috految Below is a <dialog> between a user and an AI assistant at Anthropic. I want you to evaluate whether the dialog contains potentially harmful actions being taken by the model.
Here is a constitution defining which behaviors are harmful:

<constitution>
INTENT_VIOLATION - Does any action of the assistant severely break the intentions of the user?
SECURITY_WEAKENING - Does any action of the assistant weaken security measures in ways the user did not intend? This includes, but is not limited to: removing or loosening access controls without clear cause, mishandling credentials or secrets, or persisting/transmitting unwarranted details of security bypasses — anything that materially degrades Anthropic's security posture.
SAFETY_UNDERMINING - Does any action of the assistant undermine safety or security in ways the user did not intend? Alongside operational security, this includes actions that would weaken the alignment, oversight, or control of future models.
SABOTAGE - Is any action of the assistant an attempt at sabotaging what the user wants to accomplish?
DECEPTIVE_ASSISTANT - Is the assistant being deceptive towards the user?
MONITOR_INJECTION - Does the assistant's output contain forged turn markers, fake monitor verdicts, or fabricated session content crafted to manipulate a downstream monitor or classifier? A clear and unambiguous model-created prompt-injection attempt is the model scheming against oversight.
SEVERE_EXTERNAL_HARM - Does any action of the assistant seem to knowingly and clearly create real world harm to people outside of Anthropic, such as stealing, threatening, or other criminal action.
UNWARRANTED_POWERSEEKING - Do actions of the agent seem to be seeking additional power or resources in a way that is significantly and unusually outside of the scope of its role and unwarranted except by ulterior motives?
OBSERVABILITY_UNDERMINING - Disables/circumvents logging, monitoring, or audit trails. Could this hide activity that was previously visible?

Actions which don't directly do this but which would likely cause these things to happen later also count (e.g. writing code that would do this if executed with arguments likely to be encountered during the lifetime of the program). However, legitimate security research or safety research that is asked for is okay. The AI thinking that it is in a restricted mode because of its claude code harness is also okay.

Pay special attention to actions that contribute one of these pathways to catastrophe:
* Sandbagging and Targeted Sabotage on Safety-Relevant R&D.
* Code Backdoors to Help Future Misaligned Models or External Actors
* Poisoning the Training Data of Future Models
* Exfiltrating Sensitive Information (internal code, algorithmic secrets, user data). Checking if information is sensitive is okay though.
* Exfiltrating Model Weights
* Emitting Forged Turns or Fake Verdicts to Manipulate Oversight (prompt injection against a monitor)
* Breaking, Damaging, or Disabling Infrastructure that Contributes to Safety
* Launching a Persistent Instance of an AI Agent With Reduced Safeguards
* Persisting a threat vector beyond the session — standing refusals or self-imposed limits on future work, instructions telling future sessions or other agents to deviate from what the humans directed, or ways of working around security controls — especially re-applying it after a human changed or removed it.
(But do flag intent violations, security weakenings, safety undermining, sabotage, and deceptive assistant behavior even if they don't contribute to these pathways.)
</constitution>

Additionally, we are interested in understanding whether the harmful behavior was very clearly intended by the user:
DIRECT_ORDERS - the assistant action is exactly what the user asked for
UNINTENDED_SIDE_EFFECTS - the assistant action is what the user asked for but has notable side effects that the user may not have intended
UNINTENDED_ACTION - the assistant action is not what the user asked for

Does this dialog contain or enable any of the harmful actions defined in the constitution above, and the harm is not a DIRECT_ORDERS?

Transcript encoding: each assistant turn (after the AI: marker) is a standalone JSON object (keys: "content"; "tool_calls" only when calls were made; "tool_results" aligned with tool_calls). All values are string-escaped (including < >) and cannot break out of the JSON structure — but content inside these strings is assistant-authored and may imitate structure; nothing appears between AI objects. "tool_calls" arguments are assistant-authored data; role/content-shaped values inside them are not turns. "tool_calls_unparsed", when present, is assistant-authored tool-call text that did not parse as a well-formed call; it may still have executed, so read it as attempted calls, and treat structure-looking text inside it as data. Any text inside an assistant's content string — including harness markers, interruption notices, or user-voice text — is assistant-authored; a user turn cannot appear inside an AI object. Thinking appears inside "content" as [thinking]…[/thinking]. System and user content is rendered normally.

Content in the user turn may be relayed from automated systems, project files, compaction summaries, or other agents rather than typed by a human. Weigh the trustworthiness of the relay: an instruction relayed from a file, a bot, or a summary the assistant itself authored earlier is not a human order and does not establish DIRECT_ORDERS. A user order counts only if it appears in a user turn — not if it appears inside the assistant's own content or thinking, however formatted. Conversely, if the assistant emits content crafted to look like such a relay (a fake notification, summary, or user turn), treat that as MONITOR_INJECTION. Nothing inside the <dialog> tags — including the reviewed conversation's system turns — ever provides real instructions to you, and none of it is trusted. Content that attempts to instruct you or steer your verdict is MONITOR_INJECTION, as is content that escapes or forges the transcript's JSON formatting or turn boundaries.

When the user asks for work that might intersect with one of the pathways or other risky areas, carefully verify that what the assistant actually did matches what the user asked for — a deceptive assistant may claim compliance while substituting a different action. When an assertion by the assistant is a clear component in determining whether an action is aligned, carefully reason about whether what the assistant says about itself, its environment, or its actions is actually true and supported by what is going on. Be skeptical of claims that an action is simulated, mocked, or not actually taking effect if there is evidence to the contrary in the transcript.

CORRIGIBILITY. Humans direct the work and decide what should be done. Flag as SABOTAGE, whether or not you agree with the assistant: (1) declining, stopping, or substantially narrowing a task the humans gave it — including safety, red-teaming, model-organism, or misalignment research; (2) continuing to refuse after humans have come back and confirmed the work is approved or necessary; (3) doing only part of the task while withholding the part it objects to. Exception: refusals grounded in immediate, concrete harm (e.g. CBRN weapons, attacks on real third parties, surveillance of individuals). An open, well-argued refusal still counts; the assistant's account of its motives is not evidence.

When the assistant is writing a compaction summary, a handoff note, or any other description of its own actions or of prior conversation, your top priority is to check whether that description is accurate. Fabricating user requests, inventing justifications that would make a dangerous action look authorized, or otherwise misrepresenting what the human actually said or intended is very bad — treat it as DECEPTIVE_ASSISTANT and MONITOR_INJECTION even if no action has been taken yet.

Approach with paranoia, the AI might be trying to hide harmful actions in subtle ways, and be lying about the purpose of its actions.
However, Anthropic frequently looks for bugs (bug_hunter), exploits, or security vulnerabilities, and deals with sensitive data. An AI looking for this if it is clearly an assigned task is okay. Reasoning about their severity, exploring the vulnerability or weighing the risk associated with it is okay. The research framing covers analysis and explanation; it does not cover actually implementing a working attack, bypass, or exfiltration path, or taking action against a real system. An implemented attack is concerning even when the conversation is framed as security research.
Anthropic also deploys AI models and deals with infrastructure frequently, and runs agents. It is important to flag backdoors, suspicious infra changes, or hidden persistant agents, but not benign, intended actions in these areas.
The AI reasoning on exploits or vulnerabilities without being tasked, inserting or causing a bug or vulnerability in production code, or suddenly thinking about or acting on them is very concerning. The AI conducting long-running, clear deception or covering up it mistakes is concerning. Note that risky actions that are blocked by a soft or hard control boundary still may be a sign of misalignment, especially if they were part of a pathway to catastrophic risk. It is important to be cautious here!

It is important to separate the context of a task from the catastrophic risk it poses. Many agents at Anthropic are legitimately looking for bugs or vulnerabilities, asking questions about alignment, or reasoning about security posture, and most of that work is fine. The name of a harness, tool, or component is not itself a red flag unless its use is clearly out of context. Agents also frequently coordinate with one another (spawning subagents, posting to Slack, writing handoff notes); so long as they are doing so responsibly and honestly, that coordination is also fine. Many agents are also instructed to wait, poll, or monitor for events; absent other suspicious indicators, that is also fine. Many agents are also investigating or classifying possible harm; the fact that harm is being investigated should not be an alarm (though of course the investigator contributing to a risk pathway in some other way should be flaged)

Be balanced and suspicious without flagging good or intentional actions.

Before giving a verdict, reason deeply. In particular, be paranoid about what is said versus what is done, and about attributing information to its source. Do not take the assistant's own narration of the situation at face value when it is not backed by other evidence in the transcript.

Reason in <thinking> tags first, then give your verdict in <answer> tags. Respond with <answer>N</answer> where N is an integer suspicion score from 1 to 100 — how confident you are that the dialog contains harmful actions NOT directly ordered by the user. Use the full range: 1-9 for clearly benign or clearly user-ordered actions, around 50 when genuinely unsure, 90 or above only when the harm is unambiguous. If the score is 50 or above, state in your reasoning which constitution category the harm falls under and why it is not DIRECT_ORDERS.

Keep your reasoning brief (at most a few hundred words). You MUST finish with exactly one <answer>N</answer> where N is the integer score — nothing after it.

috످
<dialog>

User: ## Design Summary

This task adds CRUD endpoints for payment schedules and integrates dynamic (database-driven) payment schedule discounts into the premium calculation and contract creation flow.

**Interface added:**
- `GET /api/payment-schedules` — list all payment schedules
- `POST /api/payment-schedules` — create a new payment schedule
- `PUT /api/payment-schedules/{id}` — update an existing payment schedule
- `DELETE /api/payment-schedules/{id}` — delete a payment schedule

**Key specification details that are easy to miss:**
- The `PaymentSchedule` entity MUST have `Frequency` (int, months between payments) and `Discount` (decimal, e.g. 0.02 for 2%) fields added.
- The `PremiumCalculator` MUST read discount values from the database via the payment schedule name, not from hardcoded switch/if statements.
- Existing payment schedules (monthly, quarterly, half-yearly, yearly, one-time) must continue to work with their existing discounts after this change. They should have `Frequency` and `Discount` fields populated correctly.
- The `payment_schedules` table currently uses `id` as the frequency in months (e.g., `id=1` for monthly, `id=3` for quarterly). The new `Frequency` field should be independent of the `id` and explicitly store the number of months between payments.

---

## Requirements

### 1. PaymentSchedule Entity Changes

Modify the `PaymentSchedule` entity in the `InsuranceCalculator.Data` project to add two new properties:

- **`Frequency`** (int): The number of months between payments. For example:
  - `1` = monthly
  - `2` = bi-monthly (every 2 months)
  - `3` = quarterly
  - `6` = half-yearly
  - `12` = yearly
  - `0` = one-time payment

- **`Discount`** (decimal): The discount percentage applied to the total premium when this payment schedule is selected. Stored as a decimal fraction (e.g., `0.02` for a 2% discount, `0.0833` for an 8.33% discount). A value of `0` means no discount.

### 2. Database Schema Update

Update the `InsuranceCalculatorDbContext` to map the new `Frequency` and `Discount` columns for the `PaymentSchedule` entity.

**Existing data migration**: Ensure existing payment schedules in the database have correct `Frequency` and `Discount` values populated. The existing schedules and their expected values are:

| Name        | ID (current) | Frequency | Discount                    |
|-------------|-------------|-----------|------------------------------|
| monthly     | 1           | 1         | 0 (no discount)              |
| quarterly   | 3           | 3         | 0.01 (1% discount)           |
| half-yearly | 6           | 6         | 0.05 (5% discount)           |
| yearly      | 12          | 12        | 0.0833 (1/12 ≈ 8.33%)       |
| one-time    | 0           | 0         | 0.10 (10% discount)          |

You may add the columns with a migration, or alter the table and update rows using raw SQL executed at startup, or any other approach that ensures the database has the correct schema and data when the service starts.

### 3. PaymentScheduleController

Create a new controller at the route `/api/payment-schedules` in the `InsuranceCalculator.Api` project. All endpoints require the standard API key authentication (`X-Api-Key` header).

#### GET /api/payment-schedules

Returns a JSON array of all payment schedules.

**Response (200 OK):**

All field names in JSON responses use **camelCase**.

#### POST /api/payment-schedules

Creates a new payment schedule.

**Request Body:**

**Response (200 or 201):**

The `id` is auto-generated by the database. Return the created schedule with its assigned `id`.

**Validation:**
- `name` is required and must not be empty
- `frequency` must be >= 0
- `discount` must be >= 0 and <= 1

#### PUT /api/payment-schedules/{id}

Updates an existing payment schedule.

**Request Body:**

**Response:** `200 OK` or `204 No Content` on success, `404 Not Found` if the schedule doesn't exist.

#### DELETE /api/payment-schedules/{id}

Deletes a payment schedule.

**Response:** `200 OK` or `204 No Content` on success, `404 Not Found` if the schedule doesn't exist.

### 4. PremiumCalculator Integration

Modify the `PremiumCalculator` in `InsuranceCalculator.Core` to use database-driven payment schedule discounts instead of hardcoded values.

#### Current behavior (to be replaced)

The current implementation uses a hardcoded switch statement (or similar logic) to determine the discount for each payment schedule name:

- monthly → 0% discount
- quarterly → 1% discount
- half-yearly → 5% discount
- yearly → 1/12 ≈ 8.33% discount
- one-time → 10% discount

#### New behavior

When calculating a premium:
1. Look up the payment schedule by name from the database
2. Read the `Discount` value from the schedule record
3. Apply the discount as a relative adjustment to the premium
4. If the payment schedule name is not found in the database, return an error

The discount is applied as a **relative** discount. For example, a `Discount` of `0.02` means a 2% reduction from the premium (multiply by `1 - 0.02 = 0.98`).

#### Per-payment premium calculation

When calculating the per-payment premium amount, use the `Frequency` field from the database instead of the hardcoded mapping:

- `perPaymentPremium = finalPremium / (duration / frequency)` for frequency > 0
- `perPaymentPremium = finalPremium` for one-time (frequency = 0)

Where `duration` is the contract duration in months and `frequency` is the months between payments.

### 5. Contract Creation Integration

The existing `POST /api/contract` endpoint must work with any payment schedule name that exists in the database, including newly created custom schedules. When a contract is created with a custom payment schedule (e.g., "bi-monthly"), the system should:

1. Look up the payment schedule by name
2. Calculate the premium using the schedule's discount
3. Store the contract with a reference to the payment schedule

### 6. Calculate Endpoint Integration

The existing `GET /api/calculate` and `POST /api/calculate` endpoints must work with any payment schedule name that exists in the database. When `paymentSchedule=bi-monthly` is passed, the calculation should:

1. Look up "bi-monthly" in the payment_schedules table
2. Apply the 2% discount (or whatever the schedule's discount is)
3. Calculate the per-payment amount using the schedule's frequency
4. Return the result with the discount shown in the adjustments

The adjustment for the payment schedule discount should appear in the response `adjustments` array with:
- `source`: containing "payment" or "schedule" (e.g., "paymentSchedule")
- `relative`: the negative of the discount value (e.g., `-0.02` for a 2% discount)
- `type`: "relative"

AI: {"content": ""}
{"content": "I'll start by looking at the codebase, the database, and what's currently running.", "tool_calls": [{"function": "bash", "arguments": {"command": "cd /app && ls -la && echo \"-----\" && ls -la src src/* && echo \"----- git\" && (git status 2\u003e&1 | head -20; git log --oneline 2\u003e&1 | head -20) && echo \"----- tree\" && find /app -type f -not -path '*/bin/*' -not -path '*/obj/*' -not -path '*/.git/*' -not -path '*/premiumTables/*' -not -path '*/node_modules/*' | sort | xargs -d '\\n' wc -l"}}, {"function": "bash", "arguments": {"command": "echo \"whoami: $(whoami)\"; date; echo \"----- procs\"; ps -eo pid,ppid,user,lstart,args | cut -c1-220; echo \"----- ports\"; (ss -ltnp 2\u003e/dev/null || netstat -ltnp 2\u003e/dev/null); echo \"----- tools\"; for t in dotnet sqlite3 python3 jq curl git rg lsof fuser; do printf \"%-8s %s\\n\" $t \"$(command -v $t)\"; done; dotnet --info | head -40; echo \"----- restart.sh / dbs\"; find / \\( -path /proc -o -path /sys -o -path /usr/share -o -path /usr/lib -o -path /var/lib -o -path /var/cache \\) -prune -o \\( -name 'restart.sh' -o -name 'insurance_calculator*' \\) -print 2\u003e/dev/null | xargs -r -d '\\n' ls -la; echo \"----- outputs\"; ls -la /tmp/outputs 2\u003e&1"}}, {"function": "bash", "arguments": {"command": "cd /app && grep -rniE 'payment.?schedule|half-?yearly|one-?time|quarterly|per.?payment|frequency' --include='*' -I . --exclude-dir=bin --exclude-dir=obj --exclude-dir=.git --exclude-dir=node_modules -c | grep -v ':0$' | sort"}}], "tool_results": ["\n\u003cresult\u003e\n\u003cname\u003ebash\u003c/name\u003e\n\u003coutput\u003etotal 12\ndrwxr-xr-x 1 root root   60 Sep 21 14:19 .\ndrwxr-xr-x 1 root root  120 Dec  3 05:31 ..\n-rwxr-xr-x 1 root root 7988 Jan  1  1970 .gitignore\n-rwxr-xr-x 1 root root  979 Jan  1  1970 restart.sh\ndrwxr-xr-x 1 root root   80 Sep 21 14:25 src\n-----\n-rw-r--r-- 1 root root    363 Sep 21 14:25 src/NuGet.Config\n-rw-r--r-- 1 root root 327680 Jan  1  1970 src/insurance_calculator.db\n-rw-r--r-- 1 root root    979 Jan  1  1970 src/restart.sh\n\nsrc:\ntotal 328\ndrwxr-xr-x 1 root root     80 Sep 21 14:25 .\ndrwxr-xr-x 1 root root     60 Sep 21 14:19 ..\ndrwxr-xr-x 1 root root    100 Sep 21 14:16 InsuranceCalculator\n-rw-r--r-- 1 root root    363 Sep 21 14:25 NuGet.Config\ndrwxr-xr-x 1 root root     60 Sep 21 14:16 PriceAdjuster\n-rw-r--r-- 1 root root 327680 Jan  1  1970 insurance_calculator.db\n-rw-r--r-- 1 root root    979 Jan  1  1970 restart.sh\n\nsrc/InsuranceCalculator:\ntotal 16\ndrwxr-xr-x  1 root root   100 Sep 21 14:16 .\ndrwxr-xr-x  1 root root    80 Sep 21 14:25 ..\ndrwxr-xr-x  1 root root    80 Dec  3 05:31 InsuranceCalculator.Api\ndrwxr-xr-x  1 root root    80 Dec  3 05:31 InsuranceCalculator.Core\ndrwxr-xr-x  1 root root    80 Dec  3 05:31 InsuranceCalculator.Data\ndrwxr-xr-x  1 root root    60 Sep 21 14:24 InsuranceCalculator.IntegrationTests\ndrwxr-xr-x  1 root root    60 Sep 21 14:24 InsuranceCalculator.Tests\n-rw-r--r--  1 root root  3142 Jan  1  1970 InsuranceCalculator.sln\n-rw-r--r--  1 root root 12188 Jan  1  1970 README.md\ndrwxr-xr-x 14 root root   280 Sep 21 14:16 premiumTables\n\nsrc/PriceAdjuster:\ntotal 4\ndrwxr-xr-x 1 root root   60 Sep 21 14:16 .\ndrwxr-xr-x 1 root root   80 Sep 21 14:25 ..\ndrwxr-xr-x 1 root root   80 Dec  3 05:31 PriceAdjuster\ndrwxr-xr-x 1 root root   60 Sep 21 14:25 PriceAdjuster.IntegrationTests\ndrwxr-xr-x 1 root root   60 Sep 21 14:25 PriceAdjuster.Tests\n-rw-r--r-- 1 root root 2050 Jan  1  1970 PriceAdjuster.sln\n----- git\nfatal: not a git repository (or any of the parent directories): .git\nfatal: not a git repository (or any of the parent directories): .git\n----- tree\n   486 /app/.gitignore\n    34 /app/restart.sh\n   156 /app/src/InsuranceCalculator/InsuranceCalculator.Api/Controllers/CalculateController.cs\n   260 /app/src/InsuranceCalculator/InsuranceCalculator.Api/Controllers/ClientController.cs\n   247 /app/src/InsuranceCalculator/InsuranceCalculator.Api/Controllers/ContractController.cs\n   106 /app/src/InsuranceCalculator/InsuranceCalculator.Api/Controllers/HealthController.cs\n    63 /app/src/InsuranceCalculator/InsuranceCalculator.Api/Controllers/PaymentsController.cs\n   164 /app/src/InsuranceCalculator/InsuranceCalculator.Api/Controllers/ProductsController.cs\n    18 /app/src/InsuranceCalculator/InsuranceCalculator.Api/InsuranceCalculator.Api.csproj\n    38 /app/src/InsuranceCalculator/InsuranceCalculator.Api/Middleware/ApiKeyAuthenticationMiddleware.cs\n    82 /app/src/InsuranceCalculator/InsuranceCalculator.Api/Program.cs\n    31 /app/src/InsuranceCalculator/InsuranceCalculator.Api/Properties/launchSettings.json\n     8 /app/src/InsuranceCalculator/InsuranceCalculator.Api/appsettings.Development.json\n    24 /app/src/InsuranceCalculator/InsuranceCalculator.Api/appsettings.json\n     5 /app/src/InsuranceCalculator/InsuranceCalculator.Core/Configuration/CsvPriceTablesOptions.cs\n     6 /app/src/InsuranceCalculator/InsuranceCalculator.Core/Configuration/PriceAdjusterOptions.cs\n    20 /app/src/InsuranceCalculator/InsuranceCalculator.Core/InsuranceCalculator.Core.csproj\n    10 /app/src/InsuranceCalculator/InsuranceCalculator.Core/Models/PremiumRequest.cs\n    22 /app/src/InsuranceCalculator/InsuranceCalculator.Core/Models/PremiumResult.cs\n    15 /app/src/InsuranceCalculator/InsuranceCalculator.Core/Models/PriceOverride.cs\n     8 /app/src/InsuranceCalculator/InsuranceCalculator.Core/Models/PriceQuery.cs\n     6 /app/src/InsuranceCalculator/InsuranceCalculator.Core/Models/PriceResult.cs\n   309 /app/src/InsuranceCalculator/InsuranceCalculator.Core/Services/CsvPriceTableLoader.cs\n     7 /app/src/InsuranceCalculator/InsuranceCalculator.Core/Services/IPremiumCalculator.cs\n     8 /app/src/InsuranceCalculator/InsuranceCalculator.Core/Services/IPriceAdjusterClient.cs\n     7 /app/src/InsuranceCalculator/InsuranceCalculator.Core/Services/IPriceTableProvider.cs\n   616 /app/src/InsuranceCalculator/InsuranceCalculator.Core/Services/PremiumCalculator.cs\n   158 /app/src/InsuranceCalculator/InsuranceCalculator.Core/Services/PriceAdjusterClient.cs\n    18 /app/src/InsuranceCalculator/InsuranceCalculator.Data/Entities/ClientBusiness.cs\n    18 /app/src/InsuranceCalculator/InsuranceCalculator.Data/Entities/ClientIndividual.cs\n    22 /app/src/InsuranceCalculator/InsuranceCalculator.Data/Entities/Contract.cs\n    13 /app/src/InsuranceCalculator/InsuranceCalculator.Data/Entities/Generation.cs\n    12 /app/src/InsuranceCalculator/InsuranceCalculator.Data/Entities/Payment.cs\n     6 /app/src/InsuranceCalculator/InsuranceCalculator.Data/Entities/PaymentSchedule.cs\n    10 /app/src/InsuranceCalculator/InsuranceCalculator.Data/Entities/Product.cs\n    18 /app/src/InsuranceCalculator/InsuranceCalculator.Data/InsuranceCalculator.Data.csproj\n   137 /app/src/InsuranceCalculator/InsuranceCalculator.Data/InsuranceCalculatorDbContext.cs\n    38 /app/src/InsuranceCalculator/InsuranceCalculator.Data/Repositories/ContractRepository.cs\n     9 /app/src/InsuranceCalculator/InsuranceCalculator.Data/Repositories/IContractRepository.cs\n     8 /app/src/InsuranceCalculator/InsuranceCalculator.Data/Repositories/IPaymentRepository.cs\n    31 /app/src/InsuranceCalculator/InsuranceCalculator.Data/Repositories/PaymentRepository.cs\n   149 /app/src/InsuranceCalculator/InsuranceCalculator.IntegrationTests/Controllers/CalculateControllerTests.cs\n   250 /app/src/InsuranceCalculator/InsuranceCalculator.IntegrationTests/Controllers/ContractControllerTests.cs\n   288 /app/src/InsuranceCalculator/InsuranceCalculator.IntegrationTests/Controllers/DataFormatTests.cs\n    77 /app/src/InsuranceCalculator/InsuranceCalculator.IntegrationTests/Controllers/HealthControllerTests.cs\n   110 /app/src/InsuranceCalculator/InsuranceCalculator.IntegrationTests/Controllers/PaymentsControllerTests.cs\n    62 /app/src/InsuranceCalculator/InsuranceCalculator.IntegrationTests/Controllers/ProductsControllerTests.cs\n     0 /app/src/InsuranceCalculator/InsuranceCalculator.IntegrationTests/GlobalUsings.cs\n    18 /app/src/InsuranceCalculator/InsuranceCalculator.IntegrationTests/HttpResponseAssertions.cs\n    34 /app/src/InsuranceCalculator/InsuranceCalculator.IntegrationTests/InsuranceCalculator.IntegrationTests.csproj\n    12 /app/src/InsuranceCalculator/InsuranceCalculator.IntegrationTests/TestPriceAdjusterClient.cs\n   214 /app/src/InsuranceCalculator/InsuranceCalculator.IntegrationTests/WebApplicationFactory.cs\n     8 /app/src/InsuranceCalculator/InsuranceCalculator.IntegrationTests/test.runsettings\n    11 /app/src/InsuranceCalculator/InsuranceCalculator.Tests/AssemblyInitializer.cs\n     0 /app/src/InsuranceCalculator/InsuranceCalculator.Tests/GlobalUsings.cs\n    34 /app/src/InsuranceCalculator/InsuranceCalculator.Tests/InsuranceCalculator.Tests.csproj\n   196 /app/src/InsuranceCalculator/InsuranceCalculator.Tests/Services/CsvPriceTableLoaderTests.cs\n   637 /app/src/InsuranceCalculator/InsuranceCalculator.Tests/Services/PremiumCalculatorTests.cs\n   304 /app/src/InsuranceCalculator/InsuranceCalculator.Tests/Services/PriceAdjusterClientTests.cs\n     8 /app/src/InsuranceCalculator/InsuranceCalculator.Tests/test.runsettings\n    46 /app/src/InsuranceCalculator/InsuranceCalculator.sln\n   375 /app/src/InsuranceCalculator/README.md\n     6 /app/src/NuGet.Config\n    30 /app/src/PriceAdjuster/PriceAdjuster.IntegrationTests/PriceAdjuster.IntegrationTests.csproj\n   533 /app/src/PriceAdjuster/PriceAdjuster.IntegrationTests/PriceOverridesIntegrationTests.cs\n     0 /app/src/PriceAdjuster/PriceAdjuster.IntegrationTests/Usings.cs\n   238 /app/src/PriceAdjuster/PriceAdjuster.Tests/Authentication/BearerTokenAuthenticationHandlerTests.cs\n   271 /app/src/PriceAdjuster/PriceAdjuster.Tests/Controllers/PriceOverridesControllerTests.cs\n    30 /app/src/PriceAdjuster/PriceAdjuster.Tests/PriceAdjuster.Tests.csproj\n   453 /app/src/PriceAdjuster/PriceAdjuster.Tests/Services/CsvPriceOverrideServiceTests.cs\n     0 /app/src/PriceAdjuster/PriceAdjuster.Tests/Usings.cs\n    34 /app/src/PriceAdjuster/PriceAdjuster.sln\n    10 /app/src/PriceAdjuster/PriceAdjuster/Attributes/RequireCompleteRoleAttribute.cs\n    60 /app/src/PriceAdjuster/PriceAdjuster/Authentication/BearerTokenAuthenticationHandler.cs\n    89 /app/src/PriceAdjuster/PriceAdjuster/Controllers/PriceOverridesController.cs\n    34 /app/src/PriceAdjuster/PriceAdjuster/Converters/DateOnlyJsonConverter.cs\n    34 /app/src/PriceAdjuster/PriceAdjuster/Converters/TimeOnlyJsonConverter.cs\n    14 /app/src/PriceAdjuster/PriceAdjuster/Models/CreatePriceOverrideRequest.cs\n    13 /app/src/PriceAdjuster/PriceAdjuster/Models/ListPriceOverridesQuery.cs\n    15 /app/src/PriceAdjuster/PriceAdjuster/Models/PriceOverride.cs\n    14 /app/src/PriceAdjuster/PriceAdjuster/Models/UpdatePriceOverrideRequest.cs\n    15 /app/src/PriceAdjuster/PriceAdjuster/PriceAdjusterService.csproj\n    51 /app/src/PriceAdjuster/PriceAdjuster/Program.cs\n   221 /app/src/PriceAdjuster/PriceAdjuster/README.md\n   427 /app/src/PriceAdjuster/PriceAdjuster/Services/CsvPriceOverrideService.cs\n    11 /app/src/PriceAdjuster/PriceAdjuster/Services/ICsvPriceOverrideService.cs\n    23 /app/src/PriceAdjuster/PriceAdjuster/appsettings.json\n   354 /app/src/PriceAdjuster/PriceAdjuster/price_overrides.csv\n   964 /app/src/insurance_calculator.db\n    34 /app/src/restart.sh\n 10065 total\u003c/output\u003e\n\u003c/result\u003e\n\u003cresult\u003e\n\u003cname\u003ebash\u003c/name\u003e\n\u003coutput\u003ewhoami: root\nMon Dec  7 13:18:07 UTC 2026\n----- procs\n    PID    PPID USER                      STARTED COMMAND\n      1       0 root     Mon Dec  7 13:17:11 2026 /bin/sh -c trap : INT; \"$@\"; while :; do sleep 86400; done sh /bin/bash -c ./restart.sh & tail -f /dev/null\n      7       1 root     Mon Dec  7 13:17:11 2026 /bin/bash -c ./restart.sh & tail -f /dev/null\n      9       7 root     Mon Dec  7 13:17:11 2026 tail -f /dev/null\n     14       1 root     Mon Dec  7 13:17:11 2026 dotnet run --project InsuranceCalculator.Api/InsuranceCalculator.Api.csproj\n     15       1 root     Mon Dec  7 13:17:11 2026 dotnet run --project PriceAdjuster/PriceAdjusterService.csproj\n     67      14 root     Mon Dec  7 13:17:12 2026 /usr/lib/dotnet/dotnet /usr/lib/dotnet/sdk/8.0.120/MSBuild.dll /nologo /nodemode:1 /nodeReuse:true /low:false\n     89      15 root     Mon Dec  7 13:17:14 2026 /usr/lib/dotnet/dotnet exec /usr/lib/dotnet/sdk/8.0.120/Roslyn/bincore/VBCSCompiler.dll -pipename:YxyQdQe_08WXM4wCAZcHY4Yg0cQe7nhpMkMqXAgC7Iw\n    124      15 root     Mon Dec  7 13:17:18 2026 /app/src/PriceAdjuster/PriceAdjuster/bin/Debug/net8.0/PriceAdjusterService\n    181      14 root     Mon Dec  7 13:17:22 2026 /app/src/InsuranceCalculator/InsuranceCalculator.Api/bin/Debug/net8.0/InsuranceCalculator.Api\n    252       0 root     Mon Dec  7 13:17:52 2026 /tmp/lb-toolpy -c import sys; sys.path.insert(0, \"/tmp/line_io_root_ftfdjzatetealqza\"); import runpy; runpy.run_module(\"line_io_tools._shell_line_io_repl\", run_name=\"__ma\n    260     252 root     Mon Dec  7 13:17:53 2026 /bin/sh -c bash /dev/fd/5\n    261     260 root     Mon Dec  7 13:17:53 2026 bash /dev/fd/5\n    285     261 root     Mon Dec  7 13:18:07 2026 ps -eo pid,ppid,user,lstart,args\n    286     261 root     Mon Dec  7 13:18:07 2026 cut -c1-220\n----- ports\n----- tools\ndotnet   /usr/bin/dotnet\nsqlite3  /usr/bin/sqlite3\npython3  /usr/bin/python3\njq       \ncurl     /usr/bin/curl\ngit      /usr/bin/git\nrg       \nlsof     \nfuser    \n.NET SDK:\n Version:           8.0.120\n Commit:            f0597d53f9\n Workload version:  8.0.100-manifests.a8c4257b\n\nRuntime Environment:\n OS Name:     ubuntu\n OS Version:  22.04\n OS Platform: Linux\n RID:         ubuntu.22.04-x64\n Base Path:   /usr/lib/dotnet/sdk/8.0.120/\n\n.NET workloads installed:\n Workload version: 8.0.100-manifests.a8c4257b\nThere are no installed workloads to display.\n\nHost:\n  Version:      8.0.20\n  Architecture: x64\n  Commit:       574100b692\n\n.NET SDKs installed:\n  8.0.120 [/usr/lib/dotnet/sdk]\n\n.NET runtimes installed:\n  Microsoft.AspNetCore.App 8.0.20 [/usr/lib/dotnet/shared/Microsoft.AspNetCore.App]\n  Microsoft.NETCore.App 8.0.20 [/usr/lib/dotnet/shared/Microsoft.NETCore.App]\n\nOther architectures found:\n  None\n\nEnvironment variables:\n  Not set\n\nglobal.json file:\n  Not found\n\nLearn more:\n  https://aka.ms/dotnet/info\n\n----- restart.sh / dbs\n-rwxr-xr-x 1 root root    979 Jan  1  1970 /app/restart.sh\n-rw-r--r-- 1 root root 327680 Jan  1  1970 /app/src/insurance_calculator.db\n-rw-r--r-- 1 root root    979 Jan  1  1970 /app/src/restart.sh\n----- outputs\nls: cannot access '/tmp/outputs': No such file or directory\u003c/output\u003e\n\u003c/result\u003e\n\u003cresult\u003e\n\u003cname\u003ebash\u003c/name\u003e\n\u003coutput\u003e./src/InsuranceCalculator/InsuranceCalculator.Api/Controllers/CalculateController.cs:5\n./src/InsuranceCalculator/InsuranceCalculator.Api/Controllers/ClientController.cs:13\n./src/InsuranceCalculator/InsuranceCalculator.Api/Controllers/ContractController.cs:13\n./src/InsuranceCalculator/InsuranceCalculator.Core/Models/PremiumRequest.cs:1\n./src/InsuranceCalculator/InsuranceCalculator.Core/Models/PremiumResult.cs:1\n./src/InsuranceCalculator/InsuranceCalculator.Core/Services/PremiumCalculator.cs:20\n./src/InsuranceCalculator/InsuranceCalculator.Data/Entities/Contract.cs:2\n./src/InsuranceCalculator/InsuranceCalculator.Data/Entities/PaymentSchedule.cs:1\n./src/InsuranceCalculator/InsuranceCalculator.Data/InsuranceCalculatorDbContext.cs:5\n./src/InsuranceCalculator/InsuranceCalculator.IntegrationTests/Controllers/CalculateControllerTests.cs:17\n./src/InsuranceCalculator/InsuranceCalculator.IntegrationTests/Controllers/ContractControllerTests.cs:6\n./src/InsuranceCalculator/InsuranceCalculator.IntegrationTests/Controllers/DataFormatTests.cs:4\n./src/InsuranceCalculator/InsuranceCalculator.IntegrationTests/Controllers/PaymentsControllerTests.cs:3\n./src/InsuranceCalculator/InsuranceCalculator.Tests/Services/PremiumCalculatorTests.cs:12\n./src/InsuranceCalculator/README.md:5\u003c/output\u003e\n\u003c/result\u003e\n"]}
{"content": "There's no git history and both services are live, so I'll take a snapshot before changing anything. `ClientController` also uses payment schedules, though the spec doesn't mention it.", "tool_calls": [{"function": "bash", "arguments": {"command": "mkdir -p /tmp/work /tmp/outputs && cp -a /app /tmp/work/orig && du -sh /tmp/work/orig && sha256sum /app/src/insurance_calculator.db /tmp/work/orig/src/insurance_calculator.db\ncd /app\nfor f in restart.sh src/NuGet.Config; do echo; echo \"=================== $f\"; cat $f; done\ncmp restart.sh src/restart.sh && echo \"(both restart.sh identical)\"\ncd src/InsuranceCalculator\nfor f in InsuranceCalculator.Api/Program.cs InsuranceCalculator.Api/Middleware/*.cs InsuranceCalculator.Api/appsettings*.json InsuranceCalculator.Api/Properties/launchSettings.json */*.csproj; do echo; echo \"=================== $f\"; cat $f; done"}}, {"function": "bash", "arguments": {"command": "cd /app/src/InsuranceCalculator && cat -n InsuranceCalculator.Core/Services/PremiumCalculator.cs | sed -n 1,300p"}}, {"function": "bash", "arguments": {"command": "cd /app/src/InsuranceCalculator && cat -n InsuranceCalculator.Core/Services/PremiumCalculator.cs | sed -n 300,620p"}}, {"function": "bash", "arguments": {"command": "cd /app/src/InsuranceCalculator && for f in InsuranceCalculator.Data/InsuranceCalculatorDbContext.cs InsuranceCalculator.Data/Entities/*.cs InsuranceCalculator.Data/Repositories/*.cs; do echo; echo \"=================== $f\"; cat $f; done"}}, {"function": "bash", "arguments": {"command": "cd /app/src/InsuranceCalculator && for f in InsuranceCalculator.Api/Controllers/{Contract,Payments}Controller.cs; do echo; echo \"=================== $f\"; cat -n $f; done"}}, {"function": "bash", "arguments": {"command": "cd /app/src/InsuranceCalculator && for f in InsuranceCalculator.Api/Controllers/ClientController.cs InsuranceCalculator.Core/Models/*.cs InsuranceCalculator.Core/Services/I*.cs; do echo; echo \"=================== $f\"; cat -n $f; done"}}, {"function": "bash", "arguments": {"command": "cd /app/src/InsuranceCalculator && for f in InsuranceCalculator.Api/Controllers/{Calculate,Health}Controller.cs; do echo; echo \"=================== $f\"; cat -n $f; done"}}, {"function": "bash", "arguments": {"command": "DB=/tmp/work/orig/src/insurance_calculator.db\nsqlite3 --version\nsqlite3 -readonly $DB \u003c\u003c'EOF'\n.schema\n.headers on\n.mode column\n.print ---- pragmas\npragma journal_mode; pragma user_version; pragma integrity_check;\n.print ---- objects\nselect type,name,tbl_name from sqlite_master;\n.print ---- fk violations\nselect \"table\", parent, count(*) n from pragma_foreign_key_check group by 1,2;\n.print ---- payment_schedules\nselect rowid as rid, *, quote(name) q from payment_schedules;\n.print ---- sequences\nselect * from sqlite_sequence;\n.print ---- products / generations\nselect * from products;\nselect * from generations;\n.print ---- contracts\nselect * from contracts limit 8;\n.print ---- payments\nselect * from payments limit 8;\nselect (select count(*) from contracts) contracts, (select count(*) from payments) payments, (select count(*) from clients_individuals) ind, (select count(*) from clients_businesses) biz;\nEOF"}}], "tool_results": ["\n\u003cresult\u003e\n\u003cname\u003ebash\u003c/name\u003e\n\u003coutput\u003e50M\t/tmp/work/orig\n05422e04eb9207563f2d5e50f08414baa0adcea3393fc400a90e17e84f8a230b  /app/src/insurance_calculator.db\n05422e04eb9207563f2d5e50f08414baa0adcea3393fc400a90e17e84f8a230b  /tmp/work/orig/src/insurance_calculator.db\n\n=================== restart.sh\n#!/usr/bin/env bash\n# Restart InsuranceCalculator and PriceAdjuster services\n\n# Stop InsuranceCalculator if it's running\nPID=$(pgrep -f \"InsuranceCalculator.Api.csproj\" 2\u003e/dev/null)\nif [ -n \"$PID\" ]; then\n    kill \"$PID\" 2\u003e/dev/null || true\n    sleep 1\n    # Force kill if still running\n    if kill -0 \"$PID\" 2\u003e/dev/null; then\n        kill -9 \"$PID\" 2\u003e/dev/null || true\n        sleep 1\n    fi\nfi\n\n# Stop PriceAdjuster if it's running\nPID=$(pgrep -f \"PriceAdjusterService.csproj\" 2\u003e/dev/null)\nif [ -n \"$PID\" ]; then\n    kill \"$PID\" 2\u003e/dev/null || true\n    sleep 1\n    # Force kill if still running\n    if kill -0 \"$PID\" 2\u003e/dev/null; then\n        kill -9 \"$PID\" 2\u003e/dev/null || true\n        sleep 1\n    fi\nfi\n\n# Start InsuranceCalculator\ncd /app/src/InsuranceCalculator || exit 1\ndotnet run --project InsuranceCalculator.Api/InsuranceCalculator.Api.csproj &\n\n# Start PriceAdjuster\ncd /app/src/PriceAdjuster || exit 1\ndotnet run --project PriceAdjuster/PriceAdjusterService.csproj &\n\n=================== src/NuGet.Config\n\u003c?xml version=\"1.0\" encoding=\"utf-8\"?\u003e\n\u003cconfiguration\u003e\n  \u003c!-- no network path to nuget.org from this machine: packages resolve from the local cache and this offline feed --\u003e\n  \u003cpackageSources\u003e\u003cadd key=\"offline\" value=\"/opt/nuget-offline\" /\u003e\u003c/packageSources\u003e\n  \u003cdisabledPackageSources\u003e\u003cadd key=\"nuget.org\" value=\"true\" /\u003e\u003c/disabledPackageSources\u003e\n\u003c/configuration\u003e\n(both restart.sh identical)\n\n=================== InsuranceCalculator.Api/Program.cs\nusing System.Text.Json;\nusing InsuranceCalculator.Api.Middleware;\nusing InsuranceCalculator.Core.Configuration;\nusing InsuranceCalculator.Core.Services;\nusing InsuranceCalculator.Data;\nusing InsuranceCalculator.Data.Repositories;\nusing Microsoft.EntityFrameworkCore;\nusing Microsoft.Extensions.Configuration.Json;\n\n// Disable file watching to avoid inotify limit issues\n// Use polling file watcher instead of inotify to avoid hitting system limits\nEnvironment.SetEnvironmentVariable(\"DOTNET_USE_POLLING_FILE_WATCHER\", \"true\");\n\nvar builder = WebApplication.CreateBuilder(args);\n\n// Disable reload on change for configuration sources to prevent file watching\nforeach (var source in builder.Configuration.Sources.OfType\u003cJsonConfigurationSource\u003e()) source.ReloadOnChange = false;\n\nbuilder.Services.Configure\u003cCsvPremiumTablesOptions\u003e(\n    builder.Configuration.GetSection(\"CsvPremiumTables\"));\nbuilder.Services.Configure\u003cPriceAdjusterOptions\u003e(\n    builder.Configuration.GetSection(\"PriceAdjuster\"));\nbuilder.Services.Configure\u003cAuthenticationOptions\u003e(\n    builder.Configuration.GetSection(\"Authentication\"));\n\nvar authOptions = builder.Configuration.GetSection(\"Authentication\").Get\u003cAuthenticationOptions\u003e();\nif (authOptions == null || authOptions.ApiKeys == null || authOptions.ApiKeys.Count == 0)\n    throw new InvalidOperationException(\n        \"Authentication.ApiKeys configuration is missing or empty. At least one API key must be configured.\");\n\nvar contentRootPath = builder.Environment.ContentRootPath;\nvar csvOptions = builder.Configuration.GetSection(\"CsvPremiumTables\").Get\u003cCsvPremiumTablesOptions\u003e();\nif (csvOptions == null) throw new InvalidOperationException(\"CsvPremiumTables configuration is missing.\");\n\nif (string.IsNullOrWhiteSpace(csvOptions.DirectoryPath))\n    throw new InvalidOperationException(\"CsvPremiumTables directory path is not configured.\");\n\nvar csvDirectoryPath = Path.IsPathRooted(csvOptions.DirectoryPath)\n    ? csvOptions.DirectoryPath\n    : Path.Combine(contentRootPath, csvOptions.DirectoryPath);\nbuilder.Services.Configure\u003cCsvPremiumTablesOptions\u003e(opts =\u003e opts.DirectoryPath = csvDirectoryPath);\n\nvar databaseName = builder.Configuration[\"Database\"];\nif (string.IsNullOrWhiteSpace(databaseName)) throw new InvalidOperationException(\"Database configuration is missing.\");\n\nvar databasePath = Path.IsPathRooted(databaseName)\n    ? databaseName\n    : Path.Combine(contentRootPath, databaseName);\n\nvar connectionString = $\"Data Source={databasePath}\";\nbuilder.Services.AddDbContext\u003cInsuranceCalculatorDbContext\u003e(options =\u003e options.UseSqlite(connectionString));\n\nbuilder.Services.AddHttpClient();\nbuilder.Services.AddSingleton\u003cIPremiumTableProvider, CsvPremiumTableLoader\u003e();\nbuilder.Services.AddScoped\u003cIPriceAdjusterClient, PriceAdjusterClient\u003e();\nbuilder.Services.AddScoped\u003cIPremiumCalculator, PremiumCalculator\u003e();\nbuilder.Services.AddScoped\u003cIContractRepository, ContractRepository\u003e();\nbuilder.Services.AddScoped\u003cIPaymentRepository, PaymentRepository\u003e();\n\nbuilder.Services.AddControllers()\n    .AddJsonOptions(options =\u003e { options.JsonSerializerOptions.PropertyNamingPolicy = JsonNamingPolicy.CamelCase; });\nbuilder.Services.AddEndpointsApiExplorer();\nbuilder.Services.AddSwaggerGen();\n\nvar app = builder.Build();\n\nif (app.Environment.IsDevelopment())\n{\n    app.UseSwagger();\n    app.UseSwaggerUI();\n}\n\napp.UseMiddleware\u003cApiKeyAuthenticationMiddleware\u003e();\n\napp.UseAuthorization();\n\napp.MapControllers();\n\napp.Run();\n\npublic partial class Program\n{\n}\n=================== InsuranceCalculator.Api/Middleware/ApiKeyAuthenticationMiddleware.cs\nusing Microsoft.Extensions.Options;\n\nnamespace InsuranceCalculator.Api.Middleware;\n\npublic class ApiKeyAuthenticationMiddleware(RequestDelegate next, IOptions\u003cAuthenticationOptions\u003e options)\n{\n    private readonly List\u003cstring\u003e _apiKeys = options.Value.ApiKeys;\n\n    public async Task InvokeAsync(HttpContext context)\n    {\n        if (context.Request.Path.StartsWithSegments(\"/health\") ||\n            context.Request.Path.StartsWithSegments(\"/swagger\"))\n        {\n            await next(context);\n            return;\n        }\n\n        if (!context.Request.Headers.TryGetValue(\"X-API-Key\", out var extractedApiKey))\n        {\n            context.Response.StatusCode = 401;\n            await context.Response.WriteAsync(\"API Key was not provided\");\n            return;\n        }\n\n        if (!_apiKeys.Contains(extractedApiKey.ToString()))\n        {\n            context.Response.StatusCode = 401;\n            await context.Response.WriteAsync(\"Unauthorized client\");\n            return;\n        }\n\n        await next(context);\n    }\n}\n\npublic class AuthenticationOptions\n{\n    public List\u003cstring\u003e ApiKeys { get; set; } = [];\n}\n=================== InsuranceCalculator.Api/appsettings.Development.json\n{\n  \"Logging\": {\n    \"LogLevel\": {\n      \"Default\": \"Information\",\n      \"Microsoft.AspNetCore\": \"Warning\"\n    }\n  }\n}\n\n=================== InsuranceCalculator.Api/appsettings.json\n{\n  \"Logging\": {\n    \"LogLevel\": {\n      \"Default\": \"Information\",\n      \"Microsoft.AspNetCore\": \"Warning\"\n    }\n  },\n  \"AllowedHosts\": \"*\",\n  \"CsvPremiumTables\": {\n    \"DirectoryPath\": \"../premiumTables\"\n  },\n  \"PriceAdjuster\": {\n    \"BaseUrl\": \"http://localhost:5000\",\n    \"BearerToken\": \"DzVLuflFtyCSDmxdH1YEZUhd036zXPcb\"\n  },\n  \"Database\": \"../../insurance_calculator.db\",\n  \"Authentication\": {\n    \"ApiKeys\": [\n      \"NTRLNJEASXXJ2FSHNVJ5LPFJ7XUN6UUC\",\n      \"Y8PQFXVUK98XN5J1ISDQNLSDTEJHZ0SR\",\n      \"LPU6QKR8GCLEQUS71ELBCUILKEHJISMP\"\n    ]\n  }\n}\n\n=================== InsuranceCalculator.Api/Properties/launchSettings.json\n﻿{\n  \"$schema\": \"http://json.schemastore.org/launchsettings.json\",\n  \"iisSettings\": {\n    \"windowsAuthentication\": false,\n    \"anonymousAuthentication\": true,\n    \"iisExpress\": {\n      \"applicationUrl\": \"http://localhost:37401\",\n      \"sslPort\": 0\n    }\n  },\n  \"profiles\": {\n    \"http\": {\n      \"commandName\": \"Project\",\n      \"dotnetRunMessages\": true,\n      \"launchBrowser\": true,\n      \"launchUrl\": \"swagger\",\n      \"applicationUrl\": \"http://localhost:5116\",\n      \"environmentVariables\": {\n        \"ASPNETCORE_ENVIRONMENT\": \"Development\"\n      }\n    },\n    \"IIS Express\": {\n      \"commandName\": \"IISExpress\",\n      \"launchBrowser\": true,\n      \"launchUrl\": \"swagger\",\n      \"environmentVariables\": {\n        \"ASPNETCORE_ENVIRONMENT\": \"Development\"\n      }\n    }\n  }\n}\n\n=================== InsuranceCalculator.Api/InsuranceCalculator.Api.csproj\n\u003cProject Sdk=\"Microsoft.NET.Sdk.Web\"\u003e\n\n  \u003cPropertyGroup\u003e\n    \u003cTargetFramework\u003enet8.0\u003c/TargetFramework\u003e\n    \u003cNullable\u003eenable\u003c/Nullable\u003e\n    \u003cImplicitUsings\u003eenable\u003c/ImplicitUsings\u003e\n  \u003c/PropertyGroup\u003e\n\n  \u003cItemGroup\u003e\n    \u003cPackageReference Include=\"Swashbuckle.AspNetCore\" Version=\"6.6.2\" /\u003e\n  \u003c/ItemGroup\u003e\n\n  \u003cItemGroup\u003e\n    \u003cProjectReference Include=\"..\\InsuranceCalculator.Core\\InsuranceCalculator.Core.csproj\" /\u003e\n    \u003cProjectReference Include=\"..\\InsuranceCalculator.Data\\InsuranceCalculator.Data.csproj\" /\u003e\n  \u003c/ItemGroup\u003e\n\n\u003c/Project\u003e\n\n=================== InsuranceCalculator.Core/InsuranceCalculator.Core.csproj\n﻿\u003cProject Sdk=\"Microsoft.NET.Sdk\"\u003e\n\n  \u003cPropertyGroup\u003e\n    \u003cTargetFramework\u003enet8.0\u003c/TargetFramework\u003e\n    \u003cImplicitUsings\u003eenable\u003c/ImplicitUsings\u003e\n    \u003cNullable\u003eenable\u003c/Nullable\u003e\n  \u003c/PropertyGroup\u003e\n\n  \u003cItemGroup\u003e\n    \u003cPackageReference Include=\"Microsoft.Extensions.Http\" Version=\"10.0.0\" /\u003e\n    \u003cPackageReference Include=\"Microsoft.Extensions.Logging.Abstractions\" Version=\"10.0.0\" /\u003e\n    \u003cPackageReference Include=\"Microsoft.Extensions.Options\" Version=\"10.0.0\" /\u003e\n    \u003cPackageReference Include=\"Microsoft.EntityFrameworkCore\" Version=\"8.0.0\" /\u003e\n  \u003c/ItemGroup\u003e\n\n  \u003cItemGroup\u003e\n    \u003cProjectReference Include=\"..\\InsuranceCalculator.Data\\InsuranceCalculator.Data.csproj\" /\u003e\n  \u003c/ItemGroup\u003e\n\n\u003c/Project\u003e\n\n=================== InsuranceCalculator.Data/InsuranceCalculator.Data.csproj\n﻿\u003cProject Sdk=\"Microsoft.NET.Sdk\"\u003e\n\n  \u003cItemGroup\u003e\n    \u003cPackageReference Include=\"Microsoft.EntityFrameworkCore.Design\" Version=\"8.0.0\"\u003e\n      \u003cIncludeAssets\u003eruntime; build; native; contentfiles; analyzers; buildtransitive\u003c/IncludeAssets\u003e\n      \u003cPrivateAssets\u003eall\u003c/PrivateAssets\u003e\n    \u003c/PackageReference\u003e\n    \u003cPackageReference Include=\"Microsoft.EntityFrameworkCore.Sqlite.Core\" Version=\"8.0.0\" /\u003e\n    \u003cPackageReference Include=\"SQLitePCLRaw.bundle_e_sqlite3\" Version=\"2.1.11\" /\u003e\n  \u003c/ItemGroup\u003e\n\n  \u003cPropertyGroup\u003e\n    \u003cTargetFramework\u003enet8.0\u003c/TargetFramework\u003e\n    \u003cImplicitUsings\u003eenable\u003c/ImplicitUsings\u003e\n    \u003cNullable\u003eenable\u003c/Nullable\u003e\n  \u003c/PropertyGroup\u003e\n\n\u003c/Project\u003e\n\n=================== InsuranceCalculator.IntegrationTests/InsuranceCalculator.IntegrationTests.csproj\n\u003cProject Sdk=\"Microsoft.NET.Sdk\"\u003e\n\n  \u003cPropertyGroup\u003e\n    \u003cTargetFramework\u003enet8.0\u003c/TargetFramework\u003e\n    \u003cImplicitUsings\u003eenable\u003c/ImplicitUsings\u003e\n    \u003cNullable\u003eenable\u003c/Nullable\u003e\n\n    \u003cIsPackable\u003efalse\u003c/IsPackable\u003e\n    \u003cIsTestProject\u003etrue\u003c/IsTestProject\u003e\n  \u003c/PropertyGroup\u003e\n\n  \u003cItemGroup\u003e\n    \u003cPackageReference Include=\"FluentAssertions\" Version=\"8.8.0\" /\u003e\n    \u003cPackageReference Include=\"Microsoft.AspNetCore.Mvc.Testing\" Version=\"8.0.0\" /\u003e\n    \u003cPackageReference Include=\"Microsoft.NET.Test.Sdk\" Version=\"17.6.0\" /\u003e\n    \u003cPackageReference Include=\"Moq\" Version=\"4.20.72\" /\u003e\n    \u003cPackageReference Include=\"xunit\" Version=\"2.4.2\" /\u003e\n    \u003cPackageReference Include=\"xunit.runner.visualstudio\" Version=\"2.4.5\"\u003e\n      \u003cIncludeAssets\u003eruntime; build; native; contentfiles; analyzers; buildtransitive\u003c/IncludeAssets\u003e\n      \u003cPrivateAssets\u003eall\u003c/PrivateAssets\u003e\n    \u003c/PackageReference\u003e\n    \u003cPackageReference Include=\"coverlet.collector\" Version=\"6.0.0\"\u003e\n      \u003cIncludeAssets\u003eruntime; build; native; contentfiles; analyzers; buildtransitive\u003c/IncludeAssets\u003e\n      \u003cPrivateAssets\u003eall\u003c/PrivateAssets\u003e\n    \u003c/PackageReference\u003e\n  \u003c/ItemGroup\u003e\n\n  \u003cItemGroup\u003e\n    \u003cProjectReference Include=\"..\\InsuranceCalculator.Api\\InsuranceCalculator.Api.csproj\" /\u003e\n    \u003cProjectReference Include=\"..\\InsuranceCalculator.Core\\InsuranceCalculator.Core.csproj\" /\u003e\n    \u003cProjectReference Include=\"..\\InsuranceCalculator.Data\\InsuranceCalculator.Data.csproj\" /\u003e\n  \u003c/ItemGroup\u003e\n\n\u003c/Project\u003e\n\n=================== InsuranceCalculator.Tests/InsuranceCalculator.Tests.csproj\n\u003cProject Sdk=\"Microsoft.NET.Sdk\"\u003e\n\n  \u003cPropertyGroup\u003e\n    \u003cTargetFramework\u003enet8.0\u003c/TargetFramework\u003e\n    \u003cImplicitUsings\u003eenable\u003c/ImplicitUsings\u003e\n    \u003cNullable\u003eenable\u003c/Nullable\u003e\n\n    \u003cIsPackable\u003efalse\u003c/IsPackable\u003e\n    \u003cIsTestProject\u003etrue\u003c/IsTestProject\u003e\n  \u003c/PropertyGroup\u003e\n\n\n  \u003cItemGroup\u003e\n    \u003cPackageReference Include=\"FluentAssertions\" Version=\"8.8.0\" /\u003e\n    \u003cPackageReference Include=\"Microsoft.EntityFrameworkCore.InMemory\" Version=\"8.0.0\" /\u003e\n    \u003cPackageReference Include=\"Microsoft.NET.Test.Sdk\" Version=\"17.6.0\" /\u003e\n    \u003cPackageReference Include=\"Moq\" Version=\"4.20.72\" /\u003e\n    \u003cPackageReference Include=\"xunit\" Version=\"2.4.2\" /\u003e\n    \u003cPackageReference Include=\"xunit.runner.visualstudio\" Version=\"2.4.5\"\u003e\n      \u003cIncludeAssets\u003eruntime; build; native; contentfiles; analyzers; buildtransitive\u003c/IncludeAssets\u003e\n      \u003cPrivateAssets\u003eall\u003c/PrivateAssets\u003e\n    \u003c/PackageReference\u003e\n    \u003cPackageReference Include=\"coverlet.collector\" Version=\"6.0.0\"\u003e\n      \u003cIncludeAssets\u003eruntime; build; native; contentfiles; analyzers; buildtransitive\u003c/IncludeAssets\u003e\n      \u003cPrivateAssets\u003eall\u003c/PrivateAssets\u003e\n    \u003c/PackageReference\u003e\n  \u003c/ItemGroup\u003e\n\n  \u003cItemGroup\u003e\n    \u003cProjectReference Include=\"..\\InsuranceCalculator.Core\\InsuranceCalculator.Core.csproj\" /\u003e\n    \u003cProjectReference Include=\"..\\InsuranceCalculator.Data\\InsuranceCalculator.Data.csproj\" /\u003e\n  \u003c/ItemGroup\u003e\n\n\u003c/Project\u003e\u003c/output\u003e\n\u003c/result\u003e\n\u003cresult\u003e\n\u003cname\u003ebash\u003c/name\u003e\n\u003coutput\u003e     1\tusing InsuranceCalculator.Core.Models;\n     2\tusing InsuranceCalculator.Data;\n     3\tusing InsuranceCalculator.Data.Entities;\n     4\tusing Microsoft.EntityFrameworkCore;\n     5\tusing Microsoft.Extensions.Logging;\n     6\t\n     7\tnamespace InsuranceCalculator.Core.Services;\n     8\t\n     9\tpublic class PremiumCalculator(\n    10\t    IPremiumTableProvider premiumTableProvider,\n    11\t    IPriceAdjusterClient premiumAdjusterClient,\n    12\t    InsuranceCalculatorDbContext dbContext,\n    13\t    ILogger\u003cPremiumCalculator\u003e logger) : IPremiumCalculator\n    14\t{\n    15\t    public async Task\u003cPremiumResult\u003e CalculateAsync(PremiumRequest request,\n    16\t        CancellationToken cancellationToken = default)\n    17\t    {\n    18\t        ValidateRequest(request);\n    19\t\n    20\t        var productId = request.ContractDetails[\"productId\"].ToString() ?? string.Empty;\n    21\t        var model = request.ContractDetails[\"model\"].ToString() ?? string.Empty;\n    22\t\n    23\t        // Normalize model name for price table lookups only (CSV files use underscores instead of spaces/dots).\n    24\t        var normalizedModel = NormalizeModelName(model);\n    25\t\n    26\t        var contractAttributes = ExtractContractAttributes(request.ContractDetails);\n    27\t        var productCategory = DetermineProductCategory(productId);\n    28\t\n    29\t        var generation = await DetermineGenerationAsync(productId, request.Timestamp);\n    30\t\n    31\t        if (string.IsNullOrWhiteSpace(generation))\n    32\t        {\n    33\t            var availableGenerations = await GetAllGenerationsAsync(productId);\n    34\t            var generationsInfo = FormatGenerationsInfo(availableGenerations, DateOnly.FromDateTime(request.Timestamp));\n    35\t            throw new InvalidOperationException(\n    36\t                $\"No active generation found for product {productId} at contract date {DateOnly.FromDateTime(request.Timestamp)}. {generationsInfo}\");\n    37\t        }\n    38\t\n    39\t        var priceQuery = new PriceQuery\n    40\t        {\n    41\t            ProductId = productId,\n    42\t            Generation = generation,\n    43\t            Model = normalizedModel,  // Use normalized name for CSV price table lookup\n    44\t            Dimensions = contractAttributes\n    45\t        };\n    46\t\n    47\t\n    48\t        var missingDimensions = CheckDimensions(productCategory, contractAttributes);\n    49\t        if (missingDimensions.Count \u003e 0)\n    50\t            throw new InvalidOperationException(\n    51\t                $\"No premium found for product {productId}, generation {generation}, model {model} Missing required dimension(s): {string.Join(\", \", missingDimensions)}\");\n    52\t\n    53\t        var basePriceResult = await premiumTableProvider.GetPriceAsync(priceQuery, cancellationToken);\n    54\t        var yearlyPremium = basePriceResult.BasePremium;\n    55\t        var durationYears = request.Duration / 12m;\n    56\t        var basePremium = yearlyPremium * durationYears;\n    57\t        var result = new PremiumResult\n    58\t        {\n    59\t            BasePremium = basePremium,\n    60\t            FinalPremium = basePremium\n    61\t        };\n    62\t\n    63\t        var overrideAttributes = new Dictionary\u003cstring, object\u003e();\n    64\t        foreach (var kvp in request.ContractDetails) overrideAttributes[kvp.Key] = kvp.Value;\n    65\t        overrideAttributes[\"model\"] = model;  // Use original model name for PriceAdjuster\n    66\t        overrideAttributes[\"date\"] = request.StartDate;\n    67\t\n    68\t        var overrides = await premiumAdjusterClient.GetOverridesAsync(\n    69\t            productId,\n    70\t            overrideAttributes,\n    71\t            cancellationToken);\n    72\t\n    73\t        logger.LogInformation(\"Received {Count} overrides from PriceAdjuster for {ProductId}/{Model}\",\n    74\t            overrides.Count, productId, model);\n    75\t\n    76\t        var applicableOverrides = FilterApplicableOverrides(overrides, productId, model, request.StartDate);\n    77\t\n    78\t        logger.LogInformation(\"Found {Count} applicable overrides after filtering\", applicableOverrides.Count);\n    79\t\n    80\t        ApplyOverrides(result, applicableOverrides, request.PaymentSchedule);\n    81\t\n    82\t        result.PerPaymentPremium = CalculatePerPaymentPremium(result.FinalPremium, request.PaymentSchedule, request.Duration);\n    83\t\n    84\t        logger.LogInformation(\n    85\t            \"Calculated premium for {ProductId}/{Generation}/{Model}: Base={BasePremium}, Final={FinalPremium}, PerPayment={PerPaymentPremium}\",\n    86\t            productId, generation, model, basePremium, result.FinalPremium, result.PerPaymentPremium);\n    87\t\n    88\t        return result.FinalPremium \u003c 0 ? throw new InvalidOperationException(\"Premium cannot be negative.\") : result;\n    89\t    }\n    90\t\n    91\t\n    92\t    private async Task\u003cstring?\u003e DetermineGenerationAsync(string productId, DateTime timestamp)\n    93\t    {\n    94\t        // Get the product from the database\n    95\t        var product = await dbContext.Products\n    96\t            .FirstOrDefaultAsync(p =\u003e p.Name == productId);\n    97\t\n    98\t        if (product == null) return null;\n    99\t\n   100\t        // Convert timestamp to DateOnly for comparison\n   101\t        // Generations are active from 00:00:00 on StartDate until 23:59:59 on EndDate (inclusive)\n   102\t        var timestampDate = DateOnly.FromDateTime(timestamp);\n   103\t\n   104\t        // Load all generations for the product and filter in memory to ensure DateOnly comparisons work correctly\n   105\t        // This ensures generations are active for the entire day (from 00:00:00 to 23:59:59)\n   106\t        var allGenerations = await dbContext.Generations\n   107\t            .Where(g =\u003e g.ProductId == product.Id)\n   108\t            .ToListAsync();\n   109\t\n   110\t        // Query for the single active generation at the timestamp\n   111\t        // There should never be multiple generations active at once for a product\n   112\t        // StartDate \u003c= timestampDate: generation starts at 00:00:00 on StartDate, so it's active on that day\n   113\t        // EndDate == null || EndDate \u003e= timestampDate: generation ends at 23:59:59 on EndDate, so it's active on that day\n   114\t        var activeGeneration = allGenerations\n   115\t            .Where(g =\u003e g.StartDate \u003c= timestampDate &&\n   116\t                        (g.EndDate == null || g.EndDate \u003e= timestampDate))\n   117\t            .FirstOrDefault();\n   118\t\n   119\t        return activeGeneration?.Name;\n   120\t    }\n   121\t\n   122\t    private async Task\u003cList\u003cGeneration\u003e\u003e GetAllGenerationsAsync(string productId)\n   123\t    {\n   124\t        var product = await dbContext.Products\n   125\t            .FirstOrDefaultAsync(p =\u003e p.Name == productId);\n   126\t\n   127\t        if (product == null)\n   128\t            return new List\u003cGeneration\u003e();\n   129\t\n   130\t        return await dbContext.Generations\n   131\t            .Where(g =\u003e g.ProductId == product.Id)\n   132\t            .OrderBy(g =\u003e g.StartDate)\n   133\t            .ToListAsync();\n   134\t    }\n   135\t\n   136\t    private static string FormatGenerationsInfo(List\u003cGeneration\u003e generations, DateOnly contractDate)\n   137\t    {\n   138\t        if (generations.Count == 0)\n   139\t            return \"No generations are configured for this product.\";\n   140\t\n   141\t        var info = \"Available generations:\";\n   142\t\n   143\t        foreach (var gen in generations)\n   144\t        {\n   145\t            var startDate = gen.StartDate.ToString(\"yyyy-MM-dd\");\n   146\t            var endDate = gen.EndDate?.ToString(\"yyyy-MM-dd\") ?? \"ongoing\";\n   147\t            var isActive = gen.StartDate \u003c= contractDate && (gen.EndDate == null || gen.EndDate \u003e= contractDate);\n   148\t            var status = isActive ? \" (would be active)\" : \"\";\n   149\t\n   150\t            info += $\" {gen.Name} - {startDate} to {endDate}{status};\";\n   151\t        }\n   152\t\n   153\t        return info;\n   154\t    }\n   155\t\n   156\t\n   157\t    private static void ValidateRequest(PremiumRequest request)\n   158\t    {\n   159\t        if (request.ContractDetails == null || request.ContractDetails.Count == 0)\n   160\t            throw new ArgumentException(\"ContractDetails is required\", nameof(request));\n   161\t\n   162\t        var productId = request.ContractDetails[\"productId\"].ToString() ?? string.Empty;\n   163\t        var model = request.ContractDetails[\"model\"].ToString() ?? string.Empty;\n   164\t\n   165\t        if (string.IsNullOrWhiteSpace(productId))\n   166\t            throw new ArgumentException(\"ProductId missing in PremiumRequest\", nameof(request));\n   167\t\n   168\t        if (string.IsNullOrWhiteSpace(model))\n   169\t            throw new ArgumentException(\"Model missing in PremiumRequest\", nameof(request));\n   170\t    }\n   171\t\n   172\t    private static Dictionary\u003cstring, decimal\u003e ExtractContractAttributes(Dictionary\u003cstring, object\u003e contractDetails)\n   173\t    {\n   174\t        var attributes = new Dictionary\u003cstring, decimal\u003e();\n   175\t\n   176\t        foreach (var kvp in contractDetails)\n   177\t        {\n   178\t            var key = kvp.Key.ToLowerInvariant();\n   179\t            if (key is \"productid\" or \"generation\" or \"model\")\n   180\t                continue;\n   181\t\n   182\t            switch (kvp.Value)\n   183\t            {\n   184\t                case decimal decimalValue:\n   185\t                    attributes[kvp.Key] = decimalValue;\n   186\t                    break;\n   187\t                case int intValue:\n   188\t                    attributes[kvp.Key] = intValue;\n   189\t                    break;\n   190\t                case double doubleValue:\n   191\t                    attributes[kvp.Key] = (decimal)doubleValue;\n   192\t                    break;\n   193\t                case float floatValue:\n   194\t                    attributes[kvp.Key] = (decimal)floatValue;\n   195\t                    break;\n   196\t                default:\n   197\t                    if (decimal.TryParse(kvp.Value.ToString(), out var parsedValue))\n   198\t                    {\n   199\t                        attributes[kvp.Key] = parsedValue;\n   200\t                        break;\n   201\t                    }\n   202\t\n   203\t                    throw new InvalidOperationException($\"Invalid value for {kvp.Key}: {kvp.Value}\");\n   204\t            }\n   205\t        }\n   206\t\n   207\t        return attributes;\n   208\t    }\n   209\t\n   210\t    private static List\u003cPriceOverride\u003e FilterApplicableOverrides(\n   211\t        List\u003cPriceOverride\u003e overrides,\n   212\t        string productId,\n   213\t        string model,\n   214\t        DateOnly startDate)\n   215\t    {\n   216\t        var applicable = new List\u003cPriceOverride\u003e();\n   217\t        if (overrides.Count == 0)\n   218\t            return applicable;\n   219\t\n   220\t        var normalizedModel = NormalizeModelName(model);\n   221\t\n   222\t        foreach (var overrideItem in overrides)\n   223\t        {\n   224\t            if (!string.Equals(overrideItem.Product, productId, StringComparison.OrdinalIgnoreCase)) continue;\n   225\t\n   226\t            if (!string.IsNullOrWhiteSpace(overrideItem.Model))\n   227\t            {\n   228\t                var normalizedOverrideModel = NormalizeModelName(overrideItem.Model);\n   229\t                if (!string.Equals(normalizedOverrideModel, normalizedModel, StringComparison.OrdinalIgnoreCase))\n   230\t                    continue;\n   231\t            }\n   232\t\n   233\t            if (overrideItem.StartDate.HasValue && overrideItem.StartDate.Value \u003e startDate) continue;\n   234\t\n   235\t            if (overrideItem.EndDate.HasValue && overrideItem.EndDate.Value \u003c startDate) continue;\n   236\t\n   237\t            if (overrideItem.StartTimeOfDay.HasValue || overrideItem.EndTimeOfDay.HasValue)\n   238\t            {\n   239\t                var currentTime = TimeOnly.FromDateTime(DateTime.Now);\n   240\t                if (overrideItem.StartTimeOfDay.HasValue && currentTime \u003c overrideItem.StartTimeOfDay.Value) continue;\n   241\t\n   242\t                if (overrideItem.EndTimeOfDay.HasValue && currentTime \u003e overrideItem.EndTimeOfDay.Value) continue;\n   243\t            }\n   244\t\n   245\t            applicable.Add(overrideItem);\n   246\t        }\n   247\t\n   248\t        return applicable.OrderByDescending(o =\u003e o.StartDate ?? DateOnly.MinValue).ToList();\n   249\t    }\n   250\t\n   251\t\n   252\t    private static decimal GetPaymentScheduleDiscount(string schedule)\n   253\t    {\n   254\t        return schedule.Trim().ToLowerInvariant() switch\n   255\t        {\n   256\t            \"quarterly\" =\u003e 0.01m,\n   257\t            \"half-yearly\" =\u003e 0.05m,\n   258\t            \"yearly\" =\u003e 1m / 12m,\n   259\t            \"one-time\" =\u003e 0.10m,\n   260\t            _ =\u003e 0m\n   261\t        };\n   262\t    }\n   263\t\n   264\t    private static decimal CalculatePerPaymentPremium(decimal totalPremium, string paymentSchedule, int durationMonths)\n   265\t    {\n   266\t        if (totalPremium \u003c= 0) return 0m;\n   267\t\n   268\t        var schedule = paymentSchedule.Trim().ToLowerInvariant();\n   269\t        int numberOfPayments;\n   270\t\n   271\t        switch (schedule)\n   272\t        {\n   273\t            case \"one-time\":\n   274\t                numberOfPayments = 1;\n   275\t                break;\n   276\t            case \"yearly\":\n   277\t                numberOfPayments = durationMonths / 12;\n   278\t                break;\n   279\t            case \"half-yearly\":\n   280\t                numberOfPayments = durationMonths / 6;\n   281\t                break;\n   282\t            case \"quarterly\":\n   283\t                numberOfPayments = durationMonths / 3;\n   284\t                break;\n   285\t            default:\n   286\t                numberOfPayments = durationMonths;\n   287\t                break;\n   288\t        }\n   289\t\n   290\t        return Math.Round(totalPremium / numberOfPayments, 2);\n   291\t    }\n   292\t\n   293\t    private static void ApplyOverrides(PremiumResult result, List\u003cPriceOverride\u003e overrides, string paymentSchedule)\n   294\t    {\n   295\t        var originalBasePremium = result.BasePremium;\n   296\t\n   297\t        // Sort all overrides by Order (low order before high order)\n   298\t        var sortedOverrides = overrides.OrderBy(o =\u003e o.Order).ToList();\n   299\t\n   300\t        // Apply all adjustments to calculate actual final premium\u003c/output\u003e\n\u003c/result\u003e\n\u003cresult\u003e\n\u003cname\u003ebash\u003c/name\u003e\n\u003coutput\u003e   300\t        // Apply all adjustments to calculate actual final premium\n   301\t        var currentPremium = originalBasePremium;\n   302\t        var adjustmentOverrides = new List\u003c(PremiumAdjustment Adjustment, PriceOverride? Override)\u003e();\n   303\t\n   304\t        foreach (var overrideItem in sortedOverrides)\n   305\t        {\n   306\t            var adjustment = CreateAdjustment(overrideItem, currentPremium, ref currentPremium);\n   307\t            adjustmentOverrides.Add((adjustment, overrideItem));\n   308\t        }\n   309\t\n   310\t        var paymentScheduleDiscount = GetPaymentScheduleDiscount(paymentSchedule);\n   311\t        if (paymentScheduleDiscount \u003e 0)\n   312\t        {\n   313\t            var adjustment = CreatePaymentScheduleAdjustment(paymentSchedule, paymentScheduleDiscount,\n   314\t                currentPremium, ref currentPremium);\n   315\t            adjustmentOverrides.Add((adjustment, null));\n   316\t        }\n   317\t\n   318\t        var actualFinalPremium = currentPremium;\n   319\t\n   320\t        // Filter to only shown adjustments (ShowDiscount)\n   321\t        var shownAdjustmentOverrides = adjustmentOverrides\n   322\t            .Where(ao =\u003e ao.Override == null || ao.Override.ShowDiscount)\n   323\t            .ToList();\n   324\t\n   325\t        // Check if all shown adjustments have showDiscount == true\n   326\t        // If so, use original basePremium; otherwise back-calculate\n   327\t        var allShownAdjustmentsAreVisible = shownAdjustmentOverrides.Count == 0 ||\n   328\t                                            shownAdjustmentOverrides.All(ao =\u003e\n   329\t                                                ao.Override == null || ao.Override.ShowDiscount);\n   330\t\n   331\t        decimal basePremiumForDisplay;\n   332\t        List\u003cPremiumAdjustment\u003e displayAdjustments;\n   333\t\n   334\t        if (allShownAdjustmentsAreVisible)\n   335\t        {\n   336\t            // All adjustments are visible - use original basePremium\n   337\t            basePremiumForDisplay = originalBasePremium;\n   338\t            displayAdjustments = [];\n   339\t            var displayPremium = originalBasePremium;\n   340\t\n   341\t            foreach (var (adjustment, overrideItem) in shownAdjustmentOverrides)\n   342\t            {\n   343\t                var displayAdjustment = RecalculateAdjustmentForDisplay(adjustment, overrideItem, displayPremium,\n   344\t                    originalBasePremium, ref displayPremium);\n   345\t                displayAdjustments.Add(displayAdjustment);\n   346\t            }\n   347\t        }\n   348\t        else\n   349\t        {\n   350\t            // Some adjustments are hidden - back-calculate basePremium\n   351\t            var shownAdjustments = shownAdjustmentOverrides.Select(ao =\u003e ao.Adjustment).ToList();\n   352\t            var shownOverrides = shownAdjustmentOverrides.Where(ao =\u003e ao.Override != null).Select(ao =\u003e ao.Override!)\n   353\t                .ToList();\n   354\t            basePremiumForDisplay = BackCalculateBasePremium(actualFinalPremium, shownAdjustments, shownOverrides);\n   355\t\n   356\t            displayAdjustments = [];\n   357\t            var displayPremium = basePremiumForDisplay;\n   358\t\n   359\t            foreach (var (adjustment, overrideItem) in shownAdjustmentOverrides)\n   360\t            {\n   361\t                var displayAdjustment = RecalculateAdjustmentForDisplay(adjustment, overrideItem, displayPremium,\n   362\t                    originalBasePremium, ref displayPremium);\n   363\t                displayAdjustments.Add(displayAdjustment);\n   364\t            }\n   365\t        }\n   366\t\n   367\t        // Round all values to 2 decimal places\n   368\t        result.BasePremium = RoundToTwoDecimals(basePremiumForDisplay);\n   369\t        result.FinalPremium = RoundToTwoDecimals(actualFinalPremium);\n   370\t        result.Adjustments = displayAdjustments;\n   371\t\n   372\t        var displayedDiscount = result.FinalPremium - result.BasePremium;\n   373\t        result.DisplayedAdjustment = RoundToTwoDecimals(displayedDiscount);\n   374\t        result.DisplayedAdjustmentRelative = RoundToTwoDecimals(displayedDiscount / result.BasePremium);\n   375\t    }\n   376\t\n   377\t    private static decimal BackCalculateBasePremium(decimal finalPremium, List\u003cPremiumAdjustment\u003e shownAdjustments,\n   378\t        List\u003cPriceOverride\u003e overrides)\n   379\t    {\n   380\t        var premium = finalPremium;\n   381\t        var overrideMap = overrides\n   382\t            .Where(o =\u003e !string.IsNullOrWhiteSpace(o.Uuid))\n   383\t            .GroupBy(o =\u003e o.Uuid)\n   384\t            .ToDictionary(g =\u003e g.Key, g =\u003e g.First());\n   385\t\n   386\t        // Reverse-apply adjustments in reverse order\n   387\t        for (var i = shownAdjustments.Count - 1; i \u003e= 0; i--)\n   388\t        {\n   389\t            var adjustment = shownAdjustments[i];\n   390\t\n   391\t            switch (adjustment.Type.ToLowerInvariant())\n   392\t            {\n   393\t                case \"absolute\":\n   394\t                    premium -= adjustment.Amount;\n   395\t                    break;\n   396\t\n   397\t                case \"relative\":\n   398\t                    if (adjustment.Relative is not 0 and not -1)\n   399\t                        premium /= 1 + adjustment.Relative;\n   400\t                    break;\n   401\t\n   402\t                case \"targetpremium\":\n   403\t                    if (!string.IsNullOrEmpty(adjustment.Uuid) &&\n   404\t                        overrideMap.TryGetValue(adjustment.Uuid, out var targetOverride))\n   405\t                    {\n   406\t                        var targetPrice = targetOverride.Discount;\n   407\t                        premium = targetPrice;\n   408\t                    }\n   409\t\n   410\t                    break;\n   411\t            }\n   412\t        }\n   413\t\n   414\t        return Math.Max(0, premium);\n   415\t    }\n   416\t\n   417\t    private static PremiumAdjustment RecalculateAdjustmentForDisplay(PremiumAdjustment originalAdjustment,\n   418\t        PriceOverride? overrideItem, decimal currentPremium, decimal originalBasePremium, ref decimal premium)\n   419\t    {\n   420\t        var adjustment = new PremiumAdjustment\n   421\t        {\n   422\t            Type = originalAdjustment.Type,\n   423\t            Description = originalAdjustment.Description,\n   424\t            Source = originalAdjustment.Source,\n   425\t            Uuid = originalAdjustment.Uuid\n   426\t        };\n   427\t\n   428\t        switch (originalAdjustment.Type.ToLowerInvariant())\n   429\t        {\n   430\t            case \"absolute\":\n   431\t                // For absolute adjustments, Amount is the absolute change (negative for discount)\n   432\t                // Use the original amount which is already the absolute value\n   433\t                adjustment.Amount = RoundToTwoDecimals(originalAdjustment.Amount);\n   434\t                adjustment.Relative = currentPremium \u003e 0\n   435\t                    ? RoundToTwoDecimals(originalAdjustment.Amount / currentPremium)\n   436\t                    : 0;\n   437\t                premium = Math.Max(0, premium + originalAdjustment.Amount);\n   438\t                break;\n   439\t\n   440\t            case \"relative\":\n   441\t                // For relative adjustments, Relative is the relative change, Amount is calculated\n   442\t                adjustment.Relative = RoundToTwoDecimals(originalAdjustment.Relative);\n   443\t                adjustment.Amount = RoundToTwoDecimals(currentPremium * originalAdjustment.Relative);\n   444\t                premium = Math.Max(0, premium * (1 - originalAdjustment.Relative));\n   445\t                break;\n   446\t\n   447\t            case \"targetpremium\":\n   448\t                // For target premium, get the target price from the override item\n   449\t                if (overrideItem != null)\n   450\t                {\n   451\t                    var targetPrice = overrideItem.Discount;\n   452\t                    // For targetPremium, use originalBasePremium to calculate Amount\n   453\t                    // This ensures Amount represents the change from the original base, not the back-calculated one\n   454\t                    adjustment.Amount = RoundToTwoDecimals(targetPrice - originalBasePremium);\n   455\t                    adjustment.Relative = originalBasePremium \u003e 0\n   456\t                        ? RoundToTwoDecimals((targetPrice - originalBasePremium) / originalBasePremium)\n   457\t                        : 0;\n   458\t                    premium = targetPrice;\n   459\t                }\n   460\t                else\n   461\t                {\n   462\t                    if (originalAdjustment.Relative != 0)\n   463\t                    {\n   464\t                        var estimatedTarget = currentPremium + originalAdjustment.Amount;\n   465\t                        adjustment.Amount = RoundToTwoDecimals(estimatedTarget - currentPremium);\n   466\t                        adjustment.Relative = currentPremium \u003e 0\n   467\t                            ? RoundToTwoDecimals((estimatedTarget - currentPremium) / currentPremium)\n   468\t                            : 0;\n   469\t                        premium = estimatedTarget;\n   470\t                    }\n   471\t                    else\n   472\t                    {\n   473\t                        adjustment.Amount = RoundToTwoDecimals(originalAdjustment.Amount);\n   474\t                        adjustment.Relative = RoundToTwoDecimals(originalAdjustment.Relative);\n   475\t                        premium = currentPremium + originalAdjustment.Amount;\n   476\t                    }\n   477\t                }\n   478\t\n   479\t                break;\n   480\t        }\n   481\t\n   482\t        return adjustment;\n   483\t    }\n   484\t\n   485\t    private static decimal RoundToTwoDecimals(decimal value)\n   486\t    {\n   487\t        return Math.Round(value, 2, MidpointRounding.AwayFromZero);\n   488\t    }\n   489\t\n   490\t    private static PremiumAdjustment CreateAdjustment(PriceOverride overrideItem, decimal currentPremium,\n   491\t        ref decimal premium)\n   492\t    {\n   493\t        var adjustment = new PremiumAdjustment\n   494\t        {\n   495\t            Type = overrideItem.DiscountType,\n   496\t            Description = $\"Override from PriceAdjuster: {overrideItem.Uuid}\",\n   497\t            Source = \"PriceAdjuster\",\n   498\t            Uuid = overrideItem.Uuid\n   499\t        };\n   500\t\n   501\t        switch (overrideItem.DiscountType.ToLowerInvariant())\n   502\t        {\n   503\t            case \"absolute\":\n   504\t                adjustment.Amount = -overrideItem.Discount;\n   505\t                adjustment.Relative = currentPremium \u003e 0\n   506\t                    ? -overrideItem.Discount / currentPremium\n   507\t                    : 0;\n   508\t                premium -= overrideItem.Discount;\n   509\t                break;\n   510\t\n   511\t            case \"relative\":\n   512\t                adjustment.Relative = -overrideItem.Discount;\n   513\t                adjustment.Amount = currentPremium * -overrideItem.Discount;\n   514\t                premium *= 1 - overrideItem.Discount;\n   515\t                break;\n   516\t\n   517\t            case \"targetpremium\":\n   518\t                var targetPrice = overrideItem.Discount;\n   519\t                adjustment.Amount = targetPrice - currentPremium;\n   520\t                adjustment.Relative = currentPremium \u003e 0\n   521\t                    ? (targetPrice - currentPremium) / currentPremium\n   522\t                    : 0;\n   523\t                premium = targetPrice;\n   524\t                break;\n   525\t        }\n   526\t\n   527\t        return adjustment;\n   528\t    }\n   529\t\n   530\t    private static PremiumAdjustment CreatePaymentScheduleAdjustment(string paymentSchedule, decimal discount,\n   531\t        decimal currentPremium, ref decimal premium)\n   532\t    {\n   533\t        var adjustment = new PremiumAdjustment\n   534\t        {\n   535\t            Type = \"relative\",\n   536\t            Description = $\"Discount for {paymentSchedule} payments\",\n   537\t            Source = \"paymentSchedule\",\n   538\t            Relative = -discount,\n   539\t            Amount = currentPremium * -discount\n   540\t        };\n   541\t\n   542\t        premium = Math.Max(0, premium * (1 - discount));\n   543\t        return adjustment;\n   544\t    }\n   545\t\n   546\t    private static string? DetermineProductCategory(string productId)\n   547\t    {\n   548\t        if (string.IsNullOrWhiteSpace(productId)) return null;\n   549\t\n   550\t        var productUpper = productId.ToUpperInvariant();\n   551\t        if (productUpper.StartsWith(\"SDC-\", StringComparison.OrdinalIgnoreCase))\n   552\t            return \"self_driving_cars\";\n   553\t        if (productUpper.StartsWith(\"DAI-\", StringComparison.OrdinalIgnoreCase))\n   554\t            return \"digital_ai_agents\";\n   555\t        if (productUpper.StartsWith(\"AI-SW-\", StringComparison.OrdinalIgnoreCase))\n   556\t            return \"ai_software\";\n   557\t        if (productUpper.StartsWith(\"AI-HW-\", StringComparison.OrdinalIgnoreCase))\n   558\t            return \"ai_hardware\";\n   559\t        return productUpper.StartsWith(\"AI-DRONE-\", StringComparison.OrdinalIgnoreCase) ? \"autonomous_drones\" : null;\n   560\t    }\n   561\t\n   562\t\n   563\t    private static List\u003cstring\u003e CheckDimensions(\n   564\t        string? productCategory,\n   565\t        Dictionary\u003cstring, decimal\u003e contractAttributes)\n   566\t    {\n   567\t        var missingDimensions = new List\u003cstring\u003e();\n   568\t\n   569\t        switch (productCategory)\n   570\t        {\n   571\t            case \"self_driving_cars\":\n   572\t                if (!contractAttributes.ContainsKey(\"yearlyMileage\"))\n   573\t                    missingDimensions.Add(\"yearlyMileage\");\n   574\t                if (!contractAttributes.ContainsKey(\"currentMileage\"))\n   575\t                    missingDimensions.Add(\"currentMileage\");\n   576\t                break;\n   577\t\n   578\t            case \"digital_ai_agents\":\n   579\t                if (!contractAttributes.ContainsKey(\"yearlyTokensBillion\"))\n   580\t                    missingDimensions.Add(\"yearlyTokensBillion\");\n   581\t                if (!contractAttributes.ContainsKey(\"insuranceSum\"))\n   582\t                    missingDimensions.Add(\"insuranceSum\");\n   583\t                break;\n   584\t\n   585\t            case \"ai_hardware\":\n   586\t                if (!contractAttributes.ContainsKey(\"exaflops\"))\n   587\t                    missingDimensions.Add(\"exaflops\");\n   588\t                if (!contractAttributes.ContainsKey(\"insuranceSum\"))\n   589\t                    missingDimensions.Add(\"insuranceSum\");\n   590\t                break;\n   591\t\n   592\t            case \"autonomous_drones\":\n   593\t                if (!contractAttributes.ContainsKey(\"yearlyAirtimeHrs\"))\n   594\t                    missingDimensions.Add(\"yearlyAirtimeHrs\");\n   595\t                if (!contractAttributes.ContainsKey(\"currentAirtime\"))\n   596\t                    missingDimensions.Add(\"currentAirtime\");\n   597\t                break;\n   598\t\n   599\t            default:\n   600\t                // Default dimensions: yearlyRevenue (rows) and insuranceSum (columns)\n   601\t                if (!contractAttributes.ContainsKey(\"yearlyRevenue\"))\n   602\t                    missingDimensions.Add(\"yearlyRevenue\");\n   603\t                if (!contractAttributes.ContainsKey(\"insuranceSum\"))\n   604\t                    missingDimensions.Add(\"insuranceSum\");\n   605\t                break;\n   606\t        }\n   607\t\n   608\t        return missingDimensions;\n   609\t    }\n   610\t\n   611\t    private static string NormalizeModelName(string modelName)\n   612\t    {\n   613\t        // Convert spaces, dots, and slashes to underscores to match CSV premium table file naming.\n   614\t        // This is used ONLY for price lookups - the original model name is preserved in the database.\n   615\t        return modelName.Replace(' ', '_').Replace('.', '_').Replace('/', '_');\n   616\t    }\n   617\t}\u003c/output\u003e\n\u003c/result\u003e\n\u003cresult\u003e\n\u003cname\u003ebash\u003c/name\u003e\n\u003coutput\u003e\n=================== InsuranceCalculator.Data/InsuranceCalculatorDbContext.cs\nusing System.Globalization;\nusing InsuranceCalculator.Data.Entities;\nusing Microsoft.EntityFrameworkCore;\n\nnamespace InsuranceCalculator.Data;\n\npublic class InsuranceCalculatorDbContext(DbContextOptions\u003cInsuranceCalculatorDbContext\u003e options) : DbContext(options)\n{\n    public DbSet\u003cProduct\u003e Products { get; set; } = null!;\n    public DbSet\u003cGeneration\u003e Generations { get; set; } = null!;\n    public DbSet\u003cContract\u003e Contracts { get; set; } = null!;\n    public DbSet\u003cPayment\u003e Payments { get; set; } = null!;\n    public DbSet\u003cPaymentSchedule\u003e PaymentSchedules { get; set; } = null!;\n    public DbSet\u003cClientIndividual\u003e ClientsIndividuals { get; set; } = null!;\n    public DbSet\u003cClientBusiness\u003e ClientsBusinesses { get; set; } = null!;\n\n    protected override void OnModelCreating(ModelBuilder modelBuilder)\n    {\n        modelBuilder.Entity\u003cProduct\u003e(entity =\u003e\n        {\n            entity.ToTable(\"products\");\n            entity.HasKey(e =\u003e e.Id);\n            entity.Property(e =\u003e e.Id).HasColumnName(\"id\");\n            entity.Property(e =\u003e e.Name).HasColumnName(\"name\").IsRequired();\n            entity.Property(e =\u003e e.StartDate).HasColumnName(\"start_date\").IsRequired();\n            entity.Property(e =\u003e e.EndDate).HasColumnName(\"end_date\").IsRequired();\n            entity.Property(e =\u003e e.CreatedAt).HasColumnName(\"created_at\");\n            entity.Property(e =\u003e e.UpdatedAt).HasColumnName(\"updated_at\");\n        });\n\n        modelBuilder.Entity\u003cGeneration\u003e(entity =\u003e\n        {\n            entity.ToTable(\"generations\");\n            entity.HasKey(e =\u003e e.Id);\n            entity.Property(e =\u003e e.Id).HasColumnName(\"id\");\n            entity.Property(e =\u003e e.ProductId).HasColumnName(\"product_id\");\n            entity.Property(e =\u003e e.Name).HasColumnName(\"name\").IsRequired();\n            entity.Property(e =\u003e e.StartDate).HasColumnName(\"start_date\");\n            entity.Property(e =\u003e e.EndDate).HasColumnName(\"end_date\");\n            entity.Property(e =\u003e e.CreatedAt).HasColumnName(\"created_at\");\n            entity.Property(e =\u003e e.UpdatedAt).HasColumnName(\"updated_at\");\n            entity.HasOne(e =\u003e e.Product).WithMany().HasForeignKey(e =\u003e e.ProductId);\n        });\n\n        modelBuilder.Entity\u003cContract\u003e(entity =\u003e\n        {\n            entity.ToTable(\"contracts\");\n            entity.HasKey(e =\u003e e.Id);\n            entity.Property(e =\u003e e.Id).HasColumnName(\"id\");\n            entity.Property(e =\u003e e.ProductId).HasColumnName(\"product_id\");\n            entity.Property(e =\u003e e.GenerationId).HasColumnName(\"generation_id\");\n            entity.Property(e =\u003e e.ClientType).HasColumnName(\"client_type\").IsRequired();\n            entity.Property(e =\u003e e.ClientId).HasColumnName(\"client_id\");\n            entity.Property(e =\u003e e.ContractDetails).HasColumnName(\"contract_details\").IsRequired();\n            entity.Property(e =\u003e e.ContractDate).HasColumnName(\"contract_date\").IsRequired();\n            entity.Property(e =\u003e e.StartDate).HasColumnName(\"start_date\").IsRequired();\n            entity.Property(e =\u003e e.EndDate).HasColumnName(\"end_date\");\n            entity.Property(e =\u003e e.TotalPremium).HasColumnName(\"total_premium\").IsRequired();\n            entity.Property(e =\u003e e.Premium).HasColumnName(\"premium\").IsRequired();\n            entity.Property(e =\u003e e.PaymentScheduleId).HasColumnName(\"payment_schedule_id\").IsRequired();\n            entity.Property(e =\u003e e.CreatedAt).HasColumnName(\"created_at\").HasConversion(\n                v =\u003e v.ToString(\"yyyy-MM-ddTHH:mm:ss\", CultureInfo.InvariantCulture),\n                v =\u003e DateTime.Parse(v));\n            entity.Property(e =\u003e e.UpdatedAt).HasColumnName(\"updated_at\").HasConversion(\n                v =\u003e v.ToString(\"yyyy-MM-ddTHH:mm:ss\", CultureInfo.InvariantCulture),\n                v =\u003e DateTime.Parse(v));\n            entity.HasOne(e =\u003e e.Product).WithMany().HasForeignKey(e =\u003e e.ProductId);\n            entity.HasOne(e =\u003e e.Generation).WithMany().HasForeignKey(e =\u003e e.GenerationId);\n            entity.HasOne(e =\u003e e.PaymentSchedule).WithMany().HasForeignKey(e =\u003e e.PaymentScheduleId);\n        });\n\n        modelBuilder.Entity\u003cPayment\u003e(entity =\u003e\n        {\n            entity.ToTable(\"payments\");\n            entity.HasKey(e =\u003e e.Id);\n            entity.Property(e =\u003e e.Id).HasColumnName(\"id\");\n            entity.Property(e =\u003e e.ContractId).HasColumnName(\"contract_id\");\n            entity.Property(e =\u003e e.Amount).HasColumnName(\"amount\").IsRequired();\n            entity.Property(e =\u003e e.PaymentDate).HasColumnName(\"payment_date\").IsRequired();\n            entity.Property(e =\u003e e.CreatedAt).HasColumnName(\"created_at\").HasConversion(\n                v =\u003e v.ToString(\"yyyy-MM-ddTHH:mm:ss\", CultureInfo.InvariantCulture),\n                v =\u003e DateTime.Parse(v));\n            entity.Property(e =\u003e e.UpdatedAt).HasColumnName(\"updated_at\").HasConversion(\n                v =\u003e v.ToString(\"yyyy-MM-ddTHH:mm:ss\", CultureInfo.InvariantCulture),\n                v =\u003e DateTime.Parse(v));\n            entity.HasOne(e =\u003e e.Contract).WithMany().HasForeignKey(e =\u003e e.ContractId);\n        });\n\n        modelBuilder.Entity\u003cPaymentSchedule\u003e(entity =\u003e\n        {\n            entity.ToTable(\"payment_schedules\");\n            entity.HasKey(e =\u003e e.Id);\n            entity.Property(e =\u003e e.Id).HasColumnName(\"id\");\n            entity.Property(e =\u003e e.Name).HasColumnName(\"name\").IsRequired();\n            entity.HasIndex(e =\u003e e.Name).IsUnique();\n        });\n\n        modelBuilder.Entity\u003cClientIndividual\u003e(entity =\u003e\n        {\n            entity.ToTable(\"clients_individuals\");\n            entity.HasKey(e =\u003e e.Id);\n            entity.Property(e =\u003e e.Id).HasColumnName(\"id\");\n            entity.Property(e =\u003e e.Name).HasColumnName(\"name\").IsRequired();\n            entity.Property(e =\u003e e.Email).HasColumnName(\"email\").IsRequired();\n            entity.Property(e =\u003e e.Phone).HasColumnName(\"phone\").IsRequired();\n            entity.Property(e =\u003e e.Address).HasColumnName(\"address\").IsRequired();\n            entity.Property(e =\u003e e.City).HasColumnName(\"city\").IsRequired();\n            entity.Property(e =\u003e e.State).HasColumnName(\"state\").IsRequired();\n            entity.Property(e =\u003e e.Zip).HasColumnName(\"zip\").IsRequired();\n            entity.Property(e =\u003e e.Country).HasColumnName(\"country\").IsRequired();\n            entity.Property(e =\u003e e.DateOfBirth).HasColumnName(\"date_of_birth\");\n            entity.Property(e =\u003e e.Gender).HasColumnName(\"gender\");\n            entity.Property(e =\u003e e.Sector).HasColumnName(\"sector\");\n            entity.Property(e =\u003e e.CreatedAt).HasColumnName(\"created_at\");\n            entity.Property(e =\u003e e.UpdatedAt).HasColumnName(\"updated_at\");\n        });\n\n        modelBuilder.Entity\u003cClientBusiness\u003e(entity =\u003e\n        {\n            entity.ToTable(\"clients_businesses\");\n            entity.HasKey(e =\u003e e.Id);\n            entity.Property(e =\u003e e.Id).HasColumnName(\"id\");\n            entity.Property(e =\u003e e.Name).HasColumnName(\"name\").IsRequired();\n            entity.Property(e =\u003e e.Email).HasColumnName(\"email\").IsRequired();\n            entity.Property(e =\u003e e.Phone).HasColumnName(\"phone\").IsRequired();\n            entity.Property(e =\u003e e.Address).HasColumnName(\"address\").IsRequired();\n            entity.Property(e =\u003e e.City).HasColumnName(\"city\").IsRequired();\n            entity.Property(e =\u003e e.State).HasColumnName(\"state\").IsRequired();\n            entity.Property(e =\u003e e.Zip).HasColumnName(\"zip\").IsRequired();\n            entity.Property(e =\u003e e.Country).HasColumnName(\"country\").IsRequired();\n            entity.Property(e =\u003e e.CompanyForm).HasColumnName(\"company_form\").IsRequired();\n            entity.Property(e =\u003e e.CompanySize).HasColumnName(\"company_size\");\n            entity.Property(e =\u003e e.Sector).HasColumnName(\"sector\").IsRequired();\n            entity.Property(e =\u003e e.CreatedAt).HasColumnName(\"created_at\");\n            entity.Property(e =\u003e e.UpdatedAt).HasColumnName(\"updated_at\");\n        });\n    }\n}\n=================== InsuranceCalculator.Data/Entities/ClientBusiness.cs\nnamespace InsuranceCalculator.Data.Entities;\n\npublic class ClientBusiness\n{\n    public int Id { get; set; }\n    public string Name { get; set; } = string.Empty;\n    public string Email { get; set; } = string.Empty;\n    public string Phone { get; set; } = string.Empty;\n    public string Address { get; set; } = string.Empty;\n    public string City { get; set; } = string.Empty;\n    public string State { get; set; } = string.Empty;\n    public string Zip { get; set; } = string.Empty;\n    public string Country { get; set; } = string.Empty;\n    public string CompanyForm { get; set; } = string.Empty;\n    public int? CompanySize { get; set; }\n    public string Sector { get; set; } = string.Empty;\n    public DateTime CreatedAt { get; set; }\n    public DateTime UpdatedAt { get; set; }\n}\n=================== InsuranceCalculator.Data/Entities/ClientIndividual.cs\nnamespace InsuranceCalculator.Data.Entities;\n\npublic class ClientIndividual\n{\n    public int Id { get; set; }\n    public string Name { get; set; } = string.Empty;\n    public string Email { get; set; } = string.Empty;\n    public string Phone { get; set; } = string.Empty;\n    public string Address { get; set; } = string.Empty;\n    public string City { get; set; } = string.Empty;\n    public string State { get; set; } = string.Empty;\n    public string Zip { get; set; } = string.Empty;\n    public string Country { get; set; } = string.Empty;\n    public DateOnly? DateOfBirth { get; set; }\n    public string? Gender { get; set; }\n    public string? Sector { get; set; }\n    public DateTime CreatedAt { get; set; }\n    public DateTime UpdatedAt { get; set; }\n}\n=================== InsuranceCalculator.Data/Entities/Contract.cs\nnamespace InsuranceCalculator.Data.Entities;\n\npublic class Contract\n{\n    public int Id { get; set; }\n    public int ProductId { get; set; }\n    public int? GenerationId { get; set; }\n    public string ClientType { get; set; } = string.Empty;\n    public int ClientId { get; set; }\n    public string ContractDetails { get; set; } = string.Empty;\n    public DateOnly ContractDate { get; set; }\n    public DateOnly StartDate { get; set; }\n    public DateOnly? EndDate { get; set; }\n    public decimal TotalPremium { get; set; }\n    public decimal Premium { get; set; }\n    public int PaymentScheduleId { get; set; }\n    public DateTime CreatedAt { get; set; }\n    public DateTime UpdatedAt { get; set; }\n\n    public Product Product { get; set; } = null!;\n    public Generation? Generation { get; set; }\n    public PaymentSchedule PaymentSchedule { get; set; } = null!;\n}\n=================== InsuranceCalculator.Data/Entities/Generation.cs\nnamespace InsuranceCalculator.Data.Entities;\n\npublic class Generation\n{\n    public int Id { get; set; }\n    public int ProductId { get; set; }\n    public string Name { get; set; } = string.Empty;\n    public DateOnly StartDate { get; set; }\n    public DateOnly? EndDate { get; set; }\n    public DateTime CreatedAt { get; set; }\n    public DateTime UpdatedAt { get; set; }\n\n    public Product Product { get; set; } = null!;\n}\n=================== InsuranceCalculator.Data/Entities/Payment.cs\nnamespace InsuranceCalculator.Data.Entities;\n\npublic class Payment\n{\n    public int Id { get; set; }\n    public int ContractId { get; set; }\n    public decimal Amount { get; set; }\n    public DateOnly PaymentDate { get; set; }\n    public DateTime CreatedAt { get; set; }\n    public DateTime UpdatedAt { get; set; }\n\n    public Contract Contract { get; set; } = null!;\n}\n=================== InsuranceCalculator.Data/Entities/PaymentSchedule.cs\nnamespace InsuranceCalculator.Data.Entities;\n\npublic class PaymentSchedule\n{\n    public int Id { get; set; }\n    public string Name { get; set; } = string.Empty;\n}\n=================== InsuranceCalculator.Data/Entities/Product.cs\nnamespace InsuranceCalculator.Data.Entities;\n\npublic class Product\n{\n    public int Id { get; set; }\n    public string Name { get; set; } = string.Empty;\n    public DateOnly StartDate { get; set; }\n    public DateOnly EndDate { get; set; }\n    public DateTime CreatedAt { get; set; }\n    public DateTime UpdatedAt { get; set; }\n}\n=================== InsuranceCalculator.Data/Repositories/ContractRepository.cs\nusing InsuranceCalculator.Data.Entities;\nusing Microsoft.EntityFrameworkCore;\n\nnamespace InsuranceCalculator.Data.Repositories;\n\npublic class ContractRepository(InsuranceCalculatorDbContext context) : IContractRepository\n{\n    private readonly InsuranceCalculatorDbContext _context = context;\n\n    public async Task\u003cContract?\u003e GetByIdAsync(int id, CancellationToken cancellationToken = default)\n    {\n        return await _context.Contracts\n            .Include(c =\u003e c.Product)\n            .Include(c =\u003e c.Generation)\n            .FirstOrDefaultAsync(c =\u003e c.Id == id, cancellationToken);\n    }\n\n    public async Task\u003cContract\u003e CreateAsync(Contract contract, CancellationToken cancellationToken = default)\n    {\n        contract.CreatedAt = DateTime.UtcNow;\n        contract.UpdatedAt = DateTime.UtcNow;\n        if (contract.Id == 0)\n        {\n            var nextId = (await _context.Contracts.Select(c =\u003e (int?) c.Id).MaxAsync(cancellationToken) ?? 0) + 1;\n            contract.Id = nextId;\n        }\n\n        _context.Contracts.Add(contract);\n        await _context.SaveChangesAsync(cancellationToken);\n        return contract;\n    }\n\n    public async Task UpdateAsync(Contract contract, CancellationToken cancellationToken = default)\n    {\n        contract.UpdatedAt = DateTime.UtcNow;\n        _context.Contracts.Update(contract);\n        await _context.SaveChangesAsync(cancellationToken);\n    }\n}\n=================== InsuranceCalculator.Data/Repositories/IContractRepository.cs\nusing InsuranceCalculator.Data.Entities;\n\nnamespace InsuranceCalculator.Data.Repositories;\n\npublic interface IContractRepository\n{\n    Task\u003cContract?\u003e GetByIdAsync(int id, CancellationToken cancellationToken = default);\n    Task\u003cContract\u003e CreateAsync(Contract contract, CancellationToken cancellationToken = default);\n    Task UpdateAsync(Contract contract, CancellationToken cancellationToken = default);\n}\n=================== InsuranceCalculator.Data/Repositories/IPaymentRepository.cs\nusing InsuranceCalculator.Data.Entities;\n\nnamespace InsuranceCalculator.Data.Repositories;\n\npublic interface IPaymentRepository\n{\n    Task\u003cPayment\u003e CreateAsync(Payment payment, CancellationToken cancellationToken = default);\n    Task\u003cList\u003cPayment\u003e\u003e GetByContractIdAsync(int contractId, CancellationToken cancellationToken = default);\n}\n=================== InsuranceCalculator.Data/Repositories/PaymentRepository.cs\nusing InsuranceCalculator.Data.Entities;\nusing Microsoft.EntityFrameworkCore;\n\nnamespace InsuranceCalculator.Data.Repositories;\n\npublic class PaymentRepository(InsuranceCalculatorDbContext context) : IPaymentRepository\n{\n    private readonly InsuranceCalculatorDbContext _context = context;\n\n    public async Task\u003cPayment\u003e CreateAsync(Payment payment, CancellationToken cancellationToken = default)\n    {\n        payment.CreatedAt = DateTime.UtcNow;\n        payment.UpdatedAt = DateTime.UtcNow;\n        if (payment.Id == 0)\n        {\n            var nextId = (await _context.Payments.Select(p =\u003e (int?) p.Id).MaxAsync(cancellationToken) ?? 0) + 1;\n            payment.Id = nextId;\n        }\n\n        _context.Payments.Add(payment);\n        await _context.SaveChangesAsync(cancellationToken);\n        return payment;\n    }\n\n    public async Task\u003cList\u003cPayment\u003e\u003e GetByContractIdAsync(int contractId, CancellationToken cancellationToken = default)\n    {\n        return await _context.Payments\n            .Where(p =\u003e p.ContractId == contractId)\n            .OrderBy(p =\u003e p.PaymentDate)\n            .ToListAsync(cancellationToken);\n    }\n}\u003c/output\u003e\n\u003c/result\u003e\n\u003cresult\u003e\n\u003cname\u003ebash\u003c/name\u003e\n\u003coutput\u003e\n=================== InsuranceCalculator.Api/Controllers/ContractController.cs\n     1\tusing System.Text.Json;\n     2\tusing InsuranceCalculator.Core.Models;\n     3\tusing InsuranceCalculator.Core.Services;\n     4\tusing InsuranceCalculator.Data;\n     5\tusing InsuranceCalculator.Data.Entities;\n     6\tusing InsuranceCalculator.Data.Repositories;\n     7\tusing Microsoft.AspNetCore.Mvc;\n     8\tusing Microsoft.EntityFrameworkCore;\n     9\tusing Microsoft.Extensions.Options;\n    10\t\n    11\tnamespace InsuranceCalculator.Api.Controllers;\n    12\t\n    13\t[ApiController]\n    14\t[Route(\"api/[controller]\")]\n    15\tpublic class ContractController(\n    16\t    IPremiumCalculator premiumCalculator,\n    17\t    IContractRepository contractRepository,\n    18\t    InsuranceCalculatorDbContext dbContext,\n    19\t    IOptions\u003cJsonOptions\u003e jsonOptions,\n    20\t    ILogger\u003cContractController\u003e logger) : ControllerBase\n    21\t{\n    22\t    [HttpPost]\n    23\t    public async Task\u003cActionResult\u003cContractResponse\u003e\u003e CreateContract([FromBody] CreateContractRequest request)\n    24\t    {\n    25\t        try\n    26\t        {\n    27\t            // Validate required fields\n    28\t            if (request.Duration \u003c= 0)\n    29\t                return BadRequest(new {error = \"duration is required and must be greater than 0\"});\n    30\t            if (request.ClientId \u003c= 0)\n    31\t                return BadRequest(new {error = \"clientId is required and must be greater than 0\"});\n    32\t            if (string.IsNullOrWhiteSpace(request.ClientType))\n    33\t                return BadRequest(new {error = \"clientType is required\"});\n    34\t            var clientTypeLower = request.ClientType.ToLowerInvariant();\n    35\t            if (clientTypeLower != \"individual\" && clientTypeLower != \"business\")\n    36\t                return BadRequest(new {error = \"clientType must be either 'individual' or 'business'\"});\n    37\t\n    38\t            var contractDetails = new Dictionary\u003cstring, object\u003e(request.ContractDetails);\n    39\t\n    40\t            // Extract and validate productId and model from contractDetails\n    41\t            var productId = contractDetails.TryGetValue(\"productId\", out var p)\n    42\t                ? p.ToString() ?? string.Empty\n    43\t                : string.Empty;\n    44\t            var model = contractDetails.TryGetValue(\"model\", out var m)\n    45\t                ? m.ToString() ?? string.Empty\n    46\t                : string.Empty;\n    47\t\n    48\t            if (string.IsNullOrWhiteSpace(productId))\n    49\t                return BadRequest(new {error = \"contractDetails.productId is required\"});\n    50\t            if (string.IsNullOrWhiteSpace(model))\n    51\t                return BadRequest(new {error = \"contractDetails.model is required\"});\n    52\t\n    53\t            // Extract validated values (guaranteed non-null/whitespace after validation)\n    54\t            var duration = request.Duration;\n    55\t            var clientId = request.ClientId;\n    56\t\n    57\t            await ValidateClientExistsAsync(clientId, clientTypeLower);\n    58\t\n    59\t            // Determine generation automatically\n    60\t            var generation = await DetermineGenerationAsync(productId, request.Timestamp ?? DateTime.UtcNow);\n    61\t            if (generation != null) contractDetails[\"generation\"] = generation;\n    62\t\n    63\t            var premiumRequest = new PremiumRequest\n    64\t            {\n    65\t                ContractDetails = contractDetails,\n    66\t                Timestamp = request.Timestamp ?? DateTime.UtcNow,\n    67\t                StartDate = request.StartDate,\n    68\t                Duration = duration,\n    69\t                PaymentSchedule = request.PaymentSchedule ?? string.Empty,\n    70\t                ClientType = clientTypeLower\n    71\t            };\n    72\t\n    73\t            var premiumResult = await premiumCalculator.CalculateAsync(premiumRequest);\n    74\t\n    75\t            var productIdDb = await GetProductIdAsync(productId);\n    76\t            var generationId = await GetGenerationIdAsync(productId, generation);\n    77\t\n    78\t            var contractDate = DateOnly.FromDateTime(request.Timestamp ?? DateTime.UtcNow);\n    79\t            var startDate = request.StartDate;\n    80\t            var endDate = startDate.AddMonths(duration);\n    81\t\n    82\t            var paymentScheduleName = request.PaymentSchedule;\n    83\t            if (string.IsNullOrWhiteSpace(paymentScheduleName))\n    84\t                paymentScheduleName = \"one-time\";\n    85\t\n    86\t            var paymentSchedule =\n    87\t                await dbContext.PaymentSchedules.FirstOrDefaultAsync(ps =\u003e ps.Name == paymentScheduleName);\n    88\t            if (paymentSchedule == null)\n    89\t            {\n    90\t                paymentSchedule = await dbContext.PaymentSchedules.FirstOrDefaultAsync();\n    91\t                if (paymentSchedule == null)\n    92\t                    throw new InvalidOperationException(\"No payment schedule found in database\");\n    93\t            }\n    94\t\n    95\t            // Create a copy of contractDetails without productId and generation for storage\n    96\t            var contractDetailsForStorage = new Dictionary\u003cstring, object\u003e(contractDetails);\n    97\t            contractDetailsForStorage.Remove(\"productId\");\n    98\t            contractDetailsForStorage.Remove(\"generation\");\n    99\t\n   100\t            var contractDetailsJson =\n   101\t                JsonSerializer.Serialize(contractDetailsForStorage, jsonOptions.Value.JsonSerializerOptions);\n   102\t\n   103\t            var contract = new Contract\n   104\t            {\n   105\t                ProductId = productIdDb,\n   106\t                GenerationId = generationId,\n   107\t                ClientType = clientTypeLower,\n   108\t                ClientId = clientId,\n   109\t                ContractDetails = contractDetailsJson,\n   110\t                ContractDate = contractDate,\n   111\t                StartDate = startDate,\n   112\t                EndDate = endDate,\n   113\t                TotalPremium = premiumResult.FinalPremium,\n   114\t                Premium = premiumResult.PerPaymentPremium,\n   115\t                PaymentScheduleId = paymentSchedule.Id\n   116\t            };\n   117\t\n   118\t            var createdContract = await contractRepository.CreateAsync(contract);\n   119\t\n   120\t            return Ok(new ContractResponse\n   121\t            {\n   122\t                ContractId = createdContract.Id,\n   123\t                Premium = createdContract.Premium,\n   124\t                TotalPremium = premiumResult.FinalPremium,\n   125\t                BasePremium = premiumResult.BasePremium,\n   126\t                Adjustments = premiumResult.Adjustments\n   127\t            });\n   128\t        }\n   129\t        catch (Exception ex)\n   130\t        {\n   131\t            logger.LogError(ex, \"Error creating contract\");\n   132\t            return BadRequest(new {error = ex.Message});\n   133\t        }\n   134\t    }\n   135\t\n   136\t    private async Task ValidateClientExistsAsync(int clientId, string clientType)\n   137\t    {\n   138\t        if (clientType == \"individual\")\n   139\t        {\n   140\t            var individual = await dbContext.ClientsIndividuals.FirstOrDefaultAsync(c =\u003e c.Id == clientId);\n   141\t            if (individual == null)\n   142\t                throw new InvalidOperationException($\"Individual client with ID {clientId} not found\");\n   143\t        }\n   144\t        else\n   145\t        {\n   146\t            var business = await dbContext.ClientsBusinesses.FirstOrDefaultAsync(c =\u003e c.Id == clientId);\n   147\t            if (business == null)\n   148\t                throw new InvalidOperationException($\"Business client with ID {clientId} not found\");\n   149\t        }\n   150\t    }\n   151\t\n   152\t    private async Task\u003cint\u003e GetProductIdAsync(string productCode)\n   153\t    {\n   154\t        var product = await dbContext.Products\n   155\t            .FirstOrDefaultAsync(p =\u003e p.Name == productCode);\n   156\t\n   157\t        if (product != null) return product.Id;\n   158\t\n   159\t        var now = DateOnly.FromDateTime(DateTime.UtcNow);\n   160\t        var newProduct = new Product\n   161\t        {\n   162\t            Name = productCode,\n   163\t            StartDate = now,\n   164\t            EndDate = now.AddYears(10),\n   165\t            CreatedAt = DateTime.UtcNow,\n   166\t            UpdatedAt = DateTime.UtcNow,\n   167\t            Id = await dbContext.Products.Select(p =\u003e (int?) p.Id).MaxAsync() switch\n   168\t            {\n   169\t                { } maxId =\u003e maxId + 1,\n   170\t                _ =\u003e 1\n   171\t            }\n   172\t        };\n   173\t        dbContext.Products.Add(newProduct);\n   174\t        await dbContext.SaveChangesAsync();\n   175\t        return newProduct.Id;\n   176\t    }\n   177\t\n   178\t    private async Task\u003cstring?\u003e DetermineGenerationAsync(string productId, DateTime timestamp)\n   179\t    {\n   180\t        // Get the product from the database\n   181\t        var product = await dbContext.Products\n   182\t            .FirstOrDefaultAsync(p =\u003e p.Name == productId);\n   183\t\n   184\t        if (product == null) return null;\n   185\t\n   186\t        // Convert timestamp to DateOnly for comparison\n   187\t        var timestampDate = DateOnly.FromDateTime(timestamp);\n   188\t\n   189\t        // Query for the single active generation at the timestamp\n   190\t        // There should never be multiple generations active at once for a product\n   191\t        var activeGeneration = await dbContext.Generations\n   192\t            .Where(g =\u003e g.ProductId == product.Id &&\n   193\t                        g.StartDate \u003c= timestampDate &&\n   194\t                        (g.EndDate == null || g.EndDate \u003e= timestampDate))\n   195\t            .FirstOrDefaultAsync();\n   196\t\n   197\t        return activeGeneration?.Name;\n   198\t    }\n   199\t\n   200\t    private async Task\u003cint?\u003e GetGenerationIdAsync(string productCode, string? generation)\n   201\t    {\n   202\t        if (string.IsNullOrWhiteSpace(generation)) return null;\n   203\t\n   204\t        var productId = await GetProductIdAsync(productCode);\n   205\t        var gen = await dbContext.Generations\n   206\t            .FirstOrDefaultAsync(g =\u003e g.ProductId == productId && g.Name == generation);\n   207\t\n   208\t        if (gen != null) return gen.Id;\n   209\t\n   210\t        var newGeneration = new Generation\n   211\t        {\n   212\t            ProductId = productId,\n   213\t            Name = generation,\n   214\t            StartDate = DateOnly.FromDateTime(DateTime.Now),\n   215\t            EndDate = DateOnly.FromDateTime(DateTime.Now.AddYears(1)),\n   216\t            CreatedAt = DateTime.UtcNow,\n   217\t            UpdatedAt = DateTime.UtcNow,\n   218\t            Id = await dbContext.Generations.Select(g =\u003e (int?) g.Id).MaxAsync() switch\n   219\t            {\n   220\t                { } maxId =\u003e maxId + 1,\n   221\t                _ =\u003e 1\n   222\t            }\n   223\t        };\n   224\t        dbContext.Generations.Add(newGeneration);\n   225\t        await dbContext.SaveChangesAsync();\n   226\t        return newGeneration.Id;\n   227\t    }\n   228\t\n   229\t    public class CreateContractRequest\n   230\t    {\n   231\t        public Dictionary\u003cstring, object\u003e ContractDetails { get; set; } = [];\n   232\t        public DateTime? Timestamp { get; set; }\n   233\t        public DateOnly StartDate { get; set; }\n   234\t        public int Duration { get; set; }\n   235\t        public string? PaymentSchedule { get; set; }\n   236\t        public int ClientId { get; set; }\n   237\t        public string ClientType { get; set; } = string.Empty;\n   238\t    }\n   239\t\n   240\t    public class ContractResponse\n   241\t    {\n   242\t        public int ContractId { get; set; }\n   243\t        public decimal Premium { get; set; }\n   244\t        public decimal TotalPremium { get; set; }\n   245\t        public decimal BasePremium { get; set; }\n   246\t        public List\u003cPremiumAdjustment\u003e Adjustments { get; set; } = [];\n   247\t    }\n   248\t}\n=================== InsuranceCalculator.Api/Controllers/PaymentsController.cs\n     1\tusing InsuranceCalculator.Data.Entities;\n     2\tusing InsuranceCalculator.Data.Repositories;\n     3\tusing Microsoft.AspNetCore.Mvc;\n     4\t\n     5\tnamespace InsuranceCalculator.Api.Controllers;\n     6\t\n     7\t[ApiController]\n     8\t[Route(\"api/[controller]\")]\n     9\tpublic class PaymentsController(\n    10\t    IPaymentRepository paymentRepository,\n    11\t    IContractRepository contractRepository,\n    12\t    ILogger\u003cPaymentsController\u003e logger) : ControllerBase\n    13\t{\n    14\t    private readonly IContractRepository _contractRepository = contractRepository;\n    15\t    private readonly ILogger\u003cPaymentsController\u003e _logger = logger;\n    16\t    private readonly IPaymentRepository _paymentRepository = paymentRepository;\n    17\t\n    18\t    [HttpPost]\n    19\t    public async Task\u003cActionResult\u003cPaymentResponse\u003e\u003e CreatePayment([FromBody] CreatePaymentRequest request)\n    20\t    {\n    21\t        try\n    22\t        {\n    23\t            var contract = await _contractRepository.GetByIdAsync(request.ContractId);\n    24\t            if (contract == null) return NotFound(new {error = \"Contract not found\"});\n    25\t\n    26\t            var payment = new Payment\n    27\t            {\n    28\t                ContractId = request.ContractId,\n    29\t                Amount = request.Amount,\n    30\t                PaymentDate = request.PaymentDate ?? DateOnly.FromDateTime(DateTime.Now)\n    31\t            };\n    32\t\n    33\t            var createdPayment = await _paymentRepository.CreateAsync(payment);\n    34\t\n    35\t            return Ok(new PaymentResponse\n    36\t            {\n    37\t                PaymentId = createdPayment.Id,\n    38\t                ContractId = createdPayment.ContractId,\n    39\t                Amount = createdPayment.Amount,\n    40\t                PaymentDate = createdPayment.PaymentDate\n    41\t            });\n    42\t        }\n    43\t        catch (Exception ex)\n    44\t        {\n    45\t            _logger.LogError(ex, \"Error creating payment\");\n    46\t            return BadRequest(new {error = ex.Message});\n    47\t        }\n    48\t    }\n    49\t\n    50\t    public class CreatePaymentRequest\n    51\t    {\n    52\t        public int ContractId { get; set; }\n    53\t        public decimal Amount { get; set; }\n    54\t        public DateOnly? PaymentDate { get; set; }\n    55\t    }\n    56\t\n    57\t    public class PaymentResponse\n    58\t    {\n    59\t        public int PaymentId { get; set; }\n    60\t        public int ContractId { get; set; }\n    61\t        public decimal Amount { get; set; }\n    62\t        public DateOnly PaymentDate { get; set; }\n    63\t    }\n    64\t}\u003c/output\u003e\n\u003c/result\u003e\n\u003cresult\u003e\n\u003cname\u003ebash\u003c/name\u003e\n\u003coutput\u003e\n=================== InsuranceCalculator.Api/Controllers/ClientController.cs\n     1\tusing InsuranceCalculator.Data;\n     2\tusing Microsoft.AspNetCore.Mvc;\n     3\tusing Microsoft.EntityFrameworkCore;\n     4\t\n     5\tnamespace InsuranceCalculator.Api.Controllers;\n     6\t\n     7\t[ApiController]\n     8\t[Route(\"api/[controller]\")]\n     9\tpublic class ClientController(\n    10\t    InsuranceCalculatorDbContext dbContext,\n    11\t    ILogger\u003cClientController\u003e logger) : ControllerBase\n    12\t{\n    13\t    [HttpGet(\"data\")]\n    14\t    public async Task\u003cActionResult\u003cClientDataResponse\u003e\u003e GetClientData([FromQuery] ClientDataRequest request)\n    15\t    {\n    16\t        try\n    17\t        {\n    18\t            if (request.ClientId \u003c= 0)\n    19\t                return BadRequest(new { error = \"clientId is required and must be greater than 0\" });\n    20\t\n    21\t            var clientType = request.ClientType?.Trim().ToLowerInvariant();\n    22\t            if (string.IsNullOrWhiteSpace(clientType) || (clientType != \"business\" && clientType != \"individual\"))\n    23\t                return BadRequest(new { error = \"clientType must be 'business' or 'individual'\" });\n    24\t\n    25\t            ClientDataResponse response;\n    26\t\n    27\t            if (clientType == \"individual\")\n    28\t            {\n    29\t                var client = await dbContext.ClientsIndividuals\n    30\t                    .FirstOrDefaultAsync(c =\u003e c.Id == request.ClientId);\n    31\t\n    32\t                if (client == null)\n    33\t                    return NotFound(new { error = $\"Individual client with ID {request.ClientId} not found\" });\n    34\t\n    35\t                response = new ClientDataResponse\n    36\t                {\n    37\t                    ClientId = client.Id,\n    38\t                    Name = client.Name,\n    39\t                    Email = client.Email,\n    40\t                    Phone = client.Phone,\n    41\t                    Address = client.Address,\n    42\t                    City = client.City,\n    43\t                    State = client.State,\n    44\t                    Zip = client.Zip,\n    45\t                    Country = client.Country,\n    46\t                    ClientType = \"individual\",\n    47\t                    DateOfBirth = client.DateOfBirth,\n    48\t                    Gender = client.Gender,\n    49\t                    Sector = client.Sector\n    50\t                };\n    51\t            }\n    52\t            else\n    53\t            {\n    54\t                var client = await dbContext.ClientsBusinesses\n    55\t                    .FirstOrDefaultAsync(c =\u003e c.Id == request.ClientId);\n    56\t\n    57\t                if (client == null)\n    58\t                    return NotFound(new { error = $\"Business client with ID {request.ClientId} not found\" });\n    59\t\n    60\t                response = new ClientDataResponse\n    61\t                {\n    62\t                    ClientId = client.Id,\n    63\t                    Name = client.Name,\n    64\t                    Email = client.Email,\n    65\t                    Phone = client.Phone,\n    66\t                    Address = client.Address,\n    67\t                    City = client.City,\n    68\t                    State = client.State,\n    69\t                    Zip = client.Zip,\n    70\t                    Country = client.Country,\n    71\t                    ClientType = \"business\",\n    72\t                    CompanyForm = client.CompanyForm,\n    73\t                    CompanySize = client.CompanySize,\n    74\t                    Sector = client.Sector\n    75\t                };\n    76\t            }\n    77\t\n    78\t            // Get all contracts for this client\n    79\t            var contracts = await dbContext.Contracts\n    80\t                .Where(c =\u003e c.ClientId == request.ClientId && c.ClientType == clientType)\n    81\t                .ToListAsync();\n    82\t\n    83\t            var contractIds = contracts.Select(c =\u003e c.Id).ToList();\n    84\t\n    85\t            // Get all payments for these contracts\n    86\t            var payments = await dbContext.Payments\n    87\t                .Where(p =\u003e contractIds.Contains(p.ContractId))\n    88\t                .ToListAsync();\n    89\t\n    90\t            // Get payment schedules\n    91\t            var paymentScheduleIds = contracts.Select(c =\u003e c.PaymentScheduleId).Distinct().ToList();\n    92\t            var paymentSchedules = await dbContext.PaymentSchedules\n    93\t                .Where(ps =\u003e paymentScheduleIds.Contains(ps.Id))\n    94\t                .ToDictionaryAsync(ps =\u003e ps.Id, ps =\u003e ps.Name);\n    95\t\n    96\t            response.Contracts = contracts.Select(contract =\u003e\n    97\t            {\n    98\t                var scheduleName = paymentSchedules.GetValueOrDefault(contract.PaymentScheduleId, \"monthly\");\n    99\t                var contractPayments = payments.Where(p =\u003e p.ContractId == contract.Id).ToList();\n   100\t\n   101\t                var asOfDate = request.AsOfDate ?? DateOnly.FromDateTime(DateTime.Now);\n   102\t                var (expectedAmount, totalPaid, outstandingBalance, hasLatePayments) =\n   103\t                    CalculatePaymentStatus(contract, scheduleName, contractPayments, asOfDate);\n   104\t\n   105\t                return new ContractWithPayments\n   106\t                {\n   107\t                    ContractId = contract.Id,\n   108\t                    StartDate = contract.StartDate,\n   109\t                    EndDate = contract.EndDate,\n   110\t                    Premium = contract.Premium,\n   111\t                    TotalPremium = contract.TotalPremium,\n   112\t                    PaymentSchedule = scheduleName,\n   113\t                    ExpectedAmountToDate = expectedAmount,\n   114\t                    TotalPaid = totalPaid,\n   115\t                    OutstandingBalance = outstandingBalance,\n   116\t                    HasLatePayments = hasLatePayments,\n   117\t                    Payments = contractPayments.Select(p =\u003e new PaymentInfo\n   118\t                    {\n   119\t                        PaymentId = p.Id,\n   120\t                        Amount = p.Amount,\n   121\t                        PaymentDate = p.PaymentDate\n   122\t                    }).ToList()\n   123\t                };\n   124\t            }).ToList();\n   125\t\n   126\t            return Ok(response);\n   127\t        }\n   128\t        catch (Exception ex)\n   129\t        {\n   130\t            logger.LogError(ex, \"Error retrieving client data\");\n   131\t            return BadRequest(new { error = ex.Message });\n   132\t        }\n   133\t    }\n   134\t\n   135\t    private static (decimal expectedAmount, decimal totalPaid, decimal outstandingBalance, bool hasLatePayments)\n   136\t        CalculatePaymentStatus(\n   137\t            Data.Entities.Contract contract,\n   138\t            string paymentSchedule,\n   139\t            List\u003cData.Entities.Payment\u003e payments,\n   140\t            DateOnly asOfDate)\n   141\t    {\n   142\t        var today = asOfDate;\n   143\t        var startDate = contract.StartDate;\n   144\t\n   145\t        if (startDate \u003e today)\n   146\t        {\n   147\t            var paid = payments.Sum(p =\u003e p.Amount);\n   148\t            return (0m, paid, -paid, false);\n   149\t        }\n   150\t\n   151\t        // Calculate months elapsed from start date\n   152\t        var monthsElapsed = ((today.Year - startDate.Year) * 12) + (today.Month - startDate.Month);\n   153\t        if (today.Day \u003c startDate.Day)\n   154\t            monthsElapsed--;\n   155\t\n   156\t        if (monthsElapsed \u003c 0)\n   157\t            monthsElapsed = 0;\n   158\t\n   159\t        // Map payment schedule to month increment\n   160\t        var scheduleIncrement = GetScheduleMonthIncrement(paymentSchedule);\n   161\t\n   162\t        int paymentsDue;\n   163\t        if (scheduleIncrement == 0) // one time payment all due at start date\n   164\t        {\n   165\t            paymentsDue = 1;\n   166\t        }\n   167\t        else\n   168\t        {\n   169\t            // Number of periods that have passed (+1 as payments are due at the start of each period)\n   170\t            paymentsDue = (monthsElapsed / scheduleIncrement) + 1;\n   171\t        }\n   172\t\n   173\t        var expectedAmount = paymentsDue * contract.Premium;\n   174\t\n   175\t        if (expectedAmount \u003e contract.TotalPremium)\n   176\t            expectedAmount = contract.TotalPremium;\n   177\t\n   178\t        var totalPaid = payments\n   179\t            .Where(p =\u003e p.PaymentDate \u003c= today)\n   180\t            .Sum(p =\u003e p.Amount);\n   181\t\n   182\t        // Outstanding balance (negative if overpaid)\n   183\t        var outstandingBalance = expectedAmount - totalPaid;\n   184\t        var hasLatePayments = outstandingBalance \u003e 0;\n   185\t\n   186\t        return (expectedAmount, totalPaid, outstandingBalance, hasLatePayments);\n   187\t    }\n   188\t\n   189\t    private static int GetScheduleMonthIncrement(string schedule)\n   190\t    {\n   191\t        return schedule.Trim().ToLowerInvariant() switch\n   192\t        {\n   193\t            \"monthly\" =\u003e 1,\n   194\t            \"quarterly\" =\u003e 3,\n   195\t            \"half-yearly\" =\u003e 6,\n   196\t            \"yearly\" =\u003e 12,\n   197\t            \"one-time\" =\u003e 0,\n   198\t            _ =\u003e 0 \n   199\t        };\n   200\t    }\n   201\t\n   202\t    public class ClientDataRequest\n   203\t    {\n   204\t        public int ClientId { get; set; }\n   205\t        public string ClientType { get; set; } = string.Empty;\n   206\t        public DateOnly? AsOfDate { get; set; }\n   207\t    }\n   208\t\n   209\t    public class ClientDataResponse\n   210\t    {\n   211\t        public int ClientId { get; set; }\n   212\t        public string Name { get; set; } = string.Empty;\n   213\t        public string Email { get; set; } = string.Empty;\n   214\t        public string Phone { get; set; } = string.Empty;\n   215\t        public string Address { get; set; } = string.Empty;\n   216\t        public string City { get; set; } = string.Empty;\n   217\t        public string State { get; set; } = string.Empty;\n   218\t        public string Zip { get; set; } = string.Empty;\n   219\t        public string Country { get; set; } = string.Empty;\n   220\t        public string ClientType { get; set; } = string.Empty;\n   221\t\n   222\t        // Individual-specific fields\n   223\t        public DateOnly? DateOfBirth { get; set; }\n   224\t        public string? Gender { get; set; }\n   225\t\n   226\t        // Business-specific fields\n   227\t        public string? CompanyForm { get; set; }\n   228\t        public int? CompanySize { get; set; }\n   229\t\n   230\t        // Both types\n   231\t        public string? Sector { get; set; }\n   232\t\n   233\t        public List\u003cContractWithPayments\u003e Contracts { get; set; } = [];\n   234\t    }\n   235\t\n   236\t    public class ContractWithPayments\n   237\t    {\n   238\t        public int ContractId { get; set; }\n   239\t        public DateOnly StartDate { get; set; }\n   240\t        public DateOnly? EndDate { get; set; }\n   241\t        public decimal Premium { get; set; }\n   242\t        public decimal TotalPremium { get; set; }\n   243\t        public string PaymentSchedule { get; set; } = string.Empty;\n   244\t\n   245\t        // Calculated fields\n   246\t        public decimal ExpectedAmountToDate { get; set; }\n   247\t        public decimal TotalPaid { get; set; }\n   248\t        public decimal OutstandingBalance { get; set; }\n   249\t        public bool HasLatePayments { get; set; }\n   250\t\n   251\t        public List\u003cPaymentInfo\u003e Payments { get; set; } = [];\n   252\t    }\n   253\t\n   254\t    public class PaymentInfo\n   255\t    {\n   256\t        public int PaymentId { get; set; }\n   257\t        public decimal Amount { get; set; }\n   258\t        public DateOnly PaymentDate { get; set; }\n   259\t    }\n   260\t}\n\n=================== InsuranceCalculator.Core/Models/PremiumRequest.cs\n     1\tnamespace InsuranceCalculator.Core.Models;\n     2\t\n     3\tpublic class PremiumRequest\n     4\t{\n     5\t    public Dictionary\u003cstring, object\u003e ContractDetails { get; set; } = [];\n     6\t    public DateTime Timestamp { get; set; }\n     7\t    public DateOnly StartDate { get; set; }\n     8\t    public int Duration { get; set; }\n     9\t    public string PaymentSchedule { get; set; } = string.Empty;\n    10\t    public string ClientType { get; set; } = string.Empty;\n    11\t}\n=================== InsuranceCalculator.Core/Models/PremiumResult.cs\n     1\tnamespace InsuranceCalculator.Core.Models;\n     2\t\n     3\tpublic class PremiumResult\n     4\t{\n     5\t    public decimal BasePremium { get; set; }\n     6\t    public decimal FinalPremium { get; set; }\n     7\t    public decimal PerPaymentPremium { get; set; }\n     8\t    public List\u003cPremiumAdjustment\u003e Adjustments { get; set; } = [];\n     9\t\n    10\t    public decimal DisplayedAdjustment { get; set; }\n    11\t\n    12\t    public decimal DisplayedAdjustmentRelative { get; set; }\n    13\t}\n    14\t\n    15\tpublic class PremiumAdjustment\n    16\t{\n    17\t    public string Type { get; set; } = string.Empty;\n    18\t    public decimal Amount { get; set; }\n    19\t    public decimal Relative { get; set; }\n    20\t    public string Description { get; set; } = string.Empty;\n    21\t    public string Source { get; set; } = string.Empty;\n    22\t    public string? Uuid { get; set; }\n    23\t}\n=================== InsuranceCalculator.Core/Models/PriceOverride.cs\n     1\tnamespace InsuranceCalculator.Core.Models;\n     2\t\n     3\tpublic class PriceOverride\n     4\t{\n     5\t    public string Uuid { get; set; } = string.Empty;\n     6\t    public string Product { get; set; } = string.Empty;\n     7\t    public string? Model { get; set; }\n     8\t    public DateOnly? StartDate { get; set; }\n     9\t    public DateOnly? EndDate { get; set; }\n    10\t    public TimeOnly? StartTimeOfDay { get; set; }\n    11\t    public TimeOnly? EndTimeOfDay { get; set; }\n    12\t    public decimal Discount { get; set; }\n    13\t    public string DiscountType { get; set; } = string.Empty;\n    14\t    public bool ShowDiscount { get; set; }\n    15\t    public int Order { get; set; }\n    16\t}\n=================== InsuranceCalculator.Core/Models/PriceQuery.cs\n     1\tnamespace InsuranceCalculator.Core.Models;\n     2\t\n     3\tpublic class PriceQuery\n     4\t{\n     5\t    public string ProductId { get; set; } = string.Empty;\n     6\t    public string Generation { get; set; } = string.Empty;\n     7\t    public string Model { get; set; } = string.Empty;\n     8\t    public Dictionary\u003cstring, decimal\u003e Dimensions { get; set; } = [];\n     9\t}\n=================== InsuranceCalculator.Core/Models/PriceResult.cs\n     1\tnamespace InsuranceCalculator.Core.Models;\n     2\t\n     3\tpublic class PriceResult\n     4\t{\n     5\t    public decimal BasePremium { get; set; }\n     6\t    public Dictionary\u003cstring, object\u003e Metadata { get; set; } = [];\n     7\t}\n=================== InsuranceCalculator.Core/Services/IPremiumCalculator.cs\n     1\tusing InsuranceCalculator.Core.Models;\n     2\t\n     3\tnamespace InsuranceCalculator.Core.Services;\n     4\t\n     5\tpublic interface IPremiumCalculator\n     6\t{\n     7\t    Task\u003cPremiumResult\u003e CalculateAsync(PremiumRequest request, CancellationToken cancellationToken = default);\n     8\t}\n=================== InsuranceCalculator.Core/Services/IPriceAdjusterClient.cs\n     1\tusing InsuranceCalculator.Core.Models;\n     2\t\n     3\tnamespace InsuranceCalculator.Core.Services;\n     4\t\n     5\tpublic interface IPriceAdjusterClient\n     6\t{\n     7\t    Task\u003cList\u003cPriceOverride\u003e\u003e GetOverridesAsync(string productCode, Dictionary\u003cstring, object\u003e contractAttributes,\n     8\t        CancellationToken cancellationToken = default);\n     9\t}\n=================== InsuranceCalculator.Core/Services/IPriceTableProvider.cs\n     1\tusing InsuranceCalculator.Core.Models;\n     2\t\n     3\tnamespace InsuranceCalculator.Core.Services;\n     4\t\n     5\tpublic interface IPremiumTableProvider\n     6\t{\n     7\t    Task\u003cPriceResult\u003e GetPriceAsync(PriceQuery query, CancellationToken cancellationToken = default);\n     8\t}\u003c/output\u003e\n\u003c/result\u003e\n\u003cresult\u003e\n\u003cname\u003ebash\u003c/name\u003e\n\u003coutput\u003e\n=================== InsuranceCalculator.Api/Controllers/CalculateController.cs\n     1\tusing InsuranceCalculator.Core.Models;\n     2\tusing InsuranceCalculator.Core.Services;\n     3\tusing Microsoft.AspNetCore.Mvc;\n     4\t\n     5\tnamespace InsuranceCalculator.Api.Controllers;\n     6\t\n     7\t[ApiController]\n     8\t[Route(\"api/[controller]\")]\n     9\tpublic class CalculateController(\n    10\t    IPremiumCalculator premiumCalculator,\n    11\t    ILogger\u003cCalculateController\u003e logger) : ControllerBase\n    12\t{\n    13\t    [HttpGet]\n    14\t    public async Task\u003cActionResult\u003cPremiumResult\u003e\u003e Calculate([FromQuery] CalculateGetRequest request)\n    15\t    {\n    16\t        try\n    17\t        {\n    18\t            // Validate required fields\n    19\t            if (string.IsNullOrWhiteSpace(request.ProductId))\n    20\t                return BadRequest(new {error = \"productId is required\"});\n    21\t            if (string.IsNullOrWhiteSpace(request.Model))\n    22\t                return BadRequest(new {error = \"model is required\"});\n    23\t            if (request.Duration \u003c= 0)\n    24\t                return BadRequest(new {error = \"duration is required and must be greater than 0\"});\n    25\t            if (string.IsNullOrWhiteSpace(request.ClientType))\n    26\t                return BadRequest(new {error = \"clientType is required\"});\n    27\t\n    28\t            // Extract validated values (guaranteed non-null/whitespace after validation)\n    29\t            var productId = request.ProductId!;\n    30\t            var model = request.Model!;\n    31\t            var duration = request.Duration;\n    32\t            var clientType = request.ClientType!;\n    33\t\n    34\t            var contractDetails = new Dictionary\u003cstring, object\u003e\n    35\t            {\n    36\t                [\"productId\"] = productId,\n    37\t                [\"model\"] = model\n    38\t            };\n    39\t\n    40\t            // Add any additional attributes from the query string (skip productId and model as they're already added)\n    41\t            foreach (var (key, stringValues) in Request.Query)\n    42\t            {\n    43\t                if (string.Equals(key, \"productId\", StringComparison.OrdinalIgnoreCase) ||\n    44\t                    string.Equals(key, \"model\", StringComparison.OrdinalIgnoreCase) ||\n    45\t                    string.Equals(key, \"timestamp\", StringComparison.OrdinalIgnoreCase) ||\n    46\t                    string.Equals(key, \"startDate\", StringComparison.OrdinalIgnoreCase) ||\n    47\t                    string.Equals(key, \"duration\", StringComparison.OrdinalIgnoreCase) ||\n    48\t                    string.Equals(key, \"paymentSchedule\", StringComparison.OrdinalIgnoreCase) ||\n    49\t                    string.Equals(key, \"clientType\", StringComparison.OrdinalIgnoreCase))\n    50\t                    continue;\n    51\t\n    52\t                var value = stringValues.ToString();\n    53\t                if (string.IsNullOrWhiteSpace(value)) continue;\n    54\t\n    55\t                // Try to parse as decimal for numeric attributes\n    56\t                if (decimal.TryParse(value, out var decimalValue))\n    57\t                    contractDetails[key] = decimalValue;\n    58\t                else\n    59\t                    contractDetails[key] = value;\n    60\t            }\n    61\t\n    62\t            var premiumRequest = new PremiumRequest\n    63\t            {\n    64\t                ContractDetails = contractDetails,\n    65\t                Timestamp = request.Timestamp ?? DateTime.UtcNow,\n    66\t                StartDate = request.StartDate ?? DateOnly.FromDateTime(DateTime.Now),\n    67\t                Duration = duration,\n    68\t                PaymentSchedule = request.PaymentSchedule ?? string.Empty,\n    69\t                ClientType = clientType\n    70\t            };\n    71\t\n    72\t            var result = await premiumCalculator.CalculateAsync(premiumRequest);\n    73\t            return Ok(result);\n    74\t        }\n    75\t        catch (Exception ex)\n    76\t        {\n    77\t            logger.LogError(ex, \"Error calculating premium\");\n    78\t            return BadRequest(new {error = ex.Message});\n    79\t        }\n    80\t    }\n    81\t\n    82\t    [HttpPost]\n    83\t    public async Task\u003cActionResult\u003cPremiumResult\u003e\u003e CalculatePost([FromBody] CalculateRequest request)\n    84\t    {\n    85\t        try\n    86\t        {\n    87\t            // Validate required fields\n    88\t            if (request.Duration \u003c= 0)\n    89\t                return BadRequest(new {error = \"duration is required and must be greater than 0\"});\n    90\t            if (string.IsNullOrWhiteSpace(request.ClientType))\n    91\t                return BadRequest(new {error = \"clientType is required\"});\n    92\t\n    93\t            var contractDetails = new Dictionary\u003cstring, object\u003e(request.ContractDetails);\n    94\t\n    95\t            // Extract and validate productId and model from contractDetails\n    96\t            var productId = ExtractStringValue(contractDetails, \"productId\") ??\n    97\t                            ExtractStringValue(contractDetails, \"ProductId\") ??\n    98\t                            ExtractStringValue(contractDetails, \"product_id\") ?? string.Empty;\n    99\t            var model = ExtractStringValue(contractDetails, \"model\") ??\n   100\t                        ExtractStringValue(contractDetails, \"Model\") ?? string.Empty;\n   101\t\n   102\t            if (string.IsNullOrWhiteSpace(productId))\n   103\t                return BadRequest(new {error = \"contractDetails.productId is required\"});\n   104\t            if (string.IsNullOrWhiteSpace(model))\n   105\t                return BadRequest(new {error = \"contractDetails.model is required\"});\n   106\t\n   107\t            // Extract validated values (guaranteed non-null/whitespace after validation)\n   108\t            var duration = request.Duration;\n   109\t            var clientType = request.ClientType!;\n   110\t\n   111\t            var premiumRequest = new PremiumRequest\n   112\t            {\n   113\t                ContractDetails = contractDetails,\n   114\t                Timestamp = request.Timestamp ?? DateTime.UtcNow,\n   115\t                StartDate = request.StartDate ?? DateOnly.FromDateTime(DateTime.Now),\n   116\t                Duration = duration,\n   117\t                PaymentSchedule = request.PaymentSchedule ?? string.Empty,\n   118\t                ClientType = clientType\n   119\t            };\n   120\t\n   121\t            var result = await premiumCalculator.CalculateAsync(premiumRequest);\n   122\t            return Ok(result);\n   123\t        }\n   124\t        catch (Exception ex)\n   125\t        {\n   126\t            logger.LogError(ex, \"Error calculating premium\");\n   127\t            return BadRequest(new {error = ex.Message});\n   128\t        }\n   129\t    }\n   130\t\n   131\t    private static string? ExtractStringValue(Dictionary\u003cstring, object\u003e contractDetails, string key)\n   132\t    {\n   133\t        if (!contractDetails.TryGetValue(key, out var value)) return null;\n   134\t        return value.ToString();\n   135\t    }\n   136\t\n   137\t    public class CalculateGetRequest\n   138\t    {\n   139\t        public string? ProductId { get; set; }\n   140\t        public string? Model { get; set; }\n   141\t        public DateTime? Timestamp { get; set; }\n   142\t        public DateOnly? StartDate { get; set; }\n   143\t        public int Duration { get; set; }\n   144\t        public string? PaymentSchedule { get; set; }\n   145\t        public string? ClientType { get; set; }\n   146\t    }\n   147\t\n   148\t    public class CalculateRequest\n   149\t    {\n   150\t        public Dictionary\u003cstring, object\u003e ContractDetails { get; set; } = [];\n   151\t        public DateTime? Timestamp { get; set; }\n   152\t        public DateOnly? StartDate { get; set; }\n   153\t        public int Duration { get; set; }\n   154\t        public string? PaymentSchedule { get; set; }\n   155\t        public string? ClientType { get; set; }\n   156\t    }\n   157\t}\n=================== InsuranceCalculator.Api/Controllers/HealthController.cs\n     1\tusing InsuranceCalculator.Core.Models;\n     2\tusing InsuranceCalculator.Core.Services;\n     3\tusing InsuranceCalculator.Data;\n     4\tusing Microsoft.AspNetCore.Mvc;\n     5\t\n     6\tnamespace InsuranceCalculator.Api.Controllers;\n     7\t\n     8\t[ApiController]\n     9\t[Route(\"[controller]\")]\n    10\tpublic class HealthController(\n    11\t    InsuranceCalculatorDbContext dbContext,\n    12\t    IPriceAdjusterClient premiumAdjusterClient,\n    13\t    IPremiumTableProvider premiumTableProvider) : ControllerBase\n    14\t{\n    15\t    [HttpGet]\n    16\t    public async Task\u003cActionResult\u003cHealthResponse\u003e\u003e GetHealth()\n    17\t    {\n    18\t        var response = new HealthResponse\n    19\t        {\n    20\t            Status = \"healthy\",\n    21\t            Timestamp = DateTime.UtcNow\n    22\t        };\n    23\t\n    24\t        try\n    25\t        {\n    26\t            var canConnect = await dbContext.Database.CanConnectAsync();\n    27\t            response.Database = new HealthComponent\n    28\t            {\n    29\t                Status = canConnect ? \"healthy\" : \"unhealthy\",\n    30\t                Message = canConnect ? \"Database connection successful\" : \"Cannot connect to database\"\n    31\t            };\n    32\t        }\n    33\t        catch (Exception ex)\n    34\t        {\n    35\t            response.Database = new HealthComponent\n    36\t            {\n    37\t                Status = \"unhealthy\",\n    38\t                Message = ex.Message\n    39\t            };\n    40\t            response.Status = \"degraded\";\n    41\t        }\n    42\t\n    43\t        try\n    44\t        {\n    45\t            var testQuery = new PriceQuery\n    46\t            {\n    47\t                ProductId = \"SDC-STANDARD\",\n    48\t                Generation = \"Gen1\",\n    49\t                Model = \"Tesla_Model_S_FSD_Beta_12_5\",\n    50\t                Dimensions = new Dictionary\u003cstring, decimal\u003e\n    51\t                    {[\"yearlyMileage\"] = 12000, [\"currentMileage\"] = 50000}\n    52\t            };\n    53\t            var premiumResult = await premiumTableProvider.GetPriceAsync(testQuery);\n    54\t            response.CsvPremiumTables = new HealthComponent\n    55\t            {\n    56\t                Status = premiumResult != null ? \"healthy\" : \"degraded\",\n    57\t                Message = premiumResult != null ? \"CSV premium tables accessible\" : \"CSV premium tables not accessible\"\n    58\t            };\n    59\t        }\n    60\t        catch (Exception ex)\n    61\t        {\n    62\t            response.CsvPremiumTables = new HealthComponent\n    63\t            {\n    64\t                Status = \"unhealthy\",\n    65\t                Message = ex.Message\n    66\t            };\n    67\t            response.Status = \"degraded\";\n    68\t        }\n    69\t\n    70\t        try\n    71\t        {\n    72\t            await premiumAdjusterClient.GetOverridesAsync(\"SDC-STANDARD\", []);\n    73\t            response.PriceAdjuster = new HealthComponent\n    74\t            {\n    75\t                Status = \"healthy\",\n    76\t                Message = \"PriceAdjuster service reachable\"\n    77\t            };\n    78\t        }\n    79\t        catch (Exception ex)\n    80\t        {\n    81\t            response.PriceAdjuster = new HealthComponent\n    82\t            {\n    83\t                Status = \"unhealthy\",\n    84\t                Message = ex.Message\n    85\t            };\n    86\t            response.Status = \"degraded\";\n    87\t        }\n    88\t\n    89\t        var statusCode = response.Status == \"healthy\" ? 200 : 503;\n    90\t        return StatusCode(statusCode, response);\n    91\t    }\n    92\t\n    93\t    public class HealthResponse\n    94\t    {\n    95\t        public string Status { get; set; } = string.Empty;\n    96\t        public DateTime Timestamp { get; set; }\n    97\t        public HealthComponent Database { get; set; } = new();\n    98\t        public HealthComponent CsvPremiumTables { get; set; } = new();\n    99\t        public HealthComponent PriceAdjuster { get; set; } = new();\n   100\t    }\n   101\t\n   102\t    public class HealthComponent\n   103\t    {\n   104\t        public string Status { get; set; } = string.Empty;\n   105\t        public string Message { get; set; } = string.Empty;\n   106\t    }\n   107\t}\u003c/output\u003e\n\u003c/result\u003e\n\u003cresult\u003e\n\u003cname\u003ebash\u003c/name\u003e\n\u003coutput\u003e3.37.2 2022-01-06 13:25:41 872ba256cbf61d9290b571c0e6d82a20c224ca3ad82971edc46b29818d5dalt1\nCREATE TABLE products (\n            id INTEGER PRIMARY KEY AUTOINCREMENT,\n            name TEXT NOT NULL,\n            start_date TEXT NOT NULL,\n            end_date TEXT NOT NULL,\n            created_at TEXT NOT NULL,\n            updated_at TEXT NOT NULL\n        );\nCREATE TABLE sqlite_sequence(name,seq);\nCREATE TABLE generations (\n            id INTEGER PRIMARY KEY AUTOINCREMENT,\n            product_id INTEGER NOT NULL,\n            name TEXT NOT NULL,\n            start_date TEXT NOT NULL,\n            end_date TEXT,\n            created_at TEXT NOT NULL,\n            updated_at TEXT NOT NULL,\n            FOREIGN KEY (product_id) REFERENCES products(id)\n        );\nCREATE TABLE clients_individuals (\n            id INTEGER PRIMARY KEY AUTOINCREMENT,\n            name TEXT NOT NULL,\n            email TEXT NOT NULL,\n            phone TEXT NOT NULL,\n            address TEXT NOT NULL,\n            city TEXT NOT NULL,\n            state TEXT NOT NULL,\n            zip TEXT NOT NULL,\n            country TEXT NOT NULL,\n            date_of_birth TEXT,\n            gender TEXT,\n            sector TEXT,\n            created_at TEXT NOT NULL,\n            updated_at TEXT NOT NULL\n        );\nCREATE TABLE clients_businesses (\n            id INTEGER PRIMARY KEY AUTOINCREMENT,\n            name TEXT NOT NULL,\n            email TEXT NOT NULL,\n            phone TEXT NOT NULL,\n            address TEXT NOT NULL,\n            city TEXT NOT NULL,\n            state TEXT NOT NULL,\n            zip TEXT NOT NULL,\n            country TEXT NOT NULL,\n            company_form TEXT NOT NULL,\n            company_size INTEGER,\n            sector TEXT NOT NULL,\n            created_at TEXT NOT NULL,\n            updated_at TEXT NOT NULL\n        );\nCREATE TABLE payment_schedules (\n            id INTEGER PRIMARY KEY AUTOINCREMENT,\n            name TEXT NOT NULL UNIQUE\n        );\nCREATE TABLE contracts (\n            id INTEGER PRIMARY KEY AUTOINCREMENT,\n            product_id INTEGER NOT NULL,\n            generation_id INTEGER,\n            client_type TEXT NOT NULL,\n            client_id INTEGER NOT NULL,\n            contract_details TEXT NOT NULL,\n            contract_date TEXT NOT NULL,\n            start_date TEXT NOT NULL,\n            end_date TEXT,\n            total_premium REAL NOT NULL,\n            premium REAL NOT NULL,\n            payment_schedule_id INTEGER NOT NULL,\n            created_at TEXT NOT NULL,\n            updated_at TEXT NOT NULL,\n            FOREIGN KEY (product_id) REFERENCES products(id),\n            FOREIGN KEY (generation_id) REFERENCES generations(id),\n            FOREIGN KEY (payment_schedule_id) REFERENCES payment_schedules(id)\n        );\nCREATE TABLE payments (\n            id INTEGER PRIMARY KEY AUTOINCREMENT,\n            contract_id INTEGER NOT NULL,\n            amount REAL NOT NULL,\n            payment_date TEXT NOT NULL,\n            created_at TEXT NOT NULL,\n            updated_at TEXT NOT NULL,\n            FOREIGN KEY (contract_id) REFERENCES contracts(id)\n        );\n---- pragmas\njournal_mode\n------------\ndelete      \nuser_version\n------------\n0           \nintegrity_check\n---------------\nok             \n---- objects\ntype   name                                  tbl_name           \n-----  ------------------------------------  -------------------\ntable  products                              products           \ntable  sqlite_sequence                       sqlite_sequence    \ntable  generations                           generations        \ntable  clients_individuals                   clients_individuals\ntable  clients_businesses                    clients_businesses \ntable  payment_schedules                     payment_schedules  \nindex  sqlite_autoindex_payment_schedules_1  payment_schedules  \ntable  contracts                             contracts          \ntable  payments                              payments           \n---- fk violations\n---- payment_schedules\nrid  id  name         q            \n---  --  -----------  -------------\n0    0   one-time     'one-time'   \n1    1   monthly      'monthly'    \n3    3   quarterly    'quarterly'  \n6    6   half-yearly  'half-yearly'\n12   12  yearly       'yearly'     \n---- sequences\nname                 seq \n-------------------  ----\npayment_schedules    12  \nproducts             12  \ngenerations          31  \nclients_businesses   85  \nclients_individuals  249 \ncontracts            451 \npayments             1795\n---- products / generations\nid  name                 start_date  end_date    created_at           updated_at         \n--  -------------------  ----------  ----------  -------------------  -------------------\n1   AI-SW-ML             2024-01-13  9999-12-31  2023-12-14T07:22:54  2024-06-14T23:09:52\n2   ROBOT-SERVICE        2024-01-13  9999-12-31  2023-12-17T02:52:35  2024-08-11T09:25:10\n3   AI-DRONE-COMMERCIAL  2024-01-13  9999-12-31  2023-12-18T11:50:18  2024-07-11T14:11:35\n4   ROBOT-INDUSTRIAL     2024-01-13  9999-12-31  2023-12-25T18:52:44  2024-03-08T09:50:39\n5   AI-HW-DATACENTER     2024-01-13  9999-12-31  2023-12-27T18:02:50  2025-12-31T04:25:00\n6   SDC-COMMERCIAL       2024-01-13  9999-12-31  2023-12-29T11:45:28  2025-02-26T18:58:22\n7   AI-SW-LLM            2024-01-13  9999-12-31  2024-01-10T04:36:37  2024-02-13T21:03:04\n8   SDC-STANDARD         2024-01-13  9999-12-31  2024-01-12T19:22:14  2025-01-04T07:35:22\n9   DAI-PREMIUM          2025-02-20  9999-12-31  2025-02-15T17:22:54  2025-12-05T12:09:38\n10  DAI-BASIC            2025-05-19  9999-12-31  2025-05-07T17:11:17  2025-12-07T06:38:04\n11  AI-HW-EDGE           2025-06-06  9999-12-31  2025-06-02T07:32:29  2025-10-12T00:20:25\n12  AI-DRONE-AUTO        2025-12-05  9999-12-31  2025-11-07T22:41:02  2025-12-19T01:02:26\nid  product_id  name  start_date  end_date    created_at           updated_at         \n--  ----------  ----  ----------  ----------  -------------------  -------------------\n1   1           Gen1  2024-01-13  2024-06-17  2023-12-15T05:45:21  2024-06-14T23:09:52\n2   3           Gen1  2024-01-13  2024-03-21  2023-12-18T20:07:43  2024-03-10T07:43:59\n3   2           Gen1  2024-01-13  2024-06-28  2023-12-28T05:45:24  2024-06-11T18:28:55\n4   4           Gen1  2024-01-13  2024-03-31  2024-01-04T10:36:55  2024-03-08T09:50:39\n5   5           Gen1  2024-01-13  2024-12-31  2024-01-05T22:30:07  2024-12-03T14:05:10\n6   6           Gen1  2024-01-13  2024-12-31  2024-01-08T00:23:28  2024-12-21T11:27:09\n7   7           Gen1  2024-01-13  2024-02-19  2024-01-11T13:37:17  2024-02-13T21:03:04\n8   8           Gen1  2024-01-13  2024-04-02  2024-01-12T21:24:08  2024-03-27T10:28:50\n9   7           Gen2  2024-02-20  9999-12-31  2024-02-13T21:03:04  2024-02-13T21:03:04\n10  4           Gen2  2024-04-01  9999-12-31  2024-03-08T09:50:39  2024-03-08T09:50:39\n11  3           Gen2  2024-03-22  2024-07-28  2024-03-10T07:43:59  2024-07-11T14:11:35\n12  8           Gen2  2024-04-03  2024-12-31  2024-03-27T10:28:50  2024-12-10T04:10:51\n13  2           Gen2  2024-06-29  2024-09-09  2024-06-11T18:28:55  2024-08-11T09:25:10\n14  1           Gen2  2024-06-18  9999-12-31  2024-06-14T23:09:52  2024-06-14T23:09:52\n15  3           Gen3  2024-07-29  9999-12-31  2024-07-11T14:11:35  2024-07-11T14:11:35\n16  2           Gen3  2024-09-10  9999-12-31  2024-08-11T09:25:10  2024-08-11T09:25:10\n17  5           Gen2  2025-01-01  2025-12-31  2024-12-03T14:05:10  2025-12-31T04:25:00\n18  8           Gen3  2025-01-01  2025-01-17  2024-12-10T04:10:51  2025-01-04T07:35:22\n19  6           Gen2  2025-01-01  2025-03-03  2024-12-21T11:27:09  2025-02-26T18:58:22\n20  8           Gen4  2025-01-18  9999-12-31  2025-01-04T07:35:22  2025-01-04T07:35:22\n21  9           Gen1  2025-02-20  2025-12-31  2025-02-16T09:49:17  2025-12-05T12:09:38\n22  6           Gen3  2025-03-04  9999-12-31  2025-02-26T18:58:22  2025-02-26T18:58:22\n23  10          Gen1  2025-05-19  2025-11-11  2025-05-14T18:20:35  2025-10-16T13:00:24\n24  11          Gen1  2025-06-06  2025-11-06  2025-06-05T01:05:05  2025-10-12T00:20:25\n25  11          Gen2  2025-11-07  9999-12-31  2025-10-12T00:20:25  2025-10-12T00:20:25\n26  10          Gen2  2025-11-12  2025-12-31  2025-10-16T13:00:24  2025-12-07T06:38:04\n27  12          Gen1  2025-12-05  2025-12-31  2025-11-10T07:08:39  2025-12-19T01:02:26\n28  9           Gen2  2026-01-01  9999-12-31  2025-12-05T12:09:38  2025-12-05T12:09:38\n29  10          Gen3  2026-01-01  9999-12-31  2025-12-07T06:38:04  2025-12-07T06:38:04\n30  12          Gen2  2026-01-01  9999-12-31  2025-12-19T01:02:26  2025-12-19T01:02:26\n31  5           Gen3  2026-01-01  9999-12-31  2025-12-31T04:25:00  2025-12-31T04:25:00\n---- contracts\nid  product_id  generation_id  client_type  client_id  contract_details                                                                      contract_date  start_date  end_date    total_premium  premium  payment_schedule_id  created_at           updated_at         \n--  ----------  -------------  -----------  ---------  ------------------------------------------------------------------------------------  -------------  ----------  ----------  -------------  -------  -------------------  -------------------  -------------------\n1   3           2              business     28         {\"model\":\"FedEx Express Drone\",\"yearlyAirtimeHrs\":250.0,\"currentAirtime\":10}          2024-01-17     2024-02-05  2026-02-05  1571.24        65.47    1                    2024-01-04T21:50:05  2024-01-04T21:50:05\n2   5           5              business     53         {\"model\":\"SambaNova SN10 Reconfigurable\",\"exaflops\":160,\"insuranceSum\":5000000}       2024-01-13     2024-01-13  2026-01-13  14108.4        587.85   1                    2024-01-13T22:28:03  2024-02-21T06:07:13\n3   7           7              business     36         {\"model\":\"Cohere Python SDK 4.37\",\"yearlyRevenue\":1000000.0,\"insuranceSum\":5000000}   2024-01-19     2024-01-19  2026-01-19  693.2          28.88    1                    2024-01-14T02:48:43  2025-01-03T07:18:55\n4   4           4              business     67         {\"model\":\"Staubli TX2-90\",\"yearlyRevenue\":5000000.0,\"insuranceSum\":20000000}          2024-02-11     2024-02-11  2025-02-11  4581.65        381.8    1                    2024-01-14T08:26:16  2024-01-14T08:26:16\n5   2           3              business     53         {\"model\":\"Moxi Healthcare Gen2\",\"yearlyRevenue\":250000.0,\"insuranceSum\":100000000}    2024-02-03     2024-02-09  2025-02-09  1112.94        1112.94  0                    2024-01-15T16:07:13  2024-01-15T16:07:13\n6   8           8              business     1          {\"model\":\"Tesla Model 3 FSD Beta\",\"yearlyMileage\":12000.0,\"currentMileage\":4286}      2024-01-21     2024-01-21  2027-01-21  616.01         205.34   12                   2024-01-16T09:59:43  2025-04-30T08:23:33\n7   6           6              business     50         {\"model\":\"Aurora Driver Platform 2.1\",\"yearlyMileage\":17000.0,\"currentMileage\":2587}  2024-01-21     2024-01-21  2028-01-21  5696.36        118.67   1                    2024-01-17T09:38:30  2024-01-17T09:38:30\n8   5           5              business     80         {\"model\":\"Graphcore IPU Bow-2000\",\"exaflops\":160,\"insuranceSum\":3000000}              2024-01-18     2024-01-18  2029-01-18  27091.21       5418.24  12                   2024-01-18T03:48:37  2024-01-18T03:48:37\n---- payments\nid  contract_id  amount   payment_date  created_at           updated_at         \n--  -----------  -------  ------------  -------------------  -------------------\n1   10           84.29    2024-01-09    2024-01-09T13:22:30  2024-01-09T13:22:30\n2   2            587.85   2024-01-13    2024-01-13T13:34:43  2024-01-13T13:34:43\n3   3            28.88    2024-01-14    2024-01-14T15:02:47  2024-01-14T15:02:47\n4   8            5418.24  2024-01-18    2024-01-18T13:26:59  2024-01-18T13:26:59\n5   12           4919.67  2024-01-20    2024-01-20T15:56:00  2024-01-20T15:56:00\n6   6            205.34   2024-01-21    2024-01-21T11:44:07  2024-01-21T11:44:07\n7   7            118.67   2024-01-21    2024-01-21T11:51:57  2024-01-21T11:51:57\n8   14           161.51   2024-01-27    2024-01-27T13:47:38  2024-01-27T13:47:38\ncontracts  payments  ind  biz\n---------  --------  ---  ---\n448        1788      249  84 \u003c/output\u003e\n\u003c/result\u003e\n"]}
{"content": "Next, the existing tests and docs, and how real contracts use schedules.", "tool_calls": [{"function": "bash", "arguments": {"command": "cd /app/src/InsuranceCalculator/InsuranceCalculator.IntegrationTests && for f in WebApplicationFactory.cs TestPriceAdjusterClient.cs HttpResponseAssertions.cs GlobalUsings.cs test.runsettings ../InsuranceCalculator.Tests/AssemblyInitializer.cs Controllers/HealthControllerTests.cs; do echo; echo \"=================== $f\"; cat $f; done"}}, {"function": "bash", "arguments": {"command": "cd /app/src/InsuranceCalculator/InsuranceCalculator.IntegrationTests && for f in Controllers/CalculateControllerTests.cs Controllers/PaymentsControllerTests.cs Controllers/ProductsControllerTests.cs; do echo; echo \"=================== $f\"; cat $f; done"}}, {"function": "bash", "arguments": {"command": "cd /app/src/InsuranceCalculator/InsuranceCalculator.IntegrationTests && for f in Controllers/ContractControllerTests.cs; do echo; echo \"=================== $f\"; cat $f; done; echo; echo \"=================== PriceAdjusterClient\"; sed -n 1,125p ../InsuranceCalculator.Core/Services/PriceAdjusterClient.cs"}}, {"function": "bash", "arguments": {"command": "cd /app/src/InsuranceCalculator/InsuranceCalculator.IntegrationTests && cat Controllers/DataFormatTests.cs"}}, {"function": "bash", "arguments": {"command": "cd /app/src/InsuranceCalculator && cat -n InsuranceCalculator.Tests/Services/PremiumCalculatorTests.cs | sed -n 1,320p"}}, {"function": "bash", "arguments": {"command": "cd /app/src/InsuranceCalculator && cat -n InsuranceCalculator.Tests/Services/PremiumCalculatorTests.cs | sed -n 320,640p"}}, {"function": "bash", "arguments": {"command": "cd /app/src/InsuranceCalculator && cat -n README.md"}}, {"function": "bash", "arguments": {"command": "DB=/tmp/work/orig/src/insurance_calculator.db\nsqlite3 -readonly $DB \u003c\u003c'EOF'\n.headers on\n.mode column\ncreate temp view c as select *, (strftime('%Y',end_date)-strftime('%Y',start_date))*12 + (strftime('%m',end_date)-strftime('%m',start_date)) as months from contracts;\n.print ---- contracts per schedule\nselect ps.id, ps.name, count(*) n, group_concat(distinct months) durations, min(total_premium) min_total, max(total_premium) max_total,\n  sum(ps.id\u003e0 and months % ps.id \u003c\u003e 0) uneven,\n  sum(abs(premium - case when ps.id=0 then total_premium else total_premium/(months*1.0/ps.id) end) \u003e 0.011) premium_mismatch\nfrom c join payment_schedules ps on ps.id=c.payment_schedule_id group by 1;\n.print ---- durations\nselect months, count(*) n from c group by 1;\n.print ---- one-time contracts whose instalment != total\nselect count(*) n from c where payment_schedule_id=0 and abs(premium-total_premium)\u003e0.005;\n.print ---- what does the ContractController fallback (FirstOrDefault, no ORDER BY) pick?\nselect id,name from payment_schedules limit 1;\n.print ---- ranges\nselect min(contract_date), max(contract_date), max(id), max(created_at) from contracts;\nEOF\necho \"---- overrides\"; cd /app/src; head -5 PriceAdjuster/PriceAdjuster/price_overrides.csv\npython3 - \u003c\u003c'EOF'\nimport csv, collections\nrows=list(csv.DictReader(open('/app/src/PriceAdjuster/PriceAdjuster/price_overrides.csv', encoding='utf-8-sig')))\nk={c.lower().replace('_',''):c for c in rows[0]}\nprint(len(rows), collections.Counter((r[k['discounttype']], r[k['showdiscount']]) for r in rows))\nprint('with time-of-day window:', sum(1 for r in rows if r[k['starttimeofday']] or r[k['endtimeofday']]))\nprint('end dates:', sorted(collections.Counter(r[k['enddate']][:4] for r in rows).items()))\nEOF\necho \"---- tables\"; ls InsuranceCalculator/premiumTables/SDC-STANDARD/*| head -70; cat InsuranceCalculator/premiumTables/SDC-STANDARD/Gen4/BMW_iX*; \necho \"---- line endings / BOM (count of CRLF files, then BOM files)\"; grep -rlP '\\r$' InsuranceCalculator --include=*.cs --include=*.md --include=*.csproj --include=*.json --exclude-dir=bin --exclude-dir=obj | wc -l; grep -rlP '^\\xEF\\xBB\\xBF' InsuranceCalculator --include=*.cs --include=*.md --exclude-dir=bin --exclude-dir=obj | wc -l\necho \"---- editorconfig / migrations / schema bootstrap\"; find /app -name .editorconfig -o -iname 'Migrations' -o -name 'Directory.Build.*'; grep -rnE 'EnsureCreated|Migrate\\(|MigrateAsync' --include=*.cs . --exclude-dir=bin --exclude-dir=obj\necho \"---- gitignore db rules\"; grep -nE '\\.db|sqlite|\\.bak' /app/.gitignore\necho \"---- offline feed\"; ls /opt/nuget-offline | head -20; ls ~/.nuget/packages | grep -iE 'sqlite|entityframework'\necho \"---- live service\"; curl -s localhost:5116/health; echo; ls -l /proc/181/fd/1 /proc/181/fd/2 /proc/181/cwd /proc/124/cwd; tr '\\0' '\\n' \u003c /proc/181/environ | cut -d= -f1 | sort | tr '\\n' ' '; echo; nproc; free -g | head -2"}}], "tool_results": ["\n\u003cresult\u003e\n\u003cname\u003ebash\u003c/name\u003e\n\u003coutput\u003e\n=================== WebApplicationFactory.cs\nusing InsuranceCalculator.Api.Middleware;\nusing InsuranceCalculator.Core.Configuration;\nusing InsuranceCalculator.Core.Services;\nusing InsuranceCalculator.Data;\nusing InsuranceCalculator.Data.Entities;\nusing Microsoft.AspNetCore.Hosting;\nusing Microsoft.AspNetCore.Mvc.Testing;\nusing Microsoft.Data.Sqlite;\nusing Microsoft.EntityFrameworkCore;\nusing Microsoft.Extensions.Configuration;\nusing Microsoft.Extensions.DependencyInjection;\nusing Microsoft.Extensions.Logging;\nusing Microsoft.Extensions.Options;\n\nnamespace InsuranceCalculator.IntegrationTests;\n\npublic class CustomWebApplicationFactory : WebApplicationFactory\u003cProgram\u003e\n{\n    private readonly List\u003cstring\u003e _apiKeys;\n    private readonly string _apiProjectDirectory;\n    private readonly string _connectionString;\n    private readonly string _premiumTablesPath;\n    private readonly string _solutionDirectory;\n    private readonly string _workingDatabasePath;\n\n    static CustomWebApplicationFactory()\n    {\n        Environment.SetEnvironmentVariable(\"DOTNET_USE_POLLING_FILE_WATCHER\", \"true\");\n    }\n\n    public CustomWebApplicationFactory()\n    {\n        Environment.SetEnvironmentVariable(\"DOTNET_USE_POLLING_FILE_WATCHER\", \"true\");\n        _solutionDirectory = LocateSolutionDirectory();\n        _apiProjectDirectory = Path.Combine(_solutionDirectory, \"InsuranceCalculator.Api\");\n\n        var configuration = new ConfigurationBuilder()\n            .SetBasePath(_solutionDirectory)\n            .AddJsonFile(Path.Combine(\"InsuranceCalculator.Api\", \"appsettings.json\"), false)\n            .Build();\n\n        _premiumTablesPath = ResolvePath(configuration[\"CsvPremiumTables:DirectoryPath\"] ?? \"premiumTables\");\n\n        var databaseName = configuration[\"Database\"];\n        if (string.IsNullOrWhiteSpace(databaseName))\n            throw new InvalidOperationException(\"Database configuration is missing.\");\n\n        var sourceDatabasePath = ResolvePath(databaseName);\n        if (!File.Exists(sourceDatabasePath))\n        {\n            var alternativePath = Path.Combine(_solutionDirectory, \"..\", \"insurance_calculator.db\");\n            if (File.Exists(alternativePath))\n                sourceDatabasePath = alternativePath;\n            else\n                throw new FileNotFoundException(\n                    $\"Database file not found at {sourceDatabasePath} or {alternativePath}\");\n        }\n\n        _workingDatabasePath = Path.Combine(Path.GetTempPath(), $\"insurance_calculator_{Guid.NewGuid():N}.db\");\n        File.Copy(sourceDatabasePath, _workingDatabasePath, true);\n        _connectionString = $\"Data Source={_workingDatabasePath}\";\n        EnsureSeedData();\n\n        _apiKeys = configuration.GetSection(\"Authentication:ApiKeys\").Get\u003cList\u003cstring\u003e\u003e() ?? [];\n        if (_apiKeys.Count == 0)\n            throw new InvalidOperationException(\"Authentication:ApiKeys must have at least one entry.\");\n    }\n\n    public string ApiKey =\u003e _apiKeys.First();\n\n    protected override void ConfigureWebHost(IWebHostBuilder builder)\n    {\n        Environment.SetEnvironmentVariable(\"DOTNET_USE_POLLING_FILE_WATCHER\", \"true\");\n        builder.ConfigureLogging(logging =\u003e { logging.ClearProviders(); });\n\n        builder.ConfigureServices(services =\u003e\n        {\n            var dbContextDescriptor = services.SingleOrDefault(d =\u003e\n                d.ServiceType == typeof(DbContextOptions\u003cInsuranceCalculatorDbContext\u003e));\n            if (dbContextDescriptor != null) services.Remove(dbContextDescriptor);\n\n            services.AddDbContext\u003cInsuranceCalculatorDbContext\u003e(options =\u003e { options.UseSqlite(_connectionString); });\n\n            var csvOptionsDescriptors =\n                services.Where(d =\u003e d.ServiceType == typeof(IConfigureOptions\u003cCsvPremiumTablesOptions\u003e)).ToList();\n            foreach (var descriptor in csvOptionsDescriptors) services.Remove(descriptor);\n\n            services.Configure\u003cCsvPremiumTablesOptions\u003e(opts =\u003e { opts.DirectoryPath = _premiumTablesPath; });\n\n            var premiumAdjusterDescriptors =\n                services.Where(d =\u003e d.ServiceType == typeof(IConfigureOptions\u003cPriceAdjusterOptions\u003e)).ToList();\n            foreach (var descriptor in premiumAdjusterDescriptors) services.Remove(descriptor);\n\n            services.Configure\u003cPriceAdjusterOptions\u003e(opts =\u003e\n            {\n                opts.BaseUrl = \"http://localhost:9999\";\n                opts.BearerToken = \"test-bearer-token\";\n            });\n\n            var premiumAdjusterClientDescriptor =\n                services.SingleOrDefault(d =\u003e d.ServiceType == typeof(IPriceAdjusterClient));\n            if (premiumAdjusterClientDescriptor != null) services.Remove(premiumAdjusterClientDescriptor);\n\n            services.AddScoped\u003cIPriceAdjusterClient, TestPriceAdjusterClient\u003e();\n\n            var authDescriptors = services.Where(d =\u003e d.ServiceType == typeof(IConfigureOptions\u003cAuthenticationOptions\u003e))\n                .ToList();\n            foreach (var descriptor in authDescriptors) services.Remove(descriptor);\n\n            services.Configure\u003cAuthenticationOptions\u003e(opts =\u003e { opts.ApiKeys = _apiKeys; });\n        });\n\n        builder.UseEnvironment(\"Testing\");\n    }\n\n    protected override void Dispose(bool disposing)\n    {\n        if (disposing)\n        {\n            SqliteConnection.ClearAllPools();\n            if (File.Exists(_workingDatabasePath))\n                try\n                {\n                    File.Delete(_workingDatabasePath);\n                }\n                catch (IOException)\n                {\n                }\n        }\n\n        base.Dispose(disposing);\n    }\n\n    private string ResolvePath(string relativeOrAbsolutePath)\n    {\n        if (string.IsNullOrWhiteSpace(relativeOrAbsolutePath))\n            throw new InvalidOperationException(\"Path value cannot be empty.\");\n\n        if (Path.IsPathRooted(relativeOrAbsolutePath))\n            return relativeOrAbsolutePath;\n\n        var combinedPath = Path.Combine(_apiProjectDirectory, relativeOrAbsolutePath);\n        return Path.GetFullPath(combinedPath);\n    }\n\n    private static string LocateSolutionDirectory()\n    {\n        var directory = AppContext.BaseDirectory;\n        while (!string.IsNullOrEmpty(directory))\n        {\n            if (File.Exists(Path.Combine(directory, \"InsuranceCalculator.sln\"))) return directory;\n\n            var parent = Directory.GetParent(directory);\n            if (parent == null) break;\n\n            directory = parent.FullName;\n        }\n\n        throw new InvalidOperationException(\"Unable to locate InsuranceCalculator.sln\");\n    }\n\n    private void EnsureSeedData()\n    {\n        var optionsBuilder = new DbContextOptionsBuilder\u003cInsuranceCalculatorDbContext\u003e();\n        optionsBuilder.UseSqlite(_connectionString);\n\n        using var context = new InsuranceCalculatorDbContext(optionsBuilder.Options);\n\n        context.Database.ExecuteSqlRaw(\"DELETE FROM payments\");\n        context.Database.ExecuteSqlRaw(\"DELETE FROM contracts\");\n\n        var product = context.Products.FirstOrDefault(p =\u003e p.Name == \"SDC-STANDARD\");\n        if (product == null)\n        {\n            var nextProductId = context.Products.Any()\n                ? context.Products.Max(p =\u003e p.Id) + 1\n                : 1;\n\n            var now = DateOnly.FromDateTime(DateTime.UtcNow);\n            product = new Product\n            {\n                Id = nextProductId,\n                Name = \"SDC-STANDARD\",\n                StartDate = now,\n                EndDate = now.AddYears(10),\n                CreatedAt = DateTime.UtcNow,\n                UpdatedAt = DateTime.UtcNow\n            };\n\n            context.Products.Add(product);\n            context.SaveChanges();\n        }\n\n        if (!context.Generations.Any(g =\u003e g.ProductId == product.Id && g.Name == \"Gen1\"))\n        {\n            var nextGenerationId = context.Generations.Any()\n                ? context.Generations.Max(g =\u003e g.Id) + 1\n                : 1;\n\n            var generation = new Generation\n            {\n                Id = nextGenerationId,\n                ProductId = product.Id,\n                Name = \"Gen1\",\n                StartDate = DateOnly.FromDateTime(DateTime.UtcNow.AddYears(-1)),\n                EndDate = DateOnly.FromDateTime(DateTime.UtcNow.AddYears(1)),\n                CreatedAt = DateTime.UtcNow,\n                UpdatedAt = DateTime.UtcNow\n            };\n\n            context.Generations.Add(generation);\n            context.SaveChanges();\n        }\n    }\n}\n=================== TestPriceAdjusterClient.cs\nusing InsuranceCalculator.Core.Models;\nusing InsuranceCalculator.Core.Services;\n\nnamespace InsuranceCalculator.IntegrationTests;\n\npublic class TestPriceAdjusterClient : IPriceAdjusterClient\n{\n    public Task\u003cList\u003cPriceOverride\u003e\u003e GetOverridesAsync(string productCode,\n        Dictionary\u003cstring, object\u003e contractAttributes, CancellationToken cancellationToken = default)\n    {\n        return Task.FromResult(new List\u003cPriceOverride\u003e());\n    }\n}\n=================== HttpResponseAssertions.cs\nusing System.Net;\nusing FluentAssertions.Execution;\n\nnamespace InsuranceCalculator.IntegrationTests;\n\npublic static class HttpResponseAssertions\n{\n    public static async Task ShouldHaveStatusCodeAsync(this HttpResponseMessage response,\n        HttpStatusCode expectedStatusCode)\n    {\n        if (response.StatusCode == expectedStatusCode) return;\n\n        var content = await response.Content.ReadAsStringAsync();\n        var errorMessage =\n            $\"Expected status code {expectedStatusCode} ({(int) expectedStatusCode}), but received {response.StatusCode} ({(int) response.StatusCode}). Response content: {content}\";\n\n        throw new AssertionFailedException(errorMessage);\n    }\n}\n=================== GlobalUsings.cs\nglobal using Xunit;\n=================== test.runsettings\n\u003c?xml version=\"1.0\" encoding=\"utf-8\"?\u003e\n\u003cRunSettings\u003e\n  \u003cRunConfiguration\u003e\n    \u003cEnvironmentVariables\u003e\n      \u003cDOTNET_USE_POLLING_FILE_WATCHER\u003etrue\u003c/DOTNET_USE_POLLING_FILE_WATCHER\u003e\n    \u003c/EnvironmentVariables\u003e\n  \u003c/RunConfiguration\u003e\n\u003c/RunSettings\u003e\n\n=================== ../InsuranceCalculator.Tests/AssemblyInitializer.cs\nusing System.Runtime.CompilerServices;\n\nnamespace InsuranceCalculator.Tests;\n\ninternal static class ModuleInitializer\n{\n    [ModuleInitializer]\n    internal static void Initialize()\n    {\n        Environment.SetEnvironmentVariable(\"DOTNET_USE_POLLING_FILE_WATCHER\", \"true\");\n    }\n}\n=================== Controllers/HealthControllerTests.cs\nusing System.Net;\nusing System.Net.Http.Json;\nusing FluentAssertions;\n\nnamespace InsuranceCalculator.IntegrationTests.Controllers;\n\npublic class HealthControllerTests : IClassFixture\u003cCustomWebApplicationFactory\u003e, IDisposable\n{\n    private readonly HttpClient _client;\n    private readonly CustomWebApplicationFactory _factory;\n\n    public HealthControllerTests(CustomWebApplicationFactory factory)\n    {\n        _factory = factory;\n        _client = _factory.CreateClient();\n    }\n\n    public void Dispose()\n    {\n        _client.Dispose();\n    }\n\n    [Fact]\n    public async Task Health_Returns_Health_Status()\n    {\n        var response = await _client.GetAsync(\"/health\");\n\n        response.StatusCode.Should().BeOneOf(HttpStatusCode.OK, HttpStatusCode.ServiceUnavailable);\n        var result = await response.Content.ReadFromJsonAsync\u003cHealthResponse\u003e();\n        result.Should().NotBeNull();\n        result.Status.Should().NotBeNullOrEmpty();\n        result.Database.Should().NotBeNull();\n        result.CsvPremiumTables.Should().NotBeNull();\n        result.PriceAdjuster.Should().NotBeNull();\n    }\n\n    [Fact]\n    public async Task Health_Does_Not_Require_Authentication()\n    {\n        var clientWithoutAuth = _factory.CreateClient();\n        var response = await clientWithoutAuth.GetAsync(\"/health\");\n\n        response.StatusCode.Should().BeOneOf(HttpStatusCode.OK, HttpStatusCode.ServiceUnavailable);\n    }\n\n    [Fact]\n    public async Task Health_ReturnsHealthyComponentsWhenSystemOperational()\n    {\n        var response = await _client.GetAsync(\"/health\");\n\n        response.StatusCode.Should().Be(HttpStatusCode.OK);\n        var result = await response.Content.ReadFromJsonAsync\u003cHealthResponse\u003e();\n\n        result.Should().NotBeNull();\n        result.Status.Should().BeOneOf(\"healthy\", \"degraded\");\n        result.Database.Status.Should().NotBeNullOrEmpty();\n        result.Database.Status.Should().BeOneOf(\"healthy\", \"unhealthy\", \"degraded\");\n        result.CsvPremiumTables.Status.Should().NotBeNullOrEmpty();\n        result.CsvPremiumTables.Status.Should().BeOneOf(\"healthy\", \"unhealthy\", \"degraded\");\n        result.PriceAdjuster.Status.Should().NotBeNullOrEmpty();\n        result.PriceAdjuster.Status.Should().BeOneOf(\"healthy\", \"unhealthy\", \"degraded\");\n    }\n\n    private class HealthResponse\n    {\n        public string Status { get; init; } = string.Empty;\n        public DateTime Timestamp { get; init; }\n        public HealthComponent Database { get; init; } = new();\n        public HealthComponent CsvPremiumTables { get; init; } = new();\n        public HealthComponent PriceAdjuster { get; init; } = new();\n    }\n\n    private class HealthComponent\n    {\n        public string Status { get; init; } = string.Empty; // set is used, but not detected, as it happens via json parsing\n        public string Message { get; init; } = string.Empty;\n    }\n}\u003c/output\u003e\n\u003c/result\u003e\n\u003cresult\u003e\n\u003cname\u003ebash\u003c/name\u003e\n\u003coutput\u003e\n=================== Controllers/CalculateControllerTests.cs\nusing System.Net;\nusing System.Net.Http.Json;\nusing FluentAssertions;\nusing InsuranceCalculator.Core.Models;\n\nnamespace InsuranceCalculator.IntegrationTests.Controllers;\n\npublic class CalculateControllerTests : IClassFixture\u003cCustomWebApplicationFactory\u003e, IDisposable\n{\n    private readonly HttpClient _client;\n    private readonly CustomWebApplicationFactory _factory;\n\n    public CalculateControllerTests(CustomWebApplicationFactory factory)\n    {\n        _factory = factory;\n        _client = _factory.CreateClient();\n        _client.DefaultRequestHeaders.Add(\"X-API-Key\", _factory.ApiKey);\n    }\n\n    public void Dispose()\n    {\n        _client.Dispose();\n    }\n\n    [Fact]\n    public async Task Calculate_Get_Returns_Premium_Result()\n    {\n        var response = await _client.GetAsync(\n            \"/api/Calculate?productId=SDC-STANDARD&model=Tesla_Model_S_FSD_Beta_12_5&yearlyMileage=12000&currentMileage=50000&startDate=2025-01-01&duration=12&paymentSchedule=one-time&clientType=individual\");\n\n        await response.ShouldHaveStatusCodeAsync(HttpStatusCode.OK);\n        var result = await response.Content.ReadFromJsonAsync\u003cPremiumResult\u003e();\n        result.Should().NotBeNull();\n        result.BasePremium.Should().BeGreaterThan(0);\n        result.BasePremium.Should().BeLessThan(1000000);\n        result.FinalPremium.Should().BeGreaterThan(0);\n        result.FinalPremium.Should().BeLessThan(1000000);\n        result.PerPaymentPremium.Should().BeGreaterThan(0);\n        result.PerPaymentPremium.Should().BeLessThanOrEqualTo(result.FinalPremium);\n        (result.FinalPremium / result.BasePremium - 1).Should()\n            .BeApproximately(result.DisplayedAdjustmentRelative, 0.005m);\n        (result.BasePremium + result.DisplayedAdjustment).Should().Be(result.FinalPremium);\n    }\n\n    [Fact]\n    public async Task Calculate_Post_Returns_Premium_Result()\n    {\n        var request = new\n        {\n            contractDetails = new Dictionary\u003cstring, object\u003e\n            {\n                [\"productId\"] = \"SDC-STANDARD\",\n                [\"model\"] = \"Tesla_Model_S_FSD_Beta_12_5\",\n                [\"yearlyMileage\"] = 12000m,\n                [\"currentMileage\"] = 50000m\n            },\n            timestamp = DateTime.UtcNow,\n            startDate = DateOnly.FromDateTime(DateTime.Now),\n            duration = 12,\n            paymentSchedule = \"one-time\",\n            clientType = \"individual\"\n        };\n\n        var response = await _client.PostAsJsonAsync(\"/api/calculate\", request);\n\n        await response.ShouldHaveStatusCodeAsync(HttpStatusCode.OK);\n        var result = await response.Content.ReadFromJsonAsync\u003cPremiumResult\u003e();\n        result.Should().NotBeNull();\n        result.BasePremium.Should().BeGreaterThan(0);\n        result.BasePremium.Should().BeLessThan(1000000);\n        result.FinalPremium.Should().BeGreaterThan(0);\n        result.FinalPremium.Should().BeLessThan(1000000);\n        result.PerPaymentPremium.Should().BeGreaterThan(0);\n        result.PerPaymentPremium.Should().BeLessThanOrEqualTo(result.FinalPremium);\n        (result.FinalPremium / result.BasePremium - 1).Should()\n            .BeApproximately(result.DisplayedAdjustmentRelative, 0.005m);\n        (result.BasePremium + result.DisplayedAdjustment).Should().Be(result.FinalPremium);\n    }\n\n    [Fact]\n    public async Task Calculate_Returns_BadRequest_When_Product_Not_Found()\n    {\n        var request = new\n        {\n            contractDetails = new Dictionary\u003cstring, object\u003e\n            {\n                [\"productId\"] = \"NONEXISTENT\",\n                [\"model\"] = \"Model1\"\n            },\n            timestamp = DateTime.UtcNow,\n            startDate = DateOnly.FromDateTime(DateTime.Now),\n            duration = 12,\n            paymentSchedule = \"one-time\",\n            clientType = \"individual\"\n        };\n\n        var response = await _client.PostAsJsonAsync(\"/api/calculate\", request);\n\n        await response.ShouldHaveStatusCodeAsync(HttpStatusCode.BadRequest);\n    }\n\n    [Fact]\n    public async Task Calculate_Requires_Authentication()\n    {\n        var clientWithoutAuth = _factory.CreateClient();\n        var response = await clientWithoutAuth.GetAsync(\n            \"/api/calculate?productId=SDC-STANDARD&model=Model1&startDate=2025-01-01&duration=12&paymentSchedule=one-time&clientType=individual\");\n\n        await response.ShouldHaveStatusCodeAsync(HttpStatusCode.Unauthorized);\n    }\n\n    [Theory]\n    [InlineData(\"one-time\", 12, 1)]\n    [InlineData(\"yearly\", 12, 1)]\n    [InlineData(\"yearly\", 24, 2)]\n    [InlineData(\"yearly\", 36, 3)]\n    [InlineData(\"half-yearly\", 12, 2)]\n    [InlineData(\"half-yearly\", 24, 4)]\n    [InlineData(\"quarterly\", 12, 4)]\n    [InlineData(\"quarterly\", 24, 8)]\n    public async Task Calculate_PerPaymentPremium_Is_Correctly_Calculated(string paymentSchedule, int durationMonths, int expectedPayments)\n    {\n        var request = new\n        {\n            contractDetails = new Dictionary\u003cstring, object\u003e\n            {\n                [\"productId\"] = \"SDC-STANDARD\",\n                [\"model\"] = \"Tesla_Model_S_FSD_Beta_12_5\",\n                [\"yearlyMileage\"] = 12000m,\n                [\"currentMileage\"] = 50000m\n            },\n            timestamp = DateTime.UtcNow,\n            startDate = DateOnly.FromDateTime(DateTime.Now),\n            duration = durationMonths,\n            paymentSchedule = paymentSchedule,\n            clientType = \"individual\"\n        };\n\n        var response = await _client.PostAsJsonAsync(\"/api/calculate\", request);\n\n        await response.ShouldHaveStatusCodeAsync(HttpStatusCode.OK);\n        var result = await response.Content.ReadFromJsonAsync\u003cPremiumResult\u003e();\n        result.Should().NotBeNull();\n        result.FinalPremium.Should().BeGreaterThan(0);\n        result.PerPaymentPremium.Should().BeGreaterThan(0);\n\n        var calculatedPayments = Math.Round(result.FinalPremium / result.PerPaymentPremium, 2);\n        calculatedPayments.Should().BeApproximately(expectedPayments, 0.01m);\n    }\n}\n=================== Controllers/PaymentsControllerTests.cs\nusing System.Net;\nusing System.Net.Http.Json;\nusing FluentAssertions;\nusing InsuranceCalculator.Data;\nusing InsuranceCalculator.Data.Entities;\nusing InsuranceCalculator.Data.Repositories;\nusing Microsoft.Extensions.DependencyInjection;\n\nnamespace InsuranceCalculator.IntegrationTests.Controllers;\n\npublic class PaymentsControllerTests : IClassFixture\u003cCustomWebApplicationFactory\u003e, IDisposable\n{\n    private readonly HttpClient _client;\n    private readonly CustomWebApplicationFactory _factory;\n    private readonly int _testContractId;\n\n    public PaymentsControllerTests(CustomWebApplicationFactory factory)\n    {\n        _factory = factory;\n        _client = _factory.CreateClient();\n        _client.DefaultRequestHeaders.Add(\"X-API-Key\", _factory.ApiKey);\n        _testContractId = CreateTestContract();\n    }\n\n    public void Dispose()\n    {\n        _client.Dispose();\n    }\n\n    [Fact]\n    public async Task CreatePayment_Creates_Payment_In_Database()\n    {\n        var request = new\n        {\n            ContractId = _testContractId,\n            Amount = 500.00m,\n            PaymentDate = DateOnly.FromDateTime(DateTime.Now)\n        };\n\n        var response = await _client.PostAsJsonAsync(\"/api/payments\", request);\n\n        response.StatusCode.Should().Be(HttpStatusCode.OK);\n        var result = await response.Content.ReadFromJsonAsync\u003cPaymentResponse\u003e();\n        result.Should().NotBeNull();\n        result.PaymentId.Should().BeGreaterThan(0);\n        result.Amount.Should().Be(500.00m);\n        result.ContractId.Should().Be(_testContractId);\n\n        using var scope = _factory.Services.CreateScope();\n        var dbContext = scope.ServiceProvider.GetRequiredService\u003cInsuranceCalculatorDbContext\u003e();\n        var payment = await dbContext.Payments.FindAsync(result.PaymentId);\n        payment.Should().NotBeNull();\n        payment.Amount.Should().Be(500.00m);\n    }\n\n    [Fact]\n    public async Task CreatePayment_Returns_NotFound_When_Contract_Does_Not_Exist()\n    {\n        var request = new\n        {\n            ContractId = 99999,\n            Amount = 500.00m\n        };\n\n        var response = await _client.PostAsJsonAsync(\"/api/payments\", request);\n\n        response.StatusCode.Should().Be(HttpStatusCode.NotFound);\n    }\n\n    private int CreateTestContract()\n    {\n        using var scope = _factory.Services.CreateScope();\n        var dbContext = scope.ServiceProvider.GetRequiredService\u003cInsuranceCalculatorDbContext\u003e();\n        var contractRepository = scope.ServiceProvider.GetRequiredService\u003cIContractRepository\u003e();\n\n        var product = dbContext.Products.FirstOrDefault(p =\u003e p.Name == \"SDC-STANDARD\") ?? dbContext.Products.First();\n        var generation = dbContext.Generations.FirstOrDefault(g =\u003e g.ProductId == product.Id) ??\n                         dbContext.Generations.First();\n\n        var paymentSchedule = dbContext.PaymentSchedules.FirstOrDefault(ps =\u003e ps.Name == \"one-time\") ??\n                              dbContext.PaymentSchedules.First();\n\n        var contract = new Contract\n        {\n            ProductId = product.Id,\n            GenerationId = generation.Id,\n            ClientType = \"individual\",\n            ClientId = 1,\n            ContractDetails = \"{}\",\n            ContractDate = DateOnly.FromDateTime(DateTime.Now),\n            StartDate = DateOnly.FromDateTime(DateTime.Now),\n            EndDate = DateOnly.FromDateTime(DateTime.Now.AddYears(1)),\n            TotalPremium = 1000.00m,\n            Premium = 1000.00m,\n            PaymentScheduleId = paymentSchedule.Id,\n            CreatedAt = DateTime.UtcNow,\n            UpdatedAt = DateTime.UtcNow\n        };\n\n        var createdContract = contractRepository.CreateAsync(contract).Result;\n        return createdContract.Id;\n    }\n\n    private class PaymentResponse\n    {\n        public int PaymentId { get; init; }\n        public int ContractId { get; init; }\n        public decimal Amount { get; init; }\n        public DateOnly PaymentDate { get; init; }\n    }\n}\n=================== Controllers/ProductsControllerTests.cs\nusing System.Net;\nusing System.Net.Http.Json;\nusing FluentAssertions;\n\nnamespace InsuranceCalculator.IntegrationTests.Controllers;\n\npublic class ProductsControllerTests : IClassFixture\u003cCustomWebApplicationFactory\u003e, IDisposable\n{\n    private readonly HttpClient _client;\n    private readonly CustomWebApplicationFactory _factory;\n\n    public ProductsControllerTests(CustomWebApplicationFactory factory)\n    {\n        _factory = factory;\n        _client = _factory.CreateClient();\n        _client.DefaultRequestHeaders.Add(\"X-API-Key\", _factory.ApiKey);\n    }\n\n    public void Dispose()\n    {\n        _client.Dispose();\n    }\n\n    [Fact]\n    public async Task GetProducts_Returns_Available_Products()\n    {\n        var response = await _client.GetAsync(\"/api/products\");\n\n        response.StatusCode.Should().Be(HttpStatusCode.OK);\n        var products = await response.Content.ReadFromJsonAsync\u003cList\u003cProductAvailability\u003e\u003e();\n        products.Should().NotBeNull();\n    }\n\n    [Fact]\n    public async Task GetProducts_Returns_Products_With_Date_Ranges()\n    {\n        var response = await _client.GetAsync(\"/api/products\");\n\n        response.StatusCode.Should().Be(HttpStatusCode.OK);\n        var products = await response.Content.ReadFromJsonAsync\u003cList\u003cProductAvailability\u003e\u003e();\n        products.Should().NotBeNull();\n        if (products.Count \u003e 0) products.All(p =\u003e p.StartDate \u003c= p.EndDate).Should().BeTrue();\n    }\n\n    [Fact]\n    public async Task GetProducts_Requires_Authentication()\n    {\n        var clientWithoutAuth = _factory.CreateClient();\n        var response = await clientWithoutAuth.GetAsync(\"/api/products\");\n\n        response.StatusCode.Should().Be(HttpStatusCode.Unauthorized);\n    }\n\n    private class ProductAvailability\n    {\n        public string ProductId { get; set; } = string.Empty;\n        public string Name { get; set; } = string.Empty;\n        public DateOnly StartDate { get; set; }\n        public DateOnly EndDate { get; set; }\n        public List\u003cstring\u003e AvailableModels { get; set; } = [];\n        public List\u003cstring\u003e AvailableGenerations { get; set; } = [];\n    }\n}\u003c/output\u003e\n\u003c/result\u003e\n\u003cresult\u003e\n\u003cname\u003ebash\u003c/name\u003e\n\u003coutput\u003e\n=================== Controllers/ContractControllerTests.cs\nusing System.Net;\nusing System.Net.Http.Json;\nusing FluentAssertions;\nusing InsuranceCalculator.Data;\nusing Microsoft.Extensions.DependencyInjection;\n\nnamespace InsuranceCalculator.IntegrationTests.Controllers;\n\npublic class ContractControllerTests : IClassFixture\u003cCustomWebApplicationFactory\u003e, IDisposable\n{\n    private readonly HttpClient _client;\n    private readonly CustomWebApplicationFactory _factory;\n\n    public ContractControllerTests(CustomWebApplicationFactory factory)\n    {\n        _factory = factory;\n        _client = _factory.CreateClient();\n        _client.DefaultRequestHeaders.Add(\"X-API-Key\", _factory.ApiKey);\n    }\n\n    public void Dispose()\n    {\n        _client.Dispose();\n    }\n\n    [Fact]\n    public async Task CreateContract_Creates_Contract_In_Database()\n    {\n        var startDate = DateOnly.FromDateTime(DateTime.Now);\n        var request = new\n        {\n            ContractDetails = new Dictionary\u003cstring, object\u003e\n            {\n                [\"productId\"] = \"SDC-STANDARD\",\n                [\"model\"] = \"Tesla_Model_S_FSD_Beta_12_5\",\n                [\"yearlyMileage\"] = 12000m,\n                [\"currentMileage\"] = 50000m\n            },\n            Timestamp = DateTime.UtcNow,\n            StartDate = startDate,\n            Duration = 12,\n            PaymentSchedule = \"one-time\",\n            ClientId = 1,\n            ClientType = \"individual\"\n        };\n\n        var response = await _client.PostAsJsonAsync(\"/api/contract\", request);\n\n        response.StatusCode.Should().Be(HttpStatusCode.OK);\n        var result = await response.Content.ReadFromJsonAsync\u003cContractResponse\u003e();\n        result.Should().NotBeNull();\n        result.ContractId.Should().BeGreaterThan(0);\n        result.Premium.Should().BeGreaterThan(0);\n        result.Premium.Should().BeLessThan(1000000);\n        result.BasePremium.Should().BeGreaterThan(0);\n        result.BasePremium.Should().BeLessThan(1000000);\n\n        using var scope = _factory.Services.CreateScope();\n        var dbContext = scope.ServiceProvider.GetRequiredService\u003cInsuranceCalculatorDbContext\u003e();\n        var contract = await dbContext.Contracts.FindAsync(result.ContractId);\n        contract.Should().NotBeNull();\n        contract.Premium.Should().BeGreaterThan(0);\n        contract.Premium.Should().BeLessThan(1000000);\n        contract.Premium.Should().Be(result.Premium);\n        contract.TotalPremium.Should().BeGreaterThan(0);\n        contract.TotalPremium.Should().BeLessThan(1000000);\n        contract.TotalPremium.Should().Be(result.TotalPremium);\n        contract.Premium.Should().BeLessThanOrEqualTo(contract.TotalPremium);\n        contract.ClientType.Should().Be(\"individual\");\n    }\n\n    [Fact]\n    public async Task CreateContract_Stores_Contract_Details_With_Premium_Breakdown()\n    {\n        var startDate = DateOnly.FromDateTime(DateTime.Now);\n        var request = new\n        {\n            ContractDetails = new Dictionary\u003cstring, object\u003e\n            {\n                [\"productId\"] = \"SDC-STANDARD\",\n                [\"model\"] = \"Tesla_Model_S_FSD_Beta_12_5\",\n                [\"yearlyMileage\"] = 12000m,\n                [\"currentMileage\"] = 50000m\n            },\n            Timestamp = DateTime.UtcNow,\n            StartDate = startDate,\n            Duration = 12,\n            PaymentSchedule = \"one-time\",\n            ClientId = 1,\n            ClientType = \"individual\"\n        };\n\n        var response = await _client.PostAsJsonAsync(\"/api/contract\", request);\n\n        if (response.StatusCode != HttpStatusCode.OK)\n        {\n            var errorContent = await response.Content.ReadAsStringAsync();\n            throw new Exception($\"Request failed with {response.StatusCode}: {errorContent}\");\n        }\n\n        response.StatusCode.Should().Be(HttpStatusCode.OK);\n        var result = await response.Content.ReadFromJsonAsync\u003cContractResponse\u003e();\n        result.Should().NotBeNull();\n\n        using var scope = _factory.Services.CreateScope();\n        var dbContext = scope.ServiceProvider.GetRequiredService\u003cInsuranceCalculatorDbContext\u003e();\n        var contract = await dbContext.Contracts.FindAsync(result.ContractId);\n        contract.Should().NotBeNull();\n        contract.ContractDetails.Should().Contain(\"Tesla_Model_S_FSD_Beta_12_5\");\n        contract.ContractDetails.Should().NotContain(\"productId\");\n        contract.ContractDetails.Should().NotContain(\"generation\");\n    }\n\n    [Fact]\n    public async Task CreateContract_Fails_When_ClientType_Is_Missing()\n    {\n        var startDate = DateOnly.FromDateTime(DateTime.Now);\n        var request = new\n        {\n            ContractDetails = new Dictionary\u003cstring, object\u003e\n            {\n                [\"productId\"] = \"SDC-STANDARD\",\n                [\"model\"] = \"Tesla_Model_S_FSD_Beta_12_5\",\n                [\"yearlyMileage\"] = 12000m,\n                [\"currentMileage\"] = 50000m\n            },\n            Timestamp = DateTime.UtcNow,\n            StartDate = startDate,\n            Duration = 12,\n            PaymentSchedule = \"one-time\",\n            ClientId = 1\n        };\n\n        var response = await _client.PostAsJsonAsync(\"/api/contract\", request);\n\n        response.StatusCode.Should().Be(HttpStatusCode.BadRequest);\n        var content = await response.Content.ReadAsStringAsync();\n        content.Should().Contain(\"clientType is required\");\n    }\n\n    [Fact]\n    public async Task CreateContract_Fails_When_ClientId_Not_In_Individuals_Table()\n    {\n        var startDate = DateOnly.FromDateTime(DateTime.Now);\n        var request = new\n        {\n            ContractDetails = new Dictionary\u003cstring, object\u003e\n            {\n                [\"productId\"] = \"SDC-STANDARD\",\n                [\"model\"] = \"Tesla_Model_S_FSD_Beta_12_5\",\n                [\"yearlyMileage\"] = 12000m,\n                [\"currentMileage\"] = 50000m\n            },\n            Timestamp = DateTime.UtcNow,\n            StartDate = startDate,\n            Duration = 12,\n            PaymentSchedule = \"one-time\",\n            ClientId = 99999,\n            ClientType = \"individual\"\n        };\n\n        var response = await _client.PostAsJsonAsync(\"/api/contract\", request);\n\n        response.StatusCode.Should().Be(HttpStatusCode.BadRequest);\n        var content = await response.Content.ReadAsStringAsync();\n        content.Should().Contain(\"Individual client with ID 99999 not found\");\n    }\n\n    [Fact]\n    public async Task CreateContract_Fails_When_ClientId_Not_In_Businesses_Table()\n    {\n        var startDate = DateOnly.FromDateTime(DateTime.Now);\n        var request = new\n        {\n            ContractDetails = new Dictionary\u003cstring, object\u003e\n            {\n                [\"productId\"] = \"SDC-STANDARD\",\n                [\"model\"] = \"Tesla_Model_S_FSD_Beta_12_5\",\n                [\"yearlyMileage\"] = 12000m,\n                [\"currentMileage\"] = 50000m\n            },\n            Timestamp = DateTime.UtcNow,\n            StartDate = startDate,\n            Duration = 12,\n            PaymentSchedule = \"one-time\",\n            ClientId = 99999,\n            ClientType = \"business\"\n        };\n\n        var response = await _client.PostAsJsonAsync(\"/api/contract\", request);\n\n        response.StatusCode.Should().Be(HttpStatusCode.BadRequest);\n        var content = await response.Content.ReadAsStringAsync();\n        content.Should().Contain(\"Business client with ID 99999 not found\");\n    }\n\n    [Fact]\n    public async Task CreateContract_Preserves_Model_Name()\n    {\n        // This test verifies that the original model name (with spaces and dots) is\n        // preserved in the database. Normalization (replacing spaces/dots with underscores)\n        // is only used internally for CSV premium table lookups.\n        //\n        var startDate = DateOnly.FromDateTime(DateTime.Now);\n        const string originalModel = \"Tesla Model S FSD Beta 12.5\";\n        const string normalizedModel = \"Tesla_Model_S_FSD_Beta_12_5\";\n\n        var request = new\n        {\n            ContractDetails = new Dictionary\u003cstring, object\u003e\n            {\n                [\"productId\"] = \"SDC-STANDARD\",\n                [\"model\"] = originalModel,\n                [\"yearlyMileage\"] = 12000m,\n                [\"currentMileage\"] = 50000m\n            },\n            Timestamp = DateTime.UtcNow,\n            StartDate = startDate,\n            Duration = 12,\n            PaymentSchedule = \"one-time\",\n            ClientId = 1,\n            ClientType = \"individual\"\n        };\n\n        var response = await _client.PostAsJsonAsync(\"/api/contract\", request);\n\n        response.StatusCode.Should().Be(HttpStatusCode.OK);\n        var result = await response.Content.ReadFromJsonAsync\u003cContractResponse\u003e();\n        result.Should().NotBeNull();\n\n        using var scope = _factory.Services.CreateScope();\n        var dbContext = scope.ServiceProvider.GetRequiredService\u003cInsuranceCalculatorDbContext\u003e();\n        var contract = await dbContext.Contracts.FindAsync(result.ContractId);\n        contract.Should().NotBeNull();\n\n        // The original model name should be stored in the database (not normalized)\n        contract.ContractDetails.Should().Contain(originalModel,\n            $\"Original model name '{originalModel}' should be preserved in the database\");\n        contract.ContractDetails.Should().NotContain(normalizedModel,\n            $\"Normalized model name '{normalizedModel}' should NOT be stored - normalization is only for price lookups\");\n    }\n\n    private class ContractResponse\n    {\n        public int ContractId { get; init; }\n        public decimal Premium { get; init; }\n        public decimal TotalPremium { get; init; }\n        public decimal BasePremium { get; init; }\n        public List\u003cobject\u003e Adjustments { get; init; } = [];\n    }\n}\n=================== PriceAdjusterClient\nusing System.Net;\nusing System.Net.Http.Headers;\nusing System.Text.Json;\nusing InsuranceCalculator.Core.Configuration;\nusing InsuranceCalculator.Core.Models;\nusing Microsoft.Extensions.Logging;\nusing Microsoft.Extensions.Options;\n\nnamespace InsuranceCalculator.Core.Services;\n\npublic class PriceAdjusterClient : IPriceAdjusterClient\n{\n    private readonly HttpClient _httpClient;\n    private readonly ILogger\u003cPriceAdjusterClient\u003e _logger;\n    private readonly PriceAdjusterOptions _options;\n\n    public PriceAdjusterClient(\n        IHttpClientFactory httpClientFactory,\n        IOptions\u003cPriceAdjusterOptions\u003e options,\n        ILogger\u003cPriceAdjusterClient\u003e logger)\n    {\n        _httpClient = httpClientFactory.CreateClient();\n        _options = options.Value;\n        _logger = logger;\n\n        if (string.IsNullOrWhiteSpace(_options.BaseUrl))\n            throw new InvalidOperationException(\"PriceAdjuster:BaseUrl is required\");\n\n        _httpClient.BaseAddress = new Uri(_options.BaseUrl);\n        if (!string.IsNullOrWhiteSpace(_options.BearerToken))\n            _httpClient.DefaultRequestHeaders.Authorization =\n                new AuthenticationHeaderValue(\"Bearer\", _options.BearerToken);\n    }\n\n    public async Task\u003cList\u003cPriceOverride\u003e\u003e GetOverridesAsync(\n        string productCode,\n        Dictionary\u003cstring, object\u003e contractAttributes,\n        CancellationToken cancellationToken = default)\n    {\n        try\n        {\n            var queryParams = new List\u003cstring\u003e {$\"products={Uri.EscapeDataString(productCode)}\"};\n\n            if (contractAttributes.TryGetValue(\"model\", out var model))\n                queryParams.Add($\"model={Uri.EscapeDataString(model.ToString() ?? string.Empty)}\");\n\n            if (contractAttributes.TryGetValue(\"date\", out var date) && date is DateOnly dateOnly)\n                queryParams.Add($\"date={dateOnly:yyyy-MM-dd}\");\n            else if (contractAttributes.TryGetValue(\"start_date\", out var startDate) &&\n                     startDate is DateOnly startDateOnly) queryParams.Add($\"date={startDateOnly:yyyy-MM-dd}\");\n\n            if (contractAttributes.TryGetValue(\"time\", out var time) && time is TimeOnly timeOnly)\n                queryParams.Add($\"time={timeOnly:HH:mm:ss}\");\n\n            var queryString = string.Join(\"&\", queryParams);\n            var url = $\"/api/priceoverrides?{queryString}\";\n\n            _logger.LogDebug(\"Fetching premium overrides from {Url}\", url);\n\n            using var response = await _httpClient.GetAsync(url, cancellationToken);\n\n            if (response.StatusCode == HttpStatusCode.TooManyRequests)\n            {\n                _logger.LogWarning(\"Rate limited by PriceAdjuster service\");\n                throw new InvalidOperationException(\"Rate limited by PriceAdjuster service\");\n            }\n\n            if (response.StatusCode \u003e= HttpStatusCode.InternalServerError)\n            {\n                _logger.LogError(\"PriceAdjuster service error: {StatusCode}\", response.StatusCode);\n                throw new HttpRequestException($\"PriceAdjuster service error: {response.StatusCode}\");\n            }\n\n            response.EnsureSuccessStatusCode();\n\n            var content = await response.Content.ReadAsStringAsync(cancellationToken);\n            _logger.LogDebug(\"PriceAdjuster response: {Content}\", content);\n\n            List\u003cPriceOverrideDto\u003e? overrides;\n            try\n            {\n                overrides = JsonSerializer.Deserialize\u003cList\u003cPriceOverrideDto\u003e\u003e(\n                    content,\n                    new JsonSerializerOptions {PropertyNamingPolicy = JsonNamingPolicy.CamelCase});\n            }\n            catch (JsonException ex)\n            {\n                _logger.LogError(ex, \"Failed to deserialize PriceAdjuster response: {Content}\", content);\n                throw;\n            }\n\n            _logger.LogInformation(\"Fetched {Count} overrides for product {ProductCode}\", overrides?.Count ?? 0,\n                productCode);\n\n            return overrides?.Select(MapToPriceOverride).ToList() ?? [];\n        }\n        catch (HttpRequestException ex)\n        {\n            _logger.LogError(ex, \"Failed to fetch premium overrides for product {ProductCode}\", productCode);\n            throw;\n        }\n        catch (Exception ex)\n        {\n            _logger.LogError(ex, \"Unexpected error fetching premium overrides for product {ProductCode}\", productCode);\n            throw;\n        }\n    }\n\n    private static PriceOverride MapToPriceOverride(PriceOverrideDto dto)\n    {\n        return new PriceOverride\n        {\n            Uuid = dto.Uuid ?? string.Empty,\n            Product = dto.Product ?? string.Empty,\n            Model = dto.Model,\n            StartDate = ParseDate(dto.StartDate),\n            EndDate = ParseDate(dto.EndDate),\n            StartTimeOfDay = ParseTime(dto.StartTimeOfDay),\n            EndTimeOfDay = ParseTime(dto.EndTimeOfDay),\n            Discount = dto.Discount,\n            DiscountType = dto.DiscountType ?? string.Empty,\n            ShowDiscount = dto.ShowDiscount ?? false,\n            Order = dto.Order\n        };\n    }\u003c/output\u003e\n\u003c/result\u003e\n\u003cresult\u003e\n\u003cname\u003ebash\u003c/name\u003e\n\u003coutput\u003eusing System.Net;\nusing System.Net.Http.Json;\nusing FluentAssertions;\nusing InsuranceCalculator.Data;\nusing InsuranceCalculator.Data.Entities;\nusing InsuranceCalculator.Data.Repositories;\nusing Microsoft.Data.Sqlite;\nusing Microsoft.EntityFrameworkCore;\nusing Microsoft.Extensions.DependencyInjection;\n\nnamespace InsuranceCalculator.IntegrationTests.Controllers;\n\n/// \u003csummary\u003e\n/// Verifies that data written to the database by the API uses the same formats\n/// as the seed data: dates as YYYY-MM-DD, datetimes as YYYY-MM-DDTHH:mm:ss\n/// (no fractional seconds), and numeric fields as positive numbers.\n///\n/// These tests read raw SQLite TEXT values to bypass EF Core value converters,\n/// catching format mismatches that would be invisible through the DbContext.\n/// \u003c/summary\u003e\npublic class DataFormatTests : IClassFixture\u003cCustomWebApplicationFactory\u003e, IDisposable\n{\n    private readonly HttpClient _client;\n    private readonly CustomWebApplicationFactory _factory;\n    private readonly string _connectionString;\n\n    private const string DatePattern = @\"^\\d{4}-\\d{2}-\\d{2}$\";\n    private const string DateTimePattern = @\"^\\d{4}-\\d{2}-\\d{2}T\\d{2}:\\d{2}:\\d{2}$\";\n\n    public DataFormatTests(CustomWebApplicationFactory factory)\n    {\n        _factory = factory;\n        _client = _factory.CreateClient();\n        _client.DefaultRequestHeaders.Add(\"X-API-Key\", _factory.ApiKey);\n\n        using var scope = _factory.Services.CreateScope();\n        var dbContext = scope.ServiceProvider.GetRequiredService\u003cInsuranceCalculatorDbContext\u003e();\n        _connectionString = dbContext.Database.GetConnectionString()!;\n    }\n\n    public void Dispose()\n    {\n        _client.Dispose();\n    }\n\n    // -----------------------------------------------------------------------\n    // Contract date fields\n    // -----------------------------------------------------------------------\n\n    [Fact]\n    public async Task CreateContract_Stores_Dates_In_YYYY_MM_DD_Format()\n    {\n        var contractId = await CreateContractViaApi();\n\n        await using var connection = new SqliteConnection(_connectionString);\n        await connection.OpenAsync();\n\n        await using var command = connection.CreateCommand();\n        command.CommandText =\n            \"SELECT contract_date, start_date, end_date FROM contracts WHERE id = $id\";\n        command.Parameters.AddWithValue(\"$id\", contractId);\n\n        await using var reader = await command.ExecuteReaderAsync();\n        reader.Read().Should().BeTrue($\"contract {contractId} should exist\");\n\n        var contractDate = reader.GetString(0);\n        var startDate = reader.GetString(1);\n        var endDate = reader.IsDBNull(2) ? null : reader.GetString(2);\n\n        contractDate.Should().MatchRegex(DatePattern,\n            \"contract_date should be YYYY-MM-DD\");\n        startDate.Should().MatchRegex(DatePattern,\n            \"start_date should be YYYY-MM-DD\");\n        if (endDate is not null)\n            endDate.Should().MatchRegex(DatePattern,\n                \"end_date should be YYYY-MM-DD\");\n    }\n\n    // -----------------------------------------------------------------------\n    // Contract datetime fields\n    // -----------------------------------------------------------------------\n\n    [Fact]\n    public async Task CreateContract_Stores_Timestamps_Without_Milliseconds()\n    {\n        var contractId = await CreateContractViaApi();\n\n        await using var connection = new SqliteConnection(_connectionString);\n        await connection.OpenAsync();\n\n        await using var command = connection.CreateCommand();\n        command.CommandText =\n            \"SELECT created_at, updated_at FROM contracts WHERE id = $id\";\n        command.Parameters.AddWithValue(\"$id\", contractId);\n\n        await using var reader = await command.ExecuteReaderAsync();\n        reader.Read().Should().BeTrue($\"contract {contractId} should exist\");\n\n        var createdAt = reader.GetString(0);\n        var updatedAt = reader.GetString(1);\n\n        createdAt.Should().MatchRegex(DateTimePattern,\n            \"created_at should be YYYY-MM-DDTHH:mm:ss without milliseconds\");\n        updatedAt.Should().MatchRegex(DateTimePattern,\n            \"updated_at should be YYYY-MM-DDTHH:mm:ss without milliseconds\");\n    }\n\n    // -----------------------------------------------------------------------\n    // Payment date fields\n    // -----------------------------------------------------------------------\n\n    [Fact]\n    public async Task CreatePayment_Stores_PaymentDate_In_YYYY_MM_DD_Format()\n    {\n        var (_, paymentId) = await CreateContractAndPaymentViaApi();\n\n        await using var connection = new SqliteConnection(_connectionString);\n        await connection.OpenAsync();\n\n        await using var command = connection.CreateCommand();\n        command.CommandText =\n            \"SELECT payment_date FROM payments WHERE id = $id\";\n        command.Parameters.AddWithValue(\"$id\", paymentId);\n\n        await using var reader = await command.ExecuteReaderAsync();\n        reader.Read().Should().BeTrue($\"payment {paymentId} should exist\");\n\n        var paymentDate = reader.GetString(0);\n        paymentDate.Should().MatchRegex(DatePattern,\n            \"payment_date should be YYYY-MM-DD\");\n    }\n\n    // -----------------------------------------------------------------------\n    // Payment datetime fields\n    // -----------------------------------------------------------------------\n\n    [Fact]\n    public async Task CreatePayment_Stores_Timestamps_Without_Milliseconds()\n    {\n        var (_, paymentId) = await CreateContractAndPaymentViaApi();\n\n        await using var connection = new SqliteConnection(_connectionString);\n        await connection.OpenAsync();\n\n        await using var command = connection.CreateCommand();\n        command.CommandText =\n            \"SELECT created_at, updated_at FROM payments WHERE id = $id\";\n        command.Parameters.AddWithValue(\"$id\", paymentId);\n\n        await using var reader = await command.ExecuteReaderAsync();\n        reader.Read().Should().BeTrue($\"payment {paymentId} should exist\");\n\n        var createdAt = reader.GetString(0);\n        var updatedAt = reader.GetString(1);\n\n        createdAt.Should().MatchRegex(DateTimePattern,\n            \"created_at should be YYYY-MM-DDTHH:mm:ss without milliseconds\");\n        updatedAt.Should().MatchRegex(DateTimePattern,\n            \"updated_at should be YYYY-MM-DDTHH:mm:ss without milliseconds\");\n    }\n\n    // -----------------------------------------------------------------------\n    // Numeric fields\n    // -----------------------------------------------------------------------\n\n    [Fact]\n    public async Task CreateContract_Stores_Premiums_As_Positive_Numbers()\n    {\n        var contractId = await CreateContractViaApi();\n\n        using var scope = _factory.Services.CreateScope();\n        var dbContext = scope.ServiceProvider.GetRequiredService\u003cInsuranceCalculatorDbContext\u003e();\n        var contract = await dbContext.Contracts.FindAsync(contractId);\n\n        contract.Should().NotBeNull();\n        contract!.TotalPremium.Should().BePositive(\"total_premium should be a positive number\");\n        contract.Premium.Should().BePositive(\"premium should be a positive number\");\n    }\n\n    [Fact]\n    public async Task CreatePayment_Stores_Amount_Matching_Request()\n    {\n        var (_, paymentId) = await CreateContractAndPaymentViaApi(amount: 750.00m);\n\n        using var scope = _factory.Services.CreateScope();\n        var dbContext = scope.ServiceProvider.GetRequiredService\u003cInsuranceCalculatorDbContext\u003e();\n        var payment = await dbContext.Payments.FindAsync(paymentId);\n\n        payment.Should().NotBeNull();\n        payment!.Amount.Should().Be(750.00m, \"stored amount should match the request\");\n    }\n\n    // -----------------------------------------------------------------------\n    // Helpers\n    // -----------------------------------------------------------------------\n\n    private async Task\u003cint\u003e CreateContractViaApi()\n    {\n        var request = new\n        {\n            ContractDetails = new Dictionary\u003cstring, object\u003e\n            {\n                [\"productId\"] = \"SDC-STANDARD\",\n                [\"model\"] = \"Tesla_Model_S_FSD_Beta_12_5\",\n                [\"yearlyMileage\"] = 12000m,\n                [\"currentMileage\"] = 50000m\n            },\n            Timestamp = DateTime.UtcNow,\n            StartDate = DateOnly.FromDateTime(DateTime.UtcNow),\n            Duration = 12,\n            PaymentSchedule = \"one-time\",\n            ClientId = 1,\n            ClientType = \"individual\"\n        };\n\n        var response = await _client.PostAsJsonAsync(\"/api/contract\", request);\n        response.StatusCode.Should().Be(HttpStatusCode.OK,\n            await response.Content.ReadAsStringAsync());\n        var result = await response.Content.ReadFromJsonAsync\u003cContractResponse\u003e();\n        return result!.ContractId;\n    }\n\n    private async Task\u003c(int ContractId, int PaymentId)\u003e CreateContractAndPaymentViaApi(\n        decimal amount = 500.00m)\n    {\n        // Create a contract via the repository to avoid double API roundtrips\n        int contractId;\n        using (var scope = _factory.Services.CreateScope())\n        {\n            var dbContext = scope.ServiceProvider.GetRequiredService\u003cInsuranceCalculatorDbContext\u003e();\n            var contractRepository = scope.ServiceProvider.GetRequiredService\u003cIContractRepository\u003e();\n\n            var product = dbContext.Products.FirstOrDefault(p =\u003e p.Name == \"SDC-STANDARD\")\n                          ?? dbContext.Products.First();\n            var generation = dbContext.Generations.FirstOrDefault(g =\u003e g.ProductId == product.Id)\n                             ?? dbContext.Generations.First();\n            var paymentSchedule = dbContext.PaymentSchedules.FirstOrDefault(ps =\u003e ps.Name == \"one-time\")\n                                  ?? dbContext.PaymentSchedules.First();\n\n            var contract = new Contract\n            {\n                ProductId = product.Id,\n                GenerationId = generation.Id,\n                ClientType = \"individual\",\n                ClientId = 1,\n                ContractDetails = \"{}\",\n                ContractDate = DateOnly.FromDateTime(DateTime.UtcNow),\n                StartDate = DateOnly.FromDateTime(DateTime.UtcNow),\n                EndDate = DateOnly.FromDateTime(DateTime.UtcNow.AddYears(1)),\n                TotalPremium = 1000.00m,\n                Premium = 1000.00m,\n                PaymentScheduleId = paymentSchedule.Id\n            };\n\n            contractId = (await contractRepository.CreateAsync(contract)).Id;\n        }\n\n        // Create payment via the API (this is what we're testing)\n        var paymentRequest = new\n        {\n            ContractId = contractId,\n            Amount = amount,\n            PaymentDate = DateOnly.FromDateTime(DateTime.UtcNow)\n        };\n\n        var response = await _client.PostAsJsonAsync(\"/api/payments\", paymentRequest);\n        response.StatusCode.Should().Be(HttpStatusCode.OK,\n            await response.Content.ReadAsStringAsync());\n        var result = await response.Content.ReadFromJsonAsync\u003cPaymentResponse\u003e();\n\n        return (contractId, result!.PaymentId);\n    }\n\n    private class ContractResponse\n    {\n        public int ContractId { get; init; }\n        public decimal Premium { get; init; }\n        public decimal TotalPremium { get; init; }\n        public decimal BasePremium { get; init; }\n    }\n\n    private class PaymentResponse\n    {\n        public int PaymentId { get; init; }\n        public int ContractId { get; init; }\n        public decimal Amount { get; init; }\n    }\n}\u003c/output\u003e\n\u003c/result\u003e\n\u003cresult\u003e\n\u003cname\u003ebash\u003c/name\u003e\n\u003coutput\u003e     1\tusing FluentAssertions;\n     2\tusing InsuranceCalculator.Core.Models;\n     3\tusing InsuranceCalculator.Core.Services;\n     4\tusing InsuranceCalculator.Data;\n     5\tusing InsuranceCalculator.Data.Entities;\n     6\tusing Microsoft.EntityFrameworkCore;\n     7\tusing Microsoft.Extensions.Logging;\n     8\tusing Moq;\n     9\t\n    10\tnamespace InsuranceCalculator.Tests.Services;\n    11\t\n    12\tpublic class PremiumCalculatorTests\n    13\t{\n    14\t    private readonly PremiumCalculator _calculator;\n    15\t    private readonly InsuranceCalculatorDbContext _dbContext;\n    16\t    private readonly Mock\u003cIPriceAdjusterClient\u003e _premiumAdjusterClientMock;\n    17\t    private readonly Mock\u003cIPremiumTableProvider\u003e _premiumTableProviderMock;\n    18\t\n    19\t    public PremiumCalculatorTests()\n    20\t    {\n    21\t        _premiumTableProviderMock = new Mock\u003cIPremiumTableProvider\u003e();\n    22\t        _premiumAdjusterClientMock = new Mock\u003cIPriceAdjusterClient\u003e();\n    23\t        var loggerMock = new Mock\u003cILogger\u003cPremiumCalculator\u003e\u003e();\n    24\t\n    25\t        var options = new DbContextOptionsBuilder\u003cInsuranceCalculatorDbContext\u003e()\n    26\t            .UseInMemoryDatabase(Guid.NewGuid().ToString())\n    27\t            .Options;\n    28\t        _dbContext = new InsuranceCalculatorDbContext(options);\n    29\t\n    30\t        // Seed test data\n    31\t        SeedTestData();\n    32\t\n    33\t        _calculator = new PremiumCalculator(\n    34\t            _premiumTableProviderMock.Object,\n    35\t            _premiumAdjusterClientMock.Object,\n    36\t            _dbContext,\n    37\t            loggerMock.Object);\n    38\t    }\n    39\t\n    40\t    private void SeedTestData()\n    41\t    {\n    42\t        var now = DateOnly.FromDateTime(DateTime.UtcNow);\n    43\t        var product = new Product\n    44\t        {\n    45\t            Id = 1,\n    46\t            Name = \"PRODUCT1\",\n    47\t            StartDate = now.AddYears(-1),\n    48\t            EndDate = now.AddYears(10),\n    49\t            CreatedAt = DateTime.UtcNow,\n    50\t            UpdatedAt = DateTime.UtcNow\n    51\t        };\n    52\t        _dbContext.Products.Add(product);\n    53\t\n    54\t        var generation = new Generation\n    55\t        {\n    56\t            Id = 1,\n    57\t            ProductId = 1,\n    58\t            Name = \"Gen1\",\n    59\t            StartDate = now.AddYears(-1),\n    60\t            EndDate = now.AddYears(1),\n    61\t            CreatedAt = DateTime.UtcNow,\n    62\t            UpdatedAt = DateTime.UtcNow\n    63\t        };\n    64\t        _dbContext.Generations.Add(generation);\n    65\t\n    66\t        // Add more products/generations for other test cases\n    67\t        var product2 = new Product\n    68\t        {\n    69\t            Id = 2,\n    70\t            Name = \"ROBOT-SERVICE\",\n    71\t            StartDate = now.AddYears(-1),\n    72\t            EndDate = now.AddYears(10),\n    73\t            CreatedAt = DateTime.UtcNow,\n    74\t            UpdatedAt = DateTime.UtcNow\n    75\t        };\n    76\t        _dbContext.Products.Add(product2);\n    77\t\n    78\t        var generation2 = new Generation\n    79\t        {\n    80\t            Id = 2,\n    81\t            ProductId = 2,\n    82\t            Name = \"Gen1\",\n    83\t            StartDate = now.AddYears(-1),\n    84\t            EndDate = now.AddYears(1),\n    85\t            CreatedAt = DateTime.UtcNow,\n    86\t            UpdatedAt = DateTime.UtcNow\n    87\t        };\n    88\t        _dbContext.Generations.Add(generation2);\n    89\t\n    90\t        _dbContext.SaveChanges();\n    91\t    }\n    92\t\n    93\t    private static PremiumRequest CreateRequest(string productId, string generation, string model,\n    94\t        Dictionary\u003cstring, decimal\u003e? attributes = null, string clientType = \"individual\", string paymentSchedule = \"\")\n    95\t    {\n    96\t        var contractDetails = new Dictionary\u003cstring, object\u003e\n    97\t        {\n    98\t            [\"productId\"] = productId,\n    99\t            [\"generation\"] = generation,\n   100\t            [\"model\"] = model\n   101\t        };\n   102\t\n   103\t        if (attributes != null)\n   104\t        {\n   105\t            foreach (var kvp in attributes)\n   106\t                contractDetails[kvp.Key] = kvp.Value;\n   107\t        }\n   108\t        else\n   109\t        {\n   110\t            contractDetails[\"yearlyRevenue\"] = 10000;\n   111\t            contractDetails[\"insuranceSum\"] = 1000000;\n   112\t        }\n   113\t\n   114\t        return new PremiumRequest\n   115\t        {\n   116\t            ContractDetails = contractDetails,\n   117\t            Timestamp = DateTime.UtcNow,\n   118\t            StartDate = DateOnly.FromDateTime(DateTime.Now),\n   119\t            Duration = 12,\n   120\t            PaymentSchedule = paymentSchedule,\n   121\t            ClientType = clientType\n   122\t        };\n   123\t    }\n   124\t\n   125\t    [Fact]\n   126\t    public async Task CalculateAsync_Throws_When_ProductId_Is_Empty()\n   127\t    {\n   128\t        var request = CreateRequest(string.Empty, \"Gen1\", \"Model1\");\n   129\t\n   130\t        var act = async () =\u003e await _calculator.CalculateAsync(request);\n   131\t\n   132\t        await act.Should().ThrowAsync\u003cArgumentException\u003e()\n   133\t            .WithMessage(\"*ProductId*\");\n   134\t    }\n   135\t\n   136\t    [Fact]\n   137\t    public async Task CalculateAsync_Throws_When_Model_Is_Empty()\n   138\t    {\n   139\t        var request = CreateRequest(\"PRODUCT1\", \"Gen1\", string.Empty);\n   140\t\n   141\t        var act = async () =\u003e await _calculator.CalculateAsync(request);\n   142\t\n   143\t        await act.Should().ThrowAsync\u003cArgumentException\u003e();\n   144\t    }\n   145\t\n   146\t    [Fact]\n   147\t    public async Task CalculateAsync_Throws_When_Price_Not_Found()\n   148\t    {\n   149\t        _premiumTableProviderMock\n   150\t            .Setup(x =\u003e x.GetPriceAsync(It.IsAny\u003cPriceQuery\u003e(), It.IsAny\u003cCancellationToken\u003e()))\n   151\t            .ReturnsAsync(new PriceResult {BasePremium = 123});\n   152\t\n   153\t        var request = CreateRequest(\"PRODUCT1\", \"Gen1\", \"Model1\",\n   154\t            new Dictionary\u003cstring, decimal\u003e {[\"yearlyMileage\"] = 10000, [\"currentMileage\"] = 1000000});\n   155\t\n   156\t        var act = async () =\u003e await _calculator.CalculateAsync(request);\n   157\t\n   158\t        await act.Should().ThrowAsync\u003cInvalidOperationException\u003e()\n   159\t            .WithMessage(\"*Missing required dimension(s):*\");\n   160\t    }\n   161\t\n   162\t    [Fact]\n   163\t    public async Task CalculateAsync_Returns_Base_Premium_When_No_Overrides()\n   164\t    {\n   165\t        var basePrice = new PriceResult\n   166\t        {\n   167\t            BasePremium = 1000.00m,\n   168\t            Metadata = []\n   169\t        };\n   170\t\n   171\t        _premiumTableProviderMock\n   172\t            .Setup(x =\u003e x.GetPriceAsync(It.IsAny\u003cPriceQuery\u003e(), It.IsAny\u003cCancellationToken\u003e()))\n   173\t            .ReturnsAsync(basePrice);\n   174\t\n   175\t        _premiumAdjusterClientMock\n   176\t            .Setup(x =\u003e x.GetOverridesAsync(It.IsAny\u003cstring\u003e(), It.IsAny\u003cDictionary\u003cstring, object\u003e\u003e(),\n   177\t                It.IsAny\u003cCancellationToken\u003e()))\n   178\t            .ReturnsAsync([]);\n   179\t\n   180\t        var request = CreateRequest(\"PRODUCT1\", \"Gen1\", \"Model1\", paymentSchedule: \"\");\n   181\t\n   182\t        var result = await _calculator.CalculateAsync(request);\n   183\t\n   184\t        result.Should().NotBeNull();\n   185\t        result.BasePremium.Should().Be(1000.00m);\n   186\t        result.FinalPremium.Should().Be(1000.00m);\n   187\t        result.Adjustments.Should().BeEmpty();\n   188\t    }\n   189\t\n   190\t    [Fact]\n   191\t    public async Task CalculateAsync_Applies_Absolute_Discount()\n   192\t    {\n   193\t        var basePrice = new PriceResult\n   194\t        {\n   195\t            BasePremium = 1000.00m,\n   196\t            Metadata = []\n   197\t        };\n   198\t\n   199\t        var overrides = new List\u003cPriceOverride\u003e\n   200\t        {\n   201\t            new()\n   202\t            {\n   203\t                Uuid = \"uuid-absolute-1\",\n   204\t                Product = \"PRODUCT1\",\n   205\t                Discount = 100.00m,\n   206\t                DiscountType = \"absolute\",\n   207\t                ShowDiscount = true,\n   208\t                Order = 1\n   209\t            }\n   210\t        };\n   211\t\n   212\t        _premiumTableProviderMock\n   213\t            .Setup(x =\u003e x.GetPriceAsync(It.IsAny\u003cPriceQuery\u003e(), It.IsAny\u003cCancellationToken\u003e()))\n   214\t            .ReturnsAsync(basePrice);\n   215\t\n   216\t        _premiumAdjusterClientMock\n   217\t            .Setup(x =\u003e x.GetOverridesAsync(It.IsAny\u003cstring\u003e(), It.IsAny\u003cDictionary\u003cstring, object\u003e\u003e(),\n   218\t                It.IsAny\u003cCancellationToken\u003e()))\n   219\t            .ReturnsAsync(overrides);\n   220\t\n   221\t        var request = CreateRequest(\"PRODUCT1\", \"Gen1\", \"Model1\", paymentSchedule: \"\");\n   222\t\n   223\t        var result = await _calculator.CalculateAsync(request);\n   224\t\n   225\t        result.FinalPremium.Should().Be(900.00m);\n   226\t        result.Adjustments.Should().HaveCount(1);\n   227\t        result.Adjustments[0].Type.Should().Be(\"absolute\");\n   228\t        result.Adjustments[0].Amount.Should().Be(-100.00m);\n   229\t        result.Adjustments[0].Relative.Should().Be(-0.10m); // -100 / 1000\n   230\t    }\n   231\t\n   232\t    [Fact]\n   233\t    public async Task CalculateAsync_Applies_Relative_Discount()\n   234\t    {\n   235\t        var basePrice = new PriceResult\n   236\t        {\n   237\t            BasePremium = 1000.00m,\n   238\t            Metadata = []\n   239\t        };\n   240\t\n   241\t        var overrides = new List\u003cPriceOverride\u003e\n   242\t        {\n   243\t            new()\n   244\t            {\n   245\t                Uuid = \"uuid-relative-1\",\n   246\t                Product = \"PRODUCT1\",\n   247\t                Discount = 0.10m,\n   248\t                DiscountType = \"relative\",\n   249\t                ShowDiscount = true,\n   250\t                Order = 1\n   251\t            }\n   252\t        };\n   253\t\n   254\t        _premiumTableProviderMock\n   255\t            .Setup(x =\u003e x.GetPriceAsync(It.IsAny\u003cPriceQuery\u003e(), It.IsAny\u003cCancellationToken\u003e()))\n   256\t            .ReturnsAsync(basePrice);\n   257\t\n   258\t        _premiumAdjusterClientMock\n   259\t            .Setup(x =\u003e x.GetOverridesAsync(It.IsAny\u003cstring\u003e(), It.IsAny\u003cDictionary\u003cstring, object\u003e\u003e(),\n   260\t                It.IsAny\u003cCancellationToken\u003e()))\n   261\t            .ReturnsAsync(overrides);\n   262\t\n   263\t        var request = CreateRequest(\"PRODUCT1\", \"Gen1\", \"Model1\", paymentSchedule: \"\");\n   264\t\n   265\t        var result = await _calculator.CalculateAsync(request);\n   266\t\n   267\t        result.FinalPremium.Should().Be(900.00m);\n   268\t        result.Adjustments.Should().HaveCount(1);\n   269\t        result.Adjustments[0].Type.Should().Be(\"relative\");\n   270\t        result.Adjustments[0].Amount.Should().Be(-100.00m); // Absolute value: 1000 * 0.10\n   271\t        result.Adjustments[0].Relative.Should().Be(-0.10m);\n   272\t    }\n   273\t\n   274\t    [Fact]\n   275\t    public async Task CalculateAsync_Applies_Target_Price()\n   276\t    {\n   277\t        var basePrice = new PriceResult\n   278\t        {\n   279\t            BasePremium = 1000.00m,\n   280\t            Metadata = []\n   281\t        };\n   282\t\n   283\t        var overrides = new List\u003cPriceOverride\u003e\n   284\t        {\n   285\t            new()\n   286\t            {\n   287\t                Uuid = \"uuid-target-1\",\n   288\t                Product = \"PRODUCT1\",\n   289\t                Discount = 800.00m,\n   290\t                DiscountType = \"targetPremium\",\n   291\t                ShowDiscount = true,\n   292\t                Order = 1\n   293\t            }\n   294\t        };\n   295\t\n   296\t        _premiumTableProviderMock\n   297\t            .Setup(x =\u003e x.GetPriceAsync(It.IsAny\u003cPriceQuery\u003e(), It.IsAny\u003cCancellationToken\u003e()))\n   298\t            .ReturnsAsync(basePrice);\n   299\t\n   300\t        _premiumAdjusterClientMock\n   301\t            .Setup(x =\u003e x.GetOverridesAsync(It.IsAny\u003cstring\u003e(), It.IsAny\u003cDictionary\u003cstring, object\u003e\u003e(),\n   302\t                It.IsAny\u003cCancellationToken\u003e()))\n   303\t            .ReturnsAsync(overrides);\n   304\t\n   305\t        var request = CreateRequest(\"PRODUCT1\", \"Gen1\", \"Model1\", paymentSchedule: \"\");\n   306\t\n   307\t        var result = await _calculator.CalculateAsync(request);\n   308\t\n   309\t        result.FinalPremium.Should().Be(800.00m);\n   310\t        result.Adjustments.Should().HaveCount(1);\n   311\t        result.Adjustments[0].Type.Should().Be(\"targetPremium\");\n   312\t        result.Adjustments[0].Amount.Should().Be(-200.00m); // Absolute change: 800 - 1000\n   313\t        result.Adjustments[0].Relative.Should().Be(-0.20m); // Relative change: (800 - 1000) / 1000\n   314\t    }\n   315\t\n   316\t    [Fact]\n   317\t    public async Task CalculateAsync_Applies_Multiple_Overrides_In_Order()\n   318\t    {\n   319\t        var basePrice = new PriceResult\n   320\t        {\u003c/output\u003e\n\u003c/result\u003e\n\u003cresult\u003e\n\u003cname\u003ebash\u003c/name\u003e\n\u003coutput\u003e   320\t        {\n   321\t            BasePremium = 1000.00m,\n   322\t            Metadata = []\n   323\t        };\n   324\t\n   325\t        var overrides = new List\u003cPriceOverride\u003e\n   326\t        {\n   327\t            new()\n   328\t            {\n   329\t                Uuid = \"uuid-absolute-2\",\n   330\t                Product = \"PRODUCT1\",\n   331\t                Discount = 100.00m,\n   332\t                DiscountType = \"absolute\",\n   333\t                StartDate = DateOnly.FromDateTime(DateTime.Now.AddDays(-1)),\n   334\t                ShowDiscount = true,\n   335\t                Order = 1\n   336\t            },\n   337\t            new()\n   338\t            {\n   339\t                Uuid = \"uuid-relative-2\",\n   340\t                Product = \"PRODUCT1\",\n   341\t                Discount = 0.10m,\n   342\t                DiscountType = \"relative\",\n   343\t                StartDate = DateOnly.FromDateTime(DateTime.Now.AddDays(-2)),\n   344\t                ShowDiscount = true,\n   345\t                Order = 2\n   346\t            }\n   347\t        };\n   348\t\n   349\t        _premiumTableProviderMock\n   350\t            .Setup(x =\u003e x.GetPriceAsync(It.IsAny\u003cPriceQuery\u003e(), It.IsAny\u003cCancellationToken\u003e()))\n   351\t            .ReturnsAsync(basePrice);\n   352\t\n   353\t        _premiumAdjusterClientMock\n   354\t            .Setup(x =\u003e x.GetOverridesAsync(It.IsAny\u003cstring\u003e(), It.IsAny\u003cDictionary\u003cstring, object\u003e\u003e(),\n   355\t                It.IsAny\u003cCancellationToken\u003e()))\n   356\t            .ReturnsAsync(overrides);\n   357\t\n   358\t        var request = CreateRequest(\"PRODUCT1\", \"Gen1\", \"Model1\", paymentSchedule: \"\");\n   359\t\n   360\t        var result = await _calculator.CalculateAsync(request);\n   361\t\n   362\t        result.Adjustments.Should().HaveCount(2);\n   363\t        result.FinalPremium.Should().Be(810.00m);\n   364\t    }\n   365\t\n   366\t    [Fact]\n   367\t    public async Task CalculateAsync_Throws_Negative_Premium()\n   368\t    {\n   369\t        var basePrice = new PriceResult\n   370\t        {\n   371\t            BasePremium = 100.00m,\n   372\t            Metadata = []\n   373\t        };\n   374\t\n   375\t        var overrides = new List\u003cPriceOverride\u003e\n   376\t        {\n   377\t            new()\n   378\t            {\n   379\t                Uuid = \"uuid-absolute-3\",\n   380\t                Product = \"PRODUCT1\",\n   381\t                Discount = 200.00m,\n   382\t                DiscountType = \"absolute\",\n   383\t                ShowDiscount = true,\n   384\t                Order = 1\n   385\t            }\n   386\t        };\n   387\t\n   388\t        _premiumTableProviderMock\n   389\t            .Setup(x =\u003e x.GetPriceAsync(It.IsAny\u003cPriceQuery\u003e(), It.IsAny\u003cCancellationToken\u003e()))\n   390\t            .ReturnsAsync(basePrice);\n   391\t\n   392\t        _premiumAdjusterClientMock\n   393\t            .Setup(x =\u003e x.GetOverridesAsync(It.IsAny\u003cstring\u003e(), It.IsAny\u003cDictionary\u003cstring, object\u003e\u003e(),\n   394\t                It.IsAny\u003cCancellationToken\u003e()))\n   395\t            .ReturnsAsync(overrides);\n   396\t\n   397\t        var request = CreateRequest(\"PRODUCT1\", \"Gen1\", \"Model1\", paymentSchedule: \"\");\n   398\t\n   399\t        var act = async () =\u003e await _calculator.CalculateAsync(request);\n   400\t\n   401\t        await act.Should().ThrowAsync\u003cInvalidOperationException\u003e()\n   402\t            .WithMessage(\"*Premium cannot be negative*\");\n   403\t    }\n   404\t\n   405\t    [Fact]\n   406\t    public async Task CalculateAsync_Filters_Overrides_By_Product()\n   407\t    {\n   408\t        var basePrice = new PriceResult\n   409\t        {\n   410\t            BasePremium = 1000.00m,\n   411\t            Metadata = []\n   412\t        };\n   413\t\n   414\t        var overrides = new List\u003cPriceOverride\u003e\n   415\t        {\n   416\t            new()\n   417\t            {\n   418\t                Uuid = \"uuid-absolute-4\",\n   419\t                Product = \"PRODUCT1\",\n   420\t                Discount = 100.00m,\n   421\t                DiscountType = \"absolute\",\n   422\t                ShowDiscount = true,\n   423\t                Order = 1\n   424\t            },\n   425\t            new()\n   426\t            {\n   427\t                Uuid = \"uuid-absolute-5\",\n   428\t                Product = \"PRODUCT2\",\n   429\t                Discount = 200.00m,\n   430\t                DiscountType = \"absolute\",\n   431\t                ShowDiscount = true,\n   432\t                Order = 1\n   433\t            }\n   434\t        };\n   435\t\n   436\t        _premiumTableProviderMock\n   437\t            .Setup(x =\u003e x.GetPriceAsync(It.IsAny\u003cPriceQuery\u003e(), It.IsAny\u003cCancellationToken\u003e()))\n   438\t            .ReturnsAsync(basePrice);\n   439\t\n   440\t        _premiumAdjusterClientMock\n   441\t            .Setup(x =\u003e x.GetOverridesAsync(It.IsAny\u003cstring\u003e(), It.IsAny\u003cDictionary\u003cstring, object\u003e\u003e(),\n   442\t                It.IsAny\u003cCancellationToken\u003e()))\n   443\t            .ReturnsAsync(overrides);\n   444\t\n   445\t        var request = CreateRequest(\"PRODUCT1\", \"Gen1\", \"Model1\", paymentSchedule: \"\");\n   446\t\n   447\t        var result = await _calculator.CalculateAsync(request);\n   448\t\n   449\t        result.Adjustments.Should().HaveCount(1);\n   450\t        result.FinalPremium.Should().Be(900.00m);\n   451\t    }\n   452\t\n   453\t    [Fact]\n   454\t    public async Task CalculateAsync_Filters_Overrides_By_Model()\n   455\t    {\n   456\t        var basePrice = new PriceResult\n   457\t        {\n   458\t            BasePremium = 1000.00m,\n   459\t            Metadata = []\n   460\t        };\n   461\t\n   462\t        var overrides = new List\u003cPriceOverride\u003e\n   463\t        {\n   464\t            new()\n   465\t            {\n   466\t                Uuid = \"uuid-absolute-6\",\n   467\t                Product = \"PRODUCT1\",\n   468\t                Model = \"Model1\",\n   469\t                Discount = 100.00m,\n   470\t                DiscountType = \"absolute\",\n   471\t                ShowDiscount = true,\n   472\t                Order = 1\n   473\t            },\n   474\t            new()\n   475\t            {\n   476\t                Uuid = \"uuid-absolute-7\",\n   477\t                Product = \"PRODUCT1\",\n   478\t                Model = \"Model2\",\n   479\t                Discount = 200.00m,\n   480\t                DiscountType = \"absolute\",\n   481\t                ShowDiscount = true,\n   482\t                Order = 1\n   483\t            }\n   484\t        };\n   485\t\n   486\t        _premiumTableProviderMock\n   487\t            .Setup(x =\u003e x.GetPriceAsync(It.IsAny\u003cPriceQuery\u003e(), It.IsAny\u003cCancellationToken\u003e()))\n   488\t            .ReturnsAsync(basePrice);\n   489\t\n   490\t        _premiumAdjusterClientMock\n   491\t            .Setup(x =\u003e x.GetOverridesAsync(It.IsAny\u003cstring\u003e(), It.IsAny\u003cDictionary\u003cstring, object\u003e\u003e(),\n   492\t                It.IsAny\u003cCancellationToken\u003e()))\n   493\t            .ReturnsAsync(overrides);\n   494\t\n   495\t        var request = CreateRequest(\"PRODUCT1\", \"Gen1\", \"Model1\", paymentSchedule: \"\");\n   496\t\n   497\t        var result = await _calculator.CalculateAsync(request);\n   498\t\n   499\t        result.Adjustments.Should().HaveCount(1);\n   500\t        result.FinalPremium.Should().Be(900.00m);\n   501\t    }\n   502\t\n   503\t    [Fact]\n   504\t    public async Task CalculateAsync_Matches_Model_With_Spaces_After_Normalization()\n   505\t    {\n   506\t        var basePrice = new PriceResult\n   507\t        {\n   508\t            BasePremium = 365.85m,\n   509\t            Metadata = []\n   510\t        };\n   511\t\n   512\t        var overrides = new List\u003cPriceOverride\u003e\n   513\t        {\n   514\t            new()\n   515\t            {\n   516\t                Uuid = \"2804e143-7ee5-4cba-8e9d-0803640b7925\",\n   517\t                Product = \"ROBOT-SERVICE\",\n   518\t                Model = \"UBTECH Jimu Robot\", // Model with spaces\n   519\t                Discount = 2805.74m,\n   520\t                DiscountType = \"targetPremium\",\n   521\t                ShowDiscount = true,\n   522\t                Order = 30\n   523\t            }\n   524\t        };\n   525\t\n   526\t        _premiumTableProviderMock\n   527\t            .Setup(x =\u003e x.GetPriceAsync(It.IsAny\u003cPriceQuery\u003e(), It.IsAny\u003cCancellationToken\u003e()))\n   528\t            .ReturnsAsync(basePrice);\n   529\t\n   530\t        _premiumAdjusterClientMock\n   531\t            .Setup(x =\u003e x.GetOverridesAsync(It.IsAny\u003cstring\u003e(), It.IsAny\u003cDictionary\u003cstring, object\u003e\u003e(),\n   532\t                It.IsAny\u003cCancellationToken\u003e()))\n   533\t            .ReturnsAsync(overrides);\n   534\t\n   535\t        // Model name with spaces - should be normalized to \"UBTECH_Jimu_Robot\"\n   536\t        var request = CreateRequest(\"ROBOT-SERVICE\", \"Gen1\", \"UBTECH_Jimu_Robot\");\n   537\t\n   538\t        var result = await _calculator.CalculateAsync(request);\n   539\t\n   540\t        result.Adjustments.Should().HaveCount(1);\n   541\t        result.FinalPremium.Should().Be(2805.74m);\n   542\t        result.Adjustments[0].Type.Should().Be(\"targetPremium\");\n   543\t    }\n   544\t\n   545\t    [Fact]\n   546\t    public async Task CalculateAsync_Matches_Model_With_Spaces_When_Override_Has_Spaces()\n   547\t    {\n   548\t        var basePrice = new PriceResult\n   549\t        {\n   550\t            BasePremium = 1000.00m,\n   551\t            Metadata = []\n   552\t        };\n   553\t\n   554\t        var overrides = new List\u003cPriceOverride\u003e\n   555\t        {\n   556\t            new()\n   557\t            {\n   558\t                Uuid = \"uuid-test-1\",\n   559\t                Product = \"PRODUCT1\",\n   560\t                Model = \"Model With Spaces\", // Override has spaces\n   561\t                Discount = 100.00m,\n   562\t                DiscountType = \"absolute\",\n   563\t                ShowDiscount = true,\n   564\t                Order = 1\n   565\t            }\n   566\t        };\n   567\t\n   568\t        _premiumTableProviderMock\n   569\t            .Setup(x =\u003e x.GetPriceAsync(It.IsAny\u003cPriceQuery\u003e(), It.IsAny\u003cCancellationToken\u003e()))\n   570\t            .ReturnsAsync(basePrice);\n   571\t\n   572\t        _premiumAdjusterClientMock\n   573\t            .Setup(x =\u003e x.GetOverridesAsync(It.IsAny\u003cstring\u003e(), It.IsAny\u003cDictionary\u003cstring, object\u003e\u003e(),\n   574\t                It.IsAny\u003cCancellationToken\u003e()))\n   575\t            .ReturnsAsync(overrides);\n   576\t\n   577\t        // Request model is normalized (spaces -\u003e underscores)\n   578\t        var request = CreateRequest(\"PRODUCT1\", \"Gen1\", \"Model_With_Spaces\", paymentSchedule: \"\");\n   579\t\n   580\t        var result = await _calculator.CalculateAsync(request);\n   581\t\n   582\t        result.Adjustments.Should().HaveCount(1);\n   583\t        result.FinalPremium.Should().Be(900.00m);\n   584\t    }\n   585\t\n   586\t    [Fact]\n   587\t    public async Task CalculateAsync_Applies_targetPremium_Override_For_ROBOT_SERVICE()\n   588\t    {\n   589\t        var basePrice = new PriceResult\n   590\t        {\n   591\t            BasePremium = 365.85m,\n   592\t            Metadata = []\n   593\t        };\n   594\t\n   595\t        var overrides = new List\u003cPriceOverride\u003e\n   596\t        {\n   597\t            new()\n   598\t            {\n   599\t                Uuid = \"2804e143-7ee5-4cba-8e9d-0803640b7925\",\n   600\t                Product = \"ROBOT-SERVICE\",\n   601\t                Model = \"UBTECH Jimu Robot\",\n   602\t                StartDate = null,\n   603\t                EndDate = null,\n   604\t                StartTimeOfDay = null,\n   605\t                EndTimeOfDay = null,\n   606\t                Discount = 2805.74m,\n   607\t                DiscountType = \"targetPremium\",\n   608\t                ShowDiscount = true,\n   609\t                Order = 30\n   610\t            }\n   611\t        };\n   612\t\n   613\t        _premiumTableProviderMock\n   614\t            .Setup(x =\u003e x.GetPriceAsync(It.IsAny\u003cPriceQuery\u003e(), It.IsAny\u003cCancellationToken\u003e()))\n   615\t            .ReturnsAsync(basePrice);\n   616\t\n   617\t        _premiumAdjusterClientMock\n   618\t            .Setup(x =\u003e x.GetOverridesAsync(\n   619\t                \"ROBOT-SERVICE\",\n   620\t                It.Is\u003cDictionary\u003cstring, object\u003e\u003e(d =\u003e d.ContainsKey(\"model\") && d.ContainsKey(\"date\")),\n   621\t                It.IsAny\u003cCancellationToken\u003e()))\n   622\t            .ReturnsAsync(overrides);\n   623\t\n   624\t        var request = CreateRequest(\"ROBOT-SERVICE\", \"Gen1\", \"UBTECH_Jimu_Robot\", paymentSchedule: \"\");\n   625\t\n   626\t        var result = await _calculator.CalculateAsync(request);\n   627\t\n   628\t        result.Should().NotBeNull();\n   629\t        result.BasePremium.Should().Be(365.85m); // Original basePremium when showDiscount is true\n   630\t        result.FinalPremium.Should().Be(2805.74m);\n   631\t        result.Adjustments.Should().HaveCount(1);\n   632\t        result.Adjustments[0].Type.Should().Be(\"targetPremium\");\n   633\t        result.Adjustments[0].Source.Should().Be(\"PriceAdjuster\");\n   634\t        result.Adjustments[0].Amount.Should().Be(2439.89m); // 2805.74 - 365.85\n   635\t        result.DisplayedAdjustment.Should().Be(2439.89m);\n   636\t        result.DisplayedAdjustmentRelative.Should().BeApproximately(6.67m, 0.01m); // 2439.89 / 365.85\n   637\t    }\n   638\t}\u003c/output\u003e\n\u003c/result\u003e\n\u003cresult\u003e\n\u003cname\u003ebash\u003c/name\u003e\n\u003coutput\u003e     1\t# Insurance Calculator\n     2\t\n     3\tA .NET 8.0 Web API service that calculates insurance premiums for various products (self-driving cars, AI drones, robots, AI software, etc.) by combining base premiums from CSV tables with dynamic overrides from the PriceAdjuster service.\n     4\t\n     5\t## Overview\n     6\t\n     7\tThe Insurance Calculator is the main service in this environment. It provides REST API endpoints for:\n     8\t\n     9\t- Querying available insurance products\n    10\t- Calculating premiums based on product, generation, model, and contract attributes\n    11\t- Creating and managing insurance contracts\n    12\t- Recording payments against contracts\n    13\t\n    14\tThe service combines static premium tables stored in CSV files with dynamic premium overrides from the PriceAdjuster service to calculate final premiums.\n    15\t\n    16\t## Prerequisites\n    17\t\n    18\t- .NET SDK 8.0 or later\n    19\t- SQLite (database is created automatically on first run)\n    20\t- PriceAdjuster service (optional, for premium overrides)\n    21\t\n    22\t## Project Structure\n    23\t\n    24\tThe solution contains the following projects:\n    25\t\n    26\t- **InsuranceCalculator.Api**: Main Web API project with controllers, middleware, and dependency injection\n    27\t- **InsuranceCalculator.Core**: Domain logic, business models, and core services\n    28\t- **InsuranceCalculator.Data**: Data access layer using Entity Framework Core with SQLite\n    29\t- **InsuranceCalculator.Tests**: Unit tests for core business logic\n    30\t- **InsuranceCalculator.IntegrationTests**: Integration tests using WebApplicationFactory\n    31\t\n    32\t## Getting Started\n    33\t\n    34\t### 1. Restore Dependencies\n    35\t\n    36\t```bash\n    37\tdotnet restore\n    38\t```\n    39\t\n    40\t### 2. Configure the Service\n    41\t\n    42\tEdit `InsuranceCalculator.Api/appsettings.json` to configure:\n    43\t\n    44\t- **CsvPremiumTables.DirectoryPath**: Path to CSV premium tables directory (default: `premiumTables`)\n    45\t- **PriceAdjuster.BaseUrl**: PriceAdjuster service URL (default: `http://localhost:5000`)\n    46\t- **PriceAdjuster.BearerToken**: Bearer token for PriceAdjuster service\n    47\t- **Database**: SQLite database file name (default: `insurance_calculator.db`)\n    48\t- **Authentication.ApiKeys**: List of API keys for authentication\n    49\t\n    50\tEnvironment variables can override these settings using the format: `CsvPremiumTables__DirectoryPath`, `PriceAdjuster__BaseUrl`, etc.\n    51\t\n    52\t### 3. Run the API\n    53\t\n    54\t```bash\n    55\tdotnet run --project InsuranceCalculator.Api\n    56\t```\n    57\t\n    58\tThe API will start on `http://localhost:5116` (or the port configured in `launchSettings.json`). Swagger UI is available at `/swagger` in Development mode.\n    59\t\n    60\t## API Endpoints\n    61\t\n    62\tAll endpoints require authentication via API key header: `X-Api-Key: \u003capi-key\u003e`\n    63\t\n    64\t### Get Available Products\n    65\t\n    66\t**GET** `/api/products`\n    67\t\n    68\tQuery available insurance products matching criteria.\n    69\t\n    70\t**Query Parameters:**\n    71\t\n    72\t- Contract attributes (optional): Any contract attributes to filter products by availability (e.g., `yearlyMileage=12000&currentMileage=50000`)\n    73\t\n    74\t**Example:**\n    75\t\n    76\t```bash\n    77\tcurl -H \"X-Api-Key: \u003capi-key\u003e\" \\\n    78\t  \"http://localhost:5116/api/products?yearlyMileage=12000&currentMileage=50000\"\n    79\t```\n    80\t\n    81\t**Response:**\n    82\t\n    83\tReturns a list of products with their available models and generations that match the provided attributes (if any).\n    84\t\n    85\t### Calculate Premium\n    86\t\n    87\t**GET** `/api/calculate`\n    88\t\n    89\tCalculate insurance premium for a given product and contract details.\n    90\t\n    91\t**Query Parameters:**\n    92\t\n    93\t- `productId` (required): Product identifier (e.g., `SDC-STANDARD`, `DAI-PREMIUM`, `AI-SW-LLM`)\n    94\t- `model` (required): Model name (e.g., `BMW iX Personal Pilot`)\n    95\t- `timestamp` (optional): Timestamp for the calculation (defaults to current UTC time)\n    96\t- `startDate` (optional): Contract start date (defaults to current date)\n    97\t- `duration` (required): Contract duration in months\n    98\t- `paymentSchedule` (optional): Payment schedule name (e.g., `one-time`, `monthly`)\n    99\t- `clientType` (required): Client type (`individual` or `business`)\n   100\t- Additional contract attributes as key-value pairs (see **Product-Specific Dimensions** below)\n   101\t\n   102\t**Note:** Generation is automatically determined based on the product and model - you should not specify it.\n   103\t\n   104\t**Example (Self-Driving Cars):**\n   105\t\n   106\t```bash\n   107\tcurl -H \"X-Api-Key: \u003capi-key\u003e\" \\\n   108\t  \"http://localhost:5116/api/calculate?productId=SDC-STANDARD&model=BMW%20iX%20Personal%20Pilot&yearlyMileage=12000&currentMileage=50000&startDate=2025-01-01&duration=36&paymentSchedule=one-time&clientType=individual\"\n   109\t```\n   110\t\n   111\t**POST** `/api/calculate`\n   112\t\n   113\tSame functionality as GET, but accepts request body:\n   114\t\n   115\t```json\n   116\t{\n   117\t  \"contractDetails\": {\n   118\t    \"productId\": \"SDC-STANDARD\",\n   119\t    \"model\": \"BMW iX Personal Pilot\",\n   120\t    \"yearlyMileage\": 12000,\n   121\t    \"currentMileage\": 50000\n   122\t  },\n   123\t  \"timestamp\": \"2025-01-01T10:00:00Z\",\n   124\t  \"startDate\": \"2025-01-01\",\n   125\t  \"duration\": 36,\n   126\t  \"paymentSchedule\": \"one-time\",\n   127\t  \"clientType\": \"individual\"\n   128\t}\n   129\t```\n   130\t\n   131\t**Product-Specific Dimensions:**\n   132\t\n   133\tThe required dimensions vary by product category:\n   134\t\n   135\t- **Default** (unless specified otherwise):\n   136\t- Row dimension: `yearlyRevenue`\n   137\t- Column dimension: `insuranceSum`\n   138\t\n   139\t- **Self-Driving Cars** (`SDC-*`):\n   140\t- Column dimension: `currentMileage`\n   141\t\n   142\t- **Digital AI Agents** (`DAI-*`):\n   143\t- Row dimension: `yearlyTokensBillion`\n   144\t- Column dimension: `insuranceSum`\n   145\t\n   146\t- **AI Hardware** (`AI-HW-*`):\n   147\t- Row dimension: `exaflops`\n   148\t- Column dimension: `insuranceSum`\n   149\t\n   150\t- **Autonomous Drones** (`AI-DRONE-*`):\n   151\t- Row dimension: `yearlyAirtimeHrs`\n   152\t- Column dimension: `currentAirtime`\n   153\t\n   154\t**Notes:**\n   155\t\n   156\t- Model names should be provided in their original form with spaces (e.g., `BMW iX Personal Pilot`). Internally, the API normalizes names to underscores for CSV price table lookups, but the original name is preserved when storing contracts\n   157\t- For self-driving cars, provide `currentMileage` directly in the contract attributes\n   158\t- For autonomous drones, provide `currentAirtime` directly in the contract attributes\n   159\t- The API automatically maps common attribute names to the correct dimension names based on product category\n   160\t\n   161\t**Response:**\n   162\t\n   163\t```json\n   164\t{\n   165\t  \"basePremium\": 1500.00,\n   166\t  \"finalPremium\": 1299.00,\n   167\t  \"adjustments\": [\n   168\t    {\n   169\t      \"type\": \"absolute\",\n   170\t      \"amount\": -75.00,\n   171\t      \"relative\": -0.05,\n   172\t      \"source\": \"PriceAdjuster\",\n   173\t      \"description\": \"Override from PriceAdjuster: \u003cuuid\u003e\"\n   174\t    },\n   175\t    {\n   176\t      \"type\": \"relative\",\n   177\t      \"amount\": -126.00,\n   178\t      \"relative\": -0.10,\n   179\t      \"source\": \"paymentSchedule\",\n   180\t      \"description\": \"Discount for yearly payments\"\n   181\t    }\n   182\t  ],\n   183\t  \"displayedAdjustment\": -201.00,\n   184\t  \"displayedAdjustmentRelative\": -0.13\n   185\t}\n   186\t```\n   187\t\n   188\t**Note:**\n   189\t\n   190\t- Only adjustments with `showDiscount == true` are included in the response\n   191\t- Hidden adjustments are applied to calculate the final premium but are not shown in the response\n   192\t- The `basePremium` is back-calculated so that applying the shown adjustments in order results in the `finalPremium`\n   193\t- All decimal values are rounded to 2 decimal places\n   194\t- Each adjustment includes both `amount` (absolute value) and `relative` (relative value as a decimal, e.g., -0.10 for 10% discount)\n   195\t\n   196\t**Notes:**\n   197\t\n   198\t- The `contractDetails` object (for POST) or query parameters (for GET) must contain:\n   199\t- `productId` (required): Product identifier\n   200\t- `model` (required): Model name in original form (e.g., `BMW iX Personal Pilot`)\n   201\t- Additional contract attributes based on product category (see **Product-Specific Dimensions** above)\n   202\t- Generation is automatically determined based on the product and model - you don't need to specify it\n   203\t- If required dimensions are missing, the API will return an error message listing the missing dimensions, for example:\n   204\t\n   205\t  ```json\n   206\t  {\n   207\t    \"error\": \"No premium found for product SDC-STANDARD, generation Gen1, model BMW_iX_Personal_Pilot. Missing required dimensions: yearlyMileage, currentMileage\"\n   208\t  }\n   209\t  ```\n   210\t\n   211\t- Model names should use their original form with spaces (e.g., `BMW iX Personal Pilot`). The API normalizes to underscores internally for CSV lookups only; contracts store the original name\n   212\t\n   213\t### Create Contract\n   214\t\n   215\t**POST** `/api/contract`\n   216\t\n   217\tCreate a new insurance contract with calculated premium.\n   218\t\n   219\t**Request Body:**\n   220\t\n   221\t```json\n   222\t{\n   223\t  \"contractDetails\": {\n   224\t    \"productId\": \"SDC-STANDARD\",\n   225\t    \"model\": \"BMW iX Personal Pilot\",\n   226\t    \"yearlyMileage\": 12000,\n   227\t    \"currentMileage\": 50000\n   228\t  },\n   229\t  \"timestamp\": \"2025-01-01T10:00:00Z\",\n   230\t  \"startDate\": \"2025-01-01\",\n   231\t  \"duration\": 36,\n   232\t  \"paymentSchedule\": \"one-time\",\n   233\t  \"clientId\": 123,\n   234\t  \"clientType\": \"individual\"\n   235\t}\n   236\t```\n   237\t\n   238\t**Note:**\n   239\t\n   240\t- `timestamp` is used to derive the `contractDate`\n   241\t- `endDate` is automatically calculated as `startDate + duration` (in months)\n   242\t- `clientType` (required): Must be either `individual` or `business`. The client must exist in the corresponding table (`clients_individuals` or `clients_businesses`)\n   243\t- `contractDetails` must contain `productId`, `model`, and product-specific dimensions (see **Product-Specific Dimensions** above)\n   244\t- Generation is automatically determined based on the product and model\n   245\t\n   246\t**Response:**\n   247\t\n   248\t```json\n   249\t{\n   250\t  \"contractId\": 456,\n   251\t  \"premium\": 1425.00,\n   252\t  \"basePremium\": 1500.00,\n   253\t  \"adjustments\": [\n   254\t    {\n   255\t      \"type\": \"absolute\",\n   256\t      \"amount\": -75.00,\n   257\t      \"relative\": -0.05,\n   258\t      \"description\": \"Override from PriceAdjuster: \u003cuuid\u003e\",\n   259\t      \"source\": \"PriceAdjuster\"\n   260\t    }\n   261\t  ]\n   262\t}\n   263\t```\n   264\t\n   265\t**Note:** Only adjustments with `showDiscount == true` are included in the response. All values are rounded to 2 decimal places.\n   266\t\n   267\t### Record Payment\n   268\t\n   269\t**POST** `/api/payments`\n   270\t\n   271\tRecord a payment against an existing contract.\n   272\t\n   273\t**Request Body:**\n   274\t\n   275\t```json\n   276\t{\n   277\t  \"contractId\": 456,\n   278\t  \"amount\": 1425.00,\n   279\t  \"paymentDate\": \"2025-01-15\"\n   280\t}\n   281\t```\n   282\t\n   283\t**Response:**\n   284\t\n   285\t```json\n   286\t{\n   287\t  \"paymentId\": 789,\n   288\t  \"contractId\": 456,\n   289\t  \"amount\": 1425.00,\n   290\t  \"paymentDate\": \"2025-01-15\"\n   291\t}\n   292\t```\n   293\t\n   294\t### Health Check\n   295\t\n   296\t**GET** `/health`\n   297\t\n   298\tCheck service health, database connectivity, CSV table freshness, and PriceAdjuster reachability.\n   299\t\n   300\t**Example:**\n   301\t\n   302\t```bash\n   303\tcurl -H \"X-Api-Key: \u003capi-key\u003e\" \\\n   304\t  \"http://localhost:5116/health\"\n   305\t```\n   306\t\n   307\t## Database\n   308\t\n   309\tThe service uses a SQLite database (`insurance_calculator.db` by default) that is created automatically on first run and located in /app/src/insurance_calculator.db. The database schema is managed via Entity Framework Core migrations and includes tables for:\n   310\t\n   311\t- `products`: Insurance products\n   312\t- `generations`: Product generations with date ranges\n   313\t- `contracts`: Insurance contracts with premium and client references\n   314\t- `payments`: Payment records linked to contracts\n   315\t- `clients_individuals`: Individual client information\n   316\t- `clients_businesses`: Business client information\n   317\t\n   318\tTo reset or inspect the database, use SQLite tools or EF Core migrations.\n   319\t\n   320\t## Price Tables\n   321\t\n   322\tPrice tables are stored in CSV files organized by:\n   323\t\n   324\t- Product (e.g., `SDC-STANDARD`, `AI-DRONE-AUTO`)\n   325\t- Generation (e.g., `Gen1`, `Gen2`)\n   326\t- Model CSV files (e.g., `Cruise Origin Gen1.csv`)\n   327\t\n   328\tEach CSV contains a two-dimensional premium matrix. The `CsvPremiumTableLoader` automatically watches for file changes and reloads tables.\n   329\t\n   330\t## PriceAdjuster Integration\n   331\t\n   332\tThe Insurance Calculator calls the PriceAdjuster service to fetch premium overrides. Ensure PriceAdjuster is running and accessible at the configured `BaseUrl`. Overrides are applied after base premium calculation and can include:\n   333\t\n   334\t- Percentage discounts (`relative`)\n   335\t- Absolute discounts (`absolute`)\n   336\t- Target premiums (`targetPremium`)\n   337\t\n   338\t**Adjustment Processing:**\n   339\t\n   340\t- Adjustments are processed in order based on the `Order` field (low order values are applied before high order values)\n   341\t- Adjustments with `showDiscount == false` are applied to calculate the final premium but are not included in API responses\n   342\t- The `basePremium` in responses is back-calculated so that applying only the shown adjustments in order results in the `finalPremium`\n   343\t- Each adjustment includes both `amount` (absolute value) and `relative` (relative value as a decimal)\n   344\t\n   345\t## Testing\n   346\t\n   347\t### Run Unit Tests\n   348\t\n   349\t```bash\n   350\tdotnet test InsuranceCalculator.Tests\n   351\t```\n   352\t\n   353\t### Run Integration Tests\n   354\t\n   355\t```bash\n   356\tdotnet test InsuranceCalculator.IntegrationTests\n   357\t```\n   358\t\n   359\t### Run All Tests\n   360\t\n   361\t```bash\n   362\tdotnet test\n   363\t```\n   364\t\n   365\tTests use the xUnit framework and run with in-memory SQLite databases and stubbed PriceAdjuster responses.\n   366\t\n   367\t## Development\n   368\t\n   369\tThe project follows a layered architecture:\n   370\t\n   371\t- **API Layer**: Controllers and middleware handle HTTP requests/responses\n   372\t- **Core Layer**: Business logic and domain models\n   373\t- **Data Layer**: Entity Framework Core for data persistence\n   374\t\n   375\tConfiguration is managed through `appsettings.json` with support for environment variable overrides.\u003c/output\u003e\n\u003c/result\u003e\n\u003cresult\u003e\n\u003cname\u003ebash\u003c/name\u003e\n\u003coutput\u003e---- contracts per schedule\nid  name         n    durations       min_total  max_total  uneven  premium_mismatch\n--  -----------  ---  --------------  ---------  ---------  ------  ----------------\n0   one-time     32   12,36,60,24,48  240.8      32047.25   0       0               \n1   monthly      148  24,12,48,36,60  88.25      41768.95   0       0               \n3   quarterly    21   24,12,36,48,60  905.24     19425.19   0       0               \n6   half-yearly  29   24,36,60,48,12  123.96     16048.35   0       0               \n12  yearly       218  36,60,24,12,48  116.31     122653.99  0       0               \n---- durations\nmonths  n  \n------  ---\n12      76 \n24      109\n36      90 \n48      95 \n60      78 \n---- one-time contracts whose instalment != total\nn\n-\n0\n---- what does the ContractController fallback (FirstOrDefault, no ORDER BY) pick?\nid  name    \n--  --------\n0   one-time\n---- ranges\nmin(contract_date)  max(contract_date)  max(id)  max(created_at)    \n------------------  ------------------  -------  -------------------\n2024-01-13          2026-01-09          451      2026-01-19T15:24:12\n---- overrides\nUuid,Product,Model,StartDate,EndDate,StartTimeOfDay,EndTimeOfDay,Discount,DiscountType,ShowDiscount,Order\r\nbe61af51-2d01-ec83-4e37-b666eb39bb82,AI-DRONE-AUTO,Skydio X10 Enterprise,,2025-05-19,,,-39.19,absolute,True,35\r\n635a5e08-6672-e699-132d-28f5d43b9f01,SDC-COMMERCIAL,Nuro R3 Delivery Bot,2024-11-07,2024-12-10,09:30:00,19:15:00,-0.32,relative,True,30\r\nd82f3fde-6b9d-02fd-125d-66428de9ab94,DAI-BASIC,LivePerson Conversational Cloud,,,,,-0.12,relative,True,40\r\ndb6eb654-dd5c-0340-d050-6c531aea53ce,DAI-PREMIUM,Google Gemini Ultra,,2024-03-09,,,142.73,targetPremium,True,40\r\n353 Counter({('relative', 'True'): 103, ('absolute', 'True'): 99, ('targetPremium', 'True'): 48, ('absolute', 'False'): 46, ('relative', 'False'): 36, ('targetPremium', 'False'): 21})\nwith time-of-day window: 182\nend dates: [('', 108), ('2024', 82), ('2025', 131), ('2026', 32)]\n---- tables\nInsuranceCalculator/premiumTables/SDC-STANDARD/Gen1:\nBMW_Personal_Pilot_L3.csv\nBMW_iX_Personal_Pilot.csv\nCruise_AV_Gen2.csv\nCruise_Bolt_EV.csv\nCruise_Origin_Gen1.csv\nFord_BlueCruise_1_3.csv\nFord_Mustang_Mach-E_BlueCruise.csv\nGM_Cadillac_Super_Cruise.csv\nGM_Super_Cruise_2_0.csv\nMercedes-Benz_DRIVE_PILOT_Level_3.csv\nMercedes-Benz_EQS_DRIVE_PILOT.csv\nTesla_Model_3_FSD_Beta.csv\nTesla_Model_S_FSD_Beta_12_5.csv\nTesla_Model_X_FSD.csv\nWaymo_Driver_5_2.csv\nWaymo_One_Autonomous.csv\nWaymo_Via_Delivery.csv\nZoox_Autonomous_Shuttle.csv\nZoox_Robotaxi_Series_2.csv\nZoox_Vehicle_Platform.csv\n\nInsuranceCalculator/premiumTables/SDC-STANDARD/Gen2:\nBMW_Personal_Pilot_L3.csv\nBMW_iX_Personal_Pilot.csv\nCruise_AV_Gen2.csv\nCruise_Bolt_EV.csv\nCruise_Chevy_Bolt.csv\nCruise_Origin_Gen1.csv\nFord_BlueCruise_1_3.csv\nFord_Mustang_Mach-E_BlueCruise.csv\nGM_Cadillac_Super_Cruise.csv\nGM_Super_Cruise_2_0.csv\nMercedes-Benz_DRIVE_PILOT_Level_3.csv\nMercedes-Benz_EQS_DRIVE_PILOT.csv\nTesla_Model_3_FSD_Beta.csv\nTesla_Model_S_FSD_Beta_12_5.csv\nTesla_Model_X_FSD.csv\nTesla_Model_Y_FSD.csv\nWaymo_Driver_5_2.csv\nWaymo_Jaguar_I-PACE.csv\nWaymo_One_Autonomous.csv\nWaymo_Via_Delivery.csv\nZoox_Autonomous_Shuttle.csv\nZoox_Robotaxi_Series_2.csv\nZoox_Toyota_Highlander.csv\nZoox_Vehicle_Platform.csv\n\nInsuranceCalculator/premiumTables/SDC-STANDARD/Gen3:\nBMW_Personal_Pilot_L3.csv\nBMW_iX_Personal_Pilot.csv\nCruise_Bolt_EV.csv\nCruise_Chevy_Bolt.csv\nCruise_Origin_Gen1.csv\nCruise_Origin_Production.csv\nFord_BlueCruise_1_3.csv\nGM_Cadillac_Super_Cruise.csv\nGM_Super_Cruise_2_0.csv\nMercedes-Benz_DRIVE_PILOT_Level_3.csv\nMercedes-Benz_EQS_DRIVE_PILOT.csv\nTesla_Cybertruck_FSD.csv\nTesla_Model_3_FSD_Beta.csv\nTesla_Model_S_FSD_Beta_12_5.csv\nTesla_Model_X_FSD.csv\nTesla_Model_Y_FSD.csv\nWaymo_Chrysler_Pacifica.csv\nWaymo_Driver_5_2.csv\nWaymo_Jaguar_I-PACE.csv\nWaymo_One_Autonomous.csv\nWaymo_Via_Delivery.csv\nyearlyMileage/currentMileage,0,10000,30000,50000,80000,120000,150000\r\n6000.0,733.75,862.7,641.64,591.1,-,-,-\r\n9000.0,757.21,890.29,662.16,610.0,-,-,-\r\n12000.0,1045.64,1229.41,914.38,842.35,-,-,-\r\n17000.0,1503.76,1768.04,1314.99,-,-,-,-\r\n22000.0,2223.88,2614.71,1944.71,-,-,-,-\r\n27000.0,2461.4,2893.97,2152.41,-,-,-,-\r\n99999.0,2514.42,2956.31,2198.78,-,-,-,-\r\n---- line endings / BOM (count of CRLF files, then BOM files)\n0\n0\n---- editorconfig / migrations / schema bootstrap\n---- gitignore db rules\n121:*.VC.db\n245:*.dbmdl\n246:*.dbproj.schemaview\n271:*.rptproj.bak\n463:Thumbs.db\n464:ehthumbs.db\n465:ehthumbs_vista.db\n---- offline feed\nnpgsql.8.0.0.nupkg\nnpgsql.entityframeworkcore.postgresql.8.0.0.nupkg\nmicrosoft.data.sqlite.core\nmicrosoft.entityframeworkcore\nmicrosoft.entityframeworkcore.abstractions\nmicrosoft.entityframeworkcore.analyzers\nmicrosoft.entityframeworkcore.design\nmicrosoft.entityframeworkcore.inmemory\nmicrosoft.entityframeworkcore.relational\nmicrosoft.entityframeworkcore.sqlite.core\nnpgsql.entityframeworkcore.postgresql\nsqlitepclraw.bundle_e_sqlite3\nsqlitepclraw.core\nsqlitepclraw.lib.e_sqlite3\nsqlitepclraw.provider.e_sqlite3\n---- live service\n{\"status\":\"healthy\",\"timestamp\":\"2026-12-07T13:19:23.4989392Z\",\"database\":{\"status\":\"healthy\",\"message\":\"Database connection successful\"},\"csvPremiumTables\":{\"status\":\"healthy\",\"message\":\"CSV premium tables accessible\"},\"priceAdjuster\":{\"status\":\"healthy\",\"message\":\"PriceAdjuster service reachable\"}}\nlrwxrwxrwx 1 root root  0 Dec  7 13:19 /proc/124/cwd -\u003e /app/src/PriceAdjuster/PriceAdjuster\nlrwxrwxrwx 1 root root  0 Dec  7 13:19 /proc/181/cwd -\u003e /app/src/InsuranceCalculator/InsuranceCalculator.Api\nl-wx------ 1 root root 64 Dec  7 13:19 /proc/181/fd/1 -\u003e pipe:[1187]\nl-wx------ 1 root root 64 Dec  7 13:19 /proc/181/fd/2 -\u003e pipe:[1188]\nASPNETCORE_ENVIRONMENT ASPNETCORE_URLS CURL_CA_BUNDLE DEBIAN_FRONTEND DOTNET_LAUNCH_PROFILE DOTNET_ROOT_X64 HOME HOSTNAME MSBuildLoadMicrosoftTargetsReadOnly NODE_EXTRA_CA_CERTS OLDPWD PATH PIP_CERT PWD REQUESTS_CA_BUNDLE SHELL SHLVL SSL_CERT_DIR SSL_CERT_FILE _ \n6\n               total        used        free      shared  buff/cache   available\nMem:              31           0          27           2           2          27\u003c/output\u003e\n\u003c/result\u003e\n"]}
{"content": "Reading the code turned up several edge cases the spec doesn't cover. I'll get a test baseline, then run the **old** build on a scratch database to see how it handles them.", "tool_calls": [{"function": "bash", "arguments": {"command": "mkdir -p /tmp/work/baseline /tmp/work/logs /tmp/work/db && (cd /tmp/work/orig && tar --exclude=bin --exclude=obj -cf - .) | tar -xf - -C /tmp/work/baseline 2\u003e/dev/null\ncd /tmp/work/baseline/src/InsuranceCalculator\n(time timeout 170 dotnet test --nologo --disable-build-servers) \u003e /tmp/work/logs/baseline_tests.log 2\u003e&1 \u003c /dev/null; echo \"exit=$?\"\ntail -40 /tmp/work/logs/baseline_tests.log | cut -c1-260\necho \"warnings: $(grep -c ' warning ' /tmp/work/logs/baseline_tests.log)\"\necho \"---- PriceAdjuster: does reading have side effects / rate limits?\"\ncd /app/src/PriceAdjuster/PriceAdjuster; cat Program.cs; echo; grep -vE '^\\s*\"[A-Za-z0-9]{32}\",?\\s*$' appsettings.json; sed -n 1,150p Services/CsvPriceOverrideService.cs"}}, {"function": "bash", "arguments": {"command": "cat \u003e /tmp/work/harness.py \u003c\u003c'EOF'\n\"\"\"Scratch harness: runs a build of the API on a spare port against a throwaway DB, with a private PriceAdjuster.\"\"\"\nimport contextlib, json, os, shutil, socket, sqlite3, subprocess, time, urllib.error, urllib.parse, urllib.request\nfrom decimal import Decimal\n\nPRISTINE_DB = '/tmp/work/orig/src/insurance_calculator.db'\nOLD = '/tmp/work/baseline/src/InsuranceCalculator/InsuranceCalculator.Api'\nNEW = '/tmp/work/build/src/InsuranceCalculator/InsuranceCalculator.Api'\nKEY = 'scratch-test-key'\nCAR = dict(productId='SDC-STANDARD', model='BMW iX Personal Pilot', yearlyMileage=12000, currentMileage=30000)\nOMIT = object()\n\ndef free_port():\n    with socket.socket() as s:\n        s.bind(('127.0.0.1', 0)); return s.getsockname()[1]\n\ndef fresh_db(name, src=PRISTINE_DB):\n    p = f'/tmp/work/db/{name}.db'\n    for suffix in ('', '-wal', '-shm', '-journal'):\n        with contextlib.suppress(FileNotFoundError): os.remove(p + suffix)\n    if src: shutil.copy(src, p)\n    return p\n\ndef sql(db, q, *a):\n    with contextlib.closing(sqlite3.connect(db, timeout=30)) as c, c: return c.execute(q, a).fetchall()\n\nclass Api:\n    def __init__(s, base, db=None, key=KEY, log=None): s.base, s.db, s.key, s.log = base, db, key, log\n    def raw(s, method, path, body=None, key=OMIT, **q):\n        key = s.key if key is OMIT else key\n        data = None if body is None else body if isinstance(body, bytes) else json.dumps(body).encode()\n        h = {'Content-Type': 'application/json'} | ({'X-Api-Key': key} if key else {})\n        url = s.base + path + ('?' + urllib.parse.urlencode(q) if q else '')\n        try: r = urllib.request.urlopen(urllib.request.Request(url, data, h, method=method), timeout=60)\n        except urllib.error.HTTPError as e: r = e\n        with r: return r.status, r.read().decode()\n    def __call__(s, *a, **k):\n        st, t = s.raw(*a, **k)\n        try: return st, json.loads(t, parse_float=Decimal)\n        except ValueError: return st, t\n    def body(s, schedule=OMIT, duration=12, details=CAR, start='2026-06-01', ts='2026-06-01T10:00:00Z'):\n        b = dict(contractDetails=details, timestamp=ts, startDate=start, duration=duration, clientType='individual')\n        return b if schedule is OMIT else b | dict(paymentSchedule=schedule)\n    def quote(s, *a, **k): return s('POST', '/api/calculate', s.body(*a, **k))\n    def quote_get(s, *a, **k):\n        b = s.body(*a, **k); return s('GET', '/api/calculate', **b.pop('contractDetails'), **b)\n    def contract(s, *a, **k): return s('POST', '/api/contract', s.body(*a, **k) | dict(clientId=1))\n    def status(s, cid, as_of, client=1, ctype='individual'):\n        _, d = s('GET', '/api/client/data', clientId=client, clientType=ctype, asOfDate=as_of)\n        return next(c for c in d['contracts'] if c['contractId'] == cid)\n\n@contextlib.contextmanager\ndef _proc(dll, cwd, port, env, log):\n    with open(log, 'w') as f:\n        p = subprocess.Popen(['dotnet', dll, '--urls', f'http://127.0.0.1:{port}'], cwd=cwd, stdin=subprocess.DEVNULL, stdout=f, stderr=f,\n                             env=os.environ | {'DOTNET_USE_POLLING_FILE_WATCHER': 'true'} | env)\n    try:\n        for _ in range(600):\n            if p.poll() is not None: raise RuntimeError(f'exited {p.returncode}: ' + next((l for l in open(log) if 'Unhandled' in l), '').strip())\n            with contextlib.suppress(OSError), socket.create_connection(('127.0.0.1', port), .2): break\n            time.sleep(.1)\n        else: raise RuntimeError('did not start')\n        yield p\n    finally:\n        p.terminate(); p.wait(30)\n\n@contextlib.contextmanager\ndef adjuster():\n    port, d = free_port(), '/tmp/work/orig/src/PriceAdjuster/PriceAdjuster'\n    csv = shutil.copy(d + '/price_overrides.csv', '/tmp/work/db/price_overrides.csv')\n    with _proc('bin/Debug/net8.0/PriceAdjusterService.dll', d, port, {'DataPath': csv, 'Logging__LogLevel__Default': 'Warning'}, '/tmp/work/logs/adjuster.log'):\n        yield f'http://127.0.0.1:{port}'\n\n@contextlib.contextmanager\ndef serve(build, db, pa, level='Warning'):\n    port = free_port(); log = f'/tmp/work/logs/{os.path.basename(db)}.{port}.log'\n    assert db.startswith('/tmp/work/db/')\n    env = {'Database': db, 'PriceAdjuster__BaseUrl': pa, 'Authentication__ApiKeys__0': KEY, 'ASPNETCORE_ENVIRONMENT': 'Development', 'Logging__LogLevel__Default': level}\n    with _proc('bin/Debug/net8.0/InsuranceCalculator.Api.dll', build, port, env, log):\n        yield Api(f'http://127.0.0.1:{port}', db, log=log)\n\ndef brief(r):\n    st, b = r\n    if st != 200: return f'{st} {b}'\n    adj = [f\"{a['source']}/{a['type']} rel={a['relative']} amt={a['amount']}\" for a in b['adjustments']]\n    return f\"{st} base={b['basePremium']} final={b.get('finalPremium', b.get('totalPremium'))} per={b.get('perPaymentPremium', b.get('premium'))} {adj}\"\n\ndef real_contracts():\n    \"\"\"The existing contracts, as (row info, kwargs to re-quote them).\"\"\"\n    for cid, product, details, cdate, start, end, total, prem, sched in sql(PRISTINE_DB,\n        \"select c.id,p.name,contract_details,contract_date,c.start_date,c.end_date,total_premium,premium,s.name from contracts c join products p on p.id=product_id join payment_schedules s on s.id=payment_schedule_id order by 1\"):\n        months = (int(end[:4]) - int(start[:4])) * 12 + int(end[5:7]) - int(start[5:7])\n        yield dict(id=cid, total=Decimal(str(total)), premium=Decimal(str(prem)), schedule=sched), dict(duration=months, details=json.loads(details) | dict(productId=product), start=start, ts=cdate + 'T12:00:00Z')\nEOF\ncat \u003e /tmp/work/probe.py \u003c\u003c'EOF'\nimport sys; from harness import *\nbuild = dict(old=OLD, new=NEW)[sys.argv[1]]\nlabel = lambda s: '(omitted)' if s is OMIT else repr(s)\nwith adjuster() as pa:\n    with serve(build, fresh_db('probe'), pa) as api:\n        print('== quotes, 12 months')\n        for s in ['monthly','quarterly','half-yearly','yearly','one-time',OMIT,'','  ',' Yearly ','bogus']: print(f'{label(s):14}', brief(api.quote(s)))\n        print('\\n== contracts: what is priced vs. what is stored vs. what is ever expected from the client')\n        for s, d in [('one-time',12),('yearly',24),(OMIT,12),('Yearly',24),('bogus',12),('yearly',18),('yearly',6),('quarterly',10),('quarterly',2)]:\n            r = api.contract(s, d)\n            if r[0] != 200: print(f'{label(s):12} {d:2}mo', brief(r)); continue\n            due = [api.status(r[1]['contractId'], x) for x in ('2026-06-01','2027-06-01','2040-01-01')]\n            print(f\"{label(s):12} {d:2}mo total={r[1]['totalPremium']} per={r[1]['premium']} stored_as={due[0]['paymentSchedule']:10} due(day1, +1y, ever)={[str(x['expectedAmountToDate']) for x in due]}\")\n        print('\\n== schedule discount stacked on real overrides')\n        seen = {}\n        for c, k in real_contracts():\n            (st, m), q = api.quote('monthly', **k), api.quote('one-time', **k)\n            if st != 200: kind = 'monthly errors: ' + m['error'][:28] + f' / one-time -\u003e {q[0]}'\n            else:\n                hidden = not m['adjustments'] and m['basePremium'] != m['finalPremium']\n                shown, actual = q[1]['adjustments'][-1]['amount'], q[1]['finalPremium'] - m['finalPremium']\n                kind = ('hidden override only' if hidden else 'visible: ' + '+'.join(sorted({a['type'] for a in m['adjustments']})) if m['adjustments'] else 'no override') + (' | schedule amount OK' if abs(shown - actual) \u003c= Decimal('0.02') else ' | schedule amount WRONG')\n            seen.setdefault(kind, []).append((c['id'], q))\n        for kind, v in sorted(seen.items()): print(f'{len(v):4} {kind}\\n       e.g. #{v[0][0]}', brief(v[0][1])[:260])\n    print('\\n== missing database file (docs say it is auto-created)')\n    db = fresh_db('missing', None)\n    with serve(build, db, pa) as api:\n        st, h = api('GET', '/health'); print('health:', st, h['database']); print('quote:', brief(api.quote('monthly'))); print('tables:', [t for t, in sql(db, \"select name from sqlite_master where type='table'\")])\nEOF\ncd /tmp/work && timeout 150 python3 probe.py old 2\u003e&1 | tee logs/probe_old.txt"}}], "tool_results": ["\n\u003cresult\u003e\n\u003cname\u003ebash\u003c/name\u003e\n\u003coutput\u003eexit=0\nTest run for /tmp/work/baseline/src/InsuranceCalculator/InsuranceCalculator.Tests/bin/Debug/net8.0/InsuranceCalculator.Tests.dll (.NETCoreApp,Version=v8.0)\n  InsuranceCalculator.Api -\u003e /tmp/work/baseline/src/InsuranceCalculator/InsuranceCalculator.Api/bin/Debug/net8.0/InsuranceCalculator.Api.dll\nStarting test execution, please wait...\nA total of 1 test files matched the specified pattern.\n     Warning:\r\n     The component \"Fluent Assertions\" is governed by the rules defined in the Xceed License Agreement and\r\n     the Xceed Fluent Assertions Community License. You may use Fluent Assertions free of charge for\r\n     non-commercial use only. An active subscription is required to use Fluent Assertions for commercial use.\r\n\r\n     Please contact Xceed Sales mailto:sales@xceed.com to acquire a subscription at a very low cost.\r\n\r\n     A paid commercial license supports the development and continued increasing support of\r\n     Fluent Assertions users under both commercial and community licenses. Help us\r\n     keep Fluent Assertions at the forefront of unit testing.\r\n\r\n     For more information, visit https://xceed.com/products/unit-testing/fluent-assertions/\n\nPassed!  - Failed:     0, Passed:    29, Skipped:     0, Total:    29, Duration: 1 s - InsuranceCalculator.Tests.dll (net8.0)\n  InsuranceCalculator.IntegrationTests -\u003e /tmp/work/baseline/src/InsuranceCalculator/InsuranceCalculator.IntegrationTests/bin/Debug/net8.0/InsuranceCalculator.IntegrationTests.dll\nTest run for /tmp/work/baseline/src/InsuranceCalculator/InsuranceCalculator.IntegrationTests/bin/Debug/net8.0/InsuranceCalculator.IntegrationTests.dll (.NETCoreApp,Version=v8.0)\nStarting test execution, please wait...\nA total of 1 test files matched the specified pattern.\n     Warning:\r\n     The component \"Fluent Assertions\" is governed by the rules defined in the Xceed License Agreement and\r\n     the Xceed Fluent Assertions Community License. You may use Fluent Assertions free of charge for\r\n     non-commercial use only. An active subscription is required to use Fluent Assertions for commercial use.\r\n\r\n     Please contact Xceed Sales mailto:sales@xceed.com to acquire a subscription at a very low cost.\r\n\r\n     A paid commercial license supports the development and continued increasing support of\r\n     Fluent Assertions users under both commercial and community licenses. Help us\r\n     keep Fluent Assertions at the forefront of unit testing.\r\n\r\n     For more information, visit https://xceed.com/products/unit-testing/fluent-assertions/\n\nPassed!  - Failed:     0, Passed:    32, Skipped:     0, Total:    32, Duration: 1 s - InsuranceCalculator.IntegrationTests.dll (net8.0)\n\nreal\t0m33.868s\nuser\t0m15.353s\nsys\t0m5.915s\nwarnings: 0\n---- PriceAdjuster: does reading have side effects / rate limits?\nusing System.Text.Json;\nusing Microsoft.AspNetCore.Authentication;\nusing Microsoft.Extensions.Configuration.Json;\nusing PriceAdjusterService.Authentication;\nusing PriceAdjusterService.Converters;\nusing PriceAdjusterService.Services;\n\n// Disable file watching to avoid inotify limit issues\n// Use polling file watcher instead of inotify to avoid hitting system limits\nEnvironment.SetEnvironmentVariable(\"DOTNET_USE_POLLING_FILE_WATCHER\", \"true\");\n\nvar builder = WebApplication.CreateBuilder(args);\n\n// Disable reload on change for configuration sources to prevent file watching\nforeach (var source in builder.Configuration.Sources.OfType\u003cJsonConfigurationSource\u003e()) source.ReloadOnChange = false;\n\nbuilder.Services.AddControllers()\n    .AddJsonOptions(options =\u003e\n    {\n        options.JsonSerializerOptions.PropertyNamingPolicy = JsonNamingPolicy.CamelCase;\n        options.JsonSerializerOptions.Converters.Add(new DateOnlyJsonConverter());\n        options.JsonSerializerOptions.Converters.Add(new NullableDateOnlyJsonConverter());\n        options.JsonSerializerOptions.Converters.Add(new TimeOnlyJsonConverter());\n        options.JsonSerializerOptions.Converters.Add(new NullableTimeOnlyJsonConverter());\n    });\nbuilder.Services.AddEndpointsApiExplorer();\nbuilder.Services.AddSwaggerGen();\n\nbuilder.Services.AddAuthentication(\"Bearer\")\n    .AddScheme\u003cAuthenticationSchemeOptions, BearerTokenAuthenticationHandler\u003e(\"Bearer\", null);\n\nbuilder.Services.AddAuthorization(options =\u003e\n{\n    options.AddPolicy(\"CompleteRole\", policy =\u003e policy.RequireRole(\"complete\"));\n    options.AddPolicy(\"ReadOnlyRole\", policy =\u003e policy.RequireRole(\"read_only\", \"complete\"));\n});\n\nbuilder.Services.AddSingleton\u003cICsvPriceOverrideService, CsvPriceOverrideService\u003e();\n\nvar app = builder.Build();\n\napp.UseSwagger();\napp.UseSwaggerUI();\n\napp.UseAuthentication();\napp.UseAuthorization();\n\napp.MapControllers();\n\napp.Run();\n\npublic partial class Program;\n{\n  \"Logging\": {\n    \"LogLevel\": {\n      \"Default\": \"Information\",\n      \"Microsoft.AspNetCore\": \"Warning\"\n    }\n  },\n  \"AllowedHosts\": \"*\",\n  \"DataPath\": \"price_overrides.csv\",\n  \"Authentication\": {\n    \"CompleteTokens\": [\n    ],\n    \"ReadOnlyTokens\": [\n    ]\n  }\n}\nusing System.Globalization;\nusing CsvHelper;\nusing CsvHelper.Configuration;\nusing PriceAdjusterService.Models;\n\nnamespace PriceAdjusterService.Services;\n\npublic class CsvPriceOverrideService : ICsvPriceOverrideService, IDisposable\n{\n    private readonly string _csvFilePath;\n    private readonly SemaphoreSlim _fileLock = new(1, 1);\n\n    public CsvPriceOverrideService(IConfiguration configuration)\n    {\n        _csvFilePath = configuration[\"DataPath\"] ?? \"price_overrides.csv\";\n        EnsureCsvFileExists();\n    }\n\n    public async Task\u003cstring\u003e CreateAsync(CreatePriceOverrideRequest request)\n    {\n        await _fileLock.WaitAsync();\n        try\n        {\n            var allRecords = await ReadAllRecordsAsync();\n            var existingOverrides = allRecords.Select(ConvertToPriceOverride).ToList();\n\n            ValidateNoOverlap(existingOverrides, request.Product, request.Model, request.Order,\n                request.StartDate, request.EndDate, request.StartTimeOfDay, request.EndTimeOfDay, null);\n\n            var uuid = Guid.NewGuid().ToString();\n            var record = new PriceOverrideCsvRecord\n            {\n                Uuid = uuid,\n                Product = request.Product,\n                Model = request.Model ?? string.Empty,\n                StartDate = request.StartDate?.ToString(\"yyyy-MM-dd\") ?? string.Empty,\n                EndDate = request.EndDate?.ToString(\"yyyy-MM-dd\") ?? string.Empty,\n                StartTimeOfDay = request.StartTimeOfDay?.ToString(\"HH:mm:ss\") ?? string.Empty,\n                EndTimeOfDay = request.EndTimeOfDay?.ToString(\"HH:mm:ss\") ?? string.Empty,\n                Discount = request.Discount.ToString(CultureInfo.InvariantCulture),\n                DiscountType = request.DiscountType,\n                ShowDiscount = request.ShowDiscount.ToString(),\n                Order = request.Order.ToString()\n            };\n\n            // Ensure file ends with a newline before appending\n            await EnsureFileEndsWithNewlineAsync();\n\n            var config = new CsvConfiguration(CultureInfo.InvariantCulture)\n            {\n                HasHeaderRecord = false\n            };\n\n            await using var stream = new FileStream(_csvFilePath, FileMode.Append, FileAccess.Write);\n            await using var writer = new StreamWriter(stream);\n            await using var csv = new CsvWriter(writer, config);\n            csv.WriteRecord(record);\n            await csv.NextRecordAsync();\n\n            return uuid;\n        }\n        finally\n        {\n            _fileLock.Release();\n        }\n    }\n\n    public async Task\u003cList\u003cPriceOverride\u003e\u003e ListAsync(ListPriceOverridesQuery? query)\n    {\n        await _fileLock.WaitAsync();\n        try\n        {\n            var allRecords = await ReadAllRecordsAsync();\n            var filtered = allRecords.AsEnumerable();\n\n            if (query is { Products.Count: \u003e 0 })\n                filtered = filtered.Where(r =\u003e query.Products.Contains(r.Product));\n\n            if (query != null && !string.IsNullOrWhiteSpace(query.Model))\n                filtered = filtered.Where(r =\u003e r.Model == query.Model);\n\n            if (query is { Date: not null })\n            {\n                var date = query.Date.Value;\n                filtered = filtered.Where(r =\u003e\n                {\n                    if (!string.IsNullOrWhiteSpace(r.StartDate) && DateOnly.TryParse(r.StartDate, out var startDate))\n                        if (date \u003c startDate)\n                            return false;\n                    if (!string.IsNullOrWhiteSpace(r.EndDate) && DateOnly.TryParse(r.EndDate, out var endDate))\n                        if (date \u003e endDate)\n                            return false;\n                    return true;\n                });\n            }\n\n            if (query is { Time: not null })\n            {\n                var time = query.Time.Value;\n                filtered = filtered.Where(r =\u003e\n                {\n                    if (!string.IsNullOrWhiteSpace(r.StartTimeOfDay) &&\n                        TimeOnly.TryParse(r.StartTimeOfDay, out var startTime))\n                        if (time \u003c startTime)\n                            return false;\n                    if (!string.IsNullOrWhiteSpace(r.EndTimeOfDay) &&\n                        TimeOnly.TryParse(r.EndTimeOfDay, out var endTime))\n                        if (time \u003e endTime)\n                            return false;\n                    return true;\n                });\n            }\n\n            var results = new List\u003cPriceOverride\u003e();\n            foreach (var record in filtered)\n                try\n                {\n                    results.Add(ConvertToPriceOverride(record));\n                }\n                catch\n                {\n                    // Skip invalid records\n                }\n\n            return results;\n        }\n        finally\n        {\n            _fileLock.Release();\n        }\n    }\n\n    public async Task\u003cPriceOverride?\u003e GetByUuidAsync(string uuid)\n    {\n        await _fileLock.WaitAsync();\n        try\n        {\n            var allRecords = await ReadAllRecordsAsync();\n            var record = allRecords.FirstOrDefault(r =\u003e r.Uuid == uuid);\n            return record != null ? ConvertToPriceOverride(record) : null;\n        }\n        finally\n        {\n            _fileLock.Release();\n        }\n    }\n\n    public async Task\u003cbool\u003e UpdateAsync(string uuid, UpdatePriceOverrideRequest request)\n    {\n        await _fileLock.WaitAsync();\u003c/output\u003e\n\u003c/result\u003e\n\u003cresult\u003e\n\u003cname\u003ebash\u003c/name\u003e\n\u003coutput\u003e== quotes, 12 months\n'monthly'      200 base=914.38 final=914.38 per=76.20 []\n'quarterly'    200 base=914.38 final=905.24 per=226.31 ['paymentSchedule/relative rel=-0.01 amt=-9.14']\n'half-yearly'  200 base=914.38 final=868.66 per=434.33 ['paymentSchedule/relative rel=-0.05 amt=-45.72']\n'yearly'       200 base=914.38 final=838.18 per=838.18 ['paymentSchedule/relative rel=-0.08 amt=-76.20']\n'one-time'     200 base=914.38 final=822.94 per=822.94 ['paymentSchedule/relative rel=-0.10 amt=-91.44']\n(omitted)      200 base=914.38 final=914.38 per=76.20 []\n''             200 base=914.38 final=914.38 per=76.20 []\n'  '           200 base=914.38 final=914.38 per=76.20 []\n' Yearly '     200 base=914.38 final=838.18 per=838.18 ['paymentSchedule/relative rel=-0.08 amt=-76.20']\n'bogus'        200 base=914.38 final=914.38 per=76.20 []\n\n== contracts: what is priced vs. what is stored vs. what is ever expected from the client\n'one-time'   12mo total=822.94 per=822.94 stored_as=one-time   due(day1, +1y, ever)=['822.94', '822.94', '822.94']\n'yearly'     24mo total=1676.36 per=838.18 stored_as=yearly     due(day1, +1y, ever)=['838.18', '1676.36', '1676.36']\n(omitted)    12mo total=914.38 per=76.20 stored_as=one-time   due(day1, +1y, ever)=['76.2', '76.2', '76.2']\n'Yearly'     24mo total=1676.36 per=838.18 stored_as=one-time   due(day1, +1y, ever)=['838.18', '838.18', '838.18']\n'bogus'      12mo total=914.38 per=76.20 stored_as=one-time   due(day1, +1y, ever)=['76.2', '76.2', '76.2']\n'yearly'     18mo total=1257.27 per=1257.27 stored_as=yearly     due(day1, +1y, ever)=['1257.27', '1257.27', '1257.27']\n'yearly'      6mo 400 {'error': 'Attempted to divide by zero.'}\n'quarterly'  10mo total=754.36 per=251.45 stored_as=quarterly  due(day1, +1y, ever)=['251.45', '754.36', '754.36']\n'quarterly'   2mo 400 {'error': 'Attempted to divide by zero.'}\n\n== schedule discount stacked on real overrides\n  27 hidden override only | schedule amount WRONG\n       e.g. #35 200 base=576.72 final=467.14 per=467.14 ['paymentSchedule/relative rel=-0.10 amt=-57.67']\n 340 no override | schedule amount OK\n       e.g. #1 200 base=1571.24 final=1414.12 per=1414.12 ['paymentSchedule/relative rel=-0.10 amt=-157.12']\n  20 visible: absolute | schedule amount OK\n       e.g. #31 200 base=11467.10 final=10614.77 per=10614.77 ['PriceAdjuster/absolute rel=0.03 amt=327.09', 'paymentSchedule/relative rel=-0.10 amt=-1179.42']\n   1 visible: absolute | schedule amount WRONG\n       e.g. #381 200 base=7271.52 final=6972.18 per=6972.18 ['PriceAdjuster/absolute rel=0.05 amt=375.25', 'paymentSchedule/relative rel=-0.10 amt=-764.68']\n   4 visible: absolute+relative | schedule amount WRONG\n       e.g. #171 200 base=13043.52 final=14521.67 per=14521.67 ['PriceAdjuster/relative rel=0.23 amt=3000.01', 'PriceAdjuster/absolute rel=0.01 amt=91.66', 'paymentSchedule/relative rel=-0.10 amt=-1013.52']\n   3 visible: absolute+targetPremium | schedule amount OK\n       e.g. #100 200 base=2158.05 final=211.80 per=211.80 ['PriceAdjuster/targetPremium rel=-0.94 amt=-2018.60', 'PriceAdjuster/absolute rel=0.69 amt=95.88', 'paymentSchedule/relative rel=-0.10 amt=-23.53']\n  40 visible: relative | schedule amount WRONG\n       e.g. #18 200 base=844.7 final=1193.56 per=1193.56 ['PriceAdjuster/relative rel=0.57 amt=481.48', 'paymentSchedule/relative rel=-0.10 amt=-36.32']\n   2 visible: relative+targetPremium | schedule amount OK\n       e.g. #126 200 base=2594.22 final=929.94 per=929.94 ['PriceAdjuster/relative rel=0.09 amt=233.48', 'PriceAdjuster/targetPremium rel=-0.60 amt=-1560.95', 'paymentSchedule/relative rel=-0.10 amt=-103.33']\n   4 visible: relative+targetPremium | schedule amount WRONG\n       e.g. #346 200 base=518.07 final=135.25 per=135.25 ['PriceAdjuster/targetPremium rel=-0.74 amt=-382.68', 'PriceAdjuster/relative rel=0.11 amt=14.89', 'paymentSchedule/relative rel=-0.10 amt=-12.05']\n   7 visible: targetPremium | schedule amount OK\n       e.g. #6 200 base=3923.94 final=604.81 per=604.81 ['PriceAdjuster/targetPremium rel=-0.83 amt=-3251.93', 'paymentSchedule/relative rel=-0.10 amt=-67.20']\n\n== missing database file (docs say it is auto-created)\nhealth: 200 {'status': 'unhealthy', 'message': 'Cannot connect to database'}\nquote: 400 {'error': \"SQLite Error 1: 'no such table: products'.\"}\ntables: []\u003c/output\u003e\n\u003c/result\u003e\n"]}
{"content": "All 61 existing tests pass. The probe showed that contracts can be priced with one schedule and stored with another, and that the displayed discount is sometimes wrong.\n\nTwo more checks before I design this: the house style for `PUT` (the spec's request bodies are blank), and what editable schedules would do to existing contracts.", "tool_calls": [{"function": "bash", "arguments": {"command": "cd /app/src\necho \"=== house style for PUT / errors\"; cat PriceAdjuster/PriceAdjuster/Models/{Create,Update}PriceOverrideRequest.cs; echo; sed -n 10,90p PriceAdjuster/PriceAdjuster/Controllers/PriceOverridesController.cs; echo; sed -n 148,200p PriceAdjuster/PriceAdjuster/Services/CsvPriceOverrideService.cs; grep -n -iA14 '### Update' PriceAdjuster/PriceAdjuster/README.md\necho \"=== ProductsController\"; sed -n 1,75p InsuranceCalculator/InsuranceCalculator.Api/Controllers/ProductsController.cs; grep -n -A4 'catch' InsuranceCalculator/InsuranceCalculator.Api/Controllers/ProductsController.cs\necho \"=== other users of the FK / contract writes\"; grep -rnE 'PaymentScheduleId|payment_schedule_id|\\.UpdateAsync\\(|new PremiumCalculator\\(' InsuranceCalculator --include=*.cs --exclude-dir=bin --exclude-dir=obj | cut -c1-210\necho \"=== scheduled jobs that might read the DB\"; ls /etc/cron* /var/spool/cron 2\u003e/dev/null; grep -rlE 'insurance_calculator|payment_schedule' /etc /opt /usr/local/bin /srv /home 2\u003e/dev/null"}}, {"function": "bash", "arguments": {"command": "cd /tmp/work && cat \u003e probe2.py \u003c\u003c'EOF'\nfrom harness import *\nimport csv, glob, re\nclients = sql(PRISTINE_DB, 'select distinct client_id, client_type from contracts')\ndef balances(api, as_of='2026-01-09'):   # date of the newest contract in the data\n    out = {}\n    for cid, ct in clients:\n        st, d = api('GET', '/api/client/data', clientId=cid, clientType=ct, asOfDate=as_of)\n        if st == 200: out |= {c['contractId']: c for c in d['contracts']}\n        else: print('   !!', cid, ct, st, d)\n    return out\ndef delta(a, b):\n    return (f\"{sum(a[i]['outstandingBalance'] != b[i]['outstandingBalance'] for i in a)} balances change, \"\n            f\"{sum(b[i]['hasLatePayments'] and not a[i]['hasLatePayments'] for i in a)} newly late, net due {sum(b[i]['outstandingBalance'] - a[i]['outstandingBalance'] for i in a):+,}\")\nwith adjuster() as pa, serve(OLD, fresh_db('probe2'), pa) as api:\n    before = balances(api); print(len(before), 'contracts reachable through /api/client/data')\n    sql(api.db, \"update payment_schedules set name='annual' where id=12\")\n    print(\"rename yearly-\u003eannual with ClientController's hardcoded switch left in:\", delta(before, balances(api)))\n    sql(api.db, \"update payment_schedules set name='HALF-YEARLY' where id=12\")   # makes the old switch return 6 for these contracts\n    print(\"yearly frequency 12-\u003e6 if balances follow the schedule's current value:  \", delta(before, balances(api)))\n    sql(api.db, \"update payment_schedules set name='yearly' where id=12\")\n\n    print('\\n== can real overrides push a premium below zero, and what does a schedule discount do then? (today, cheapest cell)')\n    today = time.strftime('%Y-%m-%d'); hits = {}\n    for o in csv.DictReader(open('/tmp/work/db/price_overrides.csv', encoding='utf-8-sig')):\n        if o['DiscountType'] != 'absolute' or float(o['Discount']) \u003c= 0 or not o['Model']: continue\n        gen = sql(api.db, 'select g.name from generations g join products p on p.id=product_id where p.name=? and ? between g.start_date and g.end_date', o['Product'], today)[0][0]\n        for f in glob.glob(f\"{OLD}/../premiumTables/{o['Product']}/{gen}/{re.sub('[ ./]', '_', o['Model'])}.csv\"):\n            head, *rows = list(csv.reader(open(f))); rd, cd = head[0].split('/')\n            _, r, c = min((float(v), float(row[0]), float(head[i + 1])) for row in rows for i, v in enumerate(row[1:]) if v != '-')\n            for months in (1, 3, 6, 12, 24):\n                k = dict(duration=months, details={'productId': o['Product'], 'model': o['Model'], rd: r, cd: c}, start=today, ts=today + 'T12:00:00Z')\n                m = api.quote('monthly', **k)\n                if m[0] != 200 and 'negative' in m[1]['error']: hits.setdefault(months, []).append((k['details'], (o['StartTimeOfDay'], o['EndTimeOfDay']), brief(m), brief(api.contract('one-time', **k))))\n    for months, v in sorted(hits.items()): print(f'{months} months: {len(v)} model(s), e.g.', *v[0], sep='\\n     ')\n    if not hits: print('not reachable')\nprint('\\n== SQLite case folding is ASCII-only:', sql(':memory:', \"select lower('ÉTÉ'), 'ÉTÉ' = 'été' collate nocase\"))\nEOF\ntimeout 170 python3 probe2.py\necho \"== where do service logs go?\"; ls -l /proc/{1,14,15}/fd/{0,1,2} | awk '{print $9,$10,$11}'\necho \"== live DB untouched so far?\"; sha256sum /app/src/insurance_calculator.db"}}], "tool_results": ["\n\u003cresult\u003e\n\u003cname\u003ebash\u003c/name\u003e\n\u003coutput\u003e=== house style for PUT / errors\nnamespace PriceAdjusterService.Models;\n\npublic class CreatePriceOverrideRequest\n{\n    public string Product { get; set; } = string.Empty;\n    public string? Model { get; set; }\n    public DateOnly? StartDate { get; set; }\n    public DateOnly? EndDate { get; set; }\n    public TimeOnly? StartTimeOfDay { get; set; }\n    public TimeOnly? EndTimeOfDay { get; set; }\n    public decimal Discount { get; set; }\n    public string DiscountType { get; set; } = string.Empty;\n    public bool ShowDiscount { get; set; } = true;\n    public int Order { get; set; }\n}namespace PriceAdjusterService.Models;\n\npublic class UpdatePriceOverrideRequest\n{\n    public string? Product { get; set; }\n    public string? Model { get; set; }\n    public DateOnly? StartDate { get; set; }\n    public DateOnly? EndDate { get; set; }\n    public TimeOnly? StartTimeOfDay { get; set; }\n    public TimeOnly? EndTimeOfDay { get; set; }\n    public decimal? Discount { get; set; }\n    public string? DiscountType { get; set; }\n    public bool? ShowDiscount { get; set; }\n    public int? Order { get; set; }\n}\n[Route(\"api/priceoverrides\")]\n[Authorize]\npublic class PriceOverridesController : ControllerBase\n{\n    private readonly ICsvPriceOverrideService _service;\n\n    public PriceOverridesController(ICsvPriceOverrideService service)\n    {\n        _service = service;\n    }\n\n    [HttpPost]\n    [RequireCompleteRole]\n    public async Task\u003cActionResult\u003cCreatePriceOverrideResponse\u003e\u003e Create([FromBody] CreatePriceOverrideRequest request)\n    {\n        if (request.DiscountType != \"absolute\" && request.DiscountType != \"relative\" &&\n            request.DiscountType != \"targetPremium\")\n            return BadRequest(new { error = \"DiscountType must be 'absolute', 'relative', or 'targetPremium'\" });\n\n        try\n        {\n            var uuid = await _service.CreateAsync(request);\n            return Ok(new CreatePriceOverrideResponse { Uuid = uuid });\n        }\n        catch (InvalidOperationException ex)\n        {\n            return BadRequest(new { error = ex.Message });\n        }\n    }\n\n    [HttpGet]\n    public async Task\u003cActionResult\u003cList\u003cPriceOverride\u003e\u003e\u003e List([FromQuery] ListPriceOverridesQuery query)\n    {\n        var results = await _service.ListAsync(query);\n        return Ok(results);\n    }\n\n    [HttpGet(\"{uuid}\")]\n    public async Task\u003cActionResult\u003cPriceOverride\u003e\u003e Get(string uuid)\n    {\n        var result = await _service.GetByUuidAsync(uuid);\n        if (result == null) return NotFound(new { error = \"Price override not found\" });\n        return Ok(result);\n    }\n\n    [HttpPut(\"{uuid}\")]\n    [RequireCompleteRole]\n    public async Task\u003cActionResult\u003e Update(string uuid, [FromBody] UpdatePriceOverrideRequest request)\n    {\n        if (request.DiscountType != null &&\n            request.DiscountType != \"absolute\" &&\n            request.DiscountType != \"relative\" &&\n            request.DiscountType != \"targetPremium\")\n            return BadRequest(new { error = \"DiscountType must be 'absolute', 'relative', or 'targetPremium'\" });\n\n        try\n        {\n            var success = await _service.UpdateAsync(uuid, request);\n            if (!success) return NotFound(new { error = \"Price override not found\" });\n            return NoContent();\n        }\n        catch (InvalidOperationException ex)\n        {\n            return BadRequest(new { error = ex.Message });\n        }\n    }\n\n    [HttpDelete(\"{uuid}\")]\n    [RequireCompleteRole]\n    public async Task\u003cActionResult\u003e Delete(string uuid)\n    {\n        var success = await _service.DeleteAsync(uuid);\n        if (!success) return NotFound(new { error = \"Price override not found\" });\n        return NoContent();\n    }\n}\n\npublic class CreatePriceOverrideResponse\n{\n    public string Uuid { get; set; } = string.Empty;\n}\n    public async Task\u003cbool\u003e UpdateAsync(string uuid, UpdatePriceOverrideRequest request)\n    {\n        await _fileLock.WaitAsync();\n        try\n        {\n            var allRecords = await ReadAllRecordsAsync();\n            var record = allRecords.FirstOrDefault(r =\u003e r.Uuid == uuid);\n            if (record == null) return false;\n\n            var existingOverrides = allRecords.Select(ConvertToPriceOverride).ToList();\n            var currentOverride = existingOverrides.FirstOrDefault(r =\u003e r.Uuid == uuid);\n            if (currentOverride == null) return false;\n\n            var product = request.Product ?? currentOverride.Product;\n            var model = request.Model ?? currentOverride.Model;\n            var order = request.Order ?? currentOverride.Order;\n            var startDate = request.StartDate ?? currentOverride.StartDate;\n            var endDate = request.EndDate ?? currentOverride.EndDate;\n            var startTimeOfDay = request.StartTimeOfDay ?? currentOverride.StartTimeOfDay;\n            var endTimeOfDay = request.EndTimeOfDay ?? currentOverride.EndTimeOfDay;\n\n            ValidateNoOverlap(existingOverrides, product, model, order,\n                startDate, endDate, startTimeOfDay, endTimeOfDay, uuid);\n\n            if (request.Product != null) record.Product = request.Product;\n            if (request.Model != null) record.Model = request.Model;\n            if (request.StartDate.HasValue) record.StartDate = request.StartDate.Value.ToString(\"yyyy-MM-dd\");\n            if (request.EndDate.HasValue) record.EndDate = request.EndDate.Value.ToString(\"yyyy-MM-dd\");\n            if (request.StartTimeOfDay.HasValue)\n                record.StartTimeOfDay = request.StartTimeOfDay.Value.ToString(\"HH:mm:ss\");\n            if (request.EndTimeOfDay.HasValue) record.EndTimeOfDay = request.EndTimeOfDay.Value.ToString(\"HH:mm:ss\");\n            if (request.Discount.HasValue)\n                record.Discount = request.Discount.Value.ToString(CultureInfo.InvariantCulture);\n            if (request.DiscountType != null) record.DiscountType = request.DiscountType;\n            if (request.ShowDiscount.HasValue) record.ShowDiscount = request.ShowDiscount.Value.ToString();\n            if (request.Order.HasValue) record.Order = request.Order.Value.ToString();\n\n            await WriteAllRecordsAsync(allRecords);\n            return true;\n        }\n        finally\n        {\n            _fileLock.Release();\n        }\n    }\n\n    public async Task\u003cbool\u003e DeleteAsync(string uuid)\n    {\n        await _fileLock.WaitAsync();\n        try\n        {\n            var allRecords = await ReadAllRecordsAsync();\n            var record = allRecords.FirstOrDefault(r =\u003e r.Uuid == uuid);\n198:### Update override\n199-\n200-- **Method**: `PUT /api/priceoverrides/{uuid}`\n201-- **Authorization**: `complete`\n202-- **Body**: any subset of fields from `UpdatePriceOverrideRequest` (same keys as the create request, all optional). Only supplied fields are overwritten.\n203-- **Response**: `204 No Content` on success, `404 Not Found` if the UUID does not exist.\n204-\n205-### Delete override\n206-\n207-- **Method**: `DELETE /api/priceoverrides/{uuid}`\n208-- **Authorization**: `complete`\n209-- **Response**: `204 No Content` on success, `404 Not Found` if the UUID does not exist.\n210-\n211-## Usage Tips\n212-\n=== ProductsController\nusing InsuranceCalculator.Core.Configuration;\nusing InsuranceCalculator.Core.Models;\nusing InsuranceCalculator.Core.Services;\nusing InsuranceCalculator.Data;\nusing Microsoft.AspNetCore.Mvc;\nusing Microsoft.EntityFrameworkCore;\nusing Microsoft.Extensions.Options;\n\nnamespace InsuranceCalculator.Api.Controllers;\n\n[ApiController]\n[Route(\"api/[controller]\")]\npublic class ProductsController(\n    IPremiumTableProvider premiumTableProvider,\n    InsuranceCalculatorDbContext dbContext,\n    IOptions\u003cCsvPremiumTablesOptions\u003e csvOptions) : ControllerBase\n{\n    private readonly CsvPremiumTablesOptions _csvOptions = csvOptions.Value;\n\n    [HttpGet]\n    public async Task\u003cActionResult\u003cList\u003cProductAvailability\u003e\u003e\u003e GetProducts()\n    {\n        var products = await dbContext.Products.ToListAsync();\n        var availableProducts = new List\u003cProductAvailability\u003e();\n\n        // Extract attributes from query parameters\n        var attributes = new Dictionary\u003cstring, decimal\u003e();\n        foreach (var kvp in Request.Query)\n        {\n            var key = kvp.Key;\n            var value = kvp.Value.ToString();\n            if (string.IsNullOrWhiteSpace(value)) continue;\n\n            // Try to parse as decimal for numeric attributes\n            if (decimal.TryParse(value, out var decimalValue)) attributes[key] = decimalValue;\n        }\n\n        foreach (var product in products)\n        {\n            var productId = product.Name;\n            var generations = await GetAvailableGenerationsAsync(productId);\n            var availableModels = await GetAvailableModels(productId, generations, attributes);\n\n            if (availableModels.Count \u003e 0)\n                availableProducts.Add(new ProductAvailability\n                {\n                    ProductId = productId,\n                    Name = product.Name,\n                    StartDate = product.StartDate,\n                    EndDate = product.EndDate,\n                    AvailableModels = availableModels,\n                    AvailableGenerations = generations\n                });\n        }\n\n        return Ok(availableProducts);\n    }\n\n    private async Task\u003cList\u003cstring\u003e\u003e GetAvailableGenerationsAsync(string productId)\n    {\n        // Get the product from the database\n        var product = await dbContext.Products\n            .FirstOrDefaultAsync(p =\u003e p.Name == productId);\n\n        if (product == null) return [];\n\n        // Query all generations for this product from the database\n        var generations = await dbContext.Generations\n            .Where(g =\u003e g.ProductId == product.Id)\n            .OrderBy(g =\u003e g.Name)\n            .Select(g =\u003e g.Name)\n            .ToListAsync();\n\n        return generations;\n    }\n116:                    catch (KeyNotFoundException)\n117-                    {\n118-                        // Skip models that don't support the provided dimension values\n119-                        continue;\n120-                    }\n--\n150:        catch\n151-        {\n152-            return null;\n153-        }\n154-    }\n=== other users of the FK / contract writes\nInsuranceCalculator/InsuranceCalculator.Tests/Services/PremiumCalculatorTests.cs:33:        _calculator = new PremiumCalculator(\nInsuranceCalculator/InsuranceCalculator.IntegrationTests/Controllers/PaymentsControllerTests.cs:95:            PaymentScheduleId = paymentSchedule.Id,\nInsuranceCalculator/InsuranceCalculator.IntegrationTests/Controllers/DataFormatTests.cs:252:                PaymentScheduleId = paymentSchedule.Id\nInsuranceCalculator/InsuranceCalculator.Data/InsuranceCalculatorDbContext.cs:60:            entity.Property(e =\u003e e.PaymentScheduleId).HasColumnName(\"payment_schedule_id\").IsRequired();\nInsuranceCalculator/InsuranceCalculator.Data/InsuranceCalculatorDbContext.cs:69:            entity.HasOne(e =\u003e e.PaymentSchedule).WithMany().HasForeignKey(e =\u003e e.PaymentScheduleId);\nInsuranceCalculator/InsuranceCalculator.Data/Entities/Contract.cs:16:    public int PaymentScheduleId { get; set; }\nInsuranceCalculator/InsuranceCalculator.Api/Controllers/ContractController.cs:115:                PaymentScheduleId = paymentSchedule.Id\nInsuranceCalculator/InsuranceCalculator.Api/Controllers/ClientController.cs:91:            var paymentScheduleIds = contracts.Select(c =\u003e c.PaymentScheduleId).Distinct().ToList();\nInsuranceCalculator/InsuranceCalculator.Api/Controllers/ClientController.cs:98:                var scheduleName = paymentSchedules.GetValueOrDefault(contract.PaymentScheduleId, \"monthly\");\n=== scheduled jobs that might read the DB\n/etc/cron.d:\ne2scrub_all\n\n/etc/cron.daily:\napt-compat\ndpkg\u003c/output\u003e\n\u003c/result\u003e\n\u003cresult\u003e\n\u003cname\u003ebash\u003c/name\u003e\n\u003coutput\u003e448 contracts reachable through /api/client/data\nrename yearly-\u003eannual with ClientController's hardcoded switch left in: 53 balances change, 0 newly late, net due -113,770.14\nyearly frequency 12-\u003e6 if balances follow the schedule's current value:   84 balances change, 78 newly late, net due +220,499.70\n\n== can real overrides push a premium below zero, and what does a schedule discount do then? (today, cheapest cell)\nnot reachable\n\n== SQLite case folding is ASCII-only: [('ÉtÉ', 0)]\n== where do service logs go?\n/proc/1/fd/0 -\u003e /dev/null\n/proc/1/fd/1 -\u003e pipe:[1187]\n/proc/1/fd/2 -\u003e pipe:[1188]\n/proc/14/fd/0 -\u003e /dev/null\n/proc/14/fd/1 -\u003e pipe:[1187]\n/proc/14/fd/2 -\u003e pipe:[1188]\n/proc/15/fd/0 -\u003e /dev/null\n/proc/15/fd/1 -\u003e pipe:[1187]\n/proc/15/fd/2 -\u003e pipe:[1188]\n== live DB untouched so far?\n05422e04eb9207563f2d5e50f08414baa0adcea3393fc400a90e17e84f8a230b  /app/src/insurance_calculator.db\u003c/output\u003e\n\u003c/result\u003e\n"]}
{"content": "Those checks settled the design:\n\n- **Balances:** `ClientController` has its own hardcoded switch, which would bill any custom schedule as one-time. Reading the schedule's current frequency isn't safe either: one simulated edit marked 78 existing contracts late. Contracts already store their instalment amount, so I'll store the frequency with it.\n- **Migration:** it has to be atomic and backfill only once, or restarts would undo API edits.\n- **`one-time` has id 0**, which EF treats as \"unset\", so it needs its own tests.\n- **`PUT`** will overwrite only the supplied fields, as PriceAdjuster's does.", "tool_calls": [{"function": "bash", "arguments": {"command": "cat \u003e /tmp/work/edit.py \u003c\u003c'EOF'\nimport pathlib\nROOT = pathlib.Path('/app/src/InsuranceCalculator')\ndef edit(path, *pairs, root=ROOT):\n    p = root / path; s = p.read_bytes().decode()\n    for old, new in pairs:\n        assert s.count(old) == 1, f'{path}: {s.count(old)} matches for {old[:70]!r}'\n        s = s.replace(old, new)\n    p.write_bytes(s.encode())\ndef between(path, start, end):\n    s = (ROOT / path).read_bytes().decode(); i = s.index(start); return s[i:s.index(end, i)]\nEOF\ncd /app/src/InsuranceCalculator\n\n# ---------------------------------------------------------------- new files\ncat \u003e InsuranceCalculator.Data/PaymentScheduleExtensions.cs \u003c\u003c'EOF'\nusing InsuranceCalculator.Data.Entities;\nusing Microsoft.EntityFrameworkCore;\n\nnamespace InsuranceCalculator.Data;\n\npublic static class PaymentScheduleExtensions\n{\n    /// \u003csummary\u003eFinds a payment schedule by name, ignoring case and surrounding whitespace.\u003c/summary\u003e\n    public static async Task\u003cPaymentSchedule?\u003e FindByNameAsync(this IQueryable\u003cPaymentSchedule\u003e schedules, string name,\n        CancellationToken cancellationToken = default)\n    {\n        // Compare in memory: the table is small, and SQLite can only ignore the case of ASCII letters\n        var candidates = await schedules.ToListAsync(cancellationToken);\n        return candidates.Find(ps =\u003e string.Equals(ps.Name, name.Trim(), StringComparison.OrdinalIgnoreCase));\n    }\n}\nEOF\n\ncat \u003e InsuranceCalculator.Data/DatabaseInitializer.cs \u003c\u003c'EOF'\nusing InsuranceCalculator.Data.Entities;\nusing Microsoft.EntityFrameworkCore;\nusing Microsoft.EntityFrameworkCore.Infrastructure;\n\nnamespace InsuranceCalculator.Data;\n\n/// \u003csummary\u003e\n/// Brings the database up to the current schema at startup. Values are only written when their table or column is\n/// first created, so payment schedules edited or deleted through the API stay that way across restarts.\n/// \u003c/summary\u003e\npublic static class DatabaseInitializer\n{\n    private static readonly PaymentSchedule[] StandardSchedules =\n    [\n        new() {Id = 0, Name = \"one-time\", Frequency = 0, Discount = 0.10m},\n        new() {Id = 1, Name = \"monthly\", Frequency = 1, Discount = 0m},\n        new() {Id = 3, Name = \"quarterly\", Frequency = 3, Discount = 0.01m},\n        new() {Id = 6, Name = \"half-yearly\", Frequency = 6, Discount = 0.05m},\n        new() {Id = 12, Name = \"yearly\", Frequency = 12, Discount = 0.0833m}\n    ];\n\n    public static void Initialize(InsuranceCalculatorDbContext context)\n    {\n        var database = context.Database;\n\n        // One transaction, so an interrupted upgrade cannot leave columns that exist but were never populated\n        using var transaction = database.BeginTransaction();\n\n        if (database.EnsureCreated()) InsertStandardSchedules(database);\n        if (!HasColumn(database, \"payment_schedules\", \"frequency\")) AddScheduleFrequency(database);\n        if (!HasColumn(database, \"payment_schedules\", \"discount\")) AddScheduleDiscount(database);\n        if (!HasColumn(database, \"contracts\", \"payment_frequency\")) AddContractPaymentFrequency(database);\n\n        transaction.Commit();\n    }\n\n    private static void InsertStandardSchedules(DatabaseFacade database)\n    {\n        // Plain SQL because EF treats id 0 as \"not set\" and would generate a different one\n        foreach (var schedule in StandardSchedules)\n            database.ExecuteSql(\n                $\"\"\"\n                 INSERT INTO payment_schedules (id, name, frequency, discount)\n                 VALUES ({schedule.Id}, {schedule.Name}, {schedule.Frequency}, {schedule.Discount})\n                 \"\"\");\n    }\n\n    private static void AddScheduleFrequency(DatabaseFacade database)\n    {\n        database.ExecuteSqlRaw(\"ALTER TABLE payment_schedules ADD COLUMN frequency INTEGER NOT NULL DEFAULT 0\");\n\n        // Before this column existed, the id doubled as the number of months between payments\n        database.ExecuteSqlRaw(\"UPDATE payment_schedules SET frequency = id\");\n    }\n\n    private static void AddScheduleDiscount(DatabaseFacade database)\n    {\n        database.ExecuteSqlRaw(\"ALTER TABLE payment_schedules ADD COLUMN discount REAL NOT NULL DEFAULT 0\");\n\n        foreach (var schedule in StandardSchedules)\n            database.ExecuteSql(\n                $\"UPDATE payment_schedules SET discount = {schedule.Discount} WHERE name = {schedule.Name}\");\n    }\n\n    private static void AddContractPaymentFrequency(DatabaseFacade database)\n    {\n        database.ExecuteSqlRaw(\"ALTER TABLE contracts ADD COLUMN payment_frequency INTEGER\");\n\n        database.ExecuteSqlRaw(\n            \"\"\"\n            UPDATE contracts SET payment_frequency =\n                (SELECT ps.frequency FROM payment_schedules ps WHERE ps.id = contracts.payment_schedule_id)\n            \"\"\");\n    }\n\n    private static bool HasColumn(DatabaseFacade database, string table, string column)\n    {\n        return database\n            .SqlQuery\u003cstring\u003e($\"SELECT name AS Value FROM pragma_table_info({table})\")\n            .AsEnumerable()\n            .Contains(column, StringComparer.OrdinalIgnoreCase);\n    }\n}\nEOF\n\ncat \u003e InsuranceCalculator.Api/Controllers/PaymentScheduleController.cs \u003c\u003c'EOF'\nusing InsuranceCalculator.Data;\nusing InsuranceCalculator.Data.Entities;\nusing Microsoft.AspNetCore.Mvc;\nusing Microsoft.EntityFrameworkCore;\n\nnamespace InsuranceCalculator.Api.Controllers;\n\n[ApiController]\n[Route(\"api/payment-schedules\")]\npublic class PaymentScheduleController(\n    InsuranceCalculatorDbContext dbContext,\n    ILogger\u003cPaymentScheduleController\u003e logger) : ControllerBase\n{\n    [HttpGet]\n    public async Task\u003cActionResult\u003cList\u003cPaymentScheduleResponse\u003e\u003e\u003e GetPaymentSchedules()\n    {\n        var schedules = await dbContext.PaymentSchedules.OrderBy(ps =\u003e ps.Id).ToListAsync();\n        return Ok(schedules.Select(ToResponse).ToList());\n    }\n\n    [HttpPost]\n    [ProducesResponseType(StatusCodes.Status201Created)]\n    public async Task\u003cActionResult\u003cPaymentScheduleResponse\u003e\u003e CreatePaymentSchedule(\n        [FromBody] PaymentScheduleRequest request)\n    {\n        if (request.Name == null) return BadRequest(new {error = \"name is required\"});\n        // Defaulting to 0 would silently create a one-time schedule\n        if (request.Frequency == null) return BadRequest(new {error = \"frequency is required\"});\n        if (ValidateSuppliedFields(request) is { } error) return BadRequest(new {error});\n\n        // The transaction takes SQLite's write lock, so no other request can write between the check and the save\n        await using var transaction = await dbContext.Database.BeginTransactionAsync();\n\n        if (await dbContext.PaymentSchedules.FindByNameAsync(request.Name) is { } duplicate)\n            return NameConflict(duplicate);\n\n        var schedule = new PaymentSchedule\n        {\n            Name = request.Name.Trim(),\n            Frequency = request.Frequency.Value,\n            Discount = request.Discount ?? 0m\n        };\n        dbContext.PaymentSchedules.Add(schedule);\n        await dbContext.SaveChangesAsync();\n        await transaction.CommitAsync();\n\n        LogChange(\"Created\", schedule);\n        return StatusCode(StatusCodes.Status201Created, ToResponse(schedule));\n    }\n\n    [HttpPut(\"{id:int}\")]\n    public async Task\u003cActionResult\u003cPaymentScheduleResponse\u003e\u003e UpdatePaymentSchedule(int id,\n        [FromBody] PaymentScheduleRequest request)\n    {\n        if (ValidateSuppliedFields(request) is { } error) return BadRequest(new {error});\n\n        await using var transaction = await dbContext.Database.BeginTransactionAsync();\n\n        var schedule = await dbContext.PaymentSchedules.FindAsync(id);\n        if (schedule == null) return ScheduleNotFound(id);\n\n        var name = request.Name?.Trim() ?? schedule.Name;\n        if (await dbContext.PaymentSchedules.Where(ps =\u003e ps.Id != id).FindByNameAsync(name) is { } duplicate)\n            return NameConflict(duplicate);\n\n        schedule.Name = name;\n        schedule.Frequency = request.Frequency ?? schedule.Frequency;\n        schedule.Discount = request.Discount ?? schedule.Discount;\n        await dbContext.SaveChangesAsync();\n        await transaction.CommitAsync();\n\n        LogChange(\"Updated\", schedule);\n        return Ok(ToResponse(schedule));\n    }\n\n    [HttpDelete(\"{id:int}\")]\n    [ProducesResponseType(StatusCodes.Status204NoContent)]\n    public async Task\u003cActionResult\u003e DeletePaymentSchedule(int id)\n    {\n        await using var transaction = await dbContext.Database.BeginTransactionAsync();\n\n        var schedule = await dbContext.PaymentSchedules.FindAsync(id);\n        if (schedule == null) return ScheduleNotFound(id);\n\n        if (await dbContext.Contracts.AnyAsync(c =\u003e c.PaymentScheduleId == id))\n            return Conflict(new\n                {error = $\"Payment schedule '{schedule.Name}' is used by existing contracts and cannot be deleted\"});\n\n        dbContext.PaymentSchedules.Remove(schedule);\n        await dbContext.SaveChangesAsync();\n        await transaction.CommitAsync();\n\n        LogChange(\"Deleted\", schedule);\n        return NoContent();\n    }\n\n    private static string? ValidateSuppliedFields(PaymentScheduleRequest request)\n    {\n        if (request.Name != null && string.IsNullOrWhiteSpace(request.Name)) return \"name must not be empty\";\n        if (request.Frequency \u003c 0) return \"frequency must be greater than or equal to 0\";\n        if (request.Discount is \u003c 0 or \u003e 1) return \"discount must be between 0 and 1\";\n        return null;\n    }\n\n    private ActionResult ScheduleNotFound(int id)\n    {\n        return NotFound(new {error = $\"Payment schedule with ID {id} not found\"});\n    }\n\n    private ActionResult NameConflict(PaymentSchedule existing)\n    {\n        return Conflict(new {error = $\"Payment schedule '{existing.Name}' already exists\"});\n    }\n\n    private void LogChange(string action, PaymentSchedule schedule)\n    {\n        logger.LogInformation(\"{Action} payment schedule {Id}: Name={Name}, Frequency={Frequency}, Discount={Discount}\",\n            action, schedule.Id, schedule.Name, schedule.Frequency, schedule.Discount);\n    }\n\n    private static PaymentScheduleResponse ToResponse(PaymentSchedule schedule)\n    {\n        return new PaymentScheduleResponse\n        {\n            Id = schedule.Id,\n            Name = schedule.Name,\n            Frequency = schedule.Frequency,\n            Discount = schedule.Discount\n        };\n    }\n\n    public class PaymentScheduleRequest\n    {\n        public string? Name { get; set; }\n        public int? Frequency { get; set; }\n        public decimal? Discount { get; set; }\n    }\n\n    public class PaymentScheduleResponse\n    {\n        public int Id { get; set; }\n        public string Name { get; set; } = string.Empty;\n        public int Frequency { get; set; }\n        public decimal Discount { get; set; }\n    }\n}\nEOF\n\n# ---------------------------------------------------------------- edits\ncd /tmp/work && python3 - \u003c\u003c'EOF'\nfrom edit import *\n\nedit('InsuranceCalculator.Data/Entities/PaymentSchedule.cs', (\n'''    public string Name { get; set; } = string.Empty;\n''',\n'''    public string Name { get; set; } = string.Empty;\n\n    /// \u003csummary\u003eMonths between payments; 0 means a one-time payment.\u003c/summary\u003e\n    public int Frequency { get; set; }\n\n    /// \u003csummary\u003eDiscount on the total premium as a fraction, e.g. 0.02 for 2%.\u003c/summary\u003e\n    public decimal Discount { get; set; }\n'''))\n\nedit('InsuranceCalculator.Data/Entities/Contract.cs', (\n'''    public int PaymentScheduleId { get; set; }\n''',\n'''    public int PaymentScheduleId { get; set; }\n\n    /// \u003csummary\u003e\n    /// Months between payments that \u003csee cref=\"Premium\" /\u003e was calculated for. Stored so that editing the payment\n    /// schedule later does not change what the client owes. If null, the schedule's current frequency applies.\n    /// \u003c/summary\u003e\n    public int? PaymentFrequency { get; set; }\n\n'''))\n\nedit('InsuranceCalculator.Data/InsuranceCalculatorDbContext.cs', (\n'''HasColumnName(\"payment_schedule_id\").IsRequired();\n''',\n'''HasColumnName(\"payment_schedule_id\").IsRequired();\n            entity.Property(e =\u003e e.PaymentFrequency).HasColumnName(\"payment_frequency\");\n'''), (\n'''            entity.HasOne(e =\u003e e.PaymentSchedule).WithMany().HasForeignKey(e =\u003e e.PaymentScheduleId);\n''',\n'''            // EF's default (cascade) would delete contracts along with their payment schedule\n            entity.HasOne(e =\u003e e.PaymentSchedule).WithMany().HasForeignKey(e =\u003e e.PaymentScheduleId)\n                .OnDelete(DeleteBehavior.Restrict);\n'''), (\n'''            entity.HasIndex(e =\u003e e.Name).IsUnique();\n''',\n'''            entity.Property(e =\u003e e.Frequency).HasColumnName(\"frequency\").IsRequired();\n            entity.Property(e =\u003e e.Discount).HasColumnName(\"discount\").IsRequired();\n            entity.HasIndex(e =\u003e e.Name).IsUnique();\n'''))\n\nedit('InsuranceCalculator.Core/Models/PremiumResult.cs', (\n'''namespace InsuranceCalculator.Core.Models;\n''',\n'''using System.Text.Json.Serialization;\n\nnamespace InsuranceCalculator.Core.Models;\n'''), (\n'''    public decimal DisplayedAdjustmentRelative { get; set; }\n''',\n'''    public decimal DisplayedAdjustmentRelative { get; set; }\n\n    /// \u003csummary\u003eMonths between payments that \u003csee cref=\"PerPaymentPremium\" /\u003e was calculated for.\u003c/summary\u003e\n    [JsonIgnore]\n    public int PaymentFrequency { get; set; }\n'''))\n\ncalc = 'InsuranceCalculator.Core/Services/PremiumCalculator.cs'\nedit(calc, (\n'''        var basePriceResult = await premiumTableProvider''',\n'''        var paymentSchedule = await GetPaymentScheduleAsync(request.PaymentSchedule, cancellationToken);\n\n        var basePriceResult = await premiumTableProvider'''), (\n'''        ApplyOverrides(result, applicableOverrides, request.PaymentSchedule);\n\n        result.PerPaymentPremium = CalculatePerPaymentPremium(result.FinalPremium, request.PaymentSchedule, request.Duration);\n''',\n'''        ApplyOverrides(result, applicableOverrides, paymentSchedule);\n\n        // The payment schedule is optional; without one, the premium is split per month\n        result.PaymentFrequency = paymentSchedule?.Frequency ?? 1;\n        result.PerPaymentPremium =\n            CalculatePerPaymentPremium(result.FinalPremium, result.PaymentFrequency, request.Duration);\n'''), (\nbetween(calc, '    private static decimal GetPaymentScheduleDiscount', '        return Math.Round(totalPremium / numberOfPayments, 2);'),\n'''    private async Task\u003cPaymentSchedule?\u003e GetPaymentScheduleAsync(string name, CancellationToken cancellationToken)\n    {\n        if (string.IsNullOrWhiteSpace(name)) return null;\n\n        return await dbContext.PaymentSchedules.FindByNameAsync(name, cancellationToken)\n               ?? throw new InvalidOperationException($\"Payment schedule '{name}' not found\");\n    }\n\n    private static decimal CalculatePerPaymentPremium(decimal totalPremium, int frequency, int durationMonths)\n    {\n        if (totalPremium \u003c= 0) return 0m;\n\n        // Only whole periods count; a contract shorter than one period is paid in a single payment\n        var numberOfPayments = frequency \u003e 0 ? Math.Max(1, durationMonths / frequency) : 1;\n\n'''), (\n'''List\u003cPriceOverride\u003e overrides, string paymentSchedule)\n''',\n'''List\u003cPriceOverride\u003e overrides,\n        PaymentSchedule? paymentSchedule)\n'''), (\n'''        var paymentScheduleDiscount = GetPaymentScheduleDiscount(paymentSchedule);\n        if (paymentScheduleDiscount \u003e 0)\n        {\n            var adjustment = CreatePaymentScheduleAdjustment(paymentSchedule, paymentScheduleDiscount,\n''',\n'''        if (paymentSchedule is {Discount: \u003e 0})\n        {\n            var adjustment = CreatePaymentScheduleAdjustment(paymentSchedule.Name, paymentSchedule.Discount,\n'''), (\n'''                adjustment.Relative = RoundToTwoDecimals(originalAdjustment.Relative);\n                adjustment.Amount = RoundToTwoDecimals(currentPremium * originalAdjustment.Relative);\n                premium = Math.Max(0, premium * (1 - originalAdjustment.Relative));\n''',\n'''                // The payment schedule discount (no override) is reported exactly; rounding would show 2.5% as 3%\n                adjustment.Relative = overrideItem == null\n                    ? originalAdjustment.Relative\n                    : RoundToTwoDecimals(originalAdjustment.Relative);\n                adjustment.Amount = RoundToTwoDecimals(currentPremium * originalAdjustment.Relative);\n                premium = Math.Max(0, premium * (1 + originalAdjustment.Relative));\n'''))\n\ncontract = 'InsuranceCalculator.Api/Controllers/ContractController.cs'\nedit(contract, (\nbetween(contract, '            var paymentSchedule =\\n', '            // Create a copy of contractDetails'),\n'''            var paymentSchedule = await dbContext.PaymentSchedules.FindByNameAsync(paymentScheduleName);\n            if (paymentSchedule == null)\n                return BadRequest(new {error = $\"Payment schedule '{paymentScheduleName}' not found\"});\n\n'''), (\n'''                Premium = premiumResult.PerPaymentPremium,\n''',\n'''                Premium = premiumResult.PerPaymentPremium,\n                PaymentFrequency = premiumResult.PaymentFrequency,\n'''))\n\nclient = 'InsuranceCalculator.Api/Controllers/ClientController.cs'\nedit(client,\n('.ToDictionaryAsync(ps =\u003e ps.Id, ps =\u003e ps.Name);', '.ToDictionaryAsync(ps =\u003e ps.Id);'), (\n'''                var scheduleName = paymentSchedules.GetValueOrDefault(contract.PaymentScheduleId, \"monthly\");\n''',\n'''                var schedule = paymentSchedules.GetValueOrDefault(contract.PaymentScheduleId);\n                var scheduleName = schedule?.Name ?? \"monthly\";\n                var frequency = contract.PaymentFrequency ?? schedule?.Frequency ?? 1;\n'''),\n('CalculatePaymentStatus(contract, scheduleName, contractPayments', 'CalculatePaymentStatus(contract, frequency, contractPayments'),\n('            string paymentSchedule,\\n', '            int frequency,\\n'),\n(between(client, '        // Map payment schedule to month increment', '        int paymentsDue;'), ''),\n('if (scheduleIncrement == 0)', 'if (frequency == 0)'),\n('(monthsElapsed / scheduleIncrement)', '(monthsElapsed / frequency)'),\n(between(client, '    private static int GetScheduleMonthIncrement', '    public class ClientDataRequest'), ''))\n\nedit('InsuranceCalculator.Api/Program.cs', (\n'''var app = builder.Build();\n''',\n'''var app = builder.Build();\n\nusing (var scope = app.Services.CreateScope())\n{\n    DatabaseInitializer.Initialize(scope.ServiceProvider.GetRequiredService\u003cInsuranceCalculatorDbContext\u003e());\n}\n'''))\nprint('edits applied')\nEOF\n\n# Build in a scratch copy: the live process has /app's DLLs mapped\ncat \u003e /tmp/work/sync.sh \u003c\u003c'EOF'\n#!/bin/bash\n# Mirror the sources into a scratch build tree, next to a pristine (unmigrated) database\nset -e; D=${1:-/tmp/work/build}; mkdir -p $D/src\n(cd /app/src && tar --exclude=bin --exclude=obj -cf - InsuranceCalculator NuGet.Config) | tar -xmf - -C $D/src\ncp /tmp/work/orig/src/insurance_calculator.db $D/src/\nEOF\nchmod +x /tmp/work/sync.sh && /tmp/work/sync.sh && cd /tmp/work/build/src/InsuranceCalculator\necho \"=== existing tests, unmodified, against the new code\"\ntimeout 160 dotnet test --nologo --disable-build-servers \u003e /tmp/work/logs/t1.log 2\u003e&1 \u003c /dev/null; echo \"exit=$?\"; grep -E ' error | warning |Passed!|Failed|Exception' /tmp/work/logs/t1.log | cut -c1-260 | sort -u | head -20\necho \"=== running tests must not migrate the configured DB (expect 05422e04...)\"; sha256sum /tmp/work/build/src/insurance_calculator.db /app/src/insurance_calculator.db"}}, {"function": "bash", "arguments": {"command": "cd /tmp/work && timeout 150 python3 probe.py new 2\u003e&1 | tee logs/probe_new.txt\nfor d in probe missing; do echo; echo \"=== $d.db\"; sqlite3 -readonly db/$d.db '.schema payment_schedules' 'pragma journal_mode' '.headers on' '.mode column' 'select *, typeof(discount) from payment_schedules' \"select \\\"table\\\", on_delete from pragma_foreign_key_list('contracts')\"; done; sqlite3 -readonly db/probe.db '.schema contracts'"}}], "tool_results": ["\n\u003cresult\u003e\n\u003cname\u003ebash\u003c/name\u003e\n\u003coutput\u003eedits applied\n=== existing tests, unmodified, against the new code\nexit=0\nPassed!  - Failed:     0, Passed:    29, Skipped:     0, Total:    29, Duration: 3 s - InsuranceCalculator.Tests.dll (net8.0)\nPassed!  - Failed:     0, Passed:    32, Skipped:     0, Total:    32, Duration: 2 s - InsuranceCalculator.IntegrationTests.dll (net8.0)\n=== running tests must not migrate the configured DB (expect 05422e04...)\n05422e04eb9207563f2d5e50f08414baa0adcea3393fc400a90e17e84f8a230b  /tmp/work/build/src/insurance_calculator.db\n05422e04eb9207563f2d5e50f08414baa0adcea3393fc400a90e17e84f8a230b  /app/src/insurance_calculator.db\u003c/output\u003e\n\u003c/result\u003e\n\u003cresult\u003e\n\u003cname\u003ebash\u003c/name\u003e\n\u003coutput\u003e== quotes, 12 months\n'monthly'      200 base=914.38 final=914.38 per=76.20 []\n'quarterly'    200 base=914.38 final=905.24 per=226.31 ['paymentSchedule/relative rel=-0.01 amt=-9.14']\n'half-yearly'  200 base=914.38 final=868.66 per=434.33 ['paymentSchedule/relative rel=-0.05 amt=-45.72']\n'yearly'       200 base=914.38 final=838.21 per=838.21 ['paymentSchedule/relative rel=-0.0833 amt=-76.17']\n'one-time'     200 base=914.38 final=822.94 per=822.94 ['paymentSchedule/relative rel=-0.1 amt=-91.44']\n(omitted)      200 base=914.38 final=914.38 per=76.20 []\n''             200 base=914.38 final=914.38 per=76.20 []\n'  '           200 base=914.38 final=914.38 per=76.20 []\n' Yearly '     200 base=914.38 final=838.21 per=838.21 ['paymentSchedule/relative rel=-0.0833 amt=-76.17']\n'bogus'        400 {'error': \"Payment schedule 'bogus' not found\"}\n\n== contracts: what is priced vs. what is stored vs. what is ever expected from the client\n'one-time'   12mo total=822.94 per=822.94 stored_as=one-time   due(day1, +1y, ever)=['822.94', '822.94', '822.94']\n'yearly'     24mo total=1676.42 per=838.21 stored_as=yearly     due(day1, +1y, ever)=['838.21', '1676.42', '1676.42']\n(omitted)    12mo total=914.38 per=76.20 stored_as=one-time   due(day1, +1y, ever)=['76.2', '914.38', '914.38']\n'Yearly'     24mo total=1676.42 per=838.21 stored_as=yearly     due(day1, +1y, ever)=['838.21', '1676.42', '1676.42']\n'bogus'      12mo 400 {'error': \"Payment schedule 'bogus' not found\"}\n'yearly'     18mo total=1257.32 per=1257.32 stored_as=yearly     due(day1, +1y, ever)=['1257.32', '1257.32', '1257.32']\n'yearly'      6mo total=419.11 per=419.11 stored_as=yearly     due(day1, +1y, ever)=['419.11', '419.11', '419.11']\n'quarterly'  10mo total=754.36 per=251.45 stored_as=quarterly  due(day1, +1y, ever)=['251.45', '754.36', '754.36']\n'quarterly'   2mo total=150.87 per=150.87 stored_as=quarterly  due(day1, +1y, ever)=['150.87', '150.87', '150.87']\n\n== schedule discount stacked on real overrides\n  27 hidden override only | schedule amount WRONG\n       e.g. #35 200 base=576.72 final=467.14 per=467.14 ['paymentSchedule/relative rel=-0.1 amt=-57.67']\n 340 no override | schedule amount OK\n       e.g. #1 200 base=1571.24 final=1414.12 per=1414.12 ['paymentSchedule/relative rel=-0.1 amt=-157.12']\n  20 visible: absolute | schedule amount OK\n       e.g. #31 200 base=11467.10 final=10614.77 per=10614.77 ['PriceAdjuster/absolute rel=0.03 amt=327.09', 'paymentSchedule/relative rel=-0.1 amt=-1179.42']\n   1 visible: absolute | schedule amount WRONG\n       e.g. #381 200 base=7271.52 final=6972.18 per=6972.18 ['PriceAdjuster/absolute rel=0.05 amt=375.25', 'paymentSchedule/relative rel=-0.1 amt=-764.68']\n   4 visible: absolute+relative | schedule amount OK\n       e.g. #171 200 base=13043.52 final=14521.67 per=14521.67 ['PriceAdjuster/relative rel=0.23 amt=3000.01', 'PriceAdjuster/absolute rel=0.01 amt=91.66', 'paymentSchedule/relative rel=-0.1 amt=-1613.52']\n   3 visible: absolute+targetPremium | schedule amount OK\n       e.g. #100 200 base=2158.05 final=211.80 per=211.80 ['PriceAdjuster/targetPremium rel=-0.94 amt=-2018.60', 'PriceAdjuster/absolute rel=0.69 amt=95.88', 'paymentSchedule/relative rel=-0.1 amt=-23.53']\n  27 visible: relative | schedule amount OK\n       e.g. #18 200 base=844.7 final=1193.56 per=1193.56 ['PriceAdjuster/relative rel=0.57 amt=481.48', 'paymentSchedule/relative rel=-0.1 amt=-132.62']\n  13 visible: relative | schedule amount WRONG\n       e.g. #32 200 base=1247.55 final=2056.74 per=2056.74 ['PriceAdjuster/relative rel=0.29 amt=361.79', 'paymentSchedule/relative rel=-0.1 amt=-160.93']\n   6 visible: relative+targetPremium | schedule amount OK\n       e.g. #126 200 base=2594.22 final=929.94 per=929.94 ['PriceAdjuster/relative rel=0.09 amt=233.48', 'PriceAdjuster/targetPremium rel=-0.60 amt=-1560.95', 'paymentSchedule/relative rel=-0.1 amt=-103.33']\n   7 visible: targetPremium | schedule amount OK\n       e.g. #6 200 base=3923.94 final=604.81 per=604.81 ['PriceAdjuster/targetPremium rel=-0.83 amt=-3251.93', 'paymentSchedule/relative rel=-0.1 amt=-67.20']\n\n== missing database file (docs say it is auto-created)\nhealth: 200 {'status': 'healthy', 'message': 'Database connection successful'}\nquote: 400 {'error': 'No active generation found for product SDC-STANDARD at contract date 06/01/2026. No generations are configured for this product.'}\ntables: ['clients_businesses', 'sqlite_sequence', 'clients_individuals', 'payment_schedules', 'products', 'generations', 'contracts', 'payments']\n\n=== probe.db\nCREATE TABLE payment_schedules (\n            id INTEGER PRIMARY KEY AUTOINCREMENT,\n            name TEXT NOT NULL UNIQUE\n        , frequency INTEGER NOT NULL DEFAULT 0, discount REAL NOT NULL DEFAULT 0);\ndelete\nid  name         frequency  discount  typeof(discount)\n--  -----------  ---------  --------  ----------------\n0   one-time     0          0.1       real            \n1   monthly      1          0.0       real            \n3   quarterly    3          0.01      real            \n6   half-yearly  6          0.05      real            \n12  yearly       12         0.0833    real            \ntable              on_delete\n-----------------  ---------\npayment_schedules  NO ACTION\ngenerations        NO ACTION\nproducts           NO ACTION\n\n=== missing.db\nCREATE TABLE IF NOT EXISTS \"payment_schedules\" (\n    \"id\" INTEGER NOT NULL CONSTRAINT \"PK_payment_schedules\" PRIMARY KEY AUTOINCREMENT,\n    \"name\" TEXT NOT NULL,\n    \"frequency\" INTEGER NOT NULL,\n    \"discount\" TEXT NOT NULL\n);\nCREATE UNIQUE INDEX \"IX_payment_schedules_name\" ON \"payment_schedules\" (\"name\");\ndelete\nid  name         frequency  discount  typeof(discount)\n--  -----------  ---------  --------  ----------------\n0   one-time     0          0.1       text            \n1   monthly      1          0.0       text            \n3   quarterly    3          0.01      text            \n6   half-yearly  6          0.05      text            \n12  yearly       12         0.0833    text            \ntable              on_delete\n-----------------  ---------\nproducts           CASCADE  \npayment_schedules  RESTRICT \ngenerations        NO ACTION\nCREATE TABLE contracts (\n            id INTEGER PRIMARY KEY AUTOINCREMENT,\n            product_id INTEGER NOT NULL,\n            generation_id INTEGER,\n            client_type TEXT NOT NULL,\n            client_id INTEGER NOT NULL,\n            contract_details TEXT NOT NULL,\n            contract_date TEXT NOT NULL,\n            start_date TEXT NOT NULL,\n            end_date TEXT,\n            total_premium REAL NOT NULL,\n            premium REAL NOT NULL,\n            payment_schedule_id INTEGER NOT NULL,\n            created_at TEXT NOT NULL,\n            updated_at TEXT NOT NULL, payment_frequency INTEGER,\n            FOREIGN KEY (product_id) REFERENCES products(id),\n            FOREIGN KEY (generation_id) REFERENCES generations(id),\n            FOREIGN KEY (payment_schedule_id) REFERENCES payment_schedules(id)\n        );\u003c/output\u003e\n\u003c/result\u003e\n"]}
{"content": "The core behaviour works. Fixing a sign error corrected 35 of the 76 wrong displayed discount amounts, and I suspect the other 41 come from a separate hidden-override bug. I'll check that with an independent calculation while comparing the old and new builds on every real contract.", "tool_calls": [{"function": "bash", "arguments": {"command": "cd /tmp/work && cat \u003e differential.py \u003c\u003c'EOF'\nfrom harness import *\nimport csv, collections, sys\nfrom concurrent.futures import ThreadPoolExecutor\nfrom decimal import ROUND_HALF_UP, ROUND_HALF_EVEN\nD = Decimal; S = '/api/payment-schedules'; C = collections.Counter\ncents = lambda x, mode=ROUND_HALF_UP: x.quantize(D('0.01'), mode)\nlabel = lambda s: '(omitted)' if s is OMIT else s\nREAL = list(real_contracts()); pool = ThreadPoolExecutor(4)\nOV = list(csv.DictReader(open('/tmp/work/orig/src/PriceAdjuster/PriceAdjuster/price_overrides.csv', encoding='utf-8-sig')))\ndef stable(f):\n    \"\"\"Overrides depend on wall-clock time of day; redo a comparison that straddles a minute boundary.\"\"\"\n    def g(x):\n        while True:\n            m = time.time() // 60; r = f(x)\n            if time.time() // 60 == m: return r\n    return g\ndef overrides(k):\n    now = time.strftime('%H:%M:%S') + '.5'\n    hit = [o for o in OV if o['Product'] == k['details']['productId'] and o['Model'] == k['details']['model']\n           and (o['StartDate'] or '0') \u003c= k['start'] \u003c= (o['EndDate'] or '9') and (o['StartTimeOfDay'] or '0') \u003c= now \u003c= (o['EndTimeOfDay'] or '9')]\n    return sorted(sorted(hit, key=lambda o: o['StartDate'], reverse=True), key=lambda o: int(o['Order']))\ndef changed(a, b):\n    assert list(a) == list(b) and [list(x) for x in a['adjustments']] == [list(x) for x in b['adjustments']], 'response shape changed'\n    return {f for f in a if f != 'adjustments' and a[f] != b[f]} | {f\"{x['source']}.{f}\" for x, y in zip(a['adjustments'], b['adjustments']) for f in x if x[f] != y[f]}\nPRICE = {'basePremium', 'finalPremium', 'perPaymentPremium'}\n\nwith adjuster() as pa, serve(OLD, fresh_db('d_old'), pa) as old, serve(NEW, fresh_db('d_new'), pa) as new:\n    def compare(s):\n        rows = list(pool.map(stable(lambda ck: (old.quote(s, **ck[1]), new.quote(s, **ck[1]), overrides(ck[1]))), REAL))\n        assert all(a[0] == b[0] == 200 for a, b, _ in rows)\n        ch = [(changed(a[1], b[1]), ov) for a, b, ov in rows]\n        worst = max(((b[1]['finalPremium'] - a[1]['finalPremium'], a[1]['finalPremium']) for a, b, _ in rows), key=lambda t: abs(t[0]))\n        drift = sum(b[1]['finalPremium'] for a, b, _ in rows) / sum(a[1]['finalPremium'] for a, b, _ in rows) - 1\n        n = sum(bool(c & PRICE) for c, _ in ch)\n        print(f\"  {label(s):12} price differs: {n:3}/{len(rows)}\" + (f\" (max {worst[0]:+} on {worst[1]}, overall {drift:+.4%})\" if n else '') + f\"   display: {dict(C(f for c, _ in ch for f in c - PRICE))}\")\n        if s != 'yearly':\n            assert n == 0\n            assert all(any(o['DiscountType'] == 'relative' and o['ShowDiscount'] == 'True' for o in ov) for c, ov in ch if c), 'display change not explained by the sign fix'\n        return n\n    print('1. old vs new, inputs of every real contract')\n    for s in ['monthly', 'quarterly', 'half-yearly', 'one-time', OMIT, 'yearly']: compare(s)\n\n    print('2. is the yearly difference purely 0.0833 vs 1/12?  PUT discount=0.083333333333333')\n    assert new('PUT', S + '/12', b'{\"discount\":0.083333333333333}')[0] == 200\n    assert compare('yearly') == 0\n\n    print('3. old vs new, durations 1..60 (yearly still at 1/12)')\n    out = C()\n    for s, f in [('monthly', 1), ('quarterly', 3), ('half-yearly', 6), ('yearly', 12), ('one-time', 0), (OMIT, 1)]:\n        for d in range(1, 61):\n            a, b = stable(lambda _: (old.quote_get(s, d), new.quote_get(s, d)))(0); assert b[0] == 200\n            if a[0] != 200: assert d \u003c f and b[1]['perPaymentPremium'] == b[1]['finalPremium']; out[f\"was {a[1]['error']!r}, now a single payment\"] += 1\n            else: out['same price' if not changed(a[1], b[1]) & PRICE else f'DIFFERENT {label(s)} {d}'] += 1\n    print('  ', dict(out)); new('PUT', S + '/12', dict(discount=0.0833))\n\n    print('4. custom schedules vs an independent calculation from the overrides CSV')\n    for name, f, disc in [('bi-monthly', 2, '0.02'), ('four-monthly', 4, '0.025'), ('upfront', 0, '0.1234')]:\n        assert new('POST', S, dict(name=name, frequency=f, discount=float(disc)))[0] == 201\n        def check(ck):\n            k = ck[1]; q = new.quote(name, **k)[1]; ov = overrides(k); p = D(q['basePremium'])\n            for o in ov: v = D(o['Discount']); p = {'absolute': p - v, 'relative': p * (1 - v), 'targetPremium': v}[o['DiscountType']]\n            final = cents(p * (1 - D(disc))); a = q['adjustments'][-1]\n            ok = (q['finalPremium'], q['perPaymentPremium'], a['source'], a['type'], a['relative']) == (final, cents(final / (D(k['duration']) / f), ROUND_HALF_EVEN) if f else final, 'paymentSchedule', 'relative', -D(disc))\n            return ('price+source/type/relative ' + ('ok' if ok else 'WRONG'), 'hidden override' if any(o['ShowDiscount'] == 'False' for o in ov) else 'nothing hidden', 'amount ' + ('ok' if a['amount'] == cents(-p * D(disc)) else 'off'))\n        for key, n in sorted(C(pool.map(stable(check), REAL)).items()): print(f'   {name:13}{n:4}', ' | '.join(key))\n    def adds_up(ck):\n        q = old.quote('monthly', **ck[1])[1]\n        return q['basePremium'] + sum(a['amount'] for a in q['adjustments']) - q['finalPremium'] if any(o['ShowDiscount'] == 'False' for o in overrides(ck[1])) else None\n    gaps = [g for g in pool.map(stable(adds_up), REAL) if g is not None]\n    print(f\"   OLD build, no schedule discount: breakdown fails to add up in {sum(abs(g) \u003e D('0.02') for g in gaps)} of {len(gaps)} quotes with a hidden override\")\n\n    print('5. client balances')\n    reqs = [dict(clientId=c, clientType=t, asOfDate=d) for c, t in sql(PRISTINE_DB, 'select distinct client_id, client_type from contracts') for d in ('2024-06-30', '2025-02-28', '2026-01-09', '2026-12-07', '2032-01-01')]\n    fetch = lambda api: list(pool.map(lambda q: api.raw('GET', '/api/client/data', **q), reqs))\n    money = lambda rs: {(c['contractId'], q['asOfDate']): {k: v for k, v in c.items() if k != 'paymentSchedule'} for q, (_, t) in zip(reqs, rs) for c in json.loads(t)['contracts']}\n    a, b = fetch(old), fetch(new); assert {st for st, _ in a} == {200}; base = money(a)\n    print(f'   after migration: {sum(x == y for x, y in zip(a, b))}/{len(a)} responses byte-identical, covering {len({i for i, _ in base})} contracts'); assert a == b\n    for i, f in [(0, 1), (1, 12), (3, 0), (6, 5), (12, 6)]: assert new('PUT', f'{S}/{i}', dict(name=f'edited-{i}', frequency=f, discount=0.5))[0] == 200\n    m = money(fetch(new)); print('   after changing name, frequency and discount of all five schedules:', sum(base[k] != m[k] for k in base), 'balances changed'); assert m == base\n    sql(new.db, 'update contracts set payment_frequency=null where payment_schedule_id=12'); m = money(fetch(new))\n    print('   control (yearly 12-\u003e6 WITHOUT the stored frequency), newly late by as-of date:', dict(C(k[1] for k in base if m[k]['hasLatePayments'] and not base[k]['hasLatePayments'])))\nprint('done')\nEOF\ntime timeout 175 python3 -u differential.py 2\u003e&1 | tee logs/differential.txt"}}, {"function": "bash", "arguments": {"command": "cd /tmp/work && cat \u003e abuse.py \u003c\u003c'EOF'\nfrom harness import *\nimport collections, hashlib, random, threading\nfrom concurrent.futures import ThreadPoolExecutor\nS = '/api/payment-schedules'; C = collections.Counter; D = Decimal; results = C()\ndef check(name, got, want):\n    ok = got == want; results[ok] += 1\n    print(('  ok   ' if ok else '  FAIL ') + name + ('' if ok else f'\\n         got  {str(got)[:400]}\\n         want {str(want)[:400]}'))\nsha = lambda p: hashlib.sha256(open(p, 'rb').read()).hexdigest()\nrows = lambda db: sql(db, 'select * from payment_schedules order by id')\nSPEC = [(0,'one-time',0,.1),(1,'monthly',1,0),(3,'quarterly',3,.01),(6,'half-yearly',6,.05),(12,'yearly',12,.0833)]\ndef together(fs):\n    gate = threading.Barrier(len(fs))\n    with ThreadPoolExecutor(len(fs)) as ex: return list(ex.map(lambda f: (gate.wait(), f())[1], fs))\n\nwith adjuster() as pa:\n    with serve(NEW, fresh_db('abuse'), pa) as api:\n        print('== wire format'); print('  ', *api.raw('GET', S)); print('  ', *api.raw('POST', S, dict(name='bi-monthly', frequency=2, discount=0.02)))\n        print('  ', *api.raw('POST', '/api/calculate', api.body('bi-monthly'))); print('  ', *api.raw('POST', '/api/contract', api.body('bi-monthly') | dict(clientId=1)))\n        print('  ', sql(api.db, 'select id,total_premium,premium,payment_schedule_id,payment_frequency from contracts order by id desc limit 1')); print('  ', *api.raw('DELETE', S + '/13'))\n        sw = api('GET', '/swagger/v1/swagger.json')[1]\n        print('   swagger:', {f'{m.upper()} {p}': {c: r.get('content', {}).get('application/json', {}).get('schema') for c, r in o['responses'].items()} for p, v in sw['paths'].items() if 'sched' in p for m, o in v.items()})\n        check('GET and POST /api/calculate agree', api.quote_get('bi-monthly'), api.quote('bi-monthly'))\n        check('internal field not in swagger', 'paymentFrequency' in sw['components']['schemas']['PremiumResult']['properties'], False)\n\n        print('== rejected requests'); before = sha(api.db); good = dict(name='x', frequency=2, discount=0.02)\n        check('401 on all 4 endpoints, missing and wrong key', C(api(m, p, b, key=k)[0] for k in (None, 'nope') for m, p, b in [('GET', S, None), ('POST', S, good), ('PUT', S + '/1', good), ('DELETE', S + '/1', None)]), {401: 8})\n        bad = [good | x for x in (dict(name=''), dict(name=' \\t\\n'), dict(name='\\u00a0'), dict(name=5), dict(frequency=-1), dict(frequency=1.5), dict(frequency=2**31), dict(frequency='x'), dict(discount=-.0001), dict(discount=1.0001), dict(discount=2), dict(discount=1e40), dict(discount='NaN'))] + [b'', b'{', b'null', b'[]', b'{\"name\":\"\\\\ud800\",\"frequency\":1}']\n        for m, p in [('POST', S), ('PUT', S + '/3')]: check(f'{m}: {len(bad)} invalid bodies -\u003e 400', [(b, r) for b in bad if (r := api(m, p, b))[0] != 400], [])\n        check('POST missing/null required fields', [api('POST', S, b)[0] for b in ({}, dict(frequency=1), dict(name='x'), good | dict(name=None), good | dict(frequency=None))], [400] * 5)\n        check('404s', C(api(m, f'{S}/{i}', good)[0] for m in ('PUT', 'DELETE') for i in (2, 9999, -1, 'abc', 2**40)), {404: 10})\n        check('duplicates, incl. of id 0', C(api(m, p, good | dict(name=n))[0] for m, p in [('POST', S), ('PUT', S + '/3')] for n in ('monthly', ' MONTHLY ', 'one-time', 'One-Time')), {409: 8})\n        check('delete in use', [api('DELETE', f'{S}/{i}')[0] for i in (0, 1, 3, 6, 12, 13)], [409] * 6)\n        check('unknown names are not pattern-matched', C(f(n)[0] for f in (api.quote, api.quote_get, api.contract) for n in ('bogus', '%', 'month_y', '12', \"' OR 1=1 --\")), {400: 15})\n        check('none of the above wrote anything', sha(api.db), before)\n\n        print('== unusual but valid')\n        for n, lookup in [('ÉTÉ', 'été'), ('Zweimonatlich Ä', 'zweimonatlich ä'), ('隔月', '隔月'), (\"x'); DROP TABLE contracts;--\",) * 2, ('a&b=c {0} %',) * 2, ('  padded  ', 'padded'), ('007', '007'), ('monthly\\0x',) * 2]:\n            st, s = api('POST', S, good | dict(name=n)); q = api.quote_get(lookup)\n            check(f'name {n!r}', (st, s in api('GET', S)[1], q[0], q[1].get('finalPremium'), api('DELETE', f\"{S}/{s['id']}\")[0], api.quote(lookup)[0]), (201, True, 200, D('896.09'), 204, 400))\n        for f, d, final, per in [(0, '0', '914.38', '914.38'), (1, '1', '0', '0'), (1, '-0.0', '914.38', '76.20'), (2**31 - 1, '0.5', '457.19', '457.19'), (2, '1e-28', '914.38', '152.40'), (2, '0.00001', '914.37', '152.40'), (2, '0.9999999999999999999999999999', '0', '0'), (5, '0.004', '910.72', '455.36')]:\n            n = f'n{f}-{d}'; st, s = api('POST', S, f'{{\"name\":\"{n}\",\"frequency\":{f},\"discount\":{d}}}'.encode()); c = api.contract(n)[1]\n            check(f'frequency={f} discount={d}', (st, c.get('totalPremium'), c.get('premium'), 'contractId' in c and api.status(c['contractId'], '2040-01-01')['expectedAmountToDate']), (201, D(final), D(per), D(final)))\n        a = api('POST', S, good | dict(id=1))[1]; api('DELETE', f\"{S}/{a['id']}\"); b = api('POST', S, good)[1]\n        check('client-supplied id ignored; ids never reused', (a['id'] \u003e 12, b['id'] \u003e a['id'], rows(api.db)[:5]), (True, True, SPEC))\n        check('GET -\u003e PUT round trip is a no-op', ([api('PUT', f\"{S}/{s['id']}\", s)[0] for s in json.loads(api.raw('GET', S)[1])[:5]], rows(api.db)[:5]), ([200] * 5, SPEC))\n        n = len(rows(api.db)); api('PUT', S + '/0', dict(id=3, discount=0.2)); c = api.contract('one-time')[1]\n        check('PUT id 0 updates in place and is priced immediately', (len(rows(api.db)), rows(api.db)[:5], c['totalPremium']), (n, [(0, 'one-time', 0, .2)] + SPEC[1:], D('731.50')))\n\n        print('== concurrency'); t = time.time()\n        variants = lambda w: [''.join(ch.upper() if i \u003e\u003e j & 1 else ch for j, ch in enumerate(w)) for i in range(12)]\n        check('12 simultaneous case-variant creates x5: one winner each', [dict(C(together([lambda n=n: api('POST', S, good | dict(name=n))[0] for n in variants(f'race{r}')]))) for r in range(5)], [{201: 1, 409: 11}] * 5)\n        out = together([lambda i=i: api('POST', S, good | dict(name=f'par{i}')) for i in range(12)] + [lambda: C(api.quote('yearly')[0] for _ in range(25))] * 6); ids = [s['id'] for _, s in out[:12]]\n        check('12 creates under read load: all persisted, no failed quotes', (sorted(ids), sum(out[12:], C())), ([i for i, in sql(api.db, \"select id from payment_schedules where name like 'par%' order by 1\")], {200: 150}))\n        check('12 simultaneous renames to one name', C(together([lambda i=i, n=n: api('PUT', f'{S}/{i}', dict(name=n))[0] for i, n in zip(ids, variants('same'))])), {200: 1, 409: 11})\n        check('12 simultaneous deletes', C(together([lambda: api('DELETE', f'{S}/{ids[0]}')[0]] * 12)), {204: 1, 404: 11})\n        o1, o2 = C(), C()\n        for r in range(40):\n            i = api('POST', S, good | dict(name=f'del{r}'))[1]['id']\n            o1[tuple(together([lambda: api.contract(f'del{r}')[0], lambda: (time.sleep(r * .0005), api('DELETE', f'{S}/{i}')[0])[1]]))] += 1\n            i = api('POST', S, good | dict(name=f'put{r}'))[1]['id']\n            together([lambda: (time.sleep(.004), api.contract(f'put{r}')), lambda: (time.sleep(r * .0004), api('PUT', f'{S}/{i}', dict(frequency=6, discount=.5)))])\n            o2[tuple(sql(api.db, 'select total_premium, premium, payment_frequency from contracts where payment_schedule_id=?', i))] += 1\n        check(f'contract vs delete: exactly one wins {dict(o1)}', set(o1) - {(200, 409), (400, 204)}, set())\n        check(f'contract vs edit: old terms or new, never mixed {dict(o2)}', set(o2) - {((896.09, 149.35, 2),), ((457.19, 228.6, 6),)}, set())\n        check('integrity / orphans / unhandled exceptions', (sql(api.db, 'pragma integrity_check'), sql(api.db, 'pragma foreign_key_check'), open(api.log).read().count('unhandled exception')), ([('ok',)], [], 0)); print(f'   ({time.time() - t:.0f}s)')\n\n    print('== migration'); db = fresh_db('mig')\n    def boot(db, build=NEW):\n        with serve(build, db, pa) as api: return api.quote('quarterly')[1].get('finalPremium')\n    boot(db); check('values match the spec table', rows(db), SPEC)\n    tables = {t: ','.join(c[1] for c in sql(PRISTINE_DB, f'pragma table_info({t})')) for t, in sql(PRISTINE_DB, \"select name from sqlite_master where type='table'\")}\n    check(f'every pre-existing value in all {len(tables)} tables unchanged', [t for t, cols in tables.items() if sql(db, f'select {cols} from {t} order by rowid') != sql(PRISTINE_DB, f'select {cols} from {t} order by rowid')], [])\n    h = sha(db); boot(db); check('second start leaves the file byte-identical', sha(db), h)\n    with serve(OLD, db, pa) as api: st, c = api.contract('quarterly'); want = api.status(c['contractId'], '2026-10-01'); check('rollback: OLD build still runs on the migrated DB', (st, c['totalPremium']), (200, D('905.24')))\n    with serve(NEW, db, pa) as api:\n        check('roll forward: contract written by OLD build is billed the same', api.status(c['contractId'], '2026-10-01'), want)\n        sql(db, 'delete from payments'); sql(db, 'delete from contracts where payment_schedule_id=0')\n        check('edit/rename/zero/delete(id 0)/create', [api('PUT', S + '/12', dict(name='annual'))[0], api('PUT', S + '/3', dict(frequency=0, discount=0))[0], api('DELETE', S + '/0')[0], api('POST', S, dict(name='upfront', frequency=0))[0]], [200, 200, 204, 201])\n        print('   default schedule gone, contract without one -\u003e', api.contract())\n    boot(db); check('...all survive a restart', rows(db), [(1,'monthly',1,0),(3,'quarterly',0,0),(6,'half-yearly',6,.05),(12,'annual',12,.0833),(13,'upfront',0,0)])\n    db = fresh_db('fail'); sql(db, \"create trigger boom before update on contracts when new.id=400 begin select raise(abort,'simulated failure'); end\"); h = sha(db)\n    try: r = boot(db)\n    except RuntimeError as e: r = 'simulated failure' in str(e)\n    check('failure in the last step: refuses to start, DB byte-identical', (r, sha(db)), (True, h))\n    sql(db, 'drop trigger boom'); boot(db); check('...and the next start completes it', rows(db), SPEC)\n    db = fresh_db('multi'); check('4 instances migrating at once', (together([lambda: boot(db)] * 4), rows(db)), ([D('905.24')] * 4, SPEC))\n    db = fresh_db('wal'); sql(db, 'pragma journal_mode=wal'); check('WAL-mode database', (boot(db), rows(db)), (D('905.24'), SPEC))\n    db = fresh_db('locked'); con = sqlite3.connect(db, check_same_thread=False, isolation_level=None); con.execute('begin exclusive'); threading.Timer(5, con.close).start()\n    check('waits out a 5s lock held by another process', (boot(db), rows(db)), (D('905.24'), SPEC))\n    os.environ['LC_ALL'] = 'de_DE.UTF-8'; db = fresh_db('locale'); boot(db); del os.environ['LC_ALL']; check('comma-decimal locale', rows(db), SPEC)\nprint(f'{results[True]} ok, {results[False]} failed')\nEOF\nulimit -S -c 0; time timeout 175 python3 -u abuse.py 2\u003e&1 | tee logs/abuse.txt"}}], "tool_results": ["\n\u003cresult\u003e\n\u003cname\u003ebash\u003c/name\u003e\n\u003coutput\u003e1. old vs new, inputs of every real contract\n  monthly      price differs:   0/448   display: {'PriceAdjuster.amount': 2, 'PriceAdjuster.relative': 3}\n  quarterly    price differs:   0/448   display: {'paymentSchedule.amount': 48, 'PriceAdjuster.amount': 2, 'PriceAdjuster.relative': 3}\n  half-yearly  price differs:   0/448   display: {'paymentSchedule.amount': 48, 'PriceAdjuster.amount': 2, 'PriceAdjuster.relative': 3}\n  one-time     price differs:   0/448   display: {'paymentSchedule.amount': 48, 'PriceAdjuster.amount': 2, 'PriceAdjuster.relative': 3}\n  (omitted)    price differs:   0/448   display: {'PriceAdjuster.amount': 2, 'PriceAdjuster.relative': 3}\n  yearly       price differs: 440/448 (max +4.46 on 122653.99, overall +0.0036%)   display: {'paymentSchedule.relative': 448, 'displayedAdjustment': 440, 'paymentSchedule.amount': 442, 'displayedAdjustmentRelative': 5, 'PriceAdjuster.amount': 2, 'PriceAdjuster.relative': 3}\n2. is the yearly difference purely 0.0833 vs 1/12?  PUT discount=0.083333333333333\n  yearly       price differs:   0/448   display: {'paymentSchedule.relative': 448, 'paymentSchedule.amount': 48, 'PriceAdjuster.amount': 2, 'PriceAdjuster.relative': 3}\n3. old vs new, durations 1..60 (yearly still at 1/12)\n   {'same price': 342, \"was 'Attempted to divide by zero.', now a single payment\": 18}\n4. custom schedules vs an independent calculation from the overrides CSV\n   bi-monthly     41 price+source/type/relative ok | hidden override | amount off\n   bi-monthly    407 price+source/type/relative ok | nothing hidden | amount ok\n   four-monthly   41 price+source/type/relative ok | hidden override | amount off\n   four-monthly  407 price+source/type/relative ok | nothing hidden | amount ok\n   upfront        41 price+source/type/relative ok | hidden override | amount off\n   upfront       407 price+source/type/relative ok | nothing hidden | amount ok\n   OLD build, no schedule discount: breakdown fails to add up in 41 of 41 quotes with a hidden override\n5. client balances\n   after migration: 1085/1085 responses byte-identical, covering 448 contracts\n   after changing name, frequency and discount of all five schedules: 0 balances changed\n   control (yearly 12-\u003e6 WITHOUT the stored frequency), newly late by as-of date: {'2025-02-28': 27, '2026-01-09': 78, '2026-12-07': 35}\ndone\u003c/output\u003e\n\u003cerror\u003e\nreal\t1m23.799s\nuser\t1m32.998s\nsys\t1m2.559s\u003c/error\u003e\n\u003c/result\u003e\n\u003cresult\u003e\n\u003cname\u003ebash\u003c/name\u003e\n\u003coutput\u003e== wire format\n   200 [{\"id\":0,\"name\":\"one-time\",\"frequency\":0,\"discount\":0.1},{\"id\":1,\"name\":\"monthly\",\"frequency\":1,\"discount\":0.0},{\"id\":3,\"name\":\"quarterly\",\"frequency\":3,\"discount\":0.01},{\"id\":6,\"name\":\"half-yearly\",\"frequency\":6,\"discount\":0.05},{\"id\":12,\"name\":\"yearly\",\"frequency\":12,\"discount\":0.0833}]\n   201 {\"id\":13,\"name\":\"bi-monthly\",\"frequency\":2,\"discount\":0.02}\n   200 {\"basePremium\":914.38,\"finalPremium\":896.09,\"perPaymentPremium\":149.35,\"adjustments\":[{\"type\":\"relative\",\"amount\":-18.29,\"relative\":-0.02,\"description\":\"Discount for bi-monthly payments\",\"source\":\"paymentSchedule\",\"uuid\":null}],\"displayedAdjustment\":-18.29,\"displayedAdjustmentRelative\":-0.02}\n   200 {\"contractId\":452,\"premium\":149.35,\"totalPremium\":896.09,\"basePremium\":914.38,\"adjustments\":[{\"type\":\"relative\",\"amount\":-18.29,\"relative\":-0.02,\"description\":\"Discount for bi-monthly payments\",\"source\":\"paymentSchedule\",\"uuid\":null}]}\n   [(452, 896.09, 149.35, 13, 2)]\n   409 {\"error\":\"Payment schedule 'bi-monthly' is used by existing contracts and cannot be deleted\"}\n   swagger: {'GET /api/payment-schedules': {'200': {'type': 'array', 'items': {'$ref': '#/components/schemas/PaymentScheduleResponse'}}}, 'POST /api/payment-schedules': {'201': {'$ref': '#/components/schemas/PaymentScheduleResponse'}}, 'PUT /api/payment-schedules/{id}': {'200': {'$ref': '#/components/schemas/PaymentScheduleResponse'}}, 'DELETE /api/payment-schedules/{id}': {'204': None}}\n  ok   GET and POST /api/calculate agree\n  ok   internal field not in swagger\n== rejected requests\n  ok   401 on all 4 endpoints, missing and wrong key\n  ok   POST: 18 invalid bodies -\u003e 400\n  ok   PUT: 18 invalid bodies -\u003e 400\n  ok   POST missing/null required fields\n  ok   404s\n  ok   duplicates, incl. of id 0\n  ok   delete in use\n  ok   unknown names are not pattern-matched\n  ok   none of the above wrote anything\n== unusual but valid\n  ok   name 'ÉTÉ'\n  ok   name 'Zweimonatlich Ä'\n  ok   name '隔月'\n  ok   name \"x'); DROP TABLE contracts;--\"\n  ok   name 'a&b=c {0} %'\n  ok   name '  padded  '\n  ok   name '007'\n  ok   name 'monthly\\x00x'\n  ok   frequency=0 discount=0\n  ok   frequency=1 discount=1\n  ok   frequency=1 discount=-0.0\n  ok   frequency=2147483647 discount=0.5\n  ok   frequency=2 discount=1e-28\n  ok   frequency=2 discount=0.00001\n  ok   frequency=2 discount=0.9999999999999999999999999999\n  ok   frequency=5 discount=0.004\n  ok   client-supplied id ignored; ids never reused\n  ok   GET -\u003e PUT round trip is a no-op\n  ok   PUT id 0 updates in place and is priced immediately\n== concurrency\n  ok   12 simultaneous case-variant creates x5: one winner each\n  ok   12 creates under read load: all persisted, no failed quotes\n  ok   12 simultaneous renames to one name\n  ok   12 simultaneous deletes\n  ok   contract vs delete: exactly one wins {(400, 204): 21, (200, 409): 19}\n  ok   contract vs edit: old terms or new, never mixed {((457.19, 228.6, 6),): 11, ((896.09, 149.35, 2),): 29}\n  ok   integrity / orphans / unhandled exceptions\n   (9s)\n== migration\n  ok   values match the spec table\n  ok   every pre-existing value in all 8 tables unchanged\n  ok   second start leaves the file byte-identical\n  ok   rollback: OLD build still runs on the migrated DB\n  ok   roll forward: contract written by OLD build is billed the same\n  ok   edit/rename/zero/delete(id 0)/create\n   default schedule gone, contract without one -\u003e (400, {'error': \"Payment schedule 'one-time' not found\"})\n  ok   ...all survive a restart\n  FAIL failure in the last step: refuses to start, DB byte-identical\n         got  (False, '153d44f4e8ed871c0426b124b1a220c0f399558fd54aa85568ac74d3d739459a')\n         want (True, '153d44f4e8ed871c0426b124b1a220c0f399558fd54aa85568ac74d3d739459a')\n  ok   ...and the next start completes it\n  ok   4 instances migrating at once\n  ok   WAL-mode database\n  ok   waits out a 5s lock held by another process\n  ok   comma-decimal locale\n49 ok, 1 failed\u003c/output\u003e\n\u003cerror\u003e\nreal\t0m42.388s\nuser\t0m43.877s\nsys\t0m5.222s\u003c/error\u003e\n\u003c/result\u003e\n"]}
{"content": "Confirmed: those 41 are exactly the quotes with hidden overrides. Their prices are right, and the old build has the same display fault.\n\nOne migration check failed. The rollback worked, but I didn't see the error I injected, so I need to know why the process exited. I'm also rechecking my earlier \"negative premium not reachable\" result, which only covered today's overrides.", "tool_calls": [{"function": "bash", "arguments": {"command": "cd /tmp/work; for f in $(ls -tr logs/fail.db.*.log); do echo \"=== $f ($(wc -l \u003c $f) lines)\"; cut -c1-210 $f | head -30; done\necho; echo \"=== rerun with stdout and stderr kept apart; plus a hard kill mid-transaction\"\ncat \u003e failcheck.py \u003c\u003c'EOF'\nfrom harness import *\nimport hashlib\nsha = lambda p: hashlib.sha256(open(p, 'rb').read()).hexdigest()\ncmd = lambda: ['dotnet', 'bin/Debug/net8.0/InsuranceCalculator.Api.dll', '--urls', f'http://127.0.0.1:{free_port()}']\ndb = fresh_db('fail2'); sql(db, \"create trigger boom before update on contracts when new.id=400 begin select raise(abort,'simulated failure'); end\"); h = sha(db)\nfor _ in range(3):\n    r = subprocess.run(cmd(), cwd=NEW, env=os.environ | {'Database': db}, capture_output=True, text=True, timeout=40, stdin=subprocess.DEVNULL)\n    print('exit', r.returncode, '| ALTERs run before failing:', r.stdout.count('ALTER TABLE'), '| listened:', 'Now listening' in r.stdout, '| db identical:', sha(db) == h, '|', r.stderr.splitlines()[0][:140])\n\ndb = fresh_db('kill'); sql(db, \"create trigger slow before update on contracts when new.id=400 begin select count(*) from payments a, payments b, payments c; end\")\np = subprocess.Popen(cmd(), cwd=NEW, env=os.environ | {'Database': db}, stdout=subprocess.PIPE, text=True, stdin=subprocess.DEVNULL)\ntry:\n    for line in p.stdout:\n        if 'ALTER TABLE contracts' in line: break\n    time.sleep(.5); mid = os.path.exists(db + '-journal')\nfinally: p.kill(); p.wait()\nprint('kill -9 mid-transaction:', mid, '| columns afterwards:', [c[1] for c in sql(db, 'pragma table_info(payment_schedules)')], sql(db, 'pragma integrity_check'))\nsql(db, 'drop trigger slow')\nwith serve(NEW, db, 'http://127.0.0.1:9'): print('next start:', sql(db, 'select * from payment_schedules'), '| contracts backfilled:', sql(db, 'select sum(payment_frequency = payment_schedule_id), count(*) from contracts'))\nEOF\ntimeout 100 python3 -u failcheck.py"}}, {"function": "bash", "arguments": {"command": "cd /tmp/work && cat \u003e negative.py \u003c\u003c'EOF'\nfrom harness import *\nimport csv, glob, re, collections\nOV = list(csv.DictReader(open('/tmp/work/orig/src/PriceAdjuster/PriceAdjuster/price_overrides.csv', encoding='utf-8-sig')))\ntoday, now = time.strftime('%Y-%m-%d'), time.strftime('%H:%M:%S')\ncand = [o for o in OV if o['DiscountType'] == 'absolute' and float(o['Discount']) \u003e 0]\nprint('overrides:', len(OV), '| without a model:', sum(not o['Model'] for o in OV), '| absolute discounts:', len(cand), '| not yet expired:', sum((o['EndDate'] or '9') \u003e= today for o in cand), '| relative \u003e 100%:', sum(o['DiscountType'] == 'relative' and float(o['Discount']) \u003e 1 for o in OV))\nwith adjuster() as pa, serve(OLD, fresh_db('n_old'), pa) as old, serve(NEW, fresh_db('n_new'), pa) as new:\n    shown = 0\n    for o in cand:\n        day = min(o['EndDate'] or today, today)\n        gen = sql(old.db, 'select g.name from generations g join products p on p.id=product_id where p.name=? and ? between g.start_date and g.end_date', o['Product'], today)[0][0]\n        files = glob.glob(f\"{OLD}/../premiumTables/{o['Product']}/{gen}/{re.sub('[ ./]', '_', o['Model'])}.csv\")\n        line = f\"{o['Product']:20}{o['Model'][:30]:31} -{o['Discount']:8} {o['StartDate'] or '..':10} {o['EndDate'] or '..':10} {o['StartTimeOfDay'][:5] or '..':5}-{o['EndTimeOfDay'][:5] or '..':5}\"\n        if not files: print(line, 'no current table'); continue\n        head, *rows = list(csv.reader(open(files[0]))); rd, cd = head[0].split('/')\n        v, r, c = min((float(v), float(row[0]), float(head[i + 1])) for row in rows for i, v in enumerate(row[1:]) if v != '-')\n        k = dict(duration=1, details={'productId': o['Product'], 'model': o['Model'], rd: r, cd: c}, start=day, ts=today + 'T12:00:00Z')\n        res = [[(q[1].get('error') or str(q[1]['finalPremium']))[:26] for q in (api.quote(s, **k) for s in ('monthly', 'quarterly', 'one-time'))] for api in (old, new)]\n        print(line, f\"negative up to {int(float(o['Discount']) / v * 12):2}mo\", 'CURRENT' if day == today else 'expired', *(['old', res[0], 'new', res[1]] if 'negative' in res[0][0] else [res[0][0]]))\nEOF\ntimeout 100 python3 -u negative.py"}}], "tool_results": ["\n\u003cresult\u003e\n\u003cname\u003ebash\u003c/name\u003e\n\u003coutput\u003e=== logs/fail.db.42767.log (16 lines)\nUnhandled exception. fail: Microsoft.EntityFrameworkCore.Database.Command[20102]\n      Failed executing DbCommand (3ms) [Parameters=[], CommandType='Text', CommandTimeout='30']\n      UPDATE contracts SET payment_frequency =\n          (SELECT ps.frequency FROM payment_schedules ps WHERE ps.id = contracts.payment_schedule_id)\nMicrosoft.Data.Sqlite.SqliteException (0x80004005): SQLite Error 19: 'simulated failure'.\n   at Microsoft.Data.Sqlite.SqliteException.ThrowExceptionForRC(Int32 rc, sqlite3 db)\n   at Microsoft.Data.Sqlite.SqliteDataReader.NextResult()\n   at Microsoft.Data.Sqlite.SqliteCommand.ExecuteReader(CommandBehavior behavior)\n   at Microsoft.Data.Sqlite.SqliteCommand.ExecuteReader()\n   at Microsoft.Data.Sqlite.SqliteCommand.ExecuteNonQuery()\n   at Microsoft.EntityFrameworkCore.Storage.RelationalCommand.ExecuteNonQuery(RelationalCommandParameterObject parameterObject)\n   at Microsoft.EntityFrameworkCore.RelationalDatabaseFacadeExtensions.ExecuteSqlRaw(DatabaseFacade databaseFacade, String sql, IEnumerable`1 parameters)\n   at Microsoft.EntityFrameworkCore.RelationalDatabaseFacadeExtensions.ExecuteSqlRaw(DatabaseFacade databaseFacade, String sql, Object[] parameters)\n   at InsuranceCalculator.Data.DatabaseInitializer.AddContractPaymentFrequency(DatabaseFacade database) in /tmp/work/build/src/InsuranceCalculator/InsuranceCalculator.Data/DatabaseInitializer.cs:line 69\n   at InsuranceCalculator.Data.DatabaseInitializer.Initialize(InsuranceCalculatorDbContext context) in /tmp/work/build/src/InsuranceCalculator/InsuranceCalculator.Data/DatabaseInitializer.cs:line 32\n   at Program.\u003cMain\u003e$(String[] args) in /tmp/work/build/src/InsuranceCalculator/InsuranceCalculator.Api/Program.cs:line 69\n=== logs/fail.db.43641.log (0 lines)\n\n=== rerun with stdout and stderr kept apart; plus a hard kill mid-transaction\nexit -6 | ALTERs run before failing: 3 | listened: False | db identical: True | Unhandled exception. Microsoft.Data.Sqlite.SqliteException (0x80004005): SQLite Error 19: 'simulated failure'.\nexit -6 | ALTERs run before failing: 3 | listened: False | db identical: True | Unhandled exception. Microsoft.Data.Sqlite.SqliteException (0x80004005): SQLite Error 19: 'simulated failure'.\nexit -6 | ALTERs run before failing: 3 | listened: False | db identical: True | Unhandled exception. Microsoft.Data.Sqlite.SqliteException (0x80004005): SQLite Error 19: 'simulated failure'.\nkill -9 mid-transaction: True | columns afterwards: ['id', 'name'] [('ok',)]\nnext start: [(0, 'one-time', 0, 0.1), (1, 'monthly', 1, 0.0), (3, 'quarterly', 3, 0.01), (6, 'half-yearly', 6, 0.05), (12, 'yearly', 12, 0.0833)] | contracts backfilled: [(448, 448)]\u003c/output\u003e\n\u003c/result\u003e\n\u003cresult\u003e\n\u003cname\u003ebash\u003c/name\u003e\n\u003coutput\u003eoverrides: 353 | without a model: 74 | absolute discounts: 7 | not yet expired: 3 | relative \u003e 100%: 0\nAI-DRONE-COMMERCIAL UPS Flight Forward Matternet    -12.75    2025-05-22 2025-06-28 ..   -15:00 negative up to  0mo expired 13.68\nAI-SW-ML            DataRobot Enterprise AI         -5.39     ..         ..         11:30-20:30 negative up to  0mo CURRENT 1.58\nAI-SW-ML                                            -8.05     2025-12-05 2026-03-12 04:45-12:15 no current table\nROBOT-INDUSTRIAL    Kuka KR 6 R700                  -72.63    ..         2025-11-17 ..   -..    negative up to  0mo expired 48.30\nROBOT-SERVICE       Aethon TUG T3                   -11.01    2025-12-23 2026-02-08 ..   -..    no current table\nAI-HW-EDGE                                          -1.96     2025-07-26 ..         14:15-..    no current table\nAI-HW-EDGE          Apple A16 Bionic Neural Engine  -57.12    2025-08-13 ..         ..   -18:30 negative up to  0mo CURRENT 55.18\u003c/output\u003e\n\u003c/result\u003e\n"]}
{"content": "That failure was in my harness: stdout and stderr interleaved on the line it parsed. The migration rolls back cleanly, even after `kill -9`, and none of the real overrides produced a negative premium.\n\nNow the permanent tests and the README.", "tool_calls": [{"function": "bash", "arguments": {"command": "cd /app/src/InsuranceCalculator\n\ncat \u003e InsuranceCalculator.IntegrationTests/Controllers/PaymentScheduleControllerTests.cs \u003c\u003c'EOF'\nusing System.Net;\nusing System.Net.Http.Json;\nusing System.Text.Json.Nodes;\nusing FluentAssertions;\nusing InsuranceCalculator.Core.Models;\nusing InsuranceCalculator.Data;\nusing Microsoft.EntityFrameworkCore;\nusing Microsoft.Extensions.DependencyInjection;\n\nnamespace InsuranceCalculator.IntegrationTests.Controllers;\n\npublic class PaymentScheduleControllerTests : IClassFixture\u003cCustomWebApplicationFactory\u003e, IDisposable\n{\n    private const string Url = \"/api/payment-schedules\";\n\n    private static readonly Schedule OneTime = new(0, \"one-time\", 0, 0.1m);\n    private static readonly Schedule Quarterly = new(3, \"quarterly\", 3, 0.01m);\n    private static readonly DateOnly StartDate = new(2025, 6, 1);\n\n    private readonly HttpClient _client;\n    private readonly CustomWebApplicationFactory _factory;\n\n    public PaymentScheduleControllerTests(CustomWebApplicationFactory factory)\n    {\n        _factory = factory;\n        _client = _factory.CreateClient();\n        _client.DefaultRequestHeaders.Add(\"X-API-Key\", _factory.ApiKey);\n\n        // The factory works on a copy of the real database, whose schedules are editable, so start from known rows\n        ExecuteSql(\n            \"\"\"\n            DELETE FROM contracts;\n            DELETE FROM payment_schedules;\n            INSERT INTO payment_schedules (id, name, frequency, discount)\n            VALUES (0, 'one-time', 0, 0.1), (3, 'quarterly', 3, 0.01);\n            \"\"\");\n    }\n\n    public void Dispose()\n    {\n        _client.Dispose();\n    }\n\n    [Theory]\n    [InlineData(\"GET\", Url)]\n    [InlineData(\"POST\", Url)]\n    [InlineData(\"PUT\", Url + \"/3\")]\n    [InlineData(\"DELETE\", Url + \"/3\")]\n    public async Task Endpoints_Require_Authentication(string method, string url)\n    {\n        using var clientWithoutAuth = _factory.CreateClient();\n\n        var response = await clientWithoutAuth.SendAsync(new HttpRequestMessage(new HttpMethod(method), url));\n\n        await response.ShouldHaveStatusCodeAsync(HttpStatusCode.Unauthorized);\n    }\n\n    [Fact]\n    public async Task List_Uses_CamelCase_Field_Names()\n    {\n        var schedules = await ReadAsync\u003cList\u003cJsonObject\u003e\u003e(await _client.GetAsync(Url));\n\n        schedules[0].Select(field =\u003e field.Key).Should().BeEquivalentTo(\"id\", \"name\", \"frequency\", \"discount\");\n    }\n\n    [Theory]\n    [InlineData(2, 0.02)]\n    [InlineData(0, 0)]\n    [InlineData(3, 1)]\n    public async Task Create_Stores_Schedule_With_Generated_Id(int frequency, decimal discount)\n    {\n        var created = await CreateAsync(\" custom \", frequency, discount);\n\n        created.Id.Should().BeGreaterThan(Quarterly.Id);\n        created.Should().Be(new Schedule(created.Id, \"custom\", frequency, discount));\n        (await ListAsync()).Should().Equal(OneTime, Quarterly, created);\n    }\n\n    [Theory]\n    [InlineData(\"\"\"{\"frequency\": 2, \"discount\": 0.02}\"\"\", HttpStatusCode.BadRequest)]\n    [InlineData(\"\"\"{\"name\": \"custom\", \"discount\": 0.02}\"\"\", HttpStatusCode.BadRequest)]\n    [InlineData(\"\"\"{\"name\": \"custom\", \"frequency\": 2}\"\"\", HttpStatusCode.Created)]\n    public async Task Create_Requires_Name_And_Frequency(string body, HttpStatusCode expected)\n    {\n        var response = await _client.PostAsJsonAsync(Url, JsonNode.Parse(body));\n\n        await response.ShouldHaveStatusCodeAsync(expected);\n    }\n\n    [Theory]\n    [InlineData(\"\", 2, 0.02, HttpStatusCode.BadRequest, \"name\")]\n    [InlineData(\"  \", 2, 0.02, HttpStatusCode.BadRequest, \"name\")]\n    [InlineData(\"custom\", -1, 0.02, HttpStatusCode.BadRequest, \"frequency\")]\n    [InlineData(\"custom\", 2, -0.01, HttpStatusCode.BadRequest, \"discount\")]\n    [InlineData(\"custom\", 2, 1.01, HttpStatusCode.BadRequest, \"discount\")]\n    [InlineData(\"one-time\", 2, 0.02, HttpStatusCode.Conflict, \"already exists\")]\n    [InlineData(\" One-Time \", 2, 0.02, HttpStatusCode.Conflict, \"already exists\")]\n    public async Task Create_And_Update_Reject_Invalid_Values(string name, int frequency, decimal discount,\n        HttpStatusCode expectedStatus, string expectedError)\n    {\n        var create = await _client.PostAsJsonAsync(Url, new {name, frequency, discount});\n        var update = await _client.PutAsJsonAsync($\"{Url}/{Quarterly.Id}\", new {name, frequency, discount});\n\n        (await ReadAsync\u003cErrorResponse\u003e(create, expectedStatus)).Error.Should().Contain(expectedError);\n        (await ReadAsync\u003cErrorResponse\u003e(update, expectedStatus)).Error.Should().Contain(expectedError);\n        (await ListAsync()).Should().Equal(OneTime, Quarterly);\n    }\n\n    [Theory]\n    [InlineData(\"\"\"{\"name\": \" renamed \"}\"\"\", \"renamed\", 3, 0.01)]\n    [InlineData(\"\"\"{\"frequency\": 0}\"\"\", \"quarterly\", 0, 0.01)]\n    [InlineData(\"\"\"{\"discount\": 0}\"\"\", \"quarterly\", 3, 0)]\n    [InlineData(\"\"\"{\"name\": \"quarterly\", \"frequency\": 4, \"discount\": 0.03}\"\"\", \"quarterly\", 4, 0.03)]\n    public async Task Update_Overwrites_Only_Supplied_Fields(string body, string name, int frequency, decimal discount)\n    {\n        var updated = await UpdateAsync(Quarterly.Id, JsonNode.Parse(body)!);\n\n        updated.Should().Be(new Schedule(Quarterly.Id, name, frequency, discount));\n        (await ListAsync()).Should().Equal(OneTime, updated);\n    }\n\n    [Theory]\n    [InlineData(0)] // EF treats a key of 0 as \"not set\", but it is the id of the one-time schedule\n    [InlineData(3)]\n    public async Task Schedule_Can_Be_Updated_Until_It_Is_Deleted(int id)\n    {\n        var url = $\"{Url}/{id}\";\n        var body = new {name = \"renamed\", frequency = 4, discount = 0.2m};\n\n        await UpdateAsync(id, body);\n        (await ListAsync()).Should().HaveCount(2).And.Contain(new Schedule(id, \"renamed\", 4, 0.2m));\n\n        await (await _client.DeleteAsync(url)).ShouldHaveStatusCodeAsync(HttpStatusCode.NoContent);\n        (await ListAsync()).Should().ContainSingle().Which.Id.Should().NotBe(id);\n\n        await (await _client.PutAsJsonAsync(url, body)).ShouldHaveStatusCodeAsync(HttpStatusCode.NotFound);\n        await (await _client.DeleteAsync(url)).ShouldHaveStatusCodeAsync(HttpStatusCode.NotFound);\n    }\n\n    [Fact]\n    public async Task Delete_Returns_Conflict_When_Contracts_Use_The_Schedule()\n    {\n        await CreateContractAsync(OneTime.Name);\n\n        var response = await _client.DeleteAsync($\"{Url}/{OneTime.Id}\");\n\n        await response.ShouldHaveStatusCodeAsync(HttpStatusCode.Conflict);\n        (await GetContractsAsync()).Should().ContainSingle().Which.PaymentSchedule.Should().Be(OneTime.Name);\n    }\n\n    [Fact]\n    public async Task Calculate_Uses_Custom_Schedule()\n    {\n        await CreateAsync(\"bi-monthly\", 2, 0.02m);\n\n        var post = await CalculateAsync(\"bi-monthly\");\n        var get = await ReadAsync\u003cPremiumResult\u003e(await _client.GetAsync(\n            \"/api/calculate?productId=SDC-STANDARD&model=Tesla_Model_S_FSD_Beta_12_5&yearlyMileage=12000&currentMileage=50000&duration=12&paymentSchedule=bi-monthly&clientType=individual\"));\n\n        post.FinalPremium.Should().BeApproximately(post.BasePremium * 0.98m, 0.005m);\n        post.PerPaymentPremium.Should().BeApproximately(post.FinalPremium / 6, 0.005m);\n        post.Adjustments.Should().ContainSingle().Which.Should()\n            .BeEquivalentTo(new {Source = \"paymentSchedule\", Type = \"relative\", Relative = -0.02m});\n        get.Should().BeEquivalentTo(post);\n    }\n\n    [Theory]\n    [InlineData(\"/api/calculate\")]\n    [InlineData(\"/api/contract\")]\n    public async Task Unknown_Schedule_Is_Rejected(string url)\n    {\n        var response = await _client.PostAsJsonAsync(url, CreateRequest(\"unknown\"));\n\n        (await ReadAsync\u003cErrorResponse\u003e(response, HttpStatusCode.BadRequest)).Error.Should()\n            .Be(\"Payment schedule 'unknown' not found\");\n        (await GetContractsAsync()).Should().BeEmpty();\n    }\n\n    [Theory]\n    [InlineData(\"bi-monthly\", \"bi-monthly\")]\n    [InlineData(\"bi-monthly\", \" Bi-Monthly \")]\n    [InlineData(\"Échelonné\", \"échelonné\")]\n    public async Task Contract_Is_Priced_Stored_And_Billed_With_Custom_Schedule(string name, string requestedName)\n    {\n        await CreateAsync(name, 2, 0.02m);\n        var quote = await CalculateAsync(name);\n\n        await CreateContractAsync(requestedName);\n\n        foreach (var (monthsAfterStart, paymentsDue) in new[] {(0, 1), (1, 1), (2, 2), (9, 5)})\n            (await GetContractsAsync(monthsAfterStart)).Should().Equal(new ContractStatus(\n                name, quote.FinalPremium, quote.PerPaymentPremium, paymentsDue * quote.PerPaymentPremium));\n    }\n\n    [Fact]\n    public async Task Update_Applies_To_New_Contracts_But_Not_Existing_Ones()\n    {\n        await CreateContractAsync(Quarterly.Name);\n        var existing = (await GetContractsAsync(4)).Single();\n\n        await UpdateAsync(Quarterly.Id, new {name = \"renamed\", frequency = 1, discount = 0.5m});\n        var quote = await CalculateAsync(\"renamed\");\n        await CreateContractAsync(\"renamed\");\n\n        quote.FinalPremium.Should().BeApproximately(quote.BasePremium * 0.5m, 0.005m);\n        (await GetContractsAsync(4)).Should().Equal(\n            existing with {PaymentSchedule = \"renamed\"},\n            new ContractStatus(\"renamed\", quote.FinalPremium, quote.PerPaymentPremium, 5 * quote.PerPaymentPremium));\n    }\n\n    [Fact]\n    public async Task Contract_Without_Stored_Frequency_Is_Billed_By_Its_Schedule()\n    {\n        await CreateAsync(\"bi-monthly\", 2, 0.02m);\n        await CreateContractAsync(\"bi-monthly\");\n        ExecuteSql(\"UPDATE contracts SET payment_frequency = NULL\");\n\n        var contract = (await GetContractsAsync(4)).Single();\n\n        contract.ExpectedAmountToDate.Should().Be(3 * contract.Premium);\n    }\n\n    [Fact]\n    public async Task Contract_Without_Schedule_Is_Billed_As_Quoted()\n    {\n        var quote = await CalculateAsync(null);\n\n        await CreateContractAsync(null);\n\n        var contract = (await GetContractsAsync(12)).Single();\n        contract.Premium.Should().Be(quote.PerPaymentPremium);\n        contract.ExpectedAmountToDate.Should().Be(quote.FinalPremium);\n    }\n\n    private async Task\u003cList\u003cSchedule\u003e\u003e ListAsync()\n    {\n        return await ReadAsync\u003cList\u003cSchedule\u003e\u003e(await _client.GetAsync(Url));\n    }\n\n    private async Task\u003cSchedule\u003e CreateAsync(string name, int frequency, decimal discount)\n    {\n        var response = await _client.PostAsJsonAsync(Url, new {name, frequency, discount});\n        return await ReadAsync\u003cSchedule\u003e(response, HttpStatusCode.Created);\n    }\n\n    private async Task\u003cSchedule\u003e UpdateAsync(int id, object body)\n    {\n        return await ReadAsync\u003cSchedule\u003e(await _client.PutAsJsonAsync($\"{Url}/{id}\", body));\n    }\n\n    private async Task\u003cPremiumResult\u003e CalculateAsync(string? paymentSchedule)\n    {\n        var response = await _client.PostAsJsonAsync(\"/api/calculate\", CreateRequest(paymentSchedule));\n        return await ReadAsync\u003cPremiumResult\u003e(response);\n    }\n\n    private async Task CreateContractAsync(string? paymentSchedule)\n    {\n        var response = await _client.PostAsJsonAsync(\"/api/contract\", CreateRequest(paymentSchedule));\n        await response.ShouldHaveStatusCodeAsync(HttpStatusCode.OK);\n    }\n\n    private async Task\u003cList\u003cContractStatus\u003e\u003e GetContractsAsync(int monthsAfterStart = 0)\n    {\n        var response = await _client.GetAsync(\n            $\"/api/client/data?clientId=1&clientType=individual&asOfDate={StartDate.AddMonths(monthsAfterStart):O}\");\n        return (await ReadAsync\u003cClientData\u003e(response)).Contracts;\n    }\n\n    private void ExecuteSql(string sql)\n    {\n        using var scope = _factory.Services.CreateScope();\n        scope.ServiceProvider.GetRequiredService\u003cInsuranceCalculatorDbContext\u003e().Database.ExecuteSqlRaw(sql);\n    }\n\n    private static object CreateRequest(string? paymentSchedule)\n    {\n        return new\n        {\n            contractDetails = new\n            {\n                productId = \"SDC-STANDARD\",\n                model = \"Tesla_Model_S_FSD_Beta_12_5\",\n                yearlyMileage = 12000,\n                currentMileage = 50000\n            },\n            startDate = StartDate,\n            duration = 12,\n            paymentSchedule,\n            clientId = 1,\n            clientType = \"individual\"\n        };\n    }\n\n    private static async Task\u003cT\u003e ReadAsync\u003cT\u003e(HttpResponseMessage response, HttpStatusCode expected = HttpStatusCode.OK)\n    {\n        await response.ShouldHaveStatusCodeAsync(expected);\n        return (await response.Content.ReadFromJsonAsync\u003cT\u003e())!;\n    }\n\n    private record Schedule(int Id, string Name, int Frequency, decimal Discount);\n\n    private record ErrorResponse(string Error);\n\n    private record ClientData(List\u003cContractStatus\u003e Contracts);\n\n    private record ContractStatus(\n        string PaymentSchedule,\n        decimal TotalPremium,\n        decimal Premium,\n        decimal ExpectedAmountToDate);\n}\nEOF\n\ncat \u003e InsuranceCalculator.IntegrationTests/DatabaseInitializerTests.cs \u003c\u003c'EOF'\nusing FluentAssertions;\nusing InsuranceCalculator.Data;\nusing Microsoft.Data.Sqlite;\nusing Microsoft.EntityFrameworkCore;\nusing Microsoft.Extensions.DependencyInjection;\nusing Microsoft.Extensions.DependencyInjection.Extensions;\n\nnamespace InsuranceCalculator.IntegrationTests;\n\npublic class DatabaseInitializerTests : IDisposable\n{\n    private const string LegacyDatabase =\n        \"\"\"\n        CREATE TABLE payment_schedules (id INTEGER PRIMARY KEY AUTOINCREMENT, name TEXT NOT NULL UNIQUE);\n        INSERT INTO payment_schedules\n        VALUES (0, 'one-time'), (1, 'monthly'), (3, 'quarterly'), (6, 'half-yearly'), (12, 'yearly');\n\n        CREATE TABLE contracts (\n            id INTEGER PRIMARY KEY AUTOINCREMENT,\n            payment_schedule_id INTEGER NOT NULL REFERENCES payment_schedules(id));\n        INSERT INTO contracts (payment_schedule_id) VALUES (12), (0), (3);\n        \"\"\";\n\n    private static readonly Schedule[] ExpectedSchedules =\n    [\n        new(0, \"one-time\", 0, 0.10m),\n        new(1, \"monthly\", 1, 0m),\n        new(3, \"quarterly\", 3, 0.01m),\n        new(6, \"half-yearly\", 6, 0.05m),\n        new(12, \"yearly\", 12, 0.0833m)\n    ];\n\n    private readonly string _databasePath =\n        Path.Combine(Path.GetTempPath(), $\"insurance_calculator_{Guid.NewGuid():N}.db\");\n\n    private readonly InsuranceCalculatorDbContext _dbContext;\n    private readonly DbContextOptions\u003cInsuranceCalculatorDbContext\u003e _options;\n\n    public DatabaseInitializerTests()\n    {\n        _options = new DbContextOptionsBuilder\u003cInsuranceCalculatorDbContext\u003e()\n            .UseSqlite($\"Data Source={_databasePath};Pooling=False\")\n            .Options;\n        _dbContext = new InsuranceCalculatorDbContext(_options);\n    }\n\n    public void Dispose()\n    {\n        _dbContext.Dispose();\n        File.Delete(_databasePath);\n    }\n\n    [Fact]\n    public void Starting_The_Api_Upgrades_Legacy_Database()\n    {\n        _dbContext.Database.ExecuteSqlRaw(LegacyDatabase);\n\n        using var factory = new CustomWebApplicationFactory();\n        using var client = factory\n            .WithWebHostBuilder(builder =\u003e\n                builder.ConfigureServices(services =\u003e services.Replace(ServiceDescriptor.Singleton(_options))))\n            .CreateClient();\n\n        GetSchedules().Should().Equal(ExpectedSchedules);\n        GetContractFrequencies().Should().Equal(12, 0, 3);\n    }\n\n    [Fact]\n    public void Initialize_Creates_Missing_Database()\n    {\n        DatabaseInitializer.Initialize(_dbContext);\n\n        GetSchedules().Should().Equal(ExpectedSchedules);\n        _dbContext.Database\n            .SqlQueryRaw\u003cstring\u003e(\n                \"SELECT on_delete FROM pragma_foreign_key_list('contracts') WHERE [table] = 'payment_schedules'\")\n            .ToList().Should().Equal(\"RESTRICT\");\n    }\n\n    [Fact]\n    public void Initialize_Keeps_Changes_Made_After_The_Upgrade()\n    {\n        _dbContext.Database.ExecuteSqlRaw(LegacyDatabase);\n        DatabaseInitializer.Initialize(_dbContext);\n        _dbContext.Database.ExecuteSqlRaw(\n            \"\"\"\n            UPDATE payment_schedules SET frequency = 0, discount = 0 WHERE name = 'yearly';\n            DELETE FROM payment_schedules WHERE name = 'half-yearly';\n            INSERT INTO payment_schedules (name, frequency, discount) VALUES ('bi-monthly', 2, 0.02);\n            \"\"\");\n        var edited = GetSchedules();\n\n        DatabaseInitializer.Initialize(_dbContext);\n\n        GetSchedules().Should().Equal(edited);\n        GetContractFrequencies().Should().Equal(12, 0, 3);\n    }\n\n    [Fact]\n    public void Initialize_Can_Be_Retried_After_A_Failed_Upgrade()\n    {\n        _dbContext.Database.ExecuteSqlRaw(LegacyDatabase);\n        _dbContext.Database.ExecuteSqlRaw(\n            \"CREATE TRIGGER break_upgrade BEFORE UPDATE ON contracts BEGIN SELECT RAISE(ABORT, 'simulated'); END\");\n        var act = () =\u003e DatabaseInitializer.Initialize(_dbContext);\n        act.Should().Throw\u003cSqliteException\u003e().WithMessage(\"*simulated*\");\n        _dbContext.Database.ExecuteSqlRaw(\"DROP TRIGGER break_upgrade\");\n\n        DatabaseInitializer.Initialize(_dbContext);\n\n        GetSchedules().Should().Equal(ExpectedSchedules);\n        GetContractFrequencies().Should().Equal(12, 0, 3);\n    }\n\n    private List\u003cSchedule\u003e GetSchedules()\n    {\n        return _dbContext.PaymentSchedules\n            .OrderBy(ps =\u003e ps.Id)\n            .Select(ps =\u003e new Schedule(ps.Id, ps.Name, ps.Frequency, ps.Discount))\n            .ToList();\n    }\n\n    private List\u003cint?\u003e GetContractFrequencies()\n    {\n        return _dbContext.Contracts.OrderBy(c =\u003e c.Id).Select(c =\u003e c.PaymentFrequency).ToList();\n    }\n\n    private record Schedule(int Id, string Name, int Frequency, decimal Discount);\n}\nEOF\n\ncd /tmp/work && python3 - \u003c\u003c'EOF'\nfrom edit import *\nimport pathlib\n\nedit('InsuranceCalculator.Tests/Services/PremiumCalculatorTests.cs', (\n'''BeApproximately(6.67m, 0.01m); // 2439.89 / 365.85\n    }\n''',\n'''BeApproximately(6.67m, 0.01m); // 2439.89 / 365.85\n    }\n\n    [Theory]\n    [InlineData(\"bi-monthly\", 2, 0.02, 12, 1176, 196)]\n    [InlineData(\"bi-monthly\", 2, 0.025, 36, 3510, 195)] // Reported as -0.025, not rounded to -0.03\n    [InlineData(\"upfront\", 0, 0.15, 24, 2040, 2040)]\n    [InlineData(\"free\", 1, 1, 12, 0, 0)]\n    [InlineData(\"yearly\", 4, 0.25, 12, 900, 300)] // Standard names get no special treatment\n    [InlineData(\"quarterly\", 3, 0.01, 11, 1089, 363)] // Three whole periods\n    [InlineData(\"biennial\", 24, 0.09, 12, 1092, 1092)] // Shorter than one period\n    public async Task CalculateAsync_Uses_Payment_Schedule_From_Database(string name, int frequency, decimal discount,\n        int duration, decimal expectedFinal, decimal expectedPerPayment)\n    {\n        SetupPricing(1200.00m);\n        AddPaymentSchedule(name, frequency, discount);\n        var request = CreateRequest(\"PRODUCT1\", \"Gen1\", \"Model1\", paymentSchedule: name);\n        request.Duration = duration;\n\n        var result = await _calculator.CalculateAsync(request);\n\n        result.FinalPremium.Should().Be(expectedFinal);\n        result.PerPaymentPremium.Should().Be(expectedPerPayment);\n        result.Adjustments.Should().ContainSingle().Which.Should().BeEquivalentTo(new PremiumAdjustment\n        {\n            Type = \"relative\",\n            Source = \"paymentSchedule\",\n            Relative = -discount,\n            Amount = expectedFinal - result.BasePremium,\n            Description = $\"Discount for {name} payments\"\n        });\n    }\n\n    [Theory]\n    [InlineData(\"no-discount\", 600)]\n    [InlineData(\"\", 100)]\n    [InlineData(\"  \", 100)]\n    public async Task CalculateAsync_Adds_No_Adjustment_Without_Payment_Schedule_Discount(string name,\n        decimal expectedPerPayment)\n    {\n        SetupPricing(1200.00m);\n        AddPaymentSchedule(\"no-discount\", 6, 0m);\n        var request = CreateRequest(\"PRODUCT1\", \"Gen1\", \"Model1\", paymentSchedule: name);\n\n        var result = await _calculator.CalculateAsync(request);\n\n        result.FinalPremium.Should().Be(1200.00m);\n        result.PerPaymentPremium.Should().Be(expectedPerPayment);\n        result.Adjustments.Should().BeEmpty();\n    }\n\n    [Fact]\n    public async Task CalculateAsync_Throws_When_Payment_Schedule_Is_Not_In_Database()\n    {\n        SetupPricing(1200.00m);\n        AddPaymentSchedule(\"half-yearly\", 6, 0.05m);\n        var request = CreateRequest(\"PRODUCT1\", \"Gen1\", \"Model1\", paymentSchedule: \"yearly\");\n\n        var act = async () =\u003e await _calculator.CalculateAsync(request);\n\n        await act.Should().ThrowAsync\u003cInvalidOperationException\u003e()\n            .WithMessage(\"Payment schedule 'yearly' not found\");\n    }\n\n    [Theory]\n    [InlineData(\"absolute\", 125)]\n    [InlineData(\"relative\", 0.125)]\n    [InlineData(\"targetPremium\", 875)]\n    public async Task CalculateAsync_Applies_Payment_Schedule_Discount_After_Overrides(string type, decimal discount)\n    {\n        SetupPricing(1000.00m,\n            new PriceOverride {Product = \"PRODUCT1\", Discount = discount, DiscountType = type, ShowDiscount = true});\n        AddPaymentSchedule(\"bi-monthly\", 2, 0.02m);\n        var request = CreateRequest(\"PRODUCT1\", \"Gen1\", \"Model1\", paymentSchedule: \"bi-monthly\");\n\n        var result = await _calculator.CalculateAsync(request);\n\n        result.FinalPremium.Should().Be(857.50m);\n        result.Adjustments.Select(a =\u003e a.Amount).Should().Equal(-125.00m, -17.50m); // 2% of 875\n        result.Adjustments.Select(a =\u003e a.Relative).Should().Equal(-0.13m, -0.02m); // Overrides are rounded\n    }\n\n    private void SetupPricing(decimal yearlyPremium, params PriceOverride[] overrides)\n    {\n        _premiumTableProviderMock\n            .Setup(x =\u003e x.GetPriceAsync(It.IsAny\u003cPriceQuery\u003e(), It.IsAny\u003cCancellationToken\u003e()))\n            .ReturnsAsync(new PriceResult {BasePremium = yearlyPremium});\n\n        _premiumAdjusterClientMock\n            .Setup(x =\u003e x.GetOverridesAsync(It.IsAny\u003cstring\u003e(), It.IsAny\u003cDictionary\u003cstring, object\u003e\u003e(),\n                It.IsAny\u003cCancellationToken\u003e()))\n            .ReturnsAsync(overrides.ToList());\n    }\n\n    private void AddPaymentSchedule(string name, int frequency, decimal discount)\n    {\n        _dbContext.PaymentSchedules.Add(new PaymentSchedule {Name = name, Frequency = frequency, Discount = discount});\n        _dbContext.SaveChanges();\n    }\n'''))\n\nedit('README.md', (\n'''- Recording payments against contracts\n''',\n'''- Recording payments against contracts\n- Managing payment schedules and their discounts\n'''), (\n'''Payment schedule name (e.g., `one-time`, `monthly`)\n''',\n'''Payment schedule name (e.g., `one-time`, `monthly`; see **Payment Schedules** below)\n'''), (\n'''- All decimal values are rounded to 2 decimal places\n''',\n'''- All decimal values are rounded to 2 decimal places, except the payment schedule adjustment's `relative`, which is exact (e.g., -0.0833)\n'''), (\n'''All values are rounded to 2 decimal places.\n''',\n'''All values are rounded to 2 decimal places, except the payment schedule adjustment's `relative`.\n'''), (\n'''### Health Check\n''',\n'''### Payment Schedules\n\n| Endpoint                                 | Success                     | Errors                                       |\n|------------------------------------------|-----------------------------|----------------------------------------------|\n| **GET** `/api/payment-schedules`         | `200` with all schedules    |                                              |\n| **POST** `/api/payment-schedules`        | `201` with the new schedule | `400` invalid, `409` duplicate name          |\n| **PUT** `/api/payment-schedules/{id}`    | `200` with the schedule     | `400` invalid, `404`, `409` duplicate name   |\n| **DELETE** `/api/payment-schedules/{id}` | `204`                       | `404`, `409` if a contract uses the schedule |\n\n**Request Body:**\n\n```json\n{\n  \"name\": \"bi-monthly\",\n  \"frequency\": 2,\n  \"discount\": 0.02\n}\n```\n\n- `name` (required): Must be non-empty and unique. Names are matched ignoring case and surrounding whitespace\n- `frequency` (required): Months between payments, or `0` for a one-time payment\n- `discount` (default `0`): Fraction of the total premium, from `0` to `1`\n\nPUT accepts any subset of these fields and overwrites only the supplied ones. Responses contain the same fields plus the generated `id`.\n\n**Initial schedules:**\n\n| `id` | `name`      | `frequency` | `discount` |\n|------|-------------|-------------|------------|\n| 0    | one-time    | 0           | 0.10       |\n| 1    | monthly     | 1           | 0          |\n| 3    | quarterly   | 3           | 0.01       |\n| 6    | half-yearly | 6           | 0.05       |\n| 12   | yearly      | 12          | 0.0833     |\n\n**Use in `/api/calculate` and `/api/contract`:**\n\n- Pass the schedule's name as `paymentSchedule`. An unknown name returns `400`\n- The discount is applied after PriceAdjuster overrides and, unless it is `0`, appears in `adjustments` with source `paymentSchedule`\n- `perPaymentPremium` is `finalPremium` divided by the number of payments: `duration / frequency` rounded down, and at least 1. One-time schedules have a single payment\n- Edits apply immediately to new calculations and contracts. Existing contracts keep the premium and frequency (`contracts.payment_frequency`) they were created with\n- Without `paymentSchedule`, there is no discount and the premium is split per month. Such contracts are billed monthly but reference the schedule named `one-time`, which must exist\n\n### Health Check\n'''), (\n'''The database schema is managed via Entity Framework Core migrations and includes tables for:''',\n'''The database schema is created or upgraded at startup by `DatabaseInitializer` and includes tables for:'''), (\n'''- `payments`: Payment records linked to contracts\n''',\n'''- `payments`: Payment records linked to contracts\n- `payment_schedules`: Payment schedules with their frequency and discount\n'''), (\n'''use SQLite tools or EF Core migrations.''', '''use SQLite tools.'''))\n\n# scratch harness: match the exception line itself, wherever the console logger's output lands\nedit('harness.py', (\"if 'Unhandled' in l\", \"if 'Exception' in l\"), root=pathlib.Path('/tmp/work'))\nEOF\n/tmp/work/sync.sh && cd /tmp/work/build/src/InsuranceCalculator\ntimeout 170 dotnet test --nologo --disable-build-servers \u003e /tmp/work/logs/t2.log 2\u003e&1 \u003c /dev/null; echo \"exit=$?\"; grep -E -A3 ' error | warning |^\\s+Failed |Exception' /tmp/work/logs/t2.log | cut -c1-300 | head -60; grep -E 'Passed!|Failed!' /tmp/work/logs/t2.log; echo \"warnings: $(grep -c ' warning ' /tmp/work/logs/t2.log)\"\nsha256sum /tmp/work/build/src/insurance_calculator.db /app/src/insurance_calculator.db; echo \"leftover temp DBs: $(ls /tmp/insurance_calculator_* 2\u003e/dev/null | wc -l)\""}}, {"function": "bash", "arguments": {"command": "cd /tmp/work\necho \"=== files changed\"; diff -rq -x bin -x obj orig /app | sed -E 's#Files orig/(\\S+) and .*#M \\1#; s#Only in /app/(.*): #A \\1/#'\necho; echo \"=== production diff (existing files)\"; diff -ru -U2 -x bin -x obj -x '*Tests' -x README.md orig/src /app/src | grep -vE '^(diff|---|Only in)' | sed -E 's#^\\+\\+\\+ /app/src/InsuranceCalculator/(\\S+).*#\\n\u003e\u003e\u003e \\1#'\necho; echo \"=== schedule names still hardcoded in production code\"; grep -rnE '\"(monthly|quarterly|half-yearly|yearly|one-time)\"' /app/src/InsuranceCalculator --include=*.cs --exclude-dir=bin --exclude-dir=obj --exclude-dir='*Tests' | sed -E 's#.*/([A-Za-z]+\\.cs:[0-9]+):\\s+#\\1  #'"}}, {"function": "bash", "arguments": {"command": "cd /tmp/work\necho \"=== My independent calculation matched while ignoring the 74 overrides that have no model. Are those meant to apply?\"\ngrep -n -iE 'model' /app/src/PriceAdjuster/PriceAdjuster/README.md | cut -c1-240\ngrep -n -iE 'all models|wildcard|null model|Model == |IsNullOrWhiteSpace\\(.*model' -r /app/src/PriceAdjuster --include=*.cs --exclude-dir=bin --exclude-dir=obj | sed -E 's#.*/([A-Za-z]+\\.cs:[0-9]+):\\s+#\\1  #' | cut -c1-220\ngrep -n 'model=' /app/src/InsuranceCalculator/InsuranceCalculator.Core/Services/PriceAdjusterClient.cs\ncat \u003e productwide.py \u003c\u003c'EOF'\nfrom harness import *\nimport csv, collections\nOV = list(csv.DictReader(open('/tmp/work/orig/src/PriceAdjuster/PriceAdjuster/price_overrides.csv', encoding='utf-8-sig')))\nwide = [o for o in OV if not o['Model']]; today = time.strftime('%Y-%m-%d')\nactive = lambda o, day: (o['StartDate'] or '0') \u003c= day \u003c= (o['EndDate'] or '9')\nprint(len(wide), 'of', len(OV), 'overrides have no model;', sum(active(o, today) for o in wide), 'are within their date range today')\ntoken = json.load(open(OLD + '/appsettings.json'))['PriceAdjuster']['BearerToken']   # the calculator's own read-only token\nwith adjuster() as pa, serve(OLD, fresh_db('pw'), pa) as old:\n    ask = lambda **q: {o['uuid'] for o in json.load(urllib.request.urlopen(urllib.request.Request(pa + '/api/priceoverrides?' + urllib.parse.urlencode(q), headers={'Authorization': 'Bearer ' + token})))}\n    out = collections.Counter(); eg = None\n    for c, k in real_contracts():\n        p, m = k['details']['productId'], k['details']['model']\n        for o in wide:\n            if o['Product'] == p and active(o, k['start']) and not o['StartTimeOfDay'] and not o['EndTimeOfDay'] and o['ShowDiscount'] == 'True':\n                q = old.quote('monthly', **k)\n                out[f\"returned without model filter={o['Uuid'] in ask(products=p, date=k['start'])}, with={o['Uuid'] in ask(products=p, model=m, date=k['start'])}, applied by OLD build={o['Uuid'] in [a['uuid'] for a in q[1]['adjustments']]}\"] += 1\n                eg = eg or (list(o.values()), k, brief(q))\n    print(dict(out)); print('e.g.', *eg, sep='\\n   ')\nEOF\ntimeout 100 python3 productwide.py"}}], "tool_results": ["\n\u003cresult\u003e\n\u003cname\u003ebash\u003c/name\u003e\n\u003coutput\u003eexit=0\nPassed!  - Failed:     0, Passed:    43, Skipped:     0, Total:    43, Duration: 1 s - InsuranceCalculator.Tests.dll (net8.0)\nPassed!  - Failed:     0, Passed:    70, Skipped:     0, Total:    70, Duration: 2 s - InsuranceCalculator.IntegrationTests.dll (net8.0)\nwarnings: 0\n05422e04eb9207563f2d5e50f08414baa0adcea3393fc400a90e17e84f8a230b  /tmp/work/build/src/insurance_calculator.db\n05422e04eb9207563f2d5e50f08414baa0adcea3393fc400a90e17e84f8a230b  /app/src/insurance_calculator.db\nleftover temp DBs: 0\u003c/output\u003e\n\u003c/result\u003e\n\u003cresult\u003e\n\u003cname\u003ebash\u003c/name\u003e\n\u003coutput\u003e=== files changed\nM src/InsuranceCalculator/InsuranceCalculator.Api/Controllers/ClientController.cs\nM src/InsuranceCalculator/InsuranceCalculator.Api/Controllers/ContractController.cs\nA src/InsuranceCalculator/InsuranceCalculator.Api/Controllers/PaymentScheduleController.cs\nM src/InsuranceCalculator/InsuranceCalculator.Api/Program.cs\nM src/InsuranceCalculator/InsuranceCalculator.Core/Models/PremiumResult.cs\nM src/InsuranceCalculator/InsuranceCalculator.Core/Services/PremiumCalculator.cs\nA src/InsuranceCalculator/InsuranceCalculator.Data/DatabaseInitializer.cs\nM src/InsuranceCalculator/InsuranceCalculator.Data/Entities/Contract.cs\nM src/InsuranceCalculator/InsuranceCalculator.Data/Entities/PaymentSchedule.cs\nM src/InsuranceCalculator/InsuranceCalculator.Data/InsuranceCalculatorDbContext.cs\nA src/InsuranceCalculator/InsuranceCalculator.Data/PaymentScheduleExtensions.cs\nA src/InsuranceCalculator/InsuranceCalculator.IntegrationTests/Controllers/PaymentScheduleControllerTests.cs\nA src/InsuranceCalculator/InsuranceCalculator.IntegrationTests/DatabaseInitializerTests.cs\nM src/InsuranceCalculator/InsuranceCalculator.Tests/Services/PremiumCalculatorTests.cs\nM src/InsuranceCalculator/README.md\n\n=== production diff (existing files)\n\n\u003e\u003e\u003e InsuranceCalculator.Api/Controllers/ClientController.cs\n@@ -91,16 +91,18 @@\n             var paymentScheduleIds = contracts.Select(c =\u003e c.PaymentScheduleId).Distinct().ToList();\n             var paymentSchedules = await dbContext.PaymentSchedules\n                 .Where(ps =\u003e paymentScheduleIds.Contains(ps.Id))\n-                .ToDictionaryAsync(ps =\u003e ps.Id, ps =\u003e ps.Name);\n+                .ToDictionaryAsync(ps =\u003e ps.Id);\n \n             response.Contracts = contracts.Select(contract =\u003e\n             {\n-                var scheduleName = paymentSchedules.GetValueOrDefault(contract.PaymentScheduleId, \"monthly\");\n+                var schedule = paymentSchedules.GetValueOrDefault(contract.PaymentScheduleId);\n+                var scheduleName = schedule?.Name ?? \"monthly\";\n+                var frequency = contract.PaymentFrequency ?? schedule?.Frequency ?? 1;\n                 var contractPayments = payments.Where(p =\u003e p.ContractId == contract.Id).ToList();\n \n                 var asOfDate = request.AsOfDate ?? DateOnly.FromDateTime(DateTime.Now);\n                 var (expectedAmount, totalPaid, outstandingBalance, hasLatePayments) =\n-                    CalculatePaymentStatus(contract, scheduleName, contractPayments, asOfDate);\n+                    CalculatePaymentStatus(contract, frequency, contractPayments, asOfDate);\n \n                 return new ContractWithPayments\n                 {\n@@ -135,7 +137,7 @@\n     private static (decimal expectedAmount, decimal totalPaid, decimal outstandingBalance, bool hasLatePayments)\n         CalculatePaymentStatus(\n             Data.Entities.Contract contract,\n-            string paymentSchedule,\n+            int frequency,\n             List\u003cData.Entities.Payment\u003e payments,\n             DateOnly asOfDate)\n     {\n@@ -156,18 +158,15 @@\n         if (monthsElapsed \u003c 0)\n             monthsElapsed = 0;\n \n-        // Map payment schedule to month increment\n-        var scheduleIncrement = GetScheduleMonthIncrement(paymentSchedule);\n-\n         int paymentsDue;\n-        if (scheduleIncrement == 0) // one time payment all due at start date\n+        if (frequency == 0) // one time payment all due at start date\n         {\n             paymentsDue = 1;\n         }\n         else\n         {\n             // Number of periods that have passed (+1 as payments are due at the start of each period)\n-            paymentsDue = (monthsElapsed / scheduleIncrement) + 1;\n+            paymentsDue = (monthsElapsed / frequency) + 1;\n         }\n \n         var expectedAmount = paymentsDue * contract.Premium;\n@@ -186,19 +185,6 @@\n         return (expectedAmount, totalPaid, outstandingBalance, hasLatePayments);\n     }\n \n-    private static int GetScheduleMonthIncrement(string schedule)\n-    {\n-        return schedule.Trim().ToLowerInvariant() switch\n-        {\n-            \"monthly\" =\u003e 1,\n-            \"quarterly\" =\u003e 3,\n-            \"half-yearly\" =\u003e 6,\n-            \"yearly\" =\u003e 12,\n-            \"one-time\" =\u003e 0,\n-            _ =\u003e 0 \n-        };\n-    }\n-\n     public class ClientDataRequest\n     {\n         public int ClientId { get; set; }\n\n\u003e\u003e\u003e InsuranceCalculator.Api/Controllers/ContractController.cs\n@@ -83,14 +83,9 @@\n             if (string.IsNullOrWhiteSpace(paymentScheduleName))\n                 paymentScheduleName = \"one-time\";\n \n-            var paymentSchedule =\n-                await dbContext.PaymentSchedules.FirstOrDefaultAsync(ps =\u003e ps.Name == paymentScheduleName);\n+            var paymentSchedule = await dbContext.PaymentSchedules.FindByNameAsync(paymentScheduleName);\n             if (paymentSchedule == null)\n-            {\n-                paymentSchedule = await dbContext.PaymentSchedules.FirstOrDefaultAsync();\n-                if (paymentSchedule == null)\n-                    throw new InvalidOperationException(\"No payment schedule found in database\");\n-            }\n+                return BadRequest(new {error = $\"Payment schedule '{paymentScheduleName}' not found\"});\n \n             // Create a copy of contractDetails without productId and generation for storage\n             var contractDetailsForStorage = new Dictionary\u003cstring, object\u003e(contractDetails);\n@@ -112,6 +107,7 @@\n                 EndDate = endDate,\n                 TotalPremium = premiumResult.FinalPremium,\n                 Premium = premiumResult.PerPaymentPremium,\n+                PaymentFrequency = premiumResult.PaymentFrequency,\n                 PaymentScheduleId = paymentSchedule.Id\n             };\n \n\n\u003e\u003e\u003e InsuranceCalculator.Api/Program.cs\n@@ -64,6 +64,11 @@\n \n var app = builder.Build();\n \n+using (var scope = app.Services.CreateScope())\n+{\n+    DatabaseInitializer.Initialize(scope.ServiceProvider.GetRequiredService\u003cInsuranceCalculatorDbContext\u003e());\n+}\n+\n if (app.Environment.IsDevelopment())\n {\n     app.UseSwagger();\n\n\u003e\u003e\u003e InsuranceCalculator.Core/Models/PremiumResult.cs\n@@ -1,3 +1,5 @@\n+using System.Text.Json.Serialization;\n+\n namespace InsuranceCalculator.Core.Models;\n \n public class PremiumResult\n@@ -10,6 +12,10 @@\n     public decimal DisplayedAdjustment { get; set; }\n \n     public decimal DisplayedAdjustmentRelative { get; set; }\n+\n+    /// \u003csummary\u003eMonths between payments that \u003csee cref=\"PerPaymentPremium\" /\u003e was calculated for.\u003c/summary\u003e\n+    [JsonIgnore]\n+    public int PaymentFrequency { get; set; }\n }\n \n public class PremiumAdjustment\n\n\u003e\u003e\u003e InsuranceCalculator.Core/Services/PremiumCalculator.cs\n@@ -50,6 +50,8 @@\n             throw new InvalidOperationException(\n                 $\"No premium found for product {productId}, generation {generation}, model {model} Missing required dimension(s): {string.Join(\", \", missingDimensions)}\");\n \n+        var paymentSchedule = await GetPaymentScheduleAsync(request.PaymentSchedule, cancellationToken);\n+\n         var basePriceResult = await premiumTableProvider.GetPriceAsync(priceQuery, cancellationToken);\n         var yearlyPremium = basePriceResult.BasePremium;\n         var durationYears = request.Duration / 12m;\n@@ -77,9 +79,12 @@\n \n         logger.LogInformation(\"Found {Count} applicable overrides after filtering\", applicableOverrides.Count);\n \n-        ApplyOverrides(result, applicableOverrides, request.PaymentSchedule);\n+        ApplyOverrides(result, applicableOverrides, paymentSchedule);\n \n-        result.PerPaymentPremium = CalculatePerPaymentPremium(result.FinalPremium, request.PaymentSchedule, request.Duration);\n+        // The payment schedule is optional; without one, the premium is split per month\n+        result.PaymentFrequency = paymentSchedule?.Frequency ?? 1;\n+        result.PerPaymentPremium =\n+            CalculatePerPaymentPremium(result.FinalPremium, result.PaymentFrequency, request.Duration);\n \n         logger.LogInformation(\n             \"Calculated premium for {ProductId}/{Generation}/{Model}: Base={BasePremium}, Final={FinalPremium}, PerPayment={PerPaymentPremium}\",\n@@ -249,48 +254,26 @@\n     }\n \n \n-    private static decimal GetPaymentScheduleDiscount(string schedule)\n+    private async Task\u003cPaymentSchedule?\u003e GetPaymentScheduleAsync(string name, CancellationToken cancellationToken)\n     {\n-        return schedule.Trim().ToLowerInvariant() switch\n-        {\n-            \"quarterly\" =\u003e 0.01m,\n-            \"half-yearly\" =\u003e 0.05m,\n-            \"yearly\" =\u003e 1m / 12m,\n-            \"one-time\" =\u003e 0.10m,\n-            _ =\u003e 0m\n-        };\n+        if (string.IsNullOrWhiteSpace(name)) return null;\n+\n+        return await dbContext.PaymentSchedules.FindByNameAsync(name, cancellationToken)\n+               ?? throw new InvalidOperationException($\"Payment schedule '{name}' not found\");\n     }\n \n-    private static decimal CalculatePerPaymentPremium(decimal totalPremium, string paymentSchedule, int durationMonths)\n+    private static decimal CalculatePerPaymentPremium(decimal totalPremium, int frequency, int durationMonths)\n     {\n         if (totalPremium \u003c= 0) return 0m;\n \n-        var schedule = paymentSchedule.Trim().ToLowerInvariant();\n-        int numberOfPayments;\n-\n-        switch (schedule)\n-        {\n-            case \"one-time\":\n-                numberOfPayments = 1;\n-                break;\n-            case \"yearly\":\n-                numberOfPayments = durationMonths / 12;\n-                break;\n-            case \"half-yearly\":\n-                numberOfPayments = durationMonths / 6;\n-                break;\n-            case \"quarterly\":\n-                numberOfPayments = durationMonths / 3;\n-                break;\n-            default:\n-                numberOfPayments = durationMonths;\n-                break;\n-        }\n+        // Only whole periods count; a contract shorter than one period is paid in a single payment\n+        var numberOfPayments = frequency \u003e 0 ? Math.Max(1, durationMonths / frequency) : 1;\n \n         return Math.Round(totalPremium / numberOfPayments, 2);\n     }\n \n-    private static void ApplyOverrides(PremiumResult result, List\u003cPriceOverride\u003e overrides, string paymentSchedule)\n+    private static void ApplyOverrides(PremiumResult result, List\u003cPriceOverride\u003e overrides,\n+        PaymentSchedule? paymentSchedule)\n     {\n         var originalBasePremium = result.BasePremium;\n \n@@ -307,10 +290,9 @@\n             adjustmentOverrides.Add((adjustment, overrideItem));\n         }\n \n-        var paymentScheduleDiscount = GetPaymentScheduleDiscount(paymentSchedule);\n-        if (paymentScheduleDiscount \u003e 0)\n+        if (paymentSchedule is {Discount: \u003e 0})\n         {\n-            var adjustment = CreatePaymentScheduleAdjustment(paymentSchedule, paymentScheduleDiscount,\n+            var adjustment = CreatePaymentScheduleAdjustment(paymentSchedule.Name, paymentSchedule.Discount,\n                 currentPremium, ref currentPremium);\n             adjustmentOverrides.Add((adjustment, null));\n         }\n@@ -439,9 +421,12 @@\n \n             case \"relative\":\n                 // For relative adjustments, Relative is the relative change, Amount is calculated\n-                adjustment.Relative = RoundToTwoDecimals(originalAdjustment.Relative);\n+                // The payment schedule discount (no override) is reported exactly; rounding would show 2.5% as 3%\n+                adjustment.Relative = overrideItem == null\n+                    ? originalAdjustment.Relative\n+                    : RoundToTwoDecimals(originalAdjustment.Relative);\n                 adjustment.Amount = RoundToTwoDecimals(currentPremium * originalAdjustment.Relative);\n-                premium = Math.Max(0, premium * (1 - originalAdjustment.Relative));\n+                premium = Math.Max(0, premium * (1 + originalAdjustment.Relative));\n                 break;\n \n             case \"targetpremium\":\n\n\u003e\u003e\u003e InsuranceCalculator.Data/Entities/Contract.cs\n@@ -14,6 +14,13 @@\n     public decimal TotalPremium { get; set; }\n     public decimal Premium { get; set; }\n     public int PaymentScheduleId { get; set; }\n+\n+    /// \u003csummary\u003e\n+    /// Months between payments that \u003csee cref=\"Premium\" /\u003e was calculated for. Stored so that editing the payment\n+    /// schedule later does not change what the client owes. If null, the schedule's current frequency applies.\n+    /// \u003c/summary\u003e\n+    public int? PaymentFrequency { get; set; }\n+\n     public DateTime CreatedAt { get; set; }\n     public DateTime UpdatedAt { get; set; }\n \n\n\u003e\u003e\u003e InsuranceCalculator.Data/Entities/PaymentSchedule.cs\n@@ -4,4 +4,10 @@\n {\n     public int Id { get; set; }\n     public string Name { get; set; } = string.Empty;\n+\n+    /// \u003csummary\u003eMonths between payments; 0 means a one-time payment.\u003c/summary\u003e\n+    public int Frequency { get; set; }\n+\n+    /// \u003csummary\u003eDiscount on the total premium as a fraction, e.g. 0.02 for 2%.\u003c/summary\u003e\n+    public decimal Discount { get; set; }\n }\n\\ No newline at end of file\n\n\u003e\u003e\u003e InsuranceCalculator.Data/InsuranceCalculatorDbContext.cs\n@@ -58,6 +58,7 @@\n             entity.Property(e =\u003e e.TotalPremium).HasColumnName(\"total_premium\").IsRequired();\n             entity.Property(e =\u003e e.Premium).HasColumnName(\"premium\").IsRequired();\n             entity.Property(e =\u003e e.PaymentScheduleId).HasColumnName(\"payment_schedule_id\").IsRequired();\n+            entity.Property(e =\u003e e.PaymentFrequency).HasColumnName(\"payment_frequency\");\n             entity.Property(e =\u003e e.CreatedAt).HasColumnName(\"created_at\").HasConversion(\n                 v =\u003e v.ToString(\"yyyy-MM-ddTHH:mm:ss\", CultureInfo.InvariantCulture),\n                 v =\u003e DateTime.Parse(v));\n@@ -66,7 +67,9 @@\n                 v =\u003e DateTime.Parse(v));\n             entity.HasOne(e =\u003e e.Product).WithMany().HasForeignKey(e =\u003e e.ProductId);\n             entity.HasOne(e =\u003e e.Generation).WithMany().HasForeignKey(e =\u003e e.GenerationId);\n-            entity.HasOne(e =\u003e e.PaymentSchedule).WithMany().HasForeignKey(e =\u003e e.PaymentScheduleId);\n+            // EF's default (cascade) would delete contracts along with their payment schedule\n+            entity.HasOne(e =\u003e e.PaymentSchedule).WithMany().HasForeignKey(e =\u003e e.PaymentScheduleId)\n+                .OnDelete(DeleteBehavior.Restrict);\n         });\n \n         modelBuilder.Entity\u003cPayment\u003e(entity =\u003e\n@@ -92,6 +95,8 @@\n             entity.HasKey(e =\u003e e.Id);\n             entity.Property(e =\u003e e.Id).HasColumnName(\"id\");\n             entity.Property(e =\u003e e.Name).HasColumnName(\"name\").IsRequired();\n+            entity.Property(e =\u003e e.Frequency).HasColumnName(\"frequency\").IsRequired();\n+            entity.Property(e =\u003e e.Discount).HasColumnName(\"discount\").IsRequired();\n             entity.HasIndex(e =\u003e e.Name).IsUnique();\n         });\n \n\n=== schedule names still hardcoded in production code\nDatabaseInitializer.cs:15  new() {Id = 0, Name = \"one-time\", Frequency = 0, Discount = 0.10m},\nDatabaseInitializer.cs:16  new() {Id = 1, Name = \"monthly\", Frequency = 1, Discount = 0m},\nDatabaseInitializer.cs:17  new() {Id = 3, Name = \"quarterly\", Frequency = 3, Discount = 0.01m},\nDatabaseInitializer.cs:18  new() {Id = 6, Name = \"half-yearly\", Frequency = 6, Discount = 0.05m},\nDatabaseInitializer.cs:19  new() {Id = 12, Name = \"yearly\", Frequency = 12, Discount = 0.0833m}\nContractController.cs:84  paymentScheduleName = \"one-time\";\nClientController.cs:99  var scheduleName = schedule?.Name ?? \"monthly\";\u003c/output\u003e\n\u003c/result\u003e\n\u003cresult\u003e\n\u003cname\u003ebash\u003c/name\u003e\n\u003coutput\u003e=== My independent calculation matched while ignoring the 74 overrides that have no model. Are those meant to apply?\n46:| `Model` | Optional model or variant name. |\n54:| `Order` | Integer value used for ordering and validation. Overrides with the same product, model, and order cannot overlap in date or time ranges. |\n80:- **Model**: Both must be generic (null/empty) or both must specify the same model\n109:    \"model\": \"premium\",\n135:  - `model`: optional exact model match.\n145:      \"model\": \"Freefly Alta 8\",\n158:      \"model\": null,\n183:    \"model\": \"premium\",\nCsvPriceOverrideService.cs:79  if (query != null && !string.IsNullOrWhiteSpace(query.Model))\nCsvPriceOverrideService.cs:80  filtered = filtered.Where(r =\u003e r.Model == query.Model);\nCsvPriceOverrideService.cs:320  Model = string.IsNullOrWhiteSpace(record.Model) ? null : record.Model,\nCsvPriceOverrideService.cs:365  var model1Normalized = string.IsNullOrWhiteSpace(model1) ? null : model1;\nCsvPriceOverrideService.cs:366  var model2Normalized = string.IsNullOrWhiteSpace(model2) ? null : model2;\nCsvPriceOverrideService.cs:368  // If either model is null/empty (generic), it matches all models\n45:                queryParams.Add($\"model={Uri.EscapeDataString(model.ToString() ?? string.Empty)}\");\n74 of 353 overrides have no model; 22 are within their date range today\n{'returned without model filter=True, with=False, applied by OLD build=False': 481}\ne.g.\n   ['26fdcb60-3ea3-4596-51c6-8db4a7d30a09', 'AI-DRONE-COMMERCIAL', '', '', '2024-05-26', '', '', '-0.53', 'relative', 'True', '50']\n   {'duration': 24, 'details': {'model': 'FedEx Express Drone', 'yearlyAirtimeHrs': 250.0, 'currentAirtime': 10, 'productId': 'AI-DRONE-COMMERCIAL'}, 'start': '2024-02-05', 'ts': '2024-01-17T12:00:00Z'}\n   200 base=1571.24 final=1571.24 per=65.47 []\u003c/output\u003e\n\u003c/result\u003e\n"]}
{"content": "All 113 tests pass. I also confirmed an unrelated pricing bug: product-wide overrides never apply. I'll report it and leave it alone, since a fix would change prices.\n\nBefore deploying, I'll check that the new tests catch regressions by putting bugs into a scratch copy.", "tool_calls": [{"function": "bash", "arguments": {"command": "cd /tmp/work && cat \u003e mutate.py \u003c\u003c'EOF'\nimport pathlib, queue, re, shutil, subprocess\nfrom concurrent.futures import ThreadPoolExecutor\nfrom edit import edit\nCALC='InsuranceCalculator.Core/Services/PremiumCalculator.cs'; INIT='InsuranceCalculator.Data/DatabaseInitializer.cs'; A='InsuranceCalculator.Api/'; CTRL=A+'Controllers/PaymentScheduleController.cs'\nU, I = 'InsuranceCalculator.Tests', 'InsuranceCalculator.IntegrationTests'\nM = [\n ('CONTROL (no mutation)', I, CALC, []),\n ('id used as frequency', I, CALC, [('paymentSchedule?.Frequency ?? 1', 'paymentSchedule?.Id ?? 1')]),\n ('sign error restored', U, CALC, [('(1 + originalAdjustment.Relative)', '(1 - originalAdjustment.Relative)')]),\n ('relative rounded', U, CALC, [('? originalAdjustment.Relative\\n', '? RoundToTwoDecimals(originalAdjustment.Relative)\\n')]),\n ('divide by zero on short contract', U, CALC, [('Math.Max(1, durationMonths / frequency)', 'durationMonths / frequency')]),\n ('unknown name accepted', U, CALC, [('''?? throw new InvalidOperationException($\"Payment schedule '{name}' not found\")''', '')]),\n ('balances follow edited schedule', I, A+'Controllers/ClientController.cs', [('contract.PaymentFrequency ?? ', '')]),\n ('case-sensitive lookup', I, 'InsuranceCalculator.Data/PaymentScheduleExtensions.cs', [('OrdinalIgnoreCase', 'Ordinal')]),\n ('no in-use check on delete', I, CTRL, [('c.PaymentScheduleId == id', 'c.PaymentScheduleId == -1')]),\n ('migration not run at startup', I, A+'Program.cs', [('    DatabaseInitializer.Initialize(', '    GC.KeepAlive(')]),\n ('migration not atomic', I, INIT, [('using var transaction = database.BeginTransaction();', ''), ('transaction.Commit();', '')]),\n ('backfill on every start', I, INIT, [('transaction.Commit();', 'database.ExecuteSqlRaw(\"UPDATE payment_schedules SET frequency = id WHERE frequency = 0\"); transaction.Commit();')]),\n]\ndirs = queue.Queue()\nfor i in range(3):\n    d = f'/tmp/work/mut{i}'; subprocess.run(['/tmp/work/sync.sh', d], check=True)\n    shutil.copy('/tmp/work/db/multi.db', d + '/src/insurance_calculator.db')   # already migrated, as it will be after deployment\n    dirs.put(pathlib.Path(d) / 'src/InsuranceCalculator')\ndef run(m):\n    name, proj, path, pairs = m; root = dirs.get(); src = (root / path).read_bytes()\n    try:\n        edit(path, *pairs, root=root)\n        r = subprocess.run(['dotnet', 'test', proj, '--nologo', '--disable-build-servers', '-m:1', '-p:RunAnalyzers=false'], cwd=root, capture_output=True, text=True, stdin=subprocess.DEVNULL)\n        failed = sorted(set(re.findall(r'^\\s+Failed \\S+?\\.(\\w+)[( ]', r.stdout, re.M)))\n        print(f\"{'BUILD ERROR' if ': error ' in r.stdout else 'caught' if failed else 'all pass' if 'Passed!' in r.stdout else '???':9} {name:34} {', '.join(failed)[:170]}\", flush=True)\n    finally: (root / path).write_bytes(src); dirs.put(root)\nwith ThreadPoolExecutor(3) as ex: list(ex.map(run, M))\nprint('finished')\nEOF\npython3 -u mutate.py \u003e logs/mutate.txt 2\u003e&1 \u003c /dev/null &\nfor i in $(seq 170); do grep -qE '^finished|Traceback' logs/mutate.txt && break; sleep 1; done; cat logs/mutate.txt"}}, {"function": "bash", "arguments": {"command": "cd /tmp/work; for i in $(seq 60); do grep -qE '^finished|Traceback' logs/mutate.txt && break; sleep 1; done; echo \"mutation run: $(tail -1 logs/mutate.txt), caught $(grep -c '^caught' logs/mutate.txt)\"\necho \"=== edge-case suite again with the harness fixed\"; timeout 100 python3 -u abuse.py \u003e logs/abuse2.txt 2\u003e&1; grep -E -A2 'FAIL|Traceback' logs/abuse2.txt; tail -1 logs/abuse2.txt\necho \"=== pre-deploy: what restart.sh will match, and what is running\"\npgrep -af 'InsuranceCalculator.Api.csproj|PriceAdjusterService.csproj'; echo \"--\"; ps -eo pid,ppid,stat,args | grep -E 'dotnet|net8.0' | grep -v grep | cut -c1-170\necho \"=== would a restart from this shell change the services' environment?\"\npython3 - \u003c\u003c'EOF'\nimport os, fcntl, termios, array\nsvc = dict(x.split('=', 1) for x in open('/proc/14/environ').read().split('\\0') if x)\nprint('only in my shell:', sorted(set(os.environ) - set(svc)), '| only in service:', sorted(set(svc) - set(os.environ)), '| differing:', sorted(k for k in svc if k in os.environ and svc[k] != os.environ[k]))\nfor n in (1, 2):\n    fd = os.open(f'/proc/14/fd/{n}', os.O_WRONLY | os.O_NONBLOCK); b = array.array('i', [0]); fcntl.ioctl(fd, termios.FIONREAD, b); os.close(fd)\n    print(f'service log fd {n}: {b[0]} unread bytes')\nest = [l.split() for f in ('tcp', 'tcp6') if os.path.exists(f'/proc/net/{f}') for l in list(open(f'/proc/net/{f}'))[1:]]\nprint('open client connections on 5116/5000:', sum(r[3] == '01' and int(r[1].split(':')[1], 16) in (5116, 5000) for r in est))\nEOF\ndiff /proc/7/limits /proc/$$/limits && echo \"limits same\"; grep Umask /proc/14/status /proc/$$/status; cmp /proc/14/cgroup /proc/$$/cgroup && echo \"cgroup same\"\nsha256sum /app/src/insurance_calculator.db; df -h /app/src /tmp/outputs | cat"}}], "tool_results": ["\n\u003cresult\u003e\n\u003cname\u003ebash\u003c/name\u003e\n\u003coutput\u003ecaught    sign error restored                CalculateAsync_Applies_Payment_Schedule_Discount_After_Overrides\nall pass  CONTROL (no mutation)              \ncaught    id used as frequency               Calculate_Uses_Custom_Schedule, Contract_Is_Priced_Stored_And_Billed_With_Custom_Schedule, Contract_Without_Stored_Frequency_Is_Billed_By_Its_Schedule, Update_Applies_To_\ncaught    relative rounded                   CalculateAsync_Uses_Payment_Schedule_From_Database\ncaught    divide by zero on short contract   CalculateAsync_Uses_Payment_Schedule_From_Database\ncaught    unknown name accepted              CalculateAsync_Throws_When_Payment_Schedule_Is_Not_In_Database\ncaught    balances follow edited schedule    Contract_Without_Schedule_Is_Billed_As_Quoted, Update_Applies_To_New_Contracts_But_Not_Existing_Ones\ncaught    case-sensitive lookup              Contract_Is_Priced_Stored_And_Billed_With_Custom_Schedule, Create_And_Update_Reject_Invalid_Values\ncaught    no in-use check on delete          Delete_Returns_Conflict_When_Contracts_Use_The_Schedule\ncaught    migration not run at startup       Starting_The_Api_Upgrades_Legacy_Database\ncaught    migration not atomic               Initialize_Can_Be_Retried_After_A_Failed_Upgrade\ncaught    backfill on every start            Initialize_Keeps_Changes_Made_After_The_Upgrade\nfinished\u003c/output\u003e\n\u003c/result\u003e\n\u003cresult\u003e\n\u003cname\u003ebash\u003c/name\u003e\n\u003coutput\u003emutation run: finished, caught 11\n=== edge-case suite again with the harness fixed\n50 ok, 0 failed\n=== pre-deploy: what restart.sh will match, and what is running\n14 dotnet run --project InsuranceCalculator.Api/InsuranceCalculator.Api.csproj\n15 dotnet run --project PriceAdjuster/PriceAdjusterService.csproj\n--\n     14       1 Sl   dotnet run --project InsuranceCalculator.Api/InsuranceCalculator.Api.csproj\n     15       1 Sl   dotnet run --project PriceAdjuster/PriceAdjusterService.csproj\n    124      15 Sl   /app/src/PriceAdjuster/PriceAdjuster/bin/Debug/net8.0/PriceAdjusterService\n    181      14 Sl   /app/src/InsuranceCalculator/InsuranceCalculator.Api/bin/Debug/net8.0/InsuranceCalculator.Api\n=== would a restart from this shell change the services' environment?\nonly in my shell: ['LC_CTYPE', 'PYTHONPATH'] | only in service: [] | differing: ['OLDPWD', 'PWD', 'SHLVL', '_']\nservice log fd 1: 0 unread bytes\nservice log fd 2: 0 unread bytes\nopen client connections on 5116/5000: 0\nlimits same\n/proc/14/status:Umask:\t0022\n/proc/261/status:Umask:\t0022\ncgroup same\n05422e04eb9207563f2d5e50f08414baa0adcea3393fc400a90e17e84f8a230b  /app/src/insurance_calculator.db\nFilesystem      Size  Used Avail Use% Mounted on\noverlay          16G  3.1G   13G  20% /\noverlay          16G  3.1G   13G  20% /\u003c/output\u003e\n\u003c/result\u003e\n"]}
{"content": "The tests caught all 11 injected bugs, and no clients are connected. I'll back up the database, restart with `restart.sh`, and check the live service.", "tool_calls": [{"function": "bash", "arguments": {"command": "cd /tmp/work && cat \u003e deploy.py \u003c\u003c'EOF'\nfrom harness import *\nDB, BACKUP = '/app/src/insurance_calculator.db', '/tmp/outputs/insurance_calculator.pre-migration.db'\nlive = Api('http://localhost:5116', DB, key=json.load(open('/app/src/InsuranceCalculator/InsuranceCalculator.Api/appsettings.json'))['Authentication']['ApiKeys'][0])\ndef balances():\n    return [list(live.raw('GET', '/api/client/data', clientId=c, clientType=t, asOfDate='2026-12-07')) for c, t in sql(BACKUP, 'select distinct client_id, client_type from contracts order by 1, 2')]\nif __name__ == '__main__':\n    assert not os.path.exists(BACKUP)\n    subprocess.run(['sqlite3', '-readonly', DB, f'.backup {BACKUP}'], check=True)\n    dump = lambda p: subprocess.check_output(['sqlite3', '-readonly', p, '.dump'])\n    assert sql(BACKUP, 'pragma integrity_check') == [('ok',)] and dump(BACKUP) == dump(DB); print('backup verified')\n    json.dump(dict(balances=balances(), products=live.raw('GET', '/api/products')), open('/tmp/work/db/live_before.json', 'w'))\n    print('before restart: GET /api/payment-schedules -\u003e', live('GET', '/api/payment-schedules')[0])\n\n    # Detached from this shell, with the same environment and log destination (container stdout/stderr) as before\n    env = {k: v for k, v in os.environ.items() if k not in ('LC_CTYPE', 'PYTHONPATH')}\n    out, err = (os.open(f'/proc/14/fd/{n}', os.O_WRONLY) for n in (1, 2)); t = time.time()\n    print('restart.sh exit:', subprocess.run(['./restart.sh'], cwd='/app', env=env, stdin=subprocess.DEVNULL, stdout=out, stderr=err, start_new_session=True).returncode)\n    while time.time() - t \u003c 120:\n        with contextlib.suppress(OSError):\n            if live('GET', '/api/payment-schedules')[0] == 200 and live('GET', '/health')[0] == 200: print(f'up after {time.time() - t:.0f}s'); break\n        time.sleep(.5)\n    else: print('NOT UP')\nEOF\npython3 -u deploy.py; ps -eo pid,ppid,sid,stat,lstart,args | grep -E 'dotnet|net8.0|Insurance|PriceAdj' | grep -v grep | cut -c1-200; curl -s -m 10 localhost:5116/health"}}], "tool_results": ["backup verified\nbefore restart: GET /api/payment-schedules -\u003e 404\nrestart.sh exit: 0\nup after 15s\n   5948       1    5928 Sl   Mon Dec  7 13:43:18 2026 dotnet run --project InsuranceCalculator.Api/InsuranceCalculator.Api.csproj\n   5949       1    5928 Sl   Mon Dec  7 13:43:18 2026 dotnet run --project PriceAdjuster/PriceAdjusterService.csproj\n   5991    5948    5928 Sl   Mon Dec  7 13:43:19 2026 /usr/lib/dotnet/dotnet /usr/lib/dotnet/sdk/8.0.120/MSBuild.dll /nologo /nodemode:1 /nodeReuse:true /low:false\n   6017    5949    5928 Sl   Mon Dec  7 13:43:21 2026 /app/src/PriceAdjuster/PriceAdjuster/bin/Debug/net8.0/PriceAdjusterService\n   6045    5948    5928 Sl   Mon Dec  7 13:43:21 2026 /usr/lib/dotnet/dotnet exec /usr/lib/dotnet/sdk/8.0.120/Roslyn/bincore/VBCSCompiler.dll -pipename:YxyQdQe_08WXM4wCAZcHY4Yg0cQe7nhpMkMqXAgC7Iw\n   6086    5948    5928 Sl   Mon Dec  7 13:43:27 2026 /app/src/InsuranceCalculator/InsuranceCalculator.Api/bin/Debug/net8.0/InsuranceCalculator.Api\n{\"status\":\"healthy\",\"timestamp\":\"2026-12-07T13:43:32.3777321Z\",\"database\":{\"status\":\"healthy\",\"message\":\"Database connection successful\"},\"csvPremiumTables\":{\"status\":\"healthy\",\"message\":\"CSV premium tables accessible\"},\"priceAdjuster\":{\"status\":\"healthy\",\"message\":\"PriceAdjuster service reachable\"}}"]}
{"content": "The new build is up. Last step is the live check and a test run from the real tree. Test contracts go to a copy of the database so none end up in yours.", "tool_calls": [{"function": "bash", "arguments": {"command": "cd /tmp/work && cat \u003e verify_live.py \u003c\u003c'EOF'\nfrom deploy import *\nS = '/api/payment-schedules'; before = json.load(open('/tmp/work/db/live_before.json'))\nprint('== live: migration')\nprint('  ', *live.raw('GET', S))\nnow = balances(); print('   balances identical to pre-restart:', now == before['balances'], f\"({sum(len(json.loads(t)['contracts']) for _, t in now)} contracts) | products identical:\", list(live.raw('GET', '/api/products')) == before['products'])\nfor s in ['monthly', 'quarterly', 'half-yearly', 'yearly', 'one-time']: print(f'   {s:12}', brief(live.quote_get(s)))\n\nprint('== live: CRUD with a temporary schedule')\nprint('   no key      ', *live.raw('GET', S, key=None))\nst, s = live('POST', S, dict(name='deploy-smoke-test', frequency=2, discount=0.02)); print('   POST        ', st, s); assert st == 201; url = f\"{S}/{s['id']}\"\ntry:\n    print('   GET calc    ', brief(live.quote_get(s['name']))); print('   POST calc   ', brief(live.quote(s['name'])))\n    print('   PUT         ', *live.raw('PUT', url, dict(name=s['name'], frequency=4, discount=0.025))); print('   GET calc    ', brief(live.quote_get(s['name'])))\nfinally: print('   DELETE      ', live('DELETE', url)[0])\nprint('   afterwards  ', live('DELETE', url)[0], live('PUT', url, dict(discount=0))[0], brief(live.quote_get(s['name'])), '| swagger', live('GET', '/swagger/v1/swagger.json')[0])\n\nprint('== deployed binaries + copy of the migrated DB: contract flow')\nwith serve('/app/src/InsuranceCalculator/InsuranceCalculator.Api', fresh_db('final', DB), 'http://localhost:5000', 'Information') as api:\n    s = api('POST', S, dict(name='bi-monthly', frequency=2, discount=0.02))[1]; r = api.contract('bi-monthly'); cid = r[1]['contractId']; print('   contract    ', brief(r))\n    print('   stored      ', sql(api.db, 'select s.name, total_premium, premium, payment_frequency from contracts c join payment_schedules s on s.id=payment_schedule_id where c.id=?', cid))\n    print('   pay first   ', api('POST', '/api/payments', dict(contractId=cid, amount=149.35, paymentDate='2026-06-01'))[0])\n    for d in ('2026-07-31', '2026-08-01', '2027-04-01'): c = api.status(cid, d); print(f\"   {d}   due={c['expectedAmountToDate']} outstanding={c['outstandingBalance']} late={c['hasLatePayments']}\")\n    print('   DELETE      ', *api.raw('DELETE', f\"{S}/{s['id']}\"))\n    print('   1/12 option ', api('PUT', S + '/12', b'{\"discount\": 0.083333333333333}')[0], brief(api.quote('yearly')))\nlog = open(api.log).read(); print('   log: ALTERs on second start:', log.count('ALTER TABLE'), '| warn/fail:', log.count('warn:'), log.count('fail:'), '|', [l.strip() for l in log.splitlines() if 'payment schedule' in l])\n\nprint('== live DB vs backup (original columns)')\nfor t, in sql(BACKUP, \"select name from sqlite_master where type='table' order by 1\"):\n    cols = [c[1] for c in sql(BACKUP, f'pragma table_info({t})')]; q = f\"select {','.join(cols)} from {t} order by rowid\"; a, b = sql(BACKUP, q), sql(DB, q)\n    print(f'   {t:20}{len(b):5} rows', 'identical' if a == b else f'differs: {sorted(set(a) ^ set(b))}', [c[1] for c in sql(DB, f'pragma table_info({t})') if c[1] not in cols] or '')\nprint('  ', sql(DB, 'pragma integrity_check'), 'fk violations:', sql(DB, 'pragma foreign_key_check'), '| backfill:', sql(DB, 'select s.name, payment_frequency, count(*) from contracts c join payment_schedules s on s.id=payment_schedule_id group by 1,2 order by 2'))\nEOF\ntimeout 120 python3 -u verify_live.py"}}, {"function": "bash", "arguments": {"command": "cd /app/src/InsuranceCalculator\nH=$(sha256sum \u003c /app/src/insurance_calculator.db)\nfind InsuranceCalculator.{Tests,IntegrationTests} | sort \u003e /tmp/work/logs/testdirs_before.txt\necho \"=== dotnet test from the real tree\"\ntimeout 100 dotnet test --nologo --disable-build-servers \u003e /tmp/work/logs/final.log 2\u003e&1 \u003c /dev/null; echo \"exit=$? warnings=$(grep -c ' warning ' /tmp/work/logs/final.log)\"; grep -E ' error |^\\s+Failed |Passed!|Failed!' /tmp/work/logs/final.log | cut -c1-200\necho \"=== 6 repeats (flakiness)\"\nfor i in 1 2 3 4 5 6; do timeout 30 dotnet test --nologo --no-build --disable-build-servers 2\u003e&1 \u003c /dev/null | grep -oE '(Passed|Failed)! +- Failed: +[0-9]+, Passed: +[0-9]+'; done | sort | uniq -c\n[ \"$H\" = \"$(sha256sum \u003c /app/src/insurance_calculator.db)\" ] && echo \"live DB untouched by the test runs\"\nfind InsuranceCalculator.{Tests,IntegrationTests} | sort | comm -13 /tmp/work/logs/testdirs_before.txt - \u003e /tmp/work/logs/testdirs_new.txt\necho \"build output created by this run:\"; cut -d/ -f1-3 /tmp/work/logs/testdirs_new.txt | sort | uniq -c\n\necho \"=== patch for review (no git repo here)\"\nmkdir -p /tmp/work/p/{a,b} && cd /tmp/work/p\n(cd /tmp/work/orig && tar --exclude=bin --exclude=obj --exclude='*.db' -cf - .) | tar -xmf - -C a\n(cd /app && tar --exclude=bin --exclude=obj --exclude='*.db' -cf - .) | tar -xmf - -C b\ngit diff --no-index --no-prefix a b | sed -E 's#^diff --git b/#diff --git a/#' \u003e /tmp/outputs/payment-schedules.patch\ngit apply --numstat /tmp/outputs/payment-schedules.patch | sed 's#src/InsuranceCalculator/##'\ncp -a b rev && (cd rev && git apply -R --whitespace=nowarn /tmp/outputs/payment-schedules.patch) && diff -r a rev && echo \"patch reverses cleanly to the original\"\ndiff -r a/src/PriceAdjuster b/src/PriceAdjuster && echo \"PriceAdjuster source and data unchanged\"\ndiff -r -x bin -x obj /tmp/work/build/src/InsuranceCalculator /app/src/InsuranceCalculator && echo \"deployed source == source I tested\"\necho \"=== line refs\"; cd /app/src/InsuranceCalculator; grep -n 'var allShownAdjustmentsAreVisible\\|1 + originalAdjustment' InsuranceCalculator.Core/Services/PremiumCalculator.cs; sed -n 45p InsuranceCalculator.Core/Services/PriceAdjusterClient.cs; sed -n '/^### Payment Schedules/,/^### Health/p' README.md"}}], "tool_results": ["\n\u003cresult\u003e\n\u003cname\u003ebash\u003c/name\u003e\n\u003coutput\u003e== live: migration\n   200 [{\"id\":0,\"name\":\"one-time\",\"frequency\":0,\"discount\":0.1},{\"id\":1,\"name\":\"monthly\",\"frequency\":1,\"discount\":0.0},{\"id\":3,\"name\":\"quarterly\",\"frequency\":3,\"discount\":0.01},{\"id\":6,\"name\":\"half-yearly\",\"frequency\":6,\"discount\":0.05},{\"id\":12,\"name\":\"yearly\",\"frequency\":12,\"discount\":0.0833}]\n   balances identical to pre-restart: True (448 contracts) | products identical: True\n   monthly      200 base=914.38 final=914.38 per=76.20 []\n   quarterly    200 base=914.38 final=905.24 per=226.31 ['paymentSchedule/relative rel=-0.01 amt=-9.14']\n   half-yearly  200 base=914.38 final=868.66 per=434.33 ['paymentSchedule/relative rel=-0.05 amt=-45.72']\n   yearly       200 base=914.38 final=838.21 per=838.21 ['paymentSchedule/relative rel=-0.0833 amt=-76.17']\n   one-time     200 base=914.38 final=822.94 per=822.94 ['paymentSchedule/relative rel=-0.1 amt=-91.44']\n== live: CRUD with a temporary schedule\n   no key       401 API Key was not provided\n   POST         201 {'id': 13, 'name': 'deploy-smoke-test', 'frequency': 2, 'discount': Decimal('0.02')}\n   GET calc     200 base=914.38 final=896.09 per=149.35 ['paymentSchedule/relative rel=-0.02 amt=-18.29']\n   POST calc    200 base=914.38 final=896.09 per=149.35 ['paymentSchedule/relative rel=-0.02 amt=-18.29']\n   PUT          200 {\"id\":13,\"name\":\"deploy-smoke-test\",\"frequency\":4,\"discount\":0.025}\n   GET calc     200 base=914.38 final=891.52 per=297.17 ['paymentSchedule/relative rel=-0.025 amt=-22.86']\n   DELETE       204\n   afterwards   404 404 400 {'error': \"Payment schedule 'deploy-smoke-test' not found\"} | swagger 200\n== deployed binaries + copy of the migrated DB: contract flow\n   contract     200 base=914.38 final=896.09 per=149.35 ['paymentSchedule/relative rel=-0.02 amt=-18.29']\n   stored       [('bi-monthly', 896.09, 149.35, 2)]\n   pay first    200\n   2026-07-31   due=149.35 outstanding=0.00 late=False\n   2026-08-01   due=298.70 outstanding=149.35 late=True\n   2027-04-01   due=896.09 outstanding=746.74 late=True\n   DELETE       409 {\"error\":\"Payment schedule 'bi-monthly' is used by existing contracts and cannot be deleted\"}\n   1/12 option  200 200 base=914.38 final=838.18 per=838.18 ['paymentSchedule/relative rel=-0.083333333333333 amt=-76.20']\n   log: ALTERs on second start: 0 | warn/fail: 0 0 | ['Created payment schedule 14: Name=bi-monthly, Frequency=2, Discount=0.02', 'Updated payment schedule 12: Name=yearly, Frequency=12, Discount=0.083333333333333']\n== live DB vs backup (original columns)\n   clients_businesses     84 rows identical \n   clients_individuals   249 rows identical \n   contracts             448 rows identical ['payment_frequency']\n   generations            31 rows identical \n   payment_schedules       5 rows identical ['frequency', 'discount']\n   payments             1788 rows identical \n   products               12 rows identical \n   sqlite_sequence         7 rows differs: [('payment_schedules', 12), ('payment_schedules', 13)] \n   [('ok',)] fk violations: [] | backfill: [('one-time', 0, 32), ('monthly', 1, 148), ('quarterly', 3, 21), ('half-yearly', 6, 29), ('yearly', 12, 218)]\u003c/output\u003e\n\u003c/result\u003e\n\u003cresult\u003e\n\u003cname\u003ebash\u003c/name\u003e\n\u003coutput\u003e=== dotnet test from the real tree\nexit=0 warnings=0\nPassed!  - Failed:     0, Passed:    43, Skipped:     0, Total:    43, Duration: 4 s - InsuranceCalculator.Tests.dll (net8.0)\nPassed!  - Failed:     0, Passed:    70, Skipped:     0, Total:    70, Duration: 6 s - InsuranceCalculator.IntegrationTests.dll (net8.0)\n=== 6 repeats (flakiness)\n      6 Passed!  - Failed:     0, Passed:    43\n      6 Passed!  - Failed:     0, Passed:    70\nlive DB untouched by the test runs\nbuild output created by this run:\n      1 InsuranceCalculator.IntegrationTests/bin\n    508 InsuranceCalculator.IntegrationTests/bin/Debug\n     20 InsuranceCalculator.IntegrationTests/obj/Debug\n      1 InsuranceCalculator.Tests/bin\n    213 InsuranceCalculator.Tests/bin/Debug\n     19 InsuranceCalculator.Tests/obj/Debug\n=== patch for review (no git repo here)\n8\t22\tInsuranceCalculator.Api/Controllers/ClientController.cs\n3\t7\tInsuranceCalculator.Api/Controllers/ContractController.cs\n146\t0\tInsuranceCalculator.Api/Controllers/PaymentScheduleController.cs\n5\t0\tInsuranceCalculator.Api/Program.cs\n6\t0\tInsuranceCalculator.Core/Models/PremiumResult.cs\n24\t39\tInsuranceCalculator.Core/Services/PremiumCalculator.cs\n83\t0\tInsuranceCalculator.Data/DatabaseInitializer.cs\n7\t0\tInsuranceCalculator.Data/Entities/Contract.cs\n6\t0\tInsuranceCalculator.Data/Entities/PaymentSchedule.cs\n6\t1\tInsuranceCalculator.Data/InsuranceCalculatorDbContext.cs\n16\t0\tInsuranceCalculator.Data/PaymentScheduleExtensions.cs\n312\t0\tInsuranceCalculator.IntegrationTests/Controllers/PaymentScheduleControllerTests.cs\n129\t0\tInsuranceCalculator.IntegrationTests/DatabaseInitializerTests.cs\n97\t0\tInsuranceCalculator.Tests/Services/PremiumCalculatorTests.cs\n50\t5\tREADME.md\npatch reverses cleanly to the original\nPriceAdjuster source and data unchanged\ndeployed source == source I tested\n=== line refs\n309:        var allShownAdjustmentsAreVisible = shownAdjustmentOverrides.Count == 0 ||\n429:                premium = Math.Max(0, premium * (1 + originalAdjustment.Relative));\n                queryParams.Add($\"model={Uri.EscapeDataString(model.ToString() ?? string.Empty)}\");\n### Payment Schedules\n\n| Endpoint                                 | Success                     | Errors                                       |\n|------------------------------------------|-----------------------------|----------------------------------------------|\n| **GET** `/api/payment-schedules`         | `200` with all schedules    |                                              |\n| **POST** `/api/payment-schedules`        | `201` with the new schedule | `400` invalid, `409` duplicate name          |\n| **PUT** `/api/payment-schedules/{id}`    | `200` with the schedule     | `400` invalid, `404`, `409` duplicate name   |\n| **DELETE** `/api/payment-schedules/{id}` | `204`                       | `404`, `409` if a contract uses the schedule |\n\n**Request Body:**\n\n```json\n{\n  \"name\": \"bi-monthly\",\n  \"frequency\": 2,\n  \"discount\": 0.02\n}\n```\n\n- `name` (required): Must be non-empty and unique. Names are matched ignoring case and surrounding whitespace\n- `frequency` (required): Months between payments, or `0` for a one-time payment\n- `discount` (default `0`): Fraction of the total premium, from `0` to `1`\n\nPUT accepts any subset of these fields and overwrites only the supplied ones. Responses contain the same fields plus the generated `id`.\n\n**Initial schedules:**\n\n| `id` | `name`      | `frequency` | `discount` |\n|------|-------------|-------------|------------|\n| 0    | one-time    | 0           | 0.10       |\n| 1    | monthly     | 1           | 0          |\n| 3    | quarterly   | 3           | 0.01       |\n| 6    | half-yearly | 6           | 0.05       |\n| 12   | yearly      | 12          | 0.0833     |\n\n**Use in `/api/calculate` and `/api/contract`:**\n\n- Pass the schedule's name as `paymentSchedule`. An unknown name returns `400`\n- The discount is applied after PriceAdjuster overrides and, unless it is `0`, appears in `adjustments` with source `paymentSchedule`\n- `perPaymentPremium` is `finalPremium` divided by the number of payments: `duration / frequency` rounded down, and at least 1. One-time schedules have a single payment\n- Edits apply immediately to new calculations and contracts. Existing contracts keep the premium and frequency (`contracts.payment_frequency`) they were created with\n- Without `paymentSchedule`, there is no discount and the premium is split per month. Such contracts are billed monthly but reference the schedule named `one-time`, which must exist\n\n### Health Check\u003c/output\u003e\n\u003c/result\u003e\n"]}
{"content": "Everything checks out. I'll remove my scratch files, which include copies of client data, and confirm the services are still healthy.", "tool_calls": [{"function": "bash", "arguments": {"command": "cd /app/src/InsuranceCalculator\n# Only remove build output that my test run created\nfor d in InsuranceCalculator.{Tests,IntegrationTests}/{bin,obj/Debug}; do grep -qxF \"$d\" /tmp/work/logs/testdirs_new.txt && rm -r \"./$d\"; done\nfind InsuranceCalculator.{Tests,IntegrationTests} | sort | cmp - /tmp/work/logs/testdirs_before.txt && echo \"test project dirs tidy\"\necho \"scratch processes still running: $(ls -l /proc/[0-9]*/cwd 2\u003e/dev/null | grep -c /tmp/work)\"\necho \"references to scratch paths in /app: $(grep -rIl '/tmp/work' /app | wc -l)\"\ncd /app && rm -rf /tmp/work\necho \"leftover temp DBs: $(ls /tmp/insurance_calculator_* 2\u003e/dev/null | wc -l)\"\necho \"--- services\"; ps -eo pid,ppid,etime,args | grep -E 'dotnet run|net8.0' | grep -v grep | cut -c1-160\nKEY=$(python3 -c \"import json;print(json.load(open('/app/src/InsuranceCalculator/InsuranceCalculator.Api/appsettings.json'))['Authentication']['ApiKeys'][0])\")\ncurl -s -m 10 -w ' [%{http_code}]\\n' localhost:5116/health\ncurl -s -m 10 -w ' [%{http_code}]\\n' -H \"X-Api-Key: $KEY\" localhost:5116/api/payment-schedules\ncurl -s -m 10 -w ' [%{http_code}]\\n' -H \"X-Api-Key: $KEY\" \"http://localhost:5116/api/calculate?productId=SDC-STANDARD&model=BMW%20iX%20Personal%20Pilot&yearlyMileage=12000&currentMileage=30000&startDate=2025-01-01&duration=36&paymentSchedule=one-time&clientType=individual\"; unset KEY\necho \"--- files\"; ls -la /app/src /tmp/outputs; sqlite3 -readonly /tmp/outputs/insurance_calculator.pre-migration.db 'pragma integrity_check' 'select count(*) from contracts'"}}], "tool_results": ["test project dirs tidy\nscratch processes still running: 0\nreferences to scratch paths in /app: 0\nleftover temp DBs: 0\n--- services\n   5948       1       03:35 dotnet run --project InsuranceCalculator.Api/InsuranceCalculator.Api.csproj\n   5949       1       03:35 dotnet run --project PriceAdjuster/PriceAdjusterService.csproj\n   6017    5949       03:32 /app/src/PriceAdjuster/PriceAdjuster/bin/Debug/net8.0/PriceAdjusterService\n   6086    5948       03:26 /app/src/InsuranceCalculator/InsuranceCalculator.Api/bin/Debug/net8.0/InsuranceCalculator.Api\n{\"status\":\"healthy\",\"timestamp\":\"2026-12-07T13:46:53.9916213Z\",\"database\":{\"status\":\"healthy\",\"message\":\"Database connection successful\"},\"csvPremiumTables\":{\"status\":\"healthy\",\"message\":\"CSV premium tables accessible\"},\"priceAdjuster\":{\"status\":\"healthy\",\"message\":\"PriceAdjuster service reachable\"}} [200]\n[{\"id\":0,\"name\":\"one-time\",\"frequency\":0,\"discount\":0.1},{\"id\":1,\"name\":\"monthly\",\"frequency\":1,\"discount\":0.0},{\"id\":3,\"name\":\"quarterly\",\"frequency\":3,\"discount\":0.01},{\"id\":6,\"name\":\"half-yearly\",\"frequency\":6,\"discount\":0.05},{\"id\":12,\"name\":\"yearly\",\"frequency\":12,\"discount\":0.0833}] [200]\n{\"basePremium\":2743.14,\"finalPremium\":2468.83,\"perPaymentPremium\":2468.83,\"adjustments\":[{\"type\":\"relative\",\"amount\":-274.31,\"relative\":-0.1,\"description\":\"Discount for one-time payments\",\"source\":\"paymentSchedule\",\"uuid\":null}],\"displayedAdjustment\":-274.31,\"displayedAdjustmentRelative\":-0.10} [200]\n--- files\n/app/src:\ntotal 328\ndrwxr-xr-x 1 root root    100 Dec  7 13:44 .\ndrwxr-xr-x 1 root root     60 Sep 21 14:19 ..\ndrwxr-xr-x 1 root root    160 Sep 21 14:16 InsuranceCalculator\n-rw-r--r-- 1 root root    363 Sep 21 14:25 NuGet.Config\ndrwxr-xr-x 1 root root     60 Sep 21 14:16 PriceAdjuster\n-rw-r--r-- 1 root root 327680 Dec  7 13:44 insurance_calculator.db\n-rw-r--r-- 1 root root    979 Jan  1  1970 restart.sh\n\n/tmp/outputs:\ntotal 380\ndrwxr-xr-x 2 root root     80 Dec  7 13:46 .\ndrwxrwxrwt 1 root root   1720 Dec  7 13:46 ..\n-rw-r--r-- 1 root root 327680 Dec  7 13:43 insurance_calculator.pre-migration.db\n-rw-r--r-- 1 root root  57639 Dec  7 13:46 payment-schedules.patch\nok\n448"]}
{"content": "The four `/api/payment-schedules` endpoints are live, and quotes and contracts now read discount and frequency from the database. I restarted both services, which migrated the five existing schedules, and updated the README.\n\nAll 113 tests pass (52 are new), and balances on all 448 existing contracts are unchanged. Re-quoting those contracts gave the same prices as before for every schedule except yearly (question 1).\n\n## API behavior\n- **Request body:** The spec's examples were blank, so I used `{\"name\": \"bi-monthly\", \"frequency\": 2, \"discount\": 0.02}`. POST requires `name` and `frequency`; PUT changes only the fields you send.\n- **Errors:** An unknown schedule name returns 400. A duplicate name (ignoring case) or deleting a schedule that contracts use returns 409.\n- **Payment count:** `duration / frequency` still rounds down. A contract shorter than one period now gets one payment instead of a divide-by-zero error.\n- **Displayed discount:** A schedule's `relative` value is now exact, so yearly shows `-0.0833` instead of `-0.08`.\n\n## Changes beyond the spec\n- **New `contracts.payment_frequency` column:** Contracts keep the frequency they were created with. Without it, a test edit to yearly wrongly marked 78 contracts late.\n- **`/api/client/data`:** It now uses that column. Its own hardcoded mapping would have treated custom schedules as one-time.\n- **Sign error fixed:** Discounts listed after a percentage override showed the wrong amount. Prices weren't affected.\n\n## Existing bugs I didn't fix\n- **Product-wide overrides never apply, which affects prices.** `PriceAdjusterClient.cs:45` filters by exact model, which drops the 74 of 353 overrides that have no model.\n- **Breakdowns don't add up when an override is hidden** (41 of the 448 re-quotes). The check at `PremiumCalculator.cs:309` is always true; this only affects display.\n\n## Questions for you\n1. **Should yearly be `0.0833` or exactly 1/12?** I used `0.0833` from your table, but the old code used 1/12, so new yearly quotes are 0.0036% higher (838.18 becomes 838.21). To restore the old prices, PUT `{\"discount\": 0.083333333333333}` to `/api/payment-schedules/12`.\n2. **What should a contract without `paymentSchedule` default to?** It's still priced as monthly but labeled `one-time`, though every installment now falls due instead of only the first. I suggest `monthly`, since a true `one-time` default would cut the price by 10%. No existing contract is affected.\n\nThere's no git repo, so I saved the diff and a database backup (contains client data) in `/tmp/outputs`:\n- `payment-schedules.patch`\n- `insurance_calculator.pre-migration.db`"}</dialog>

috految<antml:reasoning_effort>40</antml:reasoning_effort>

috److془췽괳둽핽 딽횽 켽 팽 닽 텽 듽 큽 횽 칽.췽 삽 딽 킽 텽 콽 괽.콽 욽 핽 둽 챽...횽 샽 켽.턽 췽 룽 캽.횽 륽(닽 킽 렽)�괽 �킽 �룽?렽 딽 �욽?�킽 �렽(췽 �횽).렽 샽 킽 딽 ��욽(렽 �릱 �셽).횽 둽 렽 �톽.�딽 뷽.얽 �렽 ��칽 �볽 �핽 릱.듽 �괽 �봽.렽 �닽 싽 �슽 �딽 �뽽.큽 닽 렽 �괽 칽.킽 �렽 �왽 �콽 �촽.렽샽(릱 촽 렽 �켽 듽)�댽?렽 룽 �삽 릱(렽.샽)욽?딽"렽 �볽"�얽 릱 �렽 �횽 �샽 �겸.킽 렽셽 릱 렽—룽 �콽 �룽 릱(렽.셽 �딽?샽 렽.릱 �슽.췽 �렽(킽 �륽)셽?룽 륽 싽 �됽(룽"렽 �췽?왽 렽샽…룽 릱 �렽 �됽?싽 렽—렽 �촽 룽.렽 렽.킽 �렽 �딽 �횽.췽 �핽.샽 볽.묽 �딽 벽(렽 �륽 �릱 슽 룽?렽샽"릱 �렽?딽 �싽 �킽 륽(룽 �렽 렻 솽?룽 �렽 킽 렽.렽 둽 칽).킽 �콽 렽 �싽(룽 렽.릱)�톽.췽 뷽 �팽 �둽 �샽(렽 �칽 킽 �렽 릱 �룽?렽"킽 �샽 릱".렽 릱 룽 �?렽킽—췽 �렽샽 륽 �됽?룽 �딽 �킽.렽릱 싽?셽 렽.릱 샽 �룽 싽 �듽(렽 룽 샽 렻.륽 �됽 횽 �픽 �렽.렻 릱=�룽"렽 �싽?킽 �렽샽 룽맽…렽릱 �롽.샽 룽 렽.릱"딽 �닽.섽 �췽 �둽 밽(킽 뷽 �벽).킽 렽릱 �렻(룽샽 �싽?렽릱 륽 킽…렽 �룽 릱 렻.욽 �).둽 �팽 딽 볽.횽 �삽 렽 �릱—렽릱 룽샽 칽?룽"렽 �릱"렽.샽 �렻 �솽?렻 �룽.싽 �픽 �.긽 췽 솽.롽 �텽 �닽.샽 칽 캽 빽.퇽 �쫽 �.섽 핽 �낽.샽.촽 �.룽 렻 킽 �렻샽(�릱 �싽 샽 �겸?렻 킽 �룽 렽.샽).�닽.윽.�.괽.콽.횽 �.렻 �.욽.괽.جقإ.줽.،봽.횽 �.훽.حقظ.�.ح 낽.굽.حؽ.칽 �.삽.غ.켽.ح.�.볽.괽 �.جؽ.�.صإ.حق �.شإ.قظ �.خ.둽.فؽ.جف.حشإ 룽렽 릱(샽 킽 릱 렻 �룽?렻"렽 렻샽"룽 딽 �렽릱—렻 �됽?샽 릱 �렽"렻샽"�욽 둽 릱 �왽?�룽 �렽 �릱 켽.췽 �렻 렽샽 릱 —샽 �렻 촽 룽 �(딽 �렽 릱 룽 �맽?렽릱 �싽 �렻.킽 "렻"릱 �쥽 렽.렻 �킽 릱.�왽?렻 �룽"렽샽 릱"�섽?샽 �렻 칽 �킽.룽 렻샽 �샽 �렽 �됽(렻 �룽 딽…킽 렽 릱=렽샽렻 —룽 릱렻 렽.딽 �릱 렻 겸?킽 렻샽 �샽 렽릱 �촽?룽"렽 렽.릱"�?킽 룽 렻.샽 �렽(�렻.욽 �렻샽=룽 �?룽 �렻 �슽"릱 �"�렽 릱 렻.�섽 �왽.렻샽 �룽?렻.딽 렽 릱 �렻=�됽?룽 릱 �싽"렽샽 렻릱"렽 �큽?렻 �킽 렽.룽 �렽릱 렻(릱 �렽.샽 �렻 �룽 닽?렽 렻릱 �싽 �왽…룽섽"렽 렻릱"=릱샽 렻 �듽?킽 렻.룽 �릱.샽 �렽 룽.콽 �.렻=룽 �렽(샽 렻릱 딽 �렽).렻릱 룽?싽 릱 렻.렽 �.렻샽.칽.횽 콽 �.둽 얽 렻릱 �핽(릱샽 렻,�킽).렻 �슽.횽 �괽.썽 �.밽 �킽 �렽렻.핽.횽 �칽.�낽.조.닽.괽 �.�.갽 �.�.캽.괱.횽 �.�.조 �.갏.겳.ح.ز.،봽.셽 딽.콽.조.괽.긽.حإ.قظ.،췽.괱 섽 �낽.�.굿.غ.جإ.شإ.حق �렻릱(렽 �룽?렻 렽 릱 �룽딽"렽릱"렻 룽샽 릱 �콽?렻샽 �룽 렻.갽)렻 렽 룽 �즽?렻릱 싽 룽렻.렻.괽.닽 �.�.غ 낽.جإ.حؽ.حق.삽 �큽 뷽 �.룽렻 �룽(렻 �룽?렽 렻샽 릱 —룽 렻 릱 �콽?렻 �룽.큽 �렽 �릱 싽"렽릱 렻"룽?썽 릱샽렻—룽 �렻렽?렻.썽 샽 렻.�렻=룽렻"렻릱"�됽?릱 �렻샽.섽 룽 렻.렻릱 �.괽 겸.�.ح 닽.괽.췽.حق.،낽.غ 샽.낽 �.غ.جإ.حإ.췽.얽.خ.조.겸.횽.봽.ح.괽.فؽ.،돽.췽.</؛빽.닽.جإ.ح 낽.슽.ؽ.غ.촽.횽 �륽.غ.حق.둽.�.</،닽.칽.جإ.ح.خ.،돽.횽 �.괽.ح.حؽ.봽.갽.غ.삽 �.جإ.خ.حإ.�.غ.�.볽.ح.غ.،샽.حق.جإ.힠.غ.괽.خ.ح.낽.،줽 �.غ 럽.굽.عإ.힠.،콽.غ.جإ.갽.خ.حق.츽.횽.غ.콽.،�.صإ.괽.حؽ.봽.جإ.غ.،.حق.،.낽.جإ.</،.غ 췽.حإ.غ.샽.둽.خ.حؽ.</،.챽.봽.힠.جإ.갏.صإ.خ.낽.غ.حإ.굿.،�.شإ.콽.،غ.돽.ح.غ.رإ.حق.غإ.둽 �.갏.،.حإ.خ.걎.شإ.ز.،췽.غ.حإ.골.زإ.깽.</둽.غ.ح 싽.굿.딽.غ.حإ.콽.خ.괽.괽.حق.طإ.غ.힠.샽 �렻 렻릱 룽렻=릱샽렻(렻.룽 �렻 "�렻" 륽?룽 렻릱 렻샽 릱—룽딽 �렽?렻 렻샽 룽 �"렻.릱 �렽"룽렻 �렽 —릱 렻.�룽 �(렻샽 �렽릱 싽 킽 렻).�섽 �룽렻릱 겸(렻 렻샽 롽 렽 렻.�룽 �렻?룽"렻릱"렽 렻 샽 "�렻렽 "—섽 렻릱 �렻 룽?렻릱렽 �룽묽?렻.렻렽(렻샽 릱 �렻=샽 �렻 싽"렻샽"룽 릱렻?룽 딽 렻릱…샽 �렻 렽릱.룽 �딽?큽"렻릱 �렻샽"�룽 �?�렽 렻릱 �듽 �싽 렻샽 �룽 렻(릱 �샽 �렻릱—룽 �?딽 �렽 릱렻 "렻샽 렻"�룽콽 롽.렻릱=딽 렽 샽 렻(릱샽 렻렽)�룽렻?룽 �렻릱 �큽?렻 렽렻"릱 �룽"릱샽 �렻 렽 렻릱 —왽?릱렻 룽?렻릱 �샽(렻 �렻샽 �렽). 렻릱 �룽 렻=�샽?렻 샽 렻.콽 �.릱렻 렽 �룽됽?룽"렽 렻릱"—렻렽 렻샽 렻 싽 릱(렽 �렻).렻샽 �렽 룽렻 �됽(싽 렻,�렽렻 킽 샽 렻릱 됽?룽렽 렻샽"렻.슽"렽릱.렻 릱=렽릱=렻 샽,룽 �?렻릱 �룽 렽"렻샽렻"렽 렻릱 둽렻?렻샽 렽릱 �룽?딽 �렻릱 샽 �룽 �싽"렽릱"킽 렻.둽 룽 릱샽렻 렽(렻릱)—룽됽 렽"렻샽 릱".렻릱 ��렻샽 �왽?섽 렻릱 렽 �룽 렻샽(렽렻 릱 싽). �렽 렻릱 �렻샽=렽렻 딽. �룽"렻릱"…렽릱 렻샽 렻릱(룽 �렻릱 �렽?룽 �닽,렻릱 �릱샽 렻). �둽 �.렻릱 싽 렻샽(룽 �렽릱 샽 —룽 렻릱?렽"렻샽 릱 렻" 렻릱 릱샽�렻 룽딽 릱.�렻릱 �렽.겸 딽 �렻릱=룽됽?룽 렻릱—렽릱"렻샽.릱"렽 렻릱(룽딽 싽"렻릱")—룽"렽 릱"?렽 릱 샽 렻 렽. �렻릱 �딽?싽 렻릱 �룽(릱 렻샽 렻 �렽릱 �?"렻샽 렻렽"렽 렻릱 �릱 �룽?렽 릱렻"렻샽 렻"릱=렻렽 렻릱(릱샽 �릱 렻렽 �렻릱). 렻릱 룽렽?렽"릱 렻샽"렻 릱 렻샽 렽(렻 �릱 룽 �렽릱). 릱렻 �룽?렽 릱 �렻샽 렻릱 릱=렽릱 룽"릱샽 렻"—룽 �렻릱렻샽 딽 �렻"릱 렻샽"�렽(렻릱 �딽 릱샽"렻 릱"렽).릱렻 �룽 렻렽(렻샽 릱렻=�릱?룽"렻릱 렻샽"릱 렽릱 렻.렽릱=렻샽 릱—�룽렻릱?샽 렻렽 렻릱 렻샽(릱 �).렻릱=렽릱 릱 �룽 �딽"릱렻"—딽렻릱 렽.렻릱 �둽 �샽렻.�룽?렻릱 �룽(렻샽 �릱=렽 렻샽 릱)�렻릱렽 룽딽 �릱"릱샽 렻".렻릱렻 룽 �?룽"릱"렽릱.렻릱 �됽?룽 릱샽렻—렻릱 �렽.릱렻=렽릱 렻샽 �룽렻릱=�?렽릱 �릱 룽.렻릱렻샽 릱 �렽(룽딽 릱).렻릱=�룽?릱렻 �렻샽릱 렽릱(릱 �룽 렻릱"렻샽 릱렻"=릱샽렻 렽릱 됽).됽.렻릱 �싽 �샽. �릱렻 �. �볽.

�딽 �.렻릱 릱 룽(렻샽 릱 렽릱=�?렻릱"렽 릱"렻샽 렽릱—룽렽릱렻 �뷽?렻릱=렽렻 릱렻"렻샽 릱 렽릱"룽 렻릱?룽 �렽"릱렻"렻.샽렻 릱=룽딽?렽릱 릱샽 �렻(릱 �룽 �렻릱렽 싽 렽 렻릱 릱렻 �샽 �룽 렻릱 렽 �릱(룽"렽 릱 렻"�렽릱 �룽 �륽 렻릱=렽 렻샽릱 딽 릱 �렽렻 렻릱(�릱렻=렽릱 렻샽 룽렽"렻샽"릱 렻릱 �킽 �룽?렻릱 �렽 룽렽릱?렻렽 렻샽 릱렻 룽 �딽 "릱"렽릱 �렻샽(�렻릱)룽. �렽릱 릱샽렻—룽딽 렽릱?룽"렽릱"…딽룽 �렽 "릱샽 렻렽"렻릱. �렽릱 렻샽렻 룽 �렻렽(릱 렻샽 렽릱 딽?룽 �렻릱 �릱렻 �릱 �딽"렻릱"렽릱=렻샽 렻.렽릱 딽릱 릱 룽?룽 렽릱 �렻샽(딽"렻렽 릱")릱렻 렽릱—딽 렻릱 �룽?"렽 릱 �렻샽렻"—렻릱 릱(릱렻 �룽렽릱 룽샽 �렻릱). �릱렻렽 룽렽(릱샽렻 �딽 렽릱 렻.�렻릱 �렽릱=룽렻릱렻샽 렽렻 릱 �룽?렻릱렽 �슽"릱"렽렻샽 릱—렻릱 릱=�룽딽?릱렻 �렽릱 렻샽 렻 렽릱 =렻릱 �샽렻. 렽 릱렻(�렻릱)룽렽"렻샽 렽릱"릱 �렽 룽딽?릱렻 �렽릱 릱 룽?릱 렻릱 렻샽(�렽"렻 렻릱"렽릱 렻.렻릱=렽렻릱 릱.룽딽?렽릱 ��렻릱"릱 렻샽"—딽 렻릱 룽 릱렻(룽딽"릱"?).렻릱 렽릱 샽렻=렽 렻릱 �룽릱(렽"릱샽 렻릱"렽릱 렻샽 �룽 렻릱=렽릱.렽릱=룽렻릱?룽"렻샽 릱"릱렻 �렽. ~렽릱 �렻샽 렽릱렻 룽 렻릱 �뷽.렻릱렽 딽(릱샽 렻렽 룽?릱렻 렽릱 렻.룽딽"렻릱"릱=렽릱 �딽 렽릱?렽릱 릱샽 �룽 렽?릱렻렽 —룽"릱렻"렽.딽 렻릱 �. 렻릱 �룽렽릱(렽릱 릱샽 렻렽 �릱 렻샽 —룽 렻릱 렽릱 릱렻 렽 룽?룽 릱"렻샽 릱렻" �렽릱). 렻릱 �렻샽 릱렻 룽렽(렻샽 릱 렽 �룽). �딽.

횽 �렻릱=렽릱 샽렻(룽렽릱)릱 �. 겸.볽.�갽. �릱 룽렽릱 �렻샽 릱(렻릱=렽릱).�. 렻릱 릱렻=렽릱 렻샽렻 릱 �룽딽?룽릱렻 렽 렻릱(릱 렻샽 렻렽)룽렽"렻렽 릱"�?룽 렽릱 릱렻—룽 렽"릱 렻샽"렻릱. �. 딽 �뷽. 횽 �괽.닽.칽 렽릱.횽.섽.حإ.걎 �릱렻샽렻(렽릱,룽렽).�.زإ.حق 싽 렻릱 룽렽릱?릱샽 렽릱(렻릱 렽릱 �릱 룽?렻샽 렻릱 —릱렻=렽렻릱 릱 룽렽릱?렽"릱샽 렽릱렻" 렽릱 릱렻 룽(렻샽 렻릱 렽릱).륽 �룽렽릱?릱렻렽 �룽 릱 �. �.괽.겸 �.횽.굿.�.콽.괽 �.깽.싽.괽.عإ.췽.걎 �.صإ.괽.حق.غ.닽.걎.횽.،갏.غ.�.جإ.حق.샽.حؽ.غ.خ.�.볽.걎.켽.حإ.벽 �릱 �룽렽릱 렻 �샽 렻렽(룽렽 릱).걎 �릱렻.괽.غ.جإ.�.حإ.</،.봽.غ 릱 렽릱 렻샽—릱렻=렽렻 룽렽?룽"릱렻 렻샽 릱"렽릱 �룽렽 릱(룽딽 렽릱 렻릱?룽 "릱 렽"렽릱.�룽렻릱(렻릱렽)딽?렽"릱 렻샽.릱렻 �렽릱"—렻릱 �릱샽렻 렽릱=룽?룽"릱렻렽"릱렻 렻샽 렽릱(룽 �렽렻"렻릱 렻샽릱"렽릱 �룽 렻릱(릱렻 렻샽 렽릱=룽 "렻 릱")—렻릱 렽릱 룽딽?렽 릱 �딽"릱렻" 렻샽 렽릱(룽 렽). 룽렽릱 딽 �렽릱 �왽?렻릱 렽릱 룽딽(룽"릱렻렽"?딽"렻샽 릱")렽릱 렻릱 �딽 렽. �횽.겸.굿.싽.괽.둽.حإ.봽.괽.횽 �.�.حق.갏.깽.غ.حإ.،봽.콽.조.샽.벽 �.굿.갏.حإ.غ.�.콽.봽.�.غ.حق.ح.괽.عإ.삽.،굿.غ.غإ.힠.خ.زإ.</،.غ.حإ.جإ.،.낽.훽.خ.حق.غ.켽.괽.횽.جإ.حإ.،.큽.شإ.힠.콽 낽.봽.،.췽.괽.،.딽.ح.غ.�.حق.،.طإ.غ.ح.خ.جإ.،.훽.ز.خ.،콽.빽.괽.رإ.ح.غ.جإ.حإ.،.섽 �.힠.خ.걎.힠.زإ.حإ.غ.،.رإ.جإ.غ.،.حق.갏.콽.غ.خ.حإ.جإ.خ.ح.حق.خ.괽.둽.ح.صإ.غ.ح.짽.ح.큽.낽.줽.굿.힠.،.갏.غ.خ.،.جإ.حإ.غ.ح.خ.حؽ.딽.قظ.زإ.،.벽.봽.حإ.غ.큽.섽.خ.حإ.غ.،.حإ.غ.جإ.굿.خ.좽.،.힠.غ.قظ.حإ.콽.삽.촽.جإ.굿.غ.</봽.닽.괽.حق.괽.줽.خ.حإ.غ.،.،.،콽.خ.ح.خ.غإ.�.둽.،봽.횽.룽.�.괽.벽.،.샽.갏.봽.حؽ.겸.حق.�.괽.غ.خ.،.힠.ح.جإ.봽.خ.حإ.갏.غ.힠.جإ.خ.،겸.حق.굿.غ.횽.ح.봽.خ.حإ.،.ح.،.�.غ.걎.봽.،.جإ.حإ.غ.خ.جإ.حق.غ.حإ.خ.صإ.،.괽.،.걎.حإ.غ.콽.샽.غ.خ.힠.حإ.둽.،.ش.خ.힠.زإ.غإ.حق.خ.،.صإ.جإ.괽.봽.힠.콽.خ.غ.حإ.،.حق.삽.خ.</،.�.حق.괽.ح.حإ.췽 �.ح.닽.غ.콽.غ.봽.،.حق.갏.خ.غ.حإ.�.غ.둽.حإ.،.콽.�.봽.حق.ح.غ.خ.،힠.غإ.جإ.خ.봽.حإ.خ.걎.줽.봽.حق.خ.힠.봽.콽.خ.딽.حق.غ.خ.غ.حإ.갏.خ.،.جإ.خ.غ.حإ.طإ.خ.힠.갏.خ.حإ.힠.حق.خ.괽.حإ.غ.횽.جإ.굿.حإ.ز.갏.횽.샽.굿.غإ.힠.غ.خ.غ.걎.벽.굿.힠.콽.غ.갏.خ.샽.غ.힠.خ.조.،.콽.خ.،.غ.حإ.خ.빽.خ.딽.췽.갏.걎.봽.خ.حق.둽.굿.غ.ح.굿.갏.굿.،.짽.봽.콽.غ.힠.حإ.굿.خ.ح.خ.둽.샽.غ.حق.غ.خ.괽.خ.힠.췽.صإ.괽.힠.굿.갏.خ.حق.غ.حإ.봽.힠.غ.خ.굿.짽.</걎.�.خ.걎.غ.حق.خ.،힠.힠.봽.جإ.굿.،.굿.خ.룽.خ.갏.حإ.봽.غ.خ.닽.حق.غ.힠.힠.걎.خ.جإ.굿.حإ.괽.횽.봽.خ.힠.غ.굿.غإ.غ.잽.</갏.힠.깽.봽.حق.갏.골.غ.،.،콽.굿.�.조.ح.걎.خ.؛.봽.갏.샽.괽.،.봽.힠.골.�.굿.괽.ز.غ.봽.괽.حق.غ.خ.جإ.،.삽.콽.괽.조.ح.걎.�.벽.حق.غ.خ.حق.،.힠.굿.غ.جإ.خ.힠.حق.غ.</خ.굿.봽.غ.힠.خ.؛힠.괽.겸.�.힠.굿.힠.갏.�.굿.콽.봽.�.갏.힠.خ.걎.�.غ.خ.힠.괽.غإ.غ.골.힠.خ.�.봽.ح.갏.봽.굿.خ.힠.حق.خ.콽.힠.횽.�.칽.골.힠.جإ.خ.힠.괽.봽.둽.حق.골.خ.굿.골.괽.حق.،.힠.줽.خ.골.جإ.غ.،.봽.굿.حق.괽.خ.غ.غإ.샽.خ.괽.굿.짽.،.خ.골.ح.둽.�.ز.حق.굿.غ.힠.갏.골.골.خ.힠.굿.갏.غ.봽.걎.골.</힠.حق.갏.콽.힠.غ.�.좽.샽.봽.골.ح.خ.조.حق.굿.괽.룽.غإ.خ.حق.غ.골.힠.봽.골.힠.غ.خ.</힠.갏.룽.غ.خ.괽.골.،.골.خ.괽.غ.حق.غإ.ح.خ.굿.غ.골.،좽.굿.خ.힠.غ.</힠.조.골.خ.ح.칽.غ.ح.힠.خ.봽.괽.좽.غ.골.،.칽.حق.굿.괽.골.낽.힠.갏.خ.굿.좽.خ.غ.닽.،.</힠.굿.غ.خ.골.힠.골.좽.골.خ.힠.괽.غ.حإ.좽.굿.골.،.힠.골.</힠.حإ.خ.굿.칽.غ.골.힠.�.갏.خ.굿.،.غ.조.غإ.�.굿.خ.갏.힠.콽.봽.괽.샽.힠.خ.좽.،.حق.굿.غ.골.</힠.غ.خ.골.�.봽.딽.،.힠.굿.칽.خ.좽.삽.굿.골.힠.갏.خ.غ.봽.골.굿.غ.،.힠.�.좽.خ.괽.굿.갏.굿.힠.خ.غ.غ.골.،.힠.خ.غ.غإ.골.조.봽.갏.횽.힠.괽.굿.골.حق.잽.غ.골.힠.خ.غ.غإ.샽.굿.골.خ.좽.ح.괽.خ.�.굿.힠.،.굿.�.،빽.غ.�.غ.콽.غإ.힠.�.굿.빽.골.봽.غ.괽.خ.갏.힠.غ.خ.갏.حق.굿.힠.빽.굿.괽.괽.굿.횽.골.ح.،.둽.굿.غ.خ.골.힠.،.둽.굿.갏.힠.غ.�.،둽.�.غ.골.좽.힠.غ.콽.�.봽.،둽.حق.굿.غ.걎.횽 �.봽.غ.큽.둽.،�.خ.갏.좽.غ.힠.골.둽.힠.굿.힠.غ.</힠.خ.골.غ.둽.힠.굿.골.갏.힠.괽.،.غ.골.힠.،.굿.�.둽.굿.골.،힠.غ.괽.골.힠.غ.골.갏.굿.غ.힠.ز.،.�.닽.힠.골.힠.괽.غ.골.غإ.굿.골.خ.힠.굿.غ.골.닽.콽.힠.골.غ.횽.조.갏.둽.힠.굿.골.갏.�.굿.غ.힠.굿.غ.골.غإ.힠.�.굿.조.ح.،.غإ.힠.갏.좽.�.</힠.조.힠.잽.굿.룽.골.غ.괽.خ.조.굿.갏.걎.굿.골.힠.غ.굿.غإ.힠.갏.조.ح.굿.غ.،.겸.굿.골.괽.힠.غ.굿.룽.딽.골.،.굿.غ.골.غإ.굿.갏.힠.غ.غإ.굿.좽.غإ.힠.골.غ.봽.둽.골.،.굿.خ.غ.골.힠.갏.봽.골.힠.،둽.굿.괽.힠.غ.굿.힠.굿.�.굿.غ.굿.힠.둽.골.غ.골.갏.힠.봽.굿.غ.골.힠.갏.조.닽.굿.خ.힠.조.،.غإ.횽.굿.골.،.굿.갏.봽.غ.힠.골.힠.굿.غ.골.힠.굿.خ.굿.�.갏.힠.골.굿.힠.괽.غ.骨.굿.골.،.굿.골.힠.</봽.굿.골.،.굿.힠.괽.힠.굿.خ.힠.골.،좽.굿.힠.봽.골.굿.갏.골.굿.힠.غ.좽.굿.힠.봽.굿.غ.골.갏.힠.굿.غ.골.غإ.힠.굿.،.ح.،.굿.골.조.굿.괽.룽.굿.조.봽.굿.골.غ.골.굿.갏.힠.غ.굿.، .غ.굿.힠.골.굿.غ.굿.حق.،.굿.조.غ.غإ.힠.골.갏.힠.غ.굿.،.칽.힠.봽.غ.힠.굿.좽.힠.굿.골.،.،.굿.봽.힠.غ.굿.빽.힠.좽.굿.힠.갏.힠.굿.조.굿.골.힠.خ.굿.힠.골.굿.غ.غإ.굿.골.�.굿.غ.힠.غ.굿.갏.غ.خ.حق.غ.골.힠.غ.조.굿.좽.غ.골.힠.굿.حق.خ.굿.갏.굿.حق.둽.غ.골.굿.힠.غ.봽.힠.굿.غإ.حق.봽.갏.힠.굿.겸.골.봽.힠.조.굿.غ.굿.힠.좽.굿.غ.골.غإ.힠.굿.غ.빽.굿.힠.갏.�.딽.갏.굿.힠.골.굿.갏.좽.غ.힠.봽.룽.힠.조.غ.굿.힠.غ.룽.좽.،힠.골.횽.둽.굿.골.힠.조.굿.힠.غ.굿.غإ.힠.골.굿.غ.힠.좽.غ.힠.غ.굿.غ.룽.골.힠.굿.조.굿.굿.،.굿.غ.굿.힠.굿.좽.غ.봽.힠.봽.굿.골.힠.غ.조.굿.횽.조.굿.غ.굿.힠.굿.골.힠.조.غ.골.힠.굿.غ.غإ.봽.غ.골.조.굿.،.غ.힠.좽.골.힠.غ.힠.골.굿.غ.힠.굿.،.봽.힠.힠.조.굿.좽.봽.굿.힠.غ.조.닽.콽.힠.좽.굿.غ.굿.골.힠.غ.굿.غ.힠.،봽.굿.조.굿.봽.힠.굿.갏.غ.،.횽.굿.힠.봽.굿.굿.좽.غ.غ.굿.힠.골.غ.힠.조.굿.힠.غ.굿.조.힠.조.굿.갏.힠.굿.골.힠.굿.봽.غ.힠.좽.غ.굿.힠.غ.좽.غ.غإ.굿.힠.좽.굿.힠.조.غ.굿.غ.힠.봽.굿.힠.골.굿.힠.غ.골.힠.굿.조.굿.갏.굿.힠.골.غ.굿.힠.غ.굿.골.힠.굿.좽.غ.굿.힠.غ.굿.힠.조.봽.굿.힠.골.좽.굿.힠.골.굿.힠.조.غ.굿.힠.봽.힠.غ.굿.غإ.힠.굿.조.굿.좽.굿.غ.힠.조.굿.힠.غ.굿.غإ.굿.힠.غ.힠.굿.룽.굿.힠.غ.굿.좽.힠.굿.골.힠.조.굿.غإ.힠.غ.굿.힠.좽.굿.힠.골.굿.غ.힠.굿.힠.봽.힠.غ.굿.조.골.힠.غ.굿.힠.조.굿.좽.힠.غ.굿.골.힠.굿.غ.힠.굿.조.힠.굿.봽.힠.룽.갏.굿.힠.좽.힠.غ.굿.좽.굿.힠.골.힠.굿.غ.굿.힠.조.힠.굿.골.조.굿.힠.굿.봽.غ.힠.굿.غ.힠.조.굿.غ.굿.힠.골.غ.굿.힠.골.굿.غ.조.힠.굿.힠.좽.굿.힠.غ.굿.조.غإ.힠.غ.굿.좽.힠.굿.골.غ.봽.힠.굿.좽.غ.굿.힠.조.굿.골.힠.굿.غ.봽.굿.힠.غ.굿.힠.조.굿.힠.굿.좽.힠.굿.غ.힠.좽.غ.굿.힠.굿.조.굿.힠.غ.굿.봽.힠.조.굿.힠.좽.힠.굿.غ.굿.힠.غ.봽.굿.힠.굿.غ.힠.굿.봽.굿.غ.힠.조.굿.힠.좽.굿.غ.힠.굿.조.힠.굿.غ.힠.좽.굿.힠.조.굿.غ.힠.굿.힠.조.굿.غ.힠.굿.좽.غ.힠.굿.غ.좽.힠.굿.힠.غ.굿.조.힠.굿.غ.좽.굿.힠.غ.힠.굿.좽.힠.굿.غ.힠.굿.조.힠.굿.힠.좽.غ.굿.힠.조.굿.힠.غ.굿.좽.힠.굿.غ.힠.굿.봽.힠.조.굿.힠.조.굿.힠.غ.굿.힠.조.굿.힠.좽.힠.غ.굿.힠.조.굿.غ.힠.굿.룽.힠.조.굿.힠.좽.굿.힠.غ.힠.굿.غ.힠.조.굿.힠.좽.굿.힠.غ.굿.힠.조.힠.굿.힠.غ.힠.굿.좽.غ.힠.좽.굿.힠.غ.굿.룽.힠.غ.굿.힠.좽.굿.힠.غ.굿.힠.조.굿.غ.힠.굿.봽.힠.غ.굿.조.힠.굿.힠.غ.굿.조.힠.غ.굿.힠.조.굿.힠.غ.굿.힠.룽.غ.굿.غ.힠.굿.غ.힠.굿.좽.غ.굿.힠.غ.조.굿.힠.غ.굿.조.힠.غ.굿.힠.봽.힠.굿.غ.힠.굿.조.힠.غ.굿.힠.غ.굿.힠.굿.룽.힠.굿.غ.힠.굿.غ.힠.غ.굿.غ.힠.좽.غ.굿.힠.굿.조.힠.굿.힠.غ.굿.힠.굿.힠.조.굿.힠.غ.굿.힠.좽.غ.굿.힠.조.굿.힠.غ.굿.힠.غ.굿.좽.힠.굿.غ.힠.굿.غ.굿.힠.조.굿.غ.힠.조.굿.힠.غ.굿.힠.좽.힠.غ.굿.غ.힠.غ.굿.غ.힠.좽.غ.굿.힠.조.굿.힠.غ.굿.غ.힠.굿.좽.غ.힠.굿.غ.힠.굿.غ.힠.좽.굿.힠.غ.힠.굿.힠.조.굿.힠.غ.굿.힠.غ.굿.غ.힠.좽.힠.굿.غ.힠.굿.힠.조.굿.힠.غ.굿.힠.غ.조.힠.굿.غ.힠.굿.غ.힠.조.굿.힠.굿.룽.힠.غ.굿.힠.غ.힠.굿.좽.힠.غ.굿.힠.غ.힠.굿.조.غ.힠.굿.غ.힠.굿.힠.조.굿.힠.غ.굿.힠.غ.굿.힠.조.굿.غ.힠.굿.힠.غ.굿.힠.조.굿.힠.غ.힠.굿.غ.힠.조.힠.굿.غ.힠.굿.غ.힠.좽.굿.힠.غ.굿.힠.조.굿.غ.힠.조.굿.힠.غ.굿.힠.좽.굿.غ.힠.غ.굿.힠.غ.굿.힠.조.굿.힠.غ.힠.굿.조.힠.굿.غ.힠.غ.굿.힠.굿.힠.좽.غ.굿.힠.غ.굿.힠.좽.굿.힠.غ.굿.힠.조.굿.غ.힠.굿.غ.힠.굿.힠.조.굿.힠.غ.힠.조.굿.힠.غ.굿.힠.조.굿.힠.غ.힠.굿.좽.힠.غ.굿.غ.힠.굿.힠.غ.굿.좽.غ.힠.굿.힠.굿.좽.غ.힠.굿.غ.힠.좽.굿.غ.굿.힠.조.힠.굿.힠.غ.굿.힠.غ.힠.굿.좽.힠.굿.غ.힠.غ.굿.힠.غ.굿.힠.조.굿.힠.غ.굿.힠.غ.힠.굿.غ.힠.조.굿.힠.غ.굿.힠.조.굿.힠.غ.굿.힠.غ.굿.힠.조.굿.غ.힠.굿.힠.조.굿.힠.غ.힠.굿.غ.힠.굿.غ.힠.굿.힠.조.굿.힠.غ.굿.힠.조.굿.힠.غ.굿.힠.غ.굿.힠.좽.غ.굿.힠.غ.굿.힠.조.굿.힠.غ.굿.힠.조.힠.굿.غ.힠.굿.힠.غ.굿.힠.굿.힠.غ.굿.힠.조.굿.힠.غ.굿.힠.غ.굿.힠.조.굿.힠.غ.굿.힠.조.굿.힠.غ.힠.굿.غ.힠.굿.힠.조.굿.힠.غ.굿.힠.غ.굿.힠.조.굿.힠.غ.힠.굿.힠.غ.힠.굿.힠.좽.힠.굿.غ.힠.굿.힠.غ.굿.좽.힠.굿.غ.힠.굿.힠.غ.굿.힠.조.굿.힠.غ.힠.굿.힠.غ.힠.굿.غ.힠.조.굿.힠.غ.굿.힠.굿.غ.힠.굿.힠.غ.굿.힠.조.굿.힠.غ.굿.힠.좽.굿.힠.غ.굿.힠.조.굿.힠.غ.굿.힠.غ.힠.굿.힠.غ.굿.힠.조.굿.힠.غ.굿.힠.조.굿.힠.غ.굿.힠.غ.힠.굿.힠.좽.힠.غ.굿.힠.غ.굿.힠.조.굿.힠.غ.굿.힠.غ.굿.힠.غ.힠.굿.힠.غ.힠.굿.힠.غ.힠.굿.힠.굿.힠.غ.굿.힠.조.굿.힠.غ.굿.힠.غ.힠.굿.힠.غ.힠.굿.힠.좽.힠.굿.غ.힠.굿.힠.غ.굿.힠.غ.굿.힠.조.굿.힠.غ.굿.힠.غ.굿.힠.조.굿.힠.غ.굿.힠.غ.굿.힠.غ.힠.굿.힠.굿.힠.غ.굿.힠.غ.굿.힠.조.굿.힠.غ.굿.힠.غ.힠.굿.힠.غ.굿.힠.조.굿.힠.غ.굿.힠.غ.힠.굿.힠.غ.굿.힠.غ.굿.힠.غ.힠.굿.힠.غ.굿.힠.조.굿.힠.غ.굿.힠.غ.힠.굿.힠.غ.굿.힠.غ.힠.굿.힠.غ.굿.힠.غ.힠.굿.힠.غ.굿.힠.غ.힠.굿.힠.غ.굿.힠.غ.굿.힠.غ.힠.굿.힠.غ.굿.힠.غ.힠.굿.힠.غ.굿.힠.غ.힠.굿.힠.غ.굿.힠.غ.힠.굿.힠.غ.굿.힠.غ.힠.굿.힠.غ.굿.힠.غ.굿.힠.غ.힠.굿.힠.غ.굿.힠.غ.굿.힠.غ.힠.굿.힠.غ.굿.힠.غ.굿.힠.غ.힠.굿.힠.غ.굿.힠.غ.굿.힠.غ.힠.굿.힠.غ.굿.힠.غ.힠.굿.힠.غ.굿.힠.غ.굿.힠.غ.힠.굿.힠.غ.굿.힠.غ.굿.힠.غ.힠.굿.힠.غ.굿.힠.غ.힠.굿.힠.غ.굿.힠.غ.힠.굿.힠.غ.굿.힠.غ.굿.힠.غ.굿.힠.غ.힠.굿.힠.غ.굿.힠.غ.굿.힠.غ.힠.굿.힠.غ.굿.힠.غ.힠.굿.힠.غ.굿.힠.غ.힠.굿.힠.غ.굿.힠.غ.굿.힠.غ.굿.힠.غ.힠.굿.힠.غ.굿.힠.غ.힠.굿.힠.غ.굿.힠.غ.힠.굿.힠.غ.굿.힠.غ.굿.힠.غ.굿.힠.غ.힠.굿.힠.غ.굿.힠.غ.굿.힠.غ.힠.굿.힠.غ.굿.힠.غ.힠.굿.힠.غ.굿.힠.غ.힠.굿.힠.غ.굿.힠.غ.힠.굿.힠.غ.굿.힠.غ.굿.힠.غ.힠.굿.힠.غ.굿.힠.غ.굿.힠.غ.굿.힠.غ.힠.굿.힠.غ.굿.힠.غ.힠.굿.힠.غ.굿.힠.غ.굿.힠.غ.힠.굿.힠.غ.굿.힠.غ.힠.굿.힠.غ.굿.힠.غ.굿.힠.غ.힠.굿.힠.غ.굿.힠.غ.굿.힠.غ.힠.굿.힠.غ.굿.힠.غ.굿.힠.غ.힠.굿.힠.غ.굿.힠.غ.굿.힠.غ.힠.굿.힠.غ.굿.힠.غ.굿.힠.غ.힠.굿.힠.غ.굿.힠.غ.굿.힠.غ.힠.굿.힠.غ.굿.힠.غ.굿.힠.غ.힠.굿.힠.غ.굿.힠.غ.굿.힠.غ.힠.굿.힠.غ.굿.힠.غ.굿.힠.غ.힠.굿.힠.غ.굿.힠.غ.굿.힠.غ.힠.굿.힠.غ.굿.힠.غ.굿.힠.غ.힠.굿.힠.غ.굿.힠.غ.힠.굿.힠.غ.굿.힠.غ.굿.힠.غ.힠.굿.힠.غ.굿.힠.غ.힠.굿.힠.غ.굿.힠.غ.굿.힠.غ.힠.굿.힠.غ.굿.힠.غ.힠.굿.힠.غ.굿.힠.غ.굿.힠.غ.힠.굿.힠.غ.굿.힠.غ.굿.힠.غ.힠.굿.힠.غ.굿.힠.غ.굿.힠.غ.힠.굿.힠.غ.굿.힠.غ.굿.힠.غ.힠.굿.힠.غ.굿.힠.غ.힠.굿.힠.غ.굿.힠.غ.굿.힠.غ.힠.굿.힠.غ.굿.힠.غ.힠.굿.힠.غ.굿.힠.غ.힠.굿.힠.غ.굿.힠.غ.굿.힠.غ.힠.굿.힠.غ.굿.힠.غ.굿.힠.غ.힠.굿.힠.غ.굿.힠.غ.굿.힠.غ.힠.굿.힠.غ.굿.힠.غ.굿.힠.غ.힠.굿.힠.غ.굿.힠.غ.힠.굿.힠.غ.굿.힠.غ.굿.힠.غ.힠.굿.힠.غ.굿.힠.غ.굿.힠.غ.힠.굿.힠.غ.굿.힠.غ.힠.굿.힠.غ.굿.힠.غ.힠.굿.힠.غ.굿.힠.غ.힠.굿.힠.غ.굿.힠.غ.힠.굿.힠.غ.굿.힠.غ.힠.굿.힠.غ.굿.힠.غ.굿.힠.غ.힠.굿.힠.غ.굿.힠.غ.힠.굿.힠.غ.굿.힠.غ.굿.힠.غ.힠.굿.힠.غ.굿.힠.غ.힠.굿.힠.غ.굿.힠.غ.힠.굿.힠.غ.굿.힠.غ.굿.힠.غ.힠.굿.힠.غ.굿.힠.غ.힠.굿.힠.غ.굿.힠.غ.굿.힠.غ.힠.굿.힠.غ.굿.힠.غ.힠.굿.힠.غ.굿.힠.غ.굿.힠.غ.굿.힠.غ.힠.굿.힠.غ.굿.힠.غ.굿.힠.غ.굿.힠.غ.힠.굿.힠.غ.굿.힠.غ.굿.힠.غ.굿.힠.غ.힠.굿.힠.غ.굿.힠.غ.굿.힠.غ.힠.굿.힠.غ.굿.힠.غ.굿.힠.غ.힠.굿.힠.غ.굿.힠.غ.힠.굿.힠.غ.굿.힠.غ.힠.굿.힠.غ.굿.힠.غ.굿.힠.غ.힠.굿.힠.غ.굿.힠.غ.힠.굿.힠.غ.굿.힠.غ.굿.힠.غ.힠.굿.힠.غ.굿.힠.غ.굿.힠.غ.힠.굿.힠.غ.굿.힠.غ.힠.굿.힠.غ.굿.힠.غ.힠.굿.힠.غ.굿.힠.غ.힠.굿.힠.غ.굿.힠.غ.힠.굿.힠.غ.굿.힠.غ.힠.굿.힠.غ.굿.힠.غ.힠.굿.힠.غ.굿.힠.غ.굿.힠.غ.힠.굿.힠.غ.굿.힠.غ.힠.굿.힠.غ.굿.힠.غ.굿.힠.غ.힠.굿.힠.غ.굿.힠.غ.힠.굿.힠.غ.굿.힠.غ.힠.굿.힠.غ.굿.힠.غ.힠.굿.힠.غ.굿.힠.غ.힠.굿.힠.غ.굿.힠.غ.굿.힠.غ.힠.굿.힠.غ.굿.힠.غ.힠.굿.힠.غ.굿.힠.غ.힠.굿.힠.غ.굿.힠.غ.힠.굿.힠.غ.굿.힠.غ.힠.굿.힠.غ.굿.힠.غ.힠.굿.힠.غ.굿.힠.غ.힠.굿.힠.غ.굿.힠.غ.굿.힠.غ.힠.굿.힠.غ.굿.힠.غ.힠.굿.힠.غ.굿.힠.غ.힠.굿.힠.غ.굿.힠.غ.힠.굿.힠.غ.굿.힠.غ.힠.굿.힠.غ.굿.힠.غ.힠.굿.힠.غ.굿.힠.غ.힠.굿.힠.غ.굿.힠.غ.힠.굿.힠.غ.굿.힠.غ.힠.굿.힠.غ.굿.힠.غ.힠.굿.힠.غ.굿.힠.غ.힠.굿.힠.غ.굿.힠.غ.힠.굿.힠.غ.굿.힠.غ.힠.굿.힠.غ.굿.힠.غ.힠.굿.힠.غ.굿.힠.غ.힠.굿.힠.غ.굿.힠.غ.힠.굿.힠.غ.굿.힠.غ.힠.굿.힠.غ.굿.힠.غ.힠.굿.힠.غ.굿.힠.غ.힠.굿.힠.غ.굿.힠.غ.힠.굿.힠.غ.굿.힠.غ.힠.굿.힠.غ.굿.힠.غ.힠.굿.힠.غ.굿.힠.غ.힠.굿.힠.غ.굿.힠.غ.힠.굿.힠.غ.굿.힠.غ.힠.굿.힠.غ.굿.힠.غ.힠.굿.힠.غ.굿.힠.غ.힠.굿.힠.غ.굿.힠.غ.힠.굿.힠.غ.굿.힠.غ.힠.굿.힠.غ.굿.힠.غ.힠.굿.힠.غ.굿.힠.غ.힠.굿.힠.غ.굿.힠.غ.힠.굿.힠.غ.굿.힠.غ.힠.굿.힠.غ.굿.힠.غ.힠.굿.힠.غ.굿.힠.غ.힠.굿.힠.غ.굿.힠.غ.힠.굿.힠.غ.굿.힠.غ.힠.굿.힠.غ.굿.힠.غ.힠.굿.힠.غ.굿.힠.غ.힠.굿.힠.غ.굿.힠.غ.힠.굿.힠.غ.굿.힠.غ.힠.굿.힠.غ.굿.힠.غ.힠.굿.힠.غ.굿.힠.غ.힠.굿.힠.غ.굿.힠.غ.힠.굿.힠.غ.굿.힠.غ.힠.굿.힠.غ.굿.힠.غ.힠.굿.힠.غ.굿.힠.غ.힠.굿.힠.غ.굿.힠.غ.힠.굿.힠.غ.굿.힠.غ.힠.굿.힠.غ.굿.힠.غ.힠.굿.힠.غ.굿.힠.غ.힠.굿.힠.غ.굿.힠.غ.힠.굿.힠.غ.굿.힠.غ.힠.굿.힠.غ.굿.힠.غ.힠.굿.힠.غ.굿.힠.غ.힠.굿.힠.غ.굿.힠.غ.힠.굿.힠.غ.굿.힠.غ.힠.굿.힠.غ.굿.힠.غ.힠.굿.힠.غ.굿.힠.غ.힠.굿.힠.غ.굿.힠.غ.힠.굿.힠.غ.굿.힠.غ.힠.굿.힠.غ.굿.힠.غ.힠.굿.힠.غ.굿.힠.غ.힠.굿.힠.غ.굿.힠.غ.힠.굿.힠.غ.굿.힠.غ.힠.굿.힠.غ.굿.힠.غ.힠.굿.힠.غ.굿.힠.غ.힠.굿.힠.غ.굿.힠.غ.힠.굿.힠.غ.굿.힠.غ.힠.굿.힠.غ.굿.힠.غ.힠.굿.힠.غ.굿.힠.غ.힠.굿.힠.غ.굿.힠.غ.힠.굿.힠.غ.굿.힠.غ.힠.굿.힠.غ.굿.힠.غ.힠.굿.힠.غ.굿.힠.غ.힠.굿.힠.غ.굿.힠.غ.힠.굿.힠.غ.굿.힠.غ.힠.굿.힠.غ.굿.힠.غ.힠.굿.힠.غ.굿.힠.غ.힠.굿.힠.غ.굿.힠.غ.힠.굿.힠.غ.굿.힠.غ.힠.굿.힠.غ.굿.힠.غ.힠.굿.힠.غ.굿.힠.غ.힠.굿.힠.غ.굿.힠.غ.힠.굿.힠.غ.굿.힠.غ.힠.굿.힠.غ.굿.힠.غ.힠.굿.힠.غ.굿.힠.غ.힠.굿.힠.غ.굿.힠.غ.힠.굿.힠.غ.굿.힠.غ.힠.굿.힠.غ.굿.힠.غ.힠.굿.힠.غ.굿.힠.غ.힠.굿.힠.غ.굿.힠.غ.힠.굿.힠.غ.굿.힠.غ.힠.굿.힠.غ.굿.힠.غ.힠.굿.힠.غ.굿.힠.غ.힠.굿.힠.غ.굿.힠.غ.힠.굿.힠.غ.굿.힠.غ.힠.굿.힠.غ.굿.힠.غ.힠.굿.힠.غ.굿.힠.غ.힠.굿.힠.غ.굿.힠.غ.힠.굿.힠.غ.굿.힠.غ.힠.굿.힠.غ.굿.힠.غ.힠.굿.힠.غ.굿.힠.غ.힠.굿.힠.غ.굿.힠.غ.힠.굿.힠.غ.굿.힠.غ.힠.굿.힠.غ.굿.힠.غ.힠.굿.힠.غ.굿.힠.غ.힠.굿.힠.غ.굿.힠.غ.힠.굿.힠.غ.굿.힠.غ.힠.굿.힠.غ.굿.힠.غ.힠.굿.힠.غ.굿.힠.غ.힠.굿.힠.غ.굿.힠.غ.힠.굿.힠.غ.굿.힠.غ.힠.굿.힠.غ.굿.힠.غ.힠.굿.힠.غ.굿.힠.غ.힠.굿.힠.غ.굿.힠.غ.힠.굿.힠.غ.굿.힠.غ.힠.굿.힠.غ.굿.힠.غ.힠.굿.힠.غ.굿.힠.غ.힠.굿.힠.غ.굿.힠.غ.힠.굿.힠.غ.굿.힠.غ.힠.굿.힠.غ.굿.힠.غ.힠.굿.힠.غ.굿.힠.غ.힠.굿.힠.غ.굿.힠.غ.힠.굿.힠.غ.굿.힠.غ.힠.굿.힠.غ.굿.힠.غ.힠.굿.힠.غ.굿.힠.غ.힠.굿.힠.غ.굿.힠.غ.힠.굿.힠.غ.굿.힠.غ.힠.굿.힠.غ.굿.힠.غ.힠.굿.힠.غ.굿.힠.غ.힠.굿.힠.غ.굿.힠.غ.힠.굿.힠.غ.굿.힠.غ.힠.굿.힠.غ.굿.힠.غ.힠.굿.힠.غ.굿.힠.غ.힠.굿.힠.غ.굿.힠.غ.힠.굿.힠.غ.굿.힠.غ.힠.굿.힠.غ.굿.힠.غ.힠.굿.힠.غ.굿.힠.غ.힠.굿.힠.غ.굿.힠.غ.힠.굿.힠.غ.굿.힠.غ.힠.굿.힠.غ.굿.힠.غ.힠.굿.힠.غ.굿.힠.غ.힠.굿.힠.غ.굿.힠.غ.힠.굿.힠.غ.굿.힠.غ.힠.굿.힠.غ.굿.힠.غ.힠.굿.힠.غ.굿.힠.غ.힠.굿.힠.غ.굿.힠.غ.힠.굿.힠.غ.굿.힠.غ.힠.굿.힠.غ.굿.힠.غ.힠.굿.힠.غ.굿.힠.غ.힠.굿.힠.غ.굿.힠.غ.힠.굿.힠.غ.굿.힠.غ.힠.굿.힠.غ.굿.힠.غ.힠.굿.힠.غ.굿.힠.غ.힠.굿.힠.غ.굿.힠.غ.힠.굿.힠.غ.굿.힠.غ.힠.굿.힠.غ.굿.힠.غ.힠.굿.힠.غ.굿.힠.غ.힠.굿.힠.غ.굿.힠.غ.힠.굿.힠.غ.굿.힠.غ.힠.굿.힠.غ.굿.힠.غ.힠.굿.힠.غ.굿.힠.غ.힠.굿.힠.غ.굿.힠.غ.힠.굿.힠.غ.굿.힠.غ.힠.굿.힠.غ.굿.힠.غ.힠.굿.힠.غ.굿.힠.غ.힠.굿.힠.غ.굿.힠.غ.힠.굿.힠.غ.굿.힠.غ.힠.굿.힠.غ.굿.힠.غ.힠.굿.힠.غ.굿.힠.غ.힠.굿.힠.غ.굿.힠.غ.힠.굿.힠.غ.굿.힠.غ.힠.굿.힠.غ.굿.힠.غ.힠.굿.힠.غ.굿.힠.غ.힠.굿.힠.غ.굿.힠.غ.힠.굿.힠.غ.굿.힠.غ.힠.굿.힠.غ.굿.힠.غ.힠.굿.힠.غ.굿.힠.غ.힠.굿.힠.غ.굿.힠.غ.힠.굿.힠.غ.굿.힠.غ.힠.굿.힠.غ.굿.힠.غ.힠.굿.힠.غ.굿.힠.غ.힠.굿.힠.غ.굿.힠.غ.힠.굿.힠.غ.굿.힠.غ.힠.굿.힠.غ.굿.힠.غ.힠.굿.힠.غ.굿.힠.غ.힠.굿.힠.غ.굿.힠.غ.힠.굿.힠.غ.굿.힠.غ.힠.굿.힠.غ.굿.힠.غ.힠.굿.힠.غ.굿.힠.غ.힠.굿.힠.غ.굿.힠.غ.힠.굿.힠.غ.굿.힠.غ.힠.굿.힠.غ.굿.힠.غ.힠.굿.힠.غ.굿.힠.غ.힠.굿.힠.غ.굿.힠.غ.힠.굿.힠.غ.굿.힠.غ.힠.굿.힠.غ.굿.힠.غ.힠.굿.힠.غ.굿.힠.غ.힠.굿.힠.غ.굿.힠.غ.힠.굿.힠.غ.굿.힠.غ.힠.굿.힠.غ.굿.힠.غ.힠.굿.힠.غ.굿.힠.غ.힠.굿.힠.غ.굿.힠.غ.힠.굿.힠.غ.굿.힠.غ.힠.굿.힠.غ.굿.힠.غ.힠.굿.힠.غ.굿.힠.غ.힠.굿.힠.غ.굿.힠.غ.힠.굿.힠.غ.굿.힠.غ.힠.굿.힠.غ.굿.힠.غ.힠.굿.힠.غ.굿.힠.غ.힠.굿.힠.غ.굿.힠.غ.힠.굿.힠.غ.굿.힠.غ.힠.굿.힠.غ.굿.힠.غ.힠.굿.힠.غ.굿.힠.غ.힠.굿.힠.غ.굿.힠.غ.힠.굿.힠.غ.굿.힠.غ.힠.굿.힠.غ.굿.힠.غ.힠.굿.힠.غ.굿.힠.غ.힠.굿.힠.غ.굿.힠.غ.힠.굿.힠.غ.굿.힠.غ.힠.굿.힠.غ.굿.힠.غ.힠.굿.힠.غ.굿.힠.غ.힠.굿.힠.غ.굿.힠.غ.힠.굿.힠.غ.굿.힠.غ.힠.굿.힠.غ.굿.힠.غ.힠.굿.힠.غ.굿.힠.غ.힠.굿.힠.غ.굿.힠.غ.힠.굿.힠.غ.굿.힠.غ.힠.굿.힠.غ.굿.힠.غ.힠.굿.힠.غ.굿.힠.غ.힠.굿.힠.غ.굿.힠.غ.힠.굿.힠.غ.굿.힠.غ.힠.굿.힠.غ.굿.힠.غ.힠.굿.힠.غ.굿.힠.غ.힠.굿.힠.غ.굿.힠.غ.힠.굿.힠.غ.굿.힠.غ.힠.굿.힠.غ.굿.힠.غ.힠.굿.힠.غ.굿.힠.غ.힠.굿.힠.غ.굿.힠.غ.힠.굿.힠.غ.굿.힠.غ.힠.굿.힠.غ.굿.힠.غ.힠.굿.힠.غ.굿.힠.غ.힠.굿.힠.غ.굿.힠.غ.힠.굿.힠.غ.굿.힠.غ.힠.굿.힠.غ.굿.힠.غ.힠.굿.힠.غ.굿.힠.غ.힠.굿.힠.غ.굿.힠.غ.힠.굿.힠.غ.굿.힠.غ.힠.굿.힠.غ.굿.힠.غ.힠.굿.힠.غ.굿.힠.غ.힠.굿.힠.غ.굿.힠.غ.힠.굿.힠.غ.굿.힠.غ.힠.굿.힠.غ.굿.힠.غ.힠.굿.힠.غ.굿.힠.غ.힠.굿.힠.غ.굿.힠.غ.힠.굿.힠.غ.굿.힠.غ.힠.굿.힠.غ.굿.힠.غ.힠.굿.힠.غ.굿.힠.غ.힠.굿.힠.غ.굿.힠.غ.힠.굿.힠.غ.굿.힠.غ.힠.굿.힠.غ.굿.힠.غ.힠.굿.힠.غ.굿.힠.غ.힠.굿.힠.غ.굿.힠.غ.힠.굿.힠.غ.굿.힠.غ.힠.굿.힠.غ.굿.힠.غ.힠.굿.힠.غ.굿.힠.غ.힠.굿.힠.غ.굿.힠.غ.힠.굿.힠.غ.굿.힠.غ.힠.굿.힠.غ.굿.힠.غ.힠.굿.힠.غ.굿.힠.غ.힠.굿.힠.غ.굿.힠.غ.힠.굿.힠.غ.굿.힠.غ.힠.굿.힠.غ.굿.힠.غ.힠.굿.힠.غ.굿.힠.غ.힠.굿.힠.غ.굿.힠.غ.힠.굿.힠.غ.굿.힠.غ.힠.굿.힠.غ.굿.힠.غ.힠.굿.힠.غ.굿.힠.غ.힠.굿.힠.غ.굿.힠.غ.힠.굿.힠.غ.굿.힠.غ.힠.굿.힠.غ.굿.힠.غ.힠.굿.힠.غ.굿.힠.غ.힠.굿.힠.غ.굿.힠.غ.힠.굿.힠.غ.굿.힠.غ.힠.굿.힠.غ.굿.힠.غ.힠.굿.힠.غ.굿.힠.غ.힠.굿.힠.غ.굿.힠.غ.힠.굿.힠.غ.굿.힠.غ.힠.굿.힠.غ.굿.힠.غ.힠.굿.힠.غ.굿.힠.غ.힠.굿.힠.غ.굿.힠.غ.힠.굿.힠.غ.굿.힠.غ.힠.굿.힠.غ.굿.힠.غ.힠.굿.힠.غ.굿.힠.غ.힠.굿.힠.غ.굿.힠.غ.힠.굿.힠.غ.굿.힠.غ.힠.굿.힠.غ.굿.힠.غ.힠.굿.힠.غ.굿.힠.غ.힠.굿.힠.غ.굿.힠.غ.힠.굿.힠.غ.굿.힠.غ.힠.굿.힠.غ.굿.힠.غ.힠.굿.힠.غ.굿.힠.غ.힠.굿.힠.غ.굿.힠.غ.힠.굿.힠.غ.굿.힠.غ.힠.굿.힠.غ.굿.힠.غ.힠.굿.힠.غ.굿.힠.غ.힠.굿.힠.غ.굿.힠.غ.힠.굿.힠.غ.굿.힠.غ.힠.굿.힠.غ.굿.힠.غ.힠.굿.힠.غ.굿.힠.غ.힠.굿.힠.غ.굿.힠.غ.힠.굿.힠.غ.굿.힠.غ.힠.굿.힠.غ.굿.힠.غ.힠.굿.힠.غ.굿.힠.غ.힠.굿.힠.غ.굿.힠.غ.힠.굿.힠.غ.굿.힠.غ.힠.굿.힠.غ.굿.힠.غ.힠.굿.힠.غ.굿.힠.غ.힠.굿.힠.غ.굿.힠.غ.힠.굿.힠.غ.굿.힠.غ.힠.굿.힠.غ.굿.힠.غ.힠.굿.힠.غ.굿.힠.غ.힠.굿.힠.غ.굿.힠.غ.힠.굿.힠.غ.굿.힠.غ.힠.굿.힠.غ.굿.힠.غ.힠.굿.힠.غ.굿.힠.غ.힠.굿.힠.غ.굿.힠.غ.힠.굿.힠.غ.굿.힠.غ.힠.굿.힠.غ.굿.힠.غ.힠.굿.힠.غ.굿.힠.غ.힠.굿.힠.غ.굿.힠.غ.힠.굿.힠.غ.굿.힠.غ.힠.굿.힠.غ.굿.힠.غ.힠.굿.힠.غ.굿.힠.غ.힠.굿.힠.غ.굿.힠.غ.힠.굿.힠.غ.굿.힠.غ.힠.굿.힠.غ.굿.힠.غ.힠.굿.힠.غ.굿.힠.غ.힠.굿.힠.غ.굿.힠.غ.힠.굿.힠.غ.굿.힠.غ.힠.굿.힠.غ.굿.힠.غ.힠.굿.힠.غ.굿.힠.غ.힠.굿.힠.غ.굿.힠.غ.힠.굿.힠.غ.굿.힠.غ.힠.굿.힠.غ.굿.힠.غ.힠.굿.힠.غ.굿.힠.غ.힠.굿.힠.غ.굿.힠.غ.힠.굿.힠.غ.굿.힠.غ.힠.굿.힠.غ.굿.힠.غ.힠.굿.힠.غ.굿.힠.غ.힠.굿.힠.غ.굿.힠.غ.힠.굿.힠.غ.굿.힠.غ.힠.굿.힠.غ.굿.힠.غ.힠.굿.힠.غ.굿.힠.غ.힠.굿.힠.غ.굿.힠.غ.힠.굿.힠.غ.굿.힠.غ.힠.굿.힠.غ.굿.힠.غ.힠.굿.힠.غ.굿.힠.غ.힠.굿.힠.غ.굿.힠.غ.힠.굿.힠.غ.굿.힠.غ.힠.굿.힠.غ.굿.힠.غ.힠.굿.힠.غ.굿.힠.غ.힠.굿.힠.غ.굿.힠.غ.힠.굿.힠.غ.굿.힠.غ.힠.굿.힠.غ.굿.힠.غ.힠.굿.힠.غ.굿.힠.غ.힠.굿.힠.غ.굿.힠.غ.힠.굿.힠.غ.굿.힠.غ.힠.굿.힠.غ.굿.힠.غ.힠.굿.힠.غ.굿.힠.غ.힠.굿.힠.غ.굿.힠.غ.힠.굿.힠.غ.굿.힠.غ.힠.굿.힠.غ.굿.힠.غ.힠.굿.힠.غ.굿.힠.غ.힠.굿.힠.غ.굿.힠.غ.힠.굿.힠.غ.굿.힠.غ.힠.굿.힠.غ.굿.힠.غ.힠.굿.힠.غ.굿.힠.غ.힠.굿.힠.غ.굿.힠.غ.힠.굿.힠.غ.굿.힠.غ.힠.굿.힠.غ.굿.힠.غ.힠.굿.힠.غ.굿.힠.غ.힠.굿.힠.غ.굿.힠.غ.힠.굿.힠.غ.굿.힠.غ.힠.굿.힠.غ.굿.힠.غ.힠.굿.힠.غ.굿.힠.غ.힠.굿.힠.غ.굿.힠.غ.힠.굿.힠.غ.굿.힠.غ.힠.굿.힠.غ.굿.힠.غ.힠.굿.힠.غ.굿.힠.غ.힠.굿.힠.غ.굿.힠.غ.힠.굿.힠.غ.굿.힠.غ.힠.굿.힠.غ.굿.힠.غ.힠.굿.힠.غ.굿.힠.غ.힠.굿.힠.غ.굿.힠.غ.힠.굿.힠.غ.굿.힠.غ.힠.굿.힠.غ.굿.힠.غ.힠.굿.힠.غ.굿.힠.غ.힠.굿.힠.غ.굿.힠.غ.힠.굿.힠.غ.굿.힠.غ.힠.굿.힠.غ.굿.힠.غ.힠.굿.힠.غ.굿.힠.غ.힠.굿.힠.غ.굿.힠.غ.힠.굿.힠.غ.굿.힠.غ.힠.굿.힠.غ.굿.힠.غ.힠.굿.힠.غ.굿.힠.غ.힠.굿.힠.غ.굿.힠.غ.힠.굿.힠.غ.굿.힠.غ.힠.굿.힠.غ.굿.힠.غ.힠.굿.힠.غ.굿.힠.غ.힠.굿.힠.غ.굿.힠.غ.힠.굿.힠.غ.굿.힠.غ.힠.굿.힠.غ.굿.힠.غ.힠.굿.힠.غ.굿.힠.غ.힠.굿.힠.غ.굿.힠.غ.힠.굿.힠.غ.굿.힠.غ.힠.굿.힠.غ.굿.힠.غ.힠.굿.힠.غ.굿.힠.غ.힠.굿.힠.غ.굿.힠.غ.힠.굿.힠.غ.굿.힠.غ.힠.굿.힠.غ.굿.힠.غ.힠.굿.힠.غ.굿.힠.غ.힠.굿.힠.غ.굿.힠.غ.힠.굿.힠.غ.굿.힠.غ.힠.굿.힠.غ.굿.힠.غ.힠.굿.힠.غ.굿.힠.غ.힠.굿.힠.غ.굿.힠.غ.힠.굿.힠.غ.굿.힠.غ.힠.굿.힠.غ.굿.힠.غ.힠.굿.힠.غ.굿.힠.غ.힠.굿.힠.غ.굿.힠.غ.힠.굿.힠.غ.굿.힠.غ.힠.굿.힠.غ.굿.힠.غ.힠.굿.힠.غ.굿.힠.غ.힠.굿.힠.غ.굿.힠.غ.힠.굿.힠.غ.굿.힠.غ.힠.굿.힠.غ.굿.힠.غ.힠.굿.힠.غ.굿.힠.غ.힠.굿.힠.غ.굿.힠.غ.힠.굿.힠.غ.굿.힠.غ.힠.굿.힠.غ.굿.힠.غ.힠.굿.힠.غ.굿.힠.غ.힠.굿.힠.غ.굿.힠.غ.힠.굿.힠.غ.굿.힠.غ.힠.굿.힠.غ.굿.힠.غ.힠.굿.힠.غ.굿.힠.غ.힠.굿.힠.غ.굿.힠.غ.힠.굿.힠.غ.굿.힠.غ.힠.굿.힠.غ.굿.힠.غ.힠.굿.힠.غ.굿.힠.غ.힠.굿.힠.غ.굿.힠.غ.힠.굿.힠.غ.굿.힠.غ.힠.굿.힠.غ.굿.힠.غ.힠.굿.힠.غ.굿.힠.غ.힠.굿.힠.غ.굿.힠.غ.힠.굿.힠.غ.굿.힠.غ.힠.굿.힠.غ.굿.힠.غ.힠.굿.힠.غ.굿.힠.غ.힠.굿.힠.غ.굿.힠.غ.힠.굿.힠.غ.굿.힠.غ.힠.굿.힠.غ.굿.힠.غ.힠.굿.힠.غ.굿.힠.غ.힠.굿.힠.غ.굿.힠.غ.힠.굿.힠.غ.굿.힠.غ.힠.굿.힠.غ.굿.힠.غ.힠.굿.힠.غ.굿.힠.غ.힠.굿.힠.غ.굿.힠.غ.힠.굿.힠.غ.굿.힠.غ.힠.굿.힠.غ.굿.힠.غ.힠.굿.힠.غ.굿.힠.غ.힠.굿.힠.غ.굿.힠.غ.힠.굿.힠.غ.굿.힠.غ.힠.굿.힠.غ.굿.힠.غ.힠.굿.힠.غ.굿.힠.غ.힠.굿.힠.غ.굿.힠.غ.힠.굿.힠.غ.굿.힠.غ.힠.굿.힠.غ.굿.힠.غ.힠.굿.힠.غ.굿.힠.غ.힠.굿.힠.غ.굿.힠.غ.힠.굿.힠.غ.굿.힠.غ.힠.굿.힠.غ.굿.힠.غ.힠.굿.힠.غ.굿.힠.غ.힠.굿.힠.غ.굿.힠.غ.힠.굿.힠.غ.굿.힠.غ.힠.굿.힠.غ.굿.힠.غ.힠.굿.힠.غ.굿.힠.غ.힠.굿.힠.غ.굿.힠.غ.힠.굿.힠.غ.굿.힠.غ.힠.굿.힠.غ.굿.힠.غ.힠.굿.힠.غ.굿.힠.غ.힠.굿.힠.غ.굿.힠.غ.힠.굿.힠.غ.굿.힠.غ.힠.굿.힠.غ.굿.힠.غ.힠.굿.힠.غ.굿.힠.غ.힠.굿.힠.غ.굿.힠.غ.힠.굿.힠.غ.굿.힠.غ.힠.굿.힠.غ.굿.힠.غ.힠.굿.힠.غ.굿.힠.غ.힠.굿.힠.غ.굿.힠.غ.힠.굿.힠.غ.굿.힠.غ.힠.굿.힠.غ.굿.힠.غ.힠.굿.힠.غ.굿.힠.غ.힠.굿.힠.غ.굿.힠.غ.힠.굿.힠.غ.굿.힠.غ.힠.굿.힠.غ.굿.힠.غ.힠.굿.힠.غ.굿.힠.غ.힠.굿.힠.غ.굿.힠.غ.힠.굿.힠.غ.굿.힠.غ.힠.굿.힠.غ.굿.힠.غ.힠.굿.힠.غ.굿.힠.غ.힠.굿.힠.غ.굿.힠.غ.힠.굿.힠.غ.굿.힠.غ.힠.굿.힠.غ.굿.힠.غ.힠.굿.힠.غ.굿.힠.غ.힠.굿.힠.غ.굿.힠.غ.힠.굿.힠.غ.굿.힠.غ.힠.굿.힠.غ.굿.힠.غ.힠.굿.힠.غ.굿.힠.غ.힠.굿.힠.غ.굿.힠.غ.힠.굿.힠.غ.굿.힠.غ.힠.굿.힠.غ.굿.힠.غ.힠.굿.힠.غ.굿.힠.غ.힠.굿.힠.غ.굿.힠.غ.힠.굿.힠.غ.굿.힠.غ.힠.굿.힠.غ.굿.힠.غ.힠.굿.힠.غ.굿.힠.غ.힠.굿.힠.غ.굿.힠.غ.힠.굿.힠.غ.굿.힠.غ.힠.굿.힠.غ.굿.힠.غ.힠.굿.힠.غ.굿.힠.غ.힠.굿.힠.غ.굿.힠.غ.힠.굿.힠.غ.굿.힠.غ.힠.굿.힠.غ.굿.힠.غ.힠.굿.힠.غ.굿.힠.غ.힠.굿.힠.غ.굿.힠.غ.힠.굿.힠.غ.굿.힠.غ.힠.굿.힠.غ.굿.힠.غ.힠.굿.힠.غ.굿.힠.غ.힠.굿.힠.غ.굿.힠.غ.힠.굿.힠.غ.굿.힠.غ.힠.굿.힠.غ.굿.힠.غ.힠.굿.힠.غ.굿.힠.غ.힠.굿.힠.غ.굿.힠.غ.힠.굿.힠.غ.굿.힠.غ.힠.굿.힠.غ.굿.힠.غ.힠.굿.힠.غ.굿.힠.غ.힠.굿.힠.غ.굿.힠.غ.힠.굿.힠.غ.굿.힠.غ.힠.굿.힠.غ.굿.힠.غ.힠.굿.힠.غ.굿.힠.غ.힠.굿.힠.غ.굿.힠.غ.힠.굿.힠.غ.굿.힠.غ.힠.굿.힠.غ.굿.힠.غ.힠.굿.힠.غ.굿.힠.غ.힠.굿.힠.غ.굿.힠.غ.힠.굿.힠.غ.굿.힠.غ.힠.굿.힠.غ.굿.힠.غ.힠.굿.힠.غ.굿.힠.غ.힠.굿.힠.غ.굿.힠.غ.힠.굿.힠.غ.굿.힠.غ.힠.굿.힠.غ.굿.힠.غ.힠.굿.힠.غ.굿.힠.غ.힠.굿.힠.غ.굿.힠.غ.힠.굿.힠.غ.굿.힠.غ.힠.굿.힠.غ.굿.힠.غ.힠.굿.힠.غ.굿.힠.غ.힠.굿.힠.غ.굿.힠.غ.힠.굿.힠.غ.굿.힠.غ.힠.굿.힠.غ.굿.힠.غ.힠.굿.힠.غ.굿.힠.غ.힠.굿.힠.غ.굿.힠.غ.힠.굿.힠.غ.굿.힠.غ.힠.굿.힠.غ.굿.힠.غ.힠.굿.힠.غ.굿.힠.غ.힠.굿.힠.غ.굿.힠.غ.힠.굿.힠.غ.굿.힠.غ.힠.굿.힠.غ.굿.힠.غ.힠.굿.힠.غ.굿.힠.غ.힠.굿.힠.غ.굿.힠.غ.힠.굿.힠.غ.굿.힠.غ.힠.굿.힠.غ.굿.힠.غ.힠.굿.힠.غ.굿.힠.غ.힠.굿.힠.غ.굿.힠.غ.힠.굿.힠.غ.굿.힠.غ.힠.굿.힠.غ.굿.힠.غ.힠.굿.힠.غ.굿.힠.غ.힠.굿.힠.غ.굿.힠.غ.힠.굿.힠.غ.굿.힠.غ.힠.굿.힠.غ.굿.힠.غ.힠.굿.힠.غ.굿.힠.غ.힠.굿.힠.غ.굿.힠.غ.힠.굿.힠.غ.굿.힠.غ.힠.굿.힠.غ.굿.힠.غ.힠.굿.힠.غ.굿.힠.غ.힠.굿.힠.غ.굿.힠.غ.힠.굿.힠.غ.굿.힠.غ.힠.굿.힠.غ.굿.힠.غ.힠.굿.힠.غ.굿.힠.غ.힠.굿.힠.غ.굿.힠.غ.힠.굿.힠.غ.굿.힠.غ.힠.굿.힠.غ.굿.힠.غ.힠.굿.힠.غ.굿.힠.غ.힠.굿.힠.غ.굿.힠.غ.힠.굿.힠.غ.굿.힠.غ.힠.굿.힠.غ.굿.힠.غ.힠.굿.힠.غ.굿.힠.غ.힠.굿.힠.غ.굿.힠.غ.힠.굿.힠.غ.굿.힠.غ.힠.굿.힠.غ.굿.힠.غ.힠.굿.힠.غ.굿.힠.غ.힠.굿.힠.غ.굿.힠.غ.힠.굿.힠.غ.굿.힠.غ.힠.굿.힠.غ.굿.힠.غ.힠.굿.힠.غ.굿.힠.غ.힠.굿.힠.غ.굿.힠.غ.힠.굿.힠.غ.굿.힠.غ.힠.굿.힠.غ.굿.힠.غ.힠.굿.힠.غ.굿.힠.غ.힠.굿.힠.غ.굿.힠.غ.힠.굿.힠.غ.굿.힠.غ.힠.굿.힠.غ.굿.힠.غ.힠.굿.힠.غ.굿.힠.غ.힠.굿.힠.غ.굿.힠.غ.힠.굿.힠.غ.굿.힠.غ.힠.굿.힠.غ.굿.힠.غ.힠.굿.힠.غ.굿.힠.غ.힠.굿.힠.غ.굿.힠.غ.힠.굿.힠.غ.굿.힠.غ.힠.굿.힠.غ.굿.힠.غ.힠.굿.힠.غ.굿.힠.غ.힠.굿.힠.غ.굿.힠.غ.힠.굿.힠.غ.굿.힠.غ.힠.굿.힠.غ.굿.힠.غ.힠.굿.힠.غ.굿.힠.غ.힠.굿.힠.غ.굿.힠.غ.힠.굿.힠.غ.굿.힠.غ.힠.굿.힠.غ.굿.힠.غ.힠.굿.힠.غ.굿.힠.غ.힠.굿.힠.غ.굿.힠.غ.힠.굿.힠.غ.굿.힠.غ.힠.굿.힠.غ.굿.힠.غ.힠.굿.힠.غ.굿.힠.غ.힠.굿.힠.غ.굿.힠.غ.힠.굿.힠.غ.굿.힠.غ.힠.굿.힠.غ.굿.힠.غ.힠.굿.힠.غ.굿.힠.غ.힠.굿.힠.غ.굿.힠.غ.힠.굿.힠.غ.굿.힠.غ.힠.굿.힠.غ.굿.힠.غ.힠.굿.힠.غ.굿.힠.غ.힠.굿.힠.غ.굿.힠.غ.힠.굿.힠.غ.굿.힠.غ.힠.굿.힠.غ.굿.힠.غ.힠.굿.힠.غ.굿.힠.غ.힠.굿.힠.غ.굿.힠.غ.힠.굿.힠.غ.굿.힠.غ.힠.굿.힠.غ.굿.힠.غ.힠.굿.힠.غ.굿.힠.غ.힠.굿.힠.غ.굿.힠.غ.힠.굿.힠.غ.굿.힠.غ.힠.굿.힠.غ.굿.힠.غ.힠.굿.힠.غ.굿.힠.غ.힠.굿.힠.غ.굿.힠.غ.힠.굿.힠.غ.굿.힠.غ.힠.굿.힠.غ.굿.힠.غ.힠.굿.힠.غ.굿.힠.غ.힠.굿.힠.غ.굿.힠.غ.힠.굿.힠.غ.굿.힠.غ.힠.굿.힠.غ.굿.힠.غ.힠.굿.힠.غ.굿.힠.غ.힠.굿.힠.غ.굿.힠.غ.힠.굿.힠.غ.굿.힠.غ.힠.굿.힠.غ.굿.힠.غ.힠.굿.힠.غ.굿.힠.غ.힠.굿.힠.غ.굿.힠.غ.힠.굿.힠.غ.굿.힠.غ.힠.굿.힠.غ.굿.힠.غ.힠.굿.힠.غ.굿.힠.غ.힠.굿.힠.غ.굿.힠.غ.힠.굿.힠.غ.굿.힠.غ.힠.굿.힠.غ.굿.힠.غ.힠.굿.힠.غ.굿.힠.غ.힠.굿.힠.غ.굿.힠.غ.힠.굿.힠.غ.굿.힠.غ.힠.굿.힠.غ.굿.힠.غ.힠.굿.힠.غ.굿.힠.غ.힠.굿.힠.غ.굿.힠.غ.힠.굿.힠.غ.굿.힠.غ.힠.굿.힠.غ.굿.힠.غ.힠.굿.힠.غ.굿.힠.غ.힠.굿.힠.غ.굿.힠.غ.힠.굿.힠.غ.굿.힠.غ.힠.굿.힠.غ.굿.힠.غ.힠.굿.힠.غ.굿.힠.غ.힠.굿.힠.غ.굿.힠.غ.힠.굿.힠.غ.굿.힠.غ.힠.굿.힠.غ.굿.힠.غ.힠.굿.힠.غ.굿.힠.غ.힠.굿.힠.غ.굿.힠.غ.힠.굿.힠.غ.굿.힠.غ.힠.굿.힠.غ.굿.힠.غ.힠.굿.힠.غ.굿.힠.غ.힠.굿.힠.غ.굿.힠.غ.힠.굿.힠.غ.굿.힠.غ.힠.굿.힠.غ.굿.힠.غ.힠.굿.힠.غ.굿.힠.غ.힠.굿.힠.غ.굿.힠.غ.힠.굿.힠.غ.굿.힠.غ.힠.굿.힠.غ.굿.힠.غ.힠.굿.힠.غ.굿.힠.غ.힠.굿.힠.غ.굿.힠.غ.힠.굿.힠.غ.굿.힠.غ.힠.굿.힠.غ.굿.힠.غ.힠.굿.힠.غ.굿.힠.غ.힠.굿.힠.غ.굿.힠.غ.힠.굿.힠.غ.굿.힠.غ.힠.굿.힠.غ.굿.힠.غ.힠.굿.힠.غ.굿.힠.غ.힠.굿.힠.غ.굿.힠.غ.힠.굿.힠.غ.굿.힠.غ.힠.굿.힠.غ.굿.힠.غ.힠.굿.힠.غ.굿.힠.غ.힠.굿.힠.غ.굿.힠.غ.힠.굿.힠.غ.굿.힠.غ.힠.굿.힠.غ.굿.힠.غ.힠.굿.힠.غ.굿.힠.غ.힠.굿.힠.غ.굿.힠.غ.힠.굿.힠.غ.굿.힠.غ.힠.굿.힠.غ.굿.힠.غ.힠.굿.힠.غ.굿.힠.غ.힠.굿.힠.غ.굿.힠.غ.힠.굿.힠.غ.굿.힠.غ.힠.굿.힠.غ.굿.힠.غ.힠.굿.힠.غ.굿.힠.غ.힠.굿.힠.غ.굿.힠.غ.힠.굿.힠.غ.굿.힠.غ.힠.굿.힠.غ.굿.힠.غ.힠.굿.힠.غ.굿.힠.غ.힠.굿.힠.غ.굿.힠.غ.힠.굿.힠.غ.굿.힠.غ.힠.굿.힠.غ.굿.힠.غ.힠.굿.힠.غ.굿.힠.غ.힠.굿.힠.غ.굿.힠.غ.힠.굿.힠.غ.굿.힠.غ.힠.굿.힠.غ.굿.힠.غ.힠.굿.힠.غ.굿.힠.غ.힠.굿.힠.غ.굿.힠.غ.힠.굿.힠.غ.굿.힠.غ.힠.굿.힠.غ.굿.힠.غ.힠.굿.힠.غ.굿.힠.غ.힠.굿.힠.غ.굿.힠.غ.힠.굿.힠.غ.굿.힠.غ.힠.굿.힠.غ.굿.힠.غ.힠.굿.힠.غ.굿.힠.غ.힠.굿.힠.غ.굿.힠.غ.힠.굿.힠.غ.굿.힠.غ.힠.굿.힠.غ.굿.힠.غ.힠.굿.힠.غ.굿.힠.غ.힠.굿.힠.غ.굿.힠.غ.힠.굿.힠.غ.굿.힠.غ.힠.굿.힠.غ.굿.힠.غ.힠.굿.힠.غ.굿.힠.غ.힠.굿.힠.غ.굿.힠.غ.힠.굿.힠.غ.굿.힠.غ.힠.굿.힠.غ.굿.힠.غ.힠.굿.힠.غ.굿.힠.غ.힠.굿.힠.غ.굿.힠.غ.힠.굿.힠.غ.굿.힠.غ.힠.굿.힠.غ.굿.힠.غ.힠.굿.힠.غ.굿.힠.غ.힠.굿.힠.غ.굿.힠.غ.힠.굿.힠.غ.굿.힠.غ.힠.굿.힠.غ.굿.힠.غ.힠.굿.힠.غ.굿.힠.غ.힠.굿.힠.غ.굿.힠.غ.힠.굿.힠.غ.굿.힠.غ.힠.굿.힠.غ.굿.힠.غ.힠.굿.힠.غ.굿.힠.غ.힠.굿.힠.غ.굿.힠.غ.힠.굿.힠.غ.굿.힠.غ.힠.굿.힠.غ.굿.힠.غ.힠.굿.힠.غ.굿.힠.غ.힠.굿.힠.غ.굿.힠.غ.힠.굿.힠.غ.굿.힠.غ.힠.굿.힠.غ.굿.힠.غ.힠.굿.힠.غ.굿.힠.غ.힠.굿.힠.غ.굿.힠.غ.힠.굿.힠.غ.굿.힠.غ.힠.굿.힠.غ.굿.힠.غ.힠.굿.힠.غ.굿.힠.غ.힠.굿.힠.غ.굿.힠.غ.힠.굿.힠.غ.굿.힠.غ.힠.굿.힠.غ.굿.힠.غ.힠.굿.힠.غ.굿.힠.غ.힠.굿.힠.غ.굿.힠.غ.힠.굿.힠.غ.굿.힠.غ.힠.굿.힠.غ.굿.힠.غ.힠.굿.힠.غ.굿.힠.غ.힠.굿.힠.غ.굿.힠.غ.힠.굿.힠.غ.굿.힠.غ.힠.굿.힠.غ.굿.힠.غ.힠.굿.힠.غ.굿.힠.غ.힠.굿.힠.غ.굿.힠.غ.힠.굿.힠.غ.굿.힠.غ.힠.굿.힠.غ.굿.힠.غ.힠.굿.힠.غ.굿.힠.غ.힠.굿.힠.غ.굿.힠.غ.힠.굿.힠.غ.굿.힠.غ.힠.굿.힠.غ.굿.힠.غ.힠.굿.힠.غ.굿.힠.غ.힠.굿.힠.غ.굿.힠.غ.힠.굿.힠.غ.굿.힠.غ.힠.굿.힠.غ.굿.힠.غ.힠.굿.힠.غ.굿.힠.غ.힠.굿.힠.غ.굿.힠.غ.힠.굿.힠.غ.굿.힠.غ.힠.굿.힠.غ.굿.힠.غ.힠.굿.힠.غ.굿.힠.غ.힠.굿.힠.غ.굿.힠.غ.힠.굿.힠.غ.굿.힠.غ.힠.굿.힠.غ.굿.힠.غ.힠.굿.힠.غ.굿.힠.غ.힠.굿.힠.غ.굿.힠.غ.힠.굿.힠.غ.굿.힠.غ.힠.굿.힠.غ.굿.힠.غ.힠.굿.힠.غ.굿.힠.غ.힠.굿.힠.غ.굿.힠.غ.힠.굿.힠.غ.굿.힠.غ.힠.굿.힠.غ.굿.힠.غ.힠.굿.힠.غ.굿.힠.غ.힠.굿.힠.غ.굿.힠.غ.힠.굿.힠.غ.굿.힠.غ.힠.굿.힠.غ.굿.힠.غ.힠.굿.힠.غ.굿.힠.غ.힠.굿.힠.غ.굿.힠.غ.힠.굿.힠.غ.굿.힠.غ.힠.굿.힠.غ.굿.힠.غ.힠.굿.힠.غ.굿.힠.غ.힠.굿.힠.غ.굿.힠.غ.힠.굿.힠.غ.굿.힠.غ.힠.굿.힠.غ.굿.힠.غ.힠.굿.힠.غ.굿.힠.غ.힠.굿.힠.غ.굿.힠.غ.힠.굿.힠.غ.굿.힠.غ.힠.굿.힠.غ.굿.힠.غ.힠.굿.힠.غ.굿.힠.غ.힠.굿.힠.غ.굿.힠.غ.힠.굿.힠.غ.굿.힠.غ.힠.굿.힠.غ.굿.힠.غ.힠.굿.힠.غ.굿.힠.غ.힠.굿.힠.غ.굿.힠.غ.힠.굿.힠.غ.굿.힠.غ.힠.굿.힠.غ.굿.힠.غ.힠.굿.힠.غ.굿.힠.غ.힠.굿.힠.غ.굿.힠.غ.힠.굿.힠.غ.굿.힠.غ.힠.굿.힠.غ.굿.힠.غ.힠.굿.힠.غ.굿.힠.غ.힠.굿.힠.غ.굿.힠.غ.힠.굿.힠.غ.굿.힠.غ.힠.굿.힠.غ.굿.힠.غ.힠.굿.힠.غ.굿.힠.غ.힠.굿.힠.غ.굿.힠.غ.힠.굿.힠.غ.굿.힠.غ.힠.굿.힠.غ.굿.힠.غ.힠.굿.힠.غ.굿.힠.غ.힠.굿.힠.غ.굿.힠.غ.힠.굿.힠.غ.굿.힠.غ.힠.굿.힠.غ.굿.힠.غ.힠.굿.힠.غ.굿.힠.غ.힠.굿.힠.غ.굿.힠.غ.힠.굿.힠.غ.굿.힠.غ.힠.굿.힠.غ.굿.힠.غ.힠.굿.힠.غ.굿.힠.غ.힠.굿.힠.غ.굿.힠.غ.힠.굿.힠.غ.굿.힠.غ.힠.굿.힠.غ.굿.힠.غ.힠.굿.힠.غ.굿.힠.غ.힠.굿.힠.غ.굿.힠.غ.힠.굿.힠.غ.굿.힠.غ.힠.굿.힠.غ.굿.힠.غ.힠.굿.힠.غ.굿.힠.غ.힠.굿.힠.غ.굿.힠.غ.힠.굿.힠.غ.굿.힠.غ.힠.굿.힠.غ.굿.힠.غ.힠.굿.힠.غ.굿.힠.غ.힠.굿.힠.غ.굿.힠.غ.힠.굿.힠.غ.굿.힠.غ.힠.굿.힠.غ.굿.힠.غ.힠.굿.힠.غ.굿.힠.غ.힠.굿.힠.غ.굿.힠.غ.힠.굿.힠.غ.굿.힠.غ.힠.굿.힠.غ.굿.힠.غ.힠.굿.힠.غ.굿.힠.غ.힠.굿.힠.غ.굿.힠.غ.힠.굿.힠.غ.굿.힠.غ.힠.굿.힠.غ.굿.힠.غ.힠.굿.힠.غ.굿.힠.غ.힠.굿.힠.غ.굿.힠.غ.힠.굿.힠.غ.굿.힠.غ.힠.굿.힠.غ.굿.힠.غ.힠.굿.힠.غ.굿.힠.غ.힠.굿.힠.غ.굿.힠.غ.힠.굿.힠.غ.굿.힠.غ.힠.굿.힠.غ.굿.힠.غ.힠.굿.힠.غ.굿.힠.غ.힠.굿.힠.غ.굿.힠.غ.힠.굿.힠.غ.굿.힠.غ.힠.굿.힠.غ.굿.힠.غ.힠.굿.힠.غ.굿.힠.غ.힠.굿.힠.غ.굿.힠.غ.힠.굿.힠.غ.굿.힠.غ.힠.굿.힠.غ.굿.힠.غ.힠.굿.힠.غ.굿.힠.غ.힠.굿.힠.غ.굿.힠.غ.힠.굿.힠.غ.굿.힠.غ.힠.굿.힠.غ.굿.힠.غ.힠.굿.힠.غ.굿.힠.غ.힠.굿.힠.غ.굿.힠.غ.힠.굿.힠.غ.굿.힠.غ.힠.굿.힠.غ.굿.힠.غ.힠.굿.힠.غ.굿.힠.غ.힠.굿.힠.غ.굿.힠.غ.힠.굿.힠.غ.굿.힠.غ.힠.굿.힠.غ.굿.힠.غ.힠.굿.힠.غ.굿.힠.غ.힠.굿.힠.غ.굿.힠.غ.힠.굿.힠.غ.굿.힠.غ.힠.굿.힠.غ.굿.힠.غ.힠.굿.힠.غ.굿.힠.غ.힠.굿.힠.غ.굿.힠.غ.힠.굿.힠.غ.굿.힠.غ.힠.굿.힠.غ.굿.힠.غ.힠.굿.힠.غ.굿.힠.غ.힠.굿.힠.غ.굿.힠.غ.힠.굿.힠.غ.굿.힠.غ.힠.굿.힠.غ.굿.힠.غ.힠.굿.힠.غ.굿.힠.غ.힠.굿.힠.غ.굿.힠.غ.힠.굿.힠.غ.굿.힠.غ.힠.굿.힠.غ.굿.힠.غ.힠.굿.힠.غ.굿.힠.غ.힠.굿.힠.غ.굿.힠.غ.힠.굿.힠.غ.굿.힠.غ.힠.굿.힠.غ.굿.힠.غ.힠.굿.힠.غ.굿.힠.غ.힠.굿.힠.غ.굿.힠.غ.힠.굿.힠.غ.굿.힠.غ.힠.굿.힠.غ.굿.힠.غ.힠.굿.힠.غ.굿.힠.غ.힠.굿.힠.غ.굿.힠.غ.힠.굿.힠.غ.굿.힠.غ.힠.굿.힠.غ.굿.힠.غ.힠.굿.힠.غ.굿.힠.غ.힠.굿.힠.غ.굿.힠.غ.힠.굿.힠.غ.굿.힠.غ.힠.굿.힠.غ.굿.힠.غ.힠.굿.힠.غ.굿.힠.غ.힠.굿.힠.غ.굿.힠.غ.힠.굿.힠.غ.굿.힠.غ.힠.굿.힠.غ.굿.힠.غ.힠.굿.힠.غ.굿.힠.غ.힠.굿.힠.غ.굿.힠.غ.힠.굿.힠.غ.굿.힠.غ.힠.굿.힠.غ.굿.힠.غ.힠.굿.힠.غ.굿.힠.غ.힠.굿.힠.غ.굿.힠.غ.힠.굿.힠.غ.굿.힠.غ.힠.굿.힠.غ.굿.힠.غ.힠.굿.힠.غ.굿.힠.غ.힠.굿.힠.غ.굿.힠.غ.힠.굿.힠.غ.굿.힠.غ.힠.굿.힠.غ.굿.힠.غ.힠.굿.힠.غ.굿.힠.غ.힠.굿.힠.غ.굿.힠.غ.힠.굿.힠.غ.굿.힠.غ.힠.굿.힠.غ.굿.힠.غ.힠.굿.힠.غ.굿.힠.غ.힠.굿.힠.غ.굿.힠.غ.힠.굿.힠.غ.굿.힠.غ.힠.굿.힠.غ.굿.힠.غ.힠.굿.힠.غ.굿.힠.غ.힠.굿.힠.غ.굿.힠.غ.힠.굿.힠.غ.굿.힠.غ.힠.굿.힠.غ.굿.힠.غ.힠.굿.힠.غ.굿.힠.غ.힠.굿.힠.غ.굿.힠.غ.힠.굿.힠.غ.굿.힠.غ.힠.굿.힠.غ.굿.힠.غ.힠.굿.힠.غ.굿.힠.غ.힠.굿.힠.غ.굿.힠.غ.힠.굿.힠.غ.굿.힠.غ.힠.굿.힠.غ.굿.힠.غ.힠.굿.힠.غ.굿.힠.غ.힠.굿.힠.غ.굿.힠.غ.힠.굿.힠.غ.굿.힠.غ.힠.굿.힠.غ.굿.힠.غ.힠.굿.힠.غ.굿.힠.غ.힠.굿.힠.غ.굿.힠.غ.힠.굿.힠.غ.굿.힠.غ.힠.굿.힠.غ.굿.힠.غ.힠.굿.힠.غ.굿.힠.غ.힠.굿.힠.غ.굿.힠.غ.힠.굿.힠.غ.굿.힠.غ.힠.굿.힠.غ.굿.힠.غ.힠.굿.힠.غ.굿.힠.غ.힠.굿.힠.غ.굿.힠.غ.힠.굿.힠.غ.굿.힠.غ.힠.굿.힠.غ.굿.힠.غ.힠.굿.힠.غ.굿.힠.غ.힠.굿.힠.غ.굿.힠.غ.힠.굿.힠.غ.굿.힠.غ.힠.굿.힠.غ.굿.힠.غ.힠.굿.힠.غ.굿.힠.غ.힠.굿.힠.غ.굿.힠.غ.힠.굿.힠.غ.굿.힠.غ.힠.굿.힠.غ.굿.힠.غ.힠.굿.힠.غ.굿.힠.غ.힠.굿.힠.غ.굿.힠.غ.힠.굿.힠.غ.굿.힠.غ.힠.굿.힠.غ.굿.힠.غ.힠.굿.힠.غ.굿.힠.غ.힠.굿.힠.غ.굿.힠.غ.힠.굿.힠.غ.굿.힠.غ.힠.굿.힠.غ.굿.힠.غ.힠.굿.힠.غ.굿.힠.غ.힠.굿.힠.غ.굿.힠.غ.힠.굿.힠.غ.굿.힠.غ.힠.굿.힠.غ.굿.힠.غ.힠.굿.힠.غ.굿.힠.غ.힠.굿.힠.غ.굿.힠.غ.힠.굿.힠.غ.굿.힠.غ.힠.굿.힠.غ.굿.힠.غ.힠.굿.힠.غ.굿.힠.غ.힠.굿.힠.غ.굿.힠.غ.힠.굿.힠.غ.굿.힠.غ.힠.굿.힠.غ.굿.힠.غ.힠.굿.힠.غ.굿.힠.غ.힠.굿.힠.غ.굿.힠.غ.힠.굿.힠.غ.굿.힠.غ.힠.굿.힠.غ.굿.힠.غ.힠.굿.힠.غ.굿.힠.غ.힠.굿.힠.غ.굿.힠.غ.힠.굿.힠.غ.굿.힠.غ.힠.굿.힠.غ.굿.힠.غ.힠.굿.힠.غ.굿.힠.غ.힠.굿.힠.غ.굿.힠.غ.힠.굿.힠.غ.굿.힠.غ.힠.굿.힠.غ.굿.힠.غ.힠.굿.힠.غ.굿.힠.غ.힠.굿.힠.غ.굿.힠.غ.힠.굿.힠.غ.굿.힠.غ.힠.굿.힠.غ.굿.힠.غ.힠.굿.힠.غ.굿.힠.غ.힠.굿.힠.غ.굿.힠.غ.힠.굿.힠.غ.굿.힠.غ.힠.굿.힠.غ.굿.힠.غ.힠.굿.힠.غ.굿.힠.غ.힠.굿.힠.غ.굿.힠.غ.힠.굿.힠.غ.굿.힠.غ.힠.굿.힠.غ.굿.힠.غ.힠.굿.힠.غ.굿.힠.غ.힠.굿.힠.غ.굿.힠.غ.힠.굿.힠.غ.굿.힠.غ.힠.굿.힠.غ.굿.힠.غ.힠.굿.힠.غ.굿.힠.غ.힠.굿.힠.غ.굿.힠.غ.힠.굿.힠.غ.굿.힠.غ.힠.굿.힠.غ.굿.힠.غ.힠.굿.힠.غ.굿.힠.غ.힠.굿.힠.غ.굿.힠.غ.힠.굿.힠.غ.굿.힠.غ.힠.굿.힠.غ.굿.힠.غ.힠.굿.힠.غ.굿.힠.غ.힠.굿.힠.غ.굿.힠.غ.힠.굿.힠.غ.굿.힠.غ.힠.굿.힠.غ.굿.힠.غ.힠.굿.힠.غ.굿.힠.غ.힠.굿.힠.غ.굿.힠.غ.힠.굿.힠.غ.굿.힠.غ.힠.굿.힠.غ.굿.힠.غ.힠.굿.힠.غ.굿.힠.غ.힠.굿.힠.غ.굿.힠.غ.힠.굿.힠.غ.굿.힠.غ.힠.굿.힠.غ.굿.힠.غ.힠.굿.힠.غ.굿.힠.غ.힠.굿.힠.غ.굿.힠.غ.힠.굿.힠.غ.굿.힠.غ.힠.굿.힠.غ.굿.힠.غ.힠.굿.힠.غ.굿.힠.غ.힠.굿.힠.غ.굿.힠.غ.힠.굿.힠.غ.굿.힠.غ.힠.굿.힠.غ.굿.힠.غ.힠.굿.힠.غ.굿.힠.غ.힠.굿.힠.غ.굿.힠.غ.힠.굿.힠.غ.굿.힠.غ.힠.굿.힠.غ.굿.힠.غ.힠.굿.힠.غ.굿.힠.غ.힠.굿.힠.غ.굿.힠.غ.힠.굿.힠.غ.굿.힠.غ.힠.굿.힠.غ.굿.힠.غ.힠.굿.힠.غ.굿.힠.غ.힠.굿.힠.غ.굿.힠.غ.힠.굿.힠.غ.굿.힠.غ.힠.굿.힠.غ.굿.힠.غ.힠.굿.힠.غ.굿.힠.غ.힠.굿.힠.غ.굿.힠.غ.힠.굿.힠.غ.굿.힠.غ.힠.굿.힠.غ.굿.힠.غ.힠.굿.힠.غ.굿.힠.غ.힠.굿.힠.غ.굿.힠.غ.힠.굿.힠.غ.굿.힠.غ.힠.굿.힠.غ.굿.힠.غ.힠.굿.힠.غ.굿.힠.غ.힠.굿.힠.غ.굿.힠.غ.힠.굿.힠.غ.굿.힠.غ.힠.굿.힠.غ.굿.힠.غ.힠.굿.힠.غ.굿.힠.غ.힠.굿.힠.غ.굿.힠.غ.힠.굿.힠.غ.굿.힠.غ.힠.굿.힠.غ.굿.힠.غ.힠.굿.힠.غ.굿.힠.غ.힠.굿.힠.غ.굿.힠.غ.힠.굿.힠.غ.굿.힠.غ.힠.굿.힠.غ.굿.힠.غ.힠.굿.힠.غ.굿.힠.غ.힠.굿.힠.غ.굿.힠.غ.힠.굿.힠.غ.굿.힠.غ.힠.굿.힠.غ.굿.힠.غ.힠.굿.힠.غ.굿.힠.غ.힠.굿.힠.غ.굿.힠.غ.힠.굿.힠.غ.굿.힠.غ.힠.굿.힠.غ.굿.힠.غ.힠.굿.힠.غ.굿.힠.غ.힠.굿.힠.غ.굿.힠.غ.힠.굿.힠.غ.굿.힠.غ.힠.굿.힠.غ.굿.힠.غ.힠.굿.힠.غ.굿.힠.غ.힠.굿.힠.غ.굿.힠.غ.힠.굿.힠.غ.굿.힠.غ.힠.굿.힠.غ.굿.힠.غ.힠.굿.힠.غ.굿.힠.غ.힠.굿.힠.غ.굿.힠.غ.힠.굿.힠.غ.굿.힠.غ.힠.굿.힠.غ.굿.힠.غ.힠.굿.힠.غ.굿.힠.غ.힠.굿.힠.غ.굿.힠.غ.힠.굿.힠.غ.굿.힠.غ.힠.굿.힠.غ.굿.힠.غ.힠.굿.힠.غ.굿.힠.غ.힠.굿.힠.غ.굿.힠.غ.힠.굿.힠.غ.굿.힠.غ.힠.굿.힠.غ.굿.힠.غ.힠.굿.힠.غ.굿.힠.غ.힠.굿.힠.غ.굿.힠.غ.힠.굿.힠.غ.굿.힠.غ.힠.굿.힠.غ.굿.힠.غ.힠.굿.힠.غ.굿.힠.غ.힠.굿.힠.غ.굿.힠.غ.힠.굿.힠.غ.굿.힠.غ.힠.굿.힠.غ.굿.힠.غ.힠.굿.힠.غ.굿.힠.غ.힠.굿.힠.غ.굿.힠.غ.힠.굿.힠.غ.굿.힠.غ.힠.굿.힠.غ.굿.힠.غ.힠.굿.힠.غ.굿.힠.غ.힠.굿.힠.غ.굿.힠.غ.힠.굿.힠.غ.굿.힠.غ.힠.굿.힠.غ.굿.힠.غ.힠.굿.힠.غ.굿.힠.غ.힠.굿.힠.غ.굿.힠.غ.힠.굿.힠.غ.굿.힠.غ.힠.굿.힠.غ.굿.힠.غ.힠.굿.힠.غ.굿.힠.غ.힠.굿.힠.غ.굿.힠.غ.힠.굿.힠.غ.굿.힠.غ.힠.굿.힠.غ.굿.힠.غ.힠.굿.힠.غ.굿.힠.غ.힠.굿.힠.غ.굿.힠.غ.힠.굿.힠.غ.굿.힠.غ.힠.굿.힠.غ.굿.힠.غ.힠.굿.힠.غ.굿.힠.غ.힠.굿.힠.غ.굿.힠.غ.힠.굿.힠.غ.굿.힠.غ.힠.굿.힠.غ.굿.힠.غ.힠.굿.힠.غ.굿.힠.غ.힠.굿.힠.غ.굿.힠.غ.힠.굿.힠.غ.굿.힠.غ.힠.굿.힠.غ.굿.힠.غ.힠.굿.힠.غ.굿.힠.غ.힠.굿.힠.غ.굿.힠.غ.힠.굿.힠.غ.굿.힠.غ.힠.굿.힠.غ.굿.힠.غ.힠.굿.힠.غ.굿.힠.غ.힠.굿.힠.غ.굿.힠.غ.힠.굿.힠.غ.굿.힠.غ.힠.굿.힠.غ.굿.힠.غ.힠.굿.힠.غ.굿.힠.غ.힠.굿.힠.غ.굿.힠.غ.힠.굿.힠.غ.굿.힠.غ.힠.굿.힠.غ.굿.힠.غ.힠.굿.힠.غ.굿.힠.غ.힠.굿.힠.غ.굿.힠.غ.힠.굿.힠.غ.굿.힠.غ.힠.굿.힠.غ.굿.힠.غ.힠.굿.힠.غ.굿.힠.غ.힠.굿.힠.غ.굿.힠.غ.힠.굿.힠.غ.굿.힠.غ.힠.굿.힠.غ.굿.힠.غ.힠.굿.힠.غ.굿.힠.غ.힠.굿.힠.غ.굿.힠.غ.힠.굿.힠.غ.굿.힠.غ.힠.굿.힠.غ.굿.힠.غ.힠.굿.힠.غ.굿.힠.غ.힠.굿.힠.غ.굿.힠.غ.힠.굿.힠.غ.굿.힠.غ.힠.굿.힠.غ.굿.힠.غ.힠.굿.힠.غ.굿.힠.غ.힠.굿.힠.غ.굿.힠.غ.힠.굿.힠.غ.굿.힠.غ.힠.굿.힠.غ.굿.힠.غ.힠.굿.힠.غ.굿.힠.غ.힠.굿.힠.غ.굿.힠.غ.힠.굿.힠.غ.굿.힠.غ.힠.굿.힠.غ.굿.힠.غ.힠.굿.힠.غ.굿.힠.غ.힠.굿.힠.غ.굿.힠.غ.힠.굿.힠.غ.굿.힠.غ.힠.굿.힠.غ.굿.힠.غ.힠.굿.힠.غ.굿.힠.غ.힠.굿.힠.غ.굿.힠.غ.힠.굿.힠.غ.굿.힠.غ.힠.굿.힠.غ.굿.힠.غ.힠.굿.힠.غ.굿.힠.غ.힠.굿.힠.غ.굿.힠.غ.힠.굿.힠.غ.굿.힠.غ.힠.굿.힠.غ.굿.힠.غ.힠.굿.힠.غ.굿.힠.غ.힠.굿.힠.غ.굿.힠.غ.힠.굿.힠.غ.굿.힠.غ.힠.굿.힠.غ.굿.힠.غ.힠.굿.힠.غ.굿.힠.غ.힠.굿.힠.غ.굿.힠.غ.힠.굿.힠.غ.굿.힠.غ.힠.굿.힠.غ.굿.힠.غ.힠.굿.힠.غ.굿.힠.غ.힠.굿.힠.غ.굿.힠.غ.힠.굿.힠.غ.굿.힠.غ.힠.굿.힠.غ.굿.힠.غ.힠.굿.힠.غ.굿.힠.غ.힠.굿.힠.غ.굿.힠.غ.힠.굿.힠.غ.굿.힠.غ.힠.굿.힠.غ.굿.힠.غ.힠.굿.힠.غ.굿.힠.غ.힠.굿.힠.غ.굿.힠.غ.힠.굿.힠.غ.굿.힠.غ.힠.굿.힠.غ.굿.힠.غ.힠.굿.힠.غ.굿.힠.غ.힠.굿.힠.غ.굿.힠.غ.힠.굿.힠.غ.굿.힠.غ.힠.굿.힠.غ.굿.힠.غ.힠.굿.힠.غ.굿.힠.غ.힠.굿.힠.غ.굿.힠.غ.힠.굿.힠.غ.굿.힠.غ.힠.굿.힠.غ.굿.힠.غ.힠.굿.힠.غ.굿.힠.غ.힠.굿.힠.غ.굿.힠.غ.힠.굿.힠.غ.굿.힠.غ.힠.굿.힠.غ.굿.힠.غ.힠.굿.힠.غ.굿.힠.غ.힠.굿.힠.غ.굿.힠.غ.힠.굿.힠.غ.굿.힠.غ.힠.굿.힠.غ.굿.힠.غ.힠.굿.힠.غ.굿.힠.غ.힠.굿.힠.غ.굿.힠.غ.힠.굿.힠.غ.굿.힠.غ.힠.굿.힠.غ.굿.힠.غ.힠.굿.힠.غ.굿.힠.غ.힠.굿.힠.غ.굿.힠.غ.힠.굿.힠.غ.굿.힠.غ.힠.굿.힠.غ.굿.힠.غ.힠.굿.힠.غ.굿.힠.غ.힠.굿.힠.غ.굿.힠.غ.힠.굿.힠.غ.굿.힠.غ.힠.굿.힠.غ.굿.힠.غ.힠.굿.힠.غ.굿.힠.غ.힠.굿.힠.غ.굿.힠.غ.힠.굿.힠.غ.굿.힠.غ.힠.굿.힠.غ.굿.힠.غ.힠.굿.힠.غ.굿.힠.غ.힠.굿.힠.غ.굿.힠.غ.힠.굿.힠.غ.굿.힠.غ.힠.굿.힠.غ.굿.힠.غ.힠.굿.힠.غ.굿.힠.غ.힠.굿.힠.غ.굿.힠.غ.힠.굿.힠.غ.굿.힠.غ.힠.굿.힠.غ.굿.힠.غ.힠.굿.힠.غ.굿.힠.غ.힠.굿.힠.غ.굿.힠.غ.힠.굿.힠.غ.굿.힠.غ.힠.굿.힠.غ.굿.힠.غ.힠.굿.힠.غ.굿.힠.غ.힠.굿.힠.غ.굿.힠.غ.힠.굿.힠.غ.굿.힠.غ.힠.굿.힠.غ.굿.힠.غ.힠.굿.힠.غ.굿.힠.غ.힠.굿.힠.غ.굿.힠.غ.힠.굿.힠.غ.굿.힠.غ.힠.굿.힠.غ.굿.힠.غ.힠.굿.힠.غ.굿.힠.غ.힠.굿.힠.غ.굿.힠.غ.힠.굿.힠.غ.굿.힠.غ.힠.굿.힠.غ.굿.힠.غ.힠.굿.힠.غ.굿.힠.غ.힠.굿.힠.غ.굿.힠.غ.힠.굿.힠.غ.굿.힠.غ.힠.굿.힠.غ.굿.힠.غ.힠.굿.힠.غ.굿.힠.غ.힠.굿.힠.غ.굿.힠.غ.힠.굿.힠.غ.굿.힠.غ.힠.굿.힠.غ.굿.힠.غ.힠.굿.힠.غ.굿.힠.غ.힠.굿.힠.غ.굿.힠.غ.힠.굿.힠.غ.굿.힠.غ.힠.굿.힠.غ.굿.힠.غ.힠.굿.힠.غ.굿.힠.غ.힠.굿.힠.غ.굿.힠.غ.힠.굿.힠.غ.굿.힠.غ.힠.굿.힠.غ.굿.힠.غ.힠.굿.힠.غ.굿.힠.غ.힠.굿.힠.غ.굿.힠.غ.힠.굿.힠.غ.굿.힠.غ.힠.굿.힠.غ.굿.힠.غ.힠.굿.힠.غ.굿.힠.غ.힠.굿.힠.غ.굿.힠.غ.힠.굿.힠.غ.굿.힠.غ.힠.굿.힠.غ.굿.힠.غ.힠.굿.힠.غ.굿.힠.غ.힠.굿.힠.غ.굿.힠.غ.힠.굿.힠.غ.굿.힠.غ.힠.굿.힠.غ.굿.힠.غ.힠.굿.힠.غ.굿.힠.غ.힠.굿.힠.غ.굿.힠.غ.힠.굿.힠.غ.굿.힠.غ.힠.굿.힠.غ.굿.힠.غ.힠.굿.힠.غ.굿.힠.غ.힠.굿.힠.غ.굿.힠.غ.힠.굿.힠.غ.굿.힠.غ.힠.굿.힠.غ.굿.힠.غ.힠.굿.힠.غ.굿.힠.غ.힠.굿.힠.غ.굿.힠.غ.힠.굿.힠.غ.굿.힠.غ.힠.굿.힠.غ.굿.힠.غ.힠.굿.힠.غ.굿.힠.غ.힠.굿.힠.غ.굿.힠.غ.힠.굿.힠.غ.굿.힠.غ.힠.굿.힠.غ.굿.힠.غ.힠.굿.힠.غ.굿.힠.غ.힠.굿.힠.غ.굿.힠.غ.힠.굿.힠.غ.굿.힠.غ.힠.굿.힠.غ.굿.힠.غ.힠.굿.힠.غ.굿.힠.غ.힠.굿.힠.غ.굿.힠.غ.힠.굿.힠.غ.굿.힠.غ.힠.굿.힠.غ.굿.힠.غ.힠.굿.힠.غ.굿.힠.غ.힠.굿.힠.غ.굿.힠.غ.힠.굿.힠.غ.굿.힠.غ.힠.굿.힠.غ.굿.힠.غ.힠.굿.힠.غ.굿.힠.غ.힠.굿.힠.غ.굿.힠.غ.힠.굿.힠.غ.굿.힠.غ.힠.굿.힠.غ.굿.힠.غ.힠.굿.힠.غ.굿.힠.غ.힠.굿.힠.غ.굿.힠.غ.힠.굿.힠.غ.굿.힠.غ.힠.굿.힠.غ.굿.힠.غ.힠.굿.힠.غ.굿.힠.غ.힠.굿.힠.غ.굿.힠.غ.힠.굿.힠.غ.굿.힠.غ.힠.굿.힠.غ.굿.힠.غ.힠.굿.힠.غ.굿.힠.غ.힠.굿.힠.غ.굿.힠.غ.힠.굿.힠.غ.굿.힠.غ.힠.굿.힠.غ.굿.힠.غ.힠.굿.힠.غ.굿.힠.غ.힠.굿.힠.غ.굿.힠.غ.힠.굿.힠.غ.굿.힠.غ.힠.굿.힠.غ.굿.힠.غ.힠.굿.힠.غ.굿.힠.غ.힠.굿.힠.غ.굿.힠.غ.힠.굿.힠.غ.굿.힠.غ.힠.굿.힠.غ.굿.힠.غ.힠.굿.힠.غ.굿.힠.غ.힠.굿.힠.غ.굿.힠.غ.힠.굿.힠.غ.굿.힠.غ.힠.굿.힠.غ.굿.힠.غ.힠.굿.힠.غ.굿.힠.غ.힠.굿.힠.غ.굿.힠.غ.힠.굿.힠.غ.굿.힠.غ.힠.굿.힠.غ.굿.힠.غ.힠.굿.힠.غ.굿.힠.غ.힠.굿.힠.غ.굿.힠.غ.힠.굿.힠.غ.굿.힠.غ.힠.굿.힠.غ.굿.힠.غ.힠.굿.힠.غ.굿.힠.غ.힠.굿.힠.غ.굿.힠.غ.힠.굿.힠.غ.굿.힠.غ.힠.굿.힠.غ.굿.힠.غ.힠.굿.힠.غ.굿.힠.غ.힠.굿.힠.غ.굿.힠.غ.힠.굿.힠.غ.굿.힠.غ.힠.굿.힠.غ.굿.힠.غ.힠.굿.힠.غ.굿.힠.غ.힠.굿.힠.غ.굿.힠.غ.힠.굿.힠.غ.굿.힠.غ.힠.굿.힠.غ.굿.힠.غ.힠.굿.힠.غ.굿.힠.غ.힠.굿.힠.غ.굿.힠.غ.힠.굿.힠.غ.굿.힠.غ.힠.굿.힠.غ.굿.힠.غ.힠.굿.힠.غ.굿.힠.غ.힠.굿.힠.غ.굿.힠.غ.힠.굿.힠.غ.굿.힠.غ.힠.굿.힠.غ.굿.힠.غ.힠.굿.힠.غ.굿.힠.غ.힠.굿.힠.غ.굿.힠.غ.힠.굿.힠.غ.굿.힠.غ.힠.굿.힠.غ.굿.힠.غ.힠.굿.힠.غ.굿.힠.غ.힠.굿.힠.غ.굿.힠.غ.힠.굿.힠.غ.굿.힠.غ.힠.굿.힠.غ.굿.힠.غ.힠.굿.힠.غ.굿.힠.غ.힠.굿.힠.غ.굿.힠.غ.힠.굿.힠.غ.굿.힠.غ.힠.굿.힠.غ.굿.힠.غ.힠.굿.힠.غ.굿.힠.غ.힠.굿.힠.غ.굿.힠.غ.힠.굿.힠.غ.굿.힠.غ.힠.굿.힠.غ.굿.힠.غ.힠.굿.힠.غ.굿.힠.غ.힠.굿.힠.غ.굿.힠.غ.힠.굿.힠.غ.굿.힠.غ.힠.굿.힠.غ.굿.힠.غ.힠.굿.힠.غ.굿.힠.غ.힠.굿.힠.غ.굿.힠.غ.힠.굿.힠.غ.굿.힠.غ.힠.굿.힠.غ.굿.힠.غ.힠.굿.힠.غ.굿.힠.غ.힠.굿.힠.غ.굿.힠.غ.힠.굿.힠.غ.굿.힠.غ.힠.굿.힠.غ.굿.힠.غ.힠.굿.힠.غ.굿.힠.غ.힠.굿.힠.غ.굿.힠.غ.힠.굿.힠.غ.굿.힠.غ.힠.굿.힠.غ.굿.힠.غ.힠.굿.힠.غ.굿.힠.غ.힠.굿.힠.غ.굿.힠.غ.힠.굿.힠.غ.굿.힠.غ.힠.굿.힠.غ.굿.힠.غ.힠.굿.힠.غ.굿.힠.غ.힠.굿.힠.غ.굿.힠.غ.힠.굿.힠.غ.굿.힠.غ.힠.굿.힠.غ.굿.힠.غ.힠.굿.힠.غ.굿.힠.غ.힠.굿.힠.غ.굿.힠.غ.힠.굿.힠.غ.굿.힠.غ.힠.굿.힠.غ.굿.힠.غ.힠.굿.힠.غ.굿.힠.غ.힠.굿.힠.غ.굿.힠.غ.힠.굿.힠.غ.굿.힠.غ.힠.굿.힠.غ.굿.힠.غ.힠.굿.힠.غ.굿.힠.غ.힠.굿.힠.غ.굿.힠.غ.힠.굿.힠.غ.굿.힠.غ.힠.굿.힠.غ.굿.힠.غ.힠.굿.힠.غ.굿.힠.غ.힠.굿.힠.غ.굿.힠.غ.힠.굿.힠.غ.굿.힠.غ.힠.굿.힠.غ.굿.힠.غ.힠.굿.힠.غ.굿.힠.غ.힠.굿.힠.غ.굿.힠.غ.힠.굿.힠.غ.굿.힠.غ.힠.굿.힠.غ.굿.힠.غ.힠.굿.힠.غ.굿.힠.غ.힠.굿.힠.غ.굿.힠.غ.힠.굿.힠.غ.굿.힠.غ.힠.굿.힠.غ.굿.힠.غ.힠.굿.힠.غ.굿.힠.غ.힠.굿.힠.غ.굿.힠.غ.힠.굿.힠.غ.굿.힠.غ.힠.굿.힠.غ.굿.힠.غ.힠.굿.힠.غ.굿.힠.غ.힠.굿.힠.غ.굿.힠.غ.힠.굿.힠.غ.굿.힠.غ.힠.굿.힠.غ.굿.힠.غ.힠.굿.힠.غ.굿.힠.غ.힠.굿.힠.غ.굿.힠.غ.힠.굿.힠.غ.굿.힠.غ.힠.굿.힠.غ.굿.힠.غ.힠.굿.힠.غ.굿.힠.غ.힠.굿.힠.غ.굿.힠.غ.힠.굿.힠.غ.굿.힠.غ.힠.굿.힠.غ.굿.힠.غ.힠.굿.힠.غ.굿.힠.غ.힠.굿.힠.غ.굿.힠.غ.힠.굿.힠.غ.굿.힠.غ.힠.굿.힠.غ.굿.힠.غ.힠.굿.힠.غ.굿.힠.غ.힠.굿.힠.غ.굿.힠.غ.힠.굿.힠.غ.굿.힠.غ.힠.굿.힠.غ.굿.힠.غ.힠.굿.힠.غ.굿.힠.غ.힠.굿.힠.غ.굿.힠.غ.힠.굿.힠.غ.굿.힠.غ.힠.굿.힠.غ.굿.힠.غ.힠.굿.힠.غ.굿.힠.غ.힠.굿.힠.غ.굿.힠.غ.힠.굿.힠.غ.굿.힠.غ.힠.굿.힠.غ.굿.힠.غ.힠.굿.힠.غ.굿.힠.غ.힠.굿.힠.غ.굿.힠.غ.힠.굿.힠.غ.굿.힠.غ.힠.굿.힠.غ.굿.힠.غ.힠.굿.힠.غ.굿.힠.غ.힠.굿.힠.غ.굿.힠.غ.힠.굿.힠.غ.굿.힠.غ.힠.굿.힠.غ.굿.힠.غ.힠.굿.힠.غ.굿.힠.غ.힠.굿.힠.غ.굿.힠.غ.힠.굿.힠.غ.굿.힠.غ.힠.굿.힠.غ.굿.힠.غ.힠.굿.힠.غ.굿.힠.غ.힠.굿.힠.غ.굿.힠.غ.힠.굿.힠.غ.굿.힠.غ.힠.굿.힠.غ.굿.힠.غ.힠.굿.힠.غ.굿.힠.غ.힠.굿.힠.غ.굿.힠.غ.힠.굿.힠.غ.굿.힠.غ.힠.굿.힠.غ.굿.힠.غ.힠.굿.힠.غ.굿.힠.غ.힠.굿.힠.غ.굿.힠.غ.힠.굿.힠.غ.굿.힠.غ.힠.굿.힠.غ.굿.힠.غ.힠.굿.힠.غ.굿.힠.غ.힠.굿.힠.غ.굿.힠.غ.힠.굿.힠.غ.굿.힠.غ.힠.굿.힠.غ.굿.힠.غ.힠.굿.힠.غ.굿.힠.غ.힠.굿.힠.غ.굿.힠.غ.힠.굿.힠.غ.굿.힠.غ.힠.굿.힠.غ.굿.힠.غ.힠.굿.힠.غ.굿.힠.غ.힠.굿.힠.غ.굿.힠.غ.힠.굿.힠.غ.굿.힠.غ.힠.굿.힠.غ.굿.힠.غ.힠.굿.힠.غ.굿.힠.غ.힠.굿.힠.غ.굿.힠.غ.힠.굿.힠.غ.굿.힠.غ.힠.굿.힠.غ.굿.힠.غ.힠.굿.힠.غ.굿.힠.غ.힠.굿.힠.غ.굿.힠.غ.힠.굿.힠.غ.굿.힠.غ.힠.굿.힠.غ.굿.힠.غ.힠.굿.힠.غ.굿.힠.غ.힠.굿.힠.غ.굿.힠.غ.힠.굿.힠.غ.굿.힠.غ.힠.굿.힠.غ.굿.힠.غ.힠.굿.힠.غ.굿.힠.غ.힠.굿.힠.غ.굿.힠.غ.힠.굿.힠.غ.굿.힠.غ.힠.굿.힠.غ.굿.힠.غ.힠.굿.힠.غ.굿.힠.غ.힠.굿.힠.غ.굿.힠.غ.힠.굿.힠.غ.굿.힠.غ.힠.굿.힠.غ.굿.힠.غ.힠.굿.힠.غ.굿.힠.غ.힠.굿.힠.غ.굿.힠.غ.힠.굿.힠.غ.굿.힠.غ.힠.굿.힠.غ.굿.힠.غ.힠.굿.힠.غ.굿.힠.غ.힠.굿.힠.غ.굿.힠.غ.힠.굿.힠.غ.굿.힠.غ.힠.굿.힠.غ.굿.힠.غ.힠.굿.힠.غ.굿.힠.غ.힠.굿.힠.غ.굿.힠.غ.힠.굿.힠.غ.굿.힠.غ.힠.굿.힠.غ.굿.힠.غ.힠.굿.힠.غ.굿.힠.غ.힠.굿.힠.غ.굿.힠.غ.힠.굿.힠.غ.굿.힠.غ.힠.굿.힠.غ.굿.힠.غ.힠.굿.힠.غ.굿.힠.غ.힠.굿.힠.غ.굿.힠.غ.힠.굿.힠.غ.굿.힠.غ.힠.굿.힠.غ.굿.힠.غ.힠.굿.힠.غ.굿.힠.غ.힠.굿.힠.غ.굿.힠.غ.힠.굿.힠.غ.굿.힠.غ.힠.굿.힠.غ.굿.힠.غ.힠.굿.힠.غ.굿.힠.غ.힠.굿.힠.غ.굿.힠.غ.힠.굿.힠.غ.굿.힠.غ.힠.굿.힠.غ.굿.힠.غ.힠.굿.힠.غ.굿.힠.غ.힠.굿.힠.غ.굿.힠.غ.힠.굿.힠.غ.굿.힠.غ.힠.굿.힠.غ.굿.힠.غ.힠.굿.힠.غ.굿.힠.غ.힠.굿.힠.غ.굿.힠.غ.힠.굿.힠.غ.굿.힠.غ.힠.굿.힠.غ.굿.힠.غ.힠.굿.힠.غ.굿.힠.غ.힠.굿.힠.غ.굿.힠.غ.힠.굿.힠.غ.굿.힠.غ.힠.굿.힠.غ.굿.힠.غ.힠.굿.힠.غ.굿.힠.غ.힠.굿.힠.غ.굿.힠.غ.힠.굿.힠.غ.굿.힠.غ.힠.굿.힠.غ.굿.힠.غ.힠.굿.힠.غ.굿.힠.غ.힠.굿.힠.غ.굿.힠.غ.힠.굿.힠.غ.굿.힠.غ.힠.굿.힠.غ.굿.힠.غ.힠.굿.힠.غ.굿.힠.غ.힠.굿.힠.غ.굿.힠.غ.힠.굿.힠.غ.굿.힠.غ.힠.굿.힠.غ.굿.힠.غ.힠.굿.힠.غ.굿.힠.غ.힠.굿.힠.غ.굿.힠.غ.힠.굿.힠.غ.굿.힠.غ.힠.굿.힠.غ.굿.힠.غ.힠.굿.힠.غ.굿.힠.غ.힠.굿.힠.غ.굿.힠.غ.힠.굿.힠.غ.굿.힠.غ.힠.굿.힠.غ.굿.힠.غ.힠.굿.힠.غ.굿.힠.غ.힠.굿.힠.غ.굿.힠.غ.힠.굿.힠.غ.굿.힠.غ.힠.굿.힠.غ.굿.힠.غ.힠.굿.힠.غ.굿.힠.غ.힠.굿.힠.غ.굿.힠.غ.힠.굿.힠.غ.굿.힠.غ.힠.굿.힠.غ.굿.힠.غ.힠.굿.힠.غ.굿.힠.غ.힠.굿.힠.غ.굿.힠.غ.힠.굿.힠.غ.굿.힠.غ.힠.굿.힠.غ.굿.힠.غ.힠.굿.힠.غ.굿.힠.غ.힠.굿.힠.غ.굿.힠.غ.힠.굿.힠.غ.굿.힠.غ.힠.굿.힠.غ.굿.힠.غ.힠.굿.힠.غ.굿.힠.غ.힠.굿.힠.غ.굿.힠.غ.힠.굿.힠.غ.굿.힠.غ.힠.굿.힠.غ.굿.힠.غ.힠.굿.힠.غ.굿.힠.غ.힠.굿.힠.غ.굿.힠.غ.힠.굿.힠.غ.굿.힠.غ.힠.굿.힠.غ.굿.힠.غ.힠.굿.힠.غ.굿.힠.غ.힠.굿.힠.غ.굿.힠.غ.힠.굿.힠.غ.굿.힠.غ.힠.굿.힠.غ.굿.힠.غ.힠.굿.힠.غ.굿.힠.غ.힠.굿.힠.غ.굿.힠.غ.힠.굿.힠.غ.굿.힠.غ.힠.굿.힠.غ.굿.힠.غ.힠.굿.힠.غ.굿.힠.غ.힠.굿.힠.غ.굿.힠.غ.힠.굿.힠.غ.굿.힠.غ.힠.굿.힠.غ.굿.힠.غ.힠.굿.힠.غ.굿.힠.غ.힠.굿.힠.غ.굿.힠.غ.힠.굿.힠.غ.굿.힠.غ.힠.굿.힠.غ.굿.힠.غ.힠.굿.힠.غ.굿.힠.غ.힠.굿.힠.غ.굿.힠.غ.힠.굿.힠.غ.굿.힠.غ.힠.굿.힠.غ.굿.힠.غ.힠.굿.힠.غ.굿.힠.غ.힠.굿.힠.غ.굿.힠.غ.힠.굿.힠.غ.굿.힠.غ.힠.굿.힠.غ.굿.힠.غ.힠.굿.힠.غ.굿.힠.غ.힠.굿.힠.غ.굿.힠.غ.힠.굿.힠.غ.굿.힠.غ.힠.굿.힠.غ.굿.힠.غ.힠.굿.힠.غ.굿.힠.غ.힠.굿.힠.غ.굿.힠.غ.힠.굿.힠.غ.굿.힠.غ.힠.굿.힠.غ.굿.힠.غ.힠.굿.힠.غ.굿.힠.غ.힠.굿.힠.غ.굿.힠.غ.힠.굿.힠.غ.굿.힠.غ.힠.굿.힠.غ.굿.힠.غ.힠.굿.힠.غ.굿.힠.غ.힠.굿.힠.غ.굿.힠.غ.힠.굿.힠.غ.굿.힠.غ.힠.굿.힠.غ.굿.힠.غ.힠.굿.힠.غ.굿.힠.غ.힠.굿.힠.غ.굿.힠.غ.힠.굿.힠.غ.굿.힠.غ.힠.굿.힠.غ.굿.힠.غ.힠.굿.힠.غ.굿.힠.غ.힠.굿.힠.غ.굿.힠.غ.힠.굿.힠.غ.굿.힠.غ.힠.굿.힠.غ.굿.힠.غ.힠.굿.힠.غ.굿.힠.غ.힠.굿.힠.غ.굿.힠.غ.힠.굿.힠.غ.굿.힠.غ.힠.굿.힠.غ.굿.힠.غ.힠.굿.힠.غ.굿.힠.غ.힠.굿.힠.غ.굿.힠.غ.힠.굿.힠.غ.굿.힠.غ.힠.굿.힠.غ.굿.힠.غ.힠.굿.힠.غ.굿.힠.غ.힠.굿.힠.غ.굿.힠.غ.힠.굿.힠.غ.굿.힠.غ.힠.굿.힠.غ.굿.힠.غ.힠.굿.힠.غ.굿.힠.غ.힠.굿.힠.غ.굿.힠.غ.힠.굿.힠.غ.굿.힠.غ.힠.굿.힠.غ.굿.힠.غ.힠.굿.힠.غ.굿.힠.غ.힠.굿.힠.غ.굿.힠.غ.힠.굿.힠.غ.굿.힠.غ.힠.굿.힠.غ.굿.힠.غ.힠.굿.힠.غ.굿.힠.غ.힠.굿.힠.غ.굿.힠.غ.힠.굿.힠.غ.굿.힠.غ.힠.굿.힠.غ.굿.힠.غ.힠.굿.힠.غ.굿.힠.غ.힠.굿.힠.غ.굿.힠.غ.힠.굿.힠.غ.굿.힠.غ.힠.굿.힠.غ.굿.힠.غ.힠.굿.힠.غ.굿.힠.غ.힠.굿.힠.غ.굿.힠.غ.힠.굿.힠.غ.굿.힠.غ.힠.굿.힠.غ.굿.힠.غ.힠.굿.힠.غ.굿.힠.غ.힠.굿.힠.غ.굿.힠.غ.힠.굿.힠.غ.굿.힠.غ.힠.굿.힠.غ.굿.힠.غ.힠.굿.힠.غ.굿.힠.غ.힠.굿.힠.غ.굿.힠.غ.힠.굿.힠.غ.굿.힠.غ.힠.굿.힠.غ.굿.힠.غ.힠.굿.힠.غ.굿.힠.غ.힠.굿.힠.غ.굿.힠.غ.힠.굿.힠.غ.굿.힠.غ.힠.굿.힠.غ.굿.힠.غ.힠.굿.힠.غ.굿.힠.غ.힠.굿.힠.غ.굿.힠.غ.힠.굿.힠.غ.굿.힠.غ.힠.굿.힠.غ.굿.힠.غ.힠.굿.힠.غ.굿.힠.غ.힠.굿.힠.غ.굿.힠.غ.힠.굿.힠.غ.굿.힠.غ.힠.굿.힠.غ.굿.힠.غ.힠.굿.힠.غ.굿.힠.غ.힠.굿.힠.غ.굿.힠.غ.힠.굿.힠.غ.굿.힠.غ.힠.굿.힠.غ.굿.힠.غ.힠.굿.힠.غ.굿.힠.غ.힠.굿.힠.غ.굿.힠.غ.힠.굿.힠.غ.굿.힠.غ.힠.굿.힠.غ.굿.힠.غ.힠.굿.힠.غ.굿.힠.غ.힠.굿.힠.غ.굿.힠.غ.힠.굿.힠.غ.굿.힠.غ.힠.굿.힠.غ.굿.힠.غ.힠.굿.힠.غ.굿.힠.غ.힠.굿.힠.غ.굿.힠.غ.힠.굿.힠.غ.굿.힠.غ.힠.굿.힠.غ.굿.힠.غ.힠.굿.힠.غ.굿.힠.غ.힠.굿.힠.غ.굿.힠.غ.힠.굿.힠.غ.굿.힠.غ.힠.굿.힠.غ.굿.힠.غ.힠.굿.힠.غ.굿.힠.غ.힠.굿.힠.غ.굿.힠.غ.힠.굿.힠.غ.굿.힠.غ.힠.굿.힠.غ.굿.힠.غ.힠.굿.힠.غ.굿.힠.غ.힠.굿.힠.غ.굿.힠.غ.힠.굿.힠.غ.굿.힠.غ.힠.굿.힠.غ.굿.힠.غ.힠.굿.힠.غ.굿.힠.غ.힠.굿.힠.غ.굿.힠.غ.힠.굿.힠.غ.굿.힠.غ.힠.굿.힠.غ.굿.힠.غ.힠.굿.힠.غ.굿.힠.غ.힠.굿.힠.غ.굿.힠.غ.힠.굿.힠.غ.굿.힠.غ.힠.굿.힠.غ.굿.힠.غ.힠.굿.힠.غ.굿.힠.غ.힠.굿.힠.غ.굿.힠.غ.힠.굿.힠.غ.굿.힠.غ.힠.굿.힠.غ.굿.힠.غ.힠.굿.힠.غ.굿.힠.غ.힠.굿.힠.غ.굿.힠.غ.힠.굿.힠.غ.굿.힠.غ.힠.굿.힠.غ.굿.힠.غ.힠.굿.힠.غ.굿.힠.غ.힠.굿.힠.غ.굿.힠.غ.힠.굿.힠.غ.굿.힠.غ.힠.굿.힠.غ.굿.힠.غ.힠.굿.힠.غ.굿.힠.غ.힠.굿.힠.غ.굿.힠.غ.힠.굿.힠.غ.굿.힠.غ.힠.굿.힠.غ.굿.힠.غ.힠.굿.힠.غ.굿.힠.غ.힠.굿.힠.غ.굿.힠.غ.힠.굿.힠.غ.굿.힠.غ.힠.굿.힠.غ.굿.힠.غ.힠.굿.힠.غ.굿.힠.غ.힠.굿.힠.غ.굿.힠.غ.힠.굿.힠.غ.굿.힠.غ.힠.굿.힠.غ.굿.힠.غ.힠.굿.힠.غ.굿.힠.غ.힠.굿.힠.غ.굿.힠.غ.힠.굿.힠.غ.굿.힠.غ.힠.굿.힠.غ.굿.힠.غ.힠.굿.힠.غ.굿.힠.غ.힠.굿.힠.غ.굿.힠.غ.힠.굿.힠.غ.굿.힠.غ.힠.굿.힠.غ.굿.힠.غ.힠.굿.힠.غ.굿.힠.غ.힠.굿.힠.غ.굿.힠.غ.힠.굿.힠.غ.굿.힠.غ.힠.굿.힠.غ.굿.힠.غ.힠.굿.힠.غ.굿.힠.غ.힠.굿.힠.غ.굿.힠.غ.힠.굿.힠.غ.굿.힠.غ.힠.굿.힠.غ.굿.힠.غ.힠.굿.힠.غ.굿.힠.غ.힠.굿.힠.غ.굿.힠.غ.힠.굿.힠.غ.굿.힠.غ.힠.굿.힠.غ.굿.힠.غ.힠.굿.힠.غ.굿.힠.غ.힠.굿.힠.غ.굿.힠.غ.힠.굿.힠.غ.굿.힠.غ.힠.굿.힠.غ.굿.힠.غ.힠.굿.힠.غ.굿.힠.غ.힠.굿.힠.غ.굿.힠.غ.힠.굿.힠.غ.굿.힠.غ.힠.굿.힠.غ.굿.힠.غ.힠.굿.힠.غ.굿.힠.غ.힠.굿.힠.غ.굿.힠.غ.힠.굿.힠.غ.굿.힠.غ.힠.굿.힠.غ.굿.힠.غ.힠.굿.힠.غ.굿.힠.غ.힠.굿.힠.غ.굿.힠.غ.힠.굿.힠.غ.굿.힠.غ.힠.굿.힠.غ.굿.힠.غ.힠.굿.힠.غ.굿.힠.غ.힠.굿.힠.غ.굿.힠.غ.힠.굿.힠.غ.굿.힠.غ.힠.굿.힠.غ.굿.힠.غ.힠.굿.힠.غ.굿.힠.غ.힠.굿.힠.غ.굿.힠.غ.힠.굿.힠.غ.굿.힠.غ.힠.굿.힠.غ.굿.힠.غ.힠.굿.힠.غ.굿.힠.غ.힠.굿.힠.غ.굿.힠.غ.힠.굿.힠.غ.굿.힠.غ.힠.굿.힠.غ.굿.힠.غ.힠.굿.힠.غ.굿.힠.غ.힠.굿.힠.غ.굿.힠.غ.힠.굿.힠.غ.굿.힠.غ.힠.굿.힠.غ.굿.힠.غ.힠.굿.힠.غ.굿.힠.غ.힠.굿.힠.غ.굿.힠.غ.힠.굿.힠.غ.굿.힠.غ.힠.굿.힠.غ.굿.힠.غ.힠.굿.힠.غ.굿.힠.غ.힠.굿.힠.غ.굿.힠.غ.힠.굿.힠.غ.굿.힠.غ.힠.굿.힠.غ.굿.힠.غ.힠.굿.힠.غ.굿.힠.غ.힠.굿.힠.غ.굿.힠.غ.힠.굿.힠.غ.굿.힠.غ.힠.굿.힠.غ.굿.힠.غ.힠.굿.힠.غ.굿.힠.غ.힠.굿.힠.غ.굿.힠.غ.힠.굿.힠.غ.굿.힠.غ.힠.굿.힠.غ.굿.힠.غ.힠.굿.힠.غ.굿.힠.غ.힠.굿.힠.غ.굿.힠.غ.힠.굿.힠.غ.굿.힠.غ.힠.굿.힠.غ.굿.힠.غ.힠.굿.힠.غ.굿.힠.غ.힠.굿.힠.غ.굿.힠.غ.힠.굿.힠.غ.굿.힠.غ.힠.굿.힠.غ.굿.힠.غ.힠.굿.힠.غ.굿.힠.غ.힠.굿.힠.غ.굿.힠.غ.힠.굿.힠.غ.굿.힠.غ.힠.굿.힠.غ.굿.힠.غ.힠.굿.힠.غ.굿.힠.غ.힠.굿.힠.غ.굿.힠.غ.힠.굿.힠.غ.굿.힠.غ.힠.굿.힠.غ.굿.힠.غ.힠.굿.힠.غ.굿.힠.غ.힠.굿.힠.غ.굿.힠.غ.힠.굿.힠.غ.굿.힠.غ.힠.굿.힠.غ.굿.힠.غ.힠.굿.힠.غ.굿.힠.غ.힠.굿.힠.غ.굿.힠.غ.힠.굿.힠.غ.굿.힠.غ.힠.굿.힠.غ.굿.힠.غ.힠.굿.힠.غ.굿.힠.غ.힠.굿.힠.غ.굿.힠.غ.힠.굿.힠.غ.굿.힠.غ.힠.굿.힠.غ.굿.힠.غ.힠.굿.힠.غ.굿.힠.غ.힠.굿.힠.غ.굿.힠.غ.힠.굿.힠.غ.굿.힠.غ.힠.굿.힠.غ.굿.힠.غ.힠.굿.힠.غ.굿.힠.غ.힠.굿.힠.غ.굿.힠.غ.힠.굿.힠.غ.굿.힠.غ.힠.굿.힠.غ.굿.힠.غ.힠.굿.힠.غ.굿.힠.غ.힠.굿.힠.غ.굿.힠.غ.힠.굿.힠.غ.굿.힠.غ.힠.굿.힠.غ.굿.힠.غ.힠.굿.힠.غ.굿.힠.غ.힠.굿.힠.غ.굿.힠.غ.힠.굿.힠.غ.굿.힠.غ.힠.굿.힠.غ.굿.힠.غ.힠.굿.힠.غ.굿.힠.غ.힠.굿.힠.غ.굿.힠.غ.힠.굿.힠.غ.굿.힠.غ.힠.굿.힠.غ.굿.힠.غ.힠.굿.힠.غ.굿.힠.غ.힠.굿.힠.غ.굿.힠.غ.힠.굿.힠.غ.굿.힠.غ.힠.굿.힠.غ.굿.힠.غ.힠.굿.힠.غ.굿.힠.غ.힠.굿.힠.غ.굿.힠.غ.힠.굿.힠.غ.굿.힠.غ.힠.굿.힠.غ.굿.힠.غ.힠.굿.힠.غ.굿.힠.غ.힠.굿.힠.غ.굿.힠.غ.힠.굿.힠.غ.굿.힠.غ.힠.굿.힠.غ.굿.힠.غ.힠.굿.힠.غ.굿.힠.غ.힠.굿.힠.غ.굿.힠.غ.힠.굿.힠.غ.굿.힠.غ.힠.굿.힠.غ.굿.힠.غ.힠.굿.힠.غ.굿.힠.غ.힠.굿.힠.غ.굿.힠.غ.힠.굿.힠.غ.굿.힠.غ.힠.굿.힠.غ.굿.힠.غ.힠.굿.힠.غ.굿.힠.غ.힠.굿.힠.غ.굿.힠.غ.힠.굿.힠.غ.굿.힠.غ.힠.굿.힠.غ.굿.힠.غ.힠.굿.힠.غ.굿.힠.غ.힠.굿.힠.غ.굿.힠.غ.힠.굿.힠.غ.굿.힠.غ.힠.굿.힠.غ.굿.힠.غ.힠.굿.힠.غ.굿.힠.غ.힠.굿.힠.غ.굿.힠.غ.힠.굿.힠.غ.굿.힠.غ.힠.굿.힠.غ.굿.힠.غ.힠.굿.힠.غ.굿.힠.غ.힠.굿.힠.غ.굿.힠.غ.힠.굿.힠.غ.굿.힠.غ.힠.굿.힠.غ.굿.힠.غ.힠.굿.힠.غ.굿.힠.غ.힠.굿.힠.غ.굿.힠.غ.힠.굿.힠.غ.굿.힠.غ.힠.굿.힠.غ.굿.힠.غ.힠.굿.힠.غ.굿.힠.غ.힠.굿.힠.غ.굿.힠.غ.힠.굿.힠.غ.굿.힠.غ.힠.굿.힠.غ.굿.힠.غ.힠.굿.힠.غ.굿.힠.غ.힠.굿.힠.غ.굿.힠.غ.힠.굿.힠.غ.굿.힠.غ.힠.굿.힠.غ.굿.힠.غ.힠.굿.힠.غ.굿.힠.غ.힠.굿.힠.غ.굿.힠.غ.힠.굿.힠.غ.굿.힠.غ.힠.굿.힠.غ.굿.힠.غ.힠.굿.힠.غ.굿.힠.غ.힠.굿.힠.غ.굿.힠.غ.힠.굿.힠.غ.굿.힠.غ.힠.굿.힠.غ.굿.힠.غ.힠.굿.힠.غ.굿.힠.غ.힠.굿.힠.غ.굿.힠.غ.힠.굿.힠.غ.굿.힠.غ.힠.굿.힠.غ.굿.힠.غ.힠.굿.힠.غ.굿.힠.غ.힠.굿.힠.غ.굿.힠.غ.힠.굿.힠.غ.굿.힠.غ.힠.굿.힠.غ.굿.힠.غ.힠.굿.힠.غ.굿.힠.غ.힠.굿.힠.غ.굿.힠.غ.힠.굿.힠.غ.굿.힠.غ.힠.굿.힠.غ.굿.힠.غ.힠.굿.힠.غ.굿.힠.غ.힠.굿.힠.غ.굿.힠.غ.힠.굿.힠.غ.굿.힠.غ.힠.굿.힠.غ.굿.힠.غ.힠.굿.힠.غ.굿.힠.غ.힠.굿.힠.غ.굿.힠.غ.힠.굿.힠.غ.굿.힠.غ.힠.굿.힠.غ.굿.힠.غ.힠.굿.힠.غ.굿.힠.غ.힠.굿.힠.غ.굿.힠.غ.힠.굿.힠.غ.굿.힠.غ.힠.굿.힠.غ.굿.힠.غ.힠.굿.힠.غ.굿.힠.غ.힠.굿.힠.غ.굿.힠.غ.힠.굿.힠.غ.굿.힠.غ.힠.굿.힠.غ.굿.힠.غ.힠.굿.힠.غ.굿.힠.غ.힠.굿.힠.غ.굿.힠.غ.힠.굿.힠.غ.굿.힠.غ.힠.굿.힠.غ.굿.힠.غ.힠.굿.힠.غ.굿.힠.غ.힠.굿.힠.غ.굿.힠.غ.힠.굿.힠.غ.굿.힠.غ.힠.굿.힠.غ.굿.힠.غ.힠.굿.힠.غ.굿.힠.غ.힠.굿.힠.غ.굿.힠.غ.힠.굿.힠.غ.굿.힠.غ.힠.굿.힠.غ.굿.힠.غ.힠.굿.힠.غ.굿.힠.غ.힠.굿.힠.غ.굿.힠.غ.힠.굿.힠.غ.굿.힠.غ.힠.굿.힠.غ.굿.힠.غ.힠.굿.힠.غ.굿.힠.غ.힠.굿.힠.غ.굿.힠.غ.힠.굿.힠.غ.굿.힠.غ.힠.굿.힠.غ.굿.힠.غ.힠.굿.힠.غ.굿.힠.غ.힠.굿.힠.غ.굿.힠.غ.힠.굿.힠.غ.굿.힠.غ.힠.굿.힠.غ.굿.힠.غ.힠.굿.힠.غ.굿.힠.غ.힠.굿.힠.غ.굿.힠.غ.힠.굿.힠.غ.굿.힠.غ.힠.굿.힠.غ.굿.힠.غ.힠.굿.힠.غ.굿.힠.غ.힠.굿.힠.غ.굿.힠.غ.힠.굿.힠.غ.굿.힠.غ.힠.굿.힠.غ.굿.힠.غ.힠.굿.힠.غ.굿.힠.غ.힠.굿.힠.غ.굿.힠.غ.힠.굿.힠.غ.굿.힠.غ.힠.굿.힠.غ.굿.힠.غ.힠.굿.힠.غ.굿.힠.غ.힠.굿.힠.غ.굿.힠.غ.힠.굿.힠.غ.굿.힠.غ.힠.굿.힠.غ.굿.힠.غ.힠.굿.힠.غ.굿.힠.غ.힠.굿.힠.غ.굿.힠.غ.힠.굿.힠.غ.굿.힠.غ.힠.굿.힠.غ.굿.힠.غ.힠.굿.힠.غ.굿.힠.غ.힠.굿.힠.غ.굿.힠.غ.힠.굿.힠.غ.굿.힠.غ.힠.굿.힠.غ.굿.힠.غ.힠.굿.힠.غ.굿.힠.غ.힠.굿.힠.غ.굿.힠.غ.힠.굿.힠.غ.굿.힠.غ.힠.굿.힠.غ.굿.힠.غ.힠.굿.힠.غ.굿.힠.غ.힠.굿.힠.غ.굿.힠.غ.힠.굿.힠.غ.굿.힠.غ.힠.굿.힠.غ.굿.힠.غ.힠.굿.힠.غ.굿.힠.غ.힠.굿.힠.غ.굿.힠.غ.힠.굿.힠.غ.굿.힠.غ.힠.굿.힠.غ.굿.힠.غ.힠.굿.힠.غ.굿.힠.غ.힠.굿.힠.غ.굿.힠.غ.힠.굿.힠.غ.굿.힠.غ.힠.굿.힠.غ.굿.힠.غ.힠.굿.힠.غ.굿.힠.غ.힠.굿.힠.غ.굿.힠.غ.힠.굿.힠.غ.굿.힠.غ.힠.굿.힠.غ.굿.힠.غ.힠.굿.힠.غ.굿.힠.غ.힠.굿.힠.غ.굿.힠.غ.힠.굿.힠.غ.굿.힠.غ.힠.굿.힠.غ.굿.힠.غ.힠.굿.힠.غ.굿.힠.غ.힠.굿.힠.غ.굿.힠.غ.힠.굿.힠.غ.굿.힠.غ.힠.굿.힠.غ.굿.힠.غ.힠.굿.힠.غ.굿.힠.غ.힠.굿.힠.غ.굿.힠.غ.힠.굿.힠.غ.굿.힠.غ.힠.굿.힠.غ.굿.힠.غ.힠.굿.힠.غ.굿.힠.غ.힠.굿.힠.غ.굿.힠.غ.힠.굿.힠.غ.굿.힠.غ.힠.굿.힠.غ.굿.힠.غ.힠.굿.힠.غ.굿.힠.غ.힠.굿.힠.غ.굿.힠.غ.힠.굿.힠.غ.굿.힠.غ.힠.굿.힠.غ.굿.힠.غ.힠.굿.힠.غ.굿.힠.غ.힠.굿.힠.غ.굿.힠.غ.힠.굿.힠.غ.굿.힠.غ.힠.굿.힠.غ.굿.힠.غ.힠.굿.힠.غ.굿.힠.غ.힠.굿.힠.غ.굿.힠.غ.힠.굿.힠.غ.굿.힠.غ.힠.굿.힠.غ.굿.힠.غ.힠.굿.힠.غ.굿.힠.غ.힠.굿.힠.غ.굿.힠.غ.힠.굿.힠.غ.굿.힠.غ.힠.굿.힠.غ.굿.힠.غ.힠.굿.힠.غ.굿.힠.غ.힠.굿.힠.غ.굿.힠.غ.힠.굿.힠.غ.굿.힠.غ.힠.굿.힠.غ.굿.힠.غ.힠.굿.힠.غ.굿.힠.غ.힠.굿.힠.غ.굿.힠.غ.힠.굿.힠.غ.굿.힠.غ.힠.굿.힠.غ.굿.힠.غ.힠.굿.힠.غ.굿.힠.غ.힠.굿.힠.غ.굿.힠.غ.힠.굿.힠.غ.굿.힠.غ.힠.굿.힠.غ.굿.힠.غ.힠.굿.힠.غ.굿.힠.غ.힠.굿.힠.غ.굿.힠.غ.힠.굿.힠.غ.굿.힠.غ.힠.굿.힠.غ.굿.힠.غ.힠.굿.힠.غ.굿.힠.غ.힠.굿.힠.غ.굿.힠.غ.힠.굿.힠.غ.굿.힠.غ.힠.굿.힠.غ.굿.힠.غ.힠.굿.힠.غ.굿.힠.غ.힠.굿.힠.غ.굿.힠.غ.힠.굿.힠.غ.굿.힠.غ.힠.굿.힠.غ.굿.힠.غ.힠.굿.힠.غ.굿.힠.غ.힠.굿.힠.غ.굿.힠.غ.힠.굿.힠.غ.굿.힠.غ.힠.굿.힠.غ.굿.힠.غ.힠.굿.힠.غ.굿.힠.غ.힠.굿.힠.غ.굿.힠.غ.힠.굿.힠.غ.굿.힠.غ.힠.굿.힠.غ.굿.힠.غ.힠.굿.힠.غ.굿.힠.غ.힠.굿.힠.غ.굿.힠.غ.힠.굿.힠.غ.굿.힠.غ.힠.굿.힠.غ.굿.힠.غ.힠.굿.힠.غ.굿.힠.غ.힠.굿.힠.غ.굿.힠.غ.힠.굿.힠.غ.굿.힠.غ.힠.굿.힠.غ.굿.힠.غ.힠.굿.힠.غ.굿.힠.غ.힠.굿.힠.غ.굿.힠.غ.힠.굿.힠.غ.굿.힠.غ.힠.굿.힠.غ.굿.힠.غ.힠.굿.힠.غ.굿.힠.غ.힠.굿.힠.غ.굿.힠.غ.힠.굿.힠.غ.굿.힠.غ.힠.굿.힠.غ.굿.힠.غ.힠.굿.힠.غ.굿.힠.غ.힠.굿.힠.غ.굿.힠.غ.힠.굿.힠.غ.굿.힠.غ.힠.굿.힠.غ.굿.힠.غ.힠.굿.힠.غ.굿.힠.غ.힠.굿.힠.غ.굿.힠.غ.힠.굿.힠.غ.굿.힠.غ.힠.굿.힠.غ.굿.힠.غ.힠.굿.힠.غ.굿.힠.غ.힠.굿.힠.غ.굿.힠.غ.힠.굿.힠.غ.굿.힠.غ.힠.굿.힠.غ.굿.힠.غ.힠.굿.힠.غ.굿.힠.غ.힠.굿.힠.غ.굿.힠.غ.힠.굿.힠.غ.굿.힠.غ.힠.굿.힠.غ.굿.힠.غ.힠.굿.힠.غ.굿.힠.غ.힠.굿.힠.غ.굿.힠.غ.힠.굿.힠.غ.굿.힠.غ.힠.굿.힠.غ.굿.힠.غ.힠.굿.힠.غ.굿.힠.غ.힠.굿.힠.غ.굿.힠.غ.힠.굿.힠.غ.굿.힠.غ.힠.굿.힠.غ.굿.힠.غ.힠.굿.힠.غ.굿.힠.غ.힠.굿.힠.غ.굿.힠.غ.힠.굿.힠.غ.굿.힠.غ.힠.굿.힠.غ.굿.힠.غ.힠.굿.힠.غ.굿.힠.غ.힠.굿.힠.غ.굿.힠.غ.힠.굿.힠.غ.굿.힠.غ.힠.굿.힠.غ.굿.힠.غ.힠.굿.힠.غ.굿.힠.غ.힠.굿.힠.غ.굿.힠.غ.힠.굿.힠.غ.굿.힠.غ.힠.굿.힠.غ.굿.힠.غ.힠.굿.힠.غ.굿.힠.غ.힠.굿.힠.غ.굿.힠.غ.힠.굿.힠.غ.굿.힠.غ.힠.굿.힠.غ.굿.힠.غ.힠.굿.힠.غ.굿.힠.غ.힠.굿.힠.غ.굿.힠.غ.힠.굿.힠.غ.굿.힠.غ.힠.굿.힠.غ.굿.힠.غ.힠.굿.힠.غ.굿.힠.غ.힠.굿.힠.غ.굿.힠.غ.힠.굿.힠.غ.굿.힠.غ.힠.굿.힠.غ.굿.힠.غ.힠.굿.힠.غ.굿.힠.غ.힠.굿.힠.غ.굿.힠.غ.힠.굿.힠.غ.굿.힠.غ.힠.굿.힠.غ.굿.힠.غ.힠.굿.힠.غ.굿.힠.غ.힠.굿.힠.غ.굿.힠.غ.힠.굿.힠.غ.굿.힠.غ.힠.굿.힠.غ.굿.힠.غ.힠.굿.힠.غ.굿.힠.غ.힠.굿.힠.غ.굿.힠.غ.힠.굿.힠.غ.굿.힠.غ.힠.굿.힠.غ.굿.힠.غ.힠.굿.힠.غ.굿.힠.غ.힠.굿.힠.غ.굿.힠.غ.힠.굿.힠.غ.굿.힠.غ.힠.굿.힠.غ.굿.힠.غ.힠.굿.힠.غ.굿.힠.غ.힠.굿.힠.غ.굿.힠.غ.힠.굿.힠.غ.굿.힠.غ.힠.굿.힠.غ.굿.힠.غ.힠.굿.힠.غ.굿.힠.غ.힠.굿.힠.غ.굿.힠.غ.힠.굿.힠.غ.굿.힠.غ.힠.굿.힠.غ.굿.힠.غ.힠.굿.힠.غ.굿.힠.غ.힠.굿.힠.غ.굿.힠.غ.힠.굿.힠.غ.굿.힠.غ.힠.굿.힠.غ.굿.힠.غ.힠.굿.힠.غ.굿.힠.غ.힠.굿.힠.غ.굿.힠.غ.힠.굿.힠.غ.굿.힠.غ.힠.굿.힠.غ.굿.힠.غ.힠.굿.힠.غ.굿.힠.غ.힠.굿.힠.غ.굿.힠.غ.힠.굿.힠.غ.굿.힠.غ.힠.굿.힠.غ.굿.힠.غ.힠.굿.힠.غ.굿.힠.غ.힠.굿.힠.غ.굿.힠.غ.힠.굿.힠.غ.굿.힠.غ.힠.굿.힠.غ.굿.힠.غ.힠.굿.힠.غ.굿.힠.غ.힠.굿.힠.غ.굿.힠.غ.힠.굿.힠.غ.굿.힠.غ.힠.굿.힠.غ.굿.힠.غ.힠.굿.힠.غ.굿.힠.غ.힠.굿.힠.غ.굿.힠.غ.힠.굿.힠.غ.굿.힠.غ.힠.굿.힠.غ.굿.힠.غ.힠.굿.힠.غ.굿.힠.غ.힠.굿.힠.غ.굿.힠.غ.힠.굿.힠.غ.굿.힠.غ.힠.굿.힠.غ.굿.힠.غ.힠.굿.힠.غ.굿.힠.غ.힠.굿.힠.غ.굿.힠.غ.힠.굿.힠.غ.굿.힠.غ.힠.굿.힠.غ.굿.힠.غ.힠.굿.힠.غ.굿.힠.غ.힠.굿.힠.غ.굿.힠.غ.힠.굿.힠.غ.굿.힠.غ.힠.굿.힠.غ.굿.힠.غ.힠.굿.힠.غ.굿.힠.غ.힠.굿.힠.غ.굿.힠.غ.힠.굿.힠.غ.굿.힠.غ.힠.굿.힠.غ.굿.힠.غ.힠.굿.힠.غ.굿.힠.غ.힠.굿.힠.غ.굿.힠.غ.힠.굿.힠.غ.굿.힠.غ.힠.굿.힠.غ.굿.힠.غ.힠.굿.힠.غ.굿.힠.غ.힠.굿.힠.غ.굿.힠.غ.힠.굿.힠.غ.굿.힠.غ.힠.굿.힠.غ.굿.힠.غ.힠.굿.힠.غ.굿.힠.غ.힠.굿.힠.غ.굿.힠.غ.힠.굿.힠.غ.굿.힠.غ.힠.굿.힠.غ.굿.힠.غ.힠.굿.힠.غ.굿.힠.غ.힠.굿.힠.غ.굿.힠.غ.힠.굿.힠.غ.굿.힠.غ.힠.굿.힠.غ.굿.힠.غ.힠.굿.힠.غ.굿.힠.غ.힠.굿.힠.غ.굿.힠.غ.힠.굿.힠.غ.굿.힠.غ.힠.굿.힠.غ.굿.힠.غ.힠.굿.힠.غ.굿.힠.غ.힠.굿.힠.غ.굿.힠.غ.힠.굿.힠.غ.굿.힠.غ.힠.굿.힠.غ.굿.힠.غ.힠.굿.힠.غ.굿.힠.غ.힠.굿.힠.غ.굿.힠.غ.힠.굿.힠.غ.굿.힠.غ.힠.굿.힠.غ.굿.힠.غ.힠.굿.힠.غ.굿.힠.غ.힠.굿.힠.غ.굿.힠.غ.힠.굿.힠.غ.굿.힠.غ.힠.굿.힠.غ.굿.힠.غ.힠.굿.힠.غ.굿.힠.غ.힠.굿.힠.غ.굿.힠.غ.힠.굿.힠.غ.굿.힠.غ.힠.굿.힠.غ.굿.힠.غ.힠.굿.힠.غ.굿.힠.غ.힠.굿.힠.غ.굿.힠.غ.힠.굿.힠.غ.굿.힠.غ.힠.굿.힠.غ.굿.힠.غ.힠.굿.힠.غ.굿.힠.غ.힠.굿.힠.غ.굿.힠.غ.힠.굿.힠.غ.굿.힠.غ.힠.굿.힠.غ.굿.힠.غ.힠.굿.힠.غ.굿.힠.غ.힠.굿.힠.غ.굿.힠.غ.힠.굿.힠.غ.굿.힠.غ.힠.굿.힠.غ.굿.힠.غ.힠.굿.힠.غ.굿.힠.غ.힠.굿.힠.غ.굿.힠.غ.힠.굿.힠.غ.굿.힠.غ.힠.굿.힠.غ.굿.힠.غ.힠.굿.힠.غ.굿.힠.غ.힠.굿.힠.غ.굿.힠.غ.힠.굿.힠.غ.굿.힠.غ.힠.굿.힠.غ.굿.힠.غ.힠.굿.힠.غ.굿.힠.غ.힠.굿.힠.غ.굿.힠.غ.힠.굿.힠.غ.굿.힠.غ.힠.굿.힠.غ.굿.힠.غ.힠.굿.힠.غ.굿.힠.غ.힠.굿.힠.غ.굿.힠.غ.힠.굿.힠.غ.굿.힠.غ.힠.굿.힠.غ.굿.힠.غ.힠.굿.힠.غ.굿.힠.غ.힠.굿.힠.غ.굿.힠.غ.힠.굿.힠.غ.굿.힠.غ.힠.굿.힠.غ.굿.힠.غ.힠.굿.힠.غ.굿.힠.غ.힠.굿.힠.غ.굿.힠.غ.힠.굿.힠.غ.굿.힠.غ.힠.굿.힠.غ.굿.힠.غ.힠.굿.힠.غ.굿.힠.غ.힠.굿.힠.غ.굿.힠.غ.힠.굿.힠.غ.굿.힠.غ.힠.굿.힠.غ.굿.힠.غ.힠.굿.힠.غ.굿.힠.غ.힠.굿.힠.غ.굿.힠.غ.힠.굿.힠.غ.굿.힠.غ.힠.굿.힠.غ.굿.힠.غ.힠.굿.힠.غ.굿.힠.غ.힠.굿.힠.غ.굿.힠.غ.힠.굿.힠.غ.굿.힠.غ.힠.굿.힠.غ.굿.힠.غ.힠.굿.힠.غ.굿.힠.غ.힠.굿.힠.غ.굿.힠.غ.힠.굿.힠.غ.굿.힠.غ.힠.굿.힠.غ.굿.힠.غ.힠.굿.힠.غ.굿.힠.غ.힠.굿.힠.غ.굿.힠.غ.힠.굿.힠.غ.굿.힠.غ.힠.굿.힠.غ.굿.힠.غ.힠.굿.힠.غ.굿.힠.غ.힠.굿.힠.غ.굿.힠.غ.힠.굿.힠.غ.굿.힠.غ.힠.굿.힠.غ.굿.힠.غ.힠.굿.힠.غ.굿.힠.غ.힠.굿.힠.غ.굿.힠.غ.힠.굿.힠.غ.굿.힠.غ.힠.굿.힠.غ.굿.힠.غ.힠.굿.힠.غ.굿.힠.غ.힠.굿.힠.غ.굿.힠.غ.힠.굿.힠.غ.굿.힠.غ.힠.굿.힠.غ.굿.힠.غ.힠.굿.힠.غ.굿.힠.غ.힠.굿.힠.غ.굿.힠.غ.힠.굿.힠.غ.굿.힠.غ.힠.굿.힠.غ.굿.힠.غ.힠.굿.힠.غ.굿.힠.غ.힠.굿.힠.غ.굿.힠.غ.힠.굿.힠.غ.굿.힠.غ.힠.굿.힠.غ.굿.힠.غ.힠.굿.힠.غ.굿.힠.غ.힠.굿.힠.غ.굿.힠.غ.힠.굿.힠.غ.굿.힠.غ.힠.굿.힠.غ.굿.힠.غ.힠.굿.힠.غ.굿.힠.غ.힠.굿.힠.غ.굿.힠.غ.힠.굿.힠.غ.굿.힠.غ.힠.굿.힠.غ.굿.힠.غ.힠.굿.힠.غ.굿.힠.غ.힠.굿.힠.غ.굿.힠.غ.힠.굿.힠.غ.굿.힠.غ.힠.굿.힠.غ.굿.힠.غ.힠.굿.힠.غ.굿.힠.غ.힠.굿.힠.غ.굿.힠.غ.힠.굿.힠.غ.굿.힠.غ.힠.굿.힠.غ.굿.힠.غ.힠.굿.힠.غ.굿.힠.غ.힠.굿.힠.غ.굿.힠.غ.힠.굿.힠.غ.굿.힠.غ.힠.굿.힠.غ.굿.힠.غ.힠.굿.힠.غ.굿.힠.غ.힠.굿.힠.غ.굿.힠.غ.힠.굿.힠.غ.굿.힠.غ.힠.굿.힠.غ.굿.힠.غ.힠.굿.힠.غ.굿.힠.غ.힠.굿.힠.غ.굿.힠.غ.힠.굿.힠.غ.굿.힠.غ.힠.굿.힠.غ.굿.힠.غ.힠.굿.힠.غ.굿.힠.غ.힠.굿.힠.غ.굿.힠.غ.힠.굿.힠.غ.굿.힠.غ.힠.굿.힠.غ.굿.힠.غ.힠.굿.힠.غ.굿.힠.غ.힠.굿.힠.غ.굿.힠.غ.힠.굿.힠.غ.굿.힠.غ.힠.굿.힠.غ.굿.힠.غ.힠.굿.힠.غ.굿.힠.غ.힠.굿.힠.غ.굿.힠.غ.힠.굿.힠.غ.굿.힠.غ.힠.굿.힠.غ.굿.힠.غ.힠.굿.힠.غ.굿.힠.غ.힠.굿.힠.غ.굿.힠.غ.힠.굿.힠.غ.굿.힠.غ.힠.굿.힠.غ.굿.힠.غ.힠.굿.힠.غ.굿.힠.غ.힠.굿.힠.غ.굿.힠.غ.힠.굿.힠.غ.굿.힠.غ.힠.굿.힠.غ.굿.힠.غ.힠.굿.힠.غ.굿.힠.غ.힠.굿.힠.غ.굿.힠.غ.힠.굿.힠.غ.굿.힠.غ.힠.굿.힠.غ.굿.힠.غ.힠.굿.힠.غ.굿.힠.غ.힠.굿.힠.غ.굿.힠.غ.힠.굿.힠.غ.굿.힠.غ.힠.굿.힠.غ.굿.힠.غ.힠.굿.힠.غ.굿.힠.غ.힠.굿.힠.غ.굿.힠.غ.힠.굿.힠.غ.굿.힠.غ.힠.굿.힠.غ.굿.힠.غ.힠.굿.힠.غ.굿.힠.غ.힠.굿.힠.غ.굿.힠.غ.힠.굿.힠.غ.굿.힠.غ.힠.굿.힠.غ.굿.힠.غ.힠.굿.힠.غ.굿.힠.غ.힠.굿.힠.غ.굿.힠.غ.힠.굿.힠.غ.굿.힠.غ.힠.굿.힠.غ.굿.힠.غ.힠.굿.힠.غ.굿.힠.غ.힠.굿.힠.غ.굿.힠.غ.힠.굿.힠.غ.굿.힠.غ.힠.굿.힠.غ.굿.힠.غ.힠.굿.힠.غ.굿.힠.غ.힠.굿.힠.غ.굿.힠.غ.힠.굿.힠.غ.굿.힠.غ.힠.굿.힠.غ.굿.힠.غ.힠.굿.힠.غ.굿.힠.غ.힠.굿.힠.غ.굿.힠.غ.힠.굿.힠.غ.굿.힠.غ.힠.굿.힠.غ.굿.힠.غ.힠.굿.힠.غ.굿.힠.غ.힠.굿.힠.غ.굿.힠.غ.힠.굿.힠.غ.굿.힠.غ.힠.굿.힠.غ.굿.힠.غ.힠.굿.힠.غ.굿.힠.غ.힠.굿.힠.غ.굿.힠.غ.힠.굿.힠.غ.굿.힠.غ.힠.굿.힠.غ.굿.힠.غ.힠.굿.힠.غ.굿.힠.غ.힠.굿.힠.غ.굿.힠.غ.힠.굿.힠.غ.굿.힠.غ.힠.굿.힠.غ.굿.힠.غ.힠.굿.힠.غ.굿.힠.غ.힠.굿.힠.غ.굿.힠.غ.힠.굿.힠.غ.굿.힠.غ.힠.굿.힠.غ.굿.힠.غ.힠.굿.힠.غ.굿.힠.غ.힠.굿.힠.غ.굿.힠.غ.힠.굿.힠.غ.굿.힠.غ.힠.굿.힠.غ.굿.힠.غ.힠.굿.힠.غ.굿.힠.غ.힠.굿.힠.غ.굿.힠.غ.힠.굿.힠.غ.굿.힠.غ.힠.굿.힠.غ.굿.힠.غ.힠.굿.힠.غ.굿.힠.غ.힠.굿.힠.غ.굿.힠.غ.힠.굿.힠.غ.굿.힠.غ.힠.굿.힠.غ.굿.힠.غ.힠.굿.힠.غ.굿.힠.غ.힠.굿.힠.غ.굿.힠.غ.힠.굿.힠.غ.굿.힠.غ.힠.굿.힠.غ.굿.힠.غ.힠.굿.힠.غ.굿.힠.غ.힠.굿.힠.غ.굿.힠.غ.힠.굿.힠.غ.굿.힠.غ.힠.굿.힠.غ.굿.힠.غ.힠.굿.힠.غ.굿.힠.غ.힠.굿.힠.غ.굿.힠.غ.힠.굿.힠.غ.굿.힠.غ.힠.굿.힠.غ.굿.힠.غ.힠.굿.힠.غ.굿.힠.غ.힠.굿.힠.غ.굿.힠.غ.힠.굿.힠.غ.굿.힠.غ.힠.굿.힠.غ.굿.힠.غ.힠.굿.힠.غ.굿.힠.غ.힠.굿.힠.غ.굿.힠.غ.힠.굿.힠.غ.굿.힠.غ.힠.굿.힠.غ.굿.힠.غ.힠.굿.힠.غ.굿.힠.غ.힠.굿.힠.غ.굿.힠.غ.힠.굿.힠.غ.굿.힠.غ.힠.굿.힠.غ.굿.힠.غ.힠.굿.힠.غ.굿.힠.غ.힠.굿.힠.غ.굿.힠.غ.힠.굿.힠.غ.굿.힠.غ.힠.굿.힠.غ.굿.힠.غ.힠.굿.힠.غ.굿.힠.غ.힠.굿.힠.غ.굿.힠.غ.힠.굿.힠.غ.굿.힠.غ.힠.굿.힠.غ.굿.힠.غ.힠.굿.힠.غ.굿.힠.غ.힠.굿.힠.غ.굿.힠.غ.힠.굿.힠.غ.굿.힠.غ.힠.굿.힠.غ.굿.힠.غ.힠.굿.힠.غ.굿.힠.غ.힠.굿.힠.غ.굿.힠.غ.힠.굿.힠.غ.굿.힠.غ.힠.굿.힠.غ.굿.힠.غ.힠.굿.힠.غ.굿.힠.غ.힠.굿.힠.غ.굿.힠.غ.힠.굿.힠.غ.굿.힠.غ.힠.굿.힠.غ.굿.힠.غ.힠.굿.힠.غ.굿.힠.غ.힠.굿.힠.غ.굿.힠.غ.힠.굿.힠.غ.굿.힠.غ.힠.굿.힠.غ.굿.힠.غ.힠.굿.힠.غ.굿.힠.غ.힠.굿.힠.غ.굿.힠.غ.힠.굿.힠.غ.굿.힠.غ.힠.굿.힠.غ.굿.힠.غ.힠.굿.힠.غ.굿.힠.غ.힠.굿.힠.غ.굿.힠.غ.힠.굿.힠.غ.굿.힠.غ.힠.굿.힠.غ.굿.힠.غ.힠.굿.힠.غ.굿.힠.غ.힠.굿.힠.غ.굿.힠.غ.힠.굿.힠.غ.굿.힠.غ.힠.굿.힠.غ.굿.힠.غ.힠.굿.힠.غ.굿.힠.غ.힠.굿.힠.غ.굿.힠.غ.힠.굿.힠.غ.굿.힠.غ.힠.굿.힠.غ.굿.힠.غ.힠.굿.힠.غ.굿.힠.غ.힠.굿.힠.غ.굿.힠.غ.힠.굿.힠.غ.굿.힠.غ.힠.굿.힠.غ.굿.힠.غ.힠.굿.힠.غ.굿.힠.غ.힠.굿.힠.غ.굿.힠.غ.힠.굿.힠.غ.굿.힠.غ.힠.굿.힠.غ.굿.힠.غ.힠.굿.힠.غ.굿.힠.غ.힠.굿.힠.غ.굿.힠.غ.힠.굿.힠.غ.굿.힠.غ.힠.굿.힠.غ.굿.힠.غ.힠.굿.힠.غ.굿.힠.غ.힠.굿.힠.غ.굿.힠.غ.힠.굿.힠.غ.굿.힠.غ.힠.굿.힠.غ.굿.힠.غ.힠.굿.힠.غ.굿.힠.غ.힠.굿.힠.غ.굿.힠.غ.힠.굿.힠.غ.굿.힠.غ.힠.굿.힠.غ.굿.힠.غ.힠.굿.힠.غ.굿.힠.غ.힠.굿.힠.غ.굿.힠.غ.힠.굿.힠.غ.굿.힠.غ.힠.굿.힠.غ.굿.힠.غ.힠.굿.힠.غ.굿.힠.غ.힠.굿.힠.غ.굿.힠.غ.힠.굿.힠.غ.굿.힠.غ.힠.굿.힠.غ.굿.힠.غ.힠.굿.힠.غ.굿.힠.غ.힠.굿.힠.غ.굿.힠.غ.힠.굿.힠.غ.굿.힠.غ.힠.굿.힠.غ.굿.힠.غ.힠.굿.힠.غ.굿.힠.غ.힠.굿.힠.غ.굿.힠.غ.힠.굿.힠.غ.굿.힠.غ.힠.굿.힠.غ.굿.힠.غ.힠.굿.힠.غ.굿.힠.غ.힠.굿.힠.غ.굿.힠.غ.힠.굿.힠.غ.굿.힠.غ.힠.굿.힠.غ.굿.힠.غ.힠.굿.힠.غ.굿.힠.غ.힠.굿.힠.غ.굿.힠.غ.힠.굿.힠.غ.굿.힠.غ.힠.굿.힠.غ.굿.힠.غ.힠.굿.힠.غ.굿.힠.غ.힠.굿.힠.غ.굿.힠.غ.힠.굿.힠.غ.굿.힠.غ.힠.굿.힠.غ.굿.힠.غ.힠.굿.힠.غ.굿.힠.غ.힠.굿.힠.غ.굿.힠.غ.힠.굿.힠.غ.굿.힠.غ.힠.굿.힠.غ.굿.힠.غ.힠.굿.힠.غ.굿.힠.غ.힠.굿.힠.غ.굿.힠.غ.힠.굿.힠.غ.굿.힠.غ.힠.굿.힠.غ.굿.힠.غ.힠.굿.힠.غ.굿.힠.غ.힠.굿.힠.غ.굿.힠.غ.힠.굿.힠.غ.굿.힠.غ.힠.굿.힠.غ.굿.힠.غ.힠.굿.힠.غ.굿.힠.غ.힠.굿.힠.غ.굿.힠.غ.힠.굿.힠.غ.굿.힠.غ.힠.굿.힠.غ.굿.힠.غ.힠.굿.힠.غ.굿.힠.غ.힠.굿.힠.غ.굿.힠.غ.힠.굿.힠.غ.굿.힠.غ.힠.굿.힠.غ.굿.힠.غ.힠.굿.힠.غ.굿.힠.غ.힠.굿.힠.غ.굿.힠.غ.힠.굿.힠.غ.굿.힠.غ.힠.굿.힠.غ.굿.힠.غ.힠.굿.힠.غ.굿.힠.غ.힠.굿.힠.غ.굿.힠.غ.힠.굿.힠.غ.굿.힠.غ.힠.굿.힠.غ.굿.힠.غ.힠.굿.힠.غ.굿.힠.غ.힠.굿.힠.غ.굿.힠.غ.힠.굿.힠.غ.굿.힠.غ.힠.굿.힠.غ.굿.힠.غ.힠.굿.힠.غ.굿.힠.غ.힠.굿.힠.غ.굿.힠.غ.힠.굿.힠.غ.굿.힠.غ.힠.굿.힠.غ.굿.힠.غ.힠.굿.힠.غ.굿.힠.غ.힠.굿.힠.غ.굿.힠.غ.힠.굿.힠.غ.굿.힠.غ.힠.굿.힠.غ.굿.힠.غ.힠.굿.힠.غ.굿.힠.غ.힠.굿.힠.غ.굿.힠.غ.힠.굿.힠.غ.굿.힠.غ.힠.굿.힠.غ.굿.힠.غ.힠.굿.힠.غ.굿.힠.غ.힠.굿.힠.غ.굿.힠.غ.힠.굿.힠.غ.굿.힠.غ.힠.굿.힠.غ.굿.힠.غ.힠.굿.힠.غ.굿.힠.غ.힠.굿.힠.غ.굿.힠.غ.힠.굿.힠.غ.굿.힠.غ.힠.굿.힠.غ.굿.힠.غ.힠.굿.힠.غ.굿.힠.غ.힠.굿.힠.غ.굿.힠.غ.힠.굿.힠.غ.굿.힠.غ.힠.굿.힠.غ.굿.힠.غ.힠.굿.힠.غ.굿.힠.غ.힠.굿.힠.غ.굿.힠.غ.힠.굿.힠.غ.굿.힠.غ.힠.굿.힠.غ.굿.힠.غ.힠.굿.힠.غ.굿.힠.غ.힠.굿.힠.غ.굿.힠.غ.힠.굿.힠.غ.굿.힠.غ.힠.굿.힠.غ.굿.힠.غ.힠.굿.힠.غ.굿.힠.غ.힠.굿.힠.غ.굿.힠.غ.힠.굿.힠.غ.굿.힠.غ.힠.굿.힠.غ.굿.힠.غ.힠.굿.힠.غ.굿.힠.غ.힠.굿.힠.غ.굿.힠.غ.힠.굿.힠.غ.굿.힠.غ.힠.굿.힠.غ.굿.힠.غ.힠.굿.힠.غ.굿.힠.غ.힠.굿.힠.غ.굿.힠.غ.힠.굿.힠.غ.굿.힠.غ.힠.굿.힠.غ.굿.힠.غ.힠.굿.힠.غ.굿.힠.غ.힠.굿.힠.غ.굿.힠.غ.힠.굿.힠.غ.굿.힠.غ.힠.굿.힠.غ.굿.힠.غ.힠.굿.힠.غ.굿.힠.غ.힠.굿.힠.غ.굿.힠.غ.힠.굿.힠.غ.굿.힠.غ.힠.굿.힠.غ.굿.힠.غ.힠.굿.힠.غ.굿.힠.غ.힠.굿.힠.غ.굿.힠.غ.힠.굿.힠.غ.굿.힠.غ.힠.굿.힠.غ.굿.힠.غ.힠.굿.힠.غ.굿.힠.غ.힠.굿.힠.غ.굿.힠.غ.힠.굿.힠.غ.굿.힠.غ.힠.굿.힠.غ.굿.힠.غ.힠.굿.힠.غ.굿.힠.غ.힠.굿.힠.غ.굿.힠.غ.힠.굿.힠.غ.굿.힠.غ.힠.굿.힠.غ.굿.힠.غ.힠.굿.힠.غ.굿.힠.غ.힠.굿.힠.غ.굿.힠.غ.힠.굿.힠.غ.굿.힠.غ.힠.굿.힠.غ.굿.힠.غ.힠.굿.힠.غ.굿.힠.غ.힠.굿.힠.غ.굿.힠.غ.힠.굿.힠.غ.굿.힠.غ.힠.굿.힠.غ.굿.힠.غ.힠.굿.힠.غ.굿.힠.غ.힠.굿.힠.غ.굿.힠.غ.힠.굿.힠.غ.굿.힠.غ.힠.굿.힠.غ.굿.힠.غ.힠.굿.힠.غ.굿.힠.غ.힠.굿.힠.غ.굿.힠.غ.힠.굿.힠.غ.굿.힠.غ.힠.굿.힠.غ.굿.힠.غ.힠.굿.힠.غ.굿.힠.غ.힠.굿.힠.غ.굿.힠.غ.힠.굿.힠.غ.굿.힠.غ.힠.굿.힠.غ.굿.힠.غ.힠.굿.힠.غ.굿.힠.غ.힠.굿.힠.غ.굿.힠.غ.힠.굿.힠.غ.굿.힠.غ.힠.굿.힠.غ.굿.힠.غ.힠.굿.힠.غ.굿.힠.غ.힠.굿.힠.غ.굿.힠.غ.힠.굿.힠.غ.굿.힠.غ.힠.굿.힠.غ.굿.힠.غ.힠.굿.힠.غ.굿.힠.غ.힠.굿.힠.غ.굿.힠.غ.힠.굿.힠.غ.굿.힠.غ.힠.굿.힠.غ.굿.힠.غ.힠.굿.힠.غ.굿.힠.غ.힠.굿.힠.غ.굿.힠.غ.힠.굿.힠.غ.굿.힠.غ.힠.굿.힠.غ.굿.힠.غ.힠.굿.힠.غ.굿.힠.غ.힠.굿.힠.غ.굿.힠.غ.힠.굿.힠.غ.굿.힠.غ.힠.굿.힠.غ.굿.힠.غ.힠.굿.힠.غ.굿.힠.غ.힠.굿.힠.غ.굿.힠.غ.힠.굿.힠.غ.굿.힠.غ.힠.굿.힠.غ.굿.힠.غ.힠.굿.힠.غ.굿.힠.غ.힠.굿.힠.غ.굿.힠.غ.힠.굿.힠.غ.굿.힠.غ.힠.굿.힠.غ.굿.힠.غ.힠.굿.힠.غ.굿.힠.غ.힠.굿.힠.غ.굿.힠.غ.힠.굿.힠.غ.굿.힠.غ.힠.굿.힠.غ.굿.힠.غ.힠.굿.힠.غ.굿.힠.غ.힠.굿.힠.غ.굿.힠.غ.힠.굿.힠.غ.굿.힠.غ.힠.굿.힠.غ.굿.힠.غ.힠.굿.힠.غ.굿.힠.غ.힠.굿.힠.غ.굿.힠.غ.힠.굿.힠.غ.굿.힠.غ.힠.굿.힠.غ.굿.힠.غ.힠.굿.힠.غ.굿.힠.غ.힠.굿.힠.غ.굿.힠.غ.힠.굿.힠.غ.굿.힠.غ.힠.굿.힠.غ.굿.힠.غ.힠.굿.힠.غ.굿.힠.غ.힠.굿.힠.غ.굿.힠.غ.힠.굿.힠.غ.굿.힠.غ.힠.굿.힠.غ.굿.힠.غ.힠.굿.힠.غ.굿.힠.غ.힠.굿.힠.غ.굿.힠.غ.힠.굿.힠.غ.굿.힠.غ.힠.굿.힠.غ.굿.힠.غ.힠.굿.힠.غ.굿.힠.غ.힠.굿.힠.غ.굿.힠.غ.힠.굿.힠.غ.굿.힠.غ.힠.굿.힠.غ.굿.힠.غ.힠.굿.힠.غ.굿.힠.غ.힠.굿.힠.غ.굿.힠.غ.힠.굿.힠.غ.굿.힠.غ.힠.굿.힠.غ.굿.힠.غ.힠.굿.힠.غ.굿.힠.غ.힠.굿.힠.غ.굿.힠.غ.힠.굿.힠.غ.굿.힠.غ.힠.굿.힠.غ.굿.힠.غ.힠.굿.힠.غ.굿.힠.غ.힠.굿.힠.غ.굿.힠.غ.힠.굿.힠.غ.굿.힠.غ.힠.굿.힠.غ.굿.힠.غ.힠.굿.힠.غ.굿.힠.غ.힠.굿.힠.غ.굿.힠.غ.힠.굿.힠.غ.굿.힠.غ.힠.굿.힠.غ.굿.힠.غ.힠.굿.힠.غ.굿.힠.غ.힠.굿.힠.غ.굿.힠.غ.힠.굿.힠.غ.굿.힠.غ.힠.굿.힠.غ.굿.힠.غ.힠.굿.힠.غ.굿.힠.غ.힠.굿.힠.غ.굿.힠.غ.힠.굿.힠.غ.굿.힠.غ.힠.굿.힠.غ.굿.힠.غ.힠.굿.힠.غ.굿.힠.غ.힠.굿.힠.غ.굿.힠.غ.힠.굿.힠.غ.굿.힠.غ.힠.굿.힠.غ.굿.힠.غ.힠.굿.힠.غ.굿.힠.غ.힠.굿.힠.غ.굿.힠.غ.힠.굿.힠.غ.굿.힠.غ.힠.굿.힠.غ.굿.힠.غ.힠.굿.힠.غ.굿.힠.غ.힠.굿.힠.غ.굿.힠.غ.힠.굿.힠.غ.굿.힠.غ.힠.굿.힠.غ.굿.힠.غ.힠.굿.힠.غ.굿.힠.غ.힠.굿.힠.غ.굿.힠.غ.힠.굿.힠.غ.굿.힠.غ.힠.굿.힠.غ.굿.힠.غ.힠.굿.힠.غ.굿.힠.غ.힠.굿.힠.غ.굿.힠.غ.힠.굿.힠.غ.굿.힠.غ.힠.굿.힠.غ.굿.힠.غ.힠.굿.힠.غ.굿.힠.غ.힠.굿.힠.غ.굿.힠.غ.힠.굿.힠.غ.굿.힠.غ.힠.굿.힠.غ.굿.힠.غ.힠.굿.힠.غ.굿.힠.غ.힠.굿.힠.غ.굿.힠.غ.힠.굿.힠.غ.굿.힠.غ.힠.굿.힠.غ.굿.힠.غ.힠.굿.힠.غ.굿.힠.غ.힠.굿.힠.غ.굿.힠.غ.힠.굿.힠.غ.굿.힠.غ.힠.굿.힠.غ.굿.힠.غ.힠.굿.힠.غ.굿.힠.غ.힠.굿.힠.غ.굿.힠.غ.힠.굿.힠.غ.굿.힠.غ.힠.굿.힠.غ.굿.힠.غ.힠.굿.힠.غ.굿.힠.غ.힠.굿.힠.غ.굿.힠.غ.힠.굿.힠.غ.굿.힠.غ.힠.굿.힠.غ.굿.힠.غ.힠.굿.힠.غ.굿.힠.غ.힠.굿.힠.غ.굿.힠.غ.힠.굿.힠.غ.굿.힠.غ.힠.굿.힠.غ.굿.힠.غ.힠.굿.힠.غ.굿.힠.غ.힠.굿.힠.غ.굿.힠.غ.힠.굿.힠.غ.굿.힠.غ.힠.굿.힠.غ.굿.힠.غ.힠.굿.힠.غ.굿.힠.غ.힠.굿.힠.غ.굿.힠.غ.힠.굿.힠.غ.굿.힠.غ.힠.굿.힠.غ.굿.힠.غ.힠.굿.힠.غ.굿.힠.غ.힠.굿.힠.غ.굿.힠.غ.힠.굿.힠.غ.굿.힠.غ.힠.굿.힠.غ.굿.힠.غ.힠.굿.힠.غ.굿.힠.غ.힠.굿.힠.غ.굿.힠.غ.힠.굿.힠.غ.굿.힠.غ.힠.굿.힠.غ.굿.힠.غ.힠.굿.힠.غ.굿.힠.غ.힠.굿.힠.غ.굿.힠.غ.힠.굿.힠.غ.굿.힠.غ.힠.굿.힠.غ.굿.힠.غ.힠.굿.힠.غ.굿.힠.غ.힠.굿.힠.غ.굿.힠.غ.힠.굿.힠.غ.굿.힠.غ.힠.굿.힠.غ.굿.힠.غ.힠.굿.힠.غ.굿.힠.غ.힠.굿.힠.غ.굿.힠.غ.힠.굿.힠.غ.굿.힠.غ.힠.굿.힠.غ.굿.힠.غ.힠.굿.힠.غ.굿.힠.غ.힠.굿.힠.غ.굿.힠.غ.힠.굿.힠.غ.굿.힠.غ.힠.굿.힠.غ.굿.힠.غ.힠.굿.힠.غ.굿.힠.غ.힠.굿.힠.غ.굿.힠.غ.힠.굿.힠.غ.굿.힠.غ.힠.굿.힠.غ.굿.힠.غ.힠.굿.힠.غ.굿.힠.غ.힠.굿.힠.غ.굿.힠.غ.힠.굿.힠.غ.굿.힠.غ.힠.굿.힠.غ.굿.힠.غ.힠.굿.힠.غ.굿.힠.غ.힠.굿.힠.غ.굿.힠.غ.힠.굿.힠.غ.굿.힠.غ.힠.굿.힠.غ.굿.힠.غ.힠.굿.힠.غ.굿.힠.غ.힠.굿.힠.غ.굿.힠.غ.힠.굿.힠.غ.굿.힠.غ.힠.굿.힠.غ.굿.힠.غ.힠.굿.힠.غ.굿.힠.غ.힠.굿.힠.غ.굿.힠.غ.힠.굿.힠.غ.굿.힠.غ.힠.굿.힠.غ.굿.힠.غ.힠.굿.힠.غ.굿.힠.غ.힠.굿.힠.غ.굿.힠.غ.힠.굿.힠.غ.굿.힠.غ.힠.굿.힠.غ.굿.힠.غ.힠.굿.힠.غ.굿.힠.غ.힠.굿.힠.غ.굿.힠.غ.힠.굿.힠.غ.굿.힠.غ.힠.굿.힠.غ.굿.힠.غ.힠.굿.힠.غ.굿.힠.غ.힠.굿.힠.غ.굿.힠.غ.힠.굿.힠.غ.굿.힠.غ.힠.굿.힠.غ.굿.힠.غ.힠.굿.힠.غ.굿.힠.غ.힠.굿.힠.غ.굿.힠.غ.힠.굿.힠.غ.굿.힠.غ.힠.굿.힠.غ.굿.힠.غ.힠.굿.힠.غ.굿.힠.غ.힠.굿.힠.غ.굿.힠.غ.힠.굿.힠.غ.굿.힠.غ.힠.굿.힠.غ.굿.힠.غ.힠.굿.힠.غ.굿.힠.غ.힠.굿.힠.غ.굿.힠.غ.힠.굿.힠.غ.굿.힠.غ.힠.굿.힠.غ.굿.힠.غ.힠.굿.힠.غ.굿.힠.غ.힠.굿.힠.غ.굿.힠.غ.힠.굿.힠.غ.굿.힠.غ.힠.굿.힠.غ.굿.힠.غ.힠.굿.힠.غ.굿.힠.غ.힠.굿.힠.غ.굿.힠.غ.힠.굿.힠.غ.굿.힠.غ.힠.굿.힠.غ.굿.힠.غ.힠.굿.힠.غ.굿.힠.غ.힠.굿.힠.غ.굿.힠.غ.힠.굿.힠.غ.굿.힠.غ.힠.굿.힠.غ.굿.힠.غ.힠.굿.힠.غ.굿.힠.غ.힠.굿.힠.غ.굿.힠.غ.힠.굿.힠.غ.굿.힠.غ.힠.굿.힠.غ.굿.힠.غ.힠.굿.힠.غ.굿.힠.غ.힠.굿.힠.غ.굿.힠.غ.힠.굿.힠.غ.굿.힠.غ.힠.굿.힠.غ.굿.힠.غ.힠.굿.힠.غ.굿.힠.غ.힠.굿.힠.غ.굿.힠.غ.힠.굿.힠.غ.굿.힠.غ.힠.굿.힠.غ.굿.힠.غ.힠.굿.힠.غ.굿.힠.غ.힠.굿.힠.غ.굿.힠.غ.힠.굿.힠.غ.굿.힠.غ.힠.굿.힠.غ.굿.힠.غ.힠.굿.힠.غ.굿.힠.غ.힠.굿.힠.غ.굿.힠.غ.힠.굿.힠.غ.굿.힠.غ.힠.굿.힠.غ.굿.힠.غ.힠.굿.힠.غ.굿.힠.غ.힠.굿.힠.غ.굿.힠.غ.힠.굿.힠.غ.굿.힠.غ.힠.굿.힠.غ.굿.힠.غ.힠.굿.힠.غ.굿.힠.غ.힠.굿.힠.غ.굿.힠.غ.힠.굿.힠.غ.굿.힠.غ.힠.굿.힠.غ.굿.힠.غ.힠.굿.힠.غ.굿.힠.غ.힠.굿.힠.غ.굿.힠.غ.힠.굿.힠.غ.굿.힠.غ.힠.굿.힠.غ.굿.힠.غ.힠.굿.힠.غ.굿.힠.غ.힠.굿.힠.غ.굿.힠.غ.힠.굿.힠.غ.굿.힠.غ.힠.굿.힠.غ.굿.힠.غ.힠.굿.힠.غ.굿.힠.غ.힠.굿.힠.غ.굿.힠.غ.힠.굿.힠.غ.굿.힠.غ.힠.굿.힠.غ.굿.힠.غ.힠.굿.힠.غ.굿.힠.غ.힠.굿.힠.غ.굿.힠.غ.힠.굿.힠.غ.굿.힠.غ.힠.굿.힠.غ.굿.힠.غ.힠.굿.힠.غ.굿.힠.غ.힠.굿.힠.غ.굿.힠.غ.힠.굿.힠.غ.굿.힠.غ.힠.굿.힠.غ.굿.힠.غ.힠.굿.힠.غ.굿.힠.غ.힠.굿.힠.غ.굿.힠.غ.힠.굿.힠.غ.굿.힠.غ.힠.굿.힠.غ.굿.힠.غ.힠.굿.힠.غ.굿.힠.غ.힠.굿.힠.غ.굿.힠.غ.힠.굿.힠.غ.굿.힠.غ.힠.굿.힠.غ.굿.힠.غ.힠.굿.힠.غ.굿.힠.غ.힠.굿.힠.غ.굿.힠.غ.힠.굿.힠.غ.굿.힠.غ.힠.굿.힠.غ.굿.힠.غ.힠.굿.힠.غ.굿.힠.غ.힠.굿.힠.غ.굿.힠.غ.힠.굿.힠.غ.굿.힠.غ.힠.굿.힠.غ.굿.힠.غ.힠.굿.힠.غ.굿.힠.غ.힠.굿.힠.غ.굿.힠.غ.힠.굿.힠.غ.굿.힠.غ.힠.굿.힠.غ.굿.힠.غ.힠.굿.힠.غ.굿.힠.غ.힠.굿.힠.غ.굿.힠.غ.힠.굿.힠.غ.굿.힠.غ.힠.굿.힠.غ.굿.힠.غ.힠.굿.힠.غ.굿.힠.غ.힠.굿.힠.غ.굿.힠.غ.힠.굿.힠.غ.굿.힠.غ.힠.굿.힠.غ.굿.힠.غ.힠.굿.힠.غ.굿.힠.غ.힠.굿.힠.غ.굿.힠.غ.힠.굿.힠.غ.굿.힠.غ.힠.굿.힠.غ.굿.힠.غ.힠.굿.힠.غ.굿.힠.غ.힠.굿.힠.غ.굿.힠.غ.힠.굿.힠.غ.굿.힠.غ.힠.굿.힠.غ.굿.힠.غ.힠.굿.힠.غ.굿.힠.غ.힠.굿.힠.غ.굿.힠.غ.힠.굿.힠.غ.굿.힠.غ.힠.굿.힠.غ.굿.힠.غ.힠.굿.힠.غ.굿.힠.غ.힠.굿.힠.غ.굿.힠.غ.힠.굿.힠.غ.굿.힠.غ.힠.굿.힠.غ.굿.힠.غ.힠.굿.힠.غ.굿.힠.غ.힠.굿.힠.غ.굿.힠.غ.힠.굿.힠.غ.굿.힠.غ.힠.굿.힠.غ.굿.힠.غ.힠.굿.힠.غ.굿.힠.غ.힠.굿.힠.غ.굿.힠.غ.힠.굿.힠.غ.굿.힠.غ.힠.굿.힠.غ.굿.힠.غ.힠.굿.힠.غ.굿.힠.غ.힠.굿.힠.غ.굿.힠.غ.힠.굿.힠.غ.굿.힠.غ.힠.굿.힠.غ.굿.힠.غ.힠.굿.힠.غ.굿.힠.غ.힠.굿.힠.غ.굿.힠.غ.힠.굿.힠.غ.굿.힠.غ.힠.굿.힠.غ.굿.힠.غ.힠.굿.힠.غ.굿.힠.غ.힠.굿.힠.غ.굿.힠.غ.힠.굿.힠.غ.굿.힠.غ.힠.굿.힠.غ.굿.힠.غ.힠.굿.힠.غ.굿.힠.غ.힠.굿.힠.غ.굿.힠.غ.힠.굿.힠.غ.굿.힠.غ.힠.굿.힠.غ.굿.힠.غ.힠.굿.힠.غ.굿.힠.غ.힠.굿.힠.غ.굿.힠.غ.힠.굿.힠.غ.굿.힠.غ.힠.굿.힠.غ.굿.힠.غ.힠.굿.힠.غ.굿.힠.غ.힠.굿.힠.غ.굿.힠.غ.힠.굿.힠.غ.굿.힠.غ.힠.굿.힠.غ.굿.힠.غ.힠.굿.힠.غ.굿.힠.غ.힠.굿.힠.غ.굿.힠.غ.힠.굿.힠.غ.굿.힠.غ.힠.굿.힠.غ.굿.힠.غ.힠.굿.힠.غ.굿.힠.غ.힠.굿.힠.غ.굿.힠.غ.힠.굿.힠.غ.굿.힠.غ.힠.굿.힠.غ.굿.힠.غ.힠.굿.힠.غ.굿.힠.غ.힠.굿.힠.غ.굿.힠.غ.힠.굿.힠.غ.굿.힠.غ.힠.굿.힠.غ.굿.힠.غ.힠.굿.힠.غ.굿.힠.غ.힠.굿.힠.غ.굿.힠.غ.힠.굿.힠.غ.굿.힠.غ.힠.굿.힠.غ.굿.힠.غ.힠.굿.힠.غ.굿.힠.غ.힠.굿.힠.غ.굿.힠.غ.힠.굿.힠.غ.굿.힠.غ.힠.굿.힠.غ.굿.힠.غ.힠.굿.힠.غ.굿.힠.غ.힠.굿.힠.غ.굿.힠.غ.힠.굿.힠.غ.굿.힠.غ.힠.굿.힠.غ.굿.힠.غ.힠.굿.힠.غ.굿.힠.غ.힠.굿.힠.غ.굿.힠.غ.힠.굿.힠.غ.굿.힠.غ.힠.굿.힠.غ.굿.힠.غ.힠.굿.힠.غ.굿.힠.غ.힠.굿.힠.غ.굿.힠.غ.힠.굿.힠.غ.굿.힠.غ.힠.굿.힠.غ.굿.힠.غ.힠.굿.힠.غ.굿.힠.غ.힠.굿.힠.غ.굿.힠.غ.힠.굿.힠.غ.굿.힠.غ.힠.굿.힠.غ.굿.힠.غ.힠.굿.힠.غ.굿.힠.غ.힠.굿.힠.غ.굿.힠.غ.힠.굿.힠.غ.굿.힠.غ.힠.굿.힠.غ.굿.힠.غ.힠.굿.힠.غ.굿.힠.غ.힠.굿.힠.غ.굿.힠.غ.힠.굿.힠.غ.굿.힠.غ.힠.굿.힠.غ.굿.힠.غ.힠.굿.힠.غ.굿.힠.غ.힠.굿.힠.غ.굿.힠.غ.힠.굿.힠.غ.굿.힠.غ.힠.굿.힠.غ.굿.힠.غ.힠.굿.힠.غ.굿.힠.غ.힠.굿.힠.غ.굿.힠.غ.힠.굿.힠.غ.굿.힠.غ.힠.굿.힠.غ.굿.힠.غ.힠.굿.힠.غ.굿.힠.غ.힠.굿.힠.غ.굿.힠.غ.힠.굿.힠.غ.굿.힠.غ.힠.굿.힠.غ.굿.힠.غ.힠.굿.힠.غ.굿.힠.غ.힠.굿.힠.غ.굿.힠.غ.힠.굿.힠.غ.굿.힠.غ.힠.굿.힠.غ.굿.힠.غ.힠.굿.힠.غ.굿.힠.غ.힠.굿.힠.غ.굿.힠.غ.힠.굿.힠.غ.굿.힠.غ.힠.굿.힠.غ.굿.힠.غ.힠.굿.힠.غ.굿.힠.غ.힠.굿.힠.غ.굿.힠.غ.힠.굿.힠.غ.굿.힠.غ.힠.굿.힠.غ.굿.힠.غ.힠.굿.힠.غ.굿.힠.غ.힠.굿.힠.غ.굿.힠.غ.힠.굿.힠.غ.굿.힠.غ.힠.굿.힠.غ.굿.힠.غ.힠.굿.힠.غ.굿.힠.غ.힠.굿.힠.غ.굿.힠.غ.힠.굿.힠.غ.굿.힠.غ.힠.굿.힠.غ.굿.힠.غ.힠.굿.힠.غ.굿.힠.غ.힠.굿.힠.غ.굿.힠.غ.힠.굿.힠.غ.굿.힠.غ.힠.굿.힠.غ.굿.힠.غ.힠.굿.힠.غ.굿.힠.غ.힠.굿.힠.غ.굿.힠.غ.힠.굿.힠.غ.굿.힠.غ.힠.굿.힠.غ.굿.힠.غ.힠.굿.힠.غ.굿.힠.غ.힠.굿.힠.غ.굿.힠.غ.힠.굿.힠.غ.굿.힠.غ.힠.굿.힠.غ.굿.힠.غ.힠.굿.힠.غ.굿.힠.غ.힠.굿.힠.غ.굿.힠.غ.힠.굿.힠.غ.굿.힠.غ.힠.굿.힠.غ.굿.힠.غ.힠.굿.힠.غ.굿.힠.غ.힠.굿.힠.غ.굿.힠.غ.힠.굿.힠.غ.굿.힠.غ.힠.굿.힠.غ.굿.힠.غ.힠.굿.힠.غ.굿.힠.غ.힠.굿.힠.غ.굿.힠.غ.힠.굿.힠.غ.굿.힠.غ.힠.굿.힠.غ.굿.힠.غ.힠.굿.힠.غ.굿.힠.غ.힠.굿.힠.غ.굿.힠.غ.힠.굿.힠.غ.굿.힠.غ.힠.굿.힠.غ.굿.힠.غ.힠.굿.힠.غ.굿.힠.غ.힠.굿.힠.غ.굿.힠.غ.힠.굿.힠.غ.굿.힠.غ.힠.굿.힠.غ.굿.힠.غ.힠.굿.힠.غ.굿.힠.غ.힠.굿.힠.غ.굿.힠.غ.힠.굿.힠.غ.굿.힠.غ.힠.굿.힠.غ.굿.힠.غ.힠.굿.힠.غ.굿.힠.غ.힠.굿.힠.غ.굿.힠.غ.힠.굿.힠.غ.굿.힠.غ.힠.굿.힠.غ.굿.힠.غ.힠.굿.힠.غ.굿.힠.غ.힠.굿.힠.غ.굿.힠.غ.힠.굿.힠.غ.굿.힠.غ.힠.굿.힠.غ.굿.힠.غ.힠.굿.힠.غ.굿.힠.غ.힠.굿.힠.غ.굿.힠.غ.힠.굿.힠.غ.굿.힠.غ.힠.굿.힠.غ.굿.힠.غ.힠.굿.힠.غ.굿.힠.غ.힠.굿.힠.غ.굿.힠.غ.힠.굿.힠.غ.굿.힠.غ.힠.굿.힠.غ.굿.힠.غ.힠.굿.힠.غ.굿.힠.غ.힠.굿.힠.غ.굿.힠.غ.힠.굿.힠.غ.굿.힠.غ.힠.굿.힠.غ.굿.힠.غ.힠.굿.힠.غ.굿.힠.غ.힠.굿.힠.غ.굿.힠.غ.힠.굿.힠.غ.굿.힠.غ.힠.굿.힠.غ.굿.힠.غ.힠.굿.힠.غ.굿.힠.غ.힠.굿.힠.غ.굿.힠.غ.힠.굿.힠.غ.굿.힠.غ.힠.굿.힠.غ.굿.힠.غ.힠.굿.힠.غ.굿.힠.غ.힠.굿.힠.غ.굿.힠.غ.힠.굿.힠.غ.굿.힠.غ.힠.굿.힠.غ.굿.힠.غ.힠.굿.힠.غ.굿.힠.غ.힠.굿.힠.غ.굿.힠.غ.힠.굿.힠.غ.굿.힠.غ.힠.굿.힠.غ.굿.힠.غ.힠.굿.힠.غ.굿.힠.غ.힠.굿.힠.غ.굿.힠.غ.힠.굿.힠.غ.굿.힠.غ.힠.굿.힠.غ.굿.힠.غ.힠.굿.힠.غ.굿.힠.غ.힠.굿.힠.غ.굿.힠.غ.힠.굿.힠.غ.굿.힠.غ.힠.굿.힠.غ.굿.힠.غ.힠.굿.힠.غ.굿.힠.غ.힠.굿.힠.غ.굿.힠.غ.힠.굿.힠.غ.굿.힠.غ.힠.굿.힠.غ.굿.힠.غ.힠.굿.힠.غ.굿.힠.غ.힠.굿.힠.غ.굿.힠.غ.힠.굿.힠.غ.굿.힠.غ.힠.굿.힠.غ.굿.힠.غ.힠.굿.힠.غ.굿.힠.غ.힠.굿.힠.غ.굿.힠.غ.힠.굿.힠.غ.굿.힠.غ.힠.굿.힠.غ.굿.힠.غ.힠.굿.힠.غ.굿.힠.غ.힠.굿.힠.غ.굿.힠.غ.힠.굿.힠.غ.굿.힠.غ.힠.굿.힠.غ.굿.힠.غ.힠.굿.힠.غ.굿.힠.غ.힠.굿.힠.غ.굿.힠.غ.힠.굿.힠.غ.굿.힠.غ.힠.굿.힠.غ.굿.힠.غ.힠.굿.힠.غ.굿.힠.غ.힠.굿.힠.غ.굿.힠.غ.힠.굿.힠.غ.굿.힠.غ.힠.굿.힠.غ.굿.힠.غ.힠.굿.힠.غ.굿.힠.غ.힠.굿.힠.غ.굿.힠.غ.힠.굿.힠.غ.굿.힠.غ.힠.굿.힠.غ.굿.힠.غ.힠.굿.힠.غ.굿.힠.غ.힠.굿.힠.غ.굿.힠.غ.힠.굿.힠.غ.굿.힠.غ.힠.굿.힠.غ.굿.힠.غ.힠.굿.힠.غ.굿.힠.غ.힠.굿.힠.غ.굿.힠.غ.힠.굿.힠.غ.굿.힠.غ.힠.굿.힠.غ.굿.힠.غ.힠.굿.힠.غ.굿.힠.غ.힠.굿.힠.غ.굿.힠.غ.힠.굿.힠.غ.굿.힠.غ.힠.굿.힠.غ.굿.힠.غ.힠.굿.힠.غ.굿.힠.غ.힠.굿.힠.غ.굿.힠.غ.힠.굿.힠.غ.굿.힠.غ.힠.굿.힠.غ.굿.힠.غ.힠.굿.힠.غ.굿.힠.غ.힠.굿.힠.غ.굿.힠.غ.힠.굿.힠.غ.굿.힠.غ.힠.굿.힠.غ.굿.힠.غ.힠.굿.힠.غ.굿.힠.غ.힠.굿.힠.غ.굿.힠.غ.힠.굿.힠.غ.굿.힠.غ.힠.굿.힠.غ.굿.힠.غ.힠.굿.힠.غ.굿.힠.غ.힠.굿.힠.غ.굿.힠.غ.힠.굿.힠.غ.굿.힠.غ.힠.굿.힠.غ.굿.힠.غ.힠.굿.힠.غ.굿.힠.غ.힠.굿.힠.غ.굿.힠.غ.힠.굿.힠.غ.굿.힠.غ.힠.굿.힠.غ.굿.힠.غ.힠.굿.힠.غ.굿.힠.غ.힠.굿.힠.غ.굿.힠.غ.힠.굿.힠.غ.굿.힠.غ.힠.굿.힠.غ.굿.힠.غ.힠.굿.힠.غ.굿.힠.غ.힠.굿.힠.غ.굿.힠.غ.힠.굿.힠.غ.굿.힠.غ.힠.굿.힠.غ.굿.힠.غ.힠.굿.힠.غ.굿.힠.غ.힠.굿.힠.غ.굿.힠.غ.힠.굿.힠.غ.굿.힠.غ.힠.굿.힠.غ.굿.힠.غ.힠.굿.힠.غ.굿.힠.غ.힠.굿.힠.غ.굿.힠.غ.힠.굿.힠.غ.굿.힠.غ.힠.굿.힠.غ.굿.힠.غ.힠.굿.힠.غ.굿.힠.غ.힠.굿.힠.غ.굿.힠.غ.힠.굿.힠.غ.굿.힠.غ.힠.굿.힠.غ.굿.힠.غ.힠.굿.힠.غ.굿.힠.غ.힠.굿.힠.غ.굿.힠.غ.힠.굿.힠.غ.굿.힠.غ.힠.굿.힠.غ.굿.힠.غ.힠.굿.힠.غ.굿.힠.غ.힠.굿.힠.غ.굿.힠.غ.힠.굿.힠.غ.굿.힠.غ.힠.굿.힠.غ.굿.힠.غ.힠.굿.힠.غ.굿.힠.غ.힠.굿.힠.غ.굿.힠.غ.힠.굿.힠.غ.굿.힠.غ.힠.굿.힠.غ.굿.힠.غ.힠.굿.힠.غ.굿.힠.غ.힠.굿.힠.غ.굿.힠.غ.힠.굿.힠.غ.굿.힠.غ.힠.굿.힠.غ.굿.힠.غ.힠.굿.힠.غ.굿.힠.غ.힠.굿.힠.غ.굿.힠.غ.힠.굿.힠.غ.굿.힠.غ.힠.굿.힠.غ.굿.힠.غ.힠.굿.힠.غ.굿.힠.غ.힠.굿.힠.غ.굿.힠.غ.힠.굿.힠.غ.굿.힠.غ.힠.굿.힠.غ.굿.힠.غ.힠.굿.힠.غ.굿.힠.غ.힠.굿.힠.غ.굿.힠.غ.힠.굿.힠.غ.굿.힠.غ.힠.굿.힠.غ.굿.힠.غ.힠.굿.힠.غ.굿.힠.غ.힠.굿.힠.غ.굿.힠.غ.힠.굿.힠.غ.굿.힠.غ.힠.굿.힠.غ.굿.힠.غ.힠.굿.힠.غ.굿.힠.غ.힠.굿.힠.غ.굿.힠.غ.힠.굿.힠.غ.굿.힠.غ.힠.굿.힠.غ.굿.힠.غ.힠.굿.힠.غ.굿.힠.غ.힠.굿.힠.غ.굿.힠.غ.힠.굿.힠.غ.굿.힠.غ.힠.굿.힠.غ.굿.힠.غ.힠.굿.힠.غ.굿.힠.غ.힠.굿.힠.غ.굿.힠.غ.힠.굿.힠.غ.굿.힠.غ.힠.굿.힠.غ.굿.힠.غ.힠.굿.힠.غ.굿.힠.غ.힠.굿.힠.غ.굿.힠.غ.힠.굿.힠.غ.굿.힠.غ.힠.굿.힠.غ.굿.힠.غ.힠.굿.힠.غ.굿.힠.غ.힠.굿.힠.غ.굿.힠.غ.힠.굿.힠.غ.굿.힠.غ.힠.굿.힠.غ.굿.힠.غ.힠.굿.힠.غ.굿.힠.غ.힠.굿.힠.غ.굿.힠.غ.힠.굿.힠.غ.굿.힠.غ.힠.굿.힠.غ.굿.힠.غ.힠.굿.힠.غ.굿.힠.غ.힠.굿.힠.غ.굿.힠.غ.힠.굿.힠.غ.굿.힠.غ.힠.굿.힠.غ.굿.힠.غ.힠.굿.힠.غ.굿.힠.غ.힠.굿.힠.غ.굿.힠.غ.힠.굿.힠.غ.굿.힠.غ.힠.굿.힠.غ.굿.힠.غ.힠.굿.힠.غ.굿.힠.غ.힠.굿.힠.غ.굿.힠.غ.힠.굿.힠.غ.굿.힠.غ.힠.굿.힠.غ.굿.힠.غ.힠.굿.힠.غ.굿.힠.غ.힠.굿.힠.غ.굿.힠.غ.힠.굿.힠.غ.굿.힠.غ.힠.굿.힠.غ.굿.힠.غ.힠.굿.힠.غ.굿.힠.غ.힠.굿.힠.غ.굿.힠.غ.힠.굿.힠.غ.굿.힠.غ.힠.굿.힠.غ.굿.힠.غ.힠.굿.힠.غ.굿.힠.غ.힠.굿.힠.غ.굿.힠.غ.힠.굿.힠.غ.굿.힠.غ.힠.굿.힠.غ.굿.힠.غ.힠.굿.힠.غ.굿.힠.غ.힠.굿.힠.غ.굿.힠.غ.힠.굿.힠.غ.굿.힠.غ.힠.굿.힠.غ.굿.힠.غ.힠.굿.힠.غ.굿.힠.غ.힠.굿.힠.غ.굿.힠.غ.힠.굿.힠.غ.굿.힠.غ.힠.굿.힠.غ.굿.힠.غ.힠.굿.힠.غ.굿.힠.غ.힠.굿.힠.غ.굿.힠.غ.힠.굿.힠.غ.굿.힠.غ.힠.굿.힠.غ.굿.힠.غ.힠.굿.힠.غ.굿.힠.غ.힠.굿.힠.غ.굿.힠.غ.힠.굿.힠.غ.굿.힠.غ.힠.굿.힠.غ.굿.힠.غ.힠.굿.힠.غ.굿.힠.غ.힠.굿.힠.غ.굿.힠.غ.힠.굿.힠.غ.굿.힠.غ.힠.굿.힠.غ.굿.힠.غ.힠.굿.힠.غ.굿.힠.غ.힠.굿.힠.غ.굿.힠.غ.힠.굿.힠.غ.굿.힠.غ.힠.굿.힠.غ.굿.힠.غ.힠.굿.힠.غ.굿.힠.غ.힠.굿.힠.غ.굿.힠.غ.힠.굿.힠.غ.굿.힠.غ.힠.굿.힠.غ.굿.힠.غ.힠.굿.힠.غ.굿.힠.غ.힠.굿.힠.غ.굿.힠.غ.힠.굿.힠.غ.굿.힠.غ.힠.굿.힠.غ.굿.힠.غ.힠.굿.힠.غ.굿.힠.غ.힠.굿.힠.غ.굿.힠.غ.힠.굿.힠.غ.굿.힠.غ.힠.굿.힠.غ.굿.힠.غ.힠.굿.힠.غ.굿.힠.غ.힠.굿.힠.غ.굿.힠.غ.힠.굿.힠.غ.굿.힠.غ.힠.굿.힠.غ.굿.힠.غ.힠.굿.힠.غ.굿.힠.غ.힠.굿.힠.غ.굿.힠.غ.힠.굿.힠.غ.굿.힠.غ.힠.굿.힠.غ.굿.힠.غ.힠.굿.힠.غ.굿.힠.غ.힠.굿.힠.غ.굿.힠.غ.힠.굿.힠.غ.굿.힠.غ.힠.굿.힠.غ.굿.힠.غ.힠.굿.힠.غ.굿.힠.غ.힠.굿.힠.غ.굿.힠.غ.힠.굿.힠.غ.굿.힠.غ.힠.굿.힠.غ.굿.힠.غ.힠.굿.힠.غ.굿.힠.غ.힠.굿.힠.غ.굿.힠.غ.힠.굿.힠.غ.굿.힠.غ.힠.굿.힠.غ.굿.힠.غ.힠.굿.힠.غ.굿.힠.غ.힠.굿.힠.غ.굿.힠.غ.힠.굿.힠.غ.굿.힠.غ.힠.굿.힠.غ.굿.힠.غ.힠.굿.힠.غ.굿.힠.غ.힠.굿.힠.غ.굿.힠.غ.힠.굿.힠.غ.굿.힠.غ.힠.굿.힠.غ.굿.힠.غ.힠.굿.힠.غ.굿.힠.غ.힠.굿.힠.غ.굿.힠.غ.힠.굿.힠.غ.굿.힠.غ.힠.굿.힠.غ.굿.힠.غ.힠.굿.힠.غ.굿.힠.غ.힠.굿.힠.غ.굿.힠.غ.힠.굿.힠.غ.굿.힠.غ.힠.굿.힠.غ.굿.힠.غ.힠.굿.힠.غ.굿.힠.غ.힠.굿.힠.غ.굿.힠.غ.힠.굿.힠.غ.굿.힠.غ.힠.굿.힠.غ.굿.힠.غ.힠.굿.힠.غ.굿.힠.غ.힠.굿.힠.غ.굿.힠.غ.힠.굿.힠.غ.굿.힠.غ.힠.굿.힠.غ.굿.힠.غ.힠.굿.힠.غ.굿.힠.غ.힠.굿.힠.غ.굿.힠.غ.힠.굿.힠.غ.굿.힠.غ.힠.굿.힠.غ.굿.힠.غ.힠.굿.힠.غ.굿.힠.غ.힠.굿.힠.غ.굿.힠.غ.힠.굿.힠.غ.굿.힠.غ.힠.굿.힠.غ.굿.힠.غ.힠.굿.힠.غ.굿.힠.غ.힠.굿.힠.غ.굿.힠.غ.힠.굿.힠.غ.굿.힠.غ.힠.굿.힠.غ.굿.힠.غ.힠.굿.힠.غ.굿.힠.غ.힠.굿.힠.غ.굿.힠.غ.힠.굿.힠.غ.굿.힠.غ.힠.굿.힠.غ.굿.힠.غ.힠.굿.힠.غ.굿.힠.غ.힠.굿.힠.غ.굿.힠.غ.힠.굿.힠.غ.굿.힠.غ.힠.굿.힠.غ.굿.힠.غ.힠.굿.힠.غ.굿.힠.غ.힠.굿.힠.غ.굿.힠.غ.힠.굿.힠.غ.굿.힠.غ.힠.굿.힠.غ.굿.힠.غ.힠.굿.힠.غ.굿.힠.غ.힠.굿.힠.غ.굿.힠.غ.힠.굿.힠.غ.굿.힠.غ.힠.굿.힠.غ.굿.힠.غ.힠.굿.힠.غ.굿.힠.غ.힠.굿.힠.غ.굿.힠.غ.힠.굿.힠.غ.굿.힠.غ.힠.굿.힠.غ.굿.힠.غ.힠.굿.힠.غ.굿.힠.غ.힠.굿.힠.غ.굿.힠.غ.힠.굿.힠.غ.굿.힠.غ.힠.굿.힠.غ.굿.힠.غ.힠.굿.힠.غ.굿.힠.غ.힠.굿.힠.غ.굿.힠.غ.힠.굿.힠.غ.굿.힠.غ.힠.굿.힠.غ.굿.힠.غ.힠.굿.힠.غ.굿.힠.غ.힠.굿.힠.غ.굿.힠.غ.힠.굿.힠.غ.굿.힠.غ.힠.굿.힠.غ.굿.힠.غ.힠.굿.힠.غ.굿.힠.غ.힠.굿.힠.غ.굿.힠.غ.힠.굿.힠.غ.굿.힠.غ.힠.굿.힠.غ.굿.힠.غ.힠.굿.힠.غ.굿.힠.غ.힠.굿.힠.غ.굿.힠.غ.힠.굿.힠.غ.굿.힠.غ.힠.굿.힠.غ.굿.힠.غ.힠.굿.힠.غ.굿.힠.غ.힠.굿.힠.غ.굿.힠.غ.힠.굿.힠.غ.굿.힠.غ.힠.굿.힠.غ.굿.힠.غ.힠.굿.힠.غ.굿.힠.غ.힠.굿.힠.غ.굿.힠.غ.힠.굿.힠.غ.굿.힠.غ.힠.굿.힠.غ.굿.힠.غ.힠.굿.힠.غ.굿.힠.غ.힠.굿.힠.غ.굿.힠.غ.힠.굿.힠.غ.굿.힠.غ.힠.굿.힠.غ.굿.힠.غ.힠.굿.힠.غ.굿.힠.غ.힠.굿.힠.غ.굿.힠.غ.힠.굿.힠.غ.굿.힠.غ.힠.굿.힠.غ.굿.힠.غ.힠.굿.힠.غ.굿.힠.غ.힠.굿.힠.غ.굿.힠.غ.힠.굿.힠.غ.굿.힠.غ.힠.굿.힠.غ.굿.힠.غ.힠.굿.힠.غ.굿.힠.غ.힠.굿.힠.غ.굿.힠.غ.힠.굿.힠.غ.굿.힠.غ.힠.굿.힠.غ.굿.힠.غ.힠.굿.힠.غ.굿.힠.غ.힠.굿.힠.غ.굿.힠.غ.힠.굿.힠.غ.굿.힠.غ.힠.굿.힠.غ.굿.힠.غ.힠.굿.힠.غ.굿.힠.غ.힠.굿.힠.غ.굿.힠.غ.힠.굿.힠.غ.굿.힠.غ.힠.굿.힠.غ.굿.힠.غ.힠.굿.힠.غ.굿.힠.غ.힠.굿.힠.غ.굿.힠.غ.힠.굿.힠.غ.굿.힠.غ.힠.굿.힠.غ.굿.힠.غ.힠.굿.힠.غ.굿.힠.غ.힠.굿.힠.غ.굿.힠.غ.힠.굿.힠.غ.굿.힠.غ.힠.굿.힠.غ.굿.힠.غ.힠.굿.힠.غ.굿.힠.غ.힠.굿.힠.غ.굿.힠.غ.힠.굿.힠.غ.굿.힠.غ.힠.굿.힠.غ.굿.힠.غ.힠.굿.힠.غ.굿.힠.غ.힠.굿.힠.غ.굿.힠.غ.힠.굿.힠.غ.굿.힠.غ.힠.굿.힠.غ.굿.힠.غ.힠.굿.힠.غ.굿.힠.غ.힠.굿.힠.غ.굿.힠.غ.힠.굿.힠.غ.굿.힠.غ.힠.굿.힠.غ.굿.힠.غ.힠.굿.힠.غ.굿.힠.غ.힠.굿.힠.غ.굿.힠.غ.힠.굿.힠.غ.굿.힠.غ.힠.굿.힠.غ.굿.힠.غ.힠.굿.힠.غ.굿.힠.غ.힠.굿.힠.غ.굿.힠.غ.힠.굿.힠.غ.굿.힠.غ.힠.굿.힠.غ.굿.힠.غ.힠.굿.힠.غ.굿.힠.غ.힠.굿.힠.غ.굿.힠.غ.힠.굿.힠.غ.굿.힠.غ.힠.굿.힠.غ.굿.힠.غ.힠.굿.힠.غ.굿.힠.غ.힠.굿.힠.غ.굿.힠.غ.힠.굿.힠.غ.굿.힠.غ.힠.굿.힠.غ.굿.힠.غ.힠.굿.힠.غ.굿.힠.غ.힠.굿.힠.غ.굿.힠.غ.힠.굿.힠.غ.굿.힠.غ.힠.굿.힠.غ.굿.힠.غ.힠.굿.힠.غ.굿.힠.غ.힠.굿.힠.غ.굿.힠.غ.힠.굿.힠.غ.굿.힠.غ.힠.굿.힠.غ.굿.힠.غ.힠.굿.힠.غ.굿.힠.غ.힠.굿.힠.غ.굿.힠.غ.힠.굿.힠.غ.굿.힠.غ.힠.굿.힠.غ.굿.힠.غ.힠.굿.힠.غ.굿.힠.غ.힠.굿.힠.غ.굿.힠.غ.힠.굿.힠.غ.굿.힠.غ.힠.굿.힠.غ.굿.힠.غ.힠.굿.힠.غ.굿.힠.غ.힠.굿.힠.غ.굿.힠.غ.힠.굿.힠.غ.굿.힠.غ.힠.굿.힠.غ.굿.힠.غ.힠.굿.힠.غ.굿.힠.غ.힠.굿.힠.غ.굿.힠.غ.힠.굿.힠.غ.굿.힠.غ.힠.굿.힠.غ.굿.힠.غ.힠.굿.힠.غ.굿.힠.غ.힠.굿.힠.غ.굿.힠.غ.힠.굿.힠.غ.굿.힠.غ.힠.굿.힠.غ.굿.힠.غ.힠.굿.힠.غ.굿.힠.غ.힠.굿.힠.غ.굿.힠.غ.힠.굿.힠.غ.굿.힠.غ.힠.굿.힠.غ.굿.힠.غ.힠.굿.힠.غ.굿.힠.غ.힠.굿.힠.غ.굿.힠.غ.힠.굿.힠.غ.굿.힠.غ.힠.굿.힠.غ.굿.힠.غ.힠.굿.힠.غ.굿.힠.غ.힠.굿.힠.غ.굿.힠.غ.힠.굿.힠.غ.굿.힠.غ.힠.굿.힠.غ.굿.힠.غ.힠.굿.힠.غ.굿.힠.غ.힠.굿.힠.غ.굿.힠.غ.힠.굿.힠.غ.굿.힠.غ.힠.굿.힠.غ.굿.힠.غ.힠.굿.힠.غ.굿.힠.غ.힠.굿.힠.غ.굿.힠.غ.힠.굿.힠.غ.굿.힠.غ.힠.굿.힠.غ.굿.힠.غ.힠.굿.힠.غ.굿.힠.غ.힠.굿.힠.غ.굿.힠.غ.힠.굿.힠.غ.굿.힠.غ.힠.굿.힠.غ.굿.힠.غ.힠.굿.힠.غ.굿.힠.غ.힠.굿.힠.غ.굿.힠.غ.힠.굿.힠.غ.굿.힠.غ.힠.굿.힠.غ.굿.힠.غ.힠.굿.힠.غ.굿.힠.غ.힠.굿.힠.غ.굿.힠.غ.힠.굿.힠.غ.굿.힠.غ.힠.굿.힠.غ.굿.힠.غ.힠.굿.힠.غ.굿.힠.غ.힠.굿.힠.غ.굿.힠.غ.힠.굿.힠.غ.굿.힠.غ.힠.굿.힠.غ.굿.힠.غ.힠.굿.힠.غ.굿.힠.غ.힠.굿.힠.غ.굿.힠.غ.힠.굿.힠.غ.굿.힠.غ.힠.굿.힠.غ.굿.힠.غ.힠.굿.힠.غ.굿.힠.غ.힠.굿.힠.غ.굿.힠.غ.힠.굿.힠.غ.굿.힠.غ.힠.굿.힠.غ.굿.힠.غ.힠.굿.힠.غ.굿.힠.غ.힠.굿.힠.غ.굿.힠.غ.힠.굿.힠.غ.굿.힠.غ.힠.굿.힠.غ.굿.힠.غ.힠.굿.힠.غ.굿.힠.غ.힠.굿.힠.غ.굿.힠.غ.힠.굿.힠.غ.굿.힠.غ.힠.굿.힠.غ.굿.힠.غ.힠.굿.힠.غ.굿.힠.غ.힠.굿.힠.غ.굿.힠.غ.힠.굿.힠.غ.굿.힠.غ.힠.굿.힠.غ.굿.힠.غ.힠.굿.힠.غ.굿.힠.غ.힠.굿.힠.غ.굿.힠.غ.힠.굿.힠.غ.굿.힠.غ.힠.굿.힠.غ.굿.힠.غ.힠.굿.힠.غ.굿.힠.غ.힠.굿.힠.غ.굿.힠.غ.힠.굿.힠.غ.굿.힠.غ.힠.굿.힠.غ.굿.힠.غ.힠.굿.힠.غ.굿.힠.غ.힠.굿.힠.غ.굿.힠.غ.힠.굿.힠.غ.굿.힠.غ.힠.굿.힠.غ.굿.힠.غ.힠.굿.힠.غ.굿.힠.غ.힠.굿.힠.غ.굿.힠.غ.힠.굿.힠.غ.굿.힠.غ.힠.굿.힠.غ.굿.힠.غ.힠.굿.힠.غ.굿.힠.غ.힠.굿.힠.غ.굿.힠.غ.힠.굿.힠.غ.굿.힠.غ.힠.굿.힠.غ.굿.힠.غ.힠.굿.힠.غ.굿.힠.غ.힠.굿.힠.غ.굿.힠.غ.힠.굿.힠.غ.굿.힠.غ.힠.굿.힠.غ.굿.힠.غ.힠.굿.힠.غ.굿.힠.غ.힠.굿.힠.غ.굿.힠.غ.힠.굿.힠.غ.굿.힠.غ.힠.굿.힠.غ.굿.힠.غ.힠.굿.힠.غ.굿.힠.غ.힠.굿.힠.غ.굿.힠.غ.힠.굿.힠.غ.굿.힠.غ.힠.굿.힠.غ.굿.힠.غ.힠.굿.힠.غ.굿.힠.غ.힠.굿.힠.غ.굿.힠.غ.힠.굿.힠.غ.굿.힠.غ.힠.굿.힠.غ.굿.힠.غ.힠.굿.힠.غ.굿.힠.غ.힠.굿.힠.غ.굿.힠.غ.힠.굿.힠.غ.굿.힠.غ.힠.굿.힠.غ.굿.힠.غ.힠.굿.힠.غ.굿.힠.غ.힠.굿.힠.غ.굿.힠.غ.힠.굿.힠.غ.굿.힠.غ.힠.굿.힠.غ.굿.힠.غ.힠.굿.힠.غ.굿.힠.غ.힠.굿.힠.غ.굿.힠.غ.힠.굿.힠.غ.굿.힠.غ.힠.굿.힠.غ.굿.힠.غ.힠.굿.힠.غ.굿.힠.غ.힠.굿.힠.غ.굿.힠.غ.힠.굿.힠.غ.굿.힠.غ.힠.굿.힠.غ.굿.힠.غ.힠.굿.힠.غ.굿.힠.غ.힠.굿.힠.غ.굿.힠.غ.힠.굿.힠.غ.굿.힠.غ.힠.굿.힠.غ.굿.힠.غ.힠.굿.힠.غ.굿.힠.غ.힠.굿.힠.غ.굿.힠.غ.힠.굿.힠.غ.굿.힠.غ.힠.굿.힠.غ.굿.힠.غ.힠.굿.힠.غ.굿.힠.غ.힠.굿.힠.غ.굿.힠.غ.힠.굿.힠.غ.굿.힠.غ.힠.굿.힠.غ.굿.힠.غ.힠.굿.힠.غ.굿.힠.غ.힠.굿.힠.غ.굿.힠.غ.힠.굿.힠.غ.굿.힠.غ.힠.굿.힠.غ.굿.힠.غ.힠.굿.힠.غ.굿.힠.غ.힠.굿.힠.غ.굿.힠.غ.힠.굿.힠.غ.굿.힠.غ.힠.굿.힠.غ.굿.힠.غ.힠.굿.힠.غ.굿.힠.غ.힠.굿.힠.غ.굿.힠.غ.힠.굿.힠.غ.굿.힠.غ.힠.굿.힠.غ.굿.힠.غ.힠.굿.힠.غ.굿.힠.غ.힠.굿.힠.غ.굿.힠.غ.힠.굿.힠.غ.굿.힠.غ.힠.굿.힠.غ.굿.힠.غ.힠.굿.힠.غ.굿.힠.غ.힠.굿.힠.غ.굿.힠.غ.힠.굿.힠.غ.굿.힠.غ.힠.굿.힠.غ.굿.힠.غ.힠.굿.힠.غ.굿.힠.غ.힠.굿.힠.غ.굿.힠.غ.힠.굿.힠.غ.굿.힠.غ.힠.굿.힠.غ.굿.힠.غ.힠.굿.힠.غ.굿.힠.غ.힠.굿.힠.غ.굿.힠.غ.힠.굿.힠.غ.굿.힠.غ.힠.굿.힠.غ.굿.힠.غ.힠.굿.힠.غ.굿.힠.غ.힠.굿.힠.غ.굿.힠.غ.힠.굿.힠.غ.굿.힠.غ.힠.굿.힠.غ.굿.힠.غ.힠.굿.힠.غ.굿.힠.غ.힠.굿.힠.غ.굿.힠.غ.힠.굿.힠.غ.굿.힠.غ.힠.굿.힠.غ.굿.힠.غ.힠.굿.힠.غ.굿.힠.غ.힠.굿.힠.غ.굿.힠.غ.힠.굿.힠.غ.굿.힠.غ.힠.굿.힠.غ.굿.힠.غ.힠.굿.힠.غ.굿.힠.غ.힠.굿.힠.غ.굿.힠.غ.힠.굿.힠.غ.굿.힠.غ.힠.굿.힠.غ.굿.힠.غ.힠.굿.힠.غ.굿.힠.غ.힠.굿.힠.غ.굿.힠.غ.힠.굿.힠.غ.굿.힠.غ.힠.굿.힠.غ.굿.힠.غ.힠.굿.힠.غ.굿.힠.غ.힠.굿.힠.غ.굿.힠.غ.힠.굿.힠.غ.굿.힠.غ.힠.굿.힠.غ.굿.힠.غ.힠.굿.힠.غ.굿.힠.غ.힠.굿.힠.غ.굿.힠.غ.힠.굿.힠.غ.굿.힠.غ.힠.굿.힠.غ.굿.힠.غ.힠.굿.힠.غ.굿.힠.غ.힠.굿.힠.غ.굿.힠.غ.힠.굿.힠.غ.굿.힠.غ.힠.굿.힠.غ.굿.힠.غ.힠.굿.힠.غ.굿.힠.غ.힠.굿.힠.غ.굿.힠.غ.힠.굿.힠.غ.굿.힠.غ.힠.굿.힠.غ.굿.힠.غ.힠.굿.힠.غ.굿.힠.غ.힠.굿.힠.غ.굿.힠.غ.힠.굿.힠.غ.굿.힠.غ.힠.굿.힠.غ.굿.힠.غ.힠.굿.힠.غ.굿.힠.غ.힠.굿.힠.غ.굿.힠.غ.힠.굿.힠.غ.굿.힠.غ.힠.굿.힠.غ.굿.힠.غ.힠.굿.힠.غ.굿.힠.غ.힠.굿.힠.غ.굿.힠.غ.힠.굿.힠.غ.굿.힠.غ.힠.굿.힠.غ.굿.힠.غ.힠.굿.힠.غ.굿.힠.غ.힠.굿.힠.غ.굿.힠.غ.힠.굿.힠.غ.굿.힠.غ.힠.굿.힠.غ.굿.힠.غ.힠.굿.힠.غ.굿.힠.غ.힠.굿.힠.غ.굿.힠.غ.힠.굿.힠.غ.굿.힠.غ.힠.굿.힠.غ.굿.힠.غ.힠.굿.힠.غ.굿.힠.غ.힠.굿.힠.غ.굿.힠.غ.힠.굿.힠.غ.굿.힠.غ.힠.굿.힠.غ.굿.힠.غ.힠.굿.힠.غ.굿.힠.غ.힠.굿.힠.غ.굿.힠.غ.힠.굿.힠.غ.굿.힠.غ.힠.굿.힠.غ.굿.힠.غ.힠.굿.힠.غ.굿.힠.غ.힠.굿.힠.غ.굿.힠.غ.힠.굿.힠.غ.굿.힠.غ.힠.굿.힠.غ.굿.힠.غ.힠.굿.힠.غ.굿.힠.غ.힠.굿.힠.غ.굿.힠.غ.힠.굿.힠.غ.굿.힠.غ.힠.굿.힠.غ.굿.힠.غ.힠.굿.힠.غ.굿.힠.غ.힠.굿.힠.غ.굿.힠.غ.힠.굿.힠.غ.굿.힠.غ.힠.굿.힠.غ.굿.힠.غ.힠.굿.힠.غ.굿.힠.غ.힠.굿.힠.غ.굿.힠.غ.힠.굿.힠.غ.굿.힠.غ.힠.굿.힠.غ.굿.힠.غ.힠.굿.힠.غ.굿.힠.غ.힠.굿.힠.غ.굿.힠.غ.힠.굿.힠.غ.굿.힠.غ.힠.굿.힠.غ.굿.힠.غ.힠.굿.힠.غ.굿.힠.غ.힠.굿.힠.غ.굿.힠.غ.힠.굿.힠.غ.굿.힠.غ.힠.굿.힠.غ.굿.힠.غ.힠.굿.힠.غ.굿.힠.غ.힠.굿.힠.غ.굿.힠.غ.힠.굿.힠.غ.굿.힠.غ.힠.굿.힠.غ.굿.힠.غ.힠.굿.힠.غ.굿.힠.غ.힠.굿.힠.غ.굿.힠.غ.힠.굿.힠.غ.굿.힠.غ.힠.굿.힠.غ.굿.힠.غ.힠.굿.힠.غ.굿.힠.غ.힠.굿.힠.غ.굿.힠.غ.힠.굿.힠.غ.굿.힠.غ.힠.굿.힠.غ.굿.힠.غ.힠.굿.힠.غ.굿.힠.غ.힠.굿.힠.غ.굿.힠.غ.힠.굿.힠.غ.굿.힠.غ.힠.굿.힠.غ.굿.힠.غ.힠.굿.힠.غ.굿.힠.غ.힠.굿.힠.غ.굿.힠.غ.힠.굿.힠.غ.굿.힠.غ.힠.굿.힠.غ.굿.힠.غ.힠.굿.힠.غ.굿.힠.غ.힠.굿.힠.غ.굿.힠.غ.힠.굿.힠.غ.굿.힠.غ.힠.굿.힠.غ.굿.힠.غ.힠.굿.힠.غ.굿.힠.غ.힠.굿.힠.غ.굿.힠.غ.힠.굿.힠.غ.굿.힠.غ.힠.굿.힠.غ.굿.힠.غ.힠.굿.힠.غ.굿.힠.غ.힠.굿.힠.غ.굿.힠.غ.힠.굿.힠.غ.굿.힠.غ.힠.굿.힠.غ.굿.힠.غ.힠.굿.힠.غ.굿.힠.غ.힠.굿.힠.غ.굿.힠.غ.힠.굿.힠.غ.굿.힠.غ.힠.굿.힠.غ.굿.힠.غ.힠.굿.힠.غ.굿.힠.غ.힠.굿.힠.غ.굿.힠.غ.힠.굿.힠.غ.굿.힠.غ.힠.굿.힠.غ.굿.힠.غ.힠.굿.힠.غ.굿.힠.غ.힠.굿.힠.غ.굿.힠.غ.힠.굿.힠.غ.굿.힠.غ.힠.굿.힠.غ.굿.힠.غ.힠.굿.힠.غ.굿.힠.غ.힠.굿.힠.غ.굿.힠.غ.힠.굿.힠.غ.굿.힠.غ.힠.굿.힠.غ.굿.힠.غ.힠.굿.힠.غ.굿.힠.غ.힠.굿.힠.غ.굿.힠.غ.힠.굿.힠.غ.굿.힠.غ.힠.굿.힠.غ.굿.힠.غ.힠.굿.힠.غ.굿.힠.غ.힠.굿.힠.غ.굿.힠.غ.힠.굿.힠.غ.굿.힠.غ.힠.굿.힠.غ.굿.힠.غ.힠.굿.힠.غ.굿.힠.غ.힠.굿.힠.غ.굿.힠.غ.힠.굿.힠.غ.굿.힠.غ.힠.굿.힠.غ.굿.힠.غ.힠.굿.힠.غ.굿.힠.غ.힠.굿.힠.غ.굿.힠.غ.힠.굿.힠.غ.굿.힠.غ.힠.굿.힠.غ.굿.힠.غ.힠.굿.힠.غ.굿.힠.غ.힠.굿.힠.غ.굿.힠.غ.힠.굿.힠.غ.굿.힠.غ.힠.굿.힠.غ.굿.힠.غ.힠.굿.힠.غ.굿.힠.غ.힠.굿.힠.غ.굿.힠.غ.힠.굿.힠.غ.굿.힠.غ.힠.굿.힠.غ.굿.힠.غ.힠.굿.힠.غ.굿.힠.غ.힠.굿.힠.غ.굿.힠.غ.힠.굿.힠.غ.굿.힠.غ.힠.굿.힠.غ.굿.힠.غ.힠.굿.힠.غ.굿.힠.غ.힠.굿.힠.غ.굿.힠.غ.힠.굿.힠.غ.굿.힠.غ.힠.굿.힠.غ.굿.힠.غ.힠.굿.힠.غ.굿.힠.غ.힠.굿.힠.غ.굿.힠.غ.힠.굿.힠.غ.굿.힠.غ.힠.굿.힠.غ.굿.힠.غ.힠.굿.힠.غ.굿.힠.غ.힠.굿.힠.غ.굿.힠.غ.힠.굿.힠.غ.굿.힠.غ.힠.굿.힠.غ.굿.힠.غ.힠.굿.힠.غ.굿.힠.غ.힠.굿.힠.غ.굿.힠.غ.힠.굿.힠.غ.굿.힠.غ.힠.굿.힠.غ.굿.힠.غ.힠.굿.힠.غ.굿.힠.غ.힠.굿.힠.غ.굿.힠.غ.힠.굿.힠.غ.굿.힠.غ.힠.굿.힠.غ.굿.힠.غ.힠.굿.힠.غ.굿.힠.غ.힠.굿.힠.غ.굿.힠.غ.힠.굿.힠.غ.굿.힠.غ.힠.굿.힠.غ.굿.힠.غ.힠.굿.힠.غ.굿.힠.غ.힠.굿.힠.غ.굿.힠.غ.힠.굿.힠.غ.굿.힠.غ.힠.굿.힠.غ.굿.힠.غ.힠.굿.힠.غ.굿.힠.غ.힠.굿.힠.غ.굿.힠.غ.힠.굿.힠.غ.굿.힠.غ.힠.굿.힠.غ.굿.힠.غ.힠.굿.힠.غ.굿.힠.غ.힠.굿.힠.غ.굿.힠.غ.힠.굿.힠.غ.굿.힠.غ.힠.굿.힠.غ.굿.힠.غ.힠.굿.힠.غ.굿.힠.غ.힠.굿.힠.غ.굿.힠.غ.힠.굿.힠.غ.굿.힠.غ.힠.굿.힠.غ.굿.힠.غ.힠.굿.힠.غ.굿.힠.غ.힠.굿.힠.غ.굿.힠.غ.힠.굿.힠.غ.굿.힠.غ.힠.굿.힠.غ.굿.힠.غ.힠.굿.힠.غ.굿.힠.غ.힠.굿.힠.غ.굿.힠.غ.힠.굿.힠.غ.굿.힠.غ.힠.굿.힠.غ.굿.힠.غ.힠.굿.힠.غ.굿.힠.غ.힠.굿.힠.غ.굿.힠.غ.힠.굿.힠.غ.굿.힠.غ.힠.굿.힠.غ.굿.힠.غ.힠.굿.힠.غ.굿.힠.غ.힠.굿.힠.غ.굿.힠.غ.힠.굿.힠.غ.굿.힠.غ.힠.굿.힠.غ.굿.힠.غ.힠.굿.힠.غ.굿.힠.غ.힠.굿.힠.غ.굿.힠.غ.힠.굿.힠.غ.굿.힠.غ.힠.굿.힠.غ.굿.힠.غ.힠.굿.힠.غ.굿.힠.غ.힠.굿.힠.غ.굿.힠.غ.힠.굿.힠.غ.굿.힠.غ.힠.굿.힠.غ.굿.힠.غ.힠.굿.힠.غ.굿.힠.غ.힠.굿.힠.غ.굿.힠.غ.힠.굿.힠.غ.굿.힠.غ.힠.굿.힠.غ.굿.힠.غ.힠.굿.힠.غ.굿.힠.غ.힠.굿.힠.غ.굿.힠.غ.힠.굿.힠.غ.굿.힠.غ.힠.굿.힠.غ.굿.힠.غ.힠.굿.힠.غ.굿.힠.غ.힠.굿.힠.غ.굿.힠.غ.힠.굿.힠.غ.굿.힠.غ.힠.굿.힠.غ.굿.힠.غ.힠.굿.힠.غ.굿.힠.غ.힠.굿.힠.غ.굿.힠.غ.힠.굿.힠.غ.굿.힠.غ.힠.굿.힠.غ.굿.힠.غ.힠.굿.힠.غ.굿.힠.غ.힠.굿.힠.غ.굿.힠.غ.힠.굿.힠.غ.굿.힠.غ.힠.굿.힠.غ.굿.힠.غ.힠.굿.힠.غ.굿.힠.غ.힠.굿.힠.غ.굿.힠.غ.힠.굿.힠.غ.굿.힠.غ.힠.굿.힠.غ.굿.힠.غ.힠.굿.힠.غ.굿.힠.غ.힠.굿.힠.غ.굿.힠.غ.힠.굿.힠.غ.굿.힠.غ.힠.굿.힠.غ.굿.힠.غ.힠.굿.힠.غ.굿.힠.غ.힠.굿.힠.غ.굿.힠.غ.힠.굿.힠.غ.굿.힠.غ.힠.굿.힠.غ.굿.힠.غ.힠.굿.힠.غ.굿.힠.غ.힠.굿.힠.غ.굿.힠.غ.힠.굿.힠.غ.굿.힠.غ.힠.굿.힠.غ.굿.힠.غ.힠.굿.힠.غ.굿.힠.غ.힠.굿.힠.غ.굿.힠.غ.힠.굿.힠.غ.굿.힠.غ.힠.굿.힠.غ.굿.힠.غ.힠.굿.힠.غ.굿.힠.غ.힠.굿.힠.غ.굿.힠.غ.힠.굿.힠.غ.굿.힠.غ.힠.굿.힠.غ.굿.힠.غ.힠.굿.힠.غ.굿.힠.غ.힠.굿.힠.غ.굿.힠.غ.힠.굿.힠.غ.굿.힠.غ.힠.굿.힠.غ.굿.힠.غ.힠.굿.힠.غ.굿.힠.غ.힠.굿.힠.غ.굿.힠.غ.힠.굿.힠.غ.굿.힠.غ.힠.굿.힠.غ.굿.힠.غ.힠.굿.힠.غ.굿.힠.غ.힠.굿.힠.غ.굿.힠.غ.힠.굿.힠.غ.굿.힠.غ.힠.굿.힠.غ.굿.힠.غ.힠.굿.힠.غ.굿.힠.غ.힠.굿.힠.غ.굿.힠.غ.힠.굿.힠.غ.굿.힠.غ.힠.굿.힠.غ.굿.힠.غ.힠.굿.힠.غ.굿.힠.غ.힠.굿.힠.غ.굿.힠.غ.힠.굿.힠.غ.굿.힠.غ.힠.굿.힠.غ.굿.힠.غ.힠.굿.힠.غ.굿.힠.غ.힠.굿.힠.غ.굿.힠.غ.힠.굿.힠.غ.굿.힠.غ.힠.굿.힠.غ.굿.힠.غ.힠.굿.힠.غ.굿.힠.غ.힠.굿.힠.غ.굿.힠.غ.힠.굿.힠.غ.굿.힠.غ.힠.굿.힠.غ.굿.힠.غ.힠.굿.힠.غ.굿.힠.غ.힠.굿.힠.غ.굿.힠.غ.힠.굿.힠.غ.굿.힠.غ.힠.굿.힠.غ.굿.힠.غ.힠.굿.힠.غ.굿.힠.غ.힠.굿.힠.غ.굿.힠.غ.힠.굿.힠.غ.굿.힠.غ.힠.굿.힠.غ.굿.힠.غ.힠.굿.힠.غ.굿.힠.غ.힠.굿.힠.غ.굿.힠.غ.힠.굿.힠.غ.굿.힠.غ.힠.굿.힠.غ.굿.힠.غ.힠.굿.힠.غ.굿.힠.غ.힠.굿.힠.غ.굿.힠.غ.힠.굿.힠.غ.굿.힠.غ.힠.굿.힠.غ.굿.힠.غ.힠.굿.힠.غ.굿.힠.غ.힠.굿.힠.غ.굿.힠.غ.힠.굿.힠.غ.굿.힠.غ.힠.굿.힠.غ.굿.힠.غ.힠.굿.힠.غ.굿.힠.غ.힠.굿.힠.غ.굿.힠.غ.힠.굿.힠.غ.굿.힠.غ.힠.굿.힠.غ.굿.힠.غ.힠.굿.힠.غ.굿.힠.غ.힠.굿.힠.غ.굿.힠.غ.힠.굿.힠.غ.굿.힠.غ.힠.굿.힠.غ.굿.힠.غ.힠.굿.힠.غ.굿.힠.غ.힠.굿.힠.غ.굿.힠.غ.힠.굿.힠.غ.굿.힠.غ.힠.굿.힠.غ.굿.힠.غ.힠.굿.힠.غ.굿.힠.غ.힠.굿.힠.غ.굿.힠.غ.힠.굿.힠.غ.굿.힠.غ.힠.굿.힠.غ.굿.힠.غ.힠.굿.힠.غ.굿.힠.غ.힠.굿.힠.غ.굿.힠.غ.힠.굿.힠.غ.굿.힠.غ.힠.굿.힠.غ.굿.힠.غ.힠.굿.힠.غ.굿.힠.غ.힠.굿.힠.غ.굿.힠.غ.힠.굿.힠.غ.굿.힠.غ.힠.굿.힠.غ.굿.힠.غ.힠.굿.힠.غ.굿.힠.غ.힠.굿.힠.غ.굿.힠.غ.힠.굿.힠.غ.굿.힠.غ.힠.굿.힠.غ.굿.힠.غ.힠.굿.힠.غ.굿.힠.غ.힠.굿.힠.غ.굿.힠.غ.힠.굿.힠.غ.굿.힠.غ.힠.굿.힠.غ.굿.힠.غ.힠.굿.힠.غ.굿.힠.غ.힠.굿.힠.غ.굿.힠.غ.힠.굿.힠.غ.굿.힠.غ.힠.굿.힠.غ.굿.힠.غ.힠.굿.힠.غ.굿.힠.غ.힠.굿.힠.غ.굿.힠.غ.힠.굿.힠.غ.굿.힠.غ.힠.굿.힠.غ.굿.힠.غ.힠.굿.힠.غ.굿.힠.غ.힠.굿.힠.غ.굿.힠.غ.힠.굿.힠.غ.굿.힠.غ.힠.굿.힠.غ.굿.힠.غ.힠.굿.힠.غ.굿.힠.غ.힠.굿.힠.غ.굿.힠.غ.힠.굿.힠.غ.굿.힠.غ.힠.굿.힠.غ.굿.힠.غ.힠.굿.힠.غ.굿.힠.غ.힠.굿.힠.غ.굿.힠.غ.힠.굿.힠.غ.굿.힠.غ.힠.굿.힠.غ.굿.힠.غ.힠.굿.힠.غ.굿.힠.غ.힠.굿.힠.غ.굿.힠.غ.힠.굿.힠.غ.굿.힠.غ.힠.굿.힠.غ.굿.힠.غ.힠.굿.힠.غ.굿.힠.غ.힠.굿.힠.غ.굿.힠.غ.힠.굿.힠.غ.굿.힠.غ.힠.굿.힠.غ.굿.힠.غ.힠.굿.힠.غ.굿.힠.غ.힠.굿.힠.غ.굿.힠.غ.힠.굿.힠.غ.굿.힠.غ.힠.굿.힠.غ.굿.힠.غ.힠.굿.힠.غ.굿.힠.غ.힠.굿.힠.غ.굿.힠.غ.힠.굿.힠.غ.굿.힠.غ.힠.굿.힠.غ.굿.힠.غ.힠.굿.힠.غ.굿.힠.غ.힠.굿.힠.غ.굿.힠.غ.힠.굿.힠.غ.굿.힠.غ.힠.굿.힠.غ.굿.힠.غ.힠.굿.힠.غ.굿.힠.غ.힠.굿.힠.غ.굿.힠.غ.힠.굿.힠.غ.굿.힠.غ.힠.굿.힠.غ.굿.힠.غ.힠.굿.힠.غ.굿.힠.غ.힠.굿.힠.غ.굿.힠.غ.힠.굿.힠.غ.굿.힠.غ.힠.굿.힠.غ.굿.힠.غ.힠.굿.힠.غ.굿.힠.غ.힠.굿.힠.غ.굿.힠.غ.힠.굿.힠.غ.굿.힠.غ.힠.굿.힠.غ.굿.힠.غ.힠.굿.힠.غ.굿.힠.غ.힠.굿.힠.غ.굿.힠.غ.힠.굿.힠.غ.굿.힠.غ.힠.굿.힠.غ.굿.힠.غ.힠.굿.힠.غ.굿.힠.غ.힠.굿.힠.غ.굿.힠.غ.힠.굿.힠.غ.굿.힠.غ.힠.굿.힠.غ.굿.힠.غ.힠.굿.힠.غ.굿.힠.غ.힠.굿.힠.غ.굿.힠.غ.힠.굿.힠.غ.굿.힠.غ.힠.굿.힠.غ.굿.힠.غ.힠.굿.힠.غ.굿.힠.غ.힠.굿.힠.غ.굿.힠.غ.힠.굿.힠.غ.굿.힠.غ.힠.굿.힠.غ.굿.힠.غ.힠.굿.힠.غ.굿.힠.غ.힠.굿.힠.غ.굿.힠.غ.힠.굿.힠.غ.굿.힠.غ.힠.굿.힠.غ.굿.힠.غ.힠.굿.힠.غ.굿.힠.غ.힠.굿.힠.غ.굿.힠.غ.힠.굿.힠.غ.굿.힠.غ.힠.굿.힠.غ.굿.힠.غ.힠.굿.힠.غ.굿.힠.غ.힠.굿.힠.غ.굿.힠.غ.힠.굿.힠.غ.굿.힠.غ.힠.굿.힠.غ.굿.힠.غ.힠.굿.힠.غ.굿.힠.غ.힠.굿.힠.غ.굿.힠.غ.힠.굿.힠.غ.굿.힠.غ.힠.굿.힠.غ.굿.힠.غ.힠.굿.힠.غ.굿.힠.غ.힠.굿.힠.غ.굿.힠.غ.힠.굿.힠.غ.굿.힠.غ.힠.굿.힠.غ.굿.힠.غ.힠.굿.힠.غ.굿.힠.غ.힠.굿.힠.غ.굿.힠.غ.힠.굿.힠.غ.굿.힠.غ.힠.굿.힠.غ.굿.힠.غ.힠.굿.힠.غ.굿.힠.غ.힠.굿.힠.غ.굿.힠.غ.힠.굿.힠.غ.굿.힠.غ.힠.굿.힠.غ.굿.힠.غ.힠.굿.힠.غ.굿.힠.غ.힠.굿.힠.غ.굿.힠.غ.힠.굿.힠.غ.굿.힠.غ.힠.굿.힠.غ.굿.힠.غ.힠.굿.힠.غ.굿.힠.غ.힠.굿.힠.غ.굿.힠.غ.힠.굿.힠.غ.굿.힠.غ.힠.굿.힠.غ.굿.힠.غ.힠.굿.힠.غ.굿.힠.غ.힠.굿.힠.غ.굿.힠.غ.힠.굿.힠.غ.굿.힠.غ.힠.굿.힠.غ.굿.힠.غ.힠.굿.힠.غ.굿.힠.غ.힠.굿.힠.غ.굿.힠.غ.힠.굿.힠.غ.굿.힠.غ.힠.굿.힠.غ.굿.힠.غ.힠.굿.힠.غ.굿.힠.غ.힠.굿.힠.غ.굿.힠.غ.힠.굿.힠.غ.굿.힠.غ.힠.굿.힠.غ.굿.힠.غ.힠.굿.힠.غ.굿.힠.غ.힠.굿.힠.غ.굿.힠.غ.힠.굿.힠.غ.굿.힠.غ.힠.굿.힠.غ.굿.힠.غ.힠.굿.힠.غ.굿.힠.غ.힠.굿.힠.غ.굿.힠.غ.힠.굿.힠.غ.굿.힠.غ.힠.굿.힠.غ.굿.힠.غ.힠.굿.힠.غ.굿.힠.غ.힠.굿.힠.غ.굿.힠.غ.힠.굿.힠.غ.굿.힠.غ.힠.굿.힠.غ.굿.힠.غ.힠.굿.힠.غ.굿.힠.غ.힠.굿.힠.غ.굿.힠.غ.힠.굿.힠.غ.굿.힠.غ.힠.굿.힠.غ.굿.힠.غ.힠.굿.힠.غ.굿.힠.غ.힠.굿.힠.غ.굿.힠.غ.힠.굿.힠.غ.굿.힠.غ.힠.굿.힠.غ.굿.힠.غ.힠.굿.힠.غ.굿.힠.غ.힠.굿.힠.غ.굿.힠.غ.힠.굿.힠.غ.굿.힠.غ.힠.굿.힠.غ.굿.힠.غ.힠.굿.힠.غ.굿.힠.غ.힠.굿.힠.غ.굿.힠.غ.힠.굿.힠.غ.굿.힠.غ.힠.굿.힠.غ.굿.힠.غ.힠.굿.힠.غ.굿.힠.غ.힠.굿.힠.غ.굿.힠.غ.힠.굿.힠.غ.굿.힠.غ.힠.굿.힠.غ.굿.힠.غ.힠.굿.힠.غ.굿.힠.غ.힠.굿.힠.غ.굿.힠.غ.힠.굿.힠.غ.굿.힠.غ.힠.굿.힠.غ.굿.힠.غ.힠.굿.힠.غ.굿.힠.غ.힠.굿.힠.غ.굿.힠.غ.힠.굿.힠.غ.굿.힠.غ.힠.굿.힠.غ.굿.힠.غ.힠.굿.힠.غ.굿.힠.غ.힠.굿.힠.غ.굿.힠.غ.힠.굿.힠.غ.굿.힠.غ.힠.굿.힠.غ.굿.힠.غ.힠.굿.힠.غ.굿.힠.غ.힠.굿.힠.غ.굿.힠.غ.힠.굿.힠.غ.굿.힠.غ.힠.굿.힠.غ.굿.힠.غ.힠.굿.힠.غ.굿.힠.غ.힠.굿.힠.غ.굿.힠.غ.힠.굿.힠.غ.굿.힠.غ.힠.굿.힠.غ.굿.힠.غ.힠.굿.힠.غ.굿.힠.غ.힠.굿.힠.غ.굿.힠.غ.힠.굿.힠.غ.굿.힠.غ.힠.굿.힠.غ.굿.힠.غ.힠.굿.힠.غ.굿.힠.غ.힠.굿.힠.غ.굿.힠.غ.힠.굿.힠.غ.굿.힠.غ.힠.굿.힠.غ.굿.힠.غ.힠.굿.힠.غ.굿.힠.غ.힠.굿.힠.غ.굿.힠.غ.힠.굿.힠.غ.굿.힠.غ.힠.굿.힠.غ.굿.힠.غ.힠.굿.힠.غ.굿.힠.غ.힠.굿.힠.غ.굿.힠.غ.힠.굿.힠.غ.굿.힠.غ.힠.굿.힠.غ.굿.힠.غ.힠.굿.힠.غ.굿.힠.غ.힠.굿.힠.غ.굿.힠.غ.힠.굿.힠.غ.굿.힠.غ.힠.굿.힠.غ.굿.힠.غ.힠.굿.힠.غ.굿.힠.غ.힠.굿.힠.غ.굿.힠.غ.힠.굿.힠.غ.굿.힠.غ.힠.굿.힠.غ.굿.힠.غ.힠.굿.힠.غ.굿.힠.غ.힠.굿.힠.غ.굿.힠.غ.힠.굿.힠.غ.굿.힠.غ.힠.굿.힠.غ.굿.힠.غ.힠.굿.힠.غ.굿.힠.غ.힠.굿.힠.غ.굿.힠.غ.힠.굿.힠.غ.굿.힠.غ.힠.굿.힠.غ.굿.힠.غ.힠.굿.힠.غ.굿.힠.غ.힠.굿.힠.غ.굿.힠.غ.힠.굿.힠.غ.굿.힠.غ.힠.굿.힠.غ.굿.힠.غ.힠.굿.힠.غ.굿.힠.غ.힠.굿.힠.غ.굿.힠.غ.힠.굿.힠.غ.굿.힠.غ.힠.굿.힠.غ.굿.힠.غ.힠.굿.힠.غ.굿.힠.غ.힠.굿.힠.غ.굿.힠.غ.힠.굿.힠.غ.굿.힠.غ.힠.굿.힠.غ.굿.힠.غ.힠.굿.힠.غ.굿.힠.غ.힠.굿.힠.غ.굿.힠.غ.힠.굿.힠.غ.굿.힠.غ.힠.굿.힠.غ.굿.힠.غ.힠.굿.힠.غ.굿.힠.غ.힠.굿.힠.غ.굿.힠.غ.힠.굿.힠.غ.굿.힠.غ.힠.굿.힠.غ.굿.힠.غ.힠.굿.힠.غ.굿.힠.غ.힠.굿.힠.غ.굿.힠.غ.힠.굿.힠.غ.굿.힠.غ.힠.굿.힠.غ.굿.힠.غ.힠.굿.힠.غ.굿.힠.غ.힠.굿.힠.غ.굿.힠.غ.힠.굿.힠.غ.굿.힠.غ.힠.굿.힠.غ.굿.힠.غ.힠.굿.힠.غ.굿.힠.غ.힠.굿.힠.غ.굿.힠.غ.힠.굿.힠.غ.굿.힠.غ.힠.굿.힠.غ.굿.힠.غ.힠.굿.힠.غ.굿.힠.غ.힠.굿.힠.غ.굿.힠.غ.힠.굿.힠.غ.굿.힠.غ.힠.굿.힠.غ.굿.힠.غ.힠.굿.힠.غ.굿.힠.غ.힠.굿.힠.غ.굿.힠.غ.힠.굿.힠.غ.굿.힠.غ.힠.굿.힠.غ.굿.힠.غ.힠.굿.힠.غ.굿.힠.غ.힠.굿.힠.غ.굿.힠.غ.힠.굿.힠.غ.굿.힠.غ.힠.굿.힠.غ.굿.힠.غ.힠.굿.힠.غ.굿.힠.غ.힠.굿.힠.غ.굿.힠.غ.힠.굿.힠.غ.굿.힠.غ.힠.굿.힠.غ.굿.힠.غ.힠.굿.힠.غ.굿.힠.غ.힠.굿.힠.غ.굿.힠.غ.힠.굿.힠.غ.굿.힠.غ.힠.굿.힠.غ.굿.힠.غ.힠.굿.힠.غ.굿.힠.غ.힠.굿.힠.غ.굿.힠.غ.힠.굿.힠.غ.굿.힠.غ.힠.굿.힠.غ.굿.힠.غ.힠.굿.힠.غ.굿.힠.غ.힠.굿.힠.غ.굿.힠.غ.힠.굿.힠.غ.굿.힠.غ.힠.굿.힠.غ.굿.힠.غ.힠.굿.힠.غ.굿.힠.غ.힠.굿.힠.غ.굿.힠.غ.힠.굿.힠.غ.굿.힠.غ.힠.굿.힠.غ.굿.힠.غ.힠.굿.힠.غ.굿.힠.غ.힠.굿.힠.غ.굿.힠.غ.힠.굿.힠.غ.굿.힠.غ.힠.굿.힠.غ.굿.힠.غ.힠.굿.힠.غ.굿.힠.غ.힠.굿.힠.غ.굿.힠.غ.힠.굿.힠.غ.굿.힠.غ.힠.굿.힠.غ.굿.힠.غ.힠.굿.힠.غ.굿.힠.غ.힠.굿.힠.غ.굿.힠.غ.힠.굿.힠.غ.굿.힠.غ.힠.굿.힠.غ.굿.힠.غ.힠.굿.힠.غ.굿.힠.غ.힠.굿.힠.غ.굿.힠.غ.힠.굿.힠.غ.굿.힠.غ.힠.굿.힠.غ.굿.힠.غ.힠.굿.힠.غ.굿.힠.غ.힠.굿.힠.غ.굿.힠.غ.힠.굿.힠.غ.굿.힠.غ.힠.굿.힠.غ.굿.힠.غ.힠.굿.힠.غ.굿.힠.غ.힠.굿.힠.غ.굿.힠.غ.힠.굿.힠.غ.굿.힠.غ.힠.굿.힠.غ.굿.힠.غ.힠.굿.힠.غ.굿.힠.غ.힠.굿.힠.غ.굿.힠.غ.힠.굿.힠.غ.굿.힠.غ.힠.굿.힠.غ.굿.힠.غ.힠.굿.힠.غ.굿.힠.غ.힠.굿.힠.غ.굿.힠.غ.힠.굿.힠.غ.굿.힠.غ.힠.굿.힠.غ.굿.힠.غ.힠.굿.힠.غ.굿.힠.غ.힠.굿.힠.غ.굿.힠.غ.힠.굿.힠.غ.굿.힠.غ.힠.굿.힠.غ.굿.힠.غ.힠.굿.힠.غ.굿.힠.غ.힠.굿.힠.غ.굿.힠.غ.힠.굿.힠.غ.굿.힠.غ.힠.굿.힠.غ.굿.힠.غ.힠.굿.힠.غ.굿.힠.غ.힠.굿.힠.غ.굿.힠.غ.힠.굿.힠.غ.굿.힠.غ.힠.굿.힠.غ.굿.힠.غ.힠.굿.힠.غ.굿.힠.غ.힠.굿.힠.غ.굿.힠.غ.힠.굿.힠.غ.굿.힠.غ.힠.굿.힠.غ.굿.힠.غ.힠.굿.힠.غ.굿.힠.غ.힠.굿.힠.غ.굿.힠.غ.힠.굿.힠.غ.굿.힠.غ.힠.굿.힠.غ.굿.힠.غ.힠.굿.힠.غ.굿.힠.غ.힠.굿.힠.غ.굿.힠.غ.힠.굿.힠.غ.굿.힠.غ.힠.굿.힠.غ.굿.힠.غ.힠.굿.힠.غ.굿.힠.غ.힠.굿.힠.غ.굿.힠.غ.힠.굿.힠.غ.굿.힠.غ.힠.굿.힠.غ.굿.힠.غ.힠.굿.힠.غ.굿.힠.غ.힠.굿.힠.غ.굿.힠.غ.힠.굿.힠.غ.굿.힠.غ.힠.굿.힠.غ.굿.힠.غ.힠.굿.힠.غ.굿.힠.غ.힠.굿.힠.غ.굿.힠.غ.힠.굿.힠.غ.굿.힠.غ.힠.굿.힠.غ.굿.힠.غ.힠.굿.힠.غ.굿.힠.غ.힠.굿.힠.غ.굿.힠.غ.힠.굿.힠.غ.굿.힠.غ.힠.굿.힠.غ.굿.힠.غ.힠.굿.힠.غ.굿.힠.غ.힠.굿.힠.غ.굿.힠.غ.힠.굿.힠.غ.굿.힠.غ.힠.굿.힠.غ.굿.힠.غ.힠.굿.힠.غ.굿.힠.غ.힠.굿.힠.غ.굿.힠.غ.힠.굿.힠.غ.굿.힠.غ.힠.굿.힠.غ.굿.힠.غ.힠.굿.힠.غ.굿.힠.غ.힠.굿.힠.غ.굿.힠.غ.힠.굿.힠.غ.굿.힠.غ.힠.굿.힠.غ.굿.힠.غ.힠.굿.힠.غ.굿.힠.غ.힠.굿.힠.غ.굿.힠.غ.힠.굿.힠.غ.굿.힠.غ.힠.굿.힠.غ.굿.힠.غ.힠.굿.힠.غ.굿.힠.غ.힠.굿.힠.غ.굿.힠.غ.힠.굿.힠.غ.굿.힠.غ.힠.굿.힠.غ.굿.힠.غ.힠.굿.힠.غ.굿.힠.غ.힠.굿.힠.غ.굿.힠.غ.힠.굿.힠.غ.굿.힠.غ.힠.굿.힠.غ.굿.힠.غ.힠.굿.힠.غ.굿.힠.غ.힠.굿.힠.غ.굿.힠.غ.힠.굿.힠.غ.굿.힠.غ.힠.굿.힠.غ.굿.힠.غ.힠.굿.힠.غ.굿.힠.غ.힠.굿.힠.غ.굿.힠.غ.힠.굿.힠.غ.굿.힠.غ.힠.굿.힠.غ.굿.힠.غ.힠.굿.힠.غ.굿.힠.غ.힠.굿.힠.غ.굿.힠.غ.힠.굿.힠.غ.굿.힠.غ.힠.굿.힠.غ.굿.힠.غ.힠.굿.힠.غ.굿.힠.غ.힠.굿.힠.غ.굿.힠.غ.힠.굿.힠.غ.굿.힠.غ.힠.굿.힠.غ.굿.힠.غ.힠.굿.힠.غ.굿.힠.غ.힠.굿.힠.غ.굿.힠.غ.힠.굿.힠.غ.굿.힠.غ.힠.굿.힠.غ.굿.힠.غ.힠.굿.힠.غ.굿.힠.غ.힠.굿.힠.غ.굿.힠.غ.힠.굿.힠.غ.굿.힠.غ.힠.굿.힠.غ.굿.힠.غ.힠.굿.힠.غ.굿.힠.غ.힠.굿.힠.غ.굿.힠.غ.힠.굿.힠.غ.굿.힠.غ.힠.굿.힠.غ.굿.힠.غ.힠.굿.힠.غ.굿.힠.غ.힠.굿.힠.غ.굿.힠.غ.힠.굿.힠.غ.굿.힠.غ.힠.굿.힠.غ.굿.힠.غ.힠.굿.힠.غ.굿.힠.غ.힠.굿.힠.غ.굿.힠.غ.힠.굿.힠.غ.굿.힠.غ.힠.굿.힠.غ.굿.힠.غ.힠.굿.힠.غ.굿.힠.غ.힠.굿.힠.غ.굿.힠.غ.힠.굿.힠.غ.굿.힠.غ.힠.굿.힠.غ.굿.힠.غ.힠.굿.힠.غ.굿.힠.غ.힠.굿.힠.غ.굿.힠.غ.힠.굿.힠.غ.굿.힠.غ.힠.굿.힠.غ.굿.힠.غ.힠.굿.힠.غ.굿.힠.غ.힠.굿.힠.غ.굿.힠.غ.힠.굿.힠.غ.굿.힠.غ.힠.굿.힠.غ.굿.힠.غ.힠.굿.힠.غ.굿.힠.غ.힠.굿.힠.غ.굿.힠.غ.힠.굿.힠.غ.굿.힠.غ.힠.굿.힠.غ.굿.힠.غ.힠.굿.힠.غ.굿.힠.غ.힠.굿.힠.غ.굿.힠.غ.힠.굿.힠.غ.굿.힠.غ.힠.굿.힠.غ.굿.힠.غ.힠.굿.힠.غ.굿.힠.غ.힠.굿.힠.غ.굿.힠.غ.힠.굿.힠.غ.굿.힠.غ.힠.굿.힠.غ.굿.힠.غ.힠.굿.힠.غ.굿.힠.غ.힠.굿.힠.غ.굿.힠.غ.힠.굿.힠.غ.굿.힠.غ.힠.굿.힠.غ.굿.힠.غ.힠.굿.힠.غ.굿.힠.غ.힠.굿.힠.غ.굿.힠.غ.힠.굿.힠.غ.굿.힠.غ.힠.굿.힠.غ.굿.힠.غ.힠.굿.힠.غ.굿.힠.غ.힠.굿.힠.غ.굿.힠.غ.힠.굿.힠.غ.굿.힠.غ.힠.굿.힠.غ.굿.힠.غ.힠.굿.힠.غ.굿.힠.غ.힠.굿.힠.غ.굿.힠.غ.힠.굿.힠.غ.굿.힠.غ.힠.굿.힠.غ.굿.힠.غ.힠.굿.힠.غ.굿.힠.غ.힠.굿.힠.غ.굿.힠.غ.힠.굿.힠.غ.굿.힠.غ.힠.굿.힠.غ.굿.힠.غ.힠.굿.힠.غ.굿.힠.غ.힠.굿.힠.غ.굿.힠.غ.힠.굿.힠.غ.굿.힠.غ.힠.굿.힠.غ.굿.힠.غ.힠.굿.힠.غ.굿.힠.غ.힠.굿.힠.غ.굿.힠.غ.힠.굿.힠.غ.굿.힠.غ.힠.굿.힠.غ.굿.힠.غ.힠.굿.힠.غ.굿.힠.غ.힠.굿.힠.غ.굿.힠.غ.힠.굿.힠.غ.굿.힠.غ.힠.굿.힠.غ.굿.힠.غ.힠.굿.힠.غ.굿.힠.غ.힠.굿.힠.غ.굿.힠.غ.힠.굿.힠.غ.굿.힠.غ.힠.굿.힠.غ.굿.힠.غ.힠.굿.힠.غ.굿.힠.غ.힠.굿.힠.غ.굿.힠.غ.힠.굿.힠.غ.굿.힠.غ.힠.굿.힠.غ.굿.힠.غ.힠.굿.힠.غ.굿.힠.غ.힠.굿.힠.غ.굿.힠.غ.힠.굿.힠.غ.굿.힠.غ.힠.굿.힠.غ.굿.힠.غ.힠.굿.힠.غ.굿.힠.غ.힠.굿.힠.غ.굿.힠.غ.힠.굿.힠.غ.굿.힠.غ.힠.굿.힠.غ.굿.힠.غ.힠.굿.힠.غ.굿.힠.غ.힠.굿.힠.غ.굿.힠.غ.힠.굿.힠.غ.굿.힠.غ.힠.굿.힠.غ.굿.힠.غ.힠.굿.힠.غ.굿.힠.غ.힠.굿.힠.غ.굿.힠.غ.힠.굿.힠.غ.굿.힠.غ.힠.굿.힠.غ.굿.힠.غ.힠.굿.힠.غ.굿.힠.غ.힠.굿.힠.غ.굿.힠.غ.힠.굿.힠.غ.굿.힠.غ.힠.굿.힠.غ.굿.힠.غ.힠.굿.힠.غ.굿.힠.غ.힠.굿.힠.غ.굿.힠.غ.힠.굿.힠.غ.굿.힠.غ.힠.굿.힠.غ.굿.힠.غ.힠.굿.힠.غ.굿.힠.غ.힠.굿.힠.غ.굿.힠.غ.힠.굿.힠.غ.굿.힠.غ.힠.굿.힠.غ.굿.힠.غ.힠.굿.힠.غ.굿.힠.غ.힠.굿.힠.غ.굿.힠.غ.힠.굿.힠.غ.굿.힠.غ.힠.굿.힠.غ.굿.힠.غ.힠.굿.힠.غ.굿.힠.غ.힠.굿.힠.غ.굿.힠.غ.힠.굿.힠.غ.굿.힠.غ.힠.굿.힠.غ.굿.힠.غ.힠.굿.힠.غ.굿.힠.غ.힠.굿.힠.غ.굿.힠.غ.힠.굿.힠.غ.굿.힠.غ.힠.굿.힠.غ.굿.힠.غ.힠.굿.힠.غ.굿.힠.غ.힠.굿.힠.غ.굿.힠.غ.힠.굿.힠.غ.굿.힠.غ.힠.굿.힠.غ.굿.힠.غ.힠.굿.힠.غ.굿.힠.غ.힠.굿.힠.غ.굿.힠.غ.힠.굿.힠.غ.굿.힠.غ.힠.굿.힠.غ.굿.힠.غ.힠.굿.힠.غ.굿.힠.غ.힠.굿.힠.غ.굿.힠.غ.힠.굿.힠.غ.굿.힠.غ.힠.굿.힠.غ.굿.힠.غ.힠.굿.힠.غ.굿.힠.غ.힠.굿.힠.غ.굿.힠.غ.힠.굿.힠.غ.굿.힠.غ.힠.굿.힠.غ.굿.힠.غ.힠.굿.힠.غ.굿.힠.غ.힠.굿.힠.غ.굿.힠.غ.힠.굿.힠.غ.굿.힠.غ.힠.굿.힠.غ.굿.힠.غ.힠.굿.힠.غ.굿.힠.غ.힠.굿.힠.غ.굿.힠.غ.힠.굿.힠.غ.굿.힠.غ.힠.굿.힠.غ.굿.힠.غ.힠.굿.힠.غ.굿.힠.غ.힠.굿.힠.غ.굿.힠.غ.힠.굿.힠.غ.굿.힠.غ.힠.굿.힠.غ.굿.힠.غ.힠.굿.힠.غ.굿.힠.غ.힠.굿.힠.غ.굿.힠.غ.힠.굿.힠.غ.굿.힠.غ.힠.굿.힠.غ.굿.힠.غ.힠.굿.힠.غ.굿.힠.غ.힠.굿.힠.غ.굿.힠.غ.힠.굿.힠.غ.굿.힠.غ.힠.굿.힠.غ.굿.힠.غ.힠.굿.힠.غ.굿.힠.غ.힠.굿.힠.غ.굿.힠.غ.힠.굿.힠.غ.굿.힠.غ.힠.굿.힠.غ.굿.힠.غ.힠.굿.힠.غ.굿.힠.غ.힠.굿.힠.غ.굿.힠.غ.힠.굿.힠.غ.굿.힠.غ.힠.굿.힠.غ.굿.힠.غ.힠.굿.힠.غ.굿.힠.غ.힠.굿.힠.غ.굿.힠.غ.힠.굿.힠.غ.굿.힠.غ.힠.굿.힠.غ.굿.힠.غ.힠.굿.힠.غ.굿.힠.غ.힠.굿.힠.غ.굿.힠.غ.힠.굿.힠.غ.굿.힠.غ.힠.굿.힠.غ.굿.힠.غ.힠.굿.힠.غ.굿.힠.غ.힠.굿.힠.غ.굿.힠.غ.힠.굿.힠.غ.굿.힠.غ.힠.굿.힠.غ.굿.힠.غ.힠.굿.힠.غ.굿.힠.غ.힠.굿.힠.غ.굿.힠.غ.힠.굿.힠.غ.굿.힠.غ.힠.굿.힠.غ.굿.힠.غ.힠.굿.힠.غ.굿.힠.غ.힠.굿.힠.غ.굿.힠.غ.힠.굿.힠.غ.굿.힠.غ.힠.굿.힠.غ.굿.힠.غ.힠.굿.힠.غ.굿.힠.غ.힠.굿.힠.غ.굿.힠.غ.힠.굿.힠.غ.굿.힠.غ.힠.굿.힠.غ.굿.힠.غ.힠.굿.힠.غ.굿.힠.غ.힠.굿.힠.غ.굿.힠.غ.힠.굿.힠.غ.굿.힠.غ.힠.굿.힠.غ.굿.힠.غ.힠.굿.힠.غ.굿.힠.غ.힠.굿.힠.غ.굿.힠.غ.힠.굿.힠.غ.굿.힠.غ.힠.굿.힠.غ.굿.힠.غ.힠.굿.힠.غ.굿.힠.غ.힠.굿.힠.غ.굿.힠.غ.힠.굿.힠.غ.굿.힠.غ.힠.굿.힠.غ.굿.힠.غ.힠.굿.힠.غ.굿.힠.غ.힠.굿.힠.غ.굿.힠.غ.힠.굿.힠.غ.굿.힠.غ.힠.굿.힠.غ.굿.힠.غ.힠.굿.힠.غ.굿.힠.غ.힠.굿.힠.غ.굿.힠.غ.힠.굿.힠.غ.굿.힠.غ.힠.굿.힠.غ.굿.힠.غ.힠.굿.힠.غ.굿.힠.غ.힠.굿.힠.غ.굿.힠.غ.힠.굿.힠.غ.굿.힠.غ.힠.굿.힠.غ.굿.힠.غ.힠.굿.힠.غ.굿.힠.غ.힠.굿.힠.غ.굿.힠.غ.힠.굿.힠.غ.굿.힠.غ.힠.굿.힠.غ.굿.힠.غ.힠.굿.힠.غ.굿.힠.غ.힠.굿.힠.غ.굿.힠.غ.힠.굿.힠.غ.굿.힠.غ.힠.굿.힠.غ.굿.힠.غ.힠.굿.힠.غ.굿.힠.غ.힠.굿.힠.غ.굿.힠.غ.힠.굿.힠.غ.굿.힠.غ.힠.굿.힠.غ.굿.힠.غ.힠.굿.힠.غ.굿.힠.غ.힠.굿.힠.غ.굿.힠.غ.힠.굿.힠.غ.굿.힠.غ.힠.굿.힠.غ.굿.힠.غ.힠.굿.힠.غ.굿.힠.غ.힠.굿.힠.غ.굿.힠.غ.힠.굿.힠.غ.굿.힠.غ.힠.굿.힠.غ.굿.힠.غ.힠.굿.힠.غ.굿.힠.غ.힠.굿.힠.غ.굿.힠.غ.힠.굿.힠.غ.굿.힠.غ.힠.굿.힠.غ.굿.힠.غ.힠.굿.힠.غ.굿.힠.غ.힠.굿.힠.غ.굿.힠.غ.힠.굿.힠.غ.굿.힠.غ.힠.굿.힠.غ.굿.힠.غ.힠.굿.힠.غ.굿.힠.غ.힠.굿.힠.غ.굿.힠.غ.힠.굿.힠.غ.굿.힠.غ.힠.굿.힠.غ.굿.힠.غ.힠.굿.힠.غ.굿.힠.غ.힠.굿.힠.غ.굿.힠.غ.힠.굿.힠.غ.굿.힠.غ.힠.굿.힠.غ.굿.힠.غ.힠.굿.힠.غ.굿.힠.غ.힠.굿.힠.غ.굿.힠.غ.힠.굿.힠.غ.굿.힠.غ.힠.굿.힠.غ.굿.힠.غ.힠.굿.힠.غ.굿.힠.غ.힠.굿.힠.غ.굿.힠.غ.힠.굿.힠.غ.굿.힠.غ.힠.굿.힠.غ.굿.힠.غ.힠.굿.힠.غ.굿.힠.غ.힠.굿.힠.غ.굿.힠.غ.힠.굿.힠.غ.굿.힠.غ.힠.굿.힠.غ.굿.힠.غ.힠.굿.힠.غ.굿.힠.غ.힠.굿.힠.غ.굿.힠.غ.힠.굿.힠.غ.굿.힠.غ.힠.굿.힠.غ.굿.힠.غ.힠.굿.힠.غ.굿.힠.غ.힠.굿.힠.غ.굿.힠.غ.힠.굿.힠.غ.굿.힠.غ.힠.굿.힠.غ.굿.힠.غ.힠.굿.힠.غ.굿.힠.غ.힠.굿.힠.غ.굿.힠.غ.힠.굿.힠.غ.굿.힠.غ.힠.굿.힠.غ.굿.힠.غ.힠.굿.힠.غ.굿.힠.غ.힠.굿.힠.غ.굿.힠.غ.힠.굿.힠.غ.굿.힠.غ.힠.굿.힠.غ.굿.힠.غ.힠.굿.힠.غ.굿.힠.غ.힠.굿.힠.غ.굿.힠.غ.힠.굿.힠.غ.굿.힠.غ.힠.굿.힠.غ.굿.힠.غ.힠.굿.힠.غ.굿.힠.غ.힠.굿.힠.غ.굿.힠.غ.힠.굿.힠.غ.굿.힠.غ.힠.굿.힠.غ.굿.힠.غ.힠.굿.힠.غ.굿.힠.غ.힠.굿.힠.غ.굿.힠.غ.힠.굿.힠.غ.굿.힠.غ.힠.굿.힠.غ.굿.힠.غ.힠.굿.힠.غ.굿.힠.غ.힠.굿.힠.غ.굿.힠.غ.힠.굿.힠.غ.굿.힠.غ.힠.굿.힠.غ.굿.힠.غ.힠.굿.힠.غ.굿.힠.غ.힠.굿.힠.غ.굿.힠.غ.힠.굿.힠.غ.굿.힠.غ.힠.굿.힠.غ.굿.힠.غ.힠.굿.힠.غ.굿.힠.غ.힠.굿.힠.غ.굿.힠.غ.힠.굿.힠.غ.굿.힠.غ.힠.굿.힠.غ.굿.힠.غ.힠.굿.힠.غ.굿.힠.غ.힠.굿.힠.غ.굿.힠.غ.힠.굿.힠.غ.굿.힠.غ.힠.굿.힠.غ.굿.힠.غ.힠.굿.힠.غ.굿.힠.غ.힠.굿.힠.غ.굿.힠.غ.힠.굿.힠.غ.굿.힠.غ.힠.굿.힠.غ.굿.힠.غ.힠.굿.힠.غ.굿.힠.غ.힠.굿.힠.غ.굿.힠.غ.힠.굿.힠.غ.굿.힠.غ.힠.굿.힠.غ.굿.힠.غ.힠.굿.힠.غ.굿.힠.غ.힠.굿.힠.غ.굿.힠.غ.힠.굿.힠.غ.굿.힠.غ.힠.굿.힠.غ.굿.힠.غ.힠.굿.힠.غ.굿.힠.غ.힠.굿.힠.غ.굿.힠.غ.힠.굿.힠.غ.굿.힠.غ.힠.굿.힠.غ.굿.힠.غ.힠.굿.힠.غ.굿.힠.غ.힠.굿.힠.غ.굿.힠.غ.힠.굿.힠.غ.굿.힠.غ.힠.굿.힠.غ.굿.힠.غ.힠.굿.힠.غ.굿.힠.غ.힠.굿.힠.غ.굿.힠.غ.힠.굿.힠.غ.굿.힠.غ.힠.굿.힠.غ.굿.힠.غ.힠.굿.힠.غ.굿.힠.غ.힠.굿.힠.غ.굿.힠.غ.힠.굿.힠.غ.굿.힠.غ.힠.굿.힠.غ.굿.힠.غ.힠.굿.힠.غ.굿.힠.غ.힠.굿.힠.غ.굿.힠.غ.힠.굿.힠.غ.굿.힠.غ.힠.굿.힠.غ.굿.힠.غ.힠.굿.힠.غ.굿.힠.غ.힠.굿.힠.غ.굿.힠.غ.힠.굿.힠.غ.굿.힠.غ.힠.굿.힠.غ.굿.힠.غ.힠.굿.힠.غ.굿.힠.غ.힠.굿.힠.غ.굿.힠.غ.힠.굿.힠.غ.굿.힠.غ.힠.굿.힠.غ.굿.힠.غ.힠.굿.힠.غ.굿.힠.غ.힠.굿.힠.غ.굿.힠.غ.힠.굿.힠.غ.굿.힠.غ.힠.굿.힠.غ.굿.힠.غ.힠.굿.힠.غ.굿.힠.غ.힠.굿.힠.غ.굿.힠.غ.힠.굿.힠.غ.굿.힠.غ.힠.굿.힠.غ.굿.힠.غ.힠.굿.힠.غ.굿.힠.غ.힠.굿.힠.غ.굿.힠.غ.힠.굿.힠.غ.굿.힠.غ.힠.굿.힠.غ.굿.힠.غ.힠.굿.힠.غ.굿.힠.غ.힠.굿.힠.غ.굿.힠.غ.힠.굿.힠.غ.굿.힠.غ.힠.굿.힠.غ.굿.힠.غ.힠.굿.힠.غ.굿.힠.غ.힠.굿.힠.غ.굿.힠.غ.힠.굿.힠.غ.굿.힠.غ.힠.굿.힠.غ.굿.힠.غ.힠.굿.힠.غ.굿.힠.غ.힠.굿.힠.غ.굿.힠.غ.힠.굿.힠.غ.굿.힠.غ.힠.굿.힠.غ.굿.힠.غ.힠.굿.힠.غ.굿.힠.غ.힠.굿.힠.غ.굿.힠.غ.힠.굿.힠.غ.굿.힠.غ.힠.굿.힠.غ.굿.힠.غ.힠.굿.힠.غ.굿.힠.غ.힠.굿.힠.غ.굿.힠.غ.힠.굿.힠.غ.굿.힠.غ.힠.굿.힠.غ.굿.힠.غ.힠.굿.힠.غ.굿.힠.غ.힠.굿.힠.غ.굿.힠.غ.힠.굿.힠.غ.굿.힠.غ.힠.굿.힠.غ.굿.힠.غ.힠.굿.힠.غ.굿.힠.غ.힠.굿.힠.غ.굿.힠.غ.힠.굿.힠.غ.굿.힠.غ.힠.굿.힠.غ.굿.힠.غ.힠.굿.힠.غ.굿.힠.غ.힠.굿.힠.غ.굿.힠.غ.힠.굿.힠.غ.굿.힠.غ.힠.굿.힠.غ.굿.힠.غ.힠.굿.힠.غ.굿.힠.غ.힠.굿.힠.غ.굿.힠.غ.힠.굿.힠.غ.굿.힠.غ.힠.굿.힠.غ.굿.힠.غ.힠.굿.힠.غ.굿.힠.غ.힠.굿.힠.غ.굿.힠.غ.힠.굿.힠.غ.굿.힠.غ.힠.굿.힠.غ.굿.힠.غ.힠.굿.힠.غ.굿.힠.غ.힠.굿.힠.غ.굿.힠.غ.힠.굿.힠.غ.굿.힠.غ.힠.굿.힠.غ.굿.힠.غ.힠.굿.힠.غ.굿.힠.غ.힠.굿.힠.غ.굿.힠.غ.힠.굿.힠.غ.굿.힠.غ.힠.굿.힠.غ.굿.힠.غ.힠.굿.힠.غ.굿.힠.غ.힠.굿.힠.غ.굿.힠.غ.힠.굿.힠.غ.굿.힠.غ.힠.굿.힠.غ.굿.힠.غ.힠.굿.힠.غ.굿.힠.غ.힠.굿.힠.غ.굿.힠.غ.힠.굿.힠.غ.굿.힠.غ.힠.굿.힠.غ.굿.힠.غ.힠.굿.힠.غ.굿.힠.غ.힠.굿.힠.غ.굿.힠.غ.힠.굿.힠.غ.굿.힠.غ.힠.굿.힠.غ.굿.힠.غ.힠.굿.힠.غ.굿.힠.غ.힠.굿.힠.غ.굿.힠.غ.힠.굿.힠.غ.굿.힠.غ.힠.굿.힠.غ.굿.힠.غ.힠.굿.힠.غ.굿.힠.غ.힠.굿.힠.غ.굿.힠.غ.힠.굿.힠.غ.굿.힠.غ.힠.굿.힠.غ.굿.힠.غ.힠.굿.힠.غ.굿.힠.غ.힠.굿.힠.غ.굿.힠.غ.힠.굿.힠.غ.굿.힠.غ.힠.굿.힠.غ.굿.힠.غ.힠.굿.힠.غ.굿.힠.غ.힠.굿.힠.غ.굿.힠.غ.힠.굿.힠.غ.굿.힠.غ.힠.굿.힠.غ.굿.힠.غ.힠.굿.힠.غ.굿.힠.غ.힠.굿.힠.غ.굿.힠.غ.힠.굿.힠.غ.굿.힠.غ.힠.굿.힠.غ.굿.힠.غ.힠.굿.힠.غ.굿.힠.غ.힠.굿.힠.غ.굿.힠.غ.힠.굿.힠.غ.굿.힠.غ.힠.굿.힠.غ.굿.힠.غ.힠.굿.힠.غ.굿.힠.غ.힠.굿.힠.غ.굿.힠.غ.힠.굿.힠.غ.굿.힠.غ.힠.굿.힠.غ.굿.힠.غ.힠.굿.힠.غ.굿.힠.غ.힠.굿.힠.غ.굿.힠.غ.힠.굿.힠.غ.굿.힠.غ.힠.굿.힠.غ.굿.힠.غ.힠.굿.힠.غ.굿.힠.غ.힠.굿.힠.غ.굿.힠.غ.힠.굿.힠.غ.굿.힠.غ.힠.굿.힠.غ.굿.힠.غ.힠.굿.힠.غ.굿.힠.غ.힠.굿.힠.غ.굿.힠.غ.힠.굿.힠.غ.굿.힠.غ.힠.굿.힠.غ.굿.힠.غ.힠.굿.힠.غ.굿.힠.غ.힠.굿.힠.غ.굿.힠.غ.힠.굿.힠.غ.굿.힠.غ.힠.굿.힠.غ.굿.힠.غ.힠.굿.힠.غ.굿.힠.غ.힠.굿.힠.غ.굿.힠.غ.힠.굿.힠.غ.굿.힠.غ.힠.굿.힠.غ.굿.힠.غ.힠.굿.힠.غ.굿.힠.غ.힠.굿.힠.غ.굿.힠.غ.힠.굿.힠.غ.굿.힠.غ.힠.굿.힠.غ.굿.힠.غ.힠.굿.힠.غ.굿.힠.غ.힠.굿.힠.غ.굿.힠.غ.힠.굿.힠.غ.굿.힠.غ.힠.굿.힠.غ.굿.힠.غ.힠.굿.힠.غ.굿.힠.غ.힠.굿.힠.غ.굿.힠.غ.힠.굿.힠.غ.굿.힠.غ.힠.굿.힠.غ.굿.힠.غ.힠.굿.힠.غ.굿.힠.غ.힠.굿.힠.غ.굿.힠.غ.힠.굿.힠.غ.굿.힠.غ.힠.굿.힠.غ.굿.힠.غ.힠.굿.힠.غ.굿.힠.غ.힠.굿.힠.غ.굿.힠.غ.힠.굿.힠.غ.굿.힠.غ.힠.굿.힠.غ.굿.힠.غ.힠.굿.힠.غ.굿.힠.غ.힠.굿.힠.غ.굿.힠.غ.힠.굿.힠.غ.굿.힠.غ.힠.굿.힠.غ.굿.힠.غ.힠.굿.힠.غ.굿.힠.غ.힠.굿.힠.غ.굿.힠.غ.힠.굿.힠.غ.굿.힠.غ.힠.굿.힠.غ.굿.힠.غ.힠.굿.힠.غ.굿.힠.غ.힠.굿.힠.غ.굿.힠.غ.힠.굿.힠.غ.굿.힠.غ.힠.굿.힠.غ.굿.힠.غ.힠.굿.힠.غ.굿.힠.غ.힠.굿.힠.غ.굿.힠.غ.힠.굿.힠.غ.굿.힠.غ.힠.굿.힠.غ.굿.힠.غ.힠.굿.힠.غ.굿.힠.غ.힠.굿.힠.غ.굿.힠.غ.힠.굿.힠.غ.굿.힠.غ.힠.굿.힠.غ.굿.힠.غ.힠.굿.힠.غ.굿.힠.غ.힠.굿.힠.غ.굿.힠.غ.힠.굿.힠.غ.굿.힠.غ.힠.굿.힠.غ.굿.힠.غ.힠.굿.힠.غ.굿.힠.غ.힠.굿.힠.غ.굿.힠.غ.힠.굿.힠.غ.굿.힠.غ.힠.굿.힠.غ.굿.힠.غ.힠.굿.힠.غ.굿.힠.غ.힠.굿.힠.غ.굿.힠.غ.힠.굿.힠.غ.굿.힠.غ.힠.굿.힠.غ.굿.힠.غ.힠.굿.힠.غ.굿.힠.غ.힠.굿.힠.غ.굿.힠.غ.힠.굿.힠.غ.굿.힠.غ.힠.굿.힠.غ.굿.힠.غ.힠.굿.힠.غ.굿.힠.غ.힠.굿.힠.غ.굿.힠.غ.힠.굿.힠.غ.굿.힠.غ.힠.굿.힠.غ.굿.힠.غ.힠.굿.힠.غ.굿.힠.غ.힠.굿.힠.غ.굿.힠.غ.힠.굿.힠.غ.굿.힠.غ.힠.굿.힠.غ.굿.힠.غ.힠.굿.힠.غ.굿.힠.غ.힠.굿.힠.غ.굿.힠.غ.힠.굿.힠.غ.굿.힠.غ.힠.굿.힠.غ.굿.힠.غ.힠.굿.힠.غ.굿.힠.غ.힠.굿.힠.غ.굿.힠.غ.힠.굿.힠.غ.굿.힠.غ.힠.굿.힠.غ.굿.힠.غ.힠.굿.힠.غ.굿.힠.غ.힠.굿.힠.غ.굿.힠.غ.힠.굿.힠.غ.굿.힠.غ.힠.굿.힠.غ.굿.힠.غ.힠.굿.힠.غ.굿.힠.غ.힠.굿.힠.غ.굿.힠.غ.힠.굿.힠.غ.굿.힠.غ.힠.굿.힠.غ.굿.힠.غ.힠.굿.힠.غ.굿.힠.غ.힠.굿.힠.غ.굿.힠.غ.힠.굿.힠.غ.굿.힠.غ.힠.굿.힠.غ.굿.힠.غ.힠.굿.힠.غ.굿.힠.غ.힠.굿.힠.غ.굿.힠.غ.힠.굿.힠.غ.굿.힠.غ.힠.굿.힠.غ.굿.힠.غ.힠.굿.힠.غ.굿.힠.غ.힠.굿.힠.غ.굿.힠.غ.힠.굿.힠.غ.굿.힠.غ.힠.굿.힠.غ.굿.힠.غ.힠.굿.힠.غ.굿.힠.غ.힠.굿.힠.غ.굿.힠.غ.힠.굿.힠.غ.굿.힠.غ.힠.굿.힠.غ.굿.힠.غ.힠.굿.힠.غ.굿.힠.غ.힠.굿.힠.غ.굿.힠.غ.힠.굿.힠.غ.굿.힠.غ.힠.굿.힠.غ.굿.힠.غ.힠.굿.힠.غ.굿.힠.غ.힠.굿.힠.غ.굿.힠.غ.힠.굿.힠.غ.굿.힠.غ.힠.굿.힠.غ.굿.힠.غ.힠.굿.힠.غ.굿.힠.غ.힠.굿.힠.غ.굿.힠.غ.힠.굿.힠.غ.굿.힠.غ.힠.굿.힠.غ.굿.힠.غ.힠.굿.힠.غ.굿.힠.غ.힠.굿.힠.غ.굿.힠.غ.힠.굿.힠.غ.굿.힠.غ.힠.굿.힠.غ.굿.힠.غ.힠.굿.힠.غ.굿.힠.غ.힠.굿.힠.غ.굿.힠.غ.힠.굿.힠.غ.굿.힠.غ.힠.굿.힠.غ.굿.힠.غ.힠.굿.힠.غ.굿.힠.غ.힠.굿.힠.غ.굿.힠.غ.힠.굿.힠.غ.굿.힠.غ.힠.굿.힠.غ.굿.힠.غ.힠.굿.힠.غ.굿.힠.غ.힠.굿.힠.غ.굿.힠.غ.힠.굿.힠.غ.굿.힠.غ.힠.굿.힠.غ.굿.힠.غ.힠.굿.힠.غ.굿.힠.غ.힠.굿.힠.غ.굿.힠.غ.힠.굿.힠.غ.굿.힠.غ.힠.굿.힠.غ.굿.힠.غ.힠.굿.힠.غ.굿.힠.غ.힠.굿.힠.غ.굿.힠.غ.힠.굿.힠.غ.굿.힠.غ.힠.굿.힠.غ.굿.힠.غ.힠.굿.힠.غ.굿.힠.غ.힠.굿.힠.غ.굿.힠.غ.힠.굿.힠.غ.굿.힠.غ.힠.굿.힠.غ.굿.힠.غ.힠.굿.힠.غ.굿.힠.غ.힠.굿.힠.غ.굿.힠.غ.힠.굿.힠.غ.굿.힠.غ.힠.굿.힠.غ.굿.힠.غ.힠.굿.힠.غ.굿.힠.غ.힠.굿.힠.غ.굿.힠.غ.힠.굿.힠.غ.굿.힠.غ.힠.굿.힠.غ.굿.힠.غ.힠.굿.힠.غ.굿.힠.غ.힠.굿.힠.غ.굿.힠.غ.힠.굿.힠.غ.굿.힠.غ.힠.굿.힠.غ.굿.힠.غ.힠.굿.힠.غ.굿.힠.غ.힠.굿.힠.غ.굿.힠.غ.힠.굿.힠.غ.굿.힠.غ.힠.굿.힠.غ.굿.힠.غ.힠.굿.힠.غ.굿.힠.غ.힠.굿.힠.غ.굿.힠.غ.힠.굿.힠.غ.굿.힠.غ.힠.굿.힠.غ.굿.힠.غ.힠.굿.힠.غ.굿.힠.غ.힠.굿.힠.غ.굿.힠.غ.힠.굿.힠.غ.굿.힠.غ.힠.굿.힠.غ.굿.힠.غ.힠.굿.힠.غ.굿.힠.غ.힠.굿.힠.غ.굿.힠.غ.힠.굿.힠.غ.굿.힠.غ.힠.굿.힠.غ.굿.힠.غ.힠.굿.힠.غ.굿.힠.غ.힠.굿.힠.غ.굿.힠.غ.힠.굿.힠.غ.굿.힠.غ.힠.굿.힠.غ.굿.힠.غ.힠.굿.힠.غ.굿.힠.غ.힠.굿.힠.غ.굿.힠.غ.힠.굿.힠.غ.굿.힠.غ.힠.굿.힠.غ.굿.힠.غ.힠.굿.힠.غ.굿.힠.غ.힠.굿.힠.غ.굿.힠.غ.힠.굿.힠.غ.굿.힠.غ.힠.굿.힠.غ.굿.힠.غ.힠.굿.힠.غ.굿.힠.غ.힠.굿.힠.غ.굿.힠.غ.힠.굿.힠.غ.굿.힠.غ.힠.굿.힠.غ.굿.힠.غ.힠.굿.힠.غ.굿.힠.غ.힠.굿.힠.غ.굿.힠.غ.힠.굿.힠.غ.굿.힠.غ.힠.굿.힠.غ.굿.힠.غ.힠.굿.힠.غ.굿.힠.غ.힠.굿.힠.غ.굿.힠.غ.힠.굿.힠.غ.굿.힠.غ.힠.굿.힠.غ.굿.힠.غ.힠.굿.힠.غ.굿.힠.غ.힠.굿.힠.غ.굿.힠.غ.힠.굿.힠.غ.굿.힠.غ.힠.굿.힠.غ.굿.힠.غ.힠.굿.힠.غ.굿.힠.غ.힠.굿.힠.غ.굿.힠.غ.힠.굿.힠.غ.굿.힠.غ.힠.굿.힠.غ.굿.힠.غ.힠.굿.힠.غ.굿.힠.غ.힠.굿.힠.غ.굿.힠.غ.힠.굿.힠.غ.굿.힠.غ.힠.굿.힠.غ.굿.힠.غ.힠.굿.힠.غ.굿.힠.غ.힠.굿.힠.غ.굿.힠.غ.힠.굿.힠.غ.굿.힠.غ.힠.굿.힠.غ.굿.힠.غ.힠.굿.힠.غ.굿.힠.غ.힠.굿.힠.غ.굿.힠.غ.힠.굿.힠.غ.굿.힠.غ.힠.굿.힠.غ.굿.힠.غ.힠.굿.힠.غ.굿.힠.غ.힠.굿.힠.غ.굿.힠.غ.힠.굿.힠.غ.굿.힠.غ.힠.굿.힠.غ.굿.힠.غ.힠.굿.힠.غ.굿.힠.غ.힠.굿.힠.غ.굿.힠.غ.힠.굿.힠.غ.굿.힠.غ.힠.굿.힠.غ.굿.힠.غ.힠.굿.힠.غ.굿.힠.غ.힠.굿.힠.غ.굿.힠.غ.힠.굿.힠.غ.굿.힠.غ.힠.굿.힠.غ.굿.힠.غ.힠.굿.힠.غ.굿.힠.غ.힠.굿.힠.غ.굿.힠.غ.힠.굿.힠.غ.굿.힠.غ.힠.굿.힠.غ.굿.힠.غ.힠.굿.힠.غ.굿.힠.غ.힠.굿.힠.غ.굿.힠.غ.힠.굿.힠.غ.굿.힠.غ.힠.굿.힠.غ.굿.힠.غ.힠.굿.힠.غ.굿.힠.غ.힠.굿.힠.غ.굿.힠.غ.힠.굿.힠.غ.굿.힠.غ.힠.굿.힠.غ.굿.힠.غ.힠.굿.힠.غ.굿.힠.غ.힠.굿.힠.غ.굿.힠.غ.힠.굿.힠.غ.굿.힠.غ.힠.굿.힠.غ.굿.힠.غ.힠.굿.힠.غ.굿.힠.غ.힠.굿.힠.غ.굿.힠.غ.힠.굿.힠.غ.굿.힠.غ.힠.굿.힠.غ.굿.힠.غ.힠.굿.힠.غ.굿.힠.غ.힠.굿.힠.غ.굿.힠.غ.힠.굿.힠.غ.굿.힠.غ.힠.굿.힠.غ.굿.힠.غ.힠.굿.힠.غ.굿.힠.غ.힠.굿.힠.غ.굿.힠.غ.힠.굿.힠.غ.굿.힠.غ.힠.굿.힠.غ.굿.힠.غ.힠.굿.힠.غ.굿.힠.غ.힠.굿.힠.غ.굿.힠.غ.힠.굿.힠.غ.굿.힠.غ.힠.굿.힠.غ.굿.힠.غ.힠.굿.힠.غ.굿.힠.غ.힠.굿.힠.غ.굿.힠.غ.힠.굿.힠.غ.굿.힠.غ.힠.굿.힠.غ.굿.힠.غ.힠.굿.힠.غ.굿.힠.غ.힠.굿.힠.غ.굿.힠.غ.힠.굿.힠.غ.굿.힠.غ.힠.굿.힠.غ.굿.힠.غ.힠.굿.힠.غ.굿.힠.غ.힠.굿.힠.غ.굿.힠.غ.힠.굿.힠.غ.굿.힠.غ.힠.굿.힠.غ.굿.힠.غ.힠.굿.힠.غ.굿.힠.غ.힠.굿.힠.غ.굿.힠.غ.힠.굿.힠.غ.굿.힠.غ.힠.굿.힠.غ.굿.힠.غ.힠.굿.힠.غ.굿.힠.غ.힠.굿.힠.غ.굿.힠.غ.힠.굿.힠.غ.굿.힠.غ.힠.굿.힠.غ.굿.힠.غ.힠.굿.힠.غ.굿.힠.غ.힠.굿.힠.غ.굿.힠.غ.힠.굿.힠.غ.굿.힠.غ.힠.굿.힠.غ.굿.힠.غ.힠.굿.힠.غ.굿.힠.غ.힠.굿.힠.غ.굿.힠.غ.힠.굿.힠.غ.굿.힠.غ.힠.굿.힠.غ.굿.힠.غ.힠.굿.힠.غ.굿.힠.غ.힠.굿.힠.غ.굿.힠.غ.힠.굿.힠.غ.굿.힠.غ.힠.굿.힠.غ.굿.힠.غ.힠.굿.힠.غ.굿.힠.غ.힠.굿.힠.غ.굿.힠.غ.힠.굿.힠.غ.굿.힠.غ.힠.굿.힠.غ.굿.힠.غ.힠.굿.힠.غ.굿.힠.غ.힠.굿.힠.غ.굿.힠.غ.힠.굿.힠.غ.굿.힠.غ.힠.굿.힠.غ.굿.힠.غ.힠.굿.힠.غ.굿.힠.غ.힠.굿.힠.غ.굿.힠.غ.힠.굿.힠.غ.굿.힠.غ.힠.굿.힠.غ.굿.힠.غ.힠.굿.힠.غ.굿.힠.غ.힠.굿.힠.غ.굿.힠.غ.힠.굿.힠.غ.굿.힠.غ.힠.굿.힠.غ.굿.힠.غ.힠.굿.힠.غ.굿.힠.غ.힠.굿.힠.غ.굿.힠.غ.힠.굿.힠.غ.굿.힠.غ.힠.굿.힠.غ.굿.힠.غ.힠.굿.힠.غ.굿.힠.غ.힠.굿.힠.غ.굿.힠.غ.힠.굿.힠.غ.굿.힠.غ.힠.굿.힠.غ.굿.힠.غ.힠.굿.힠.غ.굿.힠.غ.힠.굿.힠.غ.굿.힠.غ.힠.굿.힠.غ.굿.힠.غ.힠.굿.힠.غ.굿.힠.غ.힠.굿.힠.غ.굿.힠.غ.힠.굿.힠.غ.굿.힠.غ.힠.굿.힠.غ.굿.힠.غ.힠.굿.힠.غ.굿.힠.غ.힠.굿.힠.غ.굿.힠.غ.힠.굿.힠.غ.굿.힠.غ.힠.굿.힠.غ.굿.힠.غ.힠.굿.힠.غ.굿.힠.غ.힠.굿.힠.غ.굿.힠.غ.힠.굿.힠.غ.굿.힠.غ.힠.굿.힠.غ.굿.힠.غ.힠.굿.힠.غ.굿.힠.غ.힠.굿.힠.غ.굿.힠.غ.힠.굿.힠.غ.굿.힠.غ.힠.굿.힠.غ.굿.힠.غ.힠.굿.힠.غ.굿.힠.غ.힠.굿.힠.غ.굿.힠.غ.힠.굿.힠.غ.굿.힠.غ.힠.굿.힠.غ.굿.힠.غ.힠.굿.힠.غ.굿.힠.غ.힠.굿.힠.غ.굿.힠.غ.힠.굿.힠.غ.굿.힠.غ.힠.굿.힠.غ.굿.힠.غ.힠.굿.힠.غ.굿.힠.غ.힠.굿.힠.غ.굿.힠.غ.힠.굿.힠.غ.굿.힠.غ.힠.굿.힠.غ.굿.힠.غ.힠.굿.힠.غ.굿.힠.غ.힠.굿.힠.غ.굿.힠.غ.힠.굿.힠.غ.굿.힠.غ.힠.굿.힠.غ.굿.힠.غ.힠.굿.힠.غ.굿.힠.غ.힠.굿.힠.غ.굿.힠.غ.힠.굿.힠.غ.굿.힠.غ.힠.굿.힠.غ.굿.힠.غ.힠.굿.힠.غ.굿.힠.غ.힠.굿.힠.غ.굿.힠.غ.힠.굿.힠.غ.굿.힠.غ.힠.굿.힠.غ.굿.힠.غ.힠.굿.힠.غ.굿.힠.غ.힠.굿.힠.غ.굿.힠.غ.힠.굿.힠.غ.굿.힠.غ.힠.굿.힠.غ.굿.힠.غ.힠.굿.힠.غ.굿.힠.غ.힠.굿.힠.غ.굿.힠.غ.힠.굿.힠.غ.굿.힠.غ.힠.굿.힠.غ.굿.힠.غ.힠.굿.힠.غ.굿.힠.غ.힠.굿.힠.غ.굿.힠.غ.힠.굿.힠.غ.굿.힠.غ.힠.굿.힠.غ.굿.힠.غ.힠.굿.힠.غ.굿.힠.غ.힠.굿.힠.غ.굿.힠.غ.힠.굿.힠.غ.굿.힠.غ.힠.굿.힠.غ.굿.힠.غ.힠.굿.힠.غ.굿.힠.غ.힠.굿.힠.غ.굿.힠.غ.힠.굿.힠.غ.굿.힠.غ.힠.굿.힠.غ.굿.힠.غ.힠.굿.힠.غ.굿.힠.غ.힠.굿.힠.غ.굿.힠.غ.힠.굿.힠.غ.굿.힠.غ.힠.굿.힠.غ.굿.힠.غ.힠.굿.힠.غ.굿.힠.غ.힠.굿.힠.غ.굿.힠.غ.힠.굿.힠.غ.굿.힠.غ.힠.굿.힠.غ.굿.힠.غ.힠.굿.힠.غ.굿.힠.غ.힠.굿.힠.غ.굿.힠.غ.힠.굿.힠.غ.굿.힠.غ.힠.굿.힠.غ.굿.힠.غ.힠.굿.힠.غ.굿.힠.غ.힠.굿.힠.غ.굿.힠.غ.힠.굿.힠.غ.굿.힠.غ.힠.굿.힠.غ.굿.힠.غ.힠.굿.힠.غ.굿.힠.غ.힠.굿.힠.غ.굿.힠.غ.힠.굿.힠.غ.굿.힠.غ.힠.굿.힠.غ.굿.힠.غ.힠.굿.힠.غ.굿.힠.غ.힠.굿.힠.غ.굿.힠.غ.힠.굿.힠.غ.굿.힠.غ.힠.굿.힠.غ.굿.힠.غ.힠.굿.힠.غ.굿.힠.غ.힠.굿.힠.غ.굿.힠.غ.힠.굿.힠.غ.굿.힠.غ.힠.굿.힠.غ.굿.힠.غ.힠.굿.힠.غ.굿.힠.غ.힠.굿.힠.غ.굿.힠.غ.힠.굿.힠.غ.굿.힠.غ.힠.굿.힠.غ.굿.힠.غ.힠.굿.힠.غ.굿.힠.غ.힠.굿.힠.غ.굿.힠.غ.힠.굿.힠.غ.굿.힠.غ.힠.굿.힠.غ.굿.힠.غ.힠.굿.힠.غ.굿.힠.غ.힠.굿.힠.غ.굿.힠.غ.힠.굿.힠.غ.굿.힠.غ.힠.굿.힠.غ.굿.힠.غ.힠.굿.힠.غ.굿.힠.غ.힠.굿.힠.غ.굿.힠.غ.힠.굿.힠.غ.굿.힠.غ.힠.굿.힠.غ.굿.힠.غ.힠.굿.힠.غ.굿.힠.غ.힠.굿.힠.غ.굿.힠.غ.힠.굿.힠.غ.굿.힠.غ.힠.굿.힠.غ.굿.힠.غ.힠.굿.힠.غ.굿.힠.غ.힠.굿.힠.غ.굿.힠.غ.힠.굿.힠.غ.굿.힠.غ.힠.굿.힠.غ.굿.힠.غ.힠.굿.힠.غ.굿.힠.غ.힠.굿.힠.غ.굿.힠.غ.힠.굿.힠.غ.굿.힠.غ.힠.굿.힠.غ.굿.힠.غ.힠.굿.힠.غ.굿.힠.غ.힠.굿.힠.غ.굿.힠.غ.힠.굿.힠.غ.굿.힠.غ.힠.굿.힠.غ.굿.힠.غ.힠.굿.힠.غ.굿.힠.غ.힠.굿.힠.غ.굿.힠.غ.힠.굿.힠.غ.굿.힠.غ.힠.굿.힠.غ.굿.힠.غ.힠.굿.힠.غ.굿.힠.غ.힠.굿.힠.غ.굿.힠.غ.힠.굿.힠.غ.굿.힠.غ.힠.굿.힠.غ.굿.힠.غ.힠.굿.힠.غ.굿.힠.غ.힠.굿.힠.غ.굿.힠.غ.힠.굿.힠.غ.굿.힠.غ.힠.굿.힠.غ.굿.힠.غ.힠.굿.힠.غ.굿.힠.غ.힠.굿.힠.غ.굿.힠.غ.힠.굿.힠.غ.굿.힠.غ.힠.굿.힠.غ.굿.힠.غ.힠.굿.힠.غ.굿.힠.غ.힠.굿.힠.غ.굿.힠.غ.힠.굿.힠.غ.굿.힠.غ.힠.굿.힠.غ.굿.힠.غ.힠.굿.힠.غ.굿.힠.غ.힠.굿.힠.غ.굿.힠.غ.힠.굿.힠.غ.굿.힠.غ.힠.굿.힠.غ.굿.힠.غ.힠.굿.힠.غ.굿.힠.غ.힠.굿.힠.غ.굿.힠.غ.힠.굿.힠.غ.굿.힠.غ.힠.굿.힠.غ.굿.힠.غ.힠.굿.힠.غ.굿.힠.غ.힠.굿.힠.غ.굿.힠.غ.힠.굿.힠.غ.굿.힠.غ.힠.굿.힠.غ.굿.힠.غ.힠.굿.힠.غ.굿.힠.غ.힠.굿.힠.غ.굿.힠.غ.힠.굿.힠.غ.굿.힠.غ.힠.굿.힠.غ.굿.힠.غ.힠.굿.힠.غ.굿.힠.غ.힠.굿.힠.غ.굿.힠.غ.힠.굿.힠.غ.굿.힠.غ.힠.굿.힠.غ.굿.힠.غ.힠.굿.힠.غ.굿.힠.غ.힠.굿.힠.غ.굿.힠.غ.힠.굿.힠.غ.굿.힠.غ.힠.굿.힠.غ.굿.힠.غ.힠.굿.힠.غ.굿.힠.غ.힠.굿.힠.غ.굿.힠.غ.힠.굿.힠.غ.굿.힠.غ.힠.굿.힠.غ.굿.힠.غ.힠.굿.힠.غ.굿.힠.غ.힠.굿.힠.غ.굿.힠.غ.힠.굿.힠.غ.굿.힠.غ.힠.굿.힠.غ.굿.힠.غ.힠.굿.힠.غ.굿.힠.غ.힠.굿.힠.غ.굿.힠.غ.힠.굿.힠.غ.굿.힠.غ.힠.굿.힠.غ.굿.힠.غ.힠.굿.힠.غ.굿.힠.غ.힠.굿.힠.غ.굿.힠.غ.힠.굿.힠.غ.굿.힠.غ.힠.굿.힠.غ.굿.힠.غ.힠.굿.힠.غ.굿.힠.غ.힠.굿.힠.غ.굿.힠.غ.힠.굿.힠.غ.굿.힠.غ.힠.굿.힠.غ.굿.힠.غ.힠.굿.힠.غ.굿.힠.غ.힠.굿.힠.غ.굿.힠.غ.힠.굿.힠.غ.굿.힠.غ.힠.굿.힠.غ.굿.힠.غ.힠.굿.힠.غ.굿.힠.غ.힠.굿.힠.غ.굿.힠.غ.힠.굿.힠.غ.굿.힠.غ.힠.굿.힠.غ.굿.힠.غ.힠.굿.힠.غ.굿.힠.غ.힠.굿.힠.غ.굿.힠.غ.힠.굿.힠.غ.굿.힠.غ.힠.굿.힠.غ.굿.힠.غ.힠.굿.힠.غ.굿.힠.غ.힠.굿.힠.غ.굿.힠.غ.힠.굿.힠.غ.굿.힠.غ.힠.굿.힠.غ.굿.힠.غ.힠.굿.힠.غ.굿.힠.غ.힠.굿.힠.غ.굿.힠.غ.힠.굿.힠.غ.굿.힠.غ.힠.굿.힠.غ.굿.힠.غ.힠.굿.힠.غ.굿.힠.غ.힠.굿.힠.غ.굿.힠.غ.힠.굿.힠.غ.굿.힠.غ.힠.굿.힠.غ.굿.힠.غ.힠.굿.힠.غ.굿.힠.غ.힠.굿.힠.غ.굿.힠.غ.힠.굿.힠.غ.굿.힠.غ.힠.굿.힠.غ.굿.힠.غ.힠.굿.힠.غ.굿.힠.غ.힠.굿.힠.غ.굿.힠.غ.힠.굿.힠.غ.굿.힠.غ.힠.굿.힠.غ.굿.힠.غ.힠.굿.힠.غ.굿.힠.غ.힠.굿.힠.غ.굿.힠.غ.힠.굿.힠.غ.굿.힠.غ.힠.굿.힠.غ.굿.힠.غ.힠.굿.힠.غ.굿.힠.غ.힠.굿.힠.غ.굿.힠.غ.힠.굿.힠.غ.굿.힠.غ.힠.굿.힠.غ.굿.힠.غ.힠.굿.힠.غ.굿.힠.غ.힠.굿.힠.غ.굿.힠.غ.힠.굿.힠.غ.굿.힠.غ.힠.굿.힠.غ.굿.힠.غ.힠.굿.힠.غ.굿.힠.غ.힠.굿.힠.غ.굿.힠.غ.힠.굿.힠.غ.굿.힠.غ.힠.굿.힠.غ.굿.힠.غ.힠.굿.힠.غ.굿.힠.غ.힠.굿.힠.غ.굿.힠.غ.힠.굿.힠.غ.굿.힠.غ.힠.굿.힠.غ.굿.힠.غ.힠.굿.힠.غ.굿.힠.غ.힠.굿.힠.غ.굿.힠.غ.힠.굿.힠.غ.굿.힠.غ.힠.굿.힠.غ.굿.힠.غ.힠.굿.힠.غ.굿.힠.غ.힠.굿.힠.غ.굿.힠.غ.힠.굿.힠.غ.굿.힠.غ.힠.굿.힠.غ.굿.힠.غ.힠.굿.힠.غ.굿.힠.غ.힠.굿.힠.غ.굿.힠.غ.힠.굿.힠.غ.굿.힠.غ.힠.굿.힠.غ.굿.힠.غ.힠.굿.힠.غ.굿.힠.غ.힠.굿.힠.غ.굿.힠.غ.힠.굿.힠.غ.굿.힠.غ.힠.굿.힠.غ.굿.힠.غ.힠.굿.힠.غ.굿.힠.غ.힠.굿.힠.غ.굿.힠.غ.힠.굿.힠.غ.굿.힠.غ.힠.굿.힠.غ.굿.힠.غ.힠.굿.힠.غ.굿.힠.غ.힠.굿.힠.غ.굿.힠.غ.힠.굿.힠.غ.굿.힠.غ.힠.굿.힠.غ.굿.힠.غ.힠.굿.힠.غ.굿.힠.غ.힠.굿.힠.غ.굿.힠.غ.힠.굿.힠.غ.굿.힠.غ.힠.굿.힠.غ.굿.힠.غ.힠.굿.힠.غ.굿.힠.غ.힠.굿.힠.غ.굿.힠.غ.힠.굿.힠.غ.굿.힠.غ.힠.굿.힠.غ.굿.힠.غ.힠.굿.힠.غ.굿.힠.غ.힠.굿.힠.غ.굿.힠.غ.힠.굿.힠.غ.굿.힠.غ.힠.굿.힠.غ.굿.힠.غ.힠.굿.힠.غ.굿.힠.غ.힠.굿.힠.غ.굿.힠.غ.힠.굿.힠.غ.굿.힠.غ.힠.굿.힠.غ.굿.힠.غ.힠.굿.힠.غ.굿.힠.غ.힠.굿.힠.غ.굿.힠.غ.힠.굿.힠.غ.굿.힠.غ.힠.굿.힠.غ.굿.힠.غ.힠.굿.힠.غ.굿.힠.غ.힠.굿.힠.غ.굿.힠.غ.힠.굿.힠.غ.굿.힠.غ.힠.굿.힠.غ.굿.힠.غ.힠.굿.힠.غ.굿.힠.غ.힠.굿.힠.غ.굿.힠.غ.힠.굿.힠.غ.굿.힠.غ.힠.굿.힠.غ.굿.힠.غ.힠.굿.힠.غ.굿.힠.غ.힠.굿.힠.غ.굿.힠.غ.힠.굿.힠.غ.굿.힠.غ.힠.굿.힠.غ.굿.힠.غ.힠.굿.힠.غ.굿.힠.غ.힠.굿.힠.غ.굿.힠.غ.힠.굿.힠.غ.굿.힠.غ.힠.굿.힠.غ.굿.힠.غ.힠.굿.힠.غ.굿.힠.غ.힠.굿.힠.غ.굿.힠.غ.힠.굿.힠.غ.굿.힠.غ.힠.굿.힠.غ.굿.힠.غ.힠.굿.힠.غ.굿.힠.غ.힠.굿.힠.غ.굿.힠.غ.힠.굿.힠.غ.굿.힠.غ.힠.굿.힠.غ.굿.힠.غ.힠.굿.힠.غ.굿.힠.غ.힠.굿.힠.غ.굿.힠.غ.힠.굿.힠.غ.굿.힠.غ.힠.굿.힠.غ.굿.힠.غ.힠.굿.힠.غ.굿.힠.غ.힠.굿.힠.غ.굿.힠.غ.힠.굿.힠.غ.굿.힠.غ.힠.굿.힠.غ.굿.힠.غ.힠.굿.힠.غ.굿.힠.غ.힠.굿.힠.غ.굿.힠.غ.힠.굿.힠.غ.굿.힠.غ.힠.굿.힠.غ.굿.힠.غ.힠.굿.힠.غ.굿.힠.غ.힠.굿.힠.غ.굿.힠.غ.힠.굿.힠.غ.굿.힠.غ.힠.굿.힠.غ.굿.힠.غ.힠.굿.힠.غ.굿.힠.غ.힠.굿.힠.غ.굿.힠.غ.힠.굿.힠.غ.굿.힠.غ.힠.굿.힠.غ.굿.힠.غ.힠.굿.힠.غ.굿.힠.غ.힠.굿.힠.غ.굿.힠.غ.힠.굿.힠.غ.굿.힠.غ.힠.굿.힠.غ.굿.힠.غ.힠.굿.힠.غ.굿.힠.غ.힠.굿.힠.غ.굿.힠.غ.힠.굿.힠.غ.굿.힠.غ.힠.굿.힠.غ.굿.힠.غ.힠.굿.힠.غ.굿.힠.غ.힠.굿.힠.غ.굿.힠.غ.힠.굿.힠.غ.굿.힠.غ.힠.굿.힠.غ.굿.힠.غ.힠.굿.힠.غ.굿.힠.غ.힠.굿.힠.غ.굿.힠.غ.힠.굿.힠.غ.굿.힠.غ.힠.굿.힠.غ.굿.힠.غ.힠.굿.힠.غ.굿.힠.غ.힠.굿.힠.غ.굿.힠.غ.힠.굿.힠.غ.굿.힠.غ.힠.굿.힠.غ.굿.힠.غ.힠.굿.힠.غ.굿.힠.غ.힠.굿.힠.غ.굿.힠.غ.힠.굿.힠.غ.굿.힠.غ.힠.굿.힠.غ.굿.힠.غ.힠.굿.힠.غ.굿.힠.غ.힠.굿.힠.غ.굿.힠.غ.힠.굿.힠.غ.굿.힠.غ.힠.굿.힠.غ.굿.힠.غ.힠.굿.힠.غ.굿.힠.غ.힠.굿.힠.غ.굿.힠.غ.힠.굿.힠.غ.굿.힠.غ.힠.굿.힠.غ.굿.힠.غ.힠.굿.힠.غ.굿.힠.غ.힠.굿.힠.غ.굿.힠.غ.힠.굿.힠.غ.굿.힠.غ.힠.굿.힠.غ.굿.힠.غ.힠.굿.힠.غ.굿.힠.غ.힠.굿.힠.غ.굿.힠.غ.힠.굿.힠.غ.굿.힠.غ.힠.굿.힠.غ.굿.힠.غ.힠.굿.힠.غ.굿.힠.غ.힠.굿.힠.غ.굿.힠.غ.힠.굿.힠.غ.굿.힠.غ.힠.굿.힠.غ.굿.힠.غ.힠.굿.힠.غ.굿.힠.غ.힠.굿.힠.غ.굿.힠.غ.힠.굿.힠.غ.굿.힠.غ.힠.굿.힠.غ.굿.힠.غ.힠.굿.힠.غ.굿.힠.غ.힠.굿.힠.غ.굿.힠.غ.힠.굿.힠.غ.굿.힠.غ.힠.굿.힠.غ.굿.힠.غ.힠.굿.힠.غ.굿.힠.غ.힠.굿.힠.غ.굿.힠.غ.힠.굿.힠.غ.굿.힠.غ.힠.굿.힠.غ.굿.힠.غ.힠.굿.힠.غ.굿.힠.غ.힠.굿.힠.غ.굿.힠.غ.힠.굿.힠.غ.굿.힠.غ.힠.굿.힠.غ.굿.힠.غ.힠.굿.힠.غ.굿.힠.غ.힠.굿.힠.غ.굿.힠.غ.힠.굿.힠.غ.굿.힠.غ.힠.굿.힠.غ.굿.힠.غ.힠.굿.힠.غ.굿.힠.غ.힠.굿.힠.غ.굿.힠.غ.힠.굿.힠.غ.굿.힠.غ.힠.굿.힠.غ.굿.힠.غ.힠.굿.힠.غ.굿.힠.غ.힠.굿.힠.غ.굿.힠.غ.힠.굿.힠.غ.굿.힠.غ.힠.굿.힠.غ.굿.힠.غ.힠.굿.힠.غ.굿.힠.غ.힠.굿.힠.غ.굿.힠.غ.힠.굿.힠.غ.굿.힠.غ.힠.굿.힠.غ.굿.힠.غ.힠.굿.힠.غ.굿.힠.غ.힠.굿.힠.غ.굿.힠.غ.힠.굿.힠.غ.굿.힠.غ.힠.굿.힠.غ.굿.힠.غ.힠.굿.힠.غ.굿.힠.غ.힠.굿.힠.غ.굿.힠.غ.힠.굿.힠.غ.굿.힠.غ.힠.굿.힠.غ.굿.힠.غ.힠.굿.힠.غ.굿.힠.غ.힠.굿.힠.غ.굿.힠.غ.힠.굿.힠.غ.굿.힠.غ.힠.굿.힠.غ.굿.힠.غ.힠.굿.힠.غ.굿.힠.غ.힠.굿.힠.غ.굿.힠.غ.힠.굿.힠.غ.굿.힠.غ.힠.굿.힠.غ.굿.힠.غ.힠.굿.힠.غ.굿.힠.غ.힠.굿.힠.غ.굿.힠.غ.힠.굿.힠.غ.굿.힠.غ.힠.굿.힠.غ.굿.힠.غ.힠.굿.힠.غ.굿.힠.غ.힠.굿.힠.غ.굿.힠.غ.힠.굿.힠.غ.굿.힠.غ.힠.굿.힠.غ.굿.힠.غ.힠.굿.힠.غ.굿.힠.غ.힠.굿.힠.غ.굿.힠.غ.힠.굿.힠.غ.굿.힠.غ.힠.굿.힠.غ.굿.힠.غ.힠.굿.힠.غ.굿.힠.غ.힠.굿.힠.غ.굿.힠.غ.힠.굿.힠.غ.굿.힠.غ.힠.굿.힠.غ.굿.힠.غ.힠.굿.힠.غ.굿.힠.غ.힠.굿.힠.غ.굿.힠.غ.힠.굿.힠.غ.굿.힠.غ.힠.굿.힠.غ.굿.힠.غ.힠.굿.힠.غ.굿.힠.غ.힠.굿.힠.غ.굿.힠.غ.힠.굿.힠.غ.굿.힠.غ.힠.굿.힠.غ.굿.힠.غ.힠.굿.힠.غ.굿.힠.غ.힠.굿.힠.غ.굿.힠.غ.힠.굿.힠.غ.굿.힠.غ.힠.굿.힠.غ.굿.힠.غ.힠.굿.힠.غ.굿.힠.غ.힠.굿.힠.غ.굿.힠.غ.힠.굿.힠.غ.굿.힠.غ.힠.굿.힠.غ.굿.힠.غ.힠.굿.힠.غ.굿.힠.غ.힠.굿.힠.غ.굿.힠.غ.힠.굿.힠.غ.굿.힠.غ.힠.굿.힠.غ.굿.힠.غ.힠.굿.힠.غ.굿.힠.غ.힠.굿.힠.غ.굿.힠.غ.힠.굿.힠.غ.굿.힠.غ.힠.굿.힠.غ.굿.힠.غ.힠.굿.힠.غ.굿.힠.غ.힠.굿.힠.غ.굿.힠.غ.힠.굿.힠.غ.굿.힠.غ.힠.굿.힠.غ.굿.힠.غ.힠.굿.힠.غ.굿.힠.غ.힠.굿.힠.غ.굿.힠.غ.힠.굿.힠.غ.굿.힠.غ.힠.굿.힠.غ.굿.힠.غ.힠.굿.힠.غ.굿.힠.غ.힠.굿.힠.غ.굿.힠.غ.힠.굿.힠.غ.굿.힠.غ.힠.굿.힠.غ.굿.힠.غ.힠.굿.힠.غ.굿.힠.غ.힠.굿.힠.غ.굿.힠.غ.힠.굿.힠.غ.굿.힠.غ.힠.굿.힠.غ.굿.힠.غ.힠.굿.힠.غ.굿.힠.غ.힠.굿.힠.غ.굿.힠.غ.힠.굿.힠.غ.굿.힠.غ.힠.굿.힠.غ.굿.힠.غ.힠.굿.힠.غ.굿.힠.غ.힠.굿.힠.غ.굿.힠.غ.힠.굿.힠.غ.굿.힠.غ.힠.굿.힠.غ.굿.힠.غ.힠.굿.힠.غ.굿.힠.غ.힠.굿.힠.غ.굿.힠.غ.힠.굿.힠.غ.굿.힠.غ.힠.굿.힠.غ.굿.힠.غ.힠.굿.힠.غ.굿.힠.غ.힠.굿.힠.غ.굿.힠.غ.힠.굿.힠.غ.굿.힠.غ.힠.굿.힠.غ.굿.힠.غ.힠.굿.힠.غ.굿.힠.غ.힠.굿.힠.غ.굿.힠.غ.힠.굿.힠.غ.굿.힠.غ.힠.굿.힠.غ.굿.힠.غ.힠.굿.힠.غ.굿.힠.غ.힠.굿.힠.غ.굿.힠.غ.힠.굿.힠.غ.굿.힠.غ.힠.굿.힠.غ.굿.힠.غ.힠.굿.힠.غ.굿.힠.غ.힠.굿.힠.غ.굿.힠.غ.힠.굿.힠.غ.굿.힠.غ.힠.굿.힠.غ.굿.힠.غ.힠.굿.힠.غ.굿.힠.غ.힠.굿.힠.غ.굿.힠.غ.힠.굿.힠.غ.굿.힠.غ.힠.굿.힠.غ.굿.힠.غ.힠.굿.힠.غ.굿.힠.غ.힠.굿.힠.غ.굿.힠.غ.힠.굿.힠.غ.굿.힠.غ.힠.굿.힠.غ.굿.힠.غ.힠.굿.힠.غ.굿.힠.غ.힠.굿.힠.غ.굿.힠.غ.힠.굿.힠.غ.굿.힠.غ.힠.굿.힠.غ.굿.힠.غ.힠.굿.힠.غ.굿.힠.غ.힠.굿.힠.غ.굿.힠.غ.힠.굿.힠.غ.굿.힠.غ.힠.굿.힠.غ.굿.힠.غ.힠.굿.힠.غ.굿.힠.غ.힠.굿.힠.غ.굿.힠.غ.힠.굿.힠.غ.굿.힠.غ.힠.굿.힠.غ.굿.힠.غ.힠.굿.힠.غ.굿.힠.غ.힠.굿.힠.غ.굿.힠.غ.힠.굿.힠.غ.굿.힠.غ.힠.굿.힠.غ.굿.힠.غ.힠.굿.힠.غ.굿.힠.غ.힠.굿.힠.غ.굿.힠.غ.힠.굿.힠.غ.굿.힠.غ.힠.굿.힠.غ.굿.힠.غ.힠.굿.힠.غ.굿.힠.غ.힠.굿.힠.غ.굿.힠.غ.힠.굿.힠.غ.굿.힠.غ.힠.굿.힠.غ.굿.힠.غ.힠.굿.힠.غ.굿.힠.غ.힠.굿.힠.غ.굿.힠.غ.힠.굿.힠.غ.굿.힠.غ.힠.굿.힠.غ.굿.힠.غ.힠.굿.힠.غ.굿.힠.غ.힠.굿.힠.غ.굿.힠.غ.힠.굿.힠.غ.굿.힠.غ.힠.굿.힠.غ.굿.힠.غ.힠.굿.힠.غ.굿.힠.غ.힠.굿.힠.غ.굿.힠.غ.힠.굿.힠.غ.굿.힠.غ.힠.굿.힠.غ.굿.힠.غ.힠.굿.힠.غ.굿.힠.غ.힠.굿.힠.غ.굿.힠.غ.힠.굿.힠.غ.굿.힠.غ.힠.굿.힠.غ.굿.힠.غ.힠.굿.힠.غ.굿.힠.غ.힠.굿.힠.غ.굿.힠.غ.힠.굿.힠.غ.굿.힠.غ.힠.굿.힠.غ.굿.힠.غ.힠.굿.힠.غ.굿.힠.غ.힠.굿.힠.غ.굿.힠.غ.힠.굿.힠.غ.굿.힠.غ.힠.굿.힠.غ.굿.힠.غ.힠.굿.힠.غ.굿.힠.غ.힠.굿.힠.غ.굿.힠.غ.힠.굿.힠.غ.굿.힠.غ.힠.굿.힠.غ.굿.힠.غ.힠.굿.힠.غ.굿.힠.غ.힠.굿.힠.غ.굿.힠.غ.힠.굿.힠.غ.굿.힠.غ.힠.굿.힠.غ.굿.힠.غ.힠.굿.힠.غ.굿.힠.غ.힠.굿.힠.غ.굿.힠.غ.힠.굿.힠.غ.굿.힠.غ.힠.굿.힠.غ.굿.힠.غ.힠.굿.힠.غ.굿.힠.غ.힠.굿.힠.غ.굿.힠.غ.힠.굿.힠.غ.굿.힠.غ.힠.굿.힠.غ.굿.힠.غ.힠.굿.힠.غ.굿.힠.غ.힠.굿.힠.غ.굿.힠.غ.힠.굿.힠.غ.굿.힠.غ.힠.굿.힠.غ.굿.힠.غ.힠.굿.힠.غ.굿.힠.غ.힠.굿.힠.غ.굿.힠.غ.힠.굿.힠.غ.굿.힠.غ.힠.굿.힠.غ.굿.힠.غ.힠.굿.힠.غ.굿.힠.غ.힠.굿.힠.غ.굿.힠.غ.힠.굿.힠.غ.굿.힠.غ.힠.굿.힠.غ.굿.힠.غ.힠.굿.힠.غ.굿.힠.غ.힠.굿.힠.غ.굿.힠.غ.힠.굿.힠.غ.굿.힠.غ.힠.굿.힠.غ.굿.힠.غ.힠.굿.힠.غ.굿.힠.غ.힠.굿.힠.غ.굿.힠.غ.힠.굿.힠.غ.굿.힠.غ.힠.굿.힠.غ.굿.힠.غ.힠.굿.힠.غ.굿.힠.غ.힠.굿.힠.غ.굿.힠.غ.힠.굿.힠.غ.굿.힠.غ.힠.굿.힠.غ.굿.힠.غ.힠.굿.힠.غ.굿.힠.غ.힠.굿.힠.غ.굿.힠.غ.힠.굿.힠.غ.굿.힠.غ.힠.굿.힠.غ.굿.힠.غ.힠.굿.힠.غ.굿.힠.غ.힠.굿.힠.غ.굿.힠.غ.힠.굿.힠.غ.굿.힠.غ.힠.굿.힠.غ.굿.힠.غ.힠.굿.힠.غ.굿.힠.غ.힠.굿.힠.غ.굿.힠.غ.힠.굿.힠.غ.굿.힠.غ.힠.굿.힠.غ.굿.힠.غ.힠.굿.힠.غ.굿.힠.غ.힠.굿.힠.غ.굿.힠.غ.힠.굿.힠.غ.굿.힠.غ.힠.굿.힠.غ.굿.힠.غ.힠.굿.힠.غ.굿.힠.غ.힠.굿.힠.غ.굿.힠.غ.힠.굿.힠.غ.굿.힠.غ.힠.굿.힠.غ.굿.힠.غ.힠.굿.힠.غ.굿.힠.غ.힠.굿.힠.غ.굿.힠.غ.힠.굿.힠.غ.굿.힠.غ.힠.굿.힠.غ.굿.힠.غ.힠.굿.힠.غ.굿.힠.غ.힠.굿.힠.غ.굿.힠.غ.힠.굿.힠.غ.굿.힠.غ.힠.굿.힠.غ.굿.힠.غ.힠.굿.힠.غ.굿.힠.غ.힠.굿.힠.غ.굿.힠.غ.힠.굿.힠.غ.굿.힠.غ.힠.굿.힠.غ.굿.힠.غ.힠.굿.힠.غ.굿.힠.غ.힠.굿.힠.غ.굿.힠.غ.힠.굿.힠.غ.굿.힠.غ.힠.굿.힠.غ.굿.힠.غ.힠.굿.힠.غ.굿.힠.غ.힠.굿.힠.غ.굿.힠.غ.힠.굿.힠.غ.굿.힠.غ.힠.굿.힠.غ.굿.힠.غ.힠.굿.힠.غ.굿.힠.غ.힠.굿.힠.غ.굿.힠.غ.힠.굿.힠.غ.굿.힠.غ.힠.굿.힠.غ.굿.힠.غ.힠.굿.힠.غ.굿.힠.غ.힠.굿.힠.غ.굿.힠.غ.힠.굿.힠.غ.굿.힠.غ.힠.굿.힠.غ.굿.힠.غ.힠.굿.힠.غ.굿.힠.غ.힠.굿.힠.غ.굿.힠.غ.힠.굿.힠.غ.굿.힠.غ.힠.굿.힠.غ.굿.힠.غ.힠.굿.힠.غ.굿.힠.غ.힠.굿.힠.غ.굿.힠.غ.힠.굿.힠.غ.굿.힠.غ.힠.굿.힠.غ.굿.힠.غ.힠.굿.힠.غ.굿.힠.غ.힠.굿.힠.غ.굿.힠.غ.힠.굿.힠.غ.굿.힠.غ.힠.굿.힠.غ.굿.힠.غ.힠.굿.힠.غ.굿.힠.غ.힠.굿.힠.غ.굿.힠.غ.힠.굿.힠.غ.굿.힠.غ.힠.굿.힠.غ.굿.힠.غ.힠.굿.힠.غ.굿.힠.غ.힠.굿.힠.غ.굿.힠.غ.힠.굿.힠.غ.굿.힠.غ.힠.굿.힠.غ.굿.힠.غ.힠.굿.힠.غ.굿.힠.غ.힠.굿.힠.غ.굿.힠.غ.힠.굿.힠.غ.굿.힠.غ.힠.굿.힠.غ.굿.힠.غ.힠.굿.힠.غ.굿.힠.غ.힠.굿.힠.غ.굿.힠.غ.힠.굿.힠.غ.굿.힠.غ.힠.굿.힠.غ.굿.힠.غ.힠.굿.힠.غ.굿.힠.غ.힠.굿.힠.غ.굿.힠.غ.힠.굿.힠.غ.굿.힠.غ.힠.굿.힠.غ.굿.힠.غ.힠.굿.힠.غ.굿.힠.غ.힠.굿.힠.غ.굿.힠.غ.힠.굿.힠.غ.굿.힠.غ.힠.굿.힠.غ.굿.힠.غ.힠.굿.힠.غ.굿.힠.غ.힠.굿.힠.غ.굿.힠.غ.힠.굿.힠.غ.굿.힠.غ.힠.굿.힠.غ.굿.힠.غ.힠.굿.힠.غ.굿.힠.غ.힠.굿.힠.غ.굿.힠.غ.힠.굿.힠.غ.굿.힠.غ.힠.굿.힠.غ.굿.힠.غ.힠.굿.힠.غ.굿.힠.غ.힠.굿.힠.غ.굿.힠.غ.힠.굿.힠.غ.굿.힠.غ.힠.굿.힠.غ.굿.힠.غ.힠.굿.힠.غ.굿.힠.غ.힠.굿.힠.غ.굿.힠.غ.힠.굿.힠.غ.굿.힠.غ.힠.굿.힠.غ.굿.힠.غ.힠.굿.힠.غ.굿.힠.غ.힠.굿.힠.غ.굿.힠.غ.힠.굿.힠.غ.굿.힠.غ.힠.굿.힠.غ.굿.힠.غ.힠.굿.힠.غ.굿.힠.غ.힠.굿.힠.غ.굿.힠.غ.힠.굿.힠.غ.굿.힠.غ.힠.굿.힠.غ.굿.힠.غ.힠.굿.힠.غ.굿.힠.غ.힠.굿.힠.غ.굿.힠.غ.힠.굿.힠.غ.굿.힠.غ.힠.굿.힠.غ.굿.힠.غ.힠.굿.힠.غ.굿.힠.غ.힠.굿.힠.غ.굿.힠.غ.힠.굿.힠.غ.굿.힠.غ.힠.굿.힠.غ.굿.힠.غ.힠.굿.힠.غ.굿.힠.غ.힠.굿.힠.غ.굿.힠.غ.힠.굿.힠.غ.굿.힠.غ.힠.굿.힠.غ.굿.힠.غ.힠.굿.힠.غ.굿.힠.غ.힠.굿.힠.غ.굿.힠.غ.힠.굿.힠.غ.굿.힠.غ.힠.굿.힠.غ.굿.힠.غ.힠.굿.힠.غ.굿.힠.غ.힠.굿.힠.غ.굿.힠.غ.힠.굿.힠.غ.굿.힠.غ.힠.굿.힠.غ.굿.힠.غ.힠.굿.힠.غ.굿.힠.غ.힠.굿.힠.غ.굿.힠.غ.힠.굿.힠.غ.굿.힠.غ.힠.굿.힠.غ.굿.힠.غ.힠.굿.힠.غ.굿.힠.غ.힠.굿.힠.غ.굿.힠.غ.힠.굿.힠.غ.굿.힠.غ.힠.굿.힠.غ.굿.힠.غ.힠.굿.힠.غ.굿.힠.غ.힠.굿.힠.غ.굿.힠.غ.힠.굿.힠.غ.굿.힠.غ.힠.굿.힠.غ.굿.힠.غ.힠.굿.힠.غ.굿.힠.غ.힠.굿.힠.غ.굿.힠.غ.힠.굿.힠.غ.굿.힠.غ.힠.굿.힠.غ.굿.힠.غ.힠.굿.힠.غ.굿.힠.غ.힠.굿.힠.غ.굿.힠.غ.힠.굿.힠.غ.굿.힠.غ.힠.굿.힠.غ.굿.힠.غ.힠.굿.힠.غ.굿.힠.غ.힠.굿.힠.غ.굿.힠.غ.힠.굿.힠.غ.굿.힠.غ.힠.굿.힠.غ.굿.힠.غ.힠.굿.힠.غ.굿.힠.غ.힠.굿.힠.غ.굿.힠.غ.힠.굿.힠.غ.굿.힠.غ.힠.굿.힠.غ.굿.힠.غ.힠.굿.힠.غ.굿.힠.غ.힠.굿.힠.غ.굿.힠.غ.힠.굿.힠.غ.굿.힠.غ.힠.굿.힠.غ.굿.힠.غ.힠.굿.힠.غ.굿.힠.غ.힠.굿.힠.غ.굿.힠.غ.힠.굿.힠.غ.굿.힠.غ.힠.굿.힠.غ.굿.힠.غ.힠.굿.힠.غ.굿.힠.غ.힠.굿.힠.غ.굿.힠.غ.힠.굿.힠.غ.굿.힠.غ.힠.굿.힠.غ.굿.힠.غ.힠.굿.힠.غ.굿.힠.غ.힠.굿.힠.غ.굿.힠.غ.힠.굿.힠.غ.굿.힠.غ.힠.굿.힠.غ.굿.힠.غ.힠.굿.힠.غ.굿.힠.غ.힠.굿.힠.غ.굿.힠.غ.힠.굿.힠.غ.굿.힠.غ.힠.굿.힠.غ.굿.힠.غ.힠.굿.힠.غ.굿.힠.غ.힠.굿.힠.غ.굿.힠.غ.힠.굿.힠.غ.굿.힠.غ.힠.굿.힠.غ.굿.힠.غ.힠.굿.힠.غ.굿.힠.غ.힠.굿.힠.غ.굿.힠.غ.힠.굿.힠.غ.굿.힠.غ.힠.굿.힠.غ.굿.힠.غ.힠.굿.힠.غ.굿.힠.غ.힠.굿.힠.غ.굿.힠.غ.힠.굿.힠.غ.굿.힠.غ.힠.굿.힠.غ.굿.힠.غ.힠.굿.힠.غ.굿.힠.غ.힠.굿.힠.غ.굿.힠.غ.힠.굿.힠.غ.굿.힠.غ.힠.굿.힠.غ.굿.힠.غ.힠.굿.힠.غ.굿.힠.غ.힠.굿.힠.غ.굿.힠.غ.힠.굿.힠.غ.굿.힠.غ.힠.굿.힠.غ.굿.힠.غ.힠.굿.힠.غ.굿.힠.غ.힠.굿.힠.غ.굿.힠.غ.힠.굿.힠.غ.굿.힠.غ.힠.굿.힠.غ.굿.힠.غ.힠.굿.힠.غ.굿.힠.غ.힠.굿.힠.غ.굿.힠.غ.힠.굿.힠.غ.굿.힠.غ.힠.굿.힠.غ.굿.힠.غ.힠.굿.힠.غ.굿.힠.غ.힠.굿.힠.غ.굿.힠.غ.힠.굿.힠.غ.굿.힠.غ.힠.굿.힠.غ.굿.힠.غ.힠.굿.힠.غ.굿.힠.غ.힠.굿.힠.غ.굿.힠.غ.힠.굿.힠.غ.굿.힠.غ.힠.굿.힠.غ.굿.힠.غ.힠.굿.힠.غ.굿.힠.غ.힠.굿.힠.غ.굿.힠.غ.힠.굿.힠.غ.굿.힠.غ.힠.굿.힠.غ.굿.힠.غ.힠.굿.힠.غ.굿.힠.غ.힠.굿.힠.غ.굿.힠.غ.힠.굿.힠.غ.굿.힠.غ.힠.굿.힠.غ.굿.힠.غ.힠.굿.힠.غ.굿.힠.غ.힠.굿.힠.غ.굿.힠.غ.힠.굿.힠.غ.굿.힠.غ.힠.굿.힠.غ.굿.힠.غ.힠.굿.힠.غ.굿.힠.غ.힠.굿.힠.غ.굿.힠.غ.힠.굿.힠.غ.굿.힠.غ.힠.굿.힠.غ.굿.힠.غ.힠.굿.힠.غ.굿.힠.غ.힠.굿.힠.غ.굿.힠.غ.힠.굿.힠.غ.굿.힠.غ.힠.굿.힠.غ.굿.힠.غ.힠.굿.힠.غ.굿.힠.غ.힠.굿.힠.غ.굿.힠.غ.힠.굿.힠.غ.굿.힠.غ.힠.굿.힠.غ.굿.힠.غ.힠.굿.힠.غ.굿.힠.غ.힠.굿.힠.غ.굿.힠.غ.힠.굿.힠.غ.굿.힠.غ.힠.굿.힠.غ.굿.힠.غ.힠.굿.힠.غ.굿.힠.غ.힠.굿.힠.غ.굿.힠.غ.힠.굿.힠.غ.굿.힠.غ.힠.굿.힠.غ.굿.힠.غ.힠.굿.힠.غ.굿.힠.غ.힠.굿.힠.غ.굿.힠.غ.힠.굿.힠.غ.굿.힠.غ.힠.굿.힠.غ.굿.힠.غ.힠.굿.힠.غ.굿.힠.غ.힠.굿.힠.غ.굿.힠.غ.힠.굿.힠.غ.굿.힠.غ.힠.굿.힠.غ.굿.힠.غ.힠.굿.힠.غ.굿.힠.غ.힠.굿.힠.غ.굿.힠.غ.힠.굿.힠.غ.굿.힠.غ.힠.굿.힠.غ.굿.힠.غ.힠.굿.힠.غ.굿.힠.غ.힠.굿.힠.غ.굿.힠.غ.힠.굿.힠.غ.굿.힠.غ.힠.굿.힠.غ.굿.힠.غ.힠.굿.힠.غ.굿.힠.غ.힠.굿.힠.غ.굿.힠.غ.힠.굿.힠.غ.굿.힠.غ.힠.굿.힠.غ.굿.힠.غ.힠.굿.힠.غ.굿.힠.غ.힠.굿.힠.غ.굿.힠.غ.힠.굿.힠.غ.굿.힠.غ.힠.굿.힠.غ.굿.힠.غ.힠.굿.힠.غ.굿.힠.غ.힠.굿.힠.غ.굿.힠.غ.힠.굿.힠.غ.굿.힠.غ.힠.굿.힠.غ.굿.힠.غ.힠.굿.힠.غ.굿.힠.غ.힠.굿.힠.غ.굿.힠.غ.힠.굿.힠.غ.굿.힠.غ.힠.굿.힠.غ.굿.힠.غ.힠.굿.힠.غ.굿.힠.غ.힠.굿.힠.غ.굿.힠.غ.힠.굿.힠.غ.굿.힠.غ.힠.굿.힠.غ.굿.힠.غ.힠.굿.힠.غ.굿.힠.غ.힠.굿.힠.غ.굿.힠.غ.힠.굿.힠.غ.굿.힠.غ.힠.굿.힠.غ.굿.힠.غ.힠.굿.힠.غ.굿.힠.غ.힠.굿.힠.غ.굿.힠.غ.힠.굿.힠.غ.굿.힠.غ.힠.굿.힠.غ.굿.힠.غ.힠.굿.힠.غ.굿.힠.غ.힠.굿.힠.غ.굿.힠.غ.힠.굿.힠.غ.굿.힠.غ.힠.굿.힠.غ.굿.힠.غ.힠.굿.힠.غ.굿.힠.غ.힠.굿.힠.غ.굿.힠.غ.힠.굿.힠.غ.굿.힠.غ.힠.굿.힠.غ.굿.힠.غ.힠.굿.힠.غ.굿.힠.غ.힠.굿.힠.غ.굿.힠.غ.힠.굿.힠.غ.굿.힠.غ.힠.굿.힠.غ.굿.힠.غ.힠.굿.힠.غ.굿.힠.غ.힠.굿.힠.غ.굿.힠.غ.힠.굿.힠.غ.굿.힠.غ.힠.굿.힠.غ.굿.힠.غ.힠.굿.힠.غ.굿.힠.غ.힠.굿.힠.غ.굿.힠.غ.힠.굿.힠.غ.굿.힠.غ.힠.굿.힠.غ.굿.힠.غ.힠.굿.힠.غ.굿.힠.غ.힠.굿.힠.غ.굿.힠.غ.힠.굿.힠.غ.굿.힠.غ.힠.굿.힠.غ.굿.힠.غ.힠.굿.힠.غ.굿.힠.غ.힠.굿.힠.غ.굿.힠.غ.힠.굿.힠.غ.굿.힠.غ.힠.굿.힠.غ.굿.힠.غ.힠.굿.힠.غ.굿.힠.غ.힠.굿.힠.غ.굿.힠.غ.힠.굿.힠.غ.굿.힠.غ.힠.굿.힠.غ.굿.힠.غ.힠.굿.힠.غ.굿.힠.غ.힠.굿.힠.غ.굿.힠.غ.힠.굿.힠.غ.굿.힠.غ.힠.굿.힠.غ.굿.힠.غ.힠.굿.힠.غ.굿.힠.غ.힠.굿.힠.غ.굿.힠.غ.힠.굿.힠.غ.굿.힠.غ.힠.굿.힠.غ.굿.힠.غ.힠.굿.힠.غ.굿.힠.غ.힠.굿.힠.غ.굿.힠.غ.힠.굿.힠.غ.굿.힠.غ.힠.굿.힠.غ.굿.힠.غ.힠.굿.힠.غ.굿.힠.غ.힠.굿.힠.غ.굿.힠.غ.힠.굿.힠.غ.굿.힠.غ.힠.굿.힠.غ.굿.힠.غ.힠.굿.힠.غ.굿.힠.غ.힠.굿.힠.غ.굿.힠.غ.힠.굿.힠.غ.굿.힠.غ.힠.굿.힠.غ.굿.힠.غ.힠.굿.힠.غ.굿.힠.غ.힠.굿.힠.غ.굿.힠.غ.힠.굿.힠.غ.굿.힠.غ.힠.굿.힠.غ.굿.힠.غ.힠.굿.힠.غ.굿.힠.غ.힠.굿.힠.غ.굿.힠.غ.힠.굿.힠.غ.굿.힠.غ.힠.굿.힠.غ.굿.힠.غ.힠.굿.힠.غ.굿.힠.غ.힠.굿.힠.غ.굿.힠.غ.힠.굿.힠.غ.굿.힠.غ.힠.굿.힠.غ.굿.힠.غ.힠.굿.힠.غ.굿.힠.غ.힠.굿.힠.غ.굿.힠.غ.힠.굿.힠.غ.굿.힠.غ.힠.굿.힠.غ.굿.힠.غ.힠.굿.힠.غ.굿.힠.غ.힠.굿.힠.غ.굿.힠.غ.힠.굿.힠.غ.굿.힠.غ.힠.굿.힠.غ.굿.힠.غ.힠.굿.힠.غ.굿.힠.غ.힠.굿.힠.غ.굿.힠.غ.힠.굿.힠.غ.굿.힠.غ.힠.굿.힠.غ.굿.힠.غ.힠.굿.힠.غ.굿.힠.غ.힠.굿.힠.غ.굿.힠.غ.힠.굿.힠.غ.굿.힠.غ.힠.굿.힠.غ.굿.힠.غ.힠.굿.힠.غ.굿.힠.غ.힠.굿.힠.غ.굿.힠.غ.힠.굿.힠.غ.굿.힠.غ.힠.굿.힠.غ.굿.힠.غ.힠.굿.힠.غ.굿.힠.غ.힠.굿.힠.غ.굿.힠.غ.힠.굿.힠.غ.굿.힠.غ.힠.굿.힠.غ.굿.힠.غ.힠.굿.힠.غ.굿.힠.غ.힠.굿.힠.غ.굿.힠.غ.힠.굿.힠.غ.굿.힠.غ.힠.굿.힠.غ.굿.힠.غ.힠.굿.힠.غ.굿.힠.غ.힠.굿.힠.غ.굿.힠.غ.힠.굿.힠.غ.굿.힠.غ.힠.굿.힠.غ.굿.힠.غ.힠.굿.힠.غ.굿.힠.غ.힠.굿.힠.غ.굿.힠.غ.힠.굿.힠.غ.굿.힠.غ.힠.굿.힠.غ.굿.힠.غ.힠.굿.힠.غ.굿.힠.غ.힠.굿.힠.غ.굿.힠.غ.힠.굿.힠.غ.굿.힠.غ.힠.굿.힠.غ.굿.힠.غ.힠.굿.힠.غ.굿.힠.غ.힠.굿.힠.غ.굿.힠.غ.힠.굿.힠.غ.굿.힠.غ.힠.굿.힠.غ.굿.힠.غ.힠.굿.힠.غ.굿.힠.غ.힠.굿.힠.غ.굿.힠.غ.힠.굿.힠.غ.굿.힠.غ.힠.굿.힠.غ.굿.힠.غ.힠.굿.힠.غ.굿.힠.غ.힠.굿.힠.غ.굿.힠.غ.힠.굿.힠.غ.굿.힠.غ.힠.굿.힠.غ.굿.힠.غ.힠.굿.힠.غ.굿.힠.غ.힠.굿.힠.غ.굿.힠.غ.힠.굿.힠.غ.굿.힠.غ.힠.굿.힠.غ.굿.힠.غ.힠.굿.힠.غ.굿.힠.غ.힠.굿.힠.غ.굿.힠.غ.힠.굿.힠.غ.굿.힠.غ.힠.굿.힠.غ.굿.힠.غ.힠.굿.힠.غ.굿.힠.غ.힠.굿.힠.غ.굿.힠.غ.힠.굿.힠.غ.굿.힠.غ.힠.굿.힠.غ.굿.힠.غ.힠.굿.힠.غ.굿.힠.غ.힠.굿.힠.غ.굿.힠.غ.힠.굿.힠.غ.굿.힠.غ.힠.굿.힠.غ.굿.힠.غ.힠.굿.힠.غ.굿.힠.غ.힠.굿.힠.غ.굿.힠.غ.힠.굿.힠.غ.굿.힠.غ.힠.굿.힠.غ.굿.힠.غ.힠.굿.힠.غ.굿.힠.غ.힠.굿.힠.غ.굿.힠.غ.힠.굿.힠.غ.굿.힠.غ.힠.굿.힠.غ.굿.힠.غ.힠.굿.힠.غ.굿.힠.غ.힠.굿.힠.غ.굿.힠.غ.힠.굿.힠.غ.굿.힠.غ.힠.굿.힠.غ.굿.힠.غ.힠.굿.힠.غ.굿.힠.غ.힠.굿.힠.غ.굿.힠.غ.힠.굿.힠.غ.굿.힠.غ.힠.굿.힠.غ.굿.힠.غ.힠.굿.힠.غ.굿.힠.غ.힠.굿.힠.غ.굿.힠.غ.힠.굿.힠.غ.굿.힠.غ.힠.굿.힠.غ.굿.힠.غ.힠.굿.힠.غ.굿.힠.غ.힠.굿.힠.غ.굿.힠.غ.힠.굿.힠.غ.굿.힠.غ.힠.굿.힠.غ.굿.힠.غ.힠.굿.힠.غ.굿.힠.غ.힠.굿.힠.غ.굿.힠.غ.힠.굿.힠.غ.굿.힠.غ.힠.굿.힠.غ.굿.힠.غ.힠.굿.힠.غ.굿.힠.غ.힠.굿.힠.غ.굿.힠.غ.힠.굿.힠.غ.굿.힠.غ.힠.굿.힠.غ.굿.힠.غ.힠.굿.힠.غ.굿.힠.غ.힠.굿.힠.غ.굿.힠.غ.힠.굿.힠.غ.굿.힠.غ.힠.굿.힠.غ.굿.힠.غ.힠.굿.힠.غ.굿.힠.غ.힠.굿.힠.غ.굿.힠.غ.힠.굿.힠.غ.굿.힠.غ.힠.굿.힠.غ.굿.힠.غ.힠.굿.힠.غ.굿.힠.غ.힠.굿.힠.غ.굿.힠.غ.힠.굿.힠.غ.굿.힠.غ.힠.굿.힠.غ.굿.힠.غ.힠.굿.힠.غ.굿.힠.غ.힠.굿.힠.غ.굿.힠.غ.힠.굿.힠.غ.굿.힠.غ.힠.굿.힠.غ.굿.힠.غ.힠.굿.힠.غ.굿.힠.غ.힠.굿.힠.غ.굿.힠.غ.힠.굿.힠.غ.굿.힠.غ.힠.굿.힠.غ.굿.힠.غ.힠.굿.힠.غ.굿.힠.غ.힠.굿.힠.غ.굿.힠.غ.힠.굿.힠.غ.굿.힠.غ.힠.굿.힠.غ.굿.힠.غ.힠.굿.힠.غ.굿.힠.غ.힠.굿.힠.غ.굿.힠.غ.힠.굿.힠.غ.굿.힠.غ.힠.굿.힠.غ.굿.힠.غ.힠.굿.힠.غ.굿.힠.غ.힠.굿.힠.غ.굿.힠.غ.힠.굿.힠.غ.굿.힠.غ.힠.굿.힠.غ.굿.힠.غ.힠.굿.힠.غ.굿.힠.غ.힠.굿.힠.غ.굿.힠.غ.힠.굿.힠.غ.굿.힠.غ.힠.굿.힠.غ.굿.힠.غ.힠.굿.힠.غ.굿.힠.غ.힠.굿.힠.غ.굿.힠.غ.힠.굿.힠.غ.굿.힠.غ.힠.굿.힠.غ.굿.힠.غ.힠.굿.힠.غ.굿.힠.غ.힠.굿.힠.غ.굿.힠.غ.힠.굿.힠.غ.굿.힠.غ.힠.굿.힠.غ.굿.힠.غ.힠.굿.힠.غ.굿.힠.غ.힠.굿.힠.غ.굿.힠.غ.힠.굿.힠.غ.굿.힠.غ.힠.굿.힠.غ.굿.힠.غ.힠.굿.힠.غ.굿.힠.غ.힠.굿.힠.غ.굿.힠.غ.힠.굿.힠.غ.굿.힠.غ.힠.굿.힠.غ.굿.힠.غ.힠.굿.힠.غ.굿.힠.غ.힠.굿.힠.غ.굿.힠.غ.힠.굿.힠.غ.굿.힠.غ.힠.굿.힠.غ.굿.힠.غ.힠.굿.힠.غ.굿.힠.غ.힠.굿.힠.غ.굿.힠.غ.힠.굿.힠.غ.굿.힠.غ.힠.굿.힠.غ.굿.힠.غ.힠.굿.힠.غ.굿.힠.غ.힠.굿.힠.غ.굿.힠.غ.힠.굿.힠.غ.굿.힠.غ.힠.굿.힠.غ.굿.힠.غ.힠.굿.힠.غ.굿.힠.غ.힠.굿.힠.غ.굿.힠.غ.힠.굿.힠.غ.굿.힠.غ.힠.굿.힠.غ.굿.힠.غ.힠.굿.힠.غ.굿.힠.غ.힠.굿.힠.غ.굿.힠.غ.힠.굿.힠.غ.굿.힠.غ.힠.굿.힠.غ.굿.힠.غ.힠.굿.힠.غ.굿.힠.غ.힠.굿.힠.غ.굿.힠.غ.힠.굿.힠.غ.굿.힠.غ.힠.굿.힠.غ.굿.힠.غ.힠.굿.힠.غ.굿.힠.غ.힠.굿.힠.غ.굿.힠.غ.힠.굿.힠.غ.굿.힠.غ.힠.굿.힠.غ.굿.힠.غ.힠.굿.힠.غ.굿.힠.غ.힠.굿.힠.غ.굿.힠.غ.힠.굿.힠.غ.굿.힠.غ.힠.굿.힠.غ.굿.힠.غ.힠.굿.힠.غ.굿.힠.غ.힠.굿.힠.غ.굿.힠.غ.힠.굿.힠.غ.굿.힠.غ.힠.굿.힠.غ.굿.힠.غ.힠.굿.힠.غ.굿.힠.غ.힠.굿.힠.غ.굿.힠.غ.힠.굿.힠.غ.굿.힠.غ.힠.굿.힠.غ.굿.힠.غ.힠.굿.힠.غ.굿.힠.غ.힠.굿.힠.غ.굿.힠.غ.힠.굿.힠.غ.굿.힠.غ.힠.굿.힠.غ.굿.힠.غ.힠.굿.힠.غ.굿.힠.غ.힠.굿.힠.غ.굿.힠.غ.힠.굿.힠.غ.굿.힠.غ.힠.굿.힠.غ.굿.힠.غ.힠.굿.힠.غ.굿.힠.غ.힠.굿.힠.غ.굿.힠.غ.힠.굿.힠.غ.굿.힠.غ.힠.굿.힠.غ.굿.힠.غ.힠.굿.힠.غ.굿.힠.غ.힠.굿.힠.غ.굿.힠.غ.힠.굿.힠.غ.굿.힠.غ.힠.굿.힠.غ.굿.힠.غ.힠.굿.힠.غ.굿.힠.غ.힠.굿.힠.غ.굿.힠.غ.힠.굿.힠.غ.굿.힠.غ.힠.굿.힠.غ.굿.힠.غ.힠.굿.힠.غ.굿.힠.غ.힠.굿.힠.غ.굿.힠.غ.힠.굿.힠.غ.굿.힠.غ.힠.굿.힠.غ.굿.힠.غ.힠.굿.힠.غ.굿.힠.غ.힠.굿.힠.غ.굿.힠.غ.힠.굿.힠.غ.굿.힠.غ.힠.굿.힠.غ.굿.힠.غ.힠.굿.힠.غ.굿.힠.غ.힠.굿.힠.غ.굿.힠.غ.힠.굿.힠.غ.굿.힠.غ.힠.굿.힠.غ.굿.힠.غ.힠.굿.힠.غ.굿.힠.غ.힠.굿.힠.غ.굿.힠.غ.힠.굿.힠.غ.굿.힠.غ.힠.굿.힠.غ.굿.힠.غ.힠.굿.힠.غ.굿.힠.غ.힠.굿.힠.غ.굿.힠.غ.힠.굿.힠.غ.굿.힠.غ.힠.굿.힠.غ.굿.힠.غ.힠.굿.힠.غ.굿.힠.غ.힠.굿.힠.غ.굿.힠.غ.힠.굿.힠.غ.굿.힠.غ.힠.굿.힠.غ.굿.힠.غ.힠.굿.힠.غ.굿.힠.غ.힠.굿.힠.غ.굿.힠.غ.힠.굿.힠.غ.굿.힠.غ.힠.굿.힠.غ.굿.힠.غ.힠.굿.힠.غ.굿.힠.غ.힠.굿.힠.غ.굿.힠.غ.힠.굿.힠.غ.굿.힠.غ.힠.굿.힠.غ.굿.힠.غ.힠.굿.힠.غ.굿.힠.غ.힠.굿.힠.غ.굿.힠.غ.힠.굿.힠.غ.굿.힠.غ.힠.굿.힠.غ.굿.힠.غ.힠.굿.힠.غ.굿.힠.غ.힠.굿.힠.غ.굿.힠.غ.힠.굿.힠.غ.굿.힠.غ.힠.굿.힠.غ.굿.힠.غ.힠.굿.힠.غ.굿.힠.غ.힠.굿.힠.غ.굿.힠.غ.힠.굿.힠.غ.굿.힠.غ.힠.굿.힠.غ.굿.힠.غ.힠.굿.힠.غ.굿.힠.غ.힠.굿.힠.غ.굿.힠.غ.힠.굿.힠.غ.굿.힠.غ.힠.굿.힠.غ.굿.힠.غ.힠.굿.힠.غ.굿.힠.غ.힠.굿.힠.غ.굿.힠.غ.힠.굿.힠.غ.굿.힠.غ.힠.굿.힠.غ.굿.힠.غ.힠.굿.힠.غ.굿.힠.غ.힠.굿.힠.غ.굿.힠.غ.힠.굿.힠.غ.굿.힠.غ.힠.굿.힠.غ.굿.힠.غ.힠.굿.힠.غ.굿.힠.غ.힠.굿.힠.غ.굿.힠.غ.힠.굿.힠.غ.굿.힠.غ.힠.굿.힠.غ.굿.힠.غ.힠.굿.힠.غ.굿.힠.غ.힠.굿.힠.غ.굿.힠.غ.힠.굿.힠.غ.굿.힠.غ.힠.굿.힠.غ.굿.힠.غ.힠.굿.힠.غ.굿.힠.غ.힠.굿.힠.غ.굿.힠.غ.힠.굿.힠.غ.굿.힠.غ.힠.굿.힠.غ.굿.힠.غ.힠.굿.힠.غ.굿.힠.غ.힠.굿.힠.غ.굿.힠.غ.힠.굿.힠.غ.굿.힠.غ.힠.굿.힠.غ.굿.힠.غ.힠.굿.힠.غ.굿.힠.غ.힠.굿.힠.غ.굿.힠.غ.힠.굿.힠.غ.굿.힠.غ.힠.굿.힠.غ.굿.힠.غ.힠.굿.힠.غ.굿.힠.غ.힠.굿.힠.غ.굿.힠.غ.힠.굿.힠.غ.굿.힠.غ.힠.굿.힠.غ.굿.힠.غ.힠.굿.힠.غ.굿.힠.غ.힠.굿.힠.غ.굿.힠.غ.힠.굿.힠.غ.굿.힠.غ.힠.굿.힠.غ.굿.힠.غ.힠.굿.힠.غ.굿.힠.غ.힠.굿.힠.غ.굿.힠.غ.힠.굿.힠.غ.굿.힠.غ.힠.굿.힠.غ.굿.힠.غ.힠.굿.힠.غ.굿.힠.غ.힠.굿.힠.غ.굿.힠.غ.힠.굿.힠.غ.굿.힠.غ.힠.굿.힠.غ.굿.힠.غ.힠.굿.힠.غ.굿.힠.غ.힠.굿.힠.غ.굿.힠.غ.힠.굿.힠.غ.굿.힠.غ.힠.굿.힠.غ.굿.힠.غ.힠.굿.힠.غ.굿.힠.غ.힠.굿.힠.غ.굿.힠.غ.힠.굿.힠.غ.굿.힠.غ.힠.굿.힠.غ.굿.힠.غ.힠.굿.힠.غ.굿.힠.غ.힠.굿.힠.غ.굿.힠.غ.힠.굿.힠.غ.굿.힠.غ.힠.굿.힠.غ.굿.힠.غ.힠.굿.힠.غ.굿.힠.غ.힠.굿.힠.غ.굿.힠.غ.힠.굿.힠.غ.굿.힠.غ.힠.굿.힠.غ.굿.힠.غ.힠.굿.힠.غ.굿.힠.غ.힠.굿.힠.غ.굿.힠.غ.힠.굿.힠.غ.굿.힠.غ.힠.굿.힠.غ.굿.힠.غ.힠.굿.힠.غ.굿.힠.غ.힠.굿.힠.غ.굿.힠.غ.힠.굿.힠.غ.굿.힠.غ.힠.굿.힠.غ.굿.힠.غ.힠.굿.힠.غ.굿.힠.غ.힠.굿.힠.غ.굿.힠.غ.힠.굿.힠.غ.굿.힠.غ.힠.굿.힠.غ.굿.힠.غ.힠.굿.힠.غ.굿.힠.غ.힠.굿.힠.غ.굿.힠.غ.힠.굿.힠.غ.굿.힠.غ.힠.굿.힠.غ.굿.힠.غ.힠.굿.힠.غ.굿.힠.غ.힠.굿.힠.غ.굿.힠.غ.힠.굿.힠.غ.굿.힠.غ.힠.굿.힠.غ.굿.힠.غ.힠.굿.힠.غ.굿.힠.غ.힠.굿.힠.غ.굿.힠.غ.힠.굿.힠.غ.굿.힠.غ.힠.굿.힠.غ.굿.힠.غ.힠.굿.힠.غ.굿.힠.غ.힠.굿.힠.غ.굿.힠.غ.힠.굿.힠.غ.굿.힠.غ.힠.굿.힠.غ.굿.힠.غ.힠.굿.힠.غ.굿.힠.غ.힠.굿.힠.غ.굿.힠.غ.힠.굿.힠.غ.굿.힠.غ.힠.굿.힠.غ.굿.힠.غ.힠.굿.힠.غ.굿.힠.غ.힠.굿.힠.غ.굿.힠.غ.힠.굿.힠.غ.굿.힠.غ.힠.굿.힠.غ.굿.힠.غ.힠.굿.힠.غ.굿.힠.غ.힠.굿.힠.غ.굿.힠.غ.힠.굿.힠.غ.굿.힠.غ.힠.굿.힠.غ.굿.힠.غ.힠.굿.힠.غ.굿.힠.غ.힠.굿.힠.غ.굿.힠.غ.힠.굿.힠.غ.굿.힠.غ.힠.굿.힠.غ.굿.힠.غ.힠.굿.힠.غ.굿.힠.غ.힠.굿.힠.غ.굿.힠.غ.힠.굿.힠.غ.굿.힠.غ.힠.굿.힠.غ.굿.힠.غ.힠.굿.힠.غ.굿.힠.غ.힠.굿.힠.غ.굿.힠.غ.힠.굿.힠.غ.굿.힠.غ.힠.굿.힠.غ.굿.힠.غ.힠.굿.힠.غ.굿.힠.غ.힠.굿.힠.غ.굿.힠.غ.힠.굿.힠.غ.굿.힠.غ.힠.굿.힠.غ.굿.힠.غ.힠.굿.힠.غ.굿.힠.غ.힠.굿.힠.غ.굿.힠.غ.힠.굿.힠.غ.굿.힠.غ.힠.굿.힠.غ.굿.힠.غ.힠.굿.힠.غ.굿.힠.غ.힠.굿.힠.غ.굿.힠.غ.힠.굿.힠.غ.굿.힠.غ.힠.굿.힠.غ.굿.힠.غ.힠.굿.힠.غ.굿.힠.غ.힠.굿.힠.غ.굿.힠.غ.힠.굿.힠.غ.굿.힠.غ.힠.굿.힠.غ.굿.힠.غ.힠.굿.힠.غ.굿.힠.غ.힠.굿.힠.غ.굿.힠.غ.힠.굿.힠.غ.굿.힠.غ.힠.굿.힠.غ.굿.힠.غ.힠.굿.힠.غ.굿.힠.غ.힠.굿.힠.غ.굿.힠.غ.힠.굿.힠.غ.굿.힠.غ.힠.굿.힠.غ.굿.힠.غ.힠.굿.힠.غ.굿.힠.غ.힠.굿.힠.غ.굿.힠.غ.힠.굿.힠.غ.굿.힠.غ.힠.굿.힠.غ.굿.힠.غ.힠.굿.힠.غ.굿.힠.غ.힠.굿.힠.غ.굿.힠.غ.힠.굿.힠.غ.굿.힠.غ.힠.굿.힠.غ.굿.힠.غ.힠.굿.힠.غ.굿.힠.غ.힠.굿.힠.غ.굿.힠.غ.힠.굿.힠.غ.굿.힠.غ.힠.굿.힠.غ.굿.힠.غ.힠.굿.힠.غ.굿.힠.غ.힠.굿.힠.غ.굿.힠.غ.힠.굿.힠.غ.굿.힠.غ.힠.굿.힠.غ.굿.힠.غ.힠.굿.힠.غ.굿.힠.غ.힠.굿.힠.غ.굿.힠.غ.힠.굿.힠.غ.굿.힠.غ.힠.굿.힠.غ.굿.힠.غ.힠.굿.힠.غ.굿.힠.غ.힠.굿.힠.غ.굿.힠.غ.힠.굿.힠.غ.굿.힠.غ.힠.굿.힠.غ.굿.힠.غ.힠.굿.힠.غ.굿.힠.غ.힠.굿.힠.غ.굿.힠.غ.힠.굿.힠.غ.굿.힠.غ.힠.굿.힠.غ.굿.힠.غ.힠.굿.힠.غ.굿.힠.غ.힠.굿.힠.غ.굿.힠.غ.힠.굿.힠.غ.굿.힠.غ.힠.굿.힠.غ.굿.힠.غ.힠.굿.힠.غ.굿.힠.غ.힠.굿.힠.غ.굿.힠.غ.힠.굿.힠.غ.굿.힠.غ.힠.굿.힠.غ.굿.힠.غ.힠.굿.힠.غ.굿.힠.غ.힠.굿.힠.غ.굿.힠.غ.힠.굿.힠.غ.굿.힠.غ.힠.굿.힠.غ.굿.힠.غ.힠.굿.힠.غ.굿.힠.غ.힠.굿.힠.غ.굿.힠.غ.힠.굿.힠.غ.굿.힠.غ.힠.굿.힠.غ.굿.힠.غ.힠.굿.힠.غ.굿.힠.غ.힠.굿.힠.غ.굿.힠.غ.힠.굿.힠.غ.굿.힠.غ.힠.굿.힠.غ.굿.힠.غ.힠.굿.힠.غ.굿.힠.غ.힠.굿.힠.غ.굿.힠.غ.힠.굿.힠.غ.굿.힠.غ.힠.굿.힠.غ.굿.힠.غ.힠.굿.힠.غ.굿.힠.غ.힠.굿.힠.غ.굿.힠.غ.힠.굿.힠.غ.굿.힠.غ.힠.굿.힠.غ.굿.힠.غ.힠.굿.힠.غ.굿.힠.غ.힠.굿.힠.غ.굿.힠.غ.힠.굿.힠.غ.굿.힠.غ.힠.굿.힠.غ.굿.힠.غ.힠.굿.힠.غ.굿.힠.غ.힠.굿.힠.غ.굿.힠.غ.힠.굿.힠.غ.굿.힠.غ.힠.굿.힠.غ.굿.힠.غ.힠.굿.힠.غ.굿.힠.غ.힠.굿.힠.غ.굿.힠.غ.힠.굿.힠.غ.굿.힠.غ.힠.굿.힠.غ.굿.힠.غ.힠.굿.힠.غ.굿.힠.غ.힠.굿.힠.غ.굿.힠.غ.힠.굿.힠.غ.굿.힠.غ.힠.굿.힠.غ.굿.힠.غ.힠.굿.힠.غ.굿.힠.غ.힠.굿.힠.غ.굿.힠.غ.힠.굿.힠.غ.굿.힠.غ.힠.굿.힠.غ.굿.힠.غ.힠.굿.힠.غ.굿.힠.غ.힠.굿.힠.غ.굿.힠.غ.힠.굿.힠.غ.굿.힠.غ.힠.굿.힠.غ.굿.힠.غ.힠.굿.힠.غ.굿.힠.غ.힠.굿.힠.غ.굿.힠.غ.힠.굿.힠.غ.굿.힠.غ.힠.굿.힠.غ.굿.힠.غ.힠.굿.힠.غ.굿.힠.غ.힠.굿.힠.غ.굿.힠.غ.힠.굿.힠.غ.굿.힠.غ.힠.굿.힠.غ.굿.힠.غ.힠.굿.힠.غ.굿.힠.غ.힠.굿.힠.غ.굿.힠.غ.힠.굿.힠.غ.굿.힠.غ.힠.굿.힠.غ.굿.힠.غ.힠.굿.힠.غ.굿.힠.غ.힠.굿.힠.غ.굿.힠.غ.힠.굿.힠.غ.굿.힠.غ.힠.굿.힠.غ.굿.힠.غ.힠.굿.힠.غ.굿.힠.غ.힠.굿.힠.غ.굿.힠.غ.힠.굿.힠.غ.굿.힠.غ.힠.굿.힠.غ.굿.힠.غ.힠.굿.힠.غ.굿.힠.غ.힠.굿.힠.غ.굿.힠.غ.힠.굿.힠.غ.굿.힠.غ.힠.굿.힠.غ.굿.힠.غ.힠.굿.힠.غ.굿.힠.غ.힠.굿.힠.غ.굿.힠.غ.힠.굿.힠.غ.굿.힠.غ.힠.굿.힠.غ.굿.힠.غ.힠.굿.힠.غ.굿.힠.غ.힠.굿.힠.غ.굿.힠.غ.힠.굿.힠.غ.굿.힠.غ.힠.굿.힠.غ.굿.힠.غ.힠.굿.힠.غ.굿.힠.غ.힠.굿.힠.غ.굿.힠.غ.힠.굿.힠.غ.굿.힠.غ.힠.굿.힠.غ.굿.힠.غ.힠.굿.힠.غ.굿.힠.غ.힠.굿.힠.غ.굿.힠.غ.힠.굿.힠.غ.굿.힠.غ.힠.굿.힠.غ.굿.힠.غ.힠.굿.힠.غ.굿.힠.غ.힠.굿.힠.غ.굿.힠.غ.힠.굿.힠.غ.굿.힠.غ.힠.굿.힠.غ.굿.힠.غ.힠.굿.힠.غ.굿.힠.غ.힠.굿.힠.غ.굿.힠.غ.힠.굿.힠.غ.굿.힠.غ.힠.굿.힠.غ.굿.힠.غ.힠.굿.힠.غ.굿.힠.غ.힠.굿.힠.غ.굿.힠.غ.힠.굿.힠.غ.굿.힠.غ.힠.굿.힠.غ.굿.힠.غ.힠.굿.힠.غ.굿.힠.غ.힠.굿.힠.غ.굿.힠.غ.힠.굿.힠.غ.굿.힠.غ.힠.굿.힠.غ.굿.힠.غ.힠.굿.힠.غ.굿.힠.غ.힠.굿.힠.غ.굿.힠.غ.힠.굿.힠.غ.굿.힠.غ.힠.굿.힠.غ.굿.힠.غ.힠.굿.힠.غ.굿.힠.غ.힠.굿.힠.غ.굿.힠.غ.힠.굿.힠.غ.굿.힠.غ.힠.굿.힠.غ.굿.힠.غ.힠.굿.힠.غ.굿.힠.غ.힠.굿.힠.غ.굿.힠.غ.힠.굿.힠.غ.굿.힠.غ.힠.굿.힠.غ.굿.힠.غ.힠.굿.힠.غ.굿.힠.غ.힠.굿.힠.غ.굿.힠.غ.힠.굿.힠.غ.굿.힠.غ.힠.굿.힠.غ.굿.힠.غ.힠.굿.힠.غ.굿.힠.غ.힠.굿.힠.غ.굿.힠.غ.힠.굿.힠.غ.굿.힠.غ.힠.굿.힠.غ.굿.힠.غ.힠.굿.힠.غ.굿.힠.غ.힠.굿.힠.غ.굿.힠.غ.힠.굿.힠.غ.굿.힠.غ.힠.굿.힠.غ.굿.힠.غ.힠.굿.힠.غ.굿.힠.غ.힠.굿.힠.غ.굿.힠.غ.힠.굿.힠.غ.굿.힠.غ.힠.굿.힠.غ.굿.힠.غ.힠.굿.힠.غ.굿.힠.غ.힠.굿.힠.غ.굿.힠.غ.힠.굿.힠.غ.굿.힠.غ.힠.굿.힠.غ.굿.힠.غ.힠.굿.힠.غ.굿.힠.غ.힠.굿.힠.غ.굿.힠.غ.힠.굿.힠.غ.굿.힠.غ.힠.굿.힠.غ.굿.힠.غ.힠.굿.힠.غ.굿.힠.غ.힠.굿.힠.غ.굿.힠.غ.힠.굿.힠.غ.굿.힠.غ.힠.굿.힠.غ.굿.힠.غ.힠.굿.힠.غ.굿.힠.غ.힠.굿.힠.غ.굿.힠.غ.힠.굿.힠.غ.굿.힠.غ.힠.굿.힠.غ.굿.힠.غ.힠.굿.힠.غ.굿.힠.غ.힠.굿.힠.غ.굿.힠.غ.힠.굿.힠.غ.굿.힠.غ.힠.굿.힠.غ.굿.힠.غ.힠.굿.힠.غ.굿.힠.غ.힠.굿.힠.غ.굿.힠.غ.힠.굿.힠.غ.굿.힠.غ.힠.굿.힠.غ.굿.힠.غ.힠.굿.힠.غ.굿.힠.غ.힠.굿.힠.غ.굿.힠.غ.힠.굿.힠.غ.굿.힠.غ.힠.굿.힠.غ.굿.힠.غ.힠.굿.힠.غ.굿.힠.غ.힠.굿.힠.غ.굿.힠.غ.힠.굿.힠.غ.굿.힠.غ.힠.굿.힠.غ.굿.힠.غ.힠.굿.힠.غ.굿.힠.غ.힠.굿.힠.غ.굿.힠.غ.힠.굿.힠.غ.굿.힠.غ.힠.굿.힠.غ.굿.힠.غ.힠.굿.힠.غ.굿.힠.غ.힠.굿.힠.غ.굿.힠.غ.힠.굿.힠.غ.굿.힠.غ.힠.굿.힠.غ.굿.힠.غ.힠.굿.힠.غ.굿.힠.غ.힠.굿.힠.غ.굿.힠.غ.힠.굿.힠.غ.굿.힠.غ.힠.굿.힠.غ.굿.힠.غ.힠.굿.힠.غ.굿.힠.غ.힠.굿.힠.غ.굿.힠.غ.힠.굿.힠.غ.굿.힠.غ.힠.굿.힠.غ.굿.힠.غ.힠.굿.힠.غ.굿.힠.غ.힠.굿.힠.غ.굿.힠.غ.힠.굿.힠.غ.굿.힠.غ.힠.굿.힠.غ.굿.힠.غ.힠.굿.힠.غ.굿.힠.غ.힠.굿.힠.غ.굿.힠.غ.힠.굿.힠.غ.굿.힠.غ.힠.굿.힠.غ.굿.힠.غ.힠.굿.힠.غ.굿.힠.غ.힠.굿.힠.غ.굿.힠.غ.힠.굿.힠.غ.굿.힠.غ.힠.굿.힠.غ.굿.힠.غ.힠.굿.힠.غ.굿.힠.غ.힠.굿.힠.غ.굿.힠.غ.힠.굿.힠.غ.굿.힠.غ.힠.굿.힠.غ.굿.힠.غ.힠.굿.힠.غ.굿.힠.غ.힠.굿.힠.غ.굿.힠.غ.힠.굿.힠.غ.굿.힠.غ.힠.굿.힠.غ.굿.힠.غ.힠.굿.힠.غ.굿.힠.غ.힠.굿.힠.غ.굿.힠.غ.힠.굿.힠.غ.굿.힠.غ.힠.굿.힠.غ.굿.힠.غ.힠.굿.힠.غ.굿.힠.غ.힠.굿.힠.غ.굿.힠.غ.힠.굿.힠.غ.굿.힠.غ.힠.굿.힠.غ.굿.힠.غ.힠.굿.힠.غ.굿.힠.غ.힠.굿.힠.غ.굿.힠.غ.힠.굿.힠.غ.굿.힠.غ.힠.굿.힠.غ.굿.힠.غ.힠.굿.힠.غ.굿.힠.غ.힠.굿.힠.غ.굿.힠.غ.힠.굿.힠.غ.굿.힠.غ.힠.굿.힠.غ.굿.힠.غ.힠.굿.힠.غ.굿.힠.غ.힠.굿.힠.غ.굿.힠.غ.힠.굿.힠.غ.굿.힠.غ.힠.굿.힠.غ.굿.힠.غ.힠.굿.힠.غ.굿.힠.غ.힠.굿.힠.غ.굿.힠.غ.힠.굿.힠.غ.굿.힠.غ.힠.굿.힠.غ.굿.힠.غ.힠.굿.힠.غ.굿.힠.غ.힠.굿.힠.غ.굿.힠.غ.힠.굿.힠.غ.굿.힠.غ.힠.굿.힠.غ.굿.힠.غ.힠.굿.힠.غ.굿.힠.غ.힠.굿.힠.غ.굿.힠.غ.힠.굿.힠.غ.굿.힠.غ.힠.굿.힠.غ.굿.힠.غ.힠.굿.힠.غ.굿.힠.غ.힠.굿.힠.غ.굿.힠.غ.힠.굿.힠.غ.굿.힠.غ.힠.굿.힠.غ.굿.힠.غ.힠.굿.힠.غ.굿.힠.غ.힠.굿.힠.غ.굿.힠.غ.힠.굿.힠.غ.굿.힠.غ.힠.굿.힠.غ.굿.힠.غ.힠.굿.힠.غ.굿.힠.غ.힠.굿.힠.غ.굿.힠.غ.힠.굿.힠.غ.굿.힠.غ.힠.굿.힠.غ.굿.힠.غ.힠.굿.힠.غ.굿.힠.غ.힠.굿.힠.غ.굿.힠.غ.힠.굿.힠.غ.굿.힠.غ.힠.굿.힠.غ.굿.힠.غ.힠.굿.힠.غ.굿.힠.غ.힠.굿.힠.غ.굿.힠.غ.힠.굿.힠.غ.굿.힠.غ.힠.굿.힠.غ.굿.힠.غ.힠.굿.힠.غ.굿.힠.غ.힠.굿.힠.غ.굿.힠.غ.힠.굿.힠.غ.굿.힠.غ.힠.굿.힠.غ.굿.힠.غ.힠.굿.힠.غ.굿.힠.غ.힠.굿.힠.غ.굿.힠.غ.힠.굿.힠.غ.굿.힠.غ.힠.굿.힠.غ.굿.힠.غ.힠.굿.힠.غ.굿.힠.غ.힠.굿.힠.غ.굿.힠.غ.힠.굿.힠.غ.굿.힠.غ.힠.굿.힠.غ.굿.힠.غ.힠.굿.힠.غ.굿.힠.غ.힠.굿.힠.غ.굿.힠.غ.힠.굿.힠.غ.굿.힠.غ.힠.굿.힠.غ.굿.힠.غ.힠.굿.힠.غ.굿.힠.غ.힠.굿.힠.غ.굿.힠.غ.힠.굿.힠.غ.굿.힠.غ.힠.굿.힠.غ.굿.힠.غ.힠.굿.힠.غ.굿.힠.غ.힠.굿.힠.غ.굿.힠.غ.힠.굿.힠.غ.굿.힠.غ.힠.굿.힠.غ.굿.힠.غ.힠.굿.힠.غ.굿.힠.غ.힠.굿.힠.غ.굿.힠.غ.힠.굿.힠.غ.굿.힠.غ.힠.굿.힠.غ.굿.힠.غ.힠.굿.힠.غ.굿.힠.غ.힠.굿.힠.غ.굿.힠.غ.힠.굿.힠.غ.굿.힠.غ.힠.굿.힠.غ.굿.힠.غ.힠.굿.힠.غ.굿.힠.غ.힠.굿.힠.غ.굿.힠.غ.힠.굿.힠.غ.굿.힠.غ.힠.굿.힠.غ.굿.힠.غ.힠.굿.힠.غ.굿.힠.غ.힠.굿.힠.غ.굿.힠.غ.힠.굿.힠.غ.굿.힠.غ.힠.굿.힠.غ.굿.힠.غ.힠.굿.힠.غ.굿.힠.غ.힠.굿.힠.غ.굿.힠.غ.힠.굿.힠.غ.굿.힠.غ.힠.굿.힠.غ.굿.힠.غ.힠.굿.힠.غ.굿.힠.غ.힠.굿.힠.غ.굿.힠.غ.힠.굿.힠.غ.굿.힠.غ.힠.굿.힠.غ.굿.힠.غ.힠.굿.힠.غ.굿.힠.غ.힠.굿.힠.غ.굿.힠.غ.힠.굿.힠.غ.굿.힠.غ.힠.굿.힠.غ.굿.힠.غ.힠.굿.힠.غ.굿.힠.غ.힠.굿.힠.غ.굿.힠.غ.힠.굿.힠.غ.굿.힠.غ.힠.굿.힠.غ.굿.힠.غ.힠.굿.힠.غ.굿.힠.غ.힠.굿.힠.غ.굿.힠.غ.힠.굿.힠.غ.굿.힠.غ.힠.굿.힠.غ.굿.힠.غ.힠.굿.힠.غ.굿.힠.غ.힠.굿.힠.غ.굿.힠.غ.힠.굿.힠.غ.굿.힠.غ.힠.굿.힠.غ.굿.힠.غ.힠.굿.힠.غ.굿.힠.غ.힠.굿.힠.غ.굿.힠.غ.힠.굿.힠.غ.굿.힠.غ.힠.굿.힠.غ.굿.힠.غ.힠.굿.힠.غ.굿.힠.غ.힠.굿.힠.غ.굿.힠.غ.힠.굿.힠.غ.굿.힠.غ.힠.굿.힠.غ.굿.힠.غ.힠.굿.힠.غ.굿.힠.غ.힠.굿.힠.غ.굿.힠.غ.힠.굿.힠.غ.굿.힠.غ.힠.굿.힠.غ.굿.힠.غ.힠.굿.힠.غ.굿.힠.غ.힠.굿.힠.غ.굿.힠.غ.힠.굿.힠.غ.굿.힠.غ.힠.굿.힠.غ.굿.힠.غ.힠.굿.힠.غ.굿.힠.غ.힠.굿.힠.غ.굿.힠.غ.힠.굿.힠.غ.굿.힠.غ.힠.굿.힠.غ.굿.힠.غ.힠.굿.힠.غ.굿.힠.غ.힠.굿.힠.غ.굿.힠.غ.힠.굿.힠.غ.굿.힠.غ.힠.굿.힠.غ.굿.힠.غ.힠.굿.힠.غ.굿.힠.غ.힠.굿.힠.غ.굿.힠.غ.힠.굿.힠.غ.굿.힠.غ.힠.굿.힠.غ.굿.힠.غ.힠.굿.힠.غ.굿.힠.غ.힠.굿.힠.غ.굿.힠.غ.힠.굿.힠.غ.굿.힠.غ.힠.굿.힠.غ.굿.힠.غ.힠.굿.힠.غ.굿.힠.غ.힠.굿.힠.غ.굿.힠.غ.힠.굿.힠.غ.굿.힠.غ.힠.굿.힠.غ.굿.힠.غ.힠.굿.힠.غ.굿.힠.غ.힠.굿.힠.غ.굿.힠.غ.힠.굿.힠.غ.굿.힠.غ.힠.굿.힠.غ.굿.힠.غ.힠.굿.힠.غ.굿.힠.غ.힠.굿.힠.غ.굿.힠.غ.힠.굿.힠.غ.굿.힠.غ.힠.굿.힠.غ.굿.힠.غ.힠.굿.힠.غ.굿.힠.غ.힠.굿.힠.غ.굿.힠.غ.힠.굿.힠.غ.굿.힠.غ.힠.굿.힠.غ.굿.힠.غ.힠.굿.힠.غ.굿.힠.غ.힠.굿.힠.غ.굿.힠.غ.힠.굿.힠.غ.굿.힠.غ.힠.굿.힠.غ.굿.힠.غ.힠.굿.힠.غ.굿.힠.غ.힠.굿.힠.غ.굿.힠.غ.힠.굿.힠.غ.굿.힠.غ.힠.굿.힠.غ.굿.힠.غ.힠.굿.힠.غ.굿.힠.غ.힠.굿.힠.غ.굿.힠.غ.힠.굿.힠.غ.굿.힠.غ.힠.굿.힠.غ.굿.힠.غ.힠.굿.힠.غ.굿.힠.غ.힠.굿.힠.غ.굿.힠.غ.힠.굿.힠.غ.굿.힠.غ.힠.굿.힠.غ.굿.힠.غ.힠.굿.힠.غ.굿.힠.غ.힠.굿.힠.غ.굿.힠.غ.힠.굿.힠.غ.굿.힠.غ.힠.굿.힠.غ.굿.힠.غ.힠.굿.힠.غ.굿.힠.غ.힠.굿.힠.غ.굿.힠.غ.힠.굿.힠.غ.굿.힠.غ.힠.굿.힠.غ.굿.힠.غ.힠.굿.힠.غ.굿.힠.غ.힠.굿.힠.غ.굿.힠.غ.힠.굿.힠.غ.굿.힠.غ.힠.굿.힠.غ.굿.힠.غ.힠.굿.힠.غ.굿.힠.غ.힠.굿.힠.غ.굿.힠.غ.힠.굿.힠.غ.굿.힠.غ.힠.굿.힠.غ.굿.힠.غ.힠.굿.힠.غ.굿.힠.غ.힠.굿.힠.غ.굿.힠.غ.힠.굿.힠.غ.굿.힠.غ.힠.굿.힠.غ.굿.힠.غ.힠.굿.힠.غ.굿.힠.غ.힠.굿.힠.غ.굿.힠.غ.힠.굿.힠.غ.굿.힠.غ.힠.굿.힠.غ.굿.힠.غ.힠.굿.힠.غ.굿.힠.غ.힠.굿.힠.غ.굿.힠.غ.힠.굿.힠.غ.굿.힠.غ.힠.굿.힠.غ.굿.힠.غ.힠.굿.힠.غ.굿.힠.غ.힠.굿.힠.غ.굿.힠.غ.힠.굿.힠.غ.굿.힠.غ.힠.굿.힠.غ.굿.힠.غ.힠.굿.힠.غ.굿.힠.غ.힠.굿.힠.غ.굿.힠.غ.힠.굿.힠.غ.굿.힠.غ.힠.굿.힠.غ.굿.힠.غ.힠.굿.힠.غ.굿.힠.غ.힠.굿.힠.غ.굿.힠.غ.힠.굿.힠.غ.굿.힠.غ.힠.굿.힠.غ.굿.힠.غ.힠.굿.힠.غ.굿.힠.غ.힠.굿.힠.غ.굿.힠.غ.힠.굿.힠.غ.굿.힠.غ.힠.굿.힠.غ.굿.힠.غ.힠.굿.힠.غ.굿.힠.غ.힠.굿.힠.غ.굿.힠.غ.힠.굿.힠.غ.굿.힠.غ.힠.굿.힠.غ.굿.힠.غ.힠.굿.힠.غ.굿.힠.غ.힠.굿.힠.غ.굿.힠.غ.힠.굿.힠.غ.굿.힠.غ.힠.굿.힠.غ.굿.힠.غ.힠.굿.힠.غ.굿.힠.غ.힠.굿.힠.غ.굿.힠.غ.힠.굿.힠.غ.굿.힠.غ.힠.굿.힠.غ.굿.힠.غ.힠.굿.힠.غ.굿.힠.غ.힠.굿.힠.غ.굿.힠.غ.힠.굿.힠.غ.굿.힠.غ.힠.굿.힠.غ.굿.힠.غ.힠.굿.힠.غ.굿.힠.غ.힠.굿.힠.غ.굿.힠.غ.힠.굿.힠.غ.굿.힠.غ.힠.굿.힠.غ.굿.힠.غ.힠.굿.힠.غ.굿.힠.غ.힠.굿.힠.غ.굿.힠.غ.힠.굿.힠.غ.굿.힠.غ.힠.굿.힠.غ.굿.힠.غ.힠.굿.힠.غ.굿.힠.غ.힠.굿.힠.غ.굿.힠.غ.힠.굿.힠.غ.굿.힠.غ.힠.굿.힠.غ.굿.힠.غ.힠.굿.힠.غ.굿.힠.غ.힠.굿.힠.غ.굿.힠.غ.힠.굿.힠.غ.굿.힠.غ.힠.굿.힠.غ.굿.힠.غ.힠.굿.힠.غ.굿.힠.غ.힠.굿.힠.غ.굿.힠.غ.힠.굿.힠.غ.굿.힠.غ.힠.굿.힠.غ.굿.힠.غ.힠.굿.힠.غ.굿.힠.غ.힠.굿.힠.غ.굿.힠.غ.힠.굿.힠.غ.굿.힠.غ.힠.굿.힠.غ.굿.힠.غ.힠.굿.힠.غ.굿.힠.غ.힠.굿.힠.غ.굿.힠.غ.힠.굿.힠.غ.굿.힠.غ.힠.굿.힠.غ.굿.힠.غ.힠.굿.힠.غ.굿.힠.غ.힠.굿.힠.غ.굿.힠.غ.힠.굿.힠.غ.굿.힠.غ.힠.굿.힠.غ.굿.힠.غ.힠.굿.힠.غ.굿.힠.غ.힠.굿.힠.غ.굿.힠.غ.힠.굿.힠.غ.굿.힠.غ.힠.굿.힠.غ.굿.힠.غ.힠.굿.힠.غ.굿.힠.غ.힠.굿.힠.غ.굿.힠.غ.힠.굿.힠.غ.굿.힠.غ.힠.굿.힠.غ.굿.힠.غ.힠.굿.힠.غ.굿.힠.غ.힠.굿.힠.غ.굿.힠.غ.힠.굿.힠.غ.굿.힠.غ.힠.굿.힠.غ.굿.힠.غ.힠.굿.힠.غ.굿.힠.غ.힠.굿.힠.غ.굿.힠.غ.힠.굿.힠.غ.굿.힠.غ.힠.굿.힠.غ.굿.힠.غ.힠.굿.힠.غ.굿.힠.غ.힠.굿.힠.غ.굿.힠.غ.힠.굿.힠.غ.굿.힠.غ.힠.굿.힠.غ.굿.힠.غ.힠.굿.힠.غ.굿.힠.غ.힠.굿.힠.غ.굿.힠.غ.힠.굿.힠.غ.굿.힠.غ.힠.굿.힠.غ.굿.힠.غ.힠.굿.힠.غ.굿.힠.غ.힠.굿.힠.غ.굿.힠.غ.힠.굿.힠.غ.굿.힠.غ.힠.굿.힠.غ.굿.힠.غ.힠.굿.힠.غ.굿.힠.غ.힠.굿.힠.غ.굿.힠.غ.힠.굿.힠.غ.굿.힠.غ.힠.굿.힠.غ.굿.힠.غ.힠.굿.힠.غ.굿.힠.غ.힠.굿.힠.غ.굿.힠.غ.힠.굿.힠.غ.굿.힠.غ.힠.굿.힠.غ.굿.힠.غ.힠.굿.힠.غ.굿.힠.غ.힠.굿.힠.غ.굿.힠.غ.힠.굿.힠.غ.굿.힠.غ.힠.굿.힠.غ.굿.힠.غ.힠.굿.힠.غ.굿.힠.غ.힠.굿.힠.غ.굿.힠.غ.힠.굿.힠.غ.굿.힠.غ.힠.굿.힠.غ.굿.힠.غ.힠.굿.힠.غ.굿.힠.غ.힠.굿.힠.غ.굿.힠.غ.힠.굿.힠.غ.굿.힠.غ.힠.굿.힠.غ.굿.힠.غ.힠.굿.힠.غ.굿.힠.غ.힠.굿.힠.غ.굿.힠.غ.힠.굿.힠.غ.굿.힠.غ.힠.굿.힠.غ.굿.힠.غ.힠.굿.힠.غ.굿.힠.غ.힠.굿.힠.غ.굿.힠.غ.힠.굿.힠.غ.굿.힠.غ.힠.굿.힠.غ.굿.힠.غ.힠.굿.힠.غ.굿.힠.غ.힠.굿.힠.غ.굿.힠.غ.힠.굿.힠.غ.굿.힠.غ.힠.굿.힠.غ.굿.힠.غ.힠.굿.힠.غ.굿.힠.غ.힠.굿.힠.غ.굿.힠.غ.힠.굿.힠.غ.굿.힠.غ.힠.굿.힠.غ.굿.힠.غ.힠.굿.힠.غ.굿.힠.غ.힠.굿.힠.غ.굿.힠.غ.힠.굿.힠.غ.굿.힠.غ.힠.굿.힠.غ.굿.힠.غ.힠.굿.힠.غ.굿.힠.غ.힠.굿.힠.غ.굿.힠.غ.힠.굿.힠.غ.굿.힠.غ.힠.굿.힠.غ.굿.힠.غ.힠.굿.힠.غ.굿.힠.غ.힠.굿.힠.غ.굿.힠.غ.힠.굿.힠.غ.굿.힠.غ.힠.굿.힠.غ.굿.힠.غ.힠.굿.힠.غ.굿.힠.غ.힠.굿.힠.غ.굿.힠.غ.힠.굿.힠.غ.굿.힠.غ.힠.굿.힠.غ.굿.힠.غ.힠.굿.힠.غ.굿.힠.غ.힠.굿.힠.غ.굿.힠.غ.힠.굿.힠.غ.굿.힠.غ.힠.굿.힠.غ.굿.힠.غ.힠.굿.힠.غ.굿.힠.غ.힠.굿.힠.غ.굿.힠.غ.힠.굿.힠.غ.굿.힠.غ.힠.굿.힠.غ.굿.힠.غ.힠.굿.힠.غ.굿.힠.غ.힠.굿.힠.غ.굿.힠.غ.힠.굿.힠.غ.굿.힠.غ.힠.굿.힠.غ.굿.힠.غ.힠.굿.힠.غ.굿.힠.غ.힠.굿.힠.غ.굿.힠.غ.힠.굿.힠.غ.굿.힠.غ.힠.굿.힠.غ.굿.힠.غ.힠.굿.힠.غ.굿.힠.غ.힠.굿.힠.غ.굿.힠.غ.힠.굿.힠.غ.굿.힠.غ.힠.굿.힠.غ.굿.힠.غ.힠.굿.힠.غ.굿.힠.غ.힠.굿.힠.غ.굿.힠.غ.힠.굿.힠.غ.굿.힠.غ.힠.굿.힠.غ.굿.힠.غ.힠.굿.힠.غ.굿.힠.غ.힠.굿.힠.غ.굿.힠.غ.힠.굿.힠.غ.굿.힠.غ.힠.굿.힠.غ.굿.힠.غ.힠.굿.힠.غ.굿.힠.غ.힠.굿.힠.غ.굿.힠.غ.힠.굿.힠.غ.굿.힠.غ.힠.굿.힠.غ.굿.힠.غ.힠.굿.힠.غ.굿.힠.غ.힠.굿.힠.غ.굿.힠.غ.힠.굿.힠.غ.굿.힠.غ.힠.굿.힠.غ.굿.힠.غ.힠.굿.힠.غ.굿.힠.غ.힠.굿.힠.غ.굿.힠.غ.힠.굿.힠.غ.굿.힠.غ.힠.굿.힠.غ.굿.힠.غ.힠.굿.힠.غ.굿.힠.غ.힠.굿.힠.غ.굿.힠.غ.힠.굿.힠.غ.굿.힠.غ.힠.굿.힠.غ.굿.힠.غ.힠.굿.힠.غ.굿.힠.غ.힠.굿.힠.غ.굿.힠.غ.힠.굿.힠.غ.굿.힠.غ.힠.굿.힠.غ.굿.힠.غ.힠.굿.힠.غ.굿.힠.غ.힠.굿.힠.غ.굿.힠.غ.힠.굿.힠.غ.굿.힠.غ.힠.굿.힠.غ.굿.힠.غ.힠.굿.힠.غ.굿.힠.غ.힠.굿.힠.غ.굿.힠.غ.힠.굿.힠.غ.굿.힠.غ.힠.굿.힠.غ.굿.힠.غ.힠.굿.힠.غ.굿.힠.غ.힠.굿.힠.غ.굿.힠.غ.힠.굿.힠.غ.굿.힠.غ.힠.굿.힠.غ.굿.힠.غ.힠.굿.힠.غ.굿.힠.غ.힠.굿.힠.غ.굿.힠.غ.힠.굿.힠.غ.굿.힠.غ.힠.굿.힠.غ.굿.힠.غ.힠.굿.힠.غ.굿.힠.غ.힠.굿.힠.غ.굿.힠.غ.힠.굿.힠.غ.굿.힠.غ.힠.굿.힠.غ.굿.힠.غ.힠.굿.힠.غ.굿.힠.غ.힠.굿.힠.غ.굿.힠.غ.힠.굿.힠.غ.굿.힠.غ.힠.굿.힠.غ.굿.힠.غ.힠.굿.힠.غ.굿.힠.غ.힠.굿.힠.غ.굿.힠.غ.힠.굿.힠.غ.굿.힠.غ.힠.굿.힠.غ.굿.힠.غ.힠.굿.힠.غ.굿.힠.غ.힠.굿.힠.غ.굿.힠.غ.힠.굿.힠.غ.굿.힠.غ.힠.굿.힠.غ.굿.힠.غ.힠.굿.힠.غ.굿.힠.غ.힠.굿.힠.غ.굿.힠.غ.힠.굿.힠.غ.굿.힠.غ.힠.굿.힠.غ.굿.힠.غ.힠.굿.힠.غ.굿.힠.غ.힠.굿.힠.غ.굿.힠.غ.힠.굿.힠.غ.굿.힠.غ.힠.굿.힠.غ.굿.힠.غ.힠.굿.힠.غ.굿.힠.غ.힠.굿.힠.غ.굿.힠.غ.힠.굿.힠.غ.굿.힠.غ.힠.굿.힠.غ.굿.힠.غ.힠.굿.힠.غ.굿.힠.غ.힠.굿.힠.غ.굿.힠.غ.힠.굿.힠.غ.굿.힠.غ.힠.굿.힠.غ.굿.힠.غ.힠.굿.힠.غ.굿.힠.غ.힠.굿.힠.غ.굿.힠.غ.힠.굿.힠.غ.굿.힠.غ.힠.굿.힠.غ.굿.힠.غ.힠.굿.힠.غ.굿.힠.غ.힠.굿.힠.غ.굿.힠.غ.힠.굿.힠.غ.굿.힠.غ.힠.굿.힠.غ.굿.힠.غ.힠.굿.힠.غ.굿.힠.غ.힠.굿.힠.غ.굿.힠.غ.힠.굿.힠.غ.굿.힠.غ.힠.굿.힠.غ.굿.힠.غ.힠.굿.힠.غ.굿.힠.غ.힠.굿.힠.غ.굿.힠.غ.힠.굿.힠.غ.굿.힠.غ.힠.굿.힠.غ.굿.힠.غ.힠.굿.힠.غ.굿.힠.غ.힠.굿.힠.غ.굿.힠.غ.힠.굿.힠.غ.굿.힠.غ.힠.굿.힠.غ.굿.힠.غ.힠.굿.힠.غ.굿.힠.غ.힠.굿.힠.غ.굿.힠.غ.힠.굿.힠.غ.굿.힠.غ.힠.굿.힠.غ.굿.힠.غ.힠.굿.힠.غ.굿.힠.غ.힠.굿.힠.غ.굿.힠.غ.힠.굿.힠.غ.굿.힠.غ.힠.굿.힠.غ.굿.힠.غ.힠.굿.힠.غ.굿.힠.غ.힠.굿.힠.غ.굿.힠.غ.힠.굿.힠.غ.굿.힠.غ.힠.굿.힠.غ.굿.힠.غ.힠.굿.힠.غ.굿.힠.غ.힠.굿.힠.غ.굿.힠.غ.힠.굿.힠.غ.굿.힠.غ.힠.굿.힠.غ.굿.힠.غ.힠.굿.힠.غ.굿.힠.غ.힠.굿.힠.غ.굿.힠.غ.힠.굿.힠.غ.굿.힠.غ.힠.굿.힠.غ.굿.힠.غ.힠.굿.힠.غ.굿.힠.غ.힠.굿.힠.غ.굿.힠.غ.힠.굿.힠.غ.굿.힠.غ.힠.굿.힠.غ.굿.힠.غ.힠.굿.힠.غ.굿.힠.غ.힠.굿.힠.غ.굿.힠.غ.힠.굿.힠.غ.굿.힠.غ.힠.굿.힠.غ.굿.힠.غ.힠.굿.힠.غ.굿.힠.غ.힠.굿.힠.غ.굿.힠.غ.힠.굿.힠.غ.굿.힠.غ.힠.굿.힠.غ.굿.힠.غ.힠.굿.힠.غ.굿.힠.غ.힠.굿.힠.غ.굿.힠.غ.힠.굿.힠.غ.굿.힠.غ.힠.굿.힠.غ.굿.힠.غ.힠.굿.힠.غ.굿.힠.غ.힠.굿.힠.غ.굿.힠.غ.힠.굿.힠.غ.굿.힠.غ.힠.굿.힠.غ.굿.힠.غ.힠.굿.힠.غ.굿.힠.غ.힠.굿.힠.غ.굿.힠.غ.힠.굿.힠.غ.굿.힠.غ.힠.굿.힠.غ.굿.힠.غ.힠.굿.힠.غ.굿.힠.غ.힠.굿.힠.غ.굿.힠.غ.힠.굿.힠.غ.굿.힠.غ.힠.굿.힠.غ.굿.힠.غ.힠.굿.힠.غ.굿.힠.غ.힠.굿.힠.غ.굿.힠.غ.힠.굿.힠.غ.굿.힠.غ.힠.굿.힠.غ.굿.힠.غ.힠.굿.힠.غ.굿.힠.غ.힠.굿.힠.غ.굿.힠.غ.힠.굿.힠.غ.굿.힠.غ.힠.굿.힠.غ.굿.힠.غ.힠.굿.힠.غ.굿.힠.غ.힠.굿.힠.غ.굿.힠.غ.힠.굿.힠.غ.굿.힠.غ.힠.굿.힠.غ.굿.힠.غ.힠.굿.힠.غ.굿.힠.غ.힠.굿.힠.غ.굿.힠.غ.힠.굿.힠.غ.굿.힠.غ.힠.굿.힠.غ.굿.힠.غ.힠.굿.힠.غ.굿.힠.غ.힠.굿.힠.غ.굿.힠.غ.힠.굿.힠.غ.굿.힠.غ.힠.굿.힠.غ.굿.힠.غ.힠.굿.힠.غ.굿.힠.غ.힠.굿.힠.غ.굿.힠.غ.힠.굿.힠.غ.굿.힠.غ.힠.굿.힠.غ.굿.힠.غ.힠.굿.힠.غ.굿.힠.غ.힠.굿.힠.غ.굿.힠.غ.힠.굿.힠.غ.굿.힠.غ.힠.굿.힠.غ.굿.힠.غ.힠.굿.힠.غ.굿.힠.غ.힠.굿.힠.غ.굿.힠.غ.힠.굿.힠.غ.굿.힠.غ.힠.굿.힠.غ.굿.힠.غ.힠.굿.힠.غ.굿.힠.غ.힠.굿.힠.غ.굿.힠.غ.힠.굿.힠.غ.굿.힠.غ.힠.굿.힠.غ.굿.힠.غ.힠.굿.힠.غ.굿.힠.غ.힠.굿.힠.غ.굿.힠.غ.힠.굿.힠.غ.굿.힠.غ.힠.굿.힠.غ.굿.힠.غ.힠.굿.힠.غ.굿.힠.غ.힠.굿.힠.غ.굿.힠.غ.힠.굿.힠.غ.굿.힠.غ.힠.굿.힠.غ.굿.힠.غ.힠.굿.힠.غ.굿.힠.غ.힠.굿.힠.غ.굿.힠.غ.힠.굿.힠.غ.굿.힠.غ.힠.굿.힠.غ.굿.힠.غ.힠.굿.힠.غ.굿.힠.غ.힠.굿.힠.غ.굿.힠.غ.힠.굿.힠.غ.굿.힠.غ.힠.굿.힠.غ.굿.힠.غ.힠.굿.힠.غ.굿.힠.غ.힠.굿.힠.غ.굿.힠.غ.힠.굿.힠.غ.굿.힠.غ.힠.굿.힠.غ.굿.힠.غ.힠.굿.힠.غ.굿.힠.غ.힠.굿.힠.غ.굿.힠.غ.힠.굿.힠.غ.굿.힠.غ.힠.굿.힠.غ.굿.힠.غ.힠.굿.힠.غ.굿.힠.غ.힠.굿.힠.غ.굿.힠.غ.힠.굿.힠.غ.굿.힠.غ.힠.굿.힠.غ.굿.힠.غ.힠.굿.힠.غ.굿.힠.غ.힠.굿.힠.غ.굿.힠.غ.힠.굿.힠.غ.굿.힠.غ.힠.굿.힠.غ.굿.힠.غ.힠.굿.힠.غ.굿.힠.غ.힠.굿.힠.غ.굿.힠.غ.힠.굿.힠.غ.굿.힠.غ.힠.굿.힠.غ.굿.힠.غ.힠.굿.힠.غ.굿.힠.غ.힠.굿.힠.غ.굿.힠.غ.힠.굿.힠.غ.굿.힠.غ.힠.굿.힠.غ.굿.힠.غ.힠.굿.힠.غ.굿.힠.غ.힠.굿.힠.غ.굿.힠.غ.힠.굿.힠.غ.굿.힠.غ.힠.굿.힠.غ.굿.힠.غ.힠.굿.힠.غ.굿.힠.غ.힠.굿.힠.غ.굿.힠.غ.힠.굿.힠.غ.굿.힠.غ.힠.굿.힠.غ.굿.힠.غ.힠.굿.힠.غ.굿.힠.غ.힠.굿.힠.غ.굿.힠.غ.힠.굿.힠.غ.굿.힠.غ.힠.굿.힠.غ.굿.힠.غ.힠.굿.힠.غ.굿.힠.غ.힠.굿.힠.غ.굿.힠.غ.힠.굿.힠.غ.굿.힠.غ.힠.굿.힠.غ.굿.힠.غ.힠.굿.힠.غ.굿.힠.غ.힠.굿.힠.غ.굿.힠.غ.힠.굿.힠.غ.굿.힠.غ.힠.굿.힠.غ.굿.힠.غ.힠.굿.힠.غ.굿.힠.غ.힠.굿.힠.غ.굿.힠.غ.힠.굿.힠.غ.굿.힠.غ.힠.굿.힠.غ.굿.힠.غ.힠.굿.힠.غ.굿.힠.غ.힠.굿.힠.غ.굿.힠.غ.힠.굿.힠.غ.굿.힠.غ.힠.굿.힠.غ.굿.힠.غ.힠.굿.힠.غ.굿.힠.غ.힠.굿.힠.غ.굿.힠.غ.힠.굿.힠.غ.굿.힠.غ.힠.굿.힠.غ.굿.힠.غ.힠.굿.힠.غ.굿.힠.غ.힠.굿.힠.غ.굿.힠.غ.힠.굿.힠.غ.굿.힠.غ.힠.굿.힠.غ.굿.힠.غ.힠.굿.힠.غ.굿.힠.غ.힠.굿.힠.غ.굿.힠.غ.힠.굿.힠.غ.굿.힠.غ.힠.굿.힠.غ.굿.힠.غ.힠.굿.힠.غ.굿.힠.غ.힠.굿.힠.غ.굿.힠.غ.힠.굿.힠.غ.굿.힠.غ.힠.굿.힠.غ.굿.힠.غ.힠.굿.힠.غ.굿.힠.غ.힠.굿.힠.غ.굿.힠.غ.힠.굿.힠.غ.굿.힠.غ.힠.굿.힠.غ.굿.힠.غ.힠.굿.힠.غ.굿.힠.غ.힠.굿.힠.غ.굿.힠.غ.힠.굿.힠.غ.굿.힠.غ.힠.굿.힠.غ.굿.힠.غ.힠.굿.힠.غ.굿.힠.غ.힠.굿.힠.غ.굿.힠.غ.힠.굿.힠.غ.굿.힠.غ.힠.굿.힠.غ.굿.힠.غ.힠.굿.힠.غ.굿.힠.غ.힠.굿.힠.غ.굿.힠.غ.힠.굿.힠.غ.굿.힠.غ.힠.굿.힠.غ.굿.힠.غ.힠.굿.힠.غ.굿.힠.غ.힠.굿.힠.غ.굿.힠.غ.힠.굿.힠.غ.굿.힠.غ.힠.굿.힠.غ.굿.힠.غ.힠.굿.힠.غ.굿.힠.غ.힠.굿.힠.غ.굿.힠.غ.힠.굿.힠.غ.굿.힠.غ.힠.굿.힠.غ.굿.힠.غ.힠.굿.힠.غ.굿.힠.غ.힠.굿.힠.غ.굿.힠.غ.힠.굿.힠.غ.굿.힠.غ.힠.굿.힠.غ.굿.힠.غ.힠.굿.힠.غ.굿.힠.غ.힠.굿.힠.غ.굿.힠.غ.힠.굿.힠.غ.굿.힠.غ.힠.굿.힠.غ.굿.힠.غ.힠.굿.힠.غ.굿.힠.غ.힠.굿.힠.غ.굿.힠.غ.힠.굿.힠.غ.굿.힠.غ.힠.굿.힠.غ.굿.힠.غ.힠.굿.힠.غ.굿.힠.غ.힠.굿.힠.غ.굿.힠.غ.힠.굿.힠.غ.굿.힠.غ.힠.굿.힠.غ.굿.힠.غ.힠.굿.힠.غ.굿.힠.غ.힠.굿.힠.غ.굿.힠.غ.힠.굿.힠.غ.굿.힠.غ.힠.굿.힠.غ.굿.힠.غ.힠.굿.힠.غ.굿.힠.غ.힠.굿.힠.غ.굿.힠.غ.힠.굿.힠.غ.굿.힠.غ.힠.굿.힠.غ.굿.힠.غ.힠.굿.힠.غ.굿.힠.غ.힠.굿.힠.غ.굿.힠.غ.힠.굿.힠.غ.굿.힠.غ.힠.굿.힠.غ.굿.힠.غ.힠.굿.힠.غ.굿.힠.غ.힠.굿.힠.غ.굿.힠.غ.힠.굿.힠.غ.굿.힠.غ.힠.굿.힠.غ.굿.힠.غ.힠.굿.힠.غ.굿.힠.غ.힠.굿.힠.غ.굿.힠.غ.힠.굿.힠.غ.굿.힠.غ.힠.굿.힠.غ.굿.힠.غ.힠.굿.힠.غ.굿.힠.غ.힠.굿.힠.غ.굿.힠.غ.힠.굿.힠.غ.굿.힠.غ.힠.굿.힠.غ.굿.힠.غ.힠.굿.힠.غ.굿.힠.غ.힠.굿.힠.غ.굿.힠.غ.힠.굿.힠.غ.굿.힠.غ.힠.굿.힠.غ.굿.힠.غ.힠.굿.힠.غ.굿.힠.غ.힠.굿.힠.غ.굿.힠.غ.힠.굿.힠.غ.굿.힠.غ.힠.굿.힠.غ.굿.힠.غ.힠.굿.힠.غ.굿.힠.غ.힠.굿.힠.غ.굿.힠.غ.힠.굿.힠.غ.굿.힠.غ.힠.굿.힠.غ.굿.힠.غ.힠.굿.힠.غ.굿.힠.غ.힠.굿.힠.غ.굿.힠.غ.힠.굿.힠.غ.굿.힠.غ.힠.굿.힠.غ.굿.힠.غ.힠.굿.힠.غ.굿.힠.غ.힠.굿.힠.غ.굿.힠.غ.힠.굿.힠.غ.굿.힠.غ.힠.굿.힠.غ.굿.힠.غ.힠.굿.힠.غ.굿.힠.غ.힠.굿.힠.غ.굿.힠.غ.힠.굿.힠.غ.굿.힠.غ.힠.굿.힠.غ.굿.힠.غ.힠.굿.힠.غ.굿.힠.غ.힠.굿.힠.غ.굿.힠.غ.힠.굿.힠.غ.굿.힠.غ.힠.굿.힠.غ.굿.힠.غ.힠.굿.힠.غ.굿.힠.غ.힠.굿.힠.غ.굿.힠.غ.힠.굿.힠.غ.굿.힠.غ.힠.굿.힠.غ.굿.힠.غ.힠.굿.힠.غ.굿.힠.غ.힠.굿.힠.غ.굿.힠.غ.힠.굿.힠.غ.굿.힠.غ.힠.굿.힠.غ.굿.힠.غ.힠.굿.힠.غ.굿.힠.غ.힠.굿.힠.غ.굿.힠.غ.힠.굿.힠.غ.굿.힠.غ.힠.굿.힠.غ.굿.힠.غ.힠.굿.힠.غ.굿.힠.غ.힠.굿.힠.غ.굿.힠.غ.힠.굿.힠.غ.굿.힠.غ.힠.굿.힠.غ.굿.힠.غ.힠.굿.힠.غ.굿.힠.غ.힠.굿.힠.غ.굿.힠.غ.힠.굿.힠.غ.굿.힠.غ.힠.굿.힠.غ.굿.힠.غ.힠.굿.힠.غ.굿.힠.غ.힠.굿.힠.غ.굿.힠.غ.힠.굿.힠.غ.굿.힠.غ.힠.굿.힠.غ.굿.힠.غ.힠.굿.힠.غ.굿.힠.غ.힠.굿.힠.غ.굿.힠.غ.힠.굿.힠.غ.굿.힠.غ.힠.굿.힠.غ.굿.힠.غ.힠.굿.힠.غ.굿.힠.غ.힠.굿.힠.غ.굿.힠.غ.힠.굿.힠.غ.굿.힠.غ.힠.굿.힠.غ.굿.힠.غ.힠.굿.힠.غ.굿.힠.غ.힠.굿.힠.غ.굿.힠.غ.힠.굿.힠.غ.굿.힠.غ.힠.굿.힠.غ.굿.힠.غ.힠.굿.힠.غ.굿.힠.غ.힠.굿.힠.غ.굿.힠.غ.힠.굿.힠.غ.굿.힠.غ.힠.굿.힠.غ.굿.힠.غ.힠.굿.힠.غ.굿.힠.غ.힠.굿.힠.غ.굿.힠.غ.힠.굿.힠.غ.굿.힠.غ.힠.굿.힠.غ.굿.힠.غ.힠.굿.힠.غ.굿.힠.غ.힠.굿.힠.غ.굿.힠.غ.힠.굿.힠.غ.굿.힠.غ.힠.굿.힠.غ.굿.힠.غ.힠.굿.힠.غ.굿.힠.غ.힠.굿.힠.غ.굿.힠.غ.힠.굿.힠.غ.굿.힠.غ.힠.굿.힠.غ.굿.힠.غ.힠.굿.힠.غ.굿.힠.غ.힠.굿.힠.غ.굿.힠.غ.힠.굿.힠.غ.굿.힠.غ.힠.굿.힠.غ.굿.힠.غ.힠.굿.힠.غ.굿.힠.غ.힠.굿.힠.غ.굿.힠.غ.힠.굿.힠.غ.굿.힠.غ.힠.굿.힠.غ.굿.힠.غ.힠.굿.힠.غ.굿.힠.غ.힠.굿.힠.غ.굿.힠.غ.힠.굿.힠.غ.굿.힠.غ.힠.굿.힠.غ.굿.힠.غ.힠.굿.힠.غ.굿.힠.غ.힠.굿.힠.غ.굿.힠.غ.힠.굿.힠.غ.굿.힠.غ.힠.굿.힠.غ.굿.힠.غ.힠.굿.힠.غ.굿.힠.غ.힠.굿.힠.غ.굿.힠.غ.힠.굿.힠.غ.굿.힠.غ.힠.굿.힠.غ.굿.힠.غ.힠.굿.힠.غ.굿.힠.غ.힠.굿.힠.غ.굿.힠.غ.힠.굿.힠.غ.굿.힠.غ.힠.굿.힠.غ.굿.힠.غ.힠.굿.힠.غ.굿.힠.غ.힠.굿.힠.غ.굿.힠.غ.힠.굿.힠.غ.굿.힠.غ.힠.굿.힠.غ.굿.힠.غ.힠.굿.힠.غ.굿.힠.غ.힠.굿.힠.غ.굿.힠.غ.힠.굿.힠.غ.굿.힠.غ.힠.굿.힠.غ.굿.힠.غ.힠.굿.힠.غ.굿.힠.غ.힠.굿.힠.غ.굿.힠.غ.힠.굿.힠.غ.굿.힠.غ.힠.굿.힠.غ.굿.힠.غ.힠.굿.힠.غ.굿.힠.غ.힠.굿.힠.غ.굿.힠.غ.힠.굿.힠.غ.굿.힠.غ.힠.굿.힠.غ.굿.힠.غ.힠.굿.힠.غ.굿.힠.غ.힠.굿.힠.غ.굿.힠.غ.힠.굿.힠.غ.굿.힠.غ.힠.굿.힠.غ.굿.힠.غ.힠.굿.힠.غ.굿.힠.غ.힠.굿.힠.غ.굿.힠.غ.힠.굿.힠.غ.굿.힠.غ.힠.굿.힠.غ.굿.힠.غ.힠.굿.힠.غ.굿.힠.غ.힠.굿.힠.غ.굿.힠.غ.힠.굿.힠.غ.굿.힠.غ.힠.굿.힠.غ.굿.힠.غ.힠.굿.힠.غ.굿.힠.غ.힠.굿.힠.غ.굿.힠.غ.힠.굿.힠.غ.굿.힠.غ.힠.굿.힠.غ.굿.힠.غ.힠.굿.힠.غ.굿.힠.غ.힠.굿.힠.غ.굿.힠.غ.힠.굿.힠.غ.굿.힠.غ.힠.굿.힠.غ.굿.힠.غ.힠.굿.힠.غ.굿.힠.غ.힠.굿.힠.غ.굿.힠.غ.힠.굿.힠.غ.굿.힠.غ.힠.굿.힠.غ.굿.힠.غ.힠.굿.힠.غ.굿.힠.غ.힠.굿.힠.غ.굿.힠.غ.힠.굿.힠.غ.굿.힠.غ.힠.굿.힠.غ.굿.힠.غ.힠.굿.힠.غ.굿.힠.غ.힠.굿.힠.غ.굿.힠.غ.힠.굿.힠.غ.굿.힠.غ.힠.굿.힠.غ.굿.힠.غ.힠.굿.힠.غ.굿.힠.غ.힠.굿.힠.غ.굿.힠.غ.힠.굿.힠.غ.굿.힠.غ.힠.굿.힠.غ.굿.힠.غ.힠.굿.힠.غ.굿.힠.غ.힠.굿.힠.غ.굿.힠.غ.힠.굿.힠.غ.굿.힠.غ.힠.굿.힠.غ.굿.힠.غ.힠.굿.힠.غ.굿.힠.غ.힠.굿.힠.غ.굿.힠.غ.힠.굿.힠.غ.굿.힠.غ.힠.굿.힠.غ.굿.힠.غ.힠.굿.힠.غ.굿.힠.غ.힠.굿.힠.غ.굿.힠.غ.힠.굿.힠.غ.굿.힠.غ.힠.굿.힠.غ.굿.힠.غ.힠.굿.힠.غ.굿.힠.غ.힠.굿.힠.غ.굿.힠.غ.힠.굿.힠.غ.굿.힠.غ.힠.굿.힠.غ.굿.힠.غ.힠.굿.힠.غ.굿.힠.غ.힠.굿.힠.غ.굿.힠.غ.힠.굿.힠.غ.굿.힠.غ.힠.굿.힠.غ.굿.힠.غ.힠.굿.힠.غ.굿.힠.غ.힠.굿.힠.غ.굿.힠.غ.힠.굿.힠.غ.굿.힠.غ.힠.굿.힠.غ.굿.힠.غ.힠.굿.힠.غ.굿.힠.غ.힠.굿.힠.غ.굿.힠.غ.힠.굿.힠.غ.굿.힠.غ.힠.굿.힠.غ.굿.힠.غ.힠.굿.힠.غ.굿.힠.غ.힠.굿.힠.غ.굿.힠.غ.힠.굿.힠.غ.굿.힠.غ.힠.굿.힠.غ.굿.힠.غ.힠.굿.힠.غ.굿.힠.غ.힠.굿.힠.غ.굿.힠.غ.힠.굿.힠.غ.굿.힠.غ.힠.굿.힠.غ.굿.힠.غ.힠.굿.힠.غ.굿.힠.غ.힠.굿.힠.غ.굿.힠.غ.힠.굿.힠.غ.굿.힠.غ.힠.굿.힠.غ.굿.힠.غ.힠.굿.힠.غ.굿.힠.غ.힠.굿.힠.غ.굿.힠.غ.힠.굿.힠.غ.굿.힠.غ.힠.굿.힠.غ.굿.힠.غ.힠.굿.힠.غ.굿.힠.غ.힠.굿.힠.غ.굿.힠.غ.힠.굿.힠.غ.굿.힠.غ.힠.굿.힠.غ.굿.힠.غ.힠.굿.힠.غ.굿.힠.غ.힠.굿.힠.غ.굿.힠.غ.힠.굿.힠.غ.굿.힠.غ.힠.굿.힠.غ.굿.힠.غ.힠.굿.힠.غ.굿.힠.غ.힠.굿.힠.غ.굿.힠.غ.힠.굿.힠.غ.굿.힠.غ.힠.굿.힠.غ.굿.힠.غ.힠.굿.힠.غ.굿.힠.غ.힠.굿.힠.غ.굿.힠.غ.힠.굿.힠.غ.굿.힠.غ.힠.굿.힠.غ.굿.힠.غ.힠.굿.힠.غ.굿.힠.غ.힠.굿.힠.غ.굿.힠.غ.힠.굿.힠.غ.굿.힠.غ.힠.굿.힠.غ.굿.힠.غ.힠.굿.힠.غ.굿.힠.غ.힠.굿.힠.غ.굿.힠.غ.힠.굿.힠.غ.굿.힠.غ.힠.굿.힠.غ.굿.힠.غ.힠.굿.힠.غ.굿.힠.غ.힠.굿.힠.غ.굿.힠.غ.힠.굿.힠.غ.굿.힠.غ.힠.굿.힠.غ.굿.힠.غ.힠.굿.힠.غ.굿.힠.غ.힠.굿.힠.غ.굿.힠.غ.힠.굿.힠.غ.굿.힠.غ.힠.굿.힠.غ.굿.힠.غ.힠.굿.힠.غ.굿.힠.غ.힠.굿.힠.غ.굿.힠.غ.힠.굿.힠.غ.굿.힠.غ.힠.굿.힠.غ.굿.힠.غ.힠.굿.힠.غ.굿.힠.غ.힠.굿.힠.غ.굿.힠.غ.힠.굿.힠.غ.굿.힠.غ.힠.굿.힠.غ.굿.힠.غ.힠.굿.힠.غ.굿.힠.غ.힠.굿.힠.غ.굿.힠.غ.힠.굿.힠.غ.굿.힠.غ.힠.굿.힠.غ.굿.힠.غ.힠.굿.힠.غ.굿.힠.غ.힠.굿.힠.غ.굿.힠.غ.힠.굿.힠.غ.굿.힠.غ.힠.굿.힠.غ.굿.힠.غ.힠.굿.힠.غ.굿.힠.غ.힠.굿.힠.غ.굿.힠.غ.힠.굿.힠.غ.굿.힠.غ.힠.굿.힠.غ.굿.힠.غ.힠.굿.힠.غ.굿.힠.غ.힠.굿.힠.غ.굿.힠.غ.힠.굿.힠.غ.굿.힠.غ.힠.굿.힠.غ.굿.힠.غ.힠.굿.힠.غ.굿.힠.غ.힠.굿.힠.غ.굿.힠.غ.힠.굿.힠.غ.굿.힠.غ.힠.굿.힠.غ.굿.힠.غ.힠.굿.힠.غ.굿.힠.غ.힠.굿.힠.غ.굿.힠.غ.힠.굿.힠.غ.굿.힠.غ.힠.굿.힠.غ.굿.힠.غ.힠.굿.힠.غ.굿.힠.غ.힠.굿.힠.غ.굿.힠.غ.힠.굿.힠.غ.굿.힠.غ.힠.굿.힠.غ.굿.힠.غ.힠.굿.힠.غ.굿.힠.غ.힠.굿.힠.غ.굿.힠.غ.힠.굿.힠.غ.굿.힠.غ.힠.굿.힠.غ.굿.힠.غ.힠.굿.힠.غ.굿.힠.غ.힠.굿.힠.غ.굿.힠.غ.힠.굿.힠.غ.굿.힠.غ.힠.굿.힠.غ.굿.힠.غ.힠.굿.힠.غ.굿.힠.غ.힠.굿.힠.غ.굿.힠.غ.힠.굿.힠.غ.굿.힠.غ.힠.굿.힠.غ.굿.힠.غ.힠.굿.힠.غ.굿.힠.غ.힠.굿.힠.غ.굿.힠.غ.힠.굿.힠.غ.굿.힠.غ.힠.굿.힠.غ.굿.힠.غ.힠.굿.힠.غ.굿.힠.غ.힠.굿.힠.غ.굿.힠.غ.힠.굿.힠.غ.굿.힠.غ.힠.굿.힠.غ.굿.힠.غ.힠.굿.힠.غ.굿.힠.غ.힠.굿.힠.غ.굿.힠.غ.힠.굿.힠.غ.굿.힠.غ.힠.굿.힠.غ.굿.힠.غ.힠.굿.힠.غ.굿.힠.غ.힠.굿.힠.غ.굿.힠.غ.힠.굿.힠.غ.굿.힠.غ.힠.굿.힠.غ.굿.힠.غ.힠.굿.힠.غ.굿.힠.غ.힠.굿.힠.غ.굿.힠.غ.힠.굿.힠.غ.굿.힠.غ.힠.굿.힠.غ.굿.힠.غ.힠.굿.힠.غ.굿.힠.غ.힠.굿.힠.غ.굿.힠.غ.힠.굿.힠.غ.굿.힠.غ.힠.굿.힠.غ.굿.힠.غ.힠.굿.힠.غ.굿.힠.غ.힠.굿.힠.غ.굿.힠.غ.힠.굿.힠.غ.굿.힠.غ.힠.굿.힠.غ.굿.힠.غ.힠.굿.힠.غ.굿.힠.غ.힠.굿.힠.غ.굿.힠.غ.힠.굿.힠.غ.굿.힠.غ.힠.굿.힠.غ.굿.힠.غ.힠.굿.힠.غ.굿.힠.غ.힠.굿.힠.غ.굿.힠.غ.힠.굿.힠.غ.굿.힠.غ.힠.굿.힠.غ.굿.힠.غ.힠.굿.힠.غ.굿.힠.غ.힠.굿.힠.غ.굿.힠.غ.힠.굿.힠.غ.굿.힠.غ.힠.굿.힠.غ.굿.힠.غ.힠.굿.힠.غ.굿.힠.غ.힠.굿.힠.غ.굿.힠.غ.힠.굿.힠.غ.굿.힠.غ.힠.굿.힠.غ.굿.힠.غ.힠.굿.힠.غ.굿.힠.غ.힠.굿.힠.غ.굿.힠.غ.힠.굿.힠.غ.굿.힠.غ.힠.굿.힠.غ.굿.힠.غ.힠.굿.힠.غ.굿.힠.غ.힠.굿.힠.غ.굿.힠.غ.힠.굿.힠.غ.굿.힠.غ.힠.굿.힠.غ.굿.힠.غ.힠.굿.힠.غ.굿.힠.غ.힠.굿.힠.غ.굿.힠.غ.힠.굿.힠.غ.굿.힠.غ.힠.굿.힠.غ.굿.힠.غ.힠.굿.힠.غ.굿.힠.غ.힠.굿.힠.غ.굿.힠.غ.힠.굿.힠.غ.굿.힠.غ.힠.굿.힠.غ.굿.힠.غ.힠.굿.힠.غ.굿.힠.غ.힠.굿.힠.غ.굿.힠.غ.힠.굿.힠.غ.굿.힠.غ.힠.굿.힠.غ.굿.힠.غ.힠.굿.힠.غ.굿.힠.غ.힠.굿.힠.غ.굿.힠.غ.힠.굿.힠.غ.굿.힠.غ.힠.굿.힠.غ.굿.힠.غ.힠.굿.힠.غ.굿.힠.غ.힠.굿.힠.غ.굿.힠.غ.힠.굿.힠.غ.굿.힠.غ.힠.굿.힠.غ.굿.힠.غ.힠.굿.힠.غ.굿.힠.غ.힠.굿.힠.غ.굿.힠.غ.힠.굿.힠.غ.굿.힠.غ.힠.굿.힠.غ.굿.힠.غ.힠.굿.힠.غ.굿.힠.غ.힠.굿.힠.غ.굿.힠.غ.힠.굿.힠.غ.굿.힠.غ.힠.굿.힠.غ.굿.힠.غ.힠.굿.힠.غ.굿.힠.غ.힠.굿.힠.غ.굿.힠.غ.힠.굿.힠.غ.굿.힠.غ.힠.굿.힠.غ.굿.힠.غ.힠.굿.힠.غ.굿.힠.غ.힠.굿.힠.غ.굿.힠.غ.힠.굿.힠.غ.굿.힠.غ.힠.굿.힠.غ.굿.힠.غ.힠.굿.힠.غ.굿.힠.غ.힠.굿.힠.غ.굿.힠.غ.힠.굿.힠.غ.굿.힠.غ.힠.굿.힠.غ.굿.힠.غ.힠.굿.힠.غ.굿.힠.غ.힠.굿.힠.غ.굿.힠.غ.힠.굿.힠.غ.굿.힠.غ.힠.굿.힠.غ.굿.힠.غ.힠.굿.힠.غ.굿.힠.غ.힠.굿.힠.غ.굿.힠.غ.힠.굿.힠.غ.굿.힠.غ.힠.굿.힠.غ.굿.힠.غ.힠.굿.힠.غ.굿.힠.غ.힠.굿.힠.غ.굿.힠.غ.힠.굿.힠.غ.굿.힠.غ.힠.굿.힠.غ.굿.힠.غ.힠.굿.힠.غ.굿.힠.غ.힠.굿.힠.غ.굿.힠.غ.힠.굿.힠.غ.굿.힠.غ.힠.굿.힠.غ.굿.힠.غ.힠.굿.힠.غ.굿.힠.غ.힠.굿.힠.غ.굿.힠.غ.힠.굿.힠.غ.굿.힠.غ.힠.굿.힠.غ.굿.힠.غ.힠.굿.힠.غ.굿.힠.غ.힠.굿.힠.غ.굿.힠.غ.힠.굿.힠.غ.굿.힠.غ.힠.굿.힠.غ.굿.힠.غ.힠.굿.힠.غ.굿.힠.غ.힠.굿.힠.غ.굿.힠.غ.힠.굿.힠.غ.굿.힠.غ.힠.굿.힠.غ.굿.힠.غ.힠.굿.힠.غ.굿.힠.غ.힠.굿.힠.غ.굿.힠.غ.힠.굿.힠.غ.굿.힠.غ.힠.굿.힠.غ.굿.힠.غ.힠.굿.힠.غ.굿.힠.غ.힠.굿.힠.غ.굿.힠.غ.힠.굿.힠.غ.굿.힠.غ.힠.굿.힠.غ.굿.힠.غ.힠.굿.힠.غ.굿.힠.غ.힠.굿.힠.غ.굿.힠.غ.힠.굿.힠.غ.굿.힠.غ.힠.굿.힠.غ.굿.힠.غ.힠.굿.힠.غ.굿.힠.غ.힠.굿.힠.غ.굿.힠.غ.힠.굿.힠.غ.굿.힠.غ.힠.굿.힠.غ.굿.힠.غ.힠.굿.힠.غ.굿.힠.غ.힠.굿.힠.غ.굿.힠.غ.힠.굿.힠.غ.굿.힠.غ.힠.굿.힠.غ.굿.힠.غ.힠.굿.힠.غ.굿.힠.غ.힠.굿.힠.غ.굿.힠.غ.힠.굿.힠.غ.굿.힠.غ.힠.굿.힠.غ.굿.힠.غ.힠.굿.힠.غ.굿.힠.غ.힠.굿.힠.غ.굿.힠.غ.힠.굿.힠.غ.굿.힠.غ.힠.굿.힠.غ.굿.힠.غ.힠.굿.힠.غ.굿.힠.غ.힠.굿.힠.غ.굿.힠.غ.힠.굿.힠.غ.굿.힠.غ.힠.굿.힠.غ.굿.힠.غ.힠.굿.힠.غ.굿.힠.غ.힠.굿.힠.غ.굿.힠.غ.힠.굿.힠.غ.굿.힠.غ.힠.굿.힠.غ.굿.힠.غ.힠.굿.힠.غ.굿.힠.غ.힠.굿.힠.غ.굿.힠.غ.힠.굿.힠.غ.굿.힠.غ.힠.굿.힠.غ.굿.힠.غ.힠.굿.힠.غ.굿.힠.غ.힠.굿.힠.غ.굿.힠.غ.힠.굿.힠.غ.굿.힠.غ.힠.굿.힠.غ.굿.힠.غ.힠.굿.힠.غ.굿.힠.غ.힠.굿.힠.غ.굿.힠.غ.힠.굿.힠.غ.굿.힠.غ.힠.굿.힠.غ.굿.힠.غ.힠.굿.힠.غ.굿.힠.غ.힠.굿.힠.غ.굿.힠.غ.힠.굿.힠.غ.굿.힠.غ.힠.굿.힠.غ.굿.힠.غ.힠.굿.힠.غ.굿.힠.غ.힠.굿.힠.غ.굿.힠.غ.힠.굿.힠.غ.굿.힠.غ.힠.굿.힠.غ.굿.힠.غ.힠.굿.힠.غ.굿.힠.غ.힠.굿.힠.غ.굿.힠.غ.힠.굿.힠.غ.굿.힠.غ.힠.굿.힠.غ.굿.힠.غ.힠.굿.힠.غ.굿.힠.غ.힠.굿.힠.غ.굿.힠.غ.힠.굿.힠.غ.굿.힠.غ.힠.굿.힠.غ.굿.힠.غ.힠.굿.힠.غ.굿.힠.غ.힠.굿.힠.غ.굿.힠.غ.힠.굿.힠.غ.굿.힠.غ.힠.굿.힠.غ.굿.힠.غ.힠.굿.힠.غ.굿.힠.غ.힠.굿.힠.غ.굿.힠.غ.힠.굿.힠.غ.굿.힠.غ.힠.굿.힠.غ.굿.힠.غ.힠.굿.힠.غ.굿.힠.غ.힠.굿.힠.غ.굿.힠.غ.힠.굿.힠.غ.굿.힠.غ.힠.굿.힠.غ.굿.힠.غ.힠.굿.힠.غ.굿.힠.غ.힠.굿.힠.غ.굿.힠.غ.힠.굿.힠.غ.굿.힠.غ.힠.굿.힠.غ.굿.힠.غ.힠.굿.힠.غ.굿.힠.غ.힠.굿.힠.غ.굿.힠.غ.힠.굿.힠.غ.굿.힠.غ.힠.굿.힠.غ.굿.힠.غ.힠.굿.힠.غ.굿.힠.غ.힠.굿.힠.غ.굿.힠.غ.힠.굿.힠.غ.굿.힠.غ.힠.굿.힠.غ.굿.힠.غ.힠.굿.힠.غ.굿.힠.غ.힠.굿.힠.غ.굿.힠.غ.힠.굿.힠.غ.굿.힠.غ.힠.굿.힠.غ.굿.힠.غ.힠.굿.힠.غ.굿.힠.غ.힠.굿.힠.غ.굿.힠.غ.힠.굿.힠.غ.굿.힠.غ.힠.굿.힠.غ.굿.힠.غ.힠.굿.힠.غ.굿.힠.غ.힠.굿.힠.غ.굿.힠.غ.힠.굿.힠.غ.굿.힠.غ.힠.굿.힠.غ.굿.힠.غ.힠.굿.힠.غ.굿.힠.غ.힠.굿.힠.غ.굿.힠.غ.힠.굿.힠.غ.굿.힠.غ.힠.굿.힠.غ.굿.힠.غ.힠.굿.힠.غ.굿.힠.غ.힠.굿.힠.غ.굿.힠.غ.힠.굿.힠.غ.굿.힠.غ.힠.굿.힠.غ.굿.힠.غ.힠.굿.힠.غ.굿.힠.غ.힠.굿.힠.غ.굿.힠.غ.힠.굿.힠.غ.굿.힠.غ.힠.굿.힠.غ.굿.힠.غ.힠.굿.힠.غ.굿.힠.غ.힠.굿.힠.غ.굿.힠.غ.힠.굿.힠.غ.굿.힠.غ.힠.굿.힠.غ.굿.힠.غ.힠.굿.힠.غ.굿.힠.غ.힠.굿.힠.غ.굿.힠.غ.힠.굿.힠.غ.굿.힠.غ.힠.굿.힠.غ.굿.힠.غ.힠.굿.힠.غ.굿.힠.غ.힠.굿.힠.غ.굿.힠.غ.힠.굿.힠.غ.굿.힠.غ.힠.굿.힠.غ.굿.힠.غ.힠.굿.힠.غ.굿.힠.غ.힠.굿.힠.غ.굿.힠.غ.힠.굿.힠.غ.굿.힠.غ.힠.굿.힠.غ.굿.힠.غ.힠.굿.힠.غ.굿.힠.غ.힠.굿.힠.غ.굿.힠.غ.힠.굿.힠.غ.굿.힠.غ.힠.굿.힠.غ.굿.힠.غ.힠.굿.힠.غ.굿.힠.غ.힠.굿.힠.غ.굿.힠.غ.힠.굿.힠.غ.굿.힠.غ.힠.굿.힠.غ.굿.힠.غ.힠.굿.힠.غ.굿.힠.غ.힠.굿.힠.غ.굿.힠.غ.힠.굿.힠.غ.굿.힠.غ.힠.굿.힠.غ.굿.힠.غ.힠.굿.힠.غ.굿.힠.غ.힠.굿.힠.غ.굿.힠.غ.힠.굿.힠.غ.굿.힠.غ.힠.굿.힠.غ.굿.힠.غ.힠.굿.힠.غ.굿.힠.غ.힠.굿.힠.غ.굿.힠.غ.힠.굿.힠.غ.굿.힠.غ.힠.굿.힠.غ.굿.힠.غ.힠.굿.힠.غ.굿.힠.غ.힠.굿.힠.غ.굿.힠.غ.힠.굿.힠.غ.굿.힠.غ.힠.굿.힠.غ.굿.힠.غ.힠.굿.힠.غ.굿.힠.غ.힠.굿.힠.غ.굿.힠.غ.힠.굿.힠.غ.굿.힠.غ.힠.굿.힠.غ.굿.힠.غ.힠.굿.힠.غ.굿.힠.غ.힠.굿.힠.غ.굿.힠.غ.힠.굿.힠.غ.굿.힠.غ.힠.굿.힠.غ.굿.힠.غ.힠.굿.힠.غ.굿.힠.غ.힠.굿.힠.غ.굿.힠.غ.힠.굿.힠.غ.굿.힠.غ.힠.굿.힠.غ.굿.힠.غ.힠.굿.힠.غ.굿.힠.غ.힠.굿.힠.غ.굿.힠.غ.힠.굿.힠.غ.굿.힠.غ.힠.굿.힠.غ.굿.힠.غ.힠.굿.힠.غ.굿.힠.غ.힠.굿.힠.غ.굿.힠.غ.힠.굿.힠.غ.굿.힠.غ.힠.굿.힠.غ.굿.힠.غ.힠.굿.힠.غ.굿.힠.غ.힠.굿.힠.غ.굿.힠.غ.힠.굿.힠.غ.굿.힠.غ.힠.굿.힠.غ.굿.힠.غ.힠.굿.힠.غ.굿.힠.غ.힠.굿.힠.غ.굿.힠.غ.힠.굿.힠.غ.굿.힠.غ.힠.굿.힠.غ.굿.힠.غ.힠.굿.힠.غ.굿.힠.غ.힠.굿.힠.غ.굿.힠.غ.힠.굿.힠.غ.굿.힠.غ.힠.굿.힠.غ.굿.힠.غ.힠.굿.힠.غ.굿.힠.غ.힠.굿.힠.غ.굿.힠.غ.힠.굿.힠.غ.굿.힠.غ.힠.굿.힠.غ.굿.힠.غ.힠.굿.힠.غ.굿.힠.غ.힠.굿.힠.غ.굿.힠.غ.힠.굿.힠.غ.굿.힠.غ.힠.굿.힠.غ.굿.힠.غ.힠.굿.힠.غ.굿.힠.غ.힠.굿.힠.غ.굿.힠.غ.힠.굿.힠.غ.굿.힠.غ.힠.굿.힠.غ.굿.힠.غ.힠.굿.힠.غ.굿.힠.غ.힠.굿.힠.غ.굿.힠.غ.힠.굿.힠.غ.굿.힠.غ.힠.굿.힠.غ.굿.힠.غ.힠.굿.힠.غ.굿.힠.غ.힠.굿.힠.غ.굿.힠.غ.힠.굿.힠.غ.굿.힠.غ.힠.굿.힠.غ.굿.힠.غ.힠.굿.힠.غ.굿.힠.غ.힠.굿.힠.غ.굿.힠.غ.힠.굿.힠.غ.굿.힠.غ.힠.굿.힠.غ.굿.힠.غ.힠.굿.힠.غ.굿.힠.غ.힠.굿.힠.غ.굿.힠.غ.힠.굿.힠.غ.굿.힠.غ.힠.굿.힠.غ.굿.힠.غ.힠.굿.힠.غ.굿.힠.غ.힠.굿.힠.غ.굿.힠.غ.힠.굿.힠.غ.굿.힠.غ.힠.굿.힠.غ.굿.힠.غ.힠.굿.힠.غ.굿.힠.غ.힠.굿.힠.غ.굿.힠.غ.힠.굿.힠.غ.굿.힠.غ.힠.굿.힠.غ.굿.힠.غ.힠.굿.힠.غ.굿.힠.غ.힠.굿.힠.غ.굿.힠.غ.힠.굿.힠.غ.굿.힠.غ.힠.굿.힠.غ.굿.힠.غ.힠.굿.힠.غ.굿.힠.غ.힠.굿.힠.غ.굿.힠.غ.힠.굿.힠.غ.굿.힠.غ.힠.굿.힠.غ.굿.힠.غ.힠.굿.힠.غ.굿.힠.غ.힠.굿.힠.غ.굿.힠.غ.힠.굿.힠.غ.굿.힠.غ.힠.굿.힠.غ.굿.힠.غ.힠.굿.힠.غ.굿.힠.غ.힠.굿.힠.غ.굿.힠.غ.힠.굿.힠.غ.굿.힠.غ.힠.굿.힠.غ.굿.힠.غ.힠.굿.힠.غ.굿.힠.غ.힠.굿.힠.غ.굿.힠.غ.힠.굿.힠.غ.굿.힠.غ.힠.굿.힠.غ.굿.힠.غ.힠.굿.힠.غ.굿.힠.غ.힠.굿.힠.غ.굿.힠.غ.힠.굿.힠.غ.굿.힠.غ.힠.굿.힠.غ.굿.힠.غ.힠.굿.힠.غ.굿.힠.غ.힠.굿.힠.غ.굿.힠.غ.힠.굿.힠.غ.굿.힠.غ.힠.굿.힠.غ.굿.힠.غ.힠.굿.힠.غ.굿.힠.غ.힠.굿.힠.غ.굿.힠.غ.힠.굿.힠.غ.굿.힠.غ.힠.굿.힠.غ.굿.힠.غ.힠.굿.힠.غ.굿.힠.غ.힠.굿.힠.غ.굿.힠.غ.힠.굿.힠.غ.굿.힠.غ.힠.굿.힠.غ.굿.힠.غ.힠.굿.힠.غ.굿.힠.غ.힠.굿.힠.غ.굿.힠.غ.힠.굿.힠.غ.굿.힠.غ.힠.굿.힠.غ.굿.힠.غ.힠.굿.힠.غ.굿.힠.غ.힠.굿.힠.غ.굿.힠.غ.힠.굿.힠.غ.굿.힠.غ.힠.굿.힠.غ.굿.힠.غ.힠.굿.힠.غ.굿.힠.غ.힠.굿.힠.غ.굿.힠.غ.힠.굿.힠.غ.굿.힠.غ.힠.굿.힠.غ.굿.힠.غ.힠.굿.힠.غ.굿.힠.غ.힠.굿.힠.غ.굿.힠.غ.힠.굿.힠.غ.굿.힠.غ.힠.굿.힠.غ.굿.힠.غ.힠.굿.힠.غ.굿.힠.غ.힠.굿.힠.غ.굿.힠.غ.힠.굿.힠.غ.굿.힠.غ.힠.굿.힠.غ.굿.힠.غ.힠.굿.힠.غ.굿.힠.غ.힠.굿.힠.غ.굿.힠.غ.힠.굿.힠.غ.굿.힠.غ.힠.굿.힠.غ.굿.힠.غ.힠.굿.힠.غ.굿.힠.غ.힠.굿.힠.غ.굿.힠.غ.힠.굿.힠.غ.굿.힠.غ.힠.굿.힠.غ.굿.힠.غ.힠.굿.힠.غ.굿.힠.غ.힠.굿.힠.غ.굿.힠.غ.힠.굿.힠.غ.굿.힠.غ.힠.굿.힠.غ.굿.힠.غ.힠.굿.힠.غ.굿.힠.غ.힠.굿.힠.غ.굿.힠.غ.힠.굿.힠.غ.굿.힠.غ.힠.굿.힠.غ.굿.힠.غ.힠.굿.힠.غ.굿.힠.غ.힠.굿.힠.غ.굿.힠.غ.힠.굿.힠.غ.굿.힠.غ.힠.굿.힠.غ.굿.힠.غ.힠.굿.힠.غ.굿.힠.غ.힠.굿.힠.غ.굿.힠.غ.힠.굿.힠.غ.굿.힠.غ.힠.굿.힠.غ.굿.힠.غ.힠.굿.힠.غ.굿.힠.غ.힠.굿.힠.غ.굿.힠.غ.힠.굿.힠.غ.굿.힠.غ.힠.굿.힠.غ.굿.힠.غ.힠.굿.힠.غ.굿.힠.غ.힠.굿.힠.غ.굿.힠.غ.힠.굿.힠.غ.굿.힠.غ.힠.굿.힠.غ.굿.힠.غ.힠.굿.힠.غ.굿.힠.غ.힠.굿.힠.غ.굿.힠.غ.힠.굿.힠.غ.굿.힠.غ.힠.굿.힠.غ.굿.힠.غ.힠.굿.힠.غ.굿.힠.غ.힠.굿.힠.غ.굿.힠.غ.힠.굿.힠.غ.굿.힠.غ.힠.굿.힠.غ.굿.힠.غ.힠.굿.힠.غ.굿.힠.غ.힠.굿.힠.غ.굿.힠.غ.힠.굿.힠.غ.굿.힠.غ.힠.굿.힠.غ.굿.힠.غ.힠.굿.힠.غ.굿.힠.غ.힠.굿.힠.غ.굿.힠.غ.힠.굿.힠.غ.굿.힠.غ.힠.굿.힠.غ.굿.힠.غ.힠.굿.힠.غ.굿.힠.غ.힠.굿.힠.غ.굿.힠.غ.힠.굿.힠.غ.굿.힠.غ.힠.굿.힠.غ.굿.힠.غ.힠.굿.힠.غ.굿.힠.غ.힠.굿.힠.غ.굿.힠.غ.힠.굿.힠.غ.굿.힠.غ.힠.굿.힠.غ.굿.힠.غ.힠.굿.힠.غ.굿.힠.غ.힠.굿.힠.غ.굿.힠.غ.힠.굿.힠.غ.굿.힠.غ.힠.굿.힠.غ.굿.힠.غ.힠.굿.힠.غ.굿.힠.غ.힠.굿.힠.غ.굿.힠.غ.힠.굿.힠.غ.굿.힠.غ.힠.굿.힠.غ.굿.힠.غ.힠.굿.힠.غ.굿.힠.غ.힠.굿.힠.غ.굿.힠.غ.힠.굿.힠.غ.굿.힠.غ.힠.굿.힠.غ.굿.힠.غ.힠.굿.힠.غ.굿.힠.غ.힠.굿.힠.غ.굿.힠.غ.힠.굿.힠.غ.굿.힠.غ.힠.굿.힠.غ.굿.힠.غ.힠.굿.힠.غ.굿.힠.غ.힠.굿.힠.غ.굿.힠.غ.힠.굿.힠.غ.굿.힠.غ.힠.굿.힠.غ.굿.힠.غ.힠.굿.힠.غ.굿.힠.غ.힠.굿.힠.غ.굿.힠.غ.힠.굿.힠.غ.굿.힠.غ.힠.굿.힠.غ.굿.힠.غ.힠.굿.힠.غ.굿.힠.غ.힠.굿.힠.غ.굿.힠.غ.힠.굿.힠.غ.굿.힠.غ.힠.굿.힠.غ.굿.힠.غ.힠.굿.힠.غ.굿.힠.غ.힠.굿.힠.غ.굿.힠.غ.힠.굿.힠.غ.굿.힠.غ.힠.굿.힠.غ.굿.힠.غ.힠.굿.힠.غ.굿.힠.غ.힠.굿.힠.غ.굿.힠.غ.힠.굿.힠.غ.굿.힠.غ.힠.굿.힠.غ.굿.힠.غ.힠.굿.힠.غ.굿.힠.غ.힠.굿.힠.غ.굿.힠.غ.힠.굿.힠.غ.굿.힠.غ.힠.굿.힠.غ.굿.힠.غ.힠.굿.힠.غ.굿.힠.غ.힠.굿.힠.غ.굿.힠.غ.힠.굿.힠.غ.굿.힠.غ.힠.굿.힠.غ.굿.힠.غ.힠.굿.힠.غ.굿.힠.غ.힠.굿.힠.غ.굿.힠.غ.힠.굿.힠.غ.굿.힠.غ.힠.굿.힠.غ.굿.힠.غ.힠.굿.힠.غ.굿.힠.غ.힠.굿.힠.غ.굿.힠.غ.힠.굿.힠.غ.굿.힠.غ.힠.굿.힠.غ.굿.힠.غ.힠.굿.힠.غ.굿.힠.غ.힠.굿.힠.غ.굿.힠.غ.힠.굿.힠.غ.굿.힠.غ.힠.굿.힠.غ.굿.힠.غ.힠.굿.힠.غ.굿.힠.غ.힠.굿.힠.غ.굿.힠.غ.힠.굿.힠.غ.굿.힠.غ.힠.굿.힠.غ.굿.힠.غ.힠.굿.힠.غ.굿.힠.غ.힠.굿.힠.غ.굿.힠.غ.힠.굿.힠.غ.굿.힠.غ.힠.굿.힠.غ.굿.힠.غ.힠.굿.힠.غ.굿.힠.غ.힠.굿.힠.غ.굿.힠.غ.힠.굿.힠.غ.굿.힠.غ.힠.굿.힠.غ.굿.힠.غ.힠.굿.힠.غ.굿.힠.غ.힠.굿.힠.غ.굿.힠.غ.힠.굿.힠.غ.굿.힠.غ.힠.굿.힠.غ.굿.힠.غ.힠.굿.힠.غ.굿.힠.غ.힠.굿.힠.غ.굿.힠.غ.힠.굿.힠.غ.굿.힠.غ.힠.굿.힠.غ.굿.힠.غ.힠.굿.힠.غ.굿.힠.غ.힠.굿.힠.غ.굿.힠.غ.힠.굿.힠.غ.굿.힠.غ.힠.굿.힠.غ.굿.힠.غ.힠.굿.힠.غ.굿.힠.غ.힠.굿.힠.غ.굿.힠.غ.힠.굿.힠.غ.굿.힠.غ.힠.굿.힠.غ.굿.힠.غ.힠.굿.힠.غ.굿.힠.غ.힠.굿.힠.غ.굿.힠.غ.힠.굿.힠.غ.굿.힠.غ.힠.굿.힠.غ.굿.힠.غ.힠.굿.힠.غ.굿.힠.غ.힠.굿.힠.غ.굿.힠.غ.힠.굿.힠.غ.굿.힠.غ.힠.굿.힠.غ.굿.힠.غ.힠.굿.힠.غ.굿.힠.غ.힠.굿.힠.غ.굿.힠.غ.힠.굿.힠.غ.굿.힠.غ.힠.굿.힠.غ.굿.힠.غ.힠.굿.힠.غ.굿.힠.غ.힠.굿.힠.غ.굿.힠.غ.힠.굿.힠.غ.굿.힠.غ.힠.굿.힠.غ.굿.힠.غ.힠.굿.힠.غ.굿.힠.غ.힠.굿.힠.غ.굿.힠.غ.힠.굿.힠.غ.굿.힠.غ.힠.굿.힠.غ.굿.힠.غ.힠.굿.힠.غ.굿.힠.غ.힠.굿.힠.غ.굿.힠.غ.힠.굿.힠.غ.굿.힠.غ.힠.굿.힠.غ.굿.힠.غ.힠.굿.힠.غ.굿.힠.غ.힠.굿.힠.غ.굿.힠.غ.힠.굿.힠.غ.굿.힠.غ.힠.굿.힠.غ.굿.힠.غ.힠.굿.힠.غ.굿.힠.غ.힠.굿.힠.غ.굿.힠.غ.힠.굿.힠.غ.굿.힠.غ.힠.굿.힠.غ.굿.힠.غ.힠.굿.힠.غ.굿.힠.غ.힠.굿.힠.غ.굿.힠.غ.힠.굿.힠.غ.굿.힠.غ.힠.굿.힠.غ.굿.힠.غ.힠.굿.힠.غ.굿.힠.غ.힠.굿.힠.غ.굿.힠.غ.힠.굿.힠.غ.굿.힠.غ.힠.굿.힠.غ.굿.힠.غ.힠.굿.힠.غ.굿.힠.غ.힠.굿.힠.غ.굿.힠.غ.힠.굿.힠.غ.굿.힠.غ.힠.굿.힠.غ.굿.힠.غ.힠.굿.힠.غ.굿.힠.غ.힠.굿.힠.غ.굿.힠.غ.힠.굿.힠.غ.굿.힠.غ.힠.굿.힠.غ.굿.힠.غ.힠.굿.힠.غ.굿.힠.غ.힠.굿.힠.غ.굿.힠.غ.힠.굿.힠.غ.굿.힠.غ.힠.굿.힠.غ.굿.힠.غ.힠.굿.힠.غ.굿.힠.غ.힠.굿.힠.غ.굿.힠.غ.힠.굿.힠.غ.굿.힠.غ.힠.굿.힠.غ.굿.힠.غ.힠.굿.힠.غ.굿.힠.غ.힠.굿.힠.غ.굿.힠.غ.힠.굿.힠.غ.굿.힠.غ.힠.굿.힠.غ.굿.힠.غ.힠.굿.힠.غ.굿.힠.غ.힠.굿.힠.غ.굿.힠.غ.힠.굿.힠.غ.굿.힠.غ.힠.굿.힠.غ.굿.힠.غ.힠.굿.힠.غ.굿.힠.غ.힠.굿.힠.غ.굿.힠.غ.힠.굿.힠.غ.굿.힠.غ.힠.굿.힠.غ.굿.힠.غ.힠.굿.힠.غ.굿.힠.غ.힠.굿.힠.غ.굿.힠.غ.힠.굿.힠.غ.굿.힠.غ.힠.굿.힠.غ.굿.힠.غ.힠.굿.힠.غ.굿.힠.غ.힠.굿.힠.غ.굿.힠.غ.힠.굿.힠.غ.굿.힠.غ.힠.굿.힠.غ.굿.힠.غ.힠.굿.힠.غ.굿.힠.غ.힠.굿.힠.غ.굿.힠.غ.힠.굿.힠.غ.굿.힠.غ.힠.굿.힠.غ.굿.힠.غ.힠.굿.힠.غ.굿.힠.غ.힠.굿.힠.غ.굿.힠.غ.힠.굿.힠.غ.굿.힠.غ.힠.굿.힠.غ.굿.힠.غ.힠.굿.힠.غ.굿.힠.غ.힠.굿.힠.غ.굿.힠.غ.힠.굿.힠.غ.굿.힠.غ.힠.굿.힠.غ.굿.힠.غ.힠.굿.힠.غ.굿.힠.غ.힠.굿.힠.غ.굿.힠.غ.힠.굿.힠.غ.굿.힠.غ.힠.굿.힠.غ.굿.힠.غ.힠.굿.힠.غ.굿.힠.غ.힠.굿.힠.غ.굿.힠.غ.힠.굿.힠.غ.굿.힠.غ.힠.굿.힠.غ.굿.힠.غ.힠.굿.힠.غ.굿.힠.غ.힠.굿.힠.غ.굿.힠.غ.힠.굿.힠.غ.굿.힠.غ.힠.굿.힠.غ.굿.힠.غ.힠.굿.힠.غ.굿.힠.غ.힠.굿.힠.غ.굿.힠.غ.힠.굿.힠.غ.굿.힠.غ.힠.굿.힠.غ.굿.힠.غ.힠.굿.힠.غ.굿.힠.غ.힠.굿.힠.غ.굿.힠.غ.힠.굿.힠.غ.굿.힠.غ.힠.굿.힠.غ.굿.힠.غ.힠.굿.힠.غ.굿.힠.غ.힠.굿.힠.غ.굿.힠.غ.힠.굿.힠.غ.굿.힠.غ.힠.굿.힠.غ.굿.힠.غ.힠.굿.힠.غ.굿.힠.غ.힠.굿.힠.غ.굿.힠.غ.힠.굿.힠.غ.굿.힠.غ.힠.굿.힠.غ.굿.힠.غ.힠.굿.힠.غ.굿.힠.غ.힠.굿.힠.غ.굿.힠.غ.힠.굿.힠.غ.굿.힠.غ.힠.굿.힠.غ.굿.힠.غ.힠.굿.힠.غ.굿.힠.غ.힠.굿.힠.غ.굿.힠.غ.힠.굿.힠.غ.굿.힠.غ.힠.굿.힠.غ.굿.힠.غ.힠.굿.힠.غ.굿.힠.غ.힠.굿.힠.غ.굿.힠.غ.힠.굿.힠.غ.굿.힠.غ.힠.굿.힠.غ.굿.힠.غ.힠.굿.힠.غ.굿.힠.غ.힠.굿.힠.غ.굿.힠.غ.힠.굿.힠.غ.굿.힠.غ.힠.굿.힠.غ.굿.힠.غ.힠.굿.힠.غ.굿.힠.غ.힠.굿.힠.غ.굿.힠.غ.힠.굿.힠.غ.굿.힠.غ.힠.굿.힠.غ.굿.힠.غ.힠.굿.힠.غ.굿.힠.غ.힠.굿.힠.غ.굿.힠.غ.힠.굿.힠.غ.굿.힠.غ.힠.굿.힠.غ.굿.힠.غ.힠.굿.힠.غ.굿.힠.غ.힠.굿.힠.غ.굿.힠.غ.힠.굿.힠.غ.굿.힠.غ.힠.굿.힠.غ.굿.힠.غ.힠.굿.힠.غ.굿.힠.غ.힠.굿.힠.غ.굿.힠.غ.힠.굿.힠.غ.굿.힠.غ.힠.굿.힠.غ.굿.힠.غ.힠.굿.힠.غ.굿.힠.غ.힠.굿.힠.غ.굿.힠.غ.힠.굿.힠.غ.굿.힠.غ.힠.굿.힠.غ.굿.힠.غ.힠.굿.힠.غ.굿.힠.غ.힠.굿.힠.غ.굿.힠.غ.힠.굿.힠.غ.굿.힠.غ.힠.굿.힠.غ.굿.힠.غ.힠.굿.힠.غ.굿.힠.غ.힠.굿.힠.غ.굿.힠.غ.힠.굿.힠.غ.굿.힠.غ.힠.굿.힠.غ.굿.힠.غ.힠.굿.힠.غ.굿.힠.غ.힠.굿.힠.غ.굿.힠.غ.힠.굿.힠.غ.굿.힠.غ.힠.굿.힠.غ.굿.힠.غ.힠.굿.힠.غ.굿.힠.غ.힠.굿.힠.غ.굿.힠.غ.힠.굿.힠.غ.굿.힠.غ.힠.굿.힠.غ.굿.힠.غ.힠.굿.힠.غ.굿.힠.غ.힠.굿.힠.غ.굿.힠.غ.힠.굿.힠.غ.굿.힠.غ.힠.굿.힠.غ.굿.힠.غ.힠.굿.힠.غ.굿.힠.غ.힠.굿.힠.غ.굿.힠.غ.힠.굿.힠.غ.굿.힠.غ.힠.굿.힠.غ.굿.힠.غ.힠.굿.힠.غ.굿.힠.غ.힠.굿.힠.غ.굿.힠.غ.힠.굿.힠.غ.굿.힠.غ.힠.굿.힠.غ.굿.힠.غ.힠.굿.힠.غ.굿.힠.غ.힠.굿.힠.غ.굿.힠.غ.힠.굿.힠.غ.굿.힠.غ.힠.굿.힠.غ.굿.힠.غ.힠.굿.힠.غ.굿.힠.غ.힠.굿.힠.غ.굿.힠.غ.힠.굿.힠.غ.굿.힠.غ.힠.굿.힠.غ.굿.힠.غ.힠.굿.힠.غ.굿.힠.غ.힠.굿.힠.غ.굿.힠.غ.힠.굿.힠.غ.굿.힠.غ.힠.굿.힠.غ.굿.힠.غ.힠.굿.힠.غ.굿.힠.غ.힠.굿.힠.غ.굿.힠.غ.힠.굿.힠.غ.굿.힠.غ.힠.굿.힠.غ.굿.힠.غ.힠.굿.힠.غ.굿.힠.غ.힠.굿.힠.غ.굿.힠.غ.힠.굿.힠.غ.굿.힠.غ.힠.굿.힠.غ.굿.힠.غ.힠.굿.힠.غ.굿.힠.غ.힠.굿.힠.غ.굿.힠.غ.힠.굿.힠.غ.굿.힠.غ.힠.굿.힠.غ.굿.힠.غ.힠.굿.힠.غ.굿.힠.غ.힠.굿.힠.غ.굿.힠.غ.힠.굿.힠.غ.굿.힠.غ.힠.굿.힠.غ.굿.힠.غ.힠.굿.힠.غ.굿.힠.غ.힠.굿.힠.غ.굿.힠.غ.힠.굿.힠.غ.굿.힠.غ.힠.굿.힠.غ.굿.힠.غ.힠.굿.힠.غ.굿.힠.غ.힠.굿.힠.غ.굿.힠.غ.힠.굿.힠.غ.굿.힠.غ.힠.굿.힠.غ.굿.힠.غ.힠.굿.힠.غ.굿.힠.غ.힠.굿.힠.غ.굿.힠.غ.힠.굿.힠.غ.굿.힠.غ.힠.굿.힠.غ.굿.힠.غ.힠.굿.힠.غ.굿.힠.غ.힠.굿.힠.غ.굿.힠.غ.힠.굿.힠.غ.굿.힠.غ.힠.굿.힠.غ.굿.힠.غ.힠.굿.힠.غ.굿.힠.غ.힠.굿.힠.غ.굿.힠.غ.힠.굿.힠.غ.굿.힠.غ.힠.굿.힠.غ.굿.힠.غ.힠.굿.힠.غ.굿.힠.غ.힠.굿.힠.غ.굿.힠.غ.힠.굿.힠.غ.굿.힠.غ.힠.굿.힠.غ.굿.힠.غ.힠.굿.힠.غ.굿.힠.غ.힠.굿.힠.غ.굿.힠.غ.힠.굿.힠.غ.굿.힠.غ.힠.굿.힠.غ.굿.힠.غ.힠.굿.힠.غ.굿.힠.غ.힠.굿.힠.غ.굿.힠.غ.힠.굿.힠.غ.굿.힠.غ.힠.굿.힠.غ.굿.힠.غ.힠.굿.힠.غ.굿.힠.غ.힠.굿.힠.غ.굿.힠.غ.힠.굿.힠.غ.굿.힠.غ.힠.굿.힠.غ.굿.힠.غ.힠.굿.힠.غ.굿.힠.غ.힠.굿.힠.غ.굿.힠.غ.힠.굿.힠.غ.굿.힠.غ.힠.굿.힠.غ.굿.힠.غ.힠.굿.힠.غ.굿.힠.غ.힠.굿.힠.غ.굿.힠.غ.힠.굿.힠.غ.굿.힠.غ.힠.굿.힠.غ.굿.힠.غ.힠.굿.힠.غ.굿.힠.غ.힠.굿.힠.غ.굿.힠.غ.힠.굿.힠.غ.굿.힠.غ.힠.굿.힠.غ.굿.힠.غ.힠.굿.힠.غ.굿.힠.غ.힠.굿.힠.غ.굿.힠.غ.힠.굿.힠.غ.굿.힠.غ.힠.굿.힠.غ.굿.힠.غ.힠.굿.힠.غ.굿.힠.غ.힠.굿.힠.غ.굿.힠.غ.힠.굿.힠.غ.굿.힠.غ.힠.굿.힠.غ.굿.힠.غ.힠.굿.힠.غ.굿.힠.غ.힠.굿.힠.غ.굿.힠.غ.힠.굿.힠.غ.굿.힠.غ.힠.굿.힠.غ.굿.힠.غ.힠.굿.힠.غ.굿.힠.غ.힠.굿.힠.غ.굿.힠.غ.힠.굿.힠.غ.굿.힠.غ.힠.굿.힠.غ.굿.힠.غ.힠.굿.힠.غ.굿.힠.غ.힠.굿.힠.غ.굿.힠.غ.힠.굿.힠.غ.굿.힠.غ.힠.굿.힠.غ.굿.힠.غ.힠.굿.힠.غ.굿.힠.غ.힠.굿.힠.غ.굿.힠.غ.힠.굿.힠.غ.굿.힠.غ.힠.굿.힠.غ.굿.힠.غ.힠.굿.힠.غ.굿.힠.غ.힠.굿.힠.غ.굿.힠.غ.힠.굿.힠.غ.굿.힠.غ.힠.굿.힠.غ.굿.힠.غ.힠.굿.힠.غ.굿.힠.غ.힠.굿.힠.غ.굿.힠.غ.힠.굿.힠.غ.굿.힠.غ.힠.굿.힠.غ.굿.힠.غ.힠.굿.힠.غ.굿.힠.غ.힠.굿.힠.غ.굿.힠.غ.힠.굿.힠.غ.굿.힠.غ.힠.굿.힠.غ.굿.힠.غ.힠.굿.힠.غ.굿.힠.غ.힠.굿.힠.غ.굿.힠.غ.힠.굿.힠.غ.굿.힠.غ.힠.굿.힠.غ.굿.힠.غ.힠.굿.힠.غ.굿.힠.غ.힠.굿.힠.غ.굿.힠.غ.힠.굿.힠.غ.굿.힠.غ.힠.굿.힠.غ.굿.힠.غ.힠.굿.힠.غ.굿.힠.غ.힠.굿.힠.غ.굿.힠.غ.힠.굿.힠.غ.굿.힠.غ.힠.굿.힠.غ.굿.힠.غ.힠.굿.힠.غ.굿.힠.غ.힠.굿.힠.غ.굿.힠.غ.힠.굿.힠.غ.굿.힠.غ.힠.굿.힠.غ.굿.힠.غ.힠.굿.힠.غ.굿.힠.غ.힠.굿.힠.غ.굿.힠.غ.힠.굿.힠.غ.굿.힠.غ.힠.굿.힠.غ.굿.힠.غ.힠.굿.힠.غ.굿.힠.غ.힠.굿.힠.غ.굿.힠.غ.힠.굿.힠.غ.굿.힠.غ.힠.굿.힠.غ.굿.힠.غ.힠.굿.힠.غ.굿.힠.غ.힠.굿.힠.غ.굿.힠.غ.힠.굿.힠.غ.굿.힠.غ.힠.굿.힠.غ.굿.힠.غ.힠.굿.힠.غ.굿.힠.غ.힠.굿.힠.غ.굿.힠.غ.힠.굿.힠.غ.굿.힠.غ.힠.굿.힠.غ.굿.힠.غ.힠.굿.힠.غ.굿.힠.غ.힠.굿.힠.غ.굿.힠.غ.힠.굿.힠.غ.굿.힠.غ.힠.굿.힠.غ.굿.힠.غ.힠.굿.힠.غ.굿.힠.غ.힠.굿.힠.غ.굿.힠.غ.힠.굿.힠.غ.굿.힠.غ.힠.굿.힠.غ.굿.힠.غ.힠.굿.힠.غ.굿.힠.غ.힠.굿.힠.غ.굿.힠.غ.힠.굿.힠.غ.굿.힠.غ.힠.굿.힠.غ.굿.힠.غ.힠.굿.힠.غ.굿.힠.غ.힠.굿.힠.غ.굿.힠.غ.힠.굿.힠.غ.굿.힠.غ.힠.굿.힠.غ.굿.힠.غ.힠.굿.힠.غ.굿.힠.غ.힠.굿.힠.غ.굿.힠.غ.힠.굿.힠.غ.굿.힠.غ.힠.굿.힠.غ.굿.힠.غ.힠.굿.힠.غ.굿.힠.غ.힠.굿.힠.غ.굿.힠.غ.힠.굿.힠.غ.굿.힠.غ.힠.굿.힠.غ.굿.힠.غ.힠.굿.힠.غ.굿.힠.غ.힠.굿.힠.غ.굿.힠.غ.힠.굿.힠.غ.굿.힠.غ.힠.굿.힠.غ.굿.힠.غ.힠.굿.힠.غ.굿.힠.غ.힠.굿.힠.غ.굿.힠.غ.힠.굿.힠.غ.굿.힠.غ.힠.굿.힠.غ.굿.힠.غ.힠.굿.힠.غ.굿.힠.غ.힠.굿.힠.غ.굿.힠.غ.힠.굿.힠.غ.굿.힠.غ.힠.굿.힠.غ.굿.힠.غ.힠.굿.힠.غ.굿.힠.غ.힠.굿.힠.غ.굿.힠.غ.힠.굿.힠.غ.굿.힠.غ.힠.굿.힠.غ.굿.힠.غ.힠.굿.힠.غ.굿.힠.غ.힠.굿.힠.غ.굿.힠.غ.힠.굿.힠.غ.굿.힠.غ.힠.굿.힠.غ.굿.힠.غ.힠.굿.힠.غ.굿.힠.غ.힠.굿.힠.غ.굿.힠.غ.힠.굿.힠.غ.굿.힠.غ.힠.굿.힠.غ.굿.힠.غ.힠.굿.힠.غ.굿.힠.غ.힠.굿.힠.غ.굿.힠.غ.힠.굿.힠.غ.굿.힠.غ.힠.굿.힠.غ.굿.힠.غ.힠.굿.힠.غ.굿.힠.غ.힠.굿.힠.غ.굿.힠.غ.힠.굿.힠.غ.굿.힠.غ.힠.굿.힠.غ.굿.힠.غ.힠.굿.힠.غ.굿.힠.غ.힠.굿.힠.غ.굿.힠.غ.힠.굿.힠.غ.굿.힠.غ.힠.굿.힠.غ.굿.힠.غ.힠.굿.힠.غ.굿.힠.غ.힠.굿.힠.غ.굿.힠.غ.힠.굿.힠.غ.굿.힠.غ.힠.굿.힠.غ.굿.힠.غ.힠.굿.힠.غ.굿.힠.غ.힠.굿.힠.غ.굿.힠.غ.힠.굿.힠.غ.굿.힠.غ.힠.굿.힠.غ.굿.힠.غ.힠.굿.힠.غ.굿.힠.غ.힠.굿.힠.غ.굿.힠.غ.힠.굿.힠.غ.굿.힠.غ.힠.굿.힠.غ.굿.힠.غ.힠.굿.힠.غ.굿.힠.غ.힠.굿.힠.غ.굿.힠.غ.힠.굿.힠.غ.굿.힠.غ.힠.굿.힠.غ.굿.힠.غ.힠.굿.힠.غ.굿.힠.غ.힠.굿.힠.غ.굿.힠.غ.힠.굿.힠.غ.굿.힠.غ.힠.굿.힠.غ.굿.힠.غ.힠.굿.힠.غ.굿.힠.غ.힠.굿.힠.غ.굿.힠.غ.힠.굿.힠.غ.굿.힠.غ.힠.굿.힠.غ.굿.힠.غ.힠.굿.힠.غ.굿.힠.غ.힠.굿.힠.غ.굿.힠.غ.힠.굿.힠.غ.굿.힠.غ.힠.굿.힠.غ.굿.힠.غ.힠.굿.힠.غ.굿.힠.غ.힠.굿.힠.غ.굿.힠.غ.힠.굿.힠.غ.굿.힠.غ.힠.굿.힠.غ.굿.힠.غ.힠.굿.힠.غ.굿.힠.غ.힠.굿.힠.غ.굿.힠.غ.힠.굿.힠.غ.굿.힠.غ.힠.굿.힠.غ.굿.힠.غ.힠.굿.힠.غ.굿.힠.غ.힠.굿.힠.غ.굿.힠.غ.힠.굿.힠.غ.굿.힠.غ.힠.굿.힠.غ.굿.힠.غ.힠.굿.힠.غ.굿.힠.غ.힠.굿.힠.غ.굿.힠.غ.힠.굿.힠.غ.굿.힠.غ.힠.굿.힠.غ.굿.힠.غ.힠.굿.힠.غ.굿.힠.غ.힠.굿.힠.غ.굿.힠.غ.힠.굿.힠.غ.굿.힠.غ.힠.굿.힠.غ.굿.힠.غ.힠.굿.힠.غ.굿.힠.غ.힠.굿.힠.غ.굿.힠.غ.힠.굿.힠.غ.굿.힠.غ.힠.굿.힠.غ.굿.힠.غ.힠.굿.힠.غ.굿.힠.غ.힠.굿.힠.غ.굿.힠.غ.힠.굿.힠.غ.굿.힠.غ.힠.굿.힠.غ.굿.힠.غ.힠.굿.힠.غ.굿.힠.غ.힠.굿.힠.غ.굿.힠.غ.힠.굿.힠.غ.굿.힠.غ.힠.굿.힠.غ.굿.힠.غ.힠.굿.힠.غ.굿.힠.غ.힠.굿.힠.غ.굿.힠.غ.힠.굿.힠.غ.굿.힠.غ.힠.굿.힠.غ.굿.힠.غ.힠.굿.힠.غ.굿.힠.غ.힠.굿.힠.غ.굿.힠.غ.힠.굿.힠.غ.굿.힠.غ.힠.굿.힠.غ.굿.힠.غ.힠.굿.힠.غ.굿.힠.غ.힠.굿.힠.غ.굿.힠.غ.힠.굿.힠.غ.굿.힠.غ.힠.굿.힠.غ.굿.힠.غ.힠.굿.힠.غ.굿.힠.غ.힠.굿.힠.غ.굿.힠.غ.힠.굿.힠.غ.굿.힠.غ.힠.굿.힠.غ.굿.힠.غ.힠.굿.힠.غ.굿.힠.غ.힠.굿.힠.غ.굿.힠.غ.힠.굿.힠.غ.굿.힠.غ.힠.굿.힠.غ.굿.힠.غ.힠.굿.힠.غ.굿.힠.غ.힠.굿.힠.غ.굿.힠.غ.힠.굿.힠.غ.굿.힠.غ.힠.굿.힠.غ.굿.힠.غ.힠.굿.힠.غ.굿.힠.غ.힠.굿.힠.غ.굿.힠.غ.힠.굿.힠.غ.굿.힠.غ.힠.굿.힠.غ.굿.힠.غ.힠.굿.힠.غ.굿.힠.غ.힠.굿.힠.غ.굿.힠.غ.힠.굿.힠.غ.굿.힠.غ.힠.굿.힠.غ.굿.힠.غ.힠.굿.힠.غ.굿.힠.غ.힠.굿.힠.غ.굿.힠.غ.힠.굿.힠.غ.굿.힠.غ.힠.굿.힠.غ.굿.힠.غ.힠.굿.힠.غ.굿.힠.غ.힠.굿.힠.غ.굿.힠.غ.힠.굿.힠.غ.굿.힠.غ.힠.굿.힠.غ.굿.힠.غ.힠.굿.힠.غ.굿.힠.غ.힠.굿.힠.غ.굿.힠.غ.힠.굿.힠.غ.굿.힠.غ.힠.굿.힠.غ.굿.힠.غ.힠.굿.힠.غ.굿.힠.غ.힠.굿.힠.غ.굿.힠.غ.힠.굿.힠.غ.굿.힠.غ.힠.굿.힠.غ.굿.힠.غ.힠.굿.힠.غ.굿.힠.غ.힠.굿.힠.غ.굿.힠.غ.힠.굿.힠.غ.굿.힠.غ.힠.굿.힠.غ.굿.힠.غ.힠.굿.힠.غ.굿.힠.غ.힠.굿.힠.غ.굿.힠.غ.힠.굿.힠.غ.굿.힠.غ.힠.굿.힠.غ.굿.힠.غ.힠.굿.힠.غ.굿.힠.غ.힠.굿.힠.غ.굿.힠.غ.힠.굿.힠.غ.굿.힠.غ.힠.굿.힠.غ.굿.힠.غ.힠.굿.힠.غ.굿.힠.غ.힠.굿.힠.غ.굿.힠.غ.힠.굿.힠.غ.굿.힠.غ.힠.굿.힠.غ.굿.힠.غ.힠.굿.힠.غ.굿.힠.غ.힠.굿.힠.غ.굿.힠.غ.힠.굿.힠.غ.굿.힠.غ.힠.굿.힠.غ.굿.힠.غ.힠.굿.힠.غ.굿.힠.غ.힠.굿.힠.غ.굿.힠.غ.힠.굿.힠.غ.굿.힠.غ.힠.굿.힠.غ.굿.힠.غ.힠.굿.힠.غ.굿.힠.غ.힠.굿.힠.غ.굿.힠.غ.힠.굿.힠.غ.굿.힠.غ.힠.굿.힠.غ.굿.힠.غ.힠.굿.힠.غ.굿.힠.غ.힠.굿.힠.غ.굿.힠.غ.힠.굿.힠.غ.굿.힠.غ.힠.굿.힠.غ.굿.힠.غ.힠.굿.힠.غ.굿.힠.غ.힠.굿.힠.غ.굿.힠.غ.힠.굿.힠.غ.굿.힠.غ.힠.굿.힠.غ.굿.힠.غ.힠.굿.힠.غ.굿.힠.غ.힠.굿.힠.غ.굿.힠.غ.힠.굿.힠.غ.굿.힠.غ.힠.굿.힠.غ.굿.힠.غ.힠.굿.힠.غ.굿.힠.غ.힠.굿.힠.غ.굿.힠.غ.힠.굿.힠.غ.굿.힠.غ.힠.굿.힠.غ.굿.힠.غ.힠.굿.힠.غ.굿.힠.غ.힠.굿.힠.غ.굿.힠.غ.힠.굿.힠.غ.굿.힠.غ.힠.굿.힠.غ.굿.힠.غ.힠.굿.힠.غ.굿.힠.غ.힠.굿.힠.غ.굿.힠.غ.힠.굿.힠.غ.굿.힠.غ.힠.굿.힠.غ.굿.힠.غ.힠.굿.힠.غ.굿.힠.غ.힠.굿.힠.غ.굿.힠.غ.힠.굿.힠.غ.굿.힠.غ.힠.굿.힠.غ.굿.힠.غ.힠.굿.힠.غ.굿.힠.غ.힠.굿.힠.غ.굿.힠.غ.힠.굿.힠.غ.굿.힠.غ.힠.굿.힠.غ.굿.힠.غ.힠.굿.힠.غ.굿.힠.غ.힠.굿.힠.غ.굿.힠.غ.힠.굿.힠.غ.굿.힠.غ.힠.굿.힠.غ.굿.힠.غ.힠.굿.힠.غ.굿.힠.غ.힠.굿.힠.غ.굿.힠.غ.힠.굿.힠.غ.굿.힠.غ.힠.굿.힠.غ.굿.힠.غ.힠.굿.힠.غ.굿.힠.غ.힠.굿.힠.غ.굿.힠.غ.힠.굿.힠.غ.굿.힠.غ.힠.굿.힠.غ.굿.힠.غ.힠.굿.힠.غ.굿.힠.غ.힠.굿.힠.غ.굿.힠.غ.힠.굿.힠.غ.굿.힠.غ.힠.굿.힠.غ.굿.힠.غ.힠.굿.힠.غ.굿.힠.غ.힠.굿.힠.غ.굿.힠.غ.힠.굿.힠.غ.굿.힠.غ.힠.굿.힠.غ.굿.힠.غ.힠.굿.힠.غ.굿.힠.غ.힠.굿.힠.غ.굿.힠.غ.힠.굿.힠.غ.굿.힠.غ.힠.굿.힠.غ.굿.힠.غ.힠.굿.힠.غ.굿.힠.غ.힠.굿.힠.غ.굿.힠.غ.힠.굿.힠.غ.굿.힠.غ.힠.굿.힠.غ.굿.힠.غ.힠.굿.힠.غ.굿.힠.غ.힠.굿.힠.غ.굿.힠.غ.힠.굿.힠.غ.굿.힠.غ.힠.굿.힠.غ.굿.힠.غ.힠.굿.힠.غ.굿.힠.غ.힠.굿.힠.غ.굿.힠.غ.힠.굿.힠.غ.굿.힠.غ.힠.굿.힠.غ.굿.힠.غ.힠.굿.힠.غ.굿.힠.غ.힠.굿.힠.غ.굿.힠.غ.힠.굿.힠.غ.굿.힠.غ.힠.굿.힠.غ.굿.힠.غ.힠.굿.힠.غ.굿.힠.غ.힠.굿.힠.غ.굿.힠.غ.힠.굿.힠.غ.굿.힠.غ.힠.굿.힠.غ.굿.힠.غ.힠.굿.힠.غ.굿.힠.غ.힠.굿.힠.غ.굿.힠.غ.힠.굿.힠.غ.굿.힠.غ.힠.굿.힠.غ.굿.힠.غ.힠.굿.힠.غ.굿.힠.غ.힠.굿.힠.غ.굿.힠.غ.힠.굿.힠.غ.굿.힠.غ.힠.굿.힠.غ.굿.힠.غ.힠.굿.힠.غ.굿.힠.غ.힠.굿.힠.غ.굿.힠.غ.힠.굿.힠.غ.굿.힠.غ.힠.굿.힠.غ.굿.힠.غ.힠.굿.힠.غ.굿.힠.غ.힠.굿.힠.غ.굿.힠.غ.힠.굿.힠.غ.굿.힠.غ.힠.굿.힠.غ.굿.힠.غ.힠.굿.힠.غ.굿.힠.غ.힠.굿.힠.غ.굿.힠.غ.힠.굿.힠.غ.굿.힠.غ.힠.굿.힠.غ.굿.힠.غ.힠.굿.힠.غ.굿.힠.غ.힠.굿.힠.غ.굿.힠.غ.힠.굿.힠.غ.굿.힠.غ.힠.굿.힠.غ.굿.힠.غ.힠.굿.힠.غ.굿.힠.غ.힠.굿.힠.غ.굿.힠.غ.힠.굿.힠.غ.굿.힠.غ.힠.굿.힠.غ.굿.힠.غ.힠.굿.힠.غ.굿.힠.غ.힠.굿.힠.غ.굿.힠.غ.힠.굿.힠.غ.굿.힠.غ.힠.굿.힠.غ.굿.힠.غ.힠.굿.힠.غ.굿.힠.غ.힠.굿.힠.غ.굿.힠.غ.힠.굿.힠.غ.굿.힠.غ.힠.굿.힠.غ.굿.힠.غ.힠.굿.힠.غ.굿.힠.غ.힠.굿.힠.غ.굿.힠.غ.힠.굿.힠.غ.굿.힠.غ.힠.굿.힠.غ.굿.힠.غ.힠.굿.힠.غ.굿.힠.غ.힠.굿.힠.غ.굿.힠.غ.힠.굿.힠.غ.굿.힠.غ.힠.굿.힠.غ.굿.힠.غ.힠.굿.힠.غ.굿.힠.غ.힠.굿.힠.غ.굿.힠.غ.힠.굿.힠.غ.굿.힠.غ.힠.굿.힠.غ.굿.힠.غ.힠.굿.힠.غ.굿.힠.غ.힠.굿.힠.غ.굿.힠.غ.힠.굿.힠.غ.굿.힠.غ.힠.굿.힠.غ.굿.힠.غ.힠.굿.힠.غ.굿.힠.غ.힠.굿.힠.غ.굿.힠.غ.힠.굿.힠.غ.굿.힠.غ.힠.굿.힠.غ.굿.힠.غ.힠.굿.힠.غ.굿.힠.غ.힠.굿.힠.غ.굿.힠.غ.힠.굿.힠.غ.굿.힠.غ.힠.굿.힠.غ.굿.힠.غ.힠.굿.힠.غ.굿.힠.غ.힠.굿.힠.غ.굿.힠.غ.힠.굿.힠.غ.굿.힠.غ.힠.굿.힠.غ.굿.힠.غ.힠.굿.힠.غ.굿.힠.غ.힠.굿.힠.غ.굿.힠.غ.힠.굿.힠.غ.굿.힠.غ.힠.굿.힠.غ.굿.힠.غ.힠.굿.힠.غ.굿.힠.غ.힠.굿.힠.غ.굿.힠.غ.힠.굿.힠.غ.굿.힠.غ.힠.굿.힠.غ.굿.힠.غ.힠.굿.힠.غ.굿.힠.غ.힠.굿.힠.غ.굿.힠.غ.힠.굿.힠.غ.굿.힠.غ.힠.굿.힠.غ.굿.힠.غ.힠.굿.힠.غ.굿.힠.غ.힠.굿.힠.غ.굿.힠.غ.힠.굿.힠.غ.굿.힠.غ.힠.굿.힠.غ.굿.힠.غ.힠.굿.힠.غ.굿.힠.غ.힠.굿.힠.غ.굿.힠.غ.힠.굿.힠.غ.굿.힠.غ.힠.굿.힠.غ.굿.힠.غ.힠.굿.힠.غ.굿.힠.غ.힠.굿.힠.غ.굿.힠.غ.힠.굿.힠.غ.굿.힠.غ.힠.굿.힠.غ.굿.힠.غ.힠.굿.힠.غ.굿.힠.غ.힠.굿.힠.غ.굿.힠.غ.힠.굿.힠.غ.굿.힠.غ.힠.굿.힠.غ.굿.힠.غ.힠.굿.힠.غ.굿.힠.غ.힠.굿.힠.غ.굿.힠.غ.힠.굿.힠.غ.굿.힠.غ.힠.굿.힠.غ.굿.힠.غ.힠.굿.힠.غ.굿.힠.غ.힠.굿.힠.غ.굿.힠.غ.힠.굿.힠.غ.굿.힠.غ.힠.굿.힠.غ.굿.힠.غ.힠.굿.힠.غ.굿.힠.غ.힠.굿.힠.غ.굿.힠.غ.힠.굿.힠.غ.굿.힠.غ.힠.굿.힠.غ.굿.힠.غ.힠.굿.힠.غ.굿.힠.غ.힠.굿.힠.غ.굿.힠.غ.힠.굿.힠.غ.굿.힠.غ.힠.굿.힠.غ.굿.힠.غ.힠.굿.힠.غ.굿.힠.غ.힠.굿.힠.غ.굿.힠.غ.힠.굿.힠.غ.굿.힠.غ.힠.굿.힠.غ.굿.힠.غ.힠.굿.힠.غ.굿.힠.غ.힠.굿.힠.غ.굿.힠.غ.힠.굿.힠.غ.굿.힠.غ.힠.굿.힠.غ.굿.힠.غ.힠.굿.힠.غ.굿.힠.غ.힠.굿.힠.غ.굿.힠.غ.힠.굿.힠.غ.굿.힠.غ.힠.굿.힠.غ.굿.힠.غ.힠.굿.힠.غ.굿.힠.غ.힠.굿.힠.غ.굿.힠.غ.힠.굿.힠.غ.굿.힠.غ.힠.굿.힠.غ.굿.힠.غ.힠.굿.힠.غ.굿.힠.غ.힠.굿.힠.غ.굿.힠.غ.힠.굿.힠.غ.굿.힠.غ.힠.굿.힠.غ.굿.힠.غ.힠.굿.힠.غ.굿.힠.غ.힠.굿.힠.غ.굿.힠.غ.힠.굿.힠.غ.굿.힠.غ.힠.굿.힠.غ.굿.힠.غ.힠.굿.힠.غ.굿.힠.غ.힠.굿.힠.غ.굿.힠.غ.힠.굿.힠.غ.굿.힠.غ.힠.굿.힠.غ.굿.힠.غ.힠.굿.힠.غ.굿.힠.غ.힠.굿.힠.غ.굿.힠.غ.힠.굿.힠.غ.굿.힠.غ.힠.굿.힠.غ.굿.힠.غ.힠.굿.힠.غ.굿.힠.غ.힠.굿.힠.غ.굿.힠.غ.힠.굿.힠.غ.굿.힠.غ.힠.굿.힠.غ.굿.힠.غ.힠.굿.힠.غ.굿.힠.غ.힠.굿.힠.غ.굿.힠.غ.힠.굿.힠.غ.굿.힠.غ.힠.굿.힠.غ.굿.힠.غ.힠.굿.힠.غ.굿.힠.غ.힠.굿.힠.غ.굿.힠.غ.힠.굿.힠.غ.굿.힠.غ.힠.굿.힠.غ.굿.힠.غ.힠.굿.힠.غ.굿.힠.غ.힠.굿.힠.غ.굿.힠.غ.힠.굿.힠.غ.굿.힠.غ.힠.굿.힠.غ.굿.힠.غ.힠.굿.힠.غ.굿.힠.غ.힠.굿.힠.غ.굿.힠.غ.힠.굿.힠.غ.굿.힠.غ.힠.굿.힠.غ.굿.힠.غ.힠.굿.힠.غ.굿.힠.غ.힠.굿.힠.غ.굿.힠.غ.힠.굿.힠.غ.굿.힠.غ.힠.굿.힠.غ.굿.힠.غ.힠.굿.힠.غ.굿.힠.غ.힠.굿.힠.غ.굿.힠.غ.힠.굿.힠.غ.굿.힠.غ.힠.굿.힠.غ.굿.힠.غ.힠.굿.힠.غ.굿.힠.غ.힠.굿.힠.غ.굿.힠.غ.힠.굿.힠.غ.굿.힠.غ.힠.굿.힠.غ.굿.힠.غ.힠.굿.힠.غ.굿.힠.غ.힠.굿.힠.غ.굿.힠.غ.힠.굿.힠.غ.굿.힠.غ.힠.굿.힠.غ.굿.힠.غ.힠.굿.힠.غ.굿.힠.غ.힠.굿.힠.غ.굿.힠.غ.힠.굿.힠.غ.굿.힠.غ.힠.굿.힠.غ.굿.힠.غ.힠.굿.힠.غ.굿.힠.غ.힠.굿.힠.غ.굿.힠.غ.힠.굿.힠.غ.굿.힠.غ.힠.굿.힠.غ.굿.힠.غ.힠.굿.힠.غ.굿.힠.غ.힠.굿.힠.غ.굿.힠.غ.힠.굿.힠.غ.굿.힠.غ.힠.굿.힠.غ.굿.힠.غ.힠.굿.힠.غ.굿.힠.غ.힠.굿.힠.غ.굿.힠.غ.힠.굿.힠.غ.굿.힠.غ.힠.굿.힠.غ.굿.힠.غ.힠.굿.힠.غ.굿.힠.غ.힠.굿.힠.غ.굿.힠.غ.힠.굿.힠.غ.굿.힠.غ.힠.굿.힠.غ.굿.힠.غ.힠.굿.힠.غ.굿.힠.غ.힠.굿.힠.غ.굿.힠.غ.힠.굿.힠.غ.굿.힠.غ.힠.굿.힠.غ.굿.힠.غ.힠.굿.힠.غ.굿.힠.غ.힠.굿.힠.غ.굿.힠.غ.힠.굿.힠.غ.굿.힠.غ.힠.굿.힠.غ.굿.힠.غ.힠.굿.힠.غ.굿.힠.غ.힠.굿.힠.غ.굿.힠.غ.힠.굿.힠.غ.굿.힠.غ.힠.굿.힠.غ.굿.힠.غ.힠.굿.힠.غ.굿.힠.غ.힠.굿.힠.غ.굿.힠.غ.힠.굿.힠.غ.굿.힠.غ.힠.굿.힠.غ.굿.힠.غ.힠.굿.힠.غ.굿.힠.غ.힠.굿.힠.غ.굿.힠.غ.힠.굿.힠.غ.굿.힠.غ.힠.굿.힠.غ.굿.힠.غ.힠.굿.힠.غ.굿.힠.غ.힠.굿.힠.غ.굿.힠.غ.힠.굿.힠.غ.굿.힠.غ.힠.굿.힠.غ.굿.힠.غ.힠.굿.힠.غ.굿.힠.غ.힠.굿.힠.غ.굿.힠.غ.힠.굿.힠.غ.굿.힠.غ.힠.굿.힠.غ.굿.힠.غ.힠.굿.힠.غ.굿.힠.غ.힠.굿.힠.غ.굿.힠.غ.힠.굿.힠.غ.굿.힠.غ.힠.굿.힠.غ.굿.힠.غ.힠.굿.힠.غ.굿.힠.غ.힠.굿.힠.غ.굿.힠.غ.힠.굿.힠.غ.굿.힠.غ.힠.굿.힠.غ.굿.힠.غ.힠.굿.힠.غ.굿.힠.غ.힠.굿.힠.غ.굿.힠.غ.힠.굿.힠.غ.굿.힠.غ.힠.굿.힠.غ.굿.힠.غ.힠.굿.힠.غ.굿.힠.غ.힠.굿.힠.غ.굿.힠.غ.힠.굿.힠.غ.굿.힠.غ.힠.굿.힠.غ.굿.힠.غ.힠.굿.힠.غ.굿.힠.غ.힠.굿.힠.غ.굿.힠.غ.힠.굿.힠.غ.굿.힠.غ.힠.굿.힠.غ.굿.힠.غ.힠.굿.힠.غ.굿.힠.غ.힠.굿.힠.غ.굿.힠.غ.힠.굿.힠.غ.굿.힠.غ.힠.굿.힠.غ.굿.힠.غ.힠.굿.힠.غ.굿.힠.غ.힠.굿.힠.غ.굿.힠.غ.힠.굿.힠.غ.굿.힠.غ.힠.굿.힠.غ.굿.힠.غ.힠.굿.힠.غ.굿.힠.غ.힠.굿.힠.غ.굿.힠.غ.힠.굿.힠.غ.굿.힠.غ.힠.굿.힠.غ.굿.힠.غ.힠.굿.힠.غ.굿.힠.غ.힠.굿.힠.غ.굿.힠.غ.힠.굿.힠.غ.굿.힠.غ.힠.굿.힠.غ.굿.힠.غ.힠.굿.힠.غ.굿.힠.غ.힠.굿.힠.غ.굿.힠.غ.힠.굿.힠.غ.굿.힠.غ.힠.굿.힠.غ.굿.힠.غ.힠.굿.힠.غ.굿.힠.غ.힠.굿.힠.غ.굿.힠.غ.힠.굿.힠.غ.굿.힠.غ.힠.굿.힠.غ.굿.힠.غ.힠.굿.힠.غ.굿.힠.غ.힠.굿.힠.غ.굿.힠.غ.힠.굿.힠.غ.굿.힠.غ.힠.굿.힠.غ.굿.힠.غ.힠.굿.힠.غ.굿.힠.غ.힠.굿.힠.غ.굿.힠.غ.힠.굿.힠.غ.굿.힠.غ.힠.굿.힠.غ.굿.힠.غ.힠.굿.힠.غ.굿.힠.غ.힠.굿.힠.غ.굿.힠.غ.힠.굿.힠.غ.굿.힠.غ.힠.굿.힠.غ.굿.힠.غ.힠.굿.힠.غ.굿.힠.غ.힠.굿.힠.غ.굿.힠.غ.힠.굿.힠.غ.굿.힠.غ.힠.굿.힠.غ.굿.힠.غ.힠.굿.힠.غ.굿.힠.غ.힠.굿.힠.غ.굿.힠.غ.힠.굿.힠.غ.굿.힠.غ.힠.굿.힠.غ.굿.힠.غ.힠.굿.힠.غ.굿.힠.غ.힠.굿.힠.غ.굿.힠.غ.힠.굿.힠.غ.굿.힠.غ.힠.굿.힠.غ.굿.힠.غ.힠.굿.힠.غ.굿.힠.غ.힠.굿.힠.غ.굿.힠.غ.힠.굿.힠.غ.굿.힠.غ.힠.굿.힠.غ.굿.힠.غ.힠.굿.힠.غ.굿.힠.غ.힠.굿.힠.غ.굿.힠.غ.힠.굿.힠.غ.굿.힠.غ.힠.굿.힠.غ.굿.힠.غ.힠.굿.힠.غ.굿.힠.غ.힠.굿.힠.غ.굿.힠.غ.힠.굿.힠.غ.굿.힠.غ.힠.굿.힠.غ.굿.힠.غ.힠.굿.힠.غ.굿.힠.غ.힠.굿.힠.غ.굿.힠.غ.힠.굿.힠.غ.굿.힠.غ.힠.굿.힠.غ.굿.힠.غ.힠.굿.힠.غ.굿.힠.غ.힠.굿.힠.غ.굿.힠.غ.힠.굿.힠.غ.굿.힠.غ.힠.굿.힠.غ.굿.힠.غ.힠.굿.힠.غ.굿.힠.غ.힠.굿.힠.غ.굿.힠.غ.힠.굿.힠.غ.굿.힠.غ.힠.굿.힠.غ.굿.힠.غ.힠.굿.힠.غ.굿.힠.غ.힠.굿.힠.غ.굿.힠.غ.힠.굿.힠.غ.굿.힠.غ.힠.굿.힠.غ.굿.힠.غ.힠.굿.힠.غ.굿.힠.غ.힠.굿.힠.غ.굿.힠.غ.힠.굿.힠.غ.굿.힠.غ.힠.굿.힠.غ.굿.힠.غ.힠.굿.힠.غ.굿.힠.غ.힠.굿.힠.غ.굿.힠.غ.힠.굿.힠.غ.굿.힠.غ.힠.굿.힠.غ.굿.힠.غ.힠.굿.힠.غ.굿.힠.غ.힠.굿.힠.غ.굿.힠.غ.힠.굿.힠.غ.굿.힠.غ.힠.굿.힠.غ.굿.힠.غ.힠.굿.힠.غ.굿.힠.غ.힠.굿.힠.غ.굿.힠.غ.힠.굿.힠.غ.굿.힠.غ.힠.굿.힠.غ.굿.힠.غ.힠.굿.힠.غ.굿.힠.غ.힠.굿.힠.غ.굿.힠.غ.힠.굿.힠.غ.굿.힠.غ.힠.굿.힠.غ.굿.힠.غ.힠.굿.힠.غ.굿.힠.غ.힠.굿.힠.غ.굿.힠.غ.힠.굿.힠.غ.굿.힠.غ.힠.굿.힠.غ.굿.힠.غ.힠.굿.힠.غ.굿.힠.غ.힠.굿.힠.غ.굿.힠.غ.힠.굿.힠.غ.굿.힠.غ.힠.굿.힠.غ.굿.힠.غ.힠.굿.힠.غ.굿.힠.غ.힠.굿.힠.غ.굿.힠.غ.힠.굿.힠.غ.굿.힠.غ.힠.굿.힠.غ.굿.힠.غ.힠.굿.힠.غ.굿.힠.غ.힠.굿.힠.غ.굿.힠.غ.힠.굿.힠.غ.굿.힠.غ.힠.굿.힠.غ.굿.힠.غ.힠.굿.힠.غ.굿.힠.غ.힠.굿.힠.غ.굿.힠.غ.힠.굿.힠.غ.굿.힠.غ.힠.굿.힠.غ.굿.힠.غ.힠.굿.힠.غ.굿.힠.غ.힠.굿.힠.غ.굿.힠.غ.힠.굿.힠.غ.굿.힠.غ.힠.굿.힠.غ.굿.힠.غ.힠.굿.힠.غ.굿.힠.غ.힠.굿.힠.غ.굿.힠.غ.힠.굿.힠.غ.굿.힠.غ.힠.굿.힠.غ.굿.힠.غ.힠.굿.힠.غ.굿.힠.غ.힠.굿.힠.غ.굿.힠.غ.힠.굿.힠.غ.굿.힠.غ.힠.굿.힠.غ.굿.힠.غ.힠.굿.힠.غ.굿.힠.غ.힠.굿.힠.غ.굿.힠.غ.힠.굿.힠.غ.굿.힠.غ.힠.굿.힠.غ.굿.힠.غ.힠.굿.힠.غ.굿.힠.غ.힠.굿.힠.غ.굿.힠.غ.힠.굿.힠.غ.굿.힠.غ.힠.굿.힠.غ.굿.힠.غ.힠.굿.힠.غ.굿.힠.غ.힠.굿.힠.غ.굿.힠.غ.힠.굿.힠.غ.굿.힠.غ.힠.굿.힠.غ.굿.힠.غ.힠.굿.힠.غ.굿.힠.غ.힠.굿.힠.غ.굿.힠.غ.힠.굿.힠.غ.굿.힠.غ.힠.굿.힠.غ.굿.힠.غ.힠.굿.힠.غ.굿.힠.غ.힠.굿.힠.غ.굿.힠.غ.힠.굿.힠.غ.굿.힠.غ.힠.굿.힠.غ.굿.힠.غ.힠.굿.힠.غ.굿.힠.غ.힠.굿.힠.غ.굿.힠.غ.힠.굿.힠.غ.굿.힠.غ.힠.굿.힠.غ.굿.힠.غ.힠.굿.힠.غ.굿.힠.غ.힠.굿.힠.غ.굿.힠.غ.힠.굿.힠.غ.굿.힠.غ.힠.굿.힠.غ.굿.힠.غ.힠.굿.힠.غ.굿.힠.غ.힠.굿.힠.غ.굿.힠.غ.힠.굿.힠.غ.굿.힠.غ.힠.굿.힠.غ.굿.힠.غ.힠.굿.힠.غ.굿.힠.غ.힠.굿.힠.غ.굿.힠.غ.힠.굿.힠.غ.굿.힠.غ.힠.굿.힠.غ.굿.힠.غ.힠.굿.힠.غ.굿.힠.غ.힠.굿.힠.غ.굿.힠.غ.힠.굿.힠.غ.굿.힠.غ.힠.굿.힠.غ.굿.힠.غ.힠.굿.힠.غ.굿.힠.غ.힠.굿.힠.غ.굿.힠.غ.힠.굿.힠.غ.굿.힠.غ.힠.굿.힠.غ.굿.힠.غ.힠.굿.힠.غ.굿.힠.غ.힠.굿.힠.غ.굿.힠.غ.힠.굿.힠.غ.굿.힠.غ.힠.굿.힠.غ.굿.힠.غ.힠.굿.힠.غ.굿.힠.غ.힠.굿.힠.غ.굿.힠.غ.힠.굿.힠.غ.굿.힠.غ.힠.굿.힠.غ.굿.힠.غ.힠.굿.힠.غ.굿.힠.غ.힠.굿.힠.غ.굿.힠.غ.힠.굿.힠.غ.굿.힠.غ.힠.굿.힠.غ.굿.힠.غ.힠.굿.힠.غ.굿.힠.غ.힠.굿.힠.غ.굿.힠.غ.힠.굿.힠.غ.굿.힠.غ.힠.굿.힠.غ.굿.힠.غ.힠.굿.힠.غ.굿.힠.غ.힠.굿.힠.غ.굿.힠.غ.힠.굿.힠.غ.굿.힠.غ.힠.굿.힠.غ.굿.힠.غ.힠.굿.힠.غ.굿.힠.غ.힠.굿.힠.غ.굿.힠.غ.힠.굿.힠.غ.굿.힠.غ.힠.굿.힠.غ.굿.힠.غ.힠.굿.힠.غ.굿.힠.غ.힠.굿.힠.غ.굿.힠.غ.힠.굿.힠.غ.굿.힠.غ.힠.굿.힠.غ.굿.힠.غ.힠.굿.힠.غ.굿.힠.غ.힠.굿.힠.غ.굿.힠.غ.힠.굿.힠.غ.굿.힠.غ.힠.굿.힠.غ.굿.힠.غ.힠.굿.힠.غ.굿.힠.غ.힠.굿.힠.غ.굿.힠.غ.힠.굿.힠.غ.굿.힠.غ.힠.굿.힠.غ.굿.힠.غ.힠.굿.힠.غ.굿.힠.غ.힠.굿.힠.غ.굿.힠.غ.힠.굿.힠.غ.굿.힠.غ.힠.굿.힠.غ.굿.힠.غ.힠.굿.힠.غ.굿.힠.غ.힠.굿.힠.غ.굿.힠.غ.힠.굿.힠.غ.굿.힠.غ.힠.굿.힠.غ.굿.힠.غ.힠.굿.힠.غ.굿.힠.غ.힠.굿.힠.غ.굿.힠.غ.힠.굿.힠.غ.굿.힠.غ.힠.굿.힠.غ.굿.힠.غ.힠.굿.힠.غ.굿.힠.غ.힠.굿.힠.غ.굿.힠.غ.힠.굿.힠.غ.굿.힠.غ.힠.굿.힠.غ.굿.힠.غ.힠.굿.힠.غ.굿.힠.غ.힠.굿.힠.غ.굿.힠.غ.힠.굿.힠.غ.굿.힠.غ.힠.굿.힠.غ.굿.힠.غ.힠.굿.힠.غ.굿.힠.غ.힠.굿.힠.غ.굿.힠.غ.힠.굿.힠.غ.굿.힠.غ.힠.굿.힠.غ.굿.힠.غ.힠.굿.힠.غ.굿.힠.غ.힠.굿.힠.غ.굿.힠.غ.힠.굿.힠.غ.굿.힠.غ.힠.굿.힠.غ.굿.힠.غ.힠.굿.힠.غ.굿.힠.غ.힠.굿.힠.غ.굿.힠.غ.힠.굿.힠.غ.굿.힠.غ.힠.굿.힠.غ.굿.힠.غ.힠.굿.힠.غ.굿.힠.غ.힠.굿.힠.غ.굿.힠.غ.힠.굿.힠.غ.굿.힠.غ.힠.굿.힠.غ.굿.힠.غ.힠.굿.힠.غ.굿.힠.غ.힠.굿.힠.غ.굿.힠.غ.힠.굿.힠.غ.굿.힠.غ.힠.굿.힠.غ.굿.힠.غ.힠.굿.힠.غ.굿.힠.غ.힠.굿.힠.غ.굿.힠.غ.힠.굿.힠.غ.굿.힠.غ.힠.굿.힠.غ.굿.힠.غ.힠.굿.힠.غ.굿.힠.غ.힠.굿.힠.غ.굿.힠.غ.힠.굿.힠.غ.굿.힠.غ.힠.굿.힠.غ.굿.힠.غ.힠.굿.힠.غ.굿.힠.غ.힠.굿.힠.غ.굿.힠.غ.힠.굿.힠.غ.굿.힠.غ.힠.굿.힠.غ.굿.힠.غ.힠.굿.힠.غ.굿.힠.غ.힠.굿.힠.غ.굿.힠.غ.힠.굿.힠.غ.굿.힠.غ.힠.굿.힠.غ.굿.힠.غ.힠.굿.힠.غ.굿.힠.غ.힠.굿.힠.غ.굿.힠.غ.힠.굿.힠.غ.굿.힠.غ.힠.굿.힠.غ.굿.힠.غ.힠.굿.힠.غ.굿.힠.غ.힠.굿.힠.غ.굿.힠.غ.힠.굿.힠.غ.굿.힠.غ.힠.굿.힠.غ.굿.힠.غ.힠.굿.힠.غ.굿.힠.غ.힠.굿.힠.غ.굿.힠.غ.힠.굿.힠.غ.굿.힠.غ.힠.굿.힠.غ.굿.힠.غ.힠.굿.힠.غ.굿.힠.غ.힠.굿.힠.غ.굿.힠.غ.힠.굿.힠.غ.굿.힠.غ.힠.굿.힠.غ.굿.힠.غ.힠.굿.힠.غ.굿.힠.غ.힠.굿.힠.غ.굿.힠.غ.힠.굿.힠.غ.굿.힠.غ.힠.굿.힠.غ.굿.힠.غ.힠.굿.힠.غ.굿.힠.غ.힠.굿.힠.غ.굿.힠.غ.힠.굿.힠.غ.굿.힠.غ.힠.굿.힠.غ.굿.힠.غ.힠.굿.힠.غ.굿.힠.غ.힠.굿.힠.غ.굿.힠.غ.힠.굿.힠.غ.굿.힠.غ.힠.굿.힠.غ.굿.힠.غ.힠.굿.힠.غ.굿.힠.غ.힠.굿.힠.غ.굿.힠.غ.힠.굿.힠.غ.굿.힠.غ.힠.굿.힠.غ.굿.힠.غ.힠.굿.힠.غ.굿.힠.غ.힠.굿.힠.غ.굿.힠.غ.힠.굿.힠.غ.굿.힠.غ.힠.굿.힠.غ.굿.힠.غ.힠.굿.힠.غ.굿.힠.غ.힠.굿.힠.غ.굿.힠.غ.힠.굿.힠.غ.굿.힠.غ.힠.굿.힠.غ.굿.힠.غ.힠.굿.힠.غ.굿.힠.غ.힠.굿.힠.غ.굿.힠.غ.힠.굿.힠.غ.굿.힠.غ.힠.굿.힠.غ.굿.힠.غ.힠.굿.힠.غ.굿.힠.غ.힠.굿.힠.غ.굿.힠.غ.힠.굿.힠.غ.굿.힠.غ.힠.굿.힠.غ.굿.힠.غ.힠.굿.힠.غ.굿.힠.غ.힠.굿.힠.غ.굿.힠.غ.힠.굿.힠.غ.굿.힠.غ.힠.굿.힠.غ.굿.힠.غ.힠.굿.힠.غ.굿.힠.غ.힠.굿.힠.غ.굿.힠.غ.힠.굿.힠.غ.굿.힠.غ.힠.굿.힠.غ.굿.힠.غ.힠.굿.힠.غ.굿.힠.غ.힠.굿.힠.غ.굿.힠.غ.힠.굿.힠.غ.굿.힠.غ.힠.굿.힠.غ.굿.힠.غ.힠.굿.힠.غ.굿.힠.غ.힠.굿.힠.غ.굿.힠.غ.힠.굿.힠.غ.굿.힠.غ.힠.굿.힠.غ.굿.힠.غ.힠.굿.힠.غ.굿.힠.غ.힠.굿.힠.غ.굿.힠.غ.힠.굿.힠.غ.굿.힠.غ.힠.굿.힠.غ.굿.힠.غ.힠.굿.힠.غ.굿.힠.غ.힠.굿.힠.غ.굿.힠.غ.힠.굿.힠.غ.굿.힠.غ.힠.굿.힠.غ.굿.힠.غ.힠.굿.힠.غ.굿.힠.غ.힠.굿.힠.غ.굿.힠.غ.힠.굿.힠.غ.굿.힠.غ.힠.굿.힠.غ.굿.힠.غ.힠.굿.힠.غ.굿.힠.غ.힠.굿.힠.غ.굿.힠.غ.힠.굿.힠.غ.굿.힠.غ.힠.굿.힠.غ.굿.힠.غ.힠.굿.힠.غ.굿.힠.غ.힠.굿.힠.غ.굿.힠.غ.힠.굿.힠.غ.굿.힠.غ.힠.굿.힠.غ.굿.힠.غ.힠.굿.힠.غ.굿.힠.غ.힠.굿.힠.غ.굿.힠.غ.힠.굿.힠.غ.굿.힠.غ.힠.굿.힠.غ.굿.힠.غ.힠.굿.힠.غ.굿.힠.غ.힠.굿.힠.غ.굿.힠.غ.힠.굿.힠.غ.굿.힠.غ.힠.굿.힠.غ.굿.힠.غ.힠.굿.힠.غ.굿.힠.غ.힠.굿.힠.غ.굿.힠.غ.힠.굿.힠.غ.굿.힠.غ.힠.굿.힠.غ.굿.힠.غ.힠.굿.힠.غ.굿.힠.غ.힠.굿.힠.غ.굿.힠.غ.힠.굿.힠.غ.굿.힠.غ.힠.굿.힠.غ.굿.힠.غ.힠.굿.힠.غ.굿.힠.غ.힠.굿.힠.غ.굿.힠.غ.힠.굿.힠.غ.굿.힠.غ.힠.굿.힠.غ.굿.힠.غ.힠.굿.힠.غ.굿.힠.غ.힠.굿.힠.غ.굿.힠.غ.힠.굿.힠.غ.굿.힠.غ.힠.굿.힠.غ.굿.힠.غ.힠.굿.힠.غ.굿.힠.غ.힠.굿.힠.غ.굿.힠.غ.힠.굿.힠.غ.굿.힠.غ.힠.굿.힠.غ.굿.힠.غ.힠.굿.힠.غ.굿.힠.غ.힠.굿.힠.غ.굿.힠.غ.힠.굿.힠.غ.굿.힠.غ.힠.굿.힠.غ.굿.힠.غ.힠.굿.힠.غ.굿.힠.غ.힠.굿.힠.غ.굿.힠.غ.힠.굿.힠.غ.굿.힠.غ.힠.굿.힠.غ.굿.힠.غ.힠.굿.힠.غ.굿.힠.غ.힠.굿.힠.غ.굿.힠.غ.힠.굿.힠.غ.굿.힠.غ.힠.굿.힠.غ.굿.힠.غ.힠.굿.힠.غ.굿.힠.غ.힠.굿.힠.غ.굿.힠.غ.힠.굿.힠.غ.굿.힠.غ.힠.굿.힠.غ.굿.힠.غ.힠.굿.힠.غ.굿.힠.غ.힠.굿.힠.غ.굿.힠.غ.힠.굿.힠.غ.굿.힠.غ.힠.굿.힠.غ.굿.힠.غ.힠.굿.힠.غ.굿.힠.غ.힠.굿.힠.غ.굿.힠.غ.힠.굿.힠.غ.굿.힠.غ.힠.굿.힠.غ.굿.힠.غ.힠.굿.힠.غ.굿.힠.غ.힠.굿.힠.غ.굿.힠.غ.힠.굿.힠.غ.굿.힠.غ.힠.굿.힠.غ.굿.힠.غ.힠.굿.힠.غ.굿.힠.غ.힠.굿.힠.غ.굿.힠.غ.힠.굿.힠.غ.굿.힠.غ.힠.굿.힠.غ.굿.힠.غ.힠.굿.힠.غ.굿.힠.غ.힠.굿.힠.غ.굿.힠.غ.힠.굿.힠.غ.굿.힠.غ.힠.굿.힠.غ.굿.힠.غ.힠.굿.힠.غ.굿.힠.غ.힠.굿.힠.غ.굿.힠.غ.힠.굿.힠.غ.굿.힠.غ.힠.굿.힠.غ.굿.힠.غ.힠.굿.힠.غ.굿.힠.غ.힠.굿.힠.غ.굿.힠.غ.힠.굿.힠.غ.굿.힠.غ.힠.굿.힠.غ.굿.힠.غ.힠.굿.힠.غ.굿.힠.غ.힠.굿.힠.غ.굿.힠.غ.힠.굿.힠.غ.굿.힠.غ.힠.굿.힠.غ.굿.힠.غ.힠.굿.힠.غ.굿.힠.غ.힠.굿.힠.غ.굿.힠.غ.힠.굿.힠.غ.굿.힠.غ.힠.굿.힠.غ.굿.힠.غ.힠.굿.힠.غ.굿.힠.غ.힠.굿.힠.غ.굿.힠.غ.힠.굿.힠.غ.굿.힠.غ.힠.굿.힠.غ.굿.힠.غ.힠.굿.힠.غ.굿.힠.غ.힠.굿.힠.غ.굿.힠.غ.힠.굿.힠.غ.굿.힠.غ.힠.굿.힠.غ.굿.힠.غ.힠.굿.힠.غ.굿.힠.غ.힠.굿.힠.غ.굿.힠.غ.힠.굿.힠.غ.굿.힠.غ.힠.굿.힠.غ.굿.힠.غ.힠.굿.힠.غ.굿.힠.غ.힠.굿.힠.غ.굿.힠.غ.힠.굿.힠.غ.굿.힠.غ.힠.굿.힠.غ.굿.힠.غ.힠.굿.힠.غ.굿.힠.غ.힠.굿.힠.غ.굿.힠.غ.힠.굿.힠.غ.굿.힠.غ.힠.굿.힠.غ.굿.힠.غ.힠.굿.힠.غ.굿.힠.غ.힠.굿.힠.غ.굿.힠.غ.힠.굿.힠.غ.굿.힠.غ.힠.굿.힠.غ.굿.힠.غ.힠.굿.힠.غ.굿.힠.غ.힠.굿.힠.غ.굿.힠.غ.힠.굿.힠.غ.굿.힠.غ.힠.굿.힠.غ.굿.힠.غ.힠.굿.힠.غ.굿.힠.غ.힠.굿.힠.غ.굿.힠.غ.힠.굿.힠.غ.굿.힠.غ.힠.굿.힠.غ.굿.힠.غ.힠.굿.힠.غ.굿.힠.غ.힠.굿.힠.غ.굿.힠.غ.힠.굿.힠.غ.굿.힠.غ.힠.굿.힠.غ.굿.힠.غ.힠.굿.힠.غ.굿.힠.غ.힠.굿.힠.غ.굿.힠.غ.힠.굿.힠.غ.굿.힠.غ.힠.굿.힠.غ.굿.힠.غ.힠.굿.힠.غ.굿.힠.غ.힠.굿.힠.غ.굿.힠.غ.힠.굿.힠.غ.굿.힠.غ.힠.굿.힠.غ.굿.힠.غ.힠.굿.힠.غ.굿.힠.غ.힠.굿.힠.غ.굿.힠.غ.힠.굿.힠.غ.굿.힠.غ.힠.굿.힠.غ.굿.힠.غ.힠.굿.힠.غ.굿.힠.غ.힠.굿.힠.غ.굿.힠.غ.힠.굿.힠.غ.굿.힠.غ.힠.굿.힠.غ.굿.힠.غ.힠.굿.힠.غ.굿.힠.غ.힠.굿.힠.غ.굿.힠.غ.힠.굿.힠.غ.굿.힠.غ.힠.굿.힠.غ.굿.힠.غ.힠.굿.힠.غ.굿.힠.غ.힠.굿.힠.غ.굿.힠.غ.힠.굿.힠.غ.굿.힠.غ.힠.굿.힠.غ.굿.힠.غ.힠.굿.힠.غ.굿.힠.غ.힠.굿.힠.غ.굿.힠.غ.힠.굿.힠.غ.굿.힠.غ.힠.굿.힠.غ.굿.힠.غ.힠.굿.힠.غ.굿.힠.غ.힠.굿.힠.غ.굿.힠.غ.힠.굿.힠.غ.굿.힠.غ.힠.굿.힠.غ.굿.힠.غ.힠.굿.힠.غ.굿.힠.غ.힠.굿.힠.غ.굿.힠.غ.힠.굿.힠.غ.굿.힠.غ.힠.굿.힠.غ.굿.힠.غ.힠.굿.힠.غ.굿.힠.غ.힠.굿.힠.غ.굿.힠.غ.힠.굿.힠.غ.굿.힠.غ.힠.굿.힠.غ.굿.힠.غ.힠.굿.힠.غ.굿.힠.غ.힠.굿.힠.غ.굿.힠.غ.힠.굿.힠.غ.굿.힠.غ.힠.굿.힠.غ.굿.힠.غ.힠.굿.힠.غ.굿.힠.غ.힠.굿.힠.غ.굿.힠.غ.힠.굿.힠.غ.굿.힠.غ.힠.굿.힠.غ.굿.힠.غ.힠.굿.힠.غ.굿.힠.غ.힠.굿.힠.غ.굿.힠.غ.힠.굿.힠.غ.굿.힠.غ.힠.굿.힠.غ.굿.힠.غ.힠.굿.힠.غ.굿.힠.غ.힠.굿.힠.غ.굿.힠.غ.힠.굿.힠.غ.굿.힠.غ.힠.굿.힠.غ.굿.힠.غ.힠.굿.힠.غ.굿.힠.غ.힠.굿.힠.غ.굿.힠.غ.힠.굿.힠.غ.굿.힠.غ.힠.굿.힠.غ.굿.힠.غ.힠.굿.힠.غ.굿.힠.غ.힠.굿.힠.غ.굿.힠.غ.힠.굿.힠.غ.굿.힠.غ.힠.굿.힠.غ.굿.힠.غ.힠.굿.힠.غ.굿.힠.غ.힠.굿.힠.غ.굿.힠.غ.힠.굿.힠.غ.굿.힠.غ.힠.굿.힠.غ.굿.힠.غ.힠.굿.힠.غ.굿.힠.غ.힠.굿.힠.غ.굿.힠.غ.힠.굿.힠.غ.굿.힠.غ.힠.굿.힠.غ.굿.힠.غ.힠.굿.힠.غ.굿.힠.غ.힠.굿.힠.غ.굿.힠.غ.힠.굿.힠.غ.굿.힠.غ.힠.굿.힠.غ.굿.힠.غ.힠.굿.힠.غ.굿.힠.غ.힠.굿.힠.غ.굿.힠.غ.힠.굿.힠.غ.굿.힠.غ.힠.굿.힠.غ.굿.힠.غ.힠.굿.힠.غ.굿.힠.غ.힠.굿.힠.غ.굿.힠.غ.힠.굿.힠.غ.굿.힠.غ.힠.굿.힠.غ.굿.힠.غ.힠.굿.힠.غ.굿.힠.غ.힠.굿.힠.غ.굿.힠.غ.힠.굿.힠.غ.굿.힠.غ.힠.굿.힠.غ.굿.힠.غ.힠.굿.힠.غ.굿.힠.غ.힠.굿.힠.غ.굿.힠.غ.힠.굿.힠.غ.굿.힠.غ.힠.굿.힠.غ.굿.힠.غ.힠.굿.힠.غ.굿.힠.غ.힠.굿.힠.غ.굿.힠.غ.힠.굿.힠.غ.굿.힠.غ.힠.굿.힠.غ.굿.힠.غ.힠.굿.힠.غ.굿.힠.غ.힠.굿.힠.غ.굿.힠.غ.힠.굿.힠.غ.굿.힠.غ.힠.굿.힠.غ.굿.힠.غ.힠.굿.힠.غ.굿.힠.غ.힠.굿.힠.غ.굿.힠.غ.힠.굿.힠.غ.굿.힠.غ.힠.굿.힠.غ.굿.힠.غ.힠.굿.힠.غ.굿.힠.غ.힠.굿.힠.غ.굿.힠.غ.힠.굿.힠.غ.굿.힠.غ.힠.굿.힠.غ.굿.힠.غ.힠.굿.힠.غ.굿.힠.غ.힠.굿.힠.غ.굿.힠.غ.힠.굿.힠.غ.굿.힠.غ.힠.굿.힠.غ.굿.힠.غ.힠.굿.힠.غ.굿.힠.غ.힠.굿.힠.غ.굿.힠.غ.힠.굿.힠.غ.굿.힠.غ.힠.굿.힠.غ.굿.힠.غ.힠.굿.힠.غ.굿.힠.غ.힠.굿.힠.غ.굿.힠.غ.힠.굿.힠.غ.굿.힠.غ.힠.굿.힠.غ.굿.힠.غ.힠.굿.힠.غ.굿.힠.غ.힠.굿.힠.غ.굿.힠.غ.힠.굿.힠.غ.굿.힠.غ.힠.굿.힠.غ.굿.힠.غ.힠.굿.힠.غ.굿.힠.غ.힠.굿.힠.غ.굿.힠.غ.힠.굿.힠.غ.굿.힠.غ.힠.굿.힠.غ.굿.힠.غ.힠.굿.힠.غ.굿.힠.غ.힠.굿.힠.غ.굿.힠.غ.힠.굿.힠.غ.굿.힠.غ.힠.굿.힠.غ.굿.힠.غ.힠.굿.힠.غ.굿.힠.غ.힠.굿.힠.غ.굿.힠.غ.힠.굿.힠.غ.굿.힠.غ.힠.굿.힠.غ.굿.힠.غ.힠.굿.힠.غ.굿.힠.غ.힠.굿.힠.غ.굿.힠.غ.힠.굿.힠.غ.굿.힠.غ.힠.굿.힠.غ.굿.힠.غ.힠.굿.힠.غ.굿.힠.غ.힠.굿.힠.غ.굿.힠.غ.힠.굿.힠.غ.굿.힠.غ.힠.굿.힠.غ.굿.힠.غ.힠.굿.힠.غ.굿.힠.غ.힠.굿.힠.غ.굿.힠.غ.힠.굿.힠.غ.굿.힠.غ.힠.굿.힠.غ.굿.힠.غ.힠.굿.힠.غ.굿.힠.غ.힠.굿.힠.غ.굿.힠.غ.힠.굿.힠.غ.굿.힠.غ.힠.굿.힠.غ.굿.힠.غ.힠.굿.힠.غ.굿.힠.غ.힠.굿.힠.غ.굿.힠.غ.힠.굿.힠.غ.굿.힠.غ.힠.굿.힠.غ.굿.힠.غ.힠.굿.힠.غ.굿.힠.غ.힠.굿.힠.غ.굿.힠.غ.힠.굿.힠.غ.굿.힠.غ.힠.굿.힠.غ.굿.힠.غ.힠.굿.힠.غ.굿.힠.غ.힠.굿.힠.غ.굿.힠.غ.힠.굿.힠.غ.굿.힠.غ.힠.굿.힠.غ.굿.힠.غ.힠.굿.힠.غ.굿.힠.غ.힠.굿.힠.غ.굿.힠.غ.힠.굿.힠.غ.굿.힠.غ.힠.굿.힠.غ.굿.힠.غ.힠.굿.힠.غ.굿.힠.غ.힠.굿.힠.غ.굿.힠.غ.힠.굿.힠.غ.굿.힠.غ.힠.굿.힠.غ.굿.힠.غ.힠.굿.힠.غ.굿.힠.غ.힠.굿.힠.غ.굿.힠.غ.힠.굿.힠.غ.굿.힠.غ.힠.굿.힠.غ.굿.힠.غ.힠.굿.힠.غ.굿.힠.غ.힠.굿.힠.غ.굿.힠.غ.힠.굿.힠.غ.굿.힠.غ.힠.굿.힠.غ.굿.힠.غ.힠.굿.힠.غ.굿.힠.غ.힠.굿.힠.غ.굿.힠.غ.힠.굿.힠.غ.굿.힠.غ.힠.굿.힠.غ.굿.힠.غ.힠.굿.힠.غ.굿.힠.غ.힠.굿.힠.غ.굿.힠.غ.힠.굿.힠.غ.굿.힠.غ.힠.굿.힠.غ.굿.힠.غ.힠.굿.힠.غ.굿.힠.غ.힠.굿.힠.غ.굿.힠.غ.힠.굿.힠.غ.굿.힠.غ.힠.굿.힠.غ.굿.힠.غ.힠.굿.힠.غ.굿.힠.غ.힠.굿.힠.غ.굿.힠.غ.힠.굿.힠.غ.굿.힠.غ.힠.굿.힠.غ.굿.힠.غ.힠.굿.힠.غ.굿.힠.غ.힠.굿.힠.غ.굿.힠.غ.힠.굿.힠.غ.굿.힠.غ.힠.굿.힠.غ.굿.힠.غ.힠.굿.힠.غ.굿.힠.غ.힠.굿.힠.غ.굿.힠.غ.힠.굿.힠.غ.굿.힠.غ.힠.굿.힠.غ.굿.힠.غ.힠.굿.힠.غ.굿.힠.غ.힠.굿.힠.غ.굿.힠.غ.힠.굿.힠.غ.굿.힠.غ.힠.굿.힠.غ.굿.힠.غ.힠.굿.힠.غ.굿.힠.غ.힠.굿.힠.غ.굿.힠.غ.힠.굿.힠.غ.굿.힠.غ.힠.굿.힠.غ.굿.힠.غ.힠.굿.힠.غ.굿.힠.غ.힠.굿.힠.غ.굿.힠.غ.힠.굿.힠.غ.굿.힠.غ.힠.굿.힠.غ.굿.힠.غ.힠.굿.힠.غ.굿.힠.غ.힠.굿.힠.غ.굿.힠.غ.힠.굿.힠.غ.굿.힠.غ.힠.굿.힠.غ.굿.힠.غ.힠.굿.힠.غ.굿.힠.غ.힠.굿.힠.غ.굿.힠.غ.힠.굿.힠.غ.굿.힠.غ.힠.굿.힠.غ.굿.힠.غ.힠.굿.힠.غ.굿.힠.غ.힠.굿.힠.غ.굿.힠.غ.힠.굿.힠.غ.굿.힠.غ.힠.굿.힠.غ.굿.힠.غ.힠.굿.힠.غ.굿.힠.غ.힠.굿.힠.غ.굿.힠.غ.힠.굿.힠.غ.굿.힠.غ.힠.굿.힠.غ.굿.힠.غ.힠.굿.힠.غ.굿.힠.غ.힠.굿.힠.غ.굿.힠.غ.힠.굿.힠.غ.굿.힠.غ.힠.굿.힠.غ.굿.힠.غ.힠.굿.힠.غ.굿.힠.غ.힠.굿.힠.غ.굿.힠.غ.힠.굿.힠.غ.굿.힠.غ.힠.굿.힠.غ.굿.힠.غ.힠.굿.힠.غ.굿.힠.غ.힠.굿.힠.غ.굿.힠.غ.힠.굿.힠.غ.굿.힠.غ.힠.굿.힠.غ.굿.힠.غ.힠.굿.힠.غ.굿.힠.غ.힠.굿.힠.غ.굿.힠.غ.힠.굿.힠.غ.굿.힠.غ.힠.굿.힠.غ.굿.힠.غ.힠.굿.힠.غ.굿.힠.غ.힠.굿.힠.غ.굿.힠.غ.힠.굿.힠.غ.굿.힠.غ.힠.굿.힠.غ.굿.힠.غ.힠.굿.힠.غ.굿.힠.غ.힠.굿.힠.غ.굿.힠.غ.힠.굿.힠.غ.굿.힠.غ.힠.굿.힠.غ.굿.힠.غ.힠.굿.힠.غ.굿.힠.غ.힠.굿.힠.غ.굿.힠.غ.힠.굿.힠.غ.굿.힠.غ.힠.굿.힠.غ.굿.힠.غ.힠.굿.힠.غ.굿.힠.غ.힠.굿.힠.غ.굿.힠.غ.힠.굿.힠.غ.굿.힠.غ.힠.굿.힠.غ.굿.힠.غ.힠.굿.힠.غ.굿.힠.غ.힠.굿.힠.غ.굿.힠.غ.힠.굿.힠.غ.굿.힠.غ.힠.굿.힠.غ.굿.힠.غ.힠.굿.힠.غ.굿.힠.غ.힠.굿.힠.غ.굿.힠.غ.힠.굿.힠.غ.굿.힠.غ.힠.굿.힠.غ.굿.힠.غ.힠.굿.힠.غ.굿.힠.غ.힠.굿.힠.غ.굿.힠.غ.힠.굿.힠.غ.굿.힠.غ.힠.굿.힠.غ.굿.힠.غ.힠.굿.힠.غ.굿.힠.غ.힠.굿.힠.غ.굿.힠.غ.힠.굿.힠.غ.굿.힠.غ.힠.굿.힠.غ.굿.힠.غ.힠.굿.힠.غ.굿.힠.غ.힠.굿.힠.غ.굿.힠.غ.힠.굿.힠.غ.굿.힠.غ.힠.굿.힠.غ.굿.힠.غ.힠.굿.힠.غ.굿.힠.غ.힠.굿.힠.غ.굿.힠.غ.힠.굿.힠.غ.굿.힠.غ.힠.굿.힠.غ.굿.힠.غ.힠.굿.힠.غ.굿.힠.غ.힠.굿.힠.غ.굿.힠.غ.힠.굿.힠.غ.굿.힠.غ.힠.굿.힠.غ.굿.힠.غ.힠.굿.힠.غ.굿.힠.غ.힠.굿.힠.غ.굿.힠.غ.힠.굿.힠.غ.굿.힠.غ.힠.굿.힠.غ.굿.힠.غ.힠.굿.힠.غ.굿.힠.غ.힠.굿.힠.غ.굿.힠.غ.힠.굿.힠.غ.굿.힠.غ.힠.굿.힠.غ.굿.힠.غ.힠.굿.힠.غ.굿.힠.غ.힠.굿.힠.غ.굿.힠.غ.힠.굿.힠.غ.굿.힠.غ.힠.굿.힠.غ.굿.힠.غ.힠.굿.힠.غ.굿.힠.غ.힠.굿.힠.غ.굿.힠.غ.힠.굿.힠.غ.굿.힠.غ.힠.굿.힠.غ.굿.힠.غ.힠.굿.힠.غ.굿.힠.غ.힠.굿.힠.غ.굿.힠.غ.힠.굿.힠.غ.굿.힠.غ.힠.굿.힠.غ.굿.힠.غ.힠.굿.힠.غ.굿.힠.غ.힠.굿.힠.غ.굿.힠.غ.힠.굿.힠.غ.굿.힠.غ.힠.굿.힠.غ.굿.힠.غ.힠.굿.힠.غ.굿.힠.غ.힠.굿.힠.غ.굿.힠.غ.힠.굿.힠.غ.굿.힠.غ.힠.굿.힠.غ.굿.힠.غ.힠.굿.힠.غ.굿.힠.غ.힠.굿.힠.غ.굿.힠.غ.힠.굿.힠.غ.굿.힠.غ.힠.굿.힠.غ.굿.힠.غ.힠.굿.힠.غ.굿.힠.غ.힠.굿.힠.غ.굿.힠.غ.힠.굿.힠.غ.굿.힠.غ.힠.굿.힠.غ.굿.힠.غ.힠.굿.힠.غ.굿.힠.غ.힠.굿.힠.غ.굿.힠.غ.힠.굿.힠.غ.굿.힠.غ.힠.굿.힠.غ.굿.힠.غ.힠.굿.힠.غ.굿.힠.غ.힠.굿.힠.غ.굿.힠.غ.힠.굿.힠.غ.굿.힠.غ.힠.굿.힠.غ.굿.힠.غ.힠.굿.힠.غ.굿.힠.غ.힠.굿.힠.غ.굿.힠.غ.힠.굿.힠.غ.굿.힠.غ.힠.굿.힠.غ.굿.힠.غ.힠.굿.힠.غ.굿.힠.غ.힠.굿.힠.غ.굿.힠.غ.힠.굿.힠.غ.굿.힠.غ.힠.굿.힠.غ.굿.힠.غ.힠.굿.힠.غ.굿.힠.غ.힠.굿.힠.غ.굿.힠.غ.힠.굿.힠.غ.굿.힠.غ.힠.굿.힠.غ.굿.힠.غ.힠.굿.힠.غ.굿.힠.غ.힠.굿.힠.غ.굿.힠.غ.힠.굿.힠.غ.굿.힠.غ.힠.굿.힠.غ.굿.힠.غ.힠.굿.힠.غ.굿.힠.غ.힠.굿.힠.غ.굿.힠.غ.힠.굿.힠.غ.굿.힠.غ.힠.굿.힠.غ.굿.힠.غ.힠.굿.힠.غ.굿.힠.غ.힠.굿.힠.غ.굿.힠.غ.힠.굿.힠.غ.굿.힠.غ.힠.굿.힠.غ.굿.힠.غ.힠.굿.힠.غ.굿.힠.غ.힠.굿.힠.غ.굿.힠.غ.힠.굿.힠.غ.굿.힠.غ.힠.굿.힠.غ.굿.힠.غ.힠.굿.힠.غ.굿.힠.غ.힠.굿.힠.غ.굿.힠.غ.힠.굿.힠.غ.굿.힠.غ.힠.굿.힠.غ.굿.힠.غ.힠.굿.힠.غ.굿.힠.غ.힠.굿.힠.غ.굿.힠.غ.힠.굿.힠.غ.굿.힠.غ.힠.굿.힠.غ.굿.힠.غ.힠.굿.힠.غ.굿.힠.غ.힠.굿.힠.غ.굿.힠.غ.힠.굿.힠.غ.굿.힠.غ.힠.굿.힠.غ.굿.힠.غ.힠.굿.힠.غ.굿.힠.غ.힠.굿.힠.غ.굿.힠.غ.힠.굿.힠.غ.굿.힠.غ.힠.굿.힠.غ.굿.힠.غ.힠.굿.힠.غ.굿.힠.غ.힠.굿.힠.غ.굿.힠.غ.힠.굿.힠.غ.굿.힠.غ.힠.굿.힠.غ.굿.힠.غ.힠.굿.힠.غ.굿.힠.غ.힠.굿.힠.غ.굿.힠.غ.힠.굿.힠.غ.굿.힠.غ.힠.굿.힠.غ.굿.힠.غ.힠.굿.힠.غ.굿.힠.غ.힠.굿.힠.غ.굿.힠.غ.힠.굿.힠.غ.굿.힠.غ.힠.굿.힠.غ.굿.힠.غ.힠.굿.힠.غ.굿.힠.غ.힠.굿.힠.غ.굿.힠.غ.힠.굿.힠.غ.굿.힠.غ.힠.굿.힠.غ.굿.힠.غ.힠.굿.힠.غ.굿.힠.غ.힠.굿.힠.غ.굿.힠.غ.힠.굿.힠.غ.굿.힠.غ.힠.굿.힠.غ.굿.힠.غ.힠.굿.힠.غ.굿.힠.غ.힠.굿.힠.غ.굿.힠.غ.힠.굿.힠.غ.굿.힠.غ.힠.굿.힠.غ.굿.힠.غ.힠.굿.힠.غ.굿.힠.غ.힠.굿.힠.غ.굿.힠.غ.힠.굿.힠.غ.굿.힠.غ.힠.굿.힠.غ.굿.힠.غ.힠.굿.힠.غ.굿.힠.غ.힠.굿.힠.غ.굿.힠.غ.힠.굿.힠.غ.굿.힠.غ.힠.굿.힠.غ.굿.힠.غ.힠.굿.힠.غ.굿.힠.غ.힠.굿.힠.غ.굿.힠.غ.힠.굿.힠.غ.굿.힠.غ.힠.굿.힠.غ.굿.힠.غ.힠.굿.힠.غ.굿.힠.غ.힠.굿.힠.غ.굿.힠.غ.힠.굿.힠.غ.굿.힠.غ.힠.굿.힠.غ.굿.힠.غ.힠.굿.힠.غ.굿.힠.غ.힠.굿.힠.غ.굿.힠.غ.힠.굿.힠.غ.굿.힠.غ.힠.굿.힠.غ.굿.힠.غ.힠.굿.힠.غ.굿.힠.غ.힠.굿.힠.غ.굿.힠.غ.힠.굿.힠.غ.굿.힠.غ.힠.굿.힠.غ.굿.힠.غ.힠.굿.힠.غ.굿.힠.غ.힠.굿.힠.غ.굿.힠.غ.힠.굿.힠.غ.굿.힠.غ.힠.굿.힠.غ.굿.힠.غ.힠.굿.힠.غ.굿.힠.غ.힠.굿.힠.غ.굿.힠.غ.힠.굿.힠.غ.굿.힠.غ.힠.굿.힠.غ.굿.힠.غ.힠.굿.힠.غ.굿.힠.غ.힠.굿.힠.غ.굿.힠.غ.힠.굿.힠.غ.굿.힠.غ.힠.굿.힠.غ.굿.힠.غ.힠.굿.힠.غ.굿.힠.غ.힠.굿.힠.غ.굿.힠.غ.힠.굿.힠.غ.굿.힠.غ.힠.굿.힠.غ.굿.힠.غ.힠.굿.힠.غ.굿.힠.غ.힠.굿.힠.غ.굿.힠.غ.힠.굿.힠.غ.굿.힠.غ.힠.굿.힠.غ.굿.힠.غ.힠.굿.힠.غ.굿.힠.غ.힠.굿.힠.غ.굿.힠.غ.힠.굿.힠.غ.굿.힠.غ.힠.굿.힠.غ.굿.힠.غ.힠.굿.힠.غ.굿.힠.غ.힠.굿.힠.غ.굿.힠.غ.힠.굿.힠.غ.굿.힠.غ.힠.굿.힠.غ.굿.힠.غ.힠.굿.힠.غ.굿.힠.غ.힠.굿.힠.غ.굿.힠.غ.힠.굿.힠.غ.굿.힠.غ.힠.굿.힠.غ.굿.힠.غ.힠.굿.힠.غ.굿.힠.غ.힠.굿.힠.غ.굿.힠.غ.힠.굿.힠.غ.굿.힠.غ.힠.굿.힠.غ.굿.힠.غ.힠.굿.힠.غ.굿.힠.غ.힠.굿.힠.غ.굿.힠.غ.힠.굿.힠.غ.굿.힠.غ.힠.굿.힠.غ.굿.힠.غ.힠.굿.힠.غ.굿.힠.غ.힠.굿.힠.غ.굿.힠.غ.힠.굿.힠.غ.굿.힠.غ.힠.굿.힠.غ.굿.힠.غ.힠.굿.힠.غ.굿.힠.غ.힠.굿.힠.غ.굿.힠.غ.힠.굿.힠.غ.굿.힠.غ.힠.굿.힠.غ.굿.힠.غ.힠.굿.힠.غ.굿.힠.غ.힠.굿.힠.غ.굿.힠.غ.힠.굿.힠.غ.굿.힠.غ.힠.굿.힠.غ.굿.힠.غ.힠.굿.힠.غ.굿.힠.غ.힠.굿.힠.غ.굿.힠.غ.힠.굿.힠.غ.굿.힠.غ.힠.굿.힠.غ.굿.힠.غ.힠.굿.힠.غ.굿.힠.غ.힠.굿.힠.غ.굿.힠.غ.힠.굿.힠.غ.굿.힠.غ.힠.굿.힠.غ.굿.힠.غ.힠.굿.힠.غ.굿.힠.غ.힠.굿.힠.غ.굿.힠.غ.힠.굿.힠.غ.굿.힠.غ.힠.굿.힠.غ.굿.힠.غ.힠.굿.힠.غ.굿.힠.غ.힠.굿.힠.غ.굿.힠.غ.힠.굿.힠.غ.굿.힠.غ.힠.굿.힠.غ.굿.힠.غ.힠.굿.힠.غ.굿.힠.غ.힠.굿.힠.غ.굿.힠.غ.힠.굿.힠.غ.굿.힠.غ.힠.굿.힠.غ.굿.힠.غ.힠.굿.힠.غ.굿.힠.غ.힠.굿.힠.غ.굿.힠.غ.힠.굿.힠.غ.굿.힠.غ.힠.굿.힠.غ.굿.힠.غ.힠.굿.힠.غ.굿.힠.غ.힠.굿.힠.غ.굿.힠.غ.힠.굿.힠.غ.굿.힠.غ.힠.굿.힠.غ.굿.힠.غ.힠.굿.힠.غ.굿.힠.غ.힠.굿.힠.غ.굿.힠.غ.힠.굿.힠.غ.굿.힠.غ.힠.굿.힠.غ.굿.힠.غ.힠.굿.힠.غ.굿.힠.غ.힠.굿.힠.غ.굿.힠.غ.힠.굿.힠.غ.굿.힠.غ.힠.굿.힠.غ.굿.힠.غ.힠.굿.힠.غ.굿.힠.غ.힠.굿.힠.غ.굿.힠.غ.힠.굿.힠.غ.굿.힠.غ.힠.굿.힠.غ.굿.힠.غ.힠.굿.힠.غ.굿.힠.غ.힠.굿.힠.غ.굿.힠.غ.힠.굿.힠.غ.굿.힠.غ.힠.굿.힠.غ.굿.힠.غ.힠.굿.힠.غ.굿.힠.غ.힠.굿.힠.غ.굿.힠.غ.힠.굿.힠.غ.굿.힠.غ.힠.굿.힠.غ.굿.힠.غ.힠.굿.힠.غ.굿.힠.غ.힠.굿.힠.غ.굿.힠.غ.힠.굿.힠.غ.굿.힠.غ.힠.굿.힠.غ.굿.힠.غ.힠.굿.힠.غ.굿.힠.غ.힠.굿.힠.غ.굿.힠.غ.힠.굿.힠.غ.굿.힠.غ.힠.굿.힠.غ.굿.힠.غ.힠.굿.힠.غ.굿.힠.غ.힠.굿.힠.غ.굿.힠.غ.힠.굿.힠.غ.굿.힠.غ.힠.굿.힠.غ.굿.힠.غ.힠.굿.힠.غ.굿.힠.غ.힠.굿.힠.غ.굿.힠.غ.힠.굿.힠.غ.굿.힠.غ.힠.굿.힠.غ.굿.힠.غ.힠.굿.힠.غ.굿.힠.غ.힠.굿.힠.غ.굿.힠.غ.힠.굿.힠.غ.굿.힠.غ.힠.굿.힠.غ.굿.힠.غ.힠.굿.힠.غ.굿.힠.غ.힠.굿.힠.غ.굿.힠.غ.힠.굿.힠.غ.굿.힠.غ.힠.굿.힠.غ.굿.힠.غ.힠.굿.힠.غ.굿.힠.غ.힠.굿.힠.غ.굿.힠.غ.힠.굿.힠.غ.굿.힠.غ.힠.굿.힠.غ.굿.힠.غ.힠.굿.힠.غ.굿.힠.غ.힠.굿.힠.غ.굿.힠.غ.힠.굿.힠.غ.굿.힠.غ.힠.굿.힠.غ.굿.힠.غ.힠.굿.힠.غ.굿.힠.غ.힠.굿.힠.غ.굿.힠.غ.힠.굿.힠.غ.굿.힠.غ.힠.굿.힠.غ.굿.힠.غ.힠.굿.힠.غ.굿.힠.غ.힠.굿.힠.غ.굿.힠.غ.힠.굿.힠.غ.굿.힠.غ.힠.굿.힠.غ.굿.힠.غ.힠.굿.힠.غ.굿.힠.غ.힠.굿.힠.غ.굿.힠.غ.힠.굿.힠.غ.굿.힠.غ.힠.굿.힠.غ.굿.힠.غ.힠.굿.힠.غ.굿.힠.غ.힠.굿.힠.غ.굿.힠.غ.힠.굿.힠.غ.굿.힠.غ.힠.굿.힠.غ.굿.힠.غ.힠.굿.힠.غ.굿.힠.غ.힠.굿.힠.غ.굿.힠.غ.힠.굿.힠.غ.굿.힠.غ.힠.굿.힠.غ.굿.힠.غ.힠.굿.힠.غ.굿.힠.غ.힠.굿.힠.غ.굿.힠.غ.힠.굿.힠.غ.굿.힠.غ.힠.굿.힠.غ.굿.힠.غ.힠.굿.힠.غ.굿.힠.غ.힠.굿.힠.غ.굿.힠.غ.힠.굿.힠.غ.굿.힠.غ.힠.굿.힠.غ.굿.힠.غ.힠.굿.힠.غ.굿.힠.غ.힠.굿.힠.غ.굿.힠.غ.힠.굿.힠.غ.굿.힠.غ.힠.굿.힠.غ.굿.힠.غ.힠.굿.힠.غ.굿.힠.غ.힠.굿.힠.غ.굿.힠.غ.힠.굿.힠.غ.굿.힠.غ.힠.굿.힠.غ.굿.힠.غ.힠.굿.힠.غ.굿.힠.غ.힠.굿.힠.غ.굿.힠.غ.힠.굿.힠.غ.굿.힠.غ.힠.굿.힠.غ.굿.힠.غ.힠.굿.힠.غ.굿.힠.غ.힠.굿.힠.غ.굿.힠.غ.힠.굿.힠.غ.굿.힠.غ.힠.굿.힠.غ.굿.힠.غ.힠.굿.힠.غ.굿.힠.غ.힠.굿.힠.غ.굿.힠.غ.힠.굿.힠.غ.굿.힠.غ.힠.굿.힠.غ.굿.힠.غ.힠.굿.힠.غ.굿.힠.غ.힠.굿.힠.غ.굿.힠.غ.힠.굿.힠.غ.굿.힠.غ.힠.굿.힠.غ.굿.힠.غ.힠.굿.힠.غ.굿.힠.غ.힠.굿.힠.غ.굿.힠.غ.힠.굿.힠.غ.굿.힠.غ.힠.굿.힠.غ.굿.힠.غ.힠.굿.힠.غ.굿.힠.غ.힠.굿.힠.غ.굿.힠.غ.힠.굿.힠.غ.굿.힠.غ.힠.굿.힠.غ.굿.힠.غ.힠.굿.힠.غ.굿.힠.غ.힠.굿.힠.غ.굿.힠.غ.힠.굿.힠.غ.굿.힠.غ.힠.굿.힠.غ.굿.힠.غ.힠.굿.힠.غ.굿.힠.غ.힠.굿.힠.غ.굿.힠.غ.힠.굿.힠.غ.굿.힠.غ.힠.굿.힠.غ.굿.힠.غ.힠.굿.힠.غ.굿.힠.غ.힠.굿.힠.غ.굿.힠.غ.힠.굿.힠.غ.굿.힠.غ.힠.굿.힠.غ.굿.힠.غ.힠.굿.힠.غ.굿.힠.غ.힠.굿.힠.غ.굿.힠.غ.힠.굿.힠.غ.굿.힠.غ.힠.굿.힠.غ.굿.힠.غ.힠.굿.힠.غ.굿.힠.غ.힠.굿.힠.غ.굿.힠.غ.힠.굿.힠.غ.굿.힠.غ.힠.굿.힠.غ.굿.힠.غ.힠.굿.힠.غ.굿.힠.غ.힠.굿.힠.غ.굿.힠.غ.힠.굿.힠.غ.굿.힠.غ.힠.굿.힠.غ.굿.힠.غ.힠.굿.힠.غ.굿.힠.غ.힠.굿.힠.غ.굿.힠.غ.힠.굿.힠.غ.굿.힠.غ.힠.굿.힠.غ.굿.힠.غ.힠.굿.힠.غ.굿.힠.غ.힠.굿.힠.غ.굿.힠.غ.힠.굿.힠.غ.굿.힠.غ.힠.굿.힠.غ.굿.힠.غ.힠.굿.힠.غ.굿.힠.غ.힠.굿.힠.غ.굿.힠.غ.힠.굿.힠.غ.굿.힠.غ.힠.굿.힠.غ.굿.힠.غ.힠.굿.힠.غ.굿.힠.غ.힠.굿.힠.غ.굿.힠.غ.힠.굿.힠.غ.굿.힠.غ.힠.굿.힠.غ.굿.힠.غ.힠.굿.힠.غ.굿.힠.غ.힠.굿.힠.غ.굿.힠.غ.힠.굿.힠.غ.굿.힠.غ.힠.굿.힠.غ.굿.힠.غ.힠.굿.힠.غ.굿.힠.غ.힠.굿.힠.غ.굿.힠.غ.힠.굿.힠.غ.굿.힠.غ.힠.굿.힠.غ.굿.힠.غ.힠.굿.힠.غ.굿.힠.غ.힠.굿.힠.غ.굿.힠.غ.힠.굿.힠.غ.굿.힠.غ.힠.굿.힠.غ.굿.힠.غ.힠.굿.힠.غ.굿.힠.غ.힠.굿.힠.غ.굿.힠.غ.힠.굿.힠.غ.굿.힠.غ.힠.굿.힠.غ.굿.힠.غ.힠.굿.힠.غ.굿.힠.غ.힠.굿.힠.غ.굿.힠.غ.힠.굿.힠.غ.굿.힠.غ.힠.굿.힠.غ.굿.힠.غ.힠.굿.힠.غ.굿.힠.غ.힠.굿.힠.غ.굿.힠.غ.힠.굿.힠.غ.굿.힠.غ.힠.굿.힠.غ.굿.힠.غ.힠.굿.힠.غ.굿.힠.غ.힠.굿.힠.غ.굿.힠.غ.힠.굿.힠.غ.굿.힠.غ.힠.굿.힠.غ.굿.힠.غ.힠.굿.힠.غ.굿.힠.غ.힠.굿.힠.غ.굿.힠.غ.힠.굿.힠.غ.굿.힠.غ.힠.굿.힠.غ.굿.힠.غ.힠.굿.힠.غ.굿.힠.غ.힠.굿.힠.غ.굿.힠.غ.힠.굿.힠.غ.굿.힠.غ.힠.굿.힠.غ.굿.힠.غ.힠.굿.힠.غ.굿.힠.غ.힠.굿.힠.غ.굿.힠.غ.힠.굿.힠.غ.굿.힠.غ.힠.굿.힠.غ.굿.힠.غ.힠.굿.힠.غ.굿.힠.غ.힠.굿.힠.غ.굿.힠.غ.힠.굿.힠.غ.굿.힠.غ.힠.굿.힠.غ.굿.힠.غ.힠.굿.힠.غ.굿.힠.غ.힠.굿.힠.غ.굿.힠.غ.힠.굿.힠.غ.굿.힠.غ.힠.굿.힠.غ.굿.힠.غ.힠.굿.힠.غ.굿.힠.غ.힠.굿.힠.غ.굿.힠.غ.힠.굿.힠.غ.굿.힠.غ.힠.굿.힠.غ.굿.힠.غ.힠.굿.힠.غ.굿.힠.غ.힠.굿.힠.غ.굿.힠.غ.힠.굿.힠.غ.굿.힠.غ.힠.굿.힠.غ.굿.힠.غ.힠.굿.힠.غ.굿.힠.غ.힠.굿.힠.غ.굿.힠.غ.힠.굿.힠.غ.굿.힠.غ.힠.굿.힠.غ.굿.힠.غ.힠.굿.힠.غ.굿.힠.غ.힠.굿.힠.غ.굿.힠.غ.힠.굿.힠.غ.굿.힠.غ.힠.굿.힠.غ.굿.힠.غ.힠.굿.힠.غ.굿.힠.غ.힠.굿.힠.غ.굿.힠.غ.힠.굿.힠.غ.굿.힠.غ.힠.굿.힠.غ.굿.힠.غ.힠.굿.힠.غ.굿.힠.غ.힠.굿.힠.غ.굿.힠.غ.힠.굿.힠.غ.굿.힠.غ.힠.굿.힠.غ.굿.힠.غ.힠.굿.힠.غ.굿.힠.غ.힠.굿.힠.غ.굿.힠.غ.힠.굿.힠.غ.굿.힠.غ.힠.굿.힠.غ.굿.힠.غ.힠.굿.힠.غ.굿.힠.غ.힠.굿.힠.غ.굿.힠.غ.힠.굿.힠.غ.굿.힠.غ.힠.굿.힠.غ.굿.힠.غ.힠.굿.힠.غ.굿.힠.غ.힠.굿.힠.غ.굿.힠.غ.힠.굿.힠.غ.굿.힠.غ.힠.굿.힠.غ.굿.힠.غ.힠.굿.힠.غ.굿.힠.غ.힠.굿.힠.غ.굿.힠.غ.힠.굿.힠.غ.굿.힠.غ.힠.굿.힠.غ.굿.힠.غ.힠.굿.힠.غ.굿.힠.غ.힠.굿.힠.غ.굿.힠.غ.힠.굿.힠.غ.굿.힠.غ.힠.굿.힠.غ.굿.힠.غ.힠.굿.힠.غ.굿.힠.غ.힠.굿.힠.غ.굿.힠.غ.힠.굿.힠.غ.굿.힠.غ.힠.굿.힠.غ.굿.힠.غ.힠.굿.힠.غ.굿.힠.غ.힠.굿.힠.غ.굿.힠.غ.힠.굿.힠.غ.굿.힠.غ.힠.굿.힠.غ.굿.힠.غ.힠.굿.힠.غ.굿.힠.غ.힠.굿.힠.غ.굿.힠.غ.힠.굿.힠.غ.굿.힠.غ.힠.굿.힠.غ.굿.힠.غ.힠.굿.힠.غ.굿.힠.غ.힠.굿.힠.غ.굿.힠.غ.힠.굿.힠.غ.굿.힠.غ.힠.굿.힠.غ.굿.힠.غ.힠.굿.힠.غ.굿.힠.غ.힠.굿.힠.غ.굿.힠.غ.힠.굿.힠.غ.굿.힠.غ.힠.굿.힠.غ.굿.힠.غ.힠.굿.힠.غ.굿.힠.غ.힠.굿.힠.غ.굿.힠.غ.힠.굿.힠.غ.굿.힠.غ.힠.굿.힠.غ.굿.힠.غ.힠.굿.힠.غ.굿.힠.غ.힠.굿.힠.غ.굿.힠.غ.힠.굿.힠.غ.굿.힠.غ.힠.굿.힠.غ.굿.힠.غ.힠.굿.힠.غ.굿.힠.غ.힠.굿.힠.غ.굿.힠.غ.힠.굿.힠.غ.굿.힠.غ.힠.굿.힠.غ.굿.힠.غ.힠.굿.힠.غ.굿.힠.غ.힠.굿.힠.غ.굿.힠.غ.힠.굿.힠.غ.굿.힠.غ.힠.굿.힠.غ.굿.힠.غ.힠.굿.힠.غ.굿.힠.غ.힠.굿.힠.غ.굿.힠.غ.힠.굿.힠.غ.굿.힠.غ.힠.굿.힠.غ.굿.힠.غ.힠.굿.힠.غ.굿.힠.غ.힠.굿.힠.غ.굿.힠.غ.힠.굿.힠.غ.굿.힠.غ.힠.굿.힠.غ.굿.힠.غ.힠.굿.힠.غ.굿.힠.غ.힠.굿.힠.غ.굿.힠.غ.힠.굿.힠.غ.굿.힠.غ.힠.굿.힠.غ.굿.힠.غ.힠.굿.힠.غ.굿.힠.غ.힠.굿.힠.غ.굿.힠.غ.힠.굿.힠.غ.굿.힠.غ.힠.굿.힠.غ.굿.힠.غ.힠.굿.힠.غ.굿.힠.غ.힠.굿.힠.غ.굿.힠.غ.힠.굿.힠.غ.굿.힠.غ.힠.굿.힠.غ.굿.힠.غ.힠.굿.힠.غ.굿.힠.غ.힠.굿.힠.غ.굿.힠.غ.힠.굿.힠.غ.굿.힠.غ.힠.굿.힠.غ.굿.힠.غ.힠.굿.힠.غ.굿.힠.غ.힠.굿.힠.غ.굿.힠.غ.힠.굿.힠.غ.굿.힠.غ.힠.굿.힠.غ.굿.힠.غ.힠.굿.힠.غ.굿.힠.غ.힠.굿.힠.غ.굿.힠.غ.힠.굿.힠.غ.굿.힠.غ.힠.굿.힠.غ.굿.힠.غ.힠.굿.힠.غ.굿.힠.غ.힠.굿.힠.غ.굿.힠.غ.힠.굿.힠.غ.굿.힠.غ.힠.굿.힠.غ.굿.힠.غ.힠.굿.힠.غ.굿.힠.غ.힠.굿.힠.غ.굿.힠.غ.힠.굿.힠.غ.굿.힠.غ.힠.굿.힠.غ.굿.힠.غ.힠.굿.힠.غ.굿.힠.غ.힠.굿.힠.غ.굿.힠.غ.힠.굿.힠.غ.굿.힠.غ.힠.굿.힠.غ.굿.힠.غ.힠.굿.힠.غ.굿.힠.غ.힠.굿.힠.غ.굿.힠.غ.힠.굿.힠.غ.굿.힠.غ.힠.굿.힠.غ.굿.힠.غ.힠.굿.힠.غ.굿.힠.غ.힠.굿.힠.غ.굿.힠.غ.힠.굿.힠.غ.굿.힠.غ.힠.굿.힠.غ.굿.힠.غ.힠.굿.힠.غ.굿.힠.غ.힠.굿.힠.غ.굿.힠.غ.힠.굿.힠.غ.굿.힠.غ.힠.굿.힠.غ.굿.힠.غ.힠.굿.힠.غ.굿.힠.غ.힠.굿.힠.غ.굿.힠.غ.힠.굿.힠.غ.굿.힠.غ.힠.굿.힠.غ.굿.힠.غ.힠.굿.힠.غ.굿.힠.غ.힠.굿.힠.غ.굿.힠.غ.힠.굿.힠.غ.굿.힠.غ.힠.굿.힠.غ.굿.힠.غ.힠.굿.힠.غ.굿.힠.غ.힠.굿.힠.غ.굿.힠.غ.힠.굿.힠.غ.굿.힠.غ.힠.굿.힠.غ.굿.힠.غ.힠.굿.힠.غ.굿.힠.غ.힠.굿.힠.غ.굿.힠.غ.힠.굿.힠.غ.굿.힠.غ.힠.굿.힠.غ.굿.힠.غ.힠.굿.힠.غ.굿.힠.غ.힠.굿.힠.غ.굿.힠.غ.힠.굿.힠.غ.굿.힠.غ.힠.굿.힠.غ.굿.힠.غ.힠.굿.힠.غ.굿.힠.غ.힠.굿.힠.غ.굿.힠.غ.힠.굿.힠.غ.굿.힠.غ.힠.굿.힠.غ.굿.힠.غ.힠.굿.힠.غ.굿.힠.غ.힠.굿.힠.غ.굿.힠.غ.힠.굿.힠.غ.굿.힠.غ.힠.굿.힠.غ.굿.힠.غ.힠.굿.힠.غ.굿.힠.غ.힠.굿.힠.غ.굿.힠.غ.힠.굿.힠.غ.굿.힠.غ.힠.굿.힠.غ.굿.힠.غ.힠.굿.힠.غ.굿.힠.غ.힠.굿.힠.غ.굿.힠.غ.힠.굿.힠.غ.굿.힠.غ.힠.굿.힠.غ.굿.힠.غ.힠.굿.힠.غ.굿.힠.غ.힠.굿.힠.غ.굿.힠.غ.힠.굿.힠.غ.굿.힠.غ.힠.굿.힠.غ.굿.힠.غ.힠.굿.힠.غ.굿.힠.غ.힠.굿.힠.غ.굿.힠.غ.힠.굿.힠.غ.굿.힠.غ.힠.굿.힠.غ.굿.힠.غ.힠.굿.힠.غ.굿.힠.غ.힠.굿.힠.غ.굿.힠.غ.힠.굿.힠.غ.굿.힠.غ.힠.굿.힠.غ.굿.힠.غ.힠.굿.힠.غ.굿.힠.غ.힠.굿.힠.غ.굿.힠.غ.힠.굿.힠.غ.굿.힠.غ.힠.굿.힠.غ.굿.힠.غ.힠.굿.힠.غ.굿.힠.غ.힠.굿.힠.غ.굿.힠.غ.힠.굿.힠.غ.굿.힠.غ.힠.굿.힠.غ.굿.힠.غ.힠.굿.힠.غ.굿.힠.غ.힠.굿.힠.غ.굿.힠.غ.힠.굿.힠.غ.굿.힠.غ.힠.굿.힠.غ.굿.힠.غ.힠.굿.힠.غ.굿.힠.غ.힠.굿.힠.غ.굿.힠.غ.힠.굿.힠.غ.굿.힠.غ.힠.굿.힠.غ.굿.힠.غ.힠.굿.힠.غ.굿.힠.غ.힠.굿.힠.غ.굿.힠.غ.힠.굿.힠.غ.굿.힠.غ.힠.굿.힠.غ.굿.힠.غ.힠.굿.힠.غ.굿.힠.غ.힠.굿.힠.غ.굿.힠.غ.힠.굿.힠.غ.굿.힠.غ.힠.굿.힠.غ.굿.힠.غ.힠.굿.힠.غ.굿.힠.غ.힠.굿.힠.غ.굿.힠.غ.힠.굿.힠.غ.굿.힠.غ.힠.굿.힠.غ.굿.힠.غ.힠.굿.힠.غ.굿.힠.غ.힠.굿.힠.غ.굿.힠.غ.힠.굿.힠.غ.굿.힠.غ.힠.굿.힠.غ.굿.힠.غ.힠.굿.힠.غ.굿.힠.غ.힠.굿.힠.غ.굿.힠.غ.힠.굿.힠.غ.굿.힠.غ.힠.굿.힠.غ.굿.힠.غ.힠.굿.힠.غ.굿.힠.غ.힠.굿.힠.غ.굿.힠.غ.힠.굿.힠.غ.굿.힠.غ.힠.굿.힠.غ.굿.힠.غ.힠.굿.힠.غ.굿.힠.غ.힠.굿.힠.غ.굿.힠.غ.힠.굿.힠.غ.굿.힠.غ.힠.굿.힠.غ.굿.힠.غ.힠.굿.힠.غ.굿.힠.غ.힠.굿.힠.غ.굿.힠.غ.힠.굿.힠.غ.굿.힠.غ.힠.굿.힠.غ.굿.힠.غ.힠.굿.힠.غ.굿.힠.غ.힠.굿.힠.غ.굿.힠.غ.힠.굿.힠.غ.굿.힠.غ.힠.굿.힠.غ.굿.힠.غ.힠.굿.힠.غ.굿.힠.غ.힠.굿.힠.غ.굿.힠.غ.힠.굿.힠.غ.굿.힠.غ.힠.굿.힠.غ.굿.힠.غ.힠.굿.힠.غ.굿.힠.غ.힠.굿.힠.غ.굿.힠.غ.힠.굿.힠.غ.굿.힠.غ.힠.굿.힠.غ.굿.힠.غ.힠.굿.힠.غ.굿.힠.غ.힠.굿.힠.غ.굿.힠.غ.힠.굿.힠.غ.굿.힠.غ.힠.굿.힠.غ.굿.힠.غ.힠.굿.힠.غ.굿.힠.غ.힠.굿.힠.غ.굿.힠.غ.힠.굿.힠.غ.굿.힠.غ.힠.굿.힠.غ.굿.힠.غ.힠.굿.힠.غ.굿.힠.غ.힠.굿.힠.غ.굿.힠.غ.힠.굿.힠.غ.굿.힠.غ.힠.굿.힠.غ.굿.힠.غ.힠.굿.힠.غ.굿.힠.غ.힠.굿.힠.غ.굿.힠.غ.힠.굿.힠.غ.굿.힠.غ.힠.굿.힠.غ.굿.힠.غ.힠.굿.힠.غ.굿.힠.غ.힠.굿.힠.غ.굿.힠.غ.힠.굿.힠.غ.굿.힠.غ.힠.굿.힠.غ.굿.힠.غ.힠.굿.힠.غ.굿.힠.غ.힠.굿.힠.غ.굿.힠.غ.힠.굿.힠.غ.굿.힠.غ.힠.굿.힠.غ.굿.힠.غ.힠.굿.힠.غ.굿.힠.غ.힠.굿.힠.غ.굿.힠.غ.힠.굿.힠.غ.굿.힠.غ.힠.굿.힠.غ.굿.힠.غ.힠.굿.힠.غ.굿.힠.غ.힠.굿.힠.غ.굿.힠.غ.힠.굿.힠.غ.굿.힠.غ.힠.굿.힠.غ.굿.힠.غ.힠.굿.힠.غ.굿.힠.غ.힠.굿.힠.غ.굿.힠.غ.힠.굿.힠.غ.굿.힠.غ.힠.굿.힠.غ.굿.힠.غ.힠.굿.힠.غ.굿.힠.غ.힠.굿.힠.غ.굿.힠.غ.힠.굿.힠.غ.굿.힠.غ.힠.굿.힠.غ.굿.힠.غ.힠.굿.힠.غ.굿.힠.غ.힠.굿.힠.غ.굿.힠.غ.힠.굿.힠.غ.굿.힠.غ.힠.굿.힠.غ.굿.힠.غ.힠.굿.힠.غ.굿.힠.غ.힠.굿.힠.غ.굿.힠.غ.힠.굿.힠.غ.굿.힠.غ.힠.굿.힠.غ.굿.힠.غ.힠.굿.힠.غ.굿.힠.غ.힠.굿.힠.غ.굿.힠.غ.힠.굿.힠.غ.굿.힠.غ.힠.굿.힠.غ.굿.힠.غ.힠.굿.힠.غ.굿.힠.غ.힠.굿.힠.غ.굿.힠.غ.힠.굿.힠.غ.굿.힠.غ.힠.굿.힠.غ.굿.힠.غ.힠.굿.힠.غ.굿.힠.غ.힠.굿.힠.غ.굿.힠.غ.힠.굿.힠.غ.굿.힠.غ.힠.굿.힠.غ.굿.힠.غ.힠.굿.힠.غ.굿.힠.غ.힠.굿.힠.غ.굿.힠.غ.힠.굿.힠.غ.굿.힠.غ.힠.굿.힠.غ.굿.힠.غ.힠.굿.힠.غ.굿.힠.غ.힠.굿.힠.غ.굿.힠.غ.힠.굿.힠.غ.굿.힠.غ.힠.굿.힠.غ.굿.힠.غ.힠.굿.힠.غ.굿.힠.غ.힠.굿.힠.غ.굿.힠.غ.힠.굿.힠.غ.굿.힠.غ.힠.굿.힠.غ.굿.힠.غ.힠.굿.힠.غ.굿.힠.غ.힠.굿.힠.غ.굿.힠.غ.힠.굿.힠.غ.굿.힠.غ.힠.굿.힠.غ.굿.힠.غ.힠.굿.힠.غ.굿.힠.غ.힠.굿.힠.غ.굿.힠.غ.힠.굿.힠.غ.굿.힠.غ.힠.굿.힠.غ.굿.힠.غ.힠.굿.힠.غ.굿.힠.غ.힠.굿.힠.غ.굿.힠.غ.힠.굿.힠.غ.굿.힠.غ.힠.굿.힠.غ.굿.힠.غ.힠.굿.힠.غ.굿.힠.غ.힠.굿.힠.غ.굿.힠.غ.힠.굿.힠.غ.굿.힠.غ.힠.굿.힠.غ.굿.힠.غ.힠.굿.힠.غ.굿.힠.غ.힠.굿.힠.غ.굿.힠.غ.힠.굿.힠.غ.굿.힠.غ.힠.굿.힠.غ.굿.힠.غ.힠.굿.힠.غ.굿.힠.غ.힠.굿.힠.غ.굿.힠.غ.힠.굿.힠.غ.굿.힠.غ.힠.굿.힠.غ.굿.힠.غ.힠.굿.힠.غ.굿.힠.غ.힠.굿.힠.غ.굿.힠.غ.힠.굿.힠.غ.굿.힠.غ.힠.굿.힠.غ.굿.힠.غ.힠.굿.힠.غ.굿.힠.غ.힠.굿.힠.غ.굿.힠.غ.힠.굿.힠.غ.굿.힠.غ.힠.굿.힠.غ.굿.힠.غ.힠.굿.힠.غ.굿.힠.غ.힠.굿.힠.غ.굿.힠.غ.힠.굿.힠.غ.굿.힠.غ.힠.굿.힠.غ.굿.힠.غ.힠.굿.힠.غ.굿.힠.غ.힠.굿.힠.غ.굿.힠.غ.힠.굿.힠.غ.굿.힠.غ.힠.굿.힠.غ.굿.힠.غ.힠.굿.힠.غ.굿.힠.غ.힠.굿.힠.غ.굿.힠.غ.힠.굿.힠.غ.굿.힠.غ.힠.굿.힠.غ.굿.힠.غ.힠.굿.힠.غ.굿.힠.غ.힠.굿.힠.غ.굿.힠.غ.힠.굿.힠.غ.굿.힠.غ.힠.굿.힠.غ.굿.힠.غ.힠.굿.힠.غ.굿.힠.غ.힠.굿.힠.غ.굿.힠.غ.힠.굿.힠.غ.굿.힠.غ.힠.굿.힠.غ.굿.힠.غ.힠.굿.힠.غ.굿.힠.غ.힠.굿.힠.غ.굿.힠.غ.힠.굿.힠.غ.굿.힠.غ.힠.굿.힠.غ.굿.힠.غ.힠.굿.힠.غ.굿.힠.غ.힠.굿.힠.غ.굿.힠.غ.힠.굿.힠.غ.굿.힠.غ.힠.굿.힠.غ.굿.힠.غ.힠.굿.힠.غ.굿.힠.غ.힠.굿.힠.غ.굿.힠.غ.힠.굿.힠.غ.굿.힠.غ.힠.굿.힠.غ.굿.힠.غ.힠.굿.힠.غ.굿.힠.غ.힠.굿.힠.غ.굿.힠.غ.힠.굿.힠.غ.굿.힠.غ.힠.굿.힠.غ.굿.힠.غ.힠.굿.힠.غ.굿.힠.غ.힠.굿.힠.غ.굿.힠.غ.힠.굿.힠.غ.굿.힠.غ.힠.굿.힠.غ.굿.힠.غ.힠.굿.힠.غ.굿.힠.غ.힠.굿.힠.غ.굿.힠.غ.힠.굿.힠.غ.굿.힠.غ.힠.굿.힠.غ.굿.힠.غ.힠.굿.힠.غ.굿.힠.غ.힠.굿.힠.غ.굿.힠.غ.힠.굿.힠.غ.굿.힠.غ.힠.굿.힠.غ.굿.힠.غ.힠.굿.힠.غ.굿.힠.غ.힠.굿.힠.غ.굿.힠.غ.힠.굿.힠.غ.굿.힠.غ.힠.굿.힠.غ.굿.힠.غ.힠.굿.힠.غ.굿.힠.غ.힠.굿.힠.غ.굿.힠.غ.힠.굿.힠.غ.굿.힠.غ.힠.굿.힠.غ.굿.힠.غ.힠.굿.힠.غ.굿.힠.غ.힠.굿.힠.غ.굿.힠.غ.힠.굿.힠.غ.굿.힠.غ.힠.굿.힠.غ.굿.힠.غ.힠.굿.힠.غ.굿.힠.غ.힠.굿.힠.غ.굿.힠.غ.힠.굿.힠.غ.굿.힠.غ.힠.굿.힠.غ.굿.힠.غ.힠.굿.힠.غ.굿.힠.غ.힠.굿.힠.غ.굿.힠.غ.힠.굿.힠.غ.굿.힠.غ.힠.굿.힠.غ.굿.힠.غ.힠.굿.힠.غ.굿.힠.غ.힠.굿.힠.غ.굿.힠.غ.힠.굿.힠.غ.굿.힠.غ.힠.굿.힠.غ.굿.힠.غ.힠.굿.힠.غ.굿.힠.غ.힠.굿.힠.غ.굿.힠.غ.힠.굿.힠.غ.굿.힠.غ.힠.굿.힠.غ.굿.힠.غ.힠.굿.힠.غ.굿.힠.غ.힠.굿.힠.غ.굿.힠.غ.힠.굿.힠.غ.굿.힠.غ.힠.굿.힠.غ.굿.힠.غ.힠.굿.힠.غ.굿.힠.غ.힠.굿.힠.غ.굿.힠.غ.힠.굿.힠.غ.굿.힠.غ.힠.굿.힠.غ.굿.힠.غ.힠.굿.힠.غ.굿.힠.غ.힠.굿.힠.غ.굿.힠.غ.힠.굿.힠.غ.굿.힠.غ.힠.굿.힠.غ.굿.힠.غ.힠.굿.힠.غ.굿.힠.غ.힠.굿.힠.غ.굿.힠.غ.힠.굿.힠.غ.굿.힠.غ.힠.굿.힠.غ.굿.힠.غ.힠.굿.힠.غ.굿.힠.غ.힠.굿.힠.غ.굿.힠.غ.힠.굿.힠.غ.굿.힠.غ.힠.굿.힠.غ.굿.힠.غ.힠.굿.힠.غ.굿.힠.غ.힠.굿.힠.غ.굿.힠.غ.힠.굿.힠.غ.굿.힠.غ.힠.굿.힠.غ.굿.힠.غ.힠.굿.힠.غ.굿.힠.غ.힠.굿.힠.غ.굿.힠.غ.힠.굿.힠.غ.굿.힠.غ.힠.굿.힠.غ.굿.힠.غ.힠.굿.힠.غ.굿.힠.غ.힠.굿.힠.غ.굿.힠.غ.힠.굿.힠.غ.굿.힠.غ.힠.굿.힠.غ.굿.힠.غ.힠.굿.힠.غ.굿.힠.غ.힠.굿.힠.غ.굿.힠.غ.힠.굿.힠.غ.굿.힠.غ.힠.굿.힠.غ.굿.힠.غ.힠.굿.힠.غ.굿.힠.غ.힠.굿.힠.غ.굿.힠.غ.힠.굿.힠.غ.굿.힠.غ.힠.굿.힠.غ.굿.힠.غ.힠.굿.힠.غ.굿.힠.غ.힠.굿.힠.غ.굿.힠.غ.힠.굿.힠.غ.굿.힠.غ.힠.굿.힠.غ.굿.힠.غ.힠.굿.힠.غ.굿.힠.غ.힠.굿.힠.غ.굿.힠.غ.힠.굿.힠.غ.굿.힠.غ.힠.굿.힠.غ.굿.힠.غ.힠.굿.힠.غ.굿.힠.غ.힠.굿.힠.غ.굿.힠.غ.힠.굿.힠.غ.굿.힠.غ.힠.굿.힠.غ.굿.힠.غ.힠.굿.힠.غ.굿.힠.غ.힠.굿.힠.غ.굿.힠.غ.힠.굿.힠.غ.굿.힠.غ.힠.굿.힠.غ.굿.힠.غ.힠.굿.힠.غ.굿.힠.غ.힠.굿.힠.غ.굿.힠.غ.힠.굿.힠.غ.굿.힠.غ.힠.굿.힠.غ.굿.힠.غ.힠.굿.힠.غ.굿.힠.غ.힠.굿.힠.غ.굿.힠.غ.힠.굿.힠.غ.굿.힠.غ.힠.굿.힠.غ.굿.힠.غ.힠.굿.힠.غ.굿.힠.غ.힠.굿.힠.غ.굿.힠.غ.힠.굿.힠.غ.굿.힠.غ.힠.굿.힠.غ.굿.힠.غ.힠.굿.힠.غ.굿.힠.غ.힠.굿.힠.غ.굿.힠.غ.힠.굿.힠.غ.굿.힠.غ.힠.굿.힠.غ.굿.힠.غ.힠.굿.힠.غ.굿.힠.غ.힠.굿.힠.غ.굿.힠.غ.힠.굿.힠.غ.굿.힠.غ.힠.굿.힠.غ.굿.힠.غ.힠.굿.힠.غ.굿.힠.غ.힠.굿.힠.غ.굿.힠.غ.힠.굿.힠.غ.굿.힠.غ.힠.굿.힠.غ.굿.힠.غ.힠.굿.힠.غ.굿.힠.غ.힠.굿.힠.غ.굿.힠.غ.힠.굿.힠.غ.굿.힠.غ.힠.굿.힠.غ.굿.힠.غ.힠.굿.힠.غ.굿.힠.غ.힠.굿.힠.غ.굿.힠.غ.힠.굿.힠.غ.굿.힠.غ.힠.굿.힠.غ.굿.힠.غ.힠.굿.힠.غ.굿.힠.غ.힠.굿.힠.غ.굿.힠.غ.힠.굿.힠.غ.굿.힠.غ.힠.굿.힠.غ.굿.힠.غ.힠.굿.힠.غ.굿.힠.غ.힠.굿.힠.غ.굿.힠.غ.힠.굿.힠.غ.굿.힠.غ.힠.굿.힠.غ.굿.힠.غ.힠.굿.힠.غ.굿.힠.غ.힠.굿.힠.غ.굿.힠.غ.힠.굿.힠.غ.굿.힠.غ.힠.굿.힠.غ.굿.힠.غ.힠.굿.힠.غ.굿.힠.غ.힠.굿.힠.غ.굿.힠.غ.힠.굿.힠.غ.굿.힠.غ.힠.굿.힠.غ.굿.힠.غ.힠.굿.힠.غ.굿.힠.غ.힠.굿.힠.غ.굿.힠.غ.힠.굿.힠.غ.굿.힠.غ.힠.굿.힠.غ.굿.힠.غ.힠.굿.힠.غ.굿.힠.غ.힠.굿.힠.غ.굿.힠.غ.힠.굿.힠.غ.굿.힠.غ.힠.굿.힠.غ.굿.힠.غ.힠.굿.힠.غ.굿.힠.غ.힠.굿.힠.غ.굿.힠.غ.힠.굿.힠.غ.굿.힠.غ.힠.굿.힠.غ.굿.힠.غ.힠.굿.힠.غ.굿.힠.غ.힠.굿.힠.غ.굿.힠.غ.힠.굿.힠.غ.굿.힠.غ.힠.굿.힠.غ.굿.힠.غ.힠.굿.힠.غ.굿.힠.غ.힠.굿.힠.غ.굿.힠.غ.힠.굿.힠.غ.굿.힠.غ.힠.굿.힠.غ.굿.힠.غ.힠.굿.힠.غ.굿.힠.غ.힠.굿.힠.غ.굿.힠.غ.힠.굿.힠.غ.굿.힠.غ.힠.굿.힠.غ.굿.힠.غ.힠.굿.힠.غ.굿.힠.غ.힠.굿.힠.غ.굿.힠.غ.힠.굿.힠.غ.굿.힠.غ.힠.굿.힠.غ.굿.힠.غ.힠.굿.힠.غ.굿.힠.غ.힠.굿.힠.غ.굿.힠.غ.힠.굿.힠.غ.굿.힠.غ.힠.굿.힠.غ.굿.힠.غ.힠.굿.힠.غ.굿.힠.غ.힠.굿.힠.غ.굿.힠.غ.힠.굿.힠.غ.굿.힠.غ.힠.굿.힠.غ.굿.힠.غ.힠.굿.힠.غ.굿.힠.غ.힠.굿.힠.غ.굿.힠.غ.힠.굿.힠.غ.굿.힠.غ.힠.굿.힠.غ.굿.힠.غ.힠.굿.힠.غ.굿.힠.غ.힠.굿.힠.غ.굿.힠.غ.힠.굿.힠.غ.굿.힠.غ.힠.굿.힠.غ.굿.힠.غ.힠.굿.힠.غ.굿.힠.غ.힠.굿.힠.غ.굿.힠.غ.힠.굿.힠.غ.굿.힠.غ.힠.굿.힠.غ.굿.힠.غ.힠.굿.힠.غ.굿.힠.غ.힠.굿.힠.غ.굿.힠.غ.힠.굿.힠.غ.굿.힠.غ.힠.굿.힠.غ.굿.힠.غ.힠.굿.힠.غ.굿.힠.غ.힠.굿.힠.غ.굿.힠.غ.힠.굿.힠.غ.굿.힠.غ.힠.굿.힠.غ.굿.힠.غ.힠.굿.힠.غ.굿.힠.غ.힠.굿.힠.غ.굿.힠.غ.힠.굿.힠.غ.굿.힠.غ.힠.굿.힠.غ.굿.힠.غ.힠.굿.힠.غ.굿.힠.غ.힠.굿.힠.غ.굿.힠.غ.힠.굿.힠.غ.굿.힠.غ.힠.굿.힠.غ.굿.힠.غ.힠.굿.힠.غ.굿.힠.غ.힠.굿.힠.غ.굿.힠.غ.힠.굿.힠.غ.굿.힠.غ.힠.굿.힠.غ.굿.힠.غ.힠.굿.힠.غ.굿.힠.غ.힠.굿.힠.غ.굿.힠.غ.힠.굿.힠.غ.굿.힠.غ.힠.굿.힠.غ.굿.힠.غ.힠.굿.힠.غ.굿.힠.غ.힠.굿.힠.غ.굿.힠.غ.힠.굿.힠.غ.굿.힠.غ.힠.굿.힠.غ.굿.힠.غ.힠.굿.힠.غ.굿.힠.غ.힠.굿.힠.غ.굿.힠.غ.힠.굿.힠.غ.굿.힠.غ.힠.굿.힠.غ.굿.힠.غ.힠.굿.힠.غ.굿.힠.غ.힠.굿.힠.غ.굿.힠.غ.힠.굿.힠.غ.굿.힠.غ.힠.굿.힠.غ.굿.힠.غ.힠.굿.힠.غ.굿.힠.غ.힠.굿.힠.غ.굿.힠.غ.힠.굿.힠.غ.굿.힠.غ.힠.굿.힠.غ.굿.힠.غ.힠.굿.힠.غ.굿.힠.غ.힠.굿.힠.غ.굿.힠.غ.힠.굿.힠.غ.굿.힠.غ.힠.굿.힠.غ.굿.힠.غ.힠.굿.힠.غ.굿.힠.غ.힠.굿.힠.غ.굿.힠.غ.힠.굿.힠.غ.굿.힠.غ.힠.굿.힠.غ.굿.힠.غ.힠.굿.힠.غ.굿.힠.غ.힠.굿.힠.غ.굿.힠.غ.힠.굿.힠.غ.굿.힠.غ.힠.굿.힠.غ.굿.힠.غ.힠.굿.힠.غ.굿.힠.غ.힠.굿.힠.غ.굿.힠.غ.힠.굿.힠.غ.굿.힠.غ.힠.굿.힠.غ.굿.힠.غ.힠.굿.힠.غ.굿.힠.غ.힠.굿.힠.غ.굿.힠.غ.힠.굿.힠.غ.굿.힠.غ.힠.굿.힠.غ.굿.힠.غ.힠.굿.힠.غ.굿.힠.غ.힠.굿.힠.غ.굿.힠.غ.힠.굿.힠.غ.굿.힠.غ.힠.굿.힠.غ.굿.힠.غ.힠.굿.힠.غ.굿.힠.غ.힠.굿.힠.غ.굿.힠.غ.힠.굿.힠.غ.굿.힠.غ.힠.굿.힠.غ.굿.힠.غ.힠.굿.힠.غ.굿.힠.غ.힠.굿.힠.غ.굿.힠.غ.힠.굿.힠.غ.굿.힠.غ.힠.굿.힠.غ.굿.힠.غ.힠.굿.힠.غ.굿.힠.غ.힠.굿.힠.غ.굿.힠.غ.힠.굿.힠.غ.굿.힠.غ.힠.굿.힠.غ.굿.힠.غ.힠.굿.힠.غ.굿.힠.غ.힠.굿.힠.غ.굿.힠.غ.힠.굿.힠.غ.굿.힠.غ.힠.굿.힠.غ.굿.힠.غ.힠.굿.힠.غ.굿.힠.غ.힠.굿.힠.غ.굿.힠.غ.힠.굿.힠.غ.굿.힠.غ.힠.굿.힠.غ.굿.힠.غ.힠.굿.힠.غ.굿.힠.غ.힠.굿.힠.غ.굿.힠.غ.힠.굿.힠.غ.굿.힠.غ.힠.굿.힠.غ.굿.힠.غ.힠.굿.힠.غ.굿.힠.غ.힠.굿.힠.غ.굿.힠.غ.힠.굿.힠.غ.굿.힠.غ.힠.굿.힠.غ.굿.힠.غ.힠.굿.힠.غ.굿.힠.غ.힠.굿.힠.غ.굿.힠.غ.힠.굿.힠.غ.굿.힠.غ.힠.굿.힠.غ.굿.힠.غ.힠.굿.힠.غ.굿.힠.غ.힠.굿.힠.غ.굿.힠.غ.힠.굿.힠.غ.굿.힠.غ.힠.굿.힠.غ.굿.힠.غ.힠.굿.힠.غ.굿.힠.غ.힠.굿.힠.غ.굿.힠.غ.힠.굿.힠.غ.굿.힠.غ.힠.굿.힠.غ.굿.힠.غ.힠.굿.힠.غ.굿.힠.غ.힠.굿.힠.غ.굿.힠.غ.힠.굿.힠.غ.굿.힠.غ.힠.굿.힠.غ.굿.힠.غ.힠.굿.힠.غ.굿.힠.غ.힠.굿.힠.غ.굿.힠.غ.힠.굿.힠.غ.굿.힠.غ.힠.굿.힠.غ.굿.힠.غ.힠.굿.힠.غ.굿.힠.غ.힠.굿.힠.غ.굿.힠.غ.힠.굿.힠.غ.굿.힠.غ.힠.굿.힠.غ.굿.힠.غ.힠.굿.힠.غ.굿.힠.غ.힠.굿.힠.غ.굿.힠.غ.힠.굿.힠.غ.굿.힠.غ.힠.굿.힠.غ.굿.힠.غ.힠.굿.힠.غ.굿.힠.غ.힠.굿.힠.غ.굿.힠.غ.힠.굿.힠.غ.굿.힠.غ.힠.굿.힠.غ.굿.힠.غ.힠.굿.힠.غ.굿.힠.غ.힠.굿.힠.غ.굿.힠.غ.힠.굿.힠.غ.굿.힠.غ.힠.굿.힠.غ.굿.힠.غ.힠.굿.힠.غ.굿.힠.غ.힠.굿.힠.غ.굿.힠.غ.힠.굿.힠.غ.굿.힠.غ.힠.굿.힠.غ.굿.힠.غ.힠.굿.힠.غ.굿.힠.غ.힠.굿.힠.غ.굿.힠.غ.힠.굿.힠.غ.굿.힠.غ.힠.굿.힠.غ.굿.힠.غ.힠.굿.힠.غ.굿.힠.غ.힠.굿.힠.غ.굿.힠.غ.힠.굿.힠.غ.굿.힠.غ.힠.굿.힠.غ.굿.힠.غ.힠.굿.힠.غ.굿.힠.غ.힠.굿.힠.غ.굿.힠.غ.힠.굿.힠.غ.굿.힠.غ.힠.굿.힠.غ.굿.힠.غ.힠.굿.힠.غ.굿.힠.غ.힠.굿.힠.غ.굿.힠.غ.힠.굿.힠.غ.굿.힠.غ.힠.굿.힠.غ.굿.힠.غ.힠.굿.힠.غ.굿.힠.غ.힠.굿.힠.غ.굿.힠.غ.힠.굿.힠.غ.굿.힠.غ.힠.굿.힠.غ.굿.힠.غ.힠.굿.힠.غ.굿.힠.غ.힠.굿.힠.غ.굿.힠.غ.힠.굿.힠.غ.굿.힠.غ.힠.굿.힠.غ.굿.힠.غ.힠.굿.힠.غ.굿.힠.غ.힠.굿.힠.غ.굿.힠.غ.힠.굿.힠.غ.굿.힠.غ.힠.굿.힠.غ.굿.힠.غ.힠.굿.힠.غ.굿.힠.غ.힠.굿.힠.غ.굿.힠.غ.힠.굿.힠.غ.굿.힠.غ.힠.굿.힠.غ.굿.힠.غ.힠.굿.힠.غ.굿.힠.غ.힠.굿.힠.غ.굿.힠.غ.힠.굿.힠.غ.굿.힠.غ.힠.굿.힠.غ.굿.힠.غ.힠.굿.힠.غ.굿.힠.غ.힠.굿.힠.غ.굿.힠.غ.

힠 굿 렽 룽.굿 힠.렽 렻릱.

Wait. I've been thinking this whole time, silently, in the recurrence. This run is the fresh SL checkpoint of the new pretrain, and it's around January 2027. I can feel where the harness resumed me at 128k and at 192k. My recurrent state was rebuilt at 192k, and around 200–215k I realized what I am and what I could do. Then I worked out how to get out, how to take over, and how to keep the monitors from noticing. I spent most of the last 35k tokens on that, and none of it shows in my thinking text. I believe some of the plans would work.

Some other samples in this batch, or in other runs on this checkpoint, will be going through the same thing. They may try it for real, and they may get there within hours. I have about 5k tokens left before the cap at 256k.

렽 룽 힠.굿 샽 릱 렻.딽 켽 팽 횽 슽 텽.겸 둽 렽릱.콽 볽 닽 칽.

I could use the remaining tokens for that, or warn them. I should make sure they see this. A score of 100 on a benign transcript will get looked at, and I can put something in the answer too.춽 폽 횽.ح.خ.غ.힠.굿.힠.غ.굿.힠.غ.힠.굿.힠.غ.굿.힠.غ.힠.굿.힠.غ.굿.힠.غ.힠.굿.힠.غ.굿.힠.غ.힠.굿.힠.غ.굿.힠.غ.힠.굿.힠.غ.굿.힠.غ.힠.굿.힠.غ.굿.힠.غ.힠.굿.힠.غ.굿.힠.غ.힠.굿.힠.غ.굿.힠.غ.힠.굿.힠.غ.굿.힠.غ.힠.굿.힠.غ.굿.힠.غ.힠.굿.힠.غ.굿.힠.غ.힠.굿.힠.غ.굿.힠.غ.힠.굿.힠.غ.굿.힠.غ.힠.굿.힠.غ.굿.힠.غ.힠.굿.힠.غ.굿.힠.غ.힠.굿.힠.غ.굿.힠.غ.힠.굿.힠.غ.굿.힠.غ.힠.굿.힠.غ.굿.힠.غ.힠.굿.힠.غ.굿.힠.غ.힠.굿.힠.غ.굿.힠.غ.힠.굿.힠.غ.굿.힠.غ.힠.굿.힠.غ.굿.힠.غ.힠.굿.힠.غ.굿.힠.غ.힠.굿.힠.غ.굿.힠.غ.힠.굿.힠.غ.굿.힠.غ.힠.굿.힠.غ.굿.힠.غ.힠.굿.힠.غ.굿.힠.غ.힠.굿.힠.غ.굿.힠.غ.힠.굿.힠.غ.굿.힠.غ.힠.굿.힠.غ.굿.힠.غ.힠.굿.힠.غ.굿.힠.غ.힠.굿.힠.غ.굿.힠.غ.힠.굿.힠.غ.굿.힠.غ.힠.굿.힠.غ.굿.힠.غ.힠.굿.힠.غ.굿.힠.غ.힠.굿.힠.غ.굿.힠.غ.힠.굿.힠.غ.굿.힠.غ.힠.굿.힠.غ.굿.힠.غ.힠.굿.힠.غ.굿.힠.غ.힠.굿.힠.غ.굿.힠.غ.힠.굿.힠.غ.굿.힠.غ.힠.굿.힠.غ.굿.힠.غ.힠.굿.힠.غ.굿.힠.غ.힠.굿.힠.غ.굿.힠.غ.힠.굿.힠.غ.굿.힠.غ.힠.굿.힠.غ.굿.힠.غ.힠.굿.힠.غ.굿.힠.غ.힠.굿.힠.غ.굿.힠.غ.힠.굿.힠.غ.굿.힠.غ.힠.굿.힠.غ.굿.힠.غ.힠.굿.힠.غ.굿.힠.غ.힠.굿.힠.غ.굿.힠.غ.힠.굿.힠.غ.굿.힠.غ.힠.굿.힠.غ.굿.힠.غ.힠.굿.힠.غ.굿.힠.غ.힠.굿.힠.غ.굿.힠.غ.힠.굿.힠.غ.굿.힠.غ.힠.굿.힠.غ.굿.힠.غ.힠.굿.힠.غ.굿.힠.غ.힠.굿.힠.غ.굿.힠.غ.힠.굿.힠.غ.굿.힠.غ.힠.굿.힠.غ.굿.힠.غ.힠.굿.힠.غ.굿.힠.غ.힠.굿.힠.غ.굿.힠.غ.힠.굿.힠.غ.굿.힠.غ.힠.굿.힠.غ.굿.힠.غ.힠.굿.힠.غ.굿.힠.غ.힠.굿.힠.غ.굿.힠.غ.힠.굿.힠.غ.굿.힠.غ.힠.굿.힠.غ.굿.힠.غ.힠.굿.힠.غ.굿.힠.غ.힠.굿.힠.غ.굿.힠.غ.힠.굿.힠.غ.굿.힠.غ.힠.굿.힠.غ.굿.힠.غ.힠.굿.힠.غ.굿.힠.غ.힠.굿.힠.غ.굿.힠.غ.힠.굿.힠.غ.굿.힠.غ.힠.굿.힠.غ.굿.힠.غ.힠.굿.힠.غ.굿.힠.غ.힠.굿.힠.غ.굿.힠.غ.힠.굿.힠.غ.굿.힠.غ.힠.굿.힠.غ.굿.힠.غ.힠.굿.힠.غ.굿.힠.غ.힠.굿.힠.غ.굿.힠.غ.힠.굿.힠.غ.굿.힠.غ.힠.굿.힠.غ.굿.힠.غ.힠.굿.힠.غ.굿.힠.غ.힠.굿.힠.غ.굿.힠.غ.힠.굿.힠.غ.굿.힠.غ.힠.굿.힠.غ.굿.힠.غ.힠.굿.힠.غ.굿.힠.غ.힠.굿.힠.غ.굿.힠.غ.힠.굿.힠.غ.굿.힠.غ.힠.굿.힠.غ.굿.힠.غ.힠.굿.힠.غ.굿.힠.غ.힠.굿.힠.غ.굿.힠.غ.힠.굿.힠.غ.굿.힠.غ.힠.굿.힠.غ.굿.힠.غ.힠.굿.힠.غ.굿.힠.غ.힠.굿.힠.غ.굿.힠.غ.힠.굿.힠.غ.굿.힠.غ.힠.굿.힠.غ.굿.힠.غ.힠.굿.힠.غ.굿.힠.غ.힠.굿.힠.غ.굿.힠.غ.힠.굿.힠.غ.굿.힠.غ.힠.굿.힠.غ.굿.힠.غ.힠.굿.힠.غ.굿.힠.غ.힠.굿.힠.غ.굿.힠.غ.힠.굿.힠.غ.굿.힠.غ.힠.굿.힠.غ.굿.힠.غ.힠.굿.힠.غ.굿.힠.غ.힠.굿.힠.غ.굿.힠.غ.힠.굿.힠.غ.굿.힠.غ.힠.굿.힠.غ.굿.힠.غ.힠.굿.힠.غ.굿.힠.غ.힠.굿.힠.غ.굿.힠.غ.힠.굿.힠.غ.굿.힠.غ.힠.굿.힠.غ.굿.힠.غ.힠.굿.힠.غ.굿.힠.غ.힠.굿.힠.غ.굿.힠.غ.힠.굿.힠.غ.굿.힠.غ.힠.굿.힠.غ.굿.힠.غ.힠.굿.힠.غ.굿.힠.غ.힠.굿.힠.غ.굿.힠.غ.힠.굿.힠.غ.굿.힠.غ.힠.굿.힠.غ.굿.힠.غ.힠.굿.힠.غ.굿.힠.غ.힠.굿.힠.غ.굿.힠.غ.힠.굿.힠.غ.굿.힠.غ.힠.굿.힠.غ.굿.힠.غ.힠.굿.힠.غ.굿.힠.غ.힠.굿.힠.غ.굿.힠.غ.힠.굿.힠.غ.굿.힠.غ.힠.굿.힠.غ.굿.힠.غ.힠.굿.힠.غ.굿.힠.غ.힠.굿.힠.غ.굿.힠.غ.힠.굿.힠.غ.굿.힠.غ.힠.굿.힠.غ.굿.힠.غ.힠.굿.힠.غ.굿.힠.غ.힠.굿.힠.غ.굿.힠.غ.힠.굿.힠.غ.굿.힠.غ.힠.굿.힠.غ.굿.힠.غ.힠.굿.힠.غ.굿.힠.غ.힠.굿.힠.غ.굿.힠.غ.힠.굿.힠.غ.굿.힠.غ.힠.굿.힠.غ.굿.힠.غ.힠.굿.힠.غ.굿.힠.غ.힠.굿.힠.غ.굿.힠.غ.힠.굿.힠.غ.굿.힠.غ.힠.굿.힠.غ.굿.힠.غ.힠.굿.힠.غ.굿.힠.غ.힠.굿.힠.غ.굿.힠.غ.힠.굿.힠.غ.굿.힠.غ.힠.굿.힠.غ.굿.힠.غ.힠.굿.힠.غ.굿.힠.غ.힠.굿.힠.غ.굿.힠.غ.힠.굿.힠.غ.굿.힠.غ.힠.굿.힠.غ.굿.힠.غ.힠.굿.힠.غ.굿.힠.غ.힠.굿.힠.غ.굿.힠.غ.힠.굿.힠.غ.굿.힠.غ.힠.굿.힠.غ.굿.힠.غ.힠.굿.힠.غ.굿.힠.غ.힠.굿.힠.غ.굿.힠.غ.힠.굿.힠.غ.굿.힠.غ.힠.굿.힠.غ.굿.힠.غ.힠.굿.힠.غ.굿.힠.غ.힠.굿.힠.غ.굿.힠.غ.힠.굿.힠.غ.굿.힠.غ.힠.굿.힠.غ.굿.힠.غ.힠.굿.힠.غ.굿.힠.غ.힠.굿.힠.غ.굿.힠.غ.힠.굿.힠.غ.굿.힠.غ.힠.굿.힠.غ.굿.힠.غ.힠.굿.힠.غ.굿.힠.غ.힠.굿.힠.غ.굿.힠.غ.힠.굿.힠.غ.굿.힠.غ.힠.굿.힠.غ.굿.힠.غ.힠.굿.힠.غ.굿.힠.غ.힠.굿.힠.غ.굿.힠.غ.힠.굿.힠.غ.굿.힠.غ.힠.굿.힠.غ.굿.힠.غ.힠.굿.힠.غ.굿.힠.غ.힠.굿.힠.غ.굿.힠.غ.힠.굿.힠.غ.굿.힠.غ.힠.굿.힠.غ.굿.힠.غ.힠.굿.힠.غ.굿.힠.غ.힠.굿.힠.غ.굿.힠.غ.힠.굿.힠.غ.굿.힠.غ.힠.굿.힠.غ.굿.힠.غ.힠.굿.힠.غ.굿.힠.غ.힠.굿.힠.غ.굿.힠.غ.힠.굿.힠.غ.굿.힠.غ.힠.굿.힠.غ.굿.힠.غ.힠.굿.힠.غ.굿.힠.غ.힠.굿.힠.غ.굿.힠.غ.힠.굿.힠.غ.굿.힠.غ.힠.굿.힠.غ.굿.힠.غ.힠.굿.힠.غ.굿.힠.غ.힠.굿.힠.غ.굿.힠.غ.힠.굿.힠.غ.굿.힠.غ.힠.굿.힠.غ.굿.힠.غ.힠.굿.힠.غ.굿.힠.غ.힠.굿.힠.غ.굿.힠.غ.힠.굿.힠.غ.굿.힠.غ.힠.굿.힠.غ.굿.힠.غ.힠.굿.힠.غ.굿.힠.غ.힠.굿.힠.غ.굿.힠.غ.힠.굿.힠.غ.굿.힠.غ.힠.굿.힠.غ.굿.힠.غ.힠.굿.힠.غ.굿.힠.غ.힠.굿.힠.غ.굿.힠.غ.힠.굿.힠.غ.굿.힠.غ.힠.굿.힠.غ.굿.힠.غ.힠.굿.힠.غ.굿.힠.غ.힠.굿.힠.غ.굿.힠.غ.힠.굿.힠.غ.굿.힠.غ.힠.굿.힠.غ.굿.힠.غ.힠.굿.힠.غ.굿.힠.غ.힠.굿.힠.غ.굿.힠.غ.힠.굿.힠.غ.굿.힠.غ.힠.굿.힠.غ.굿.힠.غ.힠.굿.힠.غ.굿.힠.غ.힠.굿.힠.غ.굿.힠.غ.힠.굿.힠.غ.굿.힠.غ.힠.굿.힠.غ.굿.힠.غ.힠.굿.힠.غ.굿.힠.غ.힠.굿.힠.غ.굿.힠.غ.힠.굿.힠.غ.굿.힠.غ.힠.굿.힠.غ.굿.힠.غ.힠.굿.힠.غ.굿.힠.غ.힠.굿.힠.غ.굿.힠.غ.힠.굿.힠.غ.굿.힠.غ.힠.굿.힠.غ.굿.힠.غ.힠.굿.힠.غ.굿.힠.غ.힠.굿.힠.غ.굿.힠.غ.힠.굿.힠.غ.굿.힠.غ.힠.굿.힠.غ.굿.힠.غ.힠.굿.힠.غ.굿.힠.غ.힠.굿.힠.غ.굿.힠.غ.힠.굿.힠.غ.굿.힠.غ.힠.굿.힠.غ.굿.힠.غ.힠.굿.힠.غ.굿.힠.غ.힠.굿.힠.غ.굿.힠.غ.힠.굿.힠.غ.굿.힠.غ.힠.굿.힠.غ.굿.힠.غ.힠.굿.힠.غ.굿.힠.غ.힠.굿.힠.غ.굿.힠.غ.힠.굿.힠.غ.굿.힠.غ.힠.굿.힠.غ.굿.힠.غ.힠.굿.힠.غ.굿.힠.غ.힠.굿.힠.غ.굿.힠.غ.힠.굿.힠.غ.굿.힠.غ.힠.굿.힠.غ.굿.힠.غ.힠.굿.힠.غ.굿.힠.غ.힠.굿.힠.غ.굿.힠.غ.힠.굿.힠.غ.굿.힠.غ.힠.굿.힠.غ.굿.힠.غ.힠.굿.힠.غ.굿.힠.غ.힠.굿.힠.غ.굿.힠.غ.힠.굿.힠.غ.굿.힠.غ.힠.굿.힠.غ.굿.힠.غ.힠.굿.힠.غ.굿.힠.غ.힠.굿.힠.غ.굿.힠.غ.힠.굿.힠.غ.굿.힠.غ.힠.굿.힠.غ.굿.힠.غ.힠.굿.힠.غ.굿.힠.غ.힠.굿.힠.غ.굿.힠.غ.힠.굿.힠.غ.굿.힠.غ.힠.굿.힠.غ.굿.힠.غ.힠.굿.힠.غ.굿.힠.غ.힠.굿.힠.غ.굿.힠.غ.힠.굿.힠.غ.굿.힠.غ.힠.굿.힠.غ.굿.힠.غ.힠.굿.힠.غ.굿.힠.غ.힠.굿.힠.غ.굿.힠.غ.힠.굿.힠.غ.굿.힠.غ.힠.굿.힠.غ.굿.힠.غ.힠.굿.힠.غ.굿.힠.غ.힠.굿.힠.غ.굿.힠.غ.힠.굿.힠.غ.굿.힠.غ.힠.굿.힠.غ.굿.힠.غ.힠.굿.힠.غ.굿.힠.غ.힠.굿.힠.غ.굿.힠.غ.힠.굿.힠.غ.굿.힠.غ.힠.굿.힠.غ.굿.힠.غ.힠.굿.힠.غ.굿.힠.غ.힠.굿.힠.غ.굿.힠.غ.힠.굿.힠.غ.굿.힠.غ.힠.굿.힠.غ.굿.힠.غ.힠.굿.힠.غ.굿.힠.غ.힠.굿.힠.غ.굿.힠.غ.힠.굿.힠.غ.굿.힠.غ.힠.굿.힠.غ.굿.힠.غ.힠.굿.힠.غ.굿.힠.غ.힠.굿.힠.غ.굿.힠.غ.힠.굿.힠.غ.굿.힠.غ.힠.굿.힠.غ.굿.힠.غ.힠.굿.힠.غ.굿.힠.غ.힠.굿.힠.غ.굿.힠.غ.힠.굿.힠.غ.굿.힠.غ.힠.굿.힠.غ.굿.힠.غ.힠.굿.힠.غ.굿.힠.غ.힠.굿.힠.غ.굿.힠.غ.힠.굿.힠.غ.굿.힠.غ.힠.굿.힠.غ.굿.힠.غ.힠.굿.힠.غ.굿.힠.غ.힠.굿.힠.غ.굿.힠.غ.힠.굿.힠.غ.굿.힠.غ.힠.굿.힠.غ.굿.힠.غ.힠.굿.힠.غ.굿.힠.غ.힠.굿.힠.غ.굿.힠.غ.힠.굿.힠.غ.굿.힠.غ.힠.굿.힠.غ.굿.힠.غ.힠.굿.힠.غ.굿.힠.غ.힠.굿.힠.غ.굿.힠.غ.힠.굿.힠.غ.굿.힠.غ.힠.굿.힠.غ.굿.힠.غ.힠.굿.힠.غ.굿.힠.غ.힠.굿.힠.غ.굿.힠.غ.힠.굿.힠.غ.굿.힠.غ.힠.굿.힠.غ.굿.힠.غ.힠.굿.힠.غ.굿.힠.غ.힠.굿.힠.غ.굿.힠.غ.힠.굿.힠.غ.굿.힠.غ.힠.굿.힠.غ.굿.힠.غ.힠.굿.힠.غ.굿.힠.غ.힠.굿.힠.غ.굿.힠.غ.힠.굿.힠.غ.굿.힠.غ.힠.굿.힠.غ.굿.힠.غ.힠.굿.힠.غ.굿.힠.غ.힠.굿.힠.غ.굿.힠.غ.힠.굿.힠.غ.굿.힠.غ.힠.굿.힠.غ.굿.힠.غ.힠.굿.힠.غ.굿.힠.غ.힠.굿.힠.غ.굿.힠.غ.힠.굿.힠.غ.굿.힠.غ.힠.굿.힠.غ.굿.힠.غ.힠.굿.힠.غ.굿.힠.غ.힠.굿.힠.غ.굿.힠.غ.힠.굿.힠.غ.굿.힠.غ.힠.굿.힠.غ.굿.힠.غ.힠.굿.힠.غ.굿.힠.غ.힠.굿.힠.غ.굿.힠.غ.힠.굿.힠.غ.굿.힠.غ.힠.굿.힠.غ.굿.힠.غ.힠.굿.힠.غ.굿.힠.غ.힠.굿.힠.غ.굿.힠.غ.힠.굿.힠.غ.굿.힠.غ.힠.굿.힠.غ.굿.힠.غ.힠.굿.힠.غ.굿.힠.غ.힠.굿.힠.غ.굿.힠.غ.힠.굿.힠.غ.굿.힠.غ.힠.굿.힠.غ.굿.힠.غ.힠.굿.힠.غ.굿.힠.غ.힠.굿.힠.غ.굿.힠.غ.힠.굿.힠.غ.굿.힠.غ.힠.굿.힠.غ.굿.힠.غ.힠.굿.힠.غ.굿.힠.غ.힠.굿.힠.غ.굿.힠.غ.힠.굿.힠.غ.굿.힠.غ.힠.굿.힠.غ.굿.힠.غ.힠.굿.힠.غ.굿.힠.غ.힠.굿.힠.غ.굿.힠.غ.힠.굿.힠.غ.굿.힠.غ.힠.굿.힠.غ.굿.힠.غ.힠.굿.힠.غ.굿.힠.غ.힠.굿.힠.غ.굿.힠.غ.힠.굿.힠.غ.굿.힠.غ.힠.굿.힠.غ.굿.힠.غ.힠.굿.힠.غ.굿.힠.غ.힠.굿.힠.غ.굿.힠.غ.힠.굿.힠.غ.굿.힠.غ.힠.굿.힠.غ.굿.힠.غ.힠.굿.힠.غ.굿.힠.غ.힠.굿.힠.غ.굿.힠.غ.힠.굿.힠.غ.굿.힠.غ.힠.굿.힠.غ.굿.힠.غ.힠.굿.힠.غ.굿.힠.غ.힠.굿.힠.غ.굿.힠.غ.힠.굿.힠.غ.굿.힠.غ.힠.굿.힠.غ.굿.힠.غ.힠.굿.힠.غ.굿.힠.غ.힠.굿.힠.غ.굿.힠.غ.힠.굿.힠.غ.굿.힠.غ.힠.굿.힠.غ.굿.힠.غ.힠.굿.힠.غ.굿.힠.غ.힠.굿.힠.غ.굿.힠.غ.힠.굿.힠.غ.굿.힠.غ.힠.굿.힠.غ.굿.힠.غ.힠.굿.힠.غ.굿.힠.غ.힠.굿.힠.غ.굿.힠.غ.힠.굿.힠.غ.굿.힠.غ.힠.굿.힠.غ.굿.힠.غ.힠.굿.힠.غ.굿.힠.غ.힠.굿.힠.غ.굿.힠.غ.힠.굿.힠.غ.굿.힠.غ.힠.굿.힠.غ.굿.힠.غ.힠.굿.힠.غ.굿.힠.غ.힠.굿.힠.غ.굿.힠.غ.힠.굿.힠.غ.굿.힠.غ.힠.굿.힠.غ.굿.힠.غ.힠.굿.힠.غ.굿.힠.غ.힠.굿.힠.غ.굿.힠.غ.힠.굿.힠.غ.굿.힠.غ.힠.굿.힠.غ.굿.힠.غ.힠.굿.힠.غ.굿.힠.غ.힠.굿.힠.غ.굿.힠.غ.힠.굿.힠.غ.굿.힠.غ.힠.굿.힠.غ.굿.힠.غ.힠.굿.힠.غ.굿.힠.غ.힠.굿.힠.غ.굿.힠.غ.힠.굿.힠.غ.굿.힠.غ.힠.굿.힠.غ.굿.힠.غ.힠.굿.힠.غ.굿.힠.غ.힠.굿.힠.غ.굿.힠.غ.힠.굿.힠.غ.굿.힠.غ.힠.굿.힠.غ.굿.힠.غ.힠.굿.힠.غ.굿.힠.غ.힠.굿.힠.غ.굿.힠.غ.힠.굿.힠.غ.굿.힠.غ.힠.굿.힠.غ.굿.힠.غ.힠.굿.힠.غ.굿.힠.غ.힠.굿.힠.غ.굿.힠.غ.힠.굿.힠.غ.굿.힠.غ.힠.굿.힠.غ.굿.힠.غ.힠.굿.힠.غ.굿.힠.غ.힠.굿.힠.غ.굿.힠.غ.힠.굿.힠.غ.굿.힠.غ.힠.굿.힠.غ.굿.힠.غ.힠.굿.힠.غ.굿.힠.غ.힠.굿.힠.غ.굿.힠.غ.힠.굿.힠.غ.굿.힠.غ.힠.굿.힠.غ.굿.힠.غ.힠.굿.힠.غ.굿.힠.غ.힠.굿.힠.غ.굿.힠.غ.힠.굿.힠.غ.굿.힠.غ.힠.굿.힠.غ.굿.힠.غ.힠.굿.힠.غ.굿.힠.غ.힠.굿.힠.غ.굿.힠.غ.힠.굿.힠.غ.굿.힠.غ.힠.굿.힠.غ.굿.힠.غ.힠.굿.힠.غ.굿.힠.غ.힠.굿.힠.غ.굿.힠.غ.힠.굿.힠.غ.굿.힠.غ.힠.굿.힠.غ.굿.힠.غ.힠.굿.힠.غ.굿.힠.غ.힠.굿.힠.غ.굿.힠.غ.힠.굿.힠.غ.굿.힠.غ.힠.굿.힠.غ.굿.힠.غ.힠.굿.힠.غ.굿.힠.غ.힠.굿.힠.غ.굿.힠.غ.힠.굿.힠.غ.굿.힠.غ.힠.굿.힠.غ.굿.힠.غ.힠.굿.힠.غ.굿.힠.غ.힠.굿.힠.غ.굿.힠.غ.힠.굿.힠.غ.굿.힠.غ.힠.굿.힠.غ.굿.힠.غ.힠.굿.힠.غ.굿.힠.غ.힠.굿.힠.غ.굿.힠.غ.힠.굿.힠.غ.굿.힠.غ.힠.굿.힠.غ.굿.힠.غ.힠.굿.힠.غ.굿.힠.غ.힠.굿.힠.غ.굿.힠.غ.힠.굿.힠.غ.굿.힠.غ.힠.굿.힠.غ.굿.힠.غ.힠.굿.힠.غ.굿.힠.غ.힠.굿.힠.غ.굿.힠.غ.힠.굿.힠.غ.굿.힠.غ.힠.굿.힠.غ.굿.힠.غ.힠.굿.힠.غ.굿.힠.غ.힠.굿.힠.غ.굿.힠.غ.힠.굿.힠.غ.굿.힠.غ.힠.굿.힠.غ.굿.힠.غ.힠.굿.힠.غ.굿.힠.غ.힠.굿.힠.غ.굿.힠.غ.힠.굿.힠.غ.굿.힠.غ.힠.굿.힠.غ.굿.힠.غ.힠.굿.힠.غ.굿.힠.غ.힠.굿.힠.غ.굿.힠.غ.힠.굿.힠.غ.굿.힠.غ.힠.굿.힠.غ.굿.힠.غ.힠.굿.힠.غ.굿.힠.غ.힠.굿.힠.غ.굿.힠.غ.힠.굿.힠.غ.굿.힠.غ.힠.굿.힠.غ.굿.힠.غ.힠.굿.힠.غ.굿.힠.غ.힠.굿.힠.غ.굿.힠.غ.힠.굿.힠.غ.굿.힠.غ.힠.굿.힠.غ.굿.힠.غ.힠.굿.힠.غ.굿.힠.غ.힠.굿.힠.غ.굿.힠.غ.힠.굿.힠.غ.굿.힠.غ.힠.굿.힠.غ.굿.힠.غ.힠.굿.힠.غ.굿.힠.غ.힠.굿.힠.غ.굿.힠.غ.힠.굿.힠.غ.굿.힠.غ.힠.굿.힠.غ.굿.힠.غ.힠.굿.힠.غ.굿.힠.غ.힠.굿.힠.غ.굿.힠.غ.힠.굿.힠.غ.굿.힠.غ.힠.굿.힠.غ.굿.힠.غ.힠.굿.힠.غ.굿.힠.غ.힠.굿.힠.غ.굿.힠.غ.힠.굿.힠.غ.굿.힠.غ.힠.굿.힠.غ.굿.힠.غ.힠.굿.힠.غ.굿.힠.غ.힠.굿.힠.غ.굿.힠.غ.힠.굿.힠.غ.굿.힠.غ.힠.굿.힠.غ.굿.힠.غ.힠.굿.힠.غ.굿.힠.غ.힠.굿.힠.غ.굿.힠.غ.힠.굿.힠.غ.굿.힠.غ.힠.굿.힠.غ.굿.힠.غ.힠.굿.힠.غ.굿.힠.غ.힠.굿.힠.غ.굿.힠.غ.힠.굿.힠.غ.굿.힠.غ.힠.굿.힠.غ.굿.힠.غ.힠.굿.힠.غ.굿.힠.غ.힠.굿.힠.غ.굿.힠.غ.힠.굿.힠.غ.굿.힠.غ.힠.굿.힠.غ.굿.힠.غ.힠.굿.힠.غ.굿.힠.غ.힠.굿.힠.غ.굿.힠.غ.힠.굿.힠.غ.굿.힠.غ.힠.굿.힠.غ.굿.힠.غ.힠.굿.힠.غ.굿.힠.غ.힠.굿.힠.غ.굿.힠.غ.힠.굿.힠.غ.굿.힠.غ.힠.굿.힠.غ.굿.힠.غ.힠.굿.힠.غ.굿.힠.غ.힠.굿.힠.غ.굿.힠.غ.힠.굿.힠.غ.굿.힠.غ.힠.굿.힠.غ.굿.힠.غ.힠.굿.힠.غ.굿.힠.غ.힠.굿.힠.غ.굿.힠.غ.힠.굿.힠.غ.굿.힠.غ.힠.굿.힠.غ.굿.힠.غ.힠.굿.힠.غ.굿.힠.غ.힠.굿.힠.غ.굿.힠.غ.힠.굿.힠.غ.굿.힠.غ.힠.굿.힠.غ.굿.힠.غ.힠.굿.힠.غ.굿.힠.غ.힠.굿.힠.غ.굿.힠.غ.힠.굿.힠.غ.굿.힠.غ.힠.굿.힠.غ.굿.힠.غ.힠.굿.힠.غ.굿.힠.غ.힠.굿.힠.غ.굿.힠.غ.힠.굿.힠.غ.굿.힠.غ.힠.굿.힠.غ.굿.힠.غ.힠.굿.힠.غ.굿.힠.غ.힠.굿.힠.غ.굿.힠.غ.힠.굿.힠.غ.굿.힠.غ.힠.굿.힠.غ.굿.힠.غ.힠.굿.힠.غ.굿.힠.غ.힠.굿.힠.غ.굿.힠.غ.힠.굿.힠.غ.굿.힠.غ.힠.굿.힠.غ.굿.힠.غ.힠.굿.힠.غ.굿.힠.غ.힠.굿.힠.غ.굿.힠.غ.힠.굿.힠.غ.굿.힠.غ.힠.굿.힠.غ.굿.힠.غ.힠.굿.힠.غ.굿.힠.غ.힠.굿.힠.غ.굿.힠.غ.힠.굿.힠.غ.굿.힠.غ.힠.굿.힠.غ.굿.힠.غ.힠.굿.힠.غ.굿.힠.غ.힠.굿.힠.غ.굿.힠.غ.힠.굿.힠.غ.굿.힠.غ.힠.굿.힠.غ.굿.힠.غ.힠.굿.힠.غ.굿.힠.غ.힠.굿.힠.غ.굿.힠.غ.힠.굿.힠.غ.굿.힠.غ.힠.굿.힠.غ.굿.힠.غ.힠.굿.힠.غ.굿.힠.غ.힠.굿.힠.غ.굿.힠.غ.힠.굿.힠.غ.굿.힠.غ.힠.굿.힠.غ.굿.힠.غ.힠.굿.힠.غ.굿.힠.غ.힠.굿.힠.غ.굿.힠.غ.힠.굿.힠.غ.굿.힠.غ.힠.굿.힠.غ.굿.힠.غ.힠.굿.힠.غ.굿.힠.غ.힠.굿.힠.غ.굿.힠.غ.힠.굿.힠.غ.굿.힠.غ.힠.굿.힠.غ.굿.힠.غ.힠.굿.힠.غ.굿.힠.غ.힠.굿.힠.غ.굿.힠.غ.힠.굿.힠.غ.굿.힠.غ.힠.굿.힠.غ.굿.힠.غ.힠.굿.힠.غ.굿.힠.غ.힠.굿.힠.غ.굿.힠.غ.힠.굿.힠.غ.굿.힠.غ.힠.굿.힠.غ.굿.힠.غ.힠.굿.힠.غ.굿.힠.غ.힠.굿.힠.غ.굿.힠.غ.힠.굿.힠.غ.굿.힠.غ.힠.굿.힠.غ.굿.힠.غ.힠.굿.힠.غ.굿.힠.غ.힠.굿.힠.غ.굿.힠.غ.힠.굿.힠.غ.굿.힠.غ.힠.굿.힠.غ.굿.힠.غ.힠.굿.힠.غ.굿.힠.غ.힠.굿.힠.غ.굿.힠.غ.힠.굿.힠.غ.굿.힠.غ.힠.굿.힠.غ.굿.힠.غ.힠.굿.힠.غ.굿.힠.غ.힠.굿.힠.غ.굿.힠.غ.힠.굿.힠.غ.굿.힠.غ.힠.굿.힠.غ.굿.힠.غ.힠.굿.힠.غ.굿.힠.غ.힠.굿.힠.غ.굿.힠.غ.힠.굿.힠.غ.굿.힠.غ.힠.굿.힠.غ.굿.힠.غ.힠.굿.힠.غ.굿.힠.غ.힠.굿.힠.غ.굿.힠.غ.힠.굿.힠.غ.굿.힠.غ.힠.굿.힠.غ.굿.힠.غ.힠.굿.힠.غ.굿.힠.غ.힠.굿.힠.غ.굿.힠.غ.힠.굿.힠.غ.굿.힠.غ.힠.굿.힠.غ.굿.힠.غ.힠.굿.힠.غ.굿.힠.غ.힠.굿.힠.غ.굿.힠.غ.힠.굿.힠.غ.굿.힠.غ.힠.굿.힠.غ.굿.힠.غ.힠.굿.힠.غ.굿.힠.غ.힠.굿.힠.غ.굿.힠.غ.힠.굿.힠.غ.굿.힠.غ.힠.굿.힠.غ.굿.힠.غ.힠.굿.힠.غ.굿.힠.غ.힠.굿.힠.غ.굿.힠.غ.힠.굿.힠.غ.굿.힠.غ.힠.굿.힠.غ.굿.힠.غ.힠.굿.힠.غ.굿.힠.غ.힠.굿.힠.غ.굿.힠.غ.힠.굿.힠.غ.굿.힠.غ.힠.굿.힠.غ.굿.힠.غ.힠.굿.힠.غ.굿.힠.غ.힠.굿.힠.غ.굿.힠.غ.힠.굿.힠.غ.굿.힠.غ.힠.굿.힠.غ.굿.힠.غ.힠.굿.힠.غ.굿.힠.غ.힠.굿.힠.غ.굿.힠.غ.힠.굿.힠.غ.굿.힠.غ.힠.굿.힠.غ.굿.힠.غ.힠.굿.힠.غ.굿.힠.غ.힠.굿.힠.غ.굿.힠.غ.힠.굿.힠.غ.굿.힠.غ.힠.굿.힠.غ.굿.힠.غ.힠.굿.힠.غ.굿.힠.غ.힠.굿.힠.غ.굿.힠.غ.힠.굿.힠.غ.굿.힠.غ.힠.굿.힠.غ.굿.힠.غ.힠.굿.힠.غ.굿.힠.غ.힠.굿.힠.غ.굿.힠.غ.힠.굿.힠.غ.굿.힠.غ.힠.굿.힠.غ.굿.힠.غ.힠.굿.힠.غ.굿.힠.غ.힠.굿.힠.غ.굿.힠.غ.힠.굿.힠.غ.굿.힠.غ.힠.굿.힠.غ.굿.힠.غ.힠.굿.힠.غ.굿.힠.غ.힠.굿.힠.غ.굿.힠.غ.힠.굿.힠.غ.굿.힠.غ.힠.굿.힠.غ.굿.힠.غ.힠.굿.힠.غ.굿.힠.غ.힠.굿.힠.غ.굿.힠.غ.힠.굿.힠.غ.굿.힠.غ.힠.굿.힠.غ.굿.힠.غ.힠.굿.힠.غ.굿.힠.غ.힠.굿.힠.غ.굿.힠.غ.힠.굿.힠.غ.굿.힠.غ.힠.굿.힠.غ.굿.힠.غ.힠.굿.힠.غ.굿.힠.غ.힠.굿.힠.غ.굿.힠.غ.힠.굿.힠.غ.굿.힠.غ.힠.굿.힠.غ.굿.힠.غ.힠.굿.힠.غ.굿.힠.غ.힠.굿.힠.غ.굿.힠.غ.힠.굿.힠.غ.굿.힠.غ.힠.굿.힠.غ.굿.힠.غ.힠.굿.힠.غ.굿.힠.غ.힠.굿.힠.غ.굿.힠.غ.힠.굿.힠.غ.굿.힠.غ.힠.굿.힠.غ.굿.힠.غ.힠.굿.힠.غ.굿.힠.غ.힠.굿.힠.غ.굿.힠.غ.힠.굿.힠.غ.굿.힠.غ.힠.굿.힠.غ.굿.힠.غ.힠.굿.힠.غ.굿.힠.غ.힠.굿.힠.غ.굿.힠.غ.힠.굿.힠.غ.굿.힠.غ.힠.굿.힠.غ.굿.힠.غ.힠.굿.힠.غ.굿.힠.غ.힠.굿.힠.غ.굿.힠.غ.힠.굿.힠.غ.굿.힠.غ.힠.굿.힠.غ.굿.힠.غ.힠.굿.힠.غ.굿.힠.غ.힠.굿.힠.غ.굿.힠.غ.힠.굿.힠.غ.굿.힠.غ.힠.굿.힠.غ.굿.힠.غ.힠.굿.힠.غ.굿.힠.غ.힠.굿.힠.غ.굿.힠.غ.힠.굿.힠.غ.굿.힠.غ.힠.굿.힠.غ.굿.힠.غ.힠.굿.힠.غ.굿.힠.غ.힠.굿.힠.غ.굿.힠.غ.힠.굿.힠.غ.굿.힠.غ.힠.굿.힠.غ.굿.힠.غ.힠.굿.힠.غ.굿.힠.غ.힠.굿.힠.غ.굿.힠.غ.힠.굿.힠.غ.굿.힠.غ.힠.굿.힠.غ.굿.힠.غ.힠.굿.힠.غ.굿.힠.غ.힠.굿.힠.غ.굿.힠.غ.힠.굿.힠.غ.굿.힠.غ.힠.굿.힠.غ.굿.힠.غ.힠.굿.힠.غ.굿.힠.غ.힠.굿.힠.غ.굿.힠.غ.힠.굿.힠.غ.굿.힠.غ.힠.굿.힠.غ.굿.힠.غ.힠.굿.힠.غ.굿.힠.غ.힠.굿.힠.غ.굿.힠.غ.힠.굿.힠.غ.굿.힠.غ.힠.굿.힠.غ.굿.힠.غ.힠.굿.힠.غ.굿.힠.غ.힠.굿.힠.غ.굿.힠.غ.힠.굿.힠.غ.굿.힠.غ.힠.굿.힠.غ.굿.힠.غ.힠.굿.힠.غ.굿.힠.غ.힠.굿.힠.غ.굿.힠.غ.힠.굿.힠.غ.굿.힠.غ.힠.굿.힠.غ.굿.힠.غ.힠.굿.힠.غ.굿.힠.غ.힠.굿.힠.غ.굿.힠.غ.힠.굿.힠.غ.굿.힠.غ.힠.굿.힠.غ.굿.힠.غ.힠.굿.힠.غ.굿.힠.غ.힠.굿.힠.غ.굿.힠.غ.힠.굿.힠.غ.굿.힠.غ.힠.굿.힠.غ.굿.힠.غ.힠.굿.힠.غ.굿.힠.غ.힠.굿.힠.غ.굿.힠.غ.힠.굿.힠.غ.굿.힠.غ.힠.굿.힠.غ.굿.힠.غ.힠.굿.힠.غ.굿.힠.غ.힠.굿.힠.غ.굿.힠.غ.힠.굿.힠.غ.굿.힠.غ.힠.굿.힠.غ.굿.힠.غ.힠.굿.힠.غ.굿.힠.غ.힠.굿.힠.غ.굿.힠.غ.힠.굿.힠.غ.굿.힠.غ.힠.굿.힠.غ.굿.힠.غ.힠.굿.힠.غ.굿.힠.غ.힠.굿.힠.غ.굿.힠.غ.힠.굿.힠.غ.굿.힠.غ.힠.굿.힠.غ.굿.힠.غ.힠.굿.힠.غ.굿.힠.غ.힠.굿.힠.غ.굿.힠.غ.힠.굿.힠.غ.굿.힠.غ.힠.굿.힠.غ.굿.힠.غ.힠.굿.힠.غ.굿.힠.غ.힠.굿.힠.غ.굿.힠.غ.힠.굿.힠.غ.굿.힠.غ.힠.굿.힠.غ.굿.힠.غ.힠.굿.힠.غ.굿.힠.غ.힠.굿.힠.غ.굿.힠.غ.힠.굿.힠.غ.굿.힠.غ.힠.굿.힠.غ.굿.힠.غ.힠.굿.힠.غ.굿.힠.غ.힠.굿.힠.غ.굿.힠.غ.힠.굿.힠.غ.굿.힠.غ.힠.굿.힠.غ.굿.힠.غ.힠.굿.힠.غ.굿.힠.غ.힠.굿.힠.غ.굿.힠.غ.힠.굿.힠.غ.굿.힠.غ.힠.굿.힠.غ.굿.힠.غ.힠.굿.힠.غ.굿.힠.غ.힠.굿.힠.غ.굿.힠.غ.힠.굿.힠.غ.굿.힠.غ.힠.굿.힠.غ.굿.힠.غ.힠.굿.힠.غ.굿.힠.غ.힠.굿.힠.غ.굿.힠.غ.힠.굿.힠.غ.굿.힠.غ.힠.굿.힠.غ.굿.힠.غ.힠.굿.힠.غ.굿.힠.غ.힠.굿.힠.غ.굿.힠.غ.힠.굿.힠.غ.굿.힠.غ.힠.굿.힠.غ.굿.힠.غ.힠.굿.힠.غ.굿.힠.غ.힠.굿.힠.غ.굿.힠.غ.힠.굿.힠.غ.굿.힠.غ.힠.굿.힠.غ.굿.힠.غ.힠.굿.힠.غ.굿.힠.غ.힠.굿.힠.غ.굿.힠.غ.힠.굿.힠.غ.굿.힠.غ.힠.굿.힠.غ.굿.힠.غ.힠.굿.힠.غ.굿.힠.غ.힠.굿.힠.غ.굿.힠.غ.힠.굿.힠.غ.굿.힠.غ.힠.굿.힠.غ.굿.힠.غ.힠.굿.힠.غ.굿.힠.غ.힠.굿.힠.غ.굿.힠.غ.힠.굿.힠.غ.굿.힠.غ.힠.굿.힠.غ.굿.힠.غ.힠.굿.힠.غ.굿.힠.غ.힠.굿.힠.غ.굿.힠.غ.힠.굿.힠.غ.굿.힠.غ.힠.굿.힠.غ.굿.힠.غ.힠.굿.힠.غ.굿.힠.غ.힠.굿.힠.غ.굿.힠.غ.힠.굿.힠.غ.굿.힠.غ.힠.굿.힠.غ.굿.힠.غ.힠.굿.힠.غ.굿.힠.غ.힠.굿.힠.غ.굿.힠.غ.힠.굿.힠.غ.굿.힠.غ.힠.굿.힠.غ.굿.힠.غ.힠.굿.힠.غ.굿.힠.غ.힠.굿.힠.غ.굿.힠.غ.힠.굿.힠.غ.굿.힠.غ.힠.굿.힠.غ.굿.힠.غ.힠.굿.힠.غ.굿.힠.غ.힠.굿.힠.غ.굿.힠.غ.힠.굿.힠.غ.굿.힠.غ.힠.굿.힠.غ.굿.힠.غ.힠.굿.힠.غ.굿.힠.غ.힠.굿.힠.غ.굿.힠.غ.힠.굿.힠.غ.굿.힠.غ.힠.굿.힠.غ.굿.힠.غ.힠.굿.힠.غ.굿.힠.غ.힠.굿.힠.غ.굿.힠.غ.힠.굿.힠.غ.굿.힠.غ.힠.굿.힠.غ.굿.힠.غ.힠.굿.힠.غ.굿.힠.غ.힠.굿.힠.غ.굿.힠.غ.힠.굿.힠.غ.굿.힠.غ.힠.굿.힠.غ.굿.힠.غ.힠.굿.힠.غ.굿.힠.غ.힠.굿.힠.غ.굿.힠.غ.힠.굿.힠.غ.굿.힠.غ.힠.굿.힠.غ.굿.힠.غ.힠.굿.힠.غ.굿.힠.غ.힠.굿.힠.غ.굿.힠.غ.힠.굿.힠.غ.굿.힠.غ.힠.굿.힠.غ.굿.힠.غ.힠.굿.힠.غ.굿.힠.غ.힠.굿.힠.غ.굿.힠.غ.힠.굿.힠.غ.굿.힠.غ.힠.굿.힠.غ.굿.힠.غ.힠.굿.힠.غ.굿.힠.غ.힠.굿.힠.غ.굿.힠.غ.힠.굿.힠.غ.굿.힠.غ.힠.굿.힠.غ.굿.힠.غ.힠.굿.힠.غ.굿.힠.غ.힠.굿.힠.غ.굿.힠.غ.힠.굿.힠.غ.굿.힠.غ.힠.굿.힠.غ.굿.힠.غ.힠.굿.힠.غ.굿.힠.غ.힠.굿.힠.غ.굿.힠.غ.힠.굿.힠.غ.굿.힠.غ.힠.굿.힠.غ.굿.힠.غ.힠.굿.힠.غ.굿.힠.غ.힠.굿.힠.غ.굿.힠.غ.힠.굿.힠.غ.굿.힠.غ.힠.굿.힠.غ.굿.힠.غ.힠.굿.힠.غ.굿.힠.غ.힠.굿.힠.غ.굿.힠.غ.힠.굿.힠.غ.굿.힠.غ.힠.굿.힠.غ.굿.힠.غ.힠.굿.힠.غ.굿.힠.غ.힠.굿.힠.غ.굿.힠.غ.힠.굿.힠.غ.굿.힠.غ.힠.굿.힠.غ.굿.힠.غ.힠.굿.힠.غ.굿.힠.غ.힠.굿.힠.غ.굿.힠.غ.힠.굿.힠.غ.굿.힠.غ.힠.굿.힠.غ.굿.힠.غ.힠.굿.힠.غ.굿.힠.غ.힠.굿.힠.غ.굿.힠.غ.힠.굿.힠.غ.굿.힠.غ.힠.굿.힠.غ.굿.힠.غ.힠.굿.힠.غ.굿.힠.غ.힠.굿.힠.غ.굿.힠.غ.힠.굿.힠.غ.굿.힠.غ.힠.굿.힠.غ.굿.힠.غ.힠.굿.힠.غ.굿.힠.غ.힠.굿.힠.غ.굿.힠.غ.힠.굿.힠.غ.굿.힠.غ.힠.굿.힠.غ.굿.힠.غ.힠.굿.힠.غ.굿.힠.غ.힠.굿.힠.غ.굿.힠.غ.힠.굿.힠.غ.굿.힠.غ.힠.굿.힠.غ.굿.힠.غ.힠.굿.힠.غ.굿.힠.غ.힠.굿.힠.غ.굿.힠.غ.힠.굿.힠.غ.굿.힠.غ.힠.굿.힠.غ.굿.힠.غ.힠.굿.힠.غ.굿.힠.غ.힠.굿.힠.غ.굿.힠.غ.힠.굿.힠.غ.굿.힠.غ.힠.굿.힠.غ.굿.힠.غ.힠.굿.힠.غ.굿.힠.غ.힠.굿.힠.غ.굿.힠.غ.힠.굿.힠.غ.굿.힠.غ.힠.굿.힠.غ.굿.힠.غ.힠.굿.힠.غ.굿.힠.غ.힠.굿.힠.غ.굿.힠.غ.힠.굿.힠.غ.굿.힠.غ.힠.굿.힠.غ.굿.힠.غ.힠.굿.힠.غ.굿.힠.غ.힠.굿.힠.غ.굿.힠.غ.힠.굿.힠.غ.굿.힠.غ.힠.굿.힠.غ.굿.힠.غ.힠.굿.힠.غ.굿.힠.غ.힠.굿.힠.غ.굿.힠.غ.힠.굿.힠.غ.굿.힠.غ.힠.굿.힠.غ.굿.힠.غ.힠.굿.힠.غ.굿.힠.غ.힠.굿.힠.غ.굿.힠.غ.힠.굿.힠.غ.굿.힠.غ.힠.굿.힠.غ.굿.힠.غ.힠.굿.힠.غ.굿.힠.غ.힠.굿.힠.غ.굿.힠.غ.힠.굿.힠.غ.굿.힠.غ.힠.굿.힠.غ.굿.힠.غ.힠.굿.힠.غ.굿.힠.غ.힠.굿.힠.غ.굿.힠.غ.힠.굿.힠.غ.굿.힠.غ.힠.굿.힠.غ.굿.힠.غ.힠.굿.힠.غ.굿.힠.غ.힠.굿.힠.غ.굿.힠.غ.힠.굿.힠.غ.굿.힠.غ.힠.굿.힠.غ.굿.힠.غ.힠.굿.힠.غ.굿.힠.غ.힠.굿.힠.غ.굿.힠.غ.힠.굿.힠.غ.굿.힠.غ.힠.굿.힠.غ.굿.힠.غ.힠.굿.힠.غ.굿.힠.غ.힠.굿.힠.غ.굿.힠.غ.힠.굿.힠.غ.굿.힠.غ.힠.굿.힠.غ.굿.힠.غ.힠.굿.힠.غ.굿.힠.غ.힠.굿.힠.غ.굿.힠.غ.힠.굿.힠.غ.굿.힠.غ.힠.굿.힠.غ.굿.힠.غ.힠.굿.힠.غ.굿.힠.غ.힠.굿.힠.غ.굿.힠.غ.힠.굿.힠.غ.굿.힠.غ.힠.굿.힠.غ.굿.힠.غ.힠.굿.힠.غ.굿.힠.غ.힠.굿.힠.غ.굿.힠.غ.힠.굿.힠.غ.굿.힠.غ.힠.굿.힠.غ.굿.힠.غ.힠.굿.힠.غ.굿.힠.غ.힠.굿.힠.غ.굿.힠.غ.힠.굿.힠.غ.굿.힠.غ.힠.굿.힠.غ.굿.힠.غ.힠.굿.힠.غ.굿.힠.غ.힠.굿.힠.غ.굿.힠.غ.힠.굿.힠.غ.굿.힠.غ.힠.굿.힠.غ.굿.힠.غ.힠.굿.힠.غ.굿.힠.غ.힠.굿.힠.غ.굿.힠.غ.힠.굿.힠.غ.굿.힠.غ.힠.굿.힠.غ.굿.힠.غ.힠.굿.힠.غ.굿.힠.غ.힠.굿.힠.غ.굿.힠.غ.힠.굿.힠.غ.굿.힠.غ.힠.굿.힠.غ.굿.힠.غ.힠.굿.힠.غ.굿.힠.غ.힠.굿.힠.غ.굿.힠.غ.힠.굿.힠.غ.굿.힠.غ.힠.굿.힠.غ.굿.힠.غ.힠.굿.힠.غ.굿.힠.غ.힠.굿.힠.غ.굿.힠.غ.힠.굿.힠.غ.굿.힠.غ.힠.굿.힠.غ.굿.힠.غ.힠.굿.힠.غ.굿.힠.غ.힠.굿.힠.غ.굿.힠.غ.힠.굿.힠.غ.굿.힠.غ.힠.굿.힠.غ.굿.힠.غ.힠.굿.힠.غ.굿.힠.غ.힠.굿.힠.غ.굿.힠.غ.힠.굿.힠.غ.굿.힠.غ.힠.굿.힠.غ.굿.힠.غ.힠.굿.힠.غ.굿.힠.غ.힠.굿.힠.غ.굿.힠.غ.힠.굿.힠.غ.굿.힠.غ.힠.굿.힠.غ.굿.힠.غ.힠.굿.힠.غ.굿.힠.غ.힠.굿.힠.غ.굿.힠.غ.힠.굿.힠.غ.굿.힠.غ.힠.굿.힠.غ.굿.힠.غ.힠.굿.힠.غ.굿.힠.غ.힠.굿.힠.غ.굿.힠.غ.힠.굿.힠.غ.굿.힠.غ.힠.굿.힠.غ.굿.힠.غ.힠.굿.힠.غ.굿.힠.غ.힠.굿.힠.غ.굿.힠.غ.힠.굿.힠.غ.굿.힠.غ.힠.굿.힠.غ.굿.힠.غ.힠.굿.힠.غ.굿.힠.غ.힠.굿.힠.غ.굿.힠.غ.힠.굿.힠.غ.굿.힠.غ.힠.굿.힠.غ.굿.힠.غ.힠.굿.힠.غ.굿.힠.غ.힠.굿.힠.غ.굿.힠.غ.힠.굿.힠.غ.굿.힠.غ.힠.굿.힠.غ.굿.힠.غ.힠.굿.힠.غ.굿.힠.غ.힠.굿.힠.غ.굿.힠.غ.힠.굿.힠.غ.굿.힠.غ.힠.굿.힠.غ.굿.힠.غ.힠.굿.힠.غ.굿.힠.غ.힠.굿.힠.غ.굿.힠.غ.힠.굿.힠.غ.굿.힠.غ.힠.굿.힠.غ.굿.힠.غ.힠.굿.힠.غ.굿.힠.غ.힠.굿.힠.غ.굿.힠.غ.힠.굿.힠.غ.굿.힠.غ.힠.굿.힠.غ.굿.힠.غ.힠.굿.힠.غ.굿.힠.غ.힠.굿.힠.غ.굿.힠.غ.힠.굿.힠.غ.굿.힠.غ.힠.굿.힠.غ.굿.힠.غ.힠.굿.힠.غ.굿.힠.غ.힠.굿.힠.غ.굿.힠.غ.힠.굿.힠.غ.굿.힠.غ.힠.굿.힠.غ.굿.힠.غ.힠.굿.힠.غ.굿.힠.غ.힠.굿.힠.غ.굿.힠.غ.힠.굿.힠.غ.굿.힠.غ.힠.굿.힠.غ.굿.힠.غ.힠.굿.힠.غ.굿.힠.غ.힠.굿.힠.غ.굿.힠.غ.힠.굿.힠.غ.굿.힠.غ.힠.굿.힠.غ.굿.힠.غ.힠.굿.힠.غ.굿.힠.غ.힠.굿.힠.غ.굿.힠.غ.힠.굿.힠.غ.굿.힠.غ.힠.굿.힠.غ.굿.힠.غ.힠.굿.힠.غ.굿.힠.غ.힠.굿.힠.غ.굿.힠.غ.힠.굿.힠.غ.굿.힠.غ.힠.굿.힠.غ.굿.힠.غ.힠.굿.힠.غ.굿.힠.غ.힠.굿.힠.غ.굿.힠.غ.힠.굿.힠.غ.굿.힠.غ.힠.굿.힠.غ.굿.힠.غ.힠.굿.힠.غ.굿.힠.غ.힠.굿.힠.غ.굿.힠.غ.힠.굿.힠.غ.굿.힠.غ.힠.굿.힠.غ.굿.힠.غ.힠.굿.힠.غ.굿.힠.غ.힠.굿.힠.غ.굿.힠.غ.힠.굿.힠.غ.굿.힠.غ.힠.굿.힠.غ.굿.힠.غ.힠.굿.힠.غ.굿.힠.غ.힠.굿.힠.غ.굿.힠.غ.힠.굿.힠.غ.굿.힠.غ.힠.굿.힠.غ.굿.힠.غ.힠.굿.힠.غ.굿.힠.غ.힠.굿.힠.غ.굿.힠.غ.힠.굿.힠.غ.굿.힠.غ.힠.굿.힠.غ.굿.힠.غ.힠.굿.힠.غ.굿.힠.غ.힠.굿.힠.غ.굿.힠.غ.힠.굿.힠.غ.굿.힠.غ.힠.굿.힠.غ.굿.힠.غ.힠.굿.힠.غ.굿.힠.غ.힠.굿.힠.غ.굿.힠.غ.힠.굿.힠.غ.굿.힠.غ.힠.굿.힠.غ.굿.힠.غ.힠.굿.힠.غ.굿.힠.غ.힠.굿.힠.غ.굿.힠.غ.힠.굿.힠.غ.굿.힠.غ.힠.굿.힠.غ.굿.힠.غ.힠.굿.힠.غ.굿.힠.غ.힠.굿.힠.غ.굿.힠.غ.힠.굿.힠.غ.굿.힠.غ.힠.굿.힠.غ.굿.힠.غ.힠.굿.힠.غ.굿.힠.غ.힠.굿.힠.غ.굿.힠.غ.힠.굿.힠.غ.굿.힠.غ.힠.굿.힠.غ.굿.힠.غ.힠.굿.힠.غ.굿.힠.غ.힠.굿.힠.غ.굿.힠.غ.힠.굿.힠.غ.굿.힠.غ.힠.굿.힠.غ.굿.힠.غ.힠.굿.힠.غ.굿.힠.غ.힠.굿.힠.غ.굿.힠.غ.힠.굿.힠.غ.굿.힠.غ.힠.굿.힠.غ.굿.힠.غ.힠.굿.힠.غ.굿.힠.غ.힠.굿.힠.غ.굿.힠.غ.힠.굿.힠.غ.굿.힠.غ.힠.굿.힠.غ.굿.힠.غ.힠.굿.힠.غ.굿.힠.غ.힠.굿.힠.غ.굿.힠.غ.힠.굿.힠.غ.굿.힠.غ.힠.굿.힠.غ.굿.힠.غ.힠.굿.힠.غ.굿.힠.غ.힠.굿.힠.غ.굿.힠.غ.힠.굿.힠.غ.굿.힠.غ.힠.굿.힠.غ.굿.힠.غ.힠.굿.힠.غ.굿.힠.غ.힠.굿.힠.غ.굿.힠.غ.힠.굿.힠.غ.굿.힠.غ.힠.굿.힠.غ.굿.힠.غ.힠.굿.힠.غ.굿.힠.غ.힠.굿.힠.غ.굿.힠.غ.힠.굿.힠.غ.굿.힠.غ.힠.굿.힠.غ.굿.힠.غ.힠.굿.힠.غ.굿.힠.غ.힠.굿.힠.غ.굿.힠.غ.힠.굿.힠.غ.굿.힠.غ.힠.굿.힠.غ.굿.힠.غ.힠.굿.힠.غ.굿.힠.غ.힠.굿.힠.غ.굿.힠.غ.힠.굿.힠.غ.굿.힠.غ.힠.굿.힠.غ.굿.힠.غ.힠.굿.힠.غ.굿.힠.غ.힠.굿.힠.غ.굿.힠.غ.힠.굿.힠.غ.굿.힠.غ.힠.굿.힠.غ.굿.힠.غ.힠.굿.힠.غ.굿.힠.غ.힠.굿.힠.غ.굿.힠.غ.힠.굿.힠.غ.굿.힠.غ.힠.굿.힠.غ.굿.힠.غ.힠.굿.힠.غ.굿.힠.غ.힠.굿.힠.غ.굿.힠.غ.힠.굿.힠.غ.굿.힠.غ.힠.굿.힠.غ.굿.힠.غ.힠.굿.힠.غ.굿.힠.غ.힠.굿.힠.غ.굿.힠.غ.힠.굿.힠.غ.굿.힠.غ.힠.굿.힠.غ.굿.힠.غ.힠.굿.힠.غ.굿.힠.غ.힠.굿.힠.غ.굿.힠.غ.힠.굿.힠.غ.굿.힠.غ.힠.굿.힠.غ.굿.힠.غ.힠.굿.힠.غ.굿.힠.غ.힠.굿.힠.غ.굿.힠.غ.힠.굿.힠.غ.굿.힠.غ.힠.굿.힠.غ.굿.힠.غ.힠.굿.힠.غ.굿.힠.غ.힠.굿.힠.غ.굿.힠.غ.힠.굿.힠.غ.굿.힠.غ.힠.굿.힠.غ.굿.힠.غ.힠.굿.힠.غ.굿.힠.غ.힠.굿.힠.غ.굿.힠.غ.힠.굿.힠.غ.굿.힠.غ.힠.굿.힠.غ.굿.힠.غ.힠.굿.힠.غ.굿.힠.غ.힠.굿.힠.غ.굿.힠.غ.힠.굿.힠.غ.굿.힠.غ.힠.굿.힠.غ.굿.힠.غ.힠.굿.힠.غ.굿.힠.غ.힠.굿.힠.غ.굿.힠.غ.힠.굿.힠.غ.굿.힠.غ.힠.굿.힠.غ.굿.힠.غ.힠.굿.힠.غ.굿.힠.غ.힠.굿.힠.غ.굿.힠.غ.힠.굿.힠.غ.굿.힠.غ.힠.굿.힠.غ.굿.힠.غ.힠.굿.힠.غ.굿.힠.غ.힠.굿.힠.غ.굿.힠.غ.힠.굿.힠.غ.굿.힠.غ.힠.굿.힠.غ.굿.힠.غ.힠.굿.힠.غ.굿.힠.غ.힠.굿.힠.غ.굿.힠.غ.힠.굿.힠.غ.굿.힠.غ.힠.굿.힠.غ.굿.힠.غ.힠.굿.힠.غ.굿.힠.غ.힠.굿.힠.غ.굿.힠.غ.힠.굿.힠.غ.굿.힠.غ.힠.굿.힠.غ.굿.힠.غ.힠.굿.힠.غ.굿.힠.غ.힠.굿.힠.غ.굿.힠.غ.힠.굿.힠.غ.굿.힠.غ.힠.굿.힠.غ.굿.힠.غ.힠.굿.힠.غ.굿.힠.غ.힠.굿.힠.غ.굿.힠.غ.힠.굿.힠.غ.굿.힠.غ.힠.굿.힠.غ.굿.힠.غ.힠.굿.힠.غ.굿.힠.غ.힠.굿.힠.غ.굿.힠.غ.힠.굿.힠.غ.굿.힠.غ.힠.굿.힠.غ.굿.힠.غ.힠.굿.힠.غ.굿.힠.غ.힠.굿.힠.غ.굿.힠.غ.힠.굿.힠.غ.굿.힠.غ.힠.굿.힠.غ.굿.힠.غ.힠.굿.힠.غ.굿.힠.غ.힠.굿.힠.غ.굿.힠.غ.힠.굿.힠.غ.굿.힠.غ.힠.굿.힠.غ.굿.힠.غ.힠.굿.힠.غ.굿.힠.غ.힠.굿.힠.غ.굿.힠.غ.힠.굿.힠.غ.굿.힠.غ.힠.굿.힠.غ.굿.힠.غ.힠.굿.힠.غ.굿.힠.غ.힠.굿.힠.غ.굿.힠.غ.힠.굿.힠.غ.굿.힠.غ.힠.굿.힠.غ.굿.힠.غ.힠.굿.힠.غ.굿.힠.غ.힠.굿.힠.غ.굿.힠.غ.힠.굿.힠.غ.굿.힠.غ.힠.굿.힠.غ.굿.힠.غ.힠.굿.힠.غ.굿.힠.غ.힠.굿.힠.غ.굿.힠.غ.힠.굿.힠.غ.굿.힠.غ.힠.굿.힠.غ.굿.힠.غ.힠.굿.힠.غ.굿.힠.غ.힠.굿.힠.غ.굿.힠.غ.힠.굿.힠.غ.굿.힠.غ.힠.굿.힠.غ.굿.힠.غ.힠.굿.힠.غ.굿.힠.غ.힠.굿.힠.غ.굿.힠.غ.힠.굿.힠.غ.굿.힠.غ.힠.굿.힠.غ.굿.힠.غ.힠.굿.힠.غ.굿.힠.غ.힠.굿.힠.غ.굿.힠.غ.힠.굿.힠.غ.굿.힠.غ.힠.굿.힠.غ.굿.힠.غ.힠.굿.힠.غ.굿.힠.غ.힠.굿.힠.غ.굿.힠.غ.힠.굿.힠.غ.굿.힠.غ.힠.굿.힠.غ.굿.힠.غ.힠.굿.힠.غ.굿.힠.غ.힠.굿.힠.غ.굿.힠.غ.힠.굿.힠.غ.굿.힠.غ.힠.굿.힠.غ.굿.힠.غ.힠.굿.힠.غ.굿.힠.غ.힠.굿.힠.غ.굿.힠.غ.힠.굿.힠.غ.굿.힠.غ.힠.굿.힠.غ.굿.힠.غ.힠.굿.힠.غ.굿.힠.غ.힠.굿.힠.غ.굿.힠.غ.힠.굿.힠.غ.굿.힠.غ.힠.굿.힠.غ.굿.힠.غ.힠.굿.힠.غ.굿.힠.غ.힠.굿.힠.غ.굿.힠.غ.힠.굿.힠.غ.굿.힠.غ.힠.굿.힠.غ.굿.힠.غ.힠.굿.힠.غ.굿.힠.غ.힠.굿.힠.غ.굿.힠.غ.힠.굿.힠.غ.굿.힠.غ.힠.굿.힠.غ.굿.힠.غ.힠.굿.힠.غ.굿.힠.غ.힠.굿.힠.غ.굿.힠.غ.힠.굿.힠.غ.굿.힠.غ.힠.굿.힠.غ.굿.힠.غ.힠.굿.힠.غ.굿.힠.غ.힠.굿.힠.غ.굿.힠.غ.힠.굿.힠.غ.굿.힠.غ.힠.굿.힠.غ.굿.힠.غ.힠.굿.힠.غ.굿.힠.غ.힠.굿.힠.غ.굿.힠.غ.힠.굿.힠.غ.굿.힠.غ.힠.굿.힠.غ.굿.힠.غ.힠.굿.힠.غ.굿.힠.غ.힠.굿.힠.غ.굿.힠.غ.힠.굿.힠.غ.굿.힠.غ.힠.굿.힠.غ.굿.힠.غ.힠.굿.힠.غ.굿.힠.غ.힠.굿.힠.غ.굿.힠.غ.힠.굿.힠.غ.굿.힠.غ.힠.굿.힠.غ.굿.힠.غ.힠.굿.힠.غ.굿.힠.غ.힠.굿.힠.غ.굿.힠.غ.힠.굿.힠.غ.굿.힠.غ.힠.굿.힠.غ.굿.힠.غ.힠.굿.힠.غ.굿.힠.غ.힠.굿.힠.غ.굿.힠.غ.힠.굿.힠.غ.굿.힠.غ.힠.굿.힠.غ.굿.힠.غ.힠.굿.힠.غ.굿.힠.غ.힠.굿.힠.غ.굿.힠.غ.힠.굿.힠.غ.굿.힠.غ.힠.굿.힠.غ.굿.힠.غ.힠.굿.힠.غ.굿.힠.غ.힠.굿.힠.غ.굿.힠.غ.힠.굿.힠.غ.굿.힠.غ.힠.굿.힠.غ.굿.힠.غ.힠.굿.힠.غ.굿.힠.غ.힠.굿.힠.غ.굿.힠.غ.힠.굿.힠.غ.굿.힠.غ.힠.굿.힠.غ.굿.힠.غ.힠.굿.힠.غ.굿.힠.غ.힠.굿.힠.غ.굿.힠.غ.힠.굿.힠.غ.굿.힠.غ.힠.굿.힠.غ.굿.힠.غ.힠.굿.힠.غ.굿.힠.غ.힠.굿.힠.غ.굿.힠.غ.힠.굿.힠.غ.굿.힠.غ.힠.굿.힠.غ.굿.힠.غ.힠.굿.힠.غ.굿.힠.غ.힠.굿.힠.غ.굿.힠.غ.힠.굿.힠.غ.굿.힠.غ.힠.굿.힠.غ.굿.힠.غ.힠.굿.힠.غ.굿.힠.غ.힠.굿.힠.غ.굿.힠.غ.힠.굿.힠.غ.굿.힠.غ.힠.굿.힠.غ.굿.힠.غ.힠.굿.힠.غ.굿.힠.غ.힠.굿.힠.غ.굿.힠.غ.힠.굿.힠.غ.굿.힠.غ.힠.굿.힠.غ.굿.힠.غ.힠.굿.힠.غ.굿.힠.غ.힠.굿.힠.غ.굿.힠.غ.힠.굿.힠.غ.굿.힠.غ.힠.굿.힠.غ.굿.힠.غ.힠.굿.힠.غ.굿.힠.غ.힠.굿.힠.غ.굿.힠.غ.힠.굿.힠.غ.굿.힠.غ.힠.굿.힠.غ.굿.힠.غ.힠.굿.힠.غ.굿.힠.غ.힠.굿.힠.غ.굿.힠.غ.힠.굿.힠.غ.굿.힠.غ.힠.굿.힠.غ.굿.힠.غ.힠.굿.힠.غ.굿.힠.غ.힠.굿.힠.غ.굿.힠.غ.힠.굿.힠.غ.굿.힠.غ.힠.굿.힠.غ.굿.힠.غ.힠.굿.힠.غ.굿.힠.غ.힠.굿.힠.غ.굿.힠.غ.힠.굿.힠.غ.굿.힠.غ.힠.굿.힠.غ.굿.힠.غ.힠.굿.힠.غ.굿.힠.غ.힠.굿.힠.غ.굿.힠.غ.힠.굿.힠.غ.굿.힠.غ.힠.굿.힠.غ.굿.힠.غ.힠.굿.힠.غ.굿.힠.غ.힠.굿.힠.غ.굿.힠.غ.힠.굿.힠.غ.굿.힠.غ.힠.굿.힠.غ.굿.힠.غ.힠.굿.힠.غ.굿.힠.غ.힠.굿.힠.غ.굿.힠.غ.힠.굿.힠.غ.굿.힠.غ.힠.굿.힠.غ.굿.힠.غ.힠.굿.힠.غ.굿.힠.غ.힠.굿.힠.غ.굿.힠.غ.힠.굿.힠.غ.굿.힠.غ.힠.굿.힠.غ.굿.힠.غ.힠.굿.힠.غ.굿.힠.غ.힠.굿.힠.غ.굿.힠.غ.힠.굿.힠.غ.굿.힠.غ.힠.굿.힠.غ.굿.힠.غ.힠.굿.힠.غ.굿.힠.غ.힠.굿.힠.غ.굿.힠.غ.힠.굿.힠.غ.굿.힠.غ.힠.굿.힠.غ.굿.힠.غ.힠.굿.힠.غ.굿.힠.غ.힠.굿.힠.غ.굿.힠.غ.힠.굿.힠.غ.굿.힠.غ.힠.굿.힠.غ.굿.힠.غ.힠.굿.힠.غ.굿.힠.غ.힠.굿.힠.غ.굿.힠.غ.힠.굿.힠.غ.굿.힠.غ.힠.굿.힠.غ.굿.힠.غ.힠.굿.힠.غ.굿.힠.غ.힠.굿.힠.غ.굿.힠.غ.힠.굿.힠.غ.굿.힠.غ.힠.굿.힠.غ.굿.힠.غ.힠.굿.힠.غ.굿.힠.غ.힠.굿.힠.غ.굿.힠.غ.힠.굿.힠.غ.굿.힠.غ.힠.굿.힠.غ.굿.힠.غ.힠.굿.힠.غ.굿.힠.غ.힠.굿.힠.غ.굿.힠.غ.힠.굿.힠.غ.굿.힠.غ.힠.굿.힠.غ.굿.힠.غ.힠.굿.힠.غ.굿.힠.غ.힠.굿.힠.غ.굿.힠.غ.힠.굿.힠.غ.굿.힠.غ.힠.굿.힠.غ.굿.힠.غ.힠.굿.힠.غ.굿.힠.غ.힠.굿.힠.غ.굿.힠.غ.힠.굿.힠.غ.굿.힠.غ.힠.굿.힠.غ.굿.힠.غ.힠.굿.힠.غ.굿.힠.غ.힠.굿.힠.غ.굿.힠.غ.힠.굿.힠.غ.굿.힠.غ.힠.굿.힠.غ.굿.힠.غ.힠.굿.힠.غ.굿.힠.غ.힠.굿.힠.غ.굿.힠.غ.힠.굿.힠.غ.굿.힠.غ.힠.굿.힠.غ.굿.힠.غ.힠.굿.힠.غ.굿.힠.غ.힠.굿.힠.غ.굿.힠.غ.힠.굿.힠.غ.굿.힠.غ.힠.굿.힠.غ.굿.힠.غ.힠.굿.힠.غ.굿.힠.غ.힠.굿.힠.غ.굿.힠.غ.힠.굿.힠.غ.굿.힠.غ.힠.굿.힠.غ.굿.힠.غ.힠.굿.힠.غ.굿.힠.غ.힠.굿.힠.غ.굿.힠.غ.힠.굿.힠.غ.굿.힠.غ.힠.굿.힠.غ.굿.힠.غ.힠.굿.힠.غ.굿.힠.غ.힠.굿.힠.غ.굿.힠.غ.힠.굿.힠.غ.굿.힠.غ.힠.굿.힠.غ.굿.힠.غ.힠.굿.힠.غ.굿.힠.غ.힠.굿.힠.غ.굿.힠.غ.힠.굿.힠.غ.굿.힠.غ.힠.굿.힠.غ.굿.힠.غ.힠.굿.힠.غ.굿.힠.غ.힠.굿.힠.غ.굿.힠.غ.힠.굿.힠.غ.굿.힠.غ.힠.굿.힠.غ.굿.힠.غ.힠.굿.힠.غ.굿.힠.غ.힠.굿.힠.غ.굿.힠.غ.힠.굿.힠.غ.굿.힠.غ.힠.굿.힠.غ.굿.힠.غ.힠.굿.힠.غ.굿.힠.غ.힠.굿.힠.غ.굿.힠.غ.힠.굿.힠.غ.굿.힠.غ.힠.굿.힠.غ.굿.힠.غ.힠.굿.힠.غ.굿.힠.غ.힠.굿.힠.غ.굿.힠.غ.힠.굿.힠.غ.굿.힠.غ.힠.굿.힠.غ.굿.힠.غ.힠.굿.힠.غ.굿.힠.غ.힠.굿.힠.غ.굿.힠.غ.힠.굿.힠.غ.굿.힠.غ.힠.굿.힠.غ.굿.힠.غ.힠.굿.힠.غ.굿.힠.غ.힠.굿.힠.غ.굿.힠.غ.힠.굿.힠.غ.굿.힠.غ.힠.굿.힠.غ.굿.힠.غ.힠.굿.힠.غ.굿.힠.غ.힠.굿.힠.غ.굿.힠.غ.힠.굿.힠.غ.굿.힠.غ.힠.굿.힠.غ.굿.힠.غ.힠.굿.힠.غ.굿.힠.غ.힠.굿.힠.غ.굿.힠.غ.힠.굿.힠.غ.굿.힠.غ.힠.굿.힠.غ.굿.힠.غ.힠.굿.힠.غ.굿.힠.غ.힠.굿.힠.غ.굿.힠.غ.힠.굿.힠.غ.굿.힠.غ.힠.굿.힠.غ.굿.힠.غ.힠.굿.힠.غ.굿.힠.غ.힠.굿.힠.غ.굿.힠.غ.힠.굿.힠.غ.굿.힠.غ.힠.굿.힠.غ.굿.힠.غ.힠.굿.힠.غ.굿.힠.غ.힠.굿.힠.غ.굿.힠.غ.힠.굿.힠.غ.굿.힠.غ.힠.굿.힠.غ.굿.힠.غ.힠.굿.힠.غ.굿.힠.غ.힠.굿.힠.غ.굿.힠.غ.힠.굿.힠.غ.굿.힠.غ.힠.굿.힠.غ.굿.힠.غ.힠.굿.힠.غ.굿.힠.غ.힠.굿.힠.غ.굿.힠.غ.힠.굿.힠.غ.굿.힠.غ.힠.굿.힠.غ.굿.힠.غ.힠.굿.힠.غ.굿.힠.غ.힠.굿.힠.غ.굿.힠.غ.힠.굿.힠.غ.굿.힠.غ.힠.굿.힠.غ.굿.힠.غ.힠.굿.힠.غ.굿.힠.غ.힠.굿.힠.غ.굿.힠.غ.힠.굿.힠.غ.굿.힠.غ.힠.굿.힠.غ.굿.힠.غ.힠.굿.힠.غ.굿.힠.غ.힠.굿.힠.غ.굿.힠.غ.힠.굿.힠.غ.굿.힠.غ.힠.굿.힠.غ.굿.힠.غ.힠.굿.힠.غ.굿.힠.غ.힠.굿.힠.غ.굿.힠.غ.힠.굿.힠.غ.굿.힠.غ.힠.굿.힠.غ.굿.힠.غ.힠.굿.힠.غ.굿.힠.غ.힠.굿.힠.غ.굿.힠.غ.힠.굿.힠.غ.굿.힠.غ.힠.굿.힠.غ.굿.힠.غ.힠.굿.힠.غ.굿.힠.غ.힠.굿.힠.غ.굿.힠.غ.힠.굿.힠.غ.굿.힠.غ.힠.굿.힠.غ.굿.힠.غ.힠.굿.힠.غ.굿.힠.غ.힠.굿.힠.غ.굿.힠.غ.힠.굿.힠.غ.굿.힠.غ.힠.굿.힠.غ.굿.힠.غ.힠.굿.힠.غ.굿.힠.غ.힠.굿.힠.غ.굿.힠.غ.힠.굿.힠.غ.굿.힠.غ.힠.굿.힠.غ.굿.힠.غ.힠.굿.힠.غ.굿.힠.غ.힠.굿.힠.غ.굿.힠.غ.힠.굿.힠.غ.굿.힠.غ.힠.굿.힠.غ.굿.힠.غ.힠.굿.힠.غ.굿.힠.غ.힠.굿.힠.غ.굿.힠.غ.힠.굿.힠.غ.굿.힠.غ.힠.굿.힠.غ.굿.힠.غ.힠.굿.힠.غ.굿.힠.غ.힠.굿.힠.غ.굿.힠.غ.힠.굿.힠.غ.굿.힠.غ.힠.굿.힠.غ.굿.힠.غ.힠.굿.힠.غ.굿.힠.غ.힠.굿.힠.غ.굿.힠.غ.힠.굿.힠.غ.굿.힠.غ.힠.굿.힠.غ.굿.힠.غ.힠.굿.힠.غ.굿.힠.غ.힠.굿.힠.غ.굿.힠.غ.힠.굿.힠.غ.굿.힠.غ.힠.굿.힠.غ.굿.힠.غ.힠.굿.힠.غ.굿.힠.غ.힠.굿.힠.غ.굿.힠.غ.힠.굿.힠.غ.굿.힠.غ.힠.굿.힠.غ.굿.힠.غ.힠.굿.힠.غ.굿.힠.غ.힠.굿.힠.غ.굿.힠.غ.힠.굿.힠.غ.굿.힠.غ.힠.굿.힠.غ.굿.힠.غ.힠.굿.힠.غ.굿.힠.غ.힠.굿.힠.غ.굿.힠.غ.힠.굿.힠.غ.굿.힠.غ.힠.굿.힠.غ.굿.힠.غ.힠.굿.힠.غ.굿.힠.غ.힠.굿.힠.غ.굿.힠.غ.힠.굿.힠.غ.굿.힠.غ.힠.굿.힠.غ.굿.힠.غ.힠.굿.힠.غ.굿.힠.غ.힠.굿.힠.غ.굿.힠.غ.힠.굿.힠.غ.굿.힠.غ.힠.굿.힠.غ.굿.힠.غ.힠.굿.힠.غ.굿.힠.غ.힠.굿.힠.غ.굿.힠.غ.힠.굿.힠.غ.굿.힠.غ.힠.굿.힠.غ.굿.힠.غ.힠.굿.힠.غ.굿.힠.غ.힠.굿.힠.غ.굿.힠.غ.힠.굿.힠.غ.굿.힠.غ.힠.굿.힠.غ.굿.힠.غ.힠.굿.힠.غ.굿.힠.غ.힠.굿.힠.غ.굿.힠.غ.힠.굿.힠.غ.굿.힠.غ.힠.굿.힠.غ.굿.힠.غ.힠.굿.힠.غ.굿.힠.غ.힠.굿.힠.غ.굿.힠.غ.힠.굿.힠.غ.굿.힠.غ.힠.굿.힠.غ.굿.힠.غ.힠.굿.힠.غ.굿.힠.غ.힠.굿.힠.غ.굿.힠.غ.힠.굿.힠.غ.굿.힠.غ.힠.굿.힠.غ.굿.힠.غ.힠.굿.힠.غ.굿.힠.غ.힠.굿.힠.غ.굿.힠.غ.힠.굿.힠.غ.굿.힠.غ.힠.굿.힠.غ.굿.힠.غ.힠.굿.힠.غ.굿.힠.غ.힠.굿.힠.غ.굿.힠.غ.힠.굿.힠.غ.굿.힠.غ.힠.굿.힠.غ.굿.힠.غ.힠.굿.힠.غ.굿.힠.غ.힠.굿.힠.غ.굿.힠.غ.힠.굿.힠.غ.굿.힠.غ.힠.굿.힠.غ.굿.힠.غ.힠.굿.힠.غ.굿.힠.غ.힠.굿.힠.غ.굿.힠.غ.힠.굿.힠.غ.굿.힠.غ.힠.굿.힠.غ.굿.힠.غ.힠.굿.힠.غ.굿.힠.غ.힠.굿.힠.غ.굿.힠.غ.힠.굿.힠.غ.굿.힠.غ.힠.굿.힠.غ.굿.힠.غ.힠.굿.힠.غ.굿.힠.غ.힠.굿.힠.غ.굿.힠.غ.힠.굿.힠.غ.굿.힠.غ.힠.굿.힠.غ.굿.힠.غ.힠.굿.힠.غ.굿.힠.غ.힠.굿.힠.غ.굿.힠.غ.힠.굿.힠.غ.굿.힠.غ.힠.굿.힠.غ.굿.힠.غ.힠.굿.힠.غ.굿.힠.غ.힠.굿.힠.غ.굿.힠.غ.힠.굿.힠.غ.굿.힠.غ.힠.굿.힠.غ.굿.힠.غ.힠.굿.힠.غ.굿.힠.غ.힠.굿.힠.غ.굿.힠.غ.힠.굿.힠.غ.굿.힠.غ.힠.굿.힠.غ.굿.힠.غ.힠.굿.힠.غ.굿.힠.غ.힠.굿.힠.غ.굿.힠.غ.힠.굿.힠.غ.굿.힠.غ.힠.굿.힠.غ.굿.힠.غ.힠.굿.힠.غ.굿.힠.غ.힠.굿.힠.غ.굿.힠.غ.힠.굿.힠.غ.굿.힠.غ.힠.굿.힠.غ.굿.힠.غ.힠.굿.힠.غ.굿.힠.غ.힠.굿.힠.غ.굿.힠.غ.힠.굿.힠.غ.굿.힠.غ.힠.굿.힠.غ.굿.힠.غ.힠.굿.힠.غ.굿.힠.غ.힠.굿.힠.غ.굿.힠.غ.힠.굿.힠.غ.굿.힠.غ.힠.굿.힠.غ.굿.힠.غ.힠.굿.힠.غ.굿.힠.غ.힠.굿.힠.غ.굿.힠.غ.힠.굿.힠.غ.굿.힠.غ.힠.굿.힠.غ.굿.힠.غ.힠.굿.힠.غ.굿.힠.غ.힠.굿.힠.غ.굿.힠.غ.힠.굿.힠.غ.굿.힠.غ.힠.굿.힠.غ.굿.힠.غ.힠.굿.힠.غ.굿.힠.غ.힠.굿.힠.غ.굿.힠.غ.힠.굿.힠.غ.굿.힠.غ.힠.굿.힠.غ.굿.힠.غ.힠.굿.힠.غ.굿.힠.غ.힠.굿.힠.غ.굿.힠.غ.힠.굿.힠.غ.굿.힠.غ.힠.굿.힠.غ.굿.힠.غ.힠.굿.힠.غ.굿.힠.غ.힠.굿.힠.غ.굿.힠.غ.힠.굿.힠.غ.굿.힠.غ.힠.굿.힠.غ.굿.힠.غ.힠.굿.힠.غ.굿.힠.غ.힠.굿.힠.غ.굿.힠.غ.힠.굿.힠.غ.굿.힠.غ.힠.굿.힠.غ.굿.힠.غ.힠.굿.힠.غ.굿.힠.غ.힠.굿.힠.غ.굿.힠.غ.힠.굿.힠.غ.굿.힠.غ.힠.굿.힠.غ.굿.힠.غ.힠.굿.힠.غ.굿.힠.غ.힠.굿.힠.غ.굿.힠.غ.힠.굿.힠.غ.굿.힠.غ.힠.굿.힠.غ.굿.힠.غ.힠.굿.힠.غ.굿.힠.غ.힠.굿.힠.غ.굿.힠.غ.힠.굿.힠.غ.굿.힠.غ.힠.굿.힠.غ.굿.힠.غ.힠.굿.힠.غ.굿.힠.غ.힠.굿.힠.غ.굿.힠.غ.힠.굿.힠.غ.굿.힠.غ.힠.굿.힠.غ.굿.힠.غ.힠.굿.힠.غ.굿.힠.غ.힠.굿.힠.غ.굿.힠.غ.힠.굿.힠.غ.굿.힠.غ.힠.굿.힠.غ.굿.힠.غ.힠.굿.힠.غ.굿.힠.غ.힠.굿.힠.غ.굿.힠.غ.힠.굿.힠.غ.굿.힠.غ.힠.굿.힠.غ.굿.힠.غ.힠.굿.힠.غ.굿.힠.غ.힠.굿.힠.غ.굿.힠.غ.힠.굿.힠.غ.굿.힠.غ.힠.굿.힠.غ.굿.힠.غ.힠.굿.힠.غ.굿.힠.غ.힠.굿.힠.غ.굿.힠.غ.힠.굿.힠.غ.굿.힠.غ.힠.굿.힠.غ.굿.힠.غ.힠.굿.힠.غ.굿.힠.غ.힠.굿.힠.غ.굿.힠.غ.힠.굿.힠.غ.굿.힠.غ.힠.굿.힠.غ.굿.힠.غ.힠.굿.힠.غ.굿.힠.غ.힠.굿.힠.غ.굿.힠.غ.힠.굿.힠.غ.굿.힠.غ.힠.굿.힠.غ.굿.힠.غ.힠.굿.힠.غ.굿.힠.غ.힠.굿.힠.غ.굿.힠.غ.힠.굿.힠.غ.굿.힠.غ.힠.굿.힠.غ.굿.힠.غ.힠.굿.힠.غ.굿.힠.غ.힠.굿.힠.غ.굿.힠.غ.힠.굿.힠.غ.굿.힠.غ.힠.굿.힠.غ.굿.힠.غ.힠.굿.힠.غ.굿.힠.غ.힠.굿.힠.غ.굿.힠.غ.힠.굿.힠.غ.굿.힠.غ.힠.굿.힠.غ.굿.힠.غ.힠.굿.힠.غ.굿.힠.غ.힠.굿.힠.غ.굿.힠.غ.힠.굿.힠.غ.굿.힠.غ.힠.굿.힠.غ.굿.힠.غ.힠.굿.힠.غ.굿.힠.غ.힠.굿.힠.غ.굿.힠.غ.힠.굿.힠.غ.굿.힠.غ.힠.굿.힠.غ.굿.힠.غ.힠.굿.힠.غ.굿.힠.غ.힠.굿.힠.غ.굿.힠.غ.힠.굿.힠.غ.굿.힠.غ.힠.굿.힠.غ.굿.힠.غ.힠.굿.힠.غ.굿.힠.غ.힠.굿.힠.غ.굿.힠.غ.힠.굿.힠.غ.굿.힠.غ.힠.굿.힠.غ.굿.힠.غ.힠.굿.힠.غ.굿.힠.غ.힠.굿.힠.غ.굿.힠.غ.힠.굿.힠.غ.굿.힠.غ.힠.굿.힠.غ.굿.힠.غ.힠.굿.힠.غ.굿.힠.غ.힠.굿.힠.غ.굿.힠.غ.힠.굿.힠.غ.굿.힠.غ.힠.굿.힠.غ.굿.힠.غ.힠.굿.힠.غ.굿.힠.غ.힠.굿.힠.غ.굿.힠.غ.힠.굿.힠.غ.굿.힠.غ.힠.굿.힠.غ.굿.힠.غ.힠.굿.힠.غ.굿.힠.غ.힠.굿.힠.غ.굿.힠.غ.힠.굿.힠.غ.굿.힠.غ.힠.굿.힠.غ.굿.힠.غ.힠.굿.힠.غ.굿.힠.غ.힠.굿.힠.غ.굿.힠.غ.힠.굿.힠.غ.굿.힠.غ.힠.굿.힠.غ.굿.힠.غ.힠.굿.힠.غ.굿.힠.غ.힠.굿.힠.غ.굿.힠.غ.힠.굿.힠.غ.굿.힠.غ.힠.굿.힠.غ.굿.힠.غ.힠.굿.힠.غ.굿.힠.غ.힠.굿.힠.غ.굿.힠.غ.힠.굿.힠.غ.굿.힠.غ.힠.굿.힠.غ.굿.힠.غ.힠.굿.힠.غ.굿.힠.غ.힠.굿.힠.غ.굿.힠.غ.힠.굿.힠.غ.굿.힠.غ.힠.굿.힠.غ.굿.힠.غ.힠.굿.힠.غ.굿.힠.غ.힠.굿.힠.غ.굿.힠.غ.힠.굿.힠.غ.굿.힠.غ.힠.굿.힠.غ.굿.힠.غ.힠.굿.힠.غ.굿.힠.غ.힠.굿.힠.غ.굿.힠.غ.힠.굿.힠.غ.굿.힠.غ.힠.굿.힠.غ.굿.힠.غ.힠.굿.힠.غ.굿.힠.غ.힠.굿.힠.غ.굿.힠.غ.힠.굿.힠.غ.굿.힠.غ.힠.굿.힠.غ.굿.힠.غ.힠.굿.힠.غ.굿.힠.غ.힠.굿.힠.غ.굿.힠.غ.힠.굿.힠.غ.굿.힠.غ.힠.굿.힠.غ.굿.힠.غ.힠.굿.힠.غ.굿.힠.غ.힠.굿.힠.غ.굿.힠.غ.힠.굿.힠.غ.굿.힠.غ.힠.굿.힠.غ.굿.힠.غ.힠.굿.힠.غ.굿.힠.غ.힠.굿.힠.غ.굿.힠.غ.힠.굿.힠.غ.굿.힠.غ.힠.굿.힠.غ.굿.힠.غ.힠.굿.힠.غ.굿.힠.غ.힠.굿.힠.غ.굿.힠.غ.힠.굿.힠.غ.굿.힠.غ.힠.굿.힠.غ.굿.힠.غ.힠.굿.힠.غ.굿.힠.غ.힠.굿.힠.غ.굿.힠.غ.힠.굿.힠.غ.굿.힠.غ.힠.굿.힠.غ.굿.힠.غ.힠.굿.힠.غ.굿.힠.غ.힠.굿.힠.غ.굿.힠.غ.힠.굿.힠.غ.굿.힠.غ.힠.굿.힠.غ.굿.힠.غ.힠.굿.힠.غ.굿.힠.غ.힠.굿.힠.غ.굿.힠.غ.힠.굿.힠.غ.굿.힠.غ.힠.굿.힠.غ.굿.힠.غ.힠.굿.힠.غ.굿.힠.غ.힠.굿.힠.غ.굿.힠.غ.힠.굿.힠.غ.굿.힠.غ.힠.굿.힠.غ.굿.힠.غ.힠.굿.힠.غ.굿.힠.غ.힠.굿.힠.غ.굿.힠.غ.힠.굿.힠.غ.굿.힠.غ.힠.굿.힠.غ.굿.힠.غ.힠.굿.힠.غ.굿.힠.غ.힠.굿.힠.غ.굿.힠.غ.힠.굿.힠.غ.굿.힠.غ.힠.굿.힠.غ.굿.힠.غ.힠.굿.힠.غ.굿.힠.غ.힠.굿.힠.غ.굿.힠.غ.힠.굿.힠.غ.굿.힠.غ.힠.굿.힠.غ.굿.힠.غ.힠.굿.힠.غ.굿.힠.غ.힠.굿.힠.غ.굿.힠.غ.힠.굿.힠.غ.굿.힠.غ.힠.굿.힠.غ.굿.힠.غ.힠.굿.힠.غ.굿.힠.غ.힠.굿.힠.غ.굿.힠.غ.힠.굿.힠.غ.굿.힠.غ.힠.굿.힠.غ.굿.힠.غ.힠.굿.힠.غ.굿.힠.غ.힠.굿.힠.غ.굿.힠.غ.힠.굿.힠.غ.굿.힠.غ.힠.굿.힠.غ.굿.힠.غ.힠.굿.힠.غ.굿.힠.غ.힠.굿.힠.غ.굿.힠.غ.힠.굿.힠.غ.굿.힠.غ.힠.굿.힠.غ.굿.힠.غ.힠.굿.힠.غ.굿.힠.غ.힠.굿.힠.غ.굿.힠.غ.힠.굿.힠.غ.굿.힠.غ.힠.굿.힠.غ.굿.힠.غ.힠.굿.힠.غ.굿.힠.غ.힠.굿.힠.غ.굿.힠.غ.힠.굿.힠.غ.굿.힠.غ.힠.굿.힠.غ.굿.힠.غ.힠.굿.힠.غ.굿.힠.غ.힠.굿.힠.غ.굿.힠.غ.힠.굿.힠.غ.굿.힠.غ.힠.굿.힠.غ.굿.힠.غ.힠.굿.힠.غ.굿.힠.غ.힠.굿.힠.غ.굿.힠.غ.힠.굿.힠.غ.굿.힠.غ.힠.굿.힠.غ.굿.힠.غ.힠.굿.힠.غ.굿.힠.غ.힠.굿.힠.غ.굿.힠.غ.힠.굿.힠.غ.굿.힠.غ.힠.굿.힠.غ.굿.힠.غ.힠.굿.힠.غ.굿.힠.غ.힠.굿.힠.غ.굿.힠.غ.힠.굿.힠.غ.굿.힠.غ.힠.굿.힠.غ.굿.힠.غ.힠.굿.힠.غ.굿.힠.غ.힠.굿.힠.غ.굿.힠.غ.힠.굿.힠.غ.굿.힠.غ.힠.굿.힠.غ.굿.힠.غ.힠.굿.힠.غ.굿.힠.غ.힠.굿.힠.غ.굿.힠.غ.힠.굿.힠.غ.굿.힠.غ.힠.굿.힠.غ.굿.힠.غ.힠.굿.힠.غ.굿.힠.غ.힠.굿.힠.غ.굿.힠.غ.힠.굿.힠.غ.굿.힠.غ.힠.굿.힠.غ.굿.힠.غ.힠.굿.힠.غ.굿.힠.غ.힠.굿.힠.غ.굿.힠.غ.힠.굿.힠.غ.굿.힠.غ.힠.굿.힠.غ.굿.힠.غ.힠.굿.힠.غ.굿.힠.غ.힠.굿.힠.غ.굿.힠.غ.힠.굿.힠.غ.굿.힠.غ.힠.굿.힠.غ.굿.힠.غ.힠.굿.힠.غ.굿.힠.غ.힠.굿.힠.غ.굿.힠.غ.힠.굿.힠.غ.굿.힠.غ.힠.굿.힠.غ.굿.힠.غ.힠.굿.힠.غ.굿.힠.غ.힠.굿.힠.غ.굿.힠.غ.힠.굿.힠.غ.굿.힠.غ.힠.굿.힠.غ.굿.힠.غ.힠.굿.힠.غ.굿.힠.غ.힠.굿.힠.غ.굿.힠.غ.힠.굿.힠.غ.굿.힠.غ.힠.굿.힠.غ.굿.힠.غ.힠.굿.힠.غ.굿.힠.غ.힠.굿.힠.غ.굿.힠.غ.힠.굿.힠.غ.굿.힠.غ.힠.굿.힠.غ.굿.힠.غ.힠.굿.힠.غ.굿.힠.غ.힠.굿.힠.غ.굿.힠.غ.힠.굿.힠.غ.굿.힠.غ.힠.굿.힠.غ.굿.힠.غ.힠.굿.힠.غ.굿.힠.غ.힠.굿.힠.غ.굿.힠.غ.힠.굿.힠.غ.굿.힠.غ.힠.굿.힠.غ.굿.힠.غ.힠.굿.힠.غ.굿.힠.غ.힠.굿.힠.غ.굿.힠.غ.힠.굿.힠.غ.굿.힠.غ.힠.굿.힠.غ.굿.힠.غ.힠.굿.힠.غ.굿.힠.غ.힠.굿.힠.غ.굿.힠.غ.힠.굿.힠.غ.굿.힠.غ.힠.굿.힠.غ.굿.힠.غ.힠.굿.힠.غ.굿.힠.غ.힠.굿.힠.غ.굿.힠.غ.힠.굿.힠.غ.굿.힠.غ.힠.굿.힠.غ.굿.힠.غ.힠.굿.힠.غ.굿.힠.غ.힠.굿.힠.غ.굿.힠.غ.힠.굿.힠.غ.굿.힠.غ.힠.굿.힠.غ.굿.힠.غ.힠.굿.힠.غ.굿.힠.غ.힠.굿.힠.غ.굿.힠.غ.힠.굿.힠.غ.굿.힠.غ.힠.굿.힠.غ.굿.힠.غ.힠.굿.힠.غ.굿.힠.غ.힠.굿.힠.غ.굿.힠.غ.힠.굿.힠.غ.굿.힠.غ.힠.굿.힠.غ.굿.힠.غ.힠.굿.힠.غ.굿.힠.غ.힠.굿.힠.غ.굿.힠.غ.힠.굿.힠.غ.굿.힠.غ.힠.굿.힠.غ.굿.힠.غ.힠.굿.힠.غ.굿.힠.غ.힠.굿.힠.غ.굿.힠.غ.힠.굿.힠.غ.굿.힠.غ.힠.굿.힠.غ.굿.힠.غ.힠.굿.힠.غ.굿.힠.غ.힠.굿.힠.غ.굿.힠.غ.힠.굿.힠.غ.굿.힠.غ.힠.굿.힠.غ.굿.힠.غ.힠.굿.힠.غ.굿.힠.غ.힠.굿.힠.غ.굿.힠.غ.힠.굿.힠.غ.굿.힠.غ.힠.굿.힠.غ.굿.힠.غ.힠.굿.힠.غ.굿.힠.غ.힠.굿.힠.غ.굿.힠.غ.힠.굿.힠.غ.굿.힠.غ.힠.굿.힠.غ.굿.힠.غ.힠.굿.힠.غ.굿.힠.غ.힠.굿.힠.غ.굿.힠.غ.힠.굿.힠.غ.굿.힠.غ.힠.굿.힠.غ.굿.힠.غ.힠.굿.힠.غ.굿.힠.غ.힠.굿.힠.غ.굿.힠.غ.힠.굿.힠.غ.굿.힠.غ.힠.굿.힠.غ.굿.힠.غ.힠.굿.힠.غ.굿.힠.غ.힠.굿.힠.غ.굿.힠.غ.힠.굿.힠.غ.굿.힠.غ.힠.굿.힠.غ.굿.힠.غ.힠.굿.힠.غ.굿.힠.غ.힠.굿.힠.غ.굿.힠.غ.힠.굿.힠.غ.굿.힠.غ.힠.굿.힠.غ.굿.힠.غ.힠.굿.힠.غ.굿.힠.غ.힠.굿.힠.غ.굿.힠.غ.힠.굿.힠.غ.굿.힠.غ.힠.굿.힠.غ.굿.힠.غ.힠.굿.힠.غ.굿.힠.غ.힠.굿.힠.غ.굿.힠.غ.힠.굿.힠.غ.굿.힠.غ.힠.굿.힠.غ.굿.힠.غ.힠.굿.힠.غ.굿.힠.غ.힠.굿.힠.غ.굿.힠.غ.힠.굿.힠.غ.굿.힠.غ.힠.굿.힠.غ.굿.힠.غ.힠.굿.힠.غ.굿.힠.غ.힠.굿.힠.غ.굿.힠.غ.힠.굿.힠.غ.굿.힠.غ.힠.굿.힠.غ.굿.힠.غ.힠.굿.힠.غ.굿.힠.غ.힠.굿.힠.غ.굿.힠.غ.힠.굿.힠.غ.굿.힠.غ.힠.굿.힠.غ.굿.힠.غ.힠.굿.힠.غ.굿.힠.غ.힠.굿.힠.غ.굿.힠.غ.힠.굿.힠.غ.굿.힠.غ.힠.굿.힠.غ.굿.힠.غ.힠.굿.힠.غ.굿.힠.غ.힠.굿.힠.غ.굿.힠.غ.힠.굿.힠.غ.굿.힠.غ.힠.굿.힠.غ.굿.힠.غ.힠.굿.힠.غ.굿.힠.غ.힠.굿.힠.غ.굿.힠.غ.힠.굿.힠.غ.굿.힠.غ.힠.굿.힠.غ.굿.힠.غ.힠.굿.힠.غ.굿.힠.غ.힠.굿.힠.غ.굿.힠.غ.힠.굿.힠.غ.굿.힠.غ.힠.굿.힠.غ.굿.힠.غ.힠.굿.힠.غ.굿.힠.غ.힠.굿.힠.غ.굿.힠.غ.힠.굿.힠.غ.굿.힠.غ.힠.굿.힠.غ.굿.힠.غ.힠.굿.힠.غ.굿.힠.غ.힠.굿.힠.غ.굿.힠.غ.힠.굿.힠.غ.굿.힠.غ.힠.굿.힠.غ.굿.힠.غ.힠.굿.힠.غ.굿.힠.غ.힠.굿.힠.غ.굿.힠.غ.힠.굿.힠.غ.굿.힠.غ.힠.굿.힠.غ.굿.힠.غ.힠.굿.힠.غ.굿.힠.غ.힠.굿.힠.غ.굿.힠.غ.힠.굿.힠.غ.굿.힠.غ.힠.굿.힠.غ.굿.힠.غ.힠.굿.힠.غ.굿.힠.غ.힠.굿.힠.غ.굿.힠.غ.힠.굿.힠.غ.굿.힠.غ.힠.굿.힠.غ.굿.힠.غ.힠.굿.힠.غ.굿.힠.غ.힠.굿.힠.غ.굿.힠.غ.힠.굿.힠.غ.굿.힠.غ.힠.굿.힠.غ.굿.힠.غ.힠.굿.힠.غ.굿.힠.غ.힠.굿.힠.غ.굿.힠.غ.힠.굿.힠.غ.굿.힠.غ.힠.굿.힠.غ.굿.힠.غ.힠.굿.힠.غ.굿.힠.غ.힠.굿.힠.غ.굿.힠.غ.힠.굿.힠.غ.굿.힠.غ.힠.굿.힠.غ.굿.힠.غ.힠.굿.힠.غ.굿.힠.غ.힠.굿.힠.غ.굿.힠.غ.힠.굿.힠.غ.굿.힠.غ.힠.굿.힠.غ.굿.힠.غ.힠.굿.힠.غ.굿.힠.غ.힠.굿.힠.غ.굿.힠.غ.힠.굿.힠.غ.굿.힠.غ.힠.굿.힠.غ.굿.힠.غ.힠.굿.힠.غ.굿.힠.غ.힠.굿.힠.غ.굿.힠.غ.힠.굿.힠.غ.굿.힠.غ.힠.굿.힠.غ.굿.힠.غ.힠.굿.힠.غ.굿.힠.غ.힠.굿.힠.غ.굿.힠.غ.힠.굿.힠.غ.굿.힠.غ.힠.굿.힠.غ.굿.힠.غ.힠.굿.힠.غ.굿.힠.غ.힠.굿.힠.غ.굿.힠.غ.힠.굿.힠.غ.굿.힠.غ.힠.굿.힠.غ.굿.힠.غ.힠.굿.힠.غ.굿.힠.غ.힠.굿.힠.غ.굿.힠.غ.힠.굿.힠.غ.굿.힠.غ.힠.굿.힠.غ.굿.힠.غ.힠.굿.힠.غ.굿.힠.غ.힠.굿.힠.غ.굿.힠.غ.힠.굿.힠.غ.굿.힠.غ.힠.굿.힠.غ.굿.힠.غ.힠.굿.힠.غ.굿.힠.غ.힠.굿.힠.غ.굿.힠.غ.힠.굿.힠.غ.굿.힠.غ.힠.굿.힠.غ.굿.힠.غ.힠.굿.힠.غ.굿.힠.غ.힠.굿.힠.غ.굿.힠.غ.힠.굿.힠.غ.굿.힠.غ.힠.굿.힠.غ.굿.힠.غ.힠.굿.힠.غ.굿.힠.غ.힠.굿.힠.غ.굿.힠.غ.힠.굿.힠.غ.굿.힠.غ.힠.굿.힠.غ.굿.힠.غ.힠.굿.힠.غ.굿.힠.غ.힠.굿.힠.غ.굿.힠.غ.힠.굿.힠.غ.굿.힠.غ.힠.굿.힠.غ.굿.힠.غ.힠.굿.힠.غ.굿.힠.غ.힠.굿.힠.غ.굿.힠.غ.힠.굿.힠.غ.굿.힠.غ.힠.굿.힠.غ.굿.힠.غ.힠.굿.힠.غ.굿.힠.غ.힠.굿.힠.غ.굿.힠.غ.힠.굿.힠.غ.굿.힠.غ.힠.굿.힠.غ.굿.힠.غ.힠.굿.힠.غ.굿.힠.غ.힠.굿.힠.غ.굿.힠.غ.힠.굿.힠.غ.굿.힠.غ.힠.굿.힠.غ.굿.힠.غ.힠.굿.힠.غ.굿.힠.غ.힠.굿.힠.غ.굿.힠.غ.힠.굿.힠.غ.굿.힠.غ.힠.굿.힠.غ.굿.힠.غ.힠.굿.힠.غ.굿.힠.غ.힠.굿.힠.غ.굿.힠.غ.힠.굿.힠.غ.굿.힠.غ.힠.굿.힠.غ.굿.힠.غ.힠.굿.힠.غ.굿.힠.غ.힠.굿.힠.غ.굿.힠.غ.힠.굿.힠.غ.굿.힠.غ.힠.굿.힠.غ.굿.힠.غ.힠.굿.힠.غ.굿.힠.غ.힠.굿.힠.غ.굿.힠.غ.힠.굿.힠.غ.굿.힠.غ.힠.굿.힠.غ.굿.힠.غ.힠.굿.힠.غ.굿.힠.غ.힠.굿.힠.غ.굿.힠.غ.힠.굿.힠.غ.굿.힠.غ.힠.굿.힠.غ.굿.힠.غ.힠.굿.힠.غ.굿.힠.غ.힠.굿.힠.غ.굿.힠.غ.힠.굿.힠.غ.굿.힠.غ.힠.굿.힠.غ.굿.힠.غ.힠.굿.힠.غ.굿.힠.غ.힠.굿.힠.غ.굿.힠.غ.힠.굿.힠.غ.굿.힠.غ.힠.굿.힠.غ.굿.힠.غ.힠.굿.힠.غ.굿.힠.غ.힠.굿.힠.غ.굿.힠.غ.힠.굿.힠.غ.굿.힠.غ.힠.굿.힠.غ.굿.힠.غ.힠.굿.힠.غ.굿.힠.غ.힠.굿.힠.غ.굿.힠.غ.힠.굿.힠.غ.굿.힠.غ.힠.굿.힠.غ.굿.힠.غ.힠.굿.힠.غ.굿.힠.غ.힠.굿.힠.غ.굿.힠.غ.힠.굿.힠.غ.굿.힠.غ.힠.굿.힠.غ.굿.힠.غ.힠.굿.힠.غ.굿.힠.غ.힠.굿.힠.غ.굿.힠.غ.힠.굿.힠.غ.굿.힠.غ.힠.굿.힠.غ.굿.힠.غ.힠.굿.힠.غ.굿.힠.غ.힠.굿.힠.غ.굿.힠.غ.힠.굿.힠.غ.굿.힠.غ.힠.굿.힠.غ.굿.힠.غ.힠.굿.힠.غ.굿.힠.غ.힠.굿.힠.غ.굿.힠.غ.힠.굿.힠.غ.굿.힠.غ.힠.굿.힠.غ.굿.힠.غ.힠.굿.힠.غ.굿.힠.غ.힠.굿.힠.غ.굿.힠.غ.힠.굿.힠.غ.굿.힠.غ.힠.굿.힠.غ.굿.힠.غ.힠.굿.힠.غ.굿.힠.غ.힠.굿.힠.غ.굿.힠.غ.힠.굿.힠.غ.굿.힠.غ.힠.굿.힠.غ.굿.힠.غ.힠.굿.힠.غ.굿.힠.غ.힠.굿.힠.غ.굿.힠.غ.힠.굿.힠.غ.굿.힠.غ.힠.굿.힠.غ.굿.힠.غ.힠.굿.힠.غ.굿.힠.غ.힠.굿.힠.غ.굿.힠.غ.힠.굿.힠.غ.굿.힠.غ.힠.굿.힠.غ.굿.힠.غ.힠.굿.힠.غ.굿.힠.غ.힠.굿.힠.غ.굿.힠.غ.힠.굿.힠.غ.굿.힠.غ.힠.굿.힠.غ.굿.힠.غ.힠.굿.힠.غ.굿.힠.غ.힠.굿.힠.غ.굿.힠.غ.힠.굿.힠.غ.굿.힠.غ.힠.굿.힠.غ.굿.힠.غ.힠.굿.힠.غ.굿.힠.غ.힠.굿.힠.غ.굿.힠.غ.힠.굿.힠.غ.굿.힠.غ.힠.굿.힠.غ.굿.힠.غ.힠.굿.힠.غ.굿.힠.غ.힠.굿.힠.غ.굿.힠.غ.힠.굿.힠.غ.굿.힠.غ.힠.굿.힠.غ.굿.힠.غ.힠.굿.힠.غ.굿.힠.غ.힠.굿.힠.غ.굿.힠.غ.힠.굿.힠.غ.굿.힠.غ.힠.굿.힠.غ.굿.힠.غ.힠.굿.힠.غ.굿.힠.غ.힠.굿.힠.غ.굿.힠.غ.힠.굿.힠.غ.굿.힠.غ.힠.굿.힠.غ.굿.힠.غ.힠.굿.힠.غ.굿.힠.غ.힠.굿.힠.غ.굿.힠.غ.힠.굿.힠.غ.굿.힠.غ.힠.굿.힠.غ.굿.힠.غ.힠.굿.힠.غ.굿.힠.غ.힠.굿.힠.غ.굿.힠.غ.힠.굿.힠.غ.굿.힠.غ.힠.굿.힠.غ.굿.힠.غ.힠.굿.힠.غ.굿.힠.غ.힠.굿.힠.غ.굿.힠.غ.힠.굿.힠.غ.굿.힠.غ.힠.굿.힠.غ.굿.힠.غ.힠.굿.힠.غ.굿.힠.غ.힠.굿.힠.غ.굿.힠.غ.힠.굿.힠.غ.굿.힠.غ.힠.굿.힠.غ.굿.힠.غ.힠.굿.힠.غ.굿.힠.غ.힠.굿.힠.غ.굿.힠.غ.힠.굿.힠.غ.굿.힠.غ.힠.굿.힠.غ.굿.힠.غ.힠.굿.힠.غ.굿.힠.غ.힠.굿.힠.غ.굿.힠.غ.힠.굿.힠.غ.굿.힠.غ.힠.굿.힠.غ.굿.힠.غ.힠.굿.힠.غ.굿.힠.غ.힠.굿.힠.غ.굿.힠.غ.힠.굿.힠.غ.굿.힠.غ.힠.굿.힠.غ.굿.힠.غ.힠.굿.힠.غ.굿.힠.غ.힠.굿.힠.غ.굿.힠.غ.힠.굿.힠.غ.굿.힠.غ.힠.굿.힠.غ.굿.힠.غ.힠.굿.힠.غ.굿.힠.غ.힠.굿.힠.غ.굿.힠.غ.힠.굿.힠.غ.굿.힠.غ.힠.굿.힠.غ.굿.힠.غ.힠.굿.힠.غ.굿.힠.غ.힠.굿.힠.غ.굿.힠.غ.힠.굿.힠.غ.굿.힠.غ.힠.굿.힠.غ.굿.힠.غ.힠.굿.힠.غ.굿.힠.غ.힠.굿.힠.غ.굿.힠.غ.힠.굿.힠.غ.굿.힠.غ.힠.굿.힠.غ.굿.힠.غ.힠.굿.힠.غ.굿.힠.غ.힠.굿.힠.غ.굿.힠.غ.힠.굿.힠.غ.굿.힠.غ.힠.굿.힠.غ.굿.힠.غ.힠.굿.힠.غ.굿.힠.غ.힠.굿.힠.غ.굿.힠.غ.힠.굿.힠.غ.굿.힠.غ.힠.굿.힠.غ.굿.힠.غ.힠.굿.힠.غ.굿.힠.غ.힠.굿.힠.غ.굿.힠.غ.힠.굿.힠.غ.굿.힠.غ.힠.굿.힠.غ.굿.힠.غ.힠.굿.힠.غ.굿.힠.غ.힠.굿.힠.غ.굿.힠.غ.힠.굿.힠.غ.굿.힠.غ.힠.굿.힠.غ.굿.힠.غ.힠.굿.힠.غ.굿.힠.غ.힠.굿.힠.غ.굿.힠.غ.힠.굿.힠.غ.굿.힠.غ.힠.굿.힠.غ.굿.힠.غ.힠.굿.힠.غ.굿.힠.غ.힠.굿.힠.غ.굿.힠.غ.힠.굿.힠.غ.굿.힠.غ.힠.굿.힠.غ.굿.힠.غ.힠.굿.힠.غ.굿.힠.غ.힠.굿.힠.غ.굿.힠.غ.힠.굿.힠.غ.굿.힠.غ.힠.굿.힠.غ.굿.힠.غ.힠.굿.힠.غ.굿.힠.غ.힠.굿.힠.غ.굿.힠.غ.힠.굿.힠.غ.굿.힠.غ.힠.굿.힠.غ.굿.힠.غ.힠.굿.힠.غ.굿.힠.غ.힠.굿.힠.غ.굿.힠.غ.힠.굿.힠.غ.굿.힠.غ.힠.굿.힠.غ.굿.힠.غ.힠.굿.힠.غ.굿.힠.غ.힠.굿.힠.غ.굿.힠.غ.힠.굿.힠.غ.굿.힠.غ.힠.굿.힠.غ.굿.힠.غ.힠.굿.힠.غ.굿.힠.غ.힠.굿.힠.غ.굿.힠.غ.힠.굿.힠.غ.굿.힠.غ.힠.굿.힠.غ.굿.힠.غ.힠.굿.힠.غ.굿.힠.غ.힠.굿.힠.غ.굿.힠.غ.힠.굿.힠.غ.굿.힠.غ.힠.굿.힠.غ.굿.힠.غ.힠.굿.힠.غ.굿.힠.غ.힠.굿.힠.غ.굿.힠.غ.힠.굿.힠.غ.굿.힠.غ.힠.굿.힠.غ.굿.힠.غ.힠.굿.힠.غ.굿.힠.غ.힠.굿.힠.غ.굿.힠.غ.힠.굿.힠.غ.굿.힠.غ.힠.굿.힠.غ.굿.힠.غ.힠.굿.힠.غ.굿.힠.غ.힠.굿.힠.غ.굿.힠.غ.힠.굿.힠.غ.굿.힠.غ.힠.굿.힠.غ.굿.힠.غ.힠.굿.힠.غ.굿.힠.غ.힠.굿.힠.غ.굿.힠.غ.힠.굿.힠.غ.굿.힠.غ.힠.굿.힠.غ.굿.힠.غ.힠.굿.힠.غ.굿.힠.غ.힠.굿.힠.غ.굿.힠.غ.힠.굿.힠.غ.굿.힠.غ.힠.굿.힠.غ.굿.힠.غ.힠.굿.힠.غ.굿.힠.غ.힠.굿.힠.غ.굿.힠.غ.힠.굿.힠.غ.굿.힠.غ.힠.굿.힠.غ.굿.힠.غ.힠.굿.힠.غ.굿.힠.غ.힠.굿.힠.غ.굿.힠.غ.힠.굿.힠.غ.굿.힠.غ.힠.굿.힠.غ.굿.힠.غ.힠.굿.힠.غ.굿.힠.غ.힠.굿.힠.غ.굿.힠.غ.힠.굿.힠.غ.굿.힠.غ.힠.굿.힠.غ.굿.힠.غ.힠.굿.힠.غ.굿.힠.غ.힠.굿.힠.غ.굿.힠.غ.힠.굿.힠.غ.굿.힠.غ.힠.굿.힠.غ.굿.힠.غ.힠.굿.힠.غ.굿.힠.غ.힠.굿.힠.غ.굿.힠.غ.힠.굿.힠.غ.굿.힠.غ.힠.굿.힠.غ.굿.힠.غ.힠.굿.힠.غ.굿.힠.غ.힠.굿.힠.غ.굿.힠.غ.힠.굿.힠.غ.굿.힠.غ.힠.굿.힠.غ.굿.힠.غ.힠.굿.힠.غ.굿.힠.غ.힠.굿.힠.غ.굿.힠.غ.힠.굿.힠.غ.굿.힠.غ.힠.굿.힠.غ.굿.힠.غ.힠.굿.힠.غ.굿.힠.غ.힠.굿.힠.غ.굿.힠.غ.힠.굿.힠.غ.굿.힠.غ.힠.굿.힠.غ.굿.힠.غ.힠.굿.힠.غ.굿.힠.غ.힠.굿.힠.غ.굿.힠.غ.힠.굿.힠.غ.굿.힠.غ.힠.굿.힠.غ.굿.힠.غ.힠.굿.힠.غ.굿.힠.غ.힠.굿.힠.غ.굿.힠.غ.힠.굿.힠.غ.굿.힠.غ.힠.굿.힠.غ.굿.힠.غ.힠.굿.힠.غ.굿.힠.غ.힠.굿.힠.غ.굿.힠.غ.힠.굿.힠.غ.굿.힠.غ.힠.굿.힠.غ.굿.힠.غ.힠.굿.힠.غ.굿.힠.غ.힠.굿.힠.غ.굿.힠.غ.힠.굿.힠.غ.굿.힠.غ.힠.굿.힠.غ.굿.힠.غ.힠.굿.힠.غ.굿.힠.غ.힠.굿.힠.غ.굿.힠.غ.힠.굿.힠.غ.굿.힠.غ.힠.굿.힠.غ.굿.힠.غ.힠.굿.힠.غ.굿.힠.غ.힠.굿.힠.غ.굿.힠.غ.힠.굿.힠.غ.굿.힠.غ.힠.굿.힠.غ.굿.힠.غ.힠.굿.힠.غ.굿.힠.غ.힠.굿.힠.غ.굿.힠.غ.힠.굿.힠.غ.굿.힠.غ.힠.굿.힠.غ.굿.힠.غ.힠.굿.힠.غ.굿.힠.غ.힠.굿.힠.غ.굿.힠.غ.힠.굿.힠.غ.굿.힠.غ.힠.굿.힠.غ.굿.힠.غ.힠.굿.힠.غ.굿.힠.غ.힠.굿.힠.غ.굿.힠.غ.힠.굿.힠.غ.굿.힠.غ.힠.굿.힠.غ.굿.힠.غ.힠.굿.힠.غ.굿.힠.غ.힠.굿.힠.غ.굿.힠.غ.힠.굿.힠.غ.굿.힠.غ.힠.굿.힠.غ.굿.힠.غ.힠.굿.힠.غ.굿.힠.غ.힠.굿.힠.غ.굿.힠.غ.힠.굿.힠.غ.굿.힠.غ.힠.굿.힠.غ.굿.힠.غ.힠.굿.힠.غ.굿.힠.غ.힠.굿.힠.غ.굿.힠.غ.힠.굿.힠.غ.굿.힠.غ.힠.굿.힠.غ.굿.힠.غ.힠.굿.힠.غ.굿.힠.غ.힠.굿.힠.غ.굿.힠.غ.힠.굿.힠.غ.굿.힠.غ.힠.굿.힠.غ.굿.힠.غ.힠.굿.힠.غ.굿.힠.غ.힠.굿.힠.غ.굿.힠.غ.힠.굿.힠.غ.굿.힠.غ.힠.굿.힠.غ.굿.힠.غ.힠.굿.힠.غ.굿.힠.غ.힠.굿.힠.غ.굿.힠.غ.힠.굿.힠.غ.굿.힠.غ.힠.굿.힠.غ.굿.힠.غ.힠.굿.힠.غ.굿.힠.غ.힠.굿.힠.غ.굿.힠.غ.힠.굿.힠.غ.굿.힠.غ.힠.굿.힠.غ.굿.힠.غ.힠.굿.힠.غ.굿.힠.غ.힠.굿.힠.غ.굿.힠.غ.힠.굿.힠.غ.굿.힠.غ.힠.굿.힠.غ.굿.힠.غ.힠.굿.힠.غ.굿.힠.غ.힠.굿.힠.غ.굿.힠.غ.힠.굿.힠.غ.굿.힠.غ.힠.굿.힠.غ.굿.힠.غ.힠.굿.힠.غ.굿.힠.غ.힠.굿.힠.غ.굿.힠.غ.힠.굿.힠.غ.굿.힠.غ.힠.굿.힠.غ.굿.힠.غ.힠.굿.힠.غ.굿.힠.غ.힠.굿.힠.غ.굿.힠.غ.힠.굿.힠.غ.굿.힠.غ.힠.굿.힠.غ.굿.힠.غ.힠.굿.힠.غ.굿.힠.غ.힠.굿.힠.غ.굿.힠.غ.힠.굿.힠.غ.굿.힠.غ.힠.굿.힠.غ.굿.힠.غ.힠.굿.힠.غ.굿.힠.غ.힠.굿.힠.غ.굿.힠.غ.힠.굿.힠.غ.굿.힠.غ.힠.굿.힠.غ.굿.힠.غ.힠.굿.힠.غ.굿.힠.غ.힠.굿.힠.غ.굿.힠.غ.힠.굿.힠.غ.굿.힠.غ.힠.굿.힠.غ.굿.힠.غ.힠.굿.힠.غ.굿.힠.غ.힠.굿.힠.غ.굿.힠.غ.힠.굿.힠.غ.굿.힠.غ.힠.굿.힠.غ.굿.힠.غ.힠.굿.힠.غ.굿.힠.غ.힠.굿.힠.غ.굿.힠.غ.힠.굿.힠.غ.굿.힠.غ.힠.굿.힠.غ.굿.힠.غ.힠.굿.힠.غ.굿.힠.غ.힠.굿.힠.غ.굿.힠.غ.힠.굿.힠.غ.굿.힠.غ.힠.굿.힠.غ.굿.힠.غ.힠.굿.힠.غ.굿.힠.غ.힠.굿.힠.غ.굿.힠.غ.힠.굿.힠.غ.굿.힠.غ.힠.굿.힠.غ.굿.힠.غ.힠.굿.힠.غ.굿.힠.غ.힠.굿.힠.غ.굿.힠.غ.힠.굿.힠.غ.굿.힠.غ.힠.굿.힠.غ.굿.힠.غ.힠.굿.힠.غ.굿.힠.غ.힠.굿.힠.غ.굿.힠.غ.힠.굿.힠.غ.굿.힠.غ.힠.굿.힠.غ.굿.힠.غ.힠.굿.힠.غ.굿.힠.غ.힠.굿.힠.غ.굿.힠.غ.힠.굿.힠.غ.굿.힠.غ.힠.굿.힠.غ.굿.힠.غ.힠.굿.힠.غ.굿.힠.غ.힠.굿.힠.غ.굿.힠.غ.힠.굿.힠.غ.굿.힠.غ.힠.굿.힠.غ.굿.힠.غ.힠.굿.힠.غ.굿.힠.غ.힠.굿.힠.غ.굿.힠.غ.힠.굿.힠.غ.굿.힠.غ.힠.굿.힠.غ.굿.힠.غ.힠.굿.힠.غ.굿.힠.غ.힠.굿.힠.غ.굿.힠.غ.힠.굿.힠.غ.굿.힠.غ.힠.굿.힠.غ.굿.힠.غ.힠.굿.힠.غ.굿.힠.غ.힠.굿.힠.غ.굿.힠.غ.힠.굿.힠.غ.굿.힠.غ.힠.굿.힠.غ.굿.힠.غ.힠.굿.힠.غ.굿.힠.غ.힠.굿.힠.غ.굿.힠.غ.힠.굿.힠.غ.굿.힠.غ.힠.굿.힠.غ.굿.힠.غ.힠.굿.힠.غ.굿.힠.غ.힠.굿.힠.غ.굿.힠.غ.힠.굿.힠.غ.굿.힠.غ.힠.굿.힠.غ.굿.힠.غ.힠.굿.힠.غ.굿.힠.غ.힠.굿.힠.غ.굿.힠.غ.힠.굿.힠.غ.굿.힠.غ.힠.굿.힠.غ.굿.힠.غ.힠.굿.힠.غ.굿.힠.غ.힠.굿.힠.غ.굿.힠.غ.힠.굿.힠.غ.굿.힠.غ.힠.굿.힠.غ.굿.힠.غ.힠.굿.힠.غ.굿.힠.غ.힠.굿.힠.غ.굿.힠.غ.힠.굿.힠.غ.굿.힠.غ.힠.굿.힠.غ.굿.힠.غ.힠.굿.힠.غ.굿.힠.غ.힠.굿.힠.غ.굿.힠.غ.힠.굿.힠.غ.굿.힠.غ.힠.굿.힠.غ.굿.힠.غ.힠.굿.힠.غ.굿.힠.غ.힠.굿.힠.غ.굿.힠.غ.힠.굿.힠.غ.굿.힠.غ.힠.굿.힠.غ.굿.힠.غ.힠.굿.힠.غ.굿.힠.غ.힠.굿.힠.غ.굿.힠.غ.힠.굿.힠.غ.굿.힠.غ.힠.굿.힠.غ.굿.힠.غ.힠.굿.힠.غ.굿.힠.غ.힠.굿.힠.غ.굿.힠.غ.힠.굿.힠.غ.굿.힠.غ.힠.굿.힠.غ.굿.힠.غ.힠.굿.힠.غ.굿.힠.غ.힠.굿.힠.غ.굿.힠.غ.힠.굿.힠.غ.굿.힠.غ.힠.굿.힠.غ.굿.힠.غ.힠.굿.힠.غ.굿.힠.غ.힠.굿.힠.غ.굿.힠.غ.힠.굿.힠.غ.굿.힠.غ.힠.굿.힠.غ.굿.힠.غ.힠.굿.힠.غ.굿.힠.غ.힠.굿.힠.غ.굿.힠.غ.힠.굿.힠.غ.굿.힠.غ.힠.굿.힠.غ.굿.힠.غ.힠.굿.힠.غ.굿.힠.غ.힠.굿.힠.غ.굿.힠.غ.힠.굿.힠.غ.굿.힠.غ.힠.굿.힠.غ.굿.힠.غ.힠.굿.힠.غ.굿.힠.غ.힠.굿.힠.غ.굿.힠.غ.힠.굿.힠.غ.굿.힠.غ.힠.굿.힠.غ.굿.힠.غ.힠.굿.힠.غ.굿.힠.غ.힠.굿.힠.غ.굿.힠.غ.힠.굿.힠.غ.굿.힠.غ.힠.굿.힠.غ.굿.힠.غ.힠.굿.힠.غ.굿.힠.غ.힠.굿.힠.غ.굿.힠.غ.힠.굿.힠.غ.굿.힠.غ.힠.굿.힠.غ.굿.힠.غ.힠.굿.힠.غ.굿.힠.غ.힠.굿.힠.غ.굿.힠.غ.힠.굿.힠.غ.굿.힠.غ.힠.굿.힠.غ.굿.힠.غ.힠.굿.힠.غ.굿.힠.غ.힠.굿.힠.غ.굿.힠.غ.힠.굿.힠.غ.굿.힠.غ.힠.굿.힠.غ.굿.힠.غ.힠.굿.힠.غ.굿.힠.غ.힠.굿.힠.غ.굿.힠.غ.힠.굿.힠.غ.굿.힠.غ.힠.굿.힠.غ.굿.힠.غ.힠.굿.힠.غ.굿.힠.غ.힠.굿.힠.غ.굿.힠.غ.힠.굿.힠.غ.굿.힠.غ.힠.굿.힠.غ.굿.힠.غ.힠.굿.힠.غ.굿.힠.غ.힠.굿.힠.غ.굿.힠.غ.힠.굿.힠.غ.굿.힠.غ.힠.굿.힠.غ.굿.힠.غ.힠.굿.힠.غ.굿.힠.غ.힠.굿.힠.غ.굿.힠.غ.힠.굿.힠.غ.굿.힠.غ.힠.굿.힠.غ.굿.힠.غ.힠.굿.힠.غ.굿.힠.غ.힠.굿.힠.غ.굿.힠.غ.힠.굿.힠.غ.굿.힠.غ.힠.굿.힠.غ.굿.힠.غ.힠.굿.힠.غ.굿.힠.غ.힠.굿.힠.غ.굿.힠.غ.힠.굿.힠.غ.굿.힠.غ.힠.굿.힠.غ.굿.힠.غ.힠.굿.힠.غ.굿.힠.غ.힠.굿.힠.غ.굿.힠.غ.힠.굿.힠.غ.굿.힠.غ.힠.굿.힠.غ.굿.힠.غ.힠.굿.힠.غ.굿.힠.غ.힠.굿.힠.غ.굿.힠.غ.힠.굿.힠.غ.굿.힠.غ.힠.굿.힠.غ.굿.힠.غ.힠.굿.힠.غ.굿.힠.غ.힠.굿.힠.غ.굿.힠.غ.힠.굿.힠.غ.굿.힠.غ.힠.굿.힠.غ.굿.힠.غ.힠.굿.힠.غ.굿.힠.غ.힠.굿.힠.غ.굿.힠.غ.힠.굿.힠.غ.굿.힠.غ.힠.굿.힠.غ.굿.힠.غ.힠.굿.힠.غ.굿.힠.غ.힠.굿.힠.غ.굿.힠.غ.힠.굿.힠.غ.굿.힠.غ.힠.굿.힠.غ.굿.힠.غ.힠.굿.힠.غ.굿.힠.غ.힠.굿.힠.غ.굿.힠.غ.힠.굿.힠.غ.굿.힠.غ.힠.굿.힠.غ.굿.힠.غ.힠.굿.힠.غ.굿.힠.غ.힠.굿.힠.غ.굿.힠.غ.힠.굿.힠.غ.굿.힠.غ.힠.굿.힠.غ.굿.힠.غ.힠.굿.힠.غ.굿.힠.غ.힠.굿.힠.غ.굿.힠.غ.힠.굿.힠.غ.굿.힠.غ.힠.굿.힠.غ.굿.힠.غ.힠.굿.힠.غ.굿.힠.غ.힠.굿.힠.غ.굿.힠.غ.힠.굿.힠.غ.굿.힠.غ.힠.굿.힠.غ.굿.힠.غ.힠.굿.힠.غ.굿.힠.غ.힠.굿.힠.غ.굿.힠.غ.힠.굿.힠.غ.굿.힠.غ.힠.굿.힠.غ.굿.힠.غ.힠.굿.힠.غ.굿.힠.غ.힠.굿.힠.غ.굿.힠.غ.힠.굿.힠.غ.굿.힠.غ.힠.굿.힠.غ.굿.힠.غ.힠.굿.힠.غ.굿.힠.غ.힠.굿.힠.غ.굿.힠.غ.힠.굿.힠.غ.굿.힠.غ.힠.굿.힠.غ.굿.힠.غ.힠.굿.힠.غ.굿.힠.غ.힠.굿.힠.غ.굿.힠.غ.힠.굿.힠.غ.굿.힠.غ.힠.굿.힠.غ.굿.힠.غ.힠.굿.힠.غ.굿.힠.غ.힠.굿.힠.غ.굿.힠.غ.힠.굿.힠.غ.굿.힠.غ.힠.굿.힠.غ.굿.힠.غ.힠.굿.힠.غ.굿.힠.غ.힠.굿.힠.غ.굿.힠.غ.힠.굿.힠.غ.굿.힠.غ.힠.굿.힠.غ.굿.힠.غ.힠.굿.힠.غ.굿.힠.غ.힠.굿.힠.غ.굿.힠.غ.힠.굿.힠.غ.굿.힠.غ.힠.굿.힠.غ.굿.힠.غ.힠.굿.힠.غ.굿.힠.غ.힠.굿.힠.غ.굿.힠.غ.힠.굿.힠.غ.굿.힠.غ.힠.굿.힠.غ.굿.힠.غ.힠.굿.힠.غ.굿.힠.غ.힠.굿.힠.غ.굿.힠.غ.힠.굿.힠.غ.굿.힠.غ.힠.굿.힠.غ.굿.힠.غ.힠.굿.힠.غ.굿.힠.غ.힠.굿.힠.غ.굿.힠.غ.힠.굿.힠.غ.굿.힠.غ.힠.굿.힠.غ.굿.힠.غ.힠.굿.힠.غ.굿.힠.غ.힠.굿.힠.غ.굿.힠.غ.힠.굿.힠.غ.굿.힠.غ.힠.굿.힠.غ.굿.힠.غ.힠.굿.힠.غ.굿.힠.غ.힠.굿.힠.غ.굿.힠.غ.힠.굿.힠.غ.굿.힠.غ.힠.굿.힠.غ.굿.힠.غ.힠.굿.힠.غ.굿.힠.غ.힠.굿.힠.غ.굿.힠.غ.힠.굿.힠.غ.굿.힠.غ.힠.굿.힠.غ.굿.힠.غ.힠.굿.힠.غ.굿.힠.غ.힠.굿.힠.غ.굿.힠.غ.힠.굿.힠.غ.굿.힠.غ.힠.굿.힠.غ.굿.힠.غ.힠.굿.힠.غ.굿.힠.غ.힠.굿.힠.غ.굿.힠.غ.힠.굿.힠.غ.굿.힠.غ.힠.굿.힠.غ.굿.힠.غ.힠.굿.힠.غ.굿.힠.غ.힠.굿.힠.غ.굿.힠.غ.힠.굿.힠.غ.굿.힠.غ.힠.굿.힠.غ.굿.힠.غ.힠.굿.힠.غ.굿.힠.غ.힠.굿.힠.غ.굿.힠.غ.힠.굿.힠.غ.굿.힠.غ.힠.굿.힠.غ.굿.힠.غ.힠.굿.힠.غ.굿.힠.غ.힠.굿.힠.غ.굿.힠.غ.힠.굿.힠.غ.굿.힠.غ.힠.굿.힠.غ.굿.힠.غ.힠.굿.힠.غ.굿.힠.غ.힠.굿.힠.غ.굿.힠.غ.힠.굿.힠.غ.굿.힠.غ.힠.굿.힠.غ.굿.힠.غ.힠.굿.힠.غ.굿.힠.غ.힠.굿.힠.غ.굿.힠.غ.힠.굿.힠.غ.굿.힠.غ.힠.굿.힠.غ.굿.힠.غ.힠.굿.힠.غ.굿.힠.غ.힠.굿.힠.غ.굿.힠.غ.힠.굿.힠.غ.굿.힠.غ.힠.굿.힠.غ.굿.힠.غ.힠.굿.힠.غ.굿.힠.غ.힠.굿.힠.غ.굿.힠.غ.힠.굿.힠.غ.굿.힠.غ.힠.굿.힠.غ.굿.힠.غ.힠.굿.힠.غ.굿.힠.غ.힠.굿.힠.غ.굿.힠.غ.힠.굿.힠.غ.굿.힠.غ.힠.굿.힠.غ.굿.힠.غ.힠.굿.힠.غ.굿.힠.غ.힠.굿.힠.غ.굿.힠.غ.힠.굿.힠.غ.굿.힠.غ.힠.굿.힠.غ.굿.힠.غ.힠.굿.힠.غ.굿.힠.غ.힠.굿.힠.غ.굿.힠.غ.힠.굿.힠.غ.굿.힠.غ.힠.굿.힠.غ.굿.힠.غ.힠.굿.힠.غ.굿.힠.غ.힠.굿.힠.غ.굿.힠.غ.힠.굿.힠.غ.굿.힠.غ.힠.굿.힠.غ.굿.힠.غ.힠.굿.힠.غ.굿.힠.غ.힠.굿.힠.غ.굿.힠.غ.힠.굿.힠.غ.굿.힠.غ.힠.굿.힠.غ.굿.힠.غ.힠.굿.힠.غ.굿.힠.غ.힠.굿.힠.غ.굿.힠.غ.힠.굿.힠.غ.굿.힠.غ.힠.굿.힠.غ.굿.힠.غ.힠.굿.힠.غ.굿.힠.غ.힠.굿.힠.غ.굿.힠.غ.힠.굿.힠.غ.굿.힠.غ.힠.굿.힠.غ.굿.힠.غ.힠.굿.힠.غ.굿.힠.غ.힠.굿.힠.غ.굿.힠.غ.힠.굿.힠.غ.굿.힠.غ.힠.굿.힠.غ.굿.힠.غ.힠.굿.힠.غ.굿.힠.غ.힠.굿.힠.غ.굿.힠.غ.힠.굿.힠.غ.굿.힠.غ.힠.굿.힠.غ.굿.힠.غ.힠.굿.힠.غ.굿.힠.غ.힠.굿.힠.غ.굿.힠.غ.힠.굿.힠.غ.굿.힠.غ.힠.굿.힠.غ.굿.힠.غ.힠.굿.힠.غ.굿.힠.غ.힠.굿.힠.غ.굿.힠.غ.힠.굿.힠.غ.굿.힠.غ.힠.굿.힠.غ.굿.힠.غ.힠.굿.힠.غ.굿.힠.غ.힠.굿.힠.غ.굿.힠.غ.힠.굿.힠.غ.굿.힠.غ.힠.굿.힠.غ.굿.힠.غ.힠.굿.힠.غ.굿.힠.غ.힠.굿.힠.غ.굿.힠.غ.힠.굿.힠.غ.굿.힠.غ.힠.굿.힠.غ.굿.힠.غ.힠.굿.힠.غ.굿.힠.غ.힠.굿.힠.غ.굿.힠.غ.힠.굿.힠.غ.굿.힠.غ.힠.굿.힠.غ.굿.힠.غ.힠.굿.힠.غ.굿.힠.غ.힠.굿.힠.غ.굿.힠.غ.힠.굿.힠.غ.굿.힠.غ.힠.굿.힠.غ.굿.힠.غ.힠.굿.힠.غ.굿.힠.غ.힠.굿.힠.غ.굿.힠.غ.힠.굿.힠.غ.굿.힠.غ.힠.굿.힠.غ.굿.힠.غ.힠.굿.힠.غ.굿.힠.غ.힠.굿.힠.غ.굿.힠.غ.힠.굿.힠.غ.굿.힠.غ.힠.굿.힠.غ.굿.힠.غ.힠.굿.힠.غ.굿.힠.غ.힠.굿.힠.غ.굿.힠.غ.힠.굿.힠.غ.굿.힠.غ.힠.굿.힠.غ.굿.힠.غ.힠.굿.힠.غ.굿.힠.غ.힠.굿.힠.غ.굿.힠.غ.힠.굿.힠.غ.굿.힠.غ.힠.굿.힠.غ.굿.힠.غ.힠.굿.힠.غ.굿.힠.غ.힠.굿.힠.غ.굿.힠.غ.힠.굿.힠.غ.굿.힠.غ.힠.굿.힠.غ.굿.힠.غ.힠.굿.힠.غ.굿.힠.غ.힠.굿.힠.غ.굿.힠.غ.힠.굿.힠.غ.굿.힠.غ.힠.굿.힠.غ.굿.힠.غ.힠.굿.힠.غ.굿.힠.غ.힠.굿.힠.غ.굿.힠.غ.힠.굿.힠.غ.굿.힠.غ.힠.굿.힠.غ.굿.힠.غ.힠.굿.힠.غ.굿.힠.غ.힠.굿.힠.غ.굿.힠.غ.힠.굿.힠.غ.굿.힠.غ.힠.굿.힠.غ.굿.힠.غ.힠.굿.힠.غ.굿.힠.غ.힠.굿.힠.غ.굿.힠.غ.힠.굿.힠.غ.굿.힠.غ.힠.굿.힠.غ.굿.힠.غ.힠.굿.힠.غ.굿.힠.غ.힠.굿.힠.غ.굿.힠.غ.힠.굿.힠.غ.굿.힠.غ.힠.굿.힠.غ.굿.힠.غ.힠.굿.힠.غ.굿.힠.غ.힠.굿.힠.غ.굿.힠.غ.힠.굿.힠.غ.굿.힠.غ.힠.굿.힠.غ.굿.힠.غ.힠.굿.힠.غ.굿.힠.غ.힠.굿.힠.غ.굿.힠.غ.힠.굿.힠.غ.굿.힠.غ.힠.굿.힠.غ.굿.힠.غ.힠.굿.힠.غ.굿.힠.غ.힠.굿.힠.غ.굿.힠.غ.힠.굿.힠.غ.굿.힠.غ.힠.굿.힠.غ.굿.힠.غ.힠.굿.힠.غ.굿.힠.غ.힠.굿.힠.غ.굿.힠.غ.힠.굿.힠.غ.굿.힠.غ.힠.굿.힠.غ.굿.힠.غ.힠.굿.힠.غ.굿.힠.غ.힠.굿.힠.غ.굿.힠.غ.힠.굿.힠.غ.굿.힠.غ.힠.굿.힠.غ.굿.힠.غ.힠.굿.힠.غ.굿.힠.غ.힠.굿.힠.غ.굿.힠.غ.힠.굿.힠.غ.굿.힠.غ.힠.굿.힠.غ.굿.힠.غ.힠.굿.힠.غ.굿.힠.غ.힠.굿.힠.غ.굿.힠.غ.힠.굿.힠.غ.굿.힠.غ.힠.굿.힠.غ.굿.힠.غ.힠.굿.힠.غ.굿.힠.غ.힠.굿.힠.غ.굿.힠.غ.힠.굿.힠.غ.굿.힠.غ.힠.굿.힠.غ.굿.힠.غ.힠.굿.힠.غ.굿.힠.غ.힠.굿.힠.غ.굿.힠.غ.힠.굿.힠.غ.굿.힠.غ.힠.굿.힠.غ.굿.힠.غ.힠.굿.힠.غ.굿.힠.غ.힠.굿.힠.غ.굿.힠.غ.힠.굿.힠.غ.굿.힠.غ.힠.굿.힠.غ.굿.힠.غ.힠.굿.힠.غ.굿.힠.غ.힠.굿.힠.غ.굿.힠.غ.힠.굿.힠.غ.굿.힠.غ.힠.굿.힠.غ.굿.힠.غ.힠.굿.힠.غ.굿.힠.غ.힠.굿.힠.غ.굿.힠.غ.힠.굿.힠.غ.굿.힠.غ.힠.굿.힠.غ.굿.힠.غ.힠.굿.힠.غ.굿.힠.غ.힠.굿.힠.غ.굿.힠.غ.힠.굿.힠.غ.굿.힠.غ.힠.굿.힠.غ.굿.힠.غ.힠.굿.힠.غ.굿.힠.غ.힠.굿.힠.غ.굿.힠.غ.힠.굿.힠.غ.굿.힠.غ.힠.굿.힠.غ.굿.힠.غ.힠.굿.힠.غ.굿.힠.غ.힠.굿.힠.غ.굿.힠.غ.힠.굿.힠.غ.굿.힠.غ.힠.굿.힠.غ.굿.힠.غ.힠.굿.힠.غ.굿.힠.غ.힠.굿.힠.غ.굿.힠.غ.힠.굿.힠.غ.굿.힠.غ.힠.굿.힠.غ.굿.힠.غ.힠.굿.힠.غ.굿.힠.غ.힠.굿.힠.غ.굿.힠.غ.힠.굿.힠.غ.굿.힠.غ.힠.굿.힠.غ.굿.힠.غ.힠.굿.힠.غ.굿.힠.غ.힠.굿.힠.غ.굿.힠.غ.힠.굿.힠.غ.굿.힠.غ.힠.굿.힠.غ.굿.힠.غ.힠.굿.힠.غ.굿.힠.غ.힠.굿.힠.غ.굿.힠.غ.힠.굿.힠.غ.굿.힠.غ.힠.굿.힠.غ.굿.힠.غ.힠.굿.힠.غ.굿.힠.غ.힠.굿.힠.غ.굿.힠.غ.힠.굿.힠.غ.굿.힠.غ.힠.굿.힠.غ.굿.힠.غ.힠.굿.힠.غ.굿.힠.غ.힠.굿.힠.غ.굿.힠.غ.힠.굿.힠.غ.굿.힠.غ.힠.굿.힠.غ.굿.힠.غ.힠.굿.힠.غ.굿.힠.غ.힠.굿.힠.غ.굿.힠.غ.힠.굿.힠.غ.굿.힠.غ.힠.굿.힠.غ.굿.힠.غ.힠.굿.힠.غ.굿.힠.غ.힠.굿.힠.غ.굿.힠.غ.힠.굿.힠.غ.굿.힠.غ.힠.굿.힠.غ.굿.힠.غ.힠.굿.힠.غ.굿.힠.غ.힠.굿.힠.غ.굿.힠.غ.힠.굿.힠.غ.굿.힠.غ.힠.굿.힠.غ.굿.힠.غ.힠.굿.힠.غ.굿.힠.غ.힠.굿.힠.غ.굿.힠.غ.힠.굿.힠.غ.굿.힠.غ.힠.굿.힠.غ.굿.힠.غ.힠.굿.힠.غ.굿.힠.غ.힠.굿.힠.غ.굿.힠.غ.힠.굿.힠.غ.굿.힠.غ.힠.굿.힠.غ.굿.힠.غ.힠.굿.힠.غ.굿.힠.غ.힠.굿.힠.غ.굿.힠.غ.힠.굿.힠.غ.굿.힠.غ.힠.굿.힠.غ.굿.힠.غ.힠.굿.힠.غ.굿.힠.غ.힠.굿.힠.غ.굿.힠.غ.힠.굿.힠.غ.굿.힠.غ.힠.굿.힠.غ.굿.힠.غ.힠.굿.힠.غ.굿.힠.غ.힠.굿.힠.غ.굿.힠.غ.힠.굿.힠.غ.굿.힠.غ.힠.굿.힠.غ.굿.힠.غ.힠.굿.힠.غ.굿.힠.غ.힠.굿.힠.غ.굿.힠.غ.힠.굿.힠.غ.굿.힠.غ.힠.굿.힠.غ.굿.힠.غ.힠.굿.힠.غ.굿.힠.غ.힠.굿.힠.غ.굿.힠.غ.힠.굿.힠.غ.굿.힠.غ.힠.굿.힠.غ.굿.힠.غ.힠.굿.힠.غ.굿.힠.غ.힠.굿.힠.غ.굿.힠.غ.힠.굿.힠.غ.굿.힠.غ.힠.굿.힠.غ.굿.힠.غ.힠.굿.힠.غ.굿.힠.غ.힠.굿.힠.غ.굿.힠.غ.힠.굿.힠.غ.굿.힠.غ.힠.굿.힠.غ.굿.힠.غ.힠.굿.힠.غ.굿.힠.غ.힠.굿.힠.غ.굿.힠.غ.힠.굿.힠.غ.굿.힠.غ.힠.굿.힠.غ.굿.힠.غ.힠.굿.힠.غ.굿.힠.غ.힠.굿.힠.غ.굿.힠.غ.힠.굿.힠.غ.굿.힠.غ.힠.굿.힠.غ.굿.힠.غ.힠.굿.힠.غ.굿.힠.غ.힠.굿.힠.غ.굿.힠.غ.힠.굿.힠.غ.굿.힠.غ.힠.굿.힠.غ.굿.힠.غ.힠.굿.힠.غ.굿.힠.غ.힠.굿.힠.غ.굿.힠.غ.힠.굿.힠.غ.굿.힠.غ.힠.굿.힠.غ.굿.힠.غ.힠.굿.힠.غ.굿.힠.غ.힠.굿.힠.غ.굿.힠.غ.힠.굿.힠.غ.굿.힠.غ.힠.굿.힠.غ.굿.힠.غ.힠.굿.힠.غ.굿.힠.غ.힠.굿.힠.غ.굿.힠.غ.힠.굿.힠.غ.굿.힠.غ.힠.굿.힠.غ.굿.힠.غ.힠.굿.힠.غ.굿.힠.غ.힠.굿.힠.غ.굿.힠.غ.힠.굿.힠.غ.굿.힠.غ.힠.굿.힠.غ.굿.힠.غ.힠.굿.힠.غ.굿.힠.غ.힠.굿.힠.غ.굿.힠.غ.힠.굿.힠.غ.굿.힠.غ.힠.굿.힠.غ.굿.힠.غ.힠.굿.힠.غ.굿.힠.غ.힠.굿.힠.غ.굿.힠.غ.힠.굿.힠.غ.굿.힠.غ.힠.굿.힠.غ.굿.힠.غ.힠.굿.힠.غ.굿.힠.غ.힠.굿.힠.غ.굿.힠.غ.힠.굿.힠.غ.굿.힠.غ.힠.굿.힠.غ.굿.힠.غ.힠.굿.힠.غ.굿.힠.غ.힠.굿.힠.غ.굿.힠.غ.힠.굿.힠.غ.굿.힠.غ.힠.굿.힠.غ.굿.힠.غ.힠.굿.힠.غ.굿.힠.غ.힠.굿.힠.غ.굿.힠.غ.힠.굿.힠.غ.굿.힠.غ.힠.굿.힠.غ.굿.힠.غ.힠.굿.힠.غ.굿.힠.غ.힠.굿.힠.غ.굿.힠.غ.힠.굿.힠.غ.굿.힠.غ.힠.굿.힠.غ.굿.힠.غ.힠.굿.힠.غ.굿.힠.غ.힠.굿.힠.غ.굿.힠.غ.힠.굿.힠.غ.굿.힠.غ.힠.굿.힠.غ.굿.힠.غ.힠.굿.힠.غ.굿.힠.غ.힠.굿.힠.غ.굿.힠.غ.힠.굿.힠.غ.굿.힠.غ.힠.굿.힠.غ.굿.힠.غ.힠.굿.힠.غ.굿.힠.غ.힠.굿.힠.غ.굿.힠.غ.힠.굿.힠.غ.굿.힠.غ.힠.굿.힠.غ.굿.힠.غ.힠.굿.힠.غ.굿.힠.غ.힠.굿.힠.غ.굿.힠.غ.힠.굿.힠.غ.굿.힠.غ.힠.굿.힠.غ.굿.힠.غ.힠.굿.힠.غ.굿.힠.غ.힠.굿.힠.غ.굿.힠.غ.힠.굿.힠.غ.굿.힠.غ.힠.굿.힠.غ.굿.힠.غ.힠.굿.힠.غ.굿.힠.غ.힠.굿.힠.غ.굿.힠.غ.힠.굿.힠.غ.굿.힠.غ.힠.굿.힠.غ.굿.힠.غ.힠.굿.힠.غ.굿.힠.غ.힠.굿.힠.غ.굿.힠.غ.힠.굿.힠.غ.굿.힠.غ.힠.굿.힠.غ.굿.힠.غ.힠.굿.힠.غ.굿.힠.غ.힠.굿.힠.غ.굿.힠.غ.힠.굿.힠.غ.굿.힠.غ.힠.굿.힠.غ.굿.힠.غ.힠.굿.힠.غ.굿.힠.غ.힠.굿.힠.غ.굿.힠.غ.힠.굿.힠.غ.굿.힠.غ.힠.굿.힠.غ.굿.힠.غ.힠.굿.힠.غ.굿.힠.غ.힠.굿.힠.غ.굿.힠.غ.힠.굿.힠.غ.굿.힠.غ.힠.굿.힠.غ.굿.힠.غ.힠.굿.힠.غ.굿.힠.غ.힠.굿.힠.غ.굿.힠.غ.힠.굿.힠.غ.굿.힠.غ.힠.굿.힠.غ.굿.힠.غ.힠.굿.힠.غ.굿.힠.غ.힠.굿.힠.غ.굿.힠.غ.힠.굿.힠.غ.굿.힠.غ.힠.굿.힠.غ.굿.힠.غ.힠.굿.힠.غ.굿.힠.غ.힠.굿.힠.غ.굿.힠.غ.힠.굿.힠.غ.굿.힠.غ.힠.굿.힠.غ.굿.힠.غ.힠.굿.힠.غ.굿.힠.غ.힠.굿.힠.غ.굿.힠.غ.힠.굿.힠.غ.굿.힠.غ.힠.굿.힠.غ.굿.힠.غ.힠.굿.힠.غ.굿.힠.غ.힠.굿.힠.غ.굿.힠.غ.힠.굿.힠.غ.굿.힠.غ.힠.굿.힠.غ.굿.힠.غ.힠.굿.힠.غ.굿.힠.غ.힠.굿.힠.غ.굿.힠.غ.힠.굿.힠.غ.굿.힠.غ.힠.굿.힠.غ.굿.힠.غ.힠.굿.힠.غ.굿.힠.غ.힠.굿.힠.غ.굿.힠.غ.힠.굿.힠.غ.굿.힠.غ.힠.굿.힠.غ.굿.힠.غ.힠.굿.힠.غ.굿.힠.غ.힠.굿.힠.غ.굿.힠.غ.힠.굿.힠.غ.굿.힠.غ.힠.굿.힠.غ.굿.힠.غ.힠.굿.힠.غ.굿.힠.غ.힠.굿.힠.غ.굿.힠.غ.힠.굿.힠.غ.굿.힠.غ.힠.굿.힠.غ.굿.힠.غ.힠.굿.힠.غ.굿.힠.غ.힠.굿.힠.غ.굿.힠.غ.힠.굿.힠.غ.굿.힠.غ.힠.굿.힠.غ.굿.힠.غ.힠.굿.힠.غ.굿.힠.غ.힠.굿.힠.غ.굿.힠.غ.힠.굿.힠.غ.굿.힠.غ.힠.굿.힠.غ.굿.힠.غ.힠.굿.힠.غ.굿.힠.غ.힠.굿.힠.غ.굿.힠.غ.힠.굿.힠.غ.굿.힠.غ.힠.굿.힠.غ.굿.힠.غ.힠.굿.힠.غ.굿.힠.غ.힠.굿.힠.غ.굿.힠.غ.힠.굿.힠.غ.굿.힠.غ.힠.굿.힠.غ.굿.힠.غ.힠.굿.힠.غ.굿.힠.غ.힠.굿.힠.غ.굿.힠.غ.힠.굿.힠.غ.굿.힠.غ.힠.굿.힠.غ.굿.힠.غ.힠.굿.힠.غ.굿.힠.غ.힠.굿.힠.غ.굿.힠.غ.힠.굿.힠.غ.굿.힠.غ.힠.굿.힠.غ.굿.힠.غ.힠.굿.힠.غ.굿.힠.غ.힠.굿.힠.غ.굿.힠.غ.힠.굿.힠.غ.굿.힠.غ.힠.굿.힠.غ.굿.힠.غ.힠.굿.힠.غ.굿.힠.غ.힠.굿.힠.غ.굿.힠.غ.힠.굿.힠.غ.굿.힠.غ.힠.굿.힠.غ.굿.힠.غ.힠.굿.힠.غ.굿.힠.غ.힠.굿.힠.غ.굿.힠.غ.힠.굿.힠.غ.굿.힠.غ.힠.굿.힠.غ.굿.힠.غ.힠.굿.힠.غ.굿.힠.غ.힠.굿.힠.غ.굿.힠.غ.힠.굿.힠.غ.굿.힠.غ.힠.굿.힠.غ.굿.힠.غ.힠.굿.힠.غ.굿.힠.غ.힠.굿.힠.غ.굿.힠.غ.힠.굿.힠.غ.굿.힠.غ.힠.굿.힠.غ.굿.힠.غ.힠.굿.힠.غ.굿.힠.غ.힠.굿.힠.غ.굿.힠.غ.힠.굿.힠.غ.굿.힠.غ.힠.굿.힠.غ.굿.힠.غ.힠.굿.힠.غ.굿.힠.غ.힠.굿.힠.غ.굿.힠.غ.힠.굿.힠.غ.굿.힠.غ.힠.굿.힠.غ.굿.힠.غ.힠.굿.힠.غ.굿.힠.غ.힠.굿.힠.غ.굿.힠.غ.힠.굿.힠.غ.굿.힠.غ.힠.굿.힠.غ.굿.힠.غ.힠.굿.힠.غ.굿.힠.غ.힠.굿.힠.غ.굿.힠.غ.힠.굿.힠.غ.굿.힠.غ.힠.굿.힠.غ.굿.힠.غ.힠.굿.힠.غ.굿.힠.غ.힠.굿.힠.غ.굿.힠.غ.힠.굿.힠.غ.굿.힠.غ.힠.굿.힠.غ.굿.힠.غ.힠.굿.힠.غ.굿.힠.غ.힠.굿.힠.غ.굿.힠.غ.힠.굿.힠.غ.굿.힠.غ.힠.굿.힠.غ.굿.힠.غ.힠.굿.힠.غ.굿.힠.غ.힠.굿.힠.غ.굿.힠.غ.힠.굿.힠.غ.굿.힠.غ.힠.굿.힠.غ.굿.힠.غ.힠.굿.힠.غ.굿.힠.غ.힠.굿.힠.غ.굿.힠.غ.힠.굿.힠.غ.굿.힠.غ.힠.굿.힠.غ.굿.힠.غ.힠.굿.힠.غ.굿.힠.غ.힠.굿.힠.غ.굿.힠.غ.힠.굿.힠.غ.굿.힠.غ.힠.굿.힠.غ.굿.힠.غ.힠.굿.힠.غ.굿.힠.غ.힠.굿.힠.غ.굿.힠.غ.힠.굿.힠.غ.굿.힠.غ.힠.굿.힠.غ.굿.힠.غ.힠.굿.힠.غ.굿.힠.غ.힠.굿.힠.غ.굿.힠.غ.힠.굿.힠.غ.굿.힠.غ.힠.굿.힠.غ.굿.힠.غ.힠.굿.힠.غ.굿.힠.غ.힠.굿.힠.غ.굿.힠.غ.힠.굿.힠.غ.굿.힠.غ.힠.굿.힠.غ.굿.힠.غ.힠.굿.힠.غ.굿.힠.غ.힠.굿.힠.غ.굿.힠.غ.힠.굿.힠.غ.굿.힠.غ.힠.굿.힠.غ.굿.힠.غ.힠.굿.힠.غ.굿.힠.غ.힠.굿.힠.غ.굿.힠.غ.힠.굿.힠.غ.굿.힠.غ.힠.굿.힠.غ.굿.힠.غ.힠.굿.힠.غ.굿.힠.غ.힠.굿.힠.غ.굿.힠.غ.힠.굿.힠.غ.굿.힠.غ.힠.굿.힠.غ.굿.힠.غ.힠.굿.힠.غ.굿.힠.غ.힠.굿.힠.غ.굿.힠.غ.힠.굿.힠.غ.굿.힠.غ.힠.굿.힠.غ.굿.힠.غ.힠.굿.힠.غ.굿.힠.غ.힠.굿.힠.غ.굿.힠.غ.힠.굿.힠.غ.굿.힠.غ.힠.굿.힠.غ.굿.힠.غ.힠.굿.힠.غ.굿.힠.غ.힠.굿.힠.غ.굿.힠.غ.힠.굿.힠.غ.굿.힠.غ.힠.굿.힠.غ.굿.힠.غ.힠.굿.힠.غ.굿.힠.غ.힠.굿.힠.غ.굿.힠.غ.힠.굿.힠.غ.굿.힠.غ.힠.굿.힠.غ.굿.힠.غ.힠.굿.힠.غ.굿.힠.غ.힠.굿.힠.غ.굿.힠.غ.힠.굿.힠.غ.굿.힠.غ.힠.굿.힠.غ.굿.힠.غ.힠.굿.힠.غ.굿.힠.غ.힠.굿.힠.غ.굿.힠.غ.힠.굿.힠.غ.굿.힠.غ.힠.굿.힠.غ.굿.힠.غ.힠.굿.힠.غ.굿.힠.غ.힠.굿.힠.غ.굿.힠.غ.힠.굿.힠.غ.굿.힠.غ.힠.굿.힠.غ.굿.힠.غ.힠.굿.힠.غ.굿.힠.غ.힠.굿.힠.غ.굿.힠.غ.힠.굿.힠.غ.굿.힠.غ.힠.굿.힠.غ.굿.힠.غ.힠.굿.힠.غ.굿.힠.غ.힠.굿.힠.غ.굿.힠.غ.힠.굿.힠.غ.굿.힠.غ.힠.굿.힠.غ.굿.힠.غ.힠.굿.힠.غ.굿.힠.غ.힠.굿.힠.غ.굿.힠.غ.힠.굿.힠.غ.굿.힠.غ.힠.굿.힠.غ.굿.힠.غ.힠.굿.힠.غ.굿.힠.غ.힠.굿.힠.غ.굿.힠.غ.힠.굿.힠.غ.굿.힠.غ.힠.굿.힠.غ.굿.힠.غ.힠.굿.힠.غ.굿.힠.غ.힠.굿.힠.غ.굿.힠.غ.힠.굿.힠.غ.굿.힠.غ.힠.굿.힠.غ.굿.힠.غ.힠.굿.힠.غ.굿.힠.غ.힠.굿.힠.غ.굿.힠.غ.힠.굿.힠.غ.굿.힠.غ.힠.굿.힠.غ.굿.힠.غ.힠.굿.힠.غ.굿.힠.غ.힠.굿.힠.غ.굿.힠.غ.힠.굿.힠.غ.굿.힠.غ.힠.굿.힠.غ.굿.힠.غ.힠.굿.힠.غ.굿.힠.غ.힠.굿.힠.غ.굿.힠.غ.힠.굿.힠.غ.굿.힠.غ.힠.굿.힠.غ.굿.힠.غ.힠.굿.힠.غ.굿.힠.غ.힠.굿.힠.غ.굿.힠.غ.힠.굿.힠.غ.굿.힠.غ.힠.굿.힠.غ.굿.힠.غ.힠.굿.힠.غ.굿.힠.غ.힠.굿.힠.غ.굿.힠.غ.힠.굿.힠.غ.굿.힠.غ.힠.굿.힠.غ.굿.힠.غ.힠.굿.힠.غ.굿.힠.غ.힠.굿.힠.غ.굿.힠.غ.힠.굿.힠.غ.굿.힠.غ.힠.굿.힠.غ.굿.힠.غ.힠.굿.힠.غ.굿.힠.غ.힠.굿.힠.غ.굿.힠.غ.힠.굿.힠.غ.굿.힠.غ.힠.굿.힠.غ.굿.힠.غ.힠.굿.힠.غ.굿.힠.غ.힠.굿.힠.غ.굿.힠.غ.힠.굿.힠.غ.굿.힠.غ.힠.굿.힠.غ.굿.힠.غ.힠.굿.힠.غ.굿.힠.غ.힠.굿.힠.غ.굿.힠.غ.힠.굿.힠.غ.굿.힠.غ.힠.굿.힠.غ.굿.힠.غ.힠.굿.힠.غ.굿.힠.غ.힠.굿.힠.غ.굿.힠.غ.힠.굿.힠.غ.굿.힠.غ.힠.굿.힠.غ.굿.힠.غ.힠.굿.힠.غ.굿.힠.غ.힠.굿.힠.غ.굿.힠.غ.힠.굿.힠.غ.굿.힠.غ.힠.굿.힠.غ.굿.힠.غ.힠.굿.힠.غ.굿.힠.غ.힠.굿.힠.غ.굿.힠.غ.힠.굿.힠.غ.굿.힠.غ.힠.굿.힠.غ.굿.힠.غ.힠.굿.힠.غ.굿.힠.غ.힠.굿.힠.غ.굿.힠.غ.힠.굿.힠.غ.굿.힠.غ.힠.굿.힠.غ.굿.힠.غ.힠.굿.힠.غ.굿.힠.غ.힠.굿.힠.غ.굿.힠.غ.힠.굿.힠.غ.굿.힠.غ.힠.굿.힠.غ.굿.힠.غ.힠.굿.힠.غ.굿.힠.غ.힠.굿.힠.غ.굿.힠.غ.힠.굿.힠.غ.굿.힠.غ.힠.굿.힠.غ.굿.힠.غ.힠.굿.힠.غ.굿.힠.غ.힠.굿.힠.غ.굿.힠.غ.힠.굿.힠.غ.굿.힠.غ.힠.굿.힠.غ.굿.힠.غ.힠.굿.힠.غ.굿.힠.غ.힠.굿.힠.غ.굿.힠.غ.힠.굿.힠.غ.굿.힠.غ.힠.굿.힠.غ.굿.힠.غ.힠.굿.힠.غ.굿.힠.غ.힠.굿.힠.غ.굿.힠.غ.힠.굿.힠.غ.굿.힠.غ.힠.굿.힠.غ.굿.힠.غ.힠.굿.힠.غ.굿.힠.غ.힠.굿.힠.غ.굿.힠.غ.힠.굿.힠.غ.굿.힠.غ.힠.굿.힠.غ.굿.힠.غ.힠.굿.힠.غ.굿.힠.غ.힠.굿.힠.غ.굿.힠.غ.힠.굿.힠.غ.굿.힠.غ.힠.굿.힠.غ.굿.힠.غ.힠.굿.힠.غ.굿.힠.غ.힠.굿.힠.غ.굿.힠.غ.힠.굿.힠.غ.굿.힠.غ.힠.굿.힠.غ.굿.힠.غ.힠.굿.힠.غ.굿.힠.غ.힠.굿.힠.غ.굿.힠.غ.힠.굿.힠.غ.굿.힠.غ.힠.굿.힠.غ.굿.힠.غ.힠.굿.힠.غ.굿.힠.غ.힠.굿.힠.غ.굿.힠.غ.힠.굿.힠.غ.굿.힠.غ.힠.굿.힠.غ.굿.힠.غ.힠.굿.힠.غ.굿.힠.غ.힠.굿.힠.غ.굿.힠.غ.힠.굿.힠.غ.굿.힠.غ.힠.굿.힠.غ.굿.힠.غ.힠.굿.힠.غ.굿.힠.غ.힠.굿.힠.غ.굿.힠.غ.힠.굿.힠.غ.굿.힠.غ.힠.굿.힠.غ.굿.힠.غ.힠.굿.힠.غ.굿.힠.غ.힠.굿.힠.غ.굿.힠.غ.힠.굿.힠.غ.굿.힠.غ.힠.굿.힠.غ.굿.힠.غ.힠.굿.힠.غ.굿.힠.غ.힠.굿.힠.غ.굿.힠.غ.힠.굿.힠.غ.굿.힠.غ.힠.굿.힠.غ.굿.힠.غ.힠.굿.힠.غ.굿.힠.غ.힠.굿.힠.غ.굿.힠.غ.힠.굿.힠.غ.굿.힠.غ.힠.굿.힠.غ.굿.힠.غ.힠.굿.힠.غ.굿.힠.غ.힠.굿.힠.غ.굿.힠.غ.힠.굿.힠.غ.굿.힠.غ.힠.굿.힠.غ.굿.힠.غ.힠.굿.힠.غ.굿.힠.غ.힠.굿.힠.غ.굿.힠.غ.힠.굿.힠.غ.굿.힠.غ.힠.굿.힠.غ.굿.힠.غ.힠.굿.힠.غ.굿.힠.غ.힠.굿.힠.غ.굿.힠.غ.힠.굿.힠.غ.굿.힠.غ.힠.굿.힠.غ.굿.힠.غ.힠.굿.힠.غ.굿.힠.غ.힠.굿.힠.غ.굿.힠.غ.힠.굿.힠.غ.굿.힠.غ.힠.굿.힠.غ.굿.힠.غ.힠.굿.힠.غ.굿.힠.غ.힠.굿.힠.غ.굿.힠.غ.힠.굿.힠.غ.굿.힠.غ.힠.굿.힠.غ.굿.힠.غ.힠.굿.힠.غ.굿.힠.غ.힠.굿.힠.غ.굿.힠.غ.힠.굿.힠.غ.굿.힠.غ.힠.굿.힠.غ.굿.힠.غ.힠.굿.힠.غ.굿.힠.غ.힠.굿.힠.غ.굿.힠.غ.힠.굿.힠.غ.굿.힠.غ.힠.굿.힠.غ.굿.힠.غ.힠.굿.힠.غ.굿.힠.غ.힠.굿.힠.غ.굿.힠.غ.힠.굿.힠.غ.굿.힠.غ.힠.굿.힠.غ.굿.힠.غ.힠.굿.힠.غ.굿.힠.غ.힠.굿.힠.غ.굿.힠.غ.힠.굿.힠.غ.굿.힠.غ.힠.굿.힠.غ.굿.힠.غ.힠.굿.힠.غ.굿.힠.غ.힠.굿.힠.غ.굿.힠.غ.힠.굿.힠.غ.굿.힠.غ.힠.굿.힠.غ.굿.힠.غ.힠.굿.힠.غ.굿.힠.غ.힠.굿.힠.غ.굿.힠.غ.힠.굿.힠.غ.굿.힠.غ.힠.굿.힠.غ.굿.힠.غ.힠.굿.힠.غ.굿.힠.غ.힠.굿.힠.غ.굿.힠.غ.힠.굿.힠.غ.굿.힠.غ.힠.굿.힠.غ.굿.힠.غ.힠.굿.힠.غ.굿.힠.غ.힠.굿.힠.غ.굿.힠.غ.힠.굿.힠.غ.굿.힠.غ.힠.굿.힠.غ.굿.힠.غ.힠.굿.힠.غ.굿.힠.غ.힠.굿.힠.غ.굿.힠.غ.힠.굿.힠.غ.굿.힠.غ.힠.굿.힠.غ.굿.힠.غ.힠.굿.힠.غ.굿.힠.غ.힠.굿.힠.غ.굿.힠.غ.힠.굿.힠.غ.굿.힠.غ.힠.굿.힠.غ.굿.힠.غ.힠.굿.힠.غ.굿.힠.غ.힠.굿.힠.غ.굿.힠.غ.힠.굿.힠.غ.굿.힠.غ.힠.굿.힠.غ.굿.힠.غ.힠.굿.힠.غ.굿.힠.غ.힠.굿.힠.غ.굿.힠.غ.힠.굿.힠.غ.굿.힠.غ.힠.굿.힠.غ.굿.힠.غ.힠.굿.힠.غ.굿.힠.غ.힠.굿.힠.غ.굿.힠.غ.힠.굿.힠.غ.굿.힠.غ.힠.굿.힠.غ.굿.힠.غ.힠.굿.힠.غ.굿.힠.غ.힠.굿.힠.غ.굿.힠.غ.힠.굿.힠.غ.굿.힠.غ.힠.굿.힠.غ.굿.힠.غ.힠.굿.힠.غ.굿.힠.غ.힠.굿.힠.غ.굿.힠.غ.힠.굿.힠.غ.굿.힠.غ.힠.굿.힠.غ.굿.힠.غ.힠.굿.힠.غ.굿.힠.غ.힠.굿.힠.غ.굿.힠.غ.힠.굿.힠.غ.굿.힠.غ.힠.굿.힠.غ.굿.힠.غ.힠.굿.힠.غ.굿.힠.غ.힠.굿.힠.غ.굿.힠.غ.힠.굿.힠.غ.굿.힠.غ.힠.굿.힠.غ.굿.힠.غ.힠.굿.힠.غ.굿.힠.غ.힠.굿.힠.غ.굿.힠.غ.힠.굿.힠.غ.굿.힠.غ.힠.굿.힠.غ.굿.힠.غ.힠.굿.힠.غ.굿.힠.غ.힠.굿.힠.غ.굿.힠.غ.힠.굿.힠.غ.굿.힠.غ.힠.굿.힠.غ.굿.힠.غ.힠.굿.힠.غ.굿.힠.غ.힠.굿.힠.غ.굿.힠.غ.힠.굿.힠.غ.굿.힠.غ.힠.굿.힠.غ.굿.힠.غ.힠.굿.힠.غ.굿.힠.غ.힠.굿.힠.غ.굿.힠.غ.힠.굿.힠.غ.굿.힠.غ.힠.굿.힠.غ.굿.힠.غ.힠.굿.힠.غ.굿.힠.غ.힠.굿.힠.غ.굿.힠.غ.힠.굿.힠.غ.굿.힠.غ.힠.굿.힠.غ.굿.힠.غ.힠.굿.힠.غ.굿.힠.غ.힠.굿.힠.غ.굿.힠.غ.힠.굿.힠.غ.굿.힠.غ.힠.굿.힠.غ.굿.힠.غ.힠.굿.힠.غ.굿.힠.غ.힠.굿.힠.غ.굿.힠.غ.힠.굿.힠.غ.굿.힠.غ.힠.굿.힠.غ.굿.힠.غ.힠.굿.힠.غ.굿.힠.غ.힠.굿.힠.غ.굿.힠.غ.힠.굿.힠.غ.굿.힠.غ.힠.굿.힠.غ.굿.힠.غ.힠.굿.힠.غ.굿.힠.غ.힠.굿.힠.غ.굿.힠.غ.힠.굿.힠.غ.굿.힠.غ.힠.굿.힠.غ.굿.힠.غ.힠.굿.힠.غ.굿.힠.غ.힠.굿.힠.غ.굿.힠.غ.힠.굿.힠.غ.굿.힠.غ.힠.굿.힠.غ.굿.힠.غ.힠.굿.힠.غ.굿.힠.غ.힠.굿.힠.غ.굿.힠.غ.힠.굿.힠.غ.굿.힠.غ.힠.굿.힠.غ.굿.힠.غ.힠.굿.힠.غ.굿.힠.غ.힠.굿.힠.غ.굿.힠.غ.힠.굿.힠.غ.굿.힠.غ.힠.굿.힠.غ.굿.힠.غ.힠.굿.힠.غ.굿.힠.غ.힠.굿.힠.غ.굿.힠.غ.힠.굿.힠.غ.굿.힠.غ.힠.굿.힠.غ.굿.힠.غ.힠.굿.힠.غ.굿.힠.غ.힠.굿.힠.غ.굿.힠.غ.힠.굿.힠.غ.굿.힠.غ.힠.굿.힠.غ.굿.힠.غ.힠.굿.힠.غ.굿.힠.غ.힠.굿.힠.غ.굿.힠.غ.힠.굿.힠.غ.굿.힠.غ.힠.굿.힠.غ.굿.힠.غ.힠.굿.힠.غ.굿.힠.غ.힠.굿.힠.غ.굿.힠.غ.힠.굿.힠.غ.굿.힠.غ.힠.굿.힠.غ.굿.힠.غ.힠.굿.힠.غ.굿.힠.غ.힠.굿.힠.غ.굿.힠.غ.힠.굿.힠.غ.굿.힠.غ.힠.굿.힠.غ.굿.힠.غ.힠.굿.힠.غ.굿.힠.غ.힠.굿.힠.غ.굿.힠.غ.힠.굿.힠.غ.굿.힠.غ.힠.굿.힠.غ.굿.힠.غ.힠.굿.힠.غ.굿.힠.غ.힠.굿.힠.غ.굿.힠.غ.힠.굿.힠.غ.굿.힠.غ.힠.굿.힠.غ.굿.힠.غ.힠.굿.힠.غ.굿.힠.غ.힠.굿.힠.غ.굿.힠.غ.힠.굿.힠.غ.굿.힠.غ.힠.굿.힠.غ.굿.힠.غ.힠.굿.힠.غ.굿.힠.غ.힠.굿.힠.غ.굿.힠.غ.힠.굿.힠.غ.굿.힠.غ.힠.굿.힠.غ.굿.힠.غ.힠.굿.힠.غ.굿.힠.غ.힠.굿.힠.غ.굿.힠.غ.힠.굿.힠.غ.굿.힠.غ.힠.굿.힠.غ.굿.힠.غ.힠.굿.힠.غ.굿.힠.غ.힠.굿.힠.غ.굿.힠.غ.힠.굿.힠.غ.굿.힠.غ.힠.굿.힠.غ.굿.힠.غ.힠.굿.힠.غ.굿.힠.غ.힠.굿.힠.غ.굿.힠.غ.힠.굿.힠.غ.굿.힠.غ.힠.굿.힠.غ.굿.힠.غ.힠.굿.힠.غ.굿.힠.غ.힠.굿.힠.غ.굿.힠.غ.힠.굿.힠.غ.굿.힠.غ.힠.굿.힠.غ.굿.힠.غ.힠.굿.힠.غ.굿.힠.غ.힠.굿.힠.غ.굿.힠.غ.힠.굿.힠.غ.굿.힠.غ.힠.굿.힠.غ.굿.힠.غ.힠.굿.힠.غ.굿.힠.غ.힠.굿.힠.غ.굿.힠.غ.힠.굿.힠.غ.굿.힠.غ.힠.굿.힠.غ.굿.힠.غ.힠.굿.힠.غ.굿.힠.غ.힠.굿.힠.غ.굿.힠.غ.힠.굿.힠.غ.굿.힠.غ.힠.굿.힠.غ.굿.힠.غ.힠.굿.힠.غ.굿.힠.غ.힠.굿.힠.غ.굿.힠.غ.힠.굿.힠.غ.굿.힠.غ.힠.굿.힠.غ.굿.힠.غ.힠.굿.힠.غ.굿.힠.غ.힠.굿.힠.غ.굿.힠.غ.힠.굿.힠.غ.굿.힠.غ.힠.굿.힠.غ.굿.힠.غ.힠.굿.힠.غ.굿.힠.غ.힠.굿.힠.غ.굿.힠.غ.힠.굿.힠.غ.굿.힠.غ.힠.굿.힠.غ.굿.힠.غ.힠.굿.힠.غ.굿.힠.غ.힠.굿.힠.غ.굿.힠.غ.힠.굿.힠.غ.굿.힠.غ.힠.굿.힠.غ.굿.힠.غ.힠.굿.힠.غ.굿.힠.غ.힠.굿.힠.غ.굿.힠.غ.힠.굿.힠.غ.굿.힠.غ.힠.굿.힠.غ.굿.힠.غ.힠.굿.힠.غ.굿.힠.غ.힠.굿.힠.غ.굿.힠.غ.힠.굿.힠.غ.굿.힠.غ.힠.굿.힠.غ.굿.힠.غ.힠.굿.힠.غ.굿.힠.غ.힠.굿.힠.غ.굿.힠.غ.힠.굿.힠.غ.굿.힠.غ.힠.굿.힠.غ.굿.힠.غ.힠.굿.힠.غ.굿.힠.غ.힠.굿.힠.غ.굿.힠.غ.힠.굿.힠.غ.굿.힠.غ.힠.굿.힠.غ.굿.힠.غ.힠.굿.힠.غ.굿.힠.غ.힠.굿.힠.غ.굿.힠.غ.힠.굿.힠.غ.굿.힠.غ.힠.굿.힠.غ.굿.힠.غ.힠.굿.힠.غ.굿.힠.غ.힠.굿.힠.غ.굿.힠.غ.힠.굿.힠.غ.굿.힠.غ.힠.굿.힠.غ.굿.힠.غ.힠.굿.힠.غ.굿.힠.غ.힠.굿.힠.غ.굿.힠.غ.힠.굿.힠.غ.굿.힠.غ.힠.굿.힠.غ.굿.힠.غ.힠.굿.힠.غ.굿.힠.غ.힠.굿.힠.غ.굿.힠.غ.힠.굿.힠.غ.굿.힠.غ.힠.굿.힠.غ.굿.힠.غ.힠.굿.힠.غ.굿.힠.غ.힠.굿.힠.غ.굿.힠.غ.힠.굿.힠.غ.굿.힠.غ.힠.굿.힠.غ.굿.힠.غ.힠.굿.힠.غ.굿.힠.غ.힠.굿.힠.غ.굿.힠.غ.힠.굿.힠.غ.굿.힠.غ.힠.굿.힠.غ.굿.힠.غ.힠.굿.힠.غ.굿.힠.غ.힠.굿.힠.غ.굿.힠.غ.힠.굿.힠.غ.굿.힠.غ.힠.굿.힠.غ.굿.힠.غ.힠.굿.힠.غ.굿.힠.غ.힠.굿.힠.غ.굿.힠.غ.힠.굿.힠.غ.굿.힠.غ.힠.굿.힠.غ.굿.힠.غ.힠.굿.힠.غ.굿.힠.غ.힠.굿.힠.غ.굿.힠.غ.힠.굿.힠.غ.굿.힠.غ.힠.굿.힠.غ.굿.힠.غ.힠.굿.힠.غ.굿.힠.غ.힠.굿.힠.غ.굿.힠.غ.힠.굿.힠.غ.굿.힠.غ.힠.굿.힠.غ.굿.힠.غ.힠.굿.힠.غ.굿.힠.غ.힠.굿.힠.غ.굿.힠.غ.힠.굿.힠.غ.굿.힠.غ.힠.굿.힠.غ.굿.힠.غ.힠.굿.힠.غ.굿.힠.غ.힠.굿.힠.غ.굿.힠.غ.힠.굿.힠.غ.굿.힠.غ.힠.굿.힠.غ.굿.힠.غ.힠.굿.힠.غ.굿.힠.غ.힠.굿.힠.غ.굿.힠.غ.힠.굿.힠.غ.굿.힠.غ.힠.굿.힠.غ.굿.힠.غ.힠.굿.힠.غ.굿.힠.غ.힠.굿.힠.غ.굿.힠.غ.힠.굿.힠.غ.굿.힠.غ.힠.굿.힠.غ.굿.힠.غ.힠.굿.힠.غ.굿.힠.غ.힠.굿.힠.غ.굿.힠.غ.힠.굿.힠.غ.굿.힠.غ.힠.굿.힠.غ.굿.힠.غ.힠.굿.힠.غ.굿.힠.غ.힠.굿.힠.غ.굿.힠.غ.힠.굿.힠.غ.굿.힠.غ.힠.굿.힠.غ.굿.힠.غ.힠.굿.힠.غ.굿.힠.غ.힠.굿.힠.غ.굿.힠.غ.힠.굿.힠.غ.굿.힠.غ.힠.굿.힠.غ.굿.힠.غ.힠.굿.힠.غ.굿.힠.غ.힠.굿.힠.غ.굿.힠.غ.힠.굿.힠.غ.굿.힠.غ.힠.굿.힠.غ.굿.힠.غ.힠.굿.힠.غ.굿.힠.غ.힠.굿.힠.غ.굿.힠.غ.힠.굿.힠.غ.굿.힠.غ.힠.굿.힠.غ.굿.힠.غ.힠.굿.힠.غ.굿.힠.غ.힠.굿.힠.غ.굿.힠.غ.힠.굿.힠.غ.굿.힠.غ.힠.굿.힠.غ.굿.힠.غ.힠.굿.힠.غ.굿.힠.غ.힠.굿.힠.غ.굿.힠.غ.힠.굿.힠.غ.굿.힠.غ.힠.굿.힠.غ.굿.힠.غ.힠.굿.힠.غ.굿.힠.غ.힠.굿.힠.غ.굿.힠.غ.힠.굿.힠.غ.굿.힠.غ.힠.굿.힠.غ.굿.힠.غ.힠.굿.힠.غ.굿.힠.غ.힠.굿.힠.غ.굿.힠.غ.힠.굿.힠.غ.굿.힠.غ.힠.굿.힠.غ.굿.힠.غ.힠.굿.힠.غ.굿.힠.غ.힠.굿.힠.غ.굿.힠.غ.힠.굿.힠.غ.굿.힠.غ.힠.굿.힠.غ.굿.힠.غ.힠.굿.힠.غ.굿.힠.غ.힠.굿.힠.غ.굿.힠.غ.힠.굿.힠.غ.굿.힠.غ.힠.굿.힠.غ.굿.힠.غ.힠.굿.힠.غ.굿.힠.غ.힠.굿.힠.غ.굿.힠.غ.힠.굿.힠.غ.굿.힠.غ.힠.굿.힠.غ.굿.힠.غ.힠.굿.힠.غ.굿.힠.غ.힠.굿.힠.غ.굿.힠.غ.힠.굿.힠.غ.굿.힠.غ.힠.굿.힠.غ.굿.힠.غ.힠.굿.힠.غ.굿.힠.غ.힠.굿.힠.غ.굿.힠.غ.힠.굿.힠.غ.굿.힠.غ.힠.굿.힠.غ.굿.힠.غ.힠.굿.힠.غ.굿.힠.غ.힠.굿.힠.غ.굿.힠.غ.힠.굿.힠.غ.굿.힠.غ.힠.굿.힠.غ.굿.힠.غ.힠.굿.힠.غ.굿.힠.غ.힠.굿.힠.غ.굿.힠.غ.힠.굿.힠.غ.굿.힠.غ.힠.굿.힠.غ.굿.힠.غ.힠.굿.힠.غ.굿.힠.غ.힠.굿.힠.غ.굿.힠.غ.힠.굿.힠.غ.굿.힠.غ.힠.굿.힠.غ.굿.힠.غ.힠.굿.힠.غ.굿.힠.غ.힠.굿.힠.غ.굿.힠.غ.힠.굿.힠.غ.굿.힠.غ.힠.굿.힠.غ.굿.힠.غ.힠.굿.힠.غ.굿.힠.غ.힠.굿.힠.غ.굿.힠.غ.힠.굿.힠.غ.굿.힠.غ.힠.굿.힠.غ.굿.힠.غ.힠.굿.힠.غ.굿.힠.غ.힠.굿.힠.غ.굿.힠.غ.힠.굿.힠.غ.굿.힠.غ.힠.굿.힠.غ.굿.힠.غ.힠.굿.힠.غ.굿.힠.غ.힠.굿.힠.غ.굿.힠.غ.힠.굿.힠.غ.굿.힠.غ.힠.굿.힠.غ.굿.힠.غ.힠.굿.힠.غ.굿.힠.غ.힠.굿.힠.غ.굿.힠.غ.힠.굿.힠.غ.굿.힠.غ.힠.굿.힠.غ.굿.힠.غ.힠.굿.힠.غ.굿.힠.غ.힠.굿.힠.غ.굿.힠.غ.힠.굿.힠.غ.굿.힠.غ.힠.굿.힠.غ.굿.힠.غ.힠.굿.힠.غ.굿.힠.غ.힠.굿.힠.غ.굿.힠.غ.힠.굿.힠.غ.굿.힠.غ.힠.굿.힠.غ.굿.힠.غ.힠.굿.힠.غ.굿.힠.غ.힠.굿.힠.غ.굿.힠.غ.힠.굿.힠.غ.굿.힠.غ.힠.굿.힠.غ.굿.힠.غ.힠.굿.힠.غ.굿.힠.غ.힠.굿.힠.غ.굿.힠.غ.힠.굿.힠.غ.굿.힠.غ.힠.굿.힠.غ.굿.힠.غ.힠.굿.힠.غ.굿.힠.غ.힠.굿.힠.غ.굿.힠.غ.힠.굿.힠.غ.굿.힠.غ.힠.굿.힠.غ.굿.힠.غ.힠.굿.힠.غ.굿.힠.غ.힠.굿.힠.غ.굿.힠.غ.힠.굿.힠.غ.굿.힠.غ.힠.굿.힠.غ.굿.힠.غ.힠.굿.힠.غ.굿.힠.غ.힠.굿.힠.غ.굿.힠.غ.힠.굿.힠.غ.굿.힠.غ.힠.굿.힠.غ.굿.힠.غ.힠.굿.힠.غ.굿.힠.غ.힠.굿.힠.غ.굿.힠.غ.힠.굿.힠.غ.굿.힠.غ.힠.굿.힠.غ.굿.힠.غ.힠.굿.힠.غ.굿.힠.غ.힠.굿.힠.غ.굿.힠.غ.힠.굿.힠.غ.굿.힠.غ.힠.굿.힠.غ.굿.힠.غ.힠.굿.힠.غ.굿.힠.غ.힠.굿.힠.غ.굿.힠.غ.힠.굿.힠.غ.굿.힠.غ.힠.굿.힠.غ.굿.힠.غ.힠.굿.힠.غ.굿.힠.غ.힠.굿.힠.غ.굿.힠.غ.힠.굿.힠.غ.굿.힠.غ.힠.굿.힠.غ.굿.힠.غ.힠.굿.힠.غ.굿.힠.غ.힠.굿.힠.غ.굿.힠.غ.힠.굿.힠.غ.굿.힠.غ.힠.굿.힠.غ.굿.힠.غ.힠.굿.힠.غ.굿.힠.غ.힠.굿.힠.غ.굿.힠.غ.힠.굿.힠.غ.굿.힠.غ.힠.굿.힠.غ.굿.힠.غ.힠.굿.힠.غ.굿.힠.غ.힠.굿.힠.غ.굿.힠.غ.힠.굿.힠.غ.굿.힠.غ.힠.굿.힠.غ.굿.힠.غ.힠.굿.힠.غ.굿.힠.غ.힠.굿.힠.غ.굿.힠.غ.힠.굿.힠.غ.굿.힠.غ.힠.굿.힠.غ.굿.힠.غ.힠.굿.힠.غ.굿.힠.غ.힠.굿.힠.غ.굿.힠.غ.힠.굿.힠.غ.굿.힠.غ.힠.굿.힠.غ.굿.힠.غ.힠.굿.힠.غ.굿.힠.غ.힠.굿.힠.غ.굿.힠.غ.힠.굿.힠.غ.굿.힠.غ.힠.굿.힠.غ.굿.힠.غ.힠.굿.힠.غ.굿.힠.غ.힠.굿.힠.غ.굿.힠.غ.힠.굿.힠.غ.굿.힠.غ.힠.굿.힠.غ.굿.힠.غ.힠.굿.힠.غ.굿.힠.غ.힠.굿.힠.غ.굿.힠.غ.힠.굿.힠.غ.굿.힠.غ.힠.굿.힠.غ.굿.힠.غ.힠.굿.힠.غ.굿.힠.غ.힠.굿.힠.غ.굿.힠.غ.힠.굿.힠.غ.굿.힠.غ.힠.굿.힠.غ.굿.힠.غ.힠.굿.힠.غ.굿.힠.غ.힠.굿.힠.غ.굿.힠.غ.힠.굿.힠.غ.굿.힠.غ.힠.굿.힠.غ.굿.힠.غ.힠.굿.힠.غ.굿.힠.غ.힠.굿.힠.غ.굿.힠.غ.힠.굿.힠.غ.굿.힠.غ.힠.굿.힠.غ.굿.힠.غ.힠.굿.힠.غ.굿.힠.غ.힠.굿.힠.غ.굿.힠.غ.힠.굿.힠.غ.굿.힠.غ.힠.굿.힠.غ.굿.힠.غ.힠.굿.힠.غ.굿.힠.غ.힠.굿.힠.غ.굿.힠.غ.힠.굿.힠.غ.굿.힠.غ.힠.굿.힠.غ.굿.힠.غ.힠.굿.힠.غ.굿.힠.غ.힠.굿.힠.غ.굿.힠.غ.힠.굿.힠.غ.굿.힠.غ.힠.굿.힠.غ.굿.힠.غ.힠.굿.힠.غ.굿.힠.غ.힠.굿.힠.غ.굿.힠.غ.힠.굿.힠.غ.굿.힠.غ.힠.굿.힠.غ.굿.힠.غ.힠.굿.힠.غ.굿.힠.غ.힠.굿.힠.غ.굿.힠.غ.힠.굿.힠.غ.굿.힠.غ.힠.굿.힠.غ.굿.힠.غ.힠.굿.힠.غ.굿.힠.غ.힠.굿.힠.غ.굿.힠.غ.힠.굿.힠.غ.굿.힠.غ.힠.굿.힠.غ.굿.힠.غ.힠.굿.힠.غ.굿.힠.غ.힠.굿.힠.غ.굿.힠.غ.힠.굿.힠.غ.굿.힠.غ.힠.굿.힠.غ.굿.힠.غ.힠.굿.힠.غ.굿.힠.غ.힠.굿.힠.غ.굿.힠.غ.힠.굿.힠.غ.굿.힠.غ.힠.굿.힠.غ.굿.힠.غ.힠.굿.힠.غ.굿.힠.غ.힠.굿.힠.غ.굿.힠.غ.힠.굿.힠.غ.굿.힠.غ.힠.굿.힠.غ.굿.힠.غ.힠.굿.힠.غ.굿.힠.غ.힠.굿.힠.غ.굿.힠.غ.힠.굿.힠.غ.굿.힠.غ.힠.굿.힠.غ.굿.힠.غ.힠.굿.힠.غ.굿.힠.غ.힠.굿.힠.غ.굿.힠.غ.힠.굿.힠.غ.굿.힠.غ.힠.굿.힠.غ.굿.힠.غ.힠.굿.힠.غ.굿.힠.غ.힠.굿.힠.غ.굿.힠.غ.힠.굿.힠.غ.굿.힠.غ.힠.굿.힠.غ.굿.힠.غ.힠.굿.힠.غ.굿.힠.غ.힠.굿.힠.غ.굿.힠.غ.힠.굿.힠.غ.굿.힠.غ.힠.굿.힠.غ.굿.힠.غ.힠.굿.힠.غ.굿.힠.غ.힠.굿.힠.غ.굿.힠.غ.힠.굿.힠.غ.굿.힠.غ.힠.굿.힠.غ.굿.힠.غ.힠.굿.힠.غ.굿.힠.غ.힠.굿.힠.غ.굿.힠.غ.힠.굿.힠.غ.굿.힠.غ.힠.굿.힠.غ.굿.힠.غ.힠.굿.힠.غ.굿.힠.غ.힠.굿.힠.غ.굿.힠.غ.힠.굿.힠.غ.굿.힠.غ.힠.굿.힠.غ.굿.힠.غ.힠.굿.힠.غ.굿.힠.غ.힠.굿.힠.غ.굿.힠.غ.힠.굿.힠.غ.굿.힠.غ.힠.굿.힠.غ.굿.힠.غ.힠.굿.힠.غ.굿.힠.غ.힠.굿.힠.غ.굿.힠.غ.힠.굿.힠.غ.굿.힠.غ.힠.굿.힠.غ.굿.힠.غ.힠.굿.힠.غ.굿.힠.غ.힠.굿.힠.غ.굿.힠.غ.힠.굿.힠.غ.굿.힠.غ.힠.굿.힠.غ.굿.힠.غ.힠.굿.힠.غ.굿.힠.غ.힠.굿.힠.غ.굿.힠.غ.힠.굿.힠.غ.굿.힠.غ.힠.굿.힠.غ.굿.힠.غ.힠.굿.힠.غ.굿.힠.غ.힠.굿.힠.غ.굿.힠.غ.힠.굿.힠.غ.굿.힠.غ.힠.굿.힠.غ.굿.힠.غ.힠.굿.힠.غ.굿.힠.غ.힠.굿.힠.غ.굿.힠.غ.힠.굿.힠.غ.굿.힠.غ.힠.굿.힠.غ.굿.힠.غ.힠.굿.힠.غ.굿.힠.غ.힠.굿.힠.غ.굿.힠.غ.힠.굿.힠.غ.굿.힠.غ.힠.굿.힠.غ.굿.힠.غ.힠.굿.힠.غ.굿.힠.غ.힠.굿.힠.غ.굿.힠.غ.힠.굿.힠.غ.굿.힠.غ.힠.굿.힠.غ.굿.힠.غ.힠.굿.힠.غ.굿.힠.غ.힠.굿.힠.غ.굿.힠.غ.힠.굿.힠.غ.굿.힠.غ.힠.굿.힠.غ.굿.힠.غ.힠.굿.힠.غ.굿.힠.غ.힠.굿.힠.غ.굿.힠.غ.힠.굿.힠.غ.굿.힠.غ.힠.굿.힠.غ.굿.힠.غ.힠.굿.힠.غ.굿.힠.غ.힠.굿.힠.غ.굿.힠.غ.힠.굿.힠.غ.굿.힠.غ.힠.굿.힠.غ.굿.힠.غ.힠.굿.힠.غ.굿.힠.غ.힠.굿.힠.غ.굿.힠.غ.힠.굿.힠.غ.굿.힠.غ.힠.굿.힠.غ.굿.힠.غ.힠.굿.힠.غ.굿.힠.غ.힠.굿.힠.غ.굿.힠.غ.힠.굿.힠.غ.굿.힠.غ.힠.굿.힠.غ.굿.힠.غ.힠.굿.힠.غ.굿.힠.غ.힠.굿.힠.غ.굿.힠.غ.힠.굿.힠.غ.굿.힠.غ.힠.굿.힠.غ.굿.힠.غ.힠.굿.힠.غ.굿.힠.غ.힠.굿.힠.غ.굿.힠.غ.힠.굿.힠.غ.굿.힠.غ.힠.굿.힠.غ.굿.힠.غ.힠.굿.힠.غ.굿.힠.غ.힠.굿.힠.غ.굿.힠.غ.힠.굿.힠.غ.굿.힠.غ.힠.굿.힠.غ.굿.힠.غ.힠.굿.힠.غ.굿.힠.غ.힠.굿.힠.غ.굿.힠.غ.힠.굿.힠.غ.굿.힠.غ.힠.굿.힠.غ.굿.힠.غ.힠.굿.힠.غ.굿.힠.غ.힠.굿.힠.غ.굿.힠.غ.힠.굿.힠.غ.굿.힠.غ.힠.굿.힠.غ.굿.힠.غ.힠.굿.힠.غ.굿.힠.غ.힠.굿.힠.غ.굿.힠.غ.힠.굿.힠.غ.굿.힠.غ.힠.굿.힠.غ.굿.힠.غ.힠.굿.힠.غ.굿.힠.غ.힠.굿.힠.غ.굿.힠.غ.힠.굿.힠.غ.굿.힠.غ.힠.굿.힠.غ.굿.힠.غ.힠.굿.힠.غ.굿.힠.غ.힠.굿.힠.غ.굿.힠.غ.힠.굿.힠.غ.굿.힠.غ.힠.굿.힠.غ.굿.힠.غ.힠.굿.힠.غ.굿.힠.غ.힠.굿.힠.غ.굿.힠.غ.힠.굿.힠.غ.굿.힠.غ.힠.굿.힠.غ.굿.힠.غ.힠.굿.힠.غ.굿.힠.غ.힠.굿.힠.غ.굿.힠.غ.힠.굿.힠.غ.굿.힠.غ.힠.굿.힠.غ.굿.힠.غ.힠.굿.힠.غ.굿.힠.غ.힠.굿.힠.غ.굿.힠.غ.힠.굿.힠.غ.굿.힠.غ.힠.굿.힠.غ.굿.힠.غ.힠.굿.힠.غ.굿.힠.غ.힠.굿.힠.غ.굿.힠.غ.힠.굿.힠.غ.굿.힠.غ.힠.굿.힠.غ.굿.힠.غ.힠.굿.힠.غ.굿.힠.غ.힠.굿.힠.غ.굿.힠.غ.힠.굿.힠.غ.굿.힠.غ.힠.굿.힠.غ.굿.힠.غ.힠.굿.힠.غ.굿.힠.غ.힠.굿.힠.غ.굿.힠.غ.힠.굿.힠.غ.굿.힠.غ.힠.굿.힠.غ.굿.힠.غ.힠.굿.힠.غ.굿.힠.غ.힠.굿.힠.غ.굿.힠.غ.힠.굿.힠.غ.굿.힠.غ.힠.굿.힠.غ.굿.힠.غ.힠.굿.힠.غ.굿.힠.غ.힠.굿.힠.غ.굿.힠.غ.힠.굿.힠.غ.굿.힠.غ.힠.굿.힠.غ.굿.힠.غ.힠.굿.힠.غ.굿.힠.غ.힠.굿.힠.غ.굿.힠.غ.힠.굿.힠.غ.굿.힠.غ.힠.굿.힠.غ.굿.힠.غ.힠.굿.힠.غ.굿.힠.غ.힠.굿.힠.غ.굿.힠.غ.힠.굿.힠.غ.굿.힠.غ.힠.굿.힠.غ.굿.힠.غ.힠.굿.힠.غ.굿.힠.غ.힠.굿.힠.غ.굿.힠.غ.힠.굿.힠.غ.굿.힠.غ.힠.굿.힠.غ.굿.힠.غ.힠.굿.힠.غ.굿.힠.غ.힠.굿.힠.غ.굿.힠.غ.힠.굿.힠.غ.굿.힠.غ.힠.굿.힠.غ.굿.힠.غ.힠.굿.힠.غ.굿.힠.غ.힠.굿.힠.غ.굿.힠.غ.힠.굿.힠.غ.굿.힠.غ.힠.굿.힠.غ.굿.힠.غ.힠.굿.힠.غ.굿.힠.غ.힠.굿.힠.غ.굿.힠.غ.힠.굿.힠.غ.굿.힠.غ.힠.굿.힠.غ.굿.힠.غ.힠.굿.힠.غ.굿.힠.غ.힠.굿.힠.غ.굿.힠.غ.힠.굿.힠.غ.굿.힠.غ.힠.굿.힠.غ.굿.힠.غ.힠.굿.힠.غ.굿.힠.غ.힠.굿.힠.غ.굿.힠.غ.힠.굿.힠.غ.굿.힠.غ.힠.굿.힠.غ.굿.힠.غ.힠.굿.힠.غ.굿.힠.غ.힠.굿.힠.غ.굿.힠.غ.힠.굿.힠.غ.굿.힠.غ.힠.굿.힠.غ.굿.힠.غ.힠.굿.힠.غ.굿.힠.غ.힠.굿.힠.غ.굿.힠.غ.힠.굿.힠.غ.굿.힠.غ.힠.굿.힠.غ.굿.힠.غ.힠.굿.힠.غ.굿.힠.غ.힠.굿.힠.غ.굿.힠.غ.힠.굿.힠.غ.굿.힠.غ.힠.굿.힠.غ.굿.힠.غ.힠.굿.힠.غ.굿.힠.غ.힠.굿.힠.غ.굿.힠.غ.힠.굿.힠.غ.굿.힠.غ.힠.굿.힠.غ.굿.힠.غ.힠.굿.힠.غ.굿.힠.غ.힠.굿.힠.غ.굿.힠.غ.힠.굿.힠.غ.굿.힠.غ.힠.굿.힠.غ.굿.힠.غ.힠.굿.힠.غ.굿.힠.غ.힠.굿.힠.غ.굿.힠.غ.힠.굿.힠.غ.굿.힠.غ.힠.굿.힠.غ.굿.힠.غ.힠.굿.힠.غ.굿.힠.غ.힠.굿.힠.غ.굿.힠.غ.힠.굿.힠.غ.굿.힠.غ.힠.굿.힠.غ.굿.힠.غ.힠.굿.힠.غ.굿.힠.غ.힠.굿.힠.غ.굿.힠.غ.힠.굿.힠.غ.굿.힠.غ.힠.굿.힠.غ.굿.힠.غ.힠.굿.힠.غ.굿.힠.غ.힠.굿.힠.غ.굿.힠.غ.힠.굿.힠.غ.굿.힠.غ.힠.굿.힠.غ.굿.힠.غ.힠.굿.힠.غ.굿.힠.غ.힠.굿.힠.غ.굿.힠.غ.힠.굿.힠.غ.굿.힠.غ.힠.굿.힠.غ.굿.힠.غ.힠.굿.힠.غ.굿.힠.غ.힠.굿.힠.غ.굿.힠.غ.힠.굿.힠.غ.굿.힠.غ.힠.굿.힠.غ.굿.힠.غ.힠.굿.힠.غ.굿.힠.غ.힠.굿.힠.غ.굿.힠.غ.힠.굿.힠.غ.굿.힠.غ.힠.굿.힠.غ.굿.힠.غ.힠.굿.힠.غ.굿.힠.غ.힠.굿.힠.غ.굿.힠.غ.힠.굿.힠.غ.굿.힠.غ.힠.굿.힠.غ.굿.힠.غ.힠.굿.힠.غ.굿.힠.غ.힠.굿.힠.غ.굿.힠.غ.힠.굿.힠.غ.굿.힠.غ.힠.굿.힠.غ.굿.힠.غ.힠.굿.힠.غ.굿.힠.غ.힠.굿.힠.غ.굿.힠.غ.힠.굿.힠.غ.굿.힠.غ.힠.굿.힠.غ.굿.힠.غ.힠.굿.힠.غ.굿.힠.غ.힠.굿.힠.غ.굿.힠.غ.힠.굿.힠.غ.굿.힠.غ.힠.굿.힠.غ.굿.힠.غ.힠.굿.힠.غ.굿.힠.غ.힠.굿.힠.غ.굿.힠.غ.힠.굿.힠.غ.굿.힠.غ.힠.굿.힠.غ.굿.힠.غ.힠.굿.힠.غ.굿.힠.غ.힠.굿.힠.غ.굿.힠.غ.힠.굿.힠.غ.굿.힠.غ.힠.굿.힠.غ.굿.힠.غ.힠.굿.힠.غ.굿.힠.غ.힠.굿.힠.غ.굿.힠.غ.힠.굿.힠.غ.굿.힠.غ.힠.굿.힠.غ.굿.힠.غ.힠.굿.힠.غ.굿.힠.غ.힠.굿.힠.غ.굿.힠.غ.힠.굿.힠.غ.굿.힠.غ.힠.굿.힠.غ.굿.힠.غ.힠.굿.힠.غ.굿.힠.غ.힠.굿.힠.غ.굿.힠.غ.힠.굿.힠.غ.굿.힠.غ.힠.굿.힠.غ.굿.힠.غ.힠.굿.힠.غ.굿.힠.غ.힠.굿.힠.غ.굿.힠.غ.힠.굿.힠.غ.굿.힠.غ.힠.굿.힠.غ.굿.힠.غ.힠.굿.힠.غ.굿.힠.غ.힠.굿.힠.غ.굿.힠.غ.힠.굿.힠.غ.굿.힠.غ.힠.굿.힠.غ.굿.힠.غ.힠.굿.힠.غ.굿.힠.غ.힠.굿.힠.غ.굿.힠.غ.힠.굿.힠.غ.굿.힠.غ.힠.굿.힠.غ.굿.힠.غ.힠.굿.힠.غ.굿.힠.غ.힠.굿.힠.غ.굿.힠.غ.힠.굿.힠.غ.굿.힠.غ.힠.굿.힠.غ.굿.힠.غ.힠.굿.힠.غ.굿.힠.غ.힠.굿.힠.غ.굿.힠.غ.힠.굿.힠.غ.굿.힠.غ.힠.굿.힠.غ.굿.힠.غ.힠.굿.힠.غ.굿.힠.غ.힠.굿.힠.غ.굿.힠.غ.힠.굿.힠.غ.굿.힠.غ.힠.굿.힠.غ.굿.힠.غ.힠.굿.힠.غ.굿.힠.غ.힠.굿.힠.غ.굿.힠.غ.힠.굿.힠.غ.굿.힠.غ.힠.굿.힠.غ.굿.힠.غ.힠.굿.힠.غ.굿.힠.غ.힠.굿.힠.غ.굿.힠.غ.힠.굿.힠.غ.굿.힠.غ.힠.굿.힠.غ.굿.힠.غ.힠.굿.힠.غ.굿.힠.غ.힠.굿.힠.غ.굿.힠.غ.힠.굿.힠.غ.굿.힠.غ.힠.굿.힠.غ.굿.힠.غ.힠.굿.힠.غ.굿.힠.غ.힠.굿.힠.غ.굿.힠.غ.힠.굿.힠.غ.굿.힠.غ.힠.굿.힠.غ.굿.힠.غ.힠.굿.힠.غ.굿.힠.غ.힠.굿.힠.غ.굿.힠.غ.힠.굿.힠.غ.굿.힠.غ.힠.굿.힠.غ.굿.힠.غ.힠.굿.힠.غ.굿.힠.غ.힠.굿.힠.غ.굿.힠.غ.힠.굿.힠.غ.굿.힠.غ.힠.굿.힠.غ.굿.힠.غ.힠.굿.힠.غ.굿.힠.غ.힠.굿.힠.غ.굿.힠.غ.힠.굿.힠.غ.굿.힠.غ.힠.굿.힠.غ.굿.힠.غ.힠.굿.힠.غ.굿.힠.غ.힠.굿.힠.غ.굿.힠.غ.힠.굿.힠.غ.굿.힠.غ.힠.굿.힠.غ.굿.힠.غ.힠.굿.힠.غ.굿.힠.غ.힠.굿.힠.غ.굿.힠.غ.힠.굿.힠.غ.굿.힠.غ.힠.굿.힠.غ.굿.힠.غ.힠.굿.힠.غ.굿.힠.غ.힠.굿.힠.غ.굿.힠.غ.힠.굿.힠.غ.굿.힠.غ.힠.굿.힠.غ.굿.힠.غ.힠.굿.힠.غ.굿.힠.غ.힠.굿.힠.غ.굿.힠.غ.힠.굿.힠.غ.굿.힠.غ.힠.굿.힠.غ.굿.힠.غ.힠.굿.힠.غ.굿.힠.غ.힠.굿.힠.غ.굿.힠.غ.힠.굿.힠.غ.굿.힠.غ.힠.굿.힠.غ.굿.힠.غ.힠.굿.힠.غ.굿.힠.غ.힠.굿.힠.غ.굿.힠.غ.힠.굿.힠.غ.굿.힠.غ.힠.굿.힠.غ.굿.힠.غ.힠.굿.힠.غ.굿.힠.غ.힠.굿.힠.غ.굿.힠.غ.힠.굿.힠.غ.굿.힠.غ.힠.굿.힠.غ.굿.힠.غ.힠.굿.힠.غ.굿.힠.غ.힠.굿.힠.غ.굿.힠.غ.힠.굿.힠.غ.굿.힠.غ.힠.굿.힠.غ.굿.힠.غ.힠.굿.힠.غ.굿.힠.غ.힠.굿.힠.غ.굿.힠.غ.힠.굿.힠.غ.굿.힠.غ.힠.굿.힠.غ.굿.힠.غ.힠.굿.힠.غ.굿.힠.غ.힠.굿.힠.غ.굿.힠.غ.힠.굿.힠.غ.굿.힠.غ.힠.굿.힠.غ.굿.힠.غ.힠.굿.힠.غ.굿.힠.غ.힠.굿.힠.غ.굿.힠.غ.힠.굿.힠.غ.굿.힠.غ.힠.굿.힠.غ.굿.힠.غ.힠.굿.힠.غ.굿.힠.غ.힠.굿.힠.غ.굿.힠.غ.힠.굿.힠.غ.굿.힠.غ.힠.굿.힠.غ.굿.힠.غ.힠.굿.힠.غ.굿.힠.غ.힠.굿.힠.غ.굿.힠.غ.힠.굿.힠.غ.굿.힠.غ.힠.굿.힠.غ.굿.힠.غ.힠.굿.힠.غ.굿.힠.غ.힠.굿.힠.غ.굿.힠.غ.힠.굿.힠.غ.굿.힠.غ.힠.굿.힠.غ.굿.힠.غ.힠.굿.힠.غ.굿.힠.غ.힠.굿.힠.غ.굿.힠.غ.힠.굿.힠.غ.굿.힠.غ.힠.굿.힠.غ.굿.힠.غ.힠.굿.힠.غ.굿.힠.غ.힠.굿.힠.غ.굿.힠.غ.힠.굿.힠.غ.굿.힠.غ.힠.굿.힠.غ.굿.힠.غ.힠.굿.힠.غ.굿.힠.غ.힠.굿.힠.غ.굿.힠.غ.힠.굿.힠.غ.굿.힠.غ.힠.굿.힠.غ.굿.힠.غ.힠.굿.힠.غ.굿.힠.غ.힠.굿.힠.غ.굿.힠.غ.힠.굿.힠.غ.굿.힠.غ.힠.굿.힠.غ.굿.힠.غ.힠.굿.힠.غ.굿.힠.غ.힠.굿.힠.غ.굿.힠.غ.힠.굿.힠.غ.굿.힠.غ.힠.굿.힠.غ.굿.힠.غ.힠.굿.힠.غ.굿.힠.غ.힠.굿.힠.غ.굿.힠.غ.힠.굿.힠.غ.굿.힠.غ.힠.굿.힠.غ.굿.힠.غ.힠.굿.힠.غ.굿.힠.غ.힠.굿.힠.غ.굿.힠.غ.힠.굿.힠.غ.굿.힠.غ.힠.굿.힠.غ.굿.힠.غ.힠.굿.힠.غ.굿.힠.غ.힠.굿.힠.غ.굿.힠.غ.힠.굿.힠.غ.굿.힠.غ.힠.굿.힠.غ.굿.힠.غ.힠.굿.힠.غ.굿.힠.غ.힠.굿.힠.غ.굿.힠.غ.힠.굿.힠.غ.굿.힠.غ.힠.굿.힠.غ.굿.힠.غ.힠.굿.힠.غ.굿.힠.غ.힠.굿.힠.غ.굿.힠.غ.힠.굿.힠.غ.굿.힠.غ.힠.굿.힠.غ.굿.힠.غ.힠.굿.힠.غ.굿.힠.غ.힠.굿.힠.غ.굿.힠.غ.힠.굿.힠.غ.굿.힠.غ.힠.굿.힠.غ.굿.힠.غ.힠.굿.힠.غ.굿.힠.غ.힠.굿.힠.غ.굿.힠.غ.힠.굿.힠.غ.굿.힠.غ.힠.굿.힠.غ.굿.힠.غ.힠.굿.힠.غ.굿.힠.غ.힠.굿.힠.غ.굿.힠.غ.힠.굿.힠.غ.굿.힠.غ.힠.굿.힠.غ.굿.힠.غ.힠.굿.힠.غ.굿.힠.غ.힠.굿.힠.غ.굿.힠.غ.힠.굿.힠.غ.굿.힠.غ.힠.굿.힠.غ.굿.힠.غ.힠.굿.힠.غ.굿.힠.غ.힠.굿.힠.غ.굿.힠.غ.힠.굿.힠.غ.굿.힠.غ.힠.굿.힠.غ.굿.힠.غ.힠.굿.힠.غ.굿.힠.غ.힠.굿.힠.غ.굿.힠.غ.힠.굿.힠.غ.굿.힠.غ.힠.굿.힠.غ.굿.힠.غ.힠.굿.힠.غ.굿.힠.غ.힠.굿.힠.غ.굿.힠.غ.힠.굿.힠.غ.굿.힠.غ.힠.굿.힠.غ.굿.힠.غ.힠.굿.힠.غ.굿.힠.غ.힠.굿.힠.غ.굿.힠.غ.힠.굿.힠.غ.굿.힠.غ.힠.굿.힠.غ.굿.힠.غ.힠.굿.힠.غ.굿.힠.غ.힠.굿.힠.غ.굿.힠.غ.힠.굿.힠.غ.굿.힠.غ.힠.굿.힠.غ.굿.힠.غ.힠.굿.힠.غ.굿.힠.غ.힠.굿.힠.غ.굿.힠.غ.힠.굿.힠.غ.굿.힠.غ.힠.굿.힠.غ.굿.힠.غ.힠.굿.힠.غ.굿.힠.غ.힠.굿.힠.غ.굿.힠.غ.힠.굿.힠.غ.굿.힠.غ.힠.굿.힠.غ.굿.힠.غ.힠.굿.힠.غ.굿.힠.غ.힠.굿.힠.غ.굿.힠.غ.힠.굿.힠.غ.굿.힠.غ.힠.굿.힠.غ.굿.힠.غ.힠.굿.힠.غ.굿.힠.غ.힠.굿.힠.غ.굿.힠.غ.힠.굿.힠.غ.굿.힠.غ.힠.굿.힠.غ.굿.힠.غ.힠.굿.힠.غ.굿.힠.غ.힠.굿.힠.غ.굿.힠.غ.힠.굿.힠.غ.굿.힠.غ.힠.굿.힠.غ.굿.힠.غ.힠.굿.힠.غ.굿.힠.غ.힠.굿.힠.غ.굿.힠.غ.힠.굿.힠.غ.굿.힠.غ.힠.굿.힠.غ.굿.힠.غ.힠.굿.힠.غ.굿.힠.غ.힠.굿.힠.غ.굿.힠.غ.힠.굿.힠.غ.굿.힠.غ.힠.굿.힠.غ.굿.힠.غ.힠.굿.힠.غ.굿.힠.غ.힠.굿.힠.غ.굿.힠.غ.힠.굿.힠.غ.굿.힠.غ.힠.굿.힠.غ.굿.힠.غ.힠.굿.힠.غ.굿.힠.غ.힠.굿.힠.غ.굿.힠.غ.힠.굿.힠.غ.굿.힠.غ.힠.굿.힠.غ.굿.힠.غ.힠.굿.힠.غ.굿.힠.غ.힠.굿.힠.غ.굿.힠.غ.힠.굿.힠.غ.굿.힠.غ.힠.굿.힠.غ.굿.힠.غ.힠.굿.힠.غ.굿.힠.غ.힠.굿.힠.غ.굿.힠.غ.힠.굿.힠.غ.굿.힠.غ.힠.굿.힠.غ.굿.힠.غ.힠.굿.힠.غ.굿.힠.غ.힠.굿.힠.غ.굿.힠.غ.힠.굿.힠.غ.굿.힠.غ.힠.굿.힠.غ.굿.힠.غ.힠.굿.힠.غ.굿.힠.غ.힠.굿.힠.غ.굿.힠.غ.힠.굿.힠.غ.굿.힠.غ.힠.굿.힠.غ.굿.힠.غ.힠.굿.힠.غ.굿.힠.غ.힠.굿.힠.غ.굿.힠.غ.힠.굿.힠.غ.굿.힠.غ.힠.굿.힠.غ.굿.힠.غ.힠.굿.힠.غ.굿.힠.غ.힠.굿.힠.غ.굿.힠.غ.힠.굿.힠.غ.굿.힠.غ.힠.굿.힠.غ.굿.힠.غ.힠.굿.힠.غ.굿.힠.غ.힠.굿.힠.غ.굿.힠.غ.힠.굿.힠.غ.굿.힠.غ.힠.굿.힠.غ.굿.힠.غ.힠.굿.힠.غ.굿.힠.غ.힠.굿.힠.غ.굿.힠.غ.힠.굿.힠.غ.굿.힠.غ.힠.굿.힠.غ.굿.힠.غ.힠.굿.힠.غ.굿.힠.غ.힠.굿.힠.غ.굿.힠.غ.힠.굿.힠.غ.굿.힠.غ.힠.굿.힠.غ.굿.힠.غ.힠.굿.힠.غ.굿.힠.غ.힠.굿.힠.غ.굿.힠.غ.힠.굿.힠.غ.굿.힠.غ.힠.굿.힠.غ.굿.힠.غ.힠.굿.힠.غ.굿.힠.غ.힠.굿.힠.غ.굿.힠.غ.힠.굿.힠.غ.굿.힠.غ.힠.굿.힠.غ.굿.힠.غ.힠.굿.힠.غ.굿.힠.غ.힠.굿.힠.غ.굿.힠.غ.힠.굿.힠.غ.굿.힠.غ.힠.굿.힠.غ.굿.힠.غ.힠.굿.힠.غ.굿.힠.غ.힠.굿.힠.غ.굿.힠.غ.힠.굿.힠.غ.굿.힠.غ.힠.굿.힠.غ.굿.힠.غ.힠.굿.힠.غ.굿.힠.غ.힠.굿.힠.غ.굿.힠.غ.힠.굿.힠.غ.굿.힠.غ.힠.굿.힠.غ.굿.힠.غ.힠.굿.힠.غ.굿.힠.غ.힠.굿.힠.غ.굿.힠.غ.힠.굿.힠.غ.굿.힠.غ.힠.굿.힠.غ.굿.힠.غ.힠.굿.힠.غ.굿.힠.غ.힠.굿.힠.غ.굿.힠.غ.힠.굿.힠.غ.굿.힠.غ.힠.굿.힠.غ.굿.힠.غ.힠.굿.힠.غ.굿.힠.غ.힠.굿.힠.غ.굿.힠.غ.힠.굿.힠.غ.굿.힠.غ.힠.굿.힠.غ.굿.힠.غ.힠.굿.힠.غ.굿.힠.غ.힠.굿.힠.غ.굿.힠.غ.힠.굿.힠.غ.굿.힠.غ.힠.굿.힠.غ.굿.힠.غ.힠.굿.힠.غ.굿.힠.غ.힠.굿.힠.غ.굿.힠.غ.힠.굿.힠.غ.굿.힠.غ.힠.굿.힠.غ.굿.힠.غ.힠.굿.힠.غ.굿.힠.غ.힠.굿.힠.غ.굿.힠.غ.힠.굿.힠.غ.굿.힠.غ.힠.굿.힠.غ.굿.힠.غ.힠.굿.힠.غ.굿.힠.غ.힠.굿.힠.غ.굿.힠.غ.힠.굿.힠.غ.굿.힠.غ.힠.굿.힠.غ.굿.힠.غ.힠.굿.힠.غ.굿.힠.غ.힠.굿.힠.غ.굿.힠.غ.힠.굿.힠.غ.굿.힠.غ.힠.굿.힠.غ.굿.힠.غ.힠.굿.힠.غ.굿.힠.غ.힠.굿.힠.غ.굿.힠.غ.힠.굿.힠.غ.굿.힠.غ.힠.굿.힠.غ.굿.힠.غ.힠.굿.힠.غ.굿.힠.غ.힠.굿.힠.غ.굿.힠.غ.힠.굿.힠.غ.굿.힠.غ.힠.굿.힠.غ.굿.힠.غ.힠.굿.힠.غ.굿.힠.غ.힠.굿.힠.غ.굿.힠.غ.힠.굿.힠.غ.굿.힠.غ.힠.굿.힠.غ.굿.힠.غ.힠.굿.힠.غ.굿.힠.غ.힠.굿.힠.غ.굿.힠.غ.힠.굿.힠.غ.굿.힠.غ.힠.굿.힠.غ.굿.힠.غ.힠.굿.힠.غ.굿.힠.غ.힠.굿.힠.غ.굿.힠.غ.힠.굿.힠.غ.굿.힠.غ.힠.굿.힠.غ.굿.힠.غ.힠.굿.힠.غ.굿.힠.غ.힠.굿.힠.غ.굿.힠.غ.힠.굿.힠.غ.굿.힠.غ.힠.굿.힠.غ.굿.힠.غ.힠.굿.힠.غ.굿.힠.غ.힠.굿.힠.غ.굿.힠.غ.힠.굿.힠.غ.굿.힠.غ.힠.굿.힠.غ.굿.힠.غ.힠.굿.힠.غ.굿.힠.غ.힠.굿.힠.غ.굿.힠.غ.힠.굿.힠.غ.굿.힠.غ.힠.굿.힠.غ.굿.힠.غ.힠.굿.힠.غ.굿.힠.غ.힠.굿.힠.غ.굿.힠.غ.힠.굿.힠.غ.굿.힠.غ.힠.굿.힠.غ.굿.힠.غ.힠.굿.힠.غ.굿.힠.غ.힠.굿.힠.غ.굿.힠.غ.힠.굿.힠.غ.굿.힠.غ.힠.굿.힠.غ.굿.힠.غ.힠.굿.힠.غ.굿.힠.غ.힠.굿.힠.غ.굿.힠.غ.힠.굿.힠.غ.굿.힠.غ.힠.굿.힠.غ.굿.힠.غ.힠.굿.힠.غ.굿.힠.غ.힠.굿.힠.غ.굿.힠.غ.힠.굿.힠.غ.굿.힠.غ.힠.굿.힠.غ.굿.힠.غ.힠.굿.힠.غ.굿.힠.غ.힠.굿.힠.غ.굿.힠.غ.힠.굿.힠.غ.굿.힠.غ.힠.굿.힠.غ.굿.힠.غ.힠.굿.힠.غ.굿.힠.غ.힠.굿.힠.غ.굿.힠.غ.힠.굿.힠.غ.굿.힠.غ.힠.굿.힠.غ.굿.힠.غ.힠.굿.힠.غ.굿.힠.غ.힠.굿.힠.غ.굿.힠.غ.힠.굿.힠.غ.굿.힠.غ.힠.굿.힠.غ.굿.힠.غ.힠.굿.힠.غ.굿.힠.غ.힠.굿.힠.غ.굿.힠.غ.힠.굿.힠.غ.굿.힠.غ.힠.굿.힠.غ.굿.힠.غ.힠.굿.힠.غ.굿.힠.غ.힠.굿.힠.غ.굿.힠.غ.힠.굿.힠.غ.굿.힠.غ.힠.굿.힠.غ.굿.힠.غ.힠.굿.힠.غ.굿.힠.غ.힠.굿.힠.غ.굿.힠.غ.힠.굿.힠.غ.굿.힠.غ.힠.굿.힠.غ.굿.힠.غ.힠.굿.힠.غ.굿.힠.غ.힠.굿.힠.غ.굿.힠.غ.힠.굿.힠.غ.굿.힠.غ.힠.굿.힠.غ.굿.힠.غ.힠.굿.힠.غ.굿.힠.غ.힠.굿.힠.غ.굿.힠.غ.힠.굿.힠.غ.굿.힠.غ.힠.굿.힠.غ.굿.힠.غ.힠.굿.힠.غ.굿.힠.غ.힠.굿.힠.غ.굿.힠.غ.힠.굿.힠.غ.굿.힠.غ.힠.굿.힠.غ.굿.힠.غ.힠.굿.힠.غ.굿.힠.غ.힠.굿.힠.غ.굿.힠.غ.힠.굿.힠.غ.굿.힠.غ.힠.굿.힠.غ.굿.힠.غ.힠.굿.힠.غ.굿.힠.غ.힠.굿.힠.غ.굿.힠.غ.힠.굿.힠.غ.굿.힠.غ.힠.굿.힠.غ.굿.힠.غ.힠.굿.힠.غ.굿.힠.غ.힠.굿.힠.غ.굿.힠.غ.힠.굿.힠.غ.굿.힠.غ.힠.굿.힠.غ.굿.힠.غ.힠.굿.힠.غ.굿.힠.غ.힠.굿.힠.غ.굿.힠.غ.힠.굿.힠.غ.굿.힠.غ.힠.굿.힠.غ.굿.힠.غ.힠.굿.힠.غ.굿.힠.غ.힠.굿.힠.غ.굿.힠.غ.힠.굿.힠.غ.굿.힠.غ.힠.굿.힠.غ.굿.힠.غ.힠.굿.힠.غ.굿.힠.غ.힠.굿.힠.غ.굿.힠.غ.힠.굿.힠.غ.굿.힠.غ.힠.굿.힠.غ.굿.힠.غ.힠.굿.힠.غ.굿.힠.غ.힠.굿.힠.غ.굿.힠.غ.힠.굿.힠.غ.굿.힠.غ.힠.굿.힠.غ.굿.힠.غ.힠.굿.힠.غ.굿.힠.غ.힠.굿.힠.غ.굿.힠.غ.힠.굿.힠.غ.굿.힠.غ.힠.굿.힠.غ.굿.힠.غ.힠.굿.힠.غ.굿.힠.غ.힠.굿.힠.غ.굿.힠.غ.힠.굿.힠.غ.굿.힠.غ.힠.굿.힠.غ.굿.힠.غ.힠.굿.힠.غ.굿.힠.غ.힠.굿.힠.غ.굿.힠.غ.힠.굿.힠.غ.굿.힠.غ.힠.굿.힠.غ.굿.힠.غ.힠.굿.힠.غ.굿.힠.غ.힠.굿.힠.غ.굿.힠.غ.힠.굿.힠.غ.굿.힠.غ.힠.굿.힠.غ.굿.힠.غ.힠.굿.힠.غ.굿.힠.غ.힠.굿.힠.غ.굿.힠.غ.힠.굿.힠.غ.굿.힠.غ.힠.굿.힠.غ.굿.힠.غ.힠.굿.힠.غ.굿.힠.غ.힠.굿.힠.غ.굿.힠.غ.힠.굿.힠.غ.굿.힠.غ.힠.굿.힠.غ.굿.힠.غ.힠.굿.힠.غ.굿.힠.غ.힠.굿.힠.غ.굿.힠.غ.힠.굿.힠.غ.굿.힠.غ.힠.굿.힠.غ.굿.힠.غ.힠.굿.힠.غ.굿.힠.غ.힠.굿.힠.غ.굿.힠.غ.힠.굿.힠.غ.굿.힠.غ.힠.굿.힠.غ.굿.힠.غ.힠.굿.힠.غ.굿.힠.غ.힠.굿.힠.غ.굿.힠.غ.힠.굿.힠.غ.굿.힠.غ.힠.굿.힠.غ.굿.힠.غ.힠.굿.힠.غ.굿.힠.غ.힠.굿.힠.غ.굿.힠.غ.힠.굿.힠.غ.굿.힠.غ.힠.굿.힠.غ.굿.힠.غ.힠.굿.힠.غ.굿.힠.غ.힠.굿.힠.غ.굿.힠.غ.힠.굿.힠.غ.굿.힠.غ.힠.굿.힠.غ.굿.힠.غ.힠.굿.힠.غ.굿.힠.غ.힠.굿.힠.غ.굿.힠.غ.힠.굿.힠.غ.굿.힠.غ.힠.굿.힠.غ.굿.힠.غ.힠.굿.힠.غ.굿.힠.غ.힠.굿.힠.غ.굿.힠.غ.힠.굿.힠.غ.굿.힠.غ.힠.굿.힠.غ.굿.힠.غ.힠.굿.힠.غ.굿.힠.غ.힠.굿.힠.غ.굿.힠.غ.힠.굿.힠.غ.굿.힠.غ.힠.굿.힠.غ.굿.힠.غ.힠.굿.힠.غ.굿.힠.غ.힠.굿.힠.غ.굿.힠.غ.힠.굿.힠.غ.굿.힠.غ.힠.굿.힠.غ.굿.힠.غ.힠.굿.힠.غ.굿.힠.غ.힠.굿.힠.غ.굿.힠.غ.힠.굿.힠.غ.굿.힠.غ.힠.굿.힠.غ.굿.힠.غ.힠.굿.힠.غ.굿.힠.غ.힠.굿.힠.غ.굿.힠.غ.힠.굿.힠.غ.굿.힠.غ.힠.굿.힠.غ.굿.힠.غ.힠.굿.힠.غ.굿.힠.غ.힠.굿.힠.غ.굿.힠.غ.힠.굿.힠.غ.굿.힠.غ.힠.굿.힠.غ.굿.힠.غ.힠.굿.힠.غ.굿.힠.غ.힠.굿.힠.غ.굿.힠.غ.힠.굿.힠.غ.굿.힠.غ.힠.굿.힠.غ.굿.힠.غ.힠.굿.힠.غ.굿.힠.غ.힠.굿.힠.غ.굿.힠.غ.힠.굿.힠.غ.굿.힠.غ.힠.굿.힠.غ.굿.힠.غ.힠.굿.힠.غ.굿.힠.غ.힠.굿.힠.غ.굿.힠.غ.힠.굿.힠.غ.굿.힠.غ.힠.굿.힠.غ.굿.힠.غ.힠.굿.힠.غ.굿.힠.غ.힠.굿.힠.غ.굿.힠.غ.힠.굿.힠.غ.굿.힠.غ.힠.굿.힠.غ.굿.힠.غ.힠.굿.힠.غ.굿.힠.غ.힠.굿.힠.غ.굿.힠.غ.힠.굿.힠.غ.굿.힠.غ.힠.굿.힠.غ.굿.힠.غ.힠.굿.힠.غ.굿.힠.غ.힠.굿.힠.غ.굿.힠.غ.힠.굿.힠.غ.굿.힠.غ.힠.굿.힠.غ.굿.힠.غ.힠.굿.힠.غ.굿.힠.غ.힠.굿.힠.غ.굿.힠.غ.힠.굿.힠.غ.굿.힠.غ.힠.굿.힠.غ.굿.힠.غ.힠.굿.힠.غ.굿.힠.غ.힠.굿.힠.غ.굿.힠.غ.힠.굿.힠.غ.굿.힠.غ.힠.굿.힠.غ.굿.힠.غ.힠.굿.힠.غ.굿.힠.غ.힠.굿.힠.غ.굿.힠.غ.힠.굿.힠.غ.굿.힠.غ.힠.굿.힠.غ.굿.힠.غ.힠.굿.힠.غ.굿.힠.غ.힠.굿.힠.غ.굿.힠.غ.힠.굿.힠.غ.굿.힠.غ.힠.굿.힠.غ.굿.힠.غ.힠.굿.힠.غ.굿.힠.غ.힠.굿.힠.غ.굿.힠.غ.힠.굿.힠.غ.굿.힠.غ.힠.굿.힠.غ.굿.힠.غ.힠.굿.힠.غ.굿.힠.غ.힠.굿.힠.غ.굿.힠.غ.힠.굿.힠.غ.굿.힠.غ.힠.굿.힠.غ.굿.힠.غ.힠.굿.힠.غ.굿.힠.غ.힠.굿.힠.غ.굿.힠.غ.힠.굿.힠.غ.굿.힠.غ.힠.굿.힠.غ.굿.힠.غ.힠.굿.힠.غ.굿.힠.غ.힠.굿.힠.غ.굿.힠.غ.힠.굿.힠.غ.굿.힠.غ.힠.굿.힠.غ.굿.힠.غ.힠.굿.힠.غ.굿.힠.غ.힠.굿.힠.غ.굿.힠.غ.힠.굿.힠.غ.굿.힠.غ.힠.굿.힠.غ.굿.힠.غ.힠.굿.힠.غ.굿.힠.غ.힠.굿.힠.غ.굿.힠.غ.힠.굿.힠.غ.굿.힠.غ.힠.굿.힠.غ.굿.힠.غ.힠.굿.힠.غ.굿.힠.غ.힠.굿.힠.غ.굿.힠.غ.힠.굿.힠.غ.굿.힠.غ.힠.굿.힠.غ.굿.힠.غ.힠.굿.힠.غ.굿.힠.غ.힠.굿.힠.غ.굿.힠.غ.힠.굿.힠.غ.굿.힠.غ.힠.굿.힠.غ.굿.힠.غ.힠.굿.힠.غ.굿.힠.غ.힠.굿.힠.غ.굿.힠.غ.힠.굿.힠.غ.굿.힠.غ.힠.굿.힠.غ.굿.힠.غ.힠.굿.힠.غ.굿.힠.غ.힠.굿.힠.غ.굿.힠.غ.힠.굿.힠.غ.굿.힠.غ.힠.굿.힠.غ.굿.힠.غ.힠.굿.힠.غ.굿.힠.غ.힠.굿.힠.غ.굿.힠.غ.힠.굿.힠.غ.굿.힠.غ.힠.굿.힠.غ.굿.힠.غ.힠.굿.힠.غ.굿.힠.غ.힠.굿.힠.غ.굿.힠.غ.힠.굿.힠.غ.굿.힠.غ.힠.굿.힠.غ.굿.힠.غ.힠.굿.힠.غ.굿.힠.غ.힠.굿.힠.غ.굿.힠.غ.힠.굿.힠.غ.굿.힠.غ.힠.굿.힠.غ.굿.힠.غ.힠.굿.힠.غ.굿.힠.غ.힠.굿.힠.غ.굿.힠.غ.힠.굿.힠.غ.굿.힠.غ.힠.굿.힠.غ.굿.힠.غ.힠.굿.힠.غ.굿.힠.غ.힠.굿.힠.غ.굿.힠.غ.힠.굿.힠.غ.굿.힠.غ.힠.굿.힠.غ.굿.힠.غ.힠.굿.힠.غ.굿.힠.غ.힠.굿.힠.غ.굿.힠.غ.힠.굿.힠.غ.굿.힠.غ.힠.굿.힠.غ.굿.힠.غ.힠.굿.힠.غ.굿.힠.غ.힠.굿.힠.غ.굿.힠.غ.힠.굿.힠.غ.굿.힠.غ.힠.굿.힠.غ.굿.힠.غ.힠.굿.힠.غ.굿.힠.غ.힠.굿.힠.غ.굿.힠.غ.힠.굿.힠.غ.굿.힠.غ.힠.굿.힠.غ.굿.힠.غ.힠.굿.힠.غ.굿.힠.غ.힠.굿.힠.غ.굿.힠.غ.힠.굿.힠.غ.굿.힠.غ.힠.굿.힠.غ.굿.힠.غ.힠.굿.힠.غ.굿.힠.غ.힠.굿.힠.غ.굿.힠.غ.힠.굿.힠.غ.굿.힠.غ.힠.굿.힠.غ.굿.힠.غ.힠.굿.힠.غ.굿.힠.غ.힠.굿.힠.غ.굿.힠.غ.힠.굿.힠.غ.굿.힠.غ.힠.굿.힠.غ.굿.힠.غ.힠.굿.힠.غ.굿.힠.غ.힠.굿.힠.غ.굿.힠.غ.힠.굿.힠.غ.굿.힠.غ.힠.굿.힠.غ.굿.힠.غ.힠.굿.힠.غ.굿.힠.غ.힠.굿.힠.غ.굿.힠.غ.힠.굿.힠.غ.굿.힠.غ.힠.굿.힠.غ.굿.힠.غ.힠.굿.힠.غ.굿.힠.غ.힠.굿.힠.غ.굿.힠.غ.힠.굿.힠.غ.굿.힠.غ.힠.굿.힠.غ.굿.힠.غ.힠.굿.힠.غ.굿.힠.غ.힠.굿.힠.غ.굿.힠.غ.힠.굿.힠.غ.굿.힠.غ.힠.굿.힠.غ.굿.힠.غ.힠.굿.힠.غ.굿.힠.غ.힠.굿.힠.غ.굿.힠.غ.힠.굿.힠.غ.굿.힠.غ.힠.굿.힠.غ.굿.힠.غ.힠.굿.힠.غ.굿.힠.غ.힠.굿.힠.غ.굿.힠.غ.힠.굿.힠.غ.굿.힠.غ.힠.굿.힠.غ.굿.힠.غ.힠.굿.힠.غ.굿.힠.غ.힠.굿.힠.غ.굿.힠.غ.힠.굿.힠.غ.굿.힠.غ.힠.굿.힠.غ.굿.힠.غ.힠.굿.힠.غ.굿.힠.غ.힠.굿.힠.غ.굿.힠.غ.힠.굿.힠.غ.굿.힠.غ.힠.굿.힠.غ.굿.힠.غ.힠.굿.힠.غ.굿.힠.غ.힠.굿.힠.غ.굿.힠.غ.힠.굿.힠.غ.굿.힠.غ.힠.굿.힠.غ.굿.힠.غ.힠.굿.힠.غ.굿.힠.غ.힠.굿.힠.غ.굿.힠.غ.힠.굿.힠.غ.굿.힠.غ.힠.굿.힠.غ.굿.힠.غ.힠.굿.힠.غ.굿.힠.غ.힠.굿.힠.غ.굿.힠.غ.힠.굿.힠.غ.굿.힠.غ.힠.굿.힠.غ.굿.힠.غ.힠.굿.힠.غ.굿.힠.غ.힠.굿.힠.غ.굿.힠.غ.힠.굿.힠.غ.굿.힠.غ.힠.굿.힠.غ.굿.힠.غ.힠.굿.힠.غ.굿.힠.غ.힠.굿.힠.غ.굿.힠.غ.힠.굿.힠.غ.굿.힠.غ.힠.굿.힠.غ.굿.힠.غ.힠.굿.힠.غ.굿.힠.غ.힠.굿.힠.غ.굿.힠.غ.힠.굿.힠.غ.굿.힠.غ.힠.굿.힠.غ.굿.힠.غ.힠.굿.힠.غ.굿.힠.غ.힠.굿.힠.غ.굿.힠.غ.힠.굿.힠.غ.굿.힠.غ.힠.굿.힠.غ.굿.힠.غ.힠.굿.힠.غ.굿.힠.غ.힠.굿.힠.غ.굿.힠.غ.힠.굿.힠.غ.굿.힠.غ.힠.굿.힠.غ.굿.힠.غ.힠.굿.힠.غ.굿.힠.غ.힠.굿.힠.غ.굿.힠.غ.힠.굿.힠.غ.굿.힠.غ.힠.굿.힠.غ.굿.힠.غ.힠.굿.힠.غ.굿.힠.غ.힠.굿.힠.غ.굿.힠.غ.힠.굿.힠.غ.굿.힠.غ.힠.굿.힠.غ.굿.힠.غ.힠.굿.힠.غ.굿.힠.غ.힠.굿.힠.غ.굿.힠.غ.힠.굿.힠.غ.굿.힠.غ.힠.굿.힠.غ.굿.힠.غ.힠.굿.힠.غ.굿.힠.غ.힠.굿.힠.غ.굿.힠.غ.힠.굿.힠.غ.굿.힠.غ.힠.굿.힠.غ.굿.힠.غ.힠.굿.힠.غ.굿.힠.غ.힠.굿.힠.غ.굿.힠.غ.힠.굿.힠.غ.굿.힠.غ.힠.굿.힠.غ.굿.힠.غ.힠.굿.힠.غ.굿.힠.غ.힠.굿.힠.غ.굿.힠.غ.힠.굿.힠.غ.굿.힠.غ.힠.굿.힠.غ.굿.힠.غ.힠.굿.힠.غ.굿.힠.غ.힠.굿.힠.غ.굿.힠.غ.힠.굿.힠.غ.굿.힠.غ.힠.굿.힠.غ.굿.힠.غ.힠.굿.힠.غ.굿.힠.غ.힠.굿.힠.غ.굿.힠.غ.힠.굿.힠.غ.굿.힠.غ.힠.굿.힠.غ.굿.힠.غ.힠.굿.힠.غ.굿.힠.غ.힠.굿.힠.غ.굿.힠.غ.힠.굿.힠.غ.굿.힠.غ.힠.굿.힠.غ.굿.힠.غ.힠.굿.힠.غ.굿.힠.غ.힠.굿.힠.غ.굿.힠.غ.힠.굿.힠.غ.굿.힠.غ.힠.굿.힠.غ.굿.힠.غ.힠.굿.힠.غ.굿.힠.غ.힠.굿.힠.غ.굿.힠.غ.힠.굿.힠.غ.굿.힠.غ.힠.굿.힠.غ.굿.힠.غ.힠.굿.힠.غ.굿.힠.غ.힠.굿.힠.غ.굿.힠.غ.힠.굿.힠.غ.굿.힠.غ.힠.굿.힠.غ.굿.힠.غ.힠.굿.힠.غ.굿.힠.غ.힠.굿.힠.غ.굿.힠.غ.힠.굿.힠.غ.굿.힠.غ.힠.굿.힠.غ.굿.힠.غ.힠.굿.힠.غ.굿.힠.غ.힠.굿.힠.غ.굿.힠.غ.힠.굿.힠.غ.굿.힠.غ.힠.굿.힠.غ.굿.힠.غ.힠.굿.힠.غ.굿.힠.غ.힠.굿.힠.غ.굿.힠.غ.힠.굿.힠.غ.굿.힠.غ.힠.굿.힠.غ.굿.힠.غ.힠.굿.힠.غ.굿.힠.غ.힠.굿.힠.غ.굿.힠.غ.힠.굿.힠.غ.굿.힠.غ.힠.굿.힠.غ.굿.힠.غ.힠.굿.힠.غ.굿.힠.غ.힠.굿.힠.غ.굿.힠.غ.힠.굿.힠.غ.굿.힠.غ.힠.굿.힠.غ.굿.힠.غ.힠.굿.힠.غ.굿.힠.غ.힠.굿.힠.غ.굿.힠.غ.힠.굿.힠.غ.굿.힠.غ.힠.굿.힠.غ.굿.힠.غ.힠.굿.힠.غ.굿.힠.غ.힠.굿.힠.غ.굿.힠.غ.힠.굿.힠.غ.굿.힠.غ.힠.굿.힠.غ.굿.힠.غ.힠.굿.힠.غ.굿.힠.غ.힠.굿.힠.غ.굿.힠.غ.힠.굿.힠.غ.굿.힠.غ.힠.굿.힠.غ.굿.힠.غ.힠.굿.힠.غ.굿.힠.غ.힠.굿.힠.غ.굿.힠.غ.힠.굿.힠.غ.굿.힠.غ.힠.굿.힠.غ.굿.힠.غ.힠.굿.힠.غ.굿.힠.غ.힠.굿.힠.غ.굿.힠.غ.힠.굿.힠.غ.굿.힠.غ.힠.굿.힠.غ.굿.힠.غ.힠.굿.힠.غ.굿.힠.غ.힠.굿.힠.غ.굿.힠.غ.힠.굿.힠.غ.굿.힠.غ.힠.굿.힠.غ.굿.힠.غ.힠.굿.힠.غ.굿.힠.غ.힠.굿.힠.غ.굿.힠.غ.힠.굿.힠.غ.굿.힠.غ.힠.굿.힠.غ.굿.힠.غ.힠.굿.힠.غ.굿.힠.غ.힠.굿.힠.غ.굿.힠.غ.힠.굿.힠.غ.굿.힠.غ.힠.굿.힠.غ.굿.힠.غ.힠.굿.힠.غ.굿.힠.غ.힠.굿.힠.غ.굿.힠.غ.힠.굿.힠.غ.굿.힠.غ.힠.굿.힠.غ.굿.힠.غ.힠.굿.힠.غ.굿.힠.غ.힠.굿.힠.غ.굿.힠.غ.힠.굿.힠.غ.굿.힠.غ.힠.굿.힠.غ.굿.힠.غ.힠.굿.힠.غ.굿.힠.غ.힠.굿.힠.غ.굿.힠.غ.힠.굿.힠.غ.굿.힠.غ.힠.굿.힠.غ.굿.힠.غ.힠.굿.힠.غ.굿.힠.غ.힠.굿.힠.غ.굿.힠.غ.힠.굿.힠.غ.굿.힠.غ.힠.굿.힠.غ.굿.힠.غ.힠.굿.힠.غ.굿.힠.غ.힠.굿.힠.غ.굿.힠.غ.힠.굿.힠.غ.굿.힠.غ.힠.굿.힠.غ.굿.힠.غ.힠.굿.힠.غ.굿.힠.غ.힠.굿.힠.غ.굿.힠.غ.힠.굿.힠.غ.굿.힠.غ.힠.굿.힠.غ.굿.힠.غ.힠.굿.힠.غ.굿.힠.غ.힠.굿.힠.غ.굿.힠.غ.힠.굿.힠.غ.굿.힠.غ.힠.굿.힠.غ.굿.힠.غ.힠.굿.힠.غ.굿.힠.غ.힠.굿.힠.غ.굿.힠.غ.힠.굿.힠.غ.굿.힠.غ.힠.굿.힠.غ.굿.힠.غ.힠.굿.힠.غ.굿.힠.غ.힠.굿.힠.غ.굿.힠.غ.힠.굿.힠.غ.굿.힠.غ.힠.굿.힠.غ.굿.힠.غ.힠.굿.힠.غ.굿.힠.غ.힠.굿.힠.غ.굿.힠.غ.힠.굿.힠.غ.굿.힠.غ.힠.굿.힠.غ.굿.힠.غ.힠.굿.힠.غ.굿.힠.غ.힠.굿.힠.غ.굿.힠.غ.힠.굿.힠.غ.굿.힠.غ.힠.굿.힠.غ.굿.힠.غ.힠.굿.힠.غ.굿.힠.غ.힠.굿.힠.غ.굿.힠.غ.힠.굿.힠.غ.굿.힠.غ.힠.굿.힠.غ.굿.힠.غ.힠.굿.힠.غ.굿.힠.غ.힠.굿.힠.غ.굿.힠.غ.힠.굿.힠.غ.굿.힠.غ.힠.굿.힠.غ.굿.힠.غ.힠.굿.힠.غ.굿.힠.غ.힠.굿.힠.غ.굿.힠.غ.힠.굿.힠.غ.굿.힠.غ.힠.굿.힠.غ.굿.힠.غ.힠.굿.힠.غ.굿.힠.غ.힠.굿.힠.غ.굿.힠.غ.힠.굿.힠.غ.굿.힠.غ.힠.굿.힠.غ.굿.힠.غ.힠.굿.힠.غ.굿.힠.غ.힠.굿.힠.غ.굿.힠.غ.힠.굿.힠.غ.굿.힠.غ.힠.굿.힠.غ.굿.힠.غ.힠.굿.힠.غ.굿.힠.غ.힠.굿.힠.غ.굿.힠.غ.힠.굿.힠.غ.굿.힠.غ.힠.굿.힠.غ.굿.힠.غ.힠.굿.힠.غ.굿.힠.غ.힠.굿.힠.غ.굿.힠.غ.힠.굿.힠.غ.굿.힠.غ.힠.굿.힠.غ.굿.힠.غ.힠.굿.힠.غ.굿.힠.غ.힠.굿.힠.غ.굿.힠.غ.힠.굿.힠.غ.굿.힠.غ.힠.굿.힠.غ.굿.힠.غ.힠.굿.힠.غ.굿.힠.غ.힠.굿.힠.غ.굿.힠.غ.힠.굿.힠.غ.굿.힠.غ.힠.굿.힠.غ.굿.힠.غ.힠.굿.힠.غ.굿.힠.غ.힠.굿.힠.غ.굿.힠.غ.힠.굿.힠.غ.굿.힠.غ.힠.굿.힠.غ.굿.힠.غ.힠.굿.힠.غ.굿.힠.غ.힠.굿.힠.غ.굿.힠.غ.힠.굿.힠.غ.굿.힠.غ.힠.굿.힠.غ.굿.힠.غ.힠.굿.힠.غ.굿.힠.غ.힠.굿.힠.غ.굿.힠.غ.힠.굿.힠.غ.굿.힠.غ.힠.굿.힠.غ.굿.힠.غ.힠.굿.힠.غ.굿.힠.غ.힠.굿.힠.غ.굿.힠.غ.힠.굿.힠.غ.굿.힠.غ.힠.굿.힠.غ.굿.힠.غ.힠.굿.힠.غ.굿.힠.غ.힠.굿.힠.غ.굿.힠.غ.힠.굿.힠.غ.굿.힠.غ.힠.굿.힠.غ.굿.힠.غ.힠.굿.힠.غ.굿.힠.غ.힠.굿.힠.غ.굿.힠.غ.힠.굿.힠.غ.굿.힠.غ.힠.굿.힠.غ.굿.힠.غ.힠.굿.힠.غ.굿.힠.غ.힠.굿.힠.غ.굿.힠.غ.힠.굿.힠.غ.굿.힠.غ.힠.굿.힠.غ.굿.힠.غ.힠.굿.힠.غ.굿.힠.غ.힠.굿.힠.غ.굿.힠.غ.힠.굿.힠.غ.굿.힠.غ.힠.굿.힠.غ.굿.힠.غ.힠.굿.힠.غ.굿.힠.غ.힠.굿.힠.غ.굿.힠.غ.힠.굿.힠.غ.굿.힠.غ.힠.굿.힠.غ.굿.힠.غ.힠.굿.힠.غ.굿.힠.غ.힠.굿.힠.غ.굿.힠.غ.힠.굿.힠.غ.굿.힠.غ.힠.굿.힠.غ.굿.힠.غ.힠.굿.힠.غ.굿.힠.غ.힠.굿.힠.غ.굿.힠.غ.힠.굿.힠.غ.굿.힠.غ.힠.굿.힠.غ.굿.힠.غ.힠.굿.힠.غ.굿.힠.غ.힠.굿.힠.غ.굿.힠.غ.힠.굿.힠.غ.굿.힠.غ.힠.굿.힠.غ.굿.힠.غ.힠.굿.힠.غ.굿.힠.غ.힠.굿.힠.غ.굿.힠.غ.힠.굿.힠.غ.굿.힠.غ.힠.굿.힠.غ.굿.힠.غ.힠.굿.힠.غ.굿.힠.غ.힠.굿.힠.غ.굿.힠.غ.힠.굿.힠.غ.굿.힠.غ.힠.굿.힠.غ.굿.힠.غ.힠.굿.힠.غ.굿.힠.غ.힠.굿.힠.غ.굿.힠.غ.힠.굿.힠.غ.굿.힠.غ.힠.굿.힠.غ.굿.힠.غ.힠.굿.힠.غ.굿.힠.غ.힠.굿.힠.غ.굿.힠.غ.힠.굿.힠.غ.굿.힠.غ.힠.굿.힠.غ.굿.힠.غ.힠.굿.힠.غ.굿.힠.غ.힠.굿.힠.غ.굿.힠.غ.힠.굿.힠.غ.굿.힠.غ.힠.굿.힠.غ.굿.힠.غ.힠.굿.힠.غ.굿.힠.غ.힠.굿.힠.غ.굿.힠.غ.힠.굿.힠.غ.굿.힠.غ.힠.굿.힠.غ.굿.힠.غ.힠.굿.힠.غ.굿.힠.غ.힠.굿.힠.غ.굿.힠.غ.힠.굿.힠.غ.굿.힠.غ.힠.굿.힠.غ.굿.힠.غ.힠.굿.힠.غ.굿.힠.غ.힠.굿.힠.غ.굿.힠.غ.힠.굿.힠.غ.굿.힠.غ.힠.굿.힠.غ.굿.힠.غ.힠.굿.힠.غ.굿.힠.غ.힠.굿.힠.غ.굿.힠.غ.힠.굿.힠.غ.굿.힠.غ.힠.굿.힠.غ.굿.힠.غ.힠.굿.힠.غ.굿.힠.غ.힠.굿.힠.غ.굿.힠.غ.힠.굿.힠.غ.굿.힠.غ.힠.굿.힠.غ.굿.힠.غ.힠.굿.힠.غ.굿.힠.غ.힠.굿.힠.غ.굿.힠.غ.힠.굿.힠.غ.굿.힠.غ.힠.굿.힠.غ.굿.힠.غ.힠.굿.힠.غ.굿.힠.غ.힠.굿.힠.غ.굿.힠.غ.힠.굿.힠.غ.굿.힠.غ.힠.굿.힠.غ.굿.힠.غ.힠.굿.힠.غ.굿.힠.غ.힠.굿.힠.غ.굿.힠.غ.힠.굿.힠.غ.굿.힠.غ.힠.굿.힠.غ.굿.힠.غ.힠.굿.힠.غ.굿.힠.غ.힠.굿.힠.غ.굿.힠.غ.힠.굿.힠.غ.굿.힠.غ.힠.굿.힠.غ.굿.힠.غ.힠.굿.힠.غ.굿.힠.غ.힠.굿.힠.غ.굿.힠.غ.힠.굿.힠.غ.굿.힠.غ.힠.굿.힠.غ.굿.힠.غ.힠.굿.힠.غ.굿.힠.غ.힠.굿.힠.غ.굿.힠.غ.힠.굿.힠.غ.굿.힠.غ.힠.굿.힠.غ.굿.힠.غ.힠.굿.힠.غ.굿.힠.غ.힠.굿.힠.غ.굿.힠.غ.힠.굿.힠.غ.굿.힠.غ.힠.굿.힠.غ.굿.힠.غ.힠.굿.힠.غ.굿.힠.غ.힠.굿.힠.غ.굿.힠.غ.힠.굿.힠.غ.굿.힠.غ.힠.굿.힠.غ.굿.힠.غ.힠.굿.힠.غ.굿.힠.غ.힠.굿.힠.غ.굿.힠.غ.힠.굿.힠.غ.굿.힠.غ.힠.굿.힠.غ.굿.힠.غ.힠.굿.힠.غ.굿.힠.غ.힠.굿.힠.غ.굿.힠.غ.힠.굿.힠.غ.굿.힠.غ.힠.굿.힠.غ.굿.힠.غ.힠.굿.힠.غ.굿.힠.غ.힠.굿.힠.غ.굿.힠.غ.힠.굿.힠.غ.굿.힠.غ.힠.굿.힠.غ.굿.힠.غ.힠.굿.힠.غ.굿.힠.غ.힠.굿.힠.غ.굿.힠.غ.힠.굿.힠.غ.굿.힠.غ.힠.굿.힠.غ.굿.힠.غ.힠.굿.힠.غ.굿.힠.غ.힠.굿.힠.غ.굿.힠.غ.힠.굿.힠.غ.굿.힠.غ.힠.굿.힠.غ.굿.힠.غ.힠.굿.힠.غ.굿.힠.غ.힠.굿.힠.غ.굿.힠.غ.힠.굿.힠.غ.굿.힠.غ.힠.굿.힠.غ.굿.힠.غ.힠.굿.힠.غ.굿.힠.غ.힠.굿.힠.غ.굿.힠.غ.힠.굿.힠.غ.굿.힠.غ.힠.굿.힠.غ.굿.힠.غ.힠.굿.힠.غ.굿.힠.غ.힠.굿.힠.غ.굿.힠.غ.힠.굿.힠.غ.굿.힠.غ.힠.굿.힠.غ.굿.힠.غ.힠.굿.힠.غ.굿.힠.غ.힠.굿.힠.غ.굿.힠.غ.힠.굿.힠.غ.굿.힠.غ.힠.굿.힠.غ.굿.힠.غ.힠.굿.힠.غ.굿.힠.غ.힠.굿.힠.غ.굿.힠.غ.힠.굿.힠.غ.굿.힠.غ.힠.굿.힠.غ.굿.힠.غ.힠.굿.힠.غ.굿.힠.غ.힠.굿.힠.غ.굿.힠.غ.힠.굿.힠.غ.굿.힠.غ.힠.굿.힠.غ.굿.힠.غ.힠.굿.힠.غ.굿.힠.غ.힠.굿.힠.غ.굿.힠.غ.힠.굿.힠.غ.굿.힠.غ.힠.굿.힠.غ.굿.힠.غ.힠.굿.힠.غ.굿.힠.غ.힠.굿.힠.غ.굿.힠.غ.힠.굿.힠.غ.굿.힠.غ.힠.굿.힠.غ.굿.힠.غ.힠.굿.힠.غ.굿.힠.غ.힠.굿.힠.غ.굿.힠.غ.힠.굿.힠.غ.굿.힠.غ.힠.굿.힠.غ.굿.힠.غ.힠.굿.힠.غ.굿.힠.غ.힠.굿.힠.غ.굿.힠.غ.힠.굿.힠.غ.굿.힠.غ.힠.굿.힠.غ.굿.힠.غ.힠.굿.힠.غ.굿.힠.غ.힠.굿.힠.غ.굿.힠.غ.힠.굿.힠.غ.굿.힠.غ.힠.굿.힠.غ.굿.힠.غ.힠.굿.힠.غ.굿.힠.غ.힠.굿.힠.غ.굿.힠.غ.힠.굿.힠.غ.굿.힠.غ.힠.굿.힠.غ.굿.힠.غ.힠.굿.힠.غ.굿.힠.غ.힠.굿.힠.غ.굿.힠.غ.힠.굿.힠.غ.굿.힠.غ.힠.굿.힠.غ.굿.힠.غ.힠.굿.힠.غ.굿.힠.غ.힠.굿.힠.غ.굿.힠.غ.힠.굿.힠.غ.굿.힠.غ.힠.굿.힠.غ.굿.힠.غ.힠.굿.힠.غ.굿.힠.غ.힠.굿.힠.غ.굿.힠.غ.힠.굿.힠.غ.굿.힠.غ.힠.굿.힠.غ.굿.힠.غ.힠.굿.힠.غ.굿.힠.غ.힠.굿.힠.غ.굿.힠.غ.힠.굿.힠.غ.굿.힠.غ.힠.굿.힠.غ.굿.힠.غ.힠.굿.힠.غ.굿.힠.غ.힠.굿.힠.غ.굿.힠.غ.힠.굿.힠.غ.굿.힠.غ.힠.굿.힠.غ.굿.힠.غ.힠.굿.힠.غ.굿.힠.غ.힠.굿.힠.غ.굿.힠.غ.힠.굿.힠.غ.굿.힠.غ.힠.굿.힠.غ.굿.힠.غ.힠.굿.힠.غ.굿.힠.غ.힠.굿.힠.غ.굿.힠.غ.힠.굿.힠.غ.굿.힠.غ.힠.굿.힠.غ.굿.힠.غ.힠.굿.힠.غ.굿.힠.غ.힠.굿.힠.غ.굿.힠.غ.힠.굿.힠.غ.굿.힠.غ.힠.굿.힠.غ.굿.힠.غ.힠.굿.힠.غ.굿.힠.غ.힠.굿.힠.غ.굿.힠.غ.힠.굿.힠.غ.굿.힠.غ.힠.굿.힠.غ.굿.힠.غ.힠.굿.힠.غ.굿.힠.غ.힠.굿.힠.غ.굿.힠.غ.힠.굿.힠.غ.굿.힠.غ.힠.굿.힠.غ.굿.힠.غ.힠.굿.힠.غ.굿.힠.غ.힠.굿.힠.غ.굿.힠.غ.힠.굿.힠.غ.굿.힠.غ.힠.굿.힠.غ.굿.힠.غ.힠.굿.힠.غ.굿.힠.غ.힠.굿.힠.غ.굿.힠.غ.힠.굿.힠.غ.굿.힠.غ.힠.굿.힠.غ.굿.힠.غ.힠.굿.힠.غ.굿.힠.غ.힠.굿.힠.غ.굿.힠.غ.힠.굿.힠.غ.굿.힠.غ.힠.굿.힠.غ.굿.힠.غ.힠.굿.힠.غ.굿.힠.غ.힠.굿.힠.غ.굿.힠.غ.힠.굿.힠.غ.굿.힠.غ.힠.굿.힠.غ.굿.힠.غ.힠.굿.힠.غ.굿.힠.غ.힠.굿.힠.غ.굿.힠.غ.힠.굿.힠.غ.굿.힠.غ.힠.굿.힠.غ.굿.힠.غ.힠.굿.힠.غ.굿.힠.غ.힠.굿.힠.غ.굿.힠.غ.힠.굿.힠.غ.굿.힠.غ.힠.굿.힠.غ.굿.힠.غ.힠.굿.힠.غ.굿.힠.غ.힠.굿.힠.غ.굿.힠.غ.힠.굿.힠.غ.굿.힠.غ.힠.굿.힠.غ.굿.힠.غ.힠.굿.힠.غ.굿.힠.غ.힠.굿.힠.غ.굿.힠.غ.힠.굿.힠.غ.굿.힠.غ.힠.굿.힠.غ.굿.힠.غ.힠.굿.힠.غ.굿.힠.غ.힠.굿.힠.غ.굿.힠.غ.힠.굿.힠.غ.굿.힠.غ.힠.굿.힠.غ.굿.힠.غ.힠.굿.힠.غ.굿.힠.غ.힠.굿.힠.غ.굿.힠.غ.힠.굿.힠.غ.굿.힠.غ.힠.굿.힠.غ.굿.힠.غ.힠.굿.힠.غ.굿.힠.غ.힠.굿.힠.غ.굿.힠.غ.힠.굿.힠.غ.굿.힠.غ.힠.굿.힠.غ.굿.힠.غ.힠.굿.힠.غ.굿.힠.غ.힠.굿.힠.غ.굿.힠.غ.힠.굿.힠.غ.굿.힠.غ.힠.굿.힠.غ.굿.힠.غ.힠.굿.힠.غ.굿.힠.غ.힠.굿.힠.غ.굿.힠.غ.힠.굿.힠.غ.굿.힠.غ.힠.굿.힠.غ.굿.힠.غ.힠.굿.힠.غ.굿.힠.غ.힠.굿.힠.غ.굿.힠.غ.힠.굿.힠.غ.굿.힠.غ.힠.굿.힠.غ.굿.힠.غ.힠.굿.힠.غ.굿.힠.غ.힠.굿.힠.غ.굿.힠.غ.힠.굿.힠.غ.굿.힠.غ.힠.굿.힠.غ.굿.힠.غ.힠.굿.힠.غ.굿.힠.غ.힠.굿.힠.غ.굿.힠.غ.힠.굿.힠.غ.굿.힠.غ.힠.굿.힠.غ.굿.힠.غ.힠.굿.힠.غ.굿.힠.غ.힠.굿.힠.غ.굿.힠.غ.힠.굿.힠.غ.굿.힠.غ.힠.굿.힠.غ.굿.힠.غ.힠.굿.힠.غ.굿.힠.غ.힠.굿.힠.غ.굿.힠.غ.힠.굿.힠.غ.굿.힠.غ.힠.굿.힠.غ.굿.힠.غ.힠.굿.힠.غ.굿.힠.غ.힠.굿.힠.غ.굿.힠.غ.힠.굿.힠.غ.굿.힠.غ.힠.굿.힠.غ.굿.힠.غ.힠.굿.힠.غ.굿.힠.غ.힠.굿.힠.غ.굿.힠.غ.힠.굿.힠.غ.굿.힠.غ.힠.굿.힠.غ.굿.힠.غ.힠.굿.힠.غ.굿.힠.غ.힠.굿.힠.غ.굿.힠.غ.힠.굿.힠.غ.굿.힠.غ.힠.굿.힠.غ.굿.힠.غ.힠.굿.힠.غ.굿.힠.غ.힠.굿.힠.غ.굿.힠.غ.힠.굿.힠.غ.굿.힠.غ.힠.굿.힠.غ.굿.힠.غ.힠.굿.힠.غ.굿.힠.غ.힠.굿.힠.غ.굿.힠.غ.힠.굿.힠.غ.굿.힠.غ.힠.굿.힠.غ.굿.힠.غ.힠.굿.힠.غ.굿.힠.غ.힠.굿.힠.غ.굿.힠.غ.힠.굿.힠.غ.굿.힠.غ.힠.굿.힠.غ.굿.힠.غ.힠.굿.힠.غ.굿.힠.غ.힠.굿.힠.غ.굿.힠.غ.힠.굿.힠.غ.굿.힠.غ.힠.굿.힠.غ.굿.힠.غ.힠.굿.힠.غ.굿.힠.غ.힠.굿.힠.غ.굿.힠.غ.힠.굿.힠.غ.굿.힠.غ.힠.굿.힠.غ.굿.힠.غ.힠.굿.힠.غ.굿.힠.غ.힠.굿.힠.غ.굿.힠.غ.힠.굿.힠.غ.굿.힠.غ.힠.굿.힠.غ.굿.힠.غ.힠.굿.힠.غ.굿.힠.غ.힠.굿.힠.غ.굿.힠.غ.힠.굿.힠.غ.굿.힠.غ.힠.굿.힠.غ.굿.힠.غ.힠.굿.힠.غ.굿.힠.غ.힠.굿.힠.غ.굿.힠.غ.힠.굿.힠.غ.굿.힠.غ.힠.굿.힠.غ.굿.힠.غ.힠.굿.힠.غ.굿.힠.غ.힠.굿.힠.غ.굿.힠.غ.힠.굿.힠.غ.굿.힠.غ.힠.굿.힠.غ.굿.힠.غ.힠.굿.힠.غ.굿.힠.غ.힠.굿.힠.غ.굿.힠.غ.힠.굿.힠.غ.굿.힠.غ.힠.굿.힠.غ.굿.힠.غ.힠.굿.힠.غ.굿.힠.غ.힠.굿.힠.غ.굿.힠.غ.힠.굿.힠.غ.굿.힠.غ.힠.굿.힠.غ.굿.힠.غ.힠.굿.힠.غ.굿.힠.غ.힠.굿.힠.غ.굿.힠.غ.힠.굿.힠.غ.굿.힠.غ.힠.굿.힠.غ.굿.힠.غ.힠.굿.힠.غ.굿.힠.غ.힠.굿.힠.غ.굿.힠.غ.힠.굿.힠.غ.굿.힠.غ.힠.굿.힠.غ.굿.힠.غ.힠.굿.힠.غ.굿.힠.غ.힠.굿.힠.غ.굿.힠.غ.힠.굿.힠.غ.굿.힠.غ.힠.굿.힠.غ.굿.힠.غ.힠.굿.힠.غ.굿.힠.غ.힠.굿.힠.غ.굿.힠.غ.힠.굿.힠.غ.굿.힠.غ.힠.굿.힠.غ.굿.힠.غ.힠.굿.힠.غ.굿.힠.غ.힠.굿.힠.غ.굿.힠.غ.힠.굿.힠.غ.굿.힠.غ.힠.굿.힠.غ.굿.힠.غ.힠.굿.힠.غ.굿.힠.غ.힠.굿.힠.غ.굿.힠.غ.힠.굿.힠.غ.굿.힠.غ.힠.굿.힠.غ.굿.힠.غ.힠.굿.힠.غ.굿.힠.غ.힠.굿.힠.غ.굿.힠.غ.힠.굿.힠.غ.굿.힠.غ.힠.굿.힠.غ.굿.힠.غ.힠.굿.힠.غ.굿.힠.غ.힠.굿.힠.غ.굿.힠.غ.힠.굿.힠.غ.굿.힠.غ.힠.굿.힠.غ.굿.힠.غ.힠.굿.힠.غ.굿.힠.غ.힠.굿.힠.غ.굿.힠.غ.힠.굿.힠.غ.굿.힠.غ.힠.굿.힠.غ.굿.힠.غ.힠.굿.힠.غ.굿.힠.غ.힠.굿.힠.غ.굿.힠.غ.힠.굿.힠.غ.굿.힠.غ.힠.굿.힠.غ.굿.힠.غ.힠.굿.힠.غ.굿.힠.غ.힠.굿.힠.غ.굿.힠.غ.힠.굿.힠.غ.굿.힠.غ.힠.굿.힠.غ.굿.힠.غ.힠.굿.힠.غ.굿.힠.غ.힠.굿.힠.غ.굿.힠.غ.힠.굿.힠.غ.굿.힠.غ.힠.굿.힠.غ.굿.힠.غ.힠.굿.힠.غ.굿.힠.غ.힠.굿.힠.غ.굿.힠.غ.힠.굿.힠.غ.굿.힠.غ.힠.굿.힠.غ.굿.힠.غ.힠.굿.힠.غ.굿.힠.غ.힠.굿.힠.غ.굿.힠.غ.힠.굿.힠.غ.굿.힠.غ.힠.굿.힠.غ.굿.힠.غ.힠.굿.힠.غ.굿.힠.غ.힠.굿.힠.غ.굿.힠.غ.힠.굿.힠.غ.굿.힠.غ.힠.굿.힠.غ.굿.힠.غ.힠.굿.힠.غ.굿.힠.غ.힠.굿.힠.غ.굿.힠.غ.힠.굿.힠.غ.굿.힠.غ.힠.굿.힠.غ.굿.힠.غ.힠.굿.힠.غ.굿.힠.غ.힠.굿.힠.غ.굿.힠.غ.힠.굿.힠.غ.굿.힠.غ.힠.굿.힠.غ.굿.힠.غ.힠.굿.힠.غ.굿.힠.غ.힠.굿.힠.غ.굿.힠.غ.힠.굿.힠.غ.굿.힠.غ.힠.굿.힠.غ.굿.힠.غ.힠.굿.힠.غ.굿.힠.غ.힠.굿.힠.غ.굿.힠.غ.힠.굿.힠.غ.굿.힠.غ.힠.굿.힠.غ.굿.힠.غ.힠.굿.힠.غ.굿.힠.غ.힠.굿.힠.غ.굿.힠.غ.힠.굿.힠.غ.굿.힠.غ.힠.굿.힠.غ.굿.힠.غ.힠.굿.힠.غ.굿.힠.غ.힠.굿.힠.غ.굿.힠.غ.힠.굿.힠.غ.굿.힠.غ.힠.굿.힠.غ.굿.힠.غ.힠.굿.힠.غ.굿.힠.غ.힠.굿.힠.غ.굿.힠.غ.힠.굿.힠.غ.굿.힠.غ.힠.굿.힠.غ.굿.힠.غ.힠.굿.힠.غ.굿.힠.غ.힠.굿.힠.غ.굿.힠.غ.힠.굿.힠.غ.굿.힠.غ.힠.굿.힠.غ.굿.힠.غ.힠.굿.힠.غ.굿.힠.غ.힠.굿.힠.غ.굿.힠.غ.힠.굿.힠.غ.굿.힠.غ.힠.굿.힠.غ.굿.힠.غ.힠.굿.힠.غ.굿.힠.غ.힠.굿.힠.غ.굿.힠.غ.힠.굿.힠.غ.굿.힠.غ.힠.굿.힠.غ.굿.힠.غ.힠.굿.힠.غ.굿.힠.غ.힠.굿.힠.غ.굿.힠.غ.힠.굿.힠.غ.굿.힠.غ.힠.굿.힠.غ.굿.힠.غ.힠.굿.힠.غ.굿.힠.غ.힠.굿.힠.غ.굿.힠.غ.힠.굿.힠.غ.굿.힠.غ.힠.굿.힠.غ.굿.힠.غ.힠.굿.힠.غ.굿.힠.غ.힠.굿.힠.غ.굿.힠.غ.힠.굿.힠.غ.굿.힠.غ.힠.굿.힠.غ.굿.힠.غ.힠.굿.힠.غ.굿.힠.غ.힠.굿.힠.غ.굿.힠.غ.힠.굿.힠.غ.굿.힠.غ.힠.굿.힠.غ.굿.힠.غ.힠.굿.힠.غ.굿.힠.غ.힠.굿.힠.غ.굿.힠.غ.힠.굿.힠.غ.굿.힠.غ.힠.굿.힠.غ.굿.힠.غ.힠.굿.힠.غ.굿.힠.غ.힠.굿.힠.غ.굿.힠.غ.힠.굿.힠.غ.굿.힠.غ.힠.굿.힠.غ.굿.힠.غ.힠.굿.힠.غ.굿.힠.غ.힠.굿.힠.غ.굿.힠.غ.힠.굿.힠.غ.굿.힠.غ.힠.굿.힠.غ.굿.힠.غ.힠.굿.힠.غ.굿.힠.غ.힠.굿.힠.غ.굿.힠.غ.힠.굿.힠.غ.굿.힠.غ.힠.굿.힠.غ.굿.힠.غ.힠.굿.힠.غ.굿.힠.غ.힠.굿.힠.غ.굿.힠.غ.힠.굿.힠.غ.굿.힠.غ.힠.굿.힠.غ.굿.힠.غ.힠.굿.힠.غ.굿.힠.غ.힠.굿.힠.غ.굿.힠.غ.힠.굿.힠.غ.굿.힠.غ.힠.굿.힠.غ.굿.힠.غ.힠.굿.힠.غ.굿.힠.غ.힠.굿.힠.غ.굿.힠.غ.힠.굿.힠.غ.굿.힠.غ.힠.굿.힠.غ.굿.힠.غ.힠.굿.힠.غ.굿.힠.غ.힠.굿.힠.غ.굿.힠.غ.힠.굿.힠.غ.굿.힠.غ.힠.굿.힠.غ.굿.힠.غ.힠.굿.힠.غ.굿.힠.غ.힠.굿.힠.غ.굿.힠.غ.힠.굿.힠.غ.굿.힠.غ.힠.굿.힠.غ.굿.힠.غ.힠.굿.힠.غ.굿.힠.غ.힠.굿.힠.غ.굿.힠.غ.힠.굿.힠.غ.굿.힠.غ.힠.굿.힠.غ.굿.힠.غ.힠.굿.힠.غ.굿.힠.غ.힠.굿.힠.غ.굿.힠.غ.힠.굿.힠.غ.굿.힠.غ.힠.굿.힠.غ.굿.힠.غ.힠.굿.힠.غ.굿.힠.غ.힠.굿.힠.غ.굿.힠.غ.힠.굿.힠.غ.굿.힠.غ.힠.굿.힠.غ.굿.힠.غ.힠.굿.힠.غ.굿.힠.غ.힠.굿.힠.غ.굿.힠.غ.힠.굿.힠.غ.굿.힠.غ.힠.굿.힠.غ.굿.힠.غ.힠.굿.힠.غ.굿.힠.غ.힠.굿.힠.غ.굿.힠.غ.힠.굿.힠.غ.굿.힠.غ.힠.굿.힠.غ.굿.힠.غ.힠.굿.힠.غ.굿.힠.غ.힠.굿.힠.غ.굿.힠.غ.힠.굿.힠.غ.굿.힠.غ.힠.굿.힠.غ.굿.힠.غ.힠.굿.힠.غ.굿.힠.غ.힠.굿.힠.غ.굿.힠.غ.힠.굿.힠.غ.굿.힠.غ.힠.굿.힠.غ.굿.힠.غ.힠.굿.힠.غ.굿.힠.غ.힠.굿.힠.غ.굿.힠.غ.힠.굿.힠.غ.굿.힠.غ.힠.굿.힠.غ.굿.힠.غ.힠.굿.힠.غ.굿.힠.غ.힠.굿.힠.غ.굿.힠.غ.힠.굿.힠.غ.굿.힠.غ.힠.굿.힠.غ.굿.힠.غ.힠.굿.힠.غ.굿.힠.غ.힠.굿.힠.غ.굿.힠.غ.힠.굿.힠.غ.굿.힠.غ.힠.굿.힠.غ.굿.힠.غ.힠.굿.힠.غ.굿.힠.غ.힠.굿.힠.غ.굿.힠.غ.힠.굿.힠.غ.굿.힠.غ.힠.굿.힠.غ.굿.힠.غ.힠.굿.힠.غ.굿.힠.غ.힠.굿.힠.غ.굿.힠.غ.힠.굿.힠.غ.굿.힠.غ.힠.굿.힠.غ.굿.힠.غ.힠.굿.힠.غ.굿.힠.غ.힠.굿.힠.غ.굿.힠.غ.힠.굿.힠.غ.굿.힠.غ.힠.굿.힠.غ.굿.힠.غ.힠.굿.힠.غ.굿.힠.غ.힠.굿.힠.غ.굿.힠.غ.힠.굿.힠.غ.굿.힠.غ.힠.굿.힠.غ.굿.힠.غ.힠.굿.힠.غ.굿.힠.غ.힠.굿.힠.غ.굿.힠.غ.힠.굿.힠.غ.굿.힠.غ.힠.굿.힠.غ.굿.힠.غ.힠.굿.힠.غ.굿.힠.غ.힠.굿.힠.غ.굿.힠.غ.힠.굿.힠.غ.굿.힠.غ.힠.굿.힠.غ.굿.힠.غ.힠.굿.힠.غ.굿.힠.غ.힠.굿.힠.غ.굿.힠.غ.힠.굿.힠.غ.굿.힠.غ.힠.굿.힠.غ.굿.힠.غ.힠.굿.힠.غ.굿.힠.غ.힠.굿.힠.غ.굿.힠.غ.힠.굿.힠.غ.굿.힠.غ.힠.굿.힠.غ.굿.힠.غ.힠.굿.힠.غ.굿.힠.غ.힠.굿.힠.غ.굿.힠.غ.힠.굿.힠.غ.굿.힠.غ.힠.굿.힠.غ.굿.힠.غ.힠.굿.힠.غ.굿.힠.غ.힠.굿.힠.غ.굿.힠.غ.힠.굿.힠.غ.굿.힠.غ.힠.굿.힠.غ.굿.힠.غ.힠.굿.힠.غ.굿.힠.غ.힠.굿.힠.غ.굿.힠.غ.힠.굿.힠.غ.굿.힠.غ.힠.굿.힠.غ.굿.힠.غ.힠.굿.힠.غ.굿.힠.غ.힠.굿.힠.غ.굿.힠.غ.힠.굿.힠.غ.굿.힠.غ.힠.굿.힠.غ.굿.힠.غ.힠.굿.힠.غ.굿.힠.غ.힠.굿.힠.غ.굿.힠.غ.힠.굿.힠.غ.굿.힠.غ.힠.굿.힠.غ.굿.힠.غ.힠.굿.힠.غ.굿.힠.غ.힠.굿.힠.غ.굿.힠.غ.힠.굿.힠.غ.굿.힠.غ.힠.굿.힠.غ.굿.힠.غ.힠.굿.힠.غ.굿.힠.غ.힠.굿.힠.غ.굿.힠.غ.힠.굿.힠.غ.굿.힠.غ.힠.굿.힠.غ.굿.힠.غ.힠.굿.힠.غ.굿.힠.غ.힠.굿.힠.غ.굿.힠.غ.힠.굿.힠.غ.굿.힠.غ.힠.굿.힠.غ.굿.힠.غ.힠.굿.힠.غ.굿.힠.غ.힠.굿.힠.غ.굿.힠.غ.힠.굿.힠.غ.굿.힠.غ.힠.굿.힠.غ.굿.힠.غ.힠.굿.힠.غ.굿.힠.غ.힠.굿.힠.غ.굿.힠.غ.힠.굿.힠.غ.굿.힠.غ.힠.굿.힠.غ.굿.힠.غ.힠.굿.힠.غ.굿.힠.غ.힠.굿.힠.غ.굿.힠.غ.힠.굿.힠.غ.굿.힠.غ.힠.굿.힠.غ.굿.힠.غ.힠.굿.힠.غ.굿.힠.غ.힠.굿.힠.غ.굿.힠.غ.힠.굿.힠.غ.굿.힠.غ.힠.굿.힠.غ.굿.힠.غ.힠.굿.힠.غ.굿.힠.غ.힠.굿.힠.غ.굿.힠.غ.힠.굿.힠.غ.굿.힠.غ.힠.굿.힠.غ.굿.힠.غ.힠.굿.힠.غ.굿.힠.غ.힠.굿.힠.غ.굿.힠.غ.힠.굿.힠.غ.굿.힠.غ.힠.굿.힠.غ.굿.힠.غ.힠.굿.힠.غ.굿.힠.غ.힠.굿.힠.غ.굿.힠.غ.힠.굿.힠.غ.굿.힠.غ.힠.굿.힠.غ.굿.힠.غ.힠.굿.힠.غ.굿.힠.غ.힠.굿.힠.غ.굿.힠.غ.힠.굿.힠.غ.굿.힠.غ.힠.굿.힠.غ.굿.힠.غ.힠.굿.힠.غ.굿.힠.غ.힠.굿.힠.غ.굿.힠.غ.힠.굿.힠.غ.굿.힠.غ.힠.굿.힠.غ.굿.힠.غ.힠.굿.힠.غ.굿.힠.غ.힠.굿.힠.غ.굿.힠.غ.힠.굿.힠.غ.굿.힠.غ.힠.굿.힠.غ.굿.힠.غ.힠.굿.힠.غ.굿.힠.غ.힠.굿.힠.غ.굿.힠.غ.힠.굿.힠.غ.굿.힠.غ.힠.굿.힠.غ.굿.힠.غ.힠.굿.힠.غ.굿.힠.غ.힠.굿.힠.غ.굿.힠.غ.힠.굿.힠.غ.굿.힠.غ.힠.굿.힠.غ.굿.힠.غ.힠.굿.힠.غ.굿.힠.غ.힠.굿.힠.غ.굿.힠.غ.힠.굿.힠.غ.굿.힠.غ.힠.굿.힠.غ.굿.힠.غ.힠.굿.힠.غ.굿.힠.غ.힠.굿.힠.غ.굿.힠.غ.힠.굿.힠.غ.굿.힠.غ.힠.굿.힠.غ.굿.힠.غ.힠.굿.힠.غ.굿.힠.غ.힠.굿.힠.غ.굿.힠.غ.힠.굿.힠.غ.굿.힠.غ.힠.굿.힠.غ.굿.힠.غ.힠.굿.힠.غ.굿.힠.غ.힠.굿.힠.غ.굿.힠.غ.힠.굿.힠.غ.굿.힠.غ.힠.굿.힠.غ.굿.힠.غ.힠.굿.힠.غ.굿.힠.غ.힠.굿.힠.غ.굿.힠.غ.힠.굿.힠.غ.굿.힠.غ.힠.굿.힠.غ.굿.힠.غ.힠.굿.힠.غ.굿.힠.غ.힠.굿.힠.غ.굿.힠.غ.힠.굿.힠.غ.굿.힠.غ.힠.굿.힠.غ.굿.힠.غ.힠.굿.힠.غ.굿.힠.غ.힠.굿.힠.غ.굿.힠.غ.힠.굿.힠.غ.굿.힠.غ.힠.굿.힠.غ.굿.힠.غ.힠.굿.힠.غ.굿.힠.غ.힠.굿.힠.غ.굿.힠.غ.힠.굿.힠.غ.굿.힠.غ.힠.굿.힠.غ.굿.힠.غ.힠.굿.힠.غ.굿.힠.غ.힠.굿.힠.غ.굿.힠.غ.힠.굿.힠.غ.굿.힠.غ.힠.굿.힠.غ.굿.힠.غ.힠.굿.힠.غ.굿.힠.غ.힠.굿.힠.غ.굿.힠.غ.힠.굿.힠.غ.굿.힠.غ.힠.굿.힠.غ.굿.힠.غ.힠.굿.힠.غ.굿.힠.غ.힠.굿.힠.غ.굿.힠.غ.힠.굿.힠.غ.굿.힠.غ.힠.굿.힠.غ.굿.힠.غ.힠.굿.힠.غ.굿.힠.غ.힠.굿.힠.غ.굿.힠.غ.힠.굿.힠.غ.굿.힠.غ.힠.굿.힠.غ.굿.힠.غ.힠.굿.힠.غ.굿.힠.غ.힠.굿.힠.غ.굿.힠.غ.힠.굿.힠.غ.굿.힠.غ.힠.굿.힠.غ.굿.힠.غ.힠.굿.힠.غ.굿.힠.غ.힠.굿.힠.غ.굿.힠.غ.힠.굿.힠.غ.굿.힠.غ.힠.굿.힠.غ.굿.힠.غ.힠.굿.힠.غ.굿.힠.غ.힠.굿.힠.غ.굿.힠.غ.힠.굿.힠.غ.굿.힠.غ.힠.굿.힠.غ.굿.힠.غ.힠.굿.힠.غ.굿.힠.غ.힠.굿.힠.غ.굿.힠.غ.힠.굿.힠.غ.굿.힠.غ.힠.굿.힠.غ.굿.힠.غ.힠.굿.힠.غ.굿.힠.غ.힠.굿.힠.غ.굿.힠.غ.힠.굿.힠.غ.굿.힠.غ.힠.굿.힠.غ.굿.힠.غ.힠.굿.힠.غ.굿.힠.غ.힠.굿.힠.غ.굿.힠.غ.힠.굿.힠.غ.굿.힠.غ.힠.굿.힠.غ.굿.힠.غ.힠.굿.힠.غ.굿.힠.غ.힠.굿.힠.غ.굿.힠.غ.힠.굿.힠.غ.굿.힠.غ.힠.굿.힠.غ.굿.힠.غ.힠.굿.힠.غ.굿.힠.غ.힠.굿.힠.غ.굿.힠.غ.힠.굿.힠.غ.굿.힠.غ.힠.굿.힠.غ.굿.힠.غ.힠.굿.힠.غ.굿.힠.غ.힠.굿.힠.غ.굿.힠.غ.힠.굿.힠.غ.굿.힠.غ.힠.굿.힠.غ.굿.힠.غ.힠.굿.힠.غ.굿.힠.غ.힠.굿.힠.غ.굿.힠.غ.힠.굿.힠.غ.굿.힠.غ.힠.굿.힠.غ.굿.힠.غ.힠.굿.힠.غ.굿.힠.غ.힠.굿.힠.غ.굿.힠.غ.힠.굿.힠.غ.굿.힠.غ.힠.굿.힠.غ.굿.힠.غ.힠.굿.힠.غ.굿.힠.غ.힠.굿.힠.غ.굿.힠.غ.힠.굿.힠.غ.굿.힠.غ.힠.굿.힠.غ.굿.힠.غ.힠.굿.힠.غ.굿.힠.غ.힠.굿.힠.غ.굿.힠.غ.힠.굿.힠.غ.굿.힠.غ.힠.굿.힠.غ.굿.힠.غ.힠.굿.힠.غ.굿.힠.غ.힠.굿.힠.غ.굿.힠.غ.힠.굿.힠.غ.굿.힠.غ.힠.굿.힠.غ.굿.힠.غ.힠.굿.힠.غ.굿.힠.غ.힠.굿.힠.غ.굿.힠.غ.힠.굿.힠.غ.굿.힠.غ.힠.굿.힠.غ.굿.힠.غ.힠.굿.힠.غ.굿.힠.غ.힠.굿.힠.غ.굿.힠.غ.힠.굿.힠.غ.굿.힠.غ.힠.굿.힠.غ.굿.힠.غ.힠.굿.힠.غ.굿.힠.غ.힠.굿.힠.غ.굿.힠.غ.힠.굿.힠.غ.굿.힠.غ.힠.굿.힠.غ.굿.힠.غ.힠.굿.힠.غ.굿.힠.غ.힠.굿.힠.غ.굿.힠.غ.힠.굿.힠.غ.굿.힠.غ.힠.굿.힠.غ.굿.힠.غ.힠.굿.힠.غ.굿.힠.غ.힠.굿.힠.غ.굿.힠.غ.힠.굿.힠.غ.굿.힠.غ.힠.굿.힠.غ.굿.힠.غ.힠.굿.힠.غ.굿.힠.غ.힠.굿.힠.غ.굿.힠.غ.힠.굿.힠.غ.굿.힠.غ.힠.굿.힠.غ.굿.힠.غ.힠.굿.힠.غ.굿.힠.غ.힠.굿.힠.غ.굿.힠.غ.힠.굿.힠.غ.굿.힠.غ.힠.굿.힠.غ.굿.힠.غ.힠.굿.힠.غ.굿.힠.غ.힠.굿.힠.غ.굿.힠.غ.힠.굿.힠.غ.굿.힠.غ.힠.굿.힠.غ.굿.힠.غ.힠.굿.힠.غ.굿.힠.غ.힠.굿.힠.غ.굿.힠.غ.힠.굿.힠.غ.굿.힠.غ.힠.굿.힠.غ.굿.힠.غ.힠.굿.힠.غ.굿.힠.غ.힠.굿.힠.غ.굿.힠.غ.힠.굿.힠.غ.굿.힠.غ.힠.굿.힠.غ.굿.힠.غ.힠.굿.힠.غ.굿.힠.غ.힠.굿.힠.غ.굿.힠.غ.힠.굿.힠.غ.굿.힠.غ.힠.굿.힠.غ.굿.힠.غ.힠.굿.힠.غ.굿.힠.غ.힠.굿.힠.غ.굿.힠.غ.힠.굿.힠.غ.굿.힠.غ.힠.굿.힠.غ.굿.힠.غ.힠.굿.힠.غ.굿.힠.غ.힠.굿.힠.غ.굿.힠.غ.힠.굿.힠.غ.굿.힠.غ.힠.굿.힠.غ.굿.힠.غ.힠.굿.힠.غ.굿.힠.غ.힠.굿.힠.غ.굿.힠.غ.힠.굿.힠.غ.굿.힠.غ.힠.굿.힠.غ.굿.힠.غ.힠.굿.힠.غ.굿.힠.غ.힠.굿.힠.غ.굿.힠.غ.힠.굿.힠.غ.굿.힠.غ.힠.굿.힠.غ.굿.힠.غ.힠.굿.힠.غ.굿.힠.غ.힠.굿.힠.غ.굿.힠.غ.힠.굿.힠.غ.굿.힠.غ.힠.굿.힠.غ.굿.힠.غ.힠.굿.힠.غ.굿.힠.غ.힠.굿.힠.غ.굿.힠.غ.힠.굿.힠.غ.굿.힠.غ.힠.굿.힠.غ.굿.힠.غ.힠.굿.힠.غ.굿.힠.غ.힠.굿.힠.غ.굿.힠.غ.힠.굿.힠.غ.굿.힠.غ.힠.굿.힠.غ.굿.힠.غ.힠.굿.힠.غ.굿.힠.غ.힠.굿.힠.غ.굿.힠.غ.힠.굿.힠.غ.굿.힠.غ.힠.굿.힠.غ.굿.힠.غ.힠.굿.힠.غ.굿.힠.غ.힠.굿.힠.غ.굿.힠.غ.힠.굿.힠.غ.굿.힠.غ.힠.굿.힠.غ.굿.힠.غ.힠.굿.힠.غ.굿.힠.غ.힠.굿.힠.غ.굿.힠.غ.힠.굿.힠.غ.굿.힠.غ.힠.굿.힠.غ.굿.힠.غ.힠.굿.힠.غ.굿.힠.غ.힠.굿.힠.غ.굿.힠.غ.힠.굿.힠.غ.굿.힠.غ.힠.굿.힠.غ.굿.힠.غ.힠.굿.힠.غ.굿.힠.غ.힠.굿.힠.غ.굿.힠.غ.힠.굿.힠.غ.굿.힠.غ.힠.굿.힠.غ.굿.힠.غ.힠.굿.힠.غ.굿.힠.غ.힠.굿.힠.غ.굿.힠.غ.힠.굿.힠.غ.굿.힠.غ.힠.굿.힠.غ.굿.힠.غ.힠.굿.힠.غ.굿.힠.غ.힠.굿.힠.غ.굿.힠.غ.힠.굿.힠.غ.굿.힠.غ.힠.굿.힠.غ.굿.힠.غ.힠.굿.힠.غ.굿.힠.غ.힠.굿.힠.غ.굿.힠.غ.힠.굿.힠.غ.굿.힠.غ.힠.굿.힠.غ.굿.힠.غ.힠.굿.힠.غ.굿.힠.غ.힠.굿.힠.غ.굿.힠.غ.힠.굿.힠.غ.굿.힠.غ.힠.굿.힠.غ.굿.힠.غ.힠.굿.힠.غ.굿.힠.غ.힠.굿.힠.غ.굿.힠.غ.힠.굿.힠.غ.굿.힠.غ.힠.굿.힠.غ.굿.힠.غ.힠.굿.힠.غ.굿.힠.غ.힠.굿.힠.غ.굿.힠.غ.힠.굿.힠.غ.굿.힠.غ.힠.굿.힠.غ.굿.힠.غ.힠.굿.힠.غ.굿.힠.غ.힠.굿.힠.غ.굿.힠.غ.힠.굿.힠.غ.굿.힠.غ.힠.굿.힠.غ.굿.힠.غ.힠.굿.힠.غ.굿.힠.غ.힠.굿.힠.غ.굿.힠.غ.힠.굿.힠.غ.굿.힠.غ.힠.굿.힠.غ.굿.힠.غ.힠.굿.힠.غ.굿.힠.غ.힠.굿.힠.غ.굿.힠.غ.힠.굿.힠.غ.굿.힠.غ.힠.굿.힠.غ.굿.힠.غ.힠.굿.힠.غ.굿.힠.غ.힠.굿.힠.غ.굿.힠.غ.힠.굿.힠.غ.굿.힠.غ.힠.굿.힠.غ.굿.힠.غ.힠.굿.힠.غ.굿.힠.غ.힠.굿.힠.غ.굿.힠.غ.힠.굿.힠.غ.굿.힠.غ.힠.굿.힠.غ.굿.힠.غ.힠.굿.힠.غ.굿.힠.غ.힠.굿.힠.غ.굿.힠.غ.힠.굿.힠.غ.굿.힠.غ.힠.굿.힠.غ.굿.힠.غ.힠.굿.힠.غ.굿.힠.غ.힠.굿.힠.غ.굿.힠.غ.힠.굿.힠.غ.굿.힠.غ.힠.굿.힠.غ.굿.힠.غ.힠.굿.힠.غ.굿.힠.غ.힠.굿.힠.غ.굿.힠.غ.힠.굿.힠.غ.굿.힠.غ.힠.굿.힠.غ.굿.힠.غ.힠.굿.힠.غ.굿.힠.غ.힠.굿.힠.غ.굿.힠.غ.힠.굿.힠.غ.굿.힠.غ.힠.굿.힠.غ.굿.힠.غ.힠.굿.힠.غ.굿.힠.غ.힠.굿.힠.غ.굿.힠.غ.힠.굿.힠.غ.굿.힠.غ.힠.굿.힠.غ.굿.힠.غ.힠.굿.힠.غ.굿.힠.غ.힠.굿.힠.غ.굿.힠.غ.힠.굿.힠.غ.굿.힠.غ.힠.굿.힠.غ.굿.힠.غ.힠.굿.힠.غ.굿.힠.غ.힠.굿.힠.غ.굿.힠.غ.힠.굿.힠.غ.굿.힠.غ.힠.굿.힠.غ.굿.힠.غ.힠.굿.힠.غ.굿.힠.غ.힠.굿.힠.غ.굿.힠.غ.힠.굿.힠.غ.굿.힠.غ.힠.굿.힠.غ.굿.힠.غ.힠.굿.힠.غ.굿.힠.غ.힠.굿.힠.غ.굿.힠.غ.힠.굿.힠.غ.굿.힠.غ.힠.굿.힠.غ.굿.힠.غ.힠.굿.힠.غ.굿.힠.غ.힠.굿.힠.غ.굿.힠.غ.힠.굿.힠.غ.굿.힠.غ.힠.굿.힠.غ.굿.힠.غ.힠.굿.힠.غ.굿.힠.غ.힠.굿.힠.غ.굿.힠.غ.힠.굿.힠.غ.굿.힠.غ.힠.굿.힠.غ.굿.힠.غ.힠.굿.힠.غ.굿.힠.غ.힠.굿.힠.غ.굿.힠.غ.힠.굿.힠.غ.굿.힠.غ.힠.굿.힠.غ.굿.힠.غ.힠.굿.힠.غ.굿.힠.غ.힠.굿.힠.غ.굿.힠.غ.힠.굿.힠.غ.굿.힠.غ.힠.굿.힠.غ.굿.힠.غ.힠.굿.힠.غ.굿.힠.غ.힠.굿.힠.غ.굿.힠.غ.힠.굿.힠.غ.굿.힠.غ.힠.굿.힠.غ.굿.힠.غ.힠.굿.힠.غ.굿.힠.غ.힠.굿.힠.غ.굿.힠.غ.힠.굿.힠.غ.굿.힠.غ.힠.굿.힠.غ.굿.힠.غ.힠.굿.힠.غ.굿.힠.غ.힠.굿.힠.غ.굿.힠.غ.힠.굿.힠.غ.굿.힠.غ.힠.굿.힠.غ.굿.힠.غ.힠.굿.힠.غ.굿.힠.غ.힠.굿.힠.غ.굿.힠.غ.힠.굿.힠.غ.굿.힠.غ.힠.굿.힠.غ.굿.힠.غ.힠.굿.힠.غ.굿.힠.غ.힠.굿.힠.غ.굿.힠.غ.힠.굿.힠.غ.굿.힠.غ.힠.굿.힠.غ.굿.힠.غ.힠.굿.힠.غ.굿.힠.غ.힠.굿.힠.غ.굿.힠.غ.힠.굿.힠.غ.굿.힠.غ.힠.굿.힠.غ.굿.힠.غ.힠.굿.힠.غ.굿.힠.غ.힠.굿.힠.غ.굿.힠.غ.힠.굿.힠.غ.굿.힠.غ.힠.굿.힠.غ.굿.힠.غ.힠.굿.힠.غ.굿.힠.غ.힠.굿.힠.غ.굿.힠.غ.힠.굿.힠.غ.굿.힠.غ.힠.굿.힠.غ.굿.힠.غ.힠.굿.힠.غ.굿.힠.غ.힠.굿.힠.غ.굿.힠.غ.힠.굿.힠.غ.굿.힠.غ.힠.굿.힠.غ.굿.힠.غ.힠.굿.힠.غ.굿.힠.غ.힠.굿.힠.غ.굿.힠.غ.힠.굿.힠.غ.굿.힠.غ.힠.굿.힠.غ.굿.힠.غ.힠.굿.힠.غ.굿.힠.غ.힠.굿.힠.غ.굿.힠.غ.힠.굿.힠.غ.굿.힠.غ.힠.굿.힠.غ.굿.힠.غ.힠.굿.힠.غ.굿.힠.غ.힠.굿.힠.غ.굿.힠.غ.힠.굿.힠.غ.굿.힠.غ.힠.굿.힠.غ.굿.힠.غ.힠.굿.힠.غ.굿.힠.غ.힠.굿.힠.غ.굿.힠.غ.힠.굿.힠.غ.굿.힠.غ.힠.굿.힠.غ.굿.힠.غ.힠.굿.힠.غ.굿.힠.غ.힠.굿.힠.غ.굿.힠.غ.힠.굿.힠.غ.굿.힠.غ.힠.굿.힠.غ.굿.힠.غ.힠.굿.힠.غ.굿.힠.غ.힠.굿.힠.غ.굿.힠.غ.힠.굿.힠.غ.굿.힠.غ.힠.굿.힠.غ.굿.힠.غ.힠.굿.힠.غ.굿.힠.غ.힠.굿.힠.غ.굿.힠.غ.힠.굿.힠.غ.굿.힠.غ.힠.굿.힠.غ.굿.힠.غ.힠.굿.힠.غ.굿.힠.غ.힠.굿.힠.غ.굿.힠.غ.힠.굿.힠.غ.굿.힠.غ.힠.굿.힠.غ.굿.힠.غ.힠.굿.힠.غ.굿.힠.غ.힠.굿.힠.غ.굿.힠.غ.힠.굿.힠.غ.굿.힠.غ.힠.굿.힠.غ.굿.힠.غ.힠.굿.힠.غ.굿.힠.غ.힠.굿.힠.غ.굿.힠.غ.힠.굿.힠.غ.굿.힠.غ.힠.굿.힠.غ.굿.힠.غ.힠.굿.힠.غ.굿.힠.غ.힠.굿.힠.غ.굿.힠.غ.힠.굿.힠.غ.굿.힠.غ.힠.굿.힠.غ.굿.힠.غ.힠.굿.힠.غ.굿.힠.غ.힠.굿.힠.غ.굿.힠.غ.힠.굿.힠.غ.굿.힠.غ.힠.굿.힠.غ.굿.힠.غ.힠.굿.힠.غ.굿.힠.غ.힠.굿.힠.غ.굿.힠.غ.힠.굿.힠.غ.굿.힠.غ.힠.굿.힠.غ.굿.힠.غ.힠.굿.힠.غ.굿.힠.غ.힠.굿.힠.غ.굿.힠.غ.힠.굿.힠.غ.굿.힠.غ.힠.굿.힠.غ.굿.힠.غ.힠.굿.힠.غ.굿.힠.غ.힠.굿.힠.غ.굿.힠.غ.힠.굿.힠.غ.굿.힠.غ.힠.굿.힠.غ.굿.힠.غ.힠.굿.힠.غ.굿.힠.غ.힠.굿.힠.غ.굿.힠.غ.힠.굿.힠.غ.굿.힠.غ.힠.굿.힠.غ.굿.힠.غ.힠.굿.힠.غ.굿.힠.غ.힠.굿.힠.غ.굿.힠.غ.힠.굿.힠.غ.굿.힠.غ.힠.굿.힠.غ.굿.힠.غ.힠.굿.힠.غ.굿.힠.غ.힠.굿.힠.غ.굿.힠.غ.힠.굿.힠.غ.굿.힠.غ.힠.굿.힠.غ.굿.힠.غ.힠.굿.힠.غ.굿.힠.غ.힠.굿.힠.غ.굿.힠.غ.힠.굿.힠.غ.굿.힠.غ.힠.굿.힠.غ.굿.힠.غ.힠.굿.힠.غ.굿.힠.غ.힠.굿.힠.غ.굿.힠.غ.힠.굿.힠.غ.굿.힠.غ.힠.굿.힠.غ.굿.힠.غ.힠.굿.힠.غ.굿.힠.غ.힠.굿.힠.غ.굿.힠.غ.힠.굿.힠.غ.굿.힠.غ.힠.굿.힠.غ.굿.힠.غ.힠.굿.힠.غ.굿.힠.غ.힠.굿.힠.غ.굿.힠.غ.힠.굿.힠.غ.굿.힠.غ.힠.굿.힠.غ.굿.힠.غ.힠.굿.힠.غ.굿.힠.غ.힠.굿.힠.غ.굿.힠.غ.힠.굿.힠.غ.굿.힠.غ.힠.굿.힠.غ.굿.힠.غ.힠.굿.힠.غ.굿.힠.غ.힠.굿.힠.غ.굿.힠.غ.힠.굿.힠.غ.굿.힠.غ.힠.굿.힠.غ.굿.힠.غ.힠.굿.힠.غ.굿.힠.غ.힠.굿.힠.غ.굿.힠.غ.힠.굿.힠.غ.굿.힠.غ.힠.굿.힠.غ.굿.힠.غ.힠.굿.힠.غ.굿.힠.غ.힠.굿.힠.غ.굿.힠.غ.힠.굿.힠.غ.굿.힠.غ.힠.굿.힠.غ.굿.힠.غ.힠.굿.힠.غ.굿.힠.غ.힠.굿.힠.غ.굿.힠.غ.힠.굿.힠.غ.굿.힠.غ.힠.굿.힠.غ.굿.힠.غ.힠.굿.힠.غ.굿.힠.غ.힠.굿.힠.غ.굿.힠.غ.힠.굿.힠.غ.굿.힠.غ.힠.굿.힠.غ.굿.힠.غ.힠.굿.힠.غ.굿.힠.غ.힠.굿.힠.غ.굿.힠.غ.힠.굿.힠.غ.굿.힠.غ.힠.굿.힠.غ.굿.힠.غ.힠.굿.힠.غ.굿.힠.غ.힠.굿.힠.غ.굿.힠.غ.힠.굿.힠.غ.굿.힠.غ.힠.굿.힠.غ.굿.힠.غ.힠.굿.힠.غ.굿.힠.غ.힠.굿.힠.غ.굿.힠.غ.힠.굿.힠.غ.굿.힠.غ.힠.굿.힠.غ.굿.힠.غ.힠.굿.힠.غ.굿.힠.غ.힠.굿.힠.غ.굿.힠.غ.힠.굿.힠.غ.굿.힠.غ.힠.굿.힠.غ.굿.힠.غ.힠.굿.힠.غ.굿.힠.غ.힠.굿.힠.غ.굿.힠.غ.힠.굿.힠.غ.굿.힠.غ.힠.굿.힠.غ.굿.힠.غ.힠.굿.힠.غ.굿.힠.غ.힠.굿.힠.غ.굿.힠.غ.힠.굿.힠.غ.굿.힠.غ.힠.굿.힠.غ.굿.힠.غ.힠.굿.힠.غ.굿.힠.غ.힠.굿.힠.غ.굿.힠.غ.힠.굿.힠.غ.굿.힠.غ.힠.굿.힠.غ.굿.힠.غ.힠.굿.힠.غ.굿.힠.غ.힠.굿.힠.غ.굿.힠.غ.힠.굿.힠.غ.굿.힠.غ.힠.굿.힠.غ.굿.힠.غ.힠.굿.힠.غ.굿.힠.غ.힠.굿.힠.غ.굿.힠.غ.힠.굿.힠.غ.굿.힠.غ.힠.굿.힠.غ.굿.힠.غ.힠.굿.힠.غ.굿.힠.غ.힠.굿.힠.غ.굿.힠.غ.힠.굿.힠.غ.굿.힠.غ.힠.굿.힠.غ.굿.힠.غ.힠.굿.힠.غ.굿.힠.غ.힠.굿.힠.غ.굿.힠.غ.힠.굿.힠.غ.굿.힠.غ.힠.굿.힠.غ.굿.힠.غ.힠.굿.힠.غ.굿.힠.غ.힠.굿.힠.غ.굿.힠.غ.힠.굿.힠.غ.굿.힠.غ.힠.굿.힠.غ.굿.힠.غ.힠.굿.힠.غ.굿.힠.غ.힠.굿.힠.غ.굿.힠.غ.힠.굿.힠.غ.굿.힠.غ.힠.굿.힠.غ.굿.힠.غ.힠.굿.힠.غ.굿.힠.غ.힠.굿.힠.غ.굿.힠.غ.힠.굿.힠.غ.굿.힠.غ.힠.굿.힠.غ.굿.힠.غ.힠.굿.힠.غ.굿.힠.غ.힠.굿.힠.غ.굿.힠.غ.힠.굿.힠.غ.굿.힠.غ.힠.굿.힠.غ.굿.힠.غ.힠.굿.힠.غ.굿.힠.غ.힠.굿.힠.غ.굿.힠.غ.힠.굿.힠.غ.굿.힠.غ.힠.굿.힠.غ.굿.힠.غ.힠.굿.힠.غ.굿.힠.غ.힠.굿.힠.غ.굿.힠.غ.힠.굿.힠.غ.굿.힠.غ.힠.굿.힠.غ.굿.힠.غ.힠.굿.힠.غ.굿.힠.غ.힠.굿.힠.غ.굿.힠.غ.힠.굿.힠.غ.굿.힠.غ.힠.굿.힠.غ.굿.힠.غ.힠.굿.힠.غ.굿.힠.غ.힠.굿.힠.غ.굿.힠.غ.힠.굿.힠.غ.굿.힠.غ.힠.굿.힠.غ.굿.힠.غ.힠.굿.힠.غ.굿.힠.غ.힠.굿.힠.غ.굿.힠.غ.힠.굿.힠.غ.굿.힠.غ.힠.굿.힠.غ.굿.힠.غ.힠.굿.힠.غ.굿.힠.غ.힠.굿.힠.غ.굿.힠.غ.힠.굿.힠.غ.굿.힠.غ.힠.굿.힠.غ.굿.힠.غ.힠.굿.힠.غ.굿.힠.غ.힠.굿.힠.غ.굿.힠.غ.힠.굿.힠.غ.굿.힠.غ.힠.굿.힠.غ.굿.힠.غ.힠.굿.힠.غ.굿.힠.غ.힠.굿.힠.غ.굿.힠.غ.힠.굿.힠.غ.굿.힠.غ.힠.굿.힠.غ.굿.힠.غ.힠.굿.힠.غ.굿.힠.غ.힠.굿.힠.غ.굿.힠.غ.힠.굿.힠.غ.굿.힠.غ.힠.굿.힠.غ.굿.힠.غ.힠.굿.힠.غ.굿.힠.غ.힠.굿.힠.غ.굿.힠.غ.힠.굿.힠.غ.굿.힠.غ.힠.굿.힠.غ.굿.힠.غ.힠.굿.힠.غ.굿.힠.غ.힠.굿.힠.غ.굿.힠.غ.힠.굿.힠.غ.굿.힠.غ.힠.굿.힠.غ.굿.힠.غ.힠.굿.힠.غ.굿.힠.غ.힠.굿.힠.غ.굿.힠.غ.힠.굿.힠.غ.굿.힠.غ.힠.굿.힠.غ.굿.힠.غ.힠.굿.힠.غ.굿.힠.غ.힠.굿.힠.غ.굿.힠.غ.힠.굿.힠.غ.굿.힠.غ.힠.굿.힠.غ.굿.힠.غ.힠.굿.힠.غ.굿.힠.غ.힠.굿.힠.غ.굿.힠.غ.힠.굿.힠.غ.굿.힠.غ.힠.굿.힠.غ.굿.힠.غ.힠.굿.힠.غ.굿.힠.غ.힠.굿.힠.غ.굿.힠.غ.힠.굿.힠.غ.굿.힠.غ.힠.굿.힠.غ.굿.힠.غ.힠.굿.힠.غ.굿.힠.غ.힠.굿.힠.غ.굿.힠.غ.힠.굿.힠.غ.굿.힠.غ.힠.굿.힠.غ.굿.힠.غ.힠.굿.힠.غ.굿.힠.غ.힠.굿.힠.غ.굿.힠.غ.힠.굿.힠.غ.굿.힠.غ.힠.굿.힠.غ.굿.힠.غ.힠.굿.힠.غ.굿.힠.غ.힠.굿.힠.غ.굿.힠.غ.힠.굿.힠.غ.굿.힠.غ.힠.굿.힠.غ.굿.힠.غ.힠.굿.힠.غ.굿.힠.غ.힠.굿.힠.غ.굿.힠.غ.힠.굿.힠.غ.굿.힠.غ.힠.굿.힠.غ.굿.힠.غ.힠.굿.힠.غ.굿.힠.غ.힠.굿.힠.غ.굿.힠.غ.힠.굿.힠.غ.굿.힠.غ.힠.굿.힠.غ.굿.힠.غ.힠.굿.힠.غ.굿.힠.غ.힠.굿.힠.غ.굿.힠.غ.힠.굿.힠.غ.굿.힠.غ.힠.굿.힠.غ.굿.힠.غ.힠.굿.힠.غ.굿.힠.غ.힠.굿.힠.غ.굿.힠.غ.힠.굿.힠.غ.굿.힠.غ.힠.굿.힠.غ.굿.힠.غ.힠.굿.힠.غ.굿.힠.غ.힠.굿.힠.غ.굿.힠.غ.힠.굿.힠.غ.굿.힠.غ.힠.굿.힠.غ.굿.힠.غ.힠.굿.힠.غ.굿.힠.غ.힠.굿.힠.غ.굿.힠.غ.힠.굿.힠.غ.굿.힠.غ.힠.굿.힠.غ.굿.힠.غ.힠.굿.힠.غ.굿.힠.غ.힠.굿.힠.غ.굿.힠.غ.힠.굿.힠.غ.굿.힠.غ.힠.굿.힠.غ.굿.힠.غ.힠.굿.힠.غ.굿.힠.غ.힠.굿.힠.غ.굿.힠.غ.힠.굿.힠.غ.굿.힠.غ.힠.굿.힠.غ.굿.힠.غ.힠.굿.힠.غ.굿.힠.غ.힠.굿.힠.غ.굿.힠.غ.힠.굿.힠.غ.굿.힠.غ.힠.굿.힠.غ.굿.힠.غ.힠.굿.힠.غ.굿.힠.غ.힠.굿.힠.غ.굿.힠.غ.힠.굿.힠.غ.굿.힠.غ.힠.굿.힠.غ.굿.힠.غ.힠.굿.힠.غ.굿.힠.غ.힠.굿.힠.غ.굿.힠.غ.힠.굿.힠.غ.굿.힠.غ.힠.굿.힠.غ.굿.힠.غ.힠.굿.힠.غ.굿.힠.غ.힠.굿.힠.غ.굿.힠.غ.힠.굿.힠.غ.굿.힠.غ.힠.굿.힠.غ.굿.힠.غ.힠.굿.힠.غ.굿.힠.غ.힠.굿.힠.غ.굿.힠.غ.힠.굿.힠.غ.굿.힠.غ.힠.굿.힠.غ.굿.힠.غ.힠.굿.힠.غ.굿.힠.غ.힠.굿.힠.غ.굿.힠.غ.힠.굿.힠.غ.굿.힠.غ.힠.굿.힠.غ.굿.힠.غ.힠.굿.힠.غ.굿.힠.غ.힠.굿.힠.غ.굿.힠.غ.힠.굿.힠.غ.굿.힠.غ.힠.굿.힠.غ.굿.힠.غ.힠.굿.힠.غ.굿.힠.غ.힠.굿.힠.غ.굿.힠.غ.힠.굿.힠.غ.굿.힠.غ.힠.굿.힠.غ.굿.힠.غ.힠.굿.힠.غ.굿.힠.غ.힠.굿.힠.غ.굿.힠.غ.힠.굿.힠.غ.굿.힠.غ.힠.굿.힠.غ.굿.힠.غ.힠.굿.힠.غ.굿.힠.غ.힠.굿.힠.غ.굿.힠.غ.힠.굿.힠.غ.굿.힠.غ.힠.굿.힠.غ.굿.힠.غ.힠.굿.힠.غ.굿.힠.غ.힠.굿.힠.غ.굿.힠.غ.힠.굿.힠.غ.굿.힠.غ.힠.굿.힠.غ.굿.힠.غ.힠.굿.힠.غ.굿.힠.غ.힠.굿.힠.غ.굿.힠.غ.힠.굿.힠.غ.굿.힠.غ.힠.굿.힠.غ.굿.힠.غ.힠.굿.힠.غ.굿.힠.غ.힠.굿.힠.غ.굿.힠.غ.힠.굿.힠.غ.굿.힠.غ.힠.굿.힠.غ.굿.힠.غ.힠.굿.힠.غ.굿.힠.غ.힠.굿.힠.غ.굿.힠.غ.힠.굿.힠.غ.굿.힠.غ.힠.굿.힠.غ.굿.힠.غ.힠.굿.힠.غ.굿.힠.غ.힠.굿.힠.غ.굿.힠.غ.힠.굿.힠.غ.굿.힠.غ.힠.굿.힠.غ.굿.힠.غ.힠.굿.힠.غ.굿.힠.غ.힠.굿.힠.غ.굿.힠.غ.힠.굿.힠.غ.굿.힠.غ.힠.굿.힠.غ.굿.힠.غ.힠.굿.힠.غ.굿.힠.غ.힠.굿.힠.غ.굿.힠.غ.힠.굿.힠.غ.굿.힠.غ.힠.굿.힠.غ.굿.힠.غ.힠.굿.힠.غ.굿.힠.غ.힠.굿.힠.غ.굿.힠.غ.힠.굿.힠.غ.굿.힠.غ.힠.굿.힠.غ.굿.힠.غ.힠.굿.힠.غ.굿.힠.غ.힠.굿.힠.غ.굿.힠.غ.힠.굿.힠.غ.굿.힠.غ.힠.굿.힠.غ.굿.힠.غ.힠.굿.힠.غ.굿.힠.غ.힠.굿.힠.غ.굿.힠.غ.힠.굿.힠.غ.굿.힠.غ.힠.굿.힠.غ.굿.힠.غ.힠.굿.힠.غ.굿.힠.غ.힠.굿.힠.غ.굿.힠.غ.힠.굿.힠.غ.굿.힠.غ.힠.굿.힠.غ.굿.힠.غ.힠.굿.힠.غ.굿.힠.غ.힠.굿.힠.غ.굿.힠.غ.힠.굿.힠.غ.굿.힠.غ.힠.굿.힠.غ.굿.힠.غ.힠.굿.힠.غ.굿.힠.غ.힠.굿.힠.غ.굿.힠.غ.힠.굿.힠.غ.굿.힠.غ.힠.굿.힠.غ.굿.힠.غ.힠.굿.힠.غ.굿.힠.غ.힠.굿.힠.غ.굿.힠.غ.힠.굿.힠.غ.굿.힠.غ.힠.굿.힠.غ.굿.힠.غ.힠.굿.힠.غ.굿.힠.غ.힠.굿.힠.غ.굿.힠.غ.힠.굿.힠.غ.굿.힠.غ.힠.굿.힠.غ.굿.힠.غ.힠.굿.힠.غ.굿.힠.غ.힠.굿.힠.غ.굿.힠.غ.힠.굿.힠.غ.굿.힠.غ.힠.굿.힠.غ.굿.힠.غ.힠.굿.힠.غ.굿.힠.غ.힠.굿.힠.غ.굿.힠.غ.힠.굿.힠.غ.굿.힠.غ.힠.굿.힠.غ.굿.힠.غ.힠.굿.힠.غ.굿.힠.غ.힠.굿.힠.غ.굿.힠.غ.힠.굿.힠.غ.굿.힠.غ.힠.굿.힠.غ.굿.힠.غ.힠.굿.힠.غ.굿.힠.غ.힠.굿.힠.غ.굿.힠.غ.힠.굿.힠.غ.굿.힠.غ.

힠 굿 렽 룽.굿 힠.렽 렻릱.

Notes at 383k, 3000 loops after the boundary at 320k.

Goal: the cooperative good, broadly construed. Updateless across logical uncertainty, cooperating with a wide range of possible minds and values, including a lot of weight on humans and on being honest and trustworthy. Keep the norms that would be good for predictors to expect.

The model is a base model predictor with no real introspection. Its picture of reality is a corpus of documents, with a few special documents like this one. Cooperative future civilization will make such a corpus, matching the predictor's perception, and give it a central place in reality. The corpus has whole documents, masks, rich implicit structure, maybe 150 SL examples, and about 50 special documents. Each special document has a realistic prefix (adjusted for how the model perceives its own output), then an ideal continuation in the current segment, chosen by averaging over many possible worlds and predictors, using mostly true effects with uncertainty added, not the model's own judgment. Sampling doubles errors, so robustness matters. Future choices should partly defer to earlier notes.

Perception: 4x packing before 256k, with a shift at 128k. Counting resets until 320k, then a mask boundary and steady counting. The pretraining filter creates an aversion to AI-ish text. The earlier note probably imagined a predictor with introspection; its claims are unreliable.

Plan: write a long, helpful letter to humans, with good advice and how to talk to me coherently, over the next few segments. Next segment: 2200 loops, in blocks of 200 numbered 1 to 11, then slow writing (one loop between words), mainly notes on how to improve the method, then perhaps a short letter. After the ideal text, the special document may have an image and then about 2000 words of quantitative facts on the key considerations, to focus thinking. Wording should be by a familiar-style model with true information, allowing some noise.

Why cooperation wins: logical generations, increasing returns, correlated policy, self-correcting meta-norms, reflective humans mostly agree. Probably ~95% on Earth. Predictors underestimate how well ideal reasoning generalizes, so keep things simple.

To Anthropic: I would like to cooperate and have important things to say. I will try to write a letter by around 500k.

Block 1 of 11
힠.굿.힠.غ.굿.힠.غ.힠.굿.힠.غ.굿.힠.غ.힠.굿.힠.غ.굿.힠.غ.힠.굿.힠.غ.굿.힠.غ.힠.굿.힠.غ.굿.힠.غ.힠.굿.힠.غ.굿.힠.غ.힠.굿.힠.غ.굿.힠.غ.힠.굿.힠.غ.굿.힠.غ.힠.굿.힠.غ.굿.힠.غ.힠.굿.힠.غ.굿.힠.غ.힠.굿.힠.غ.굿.힠.غ.힠.굿.힠.غ.굿.힠.غ.힠.굿.힠.غ.굿.힠.غ.힠.굿.힠.غ.굿.힠.غ.힠.굿.힠.غ.굿.힠.غ.힠.굿.힠.غ.굿.힠.غ.힠.굿.힠.غ.굿.힠.غ.힠.굿.힠.غ.굿.힠.غ.힠.굿.힠.غ.굿.힠.غ.힠.굿.힠.غ.굿.힠.غ.힠.굿.힠.غ.굿.힠.غ.힠.굿.힠.غ.굿.힠.غ.힠.굿.힠.غ.굿.힠.غ.힠.굿.힠.غ.굿.힠.غ.힠.굿.힠.غ.굿.힠.غ.힠.굿.힠.غ.굿.힠.غ.힠.굿.힠.غ.굿.힠.غ.힠.굿.힠.غ.굿.힠.غ.힠.굿.힠.غ.굿.힠.غ.힠.굿.힠.غ.굿.힠.غ.힠.굿.힠.غ.굿.힠.غ.힠.굿.힠.غ.굿.힠.غ.힠.굿.힠.غ.굿.힠.غ.힠.굿.힠.غ.굿.힠.غ.힠.굿.힠.غ.굿.힠.غ.힠.굿.힠.غ.굿.힠.غ.힠.굿.힠.غ.굿.힠.غ.힠.굿.힠.غ.굿.힠.غ.힠.굿.힠.غ.굿.힠.غ.힠.굿.힠.غ.굿.힠.غ.힠.굿.힠.غ.굿.힠.غ.힠.굿.힠.غ.굿.힠.غ.힠.굿.힠.غ.굿.힠.غ.힠.굿.힠.غ.굿.힠.غ.힠.굿.힠.غ.굿.힠.غ.힠.굿.힠.غ.굿.힠.غ.힠.굿.힠.غ.굿.힠.غ.힠.굿.힠.غ.굿.힠.غ.힠.굿.힠.غ.굿.힠.غ.힠.굿.힠.غ.굿.힠.غ.힠.굿.힠.غ.굿.힠.غ.힠.굿.힠.غ.굿.힠.غ.힠.굿.힠.غ.굿.힠.غ.힠.굿.힠.غ.굿.힠.غ.힠.굿.힠.غ.굿.힠.غ.힠.굿.힠.غ.굿.힠.غ.힠.굿.힠.غ.굿.힠.غ.힠.굿.힠.غ.굿.힠.غ.힠.굿.힠.غ.굿.힠.غ.힠.굿.힠.غ.굿.힠.غ.힠.굿.힠.غ.굿.힠.غ.힠.굿.힠.غ.굿.힠.غ.힠.굿.힠.غ.굿.힠.غ.힠.굿.힠.غ.굿.힠.غ.힠.굿.힠.غ.굿.힠.غ.힠.굿.힠.غ.굿.힠.غ.힠.굿.힠.غ.굿.힠.غ.힠.굿.힠.غ.굿.힠.غ.힠.굿.힠.غ.굿.힠.غ.힠.굿.힠.غ.굿.힠.غ.힠.굿.힠.غ.굿.힠.غ.힠.굿.힠.غ.굿.힠.غ.힠.굿.힠.غ.굿.힠.غ.힠.굿.힠.غ.굿.힠.غ.힠.굿.힠.غ.굿.힠.غ.힠.굿.힠.غ.굿.힠.غ.힠.굿.힠.غ.굿.힠.غ.힠.굿.힠.غ.굿.힠.غ.힠.굿.힠.غ.굿.힠.غ.힠.굿.힠.غ.굿.힠.غ.힠.굿.힠.غ.굿.힠.غ.힠.굿.힠.غ.굿.힠.غ.힠.굿.힠.غ.굿.힠.غ.힠.굿.힠.غ.굿.힠.غ.힠.굿.힠.غ.굿.힠.غ.힠.굿.힠.غ.굿.힠.غ.힠.굿.힠.غ.굿.힠.غ.힠.굿.힠.غ.굿.힠.غ.힠.굿.힠.غ.굿.힠.غ.힠.굿.힠.غ.굿.힠.غ.힠.굿.힠.غ.굿.힠.غ.힠.굿.힠.غ.굿.힠.غ.힠.굿.힠.غ.굿.힠.غ.힠.굿.힠.غ.굿.힠.غ.힠.굿.힠.غ.굿.힠.غ.힠.굿.힠.غ.굿.힠.غ.힠.굿.힠.غ.굿.힠.غ.힠.굿.힠.غ.굿.힠.غ.힠.굿.힠.غ.굿.힠.غ.힠.굿.힠.غ.굿.힠.غ.힠.굿.힠.غ.굿.힠.غ.힠.굿.힠.غ.굿.힠.غ.힠.굿.힠.غ.굿.힠.غ.힠.굿.힠.غ.굿.힠.غ.힠.굿.힠.غ.굿.힠.غ.힠.굿.힠.غ.굿.힠.غ.힠.굿.힠.غ.굿.힠.غ.힠.굿.힠.غ.굿.힠.غ.힠.굿.힠.غ.굿.힠.غ.힠.굿.힠.غ.굿.힠.غ.힠.굿.힠.غ.굿.힠.غ.힠.굿.힠.غ.굿.힠.غ.힠.굿.힠.غ.굿.힠.غ.힠.굿.힠.غ.굿.힠.غ.힠.굿.힠.غ.굿.힠.غ.힠.굿.힠.غ.굿.힠.غ.힠.굿.힠.غ.굿.힠.غ.힠.굿.힠.غ.굿.힠.غ.힠.굿.힠.غ.굿.힠.غ.힠.굿.힠.غ.굿.힠.غ.힠.굿.힠.غ.굿.힠.غ.힠.굿.힠.غ.굿.힠.غ.힠.굿.힠.غ.굿.힠.غ.힠.굿.힠.غ.굿.힠.غ.힠.굿.힠.غ.굿.힠.غ.힠.굿.힠.غ.굿.힠.غ.힠.굿.힠.غ.굿.힠.غ.힠.굿.힠.غ.굿.힠.غ.힠.굿.힠.غ.굿.힠.غ.힠.굿.힠.غ.굿.힠.غ.힠.굿.힠.غ.굿.힠.غ.힠.굿.힠.غ.굿.힠.غ.힠.굿.힠.غ.굿.힠.غ.힠.굿.힠.غ.굿.힠.غ.힠.굿.힠.غ.굿.힠.غ.힠.굿.힠.غ.굿.힠.غ.힠.굿.힠.غ.굿.힠.غ.힠.굿.힠.غ.굿.힠.غ.힠.굿.힠.غ.굿.힠.غ.힠.굿.힠.غ.굿.힠.غ.힠.굿.힠.غ.굿.힠.غ.힠.굿.힠.غ.굿.힠.غ.힠.굿.힠.غ.굿.힠.غ.힠.굿.힠.غ.굿.힠.غ.힠.굿.힠.غ.굿.힠.غ.힠.굿.힠.غ.굿.힠.غ.힠.굿.힠.غ.굿.힠.غ.힠.굿.힠.غ.굿.힠.غ.힠.굿.힠.غ.굿.힠.غ.힠.굿.힠.غ.굿.힠.غ.힠.굿.힠.غ.굿.힠.غ.힠.굿.힠.غ.굿.힠.غ.힠.굿.힠.غ.굿.힠.غ.힠.굿.힠.غ.굿.힠.غ.힠.굿.힠.غ.굿.힠.غ.힠.굿.힠.غ.굿.힠.غ.힠.굿.힠.غ.굿.힠.غ.힠.굿.힠.غ.굿.힠.غ.힠.굿.힠.غ.굿.힠.غ.힠.굿.힠.غ.굿.힠.غ.힠.굿.힠.غ.굿.힠.غ.힠.굿.힠.غ.굿.힠.غ.힠.굿.힠.غ.굿.힠.غ.힠.굿.힠.غ.굿.힠.غ.힠.굿.힠.غ.굿.힠.غ.힠.굿.힠.غ.굿.힠.غ.힠.굿.힠.غ.굿.힠.غ.힠.굿.힠.غ.굿.힠.غ.힠.굿.힠.غ.굿.힠.غ.힠.굿.힠.غ.굿.힠.غ.힠.굿.힠.غ.굿.힠.غ.힠.굿.힠.غ.굿.힠.غ.힠.굿.힠.غ.굿.힠.غ.힠.굿.힠.غ.굿.힠.غ.힠.굿.힠.غ.굿.힠.غ.힠.굿.힠.غ.굿.힠.غ.힠.굿.힠.غ.굿.힠.غ.힠.굿.힠.غ.굿.힠.غ.힠.굿.힠.غ.굿.힠.غ.힠.굿.힠.غ.굿.힠.غ.힠.굿.힠.غ.굿.힠.غ.힠.굿.힠.غ.굿.힠.غ.힠.굿.힠.غ.굿.힠.غ.힠.굿.힠.غ.굿.힠.غ.힠.굿.힠.غ.굿.힠.غ.힠.굿.힠.غ.굿.힠.غ.힠.굿.힠.غ.굿.힠.غ.힠.굿.힠.غ.굿.힠.غ.힠.굿.힠.غ.굿.힠.غ.힠.굿.힠.غ.굿.힠.غ.힠.굿.힠.غ.굿.힠.غ.힠.굿.힠.غ.굿.힠.غ.힠.굿.힠.غ.굿.힠.غ.힠.굿.힠.غ.굿.힠.غ.힠.굿.힠.غ.굿.힠.غ.힠.굿.힠.غ.굿.힠.غ.힠.굿.힠.غ.굿.힠.غ.힠.굿.힠.غ.굿.힠.غ.힠.굿.힠.غ.굿.힠.غ.힠.굿.힠.غ.굿.힠.غ.

Block 2 of 11
힠.굿.힠.غ.굿.힠.غ.힠.굿.힠.غ.굿.힠.غ.힠.굿.힠.غ.굿.힠.غ.힠.굿.힠.غ.굿.힠.غ.힠.굿.힠.غ.굿.힠.غ.힠.굿.힠.غ.굿.힠.غ.힠.굿.힠.غ.굿.힠.غ.힠.굿.힠.غ.굿.힠.غ.힠.굿.힠.غ.굿.힠.غ.힠.굿.힠.غ.굿.힠.غ.힠.굿.힠.غ.굿.힠.غ.힠.굿.힠.غ.굿.힠.غ.힠.굿.힠.غ.굿.힠.غ.힠.굿.힠.غ.굿.힠.غ.힠.굿.힠.غ.굿.힠.غ.힠.굿.힠.غ.굿.힠.غ.힠.굿.힠.غ.굿.힠.غ.힠.굿.힠.غ.굿.힠.غ.힠.굿.힠.غ.굿.힠.غ.힠.굿.힠.غ.굿.힠.غ.힠.굿.힠.غ.굿.힠.غ.힠.굿.힠.غ.굿.힠.غ.힠.굿.힠.غ.굿.힠.غ.힠.굿.힠.غ.굿.힠.غ.힠.굿.힠.غ.굿.힠.غ.힠.굿.힠.غ.굿.힠.غ.힠.굿.힠.غ.굿.힠.غ.힠.굿.힠.غ.굿.힠.غ.힠.굿.힠.غ.굿.힠.غ.힠.굿.힠.غ.굿.힠.غ.힠.굿.힠.غ.굿.힠.غ.힠.굿.힠.غ.굿.힠.غ.힠.굿.힠.غ.굿.힠.غ.힠.굿.힠.غ.굿.힠.غ.힠.굿.힠.غ.굿.힠.غ.힠.굿.힠.غ.굿.힠.غ.힠.굿.힠.غ.굿.힠.غ.힠.굿.힠.غ.굿.힠.غ.힠.굿.힠.غ.굿.힠.غ.힠.굿.힠.غ.굿.힠.غ.힠.굿.힠.غ.굿.힠.غ.힠.굿.힠.غ.굿.힠.غ.힠.굿.힠.غ.굿.힠.غ.힠.굿.힠.غ.굿.힠.غ.힠.굿.힠.غ.굿.힠.غ.힠.굿.힠.غ.굿.힠.غ.힠.굿.힠.غ.굿.힠.غ.힠.굿.힠.غ.굿.힠.غ.힠.굿.힠.غ.굿.힠.غ.힠.굿.힠.غ.굿.힠.غ.힠.굿.힠.غ.굿.힠.غ.힠.굿.힠.غ.굿.힠.غ.힠.굿.힠.غ.굿.힠.غ.힠.굿.힠.غ.굿.힠.غ.힠.굿.힠.غ.굿.힠.غ.힠.굿.힠.غ.굿.힠.غ.힠.굿.힠.غ.굿.힠.غ.힠.굿.힠.غ.굿.힠.غ.힠.굿.힠.غ.굿.힠.غ.힠.굿.힠.غ.굿.힠.غ.힠.굿.힠.غ.굿.힠.غ.힠.굿.힠.غ.굿.힠.غ.힠.굿.힠.غ.굿.힠.غ.힠.굿.힠.غ.굿.힠.غ.힠.굿.힠.غ.굿.힠.غ.힠.굿.힠.غ.굿.힠.غ.힠.굿.힠.غ.굿.힠.غ.힠.굿.힠.غ.굿.힠.غ.힠.굿.힠.غ.굿.힠.غ.힠.굿.힠.غ.굿.힠.غ.힠.굿.힠.غ.굿.힠.غ.힠.굿.힠.غ.굿.힠.غ.힠.굿.힠.غ.굿.힠.غ.힠.굿.힠.غ.굿.힠.غ.힠.굿.힠.غ.굿.힠.غ.힠.굿.힠.غ.굿.힠.غ.힠.굿.힠.غ.굿.힠.غ.힠.굿.힠.غ.굿.힠.غ.힠.굿.힠.غ.굿.힠.غ.힠.굿.힠.غ.굿.힠.غ.힠.굿.힠.غ.굿.힠.غ.힠.굿.힠.غ.굿.힠.غ.힠.굿.힠.غ.굿.힠.غ.힠.굿.힠.غ.굿.힠.غ.힠.굿.힠.غ.굿.힠.غ.힠.굿.힠.غ.굿.힠.غ.힠.굿.힠.غ.굿.힠.غ.힠.굿.힠.غ.굿.힠.غ.힠.굿.힠.غ.굿.힠.غ.힠.굿.힠.غ.굿.힠.غ.힠.굿.힠.غ.굿.힠.غ.힠.굿.힠.غ.굿.힠.غ.힠.굿.힠.غ.굿.힠.غ.힠.굿.힠.غ.굿.힠.غ.힠.굿.힠.غ.굿.힠.غ.힠.굿.힠.غ.굿.힠.غ.힠.굿.힠.غ.굿.힠.غ.힠.굿.힠.غ.굿.힠.غ.힠.굿.힠.غ.굿.힠.غ.힠.굿.힠.غ.굿.힠.غ.힠.굿.힠.غ.굿.힠.غ.힠.굿.힠.غ.굿.힠.غ.힠.굿.힠.غ.굿.힠.غ.힠.굿.힠.غ.굿.힠.غ.힠.굿.힠.غ.굿.힠.غ.힠.굿.힠.غ.굿.힠.غ.힠.굿.힠.غ.굿.힠.غ.힠.굿.힠.غ.굿.힠.غ.힠.굿.힠.غ.굿.힠.غ.힠.굿.힠.غ.굿.힠.غ.힠.굿.힠.غ.굿.힠.غ.힠.굿.힠.غ.굿.힠.غ.힠.굿.힠.غ.굿.힠.غ.힠.굿.힠.غ.굿.힠.غ.힠.굿.힠.غ.굿.힠.غ.힠.굿.힠.غ.굿.힠.غ.힠.굿.힠.غ.굿.힠.غ.힠.굿.힠.غ.굿.힠.غ.힠.굿.힠.غ.굿.힠.غ.힠.굿.힠.غ.굿.힠.غ.힠.굿.힠.غ.굿.힠.غ.힠.굿.힠.غ.굿.힠.غ.힠.굿.힠.غ.굿.힠.غ.힠.굿.힠.غ.굿.힠.غ.힠.굿.힠.غ.굿.힠.غ.힠.굿.힠.غ.굿.힠.غ.힠.굿.힠.غ.굿.힠.غ.힠.굿.힠.غ.굿.힠.غ.힠.굿.힠.غ.굿.힠.غ.힠.굿.힠.غ.굿.힠.غ.힠.굿.힠.غ.굿.힠.غ.힠.굿.힠.غ.굿.힠.غ.힠.굿.힠.غ.굿.힠.غ.힠.굿.힠.غ.굿.힠.غ.힠.굿.힠.غ.굿.힠.غ.힠.굿.힠.غ.굿.힠.غ.힠.굿.힠.غ.굿.힠.غ.힠.굿.힠.غ.굿.힠.غ.힠.굿.힠.غ.굿.힠.غ.힠.굿.힠.غ.굿.힠.غ.힠.굿.힠.غ.굿.힠.غ.힠.굿.힠.غ.굿.힠.غ.힠.굿.힠.غ.굿.힠.غ.힠.굿.힠.غ.굿.힠.غ.힠.굿.힠.غ.굿.힠.غ.힠.굿.힠.غ.굿.힠.غ.힠.굿.힠.غ.굿.힠.غ.힠.굿.힠.غ.굿.힠.غ.힠.굿.힠.غ.굿.힠.غ.힠.굿.힠.غ.굿.힠.غ.힠.굿.힠.غ.굿.힠.غ.힠.굿.힠.غ.굿.힠.غ.힠.굿.힠.غ.굿.힠.غ.힠.굿.힠.غ.굿.힠.غ.힠.굿.힠.غ.굿.힠.غ.힠.굿.힠.غ.굿.힠.غ.힠.굿.힠.غ.굿.힠.غ.힠.굿.힠.غ.굿.힠.غ.힠.굿.힠.غ.굿.힠.غ.힠.굿.힠.غ.굿.힠.غ.힠.굿.힠.غ.굿.힠.غ.힠.굿.힠.غ.굿.힠.غ.힠.굿.힠.غ.굿.힠.غ.힠.굿.힠.غ.굿.힠.غ.힠.굿.힠.غ.굿.힠.غ.힠.굿.힠.غ.굿.힠.غ.힠.굿.힠.غ.굿.힠.غ.힠.굿.힠.غ.굿.힠.غ.힠.굿.힠.غ.굿.힠.غ.힠.굿.힠.غ.굿.힠.غ.힠.굿.힠.غ.굿.힠.غ.힠.굿.힠.غ.굿.힠.غ.힠.굿.힠.غ.굿.힠.غ.힠.굿.힠.غ.굿.힠.غ.힠.굿.힠.غ.굿.힠.غ.힠.굿.힠.غ.굿.힠.غ.힠.굿.힠.غ.굿.힠.غ.힠.굿.힠.غ.굿.힠.غ.힠.굿.힠.غ.굿.힠.غ.힠.굿.힠.غ.굿.힠.غ.힠.굿.힠.غ.굿.힠.غ.힠.굿.힠.غ.굿.힠.غ.힠.굿.힠.غ.굿.힠.غ.힠.굿.힠.غ.굿.힠.غ.힠.굿.힠.غ.굿.힠.غ.힠.굿.힠.غ.굿.힠.غ.힠.굿.힠.غ.굿.힠.غ.힠.굿.힠.غ.굿.힠.غ.힠.굿.힠.غ.굿.힠.غ.힠.굿.힠.غ.굿.힠.غ.힠.굿.힠.غ.굿.힠.غ.힠.굿.힠.غ.굿.힠.غ.힠.굿.힠.غ.굿.힠.غ.힠.굿.힠.غ.굿.힠.غ.힠.굿.힠.غ.굿.힠.غ.힠.굿.힠.غ.굿.힠.غ.힠.굿.힠.غ.굿.힠.غ.힠.굿.힠.غ.굿.힠.غ.힠.굿.힠.غ.굿.힠.غ.힠.굿.힠.غ.굿.힠.غ.

Block 3 of 11
힠.굿.힠.غ.굿.힠.غ.힠.굿.힠.غ.굿.힠.غ.힠.굿.힠.غ.굿.힠.غ.힠.굿.힠.غ.굿.힠.غ.힠.굿.힠.غ.굿.힠.غ.힠.굿.힠.غ.굿.힠.غ.힠.굿.힠.غ.굿.힠.غ.힠.굿.힠.غ.굿.힠.غ.힠.굿.힠.غ.굿.힠.غ.힠.굿.힠.غ.굿.힠.غ.힠.굿.힠.غ.굿.힠.غ.힠.굿.힠.غ.굿.힠.غ.힠.굿.힠.غ.굿.힠.غ.힠.굿.힠.غ.굿.힠.غ.힠.굿.힠.غ.굿.힠.غ.힠.굿.힠.غ.굿.힠.غ.힠.굿.힠.غ.굿.힠.غ.힠.굿.힠.غ.굿.힠.غ.힠.굿.힠.غ.굿.힠.غ.힠.굿.힠.غ.굿.힠.غ.힠.굿.힠.غ.굿.힠.غ.힠.굿.힠.غ.굿.힠.غ.힠.굿.힠.غ.굿.힠.غ.힠.굿.힠.غ.굿.힠.غ.힠.굿.힠.غ.굿.힠.غ.힠.굿.힠.غ.굿.힠.غ.힠.굿.힠.غ.굿.힠.غ.힠.굿.힠.غ.굿.힠.غ.힠.굿.힠.غ.굿.힠.غ.힠.굿.힠.غ.굿.힠.غ.힠.굿.힠.غ.굿.힠.غ.힠.굿.힠.غ.굿.힠.غ.힠.굿.힠.غ.굿.힠.غ.힠.굿.힠.غ.굿.힠.غ.힠.굿.힠.غ.굿.힠.غ.힠.굿.힠.غ.굿.힠.غ.힠.굿.힠.غ.굿.힠.غ.힠.굿.힠.غ.굿.힠.غ.힠.굿.힠.غ.굿.힠.غ.힠.굿.힠.غ.굿.힠.غ.힠.굿.힠.غ.굿.힠.غ.힠.굿.힠.غ.굿.힠.غ.힠.굿.힠.غ.굿.힠.غ.힠.굿.힠.غ.굿.힠.غ.힠.굿.힠.غ.굿.힠.غ.힠.굿.힠.غ.굿.힠.غ.힠.굿.힠.غ.굿.힠.غ.힠.굿.힠.غ.굿.힠.غ.힠.굿.힠.غ.굿.힠.غ.힠.굿.힠.غ.굿.힠.غ.힠.굿.힠.غ.굿.힠.غ.힠.굿.힠.غ.굿.힠.غ.힠.굿.힠.غ.굿.힠.غ.힠.굿.힠.غ.굿.힠.غ.힠.굿.힠.غ.굿.힠.غ.힠.굿.힠.غ.굿.힠.غ.힠.굿.힠.غ.굿.힠.غ.힠.굿.힠.غ.굿.힠.غ.힠.굿.힠.غ.굿.힠.غ.힠.굿.힠.غ.굿.힠.غ.힠.굿.힠.غ.굿.힠.غ.힠.굿.힠.غ.굿.힠.غ.힠.굿.힠.غ.굿.힠.غ.힠.굿.힠.غ.굿.힠.غ.힠.굿.힠.غ.굿.힠.غ.힠.굿.힠.غ.굿.힠.غ.힠.굿.힠.غ.굿.힠.غ.힠.굿.힠.غ.굿.힠.غ.힠.굿.힠.غ.굿.힠.غ.힠.굿.힠.غ.굿.힠.غ.힠.굿.힠.غ.굿.힠.غ.힠.굿.힠.غ.굿.힠.غ.힠.굿.힠.غ.굿.힠.غ.힠.굿.힠.غ.굿.힠.غ.힠.굿.힠.غ.굿.힠.غ.힠.굿.힠.غ.굿.힠.غ.힠.굿.힠.غ.굿.힠.غ.힠.굿.힠.غ.굿.힠.غ.힠.굿.힠.غ.굿.힠.غ.힠.굿.힠.غ.굿.힠.غ.힠.굿.힠.غ.굿.힠.غ.힠.굿.힠.غ.굿.힠.غ.힠.굿.힠.غ.굿.힠.غ.힠.굿.힠.غ.굿.힠.غ.힠.굿.힠.غ.굿.힠.غ.힠.굿.힠.غ.굿.힠.غ.힠.굿.힠.غ.굿.힠.غ.힠.굿.힠.غ.굿.힠.غ.힠.굿.힠.غ.굿.힠.غ.힠.굿.힠.غ.굿.힠.غ.힠.굿.힠.غ.굿.힠.غ.힠.굿.힠.غ.굿.힠.غ.힠.굿.힠.غ.굿.힠.غ.힠.굿.힠.غ.굿.힠.غ.힠.굿.힠.غ.굿.힠.غ.힠.굿.힠.غ.굿.힠.غ.힠.굿.힠.غ.굿.힠.غ.힠.굿.힠.غ.굿.힠.غ.힠.굿.힠.غ.굿.힠.غ.힠.굿.힠.غ.굿.힠.غ.힠.굿.힠.غ.굿.힠.غ.힠.굿.힠.غ.굿.힠.غ.힠.굿.힠.غ.굿.힠.غ.힠.굿.힠.غ.굿.힠.غ.힠.굿.힠.غ.굿.힠.غ.힠.굿.힠.غ.굿.힠.غ.힠.굿.힠.غ.굿.힠.غ.힠.굿.힠.غ.굿.힠.غ.힠.굿.힠.غ.굿.힠.غ.힠.굿.힠.غ.굿.힠.غ.힠.굿.힠.غ.굿.힠.غ.힠.굿.힠.غ.굿.힠.غ.힠.굿.힠.غ.굿.힠.غ.힠.굿.힠.غ.굿.힠.غ.힠.굿.힠.غ.굿.힠.غ.힠.굿.힠.غ.굿.힠.غ.힠.굿.힠.غ.굿.힠.غ.힠.굿.힠.غ.굿.힠.غ.힠.굿.힠.غ.굿.힠.غ.힠.굿.힠.غ.굿.힠.غ.힠.굿.힠.غ.굿.힠.غ.힠.굿.힠.غ.굿.힠.غ.힠.굿.힠.غ.굿.힠.غ.힠.굿.힠.غ.굿.힠.غ.힠.굿.힠.غ.굿.힠.غ.힠.굿.힠.غ.굿.힠.غ.힠.굿.힠.غ.굿.힠.غ.힠.굿.힠.غ.굿.힠.غ.힠.굿.힠.غ.굿.힠.غ.힠.굿.힠.غ.굿.힠.غ.힠.굿.힠.غ.굿.힠.غ.힠.굿.힠.غ.굿.힠.غ.힠.굿.힠.غ.굿.힠.غ.힠.굿.힠.غ.굿.힠.غ.힠.굿.힠.غ.굿.힠.غ.힠.굿.힠.غ.굿.힠.غ.힠.굿.힠.غ.굿.힠.غ.힠.굿.힠.غ.굿.힠.غ.힠.굿.힠.غ.굿.힠.غ.힠.굿.힠.غ.굿.힠.غ.힠.굿.힠.غ.굿.힠.غ.힠.굿.힠.غ.굿.힠.غ.힠.굿.힠.غ.굿.힠.غ.힠.굿.힠.غ.굿.힠.غ.힠.굿.힠.غ.굿.힠.غ.힠.굿.힠.غ.굿.힠.غ.힠.굿.힠.غ.굿.힠.غ.힠.굿.힠.غ.굿.힠.غ.힠.굿.힠.غ.굿.힠.غ.힠.굿.힠.غ.굿.힠.غ.힠.굿.힠.غ.굿.힠.غ.힠.굿.힠.غ.굿.힠.غ.힠.굿.힠.غ.굿.힠.غ.힠.굿.힠.غ.굿.힠.غ.힠.굿.힠.غ.굿.힠.غ.힠.굿.힠.غ.굿.힠.غ.힠.굿.힠.غ.굿.힠.غ.힠.굿.힠.غ.굿.힠.غ.힠.굿.힠.غ.굿.힠.غ.힠.굿.힠.غ.굿.힠.غ.힠.굿.힠.غ.굿.힠.غ.힠.굿.힠.غ.굿.힠.غ.힠.굿.힠.غ.굿.힠.غ.힠.굿.힠.غ.굿.힠.غ.힠.굿.힠.غ.굿.힠.غ.힠.굿.힠.غ.굿.힠.غ.힠.굿.힠.غ.굿.힠.غ.힠.굿.힠.غ.굿.힠.غ.힠.굿.힠.غ.굿.힠.غ.힠.굿.힠.غ.굿.힠.غ.힠.굿.힠.غ.굿.힠.غ.힠.굿.힠.غ.굿.힠.غ.힠.굿.힠.غ.굿.힠.غ.힠.굿.힠.غ.굿.힠.غ.힠.굿.힠.غ.굿.힠.غ.힠.굿.힠.غ.굿.힠.غ.힠.굿.힠.غ.굿.힠.غ.힠.굿.힠.غ.굿.힠.غ.힠.굿.힠.غ.굿.힠.غ.힠.굿.힠.غ.굿.힠.غ.힠.굿.힠.غ.굿.힠.غ.힠.굿.힠.غ.굿.힠.غ.힠.굿.힠.غ.굿.힠.غ.힠.굿.힠.غ.굿.힠.غ.힠.굿.힠.غ.굿.힠.غ.힠.굿.힠.غ.굿.힠.غ.힠.굿.힠.غ.굿.힠.غ.힠.굿.힠.غ.굿.힠.غ.힠.굿.힠.غ.굿.힠.غ.힠.굿.힠.غ.굿.힠.غ.힠.굿.힠.غ.굿.힠.غ.힠.굿.힠.غ.굿.힠.غ.힠.굿.힠.غ.굿.힠.غ.힠.굿.힠.غ.굿.힠.غ.힠.굿.힠.غ.굿.힠.غ.힠.굿.힠.غ.굿.힠.غ.힠.굿.힠.غ.굿.힠.غ.힠.굿.힠.غ.굿.힠.غ.힠.굿.힠.غ.굿.힠.غ.힠.굿.힠.غ.굿.힠.غ.

Block 4 of 11
힠.굿.힠.غ.굿.힠.غ.힠.굿.힠.غ.굿.힠.غ.힠.굿.힠.غ.굿.힠.غ.힠.굿.힠.غ.굿.힠.غ.힠.굿.힠.غ.굿.힠.غ.힠.굿.힠.غ.굿.힠.غ.힠.굿.힠.غ.굿.힠.غ.힠.굿.힠.غ.굿.힠.غ.힠.굿.힠.غ.굿.힠.غ.힠.굿.힠.غ.굿.힠.غ.힠.굿.힠.غ.굿.힠.غ.힠.굿.힠.غ.굿.힠.غ.힠.굿.힠.غ.굿.힠.غ.힠.굿.힠.غ.굿.힠.غ.힠.굿.힠.غ.굿.힠.غ.힠.굿.힠.غ.굿.힠.غ.힠.굿.힠.غ.굿.힠.غ.힠.굿.힠.غ.굿.힠.غ.힠.굿.힠.غ.굿.힠.غ.힠.굿.힠.غ.굿.힠.غ.힠.굿.힠.غ.굿.힠.غ.힠.굿.힠.غ.굿.힠.غ.힠.굿.힠.غ.굿.힠.غ.힠.굿.힠.غ.굿.힠.غ.힠.굿.힠.غ.굿.힠.غ.힠.굿.힠.غ.굿.힠.غ.힠.굿.힠.غ.굿.힠.غ.힠.굿.힠.غ.굿.힠.غ.힠.굿.힠.غ.굿.힠.غ.힠.굿.힠.غ.굿.힠.غ.힠.굿.힠.غ.굿.힠.غ.힠.굿.힠.غ.굿.힠.غ.힠.굿.힠.غ.굿.힠.غ.힠.굿.힠.غ.굿.힠.غ.힠.굿.힠.غ.굿.힠.غ.힠.굿.힠.غ.굿.힠.غ.힠.굿.힠.غ.굿.힠.غ.힠.굿.힠.غ.굿.힠.غ.힠.굿.힠.غ.굿.힠.غ.힠.굿.힠.غ.굿.힠.غ.힠.굿.힠.غ.굿.힠.غ.힠.굿.힠.غ.굿.힠.غ.힠.굿.힠.غ.굿.힠.غ.힠.굿.힠.غ.굿.힠.غ.힠.굿.힠.غ.굿.힠.غ.힠.굿.힠.غ.굿.힠.غ.힠.굿.힠.غ.굿.힠.غ.힠.굿.힠.غ.굿.힠.غ.힠.굿.힠.غ.굿.힠.غ.힠.굿.힠.غ.굿.힠.غ.힠.굿.힠.غ.굿.힠.غ.힠.굿.힠.غ.굿.힠.غ.힠.굿.힠.غ.굿.힠.غ.힠.굿.힠.غ.굿.힠.غ.힠.굿.힠.غ.굿.힠.غ.힠.굿.힠.غ.굿.힠.غ.힠.굿.힠.غ.굿.힠.غ.힠.굿.힠.غ.굿.힠.غ.힠.굿.힠.غ.굿.힠.غ.힠.굿.힠.غ.굿.힠.غ.힠.굿.힠.غ.굿.힠.غ.힠.굿.힠.غ.굿.힠.غ.힠.굿.힠.غ.굿.힠.غ.힠.굿.힠.غ.굿.힠.غ.힠.굿.힠.غ.굿.힠.غ.힠.굿.힠.غ.굿.힠.غ.힠.굿.힠.غ.굿.힠.غ.힠.굿.힠.غ.굿.힠.غ.힠.굿.힠.غ.굿.힠.غ.힠.굿.힠.غ.굿.힠.غ.힠.굿.힠.غ.굿.힠.غ.힠.굿.힠.غ.굿.힠.غ.힠.굿.힠.غ.굿.힠.غ.힠.굿.힠.غ.굿.힠.غ.힠.굿.힠.غ.굿.힠.غ.힠.굿.힠.غ.굿.힠.غ.힠.굿.힠.غ.굿.힠.غ.힠.굿.힠.غ.굿.힠.غ.힠.굿.힠.غ.굿.힠.غ.힠.굿.힠.غ.굿.힠.غ.힠.굿.힠.غ.굿.힠.غ.힠.굿.힠.غ.굿.힠.غ.힠.굿.힠.غ.굿.힠.غ.힠.굿.힠.غ.굿.힠.غ.힠.굿.힠.غ.굿.힠.غ.힠.굿.힠.غ.굿.힠.غ.힠.굿.힠.غ.굿.힠.غ.힠.굿.힠.غ.굿.힠.غ.힠.굿.힠.غ.굿.힠.غ.힠.굿.힠.غ.굿.힠.غ.힠.굿.힠.غ.굿.힠.غ.힠.굿.힠.غ.굿.힠.غ.힠.굿.힠.غ.굿.힠.غ.힠.굿.힠.غ.굿.힠.غ.힠.굿.힠.غ.굿.힠.غ.힠.굿.힠.غ.굿.힠.غ.힠.굿.힠.غ.굿.힠.غ.힠.굿.힠.غ.굿.힠.غ.힠.굿.힠.غ.굿.힠.غ.힠.굿.힠.غ.굿.힠.غ.힠.굿.힠.غ.굿.힠.غ.힠.굿.힠.غ.굿.힠.غ.힠.굿.힠.غ.굿.힠.غ.힠.굿.힠.غ.굿.힠.غ.힠.굿.힠.غ.굿.힠.غ.힠.굿.힠.غ.굿.힠.غ.힠.굿.힠.غ.굿.힠.غ.힠.굿.힠.غ.굿.힠.غ.힠.굿.힠.غ.굿.힠.غ.힠.굿.힠.غ.굿.힠.غ.힠.굿.힠.غ.굿.힠.غ.힠.굿.힠.غ.굿.힠.غ.힠.굿.힠.غ.굿.힠.غ.힠.굿.힠.غ.굿.힠.غ.힠.굿.힠.غ.굿.힠.غ.힠.굿.힠.غ.굿.힠.غ.힠.굿.힠.غ.굿.힠.غ.힠.굿.힠.غ.굿.힠.غ.힠.굿.힠.غ.굿.힠.غ.힠.굿.힠.غ.굿.힠.غ.힠.굿.힠.غ.굿.힠.غ.힠.굿.힠.غ.굿.힠.غ.힠.굿.힠.غ.굿.힠.غ.힠.굿.힠.غ.굿.힠.غ.힠.굿.힠.غ.굿.힠.غ.힠.굿.힠.غ.굿.힠.غ.힠.굿.힠.غ.굿.힠.غ.힠.굿.힠.غ.굿.힠.غ.힠.굿.힠.غ.굿.힠.غ.힠.굿.힠.غ.굿.힠.غ.힠.굿.힠.غ.굿.힠.غ.힠.굿.힠.غ.굿.힠.غ.힠.굿.힠.غ.굿.힠.غ.힠.굿.힠.غ.굿.힠.غ.힠.굿.힠.غ.굿.힠.غ.힠.굿.힠.غ.굿.힠.غ.힠.굿.힠.غ.굿.힠.غ.힠.굿.힠.غ.굿.힠.غ.힠.굿.힠.غ.굿.힠.غ.힠.굿.힠.غ.굿.힠.غ.힠.굿.힠.غ.굿.힠.غ.힠.굿.힠.غ.굿.힠.غ.힠.굿.힠.غ.굿.힠.غ.힠.굿.힠.غ.굿.힠.غ.힠.굿.힠.غ.굿.힠.غ.힠.굿.힠.غ.굿.힠.غ.힠.굿.힠.غ.굿.힠.غ.힠.굿.힠.غ.굿.힠.غ.힠.굿.힠.غ.굿.힠.غ.힠.굿.힠.غ.굿.힠.غ.힠.굿.힠.غ.굿.힠.غ.힠.굿.힠.غ.굿.힠.غ.힠.굿.힠.غ.굿.힠.غ.힠.굿.힠.غ.굿.힠.غ.힠.굿.힠.غ.굿.힠.غ.힠.굿.힠.غ.굿.힠.غ.힠.굿.힠.غ.굿.힠.غ.힠.굿.힠.غ.굿.힠.غ.힠.굿.힠.غ.굿.힠.غ.힠.굿.힠.غ.굿.힠.غ.힠.굿.힠.غ.굿.힠.غ.힠.굿.힠.غ.굿.힠.غ.힠.굿.힠.غ.굿.힠.غ.힠.굿.힠.غ.굿.힠.غ.힠.굿.힠.غ.굿.힠.غ.힠.굿.힠.غ.굿.힠.غ.힠.굿.힠.غ.굿.힠.غ.힠.굿.힠.غ.굿.힠.غ.힠.굿.힠.غ.굿.힠.غ.힠.굿.힠.غ.굿.힠.غ.힠.굿.힠.غ.굿.힠.غ.힠.굿.힠.غ.굿.힠.غ.힠.굿.힠.غ.굿.힠.غ.힠.굿.힠.غ.굿.힠.غ.힠.굿.힠.غ.굿.힠.غ.힠.굿.힠.غ.굿.힠.غ.힠.굿.힠.غ.굿.힠.غ.힠.굿.힠.غ.굿.힠.غ.힠.굿.힠.غ.굿.힠.غ.힠.굿.힠.غ.굿.힠.غ.힠.굿.힠.غ.굿.힠.غ.힠.굿.힠.غ.굿.힠.غ.힠.굿.힠.غ.굿.힠.غ.힠.굿.힠.غ.굿.힠.غ.힠.굿.힠.غ.굿.힠.غ.힠.굿.힠.غ.굿.힠.غ.힠.굿.힠.غ.굿.힠.غ.힠.굿.힠.غ.굿.힠.غ.힠.굿.힠.غ.굿.힠.غ.힠.굿.힠.غ.굿.힠.غ.힠.굿.힠.غ.굿.힠.غ.힠.굿.힠.غ.굿.힠.غ.힠.굿.힠.غ.굿.힠.غ.힠.굿.힠.غ.굿.힠.غ.힠.굿.힠.غ.굿.힠.غ.힠.굿.힠.غ.굿.힠.غ.힠.굿.힠.غ.굿.힠.غ.힠.굿.힠.غ.굿.힠.غ.힠.굿.힠.غ.굿.힠.غ.힠.굿.힠.غ.굿.힠.غ.

Block 5 of 11
힠.굿.힠.غ.굿.힠.غ.힠.굿.힠.غ.굿.힠.غ.힠.굿.힠.غ.굿.힠.غ.힠.굿.힠.غ.굿.힠.غ.힠.굿.힠.غ.굿.힠.غ.힠.굿.힠.غ.굿.힠.غ.힠.굿.힠.غ.굿.힠.غ.힠.굿.힠.غ.굿.힠.غ.힠.굿.힠.غ.굿.힠.غ.힠.굿.힠.غ.굿.힠.غ.힠.굿.힠.غ.굿.힠.غ.힠.굿.힠.غ.굿.힠.غ.힠.굿.힠.غ.굿.힠.غ.힠.굿.힠.غ.굿.힠.غ.힠.굿.힠.غ.굿.힠.غ.힠.굿.힠.غ.굿.힠.غ.힠.굿.힠.غ.굿.힠.غ.힠.굿.힠.غ.굿.힠.غ.힠.굿.힠.غ.굿.힠.غ.힠.굿.힠.غ.굿.힠.غ.힠.굿.힠.غ.굿.힠.غ.힠.굿.힠.غ.굿.힠.غ.힠.굿.힠.غ.굿.힠.غ.힠.굿.힠.غ.굿.힠.غ.힠.굿.힠.غ.굿.힠.غ.힠.굿.힠.غ.굿.힠.غ.힠.굿.힠.غ.굿.힠.غ.힠.굿.힠.غ.굿.힠.غ.힠.굿.힠.غ.굿.힠.غ.힠.굿.힠.غ.굿.힠.غ.힠.굿.힠.غ.굿.힠.غ.힠.굿.힠.غ.굿.힠.غ.힠.굿.힠.غ.굿.힠.غ.힠.굿.힠.غ.굿.힠.غ.힠.굿.힠.غ.굿.힠.غ.힠.굿.힠.غ.굿.힠.غ.힠.굿.힠.غ.굿.힠.غ.힠.굿.힠.غ.굿.힠.غ.힠.굿.힠.غ.굿.힠.غ.힠.굿.힠.غ.굿.힠.غ.힠.굿.힠.غ.굿.힠.غ.힠.굿.힠.غ.굿.힠.غ.힠.굿.힠.غ.굿.힠.غ.힠.굿.힠.غ.굿.힠.غ.힠.굿.힠.غ.굿.힠.غ.힠.굿.힠.غ.굿.힠.غ.힠.굿.힠.غ.굿.힠.غ.힠.굿.힠.غ.굿.힠.غ.힠.굿.힠.غ.굿.힠.غ.힠.굿.힠.غ.굿.힠.غ.힠.굿.힠.غ.굿.힠.غ.힠.굿.힠.غ.굿.힠.غ.힠.굿.힠.غ.굿.힠.غ.힠.굿.힠.غ.굿.힠.غ.힠.굿.힠.غ.굿.힠.غ.힠.굿.힠.غ.굿.힠.غ.힠.굿.힠.غ.굿.힠.غ.힠.굿.힠.غ.굿.힠.غ.힠.굿.힠.غ.굿.힠.غ.힠.굿.힠.غ.굿.힠.غ.힠.굿.힠.غ.굿.힠.غ.힠.굿.힠.غ.굿.힠.غ.힠.굿.힠.غ.굿.힠.غ.힠.굿.힠.غ.굿.힠.غ.힠.굿.힠.غ.굿.힠.غ.힠.굿.힠.غ.굿.힠.غ.힠.굿.힠.غ.굿.힠.غ.힠.굿.힠.غ.굿.힠.غ.힠.굿.힠.غ.굿.힠.غ.힠.굿.힠.غ.굿.힠.غ.힠.굿.힠.غ.굿.힠.غ.힠.굿.힠.غ.굿.힠.غ.힠.굿.힠.غ.굿.힠.غ.힠.굿.힠.غ.굿.힠.غ.힠.굿.힠.غ.굿.힠.غ.힠.굿.힠.غ.굿.힠.غ.힠.굿.힠.غ.굿.힠.غ.힠.굿.힠.غ.굿.힠.غ.힠.굿.힠.غ.굿.힠.غ.힠.굿.힠.غ.굿.힠.غ.힠.굿.힠.غ.굿.힠.غ.힠.굿.힠.غ.굿.힠.غ.힠.굿.힠.غ.굿.힠.غ.힠.굿.힠.غ.굿.힠.غ.힠.굿.힠.غ.굿.힠.غ.힠.굿.힠.غ.굿.힠.غ.힠.굿.힠.غ.굿.힠.غ.힠.굿.힠.غ.굿.힠.غ.힠.굿.힠.غ.굿.힠.غ.힠.굿.힠.غ.굿.힠.غ.힠.굿.힠.غ.굿.힠.غ.힠.굿.힠.غ.굿.힠.غ.힠.굿.힠.غ.굿.힠.غ.힠.굿.힠.غ.굿.힠.غ.힠.굿.힠.غ.굿.힠.غ.힠.굿.힠.غ.굿.힠.غ.힠.굿.힠.غ.굿.힠.غ.힠.굿.힠.غ.굿.힠.غ.힠.굿.힠.غ.굿.힠.غ.힠.굿.힠.غ.굿.힠.غ.힠.굿.힠.غ.굿.힠.غ.힠.굿.힠.غ.굿.힠.غ.힠.굿.힠.غ.굿.힠.غ.힠.굿.힠.غ.굿.힠.غ.힠.굿.힠.غ.굿.힠.غ.힠.굿.힠.غ.굿.힠.غ.힠.굿.힠.غ.굿.힠.غ.힠.굿.힠.غ.굿.힠.غ.힠.굿.힠.غ.굿.힠.غ.힠.굿.힠.غ.굿.힠.غ.힠.굿.힠.غ.굿.힠.غ.힠.굿.힠.غ.굿.힠.غ.힠.굿.힠.غ.굿.힠.غ.힠.굿.힠.غ.굿.힠.غ.힠.굿.힠.غ.굿.힠.غ.힠.굿.힠.غ.굿.힠.غ.힠.굿.힠.غ.굿.힠.غ.힠.굿.힠.غ.굿.힠.غ.힠.굿.힠.غ.굿.힠.غ.힠.굿.힠.غ.굿.힠.غ.힠.굿.힠.غ.굿.힠.غ.힠.굿.힠.غ.굿.힠.غ.힠.굿.힠.غ.굿.힠.غ.힠.굿.힠.غ.굿.힠.غ.힠.굿.힠.غ.굿.힠.غ.힠.굿.힠.غ.굿.힠.غ.힠.굿.힠.غ.굿.힠.غ.힠.굿.힠.غ.굿.힠.غ.힠.굿.힠.غ.굿.힠.غ.힠.굿.힠.غ.굿.힠.غ.힠.굿.힠.غ.굿.힠.غ.힠.굿.힠.غ.굿.힠.غ.힠.굿.힠.غ.굿.힠.غ.힠.굿.힠.غ.굿.힠.غ.힠.굿.힠.غ.굿.힠.غ.힠.굿.힠.غ.굿.힠.غ.힠.굿.힠.غ.굿.힠.غ.힠.굿.힠.غ.굿.힠.غ.힠.굿.힠.غ.굿.힠.غ.힠.굿.힠.غ.굿.힠.غ.힠.굿.힠.غ.굿.힠.غ.힠.굿.힠.غ.굿.힠.غ.힠.굿.힠.غ.굿.힠.غ.힠.굿.힠.غ.굿.힠.غ.힠.굿.힠.غ.굿.힠.غ.힠.굿.힠.غ.굿.힠.غ.힠.굿.힠.غ.굿.힠.غ.힠.굿.힠.غ.굿.힠.غ.힠.굿.힠.غ.굿.힠.غ.힠.굿.힠.غ.굿.힠.غ.힠.굿.힠.غ.굿.힠.غ.힠.굿.힠.غ.굿.힠.غ.힠.굿.힠.غ.굿.힠.غ.힠.굿.힠.غ.굿.힠.غ.힠.굿.힠.غ.굿.힠.غ.힠.굿.힠.غ.굿.힠.غ.힠.굿.힠.غ.굿.힠.غ.힠.굿.힠.غ.굿.힠.غ.힠.굿.힠.غ.굿.힠.غ.힠.굿.힠.غ.굿.힠.غ.힠.굿.힠.غ.굿.힠.غ.힠.굿.힠.غ.굿.힠.غ.힠.굿.힠.غ.굿.힠.غ.힠.굿.힠.غ.굿.힠.غ.힠.굿.힠.غ.굿.힠.غ.힠.굿.힠.غ.굿.힠.غ.힠.굿.힠.غ.굿.힠.غ.힠.굿.힠.غ.굿.힠.غ.힠.굿.힠.غ.굿.힠.غ.힠.굿.힠.غ.굿.힠.غ.힠.굿.힠.غ.굿.힠.غ.힠.굿.힠.غ.굿.힠.غ.힠.굿.힠.غ.굿.힠.غ.힠.굿.힠.غ.굿.힠.غ.힠.굿.힠.غ.굿.힠.غ.힠.굿.힠.غ.굿.힠.غ.힠.굿.힠.غ.굿.힠.غ.힠.굿.힠.غ.굿.힠.غ.힠.굿.힠.غ.굿.힠.غ.힠.굿.힠.غ.굿.힠.غ.힠.굿.힠.غ.굿.힠.غ.힠.굿.힠.غ.굿.힠.غ.힠.굿.힠.غ.굿.힠.غ.힠.굿.힠.غ.굿.힠.غ.힠.굿.힠.غ.굿.힠.غ.힠.굿.힠.غ.굿.힠.غ.힠.굿.힠.غ.굿.힠.غ.힠.굿.힠.غ.굿.힠.غ.힠.굿.힠.غ.굿.힠.غ.힠.굿.힠.غ.굿.힠.غ.힠.굿.힠.غ.굿.힠.غ.힠.굿.힠.غ.굿.힠.غ.힠.굿.힠.غ.굿.힠.غ.힠.굿.힠.غ.굿.힠.غ.힠.굿.힠.غ.굿.힠.غ.힠.굿.힠.غ.굿.힠.غ.힠.굿.힠.غ.굿.힠.غ.힠.굿.힠.غ.굿.힠.غ.힠.굿.힠.غ.굿.힠.غ.힠.굿.힠.غ.굿.힠.غ.

Block 6 of 11
힠.굿.힠.غ.굿.힠.غ.힠.굿.힠.غ.굿.힠.غ.힠.굿.힠.غ.굿.힠.غ.힠.굿.힠.غ.굿.힠.غ.힠.굿.힠.غ.굿.힠.غ.힠.굿.힠.غ.굿.힠.غ.힠.굿.힠.غ.굿.힠.غ.힠.굿.힠.غ.굿.힠.غ.힠.굿.힠.غ.굿.힠.غ.힠.굿.힠.غ.굿.힠.غ.힠.굿.힠.غ.굿.힠.غ.힠.굿.힠.غ.굿.힠.غ.힠.굿.힠.غ.굿.힠.غ.힠.굿.힠.غ.굿.힠.غ.힠.굿.힠.غ.굿.힠.غ.힠.굿.힠.غ.굿.힠.غ.힠.굿.힠.غ.굿.힠.غ.힠.굿.힠.غ.굿.힠.غ.힠.굿.힠.غ.굿.힠.غ.힠.굿.힠.غ.굿.힠.غ.힠.굿.힠.غ.굿.힠.غ.힠.굿.힠.غ.굿.힠.غ.힠.굿.힠.غ.굿.힠.غ.힠.굿.힠.غ.굿.힠.غ.힠.굿.힠.غ.굿.힠.غ.힠.굿.힠.غ.굿.힠.غ.힠.굿.힠.غ.굿.힠.غ.힠.굿.힠.غ.굿.힠.غ.힠.굿.힠.غ.굿.힠.غ.힠.굿.힠.غ.굿.힠.غ.힠.굿.힠.غ.굿.힠.غ.힠.굿.힠.غ.굿.힠.غ.힠.굿.힠.غ.굿.힠.غ.힠.굿.힠.غ.굿.힠.غ.힠.굿.힠.غ.굿.힠.غ.힠.굿.힠.غ.굿.힠.غ.힠.굿.힠.غ.굿.힠.غ.힠.굿.힠.غ.굿.힠.غ.힠.굿.힠.غ.굿.힠.غ.힠.굿.힠.غ.굿.힠.غ.힠.굿.힠.غ.굿.힠.غ.힠.굿.힠.غ.굿.힠.غ.힠.굿.힠.غ.굿.힠.غ.힠.굿.힠.غ.굿.힠.غ.힠.굿.힠.غ.굿.힠.غ.힠.굿.힠.غ.굿.힠.غ.힠.굿.힠.غ.굿.힠.غ.힠.굿.힠.غ.굿.힠.غ.힠.굿.힠.غ.굿.힠.غ.힠.굿.힠.غ.굿.힠.غ.힠.굿.힠.غ.굿.힠.غ.힠.굿.힠.غ.굿.힠.غ.힠.굿.힠.غ.굿.힠.غ.힠.굿.힠.غ.굿.힠.غ.힠.굿.힠.غ.굿.힠.غ.힠.굿.힠.غ.굿.힠.غ.힠.굿.힠.غ.굿.힠.غ.힠.굿.힠.غ.굿.힠.غ.힠.굿.힠.غ.굿.힠.غ.힠.굿.힠.غ.굿.힠.غ.힠.굿.힠.غ.굿.힠.غ.힠.굿.힠.غ.굿.힠.غ.힠.굿.힠.غ.굿.힠.غ.힠.굿.힠.غ.굿.힠.غ.힠.굿.힠.غ.굿.힠.غ.힠.굿.힠.غ.굿.힠.غ.힠.굿.힠.غ.굿.힠.غ.힠.굿.힠.غ.굿.힠.غ.힠.굿.힠.غ.굿.힠.غ.힠.굿.힠.غ.굿.힠.غ.힠.굿.힠.غ.굿.힠.غ.힠.굿.힠.غ.굿.힠.غ.힠.굿.힠.غ.굿.힠.غ.힠.굿.힠.غ.굿.힠.غ.힠.굿.힠.غ.굿.힠.غ.힠.굿.힠.غ.굿.힠.غ.힠.굿.힠.غ.굿.힠.غ.힠.굿.힠.غ.굿.힠.غ.힠.굿.힠.غ.굿.힠.غ.힠.굿.힠.غ.굿.힠.غ.힠.굿.힠.غ.굿.힠.غ.힠.굿.힠.غ.굿.힠.غ.힠.굿.힠.غ.굿.힠.غ.힠.굿.힠.غ.굿.힠.غ.힠.굿.힠.غ.굿.힠.غ.힠.굿.힠.غ.굿.힠.غ.힠.굿.힠.غ.굿.힠.غ.힠.굿.힠.غ.굿.힠.غ.힠.굿.힠.غ.굿.힠.غ.힠.굿.힠.غ.굿.힠.غ.힠.굿.힠.غ.굿.힠.غ.힠.굿.힠.غ.굿.힠.غ.힠.굿.힠.غ.굿.힠.غ.힠.굿.힠.غ.굿.힠.غ.힠.굿.힠.غ.굿.힠.غ.힠.굿.힠.غ.굿.힠.غ.힠.굿.힠.غ.굿.힠.غ.힠.굿.힠.غ.굿.힠.غ.힠.굿.힠.غ.굿.힠.غ.힠.굿.힠.غ.굿.힠.غ.힠.굿.힠.غ.굿.힠.غ.힠.굿.힠.غ.굿.힠.غ.힠.굿.힠.غ.굿.힠.غ.힠.굿.힠.غ.굿.힠.غ.힠.굿.힠.غ.굿.힠.غ.힠.굿.힠.غ.굿.힠.غ.힠.굿.힠.غ.굿.힠.غ.힠.굿.힠.غ.굿.힠.غ.힠.굿.힠.غ.굿.힠.غ.힠.굿.힠.غ.굿.힠.غ.힠.굿.힠.غ.굿.힠.غ.힠.굿.힠.غ.굿.힠.غ.힠.굿.힠.غ.굿.힠.غ.힠.굿.힠.غ.굿.힠.غ.힠.굿.힠.غ.굿.힠.غ.힠.굿.힠.غ.굿.힠.غ.힠.굿.힠.غ.굿.힠.غ.힠.굿.힠.غ.굿.힠.غ.힠.굿.힠.غ.굿.힠.غ.힠.굿.힠.غ.굿.힠.غ.힠.굿.힠.غ.굿.힠.غ.힠.굿.힠.غ.굿.힠.غ.힠.굿.힠.غ.굿.힠.غ.힠.굿.힠.غ.굿.힠.غ.힠.굿.힠.غ.굿.힠.غ.힠.굿.힠.غ.굿.힠.غ.힠.굿.힠.غ.굿.힠.غ.힠.굿.힠.غ.굿.힠.غ.힠.굿.힠.غ.굿.힠.غ.힠.굿.힠.غ.굿.힠.غ.힠.굿.힠.غ.굿.힠.غ.힠.굿.힠.غ.굿.힠.غ.힠.굿.힠.غ.굿.힠.غ.힠.굿.힠.غ.굿.힠.غ.힠.굿.힠.غ.굿.힠.غ.힠.굿.힠.غ.굿.힠.غ.힠.굿.힠.غ.굿.힠.غ.힠.굿.힠.غ.굿.힠.غ.힠.굿.힠.غ.굿.힠.غ.힠.굿.힠.غ.굿.힠.غ.힠.굿.힠.غ.굿.힠.غ.힠.굿.힠.غ.굿.힠.غ.힠.굿.힠.غ.굿.힠.غ.힠.굿.힠.غ.굿.힠.غ.힠.굿.힠.غ.굿.힠.غ.힠.굿.힠.غ.굿.힠.غ.힠.굿.힠.غ.굿.힠.غ.힠.굿.힠.غ.굿.힠.غ.힠.굿.힠.غ.굿.힠.غ.힠.굿.힠.غ.굿.힠.غ.힠.굿.힠.غ.굿.힠.غ.힠.굿.힠.غ.굿.힠.غ.힠.굿.힠.غ.굿.힠.غ.힠.굿.힠.غ.굿.힠.غ.힠.굿.힠.غ.굿.힠.غ.힠.굿.힠.غ.굿.힠.غ.힠.굿.힠.غ.굿.힠.غ.힠.굿.힠.غ.굿.힠.غ.힠.굿.힠.غ.굿.힠.غ.힠.굿.힠.غ.굿.힠.غ.힠.굿.힠.غ.굿.힠.غ.힠.굿.힠.غ.굿.힠.غ.힠.굿.힠.غ.굿.힠.غ.힠.굿.힠.غ.굿.힠.غ.힠.굿.힠.غ.굿.힠.غ.힠.굿.힠.غ.굿.힠.غ.힠.굿.힠.غ.굿.힠.غ.힠.굿.힠.غ.굿.힠.غ.힠.굿.힠.غ.굿.힠.غ.힠.굿.힠.غ.굿.힠.غ.힠.굿.힠.غ.굿.힠.غ.힠.굿.힠.غ.굿.힠.غ.힠.굿.힠.غ.굿.힠.غ.힠.굿.힠.غ.굿.힠.غ.힠.굿.힠.غ.굿.힠.غ.힠.굿.힠.غ.굿.힠.غ.힠.굿.힠.غ.굿.힠.غ.힠.굿.힠.غ.굿.힠.غ.힠.굿.힠.غ.굿.힠.غ.힠.굿.힠.غ.굿.힠.غ.힠.굿.힠.غ.굿.힠.غ.힠.굿.힠.غ.굿.힠.غ.힠.굿.힠.غ.굿.힠.غ.힠.굿.힠.غ.굿.힠.غ.힠.굿.힠.غ.굿.힠.غ.힠.굿.힠.غ.굿.힠.غ.힠.굿.힠.غ.굿.힠.غ.힠.굿.힠.غ.굿.힠.غ.힠.굿.힠.غ.굿.힠.غ.힠.굿.힠.غ.굿.힠.غ.힠.굿.힠.غ.굿.힠.غ.힠.굿.힠.غ.굿.힠.غ.힠.굿.힠.غ.굿.힠.غ.힠.굿.힠.غ.굿.힠.غ.힠.굿.힠.غ.굿.힠.غ.힠.굿.힠.غ.굿.힠.غ.힠.굿.힠.غ.굿.힠.غ.힠.굿.힠.غ.굿.힠.غ.힠.굿.힠.غ.굿.힠.غ.힠.굿.힠.غ.굿.힠.غ.

Block 7 of 11
힠.굿.힠.غ.굿.힠.غ.힠.굿.힠.غ.굿.힠.غ.힠.굿.힠.غ.굿.힠.غ.힠.굿.힠.غ.굿.힠.غ.힠.굿.힠.غ.굿.힠.غ.힠.굿.힠.غ.굿.힠.غ.힠.굿.힠.غ.굿.힠.غ.힠.굿.힠.غ.굿.힠.غ.힠.굿.힠.غ.굿.힠.غ.힠.굿.힠.غ.굿.힠.غ.힠.굿.힠.غ.굿.힠.غ.힠.굿.힠.غ.굿.힠.غ.힠.굿.힠.غ.굿.힠.غ.힠.굿.힠.غ.굿.힠.غ.힠.굿.힠.غ.굿.힠.غ.힠.굿.힠.غ.굿.힠.غ.힠.굿.힠.غ.굿.힠.غ.힠.굿.힠.غ.굿.힠.غ.힠.굿.힠.غ.굿.힠.غ.힠.굿.힠.غ.굿.힠.غ.힠.굿.힠.غ.굿.힠.غ.힠.굿.힠.غ.굿.힠.غ.힠.굿.힠.غ.굿.힠.غ.힠.굿.힠.غ.굿.힠.غ.힠.굿.힠.غ.굿.힠.غ.힠.굿.힠.غ.굿.힠.غ.힠.굿.힠.غ.굿.힠.غ.힠.굿.힠.غ.굿.힠.غ.힠.굿.힠.غ.굿.힠.غ.힠.굿.힠.غ.굿.힠.غ.힠.굿.힠.غ.굿.힠.غ.힠.굿.힠.غ.굿.힠.غ.힠.굿.힠.غ.굿.힠.غ.힠.굿.힠.غ.굿.힠.غ.힠.굿.힠.غ.굿.힠.غ.힠.굿.힠.غ.굿.힠.غ.힠.굿.힠.غ.굿.힠.غ.힠.굿.힠.غ.굿.힠.غ.힠.굿.힠.غ.굿.힠.غ.힠.굿.힠.غ.굿.힠.غ.힠.굿.힠.غ.굿.힠.غ.힠.굿.힠.غ.굿.힠.غ.힠.굿.힠.غ.굿.힠.غ.힠.굿.힠.غ.굿.힠.غ.힠.굿.힠.غ.굿.힠.غ.힠.굿.힠.غ.굿.힠.غ.힠.굿.힠.غ.굿.힠.غ.힠.굿.힠.غ.굿.힠.غ.힠.굿.힠.غ.굿.힠.غ.힠.굿.힠.غ.굿.힠.غ.힠.굿.힠.غ.굿.힠.غ.힠.굿.힠.غ.굿.힠.غ.힠.굿.힠.غ.굿.힠.غ.힠.굿.힠.غ.굿.힠.غ.힠.굿.힠.غ.굿.힠.غ.힠.굿.힠.غ.굿.힠.غ.힠.굿.힠.غ.굿.힠.غ.힠.굿.힠.غ.굿.힠.غ.힠.굿.힠.غ.굿.힠.غ.힠.굿.힠.غ.굿.힠.غ.힠.굿.힠.غ.굿.힠.غ.힠.굿.힠.غ.굿.힠.غ.힠.굿.힠.غ.굿.힠.غ.힠.굿.힠.غ.굿.힠.غ.힠.굿.힠.غ.굿.힠.غ.힠.굿.힠.غ.굿.힠.غ.힠.굿.힠.غ.굿.힠.غ.힠.굿.힠.غ.굿.힠.غ.힠.굿.힠.غ.굿.힠.غ.힠.굿.힠.غ.굿.힠.غ.힠.굿.힠.غ.굿.힠.غ.힠.굿.힠.غ.굿.힠.غ.힠.굿.힠.غ.굿.힠.غ.힠.굿.힠.غ.굿.힠.غ.힠.굿.힠.غ.굿.힠.غ.힠.굿.힠.غ.굿.힠.غ.힠.굿.힠.غ.굿.힠.غ.힠.굿.힠.غ.굿.힠.غ.힠.굿.힠.غ.굿.힠.غ.힠.굿.힠.غ.굿.힠.غ.힠.굿.힠.غ.굿.힠.غ.힠.굿.힠.غ.굿.힠.غ.힠.굿.힠.غ.굿.힠.غ.힠.굿.힠.غ.굿.힠.غ.힠.굿.힠.غ.굿.힠.غ.힠.굿.힠.غ.굿.힠.غ.힠.굿.힠.غ.굿.힠.غ.힠.굿.힠.غ.굿.힠.غ.힠.굿.힠.غ.굿.힠.غ.힠.굿.힠.غ.굿.힠.غ.힠.굿.힠.غ.굿.힠.غ.힠.굿.힠.غ.굿.힠.غ.힠.굿.힠.غ.굿.힠.غ.힠.굿.힠.غ.굿.힠.غ.힠.굿.힠.غ.굿.힠.غ.힠.굿.힠.غ.굿.힠.غ.힠.굿.힠.غ.굿.힠.غ.힠.굿.힠.غ.굿.힠.غ.힠.굿.힠.غ.굿.힠.غ.힠.굿.힠.غ.굿.힠.غ.힠.굿.힠.غ.굿.힠.غ.힠.굿.힠.غ.굿.힠.غ.힠.굿.힠.غ.굿.힠.غ.힠.굿.힠.غ.굿.힠.غ.힠.굿.힠.غ.굿.힠.غ.힠.굿.힠.غ.굿.힠.غ.힠.굿.힠.غ.굿.힠.غ.힠.굿.힠.غ.굿.힠.غ.힠.굿.힠.غ.굿.힠.غ.힠.굿.힠.غ.굿.힠.غ.힠.굿.힠.غ.굿.힠.غ.힠.굿.힠.غ.굿.힠.غ.힠.굿.힠.غ.굿.힠.غ.힠.굿.힠.غ.굿.힠.غ.힠.굿.힠.غ.굿.힠.غ.힠.굿.힠.غ.굿.힠.غ.힠.굿.힠.غ.굿.힠.غ.힠.굿.힠.غ.굿.힠.غ.힠.굿.힠.غ.굿.힠.غ.힠.굿.힠.غ.굿.힠.غ.힠.굿.힠.غ.굿.힠.غ.힠.굿.힠.غ.굿.힠.غ.힠.굿.힠.غ.굿.힠.غ.힠.굿.힠.غ.굿.힠.غ.힠.굿.힠.غ.굿.힠.غ.힠.굿.힠.غ.굿.힠.غ.힠.굿.힠.غ.굿.힠.غ.힠.굿.힠.غ.굿.힠.غ.힠.굿.힠.غ.굿.힠.غ.힠.굿.힠.غ.굿.힠.غ.힠.굿.힠.غ.굿.힠.غ.힠.굿.힠.غ.굿.힠.غ.힠.굿.힠.غ.굿.힠.غ.힠.굿.힠.غ.굿.힠.غ.힠.굿.힠.غ.굿.힠.غ.힠.굿.힠.غ.굿.힠.غ.힠.굿.힠.غ.굿.힠.غ.힠.굿.힠.غ.굿.힠.غ.힠.굿.힠.غ.굿.힠.غ.힠.굿.힠.غ.굿.힠.غ.힠.굿.힠.غ.굿.힠.غ.힠.굿.힠.غ.굿.힠.غ.힠.굿.힠.غ.굿.힠.غ.힠.굿.힠.غ.굿.힠.غ.힠.굿.힠.غ.굿.힠.غ.힠.굿.힠.غ.굿.힠.غ.힠.굿.힠.غ.굿.힠.غ.힠.굿.힠.غ.굿.힠.غ.힠.굿.힠.غ.굿.힠.غ.힠.굿.힠.غ.굿.힠.غ.힠.굿.힠.غ.굿.힠.غ.힠.굿.힠.غ.굿.힠.غ.힠.굿.힠.غ.굿.힠.غ.힠.굿.힠.غ.굿.힠.غ.힠.굿.힠.غ.굿.힠.غ.힠.굿.힠.غ.굿.힠.غ.힠.굿.힠.غ.굿.힠.غ.힠.굿.힠.غ.굿.힠.غ.힠.굿.힠.غ.굿.힠.غ.힠.굿.힠.غ.굿.힠.غ.힠.굿.힠.غ.굿.힠.غ.힠.굿.힠.غ.굿.힠.غ.힠.굿.힠.غ.굿.힠.غ.힠.굿.힠.غ.굿.힠.غ.힠.굿.힠.غ.굿.힠.غ.힠.굿.힠.غ.굿.힠.غ.힠.굿.힠.غ.굿.힠.غ.힠.굿.힠.غ.굿.힠.غ.힠.굿.힠.غ.굿.힠.غ.힠.굿.힠.غ.굿.힠.غ.힠.굿.힠.غ.굿.힠.غ.힠.굿.힠.غ.굿.힠.غ.힠.굿.힠.غ.굿.힠.غ.힠.굿.힠.غ.굿.힠.غ.힠.굿.힠.غ.굿.힠.غ.힠.굿.힠.غ.굿.힠.غ.힠.굿.힠.غ.굿.힠.غ.힠.굿.힠.غ.굿.힠.غ.힠.굿.힠.غ.굿.힠.غ.힠.굿.힠.غ.굿.힠.غ.힠.굿.힠.غ.굿.힠.غ.힠.굿.힠.غ.굿.힠.غ.힠.굿.힠.غ.굿.힠.غ.힠.굿.힠.غ.굿.힠.غ.힠.굿.힠.غ.굿.힠.غ.힠.굿.힠.غ.굿.힠.غ.힠.굿.힠.غ.굿.힠.غ.힠.굿.힠.غ.굿.힠.غ.힠.굿.힠.غ.굿.힠.غ.힠.굿.힠.غ.굿.힠.غ.힠.굿.힠.غ.굿.힠.غ.힠.굿.힠.غ.굿.힠.غ.힠.굿.힠.غ.굿.힠.غ.힠.굿.힠.غ.굿.힠.غ.힠.굿.힠.غ.굿.힠.غ.힠.굿.힠.غ.굿.힠.غ.힠.굿.힠.غ.굿.힠.غ.힠.굿.힠.غ.굿.힠.غ.힠.굿.힠.غ.굿.힠.غ.힠.굿.힠.غ.굿.힠.غ.

Block 8 of 11
힠.굿.힠.غ.굿.힠.غ.힠.굿.힠.غ.굿.힠.غ.힠.굿.힠.غ.굿.힠.غ.힠.굿.힠.غ.굿.힠.غ.힠.굿.힠.غ.굿.힠.غ.힠.굿.힠.غ.굿.힠.غ.힠.굿.힠.غ.굿.힠.غ.힠.굿.힠.غ.굿.힠.غ.힠.굿.힠.غ.굿.힠.غ.힠.굿.힠.غ.굿.힠.غ.힠.굿.힠.غ.굿.힠.غ.힠.굿.힠.غ.굿.힠.غ.힠.굿.힠.غ.굿.힠.غ.힠.굿.힠.غ.굿.힠.غ.힠.굿.힠.غ.굿.힠.غ.힠.굿.힠.غ.굿.힠.غ.힠.굿.힠.غ.굿.힠.غ.힠.굿.힠.غ.굿.힠.غ.힠.굿.힠.غ.굿.힠.غ.힠.굿.힠.غ.굿.힠.غ.힠.굿.힠.غ.굿.힠.غ.힠.굿.힠.غ.굿.힠.غ.힠.굿.힠.غ.굿.힠.غ.힠.굿.힠.غ.굿.힠.غ.힠.굿.힠.غ.굿.힠.غ.힠.굿.힠.غ.굿.힠.غ.힠.굿.힠.غ.굿.힠.غ.힠.굿.힠.غ.굿.힠.غ.힠.굿.힠.غ.굿.힠.غ.힠.굿.힠.غ.굿.힠.غ.힠.굿.힠.غ.굿.힠.غ.힠.굿.힠.غ.굿.힠.غ.힠.굿.힠.غ.굿.힠.غ.힠.굿.힠.غ.굿.힠.غ.힠.굿.힠.غ.굿.힠.غ.힠.굿.힠.غ.굿.힠.غ.힠.굿.힠.غ.굿.힠.غ.힠.굿.힠.غ.굿.힠.غ.힠.굿.힠.غ.굿.힠.غ.힠.굿.힠.غ.굿.힠.غ.힠.굿.힠.غ.굿.힠.غ.힠.굿.힠.غ.굿.힠.غ.힠.굿.힠.غ.굿.힠.غ.힠.굿.힠.غ.굿.힠.غ.힠.굿.힠.غ.굿.힠.غ.힠.굿.힠.غ.굿.힠.غ.힠.굿.힠.غ.굿.힠.غ.힠.굿.힠.غ.굿.힠.غ.힠.굿.힠.غ.굿.힠.غ.힠.굿.힠.غ.굿.힠.غ.힠.굿.힠.غ.굿.힠.غ.힠.굿.힠.غ.굿.힠.غ.힠.굿.힠.غ.굿.힠.غ.힠.굿.힠.غ.굿.힠.غ.힠.굿.힠.غ.굿.힠.غ.힠.굿.힠.غ.굿.힠.غ.힠.굿.힠.غ.굿.힠.غ.힠.굿.힠.غ.굿.힠.غ.힠.굿.힠.غ.굿.힠.غ.힠.굿.힠.غ.굿.힠.غ.힠.굿.힠.غ.굿.힠.غ.힠.굿.힠.غ.굿.힠.غ.힠.굿.힠.غ.굿.힠.غ.힠.굿.힠.غ.굿.힠.غ.힠.굿.힠.غ.굿.힠.غ.힠.굿.힠.غ.굿.힠.غ.힠.굿.힠.غ.굿.힠.غ.힠.굿.힠.غ.굿.힠.غ.힠.굿.힠.غ.굿.힠.غ.힠.굿.힠.غ.굿.힠.غ.힠.굿.힠.غ.굿.힠.غ.힠.굿.힠.غ.굿.힠.غ.힠.굿.힠.غ.굿.힠.غ.힠.굿.힠.غ.굿.힠.غ.힠.굿.힠.غ.굿.힠.غ.힠.굿.힠.غ.굿.힠.غ.힠.굿.힠.غ.굿.힠.غ.힠.굿.힠.غ.굿.힠.غ.힠.굿.힠.غ.굿.힠.غ.힠.굿.힠.غ.굿.힠.غ.힠.굿.힠.غ.굿.힠.غ.힠.굿.힠.غ.굿.힠.غ.힠.굿.힠.غ.굿.힠.غ.힠.굿.힠.غ.굿.힠.غ.힠.굿.힠.غ.굿.힠.غ.힠.굿.힠.غ.굿.힠.غ.힠.굿.힠.غ.굿.힠.غ.힠.굿.힠.غ.굿.힠.غ.힠.굿.힠.غ.굿.힠.غ.힠.굿.힠.غ.굿.힠.غ.힠.굿.힠.غ.굿.힠.غ.힠.굿.힠.غ.굿.힠.غ.힠.굿.힠.غ.굿.힠.غ.힠.굿.힠.غ.굿.힠.غ.힠.굿.힠.غ.굿.힠.غ.힠.굿.힠.غ.굿.힠.غ.힠.굿.힠.غ.굿.힠.غ.힠.굿.힠.غ.굿.힠.غ.힠.굿.힠.غ.굿.힠.غ.힠.굿.힠.غ.굿.힠.غ.힠.굿.힠.غ.굿.힠.غ.힠.굿.힠.غ.굿.힠.غ.힠.굿.힠.غ.굿.힠.غ.힠.굿.힠.غ.굿.힠.غ.힠.굿.힠.غ.굿.힠.غ.힠.굿.힠.غ.굿.힠.غ.힠.굿.힠.غ.굿.힠.غ.힠.굿.힠.غ.굿.힠.غ.힠.굿.힠.غ.굿.힠.غ.힠.굿.힠.غ.굿.힠.غ.힠.굿.힠.غ.굿.힠.غ.힠.굿.힠.غ.굿.힠.غ.힠.굿.힠.غ.굿.힠.غ.힠.굿.힠.غ.굿.힠.غ.힠.굿.힠.غ.굿.힠.غ.힠.굿.힠.غ.굿.힠.غ.힠.굿.힠.غ.굿.힠.غ.힠.굿.힠.غ.굿.힠.غ.힠.굿.힠.غ.굿.힠.غ.힠.굿.힠.غ.굿.힠.غ.힠.굿.힠.غ.굿.힠.غ.힠.굿.힠.غ.굿.힠.غ.힠.굿.힠.غ.굿.힠.غ.힠.굿.힠.غ.굿.힠.غ.힠.굿.힠.غ.굿.힠.غ.힠.굿.힠.غ.굿.힠.غ.힠.굿.힠.غ.굿.힠.غ.힠.굿.힠.غ.굿.힠.غ.힠.굿.힠.غ.굿.힠.غ.힠.굿.힠.غ.굿.힠.غ.힠.굿.힠.غ.굿.힠.غ.힠.굿.힠.غ.굿.힠.غ.힠.굿.힠.غ.굿.힠.غ.힠.굿.힠.غ.굿.힠.غ.힠.굿.힠.غ.굿.힠.غ.힠.굿.힠.غ.굿.힠.غ.힠.굿.힠.غ.굿.힠.غ.힠.굿.힠.غ.굿.힠.غ.힠.굿.힠.غ.굿.힠.غ.힠.굿.힠.غ.굿.힠.غ.힠.굿.힠.غ.굿.힠.غ.힠.굿.힠.غ.굿.힠.غ.힠.굿.힠.غ.굿.힠.غ.힠.굿.힠.غ.굿.힠.غ.힠.굿.힠.غ.굿.힠.غ.힠.굿.힠.غ.굿.힠.غ.힠.굿.힠.غ.굿.힠.غ.힠.굿.힠.غ.굿.힠.غ.힠.굿.힠.غ.굿.힠.غ.힠.굿.힠.غ.굿.힠.غ.힠.굿.힠.غ.굿.힠.غ.힠.굿.힠.غ.굿.힠.غ.힠.굿.힠.غ.굿.힠.غ.힠.굿.힠.غ.굿.힠.غ.힠.굿.힠.غ.굿.힠.غ.힠.굿.힠.غ.굿.힠.غ.힠.굿.힠.غ.굿.힠.غ.힠.굿.힠.غ.굿.힠.غ.힠.굿.힠.غ.굿.힠.غ.힠.굿.힠.غ.굿.힠.غ.힠.굿.힠.غ.굿.힠.غ.힠.굿.힠.غ.굿.힠.غ.힠.굿.힠.غ.굿.힠.غ.힠.굿.힠.غ.굿.힠.غ.힠.굿.힠.غ.굿.힠.غ.힠.굿.힠.غ.굿.힠.غ.힠.굿.힠.غ.굿.힠.غ.힠.굿.힠.غ.굿.힠.غ.힠.굿.힠.غ.굿.힠.غ.힠.굿.힠.غ.굿.힠.غ.힠.굿.힠.غ.굿.힠.غ.힠.굿.힠.غ.굿.힠.غ.힠.굿.힠.غ.굿.힠.غ.힠.굿.힠.غ.굿.힠.غ.힠.굿.힠.غ.굿.힠.غ.힠.굿.힠.غ.굿.힠.غ.힠.굿.힠.غ.굿.힠.غ.힠.굿.힠.غ.굿.힠.غ.힠.굿.힠.غ.굿.힠.غ.힠.굿.힠.غ.굿.힠.غ.힠.굿.힠.غ.굿.힠.غ.힠.굿.힠.غ.굿.힠.غ.힠.굿.힠.غ.굿.힠.غ.힠.굿.힠.غ.굿.힠.غ.힠.굿.힠.غ.굿.힠.غ.힠.굿.힠.غ.굿.힠.غ.힠.굿.힠.غ.굿.힠.غ.힠.굿.힠.غ.굿.힠.غ.힠.굿.힠.غ.굿.힠.غ.힠.굿.힠.غ.굿.힠.غ.힠.굿.힠.غ.굿.힠.غ.힠.굿.힠.غ.굿.힠.غ.힠.굿.힠.غ.굿.힠.غ.힠.굿.힠.غ.굿.힠.غ.힠.굿.힠.غ.굿.힠.غ.힠.굿.힠.غ.굿.힠.غ.힠.굿.힠.غ.굿.힠.غ.힠.굿.힠.غ.굿.힠.غ.힠.굿.힠.غ.굿.힠.غ.힠.굿.힠.غ.굿.힠.غ.

Block 9 of 11
힠.굿.힠.غ.굿.힠.غ.힠.굿.힠.غ.굿.힠.غ.힠.굿.힠.غ.굿.힠.غ.힠.굿.힠.غ.굿.힠.غ.힠.굿.힠.غ.굿.힠.غ.힠.굿.힠.غ.굿.힠.غ.힠.굿.힠.غ.굿.힠.غ.힠.굿.힠.غ.굿.힠.غ.힠.굿.힠.غ.굿.힠.غ.힠.굿.힠.غ.굿.힠.غ.힠.굿.힠.غ.굿.힠.غ.힠.굿.힠.غ.굿.힠.غ.힠.굿.힠.غ.굿.힠.غ.힠.굿.힠.غ.굿.힠.غ.힠.굿.힠.غ.굿.힠.غ.힠.굿.힠.غ.굿.힠.غ.힠.굿.힠.غ.굿.힠.غ.힠.굿.힠.غ.굿.힠.غ.힠.굿.힠.غ.굿.힠.غ.힠.굿.힠.غ.굿.힠.غ.힠.굿.힠.غ.굿.힠.غ.힠.굿.힠.غ.굿.힠.غ.힠.굿.힠.غ.굿.힠.غ.힠.굿.힠.غ.굿.힠.غ.힠.굿.힠.غ.굿.힠.غ.힠.굿.힠.غ.굿.힠.غ.힠.굿.힠.غ.굿.힠.غ.힠.굿.힠.غ.굿.힠.غ.힠.굿.힠.غ.굿.힠.غ.힠.굿.힠.غ.굿.힠.غ.힠.굿.힠.غ.굿.힠.غ.힠.굿.힠.غ.굿.힠.غ.힠.굿.힠.غ.굿.힠.غ.힠.굿.힠.غ.굿.힠.غ.힠.굿.힠.غ.굿.힠.غ.힠.굿.힠.غ.굿.힠.غ.힠.굿.힠.غ.굿.힠.غ.힠.굿.힠.غ.굿.힠.غ.힠.굿.힠.غ.굿.힠.غ.힠.굿.힠.غ.굿.힠.غ.힠.굿.힠.غ.굿.힠.غ.힠.굿.힠.غ.굿.힠.غ.힠.굿.힠.غ.굿.힠.غ.힠.굿.힠.غ.굿.힠.غ.힠.굿.힠.غ.굿.힠.غ.힠.굿.힠.غ.굿.힠.غ.힠.굿.힠.غ.굿.힠.غ.힠.굿.힠.غ.굿.힠.غ.힠.굿.힠.غ.굿.힠.غ.힠.굿.힠.غ.굿.힠.غ.힠.굿.힠.غ.굿.힠.غ.힠.굿.힠.غ.굿.힠.غ.힠.굿.힠.غ.굿.힠.غ.힠.굿.힠.غ.굿.힠.غ.힠.굿.힠.غ.굿.힠.غ.힠.굿.힠.غ.굿.힠.غ.힠.굿.힠.غ.굿.힠.غ.힠.굿.힠.غ.굿.힠.غ.힠.굿.힠.غ.굿.힠.غ.힠.굿.힠.غ.굿.힠.غ.힠.굿.힠.غ.굿.힠.غ.힠.굿.힠.غ.굿.힠.غ.힠.굿.힠.غ.굿.힠.غ.힠.굿.힠.غ.굿.힠.غ.힠.굿.힠.غ.굿.힠.غ.힠.굿.힠.غ.굿.힠.غ.힠.굿.힠.غ.굿.힠.غ.힠.굿.힠.غ.굿.힠.غ.힠.굿.힠.غ.굿.힠.غ.힠.굿.힠.غ.굿.힠.غ.힠.굿.힠.غ.굿.힠.غ.힠.굿.힠.غ.굿.힠.غ.힠.굿.힠.غ.굿.힠.غ.힠.굿.힠.غ.굿.힠.غ.힠.굿.힠.غ.굿.힠.غ.힠.굿.힠.غ.굿.힠.غ.힠.굿.힠.غ.굿.힠.غ.힠.굿.힠.غ.굿.힠.غ.힠.굿.힠.غ.굿.힠.غ.힠.굿.힠.غ.굿.힠.غ.힠.굿.힠.غ.굿.힠.غ.힠.굿.힠.غ.굿.힠.غ.힠.굿.힠.غ.굿.힠.غ.힠.굿.힠.غ.굿.힠.غ.힠.굿.힠.غ.굿.힠.غ.힠.굿.힠.غ.굿.힠.غ.힠.굿.힠.غ.굿.힠.غ.힠.굿.힠.غ.굿.힠.غ.힠.굿.힠.غ.굿.힠.غ.힠.굿.힠.غ.굿.힠.غ.힠.굿.힠.غ.굿.힠.غ.힠.굿.힠.غ.굿.힠.غ.힠.굿.힠.غ.굿.힠.غ.힠.굿.힠.غ.굿.힠.غ.힠.굿.힠.غ.굿.힠.غ.힠.굿.힠.غ.굿.힠.غ.힠.굿.힠.غ.굿.힠.غ.힠.굿.힠.غ.굿.힠.غ.힠.굿.힠.غ.굿.힠.غ.힠.굿.힠.غ.굿.힠.غ.힠.굿.힠.غ.굿.힠.غ.힠.굿.힠.غ.굿.힠.غ.힠.굿.힠.غ.굿.힠.غ.힠.굿.힠.غ.굿.힠.غ.힠.굿.힠.غ.굿.힠.غ.힠.굿.힠.غ.굿.힠.غ.힠.굿.힠.غ.굿.힠.غ.힠.굿.힠.غ.굿.힠.غ.힠.굿.힠.غ.굿.힠.غ.힠.굿.힠.غ.굿.힠.غ.힠.굿.힠.غ.굿.힠.غ.힠.굿.힠.غ.굿.힠.غ.힠.굿.힠.غ.굿.힠.غ.힠.굿.힠.غ.굿.힠.غ.힠.굿.힠.غ.굿.힠.غ.힠.굿.힠.غ.굿.힠.غ.힠.굿.힠.غ.굿.힠.غ.힠.굿.힠.غ.굿.힠.غ.힠.굿.힠.غ.굿.힠.غ.힠.굿.힠.غ.굿.힠.غ.힠.굿.힠.غ.굿.힠.غ.힠.굿.힠.غ.굿.힠.غ.힠.굿.힠.غ.굿.힠.غ.힠.굿.힠.غ.굿.힠.غ.힠.굿.힠.غ.굿.힠.غ.힠.굿.힠.غ.굿.힠.غ.힠.굿.힠.غ.굿.힠.غ.힠.굿.힠.غ.굿.힠.غ.힠.굿.힠.غ.굿.힠.غ.힠.굿.힠.غ.굿.힠.غ.힠.굿.힠.غ.굿.힠.غ.힠.굿.힠.غ.굿.힠.غ.힠.굿.힠.غ.굿.힠.غ.힠.굿.힠.غ.굿.힠.غ.힠.굿.힠.غ.굿.힠.غ.힠.굿.힠.غ.굿.힠.غ.힠.굿.힠.غ.굿.힠.غ.힠.굿.힠.غ.굿.힠.غ.힠.굿.힠.غ.굿.힠.غ.힠.굿.힠.غ.굿.힠.غ.힠.굿.힠.غ.굿.힠.غ.힠.굿.힠.غ.굿.힠.غ.힠.굿.힠.غ.굿.힠.غ.힠.굿.힠.غ.굿.힠.غ.힠.굿.힠.غ.굿.힠.غ.힠.굿.힠.غ.굿.힠.غ.힠.굿.힠.غ.굿.힠.غ.힠.굿.힠.غ.굿.힠.غ.힠.굿.힠.غ.굿.힠.غ.힠.굿.힠.غ.굿.힠.غ.힠.굿.힠.غ.굿.힠.غ.힠.굿.힠.غ.굿.힠.غ.힠.굿.힠.غ.굿.힠.غ.힠.굿.힠.غ.굿.힠.غ.힠.굿.힠.غ.굿.힠.غ.힠.굿.힠.غ.굿.힠.غ.힠.굿.힠.غ.굿.힠.غ.힠.굿.힠.غ.굿.힠.غ.힠.굿.힠.غ.굿.힠.غ.힠.굿.힠.غ.굿.힠.غ.힠.굿.힠.غ.굿.힠.غ.힠.굿.힠.غ.굿.힠.غ.힠.굿.힠.غ.굿.힠.غ.힠.굿.힠.غ.굿.힠.غ.힠.굿.힠.غ.굿.힠.غ.힠.굿.힠.غ.굿.힠.غ.힠.굿.힠.غ.굿.힠.غ.힠.굿.힠.غ.굿.힠.غ.힠.굿.힠.غ.굿.힠.غ.힠.굿.힠.غ.굿.힠.غ.힠.굿.힠.غ.굿.힠.غ.힠.굿.힠.غ.굿.힠.غ.힠.굿.힠.غ.굿.힠.غ.힠.굿.힠.غ.굿.힠.غ.힠.굿.힠.غ.굿.힠.غ.힠.굿.힠.غ.굿.힠.غ.힠.굿.힠.غ.굿.힠.غ.힠.굿.힠.غ.굿.힠.غ.힠.굿.힠.غ.굿.힠.غ.힠.굿.힠.غ.굿.힠.غ.힠.굿.힠.غ.굿.힠.غ.힠.굿.힠.غ.굿.힠.غ.힠.굿.힠.غ.굿.힠.غ.힠.굿.힠.غ.굿.힠.غ.힠.굿.힠.غ.굿.힠.غ.힠.굿.힠.غ.굿.힠.غ.힠.굿.힠.غ.굿.힠.غ.힠.굿.힠.غ.굿.힠.غ.힠.굿.힠.غ.굿.힠.غ.힠.굿.힠.غ.굿.힠.غ.힠.굿.힠.غ.굿.힠.غ.힠.굿.힠.غ.굿.힠.غ.힠.굿.힠.غ.굿.힠.غ.힠.굿.힠.غ.굿.힠.غ.힠.굿.힠.غ.굿.힠.غ.힠.굿.힠.غ.굿.힠.غ.힠.굿.힠.غ.굿.힠.غ.힠.굿.힠.غ.굿.힠.غ.힠.굿.힠.غ.굿.힠.غ.힠.굿.힠.غ.굿.힠.غ.

Block 10 of 11
힠.굿.힠.غ.굿.힠.غ.힠.굿.힠.غ.굿.힠.غ.힠.굿.힠.غ.굿.힠.غ.힠.굿.힠.غ.굿.힠.غ.힠.굿.힠.غ.굿.힠.غ.힠.굿.힠.غ.굿.힠.غ.힠.굿.힠.غ.굿.힠.غ.힠.굿.힠.غ.굿.힠.غ.힠.굿.힠.غ.굿.힠.غ.힠.굿.힠.غ.굿.힠.غ.힠.굿.힠.غ.굿.힠.غ.힠.굿.힠.غ.굿.힠.غ.힠.굿.힠.غ.굿.힠.غ.힠.굿.힠.غ.굿.힠.غ.힠.굿.힠.غ.굿.힠.غ.힠.굿.힠.غ.굿.힠.غ.힠.굿.힠.غ.굿.힠.غ.힠.굿.힠.غ.굿.힠.غ.힠.굿.힠.غ.굿.힠.غ.힠.굿.힠.غ.굿.힠.غ.힠.굿.힠.غ.굿.힠.غ.힠.굿.힠.غ.굿.힠.غ.힠.굿.힠.غ.굿.힠.غ.힠.굿.힠.غ.굿.힠.غ.힠.굿.힠.غ.굿.힠.غ.힠.굿.힠.غ.굿.힠.غ.힠.굿.힠.غ.굿.힠.غ.힠.굿.힠.غ.굿.힠.غ.힠.굿.힠.غ.굿.힠.غ.힠.굿.힠.غ.굿.힠.غ.힠.굿.힠.غ.굿.힠.غ.힠.굿.힠.غ.굿.힠.غ.힠.굿.힠.غ.굿.힠.غ.힠.굿.힠.غ.굿.힠.غ.힠.굿.힠.غ.굿.힠.غ.힠.굿.힠.غ.굿.힠.غ.힠.굿.힠.غ.굿.힠.غ.힠.굿.힠.غ.굿.힠.غ.힠.굿.힠.غ.굿.힠.غ.힠.굿.힠.غ.굿.힠.غ.힠.굿.힠.غ.굿.힠.غ.힠.굿.힠.غ.굿.힠.غ.힠.굿.힠.غ.굿.힠.غ.힠.굿.힠.غ.굿.힠.غ.힠.굿.힠.غ.굿.힠.غ.힠.굿.힠.غ.굿.힠.غ.힠.굿.힠.غ.굿.힠.غ.힠.굿.힠.غ.굿.힠.غ.힠.굿.힠.غ.굿.힠.غ.힠.굿.힠.غ.굿.힠.غ.힠.굿.힠.غ.굿.힠.غ.힠.굿.힠.غ.굿.힠.غ.힠.굿.힠.غ.굿.힠.غ.힠.굿.힠.غ.굿.힠.غ.힠.굿.힠.غ.굿.힠.غ.힠.굿.힠.غ.굿.힠.غ.힠.굿.힠.غ.굿.힠.غ.힠.굿.힠.غ.굿.힠.غ.힠.굿.힠.غ.굿.힠.غ.힠.굿.힠.غ.굿.힠.غ.힠.굿.힠.غ.굿.힠.غ.힠.굿.힠.غ.굿.힠.غ.힠.굿.힠.غ.굿.힠.غ.힠.굿.힠.غ.굿.힠.غ.힠.굿.힠.غ.굿.힠.غ.힠.굿.힠.غ.굿.힠.غ.힠.굿.힠.غ.굿.힠.غ.힠.굿.힠.غ.굿.힠.غ.힠.굿.힠.غ.굿.힠.غ.힠.굿.힠.غ.굿.힠.غ.힠.굿.힠.غ.굿.힠.غ.힠.굿.힠.غ.굿.힠.غ.힠.굿.힠.غ.굿.힠.غ.힠.굿.힠.غ.굿.힠.غ.힠.굿.힠.غ.굿.힠.غ.힠.굿.힠.غ.굿.힠.غ.힠.굿.힠.غ.굿.힠.غ.힠.굿.힠.غ.굿.힠.غ.힠.굿.힠.غ.굿.힠.غ.힠.굿.힠.غ.굿.힠.غ.힠.굿.힠.غ.굿.힠.غ.힠.굿.힠.غ.굿.힠.غ.힠.굿.힠.غ.굿.힠.غ.힠.굿.힠.غ.굿.힠.غ.힠.굿.힠.غ.굿.힠.غ.힠.굿.힠.غ.굿.힠.غ.힠.굿.힠.غ.굿.힠.غ.힠.굿.힠.غ.굿.힠.غ.힠.굿.힠.غ.굿.힠.غ.힠.굿.힠.غ.굿.힠.غ.힠.굿.힠.غ.굿.힠.غ.힠.굿.힠.غ.굿.힠.غ.힠.굿.힠.غ.굿.힠.غ.힠.굿.힠.غ.굿.힠.غ.힠.굿.힠.غ.굿.힠.غ.힠.굿.힠.غ.굿.힠.غ.힠.굿.힠.غ.굿.힠.غ.힠.굿.힠.غ.굿.힠.غ.힠.굿.힠.غ.굿.힠.غ.힠.굿.힠.غ.굿.힠.غ.힠.굿.힠.غ.굿.힠.غ.힠.굿.힠.غ.굿.힠.غ.힠.굿.힠.غ.굿.힠.غ.힠.굿.힠.غ.굿.힠.غ.힠.굿.힠.غ.굿.힠.غ.힠.굿.힠.غ.굿.힠.غ.힠.굿.힠.غ.굿.힠.غ.힠.굿.힠.غ.굿.힠.غ.힠.굿.힠.غ.굿.힠.غ.힠.굿.힠.غ.굿.힠.غ.힠.굿.힠.غ.굿.힠.غ.힠.굿.힠.غ.굿.힠.غ.힠.굿.힠.غ.굿.힠.غ.힠.굿.힠.غ.굿.힠.غ.힠.굿.힠.غ.굿.힠.غ.힠.굿.힠.غ.굿.힠.غ.힠.굿.힠.غ.굿.힠.غ.힠.굿.힠.غ.굿.힠.غ.힠.굿.힠.غ.굿.힠.غ.힠.굿.힠.غ.굿.힠.غ.힠.굿.힠.غ.굿.힠.غ.힠.굿.힠.غ.굿.힠.غ.힠.굿.힠.غ.굿.힠.غ.힠.굿.힠.غ.굿.힠.غ.힠.굿.힠.غ.굿.힠.غ.힠.굿.힠.غ.굿.힠.غ.힠.굿.힠.غ.굿.힠.غ.힠.굿.힠.غ.굿.힠.غ.힠.굿.힠.غ.굿.힠.غ.힠.굿.힠.غ.굿.힠.غ.힠.굿.힠.غ.굿.힠.غ.힠.굿.힠.غ.굿.힠.غ.힠.굿.힠.غ.굿.힠.غ.힠.굿.힠.غ.굿.힠.غ.힠.굿.힠.غ.굿.힠.غ.힠.굿.힠.غ.굿.힠.غ.힠.굿.힠.غ.굿.힠.غ.힠.굿.힠.غ.굿.힠.غ.힠.굿.힠.غ.굿.힠.غ.힠.굿.힠.غ.굿.힠.غ.힠.굿.힠.غ.굿.힠.غ.힠.굿.힠.غ.굿.힠.غ.힠.굿.힠.غ.굿.힠.غ.힠.굿.힠.غ.굿.힠.غ.힠.굿.힠.غ.굿.힠.غ.힠.굿.힠.غ.굿.힠.غ.힠.굿.힠.غ.굿.힠.غ.힠.굿.힠.غ.굿.힠.غ.힠.굿.힠.غ.굿.힠.غ.힠.굿.힠.غ.굿.힠.غ.힠.굿.힠.غ.굿.힠.غ.힠.굿.힠.غ.굿.힠.غ.힠.굿.힠.غ.굿.힠.غ.힠.굿.힠.غ.굿.힠.غ.힠.굿.힠.غ.굿.힠.غ.힠.굿.힠.غ.굿.힠.غ.힠.굿.힠.غ.굿.힠.غ.힠.굿.힠.غ.굿.힠.غ.힠.굿.힠.غ.굿.힠.غ.힠.굿.힠.غ.굿.힠.غ.힠.굿.힠.غ.굿.힠.غ.힠.굿.힠.غ.굿.힠.غ.힠.굿.힠.غ.굿.힠.غ.힠.굿.힠.غ.굿.힠.غ.힠.굿.힠.غ.굿.힠.غ.힠.굿.힠.غ.굿.힠.غ.힠.굿.힠.غ.굿.힠.غ.힠.굿.힠.غ.굿.힠.غ.힠.굿.힠.غ.굿.힠.غ.힠.굿.힠.غ.굿.힠.غ.힠.굿.힠.غ.굿.힠.غ.힠.굿.힠.غ.굿.힠.غ.힠.굿.힠.غ.굿.힠.غ.힠.굿.힠.غ.굿.힠.غ.힠.굿.힠.غ.굿.힠.غ.힠.굿.힠.غ.굿.힠.غ.힠.굿.힠.غ.굿.힠.غ.힠.굿.힠.غ.굿.힠.غ.힠.굿.힠.غ.굿.힠.غ.힠.굿.힠.غ.굿.힠.غ.힠.굿.힠.غ.굿.힠.غ.힠.굿.힠.غ.굿.힠.غ.힠.굿.힠.غ.굿.힠.غ.힠.굿.힠.غ.굿.힠.غ.힠.굿.힠.غ.굿.힠.غ.힠.굿.힠.غ.굿.힠.غ.힠.굿.힠.غ.굿.힠.غ.힠.굿.힠.غ.굿.힠.غ.힠.굿.힠.غ.굿.힠.غ.힠.굿.힠.غ.굿.힠.غ.힠.굿.힠.غ.굿.힠.غ.힠.굿.힠.غ.굿.힠.غ.힠.굿.힠.غ.굿.힠.غ.힠.굿.힠.غ.굿.힠.غ.힠.굿.힠.غ.굿.힠.غ.힠.굿.힠.غ.굿.힠.غ.힠.굿.힠.غ.굿.힠.غ.힠.굿.힠.غ.굿.힠.غ.힠.굿.힠.غ.굿.힠.غ.힠.굿.힠.غ.굿.힠.غ.

Block 11 of 11
힠.굿.힠.غ.굿.힠.غ.힠.굿.힠.غ.굿.힠.غ.힠.굿.힠.غ.굿.힠.غ.힠.굿.힠.غ.굿.힠.غ.힠.굿.힠.غ.굿.힠.غ.힠.굿.힠.غ.굿.힠.غ.힠.굿.힠.غ.굿.힠.غ.힠.굿.힠.غ.굿.힠.غ.힠.굿.힠.غ.굿.힠.غ.힠.굿.힠.غ.굿.힠.غ.힠.굿.힠.غ.굿.힠.غ.힠.굿.힠.غ.굿.힠.غ.힠.굿.힠.غ.굿.힠.غ.힠.굿.힠.غ.굿.힠.غ.힠.굿.힠.غ.굿.힠.غ.힠.굿.힠.غ.굿.힠.غ.힠.굿.힠.غ.굿.힠.غ.힠.굿.힠.غ.굿.힠.غ.힠.굿.힠.غ.굿.힠.غ.힠.굿.힠.غ.굿.힠.غ.힠.굿.힠.غ.굿.힠.غ.힠.굿.힠.غ.굿.힠.غ.힠.굿.힠.غ.굿.힠.غ.힠.굿.힠.غ.굿.힠.غ.힠.굿.힠.غ.굿.힠.غ.힠.굿.힠.غ.굿.힠.غ.힠.굿.힠.غ.굿.힠.غ.힠.굿.힠.غ.굿.힠.غ.힠.굿.힠.غ.굿.힠.غ.힠.굿.힠.غ.굿.힠.غ.힠.굿.힠.غ.굿.힠.غ.힠.굿.힠.غ.굿.힠.غ.힠.굿.힠.غ.굿.힠.غ.힠.굿.힠.غ.굿.힠.غ.힠.굿.힠.غ.굿.힠.غ.힠.굿.힠.غ.굿.힠.غ.힠.굿.힠.غ.굿.힠.غ.힠.굿.힠.غ.굿.힠.غ.힠.굿.힠.غ.굿.힠.غ.힠.굿.힠.غ.굿.힠.غ.힠.굿.힠.غ.굿.힠.غ.힠.굿.힠.غ.굿.힠.غ.힠.굿.힠.غ.굿.힠.غ.힠.굿.힠.غ.굿.힠.غ.힠.굿.힠.غ.굿.힠.غ.힠.굿.힠.غ.굿.힠.غ.힠.굿.힠.غ.굿.힠.غ.힠.굿.힠.غ.굿.힠.غ.힠.굿.힠.غ.굿.힠.غ.힠.굿.힠.غ.굿.힠.غ.힠.굿.힠.غ.굿.힠.غ.힠.굿.힠.غ.굿.힠.غ.힠.굿.힠.غ.굿.힠.غ.힠.굿.힠.غ.굿.힠.غ.힠.굿.힠.غ.굿.힠.غ.힠.굿.힠.غ.굿.힠.غ.힠.굿.힠.غ.굿.힠.غ.힠.굿.힠.غ.굿.힠.غ.힠.굿.힠.غ.굿.힠.غ.힠.굿.힠.غ.굿.힠.غ.힠.굿.힠.غ.굿.힠.غ.힠.굿.힠.غ.굿.힠.غ.힠.굿.힠.غ.굿.힠.غ.힠.굿.힠.غ.굿.힠.غ.힠.굿.힠.غ.굿.힠.غ.힠.굿.힠.غ.굿.힠.غ.힠.굿.힠.غ.굿.힠.غ.힠.굿.힠.غ.굿.힠.غ.힠.굿.힠.غ.굿.힠.غ.힠.굿.힠.غ.굿.힠.غ.힠.굿.힠.غ.굿.힠.غ.힠.굿.힠.غ.굿.힠.غ.힠.굿.힠.غ.굿.힠.غ.힠.굿.힠.غ.굿.힠.غ.힠.굿.힠.غ.굿.힠.غ.힠.굿.힠.غ.굿.힠.غ.힠.굿.힠.غ.굿.힠.غ.힠.굿.힠.غ.굿.힠.غ.힠.굿.힠.غ.굿.힠.غ.힠.굿.힠.غ.굿.힠.غ.힠.굿.힠.غ.굿.힠.غ.힠.굿.힠.غ.굿.힠.غ.힠.굿.힠.غ.굿.힠.غ.힠.굿.힠.غ.굿.힠.غ.힠.굿.힠.غ.굿.힠.غ.힠.굿.힠.غ.굿.힠.غ.힠.굿.힠.غ.굿.힠.غ.힠.굿.힠.غ.굿.힠.غ.힠.굿.힠.غ.굿.힠.غ.힠.굿.힠.غ.굿.힠.غ.힠.굿.힠.غ.굿.힠.غ.힠.굿.힠.غ.굿.힠.غ.힠.굿.힠.غ.굿.힠.غ.힠.굿.힠.غ.굿.힠.غ.힠.굿.힠.غ.굿.힠.غ.힠.굿.힠.غ.굿.힠.غ.힠.굿.힠.غ.굿.힠.غ.힠.굿.힠.غ.굿.힠.غ.힠.굿.힠.غ.굿.힠.غ.힠.굿.힠.غ.굿.힠.غ.힠.굿.힠.غ.굿.힠.غ.힠.굿.힠.غ.굿.힠.غ.힠.굿.힠.غ.굿.힠.غ.힠.굿.힠.غ.굿.힠.غ.힠.굿.힠.غ.굿.힠.غ.힠.굿.힠.غ.굿.힠.غ.힠.굿.힠.غ.굿.힠.غ.힠.굿.힠.غ.굿.힠.غ.힠.굿.힠.غ.굿.힠.غ.힠.굿.힠.غ.굿.힠.غ.힠.굿.힠.غ.굿.힠.غ.힠.굿.힠.غ.굿.힠.غ.힠.굿.힠.غ.굿.힠.غ.힠.굿.힠.غ.굿.힠.غ.힠.굿.힠.غ.굿.힠.غ.힠.굿.힠.غ.굿.힠.غ.힠.굿.힠.غ.굿.힠.غ.힠.굿.힠.غ.굿.힠.غ.힠.굿.힠.غ.굿.힠.غ.힠.굿.힠.غ.굿.힠.غ.힠.굿.힠.غ.굿.힠.غ.힠.굿.힠.غ.굿.힠.غ.힠.굿.힠.غ.굿.힠.غ.힠.굿.힠.غ.굿.힠.غ.힠.굿.힠.غ.굿.힠.غ.힠.굿.힠.غ.굿.힠.غ.힠.굿.힠.غ.굿.힠.غ.힠.굿.힠.غ.굿.힠.غ.힠.굿.힠.غ.굿.힠.غ.힠.굿.힠.غ.굿.힠.غ.힠.굿.힠.غ.굿.힠.غ.힠.굿.힠.غ.굿.힠.غ.힠.굿.힠.غ.굿.힠.غ.힠.굿.힠.غ.굿.힠.غ.힠.굿.힠.غ.굿.힠.غ.힠.굿.힠.غ.굿.힠.غ.힠.굿.힠.غ.굿.힠.غ.힠.굿.힠.غ.굿.힠.غ.힠.굿.힠.غ.굿.힠.غ.힠.굿.힠.غ.굿.힠.غ.힠.굿.힠.غ.굿.힠.غ.힠.굿.힠.غ.굿.힠.غ.힠.굿.힠.غ.굿.힠.غ.힠.굿.힠.غ.굿.힠.غ.힠.굿.힠.غ.굿.힠.غ.힠.굿.힠.غ.굿.힠.غ.힠.굿.힠.غ.굿.힠.غ.힠.굿.힠.غ.굿.힠.غ.힠.굿.힠.غ.굿.힠.غ.힠.굿.힠.غ.굿.힠.غ.힠.굿.힠.غ.굿.힠.غ.힠.굿.힠.غ.굿.힠.غ.힠.굿.힠.غ.굿.힠.غ.힠.굿.힠.غ.굿.힠.غ.힠.굿.힠.غ.굿.힠.غ.힠.굿.힠.غ.굿.힠.غ.힠.굿.힠.غ.굿.힠.غ.힠.굿.힠.غ.굿.힠.غ.힠.굿.힠.غ.굿.힠.غ.힠.굿.힠.غ.굿.힠.غ.힠.굿.힠.غ.굿.힠.غ.힠.굿.힠.غ.굿.힠.غ.힠.굿.힠.غ.굿.힠.غ.힠.굿.힠.غ.굿.힠.غ.힠.굿.힠.غ.굿.힠.غ.힠.굿.힠.غ.굿.힠.غ.힠.굿.힠.غ.굿.힠.غ.힠.굿.힠.غ.굿.힠.غ.힠.굿.힠.غ.굿.힠.غ.힠.굿.힠.غ.굿.힠.غ.힠.굿.힠.غ.굿.힠.غ.힠.굿.힠.غ.굿.힠.غ.힠.굿.힠.غ.굿.힠.غ.힠.굿.힠.غ.굿.힠.غ.힠.굿.힠.غ.굿.힠.غ.힠.굿.힠.غ.굿.힠.غ.힠.굿.힠.غ.굿.힠.غ.힠.굿.힠.غ.굿.힠.غ.힠.굿.힠.غ.굿.힠.غ.힠.굿.힠.غ.굿.힠.غ.힠.굿.힠.غ.굿.힠.غ.힠.굿.힠.غ.굿.힠.غ.힠.굿.힠.غ.굿.힠.غ.힠.굿.힠.غ.굿.힠.غ.힠.굿.힠.غ.굿.힠.غ.힠.굿.힠.غ.굿.힠.غ.힠.굿.힠.غ.굿.힠.غ.힠.굿.힠.غ.굿.힠.غ.힠.굿.힠.غ.굿.힠.غ.힠.굿.힠.غ.굿.힠.غ.힠.굿.힠.غ.굿.힠.غ.힠.굿.힠.غ.굿.힠.غ.힠.굿.힠.غ.굿.힠.غ.힠.굿.힠.غ.굿.힠.غ.힠.굿.힠.غ.굿.힠.غ.힠.굿.힠.غ.굿.힠.غ.힠.굿.힠.غ.굿.힠.غ.힠.굿.힠.غ.굿.힠.غ.힠.굿.힠.غ.굿.힠.غ.힠.굿.힠.غ.굿.힠.غ.

Notes 힠.굿.힠.غ.굿.힠.غ. at 힠.굿.힠.غ.굿.힠.غ. 430k. 힠.굿.힠.غ.굿.힠.غ.

Sampling: 힠.굿.힠.غ.굿.힠.غ. top-p 힠.굿.힠.غ.굿.힠.غ. 0.99, 힠.굿.힠.غ.굿.힠.غ. top-k 힠.굿.힠.غ.굿.힠.غ. 256. 힠.굿.힠.غ.굿.힠.غ. Use 힠.굿.힠.غ.굿.힠.غ. three-digit 힠.굿.힠.غ.굿.힠.غ. numbers 힠.굿.힠.غ.굿.힠.غ. to 힠.굿.힠.غ.굿.힠.غ. sharpen 힠.굿.힠.غ.굿.힠.غ. choices. 힠.굿.힠.غ.굿.힠.غ. Think 힠.굿.힠.غ.굿.힠.غ. 50 힠.굿.힠.غ.굿.힠.غ. loops. 힠.굿.힠.غ.굿.힠.غ.

힠.굿.힠.غ.굿.힠.غ.힠.굿.힠.غ.굿.힠.غ.힠.굿.힠.غ.굿.힠.غ.힠.굿.힠.غ.굿.힠.غ.힠.굿.힠.غ.굿.힠.غ.힠.굿.힠.غ.굿.힠.غ.힠.굿.힠.غ.굿.힠.غ.힠.굿.힠.غ.굿.힠.غ.힠.굿.힠.غ.굿.힠.غ.힠.굿.힠.غ.굿.힠.غ.힠.굿.힠.غ.굿.힠.غ.힠.굿.힠.غ.굿.힠.غ.힠.굿.힠.غ.굿.힠.غ.힠.굿.힠.غ.굿.힠.غ.힠.굿.힠.غ.굿.힠.غ.힠.굿.힠.غ.굿.힠.غ.힠.굿.힠.غ.굿.힠.غ.힠.굿.힠.غ.굿.힠.غ.힠.굿.힠.غ.굿.힠.غ.힠.굿.힠.غ.굿.힠.غ.힠.굿.힠.غ.굿.힠.غ.힠.굿.힠.غ.굿.힠.غ.힠.굿.힠.غ.굿.힠.غ.힠.굿.힠.غ.굿.힠.غ.힠.굿.힠.غ.굿.힠.غ.힠.굿.힠.غ.굿.힠.غ.힠.굿.힠.غ.굿.힠.غ.힠.굿.힠.غ.굿.힠.غ.힠.굿.힠.غ.굿.힠.غ.힠.굿.힠.غ.굿.힠.غ.힠.굿.힠.غ.굿.힠.غ.힠.굿.힠.غ.굿.힠.غ.힠.굿.힠.غ.굿.힠.غ.힠.굿.힠.غ.굿.힠.غ.힠.굿.힠.غ.굿.힠.غ.힠.굿.힠.غ.굿.힠.غ.힠.굿.힠.غ.굿.힠.غ.힠.굿.힠.غ.굿.힠.غ.힠.굿.힠.غ.굿.힠.غ.힠.굿.힠.غ.굿.힠.غ.힠.굿.힠.غ.굿.힠.غ.힠.굿.힠.غ.굿.힠.غ.힠.굿.힠.غ.굿.힠.غ.힠.굿.힠.غ.굿.힠.غ.힠.굿.힠.غ.굿.힠.غ.힠.굿.힠.غ.굿.힠.غ.힠.굿.힠.غ.굿.힠.غ.힠.굿.힠.غ.굿.힠.غ.힠.굿.힠.غ.굿.힠.غ.힠.굿.힠.غ.굿.힠.غ.

Format: 힠.굿.힠.غ.굿.힠.غ. question, 힠.굿.힠.غ.굿.힠.غ. loops, 힠.굿.힠.غ.굿.힠.غ. percentile 힠.굿.힠.غ.굿.힠.غ. 000-999 힠.굿.힠.غ.굿.힠.غ. relative 힠.굿.힠.غ.굿.힠.غ. to 힠.굿.힠.غ.굿.힠.غ. a 힠.굿.힠.غ.굿.힠.غ. weaker 힠.굿.힠.غ.굿.힠.غ. predictor 힠.굿.힠.غ.굿.힠.غ. given 힠.굿.힠.غ.굿.힠.غ. the 힠.굿.힠.غ.굿.힠.غ. text, 힠.굿.힠.غ.굿.힠.غ. then 힠.굿.힠.غ.굿.힠.غ. value. 힠.굿.힠.غ.굿.힠.غ. Questions 힠.굿.힠.غ.굿.힠.غ. chosen 힠.굿.힠.غ.굿.힠.غ. without 힠.굿.힠.غ.굿.힠.غ. knowing 힠.굿.힠.غ.굿.힠.غ. answers. 힠.굿.힠.غ.굿.힠.غ. 10 힠.굿.힠.غ.굿.힠.غ. loops 힠.굿.힠.غ.굿.힠.غ. each 힠.굿.힠.غ.굿.힠.غ. for 힠.굿.힠.غ.굿.힠.غ. first 힠.굿.힠.غ.굿.힠.غ. 10. 힠.굿.힠.غ.굿.힠.غ.

1. 힠.굿.힠.غ.굿.힠.غ. Number 힠.굿.힠.غ.굿.힠.غ. of 힠.굿.힠.غ.굿.힠.غ. questions 힠.굿.힠.غ.굿.힠.غ. this 힠.굿.힠.غ.굿.힠.غ. segment: 힠.굿.힠.غ.굿.힠.غ.힠.굿.힠.غ.굿.힠.غ.힠.굿.힠.غ.굿.힠.غ.힠.굿.힠.غ.굿.힠.غ.힠.굿.힠.غ.굿.힠.غ.힠.굿.힠.غ.굿.힠.غ.힠.굿.힠.غ.굿.힠.غ.힠.굿.힠.غ.굿.힠.غ.힠.굿.힠.غ.굿.힠.غ.힠.굿.힠.غ.굿.힠.غ. 0.743 힠.굿.힠.غ.굿.힠.غ. 100
2. 힠.굿.힠.غ.굿.힠.غ. Letter 힠.굿.힠.غ.굿.힠.غ. words 힠.굿.힠.غ.굿.힠.غ. this 힠.굿.힠.غ.굿.힠.غ. segment: 힠.굿.힠.غ.굿.힠.غ.힠.굿.힠.غ.굿.힠.غ.힠.굿.힠.غ.굿.힠.غ.힠.굿.힠.غ.굿.힠.غ.힠.굿.힠.غ.굿.힠.غ.힠.굿.힠.غ.굿.힠.غ.힠.굿.힠.غ.굿.힠.غ.힠.굿.힠.غ.굿.힠.غ.힠.굿.힠.غ.굿.힠.غ.힠.굿.힠.غ.굿.힠.غ. 0.168 힠.굿.힠.غ.굿.힠.غ. 0
3. 힠.굿.힠.غ.굿.힠.غ. Weight 힠.굿.힠.غ.굿.힠.غ. on 힠.굿.힠.غ.굿.힠.غ. truth 힠.굿.힠.غ.굿.힠.غ. vs 힠.굿.힠.غ.굿.힠.غ. predictors: 힠.굿.힠.غ.굿.힠.غ.힠.굿.힠.غ.굿.힠.غ.힠.굿.힠.غ.굿.힠.غ.힠.굿.힠.غ.굿.힠.غ.힠.굿.힠.غ.굿.힠.غ.힠.굿.힠.غ.굿.힠.غ.힠.굿.힠.غ.굿.힠.غ.힠.굿.힠.غ.굿.힠.غ.힠.굿.힠.غ.굿.힠.غ.힠.굿.힠.غ.굿.힠.غ. 0.391 힠.굿.힠.غ.굿.힠.غ. 0.65
4. 힠.굿.힠.غ.굿.힠.غ. Model 힠.굿.힠.غ.굿.힠.غ. capability: 힠.굿.힠.غ.굿.힠.غ.힠.굿.힠.غ.굿.힠.غ.힠.굿.힠.غ.굿.힠.غ.힠.굿.힠.غ.굿.힠.غ.힠.굿.힠.غ.굿.힠.غ.힠.굿.힠.غ.굿.힠.غ.힠.굿.힠.غ.굿.힠.غ.힠.굿.힠.غ.굿.힠.غ.힠.굿.힠.غ.굿.힠.غ.힠.굿.힠.غ.굿.힠.غ. 0.627 힠.굿.힠.غ.굿.힠.غ.
5. 힠.굿.힠.غ.굿.힠.غ. Letter 힠.굿.힠.غ.굿.힠.غ. words 힠.굿.힠.غ.굿.힠.غ. next 힠.굿.힠.غ.굿.힠.غ. segment: 힠.굿.힠.غ.굿.힠.غ.힠.굿.힠.غ.굿.힠.غ.힠.굿.힠.غ.굿.힠.غ.힠.굿.힠.غ.굿.힠.غ.힠.굿.힠.غ.굿.힠.غ.힠.굿.힠.غ.굿.힠.غ.힠.굿.힠.غ.굿.힠.غ.힠.굿.힠.غ.굿.힠.غ.힠.굿.힠.غ.굿.힠.غ.힠.굿.힠.غ.굿.힠.غ. 0.854 힠.굿.힠.غ.굿.힠.غ. 5000
6. 힠.굿.힠.غ.굿.힠.غ. Appendix 힠.굿.힠.غ.굿.힠.غ. length: 힠.굿.힠.غ.굿.힠.غ.힠.굿.힠.غ.굿.힠.غ.힠.굿.힠.غ.굿.힠.غ.힠.굿.힠.غ.굿.힠.غ.힠.굿.힠.غ.굿.힠.غ.힠.굿.힠.غ.굿.힠.غ.힠.굿.힠.غ.굿.힠.غ.힠.굿.힠.غ.굿.힠.غ.힠.굿.힠.غ.굿.힠.غ.힠.굿.힠.غ.굿.힠.غ. 0.279 힠.굿.힠.غ.굿.힠.غ. 1000
7. 힠.굿.힠.غ.굿.힠.غ. Thinking 힠.굿.힠.غ.굿.힠.غ. loops 힠.굿.힠.غ.굿.힠.غ. next 힠.굿.힠.غ.굿.힠.غ. segment: 힠.굿.힠.غ.굿.힠.غ.힠.굿.힠.غ.굿.힠.غ.힠.굿.힠.غ.굿.힠.غ.힠.굿.힠.غ.굿.힠.غ.힠.굿.힠.غ.굿.힠.غ.힠.굿.힠.غ.굿.힠.غ.힠.굿.힠.غ.굿.힠.غ.힠.굿.힠.غ.굿.힠.غ.힠.굿.힠.غ.굿.힠.غ.힠.굿.힠.غ.굿.힠.غ. 0.536 힠.굿.힠.غ.굿.힠.غ. 1400
8. 힠.굿.힠.غ.굿.힠.غ. Value 힠.굿.힠.غ.굿.힠.غ. of 힠.굿.힠.غ.굿.힠.غ. sharpening: 힠.굿.힠.غ.굿.힠.غ.힠.굿.힠.غ.굿.힠.غ.힠.굿.힠.غ.굿.힠.غ.힠.굿.힠.غ.굿.힠.غ.힠.굿.힠.غ.굿.힠.غ.힠.굿.힠.غ.굿.힠.غ.힠.굿.힠.غ.굿.힠.غ.힠.굿.힠.غ.굿.힠.غ.힠.굿.힠.غ.굿.힠.غ.힠.굿.힠.غ.굿.힠.غ. 0.082 힠.굿.힠.غ.굿.힠.غ.
9. 힠.굿.힠.غ.굿.힠.غ. Drift 힠.굿.힠.غ.굿.힠.غ. risk: 힠.굿.힠.غ.굿.힠.غ.힠.굿.힠.غ.굿.힠.غ.힠.굿.힠.غ.굿.힠.غ.힠.굿.힠.غ.굿.힠.غ.힠.굿.힠.غ.굿.힠.غ.힠.굿.힠.غ.굿.힠.غ.힠.굿.힠.غ.굿.힠.غ.힠.굿.힠.غ.굿.힠.غ.힠.굿.힠.غ.굿.힠.غ.힠.굿.힠.غ.굿.힠.غ. 0.915 힠.굿.힠.غ.굿.힠.غ.
10. 힠.굿.힠.غ.굿.힠.غ. Continue 힠.굿.힠.غ.굿.힠.غ. questions: 힠.굿.힠.غ.굿.힠.غ.힠.굿.힠.غ.굿.힠.غ.힠.굿.힠.غ.굿.힠.غ.힠.굿.힠.غ.굿.힠.غ.힠.굿.힠.غ.굿.힠.غ.힠.굿.힠.غ.굿.힠.غ.힠.굿.힠.غ.굿.힠.غ.힠.굿.힠.غ.굿.힠.غ.힠.굿.힠.غ.굿.힠.غ.힠.굿.힠.غ.굿.힠.غ. 0.046 힠.굿.힠.غ.굿.힠.غ. no

Think 힠.굿.힠.غ.굿.힠.غ. 300 힠.굿.힠.غ.굿.힠.غ. loops. 힠.굿.힠.غ.굿.힠.غ.

힠.굿.힠.غ.굿.힠.غ.힠.굿.힠.غ.굿.힠.غ.힠.굿.힠.غ.굿.힠.غ.힠.굿.힠.غ.굿.힠.غ.힠.굿.힠.غ.굿.힠.غ.힠.굿.힠.غ.굿.힠.غ.힠.굿.힠.غ.굿.힠.غ.힠.굿.힠.غ.굿.힠.غ.힠.굿.힠.غ.굿.힠.غ.힠.굿.힠.غ.굿.힠.غ.힠.굿.힠.غ.굿.힠.غ.힠.굿.힠.غ.굿.힠.غ.힠.굿.힠.غ.굿.힠.غ.힠.굿.힠.غ.굿.힠.غ.힠.굿.힠.غ.굿.힠.غ.힠.굿.힠.غ.굿.힠.غ.힠.굿.힠.غ.굿.힠.غ.힠.굿.힠.غ.굿.힠.غ.힠.굿.힠.غ.굿.힠.غ.힠.굿.힠.غ.굿.힠.غ.힠.굿.힠.غ.굿.힠.غ.힠.굿.힠.غ.굿.힠.غ.힠.굿.힠.غ.굿.힠.غ.힠.굿.힠.غ.굿.힠.غ.힠.굿.힠.غ.굿.힠.غ.힠.굿.힠.غ.굿.힠.غ.힠.굿.힠.غ.굿.힠.غ.힠.굿.힠.غ.굿.힠.غ.힠.굿.힠.غ.굿.힠.غ.힠.굿.힠.غ.굿.힠.غ.힠.굿.힠.غ.굿.힠.غ.힠.굿.힠.غ.굿.힠.غ.힠.굿.힠.غ.굿.힠.غ.힠.굿.힠.غ.굿.힠.غ.힠.굿.힠.غ.굿.힠.غ.힠.굿.힠.غ.굿.힠.غ.힠.굿.힠.غ.굿.힠.غ.힠.굿.힠.غ.굿.힠.غ.힠.굿.힠.غ.굿.힠.غ.힠.굿.힠.غ.굿.힠.غ.힠.굿.힠.غ.굿.힠.غ.힠.굿.힠.غ.굿.힠.غ.힠.굿.힠.غ.굿.힠.غ.힠.굿.힠.غ.굿.힠.غ.힠.굿.힠.غ.굿.힠.غ.힠.굿.힠.غ.굿.힠.غ.힠.굿.힠.غ.굿.힠.غ.힠.굿.힠.غ.굿.힠.غ.힠.굿.힠.غ.굿.힠.غ.힠.굿.힠.غ.굿.힠.غ.힠.굿.힠.غ.굿.힠.غ.힠.굿.힠.غ.굿.힠.غ.힠.굿.힠.غ.굿.힠.غ.힠.굿.힠.غ.굿.힠.غ.힠.굿.힠.غ.굿.힠.غ.힠.굿.힠.غ.굿.힠.غ.힠.굿.힠.غ.굿.힠.غ.힠.굿.힠.غ.굿.힠.غ.힠.굿.힠.غ.굿.힠.غ.힠.굿.힠.غ.굿.힠.غ.힠.굿.힠.غ.굿.힠.غ.힠.굿.힠.غ.굿.힠.غ.힠.굿.힠.غ.굿.힠.غ.힠.굿.힠.غ.굿.힠.غ.힠.굿.힠.غ.굿.힠.غ.힠.굿.힠.غ.굿.힠.غ.힠.굿.힠.غ.굿.힠.غ.힠.굿.힠.غ.굿.힠.غ.힠.굿.힠.غ.굿.힠.غ.힠.굿.힠.غ.굿.힠.غ.힠.굿.힠.غ.굿.힠.غ.힠.굿.힠.غ.굿.힠.غ.힠.굿.힠.غ.굿.힠.غ.힠.굿.힠.غ.굿.힠.غ.힠.굿.힠.غ.굿.힠.غ.힠.굿.힠.غ.굿.힠.غ.힠.굿.힠.غ.굿.힠.غ.힠.굿.힠.غ.굿.힠.غ.힠.굿.힠.غ.굿.힠.غ.힠.굿.힠.غ.굿.힠.غ.힠.굿.힠.غ.굿.힠.غ.힠.굿.힠.غ.굿.힠.غ.힠.굿.힠.غ.굿.힠.غ.힠.굿.힠.غ.굿.힠.غ.힠.굿.힠.غ.굿.힠.غ.힠.굿.힠.غ.굿.힠.غ.힠.굿.힠.غ.굿.힠.غ.힠.굿.힠.غ.굿.힠.غ.힠.굿.힠.غ.굿.힠.غ.힠.굿.힠.غ.굿.힠.غ.힠.굿.힠.غ.굿.힠.غ.힠.굿.힠.غ.굿.힠.غ.힠.굿.힠.غ.굿.힠.غ.힠.굿.힠.غ.굿.힠.غ.힠.굿.힠.غ.굿.힠.غ.힠.굿.힠.غ.굿.힠.غ.힠.굿.힠.غ.굿.힠.غ.힠.굿.힠.غ.굿.힠.غ.힠.굿.힠.غ.굿.힠.غ.힠.굿.힠.غ.굿.힠.غ.힠.굿.힠.غ.굿.힠.غ.힠.굿.힠.غ.굿.힠.غ.힠.굿.힠.غ.굿.힠.غ.힠.굿.힠.غ.굿.힠.غ.힠.굿.힠.غ.굿.힠.غ.힠.굿.힠.غ.굿.힠.غ.힠.굿.힠.غ.굿.힠.غ.힠.굿.힠.غ.굿.힠.غ.힠.굿.힠.غ.굿.힠.غ.힠.굿.힠.غ.굿.힠.غ.힠.굿.힠.غ.굿.힠.غ.힠.굿.힠.غ.굿.힠.غ.힠.굿.힠.غ.굿.힠.غ.힠.굿.힠.غ.굿.힠.غ.힠.굿.힠.غ.굿.힠.غ.힠.굿.힠.غ.굿.힠.غ.힠.굿.힠.غ.굿.힠.غ.힠.굿.힠.غ.굿.힠.غ.힠.굿.힠.غ.굿.힠.غ.힠.굿.힠.غ.굿.힠.غ.힠.굿.힠.غ.굿.힠.غ.힠.굿.힠.غ.굿.힠.غ.힠.굿.힠.غ.굿.힠.غ.힠.굿.힠.غ.굿.힠.غ.힠.굿.힠.غ.굿.힠.غ.힠.굿.힠.غ.굿.힠.غ.힠.굿.힠.غ.굿.힠.غ.힠.굿.힠.غ.굿.힠.غ.힠.굿.힠.غ.굿.힠.غ.힠.굿.힠.غ.굿.힠.غ.힠.굿.힠.غ.굿.힠.غ.힠.굿.힠.غ.굿.힠.غ.힠.굿.힠.غ.굿.힠.غ.힠.굿.힠.غ.굿.힠.غ.힠.굿.힠.غ.굿.힠.غ.힠.굿.힠.غ.굿.힠.غ.힠.굿.힠.غ.굿.힠.غ.힠.굿.힠.غ.굿.힠.غ.힠.굿.힠.غ.굿.힠.غ.힠.굿.힠.غ.굿.힠.غ.힠.굿.힠.غ.굿.힠.غ.힠.굿.힠.غ.굿.힠.غ.힠.굿.힠.غ.굿.힠.غ.힠.굿.힠.غ.굿.힠.غ.힠.굿.힠.غ.굿.힠.غ.힠.굿.힠.غ.굿.힠.غ.힠.굿.힠.غ.굿.힠.غ.힠.굿.힠.غ.굿.힠.غ.힠.굿.힠.غ.굿.힠.غ.힠.굿.힠.غ.굿.힠.غ.힠.굿.힠.غ.굿.힠.غ.힠.굿.힠.غ.굿.힠.غ.힠.굿.힠.غ.굿.힠.غ.힠.굿.힠.غ.굿.힠.غ.힠.굿.힠.غ.굿.힠.غ.힠.굿.힠.غ.굿.힠.غ.힠.굿.힠.غ.굿.힠.غ.힠.굿.힠.غ.굿.힠.غ.힠.굿.힠.غ.굿.힠.غ.힠.굿.힠.غ.굿.힠.غ.힠.굿.힠.غ.굿.힠.غ.힠.굿.힠.غ.굿.힠.غ.힠.굿.힠.غ.굿.힠.غ.힠.굿.힠.غ.굿.힠.غ.힠.굿.힠.غ.굿.힠.غ.힠.굿.힠.غ.굿.힠.غ.힠.굿.힠.غ.굿.힠.غ.힠.굿.힠.غ.굿.힠.غ.힠.굿.힠.غ.굿.힠.غ.힠.굿.힠.غ.굿.힠.غ.힠.굿.힠.غ.굿.힠.غ.힠.굿.힠.غ.굿.힠.غ.힠.굿.힠.غ.굿.힠.غ.힠.굿.힠.غ.굿.힠.غ.힠.굿.힠.غ.굿.힠.غ.힠.굿.힠.غ.굿.힠.غ.힠.굿.힠.غ.굿.힠.غ.힠.굿.힠.غ.굿.힠.غ.힠.굿.힠.غ.굿.힠.غ.힠.굿.힠.غ.굿.힠.غ.힠.굿.힠.غ.굿.힠.غ.힠.굿.힠.غ.굿.힠.غ.힠.굿.힠.غ.굿.힠.غ.힠.굿.힠.غ.굿.힠.غ.힠.굿.힠.غ.굿.힠.غ.힠.굿.힠.غ.굿.힠.غ.힠.굿.힠.غ.굿.힠.غ.힠.굿.힠.غ.굿.힠.غ.힠.굿.힠.غ.굿.힠.غ.힠.굿.힠.غ.굿.힠.غ.힠.굿.힠.غ.굿.힠.غ.힠.굿.힠.غ.굿.힠.غ.힠.굿.힠.غ.굿.힠.غ.힠.굿.힠.غ.굿.힠.غ.힠.굿.힠.غ.굿.힠.غ.힠.굿.힠.غ.굿.힠.غ.힠.굿.힠.غ.굿.힠.غ.힠.굿.힠.غ.굿.힠.غ.힠.굿.힠.غ.굿.힠.غ.힠.굿.힠.غ.굿.힠.غ.힠.굿.힠.غ.굿.힠.غ.힠.굿.힠.غ.굿.힠.غ.힠.굿.힠.غ.굿.힠.غ.힠.굿.힠.غ.굿.힠.غ.힠.굿.힠.غ.굿.힠.غ.힠.굿.힠.غ.굿.힠.غ.힠.굿.힠.غ.굿.힠.غ.힠.굿.힠.غ.굿.힠.غ.힠.굿.힠.غ.굿.힠.غ.힠.굿.힠.غ.굿.힠.غ.힠.굿.힠.غ.굿.힠.غ.힠.굿.힠.غ.굿.힠.غ.힠.굿.힠.غ.굿.힠.غ.힠.굿.힠.غ.굿.힠.غ.힠.굿.힠.غ.굿.힠.غ.힠.굿.힠.غ.굿.힠.غ.힠.굿.힠.غ.굿.힠.غ.힠.굿.힠.غ.굿.힠.غ.힠.굿.힠.غ.굿.힠.غ.힠.굿.힠.غ.굿.힠.غ.힠.굿.힠.غ.굿.힠.غ.힠.굿.힠.غ.굿.힠.غ.힠.굿.힠.غ.굿.힠.غ.힠.굿.힠.غ.굿.힠.غ.힠.굿.힠.غ.굿.힠.غ.힠.굿.힠.غ.굿.힠.غ.힠.굿.힠.غ.굿.힠.غ.힠.굿.힠.غ.굿.힠.غ.힠.굿.힠.غ.굿.힠.غ.힠.굿.힠.غ.굿.힠.غ.힠.굿.힠.غ.굿.힠.غ.힠.굿.힠.غ.굿.힠.غ.힠.굿.힠.غ.굿.힠.غ.힠.굿.힠.غ.굿.힠.غ.힠.굿.힠.غ.굿.힠.غ.힠.굿.힠.غ.굿.힠.غ.힠.굿.힠.غ.굿.힠.غ.힠.굿.힠.غ.굿.힠.غ.힠.굿.힠.غ.굿.힠.غ.힠.굿.힠.غ.굿.힠.غ.힠.굿.힠.غ.굿.힠.غ.힠.굿.힠.غ.굿.힠.غ.힠.굿.힠.غ.굿.힠.غ.힠.굿.힠.غ.굿.힠.غ.힠.굿.힠.غ.굿.힠.غ.힠.굿.힠.غ.굿.힠.غ.힠.굿.힠.غ.굿.힠.غ.힠.굿.힠.غ.굿.힠.غ.힠.굿.힠.غ.굿.힠.غ.힠.굿.힠.غ.굿.힠.غ.힠.굿.힠.غ.굿.힠.غ.힠.굿.힠.غ.굿.힠.غ.힠.굿.힠.غ.굿.힠.غ.힠.굿.힠.غ.굿.힠.غ.힠.굿.힠.غ.굿.힠.غ.힠.굿.힠.غ.굿.힠.غ.힠.굿.힠.غ.굿.힠.غ.힠.굿.힠.غ.굿.힠.غ.힠.굿.힠.غ.굿.힠.غ.힠.굿.힠.غ.굿.힠.غ.힠.굿.힠.غ.굿.힠.غ.힠.굿.힠.غ.굿.힠.غ.힠.굿.힠.غ.굿.힠.غ.힠.굿.힠.غ.굿.힠.غ.힠.굿.힠.غ.굿.힠.غ.힠.굿.힠.غ.굿.힠.غ.힠.굿.힠.غ.굿.힠.غ.힠.굿.힠.غ.굿.힠.غ.힠.굿.힠.غ.굿.힠.غ.힠.굿.힠.غ.굿.힠.غ.힠.굿.힠.غ.굿.힠.غ.힠.굿.힠.غ.굿.힠.غ.힠.굿.힠.غ.굿.힠.غ.힠.굿.힠.غ.굿.힠.غ.힠.굿.힠.غ.굿.힠.غ.힠.굿.힠.غ.굿.힠.غ.힠.굿.힠.غ.굿.힠.غ.힠.굿.힠.غ.굿.힠.غ.힠.굿.힠.غ.굿.힠.غ.힠.굿.힠.غ.굿.힠.غ.힠.굿.힠.غ.굿.힠.غ.힠.굿.힠.غ.굿.힠.غ.힠.굿.힠.غ.굿.힠.غ.힠.굿.힠.غ.굿.힠.غ.힠.굿.힠.غ.굿.힠.غ.힠.굿.힠.غ.굿.힠.غ.힠.굿.힠.غ.굿.힠.غ.힠.굿.힠.غ.굿.힠.غ.힠.굿.힠.غ.굿.힠.غ.힠.굿.힠.غ.굿.힠.غ.힠.굿.힠.غ.굿.힠.غ.힠.굿.힠.غ.굿.힠.غ.힠.굿.힠.غ.굿.힠.غ.힠.굿.힠.غ.굿.힠.غ.힠.굿.힠.غ.굿.힠.غ.힠.굿.힠.غ.굿.힠.غ.힠.굿.힠.غ.굿.힠.غ.힠.굿.힠.غ.굿.힠.غ.힠.굿.힠.غ.굿.힠.غ.힠.굿.힠.غ.굿.힠.غ.

Notes 힠.굿.힠.غ.굿.힠.غ. at 힠.굿.힠.غ.굿.힠.غ. 442k. 힠.굿.힠.غ.굿.힠.غ.

Sharpening 힠.굿.힠.غ.굿.힠.غ. failed, 힠.굿.힠.غ.굿.힠.غ. so 힠.굿.힠.غ.굿.힠.غ. drop 힠.굿.힠.غ.굿.힠.غ. it. 힠.굿.힠.غ.굿.힠.غ. Think 힠.굿.힠.غ.굿.힠.غ. 100 힠.굿.힠.غ.굿.힠.غ. loops, 힠.굿.힠.غ.굿.힠.غ. then 힠.굿.힠.غ.굿.힠.غ. notes. 힠.굿.힠.غ.굿.힠.غ.

힠.굿.힠.غ.굿.힠.غ.힠.굿.힠.غ.굿.힠.غ.힠.굿.힠.غ.굿.힠.غ.힠.굿.힠.غ.굿.힠.غ.힠.굿.힠.غ.굿.힠.غ.힠.굿.힠.غ.굿.힠.غ.힠.굿.힠.غ.굿.힠.غ.힠.굿.힠.غ.굿.힠.غ.힠.굿.힠.غ.굿.힠.غ.힠.굿.힠.غ.굿.힠.غ.힠.굿.힠.غ.굿.힠.غ.힠.굿.힠.غ.굿.힠.غ.힠.굿.힠.غ.굿.힠.غ.힠.굿.힠.غ.굿.힠.غ.힠.굿.힠.غ.굿.힠.غ.힠.굿.힠.غ.굿.힠.غ.힠.굿.힠.غ.굿.힠.غ.힠.굿.힠.غ.굿.힠.غ.힠.굿.힠.غ.굿.힠.غ.힠.굿.힠.غ.굿.힠.غ.힠.굿.힠.غ.굿.힠.غ.힠.굿.힠.غ.굿.힠.غ.힠.굿.힠.غ.굿.힠.غ.힠.굿.힠.غ.굿.힠.غ.힠.굿.힠.غ.굿.힠.غ.힠.굿.힠.غ.굿.힠.غ.힠.굿.힠.غ.굿.힠.غ.힠.굿.힠.غ.굿.힠.غ.힠.굿.힠.غ.굿.힠.غ.힠.굿.힠.غ.굿.힠.غ.힠.굿.힠.غ.굿.힠.غ.힠.굿.힠.غ.굿.힠.غ.힠.굿.힠.غ.굿.힠.غ.힠.굿.힠.غ.굿.힠.غ.힠.굿.힠.غ.굿.힠.غ.힠.굿.힠.غ.굿.힠.غ.힠.굿.힠.غ.굿.힠.غ.힠.굿.힠.غ.굿.힠.غ.힠.굿.힠.غ.굿.힠.غ.힠.굿.힠.غ.굿.힠.غ.힠.굿.힠.غ.굿.힠.غ.힠.굿.힠.غ.굿.힠.غ.힠.굿.힠.غ.굿.힠.غ.힠.굿.힠.غ.굿.힠.غ.힠.굿.힠.غ.굿.힠.غ.힠.굿.힠.غ.굿.힠.غ.힠.굿.힠.غ.굿.힠.غ.힠.굿.힠.غ.굿.힠.غ.힠.굿.힠.غ.굿.힠.غ.힠.굿.힠.غ.굿.힠.غ.힠.굿.힠.غ.굿.힠.غ.힠.굿.힠.غ.굿.힠.غ.힠.굿.힠.غ.굿.힠.غ.힠.굿.힠.غ.굿.힠.غ.힠.굿.힠.غ.굿.힠.غ.힠.굿.힠.غ.굿.힠.غ.힠.굿.힠.غ.굿.힠.غ.힠.굿.힠.غ.굿.힠.غ.힠.굿.힠.غ.굿.힠.غ.힠.굿.힠.غ.굿.힠.غ.힠.굿.힠.غ.굿.힠.غ.힠.굿.힠.غ.굿.힠.غ.힠.굿.힠.غ.굿.힠.غ.힠.굿.힠.غ.굿.힠.غ.힠.굿.힠.غ.굿.힠.غ.힠.굿.힠.غ.굿.힠.غ.힠.굿.힠.غ.굿.힠.غ.힠.굿.힠.غ.굿.힠.غ.힠.굿.힠.غ.굿.힠.غ.힠.굿.힠.غ.굿.힠.غ.힠.굿.힠.غ.굿.힠.غ.힠.굿.힠.غ.굿.힠.غ.힠.굿.힠.غ.굿.힠.غ.힠.굿.힠.غ.굿.힠.غ.힠.굿.힠.غ.굿.힠.غ.힠.굿.힠.غ.굿.힠.غ.힠.굿.힠.غ.굿.힠.غ.힠.굿.힠.غ.굿.힠.غ.힠.굿.힠.غ.굿.힠.غ.힠.굿.힠.غ.굿.힠.غ.힠.굿.힠.غ.굿.힠.غ.힠.굿.힠.غ.굿.힠.غ.힠.굿.힠.غ.굿.힠.غ.힠.굿.힠.غ.굿.힠.غ.힠.굿.힠.غ.굿.힠.غ.힠.굿.힠.غ.굿.힠.غ.힠.굿.힠.غ.굿.힠.غ.힠.굿.힠.غ.굿.힠.غ.힠.굿.힠.غ.굿.힠.غ.힠.굿.힠.غ.굿.힠.غ.힠.굿.힠.غ.굿.힠.غ.힠.굿.힠.غ.굿.힠.غ.힠.굿.힠.غ.굿.힠.غ.힠.굿.힠.غ.굿.힠.غ.힠.굿.힠.غ.굿.힠.غ.힠.굿.힠.غ.굿.힠.غ.힠.굿.힠.غ.굿.힠.غ.힠.굿.힠.غ.굿.힠.غ.힠.굿.힠.غ.굿.힠.غ.힠.굿.힠.غ.굿.힠.غ.

Notes 힠.굿.힠.غ.굿.힠.غ. at 힠.굿.힠.غ.굿.힠.غ. 444k. 힠.굿.힠.غ.굿.힠.غ.

Plan: 힠.굿.힠.غ.굿.힠.غ. next 힠.굿.힠.غ.굿.힠.غ. segment 힠.굿.힠.غ.굿.힠.غ. letter, 힠.굿.힠.غ.굿.힠.غ. 2200 힠.굿.힠.غ.굿.힠.غ. loops, 힠.굿.힠.غ.굿.힠.غ. slow 힠.굿.힠.غ.굿.힠.غ. outline, 힠.굿.힠.غ.굿.힠.غ. then 힠.굿.힠.غ.굿.힠.غ. fast 힠.굿.힠.غ.굿.힠.غ. 5000 힠.굿.힠.غ.굿.힠.غ. words. 힠.굿.힠.غ.굿.힠.غ. Later 힠.굿.힠.غ.굿.힠.غ. segments: 힠.굿.힠.غ.굿.힠.غ. method 힠.굿.힠.غ.굿.힠.غ. or 힠.굿.힠.غ.굿.힠.غ. attention. 힠.굿.힠.غ.굿.힠.غ. Masks 힠.굿.힠.غ.굿.힠.غ. may 힠.굿.힠.غ.굿.힠.غ. help. 힠.굿.힠.غ.굿.힠.غ. Keep 힠.굿.힠.غ.굿.힠.غ. thinking 힠.굿.힠.غ.굿.힠.غ. focused. 힠.굿.힠.غ.굿.힠.غ.

Goal: 힠.굿.힠.غ.굿.힠.غ. same. 힠.굿.힠.غ.굿.힠.غ. Cooperation, 힠.굿.힠.غ.굿.힠.غ. reciprocity, 힠.굿.힠.غ.굿.힠.غ. robustness 힠.굿.힠.غ.굿.힠.غ. against 힠.굿.힠.غ.굿.힠.غ. defectors, 힠.굿.힠.غ.굿.힠.غ. competitiveness, 힠.굿.힠.غ.굿.힠.غ. good 힠.굿.힠.غ.굿.힠.غ. for 힠.굿.힠.غ.굿.힠.غ. humans. 힠.굿.힠.غ.굿.힠.غ.

Corpus: 힠.굿.힠.غ.굿.힠.غ. real 힠.굿.힠.غ.굿.힠.غ. pretraining 힠.굿.힠.غ.굿.힠.غ. data, 힠.굿.힠.غ.굿.힠.غ. made 힠.굿.힠.غ.굿.힠.غ. soon, 힠.굿.힠.غ.굿.힠.غ. published, 힠.굿.힠.غ.굿.힠.غ. canonical. 힠.굿.힠.غ.굿.힠.غ. About 힠.굿.힠.غ.굿.힠.غ. 60 힠.굿.힠.غ.굿.힠.غ. special 힠.굿.힠.غ.굿.힠.غ. documents, 힠.굿.힠.غ.굿.힠.غ. masked 힠.굿.힠.غ.굿.힠.غ. prefixes, 힠.굿.힠.غ.굿.힠.غ. often 힠.굿.힠.غ.굿.힠.غ. ending 힠.굿.힠.غ.굿.힠.غ. early, 힠.굿.힠.غ.굿.힠.غ. tables, 힠.굿.힠.غ.굿.힠.غ. padding. 힠.굿.힠.غ.굿.힠.غ.

Now 힠.굿.힠.غ.굿.힠.غ. fast 힠.굿.힠.غ.굿.힠.غ. notes 힠.굿.힠.غ.굿.힠.غ. on 힠.굿.힠.غ.굿.힠.غ. goal, 힠.굿.힠.غ.굿.힠.غ. risk, 힠.굿.힠.غ.굿.힠.غ. ideal 힠.굿.힠.غ.굿.힠.غ. text, 힠.굿.힠.غ.굿.힠.غ. prefixes, 힠.굿.힠.غ.굿.힠.غ. corpus, 힠.굿.힠.غ.굿.힠.غ. appendix, 힠.굿.힠.غ.굿.힠.غ. perception, 힠.굿.힠.غ.굿.힠.غ. letter, 힠.굿.힠.غ.굿.힠.غ. then 힠.굿.힠.غ.굿.힠.غ. mask 힠.굿.힠.غ.굿.힠.غ. test. 힠.굿.힠.غ.굿.힠.غ.

Notes at 446k.

Goal: the broad cooperative good, blending updateless policy, what makes cooperation win, fair credit to those who contributed (predictor hypotheses, humans, other intelligences), and whatever is really right. Defer to wiser fair reflection from the earlier intentions, avoid drift and runaway biases. Cooperate with anyone reciprocating; no fighting over details, fair settlement later. Keep faith with weak predictors. In truth cooperation wins very robustly, with mostly majority rule at the cosmic level, but act for worlds where it is less sure. Reflective humans are very cooperative. Good outcome for humans matters a lot; deontological scruples small to moderate, since bad ones must not get an advantage.

Risk: loss of random other sample ~0.7, of other future AI ~1.05, of this transcript ~0.35, of good voting conversation ~0.18, defector within transcript ~15 (incl. incentives). Special documents are needed in proportion to opportunity for defection and usefulness. Defectors are countered by more weight on recovery, especially in worlds close to them, and by dense appendix. Mostly document weight goes to ordinary good cases. Avoid thinking about details of defection or new philosophy.

Ideal text: very precise consensus of many methods: true effects in widely varied worlds (~55%, with idiosyncratic predictor biases smoothed out), diverse strong predictors, some very smart humans. Meta-choices made the same way, smooth and sensible. Assumes realistic execution quality, with large uncertainty about capability and biases. Defer to earlier notes ~20%, more on topics not in current focus. Wording like an LLM trained on the true effects, with little lookahead and with some mistakes early, more optimized near the end. Slight selection for clear decisions. Sometimes (~15%) drift then recovery, after thinking near segment end; more often after real failures.

Prefixes: as the model perceives them: notes much closer to truth than real samples (~1/3 the error variance, varying widely), esp. on corpus and values and topics not rethought; errors on things thought about later. Realistic failures. Made by simulation from actual events, with stronger model.

Corpus: one canonical corpus, exact pretraining data plus ~700 SL examples (special tokens as strange new tokens; effort header) and ~60 special documents (~13 first notes, ~30 later segments, ~20 follow-ups), at most one per context window, low memorization, exempt from filter. Probably made for a model that nearly mattered, after another kind of AI turned out good; made within days with very high accuracy (error variance ~1e-5). Then trained on, published, used everywhere, and probably chosen as the one visible text of reality, with fine perceptual structure. It really appears, even in deep philosophical senses, always with good continuation. If this model had mattered, even more priority, sooner. Nothing extra added.

Appendix: often cut in the middle of ideal text after a very good stretch, by a small image at a random point between tokens. Then often 1000-2000 numbers in tables with short masked labels, on true effects and key considerations of this segment, little wording, less smoothed. Sometimes (~5%) instead interrupts thinking with terse unmasked words and tables. Then long masked simple padding (~700k).

Perception: 4x packing shifts at 128k, not 256k, ends at 384k (loop 11); cycles of 4 loops. Unmasked from 384k, steady counting. Masked text like synthetic vision prompts, visible in decode mode (probably extra tokens), but filter mask is invisible. Data to Jan 2, synthetic to Jan 11. Possibly only special token embeddings trained. Top-p maybe 0.999, top-k 256 (70%). Recurrence 80%. Uncertain whether model perceives boundary (75%). Thinking matters: error variance ~ compute^-0.25.

Letter: must communicate well amid many other weird samples (~50, a few good). Short timelines (weeks). Conversation: short outputs after ~50k filler, in parallel, with veto or low temperature, or maybe readout from logprobs with no sampling; include notes. Sampling long outputs is risky. Guard against later corruption. Next segment: focus entirely on letter. 2000 loops in 10 blocks (topics: cuts, method, situation, reactions, outcomes, conversation, style, content, attention, overall), then ~20 slow keywords, think ~200 loops, ~150 word slow outline, letter to 511.8k. At 512k: attention, or method (binary sharpening, masks, introspection) or planning. Limit probably ~790k, hazard ~18% per segment.

Mask test at 447.5k: random 0/1, in some documents the zeros are masked, after masked start. 80 numbers.
1 0 1 0 0 1 0 1 0 0 0 1 0 1 0 1 1 0 1 1 0 1 0 1 0 1 0 1 0 1 1 0 1 1 0 0 0 1 1 1 1 1 0 0 1 1 1 1 1 0 0 1 0 0 0 1 1 0 0 1 1 1 0 1 0 1 1 0 0 1 1 1 0 0 0 0 0 1 1 1
Filter mask used. 40 more.
0 1 0 1 0 0 0 1 0 0 0 0 1 1 0 1 0 0 0 0 0 1 1 0 1 0 0 1 1 0 1 1 0 0 1 1 1 1 1 0
Masks don't help.

Block 1 of 10: cuts
힠.굿.힠.غ.굿.힠.غ.힠.굿.힠.غ.굿.힠.غ.힠.굿.힠.غ.굿.힠.غ.힠.굿.힠.غ.굿.힠.غ.힠.굿.힠.غ.굿.힠.غ.힠.굿.힠.غ.굿.힠.غ.힠.굿.힠.غ.굿.힠.غ.힠.굿.힠.غ.굿.힠.غ.힠.굿.힠.غ.굿.힠.غ.힠.굿.힠.غ.굿.힠.غ.힠.굿.힠.غ.굿.힠.غ.힠.굿.힠.غ.굿.힠.غ.힠.굿.힠.غ.굿.힠.غ.힠.굿.힠.غ.굿.힠.غ.힠.굿.힠.غ.굿.힠.غ.힠.굿.힠.غ.굿.힠.غ.힠.굿.힠.غ.굿.힠.غ.힠.굿.힠.غ.굿.힠.غ.힠.굿.힠.غ.굿.힠.غ.힠.굿.힠.غ.굿.힠.غ.힠.굿.힠.غ.굿.힠.غ.힠.굿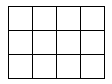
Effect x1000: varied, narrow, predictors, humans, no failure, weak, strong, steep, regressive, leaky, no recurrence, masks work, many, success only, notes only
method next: 24 -308 -46 -71 4 -105 152 280 98 87 43 182 189 13 18
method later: 15 -153 -3 -19 7 -29 75 151 54 62 20 124 22 32 14
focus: 76 194 27 -4 80 101 42 45 57 56 41 41 139 57 58
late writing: 83 88 47 45 60 98 52 90 89 92 38 22 80 17 61
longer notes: 15 7 11 -5 21 -17 48 11 0 24 15 6 18 -11 28
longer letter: 23 81 15 -42 31 35 18 -28 -2 22 28 15 65 28 9
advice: -200 -282 -127 -124 -202 -117 -176 -181 -214 -204 -189 -163 -122 -194 -133
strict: -284 -296 -181 -161 -296 -268 -210 -196 -307 -316 -262 -263 -357 -204 -151
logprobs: 136 183 -26 12 118 183 77 78 152 95 143 86 146 115 95
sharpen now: 5 -36 -22 -33 24 -32 41 32 21 6 13 18 9 11 10
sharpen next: -16 -87 -6 -27 -9 -43 -7 -2 -6 -8 -18 -6 -2 17 -15
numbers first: 8 10 6 -5 7 13 -4 2 10 4 9 2 17 13 5
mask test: 33 -23 9 43 41 7 58 42 40 22 68 253 37 29 36
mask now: 3 -118 5 66 6 4 -2 -13 5 -2 34 407 9 50 40
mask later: -11 -27 12 3 -8 0 -20 -16 -15 0 5 150 -14 17 3
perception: 6 -11 -1 6 4 -5 19 15 4 18 -12 15 3 8 -2
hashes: 3 -31 -78 -47 0 -96 92 72 54 13 -105 -38 47 6 9
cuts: 46 47 12 -7 47 16 65 62 67 48 43 46 52 35 29
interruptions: 13 9 6 3 15 2 23 37 17 26 -14 11 15 8 10
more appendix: -5 -33 4 -33 -7 -34 24 36 3 41 -26 -17 -16 -24 -7
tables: 45 100 18 7 47 49 29 47 68 29 37 47 70 40 37
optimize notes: 43 53 31 4 50 13 69 47 37 54 37 33 46 14 47
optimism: 4 0 12 -13 3 -1 3 6 -2 4 0 0 3 8 62
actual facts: 20 95 6 18 27 16 20 18 32 23 24 18 33 6 36
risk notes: 49 42 18 10 57 16 79 50 46 41 53 36 43 -5 68
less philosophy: 33 47 25 9 37 5 55 44 27 9 21 33 36 13 -14
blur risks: -6 -2 6 1 -6 -3 -11 1 -16 9 -15 -9 -5 8 -8
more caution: 91 167 32 192 106 -38 243 92 78 58 161 32 -31 -150 6
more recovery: 133 210 38 91 84 82 170 151 126 141 142 118 87 -9 9
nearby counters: 36 51 19 19 41 25 45 40 39 37 37 30 41 9 28
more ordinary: 103 157 14 11 105 83 107 113 91 142 105 71 135 95 43
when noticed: 39 83 9 -1 27 22 55 47 35 60 45 27 38 13 2
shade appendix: 14 3 9 6 10 0 36 32 10 88 19 10 7 3 -18
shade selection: 28 40 -1 -5 25 3 71 48 25 85 44 19 24 11 6
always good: 31 23 14 19 32 22 43 37 22 79 40 34 29 12 15
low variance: 4 -3 3 9 7 7 -1 2 -15 29 2 10 3 8 4
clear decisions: -4 -17 2 1 1 13 -34 -5 -9 -4 -16 1 15 14 2
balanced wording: 12 10 5 6 14 10 11 13 7 23 10 13 16 10 1
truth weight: 35 98 -2 -51 36 14 59 64 177 33 41 27 64 28 11
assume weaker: -99 81 -19 40 -120 81 -311 -197 -162 -137 -140 -104 -87 -40 -32
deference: -11 -11 -11 -24 -14 -5 -27 -34 -34 -16 -32 -19 1 -1 -4
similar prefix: 42 134 8 -3 45 36 35 36 34 62 30 31 58 16 20
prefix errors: -44 -152 -8 -23 -49 5 -92 -25 -52 -21 -66 -27 -42 2 -25
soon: 80 56 21 15 80 61 92 81 88 71 76 74 79 20 45
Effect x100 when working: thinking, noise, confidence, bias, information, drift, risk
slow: 5 -3 0 -1 -1 0 -11
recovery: -2 2 1 0 0 -5 16
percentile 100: -8 35 17 -1 2 -28 -44
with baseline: -11 39 18 -1 2 -20 -35
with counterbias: -11 34 17 -1 2 -15 -29
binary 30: -4 19 6 0 1 -1 -6
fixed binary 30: -1 18 7 0 1 -3 -14
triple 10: -1 11 5 0 1 1 -6
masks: -5 26 11 -4 4 42 35
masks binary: -11 58 25 -7 9 41 25
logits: -16 26 11 -1 4 6 21
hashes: -43 93 25 -7 15 16 -3
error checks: -13 2 1 -1 3 19 6
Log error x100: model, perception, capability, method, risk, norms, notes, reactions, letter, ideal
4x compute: -30 -68 -33 -41 -43 -25 -30 -21 -22 -25
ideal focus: -23 -78 -39 -24 -37 -24 -25 -19 -14 -29
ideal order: -8 -21 -10 -13 -14 -7 -10 -7 -6 -8
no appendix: 6 -5 7 4 6 1 -3 4 1 3
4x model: -79 -179 -103 -85 -88 -68 -71 -66 -76 -93
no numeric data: 48 56 66 44 40 25 29 17 32 65
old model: 207 330 254 213 213 125 146 183 162 253
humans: 196 -2 223 154 129 71 101 200 155 120
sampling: 50 58 46 52 51 45 52 55 54 57
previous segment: 9 -33 18 46 43 10 29 8 13 17
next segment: 21 27 13 24 17 18 36 -21 -33 4
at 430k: 3 7 4 17 16 4 15 2 3 6
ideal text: -220 -279 -387 -244 -248 -210 -256 -220 -199 -394
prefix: -76 -116 -77 37 75 -26 33 -40 -27 -107
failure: -93 -45 -83 18 70 -41 43 -58 -37 -74
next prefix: -181 -192 -245 -121 -106 -158 -112 -62 -46 -221
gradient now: 24 12 17 37 13 19 19 9 5 30
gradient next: 5 5 7 12 3 4 -5 27 81 23
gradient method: 23 13 10 42 7 7 13 1 0 23
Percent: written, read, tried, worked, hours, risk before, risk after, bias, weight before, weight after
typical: 74 32 48 71 32 16 21 5 33 31
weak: 70 20 37 31 73 6 35 12 15 46
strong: 76 35 65 92 15 30 9 1 54 15
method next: 43 36 56 79 21 25 15 4 48 21
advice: 74 28 39 60 91 16 21 9 31 31
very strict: 74 25 34 34 298 32 36 26 29 32
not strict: 72 35 52 74 20 18 22 4 33 33
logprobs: 74 32 54 75 27 15 22 4 32 27
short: 74 32 51 69 35 15 17 5 34 29
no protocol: 74 32 54 63 36 14 31 5 24 47
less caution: 72 34 53 71 27 27 34 4 28 43
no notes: 73 30 45 68 34 19 24 5 36 35
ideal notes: 83 48 70 90 20 3 3 1 25 10
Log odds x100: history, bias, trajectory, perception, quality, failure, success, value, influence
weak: 101 -12 10 7 -72 21 -149 -30 -43
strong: -115 13 -64 -27 35 -19 40 13 25
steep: -19 64 24 -10 -8 -16 44 21 13
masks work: -10 0 -45 -39 1 -9 -7 0 2
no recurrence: 8 6 9 -182 0 -2 23 -4 -2
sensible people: -50 1 -24 0 -1 1 -17 -22 1
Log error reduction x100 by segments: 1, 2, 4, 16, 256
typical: 5 8 14 41 120
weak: 0 0 1 5 47
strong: 14 27 48 96 150
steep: 14 29 61 188 461
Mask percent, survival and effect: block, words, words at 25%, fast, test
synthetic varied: 31 53 30 40 31 17 28 23 31 45
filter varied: 64 35 62 24 62 11 60 14 62 23
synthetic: 9 64 6 33 13 9 8 17 5 34
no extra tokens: 86 82 81 64 71 18 69 33 82 79
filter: 49 51 41 25 45 6 41 12 35 16
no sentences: 46 42 40 13 45 3 41 6 37 8
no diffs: 48 49 40 24 45 6 41 12 35 15
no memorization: 49 25 46 7 50 2 49 3 43 5
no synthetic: 59 35 54 12 59 3 53 5 56 4
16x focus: 60 69 45 45 49 22 42 26 37 38
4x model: 80 92 75 82 65 47 67 60 61 83
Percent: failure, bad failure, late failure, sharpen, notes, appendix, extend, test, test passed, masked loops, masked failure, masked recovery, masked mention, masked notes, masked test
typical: 55 5 9 47 66 70 9 93 7 0 24 2 0 18 78
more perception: 72 16 29 45 76 34 11 97 23 1 96 9 0 62 96
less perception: 65 2 4 35 74 81 11 92 9 0 0 0 0 3 57
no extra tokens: 77 16 23 59 76 25 39 98 51 1 98 14 0 75 98
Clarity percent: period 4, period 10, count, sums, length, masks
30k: 95 15 73 10 22 0
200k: 99 0 8 84 39 0
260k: 97 4 60 6 27 1
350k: 99 0 3 71 50 0
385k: 1 79 92 1 48 96
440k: 2 82 94 2 27 95
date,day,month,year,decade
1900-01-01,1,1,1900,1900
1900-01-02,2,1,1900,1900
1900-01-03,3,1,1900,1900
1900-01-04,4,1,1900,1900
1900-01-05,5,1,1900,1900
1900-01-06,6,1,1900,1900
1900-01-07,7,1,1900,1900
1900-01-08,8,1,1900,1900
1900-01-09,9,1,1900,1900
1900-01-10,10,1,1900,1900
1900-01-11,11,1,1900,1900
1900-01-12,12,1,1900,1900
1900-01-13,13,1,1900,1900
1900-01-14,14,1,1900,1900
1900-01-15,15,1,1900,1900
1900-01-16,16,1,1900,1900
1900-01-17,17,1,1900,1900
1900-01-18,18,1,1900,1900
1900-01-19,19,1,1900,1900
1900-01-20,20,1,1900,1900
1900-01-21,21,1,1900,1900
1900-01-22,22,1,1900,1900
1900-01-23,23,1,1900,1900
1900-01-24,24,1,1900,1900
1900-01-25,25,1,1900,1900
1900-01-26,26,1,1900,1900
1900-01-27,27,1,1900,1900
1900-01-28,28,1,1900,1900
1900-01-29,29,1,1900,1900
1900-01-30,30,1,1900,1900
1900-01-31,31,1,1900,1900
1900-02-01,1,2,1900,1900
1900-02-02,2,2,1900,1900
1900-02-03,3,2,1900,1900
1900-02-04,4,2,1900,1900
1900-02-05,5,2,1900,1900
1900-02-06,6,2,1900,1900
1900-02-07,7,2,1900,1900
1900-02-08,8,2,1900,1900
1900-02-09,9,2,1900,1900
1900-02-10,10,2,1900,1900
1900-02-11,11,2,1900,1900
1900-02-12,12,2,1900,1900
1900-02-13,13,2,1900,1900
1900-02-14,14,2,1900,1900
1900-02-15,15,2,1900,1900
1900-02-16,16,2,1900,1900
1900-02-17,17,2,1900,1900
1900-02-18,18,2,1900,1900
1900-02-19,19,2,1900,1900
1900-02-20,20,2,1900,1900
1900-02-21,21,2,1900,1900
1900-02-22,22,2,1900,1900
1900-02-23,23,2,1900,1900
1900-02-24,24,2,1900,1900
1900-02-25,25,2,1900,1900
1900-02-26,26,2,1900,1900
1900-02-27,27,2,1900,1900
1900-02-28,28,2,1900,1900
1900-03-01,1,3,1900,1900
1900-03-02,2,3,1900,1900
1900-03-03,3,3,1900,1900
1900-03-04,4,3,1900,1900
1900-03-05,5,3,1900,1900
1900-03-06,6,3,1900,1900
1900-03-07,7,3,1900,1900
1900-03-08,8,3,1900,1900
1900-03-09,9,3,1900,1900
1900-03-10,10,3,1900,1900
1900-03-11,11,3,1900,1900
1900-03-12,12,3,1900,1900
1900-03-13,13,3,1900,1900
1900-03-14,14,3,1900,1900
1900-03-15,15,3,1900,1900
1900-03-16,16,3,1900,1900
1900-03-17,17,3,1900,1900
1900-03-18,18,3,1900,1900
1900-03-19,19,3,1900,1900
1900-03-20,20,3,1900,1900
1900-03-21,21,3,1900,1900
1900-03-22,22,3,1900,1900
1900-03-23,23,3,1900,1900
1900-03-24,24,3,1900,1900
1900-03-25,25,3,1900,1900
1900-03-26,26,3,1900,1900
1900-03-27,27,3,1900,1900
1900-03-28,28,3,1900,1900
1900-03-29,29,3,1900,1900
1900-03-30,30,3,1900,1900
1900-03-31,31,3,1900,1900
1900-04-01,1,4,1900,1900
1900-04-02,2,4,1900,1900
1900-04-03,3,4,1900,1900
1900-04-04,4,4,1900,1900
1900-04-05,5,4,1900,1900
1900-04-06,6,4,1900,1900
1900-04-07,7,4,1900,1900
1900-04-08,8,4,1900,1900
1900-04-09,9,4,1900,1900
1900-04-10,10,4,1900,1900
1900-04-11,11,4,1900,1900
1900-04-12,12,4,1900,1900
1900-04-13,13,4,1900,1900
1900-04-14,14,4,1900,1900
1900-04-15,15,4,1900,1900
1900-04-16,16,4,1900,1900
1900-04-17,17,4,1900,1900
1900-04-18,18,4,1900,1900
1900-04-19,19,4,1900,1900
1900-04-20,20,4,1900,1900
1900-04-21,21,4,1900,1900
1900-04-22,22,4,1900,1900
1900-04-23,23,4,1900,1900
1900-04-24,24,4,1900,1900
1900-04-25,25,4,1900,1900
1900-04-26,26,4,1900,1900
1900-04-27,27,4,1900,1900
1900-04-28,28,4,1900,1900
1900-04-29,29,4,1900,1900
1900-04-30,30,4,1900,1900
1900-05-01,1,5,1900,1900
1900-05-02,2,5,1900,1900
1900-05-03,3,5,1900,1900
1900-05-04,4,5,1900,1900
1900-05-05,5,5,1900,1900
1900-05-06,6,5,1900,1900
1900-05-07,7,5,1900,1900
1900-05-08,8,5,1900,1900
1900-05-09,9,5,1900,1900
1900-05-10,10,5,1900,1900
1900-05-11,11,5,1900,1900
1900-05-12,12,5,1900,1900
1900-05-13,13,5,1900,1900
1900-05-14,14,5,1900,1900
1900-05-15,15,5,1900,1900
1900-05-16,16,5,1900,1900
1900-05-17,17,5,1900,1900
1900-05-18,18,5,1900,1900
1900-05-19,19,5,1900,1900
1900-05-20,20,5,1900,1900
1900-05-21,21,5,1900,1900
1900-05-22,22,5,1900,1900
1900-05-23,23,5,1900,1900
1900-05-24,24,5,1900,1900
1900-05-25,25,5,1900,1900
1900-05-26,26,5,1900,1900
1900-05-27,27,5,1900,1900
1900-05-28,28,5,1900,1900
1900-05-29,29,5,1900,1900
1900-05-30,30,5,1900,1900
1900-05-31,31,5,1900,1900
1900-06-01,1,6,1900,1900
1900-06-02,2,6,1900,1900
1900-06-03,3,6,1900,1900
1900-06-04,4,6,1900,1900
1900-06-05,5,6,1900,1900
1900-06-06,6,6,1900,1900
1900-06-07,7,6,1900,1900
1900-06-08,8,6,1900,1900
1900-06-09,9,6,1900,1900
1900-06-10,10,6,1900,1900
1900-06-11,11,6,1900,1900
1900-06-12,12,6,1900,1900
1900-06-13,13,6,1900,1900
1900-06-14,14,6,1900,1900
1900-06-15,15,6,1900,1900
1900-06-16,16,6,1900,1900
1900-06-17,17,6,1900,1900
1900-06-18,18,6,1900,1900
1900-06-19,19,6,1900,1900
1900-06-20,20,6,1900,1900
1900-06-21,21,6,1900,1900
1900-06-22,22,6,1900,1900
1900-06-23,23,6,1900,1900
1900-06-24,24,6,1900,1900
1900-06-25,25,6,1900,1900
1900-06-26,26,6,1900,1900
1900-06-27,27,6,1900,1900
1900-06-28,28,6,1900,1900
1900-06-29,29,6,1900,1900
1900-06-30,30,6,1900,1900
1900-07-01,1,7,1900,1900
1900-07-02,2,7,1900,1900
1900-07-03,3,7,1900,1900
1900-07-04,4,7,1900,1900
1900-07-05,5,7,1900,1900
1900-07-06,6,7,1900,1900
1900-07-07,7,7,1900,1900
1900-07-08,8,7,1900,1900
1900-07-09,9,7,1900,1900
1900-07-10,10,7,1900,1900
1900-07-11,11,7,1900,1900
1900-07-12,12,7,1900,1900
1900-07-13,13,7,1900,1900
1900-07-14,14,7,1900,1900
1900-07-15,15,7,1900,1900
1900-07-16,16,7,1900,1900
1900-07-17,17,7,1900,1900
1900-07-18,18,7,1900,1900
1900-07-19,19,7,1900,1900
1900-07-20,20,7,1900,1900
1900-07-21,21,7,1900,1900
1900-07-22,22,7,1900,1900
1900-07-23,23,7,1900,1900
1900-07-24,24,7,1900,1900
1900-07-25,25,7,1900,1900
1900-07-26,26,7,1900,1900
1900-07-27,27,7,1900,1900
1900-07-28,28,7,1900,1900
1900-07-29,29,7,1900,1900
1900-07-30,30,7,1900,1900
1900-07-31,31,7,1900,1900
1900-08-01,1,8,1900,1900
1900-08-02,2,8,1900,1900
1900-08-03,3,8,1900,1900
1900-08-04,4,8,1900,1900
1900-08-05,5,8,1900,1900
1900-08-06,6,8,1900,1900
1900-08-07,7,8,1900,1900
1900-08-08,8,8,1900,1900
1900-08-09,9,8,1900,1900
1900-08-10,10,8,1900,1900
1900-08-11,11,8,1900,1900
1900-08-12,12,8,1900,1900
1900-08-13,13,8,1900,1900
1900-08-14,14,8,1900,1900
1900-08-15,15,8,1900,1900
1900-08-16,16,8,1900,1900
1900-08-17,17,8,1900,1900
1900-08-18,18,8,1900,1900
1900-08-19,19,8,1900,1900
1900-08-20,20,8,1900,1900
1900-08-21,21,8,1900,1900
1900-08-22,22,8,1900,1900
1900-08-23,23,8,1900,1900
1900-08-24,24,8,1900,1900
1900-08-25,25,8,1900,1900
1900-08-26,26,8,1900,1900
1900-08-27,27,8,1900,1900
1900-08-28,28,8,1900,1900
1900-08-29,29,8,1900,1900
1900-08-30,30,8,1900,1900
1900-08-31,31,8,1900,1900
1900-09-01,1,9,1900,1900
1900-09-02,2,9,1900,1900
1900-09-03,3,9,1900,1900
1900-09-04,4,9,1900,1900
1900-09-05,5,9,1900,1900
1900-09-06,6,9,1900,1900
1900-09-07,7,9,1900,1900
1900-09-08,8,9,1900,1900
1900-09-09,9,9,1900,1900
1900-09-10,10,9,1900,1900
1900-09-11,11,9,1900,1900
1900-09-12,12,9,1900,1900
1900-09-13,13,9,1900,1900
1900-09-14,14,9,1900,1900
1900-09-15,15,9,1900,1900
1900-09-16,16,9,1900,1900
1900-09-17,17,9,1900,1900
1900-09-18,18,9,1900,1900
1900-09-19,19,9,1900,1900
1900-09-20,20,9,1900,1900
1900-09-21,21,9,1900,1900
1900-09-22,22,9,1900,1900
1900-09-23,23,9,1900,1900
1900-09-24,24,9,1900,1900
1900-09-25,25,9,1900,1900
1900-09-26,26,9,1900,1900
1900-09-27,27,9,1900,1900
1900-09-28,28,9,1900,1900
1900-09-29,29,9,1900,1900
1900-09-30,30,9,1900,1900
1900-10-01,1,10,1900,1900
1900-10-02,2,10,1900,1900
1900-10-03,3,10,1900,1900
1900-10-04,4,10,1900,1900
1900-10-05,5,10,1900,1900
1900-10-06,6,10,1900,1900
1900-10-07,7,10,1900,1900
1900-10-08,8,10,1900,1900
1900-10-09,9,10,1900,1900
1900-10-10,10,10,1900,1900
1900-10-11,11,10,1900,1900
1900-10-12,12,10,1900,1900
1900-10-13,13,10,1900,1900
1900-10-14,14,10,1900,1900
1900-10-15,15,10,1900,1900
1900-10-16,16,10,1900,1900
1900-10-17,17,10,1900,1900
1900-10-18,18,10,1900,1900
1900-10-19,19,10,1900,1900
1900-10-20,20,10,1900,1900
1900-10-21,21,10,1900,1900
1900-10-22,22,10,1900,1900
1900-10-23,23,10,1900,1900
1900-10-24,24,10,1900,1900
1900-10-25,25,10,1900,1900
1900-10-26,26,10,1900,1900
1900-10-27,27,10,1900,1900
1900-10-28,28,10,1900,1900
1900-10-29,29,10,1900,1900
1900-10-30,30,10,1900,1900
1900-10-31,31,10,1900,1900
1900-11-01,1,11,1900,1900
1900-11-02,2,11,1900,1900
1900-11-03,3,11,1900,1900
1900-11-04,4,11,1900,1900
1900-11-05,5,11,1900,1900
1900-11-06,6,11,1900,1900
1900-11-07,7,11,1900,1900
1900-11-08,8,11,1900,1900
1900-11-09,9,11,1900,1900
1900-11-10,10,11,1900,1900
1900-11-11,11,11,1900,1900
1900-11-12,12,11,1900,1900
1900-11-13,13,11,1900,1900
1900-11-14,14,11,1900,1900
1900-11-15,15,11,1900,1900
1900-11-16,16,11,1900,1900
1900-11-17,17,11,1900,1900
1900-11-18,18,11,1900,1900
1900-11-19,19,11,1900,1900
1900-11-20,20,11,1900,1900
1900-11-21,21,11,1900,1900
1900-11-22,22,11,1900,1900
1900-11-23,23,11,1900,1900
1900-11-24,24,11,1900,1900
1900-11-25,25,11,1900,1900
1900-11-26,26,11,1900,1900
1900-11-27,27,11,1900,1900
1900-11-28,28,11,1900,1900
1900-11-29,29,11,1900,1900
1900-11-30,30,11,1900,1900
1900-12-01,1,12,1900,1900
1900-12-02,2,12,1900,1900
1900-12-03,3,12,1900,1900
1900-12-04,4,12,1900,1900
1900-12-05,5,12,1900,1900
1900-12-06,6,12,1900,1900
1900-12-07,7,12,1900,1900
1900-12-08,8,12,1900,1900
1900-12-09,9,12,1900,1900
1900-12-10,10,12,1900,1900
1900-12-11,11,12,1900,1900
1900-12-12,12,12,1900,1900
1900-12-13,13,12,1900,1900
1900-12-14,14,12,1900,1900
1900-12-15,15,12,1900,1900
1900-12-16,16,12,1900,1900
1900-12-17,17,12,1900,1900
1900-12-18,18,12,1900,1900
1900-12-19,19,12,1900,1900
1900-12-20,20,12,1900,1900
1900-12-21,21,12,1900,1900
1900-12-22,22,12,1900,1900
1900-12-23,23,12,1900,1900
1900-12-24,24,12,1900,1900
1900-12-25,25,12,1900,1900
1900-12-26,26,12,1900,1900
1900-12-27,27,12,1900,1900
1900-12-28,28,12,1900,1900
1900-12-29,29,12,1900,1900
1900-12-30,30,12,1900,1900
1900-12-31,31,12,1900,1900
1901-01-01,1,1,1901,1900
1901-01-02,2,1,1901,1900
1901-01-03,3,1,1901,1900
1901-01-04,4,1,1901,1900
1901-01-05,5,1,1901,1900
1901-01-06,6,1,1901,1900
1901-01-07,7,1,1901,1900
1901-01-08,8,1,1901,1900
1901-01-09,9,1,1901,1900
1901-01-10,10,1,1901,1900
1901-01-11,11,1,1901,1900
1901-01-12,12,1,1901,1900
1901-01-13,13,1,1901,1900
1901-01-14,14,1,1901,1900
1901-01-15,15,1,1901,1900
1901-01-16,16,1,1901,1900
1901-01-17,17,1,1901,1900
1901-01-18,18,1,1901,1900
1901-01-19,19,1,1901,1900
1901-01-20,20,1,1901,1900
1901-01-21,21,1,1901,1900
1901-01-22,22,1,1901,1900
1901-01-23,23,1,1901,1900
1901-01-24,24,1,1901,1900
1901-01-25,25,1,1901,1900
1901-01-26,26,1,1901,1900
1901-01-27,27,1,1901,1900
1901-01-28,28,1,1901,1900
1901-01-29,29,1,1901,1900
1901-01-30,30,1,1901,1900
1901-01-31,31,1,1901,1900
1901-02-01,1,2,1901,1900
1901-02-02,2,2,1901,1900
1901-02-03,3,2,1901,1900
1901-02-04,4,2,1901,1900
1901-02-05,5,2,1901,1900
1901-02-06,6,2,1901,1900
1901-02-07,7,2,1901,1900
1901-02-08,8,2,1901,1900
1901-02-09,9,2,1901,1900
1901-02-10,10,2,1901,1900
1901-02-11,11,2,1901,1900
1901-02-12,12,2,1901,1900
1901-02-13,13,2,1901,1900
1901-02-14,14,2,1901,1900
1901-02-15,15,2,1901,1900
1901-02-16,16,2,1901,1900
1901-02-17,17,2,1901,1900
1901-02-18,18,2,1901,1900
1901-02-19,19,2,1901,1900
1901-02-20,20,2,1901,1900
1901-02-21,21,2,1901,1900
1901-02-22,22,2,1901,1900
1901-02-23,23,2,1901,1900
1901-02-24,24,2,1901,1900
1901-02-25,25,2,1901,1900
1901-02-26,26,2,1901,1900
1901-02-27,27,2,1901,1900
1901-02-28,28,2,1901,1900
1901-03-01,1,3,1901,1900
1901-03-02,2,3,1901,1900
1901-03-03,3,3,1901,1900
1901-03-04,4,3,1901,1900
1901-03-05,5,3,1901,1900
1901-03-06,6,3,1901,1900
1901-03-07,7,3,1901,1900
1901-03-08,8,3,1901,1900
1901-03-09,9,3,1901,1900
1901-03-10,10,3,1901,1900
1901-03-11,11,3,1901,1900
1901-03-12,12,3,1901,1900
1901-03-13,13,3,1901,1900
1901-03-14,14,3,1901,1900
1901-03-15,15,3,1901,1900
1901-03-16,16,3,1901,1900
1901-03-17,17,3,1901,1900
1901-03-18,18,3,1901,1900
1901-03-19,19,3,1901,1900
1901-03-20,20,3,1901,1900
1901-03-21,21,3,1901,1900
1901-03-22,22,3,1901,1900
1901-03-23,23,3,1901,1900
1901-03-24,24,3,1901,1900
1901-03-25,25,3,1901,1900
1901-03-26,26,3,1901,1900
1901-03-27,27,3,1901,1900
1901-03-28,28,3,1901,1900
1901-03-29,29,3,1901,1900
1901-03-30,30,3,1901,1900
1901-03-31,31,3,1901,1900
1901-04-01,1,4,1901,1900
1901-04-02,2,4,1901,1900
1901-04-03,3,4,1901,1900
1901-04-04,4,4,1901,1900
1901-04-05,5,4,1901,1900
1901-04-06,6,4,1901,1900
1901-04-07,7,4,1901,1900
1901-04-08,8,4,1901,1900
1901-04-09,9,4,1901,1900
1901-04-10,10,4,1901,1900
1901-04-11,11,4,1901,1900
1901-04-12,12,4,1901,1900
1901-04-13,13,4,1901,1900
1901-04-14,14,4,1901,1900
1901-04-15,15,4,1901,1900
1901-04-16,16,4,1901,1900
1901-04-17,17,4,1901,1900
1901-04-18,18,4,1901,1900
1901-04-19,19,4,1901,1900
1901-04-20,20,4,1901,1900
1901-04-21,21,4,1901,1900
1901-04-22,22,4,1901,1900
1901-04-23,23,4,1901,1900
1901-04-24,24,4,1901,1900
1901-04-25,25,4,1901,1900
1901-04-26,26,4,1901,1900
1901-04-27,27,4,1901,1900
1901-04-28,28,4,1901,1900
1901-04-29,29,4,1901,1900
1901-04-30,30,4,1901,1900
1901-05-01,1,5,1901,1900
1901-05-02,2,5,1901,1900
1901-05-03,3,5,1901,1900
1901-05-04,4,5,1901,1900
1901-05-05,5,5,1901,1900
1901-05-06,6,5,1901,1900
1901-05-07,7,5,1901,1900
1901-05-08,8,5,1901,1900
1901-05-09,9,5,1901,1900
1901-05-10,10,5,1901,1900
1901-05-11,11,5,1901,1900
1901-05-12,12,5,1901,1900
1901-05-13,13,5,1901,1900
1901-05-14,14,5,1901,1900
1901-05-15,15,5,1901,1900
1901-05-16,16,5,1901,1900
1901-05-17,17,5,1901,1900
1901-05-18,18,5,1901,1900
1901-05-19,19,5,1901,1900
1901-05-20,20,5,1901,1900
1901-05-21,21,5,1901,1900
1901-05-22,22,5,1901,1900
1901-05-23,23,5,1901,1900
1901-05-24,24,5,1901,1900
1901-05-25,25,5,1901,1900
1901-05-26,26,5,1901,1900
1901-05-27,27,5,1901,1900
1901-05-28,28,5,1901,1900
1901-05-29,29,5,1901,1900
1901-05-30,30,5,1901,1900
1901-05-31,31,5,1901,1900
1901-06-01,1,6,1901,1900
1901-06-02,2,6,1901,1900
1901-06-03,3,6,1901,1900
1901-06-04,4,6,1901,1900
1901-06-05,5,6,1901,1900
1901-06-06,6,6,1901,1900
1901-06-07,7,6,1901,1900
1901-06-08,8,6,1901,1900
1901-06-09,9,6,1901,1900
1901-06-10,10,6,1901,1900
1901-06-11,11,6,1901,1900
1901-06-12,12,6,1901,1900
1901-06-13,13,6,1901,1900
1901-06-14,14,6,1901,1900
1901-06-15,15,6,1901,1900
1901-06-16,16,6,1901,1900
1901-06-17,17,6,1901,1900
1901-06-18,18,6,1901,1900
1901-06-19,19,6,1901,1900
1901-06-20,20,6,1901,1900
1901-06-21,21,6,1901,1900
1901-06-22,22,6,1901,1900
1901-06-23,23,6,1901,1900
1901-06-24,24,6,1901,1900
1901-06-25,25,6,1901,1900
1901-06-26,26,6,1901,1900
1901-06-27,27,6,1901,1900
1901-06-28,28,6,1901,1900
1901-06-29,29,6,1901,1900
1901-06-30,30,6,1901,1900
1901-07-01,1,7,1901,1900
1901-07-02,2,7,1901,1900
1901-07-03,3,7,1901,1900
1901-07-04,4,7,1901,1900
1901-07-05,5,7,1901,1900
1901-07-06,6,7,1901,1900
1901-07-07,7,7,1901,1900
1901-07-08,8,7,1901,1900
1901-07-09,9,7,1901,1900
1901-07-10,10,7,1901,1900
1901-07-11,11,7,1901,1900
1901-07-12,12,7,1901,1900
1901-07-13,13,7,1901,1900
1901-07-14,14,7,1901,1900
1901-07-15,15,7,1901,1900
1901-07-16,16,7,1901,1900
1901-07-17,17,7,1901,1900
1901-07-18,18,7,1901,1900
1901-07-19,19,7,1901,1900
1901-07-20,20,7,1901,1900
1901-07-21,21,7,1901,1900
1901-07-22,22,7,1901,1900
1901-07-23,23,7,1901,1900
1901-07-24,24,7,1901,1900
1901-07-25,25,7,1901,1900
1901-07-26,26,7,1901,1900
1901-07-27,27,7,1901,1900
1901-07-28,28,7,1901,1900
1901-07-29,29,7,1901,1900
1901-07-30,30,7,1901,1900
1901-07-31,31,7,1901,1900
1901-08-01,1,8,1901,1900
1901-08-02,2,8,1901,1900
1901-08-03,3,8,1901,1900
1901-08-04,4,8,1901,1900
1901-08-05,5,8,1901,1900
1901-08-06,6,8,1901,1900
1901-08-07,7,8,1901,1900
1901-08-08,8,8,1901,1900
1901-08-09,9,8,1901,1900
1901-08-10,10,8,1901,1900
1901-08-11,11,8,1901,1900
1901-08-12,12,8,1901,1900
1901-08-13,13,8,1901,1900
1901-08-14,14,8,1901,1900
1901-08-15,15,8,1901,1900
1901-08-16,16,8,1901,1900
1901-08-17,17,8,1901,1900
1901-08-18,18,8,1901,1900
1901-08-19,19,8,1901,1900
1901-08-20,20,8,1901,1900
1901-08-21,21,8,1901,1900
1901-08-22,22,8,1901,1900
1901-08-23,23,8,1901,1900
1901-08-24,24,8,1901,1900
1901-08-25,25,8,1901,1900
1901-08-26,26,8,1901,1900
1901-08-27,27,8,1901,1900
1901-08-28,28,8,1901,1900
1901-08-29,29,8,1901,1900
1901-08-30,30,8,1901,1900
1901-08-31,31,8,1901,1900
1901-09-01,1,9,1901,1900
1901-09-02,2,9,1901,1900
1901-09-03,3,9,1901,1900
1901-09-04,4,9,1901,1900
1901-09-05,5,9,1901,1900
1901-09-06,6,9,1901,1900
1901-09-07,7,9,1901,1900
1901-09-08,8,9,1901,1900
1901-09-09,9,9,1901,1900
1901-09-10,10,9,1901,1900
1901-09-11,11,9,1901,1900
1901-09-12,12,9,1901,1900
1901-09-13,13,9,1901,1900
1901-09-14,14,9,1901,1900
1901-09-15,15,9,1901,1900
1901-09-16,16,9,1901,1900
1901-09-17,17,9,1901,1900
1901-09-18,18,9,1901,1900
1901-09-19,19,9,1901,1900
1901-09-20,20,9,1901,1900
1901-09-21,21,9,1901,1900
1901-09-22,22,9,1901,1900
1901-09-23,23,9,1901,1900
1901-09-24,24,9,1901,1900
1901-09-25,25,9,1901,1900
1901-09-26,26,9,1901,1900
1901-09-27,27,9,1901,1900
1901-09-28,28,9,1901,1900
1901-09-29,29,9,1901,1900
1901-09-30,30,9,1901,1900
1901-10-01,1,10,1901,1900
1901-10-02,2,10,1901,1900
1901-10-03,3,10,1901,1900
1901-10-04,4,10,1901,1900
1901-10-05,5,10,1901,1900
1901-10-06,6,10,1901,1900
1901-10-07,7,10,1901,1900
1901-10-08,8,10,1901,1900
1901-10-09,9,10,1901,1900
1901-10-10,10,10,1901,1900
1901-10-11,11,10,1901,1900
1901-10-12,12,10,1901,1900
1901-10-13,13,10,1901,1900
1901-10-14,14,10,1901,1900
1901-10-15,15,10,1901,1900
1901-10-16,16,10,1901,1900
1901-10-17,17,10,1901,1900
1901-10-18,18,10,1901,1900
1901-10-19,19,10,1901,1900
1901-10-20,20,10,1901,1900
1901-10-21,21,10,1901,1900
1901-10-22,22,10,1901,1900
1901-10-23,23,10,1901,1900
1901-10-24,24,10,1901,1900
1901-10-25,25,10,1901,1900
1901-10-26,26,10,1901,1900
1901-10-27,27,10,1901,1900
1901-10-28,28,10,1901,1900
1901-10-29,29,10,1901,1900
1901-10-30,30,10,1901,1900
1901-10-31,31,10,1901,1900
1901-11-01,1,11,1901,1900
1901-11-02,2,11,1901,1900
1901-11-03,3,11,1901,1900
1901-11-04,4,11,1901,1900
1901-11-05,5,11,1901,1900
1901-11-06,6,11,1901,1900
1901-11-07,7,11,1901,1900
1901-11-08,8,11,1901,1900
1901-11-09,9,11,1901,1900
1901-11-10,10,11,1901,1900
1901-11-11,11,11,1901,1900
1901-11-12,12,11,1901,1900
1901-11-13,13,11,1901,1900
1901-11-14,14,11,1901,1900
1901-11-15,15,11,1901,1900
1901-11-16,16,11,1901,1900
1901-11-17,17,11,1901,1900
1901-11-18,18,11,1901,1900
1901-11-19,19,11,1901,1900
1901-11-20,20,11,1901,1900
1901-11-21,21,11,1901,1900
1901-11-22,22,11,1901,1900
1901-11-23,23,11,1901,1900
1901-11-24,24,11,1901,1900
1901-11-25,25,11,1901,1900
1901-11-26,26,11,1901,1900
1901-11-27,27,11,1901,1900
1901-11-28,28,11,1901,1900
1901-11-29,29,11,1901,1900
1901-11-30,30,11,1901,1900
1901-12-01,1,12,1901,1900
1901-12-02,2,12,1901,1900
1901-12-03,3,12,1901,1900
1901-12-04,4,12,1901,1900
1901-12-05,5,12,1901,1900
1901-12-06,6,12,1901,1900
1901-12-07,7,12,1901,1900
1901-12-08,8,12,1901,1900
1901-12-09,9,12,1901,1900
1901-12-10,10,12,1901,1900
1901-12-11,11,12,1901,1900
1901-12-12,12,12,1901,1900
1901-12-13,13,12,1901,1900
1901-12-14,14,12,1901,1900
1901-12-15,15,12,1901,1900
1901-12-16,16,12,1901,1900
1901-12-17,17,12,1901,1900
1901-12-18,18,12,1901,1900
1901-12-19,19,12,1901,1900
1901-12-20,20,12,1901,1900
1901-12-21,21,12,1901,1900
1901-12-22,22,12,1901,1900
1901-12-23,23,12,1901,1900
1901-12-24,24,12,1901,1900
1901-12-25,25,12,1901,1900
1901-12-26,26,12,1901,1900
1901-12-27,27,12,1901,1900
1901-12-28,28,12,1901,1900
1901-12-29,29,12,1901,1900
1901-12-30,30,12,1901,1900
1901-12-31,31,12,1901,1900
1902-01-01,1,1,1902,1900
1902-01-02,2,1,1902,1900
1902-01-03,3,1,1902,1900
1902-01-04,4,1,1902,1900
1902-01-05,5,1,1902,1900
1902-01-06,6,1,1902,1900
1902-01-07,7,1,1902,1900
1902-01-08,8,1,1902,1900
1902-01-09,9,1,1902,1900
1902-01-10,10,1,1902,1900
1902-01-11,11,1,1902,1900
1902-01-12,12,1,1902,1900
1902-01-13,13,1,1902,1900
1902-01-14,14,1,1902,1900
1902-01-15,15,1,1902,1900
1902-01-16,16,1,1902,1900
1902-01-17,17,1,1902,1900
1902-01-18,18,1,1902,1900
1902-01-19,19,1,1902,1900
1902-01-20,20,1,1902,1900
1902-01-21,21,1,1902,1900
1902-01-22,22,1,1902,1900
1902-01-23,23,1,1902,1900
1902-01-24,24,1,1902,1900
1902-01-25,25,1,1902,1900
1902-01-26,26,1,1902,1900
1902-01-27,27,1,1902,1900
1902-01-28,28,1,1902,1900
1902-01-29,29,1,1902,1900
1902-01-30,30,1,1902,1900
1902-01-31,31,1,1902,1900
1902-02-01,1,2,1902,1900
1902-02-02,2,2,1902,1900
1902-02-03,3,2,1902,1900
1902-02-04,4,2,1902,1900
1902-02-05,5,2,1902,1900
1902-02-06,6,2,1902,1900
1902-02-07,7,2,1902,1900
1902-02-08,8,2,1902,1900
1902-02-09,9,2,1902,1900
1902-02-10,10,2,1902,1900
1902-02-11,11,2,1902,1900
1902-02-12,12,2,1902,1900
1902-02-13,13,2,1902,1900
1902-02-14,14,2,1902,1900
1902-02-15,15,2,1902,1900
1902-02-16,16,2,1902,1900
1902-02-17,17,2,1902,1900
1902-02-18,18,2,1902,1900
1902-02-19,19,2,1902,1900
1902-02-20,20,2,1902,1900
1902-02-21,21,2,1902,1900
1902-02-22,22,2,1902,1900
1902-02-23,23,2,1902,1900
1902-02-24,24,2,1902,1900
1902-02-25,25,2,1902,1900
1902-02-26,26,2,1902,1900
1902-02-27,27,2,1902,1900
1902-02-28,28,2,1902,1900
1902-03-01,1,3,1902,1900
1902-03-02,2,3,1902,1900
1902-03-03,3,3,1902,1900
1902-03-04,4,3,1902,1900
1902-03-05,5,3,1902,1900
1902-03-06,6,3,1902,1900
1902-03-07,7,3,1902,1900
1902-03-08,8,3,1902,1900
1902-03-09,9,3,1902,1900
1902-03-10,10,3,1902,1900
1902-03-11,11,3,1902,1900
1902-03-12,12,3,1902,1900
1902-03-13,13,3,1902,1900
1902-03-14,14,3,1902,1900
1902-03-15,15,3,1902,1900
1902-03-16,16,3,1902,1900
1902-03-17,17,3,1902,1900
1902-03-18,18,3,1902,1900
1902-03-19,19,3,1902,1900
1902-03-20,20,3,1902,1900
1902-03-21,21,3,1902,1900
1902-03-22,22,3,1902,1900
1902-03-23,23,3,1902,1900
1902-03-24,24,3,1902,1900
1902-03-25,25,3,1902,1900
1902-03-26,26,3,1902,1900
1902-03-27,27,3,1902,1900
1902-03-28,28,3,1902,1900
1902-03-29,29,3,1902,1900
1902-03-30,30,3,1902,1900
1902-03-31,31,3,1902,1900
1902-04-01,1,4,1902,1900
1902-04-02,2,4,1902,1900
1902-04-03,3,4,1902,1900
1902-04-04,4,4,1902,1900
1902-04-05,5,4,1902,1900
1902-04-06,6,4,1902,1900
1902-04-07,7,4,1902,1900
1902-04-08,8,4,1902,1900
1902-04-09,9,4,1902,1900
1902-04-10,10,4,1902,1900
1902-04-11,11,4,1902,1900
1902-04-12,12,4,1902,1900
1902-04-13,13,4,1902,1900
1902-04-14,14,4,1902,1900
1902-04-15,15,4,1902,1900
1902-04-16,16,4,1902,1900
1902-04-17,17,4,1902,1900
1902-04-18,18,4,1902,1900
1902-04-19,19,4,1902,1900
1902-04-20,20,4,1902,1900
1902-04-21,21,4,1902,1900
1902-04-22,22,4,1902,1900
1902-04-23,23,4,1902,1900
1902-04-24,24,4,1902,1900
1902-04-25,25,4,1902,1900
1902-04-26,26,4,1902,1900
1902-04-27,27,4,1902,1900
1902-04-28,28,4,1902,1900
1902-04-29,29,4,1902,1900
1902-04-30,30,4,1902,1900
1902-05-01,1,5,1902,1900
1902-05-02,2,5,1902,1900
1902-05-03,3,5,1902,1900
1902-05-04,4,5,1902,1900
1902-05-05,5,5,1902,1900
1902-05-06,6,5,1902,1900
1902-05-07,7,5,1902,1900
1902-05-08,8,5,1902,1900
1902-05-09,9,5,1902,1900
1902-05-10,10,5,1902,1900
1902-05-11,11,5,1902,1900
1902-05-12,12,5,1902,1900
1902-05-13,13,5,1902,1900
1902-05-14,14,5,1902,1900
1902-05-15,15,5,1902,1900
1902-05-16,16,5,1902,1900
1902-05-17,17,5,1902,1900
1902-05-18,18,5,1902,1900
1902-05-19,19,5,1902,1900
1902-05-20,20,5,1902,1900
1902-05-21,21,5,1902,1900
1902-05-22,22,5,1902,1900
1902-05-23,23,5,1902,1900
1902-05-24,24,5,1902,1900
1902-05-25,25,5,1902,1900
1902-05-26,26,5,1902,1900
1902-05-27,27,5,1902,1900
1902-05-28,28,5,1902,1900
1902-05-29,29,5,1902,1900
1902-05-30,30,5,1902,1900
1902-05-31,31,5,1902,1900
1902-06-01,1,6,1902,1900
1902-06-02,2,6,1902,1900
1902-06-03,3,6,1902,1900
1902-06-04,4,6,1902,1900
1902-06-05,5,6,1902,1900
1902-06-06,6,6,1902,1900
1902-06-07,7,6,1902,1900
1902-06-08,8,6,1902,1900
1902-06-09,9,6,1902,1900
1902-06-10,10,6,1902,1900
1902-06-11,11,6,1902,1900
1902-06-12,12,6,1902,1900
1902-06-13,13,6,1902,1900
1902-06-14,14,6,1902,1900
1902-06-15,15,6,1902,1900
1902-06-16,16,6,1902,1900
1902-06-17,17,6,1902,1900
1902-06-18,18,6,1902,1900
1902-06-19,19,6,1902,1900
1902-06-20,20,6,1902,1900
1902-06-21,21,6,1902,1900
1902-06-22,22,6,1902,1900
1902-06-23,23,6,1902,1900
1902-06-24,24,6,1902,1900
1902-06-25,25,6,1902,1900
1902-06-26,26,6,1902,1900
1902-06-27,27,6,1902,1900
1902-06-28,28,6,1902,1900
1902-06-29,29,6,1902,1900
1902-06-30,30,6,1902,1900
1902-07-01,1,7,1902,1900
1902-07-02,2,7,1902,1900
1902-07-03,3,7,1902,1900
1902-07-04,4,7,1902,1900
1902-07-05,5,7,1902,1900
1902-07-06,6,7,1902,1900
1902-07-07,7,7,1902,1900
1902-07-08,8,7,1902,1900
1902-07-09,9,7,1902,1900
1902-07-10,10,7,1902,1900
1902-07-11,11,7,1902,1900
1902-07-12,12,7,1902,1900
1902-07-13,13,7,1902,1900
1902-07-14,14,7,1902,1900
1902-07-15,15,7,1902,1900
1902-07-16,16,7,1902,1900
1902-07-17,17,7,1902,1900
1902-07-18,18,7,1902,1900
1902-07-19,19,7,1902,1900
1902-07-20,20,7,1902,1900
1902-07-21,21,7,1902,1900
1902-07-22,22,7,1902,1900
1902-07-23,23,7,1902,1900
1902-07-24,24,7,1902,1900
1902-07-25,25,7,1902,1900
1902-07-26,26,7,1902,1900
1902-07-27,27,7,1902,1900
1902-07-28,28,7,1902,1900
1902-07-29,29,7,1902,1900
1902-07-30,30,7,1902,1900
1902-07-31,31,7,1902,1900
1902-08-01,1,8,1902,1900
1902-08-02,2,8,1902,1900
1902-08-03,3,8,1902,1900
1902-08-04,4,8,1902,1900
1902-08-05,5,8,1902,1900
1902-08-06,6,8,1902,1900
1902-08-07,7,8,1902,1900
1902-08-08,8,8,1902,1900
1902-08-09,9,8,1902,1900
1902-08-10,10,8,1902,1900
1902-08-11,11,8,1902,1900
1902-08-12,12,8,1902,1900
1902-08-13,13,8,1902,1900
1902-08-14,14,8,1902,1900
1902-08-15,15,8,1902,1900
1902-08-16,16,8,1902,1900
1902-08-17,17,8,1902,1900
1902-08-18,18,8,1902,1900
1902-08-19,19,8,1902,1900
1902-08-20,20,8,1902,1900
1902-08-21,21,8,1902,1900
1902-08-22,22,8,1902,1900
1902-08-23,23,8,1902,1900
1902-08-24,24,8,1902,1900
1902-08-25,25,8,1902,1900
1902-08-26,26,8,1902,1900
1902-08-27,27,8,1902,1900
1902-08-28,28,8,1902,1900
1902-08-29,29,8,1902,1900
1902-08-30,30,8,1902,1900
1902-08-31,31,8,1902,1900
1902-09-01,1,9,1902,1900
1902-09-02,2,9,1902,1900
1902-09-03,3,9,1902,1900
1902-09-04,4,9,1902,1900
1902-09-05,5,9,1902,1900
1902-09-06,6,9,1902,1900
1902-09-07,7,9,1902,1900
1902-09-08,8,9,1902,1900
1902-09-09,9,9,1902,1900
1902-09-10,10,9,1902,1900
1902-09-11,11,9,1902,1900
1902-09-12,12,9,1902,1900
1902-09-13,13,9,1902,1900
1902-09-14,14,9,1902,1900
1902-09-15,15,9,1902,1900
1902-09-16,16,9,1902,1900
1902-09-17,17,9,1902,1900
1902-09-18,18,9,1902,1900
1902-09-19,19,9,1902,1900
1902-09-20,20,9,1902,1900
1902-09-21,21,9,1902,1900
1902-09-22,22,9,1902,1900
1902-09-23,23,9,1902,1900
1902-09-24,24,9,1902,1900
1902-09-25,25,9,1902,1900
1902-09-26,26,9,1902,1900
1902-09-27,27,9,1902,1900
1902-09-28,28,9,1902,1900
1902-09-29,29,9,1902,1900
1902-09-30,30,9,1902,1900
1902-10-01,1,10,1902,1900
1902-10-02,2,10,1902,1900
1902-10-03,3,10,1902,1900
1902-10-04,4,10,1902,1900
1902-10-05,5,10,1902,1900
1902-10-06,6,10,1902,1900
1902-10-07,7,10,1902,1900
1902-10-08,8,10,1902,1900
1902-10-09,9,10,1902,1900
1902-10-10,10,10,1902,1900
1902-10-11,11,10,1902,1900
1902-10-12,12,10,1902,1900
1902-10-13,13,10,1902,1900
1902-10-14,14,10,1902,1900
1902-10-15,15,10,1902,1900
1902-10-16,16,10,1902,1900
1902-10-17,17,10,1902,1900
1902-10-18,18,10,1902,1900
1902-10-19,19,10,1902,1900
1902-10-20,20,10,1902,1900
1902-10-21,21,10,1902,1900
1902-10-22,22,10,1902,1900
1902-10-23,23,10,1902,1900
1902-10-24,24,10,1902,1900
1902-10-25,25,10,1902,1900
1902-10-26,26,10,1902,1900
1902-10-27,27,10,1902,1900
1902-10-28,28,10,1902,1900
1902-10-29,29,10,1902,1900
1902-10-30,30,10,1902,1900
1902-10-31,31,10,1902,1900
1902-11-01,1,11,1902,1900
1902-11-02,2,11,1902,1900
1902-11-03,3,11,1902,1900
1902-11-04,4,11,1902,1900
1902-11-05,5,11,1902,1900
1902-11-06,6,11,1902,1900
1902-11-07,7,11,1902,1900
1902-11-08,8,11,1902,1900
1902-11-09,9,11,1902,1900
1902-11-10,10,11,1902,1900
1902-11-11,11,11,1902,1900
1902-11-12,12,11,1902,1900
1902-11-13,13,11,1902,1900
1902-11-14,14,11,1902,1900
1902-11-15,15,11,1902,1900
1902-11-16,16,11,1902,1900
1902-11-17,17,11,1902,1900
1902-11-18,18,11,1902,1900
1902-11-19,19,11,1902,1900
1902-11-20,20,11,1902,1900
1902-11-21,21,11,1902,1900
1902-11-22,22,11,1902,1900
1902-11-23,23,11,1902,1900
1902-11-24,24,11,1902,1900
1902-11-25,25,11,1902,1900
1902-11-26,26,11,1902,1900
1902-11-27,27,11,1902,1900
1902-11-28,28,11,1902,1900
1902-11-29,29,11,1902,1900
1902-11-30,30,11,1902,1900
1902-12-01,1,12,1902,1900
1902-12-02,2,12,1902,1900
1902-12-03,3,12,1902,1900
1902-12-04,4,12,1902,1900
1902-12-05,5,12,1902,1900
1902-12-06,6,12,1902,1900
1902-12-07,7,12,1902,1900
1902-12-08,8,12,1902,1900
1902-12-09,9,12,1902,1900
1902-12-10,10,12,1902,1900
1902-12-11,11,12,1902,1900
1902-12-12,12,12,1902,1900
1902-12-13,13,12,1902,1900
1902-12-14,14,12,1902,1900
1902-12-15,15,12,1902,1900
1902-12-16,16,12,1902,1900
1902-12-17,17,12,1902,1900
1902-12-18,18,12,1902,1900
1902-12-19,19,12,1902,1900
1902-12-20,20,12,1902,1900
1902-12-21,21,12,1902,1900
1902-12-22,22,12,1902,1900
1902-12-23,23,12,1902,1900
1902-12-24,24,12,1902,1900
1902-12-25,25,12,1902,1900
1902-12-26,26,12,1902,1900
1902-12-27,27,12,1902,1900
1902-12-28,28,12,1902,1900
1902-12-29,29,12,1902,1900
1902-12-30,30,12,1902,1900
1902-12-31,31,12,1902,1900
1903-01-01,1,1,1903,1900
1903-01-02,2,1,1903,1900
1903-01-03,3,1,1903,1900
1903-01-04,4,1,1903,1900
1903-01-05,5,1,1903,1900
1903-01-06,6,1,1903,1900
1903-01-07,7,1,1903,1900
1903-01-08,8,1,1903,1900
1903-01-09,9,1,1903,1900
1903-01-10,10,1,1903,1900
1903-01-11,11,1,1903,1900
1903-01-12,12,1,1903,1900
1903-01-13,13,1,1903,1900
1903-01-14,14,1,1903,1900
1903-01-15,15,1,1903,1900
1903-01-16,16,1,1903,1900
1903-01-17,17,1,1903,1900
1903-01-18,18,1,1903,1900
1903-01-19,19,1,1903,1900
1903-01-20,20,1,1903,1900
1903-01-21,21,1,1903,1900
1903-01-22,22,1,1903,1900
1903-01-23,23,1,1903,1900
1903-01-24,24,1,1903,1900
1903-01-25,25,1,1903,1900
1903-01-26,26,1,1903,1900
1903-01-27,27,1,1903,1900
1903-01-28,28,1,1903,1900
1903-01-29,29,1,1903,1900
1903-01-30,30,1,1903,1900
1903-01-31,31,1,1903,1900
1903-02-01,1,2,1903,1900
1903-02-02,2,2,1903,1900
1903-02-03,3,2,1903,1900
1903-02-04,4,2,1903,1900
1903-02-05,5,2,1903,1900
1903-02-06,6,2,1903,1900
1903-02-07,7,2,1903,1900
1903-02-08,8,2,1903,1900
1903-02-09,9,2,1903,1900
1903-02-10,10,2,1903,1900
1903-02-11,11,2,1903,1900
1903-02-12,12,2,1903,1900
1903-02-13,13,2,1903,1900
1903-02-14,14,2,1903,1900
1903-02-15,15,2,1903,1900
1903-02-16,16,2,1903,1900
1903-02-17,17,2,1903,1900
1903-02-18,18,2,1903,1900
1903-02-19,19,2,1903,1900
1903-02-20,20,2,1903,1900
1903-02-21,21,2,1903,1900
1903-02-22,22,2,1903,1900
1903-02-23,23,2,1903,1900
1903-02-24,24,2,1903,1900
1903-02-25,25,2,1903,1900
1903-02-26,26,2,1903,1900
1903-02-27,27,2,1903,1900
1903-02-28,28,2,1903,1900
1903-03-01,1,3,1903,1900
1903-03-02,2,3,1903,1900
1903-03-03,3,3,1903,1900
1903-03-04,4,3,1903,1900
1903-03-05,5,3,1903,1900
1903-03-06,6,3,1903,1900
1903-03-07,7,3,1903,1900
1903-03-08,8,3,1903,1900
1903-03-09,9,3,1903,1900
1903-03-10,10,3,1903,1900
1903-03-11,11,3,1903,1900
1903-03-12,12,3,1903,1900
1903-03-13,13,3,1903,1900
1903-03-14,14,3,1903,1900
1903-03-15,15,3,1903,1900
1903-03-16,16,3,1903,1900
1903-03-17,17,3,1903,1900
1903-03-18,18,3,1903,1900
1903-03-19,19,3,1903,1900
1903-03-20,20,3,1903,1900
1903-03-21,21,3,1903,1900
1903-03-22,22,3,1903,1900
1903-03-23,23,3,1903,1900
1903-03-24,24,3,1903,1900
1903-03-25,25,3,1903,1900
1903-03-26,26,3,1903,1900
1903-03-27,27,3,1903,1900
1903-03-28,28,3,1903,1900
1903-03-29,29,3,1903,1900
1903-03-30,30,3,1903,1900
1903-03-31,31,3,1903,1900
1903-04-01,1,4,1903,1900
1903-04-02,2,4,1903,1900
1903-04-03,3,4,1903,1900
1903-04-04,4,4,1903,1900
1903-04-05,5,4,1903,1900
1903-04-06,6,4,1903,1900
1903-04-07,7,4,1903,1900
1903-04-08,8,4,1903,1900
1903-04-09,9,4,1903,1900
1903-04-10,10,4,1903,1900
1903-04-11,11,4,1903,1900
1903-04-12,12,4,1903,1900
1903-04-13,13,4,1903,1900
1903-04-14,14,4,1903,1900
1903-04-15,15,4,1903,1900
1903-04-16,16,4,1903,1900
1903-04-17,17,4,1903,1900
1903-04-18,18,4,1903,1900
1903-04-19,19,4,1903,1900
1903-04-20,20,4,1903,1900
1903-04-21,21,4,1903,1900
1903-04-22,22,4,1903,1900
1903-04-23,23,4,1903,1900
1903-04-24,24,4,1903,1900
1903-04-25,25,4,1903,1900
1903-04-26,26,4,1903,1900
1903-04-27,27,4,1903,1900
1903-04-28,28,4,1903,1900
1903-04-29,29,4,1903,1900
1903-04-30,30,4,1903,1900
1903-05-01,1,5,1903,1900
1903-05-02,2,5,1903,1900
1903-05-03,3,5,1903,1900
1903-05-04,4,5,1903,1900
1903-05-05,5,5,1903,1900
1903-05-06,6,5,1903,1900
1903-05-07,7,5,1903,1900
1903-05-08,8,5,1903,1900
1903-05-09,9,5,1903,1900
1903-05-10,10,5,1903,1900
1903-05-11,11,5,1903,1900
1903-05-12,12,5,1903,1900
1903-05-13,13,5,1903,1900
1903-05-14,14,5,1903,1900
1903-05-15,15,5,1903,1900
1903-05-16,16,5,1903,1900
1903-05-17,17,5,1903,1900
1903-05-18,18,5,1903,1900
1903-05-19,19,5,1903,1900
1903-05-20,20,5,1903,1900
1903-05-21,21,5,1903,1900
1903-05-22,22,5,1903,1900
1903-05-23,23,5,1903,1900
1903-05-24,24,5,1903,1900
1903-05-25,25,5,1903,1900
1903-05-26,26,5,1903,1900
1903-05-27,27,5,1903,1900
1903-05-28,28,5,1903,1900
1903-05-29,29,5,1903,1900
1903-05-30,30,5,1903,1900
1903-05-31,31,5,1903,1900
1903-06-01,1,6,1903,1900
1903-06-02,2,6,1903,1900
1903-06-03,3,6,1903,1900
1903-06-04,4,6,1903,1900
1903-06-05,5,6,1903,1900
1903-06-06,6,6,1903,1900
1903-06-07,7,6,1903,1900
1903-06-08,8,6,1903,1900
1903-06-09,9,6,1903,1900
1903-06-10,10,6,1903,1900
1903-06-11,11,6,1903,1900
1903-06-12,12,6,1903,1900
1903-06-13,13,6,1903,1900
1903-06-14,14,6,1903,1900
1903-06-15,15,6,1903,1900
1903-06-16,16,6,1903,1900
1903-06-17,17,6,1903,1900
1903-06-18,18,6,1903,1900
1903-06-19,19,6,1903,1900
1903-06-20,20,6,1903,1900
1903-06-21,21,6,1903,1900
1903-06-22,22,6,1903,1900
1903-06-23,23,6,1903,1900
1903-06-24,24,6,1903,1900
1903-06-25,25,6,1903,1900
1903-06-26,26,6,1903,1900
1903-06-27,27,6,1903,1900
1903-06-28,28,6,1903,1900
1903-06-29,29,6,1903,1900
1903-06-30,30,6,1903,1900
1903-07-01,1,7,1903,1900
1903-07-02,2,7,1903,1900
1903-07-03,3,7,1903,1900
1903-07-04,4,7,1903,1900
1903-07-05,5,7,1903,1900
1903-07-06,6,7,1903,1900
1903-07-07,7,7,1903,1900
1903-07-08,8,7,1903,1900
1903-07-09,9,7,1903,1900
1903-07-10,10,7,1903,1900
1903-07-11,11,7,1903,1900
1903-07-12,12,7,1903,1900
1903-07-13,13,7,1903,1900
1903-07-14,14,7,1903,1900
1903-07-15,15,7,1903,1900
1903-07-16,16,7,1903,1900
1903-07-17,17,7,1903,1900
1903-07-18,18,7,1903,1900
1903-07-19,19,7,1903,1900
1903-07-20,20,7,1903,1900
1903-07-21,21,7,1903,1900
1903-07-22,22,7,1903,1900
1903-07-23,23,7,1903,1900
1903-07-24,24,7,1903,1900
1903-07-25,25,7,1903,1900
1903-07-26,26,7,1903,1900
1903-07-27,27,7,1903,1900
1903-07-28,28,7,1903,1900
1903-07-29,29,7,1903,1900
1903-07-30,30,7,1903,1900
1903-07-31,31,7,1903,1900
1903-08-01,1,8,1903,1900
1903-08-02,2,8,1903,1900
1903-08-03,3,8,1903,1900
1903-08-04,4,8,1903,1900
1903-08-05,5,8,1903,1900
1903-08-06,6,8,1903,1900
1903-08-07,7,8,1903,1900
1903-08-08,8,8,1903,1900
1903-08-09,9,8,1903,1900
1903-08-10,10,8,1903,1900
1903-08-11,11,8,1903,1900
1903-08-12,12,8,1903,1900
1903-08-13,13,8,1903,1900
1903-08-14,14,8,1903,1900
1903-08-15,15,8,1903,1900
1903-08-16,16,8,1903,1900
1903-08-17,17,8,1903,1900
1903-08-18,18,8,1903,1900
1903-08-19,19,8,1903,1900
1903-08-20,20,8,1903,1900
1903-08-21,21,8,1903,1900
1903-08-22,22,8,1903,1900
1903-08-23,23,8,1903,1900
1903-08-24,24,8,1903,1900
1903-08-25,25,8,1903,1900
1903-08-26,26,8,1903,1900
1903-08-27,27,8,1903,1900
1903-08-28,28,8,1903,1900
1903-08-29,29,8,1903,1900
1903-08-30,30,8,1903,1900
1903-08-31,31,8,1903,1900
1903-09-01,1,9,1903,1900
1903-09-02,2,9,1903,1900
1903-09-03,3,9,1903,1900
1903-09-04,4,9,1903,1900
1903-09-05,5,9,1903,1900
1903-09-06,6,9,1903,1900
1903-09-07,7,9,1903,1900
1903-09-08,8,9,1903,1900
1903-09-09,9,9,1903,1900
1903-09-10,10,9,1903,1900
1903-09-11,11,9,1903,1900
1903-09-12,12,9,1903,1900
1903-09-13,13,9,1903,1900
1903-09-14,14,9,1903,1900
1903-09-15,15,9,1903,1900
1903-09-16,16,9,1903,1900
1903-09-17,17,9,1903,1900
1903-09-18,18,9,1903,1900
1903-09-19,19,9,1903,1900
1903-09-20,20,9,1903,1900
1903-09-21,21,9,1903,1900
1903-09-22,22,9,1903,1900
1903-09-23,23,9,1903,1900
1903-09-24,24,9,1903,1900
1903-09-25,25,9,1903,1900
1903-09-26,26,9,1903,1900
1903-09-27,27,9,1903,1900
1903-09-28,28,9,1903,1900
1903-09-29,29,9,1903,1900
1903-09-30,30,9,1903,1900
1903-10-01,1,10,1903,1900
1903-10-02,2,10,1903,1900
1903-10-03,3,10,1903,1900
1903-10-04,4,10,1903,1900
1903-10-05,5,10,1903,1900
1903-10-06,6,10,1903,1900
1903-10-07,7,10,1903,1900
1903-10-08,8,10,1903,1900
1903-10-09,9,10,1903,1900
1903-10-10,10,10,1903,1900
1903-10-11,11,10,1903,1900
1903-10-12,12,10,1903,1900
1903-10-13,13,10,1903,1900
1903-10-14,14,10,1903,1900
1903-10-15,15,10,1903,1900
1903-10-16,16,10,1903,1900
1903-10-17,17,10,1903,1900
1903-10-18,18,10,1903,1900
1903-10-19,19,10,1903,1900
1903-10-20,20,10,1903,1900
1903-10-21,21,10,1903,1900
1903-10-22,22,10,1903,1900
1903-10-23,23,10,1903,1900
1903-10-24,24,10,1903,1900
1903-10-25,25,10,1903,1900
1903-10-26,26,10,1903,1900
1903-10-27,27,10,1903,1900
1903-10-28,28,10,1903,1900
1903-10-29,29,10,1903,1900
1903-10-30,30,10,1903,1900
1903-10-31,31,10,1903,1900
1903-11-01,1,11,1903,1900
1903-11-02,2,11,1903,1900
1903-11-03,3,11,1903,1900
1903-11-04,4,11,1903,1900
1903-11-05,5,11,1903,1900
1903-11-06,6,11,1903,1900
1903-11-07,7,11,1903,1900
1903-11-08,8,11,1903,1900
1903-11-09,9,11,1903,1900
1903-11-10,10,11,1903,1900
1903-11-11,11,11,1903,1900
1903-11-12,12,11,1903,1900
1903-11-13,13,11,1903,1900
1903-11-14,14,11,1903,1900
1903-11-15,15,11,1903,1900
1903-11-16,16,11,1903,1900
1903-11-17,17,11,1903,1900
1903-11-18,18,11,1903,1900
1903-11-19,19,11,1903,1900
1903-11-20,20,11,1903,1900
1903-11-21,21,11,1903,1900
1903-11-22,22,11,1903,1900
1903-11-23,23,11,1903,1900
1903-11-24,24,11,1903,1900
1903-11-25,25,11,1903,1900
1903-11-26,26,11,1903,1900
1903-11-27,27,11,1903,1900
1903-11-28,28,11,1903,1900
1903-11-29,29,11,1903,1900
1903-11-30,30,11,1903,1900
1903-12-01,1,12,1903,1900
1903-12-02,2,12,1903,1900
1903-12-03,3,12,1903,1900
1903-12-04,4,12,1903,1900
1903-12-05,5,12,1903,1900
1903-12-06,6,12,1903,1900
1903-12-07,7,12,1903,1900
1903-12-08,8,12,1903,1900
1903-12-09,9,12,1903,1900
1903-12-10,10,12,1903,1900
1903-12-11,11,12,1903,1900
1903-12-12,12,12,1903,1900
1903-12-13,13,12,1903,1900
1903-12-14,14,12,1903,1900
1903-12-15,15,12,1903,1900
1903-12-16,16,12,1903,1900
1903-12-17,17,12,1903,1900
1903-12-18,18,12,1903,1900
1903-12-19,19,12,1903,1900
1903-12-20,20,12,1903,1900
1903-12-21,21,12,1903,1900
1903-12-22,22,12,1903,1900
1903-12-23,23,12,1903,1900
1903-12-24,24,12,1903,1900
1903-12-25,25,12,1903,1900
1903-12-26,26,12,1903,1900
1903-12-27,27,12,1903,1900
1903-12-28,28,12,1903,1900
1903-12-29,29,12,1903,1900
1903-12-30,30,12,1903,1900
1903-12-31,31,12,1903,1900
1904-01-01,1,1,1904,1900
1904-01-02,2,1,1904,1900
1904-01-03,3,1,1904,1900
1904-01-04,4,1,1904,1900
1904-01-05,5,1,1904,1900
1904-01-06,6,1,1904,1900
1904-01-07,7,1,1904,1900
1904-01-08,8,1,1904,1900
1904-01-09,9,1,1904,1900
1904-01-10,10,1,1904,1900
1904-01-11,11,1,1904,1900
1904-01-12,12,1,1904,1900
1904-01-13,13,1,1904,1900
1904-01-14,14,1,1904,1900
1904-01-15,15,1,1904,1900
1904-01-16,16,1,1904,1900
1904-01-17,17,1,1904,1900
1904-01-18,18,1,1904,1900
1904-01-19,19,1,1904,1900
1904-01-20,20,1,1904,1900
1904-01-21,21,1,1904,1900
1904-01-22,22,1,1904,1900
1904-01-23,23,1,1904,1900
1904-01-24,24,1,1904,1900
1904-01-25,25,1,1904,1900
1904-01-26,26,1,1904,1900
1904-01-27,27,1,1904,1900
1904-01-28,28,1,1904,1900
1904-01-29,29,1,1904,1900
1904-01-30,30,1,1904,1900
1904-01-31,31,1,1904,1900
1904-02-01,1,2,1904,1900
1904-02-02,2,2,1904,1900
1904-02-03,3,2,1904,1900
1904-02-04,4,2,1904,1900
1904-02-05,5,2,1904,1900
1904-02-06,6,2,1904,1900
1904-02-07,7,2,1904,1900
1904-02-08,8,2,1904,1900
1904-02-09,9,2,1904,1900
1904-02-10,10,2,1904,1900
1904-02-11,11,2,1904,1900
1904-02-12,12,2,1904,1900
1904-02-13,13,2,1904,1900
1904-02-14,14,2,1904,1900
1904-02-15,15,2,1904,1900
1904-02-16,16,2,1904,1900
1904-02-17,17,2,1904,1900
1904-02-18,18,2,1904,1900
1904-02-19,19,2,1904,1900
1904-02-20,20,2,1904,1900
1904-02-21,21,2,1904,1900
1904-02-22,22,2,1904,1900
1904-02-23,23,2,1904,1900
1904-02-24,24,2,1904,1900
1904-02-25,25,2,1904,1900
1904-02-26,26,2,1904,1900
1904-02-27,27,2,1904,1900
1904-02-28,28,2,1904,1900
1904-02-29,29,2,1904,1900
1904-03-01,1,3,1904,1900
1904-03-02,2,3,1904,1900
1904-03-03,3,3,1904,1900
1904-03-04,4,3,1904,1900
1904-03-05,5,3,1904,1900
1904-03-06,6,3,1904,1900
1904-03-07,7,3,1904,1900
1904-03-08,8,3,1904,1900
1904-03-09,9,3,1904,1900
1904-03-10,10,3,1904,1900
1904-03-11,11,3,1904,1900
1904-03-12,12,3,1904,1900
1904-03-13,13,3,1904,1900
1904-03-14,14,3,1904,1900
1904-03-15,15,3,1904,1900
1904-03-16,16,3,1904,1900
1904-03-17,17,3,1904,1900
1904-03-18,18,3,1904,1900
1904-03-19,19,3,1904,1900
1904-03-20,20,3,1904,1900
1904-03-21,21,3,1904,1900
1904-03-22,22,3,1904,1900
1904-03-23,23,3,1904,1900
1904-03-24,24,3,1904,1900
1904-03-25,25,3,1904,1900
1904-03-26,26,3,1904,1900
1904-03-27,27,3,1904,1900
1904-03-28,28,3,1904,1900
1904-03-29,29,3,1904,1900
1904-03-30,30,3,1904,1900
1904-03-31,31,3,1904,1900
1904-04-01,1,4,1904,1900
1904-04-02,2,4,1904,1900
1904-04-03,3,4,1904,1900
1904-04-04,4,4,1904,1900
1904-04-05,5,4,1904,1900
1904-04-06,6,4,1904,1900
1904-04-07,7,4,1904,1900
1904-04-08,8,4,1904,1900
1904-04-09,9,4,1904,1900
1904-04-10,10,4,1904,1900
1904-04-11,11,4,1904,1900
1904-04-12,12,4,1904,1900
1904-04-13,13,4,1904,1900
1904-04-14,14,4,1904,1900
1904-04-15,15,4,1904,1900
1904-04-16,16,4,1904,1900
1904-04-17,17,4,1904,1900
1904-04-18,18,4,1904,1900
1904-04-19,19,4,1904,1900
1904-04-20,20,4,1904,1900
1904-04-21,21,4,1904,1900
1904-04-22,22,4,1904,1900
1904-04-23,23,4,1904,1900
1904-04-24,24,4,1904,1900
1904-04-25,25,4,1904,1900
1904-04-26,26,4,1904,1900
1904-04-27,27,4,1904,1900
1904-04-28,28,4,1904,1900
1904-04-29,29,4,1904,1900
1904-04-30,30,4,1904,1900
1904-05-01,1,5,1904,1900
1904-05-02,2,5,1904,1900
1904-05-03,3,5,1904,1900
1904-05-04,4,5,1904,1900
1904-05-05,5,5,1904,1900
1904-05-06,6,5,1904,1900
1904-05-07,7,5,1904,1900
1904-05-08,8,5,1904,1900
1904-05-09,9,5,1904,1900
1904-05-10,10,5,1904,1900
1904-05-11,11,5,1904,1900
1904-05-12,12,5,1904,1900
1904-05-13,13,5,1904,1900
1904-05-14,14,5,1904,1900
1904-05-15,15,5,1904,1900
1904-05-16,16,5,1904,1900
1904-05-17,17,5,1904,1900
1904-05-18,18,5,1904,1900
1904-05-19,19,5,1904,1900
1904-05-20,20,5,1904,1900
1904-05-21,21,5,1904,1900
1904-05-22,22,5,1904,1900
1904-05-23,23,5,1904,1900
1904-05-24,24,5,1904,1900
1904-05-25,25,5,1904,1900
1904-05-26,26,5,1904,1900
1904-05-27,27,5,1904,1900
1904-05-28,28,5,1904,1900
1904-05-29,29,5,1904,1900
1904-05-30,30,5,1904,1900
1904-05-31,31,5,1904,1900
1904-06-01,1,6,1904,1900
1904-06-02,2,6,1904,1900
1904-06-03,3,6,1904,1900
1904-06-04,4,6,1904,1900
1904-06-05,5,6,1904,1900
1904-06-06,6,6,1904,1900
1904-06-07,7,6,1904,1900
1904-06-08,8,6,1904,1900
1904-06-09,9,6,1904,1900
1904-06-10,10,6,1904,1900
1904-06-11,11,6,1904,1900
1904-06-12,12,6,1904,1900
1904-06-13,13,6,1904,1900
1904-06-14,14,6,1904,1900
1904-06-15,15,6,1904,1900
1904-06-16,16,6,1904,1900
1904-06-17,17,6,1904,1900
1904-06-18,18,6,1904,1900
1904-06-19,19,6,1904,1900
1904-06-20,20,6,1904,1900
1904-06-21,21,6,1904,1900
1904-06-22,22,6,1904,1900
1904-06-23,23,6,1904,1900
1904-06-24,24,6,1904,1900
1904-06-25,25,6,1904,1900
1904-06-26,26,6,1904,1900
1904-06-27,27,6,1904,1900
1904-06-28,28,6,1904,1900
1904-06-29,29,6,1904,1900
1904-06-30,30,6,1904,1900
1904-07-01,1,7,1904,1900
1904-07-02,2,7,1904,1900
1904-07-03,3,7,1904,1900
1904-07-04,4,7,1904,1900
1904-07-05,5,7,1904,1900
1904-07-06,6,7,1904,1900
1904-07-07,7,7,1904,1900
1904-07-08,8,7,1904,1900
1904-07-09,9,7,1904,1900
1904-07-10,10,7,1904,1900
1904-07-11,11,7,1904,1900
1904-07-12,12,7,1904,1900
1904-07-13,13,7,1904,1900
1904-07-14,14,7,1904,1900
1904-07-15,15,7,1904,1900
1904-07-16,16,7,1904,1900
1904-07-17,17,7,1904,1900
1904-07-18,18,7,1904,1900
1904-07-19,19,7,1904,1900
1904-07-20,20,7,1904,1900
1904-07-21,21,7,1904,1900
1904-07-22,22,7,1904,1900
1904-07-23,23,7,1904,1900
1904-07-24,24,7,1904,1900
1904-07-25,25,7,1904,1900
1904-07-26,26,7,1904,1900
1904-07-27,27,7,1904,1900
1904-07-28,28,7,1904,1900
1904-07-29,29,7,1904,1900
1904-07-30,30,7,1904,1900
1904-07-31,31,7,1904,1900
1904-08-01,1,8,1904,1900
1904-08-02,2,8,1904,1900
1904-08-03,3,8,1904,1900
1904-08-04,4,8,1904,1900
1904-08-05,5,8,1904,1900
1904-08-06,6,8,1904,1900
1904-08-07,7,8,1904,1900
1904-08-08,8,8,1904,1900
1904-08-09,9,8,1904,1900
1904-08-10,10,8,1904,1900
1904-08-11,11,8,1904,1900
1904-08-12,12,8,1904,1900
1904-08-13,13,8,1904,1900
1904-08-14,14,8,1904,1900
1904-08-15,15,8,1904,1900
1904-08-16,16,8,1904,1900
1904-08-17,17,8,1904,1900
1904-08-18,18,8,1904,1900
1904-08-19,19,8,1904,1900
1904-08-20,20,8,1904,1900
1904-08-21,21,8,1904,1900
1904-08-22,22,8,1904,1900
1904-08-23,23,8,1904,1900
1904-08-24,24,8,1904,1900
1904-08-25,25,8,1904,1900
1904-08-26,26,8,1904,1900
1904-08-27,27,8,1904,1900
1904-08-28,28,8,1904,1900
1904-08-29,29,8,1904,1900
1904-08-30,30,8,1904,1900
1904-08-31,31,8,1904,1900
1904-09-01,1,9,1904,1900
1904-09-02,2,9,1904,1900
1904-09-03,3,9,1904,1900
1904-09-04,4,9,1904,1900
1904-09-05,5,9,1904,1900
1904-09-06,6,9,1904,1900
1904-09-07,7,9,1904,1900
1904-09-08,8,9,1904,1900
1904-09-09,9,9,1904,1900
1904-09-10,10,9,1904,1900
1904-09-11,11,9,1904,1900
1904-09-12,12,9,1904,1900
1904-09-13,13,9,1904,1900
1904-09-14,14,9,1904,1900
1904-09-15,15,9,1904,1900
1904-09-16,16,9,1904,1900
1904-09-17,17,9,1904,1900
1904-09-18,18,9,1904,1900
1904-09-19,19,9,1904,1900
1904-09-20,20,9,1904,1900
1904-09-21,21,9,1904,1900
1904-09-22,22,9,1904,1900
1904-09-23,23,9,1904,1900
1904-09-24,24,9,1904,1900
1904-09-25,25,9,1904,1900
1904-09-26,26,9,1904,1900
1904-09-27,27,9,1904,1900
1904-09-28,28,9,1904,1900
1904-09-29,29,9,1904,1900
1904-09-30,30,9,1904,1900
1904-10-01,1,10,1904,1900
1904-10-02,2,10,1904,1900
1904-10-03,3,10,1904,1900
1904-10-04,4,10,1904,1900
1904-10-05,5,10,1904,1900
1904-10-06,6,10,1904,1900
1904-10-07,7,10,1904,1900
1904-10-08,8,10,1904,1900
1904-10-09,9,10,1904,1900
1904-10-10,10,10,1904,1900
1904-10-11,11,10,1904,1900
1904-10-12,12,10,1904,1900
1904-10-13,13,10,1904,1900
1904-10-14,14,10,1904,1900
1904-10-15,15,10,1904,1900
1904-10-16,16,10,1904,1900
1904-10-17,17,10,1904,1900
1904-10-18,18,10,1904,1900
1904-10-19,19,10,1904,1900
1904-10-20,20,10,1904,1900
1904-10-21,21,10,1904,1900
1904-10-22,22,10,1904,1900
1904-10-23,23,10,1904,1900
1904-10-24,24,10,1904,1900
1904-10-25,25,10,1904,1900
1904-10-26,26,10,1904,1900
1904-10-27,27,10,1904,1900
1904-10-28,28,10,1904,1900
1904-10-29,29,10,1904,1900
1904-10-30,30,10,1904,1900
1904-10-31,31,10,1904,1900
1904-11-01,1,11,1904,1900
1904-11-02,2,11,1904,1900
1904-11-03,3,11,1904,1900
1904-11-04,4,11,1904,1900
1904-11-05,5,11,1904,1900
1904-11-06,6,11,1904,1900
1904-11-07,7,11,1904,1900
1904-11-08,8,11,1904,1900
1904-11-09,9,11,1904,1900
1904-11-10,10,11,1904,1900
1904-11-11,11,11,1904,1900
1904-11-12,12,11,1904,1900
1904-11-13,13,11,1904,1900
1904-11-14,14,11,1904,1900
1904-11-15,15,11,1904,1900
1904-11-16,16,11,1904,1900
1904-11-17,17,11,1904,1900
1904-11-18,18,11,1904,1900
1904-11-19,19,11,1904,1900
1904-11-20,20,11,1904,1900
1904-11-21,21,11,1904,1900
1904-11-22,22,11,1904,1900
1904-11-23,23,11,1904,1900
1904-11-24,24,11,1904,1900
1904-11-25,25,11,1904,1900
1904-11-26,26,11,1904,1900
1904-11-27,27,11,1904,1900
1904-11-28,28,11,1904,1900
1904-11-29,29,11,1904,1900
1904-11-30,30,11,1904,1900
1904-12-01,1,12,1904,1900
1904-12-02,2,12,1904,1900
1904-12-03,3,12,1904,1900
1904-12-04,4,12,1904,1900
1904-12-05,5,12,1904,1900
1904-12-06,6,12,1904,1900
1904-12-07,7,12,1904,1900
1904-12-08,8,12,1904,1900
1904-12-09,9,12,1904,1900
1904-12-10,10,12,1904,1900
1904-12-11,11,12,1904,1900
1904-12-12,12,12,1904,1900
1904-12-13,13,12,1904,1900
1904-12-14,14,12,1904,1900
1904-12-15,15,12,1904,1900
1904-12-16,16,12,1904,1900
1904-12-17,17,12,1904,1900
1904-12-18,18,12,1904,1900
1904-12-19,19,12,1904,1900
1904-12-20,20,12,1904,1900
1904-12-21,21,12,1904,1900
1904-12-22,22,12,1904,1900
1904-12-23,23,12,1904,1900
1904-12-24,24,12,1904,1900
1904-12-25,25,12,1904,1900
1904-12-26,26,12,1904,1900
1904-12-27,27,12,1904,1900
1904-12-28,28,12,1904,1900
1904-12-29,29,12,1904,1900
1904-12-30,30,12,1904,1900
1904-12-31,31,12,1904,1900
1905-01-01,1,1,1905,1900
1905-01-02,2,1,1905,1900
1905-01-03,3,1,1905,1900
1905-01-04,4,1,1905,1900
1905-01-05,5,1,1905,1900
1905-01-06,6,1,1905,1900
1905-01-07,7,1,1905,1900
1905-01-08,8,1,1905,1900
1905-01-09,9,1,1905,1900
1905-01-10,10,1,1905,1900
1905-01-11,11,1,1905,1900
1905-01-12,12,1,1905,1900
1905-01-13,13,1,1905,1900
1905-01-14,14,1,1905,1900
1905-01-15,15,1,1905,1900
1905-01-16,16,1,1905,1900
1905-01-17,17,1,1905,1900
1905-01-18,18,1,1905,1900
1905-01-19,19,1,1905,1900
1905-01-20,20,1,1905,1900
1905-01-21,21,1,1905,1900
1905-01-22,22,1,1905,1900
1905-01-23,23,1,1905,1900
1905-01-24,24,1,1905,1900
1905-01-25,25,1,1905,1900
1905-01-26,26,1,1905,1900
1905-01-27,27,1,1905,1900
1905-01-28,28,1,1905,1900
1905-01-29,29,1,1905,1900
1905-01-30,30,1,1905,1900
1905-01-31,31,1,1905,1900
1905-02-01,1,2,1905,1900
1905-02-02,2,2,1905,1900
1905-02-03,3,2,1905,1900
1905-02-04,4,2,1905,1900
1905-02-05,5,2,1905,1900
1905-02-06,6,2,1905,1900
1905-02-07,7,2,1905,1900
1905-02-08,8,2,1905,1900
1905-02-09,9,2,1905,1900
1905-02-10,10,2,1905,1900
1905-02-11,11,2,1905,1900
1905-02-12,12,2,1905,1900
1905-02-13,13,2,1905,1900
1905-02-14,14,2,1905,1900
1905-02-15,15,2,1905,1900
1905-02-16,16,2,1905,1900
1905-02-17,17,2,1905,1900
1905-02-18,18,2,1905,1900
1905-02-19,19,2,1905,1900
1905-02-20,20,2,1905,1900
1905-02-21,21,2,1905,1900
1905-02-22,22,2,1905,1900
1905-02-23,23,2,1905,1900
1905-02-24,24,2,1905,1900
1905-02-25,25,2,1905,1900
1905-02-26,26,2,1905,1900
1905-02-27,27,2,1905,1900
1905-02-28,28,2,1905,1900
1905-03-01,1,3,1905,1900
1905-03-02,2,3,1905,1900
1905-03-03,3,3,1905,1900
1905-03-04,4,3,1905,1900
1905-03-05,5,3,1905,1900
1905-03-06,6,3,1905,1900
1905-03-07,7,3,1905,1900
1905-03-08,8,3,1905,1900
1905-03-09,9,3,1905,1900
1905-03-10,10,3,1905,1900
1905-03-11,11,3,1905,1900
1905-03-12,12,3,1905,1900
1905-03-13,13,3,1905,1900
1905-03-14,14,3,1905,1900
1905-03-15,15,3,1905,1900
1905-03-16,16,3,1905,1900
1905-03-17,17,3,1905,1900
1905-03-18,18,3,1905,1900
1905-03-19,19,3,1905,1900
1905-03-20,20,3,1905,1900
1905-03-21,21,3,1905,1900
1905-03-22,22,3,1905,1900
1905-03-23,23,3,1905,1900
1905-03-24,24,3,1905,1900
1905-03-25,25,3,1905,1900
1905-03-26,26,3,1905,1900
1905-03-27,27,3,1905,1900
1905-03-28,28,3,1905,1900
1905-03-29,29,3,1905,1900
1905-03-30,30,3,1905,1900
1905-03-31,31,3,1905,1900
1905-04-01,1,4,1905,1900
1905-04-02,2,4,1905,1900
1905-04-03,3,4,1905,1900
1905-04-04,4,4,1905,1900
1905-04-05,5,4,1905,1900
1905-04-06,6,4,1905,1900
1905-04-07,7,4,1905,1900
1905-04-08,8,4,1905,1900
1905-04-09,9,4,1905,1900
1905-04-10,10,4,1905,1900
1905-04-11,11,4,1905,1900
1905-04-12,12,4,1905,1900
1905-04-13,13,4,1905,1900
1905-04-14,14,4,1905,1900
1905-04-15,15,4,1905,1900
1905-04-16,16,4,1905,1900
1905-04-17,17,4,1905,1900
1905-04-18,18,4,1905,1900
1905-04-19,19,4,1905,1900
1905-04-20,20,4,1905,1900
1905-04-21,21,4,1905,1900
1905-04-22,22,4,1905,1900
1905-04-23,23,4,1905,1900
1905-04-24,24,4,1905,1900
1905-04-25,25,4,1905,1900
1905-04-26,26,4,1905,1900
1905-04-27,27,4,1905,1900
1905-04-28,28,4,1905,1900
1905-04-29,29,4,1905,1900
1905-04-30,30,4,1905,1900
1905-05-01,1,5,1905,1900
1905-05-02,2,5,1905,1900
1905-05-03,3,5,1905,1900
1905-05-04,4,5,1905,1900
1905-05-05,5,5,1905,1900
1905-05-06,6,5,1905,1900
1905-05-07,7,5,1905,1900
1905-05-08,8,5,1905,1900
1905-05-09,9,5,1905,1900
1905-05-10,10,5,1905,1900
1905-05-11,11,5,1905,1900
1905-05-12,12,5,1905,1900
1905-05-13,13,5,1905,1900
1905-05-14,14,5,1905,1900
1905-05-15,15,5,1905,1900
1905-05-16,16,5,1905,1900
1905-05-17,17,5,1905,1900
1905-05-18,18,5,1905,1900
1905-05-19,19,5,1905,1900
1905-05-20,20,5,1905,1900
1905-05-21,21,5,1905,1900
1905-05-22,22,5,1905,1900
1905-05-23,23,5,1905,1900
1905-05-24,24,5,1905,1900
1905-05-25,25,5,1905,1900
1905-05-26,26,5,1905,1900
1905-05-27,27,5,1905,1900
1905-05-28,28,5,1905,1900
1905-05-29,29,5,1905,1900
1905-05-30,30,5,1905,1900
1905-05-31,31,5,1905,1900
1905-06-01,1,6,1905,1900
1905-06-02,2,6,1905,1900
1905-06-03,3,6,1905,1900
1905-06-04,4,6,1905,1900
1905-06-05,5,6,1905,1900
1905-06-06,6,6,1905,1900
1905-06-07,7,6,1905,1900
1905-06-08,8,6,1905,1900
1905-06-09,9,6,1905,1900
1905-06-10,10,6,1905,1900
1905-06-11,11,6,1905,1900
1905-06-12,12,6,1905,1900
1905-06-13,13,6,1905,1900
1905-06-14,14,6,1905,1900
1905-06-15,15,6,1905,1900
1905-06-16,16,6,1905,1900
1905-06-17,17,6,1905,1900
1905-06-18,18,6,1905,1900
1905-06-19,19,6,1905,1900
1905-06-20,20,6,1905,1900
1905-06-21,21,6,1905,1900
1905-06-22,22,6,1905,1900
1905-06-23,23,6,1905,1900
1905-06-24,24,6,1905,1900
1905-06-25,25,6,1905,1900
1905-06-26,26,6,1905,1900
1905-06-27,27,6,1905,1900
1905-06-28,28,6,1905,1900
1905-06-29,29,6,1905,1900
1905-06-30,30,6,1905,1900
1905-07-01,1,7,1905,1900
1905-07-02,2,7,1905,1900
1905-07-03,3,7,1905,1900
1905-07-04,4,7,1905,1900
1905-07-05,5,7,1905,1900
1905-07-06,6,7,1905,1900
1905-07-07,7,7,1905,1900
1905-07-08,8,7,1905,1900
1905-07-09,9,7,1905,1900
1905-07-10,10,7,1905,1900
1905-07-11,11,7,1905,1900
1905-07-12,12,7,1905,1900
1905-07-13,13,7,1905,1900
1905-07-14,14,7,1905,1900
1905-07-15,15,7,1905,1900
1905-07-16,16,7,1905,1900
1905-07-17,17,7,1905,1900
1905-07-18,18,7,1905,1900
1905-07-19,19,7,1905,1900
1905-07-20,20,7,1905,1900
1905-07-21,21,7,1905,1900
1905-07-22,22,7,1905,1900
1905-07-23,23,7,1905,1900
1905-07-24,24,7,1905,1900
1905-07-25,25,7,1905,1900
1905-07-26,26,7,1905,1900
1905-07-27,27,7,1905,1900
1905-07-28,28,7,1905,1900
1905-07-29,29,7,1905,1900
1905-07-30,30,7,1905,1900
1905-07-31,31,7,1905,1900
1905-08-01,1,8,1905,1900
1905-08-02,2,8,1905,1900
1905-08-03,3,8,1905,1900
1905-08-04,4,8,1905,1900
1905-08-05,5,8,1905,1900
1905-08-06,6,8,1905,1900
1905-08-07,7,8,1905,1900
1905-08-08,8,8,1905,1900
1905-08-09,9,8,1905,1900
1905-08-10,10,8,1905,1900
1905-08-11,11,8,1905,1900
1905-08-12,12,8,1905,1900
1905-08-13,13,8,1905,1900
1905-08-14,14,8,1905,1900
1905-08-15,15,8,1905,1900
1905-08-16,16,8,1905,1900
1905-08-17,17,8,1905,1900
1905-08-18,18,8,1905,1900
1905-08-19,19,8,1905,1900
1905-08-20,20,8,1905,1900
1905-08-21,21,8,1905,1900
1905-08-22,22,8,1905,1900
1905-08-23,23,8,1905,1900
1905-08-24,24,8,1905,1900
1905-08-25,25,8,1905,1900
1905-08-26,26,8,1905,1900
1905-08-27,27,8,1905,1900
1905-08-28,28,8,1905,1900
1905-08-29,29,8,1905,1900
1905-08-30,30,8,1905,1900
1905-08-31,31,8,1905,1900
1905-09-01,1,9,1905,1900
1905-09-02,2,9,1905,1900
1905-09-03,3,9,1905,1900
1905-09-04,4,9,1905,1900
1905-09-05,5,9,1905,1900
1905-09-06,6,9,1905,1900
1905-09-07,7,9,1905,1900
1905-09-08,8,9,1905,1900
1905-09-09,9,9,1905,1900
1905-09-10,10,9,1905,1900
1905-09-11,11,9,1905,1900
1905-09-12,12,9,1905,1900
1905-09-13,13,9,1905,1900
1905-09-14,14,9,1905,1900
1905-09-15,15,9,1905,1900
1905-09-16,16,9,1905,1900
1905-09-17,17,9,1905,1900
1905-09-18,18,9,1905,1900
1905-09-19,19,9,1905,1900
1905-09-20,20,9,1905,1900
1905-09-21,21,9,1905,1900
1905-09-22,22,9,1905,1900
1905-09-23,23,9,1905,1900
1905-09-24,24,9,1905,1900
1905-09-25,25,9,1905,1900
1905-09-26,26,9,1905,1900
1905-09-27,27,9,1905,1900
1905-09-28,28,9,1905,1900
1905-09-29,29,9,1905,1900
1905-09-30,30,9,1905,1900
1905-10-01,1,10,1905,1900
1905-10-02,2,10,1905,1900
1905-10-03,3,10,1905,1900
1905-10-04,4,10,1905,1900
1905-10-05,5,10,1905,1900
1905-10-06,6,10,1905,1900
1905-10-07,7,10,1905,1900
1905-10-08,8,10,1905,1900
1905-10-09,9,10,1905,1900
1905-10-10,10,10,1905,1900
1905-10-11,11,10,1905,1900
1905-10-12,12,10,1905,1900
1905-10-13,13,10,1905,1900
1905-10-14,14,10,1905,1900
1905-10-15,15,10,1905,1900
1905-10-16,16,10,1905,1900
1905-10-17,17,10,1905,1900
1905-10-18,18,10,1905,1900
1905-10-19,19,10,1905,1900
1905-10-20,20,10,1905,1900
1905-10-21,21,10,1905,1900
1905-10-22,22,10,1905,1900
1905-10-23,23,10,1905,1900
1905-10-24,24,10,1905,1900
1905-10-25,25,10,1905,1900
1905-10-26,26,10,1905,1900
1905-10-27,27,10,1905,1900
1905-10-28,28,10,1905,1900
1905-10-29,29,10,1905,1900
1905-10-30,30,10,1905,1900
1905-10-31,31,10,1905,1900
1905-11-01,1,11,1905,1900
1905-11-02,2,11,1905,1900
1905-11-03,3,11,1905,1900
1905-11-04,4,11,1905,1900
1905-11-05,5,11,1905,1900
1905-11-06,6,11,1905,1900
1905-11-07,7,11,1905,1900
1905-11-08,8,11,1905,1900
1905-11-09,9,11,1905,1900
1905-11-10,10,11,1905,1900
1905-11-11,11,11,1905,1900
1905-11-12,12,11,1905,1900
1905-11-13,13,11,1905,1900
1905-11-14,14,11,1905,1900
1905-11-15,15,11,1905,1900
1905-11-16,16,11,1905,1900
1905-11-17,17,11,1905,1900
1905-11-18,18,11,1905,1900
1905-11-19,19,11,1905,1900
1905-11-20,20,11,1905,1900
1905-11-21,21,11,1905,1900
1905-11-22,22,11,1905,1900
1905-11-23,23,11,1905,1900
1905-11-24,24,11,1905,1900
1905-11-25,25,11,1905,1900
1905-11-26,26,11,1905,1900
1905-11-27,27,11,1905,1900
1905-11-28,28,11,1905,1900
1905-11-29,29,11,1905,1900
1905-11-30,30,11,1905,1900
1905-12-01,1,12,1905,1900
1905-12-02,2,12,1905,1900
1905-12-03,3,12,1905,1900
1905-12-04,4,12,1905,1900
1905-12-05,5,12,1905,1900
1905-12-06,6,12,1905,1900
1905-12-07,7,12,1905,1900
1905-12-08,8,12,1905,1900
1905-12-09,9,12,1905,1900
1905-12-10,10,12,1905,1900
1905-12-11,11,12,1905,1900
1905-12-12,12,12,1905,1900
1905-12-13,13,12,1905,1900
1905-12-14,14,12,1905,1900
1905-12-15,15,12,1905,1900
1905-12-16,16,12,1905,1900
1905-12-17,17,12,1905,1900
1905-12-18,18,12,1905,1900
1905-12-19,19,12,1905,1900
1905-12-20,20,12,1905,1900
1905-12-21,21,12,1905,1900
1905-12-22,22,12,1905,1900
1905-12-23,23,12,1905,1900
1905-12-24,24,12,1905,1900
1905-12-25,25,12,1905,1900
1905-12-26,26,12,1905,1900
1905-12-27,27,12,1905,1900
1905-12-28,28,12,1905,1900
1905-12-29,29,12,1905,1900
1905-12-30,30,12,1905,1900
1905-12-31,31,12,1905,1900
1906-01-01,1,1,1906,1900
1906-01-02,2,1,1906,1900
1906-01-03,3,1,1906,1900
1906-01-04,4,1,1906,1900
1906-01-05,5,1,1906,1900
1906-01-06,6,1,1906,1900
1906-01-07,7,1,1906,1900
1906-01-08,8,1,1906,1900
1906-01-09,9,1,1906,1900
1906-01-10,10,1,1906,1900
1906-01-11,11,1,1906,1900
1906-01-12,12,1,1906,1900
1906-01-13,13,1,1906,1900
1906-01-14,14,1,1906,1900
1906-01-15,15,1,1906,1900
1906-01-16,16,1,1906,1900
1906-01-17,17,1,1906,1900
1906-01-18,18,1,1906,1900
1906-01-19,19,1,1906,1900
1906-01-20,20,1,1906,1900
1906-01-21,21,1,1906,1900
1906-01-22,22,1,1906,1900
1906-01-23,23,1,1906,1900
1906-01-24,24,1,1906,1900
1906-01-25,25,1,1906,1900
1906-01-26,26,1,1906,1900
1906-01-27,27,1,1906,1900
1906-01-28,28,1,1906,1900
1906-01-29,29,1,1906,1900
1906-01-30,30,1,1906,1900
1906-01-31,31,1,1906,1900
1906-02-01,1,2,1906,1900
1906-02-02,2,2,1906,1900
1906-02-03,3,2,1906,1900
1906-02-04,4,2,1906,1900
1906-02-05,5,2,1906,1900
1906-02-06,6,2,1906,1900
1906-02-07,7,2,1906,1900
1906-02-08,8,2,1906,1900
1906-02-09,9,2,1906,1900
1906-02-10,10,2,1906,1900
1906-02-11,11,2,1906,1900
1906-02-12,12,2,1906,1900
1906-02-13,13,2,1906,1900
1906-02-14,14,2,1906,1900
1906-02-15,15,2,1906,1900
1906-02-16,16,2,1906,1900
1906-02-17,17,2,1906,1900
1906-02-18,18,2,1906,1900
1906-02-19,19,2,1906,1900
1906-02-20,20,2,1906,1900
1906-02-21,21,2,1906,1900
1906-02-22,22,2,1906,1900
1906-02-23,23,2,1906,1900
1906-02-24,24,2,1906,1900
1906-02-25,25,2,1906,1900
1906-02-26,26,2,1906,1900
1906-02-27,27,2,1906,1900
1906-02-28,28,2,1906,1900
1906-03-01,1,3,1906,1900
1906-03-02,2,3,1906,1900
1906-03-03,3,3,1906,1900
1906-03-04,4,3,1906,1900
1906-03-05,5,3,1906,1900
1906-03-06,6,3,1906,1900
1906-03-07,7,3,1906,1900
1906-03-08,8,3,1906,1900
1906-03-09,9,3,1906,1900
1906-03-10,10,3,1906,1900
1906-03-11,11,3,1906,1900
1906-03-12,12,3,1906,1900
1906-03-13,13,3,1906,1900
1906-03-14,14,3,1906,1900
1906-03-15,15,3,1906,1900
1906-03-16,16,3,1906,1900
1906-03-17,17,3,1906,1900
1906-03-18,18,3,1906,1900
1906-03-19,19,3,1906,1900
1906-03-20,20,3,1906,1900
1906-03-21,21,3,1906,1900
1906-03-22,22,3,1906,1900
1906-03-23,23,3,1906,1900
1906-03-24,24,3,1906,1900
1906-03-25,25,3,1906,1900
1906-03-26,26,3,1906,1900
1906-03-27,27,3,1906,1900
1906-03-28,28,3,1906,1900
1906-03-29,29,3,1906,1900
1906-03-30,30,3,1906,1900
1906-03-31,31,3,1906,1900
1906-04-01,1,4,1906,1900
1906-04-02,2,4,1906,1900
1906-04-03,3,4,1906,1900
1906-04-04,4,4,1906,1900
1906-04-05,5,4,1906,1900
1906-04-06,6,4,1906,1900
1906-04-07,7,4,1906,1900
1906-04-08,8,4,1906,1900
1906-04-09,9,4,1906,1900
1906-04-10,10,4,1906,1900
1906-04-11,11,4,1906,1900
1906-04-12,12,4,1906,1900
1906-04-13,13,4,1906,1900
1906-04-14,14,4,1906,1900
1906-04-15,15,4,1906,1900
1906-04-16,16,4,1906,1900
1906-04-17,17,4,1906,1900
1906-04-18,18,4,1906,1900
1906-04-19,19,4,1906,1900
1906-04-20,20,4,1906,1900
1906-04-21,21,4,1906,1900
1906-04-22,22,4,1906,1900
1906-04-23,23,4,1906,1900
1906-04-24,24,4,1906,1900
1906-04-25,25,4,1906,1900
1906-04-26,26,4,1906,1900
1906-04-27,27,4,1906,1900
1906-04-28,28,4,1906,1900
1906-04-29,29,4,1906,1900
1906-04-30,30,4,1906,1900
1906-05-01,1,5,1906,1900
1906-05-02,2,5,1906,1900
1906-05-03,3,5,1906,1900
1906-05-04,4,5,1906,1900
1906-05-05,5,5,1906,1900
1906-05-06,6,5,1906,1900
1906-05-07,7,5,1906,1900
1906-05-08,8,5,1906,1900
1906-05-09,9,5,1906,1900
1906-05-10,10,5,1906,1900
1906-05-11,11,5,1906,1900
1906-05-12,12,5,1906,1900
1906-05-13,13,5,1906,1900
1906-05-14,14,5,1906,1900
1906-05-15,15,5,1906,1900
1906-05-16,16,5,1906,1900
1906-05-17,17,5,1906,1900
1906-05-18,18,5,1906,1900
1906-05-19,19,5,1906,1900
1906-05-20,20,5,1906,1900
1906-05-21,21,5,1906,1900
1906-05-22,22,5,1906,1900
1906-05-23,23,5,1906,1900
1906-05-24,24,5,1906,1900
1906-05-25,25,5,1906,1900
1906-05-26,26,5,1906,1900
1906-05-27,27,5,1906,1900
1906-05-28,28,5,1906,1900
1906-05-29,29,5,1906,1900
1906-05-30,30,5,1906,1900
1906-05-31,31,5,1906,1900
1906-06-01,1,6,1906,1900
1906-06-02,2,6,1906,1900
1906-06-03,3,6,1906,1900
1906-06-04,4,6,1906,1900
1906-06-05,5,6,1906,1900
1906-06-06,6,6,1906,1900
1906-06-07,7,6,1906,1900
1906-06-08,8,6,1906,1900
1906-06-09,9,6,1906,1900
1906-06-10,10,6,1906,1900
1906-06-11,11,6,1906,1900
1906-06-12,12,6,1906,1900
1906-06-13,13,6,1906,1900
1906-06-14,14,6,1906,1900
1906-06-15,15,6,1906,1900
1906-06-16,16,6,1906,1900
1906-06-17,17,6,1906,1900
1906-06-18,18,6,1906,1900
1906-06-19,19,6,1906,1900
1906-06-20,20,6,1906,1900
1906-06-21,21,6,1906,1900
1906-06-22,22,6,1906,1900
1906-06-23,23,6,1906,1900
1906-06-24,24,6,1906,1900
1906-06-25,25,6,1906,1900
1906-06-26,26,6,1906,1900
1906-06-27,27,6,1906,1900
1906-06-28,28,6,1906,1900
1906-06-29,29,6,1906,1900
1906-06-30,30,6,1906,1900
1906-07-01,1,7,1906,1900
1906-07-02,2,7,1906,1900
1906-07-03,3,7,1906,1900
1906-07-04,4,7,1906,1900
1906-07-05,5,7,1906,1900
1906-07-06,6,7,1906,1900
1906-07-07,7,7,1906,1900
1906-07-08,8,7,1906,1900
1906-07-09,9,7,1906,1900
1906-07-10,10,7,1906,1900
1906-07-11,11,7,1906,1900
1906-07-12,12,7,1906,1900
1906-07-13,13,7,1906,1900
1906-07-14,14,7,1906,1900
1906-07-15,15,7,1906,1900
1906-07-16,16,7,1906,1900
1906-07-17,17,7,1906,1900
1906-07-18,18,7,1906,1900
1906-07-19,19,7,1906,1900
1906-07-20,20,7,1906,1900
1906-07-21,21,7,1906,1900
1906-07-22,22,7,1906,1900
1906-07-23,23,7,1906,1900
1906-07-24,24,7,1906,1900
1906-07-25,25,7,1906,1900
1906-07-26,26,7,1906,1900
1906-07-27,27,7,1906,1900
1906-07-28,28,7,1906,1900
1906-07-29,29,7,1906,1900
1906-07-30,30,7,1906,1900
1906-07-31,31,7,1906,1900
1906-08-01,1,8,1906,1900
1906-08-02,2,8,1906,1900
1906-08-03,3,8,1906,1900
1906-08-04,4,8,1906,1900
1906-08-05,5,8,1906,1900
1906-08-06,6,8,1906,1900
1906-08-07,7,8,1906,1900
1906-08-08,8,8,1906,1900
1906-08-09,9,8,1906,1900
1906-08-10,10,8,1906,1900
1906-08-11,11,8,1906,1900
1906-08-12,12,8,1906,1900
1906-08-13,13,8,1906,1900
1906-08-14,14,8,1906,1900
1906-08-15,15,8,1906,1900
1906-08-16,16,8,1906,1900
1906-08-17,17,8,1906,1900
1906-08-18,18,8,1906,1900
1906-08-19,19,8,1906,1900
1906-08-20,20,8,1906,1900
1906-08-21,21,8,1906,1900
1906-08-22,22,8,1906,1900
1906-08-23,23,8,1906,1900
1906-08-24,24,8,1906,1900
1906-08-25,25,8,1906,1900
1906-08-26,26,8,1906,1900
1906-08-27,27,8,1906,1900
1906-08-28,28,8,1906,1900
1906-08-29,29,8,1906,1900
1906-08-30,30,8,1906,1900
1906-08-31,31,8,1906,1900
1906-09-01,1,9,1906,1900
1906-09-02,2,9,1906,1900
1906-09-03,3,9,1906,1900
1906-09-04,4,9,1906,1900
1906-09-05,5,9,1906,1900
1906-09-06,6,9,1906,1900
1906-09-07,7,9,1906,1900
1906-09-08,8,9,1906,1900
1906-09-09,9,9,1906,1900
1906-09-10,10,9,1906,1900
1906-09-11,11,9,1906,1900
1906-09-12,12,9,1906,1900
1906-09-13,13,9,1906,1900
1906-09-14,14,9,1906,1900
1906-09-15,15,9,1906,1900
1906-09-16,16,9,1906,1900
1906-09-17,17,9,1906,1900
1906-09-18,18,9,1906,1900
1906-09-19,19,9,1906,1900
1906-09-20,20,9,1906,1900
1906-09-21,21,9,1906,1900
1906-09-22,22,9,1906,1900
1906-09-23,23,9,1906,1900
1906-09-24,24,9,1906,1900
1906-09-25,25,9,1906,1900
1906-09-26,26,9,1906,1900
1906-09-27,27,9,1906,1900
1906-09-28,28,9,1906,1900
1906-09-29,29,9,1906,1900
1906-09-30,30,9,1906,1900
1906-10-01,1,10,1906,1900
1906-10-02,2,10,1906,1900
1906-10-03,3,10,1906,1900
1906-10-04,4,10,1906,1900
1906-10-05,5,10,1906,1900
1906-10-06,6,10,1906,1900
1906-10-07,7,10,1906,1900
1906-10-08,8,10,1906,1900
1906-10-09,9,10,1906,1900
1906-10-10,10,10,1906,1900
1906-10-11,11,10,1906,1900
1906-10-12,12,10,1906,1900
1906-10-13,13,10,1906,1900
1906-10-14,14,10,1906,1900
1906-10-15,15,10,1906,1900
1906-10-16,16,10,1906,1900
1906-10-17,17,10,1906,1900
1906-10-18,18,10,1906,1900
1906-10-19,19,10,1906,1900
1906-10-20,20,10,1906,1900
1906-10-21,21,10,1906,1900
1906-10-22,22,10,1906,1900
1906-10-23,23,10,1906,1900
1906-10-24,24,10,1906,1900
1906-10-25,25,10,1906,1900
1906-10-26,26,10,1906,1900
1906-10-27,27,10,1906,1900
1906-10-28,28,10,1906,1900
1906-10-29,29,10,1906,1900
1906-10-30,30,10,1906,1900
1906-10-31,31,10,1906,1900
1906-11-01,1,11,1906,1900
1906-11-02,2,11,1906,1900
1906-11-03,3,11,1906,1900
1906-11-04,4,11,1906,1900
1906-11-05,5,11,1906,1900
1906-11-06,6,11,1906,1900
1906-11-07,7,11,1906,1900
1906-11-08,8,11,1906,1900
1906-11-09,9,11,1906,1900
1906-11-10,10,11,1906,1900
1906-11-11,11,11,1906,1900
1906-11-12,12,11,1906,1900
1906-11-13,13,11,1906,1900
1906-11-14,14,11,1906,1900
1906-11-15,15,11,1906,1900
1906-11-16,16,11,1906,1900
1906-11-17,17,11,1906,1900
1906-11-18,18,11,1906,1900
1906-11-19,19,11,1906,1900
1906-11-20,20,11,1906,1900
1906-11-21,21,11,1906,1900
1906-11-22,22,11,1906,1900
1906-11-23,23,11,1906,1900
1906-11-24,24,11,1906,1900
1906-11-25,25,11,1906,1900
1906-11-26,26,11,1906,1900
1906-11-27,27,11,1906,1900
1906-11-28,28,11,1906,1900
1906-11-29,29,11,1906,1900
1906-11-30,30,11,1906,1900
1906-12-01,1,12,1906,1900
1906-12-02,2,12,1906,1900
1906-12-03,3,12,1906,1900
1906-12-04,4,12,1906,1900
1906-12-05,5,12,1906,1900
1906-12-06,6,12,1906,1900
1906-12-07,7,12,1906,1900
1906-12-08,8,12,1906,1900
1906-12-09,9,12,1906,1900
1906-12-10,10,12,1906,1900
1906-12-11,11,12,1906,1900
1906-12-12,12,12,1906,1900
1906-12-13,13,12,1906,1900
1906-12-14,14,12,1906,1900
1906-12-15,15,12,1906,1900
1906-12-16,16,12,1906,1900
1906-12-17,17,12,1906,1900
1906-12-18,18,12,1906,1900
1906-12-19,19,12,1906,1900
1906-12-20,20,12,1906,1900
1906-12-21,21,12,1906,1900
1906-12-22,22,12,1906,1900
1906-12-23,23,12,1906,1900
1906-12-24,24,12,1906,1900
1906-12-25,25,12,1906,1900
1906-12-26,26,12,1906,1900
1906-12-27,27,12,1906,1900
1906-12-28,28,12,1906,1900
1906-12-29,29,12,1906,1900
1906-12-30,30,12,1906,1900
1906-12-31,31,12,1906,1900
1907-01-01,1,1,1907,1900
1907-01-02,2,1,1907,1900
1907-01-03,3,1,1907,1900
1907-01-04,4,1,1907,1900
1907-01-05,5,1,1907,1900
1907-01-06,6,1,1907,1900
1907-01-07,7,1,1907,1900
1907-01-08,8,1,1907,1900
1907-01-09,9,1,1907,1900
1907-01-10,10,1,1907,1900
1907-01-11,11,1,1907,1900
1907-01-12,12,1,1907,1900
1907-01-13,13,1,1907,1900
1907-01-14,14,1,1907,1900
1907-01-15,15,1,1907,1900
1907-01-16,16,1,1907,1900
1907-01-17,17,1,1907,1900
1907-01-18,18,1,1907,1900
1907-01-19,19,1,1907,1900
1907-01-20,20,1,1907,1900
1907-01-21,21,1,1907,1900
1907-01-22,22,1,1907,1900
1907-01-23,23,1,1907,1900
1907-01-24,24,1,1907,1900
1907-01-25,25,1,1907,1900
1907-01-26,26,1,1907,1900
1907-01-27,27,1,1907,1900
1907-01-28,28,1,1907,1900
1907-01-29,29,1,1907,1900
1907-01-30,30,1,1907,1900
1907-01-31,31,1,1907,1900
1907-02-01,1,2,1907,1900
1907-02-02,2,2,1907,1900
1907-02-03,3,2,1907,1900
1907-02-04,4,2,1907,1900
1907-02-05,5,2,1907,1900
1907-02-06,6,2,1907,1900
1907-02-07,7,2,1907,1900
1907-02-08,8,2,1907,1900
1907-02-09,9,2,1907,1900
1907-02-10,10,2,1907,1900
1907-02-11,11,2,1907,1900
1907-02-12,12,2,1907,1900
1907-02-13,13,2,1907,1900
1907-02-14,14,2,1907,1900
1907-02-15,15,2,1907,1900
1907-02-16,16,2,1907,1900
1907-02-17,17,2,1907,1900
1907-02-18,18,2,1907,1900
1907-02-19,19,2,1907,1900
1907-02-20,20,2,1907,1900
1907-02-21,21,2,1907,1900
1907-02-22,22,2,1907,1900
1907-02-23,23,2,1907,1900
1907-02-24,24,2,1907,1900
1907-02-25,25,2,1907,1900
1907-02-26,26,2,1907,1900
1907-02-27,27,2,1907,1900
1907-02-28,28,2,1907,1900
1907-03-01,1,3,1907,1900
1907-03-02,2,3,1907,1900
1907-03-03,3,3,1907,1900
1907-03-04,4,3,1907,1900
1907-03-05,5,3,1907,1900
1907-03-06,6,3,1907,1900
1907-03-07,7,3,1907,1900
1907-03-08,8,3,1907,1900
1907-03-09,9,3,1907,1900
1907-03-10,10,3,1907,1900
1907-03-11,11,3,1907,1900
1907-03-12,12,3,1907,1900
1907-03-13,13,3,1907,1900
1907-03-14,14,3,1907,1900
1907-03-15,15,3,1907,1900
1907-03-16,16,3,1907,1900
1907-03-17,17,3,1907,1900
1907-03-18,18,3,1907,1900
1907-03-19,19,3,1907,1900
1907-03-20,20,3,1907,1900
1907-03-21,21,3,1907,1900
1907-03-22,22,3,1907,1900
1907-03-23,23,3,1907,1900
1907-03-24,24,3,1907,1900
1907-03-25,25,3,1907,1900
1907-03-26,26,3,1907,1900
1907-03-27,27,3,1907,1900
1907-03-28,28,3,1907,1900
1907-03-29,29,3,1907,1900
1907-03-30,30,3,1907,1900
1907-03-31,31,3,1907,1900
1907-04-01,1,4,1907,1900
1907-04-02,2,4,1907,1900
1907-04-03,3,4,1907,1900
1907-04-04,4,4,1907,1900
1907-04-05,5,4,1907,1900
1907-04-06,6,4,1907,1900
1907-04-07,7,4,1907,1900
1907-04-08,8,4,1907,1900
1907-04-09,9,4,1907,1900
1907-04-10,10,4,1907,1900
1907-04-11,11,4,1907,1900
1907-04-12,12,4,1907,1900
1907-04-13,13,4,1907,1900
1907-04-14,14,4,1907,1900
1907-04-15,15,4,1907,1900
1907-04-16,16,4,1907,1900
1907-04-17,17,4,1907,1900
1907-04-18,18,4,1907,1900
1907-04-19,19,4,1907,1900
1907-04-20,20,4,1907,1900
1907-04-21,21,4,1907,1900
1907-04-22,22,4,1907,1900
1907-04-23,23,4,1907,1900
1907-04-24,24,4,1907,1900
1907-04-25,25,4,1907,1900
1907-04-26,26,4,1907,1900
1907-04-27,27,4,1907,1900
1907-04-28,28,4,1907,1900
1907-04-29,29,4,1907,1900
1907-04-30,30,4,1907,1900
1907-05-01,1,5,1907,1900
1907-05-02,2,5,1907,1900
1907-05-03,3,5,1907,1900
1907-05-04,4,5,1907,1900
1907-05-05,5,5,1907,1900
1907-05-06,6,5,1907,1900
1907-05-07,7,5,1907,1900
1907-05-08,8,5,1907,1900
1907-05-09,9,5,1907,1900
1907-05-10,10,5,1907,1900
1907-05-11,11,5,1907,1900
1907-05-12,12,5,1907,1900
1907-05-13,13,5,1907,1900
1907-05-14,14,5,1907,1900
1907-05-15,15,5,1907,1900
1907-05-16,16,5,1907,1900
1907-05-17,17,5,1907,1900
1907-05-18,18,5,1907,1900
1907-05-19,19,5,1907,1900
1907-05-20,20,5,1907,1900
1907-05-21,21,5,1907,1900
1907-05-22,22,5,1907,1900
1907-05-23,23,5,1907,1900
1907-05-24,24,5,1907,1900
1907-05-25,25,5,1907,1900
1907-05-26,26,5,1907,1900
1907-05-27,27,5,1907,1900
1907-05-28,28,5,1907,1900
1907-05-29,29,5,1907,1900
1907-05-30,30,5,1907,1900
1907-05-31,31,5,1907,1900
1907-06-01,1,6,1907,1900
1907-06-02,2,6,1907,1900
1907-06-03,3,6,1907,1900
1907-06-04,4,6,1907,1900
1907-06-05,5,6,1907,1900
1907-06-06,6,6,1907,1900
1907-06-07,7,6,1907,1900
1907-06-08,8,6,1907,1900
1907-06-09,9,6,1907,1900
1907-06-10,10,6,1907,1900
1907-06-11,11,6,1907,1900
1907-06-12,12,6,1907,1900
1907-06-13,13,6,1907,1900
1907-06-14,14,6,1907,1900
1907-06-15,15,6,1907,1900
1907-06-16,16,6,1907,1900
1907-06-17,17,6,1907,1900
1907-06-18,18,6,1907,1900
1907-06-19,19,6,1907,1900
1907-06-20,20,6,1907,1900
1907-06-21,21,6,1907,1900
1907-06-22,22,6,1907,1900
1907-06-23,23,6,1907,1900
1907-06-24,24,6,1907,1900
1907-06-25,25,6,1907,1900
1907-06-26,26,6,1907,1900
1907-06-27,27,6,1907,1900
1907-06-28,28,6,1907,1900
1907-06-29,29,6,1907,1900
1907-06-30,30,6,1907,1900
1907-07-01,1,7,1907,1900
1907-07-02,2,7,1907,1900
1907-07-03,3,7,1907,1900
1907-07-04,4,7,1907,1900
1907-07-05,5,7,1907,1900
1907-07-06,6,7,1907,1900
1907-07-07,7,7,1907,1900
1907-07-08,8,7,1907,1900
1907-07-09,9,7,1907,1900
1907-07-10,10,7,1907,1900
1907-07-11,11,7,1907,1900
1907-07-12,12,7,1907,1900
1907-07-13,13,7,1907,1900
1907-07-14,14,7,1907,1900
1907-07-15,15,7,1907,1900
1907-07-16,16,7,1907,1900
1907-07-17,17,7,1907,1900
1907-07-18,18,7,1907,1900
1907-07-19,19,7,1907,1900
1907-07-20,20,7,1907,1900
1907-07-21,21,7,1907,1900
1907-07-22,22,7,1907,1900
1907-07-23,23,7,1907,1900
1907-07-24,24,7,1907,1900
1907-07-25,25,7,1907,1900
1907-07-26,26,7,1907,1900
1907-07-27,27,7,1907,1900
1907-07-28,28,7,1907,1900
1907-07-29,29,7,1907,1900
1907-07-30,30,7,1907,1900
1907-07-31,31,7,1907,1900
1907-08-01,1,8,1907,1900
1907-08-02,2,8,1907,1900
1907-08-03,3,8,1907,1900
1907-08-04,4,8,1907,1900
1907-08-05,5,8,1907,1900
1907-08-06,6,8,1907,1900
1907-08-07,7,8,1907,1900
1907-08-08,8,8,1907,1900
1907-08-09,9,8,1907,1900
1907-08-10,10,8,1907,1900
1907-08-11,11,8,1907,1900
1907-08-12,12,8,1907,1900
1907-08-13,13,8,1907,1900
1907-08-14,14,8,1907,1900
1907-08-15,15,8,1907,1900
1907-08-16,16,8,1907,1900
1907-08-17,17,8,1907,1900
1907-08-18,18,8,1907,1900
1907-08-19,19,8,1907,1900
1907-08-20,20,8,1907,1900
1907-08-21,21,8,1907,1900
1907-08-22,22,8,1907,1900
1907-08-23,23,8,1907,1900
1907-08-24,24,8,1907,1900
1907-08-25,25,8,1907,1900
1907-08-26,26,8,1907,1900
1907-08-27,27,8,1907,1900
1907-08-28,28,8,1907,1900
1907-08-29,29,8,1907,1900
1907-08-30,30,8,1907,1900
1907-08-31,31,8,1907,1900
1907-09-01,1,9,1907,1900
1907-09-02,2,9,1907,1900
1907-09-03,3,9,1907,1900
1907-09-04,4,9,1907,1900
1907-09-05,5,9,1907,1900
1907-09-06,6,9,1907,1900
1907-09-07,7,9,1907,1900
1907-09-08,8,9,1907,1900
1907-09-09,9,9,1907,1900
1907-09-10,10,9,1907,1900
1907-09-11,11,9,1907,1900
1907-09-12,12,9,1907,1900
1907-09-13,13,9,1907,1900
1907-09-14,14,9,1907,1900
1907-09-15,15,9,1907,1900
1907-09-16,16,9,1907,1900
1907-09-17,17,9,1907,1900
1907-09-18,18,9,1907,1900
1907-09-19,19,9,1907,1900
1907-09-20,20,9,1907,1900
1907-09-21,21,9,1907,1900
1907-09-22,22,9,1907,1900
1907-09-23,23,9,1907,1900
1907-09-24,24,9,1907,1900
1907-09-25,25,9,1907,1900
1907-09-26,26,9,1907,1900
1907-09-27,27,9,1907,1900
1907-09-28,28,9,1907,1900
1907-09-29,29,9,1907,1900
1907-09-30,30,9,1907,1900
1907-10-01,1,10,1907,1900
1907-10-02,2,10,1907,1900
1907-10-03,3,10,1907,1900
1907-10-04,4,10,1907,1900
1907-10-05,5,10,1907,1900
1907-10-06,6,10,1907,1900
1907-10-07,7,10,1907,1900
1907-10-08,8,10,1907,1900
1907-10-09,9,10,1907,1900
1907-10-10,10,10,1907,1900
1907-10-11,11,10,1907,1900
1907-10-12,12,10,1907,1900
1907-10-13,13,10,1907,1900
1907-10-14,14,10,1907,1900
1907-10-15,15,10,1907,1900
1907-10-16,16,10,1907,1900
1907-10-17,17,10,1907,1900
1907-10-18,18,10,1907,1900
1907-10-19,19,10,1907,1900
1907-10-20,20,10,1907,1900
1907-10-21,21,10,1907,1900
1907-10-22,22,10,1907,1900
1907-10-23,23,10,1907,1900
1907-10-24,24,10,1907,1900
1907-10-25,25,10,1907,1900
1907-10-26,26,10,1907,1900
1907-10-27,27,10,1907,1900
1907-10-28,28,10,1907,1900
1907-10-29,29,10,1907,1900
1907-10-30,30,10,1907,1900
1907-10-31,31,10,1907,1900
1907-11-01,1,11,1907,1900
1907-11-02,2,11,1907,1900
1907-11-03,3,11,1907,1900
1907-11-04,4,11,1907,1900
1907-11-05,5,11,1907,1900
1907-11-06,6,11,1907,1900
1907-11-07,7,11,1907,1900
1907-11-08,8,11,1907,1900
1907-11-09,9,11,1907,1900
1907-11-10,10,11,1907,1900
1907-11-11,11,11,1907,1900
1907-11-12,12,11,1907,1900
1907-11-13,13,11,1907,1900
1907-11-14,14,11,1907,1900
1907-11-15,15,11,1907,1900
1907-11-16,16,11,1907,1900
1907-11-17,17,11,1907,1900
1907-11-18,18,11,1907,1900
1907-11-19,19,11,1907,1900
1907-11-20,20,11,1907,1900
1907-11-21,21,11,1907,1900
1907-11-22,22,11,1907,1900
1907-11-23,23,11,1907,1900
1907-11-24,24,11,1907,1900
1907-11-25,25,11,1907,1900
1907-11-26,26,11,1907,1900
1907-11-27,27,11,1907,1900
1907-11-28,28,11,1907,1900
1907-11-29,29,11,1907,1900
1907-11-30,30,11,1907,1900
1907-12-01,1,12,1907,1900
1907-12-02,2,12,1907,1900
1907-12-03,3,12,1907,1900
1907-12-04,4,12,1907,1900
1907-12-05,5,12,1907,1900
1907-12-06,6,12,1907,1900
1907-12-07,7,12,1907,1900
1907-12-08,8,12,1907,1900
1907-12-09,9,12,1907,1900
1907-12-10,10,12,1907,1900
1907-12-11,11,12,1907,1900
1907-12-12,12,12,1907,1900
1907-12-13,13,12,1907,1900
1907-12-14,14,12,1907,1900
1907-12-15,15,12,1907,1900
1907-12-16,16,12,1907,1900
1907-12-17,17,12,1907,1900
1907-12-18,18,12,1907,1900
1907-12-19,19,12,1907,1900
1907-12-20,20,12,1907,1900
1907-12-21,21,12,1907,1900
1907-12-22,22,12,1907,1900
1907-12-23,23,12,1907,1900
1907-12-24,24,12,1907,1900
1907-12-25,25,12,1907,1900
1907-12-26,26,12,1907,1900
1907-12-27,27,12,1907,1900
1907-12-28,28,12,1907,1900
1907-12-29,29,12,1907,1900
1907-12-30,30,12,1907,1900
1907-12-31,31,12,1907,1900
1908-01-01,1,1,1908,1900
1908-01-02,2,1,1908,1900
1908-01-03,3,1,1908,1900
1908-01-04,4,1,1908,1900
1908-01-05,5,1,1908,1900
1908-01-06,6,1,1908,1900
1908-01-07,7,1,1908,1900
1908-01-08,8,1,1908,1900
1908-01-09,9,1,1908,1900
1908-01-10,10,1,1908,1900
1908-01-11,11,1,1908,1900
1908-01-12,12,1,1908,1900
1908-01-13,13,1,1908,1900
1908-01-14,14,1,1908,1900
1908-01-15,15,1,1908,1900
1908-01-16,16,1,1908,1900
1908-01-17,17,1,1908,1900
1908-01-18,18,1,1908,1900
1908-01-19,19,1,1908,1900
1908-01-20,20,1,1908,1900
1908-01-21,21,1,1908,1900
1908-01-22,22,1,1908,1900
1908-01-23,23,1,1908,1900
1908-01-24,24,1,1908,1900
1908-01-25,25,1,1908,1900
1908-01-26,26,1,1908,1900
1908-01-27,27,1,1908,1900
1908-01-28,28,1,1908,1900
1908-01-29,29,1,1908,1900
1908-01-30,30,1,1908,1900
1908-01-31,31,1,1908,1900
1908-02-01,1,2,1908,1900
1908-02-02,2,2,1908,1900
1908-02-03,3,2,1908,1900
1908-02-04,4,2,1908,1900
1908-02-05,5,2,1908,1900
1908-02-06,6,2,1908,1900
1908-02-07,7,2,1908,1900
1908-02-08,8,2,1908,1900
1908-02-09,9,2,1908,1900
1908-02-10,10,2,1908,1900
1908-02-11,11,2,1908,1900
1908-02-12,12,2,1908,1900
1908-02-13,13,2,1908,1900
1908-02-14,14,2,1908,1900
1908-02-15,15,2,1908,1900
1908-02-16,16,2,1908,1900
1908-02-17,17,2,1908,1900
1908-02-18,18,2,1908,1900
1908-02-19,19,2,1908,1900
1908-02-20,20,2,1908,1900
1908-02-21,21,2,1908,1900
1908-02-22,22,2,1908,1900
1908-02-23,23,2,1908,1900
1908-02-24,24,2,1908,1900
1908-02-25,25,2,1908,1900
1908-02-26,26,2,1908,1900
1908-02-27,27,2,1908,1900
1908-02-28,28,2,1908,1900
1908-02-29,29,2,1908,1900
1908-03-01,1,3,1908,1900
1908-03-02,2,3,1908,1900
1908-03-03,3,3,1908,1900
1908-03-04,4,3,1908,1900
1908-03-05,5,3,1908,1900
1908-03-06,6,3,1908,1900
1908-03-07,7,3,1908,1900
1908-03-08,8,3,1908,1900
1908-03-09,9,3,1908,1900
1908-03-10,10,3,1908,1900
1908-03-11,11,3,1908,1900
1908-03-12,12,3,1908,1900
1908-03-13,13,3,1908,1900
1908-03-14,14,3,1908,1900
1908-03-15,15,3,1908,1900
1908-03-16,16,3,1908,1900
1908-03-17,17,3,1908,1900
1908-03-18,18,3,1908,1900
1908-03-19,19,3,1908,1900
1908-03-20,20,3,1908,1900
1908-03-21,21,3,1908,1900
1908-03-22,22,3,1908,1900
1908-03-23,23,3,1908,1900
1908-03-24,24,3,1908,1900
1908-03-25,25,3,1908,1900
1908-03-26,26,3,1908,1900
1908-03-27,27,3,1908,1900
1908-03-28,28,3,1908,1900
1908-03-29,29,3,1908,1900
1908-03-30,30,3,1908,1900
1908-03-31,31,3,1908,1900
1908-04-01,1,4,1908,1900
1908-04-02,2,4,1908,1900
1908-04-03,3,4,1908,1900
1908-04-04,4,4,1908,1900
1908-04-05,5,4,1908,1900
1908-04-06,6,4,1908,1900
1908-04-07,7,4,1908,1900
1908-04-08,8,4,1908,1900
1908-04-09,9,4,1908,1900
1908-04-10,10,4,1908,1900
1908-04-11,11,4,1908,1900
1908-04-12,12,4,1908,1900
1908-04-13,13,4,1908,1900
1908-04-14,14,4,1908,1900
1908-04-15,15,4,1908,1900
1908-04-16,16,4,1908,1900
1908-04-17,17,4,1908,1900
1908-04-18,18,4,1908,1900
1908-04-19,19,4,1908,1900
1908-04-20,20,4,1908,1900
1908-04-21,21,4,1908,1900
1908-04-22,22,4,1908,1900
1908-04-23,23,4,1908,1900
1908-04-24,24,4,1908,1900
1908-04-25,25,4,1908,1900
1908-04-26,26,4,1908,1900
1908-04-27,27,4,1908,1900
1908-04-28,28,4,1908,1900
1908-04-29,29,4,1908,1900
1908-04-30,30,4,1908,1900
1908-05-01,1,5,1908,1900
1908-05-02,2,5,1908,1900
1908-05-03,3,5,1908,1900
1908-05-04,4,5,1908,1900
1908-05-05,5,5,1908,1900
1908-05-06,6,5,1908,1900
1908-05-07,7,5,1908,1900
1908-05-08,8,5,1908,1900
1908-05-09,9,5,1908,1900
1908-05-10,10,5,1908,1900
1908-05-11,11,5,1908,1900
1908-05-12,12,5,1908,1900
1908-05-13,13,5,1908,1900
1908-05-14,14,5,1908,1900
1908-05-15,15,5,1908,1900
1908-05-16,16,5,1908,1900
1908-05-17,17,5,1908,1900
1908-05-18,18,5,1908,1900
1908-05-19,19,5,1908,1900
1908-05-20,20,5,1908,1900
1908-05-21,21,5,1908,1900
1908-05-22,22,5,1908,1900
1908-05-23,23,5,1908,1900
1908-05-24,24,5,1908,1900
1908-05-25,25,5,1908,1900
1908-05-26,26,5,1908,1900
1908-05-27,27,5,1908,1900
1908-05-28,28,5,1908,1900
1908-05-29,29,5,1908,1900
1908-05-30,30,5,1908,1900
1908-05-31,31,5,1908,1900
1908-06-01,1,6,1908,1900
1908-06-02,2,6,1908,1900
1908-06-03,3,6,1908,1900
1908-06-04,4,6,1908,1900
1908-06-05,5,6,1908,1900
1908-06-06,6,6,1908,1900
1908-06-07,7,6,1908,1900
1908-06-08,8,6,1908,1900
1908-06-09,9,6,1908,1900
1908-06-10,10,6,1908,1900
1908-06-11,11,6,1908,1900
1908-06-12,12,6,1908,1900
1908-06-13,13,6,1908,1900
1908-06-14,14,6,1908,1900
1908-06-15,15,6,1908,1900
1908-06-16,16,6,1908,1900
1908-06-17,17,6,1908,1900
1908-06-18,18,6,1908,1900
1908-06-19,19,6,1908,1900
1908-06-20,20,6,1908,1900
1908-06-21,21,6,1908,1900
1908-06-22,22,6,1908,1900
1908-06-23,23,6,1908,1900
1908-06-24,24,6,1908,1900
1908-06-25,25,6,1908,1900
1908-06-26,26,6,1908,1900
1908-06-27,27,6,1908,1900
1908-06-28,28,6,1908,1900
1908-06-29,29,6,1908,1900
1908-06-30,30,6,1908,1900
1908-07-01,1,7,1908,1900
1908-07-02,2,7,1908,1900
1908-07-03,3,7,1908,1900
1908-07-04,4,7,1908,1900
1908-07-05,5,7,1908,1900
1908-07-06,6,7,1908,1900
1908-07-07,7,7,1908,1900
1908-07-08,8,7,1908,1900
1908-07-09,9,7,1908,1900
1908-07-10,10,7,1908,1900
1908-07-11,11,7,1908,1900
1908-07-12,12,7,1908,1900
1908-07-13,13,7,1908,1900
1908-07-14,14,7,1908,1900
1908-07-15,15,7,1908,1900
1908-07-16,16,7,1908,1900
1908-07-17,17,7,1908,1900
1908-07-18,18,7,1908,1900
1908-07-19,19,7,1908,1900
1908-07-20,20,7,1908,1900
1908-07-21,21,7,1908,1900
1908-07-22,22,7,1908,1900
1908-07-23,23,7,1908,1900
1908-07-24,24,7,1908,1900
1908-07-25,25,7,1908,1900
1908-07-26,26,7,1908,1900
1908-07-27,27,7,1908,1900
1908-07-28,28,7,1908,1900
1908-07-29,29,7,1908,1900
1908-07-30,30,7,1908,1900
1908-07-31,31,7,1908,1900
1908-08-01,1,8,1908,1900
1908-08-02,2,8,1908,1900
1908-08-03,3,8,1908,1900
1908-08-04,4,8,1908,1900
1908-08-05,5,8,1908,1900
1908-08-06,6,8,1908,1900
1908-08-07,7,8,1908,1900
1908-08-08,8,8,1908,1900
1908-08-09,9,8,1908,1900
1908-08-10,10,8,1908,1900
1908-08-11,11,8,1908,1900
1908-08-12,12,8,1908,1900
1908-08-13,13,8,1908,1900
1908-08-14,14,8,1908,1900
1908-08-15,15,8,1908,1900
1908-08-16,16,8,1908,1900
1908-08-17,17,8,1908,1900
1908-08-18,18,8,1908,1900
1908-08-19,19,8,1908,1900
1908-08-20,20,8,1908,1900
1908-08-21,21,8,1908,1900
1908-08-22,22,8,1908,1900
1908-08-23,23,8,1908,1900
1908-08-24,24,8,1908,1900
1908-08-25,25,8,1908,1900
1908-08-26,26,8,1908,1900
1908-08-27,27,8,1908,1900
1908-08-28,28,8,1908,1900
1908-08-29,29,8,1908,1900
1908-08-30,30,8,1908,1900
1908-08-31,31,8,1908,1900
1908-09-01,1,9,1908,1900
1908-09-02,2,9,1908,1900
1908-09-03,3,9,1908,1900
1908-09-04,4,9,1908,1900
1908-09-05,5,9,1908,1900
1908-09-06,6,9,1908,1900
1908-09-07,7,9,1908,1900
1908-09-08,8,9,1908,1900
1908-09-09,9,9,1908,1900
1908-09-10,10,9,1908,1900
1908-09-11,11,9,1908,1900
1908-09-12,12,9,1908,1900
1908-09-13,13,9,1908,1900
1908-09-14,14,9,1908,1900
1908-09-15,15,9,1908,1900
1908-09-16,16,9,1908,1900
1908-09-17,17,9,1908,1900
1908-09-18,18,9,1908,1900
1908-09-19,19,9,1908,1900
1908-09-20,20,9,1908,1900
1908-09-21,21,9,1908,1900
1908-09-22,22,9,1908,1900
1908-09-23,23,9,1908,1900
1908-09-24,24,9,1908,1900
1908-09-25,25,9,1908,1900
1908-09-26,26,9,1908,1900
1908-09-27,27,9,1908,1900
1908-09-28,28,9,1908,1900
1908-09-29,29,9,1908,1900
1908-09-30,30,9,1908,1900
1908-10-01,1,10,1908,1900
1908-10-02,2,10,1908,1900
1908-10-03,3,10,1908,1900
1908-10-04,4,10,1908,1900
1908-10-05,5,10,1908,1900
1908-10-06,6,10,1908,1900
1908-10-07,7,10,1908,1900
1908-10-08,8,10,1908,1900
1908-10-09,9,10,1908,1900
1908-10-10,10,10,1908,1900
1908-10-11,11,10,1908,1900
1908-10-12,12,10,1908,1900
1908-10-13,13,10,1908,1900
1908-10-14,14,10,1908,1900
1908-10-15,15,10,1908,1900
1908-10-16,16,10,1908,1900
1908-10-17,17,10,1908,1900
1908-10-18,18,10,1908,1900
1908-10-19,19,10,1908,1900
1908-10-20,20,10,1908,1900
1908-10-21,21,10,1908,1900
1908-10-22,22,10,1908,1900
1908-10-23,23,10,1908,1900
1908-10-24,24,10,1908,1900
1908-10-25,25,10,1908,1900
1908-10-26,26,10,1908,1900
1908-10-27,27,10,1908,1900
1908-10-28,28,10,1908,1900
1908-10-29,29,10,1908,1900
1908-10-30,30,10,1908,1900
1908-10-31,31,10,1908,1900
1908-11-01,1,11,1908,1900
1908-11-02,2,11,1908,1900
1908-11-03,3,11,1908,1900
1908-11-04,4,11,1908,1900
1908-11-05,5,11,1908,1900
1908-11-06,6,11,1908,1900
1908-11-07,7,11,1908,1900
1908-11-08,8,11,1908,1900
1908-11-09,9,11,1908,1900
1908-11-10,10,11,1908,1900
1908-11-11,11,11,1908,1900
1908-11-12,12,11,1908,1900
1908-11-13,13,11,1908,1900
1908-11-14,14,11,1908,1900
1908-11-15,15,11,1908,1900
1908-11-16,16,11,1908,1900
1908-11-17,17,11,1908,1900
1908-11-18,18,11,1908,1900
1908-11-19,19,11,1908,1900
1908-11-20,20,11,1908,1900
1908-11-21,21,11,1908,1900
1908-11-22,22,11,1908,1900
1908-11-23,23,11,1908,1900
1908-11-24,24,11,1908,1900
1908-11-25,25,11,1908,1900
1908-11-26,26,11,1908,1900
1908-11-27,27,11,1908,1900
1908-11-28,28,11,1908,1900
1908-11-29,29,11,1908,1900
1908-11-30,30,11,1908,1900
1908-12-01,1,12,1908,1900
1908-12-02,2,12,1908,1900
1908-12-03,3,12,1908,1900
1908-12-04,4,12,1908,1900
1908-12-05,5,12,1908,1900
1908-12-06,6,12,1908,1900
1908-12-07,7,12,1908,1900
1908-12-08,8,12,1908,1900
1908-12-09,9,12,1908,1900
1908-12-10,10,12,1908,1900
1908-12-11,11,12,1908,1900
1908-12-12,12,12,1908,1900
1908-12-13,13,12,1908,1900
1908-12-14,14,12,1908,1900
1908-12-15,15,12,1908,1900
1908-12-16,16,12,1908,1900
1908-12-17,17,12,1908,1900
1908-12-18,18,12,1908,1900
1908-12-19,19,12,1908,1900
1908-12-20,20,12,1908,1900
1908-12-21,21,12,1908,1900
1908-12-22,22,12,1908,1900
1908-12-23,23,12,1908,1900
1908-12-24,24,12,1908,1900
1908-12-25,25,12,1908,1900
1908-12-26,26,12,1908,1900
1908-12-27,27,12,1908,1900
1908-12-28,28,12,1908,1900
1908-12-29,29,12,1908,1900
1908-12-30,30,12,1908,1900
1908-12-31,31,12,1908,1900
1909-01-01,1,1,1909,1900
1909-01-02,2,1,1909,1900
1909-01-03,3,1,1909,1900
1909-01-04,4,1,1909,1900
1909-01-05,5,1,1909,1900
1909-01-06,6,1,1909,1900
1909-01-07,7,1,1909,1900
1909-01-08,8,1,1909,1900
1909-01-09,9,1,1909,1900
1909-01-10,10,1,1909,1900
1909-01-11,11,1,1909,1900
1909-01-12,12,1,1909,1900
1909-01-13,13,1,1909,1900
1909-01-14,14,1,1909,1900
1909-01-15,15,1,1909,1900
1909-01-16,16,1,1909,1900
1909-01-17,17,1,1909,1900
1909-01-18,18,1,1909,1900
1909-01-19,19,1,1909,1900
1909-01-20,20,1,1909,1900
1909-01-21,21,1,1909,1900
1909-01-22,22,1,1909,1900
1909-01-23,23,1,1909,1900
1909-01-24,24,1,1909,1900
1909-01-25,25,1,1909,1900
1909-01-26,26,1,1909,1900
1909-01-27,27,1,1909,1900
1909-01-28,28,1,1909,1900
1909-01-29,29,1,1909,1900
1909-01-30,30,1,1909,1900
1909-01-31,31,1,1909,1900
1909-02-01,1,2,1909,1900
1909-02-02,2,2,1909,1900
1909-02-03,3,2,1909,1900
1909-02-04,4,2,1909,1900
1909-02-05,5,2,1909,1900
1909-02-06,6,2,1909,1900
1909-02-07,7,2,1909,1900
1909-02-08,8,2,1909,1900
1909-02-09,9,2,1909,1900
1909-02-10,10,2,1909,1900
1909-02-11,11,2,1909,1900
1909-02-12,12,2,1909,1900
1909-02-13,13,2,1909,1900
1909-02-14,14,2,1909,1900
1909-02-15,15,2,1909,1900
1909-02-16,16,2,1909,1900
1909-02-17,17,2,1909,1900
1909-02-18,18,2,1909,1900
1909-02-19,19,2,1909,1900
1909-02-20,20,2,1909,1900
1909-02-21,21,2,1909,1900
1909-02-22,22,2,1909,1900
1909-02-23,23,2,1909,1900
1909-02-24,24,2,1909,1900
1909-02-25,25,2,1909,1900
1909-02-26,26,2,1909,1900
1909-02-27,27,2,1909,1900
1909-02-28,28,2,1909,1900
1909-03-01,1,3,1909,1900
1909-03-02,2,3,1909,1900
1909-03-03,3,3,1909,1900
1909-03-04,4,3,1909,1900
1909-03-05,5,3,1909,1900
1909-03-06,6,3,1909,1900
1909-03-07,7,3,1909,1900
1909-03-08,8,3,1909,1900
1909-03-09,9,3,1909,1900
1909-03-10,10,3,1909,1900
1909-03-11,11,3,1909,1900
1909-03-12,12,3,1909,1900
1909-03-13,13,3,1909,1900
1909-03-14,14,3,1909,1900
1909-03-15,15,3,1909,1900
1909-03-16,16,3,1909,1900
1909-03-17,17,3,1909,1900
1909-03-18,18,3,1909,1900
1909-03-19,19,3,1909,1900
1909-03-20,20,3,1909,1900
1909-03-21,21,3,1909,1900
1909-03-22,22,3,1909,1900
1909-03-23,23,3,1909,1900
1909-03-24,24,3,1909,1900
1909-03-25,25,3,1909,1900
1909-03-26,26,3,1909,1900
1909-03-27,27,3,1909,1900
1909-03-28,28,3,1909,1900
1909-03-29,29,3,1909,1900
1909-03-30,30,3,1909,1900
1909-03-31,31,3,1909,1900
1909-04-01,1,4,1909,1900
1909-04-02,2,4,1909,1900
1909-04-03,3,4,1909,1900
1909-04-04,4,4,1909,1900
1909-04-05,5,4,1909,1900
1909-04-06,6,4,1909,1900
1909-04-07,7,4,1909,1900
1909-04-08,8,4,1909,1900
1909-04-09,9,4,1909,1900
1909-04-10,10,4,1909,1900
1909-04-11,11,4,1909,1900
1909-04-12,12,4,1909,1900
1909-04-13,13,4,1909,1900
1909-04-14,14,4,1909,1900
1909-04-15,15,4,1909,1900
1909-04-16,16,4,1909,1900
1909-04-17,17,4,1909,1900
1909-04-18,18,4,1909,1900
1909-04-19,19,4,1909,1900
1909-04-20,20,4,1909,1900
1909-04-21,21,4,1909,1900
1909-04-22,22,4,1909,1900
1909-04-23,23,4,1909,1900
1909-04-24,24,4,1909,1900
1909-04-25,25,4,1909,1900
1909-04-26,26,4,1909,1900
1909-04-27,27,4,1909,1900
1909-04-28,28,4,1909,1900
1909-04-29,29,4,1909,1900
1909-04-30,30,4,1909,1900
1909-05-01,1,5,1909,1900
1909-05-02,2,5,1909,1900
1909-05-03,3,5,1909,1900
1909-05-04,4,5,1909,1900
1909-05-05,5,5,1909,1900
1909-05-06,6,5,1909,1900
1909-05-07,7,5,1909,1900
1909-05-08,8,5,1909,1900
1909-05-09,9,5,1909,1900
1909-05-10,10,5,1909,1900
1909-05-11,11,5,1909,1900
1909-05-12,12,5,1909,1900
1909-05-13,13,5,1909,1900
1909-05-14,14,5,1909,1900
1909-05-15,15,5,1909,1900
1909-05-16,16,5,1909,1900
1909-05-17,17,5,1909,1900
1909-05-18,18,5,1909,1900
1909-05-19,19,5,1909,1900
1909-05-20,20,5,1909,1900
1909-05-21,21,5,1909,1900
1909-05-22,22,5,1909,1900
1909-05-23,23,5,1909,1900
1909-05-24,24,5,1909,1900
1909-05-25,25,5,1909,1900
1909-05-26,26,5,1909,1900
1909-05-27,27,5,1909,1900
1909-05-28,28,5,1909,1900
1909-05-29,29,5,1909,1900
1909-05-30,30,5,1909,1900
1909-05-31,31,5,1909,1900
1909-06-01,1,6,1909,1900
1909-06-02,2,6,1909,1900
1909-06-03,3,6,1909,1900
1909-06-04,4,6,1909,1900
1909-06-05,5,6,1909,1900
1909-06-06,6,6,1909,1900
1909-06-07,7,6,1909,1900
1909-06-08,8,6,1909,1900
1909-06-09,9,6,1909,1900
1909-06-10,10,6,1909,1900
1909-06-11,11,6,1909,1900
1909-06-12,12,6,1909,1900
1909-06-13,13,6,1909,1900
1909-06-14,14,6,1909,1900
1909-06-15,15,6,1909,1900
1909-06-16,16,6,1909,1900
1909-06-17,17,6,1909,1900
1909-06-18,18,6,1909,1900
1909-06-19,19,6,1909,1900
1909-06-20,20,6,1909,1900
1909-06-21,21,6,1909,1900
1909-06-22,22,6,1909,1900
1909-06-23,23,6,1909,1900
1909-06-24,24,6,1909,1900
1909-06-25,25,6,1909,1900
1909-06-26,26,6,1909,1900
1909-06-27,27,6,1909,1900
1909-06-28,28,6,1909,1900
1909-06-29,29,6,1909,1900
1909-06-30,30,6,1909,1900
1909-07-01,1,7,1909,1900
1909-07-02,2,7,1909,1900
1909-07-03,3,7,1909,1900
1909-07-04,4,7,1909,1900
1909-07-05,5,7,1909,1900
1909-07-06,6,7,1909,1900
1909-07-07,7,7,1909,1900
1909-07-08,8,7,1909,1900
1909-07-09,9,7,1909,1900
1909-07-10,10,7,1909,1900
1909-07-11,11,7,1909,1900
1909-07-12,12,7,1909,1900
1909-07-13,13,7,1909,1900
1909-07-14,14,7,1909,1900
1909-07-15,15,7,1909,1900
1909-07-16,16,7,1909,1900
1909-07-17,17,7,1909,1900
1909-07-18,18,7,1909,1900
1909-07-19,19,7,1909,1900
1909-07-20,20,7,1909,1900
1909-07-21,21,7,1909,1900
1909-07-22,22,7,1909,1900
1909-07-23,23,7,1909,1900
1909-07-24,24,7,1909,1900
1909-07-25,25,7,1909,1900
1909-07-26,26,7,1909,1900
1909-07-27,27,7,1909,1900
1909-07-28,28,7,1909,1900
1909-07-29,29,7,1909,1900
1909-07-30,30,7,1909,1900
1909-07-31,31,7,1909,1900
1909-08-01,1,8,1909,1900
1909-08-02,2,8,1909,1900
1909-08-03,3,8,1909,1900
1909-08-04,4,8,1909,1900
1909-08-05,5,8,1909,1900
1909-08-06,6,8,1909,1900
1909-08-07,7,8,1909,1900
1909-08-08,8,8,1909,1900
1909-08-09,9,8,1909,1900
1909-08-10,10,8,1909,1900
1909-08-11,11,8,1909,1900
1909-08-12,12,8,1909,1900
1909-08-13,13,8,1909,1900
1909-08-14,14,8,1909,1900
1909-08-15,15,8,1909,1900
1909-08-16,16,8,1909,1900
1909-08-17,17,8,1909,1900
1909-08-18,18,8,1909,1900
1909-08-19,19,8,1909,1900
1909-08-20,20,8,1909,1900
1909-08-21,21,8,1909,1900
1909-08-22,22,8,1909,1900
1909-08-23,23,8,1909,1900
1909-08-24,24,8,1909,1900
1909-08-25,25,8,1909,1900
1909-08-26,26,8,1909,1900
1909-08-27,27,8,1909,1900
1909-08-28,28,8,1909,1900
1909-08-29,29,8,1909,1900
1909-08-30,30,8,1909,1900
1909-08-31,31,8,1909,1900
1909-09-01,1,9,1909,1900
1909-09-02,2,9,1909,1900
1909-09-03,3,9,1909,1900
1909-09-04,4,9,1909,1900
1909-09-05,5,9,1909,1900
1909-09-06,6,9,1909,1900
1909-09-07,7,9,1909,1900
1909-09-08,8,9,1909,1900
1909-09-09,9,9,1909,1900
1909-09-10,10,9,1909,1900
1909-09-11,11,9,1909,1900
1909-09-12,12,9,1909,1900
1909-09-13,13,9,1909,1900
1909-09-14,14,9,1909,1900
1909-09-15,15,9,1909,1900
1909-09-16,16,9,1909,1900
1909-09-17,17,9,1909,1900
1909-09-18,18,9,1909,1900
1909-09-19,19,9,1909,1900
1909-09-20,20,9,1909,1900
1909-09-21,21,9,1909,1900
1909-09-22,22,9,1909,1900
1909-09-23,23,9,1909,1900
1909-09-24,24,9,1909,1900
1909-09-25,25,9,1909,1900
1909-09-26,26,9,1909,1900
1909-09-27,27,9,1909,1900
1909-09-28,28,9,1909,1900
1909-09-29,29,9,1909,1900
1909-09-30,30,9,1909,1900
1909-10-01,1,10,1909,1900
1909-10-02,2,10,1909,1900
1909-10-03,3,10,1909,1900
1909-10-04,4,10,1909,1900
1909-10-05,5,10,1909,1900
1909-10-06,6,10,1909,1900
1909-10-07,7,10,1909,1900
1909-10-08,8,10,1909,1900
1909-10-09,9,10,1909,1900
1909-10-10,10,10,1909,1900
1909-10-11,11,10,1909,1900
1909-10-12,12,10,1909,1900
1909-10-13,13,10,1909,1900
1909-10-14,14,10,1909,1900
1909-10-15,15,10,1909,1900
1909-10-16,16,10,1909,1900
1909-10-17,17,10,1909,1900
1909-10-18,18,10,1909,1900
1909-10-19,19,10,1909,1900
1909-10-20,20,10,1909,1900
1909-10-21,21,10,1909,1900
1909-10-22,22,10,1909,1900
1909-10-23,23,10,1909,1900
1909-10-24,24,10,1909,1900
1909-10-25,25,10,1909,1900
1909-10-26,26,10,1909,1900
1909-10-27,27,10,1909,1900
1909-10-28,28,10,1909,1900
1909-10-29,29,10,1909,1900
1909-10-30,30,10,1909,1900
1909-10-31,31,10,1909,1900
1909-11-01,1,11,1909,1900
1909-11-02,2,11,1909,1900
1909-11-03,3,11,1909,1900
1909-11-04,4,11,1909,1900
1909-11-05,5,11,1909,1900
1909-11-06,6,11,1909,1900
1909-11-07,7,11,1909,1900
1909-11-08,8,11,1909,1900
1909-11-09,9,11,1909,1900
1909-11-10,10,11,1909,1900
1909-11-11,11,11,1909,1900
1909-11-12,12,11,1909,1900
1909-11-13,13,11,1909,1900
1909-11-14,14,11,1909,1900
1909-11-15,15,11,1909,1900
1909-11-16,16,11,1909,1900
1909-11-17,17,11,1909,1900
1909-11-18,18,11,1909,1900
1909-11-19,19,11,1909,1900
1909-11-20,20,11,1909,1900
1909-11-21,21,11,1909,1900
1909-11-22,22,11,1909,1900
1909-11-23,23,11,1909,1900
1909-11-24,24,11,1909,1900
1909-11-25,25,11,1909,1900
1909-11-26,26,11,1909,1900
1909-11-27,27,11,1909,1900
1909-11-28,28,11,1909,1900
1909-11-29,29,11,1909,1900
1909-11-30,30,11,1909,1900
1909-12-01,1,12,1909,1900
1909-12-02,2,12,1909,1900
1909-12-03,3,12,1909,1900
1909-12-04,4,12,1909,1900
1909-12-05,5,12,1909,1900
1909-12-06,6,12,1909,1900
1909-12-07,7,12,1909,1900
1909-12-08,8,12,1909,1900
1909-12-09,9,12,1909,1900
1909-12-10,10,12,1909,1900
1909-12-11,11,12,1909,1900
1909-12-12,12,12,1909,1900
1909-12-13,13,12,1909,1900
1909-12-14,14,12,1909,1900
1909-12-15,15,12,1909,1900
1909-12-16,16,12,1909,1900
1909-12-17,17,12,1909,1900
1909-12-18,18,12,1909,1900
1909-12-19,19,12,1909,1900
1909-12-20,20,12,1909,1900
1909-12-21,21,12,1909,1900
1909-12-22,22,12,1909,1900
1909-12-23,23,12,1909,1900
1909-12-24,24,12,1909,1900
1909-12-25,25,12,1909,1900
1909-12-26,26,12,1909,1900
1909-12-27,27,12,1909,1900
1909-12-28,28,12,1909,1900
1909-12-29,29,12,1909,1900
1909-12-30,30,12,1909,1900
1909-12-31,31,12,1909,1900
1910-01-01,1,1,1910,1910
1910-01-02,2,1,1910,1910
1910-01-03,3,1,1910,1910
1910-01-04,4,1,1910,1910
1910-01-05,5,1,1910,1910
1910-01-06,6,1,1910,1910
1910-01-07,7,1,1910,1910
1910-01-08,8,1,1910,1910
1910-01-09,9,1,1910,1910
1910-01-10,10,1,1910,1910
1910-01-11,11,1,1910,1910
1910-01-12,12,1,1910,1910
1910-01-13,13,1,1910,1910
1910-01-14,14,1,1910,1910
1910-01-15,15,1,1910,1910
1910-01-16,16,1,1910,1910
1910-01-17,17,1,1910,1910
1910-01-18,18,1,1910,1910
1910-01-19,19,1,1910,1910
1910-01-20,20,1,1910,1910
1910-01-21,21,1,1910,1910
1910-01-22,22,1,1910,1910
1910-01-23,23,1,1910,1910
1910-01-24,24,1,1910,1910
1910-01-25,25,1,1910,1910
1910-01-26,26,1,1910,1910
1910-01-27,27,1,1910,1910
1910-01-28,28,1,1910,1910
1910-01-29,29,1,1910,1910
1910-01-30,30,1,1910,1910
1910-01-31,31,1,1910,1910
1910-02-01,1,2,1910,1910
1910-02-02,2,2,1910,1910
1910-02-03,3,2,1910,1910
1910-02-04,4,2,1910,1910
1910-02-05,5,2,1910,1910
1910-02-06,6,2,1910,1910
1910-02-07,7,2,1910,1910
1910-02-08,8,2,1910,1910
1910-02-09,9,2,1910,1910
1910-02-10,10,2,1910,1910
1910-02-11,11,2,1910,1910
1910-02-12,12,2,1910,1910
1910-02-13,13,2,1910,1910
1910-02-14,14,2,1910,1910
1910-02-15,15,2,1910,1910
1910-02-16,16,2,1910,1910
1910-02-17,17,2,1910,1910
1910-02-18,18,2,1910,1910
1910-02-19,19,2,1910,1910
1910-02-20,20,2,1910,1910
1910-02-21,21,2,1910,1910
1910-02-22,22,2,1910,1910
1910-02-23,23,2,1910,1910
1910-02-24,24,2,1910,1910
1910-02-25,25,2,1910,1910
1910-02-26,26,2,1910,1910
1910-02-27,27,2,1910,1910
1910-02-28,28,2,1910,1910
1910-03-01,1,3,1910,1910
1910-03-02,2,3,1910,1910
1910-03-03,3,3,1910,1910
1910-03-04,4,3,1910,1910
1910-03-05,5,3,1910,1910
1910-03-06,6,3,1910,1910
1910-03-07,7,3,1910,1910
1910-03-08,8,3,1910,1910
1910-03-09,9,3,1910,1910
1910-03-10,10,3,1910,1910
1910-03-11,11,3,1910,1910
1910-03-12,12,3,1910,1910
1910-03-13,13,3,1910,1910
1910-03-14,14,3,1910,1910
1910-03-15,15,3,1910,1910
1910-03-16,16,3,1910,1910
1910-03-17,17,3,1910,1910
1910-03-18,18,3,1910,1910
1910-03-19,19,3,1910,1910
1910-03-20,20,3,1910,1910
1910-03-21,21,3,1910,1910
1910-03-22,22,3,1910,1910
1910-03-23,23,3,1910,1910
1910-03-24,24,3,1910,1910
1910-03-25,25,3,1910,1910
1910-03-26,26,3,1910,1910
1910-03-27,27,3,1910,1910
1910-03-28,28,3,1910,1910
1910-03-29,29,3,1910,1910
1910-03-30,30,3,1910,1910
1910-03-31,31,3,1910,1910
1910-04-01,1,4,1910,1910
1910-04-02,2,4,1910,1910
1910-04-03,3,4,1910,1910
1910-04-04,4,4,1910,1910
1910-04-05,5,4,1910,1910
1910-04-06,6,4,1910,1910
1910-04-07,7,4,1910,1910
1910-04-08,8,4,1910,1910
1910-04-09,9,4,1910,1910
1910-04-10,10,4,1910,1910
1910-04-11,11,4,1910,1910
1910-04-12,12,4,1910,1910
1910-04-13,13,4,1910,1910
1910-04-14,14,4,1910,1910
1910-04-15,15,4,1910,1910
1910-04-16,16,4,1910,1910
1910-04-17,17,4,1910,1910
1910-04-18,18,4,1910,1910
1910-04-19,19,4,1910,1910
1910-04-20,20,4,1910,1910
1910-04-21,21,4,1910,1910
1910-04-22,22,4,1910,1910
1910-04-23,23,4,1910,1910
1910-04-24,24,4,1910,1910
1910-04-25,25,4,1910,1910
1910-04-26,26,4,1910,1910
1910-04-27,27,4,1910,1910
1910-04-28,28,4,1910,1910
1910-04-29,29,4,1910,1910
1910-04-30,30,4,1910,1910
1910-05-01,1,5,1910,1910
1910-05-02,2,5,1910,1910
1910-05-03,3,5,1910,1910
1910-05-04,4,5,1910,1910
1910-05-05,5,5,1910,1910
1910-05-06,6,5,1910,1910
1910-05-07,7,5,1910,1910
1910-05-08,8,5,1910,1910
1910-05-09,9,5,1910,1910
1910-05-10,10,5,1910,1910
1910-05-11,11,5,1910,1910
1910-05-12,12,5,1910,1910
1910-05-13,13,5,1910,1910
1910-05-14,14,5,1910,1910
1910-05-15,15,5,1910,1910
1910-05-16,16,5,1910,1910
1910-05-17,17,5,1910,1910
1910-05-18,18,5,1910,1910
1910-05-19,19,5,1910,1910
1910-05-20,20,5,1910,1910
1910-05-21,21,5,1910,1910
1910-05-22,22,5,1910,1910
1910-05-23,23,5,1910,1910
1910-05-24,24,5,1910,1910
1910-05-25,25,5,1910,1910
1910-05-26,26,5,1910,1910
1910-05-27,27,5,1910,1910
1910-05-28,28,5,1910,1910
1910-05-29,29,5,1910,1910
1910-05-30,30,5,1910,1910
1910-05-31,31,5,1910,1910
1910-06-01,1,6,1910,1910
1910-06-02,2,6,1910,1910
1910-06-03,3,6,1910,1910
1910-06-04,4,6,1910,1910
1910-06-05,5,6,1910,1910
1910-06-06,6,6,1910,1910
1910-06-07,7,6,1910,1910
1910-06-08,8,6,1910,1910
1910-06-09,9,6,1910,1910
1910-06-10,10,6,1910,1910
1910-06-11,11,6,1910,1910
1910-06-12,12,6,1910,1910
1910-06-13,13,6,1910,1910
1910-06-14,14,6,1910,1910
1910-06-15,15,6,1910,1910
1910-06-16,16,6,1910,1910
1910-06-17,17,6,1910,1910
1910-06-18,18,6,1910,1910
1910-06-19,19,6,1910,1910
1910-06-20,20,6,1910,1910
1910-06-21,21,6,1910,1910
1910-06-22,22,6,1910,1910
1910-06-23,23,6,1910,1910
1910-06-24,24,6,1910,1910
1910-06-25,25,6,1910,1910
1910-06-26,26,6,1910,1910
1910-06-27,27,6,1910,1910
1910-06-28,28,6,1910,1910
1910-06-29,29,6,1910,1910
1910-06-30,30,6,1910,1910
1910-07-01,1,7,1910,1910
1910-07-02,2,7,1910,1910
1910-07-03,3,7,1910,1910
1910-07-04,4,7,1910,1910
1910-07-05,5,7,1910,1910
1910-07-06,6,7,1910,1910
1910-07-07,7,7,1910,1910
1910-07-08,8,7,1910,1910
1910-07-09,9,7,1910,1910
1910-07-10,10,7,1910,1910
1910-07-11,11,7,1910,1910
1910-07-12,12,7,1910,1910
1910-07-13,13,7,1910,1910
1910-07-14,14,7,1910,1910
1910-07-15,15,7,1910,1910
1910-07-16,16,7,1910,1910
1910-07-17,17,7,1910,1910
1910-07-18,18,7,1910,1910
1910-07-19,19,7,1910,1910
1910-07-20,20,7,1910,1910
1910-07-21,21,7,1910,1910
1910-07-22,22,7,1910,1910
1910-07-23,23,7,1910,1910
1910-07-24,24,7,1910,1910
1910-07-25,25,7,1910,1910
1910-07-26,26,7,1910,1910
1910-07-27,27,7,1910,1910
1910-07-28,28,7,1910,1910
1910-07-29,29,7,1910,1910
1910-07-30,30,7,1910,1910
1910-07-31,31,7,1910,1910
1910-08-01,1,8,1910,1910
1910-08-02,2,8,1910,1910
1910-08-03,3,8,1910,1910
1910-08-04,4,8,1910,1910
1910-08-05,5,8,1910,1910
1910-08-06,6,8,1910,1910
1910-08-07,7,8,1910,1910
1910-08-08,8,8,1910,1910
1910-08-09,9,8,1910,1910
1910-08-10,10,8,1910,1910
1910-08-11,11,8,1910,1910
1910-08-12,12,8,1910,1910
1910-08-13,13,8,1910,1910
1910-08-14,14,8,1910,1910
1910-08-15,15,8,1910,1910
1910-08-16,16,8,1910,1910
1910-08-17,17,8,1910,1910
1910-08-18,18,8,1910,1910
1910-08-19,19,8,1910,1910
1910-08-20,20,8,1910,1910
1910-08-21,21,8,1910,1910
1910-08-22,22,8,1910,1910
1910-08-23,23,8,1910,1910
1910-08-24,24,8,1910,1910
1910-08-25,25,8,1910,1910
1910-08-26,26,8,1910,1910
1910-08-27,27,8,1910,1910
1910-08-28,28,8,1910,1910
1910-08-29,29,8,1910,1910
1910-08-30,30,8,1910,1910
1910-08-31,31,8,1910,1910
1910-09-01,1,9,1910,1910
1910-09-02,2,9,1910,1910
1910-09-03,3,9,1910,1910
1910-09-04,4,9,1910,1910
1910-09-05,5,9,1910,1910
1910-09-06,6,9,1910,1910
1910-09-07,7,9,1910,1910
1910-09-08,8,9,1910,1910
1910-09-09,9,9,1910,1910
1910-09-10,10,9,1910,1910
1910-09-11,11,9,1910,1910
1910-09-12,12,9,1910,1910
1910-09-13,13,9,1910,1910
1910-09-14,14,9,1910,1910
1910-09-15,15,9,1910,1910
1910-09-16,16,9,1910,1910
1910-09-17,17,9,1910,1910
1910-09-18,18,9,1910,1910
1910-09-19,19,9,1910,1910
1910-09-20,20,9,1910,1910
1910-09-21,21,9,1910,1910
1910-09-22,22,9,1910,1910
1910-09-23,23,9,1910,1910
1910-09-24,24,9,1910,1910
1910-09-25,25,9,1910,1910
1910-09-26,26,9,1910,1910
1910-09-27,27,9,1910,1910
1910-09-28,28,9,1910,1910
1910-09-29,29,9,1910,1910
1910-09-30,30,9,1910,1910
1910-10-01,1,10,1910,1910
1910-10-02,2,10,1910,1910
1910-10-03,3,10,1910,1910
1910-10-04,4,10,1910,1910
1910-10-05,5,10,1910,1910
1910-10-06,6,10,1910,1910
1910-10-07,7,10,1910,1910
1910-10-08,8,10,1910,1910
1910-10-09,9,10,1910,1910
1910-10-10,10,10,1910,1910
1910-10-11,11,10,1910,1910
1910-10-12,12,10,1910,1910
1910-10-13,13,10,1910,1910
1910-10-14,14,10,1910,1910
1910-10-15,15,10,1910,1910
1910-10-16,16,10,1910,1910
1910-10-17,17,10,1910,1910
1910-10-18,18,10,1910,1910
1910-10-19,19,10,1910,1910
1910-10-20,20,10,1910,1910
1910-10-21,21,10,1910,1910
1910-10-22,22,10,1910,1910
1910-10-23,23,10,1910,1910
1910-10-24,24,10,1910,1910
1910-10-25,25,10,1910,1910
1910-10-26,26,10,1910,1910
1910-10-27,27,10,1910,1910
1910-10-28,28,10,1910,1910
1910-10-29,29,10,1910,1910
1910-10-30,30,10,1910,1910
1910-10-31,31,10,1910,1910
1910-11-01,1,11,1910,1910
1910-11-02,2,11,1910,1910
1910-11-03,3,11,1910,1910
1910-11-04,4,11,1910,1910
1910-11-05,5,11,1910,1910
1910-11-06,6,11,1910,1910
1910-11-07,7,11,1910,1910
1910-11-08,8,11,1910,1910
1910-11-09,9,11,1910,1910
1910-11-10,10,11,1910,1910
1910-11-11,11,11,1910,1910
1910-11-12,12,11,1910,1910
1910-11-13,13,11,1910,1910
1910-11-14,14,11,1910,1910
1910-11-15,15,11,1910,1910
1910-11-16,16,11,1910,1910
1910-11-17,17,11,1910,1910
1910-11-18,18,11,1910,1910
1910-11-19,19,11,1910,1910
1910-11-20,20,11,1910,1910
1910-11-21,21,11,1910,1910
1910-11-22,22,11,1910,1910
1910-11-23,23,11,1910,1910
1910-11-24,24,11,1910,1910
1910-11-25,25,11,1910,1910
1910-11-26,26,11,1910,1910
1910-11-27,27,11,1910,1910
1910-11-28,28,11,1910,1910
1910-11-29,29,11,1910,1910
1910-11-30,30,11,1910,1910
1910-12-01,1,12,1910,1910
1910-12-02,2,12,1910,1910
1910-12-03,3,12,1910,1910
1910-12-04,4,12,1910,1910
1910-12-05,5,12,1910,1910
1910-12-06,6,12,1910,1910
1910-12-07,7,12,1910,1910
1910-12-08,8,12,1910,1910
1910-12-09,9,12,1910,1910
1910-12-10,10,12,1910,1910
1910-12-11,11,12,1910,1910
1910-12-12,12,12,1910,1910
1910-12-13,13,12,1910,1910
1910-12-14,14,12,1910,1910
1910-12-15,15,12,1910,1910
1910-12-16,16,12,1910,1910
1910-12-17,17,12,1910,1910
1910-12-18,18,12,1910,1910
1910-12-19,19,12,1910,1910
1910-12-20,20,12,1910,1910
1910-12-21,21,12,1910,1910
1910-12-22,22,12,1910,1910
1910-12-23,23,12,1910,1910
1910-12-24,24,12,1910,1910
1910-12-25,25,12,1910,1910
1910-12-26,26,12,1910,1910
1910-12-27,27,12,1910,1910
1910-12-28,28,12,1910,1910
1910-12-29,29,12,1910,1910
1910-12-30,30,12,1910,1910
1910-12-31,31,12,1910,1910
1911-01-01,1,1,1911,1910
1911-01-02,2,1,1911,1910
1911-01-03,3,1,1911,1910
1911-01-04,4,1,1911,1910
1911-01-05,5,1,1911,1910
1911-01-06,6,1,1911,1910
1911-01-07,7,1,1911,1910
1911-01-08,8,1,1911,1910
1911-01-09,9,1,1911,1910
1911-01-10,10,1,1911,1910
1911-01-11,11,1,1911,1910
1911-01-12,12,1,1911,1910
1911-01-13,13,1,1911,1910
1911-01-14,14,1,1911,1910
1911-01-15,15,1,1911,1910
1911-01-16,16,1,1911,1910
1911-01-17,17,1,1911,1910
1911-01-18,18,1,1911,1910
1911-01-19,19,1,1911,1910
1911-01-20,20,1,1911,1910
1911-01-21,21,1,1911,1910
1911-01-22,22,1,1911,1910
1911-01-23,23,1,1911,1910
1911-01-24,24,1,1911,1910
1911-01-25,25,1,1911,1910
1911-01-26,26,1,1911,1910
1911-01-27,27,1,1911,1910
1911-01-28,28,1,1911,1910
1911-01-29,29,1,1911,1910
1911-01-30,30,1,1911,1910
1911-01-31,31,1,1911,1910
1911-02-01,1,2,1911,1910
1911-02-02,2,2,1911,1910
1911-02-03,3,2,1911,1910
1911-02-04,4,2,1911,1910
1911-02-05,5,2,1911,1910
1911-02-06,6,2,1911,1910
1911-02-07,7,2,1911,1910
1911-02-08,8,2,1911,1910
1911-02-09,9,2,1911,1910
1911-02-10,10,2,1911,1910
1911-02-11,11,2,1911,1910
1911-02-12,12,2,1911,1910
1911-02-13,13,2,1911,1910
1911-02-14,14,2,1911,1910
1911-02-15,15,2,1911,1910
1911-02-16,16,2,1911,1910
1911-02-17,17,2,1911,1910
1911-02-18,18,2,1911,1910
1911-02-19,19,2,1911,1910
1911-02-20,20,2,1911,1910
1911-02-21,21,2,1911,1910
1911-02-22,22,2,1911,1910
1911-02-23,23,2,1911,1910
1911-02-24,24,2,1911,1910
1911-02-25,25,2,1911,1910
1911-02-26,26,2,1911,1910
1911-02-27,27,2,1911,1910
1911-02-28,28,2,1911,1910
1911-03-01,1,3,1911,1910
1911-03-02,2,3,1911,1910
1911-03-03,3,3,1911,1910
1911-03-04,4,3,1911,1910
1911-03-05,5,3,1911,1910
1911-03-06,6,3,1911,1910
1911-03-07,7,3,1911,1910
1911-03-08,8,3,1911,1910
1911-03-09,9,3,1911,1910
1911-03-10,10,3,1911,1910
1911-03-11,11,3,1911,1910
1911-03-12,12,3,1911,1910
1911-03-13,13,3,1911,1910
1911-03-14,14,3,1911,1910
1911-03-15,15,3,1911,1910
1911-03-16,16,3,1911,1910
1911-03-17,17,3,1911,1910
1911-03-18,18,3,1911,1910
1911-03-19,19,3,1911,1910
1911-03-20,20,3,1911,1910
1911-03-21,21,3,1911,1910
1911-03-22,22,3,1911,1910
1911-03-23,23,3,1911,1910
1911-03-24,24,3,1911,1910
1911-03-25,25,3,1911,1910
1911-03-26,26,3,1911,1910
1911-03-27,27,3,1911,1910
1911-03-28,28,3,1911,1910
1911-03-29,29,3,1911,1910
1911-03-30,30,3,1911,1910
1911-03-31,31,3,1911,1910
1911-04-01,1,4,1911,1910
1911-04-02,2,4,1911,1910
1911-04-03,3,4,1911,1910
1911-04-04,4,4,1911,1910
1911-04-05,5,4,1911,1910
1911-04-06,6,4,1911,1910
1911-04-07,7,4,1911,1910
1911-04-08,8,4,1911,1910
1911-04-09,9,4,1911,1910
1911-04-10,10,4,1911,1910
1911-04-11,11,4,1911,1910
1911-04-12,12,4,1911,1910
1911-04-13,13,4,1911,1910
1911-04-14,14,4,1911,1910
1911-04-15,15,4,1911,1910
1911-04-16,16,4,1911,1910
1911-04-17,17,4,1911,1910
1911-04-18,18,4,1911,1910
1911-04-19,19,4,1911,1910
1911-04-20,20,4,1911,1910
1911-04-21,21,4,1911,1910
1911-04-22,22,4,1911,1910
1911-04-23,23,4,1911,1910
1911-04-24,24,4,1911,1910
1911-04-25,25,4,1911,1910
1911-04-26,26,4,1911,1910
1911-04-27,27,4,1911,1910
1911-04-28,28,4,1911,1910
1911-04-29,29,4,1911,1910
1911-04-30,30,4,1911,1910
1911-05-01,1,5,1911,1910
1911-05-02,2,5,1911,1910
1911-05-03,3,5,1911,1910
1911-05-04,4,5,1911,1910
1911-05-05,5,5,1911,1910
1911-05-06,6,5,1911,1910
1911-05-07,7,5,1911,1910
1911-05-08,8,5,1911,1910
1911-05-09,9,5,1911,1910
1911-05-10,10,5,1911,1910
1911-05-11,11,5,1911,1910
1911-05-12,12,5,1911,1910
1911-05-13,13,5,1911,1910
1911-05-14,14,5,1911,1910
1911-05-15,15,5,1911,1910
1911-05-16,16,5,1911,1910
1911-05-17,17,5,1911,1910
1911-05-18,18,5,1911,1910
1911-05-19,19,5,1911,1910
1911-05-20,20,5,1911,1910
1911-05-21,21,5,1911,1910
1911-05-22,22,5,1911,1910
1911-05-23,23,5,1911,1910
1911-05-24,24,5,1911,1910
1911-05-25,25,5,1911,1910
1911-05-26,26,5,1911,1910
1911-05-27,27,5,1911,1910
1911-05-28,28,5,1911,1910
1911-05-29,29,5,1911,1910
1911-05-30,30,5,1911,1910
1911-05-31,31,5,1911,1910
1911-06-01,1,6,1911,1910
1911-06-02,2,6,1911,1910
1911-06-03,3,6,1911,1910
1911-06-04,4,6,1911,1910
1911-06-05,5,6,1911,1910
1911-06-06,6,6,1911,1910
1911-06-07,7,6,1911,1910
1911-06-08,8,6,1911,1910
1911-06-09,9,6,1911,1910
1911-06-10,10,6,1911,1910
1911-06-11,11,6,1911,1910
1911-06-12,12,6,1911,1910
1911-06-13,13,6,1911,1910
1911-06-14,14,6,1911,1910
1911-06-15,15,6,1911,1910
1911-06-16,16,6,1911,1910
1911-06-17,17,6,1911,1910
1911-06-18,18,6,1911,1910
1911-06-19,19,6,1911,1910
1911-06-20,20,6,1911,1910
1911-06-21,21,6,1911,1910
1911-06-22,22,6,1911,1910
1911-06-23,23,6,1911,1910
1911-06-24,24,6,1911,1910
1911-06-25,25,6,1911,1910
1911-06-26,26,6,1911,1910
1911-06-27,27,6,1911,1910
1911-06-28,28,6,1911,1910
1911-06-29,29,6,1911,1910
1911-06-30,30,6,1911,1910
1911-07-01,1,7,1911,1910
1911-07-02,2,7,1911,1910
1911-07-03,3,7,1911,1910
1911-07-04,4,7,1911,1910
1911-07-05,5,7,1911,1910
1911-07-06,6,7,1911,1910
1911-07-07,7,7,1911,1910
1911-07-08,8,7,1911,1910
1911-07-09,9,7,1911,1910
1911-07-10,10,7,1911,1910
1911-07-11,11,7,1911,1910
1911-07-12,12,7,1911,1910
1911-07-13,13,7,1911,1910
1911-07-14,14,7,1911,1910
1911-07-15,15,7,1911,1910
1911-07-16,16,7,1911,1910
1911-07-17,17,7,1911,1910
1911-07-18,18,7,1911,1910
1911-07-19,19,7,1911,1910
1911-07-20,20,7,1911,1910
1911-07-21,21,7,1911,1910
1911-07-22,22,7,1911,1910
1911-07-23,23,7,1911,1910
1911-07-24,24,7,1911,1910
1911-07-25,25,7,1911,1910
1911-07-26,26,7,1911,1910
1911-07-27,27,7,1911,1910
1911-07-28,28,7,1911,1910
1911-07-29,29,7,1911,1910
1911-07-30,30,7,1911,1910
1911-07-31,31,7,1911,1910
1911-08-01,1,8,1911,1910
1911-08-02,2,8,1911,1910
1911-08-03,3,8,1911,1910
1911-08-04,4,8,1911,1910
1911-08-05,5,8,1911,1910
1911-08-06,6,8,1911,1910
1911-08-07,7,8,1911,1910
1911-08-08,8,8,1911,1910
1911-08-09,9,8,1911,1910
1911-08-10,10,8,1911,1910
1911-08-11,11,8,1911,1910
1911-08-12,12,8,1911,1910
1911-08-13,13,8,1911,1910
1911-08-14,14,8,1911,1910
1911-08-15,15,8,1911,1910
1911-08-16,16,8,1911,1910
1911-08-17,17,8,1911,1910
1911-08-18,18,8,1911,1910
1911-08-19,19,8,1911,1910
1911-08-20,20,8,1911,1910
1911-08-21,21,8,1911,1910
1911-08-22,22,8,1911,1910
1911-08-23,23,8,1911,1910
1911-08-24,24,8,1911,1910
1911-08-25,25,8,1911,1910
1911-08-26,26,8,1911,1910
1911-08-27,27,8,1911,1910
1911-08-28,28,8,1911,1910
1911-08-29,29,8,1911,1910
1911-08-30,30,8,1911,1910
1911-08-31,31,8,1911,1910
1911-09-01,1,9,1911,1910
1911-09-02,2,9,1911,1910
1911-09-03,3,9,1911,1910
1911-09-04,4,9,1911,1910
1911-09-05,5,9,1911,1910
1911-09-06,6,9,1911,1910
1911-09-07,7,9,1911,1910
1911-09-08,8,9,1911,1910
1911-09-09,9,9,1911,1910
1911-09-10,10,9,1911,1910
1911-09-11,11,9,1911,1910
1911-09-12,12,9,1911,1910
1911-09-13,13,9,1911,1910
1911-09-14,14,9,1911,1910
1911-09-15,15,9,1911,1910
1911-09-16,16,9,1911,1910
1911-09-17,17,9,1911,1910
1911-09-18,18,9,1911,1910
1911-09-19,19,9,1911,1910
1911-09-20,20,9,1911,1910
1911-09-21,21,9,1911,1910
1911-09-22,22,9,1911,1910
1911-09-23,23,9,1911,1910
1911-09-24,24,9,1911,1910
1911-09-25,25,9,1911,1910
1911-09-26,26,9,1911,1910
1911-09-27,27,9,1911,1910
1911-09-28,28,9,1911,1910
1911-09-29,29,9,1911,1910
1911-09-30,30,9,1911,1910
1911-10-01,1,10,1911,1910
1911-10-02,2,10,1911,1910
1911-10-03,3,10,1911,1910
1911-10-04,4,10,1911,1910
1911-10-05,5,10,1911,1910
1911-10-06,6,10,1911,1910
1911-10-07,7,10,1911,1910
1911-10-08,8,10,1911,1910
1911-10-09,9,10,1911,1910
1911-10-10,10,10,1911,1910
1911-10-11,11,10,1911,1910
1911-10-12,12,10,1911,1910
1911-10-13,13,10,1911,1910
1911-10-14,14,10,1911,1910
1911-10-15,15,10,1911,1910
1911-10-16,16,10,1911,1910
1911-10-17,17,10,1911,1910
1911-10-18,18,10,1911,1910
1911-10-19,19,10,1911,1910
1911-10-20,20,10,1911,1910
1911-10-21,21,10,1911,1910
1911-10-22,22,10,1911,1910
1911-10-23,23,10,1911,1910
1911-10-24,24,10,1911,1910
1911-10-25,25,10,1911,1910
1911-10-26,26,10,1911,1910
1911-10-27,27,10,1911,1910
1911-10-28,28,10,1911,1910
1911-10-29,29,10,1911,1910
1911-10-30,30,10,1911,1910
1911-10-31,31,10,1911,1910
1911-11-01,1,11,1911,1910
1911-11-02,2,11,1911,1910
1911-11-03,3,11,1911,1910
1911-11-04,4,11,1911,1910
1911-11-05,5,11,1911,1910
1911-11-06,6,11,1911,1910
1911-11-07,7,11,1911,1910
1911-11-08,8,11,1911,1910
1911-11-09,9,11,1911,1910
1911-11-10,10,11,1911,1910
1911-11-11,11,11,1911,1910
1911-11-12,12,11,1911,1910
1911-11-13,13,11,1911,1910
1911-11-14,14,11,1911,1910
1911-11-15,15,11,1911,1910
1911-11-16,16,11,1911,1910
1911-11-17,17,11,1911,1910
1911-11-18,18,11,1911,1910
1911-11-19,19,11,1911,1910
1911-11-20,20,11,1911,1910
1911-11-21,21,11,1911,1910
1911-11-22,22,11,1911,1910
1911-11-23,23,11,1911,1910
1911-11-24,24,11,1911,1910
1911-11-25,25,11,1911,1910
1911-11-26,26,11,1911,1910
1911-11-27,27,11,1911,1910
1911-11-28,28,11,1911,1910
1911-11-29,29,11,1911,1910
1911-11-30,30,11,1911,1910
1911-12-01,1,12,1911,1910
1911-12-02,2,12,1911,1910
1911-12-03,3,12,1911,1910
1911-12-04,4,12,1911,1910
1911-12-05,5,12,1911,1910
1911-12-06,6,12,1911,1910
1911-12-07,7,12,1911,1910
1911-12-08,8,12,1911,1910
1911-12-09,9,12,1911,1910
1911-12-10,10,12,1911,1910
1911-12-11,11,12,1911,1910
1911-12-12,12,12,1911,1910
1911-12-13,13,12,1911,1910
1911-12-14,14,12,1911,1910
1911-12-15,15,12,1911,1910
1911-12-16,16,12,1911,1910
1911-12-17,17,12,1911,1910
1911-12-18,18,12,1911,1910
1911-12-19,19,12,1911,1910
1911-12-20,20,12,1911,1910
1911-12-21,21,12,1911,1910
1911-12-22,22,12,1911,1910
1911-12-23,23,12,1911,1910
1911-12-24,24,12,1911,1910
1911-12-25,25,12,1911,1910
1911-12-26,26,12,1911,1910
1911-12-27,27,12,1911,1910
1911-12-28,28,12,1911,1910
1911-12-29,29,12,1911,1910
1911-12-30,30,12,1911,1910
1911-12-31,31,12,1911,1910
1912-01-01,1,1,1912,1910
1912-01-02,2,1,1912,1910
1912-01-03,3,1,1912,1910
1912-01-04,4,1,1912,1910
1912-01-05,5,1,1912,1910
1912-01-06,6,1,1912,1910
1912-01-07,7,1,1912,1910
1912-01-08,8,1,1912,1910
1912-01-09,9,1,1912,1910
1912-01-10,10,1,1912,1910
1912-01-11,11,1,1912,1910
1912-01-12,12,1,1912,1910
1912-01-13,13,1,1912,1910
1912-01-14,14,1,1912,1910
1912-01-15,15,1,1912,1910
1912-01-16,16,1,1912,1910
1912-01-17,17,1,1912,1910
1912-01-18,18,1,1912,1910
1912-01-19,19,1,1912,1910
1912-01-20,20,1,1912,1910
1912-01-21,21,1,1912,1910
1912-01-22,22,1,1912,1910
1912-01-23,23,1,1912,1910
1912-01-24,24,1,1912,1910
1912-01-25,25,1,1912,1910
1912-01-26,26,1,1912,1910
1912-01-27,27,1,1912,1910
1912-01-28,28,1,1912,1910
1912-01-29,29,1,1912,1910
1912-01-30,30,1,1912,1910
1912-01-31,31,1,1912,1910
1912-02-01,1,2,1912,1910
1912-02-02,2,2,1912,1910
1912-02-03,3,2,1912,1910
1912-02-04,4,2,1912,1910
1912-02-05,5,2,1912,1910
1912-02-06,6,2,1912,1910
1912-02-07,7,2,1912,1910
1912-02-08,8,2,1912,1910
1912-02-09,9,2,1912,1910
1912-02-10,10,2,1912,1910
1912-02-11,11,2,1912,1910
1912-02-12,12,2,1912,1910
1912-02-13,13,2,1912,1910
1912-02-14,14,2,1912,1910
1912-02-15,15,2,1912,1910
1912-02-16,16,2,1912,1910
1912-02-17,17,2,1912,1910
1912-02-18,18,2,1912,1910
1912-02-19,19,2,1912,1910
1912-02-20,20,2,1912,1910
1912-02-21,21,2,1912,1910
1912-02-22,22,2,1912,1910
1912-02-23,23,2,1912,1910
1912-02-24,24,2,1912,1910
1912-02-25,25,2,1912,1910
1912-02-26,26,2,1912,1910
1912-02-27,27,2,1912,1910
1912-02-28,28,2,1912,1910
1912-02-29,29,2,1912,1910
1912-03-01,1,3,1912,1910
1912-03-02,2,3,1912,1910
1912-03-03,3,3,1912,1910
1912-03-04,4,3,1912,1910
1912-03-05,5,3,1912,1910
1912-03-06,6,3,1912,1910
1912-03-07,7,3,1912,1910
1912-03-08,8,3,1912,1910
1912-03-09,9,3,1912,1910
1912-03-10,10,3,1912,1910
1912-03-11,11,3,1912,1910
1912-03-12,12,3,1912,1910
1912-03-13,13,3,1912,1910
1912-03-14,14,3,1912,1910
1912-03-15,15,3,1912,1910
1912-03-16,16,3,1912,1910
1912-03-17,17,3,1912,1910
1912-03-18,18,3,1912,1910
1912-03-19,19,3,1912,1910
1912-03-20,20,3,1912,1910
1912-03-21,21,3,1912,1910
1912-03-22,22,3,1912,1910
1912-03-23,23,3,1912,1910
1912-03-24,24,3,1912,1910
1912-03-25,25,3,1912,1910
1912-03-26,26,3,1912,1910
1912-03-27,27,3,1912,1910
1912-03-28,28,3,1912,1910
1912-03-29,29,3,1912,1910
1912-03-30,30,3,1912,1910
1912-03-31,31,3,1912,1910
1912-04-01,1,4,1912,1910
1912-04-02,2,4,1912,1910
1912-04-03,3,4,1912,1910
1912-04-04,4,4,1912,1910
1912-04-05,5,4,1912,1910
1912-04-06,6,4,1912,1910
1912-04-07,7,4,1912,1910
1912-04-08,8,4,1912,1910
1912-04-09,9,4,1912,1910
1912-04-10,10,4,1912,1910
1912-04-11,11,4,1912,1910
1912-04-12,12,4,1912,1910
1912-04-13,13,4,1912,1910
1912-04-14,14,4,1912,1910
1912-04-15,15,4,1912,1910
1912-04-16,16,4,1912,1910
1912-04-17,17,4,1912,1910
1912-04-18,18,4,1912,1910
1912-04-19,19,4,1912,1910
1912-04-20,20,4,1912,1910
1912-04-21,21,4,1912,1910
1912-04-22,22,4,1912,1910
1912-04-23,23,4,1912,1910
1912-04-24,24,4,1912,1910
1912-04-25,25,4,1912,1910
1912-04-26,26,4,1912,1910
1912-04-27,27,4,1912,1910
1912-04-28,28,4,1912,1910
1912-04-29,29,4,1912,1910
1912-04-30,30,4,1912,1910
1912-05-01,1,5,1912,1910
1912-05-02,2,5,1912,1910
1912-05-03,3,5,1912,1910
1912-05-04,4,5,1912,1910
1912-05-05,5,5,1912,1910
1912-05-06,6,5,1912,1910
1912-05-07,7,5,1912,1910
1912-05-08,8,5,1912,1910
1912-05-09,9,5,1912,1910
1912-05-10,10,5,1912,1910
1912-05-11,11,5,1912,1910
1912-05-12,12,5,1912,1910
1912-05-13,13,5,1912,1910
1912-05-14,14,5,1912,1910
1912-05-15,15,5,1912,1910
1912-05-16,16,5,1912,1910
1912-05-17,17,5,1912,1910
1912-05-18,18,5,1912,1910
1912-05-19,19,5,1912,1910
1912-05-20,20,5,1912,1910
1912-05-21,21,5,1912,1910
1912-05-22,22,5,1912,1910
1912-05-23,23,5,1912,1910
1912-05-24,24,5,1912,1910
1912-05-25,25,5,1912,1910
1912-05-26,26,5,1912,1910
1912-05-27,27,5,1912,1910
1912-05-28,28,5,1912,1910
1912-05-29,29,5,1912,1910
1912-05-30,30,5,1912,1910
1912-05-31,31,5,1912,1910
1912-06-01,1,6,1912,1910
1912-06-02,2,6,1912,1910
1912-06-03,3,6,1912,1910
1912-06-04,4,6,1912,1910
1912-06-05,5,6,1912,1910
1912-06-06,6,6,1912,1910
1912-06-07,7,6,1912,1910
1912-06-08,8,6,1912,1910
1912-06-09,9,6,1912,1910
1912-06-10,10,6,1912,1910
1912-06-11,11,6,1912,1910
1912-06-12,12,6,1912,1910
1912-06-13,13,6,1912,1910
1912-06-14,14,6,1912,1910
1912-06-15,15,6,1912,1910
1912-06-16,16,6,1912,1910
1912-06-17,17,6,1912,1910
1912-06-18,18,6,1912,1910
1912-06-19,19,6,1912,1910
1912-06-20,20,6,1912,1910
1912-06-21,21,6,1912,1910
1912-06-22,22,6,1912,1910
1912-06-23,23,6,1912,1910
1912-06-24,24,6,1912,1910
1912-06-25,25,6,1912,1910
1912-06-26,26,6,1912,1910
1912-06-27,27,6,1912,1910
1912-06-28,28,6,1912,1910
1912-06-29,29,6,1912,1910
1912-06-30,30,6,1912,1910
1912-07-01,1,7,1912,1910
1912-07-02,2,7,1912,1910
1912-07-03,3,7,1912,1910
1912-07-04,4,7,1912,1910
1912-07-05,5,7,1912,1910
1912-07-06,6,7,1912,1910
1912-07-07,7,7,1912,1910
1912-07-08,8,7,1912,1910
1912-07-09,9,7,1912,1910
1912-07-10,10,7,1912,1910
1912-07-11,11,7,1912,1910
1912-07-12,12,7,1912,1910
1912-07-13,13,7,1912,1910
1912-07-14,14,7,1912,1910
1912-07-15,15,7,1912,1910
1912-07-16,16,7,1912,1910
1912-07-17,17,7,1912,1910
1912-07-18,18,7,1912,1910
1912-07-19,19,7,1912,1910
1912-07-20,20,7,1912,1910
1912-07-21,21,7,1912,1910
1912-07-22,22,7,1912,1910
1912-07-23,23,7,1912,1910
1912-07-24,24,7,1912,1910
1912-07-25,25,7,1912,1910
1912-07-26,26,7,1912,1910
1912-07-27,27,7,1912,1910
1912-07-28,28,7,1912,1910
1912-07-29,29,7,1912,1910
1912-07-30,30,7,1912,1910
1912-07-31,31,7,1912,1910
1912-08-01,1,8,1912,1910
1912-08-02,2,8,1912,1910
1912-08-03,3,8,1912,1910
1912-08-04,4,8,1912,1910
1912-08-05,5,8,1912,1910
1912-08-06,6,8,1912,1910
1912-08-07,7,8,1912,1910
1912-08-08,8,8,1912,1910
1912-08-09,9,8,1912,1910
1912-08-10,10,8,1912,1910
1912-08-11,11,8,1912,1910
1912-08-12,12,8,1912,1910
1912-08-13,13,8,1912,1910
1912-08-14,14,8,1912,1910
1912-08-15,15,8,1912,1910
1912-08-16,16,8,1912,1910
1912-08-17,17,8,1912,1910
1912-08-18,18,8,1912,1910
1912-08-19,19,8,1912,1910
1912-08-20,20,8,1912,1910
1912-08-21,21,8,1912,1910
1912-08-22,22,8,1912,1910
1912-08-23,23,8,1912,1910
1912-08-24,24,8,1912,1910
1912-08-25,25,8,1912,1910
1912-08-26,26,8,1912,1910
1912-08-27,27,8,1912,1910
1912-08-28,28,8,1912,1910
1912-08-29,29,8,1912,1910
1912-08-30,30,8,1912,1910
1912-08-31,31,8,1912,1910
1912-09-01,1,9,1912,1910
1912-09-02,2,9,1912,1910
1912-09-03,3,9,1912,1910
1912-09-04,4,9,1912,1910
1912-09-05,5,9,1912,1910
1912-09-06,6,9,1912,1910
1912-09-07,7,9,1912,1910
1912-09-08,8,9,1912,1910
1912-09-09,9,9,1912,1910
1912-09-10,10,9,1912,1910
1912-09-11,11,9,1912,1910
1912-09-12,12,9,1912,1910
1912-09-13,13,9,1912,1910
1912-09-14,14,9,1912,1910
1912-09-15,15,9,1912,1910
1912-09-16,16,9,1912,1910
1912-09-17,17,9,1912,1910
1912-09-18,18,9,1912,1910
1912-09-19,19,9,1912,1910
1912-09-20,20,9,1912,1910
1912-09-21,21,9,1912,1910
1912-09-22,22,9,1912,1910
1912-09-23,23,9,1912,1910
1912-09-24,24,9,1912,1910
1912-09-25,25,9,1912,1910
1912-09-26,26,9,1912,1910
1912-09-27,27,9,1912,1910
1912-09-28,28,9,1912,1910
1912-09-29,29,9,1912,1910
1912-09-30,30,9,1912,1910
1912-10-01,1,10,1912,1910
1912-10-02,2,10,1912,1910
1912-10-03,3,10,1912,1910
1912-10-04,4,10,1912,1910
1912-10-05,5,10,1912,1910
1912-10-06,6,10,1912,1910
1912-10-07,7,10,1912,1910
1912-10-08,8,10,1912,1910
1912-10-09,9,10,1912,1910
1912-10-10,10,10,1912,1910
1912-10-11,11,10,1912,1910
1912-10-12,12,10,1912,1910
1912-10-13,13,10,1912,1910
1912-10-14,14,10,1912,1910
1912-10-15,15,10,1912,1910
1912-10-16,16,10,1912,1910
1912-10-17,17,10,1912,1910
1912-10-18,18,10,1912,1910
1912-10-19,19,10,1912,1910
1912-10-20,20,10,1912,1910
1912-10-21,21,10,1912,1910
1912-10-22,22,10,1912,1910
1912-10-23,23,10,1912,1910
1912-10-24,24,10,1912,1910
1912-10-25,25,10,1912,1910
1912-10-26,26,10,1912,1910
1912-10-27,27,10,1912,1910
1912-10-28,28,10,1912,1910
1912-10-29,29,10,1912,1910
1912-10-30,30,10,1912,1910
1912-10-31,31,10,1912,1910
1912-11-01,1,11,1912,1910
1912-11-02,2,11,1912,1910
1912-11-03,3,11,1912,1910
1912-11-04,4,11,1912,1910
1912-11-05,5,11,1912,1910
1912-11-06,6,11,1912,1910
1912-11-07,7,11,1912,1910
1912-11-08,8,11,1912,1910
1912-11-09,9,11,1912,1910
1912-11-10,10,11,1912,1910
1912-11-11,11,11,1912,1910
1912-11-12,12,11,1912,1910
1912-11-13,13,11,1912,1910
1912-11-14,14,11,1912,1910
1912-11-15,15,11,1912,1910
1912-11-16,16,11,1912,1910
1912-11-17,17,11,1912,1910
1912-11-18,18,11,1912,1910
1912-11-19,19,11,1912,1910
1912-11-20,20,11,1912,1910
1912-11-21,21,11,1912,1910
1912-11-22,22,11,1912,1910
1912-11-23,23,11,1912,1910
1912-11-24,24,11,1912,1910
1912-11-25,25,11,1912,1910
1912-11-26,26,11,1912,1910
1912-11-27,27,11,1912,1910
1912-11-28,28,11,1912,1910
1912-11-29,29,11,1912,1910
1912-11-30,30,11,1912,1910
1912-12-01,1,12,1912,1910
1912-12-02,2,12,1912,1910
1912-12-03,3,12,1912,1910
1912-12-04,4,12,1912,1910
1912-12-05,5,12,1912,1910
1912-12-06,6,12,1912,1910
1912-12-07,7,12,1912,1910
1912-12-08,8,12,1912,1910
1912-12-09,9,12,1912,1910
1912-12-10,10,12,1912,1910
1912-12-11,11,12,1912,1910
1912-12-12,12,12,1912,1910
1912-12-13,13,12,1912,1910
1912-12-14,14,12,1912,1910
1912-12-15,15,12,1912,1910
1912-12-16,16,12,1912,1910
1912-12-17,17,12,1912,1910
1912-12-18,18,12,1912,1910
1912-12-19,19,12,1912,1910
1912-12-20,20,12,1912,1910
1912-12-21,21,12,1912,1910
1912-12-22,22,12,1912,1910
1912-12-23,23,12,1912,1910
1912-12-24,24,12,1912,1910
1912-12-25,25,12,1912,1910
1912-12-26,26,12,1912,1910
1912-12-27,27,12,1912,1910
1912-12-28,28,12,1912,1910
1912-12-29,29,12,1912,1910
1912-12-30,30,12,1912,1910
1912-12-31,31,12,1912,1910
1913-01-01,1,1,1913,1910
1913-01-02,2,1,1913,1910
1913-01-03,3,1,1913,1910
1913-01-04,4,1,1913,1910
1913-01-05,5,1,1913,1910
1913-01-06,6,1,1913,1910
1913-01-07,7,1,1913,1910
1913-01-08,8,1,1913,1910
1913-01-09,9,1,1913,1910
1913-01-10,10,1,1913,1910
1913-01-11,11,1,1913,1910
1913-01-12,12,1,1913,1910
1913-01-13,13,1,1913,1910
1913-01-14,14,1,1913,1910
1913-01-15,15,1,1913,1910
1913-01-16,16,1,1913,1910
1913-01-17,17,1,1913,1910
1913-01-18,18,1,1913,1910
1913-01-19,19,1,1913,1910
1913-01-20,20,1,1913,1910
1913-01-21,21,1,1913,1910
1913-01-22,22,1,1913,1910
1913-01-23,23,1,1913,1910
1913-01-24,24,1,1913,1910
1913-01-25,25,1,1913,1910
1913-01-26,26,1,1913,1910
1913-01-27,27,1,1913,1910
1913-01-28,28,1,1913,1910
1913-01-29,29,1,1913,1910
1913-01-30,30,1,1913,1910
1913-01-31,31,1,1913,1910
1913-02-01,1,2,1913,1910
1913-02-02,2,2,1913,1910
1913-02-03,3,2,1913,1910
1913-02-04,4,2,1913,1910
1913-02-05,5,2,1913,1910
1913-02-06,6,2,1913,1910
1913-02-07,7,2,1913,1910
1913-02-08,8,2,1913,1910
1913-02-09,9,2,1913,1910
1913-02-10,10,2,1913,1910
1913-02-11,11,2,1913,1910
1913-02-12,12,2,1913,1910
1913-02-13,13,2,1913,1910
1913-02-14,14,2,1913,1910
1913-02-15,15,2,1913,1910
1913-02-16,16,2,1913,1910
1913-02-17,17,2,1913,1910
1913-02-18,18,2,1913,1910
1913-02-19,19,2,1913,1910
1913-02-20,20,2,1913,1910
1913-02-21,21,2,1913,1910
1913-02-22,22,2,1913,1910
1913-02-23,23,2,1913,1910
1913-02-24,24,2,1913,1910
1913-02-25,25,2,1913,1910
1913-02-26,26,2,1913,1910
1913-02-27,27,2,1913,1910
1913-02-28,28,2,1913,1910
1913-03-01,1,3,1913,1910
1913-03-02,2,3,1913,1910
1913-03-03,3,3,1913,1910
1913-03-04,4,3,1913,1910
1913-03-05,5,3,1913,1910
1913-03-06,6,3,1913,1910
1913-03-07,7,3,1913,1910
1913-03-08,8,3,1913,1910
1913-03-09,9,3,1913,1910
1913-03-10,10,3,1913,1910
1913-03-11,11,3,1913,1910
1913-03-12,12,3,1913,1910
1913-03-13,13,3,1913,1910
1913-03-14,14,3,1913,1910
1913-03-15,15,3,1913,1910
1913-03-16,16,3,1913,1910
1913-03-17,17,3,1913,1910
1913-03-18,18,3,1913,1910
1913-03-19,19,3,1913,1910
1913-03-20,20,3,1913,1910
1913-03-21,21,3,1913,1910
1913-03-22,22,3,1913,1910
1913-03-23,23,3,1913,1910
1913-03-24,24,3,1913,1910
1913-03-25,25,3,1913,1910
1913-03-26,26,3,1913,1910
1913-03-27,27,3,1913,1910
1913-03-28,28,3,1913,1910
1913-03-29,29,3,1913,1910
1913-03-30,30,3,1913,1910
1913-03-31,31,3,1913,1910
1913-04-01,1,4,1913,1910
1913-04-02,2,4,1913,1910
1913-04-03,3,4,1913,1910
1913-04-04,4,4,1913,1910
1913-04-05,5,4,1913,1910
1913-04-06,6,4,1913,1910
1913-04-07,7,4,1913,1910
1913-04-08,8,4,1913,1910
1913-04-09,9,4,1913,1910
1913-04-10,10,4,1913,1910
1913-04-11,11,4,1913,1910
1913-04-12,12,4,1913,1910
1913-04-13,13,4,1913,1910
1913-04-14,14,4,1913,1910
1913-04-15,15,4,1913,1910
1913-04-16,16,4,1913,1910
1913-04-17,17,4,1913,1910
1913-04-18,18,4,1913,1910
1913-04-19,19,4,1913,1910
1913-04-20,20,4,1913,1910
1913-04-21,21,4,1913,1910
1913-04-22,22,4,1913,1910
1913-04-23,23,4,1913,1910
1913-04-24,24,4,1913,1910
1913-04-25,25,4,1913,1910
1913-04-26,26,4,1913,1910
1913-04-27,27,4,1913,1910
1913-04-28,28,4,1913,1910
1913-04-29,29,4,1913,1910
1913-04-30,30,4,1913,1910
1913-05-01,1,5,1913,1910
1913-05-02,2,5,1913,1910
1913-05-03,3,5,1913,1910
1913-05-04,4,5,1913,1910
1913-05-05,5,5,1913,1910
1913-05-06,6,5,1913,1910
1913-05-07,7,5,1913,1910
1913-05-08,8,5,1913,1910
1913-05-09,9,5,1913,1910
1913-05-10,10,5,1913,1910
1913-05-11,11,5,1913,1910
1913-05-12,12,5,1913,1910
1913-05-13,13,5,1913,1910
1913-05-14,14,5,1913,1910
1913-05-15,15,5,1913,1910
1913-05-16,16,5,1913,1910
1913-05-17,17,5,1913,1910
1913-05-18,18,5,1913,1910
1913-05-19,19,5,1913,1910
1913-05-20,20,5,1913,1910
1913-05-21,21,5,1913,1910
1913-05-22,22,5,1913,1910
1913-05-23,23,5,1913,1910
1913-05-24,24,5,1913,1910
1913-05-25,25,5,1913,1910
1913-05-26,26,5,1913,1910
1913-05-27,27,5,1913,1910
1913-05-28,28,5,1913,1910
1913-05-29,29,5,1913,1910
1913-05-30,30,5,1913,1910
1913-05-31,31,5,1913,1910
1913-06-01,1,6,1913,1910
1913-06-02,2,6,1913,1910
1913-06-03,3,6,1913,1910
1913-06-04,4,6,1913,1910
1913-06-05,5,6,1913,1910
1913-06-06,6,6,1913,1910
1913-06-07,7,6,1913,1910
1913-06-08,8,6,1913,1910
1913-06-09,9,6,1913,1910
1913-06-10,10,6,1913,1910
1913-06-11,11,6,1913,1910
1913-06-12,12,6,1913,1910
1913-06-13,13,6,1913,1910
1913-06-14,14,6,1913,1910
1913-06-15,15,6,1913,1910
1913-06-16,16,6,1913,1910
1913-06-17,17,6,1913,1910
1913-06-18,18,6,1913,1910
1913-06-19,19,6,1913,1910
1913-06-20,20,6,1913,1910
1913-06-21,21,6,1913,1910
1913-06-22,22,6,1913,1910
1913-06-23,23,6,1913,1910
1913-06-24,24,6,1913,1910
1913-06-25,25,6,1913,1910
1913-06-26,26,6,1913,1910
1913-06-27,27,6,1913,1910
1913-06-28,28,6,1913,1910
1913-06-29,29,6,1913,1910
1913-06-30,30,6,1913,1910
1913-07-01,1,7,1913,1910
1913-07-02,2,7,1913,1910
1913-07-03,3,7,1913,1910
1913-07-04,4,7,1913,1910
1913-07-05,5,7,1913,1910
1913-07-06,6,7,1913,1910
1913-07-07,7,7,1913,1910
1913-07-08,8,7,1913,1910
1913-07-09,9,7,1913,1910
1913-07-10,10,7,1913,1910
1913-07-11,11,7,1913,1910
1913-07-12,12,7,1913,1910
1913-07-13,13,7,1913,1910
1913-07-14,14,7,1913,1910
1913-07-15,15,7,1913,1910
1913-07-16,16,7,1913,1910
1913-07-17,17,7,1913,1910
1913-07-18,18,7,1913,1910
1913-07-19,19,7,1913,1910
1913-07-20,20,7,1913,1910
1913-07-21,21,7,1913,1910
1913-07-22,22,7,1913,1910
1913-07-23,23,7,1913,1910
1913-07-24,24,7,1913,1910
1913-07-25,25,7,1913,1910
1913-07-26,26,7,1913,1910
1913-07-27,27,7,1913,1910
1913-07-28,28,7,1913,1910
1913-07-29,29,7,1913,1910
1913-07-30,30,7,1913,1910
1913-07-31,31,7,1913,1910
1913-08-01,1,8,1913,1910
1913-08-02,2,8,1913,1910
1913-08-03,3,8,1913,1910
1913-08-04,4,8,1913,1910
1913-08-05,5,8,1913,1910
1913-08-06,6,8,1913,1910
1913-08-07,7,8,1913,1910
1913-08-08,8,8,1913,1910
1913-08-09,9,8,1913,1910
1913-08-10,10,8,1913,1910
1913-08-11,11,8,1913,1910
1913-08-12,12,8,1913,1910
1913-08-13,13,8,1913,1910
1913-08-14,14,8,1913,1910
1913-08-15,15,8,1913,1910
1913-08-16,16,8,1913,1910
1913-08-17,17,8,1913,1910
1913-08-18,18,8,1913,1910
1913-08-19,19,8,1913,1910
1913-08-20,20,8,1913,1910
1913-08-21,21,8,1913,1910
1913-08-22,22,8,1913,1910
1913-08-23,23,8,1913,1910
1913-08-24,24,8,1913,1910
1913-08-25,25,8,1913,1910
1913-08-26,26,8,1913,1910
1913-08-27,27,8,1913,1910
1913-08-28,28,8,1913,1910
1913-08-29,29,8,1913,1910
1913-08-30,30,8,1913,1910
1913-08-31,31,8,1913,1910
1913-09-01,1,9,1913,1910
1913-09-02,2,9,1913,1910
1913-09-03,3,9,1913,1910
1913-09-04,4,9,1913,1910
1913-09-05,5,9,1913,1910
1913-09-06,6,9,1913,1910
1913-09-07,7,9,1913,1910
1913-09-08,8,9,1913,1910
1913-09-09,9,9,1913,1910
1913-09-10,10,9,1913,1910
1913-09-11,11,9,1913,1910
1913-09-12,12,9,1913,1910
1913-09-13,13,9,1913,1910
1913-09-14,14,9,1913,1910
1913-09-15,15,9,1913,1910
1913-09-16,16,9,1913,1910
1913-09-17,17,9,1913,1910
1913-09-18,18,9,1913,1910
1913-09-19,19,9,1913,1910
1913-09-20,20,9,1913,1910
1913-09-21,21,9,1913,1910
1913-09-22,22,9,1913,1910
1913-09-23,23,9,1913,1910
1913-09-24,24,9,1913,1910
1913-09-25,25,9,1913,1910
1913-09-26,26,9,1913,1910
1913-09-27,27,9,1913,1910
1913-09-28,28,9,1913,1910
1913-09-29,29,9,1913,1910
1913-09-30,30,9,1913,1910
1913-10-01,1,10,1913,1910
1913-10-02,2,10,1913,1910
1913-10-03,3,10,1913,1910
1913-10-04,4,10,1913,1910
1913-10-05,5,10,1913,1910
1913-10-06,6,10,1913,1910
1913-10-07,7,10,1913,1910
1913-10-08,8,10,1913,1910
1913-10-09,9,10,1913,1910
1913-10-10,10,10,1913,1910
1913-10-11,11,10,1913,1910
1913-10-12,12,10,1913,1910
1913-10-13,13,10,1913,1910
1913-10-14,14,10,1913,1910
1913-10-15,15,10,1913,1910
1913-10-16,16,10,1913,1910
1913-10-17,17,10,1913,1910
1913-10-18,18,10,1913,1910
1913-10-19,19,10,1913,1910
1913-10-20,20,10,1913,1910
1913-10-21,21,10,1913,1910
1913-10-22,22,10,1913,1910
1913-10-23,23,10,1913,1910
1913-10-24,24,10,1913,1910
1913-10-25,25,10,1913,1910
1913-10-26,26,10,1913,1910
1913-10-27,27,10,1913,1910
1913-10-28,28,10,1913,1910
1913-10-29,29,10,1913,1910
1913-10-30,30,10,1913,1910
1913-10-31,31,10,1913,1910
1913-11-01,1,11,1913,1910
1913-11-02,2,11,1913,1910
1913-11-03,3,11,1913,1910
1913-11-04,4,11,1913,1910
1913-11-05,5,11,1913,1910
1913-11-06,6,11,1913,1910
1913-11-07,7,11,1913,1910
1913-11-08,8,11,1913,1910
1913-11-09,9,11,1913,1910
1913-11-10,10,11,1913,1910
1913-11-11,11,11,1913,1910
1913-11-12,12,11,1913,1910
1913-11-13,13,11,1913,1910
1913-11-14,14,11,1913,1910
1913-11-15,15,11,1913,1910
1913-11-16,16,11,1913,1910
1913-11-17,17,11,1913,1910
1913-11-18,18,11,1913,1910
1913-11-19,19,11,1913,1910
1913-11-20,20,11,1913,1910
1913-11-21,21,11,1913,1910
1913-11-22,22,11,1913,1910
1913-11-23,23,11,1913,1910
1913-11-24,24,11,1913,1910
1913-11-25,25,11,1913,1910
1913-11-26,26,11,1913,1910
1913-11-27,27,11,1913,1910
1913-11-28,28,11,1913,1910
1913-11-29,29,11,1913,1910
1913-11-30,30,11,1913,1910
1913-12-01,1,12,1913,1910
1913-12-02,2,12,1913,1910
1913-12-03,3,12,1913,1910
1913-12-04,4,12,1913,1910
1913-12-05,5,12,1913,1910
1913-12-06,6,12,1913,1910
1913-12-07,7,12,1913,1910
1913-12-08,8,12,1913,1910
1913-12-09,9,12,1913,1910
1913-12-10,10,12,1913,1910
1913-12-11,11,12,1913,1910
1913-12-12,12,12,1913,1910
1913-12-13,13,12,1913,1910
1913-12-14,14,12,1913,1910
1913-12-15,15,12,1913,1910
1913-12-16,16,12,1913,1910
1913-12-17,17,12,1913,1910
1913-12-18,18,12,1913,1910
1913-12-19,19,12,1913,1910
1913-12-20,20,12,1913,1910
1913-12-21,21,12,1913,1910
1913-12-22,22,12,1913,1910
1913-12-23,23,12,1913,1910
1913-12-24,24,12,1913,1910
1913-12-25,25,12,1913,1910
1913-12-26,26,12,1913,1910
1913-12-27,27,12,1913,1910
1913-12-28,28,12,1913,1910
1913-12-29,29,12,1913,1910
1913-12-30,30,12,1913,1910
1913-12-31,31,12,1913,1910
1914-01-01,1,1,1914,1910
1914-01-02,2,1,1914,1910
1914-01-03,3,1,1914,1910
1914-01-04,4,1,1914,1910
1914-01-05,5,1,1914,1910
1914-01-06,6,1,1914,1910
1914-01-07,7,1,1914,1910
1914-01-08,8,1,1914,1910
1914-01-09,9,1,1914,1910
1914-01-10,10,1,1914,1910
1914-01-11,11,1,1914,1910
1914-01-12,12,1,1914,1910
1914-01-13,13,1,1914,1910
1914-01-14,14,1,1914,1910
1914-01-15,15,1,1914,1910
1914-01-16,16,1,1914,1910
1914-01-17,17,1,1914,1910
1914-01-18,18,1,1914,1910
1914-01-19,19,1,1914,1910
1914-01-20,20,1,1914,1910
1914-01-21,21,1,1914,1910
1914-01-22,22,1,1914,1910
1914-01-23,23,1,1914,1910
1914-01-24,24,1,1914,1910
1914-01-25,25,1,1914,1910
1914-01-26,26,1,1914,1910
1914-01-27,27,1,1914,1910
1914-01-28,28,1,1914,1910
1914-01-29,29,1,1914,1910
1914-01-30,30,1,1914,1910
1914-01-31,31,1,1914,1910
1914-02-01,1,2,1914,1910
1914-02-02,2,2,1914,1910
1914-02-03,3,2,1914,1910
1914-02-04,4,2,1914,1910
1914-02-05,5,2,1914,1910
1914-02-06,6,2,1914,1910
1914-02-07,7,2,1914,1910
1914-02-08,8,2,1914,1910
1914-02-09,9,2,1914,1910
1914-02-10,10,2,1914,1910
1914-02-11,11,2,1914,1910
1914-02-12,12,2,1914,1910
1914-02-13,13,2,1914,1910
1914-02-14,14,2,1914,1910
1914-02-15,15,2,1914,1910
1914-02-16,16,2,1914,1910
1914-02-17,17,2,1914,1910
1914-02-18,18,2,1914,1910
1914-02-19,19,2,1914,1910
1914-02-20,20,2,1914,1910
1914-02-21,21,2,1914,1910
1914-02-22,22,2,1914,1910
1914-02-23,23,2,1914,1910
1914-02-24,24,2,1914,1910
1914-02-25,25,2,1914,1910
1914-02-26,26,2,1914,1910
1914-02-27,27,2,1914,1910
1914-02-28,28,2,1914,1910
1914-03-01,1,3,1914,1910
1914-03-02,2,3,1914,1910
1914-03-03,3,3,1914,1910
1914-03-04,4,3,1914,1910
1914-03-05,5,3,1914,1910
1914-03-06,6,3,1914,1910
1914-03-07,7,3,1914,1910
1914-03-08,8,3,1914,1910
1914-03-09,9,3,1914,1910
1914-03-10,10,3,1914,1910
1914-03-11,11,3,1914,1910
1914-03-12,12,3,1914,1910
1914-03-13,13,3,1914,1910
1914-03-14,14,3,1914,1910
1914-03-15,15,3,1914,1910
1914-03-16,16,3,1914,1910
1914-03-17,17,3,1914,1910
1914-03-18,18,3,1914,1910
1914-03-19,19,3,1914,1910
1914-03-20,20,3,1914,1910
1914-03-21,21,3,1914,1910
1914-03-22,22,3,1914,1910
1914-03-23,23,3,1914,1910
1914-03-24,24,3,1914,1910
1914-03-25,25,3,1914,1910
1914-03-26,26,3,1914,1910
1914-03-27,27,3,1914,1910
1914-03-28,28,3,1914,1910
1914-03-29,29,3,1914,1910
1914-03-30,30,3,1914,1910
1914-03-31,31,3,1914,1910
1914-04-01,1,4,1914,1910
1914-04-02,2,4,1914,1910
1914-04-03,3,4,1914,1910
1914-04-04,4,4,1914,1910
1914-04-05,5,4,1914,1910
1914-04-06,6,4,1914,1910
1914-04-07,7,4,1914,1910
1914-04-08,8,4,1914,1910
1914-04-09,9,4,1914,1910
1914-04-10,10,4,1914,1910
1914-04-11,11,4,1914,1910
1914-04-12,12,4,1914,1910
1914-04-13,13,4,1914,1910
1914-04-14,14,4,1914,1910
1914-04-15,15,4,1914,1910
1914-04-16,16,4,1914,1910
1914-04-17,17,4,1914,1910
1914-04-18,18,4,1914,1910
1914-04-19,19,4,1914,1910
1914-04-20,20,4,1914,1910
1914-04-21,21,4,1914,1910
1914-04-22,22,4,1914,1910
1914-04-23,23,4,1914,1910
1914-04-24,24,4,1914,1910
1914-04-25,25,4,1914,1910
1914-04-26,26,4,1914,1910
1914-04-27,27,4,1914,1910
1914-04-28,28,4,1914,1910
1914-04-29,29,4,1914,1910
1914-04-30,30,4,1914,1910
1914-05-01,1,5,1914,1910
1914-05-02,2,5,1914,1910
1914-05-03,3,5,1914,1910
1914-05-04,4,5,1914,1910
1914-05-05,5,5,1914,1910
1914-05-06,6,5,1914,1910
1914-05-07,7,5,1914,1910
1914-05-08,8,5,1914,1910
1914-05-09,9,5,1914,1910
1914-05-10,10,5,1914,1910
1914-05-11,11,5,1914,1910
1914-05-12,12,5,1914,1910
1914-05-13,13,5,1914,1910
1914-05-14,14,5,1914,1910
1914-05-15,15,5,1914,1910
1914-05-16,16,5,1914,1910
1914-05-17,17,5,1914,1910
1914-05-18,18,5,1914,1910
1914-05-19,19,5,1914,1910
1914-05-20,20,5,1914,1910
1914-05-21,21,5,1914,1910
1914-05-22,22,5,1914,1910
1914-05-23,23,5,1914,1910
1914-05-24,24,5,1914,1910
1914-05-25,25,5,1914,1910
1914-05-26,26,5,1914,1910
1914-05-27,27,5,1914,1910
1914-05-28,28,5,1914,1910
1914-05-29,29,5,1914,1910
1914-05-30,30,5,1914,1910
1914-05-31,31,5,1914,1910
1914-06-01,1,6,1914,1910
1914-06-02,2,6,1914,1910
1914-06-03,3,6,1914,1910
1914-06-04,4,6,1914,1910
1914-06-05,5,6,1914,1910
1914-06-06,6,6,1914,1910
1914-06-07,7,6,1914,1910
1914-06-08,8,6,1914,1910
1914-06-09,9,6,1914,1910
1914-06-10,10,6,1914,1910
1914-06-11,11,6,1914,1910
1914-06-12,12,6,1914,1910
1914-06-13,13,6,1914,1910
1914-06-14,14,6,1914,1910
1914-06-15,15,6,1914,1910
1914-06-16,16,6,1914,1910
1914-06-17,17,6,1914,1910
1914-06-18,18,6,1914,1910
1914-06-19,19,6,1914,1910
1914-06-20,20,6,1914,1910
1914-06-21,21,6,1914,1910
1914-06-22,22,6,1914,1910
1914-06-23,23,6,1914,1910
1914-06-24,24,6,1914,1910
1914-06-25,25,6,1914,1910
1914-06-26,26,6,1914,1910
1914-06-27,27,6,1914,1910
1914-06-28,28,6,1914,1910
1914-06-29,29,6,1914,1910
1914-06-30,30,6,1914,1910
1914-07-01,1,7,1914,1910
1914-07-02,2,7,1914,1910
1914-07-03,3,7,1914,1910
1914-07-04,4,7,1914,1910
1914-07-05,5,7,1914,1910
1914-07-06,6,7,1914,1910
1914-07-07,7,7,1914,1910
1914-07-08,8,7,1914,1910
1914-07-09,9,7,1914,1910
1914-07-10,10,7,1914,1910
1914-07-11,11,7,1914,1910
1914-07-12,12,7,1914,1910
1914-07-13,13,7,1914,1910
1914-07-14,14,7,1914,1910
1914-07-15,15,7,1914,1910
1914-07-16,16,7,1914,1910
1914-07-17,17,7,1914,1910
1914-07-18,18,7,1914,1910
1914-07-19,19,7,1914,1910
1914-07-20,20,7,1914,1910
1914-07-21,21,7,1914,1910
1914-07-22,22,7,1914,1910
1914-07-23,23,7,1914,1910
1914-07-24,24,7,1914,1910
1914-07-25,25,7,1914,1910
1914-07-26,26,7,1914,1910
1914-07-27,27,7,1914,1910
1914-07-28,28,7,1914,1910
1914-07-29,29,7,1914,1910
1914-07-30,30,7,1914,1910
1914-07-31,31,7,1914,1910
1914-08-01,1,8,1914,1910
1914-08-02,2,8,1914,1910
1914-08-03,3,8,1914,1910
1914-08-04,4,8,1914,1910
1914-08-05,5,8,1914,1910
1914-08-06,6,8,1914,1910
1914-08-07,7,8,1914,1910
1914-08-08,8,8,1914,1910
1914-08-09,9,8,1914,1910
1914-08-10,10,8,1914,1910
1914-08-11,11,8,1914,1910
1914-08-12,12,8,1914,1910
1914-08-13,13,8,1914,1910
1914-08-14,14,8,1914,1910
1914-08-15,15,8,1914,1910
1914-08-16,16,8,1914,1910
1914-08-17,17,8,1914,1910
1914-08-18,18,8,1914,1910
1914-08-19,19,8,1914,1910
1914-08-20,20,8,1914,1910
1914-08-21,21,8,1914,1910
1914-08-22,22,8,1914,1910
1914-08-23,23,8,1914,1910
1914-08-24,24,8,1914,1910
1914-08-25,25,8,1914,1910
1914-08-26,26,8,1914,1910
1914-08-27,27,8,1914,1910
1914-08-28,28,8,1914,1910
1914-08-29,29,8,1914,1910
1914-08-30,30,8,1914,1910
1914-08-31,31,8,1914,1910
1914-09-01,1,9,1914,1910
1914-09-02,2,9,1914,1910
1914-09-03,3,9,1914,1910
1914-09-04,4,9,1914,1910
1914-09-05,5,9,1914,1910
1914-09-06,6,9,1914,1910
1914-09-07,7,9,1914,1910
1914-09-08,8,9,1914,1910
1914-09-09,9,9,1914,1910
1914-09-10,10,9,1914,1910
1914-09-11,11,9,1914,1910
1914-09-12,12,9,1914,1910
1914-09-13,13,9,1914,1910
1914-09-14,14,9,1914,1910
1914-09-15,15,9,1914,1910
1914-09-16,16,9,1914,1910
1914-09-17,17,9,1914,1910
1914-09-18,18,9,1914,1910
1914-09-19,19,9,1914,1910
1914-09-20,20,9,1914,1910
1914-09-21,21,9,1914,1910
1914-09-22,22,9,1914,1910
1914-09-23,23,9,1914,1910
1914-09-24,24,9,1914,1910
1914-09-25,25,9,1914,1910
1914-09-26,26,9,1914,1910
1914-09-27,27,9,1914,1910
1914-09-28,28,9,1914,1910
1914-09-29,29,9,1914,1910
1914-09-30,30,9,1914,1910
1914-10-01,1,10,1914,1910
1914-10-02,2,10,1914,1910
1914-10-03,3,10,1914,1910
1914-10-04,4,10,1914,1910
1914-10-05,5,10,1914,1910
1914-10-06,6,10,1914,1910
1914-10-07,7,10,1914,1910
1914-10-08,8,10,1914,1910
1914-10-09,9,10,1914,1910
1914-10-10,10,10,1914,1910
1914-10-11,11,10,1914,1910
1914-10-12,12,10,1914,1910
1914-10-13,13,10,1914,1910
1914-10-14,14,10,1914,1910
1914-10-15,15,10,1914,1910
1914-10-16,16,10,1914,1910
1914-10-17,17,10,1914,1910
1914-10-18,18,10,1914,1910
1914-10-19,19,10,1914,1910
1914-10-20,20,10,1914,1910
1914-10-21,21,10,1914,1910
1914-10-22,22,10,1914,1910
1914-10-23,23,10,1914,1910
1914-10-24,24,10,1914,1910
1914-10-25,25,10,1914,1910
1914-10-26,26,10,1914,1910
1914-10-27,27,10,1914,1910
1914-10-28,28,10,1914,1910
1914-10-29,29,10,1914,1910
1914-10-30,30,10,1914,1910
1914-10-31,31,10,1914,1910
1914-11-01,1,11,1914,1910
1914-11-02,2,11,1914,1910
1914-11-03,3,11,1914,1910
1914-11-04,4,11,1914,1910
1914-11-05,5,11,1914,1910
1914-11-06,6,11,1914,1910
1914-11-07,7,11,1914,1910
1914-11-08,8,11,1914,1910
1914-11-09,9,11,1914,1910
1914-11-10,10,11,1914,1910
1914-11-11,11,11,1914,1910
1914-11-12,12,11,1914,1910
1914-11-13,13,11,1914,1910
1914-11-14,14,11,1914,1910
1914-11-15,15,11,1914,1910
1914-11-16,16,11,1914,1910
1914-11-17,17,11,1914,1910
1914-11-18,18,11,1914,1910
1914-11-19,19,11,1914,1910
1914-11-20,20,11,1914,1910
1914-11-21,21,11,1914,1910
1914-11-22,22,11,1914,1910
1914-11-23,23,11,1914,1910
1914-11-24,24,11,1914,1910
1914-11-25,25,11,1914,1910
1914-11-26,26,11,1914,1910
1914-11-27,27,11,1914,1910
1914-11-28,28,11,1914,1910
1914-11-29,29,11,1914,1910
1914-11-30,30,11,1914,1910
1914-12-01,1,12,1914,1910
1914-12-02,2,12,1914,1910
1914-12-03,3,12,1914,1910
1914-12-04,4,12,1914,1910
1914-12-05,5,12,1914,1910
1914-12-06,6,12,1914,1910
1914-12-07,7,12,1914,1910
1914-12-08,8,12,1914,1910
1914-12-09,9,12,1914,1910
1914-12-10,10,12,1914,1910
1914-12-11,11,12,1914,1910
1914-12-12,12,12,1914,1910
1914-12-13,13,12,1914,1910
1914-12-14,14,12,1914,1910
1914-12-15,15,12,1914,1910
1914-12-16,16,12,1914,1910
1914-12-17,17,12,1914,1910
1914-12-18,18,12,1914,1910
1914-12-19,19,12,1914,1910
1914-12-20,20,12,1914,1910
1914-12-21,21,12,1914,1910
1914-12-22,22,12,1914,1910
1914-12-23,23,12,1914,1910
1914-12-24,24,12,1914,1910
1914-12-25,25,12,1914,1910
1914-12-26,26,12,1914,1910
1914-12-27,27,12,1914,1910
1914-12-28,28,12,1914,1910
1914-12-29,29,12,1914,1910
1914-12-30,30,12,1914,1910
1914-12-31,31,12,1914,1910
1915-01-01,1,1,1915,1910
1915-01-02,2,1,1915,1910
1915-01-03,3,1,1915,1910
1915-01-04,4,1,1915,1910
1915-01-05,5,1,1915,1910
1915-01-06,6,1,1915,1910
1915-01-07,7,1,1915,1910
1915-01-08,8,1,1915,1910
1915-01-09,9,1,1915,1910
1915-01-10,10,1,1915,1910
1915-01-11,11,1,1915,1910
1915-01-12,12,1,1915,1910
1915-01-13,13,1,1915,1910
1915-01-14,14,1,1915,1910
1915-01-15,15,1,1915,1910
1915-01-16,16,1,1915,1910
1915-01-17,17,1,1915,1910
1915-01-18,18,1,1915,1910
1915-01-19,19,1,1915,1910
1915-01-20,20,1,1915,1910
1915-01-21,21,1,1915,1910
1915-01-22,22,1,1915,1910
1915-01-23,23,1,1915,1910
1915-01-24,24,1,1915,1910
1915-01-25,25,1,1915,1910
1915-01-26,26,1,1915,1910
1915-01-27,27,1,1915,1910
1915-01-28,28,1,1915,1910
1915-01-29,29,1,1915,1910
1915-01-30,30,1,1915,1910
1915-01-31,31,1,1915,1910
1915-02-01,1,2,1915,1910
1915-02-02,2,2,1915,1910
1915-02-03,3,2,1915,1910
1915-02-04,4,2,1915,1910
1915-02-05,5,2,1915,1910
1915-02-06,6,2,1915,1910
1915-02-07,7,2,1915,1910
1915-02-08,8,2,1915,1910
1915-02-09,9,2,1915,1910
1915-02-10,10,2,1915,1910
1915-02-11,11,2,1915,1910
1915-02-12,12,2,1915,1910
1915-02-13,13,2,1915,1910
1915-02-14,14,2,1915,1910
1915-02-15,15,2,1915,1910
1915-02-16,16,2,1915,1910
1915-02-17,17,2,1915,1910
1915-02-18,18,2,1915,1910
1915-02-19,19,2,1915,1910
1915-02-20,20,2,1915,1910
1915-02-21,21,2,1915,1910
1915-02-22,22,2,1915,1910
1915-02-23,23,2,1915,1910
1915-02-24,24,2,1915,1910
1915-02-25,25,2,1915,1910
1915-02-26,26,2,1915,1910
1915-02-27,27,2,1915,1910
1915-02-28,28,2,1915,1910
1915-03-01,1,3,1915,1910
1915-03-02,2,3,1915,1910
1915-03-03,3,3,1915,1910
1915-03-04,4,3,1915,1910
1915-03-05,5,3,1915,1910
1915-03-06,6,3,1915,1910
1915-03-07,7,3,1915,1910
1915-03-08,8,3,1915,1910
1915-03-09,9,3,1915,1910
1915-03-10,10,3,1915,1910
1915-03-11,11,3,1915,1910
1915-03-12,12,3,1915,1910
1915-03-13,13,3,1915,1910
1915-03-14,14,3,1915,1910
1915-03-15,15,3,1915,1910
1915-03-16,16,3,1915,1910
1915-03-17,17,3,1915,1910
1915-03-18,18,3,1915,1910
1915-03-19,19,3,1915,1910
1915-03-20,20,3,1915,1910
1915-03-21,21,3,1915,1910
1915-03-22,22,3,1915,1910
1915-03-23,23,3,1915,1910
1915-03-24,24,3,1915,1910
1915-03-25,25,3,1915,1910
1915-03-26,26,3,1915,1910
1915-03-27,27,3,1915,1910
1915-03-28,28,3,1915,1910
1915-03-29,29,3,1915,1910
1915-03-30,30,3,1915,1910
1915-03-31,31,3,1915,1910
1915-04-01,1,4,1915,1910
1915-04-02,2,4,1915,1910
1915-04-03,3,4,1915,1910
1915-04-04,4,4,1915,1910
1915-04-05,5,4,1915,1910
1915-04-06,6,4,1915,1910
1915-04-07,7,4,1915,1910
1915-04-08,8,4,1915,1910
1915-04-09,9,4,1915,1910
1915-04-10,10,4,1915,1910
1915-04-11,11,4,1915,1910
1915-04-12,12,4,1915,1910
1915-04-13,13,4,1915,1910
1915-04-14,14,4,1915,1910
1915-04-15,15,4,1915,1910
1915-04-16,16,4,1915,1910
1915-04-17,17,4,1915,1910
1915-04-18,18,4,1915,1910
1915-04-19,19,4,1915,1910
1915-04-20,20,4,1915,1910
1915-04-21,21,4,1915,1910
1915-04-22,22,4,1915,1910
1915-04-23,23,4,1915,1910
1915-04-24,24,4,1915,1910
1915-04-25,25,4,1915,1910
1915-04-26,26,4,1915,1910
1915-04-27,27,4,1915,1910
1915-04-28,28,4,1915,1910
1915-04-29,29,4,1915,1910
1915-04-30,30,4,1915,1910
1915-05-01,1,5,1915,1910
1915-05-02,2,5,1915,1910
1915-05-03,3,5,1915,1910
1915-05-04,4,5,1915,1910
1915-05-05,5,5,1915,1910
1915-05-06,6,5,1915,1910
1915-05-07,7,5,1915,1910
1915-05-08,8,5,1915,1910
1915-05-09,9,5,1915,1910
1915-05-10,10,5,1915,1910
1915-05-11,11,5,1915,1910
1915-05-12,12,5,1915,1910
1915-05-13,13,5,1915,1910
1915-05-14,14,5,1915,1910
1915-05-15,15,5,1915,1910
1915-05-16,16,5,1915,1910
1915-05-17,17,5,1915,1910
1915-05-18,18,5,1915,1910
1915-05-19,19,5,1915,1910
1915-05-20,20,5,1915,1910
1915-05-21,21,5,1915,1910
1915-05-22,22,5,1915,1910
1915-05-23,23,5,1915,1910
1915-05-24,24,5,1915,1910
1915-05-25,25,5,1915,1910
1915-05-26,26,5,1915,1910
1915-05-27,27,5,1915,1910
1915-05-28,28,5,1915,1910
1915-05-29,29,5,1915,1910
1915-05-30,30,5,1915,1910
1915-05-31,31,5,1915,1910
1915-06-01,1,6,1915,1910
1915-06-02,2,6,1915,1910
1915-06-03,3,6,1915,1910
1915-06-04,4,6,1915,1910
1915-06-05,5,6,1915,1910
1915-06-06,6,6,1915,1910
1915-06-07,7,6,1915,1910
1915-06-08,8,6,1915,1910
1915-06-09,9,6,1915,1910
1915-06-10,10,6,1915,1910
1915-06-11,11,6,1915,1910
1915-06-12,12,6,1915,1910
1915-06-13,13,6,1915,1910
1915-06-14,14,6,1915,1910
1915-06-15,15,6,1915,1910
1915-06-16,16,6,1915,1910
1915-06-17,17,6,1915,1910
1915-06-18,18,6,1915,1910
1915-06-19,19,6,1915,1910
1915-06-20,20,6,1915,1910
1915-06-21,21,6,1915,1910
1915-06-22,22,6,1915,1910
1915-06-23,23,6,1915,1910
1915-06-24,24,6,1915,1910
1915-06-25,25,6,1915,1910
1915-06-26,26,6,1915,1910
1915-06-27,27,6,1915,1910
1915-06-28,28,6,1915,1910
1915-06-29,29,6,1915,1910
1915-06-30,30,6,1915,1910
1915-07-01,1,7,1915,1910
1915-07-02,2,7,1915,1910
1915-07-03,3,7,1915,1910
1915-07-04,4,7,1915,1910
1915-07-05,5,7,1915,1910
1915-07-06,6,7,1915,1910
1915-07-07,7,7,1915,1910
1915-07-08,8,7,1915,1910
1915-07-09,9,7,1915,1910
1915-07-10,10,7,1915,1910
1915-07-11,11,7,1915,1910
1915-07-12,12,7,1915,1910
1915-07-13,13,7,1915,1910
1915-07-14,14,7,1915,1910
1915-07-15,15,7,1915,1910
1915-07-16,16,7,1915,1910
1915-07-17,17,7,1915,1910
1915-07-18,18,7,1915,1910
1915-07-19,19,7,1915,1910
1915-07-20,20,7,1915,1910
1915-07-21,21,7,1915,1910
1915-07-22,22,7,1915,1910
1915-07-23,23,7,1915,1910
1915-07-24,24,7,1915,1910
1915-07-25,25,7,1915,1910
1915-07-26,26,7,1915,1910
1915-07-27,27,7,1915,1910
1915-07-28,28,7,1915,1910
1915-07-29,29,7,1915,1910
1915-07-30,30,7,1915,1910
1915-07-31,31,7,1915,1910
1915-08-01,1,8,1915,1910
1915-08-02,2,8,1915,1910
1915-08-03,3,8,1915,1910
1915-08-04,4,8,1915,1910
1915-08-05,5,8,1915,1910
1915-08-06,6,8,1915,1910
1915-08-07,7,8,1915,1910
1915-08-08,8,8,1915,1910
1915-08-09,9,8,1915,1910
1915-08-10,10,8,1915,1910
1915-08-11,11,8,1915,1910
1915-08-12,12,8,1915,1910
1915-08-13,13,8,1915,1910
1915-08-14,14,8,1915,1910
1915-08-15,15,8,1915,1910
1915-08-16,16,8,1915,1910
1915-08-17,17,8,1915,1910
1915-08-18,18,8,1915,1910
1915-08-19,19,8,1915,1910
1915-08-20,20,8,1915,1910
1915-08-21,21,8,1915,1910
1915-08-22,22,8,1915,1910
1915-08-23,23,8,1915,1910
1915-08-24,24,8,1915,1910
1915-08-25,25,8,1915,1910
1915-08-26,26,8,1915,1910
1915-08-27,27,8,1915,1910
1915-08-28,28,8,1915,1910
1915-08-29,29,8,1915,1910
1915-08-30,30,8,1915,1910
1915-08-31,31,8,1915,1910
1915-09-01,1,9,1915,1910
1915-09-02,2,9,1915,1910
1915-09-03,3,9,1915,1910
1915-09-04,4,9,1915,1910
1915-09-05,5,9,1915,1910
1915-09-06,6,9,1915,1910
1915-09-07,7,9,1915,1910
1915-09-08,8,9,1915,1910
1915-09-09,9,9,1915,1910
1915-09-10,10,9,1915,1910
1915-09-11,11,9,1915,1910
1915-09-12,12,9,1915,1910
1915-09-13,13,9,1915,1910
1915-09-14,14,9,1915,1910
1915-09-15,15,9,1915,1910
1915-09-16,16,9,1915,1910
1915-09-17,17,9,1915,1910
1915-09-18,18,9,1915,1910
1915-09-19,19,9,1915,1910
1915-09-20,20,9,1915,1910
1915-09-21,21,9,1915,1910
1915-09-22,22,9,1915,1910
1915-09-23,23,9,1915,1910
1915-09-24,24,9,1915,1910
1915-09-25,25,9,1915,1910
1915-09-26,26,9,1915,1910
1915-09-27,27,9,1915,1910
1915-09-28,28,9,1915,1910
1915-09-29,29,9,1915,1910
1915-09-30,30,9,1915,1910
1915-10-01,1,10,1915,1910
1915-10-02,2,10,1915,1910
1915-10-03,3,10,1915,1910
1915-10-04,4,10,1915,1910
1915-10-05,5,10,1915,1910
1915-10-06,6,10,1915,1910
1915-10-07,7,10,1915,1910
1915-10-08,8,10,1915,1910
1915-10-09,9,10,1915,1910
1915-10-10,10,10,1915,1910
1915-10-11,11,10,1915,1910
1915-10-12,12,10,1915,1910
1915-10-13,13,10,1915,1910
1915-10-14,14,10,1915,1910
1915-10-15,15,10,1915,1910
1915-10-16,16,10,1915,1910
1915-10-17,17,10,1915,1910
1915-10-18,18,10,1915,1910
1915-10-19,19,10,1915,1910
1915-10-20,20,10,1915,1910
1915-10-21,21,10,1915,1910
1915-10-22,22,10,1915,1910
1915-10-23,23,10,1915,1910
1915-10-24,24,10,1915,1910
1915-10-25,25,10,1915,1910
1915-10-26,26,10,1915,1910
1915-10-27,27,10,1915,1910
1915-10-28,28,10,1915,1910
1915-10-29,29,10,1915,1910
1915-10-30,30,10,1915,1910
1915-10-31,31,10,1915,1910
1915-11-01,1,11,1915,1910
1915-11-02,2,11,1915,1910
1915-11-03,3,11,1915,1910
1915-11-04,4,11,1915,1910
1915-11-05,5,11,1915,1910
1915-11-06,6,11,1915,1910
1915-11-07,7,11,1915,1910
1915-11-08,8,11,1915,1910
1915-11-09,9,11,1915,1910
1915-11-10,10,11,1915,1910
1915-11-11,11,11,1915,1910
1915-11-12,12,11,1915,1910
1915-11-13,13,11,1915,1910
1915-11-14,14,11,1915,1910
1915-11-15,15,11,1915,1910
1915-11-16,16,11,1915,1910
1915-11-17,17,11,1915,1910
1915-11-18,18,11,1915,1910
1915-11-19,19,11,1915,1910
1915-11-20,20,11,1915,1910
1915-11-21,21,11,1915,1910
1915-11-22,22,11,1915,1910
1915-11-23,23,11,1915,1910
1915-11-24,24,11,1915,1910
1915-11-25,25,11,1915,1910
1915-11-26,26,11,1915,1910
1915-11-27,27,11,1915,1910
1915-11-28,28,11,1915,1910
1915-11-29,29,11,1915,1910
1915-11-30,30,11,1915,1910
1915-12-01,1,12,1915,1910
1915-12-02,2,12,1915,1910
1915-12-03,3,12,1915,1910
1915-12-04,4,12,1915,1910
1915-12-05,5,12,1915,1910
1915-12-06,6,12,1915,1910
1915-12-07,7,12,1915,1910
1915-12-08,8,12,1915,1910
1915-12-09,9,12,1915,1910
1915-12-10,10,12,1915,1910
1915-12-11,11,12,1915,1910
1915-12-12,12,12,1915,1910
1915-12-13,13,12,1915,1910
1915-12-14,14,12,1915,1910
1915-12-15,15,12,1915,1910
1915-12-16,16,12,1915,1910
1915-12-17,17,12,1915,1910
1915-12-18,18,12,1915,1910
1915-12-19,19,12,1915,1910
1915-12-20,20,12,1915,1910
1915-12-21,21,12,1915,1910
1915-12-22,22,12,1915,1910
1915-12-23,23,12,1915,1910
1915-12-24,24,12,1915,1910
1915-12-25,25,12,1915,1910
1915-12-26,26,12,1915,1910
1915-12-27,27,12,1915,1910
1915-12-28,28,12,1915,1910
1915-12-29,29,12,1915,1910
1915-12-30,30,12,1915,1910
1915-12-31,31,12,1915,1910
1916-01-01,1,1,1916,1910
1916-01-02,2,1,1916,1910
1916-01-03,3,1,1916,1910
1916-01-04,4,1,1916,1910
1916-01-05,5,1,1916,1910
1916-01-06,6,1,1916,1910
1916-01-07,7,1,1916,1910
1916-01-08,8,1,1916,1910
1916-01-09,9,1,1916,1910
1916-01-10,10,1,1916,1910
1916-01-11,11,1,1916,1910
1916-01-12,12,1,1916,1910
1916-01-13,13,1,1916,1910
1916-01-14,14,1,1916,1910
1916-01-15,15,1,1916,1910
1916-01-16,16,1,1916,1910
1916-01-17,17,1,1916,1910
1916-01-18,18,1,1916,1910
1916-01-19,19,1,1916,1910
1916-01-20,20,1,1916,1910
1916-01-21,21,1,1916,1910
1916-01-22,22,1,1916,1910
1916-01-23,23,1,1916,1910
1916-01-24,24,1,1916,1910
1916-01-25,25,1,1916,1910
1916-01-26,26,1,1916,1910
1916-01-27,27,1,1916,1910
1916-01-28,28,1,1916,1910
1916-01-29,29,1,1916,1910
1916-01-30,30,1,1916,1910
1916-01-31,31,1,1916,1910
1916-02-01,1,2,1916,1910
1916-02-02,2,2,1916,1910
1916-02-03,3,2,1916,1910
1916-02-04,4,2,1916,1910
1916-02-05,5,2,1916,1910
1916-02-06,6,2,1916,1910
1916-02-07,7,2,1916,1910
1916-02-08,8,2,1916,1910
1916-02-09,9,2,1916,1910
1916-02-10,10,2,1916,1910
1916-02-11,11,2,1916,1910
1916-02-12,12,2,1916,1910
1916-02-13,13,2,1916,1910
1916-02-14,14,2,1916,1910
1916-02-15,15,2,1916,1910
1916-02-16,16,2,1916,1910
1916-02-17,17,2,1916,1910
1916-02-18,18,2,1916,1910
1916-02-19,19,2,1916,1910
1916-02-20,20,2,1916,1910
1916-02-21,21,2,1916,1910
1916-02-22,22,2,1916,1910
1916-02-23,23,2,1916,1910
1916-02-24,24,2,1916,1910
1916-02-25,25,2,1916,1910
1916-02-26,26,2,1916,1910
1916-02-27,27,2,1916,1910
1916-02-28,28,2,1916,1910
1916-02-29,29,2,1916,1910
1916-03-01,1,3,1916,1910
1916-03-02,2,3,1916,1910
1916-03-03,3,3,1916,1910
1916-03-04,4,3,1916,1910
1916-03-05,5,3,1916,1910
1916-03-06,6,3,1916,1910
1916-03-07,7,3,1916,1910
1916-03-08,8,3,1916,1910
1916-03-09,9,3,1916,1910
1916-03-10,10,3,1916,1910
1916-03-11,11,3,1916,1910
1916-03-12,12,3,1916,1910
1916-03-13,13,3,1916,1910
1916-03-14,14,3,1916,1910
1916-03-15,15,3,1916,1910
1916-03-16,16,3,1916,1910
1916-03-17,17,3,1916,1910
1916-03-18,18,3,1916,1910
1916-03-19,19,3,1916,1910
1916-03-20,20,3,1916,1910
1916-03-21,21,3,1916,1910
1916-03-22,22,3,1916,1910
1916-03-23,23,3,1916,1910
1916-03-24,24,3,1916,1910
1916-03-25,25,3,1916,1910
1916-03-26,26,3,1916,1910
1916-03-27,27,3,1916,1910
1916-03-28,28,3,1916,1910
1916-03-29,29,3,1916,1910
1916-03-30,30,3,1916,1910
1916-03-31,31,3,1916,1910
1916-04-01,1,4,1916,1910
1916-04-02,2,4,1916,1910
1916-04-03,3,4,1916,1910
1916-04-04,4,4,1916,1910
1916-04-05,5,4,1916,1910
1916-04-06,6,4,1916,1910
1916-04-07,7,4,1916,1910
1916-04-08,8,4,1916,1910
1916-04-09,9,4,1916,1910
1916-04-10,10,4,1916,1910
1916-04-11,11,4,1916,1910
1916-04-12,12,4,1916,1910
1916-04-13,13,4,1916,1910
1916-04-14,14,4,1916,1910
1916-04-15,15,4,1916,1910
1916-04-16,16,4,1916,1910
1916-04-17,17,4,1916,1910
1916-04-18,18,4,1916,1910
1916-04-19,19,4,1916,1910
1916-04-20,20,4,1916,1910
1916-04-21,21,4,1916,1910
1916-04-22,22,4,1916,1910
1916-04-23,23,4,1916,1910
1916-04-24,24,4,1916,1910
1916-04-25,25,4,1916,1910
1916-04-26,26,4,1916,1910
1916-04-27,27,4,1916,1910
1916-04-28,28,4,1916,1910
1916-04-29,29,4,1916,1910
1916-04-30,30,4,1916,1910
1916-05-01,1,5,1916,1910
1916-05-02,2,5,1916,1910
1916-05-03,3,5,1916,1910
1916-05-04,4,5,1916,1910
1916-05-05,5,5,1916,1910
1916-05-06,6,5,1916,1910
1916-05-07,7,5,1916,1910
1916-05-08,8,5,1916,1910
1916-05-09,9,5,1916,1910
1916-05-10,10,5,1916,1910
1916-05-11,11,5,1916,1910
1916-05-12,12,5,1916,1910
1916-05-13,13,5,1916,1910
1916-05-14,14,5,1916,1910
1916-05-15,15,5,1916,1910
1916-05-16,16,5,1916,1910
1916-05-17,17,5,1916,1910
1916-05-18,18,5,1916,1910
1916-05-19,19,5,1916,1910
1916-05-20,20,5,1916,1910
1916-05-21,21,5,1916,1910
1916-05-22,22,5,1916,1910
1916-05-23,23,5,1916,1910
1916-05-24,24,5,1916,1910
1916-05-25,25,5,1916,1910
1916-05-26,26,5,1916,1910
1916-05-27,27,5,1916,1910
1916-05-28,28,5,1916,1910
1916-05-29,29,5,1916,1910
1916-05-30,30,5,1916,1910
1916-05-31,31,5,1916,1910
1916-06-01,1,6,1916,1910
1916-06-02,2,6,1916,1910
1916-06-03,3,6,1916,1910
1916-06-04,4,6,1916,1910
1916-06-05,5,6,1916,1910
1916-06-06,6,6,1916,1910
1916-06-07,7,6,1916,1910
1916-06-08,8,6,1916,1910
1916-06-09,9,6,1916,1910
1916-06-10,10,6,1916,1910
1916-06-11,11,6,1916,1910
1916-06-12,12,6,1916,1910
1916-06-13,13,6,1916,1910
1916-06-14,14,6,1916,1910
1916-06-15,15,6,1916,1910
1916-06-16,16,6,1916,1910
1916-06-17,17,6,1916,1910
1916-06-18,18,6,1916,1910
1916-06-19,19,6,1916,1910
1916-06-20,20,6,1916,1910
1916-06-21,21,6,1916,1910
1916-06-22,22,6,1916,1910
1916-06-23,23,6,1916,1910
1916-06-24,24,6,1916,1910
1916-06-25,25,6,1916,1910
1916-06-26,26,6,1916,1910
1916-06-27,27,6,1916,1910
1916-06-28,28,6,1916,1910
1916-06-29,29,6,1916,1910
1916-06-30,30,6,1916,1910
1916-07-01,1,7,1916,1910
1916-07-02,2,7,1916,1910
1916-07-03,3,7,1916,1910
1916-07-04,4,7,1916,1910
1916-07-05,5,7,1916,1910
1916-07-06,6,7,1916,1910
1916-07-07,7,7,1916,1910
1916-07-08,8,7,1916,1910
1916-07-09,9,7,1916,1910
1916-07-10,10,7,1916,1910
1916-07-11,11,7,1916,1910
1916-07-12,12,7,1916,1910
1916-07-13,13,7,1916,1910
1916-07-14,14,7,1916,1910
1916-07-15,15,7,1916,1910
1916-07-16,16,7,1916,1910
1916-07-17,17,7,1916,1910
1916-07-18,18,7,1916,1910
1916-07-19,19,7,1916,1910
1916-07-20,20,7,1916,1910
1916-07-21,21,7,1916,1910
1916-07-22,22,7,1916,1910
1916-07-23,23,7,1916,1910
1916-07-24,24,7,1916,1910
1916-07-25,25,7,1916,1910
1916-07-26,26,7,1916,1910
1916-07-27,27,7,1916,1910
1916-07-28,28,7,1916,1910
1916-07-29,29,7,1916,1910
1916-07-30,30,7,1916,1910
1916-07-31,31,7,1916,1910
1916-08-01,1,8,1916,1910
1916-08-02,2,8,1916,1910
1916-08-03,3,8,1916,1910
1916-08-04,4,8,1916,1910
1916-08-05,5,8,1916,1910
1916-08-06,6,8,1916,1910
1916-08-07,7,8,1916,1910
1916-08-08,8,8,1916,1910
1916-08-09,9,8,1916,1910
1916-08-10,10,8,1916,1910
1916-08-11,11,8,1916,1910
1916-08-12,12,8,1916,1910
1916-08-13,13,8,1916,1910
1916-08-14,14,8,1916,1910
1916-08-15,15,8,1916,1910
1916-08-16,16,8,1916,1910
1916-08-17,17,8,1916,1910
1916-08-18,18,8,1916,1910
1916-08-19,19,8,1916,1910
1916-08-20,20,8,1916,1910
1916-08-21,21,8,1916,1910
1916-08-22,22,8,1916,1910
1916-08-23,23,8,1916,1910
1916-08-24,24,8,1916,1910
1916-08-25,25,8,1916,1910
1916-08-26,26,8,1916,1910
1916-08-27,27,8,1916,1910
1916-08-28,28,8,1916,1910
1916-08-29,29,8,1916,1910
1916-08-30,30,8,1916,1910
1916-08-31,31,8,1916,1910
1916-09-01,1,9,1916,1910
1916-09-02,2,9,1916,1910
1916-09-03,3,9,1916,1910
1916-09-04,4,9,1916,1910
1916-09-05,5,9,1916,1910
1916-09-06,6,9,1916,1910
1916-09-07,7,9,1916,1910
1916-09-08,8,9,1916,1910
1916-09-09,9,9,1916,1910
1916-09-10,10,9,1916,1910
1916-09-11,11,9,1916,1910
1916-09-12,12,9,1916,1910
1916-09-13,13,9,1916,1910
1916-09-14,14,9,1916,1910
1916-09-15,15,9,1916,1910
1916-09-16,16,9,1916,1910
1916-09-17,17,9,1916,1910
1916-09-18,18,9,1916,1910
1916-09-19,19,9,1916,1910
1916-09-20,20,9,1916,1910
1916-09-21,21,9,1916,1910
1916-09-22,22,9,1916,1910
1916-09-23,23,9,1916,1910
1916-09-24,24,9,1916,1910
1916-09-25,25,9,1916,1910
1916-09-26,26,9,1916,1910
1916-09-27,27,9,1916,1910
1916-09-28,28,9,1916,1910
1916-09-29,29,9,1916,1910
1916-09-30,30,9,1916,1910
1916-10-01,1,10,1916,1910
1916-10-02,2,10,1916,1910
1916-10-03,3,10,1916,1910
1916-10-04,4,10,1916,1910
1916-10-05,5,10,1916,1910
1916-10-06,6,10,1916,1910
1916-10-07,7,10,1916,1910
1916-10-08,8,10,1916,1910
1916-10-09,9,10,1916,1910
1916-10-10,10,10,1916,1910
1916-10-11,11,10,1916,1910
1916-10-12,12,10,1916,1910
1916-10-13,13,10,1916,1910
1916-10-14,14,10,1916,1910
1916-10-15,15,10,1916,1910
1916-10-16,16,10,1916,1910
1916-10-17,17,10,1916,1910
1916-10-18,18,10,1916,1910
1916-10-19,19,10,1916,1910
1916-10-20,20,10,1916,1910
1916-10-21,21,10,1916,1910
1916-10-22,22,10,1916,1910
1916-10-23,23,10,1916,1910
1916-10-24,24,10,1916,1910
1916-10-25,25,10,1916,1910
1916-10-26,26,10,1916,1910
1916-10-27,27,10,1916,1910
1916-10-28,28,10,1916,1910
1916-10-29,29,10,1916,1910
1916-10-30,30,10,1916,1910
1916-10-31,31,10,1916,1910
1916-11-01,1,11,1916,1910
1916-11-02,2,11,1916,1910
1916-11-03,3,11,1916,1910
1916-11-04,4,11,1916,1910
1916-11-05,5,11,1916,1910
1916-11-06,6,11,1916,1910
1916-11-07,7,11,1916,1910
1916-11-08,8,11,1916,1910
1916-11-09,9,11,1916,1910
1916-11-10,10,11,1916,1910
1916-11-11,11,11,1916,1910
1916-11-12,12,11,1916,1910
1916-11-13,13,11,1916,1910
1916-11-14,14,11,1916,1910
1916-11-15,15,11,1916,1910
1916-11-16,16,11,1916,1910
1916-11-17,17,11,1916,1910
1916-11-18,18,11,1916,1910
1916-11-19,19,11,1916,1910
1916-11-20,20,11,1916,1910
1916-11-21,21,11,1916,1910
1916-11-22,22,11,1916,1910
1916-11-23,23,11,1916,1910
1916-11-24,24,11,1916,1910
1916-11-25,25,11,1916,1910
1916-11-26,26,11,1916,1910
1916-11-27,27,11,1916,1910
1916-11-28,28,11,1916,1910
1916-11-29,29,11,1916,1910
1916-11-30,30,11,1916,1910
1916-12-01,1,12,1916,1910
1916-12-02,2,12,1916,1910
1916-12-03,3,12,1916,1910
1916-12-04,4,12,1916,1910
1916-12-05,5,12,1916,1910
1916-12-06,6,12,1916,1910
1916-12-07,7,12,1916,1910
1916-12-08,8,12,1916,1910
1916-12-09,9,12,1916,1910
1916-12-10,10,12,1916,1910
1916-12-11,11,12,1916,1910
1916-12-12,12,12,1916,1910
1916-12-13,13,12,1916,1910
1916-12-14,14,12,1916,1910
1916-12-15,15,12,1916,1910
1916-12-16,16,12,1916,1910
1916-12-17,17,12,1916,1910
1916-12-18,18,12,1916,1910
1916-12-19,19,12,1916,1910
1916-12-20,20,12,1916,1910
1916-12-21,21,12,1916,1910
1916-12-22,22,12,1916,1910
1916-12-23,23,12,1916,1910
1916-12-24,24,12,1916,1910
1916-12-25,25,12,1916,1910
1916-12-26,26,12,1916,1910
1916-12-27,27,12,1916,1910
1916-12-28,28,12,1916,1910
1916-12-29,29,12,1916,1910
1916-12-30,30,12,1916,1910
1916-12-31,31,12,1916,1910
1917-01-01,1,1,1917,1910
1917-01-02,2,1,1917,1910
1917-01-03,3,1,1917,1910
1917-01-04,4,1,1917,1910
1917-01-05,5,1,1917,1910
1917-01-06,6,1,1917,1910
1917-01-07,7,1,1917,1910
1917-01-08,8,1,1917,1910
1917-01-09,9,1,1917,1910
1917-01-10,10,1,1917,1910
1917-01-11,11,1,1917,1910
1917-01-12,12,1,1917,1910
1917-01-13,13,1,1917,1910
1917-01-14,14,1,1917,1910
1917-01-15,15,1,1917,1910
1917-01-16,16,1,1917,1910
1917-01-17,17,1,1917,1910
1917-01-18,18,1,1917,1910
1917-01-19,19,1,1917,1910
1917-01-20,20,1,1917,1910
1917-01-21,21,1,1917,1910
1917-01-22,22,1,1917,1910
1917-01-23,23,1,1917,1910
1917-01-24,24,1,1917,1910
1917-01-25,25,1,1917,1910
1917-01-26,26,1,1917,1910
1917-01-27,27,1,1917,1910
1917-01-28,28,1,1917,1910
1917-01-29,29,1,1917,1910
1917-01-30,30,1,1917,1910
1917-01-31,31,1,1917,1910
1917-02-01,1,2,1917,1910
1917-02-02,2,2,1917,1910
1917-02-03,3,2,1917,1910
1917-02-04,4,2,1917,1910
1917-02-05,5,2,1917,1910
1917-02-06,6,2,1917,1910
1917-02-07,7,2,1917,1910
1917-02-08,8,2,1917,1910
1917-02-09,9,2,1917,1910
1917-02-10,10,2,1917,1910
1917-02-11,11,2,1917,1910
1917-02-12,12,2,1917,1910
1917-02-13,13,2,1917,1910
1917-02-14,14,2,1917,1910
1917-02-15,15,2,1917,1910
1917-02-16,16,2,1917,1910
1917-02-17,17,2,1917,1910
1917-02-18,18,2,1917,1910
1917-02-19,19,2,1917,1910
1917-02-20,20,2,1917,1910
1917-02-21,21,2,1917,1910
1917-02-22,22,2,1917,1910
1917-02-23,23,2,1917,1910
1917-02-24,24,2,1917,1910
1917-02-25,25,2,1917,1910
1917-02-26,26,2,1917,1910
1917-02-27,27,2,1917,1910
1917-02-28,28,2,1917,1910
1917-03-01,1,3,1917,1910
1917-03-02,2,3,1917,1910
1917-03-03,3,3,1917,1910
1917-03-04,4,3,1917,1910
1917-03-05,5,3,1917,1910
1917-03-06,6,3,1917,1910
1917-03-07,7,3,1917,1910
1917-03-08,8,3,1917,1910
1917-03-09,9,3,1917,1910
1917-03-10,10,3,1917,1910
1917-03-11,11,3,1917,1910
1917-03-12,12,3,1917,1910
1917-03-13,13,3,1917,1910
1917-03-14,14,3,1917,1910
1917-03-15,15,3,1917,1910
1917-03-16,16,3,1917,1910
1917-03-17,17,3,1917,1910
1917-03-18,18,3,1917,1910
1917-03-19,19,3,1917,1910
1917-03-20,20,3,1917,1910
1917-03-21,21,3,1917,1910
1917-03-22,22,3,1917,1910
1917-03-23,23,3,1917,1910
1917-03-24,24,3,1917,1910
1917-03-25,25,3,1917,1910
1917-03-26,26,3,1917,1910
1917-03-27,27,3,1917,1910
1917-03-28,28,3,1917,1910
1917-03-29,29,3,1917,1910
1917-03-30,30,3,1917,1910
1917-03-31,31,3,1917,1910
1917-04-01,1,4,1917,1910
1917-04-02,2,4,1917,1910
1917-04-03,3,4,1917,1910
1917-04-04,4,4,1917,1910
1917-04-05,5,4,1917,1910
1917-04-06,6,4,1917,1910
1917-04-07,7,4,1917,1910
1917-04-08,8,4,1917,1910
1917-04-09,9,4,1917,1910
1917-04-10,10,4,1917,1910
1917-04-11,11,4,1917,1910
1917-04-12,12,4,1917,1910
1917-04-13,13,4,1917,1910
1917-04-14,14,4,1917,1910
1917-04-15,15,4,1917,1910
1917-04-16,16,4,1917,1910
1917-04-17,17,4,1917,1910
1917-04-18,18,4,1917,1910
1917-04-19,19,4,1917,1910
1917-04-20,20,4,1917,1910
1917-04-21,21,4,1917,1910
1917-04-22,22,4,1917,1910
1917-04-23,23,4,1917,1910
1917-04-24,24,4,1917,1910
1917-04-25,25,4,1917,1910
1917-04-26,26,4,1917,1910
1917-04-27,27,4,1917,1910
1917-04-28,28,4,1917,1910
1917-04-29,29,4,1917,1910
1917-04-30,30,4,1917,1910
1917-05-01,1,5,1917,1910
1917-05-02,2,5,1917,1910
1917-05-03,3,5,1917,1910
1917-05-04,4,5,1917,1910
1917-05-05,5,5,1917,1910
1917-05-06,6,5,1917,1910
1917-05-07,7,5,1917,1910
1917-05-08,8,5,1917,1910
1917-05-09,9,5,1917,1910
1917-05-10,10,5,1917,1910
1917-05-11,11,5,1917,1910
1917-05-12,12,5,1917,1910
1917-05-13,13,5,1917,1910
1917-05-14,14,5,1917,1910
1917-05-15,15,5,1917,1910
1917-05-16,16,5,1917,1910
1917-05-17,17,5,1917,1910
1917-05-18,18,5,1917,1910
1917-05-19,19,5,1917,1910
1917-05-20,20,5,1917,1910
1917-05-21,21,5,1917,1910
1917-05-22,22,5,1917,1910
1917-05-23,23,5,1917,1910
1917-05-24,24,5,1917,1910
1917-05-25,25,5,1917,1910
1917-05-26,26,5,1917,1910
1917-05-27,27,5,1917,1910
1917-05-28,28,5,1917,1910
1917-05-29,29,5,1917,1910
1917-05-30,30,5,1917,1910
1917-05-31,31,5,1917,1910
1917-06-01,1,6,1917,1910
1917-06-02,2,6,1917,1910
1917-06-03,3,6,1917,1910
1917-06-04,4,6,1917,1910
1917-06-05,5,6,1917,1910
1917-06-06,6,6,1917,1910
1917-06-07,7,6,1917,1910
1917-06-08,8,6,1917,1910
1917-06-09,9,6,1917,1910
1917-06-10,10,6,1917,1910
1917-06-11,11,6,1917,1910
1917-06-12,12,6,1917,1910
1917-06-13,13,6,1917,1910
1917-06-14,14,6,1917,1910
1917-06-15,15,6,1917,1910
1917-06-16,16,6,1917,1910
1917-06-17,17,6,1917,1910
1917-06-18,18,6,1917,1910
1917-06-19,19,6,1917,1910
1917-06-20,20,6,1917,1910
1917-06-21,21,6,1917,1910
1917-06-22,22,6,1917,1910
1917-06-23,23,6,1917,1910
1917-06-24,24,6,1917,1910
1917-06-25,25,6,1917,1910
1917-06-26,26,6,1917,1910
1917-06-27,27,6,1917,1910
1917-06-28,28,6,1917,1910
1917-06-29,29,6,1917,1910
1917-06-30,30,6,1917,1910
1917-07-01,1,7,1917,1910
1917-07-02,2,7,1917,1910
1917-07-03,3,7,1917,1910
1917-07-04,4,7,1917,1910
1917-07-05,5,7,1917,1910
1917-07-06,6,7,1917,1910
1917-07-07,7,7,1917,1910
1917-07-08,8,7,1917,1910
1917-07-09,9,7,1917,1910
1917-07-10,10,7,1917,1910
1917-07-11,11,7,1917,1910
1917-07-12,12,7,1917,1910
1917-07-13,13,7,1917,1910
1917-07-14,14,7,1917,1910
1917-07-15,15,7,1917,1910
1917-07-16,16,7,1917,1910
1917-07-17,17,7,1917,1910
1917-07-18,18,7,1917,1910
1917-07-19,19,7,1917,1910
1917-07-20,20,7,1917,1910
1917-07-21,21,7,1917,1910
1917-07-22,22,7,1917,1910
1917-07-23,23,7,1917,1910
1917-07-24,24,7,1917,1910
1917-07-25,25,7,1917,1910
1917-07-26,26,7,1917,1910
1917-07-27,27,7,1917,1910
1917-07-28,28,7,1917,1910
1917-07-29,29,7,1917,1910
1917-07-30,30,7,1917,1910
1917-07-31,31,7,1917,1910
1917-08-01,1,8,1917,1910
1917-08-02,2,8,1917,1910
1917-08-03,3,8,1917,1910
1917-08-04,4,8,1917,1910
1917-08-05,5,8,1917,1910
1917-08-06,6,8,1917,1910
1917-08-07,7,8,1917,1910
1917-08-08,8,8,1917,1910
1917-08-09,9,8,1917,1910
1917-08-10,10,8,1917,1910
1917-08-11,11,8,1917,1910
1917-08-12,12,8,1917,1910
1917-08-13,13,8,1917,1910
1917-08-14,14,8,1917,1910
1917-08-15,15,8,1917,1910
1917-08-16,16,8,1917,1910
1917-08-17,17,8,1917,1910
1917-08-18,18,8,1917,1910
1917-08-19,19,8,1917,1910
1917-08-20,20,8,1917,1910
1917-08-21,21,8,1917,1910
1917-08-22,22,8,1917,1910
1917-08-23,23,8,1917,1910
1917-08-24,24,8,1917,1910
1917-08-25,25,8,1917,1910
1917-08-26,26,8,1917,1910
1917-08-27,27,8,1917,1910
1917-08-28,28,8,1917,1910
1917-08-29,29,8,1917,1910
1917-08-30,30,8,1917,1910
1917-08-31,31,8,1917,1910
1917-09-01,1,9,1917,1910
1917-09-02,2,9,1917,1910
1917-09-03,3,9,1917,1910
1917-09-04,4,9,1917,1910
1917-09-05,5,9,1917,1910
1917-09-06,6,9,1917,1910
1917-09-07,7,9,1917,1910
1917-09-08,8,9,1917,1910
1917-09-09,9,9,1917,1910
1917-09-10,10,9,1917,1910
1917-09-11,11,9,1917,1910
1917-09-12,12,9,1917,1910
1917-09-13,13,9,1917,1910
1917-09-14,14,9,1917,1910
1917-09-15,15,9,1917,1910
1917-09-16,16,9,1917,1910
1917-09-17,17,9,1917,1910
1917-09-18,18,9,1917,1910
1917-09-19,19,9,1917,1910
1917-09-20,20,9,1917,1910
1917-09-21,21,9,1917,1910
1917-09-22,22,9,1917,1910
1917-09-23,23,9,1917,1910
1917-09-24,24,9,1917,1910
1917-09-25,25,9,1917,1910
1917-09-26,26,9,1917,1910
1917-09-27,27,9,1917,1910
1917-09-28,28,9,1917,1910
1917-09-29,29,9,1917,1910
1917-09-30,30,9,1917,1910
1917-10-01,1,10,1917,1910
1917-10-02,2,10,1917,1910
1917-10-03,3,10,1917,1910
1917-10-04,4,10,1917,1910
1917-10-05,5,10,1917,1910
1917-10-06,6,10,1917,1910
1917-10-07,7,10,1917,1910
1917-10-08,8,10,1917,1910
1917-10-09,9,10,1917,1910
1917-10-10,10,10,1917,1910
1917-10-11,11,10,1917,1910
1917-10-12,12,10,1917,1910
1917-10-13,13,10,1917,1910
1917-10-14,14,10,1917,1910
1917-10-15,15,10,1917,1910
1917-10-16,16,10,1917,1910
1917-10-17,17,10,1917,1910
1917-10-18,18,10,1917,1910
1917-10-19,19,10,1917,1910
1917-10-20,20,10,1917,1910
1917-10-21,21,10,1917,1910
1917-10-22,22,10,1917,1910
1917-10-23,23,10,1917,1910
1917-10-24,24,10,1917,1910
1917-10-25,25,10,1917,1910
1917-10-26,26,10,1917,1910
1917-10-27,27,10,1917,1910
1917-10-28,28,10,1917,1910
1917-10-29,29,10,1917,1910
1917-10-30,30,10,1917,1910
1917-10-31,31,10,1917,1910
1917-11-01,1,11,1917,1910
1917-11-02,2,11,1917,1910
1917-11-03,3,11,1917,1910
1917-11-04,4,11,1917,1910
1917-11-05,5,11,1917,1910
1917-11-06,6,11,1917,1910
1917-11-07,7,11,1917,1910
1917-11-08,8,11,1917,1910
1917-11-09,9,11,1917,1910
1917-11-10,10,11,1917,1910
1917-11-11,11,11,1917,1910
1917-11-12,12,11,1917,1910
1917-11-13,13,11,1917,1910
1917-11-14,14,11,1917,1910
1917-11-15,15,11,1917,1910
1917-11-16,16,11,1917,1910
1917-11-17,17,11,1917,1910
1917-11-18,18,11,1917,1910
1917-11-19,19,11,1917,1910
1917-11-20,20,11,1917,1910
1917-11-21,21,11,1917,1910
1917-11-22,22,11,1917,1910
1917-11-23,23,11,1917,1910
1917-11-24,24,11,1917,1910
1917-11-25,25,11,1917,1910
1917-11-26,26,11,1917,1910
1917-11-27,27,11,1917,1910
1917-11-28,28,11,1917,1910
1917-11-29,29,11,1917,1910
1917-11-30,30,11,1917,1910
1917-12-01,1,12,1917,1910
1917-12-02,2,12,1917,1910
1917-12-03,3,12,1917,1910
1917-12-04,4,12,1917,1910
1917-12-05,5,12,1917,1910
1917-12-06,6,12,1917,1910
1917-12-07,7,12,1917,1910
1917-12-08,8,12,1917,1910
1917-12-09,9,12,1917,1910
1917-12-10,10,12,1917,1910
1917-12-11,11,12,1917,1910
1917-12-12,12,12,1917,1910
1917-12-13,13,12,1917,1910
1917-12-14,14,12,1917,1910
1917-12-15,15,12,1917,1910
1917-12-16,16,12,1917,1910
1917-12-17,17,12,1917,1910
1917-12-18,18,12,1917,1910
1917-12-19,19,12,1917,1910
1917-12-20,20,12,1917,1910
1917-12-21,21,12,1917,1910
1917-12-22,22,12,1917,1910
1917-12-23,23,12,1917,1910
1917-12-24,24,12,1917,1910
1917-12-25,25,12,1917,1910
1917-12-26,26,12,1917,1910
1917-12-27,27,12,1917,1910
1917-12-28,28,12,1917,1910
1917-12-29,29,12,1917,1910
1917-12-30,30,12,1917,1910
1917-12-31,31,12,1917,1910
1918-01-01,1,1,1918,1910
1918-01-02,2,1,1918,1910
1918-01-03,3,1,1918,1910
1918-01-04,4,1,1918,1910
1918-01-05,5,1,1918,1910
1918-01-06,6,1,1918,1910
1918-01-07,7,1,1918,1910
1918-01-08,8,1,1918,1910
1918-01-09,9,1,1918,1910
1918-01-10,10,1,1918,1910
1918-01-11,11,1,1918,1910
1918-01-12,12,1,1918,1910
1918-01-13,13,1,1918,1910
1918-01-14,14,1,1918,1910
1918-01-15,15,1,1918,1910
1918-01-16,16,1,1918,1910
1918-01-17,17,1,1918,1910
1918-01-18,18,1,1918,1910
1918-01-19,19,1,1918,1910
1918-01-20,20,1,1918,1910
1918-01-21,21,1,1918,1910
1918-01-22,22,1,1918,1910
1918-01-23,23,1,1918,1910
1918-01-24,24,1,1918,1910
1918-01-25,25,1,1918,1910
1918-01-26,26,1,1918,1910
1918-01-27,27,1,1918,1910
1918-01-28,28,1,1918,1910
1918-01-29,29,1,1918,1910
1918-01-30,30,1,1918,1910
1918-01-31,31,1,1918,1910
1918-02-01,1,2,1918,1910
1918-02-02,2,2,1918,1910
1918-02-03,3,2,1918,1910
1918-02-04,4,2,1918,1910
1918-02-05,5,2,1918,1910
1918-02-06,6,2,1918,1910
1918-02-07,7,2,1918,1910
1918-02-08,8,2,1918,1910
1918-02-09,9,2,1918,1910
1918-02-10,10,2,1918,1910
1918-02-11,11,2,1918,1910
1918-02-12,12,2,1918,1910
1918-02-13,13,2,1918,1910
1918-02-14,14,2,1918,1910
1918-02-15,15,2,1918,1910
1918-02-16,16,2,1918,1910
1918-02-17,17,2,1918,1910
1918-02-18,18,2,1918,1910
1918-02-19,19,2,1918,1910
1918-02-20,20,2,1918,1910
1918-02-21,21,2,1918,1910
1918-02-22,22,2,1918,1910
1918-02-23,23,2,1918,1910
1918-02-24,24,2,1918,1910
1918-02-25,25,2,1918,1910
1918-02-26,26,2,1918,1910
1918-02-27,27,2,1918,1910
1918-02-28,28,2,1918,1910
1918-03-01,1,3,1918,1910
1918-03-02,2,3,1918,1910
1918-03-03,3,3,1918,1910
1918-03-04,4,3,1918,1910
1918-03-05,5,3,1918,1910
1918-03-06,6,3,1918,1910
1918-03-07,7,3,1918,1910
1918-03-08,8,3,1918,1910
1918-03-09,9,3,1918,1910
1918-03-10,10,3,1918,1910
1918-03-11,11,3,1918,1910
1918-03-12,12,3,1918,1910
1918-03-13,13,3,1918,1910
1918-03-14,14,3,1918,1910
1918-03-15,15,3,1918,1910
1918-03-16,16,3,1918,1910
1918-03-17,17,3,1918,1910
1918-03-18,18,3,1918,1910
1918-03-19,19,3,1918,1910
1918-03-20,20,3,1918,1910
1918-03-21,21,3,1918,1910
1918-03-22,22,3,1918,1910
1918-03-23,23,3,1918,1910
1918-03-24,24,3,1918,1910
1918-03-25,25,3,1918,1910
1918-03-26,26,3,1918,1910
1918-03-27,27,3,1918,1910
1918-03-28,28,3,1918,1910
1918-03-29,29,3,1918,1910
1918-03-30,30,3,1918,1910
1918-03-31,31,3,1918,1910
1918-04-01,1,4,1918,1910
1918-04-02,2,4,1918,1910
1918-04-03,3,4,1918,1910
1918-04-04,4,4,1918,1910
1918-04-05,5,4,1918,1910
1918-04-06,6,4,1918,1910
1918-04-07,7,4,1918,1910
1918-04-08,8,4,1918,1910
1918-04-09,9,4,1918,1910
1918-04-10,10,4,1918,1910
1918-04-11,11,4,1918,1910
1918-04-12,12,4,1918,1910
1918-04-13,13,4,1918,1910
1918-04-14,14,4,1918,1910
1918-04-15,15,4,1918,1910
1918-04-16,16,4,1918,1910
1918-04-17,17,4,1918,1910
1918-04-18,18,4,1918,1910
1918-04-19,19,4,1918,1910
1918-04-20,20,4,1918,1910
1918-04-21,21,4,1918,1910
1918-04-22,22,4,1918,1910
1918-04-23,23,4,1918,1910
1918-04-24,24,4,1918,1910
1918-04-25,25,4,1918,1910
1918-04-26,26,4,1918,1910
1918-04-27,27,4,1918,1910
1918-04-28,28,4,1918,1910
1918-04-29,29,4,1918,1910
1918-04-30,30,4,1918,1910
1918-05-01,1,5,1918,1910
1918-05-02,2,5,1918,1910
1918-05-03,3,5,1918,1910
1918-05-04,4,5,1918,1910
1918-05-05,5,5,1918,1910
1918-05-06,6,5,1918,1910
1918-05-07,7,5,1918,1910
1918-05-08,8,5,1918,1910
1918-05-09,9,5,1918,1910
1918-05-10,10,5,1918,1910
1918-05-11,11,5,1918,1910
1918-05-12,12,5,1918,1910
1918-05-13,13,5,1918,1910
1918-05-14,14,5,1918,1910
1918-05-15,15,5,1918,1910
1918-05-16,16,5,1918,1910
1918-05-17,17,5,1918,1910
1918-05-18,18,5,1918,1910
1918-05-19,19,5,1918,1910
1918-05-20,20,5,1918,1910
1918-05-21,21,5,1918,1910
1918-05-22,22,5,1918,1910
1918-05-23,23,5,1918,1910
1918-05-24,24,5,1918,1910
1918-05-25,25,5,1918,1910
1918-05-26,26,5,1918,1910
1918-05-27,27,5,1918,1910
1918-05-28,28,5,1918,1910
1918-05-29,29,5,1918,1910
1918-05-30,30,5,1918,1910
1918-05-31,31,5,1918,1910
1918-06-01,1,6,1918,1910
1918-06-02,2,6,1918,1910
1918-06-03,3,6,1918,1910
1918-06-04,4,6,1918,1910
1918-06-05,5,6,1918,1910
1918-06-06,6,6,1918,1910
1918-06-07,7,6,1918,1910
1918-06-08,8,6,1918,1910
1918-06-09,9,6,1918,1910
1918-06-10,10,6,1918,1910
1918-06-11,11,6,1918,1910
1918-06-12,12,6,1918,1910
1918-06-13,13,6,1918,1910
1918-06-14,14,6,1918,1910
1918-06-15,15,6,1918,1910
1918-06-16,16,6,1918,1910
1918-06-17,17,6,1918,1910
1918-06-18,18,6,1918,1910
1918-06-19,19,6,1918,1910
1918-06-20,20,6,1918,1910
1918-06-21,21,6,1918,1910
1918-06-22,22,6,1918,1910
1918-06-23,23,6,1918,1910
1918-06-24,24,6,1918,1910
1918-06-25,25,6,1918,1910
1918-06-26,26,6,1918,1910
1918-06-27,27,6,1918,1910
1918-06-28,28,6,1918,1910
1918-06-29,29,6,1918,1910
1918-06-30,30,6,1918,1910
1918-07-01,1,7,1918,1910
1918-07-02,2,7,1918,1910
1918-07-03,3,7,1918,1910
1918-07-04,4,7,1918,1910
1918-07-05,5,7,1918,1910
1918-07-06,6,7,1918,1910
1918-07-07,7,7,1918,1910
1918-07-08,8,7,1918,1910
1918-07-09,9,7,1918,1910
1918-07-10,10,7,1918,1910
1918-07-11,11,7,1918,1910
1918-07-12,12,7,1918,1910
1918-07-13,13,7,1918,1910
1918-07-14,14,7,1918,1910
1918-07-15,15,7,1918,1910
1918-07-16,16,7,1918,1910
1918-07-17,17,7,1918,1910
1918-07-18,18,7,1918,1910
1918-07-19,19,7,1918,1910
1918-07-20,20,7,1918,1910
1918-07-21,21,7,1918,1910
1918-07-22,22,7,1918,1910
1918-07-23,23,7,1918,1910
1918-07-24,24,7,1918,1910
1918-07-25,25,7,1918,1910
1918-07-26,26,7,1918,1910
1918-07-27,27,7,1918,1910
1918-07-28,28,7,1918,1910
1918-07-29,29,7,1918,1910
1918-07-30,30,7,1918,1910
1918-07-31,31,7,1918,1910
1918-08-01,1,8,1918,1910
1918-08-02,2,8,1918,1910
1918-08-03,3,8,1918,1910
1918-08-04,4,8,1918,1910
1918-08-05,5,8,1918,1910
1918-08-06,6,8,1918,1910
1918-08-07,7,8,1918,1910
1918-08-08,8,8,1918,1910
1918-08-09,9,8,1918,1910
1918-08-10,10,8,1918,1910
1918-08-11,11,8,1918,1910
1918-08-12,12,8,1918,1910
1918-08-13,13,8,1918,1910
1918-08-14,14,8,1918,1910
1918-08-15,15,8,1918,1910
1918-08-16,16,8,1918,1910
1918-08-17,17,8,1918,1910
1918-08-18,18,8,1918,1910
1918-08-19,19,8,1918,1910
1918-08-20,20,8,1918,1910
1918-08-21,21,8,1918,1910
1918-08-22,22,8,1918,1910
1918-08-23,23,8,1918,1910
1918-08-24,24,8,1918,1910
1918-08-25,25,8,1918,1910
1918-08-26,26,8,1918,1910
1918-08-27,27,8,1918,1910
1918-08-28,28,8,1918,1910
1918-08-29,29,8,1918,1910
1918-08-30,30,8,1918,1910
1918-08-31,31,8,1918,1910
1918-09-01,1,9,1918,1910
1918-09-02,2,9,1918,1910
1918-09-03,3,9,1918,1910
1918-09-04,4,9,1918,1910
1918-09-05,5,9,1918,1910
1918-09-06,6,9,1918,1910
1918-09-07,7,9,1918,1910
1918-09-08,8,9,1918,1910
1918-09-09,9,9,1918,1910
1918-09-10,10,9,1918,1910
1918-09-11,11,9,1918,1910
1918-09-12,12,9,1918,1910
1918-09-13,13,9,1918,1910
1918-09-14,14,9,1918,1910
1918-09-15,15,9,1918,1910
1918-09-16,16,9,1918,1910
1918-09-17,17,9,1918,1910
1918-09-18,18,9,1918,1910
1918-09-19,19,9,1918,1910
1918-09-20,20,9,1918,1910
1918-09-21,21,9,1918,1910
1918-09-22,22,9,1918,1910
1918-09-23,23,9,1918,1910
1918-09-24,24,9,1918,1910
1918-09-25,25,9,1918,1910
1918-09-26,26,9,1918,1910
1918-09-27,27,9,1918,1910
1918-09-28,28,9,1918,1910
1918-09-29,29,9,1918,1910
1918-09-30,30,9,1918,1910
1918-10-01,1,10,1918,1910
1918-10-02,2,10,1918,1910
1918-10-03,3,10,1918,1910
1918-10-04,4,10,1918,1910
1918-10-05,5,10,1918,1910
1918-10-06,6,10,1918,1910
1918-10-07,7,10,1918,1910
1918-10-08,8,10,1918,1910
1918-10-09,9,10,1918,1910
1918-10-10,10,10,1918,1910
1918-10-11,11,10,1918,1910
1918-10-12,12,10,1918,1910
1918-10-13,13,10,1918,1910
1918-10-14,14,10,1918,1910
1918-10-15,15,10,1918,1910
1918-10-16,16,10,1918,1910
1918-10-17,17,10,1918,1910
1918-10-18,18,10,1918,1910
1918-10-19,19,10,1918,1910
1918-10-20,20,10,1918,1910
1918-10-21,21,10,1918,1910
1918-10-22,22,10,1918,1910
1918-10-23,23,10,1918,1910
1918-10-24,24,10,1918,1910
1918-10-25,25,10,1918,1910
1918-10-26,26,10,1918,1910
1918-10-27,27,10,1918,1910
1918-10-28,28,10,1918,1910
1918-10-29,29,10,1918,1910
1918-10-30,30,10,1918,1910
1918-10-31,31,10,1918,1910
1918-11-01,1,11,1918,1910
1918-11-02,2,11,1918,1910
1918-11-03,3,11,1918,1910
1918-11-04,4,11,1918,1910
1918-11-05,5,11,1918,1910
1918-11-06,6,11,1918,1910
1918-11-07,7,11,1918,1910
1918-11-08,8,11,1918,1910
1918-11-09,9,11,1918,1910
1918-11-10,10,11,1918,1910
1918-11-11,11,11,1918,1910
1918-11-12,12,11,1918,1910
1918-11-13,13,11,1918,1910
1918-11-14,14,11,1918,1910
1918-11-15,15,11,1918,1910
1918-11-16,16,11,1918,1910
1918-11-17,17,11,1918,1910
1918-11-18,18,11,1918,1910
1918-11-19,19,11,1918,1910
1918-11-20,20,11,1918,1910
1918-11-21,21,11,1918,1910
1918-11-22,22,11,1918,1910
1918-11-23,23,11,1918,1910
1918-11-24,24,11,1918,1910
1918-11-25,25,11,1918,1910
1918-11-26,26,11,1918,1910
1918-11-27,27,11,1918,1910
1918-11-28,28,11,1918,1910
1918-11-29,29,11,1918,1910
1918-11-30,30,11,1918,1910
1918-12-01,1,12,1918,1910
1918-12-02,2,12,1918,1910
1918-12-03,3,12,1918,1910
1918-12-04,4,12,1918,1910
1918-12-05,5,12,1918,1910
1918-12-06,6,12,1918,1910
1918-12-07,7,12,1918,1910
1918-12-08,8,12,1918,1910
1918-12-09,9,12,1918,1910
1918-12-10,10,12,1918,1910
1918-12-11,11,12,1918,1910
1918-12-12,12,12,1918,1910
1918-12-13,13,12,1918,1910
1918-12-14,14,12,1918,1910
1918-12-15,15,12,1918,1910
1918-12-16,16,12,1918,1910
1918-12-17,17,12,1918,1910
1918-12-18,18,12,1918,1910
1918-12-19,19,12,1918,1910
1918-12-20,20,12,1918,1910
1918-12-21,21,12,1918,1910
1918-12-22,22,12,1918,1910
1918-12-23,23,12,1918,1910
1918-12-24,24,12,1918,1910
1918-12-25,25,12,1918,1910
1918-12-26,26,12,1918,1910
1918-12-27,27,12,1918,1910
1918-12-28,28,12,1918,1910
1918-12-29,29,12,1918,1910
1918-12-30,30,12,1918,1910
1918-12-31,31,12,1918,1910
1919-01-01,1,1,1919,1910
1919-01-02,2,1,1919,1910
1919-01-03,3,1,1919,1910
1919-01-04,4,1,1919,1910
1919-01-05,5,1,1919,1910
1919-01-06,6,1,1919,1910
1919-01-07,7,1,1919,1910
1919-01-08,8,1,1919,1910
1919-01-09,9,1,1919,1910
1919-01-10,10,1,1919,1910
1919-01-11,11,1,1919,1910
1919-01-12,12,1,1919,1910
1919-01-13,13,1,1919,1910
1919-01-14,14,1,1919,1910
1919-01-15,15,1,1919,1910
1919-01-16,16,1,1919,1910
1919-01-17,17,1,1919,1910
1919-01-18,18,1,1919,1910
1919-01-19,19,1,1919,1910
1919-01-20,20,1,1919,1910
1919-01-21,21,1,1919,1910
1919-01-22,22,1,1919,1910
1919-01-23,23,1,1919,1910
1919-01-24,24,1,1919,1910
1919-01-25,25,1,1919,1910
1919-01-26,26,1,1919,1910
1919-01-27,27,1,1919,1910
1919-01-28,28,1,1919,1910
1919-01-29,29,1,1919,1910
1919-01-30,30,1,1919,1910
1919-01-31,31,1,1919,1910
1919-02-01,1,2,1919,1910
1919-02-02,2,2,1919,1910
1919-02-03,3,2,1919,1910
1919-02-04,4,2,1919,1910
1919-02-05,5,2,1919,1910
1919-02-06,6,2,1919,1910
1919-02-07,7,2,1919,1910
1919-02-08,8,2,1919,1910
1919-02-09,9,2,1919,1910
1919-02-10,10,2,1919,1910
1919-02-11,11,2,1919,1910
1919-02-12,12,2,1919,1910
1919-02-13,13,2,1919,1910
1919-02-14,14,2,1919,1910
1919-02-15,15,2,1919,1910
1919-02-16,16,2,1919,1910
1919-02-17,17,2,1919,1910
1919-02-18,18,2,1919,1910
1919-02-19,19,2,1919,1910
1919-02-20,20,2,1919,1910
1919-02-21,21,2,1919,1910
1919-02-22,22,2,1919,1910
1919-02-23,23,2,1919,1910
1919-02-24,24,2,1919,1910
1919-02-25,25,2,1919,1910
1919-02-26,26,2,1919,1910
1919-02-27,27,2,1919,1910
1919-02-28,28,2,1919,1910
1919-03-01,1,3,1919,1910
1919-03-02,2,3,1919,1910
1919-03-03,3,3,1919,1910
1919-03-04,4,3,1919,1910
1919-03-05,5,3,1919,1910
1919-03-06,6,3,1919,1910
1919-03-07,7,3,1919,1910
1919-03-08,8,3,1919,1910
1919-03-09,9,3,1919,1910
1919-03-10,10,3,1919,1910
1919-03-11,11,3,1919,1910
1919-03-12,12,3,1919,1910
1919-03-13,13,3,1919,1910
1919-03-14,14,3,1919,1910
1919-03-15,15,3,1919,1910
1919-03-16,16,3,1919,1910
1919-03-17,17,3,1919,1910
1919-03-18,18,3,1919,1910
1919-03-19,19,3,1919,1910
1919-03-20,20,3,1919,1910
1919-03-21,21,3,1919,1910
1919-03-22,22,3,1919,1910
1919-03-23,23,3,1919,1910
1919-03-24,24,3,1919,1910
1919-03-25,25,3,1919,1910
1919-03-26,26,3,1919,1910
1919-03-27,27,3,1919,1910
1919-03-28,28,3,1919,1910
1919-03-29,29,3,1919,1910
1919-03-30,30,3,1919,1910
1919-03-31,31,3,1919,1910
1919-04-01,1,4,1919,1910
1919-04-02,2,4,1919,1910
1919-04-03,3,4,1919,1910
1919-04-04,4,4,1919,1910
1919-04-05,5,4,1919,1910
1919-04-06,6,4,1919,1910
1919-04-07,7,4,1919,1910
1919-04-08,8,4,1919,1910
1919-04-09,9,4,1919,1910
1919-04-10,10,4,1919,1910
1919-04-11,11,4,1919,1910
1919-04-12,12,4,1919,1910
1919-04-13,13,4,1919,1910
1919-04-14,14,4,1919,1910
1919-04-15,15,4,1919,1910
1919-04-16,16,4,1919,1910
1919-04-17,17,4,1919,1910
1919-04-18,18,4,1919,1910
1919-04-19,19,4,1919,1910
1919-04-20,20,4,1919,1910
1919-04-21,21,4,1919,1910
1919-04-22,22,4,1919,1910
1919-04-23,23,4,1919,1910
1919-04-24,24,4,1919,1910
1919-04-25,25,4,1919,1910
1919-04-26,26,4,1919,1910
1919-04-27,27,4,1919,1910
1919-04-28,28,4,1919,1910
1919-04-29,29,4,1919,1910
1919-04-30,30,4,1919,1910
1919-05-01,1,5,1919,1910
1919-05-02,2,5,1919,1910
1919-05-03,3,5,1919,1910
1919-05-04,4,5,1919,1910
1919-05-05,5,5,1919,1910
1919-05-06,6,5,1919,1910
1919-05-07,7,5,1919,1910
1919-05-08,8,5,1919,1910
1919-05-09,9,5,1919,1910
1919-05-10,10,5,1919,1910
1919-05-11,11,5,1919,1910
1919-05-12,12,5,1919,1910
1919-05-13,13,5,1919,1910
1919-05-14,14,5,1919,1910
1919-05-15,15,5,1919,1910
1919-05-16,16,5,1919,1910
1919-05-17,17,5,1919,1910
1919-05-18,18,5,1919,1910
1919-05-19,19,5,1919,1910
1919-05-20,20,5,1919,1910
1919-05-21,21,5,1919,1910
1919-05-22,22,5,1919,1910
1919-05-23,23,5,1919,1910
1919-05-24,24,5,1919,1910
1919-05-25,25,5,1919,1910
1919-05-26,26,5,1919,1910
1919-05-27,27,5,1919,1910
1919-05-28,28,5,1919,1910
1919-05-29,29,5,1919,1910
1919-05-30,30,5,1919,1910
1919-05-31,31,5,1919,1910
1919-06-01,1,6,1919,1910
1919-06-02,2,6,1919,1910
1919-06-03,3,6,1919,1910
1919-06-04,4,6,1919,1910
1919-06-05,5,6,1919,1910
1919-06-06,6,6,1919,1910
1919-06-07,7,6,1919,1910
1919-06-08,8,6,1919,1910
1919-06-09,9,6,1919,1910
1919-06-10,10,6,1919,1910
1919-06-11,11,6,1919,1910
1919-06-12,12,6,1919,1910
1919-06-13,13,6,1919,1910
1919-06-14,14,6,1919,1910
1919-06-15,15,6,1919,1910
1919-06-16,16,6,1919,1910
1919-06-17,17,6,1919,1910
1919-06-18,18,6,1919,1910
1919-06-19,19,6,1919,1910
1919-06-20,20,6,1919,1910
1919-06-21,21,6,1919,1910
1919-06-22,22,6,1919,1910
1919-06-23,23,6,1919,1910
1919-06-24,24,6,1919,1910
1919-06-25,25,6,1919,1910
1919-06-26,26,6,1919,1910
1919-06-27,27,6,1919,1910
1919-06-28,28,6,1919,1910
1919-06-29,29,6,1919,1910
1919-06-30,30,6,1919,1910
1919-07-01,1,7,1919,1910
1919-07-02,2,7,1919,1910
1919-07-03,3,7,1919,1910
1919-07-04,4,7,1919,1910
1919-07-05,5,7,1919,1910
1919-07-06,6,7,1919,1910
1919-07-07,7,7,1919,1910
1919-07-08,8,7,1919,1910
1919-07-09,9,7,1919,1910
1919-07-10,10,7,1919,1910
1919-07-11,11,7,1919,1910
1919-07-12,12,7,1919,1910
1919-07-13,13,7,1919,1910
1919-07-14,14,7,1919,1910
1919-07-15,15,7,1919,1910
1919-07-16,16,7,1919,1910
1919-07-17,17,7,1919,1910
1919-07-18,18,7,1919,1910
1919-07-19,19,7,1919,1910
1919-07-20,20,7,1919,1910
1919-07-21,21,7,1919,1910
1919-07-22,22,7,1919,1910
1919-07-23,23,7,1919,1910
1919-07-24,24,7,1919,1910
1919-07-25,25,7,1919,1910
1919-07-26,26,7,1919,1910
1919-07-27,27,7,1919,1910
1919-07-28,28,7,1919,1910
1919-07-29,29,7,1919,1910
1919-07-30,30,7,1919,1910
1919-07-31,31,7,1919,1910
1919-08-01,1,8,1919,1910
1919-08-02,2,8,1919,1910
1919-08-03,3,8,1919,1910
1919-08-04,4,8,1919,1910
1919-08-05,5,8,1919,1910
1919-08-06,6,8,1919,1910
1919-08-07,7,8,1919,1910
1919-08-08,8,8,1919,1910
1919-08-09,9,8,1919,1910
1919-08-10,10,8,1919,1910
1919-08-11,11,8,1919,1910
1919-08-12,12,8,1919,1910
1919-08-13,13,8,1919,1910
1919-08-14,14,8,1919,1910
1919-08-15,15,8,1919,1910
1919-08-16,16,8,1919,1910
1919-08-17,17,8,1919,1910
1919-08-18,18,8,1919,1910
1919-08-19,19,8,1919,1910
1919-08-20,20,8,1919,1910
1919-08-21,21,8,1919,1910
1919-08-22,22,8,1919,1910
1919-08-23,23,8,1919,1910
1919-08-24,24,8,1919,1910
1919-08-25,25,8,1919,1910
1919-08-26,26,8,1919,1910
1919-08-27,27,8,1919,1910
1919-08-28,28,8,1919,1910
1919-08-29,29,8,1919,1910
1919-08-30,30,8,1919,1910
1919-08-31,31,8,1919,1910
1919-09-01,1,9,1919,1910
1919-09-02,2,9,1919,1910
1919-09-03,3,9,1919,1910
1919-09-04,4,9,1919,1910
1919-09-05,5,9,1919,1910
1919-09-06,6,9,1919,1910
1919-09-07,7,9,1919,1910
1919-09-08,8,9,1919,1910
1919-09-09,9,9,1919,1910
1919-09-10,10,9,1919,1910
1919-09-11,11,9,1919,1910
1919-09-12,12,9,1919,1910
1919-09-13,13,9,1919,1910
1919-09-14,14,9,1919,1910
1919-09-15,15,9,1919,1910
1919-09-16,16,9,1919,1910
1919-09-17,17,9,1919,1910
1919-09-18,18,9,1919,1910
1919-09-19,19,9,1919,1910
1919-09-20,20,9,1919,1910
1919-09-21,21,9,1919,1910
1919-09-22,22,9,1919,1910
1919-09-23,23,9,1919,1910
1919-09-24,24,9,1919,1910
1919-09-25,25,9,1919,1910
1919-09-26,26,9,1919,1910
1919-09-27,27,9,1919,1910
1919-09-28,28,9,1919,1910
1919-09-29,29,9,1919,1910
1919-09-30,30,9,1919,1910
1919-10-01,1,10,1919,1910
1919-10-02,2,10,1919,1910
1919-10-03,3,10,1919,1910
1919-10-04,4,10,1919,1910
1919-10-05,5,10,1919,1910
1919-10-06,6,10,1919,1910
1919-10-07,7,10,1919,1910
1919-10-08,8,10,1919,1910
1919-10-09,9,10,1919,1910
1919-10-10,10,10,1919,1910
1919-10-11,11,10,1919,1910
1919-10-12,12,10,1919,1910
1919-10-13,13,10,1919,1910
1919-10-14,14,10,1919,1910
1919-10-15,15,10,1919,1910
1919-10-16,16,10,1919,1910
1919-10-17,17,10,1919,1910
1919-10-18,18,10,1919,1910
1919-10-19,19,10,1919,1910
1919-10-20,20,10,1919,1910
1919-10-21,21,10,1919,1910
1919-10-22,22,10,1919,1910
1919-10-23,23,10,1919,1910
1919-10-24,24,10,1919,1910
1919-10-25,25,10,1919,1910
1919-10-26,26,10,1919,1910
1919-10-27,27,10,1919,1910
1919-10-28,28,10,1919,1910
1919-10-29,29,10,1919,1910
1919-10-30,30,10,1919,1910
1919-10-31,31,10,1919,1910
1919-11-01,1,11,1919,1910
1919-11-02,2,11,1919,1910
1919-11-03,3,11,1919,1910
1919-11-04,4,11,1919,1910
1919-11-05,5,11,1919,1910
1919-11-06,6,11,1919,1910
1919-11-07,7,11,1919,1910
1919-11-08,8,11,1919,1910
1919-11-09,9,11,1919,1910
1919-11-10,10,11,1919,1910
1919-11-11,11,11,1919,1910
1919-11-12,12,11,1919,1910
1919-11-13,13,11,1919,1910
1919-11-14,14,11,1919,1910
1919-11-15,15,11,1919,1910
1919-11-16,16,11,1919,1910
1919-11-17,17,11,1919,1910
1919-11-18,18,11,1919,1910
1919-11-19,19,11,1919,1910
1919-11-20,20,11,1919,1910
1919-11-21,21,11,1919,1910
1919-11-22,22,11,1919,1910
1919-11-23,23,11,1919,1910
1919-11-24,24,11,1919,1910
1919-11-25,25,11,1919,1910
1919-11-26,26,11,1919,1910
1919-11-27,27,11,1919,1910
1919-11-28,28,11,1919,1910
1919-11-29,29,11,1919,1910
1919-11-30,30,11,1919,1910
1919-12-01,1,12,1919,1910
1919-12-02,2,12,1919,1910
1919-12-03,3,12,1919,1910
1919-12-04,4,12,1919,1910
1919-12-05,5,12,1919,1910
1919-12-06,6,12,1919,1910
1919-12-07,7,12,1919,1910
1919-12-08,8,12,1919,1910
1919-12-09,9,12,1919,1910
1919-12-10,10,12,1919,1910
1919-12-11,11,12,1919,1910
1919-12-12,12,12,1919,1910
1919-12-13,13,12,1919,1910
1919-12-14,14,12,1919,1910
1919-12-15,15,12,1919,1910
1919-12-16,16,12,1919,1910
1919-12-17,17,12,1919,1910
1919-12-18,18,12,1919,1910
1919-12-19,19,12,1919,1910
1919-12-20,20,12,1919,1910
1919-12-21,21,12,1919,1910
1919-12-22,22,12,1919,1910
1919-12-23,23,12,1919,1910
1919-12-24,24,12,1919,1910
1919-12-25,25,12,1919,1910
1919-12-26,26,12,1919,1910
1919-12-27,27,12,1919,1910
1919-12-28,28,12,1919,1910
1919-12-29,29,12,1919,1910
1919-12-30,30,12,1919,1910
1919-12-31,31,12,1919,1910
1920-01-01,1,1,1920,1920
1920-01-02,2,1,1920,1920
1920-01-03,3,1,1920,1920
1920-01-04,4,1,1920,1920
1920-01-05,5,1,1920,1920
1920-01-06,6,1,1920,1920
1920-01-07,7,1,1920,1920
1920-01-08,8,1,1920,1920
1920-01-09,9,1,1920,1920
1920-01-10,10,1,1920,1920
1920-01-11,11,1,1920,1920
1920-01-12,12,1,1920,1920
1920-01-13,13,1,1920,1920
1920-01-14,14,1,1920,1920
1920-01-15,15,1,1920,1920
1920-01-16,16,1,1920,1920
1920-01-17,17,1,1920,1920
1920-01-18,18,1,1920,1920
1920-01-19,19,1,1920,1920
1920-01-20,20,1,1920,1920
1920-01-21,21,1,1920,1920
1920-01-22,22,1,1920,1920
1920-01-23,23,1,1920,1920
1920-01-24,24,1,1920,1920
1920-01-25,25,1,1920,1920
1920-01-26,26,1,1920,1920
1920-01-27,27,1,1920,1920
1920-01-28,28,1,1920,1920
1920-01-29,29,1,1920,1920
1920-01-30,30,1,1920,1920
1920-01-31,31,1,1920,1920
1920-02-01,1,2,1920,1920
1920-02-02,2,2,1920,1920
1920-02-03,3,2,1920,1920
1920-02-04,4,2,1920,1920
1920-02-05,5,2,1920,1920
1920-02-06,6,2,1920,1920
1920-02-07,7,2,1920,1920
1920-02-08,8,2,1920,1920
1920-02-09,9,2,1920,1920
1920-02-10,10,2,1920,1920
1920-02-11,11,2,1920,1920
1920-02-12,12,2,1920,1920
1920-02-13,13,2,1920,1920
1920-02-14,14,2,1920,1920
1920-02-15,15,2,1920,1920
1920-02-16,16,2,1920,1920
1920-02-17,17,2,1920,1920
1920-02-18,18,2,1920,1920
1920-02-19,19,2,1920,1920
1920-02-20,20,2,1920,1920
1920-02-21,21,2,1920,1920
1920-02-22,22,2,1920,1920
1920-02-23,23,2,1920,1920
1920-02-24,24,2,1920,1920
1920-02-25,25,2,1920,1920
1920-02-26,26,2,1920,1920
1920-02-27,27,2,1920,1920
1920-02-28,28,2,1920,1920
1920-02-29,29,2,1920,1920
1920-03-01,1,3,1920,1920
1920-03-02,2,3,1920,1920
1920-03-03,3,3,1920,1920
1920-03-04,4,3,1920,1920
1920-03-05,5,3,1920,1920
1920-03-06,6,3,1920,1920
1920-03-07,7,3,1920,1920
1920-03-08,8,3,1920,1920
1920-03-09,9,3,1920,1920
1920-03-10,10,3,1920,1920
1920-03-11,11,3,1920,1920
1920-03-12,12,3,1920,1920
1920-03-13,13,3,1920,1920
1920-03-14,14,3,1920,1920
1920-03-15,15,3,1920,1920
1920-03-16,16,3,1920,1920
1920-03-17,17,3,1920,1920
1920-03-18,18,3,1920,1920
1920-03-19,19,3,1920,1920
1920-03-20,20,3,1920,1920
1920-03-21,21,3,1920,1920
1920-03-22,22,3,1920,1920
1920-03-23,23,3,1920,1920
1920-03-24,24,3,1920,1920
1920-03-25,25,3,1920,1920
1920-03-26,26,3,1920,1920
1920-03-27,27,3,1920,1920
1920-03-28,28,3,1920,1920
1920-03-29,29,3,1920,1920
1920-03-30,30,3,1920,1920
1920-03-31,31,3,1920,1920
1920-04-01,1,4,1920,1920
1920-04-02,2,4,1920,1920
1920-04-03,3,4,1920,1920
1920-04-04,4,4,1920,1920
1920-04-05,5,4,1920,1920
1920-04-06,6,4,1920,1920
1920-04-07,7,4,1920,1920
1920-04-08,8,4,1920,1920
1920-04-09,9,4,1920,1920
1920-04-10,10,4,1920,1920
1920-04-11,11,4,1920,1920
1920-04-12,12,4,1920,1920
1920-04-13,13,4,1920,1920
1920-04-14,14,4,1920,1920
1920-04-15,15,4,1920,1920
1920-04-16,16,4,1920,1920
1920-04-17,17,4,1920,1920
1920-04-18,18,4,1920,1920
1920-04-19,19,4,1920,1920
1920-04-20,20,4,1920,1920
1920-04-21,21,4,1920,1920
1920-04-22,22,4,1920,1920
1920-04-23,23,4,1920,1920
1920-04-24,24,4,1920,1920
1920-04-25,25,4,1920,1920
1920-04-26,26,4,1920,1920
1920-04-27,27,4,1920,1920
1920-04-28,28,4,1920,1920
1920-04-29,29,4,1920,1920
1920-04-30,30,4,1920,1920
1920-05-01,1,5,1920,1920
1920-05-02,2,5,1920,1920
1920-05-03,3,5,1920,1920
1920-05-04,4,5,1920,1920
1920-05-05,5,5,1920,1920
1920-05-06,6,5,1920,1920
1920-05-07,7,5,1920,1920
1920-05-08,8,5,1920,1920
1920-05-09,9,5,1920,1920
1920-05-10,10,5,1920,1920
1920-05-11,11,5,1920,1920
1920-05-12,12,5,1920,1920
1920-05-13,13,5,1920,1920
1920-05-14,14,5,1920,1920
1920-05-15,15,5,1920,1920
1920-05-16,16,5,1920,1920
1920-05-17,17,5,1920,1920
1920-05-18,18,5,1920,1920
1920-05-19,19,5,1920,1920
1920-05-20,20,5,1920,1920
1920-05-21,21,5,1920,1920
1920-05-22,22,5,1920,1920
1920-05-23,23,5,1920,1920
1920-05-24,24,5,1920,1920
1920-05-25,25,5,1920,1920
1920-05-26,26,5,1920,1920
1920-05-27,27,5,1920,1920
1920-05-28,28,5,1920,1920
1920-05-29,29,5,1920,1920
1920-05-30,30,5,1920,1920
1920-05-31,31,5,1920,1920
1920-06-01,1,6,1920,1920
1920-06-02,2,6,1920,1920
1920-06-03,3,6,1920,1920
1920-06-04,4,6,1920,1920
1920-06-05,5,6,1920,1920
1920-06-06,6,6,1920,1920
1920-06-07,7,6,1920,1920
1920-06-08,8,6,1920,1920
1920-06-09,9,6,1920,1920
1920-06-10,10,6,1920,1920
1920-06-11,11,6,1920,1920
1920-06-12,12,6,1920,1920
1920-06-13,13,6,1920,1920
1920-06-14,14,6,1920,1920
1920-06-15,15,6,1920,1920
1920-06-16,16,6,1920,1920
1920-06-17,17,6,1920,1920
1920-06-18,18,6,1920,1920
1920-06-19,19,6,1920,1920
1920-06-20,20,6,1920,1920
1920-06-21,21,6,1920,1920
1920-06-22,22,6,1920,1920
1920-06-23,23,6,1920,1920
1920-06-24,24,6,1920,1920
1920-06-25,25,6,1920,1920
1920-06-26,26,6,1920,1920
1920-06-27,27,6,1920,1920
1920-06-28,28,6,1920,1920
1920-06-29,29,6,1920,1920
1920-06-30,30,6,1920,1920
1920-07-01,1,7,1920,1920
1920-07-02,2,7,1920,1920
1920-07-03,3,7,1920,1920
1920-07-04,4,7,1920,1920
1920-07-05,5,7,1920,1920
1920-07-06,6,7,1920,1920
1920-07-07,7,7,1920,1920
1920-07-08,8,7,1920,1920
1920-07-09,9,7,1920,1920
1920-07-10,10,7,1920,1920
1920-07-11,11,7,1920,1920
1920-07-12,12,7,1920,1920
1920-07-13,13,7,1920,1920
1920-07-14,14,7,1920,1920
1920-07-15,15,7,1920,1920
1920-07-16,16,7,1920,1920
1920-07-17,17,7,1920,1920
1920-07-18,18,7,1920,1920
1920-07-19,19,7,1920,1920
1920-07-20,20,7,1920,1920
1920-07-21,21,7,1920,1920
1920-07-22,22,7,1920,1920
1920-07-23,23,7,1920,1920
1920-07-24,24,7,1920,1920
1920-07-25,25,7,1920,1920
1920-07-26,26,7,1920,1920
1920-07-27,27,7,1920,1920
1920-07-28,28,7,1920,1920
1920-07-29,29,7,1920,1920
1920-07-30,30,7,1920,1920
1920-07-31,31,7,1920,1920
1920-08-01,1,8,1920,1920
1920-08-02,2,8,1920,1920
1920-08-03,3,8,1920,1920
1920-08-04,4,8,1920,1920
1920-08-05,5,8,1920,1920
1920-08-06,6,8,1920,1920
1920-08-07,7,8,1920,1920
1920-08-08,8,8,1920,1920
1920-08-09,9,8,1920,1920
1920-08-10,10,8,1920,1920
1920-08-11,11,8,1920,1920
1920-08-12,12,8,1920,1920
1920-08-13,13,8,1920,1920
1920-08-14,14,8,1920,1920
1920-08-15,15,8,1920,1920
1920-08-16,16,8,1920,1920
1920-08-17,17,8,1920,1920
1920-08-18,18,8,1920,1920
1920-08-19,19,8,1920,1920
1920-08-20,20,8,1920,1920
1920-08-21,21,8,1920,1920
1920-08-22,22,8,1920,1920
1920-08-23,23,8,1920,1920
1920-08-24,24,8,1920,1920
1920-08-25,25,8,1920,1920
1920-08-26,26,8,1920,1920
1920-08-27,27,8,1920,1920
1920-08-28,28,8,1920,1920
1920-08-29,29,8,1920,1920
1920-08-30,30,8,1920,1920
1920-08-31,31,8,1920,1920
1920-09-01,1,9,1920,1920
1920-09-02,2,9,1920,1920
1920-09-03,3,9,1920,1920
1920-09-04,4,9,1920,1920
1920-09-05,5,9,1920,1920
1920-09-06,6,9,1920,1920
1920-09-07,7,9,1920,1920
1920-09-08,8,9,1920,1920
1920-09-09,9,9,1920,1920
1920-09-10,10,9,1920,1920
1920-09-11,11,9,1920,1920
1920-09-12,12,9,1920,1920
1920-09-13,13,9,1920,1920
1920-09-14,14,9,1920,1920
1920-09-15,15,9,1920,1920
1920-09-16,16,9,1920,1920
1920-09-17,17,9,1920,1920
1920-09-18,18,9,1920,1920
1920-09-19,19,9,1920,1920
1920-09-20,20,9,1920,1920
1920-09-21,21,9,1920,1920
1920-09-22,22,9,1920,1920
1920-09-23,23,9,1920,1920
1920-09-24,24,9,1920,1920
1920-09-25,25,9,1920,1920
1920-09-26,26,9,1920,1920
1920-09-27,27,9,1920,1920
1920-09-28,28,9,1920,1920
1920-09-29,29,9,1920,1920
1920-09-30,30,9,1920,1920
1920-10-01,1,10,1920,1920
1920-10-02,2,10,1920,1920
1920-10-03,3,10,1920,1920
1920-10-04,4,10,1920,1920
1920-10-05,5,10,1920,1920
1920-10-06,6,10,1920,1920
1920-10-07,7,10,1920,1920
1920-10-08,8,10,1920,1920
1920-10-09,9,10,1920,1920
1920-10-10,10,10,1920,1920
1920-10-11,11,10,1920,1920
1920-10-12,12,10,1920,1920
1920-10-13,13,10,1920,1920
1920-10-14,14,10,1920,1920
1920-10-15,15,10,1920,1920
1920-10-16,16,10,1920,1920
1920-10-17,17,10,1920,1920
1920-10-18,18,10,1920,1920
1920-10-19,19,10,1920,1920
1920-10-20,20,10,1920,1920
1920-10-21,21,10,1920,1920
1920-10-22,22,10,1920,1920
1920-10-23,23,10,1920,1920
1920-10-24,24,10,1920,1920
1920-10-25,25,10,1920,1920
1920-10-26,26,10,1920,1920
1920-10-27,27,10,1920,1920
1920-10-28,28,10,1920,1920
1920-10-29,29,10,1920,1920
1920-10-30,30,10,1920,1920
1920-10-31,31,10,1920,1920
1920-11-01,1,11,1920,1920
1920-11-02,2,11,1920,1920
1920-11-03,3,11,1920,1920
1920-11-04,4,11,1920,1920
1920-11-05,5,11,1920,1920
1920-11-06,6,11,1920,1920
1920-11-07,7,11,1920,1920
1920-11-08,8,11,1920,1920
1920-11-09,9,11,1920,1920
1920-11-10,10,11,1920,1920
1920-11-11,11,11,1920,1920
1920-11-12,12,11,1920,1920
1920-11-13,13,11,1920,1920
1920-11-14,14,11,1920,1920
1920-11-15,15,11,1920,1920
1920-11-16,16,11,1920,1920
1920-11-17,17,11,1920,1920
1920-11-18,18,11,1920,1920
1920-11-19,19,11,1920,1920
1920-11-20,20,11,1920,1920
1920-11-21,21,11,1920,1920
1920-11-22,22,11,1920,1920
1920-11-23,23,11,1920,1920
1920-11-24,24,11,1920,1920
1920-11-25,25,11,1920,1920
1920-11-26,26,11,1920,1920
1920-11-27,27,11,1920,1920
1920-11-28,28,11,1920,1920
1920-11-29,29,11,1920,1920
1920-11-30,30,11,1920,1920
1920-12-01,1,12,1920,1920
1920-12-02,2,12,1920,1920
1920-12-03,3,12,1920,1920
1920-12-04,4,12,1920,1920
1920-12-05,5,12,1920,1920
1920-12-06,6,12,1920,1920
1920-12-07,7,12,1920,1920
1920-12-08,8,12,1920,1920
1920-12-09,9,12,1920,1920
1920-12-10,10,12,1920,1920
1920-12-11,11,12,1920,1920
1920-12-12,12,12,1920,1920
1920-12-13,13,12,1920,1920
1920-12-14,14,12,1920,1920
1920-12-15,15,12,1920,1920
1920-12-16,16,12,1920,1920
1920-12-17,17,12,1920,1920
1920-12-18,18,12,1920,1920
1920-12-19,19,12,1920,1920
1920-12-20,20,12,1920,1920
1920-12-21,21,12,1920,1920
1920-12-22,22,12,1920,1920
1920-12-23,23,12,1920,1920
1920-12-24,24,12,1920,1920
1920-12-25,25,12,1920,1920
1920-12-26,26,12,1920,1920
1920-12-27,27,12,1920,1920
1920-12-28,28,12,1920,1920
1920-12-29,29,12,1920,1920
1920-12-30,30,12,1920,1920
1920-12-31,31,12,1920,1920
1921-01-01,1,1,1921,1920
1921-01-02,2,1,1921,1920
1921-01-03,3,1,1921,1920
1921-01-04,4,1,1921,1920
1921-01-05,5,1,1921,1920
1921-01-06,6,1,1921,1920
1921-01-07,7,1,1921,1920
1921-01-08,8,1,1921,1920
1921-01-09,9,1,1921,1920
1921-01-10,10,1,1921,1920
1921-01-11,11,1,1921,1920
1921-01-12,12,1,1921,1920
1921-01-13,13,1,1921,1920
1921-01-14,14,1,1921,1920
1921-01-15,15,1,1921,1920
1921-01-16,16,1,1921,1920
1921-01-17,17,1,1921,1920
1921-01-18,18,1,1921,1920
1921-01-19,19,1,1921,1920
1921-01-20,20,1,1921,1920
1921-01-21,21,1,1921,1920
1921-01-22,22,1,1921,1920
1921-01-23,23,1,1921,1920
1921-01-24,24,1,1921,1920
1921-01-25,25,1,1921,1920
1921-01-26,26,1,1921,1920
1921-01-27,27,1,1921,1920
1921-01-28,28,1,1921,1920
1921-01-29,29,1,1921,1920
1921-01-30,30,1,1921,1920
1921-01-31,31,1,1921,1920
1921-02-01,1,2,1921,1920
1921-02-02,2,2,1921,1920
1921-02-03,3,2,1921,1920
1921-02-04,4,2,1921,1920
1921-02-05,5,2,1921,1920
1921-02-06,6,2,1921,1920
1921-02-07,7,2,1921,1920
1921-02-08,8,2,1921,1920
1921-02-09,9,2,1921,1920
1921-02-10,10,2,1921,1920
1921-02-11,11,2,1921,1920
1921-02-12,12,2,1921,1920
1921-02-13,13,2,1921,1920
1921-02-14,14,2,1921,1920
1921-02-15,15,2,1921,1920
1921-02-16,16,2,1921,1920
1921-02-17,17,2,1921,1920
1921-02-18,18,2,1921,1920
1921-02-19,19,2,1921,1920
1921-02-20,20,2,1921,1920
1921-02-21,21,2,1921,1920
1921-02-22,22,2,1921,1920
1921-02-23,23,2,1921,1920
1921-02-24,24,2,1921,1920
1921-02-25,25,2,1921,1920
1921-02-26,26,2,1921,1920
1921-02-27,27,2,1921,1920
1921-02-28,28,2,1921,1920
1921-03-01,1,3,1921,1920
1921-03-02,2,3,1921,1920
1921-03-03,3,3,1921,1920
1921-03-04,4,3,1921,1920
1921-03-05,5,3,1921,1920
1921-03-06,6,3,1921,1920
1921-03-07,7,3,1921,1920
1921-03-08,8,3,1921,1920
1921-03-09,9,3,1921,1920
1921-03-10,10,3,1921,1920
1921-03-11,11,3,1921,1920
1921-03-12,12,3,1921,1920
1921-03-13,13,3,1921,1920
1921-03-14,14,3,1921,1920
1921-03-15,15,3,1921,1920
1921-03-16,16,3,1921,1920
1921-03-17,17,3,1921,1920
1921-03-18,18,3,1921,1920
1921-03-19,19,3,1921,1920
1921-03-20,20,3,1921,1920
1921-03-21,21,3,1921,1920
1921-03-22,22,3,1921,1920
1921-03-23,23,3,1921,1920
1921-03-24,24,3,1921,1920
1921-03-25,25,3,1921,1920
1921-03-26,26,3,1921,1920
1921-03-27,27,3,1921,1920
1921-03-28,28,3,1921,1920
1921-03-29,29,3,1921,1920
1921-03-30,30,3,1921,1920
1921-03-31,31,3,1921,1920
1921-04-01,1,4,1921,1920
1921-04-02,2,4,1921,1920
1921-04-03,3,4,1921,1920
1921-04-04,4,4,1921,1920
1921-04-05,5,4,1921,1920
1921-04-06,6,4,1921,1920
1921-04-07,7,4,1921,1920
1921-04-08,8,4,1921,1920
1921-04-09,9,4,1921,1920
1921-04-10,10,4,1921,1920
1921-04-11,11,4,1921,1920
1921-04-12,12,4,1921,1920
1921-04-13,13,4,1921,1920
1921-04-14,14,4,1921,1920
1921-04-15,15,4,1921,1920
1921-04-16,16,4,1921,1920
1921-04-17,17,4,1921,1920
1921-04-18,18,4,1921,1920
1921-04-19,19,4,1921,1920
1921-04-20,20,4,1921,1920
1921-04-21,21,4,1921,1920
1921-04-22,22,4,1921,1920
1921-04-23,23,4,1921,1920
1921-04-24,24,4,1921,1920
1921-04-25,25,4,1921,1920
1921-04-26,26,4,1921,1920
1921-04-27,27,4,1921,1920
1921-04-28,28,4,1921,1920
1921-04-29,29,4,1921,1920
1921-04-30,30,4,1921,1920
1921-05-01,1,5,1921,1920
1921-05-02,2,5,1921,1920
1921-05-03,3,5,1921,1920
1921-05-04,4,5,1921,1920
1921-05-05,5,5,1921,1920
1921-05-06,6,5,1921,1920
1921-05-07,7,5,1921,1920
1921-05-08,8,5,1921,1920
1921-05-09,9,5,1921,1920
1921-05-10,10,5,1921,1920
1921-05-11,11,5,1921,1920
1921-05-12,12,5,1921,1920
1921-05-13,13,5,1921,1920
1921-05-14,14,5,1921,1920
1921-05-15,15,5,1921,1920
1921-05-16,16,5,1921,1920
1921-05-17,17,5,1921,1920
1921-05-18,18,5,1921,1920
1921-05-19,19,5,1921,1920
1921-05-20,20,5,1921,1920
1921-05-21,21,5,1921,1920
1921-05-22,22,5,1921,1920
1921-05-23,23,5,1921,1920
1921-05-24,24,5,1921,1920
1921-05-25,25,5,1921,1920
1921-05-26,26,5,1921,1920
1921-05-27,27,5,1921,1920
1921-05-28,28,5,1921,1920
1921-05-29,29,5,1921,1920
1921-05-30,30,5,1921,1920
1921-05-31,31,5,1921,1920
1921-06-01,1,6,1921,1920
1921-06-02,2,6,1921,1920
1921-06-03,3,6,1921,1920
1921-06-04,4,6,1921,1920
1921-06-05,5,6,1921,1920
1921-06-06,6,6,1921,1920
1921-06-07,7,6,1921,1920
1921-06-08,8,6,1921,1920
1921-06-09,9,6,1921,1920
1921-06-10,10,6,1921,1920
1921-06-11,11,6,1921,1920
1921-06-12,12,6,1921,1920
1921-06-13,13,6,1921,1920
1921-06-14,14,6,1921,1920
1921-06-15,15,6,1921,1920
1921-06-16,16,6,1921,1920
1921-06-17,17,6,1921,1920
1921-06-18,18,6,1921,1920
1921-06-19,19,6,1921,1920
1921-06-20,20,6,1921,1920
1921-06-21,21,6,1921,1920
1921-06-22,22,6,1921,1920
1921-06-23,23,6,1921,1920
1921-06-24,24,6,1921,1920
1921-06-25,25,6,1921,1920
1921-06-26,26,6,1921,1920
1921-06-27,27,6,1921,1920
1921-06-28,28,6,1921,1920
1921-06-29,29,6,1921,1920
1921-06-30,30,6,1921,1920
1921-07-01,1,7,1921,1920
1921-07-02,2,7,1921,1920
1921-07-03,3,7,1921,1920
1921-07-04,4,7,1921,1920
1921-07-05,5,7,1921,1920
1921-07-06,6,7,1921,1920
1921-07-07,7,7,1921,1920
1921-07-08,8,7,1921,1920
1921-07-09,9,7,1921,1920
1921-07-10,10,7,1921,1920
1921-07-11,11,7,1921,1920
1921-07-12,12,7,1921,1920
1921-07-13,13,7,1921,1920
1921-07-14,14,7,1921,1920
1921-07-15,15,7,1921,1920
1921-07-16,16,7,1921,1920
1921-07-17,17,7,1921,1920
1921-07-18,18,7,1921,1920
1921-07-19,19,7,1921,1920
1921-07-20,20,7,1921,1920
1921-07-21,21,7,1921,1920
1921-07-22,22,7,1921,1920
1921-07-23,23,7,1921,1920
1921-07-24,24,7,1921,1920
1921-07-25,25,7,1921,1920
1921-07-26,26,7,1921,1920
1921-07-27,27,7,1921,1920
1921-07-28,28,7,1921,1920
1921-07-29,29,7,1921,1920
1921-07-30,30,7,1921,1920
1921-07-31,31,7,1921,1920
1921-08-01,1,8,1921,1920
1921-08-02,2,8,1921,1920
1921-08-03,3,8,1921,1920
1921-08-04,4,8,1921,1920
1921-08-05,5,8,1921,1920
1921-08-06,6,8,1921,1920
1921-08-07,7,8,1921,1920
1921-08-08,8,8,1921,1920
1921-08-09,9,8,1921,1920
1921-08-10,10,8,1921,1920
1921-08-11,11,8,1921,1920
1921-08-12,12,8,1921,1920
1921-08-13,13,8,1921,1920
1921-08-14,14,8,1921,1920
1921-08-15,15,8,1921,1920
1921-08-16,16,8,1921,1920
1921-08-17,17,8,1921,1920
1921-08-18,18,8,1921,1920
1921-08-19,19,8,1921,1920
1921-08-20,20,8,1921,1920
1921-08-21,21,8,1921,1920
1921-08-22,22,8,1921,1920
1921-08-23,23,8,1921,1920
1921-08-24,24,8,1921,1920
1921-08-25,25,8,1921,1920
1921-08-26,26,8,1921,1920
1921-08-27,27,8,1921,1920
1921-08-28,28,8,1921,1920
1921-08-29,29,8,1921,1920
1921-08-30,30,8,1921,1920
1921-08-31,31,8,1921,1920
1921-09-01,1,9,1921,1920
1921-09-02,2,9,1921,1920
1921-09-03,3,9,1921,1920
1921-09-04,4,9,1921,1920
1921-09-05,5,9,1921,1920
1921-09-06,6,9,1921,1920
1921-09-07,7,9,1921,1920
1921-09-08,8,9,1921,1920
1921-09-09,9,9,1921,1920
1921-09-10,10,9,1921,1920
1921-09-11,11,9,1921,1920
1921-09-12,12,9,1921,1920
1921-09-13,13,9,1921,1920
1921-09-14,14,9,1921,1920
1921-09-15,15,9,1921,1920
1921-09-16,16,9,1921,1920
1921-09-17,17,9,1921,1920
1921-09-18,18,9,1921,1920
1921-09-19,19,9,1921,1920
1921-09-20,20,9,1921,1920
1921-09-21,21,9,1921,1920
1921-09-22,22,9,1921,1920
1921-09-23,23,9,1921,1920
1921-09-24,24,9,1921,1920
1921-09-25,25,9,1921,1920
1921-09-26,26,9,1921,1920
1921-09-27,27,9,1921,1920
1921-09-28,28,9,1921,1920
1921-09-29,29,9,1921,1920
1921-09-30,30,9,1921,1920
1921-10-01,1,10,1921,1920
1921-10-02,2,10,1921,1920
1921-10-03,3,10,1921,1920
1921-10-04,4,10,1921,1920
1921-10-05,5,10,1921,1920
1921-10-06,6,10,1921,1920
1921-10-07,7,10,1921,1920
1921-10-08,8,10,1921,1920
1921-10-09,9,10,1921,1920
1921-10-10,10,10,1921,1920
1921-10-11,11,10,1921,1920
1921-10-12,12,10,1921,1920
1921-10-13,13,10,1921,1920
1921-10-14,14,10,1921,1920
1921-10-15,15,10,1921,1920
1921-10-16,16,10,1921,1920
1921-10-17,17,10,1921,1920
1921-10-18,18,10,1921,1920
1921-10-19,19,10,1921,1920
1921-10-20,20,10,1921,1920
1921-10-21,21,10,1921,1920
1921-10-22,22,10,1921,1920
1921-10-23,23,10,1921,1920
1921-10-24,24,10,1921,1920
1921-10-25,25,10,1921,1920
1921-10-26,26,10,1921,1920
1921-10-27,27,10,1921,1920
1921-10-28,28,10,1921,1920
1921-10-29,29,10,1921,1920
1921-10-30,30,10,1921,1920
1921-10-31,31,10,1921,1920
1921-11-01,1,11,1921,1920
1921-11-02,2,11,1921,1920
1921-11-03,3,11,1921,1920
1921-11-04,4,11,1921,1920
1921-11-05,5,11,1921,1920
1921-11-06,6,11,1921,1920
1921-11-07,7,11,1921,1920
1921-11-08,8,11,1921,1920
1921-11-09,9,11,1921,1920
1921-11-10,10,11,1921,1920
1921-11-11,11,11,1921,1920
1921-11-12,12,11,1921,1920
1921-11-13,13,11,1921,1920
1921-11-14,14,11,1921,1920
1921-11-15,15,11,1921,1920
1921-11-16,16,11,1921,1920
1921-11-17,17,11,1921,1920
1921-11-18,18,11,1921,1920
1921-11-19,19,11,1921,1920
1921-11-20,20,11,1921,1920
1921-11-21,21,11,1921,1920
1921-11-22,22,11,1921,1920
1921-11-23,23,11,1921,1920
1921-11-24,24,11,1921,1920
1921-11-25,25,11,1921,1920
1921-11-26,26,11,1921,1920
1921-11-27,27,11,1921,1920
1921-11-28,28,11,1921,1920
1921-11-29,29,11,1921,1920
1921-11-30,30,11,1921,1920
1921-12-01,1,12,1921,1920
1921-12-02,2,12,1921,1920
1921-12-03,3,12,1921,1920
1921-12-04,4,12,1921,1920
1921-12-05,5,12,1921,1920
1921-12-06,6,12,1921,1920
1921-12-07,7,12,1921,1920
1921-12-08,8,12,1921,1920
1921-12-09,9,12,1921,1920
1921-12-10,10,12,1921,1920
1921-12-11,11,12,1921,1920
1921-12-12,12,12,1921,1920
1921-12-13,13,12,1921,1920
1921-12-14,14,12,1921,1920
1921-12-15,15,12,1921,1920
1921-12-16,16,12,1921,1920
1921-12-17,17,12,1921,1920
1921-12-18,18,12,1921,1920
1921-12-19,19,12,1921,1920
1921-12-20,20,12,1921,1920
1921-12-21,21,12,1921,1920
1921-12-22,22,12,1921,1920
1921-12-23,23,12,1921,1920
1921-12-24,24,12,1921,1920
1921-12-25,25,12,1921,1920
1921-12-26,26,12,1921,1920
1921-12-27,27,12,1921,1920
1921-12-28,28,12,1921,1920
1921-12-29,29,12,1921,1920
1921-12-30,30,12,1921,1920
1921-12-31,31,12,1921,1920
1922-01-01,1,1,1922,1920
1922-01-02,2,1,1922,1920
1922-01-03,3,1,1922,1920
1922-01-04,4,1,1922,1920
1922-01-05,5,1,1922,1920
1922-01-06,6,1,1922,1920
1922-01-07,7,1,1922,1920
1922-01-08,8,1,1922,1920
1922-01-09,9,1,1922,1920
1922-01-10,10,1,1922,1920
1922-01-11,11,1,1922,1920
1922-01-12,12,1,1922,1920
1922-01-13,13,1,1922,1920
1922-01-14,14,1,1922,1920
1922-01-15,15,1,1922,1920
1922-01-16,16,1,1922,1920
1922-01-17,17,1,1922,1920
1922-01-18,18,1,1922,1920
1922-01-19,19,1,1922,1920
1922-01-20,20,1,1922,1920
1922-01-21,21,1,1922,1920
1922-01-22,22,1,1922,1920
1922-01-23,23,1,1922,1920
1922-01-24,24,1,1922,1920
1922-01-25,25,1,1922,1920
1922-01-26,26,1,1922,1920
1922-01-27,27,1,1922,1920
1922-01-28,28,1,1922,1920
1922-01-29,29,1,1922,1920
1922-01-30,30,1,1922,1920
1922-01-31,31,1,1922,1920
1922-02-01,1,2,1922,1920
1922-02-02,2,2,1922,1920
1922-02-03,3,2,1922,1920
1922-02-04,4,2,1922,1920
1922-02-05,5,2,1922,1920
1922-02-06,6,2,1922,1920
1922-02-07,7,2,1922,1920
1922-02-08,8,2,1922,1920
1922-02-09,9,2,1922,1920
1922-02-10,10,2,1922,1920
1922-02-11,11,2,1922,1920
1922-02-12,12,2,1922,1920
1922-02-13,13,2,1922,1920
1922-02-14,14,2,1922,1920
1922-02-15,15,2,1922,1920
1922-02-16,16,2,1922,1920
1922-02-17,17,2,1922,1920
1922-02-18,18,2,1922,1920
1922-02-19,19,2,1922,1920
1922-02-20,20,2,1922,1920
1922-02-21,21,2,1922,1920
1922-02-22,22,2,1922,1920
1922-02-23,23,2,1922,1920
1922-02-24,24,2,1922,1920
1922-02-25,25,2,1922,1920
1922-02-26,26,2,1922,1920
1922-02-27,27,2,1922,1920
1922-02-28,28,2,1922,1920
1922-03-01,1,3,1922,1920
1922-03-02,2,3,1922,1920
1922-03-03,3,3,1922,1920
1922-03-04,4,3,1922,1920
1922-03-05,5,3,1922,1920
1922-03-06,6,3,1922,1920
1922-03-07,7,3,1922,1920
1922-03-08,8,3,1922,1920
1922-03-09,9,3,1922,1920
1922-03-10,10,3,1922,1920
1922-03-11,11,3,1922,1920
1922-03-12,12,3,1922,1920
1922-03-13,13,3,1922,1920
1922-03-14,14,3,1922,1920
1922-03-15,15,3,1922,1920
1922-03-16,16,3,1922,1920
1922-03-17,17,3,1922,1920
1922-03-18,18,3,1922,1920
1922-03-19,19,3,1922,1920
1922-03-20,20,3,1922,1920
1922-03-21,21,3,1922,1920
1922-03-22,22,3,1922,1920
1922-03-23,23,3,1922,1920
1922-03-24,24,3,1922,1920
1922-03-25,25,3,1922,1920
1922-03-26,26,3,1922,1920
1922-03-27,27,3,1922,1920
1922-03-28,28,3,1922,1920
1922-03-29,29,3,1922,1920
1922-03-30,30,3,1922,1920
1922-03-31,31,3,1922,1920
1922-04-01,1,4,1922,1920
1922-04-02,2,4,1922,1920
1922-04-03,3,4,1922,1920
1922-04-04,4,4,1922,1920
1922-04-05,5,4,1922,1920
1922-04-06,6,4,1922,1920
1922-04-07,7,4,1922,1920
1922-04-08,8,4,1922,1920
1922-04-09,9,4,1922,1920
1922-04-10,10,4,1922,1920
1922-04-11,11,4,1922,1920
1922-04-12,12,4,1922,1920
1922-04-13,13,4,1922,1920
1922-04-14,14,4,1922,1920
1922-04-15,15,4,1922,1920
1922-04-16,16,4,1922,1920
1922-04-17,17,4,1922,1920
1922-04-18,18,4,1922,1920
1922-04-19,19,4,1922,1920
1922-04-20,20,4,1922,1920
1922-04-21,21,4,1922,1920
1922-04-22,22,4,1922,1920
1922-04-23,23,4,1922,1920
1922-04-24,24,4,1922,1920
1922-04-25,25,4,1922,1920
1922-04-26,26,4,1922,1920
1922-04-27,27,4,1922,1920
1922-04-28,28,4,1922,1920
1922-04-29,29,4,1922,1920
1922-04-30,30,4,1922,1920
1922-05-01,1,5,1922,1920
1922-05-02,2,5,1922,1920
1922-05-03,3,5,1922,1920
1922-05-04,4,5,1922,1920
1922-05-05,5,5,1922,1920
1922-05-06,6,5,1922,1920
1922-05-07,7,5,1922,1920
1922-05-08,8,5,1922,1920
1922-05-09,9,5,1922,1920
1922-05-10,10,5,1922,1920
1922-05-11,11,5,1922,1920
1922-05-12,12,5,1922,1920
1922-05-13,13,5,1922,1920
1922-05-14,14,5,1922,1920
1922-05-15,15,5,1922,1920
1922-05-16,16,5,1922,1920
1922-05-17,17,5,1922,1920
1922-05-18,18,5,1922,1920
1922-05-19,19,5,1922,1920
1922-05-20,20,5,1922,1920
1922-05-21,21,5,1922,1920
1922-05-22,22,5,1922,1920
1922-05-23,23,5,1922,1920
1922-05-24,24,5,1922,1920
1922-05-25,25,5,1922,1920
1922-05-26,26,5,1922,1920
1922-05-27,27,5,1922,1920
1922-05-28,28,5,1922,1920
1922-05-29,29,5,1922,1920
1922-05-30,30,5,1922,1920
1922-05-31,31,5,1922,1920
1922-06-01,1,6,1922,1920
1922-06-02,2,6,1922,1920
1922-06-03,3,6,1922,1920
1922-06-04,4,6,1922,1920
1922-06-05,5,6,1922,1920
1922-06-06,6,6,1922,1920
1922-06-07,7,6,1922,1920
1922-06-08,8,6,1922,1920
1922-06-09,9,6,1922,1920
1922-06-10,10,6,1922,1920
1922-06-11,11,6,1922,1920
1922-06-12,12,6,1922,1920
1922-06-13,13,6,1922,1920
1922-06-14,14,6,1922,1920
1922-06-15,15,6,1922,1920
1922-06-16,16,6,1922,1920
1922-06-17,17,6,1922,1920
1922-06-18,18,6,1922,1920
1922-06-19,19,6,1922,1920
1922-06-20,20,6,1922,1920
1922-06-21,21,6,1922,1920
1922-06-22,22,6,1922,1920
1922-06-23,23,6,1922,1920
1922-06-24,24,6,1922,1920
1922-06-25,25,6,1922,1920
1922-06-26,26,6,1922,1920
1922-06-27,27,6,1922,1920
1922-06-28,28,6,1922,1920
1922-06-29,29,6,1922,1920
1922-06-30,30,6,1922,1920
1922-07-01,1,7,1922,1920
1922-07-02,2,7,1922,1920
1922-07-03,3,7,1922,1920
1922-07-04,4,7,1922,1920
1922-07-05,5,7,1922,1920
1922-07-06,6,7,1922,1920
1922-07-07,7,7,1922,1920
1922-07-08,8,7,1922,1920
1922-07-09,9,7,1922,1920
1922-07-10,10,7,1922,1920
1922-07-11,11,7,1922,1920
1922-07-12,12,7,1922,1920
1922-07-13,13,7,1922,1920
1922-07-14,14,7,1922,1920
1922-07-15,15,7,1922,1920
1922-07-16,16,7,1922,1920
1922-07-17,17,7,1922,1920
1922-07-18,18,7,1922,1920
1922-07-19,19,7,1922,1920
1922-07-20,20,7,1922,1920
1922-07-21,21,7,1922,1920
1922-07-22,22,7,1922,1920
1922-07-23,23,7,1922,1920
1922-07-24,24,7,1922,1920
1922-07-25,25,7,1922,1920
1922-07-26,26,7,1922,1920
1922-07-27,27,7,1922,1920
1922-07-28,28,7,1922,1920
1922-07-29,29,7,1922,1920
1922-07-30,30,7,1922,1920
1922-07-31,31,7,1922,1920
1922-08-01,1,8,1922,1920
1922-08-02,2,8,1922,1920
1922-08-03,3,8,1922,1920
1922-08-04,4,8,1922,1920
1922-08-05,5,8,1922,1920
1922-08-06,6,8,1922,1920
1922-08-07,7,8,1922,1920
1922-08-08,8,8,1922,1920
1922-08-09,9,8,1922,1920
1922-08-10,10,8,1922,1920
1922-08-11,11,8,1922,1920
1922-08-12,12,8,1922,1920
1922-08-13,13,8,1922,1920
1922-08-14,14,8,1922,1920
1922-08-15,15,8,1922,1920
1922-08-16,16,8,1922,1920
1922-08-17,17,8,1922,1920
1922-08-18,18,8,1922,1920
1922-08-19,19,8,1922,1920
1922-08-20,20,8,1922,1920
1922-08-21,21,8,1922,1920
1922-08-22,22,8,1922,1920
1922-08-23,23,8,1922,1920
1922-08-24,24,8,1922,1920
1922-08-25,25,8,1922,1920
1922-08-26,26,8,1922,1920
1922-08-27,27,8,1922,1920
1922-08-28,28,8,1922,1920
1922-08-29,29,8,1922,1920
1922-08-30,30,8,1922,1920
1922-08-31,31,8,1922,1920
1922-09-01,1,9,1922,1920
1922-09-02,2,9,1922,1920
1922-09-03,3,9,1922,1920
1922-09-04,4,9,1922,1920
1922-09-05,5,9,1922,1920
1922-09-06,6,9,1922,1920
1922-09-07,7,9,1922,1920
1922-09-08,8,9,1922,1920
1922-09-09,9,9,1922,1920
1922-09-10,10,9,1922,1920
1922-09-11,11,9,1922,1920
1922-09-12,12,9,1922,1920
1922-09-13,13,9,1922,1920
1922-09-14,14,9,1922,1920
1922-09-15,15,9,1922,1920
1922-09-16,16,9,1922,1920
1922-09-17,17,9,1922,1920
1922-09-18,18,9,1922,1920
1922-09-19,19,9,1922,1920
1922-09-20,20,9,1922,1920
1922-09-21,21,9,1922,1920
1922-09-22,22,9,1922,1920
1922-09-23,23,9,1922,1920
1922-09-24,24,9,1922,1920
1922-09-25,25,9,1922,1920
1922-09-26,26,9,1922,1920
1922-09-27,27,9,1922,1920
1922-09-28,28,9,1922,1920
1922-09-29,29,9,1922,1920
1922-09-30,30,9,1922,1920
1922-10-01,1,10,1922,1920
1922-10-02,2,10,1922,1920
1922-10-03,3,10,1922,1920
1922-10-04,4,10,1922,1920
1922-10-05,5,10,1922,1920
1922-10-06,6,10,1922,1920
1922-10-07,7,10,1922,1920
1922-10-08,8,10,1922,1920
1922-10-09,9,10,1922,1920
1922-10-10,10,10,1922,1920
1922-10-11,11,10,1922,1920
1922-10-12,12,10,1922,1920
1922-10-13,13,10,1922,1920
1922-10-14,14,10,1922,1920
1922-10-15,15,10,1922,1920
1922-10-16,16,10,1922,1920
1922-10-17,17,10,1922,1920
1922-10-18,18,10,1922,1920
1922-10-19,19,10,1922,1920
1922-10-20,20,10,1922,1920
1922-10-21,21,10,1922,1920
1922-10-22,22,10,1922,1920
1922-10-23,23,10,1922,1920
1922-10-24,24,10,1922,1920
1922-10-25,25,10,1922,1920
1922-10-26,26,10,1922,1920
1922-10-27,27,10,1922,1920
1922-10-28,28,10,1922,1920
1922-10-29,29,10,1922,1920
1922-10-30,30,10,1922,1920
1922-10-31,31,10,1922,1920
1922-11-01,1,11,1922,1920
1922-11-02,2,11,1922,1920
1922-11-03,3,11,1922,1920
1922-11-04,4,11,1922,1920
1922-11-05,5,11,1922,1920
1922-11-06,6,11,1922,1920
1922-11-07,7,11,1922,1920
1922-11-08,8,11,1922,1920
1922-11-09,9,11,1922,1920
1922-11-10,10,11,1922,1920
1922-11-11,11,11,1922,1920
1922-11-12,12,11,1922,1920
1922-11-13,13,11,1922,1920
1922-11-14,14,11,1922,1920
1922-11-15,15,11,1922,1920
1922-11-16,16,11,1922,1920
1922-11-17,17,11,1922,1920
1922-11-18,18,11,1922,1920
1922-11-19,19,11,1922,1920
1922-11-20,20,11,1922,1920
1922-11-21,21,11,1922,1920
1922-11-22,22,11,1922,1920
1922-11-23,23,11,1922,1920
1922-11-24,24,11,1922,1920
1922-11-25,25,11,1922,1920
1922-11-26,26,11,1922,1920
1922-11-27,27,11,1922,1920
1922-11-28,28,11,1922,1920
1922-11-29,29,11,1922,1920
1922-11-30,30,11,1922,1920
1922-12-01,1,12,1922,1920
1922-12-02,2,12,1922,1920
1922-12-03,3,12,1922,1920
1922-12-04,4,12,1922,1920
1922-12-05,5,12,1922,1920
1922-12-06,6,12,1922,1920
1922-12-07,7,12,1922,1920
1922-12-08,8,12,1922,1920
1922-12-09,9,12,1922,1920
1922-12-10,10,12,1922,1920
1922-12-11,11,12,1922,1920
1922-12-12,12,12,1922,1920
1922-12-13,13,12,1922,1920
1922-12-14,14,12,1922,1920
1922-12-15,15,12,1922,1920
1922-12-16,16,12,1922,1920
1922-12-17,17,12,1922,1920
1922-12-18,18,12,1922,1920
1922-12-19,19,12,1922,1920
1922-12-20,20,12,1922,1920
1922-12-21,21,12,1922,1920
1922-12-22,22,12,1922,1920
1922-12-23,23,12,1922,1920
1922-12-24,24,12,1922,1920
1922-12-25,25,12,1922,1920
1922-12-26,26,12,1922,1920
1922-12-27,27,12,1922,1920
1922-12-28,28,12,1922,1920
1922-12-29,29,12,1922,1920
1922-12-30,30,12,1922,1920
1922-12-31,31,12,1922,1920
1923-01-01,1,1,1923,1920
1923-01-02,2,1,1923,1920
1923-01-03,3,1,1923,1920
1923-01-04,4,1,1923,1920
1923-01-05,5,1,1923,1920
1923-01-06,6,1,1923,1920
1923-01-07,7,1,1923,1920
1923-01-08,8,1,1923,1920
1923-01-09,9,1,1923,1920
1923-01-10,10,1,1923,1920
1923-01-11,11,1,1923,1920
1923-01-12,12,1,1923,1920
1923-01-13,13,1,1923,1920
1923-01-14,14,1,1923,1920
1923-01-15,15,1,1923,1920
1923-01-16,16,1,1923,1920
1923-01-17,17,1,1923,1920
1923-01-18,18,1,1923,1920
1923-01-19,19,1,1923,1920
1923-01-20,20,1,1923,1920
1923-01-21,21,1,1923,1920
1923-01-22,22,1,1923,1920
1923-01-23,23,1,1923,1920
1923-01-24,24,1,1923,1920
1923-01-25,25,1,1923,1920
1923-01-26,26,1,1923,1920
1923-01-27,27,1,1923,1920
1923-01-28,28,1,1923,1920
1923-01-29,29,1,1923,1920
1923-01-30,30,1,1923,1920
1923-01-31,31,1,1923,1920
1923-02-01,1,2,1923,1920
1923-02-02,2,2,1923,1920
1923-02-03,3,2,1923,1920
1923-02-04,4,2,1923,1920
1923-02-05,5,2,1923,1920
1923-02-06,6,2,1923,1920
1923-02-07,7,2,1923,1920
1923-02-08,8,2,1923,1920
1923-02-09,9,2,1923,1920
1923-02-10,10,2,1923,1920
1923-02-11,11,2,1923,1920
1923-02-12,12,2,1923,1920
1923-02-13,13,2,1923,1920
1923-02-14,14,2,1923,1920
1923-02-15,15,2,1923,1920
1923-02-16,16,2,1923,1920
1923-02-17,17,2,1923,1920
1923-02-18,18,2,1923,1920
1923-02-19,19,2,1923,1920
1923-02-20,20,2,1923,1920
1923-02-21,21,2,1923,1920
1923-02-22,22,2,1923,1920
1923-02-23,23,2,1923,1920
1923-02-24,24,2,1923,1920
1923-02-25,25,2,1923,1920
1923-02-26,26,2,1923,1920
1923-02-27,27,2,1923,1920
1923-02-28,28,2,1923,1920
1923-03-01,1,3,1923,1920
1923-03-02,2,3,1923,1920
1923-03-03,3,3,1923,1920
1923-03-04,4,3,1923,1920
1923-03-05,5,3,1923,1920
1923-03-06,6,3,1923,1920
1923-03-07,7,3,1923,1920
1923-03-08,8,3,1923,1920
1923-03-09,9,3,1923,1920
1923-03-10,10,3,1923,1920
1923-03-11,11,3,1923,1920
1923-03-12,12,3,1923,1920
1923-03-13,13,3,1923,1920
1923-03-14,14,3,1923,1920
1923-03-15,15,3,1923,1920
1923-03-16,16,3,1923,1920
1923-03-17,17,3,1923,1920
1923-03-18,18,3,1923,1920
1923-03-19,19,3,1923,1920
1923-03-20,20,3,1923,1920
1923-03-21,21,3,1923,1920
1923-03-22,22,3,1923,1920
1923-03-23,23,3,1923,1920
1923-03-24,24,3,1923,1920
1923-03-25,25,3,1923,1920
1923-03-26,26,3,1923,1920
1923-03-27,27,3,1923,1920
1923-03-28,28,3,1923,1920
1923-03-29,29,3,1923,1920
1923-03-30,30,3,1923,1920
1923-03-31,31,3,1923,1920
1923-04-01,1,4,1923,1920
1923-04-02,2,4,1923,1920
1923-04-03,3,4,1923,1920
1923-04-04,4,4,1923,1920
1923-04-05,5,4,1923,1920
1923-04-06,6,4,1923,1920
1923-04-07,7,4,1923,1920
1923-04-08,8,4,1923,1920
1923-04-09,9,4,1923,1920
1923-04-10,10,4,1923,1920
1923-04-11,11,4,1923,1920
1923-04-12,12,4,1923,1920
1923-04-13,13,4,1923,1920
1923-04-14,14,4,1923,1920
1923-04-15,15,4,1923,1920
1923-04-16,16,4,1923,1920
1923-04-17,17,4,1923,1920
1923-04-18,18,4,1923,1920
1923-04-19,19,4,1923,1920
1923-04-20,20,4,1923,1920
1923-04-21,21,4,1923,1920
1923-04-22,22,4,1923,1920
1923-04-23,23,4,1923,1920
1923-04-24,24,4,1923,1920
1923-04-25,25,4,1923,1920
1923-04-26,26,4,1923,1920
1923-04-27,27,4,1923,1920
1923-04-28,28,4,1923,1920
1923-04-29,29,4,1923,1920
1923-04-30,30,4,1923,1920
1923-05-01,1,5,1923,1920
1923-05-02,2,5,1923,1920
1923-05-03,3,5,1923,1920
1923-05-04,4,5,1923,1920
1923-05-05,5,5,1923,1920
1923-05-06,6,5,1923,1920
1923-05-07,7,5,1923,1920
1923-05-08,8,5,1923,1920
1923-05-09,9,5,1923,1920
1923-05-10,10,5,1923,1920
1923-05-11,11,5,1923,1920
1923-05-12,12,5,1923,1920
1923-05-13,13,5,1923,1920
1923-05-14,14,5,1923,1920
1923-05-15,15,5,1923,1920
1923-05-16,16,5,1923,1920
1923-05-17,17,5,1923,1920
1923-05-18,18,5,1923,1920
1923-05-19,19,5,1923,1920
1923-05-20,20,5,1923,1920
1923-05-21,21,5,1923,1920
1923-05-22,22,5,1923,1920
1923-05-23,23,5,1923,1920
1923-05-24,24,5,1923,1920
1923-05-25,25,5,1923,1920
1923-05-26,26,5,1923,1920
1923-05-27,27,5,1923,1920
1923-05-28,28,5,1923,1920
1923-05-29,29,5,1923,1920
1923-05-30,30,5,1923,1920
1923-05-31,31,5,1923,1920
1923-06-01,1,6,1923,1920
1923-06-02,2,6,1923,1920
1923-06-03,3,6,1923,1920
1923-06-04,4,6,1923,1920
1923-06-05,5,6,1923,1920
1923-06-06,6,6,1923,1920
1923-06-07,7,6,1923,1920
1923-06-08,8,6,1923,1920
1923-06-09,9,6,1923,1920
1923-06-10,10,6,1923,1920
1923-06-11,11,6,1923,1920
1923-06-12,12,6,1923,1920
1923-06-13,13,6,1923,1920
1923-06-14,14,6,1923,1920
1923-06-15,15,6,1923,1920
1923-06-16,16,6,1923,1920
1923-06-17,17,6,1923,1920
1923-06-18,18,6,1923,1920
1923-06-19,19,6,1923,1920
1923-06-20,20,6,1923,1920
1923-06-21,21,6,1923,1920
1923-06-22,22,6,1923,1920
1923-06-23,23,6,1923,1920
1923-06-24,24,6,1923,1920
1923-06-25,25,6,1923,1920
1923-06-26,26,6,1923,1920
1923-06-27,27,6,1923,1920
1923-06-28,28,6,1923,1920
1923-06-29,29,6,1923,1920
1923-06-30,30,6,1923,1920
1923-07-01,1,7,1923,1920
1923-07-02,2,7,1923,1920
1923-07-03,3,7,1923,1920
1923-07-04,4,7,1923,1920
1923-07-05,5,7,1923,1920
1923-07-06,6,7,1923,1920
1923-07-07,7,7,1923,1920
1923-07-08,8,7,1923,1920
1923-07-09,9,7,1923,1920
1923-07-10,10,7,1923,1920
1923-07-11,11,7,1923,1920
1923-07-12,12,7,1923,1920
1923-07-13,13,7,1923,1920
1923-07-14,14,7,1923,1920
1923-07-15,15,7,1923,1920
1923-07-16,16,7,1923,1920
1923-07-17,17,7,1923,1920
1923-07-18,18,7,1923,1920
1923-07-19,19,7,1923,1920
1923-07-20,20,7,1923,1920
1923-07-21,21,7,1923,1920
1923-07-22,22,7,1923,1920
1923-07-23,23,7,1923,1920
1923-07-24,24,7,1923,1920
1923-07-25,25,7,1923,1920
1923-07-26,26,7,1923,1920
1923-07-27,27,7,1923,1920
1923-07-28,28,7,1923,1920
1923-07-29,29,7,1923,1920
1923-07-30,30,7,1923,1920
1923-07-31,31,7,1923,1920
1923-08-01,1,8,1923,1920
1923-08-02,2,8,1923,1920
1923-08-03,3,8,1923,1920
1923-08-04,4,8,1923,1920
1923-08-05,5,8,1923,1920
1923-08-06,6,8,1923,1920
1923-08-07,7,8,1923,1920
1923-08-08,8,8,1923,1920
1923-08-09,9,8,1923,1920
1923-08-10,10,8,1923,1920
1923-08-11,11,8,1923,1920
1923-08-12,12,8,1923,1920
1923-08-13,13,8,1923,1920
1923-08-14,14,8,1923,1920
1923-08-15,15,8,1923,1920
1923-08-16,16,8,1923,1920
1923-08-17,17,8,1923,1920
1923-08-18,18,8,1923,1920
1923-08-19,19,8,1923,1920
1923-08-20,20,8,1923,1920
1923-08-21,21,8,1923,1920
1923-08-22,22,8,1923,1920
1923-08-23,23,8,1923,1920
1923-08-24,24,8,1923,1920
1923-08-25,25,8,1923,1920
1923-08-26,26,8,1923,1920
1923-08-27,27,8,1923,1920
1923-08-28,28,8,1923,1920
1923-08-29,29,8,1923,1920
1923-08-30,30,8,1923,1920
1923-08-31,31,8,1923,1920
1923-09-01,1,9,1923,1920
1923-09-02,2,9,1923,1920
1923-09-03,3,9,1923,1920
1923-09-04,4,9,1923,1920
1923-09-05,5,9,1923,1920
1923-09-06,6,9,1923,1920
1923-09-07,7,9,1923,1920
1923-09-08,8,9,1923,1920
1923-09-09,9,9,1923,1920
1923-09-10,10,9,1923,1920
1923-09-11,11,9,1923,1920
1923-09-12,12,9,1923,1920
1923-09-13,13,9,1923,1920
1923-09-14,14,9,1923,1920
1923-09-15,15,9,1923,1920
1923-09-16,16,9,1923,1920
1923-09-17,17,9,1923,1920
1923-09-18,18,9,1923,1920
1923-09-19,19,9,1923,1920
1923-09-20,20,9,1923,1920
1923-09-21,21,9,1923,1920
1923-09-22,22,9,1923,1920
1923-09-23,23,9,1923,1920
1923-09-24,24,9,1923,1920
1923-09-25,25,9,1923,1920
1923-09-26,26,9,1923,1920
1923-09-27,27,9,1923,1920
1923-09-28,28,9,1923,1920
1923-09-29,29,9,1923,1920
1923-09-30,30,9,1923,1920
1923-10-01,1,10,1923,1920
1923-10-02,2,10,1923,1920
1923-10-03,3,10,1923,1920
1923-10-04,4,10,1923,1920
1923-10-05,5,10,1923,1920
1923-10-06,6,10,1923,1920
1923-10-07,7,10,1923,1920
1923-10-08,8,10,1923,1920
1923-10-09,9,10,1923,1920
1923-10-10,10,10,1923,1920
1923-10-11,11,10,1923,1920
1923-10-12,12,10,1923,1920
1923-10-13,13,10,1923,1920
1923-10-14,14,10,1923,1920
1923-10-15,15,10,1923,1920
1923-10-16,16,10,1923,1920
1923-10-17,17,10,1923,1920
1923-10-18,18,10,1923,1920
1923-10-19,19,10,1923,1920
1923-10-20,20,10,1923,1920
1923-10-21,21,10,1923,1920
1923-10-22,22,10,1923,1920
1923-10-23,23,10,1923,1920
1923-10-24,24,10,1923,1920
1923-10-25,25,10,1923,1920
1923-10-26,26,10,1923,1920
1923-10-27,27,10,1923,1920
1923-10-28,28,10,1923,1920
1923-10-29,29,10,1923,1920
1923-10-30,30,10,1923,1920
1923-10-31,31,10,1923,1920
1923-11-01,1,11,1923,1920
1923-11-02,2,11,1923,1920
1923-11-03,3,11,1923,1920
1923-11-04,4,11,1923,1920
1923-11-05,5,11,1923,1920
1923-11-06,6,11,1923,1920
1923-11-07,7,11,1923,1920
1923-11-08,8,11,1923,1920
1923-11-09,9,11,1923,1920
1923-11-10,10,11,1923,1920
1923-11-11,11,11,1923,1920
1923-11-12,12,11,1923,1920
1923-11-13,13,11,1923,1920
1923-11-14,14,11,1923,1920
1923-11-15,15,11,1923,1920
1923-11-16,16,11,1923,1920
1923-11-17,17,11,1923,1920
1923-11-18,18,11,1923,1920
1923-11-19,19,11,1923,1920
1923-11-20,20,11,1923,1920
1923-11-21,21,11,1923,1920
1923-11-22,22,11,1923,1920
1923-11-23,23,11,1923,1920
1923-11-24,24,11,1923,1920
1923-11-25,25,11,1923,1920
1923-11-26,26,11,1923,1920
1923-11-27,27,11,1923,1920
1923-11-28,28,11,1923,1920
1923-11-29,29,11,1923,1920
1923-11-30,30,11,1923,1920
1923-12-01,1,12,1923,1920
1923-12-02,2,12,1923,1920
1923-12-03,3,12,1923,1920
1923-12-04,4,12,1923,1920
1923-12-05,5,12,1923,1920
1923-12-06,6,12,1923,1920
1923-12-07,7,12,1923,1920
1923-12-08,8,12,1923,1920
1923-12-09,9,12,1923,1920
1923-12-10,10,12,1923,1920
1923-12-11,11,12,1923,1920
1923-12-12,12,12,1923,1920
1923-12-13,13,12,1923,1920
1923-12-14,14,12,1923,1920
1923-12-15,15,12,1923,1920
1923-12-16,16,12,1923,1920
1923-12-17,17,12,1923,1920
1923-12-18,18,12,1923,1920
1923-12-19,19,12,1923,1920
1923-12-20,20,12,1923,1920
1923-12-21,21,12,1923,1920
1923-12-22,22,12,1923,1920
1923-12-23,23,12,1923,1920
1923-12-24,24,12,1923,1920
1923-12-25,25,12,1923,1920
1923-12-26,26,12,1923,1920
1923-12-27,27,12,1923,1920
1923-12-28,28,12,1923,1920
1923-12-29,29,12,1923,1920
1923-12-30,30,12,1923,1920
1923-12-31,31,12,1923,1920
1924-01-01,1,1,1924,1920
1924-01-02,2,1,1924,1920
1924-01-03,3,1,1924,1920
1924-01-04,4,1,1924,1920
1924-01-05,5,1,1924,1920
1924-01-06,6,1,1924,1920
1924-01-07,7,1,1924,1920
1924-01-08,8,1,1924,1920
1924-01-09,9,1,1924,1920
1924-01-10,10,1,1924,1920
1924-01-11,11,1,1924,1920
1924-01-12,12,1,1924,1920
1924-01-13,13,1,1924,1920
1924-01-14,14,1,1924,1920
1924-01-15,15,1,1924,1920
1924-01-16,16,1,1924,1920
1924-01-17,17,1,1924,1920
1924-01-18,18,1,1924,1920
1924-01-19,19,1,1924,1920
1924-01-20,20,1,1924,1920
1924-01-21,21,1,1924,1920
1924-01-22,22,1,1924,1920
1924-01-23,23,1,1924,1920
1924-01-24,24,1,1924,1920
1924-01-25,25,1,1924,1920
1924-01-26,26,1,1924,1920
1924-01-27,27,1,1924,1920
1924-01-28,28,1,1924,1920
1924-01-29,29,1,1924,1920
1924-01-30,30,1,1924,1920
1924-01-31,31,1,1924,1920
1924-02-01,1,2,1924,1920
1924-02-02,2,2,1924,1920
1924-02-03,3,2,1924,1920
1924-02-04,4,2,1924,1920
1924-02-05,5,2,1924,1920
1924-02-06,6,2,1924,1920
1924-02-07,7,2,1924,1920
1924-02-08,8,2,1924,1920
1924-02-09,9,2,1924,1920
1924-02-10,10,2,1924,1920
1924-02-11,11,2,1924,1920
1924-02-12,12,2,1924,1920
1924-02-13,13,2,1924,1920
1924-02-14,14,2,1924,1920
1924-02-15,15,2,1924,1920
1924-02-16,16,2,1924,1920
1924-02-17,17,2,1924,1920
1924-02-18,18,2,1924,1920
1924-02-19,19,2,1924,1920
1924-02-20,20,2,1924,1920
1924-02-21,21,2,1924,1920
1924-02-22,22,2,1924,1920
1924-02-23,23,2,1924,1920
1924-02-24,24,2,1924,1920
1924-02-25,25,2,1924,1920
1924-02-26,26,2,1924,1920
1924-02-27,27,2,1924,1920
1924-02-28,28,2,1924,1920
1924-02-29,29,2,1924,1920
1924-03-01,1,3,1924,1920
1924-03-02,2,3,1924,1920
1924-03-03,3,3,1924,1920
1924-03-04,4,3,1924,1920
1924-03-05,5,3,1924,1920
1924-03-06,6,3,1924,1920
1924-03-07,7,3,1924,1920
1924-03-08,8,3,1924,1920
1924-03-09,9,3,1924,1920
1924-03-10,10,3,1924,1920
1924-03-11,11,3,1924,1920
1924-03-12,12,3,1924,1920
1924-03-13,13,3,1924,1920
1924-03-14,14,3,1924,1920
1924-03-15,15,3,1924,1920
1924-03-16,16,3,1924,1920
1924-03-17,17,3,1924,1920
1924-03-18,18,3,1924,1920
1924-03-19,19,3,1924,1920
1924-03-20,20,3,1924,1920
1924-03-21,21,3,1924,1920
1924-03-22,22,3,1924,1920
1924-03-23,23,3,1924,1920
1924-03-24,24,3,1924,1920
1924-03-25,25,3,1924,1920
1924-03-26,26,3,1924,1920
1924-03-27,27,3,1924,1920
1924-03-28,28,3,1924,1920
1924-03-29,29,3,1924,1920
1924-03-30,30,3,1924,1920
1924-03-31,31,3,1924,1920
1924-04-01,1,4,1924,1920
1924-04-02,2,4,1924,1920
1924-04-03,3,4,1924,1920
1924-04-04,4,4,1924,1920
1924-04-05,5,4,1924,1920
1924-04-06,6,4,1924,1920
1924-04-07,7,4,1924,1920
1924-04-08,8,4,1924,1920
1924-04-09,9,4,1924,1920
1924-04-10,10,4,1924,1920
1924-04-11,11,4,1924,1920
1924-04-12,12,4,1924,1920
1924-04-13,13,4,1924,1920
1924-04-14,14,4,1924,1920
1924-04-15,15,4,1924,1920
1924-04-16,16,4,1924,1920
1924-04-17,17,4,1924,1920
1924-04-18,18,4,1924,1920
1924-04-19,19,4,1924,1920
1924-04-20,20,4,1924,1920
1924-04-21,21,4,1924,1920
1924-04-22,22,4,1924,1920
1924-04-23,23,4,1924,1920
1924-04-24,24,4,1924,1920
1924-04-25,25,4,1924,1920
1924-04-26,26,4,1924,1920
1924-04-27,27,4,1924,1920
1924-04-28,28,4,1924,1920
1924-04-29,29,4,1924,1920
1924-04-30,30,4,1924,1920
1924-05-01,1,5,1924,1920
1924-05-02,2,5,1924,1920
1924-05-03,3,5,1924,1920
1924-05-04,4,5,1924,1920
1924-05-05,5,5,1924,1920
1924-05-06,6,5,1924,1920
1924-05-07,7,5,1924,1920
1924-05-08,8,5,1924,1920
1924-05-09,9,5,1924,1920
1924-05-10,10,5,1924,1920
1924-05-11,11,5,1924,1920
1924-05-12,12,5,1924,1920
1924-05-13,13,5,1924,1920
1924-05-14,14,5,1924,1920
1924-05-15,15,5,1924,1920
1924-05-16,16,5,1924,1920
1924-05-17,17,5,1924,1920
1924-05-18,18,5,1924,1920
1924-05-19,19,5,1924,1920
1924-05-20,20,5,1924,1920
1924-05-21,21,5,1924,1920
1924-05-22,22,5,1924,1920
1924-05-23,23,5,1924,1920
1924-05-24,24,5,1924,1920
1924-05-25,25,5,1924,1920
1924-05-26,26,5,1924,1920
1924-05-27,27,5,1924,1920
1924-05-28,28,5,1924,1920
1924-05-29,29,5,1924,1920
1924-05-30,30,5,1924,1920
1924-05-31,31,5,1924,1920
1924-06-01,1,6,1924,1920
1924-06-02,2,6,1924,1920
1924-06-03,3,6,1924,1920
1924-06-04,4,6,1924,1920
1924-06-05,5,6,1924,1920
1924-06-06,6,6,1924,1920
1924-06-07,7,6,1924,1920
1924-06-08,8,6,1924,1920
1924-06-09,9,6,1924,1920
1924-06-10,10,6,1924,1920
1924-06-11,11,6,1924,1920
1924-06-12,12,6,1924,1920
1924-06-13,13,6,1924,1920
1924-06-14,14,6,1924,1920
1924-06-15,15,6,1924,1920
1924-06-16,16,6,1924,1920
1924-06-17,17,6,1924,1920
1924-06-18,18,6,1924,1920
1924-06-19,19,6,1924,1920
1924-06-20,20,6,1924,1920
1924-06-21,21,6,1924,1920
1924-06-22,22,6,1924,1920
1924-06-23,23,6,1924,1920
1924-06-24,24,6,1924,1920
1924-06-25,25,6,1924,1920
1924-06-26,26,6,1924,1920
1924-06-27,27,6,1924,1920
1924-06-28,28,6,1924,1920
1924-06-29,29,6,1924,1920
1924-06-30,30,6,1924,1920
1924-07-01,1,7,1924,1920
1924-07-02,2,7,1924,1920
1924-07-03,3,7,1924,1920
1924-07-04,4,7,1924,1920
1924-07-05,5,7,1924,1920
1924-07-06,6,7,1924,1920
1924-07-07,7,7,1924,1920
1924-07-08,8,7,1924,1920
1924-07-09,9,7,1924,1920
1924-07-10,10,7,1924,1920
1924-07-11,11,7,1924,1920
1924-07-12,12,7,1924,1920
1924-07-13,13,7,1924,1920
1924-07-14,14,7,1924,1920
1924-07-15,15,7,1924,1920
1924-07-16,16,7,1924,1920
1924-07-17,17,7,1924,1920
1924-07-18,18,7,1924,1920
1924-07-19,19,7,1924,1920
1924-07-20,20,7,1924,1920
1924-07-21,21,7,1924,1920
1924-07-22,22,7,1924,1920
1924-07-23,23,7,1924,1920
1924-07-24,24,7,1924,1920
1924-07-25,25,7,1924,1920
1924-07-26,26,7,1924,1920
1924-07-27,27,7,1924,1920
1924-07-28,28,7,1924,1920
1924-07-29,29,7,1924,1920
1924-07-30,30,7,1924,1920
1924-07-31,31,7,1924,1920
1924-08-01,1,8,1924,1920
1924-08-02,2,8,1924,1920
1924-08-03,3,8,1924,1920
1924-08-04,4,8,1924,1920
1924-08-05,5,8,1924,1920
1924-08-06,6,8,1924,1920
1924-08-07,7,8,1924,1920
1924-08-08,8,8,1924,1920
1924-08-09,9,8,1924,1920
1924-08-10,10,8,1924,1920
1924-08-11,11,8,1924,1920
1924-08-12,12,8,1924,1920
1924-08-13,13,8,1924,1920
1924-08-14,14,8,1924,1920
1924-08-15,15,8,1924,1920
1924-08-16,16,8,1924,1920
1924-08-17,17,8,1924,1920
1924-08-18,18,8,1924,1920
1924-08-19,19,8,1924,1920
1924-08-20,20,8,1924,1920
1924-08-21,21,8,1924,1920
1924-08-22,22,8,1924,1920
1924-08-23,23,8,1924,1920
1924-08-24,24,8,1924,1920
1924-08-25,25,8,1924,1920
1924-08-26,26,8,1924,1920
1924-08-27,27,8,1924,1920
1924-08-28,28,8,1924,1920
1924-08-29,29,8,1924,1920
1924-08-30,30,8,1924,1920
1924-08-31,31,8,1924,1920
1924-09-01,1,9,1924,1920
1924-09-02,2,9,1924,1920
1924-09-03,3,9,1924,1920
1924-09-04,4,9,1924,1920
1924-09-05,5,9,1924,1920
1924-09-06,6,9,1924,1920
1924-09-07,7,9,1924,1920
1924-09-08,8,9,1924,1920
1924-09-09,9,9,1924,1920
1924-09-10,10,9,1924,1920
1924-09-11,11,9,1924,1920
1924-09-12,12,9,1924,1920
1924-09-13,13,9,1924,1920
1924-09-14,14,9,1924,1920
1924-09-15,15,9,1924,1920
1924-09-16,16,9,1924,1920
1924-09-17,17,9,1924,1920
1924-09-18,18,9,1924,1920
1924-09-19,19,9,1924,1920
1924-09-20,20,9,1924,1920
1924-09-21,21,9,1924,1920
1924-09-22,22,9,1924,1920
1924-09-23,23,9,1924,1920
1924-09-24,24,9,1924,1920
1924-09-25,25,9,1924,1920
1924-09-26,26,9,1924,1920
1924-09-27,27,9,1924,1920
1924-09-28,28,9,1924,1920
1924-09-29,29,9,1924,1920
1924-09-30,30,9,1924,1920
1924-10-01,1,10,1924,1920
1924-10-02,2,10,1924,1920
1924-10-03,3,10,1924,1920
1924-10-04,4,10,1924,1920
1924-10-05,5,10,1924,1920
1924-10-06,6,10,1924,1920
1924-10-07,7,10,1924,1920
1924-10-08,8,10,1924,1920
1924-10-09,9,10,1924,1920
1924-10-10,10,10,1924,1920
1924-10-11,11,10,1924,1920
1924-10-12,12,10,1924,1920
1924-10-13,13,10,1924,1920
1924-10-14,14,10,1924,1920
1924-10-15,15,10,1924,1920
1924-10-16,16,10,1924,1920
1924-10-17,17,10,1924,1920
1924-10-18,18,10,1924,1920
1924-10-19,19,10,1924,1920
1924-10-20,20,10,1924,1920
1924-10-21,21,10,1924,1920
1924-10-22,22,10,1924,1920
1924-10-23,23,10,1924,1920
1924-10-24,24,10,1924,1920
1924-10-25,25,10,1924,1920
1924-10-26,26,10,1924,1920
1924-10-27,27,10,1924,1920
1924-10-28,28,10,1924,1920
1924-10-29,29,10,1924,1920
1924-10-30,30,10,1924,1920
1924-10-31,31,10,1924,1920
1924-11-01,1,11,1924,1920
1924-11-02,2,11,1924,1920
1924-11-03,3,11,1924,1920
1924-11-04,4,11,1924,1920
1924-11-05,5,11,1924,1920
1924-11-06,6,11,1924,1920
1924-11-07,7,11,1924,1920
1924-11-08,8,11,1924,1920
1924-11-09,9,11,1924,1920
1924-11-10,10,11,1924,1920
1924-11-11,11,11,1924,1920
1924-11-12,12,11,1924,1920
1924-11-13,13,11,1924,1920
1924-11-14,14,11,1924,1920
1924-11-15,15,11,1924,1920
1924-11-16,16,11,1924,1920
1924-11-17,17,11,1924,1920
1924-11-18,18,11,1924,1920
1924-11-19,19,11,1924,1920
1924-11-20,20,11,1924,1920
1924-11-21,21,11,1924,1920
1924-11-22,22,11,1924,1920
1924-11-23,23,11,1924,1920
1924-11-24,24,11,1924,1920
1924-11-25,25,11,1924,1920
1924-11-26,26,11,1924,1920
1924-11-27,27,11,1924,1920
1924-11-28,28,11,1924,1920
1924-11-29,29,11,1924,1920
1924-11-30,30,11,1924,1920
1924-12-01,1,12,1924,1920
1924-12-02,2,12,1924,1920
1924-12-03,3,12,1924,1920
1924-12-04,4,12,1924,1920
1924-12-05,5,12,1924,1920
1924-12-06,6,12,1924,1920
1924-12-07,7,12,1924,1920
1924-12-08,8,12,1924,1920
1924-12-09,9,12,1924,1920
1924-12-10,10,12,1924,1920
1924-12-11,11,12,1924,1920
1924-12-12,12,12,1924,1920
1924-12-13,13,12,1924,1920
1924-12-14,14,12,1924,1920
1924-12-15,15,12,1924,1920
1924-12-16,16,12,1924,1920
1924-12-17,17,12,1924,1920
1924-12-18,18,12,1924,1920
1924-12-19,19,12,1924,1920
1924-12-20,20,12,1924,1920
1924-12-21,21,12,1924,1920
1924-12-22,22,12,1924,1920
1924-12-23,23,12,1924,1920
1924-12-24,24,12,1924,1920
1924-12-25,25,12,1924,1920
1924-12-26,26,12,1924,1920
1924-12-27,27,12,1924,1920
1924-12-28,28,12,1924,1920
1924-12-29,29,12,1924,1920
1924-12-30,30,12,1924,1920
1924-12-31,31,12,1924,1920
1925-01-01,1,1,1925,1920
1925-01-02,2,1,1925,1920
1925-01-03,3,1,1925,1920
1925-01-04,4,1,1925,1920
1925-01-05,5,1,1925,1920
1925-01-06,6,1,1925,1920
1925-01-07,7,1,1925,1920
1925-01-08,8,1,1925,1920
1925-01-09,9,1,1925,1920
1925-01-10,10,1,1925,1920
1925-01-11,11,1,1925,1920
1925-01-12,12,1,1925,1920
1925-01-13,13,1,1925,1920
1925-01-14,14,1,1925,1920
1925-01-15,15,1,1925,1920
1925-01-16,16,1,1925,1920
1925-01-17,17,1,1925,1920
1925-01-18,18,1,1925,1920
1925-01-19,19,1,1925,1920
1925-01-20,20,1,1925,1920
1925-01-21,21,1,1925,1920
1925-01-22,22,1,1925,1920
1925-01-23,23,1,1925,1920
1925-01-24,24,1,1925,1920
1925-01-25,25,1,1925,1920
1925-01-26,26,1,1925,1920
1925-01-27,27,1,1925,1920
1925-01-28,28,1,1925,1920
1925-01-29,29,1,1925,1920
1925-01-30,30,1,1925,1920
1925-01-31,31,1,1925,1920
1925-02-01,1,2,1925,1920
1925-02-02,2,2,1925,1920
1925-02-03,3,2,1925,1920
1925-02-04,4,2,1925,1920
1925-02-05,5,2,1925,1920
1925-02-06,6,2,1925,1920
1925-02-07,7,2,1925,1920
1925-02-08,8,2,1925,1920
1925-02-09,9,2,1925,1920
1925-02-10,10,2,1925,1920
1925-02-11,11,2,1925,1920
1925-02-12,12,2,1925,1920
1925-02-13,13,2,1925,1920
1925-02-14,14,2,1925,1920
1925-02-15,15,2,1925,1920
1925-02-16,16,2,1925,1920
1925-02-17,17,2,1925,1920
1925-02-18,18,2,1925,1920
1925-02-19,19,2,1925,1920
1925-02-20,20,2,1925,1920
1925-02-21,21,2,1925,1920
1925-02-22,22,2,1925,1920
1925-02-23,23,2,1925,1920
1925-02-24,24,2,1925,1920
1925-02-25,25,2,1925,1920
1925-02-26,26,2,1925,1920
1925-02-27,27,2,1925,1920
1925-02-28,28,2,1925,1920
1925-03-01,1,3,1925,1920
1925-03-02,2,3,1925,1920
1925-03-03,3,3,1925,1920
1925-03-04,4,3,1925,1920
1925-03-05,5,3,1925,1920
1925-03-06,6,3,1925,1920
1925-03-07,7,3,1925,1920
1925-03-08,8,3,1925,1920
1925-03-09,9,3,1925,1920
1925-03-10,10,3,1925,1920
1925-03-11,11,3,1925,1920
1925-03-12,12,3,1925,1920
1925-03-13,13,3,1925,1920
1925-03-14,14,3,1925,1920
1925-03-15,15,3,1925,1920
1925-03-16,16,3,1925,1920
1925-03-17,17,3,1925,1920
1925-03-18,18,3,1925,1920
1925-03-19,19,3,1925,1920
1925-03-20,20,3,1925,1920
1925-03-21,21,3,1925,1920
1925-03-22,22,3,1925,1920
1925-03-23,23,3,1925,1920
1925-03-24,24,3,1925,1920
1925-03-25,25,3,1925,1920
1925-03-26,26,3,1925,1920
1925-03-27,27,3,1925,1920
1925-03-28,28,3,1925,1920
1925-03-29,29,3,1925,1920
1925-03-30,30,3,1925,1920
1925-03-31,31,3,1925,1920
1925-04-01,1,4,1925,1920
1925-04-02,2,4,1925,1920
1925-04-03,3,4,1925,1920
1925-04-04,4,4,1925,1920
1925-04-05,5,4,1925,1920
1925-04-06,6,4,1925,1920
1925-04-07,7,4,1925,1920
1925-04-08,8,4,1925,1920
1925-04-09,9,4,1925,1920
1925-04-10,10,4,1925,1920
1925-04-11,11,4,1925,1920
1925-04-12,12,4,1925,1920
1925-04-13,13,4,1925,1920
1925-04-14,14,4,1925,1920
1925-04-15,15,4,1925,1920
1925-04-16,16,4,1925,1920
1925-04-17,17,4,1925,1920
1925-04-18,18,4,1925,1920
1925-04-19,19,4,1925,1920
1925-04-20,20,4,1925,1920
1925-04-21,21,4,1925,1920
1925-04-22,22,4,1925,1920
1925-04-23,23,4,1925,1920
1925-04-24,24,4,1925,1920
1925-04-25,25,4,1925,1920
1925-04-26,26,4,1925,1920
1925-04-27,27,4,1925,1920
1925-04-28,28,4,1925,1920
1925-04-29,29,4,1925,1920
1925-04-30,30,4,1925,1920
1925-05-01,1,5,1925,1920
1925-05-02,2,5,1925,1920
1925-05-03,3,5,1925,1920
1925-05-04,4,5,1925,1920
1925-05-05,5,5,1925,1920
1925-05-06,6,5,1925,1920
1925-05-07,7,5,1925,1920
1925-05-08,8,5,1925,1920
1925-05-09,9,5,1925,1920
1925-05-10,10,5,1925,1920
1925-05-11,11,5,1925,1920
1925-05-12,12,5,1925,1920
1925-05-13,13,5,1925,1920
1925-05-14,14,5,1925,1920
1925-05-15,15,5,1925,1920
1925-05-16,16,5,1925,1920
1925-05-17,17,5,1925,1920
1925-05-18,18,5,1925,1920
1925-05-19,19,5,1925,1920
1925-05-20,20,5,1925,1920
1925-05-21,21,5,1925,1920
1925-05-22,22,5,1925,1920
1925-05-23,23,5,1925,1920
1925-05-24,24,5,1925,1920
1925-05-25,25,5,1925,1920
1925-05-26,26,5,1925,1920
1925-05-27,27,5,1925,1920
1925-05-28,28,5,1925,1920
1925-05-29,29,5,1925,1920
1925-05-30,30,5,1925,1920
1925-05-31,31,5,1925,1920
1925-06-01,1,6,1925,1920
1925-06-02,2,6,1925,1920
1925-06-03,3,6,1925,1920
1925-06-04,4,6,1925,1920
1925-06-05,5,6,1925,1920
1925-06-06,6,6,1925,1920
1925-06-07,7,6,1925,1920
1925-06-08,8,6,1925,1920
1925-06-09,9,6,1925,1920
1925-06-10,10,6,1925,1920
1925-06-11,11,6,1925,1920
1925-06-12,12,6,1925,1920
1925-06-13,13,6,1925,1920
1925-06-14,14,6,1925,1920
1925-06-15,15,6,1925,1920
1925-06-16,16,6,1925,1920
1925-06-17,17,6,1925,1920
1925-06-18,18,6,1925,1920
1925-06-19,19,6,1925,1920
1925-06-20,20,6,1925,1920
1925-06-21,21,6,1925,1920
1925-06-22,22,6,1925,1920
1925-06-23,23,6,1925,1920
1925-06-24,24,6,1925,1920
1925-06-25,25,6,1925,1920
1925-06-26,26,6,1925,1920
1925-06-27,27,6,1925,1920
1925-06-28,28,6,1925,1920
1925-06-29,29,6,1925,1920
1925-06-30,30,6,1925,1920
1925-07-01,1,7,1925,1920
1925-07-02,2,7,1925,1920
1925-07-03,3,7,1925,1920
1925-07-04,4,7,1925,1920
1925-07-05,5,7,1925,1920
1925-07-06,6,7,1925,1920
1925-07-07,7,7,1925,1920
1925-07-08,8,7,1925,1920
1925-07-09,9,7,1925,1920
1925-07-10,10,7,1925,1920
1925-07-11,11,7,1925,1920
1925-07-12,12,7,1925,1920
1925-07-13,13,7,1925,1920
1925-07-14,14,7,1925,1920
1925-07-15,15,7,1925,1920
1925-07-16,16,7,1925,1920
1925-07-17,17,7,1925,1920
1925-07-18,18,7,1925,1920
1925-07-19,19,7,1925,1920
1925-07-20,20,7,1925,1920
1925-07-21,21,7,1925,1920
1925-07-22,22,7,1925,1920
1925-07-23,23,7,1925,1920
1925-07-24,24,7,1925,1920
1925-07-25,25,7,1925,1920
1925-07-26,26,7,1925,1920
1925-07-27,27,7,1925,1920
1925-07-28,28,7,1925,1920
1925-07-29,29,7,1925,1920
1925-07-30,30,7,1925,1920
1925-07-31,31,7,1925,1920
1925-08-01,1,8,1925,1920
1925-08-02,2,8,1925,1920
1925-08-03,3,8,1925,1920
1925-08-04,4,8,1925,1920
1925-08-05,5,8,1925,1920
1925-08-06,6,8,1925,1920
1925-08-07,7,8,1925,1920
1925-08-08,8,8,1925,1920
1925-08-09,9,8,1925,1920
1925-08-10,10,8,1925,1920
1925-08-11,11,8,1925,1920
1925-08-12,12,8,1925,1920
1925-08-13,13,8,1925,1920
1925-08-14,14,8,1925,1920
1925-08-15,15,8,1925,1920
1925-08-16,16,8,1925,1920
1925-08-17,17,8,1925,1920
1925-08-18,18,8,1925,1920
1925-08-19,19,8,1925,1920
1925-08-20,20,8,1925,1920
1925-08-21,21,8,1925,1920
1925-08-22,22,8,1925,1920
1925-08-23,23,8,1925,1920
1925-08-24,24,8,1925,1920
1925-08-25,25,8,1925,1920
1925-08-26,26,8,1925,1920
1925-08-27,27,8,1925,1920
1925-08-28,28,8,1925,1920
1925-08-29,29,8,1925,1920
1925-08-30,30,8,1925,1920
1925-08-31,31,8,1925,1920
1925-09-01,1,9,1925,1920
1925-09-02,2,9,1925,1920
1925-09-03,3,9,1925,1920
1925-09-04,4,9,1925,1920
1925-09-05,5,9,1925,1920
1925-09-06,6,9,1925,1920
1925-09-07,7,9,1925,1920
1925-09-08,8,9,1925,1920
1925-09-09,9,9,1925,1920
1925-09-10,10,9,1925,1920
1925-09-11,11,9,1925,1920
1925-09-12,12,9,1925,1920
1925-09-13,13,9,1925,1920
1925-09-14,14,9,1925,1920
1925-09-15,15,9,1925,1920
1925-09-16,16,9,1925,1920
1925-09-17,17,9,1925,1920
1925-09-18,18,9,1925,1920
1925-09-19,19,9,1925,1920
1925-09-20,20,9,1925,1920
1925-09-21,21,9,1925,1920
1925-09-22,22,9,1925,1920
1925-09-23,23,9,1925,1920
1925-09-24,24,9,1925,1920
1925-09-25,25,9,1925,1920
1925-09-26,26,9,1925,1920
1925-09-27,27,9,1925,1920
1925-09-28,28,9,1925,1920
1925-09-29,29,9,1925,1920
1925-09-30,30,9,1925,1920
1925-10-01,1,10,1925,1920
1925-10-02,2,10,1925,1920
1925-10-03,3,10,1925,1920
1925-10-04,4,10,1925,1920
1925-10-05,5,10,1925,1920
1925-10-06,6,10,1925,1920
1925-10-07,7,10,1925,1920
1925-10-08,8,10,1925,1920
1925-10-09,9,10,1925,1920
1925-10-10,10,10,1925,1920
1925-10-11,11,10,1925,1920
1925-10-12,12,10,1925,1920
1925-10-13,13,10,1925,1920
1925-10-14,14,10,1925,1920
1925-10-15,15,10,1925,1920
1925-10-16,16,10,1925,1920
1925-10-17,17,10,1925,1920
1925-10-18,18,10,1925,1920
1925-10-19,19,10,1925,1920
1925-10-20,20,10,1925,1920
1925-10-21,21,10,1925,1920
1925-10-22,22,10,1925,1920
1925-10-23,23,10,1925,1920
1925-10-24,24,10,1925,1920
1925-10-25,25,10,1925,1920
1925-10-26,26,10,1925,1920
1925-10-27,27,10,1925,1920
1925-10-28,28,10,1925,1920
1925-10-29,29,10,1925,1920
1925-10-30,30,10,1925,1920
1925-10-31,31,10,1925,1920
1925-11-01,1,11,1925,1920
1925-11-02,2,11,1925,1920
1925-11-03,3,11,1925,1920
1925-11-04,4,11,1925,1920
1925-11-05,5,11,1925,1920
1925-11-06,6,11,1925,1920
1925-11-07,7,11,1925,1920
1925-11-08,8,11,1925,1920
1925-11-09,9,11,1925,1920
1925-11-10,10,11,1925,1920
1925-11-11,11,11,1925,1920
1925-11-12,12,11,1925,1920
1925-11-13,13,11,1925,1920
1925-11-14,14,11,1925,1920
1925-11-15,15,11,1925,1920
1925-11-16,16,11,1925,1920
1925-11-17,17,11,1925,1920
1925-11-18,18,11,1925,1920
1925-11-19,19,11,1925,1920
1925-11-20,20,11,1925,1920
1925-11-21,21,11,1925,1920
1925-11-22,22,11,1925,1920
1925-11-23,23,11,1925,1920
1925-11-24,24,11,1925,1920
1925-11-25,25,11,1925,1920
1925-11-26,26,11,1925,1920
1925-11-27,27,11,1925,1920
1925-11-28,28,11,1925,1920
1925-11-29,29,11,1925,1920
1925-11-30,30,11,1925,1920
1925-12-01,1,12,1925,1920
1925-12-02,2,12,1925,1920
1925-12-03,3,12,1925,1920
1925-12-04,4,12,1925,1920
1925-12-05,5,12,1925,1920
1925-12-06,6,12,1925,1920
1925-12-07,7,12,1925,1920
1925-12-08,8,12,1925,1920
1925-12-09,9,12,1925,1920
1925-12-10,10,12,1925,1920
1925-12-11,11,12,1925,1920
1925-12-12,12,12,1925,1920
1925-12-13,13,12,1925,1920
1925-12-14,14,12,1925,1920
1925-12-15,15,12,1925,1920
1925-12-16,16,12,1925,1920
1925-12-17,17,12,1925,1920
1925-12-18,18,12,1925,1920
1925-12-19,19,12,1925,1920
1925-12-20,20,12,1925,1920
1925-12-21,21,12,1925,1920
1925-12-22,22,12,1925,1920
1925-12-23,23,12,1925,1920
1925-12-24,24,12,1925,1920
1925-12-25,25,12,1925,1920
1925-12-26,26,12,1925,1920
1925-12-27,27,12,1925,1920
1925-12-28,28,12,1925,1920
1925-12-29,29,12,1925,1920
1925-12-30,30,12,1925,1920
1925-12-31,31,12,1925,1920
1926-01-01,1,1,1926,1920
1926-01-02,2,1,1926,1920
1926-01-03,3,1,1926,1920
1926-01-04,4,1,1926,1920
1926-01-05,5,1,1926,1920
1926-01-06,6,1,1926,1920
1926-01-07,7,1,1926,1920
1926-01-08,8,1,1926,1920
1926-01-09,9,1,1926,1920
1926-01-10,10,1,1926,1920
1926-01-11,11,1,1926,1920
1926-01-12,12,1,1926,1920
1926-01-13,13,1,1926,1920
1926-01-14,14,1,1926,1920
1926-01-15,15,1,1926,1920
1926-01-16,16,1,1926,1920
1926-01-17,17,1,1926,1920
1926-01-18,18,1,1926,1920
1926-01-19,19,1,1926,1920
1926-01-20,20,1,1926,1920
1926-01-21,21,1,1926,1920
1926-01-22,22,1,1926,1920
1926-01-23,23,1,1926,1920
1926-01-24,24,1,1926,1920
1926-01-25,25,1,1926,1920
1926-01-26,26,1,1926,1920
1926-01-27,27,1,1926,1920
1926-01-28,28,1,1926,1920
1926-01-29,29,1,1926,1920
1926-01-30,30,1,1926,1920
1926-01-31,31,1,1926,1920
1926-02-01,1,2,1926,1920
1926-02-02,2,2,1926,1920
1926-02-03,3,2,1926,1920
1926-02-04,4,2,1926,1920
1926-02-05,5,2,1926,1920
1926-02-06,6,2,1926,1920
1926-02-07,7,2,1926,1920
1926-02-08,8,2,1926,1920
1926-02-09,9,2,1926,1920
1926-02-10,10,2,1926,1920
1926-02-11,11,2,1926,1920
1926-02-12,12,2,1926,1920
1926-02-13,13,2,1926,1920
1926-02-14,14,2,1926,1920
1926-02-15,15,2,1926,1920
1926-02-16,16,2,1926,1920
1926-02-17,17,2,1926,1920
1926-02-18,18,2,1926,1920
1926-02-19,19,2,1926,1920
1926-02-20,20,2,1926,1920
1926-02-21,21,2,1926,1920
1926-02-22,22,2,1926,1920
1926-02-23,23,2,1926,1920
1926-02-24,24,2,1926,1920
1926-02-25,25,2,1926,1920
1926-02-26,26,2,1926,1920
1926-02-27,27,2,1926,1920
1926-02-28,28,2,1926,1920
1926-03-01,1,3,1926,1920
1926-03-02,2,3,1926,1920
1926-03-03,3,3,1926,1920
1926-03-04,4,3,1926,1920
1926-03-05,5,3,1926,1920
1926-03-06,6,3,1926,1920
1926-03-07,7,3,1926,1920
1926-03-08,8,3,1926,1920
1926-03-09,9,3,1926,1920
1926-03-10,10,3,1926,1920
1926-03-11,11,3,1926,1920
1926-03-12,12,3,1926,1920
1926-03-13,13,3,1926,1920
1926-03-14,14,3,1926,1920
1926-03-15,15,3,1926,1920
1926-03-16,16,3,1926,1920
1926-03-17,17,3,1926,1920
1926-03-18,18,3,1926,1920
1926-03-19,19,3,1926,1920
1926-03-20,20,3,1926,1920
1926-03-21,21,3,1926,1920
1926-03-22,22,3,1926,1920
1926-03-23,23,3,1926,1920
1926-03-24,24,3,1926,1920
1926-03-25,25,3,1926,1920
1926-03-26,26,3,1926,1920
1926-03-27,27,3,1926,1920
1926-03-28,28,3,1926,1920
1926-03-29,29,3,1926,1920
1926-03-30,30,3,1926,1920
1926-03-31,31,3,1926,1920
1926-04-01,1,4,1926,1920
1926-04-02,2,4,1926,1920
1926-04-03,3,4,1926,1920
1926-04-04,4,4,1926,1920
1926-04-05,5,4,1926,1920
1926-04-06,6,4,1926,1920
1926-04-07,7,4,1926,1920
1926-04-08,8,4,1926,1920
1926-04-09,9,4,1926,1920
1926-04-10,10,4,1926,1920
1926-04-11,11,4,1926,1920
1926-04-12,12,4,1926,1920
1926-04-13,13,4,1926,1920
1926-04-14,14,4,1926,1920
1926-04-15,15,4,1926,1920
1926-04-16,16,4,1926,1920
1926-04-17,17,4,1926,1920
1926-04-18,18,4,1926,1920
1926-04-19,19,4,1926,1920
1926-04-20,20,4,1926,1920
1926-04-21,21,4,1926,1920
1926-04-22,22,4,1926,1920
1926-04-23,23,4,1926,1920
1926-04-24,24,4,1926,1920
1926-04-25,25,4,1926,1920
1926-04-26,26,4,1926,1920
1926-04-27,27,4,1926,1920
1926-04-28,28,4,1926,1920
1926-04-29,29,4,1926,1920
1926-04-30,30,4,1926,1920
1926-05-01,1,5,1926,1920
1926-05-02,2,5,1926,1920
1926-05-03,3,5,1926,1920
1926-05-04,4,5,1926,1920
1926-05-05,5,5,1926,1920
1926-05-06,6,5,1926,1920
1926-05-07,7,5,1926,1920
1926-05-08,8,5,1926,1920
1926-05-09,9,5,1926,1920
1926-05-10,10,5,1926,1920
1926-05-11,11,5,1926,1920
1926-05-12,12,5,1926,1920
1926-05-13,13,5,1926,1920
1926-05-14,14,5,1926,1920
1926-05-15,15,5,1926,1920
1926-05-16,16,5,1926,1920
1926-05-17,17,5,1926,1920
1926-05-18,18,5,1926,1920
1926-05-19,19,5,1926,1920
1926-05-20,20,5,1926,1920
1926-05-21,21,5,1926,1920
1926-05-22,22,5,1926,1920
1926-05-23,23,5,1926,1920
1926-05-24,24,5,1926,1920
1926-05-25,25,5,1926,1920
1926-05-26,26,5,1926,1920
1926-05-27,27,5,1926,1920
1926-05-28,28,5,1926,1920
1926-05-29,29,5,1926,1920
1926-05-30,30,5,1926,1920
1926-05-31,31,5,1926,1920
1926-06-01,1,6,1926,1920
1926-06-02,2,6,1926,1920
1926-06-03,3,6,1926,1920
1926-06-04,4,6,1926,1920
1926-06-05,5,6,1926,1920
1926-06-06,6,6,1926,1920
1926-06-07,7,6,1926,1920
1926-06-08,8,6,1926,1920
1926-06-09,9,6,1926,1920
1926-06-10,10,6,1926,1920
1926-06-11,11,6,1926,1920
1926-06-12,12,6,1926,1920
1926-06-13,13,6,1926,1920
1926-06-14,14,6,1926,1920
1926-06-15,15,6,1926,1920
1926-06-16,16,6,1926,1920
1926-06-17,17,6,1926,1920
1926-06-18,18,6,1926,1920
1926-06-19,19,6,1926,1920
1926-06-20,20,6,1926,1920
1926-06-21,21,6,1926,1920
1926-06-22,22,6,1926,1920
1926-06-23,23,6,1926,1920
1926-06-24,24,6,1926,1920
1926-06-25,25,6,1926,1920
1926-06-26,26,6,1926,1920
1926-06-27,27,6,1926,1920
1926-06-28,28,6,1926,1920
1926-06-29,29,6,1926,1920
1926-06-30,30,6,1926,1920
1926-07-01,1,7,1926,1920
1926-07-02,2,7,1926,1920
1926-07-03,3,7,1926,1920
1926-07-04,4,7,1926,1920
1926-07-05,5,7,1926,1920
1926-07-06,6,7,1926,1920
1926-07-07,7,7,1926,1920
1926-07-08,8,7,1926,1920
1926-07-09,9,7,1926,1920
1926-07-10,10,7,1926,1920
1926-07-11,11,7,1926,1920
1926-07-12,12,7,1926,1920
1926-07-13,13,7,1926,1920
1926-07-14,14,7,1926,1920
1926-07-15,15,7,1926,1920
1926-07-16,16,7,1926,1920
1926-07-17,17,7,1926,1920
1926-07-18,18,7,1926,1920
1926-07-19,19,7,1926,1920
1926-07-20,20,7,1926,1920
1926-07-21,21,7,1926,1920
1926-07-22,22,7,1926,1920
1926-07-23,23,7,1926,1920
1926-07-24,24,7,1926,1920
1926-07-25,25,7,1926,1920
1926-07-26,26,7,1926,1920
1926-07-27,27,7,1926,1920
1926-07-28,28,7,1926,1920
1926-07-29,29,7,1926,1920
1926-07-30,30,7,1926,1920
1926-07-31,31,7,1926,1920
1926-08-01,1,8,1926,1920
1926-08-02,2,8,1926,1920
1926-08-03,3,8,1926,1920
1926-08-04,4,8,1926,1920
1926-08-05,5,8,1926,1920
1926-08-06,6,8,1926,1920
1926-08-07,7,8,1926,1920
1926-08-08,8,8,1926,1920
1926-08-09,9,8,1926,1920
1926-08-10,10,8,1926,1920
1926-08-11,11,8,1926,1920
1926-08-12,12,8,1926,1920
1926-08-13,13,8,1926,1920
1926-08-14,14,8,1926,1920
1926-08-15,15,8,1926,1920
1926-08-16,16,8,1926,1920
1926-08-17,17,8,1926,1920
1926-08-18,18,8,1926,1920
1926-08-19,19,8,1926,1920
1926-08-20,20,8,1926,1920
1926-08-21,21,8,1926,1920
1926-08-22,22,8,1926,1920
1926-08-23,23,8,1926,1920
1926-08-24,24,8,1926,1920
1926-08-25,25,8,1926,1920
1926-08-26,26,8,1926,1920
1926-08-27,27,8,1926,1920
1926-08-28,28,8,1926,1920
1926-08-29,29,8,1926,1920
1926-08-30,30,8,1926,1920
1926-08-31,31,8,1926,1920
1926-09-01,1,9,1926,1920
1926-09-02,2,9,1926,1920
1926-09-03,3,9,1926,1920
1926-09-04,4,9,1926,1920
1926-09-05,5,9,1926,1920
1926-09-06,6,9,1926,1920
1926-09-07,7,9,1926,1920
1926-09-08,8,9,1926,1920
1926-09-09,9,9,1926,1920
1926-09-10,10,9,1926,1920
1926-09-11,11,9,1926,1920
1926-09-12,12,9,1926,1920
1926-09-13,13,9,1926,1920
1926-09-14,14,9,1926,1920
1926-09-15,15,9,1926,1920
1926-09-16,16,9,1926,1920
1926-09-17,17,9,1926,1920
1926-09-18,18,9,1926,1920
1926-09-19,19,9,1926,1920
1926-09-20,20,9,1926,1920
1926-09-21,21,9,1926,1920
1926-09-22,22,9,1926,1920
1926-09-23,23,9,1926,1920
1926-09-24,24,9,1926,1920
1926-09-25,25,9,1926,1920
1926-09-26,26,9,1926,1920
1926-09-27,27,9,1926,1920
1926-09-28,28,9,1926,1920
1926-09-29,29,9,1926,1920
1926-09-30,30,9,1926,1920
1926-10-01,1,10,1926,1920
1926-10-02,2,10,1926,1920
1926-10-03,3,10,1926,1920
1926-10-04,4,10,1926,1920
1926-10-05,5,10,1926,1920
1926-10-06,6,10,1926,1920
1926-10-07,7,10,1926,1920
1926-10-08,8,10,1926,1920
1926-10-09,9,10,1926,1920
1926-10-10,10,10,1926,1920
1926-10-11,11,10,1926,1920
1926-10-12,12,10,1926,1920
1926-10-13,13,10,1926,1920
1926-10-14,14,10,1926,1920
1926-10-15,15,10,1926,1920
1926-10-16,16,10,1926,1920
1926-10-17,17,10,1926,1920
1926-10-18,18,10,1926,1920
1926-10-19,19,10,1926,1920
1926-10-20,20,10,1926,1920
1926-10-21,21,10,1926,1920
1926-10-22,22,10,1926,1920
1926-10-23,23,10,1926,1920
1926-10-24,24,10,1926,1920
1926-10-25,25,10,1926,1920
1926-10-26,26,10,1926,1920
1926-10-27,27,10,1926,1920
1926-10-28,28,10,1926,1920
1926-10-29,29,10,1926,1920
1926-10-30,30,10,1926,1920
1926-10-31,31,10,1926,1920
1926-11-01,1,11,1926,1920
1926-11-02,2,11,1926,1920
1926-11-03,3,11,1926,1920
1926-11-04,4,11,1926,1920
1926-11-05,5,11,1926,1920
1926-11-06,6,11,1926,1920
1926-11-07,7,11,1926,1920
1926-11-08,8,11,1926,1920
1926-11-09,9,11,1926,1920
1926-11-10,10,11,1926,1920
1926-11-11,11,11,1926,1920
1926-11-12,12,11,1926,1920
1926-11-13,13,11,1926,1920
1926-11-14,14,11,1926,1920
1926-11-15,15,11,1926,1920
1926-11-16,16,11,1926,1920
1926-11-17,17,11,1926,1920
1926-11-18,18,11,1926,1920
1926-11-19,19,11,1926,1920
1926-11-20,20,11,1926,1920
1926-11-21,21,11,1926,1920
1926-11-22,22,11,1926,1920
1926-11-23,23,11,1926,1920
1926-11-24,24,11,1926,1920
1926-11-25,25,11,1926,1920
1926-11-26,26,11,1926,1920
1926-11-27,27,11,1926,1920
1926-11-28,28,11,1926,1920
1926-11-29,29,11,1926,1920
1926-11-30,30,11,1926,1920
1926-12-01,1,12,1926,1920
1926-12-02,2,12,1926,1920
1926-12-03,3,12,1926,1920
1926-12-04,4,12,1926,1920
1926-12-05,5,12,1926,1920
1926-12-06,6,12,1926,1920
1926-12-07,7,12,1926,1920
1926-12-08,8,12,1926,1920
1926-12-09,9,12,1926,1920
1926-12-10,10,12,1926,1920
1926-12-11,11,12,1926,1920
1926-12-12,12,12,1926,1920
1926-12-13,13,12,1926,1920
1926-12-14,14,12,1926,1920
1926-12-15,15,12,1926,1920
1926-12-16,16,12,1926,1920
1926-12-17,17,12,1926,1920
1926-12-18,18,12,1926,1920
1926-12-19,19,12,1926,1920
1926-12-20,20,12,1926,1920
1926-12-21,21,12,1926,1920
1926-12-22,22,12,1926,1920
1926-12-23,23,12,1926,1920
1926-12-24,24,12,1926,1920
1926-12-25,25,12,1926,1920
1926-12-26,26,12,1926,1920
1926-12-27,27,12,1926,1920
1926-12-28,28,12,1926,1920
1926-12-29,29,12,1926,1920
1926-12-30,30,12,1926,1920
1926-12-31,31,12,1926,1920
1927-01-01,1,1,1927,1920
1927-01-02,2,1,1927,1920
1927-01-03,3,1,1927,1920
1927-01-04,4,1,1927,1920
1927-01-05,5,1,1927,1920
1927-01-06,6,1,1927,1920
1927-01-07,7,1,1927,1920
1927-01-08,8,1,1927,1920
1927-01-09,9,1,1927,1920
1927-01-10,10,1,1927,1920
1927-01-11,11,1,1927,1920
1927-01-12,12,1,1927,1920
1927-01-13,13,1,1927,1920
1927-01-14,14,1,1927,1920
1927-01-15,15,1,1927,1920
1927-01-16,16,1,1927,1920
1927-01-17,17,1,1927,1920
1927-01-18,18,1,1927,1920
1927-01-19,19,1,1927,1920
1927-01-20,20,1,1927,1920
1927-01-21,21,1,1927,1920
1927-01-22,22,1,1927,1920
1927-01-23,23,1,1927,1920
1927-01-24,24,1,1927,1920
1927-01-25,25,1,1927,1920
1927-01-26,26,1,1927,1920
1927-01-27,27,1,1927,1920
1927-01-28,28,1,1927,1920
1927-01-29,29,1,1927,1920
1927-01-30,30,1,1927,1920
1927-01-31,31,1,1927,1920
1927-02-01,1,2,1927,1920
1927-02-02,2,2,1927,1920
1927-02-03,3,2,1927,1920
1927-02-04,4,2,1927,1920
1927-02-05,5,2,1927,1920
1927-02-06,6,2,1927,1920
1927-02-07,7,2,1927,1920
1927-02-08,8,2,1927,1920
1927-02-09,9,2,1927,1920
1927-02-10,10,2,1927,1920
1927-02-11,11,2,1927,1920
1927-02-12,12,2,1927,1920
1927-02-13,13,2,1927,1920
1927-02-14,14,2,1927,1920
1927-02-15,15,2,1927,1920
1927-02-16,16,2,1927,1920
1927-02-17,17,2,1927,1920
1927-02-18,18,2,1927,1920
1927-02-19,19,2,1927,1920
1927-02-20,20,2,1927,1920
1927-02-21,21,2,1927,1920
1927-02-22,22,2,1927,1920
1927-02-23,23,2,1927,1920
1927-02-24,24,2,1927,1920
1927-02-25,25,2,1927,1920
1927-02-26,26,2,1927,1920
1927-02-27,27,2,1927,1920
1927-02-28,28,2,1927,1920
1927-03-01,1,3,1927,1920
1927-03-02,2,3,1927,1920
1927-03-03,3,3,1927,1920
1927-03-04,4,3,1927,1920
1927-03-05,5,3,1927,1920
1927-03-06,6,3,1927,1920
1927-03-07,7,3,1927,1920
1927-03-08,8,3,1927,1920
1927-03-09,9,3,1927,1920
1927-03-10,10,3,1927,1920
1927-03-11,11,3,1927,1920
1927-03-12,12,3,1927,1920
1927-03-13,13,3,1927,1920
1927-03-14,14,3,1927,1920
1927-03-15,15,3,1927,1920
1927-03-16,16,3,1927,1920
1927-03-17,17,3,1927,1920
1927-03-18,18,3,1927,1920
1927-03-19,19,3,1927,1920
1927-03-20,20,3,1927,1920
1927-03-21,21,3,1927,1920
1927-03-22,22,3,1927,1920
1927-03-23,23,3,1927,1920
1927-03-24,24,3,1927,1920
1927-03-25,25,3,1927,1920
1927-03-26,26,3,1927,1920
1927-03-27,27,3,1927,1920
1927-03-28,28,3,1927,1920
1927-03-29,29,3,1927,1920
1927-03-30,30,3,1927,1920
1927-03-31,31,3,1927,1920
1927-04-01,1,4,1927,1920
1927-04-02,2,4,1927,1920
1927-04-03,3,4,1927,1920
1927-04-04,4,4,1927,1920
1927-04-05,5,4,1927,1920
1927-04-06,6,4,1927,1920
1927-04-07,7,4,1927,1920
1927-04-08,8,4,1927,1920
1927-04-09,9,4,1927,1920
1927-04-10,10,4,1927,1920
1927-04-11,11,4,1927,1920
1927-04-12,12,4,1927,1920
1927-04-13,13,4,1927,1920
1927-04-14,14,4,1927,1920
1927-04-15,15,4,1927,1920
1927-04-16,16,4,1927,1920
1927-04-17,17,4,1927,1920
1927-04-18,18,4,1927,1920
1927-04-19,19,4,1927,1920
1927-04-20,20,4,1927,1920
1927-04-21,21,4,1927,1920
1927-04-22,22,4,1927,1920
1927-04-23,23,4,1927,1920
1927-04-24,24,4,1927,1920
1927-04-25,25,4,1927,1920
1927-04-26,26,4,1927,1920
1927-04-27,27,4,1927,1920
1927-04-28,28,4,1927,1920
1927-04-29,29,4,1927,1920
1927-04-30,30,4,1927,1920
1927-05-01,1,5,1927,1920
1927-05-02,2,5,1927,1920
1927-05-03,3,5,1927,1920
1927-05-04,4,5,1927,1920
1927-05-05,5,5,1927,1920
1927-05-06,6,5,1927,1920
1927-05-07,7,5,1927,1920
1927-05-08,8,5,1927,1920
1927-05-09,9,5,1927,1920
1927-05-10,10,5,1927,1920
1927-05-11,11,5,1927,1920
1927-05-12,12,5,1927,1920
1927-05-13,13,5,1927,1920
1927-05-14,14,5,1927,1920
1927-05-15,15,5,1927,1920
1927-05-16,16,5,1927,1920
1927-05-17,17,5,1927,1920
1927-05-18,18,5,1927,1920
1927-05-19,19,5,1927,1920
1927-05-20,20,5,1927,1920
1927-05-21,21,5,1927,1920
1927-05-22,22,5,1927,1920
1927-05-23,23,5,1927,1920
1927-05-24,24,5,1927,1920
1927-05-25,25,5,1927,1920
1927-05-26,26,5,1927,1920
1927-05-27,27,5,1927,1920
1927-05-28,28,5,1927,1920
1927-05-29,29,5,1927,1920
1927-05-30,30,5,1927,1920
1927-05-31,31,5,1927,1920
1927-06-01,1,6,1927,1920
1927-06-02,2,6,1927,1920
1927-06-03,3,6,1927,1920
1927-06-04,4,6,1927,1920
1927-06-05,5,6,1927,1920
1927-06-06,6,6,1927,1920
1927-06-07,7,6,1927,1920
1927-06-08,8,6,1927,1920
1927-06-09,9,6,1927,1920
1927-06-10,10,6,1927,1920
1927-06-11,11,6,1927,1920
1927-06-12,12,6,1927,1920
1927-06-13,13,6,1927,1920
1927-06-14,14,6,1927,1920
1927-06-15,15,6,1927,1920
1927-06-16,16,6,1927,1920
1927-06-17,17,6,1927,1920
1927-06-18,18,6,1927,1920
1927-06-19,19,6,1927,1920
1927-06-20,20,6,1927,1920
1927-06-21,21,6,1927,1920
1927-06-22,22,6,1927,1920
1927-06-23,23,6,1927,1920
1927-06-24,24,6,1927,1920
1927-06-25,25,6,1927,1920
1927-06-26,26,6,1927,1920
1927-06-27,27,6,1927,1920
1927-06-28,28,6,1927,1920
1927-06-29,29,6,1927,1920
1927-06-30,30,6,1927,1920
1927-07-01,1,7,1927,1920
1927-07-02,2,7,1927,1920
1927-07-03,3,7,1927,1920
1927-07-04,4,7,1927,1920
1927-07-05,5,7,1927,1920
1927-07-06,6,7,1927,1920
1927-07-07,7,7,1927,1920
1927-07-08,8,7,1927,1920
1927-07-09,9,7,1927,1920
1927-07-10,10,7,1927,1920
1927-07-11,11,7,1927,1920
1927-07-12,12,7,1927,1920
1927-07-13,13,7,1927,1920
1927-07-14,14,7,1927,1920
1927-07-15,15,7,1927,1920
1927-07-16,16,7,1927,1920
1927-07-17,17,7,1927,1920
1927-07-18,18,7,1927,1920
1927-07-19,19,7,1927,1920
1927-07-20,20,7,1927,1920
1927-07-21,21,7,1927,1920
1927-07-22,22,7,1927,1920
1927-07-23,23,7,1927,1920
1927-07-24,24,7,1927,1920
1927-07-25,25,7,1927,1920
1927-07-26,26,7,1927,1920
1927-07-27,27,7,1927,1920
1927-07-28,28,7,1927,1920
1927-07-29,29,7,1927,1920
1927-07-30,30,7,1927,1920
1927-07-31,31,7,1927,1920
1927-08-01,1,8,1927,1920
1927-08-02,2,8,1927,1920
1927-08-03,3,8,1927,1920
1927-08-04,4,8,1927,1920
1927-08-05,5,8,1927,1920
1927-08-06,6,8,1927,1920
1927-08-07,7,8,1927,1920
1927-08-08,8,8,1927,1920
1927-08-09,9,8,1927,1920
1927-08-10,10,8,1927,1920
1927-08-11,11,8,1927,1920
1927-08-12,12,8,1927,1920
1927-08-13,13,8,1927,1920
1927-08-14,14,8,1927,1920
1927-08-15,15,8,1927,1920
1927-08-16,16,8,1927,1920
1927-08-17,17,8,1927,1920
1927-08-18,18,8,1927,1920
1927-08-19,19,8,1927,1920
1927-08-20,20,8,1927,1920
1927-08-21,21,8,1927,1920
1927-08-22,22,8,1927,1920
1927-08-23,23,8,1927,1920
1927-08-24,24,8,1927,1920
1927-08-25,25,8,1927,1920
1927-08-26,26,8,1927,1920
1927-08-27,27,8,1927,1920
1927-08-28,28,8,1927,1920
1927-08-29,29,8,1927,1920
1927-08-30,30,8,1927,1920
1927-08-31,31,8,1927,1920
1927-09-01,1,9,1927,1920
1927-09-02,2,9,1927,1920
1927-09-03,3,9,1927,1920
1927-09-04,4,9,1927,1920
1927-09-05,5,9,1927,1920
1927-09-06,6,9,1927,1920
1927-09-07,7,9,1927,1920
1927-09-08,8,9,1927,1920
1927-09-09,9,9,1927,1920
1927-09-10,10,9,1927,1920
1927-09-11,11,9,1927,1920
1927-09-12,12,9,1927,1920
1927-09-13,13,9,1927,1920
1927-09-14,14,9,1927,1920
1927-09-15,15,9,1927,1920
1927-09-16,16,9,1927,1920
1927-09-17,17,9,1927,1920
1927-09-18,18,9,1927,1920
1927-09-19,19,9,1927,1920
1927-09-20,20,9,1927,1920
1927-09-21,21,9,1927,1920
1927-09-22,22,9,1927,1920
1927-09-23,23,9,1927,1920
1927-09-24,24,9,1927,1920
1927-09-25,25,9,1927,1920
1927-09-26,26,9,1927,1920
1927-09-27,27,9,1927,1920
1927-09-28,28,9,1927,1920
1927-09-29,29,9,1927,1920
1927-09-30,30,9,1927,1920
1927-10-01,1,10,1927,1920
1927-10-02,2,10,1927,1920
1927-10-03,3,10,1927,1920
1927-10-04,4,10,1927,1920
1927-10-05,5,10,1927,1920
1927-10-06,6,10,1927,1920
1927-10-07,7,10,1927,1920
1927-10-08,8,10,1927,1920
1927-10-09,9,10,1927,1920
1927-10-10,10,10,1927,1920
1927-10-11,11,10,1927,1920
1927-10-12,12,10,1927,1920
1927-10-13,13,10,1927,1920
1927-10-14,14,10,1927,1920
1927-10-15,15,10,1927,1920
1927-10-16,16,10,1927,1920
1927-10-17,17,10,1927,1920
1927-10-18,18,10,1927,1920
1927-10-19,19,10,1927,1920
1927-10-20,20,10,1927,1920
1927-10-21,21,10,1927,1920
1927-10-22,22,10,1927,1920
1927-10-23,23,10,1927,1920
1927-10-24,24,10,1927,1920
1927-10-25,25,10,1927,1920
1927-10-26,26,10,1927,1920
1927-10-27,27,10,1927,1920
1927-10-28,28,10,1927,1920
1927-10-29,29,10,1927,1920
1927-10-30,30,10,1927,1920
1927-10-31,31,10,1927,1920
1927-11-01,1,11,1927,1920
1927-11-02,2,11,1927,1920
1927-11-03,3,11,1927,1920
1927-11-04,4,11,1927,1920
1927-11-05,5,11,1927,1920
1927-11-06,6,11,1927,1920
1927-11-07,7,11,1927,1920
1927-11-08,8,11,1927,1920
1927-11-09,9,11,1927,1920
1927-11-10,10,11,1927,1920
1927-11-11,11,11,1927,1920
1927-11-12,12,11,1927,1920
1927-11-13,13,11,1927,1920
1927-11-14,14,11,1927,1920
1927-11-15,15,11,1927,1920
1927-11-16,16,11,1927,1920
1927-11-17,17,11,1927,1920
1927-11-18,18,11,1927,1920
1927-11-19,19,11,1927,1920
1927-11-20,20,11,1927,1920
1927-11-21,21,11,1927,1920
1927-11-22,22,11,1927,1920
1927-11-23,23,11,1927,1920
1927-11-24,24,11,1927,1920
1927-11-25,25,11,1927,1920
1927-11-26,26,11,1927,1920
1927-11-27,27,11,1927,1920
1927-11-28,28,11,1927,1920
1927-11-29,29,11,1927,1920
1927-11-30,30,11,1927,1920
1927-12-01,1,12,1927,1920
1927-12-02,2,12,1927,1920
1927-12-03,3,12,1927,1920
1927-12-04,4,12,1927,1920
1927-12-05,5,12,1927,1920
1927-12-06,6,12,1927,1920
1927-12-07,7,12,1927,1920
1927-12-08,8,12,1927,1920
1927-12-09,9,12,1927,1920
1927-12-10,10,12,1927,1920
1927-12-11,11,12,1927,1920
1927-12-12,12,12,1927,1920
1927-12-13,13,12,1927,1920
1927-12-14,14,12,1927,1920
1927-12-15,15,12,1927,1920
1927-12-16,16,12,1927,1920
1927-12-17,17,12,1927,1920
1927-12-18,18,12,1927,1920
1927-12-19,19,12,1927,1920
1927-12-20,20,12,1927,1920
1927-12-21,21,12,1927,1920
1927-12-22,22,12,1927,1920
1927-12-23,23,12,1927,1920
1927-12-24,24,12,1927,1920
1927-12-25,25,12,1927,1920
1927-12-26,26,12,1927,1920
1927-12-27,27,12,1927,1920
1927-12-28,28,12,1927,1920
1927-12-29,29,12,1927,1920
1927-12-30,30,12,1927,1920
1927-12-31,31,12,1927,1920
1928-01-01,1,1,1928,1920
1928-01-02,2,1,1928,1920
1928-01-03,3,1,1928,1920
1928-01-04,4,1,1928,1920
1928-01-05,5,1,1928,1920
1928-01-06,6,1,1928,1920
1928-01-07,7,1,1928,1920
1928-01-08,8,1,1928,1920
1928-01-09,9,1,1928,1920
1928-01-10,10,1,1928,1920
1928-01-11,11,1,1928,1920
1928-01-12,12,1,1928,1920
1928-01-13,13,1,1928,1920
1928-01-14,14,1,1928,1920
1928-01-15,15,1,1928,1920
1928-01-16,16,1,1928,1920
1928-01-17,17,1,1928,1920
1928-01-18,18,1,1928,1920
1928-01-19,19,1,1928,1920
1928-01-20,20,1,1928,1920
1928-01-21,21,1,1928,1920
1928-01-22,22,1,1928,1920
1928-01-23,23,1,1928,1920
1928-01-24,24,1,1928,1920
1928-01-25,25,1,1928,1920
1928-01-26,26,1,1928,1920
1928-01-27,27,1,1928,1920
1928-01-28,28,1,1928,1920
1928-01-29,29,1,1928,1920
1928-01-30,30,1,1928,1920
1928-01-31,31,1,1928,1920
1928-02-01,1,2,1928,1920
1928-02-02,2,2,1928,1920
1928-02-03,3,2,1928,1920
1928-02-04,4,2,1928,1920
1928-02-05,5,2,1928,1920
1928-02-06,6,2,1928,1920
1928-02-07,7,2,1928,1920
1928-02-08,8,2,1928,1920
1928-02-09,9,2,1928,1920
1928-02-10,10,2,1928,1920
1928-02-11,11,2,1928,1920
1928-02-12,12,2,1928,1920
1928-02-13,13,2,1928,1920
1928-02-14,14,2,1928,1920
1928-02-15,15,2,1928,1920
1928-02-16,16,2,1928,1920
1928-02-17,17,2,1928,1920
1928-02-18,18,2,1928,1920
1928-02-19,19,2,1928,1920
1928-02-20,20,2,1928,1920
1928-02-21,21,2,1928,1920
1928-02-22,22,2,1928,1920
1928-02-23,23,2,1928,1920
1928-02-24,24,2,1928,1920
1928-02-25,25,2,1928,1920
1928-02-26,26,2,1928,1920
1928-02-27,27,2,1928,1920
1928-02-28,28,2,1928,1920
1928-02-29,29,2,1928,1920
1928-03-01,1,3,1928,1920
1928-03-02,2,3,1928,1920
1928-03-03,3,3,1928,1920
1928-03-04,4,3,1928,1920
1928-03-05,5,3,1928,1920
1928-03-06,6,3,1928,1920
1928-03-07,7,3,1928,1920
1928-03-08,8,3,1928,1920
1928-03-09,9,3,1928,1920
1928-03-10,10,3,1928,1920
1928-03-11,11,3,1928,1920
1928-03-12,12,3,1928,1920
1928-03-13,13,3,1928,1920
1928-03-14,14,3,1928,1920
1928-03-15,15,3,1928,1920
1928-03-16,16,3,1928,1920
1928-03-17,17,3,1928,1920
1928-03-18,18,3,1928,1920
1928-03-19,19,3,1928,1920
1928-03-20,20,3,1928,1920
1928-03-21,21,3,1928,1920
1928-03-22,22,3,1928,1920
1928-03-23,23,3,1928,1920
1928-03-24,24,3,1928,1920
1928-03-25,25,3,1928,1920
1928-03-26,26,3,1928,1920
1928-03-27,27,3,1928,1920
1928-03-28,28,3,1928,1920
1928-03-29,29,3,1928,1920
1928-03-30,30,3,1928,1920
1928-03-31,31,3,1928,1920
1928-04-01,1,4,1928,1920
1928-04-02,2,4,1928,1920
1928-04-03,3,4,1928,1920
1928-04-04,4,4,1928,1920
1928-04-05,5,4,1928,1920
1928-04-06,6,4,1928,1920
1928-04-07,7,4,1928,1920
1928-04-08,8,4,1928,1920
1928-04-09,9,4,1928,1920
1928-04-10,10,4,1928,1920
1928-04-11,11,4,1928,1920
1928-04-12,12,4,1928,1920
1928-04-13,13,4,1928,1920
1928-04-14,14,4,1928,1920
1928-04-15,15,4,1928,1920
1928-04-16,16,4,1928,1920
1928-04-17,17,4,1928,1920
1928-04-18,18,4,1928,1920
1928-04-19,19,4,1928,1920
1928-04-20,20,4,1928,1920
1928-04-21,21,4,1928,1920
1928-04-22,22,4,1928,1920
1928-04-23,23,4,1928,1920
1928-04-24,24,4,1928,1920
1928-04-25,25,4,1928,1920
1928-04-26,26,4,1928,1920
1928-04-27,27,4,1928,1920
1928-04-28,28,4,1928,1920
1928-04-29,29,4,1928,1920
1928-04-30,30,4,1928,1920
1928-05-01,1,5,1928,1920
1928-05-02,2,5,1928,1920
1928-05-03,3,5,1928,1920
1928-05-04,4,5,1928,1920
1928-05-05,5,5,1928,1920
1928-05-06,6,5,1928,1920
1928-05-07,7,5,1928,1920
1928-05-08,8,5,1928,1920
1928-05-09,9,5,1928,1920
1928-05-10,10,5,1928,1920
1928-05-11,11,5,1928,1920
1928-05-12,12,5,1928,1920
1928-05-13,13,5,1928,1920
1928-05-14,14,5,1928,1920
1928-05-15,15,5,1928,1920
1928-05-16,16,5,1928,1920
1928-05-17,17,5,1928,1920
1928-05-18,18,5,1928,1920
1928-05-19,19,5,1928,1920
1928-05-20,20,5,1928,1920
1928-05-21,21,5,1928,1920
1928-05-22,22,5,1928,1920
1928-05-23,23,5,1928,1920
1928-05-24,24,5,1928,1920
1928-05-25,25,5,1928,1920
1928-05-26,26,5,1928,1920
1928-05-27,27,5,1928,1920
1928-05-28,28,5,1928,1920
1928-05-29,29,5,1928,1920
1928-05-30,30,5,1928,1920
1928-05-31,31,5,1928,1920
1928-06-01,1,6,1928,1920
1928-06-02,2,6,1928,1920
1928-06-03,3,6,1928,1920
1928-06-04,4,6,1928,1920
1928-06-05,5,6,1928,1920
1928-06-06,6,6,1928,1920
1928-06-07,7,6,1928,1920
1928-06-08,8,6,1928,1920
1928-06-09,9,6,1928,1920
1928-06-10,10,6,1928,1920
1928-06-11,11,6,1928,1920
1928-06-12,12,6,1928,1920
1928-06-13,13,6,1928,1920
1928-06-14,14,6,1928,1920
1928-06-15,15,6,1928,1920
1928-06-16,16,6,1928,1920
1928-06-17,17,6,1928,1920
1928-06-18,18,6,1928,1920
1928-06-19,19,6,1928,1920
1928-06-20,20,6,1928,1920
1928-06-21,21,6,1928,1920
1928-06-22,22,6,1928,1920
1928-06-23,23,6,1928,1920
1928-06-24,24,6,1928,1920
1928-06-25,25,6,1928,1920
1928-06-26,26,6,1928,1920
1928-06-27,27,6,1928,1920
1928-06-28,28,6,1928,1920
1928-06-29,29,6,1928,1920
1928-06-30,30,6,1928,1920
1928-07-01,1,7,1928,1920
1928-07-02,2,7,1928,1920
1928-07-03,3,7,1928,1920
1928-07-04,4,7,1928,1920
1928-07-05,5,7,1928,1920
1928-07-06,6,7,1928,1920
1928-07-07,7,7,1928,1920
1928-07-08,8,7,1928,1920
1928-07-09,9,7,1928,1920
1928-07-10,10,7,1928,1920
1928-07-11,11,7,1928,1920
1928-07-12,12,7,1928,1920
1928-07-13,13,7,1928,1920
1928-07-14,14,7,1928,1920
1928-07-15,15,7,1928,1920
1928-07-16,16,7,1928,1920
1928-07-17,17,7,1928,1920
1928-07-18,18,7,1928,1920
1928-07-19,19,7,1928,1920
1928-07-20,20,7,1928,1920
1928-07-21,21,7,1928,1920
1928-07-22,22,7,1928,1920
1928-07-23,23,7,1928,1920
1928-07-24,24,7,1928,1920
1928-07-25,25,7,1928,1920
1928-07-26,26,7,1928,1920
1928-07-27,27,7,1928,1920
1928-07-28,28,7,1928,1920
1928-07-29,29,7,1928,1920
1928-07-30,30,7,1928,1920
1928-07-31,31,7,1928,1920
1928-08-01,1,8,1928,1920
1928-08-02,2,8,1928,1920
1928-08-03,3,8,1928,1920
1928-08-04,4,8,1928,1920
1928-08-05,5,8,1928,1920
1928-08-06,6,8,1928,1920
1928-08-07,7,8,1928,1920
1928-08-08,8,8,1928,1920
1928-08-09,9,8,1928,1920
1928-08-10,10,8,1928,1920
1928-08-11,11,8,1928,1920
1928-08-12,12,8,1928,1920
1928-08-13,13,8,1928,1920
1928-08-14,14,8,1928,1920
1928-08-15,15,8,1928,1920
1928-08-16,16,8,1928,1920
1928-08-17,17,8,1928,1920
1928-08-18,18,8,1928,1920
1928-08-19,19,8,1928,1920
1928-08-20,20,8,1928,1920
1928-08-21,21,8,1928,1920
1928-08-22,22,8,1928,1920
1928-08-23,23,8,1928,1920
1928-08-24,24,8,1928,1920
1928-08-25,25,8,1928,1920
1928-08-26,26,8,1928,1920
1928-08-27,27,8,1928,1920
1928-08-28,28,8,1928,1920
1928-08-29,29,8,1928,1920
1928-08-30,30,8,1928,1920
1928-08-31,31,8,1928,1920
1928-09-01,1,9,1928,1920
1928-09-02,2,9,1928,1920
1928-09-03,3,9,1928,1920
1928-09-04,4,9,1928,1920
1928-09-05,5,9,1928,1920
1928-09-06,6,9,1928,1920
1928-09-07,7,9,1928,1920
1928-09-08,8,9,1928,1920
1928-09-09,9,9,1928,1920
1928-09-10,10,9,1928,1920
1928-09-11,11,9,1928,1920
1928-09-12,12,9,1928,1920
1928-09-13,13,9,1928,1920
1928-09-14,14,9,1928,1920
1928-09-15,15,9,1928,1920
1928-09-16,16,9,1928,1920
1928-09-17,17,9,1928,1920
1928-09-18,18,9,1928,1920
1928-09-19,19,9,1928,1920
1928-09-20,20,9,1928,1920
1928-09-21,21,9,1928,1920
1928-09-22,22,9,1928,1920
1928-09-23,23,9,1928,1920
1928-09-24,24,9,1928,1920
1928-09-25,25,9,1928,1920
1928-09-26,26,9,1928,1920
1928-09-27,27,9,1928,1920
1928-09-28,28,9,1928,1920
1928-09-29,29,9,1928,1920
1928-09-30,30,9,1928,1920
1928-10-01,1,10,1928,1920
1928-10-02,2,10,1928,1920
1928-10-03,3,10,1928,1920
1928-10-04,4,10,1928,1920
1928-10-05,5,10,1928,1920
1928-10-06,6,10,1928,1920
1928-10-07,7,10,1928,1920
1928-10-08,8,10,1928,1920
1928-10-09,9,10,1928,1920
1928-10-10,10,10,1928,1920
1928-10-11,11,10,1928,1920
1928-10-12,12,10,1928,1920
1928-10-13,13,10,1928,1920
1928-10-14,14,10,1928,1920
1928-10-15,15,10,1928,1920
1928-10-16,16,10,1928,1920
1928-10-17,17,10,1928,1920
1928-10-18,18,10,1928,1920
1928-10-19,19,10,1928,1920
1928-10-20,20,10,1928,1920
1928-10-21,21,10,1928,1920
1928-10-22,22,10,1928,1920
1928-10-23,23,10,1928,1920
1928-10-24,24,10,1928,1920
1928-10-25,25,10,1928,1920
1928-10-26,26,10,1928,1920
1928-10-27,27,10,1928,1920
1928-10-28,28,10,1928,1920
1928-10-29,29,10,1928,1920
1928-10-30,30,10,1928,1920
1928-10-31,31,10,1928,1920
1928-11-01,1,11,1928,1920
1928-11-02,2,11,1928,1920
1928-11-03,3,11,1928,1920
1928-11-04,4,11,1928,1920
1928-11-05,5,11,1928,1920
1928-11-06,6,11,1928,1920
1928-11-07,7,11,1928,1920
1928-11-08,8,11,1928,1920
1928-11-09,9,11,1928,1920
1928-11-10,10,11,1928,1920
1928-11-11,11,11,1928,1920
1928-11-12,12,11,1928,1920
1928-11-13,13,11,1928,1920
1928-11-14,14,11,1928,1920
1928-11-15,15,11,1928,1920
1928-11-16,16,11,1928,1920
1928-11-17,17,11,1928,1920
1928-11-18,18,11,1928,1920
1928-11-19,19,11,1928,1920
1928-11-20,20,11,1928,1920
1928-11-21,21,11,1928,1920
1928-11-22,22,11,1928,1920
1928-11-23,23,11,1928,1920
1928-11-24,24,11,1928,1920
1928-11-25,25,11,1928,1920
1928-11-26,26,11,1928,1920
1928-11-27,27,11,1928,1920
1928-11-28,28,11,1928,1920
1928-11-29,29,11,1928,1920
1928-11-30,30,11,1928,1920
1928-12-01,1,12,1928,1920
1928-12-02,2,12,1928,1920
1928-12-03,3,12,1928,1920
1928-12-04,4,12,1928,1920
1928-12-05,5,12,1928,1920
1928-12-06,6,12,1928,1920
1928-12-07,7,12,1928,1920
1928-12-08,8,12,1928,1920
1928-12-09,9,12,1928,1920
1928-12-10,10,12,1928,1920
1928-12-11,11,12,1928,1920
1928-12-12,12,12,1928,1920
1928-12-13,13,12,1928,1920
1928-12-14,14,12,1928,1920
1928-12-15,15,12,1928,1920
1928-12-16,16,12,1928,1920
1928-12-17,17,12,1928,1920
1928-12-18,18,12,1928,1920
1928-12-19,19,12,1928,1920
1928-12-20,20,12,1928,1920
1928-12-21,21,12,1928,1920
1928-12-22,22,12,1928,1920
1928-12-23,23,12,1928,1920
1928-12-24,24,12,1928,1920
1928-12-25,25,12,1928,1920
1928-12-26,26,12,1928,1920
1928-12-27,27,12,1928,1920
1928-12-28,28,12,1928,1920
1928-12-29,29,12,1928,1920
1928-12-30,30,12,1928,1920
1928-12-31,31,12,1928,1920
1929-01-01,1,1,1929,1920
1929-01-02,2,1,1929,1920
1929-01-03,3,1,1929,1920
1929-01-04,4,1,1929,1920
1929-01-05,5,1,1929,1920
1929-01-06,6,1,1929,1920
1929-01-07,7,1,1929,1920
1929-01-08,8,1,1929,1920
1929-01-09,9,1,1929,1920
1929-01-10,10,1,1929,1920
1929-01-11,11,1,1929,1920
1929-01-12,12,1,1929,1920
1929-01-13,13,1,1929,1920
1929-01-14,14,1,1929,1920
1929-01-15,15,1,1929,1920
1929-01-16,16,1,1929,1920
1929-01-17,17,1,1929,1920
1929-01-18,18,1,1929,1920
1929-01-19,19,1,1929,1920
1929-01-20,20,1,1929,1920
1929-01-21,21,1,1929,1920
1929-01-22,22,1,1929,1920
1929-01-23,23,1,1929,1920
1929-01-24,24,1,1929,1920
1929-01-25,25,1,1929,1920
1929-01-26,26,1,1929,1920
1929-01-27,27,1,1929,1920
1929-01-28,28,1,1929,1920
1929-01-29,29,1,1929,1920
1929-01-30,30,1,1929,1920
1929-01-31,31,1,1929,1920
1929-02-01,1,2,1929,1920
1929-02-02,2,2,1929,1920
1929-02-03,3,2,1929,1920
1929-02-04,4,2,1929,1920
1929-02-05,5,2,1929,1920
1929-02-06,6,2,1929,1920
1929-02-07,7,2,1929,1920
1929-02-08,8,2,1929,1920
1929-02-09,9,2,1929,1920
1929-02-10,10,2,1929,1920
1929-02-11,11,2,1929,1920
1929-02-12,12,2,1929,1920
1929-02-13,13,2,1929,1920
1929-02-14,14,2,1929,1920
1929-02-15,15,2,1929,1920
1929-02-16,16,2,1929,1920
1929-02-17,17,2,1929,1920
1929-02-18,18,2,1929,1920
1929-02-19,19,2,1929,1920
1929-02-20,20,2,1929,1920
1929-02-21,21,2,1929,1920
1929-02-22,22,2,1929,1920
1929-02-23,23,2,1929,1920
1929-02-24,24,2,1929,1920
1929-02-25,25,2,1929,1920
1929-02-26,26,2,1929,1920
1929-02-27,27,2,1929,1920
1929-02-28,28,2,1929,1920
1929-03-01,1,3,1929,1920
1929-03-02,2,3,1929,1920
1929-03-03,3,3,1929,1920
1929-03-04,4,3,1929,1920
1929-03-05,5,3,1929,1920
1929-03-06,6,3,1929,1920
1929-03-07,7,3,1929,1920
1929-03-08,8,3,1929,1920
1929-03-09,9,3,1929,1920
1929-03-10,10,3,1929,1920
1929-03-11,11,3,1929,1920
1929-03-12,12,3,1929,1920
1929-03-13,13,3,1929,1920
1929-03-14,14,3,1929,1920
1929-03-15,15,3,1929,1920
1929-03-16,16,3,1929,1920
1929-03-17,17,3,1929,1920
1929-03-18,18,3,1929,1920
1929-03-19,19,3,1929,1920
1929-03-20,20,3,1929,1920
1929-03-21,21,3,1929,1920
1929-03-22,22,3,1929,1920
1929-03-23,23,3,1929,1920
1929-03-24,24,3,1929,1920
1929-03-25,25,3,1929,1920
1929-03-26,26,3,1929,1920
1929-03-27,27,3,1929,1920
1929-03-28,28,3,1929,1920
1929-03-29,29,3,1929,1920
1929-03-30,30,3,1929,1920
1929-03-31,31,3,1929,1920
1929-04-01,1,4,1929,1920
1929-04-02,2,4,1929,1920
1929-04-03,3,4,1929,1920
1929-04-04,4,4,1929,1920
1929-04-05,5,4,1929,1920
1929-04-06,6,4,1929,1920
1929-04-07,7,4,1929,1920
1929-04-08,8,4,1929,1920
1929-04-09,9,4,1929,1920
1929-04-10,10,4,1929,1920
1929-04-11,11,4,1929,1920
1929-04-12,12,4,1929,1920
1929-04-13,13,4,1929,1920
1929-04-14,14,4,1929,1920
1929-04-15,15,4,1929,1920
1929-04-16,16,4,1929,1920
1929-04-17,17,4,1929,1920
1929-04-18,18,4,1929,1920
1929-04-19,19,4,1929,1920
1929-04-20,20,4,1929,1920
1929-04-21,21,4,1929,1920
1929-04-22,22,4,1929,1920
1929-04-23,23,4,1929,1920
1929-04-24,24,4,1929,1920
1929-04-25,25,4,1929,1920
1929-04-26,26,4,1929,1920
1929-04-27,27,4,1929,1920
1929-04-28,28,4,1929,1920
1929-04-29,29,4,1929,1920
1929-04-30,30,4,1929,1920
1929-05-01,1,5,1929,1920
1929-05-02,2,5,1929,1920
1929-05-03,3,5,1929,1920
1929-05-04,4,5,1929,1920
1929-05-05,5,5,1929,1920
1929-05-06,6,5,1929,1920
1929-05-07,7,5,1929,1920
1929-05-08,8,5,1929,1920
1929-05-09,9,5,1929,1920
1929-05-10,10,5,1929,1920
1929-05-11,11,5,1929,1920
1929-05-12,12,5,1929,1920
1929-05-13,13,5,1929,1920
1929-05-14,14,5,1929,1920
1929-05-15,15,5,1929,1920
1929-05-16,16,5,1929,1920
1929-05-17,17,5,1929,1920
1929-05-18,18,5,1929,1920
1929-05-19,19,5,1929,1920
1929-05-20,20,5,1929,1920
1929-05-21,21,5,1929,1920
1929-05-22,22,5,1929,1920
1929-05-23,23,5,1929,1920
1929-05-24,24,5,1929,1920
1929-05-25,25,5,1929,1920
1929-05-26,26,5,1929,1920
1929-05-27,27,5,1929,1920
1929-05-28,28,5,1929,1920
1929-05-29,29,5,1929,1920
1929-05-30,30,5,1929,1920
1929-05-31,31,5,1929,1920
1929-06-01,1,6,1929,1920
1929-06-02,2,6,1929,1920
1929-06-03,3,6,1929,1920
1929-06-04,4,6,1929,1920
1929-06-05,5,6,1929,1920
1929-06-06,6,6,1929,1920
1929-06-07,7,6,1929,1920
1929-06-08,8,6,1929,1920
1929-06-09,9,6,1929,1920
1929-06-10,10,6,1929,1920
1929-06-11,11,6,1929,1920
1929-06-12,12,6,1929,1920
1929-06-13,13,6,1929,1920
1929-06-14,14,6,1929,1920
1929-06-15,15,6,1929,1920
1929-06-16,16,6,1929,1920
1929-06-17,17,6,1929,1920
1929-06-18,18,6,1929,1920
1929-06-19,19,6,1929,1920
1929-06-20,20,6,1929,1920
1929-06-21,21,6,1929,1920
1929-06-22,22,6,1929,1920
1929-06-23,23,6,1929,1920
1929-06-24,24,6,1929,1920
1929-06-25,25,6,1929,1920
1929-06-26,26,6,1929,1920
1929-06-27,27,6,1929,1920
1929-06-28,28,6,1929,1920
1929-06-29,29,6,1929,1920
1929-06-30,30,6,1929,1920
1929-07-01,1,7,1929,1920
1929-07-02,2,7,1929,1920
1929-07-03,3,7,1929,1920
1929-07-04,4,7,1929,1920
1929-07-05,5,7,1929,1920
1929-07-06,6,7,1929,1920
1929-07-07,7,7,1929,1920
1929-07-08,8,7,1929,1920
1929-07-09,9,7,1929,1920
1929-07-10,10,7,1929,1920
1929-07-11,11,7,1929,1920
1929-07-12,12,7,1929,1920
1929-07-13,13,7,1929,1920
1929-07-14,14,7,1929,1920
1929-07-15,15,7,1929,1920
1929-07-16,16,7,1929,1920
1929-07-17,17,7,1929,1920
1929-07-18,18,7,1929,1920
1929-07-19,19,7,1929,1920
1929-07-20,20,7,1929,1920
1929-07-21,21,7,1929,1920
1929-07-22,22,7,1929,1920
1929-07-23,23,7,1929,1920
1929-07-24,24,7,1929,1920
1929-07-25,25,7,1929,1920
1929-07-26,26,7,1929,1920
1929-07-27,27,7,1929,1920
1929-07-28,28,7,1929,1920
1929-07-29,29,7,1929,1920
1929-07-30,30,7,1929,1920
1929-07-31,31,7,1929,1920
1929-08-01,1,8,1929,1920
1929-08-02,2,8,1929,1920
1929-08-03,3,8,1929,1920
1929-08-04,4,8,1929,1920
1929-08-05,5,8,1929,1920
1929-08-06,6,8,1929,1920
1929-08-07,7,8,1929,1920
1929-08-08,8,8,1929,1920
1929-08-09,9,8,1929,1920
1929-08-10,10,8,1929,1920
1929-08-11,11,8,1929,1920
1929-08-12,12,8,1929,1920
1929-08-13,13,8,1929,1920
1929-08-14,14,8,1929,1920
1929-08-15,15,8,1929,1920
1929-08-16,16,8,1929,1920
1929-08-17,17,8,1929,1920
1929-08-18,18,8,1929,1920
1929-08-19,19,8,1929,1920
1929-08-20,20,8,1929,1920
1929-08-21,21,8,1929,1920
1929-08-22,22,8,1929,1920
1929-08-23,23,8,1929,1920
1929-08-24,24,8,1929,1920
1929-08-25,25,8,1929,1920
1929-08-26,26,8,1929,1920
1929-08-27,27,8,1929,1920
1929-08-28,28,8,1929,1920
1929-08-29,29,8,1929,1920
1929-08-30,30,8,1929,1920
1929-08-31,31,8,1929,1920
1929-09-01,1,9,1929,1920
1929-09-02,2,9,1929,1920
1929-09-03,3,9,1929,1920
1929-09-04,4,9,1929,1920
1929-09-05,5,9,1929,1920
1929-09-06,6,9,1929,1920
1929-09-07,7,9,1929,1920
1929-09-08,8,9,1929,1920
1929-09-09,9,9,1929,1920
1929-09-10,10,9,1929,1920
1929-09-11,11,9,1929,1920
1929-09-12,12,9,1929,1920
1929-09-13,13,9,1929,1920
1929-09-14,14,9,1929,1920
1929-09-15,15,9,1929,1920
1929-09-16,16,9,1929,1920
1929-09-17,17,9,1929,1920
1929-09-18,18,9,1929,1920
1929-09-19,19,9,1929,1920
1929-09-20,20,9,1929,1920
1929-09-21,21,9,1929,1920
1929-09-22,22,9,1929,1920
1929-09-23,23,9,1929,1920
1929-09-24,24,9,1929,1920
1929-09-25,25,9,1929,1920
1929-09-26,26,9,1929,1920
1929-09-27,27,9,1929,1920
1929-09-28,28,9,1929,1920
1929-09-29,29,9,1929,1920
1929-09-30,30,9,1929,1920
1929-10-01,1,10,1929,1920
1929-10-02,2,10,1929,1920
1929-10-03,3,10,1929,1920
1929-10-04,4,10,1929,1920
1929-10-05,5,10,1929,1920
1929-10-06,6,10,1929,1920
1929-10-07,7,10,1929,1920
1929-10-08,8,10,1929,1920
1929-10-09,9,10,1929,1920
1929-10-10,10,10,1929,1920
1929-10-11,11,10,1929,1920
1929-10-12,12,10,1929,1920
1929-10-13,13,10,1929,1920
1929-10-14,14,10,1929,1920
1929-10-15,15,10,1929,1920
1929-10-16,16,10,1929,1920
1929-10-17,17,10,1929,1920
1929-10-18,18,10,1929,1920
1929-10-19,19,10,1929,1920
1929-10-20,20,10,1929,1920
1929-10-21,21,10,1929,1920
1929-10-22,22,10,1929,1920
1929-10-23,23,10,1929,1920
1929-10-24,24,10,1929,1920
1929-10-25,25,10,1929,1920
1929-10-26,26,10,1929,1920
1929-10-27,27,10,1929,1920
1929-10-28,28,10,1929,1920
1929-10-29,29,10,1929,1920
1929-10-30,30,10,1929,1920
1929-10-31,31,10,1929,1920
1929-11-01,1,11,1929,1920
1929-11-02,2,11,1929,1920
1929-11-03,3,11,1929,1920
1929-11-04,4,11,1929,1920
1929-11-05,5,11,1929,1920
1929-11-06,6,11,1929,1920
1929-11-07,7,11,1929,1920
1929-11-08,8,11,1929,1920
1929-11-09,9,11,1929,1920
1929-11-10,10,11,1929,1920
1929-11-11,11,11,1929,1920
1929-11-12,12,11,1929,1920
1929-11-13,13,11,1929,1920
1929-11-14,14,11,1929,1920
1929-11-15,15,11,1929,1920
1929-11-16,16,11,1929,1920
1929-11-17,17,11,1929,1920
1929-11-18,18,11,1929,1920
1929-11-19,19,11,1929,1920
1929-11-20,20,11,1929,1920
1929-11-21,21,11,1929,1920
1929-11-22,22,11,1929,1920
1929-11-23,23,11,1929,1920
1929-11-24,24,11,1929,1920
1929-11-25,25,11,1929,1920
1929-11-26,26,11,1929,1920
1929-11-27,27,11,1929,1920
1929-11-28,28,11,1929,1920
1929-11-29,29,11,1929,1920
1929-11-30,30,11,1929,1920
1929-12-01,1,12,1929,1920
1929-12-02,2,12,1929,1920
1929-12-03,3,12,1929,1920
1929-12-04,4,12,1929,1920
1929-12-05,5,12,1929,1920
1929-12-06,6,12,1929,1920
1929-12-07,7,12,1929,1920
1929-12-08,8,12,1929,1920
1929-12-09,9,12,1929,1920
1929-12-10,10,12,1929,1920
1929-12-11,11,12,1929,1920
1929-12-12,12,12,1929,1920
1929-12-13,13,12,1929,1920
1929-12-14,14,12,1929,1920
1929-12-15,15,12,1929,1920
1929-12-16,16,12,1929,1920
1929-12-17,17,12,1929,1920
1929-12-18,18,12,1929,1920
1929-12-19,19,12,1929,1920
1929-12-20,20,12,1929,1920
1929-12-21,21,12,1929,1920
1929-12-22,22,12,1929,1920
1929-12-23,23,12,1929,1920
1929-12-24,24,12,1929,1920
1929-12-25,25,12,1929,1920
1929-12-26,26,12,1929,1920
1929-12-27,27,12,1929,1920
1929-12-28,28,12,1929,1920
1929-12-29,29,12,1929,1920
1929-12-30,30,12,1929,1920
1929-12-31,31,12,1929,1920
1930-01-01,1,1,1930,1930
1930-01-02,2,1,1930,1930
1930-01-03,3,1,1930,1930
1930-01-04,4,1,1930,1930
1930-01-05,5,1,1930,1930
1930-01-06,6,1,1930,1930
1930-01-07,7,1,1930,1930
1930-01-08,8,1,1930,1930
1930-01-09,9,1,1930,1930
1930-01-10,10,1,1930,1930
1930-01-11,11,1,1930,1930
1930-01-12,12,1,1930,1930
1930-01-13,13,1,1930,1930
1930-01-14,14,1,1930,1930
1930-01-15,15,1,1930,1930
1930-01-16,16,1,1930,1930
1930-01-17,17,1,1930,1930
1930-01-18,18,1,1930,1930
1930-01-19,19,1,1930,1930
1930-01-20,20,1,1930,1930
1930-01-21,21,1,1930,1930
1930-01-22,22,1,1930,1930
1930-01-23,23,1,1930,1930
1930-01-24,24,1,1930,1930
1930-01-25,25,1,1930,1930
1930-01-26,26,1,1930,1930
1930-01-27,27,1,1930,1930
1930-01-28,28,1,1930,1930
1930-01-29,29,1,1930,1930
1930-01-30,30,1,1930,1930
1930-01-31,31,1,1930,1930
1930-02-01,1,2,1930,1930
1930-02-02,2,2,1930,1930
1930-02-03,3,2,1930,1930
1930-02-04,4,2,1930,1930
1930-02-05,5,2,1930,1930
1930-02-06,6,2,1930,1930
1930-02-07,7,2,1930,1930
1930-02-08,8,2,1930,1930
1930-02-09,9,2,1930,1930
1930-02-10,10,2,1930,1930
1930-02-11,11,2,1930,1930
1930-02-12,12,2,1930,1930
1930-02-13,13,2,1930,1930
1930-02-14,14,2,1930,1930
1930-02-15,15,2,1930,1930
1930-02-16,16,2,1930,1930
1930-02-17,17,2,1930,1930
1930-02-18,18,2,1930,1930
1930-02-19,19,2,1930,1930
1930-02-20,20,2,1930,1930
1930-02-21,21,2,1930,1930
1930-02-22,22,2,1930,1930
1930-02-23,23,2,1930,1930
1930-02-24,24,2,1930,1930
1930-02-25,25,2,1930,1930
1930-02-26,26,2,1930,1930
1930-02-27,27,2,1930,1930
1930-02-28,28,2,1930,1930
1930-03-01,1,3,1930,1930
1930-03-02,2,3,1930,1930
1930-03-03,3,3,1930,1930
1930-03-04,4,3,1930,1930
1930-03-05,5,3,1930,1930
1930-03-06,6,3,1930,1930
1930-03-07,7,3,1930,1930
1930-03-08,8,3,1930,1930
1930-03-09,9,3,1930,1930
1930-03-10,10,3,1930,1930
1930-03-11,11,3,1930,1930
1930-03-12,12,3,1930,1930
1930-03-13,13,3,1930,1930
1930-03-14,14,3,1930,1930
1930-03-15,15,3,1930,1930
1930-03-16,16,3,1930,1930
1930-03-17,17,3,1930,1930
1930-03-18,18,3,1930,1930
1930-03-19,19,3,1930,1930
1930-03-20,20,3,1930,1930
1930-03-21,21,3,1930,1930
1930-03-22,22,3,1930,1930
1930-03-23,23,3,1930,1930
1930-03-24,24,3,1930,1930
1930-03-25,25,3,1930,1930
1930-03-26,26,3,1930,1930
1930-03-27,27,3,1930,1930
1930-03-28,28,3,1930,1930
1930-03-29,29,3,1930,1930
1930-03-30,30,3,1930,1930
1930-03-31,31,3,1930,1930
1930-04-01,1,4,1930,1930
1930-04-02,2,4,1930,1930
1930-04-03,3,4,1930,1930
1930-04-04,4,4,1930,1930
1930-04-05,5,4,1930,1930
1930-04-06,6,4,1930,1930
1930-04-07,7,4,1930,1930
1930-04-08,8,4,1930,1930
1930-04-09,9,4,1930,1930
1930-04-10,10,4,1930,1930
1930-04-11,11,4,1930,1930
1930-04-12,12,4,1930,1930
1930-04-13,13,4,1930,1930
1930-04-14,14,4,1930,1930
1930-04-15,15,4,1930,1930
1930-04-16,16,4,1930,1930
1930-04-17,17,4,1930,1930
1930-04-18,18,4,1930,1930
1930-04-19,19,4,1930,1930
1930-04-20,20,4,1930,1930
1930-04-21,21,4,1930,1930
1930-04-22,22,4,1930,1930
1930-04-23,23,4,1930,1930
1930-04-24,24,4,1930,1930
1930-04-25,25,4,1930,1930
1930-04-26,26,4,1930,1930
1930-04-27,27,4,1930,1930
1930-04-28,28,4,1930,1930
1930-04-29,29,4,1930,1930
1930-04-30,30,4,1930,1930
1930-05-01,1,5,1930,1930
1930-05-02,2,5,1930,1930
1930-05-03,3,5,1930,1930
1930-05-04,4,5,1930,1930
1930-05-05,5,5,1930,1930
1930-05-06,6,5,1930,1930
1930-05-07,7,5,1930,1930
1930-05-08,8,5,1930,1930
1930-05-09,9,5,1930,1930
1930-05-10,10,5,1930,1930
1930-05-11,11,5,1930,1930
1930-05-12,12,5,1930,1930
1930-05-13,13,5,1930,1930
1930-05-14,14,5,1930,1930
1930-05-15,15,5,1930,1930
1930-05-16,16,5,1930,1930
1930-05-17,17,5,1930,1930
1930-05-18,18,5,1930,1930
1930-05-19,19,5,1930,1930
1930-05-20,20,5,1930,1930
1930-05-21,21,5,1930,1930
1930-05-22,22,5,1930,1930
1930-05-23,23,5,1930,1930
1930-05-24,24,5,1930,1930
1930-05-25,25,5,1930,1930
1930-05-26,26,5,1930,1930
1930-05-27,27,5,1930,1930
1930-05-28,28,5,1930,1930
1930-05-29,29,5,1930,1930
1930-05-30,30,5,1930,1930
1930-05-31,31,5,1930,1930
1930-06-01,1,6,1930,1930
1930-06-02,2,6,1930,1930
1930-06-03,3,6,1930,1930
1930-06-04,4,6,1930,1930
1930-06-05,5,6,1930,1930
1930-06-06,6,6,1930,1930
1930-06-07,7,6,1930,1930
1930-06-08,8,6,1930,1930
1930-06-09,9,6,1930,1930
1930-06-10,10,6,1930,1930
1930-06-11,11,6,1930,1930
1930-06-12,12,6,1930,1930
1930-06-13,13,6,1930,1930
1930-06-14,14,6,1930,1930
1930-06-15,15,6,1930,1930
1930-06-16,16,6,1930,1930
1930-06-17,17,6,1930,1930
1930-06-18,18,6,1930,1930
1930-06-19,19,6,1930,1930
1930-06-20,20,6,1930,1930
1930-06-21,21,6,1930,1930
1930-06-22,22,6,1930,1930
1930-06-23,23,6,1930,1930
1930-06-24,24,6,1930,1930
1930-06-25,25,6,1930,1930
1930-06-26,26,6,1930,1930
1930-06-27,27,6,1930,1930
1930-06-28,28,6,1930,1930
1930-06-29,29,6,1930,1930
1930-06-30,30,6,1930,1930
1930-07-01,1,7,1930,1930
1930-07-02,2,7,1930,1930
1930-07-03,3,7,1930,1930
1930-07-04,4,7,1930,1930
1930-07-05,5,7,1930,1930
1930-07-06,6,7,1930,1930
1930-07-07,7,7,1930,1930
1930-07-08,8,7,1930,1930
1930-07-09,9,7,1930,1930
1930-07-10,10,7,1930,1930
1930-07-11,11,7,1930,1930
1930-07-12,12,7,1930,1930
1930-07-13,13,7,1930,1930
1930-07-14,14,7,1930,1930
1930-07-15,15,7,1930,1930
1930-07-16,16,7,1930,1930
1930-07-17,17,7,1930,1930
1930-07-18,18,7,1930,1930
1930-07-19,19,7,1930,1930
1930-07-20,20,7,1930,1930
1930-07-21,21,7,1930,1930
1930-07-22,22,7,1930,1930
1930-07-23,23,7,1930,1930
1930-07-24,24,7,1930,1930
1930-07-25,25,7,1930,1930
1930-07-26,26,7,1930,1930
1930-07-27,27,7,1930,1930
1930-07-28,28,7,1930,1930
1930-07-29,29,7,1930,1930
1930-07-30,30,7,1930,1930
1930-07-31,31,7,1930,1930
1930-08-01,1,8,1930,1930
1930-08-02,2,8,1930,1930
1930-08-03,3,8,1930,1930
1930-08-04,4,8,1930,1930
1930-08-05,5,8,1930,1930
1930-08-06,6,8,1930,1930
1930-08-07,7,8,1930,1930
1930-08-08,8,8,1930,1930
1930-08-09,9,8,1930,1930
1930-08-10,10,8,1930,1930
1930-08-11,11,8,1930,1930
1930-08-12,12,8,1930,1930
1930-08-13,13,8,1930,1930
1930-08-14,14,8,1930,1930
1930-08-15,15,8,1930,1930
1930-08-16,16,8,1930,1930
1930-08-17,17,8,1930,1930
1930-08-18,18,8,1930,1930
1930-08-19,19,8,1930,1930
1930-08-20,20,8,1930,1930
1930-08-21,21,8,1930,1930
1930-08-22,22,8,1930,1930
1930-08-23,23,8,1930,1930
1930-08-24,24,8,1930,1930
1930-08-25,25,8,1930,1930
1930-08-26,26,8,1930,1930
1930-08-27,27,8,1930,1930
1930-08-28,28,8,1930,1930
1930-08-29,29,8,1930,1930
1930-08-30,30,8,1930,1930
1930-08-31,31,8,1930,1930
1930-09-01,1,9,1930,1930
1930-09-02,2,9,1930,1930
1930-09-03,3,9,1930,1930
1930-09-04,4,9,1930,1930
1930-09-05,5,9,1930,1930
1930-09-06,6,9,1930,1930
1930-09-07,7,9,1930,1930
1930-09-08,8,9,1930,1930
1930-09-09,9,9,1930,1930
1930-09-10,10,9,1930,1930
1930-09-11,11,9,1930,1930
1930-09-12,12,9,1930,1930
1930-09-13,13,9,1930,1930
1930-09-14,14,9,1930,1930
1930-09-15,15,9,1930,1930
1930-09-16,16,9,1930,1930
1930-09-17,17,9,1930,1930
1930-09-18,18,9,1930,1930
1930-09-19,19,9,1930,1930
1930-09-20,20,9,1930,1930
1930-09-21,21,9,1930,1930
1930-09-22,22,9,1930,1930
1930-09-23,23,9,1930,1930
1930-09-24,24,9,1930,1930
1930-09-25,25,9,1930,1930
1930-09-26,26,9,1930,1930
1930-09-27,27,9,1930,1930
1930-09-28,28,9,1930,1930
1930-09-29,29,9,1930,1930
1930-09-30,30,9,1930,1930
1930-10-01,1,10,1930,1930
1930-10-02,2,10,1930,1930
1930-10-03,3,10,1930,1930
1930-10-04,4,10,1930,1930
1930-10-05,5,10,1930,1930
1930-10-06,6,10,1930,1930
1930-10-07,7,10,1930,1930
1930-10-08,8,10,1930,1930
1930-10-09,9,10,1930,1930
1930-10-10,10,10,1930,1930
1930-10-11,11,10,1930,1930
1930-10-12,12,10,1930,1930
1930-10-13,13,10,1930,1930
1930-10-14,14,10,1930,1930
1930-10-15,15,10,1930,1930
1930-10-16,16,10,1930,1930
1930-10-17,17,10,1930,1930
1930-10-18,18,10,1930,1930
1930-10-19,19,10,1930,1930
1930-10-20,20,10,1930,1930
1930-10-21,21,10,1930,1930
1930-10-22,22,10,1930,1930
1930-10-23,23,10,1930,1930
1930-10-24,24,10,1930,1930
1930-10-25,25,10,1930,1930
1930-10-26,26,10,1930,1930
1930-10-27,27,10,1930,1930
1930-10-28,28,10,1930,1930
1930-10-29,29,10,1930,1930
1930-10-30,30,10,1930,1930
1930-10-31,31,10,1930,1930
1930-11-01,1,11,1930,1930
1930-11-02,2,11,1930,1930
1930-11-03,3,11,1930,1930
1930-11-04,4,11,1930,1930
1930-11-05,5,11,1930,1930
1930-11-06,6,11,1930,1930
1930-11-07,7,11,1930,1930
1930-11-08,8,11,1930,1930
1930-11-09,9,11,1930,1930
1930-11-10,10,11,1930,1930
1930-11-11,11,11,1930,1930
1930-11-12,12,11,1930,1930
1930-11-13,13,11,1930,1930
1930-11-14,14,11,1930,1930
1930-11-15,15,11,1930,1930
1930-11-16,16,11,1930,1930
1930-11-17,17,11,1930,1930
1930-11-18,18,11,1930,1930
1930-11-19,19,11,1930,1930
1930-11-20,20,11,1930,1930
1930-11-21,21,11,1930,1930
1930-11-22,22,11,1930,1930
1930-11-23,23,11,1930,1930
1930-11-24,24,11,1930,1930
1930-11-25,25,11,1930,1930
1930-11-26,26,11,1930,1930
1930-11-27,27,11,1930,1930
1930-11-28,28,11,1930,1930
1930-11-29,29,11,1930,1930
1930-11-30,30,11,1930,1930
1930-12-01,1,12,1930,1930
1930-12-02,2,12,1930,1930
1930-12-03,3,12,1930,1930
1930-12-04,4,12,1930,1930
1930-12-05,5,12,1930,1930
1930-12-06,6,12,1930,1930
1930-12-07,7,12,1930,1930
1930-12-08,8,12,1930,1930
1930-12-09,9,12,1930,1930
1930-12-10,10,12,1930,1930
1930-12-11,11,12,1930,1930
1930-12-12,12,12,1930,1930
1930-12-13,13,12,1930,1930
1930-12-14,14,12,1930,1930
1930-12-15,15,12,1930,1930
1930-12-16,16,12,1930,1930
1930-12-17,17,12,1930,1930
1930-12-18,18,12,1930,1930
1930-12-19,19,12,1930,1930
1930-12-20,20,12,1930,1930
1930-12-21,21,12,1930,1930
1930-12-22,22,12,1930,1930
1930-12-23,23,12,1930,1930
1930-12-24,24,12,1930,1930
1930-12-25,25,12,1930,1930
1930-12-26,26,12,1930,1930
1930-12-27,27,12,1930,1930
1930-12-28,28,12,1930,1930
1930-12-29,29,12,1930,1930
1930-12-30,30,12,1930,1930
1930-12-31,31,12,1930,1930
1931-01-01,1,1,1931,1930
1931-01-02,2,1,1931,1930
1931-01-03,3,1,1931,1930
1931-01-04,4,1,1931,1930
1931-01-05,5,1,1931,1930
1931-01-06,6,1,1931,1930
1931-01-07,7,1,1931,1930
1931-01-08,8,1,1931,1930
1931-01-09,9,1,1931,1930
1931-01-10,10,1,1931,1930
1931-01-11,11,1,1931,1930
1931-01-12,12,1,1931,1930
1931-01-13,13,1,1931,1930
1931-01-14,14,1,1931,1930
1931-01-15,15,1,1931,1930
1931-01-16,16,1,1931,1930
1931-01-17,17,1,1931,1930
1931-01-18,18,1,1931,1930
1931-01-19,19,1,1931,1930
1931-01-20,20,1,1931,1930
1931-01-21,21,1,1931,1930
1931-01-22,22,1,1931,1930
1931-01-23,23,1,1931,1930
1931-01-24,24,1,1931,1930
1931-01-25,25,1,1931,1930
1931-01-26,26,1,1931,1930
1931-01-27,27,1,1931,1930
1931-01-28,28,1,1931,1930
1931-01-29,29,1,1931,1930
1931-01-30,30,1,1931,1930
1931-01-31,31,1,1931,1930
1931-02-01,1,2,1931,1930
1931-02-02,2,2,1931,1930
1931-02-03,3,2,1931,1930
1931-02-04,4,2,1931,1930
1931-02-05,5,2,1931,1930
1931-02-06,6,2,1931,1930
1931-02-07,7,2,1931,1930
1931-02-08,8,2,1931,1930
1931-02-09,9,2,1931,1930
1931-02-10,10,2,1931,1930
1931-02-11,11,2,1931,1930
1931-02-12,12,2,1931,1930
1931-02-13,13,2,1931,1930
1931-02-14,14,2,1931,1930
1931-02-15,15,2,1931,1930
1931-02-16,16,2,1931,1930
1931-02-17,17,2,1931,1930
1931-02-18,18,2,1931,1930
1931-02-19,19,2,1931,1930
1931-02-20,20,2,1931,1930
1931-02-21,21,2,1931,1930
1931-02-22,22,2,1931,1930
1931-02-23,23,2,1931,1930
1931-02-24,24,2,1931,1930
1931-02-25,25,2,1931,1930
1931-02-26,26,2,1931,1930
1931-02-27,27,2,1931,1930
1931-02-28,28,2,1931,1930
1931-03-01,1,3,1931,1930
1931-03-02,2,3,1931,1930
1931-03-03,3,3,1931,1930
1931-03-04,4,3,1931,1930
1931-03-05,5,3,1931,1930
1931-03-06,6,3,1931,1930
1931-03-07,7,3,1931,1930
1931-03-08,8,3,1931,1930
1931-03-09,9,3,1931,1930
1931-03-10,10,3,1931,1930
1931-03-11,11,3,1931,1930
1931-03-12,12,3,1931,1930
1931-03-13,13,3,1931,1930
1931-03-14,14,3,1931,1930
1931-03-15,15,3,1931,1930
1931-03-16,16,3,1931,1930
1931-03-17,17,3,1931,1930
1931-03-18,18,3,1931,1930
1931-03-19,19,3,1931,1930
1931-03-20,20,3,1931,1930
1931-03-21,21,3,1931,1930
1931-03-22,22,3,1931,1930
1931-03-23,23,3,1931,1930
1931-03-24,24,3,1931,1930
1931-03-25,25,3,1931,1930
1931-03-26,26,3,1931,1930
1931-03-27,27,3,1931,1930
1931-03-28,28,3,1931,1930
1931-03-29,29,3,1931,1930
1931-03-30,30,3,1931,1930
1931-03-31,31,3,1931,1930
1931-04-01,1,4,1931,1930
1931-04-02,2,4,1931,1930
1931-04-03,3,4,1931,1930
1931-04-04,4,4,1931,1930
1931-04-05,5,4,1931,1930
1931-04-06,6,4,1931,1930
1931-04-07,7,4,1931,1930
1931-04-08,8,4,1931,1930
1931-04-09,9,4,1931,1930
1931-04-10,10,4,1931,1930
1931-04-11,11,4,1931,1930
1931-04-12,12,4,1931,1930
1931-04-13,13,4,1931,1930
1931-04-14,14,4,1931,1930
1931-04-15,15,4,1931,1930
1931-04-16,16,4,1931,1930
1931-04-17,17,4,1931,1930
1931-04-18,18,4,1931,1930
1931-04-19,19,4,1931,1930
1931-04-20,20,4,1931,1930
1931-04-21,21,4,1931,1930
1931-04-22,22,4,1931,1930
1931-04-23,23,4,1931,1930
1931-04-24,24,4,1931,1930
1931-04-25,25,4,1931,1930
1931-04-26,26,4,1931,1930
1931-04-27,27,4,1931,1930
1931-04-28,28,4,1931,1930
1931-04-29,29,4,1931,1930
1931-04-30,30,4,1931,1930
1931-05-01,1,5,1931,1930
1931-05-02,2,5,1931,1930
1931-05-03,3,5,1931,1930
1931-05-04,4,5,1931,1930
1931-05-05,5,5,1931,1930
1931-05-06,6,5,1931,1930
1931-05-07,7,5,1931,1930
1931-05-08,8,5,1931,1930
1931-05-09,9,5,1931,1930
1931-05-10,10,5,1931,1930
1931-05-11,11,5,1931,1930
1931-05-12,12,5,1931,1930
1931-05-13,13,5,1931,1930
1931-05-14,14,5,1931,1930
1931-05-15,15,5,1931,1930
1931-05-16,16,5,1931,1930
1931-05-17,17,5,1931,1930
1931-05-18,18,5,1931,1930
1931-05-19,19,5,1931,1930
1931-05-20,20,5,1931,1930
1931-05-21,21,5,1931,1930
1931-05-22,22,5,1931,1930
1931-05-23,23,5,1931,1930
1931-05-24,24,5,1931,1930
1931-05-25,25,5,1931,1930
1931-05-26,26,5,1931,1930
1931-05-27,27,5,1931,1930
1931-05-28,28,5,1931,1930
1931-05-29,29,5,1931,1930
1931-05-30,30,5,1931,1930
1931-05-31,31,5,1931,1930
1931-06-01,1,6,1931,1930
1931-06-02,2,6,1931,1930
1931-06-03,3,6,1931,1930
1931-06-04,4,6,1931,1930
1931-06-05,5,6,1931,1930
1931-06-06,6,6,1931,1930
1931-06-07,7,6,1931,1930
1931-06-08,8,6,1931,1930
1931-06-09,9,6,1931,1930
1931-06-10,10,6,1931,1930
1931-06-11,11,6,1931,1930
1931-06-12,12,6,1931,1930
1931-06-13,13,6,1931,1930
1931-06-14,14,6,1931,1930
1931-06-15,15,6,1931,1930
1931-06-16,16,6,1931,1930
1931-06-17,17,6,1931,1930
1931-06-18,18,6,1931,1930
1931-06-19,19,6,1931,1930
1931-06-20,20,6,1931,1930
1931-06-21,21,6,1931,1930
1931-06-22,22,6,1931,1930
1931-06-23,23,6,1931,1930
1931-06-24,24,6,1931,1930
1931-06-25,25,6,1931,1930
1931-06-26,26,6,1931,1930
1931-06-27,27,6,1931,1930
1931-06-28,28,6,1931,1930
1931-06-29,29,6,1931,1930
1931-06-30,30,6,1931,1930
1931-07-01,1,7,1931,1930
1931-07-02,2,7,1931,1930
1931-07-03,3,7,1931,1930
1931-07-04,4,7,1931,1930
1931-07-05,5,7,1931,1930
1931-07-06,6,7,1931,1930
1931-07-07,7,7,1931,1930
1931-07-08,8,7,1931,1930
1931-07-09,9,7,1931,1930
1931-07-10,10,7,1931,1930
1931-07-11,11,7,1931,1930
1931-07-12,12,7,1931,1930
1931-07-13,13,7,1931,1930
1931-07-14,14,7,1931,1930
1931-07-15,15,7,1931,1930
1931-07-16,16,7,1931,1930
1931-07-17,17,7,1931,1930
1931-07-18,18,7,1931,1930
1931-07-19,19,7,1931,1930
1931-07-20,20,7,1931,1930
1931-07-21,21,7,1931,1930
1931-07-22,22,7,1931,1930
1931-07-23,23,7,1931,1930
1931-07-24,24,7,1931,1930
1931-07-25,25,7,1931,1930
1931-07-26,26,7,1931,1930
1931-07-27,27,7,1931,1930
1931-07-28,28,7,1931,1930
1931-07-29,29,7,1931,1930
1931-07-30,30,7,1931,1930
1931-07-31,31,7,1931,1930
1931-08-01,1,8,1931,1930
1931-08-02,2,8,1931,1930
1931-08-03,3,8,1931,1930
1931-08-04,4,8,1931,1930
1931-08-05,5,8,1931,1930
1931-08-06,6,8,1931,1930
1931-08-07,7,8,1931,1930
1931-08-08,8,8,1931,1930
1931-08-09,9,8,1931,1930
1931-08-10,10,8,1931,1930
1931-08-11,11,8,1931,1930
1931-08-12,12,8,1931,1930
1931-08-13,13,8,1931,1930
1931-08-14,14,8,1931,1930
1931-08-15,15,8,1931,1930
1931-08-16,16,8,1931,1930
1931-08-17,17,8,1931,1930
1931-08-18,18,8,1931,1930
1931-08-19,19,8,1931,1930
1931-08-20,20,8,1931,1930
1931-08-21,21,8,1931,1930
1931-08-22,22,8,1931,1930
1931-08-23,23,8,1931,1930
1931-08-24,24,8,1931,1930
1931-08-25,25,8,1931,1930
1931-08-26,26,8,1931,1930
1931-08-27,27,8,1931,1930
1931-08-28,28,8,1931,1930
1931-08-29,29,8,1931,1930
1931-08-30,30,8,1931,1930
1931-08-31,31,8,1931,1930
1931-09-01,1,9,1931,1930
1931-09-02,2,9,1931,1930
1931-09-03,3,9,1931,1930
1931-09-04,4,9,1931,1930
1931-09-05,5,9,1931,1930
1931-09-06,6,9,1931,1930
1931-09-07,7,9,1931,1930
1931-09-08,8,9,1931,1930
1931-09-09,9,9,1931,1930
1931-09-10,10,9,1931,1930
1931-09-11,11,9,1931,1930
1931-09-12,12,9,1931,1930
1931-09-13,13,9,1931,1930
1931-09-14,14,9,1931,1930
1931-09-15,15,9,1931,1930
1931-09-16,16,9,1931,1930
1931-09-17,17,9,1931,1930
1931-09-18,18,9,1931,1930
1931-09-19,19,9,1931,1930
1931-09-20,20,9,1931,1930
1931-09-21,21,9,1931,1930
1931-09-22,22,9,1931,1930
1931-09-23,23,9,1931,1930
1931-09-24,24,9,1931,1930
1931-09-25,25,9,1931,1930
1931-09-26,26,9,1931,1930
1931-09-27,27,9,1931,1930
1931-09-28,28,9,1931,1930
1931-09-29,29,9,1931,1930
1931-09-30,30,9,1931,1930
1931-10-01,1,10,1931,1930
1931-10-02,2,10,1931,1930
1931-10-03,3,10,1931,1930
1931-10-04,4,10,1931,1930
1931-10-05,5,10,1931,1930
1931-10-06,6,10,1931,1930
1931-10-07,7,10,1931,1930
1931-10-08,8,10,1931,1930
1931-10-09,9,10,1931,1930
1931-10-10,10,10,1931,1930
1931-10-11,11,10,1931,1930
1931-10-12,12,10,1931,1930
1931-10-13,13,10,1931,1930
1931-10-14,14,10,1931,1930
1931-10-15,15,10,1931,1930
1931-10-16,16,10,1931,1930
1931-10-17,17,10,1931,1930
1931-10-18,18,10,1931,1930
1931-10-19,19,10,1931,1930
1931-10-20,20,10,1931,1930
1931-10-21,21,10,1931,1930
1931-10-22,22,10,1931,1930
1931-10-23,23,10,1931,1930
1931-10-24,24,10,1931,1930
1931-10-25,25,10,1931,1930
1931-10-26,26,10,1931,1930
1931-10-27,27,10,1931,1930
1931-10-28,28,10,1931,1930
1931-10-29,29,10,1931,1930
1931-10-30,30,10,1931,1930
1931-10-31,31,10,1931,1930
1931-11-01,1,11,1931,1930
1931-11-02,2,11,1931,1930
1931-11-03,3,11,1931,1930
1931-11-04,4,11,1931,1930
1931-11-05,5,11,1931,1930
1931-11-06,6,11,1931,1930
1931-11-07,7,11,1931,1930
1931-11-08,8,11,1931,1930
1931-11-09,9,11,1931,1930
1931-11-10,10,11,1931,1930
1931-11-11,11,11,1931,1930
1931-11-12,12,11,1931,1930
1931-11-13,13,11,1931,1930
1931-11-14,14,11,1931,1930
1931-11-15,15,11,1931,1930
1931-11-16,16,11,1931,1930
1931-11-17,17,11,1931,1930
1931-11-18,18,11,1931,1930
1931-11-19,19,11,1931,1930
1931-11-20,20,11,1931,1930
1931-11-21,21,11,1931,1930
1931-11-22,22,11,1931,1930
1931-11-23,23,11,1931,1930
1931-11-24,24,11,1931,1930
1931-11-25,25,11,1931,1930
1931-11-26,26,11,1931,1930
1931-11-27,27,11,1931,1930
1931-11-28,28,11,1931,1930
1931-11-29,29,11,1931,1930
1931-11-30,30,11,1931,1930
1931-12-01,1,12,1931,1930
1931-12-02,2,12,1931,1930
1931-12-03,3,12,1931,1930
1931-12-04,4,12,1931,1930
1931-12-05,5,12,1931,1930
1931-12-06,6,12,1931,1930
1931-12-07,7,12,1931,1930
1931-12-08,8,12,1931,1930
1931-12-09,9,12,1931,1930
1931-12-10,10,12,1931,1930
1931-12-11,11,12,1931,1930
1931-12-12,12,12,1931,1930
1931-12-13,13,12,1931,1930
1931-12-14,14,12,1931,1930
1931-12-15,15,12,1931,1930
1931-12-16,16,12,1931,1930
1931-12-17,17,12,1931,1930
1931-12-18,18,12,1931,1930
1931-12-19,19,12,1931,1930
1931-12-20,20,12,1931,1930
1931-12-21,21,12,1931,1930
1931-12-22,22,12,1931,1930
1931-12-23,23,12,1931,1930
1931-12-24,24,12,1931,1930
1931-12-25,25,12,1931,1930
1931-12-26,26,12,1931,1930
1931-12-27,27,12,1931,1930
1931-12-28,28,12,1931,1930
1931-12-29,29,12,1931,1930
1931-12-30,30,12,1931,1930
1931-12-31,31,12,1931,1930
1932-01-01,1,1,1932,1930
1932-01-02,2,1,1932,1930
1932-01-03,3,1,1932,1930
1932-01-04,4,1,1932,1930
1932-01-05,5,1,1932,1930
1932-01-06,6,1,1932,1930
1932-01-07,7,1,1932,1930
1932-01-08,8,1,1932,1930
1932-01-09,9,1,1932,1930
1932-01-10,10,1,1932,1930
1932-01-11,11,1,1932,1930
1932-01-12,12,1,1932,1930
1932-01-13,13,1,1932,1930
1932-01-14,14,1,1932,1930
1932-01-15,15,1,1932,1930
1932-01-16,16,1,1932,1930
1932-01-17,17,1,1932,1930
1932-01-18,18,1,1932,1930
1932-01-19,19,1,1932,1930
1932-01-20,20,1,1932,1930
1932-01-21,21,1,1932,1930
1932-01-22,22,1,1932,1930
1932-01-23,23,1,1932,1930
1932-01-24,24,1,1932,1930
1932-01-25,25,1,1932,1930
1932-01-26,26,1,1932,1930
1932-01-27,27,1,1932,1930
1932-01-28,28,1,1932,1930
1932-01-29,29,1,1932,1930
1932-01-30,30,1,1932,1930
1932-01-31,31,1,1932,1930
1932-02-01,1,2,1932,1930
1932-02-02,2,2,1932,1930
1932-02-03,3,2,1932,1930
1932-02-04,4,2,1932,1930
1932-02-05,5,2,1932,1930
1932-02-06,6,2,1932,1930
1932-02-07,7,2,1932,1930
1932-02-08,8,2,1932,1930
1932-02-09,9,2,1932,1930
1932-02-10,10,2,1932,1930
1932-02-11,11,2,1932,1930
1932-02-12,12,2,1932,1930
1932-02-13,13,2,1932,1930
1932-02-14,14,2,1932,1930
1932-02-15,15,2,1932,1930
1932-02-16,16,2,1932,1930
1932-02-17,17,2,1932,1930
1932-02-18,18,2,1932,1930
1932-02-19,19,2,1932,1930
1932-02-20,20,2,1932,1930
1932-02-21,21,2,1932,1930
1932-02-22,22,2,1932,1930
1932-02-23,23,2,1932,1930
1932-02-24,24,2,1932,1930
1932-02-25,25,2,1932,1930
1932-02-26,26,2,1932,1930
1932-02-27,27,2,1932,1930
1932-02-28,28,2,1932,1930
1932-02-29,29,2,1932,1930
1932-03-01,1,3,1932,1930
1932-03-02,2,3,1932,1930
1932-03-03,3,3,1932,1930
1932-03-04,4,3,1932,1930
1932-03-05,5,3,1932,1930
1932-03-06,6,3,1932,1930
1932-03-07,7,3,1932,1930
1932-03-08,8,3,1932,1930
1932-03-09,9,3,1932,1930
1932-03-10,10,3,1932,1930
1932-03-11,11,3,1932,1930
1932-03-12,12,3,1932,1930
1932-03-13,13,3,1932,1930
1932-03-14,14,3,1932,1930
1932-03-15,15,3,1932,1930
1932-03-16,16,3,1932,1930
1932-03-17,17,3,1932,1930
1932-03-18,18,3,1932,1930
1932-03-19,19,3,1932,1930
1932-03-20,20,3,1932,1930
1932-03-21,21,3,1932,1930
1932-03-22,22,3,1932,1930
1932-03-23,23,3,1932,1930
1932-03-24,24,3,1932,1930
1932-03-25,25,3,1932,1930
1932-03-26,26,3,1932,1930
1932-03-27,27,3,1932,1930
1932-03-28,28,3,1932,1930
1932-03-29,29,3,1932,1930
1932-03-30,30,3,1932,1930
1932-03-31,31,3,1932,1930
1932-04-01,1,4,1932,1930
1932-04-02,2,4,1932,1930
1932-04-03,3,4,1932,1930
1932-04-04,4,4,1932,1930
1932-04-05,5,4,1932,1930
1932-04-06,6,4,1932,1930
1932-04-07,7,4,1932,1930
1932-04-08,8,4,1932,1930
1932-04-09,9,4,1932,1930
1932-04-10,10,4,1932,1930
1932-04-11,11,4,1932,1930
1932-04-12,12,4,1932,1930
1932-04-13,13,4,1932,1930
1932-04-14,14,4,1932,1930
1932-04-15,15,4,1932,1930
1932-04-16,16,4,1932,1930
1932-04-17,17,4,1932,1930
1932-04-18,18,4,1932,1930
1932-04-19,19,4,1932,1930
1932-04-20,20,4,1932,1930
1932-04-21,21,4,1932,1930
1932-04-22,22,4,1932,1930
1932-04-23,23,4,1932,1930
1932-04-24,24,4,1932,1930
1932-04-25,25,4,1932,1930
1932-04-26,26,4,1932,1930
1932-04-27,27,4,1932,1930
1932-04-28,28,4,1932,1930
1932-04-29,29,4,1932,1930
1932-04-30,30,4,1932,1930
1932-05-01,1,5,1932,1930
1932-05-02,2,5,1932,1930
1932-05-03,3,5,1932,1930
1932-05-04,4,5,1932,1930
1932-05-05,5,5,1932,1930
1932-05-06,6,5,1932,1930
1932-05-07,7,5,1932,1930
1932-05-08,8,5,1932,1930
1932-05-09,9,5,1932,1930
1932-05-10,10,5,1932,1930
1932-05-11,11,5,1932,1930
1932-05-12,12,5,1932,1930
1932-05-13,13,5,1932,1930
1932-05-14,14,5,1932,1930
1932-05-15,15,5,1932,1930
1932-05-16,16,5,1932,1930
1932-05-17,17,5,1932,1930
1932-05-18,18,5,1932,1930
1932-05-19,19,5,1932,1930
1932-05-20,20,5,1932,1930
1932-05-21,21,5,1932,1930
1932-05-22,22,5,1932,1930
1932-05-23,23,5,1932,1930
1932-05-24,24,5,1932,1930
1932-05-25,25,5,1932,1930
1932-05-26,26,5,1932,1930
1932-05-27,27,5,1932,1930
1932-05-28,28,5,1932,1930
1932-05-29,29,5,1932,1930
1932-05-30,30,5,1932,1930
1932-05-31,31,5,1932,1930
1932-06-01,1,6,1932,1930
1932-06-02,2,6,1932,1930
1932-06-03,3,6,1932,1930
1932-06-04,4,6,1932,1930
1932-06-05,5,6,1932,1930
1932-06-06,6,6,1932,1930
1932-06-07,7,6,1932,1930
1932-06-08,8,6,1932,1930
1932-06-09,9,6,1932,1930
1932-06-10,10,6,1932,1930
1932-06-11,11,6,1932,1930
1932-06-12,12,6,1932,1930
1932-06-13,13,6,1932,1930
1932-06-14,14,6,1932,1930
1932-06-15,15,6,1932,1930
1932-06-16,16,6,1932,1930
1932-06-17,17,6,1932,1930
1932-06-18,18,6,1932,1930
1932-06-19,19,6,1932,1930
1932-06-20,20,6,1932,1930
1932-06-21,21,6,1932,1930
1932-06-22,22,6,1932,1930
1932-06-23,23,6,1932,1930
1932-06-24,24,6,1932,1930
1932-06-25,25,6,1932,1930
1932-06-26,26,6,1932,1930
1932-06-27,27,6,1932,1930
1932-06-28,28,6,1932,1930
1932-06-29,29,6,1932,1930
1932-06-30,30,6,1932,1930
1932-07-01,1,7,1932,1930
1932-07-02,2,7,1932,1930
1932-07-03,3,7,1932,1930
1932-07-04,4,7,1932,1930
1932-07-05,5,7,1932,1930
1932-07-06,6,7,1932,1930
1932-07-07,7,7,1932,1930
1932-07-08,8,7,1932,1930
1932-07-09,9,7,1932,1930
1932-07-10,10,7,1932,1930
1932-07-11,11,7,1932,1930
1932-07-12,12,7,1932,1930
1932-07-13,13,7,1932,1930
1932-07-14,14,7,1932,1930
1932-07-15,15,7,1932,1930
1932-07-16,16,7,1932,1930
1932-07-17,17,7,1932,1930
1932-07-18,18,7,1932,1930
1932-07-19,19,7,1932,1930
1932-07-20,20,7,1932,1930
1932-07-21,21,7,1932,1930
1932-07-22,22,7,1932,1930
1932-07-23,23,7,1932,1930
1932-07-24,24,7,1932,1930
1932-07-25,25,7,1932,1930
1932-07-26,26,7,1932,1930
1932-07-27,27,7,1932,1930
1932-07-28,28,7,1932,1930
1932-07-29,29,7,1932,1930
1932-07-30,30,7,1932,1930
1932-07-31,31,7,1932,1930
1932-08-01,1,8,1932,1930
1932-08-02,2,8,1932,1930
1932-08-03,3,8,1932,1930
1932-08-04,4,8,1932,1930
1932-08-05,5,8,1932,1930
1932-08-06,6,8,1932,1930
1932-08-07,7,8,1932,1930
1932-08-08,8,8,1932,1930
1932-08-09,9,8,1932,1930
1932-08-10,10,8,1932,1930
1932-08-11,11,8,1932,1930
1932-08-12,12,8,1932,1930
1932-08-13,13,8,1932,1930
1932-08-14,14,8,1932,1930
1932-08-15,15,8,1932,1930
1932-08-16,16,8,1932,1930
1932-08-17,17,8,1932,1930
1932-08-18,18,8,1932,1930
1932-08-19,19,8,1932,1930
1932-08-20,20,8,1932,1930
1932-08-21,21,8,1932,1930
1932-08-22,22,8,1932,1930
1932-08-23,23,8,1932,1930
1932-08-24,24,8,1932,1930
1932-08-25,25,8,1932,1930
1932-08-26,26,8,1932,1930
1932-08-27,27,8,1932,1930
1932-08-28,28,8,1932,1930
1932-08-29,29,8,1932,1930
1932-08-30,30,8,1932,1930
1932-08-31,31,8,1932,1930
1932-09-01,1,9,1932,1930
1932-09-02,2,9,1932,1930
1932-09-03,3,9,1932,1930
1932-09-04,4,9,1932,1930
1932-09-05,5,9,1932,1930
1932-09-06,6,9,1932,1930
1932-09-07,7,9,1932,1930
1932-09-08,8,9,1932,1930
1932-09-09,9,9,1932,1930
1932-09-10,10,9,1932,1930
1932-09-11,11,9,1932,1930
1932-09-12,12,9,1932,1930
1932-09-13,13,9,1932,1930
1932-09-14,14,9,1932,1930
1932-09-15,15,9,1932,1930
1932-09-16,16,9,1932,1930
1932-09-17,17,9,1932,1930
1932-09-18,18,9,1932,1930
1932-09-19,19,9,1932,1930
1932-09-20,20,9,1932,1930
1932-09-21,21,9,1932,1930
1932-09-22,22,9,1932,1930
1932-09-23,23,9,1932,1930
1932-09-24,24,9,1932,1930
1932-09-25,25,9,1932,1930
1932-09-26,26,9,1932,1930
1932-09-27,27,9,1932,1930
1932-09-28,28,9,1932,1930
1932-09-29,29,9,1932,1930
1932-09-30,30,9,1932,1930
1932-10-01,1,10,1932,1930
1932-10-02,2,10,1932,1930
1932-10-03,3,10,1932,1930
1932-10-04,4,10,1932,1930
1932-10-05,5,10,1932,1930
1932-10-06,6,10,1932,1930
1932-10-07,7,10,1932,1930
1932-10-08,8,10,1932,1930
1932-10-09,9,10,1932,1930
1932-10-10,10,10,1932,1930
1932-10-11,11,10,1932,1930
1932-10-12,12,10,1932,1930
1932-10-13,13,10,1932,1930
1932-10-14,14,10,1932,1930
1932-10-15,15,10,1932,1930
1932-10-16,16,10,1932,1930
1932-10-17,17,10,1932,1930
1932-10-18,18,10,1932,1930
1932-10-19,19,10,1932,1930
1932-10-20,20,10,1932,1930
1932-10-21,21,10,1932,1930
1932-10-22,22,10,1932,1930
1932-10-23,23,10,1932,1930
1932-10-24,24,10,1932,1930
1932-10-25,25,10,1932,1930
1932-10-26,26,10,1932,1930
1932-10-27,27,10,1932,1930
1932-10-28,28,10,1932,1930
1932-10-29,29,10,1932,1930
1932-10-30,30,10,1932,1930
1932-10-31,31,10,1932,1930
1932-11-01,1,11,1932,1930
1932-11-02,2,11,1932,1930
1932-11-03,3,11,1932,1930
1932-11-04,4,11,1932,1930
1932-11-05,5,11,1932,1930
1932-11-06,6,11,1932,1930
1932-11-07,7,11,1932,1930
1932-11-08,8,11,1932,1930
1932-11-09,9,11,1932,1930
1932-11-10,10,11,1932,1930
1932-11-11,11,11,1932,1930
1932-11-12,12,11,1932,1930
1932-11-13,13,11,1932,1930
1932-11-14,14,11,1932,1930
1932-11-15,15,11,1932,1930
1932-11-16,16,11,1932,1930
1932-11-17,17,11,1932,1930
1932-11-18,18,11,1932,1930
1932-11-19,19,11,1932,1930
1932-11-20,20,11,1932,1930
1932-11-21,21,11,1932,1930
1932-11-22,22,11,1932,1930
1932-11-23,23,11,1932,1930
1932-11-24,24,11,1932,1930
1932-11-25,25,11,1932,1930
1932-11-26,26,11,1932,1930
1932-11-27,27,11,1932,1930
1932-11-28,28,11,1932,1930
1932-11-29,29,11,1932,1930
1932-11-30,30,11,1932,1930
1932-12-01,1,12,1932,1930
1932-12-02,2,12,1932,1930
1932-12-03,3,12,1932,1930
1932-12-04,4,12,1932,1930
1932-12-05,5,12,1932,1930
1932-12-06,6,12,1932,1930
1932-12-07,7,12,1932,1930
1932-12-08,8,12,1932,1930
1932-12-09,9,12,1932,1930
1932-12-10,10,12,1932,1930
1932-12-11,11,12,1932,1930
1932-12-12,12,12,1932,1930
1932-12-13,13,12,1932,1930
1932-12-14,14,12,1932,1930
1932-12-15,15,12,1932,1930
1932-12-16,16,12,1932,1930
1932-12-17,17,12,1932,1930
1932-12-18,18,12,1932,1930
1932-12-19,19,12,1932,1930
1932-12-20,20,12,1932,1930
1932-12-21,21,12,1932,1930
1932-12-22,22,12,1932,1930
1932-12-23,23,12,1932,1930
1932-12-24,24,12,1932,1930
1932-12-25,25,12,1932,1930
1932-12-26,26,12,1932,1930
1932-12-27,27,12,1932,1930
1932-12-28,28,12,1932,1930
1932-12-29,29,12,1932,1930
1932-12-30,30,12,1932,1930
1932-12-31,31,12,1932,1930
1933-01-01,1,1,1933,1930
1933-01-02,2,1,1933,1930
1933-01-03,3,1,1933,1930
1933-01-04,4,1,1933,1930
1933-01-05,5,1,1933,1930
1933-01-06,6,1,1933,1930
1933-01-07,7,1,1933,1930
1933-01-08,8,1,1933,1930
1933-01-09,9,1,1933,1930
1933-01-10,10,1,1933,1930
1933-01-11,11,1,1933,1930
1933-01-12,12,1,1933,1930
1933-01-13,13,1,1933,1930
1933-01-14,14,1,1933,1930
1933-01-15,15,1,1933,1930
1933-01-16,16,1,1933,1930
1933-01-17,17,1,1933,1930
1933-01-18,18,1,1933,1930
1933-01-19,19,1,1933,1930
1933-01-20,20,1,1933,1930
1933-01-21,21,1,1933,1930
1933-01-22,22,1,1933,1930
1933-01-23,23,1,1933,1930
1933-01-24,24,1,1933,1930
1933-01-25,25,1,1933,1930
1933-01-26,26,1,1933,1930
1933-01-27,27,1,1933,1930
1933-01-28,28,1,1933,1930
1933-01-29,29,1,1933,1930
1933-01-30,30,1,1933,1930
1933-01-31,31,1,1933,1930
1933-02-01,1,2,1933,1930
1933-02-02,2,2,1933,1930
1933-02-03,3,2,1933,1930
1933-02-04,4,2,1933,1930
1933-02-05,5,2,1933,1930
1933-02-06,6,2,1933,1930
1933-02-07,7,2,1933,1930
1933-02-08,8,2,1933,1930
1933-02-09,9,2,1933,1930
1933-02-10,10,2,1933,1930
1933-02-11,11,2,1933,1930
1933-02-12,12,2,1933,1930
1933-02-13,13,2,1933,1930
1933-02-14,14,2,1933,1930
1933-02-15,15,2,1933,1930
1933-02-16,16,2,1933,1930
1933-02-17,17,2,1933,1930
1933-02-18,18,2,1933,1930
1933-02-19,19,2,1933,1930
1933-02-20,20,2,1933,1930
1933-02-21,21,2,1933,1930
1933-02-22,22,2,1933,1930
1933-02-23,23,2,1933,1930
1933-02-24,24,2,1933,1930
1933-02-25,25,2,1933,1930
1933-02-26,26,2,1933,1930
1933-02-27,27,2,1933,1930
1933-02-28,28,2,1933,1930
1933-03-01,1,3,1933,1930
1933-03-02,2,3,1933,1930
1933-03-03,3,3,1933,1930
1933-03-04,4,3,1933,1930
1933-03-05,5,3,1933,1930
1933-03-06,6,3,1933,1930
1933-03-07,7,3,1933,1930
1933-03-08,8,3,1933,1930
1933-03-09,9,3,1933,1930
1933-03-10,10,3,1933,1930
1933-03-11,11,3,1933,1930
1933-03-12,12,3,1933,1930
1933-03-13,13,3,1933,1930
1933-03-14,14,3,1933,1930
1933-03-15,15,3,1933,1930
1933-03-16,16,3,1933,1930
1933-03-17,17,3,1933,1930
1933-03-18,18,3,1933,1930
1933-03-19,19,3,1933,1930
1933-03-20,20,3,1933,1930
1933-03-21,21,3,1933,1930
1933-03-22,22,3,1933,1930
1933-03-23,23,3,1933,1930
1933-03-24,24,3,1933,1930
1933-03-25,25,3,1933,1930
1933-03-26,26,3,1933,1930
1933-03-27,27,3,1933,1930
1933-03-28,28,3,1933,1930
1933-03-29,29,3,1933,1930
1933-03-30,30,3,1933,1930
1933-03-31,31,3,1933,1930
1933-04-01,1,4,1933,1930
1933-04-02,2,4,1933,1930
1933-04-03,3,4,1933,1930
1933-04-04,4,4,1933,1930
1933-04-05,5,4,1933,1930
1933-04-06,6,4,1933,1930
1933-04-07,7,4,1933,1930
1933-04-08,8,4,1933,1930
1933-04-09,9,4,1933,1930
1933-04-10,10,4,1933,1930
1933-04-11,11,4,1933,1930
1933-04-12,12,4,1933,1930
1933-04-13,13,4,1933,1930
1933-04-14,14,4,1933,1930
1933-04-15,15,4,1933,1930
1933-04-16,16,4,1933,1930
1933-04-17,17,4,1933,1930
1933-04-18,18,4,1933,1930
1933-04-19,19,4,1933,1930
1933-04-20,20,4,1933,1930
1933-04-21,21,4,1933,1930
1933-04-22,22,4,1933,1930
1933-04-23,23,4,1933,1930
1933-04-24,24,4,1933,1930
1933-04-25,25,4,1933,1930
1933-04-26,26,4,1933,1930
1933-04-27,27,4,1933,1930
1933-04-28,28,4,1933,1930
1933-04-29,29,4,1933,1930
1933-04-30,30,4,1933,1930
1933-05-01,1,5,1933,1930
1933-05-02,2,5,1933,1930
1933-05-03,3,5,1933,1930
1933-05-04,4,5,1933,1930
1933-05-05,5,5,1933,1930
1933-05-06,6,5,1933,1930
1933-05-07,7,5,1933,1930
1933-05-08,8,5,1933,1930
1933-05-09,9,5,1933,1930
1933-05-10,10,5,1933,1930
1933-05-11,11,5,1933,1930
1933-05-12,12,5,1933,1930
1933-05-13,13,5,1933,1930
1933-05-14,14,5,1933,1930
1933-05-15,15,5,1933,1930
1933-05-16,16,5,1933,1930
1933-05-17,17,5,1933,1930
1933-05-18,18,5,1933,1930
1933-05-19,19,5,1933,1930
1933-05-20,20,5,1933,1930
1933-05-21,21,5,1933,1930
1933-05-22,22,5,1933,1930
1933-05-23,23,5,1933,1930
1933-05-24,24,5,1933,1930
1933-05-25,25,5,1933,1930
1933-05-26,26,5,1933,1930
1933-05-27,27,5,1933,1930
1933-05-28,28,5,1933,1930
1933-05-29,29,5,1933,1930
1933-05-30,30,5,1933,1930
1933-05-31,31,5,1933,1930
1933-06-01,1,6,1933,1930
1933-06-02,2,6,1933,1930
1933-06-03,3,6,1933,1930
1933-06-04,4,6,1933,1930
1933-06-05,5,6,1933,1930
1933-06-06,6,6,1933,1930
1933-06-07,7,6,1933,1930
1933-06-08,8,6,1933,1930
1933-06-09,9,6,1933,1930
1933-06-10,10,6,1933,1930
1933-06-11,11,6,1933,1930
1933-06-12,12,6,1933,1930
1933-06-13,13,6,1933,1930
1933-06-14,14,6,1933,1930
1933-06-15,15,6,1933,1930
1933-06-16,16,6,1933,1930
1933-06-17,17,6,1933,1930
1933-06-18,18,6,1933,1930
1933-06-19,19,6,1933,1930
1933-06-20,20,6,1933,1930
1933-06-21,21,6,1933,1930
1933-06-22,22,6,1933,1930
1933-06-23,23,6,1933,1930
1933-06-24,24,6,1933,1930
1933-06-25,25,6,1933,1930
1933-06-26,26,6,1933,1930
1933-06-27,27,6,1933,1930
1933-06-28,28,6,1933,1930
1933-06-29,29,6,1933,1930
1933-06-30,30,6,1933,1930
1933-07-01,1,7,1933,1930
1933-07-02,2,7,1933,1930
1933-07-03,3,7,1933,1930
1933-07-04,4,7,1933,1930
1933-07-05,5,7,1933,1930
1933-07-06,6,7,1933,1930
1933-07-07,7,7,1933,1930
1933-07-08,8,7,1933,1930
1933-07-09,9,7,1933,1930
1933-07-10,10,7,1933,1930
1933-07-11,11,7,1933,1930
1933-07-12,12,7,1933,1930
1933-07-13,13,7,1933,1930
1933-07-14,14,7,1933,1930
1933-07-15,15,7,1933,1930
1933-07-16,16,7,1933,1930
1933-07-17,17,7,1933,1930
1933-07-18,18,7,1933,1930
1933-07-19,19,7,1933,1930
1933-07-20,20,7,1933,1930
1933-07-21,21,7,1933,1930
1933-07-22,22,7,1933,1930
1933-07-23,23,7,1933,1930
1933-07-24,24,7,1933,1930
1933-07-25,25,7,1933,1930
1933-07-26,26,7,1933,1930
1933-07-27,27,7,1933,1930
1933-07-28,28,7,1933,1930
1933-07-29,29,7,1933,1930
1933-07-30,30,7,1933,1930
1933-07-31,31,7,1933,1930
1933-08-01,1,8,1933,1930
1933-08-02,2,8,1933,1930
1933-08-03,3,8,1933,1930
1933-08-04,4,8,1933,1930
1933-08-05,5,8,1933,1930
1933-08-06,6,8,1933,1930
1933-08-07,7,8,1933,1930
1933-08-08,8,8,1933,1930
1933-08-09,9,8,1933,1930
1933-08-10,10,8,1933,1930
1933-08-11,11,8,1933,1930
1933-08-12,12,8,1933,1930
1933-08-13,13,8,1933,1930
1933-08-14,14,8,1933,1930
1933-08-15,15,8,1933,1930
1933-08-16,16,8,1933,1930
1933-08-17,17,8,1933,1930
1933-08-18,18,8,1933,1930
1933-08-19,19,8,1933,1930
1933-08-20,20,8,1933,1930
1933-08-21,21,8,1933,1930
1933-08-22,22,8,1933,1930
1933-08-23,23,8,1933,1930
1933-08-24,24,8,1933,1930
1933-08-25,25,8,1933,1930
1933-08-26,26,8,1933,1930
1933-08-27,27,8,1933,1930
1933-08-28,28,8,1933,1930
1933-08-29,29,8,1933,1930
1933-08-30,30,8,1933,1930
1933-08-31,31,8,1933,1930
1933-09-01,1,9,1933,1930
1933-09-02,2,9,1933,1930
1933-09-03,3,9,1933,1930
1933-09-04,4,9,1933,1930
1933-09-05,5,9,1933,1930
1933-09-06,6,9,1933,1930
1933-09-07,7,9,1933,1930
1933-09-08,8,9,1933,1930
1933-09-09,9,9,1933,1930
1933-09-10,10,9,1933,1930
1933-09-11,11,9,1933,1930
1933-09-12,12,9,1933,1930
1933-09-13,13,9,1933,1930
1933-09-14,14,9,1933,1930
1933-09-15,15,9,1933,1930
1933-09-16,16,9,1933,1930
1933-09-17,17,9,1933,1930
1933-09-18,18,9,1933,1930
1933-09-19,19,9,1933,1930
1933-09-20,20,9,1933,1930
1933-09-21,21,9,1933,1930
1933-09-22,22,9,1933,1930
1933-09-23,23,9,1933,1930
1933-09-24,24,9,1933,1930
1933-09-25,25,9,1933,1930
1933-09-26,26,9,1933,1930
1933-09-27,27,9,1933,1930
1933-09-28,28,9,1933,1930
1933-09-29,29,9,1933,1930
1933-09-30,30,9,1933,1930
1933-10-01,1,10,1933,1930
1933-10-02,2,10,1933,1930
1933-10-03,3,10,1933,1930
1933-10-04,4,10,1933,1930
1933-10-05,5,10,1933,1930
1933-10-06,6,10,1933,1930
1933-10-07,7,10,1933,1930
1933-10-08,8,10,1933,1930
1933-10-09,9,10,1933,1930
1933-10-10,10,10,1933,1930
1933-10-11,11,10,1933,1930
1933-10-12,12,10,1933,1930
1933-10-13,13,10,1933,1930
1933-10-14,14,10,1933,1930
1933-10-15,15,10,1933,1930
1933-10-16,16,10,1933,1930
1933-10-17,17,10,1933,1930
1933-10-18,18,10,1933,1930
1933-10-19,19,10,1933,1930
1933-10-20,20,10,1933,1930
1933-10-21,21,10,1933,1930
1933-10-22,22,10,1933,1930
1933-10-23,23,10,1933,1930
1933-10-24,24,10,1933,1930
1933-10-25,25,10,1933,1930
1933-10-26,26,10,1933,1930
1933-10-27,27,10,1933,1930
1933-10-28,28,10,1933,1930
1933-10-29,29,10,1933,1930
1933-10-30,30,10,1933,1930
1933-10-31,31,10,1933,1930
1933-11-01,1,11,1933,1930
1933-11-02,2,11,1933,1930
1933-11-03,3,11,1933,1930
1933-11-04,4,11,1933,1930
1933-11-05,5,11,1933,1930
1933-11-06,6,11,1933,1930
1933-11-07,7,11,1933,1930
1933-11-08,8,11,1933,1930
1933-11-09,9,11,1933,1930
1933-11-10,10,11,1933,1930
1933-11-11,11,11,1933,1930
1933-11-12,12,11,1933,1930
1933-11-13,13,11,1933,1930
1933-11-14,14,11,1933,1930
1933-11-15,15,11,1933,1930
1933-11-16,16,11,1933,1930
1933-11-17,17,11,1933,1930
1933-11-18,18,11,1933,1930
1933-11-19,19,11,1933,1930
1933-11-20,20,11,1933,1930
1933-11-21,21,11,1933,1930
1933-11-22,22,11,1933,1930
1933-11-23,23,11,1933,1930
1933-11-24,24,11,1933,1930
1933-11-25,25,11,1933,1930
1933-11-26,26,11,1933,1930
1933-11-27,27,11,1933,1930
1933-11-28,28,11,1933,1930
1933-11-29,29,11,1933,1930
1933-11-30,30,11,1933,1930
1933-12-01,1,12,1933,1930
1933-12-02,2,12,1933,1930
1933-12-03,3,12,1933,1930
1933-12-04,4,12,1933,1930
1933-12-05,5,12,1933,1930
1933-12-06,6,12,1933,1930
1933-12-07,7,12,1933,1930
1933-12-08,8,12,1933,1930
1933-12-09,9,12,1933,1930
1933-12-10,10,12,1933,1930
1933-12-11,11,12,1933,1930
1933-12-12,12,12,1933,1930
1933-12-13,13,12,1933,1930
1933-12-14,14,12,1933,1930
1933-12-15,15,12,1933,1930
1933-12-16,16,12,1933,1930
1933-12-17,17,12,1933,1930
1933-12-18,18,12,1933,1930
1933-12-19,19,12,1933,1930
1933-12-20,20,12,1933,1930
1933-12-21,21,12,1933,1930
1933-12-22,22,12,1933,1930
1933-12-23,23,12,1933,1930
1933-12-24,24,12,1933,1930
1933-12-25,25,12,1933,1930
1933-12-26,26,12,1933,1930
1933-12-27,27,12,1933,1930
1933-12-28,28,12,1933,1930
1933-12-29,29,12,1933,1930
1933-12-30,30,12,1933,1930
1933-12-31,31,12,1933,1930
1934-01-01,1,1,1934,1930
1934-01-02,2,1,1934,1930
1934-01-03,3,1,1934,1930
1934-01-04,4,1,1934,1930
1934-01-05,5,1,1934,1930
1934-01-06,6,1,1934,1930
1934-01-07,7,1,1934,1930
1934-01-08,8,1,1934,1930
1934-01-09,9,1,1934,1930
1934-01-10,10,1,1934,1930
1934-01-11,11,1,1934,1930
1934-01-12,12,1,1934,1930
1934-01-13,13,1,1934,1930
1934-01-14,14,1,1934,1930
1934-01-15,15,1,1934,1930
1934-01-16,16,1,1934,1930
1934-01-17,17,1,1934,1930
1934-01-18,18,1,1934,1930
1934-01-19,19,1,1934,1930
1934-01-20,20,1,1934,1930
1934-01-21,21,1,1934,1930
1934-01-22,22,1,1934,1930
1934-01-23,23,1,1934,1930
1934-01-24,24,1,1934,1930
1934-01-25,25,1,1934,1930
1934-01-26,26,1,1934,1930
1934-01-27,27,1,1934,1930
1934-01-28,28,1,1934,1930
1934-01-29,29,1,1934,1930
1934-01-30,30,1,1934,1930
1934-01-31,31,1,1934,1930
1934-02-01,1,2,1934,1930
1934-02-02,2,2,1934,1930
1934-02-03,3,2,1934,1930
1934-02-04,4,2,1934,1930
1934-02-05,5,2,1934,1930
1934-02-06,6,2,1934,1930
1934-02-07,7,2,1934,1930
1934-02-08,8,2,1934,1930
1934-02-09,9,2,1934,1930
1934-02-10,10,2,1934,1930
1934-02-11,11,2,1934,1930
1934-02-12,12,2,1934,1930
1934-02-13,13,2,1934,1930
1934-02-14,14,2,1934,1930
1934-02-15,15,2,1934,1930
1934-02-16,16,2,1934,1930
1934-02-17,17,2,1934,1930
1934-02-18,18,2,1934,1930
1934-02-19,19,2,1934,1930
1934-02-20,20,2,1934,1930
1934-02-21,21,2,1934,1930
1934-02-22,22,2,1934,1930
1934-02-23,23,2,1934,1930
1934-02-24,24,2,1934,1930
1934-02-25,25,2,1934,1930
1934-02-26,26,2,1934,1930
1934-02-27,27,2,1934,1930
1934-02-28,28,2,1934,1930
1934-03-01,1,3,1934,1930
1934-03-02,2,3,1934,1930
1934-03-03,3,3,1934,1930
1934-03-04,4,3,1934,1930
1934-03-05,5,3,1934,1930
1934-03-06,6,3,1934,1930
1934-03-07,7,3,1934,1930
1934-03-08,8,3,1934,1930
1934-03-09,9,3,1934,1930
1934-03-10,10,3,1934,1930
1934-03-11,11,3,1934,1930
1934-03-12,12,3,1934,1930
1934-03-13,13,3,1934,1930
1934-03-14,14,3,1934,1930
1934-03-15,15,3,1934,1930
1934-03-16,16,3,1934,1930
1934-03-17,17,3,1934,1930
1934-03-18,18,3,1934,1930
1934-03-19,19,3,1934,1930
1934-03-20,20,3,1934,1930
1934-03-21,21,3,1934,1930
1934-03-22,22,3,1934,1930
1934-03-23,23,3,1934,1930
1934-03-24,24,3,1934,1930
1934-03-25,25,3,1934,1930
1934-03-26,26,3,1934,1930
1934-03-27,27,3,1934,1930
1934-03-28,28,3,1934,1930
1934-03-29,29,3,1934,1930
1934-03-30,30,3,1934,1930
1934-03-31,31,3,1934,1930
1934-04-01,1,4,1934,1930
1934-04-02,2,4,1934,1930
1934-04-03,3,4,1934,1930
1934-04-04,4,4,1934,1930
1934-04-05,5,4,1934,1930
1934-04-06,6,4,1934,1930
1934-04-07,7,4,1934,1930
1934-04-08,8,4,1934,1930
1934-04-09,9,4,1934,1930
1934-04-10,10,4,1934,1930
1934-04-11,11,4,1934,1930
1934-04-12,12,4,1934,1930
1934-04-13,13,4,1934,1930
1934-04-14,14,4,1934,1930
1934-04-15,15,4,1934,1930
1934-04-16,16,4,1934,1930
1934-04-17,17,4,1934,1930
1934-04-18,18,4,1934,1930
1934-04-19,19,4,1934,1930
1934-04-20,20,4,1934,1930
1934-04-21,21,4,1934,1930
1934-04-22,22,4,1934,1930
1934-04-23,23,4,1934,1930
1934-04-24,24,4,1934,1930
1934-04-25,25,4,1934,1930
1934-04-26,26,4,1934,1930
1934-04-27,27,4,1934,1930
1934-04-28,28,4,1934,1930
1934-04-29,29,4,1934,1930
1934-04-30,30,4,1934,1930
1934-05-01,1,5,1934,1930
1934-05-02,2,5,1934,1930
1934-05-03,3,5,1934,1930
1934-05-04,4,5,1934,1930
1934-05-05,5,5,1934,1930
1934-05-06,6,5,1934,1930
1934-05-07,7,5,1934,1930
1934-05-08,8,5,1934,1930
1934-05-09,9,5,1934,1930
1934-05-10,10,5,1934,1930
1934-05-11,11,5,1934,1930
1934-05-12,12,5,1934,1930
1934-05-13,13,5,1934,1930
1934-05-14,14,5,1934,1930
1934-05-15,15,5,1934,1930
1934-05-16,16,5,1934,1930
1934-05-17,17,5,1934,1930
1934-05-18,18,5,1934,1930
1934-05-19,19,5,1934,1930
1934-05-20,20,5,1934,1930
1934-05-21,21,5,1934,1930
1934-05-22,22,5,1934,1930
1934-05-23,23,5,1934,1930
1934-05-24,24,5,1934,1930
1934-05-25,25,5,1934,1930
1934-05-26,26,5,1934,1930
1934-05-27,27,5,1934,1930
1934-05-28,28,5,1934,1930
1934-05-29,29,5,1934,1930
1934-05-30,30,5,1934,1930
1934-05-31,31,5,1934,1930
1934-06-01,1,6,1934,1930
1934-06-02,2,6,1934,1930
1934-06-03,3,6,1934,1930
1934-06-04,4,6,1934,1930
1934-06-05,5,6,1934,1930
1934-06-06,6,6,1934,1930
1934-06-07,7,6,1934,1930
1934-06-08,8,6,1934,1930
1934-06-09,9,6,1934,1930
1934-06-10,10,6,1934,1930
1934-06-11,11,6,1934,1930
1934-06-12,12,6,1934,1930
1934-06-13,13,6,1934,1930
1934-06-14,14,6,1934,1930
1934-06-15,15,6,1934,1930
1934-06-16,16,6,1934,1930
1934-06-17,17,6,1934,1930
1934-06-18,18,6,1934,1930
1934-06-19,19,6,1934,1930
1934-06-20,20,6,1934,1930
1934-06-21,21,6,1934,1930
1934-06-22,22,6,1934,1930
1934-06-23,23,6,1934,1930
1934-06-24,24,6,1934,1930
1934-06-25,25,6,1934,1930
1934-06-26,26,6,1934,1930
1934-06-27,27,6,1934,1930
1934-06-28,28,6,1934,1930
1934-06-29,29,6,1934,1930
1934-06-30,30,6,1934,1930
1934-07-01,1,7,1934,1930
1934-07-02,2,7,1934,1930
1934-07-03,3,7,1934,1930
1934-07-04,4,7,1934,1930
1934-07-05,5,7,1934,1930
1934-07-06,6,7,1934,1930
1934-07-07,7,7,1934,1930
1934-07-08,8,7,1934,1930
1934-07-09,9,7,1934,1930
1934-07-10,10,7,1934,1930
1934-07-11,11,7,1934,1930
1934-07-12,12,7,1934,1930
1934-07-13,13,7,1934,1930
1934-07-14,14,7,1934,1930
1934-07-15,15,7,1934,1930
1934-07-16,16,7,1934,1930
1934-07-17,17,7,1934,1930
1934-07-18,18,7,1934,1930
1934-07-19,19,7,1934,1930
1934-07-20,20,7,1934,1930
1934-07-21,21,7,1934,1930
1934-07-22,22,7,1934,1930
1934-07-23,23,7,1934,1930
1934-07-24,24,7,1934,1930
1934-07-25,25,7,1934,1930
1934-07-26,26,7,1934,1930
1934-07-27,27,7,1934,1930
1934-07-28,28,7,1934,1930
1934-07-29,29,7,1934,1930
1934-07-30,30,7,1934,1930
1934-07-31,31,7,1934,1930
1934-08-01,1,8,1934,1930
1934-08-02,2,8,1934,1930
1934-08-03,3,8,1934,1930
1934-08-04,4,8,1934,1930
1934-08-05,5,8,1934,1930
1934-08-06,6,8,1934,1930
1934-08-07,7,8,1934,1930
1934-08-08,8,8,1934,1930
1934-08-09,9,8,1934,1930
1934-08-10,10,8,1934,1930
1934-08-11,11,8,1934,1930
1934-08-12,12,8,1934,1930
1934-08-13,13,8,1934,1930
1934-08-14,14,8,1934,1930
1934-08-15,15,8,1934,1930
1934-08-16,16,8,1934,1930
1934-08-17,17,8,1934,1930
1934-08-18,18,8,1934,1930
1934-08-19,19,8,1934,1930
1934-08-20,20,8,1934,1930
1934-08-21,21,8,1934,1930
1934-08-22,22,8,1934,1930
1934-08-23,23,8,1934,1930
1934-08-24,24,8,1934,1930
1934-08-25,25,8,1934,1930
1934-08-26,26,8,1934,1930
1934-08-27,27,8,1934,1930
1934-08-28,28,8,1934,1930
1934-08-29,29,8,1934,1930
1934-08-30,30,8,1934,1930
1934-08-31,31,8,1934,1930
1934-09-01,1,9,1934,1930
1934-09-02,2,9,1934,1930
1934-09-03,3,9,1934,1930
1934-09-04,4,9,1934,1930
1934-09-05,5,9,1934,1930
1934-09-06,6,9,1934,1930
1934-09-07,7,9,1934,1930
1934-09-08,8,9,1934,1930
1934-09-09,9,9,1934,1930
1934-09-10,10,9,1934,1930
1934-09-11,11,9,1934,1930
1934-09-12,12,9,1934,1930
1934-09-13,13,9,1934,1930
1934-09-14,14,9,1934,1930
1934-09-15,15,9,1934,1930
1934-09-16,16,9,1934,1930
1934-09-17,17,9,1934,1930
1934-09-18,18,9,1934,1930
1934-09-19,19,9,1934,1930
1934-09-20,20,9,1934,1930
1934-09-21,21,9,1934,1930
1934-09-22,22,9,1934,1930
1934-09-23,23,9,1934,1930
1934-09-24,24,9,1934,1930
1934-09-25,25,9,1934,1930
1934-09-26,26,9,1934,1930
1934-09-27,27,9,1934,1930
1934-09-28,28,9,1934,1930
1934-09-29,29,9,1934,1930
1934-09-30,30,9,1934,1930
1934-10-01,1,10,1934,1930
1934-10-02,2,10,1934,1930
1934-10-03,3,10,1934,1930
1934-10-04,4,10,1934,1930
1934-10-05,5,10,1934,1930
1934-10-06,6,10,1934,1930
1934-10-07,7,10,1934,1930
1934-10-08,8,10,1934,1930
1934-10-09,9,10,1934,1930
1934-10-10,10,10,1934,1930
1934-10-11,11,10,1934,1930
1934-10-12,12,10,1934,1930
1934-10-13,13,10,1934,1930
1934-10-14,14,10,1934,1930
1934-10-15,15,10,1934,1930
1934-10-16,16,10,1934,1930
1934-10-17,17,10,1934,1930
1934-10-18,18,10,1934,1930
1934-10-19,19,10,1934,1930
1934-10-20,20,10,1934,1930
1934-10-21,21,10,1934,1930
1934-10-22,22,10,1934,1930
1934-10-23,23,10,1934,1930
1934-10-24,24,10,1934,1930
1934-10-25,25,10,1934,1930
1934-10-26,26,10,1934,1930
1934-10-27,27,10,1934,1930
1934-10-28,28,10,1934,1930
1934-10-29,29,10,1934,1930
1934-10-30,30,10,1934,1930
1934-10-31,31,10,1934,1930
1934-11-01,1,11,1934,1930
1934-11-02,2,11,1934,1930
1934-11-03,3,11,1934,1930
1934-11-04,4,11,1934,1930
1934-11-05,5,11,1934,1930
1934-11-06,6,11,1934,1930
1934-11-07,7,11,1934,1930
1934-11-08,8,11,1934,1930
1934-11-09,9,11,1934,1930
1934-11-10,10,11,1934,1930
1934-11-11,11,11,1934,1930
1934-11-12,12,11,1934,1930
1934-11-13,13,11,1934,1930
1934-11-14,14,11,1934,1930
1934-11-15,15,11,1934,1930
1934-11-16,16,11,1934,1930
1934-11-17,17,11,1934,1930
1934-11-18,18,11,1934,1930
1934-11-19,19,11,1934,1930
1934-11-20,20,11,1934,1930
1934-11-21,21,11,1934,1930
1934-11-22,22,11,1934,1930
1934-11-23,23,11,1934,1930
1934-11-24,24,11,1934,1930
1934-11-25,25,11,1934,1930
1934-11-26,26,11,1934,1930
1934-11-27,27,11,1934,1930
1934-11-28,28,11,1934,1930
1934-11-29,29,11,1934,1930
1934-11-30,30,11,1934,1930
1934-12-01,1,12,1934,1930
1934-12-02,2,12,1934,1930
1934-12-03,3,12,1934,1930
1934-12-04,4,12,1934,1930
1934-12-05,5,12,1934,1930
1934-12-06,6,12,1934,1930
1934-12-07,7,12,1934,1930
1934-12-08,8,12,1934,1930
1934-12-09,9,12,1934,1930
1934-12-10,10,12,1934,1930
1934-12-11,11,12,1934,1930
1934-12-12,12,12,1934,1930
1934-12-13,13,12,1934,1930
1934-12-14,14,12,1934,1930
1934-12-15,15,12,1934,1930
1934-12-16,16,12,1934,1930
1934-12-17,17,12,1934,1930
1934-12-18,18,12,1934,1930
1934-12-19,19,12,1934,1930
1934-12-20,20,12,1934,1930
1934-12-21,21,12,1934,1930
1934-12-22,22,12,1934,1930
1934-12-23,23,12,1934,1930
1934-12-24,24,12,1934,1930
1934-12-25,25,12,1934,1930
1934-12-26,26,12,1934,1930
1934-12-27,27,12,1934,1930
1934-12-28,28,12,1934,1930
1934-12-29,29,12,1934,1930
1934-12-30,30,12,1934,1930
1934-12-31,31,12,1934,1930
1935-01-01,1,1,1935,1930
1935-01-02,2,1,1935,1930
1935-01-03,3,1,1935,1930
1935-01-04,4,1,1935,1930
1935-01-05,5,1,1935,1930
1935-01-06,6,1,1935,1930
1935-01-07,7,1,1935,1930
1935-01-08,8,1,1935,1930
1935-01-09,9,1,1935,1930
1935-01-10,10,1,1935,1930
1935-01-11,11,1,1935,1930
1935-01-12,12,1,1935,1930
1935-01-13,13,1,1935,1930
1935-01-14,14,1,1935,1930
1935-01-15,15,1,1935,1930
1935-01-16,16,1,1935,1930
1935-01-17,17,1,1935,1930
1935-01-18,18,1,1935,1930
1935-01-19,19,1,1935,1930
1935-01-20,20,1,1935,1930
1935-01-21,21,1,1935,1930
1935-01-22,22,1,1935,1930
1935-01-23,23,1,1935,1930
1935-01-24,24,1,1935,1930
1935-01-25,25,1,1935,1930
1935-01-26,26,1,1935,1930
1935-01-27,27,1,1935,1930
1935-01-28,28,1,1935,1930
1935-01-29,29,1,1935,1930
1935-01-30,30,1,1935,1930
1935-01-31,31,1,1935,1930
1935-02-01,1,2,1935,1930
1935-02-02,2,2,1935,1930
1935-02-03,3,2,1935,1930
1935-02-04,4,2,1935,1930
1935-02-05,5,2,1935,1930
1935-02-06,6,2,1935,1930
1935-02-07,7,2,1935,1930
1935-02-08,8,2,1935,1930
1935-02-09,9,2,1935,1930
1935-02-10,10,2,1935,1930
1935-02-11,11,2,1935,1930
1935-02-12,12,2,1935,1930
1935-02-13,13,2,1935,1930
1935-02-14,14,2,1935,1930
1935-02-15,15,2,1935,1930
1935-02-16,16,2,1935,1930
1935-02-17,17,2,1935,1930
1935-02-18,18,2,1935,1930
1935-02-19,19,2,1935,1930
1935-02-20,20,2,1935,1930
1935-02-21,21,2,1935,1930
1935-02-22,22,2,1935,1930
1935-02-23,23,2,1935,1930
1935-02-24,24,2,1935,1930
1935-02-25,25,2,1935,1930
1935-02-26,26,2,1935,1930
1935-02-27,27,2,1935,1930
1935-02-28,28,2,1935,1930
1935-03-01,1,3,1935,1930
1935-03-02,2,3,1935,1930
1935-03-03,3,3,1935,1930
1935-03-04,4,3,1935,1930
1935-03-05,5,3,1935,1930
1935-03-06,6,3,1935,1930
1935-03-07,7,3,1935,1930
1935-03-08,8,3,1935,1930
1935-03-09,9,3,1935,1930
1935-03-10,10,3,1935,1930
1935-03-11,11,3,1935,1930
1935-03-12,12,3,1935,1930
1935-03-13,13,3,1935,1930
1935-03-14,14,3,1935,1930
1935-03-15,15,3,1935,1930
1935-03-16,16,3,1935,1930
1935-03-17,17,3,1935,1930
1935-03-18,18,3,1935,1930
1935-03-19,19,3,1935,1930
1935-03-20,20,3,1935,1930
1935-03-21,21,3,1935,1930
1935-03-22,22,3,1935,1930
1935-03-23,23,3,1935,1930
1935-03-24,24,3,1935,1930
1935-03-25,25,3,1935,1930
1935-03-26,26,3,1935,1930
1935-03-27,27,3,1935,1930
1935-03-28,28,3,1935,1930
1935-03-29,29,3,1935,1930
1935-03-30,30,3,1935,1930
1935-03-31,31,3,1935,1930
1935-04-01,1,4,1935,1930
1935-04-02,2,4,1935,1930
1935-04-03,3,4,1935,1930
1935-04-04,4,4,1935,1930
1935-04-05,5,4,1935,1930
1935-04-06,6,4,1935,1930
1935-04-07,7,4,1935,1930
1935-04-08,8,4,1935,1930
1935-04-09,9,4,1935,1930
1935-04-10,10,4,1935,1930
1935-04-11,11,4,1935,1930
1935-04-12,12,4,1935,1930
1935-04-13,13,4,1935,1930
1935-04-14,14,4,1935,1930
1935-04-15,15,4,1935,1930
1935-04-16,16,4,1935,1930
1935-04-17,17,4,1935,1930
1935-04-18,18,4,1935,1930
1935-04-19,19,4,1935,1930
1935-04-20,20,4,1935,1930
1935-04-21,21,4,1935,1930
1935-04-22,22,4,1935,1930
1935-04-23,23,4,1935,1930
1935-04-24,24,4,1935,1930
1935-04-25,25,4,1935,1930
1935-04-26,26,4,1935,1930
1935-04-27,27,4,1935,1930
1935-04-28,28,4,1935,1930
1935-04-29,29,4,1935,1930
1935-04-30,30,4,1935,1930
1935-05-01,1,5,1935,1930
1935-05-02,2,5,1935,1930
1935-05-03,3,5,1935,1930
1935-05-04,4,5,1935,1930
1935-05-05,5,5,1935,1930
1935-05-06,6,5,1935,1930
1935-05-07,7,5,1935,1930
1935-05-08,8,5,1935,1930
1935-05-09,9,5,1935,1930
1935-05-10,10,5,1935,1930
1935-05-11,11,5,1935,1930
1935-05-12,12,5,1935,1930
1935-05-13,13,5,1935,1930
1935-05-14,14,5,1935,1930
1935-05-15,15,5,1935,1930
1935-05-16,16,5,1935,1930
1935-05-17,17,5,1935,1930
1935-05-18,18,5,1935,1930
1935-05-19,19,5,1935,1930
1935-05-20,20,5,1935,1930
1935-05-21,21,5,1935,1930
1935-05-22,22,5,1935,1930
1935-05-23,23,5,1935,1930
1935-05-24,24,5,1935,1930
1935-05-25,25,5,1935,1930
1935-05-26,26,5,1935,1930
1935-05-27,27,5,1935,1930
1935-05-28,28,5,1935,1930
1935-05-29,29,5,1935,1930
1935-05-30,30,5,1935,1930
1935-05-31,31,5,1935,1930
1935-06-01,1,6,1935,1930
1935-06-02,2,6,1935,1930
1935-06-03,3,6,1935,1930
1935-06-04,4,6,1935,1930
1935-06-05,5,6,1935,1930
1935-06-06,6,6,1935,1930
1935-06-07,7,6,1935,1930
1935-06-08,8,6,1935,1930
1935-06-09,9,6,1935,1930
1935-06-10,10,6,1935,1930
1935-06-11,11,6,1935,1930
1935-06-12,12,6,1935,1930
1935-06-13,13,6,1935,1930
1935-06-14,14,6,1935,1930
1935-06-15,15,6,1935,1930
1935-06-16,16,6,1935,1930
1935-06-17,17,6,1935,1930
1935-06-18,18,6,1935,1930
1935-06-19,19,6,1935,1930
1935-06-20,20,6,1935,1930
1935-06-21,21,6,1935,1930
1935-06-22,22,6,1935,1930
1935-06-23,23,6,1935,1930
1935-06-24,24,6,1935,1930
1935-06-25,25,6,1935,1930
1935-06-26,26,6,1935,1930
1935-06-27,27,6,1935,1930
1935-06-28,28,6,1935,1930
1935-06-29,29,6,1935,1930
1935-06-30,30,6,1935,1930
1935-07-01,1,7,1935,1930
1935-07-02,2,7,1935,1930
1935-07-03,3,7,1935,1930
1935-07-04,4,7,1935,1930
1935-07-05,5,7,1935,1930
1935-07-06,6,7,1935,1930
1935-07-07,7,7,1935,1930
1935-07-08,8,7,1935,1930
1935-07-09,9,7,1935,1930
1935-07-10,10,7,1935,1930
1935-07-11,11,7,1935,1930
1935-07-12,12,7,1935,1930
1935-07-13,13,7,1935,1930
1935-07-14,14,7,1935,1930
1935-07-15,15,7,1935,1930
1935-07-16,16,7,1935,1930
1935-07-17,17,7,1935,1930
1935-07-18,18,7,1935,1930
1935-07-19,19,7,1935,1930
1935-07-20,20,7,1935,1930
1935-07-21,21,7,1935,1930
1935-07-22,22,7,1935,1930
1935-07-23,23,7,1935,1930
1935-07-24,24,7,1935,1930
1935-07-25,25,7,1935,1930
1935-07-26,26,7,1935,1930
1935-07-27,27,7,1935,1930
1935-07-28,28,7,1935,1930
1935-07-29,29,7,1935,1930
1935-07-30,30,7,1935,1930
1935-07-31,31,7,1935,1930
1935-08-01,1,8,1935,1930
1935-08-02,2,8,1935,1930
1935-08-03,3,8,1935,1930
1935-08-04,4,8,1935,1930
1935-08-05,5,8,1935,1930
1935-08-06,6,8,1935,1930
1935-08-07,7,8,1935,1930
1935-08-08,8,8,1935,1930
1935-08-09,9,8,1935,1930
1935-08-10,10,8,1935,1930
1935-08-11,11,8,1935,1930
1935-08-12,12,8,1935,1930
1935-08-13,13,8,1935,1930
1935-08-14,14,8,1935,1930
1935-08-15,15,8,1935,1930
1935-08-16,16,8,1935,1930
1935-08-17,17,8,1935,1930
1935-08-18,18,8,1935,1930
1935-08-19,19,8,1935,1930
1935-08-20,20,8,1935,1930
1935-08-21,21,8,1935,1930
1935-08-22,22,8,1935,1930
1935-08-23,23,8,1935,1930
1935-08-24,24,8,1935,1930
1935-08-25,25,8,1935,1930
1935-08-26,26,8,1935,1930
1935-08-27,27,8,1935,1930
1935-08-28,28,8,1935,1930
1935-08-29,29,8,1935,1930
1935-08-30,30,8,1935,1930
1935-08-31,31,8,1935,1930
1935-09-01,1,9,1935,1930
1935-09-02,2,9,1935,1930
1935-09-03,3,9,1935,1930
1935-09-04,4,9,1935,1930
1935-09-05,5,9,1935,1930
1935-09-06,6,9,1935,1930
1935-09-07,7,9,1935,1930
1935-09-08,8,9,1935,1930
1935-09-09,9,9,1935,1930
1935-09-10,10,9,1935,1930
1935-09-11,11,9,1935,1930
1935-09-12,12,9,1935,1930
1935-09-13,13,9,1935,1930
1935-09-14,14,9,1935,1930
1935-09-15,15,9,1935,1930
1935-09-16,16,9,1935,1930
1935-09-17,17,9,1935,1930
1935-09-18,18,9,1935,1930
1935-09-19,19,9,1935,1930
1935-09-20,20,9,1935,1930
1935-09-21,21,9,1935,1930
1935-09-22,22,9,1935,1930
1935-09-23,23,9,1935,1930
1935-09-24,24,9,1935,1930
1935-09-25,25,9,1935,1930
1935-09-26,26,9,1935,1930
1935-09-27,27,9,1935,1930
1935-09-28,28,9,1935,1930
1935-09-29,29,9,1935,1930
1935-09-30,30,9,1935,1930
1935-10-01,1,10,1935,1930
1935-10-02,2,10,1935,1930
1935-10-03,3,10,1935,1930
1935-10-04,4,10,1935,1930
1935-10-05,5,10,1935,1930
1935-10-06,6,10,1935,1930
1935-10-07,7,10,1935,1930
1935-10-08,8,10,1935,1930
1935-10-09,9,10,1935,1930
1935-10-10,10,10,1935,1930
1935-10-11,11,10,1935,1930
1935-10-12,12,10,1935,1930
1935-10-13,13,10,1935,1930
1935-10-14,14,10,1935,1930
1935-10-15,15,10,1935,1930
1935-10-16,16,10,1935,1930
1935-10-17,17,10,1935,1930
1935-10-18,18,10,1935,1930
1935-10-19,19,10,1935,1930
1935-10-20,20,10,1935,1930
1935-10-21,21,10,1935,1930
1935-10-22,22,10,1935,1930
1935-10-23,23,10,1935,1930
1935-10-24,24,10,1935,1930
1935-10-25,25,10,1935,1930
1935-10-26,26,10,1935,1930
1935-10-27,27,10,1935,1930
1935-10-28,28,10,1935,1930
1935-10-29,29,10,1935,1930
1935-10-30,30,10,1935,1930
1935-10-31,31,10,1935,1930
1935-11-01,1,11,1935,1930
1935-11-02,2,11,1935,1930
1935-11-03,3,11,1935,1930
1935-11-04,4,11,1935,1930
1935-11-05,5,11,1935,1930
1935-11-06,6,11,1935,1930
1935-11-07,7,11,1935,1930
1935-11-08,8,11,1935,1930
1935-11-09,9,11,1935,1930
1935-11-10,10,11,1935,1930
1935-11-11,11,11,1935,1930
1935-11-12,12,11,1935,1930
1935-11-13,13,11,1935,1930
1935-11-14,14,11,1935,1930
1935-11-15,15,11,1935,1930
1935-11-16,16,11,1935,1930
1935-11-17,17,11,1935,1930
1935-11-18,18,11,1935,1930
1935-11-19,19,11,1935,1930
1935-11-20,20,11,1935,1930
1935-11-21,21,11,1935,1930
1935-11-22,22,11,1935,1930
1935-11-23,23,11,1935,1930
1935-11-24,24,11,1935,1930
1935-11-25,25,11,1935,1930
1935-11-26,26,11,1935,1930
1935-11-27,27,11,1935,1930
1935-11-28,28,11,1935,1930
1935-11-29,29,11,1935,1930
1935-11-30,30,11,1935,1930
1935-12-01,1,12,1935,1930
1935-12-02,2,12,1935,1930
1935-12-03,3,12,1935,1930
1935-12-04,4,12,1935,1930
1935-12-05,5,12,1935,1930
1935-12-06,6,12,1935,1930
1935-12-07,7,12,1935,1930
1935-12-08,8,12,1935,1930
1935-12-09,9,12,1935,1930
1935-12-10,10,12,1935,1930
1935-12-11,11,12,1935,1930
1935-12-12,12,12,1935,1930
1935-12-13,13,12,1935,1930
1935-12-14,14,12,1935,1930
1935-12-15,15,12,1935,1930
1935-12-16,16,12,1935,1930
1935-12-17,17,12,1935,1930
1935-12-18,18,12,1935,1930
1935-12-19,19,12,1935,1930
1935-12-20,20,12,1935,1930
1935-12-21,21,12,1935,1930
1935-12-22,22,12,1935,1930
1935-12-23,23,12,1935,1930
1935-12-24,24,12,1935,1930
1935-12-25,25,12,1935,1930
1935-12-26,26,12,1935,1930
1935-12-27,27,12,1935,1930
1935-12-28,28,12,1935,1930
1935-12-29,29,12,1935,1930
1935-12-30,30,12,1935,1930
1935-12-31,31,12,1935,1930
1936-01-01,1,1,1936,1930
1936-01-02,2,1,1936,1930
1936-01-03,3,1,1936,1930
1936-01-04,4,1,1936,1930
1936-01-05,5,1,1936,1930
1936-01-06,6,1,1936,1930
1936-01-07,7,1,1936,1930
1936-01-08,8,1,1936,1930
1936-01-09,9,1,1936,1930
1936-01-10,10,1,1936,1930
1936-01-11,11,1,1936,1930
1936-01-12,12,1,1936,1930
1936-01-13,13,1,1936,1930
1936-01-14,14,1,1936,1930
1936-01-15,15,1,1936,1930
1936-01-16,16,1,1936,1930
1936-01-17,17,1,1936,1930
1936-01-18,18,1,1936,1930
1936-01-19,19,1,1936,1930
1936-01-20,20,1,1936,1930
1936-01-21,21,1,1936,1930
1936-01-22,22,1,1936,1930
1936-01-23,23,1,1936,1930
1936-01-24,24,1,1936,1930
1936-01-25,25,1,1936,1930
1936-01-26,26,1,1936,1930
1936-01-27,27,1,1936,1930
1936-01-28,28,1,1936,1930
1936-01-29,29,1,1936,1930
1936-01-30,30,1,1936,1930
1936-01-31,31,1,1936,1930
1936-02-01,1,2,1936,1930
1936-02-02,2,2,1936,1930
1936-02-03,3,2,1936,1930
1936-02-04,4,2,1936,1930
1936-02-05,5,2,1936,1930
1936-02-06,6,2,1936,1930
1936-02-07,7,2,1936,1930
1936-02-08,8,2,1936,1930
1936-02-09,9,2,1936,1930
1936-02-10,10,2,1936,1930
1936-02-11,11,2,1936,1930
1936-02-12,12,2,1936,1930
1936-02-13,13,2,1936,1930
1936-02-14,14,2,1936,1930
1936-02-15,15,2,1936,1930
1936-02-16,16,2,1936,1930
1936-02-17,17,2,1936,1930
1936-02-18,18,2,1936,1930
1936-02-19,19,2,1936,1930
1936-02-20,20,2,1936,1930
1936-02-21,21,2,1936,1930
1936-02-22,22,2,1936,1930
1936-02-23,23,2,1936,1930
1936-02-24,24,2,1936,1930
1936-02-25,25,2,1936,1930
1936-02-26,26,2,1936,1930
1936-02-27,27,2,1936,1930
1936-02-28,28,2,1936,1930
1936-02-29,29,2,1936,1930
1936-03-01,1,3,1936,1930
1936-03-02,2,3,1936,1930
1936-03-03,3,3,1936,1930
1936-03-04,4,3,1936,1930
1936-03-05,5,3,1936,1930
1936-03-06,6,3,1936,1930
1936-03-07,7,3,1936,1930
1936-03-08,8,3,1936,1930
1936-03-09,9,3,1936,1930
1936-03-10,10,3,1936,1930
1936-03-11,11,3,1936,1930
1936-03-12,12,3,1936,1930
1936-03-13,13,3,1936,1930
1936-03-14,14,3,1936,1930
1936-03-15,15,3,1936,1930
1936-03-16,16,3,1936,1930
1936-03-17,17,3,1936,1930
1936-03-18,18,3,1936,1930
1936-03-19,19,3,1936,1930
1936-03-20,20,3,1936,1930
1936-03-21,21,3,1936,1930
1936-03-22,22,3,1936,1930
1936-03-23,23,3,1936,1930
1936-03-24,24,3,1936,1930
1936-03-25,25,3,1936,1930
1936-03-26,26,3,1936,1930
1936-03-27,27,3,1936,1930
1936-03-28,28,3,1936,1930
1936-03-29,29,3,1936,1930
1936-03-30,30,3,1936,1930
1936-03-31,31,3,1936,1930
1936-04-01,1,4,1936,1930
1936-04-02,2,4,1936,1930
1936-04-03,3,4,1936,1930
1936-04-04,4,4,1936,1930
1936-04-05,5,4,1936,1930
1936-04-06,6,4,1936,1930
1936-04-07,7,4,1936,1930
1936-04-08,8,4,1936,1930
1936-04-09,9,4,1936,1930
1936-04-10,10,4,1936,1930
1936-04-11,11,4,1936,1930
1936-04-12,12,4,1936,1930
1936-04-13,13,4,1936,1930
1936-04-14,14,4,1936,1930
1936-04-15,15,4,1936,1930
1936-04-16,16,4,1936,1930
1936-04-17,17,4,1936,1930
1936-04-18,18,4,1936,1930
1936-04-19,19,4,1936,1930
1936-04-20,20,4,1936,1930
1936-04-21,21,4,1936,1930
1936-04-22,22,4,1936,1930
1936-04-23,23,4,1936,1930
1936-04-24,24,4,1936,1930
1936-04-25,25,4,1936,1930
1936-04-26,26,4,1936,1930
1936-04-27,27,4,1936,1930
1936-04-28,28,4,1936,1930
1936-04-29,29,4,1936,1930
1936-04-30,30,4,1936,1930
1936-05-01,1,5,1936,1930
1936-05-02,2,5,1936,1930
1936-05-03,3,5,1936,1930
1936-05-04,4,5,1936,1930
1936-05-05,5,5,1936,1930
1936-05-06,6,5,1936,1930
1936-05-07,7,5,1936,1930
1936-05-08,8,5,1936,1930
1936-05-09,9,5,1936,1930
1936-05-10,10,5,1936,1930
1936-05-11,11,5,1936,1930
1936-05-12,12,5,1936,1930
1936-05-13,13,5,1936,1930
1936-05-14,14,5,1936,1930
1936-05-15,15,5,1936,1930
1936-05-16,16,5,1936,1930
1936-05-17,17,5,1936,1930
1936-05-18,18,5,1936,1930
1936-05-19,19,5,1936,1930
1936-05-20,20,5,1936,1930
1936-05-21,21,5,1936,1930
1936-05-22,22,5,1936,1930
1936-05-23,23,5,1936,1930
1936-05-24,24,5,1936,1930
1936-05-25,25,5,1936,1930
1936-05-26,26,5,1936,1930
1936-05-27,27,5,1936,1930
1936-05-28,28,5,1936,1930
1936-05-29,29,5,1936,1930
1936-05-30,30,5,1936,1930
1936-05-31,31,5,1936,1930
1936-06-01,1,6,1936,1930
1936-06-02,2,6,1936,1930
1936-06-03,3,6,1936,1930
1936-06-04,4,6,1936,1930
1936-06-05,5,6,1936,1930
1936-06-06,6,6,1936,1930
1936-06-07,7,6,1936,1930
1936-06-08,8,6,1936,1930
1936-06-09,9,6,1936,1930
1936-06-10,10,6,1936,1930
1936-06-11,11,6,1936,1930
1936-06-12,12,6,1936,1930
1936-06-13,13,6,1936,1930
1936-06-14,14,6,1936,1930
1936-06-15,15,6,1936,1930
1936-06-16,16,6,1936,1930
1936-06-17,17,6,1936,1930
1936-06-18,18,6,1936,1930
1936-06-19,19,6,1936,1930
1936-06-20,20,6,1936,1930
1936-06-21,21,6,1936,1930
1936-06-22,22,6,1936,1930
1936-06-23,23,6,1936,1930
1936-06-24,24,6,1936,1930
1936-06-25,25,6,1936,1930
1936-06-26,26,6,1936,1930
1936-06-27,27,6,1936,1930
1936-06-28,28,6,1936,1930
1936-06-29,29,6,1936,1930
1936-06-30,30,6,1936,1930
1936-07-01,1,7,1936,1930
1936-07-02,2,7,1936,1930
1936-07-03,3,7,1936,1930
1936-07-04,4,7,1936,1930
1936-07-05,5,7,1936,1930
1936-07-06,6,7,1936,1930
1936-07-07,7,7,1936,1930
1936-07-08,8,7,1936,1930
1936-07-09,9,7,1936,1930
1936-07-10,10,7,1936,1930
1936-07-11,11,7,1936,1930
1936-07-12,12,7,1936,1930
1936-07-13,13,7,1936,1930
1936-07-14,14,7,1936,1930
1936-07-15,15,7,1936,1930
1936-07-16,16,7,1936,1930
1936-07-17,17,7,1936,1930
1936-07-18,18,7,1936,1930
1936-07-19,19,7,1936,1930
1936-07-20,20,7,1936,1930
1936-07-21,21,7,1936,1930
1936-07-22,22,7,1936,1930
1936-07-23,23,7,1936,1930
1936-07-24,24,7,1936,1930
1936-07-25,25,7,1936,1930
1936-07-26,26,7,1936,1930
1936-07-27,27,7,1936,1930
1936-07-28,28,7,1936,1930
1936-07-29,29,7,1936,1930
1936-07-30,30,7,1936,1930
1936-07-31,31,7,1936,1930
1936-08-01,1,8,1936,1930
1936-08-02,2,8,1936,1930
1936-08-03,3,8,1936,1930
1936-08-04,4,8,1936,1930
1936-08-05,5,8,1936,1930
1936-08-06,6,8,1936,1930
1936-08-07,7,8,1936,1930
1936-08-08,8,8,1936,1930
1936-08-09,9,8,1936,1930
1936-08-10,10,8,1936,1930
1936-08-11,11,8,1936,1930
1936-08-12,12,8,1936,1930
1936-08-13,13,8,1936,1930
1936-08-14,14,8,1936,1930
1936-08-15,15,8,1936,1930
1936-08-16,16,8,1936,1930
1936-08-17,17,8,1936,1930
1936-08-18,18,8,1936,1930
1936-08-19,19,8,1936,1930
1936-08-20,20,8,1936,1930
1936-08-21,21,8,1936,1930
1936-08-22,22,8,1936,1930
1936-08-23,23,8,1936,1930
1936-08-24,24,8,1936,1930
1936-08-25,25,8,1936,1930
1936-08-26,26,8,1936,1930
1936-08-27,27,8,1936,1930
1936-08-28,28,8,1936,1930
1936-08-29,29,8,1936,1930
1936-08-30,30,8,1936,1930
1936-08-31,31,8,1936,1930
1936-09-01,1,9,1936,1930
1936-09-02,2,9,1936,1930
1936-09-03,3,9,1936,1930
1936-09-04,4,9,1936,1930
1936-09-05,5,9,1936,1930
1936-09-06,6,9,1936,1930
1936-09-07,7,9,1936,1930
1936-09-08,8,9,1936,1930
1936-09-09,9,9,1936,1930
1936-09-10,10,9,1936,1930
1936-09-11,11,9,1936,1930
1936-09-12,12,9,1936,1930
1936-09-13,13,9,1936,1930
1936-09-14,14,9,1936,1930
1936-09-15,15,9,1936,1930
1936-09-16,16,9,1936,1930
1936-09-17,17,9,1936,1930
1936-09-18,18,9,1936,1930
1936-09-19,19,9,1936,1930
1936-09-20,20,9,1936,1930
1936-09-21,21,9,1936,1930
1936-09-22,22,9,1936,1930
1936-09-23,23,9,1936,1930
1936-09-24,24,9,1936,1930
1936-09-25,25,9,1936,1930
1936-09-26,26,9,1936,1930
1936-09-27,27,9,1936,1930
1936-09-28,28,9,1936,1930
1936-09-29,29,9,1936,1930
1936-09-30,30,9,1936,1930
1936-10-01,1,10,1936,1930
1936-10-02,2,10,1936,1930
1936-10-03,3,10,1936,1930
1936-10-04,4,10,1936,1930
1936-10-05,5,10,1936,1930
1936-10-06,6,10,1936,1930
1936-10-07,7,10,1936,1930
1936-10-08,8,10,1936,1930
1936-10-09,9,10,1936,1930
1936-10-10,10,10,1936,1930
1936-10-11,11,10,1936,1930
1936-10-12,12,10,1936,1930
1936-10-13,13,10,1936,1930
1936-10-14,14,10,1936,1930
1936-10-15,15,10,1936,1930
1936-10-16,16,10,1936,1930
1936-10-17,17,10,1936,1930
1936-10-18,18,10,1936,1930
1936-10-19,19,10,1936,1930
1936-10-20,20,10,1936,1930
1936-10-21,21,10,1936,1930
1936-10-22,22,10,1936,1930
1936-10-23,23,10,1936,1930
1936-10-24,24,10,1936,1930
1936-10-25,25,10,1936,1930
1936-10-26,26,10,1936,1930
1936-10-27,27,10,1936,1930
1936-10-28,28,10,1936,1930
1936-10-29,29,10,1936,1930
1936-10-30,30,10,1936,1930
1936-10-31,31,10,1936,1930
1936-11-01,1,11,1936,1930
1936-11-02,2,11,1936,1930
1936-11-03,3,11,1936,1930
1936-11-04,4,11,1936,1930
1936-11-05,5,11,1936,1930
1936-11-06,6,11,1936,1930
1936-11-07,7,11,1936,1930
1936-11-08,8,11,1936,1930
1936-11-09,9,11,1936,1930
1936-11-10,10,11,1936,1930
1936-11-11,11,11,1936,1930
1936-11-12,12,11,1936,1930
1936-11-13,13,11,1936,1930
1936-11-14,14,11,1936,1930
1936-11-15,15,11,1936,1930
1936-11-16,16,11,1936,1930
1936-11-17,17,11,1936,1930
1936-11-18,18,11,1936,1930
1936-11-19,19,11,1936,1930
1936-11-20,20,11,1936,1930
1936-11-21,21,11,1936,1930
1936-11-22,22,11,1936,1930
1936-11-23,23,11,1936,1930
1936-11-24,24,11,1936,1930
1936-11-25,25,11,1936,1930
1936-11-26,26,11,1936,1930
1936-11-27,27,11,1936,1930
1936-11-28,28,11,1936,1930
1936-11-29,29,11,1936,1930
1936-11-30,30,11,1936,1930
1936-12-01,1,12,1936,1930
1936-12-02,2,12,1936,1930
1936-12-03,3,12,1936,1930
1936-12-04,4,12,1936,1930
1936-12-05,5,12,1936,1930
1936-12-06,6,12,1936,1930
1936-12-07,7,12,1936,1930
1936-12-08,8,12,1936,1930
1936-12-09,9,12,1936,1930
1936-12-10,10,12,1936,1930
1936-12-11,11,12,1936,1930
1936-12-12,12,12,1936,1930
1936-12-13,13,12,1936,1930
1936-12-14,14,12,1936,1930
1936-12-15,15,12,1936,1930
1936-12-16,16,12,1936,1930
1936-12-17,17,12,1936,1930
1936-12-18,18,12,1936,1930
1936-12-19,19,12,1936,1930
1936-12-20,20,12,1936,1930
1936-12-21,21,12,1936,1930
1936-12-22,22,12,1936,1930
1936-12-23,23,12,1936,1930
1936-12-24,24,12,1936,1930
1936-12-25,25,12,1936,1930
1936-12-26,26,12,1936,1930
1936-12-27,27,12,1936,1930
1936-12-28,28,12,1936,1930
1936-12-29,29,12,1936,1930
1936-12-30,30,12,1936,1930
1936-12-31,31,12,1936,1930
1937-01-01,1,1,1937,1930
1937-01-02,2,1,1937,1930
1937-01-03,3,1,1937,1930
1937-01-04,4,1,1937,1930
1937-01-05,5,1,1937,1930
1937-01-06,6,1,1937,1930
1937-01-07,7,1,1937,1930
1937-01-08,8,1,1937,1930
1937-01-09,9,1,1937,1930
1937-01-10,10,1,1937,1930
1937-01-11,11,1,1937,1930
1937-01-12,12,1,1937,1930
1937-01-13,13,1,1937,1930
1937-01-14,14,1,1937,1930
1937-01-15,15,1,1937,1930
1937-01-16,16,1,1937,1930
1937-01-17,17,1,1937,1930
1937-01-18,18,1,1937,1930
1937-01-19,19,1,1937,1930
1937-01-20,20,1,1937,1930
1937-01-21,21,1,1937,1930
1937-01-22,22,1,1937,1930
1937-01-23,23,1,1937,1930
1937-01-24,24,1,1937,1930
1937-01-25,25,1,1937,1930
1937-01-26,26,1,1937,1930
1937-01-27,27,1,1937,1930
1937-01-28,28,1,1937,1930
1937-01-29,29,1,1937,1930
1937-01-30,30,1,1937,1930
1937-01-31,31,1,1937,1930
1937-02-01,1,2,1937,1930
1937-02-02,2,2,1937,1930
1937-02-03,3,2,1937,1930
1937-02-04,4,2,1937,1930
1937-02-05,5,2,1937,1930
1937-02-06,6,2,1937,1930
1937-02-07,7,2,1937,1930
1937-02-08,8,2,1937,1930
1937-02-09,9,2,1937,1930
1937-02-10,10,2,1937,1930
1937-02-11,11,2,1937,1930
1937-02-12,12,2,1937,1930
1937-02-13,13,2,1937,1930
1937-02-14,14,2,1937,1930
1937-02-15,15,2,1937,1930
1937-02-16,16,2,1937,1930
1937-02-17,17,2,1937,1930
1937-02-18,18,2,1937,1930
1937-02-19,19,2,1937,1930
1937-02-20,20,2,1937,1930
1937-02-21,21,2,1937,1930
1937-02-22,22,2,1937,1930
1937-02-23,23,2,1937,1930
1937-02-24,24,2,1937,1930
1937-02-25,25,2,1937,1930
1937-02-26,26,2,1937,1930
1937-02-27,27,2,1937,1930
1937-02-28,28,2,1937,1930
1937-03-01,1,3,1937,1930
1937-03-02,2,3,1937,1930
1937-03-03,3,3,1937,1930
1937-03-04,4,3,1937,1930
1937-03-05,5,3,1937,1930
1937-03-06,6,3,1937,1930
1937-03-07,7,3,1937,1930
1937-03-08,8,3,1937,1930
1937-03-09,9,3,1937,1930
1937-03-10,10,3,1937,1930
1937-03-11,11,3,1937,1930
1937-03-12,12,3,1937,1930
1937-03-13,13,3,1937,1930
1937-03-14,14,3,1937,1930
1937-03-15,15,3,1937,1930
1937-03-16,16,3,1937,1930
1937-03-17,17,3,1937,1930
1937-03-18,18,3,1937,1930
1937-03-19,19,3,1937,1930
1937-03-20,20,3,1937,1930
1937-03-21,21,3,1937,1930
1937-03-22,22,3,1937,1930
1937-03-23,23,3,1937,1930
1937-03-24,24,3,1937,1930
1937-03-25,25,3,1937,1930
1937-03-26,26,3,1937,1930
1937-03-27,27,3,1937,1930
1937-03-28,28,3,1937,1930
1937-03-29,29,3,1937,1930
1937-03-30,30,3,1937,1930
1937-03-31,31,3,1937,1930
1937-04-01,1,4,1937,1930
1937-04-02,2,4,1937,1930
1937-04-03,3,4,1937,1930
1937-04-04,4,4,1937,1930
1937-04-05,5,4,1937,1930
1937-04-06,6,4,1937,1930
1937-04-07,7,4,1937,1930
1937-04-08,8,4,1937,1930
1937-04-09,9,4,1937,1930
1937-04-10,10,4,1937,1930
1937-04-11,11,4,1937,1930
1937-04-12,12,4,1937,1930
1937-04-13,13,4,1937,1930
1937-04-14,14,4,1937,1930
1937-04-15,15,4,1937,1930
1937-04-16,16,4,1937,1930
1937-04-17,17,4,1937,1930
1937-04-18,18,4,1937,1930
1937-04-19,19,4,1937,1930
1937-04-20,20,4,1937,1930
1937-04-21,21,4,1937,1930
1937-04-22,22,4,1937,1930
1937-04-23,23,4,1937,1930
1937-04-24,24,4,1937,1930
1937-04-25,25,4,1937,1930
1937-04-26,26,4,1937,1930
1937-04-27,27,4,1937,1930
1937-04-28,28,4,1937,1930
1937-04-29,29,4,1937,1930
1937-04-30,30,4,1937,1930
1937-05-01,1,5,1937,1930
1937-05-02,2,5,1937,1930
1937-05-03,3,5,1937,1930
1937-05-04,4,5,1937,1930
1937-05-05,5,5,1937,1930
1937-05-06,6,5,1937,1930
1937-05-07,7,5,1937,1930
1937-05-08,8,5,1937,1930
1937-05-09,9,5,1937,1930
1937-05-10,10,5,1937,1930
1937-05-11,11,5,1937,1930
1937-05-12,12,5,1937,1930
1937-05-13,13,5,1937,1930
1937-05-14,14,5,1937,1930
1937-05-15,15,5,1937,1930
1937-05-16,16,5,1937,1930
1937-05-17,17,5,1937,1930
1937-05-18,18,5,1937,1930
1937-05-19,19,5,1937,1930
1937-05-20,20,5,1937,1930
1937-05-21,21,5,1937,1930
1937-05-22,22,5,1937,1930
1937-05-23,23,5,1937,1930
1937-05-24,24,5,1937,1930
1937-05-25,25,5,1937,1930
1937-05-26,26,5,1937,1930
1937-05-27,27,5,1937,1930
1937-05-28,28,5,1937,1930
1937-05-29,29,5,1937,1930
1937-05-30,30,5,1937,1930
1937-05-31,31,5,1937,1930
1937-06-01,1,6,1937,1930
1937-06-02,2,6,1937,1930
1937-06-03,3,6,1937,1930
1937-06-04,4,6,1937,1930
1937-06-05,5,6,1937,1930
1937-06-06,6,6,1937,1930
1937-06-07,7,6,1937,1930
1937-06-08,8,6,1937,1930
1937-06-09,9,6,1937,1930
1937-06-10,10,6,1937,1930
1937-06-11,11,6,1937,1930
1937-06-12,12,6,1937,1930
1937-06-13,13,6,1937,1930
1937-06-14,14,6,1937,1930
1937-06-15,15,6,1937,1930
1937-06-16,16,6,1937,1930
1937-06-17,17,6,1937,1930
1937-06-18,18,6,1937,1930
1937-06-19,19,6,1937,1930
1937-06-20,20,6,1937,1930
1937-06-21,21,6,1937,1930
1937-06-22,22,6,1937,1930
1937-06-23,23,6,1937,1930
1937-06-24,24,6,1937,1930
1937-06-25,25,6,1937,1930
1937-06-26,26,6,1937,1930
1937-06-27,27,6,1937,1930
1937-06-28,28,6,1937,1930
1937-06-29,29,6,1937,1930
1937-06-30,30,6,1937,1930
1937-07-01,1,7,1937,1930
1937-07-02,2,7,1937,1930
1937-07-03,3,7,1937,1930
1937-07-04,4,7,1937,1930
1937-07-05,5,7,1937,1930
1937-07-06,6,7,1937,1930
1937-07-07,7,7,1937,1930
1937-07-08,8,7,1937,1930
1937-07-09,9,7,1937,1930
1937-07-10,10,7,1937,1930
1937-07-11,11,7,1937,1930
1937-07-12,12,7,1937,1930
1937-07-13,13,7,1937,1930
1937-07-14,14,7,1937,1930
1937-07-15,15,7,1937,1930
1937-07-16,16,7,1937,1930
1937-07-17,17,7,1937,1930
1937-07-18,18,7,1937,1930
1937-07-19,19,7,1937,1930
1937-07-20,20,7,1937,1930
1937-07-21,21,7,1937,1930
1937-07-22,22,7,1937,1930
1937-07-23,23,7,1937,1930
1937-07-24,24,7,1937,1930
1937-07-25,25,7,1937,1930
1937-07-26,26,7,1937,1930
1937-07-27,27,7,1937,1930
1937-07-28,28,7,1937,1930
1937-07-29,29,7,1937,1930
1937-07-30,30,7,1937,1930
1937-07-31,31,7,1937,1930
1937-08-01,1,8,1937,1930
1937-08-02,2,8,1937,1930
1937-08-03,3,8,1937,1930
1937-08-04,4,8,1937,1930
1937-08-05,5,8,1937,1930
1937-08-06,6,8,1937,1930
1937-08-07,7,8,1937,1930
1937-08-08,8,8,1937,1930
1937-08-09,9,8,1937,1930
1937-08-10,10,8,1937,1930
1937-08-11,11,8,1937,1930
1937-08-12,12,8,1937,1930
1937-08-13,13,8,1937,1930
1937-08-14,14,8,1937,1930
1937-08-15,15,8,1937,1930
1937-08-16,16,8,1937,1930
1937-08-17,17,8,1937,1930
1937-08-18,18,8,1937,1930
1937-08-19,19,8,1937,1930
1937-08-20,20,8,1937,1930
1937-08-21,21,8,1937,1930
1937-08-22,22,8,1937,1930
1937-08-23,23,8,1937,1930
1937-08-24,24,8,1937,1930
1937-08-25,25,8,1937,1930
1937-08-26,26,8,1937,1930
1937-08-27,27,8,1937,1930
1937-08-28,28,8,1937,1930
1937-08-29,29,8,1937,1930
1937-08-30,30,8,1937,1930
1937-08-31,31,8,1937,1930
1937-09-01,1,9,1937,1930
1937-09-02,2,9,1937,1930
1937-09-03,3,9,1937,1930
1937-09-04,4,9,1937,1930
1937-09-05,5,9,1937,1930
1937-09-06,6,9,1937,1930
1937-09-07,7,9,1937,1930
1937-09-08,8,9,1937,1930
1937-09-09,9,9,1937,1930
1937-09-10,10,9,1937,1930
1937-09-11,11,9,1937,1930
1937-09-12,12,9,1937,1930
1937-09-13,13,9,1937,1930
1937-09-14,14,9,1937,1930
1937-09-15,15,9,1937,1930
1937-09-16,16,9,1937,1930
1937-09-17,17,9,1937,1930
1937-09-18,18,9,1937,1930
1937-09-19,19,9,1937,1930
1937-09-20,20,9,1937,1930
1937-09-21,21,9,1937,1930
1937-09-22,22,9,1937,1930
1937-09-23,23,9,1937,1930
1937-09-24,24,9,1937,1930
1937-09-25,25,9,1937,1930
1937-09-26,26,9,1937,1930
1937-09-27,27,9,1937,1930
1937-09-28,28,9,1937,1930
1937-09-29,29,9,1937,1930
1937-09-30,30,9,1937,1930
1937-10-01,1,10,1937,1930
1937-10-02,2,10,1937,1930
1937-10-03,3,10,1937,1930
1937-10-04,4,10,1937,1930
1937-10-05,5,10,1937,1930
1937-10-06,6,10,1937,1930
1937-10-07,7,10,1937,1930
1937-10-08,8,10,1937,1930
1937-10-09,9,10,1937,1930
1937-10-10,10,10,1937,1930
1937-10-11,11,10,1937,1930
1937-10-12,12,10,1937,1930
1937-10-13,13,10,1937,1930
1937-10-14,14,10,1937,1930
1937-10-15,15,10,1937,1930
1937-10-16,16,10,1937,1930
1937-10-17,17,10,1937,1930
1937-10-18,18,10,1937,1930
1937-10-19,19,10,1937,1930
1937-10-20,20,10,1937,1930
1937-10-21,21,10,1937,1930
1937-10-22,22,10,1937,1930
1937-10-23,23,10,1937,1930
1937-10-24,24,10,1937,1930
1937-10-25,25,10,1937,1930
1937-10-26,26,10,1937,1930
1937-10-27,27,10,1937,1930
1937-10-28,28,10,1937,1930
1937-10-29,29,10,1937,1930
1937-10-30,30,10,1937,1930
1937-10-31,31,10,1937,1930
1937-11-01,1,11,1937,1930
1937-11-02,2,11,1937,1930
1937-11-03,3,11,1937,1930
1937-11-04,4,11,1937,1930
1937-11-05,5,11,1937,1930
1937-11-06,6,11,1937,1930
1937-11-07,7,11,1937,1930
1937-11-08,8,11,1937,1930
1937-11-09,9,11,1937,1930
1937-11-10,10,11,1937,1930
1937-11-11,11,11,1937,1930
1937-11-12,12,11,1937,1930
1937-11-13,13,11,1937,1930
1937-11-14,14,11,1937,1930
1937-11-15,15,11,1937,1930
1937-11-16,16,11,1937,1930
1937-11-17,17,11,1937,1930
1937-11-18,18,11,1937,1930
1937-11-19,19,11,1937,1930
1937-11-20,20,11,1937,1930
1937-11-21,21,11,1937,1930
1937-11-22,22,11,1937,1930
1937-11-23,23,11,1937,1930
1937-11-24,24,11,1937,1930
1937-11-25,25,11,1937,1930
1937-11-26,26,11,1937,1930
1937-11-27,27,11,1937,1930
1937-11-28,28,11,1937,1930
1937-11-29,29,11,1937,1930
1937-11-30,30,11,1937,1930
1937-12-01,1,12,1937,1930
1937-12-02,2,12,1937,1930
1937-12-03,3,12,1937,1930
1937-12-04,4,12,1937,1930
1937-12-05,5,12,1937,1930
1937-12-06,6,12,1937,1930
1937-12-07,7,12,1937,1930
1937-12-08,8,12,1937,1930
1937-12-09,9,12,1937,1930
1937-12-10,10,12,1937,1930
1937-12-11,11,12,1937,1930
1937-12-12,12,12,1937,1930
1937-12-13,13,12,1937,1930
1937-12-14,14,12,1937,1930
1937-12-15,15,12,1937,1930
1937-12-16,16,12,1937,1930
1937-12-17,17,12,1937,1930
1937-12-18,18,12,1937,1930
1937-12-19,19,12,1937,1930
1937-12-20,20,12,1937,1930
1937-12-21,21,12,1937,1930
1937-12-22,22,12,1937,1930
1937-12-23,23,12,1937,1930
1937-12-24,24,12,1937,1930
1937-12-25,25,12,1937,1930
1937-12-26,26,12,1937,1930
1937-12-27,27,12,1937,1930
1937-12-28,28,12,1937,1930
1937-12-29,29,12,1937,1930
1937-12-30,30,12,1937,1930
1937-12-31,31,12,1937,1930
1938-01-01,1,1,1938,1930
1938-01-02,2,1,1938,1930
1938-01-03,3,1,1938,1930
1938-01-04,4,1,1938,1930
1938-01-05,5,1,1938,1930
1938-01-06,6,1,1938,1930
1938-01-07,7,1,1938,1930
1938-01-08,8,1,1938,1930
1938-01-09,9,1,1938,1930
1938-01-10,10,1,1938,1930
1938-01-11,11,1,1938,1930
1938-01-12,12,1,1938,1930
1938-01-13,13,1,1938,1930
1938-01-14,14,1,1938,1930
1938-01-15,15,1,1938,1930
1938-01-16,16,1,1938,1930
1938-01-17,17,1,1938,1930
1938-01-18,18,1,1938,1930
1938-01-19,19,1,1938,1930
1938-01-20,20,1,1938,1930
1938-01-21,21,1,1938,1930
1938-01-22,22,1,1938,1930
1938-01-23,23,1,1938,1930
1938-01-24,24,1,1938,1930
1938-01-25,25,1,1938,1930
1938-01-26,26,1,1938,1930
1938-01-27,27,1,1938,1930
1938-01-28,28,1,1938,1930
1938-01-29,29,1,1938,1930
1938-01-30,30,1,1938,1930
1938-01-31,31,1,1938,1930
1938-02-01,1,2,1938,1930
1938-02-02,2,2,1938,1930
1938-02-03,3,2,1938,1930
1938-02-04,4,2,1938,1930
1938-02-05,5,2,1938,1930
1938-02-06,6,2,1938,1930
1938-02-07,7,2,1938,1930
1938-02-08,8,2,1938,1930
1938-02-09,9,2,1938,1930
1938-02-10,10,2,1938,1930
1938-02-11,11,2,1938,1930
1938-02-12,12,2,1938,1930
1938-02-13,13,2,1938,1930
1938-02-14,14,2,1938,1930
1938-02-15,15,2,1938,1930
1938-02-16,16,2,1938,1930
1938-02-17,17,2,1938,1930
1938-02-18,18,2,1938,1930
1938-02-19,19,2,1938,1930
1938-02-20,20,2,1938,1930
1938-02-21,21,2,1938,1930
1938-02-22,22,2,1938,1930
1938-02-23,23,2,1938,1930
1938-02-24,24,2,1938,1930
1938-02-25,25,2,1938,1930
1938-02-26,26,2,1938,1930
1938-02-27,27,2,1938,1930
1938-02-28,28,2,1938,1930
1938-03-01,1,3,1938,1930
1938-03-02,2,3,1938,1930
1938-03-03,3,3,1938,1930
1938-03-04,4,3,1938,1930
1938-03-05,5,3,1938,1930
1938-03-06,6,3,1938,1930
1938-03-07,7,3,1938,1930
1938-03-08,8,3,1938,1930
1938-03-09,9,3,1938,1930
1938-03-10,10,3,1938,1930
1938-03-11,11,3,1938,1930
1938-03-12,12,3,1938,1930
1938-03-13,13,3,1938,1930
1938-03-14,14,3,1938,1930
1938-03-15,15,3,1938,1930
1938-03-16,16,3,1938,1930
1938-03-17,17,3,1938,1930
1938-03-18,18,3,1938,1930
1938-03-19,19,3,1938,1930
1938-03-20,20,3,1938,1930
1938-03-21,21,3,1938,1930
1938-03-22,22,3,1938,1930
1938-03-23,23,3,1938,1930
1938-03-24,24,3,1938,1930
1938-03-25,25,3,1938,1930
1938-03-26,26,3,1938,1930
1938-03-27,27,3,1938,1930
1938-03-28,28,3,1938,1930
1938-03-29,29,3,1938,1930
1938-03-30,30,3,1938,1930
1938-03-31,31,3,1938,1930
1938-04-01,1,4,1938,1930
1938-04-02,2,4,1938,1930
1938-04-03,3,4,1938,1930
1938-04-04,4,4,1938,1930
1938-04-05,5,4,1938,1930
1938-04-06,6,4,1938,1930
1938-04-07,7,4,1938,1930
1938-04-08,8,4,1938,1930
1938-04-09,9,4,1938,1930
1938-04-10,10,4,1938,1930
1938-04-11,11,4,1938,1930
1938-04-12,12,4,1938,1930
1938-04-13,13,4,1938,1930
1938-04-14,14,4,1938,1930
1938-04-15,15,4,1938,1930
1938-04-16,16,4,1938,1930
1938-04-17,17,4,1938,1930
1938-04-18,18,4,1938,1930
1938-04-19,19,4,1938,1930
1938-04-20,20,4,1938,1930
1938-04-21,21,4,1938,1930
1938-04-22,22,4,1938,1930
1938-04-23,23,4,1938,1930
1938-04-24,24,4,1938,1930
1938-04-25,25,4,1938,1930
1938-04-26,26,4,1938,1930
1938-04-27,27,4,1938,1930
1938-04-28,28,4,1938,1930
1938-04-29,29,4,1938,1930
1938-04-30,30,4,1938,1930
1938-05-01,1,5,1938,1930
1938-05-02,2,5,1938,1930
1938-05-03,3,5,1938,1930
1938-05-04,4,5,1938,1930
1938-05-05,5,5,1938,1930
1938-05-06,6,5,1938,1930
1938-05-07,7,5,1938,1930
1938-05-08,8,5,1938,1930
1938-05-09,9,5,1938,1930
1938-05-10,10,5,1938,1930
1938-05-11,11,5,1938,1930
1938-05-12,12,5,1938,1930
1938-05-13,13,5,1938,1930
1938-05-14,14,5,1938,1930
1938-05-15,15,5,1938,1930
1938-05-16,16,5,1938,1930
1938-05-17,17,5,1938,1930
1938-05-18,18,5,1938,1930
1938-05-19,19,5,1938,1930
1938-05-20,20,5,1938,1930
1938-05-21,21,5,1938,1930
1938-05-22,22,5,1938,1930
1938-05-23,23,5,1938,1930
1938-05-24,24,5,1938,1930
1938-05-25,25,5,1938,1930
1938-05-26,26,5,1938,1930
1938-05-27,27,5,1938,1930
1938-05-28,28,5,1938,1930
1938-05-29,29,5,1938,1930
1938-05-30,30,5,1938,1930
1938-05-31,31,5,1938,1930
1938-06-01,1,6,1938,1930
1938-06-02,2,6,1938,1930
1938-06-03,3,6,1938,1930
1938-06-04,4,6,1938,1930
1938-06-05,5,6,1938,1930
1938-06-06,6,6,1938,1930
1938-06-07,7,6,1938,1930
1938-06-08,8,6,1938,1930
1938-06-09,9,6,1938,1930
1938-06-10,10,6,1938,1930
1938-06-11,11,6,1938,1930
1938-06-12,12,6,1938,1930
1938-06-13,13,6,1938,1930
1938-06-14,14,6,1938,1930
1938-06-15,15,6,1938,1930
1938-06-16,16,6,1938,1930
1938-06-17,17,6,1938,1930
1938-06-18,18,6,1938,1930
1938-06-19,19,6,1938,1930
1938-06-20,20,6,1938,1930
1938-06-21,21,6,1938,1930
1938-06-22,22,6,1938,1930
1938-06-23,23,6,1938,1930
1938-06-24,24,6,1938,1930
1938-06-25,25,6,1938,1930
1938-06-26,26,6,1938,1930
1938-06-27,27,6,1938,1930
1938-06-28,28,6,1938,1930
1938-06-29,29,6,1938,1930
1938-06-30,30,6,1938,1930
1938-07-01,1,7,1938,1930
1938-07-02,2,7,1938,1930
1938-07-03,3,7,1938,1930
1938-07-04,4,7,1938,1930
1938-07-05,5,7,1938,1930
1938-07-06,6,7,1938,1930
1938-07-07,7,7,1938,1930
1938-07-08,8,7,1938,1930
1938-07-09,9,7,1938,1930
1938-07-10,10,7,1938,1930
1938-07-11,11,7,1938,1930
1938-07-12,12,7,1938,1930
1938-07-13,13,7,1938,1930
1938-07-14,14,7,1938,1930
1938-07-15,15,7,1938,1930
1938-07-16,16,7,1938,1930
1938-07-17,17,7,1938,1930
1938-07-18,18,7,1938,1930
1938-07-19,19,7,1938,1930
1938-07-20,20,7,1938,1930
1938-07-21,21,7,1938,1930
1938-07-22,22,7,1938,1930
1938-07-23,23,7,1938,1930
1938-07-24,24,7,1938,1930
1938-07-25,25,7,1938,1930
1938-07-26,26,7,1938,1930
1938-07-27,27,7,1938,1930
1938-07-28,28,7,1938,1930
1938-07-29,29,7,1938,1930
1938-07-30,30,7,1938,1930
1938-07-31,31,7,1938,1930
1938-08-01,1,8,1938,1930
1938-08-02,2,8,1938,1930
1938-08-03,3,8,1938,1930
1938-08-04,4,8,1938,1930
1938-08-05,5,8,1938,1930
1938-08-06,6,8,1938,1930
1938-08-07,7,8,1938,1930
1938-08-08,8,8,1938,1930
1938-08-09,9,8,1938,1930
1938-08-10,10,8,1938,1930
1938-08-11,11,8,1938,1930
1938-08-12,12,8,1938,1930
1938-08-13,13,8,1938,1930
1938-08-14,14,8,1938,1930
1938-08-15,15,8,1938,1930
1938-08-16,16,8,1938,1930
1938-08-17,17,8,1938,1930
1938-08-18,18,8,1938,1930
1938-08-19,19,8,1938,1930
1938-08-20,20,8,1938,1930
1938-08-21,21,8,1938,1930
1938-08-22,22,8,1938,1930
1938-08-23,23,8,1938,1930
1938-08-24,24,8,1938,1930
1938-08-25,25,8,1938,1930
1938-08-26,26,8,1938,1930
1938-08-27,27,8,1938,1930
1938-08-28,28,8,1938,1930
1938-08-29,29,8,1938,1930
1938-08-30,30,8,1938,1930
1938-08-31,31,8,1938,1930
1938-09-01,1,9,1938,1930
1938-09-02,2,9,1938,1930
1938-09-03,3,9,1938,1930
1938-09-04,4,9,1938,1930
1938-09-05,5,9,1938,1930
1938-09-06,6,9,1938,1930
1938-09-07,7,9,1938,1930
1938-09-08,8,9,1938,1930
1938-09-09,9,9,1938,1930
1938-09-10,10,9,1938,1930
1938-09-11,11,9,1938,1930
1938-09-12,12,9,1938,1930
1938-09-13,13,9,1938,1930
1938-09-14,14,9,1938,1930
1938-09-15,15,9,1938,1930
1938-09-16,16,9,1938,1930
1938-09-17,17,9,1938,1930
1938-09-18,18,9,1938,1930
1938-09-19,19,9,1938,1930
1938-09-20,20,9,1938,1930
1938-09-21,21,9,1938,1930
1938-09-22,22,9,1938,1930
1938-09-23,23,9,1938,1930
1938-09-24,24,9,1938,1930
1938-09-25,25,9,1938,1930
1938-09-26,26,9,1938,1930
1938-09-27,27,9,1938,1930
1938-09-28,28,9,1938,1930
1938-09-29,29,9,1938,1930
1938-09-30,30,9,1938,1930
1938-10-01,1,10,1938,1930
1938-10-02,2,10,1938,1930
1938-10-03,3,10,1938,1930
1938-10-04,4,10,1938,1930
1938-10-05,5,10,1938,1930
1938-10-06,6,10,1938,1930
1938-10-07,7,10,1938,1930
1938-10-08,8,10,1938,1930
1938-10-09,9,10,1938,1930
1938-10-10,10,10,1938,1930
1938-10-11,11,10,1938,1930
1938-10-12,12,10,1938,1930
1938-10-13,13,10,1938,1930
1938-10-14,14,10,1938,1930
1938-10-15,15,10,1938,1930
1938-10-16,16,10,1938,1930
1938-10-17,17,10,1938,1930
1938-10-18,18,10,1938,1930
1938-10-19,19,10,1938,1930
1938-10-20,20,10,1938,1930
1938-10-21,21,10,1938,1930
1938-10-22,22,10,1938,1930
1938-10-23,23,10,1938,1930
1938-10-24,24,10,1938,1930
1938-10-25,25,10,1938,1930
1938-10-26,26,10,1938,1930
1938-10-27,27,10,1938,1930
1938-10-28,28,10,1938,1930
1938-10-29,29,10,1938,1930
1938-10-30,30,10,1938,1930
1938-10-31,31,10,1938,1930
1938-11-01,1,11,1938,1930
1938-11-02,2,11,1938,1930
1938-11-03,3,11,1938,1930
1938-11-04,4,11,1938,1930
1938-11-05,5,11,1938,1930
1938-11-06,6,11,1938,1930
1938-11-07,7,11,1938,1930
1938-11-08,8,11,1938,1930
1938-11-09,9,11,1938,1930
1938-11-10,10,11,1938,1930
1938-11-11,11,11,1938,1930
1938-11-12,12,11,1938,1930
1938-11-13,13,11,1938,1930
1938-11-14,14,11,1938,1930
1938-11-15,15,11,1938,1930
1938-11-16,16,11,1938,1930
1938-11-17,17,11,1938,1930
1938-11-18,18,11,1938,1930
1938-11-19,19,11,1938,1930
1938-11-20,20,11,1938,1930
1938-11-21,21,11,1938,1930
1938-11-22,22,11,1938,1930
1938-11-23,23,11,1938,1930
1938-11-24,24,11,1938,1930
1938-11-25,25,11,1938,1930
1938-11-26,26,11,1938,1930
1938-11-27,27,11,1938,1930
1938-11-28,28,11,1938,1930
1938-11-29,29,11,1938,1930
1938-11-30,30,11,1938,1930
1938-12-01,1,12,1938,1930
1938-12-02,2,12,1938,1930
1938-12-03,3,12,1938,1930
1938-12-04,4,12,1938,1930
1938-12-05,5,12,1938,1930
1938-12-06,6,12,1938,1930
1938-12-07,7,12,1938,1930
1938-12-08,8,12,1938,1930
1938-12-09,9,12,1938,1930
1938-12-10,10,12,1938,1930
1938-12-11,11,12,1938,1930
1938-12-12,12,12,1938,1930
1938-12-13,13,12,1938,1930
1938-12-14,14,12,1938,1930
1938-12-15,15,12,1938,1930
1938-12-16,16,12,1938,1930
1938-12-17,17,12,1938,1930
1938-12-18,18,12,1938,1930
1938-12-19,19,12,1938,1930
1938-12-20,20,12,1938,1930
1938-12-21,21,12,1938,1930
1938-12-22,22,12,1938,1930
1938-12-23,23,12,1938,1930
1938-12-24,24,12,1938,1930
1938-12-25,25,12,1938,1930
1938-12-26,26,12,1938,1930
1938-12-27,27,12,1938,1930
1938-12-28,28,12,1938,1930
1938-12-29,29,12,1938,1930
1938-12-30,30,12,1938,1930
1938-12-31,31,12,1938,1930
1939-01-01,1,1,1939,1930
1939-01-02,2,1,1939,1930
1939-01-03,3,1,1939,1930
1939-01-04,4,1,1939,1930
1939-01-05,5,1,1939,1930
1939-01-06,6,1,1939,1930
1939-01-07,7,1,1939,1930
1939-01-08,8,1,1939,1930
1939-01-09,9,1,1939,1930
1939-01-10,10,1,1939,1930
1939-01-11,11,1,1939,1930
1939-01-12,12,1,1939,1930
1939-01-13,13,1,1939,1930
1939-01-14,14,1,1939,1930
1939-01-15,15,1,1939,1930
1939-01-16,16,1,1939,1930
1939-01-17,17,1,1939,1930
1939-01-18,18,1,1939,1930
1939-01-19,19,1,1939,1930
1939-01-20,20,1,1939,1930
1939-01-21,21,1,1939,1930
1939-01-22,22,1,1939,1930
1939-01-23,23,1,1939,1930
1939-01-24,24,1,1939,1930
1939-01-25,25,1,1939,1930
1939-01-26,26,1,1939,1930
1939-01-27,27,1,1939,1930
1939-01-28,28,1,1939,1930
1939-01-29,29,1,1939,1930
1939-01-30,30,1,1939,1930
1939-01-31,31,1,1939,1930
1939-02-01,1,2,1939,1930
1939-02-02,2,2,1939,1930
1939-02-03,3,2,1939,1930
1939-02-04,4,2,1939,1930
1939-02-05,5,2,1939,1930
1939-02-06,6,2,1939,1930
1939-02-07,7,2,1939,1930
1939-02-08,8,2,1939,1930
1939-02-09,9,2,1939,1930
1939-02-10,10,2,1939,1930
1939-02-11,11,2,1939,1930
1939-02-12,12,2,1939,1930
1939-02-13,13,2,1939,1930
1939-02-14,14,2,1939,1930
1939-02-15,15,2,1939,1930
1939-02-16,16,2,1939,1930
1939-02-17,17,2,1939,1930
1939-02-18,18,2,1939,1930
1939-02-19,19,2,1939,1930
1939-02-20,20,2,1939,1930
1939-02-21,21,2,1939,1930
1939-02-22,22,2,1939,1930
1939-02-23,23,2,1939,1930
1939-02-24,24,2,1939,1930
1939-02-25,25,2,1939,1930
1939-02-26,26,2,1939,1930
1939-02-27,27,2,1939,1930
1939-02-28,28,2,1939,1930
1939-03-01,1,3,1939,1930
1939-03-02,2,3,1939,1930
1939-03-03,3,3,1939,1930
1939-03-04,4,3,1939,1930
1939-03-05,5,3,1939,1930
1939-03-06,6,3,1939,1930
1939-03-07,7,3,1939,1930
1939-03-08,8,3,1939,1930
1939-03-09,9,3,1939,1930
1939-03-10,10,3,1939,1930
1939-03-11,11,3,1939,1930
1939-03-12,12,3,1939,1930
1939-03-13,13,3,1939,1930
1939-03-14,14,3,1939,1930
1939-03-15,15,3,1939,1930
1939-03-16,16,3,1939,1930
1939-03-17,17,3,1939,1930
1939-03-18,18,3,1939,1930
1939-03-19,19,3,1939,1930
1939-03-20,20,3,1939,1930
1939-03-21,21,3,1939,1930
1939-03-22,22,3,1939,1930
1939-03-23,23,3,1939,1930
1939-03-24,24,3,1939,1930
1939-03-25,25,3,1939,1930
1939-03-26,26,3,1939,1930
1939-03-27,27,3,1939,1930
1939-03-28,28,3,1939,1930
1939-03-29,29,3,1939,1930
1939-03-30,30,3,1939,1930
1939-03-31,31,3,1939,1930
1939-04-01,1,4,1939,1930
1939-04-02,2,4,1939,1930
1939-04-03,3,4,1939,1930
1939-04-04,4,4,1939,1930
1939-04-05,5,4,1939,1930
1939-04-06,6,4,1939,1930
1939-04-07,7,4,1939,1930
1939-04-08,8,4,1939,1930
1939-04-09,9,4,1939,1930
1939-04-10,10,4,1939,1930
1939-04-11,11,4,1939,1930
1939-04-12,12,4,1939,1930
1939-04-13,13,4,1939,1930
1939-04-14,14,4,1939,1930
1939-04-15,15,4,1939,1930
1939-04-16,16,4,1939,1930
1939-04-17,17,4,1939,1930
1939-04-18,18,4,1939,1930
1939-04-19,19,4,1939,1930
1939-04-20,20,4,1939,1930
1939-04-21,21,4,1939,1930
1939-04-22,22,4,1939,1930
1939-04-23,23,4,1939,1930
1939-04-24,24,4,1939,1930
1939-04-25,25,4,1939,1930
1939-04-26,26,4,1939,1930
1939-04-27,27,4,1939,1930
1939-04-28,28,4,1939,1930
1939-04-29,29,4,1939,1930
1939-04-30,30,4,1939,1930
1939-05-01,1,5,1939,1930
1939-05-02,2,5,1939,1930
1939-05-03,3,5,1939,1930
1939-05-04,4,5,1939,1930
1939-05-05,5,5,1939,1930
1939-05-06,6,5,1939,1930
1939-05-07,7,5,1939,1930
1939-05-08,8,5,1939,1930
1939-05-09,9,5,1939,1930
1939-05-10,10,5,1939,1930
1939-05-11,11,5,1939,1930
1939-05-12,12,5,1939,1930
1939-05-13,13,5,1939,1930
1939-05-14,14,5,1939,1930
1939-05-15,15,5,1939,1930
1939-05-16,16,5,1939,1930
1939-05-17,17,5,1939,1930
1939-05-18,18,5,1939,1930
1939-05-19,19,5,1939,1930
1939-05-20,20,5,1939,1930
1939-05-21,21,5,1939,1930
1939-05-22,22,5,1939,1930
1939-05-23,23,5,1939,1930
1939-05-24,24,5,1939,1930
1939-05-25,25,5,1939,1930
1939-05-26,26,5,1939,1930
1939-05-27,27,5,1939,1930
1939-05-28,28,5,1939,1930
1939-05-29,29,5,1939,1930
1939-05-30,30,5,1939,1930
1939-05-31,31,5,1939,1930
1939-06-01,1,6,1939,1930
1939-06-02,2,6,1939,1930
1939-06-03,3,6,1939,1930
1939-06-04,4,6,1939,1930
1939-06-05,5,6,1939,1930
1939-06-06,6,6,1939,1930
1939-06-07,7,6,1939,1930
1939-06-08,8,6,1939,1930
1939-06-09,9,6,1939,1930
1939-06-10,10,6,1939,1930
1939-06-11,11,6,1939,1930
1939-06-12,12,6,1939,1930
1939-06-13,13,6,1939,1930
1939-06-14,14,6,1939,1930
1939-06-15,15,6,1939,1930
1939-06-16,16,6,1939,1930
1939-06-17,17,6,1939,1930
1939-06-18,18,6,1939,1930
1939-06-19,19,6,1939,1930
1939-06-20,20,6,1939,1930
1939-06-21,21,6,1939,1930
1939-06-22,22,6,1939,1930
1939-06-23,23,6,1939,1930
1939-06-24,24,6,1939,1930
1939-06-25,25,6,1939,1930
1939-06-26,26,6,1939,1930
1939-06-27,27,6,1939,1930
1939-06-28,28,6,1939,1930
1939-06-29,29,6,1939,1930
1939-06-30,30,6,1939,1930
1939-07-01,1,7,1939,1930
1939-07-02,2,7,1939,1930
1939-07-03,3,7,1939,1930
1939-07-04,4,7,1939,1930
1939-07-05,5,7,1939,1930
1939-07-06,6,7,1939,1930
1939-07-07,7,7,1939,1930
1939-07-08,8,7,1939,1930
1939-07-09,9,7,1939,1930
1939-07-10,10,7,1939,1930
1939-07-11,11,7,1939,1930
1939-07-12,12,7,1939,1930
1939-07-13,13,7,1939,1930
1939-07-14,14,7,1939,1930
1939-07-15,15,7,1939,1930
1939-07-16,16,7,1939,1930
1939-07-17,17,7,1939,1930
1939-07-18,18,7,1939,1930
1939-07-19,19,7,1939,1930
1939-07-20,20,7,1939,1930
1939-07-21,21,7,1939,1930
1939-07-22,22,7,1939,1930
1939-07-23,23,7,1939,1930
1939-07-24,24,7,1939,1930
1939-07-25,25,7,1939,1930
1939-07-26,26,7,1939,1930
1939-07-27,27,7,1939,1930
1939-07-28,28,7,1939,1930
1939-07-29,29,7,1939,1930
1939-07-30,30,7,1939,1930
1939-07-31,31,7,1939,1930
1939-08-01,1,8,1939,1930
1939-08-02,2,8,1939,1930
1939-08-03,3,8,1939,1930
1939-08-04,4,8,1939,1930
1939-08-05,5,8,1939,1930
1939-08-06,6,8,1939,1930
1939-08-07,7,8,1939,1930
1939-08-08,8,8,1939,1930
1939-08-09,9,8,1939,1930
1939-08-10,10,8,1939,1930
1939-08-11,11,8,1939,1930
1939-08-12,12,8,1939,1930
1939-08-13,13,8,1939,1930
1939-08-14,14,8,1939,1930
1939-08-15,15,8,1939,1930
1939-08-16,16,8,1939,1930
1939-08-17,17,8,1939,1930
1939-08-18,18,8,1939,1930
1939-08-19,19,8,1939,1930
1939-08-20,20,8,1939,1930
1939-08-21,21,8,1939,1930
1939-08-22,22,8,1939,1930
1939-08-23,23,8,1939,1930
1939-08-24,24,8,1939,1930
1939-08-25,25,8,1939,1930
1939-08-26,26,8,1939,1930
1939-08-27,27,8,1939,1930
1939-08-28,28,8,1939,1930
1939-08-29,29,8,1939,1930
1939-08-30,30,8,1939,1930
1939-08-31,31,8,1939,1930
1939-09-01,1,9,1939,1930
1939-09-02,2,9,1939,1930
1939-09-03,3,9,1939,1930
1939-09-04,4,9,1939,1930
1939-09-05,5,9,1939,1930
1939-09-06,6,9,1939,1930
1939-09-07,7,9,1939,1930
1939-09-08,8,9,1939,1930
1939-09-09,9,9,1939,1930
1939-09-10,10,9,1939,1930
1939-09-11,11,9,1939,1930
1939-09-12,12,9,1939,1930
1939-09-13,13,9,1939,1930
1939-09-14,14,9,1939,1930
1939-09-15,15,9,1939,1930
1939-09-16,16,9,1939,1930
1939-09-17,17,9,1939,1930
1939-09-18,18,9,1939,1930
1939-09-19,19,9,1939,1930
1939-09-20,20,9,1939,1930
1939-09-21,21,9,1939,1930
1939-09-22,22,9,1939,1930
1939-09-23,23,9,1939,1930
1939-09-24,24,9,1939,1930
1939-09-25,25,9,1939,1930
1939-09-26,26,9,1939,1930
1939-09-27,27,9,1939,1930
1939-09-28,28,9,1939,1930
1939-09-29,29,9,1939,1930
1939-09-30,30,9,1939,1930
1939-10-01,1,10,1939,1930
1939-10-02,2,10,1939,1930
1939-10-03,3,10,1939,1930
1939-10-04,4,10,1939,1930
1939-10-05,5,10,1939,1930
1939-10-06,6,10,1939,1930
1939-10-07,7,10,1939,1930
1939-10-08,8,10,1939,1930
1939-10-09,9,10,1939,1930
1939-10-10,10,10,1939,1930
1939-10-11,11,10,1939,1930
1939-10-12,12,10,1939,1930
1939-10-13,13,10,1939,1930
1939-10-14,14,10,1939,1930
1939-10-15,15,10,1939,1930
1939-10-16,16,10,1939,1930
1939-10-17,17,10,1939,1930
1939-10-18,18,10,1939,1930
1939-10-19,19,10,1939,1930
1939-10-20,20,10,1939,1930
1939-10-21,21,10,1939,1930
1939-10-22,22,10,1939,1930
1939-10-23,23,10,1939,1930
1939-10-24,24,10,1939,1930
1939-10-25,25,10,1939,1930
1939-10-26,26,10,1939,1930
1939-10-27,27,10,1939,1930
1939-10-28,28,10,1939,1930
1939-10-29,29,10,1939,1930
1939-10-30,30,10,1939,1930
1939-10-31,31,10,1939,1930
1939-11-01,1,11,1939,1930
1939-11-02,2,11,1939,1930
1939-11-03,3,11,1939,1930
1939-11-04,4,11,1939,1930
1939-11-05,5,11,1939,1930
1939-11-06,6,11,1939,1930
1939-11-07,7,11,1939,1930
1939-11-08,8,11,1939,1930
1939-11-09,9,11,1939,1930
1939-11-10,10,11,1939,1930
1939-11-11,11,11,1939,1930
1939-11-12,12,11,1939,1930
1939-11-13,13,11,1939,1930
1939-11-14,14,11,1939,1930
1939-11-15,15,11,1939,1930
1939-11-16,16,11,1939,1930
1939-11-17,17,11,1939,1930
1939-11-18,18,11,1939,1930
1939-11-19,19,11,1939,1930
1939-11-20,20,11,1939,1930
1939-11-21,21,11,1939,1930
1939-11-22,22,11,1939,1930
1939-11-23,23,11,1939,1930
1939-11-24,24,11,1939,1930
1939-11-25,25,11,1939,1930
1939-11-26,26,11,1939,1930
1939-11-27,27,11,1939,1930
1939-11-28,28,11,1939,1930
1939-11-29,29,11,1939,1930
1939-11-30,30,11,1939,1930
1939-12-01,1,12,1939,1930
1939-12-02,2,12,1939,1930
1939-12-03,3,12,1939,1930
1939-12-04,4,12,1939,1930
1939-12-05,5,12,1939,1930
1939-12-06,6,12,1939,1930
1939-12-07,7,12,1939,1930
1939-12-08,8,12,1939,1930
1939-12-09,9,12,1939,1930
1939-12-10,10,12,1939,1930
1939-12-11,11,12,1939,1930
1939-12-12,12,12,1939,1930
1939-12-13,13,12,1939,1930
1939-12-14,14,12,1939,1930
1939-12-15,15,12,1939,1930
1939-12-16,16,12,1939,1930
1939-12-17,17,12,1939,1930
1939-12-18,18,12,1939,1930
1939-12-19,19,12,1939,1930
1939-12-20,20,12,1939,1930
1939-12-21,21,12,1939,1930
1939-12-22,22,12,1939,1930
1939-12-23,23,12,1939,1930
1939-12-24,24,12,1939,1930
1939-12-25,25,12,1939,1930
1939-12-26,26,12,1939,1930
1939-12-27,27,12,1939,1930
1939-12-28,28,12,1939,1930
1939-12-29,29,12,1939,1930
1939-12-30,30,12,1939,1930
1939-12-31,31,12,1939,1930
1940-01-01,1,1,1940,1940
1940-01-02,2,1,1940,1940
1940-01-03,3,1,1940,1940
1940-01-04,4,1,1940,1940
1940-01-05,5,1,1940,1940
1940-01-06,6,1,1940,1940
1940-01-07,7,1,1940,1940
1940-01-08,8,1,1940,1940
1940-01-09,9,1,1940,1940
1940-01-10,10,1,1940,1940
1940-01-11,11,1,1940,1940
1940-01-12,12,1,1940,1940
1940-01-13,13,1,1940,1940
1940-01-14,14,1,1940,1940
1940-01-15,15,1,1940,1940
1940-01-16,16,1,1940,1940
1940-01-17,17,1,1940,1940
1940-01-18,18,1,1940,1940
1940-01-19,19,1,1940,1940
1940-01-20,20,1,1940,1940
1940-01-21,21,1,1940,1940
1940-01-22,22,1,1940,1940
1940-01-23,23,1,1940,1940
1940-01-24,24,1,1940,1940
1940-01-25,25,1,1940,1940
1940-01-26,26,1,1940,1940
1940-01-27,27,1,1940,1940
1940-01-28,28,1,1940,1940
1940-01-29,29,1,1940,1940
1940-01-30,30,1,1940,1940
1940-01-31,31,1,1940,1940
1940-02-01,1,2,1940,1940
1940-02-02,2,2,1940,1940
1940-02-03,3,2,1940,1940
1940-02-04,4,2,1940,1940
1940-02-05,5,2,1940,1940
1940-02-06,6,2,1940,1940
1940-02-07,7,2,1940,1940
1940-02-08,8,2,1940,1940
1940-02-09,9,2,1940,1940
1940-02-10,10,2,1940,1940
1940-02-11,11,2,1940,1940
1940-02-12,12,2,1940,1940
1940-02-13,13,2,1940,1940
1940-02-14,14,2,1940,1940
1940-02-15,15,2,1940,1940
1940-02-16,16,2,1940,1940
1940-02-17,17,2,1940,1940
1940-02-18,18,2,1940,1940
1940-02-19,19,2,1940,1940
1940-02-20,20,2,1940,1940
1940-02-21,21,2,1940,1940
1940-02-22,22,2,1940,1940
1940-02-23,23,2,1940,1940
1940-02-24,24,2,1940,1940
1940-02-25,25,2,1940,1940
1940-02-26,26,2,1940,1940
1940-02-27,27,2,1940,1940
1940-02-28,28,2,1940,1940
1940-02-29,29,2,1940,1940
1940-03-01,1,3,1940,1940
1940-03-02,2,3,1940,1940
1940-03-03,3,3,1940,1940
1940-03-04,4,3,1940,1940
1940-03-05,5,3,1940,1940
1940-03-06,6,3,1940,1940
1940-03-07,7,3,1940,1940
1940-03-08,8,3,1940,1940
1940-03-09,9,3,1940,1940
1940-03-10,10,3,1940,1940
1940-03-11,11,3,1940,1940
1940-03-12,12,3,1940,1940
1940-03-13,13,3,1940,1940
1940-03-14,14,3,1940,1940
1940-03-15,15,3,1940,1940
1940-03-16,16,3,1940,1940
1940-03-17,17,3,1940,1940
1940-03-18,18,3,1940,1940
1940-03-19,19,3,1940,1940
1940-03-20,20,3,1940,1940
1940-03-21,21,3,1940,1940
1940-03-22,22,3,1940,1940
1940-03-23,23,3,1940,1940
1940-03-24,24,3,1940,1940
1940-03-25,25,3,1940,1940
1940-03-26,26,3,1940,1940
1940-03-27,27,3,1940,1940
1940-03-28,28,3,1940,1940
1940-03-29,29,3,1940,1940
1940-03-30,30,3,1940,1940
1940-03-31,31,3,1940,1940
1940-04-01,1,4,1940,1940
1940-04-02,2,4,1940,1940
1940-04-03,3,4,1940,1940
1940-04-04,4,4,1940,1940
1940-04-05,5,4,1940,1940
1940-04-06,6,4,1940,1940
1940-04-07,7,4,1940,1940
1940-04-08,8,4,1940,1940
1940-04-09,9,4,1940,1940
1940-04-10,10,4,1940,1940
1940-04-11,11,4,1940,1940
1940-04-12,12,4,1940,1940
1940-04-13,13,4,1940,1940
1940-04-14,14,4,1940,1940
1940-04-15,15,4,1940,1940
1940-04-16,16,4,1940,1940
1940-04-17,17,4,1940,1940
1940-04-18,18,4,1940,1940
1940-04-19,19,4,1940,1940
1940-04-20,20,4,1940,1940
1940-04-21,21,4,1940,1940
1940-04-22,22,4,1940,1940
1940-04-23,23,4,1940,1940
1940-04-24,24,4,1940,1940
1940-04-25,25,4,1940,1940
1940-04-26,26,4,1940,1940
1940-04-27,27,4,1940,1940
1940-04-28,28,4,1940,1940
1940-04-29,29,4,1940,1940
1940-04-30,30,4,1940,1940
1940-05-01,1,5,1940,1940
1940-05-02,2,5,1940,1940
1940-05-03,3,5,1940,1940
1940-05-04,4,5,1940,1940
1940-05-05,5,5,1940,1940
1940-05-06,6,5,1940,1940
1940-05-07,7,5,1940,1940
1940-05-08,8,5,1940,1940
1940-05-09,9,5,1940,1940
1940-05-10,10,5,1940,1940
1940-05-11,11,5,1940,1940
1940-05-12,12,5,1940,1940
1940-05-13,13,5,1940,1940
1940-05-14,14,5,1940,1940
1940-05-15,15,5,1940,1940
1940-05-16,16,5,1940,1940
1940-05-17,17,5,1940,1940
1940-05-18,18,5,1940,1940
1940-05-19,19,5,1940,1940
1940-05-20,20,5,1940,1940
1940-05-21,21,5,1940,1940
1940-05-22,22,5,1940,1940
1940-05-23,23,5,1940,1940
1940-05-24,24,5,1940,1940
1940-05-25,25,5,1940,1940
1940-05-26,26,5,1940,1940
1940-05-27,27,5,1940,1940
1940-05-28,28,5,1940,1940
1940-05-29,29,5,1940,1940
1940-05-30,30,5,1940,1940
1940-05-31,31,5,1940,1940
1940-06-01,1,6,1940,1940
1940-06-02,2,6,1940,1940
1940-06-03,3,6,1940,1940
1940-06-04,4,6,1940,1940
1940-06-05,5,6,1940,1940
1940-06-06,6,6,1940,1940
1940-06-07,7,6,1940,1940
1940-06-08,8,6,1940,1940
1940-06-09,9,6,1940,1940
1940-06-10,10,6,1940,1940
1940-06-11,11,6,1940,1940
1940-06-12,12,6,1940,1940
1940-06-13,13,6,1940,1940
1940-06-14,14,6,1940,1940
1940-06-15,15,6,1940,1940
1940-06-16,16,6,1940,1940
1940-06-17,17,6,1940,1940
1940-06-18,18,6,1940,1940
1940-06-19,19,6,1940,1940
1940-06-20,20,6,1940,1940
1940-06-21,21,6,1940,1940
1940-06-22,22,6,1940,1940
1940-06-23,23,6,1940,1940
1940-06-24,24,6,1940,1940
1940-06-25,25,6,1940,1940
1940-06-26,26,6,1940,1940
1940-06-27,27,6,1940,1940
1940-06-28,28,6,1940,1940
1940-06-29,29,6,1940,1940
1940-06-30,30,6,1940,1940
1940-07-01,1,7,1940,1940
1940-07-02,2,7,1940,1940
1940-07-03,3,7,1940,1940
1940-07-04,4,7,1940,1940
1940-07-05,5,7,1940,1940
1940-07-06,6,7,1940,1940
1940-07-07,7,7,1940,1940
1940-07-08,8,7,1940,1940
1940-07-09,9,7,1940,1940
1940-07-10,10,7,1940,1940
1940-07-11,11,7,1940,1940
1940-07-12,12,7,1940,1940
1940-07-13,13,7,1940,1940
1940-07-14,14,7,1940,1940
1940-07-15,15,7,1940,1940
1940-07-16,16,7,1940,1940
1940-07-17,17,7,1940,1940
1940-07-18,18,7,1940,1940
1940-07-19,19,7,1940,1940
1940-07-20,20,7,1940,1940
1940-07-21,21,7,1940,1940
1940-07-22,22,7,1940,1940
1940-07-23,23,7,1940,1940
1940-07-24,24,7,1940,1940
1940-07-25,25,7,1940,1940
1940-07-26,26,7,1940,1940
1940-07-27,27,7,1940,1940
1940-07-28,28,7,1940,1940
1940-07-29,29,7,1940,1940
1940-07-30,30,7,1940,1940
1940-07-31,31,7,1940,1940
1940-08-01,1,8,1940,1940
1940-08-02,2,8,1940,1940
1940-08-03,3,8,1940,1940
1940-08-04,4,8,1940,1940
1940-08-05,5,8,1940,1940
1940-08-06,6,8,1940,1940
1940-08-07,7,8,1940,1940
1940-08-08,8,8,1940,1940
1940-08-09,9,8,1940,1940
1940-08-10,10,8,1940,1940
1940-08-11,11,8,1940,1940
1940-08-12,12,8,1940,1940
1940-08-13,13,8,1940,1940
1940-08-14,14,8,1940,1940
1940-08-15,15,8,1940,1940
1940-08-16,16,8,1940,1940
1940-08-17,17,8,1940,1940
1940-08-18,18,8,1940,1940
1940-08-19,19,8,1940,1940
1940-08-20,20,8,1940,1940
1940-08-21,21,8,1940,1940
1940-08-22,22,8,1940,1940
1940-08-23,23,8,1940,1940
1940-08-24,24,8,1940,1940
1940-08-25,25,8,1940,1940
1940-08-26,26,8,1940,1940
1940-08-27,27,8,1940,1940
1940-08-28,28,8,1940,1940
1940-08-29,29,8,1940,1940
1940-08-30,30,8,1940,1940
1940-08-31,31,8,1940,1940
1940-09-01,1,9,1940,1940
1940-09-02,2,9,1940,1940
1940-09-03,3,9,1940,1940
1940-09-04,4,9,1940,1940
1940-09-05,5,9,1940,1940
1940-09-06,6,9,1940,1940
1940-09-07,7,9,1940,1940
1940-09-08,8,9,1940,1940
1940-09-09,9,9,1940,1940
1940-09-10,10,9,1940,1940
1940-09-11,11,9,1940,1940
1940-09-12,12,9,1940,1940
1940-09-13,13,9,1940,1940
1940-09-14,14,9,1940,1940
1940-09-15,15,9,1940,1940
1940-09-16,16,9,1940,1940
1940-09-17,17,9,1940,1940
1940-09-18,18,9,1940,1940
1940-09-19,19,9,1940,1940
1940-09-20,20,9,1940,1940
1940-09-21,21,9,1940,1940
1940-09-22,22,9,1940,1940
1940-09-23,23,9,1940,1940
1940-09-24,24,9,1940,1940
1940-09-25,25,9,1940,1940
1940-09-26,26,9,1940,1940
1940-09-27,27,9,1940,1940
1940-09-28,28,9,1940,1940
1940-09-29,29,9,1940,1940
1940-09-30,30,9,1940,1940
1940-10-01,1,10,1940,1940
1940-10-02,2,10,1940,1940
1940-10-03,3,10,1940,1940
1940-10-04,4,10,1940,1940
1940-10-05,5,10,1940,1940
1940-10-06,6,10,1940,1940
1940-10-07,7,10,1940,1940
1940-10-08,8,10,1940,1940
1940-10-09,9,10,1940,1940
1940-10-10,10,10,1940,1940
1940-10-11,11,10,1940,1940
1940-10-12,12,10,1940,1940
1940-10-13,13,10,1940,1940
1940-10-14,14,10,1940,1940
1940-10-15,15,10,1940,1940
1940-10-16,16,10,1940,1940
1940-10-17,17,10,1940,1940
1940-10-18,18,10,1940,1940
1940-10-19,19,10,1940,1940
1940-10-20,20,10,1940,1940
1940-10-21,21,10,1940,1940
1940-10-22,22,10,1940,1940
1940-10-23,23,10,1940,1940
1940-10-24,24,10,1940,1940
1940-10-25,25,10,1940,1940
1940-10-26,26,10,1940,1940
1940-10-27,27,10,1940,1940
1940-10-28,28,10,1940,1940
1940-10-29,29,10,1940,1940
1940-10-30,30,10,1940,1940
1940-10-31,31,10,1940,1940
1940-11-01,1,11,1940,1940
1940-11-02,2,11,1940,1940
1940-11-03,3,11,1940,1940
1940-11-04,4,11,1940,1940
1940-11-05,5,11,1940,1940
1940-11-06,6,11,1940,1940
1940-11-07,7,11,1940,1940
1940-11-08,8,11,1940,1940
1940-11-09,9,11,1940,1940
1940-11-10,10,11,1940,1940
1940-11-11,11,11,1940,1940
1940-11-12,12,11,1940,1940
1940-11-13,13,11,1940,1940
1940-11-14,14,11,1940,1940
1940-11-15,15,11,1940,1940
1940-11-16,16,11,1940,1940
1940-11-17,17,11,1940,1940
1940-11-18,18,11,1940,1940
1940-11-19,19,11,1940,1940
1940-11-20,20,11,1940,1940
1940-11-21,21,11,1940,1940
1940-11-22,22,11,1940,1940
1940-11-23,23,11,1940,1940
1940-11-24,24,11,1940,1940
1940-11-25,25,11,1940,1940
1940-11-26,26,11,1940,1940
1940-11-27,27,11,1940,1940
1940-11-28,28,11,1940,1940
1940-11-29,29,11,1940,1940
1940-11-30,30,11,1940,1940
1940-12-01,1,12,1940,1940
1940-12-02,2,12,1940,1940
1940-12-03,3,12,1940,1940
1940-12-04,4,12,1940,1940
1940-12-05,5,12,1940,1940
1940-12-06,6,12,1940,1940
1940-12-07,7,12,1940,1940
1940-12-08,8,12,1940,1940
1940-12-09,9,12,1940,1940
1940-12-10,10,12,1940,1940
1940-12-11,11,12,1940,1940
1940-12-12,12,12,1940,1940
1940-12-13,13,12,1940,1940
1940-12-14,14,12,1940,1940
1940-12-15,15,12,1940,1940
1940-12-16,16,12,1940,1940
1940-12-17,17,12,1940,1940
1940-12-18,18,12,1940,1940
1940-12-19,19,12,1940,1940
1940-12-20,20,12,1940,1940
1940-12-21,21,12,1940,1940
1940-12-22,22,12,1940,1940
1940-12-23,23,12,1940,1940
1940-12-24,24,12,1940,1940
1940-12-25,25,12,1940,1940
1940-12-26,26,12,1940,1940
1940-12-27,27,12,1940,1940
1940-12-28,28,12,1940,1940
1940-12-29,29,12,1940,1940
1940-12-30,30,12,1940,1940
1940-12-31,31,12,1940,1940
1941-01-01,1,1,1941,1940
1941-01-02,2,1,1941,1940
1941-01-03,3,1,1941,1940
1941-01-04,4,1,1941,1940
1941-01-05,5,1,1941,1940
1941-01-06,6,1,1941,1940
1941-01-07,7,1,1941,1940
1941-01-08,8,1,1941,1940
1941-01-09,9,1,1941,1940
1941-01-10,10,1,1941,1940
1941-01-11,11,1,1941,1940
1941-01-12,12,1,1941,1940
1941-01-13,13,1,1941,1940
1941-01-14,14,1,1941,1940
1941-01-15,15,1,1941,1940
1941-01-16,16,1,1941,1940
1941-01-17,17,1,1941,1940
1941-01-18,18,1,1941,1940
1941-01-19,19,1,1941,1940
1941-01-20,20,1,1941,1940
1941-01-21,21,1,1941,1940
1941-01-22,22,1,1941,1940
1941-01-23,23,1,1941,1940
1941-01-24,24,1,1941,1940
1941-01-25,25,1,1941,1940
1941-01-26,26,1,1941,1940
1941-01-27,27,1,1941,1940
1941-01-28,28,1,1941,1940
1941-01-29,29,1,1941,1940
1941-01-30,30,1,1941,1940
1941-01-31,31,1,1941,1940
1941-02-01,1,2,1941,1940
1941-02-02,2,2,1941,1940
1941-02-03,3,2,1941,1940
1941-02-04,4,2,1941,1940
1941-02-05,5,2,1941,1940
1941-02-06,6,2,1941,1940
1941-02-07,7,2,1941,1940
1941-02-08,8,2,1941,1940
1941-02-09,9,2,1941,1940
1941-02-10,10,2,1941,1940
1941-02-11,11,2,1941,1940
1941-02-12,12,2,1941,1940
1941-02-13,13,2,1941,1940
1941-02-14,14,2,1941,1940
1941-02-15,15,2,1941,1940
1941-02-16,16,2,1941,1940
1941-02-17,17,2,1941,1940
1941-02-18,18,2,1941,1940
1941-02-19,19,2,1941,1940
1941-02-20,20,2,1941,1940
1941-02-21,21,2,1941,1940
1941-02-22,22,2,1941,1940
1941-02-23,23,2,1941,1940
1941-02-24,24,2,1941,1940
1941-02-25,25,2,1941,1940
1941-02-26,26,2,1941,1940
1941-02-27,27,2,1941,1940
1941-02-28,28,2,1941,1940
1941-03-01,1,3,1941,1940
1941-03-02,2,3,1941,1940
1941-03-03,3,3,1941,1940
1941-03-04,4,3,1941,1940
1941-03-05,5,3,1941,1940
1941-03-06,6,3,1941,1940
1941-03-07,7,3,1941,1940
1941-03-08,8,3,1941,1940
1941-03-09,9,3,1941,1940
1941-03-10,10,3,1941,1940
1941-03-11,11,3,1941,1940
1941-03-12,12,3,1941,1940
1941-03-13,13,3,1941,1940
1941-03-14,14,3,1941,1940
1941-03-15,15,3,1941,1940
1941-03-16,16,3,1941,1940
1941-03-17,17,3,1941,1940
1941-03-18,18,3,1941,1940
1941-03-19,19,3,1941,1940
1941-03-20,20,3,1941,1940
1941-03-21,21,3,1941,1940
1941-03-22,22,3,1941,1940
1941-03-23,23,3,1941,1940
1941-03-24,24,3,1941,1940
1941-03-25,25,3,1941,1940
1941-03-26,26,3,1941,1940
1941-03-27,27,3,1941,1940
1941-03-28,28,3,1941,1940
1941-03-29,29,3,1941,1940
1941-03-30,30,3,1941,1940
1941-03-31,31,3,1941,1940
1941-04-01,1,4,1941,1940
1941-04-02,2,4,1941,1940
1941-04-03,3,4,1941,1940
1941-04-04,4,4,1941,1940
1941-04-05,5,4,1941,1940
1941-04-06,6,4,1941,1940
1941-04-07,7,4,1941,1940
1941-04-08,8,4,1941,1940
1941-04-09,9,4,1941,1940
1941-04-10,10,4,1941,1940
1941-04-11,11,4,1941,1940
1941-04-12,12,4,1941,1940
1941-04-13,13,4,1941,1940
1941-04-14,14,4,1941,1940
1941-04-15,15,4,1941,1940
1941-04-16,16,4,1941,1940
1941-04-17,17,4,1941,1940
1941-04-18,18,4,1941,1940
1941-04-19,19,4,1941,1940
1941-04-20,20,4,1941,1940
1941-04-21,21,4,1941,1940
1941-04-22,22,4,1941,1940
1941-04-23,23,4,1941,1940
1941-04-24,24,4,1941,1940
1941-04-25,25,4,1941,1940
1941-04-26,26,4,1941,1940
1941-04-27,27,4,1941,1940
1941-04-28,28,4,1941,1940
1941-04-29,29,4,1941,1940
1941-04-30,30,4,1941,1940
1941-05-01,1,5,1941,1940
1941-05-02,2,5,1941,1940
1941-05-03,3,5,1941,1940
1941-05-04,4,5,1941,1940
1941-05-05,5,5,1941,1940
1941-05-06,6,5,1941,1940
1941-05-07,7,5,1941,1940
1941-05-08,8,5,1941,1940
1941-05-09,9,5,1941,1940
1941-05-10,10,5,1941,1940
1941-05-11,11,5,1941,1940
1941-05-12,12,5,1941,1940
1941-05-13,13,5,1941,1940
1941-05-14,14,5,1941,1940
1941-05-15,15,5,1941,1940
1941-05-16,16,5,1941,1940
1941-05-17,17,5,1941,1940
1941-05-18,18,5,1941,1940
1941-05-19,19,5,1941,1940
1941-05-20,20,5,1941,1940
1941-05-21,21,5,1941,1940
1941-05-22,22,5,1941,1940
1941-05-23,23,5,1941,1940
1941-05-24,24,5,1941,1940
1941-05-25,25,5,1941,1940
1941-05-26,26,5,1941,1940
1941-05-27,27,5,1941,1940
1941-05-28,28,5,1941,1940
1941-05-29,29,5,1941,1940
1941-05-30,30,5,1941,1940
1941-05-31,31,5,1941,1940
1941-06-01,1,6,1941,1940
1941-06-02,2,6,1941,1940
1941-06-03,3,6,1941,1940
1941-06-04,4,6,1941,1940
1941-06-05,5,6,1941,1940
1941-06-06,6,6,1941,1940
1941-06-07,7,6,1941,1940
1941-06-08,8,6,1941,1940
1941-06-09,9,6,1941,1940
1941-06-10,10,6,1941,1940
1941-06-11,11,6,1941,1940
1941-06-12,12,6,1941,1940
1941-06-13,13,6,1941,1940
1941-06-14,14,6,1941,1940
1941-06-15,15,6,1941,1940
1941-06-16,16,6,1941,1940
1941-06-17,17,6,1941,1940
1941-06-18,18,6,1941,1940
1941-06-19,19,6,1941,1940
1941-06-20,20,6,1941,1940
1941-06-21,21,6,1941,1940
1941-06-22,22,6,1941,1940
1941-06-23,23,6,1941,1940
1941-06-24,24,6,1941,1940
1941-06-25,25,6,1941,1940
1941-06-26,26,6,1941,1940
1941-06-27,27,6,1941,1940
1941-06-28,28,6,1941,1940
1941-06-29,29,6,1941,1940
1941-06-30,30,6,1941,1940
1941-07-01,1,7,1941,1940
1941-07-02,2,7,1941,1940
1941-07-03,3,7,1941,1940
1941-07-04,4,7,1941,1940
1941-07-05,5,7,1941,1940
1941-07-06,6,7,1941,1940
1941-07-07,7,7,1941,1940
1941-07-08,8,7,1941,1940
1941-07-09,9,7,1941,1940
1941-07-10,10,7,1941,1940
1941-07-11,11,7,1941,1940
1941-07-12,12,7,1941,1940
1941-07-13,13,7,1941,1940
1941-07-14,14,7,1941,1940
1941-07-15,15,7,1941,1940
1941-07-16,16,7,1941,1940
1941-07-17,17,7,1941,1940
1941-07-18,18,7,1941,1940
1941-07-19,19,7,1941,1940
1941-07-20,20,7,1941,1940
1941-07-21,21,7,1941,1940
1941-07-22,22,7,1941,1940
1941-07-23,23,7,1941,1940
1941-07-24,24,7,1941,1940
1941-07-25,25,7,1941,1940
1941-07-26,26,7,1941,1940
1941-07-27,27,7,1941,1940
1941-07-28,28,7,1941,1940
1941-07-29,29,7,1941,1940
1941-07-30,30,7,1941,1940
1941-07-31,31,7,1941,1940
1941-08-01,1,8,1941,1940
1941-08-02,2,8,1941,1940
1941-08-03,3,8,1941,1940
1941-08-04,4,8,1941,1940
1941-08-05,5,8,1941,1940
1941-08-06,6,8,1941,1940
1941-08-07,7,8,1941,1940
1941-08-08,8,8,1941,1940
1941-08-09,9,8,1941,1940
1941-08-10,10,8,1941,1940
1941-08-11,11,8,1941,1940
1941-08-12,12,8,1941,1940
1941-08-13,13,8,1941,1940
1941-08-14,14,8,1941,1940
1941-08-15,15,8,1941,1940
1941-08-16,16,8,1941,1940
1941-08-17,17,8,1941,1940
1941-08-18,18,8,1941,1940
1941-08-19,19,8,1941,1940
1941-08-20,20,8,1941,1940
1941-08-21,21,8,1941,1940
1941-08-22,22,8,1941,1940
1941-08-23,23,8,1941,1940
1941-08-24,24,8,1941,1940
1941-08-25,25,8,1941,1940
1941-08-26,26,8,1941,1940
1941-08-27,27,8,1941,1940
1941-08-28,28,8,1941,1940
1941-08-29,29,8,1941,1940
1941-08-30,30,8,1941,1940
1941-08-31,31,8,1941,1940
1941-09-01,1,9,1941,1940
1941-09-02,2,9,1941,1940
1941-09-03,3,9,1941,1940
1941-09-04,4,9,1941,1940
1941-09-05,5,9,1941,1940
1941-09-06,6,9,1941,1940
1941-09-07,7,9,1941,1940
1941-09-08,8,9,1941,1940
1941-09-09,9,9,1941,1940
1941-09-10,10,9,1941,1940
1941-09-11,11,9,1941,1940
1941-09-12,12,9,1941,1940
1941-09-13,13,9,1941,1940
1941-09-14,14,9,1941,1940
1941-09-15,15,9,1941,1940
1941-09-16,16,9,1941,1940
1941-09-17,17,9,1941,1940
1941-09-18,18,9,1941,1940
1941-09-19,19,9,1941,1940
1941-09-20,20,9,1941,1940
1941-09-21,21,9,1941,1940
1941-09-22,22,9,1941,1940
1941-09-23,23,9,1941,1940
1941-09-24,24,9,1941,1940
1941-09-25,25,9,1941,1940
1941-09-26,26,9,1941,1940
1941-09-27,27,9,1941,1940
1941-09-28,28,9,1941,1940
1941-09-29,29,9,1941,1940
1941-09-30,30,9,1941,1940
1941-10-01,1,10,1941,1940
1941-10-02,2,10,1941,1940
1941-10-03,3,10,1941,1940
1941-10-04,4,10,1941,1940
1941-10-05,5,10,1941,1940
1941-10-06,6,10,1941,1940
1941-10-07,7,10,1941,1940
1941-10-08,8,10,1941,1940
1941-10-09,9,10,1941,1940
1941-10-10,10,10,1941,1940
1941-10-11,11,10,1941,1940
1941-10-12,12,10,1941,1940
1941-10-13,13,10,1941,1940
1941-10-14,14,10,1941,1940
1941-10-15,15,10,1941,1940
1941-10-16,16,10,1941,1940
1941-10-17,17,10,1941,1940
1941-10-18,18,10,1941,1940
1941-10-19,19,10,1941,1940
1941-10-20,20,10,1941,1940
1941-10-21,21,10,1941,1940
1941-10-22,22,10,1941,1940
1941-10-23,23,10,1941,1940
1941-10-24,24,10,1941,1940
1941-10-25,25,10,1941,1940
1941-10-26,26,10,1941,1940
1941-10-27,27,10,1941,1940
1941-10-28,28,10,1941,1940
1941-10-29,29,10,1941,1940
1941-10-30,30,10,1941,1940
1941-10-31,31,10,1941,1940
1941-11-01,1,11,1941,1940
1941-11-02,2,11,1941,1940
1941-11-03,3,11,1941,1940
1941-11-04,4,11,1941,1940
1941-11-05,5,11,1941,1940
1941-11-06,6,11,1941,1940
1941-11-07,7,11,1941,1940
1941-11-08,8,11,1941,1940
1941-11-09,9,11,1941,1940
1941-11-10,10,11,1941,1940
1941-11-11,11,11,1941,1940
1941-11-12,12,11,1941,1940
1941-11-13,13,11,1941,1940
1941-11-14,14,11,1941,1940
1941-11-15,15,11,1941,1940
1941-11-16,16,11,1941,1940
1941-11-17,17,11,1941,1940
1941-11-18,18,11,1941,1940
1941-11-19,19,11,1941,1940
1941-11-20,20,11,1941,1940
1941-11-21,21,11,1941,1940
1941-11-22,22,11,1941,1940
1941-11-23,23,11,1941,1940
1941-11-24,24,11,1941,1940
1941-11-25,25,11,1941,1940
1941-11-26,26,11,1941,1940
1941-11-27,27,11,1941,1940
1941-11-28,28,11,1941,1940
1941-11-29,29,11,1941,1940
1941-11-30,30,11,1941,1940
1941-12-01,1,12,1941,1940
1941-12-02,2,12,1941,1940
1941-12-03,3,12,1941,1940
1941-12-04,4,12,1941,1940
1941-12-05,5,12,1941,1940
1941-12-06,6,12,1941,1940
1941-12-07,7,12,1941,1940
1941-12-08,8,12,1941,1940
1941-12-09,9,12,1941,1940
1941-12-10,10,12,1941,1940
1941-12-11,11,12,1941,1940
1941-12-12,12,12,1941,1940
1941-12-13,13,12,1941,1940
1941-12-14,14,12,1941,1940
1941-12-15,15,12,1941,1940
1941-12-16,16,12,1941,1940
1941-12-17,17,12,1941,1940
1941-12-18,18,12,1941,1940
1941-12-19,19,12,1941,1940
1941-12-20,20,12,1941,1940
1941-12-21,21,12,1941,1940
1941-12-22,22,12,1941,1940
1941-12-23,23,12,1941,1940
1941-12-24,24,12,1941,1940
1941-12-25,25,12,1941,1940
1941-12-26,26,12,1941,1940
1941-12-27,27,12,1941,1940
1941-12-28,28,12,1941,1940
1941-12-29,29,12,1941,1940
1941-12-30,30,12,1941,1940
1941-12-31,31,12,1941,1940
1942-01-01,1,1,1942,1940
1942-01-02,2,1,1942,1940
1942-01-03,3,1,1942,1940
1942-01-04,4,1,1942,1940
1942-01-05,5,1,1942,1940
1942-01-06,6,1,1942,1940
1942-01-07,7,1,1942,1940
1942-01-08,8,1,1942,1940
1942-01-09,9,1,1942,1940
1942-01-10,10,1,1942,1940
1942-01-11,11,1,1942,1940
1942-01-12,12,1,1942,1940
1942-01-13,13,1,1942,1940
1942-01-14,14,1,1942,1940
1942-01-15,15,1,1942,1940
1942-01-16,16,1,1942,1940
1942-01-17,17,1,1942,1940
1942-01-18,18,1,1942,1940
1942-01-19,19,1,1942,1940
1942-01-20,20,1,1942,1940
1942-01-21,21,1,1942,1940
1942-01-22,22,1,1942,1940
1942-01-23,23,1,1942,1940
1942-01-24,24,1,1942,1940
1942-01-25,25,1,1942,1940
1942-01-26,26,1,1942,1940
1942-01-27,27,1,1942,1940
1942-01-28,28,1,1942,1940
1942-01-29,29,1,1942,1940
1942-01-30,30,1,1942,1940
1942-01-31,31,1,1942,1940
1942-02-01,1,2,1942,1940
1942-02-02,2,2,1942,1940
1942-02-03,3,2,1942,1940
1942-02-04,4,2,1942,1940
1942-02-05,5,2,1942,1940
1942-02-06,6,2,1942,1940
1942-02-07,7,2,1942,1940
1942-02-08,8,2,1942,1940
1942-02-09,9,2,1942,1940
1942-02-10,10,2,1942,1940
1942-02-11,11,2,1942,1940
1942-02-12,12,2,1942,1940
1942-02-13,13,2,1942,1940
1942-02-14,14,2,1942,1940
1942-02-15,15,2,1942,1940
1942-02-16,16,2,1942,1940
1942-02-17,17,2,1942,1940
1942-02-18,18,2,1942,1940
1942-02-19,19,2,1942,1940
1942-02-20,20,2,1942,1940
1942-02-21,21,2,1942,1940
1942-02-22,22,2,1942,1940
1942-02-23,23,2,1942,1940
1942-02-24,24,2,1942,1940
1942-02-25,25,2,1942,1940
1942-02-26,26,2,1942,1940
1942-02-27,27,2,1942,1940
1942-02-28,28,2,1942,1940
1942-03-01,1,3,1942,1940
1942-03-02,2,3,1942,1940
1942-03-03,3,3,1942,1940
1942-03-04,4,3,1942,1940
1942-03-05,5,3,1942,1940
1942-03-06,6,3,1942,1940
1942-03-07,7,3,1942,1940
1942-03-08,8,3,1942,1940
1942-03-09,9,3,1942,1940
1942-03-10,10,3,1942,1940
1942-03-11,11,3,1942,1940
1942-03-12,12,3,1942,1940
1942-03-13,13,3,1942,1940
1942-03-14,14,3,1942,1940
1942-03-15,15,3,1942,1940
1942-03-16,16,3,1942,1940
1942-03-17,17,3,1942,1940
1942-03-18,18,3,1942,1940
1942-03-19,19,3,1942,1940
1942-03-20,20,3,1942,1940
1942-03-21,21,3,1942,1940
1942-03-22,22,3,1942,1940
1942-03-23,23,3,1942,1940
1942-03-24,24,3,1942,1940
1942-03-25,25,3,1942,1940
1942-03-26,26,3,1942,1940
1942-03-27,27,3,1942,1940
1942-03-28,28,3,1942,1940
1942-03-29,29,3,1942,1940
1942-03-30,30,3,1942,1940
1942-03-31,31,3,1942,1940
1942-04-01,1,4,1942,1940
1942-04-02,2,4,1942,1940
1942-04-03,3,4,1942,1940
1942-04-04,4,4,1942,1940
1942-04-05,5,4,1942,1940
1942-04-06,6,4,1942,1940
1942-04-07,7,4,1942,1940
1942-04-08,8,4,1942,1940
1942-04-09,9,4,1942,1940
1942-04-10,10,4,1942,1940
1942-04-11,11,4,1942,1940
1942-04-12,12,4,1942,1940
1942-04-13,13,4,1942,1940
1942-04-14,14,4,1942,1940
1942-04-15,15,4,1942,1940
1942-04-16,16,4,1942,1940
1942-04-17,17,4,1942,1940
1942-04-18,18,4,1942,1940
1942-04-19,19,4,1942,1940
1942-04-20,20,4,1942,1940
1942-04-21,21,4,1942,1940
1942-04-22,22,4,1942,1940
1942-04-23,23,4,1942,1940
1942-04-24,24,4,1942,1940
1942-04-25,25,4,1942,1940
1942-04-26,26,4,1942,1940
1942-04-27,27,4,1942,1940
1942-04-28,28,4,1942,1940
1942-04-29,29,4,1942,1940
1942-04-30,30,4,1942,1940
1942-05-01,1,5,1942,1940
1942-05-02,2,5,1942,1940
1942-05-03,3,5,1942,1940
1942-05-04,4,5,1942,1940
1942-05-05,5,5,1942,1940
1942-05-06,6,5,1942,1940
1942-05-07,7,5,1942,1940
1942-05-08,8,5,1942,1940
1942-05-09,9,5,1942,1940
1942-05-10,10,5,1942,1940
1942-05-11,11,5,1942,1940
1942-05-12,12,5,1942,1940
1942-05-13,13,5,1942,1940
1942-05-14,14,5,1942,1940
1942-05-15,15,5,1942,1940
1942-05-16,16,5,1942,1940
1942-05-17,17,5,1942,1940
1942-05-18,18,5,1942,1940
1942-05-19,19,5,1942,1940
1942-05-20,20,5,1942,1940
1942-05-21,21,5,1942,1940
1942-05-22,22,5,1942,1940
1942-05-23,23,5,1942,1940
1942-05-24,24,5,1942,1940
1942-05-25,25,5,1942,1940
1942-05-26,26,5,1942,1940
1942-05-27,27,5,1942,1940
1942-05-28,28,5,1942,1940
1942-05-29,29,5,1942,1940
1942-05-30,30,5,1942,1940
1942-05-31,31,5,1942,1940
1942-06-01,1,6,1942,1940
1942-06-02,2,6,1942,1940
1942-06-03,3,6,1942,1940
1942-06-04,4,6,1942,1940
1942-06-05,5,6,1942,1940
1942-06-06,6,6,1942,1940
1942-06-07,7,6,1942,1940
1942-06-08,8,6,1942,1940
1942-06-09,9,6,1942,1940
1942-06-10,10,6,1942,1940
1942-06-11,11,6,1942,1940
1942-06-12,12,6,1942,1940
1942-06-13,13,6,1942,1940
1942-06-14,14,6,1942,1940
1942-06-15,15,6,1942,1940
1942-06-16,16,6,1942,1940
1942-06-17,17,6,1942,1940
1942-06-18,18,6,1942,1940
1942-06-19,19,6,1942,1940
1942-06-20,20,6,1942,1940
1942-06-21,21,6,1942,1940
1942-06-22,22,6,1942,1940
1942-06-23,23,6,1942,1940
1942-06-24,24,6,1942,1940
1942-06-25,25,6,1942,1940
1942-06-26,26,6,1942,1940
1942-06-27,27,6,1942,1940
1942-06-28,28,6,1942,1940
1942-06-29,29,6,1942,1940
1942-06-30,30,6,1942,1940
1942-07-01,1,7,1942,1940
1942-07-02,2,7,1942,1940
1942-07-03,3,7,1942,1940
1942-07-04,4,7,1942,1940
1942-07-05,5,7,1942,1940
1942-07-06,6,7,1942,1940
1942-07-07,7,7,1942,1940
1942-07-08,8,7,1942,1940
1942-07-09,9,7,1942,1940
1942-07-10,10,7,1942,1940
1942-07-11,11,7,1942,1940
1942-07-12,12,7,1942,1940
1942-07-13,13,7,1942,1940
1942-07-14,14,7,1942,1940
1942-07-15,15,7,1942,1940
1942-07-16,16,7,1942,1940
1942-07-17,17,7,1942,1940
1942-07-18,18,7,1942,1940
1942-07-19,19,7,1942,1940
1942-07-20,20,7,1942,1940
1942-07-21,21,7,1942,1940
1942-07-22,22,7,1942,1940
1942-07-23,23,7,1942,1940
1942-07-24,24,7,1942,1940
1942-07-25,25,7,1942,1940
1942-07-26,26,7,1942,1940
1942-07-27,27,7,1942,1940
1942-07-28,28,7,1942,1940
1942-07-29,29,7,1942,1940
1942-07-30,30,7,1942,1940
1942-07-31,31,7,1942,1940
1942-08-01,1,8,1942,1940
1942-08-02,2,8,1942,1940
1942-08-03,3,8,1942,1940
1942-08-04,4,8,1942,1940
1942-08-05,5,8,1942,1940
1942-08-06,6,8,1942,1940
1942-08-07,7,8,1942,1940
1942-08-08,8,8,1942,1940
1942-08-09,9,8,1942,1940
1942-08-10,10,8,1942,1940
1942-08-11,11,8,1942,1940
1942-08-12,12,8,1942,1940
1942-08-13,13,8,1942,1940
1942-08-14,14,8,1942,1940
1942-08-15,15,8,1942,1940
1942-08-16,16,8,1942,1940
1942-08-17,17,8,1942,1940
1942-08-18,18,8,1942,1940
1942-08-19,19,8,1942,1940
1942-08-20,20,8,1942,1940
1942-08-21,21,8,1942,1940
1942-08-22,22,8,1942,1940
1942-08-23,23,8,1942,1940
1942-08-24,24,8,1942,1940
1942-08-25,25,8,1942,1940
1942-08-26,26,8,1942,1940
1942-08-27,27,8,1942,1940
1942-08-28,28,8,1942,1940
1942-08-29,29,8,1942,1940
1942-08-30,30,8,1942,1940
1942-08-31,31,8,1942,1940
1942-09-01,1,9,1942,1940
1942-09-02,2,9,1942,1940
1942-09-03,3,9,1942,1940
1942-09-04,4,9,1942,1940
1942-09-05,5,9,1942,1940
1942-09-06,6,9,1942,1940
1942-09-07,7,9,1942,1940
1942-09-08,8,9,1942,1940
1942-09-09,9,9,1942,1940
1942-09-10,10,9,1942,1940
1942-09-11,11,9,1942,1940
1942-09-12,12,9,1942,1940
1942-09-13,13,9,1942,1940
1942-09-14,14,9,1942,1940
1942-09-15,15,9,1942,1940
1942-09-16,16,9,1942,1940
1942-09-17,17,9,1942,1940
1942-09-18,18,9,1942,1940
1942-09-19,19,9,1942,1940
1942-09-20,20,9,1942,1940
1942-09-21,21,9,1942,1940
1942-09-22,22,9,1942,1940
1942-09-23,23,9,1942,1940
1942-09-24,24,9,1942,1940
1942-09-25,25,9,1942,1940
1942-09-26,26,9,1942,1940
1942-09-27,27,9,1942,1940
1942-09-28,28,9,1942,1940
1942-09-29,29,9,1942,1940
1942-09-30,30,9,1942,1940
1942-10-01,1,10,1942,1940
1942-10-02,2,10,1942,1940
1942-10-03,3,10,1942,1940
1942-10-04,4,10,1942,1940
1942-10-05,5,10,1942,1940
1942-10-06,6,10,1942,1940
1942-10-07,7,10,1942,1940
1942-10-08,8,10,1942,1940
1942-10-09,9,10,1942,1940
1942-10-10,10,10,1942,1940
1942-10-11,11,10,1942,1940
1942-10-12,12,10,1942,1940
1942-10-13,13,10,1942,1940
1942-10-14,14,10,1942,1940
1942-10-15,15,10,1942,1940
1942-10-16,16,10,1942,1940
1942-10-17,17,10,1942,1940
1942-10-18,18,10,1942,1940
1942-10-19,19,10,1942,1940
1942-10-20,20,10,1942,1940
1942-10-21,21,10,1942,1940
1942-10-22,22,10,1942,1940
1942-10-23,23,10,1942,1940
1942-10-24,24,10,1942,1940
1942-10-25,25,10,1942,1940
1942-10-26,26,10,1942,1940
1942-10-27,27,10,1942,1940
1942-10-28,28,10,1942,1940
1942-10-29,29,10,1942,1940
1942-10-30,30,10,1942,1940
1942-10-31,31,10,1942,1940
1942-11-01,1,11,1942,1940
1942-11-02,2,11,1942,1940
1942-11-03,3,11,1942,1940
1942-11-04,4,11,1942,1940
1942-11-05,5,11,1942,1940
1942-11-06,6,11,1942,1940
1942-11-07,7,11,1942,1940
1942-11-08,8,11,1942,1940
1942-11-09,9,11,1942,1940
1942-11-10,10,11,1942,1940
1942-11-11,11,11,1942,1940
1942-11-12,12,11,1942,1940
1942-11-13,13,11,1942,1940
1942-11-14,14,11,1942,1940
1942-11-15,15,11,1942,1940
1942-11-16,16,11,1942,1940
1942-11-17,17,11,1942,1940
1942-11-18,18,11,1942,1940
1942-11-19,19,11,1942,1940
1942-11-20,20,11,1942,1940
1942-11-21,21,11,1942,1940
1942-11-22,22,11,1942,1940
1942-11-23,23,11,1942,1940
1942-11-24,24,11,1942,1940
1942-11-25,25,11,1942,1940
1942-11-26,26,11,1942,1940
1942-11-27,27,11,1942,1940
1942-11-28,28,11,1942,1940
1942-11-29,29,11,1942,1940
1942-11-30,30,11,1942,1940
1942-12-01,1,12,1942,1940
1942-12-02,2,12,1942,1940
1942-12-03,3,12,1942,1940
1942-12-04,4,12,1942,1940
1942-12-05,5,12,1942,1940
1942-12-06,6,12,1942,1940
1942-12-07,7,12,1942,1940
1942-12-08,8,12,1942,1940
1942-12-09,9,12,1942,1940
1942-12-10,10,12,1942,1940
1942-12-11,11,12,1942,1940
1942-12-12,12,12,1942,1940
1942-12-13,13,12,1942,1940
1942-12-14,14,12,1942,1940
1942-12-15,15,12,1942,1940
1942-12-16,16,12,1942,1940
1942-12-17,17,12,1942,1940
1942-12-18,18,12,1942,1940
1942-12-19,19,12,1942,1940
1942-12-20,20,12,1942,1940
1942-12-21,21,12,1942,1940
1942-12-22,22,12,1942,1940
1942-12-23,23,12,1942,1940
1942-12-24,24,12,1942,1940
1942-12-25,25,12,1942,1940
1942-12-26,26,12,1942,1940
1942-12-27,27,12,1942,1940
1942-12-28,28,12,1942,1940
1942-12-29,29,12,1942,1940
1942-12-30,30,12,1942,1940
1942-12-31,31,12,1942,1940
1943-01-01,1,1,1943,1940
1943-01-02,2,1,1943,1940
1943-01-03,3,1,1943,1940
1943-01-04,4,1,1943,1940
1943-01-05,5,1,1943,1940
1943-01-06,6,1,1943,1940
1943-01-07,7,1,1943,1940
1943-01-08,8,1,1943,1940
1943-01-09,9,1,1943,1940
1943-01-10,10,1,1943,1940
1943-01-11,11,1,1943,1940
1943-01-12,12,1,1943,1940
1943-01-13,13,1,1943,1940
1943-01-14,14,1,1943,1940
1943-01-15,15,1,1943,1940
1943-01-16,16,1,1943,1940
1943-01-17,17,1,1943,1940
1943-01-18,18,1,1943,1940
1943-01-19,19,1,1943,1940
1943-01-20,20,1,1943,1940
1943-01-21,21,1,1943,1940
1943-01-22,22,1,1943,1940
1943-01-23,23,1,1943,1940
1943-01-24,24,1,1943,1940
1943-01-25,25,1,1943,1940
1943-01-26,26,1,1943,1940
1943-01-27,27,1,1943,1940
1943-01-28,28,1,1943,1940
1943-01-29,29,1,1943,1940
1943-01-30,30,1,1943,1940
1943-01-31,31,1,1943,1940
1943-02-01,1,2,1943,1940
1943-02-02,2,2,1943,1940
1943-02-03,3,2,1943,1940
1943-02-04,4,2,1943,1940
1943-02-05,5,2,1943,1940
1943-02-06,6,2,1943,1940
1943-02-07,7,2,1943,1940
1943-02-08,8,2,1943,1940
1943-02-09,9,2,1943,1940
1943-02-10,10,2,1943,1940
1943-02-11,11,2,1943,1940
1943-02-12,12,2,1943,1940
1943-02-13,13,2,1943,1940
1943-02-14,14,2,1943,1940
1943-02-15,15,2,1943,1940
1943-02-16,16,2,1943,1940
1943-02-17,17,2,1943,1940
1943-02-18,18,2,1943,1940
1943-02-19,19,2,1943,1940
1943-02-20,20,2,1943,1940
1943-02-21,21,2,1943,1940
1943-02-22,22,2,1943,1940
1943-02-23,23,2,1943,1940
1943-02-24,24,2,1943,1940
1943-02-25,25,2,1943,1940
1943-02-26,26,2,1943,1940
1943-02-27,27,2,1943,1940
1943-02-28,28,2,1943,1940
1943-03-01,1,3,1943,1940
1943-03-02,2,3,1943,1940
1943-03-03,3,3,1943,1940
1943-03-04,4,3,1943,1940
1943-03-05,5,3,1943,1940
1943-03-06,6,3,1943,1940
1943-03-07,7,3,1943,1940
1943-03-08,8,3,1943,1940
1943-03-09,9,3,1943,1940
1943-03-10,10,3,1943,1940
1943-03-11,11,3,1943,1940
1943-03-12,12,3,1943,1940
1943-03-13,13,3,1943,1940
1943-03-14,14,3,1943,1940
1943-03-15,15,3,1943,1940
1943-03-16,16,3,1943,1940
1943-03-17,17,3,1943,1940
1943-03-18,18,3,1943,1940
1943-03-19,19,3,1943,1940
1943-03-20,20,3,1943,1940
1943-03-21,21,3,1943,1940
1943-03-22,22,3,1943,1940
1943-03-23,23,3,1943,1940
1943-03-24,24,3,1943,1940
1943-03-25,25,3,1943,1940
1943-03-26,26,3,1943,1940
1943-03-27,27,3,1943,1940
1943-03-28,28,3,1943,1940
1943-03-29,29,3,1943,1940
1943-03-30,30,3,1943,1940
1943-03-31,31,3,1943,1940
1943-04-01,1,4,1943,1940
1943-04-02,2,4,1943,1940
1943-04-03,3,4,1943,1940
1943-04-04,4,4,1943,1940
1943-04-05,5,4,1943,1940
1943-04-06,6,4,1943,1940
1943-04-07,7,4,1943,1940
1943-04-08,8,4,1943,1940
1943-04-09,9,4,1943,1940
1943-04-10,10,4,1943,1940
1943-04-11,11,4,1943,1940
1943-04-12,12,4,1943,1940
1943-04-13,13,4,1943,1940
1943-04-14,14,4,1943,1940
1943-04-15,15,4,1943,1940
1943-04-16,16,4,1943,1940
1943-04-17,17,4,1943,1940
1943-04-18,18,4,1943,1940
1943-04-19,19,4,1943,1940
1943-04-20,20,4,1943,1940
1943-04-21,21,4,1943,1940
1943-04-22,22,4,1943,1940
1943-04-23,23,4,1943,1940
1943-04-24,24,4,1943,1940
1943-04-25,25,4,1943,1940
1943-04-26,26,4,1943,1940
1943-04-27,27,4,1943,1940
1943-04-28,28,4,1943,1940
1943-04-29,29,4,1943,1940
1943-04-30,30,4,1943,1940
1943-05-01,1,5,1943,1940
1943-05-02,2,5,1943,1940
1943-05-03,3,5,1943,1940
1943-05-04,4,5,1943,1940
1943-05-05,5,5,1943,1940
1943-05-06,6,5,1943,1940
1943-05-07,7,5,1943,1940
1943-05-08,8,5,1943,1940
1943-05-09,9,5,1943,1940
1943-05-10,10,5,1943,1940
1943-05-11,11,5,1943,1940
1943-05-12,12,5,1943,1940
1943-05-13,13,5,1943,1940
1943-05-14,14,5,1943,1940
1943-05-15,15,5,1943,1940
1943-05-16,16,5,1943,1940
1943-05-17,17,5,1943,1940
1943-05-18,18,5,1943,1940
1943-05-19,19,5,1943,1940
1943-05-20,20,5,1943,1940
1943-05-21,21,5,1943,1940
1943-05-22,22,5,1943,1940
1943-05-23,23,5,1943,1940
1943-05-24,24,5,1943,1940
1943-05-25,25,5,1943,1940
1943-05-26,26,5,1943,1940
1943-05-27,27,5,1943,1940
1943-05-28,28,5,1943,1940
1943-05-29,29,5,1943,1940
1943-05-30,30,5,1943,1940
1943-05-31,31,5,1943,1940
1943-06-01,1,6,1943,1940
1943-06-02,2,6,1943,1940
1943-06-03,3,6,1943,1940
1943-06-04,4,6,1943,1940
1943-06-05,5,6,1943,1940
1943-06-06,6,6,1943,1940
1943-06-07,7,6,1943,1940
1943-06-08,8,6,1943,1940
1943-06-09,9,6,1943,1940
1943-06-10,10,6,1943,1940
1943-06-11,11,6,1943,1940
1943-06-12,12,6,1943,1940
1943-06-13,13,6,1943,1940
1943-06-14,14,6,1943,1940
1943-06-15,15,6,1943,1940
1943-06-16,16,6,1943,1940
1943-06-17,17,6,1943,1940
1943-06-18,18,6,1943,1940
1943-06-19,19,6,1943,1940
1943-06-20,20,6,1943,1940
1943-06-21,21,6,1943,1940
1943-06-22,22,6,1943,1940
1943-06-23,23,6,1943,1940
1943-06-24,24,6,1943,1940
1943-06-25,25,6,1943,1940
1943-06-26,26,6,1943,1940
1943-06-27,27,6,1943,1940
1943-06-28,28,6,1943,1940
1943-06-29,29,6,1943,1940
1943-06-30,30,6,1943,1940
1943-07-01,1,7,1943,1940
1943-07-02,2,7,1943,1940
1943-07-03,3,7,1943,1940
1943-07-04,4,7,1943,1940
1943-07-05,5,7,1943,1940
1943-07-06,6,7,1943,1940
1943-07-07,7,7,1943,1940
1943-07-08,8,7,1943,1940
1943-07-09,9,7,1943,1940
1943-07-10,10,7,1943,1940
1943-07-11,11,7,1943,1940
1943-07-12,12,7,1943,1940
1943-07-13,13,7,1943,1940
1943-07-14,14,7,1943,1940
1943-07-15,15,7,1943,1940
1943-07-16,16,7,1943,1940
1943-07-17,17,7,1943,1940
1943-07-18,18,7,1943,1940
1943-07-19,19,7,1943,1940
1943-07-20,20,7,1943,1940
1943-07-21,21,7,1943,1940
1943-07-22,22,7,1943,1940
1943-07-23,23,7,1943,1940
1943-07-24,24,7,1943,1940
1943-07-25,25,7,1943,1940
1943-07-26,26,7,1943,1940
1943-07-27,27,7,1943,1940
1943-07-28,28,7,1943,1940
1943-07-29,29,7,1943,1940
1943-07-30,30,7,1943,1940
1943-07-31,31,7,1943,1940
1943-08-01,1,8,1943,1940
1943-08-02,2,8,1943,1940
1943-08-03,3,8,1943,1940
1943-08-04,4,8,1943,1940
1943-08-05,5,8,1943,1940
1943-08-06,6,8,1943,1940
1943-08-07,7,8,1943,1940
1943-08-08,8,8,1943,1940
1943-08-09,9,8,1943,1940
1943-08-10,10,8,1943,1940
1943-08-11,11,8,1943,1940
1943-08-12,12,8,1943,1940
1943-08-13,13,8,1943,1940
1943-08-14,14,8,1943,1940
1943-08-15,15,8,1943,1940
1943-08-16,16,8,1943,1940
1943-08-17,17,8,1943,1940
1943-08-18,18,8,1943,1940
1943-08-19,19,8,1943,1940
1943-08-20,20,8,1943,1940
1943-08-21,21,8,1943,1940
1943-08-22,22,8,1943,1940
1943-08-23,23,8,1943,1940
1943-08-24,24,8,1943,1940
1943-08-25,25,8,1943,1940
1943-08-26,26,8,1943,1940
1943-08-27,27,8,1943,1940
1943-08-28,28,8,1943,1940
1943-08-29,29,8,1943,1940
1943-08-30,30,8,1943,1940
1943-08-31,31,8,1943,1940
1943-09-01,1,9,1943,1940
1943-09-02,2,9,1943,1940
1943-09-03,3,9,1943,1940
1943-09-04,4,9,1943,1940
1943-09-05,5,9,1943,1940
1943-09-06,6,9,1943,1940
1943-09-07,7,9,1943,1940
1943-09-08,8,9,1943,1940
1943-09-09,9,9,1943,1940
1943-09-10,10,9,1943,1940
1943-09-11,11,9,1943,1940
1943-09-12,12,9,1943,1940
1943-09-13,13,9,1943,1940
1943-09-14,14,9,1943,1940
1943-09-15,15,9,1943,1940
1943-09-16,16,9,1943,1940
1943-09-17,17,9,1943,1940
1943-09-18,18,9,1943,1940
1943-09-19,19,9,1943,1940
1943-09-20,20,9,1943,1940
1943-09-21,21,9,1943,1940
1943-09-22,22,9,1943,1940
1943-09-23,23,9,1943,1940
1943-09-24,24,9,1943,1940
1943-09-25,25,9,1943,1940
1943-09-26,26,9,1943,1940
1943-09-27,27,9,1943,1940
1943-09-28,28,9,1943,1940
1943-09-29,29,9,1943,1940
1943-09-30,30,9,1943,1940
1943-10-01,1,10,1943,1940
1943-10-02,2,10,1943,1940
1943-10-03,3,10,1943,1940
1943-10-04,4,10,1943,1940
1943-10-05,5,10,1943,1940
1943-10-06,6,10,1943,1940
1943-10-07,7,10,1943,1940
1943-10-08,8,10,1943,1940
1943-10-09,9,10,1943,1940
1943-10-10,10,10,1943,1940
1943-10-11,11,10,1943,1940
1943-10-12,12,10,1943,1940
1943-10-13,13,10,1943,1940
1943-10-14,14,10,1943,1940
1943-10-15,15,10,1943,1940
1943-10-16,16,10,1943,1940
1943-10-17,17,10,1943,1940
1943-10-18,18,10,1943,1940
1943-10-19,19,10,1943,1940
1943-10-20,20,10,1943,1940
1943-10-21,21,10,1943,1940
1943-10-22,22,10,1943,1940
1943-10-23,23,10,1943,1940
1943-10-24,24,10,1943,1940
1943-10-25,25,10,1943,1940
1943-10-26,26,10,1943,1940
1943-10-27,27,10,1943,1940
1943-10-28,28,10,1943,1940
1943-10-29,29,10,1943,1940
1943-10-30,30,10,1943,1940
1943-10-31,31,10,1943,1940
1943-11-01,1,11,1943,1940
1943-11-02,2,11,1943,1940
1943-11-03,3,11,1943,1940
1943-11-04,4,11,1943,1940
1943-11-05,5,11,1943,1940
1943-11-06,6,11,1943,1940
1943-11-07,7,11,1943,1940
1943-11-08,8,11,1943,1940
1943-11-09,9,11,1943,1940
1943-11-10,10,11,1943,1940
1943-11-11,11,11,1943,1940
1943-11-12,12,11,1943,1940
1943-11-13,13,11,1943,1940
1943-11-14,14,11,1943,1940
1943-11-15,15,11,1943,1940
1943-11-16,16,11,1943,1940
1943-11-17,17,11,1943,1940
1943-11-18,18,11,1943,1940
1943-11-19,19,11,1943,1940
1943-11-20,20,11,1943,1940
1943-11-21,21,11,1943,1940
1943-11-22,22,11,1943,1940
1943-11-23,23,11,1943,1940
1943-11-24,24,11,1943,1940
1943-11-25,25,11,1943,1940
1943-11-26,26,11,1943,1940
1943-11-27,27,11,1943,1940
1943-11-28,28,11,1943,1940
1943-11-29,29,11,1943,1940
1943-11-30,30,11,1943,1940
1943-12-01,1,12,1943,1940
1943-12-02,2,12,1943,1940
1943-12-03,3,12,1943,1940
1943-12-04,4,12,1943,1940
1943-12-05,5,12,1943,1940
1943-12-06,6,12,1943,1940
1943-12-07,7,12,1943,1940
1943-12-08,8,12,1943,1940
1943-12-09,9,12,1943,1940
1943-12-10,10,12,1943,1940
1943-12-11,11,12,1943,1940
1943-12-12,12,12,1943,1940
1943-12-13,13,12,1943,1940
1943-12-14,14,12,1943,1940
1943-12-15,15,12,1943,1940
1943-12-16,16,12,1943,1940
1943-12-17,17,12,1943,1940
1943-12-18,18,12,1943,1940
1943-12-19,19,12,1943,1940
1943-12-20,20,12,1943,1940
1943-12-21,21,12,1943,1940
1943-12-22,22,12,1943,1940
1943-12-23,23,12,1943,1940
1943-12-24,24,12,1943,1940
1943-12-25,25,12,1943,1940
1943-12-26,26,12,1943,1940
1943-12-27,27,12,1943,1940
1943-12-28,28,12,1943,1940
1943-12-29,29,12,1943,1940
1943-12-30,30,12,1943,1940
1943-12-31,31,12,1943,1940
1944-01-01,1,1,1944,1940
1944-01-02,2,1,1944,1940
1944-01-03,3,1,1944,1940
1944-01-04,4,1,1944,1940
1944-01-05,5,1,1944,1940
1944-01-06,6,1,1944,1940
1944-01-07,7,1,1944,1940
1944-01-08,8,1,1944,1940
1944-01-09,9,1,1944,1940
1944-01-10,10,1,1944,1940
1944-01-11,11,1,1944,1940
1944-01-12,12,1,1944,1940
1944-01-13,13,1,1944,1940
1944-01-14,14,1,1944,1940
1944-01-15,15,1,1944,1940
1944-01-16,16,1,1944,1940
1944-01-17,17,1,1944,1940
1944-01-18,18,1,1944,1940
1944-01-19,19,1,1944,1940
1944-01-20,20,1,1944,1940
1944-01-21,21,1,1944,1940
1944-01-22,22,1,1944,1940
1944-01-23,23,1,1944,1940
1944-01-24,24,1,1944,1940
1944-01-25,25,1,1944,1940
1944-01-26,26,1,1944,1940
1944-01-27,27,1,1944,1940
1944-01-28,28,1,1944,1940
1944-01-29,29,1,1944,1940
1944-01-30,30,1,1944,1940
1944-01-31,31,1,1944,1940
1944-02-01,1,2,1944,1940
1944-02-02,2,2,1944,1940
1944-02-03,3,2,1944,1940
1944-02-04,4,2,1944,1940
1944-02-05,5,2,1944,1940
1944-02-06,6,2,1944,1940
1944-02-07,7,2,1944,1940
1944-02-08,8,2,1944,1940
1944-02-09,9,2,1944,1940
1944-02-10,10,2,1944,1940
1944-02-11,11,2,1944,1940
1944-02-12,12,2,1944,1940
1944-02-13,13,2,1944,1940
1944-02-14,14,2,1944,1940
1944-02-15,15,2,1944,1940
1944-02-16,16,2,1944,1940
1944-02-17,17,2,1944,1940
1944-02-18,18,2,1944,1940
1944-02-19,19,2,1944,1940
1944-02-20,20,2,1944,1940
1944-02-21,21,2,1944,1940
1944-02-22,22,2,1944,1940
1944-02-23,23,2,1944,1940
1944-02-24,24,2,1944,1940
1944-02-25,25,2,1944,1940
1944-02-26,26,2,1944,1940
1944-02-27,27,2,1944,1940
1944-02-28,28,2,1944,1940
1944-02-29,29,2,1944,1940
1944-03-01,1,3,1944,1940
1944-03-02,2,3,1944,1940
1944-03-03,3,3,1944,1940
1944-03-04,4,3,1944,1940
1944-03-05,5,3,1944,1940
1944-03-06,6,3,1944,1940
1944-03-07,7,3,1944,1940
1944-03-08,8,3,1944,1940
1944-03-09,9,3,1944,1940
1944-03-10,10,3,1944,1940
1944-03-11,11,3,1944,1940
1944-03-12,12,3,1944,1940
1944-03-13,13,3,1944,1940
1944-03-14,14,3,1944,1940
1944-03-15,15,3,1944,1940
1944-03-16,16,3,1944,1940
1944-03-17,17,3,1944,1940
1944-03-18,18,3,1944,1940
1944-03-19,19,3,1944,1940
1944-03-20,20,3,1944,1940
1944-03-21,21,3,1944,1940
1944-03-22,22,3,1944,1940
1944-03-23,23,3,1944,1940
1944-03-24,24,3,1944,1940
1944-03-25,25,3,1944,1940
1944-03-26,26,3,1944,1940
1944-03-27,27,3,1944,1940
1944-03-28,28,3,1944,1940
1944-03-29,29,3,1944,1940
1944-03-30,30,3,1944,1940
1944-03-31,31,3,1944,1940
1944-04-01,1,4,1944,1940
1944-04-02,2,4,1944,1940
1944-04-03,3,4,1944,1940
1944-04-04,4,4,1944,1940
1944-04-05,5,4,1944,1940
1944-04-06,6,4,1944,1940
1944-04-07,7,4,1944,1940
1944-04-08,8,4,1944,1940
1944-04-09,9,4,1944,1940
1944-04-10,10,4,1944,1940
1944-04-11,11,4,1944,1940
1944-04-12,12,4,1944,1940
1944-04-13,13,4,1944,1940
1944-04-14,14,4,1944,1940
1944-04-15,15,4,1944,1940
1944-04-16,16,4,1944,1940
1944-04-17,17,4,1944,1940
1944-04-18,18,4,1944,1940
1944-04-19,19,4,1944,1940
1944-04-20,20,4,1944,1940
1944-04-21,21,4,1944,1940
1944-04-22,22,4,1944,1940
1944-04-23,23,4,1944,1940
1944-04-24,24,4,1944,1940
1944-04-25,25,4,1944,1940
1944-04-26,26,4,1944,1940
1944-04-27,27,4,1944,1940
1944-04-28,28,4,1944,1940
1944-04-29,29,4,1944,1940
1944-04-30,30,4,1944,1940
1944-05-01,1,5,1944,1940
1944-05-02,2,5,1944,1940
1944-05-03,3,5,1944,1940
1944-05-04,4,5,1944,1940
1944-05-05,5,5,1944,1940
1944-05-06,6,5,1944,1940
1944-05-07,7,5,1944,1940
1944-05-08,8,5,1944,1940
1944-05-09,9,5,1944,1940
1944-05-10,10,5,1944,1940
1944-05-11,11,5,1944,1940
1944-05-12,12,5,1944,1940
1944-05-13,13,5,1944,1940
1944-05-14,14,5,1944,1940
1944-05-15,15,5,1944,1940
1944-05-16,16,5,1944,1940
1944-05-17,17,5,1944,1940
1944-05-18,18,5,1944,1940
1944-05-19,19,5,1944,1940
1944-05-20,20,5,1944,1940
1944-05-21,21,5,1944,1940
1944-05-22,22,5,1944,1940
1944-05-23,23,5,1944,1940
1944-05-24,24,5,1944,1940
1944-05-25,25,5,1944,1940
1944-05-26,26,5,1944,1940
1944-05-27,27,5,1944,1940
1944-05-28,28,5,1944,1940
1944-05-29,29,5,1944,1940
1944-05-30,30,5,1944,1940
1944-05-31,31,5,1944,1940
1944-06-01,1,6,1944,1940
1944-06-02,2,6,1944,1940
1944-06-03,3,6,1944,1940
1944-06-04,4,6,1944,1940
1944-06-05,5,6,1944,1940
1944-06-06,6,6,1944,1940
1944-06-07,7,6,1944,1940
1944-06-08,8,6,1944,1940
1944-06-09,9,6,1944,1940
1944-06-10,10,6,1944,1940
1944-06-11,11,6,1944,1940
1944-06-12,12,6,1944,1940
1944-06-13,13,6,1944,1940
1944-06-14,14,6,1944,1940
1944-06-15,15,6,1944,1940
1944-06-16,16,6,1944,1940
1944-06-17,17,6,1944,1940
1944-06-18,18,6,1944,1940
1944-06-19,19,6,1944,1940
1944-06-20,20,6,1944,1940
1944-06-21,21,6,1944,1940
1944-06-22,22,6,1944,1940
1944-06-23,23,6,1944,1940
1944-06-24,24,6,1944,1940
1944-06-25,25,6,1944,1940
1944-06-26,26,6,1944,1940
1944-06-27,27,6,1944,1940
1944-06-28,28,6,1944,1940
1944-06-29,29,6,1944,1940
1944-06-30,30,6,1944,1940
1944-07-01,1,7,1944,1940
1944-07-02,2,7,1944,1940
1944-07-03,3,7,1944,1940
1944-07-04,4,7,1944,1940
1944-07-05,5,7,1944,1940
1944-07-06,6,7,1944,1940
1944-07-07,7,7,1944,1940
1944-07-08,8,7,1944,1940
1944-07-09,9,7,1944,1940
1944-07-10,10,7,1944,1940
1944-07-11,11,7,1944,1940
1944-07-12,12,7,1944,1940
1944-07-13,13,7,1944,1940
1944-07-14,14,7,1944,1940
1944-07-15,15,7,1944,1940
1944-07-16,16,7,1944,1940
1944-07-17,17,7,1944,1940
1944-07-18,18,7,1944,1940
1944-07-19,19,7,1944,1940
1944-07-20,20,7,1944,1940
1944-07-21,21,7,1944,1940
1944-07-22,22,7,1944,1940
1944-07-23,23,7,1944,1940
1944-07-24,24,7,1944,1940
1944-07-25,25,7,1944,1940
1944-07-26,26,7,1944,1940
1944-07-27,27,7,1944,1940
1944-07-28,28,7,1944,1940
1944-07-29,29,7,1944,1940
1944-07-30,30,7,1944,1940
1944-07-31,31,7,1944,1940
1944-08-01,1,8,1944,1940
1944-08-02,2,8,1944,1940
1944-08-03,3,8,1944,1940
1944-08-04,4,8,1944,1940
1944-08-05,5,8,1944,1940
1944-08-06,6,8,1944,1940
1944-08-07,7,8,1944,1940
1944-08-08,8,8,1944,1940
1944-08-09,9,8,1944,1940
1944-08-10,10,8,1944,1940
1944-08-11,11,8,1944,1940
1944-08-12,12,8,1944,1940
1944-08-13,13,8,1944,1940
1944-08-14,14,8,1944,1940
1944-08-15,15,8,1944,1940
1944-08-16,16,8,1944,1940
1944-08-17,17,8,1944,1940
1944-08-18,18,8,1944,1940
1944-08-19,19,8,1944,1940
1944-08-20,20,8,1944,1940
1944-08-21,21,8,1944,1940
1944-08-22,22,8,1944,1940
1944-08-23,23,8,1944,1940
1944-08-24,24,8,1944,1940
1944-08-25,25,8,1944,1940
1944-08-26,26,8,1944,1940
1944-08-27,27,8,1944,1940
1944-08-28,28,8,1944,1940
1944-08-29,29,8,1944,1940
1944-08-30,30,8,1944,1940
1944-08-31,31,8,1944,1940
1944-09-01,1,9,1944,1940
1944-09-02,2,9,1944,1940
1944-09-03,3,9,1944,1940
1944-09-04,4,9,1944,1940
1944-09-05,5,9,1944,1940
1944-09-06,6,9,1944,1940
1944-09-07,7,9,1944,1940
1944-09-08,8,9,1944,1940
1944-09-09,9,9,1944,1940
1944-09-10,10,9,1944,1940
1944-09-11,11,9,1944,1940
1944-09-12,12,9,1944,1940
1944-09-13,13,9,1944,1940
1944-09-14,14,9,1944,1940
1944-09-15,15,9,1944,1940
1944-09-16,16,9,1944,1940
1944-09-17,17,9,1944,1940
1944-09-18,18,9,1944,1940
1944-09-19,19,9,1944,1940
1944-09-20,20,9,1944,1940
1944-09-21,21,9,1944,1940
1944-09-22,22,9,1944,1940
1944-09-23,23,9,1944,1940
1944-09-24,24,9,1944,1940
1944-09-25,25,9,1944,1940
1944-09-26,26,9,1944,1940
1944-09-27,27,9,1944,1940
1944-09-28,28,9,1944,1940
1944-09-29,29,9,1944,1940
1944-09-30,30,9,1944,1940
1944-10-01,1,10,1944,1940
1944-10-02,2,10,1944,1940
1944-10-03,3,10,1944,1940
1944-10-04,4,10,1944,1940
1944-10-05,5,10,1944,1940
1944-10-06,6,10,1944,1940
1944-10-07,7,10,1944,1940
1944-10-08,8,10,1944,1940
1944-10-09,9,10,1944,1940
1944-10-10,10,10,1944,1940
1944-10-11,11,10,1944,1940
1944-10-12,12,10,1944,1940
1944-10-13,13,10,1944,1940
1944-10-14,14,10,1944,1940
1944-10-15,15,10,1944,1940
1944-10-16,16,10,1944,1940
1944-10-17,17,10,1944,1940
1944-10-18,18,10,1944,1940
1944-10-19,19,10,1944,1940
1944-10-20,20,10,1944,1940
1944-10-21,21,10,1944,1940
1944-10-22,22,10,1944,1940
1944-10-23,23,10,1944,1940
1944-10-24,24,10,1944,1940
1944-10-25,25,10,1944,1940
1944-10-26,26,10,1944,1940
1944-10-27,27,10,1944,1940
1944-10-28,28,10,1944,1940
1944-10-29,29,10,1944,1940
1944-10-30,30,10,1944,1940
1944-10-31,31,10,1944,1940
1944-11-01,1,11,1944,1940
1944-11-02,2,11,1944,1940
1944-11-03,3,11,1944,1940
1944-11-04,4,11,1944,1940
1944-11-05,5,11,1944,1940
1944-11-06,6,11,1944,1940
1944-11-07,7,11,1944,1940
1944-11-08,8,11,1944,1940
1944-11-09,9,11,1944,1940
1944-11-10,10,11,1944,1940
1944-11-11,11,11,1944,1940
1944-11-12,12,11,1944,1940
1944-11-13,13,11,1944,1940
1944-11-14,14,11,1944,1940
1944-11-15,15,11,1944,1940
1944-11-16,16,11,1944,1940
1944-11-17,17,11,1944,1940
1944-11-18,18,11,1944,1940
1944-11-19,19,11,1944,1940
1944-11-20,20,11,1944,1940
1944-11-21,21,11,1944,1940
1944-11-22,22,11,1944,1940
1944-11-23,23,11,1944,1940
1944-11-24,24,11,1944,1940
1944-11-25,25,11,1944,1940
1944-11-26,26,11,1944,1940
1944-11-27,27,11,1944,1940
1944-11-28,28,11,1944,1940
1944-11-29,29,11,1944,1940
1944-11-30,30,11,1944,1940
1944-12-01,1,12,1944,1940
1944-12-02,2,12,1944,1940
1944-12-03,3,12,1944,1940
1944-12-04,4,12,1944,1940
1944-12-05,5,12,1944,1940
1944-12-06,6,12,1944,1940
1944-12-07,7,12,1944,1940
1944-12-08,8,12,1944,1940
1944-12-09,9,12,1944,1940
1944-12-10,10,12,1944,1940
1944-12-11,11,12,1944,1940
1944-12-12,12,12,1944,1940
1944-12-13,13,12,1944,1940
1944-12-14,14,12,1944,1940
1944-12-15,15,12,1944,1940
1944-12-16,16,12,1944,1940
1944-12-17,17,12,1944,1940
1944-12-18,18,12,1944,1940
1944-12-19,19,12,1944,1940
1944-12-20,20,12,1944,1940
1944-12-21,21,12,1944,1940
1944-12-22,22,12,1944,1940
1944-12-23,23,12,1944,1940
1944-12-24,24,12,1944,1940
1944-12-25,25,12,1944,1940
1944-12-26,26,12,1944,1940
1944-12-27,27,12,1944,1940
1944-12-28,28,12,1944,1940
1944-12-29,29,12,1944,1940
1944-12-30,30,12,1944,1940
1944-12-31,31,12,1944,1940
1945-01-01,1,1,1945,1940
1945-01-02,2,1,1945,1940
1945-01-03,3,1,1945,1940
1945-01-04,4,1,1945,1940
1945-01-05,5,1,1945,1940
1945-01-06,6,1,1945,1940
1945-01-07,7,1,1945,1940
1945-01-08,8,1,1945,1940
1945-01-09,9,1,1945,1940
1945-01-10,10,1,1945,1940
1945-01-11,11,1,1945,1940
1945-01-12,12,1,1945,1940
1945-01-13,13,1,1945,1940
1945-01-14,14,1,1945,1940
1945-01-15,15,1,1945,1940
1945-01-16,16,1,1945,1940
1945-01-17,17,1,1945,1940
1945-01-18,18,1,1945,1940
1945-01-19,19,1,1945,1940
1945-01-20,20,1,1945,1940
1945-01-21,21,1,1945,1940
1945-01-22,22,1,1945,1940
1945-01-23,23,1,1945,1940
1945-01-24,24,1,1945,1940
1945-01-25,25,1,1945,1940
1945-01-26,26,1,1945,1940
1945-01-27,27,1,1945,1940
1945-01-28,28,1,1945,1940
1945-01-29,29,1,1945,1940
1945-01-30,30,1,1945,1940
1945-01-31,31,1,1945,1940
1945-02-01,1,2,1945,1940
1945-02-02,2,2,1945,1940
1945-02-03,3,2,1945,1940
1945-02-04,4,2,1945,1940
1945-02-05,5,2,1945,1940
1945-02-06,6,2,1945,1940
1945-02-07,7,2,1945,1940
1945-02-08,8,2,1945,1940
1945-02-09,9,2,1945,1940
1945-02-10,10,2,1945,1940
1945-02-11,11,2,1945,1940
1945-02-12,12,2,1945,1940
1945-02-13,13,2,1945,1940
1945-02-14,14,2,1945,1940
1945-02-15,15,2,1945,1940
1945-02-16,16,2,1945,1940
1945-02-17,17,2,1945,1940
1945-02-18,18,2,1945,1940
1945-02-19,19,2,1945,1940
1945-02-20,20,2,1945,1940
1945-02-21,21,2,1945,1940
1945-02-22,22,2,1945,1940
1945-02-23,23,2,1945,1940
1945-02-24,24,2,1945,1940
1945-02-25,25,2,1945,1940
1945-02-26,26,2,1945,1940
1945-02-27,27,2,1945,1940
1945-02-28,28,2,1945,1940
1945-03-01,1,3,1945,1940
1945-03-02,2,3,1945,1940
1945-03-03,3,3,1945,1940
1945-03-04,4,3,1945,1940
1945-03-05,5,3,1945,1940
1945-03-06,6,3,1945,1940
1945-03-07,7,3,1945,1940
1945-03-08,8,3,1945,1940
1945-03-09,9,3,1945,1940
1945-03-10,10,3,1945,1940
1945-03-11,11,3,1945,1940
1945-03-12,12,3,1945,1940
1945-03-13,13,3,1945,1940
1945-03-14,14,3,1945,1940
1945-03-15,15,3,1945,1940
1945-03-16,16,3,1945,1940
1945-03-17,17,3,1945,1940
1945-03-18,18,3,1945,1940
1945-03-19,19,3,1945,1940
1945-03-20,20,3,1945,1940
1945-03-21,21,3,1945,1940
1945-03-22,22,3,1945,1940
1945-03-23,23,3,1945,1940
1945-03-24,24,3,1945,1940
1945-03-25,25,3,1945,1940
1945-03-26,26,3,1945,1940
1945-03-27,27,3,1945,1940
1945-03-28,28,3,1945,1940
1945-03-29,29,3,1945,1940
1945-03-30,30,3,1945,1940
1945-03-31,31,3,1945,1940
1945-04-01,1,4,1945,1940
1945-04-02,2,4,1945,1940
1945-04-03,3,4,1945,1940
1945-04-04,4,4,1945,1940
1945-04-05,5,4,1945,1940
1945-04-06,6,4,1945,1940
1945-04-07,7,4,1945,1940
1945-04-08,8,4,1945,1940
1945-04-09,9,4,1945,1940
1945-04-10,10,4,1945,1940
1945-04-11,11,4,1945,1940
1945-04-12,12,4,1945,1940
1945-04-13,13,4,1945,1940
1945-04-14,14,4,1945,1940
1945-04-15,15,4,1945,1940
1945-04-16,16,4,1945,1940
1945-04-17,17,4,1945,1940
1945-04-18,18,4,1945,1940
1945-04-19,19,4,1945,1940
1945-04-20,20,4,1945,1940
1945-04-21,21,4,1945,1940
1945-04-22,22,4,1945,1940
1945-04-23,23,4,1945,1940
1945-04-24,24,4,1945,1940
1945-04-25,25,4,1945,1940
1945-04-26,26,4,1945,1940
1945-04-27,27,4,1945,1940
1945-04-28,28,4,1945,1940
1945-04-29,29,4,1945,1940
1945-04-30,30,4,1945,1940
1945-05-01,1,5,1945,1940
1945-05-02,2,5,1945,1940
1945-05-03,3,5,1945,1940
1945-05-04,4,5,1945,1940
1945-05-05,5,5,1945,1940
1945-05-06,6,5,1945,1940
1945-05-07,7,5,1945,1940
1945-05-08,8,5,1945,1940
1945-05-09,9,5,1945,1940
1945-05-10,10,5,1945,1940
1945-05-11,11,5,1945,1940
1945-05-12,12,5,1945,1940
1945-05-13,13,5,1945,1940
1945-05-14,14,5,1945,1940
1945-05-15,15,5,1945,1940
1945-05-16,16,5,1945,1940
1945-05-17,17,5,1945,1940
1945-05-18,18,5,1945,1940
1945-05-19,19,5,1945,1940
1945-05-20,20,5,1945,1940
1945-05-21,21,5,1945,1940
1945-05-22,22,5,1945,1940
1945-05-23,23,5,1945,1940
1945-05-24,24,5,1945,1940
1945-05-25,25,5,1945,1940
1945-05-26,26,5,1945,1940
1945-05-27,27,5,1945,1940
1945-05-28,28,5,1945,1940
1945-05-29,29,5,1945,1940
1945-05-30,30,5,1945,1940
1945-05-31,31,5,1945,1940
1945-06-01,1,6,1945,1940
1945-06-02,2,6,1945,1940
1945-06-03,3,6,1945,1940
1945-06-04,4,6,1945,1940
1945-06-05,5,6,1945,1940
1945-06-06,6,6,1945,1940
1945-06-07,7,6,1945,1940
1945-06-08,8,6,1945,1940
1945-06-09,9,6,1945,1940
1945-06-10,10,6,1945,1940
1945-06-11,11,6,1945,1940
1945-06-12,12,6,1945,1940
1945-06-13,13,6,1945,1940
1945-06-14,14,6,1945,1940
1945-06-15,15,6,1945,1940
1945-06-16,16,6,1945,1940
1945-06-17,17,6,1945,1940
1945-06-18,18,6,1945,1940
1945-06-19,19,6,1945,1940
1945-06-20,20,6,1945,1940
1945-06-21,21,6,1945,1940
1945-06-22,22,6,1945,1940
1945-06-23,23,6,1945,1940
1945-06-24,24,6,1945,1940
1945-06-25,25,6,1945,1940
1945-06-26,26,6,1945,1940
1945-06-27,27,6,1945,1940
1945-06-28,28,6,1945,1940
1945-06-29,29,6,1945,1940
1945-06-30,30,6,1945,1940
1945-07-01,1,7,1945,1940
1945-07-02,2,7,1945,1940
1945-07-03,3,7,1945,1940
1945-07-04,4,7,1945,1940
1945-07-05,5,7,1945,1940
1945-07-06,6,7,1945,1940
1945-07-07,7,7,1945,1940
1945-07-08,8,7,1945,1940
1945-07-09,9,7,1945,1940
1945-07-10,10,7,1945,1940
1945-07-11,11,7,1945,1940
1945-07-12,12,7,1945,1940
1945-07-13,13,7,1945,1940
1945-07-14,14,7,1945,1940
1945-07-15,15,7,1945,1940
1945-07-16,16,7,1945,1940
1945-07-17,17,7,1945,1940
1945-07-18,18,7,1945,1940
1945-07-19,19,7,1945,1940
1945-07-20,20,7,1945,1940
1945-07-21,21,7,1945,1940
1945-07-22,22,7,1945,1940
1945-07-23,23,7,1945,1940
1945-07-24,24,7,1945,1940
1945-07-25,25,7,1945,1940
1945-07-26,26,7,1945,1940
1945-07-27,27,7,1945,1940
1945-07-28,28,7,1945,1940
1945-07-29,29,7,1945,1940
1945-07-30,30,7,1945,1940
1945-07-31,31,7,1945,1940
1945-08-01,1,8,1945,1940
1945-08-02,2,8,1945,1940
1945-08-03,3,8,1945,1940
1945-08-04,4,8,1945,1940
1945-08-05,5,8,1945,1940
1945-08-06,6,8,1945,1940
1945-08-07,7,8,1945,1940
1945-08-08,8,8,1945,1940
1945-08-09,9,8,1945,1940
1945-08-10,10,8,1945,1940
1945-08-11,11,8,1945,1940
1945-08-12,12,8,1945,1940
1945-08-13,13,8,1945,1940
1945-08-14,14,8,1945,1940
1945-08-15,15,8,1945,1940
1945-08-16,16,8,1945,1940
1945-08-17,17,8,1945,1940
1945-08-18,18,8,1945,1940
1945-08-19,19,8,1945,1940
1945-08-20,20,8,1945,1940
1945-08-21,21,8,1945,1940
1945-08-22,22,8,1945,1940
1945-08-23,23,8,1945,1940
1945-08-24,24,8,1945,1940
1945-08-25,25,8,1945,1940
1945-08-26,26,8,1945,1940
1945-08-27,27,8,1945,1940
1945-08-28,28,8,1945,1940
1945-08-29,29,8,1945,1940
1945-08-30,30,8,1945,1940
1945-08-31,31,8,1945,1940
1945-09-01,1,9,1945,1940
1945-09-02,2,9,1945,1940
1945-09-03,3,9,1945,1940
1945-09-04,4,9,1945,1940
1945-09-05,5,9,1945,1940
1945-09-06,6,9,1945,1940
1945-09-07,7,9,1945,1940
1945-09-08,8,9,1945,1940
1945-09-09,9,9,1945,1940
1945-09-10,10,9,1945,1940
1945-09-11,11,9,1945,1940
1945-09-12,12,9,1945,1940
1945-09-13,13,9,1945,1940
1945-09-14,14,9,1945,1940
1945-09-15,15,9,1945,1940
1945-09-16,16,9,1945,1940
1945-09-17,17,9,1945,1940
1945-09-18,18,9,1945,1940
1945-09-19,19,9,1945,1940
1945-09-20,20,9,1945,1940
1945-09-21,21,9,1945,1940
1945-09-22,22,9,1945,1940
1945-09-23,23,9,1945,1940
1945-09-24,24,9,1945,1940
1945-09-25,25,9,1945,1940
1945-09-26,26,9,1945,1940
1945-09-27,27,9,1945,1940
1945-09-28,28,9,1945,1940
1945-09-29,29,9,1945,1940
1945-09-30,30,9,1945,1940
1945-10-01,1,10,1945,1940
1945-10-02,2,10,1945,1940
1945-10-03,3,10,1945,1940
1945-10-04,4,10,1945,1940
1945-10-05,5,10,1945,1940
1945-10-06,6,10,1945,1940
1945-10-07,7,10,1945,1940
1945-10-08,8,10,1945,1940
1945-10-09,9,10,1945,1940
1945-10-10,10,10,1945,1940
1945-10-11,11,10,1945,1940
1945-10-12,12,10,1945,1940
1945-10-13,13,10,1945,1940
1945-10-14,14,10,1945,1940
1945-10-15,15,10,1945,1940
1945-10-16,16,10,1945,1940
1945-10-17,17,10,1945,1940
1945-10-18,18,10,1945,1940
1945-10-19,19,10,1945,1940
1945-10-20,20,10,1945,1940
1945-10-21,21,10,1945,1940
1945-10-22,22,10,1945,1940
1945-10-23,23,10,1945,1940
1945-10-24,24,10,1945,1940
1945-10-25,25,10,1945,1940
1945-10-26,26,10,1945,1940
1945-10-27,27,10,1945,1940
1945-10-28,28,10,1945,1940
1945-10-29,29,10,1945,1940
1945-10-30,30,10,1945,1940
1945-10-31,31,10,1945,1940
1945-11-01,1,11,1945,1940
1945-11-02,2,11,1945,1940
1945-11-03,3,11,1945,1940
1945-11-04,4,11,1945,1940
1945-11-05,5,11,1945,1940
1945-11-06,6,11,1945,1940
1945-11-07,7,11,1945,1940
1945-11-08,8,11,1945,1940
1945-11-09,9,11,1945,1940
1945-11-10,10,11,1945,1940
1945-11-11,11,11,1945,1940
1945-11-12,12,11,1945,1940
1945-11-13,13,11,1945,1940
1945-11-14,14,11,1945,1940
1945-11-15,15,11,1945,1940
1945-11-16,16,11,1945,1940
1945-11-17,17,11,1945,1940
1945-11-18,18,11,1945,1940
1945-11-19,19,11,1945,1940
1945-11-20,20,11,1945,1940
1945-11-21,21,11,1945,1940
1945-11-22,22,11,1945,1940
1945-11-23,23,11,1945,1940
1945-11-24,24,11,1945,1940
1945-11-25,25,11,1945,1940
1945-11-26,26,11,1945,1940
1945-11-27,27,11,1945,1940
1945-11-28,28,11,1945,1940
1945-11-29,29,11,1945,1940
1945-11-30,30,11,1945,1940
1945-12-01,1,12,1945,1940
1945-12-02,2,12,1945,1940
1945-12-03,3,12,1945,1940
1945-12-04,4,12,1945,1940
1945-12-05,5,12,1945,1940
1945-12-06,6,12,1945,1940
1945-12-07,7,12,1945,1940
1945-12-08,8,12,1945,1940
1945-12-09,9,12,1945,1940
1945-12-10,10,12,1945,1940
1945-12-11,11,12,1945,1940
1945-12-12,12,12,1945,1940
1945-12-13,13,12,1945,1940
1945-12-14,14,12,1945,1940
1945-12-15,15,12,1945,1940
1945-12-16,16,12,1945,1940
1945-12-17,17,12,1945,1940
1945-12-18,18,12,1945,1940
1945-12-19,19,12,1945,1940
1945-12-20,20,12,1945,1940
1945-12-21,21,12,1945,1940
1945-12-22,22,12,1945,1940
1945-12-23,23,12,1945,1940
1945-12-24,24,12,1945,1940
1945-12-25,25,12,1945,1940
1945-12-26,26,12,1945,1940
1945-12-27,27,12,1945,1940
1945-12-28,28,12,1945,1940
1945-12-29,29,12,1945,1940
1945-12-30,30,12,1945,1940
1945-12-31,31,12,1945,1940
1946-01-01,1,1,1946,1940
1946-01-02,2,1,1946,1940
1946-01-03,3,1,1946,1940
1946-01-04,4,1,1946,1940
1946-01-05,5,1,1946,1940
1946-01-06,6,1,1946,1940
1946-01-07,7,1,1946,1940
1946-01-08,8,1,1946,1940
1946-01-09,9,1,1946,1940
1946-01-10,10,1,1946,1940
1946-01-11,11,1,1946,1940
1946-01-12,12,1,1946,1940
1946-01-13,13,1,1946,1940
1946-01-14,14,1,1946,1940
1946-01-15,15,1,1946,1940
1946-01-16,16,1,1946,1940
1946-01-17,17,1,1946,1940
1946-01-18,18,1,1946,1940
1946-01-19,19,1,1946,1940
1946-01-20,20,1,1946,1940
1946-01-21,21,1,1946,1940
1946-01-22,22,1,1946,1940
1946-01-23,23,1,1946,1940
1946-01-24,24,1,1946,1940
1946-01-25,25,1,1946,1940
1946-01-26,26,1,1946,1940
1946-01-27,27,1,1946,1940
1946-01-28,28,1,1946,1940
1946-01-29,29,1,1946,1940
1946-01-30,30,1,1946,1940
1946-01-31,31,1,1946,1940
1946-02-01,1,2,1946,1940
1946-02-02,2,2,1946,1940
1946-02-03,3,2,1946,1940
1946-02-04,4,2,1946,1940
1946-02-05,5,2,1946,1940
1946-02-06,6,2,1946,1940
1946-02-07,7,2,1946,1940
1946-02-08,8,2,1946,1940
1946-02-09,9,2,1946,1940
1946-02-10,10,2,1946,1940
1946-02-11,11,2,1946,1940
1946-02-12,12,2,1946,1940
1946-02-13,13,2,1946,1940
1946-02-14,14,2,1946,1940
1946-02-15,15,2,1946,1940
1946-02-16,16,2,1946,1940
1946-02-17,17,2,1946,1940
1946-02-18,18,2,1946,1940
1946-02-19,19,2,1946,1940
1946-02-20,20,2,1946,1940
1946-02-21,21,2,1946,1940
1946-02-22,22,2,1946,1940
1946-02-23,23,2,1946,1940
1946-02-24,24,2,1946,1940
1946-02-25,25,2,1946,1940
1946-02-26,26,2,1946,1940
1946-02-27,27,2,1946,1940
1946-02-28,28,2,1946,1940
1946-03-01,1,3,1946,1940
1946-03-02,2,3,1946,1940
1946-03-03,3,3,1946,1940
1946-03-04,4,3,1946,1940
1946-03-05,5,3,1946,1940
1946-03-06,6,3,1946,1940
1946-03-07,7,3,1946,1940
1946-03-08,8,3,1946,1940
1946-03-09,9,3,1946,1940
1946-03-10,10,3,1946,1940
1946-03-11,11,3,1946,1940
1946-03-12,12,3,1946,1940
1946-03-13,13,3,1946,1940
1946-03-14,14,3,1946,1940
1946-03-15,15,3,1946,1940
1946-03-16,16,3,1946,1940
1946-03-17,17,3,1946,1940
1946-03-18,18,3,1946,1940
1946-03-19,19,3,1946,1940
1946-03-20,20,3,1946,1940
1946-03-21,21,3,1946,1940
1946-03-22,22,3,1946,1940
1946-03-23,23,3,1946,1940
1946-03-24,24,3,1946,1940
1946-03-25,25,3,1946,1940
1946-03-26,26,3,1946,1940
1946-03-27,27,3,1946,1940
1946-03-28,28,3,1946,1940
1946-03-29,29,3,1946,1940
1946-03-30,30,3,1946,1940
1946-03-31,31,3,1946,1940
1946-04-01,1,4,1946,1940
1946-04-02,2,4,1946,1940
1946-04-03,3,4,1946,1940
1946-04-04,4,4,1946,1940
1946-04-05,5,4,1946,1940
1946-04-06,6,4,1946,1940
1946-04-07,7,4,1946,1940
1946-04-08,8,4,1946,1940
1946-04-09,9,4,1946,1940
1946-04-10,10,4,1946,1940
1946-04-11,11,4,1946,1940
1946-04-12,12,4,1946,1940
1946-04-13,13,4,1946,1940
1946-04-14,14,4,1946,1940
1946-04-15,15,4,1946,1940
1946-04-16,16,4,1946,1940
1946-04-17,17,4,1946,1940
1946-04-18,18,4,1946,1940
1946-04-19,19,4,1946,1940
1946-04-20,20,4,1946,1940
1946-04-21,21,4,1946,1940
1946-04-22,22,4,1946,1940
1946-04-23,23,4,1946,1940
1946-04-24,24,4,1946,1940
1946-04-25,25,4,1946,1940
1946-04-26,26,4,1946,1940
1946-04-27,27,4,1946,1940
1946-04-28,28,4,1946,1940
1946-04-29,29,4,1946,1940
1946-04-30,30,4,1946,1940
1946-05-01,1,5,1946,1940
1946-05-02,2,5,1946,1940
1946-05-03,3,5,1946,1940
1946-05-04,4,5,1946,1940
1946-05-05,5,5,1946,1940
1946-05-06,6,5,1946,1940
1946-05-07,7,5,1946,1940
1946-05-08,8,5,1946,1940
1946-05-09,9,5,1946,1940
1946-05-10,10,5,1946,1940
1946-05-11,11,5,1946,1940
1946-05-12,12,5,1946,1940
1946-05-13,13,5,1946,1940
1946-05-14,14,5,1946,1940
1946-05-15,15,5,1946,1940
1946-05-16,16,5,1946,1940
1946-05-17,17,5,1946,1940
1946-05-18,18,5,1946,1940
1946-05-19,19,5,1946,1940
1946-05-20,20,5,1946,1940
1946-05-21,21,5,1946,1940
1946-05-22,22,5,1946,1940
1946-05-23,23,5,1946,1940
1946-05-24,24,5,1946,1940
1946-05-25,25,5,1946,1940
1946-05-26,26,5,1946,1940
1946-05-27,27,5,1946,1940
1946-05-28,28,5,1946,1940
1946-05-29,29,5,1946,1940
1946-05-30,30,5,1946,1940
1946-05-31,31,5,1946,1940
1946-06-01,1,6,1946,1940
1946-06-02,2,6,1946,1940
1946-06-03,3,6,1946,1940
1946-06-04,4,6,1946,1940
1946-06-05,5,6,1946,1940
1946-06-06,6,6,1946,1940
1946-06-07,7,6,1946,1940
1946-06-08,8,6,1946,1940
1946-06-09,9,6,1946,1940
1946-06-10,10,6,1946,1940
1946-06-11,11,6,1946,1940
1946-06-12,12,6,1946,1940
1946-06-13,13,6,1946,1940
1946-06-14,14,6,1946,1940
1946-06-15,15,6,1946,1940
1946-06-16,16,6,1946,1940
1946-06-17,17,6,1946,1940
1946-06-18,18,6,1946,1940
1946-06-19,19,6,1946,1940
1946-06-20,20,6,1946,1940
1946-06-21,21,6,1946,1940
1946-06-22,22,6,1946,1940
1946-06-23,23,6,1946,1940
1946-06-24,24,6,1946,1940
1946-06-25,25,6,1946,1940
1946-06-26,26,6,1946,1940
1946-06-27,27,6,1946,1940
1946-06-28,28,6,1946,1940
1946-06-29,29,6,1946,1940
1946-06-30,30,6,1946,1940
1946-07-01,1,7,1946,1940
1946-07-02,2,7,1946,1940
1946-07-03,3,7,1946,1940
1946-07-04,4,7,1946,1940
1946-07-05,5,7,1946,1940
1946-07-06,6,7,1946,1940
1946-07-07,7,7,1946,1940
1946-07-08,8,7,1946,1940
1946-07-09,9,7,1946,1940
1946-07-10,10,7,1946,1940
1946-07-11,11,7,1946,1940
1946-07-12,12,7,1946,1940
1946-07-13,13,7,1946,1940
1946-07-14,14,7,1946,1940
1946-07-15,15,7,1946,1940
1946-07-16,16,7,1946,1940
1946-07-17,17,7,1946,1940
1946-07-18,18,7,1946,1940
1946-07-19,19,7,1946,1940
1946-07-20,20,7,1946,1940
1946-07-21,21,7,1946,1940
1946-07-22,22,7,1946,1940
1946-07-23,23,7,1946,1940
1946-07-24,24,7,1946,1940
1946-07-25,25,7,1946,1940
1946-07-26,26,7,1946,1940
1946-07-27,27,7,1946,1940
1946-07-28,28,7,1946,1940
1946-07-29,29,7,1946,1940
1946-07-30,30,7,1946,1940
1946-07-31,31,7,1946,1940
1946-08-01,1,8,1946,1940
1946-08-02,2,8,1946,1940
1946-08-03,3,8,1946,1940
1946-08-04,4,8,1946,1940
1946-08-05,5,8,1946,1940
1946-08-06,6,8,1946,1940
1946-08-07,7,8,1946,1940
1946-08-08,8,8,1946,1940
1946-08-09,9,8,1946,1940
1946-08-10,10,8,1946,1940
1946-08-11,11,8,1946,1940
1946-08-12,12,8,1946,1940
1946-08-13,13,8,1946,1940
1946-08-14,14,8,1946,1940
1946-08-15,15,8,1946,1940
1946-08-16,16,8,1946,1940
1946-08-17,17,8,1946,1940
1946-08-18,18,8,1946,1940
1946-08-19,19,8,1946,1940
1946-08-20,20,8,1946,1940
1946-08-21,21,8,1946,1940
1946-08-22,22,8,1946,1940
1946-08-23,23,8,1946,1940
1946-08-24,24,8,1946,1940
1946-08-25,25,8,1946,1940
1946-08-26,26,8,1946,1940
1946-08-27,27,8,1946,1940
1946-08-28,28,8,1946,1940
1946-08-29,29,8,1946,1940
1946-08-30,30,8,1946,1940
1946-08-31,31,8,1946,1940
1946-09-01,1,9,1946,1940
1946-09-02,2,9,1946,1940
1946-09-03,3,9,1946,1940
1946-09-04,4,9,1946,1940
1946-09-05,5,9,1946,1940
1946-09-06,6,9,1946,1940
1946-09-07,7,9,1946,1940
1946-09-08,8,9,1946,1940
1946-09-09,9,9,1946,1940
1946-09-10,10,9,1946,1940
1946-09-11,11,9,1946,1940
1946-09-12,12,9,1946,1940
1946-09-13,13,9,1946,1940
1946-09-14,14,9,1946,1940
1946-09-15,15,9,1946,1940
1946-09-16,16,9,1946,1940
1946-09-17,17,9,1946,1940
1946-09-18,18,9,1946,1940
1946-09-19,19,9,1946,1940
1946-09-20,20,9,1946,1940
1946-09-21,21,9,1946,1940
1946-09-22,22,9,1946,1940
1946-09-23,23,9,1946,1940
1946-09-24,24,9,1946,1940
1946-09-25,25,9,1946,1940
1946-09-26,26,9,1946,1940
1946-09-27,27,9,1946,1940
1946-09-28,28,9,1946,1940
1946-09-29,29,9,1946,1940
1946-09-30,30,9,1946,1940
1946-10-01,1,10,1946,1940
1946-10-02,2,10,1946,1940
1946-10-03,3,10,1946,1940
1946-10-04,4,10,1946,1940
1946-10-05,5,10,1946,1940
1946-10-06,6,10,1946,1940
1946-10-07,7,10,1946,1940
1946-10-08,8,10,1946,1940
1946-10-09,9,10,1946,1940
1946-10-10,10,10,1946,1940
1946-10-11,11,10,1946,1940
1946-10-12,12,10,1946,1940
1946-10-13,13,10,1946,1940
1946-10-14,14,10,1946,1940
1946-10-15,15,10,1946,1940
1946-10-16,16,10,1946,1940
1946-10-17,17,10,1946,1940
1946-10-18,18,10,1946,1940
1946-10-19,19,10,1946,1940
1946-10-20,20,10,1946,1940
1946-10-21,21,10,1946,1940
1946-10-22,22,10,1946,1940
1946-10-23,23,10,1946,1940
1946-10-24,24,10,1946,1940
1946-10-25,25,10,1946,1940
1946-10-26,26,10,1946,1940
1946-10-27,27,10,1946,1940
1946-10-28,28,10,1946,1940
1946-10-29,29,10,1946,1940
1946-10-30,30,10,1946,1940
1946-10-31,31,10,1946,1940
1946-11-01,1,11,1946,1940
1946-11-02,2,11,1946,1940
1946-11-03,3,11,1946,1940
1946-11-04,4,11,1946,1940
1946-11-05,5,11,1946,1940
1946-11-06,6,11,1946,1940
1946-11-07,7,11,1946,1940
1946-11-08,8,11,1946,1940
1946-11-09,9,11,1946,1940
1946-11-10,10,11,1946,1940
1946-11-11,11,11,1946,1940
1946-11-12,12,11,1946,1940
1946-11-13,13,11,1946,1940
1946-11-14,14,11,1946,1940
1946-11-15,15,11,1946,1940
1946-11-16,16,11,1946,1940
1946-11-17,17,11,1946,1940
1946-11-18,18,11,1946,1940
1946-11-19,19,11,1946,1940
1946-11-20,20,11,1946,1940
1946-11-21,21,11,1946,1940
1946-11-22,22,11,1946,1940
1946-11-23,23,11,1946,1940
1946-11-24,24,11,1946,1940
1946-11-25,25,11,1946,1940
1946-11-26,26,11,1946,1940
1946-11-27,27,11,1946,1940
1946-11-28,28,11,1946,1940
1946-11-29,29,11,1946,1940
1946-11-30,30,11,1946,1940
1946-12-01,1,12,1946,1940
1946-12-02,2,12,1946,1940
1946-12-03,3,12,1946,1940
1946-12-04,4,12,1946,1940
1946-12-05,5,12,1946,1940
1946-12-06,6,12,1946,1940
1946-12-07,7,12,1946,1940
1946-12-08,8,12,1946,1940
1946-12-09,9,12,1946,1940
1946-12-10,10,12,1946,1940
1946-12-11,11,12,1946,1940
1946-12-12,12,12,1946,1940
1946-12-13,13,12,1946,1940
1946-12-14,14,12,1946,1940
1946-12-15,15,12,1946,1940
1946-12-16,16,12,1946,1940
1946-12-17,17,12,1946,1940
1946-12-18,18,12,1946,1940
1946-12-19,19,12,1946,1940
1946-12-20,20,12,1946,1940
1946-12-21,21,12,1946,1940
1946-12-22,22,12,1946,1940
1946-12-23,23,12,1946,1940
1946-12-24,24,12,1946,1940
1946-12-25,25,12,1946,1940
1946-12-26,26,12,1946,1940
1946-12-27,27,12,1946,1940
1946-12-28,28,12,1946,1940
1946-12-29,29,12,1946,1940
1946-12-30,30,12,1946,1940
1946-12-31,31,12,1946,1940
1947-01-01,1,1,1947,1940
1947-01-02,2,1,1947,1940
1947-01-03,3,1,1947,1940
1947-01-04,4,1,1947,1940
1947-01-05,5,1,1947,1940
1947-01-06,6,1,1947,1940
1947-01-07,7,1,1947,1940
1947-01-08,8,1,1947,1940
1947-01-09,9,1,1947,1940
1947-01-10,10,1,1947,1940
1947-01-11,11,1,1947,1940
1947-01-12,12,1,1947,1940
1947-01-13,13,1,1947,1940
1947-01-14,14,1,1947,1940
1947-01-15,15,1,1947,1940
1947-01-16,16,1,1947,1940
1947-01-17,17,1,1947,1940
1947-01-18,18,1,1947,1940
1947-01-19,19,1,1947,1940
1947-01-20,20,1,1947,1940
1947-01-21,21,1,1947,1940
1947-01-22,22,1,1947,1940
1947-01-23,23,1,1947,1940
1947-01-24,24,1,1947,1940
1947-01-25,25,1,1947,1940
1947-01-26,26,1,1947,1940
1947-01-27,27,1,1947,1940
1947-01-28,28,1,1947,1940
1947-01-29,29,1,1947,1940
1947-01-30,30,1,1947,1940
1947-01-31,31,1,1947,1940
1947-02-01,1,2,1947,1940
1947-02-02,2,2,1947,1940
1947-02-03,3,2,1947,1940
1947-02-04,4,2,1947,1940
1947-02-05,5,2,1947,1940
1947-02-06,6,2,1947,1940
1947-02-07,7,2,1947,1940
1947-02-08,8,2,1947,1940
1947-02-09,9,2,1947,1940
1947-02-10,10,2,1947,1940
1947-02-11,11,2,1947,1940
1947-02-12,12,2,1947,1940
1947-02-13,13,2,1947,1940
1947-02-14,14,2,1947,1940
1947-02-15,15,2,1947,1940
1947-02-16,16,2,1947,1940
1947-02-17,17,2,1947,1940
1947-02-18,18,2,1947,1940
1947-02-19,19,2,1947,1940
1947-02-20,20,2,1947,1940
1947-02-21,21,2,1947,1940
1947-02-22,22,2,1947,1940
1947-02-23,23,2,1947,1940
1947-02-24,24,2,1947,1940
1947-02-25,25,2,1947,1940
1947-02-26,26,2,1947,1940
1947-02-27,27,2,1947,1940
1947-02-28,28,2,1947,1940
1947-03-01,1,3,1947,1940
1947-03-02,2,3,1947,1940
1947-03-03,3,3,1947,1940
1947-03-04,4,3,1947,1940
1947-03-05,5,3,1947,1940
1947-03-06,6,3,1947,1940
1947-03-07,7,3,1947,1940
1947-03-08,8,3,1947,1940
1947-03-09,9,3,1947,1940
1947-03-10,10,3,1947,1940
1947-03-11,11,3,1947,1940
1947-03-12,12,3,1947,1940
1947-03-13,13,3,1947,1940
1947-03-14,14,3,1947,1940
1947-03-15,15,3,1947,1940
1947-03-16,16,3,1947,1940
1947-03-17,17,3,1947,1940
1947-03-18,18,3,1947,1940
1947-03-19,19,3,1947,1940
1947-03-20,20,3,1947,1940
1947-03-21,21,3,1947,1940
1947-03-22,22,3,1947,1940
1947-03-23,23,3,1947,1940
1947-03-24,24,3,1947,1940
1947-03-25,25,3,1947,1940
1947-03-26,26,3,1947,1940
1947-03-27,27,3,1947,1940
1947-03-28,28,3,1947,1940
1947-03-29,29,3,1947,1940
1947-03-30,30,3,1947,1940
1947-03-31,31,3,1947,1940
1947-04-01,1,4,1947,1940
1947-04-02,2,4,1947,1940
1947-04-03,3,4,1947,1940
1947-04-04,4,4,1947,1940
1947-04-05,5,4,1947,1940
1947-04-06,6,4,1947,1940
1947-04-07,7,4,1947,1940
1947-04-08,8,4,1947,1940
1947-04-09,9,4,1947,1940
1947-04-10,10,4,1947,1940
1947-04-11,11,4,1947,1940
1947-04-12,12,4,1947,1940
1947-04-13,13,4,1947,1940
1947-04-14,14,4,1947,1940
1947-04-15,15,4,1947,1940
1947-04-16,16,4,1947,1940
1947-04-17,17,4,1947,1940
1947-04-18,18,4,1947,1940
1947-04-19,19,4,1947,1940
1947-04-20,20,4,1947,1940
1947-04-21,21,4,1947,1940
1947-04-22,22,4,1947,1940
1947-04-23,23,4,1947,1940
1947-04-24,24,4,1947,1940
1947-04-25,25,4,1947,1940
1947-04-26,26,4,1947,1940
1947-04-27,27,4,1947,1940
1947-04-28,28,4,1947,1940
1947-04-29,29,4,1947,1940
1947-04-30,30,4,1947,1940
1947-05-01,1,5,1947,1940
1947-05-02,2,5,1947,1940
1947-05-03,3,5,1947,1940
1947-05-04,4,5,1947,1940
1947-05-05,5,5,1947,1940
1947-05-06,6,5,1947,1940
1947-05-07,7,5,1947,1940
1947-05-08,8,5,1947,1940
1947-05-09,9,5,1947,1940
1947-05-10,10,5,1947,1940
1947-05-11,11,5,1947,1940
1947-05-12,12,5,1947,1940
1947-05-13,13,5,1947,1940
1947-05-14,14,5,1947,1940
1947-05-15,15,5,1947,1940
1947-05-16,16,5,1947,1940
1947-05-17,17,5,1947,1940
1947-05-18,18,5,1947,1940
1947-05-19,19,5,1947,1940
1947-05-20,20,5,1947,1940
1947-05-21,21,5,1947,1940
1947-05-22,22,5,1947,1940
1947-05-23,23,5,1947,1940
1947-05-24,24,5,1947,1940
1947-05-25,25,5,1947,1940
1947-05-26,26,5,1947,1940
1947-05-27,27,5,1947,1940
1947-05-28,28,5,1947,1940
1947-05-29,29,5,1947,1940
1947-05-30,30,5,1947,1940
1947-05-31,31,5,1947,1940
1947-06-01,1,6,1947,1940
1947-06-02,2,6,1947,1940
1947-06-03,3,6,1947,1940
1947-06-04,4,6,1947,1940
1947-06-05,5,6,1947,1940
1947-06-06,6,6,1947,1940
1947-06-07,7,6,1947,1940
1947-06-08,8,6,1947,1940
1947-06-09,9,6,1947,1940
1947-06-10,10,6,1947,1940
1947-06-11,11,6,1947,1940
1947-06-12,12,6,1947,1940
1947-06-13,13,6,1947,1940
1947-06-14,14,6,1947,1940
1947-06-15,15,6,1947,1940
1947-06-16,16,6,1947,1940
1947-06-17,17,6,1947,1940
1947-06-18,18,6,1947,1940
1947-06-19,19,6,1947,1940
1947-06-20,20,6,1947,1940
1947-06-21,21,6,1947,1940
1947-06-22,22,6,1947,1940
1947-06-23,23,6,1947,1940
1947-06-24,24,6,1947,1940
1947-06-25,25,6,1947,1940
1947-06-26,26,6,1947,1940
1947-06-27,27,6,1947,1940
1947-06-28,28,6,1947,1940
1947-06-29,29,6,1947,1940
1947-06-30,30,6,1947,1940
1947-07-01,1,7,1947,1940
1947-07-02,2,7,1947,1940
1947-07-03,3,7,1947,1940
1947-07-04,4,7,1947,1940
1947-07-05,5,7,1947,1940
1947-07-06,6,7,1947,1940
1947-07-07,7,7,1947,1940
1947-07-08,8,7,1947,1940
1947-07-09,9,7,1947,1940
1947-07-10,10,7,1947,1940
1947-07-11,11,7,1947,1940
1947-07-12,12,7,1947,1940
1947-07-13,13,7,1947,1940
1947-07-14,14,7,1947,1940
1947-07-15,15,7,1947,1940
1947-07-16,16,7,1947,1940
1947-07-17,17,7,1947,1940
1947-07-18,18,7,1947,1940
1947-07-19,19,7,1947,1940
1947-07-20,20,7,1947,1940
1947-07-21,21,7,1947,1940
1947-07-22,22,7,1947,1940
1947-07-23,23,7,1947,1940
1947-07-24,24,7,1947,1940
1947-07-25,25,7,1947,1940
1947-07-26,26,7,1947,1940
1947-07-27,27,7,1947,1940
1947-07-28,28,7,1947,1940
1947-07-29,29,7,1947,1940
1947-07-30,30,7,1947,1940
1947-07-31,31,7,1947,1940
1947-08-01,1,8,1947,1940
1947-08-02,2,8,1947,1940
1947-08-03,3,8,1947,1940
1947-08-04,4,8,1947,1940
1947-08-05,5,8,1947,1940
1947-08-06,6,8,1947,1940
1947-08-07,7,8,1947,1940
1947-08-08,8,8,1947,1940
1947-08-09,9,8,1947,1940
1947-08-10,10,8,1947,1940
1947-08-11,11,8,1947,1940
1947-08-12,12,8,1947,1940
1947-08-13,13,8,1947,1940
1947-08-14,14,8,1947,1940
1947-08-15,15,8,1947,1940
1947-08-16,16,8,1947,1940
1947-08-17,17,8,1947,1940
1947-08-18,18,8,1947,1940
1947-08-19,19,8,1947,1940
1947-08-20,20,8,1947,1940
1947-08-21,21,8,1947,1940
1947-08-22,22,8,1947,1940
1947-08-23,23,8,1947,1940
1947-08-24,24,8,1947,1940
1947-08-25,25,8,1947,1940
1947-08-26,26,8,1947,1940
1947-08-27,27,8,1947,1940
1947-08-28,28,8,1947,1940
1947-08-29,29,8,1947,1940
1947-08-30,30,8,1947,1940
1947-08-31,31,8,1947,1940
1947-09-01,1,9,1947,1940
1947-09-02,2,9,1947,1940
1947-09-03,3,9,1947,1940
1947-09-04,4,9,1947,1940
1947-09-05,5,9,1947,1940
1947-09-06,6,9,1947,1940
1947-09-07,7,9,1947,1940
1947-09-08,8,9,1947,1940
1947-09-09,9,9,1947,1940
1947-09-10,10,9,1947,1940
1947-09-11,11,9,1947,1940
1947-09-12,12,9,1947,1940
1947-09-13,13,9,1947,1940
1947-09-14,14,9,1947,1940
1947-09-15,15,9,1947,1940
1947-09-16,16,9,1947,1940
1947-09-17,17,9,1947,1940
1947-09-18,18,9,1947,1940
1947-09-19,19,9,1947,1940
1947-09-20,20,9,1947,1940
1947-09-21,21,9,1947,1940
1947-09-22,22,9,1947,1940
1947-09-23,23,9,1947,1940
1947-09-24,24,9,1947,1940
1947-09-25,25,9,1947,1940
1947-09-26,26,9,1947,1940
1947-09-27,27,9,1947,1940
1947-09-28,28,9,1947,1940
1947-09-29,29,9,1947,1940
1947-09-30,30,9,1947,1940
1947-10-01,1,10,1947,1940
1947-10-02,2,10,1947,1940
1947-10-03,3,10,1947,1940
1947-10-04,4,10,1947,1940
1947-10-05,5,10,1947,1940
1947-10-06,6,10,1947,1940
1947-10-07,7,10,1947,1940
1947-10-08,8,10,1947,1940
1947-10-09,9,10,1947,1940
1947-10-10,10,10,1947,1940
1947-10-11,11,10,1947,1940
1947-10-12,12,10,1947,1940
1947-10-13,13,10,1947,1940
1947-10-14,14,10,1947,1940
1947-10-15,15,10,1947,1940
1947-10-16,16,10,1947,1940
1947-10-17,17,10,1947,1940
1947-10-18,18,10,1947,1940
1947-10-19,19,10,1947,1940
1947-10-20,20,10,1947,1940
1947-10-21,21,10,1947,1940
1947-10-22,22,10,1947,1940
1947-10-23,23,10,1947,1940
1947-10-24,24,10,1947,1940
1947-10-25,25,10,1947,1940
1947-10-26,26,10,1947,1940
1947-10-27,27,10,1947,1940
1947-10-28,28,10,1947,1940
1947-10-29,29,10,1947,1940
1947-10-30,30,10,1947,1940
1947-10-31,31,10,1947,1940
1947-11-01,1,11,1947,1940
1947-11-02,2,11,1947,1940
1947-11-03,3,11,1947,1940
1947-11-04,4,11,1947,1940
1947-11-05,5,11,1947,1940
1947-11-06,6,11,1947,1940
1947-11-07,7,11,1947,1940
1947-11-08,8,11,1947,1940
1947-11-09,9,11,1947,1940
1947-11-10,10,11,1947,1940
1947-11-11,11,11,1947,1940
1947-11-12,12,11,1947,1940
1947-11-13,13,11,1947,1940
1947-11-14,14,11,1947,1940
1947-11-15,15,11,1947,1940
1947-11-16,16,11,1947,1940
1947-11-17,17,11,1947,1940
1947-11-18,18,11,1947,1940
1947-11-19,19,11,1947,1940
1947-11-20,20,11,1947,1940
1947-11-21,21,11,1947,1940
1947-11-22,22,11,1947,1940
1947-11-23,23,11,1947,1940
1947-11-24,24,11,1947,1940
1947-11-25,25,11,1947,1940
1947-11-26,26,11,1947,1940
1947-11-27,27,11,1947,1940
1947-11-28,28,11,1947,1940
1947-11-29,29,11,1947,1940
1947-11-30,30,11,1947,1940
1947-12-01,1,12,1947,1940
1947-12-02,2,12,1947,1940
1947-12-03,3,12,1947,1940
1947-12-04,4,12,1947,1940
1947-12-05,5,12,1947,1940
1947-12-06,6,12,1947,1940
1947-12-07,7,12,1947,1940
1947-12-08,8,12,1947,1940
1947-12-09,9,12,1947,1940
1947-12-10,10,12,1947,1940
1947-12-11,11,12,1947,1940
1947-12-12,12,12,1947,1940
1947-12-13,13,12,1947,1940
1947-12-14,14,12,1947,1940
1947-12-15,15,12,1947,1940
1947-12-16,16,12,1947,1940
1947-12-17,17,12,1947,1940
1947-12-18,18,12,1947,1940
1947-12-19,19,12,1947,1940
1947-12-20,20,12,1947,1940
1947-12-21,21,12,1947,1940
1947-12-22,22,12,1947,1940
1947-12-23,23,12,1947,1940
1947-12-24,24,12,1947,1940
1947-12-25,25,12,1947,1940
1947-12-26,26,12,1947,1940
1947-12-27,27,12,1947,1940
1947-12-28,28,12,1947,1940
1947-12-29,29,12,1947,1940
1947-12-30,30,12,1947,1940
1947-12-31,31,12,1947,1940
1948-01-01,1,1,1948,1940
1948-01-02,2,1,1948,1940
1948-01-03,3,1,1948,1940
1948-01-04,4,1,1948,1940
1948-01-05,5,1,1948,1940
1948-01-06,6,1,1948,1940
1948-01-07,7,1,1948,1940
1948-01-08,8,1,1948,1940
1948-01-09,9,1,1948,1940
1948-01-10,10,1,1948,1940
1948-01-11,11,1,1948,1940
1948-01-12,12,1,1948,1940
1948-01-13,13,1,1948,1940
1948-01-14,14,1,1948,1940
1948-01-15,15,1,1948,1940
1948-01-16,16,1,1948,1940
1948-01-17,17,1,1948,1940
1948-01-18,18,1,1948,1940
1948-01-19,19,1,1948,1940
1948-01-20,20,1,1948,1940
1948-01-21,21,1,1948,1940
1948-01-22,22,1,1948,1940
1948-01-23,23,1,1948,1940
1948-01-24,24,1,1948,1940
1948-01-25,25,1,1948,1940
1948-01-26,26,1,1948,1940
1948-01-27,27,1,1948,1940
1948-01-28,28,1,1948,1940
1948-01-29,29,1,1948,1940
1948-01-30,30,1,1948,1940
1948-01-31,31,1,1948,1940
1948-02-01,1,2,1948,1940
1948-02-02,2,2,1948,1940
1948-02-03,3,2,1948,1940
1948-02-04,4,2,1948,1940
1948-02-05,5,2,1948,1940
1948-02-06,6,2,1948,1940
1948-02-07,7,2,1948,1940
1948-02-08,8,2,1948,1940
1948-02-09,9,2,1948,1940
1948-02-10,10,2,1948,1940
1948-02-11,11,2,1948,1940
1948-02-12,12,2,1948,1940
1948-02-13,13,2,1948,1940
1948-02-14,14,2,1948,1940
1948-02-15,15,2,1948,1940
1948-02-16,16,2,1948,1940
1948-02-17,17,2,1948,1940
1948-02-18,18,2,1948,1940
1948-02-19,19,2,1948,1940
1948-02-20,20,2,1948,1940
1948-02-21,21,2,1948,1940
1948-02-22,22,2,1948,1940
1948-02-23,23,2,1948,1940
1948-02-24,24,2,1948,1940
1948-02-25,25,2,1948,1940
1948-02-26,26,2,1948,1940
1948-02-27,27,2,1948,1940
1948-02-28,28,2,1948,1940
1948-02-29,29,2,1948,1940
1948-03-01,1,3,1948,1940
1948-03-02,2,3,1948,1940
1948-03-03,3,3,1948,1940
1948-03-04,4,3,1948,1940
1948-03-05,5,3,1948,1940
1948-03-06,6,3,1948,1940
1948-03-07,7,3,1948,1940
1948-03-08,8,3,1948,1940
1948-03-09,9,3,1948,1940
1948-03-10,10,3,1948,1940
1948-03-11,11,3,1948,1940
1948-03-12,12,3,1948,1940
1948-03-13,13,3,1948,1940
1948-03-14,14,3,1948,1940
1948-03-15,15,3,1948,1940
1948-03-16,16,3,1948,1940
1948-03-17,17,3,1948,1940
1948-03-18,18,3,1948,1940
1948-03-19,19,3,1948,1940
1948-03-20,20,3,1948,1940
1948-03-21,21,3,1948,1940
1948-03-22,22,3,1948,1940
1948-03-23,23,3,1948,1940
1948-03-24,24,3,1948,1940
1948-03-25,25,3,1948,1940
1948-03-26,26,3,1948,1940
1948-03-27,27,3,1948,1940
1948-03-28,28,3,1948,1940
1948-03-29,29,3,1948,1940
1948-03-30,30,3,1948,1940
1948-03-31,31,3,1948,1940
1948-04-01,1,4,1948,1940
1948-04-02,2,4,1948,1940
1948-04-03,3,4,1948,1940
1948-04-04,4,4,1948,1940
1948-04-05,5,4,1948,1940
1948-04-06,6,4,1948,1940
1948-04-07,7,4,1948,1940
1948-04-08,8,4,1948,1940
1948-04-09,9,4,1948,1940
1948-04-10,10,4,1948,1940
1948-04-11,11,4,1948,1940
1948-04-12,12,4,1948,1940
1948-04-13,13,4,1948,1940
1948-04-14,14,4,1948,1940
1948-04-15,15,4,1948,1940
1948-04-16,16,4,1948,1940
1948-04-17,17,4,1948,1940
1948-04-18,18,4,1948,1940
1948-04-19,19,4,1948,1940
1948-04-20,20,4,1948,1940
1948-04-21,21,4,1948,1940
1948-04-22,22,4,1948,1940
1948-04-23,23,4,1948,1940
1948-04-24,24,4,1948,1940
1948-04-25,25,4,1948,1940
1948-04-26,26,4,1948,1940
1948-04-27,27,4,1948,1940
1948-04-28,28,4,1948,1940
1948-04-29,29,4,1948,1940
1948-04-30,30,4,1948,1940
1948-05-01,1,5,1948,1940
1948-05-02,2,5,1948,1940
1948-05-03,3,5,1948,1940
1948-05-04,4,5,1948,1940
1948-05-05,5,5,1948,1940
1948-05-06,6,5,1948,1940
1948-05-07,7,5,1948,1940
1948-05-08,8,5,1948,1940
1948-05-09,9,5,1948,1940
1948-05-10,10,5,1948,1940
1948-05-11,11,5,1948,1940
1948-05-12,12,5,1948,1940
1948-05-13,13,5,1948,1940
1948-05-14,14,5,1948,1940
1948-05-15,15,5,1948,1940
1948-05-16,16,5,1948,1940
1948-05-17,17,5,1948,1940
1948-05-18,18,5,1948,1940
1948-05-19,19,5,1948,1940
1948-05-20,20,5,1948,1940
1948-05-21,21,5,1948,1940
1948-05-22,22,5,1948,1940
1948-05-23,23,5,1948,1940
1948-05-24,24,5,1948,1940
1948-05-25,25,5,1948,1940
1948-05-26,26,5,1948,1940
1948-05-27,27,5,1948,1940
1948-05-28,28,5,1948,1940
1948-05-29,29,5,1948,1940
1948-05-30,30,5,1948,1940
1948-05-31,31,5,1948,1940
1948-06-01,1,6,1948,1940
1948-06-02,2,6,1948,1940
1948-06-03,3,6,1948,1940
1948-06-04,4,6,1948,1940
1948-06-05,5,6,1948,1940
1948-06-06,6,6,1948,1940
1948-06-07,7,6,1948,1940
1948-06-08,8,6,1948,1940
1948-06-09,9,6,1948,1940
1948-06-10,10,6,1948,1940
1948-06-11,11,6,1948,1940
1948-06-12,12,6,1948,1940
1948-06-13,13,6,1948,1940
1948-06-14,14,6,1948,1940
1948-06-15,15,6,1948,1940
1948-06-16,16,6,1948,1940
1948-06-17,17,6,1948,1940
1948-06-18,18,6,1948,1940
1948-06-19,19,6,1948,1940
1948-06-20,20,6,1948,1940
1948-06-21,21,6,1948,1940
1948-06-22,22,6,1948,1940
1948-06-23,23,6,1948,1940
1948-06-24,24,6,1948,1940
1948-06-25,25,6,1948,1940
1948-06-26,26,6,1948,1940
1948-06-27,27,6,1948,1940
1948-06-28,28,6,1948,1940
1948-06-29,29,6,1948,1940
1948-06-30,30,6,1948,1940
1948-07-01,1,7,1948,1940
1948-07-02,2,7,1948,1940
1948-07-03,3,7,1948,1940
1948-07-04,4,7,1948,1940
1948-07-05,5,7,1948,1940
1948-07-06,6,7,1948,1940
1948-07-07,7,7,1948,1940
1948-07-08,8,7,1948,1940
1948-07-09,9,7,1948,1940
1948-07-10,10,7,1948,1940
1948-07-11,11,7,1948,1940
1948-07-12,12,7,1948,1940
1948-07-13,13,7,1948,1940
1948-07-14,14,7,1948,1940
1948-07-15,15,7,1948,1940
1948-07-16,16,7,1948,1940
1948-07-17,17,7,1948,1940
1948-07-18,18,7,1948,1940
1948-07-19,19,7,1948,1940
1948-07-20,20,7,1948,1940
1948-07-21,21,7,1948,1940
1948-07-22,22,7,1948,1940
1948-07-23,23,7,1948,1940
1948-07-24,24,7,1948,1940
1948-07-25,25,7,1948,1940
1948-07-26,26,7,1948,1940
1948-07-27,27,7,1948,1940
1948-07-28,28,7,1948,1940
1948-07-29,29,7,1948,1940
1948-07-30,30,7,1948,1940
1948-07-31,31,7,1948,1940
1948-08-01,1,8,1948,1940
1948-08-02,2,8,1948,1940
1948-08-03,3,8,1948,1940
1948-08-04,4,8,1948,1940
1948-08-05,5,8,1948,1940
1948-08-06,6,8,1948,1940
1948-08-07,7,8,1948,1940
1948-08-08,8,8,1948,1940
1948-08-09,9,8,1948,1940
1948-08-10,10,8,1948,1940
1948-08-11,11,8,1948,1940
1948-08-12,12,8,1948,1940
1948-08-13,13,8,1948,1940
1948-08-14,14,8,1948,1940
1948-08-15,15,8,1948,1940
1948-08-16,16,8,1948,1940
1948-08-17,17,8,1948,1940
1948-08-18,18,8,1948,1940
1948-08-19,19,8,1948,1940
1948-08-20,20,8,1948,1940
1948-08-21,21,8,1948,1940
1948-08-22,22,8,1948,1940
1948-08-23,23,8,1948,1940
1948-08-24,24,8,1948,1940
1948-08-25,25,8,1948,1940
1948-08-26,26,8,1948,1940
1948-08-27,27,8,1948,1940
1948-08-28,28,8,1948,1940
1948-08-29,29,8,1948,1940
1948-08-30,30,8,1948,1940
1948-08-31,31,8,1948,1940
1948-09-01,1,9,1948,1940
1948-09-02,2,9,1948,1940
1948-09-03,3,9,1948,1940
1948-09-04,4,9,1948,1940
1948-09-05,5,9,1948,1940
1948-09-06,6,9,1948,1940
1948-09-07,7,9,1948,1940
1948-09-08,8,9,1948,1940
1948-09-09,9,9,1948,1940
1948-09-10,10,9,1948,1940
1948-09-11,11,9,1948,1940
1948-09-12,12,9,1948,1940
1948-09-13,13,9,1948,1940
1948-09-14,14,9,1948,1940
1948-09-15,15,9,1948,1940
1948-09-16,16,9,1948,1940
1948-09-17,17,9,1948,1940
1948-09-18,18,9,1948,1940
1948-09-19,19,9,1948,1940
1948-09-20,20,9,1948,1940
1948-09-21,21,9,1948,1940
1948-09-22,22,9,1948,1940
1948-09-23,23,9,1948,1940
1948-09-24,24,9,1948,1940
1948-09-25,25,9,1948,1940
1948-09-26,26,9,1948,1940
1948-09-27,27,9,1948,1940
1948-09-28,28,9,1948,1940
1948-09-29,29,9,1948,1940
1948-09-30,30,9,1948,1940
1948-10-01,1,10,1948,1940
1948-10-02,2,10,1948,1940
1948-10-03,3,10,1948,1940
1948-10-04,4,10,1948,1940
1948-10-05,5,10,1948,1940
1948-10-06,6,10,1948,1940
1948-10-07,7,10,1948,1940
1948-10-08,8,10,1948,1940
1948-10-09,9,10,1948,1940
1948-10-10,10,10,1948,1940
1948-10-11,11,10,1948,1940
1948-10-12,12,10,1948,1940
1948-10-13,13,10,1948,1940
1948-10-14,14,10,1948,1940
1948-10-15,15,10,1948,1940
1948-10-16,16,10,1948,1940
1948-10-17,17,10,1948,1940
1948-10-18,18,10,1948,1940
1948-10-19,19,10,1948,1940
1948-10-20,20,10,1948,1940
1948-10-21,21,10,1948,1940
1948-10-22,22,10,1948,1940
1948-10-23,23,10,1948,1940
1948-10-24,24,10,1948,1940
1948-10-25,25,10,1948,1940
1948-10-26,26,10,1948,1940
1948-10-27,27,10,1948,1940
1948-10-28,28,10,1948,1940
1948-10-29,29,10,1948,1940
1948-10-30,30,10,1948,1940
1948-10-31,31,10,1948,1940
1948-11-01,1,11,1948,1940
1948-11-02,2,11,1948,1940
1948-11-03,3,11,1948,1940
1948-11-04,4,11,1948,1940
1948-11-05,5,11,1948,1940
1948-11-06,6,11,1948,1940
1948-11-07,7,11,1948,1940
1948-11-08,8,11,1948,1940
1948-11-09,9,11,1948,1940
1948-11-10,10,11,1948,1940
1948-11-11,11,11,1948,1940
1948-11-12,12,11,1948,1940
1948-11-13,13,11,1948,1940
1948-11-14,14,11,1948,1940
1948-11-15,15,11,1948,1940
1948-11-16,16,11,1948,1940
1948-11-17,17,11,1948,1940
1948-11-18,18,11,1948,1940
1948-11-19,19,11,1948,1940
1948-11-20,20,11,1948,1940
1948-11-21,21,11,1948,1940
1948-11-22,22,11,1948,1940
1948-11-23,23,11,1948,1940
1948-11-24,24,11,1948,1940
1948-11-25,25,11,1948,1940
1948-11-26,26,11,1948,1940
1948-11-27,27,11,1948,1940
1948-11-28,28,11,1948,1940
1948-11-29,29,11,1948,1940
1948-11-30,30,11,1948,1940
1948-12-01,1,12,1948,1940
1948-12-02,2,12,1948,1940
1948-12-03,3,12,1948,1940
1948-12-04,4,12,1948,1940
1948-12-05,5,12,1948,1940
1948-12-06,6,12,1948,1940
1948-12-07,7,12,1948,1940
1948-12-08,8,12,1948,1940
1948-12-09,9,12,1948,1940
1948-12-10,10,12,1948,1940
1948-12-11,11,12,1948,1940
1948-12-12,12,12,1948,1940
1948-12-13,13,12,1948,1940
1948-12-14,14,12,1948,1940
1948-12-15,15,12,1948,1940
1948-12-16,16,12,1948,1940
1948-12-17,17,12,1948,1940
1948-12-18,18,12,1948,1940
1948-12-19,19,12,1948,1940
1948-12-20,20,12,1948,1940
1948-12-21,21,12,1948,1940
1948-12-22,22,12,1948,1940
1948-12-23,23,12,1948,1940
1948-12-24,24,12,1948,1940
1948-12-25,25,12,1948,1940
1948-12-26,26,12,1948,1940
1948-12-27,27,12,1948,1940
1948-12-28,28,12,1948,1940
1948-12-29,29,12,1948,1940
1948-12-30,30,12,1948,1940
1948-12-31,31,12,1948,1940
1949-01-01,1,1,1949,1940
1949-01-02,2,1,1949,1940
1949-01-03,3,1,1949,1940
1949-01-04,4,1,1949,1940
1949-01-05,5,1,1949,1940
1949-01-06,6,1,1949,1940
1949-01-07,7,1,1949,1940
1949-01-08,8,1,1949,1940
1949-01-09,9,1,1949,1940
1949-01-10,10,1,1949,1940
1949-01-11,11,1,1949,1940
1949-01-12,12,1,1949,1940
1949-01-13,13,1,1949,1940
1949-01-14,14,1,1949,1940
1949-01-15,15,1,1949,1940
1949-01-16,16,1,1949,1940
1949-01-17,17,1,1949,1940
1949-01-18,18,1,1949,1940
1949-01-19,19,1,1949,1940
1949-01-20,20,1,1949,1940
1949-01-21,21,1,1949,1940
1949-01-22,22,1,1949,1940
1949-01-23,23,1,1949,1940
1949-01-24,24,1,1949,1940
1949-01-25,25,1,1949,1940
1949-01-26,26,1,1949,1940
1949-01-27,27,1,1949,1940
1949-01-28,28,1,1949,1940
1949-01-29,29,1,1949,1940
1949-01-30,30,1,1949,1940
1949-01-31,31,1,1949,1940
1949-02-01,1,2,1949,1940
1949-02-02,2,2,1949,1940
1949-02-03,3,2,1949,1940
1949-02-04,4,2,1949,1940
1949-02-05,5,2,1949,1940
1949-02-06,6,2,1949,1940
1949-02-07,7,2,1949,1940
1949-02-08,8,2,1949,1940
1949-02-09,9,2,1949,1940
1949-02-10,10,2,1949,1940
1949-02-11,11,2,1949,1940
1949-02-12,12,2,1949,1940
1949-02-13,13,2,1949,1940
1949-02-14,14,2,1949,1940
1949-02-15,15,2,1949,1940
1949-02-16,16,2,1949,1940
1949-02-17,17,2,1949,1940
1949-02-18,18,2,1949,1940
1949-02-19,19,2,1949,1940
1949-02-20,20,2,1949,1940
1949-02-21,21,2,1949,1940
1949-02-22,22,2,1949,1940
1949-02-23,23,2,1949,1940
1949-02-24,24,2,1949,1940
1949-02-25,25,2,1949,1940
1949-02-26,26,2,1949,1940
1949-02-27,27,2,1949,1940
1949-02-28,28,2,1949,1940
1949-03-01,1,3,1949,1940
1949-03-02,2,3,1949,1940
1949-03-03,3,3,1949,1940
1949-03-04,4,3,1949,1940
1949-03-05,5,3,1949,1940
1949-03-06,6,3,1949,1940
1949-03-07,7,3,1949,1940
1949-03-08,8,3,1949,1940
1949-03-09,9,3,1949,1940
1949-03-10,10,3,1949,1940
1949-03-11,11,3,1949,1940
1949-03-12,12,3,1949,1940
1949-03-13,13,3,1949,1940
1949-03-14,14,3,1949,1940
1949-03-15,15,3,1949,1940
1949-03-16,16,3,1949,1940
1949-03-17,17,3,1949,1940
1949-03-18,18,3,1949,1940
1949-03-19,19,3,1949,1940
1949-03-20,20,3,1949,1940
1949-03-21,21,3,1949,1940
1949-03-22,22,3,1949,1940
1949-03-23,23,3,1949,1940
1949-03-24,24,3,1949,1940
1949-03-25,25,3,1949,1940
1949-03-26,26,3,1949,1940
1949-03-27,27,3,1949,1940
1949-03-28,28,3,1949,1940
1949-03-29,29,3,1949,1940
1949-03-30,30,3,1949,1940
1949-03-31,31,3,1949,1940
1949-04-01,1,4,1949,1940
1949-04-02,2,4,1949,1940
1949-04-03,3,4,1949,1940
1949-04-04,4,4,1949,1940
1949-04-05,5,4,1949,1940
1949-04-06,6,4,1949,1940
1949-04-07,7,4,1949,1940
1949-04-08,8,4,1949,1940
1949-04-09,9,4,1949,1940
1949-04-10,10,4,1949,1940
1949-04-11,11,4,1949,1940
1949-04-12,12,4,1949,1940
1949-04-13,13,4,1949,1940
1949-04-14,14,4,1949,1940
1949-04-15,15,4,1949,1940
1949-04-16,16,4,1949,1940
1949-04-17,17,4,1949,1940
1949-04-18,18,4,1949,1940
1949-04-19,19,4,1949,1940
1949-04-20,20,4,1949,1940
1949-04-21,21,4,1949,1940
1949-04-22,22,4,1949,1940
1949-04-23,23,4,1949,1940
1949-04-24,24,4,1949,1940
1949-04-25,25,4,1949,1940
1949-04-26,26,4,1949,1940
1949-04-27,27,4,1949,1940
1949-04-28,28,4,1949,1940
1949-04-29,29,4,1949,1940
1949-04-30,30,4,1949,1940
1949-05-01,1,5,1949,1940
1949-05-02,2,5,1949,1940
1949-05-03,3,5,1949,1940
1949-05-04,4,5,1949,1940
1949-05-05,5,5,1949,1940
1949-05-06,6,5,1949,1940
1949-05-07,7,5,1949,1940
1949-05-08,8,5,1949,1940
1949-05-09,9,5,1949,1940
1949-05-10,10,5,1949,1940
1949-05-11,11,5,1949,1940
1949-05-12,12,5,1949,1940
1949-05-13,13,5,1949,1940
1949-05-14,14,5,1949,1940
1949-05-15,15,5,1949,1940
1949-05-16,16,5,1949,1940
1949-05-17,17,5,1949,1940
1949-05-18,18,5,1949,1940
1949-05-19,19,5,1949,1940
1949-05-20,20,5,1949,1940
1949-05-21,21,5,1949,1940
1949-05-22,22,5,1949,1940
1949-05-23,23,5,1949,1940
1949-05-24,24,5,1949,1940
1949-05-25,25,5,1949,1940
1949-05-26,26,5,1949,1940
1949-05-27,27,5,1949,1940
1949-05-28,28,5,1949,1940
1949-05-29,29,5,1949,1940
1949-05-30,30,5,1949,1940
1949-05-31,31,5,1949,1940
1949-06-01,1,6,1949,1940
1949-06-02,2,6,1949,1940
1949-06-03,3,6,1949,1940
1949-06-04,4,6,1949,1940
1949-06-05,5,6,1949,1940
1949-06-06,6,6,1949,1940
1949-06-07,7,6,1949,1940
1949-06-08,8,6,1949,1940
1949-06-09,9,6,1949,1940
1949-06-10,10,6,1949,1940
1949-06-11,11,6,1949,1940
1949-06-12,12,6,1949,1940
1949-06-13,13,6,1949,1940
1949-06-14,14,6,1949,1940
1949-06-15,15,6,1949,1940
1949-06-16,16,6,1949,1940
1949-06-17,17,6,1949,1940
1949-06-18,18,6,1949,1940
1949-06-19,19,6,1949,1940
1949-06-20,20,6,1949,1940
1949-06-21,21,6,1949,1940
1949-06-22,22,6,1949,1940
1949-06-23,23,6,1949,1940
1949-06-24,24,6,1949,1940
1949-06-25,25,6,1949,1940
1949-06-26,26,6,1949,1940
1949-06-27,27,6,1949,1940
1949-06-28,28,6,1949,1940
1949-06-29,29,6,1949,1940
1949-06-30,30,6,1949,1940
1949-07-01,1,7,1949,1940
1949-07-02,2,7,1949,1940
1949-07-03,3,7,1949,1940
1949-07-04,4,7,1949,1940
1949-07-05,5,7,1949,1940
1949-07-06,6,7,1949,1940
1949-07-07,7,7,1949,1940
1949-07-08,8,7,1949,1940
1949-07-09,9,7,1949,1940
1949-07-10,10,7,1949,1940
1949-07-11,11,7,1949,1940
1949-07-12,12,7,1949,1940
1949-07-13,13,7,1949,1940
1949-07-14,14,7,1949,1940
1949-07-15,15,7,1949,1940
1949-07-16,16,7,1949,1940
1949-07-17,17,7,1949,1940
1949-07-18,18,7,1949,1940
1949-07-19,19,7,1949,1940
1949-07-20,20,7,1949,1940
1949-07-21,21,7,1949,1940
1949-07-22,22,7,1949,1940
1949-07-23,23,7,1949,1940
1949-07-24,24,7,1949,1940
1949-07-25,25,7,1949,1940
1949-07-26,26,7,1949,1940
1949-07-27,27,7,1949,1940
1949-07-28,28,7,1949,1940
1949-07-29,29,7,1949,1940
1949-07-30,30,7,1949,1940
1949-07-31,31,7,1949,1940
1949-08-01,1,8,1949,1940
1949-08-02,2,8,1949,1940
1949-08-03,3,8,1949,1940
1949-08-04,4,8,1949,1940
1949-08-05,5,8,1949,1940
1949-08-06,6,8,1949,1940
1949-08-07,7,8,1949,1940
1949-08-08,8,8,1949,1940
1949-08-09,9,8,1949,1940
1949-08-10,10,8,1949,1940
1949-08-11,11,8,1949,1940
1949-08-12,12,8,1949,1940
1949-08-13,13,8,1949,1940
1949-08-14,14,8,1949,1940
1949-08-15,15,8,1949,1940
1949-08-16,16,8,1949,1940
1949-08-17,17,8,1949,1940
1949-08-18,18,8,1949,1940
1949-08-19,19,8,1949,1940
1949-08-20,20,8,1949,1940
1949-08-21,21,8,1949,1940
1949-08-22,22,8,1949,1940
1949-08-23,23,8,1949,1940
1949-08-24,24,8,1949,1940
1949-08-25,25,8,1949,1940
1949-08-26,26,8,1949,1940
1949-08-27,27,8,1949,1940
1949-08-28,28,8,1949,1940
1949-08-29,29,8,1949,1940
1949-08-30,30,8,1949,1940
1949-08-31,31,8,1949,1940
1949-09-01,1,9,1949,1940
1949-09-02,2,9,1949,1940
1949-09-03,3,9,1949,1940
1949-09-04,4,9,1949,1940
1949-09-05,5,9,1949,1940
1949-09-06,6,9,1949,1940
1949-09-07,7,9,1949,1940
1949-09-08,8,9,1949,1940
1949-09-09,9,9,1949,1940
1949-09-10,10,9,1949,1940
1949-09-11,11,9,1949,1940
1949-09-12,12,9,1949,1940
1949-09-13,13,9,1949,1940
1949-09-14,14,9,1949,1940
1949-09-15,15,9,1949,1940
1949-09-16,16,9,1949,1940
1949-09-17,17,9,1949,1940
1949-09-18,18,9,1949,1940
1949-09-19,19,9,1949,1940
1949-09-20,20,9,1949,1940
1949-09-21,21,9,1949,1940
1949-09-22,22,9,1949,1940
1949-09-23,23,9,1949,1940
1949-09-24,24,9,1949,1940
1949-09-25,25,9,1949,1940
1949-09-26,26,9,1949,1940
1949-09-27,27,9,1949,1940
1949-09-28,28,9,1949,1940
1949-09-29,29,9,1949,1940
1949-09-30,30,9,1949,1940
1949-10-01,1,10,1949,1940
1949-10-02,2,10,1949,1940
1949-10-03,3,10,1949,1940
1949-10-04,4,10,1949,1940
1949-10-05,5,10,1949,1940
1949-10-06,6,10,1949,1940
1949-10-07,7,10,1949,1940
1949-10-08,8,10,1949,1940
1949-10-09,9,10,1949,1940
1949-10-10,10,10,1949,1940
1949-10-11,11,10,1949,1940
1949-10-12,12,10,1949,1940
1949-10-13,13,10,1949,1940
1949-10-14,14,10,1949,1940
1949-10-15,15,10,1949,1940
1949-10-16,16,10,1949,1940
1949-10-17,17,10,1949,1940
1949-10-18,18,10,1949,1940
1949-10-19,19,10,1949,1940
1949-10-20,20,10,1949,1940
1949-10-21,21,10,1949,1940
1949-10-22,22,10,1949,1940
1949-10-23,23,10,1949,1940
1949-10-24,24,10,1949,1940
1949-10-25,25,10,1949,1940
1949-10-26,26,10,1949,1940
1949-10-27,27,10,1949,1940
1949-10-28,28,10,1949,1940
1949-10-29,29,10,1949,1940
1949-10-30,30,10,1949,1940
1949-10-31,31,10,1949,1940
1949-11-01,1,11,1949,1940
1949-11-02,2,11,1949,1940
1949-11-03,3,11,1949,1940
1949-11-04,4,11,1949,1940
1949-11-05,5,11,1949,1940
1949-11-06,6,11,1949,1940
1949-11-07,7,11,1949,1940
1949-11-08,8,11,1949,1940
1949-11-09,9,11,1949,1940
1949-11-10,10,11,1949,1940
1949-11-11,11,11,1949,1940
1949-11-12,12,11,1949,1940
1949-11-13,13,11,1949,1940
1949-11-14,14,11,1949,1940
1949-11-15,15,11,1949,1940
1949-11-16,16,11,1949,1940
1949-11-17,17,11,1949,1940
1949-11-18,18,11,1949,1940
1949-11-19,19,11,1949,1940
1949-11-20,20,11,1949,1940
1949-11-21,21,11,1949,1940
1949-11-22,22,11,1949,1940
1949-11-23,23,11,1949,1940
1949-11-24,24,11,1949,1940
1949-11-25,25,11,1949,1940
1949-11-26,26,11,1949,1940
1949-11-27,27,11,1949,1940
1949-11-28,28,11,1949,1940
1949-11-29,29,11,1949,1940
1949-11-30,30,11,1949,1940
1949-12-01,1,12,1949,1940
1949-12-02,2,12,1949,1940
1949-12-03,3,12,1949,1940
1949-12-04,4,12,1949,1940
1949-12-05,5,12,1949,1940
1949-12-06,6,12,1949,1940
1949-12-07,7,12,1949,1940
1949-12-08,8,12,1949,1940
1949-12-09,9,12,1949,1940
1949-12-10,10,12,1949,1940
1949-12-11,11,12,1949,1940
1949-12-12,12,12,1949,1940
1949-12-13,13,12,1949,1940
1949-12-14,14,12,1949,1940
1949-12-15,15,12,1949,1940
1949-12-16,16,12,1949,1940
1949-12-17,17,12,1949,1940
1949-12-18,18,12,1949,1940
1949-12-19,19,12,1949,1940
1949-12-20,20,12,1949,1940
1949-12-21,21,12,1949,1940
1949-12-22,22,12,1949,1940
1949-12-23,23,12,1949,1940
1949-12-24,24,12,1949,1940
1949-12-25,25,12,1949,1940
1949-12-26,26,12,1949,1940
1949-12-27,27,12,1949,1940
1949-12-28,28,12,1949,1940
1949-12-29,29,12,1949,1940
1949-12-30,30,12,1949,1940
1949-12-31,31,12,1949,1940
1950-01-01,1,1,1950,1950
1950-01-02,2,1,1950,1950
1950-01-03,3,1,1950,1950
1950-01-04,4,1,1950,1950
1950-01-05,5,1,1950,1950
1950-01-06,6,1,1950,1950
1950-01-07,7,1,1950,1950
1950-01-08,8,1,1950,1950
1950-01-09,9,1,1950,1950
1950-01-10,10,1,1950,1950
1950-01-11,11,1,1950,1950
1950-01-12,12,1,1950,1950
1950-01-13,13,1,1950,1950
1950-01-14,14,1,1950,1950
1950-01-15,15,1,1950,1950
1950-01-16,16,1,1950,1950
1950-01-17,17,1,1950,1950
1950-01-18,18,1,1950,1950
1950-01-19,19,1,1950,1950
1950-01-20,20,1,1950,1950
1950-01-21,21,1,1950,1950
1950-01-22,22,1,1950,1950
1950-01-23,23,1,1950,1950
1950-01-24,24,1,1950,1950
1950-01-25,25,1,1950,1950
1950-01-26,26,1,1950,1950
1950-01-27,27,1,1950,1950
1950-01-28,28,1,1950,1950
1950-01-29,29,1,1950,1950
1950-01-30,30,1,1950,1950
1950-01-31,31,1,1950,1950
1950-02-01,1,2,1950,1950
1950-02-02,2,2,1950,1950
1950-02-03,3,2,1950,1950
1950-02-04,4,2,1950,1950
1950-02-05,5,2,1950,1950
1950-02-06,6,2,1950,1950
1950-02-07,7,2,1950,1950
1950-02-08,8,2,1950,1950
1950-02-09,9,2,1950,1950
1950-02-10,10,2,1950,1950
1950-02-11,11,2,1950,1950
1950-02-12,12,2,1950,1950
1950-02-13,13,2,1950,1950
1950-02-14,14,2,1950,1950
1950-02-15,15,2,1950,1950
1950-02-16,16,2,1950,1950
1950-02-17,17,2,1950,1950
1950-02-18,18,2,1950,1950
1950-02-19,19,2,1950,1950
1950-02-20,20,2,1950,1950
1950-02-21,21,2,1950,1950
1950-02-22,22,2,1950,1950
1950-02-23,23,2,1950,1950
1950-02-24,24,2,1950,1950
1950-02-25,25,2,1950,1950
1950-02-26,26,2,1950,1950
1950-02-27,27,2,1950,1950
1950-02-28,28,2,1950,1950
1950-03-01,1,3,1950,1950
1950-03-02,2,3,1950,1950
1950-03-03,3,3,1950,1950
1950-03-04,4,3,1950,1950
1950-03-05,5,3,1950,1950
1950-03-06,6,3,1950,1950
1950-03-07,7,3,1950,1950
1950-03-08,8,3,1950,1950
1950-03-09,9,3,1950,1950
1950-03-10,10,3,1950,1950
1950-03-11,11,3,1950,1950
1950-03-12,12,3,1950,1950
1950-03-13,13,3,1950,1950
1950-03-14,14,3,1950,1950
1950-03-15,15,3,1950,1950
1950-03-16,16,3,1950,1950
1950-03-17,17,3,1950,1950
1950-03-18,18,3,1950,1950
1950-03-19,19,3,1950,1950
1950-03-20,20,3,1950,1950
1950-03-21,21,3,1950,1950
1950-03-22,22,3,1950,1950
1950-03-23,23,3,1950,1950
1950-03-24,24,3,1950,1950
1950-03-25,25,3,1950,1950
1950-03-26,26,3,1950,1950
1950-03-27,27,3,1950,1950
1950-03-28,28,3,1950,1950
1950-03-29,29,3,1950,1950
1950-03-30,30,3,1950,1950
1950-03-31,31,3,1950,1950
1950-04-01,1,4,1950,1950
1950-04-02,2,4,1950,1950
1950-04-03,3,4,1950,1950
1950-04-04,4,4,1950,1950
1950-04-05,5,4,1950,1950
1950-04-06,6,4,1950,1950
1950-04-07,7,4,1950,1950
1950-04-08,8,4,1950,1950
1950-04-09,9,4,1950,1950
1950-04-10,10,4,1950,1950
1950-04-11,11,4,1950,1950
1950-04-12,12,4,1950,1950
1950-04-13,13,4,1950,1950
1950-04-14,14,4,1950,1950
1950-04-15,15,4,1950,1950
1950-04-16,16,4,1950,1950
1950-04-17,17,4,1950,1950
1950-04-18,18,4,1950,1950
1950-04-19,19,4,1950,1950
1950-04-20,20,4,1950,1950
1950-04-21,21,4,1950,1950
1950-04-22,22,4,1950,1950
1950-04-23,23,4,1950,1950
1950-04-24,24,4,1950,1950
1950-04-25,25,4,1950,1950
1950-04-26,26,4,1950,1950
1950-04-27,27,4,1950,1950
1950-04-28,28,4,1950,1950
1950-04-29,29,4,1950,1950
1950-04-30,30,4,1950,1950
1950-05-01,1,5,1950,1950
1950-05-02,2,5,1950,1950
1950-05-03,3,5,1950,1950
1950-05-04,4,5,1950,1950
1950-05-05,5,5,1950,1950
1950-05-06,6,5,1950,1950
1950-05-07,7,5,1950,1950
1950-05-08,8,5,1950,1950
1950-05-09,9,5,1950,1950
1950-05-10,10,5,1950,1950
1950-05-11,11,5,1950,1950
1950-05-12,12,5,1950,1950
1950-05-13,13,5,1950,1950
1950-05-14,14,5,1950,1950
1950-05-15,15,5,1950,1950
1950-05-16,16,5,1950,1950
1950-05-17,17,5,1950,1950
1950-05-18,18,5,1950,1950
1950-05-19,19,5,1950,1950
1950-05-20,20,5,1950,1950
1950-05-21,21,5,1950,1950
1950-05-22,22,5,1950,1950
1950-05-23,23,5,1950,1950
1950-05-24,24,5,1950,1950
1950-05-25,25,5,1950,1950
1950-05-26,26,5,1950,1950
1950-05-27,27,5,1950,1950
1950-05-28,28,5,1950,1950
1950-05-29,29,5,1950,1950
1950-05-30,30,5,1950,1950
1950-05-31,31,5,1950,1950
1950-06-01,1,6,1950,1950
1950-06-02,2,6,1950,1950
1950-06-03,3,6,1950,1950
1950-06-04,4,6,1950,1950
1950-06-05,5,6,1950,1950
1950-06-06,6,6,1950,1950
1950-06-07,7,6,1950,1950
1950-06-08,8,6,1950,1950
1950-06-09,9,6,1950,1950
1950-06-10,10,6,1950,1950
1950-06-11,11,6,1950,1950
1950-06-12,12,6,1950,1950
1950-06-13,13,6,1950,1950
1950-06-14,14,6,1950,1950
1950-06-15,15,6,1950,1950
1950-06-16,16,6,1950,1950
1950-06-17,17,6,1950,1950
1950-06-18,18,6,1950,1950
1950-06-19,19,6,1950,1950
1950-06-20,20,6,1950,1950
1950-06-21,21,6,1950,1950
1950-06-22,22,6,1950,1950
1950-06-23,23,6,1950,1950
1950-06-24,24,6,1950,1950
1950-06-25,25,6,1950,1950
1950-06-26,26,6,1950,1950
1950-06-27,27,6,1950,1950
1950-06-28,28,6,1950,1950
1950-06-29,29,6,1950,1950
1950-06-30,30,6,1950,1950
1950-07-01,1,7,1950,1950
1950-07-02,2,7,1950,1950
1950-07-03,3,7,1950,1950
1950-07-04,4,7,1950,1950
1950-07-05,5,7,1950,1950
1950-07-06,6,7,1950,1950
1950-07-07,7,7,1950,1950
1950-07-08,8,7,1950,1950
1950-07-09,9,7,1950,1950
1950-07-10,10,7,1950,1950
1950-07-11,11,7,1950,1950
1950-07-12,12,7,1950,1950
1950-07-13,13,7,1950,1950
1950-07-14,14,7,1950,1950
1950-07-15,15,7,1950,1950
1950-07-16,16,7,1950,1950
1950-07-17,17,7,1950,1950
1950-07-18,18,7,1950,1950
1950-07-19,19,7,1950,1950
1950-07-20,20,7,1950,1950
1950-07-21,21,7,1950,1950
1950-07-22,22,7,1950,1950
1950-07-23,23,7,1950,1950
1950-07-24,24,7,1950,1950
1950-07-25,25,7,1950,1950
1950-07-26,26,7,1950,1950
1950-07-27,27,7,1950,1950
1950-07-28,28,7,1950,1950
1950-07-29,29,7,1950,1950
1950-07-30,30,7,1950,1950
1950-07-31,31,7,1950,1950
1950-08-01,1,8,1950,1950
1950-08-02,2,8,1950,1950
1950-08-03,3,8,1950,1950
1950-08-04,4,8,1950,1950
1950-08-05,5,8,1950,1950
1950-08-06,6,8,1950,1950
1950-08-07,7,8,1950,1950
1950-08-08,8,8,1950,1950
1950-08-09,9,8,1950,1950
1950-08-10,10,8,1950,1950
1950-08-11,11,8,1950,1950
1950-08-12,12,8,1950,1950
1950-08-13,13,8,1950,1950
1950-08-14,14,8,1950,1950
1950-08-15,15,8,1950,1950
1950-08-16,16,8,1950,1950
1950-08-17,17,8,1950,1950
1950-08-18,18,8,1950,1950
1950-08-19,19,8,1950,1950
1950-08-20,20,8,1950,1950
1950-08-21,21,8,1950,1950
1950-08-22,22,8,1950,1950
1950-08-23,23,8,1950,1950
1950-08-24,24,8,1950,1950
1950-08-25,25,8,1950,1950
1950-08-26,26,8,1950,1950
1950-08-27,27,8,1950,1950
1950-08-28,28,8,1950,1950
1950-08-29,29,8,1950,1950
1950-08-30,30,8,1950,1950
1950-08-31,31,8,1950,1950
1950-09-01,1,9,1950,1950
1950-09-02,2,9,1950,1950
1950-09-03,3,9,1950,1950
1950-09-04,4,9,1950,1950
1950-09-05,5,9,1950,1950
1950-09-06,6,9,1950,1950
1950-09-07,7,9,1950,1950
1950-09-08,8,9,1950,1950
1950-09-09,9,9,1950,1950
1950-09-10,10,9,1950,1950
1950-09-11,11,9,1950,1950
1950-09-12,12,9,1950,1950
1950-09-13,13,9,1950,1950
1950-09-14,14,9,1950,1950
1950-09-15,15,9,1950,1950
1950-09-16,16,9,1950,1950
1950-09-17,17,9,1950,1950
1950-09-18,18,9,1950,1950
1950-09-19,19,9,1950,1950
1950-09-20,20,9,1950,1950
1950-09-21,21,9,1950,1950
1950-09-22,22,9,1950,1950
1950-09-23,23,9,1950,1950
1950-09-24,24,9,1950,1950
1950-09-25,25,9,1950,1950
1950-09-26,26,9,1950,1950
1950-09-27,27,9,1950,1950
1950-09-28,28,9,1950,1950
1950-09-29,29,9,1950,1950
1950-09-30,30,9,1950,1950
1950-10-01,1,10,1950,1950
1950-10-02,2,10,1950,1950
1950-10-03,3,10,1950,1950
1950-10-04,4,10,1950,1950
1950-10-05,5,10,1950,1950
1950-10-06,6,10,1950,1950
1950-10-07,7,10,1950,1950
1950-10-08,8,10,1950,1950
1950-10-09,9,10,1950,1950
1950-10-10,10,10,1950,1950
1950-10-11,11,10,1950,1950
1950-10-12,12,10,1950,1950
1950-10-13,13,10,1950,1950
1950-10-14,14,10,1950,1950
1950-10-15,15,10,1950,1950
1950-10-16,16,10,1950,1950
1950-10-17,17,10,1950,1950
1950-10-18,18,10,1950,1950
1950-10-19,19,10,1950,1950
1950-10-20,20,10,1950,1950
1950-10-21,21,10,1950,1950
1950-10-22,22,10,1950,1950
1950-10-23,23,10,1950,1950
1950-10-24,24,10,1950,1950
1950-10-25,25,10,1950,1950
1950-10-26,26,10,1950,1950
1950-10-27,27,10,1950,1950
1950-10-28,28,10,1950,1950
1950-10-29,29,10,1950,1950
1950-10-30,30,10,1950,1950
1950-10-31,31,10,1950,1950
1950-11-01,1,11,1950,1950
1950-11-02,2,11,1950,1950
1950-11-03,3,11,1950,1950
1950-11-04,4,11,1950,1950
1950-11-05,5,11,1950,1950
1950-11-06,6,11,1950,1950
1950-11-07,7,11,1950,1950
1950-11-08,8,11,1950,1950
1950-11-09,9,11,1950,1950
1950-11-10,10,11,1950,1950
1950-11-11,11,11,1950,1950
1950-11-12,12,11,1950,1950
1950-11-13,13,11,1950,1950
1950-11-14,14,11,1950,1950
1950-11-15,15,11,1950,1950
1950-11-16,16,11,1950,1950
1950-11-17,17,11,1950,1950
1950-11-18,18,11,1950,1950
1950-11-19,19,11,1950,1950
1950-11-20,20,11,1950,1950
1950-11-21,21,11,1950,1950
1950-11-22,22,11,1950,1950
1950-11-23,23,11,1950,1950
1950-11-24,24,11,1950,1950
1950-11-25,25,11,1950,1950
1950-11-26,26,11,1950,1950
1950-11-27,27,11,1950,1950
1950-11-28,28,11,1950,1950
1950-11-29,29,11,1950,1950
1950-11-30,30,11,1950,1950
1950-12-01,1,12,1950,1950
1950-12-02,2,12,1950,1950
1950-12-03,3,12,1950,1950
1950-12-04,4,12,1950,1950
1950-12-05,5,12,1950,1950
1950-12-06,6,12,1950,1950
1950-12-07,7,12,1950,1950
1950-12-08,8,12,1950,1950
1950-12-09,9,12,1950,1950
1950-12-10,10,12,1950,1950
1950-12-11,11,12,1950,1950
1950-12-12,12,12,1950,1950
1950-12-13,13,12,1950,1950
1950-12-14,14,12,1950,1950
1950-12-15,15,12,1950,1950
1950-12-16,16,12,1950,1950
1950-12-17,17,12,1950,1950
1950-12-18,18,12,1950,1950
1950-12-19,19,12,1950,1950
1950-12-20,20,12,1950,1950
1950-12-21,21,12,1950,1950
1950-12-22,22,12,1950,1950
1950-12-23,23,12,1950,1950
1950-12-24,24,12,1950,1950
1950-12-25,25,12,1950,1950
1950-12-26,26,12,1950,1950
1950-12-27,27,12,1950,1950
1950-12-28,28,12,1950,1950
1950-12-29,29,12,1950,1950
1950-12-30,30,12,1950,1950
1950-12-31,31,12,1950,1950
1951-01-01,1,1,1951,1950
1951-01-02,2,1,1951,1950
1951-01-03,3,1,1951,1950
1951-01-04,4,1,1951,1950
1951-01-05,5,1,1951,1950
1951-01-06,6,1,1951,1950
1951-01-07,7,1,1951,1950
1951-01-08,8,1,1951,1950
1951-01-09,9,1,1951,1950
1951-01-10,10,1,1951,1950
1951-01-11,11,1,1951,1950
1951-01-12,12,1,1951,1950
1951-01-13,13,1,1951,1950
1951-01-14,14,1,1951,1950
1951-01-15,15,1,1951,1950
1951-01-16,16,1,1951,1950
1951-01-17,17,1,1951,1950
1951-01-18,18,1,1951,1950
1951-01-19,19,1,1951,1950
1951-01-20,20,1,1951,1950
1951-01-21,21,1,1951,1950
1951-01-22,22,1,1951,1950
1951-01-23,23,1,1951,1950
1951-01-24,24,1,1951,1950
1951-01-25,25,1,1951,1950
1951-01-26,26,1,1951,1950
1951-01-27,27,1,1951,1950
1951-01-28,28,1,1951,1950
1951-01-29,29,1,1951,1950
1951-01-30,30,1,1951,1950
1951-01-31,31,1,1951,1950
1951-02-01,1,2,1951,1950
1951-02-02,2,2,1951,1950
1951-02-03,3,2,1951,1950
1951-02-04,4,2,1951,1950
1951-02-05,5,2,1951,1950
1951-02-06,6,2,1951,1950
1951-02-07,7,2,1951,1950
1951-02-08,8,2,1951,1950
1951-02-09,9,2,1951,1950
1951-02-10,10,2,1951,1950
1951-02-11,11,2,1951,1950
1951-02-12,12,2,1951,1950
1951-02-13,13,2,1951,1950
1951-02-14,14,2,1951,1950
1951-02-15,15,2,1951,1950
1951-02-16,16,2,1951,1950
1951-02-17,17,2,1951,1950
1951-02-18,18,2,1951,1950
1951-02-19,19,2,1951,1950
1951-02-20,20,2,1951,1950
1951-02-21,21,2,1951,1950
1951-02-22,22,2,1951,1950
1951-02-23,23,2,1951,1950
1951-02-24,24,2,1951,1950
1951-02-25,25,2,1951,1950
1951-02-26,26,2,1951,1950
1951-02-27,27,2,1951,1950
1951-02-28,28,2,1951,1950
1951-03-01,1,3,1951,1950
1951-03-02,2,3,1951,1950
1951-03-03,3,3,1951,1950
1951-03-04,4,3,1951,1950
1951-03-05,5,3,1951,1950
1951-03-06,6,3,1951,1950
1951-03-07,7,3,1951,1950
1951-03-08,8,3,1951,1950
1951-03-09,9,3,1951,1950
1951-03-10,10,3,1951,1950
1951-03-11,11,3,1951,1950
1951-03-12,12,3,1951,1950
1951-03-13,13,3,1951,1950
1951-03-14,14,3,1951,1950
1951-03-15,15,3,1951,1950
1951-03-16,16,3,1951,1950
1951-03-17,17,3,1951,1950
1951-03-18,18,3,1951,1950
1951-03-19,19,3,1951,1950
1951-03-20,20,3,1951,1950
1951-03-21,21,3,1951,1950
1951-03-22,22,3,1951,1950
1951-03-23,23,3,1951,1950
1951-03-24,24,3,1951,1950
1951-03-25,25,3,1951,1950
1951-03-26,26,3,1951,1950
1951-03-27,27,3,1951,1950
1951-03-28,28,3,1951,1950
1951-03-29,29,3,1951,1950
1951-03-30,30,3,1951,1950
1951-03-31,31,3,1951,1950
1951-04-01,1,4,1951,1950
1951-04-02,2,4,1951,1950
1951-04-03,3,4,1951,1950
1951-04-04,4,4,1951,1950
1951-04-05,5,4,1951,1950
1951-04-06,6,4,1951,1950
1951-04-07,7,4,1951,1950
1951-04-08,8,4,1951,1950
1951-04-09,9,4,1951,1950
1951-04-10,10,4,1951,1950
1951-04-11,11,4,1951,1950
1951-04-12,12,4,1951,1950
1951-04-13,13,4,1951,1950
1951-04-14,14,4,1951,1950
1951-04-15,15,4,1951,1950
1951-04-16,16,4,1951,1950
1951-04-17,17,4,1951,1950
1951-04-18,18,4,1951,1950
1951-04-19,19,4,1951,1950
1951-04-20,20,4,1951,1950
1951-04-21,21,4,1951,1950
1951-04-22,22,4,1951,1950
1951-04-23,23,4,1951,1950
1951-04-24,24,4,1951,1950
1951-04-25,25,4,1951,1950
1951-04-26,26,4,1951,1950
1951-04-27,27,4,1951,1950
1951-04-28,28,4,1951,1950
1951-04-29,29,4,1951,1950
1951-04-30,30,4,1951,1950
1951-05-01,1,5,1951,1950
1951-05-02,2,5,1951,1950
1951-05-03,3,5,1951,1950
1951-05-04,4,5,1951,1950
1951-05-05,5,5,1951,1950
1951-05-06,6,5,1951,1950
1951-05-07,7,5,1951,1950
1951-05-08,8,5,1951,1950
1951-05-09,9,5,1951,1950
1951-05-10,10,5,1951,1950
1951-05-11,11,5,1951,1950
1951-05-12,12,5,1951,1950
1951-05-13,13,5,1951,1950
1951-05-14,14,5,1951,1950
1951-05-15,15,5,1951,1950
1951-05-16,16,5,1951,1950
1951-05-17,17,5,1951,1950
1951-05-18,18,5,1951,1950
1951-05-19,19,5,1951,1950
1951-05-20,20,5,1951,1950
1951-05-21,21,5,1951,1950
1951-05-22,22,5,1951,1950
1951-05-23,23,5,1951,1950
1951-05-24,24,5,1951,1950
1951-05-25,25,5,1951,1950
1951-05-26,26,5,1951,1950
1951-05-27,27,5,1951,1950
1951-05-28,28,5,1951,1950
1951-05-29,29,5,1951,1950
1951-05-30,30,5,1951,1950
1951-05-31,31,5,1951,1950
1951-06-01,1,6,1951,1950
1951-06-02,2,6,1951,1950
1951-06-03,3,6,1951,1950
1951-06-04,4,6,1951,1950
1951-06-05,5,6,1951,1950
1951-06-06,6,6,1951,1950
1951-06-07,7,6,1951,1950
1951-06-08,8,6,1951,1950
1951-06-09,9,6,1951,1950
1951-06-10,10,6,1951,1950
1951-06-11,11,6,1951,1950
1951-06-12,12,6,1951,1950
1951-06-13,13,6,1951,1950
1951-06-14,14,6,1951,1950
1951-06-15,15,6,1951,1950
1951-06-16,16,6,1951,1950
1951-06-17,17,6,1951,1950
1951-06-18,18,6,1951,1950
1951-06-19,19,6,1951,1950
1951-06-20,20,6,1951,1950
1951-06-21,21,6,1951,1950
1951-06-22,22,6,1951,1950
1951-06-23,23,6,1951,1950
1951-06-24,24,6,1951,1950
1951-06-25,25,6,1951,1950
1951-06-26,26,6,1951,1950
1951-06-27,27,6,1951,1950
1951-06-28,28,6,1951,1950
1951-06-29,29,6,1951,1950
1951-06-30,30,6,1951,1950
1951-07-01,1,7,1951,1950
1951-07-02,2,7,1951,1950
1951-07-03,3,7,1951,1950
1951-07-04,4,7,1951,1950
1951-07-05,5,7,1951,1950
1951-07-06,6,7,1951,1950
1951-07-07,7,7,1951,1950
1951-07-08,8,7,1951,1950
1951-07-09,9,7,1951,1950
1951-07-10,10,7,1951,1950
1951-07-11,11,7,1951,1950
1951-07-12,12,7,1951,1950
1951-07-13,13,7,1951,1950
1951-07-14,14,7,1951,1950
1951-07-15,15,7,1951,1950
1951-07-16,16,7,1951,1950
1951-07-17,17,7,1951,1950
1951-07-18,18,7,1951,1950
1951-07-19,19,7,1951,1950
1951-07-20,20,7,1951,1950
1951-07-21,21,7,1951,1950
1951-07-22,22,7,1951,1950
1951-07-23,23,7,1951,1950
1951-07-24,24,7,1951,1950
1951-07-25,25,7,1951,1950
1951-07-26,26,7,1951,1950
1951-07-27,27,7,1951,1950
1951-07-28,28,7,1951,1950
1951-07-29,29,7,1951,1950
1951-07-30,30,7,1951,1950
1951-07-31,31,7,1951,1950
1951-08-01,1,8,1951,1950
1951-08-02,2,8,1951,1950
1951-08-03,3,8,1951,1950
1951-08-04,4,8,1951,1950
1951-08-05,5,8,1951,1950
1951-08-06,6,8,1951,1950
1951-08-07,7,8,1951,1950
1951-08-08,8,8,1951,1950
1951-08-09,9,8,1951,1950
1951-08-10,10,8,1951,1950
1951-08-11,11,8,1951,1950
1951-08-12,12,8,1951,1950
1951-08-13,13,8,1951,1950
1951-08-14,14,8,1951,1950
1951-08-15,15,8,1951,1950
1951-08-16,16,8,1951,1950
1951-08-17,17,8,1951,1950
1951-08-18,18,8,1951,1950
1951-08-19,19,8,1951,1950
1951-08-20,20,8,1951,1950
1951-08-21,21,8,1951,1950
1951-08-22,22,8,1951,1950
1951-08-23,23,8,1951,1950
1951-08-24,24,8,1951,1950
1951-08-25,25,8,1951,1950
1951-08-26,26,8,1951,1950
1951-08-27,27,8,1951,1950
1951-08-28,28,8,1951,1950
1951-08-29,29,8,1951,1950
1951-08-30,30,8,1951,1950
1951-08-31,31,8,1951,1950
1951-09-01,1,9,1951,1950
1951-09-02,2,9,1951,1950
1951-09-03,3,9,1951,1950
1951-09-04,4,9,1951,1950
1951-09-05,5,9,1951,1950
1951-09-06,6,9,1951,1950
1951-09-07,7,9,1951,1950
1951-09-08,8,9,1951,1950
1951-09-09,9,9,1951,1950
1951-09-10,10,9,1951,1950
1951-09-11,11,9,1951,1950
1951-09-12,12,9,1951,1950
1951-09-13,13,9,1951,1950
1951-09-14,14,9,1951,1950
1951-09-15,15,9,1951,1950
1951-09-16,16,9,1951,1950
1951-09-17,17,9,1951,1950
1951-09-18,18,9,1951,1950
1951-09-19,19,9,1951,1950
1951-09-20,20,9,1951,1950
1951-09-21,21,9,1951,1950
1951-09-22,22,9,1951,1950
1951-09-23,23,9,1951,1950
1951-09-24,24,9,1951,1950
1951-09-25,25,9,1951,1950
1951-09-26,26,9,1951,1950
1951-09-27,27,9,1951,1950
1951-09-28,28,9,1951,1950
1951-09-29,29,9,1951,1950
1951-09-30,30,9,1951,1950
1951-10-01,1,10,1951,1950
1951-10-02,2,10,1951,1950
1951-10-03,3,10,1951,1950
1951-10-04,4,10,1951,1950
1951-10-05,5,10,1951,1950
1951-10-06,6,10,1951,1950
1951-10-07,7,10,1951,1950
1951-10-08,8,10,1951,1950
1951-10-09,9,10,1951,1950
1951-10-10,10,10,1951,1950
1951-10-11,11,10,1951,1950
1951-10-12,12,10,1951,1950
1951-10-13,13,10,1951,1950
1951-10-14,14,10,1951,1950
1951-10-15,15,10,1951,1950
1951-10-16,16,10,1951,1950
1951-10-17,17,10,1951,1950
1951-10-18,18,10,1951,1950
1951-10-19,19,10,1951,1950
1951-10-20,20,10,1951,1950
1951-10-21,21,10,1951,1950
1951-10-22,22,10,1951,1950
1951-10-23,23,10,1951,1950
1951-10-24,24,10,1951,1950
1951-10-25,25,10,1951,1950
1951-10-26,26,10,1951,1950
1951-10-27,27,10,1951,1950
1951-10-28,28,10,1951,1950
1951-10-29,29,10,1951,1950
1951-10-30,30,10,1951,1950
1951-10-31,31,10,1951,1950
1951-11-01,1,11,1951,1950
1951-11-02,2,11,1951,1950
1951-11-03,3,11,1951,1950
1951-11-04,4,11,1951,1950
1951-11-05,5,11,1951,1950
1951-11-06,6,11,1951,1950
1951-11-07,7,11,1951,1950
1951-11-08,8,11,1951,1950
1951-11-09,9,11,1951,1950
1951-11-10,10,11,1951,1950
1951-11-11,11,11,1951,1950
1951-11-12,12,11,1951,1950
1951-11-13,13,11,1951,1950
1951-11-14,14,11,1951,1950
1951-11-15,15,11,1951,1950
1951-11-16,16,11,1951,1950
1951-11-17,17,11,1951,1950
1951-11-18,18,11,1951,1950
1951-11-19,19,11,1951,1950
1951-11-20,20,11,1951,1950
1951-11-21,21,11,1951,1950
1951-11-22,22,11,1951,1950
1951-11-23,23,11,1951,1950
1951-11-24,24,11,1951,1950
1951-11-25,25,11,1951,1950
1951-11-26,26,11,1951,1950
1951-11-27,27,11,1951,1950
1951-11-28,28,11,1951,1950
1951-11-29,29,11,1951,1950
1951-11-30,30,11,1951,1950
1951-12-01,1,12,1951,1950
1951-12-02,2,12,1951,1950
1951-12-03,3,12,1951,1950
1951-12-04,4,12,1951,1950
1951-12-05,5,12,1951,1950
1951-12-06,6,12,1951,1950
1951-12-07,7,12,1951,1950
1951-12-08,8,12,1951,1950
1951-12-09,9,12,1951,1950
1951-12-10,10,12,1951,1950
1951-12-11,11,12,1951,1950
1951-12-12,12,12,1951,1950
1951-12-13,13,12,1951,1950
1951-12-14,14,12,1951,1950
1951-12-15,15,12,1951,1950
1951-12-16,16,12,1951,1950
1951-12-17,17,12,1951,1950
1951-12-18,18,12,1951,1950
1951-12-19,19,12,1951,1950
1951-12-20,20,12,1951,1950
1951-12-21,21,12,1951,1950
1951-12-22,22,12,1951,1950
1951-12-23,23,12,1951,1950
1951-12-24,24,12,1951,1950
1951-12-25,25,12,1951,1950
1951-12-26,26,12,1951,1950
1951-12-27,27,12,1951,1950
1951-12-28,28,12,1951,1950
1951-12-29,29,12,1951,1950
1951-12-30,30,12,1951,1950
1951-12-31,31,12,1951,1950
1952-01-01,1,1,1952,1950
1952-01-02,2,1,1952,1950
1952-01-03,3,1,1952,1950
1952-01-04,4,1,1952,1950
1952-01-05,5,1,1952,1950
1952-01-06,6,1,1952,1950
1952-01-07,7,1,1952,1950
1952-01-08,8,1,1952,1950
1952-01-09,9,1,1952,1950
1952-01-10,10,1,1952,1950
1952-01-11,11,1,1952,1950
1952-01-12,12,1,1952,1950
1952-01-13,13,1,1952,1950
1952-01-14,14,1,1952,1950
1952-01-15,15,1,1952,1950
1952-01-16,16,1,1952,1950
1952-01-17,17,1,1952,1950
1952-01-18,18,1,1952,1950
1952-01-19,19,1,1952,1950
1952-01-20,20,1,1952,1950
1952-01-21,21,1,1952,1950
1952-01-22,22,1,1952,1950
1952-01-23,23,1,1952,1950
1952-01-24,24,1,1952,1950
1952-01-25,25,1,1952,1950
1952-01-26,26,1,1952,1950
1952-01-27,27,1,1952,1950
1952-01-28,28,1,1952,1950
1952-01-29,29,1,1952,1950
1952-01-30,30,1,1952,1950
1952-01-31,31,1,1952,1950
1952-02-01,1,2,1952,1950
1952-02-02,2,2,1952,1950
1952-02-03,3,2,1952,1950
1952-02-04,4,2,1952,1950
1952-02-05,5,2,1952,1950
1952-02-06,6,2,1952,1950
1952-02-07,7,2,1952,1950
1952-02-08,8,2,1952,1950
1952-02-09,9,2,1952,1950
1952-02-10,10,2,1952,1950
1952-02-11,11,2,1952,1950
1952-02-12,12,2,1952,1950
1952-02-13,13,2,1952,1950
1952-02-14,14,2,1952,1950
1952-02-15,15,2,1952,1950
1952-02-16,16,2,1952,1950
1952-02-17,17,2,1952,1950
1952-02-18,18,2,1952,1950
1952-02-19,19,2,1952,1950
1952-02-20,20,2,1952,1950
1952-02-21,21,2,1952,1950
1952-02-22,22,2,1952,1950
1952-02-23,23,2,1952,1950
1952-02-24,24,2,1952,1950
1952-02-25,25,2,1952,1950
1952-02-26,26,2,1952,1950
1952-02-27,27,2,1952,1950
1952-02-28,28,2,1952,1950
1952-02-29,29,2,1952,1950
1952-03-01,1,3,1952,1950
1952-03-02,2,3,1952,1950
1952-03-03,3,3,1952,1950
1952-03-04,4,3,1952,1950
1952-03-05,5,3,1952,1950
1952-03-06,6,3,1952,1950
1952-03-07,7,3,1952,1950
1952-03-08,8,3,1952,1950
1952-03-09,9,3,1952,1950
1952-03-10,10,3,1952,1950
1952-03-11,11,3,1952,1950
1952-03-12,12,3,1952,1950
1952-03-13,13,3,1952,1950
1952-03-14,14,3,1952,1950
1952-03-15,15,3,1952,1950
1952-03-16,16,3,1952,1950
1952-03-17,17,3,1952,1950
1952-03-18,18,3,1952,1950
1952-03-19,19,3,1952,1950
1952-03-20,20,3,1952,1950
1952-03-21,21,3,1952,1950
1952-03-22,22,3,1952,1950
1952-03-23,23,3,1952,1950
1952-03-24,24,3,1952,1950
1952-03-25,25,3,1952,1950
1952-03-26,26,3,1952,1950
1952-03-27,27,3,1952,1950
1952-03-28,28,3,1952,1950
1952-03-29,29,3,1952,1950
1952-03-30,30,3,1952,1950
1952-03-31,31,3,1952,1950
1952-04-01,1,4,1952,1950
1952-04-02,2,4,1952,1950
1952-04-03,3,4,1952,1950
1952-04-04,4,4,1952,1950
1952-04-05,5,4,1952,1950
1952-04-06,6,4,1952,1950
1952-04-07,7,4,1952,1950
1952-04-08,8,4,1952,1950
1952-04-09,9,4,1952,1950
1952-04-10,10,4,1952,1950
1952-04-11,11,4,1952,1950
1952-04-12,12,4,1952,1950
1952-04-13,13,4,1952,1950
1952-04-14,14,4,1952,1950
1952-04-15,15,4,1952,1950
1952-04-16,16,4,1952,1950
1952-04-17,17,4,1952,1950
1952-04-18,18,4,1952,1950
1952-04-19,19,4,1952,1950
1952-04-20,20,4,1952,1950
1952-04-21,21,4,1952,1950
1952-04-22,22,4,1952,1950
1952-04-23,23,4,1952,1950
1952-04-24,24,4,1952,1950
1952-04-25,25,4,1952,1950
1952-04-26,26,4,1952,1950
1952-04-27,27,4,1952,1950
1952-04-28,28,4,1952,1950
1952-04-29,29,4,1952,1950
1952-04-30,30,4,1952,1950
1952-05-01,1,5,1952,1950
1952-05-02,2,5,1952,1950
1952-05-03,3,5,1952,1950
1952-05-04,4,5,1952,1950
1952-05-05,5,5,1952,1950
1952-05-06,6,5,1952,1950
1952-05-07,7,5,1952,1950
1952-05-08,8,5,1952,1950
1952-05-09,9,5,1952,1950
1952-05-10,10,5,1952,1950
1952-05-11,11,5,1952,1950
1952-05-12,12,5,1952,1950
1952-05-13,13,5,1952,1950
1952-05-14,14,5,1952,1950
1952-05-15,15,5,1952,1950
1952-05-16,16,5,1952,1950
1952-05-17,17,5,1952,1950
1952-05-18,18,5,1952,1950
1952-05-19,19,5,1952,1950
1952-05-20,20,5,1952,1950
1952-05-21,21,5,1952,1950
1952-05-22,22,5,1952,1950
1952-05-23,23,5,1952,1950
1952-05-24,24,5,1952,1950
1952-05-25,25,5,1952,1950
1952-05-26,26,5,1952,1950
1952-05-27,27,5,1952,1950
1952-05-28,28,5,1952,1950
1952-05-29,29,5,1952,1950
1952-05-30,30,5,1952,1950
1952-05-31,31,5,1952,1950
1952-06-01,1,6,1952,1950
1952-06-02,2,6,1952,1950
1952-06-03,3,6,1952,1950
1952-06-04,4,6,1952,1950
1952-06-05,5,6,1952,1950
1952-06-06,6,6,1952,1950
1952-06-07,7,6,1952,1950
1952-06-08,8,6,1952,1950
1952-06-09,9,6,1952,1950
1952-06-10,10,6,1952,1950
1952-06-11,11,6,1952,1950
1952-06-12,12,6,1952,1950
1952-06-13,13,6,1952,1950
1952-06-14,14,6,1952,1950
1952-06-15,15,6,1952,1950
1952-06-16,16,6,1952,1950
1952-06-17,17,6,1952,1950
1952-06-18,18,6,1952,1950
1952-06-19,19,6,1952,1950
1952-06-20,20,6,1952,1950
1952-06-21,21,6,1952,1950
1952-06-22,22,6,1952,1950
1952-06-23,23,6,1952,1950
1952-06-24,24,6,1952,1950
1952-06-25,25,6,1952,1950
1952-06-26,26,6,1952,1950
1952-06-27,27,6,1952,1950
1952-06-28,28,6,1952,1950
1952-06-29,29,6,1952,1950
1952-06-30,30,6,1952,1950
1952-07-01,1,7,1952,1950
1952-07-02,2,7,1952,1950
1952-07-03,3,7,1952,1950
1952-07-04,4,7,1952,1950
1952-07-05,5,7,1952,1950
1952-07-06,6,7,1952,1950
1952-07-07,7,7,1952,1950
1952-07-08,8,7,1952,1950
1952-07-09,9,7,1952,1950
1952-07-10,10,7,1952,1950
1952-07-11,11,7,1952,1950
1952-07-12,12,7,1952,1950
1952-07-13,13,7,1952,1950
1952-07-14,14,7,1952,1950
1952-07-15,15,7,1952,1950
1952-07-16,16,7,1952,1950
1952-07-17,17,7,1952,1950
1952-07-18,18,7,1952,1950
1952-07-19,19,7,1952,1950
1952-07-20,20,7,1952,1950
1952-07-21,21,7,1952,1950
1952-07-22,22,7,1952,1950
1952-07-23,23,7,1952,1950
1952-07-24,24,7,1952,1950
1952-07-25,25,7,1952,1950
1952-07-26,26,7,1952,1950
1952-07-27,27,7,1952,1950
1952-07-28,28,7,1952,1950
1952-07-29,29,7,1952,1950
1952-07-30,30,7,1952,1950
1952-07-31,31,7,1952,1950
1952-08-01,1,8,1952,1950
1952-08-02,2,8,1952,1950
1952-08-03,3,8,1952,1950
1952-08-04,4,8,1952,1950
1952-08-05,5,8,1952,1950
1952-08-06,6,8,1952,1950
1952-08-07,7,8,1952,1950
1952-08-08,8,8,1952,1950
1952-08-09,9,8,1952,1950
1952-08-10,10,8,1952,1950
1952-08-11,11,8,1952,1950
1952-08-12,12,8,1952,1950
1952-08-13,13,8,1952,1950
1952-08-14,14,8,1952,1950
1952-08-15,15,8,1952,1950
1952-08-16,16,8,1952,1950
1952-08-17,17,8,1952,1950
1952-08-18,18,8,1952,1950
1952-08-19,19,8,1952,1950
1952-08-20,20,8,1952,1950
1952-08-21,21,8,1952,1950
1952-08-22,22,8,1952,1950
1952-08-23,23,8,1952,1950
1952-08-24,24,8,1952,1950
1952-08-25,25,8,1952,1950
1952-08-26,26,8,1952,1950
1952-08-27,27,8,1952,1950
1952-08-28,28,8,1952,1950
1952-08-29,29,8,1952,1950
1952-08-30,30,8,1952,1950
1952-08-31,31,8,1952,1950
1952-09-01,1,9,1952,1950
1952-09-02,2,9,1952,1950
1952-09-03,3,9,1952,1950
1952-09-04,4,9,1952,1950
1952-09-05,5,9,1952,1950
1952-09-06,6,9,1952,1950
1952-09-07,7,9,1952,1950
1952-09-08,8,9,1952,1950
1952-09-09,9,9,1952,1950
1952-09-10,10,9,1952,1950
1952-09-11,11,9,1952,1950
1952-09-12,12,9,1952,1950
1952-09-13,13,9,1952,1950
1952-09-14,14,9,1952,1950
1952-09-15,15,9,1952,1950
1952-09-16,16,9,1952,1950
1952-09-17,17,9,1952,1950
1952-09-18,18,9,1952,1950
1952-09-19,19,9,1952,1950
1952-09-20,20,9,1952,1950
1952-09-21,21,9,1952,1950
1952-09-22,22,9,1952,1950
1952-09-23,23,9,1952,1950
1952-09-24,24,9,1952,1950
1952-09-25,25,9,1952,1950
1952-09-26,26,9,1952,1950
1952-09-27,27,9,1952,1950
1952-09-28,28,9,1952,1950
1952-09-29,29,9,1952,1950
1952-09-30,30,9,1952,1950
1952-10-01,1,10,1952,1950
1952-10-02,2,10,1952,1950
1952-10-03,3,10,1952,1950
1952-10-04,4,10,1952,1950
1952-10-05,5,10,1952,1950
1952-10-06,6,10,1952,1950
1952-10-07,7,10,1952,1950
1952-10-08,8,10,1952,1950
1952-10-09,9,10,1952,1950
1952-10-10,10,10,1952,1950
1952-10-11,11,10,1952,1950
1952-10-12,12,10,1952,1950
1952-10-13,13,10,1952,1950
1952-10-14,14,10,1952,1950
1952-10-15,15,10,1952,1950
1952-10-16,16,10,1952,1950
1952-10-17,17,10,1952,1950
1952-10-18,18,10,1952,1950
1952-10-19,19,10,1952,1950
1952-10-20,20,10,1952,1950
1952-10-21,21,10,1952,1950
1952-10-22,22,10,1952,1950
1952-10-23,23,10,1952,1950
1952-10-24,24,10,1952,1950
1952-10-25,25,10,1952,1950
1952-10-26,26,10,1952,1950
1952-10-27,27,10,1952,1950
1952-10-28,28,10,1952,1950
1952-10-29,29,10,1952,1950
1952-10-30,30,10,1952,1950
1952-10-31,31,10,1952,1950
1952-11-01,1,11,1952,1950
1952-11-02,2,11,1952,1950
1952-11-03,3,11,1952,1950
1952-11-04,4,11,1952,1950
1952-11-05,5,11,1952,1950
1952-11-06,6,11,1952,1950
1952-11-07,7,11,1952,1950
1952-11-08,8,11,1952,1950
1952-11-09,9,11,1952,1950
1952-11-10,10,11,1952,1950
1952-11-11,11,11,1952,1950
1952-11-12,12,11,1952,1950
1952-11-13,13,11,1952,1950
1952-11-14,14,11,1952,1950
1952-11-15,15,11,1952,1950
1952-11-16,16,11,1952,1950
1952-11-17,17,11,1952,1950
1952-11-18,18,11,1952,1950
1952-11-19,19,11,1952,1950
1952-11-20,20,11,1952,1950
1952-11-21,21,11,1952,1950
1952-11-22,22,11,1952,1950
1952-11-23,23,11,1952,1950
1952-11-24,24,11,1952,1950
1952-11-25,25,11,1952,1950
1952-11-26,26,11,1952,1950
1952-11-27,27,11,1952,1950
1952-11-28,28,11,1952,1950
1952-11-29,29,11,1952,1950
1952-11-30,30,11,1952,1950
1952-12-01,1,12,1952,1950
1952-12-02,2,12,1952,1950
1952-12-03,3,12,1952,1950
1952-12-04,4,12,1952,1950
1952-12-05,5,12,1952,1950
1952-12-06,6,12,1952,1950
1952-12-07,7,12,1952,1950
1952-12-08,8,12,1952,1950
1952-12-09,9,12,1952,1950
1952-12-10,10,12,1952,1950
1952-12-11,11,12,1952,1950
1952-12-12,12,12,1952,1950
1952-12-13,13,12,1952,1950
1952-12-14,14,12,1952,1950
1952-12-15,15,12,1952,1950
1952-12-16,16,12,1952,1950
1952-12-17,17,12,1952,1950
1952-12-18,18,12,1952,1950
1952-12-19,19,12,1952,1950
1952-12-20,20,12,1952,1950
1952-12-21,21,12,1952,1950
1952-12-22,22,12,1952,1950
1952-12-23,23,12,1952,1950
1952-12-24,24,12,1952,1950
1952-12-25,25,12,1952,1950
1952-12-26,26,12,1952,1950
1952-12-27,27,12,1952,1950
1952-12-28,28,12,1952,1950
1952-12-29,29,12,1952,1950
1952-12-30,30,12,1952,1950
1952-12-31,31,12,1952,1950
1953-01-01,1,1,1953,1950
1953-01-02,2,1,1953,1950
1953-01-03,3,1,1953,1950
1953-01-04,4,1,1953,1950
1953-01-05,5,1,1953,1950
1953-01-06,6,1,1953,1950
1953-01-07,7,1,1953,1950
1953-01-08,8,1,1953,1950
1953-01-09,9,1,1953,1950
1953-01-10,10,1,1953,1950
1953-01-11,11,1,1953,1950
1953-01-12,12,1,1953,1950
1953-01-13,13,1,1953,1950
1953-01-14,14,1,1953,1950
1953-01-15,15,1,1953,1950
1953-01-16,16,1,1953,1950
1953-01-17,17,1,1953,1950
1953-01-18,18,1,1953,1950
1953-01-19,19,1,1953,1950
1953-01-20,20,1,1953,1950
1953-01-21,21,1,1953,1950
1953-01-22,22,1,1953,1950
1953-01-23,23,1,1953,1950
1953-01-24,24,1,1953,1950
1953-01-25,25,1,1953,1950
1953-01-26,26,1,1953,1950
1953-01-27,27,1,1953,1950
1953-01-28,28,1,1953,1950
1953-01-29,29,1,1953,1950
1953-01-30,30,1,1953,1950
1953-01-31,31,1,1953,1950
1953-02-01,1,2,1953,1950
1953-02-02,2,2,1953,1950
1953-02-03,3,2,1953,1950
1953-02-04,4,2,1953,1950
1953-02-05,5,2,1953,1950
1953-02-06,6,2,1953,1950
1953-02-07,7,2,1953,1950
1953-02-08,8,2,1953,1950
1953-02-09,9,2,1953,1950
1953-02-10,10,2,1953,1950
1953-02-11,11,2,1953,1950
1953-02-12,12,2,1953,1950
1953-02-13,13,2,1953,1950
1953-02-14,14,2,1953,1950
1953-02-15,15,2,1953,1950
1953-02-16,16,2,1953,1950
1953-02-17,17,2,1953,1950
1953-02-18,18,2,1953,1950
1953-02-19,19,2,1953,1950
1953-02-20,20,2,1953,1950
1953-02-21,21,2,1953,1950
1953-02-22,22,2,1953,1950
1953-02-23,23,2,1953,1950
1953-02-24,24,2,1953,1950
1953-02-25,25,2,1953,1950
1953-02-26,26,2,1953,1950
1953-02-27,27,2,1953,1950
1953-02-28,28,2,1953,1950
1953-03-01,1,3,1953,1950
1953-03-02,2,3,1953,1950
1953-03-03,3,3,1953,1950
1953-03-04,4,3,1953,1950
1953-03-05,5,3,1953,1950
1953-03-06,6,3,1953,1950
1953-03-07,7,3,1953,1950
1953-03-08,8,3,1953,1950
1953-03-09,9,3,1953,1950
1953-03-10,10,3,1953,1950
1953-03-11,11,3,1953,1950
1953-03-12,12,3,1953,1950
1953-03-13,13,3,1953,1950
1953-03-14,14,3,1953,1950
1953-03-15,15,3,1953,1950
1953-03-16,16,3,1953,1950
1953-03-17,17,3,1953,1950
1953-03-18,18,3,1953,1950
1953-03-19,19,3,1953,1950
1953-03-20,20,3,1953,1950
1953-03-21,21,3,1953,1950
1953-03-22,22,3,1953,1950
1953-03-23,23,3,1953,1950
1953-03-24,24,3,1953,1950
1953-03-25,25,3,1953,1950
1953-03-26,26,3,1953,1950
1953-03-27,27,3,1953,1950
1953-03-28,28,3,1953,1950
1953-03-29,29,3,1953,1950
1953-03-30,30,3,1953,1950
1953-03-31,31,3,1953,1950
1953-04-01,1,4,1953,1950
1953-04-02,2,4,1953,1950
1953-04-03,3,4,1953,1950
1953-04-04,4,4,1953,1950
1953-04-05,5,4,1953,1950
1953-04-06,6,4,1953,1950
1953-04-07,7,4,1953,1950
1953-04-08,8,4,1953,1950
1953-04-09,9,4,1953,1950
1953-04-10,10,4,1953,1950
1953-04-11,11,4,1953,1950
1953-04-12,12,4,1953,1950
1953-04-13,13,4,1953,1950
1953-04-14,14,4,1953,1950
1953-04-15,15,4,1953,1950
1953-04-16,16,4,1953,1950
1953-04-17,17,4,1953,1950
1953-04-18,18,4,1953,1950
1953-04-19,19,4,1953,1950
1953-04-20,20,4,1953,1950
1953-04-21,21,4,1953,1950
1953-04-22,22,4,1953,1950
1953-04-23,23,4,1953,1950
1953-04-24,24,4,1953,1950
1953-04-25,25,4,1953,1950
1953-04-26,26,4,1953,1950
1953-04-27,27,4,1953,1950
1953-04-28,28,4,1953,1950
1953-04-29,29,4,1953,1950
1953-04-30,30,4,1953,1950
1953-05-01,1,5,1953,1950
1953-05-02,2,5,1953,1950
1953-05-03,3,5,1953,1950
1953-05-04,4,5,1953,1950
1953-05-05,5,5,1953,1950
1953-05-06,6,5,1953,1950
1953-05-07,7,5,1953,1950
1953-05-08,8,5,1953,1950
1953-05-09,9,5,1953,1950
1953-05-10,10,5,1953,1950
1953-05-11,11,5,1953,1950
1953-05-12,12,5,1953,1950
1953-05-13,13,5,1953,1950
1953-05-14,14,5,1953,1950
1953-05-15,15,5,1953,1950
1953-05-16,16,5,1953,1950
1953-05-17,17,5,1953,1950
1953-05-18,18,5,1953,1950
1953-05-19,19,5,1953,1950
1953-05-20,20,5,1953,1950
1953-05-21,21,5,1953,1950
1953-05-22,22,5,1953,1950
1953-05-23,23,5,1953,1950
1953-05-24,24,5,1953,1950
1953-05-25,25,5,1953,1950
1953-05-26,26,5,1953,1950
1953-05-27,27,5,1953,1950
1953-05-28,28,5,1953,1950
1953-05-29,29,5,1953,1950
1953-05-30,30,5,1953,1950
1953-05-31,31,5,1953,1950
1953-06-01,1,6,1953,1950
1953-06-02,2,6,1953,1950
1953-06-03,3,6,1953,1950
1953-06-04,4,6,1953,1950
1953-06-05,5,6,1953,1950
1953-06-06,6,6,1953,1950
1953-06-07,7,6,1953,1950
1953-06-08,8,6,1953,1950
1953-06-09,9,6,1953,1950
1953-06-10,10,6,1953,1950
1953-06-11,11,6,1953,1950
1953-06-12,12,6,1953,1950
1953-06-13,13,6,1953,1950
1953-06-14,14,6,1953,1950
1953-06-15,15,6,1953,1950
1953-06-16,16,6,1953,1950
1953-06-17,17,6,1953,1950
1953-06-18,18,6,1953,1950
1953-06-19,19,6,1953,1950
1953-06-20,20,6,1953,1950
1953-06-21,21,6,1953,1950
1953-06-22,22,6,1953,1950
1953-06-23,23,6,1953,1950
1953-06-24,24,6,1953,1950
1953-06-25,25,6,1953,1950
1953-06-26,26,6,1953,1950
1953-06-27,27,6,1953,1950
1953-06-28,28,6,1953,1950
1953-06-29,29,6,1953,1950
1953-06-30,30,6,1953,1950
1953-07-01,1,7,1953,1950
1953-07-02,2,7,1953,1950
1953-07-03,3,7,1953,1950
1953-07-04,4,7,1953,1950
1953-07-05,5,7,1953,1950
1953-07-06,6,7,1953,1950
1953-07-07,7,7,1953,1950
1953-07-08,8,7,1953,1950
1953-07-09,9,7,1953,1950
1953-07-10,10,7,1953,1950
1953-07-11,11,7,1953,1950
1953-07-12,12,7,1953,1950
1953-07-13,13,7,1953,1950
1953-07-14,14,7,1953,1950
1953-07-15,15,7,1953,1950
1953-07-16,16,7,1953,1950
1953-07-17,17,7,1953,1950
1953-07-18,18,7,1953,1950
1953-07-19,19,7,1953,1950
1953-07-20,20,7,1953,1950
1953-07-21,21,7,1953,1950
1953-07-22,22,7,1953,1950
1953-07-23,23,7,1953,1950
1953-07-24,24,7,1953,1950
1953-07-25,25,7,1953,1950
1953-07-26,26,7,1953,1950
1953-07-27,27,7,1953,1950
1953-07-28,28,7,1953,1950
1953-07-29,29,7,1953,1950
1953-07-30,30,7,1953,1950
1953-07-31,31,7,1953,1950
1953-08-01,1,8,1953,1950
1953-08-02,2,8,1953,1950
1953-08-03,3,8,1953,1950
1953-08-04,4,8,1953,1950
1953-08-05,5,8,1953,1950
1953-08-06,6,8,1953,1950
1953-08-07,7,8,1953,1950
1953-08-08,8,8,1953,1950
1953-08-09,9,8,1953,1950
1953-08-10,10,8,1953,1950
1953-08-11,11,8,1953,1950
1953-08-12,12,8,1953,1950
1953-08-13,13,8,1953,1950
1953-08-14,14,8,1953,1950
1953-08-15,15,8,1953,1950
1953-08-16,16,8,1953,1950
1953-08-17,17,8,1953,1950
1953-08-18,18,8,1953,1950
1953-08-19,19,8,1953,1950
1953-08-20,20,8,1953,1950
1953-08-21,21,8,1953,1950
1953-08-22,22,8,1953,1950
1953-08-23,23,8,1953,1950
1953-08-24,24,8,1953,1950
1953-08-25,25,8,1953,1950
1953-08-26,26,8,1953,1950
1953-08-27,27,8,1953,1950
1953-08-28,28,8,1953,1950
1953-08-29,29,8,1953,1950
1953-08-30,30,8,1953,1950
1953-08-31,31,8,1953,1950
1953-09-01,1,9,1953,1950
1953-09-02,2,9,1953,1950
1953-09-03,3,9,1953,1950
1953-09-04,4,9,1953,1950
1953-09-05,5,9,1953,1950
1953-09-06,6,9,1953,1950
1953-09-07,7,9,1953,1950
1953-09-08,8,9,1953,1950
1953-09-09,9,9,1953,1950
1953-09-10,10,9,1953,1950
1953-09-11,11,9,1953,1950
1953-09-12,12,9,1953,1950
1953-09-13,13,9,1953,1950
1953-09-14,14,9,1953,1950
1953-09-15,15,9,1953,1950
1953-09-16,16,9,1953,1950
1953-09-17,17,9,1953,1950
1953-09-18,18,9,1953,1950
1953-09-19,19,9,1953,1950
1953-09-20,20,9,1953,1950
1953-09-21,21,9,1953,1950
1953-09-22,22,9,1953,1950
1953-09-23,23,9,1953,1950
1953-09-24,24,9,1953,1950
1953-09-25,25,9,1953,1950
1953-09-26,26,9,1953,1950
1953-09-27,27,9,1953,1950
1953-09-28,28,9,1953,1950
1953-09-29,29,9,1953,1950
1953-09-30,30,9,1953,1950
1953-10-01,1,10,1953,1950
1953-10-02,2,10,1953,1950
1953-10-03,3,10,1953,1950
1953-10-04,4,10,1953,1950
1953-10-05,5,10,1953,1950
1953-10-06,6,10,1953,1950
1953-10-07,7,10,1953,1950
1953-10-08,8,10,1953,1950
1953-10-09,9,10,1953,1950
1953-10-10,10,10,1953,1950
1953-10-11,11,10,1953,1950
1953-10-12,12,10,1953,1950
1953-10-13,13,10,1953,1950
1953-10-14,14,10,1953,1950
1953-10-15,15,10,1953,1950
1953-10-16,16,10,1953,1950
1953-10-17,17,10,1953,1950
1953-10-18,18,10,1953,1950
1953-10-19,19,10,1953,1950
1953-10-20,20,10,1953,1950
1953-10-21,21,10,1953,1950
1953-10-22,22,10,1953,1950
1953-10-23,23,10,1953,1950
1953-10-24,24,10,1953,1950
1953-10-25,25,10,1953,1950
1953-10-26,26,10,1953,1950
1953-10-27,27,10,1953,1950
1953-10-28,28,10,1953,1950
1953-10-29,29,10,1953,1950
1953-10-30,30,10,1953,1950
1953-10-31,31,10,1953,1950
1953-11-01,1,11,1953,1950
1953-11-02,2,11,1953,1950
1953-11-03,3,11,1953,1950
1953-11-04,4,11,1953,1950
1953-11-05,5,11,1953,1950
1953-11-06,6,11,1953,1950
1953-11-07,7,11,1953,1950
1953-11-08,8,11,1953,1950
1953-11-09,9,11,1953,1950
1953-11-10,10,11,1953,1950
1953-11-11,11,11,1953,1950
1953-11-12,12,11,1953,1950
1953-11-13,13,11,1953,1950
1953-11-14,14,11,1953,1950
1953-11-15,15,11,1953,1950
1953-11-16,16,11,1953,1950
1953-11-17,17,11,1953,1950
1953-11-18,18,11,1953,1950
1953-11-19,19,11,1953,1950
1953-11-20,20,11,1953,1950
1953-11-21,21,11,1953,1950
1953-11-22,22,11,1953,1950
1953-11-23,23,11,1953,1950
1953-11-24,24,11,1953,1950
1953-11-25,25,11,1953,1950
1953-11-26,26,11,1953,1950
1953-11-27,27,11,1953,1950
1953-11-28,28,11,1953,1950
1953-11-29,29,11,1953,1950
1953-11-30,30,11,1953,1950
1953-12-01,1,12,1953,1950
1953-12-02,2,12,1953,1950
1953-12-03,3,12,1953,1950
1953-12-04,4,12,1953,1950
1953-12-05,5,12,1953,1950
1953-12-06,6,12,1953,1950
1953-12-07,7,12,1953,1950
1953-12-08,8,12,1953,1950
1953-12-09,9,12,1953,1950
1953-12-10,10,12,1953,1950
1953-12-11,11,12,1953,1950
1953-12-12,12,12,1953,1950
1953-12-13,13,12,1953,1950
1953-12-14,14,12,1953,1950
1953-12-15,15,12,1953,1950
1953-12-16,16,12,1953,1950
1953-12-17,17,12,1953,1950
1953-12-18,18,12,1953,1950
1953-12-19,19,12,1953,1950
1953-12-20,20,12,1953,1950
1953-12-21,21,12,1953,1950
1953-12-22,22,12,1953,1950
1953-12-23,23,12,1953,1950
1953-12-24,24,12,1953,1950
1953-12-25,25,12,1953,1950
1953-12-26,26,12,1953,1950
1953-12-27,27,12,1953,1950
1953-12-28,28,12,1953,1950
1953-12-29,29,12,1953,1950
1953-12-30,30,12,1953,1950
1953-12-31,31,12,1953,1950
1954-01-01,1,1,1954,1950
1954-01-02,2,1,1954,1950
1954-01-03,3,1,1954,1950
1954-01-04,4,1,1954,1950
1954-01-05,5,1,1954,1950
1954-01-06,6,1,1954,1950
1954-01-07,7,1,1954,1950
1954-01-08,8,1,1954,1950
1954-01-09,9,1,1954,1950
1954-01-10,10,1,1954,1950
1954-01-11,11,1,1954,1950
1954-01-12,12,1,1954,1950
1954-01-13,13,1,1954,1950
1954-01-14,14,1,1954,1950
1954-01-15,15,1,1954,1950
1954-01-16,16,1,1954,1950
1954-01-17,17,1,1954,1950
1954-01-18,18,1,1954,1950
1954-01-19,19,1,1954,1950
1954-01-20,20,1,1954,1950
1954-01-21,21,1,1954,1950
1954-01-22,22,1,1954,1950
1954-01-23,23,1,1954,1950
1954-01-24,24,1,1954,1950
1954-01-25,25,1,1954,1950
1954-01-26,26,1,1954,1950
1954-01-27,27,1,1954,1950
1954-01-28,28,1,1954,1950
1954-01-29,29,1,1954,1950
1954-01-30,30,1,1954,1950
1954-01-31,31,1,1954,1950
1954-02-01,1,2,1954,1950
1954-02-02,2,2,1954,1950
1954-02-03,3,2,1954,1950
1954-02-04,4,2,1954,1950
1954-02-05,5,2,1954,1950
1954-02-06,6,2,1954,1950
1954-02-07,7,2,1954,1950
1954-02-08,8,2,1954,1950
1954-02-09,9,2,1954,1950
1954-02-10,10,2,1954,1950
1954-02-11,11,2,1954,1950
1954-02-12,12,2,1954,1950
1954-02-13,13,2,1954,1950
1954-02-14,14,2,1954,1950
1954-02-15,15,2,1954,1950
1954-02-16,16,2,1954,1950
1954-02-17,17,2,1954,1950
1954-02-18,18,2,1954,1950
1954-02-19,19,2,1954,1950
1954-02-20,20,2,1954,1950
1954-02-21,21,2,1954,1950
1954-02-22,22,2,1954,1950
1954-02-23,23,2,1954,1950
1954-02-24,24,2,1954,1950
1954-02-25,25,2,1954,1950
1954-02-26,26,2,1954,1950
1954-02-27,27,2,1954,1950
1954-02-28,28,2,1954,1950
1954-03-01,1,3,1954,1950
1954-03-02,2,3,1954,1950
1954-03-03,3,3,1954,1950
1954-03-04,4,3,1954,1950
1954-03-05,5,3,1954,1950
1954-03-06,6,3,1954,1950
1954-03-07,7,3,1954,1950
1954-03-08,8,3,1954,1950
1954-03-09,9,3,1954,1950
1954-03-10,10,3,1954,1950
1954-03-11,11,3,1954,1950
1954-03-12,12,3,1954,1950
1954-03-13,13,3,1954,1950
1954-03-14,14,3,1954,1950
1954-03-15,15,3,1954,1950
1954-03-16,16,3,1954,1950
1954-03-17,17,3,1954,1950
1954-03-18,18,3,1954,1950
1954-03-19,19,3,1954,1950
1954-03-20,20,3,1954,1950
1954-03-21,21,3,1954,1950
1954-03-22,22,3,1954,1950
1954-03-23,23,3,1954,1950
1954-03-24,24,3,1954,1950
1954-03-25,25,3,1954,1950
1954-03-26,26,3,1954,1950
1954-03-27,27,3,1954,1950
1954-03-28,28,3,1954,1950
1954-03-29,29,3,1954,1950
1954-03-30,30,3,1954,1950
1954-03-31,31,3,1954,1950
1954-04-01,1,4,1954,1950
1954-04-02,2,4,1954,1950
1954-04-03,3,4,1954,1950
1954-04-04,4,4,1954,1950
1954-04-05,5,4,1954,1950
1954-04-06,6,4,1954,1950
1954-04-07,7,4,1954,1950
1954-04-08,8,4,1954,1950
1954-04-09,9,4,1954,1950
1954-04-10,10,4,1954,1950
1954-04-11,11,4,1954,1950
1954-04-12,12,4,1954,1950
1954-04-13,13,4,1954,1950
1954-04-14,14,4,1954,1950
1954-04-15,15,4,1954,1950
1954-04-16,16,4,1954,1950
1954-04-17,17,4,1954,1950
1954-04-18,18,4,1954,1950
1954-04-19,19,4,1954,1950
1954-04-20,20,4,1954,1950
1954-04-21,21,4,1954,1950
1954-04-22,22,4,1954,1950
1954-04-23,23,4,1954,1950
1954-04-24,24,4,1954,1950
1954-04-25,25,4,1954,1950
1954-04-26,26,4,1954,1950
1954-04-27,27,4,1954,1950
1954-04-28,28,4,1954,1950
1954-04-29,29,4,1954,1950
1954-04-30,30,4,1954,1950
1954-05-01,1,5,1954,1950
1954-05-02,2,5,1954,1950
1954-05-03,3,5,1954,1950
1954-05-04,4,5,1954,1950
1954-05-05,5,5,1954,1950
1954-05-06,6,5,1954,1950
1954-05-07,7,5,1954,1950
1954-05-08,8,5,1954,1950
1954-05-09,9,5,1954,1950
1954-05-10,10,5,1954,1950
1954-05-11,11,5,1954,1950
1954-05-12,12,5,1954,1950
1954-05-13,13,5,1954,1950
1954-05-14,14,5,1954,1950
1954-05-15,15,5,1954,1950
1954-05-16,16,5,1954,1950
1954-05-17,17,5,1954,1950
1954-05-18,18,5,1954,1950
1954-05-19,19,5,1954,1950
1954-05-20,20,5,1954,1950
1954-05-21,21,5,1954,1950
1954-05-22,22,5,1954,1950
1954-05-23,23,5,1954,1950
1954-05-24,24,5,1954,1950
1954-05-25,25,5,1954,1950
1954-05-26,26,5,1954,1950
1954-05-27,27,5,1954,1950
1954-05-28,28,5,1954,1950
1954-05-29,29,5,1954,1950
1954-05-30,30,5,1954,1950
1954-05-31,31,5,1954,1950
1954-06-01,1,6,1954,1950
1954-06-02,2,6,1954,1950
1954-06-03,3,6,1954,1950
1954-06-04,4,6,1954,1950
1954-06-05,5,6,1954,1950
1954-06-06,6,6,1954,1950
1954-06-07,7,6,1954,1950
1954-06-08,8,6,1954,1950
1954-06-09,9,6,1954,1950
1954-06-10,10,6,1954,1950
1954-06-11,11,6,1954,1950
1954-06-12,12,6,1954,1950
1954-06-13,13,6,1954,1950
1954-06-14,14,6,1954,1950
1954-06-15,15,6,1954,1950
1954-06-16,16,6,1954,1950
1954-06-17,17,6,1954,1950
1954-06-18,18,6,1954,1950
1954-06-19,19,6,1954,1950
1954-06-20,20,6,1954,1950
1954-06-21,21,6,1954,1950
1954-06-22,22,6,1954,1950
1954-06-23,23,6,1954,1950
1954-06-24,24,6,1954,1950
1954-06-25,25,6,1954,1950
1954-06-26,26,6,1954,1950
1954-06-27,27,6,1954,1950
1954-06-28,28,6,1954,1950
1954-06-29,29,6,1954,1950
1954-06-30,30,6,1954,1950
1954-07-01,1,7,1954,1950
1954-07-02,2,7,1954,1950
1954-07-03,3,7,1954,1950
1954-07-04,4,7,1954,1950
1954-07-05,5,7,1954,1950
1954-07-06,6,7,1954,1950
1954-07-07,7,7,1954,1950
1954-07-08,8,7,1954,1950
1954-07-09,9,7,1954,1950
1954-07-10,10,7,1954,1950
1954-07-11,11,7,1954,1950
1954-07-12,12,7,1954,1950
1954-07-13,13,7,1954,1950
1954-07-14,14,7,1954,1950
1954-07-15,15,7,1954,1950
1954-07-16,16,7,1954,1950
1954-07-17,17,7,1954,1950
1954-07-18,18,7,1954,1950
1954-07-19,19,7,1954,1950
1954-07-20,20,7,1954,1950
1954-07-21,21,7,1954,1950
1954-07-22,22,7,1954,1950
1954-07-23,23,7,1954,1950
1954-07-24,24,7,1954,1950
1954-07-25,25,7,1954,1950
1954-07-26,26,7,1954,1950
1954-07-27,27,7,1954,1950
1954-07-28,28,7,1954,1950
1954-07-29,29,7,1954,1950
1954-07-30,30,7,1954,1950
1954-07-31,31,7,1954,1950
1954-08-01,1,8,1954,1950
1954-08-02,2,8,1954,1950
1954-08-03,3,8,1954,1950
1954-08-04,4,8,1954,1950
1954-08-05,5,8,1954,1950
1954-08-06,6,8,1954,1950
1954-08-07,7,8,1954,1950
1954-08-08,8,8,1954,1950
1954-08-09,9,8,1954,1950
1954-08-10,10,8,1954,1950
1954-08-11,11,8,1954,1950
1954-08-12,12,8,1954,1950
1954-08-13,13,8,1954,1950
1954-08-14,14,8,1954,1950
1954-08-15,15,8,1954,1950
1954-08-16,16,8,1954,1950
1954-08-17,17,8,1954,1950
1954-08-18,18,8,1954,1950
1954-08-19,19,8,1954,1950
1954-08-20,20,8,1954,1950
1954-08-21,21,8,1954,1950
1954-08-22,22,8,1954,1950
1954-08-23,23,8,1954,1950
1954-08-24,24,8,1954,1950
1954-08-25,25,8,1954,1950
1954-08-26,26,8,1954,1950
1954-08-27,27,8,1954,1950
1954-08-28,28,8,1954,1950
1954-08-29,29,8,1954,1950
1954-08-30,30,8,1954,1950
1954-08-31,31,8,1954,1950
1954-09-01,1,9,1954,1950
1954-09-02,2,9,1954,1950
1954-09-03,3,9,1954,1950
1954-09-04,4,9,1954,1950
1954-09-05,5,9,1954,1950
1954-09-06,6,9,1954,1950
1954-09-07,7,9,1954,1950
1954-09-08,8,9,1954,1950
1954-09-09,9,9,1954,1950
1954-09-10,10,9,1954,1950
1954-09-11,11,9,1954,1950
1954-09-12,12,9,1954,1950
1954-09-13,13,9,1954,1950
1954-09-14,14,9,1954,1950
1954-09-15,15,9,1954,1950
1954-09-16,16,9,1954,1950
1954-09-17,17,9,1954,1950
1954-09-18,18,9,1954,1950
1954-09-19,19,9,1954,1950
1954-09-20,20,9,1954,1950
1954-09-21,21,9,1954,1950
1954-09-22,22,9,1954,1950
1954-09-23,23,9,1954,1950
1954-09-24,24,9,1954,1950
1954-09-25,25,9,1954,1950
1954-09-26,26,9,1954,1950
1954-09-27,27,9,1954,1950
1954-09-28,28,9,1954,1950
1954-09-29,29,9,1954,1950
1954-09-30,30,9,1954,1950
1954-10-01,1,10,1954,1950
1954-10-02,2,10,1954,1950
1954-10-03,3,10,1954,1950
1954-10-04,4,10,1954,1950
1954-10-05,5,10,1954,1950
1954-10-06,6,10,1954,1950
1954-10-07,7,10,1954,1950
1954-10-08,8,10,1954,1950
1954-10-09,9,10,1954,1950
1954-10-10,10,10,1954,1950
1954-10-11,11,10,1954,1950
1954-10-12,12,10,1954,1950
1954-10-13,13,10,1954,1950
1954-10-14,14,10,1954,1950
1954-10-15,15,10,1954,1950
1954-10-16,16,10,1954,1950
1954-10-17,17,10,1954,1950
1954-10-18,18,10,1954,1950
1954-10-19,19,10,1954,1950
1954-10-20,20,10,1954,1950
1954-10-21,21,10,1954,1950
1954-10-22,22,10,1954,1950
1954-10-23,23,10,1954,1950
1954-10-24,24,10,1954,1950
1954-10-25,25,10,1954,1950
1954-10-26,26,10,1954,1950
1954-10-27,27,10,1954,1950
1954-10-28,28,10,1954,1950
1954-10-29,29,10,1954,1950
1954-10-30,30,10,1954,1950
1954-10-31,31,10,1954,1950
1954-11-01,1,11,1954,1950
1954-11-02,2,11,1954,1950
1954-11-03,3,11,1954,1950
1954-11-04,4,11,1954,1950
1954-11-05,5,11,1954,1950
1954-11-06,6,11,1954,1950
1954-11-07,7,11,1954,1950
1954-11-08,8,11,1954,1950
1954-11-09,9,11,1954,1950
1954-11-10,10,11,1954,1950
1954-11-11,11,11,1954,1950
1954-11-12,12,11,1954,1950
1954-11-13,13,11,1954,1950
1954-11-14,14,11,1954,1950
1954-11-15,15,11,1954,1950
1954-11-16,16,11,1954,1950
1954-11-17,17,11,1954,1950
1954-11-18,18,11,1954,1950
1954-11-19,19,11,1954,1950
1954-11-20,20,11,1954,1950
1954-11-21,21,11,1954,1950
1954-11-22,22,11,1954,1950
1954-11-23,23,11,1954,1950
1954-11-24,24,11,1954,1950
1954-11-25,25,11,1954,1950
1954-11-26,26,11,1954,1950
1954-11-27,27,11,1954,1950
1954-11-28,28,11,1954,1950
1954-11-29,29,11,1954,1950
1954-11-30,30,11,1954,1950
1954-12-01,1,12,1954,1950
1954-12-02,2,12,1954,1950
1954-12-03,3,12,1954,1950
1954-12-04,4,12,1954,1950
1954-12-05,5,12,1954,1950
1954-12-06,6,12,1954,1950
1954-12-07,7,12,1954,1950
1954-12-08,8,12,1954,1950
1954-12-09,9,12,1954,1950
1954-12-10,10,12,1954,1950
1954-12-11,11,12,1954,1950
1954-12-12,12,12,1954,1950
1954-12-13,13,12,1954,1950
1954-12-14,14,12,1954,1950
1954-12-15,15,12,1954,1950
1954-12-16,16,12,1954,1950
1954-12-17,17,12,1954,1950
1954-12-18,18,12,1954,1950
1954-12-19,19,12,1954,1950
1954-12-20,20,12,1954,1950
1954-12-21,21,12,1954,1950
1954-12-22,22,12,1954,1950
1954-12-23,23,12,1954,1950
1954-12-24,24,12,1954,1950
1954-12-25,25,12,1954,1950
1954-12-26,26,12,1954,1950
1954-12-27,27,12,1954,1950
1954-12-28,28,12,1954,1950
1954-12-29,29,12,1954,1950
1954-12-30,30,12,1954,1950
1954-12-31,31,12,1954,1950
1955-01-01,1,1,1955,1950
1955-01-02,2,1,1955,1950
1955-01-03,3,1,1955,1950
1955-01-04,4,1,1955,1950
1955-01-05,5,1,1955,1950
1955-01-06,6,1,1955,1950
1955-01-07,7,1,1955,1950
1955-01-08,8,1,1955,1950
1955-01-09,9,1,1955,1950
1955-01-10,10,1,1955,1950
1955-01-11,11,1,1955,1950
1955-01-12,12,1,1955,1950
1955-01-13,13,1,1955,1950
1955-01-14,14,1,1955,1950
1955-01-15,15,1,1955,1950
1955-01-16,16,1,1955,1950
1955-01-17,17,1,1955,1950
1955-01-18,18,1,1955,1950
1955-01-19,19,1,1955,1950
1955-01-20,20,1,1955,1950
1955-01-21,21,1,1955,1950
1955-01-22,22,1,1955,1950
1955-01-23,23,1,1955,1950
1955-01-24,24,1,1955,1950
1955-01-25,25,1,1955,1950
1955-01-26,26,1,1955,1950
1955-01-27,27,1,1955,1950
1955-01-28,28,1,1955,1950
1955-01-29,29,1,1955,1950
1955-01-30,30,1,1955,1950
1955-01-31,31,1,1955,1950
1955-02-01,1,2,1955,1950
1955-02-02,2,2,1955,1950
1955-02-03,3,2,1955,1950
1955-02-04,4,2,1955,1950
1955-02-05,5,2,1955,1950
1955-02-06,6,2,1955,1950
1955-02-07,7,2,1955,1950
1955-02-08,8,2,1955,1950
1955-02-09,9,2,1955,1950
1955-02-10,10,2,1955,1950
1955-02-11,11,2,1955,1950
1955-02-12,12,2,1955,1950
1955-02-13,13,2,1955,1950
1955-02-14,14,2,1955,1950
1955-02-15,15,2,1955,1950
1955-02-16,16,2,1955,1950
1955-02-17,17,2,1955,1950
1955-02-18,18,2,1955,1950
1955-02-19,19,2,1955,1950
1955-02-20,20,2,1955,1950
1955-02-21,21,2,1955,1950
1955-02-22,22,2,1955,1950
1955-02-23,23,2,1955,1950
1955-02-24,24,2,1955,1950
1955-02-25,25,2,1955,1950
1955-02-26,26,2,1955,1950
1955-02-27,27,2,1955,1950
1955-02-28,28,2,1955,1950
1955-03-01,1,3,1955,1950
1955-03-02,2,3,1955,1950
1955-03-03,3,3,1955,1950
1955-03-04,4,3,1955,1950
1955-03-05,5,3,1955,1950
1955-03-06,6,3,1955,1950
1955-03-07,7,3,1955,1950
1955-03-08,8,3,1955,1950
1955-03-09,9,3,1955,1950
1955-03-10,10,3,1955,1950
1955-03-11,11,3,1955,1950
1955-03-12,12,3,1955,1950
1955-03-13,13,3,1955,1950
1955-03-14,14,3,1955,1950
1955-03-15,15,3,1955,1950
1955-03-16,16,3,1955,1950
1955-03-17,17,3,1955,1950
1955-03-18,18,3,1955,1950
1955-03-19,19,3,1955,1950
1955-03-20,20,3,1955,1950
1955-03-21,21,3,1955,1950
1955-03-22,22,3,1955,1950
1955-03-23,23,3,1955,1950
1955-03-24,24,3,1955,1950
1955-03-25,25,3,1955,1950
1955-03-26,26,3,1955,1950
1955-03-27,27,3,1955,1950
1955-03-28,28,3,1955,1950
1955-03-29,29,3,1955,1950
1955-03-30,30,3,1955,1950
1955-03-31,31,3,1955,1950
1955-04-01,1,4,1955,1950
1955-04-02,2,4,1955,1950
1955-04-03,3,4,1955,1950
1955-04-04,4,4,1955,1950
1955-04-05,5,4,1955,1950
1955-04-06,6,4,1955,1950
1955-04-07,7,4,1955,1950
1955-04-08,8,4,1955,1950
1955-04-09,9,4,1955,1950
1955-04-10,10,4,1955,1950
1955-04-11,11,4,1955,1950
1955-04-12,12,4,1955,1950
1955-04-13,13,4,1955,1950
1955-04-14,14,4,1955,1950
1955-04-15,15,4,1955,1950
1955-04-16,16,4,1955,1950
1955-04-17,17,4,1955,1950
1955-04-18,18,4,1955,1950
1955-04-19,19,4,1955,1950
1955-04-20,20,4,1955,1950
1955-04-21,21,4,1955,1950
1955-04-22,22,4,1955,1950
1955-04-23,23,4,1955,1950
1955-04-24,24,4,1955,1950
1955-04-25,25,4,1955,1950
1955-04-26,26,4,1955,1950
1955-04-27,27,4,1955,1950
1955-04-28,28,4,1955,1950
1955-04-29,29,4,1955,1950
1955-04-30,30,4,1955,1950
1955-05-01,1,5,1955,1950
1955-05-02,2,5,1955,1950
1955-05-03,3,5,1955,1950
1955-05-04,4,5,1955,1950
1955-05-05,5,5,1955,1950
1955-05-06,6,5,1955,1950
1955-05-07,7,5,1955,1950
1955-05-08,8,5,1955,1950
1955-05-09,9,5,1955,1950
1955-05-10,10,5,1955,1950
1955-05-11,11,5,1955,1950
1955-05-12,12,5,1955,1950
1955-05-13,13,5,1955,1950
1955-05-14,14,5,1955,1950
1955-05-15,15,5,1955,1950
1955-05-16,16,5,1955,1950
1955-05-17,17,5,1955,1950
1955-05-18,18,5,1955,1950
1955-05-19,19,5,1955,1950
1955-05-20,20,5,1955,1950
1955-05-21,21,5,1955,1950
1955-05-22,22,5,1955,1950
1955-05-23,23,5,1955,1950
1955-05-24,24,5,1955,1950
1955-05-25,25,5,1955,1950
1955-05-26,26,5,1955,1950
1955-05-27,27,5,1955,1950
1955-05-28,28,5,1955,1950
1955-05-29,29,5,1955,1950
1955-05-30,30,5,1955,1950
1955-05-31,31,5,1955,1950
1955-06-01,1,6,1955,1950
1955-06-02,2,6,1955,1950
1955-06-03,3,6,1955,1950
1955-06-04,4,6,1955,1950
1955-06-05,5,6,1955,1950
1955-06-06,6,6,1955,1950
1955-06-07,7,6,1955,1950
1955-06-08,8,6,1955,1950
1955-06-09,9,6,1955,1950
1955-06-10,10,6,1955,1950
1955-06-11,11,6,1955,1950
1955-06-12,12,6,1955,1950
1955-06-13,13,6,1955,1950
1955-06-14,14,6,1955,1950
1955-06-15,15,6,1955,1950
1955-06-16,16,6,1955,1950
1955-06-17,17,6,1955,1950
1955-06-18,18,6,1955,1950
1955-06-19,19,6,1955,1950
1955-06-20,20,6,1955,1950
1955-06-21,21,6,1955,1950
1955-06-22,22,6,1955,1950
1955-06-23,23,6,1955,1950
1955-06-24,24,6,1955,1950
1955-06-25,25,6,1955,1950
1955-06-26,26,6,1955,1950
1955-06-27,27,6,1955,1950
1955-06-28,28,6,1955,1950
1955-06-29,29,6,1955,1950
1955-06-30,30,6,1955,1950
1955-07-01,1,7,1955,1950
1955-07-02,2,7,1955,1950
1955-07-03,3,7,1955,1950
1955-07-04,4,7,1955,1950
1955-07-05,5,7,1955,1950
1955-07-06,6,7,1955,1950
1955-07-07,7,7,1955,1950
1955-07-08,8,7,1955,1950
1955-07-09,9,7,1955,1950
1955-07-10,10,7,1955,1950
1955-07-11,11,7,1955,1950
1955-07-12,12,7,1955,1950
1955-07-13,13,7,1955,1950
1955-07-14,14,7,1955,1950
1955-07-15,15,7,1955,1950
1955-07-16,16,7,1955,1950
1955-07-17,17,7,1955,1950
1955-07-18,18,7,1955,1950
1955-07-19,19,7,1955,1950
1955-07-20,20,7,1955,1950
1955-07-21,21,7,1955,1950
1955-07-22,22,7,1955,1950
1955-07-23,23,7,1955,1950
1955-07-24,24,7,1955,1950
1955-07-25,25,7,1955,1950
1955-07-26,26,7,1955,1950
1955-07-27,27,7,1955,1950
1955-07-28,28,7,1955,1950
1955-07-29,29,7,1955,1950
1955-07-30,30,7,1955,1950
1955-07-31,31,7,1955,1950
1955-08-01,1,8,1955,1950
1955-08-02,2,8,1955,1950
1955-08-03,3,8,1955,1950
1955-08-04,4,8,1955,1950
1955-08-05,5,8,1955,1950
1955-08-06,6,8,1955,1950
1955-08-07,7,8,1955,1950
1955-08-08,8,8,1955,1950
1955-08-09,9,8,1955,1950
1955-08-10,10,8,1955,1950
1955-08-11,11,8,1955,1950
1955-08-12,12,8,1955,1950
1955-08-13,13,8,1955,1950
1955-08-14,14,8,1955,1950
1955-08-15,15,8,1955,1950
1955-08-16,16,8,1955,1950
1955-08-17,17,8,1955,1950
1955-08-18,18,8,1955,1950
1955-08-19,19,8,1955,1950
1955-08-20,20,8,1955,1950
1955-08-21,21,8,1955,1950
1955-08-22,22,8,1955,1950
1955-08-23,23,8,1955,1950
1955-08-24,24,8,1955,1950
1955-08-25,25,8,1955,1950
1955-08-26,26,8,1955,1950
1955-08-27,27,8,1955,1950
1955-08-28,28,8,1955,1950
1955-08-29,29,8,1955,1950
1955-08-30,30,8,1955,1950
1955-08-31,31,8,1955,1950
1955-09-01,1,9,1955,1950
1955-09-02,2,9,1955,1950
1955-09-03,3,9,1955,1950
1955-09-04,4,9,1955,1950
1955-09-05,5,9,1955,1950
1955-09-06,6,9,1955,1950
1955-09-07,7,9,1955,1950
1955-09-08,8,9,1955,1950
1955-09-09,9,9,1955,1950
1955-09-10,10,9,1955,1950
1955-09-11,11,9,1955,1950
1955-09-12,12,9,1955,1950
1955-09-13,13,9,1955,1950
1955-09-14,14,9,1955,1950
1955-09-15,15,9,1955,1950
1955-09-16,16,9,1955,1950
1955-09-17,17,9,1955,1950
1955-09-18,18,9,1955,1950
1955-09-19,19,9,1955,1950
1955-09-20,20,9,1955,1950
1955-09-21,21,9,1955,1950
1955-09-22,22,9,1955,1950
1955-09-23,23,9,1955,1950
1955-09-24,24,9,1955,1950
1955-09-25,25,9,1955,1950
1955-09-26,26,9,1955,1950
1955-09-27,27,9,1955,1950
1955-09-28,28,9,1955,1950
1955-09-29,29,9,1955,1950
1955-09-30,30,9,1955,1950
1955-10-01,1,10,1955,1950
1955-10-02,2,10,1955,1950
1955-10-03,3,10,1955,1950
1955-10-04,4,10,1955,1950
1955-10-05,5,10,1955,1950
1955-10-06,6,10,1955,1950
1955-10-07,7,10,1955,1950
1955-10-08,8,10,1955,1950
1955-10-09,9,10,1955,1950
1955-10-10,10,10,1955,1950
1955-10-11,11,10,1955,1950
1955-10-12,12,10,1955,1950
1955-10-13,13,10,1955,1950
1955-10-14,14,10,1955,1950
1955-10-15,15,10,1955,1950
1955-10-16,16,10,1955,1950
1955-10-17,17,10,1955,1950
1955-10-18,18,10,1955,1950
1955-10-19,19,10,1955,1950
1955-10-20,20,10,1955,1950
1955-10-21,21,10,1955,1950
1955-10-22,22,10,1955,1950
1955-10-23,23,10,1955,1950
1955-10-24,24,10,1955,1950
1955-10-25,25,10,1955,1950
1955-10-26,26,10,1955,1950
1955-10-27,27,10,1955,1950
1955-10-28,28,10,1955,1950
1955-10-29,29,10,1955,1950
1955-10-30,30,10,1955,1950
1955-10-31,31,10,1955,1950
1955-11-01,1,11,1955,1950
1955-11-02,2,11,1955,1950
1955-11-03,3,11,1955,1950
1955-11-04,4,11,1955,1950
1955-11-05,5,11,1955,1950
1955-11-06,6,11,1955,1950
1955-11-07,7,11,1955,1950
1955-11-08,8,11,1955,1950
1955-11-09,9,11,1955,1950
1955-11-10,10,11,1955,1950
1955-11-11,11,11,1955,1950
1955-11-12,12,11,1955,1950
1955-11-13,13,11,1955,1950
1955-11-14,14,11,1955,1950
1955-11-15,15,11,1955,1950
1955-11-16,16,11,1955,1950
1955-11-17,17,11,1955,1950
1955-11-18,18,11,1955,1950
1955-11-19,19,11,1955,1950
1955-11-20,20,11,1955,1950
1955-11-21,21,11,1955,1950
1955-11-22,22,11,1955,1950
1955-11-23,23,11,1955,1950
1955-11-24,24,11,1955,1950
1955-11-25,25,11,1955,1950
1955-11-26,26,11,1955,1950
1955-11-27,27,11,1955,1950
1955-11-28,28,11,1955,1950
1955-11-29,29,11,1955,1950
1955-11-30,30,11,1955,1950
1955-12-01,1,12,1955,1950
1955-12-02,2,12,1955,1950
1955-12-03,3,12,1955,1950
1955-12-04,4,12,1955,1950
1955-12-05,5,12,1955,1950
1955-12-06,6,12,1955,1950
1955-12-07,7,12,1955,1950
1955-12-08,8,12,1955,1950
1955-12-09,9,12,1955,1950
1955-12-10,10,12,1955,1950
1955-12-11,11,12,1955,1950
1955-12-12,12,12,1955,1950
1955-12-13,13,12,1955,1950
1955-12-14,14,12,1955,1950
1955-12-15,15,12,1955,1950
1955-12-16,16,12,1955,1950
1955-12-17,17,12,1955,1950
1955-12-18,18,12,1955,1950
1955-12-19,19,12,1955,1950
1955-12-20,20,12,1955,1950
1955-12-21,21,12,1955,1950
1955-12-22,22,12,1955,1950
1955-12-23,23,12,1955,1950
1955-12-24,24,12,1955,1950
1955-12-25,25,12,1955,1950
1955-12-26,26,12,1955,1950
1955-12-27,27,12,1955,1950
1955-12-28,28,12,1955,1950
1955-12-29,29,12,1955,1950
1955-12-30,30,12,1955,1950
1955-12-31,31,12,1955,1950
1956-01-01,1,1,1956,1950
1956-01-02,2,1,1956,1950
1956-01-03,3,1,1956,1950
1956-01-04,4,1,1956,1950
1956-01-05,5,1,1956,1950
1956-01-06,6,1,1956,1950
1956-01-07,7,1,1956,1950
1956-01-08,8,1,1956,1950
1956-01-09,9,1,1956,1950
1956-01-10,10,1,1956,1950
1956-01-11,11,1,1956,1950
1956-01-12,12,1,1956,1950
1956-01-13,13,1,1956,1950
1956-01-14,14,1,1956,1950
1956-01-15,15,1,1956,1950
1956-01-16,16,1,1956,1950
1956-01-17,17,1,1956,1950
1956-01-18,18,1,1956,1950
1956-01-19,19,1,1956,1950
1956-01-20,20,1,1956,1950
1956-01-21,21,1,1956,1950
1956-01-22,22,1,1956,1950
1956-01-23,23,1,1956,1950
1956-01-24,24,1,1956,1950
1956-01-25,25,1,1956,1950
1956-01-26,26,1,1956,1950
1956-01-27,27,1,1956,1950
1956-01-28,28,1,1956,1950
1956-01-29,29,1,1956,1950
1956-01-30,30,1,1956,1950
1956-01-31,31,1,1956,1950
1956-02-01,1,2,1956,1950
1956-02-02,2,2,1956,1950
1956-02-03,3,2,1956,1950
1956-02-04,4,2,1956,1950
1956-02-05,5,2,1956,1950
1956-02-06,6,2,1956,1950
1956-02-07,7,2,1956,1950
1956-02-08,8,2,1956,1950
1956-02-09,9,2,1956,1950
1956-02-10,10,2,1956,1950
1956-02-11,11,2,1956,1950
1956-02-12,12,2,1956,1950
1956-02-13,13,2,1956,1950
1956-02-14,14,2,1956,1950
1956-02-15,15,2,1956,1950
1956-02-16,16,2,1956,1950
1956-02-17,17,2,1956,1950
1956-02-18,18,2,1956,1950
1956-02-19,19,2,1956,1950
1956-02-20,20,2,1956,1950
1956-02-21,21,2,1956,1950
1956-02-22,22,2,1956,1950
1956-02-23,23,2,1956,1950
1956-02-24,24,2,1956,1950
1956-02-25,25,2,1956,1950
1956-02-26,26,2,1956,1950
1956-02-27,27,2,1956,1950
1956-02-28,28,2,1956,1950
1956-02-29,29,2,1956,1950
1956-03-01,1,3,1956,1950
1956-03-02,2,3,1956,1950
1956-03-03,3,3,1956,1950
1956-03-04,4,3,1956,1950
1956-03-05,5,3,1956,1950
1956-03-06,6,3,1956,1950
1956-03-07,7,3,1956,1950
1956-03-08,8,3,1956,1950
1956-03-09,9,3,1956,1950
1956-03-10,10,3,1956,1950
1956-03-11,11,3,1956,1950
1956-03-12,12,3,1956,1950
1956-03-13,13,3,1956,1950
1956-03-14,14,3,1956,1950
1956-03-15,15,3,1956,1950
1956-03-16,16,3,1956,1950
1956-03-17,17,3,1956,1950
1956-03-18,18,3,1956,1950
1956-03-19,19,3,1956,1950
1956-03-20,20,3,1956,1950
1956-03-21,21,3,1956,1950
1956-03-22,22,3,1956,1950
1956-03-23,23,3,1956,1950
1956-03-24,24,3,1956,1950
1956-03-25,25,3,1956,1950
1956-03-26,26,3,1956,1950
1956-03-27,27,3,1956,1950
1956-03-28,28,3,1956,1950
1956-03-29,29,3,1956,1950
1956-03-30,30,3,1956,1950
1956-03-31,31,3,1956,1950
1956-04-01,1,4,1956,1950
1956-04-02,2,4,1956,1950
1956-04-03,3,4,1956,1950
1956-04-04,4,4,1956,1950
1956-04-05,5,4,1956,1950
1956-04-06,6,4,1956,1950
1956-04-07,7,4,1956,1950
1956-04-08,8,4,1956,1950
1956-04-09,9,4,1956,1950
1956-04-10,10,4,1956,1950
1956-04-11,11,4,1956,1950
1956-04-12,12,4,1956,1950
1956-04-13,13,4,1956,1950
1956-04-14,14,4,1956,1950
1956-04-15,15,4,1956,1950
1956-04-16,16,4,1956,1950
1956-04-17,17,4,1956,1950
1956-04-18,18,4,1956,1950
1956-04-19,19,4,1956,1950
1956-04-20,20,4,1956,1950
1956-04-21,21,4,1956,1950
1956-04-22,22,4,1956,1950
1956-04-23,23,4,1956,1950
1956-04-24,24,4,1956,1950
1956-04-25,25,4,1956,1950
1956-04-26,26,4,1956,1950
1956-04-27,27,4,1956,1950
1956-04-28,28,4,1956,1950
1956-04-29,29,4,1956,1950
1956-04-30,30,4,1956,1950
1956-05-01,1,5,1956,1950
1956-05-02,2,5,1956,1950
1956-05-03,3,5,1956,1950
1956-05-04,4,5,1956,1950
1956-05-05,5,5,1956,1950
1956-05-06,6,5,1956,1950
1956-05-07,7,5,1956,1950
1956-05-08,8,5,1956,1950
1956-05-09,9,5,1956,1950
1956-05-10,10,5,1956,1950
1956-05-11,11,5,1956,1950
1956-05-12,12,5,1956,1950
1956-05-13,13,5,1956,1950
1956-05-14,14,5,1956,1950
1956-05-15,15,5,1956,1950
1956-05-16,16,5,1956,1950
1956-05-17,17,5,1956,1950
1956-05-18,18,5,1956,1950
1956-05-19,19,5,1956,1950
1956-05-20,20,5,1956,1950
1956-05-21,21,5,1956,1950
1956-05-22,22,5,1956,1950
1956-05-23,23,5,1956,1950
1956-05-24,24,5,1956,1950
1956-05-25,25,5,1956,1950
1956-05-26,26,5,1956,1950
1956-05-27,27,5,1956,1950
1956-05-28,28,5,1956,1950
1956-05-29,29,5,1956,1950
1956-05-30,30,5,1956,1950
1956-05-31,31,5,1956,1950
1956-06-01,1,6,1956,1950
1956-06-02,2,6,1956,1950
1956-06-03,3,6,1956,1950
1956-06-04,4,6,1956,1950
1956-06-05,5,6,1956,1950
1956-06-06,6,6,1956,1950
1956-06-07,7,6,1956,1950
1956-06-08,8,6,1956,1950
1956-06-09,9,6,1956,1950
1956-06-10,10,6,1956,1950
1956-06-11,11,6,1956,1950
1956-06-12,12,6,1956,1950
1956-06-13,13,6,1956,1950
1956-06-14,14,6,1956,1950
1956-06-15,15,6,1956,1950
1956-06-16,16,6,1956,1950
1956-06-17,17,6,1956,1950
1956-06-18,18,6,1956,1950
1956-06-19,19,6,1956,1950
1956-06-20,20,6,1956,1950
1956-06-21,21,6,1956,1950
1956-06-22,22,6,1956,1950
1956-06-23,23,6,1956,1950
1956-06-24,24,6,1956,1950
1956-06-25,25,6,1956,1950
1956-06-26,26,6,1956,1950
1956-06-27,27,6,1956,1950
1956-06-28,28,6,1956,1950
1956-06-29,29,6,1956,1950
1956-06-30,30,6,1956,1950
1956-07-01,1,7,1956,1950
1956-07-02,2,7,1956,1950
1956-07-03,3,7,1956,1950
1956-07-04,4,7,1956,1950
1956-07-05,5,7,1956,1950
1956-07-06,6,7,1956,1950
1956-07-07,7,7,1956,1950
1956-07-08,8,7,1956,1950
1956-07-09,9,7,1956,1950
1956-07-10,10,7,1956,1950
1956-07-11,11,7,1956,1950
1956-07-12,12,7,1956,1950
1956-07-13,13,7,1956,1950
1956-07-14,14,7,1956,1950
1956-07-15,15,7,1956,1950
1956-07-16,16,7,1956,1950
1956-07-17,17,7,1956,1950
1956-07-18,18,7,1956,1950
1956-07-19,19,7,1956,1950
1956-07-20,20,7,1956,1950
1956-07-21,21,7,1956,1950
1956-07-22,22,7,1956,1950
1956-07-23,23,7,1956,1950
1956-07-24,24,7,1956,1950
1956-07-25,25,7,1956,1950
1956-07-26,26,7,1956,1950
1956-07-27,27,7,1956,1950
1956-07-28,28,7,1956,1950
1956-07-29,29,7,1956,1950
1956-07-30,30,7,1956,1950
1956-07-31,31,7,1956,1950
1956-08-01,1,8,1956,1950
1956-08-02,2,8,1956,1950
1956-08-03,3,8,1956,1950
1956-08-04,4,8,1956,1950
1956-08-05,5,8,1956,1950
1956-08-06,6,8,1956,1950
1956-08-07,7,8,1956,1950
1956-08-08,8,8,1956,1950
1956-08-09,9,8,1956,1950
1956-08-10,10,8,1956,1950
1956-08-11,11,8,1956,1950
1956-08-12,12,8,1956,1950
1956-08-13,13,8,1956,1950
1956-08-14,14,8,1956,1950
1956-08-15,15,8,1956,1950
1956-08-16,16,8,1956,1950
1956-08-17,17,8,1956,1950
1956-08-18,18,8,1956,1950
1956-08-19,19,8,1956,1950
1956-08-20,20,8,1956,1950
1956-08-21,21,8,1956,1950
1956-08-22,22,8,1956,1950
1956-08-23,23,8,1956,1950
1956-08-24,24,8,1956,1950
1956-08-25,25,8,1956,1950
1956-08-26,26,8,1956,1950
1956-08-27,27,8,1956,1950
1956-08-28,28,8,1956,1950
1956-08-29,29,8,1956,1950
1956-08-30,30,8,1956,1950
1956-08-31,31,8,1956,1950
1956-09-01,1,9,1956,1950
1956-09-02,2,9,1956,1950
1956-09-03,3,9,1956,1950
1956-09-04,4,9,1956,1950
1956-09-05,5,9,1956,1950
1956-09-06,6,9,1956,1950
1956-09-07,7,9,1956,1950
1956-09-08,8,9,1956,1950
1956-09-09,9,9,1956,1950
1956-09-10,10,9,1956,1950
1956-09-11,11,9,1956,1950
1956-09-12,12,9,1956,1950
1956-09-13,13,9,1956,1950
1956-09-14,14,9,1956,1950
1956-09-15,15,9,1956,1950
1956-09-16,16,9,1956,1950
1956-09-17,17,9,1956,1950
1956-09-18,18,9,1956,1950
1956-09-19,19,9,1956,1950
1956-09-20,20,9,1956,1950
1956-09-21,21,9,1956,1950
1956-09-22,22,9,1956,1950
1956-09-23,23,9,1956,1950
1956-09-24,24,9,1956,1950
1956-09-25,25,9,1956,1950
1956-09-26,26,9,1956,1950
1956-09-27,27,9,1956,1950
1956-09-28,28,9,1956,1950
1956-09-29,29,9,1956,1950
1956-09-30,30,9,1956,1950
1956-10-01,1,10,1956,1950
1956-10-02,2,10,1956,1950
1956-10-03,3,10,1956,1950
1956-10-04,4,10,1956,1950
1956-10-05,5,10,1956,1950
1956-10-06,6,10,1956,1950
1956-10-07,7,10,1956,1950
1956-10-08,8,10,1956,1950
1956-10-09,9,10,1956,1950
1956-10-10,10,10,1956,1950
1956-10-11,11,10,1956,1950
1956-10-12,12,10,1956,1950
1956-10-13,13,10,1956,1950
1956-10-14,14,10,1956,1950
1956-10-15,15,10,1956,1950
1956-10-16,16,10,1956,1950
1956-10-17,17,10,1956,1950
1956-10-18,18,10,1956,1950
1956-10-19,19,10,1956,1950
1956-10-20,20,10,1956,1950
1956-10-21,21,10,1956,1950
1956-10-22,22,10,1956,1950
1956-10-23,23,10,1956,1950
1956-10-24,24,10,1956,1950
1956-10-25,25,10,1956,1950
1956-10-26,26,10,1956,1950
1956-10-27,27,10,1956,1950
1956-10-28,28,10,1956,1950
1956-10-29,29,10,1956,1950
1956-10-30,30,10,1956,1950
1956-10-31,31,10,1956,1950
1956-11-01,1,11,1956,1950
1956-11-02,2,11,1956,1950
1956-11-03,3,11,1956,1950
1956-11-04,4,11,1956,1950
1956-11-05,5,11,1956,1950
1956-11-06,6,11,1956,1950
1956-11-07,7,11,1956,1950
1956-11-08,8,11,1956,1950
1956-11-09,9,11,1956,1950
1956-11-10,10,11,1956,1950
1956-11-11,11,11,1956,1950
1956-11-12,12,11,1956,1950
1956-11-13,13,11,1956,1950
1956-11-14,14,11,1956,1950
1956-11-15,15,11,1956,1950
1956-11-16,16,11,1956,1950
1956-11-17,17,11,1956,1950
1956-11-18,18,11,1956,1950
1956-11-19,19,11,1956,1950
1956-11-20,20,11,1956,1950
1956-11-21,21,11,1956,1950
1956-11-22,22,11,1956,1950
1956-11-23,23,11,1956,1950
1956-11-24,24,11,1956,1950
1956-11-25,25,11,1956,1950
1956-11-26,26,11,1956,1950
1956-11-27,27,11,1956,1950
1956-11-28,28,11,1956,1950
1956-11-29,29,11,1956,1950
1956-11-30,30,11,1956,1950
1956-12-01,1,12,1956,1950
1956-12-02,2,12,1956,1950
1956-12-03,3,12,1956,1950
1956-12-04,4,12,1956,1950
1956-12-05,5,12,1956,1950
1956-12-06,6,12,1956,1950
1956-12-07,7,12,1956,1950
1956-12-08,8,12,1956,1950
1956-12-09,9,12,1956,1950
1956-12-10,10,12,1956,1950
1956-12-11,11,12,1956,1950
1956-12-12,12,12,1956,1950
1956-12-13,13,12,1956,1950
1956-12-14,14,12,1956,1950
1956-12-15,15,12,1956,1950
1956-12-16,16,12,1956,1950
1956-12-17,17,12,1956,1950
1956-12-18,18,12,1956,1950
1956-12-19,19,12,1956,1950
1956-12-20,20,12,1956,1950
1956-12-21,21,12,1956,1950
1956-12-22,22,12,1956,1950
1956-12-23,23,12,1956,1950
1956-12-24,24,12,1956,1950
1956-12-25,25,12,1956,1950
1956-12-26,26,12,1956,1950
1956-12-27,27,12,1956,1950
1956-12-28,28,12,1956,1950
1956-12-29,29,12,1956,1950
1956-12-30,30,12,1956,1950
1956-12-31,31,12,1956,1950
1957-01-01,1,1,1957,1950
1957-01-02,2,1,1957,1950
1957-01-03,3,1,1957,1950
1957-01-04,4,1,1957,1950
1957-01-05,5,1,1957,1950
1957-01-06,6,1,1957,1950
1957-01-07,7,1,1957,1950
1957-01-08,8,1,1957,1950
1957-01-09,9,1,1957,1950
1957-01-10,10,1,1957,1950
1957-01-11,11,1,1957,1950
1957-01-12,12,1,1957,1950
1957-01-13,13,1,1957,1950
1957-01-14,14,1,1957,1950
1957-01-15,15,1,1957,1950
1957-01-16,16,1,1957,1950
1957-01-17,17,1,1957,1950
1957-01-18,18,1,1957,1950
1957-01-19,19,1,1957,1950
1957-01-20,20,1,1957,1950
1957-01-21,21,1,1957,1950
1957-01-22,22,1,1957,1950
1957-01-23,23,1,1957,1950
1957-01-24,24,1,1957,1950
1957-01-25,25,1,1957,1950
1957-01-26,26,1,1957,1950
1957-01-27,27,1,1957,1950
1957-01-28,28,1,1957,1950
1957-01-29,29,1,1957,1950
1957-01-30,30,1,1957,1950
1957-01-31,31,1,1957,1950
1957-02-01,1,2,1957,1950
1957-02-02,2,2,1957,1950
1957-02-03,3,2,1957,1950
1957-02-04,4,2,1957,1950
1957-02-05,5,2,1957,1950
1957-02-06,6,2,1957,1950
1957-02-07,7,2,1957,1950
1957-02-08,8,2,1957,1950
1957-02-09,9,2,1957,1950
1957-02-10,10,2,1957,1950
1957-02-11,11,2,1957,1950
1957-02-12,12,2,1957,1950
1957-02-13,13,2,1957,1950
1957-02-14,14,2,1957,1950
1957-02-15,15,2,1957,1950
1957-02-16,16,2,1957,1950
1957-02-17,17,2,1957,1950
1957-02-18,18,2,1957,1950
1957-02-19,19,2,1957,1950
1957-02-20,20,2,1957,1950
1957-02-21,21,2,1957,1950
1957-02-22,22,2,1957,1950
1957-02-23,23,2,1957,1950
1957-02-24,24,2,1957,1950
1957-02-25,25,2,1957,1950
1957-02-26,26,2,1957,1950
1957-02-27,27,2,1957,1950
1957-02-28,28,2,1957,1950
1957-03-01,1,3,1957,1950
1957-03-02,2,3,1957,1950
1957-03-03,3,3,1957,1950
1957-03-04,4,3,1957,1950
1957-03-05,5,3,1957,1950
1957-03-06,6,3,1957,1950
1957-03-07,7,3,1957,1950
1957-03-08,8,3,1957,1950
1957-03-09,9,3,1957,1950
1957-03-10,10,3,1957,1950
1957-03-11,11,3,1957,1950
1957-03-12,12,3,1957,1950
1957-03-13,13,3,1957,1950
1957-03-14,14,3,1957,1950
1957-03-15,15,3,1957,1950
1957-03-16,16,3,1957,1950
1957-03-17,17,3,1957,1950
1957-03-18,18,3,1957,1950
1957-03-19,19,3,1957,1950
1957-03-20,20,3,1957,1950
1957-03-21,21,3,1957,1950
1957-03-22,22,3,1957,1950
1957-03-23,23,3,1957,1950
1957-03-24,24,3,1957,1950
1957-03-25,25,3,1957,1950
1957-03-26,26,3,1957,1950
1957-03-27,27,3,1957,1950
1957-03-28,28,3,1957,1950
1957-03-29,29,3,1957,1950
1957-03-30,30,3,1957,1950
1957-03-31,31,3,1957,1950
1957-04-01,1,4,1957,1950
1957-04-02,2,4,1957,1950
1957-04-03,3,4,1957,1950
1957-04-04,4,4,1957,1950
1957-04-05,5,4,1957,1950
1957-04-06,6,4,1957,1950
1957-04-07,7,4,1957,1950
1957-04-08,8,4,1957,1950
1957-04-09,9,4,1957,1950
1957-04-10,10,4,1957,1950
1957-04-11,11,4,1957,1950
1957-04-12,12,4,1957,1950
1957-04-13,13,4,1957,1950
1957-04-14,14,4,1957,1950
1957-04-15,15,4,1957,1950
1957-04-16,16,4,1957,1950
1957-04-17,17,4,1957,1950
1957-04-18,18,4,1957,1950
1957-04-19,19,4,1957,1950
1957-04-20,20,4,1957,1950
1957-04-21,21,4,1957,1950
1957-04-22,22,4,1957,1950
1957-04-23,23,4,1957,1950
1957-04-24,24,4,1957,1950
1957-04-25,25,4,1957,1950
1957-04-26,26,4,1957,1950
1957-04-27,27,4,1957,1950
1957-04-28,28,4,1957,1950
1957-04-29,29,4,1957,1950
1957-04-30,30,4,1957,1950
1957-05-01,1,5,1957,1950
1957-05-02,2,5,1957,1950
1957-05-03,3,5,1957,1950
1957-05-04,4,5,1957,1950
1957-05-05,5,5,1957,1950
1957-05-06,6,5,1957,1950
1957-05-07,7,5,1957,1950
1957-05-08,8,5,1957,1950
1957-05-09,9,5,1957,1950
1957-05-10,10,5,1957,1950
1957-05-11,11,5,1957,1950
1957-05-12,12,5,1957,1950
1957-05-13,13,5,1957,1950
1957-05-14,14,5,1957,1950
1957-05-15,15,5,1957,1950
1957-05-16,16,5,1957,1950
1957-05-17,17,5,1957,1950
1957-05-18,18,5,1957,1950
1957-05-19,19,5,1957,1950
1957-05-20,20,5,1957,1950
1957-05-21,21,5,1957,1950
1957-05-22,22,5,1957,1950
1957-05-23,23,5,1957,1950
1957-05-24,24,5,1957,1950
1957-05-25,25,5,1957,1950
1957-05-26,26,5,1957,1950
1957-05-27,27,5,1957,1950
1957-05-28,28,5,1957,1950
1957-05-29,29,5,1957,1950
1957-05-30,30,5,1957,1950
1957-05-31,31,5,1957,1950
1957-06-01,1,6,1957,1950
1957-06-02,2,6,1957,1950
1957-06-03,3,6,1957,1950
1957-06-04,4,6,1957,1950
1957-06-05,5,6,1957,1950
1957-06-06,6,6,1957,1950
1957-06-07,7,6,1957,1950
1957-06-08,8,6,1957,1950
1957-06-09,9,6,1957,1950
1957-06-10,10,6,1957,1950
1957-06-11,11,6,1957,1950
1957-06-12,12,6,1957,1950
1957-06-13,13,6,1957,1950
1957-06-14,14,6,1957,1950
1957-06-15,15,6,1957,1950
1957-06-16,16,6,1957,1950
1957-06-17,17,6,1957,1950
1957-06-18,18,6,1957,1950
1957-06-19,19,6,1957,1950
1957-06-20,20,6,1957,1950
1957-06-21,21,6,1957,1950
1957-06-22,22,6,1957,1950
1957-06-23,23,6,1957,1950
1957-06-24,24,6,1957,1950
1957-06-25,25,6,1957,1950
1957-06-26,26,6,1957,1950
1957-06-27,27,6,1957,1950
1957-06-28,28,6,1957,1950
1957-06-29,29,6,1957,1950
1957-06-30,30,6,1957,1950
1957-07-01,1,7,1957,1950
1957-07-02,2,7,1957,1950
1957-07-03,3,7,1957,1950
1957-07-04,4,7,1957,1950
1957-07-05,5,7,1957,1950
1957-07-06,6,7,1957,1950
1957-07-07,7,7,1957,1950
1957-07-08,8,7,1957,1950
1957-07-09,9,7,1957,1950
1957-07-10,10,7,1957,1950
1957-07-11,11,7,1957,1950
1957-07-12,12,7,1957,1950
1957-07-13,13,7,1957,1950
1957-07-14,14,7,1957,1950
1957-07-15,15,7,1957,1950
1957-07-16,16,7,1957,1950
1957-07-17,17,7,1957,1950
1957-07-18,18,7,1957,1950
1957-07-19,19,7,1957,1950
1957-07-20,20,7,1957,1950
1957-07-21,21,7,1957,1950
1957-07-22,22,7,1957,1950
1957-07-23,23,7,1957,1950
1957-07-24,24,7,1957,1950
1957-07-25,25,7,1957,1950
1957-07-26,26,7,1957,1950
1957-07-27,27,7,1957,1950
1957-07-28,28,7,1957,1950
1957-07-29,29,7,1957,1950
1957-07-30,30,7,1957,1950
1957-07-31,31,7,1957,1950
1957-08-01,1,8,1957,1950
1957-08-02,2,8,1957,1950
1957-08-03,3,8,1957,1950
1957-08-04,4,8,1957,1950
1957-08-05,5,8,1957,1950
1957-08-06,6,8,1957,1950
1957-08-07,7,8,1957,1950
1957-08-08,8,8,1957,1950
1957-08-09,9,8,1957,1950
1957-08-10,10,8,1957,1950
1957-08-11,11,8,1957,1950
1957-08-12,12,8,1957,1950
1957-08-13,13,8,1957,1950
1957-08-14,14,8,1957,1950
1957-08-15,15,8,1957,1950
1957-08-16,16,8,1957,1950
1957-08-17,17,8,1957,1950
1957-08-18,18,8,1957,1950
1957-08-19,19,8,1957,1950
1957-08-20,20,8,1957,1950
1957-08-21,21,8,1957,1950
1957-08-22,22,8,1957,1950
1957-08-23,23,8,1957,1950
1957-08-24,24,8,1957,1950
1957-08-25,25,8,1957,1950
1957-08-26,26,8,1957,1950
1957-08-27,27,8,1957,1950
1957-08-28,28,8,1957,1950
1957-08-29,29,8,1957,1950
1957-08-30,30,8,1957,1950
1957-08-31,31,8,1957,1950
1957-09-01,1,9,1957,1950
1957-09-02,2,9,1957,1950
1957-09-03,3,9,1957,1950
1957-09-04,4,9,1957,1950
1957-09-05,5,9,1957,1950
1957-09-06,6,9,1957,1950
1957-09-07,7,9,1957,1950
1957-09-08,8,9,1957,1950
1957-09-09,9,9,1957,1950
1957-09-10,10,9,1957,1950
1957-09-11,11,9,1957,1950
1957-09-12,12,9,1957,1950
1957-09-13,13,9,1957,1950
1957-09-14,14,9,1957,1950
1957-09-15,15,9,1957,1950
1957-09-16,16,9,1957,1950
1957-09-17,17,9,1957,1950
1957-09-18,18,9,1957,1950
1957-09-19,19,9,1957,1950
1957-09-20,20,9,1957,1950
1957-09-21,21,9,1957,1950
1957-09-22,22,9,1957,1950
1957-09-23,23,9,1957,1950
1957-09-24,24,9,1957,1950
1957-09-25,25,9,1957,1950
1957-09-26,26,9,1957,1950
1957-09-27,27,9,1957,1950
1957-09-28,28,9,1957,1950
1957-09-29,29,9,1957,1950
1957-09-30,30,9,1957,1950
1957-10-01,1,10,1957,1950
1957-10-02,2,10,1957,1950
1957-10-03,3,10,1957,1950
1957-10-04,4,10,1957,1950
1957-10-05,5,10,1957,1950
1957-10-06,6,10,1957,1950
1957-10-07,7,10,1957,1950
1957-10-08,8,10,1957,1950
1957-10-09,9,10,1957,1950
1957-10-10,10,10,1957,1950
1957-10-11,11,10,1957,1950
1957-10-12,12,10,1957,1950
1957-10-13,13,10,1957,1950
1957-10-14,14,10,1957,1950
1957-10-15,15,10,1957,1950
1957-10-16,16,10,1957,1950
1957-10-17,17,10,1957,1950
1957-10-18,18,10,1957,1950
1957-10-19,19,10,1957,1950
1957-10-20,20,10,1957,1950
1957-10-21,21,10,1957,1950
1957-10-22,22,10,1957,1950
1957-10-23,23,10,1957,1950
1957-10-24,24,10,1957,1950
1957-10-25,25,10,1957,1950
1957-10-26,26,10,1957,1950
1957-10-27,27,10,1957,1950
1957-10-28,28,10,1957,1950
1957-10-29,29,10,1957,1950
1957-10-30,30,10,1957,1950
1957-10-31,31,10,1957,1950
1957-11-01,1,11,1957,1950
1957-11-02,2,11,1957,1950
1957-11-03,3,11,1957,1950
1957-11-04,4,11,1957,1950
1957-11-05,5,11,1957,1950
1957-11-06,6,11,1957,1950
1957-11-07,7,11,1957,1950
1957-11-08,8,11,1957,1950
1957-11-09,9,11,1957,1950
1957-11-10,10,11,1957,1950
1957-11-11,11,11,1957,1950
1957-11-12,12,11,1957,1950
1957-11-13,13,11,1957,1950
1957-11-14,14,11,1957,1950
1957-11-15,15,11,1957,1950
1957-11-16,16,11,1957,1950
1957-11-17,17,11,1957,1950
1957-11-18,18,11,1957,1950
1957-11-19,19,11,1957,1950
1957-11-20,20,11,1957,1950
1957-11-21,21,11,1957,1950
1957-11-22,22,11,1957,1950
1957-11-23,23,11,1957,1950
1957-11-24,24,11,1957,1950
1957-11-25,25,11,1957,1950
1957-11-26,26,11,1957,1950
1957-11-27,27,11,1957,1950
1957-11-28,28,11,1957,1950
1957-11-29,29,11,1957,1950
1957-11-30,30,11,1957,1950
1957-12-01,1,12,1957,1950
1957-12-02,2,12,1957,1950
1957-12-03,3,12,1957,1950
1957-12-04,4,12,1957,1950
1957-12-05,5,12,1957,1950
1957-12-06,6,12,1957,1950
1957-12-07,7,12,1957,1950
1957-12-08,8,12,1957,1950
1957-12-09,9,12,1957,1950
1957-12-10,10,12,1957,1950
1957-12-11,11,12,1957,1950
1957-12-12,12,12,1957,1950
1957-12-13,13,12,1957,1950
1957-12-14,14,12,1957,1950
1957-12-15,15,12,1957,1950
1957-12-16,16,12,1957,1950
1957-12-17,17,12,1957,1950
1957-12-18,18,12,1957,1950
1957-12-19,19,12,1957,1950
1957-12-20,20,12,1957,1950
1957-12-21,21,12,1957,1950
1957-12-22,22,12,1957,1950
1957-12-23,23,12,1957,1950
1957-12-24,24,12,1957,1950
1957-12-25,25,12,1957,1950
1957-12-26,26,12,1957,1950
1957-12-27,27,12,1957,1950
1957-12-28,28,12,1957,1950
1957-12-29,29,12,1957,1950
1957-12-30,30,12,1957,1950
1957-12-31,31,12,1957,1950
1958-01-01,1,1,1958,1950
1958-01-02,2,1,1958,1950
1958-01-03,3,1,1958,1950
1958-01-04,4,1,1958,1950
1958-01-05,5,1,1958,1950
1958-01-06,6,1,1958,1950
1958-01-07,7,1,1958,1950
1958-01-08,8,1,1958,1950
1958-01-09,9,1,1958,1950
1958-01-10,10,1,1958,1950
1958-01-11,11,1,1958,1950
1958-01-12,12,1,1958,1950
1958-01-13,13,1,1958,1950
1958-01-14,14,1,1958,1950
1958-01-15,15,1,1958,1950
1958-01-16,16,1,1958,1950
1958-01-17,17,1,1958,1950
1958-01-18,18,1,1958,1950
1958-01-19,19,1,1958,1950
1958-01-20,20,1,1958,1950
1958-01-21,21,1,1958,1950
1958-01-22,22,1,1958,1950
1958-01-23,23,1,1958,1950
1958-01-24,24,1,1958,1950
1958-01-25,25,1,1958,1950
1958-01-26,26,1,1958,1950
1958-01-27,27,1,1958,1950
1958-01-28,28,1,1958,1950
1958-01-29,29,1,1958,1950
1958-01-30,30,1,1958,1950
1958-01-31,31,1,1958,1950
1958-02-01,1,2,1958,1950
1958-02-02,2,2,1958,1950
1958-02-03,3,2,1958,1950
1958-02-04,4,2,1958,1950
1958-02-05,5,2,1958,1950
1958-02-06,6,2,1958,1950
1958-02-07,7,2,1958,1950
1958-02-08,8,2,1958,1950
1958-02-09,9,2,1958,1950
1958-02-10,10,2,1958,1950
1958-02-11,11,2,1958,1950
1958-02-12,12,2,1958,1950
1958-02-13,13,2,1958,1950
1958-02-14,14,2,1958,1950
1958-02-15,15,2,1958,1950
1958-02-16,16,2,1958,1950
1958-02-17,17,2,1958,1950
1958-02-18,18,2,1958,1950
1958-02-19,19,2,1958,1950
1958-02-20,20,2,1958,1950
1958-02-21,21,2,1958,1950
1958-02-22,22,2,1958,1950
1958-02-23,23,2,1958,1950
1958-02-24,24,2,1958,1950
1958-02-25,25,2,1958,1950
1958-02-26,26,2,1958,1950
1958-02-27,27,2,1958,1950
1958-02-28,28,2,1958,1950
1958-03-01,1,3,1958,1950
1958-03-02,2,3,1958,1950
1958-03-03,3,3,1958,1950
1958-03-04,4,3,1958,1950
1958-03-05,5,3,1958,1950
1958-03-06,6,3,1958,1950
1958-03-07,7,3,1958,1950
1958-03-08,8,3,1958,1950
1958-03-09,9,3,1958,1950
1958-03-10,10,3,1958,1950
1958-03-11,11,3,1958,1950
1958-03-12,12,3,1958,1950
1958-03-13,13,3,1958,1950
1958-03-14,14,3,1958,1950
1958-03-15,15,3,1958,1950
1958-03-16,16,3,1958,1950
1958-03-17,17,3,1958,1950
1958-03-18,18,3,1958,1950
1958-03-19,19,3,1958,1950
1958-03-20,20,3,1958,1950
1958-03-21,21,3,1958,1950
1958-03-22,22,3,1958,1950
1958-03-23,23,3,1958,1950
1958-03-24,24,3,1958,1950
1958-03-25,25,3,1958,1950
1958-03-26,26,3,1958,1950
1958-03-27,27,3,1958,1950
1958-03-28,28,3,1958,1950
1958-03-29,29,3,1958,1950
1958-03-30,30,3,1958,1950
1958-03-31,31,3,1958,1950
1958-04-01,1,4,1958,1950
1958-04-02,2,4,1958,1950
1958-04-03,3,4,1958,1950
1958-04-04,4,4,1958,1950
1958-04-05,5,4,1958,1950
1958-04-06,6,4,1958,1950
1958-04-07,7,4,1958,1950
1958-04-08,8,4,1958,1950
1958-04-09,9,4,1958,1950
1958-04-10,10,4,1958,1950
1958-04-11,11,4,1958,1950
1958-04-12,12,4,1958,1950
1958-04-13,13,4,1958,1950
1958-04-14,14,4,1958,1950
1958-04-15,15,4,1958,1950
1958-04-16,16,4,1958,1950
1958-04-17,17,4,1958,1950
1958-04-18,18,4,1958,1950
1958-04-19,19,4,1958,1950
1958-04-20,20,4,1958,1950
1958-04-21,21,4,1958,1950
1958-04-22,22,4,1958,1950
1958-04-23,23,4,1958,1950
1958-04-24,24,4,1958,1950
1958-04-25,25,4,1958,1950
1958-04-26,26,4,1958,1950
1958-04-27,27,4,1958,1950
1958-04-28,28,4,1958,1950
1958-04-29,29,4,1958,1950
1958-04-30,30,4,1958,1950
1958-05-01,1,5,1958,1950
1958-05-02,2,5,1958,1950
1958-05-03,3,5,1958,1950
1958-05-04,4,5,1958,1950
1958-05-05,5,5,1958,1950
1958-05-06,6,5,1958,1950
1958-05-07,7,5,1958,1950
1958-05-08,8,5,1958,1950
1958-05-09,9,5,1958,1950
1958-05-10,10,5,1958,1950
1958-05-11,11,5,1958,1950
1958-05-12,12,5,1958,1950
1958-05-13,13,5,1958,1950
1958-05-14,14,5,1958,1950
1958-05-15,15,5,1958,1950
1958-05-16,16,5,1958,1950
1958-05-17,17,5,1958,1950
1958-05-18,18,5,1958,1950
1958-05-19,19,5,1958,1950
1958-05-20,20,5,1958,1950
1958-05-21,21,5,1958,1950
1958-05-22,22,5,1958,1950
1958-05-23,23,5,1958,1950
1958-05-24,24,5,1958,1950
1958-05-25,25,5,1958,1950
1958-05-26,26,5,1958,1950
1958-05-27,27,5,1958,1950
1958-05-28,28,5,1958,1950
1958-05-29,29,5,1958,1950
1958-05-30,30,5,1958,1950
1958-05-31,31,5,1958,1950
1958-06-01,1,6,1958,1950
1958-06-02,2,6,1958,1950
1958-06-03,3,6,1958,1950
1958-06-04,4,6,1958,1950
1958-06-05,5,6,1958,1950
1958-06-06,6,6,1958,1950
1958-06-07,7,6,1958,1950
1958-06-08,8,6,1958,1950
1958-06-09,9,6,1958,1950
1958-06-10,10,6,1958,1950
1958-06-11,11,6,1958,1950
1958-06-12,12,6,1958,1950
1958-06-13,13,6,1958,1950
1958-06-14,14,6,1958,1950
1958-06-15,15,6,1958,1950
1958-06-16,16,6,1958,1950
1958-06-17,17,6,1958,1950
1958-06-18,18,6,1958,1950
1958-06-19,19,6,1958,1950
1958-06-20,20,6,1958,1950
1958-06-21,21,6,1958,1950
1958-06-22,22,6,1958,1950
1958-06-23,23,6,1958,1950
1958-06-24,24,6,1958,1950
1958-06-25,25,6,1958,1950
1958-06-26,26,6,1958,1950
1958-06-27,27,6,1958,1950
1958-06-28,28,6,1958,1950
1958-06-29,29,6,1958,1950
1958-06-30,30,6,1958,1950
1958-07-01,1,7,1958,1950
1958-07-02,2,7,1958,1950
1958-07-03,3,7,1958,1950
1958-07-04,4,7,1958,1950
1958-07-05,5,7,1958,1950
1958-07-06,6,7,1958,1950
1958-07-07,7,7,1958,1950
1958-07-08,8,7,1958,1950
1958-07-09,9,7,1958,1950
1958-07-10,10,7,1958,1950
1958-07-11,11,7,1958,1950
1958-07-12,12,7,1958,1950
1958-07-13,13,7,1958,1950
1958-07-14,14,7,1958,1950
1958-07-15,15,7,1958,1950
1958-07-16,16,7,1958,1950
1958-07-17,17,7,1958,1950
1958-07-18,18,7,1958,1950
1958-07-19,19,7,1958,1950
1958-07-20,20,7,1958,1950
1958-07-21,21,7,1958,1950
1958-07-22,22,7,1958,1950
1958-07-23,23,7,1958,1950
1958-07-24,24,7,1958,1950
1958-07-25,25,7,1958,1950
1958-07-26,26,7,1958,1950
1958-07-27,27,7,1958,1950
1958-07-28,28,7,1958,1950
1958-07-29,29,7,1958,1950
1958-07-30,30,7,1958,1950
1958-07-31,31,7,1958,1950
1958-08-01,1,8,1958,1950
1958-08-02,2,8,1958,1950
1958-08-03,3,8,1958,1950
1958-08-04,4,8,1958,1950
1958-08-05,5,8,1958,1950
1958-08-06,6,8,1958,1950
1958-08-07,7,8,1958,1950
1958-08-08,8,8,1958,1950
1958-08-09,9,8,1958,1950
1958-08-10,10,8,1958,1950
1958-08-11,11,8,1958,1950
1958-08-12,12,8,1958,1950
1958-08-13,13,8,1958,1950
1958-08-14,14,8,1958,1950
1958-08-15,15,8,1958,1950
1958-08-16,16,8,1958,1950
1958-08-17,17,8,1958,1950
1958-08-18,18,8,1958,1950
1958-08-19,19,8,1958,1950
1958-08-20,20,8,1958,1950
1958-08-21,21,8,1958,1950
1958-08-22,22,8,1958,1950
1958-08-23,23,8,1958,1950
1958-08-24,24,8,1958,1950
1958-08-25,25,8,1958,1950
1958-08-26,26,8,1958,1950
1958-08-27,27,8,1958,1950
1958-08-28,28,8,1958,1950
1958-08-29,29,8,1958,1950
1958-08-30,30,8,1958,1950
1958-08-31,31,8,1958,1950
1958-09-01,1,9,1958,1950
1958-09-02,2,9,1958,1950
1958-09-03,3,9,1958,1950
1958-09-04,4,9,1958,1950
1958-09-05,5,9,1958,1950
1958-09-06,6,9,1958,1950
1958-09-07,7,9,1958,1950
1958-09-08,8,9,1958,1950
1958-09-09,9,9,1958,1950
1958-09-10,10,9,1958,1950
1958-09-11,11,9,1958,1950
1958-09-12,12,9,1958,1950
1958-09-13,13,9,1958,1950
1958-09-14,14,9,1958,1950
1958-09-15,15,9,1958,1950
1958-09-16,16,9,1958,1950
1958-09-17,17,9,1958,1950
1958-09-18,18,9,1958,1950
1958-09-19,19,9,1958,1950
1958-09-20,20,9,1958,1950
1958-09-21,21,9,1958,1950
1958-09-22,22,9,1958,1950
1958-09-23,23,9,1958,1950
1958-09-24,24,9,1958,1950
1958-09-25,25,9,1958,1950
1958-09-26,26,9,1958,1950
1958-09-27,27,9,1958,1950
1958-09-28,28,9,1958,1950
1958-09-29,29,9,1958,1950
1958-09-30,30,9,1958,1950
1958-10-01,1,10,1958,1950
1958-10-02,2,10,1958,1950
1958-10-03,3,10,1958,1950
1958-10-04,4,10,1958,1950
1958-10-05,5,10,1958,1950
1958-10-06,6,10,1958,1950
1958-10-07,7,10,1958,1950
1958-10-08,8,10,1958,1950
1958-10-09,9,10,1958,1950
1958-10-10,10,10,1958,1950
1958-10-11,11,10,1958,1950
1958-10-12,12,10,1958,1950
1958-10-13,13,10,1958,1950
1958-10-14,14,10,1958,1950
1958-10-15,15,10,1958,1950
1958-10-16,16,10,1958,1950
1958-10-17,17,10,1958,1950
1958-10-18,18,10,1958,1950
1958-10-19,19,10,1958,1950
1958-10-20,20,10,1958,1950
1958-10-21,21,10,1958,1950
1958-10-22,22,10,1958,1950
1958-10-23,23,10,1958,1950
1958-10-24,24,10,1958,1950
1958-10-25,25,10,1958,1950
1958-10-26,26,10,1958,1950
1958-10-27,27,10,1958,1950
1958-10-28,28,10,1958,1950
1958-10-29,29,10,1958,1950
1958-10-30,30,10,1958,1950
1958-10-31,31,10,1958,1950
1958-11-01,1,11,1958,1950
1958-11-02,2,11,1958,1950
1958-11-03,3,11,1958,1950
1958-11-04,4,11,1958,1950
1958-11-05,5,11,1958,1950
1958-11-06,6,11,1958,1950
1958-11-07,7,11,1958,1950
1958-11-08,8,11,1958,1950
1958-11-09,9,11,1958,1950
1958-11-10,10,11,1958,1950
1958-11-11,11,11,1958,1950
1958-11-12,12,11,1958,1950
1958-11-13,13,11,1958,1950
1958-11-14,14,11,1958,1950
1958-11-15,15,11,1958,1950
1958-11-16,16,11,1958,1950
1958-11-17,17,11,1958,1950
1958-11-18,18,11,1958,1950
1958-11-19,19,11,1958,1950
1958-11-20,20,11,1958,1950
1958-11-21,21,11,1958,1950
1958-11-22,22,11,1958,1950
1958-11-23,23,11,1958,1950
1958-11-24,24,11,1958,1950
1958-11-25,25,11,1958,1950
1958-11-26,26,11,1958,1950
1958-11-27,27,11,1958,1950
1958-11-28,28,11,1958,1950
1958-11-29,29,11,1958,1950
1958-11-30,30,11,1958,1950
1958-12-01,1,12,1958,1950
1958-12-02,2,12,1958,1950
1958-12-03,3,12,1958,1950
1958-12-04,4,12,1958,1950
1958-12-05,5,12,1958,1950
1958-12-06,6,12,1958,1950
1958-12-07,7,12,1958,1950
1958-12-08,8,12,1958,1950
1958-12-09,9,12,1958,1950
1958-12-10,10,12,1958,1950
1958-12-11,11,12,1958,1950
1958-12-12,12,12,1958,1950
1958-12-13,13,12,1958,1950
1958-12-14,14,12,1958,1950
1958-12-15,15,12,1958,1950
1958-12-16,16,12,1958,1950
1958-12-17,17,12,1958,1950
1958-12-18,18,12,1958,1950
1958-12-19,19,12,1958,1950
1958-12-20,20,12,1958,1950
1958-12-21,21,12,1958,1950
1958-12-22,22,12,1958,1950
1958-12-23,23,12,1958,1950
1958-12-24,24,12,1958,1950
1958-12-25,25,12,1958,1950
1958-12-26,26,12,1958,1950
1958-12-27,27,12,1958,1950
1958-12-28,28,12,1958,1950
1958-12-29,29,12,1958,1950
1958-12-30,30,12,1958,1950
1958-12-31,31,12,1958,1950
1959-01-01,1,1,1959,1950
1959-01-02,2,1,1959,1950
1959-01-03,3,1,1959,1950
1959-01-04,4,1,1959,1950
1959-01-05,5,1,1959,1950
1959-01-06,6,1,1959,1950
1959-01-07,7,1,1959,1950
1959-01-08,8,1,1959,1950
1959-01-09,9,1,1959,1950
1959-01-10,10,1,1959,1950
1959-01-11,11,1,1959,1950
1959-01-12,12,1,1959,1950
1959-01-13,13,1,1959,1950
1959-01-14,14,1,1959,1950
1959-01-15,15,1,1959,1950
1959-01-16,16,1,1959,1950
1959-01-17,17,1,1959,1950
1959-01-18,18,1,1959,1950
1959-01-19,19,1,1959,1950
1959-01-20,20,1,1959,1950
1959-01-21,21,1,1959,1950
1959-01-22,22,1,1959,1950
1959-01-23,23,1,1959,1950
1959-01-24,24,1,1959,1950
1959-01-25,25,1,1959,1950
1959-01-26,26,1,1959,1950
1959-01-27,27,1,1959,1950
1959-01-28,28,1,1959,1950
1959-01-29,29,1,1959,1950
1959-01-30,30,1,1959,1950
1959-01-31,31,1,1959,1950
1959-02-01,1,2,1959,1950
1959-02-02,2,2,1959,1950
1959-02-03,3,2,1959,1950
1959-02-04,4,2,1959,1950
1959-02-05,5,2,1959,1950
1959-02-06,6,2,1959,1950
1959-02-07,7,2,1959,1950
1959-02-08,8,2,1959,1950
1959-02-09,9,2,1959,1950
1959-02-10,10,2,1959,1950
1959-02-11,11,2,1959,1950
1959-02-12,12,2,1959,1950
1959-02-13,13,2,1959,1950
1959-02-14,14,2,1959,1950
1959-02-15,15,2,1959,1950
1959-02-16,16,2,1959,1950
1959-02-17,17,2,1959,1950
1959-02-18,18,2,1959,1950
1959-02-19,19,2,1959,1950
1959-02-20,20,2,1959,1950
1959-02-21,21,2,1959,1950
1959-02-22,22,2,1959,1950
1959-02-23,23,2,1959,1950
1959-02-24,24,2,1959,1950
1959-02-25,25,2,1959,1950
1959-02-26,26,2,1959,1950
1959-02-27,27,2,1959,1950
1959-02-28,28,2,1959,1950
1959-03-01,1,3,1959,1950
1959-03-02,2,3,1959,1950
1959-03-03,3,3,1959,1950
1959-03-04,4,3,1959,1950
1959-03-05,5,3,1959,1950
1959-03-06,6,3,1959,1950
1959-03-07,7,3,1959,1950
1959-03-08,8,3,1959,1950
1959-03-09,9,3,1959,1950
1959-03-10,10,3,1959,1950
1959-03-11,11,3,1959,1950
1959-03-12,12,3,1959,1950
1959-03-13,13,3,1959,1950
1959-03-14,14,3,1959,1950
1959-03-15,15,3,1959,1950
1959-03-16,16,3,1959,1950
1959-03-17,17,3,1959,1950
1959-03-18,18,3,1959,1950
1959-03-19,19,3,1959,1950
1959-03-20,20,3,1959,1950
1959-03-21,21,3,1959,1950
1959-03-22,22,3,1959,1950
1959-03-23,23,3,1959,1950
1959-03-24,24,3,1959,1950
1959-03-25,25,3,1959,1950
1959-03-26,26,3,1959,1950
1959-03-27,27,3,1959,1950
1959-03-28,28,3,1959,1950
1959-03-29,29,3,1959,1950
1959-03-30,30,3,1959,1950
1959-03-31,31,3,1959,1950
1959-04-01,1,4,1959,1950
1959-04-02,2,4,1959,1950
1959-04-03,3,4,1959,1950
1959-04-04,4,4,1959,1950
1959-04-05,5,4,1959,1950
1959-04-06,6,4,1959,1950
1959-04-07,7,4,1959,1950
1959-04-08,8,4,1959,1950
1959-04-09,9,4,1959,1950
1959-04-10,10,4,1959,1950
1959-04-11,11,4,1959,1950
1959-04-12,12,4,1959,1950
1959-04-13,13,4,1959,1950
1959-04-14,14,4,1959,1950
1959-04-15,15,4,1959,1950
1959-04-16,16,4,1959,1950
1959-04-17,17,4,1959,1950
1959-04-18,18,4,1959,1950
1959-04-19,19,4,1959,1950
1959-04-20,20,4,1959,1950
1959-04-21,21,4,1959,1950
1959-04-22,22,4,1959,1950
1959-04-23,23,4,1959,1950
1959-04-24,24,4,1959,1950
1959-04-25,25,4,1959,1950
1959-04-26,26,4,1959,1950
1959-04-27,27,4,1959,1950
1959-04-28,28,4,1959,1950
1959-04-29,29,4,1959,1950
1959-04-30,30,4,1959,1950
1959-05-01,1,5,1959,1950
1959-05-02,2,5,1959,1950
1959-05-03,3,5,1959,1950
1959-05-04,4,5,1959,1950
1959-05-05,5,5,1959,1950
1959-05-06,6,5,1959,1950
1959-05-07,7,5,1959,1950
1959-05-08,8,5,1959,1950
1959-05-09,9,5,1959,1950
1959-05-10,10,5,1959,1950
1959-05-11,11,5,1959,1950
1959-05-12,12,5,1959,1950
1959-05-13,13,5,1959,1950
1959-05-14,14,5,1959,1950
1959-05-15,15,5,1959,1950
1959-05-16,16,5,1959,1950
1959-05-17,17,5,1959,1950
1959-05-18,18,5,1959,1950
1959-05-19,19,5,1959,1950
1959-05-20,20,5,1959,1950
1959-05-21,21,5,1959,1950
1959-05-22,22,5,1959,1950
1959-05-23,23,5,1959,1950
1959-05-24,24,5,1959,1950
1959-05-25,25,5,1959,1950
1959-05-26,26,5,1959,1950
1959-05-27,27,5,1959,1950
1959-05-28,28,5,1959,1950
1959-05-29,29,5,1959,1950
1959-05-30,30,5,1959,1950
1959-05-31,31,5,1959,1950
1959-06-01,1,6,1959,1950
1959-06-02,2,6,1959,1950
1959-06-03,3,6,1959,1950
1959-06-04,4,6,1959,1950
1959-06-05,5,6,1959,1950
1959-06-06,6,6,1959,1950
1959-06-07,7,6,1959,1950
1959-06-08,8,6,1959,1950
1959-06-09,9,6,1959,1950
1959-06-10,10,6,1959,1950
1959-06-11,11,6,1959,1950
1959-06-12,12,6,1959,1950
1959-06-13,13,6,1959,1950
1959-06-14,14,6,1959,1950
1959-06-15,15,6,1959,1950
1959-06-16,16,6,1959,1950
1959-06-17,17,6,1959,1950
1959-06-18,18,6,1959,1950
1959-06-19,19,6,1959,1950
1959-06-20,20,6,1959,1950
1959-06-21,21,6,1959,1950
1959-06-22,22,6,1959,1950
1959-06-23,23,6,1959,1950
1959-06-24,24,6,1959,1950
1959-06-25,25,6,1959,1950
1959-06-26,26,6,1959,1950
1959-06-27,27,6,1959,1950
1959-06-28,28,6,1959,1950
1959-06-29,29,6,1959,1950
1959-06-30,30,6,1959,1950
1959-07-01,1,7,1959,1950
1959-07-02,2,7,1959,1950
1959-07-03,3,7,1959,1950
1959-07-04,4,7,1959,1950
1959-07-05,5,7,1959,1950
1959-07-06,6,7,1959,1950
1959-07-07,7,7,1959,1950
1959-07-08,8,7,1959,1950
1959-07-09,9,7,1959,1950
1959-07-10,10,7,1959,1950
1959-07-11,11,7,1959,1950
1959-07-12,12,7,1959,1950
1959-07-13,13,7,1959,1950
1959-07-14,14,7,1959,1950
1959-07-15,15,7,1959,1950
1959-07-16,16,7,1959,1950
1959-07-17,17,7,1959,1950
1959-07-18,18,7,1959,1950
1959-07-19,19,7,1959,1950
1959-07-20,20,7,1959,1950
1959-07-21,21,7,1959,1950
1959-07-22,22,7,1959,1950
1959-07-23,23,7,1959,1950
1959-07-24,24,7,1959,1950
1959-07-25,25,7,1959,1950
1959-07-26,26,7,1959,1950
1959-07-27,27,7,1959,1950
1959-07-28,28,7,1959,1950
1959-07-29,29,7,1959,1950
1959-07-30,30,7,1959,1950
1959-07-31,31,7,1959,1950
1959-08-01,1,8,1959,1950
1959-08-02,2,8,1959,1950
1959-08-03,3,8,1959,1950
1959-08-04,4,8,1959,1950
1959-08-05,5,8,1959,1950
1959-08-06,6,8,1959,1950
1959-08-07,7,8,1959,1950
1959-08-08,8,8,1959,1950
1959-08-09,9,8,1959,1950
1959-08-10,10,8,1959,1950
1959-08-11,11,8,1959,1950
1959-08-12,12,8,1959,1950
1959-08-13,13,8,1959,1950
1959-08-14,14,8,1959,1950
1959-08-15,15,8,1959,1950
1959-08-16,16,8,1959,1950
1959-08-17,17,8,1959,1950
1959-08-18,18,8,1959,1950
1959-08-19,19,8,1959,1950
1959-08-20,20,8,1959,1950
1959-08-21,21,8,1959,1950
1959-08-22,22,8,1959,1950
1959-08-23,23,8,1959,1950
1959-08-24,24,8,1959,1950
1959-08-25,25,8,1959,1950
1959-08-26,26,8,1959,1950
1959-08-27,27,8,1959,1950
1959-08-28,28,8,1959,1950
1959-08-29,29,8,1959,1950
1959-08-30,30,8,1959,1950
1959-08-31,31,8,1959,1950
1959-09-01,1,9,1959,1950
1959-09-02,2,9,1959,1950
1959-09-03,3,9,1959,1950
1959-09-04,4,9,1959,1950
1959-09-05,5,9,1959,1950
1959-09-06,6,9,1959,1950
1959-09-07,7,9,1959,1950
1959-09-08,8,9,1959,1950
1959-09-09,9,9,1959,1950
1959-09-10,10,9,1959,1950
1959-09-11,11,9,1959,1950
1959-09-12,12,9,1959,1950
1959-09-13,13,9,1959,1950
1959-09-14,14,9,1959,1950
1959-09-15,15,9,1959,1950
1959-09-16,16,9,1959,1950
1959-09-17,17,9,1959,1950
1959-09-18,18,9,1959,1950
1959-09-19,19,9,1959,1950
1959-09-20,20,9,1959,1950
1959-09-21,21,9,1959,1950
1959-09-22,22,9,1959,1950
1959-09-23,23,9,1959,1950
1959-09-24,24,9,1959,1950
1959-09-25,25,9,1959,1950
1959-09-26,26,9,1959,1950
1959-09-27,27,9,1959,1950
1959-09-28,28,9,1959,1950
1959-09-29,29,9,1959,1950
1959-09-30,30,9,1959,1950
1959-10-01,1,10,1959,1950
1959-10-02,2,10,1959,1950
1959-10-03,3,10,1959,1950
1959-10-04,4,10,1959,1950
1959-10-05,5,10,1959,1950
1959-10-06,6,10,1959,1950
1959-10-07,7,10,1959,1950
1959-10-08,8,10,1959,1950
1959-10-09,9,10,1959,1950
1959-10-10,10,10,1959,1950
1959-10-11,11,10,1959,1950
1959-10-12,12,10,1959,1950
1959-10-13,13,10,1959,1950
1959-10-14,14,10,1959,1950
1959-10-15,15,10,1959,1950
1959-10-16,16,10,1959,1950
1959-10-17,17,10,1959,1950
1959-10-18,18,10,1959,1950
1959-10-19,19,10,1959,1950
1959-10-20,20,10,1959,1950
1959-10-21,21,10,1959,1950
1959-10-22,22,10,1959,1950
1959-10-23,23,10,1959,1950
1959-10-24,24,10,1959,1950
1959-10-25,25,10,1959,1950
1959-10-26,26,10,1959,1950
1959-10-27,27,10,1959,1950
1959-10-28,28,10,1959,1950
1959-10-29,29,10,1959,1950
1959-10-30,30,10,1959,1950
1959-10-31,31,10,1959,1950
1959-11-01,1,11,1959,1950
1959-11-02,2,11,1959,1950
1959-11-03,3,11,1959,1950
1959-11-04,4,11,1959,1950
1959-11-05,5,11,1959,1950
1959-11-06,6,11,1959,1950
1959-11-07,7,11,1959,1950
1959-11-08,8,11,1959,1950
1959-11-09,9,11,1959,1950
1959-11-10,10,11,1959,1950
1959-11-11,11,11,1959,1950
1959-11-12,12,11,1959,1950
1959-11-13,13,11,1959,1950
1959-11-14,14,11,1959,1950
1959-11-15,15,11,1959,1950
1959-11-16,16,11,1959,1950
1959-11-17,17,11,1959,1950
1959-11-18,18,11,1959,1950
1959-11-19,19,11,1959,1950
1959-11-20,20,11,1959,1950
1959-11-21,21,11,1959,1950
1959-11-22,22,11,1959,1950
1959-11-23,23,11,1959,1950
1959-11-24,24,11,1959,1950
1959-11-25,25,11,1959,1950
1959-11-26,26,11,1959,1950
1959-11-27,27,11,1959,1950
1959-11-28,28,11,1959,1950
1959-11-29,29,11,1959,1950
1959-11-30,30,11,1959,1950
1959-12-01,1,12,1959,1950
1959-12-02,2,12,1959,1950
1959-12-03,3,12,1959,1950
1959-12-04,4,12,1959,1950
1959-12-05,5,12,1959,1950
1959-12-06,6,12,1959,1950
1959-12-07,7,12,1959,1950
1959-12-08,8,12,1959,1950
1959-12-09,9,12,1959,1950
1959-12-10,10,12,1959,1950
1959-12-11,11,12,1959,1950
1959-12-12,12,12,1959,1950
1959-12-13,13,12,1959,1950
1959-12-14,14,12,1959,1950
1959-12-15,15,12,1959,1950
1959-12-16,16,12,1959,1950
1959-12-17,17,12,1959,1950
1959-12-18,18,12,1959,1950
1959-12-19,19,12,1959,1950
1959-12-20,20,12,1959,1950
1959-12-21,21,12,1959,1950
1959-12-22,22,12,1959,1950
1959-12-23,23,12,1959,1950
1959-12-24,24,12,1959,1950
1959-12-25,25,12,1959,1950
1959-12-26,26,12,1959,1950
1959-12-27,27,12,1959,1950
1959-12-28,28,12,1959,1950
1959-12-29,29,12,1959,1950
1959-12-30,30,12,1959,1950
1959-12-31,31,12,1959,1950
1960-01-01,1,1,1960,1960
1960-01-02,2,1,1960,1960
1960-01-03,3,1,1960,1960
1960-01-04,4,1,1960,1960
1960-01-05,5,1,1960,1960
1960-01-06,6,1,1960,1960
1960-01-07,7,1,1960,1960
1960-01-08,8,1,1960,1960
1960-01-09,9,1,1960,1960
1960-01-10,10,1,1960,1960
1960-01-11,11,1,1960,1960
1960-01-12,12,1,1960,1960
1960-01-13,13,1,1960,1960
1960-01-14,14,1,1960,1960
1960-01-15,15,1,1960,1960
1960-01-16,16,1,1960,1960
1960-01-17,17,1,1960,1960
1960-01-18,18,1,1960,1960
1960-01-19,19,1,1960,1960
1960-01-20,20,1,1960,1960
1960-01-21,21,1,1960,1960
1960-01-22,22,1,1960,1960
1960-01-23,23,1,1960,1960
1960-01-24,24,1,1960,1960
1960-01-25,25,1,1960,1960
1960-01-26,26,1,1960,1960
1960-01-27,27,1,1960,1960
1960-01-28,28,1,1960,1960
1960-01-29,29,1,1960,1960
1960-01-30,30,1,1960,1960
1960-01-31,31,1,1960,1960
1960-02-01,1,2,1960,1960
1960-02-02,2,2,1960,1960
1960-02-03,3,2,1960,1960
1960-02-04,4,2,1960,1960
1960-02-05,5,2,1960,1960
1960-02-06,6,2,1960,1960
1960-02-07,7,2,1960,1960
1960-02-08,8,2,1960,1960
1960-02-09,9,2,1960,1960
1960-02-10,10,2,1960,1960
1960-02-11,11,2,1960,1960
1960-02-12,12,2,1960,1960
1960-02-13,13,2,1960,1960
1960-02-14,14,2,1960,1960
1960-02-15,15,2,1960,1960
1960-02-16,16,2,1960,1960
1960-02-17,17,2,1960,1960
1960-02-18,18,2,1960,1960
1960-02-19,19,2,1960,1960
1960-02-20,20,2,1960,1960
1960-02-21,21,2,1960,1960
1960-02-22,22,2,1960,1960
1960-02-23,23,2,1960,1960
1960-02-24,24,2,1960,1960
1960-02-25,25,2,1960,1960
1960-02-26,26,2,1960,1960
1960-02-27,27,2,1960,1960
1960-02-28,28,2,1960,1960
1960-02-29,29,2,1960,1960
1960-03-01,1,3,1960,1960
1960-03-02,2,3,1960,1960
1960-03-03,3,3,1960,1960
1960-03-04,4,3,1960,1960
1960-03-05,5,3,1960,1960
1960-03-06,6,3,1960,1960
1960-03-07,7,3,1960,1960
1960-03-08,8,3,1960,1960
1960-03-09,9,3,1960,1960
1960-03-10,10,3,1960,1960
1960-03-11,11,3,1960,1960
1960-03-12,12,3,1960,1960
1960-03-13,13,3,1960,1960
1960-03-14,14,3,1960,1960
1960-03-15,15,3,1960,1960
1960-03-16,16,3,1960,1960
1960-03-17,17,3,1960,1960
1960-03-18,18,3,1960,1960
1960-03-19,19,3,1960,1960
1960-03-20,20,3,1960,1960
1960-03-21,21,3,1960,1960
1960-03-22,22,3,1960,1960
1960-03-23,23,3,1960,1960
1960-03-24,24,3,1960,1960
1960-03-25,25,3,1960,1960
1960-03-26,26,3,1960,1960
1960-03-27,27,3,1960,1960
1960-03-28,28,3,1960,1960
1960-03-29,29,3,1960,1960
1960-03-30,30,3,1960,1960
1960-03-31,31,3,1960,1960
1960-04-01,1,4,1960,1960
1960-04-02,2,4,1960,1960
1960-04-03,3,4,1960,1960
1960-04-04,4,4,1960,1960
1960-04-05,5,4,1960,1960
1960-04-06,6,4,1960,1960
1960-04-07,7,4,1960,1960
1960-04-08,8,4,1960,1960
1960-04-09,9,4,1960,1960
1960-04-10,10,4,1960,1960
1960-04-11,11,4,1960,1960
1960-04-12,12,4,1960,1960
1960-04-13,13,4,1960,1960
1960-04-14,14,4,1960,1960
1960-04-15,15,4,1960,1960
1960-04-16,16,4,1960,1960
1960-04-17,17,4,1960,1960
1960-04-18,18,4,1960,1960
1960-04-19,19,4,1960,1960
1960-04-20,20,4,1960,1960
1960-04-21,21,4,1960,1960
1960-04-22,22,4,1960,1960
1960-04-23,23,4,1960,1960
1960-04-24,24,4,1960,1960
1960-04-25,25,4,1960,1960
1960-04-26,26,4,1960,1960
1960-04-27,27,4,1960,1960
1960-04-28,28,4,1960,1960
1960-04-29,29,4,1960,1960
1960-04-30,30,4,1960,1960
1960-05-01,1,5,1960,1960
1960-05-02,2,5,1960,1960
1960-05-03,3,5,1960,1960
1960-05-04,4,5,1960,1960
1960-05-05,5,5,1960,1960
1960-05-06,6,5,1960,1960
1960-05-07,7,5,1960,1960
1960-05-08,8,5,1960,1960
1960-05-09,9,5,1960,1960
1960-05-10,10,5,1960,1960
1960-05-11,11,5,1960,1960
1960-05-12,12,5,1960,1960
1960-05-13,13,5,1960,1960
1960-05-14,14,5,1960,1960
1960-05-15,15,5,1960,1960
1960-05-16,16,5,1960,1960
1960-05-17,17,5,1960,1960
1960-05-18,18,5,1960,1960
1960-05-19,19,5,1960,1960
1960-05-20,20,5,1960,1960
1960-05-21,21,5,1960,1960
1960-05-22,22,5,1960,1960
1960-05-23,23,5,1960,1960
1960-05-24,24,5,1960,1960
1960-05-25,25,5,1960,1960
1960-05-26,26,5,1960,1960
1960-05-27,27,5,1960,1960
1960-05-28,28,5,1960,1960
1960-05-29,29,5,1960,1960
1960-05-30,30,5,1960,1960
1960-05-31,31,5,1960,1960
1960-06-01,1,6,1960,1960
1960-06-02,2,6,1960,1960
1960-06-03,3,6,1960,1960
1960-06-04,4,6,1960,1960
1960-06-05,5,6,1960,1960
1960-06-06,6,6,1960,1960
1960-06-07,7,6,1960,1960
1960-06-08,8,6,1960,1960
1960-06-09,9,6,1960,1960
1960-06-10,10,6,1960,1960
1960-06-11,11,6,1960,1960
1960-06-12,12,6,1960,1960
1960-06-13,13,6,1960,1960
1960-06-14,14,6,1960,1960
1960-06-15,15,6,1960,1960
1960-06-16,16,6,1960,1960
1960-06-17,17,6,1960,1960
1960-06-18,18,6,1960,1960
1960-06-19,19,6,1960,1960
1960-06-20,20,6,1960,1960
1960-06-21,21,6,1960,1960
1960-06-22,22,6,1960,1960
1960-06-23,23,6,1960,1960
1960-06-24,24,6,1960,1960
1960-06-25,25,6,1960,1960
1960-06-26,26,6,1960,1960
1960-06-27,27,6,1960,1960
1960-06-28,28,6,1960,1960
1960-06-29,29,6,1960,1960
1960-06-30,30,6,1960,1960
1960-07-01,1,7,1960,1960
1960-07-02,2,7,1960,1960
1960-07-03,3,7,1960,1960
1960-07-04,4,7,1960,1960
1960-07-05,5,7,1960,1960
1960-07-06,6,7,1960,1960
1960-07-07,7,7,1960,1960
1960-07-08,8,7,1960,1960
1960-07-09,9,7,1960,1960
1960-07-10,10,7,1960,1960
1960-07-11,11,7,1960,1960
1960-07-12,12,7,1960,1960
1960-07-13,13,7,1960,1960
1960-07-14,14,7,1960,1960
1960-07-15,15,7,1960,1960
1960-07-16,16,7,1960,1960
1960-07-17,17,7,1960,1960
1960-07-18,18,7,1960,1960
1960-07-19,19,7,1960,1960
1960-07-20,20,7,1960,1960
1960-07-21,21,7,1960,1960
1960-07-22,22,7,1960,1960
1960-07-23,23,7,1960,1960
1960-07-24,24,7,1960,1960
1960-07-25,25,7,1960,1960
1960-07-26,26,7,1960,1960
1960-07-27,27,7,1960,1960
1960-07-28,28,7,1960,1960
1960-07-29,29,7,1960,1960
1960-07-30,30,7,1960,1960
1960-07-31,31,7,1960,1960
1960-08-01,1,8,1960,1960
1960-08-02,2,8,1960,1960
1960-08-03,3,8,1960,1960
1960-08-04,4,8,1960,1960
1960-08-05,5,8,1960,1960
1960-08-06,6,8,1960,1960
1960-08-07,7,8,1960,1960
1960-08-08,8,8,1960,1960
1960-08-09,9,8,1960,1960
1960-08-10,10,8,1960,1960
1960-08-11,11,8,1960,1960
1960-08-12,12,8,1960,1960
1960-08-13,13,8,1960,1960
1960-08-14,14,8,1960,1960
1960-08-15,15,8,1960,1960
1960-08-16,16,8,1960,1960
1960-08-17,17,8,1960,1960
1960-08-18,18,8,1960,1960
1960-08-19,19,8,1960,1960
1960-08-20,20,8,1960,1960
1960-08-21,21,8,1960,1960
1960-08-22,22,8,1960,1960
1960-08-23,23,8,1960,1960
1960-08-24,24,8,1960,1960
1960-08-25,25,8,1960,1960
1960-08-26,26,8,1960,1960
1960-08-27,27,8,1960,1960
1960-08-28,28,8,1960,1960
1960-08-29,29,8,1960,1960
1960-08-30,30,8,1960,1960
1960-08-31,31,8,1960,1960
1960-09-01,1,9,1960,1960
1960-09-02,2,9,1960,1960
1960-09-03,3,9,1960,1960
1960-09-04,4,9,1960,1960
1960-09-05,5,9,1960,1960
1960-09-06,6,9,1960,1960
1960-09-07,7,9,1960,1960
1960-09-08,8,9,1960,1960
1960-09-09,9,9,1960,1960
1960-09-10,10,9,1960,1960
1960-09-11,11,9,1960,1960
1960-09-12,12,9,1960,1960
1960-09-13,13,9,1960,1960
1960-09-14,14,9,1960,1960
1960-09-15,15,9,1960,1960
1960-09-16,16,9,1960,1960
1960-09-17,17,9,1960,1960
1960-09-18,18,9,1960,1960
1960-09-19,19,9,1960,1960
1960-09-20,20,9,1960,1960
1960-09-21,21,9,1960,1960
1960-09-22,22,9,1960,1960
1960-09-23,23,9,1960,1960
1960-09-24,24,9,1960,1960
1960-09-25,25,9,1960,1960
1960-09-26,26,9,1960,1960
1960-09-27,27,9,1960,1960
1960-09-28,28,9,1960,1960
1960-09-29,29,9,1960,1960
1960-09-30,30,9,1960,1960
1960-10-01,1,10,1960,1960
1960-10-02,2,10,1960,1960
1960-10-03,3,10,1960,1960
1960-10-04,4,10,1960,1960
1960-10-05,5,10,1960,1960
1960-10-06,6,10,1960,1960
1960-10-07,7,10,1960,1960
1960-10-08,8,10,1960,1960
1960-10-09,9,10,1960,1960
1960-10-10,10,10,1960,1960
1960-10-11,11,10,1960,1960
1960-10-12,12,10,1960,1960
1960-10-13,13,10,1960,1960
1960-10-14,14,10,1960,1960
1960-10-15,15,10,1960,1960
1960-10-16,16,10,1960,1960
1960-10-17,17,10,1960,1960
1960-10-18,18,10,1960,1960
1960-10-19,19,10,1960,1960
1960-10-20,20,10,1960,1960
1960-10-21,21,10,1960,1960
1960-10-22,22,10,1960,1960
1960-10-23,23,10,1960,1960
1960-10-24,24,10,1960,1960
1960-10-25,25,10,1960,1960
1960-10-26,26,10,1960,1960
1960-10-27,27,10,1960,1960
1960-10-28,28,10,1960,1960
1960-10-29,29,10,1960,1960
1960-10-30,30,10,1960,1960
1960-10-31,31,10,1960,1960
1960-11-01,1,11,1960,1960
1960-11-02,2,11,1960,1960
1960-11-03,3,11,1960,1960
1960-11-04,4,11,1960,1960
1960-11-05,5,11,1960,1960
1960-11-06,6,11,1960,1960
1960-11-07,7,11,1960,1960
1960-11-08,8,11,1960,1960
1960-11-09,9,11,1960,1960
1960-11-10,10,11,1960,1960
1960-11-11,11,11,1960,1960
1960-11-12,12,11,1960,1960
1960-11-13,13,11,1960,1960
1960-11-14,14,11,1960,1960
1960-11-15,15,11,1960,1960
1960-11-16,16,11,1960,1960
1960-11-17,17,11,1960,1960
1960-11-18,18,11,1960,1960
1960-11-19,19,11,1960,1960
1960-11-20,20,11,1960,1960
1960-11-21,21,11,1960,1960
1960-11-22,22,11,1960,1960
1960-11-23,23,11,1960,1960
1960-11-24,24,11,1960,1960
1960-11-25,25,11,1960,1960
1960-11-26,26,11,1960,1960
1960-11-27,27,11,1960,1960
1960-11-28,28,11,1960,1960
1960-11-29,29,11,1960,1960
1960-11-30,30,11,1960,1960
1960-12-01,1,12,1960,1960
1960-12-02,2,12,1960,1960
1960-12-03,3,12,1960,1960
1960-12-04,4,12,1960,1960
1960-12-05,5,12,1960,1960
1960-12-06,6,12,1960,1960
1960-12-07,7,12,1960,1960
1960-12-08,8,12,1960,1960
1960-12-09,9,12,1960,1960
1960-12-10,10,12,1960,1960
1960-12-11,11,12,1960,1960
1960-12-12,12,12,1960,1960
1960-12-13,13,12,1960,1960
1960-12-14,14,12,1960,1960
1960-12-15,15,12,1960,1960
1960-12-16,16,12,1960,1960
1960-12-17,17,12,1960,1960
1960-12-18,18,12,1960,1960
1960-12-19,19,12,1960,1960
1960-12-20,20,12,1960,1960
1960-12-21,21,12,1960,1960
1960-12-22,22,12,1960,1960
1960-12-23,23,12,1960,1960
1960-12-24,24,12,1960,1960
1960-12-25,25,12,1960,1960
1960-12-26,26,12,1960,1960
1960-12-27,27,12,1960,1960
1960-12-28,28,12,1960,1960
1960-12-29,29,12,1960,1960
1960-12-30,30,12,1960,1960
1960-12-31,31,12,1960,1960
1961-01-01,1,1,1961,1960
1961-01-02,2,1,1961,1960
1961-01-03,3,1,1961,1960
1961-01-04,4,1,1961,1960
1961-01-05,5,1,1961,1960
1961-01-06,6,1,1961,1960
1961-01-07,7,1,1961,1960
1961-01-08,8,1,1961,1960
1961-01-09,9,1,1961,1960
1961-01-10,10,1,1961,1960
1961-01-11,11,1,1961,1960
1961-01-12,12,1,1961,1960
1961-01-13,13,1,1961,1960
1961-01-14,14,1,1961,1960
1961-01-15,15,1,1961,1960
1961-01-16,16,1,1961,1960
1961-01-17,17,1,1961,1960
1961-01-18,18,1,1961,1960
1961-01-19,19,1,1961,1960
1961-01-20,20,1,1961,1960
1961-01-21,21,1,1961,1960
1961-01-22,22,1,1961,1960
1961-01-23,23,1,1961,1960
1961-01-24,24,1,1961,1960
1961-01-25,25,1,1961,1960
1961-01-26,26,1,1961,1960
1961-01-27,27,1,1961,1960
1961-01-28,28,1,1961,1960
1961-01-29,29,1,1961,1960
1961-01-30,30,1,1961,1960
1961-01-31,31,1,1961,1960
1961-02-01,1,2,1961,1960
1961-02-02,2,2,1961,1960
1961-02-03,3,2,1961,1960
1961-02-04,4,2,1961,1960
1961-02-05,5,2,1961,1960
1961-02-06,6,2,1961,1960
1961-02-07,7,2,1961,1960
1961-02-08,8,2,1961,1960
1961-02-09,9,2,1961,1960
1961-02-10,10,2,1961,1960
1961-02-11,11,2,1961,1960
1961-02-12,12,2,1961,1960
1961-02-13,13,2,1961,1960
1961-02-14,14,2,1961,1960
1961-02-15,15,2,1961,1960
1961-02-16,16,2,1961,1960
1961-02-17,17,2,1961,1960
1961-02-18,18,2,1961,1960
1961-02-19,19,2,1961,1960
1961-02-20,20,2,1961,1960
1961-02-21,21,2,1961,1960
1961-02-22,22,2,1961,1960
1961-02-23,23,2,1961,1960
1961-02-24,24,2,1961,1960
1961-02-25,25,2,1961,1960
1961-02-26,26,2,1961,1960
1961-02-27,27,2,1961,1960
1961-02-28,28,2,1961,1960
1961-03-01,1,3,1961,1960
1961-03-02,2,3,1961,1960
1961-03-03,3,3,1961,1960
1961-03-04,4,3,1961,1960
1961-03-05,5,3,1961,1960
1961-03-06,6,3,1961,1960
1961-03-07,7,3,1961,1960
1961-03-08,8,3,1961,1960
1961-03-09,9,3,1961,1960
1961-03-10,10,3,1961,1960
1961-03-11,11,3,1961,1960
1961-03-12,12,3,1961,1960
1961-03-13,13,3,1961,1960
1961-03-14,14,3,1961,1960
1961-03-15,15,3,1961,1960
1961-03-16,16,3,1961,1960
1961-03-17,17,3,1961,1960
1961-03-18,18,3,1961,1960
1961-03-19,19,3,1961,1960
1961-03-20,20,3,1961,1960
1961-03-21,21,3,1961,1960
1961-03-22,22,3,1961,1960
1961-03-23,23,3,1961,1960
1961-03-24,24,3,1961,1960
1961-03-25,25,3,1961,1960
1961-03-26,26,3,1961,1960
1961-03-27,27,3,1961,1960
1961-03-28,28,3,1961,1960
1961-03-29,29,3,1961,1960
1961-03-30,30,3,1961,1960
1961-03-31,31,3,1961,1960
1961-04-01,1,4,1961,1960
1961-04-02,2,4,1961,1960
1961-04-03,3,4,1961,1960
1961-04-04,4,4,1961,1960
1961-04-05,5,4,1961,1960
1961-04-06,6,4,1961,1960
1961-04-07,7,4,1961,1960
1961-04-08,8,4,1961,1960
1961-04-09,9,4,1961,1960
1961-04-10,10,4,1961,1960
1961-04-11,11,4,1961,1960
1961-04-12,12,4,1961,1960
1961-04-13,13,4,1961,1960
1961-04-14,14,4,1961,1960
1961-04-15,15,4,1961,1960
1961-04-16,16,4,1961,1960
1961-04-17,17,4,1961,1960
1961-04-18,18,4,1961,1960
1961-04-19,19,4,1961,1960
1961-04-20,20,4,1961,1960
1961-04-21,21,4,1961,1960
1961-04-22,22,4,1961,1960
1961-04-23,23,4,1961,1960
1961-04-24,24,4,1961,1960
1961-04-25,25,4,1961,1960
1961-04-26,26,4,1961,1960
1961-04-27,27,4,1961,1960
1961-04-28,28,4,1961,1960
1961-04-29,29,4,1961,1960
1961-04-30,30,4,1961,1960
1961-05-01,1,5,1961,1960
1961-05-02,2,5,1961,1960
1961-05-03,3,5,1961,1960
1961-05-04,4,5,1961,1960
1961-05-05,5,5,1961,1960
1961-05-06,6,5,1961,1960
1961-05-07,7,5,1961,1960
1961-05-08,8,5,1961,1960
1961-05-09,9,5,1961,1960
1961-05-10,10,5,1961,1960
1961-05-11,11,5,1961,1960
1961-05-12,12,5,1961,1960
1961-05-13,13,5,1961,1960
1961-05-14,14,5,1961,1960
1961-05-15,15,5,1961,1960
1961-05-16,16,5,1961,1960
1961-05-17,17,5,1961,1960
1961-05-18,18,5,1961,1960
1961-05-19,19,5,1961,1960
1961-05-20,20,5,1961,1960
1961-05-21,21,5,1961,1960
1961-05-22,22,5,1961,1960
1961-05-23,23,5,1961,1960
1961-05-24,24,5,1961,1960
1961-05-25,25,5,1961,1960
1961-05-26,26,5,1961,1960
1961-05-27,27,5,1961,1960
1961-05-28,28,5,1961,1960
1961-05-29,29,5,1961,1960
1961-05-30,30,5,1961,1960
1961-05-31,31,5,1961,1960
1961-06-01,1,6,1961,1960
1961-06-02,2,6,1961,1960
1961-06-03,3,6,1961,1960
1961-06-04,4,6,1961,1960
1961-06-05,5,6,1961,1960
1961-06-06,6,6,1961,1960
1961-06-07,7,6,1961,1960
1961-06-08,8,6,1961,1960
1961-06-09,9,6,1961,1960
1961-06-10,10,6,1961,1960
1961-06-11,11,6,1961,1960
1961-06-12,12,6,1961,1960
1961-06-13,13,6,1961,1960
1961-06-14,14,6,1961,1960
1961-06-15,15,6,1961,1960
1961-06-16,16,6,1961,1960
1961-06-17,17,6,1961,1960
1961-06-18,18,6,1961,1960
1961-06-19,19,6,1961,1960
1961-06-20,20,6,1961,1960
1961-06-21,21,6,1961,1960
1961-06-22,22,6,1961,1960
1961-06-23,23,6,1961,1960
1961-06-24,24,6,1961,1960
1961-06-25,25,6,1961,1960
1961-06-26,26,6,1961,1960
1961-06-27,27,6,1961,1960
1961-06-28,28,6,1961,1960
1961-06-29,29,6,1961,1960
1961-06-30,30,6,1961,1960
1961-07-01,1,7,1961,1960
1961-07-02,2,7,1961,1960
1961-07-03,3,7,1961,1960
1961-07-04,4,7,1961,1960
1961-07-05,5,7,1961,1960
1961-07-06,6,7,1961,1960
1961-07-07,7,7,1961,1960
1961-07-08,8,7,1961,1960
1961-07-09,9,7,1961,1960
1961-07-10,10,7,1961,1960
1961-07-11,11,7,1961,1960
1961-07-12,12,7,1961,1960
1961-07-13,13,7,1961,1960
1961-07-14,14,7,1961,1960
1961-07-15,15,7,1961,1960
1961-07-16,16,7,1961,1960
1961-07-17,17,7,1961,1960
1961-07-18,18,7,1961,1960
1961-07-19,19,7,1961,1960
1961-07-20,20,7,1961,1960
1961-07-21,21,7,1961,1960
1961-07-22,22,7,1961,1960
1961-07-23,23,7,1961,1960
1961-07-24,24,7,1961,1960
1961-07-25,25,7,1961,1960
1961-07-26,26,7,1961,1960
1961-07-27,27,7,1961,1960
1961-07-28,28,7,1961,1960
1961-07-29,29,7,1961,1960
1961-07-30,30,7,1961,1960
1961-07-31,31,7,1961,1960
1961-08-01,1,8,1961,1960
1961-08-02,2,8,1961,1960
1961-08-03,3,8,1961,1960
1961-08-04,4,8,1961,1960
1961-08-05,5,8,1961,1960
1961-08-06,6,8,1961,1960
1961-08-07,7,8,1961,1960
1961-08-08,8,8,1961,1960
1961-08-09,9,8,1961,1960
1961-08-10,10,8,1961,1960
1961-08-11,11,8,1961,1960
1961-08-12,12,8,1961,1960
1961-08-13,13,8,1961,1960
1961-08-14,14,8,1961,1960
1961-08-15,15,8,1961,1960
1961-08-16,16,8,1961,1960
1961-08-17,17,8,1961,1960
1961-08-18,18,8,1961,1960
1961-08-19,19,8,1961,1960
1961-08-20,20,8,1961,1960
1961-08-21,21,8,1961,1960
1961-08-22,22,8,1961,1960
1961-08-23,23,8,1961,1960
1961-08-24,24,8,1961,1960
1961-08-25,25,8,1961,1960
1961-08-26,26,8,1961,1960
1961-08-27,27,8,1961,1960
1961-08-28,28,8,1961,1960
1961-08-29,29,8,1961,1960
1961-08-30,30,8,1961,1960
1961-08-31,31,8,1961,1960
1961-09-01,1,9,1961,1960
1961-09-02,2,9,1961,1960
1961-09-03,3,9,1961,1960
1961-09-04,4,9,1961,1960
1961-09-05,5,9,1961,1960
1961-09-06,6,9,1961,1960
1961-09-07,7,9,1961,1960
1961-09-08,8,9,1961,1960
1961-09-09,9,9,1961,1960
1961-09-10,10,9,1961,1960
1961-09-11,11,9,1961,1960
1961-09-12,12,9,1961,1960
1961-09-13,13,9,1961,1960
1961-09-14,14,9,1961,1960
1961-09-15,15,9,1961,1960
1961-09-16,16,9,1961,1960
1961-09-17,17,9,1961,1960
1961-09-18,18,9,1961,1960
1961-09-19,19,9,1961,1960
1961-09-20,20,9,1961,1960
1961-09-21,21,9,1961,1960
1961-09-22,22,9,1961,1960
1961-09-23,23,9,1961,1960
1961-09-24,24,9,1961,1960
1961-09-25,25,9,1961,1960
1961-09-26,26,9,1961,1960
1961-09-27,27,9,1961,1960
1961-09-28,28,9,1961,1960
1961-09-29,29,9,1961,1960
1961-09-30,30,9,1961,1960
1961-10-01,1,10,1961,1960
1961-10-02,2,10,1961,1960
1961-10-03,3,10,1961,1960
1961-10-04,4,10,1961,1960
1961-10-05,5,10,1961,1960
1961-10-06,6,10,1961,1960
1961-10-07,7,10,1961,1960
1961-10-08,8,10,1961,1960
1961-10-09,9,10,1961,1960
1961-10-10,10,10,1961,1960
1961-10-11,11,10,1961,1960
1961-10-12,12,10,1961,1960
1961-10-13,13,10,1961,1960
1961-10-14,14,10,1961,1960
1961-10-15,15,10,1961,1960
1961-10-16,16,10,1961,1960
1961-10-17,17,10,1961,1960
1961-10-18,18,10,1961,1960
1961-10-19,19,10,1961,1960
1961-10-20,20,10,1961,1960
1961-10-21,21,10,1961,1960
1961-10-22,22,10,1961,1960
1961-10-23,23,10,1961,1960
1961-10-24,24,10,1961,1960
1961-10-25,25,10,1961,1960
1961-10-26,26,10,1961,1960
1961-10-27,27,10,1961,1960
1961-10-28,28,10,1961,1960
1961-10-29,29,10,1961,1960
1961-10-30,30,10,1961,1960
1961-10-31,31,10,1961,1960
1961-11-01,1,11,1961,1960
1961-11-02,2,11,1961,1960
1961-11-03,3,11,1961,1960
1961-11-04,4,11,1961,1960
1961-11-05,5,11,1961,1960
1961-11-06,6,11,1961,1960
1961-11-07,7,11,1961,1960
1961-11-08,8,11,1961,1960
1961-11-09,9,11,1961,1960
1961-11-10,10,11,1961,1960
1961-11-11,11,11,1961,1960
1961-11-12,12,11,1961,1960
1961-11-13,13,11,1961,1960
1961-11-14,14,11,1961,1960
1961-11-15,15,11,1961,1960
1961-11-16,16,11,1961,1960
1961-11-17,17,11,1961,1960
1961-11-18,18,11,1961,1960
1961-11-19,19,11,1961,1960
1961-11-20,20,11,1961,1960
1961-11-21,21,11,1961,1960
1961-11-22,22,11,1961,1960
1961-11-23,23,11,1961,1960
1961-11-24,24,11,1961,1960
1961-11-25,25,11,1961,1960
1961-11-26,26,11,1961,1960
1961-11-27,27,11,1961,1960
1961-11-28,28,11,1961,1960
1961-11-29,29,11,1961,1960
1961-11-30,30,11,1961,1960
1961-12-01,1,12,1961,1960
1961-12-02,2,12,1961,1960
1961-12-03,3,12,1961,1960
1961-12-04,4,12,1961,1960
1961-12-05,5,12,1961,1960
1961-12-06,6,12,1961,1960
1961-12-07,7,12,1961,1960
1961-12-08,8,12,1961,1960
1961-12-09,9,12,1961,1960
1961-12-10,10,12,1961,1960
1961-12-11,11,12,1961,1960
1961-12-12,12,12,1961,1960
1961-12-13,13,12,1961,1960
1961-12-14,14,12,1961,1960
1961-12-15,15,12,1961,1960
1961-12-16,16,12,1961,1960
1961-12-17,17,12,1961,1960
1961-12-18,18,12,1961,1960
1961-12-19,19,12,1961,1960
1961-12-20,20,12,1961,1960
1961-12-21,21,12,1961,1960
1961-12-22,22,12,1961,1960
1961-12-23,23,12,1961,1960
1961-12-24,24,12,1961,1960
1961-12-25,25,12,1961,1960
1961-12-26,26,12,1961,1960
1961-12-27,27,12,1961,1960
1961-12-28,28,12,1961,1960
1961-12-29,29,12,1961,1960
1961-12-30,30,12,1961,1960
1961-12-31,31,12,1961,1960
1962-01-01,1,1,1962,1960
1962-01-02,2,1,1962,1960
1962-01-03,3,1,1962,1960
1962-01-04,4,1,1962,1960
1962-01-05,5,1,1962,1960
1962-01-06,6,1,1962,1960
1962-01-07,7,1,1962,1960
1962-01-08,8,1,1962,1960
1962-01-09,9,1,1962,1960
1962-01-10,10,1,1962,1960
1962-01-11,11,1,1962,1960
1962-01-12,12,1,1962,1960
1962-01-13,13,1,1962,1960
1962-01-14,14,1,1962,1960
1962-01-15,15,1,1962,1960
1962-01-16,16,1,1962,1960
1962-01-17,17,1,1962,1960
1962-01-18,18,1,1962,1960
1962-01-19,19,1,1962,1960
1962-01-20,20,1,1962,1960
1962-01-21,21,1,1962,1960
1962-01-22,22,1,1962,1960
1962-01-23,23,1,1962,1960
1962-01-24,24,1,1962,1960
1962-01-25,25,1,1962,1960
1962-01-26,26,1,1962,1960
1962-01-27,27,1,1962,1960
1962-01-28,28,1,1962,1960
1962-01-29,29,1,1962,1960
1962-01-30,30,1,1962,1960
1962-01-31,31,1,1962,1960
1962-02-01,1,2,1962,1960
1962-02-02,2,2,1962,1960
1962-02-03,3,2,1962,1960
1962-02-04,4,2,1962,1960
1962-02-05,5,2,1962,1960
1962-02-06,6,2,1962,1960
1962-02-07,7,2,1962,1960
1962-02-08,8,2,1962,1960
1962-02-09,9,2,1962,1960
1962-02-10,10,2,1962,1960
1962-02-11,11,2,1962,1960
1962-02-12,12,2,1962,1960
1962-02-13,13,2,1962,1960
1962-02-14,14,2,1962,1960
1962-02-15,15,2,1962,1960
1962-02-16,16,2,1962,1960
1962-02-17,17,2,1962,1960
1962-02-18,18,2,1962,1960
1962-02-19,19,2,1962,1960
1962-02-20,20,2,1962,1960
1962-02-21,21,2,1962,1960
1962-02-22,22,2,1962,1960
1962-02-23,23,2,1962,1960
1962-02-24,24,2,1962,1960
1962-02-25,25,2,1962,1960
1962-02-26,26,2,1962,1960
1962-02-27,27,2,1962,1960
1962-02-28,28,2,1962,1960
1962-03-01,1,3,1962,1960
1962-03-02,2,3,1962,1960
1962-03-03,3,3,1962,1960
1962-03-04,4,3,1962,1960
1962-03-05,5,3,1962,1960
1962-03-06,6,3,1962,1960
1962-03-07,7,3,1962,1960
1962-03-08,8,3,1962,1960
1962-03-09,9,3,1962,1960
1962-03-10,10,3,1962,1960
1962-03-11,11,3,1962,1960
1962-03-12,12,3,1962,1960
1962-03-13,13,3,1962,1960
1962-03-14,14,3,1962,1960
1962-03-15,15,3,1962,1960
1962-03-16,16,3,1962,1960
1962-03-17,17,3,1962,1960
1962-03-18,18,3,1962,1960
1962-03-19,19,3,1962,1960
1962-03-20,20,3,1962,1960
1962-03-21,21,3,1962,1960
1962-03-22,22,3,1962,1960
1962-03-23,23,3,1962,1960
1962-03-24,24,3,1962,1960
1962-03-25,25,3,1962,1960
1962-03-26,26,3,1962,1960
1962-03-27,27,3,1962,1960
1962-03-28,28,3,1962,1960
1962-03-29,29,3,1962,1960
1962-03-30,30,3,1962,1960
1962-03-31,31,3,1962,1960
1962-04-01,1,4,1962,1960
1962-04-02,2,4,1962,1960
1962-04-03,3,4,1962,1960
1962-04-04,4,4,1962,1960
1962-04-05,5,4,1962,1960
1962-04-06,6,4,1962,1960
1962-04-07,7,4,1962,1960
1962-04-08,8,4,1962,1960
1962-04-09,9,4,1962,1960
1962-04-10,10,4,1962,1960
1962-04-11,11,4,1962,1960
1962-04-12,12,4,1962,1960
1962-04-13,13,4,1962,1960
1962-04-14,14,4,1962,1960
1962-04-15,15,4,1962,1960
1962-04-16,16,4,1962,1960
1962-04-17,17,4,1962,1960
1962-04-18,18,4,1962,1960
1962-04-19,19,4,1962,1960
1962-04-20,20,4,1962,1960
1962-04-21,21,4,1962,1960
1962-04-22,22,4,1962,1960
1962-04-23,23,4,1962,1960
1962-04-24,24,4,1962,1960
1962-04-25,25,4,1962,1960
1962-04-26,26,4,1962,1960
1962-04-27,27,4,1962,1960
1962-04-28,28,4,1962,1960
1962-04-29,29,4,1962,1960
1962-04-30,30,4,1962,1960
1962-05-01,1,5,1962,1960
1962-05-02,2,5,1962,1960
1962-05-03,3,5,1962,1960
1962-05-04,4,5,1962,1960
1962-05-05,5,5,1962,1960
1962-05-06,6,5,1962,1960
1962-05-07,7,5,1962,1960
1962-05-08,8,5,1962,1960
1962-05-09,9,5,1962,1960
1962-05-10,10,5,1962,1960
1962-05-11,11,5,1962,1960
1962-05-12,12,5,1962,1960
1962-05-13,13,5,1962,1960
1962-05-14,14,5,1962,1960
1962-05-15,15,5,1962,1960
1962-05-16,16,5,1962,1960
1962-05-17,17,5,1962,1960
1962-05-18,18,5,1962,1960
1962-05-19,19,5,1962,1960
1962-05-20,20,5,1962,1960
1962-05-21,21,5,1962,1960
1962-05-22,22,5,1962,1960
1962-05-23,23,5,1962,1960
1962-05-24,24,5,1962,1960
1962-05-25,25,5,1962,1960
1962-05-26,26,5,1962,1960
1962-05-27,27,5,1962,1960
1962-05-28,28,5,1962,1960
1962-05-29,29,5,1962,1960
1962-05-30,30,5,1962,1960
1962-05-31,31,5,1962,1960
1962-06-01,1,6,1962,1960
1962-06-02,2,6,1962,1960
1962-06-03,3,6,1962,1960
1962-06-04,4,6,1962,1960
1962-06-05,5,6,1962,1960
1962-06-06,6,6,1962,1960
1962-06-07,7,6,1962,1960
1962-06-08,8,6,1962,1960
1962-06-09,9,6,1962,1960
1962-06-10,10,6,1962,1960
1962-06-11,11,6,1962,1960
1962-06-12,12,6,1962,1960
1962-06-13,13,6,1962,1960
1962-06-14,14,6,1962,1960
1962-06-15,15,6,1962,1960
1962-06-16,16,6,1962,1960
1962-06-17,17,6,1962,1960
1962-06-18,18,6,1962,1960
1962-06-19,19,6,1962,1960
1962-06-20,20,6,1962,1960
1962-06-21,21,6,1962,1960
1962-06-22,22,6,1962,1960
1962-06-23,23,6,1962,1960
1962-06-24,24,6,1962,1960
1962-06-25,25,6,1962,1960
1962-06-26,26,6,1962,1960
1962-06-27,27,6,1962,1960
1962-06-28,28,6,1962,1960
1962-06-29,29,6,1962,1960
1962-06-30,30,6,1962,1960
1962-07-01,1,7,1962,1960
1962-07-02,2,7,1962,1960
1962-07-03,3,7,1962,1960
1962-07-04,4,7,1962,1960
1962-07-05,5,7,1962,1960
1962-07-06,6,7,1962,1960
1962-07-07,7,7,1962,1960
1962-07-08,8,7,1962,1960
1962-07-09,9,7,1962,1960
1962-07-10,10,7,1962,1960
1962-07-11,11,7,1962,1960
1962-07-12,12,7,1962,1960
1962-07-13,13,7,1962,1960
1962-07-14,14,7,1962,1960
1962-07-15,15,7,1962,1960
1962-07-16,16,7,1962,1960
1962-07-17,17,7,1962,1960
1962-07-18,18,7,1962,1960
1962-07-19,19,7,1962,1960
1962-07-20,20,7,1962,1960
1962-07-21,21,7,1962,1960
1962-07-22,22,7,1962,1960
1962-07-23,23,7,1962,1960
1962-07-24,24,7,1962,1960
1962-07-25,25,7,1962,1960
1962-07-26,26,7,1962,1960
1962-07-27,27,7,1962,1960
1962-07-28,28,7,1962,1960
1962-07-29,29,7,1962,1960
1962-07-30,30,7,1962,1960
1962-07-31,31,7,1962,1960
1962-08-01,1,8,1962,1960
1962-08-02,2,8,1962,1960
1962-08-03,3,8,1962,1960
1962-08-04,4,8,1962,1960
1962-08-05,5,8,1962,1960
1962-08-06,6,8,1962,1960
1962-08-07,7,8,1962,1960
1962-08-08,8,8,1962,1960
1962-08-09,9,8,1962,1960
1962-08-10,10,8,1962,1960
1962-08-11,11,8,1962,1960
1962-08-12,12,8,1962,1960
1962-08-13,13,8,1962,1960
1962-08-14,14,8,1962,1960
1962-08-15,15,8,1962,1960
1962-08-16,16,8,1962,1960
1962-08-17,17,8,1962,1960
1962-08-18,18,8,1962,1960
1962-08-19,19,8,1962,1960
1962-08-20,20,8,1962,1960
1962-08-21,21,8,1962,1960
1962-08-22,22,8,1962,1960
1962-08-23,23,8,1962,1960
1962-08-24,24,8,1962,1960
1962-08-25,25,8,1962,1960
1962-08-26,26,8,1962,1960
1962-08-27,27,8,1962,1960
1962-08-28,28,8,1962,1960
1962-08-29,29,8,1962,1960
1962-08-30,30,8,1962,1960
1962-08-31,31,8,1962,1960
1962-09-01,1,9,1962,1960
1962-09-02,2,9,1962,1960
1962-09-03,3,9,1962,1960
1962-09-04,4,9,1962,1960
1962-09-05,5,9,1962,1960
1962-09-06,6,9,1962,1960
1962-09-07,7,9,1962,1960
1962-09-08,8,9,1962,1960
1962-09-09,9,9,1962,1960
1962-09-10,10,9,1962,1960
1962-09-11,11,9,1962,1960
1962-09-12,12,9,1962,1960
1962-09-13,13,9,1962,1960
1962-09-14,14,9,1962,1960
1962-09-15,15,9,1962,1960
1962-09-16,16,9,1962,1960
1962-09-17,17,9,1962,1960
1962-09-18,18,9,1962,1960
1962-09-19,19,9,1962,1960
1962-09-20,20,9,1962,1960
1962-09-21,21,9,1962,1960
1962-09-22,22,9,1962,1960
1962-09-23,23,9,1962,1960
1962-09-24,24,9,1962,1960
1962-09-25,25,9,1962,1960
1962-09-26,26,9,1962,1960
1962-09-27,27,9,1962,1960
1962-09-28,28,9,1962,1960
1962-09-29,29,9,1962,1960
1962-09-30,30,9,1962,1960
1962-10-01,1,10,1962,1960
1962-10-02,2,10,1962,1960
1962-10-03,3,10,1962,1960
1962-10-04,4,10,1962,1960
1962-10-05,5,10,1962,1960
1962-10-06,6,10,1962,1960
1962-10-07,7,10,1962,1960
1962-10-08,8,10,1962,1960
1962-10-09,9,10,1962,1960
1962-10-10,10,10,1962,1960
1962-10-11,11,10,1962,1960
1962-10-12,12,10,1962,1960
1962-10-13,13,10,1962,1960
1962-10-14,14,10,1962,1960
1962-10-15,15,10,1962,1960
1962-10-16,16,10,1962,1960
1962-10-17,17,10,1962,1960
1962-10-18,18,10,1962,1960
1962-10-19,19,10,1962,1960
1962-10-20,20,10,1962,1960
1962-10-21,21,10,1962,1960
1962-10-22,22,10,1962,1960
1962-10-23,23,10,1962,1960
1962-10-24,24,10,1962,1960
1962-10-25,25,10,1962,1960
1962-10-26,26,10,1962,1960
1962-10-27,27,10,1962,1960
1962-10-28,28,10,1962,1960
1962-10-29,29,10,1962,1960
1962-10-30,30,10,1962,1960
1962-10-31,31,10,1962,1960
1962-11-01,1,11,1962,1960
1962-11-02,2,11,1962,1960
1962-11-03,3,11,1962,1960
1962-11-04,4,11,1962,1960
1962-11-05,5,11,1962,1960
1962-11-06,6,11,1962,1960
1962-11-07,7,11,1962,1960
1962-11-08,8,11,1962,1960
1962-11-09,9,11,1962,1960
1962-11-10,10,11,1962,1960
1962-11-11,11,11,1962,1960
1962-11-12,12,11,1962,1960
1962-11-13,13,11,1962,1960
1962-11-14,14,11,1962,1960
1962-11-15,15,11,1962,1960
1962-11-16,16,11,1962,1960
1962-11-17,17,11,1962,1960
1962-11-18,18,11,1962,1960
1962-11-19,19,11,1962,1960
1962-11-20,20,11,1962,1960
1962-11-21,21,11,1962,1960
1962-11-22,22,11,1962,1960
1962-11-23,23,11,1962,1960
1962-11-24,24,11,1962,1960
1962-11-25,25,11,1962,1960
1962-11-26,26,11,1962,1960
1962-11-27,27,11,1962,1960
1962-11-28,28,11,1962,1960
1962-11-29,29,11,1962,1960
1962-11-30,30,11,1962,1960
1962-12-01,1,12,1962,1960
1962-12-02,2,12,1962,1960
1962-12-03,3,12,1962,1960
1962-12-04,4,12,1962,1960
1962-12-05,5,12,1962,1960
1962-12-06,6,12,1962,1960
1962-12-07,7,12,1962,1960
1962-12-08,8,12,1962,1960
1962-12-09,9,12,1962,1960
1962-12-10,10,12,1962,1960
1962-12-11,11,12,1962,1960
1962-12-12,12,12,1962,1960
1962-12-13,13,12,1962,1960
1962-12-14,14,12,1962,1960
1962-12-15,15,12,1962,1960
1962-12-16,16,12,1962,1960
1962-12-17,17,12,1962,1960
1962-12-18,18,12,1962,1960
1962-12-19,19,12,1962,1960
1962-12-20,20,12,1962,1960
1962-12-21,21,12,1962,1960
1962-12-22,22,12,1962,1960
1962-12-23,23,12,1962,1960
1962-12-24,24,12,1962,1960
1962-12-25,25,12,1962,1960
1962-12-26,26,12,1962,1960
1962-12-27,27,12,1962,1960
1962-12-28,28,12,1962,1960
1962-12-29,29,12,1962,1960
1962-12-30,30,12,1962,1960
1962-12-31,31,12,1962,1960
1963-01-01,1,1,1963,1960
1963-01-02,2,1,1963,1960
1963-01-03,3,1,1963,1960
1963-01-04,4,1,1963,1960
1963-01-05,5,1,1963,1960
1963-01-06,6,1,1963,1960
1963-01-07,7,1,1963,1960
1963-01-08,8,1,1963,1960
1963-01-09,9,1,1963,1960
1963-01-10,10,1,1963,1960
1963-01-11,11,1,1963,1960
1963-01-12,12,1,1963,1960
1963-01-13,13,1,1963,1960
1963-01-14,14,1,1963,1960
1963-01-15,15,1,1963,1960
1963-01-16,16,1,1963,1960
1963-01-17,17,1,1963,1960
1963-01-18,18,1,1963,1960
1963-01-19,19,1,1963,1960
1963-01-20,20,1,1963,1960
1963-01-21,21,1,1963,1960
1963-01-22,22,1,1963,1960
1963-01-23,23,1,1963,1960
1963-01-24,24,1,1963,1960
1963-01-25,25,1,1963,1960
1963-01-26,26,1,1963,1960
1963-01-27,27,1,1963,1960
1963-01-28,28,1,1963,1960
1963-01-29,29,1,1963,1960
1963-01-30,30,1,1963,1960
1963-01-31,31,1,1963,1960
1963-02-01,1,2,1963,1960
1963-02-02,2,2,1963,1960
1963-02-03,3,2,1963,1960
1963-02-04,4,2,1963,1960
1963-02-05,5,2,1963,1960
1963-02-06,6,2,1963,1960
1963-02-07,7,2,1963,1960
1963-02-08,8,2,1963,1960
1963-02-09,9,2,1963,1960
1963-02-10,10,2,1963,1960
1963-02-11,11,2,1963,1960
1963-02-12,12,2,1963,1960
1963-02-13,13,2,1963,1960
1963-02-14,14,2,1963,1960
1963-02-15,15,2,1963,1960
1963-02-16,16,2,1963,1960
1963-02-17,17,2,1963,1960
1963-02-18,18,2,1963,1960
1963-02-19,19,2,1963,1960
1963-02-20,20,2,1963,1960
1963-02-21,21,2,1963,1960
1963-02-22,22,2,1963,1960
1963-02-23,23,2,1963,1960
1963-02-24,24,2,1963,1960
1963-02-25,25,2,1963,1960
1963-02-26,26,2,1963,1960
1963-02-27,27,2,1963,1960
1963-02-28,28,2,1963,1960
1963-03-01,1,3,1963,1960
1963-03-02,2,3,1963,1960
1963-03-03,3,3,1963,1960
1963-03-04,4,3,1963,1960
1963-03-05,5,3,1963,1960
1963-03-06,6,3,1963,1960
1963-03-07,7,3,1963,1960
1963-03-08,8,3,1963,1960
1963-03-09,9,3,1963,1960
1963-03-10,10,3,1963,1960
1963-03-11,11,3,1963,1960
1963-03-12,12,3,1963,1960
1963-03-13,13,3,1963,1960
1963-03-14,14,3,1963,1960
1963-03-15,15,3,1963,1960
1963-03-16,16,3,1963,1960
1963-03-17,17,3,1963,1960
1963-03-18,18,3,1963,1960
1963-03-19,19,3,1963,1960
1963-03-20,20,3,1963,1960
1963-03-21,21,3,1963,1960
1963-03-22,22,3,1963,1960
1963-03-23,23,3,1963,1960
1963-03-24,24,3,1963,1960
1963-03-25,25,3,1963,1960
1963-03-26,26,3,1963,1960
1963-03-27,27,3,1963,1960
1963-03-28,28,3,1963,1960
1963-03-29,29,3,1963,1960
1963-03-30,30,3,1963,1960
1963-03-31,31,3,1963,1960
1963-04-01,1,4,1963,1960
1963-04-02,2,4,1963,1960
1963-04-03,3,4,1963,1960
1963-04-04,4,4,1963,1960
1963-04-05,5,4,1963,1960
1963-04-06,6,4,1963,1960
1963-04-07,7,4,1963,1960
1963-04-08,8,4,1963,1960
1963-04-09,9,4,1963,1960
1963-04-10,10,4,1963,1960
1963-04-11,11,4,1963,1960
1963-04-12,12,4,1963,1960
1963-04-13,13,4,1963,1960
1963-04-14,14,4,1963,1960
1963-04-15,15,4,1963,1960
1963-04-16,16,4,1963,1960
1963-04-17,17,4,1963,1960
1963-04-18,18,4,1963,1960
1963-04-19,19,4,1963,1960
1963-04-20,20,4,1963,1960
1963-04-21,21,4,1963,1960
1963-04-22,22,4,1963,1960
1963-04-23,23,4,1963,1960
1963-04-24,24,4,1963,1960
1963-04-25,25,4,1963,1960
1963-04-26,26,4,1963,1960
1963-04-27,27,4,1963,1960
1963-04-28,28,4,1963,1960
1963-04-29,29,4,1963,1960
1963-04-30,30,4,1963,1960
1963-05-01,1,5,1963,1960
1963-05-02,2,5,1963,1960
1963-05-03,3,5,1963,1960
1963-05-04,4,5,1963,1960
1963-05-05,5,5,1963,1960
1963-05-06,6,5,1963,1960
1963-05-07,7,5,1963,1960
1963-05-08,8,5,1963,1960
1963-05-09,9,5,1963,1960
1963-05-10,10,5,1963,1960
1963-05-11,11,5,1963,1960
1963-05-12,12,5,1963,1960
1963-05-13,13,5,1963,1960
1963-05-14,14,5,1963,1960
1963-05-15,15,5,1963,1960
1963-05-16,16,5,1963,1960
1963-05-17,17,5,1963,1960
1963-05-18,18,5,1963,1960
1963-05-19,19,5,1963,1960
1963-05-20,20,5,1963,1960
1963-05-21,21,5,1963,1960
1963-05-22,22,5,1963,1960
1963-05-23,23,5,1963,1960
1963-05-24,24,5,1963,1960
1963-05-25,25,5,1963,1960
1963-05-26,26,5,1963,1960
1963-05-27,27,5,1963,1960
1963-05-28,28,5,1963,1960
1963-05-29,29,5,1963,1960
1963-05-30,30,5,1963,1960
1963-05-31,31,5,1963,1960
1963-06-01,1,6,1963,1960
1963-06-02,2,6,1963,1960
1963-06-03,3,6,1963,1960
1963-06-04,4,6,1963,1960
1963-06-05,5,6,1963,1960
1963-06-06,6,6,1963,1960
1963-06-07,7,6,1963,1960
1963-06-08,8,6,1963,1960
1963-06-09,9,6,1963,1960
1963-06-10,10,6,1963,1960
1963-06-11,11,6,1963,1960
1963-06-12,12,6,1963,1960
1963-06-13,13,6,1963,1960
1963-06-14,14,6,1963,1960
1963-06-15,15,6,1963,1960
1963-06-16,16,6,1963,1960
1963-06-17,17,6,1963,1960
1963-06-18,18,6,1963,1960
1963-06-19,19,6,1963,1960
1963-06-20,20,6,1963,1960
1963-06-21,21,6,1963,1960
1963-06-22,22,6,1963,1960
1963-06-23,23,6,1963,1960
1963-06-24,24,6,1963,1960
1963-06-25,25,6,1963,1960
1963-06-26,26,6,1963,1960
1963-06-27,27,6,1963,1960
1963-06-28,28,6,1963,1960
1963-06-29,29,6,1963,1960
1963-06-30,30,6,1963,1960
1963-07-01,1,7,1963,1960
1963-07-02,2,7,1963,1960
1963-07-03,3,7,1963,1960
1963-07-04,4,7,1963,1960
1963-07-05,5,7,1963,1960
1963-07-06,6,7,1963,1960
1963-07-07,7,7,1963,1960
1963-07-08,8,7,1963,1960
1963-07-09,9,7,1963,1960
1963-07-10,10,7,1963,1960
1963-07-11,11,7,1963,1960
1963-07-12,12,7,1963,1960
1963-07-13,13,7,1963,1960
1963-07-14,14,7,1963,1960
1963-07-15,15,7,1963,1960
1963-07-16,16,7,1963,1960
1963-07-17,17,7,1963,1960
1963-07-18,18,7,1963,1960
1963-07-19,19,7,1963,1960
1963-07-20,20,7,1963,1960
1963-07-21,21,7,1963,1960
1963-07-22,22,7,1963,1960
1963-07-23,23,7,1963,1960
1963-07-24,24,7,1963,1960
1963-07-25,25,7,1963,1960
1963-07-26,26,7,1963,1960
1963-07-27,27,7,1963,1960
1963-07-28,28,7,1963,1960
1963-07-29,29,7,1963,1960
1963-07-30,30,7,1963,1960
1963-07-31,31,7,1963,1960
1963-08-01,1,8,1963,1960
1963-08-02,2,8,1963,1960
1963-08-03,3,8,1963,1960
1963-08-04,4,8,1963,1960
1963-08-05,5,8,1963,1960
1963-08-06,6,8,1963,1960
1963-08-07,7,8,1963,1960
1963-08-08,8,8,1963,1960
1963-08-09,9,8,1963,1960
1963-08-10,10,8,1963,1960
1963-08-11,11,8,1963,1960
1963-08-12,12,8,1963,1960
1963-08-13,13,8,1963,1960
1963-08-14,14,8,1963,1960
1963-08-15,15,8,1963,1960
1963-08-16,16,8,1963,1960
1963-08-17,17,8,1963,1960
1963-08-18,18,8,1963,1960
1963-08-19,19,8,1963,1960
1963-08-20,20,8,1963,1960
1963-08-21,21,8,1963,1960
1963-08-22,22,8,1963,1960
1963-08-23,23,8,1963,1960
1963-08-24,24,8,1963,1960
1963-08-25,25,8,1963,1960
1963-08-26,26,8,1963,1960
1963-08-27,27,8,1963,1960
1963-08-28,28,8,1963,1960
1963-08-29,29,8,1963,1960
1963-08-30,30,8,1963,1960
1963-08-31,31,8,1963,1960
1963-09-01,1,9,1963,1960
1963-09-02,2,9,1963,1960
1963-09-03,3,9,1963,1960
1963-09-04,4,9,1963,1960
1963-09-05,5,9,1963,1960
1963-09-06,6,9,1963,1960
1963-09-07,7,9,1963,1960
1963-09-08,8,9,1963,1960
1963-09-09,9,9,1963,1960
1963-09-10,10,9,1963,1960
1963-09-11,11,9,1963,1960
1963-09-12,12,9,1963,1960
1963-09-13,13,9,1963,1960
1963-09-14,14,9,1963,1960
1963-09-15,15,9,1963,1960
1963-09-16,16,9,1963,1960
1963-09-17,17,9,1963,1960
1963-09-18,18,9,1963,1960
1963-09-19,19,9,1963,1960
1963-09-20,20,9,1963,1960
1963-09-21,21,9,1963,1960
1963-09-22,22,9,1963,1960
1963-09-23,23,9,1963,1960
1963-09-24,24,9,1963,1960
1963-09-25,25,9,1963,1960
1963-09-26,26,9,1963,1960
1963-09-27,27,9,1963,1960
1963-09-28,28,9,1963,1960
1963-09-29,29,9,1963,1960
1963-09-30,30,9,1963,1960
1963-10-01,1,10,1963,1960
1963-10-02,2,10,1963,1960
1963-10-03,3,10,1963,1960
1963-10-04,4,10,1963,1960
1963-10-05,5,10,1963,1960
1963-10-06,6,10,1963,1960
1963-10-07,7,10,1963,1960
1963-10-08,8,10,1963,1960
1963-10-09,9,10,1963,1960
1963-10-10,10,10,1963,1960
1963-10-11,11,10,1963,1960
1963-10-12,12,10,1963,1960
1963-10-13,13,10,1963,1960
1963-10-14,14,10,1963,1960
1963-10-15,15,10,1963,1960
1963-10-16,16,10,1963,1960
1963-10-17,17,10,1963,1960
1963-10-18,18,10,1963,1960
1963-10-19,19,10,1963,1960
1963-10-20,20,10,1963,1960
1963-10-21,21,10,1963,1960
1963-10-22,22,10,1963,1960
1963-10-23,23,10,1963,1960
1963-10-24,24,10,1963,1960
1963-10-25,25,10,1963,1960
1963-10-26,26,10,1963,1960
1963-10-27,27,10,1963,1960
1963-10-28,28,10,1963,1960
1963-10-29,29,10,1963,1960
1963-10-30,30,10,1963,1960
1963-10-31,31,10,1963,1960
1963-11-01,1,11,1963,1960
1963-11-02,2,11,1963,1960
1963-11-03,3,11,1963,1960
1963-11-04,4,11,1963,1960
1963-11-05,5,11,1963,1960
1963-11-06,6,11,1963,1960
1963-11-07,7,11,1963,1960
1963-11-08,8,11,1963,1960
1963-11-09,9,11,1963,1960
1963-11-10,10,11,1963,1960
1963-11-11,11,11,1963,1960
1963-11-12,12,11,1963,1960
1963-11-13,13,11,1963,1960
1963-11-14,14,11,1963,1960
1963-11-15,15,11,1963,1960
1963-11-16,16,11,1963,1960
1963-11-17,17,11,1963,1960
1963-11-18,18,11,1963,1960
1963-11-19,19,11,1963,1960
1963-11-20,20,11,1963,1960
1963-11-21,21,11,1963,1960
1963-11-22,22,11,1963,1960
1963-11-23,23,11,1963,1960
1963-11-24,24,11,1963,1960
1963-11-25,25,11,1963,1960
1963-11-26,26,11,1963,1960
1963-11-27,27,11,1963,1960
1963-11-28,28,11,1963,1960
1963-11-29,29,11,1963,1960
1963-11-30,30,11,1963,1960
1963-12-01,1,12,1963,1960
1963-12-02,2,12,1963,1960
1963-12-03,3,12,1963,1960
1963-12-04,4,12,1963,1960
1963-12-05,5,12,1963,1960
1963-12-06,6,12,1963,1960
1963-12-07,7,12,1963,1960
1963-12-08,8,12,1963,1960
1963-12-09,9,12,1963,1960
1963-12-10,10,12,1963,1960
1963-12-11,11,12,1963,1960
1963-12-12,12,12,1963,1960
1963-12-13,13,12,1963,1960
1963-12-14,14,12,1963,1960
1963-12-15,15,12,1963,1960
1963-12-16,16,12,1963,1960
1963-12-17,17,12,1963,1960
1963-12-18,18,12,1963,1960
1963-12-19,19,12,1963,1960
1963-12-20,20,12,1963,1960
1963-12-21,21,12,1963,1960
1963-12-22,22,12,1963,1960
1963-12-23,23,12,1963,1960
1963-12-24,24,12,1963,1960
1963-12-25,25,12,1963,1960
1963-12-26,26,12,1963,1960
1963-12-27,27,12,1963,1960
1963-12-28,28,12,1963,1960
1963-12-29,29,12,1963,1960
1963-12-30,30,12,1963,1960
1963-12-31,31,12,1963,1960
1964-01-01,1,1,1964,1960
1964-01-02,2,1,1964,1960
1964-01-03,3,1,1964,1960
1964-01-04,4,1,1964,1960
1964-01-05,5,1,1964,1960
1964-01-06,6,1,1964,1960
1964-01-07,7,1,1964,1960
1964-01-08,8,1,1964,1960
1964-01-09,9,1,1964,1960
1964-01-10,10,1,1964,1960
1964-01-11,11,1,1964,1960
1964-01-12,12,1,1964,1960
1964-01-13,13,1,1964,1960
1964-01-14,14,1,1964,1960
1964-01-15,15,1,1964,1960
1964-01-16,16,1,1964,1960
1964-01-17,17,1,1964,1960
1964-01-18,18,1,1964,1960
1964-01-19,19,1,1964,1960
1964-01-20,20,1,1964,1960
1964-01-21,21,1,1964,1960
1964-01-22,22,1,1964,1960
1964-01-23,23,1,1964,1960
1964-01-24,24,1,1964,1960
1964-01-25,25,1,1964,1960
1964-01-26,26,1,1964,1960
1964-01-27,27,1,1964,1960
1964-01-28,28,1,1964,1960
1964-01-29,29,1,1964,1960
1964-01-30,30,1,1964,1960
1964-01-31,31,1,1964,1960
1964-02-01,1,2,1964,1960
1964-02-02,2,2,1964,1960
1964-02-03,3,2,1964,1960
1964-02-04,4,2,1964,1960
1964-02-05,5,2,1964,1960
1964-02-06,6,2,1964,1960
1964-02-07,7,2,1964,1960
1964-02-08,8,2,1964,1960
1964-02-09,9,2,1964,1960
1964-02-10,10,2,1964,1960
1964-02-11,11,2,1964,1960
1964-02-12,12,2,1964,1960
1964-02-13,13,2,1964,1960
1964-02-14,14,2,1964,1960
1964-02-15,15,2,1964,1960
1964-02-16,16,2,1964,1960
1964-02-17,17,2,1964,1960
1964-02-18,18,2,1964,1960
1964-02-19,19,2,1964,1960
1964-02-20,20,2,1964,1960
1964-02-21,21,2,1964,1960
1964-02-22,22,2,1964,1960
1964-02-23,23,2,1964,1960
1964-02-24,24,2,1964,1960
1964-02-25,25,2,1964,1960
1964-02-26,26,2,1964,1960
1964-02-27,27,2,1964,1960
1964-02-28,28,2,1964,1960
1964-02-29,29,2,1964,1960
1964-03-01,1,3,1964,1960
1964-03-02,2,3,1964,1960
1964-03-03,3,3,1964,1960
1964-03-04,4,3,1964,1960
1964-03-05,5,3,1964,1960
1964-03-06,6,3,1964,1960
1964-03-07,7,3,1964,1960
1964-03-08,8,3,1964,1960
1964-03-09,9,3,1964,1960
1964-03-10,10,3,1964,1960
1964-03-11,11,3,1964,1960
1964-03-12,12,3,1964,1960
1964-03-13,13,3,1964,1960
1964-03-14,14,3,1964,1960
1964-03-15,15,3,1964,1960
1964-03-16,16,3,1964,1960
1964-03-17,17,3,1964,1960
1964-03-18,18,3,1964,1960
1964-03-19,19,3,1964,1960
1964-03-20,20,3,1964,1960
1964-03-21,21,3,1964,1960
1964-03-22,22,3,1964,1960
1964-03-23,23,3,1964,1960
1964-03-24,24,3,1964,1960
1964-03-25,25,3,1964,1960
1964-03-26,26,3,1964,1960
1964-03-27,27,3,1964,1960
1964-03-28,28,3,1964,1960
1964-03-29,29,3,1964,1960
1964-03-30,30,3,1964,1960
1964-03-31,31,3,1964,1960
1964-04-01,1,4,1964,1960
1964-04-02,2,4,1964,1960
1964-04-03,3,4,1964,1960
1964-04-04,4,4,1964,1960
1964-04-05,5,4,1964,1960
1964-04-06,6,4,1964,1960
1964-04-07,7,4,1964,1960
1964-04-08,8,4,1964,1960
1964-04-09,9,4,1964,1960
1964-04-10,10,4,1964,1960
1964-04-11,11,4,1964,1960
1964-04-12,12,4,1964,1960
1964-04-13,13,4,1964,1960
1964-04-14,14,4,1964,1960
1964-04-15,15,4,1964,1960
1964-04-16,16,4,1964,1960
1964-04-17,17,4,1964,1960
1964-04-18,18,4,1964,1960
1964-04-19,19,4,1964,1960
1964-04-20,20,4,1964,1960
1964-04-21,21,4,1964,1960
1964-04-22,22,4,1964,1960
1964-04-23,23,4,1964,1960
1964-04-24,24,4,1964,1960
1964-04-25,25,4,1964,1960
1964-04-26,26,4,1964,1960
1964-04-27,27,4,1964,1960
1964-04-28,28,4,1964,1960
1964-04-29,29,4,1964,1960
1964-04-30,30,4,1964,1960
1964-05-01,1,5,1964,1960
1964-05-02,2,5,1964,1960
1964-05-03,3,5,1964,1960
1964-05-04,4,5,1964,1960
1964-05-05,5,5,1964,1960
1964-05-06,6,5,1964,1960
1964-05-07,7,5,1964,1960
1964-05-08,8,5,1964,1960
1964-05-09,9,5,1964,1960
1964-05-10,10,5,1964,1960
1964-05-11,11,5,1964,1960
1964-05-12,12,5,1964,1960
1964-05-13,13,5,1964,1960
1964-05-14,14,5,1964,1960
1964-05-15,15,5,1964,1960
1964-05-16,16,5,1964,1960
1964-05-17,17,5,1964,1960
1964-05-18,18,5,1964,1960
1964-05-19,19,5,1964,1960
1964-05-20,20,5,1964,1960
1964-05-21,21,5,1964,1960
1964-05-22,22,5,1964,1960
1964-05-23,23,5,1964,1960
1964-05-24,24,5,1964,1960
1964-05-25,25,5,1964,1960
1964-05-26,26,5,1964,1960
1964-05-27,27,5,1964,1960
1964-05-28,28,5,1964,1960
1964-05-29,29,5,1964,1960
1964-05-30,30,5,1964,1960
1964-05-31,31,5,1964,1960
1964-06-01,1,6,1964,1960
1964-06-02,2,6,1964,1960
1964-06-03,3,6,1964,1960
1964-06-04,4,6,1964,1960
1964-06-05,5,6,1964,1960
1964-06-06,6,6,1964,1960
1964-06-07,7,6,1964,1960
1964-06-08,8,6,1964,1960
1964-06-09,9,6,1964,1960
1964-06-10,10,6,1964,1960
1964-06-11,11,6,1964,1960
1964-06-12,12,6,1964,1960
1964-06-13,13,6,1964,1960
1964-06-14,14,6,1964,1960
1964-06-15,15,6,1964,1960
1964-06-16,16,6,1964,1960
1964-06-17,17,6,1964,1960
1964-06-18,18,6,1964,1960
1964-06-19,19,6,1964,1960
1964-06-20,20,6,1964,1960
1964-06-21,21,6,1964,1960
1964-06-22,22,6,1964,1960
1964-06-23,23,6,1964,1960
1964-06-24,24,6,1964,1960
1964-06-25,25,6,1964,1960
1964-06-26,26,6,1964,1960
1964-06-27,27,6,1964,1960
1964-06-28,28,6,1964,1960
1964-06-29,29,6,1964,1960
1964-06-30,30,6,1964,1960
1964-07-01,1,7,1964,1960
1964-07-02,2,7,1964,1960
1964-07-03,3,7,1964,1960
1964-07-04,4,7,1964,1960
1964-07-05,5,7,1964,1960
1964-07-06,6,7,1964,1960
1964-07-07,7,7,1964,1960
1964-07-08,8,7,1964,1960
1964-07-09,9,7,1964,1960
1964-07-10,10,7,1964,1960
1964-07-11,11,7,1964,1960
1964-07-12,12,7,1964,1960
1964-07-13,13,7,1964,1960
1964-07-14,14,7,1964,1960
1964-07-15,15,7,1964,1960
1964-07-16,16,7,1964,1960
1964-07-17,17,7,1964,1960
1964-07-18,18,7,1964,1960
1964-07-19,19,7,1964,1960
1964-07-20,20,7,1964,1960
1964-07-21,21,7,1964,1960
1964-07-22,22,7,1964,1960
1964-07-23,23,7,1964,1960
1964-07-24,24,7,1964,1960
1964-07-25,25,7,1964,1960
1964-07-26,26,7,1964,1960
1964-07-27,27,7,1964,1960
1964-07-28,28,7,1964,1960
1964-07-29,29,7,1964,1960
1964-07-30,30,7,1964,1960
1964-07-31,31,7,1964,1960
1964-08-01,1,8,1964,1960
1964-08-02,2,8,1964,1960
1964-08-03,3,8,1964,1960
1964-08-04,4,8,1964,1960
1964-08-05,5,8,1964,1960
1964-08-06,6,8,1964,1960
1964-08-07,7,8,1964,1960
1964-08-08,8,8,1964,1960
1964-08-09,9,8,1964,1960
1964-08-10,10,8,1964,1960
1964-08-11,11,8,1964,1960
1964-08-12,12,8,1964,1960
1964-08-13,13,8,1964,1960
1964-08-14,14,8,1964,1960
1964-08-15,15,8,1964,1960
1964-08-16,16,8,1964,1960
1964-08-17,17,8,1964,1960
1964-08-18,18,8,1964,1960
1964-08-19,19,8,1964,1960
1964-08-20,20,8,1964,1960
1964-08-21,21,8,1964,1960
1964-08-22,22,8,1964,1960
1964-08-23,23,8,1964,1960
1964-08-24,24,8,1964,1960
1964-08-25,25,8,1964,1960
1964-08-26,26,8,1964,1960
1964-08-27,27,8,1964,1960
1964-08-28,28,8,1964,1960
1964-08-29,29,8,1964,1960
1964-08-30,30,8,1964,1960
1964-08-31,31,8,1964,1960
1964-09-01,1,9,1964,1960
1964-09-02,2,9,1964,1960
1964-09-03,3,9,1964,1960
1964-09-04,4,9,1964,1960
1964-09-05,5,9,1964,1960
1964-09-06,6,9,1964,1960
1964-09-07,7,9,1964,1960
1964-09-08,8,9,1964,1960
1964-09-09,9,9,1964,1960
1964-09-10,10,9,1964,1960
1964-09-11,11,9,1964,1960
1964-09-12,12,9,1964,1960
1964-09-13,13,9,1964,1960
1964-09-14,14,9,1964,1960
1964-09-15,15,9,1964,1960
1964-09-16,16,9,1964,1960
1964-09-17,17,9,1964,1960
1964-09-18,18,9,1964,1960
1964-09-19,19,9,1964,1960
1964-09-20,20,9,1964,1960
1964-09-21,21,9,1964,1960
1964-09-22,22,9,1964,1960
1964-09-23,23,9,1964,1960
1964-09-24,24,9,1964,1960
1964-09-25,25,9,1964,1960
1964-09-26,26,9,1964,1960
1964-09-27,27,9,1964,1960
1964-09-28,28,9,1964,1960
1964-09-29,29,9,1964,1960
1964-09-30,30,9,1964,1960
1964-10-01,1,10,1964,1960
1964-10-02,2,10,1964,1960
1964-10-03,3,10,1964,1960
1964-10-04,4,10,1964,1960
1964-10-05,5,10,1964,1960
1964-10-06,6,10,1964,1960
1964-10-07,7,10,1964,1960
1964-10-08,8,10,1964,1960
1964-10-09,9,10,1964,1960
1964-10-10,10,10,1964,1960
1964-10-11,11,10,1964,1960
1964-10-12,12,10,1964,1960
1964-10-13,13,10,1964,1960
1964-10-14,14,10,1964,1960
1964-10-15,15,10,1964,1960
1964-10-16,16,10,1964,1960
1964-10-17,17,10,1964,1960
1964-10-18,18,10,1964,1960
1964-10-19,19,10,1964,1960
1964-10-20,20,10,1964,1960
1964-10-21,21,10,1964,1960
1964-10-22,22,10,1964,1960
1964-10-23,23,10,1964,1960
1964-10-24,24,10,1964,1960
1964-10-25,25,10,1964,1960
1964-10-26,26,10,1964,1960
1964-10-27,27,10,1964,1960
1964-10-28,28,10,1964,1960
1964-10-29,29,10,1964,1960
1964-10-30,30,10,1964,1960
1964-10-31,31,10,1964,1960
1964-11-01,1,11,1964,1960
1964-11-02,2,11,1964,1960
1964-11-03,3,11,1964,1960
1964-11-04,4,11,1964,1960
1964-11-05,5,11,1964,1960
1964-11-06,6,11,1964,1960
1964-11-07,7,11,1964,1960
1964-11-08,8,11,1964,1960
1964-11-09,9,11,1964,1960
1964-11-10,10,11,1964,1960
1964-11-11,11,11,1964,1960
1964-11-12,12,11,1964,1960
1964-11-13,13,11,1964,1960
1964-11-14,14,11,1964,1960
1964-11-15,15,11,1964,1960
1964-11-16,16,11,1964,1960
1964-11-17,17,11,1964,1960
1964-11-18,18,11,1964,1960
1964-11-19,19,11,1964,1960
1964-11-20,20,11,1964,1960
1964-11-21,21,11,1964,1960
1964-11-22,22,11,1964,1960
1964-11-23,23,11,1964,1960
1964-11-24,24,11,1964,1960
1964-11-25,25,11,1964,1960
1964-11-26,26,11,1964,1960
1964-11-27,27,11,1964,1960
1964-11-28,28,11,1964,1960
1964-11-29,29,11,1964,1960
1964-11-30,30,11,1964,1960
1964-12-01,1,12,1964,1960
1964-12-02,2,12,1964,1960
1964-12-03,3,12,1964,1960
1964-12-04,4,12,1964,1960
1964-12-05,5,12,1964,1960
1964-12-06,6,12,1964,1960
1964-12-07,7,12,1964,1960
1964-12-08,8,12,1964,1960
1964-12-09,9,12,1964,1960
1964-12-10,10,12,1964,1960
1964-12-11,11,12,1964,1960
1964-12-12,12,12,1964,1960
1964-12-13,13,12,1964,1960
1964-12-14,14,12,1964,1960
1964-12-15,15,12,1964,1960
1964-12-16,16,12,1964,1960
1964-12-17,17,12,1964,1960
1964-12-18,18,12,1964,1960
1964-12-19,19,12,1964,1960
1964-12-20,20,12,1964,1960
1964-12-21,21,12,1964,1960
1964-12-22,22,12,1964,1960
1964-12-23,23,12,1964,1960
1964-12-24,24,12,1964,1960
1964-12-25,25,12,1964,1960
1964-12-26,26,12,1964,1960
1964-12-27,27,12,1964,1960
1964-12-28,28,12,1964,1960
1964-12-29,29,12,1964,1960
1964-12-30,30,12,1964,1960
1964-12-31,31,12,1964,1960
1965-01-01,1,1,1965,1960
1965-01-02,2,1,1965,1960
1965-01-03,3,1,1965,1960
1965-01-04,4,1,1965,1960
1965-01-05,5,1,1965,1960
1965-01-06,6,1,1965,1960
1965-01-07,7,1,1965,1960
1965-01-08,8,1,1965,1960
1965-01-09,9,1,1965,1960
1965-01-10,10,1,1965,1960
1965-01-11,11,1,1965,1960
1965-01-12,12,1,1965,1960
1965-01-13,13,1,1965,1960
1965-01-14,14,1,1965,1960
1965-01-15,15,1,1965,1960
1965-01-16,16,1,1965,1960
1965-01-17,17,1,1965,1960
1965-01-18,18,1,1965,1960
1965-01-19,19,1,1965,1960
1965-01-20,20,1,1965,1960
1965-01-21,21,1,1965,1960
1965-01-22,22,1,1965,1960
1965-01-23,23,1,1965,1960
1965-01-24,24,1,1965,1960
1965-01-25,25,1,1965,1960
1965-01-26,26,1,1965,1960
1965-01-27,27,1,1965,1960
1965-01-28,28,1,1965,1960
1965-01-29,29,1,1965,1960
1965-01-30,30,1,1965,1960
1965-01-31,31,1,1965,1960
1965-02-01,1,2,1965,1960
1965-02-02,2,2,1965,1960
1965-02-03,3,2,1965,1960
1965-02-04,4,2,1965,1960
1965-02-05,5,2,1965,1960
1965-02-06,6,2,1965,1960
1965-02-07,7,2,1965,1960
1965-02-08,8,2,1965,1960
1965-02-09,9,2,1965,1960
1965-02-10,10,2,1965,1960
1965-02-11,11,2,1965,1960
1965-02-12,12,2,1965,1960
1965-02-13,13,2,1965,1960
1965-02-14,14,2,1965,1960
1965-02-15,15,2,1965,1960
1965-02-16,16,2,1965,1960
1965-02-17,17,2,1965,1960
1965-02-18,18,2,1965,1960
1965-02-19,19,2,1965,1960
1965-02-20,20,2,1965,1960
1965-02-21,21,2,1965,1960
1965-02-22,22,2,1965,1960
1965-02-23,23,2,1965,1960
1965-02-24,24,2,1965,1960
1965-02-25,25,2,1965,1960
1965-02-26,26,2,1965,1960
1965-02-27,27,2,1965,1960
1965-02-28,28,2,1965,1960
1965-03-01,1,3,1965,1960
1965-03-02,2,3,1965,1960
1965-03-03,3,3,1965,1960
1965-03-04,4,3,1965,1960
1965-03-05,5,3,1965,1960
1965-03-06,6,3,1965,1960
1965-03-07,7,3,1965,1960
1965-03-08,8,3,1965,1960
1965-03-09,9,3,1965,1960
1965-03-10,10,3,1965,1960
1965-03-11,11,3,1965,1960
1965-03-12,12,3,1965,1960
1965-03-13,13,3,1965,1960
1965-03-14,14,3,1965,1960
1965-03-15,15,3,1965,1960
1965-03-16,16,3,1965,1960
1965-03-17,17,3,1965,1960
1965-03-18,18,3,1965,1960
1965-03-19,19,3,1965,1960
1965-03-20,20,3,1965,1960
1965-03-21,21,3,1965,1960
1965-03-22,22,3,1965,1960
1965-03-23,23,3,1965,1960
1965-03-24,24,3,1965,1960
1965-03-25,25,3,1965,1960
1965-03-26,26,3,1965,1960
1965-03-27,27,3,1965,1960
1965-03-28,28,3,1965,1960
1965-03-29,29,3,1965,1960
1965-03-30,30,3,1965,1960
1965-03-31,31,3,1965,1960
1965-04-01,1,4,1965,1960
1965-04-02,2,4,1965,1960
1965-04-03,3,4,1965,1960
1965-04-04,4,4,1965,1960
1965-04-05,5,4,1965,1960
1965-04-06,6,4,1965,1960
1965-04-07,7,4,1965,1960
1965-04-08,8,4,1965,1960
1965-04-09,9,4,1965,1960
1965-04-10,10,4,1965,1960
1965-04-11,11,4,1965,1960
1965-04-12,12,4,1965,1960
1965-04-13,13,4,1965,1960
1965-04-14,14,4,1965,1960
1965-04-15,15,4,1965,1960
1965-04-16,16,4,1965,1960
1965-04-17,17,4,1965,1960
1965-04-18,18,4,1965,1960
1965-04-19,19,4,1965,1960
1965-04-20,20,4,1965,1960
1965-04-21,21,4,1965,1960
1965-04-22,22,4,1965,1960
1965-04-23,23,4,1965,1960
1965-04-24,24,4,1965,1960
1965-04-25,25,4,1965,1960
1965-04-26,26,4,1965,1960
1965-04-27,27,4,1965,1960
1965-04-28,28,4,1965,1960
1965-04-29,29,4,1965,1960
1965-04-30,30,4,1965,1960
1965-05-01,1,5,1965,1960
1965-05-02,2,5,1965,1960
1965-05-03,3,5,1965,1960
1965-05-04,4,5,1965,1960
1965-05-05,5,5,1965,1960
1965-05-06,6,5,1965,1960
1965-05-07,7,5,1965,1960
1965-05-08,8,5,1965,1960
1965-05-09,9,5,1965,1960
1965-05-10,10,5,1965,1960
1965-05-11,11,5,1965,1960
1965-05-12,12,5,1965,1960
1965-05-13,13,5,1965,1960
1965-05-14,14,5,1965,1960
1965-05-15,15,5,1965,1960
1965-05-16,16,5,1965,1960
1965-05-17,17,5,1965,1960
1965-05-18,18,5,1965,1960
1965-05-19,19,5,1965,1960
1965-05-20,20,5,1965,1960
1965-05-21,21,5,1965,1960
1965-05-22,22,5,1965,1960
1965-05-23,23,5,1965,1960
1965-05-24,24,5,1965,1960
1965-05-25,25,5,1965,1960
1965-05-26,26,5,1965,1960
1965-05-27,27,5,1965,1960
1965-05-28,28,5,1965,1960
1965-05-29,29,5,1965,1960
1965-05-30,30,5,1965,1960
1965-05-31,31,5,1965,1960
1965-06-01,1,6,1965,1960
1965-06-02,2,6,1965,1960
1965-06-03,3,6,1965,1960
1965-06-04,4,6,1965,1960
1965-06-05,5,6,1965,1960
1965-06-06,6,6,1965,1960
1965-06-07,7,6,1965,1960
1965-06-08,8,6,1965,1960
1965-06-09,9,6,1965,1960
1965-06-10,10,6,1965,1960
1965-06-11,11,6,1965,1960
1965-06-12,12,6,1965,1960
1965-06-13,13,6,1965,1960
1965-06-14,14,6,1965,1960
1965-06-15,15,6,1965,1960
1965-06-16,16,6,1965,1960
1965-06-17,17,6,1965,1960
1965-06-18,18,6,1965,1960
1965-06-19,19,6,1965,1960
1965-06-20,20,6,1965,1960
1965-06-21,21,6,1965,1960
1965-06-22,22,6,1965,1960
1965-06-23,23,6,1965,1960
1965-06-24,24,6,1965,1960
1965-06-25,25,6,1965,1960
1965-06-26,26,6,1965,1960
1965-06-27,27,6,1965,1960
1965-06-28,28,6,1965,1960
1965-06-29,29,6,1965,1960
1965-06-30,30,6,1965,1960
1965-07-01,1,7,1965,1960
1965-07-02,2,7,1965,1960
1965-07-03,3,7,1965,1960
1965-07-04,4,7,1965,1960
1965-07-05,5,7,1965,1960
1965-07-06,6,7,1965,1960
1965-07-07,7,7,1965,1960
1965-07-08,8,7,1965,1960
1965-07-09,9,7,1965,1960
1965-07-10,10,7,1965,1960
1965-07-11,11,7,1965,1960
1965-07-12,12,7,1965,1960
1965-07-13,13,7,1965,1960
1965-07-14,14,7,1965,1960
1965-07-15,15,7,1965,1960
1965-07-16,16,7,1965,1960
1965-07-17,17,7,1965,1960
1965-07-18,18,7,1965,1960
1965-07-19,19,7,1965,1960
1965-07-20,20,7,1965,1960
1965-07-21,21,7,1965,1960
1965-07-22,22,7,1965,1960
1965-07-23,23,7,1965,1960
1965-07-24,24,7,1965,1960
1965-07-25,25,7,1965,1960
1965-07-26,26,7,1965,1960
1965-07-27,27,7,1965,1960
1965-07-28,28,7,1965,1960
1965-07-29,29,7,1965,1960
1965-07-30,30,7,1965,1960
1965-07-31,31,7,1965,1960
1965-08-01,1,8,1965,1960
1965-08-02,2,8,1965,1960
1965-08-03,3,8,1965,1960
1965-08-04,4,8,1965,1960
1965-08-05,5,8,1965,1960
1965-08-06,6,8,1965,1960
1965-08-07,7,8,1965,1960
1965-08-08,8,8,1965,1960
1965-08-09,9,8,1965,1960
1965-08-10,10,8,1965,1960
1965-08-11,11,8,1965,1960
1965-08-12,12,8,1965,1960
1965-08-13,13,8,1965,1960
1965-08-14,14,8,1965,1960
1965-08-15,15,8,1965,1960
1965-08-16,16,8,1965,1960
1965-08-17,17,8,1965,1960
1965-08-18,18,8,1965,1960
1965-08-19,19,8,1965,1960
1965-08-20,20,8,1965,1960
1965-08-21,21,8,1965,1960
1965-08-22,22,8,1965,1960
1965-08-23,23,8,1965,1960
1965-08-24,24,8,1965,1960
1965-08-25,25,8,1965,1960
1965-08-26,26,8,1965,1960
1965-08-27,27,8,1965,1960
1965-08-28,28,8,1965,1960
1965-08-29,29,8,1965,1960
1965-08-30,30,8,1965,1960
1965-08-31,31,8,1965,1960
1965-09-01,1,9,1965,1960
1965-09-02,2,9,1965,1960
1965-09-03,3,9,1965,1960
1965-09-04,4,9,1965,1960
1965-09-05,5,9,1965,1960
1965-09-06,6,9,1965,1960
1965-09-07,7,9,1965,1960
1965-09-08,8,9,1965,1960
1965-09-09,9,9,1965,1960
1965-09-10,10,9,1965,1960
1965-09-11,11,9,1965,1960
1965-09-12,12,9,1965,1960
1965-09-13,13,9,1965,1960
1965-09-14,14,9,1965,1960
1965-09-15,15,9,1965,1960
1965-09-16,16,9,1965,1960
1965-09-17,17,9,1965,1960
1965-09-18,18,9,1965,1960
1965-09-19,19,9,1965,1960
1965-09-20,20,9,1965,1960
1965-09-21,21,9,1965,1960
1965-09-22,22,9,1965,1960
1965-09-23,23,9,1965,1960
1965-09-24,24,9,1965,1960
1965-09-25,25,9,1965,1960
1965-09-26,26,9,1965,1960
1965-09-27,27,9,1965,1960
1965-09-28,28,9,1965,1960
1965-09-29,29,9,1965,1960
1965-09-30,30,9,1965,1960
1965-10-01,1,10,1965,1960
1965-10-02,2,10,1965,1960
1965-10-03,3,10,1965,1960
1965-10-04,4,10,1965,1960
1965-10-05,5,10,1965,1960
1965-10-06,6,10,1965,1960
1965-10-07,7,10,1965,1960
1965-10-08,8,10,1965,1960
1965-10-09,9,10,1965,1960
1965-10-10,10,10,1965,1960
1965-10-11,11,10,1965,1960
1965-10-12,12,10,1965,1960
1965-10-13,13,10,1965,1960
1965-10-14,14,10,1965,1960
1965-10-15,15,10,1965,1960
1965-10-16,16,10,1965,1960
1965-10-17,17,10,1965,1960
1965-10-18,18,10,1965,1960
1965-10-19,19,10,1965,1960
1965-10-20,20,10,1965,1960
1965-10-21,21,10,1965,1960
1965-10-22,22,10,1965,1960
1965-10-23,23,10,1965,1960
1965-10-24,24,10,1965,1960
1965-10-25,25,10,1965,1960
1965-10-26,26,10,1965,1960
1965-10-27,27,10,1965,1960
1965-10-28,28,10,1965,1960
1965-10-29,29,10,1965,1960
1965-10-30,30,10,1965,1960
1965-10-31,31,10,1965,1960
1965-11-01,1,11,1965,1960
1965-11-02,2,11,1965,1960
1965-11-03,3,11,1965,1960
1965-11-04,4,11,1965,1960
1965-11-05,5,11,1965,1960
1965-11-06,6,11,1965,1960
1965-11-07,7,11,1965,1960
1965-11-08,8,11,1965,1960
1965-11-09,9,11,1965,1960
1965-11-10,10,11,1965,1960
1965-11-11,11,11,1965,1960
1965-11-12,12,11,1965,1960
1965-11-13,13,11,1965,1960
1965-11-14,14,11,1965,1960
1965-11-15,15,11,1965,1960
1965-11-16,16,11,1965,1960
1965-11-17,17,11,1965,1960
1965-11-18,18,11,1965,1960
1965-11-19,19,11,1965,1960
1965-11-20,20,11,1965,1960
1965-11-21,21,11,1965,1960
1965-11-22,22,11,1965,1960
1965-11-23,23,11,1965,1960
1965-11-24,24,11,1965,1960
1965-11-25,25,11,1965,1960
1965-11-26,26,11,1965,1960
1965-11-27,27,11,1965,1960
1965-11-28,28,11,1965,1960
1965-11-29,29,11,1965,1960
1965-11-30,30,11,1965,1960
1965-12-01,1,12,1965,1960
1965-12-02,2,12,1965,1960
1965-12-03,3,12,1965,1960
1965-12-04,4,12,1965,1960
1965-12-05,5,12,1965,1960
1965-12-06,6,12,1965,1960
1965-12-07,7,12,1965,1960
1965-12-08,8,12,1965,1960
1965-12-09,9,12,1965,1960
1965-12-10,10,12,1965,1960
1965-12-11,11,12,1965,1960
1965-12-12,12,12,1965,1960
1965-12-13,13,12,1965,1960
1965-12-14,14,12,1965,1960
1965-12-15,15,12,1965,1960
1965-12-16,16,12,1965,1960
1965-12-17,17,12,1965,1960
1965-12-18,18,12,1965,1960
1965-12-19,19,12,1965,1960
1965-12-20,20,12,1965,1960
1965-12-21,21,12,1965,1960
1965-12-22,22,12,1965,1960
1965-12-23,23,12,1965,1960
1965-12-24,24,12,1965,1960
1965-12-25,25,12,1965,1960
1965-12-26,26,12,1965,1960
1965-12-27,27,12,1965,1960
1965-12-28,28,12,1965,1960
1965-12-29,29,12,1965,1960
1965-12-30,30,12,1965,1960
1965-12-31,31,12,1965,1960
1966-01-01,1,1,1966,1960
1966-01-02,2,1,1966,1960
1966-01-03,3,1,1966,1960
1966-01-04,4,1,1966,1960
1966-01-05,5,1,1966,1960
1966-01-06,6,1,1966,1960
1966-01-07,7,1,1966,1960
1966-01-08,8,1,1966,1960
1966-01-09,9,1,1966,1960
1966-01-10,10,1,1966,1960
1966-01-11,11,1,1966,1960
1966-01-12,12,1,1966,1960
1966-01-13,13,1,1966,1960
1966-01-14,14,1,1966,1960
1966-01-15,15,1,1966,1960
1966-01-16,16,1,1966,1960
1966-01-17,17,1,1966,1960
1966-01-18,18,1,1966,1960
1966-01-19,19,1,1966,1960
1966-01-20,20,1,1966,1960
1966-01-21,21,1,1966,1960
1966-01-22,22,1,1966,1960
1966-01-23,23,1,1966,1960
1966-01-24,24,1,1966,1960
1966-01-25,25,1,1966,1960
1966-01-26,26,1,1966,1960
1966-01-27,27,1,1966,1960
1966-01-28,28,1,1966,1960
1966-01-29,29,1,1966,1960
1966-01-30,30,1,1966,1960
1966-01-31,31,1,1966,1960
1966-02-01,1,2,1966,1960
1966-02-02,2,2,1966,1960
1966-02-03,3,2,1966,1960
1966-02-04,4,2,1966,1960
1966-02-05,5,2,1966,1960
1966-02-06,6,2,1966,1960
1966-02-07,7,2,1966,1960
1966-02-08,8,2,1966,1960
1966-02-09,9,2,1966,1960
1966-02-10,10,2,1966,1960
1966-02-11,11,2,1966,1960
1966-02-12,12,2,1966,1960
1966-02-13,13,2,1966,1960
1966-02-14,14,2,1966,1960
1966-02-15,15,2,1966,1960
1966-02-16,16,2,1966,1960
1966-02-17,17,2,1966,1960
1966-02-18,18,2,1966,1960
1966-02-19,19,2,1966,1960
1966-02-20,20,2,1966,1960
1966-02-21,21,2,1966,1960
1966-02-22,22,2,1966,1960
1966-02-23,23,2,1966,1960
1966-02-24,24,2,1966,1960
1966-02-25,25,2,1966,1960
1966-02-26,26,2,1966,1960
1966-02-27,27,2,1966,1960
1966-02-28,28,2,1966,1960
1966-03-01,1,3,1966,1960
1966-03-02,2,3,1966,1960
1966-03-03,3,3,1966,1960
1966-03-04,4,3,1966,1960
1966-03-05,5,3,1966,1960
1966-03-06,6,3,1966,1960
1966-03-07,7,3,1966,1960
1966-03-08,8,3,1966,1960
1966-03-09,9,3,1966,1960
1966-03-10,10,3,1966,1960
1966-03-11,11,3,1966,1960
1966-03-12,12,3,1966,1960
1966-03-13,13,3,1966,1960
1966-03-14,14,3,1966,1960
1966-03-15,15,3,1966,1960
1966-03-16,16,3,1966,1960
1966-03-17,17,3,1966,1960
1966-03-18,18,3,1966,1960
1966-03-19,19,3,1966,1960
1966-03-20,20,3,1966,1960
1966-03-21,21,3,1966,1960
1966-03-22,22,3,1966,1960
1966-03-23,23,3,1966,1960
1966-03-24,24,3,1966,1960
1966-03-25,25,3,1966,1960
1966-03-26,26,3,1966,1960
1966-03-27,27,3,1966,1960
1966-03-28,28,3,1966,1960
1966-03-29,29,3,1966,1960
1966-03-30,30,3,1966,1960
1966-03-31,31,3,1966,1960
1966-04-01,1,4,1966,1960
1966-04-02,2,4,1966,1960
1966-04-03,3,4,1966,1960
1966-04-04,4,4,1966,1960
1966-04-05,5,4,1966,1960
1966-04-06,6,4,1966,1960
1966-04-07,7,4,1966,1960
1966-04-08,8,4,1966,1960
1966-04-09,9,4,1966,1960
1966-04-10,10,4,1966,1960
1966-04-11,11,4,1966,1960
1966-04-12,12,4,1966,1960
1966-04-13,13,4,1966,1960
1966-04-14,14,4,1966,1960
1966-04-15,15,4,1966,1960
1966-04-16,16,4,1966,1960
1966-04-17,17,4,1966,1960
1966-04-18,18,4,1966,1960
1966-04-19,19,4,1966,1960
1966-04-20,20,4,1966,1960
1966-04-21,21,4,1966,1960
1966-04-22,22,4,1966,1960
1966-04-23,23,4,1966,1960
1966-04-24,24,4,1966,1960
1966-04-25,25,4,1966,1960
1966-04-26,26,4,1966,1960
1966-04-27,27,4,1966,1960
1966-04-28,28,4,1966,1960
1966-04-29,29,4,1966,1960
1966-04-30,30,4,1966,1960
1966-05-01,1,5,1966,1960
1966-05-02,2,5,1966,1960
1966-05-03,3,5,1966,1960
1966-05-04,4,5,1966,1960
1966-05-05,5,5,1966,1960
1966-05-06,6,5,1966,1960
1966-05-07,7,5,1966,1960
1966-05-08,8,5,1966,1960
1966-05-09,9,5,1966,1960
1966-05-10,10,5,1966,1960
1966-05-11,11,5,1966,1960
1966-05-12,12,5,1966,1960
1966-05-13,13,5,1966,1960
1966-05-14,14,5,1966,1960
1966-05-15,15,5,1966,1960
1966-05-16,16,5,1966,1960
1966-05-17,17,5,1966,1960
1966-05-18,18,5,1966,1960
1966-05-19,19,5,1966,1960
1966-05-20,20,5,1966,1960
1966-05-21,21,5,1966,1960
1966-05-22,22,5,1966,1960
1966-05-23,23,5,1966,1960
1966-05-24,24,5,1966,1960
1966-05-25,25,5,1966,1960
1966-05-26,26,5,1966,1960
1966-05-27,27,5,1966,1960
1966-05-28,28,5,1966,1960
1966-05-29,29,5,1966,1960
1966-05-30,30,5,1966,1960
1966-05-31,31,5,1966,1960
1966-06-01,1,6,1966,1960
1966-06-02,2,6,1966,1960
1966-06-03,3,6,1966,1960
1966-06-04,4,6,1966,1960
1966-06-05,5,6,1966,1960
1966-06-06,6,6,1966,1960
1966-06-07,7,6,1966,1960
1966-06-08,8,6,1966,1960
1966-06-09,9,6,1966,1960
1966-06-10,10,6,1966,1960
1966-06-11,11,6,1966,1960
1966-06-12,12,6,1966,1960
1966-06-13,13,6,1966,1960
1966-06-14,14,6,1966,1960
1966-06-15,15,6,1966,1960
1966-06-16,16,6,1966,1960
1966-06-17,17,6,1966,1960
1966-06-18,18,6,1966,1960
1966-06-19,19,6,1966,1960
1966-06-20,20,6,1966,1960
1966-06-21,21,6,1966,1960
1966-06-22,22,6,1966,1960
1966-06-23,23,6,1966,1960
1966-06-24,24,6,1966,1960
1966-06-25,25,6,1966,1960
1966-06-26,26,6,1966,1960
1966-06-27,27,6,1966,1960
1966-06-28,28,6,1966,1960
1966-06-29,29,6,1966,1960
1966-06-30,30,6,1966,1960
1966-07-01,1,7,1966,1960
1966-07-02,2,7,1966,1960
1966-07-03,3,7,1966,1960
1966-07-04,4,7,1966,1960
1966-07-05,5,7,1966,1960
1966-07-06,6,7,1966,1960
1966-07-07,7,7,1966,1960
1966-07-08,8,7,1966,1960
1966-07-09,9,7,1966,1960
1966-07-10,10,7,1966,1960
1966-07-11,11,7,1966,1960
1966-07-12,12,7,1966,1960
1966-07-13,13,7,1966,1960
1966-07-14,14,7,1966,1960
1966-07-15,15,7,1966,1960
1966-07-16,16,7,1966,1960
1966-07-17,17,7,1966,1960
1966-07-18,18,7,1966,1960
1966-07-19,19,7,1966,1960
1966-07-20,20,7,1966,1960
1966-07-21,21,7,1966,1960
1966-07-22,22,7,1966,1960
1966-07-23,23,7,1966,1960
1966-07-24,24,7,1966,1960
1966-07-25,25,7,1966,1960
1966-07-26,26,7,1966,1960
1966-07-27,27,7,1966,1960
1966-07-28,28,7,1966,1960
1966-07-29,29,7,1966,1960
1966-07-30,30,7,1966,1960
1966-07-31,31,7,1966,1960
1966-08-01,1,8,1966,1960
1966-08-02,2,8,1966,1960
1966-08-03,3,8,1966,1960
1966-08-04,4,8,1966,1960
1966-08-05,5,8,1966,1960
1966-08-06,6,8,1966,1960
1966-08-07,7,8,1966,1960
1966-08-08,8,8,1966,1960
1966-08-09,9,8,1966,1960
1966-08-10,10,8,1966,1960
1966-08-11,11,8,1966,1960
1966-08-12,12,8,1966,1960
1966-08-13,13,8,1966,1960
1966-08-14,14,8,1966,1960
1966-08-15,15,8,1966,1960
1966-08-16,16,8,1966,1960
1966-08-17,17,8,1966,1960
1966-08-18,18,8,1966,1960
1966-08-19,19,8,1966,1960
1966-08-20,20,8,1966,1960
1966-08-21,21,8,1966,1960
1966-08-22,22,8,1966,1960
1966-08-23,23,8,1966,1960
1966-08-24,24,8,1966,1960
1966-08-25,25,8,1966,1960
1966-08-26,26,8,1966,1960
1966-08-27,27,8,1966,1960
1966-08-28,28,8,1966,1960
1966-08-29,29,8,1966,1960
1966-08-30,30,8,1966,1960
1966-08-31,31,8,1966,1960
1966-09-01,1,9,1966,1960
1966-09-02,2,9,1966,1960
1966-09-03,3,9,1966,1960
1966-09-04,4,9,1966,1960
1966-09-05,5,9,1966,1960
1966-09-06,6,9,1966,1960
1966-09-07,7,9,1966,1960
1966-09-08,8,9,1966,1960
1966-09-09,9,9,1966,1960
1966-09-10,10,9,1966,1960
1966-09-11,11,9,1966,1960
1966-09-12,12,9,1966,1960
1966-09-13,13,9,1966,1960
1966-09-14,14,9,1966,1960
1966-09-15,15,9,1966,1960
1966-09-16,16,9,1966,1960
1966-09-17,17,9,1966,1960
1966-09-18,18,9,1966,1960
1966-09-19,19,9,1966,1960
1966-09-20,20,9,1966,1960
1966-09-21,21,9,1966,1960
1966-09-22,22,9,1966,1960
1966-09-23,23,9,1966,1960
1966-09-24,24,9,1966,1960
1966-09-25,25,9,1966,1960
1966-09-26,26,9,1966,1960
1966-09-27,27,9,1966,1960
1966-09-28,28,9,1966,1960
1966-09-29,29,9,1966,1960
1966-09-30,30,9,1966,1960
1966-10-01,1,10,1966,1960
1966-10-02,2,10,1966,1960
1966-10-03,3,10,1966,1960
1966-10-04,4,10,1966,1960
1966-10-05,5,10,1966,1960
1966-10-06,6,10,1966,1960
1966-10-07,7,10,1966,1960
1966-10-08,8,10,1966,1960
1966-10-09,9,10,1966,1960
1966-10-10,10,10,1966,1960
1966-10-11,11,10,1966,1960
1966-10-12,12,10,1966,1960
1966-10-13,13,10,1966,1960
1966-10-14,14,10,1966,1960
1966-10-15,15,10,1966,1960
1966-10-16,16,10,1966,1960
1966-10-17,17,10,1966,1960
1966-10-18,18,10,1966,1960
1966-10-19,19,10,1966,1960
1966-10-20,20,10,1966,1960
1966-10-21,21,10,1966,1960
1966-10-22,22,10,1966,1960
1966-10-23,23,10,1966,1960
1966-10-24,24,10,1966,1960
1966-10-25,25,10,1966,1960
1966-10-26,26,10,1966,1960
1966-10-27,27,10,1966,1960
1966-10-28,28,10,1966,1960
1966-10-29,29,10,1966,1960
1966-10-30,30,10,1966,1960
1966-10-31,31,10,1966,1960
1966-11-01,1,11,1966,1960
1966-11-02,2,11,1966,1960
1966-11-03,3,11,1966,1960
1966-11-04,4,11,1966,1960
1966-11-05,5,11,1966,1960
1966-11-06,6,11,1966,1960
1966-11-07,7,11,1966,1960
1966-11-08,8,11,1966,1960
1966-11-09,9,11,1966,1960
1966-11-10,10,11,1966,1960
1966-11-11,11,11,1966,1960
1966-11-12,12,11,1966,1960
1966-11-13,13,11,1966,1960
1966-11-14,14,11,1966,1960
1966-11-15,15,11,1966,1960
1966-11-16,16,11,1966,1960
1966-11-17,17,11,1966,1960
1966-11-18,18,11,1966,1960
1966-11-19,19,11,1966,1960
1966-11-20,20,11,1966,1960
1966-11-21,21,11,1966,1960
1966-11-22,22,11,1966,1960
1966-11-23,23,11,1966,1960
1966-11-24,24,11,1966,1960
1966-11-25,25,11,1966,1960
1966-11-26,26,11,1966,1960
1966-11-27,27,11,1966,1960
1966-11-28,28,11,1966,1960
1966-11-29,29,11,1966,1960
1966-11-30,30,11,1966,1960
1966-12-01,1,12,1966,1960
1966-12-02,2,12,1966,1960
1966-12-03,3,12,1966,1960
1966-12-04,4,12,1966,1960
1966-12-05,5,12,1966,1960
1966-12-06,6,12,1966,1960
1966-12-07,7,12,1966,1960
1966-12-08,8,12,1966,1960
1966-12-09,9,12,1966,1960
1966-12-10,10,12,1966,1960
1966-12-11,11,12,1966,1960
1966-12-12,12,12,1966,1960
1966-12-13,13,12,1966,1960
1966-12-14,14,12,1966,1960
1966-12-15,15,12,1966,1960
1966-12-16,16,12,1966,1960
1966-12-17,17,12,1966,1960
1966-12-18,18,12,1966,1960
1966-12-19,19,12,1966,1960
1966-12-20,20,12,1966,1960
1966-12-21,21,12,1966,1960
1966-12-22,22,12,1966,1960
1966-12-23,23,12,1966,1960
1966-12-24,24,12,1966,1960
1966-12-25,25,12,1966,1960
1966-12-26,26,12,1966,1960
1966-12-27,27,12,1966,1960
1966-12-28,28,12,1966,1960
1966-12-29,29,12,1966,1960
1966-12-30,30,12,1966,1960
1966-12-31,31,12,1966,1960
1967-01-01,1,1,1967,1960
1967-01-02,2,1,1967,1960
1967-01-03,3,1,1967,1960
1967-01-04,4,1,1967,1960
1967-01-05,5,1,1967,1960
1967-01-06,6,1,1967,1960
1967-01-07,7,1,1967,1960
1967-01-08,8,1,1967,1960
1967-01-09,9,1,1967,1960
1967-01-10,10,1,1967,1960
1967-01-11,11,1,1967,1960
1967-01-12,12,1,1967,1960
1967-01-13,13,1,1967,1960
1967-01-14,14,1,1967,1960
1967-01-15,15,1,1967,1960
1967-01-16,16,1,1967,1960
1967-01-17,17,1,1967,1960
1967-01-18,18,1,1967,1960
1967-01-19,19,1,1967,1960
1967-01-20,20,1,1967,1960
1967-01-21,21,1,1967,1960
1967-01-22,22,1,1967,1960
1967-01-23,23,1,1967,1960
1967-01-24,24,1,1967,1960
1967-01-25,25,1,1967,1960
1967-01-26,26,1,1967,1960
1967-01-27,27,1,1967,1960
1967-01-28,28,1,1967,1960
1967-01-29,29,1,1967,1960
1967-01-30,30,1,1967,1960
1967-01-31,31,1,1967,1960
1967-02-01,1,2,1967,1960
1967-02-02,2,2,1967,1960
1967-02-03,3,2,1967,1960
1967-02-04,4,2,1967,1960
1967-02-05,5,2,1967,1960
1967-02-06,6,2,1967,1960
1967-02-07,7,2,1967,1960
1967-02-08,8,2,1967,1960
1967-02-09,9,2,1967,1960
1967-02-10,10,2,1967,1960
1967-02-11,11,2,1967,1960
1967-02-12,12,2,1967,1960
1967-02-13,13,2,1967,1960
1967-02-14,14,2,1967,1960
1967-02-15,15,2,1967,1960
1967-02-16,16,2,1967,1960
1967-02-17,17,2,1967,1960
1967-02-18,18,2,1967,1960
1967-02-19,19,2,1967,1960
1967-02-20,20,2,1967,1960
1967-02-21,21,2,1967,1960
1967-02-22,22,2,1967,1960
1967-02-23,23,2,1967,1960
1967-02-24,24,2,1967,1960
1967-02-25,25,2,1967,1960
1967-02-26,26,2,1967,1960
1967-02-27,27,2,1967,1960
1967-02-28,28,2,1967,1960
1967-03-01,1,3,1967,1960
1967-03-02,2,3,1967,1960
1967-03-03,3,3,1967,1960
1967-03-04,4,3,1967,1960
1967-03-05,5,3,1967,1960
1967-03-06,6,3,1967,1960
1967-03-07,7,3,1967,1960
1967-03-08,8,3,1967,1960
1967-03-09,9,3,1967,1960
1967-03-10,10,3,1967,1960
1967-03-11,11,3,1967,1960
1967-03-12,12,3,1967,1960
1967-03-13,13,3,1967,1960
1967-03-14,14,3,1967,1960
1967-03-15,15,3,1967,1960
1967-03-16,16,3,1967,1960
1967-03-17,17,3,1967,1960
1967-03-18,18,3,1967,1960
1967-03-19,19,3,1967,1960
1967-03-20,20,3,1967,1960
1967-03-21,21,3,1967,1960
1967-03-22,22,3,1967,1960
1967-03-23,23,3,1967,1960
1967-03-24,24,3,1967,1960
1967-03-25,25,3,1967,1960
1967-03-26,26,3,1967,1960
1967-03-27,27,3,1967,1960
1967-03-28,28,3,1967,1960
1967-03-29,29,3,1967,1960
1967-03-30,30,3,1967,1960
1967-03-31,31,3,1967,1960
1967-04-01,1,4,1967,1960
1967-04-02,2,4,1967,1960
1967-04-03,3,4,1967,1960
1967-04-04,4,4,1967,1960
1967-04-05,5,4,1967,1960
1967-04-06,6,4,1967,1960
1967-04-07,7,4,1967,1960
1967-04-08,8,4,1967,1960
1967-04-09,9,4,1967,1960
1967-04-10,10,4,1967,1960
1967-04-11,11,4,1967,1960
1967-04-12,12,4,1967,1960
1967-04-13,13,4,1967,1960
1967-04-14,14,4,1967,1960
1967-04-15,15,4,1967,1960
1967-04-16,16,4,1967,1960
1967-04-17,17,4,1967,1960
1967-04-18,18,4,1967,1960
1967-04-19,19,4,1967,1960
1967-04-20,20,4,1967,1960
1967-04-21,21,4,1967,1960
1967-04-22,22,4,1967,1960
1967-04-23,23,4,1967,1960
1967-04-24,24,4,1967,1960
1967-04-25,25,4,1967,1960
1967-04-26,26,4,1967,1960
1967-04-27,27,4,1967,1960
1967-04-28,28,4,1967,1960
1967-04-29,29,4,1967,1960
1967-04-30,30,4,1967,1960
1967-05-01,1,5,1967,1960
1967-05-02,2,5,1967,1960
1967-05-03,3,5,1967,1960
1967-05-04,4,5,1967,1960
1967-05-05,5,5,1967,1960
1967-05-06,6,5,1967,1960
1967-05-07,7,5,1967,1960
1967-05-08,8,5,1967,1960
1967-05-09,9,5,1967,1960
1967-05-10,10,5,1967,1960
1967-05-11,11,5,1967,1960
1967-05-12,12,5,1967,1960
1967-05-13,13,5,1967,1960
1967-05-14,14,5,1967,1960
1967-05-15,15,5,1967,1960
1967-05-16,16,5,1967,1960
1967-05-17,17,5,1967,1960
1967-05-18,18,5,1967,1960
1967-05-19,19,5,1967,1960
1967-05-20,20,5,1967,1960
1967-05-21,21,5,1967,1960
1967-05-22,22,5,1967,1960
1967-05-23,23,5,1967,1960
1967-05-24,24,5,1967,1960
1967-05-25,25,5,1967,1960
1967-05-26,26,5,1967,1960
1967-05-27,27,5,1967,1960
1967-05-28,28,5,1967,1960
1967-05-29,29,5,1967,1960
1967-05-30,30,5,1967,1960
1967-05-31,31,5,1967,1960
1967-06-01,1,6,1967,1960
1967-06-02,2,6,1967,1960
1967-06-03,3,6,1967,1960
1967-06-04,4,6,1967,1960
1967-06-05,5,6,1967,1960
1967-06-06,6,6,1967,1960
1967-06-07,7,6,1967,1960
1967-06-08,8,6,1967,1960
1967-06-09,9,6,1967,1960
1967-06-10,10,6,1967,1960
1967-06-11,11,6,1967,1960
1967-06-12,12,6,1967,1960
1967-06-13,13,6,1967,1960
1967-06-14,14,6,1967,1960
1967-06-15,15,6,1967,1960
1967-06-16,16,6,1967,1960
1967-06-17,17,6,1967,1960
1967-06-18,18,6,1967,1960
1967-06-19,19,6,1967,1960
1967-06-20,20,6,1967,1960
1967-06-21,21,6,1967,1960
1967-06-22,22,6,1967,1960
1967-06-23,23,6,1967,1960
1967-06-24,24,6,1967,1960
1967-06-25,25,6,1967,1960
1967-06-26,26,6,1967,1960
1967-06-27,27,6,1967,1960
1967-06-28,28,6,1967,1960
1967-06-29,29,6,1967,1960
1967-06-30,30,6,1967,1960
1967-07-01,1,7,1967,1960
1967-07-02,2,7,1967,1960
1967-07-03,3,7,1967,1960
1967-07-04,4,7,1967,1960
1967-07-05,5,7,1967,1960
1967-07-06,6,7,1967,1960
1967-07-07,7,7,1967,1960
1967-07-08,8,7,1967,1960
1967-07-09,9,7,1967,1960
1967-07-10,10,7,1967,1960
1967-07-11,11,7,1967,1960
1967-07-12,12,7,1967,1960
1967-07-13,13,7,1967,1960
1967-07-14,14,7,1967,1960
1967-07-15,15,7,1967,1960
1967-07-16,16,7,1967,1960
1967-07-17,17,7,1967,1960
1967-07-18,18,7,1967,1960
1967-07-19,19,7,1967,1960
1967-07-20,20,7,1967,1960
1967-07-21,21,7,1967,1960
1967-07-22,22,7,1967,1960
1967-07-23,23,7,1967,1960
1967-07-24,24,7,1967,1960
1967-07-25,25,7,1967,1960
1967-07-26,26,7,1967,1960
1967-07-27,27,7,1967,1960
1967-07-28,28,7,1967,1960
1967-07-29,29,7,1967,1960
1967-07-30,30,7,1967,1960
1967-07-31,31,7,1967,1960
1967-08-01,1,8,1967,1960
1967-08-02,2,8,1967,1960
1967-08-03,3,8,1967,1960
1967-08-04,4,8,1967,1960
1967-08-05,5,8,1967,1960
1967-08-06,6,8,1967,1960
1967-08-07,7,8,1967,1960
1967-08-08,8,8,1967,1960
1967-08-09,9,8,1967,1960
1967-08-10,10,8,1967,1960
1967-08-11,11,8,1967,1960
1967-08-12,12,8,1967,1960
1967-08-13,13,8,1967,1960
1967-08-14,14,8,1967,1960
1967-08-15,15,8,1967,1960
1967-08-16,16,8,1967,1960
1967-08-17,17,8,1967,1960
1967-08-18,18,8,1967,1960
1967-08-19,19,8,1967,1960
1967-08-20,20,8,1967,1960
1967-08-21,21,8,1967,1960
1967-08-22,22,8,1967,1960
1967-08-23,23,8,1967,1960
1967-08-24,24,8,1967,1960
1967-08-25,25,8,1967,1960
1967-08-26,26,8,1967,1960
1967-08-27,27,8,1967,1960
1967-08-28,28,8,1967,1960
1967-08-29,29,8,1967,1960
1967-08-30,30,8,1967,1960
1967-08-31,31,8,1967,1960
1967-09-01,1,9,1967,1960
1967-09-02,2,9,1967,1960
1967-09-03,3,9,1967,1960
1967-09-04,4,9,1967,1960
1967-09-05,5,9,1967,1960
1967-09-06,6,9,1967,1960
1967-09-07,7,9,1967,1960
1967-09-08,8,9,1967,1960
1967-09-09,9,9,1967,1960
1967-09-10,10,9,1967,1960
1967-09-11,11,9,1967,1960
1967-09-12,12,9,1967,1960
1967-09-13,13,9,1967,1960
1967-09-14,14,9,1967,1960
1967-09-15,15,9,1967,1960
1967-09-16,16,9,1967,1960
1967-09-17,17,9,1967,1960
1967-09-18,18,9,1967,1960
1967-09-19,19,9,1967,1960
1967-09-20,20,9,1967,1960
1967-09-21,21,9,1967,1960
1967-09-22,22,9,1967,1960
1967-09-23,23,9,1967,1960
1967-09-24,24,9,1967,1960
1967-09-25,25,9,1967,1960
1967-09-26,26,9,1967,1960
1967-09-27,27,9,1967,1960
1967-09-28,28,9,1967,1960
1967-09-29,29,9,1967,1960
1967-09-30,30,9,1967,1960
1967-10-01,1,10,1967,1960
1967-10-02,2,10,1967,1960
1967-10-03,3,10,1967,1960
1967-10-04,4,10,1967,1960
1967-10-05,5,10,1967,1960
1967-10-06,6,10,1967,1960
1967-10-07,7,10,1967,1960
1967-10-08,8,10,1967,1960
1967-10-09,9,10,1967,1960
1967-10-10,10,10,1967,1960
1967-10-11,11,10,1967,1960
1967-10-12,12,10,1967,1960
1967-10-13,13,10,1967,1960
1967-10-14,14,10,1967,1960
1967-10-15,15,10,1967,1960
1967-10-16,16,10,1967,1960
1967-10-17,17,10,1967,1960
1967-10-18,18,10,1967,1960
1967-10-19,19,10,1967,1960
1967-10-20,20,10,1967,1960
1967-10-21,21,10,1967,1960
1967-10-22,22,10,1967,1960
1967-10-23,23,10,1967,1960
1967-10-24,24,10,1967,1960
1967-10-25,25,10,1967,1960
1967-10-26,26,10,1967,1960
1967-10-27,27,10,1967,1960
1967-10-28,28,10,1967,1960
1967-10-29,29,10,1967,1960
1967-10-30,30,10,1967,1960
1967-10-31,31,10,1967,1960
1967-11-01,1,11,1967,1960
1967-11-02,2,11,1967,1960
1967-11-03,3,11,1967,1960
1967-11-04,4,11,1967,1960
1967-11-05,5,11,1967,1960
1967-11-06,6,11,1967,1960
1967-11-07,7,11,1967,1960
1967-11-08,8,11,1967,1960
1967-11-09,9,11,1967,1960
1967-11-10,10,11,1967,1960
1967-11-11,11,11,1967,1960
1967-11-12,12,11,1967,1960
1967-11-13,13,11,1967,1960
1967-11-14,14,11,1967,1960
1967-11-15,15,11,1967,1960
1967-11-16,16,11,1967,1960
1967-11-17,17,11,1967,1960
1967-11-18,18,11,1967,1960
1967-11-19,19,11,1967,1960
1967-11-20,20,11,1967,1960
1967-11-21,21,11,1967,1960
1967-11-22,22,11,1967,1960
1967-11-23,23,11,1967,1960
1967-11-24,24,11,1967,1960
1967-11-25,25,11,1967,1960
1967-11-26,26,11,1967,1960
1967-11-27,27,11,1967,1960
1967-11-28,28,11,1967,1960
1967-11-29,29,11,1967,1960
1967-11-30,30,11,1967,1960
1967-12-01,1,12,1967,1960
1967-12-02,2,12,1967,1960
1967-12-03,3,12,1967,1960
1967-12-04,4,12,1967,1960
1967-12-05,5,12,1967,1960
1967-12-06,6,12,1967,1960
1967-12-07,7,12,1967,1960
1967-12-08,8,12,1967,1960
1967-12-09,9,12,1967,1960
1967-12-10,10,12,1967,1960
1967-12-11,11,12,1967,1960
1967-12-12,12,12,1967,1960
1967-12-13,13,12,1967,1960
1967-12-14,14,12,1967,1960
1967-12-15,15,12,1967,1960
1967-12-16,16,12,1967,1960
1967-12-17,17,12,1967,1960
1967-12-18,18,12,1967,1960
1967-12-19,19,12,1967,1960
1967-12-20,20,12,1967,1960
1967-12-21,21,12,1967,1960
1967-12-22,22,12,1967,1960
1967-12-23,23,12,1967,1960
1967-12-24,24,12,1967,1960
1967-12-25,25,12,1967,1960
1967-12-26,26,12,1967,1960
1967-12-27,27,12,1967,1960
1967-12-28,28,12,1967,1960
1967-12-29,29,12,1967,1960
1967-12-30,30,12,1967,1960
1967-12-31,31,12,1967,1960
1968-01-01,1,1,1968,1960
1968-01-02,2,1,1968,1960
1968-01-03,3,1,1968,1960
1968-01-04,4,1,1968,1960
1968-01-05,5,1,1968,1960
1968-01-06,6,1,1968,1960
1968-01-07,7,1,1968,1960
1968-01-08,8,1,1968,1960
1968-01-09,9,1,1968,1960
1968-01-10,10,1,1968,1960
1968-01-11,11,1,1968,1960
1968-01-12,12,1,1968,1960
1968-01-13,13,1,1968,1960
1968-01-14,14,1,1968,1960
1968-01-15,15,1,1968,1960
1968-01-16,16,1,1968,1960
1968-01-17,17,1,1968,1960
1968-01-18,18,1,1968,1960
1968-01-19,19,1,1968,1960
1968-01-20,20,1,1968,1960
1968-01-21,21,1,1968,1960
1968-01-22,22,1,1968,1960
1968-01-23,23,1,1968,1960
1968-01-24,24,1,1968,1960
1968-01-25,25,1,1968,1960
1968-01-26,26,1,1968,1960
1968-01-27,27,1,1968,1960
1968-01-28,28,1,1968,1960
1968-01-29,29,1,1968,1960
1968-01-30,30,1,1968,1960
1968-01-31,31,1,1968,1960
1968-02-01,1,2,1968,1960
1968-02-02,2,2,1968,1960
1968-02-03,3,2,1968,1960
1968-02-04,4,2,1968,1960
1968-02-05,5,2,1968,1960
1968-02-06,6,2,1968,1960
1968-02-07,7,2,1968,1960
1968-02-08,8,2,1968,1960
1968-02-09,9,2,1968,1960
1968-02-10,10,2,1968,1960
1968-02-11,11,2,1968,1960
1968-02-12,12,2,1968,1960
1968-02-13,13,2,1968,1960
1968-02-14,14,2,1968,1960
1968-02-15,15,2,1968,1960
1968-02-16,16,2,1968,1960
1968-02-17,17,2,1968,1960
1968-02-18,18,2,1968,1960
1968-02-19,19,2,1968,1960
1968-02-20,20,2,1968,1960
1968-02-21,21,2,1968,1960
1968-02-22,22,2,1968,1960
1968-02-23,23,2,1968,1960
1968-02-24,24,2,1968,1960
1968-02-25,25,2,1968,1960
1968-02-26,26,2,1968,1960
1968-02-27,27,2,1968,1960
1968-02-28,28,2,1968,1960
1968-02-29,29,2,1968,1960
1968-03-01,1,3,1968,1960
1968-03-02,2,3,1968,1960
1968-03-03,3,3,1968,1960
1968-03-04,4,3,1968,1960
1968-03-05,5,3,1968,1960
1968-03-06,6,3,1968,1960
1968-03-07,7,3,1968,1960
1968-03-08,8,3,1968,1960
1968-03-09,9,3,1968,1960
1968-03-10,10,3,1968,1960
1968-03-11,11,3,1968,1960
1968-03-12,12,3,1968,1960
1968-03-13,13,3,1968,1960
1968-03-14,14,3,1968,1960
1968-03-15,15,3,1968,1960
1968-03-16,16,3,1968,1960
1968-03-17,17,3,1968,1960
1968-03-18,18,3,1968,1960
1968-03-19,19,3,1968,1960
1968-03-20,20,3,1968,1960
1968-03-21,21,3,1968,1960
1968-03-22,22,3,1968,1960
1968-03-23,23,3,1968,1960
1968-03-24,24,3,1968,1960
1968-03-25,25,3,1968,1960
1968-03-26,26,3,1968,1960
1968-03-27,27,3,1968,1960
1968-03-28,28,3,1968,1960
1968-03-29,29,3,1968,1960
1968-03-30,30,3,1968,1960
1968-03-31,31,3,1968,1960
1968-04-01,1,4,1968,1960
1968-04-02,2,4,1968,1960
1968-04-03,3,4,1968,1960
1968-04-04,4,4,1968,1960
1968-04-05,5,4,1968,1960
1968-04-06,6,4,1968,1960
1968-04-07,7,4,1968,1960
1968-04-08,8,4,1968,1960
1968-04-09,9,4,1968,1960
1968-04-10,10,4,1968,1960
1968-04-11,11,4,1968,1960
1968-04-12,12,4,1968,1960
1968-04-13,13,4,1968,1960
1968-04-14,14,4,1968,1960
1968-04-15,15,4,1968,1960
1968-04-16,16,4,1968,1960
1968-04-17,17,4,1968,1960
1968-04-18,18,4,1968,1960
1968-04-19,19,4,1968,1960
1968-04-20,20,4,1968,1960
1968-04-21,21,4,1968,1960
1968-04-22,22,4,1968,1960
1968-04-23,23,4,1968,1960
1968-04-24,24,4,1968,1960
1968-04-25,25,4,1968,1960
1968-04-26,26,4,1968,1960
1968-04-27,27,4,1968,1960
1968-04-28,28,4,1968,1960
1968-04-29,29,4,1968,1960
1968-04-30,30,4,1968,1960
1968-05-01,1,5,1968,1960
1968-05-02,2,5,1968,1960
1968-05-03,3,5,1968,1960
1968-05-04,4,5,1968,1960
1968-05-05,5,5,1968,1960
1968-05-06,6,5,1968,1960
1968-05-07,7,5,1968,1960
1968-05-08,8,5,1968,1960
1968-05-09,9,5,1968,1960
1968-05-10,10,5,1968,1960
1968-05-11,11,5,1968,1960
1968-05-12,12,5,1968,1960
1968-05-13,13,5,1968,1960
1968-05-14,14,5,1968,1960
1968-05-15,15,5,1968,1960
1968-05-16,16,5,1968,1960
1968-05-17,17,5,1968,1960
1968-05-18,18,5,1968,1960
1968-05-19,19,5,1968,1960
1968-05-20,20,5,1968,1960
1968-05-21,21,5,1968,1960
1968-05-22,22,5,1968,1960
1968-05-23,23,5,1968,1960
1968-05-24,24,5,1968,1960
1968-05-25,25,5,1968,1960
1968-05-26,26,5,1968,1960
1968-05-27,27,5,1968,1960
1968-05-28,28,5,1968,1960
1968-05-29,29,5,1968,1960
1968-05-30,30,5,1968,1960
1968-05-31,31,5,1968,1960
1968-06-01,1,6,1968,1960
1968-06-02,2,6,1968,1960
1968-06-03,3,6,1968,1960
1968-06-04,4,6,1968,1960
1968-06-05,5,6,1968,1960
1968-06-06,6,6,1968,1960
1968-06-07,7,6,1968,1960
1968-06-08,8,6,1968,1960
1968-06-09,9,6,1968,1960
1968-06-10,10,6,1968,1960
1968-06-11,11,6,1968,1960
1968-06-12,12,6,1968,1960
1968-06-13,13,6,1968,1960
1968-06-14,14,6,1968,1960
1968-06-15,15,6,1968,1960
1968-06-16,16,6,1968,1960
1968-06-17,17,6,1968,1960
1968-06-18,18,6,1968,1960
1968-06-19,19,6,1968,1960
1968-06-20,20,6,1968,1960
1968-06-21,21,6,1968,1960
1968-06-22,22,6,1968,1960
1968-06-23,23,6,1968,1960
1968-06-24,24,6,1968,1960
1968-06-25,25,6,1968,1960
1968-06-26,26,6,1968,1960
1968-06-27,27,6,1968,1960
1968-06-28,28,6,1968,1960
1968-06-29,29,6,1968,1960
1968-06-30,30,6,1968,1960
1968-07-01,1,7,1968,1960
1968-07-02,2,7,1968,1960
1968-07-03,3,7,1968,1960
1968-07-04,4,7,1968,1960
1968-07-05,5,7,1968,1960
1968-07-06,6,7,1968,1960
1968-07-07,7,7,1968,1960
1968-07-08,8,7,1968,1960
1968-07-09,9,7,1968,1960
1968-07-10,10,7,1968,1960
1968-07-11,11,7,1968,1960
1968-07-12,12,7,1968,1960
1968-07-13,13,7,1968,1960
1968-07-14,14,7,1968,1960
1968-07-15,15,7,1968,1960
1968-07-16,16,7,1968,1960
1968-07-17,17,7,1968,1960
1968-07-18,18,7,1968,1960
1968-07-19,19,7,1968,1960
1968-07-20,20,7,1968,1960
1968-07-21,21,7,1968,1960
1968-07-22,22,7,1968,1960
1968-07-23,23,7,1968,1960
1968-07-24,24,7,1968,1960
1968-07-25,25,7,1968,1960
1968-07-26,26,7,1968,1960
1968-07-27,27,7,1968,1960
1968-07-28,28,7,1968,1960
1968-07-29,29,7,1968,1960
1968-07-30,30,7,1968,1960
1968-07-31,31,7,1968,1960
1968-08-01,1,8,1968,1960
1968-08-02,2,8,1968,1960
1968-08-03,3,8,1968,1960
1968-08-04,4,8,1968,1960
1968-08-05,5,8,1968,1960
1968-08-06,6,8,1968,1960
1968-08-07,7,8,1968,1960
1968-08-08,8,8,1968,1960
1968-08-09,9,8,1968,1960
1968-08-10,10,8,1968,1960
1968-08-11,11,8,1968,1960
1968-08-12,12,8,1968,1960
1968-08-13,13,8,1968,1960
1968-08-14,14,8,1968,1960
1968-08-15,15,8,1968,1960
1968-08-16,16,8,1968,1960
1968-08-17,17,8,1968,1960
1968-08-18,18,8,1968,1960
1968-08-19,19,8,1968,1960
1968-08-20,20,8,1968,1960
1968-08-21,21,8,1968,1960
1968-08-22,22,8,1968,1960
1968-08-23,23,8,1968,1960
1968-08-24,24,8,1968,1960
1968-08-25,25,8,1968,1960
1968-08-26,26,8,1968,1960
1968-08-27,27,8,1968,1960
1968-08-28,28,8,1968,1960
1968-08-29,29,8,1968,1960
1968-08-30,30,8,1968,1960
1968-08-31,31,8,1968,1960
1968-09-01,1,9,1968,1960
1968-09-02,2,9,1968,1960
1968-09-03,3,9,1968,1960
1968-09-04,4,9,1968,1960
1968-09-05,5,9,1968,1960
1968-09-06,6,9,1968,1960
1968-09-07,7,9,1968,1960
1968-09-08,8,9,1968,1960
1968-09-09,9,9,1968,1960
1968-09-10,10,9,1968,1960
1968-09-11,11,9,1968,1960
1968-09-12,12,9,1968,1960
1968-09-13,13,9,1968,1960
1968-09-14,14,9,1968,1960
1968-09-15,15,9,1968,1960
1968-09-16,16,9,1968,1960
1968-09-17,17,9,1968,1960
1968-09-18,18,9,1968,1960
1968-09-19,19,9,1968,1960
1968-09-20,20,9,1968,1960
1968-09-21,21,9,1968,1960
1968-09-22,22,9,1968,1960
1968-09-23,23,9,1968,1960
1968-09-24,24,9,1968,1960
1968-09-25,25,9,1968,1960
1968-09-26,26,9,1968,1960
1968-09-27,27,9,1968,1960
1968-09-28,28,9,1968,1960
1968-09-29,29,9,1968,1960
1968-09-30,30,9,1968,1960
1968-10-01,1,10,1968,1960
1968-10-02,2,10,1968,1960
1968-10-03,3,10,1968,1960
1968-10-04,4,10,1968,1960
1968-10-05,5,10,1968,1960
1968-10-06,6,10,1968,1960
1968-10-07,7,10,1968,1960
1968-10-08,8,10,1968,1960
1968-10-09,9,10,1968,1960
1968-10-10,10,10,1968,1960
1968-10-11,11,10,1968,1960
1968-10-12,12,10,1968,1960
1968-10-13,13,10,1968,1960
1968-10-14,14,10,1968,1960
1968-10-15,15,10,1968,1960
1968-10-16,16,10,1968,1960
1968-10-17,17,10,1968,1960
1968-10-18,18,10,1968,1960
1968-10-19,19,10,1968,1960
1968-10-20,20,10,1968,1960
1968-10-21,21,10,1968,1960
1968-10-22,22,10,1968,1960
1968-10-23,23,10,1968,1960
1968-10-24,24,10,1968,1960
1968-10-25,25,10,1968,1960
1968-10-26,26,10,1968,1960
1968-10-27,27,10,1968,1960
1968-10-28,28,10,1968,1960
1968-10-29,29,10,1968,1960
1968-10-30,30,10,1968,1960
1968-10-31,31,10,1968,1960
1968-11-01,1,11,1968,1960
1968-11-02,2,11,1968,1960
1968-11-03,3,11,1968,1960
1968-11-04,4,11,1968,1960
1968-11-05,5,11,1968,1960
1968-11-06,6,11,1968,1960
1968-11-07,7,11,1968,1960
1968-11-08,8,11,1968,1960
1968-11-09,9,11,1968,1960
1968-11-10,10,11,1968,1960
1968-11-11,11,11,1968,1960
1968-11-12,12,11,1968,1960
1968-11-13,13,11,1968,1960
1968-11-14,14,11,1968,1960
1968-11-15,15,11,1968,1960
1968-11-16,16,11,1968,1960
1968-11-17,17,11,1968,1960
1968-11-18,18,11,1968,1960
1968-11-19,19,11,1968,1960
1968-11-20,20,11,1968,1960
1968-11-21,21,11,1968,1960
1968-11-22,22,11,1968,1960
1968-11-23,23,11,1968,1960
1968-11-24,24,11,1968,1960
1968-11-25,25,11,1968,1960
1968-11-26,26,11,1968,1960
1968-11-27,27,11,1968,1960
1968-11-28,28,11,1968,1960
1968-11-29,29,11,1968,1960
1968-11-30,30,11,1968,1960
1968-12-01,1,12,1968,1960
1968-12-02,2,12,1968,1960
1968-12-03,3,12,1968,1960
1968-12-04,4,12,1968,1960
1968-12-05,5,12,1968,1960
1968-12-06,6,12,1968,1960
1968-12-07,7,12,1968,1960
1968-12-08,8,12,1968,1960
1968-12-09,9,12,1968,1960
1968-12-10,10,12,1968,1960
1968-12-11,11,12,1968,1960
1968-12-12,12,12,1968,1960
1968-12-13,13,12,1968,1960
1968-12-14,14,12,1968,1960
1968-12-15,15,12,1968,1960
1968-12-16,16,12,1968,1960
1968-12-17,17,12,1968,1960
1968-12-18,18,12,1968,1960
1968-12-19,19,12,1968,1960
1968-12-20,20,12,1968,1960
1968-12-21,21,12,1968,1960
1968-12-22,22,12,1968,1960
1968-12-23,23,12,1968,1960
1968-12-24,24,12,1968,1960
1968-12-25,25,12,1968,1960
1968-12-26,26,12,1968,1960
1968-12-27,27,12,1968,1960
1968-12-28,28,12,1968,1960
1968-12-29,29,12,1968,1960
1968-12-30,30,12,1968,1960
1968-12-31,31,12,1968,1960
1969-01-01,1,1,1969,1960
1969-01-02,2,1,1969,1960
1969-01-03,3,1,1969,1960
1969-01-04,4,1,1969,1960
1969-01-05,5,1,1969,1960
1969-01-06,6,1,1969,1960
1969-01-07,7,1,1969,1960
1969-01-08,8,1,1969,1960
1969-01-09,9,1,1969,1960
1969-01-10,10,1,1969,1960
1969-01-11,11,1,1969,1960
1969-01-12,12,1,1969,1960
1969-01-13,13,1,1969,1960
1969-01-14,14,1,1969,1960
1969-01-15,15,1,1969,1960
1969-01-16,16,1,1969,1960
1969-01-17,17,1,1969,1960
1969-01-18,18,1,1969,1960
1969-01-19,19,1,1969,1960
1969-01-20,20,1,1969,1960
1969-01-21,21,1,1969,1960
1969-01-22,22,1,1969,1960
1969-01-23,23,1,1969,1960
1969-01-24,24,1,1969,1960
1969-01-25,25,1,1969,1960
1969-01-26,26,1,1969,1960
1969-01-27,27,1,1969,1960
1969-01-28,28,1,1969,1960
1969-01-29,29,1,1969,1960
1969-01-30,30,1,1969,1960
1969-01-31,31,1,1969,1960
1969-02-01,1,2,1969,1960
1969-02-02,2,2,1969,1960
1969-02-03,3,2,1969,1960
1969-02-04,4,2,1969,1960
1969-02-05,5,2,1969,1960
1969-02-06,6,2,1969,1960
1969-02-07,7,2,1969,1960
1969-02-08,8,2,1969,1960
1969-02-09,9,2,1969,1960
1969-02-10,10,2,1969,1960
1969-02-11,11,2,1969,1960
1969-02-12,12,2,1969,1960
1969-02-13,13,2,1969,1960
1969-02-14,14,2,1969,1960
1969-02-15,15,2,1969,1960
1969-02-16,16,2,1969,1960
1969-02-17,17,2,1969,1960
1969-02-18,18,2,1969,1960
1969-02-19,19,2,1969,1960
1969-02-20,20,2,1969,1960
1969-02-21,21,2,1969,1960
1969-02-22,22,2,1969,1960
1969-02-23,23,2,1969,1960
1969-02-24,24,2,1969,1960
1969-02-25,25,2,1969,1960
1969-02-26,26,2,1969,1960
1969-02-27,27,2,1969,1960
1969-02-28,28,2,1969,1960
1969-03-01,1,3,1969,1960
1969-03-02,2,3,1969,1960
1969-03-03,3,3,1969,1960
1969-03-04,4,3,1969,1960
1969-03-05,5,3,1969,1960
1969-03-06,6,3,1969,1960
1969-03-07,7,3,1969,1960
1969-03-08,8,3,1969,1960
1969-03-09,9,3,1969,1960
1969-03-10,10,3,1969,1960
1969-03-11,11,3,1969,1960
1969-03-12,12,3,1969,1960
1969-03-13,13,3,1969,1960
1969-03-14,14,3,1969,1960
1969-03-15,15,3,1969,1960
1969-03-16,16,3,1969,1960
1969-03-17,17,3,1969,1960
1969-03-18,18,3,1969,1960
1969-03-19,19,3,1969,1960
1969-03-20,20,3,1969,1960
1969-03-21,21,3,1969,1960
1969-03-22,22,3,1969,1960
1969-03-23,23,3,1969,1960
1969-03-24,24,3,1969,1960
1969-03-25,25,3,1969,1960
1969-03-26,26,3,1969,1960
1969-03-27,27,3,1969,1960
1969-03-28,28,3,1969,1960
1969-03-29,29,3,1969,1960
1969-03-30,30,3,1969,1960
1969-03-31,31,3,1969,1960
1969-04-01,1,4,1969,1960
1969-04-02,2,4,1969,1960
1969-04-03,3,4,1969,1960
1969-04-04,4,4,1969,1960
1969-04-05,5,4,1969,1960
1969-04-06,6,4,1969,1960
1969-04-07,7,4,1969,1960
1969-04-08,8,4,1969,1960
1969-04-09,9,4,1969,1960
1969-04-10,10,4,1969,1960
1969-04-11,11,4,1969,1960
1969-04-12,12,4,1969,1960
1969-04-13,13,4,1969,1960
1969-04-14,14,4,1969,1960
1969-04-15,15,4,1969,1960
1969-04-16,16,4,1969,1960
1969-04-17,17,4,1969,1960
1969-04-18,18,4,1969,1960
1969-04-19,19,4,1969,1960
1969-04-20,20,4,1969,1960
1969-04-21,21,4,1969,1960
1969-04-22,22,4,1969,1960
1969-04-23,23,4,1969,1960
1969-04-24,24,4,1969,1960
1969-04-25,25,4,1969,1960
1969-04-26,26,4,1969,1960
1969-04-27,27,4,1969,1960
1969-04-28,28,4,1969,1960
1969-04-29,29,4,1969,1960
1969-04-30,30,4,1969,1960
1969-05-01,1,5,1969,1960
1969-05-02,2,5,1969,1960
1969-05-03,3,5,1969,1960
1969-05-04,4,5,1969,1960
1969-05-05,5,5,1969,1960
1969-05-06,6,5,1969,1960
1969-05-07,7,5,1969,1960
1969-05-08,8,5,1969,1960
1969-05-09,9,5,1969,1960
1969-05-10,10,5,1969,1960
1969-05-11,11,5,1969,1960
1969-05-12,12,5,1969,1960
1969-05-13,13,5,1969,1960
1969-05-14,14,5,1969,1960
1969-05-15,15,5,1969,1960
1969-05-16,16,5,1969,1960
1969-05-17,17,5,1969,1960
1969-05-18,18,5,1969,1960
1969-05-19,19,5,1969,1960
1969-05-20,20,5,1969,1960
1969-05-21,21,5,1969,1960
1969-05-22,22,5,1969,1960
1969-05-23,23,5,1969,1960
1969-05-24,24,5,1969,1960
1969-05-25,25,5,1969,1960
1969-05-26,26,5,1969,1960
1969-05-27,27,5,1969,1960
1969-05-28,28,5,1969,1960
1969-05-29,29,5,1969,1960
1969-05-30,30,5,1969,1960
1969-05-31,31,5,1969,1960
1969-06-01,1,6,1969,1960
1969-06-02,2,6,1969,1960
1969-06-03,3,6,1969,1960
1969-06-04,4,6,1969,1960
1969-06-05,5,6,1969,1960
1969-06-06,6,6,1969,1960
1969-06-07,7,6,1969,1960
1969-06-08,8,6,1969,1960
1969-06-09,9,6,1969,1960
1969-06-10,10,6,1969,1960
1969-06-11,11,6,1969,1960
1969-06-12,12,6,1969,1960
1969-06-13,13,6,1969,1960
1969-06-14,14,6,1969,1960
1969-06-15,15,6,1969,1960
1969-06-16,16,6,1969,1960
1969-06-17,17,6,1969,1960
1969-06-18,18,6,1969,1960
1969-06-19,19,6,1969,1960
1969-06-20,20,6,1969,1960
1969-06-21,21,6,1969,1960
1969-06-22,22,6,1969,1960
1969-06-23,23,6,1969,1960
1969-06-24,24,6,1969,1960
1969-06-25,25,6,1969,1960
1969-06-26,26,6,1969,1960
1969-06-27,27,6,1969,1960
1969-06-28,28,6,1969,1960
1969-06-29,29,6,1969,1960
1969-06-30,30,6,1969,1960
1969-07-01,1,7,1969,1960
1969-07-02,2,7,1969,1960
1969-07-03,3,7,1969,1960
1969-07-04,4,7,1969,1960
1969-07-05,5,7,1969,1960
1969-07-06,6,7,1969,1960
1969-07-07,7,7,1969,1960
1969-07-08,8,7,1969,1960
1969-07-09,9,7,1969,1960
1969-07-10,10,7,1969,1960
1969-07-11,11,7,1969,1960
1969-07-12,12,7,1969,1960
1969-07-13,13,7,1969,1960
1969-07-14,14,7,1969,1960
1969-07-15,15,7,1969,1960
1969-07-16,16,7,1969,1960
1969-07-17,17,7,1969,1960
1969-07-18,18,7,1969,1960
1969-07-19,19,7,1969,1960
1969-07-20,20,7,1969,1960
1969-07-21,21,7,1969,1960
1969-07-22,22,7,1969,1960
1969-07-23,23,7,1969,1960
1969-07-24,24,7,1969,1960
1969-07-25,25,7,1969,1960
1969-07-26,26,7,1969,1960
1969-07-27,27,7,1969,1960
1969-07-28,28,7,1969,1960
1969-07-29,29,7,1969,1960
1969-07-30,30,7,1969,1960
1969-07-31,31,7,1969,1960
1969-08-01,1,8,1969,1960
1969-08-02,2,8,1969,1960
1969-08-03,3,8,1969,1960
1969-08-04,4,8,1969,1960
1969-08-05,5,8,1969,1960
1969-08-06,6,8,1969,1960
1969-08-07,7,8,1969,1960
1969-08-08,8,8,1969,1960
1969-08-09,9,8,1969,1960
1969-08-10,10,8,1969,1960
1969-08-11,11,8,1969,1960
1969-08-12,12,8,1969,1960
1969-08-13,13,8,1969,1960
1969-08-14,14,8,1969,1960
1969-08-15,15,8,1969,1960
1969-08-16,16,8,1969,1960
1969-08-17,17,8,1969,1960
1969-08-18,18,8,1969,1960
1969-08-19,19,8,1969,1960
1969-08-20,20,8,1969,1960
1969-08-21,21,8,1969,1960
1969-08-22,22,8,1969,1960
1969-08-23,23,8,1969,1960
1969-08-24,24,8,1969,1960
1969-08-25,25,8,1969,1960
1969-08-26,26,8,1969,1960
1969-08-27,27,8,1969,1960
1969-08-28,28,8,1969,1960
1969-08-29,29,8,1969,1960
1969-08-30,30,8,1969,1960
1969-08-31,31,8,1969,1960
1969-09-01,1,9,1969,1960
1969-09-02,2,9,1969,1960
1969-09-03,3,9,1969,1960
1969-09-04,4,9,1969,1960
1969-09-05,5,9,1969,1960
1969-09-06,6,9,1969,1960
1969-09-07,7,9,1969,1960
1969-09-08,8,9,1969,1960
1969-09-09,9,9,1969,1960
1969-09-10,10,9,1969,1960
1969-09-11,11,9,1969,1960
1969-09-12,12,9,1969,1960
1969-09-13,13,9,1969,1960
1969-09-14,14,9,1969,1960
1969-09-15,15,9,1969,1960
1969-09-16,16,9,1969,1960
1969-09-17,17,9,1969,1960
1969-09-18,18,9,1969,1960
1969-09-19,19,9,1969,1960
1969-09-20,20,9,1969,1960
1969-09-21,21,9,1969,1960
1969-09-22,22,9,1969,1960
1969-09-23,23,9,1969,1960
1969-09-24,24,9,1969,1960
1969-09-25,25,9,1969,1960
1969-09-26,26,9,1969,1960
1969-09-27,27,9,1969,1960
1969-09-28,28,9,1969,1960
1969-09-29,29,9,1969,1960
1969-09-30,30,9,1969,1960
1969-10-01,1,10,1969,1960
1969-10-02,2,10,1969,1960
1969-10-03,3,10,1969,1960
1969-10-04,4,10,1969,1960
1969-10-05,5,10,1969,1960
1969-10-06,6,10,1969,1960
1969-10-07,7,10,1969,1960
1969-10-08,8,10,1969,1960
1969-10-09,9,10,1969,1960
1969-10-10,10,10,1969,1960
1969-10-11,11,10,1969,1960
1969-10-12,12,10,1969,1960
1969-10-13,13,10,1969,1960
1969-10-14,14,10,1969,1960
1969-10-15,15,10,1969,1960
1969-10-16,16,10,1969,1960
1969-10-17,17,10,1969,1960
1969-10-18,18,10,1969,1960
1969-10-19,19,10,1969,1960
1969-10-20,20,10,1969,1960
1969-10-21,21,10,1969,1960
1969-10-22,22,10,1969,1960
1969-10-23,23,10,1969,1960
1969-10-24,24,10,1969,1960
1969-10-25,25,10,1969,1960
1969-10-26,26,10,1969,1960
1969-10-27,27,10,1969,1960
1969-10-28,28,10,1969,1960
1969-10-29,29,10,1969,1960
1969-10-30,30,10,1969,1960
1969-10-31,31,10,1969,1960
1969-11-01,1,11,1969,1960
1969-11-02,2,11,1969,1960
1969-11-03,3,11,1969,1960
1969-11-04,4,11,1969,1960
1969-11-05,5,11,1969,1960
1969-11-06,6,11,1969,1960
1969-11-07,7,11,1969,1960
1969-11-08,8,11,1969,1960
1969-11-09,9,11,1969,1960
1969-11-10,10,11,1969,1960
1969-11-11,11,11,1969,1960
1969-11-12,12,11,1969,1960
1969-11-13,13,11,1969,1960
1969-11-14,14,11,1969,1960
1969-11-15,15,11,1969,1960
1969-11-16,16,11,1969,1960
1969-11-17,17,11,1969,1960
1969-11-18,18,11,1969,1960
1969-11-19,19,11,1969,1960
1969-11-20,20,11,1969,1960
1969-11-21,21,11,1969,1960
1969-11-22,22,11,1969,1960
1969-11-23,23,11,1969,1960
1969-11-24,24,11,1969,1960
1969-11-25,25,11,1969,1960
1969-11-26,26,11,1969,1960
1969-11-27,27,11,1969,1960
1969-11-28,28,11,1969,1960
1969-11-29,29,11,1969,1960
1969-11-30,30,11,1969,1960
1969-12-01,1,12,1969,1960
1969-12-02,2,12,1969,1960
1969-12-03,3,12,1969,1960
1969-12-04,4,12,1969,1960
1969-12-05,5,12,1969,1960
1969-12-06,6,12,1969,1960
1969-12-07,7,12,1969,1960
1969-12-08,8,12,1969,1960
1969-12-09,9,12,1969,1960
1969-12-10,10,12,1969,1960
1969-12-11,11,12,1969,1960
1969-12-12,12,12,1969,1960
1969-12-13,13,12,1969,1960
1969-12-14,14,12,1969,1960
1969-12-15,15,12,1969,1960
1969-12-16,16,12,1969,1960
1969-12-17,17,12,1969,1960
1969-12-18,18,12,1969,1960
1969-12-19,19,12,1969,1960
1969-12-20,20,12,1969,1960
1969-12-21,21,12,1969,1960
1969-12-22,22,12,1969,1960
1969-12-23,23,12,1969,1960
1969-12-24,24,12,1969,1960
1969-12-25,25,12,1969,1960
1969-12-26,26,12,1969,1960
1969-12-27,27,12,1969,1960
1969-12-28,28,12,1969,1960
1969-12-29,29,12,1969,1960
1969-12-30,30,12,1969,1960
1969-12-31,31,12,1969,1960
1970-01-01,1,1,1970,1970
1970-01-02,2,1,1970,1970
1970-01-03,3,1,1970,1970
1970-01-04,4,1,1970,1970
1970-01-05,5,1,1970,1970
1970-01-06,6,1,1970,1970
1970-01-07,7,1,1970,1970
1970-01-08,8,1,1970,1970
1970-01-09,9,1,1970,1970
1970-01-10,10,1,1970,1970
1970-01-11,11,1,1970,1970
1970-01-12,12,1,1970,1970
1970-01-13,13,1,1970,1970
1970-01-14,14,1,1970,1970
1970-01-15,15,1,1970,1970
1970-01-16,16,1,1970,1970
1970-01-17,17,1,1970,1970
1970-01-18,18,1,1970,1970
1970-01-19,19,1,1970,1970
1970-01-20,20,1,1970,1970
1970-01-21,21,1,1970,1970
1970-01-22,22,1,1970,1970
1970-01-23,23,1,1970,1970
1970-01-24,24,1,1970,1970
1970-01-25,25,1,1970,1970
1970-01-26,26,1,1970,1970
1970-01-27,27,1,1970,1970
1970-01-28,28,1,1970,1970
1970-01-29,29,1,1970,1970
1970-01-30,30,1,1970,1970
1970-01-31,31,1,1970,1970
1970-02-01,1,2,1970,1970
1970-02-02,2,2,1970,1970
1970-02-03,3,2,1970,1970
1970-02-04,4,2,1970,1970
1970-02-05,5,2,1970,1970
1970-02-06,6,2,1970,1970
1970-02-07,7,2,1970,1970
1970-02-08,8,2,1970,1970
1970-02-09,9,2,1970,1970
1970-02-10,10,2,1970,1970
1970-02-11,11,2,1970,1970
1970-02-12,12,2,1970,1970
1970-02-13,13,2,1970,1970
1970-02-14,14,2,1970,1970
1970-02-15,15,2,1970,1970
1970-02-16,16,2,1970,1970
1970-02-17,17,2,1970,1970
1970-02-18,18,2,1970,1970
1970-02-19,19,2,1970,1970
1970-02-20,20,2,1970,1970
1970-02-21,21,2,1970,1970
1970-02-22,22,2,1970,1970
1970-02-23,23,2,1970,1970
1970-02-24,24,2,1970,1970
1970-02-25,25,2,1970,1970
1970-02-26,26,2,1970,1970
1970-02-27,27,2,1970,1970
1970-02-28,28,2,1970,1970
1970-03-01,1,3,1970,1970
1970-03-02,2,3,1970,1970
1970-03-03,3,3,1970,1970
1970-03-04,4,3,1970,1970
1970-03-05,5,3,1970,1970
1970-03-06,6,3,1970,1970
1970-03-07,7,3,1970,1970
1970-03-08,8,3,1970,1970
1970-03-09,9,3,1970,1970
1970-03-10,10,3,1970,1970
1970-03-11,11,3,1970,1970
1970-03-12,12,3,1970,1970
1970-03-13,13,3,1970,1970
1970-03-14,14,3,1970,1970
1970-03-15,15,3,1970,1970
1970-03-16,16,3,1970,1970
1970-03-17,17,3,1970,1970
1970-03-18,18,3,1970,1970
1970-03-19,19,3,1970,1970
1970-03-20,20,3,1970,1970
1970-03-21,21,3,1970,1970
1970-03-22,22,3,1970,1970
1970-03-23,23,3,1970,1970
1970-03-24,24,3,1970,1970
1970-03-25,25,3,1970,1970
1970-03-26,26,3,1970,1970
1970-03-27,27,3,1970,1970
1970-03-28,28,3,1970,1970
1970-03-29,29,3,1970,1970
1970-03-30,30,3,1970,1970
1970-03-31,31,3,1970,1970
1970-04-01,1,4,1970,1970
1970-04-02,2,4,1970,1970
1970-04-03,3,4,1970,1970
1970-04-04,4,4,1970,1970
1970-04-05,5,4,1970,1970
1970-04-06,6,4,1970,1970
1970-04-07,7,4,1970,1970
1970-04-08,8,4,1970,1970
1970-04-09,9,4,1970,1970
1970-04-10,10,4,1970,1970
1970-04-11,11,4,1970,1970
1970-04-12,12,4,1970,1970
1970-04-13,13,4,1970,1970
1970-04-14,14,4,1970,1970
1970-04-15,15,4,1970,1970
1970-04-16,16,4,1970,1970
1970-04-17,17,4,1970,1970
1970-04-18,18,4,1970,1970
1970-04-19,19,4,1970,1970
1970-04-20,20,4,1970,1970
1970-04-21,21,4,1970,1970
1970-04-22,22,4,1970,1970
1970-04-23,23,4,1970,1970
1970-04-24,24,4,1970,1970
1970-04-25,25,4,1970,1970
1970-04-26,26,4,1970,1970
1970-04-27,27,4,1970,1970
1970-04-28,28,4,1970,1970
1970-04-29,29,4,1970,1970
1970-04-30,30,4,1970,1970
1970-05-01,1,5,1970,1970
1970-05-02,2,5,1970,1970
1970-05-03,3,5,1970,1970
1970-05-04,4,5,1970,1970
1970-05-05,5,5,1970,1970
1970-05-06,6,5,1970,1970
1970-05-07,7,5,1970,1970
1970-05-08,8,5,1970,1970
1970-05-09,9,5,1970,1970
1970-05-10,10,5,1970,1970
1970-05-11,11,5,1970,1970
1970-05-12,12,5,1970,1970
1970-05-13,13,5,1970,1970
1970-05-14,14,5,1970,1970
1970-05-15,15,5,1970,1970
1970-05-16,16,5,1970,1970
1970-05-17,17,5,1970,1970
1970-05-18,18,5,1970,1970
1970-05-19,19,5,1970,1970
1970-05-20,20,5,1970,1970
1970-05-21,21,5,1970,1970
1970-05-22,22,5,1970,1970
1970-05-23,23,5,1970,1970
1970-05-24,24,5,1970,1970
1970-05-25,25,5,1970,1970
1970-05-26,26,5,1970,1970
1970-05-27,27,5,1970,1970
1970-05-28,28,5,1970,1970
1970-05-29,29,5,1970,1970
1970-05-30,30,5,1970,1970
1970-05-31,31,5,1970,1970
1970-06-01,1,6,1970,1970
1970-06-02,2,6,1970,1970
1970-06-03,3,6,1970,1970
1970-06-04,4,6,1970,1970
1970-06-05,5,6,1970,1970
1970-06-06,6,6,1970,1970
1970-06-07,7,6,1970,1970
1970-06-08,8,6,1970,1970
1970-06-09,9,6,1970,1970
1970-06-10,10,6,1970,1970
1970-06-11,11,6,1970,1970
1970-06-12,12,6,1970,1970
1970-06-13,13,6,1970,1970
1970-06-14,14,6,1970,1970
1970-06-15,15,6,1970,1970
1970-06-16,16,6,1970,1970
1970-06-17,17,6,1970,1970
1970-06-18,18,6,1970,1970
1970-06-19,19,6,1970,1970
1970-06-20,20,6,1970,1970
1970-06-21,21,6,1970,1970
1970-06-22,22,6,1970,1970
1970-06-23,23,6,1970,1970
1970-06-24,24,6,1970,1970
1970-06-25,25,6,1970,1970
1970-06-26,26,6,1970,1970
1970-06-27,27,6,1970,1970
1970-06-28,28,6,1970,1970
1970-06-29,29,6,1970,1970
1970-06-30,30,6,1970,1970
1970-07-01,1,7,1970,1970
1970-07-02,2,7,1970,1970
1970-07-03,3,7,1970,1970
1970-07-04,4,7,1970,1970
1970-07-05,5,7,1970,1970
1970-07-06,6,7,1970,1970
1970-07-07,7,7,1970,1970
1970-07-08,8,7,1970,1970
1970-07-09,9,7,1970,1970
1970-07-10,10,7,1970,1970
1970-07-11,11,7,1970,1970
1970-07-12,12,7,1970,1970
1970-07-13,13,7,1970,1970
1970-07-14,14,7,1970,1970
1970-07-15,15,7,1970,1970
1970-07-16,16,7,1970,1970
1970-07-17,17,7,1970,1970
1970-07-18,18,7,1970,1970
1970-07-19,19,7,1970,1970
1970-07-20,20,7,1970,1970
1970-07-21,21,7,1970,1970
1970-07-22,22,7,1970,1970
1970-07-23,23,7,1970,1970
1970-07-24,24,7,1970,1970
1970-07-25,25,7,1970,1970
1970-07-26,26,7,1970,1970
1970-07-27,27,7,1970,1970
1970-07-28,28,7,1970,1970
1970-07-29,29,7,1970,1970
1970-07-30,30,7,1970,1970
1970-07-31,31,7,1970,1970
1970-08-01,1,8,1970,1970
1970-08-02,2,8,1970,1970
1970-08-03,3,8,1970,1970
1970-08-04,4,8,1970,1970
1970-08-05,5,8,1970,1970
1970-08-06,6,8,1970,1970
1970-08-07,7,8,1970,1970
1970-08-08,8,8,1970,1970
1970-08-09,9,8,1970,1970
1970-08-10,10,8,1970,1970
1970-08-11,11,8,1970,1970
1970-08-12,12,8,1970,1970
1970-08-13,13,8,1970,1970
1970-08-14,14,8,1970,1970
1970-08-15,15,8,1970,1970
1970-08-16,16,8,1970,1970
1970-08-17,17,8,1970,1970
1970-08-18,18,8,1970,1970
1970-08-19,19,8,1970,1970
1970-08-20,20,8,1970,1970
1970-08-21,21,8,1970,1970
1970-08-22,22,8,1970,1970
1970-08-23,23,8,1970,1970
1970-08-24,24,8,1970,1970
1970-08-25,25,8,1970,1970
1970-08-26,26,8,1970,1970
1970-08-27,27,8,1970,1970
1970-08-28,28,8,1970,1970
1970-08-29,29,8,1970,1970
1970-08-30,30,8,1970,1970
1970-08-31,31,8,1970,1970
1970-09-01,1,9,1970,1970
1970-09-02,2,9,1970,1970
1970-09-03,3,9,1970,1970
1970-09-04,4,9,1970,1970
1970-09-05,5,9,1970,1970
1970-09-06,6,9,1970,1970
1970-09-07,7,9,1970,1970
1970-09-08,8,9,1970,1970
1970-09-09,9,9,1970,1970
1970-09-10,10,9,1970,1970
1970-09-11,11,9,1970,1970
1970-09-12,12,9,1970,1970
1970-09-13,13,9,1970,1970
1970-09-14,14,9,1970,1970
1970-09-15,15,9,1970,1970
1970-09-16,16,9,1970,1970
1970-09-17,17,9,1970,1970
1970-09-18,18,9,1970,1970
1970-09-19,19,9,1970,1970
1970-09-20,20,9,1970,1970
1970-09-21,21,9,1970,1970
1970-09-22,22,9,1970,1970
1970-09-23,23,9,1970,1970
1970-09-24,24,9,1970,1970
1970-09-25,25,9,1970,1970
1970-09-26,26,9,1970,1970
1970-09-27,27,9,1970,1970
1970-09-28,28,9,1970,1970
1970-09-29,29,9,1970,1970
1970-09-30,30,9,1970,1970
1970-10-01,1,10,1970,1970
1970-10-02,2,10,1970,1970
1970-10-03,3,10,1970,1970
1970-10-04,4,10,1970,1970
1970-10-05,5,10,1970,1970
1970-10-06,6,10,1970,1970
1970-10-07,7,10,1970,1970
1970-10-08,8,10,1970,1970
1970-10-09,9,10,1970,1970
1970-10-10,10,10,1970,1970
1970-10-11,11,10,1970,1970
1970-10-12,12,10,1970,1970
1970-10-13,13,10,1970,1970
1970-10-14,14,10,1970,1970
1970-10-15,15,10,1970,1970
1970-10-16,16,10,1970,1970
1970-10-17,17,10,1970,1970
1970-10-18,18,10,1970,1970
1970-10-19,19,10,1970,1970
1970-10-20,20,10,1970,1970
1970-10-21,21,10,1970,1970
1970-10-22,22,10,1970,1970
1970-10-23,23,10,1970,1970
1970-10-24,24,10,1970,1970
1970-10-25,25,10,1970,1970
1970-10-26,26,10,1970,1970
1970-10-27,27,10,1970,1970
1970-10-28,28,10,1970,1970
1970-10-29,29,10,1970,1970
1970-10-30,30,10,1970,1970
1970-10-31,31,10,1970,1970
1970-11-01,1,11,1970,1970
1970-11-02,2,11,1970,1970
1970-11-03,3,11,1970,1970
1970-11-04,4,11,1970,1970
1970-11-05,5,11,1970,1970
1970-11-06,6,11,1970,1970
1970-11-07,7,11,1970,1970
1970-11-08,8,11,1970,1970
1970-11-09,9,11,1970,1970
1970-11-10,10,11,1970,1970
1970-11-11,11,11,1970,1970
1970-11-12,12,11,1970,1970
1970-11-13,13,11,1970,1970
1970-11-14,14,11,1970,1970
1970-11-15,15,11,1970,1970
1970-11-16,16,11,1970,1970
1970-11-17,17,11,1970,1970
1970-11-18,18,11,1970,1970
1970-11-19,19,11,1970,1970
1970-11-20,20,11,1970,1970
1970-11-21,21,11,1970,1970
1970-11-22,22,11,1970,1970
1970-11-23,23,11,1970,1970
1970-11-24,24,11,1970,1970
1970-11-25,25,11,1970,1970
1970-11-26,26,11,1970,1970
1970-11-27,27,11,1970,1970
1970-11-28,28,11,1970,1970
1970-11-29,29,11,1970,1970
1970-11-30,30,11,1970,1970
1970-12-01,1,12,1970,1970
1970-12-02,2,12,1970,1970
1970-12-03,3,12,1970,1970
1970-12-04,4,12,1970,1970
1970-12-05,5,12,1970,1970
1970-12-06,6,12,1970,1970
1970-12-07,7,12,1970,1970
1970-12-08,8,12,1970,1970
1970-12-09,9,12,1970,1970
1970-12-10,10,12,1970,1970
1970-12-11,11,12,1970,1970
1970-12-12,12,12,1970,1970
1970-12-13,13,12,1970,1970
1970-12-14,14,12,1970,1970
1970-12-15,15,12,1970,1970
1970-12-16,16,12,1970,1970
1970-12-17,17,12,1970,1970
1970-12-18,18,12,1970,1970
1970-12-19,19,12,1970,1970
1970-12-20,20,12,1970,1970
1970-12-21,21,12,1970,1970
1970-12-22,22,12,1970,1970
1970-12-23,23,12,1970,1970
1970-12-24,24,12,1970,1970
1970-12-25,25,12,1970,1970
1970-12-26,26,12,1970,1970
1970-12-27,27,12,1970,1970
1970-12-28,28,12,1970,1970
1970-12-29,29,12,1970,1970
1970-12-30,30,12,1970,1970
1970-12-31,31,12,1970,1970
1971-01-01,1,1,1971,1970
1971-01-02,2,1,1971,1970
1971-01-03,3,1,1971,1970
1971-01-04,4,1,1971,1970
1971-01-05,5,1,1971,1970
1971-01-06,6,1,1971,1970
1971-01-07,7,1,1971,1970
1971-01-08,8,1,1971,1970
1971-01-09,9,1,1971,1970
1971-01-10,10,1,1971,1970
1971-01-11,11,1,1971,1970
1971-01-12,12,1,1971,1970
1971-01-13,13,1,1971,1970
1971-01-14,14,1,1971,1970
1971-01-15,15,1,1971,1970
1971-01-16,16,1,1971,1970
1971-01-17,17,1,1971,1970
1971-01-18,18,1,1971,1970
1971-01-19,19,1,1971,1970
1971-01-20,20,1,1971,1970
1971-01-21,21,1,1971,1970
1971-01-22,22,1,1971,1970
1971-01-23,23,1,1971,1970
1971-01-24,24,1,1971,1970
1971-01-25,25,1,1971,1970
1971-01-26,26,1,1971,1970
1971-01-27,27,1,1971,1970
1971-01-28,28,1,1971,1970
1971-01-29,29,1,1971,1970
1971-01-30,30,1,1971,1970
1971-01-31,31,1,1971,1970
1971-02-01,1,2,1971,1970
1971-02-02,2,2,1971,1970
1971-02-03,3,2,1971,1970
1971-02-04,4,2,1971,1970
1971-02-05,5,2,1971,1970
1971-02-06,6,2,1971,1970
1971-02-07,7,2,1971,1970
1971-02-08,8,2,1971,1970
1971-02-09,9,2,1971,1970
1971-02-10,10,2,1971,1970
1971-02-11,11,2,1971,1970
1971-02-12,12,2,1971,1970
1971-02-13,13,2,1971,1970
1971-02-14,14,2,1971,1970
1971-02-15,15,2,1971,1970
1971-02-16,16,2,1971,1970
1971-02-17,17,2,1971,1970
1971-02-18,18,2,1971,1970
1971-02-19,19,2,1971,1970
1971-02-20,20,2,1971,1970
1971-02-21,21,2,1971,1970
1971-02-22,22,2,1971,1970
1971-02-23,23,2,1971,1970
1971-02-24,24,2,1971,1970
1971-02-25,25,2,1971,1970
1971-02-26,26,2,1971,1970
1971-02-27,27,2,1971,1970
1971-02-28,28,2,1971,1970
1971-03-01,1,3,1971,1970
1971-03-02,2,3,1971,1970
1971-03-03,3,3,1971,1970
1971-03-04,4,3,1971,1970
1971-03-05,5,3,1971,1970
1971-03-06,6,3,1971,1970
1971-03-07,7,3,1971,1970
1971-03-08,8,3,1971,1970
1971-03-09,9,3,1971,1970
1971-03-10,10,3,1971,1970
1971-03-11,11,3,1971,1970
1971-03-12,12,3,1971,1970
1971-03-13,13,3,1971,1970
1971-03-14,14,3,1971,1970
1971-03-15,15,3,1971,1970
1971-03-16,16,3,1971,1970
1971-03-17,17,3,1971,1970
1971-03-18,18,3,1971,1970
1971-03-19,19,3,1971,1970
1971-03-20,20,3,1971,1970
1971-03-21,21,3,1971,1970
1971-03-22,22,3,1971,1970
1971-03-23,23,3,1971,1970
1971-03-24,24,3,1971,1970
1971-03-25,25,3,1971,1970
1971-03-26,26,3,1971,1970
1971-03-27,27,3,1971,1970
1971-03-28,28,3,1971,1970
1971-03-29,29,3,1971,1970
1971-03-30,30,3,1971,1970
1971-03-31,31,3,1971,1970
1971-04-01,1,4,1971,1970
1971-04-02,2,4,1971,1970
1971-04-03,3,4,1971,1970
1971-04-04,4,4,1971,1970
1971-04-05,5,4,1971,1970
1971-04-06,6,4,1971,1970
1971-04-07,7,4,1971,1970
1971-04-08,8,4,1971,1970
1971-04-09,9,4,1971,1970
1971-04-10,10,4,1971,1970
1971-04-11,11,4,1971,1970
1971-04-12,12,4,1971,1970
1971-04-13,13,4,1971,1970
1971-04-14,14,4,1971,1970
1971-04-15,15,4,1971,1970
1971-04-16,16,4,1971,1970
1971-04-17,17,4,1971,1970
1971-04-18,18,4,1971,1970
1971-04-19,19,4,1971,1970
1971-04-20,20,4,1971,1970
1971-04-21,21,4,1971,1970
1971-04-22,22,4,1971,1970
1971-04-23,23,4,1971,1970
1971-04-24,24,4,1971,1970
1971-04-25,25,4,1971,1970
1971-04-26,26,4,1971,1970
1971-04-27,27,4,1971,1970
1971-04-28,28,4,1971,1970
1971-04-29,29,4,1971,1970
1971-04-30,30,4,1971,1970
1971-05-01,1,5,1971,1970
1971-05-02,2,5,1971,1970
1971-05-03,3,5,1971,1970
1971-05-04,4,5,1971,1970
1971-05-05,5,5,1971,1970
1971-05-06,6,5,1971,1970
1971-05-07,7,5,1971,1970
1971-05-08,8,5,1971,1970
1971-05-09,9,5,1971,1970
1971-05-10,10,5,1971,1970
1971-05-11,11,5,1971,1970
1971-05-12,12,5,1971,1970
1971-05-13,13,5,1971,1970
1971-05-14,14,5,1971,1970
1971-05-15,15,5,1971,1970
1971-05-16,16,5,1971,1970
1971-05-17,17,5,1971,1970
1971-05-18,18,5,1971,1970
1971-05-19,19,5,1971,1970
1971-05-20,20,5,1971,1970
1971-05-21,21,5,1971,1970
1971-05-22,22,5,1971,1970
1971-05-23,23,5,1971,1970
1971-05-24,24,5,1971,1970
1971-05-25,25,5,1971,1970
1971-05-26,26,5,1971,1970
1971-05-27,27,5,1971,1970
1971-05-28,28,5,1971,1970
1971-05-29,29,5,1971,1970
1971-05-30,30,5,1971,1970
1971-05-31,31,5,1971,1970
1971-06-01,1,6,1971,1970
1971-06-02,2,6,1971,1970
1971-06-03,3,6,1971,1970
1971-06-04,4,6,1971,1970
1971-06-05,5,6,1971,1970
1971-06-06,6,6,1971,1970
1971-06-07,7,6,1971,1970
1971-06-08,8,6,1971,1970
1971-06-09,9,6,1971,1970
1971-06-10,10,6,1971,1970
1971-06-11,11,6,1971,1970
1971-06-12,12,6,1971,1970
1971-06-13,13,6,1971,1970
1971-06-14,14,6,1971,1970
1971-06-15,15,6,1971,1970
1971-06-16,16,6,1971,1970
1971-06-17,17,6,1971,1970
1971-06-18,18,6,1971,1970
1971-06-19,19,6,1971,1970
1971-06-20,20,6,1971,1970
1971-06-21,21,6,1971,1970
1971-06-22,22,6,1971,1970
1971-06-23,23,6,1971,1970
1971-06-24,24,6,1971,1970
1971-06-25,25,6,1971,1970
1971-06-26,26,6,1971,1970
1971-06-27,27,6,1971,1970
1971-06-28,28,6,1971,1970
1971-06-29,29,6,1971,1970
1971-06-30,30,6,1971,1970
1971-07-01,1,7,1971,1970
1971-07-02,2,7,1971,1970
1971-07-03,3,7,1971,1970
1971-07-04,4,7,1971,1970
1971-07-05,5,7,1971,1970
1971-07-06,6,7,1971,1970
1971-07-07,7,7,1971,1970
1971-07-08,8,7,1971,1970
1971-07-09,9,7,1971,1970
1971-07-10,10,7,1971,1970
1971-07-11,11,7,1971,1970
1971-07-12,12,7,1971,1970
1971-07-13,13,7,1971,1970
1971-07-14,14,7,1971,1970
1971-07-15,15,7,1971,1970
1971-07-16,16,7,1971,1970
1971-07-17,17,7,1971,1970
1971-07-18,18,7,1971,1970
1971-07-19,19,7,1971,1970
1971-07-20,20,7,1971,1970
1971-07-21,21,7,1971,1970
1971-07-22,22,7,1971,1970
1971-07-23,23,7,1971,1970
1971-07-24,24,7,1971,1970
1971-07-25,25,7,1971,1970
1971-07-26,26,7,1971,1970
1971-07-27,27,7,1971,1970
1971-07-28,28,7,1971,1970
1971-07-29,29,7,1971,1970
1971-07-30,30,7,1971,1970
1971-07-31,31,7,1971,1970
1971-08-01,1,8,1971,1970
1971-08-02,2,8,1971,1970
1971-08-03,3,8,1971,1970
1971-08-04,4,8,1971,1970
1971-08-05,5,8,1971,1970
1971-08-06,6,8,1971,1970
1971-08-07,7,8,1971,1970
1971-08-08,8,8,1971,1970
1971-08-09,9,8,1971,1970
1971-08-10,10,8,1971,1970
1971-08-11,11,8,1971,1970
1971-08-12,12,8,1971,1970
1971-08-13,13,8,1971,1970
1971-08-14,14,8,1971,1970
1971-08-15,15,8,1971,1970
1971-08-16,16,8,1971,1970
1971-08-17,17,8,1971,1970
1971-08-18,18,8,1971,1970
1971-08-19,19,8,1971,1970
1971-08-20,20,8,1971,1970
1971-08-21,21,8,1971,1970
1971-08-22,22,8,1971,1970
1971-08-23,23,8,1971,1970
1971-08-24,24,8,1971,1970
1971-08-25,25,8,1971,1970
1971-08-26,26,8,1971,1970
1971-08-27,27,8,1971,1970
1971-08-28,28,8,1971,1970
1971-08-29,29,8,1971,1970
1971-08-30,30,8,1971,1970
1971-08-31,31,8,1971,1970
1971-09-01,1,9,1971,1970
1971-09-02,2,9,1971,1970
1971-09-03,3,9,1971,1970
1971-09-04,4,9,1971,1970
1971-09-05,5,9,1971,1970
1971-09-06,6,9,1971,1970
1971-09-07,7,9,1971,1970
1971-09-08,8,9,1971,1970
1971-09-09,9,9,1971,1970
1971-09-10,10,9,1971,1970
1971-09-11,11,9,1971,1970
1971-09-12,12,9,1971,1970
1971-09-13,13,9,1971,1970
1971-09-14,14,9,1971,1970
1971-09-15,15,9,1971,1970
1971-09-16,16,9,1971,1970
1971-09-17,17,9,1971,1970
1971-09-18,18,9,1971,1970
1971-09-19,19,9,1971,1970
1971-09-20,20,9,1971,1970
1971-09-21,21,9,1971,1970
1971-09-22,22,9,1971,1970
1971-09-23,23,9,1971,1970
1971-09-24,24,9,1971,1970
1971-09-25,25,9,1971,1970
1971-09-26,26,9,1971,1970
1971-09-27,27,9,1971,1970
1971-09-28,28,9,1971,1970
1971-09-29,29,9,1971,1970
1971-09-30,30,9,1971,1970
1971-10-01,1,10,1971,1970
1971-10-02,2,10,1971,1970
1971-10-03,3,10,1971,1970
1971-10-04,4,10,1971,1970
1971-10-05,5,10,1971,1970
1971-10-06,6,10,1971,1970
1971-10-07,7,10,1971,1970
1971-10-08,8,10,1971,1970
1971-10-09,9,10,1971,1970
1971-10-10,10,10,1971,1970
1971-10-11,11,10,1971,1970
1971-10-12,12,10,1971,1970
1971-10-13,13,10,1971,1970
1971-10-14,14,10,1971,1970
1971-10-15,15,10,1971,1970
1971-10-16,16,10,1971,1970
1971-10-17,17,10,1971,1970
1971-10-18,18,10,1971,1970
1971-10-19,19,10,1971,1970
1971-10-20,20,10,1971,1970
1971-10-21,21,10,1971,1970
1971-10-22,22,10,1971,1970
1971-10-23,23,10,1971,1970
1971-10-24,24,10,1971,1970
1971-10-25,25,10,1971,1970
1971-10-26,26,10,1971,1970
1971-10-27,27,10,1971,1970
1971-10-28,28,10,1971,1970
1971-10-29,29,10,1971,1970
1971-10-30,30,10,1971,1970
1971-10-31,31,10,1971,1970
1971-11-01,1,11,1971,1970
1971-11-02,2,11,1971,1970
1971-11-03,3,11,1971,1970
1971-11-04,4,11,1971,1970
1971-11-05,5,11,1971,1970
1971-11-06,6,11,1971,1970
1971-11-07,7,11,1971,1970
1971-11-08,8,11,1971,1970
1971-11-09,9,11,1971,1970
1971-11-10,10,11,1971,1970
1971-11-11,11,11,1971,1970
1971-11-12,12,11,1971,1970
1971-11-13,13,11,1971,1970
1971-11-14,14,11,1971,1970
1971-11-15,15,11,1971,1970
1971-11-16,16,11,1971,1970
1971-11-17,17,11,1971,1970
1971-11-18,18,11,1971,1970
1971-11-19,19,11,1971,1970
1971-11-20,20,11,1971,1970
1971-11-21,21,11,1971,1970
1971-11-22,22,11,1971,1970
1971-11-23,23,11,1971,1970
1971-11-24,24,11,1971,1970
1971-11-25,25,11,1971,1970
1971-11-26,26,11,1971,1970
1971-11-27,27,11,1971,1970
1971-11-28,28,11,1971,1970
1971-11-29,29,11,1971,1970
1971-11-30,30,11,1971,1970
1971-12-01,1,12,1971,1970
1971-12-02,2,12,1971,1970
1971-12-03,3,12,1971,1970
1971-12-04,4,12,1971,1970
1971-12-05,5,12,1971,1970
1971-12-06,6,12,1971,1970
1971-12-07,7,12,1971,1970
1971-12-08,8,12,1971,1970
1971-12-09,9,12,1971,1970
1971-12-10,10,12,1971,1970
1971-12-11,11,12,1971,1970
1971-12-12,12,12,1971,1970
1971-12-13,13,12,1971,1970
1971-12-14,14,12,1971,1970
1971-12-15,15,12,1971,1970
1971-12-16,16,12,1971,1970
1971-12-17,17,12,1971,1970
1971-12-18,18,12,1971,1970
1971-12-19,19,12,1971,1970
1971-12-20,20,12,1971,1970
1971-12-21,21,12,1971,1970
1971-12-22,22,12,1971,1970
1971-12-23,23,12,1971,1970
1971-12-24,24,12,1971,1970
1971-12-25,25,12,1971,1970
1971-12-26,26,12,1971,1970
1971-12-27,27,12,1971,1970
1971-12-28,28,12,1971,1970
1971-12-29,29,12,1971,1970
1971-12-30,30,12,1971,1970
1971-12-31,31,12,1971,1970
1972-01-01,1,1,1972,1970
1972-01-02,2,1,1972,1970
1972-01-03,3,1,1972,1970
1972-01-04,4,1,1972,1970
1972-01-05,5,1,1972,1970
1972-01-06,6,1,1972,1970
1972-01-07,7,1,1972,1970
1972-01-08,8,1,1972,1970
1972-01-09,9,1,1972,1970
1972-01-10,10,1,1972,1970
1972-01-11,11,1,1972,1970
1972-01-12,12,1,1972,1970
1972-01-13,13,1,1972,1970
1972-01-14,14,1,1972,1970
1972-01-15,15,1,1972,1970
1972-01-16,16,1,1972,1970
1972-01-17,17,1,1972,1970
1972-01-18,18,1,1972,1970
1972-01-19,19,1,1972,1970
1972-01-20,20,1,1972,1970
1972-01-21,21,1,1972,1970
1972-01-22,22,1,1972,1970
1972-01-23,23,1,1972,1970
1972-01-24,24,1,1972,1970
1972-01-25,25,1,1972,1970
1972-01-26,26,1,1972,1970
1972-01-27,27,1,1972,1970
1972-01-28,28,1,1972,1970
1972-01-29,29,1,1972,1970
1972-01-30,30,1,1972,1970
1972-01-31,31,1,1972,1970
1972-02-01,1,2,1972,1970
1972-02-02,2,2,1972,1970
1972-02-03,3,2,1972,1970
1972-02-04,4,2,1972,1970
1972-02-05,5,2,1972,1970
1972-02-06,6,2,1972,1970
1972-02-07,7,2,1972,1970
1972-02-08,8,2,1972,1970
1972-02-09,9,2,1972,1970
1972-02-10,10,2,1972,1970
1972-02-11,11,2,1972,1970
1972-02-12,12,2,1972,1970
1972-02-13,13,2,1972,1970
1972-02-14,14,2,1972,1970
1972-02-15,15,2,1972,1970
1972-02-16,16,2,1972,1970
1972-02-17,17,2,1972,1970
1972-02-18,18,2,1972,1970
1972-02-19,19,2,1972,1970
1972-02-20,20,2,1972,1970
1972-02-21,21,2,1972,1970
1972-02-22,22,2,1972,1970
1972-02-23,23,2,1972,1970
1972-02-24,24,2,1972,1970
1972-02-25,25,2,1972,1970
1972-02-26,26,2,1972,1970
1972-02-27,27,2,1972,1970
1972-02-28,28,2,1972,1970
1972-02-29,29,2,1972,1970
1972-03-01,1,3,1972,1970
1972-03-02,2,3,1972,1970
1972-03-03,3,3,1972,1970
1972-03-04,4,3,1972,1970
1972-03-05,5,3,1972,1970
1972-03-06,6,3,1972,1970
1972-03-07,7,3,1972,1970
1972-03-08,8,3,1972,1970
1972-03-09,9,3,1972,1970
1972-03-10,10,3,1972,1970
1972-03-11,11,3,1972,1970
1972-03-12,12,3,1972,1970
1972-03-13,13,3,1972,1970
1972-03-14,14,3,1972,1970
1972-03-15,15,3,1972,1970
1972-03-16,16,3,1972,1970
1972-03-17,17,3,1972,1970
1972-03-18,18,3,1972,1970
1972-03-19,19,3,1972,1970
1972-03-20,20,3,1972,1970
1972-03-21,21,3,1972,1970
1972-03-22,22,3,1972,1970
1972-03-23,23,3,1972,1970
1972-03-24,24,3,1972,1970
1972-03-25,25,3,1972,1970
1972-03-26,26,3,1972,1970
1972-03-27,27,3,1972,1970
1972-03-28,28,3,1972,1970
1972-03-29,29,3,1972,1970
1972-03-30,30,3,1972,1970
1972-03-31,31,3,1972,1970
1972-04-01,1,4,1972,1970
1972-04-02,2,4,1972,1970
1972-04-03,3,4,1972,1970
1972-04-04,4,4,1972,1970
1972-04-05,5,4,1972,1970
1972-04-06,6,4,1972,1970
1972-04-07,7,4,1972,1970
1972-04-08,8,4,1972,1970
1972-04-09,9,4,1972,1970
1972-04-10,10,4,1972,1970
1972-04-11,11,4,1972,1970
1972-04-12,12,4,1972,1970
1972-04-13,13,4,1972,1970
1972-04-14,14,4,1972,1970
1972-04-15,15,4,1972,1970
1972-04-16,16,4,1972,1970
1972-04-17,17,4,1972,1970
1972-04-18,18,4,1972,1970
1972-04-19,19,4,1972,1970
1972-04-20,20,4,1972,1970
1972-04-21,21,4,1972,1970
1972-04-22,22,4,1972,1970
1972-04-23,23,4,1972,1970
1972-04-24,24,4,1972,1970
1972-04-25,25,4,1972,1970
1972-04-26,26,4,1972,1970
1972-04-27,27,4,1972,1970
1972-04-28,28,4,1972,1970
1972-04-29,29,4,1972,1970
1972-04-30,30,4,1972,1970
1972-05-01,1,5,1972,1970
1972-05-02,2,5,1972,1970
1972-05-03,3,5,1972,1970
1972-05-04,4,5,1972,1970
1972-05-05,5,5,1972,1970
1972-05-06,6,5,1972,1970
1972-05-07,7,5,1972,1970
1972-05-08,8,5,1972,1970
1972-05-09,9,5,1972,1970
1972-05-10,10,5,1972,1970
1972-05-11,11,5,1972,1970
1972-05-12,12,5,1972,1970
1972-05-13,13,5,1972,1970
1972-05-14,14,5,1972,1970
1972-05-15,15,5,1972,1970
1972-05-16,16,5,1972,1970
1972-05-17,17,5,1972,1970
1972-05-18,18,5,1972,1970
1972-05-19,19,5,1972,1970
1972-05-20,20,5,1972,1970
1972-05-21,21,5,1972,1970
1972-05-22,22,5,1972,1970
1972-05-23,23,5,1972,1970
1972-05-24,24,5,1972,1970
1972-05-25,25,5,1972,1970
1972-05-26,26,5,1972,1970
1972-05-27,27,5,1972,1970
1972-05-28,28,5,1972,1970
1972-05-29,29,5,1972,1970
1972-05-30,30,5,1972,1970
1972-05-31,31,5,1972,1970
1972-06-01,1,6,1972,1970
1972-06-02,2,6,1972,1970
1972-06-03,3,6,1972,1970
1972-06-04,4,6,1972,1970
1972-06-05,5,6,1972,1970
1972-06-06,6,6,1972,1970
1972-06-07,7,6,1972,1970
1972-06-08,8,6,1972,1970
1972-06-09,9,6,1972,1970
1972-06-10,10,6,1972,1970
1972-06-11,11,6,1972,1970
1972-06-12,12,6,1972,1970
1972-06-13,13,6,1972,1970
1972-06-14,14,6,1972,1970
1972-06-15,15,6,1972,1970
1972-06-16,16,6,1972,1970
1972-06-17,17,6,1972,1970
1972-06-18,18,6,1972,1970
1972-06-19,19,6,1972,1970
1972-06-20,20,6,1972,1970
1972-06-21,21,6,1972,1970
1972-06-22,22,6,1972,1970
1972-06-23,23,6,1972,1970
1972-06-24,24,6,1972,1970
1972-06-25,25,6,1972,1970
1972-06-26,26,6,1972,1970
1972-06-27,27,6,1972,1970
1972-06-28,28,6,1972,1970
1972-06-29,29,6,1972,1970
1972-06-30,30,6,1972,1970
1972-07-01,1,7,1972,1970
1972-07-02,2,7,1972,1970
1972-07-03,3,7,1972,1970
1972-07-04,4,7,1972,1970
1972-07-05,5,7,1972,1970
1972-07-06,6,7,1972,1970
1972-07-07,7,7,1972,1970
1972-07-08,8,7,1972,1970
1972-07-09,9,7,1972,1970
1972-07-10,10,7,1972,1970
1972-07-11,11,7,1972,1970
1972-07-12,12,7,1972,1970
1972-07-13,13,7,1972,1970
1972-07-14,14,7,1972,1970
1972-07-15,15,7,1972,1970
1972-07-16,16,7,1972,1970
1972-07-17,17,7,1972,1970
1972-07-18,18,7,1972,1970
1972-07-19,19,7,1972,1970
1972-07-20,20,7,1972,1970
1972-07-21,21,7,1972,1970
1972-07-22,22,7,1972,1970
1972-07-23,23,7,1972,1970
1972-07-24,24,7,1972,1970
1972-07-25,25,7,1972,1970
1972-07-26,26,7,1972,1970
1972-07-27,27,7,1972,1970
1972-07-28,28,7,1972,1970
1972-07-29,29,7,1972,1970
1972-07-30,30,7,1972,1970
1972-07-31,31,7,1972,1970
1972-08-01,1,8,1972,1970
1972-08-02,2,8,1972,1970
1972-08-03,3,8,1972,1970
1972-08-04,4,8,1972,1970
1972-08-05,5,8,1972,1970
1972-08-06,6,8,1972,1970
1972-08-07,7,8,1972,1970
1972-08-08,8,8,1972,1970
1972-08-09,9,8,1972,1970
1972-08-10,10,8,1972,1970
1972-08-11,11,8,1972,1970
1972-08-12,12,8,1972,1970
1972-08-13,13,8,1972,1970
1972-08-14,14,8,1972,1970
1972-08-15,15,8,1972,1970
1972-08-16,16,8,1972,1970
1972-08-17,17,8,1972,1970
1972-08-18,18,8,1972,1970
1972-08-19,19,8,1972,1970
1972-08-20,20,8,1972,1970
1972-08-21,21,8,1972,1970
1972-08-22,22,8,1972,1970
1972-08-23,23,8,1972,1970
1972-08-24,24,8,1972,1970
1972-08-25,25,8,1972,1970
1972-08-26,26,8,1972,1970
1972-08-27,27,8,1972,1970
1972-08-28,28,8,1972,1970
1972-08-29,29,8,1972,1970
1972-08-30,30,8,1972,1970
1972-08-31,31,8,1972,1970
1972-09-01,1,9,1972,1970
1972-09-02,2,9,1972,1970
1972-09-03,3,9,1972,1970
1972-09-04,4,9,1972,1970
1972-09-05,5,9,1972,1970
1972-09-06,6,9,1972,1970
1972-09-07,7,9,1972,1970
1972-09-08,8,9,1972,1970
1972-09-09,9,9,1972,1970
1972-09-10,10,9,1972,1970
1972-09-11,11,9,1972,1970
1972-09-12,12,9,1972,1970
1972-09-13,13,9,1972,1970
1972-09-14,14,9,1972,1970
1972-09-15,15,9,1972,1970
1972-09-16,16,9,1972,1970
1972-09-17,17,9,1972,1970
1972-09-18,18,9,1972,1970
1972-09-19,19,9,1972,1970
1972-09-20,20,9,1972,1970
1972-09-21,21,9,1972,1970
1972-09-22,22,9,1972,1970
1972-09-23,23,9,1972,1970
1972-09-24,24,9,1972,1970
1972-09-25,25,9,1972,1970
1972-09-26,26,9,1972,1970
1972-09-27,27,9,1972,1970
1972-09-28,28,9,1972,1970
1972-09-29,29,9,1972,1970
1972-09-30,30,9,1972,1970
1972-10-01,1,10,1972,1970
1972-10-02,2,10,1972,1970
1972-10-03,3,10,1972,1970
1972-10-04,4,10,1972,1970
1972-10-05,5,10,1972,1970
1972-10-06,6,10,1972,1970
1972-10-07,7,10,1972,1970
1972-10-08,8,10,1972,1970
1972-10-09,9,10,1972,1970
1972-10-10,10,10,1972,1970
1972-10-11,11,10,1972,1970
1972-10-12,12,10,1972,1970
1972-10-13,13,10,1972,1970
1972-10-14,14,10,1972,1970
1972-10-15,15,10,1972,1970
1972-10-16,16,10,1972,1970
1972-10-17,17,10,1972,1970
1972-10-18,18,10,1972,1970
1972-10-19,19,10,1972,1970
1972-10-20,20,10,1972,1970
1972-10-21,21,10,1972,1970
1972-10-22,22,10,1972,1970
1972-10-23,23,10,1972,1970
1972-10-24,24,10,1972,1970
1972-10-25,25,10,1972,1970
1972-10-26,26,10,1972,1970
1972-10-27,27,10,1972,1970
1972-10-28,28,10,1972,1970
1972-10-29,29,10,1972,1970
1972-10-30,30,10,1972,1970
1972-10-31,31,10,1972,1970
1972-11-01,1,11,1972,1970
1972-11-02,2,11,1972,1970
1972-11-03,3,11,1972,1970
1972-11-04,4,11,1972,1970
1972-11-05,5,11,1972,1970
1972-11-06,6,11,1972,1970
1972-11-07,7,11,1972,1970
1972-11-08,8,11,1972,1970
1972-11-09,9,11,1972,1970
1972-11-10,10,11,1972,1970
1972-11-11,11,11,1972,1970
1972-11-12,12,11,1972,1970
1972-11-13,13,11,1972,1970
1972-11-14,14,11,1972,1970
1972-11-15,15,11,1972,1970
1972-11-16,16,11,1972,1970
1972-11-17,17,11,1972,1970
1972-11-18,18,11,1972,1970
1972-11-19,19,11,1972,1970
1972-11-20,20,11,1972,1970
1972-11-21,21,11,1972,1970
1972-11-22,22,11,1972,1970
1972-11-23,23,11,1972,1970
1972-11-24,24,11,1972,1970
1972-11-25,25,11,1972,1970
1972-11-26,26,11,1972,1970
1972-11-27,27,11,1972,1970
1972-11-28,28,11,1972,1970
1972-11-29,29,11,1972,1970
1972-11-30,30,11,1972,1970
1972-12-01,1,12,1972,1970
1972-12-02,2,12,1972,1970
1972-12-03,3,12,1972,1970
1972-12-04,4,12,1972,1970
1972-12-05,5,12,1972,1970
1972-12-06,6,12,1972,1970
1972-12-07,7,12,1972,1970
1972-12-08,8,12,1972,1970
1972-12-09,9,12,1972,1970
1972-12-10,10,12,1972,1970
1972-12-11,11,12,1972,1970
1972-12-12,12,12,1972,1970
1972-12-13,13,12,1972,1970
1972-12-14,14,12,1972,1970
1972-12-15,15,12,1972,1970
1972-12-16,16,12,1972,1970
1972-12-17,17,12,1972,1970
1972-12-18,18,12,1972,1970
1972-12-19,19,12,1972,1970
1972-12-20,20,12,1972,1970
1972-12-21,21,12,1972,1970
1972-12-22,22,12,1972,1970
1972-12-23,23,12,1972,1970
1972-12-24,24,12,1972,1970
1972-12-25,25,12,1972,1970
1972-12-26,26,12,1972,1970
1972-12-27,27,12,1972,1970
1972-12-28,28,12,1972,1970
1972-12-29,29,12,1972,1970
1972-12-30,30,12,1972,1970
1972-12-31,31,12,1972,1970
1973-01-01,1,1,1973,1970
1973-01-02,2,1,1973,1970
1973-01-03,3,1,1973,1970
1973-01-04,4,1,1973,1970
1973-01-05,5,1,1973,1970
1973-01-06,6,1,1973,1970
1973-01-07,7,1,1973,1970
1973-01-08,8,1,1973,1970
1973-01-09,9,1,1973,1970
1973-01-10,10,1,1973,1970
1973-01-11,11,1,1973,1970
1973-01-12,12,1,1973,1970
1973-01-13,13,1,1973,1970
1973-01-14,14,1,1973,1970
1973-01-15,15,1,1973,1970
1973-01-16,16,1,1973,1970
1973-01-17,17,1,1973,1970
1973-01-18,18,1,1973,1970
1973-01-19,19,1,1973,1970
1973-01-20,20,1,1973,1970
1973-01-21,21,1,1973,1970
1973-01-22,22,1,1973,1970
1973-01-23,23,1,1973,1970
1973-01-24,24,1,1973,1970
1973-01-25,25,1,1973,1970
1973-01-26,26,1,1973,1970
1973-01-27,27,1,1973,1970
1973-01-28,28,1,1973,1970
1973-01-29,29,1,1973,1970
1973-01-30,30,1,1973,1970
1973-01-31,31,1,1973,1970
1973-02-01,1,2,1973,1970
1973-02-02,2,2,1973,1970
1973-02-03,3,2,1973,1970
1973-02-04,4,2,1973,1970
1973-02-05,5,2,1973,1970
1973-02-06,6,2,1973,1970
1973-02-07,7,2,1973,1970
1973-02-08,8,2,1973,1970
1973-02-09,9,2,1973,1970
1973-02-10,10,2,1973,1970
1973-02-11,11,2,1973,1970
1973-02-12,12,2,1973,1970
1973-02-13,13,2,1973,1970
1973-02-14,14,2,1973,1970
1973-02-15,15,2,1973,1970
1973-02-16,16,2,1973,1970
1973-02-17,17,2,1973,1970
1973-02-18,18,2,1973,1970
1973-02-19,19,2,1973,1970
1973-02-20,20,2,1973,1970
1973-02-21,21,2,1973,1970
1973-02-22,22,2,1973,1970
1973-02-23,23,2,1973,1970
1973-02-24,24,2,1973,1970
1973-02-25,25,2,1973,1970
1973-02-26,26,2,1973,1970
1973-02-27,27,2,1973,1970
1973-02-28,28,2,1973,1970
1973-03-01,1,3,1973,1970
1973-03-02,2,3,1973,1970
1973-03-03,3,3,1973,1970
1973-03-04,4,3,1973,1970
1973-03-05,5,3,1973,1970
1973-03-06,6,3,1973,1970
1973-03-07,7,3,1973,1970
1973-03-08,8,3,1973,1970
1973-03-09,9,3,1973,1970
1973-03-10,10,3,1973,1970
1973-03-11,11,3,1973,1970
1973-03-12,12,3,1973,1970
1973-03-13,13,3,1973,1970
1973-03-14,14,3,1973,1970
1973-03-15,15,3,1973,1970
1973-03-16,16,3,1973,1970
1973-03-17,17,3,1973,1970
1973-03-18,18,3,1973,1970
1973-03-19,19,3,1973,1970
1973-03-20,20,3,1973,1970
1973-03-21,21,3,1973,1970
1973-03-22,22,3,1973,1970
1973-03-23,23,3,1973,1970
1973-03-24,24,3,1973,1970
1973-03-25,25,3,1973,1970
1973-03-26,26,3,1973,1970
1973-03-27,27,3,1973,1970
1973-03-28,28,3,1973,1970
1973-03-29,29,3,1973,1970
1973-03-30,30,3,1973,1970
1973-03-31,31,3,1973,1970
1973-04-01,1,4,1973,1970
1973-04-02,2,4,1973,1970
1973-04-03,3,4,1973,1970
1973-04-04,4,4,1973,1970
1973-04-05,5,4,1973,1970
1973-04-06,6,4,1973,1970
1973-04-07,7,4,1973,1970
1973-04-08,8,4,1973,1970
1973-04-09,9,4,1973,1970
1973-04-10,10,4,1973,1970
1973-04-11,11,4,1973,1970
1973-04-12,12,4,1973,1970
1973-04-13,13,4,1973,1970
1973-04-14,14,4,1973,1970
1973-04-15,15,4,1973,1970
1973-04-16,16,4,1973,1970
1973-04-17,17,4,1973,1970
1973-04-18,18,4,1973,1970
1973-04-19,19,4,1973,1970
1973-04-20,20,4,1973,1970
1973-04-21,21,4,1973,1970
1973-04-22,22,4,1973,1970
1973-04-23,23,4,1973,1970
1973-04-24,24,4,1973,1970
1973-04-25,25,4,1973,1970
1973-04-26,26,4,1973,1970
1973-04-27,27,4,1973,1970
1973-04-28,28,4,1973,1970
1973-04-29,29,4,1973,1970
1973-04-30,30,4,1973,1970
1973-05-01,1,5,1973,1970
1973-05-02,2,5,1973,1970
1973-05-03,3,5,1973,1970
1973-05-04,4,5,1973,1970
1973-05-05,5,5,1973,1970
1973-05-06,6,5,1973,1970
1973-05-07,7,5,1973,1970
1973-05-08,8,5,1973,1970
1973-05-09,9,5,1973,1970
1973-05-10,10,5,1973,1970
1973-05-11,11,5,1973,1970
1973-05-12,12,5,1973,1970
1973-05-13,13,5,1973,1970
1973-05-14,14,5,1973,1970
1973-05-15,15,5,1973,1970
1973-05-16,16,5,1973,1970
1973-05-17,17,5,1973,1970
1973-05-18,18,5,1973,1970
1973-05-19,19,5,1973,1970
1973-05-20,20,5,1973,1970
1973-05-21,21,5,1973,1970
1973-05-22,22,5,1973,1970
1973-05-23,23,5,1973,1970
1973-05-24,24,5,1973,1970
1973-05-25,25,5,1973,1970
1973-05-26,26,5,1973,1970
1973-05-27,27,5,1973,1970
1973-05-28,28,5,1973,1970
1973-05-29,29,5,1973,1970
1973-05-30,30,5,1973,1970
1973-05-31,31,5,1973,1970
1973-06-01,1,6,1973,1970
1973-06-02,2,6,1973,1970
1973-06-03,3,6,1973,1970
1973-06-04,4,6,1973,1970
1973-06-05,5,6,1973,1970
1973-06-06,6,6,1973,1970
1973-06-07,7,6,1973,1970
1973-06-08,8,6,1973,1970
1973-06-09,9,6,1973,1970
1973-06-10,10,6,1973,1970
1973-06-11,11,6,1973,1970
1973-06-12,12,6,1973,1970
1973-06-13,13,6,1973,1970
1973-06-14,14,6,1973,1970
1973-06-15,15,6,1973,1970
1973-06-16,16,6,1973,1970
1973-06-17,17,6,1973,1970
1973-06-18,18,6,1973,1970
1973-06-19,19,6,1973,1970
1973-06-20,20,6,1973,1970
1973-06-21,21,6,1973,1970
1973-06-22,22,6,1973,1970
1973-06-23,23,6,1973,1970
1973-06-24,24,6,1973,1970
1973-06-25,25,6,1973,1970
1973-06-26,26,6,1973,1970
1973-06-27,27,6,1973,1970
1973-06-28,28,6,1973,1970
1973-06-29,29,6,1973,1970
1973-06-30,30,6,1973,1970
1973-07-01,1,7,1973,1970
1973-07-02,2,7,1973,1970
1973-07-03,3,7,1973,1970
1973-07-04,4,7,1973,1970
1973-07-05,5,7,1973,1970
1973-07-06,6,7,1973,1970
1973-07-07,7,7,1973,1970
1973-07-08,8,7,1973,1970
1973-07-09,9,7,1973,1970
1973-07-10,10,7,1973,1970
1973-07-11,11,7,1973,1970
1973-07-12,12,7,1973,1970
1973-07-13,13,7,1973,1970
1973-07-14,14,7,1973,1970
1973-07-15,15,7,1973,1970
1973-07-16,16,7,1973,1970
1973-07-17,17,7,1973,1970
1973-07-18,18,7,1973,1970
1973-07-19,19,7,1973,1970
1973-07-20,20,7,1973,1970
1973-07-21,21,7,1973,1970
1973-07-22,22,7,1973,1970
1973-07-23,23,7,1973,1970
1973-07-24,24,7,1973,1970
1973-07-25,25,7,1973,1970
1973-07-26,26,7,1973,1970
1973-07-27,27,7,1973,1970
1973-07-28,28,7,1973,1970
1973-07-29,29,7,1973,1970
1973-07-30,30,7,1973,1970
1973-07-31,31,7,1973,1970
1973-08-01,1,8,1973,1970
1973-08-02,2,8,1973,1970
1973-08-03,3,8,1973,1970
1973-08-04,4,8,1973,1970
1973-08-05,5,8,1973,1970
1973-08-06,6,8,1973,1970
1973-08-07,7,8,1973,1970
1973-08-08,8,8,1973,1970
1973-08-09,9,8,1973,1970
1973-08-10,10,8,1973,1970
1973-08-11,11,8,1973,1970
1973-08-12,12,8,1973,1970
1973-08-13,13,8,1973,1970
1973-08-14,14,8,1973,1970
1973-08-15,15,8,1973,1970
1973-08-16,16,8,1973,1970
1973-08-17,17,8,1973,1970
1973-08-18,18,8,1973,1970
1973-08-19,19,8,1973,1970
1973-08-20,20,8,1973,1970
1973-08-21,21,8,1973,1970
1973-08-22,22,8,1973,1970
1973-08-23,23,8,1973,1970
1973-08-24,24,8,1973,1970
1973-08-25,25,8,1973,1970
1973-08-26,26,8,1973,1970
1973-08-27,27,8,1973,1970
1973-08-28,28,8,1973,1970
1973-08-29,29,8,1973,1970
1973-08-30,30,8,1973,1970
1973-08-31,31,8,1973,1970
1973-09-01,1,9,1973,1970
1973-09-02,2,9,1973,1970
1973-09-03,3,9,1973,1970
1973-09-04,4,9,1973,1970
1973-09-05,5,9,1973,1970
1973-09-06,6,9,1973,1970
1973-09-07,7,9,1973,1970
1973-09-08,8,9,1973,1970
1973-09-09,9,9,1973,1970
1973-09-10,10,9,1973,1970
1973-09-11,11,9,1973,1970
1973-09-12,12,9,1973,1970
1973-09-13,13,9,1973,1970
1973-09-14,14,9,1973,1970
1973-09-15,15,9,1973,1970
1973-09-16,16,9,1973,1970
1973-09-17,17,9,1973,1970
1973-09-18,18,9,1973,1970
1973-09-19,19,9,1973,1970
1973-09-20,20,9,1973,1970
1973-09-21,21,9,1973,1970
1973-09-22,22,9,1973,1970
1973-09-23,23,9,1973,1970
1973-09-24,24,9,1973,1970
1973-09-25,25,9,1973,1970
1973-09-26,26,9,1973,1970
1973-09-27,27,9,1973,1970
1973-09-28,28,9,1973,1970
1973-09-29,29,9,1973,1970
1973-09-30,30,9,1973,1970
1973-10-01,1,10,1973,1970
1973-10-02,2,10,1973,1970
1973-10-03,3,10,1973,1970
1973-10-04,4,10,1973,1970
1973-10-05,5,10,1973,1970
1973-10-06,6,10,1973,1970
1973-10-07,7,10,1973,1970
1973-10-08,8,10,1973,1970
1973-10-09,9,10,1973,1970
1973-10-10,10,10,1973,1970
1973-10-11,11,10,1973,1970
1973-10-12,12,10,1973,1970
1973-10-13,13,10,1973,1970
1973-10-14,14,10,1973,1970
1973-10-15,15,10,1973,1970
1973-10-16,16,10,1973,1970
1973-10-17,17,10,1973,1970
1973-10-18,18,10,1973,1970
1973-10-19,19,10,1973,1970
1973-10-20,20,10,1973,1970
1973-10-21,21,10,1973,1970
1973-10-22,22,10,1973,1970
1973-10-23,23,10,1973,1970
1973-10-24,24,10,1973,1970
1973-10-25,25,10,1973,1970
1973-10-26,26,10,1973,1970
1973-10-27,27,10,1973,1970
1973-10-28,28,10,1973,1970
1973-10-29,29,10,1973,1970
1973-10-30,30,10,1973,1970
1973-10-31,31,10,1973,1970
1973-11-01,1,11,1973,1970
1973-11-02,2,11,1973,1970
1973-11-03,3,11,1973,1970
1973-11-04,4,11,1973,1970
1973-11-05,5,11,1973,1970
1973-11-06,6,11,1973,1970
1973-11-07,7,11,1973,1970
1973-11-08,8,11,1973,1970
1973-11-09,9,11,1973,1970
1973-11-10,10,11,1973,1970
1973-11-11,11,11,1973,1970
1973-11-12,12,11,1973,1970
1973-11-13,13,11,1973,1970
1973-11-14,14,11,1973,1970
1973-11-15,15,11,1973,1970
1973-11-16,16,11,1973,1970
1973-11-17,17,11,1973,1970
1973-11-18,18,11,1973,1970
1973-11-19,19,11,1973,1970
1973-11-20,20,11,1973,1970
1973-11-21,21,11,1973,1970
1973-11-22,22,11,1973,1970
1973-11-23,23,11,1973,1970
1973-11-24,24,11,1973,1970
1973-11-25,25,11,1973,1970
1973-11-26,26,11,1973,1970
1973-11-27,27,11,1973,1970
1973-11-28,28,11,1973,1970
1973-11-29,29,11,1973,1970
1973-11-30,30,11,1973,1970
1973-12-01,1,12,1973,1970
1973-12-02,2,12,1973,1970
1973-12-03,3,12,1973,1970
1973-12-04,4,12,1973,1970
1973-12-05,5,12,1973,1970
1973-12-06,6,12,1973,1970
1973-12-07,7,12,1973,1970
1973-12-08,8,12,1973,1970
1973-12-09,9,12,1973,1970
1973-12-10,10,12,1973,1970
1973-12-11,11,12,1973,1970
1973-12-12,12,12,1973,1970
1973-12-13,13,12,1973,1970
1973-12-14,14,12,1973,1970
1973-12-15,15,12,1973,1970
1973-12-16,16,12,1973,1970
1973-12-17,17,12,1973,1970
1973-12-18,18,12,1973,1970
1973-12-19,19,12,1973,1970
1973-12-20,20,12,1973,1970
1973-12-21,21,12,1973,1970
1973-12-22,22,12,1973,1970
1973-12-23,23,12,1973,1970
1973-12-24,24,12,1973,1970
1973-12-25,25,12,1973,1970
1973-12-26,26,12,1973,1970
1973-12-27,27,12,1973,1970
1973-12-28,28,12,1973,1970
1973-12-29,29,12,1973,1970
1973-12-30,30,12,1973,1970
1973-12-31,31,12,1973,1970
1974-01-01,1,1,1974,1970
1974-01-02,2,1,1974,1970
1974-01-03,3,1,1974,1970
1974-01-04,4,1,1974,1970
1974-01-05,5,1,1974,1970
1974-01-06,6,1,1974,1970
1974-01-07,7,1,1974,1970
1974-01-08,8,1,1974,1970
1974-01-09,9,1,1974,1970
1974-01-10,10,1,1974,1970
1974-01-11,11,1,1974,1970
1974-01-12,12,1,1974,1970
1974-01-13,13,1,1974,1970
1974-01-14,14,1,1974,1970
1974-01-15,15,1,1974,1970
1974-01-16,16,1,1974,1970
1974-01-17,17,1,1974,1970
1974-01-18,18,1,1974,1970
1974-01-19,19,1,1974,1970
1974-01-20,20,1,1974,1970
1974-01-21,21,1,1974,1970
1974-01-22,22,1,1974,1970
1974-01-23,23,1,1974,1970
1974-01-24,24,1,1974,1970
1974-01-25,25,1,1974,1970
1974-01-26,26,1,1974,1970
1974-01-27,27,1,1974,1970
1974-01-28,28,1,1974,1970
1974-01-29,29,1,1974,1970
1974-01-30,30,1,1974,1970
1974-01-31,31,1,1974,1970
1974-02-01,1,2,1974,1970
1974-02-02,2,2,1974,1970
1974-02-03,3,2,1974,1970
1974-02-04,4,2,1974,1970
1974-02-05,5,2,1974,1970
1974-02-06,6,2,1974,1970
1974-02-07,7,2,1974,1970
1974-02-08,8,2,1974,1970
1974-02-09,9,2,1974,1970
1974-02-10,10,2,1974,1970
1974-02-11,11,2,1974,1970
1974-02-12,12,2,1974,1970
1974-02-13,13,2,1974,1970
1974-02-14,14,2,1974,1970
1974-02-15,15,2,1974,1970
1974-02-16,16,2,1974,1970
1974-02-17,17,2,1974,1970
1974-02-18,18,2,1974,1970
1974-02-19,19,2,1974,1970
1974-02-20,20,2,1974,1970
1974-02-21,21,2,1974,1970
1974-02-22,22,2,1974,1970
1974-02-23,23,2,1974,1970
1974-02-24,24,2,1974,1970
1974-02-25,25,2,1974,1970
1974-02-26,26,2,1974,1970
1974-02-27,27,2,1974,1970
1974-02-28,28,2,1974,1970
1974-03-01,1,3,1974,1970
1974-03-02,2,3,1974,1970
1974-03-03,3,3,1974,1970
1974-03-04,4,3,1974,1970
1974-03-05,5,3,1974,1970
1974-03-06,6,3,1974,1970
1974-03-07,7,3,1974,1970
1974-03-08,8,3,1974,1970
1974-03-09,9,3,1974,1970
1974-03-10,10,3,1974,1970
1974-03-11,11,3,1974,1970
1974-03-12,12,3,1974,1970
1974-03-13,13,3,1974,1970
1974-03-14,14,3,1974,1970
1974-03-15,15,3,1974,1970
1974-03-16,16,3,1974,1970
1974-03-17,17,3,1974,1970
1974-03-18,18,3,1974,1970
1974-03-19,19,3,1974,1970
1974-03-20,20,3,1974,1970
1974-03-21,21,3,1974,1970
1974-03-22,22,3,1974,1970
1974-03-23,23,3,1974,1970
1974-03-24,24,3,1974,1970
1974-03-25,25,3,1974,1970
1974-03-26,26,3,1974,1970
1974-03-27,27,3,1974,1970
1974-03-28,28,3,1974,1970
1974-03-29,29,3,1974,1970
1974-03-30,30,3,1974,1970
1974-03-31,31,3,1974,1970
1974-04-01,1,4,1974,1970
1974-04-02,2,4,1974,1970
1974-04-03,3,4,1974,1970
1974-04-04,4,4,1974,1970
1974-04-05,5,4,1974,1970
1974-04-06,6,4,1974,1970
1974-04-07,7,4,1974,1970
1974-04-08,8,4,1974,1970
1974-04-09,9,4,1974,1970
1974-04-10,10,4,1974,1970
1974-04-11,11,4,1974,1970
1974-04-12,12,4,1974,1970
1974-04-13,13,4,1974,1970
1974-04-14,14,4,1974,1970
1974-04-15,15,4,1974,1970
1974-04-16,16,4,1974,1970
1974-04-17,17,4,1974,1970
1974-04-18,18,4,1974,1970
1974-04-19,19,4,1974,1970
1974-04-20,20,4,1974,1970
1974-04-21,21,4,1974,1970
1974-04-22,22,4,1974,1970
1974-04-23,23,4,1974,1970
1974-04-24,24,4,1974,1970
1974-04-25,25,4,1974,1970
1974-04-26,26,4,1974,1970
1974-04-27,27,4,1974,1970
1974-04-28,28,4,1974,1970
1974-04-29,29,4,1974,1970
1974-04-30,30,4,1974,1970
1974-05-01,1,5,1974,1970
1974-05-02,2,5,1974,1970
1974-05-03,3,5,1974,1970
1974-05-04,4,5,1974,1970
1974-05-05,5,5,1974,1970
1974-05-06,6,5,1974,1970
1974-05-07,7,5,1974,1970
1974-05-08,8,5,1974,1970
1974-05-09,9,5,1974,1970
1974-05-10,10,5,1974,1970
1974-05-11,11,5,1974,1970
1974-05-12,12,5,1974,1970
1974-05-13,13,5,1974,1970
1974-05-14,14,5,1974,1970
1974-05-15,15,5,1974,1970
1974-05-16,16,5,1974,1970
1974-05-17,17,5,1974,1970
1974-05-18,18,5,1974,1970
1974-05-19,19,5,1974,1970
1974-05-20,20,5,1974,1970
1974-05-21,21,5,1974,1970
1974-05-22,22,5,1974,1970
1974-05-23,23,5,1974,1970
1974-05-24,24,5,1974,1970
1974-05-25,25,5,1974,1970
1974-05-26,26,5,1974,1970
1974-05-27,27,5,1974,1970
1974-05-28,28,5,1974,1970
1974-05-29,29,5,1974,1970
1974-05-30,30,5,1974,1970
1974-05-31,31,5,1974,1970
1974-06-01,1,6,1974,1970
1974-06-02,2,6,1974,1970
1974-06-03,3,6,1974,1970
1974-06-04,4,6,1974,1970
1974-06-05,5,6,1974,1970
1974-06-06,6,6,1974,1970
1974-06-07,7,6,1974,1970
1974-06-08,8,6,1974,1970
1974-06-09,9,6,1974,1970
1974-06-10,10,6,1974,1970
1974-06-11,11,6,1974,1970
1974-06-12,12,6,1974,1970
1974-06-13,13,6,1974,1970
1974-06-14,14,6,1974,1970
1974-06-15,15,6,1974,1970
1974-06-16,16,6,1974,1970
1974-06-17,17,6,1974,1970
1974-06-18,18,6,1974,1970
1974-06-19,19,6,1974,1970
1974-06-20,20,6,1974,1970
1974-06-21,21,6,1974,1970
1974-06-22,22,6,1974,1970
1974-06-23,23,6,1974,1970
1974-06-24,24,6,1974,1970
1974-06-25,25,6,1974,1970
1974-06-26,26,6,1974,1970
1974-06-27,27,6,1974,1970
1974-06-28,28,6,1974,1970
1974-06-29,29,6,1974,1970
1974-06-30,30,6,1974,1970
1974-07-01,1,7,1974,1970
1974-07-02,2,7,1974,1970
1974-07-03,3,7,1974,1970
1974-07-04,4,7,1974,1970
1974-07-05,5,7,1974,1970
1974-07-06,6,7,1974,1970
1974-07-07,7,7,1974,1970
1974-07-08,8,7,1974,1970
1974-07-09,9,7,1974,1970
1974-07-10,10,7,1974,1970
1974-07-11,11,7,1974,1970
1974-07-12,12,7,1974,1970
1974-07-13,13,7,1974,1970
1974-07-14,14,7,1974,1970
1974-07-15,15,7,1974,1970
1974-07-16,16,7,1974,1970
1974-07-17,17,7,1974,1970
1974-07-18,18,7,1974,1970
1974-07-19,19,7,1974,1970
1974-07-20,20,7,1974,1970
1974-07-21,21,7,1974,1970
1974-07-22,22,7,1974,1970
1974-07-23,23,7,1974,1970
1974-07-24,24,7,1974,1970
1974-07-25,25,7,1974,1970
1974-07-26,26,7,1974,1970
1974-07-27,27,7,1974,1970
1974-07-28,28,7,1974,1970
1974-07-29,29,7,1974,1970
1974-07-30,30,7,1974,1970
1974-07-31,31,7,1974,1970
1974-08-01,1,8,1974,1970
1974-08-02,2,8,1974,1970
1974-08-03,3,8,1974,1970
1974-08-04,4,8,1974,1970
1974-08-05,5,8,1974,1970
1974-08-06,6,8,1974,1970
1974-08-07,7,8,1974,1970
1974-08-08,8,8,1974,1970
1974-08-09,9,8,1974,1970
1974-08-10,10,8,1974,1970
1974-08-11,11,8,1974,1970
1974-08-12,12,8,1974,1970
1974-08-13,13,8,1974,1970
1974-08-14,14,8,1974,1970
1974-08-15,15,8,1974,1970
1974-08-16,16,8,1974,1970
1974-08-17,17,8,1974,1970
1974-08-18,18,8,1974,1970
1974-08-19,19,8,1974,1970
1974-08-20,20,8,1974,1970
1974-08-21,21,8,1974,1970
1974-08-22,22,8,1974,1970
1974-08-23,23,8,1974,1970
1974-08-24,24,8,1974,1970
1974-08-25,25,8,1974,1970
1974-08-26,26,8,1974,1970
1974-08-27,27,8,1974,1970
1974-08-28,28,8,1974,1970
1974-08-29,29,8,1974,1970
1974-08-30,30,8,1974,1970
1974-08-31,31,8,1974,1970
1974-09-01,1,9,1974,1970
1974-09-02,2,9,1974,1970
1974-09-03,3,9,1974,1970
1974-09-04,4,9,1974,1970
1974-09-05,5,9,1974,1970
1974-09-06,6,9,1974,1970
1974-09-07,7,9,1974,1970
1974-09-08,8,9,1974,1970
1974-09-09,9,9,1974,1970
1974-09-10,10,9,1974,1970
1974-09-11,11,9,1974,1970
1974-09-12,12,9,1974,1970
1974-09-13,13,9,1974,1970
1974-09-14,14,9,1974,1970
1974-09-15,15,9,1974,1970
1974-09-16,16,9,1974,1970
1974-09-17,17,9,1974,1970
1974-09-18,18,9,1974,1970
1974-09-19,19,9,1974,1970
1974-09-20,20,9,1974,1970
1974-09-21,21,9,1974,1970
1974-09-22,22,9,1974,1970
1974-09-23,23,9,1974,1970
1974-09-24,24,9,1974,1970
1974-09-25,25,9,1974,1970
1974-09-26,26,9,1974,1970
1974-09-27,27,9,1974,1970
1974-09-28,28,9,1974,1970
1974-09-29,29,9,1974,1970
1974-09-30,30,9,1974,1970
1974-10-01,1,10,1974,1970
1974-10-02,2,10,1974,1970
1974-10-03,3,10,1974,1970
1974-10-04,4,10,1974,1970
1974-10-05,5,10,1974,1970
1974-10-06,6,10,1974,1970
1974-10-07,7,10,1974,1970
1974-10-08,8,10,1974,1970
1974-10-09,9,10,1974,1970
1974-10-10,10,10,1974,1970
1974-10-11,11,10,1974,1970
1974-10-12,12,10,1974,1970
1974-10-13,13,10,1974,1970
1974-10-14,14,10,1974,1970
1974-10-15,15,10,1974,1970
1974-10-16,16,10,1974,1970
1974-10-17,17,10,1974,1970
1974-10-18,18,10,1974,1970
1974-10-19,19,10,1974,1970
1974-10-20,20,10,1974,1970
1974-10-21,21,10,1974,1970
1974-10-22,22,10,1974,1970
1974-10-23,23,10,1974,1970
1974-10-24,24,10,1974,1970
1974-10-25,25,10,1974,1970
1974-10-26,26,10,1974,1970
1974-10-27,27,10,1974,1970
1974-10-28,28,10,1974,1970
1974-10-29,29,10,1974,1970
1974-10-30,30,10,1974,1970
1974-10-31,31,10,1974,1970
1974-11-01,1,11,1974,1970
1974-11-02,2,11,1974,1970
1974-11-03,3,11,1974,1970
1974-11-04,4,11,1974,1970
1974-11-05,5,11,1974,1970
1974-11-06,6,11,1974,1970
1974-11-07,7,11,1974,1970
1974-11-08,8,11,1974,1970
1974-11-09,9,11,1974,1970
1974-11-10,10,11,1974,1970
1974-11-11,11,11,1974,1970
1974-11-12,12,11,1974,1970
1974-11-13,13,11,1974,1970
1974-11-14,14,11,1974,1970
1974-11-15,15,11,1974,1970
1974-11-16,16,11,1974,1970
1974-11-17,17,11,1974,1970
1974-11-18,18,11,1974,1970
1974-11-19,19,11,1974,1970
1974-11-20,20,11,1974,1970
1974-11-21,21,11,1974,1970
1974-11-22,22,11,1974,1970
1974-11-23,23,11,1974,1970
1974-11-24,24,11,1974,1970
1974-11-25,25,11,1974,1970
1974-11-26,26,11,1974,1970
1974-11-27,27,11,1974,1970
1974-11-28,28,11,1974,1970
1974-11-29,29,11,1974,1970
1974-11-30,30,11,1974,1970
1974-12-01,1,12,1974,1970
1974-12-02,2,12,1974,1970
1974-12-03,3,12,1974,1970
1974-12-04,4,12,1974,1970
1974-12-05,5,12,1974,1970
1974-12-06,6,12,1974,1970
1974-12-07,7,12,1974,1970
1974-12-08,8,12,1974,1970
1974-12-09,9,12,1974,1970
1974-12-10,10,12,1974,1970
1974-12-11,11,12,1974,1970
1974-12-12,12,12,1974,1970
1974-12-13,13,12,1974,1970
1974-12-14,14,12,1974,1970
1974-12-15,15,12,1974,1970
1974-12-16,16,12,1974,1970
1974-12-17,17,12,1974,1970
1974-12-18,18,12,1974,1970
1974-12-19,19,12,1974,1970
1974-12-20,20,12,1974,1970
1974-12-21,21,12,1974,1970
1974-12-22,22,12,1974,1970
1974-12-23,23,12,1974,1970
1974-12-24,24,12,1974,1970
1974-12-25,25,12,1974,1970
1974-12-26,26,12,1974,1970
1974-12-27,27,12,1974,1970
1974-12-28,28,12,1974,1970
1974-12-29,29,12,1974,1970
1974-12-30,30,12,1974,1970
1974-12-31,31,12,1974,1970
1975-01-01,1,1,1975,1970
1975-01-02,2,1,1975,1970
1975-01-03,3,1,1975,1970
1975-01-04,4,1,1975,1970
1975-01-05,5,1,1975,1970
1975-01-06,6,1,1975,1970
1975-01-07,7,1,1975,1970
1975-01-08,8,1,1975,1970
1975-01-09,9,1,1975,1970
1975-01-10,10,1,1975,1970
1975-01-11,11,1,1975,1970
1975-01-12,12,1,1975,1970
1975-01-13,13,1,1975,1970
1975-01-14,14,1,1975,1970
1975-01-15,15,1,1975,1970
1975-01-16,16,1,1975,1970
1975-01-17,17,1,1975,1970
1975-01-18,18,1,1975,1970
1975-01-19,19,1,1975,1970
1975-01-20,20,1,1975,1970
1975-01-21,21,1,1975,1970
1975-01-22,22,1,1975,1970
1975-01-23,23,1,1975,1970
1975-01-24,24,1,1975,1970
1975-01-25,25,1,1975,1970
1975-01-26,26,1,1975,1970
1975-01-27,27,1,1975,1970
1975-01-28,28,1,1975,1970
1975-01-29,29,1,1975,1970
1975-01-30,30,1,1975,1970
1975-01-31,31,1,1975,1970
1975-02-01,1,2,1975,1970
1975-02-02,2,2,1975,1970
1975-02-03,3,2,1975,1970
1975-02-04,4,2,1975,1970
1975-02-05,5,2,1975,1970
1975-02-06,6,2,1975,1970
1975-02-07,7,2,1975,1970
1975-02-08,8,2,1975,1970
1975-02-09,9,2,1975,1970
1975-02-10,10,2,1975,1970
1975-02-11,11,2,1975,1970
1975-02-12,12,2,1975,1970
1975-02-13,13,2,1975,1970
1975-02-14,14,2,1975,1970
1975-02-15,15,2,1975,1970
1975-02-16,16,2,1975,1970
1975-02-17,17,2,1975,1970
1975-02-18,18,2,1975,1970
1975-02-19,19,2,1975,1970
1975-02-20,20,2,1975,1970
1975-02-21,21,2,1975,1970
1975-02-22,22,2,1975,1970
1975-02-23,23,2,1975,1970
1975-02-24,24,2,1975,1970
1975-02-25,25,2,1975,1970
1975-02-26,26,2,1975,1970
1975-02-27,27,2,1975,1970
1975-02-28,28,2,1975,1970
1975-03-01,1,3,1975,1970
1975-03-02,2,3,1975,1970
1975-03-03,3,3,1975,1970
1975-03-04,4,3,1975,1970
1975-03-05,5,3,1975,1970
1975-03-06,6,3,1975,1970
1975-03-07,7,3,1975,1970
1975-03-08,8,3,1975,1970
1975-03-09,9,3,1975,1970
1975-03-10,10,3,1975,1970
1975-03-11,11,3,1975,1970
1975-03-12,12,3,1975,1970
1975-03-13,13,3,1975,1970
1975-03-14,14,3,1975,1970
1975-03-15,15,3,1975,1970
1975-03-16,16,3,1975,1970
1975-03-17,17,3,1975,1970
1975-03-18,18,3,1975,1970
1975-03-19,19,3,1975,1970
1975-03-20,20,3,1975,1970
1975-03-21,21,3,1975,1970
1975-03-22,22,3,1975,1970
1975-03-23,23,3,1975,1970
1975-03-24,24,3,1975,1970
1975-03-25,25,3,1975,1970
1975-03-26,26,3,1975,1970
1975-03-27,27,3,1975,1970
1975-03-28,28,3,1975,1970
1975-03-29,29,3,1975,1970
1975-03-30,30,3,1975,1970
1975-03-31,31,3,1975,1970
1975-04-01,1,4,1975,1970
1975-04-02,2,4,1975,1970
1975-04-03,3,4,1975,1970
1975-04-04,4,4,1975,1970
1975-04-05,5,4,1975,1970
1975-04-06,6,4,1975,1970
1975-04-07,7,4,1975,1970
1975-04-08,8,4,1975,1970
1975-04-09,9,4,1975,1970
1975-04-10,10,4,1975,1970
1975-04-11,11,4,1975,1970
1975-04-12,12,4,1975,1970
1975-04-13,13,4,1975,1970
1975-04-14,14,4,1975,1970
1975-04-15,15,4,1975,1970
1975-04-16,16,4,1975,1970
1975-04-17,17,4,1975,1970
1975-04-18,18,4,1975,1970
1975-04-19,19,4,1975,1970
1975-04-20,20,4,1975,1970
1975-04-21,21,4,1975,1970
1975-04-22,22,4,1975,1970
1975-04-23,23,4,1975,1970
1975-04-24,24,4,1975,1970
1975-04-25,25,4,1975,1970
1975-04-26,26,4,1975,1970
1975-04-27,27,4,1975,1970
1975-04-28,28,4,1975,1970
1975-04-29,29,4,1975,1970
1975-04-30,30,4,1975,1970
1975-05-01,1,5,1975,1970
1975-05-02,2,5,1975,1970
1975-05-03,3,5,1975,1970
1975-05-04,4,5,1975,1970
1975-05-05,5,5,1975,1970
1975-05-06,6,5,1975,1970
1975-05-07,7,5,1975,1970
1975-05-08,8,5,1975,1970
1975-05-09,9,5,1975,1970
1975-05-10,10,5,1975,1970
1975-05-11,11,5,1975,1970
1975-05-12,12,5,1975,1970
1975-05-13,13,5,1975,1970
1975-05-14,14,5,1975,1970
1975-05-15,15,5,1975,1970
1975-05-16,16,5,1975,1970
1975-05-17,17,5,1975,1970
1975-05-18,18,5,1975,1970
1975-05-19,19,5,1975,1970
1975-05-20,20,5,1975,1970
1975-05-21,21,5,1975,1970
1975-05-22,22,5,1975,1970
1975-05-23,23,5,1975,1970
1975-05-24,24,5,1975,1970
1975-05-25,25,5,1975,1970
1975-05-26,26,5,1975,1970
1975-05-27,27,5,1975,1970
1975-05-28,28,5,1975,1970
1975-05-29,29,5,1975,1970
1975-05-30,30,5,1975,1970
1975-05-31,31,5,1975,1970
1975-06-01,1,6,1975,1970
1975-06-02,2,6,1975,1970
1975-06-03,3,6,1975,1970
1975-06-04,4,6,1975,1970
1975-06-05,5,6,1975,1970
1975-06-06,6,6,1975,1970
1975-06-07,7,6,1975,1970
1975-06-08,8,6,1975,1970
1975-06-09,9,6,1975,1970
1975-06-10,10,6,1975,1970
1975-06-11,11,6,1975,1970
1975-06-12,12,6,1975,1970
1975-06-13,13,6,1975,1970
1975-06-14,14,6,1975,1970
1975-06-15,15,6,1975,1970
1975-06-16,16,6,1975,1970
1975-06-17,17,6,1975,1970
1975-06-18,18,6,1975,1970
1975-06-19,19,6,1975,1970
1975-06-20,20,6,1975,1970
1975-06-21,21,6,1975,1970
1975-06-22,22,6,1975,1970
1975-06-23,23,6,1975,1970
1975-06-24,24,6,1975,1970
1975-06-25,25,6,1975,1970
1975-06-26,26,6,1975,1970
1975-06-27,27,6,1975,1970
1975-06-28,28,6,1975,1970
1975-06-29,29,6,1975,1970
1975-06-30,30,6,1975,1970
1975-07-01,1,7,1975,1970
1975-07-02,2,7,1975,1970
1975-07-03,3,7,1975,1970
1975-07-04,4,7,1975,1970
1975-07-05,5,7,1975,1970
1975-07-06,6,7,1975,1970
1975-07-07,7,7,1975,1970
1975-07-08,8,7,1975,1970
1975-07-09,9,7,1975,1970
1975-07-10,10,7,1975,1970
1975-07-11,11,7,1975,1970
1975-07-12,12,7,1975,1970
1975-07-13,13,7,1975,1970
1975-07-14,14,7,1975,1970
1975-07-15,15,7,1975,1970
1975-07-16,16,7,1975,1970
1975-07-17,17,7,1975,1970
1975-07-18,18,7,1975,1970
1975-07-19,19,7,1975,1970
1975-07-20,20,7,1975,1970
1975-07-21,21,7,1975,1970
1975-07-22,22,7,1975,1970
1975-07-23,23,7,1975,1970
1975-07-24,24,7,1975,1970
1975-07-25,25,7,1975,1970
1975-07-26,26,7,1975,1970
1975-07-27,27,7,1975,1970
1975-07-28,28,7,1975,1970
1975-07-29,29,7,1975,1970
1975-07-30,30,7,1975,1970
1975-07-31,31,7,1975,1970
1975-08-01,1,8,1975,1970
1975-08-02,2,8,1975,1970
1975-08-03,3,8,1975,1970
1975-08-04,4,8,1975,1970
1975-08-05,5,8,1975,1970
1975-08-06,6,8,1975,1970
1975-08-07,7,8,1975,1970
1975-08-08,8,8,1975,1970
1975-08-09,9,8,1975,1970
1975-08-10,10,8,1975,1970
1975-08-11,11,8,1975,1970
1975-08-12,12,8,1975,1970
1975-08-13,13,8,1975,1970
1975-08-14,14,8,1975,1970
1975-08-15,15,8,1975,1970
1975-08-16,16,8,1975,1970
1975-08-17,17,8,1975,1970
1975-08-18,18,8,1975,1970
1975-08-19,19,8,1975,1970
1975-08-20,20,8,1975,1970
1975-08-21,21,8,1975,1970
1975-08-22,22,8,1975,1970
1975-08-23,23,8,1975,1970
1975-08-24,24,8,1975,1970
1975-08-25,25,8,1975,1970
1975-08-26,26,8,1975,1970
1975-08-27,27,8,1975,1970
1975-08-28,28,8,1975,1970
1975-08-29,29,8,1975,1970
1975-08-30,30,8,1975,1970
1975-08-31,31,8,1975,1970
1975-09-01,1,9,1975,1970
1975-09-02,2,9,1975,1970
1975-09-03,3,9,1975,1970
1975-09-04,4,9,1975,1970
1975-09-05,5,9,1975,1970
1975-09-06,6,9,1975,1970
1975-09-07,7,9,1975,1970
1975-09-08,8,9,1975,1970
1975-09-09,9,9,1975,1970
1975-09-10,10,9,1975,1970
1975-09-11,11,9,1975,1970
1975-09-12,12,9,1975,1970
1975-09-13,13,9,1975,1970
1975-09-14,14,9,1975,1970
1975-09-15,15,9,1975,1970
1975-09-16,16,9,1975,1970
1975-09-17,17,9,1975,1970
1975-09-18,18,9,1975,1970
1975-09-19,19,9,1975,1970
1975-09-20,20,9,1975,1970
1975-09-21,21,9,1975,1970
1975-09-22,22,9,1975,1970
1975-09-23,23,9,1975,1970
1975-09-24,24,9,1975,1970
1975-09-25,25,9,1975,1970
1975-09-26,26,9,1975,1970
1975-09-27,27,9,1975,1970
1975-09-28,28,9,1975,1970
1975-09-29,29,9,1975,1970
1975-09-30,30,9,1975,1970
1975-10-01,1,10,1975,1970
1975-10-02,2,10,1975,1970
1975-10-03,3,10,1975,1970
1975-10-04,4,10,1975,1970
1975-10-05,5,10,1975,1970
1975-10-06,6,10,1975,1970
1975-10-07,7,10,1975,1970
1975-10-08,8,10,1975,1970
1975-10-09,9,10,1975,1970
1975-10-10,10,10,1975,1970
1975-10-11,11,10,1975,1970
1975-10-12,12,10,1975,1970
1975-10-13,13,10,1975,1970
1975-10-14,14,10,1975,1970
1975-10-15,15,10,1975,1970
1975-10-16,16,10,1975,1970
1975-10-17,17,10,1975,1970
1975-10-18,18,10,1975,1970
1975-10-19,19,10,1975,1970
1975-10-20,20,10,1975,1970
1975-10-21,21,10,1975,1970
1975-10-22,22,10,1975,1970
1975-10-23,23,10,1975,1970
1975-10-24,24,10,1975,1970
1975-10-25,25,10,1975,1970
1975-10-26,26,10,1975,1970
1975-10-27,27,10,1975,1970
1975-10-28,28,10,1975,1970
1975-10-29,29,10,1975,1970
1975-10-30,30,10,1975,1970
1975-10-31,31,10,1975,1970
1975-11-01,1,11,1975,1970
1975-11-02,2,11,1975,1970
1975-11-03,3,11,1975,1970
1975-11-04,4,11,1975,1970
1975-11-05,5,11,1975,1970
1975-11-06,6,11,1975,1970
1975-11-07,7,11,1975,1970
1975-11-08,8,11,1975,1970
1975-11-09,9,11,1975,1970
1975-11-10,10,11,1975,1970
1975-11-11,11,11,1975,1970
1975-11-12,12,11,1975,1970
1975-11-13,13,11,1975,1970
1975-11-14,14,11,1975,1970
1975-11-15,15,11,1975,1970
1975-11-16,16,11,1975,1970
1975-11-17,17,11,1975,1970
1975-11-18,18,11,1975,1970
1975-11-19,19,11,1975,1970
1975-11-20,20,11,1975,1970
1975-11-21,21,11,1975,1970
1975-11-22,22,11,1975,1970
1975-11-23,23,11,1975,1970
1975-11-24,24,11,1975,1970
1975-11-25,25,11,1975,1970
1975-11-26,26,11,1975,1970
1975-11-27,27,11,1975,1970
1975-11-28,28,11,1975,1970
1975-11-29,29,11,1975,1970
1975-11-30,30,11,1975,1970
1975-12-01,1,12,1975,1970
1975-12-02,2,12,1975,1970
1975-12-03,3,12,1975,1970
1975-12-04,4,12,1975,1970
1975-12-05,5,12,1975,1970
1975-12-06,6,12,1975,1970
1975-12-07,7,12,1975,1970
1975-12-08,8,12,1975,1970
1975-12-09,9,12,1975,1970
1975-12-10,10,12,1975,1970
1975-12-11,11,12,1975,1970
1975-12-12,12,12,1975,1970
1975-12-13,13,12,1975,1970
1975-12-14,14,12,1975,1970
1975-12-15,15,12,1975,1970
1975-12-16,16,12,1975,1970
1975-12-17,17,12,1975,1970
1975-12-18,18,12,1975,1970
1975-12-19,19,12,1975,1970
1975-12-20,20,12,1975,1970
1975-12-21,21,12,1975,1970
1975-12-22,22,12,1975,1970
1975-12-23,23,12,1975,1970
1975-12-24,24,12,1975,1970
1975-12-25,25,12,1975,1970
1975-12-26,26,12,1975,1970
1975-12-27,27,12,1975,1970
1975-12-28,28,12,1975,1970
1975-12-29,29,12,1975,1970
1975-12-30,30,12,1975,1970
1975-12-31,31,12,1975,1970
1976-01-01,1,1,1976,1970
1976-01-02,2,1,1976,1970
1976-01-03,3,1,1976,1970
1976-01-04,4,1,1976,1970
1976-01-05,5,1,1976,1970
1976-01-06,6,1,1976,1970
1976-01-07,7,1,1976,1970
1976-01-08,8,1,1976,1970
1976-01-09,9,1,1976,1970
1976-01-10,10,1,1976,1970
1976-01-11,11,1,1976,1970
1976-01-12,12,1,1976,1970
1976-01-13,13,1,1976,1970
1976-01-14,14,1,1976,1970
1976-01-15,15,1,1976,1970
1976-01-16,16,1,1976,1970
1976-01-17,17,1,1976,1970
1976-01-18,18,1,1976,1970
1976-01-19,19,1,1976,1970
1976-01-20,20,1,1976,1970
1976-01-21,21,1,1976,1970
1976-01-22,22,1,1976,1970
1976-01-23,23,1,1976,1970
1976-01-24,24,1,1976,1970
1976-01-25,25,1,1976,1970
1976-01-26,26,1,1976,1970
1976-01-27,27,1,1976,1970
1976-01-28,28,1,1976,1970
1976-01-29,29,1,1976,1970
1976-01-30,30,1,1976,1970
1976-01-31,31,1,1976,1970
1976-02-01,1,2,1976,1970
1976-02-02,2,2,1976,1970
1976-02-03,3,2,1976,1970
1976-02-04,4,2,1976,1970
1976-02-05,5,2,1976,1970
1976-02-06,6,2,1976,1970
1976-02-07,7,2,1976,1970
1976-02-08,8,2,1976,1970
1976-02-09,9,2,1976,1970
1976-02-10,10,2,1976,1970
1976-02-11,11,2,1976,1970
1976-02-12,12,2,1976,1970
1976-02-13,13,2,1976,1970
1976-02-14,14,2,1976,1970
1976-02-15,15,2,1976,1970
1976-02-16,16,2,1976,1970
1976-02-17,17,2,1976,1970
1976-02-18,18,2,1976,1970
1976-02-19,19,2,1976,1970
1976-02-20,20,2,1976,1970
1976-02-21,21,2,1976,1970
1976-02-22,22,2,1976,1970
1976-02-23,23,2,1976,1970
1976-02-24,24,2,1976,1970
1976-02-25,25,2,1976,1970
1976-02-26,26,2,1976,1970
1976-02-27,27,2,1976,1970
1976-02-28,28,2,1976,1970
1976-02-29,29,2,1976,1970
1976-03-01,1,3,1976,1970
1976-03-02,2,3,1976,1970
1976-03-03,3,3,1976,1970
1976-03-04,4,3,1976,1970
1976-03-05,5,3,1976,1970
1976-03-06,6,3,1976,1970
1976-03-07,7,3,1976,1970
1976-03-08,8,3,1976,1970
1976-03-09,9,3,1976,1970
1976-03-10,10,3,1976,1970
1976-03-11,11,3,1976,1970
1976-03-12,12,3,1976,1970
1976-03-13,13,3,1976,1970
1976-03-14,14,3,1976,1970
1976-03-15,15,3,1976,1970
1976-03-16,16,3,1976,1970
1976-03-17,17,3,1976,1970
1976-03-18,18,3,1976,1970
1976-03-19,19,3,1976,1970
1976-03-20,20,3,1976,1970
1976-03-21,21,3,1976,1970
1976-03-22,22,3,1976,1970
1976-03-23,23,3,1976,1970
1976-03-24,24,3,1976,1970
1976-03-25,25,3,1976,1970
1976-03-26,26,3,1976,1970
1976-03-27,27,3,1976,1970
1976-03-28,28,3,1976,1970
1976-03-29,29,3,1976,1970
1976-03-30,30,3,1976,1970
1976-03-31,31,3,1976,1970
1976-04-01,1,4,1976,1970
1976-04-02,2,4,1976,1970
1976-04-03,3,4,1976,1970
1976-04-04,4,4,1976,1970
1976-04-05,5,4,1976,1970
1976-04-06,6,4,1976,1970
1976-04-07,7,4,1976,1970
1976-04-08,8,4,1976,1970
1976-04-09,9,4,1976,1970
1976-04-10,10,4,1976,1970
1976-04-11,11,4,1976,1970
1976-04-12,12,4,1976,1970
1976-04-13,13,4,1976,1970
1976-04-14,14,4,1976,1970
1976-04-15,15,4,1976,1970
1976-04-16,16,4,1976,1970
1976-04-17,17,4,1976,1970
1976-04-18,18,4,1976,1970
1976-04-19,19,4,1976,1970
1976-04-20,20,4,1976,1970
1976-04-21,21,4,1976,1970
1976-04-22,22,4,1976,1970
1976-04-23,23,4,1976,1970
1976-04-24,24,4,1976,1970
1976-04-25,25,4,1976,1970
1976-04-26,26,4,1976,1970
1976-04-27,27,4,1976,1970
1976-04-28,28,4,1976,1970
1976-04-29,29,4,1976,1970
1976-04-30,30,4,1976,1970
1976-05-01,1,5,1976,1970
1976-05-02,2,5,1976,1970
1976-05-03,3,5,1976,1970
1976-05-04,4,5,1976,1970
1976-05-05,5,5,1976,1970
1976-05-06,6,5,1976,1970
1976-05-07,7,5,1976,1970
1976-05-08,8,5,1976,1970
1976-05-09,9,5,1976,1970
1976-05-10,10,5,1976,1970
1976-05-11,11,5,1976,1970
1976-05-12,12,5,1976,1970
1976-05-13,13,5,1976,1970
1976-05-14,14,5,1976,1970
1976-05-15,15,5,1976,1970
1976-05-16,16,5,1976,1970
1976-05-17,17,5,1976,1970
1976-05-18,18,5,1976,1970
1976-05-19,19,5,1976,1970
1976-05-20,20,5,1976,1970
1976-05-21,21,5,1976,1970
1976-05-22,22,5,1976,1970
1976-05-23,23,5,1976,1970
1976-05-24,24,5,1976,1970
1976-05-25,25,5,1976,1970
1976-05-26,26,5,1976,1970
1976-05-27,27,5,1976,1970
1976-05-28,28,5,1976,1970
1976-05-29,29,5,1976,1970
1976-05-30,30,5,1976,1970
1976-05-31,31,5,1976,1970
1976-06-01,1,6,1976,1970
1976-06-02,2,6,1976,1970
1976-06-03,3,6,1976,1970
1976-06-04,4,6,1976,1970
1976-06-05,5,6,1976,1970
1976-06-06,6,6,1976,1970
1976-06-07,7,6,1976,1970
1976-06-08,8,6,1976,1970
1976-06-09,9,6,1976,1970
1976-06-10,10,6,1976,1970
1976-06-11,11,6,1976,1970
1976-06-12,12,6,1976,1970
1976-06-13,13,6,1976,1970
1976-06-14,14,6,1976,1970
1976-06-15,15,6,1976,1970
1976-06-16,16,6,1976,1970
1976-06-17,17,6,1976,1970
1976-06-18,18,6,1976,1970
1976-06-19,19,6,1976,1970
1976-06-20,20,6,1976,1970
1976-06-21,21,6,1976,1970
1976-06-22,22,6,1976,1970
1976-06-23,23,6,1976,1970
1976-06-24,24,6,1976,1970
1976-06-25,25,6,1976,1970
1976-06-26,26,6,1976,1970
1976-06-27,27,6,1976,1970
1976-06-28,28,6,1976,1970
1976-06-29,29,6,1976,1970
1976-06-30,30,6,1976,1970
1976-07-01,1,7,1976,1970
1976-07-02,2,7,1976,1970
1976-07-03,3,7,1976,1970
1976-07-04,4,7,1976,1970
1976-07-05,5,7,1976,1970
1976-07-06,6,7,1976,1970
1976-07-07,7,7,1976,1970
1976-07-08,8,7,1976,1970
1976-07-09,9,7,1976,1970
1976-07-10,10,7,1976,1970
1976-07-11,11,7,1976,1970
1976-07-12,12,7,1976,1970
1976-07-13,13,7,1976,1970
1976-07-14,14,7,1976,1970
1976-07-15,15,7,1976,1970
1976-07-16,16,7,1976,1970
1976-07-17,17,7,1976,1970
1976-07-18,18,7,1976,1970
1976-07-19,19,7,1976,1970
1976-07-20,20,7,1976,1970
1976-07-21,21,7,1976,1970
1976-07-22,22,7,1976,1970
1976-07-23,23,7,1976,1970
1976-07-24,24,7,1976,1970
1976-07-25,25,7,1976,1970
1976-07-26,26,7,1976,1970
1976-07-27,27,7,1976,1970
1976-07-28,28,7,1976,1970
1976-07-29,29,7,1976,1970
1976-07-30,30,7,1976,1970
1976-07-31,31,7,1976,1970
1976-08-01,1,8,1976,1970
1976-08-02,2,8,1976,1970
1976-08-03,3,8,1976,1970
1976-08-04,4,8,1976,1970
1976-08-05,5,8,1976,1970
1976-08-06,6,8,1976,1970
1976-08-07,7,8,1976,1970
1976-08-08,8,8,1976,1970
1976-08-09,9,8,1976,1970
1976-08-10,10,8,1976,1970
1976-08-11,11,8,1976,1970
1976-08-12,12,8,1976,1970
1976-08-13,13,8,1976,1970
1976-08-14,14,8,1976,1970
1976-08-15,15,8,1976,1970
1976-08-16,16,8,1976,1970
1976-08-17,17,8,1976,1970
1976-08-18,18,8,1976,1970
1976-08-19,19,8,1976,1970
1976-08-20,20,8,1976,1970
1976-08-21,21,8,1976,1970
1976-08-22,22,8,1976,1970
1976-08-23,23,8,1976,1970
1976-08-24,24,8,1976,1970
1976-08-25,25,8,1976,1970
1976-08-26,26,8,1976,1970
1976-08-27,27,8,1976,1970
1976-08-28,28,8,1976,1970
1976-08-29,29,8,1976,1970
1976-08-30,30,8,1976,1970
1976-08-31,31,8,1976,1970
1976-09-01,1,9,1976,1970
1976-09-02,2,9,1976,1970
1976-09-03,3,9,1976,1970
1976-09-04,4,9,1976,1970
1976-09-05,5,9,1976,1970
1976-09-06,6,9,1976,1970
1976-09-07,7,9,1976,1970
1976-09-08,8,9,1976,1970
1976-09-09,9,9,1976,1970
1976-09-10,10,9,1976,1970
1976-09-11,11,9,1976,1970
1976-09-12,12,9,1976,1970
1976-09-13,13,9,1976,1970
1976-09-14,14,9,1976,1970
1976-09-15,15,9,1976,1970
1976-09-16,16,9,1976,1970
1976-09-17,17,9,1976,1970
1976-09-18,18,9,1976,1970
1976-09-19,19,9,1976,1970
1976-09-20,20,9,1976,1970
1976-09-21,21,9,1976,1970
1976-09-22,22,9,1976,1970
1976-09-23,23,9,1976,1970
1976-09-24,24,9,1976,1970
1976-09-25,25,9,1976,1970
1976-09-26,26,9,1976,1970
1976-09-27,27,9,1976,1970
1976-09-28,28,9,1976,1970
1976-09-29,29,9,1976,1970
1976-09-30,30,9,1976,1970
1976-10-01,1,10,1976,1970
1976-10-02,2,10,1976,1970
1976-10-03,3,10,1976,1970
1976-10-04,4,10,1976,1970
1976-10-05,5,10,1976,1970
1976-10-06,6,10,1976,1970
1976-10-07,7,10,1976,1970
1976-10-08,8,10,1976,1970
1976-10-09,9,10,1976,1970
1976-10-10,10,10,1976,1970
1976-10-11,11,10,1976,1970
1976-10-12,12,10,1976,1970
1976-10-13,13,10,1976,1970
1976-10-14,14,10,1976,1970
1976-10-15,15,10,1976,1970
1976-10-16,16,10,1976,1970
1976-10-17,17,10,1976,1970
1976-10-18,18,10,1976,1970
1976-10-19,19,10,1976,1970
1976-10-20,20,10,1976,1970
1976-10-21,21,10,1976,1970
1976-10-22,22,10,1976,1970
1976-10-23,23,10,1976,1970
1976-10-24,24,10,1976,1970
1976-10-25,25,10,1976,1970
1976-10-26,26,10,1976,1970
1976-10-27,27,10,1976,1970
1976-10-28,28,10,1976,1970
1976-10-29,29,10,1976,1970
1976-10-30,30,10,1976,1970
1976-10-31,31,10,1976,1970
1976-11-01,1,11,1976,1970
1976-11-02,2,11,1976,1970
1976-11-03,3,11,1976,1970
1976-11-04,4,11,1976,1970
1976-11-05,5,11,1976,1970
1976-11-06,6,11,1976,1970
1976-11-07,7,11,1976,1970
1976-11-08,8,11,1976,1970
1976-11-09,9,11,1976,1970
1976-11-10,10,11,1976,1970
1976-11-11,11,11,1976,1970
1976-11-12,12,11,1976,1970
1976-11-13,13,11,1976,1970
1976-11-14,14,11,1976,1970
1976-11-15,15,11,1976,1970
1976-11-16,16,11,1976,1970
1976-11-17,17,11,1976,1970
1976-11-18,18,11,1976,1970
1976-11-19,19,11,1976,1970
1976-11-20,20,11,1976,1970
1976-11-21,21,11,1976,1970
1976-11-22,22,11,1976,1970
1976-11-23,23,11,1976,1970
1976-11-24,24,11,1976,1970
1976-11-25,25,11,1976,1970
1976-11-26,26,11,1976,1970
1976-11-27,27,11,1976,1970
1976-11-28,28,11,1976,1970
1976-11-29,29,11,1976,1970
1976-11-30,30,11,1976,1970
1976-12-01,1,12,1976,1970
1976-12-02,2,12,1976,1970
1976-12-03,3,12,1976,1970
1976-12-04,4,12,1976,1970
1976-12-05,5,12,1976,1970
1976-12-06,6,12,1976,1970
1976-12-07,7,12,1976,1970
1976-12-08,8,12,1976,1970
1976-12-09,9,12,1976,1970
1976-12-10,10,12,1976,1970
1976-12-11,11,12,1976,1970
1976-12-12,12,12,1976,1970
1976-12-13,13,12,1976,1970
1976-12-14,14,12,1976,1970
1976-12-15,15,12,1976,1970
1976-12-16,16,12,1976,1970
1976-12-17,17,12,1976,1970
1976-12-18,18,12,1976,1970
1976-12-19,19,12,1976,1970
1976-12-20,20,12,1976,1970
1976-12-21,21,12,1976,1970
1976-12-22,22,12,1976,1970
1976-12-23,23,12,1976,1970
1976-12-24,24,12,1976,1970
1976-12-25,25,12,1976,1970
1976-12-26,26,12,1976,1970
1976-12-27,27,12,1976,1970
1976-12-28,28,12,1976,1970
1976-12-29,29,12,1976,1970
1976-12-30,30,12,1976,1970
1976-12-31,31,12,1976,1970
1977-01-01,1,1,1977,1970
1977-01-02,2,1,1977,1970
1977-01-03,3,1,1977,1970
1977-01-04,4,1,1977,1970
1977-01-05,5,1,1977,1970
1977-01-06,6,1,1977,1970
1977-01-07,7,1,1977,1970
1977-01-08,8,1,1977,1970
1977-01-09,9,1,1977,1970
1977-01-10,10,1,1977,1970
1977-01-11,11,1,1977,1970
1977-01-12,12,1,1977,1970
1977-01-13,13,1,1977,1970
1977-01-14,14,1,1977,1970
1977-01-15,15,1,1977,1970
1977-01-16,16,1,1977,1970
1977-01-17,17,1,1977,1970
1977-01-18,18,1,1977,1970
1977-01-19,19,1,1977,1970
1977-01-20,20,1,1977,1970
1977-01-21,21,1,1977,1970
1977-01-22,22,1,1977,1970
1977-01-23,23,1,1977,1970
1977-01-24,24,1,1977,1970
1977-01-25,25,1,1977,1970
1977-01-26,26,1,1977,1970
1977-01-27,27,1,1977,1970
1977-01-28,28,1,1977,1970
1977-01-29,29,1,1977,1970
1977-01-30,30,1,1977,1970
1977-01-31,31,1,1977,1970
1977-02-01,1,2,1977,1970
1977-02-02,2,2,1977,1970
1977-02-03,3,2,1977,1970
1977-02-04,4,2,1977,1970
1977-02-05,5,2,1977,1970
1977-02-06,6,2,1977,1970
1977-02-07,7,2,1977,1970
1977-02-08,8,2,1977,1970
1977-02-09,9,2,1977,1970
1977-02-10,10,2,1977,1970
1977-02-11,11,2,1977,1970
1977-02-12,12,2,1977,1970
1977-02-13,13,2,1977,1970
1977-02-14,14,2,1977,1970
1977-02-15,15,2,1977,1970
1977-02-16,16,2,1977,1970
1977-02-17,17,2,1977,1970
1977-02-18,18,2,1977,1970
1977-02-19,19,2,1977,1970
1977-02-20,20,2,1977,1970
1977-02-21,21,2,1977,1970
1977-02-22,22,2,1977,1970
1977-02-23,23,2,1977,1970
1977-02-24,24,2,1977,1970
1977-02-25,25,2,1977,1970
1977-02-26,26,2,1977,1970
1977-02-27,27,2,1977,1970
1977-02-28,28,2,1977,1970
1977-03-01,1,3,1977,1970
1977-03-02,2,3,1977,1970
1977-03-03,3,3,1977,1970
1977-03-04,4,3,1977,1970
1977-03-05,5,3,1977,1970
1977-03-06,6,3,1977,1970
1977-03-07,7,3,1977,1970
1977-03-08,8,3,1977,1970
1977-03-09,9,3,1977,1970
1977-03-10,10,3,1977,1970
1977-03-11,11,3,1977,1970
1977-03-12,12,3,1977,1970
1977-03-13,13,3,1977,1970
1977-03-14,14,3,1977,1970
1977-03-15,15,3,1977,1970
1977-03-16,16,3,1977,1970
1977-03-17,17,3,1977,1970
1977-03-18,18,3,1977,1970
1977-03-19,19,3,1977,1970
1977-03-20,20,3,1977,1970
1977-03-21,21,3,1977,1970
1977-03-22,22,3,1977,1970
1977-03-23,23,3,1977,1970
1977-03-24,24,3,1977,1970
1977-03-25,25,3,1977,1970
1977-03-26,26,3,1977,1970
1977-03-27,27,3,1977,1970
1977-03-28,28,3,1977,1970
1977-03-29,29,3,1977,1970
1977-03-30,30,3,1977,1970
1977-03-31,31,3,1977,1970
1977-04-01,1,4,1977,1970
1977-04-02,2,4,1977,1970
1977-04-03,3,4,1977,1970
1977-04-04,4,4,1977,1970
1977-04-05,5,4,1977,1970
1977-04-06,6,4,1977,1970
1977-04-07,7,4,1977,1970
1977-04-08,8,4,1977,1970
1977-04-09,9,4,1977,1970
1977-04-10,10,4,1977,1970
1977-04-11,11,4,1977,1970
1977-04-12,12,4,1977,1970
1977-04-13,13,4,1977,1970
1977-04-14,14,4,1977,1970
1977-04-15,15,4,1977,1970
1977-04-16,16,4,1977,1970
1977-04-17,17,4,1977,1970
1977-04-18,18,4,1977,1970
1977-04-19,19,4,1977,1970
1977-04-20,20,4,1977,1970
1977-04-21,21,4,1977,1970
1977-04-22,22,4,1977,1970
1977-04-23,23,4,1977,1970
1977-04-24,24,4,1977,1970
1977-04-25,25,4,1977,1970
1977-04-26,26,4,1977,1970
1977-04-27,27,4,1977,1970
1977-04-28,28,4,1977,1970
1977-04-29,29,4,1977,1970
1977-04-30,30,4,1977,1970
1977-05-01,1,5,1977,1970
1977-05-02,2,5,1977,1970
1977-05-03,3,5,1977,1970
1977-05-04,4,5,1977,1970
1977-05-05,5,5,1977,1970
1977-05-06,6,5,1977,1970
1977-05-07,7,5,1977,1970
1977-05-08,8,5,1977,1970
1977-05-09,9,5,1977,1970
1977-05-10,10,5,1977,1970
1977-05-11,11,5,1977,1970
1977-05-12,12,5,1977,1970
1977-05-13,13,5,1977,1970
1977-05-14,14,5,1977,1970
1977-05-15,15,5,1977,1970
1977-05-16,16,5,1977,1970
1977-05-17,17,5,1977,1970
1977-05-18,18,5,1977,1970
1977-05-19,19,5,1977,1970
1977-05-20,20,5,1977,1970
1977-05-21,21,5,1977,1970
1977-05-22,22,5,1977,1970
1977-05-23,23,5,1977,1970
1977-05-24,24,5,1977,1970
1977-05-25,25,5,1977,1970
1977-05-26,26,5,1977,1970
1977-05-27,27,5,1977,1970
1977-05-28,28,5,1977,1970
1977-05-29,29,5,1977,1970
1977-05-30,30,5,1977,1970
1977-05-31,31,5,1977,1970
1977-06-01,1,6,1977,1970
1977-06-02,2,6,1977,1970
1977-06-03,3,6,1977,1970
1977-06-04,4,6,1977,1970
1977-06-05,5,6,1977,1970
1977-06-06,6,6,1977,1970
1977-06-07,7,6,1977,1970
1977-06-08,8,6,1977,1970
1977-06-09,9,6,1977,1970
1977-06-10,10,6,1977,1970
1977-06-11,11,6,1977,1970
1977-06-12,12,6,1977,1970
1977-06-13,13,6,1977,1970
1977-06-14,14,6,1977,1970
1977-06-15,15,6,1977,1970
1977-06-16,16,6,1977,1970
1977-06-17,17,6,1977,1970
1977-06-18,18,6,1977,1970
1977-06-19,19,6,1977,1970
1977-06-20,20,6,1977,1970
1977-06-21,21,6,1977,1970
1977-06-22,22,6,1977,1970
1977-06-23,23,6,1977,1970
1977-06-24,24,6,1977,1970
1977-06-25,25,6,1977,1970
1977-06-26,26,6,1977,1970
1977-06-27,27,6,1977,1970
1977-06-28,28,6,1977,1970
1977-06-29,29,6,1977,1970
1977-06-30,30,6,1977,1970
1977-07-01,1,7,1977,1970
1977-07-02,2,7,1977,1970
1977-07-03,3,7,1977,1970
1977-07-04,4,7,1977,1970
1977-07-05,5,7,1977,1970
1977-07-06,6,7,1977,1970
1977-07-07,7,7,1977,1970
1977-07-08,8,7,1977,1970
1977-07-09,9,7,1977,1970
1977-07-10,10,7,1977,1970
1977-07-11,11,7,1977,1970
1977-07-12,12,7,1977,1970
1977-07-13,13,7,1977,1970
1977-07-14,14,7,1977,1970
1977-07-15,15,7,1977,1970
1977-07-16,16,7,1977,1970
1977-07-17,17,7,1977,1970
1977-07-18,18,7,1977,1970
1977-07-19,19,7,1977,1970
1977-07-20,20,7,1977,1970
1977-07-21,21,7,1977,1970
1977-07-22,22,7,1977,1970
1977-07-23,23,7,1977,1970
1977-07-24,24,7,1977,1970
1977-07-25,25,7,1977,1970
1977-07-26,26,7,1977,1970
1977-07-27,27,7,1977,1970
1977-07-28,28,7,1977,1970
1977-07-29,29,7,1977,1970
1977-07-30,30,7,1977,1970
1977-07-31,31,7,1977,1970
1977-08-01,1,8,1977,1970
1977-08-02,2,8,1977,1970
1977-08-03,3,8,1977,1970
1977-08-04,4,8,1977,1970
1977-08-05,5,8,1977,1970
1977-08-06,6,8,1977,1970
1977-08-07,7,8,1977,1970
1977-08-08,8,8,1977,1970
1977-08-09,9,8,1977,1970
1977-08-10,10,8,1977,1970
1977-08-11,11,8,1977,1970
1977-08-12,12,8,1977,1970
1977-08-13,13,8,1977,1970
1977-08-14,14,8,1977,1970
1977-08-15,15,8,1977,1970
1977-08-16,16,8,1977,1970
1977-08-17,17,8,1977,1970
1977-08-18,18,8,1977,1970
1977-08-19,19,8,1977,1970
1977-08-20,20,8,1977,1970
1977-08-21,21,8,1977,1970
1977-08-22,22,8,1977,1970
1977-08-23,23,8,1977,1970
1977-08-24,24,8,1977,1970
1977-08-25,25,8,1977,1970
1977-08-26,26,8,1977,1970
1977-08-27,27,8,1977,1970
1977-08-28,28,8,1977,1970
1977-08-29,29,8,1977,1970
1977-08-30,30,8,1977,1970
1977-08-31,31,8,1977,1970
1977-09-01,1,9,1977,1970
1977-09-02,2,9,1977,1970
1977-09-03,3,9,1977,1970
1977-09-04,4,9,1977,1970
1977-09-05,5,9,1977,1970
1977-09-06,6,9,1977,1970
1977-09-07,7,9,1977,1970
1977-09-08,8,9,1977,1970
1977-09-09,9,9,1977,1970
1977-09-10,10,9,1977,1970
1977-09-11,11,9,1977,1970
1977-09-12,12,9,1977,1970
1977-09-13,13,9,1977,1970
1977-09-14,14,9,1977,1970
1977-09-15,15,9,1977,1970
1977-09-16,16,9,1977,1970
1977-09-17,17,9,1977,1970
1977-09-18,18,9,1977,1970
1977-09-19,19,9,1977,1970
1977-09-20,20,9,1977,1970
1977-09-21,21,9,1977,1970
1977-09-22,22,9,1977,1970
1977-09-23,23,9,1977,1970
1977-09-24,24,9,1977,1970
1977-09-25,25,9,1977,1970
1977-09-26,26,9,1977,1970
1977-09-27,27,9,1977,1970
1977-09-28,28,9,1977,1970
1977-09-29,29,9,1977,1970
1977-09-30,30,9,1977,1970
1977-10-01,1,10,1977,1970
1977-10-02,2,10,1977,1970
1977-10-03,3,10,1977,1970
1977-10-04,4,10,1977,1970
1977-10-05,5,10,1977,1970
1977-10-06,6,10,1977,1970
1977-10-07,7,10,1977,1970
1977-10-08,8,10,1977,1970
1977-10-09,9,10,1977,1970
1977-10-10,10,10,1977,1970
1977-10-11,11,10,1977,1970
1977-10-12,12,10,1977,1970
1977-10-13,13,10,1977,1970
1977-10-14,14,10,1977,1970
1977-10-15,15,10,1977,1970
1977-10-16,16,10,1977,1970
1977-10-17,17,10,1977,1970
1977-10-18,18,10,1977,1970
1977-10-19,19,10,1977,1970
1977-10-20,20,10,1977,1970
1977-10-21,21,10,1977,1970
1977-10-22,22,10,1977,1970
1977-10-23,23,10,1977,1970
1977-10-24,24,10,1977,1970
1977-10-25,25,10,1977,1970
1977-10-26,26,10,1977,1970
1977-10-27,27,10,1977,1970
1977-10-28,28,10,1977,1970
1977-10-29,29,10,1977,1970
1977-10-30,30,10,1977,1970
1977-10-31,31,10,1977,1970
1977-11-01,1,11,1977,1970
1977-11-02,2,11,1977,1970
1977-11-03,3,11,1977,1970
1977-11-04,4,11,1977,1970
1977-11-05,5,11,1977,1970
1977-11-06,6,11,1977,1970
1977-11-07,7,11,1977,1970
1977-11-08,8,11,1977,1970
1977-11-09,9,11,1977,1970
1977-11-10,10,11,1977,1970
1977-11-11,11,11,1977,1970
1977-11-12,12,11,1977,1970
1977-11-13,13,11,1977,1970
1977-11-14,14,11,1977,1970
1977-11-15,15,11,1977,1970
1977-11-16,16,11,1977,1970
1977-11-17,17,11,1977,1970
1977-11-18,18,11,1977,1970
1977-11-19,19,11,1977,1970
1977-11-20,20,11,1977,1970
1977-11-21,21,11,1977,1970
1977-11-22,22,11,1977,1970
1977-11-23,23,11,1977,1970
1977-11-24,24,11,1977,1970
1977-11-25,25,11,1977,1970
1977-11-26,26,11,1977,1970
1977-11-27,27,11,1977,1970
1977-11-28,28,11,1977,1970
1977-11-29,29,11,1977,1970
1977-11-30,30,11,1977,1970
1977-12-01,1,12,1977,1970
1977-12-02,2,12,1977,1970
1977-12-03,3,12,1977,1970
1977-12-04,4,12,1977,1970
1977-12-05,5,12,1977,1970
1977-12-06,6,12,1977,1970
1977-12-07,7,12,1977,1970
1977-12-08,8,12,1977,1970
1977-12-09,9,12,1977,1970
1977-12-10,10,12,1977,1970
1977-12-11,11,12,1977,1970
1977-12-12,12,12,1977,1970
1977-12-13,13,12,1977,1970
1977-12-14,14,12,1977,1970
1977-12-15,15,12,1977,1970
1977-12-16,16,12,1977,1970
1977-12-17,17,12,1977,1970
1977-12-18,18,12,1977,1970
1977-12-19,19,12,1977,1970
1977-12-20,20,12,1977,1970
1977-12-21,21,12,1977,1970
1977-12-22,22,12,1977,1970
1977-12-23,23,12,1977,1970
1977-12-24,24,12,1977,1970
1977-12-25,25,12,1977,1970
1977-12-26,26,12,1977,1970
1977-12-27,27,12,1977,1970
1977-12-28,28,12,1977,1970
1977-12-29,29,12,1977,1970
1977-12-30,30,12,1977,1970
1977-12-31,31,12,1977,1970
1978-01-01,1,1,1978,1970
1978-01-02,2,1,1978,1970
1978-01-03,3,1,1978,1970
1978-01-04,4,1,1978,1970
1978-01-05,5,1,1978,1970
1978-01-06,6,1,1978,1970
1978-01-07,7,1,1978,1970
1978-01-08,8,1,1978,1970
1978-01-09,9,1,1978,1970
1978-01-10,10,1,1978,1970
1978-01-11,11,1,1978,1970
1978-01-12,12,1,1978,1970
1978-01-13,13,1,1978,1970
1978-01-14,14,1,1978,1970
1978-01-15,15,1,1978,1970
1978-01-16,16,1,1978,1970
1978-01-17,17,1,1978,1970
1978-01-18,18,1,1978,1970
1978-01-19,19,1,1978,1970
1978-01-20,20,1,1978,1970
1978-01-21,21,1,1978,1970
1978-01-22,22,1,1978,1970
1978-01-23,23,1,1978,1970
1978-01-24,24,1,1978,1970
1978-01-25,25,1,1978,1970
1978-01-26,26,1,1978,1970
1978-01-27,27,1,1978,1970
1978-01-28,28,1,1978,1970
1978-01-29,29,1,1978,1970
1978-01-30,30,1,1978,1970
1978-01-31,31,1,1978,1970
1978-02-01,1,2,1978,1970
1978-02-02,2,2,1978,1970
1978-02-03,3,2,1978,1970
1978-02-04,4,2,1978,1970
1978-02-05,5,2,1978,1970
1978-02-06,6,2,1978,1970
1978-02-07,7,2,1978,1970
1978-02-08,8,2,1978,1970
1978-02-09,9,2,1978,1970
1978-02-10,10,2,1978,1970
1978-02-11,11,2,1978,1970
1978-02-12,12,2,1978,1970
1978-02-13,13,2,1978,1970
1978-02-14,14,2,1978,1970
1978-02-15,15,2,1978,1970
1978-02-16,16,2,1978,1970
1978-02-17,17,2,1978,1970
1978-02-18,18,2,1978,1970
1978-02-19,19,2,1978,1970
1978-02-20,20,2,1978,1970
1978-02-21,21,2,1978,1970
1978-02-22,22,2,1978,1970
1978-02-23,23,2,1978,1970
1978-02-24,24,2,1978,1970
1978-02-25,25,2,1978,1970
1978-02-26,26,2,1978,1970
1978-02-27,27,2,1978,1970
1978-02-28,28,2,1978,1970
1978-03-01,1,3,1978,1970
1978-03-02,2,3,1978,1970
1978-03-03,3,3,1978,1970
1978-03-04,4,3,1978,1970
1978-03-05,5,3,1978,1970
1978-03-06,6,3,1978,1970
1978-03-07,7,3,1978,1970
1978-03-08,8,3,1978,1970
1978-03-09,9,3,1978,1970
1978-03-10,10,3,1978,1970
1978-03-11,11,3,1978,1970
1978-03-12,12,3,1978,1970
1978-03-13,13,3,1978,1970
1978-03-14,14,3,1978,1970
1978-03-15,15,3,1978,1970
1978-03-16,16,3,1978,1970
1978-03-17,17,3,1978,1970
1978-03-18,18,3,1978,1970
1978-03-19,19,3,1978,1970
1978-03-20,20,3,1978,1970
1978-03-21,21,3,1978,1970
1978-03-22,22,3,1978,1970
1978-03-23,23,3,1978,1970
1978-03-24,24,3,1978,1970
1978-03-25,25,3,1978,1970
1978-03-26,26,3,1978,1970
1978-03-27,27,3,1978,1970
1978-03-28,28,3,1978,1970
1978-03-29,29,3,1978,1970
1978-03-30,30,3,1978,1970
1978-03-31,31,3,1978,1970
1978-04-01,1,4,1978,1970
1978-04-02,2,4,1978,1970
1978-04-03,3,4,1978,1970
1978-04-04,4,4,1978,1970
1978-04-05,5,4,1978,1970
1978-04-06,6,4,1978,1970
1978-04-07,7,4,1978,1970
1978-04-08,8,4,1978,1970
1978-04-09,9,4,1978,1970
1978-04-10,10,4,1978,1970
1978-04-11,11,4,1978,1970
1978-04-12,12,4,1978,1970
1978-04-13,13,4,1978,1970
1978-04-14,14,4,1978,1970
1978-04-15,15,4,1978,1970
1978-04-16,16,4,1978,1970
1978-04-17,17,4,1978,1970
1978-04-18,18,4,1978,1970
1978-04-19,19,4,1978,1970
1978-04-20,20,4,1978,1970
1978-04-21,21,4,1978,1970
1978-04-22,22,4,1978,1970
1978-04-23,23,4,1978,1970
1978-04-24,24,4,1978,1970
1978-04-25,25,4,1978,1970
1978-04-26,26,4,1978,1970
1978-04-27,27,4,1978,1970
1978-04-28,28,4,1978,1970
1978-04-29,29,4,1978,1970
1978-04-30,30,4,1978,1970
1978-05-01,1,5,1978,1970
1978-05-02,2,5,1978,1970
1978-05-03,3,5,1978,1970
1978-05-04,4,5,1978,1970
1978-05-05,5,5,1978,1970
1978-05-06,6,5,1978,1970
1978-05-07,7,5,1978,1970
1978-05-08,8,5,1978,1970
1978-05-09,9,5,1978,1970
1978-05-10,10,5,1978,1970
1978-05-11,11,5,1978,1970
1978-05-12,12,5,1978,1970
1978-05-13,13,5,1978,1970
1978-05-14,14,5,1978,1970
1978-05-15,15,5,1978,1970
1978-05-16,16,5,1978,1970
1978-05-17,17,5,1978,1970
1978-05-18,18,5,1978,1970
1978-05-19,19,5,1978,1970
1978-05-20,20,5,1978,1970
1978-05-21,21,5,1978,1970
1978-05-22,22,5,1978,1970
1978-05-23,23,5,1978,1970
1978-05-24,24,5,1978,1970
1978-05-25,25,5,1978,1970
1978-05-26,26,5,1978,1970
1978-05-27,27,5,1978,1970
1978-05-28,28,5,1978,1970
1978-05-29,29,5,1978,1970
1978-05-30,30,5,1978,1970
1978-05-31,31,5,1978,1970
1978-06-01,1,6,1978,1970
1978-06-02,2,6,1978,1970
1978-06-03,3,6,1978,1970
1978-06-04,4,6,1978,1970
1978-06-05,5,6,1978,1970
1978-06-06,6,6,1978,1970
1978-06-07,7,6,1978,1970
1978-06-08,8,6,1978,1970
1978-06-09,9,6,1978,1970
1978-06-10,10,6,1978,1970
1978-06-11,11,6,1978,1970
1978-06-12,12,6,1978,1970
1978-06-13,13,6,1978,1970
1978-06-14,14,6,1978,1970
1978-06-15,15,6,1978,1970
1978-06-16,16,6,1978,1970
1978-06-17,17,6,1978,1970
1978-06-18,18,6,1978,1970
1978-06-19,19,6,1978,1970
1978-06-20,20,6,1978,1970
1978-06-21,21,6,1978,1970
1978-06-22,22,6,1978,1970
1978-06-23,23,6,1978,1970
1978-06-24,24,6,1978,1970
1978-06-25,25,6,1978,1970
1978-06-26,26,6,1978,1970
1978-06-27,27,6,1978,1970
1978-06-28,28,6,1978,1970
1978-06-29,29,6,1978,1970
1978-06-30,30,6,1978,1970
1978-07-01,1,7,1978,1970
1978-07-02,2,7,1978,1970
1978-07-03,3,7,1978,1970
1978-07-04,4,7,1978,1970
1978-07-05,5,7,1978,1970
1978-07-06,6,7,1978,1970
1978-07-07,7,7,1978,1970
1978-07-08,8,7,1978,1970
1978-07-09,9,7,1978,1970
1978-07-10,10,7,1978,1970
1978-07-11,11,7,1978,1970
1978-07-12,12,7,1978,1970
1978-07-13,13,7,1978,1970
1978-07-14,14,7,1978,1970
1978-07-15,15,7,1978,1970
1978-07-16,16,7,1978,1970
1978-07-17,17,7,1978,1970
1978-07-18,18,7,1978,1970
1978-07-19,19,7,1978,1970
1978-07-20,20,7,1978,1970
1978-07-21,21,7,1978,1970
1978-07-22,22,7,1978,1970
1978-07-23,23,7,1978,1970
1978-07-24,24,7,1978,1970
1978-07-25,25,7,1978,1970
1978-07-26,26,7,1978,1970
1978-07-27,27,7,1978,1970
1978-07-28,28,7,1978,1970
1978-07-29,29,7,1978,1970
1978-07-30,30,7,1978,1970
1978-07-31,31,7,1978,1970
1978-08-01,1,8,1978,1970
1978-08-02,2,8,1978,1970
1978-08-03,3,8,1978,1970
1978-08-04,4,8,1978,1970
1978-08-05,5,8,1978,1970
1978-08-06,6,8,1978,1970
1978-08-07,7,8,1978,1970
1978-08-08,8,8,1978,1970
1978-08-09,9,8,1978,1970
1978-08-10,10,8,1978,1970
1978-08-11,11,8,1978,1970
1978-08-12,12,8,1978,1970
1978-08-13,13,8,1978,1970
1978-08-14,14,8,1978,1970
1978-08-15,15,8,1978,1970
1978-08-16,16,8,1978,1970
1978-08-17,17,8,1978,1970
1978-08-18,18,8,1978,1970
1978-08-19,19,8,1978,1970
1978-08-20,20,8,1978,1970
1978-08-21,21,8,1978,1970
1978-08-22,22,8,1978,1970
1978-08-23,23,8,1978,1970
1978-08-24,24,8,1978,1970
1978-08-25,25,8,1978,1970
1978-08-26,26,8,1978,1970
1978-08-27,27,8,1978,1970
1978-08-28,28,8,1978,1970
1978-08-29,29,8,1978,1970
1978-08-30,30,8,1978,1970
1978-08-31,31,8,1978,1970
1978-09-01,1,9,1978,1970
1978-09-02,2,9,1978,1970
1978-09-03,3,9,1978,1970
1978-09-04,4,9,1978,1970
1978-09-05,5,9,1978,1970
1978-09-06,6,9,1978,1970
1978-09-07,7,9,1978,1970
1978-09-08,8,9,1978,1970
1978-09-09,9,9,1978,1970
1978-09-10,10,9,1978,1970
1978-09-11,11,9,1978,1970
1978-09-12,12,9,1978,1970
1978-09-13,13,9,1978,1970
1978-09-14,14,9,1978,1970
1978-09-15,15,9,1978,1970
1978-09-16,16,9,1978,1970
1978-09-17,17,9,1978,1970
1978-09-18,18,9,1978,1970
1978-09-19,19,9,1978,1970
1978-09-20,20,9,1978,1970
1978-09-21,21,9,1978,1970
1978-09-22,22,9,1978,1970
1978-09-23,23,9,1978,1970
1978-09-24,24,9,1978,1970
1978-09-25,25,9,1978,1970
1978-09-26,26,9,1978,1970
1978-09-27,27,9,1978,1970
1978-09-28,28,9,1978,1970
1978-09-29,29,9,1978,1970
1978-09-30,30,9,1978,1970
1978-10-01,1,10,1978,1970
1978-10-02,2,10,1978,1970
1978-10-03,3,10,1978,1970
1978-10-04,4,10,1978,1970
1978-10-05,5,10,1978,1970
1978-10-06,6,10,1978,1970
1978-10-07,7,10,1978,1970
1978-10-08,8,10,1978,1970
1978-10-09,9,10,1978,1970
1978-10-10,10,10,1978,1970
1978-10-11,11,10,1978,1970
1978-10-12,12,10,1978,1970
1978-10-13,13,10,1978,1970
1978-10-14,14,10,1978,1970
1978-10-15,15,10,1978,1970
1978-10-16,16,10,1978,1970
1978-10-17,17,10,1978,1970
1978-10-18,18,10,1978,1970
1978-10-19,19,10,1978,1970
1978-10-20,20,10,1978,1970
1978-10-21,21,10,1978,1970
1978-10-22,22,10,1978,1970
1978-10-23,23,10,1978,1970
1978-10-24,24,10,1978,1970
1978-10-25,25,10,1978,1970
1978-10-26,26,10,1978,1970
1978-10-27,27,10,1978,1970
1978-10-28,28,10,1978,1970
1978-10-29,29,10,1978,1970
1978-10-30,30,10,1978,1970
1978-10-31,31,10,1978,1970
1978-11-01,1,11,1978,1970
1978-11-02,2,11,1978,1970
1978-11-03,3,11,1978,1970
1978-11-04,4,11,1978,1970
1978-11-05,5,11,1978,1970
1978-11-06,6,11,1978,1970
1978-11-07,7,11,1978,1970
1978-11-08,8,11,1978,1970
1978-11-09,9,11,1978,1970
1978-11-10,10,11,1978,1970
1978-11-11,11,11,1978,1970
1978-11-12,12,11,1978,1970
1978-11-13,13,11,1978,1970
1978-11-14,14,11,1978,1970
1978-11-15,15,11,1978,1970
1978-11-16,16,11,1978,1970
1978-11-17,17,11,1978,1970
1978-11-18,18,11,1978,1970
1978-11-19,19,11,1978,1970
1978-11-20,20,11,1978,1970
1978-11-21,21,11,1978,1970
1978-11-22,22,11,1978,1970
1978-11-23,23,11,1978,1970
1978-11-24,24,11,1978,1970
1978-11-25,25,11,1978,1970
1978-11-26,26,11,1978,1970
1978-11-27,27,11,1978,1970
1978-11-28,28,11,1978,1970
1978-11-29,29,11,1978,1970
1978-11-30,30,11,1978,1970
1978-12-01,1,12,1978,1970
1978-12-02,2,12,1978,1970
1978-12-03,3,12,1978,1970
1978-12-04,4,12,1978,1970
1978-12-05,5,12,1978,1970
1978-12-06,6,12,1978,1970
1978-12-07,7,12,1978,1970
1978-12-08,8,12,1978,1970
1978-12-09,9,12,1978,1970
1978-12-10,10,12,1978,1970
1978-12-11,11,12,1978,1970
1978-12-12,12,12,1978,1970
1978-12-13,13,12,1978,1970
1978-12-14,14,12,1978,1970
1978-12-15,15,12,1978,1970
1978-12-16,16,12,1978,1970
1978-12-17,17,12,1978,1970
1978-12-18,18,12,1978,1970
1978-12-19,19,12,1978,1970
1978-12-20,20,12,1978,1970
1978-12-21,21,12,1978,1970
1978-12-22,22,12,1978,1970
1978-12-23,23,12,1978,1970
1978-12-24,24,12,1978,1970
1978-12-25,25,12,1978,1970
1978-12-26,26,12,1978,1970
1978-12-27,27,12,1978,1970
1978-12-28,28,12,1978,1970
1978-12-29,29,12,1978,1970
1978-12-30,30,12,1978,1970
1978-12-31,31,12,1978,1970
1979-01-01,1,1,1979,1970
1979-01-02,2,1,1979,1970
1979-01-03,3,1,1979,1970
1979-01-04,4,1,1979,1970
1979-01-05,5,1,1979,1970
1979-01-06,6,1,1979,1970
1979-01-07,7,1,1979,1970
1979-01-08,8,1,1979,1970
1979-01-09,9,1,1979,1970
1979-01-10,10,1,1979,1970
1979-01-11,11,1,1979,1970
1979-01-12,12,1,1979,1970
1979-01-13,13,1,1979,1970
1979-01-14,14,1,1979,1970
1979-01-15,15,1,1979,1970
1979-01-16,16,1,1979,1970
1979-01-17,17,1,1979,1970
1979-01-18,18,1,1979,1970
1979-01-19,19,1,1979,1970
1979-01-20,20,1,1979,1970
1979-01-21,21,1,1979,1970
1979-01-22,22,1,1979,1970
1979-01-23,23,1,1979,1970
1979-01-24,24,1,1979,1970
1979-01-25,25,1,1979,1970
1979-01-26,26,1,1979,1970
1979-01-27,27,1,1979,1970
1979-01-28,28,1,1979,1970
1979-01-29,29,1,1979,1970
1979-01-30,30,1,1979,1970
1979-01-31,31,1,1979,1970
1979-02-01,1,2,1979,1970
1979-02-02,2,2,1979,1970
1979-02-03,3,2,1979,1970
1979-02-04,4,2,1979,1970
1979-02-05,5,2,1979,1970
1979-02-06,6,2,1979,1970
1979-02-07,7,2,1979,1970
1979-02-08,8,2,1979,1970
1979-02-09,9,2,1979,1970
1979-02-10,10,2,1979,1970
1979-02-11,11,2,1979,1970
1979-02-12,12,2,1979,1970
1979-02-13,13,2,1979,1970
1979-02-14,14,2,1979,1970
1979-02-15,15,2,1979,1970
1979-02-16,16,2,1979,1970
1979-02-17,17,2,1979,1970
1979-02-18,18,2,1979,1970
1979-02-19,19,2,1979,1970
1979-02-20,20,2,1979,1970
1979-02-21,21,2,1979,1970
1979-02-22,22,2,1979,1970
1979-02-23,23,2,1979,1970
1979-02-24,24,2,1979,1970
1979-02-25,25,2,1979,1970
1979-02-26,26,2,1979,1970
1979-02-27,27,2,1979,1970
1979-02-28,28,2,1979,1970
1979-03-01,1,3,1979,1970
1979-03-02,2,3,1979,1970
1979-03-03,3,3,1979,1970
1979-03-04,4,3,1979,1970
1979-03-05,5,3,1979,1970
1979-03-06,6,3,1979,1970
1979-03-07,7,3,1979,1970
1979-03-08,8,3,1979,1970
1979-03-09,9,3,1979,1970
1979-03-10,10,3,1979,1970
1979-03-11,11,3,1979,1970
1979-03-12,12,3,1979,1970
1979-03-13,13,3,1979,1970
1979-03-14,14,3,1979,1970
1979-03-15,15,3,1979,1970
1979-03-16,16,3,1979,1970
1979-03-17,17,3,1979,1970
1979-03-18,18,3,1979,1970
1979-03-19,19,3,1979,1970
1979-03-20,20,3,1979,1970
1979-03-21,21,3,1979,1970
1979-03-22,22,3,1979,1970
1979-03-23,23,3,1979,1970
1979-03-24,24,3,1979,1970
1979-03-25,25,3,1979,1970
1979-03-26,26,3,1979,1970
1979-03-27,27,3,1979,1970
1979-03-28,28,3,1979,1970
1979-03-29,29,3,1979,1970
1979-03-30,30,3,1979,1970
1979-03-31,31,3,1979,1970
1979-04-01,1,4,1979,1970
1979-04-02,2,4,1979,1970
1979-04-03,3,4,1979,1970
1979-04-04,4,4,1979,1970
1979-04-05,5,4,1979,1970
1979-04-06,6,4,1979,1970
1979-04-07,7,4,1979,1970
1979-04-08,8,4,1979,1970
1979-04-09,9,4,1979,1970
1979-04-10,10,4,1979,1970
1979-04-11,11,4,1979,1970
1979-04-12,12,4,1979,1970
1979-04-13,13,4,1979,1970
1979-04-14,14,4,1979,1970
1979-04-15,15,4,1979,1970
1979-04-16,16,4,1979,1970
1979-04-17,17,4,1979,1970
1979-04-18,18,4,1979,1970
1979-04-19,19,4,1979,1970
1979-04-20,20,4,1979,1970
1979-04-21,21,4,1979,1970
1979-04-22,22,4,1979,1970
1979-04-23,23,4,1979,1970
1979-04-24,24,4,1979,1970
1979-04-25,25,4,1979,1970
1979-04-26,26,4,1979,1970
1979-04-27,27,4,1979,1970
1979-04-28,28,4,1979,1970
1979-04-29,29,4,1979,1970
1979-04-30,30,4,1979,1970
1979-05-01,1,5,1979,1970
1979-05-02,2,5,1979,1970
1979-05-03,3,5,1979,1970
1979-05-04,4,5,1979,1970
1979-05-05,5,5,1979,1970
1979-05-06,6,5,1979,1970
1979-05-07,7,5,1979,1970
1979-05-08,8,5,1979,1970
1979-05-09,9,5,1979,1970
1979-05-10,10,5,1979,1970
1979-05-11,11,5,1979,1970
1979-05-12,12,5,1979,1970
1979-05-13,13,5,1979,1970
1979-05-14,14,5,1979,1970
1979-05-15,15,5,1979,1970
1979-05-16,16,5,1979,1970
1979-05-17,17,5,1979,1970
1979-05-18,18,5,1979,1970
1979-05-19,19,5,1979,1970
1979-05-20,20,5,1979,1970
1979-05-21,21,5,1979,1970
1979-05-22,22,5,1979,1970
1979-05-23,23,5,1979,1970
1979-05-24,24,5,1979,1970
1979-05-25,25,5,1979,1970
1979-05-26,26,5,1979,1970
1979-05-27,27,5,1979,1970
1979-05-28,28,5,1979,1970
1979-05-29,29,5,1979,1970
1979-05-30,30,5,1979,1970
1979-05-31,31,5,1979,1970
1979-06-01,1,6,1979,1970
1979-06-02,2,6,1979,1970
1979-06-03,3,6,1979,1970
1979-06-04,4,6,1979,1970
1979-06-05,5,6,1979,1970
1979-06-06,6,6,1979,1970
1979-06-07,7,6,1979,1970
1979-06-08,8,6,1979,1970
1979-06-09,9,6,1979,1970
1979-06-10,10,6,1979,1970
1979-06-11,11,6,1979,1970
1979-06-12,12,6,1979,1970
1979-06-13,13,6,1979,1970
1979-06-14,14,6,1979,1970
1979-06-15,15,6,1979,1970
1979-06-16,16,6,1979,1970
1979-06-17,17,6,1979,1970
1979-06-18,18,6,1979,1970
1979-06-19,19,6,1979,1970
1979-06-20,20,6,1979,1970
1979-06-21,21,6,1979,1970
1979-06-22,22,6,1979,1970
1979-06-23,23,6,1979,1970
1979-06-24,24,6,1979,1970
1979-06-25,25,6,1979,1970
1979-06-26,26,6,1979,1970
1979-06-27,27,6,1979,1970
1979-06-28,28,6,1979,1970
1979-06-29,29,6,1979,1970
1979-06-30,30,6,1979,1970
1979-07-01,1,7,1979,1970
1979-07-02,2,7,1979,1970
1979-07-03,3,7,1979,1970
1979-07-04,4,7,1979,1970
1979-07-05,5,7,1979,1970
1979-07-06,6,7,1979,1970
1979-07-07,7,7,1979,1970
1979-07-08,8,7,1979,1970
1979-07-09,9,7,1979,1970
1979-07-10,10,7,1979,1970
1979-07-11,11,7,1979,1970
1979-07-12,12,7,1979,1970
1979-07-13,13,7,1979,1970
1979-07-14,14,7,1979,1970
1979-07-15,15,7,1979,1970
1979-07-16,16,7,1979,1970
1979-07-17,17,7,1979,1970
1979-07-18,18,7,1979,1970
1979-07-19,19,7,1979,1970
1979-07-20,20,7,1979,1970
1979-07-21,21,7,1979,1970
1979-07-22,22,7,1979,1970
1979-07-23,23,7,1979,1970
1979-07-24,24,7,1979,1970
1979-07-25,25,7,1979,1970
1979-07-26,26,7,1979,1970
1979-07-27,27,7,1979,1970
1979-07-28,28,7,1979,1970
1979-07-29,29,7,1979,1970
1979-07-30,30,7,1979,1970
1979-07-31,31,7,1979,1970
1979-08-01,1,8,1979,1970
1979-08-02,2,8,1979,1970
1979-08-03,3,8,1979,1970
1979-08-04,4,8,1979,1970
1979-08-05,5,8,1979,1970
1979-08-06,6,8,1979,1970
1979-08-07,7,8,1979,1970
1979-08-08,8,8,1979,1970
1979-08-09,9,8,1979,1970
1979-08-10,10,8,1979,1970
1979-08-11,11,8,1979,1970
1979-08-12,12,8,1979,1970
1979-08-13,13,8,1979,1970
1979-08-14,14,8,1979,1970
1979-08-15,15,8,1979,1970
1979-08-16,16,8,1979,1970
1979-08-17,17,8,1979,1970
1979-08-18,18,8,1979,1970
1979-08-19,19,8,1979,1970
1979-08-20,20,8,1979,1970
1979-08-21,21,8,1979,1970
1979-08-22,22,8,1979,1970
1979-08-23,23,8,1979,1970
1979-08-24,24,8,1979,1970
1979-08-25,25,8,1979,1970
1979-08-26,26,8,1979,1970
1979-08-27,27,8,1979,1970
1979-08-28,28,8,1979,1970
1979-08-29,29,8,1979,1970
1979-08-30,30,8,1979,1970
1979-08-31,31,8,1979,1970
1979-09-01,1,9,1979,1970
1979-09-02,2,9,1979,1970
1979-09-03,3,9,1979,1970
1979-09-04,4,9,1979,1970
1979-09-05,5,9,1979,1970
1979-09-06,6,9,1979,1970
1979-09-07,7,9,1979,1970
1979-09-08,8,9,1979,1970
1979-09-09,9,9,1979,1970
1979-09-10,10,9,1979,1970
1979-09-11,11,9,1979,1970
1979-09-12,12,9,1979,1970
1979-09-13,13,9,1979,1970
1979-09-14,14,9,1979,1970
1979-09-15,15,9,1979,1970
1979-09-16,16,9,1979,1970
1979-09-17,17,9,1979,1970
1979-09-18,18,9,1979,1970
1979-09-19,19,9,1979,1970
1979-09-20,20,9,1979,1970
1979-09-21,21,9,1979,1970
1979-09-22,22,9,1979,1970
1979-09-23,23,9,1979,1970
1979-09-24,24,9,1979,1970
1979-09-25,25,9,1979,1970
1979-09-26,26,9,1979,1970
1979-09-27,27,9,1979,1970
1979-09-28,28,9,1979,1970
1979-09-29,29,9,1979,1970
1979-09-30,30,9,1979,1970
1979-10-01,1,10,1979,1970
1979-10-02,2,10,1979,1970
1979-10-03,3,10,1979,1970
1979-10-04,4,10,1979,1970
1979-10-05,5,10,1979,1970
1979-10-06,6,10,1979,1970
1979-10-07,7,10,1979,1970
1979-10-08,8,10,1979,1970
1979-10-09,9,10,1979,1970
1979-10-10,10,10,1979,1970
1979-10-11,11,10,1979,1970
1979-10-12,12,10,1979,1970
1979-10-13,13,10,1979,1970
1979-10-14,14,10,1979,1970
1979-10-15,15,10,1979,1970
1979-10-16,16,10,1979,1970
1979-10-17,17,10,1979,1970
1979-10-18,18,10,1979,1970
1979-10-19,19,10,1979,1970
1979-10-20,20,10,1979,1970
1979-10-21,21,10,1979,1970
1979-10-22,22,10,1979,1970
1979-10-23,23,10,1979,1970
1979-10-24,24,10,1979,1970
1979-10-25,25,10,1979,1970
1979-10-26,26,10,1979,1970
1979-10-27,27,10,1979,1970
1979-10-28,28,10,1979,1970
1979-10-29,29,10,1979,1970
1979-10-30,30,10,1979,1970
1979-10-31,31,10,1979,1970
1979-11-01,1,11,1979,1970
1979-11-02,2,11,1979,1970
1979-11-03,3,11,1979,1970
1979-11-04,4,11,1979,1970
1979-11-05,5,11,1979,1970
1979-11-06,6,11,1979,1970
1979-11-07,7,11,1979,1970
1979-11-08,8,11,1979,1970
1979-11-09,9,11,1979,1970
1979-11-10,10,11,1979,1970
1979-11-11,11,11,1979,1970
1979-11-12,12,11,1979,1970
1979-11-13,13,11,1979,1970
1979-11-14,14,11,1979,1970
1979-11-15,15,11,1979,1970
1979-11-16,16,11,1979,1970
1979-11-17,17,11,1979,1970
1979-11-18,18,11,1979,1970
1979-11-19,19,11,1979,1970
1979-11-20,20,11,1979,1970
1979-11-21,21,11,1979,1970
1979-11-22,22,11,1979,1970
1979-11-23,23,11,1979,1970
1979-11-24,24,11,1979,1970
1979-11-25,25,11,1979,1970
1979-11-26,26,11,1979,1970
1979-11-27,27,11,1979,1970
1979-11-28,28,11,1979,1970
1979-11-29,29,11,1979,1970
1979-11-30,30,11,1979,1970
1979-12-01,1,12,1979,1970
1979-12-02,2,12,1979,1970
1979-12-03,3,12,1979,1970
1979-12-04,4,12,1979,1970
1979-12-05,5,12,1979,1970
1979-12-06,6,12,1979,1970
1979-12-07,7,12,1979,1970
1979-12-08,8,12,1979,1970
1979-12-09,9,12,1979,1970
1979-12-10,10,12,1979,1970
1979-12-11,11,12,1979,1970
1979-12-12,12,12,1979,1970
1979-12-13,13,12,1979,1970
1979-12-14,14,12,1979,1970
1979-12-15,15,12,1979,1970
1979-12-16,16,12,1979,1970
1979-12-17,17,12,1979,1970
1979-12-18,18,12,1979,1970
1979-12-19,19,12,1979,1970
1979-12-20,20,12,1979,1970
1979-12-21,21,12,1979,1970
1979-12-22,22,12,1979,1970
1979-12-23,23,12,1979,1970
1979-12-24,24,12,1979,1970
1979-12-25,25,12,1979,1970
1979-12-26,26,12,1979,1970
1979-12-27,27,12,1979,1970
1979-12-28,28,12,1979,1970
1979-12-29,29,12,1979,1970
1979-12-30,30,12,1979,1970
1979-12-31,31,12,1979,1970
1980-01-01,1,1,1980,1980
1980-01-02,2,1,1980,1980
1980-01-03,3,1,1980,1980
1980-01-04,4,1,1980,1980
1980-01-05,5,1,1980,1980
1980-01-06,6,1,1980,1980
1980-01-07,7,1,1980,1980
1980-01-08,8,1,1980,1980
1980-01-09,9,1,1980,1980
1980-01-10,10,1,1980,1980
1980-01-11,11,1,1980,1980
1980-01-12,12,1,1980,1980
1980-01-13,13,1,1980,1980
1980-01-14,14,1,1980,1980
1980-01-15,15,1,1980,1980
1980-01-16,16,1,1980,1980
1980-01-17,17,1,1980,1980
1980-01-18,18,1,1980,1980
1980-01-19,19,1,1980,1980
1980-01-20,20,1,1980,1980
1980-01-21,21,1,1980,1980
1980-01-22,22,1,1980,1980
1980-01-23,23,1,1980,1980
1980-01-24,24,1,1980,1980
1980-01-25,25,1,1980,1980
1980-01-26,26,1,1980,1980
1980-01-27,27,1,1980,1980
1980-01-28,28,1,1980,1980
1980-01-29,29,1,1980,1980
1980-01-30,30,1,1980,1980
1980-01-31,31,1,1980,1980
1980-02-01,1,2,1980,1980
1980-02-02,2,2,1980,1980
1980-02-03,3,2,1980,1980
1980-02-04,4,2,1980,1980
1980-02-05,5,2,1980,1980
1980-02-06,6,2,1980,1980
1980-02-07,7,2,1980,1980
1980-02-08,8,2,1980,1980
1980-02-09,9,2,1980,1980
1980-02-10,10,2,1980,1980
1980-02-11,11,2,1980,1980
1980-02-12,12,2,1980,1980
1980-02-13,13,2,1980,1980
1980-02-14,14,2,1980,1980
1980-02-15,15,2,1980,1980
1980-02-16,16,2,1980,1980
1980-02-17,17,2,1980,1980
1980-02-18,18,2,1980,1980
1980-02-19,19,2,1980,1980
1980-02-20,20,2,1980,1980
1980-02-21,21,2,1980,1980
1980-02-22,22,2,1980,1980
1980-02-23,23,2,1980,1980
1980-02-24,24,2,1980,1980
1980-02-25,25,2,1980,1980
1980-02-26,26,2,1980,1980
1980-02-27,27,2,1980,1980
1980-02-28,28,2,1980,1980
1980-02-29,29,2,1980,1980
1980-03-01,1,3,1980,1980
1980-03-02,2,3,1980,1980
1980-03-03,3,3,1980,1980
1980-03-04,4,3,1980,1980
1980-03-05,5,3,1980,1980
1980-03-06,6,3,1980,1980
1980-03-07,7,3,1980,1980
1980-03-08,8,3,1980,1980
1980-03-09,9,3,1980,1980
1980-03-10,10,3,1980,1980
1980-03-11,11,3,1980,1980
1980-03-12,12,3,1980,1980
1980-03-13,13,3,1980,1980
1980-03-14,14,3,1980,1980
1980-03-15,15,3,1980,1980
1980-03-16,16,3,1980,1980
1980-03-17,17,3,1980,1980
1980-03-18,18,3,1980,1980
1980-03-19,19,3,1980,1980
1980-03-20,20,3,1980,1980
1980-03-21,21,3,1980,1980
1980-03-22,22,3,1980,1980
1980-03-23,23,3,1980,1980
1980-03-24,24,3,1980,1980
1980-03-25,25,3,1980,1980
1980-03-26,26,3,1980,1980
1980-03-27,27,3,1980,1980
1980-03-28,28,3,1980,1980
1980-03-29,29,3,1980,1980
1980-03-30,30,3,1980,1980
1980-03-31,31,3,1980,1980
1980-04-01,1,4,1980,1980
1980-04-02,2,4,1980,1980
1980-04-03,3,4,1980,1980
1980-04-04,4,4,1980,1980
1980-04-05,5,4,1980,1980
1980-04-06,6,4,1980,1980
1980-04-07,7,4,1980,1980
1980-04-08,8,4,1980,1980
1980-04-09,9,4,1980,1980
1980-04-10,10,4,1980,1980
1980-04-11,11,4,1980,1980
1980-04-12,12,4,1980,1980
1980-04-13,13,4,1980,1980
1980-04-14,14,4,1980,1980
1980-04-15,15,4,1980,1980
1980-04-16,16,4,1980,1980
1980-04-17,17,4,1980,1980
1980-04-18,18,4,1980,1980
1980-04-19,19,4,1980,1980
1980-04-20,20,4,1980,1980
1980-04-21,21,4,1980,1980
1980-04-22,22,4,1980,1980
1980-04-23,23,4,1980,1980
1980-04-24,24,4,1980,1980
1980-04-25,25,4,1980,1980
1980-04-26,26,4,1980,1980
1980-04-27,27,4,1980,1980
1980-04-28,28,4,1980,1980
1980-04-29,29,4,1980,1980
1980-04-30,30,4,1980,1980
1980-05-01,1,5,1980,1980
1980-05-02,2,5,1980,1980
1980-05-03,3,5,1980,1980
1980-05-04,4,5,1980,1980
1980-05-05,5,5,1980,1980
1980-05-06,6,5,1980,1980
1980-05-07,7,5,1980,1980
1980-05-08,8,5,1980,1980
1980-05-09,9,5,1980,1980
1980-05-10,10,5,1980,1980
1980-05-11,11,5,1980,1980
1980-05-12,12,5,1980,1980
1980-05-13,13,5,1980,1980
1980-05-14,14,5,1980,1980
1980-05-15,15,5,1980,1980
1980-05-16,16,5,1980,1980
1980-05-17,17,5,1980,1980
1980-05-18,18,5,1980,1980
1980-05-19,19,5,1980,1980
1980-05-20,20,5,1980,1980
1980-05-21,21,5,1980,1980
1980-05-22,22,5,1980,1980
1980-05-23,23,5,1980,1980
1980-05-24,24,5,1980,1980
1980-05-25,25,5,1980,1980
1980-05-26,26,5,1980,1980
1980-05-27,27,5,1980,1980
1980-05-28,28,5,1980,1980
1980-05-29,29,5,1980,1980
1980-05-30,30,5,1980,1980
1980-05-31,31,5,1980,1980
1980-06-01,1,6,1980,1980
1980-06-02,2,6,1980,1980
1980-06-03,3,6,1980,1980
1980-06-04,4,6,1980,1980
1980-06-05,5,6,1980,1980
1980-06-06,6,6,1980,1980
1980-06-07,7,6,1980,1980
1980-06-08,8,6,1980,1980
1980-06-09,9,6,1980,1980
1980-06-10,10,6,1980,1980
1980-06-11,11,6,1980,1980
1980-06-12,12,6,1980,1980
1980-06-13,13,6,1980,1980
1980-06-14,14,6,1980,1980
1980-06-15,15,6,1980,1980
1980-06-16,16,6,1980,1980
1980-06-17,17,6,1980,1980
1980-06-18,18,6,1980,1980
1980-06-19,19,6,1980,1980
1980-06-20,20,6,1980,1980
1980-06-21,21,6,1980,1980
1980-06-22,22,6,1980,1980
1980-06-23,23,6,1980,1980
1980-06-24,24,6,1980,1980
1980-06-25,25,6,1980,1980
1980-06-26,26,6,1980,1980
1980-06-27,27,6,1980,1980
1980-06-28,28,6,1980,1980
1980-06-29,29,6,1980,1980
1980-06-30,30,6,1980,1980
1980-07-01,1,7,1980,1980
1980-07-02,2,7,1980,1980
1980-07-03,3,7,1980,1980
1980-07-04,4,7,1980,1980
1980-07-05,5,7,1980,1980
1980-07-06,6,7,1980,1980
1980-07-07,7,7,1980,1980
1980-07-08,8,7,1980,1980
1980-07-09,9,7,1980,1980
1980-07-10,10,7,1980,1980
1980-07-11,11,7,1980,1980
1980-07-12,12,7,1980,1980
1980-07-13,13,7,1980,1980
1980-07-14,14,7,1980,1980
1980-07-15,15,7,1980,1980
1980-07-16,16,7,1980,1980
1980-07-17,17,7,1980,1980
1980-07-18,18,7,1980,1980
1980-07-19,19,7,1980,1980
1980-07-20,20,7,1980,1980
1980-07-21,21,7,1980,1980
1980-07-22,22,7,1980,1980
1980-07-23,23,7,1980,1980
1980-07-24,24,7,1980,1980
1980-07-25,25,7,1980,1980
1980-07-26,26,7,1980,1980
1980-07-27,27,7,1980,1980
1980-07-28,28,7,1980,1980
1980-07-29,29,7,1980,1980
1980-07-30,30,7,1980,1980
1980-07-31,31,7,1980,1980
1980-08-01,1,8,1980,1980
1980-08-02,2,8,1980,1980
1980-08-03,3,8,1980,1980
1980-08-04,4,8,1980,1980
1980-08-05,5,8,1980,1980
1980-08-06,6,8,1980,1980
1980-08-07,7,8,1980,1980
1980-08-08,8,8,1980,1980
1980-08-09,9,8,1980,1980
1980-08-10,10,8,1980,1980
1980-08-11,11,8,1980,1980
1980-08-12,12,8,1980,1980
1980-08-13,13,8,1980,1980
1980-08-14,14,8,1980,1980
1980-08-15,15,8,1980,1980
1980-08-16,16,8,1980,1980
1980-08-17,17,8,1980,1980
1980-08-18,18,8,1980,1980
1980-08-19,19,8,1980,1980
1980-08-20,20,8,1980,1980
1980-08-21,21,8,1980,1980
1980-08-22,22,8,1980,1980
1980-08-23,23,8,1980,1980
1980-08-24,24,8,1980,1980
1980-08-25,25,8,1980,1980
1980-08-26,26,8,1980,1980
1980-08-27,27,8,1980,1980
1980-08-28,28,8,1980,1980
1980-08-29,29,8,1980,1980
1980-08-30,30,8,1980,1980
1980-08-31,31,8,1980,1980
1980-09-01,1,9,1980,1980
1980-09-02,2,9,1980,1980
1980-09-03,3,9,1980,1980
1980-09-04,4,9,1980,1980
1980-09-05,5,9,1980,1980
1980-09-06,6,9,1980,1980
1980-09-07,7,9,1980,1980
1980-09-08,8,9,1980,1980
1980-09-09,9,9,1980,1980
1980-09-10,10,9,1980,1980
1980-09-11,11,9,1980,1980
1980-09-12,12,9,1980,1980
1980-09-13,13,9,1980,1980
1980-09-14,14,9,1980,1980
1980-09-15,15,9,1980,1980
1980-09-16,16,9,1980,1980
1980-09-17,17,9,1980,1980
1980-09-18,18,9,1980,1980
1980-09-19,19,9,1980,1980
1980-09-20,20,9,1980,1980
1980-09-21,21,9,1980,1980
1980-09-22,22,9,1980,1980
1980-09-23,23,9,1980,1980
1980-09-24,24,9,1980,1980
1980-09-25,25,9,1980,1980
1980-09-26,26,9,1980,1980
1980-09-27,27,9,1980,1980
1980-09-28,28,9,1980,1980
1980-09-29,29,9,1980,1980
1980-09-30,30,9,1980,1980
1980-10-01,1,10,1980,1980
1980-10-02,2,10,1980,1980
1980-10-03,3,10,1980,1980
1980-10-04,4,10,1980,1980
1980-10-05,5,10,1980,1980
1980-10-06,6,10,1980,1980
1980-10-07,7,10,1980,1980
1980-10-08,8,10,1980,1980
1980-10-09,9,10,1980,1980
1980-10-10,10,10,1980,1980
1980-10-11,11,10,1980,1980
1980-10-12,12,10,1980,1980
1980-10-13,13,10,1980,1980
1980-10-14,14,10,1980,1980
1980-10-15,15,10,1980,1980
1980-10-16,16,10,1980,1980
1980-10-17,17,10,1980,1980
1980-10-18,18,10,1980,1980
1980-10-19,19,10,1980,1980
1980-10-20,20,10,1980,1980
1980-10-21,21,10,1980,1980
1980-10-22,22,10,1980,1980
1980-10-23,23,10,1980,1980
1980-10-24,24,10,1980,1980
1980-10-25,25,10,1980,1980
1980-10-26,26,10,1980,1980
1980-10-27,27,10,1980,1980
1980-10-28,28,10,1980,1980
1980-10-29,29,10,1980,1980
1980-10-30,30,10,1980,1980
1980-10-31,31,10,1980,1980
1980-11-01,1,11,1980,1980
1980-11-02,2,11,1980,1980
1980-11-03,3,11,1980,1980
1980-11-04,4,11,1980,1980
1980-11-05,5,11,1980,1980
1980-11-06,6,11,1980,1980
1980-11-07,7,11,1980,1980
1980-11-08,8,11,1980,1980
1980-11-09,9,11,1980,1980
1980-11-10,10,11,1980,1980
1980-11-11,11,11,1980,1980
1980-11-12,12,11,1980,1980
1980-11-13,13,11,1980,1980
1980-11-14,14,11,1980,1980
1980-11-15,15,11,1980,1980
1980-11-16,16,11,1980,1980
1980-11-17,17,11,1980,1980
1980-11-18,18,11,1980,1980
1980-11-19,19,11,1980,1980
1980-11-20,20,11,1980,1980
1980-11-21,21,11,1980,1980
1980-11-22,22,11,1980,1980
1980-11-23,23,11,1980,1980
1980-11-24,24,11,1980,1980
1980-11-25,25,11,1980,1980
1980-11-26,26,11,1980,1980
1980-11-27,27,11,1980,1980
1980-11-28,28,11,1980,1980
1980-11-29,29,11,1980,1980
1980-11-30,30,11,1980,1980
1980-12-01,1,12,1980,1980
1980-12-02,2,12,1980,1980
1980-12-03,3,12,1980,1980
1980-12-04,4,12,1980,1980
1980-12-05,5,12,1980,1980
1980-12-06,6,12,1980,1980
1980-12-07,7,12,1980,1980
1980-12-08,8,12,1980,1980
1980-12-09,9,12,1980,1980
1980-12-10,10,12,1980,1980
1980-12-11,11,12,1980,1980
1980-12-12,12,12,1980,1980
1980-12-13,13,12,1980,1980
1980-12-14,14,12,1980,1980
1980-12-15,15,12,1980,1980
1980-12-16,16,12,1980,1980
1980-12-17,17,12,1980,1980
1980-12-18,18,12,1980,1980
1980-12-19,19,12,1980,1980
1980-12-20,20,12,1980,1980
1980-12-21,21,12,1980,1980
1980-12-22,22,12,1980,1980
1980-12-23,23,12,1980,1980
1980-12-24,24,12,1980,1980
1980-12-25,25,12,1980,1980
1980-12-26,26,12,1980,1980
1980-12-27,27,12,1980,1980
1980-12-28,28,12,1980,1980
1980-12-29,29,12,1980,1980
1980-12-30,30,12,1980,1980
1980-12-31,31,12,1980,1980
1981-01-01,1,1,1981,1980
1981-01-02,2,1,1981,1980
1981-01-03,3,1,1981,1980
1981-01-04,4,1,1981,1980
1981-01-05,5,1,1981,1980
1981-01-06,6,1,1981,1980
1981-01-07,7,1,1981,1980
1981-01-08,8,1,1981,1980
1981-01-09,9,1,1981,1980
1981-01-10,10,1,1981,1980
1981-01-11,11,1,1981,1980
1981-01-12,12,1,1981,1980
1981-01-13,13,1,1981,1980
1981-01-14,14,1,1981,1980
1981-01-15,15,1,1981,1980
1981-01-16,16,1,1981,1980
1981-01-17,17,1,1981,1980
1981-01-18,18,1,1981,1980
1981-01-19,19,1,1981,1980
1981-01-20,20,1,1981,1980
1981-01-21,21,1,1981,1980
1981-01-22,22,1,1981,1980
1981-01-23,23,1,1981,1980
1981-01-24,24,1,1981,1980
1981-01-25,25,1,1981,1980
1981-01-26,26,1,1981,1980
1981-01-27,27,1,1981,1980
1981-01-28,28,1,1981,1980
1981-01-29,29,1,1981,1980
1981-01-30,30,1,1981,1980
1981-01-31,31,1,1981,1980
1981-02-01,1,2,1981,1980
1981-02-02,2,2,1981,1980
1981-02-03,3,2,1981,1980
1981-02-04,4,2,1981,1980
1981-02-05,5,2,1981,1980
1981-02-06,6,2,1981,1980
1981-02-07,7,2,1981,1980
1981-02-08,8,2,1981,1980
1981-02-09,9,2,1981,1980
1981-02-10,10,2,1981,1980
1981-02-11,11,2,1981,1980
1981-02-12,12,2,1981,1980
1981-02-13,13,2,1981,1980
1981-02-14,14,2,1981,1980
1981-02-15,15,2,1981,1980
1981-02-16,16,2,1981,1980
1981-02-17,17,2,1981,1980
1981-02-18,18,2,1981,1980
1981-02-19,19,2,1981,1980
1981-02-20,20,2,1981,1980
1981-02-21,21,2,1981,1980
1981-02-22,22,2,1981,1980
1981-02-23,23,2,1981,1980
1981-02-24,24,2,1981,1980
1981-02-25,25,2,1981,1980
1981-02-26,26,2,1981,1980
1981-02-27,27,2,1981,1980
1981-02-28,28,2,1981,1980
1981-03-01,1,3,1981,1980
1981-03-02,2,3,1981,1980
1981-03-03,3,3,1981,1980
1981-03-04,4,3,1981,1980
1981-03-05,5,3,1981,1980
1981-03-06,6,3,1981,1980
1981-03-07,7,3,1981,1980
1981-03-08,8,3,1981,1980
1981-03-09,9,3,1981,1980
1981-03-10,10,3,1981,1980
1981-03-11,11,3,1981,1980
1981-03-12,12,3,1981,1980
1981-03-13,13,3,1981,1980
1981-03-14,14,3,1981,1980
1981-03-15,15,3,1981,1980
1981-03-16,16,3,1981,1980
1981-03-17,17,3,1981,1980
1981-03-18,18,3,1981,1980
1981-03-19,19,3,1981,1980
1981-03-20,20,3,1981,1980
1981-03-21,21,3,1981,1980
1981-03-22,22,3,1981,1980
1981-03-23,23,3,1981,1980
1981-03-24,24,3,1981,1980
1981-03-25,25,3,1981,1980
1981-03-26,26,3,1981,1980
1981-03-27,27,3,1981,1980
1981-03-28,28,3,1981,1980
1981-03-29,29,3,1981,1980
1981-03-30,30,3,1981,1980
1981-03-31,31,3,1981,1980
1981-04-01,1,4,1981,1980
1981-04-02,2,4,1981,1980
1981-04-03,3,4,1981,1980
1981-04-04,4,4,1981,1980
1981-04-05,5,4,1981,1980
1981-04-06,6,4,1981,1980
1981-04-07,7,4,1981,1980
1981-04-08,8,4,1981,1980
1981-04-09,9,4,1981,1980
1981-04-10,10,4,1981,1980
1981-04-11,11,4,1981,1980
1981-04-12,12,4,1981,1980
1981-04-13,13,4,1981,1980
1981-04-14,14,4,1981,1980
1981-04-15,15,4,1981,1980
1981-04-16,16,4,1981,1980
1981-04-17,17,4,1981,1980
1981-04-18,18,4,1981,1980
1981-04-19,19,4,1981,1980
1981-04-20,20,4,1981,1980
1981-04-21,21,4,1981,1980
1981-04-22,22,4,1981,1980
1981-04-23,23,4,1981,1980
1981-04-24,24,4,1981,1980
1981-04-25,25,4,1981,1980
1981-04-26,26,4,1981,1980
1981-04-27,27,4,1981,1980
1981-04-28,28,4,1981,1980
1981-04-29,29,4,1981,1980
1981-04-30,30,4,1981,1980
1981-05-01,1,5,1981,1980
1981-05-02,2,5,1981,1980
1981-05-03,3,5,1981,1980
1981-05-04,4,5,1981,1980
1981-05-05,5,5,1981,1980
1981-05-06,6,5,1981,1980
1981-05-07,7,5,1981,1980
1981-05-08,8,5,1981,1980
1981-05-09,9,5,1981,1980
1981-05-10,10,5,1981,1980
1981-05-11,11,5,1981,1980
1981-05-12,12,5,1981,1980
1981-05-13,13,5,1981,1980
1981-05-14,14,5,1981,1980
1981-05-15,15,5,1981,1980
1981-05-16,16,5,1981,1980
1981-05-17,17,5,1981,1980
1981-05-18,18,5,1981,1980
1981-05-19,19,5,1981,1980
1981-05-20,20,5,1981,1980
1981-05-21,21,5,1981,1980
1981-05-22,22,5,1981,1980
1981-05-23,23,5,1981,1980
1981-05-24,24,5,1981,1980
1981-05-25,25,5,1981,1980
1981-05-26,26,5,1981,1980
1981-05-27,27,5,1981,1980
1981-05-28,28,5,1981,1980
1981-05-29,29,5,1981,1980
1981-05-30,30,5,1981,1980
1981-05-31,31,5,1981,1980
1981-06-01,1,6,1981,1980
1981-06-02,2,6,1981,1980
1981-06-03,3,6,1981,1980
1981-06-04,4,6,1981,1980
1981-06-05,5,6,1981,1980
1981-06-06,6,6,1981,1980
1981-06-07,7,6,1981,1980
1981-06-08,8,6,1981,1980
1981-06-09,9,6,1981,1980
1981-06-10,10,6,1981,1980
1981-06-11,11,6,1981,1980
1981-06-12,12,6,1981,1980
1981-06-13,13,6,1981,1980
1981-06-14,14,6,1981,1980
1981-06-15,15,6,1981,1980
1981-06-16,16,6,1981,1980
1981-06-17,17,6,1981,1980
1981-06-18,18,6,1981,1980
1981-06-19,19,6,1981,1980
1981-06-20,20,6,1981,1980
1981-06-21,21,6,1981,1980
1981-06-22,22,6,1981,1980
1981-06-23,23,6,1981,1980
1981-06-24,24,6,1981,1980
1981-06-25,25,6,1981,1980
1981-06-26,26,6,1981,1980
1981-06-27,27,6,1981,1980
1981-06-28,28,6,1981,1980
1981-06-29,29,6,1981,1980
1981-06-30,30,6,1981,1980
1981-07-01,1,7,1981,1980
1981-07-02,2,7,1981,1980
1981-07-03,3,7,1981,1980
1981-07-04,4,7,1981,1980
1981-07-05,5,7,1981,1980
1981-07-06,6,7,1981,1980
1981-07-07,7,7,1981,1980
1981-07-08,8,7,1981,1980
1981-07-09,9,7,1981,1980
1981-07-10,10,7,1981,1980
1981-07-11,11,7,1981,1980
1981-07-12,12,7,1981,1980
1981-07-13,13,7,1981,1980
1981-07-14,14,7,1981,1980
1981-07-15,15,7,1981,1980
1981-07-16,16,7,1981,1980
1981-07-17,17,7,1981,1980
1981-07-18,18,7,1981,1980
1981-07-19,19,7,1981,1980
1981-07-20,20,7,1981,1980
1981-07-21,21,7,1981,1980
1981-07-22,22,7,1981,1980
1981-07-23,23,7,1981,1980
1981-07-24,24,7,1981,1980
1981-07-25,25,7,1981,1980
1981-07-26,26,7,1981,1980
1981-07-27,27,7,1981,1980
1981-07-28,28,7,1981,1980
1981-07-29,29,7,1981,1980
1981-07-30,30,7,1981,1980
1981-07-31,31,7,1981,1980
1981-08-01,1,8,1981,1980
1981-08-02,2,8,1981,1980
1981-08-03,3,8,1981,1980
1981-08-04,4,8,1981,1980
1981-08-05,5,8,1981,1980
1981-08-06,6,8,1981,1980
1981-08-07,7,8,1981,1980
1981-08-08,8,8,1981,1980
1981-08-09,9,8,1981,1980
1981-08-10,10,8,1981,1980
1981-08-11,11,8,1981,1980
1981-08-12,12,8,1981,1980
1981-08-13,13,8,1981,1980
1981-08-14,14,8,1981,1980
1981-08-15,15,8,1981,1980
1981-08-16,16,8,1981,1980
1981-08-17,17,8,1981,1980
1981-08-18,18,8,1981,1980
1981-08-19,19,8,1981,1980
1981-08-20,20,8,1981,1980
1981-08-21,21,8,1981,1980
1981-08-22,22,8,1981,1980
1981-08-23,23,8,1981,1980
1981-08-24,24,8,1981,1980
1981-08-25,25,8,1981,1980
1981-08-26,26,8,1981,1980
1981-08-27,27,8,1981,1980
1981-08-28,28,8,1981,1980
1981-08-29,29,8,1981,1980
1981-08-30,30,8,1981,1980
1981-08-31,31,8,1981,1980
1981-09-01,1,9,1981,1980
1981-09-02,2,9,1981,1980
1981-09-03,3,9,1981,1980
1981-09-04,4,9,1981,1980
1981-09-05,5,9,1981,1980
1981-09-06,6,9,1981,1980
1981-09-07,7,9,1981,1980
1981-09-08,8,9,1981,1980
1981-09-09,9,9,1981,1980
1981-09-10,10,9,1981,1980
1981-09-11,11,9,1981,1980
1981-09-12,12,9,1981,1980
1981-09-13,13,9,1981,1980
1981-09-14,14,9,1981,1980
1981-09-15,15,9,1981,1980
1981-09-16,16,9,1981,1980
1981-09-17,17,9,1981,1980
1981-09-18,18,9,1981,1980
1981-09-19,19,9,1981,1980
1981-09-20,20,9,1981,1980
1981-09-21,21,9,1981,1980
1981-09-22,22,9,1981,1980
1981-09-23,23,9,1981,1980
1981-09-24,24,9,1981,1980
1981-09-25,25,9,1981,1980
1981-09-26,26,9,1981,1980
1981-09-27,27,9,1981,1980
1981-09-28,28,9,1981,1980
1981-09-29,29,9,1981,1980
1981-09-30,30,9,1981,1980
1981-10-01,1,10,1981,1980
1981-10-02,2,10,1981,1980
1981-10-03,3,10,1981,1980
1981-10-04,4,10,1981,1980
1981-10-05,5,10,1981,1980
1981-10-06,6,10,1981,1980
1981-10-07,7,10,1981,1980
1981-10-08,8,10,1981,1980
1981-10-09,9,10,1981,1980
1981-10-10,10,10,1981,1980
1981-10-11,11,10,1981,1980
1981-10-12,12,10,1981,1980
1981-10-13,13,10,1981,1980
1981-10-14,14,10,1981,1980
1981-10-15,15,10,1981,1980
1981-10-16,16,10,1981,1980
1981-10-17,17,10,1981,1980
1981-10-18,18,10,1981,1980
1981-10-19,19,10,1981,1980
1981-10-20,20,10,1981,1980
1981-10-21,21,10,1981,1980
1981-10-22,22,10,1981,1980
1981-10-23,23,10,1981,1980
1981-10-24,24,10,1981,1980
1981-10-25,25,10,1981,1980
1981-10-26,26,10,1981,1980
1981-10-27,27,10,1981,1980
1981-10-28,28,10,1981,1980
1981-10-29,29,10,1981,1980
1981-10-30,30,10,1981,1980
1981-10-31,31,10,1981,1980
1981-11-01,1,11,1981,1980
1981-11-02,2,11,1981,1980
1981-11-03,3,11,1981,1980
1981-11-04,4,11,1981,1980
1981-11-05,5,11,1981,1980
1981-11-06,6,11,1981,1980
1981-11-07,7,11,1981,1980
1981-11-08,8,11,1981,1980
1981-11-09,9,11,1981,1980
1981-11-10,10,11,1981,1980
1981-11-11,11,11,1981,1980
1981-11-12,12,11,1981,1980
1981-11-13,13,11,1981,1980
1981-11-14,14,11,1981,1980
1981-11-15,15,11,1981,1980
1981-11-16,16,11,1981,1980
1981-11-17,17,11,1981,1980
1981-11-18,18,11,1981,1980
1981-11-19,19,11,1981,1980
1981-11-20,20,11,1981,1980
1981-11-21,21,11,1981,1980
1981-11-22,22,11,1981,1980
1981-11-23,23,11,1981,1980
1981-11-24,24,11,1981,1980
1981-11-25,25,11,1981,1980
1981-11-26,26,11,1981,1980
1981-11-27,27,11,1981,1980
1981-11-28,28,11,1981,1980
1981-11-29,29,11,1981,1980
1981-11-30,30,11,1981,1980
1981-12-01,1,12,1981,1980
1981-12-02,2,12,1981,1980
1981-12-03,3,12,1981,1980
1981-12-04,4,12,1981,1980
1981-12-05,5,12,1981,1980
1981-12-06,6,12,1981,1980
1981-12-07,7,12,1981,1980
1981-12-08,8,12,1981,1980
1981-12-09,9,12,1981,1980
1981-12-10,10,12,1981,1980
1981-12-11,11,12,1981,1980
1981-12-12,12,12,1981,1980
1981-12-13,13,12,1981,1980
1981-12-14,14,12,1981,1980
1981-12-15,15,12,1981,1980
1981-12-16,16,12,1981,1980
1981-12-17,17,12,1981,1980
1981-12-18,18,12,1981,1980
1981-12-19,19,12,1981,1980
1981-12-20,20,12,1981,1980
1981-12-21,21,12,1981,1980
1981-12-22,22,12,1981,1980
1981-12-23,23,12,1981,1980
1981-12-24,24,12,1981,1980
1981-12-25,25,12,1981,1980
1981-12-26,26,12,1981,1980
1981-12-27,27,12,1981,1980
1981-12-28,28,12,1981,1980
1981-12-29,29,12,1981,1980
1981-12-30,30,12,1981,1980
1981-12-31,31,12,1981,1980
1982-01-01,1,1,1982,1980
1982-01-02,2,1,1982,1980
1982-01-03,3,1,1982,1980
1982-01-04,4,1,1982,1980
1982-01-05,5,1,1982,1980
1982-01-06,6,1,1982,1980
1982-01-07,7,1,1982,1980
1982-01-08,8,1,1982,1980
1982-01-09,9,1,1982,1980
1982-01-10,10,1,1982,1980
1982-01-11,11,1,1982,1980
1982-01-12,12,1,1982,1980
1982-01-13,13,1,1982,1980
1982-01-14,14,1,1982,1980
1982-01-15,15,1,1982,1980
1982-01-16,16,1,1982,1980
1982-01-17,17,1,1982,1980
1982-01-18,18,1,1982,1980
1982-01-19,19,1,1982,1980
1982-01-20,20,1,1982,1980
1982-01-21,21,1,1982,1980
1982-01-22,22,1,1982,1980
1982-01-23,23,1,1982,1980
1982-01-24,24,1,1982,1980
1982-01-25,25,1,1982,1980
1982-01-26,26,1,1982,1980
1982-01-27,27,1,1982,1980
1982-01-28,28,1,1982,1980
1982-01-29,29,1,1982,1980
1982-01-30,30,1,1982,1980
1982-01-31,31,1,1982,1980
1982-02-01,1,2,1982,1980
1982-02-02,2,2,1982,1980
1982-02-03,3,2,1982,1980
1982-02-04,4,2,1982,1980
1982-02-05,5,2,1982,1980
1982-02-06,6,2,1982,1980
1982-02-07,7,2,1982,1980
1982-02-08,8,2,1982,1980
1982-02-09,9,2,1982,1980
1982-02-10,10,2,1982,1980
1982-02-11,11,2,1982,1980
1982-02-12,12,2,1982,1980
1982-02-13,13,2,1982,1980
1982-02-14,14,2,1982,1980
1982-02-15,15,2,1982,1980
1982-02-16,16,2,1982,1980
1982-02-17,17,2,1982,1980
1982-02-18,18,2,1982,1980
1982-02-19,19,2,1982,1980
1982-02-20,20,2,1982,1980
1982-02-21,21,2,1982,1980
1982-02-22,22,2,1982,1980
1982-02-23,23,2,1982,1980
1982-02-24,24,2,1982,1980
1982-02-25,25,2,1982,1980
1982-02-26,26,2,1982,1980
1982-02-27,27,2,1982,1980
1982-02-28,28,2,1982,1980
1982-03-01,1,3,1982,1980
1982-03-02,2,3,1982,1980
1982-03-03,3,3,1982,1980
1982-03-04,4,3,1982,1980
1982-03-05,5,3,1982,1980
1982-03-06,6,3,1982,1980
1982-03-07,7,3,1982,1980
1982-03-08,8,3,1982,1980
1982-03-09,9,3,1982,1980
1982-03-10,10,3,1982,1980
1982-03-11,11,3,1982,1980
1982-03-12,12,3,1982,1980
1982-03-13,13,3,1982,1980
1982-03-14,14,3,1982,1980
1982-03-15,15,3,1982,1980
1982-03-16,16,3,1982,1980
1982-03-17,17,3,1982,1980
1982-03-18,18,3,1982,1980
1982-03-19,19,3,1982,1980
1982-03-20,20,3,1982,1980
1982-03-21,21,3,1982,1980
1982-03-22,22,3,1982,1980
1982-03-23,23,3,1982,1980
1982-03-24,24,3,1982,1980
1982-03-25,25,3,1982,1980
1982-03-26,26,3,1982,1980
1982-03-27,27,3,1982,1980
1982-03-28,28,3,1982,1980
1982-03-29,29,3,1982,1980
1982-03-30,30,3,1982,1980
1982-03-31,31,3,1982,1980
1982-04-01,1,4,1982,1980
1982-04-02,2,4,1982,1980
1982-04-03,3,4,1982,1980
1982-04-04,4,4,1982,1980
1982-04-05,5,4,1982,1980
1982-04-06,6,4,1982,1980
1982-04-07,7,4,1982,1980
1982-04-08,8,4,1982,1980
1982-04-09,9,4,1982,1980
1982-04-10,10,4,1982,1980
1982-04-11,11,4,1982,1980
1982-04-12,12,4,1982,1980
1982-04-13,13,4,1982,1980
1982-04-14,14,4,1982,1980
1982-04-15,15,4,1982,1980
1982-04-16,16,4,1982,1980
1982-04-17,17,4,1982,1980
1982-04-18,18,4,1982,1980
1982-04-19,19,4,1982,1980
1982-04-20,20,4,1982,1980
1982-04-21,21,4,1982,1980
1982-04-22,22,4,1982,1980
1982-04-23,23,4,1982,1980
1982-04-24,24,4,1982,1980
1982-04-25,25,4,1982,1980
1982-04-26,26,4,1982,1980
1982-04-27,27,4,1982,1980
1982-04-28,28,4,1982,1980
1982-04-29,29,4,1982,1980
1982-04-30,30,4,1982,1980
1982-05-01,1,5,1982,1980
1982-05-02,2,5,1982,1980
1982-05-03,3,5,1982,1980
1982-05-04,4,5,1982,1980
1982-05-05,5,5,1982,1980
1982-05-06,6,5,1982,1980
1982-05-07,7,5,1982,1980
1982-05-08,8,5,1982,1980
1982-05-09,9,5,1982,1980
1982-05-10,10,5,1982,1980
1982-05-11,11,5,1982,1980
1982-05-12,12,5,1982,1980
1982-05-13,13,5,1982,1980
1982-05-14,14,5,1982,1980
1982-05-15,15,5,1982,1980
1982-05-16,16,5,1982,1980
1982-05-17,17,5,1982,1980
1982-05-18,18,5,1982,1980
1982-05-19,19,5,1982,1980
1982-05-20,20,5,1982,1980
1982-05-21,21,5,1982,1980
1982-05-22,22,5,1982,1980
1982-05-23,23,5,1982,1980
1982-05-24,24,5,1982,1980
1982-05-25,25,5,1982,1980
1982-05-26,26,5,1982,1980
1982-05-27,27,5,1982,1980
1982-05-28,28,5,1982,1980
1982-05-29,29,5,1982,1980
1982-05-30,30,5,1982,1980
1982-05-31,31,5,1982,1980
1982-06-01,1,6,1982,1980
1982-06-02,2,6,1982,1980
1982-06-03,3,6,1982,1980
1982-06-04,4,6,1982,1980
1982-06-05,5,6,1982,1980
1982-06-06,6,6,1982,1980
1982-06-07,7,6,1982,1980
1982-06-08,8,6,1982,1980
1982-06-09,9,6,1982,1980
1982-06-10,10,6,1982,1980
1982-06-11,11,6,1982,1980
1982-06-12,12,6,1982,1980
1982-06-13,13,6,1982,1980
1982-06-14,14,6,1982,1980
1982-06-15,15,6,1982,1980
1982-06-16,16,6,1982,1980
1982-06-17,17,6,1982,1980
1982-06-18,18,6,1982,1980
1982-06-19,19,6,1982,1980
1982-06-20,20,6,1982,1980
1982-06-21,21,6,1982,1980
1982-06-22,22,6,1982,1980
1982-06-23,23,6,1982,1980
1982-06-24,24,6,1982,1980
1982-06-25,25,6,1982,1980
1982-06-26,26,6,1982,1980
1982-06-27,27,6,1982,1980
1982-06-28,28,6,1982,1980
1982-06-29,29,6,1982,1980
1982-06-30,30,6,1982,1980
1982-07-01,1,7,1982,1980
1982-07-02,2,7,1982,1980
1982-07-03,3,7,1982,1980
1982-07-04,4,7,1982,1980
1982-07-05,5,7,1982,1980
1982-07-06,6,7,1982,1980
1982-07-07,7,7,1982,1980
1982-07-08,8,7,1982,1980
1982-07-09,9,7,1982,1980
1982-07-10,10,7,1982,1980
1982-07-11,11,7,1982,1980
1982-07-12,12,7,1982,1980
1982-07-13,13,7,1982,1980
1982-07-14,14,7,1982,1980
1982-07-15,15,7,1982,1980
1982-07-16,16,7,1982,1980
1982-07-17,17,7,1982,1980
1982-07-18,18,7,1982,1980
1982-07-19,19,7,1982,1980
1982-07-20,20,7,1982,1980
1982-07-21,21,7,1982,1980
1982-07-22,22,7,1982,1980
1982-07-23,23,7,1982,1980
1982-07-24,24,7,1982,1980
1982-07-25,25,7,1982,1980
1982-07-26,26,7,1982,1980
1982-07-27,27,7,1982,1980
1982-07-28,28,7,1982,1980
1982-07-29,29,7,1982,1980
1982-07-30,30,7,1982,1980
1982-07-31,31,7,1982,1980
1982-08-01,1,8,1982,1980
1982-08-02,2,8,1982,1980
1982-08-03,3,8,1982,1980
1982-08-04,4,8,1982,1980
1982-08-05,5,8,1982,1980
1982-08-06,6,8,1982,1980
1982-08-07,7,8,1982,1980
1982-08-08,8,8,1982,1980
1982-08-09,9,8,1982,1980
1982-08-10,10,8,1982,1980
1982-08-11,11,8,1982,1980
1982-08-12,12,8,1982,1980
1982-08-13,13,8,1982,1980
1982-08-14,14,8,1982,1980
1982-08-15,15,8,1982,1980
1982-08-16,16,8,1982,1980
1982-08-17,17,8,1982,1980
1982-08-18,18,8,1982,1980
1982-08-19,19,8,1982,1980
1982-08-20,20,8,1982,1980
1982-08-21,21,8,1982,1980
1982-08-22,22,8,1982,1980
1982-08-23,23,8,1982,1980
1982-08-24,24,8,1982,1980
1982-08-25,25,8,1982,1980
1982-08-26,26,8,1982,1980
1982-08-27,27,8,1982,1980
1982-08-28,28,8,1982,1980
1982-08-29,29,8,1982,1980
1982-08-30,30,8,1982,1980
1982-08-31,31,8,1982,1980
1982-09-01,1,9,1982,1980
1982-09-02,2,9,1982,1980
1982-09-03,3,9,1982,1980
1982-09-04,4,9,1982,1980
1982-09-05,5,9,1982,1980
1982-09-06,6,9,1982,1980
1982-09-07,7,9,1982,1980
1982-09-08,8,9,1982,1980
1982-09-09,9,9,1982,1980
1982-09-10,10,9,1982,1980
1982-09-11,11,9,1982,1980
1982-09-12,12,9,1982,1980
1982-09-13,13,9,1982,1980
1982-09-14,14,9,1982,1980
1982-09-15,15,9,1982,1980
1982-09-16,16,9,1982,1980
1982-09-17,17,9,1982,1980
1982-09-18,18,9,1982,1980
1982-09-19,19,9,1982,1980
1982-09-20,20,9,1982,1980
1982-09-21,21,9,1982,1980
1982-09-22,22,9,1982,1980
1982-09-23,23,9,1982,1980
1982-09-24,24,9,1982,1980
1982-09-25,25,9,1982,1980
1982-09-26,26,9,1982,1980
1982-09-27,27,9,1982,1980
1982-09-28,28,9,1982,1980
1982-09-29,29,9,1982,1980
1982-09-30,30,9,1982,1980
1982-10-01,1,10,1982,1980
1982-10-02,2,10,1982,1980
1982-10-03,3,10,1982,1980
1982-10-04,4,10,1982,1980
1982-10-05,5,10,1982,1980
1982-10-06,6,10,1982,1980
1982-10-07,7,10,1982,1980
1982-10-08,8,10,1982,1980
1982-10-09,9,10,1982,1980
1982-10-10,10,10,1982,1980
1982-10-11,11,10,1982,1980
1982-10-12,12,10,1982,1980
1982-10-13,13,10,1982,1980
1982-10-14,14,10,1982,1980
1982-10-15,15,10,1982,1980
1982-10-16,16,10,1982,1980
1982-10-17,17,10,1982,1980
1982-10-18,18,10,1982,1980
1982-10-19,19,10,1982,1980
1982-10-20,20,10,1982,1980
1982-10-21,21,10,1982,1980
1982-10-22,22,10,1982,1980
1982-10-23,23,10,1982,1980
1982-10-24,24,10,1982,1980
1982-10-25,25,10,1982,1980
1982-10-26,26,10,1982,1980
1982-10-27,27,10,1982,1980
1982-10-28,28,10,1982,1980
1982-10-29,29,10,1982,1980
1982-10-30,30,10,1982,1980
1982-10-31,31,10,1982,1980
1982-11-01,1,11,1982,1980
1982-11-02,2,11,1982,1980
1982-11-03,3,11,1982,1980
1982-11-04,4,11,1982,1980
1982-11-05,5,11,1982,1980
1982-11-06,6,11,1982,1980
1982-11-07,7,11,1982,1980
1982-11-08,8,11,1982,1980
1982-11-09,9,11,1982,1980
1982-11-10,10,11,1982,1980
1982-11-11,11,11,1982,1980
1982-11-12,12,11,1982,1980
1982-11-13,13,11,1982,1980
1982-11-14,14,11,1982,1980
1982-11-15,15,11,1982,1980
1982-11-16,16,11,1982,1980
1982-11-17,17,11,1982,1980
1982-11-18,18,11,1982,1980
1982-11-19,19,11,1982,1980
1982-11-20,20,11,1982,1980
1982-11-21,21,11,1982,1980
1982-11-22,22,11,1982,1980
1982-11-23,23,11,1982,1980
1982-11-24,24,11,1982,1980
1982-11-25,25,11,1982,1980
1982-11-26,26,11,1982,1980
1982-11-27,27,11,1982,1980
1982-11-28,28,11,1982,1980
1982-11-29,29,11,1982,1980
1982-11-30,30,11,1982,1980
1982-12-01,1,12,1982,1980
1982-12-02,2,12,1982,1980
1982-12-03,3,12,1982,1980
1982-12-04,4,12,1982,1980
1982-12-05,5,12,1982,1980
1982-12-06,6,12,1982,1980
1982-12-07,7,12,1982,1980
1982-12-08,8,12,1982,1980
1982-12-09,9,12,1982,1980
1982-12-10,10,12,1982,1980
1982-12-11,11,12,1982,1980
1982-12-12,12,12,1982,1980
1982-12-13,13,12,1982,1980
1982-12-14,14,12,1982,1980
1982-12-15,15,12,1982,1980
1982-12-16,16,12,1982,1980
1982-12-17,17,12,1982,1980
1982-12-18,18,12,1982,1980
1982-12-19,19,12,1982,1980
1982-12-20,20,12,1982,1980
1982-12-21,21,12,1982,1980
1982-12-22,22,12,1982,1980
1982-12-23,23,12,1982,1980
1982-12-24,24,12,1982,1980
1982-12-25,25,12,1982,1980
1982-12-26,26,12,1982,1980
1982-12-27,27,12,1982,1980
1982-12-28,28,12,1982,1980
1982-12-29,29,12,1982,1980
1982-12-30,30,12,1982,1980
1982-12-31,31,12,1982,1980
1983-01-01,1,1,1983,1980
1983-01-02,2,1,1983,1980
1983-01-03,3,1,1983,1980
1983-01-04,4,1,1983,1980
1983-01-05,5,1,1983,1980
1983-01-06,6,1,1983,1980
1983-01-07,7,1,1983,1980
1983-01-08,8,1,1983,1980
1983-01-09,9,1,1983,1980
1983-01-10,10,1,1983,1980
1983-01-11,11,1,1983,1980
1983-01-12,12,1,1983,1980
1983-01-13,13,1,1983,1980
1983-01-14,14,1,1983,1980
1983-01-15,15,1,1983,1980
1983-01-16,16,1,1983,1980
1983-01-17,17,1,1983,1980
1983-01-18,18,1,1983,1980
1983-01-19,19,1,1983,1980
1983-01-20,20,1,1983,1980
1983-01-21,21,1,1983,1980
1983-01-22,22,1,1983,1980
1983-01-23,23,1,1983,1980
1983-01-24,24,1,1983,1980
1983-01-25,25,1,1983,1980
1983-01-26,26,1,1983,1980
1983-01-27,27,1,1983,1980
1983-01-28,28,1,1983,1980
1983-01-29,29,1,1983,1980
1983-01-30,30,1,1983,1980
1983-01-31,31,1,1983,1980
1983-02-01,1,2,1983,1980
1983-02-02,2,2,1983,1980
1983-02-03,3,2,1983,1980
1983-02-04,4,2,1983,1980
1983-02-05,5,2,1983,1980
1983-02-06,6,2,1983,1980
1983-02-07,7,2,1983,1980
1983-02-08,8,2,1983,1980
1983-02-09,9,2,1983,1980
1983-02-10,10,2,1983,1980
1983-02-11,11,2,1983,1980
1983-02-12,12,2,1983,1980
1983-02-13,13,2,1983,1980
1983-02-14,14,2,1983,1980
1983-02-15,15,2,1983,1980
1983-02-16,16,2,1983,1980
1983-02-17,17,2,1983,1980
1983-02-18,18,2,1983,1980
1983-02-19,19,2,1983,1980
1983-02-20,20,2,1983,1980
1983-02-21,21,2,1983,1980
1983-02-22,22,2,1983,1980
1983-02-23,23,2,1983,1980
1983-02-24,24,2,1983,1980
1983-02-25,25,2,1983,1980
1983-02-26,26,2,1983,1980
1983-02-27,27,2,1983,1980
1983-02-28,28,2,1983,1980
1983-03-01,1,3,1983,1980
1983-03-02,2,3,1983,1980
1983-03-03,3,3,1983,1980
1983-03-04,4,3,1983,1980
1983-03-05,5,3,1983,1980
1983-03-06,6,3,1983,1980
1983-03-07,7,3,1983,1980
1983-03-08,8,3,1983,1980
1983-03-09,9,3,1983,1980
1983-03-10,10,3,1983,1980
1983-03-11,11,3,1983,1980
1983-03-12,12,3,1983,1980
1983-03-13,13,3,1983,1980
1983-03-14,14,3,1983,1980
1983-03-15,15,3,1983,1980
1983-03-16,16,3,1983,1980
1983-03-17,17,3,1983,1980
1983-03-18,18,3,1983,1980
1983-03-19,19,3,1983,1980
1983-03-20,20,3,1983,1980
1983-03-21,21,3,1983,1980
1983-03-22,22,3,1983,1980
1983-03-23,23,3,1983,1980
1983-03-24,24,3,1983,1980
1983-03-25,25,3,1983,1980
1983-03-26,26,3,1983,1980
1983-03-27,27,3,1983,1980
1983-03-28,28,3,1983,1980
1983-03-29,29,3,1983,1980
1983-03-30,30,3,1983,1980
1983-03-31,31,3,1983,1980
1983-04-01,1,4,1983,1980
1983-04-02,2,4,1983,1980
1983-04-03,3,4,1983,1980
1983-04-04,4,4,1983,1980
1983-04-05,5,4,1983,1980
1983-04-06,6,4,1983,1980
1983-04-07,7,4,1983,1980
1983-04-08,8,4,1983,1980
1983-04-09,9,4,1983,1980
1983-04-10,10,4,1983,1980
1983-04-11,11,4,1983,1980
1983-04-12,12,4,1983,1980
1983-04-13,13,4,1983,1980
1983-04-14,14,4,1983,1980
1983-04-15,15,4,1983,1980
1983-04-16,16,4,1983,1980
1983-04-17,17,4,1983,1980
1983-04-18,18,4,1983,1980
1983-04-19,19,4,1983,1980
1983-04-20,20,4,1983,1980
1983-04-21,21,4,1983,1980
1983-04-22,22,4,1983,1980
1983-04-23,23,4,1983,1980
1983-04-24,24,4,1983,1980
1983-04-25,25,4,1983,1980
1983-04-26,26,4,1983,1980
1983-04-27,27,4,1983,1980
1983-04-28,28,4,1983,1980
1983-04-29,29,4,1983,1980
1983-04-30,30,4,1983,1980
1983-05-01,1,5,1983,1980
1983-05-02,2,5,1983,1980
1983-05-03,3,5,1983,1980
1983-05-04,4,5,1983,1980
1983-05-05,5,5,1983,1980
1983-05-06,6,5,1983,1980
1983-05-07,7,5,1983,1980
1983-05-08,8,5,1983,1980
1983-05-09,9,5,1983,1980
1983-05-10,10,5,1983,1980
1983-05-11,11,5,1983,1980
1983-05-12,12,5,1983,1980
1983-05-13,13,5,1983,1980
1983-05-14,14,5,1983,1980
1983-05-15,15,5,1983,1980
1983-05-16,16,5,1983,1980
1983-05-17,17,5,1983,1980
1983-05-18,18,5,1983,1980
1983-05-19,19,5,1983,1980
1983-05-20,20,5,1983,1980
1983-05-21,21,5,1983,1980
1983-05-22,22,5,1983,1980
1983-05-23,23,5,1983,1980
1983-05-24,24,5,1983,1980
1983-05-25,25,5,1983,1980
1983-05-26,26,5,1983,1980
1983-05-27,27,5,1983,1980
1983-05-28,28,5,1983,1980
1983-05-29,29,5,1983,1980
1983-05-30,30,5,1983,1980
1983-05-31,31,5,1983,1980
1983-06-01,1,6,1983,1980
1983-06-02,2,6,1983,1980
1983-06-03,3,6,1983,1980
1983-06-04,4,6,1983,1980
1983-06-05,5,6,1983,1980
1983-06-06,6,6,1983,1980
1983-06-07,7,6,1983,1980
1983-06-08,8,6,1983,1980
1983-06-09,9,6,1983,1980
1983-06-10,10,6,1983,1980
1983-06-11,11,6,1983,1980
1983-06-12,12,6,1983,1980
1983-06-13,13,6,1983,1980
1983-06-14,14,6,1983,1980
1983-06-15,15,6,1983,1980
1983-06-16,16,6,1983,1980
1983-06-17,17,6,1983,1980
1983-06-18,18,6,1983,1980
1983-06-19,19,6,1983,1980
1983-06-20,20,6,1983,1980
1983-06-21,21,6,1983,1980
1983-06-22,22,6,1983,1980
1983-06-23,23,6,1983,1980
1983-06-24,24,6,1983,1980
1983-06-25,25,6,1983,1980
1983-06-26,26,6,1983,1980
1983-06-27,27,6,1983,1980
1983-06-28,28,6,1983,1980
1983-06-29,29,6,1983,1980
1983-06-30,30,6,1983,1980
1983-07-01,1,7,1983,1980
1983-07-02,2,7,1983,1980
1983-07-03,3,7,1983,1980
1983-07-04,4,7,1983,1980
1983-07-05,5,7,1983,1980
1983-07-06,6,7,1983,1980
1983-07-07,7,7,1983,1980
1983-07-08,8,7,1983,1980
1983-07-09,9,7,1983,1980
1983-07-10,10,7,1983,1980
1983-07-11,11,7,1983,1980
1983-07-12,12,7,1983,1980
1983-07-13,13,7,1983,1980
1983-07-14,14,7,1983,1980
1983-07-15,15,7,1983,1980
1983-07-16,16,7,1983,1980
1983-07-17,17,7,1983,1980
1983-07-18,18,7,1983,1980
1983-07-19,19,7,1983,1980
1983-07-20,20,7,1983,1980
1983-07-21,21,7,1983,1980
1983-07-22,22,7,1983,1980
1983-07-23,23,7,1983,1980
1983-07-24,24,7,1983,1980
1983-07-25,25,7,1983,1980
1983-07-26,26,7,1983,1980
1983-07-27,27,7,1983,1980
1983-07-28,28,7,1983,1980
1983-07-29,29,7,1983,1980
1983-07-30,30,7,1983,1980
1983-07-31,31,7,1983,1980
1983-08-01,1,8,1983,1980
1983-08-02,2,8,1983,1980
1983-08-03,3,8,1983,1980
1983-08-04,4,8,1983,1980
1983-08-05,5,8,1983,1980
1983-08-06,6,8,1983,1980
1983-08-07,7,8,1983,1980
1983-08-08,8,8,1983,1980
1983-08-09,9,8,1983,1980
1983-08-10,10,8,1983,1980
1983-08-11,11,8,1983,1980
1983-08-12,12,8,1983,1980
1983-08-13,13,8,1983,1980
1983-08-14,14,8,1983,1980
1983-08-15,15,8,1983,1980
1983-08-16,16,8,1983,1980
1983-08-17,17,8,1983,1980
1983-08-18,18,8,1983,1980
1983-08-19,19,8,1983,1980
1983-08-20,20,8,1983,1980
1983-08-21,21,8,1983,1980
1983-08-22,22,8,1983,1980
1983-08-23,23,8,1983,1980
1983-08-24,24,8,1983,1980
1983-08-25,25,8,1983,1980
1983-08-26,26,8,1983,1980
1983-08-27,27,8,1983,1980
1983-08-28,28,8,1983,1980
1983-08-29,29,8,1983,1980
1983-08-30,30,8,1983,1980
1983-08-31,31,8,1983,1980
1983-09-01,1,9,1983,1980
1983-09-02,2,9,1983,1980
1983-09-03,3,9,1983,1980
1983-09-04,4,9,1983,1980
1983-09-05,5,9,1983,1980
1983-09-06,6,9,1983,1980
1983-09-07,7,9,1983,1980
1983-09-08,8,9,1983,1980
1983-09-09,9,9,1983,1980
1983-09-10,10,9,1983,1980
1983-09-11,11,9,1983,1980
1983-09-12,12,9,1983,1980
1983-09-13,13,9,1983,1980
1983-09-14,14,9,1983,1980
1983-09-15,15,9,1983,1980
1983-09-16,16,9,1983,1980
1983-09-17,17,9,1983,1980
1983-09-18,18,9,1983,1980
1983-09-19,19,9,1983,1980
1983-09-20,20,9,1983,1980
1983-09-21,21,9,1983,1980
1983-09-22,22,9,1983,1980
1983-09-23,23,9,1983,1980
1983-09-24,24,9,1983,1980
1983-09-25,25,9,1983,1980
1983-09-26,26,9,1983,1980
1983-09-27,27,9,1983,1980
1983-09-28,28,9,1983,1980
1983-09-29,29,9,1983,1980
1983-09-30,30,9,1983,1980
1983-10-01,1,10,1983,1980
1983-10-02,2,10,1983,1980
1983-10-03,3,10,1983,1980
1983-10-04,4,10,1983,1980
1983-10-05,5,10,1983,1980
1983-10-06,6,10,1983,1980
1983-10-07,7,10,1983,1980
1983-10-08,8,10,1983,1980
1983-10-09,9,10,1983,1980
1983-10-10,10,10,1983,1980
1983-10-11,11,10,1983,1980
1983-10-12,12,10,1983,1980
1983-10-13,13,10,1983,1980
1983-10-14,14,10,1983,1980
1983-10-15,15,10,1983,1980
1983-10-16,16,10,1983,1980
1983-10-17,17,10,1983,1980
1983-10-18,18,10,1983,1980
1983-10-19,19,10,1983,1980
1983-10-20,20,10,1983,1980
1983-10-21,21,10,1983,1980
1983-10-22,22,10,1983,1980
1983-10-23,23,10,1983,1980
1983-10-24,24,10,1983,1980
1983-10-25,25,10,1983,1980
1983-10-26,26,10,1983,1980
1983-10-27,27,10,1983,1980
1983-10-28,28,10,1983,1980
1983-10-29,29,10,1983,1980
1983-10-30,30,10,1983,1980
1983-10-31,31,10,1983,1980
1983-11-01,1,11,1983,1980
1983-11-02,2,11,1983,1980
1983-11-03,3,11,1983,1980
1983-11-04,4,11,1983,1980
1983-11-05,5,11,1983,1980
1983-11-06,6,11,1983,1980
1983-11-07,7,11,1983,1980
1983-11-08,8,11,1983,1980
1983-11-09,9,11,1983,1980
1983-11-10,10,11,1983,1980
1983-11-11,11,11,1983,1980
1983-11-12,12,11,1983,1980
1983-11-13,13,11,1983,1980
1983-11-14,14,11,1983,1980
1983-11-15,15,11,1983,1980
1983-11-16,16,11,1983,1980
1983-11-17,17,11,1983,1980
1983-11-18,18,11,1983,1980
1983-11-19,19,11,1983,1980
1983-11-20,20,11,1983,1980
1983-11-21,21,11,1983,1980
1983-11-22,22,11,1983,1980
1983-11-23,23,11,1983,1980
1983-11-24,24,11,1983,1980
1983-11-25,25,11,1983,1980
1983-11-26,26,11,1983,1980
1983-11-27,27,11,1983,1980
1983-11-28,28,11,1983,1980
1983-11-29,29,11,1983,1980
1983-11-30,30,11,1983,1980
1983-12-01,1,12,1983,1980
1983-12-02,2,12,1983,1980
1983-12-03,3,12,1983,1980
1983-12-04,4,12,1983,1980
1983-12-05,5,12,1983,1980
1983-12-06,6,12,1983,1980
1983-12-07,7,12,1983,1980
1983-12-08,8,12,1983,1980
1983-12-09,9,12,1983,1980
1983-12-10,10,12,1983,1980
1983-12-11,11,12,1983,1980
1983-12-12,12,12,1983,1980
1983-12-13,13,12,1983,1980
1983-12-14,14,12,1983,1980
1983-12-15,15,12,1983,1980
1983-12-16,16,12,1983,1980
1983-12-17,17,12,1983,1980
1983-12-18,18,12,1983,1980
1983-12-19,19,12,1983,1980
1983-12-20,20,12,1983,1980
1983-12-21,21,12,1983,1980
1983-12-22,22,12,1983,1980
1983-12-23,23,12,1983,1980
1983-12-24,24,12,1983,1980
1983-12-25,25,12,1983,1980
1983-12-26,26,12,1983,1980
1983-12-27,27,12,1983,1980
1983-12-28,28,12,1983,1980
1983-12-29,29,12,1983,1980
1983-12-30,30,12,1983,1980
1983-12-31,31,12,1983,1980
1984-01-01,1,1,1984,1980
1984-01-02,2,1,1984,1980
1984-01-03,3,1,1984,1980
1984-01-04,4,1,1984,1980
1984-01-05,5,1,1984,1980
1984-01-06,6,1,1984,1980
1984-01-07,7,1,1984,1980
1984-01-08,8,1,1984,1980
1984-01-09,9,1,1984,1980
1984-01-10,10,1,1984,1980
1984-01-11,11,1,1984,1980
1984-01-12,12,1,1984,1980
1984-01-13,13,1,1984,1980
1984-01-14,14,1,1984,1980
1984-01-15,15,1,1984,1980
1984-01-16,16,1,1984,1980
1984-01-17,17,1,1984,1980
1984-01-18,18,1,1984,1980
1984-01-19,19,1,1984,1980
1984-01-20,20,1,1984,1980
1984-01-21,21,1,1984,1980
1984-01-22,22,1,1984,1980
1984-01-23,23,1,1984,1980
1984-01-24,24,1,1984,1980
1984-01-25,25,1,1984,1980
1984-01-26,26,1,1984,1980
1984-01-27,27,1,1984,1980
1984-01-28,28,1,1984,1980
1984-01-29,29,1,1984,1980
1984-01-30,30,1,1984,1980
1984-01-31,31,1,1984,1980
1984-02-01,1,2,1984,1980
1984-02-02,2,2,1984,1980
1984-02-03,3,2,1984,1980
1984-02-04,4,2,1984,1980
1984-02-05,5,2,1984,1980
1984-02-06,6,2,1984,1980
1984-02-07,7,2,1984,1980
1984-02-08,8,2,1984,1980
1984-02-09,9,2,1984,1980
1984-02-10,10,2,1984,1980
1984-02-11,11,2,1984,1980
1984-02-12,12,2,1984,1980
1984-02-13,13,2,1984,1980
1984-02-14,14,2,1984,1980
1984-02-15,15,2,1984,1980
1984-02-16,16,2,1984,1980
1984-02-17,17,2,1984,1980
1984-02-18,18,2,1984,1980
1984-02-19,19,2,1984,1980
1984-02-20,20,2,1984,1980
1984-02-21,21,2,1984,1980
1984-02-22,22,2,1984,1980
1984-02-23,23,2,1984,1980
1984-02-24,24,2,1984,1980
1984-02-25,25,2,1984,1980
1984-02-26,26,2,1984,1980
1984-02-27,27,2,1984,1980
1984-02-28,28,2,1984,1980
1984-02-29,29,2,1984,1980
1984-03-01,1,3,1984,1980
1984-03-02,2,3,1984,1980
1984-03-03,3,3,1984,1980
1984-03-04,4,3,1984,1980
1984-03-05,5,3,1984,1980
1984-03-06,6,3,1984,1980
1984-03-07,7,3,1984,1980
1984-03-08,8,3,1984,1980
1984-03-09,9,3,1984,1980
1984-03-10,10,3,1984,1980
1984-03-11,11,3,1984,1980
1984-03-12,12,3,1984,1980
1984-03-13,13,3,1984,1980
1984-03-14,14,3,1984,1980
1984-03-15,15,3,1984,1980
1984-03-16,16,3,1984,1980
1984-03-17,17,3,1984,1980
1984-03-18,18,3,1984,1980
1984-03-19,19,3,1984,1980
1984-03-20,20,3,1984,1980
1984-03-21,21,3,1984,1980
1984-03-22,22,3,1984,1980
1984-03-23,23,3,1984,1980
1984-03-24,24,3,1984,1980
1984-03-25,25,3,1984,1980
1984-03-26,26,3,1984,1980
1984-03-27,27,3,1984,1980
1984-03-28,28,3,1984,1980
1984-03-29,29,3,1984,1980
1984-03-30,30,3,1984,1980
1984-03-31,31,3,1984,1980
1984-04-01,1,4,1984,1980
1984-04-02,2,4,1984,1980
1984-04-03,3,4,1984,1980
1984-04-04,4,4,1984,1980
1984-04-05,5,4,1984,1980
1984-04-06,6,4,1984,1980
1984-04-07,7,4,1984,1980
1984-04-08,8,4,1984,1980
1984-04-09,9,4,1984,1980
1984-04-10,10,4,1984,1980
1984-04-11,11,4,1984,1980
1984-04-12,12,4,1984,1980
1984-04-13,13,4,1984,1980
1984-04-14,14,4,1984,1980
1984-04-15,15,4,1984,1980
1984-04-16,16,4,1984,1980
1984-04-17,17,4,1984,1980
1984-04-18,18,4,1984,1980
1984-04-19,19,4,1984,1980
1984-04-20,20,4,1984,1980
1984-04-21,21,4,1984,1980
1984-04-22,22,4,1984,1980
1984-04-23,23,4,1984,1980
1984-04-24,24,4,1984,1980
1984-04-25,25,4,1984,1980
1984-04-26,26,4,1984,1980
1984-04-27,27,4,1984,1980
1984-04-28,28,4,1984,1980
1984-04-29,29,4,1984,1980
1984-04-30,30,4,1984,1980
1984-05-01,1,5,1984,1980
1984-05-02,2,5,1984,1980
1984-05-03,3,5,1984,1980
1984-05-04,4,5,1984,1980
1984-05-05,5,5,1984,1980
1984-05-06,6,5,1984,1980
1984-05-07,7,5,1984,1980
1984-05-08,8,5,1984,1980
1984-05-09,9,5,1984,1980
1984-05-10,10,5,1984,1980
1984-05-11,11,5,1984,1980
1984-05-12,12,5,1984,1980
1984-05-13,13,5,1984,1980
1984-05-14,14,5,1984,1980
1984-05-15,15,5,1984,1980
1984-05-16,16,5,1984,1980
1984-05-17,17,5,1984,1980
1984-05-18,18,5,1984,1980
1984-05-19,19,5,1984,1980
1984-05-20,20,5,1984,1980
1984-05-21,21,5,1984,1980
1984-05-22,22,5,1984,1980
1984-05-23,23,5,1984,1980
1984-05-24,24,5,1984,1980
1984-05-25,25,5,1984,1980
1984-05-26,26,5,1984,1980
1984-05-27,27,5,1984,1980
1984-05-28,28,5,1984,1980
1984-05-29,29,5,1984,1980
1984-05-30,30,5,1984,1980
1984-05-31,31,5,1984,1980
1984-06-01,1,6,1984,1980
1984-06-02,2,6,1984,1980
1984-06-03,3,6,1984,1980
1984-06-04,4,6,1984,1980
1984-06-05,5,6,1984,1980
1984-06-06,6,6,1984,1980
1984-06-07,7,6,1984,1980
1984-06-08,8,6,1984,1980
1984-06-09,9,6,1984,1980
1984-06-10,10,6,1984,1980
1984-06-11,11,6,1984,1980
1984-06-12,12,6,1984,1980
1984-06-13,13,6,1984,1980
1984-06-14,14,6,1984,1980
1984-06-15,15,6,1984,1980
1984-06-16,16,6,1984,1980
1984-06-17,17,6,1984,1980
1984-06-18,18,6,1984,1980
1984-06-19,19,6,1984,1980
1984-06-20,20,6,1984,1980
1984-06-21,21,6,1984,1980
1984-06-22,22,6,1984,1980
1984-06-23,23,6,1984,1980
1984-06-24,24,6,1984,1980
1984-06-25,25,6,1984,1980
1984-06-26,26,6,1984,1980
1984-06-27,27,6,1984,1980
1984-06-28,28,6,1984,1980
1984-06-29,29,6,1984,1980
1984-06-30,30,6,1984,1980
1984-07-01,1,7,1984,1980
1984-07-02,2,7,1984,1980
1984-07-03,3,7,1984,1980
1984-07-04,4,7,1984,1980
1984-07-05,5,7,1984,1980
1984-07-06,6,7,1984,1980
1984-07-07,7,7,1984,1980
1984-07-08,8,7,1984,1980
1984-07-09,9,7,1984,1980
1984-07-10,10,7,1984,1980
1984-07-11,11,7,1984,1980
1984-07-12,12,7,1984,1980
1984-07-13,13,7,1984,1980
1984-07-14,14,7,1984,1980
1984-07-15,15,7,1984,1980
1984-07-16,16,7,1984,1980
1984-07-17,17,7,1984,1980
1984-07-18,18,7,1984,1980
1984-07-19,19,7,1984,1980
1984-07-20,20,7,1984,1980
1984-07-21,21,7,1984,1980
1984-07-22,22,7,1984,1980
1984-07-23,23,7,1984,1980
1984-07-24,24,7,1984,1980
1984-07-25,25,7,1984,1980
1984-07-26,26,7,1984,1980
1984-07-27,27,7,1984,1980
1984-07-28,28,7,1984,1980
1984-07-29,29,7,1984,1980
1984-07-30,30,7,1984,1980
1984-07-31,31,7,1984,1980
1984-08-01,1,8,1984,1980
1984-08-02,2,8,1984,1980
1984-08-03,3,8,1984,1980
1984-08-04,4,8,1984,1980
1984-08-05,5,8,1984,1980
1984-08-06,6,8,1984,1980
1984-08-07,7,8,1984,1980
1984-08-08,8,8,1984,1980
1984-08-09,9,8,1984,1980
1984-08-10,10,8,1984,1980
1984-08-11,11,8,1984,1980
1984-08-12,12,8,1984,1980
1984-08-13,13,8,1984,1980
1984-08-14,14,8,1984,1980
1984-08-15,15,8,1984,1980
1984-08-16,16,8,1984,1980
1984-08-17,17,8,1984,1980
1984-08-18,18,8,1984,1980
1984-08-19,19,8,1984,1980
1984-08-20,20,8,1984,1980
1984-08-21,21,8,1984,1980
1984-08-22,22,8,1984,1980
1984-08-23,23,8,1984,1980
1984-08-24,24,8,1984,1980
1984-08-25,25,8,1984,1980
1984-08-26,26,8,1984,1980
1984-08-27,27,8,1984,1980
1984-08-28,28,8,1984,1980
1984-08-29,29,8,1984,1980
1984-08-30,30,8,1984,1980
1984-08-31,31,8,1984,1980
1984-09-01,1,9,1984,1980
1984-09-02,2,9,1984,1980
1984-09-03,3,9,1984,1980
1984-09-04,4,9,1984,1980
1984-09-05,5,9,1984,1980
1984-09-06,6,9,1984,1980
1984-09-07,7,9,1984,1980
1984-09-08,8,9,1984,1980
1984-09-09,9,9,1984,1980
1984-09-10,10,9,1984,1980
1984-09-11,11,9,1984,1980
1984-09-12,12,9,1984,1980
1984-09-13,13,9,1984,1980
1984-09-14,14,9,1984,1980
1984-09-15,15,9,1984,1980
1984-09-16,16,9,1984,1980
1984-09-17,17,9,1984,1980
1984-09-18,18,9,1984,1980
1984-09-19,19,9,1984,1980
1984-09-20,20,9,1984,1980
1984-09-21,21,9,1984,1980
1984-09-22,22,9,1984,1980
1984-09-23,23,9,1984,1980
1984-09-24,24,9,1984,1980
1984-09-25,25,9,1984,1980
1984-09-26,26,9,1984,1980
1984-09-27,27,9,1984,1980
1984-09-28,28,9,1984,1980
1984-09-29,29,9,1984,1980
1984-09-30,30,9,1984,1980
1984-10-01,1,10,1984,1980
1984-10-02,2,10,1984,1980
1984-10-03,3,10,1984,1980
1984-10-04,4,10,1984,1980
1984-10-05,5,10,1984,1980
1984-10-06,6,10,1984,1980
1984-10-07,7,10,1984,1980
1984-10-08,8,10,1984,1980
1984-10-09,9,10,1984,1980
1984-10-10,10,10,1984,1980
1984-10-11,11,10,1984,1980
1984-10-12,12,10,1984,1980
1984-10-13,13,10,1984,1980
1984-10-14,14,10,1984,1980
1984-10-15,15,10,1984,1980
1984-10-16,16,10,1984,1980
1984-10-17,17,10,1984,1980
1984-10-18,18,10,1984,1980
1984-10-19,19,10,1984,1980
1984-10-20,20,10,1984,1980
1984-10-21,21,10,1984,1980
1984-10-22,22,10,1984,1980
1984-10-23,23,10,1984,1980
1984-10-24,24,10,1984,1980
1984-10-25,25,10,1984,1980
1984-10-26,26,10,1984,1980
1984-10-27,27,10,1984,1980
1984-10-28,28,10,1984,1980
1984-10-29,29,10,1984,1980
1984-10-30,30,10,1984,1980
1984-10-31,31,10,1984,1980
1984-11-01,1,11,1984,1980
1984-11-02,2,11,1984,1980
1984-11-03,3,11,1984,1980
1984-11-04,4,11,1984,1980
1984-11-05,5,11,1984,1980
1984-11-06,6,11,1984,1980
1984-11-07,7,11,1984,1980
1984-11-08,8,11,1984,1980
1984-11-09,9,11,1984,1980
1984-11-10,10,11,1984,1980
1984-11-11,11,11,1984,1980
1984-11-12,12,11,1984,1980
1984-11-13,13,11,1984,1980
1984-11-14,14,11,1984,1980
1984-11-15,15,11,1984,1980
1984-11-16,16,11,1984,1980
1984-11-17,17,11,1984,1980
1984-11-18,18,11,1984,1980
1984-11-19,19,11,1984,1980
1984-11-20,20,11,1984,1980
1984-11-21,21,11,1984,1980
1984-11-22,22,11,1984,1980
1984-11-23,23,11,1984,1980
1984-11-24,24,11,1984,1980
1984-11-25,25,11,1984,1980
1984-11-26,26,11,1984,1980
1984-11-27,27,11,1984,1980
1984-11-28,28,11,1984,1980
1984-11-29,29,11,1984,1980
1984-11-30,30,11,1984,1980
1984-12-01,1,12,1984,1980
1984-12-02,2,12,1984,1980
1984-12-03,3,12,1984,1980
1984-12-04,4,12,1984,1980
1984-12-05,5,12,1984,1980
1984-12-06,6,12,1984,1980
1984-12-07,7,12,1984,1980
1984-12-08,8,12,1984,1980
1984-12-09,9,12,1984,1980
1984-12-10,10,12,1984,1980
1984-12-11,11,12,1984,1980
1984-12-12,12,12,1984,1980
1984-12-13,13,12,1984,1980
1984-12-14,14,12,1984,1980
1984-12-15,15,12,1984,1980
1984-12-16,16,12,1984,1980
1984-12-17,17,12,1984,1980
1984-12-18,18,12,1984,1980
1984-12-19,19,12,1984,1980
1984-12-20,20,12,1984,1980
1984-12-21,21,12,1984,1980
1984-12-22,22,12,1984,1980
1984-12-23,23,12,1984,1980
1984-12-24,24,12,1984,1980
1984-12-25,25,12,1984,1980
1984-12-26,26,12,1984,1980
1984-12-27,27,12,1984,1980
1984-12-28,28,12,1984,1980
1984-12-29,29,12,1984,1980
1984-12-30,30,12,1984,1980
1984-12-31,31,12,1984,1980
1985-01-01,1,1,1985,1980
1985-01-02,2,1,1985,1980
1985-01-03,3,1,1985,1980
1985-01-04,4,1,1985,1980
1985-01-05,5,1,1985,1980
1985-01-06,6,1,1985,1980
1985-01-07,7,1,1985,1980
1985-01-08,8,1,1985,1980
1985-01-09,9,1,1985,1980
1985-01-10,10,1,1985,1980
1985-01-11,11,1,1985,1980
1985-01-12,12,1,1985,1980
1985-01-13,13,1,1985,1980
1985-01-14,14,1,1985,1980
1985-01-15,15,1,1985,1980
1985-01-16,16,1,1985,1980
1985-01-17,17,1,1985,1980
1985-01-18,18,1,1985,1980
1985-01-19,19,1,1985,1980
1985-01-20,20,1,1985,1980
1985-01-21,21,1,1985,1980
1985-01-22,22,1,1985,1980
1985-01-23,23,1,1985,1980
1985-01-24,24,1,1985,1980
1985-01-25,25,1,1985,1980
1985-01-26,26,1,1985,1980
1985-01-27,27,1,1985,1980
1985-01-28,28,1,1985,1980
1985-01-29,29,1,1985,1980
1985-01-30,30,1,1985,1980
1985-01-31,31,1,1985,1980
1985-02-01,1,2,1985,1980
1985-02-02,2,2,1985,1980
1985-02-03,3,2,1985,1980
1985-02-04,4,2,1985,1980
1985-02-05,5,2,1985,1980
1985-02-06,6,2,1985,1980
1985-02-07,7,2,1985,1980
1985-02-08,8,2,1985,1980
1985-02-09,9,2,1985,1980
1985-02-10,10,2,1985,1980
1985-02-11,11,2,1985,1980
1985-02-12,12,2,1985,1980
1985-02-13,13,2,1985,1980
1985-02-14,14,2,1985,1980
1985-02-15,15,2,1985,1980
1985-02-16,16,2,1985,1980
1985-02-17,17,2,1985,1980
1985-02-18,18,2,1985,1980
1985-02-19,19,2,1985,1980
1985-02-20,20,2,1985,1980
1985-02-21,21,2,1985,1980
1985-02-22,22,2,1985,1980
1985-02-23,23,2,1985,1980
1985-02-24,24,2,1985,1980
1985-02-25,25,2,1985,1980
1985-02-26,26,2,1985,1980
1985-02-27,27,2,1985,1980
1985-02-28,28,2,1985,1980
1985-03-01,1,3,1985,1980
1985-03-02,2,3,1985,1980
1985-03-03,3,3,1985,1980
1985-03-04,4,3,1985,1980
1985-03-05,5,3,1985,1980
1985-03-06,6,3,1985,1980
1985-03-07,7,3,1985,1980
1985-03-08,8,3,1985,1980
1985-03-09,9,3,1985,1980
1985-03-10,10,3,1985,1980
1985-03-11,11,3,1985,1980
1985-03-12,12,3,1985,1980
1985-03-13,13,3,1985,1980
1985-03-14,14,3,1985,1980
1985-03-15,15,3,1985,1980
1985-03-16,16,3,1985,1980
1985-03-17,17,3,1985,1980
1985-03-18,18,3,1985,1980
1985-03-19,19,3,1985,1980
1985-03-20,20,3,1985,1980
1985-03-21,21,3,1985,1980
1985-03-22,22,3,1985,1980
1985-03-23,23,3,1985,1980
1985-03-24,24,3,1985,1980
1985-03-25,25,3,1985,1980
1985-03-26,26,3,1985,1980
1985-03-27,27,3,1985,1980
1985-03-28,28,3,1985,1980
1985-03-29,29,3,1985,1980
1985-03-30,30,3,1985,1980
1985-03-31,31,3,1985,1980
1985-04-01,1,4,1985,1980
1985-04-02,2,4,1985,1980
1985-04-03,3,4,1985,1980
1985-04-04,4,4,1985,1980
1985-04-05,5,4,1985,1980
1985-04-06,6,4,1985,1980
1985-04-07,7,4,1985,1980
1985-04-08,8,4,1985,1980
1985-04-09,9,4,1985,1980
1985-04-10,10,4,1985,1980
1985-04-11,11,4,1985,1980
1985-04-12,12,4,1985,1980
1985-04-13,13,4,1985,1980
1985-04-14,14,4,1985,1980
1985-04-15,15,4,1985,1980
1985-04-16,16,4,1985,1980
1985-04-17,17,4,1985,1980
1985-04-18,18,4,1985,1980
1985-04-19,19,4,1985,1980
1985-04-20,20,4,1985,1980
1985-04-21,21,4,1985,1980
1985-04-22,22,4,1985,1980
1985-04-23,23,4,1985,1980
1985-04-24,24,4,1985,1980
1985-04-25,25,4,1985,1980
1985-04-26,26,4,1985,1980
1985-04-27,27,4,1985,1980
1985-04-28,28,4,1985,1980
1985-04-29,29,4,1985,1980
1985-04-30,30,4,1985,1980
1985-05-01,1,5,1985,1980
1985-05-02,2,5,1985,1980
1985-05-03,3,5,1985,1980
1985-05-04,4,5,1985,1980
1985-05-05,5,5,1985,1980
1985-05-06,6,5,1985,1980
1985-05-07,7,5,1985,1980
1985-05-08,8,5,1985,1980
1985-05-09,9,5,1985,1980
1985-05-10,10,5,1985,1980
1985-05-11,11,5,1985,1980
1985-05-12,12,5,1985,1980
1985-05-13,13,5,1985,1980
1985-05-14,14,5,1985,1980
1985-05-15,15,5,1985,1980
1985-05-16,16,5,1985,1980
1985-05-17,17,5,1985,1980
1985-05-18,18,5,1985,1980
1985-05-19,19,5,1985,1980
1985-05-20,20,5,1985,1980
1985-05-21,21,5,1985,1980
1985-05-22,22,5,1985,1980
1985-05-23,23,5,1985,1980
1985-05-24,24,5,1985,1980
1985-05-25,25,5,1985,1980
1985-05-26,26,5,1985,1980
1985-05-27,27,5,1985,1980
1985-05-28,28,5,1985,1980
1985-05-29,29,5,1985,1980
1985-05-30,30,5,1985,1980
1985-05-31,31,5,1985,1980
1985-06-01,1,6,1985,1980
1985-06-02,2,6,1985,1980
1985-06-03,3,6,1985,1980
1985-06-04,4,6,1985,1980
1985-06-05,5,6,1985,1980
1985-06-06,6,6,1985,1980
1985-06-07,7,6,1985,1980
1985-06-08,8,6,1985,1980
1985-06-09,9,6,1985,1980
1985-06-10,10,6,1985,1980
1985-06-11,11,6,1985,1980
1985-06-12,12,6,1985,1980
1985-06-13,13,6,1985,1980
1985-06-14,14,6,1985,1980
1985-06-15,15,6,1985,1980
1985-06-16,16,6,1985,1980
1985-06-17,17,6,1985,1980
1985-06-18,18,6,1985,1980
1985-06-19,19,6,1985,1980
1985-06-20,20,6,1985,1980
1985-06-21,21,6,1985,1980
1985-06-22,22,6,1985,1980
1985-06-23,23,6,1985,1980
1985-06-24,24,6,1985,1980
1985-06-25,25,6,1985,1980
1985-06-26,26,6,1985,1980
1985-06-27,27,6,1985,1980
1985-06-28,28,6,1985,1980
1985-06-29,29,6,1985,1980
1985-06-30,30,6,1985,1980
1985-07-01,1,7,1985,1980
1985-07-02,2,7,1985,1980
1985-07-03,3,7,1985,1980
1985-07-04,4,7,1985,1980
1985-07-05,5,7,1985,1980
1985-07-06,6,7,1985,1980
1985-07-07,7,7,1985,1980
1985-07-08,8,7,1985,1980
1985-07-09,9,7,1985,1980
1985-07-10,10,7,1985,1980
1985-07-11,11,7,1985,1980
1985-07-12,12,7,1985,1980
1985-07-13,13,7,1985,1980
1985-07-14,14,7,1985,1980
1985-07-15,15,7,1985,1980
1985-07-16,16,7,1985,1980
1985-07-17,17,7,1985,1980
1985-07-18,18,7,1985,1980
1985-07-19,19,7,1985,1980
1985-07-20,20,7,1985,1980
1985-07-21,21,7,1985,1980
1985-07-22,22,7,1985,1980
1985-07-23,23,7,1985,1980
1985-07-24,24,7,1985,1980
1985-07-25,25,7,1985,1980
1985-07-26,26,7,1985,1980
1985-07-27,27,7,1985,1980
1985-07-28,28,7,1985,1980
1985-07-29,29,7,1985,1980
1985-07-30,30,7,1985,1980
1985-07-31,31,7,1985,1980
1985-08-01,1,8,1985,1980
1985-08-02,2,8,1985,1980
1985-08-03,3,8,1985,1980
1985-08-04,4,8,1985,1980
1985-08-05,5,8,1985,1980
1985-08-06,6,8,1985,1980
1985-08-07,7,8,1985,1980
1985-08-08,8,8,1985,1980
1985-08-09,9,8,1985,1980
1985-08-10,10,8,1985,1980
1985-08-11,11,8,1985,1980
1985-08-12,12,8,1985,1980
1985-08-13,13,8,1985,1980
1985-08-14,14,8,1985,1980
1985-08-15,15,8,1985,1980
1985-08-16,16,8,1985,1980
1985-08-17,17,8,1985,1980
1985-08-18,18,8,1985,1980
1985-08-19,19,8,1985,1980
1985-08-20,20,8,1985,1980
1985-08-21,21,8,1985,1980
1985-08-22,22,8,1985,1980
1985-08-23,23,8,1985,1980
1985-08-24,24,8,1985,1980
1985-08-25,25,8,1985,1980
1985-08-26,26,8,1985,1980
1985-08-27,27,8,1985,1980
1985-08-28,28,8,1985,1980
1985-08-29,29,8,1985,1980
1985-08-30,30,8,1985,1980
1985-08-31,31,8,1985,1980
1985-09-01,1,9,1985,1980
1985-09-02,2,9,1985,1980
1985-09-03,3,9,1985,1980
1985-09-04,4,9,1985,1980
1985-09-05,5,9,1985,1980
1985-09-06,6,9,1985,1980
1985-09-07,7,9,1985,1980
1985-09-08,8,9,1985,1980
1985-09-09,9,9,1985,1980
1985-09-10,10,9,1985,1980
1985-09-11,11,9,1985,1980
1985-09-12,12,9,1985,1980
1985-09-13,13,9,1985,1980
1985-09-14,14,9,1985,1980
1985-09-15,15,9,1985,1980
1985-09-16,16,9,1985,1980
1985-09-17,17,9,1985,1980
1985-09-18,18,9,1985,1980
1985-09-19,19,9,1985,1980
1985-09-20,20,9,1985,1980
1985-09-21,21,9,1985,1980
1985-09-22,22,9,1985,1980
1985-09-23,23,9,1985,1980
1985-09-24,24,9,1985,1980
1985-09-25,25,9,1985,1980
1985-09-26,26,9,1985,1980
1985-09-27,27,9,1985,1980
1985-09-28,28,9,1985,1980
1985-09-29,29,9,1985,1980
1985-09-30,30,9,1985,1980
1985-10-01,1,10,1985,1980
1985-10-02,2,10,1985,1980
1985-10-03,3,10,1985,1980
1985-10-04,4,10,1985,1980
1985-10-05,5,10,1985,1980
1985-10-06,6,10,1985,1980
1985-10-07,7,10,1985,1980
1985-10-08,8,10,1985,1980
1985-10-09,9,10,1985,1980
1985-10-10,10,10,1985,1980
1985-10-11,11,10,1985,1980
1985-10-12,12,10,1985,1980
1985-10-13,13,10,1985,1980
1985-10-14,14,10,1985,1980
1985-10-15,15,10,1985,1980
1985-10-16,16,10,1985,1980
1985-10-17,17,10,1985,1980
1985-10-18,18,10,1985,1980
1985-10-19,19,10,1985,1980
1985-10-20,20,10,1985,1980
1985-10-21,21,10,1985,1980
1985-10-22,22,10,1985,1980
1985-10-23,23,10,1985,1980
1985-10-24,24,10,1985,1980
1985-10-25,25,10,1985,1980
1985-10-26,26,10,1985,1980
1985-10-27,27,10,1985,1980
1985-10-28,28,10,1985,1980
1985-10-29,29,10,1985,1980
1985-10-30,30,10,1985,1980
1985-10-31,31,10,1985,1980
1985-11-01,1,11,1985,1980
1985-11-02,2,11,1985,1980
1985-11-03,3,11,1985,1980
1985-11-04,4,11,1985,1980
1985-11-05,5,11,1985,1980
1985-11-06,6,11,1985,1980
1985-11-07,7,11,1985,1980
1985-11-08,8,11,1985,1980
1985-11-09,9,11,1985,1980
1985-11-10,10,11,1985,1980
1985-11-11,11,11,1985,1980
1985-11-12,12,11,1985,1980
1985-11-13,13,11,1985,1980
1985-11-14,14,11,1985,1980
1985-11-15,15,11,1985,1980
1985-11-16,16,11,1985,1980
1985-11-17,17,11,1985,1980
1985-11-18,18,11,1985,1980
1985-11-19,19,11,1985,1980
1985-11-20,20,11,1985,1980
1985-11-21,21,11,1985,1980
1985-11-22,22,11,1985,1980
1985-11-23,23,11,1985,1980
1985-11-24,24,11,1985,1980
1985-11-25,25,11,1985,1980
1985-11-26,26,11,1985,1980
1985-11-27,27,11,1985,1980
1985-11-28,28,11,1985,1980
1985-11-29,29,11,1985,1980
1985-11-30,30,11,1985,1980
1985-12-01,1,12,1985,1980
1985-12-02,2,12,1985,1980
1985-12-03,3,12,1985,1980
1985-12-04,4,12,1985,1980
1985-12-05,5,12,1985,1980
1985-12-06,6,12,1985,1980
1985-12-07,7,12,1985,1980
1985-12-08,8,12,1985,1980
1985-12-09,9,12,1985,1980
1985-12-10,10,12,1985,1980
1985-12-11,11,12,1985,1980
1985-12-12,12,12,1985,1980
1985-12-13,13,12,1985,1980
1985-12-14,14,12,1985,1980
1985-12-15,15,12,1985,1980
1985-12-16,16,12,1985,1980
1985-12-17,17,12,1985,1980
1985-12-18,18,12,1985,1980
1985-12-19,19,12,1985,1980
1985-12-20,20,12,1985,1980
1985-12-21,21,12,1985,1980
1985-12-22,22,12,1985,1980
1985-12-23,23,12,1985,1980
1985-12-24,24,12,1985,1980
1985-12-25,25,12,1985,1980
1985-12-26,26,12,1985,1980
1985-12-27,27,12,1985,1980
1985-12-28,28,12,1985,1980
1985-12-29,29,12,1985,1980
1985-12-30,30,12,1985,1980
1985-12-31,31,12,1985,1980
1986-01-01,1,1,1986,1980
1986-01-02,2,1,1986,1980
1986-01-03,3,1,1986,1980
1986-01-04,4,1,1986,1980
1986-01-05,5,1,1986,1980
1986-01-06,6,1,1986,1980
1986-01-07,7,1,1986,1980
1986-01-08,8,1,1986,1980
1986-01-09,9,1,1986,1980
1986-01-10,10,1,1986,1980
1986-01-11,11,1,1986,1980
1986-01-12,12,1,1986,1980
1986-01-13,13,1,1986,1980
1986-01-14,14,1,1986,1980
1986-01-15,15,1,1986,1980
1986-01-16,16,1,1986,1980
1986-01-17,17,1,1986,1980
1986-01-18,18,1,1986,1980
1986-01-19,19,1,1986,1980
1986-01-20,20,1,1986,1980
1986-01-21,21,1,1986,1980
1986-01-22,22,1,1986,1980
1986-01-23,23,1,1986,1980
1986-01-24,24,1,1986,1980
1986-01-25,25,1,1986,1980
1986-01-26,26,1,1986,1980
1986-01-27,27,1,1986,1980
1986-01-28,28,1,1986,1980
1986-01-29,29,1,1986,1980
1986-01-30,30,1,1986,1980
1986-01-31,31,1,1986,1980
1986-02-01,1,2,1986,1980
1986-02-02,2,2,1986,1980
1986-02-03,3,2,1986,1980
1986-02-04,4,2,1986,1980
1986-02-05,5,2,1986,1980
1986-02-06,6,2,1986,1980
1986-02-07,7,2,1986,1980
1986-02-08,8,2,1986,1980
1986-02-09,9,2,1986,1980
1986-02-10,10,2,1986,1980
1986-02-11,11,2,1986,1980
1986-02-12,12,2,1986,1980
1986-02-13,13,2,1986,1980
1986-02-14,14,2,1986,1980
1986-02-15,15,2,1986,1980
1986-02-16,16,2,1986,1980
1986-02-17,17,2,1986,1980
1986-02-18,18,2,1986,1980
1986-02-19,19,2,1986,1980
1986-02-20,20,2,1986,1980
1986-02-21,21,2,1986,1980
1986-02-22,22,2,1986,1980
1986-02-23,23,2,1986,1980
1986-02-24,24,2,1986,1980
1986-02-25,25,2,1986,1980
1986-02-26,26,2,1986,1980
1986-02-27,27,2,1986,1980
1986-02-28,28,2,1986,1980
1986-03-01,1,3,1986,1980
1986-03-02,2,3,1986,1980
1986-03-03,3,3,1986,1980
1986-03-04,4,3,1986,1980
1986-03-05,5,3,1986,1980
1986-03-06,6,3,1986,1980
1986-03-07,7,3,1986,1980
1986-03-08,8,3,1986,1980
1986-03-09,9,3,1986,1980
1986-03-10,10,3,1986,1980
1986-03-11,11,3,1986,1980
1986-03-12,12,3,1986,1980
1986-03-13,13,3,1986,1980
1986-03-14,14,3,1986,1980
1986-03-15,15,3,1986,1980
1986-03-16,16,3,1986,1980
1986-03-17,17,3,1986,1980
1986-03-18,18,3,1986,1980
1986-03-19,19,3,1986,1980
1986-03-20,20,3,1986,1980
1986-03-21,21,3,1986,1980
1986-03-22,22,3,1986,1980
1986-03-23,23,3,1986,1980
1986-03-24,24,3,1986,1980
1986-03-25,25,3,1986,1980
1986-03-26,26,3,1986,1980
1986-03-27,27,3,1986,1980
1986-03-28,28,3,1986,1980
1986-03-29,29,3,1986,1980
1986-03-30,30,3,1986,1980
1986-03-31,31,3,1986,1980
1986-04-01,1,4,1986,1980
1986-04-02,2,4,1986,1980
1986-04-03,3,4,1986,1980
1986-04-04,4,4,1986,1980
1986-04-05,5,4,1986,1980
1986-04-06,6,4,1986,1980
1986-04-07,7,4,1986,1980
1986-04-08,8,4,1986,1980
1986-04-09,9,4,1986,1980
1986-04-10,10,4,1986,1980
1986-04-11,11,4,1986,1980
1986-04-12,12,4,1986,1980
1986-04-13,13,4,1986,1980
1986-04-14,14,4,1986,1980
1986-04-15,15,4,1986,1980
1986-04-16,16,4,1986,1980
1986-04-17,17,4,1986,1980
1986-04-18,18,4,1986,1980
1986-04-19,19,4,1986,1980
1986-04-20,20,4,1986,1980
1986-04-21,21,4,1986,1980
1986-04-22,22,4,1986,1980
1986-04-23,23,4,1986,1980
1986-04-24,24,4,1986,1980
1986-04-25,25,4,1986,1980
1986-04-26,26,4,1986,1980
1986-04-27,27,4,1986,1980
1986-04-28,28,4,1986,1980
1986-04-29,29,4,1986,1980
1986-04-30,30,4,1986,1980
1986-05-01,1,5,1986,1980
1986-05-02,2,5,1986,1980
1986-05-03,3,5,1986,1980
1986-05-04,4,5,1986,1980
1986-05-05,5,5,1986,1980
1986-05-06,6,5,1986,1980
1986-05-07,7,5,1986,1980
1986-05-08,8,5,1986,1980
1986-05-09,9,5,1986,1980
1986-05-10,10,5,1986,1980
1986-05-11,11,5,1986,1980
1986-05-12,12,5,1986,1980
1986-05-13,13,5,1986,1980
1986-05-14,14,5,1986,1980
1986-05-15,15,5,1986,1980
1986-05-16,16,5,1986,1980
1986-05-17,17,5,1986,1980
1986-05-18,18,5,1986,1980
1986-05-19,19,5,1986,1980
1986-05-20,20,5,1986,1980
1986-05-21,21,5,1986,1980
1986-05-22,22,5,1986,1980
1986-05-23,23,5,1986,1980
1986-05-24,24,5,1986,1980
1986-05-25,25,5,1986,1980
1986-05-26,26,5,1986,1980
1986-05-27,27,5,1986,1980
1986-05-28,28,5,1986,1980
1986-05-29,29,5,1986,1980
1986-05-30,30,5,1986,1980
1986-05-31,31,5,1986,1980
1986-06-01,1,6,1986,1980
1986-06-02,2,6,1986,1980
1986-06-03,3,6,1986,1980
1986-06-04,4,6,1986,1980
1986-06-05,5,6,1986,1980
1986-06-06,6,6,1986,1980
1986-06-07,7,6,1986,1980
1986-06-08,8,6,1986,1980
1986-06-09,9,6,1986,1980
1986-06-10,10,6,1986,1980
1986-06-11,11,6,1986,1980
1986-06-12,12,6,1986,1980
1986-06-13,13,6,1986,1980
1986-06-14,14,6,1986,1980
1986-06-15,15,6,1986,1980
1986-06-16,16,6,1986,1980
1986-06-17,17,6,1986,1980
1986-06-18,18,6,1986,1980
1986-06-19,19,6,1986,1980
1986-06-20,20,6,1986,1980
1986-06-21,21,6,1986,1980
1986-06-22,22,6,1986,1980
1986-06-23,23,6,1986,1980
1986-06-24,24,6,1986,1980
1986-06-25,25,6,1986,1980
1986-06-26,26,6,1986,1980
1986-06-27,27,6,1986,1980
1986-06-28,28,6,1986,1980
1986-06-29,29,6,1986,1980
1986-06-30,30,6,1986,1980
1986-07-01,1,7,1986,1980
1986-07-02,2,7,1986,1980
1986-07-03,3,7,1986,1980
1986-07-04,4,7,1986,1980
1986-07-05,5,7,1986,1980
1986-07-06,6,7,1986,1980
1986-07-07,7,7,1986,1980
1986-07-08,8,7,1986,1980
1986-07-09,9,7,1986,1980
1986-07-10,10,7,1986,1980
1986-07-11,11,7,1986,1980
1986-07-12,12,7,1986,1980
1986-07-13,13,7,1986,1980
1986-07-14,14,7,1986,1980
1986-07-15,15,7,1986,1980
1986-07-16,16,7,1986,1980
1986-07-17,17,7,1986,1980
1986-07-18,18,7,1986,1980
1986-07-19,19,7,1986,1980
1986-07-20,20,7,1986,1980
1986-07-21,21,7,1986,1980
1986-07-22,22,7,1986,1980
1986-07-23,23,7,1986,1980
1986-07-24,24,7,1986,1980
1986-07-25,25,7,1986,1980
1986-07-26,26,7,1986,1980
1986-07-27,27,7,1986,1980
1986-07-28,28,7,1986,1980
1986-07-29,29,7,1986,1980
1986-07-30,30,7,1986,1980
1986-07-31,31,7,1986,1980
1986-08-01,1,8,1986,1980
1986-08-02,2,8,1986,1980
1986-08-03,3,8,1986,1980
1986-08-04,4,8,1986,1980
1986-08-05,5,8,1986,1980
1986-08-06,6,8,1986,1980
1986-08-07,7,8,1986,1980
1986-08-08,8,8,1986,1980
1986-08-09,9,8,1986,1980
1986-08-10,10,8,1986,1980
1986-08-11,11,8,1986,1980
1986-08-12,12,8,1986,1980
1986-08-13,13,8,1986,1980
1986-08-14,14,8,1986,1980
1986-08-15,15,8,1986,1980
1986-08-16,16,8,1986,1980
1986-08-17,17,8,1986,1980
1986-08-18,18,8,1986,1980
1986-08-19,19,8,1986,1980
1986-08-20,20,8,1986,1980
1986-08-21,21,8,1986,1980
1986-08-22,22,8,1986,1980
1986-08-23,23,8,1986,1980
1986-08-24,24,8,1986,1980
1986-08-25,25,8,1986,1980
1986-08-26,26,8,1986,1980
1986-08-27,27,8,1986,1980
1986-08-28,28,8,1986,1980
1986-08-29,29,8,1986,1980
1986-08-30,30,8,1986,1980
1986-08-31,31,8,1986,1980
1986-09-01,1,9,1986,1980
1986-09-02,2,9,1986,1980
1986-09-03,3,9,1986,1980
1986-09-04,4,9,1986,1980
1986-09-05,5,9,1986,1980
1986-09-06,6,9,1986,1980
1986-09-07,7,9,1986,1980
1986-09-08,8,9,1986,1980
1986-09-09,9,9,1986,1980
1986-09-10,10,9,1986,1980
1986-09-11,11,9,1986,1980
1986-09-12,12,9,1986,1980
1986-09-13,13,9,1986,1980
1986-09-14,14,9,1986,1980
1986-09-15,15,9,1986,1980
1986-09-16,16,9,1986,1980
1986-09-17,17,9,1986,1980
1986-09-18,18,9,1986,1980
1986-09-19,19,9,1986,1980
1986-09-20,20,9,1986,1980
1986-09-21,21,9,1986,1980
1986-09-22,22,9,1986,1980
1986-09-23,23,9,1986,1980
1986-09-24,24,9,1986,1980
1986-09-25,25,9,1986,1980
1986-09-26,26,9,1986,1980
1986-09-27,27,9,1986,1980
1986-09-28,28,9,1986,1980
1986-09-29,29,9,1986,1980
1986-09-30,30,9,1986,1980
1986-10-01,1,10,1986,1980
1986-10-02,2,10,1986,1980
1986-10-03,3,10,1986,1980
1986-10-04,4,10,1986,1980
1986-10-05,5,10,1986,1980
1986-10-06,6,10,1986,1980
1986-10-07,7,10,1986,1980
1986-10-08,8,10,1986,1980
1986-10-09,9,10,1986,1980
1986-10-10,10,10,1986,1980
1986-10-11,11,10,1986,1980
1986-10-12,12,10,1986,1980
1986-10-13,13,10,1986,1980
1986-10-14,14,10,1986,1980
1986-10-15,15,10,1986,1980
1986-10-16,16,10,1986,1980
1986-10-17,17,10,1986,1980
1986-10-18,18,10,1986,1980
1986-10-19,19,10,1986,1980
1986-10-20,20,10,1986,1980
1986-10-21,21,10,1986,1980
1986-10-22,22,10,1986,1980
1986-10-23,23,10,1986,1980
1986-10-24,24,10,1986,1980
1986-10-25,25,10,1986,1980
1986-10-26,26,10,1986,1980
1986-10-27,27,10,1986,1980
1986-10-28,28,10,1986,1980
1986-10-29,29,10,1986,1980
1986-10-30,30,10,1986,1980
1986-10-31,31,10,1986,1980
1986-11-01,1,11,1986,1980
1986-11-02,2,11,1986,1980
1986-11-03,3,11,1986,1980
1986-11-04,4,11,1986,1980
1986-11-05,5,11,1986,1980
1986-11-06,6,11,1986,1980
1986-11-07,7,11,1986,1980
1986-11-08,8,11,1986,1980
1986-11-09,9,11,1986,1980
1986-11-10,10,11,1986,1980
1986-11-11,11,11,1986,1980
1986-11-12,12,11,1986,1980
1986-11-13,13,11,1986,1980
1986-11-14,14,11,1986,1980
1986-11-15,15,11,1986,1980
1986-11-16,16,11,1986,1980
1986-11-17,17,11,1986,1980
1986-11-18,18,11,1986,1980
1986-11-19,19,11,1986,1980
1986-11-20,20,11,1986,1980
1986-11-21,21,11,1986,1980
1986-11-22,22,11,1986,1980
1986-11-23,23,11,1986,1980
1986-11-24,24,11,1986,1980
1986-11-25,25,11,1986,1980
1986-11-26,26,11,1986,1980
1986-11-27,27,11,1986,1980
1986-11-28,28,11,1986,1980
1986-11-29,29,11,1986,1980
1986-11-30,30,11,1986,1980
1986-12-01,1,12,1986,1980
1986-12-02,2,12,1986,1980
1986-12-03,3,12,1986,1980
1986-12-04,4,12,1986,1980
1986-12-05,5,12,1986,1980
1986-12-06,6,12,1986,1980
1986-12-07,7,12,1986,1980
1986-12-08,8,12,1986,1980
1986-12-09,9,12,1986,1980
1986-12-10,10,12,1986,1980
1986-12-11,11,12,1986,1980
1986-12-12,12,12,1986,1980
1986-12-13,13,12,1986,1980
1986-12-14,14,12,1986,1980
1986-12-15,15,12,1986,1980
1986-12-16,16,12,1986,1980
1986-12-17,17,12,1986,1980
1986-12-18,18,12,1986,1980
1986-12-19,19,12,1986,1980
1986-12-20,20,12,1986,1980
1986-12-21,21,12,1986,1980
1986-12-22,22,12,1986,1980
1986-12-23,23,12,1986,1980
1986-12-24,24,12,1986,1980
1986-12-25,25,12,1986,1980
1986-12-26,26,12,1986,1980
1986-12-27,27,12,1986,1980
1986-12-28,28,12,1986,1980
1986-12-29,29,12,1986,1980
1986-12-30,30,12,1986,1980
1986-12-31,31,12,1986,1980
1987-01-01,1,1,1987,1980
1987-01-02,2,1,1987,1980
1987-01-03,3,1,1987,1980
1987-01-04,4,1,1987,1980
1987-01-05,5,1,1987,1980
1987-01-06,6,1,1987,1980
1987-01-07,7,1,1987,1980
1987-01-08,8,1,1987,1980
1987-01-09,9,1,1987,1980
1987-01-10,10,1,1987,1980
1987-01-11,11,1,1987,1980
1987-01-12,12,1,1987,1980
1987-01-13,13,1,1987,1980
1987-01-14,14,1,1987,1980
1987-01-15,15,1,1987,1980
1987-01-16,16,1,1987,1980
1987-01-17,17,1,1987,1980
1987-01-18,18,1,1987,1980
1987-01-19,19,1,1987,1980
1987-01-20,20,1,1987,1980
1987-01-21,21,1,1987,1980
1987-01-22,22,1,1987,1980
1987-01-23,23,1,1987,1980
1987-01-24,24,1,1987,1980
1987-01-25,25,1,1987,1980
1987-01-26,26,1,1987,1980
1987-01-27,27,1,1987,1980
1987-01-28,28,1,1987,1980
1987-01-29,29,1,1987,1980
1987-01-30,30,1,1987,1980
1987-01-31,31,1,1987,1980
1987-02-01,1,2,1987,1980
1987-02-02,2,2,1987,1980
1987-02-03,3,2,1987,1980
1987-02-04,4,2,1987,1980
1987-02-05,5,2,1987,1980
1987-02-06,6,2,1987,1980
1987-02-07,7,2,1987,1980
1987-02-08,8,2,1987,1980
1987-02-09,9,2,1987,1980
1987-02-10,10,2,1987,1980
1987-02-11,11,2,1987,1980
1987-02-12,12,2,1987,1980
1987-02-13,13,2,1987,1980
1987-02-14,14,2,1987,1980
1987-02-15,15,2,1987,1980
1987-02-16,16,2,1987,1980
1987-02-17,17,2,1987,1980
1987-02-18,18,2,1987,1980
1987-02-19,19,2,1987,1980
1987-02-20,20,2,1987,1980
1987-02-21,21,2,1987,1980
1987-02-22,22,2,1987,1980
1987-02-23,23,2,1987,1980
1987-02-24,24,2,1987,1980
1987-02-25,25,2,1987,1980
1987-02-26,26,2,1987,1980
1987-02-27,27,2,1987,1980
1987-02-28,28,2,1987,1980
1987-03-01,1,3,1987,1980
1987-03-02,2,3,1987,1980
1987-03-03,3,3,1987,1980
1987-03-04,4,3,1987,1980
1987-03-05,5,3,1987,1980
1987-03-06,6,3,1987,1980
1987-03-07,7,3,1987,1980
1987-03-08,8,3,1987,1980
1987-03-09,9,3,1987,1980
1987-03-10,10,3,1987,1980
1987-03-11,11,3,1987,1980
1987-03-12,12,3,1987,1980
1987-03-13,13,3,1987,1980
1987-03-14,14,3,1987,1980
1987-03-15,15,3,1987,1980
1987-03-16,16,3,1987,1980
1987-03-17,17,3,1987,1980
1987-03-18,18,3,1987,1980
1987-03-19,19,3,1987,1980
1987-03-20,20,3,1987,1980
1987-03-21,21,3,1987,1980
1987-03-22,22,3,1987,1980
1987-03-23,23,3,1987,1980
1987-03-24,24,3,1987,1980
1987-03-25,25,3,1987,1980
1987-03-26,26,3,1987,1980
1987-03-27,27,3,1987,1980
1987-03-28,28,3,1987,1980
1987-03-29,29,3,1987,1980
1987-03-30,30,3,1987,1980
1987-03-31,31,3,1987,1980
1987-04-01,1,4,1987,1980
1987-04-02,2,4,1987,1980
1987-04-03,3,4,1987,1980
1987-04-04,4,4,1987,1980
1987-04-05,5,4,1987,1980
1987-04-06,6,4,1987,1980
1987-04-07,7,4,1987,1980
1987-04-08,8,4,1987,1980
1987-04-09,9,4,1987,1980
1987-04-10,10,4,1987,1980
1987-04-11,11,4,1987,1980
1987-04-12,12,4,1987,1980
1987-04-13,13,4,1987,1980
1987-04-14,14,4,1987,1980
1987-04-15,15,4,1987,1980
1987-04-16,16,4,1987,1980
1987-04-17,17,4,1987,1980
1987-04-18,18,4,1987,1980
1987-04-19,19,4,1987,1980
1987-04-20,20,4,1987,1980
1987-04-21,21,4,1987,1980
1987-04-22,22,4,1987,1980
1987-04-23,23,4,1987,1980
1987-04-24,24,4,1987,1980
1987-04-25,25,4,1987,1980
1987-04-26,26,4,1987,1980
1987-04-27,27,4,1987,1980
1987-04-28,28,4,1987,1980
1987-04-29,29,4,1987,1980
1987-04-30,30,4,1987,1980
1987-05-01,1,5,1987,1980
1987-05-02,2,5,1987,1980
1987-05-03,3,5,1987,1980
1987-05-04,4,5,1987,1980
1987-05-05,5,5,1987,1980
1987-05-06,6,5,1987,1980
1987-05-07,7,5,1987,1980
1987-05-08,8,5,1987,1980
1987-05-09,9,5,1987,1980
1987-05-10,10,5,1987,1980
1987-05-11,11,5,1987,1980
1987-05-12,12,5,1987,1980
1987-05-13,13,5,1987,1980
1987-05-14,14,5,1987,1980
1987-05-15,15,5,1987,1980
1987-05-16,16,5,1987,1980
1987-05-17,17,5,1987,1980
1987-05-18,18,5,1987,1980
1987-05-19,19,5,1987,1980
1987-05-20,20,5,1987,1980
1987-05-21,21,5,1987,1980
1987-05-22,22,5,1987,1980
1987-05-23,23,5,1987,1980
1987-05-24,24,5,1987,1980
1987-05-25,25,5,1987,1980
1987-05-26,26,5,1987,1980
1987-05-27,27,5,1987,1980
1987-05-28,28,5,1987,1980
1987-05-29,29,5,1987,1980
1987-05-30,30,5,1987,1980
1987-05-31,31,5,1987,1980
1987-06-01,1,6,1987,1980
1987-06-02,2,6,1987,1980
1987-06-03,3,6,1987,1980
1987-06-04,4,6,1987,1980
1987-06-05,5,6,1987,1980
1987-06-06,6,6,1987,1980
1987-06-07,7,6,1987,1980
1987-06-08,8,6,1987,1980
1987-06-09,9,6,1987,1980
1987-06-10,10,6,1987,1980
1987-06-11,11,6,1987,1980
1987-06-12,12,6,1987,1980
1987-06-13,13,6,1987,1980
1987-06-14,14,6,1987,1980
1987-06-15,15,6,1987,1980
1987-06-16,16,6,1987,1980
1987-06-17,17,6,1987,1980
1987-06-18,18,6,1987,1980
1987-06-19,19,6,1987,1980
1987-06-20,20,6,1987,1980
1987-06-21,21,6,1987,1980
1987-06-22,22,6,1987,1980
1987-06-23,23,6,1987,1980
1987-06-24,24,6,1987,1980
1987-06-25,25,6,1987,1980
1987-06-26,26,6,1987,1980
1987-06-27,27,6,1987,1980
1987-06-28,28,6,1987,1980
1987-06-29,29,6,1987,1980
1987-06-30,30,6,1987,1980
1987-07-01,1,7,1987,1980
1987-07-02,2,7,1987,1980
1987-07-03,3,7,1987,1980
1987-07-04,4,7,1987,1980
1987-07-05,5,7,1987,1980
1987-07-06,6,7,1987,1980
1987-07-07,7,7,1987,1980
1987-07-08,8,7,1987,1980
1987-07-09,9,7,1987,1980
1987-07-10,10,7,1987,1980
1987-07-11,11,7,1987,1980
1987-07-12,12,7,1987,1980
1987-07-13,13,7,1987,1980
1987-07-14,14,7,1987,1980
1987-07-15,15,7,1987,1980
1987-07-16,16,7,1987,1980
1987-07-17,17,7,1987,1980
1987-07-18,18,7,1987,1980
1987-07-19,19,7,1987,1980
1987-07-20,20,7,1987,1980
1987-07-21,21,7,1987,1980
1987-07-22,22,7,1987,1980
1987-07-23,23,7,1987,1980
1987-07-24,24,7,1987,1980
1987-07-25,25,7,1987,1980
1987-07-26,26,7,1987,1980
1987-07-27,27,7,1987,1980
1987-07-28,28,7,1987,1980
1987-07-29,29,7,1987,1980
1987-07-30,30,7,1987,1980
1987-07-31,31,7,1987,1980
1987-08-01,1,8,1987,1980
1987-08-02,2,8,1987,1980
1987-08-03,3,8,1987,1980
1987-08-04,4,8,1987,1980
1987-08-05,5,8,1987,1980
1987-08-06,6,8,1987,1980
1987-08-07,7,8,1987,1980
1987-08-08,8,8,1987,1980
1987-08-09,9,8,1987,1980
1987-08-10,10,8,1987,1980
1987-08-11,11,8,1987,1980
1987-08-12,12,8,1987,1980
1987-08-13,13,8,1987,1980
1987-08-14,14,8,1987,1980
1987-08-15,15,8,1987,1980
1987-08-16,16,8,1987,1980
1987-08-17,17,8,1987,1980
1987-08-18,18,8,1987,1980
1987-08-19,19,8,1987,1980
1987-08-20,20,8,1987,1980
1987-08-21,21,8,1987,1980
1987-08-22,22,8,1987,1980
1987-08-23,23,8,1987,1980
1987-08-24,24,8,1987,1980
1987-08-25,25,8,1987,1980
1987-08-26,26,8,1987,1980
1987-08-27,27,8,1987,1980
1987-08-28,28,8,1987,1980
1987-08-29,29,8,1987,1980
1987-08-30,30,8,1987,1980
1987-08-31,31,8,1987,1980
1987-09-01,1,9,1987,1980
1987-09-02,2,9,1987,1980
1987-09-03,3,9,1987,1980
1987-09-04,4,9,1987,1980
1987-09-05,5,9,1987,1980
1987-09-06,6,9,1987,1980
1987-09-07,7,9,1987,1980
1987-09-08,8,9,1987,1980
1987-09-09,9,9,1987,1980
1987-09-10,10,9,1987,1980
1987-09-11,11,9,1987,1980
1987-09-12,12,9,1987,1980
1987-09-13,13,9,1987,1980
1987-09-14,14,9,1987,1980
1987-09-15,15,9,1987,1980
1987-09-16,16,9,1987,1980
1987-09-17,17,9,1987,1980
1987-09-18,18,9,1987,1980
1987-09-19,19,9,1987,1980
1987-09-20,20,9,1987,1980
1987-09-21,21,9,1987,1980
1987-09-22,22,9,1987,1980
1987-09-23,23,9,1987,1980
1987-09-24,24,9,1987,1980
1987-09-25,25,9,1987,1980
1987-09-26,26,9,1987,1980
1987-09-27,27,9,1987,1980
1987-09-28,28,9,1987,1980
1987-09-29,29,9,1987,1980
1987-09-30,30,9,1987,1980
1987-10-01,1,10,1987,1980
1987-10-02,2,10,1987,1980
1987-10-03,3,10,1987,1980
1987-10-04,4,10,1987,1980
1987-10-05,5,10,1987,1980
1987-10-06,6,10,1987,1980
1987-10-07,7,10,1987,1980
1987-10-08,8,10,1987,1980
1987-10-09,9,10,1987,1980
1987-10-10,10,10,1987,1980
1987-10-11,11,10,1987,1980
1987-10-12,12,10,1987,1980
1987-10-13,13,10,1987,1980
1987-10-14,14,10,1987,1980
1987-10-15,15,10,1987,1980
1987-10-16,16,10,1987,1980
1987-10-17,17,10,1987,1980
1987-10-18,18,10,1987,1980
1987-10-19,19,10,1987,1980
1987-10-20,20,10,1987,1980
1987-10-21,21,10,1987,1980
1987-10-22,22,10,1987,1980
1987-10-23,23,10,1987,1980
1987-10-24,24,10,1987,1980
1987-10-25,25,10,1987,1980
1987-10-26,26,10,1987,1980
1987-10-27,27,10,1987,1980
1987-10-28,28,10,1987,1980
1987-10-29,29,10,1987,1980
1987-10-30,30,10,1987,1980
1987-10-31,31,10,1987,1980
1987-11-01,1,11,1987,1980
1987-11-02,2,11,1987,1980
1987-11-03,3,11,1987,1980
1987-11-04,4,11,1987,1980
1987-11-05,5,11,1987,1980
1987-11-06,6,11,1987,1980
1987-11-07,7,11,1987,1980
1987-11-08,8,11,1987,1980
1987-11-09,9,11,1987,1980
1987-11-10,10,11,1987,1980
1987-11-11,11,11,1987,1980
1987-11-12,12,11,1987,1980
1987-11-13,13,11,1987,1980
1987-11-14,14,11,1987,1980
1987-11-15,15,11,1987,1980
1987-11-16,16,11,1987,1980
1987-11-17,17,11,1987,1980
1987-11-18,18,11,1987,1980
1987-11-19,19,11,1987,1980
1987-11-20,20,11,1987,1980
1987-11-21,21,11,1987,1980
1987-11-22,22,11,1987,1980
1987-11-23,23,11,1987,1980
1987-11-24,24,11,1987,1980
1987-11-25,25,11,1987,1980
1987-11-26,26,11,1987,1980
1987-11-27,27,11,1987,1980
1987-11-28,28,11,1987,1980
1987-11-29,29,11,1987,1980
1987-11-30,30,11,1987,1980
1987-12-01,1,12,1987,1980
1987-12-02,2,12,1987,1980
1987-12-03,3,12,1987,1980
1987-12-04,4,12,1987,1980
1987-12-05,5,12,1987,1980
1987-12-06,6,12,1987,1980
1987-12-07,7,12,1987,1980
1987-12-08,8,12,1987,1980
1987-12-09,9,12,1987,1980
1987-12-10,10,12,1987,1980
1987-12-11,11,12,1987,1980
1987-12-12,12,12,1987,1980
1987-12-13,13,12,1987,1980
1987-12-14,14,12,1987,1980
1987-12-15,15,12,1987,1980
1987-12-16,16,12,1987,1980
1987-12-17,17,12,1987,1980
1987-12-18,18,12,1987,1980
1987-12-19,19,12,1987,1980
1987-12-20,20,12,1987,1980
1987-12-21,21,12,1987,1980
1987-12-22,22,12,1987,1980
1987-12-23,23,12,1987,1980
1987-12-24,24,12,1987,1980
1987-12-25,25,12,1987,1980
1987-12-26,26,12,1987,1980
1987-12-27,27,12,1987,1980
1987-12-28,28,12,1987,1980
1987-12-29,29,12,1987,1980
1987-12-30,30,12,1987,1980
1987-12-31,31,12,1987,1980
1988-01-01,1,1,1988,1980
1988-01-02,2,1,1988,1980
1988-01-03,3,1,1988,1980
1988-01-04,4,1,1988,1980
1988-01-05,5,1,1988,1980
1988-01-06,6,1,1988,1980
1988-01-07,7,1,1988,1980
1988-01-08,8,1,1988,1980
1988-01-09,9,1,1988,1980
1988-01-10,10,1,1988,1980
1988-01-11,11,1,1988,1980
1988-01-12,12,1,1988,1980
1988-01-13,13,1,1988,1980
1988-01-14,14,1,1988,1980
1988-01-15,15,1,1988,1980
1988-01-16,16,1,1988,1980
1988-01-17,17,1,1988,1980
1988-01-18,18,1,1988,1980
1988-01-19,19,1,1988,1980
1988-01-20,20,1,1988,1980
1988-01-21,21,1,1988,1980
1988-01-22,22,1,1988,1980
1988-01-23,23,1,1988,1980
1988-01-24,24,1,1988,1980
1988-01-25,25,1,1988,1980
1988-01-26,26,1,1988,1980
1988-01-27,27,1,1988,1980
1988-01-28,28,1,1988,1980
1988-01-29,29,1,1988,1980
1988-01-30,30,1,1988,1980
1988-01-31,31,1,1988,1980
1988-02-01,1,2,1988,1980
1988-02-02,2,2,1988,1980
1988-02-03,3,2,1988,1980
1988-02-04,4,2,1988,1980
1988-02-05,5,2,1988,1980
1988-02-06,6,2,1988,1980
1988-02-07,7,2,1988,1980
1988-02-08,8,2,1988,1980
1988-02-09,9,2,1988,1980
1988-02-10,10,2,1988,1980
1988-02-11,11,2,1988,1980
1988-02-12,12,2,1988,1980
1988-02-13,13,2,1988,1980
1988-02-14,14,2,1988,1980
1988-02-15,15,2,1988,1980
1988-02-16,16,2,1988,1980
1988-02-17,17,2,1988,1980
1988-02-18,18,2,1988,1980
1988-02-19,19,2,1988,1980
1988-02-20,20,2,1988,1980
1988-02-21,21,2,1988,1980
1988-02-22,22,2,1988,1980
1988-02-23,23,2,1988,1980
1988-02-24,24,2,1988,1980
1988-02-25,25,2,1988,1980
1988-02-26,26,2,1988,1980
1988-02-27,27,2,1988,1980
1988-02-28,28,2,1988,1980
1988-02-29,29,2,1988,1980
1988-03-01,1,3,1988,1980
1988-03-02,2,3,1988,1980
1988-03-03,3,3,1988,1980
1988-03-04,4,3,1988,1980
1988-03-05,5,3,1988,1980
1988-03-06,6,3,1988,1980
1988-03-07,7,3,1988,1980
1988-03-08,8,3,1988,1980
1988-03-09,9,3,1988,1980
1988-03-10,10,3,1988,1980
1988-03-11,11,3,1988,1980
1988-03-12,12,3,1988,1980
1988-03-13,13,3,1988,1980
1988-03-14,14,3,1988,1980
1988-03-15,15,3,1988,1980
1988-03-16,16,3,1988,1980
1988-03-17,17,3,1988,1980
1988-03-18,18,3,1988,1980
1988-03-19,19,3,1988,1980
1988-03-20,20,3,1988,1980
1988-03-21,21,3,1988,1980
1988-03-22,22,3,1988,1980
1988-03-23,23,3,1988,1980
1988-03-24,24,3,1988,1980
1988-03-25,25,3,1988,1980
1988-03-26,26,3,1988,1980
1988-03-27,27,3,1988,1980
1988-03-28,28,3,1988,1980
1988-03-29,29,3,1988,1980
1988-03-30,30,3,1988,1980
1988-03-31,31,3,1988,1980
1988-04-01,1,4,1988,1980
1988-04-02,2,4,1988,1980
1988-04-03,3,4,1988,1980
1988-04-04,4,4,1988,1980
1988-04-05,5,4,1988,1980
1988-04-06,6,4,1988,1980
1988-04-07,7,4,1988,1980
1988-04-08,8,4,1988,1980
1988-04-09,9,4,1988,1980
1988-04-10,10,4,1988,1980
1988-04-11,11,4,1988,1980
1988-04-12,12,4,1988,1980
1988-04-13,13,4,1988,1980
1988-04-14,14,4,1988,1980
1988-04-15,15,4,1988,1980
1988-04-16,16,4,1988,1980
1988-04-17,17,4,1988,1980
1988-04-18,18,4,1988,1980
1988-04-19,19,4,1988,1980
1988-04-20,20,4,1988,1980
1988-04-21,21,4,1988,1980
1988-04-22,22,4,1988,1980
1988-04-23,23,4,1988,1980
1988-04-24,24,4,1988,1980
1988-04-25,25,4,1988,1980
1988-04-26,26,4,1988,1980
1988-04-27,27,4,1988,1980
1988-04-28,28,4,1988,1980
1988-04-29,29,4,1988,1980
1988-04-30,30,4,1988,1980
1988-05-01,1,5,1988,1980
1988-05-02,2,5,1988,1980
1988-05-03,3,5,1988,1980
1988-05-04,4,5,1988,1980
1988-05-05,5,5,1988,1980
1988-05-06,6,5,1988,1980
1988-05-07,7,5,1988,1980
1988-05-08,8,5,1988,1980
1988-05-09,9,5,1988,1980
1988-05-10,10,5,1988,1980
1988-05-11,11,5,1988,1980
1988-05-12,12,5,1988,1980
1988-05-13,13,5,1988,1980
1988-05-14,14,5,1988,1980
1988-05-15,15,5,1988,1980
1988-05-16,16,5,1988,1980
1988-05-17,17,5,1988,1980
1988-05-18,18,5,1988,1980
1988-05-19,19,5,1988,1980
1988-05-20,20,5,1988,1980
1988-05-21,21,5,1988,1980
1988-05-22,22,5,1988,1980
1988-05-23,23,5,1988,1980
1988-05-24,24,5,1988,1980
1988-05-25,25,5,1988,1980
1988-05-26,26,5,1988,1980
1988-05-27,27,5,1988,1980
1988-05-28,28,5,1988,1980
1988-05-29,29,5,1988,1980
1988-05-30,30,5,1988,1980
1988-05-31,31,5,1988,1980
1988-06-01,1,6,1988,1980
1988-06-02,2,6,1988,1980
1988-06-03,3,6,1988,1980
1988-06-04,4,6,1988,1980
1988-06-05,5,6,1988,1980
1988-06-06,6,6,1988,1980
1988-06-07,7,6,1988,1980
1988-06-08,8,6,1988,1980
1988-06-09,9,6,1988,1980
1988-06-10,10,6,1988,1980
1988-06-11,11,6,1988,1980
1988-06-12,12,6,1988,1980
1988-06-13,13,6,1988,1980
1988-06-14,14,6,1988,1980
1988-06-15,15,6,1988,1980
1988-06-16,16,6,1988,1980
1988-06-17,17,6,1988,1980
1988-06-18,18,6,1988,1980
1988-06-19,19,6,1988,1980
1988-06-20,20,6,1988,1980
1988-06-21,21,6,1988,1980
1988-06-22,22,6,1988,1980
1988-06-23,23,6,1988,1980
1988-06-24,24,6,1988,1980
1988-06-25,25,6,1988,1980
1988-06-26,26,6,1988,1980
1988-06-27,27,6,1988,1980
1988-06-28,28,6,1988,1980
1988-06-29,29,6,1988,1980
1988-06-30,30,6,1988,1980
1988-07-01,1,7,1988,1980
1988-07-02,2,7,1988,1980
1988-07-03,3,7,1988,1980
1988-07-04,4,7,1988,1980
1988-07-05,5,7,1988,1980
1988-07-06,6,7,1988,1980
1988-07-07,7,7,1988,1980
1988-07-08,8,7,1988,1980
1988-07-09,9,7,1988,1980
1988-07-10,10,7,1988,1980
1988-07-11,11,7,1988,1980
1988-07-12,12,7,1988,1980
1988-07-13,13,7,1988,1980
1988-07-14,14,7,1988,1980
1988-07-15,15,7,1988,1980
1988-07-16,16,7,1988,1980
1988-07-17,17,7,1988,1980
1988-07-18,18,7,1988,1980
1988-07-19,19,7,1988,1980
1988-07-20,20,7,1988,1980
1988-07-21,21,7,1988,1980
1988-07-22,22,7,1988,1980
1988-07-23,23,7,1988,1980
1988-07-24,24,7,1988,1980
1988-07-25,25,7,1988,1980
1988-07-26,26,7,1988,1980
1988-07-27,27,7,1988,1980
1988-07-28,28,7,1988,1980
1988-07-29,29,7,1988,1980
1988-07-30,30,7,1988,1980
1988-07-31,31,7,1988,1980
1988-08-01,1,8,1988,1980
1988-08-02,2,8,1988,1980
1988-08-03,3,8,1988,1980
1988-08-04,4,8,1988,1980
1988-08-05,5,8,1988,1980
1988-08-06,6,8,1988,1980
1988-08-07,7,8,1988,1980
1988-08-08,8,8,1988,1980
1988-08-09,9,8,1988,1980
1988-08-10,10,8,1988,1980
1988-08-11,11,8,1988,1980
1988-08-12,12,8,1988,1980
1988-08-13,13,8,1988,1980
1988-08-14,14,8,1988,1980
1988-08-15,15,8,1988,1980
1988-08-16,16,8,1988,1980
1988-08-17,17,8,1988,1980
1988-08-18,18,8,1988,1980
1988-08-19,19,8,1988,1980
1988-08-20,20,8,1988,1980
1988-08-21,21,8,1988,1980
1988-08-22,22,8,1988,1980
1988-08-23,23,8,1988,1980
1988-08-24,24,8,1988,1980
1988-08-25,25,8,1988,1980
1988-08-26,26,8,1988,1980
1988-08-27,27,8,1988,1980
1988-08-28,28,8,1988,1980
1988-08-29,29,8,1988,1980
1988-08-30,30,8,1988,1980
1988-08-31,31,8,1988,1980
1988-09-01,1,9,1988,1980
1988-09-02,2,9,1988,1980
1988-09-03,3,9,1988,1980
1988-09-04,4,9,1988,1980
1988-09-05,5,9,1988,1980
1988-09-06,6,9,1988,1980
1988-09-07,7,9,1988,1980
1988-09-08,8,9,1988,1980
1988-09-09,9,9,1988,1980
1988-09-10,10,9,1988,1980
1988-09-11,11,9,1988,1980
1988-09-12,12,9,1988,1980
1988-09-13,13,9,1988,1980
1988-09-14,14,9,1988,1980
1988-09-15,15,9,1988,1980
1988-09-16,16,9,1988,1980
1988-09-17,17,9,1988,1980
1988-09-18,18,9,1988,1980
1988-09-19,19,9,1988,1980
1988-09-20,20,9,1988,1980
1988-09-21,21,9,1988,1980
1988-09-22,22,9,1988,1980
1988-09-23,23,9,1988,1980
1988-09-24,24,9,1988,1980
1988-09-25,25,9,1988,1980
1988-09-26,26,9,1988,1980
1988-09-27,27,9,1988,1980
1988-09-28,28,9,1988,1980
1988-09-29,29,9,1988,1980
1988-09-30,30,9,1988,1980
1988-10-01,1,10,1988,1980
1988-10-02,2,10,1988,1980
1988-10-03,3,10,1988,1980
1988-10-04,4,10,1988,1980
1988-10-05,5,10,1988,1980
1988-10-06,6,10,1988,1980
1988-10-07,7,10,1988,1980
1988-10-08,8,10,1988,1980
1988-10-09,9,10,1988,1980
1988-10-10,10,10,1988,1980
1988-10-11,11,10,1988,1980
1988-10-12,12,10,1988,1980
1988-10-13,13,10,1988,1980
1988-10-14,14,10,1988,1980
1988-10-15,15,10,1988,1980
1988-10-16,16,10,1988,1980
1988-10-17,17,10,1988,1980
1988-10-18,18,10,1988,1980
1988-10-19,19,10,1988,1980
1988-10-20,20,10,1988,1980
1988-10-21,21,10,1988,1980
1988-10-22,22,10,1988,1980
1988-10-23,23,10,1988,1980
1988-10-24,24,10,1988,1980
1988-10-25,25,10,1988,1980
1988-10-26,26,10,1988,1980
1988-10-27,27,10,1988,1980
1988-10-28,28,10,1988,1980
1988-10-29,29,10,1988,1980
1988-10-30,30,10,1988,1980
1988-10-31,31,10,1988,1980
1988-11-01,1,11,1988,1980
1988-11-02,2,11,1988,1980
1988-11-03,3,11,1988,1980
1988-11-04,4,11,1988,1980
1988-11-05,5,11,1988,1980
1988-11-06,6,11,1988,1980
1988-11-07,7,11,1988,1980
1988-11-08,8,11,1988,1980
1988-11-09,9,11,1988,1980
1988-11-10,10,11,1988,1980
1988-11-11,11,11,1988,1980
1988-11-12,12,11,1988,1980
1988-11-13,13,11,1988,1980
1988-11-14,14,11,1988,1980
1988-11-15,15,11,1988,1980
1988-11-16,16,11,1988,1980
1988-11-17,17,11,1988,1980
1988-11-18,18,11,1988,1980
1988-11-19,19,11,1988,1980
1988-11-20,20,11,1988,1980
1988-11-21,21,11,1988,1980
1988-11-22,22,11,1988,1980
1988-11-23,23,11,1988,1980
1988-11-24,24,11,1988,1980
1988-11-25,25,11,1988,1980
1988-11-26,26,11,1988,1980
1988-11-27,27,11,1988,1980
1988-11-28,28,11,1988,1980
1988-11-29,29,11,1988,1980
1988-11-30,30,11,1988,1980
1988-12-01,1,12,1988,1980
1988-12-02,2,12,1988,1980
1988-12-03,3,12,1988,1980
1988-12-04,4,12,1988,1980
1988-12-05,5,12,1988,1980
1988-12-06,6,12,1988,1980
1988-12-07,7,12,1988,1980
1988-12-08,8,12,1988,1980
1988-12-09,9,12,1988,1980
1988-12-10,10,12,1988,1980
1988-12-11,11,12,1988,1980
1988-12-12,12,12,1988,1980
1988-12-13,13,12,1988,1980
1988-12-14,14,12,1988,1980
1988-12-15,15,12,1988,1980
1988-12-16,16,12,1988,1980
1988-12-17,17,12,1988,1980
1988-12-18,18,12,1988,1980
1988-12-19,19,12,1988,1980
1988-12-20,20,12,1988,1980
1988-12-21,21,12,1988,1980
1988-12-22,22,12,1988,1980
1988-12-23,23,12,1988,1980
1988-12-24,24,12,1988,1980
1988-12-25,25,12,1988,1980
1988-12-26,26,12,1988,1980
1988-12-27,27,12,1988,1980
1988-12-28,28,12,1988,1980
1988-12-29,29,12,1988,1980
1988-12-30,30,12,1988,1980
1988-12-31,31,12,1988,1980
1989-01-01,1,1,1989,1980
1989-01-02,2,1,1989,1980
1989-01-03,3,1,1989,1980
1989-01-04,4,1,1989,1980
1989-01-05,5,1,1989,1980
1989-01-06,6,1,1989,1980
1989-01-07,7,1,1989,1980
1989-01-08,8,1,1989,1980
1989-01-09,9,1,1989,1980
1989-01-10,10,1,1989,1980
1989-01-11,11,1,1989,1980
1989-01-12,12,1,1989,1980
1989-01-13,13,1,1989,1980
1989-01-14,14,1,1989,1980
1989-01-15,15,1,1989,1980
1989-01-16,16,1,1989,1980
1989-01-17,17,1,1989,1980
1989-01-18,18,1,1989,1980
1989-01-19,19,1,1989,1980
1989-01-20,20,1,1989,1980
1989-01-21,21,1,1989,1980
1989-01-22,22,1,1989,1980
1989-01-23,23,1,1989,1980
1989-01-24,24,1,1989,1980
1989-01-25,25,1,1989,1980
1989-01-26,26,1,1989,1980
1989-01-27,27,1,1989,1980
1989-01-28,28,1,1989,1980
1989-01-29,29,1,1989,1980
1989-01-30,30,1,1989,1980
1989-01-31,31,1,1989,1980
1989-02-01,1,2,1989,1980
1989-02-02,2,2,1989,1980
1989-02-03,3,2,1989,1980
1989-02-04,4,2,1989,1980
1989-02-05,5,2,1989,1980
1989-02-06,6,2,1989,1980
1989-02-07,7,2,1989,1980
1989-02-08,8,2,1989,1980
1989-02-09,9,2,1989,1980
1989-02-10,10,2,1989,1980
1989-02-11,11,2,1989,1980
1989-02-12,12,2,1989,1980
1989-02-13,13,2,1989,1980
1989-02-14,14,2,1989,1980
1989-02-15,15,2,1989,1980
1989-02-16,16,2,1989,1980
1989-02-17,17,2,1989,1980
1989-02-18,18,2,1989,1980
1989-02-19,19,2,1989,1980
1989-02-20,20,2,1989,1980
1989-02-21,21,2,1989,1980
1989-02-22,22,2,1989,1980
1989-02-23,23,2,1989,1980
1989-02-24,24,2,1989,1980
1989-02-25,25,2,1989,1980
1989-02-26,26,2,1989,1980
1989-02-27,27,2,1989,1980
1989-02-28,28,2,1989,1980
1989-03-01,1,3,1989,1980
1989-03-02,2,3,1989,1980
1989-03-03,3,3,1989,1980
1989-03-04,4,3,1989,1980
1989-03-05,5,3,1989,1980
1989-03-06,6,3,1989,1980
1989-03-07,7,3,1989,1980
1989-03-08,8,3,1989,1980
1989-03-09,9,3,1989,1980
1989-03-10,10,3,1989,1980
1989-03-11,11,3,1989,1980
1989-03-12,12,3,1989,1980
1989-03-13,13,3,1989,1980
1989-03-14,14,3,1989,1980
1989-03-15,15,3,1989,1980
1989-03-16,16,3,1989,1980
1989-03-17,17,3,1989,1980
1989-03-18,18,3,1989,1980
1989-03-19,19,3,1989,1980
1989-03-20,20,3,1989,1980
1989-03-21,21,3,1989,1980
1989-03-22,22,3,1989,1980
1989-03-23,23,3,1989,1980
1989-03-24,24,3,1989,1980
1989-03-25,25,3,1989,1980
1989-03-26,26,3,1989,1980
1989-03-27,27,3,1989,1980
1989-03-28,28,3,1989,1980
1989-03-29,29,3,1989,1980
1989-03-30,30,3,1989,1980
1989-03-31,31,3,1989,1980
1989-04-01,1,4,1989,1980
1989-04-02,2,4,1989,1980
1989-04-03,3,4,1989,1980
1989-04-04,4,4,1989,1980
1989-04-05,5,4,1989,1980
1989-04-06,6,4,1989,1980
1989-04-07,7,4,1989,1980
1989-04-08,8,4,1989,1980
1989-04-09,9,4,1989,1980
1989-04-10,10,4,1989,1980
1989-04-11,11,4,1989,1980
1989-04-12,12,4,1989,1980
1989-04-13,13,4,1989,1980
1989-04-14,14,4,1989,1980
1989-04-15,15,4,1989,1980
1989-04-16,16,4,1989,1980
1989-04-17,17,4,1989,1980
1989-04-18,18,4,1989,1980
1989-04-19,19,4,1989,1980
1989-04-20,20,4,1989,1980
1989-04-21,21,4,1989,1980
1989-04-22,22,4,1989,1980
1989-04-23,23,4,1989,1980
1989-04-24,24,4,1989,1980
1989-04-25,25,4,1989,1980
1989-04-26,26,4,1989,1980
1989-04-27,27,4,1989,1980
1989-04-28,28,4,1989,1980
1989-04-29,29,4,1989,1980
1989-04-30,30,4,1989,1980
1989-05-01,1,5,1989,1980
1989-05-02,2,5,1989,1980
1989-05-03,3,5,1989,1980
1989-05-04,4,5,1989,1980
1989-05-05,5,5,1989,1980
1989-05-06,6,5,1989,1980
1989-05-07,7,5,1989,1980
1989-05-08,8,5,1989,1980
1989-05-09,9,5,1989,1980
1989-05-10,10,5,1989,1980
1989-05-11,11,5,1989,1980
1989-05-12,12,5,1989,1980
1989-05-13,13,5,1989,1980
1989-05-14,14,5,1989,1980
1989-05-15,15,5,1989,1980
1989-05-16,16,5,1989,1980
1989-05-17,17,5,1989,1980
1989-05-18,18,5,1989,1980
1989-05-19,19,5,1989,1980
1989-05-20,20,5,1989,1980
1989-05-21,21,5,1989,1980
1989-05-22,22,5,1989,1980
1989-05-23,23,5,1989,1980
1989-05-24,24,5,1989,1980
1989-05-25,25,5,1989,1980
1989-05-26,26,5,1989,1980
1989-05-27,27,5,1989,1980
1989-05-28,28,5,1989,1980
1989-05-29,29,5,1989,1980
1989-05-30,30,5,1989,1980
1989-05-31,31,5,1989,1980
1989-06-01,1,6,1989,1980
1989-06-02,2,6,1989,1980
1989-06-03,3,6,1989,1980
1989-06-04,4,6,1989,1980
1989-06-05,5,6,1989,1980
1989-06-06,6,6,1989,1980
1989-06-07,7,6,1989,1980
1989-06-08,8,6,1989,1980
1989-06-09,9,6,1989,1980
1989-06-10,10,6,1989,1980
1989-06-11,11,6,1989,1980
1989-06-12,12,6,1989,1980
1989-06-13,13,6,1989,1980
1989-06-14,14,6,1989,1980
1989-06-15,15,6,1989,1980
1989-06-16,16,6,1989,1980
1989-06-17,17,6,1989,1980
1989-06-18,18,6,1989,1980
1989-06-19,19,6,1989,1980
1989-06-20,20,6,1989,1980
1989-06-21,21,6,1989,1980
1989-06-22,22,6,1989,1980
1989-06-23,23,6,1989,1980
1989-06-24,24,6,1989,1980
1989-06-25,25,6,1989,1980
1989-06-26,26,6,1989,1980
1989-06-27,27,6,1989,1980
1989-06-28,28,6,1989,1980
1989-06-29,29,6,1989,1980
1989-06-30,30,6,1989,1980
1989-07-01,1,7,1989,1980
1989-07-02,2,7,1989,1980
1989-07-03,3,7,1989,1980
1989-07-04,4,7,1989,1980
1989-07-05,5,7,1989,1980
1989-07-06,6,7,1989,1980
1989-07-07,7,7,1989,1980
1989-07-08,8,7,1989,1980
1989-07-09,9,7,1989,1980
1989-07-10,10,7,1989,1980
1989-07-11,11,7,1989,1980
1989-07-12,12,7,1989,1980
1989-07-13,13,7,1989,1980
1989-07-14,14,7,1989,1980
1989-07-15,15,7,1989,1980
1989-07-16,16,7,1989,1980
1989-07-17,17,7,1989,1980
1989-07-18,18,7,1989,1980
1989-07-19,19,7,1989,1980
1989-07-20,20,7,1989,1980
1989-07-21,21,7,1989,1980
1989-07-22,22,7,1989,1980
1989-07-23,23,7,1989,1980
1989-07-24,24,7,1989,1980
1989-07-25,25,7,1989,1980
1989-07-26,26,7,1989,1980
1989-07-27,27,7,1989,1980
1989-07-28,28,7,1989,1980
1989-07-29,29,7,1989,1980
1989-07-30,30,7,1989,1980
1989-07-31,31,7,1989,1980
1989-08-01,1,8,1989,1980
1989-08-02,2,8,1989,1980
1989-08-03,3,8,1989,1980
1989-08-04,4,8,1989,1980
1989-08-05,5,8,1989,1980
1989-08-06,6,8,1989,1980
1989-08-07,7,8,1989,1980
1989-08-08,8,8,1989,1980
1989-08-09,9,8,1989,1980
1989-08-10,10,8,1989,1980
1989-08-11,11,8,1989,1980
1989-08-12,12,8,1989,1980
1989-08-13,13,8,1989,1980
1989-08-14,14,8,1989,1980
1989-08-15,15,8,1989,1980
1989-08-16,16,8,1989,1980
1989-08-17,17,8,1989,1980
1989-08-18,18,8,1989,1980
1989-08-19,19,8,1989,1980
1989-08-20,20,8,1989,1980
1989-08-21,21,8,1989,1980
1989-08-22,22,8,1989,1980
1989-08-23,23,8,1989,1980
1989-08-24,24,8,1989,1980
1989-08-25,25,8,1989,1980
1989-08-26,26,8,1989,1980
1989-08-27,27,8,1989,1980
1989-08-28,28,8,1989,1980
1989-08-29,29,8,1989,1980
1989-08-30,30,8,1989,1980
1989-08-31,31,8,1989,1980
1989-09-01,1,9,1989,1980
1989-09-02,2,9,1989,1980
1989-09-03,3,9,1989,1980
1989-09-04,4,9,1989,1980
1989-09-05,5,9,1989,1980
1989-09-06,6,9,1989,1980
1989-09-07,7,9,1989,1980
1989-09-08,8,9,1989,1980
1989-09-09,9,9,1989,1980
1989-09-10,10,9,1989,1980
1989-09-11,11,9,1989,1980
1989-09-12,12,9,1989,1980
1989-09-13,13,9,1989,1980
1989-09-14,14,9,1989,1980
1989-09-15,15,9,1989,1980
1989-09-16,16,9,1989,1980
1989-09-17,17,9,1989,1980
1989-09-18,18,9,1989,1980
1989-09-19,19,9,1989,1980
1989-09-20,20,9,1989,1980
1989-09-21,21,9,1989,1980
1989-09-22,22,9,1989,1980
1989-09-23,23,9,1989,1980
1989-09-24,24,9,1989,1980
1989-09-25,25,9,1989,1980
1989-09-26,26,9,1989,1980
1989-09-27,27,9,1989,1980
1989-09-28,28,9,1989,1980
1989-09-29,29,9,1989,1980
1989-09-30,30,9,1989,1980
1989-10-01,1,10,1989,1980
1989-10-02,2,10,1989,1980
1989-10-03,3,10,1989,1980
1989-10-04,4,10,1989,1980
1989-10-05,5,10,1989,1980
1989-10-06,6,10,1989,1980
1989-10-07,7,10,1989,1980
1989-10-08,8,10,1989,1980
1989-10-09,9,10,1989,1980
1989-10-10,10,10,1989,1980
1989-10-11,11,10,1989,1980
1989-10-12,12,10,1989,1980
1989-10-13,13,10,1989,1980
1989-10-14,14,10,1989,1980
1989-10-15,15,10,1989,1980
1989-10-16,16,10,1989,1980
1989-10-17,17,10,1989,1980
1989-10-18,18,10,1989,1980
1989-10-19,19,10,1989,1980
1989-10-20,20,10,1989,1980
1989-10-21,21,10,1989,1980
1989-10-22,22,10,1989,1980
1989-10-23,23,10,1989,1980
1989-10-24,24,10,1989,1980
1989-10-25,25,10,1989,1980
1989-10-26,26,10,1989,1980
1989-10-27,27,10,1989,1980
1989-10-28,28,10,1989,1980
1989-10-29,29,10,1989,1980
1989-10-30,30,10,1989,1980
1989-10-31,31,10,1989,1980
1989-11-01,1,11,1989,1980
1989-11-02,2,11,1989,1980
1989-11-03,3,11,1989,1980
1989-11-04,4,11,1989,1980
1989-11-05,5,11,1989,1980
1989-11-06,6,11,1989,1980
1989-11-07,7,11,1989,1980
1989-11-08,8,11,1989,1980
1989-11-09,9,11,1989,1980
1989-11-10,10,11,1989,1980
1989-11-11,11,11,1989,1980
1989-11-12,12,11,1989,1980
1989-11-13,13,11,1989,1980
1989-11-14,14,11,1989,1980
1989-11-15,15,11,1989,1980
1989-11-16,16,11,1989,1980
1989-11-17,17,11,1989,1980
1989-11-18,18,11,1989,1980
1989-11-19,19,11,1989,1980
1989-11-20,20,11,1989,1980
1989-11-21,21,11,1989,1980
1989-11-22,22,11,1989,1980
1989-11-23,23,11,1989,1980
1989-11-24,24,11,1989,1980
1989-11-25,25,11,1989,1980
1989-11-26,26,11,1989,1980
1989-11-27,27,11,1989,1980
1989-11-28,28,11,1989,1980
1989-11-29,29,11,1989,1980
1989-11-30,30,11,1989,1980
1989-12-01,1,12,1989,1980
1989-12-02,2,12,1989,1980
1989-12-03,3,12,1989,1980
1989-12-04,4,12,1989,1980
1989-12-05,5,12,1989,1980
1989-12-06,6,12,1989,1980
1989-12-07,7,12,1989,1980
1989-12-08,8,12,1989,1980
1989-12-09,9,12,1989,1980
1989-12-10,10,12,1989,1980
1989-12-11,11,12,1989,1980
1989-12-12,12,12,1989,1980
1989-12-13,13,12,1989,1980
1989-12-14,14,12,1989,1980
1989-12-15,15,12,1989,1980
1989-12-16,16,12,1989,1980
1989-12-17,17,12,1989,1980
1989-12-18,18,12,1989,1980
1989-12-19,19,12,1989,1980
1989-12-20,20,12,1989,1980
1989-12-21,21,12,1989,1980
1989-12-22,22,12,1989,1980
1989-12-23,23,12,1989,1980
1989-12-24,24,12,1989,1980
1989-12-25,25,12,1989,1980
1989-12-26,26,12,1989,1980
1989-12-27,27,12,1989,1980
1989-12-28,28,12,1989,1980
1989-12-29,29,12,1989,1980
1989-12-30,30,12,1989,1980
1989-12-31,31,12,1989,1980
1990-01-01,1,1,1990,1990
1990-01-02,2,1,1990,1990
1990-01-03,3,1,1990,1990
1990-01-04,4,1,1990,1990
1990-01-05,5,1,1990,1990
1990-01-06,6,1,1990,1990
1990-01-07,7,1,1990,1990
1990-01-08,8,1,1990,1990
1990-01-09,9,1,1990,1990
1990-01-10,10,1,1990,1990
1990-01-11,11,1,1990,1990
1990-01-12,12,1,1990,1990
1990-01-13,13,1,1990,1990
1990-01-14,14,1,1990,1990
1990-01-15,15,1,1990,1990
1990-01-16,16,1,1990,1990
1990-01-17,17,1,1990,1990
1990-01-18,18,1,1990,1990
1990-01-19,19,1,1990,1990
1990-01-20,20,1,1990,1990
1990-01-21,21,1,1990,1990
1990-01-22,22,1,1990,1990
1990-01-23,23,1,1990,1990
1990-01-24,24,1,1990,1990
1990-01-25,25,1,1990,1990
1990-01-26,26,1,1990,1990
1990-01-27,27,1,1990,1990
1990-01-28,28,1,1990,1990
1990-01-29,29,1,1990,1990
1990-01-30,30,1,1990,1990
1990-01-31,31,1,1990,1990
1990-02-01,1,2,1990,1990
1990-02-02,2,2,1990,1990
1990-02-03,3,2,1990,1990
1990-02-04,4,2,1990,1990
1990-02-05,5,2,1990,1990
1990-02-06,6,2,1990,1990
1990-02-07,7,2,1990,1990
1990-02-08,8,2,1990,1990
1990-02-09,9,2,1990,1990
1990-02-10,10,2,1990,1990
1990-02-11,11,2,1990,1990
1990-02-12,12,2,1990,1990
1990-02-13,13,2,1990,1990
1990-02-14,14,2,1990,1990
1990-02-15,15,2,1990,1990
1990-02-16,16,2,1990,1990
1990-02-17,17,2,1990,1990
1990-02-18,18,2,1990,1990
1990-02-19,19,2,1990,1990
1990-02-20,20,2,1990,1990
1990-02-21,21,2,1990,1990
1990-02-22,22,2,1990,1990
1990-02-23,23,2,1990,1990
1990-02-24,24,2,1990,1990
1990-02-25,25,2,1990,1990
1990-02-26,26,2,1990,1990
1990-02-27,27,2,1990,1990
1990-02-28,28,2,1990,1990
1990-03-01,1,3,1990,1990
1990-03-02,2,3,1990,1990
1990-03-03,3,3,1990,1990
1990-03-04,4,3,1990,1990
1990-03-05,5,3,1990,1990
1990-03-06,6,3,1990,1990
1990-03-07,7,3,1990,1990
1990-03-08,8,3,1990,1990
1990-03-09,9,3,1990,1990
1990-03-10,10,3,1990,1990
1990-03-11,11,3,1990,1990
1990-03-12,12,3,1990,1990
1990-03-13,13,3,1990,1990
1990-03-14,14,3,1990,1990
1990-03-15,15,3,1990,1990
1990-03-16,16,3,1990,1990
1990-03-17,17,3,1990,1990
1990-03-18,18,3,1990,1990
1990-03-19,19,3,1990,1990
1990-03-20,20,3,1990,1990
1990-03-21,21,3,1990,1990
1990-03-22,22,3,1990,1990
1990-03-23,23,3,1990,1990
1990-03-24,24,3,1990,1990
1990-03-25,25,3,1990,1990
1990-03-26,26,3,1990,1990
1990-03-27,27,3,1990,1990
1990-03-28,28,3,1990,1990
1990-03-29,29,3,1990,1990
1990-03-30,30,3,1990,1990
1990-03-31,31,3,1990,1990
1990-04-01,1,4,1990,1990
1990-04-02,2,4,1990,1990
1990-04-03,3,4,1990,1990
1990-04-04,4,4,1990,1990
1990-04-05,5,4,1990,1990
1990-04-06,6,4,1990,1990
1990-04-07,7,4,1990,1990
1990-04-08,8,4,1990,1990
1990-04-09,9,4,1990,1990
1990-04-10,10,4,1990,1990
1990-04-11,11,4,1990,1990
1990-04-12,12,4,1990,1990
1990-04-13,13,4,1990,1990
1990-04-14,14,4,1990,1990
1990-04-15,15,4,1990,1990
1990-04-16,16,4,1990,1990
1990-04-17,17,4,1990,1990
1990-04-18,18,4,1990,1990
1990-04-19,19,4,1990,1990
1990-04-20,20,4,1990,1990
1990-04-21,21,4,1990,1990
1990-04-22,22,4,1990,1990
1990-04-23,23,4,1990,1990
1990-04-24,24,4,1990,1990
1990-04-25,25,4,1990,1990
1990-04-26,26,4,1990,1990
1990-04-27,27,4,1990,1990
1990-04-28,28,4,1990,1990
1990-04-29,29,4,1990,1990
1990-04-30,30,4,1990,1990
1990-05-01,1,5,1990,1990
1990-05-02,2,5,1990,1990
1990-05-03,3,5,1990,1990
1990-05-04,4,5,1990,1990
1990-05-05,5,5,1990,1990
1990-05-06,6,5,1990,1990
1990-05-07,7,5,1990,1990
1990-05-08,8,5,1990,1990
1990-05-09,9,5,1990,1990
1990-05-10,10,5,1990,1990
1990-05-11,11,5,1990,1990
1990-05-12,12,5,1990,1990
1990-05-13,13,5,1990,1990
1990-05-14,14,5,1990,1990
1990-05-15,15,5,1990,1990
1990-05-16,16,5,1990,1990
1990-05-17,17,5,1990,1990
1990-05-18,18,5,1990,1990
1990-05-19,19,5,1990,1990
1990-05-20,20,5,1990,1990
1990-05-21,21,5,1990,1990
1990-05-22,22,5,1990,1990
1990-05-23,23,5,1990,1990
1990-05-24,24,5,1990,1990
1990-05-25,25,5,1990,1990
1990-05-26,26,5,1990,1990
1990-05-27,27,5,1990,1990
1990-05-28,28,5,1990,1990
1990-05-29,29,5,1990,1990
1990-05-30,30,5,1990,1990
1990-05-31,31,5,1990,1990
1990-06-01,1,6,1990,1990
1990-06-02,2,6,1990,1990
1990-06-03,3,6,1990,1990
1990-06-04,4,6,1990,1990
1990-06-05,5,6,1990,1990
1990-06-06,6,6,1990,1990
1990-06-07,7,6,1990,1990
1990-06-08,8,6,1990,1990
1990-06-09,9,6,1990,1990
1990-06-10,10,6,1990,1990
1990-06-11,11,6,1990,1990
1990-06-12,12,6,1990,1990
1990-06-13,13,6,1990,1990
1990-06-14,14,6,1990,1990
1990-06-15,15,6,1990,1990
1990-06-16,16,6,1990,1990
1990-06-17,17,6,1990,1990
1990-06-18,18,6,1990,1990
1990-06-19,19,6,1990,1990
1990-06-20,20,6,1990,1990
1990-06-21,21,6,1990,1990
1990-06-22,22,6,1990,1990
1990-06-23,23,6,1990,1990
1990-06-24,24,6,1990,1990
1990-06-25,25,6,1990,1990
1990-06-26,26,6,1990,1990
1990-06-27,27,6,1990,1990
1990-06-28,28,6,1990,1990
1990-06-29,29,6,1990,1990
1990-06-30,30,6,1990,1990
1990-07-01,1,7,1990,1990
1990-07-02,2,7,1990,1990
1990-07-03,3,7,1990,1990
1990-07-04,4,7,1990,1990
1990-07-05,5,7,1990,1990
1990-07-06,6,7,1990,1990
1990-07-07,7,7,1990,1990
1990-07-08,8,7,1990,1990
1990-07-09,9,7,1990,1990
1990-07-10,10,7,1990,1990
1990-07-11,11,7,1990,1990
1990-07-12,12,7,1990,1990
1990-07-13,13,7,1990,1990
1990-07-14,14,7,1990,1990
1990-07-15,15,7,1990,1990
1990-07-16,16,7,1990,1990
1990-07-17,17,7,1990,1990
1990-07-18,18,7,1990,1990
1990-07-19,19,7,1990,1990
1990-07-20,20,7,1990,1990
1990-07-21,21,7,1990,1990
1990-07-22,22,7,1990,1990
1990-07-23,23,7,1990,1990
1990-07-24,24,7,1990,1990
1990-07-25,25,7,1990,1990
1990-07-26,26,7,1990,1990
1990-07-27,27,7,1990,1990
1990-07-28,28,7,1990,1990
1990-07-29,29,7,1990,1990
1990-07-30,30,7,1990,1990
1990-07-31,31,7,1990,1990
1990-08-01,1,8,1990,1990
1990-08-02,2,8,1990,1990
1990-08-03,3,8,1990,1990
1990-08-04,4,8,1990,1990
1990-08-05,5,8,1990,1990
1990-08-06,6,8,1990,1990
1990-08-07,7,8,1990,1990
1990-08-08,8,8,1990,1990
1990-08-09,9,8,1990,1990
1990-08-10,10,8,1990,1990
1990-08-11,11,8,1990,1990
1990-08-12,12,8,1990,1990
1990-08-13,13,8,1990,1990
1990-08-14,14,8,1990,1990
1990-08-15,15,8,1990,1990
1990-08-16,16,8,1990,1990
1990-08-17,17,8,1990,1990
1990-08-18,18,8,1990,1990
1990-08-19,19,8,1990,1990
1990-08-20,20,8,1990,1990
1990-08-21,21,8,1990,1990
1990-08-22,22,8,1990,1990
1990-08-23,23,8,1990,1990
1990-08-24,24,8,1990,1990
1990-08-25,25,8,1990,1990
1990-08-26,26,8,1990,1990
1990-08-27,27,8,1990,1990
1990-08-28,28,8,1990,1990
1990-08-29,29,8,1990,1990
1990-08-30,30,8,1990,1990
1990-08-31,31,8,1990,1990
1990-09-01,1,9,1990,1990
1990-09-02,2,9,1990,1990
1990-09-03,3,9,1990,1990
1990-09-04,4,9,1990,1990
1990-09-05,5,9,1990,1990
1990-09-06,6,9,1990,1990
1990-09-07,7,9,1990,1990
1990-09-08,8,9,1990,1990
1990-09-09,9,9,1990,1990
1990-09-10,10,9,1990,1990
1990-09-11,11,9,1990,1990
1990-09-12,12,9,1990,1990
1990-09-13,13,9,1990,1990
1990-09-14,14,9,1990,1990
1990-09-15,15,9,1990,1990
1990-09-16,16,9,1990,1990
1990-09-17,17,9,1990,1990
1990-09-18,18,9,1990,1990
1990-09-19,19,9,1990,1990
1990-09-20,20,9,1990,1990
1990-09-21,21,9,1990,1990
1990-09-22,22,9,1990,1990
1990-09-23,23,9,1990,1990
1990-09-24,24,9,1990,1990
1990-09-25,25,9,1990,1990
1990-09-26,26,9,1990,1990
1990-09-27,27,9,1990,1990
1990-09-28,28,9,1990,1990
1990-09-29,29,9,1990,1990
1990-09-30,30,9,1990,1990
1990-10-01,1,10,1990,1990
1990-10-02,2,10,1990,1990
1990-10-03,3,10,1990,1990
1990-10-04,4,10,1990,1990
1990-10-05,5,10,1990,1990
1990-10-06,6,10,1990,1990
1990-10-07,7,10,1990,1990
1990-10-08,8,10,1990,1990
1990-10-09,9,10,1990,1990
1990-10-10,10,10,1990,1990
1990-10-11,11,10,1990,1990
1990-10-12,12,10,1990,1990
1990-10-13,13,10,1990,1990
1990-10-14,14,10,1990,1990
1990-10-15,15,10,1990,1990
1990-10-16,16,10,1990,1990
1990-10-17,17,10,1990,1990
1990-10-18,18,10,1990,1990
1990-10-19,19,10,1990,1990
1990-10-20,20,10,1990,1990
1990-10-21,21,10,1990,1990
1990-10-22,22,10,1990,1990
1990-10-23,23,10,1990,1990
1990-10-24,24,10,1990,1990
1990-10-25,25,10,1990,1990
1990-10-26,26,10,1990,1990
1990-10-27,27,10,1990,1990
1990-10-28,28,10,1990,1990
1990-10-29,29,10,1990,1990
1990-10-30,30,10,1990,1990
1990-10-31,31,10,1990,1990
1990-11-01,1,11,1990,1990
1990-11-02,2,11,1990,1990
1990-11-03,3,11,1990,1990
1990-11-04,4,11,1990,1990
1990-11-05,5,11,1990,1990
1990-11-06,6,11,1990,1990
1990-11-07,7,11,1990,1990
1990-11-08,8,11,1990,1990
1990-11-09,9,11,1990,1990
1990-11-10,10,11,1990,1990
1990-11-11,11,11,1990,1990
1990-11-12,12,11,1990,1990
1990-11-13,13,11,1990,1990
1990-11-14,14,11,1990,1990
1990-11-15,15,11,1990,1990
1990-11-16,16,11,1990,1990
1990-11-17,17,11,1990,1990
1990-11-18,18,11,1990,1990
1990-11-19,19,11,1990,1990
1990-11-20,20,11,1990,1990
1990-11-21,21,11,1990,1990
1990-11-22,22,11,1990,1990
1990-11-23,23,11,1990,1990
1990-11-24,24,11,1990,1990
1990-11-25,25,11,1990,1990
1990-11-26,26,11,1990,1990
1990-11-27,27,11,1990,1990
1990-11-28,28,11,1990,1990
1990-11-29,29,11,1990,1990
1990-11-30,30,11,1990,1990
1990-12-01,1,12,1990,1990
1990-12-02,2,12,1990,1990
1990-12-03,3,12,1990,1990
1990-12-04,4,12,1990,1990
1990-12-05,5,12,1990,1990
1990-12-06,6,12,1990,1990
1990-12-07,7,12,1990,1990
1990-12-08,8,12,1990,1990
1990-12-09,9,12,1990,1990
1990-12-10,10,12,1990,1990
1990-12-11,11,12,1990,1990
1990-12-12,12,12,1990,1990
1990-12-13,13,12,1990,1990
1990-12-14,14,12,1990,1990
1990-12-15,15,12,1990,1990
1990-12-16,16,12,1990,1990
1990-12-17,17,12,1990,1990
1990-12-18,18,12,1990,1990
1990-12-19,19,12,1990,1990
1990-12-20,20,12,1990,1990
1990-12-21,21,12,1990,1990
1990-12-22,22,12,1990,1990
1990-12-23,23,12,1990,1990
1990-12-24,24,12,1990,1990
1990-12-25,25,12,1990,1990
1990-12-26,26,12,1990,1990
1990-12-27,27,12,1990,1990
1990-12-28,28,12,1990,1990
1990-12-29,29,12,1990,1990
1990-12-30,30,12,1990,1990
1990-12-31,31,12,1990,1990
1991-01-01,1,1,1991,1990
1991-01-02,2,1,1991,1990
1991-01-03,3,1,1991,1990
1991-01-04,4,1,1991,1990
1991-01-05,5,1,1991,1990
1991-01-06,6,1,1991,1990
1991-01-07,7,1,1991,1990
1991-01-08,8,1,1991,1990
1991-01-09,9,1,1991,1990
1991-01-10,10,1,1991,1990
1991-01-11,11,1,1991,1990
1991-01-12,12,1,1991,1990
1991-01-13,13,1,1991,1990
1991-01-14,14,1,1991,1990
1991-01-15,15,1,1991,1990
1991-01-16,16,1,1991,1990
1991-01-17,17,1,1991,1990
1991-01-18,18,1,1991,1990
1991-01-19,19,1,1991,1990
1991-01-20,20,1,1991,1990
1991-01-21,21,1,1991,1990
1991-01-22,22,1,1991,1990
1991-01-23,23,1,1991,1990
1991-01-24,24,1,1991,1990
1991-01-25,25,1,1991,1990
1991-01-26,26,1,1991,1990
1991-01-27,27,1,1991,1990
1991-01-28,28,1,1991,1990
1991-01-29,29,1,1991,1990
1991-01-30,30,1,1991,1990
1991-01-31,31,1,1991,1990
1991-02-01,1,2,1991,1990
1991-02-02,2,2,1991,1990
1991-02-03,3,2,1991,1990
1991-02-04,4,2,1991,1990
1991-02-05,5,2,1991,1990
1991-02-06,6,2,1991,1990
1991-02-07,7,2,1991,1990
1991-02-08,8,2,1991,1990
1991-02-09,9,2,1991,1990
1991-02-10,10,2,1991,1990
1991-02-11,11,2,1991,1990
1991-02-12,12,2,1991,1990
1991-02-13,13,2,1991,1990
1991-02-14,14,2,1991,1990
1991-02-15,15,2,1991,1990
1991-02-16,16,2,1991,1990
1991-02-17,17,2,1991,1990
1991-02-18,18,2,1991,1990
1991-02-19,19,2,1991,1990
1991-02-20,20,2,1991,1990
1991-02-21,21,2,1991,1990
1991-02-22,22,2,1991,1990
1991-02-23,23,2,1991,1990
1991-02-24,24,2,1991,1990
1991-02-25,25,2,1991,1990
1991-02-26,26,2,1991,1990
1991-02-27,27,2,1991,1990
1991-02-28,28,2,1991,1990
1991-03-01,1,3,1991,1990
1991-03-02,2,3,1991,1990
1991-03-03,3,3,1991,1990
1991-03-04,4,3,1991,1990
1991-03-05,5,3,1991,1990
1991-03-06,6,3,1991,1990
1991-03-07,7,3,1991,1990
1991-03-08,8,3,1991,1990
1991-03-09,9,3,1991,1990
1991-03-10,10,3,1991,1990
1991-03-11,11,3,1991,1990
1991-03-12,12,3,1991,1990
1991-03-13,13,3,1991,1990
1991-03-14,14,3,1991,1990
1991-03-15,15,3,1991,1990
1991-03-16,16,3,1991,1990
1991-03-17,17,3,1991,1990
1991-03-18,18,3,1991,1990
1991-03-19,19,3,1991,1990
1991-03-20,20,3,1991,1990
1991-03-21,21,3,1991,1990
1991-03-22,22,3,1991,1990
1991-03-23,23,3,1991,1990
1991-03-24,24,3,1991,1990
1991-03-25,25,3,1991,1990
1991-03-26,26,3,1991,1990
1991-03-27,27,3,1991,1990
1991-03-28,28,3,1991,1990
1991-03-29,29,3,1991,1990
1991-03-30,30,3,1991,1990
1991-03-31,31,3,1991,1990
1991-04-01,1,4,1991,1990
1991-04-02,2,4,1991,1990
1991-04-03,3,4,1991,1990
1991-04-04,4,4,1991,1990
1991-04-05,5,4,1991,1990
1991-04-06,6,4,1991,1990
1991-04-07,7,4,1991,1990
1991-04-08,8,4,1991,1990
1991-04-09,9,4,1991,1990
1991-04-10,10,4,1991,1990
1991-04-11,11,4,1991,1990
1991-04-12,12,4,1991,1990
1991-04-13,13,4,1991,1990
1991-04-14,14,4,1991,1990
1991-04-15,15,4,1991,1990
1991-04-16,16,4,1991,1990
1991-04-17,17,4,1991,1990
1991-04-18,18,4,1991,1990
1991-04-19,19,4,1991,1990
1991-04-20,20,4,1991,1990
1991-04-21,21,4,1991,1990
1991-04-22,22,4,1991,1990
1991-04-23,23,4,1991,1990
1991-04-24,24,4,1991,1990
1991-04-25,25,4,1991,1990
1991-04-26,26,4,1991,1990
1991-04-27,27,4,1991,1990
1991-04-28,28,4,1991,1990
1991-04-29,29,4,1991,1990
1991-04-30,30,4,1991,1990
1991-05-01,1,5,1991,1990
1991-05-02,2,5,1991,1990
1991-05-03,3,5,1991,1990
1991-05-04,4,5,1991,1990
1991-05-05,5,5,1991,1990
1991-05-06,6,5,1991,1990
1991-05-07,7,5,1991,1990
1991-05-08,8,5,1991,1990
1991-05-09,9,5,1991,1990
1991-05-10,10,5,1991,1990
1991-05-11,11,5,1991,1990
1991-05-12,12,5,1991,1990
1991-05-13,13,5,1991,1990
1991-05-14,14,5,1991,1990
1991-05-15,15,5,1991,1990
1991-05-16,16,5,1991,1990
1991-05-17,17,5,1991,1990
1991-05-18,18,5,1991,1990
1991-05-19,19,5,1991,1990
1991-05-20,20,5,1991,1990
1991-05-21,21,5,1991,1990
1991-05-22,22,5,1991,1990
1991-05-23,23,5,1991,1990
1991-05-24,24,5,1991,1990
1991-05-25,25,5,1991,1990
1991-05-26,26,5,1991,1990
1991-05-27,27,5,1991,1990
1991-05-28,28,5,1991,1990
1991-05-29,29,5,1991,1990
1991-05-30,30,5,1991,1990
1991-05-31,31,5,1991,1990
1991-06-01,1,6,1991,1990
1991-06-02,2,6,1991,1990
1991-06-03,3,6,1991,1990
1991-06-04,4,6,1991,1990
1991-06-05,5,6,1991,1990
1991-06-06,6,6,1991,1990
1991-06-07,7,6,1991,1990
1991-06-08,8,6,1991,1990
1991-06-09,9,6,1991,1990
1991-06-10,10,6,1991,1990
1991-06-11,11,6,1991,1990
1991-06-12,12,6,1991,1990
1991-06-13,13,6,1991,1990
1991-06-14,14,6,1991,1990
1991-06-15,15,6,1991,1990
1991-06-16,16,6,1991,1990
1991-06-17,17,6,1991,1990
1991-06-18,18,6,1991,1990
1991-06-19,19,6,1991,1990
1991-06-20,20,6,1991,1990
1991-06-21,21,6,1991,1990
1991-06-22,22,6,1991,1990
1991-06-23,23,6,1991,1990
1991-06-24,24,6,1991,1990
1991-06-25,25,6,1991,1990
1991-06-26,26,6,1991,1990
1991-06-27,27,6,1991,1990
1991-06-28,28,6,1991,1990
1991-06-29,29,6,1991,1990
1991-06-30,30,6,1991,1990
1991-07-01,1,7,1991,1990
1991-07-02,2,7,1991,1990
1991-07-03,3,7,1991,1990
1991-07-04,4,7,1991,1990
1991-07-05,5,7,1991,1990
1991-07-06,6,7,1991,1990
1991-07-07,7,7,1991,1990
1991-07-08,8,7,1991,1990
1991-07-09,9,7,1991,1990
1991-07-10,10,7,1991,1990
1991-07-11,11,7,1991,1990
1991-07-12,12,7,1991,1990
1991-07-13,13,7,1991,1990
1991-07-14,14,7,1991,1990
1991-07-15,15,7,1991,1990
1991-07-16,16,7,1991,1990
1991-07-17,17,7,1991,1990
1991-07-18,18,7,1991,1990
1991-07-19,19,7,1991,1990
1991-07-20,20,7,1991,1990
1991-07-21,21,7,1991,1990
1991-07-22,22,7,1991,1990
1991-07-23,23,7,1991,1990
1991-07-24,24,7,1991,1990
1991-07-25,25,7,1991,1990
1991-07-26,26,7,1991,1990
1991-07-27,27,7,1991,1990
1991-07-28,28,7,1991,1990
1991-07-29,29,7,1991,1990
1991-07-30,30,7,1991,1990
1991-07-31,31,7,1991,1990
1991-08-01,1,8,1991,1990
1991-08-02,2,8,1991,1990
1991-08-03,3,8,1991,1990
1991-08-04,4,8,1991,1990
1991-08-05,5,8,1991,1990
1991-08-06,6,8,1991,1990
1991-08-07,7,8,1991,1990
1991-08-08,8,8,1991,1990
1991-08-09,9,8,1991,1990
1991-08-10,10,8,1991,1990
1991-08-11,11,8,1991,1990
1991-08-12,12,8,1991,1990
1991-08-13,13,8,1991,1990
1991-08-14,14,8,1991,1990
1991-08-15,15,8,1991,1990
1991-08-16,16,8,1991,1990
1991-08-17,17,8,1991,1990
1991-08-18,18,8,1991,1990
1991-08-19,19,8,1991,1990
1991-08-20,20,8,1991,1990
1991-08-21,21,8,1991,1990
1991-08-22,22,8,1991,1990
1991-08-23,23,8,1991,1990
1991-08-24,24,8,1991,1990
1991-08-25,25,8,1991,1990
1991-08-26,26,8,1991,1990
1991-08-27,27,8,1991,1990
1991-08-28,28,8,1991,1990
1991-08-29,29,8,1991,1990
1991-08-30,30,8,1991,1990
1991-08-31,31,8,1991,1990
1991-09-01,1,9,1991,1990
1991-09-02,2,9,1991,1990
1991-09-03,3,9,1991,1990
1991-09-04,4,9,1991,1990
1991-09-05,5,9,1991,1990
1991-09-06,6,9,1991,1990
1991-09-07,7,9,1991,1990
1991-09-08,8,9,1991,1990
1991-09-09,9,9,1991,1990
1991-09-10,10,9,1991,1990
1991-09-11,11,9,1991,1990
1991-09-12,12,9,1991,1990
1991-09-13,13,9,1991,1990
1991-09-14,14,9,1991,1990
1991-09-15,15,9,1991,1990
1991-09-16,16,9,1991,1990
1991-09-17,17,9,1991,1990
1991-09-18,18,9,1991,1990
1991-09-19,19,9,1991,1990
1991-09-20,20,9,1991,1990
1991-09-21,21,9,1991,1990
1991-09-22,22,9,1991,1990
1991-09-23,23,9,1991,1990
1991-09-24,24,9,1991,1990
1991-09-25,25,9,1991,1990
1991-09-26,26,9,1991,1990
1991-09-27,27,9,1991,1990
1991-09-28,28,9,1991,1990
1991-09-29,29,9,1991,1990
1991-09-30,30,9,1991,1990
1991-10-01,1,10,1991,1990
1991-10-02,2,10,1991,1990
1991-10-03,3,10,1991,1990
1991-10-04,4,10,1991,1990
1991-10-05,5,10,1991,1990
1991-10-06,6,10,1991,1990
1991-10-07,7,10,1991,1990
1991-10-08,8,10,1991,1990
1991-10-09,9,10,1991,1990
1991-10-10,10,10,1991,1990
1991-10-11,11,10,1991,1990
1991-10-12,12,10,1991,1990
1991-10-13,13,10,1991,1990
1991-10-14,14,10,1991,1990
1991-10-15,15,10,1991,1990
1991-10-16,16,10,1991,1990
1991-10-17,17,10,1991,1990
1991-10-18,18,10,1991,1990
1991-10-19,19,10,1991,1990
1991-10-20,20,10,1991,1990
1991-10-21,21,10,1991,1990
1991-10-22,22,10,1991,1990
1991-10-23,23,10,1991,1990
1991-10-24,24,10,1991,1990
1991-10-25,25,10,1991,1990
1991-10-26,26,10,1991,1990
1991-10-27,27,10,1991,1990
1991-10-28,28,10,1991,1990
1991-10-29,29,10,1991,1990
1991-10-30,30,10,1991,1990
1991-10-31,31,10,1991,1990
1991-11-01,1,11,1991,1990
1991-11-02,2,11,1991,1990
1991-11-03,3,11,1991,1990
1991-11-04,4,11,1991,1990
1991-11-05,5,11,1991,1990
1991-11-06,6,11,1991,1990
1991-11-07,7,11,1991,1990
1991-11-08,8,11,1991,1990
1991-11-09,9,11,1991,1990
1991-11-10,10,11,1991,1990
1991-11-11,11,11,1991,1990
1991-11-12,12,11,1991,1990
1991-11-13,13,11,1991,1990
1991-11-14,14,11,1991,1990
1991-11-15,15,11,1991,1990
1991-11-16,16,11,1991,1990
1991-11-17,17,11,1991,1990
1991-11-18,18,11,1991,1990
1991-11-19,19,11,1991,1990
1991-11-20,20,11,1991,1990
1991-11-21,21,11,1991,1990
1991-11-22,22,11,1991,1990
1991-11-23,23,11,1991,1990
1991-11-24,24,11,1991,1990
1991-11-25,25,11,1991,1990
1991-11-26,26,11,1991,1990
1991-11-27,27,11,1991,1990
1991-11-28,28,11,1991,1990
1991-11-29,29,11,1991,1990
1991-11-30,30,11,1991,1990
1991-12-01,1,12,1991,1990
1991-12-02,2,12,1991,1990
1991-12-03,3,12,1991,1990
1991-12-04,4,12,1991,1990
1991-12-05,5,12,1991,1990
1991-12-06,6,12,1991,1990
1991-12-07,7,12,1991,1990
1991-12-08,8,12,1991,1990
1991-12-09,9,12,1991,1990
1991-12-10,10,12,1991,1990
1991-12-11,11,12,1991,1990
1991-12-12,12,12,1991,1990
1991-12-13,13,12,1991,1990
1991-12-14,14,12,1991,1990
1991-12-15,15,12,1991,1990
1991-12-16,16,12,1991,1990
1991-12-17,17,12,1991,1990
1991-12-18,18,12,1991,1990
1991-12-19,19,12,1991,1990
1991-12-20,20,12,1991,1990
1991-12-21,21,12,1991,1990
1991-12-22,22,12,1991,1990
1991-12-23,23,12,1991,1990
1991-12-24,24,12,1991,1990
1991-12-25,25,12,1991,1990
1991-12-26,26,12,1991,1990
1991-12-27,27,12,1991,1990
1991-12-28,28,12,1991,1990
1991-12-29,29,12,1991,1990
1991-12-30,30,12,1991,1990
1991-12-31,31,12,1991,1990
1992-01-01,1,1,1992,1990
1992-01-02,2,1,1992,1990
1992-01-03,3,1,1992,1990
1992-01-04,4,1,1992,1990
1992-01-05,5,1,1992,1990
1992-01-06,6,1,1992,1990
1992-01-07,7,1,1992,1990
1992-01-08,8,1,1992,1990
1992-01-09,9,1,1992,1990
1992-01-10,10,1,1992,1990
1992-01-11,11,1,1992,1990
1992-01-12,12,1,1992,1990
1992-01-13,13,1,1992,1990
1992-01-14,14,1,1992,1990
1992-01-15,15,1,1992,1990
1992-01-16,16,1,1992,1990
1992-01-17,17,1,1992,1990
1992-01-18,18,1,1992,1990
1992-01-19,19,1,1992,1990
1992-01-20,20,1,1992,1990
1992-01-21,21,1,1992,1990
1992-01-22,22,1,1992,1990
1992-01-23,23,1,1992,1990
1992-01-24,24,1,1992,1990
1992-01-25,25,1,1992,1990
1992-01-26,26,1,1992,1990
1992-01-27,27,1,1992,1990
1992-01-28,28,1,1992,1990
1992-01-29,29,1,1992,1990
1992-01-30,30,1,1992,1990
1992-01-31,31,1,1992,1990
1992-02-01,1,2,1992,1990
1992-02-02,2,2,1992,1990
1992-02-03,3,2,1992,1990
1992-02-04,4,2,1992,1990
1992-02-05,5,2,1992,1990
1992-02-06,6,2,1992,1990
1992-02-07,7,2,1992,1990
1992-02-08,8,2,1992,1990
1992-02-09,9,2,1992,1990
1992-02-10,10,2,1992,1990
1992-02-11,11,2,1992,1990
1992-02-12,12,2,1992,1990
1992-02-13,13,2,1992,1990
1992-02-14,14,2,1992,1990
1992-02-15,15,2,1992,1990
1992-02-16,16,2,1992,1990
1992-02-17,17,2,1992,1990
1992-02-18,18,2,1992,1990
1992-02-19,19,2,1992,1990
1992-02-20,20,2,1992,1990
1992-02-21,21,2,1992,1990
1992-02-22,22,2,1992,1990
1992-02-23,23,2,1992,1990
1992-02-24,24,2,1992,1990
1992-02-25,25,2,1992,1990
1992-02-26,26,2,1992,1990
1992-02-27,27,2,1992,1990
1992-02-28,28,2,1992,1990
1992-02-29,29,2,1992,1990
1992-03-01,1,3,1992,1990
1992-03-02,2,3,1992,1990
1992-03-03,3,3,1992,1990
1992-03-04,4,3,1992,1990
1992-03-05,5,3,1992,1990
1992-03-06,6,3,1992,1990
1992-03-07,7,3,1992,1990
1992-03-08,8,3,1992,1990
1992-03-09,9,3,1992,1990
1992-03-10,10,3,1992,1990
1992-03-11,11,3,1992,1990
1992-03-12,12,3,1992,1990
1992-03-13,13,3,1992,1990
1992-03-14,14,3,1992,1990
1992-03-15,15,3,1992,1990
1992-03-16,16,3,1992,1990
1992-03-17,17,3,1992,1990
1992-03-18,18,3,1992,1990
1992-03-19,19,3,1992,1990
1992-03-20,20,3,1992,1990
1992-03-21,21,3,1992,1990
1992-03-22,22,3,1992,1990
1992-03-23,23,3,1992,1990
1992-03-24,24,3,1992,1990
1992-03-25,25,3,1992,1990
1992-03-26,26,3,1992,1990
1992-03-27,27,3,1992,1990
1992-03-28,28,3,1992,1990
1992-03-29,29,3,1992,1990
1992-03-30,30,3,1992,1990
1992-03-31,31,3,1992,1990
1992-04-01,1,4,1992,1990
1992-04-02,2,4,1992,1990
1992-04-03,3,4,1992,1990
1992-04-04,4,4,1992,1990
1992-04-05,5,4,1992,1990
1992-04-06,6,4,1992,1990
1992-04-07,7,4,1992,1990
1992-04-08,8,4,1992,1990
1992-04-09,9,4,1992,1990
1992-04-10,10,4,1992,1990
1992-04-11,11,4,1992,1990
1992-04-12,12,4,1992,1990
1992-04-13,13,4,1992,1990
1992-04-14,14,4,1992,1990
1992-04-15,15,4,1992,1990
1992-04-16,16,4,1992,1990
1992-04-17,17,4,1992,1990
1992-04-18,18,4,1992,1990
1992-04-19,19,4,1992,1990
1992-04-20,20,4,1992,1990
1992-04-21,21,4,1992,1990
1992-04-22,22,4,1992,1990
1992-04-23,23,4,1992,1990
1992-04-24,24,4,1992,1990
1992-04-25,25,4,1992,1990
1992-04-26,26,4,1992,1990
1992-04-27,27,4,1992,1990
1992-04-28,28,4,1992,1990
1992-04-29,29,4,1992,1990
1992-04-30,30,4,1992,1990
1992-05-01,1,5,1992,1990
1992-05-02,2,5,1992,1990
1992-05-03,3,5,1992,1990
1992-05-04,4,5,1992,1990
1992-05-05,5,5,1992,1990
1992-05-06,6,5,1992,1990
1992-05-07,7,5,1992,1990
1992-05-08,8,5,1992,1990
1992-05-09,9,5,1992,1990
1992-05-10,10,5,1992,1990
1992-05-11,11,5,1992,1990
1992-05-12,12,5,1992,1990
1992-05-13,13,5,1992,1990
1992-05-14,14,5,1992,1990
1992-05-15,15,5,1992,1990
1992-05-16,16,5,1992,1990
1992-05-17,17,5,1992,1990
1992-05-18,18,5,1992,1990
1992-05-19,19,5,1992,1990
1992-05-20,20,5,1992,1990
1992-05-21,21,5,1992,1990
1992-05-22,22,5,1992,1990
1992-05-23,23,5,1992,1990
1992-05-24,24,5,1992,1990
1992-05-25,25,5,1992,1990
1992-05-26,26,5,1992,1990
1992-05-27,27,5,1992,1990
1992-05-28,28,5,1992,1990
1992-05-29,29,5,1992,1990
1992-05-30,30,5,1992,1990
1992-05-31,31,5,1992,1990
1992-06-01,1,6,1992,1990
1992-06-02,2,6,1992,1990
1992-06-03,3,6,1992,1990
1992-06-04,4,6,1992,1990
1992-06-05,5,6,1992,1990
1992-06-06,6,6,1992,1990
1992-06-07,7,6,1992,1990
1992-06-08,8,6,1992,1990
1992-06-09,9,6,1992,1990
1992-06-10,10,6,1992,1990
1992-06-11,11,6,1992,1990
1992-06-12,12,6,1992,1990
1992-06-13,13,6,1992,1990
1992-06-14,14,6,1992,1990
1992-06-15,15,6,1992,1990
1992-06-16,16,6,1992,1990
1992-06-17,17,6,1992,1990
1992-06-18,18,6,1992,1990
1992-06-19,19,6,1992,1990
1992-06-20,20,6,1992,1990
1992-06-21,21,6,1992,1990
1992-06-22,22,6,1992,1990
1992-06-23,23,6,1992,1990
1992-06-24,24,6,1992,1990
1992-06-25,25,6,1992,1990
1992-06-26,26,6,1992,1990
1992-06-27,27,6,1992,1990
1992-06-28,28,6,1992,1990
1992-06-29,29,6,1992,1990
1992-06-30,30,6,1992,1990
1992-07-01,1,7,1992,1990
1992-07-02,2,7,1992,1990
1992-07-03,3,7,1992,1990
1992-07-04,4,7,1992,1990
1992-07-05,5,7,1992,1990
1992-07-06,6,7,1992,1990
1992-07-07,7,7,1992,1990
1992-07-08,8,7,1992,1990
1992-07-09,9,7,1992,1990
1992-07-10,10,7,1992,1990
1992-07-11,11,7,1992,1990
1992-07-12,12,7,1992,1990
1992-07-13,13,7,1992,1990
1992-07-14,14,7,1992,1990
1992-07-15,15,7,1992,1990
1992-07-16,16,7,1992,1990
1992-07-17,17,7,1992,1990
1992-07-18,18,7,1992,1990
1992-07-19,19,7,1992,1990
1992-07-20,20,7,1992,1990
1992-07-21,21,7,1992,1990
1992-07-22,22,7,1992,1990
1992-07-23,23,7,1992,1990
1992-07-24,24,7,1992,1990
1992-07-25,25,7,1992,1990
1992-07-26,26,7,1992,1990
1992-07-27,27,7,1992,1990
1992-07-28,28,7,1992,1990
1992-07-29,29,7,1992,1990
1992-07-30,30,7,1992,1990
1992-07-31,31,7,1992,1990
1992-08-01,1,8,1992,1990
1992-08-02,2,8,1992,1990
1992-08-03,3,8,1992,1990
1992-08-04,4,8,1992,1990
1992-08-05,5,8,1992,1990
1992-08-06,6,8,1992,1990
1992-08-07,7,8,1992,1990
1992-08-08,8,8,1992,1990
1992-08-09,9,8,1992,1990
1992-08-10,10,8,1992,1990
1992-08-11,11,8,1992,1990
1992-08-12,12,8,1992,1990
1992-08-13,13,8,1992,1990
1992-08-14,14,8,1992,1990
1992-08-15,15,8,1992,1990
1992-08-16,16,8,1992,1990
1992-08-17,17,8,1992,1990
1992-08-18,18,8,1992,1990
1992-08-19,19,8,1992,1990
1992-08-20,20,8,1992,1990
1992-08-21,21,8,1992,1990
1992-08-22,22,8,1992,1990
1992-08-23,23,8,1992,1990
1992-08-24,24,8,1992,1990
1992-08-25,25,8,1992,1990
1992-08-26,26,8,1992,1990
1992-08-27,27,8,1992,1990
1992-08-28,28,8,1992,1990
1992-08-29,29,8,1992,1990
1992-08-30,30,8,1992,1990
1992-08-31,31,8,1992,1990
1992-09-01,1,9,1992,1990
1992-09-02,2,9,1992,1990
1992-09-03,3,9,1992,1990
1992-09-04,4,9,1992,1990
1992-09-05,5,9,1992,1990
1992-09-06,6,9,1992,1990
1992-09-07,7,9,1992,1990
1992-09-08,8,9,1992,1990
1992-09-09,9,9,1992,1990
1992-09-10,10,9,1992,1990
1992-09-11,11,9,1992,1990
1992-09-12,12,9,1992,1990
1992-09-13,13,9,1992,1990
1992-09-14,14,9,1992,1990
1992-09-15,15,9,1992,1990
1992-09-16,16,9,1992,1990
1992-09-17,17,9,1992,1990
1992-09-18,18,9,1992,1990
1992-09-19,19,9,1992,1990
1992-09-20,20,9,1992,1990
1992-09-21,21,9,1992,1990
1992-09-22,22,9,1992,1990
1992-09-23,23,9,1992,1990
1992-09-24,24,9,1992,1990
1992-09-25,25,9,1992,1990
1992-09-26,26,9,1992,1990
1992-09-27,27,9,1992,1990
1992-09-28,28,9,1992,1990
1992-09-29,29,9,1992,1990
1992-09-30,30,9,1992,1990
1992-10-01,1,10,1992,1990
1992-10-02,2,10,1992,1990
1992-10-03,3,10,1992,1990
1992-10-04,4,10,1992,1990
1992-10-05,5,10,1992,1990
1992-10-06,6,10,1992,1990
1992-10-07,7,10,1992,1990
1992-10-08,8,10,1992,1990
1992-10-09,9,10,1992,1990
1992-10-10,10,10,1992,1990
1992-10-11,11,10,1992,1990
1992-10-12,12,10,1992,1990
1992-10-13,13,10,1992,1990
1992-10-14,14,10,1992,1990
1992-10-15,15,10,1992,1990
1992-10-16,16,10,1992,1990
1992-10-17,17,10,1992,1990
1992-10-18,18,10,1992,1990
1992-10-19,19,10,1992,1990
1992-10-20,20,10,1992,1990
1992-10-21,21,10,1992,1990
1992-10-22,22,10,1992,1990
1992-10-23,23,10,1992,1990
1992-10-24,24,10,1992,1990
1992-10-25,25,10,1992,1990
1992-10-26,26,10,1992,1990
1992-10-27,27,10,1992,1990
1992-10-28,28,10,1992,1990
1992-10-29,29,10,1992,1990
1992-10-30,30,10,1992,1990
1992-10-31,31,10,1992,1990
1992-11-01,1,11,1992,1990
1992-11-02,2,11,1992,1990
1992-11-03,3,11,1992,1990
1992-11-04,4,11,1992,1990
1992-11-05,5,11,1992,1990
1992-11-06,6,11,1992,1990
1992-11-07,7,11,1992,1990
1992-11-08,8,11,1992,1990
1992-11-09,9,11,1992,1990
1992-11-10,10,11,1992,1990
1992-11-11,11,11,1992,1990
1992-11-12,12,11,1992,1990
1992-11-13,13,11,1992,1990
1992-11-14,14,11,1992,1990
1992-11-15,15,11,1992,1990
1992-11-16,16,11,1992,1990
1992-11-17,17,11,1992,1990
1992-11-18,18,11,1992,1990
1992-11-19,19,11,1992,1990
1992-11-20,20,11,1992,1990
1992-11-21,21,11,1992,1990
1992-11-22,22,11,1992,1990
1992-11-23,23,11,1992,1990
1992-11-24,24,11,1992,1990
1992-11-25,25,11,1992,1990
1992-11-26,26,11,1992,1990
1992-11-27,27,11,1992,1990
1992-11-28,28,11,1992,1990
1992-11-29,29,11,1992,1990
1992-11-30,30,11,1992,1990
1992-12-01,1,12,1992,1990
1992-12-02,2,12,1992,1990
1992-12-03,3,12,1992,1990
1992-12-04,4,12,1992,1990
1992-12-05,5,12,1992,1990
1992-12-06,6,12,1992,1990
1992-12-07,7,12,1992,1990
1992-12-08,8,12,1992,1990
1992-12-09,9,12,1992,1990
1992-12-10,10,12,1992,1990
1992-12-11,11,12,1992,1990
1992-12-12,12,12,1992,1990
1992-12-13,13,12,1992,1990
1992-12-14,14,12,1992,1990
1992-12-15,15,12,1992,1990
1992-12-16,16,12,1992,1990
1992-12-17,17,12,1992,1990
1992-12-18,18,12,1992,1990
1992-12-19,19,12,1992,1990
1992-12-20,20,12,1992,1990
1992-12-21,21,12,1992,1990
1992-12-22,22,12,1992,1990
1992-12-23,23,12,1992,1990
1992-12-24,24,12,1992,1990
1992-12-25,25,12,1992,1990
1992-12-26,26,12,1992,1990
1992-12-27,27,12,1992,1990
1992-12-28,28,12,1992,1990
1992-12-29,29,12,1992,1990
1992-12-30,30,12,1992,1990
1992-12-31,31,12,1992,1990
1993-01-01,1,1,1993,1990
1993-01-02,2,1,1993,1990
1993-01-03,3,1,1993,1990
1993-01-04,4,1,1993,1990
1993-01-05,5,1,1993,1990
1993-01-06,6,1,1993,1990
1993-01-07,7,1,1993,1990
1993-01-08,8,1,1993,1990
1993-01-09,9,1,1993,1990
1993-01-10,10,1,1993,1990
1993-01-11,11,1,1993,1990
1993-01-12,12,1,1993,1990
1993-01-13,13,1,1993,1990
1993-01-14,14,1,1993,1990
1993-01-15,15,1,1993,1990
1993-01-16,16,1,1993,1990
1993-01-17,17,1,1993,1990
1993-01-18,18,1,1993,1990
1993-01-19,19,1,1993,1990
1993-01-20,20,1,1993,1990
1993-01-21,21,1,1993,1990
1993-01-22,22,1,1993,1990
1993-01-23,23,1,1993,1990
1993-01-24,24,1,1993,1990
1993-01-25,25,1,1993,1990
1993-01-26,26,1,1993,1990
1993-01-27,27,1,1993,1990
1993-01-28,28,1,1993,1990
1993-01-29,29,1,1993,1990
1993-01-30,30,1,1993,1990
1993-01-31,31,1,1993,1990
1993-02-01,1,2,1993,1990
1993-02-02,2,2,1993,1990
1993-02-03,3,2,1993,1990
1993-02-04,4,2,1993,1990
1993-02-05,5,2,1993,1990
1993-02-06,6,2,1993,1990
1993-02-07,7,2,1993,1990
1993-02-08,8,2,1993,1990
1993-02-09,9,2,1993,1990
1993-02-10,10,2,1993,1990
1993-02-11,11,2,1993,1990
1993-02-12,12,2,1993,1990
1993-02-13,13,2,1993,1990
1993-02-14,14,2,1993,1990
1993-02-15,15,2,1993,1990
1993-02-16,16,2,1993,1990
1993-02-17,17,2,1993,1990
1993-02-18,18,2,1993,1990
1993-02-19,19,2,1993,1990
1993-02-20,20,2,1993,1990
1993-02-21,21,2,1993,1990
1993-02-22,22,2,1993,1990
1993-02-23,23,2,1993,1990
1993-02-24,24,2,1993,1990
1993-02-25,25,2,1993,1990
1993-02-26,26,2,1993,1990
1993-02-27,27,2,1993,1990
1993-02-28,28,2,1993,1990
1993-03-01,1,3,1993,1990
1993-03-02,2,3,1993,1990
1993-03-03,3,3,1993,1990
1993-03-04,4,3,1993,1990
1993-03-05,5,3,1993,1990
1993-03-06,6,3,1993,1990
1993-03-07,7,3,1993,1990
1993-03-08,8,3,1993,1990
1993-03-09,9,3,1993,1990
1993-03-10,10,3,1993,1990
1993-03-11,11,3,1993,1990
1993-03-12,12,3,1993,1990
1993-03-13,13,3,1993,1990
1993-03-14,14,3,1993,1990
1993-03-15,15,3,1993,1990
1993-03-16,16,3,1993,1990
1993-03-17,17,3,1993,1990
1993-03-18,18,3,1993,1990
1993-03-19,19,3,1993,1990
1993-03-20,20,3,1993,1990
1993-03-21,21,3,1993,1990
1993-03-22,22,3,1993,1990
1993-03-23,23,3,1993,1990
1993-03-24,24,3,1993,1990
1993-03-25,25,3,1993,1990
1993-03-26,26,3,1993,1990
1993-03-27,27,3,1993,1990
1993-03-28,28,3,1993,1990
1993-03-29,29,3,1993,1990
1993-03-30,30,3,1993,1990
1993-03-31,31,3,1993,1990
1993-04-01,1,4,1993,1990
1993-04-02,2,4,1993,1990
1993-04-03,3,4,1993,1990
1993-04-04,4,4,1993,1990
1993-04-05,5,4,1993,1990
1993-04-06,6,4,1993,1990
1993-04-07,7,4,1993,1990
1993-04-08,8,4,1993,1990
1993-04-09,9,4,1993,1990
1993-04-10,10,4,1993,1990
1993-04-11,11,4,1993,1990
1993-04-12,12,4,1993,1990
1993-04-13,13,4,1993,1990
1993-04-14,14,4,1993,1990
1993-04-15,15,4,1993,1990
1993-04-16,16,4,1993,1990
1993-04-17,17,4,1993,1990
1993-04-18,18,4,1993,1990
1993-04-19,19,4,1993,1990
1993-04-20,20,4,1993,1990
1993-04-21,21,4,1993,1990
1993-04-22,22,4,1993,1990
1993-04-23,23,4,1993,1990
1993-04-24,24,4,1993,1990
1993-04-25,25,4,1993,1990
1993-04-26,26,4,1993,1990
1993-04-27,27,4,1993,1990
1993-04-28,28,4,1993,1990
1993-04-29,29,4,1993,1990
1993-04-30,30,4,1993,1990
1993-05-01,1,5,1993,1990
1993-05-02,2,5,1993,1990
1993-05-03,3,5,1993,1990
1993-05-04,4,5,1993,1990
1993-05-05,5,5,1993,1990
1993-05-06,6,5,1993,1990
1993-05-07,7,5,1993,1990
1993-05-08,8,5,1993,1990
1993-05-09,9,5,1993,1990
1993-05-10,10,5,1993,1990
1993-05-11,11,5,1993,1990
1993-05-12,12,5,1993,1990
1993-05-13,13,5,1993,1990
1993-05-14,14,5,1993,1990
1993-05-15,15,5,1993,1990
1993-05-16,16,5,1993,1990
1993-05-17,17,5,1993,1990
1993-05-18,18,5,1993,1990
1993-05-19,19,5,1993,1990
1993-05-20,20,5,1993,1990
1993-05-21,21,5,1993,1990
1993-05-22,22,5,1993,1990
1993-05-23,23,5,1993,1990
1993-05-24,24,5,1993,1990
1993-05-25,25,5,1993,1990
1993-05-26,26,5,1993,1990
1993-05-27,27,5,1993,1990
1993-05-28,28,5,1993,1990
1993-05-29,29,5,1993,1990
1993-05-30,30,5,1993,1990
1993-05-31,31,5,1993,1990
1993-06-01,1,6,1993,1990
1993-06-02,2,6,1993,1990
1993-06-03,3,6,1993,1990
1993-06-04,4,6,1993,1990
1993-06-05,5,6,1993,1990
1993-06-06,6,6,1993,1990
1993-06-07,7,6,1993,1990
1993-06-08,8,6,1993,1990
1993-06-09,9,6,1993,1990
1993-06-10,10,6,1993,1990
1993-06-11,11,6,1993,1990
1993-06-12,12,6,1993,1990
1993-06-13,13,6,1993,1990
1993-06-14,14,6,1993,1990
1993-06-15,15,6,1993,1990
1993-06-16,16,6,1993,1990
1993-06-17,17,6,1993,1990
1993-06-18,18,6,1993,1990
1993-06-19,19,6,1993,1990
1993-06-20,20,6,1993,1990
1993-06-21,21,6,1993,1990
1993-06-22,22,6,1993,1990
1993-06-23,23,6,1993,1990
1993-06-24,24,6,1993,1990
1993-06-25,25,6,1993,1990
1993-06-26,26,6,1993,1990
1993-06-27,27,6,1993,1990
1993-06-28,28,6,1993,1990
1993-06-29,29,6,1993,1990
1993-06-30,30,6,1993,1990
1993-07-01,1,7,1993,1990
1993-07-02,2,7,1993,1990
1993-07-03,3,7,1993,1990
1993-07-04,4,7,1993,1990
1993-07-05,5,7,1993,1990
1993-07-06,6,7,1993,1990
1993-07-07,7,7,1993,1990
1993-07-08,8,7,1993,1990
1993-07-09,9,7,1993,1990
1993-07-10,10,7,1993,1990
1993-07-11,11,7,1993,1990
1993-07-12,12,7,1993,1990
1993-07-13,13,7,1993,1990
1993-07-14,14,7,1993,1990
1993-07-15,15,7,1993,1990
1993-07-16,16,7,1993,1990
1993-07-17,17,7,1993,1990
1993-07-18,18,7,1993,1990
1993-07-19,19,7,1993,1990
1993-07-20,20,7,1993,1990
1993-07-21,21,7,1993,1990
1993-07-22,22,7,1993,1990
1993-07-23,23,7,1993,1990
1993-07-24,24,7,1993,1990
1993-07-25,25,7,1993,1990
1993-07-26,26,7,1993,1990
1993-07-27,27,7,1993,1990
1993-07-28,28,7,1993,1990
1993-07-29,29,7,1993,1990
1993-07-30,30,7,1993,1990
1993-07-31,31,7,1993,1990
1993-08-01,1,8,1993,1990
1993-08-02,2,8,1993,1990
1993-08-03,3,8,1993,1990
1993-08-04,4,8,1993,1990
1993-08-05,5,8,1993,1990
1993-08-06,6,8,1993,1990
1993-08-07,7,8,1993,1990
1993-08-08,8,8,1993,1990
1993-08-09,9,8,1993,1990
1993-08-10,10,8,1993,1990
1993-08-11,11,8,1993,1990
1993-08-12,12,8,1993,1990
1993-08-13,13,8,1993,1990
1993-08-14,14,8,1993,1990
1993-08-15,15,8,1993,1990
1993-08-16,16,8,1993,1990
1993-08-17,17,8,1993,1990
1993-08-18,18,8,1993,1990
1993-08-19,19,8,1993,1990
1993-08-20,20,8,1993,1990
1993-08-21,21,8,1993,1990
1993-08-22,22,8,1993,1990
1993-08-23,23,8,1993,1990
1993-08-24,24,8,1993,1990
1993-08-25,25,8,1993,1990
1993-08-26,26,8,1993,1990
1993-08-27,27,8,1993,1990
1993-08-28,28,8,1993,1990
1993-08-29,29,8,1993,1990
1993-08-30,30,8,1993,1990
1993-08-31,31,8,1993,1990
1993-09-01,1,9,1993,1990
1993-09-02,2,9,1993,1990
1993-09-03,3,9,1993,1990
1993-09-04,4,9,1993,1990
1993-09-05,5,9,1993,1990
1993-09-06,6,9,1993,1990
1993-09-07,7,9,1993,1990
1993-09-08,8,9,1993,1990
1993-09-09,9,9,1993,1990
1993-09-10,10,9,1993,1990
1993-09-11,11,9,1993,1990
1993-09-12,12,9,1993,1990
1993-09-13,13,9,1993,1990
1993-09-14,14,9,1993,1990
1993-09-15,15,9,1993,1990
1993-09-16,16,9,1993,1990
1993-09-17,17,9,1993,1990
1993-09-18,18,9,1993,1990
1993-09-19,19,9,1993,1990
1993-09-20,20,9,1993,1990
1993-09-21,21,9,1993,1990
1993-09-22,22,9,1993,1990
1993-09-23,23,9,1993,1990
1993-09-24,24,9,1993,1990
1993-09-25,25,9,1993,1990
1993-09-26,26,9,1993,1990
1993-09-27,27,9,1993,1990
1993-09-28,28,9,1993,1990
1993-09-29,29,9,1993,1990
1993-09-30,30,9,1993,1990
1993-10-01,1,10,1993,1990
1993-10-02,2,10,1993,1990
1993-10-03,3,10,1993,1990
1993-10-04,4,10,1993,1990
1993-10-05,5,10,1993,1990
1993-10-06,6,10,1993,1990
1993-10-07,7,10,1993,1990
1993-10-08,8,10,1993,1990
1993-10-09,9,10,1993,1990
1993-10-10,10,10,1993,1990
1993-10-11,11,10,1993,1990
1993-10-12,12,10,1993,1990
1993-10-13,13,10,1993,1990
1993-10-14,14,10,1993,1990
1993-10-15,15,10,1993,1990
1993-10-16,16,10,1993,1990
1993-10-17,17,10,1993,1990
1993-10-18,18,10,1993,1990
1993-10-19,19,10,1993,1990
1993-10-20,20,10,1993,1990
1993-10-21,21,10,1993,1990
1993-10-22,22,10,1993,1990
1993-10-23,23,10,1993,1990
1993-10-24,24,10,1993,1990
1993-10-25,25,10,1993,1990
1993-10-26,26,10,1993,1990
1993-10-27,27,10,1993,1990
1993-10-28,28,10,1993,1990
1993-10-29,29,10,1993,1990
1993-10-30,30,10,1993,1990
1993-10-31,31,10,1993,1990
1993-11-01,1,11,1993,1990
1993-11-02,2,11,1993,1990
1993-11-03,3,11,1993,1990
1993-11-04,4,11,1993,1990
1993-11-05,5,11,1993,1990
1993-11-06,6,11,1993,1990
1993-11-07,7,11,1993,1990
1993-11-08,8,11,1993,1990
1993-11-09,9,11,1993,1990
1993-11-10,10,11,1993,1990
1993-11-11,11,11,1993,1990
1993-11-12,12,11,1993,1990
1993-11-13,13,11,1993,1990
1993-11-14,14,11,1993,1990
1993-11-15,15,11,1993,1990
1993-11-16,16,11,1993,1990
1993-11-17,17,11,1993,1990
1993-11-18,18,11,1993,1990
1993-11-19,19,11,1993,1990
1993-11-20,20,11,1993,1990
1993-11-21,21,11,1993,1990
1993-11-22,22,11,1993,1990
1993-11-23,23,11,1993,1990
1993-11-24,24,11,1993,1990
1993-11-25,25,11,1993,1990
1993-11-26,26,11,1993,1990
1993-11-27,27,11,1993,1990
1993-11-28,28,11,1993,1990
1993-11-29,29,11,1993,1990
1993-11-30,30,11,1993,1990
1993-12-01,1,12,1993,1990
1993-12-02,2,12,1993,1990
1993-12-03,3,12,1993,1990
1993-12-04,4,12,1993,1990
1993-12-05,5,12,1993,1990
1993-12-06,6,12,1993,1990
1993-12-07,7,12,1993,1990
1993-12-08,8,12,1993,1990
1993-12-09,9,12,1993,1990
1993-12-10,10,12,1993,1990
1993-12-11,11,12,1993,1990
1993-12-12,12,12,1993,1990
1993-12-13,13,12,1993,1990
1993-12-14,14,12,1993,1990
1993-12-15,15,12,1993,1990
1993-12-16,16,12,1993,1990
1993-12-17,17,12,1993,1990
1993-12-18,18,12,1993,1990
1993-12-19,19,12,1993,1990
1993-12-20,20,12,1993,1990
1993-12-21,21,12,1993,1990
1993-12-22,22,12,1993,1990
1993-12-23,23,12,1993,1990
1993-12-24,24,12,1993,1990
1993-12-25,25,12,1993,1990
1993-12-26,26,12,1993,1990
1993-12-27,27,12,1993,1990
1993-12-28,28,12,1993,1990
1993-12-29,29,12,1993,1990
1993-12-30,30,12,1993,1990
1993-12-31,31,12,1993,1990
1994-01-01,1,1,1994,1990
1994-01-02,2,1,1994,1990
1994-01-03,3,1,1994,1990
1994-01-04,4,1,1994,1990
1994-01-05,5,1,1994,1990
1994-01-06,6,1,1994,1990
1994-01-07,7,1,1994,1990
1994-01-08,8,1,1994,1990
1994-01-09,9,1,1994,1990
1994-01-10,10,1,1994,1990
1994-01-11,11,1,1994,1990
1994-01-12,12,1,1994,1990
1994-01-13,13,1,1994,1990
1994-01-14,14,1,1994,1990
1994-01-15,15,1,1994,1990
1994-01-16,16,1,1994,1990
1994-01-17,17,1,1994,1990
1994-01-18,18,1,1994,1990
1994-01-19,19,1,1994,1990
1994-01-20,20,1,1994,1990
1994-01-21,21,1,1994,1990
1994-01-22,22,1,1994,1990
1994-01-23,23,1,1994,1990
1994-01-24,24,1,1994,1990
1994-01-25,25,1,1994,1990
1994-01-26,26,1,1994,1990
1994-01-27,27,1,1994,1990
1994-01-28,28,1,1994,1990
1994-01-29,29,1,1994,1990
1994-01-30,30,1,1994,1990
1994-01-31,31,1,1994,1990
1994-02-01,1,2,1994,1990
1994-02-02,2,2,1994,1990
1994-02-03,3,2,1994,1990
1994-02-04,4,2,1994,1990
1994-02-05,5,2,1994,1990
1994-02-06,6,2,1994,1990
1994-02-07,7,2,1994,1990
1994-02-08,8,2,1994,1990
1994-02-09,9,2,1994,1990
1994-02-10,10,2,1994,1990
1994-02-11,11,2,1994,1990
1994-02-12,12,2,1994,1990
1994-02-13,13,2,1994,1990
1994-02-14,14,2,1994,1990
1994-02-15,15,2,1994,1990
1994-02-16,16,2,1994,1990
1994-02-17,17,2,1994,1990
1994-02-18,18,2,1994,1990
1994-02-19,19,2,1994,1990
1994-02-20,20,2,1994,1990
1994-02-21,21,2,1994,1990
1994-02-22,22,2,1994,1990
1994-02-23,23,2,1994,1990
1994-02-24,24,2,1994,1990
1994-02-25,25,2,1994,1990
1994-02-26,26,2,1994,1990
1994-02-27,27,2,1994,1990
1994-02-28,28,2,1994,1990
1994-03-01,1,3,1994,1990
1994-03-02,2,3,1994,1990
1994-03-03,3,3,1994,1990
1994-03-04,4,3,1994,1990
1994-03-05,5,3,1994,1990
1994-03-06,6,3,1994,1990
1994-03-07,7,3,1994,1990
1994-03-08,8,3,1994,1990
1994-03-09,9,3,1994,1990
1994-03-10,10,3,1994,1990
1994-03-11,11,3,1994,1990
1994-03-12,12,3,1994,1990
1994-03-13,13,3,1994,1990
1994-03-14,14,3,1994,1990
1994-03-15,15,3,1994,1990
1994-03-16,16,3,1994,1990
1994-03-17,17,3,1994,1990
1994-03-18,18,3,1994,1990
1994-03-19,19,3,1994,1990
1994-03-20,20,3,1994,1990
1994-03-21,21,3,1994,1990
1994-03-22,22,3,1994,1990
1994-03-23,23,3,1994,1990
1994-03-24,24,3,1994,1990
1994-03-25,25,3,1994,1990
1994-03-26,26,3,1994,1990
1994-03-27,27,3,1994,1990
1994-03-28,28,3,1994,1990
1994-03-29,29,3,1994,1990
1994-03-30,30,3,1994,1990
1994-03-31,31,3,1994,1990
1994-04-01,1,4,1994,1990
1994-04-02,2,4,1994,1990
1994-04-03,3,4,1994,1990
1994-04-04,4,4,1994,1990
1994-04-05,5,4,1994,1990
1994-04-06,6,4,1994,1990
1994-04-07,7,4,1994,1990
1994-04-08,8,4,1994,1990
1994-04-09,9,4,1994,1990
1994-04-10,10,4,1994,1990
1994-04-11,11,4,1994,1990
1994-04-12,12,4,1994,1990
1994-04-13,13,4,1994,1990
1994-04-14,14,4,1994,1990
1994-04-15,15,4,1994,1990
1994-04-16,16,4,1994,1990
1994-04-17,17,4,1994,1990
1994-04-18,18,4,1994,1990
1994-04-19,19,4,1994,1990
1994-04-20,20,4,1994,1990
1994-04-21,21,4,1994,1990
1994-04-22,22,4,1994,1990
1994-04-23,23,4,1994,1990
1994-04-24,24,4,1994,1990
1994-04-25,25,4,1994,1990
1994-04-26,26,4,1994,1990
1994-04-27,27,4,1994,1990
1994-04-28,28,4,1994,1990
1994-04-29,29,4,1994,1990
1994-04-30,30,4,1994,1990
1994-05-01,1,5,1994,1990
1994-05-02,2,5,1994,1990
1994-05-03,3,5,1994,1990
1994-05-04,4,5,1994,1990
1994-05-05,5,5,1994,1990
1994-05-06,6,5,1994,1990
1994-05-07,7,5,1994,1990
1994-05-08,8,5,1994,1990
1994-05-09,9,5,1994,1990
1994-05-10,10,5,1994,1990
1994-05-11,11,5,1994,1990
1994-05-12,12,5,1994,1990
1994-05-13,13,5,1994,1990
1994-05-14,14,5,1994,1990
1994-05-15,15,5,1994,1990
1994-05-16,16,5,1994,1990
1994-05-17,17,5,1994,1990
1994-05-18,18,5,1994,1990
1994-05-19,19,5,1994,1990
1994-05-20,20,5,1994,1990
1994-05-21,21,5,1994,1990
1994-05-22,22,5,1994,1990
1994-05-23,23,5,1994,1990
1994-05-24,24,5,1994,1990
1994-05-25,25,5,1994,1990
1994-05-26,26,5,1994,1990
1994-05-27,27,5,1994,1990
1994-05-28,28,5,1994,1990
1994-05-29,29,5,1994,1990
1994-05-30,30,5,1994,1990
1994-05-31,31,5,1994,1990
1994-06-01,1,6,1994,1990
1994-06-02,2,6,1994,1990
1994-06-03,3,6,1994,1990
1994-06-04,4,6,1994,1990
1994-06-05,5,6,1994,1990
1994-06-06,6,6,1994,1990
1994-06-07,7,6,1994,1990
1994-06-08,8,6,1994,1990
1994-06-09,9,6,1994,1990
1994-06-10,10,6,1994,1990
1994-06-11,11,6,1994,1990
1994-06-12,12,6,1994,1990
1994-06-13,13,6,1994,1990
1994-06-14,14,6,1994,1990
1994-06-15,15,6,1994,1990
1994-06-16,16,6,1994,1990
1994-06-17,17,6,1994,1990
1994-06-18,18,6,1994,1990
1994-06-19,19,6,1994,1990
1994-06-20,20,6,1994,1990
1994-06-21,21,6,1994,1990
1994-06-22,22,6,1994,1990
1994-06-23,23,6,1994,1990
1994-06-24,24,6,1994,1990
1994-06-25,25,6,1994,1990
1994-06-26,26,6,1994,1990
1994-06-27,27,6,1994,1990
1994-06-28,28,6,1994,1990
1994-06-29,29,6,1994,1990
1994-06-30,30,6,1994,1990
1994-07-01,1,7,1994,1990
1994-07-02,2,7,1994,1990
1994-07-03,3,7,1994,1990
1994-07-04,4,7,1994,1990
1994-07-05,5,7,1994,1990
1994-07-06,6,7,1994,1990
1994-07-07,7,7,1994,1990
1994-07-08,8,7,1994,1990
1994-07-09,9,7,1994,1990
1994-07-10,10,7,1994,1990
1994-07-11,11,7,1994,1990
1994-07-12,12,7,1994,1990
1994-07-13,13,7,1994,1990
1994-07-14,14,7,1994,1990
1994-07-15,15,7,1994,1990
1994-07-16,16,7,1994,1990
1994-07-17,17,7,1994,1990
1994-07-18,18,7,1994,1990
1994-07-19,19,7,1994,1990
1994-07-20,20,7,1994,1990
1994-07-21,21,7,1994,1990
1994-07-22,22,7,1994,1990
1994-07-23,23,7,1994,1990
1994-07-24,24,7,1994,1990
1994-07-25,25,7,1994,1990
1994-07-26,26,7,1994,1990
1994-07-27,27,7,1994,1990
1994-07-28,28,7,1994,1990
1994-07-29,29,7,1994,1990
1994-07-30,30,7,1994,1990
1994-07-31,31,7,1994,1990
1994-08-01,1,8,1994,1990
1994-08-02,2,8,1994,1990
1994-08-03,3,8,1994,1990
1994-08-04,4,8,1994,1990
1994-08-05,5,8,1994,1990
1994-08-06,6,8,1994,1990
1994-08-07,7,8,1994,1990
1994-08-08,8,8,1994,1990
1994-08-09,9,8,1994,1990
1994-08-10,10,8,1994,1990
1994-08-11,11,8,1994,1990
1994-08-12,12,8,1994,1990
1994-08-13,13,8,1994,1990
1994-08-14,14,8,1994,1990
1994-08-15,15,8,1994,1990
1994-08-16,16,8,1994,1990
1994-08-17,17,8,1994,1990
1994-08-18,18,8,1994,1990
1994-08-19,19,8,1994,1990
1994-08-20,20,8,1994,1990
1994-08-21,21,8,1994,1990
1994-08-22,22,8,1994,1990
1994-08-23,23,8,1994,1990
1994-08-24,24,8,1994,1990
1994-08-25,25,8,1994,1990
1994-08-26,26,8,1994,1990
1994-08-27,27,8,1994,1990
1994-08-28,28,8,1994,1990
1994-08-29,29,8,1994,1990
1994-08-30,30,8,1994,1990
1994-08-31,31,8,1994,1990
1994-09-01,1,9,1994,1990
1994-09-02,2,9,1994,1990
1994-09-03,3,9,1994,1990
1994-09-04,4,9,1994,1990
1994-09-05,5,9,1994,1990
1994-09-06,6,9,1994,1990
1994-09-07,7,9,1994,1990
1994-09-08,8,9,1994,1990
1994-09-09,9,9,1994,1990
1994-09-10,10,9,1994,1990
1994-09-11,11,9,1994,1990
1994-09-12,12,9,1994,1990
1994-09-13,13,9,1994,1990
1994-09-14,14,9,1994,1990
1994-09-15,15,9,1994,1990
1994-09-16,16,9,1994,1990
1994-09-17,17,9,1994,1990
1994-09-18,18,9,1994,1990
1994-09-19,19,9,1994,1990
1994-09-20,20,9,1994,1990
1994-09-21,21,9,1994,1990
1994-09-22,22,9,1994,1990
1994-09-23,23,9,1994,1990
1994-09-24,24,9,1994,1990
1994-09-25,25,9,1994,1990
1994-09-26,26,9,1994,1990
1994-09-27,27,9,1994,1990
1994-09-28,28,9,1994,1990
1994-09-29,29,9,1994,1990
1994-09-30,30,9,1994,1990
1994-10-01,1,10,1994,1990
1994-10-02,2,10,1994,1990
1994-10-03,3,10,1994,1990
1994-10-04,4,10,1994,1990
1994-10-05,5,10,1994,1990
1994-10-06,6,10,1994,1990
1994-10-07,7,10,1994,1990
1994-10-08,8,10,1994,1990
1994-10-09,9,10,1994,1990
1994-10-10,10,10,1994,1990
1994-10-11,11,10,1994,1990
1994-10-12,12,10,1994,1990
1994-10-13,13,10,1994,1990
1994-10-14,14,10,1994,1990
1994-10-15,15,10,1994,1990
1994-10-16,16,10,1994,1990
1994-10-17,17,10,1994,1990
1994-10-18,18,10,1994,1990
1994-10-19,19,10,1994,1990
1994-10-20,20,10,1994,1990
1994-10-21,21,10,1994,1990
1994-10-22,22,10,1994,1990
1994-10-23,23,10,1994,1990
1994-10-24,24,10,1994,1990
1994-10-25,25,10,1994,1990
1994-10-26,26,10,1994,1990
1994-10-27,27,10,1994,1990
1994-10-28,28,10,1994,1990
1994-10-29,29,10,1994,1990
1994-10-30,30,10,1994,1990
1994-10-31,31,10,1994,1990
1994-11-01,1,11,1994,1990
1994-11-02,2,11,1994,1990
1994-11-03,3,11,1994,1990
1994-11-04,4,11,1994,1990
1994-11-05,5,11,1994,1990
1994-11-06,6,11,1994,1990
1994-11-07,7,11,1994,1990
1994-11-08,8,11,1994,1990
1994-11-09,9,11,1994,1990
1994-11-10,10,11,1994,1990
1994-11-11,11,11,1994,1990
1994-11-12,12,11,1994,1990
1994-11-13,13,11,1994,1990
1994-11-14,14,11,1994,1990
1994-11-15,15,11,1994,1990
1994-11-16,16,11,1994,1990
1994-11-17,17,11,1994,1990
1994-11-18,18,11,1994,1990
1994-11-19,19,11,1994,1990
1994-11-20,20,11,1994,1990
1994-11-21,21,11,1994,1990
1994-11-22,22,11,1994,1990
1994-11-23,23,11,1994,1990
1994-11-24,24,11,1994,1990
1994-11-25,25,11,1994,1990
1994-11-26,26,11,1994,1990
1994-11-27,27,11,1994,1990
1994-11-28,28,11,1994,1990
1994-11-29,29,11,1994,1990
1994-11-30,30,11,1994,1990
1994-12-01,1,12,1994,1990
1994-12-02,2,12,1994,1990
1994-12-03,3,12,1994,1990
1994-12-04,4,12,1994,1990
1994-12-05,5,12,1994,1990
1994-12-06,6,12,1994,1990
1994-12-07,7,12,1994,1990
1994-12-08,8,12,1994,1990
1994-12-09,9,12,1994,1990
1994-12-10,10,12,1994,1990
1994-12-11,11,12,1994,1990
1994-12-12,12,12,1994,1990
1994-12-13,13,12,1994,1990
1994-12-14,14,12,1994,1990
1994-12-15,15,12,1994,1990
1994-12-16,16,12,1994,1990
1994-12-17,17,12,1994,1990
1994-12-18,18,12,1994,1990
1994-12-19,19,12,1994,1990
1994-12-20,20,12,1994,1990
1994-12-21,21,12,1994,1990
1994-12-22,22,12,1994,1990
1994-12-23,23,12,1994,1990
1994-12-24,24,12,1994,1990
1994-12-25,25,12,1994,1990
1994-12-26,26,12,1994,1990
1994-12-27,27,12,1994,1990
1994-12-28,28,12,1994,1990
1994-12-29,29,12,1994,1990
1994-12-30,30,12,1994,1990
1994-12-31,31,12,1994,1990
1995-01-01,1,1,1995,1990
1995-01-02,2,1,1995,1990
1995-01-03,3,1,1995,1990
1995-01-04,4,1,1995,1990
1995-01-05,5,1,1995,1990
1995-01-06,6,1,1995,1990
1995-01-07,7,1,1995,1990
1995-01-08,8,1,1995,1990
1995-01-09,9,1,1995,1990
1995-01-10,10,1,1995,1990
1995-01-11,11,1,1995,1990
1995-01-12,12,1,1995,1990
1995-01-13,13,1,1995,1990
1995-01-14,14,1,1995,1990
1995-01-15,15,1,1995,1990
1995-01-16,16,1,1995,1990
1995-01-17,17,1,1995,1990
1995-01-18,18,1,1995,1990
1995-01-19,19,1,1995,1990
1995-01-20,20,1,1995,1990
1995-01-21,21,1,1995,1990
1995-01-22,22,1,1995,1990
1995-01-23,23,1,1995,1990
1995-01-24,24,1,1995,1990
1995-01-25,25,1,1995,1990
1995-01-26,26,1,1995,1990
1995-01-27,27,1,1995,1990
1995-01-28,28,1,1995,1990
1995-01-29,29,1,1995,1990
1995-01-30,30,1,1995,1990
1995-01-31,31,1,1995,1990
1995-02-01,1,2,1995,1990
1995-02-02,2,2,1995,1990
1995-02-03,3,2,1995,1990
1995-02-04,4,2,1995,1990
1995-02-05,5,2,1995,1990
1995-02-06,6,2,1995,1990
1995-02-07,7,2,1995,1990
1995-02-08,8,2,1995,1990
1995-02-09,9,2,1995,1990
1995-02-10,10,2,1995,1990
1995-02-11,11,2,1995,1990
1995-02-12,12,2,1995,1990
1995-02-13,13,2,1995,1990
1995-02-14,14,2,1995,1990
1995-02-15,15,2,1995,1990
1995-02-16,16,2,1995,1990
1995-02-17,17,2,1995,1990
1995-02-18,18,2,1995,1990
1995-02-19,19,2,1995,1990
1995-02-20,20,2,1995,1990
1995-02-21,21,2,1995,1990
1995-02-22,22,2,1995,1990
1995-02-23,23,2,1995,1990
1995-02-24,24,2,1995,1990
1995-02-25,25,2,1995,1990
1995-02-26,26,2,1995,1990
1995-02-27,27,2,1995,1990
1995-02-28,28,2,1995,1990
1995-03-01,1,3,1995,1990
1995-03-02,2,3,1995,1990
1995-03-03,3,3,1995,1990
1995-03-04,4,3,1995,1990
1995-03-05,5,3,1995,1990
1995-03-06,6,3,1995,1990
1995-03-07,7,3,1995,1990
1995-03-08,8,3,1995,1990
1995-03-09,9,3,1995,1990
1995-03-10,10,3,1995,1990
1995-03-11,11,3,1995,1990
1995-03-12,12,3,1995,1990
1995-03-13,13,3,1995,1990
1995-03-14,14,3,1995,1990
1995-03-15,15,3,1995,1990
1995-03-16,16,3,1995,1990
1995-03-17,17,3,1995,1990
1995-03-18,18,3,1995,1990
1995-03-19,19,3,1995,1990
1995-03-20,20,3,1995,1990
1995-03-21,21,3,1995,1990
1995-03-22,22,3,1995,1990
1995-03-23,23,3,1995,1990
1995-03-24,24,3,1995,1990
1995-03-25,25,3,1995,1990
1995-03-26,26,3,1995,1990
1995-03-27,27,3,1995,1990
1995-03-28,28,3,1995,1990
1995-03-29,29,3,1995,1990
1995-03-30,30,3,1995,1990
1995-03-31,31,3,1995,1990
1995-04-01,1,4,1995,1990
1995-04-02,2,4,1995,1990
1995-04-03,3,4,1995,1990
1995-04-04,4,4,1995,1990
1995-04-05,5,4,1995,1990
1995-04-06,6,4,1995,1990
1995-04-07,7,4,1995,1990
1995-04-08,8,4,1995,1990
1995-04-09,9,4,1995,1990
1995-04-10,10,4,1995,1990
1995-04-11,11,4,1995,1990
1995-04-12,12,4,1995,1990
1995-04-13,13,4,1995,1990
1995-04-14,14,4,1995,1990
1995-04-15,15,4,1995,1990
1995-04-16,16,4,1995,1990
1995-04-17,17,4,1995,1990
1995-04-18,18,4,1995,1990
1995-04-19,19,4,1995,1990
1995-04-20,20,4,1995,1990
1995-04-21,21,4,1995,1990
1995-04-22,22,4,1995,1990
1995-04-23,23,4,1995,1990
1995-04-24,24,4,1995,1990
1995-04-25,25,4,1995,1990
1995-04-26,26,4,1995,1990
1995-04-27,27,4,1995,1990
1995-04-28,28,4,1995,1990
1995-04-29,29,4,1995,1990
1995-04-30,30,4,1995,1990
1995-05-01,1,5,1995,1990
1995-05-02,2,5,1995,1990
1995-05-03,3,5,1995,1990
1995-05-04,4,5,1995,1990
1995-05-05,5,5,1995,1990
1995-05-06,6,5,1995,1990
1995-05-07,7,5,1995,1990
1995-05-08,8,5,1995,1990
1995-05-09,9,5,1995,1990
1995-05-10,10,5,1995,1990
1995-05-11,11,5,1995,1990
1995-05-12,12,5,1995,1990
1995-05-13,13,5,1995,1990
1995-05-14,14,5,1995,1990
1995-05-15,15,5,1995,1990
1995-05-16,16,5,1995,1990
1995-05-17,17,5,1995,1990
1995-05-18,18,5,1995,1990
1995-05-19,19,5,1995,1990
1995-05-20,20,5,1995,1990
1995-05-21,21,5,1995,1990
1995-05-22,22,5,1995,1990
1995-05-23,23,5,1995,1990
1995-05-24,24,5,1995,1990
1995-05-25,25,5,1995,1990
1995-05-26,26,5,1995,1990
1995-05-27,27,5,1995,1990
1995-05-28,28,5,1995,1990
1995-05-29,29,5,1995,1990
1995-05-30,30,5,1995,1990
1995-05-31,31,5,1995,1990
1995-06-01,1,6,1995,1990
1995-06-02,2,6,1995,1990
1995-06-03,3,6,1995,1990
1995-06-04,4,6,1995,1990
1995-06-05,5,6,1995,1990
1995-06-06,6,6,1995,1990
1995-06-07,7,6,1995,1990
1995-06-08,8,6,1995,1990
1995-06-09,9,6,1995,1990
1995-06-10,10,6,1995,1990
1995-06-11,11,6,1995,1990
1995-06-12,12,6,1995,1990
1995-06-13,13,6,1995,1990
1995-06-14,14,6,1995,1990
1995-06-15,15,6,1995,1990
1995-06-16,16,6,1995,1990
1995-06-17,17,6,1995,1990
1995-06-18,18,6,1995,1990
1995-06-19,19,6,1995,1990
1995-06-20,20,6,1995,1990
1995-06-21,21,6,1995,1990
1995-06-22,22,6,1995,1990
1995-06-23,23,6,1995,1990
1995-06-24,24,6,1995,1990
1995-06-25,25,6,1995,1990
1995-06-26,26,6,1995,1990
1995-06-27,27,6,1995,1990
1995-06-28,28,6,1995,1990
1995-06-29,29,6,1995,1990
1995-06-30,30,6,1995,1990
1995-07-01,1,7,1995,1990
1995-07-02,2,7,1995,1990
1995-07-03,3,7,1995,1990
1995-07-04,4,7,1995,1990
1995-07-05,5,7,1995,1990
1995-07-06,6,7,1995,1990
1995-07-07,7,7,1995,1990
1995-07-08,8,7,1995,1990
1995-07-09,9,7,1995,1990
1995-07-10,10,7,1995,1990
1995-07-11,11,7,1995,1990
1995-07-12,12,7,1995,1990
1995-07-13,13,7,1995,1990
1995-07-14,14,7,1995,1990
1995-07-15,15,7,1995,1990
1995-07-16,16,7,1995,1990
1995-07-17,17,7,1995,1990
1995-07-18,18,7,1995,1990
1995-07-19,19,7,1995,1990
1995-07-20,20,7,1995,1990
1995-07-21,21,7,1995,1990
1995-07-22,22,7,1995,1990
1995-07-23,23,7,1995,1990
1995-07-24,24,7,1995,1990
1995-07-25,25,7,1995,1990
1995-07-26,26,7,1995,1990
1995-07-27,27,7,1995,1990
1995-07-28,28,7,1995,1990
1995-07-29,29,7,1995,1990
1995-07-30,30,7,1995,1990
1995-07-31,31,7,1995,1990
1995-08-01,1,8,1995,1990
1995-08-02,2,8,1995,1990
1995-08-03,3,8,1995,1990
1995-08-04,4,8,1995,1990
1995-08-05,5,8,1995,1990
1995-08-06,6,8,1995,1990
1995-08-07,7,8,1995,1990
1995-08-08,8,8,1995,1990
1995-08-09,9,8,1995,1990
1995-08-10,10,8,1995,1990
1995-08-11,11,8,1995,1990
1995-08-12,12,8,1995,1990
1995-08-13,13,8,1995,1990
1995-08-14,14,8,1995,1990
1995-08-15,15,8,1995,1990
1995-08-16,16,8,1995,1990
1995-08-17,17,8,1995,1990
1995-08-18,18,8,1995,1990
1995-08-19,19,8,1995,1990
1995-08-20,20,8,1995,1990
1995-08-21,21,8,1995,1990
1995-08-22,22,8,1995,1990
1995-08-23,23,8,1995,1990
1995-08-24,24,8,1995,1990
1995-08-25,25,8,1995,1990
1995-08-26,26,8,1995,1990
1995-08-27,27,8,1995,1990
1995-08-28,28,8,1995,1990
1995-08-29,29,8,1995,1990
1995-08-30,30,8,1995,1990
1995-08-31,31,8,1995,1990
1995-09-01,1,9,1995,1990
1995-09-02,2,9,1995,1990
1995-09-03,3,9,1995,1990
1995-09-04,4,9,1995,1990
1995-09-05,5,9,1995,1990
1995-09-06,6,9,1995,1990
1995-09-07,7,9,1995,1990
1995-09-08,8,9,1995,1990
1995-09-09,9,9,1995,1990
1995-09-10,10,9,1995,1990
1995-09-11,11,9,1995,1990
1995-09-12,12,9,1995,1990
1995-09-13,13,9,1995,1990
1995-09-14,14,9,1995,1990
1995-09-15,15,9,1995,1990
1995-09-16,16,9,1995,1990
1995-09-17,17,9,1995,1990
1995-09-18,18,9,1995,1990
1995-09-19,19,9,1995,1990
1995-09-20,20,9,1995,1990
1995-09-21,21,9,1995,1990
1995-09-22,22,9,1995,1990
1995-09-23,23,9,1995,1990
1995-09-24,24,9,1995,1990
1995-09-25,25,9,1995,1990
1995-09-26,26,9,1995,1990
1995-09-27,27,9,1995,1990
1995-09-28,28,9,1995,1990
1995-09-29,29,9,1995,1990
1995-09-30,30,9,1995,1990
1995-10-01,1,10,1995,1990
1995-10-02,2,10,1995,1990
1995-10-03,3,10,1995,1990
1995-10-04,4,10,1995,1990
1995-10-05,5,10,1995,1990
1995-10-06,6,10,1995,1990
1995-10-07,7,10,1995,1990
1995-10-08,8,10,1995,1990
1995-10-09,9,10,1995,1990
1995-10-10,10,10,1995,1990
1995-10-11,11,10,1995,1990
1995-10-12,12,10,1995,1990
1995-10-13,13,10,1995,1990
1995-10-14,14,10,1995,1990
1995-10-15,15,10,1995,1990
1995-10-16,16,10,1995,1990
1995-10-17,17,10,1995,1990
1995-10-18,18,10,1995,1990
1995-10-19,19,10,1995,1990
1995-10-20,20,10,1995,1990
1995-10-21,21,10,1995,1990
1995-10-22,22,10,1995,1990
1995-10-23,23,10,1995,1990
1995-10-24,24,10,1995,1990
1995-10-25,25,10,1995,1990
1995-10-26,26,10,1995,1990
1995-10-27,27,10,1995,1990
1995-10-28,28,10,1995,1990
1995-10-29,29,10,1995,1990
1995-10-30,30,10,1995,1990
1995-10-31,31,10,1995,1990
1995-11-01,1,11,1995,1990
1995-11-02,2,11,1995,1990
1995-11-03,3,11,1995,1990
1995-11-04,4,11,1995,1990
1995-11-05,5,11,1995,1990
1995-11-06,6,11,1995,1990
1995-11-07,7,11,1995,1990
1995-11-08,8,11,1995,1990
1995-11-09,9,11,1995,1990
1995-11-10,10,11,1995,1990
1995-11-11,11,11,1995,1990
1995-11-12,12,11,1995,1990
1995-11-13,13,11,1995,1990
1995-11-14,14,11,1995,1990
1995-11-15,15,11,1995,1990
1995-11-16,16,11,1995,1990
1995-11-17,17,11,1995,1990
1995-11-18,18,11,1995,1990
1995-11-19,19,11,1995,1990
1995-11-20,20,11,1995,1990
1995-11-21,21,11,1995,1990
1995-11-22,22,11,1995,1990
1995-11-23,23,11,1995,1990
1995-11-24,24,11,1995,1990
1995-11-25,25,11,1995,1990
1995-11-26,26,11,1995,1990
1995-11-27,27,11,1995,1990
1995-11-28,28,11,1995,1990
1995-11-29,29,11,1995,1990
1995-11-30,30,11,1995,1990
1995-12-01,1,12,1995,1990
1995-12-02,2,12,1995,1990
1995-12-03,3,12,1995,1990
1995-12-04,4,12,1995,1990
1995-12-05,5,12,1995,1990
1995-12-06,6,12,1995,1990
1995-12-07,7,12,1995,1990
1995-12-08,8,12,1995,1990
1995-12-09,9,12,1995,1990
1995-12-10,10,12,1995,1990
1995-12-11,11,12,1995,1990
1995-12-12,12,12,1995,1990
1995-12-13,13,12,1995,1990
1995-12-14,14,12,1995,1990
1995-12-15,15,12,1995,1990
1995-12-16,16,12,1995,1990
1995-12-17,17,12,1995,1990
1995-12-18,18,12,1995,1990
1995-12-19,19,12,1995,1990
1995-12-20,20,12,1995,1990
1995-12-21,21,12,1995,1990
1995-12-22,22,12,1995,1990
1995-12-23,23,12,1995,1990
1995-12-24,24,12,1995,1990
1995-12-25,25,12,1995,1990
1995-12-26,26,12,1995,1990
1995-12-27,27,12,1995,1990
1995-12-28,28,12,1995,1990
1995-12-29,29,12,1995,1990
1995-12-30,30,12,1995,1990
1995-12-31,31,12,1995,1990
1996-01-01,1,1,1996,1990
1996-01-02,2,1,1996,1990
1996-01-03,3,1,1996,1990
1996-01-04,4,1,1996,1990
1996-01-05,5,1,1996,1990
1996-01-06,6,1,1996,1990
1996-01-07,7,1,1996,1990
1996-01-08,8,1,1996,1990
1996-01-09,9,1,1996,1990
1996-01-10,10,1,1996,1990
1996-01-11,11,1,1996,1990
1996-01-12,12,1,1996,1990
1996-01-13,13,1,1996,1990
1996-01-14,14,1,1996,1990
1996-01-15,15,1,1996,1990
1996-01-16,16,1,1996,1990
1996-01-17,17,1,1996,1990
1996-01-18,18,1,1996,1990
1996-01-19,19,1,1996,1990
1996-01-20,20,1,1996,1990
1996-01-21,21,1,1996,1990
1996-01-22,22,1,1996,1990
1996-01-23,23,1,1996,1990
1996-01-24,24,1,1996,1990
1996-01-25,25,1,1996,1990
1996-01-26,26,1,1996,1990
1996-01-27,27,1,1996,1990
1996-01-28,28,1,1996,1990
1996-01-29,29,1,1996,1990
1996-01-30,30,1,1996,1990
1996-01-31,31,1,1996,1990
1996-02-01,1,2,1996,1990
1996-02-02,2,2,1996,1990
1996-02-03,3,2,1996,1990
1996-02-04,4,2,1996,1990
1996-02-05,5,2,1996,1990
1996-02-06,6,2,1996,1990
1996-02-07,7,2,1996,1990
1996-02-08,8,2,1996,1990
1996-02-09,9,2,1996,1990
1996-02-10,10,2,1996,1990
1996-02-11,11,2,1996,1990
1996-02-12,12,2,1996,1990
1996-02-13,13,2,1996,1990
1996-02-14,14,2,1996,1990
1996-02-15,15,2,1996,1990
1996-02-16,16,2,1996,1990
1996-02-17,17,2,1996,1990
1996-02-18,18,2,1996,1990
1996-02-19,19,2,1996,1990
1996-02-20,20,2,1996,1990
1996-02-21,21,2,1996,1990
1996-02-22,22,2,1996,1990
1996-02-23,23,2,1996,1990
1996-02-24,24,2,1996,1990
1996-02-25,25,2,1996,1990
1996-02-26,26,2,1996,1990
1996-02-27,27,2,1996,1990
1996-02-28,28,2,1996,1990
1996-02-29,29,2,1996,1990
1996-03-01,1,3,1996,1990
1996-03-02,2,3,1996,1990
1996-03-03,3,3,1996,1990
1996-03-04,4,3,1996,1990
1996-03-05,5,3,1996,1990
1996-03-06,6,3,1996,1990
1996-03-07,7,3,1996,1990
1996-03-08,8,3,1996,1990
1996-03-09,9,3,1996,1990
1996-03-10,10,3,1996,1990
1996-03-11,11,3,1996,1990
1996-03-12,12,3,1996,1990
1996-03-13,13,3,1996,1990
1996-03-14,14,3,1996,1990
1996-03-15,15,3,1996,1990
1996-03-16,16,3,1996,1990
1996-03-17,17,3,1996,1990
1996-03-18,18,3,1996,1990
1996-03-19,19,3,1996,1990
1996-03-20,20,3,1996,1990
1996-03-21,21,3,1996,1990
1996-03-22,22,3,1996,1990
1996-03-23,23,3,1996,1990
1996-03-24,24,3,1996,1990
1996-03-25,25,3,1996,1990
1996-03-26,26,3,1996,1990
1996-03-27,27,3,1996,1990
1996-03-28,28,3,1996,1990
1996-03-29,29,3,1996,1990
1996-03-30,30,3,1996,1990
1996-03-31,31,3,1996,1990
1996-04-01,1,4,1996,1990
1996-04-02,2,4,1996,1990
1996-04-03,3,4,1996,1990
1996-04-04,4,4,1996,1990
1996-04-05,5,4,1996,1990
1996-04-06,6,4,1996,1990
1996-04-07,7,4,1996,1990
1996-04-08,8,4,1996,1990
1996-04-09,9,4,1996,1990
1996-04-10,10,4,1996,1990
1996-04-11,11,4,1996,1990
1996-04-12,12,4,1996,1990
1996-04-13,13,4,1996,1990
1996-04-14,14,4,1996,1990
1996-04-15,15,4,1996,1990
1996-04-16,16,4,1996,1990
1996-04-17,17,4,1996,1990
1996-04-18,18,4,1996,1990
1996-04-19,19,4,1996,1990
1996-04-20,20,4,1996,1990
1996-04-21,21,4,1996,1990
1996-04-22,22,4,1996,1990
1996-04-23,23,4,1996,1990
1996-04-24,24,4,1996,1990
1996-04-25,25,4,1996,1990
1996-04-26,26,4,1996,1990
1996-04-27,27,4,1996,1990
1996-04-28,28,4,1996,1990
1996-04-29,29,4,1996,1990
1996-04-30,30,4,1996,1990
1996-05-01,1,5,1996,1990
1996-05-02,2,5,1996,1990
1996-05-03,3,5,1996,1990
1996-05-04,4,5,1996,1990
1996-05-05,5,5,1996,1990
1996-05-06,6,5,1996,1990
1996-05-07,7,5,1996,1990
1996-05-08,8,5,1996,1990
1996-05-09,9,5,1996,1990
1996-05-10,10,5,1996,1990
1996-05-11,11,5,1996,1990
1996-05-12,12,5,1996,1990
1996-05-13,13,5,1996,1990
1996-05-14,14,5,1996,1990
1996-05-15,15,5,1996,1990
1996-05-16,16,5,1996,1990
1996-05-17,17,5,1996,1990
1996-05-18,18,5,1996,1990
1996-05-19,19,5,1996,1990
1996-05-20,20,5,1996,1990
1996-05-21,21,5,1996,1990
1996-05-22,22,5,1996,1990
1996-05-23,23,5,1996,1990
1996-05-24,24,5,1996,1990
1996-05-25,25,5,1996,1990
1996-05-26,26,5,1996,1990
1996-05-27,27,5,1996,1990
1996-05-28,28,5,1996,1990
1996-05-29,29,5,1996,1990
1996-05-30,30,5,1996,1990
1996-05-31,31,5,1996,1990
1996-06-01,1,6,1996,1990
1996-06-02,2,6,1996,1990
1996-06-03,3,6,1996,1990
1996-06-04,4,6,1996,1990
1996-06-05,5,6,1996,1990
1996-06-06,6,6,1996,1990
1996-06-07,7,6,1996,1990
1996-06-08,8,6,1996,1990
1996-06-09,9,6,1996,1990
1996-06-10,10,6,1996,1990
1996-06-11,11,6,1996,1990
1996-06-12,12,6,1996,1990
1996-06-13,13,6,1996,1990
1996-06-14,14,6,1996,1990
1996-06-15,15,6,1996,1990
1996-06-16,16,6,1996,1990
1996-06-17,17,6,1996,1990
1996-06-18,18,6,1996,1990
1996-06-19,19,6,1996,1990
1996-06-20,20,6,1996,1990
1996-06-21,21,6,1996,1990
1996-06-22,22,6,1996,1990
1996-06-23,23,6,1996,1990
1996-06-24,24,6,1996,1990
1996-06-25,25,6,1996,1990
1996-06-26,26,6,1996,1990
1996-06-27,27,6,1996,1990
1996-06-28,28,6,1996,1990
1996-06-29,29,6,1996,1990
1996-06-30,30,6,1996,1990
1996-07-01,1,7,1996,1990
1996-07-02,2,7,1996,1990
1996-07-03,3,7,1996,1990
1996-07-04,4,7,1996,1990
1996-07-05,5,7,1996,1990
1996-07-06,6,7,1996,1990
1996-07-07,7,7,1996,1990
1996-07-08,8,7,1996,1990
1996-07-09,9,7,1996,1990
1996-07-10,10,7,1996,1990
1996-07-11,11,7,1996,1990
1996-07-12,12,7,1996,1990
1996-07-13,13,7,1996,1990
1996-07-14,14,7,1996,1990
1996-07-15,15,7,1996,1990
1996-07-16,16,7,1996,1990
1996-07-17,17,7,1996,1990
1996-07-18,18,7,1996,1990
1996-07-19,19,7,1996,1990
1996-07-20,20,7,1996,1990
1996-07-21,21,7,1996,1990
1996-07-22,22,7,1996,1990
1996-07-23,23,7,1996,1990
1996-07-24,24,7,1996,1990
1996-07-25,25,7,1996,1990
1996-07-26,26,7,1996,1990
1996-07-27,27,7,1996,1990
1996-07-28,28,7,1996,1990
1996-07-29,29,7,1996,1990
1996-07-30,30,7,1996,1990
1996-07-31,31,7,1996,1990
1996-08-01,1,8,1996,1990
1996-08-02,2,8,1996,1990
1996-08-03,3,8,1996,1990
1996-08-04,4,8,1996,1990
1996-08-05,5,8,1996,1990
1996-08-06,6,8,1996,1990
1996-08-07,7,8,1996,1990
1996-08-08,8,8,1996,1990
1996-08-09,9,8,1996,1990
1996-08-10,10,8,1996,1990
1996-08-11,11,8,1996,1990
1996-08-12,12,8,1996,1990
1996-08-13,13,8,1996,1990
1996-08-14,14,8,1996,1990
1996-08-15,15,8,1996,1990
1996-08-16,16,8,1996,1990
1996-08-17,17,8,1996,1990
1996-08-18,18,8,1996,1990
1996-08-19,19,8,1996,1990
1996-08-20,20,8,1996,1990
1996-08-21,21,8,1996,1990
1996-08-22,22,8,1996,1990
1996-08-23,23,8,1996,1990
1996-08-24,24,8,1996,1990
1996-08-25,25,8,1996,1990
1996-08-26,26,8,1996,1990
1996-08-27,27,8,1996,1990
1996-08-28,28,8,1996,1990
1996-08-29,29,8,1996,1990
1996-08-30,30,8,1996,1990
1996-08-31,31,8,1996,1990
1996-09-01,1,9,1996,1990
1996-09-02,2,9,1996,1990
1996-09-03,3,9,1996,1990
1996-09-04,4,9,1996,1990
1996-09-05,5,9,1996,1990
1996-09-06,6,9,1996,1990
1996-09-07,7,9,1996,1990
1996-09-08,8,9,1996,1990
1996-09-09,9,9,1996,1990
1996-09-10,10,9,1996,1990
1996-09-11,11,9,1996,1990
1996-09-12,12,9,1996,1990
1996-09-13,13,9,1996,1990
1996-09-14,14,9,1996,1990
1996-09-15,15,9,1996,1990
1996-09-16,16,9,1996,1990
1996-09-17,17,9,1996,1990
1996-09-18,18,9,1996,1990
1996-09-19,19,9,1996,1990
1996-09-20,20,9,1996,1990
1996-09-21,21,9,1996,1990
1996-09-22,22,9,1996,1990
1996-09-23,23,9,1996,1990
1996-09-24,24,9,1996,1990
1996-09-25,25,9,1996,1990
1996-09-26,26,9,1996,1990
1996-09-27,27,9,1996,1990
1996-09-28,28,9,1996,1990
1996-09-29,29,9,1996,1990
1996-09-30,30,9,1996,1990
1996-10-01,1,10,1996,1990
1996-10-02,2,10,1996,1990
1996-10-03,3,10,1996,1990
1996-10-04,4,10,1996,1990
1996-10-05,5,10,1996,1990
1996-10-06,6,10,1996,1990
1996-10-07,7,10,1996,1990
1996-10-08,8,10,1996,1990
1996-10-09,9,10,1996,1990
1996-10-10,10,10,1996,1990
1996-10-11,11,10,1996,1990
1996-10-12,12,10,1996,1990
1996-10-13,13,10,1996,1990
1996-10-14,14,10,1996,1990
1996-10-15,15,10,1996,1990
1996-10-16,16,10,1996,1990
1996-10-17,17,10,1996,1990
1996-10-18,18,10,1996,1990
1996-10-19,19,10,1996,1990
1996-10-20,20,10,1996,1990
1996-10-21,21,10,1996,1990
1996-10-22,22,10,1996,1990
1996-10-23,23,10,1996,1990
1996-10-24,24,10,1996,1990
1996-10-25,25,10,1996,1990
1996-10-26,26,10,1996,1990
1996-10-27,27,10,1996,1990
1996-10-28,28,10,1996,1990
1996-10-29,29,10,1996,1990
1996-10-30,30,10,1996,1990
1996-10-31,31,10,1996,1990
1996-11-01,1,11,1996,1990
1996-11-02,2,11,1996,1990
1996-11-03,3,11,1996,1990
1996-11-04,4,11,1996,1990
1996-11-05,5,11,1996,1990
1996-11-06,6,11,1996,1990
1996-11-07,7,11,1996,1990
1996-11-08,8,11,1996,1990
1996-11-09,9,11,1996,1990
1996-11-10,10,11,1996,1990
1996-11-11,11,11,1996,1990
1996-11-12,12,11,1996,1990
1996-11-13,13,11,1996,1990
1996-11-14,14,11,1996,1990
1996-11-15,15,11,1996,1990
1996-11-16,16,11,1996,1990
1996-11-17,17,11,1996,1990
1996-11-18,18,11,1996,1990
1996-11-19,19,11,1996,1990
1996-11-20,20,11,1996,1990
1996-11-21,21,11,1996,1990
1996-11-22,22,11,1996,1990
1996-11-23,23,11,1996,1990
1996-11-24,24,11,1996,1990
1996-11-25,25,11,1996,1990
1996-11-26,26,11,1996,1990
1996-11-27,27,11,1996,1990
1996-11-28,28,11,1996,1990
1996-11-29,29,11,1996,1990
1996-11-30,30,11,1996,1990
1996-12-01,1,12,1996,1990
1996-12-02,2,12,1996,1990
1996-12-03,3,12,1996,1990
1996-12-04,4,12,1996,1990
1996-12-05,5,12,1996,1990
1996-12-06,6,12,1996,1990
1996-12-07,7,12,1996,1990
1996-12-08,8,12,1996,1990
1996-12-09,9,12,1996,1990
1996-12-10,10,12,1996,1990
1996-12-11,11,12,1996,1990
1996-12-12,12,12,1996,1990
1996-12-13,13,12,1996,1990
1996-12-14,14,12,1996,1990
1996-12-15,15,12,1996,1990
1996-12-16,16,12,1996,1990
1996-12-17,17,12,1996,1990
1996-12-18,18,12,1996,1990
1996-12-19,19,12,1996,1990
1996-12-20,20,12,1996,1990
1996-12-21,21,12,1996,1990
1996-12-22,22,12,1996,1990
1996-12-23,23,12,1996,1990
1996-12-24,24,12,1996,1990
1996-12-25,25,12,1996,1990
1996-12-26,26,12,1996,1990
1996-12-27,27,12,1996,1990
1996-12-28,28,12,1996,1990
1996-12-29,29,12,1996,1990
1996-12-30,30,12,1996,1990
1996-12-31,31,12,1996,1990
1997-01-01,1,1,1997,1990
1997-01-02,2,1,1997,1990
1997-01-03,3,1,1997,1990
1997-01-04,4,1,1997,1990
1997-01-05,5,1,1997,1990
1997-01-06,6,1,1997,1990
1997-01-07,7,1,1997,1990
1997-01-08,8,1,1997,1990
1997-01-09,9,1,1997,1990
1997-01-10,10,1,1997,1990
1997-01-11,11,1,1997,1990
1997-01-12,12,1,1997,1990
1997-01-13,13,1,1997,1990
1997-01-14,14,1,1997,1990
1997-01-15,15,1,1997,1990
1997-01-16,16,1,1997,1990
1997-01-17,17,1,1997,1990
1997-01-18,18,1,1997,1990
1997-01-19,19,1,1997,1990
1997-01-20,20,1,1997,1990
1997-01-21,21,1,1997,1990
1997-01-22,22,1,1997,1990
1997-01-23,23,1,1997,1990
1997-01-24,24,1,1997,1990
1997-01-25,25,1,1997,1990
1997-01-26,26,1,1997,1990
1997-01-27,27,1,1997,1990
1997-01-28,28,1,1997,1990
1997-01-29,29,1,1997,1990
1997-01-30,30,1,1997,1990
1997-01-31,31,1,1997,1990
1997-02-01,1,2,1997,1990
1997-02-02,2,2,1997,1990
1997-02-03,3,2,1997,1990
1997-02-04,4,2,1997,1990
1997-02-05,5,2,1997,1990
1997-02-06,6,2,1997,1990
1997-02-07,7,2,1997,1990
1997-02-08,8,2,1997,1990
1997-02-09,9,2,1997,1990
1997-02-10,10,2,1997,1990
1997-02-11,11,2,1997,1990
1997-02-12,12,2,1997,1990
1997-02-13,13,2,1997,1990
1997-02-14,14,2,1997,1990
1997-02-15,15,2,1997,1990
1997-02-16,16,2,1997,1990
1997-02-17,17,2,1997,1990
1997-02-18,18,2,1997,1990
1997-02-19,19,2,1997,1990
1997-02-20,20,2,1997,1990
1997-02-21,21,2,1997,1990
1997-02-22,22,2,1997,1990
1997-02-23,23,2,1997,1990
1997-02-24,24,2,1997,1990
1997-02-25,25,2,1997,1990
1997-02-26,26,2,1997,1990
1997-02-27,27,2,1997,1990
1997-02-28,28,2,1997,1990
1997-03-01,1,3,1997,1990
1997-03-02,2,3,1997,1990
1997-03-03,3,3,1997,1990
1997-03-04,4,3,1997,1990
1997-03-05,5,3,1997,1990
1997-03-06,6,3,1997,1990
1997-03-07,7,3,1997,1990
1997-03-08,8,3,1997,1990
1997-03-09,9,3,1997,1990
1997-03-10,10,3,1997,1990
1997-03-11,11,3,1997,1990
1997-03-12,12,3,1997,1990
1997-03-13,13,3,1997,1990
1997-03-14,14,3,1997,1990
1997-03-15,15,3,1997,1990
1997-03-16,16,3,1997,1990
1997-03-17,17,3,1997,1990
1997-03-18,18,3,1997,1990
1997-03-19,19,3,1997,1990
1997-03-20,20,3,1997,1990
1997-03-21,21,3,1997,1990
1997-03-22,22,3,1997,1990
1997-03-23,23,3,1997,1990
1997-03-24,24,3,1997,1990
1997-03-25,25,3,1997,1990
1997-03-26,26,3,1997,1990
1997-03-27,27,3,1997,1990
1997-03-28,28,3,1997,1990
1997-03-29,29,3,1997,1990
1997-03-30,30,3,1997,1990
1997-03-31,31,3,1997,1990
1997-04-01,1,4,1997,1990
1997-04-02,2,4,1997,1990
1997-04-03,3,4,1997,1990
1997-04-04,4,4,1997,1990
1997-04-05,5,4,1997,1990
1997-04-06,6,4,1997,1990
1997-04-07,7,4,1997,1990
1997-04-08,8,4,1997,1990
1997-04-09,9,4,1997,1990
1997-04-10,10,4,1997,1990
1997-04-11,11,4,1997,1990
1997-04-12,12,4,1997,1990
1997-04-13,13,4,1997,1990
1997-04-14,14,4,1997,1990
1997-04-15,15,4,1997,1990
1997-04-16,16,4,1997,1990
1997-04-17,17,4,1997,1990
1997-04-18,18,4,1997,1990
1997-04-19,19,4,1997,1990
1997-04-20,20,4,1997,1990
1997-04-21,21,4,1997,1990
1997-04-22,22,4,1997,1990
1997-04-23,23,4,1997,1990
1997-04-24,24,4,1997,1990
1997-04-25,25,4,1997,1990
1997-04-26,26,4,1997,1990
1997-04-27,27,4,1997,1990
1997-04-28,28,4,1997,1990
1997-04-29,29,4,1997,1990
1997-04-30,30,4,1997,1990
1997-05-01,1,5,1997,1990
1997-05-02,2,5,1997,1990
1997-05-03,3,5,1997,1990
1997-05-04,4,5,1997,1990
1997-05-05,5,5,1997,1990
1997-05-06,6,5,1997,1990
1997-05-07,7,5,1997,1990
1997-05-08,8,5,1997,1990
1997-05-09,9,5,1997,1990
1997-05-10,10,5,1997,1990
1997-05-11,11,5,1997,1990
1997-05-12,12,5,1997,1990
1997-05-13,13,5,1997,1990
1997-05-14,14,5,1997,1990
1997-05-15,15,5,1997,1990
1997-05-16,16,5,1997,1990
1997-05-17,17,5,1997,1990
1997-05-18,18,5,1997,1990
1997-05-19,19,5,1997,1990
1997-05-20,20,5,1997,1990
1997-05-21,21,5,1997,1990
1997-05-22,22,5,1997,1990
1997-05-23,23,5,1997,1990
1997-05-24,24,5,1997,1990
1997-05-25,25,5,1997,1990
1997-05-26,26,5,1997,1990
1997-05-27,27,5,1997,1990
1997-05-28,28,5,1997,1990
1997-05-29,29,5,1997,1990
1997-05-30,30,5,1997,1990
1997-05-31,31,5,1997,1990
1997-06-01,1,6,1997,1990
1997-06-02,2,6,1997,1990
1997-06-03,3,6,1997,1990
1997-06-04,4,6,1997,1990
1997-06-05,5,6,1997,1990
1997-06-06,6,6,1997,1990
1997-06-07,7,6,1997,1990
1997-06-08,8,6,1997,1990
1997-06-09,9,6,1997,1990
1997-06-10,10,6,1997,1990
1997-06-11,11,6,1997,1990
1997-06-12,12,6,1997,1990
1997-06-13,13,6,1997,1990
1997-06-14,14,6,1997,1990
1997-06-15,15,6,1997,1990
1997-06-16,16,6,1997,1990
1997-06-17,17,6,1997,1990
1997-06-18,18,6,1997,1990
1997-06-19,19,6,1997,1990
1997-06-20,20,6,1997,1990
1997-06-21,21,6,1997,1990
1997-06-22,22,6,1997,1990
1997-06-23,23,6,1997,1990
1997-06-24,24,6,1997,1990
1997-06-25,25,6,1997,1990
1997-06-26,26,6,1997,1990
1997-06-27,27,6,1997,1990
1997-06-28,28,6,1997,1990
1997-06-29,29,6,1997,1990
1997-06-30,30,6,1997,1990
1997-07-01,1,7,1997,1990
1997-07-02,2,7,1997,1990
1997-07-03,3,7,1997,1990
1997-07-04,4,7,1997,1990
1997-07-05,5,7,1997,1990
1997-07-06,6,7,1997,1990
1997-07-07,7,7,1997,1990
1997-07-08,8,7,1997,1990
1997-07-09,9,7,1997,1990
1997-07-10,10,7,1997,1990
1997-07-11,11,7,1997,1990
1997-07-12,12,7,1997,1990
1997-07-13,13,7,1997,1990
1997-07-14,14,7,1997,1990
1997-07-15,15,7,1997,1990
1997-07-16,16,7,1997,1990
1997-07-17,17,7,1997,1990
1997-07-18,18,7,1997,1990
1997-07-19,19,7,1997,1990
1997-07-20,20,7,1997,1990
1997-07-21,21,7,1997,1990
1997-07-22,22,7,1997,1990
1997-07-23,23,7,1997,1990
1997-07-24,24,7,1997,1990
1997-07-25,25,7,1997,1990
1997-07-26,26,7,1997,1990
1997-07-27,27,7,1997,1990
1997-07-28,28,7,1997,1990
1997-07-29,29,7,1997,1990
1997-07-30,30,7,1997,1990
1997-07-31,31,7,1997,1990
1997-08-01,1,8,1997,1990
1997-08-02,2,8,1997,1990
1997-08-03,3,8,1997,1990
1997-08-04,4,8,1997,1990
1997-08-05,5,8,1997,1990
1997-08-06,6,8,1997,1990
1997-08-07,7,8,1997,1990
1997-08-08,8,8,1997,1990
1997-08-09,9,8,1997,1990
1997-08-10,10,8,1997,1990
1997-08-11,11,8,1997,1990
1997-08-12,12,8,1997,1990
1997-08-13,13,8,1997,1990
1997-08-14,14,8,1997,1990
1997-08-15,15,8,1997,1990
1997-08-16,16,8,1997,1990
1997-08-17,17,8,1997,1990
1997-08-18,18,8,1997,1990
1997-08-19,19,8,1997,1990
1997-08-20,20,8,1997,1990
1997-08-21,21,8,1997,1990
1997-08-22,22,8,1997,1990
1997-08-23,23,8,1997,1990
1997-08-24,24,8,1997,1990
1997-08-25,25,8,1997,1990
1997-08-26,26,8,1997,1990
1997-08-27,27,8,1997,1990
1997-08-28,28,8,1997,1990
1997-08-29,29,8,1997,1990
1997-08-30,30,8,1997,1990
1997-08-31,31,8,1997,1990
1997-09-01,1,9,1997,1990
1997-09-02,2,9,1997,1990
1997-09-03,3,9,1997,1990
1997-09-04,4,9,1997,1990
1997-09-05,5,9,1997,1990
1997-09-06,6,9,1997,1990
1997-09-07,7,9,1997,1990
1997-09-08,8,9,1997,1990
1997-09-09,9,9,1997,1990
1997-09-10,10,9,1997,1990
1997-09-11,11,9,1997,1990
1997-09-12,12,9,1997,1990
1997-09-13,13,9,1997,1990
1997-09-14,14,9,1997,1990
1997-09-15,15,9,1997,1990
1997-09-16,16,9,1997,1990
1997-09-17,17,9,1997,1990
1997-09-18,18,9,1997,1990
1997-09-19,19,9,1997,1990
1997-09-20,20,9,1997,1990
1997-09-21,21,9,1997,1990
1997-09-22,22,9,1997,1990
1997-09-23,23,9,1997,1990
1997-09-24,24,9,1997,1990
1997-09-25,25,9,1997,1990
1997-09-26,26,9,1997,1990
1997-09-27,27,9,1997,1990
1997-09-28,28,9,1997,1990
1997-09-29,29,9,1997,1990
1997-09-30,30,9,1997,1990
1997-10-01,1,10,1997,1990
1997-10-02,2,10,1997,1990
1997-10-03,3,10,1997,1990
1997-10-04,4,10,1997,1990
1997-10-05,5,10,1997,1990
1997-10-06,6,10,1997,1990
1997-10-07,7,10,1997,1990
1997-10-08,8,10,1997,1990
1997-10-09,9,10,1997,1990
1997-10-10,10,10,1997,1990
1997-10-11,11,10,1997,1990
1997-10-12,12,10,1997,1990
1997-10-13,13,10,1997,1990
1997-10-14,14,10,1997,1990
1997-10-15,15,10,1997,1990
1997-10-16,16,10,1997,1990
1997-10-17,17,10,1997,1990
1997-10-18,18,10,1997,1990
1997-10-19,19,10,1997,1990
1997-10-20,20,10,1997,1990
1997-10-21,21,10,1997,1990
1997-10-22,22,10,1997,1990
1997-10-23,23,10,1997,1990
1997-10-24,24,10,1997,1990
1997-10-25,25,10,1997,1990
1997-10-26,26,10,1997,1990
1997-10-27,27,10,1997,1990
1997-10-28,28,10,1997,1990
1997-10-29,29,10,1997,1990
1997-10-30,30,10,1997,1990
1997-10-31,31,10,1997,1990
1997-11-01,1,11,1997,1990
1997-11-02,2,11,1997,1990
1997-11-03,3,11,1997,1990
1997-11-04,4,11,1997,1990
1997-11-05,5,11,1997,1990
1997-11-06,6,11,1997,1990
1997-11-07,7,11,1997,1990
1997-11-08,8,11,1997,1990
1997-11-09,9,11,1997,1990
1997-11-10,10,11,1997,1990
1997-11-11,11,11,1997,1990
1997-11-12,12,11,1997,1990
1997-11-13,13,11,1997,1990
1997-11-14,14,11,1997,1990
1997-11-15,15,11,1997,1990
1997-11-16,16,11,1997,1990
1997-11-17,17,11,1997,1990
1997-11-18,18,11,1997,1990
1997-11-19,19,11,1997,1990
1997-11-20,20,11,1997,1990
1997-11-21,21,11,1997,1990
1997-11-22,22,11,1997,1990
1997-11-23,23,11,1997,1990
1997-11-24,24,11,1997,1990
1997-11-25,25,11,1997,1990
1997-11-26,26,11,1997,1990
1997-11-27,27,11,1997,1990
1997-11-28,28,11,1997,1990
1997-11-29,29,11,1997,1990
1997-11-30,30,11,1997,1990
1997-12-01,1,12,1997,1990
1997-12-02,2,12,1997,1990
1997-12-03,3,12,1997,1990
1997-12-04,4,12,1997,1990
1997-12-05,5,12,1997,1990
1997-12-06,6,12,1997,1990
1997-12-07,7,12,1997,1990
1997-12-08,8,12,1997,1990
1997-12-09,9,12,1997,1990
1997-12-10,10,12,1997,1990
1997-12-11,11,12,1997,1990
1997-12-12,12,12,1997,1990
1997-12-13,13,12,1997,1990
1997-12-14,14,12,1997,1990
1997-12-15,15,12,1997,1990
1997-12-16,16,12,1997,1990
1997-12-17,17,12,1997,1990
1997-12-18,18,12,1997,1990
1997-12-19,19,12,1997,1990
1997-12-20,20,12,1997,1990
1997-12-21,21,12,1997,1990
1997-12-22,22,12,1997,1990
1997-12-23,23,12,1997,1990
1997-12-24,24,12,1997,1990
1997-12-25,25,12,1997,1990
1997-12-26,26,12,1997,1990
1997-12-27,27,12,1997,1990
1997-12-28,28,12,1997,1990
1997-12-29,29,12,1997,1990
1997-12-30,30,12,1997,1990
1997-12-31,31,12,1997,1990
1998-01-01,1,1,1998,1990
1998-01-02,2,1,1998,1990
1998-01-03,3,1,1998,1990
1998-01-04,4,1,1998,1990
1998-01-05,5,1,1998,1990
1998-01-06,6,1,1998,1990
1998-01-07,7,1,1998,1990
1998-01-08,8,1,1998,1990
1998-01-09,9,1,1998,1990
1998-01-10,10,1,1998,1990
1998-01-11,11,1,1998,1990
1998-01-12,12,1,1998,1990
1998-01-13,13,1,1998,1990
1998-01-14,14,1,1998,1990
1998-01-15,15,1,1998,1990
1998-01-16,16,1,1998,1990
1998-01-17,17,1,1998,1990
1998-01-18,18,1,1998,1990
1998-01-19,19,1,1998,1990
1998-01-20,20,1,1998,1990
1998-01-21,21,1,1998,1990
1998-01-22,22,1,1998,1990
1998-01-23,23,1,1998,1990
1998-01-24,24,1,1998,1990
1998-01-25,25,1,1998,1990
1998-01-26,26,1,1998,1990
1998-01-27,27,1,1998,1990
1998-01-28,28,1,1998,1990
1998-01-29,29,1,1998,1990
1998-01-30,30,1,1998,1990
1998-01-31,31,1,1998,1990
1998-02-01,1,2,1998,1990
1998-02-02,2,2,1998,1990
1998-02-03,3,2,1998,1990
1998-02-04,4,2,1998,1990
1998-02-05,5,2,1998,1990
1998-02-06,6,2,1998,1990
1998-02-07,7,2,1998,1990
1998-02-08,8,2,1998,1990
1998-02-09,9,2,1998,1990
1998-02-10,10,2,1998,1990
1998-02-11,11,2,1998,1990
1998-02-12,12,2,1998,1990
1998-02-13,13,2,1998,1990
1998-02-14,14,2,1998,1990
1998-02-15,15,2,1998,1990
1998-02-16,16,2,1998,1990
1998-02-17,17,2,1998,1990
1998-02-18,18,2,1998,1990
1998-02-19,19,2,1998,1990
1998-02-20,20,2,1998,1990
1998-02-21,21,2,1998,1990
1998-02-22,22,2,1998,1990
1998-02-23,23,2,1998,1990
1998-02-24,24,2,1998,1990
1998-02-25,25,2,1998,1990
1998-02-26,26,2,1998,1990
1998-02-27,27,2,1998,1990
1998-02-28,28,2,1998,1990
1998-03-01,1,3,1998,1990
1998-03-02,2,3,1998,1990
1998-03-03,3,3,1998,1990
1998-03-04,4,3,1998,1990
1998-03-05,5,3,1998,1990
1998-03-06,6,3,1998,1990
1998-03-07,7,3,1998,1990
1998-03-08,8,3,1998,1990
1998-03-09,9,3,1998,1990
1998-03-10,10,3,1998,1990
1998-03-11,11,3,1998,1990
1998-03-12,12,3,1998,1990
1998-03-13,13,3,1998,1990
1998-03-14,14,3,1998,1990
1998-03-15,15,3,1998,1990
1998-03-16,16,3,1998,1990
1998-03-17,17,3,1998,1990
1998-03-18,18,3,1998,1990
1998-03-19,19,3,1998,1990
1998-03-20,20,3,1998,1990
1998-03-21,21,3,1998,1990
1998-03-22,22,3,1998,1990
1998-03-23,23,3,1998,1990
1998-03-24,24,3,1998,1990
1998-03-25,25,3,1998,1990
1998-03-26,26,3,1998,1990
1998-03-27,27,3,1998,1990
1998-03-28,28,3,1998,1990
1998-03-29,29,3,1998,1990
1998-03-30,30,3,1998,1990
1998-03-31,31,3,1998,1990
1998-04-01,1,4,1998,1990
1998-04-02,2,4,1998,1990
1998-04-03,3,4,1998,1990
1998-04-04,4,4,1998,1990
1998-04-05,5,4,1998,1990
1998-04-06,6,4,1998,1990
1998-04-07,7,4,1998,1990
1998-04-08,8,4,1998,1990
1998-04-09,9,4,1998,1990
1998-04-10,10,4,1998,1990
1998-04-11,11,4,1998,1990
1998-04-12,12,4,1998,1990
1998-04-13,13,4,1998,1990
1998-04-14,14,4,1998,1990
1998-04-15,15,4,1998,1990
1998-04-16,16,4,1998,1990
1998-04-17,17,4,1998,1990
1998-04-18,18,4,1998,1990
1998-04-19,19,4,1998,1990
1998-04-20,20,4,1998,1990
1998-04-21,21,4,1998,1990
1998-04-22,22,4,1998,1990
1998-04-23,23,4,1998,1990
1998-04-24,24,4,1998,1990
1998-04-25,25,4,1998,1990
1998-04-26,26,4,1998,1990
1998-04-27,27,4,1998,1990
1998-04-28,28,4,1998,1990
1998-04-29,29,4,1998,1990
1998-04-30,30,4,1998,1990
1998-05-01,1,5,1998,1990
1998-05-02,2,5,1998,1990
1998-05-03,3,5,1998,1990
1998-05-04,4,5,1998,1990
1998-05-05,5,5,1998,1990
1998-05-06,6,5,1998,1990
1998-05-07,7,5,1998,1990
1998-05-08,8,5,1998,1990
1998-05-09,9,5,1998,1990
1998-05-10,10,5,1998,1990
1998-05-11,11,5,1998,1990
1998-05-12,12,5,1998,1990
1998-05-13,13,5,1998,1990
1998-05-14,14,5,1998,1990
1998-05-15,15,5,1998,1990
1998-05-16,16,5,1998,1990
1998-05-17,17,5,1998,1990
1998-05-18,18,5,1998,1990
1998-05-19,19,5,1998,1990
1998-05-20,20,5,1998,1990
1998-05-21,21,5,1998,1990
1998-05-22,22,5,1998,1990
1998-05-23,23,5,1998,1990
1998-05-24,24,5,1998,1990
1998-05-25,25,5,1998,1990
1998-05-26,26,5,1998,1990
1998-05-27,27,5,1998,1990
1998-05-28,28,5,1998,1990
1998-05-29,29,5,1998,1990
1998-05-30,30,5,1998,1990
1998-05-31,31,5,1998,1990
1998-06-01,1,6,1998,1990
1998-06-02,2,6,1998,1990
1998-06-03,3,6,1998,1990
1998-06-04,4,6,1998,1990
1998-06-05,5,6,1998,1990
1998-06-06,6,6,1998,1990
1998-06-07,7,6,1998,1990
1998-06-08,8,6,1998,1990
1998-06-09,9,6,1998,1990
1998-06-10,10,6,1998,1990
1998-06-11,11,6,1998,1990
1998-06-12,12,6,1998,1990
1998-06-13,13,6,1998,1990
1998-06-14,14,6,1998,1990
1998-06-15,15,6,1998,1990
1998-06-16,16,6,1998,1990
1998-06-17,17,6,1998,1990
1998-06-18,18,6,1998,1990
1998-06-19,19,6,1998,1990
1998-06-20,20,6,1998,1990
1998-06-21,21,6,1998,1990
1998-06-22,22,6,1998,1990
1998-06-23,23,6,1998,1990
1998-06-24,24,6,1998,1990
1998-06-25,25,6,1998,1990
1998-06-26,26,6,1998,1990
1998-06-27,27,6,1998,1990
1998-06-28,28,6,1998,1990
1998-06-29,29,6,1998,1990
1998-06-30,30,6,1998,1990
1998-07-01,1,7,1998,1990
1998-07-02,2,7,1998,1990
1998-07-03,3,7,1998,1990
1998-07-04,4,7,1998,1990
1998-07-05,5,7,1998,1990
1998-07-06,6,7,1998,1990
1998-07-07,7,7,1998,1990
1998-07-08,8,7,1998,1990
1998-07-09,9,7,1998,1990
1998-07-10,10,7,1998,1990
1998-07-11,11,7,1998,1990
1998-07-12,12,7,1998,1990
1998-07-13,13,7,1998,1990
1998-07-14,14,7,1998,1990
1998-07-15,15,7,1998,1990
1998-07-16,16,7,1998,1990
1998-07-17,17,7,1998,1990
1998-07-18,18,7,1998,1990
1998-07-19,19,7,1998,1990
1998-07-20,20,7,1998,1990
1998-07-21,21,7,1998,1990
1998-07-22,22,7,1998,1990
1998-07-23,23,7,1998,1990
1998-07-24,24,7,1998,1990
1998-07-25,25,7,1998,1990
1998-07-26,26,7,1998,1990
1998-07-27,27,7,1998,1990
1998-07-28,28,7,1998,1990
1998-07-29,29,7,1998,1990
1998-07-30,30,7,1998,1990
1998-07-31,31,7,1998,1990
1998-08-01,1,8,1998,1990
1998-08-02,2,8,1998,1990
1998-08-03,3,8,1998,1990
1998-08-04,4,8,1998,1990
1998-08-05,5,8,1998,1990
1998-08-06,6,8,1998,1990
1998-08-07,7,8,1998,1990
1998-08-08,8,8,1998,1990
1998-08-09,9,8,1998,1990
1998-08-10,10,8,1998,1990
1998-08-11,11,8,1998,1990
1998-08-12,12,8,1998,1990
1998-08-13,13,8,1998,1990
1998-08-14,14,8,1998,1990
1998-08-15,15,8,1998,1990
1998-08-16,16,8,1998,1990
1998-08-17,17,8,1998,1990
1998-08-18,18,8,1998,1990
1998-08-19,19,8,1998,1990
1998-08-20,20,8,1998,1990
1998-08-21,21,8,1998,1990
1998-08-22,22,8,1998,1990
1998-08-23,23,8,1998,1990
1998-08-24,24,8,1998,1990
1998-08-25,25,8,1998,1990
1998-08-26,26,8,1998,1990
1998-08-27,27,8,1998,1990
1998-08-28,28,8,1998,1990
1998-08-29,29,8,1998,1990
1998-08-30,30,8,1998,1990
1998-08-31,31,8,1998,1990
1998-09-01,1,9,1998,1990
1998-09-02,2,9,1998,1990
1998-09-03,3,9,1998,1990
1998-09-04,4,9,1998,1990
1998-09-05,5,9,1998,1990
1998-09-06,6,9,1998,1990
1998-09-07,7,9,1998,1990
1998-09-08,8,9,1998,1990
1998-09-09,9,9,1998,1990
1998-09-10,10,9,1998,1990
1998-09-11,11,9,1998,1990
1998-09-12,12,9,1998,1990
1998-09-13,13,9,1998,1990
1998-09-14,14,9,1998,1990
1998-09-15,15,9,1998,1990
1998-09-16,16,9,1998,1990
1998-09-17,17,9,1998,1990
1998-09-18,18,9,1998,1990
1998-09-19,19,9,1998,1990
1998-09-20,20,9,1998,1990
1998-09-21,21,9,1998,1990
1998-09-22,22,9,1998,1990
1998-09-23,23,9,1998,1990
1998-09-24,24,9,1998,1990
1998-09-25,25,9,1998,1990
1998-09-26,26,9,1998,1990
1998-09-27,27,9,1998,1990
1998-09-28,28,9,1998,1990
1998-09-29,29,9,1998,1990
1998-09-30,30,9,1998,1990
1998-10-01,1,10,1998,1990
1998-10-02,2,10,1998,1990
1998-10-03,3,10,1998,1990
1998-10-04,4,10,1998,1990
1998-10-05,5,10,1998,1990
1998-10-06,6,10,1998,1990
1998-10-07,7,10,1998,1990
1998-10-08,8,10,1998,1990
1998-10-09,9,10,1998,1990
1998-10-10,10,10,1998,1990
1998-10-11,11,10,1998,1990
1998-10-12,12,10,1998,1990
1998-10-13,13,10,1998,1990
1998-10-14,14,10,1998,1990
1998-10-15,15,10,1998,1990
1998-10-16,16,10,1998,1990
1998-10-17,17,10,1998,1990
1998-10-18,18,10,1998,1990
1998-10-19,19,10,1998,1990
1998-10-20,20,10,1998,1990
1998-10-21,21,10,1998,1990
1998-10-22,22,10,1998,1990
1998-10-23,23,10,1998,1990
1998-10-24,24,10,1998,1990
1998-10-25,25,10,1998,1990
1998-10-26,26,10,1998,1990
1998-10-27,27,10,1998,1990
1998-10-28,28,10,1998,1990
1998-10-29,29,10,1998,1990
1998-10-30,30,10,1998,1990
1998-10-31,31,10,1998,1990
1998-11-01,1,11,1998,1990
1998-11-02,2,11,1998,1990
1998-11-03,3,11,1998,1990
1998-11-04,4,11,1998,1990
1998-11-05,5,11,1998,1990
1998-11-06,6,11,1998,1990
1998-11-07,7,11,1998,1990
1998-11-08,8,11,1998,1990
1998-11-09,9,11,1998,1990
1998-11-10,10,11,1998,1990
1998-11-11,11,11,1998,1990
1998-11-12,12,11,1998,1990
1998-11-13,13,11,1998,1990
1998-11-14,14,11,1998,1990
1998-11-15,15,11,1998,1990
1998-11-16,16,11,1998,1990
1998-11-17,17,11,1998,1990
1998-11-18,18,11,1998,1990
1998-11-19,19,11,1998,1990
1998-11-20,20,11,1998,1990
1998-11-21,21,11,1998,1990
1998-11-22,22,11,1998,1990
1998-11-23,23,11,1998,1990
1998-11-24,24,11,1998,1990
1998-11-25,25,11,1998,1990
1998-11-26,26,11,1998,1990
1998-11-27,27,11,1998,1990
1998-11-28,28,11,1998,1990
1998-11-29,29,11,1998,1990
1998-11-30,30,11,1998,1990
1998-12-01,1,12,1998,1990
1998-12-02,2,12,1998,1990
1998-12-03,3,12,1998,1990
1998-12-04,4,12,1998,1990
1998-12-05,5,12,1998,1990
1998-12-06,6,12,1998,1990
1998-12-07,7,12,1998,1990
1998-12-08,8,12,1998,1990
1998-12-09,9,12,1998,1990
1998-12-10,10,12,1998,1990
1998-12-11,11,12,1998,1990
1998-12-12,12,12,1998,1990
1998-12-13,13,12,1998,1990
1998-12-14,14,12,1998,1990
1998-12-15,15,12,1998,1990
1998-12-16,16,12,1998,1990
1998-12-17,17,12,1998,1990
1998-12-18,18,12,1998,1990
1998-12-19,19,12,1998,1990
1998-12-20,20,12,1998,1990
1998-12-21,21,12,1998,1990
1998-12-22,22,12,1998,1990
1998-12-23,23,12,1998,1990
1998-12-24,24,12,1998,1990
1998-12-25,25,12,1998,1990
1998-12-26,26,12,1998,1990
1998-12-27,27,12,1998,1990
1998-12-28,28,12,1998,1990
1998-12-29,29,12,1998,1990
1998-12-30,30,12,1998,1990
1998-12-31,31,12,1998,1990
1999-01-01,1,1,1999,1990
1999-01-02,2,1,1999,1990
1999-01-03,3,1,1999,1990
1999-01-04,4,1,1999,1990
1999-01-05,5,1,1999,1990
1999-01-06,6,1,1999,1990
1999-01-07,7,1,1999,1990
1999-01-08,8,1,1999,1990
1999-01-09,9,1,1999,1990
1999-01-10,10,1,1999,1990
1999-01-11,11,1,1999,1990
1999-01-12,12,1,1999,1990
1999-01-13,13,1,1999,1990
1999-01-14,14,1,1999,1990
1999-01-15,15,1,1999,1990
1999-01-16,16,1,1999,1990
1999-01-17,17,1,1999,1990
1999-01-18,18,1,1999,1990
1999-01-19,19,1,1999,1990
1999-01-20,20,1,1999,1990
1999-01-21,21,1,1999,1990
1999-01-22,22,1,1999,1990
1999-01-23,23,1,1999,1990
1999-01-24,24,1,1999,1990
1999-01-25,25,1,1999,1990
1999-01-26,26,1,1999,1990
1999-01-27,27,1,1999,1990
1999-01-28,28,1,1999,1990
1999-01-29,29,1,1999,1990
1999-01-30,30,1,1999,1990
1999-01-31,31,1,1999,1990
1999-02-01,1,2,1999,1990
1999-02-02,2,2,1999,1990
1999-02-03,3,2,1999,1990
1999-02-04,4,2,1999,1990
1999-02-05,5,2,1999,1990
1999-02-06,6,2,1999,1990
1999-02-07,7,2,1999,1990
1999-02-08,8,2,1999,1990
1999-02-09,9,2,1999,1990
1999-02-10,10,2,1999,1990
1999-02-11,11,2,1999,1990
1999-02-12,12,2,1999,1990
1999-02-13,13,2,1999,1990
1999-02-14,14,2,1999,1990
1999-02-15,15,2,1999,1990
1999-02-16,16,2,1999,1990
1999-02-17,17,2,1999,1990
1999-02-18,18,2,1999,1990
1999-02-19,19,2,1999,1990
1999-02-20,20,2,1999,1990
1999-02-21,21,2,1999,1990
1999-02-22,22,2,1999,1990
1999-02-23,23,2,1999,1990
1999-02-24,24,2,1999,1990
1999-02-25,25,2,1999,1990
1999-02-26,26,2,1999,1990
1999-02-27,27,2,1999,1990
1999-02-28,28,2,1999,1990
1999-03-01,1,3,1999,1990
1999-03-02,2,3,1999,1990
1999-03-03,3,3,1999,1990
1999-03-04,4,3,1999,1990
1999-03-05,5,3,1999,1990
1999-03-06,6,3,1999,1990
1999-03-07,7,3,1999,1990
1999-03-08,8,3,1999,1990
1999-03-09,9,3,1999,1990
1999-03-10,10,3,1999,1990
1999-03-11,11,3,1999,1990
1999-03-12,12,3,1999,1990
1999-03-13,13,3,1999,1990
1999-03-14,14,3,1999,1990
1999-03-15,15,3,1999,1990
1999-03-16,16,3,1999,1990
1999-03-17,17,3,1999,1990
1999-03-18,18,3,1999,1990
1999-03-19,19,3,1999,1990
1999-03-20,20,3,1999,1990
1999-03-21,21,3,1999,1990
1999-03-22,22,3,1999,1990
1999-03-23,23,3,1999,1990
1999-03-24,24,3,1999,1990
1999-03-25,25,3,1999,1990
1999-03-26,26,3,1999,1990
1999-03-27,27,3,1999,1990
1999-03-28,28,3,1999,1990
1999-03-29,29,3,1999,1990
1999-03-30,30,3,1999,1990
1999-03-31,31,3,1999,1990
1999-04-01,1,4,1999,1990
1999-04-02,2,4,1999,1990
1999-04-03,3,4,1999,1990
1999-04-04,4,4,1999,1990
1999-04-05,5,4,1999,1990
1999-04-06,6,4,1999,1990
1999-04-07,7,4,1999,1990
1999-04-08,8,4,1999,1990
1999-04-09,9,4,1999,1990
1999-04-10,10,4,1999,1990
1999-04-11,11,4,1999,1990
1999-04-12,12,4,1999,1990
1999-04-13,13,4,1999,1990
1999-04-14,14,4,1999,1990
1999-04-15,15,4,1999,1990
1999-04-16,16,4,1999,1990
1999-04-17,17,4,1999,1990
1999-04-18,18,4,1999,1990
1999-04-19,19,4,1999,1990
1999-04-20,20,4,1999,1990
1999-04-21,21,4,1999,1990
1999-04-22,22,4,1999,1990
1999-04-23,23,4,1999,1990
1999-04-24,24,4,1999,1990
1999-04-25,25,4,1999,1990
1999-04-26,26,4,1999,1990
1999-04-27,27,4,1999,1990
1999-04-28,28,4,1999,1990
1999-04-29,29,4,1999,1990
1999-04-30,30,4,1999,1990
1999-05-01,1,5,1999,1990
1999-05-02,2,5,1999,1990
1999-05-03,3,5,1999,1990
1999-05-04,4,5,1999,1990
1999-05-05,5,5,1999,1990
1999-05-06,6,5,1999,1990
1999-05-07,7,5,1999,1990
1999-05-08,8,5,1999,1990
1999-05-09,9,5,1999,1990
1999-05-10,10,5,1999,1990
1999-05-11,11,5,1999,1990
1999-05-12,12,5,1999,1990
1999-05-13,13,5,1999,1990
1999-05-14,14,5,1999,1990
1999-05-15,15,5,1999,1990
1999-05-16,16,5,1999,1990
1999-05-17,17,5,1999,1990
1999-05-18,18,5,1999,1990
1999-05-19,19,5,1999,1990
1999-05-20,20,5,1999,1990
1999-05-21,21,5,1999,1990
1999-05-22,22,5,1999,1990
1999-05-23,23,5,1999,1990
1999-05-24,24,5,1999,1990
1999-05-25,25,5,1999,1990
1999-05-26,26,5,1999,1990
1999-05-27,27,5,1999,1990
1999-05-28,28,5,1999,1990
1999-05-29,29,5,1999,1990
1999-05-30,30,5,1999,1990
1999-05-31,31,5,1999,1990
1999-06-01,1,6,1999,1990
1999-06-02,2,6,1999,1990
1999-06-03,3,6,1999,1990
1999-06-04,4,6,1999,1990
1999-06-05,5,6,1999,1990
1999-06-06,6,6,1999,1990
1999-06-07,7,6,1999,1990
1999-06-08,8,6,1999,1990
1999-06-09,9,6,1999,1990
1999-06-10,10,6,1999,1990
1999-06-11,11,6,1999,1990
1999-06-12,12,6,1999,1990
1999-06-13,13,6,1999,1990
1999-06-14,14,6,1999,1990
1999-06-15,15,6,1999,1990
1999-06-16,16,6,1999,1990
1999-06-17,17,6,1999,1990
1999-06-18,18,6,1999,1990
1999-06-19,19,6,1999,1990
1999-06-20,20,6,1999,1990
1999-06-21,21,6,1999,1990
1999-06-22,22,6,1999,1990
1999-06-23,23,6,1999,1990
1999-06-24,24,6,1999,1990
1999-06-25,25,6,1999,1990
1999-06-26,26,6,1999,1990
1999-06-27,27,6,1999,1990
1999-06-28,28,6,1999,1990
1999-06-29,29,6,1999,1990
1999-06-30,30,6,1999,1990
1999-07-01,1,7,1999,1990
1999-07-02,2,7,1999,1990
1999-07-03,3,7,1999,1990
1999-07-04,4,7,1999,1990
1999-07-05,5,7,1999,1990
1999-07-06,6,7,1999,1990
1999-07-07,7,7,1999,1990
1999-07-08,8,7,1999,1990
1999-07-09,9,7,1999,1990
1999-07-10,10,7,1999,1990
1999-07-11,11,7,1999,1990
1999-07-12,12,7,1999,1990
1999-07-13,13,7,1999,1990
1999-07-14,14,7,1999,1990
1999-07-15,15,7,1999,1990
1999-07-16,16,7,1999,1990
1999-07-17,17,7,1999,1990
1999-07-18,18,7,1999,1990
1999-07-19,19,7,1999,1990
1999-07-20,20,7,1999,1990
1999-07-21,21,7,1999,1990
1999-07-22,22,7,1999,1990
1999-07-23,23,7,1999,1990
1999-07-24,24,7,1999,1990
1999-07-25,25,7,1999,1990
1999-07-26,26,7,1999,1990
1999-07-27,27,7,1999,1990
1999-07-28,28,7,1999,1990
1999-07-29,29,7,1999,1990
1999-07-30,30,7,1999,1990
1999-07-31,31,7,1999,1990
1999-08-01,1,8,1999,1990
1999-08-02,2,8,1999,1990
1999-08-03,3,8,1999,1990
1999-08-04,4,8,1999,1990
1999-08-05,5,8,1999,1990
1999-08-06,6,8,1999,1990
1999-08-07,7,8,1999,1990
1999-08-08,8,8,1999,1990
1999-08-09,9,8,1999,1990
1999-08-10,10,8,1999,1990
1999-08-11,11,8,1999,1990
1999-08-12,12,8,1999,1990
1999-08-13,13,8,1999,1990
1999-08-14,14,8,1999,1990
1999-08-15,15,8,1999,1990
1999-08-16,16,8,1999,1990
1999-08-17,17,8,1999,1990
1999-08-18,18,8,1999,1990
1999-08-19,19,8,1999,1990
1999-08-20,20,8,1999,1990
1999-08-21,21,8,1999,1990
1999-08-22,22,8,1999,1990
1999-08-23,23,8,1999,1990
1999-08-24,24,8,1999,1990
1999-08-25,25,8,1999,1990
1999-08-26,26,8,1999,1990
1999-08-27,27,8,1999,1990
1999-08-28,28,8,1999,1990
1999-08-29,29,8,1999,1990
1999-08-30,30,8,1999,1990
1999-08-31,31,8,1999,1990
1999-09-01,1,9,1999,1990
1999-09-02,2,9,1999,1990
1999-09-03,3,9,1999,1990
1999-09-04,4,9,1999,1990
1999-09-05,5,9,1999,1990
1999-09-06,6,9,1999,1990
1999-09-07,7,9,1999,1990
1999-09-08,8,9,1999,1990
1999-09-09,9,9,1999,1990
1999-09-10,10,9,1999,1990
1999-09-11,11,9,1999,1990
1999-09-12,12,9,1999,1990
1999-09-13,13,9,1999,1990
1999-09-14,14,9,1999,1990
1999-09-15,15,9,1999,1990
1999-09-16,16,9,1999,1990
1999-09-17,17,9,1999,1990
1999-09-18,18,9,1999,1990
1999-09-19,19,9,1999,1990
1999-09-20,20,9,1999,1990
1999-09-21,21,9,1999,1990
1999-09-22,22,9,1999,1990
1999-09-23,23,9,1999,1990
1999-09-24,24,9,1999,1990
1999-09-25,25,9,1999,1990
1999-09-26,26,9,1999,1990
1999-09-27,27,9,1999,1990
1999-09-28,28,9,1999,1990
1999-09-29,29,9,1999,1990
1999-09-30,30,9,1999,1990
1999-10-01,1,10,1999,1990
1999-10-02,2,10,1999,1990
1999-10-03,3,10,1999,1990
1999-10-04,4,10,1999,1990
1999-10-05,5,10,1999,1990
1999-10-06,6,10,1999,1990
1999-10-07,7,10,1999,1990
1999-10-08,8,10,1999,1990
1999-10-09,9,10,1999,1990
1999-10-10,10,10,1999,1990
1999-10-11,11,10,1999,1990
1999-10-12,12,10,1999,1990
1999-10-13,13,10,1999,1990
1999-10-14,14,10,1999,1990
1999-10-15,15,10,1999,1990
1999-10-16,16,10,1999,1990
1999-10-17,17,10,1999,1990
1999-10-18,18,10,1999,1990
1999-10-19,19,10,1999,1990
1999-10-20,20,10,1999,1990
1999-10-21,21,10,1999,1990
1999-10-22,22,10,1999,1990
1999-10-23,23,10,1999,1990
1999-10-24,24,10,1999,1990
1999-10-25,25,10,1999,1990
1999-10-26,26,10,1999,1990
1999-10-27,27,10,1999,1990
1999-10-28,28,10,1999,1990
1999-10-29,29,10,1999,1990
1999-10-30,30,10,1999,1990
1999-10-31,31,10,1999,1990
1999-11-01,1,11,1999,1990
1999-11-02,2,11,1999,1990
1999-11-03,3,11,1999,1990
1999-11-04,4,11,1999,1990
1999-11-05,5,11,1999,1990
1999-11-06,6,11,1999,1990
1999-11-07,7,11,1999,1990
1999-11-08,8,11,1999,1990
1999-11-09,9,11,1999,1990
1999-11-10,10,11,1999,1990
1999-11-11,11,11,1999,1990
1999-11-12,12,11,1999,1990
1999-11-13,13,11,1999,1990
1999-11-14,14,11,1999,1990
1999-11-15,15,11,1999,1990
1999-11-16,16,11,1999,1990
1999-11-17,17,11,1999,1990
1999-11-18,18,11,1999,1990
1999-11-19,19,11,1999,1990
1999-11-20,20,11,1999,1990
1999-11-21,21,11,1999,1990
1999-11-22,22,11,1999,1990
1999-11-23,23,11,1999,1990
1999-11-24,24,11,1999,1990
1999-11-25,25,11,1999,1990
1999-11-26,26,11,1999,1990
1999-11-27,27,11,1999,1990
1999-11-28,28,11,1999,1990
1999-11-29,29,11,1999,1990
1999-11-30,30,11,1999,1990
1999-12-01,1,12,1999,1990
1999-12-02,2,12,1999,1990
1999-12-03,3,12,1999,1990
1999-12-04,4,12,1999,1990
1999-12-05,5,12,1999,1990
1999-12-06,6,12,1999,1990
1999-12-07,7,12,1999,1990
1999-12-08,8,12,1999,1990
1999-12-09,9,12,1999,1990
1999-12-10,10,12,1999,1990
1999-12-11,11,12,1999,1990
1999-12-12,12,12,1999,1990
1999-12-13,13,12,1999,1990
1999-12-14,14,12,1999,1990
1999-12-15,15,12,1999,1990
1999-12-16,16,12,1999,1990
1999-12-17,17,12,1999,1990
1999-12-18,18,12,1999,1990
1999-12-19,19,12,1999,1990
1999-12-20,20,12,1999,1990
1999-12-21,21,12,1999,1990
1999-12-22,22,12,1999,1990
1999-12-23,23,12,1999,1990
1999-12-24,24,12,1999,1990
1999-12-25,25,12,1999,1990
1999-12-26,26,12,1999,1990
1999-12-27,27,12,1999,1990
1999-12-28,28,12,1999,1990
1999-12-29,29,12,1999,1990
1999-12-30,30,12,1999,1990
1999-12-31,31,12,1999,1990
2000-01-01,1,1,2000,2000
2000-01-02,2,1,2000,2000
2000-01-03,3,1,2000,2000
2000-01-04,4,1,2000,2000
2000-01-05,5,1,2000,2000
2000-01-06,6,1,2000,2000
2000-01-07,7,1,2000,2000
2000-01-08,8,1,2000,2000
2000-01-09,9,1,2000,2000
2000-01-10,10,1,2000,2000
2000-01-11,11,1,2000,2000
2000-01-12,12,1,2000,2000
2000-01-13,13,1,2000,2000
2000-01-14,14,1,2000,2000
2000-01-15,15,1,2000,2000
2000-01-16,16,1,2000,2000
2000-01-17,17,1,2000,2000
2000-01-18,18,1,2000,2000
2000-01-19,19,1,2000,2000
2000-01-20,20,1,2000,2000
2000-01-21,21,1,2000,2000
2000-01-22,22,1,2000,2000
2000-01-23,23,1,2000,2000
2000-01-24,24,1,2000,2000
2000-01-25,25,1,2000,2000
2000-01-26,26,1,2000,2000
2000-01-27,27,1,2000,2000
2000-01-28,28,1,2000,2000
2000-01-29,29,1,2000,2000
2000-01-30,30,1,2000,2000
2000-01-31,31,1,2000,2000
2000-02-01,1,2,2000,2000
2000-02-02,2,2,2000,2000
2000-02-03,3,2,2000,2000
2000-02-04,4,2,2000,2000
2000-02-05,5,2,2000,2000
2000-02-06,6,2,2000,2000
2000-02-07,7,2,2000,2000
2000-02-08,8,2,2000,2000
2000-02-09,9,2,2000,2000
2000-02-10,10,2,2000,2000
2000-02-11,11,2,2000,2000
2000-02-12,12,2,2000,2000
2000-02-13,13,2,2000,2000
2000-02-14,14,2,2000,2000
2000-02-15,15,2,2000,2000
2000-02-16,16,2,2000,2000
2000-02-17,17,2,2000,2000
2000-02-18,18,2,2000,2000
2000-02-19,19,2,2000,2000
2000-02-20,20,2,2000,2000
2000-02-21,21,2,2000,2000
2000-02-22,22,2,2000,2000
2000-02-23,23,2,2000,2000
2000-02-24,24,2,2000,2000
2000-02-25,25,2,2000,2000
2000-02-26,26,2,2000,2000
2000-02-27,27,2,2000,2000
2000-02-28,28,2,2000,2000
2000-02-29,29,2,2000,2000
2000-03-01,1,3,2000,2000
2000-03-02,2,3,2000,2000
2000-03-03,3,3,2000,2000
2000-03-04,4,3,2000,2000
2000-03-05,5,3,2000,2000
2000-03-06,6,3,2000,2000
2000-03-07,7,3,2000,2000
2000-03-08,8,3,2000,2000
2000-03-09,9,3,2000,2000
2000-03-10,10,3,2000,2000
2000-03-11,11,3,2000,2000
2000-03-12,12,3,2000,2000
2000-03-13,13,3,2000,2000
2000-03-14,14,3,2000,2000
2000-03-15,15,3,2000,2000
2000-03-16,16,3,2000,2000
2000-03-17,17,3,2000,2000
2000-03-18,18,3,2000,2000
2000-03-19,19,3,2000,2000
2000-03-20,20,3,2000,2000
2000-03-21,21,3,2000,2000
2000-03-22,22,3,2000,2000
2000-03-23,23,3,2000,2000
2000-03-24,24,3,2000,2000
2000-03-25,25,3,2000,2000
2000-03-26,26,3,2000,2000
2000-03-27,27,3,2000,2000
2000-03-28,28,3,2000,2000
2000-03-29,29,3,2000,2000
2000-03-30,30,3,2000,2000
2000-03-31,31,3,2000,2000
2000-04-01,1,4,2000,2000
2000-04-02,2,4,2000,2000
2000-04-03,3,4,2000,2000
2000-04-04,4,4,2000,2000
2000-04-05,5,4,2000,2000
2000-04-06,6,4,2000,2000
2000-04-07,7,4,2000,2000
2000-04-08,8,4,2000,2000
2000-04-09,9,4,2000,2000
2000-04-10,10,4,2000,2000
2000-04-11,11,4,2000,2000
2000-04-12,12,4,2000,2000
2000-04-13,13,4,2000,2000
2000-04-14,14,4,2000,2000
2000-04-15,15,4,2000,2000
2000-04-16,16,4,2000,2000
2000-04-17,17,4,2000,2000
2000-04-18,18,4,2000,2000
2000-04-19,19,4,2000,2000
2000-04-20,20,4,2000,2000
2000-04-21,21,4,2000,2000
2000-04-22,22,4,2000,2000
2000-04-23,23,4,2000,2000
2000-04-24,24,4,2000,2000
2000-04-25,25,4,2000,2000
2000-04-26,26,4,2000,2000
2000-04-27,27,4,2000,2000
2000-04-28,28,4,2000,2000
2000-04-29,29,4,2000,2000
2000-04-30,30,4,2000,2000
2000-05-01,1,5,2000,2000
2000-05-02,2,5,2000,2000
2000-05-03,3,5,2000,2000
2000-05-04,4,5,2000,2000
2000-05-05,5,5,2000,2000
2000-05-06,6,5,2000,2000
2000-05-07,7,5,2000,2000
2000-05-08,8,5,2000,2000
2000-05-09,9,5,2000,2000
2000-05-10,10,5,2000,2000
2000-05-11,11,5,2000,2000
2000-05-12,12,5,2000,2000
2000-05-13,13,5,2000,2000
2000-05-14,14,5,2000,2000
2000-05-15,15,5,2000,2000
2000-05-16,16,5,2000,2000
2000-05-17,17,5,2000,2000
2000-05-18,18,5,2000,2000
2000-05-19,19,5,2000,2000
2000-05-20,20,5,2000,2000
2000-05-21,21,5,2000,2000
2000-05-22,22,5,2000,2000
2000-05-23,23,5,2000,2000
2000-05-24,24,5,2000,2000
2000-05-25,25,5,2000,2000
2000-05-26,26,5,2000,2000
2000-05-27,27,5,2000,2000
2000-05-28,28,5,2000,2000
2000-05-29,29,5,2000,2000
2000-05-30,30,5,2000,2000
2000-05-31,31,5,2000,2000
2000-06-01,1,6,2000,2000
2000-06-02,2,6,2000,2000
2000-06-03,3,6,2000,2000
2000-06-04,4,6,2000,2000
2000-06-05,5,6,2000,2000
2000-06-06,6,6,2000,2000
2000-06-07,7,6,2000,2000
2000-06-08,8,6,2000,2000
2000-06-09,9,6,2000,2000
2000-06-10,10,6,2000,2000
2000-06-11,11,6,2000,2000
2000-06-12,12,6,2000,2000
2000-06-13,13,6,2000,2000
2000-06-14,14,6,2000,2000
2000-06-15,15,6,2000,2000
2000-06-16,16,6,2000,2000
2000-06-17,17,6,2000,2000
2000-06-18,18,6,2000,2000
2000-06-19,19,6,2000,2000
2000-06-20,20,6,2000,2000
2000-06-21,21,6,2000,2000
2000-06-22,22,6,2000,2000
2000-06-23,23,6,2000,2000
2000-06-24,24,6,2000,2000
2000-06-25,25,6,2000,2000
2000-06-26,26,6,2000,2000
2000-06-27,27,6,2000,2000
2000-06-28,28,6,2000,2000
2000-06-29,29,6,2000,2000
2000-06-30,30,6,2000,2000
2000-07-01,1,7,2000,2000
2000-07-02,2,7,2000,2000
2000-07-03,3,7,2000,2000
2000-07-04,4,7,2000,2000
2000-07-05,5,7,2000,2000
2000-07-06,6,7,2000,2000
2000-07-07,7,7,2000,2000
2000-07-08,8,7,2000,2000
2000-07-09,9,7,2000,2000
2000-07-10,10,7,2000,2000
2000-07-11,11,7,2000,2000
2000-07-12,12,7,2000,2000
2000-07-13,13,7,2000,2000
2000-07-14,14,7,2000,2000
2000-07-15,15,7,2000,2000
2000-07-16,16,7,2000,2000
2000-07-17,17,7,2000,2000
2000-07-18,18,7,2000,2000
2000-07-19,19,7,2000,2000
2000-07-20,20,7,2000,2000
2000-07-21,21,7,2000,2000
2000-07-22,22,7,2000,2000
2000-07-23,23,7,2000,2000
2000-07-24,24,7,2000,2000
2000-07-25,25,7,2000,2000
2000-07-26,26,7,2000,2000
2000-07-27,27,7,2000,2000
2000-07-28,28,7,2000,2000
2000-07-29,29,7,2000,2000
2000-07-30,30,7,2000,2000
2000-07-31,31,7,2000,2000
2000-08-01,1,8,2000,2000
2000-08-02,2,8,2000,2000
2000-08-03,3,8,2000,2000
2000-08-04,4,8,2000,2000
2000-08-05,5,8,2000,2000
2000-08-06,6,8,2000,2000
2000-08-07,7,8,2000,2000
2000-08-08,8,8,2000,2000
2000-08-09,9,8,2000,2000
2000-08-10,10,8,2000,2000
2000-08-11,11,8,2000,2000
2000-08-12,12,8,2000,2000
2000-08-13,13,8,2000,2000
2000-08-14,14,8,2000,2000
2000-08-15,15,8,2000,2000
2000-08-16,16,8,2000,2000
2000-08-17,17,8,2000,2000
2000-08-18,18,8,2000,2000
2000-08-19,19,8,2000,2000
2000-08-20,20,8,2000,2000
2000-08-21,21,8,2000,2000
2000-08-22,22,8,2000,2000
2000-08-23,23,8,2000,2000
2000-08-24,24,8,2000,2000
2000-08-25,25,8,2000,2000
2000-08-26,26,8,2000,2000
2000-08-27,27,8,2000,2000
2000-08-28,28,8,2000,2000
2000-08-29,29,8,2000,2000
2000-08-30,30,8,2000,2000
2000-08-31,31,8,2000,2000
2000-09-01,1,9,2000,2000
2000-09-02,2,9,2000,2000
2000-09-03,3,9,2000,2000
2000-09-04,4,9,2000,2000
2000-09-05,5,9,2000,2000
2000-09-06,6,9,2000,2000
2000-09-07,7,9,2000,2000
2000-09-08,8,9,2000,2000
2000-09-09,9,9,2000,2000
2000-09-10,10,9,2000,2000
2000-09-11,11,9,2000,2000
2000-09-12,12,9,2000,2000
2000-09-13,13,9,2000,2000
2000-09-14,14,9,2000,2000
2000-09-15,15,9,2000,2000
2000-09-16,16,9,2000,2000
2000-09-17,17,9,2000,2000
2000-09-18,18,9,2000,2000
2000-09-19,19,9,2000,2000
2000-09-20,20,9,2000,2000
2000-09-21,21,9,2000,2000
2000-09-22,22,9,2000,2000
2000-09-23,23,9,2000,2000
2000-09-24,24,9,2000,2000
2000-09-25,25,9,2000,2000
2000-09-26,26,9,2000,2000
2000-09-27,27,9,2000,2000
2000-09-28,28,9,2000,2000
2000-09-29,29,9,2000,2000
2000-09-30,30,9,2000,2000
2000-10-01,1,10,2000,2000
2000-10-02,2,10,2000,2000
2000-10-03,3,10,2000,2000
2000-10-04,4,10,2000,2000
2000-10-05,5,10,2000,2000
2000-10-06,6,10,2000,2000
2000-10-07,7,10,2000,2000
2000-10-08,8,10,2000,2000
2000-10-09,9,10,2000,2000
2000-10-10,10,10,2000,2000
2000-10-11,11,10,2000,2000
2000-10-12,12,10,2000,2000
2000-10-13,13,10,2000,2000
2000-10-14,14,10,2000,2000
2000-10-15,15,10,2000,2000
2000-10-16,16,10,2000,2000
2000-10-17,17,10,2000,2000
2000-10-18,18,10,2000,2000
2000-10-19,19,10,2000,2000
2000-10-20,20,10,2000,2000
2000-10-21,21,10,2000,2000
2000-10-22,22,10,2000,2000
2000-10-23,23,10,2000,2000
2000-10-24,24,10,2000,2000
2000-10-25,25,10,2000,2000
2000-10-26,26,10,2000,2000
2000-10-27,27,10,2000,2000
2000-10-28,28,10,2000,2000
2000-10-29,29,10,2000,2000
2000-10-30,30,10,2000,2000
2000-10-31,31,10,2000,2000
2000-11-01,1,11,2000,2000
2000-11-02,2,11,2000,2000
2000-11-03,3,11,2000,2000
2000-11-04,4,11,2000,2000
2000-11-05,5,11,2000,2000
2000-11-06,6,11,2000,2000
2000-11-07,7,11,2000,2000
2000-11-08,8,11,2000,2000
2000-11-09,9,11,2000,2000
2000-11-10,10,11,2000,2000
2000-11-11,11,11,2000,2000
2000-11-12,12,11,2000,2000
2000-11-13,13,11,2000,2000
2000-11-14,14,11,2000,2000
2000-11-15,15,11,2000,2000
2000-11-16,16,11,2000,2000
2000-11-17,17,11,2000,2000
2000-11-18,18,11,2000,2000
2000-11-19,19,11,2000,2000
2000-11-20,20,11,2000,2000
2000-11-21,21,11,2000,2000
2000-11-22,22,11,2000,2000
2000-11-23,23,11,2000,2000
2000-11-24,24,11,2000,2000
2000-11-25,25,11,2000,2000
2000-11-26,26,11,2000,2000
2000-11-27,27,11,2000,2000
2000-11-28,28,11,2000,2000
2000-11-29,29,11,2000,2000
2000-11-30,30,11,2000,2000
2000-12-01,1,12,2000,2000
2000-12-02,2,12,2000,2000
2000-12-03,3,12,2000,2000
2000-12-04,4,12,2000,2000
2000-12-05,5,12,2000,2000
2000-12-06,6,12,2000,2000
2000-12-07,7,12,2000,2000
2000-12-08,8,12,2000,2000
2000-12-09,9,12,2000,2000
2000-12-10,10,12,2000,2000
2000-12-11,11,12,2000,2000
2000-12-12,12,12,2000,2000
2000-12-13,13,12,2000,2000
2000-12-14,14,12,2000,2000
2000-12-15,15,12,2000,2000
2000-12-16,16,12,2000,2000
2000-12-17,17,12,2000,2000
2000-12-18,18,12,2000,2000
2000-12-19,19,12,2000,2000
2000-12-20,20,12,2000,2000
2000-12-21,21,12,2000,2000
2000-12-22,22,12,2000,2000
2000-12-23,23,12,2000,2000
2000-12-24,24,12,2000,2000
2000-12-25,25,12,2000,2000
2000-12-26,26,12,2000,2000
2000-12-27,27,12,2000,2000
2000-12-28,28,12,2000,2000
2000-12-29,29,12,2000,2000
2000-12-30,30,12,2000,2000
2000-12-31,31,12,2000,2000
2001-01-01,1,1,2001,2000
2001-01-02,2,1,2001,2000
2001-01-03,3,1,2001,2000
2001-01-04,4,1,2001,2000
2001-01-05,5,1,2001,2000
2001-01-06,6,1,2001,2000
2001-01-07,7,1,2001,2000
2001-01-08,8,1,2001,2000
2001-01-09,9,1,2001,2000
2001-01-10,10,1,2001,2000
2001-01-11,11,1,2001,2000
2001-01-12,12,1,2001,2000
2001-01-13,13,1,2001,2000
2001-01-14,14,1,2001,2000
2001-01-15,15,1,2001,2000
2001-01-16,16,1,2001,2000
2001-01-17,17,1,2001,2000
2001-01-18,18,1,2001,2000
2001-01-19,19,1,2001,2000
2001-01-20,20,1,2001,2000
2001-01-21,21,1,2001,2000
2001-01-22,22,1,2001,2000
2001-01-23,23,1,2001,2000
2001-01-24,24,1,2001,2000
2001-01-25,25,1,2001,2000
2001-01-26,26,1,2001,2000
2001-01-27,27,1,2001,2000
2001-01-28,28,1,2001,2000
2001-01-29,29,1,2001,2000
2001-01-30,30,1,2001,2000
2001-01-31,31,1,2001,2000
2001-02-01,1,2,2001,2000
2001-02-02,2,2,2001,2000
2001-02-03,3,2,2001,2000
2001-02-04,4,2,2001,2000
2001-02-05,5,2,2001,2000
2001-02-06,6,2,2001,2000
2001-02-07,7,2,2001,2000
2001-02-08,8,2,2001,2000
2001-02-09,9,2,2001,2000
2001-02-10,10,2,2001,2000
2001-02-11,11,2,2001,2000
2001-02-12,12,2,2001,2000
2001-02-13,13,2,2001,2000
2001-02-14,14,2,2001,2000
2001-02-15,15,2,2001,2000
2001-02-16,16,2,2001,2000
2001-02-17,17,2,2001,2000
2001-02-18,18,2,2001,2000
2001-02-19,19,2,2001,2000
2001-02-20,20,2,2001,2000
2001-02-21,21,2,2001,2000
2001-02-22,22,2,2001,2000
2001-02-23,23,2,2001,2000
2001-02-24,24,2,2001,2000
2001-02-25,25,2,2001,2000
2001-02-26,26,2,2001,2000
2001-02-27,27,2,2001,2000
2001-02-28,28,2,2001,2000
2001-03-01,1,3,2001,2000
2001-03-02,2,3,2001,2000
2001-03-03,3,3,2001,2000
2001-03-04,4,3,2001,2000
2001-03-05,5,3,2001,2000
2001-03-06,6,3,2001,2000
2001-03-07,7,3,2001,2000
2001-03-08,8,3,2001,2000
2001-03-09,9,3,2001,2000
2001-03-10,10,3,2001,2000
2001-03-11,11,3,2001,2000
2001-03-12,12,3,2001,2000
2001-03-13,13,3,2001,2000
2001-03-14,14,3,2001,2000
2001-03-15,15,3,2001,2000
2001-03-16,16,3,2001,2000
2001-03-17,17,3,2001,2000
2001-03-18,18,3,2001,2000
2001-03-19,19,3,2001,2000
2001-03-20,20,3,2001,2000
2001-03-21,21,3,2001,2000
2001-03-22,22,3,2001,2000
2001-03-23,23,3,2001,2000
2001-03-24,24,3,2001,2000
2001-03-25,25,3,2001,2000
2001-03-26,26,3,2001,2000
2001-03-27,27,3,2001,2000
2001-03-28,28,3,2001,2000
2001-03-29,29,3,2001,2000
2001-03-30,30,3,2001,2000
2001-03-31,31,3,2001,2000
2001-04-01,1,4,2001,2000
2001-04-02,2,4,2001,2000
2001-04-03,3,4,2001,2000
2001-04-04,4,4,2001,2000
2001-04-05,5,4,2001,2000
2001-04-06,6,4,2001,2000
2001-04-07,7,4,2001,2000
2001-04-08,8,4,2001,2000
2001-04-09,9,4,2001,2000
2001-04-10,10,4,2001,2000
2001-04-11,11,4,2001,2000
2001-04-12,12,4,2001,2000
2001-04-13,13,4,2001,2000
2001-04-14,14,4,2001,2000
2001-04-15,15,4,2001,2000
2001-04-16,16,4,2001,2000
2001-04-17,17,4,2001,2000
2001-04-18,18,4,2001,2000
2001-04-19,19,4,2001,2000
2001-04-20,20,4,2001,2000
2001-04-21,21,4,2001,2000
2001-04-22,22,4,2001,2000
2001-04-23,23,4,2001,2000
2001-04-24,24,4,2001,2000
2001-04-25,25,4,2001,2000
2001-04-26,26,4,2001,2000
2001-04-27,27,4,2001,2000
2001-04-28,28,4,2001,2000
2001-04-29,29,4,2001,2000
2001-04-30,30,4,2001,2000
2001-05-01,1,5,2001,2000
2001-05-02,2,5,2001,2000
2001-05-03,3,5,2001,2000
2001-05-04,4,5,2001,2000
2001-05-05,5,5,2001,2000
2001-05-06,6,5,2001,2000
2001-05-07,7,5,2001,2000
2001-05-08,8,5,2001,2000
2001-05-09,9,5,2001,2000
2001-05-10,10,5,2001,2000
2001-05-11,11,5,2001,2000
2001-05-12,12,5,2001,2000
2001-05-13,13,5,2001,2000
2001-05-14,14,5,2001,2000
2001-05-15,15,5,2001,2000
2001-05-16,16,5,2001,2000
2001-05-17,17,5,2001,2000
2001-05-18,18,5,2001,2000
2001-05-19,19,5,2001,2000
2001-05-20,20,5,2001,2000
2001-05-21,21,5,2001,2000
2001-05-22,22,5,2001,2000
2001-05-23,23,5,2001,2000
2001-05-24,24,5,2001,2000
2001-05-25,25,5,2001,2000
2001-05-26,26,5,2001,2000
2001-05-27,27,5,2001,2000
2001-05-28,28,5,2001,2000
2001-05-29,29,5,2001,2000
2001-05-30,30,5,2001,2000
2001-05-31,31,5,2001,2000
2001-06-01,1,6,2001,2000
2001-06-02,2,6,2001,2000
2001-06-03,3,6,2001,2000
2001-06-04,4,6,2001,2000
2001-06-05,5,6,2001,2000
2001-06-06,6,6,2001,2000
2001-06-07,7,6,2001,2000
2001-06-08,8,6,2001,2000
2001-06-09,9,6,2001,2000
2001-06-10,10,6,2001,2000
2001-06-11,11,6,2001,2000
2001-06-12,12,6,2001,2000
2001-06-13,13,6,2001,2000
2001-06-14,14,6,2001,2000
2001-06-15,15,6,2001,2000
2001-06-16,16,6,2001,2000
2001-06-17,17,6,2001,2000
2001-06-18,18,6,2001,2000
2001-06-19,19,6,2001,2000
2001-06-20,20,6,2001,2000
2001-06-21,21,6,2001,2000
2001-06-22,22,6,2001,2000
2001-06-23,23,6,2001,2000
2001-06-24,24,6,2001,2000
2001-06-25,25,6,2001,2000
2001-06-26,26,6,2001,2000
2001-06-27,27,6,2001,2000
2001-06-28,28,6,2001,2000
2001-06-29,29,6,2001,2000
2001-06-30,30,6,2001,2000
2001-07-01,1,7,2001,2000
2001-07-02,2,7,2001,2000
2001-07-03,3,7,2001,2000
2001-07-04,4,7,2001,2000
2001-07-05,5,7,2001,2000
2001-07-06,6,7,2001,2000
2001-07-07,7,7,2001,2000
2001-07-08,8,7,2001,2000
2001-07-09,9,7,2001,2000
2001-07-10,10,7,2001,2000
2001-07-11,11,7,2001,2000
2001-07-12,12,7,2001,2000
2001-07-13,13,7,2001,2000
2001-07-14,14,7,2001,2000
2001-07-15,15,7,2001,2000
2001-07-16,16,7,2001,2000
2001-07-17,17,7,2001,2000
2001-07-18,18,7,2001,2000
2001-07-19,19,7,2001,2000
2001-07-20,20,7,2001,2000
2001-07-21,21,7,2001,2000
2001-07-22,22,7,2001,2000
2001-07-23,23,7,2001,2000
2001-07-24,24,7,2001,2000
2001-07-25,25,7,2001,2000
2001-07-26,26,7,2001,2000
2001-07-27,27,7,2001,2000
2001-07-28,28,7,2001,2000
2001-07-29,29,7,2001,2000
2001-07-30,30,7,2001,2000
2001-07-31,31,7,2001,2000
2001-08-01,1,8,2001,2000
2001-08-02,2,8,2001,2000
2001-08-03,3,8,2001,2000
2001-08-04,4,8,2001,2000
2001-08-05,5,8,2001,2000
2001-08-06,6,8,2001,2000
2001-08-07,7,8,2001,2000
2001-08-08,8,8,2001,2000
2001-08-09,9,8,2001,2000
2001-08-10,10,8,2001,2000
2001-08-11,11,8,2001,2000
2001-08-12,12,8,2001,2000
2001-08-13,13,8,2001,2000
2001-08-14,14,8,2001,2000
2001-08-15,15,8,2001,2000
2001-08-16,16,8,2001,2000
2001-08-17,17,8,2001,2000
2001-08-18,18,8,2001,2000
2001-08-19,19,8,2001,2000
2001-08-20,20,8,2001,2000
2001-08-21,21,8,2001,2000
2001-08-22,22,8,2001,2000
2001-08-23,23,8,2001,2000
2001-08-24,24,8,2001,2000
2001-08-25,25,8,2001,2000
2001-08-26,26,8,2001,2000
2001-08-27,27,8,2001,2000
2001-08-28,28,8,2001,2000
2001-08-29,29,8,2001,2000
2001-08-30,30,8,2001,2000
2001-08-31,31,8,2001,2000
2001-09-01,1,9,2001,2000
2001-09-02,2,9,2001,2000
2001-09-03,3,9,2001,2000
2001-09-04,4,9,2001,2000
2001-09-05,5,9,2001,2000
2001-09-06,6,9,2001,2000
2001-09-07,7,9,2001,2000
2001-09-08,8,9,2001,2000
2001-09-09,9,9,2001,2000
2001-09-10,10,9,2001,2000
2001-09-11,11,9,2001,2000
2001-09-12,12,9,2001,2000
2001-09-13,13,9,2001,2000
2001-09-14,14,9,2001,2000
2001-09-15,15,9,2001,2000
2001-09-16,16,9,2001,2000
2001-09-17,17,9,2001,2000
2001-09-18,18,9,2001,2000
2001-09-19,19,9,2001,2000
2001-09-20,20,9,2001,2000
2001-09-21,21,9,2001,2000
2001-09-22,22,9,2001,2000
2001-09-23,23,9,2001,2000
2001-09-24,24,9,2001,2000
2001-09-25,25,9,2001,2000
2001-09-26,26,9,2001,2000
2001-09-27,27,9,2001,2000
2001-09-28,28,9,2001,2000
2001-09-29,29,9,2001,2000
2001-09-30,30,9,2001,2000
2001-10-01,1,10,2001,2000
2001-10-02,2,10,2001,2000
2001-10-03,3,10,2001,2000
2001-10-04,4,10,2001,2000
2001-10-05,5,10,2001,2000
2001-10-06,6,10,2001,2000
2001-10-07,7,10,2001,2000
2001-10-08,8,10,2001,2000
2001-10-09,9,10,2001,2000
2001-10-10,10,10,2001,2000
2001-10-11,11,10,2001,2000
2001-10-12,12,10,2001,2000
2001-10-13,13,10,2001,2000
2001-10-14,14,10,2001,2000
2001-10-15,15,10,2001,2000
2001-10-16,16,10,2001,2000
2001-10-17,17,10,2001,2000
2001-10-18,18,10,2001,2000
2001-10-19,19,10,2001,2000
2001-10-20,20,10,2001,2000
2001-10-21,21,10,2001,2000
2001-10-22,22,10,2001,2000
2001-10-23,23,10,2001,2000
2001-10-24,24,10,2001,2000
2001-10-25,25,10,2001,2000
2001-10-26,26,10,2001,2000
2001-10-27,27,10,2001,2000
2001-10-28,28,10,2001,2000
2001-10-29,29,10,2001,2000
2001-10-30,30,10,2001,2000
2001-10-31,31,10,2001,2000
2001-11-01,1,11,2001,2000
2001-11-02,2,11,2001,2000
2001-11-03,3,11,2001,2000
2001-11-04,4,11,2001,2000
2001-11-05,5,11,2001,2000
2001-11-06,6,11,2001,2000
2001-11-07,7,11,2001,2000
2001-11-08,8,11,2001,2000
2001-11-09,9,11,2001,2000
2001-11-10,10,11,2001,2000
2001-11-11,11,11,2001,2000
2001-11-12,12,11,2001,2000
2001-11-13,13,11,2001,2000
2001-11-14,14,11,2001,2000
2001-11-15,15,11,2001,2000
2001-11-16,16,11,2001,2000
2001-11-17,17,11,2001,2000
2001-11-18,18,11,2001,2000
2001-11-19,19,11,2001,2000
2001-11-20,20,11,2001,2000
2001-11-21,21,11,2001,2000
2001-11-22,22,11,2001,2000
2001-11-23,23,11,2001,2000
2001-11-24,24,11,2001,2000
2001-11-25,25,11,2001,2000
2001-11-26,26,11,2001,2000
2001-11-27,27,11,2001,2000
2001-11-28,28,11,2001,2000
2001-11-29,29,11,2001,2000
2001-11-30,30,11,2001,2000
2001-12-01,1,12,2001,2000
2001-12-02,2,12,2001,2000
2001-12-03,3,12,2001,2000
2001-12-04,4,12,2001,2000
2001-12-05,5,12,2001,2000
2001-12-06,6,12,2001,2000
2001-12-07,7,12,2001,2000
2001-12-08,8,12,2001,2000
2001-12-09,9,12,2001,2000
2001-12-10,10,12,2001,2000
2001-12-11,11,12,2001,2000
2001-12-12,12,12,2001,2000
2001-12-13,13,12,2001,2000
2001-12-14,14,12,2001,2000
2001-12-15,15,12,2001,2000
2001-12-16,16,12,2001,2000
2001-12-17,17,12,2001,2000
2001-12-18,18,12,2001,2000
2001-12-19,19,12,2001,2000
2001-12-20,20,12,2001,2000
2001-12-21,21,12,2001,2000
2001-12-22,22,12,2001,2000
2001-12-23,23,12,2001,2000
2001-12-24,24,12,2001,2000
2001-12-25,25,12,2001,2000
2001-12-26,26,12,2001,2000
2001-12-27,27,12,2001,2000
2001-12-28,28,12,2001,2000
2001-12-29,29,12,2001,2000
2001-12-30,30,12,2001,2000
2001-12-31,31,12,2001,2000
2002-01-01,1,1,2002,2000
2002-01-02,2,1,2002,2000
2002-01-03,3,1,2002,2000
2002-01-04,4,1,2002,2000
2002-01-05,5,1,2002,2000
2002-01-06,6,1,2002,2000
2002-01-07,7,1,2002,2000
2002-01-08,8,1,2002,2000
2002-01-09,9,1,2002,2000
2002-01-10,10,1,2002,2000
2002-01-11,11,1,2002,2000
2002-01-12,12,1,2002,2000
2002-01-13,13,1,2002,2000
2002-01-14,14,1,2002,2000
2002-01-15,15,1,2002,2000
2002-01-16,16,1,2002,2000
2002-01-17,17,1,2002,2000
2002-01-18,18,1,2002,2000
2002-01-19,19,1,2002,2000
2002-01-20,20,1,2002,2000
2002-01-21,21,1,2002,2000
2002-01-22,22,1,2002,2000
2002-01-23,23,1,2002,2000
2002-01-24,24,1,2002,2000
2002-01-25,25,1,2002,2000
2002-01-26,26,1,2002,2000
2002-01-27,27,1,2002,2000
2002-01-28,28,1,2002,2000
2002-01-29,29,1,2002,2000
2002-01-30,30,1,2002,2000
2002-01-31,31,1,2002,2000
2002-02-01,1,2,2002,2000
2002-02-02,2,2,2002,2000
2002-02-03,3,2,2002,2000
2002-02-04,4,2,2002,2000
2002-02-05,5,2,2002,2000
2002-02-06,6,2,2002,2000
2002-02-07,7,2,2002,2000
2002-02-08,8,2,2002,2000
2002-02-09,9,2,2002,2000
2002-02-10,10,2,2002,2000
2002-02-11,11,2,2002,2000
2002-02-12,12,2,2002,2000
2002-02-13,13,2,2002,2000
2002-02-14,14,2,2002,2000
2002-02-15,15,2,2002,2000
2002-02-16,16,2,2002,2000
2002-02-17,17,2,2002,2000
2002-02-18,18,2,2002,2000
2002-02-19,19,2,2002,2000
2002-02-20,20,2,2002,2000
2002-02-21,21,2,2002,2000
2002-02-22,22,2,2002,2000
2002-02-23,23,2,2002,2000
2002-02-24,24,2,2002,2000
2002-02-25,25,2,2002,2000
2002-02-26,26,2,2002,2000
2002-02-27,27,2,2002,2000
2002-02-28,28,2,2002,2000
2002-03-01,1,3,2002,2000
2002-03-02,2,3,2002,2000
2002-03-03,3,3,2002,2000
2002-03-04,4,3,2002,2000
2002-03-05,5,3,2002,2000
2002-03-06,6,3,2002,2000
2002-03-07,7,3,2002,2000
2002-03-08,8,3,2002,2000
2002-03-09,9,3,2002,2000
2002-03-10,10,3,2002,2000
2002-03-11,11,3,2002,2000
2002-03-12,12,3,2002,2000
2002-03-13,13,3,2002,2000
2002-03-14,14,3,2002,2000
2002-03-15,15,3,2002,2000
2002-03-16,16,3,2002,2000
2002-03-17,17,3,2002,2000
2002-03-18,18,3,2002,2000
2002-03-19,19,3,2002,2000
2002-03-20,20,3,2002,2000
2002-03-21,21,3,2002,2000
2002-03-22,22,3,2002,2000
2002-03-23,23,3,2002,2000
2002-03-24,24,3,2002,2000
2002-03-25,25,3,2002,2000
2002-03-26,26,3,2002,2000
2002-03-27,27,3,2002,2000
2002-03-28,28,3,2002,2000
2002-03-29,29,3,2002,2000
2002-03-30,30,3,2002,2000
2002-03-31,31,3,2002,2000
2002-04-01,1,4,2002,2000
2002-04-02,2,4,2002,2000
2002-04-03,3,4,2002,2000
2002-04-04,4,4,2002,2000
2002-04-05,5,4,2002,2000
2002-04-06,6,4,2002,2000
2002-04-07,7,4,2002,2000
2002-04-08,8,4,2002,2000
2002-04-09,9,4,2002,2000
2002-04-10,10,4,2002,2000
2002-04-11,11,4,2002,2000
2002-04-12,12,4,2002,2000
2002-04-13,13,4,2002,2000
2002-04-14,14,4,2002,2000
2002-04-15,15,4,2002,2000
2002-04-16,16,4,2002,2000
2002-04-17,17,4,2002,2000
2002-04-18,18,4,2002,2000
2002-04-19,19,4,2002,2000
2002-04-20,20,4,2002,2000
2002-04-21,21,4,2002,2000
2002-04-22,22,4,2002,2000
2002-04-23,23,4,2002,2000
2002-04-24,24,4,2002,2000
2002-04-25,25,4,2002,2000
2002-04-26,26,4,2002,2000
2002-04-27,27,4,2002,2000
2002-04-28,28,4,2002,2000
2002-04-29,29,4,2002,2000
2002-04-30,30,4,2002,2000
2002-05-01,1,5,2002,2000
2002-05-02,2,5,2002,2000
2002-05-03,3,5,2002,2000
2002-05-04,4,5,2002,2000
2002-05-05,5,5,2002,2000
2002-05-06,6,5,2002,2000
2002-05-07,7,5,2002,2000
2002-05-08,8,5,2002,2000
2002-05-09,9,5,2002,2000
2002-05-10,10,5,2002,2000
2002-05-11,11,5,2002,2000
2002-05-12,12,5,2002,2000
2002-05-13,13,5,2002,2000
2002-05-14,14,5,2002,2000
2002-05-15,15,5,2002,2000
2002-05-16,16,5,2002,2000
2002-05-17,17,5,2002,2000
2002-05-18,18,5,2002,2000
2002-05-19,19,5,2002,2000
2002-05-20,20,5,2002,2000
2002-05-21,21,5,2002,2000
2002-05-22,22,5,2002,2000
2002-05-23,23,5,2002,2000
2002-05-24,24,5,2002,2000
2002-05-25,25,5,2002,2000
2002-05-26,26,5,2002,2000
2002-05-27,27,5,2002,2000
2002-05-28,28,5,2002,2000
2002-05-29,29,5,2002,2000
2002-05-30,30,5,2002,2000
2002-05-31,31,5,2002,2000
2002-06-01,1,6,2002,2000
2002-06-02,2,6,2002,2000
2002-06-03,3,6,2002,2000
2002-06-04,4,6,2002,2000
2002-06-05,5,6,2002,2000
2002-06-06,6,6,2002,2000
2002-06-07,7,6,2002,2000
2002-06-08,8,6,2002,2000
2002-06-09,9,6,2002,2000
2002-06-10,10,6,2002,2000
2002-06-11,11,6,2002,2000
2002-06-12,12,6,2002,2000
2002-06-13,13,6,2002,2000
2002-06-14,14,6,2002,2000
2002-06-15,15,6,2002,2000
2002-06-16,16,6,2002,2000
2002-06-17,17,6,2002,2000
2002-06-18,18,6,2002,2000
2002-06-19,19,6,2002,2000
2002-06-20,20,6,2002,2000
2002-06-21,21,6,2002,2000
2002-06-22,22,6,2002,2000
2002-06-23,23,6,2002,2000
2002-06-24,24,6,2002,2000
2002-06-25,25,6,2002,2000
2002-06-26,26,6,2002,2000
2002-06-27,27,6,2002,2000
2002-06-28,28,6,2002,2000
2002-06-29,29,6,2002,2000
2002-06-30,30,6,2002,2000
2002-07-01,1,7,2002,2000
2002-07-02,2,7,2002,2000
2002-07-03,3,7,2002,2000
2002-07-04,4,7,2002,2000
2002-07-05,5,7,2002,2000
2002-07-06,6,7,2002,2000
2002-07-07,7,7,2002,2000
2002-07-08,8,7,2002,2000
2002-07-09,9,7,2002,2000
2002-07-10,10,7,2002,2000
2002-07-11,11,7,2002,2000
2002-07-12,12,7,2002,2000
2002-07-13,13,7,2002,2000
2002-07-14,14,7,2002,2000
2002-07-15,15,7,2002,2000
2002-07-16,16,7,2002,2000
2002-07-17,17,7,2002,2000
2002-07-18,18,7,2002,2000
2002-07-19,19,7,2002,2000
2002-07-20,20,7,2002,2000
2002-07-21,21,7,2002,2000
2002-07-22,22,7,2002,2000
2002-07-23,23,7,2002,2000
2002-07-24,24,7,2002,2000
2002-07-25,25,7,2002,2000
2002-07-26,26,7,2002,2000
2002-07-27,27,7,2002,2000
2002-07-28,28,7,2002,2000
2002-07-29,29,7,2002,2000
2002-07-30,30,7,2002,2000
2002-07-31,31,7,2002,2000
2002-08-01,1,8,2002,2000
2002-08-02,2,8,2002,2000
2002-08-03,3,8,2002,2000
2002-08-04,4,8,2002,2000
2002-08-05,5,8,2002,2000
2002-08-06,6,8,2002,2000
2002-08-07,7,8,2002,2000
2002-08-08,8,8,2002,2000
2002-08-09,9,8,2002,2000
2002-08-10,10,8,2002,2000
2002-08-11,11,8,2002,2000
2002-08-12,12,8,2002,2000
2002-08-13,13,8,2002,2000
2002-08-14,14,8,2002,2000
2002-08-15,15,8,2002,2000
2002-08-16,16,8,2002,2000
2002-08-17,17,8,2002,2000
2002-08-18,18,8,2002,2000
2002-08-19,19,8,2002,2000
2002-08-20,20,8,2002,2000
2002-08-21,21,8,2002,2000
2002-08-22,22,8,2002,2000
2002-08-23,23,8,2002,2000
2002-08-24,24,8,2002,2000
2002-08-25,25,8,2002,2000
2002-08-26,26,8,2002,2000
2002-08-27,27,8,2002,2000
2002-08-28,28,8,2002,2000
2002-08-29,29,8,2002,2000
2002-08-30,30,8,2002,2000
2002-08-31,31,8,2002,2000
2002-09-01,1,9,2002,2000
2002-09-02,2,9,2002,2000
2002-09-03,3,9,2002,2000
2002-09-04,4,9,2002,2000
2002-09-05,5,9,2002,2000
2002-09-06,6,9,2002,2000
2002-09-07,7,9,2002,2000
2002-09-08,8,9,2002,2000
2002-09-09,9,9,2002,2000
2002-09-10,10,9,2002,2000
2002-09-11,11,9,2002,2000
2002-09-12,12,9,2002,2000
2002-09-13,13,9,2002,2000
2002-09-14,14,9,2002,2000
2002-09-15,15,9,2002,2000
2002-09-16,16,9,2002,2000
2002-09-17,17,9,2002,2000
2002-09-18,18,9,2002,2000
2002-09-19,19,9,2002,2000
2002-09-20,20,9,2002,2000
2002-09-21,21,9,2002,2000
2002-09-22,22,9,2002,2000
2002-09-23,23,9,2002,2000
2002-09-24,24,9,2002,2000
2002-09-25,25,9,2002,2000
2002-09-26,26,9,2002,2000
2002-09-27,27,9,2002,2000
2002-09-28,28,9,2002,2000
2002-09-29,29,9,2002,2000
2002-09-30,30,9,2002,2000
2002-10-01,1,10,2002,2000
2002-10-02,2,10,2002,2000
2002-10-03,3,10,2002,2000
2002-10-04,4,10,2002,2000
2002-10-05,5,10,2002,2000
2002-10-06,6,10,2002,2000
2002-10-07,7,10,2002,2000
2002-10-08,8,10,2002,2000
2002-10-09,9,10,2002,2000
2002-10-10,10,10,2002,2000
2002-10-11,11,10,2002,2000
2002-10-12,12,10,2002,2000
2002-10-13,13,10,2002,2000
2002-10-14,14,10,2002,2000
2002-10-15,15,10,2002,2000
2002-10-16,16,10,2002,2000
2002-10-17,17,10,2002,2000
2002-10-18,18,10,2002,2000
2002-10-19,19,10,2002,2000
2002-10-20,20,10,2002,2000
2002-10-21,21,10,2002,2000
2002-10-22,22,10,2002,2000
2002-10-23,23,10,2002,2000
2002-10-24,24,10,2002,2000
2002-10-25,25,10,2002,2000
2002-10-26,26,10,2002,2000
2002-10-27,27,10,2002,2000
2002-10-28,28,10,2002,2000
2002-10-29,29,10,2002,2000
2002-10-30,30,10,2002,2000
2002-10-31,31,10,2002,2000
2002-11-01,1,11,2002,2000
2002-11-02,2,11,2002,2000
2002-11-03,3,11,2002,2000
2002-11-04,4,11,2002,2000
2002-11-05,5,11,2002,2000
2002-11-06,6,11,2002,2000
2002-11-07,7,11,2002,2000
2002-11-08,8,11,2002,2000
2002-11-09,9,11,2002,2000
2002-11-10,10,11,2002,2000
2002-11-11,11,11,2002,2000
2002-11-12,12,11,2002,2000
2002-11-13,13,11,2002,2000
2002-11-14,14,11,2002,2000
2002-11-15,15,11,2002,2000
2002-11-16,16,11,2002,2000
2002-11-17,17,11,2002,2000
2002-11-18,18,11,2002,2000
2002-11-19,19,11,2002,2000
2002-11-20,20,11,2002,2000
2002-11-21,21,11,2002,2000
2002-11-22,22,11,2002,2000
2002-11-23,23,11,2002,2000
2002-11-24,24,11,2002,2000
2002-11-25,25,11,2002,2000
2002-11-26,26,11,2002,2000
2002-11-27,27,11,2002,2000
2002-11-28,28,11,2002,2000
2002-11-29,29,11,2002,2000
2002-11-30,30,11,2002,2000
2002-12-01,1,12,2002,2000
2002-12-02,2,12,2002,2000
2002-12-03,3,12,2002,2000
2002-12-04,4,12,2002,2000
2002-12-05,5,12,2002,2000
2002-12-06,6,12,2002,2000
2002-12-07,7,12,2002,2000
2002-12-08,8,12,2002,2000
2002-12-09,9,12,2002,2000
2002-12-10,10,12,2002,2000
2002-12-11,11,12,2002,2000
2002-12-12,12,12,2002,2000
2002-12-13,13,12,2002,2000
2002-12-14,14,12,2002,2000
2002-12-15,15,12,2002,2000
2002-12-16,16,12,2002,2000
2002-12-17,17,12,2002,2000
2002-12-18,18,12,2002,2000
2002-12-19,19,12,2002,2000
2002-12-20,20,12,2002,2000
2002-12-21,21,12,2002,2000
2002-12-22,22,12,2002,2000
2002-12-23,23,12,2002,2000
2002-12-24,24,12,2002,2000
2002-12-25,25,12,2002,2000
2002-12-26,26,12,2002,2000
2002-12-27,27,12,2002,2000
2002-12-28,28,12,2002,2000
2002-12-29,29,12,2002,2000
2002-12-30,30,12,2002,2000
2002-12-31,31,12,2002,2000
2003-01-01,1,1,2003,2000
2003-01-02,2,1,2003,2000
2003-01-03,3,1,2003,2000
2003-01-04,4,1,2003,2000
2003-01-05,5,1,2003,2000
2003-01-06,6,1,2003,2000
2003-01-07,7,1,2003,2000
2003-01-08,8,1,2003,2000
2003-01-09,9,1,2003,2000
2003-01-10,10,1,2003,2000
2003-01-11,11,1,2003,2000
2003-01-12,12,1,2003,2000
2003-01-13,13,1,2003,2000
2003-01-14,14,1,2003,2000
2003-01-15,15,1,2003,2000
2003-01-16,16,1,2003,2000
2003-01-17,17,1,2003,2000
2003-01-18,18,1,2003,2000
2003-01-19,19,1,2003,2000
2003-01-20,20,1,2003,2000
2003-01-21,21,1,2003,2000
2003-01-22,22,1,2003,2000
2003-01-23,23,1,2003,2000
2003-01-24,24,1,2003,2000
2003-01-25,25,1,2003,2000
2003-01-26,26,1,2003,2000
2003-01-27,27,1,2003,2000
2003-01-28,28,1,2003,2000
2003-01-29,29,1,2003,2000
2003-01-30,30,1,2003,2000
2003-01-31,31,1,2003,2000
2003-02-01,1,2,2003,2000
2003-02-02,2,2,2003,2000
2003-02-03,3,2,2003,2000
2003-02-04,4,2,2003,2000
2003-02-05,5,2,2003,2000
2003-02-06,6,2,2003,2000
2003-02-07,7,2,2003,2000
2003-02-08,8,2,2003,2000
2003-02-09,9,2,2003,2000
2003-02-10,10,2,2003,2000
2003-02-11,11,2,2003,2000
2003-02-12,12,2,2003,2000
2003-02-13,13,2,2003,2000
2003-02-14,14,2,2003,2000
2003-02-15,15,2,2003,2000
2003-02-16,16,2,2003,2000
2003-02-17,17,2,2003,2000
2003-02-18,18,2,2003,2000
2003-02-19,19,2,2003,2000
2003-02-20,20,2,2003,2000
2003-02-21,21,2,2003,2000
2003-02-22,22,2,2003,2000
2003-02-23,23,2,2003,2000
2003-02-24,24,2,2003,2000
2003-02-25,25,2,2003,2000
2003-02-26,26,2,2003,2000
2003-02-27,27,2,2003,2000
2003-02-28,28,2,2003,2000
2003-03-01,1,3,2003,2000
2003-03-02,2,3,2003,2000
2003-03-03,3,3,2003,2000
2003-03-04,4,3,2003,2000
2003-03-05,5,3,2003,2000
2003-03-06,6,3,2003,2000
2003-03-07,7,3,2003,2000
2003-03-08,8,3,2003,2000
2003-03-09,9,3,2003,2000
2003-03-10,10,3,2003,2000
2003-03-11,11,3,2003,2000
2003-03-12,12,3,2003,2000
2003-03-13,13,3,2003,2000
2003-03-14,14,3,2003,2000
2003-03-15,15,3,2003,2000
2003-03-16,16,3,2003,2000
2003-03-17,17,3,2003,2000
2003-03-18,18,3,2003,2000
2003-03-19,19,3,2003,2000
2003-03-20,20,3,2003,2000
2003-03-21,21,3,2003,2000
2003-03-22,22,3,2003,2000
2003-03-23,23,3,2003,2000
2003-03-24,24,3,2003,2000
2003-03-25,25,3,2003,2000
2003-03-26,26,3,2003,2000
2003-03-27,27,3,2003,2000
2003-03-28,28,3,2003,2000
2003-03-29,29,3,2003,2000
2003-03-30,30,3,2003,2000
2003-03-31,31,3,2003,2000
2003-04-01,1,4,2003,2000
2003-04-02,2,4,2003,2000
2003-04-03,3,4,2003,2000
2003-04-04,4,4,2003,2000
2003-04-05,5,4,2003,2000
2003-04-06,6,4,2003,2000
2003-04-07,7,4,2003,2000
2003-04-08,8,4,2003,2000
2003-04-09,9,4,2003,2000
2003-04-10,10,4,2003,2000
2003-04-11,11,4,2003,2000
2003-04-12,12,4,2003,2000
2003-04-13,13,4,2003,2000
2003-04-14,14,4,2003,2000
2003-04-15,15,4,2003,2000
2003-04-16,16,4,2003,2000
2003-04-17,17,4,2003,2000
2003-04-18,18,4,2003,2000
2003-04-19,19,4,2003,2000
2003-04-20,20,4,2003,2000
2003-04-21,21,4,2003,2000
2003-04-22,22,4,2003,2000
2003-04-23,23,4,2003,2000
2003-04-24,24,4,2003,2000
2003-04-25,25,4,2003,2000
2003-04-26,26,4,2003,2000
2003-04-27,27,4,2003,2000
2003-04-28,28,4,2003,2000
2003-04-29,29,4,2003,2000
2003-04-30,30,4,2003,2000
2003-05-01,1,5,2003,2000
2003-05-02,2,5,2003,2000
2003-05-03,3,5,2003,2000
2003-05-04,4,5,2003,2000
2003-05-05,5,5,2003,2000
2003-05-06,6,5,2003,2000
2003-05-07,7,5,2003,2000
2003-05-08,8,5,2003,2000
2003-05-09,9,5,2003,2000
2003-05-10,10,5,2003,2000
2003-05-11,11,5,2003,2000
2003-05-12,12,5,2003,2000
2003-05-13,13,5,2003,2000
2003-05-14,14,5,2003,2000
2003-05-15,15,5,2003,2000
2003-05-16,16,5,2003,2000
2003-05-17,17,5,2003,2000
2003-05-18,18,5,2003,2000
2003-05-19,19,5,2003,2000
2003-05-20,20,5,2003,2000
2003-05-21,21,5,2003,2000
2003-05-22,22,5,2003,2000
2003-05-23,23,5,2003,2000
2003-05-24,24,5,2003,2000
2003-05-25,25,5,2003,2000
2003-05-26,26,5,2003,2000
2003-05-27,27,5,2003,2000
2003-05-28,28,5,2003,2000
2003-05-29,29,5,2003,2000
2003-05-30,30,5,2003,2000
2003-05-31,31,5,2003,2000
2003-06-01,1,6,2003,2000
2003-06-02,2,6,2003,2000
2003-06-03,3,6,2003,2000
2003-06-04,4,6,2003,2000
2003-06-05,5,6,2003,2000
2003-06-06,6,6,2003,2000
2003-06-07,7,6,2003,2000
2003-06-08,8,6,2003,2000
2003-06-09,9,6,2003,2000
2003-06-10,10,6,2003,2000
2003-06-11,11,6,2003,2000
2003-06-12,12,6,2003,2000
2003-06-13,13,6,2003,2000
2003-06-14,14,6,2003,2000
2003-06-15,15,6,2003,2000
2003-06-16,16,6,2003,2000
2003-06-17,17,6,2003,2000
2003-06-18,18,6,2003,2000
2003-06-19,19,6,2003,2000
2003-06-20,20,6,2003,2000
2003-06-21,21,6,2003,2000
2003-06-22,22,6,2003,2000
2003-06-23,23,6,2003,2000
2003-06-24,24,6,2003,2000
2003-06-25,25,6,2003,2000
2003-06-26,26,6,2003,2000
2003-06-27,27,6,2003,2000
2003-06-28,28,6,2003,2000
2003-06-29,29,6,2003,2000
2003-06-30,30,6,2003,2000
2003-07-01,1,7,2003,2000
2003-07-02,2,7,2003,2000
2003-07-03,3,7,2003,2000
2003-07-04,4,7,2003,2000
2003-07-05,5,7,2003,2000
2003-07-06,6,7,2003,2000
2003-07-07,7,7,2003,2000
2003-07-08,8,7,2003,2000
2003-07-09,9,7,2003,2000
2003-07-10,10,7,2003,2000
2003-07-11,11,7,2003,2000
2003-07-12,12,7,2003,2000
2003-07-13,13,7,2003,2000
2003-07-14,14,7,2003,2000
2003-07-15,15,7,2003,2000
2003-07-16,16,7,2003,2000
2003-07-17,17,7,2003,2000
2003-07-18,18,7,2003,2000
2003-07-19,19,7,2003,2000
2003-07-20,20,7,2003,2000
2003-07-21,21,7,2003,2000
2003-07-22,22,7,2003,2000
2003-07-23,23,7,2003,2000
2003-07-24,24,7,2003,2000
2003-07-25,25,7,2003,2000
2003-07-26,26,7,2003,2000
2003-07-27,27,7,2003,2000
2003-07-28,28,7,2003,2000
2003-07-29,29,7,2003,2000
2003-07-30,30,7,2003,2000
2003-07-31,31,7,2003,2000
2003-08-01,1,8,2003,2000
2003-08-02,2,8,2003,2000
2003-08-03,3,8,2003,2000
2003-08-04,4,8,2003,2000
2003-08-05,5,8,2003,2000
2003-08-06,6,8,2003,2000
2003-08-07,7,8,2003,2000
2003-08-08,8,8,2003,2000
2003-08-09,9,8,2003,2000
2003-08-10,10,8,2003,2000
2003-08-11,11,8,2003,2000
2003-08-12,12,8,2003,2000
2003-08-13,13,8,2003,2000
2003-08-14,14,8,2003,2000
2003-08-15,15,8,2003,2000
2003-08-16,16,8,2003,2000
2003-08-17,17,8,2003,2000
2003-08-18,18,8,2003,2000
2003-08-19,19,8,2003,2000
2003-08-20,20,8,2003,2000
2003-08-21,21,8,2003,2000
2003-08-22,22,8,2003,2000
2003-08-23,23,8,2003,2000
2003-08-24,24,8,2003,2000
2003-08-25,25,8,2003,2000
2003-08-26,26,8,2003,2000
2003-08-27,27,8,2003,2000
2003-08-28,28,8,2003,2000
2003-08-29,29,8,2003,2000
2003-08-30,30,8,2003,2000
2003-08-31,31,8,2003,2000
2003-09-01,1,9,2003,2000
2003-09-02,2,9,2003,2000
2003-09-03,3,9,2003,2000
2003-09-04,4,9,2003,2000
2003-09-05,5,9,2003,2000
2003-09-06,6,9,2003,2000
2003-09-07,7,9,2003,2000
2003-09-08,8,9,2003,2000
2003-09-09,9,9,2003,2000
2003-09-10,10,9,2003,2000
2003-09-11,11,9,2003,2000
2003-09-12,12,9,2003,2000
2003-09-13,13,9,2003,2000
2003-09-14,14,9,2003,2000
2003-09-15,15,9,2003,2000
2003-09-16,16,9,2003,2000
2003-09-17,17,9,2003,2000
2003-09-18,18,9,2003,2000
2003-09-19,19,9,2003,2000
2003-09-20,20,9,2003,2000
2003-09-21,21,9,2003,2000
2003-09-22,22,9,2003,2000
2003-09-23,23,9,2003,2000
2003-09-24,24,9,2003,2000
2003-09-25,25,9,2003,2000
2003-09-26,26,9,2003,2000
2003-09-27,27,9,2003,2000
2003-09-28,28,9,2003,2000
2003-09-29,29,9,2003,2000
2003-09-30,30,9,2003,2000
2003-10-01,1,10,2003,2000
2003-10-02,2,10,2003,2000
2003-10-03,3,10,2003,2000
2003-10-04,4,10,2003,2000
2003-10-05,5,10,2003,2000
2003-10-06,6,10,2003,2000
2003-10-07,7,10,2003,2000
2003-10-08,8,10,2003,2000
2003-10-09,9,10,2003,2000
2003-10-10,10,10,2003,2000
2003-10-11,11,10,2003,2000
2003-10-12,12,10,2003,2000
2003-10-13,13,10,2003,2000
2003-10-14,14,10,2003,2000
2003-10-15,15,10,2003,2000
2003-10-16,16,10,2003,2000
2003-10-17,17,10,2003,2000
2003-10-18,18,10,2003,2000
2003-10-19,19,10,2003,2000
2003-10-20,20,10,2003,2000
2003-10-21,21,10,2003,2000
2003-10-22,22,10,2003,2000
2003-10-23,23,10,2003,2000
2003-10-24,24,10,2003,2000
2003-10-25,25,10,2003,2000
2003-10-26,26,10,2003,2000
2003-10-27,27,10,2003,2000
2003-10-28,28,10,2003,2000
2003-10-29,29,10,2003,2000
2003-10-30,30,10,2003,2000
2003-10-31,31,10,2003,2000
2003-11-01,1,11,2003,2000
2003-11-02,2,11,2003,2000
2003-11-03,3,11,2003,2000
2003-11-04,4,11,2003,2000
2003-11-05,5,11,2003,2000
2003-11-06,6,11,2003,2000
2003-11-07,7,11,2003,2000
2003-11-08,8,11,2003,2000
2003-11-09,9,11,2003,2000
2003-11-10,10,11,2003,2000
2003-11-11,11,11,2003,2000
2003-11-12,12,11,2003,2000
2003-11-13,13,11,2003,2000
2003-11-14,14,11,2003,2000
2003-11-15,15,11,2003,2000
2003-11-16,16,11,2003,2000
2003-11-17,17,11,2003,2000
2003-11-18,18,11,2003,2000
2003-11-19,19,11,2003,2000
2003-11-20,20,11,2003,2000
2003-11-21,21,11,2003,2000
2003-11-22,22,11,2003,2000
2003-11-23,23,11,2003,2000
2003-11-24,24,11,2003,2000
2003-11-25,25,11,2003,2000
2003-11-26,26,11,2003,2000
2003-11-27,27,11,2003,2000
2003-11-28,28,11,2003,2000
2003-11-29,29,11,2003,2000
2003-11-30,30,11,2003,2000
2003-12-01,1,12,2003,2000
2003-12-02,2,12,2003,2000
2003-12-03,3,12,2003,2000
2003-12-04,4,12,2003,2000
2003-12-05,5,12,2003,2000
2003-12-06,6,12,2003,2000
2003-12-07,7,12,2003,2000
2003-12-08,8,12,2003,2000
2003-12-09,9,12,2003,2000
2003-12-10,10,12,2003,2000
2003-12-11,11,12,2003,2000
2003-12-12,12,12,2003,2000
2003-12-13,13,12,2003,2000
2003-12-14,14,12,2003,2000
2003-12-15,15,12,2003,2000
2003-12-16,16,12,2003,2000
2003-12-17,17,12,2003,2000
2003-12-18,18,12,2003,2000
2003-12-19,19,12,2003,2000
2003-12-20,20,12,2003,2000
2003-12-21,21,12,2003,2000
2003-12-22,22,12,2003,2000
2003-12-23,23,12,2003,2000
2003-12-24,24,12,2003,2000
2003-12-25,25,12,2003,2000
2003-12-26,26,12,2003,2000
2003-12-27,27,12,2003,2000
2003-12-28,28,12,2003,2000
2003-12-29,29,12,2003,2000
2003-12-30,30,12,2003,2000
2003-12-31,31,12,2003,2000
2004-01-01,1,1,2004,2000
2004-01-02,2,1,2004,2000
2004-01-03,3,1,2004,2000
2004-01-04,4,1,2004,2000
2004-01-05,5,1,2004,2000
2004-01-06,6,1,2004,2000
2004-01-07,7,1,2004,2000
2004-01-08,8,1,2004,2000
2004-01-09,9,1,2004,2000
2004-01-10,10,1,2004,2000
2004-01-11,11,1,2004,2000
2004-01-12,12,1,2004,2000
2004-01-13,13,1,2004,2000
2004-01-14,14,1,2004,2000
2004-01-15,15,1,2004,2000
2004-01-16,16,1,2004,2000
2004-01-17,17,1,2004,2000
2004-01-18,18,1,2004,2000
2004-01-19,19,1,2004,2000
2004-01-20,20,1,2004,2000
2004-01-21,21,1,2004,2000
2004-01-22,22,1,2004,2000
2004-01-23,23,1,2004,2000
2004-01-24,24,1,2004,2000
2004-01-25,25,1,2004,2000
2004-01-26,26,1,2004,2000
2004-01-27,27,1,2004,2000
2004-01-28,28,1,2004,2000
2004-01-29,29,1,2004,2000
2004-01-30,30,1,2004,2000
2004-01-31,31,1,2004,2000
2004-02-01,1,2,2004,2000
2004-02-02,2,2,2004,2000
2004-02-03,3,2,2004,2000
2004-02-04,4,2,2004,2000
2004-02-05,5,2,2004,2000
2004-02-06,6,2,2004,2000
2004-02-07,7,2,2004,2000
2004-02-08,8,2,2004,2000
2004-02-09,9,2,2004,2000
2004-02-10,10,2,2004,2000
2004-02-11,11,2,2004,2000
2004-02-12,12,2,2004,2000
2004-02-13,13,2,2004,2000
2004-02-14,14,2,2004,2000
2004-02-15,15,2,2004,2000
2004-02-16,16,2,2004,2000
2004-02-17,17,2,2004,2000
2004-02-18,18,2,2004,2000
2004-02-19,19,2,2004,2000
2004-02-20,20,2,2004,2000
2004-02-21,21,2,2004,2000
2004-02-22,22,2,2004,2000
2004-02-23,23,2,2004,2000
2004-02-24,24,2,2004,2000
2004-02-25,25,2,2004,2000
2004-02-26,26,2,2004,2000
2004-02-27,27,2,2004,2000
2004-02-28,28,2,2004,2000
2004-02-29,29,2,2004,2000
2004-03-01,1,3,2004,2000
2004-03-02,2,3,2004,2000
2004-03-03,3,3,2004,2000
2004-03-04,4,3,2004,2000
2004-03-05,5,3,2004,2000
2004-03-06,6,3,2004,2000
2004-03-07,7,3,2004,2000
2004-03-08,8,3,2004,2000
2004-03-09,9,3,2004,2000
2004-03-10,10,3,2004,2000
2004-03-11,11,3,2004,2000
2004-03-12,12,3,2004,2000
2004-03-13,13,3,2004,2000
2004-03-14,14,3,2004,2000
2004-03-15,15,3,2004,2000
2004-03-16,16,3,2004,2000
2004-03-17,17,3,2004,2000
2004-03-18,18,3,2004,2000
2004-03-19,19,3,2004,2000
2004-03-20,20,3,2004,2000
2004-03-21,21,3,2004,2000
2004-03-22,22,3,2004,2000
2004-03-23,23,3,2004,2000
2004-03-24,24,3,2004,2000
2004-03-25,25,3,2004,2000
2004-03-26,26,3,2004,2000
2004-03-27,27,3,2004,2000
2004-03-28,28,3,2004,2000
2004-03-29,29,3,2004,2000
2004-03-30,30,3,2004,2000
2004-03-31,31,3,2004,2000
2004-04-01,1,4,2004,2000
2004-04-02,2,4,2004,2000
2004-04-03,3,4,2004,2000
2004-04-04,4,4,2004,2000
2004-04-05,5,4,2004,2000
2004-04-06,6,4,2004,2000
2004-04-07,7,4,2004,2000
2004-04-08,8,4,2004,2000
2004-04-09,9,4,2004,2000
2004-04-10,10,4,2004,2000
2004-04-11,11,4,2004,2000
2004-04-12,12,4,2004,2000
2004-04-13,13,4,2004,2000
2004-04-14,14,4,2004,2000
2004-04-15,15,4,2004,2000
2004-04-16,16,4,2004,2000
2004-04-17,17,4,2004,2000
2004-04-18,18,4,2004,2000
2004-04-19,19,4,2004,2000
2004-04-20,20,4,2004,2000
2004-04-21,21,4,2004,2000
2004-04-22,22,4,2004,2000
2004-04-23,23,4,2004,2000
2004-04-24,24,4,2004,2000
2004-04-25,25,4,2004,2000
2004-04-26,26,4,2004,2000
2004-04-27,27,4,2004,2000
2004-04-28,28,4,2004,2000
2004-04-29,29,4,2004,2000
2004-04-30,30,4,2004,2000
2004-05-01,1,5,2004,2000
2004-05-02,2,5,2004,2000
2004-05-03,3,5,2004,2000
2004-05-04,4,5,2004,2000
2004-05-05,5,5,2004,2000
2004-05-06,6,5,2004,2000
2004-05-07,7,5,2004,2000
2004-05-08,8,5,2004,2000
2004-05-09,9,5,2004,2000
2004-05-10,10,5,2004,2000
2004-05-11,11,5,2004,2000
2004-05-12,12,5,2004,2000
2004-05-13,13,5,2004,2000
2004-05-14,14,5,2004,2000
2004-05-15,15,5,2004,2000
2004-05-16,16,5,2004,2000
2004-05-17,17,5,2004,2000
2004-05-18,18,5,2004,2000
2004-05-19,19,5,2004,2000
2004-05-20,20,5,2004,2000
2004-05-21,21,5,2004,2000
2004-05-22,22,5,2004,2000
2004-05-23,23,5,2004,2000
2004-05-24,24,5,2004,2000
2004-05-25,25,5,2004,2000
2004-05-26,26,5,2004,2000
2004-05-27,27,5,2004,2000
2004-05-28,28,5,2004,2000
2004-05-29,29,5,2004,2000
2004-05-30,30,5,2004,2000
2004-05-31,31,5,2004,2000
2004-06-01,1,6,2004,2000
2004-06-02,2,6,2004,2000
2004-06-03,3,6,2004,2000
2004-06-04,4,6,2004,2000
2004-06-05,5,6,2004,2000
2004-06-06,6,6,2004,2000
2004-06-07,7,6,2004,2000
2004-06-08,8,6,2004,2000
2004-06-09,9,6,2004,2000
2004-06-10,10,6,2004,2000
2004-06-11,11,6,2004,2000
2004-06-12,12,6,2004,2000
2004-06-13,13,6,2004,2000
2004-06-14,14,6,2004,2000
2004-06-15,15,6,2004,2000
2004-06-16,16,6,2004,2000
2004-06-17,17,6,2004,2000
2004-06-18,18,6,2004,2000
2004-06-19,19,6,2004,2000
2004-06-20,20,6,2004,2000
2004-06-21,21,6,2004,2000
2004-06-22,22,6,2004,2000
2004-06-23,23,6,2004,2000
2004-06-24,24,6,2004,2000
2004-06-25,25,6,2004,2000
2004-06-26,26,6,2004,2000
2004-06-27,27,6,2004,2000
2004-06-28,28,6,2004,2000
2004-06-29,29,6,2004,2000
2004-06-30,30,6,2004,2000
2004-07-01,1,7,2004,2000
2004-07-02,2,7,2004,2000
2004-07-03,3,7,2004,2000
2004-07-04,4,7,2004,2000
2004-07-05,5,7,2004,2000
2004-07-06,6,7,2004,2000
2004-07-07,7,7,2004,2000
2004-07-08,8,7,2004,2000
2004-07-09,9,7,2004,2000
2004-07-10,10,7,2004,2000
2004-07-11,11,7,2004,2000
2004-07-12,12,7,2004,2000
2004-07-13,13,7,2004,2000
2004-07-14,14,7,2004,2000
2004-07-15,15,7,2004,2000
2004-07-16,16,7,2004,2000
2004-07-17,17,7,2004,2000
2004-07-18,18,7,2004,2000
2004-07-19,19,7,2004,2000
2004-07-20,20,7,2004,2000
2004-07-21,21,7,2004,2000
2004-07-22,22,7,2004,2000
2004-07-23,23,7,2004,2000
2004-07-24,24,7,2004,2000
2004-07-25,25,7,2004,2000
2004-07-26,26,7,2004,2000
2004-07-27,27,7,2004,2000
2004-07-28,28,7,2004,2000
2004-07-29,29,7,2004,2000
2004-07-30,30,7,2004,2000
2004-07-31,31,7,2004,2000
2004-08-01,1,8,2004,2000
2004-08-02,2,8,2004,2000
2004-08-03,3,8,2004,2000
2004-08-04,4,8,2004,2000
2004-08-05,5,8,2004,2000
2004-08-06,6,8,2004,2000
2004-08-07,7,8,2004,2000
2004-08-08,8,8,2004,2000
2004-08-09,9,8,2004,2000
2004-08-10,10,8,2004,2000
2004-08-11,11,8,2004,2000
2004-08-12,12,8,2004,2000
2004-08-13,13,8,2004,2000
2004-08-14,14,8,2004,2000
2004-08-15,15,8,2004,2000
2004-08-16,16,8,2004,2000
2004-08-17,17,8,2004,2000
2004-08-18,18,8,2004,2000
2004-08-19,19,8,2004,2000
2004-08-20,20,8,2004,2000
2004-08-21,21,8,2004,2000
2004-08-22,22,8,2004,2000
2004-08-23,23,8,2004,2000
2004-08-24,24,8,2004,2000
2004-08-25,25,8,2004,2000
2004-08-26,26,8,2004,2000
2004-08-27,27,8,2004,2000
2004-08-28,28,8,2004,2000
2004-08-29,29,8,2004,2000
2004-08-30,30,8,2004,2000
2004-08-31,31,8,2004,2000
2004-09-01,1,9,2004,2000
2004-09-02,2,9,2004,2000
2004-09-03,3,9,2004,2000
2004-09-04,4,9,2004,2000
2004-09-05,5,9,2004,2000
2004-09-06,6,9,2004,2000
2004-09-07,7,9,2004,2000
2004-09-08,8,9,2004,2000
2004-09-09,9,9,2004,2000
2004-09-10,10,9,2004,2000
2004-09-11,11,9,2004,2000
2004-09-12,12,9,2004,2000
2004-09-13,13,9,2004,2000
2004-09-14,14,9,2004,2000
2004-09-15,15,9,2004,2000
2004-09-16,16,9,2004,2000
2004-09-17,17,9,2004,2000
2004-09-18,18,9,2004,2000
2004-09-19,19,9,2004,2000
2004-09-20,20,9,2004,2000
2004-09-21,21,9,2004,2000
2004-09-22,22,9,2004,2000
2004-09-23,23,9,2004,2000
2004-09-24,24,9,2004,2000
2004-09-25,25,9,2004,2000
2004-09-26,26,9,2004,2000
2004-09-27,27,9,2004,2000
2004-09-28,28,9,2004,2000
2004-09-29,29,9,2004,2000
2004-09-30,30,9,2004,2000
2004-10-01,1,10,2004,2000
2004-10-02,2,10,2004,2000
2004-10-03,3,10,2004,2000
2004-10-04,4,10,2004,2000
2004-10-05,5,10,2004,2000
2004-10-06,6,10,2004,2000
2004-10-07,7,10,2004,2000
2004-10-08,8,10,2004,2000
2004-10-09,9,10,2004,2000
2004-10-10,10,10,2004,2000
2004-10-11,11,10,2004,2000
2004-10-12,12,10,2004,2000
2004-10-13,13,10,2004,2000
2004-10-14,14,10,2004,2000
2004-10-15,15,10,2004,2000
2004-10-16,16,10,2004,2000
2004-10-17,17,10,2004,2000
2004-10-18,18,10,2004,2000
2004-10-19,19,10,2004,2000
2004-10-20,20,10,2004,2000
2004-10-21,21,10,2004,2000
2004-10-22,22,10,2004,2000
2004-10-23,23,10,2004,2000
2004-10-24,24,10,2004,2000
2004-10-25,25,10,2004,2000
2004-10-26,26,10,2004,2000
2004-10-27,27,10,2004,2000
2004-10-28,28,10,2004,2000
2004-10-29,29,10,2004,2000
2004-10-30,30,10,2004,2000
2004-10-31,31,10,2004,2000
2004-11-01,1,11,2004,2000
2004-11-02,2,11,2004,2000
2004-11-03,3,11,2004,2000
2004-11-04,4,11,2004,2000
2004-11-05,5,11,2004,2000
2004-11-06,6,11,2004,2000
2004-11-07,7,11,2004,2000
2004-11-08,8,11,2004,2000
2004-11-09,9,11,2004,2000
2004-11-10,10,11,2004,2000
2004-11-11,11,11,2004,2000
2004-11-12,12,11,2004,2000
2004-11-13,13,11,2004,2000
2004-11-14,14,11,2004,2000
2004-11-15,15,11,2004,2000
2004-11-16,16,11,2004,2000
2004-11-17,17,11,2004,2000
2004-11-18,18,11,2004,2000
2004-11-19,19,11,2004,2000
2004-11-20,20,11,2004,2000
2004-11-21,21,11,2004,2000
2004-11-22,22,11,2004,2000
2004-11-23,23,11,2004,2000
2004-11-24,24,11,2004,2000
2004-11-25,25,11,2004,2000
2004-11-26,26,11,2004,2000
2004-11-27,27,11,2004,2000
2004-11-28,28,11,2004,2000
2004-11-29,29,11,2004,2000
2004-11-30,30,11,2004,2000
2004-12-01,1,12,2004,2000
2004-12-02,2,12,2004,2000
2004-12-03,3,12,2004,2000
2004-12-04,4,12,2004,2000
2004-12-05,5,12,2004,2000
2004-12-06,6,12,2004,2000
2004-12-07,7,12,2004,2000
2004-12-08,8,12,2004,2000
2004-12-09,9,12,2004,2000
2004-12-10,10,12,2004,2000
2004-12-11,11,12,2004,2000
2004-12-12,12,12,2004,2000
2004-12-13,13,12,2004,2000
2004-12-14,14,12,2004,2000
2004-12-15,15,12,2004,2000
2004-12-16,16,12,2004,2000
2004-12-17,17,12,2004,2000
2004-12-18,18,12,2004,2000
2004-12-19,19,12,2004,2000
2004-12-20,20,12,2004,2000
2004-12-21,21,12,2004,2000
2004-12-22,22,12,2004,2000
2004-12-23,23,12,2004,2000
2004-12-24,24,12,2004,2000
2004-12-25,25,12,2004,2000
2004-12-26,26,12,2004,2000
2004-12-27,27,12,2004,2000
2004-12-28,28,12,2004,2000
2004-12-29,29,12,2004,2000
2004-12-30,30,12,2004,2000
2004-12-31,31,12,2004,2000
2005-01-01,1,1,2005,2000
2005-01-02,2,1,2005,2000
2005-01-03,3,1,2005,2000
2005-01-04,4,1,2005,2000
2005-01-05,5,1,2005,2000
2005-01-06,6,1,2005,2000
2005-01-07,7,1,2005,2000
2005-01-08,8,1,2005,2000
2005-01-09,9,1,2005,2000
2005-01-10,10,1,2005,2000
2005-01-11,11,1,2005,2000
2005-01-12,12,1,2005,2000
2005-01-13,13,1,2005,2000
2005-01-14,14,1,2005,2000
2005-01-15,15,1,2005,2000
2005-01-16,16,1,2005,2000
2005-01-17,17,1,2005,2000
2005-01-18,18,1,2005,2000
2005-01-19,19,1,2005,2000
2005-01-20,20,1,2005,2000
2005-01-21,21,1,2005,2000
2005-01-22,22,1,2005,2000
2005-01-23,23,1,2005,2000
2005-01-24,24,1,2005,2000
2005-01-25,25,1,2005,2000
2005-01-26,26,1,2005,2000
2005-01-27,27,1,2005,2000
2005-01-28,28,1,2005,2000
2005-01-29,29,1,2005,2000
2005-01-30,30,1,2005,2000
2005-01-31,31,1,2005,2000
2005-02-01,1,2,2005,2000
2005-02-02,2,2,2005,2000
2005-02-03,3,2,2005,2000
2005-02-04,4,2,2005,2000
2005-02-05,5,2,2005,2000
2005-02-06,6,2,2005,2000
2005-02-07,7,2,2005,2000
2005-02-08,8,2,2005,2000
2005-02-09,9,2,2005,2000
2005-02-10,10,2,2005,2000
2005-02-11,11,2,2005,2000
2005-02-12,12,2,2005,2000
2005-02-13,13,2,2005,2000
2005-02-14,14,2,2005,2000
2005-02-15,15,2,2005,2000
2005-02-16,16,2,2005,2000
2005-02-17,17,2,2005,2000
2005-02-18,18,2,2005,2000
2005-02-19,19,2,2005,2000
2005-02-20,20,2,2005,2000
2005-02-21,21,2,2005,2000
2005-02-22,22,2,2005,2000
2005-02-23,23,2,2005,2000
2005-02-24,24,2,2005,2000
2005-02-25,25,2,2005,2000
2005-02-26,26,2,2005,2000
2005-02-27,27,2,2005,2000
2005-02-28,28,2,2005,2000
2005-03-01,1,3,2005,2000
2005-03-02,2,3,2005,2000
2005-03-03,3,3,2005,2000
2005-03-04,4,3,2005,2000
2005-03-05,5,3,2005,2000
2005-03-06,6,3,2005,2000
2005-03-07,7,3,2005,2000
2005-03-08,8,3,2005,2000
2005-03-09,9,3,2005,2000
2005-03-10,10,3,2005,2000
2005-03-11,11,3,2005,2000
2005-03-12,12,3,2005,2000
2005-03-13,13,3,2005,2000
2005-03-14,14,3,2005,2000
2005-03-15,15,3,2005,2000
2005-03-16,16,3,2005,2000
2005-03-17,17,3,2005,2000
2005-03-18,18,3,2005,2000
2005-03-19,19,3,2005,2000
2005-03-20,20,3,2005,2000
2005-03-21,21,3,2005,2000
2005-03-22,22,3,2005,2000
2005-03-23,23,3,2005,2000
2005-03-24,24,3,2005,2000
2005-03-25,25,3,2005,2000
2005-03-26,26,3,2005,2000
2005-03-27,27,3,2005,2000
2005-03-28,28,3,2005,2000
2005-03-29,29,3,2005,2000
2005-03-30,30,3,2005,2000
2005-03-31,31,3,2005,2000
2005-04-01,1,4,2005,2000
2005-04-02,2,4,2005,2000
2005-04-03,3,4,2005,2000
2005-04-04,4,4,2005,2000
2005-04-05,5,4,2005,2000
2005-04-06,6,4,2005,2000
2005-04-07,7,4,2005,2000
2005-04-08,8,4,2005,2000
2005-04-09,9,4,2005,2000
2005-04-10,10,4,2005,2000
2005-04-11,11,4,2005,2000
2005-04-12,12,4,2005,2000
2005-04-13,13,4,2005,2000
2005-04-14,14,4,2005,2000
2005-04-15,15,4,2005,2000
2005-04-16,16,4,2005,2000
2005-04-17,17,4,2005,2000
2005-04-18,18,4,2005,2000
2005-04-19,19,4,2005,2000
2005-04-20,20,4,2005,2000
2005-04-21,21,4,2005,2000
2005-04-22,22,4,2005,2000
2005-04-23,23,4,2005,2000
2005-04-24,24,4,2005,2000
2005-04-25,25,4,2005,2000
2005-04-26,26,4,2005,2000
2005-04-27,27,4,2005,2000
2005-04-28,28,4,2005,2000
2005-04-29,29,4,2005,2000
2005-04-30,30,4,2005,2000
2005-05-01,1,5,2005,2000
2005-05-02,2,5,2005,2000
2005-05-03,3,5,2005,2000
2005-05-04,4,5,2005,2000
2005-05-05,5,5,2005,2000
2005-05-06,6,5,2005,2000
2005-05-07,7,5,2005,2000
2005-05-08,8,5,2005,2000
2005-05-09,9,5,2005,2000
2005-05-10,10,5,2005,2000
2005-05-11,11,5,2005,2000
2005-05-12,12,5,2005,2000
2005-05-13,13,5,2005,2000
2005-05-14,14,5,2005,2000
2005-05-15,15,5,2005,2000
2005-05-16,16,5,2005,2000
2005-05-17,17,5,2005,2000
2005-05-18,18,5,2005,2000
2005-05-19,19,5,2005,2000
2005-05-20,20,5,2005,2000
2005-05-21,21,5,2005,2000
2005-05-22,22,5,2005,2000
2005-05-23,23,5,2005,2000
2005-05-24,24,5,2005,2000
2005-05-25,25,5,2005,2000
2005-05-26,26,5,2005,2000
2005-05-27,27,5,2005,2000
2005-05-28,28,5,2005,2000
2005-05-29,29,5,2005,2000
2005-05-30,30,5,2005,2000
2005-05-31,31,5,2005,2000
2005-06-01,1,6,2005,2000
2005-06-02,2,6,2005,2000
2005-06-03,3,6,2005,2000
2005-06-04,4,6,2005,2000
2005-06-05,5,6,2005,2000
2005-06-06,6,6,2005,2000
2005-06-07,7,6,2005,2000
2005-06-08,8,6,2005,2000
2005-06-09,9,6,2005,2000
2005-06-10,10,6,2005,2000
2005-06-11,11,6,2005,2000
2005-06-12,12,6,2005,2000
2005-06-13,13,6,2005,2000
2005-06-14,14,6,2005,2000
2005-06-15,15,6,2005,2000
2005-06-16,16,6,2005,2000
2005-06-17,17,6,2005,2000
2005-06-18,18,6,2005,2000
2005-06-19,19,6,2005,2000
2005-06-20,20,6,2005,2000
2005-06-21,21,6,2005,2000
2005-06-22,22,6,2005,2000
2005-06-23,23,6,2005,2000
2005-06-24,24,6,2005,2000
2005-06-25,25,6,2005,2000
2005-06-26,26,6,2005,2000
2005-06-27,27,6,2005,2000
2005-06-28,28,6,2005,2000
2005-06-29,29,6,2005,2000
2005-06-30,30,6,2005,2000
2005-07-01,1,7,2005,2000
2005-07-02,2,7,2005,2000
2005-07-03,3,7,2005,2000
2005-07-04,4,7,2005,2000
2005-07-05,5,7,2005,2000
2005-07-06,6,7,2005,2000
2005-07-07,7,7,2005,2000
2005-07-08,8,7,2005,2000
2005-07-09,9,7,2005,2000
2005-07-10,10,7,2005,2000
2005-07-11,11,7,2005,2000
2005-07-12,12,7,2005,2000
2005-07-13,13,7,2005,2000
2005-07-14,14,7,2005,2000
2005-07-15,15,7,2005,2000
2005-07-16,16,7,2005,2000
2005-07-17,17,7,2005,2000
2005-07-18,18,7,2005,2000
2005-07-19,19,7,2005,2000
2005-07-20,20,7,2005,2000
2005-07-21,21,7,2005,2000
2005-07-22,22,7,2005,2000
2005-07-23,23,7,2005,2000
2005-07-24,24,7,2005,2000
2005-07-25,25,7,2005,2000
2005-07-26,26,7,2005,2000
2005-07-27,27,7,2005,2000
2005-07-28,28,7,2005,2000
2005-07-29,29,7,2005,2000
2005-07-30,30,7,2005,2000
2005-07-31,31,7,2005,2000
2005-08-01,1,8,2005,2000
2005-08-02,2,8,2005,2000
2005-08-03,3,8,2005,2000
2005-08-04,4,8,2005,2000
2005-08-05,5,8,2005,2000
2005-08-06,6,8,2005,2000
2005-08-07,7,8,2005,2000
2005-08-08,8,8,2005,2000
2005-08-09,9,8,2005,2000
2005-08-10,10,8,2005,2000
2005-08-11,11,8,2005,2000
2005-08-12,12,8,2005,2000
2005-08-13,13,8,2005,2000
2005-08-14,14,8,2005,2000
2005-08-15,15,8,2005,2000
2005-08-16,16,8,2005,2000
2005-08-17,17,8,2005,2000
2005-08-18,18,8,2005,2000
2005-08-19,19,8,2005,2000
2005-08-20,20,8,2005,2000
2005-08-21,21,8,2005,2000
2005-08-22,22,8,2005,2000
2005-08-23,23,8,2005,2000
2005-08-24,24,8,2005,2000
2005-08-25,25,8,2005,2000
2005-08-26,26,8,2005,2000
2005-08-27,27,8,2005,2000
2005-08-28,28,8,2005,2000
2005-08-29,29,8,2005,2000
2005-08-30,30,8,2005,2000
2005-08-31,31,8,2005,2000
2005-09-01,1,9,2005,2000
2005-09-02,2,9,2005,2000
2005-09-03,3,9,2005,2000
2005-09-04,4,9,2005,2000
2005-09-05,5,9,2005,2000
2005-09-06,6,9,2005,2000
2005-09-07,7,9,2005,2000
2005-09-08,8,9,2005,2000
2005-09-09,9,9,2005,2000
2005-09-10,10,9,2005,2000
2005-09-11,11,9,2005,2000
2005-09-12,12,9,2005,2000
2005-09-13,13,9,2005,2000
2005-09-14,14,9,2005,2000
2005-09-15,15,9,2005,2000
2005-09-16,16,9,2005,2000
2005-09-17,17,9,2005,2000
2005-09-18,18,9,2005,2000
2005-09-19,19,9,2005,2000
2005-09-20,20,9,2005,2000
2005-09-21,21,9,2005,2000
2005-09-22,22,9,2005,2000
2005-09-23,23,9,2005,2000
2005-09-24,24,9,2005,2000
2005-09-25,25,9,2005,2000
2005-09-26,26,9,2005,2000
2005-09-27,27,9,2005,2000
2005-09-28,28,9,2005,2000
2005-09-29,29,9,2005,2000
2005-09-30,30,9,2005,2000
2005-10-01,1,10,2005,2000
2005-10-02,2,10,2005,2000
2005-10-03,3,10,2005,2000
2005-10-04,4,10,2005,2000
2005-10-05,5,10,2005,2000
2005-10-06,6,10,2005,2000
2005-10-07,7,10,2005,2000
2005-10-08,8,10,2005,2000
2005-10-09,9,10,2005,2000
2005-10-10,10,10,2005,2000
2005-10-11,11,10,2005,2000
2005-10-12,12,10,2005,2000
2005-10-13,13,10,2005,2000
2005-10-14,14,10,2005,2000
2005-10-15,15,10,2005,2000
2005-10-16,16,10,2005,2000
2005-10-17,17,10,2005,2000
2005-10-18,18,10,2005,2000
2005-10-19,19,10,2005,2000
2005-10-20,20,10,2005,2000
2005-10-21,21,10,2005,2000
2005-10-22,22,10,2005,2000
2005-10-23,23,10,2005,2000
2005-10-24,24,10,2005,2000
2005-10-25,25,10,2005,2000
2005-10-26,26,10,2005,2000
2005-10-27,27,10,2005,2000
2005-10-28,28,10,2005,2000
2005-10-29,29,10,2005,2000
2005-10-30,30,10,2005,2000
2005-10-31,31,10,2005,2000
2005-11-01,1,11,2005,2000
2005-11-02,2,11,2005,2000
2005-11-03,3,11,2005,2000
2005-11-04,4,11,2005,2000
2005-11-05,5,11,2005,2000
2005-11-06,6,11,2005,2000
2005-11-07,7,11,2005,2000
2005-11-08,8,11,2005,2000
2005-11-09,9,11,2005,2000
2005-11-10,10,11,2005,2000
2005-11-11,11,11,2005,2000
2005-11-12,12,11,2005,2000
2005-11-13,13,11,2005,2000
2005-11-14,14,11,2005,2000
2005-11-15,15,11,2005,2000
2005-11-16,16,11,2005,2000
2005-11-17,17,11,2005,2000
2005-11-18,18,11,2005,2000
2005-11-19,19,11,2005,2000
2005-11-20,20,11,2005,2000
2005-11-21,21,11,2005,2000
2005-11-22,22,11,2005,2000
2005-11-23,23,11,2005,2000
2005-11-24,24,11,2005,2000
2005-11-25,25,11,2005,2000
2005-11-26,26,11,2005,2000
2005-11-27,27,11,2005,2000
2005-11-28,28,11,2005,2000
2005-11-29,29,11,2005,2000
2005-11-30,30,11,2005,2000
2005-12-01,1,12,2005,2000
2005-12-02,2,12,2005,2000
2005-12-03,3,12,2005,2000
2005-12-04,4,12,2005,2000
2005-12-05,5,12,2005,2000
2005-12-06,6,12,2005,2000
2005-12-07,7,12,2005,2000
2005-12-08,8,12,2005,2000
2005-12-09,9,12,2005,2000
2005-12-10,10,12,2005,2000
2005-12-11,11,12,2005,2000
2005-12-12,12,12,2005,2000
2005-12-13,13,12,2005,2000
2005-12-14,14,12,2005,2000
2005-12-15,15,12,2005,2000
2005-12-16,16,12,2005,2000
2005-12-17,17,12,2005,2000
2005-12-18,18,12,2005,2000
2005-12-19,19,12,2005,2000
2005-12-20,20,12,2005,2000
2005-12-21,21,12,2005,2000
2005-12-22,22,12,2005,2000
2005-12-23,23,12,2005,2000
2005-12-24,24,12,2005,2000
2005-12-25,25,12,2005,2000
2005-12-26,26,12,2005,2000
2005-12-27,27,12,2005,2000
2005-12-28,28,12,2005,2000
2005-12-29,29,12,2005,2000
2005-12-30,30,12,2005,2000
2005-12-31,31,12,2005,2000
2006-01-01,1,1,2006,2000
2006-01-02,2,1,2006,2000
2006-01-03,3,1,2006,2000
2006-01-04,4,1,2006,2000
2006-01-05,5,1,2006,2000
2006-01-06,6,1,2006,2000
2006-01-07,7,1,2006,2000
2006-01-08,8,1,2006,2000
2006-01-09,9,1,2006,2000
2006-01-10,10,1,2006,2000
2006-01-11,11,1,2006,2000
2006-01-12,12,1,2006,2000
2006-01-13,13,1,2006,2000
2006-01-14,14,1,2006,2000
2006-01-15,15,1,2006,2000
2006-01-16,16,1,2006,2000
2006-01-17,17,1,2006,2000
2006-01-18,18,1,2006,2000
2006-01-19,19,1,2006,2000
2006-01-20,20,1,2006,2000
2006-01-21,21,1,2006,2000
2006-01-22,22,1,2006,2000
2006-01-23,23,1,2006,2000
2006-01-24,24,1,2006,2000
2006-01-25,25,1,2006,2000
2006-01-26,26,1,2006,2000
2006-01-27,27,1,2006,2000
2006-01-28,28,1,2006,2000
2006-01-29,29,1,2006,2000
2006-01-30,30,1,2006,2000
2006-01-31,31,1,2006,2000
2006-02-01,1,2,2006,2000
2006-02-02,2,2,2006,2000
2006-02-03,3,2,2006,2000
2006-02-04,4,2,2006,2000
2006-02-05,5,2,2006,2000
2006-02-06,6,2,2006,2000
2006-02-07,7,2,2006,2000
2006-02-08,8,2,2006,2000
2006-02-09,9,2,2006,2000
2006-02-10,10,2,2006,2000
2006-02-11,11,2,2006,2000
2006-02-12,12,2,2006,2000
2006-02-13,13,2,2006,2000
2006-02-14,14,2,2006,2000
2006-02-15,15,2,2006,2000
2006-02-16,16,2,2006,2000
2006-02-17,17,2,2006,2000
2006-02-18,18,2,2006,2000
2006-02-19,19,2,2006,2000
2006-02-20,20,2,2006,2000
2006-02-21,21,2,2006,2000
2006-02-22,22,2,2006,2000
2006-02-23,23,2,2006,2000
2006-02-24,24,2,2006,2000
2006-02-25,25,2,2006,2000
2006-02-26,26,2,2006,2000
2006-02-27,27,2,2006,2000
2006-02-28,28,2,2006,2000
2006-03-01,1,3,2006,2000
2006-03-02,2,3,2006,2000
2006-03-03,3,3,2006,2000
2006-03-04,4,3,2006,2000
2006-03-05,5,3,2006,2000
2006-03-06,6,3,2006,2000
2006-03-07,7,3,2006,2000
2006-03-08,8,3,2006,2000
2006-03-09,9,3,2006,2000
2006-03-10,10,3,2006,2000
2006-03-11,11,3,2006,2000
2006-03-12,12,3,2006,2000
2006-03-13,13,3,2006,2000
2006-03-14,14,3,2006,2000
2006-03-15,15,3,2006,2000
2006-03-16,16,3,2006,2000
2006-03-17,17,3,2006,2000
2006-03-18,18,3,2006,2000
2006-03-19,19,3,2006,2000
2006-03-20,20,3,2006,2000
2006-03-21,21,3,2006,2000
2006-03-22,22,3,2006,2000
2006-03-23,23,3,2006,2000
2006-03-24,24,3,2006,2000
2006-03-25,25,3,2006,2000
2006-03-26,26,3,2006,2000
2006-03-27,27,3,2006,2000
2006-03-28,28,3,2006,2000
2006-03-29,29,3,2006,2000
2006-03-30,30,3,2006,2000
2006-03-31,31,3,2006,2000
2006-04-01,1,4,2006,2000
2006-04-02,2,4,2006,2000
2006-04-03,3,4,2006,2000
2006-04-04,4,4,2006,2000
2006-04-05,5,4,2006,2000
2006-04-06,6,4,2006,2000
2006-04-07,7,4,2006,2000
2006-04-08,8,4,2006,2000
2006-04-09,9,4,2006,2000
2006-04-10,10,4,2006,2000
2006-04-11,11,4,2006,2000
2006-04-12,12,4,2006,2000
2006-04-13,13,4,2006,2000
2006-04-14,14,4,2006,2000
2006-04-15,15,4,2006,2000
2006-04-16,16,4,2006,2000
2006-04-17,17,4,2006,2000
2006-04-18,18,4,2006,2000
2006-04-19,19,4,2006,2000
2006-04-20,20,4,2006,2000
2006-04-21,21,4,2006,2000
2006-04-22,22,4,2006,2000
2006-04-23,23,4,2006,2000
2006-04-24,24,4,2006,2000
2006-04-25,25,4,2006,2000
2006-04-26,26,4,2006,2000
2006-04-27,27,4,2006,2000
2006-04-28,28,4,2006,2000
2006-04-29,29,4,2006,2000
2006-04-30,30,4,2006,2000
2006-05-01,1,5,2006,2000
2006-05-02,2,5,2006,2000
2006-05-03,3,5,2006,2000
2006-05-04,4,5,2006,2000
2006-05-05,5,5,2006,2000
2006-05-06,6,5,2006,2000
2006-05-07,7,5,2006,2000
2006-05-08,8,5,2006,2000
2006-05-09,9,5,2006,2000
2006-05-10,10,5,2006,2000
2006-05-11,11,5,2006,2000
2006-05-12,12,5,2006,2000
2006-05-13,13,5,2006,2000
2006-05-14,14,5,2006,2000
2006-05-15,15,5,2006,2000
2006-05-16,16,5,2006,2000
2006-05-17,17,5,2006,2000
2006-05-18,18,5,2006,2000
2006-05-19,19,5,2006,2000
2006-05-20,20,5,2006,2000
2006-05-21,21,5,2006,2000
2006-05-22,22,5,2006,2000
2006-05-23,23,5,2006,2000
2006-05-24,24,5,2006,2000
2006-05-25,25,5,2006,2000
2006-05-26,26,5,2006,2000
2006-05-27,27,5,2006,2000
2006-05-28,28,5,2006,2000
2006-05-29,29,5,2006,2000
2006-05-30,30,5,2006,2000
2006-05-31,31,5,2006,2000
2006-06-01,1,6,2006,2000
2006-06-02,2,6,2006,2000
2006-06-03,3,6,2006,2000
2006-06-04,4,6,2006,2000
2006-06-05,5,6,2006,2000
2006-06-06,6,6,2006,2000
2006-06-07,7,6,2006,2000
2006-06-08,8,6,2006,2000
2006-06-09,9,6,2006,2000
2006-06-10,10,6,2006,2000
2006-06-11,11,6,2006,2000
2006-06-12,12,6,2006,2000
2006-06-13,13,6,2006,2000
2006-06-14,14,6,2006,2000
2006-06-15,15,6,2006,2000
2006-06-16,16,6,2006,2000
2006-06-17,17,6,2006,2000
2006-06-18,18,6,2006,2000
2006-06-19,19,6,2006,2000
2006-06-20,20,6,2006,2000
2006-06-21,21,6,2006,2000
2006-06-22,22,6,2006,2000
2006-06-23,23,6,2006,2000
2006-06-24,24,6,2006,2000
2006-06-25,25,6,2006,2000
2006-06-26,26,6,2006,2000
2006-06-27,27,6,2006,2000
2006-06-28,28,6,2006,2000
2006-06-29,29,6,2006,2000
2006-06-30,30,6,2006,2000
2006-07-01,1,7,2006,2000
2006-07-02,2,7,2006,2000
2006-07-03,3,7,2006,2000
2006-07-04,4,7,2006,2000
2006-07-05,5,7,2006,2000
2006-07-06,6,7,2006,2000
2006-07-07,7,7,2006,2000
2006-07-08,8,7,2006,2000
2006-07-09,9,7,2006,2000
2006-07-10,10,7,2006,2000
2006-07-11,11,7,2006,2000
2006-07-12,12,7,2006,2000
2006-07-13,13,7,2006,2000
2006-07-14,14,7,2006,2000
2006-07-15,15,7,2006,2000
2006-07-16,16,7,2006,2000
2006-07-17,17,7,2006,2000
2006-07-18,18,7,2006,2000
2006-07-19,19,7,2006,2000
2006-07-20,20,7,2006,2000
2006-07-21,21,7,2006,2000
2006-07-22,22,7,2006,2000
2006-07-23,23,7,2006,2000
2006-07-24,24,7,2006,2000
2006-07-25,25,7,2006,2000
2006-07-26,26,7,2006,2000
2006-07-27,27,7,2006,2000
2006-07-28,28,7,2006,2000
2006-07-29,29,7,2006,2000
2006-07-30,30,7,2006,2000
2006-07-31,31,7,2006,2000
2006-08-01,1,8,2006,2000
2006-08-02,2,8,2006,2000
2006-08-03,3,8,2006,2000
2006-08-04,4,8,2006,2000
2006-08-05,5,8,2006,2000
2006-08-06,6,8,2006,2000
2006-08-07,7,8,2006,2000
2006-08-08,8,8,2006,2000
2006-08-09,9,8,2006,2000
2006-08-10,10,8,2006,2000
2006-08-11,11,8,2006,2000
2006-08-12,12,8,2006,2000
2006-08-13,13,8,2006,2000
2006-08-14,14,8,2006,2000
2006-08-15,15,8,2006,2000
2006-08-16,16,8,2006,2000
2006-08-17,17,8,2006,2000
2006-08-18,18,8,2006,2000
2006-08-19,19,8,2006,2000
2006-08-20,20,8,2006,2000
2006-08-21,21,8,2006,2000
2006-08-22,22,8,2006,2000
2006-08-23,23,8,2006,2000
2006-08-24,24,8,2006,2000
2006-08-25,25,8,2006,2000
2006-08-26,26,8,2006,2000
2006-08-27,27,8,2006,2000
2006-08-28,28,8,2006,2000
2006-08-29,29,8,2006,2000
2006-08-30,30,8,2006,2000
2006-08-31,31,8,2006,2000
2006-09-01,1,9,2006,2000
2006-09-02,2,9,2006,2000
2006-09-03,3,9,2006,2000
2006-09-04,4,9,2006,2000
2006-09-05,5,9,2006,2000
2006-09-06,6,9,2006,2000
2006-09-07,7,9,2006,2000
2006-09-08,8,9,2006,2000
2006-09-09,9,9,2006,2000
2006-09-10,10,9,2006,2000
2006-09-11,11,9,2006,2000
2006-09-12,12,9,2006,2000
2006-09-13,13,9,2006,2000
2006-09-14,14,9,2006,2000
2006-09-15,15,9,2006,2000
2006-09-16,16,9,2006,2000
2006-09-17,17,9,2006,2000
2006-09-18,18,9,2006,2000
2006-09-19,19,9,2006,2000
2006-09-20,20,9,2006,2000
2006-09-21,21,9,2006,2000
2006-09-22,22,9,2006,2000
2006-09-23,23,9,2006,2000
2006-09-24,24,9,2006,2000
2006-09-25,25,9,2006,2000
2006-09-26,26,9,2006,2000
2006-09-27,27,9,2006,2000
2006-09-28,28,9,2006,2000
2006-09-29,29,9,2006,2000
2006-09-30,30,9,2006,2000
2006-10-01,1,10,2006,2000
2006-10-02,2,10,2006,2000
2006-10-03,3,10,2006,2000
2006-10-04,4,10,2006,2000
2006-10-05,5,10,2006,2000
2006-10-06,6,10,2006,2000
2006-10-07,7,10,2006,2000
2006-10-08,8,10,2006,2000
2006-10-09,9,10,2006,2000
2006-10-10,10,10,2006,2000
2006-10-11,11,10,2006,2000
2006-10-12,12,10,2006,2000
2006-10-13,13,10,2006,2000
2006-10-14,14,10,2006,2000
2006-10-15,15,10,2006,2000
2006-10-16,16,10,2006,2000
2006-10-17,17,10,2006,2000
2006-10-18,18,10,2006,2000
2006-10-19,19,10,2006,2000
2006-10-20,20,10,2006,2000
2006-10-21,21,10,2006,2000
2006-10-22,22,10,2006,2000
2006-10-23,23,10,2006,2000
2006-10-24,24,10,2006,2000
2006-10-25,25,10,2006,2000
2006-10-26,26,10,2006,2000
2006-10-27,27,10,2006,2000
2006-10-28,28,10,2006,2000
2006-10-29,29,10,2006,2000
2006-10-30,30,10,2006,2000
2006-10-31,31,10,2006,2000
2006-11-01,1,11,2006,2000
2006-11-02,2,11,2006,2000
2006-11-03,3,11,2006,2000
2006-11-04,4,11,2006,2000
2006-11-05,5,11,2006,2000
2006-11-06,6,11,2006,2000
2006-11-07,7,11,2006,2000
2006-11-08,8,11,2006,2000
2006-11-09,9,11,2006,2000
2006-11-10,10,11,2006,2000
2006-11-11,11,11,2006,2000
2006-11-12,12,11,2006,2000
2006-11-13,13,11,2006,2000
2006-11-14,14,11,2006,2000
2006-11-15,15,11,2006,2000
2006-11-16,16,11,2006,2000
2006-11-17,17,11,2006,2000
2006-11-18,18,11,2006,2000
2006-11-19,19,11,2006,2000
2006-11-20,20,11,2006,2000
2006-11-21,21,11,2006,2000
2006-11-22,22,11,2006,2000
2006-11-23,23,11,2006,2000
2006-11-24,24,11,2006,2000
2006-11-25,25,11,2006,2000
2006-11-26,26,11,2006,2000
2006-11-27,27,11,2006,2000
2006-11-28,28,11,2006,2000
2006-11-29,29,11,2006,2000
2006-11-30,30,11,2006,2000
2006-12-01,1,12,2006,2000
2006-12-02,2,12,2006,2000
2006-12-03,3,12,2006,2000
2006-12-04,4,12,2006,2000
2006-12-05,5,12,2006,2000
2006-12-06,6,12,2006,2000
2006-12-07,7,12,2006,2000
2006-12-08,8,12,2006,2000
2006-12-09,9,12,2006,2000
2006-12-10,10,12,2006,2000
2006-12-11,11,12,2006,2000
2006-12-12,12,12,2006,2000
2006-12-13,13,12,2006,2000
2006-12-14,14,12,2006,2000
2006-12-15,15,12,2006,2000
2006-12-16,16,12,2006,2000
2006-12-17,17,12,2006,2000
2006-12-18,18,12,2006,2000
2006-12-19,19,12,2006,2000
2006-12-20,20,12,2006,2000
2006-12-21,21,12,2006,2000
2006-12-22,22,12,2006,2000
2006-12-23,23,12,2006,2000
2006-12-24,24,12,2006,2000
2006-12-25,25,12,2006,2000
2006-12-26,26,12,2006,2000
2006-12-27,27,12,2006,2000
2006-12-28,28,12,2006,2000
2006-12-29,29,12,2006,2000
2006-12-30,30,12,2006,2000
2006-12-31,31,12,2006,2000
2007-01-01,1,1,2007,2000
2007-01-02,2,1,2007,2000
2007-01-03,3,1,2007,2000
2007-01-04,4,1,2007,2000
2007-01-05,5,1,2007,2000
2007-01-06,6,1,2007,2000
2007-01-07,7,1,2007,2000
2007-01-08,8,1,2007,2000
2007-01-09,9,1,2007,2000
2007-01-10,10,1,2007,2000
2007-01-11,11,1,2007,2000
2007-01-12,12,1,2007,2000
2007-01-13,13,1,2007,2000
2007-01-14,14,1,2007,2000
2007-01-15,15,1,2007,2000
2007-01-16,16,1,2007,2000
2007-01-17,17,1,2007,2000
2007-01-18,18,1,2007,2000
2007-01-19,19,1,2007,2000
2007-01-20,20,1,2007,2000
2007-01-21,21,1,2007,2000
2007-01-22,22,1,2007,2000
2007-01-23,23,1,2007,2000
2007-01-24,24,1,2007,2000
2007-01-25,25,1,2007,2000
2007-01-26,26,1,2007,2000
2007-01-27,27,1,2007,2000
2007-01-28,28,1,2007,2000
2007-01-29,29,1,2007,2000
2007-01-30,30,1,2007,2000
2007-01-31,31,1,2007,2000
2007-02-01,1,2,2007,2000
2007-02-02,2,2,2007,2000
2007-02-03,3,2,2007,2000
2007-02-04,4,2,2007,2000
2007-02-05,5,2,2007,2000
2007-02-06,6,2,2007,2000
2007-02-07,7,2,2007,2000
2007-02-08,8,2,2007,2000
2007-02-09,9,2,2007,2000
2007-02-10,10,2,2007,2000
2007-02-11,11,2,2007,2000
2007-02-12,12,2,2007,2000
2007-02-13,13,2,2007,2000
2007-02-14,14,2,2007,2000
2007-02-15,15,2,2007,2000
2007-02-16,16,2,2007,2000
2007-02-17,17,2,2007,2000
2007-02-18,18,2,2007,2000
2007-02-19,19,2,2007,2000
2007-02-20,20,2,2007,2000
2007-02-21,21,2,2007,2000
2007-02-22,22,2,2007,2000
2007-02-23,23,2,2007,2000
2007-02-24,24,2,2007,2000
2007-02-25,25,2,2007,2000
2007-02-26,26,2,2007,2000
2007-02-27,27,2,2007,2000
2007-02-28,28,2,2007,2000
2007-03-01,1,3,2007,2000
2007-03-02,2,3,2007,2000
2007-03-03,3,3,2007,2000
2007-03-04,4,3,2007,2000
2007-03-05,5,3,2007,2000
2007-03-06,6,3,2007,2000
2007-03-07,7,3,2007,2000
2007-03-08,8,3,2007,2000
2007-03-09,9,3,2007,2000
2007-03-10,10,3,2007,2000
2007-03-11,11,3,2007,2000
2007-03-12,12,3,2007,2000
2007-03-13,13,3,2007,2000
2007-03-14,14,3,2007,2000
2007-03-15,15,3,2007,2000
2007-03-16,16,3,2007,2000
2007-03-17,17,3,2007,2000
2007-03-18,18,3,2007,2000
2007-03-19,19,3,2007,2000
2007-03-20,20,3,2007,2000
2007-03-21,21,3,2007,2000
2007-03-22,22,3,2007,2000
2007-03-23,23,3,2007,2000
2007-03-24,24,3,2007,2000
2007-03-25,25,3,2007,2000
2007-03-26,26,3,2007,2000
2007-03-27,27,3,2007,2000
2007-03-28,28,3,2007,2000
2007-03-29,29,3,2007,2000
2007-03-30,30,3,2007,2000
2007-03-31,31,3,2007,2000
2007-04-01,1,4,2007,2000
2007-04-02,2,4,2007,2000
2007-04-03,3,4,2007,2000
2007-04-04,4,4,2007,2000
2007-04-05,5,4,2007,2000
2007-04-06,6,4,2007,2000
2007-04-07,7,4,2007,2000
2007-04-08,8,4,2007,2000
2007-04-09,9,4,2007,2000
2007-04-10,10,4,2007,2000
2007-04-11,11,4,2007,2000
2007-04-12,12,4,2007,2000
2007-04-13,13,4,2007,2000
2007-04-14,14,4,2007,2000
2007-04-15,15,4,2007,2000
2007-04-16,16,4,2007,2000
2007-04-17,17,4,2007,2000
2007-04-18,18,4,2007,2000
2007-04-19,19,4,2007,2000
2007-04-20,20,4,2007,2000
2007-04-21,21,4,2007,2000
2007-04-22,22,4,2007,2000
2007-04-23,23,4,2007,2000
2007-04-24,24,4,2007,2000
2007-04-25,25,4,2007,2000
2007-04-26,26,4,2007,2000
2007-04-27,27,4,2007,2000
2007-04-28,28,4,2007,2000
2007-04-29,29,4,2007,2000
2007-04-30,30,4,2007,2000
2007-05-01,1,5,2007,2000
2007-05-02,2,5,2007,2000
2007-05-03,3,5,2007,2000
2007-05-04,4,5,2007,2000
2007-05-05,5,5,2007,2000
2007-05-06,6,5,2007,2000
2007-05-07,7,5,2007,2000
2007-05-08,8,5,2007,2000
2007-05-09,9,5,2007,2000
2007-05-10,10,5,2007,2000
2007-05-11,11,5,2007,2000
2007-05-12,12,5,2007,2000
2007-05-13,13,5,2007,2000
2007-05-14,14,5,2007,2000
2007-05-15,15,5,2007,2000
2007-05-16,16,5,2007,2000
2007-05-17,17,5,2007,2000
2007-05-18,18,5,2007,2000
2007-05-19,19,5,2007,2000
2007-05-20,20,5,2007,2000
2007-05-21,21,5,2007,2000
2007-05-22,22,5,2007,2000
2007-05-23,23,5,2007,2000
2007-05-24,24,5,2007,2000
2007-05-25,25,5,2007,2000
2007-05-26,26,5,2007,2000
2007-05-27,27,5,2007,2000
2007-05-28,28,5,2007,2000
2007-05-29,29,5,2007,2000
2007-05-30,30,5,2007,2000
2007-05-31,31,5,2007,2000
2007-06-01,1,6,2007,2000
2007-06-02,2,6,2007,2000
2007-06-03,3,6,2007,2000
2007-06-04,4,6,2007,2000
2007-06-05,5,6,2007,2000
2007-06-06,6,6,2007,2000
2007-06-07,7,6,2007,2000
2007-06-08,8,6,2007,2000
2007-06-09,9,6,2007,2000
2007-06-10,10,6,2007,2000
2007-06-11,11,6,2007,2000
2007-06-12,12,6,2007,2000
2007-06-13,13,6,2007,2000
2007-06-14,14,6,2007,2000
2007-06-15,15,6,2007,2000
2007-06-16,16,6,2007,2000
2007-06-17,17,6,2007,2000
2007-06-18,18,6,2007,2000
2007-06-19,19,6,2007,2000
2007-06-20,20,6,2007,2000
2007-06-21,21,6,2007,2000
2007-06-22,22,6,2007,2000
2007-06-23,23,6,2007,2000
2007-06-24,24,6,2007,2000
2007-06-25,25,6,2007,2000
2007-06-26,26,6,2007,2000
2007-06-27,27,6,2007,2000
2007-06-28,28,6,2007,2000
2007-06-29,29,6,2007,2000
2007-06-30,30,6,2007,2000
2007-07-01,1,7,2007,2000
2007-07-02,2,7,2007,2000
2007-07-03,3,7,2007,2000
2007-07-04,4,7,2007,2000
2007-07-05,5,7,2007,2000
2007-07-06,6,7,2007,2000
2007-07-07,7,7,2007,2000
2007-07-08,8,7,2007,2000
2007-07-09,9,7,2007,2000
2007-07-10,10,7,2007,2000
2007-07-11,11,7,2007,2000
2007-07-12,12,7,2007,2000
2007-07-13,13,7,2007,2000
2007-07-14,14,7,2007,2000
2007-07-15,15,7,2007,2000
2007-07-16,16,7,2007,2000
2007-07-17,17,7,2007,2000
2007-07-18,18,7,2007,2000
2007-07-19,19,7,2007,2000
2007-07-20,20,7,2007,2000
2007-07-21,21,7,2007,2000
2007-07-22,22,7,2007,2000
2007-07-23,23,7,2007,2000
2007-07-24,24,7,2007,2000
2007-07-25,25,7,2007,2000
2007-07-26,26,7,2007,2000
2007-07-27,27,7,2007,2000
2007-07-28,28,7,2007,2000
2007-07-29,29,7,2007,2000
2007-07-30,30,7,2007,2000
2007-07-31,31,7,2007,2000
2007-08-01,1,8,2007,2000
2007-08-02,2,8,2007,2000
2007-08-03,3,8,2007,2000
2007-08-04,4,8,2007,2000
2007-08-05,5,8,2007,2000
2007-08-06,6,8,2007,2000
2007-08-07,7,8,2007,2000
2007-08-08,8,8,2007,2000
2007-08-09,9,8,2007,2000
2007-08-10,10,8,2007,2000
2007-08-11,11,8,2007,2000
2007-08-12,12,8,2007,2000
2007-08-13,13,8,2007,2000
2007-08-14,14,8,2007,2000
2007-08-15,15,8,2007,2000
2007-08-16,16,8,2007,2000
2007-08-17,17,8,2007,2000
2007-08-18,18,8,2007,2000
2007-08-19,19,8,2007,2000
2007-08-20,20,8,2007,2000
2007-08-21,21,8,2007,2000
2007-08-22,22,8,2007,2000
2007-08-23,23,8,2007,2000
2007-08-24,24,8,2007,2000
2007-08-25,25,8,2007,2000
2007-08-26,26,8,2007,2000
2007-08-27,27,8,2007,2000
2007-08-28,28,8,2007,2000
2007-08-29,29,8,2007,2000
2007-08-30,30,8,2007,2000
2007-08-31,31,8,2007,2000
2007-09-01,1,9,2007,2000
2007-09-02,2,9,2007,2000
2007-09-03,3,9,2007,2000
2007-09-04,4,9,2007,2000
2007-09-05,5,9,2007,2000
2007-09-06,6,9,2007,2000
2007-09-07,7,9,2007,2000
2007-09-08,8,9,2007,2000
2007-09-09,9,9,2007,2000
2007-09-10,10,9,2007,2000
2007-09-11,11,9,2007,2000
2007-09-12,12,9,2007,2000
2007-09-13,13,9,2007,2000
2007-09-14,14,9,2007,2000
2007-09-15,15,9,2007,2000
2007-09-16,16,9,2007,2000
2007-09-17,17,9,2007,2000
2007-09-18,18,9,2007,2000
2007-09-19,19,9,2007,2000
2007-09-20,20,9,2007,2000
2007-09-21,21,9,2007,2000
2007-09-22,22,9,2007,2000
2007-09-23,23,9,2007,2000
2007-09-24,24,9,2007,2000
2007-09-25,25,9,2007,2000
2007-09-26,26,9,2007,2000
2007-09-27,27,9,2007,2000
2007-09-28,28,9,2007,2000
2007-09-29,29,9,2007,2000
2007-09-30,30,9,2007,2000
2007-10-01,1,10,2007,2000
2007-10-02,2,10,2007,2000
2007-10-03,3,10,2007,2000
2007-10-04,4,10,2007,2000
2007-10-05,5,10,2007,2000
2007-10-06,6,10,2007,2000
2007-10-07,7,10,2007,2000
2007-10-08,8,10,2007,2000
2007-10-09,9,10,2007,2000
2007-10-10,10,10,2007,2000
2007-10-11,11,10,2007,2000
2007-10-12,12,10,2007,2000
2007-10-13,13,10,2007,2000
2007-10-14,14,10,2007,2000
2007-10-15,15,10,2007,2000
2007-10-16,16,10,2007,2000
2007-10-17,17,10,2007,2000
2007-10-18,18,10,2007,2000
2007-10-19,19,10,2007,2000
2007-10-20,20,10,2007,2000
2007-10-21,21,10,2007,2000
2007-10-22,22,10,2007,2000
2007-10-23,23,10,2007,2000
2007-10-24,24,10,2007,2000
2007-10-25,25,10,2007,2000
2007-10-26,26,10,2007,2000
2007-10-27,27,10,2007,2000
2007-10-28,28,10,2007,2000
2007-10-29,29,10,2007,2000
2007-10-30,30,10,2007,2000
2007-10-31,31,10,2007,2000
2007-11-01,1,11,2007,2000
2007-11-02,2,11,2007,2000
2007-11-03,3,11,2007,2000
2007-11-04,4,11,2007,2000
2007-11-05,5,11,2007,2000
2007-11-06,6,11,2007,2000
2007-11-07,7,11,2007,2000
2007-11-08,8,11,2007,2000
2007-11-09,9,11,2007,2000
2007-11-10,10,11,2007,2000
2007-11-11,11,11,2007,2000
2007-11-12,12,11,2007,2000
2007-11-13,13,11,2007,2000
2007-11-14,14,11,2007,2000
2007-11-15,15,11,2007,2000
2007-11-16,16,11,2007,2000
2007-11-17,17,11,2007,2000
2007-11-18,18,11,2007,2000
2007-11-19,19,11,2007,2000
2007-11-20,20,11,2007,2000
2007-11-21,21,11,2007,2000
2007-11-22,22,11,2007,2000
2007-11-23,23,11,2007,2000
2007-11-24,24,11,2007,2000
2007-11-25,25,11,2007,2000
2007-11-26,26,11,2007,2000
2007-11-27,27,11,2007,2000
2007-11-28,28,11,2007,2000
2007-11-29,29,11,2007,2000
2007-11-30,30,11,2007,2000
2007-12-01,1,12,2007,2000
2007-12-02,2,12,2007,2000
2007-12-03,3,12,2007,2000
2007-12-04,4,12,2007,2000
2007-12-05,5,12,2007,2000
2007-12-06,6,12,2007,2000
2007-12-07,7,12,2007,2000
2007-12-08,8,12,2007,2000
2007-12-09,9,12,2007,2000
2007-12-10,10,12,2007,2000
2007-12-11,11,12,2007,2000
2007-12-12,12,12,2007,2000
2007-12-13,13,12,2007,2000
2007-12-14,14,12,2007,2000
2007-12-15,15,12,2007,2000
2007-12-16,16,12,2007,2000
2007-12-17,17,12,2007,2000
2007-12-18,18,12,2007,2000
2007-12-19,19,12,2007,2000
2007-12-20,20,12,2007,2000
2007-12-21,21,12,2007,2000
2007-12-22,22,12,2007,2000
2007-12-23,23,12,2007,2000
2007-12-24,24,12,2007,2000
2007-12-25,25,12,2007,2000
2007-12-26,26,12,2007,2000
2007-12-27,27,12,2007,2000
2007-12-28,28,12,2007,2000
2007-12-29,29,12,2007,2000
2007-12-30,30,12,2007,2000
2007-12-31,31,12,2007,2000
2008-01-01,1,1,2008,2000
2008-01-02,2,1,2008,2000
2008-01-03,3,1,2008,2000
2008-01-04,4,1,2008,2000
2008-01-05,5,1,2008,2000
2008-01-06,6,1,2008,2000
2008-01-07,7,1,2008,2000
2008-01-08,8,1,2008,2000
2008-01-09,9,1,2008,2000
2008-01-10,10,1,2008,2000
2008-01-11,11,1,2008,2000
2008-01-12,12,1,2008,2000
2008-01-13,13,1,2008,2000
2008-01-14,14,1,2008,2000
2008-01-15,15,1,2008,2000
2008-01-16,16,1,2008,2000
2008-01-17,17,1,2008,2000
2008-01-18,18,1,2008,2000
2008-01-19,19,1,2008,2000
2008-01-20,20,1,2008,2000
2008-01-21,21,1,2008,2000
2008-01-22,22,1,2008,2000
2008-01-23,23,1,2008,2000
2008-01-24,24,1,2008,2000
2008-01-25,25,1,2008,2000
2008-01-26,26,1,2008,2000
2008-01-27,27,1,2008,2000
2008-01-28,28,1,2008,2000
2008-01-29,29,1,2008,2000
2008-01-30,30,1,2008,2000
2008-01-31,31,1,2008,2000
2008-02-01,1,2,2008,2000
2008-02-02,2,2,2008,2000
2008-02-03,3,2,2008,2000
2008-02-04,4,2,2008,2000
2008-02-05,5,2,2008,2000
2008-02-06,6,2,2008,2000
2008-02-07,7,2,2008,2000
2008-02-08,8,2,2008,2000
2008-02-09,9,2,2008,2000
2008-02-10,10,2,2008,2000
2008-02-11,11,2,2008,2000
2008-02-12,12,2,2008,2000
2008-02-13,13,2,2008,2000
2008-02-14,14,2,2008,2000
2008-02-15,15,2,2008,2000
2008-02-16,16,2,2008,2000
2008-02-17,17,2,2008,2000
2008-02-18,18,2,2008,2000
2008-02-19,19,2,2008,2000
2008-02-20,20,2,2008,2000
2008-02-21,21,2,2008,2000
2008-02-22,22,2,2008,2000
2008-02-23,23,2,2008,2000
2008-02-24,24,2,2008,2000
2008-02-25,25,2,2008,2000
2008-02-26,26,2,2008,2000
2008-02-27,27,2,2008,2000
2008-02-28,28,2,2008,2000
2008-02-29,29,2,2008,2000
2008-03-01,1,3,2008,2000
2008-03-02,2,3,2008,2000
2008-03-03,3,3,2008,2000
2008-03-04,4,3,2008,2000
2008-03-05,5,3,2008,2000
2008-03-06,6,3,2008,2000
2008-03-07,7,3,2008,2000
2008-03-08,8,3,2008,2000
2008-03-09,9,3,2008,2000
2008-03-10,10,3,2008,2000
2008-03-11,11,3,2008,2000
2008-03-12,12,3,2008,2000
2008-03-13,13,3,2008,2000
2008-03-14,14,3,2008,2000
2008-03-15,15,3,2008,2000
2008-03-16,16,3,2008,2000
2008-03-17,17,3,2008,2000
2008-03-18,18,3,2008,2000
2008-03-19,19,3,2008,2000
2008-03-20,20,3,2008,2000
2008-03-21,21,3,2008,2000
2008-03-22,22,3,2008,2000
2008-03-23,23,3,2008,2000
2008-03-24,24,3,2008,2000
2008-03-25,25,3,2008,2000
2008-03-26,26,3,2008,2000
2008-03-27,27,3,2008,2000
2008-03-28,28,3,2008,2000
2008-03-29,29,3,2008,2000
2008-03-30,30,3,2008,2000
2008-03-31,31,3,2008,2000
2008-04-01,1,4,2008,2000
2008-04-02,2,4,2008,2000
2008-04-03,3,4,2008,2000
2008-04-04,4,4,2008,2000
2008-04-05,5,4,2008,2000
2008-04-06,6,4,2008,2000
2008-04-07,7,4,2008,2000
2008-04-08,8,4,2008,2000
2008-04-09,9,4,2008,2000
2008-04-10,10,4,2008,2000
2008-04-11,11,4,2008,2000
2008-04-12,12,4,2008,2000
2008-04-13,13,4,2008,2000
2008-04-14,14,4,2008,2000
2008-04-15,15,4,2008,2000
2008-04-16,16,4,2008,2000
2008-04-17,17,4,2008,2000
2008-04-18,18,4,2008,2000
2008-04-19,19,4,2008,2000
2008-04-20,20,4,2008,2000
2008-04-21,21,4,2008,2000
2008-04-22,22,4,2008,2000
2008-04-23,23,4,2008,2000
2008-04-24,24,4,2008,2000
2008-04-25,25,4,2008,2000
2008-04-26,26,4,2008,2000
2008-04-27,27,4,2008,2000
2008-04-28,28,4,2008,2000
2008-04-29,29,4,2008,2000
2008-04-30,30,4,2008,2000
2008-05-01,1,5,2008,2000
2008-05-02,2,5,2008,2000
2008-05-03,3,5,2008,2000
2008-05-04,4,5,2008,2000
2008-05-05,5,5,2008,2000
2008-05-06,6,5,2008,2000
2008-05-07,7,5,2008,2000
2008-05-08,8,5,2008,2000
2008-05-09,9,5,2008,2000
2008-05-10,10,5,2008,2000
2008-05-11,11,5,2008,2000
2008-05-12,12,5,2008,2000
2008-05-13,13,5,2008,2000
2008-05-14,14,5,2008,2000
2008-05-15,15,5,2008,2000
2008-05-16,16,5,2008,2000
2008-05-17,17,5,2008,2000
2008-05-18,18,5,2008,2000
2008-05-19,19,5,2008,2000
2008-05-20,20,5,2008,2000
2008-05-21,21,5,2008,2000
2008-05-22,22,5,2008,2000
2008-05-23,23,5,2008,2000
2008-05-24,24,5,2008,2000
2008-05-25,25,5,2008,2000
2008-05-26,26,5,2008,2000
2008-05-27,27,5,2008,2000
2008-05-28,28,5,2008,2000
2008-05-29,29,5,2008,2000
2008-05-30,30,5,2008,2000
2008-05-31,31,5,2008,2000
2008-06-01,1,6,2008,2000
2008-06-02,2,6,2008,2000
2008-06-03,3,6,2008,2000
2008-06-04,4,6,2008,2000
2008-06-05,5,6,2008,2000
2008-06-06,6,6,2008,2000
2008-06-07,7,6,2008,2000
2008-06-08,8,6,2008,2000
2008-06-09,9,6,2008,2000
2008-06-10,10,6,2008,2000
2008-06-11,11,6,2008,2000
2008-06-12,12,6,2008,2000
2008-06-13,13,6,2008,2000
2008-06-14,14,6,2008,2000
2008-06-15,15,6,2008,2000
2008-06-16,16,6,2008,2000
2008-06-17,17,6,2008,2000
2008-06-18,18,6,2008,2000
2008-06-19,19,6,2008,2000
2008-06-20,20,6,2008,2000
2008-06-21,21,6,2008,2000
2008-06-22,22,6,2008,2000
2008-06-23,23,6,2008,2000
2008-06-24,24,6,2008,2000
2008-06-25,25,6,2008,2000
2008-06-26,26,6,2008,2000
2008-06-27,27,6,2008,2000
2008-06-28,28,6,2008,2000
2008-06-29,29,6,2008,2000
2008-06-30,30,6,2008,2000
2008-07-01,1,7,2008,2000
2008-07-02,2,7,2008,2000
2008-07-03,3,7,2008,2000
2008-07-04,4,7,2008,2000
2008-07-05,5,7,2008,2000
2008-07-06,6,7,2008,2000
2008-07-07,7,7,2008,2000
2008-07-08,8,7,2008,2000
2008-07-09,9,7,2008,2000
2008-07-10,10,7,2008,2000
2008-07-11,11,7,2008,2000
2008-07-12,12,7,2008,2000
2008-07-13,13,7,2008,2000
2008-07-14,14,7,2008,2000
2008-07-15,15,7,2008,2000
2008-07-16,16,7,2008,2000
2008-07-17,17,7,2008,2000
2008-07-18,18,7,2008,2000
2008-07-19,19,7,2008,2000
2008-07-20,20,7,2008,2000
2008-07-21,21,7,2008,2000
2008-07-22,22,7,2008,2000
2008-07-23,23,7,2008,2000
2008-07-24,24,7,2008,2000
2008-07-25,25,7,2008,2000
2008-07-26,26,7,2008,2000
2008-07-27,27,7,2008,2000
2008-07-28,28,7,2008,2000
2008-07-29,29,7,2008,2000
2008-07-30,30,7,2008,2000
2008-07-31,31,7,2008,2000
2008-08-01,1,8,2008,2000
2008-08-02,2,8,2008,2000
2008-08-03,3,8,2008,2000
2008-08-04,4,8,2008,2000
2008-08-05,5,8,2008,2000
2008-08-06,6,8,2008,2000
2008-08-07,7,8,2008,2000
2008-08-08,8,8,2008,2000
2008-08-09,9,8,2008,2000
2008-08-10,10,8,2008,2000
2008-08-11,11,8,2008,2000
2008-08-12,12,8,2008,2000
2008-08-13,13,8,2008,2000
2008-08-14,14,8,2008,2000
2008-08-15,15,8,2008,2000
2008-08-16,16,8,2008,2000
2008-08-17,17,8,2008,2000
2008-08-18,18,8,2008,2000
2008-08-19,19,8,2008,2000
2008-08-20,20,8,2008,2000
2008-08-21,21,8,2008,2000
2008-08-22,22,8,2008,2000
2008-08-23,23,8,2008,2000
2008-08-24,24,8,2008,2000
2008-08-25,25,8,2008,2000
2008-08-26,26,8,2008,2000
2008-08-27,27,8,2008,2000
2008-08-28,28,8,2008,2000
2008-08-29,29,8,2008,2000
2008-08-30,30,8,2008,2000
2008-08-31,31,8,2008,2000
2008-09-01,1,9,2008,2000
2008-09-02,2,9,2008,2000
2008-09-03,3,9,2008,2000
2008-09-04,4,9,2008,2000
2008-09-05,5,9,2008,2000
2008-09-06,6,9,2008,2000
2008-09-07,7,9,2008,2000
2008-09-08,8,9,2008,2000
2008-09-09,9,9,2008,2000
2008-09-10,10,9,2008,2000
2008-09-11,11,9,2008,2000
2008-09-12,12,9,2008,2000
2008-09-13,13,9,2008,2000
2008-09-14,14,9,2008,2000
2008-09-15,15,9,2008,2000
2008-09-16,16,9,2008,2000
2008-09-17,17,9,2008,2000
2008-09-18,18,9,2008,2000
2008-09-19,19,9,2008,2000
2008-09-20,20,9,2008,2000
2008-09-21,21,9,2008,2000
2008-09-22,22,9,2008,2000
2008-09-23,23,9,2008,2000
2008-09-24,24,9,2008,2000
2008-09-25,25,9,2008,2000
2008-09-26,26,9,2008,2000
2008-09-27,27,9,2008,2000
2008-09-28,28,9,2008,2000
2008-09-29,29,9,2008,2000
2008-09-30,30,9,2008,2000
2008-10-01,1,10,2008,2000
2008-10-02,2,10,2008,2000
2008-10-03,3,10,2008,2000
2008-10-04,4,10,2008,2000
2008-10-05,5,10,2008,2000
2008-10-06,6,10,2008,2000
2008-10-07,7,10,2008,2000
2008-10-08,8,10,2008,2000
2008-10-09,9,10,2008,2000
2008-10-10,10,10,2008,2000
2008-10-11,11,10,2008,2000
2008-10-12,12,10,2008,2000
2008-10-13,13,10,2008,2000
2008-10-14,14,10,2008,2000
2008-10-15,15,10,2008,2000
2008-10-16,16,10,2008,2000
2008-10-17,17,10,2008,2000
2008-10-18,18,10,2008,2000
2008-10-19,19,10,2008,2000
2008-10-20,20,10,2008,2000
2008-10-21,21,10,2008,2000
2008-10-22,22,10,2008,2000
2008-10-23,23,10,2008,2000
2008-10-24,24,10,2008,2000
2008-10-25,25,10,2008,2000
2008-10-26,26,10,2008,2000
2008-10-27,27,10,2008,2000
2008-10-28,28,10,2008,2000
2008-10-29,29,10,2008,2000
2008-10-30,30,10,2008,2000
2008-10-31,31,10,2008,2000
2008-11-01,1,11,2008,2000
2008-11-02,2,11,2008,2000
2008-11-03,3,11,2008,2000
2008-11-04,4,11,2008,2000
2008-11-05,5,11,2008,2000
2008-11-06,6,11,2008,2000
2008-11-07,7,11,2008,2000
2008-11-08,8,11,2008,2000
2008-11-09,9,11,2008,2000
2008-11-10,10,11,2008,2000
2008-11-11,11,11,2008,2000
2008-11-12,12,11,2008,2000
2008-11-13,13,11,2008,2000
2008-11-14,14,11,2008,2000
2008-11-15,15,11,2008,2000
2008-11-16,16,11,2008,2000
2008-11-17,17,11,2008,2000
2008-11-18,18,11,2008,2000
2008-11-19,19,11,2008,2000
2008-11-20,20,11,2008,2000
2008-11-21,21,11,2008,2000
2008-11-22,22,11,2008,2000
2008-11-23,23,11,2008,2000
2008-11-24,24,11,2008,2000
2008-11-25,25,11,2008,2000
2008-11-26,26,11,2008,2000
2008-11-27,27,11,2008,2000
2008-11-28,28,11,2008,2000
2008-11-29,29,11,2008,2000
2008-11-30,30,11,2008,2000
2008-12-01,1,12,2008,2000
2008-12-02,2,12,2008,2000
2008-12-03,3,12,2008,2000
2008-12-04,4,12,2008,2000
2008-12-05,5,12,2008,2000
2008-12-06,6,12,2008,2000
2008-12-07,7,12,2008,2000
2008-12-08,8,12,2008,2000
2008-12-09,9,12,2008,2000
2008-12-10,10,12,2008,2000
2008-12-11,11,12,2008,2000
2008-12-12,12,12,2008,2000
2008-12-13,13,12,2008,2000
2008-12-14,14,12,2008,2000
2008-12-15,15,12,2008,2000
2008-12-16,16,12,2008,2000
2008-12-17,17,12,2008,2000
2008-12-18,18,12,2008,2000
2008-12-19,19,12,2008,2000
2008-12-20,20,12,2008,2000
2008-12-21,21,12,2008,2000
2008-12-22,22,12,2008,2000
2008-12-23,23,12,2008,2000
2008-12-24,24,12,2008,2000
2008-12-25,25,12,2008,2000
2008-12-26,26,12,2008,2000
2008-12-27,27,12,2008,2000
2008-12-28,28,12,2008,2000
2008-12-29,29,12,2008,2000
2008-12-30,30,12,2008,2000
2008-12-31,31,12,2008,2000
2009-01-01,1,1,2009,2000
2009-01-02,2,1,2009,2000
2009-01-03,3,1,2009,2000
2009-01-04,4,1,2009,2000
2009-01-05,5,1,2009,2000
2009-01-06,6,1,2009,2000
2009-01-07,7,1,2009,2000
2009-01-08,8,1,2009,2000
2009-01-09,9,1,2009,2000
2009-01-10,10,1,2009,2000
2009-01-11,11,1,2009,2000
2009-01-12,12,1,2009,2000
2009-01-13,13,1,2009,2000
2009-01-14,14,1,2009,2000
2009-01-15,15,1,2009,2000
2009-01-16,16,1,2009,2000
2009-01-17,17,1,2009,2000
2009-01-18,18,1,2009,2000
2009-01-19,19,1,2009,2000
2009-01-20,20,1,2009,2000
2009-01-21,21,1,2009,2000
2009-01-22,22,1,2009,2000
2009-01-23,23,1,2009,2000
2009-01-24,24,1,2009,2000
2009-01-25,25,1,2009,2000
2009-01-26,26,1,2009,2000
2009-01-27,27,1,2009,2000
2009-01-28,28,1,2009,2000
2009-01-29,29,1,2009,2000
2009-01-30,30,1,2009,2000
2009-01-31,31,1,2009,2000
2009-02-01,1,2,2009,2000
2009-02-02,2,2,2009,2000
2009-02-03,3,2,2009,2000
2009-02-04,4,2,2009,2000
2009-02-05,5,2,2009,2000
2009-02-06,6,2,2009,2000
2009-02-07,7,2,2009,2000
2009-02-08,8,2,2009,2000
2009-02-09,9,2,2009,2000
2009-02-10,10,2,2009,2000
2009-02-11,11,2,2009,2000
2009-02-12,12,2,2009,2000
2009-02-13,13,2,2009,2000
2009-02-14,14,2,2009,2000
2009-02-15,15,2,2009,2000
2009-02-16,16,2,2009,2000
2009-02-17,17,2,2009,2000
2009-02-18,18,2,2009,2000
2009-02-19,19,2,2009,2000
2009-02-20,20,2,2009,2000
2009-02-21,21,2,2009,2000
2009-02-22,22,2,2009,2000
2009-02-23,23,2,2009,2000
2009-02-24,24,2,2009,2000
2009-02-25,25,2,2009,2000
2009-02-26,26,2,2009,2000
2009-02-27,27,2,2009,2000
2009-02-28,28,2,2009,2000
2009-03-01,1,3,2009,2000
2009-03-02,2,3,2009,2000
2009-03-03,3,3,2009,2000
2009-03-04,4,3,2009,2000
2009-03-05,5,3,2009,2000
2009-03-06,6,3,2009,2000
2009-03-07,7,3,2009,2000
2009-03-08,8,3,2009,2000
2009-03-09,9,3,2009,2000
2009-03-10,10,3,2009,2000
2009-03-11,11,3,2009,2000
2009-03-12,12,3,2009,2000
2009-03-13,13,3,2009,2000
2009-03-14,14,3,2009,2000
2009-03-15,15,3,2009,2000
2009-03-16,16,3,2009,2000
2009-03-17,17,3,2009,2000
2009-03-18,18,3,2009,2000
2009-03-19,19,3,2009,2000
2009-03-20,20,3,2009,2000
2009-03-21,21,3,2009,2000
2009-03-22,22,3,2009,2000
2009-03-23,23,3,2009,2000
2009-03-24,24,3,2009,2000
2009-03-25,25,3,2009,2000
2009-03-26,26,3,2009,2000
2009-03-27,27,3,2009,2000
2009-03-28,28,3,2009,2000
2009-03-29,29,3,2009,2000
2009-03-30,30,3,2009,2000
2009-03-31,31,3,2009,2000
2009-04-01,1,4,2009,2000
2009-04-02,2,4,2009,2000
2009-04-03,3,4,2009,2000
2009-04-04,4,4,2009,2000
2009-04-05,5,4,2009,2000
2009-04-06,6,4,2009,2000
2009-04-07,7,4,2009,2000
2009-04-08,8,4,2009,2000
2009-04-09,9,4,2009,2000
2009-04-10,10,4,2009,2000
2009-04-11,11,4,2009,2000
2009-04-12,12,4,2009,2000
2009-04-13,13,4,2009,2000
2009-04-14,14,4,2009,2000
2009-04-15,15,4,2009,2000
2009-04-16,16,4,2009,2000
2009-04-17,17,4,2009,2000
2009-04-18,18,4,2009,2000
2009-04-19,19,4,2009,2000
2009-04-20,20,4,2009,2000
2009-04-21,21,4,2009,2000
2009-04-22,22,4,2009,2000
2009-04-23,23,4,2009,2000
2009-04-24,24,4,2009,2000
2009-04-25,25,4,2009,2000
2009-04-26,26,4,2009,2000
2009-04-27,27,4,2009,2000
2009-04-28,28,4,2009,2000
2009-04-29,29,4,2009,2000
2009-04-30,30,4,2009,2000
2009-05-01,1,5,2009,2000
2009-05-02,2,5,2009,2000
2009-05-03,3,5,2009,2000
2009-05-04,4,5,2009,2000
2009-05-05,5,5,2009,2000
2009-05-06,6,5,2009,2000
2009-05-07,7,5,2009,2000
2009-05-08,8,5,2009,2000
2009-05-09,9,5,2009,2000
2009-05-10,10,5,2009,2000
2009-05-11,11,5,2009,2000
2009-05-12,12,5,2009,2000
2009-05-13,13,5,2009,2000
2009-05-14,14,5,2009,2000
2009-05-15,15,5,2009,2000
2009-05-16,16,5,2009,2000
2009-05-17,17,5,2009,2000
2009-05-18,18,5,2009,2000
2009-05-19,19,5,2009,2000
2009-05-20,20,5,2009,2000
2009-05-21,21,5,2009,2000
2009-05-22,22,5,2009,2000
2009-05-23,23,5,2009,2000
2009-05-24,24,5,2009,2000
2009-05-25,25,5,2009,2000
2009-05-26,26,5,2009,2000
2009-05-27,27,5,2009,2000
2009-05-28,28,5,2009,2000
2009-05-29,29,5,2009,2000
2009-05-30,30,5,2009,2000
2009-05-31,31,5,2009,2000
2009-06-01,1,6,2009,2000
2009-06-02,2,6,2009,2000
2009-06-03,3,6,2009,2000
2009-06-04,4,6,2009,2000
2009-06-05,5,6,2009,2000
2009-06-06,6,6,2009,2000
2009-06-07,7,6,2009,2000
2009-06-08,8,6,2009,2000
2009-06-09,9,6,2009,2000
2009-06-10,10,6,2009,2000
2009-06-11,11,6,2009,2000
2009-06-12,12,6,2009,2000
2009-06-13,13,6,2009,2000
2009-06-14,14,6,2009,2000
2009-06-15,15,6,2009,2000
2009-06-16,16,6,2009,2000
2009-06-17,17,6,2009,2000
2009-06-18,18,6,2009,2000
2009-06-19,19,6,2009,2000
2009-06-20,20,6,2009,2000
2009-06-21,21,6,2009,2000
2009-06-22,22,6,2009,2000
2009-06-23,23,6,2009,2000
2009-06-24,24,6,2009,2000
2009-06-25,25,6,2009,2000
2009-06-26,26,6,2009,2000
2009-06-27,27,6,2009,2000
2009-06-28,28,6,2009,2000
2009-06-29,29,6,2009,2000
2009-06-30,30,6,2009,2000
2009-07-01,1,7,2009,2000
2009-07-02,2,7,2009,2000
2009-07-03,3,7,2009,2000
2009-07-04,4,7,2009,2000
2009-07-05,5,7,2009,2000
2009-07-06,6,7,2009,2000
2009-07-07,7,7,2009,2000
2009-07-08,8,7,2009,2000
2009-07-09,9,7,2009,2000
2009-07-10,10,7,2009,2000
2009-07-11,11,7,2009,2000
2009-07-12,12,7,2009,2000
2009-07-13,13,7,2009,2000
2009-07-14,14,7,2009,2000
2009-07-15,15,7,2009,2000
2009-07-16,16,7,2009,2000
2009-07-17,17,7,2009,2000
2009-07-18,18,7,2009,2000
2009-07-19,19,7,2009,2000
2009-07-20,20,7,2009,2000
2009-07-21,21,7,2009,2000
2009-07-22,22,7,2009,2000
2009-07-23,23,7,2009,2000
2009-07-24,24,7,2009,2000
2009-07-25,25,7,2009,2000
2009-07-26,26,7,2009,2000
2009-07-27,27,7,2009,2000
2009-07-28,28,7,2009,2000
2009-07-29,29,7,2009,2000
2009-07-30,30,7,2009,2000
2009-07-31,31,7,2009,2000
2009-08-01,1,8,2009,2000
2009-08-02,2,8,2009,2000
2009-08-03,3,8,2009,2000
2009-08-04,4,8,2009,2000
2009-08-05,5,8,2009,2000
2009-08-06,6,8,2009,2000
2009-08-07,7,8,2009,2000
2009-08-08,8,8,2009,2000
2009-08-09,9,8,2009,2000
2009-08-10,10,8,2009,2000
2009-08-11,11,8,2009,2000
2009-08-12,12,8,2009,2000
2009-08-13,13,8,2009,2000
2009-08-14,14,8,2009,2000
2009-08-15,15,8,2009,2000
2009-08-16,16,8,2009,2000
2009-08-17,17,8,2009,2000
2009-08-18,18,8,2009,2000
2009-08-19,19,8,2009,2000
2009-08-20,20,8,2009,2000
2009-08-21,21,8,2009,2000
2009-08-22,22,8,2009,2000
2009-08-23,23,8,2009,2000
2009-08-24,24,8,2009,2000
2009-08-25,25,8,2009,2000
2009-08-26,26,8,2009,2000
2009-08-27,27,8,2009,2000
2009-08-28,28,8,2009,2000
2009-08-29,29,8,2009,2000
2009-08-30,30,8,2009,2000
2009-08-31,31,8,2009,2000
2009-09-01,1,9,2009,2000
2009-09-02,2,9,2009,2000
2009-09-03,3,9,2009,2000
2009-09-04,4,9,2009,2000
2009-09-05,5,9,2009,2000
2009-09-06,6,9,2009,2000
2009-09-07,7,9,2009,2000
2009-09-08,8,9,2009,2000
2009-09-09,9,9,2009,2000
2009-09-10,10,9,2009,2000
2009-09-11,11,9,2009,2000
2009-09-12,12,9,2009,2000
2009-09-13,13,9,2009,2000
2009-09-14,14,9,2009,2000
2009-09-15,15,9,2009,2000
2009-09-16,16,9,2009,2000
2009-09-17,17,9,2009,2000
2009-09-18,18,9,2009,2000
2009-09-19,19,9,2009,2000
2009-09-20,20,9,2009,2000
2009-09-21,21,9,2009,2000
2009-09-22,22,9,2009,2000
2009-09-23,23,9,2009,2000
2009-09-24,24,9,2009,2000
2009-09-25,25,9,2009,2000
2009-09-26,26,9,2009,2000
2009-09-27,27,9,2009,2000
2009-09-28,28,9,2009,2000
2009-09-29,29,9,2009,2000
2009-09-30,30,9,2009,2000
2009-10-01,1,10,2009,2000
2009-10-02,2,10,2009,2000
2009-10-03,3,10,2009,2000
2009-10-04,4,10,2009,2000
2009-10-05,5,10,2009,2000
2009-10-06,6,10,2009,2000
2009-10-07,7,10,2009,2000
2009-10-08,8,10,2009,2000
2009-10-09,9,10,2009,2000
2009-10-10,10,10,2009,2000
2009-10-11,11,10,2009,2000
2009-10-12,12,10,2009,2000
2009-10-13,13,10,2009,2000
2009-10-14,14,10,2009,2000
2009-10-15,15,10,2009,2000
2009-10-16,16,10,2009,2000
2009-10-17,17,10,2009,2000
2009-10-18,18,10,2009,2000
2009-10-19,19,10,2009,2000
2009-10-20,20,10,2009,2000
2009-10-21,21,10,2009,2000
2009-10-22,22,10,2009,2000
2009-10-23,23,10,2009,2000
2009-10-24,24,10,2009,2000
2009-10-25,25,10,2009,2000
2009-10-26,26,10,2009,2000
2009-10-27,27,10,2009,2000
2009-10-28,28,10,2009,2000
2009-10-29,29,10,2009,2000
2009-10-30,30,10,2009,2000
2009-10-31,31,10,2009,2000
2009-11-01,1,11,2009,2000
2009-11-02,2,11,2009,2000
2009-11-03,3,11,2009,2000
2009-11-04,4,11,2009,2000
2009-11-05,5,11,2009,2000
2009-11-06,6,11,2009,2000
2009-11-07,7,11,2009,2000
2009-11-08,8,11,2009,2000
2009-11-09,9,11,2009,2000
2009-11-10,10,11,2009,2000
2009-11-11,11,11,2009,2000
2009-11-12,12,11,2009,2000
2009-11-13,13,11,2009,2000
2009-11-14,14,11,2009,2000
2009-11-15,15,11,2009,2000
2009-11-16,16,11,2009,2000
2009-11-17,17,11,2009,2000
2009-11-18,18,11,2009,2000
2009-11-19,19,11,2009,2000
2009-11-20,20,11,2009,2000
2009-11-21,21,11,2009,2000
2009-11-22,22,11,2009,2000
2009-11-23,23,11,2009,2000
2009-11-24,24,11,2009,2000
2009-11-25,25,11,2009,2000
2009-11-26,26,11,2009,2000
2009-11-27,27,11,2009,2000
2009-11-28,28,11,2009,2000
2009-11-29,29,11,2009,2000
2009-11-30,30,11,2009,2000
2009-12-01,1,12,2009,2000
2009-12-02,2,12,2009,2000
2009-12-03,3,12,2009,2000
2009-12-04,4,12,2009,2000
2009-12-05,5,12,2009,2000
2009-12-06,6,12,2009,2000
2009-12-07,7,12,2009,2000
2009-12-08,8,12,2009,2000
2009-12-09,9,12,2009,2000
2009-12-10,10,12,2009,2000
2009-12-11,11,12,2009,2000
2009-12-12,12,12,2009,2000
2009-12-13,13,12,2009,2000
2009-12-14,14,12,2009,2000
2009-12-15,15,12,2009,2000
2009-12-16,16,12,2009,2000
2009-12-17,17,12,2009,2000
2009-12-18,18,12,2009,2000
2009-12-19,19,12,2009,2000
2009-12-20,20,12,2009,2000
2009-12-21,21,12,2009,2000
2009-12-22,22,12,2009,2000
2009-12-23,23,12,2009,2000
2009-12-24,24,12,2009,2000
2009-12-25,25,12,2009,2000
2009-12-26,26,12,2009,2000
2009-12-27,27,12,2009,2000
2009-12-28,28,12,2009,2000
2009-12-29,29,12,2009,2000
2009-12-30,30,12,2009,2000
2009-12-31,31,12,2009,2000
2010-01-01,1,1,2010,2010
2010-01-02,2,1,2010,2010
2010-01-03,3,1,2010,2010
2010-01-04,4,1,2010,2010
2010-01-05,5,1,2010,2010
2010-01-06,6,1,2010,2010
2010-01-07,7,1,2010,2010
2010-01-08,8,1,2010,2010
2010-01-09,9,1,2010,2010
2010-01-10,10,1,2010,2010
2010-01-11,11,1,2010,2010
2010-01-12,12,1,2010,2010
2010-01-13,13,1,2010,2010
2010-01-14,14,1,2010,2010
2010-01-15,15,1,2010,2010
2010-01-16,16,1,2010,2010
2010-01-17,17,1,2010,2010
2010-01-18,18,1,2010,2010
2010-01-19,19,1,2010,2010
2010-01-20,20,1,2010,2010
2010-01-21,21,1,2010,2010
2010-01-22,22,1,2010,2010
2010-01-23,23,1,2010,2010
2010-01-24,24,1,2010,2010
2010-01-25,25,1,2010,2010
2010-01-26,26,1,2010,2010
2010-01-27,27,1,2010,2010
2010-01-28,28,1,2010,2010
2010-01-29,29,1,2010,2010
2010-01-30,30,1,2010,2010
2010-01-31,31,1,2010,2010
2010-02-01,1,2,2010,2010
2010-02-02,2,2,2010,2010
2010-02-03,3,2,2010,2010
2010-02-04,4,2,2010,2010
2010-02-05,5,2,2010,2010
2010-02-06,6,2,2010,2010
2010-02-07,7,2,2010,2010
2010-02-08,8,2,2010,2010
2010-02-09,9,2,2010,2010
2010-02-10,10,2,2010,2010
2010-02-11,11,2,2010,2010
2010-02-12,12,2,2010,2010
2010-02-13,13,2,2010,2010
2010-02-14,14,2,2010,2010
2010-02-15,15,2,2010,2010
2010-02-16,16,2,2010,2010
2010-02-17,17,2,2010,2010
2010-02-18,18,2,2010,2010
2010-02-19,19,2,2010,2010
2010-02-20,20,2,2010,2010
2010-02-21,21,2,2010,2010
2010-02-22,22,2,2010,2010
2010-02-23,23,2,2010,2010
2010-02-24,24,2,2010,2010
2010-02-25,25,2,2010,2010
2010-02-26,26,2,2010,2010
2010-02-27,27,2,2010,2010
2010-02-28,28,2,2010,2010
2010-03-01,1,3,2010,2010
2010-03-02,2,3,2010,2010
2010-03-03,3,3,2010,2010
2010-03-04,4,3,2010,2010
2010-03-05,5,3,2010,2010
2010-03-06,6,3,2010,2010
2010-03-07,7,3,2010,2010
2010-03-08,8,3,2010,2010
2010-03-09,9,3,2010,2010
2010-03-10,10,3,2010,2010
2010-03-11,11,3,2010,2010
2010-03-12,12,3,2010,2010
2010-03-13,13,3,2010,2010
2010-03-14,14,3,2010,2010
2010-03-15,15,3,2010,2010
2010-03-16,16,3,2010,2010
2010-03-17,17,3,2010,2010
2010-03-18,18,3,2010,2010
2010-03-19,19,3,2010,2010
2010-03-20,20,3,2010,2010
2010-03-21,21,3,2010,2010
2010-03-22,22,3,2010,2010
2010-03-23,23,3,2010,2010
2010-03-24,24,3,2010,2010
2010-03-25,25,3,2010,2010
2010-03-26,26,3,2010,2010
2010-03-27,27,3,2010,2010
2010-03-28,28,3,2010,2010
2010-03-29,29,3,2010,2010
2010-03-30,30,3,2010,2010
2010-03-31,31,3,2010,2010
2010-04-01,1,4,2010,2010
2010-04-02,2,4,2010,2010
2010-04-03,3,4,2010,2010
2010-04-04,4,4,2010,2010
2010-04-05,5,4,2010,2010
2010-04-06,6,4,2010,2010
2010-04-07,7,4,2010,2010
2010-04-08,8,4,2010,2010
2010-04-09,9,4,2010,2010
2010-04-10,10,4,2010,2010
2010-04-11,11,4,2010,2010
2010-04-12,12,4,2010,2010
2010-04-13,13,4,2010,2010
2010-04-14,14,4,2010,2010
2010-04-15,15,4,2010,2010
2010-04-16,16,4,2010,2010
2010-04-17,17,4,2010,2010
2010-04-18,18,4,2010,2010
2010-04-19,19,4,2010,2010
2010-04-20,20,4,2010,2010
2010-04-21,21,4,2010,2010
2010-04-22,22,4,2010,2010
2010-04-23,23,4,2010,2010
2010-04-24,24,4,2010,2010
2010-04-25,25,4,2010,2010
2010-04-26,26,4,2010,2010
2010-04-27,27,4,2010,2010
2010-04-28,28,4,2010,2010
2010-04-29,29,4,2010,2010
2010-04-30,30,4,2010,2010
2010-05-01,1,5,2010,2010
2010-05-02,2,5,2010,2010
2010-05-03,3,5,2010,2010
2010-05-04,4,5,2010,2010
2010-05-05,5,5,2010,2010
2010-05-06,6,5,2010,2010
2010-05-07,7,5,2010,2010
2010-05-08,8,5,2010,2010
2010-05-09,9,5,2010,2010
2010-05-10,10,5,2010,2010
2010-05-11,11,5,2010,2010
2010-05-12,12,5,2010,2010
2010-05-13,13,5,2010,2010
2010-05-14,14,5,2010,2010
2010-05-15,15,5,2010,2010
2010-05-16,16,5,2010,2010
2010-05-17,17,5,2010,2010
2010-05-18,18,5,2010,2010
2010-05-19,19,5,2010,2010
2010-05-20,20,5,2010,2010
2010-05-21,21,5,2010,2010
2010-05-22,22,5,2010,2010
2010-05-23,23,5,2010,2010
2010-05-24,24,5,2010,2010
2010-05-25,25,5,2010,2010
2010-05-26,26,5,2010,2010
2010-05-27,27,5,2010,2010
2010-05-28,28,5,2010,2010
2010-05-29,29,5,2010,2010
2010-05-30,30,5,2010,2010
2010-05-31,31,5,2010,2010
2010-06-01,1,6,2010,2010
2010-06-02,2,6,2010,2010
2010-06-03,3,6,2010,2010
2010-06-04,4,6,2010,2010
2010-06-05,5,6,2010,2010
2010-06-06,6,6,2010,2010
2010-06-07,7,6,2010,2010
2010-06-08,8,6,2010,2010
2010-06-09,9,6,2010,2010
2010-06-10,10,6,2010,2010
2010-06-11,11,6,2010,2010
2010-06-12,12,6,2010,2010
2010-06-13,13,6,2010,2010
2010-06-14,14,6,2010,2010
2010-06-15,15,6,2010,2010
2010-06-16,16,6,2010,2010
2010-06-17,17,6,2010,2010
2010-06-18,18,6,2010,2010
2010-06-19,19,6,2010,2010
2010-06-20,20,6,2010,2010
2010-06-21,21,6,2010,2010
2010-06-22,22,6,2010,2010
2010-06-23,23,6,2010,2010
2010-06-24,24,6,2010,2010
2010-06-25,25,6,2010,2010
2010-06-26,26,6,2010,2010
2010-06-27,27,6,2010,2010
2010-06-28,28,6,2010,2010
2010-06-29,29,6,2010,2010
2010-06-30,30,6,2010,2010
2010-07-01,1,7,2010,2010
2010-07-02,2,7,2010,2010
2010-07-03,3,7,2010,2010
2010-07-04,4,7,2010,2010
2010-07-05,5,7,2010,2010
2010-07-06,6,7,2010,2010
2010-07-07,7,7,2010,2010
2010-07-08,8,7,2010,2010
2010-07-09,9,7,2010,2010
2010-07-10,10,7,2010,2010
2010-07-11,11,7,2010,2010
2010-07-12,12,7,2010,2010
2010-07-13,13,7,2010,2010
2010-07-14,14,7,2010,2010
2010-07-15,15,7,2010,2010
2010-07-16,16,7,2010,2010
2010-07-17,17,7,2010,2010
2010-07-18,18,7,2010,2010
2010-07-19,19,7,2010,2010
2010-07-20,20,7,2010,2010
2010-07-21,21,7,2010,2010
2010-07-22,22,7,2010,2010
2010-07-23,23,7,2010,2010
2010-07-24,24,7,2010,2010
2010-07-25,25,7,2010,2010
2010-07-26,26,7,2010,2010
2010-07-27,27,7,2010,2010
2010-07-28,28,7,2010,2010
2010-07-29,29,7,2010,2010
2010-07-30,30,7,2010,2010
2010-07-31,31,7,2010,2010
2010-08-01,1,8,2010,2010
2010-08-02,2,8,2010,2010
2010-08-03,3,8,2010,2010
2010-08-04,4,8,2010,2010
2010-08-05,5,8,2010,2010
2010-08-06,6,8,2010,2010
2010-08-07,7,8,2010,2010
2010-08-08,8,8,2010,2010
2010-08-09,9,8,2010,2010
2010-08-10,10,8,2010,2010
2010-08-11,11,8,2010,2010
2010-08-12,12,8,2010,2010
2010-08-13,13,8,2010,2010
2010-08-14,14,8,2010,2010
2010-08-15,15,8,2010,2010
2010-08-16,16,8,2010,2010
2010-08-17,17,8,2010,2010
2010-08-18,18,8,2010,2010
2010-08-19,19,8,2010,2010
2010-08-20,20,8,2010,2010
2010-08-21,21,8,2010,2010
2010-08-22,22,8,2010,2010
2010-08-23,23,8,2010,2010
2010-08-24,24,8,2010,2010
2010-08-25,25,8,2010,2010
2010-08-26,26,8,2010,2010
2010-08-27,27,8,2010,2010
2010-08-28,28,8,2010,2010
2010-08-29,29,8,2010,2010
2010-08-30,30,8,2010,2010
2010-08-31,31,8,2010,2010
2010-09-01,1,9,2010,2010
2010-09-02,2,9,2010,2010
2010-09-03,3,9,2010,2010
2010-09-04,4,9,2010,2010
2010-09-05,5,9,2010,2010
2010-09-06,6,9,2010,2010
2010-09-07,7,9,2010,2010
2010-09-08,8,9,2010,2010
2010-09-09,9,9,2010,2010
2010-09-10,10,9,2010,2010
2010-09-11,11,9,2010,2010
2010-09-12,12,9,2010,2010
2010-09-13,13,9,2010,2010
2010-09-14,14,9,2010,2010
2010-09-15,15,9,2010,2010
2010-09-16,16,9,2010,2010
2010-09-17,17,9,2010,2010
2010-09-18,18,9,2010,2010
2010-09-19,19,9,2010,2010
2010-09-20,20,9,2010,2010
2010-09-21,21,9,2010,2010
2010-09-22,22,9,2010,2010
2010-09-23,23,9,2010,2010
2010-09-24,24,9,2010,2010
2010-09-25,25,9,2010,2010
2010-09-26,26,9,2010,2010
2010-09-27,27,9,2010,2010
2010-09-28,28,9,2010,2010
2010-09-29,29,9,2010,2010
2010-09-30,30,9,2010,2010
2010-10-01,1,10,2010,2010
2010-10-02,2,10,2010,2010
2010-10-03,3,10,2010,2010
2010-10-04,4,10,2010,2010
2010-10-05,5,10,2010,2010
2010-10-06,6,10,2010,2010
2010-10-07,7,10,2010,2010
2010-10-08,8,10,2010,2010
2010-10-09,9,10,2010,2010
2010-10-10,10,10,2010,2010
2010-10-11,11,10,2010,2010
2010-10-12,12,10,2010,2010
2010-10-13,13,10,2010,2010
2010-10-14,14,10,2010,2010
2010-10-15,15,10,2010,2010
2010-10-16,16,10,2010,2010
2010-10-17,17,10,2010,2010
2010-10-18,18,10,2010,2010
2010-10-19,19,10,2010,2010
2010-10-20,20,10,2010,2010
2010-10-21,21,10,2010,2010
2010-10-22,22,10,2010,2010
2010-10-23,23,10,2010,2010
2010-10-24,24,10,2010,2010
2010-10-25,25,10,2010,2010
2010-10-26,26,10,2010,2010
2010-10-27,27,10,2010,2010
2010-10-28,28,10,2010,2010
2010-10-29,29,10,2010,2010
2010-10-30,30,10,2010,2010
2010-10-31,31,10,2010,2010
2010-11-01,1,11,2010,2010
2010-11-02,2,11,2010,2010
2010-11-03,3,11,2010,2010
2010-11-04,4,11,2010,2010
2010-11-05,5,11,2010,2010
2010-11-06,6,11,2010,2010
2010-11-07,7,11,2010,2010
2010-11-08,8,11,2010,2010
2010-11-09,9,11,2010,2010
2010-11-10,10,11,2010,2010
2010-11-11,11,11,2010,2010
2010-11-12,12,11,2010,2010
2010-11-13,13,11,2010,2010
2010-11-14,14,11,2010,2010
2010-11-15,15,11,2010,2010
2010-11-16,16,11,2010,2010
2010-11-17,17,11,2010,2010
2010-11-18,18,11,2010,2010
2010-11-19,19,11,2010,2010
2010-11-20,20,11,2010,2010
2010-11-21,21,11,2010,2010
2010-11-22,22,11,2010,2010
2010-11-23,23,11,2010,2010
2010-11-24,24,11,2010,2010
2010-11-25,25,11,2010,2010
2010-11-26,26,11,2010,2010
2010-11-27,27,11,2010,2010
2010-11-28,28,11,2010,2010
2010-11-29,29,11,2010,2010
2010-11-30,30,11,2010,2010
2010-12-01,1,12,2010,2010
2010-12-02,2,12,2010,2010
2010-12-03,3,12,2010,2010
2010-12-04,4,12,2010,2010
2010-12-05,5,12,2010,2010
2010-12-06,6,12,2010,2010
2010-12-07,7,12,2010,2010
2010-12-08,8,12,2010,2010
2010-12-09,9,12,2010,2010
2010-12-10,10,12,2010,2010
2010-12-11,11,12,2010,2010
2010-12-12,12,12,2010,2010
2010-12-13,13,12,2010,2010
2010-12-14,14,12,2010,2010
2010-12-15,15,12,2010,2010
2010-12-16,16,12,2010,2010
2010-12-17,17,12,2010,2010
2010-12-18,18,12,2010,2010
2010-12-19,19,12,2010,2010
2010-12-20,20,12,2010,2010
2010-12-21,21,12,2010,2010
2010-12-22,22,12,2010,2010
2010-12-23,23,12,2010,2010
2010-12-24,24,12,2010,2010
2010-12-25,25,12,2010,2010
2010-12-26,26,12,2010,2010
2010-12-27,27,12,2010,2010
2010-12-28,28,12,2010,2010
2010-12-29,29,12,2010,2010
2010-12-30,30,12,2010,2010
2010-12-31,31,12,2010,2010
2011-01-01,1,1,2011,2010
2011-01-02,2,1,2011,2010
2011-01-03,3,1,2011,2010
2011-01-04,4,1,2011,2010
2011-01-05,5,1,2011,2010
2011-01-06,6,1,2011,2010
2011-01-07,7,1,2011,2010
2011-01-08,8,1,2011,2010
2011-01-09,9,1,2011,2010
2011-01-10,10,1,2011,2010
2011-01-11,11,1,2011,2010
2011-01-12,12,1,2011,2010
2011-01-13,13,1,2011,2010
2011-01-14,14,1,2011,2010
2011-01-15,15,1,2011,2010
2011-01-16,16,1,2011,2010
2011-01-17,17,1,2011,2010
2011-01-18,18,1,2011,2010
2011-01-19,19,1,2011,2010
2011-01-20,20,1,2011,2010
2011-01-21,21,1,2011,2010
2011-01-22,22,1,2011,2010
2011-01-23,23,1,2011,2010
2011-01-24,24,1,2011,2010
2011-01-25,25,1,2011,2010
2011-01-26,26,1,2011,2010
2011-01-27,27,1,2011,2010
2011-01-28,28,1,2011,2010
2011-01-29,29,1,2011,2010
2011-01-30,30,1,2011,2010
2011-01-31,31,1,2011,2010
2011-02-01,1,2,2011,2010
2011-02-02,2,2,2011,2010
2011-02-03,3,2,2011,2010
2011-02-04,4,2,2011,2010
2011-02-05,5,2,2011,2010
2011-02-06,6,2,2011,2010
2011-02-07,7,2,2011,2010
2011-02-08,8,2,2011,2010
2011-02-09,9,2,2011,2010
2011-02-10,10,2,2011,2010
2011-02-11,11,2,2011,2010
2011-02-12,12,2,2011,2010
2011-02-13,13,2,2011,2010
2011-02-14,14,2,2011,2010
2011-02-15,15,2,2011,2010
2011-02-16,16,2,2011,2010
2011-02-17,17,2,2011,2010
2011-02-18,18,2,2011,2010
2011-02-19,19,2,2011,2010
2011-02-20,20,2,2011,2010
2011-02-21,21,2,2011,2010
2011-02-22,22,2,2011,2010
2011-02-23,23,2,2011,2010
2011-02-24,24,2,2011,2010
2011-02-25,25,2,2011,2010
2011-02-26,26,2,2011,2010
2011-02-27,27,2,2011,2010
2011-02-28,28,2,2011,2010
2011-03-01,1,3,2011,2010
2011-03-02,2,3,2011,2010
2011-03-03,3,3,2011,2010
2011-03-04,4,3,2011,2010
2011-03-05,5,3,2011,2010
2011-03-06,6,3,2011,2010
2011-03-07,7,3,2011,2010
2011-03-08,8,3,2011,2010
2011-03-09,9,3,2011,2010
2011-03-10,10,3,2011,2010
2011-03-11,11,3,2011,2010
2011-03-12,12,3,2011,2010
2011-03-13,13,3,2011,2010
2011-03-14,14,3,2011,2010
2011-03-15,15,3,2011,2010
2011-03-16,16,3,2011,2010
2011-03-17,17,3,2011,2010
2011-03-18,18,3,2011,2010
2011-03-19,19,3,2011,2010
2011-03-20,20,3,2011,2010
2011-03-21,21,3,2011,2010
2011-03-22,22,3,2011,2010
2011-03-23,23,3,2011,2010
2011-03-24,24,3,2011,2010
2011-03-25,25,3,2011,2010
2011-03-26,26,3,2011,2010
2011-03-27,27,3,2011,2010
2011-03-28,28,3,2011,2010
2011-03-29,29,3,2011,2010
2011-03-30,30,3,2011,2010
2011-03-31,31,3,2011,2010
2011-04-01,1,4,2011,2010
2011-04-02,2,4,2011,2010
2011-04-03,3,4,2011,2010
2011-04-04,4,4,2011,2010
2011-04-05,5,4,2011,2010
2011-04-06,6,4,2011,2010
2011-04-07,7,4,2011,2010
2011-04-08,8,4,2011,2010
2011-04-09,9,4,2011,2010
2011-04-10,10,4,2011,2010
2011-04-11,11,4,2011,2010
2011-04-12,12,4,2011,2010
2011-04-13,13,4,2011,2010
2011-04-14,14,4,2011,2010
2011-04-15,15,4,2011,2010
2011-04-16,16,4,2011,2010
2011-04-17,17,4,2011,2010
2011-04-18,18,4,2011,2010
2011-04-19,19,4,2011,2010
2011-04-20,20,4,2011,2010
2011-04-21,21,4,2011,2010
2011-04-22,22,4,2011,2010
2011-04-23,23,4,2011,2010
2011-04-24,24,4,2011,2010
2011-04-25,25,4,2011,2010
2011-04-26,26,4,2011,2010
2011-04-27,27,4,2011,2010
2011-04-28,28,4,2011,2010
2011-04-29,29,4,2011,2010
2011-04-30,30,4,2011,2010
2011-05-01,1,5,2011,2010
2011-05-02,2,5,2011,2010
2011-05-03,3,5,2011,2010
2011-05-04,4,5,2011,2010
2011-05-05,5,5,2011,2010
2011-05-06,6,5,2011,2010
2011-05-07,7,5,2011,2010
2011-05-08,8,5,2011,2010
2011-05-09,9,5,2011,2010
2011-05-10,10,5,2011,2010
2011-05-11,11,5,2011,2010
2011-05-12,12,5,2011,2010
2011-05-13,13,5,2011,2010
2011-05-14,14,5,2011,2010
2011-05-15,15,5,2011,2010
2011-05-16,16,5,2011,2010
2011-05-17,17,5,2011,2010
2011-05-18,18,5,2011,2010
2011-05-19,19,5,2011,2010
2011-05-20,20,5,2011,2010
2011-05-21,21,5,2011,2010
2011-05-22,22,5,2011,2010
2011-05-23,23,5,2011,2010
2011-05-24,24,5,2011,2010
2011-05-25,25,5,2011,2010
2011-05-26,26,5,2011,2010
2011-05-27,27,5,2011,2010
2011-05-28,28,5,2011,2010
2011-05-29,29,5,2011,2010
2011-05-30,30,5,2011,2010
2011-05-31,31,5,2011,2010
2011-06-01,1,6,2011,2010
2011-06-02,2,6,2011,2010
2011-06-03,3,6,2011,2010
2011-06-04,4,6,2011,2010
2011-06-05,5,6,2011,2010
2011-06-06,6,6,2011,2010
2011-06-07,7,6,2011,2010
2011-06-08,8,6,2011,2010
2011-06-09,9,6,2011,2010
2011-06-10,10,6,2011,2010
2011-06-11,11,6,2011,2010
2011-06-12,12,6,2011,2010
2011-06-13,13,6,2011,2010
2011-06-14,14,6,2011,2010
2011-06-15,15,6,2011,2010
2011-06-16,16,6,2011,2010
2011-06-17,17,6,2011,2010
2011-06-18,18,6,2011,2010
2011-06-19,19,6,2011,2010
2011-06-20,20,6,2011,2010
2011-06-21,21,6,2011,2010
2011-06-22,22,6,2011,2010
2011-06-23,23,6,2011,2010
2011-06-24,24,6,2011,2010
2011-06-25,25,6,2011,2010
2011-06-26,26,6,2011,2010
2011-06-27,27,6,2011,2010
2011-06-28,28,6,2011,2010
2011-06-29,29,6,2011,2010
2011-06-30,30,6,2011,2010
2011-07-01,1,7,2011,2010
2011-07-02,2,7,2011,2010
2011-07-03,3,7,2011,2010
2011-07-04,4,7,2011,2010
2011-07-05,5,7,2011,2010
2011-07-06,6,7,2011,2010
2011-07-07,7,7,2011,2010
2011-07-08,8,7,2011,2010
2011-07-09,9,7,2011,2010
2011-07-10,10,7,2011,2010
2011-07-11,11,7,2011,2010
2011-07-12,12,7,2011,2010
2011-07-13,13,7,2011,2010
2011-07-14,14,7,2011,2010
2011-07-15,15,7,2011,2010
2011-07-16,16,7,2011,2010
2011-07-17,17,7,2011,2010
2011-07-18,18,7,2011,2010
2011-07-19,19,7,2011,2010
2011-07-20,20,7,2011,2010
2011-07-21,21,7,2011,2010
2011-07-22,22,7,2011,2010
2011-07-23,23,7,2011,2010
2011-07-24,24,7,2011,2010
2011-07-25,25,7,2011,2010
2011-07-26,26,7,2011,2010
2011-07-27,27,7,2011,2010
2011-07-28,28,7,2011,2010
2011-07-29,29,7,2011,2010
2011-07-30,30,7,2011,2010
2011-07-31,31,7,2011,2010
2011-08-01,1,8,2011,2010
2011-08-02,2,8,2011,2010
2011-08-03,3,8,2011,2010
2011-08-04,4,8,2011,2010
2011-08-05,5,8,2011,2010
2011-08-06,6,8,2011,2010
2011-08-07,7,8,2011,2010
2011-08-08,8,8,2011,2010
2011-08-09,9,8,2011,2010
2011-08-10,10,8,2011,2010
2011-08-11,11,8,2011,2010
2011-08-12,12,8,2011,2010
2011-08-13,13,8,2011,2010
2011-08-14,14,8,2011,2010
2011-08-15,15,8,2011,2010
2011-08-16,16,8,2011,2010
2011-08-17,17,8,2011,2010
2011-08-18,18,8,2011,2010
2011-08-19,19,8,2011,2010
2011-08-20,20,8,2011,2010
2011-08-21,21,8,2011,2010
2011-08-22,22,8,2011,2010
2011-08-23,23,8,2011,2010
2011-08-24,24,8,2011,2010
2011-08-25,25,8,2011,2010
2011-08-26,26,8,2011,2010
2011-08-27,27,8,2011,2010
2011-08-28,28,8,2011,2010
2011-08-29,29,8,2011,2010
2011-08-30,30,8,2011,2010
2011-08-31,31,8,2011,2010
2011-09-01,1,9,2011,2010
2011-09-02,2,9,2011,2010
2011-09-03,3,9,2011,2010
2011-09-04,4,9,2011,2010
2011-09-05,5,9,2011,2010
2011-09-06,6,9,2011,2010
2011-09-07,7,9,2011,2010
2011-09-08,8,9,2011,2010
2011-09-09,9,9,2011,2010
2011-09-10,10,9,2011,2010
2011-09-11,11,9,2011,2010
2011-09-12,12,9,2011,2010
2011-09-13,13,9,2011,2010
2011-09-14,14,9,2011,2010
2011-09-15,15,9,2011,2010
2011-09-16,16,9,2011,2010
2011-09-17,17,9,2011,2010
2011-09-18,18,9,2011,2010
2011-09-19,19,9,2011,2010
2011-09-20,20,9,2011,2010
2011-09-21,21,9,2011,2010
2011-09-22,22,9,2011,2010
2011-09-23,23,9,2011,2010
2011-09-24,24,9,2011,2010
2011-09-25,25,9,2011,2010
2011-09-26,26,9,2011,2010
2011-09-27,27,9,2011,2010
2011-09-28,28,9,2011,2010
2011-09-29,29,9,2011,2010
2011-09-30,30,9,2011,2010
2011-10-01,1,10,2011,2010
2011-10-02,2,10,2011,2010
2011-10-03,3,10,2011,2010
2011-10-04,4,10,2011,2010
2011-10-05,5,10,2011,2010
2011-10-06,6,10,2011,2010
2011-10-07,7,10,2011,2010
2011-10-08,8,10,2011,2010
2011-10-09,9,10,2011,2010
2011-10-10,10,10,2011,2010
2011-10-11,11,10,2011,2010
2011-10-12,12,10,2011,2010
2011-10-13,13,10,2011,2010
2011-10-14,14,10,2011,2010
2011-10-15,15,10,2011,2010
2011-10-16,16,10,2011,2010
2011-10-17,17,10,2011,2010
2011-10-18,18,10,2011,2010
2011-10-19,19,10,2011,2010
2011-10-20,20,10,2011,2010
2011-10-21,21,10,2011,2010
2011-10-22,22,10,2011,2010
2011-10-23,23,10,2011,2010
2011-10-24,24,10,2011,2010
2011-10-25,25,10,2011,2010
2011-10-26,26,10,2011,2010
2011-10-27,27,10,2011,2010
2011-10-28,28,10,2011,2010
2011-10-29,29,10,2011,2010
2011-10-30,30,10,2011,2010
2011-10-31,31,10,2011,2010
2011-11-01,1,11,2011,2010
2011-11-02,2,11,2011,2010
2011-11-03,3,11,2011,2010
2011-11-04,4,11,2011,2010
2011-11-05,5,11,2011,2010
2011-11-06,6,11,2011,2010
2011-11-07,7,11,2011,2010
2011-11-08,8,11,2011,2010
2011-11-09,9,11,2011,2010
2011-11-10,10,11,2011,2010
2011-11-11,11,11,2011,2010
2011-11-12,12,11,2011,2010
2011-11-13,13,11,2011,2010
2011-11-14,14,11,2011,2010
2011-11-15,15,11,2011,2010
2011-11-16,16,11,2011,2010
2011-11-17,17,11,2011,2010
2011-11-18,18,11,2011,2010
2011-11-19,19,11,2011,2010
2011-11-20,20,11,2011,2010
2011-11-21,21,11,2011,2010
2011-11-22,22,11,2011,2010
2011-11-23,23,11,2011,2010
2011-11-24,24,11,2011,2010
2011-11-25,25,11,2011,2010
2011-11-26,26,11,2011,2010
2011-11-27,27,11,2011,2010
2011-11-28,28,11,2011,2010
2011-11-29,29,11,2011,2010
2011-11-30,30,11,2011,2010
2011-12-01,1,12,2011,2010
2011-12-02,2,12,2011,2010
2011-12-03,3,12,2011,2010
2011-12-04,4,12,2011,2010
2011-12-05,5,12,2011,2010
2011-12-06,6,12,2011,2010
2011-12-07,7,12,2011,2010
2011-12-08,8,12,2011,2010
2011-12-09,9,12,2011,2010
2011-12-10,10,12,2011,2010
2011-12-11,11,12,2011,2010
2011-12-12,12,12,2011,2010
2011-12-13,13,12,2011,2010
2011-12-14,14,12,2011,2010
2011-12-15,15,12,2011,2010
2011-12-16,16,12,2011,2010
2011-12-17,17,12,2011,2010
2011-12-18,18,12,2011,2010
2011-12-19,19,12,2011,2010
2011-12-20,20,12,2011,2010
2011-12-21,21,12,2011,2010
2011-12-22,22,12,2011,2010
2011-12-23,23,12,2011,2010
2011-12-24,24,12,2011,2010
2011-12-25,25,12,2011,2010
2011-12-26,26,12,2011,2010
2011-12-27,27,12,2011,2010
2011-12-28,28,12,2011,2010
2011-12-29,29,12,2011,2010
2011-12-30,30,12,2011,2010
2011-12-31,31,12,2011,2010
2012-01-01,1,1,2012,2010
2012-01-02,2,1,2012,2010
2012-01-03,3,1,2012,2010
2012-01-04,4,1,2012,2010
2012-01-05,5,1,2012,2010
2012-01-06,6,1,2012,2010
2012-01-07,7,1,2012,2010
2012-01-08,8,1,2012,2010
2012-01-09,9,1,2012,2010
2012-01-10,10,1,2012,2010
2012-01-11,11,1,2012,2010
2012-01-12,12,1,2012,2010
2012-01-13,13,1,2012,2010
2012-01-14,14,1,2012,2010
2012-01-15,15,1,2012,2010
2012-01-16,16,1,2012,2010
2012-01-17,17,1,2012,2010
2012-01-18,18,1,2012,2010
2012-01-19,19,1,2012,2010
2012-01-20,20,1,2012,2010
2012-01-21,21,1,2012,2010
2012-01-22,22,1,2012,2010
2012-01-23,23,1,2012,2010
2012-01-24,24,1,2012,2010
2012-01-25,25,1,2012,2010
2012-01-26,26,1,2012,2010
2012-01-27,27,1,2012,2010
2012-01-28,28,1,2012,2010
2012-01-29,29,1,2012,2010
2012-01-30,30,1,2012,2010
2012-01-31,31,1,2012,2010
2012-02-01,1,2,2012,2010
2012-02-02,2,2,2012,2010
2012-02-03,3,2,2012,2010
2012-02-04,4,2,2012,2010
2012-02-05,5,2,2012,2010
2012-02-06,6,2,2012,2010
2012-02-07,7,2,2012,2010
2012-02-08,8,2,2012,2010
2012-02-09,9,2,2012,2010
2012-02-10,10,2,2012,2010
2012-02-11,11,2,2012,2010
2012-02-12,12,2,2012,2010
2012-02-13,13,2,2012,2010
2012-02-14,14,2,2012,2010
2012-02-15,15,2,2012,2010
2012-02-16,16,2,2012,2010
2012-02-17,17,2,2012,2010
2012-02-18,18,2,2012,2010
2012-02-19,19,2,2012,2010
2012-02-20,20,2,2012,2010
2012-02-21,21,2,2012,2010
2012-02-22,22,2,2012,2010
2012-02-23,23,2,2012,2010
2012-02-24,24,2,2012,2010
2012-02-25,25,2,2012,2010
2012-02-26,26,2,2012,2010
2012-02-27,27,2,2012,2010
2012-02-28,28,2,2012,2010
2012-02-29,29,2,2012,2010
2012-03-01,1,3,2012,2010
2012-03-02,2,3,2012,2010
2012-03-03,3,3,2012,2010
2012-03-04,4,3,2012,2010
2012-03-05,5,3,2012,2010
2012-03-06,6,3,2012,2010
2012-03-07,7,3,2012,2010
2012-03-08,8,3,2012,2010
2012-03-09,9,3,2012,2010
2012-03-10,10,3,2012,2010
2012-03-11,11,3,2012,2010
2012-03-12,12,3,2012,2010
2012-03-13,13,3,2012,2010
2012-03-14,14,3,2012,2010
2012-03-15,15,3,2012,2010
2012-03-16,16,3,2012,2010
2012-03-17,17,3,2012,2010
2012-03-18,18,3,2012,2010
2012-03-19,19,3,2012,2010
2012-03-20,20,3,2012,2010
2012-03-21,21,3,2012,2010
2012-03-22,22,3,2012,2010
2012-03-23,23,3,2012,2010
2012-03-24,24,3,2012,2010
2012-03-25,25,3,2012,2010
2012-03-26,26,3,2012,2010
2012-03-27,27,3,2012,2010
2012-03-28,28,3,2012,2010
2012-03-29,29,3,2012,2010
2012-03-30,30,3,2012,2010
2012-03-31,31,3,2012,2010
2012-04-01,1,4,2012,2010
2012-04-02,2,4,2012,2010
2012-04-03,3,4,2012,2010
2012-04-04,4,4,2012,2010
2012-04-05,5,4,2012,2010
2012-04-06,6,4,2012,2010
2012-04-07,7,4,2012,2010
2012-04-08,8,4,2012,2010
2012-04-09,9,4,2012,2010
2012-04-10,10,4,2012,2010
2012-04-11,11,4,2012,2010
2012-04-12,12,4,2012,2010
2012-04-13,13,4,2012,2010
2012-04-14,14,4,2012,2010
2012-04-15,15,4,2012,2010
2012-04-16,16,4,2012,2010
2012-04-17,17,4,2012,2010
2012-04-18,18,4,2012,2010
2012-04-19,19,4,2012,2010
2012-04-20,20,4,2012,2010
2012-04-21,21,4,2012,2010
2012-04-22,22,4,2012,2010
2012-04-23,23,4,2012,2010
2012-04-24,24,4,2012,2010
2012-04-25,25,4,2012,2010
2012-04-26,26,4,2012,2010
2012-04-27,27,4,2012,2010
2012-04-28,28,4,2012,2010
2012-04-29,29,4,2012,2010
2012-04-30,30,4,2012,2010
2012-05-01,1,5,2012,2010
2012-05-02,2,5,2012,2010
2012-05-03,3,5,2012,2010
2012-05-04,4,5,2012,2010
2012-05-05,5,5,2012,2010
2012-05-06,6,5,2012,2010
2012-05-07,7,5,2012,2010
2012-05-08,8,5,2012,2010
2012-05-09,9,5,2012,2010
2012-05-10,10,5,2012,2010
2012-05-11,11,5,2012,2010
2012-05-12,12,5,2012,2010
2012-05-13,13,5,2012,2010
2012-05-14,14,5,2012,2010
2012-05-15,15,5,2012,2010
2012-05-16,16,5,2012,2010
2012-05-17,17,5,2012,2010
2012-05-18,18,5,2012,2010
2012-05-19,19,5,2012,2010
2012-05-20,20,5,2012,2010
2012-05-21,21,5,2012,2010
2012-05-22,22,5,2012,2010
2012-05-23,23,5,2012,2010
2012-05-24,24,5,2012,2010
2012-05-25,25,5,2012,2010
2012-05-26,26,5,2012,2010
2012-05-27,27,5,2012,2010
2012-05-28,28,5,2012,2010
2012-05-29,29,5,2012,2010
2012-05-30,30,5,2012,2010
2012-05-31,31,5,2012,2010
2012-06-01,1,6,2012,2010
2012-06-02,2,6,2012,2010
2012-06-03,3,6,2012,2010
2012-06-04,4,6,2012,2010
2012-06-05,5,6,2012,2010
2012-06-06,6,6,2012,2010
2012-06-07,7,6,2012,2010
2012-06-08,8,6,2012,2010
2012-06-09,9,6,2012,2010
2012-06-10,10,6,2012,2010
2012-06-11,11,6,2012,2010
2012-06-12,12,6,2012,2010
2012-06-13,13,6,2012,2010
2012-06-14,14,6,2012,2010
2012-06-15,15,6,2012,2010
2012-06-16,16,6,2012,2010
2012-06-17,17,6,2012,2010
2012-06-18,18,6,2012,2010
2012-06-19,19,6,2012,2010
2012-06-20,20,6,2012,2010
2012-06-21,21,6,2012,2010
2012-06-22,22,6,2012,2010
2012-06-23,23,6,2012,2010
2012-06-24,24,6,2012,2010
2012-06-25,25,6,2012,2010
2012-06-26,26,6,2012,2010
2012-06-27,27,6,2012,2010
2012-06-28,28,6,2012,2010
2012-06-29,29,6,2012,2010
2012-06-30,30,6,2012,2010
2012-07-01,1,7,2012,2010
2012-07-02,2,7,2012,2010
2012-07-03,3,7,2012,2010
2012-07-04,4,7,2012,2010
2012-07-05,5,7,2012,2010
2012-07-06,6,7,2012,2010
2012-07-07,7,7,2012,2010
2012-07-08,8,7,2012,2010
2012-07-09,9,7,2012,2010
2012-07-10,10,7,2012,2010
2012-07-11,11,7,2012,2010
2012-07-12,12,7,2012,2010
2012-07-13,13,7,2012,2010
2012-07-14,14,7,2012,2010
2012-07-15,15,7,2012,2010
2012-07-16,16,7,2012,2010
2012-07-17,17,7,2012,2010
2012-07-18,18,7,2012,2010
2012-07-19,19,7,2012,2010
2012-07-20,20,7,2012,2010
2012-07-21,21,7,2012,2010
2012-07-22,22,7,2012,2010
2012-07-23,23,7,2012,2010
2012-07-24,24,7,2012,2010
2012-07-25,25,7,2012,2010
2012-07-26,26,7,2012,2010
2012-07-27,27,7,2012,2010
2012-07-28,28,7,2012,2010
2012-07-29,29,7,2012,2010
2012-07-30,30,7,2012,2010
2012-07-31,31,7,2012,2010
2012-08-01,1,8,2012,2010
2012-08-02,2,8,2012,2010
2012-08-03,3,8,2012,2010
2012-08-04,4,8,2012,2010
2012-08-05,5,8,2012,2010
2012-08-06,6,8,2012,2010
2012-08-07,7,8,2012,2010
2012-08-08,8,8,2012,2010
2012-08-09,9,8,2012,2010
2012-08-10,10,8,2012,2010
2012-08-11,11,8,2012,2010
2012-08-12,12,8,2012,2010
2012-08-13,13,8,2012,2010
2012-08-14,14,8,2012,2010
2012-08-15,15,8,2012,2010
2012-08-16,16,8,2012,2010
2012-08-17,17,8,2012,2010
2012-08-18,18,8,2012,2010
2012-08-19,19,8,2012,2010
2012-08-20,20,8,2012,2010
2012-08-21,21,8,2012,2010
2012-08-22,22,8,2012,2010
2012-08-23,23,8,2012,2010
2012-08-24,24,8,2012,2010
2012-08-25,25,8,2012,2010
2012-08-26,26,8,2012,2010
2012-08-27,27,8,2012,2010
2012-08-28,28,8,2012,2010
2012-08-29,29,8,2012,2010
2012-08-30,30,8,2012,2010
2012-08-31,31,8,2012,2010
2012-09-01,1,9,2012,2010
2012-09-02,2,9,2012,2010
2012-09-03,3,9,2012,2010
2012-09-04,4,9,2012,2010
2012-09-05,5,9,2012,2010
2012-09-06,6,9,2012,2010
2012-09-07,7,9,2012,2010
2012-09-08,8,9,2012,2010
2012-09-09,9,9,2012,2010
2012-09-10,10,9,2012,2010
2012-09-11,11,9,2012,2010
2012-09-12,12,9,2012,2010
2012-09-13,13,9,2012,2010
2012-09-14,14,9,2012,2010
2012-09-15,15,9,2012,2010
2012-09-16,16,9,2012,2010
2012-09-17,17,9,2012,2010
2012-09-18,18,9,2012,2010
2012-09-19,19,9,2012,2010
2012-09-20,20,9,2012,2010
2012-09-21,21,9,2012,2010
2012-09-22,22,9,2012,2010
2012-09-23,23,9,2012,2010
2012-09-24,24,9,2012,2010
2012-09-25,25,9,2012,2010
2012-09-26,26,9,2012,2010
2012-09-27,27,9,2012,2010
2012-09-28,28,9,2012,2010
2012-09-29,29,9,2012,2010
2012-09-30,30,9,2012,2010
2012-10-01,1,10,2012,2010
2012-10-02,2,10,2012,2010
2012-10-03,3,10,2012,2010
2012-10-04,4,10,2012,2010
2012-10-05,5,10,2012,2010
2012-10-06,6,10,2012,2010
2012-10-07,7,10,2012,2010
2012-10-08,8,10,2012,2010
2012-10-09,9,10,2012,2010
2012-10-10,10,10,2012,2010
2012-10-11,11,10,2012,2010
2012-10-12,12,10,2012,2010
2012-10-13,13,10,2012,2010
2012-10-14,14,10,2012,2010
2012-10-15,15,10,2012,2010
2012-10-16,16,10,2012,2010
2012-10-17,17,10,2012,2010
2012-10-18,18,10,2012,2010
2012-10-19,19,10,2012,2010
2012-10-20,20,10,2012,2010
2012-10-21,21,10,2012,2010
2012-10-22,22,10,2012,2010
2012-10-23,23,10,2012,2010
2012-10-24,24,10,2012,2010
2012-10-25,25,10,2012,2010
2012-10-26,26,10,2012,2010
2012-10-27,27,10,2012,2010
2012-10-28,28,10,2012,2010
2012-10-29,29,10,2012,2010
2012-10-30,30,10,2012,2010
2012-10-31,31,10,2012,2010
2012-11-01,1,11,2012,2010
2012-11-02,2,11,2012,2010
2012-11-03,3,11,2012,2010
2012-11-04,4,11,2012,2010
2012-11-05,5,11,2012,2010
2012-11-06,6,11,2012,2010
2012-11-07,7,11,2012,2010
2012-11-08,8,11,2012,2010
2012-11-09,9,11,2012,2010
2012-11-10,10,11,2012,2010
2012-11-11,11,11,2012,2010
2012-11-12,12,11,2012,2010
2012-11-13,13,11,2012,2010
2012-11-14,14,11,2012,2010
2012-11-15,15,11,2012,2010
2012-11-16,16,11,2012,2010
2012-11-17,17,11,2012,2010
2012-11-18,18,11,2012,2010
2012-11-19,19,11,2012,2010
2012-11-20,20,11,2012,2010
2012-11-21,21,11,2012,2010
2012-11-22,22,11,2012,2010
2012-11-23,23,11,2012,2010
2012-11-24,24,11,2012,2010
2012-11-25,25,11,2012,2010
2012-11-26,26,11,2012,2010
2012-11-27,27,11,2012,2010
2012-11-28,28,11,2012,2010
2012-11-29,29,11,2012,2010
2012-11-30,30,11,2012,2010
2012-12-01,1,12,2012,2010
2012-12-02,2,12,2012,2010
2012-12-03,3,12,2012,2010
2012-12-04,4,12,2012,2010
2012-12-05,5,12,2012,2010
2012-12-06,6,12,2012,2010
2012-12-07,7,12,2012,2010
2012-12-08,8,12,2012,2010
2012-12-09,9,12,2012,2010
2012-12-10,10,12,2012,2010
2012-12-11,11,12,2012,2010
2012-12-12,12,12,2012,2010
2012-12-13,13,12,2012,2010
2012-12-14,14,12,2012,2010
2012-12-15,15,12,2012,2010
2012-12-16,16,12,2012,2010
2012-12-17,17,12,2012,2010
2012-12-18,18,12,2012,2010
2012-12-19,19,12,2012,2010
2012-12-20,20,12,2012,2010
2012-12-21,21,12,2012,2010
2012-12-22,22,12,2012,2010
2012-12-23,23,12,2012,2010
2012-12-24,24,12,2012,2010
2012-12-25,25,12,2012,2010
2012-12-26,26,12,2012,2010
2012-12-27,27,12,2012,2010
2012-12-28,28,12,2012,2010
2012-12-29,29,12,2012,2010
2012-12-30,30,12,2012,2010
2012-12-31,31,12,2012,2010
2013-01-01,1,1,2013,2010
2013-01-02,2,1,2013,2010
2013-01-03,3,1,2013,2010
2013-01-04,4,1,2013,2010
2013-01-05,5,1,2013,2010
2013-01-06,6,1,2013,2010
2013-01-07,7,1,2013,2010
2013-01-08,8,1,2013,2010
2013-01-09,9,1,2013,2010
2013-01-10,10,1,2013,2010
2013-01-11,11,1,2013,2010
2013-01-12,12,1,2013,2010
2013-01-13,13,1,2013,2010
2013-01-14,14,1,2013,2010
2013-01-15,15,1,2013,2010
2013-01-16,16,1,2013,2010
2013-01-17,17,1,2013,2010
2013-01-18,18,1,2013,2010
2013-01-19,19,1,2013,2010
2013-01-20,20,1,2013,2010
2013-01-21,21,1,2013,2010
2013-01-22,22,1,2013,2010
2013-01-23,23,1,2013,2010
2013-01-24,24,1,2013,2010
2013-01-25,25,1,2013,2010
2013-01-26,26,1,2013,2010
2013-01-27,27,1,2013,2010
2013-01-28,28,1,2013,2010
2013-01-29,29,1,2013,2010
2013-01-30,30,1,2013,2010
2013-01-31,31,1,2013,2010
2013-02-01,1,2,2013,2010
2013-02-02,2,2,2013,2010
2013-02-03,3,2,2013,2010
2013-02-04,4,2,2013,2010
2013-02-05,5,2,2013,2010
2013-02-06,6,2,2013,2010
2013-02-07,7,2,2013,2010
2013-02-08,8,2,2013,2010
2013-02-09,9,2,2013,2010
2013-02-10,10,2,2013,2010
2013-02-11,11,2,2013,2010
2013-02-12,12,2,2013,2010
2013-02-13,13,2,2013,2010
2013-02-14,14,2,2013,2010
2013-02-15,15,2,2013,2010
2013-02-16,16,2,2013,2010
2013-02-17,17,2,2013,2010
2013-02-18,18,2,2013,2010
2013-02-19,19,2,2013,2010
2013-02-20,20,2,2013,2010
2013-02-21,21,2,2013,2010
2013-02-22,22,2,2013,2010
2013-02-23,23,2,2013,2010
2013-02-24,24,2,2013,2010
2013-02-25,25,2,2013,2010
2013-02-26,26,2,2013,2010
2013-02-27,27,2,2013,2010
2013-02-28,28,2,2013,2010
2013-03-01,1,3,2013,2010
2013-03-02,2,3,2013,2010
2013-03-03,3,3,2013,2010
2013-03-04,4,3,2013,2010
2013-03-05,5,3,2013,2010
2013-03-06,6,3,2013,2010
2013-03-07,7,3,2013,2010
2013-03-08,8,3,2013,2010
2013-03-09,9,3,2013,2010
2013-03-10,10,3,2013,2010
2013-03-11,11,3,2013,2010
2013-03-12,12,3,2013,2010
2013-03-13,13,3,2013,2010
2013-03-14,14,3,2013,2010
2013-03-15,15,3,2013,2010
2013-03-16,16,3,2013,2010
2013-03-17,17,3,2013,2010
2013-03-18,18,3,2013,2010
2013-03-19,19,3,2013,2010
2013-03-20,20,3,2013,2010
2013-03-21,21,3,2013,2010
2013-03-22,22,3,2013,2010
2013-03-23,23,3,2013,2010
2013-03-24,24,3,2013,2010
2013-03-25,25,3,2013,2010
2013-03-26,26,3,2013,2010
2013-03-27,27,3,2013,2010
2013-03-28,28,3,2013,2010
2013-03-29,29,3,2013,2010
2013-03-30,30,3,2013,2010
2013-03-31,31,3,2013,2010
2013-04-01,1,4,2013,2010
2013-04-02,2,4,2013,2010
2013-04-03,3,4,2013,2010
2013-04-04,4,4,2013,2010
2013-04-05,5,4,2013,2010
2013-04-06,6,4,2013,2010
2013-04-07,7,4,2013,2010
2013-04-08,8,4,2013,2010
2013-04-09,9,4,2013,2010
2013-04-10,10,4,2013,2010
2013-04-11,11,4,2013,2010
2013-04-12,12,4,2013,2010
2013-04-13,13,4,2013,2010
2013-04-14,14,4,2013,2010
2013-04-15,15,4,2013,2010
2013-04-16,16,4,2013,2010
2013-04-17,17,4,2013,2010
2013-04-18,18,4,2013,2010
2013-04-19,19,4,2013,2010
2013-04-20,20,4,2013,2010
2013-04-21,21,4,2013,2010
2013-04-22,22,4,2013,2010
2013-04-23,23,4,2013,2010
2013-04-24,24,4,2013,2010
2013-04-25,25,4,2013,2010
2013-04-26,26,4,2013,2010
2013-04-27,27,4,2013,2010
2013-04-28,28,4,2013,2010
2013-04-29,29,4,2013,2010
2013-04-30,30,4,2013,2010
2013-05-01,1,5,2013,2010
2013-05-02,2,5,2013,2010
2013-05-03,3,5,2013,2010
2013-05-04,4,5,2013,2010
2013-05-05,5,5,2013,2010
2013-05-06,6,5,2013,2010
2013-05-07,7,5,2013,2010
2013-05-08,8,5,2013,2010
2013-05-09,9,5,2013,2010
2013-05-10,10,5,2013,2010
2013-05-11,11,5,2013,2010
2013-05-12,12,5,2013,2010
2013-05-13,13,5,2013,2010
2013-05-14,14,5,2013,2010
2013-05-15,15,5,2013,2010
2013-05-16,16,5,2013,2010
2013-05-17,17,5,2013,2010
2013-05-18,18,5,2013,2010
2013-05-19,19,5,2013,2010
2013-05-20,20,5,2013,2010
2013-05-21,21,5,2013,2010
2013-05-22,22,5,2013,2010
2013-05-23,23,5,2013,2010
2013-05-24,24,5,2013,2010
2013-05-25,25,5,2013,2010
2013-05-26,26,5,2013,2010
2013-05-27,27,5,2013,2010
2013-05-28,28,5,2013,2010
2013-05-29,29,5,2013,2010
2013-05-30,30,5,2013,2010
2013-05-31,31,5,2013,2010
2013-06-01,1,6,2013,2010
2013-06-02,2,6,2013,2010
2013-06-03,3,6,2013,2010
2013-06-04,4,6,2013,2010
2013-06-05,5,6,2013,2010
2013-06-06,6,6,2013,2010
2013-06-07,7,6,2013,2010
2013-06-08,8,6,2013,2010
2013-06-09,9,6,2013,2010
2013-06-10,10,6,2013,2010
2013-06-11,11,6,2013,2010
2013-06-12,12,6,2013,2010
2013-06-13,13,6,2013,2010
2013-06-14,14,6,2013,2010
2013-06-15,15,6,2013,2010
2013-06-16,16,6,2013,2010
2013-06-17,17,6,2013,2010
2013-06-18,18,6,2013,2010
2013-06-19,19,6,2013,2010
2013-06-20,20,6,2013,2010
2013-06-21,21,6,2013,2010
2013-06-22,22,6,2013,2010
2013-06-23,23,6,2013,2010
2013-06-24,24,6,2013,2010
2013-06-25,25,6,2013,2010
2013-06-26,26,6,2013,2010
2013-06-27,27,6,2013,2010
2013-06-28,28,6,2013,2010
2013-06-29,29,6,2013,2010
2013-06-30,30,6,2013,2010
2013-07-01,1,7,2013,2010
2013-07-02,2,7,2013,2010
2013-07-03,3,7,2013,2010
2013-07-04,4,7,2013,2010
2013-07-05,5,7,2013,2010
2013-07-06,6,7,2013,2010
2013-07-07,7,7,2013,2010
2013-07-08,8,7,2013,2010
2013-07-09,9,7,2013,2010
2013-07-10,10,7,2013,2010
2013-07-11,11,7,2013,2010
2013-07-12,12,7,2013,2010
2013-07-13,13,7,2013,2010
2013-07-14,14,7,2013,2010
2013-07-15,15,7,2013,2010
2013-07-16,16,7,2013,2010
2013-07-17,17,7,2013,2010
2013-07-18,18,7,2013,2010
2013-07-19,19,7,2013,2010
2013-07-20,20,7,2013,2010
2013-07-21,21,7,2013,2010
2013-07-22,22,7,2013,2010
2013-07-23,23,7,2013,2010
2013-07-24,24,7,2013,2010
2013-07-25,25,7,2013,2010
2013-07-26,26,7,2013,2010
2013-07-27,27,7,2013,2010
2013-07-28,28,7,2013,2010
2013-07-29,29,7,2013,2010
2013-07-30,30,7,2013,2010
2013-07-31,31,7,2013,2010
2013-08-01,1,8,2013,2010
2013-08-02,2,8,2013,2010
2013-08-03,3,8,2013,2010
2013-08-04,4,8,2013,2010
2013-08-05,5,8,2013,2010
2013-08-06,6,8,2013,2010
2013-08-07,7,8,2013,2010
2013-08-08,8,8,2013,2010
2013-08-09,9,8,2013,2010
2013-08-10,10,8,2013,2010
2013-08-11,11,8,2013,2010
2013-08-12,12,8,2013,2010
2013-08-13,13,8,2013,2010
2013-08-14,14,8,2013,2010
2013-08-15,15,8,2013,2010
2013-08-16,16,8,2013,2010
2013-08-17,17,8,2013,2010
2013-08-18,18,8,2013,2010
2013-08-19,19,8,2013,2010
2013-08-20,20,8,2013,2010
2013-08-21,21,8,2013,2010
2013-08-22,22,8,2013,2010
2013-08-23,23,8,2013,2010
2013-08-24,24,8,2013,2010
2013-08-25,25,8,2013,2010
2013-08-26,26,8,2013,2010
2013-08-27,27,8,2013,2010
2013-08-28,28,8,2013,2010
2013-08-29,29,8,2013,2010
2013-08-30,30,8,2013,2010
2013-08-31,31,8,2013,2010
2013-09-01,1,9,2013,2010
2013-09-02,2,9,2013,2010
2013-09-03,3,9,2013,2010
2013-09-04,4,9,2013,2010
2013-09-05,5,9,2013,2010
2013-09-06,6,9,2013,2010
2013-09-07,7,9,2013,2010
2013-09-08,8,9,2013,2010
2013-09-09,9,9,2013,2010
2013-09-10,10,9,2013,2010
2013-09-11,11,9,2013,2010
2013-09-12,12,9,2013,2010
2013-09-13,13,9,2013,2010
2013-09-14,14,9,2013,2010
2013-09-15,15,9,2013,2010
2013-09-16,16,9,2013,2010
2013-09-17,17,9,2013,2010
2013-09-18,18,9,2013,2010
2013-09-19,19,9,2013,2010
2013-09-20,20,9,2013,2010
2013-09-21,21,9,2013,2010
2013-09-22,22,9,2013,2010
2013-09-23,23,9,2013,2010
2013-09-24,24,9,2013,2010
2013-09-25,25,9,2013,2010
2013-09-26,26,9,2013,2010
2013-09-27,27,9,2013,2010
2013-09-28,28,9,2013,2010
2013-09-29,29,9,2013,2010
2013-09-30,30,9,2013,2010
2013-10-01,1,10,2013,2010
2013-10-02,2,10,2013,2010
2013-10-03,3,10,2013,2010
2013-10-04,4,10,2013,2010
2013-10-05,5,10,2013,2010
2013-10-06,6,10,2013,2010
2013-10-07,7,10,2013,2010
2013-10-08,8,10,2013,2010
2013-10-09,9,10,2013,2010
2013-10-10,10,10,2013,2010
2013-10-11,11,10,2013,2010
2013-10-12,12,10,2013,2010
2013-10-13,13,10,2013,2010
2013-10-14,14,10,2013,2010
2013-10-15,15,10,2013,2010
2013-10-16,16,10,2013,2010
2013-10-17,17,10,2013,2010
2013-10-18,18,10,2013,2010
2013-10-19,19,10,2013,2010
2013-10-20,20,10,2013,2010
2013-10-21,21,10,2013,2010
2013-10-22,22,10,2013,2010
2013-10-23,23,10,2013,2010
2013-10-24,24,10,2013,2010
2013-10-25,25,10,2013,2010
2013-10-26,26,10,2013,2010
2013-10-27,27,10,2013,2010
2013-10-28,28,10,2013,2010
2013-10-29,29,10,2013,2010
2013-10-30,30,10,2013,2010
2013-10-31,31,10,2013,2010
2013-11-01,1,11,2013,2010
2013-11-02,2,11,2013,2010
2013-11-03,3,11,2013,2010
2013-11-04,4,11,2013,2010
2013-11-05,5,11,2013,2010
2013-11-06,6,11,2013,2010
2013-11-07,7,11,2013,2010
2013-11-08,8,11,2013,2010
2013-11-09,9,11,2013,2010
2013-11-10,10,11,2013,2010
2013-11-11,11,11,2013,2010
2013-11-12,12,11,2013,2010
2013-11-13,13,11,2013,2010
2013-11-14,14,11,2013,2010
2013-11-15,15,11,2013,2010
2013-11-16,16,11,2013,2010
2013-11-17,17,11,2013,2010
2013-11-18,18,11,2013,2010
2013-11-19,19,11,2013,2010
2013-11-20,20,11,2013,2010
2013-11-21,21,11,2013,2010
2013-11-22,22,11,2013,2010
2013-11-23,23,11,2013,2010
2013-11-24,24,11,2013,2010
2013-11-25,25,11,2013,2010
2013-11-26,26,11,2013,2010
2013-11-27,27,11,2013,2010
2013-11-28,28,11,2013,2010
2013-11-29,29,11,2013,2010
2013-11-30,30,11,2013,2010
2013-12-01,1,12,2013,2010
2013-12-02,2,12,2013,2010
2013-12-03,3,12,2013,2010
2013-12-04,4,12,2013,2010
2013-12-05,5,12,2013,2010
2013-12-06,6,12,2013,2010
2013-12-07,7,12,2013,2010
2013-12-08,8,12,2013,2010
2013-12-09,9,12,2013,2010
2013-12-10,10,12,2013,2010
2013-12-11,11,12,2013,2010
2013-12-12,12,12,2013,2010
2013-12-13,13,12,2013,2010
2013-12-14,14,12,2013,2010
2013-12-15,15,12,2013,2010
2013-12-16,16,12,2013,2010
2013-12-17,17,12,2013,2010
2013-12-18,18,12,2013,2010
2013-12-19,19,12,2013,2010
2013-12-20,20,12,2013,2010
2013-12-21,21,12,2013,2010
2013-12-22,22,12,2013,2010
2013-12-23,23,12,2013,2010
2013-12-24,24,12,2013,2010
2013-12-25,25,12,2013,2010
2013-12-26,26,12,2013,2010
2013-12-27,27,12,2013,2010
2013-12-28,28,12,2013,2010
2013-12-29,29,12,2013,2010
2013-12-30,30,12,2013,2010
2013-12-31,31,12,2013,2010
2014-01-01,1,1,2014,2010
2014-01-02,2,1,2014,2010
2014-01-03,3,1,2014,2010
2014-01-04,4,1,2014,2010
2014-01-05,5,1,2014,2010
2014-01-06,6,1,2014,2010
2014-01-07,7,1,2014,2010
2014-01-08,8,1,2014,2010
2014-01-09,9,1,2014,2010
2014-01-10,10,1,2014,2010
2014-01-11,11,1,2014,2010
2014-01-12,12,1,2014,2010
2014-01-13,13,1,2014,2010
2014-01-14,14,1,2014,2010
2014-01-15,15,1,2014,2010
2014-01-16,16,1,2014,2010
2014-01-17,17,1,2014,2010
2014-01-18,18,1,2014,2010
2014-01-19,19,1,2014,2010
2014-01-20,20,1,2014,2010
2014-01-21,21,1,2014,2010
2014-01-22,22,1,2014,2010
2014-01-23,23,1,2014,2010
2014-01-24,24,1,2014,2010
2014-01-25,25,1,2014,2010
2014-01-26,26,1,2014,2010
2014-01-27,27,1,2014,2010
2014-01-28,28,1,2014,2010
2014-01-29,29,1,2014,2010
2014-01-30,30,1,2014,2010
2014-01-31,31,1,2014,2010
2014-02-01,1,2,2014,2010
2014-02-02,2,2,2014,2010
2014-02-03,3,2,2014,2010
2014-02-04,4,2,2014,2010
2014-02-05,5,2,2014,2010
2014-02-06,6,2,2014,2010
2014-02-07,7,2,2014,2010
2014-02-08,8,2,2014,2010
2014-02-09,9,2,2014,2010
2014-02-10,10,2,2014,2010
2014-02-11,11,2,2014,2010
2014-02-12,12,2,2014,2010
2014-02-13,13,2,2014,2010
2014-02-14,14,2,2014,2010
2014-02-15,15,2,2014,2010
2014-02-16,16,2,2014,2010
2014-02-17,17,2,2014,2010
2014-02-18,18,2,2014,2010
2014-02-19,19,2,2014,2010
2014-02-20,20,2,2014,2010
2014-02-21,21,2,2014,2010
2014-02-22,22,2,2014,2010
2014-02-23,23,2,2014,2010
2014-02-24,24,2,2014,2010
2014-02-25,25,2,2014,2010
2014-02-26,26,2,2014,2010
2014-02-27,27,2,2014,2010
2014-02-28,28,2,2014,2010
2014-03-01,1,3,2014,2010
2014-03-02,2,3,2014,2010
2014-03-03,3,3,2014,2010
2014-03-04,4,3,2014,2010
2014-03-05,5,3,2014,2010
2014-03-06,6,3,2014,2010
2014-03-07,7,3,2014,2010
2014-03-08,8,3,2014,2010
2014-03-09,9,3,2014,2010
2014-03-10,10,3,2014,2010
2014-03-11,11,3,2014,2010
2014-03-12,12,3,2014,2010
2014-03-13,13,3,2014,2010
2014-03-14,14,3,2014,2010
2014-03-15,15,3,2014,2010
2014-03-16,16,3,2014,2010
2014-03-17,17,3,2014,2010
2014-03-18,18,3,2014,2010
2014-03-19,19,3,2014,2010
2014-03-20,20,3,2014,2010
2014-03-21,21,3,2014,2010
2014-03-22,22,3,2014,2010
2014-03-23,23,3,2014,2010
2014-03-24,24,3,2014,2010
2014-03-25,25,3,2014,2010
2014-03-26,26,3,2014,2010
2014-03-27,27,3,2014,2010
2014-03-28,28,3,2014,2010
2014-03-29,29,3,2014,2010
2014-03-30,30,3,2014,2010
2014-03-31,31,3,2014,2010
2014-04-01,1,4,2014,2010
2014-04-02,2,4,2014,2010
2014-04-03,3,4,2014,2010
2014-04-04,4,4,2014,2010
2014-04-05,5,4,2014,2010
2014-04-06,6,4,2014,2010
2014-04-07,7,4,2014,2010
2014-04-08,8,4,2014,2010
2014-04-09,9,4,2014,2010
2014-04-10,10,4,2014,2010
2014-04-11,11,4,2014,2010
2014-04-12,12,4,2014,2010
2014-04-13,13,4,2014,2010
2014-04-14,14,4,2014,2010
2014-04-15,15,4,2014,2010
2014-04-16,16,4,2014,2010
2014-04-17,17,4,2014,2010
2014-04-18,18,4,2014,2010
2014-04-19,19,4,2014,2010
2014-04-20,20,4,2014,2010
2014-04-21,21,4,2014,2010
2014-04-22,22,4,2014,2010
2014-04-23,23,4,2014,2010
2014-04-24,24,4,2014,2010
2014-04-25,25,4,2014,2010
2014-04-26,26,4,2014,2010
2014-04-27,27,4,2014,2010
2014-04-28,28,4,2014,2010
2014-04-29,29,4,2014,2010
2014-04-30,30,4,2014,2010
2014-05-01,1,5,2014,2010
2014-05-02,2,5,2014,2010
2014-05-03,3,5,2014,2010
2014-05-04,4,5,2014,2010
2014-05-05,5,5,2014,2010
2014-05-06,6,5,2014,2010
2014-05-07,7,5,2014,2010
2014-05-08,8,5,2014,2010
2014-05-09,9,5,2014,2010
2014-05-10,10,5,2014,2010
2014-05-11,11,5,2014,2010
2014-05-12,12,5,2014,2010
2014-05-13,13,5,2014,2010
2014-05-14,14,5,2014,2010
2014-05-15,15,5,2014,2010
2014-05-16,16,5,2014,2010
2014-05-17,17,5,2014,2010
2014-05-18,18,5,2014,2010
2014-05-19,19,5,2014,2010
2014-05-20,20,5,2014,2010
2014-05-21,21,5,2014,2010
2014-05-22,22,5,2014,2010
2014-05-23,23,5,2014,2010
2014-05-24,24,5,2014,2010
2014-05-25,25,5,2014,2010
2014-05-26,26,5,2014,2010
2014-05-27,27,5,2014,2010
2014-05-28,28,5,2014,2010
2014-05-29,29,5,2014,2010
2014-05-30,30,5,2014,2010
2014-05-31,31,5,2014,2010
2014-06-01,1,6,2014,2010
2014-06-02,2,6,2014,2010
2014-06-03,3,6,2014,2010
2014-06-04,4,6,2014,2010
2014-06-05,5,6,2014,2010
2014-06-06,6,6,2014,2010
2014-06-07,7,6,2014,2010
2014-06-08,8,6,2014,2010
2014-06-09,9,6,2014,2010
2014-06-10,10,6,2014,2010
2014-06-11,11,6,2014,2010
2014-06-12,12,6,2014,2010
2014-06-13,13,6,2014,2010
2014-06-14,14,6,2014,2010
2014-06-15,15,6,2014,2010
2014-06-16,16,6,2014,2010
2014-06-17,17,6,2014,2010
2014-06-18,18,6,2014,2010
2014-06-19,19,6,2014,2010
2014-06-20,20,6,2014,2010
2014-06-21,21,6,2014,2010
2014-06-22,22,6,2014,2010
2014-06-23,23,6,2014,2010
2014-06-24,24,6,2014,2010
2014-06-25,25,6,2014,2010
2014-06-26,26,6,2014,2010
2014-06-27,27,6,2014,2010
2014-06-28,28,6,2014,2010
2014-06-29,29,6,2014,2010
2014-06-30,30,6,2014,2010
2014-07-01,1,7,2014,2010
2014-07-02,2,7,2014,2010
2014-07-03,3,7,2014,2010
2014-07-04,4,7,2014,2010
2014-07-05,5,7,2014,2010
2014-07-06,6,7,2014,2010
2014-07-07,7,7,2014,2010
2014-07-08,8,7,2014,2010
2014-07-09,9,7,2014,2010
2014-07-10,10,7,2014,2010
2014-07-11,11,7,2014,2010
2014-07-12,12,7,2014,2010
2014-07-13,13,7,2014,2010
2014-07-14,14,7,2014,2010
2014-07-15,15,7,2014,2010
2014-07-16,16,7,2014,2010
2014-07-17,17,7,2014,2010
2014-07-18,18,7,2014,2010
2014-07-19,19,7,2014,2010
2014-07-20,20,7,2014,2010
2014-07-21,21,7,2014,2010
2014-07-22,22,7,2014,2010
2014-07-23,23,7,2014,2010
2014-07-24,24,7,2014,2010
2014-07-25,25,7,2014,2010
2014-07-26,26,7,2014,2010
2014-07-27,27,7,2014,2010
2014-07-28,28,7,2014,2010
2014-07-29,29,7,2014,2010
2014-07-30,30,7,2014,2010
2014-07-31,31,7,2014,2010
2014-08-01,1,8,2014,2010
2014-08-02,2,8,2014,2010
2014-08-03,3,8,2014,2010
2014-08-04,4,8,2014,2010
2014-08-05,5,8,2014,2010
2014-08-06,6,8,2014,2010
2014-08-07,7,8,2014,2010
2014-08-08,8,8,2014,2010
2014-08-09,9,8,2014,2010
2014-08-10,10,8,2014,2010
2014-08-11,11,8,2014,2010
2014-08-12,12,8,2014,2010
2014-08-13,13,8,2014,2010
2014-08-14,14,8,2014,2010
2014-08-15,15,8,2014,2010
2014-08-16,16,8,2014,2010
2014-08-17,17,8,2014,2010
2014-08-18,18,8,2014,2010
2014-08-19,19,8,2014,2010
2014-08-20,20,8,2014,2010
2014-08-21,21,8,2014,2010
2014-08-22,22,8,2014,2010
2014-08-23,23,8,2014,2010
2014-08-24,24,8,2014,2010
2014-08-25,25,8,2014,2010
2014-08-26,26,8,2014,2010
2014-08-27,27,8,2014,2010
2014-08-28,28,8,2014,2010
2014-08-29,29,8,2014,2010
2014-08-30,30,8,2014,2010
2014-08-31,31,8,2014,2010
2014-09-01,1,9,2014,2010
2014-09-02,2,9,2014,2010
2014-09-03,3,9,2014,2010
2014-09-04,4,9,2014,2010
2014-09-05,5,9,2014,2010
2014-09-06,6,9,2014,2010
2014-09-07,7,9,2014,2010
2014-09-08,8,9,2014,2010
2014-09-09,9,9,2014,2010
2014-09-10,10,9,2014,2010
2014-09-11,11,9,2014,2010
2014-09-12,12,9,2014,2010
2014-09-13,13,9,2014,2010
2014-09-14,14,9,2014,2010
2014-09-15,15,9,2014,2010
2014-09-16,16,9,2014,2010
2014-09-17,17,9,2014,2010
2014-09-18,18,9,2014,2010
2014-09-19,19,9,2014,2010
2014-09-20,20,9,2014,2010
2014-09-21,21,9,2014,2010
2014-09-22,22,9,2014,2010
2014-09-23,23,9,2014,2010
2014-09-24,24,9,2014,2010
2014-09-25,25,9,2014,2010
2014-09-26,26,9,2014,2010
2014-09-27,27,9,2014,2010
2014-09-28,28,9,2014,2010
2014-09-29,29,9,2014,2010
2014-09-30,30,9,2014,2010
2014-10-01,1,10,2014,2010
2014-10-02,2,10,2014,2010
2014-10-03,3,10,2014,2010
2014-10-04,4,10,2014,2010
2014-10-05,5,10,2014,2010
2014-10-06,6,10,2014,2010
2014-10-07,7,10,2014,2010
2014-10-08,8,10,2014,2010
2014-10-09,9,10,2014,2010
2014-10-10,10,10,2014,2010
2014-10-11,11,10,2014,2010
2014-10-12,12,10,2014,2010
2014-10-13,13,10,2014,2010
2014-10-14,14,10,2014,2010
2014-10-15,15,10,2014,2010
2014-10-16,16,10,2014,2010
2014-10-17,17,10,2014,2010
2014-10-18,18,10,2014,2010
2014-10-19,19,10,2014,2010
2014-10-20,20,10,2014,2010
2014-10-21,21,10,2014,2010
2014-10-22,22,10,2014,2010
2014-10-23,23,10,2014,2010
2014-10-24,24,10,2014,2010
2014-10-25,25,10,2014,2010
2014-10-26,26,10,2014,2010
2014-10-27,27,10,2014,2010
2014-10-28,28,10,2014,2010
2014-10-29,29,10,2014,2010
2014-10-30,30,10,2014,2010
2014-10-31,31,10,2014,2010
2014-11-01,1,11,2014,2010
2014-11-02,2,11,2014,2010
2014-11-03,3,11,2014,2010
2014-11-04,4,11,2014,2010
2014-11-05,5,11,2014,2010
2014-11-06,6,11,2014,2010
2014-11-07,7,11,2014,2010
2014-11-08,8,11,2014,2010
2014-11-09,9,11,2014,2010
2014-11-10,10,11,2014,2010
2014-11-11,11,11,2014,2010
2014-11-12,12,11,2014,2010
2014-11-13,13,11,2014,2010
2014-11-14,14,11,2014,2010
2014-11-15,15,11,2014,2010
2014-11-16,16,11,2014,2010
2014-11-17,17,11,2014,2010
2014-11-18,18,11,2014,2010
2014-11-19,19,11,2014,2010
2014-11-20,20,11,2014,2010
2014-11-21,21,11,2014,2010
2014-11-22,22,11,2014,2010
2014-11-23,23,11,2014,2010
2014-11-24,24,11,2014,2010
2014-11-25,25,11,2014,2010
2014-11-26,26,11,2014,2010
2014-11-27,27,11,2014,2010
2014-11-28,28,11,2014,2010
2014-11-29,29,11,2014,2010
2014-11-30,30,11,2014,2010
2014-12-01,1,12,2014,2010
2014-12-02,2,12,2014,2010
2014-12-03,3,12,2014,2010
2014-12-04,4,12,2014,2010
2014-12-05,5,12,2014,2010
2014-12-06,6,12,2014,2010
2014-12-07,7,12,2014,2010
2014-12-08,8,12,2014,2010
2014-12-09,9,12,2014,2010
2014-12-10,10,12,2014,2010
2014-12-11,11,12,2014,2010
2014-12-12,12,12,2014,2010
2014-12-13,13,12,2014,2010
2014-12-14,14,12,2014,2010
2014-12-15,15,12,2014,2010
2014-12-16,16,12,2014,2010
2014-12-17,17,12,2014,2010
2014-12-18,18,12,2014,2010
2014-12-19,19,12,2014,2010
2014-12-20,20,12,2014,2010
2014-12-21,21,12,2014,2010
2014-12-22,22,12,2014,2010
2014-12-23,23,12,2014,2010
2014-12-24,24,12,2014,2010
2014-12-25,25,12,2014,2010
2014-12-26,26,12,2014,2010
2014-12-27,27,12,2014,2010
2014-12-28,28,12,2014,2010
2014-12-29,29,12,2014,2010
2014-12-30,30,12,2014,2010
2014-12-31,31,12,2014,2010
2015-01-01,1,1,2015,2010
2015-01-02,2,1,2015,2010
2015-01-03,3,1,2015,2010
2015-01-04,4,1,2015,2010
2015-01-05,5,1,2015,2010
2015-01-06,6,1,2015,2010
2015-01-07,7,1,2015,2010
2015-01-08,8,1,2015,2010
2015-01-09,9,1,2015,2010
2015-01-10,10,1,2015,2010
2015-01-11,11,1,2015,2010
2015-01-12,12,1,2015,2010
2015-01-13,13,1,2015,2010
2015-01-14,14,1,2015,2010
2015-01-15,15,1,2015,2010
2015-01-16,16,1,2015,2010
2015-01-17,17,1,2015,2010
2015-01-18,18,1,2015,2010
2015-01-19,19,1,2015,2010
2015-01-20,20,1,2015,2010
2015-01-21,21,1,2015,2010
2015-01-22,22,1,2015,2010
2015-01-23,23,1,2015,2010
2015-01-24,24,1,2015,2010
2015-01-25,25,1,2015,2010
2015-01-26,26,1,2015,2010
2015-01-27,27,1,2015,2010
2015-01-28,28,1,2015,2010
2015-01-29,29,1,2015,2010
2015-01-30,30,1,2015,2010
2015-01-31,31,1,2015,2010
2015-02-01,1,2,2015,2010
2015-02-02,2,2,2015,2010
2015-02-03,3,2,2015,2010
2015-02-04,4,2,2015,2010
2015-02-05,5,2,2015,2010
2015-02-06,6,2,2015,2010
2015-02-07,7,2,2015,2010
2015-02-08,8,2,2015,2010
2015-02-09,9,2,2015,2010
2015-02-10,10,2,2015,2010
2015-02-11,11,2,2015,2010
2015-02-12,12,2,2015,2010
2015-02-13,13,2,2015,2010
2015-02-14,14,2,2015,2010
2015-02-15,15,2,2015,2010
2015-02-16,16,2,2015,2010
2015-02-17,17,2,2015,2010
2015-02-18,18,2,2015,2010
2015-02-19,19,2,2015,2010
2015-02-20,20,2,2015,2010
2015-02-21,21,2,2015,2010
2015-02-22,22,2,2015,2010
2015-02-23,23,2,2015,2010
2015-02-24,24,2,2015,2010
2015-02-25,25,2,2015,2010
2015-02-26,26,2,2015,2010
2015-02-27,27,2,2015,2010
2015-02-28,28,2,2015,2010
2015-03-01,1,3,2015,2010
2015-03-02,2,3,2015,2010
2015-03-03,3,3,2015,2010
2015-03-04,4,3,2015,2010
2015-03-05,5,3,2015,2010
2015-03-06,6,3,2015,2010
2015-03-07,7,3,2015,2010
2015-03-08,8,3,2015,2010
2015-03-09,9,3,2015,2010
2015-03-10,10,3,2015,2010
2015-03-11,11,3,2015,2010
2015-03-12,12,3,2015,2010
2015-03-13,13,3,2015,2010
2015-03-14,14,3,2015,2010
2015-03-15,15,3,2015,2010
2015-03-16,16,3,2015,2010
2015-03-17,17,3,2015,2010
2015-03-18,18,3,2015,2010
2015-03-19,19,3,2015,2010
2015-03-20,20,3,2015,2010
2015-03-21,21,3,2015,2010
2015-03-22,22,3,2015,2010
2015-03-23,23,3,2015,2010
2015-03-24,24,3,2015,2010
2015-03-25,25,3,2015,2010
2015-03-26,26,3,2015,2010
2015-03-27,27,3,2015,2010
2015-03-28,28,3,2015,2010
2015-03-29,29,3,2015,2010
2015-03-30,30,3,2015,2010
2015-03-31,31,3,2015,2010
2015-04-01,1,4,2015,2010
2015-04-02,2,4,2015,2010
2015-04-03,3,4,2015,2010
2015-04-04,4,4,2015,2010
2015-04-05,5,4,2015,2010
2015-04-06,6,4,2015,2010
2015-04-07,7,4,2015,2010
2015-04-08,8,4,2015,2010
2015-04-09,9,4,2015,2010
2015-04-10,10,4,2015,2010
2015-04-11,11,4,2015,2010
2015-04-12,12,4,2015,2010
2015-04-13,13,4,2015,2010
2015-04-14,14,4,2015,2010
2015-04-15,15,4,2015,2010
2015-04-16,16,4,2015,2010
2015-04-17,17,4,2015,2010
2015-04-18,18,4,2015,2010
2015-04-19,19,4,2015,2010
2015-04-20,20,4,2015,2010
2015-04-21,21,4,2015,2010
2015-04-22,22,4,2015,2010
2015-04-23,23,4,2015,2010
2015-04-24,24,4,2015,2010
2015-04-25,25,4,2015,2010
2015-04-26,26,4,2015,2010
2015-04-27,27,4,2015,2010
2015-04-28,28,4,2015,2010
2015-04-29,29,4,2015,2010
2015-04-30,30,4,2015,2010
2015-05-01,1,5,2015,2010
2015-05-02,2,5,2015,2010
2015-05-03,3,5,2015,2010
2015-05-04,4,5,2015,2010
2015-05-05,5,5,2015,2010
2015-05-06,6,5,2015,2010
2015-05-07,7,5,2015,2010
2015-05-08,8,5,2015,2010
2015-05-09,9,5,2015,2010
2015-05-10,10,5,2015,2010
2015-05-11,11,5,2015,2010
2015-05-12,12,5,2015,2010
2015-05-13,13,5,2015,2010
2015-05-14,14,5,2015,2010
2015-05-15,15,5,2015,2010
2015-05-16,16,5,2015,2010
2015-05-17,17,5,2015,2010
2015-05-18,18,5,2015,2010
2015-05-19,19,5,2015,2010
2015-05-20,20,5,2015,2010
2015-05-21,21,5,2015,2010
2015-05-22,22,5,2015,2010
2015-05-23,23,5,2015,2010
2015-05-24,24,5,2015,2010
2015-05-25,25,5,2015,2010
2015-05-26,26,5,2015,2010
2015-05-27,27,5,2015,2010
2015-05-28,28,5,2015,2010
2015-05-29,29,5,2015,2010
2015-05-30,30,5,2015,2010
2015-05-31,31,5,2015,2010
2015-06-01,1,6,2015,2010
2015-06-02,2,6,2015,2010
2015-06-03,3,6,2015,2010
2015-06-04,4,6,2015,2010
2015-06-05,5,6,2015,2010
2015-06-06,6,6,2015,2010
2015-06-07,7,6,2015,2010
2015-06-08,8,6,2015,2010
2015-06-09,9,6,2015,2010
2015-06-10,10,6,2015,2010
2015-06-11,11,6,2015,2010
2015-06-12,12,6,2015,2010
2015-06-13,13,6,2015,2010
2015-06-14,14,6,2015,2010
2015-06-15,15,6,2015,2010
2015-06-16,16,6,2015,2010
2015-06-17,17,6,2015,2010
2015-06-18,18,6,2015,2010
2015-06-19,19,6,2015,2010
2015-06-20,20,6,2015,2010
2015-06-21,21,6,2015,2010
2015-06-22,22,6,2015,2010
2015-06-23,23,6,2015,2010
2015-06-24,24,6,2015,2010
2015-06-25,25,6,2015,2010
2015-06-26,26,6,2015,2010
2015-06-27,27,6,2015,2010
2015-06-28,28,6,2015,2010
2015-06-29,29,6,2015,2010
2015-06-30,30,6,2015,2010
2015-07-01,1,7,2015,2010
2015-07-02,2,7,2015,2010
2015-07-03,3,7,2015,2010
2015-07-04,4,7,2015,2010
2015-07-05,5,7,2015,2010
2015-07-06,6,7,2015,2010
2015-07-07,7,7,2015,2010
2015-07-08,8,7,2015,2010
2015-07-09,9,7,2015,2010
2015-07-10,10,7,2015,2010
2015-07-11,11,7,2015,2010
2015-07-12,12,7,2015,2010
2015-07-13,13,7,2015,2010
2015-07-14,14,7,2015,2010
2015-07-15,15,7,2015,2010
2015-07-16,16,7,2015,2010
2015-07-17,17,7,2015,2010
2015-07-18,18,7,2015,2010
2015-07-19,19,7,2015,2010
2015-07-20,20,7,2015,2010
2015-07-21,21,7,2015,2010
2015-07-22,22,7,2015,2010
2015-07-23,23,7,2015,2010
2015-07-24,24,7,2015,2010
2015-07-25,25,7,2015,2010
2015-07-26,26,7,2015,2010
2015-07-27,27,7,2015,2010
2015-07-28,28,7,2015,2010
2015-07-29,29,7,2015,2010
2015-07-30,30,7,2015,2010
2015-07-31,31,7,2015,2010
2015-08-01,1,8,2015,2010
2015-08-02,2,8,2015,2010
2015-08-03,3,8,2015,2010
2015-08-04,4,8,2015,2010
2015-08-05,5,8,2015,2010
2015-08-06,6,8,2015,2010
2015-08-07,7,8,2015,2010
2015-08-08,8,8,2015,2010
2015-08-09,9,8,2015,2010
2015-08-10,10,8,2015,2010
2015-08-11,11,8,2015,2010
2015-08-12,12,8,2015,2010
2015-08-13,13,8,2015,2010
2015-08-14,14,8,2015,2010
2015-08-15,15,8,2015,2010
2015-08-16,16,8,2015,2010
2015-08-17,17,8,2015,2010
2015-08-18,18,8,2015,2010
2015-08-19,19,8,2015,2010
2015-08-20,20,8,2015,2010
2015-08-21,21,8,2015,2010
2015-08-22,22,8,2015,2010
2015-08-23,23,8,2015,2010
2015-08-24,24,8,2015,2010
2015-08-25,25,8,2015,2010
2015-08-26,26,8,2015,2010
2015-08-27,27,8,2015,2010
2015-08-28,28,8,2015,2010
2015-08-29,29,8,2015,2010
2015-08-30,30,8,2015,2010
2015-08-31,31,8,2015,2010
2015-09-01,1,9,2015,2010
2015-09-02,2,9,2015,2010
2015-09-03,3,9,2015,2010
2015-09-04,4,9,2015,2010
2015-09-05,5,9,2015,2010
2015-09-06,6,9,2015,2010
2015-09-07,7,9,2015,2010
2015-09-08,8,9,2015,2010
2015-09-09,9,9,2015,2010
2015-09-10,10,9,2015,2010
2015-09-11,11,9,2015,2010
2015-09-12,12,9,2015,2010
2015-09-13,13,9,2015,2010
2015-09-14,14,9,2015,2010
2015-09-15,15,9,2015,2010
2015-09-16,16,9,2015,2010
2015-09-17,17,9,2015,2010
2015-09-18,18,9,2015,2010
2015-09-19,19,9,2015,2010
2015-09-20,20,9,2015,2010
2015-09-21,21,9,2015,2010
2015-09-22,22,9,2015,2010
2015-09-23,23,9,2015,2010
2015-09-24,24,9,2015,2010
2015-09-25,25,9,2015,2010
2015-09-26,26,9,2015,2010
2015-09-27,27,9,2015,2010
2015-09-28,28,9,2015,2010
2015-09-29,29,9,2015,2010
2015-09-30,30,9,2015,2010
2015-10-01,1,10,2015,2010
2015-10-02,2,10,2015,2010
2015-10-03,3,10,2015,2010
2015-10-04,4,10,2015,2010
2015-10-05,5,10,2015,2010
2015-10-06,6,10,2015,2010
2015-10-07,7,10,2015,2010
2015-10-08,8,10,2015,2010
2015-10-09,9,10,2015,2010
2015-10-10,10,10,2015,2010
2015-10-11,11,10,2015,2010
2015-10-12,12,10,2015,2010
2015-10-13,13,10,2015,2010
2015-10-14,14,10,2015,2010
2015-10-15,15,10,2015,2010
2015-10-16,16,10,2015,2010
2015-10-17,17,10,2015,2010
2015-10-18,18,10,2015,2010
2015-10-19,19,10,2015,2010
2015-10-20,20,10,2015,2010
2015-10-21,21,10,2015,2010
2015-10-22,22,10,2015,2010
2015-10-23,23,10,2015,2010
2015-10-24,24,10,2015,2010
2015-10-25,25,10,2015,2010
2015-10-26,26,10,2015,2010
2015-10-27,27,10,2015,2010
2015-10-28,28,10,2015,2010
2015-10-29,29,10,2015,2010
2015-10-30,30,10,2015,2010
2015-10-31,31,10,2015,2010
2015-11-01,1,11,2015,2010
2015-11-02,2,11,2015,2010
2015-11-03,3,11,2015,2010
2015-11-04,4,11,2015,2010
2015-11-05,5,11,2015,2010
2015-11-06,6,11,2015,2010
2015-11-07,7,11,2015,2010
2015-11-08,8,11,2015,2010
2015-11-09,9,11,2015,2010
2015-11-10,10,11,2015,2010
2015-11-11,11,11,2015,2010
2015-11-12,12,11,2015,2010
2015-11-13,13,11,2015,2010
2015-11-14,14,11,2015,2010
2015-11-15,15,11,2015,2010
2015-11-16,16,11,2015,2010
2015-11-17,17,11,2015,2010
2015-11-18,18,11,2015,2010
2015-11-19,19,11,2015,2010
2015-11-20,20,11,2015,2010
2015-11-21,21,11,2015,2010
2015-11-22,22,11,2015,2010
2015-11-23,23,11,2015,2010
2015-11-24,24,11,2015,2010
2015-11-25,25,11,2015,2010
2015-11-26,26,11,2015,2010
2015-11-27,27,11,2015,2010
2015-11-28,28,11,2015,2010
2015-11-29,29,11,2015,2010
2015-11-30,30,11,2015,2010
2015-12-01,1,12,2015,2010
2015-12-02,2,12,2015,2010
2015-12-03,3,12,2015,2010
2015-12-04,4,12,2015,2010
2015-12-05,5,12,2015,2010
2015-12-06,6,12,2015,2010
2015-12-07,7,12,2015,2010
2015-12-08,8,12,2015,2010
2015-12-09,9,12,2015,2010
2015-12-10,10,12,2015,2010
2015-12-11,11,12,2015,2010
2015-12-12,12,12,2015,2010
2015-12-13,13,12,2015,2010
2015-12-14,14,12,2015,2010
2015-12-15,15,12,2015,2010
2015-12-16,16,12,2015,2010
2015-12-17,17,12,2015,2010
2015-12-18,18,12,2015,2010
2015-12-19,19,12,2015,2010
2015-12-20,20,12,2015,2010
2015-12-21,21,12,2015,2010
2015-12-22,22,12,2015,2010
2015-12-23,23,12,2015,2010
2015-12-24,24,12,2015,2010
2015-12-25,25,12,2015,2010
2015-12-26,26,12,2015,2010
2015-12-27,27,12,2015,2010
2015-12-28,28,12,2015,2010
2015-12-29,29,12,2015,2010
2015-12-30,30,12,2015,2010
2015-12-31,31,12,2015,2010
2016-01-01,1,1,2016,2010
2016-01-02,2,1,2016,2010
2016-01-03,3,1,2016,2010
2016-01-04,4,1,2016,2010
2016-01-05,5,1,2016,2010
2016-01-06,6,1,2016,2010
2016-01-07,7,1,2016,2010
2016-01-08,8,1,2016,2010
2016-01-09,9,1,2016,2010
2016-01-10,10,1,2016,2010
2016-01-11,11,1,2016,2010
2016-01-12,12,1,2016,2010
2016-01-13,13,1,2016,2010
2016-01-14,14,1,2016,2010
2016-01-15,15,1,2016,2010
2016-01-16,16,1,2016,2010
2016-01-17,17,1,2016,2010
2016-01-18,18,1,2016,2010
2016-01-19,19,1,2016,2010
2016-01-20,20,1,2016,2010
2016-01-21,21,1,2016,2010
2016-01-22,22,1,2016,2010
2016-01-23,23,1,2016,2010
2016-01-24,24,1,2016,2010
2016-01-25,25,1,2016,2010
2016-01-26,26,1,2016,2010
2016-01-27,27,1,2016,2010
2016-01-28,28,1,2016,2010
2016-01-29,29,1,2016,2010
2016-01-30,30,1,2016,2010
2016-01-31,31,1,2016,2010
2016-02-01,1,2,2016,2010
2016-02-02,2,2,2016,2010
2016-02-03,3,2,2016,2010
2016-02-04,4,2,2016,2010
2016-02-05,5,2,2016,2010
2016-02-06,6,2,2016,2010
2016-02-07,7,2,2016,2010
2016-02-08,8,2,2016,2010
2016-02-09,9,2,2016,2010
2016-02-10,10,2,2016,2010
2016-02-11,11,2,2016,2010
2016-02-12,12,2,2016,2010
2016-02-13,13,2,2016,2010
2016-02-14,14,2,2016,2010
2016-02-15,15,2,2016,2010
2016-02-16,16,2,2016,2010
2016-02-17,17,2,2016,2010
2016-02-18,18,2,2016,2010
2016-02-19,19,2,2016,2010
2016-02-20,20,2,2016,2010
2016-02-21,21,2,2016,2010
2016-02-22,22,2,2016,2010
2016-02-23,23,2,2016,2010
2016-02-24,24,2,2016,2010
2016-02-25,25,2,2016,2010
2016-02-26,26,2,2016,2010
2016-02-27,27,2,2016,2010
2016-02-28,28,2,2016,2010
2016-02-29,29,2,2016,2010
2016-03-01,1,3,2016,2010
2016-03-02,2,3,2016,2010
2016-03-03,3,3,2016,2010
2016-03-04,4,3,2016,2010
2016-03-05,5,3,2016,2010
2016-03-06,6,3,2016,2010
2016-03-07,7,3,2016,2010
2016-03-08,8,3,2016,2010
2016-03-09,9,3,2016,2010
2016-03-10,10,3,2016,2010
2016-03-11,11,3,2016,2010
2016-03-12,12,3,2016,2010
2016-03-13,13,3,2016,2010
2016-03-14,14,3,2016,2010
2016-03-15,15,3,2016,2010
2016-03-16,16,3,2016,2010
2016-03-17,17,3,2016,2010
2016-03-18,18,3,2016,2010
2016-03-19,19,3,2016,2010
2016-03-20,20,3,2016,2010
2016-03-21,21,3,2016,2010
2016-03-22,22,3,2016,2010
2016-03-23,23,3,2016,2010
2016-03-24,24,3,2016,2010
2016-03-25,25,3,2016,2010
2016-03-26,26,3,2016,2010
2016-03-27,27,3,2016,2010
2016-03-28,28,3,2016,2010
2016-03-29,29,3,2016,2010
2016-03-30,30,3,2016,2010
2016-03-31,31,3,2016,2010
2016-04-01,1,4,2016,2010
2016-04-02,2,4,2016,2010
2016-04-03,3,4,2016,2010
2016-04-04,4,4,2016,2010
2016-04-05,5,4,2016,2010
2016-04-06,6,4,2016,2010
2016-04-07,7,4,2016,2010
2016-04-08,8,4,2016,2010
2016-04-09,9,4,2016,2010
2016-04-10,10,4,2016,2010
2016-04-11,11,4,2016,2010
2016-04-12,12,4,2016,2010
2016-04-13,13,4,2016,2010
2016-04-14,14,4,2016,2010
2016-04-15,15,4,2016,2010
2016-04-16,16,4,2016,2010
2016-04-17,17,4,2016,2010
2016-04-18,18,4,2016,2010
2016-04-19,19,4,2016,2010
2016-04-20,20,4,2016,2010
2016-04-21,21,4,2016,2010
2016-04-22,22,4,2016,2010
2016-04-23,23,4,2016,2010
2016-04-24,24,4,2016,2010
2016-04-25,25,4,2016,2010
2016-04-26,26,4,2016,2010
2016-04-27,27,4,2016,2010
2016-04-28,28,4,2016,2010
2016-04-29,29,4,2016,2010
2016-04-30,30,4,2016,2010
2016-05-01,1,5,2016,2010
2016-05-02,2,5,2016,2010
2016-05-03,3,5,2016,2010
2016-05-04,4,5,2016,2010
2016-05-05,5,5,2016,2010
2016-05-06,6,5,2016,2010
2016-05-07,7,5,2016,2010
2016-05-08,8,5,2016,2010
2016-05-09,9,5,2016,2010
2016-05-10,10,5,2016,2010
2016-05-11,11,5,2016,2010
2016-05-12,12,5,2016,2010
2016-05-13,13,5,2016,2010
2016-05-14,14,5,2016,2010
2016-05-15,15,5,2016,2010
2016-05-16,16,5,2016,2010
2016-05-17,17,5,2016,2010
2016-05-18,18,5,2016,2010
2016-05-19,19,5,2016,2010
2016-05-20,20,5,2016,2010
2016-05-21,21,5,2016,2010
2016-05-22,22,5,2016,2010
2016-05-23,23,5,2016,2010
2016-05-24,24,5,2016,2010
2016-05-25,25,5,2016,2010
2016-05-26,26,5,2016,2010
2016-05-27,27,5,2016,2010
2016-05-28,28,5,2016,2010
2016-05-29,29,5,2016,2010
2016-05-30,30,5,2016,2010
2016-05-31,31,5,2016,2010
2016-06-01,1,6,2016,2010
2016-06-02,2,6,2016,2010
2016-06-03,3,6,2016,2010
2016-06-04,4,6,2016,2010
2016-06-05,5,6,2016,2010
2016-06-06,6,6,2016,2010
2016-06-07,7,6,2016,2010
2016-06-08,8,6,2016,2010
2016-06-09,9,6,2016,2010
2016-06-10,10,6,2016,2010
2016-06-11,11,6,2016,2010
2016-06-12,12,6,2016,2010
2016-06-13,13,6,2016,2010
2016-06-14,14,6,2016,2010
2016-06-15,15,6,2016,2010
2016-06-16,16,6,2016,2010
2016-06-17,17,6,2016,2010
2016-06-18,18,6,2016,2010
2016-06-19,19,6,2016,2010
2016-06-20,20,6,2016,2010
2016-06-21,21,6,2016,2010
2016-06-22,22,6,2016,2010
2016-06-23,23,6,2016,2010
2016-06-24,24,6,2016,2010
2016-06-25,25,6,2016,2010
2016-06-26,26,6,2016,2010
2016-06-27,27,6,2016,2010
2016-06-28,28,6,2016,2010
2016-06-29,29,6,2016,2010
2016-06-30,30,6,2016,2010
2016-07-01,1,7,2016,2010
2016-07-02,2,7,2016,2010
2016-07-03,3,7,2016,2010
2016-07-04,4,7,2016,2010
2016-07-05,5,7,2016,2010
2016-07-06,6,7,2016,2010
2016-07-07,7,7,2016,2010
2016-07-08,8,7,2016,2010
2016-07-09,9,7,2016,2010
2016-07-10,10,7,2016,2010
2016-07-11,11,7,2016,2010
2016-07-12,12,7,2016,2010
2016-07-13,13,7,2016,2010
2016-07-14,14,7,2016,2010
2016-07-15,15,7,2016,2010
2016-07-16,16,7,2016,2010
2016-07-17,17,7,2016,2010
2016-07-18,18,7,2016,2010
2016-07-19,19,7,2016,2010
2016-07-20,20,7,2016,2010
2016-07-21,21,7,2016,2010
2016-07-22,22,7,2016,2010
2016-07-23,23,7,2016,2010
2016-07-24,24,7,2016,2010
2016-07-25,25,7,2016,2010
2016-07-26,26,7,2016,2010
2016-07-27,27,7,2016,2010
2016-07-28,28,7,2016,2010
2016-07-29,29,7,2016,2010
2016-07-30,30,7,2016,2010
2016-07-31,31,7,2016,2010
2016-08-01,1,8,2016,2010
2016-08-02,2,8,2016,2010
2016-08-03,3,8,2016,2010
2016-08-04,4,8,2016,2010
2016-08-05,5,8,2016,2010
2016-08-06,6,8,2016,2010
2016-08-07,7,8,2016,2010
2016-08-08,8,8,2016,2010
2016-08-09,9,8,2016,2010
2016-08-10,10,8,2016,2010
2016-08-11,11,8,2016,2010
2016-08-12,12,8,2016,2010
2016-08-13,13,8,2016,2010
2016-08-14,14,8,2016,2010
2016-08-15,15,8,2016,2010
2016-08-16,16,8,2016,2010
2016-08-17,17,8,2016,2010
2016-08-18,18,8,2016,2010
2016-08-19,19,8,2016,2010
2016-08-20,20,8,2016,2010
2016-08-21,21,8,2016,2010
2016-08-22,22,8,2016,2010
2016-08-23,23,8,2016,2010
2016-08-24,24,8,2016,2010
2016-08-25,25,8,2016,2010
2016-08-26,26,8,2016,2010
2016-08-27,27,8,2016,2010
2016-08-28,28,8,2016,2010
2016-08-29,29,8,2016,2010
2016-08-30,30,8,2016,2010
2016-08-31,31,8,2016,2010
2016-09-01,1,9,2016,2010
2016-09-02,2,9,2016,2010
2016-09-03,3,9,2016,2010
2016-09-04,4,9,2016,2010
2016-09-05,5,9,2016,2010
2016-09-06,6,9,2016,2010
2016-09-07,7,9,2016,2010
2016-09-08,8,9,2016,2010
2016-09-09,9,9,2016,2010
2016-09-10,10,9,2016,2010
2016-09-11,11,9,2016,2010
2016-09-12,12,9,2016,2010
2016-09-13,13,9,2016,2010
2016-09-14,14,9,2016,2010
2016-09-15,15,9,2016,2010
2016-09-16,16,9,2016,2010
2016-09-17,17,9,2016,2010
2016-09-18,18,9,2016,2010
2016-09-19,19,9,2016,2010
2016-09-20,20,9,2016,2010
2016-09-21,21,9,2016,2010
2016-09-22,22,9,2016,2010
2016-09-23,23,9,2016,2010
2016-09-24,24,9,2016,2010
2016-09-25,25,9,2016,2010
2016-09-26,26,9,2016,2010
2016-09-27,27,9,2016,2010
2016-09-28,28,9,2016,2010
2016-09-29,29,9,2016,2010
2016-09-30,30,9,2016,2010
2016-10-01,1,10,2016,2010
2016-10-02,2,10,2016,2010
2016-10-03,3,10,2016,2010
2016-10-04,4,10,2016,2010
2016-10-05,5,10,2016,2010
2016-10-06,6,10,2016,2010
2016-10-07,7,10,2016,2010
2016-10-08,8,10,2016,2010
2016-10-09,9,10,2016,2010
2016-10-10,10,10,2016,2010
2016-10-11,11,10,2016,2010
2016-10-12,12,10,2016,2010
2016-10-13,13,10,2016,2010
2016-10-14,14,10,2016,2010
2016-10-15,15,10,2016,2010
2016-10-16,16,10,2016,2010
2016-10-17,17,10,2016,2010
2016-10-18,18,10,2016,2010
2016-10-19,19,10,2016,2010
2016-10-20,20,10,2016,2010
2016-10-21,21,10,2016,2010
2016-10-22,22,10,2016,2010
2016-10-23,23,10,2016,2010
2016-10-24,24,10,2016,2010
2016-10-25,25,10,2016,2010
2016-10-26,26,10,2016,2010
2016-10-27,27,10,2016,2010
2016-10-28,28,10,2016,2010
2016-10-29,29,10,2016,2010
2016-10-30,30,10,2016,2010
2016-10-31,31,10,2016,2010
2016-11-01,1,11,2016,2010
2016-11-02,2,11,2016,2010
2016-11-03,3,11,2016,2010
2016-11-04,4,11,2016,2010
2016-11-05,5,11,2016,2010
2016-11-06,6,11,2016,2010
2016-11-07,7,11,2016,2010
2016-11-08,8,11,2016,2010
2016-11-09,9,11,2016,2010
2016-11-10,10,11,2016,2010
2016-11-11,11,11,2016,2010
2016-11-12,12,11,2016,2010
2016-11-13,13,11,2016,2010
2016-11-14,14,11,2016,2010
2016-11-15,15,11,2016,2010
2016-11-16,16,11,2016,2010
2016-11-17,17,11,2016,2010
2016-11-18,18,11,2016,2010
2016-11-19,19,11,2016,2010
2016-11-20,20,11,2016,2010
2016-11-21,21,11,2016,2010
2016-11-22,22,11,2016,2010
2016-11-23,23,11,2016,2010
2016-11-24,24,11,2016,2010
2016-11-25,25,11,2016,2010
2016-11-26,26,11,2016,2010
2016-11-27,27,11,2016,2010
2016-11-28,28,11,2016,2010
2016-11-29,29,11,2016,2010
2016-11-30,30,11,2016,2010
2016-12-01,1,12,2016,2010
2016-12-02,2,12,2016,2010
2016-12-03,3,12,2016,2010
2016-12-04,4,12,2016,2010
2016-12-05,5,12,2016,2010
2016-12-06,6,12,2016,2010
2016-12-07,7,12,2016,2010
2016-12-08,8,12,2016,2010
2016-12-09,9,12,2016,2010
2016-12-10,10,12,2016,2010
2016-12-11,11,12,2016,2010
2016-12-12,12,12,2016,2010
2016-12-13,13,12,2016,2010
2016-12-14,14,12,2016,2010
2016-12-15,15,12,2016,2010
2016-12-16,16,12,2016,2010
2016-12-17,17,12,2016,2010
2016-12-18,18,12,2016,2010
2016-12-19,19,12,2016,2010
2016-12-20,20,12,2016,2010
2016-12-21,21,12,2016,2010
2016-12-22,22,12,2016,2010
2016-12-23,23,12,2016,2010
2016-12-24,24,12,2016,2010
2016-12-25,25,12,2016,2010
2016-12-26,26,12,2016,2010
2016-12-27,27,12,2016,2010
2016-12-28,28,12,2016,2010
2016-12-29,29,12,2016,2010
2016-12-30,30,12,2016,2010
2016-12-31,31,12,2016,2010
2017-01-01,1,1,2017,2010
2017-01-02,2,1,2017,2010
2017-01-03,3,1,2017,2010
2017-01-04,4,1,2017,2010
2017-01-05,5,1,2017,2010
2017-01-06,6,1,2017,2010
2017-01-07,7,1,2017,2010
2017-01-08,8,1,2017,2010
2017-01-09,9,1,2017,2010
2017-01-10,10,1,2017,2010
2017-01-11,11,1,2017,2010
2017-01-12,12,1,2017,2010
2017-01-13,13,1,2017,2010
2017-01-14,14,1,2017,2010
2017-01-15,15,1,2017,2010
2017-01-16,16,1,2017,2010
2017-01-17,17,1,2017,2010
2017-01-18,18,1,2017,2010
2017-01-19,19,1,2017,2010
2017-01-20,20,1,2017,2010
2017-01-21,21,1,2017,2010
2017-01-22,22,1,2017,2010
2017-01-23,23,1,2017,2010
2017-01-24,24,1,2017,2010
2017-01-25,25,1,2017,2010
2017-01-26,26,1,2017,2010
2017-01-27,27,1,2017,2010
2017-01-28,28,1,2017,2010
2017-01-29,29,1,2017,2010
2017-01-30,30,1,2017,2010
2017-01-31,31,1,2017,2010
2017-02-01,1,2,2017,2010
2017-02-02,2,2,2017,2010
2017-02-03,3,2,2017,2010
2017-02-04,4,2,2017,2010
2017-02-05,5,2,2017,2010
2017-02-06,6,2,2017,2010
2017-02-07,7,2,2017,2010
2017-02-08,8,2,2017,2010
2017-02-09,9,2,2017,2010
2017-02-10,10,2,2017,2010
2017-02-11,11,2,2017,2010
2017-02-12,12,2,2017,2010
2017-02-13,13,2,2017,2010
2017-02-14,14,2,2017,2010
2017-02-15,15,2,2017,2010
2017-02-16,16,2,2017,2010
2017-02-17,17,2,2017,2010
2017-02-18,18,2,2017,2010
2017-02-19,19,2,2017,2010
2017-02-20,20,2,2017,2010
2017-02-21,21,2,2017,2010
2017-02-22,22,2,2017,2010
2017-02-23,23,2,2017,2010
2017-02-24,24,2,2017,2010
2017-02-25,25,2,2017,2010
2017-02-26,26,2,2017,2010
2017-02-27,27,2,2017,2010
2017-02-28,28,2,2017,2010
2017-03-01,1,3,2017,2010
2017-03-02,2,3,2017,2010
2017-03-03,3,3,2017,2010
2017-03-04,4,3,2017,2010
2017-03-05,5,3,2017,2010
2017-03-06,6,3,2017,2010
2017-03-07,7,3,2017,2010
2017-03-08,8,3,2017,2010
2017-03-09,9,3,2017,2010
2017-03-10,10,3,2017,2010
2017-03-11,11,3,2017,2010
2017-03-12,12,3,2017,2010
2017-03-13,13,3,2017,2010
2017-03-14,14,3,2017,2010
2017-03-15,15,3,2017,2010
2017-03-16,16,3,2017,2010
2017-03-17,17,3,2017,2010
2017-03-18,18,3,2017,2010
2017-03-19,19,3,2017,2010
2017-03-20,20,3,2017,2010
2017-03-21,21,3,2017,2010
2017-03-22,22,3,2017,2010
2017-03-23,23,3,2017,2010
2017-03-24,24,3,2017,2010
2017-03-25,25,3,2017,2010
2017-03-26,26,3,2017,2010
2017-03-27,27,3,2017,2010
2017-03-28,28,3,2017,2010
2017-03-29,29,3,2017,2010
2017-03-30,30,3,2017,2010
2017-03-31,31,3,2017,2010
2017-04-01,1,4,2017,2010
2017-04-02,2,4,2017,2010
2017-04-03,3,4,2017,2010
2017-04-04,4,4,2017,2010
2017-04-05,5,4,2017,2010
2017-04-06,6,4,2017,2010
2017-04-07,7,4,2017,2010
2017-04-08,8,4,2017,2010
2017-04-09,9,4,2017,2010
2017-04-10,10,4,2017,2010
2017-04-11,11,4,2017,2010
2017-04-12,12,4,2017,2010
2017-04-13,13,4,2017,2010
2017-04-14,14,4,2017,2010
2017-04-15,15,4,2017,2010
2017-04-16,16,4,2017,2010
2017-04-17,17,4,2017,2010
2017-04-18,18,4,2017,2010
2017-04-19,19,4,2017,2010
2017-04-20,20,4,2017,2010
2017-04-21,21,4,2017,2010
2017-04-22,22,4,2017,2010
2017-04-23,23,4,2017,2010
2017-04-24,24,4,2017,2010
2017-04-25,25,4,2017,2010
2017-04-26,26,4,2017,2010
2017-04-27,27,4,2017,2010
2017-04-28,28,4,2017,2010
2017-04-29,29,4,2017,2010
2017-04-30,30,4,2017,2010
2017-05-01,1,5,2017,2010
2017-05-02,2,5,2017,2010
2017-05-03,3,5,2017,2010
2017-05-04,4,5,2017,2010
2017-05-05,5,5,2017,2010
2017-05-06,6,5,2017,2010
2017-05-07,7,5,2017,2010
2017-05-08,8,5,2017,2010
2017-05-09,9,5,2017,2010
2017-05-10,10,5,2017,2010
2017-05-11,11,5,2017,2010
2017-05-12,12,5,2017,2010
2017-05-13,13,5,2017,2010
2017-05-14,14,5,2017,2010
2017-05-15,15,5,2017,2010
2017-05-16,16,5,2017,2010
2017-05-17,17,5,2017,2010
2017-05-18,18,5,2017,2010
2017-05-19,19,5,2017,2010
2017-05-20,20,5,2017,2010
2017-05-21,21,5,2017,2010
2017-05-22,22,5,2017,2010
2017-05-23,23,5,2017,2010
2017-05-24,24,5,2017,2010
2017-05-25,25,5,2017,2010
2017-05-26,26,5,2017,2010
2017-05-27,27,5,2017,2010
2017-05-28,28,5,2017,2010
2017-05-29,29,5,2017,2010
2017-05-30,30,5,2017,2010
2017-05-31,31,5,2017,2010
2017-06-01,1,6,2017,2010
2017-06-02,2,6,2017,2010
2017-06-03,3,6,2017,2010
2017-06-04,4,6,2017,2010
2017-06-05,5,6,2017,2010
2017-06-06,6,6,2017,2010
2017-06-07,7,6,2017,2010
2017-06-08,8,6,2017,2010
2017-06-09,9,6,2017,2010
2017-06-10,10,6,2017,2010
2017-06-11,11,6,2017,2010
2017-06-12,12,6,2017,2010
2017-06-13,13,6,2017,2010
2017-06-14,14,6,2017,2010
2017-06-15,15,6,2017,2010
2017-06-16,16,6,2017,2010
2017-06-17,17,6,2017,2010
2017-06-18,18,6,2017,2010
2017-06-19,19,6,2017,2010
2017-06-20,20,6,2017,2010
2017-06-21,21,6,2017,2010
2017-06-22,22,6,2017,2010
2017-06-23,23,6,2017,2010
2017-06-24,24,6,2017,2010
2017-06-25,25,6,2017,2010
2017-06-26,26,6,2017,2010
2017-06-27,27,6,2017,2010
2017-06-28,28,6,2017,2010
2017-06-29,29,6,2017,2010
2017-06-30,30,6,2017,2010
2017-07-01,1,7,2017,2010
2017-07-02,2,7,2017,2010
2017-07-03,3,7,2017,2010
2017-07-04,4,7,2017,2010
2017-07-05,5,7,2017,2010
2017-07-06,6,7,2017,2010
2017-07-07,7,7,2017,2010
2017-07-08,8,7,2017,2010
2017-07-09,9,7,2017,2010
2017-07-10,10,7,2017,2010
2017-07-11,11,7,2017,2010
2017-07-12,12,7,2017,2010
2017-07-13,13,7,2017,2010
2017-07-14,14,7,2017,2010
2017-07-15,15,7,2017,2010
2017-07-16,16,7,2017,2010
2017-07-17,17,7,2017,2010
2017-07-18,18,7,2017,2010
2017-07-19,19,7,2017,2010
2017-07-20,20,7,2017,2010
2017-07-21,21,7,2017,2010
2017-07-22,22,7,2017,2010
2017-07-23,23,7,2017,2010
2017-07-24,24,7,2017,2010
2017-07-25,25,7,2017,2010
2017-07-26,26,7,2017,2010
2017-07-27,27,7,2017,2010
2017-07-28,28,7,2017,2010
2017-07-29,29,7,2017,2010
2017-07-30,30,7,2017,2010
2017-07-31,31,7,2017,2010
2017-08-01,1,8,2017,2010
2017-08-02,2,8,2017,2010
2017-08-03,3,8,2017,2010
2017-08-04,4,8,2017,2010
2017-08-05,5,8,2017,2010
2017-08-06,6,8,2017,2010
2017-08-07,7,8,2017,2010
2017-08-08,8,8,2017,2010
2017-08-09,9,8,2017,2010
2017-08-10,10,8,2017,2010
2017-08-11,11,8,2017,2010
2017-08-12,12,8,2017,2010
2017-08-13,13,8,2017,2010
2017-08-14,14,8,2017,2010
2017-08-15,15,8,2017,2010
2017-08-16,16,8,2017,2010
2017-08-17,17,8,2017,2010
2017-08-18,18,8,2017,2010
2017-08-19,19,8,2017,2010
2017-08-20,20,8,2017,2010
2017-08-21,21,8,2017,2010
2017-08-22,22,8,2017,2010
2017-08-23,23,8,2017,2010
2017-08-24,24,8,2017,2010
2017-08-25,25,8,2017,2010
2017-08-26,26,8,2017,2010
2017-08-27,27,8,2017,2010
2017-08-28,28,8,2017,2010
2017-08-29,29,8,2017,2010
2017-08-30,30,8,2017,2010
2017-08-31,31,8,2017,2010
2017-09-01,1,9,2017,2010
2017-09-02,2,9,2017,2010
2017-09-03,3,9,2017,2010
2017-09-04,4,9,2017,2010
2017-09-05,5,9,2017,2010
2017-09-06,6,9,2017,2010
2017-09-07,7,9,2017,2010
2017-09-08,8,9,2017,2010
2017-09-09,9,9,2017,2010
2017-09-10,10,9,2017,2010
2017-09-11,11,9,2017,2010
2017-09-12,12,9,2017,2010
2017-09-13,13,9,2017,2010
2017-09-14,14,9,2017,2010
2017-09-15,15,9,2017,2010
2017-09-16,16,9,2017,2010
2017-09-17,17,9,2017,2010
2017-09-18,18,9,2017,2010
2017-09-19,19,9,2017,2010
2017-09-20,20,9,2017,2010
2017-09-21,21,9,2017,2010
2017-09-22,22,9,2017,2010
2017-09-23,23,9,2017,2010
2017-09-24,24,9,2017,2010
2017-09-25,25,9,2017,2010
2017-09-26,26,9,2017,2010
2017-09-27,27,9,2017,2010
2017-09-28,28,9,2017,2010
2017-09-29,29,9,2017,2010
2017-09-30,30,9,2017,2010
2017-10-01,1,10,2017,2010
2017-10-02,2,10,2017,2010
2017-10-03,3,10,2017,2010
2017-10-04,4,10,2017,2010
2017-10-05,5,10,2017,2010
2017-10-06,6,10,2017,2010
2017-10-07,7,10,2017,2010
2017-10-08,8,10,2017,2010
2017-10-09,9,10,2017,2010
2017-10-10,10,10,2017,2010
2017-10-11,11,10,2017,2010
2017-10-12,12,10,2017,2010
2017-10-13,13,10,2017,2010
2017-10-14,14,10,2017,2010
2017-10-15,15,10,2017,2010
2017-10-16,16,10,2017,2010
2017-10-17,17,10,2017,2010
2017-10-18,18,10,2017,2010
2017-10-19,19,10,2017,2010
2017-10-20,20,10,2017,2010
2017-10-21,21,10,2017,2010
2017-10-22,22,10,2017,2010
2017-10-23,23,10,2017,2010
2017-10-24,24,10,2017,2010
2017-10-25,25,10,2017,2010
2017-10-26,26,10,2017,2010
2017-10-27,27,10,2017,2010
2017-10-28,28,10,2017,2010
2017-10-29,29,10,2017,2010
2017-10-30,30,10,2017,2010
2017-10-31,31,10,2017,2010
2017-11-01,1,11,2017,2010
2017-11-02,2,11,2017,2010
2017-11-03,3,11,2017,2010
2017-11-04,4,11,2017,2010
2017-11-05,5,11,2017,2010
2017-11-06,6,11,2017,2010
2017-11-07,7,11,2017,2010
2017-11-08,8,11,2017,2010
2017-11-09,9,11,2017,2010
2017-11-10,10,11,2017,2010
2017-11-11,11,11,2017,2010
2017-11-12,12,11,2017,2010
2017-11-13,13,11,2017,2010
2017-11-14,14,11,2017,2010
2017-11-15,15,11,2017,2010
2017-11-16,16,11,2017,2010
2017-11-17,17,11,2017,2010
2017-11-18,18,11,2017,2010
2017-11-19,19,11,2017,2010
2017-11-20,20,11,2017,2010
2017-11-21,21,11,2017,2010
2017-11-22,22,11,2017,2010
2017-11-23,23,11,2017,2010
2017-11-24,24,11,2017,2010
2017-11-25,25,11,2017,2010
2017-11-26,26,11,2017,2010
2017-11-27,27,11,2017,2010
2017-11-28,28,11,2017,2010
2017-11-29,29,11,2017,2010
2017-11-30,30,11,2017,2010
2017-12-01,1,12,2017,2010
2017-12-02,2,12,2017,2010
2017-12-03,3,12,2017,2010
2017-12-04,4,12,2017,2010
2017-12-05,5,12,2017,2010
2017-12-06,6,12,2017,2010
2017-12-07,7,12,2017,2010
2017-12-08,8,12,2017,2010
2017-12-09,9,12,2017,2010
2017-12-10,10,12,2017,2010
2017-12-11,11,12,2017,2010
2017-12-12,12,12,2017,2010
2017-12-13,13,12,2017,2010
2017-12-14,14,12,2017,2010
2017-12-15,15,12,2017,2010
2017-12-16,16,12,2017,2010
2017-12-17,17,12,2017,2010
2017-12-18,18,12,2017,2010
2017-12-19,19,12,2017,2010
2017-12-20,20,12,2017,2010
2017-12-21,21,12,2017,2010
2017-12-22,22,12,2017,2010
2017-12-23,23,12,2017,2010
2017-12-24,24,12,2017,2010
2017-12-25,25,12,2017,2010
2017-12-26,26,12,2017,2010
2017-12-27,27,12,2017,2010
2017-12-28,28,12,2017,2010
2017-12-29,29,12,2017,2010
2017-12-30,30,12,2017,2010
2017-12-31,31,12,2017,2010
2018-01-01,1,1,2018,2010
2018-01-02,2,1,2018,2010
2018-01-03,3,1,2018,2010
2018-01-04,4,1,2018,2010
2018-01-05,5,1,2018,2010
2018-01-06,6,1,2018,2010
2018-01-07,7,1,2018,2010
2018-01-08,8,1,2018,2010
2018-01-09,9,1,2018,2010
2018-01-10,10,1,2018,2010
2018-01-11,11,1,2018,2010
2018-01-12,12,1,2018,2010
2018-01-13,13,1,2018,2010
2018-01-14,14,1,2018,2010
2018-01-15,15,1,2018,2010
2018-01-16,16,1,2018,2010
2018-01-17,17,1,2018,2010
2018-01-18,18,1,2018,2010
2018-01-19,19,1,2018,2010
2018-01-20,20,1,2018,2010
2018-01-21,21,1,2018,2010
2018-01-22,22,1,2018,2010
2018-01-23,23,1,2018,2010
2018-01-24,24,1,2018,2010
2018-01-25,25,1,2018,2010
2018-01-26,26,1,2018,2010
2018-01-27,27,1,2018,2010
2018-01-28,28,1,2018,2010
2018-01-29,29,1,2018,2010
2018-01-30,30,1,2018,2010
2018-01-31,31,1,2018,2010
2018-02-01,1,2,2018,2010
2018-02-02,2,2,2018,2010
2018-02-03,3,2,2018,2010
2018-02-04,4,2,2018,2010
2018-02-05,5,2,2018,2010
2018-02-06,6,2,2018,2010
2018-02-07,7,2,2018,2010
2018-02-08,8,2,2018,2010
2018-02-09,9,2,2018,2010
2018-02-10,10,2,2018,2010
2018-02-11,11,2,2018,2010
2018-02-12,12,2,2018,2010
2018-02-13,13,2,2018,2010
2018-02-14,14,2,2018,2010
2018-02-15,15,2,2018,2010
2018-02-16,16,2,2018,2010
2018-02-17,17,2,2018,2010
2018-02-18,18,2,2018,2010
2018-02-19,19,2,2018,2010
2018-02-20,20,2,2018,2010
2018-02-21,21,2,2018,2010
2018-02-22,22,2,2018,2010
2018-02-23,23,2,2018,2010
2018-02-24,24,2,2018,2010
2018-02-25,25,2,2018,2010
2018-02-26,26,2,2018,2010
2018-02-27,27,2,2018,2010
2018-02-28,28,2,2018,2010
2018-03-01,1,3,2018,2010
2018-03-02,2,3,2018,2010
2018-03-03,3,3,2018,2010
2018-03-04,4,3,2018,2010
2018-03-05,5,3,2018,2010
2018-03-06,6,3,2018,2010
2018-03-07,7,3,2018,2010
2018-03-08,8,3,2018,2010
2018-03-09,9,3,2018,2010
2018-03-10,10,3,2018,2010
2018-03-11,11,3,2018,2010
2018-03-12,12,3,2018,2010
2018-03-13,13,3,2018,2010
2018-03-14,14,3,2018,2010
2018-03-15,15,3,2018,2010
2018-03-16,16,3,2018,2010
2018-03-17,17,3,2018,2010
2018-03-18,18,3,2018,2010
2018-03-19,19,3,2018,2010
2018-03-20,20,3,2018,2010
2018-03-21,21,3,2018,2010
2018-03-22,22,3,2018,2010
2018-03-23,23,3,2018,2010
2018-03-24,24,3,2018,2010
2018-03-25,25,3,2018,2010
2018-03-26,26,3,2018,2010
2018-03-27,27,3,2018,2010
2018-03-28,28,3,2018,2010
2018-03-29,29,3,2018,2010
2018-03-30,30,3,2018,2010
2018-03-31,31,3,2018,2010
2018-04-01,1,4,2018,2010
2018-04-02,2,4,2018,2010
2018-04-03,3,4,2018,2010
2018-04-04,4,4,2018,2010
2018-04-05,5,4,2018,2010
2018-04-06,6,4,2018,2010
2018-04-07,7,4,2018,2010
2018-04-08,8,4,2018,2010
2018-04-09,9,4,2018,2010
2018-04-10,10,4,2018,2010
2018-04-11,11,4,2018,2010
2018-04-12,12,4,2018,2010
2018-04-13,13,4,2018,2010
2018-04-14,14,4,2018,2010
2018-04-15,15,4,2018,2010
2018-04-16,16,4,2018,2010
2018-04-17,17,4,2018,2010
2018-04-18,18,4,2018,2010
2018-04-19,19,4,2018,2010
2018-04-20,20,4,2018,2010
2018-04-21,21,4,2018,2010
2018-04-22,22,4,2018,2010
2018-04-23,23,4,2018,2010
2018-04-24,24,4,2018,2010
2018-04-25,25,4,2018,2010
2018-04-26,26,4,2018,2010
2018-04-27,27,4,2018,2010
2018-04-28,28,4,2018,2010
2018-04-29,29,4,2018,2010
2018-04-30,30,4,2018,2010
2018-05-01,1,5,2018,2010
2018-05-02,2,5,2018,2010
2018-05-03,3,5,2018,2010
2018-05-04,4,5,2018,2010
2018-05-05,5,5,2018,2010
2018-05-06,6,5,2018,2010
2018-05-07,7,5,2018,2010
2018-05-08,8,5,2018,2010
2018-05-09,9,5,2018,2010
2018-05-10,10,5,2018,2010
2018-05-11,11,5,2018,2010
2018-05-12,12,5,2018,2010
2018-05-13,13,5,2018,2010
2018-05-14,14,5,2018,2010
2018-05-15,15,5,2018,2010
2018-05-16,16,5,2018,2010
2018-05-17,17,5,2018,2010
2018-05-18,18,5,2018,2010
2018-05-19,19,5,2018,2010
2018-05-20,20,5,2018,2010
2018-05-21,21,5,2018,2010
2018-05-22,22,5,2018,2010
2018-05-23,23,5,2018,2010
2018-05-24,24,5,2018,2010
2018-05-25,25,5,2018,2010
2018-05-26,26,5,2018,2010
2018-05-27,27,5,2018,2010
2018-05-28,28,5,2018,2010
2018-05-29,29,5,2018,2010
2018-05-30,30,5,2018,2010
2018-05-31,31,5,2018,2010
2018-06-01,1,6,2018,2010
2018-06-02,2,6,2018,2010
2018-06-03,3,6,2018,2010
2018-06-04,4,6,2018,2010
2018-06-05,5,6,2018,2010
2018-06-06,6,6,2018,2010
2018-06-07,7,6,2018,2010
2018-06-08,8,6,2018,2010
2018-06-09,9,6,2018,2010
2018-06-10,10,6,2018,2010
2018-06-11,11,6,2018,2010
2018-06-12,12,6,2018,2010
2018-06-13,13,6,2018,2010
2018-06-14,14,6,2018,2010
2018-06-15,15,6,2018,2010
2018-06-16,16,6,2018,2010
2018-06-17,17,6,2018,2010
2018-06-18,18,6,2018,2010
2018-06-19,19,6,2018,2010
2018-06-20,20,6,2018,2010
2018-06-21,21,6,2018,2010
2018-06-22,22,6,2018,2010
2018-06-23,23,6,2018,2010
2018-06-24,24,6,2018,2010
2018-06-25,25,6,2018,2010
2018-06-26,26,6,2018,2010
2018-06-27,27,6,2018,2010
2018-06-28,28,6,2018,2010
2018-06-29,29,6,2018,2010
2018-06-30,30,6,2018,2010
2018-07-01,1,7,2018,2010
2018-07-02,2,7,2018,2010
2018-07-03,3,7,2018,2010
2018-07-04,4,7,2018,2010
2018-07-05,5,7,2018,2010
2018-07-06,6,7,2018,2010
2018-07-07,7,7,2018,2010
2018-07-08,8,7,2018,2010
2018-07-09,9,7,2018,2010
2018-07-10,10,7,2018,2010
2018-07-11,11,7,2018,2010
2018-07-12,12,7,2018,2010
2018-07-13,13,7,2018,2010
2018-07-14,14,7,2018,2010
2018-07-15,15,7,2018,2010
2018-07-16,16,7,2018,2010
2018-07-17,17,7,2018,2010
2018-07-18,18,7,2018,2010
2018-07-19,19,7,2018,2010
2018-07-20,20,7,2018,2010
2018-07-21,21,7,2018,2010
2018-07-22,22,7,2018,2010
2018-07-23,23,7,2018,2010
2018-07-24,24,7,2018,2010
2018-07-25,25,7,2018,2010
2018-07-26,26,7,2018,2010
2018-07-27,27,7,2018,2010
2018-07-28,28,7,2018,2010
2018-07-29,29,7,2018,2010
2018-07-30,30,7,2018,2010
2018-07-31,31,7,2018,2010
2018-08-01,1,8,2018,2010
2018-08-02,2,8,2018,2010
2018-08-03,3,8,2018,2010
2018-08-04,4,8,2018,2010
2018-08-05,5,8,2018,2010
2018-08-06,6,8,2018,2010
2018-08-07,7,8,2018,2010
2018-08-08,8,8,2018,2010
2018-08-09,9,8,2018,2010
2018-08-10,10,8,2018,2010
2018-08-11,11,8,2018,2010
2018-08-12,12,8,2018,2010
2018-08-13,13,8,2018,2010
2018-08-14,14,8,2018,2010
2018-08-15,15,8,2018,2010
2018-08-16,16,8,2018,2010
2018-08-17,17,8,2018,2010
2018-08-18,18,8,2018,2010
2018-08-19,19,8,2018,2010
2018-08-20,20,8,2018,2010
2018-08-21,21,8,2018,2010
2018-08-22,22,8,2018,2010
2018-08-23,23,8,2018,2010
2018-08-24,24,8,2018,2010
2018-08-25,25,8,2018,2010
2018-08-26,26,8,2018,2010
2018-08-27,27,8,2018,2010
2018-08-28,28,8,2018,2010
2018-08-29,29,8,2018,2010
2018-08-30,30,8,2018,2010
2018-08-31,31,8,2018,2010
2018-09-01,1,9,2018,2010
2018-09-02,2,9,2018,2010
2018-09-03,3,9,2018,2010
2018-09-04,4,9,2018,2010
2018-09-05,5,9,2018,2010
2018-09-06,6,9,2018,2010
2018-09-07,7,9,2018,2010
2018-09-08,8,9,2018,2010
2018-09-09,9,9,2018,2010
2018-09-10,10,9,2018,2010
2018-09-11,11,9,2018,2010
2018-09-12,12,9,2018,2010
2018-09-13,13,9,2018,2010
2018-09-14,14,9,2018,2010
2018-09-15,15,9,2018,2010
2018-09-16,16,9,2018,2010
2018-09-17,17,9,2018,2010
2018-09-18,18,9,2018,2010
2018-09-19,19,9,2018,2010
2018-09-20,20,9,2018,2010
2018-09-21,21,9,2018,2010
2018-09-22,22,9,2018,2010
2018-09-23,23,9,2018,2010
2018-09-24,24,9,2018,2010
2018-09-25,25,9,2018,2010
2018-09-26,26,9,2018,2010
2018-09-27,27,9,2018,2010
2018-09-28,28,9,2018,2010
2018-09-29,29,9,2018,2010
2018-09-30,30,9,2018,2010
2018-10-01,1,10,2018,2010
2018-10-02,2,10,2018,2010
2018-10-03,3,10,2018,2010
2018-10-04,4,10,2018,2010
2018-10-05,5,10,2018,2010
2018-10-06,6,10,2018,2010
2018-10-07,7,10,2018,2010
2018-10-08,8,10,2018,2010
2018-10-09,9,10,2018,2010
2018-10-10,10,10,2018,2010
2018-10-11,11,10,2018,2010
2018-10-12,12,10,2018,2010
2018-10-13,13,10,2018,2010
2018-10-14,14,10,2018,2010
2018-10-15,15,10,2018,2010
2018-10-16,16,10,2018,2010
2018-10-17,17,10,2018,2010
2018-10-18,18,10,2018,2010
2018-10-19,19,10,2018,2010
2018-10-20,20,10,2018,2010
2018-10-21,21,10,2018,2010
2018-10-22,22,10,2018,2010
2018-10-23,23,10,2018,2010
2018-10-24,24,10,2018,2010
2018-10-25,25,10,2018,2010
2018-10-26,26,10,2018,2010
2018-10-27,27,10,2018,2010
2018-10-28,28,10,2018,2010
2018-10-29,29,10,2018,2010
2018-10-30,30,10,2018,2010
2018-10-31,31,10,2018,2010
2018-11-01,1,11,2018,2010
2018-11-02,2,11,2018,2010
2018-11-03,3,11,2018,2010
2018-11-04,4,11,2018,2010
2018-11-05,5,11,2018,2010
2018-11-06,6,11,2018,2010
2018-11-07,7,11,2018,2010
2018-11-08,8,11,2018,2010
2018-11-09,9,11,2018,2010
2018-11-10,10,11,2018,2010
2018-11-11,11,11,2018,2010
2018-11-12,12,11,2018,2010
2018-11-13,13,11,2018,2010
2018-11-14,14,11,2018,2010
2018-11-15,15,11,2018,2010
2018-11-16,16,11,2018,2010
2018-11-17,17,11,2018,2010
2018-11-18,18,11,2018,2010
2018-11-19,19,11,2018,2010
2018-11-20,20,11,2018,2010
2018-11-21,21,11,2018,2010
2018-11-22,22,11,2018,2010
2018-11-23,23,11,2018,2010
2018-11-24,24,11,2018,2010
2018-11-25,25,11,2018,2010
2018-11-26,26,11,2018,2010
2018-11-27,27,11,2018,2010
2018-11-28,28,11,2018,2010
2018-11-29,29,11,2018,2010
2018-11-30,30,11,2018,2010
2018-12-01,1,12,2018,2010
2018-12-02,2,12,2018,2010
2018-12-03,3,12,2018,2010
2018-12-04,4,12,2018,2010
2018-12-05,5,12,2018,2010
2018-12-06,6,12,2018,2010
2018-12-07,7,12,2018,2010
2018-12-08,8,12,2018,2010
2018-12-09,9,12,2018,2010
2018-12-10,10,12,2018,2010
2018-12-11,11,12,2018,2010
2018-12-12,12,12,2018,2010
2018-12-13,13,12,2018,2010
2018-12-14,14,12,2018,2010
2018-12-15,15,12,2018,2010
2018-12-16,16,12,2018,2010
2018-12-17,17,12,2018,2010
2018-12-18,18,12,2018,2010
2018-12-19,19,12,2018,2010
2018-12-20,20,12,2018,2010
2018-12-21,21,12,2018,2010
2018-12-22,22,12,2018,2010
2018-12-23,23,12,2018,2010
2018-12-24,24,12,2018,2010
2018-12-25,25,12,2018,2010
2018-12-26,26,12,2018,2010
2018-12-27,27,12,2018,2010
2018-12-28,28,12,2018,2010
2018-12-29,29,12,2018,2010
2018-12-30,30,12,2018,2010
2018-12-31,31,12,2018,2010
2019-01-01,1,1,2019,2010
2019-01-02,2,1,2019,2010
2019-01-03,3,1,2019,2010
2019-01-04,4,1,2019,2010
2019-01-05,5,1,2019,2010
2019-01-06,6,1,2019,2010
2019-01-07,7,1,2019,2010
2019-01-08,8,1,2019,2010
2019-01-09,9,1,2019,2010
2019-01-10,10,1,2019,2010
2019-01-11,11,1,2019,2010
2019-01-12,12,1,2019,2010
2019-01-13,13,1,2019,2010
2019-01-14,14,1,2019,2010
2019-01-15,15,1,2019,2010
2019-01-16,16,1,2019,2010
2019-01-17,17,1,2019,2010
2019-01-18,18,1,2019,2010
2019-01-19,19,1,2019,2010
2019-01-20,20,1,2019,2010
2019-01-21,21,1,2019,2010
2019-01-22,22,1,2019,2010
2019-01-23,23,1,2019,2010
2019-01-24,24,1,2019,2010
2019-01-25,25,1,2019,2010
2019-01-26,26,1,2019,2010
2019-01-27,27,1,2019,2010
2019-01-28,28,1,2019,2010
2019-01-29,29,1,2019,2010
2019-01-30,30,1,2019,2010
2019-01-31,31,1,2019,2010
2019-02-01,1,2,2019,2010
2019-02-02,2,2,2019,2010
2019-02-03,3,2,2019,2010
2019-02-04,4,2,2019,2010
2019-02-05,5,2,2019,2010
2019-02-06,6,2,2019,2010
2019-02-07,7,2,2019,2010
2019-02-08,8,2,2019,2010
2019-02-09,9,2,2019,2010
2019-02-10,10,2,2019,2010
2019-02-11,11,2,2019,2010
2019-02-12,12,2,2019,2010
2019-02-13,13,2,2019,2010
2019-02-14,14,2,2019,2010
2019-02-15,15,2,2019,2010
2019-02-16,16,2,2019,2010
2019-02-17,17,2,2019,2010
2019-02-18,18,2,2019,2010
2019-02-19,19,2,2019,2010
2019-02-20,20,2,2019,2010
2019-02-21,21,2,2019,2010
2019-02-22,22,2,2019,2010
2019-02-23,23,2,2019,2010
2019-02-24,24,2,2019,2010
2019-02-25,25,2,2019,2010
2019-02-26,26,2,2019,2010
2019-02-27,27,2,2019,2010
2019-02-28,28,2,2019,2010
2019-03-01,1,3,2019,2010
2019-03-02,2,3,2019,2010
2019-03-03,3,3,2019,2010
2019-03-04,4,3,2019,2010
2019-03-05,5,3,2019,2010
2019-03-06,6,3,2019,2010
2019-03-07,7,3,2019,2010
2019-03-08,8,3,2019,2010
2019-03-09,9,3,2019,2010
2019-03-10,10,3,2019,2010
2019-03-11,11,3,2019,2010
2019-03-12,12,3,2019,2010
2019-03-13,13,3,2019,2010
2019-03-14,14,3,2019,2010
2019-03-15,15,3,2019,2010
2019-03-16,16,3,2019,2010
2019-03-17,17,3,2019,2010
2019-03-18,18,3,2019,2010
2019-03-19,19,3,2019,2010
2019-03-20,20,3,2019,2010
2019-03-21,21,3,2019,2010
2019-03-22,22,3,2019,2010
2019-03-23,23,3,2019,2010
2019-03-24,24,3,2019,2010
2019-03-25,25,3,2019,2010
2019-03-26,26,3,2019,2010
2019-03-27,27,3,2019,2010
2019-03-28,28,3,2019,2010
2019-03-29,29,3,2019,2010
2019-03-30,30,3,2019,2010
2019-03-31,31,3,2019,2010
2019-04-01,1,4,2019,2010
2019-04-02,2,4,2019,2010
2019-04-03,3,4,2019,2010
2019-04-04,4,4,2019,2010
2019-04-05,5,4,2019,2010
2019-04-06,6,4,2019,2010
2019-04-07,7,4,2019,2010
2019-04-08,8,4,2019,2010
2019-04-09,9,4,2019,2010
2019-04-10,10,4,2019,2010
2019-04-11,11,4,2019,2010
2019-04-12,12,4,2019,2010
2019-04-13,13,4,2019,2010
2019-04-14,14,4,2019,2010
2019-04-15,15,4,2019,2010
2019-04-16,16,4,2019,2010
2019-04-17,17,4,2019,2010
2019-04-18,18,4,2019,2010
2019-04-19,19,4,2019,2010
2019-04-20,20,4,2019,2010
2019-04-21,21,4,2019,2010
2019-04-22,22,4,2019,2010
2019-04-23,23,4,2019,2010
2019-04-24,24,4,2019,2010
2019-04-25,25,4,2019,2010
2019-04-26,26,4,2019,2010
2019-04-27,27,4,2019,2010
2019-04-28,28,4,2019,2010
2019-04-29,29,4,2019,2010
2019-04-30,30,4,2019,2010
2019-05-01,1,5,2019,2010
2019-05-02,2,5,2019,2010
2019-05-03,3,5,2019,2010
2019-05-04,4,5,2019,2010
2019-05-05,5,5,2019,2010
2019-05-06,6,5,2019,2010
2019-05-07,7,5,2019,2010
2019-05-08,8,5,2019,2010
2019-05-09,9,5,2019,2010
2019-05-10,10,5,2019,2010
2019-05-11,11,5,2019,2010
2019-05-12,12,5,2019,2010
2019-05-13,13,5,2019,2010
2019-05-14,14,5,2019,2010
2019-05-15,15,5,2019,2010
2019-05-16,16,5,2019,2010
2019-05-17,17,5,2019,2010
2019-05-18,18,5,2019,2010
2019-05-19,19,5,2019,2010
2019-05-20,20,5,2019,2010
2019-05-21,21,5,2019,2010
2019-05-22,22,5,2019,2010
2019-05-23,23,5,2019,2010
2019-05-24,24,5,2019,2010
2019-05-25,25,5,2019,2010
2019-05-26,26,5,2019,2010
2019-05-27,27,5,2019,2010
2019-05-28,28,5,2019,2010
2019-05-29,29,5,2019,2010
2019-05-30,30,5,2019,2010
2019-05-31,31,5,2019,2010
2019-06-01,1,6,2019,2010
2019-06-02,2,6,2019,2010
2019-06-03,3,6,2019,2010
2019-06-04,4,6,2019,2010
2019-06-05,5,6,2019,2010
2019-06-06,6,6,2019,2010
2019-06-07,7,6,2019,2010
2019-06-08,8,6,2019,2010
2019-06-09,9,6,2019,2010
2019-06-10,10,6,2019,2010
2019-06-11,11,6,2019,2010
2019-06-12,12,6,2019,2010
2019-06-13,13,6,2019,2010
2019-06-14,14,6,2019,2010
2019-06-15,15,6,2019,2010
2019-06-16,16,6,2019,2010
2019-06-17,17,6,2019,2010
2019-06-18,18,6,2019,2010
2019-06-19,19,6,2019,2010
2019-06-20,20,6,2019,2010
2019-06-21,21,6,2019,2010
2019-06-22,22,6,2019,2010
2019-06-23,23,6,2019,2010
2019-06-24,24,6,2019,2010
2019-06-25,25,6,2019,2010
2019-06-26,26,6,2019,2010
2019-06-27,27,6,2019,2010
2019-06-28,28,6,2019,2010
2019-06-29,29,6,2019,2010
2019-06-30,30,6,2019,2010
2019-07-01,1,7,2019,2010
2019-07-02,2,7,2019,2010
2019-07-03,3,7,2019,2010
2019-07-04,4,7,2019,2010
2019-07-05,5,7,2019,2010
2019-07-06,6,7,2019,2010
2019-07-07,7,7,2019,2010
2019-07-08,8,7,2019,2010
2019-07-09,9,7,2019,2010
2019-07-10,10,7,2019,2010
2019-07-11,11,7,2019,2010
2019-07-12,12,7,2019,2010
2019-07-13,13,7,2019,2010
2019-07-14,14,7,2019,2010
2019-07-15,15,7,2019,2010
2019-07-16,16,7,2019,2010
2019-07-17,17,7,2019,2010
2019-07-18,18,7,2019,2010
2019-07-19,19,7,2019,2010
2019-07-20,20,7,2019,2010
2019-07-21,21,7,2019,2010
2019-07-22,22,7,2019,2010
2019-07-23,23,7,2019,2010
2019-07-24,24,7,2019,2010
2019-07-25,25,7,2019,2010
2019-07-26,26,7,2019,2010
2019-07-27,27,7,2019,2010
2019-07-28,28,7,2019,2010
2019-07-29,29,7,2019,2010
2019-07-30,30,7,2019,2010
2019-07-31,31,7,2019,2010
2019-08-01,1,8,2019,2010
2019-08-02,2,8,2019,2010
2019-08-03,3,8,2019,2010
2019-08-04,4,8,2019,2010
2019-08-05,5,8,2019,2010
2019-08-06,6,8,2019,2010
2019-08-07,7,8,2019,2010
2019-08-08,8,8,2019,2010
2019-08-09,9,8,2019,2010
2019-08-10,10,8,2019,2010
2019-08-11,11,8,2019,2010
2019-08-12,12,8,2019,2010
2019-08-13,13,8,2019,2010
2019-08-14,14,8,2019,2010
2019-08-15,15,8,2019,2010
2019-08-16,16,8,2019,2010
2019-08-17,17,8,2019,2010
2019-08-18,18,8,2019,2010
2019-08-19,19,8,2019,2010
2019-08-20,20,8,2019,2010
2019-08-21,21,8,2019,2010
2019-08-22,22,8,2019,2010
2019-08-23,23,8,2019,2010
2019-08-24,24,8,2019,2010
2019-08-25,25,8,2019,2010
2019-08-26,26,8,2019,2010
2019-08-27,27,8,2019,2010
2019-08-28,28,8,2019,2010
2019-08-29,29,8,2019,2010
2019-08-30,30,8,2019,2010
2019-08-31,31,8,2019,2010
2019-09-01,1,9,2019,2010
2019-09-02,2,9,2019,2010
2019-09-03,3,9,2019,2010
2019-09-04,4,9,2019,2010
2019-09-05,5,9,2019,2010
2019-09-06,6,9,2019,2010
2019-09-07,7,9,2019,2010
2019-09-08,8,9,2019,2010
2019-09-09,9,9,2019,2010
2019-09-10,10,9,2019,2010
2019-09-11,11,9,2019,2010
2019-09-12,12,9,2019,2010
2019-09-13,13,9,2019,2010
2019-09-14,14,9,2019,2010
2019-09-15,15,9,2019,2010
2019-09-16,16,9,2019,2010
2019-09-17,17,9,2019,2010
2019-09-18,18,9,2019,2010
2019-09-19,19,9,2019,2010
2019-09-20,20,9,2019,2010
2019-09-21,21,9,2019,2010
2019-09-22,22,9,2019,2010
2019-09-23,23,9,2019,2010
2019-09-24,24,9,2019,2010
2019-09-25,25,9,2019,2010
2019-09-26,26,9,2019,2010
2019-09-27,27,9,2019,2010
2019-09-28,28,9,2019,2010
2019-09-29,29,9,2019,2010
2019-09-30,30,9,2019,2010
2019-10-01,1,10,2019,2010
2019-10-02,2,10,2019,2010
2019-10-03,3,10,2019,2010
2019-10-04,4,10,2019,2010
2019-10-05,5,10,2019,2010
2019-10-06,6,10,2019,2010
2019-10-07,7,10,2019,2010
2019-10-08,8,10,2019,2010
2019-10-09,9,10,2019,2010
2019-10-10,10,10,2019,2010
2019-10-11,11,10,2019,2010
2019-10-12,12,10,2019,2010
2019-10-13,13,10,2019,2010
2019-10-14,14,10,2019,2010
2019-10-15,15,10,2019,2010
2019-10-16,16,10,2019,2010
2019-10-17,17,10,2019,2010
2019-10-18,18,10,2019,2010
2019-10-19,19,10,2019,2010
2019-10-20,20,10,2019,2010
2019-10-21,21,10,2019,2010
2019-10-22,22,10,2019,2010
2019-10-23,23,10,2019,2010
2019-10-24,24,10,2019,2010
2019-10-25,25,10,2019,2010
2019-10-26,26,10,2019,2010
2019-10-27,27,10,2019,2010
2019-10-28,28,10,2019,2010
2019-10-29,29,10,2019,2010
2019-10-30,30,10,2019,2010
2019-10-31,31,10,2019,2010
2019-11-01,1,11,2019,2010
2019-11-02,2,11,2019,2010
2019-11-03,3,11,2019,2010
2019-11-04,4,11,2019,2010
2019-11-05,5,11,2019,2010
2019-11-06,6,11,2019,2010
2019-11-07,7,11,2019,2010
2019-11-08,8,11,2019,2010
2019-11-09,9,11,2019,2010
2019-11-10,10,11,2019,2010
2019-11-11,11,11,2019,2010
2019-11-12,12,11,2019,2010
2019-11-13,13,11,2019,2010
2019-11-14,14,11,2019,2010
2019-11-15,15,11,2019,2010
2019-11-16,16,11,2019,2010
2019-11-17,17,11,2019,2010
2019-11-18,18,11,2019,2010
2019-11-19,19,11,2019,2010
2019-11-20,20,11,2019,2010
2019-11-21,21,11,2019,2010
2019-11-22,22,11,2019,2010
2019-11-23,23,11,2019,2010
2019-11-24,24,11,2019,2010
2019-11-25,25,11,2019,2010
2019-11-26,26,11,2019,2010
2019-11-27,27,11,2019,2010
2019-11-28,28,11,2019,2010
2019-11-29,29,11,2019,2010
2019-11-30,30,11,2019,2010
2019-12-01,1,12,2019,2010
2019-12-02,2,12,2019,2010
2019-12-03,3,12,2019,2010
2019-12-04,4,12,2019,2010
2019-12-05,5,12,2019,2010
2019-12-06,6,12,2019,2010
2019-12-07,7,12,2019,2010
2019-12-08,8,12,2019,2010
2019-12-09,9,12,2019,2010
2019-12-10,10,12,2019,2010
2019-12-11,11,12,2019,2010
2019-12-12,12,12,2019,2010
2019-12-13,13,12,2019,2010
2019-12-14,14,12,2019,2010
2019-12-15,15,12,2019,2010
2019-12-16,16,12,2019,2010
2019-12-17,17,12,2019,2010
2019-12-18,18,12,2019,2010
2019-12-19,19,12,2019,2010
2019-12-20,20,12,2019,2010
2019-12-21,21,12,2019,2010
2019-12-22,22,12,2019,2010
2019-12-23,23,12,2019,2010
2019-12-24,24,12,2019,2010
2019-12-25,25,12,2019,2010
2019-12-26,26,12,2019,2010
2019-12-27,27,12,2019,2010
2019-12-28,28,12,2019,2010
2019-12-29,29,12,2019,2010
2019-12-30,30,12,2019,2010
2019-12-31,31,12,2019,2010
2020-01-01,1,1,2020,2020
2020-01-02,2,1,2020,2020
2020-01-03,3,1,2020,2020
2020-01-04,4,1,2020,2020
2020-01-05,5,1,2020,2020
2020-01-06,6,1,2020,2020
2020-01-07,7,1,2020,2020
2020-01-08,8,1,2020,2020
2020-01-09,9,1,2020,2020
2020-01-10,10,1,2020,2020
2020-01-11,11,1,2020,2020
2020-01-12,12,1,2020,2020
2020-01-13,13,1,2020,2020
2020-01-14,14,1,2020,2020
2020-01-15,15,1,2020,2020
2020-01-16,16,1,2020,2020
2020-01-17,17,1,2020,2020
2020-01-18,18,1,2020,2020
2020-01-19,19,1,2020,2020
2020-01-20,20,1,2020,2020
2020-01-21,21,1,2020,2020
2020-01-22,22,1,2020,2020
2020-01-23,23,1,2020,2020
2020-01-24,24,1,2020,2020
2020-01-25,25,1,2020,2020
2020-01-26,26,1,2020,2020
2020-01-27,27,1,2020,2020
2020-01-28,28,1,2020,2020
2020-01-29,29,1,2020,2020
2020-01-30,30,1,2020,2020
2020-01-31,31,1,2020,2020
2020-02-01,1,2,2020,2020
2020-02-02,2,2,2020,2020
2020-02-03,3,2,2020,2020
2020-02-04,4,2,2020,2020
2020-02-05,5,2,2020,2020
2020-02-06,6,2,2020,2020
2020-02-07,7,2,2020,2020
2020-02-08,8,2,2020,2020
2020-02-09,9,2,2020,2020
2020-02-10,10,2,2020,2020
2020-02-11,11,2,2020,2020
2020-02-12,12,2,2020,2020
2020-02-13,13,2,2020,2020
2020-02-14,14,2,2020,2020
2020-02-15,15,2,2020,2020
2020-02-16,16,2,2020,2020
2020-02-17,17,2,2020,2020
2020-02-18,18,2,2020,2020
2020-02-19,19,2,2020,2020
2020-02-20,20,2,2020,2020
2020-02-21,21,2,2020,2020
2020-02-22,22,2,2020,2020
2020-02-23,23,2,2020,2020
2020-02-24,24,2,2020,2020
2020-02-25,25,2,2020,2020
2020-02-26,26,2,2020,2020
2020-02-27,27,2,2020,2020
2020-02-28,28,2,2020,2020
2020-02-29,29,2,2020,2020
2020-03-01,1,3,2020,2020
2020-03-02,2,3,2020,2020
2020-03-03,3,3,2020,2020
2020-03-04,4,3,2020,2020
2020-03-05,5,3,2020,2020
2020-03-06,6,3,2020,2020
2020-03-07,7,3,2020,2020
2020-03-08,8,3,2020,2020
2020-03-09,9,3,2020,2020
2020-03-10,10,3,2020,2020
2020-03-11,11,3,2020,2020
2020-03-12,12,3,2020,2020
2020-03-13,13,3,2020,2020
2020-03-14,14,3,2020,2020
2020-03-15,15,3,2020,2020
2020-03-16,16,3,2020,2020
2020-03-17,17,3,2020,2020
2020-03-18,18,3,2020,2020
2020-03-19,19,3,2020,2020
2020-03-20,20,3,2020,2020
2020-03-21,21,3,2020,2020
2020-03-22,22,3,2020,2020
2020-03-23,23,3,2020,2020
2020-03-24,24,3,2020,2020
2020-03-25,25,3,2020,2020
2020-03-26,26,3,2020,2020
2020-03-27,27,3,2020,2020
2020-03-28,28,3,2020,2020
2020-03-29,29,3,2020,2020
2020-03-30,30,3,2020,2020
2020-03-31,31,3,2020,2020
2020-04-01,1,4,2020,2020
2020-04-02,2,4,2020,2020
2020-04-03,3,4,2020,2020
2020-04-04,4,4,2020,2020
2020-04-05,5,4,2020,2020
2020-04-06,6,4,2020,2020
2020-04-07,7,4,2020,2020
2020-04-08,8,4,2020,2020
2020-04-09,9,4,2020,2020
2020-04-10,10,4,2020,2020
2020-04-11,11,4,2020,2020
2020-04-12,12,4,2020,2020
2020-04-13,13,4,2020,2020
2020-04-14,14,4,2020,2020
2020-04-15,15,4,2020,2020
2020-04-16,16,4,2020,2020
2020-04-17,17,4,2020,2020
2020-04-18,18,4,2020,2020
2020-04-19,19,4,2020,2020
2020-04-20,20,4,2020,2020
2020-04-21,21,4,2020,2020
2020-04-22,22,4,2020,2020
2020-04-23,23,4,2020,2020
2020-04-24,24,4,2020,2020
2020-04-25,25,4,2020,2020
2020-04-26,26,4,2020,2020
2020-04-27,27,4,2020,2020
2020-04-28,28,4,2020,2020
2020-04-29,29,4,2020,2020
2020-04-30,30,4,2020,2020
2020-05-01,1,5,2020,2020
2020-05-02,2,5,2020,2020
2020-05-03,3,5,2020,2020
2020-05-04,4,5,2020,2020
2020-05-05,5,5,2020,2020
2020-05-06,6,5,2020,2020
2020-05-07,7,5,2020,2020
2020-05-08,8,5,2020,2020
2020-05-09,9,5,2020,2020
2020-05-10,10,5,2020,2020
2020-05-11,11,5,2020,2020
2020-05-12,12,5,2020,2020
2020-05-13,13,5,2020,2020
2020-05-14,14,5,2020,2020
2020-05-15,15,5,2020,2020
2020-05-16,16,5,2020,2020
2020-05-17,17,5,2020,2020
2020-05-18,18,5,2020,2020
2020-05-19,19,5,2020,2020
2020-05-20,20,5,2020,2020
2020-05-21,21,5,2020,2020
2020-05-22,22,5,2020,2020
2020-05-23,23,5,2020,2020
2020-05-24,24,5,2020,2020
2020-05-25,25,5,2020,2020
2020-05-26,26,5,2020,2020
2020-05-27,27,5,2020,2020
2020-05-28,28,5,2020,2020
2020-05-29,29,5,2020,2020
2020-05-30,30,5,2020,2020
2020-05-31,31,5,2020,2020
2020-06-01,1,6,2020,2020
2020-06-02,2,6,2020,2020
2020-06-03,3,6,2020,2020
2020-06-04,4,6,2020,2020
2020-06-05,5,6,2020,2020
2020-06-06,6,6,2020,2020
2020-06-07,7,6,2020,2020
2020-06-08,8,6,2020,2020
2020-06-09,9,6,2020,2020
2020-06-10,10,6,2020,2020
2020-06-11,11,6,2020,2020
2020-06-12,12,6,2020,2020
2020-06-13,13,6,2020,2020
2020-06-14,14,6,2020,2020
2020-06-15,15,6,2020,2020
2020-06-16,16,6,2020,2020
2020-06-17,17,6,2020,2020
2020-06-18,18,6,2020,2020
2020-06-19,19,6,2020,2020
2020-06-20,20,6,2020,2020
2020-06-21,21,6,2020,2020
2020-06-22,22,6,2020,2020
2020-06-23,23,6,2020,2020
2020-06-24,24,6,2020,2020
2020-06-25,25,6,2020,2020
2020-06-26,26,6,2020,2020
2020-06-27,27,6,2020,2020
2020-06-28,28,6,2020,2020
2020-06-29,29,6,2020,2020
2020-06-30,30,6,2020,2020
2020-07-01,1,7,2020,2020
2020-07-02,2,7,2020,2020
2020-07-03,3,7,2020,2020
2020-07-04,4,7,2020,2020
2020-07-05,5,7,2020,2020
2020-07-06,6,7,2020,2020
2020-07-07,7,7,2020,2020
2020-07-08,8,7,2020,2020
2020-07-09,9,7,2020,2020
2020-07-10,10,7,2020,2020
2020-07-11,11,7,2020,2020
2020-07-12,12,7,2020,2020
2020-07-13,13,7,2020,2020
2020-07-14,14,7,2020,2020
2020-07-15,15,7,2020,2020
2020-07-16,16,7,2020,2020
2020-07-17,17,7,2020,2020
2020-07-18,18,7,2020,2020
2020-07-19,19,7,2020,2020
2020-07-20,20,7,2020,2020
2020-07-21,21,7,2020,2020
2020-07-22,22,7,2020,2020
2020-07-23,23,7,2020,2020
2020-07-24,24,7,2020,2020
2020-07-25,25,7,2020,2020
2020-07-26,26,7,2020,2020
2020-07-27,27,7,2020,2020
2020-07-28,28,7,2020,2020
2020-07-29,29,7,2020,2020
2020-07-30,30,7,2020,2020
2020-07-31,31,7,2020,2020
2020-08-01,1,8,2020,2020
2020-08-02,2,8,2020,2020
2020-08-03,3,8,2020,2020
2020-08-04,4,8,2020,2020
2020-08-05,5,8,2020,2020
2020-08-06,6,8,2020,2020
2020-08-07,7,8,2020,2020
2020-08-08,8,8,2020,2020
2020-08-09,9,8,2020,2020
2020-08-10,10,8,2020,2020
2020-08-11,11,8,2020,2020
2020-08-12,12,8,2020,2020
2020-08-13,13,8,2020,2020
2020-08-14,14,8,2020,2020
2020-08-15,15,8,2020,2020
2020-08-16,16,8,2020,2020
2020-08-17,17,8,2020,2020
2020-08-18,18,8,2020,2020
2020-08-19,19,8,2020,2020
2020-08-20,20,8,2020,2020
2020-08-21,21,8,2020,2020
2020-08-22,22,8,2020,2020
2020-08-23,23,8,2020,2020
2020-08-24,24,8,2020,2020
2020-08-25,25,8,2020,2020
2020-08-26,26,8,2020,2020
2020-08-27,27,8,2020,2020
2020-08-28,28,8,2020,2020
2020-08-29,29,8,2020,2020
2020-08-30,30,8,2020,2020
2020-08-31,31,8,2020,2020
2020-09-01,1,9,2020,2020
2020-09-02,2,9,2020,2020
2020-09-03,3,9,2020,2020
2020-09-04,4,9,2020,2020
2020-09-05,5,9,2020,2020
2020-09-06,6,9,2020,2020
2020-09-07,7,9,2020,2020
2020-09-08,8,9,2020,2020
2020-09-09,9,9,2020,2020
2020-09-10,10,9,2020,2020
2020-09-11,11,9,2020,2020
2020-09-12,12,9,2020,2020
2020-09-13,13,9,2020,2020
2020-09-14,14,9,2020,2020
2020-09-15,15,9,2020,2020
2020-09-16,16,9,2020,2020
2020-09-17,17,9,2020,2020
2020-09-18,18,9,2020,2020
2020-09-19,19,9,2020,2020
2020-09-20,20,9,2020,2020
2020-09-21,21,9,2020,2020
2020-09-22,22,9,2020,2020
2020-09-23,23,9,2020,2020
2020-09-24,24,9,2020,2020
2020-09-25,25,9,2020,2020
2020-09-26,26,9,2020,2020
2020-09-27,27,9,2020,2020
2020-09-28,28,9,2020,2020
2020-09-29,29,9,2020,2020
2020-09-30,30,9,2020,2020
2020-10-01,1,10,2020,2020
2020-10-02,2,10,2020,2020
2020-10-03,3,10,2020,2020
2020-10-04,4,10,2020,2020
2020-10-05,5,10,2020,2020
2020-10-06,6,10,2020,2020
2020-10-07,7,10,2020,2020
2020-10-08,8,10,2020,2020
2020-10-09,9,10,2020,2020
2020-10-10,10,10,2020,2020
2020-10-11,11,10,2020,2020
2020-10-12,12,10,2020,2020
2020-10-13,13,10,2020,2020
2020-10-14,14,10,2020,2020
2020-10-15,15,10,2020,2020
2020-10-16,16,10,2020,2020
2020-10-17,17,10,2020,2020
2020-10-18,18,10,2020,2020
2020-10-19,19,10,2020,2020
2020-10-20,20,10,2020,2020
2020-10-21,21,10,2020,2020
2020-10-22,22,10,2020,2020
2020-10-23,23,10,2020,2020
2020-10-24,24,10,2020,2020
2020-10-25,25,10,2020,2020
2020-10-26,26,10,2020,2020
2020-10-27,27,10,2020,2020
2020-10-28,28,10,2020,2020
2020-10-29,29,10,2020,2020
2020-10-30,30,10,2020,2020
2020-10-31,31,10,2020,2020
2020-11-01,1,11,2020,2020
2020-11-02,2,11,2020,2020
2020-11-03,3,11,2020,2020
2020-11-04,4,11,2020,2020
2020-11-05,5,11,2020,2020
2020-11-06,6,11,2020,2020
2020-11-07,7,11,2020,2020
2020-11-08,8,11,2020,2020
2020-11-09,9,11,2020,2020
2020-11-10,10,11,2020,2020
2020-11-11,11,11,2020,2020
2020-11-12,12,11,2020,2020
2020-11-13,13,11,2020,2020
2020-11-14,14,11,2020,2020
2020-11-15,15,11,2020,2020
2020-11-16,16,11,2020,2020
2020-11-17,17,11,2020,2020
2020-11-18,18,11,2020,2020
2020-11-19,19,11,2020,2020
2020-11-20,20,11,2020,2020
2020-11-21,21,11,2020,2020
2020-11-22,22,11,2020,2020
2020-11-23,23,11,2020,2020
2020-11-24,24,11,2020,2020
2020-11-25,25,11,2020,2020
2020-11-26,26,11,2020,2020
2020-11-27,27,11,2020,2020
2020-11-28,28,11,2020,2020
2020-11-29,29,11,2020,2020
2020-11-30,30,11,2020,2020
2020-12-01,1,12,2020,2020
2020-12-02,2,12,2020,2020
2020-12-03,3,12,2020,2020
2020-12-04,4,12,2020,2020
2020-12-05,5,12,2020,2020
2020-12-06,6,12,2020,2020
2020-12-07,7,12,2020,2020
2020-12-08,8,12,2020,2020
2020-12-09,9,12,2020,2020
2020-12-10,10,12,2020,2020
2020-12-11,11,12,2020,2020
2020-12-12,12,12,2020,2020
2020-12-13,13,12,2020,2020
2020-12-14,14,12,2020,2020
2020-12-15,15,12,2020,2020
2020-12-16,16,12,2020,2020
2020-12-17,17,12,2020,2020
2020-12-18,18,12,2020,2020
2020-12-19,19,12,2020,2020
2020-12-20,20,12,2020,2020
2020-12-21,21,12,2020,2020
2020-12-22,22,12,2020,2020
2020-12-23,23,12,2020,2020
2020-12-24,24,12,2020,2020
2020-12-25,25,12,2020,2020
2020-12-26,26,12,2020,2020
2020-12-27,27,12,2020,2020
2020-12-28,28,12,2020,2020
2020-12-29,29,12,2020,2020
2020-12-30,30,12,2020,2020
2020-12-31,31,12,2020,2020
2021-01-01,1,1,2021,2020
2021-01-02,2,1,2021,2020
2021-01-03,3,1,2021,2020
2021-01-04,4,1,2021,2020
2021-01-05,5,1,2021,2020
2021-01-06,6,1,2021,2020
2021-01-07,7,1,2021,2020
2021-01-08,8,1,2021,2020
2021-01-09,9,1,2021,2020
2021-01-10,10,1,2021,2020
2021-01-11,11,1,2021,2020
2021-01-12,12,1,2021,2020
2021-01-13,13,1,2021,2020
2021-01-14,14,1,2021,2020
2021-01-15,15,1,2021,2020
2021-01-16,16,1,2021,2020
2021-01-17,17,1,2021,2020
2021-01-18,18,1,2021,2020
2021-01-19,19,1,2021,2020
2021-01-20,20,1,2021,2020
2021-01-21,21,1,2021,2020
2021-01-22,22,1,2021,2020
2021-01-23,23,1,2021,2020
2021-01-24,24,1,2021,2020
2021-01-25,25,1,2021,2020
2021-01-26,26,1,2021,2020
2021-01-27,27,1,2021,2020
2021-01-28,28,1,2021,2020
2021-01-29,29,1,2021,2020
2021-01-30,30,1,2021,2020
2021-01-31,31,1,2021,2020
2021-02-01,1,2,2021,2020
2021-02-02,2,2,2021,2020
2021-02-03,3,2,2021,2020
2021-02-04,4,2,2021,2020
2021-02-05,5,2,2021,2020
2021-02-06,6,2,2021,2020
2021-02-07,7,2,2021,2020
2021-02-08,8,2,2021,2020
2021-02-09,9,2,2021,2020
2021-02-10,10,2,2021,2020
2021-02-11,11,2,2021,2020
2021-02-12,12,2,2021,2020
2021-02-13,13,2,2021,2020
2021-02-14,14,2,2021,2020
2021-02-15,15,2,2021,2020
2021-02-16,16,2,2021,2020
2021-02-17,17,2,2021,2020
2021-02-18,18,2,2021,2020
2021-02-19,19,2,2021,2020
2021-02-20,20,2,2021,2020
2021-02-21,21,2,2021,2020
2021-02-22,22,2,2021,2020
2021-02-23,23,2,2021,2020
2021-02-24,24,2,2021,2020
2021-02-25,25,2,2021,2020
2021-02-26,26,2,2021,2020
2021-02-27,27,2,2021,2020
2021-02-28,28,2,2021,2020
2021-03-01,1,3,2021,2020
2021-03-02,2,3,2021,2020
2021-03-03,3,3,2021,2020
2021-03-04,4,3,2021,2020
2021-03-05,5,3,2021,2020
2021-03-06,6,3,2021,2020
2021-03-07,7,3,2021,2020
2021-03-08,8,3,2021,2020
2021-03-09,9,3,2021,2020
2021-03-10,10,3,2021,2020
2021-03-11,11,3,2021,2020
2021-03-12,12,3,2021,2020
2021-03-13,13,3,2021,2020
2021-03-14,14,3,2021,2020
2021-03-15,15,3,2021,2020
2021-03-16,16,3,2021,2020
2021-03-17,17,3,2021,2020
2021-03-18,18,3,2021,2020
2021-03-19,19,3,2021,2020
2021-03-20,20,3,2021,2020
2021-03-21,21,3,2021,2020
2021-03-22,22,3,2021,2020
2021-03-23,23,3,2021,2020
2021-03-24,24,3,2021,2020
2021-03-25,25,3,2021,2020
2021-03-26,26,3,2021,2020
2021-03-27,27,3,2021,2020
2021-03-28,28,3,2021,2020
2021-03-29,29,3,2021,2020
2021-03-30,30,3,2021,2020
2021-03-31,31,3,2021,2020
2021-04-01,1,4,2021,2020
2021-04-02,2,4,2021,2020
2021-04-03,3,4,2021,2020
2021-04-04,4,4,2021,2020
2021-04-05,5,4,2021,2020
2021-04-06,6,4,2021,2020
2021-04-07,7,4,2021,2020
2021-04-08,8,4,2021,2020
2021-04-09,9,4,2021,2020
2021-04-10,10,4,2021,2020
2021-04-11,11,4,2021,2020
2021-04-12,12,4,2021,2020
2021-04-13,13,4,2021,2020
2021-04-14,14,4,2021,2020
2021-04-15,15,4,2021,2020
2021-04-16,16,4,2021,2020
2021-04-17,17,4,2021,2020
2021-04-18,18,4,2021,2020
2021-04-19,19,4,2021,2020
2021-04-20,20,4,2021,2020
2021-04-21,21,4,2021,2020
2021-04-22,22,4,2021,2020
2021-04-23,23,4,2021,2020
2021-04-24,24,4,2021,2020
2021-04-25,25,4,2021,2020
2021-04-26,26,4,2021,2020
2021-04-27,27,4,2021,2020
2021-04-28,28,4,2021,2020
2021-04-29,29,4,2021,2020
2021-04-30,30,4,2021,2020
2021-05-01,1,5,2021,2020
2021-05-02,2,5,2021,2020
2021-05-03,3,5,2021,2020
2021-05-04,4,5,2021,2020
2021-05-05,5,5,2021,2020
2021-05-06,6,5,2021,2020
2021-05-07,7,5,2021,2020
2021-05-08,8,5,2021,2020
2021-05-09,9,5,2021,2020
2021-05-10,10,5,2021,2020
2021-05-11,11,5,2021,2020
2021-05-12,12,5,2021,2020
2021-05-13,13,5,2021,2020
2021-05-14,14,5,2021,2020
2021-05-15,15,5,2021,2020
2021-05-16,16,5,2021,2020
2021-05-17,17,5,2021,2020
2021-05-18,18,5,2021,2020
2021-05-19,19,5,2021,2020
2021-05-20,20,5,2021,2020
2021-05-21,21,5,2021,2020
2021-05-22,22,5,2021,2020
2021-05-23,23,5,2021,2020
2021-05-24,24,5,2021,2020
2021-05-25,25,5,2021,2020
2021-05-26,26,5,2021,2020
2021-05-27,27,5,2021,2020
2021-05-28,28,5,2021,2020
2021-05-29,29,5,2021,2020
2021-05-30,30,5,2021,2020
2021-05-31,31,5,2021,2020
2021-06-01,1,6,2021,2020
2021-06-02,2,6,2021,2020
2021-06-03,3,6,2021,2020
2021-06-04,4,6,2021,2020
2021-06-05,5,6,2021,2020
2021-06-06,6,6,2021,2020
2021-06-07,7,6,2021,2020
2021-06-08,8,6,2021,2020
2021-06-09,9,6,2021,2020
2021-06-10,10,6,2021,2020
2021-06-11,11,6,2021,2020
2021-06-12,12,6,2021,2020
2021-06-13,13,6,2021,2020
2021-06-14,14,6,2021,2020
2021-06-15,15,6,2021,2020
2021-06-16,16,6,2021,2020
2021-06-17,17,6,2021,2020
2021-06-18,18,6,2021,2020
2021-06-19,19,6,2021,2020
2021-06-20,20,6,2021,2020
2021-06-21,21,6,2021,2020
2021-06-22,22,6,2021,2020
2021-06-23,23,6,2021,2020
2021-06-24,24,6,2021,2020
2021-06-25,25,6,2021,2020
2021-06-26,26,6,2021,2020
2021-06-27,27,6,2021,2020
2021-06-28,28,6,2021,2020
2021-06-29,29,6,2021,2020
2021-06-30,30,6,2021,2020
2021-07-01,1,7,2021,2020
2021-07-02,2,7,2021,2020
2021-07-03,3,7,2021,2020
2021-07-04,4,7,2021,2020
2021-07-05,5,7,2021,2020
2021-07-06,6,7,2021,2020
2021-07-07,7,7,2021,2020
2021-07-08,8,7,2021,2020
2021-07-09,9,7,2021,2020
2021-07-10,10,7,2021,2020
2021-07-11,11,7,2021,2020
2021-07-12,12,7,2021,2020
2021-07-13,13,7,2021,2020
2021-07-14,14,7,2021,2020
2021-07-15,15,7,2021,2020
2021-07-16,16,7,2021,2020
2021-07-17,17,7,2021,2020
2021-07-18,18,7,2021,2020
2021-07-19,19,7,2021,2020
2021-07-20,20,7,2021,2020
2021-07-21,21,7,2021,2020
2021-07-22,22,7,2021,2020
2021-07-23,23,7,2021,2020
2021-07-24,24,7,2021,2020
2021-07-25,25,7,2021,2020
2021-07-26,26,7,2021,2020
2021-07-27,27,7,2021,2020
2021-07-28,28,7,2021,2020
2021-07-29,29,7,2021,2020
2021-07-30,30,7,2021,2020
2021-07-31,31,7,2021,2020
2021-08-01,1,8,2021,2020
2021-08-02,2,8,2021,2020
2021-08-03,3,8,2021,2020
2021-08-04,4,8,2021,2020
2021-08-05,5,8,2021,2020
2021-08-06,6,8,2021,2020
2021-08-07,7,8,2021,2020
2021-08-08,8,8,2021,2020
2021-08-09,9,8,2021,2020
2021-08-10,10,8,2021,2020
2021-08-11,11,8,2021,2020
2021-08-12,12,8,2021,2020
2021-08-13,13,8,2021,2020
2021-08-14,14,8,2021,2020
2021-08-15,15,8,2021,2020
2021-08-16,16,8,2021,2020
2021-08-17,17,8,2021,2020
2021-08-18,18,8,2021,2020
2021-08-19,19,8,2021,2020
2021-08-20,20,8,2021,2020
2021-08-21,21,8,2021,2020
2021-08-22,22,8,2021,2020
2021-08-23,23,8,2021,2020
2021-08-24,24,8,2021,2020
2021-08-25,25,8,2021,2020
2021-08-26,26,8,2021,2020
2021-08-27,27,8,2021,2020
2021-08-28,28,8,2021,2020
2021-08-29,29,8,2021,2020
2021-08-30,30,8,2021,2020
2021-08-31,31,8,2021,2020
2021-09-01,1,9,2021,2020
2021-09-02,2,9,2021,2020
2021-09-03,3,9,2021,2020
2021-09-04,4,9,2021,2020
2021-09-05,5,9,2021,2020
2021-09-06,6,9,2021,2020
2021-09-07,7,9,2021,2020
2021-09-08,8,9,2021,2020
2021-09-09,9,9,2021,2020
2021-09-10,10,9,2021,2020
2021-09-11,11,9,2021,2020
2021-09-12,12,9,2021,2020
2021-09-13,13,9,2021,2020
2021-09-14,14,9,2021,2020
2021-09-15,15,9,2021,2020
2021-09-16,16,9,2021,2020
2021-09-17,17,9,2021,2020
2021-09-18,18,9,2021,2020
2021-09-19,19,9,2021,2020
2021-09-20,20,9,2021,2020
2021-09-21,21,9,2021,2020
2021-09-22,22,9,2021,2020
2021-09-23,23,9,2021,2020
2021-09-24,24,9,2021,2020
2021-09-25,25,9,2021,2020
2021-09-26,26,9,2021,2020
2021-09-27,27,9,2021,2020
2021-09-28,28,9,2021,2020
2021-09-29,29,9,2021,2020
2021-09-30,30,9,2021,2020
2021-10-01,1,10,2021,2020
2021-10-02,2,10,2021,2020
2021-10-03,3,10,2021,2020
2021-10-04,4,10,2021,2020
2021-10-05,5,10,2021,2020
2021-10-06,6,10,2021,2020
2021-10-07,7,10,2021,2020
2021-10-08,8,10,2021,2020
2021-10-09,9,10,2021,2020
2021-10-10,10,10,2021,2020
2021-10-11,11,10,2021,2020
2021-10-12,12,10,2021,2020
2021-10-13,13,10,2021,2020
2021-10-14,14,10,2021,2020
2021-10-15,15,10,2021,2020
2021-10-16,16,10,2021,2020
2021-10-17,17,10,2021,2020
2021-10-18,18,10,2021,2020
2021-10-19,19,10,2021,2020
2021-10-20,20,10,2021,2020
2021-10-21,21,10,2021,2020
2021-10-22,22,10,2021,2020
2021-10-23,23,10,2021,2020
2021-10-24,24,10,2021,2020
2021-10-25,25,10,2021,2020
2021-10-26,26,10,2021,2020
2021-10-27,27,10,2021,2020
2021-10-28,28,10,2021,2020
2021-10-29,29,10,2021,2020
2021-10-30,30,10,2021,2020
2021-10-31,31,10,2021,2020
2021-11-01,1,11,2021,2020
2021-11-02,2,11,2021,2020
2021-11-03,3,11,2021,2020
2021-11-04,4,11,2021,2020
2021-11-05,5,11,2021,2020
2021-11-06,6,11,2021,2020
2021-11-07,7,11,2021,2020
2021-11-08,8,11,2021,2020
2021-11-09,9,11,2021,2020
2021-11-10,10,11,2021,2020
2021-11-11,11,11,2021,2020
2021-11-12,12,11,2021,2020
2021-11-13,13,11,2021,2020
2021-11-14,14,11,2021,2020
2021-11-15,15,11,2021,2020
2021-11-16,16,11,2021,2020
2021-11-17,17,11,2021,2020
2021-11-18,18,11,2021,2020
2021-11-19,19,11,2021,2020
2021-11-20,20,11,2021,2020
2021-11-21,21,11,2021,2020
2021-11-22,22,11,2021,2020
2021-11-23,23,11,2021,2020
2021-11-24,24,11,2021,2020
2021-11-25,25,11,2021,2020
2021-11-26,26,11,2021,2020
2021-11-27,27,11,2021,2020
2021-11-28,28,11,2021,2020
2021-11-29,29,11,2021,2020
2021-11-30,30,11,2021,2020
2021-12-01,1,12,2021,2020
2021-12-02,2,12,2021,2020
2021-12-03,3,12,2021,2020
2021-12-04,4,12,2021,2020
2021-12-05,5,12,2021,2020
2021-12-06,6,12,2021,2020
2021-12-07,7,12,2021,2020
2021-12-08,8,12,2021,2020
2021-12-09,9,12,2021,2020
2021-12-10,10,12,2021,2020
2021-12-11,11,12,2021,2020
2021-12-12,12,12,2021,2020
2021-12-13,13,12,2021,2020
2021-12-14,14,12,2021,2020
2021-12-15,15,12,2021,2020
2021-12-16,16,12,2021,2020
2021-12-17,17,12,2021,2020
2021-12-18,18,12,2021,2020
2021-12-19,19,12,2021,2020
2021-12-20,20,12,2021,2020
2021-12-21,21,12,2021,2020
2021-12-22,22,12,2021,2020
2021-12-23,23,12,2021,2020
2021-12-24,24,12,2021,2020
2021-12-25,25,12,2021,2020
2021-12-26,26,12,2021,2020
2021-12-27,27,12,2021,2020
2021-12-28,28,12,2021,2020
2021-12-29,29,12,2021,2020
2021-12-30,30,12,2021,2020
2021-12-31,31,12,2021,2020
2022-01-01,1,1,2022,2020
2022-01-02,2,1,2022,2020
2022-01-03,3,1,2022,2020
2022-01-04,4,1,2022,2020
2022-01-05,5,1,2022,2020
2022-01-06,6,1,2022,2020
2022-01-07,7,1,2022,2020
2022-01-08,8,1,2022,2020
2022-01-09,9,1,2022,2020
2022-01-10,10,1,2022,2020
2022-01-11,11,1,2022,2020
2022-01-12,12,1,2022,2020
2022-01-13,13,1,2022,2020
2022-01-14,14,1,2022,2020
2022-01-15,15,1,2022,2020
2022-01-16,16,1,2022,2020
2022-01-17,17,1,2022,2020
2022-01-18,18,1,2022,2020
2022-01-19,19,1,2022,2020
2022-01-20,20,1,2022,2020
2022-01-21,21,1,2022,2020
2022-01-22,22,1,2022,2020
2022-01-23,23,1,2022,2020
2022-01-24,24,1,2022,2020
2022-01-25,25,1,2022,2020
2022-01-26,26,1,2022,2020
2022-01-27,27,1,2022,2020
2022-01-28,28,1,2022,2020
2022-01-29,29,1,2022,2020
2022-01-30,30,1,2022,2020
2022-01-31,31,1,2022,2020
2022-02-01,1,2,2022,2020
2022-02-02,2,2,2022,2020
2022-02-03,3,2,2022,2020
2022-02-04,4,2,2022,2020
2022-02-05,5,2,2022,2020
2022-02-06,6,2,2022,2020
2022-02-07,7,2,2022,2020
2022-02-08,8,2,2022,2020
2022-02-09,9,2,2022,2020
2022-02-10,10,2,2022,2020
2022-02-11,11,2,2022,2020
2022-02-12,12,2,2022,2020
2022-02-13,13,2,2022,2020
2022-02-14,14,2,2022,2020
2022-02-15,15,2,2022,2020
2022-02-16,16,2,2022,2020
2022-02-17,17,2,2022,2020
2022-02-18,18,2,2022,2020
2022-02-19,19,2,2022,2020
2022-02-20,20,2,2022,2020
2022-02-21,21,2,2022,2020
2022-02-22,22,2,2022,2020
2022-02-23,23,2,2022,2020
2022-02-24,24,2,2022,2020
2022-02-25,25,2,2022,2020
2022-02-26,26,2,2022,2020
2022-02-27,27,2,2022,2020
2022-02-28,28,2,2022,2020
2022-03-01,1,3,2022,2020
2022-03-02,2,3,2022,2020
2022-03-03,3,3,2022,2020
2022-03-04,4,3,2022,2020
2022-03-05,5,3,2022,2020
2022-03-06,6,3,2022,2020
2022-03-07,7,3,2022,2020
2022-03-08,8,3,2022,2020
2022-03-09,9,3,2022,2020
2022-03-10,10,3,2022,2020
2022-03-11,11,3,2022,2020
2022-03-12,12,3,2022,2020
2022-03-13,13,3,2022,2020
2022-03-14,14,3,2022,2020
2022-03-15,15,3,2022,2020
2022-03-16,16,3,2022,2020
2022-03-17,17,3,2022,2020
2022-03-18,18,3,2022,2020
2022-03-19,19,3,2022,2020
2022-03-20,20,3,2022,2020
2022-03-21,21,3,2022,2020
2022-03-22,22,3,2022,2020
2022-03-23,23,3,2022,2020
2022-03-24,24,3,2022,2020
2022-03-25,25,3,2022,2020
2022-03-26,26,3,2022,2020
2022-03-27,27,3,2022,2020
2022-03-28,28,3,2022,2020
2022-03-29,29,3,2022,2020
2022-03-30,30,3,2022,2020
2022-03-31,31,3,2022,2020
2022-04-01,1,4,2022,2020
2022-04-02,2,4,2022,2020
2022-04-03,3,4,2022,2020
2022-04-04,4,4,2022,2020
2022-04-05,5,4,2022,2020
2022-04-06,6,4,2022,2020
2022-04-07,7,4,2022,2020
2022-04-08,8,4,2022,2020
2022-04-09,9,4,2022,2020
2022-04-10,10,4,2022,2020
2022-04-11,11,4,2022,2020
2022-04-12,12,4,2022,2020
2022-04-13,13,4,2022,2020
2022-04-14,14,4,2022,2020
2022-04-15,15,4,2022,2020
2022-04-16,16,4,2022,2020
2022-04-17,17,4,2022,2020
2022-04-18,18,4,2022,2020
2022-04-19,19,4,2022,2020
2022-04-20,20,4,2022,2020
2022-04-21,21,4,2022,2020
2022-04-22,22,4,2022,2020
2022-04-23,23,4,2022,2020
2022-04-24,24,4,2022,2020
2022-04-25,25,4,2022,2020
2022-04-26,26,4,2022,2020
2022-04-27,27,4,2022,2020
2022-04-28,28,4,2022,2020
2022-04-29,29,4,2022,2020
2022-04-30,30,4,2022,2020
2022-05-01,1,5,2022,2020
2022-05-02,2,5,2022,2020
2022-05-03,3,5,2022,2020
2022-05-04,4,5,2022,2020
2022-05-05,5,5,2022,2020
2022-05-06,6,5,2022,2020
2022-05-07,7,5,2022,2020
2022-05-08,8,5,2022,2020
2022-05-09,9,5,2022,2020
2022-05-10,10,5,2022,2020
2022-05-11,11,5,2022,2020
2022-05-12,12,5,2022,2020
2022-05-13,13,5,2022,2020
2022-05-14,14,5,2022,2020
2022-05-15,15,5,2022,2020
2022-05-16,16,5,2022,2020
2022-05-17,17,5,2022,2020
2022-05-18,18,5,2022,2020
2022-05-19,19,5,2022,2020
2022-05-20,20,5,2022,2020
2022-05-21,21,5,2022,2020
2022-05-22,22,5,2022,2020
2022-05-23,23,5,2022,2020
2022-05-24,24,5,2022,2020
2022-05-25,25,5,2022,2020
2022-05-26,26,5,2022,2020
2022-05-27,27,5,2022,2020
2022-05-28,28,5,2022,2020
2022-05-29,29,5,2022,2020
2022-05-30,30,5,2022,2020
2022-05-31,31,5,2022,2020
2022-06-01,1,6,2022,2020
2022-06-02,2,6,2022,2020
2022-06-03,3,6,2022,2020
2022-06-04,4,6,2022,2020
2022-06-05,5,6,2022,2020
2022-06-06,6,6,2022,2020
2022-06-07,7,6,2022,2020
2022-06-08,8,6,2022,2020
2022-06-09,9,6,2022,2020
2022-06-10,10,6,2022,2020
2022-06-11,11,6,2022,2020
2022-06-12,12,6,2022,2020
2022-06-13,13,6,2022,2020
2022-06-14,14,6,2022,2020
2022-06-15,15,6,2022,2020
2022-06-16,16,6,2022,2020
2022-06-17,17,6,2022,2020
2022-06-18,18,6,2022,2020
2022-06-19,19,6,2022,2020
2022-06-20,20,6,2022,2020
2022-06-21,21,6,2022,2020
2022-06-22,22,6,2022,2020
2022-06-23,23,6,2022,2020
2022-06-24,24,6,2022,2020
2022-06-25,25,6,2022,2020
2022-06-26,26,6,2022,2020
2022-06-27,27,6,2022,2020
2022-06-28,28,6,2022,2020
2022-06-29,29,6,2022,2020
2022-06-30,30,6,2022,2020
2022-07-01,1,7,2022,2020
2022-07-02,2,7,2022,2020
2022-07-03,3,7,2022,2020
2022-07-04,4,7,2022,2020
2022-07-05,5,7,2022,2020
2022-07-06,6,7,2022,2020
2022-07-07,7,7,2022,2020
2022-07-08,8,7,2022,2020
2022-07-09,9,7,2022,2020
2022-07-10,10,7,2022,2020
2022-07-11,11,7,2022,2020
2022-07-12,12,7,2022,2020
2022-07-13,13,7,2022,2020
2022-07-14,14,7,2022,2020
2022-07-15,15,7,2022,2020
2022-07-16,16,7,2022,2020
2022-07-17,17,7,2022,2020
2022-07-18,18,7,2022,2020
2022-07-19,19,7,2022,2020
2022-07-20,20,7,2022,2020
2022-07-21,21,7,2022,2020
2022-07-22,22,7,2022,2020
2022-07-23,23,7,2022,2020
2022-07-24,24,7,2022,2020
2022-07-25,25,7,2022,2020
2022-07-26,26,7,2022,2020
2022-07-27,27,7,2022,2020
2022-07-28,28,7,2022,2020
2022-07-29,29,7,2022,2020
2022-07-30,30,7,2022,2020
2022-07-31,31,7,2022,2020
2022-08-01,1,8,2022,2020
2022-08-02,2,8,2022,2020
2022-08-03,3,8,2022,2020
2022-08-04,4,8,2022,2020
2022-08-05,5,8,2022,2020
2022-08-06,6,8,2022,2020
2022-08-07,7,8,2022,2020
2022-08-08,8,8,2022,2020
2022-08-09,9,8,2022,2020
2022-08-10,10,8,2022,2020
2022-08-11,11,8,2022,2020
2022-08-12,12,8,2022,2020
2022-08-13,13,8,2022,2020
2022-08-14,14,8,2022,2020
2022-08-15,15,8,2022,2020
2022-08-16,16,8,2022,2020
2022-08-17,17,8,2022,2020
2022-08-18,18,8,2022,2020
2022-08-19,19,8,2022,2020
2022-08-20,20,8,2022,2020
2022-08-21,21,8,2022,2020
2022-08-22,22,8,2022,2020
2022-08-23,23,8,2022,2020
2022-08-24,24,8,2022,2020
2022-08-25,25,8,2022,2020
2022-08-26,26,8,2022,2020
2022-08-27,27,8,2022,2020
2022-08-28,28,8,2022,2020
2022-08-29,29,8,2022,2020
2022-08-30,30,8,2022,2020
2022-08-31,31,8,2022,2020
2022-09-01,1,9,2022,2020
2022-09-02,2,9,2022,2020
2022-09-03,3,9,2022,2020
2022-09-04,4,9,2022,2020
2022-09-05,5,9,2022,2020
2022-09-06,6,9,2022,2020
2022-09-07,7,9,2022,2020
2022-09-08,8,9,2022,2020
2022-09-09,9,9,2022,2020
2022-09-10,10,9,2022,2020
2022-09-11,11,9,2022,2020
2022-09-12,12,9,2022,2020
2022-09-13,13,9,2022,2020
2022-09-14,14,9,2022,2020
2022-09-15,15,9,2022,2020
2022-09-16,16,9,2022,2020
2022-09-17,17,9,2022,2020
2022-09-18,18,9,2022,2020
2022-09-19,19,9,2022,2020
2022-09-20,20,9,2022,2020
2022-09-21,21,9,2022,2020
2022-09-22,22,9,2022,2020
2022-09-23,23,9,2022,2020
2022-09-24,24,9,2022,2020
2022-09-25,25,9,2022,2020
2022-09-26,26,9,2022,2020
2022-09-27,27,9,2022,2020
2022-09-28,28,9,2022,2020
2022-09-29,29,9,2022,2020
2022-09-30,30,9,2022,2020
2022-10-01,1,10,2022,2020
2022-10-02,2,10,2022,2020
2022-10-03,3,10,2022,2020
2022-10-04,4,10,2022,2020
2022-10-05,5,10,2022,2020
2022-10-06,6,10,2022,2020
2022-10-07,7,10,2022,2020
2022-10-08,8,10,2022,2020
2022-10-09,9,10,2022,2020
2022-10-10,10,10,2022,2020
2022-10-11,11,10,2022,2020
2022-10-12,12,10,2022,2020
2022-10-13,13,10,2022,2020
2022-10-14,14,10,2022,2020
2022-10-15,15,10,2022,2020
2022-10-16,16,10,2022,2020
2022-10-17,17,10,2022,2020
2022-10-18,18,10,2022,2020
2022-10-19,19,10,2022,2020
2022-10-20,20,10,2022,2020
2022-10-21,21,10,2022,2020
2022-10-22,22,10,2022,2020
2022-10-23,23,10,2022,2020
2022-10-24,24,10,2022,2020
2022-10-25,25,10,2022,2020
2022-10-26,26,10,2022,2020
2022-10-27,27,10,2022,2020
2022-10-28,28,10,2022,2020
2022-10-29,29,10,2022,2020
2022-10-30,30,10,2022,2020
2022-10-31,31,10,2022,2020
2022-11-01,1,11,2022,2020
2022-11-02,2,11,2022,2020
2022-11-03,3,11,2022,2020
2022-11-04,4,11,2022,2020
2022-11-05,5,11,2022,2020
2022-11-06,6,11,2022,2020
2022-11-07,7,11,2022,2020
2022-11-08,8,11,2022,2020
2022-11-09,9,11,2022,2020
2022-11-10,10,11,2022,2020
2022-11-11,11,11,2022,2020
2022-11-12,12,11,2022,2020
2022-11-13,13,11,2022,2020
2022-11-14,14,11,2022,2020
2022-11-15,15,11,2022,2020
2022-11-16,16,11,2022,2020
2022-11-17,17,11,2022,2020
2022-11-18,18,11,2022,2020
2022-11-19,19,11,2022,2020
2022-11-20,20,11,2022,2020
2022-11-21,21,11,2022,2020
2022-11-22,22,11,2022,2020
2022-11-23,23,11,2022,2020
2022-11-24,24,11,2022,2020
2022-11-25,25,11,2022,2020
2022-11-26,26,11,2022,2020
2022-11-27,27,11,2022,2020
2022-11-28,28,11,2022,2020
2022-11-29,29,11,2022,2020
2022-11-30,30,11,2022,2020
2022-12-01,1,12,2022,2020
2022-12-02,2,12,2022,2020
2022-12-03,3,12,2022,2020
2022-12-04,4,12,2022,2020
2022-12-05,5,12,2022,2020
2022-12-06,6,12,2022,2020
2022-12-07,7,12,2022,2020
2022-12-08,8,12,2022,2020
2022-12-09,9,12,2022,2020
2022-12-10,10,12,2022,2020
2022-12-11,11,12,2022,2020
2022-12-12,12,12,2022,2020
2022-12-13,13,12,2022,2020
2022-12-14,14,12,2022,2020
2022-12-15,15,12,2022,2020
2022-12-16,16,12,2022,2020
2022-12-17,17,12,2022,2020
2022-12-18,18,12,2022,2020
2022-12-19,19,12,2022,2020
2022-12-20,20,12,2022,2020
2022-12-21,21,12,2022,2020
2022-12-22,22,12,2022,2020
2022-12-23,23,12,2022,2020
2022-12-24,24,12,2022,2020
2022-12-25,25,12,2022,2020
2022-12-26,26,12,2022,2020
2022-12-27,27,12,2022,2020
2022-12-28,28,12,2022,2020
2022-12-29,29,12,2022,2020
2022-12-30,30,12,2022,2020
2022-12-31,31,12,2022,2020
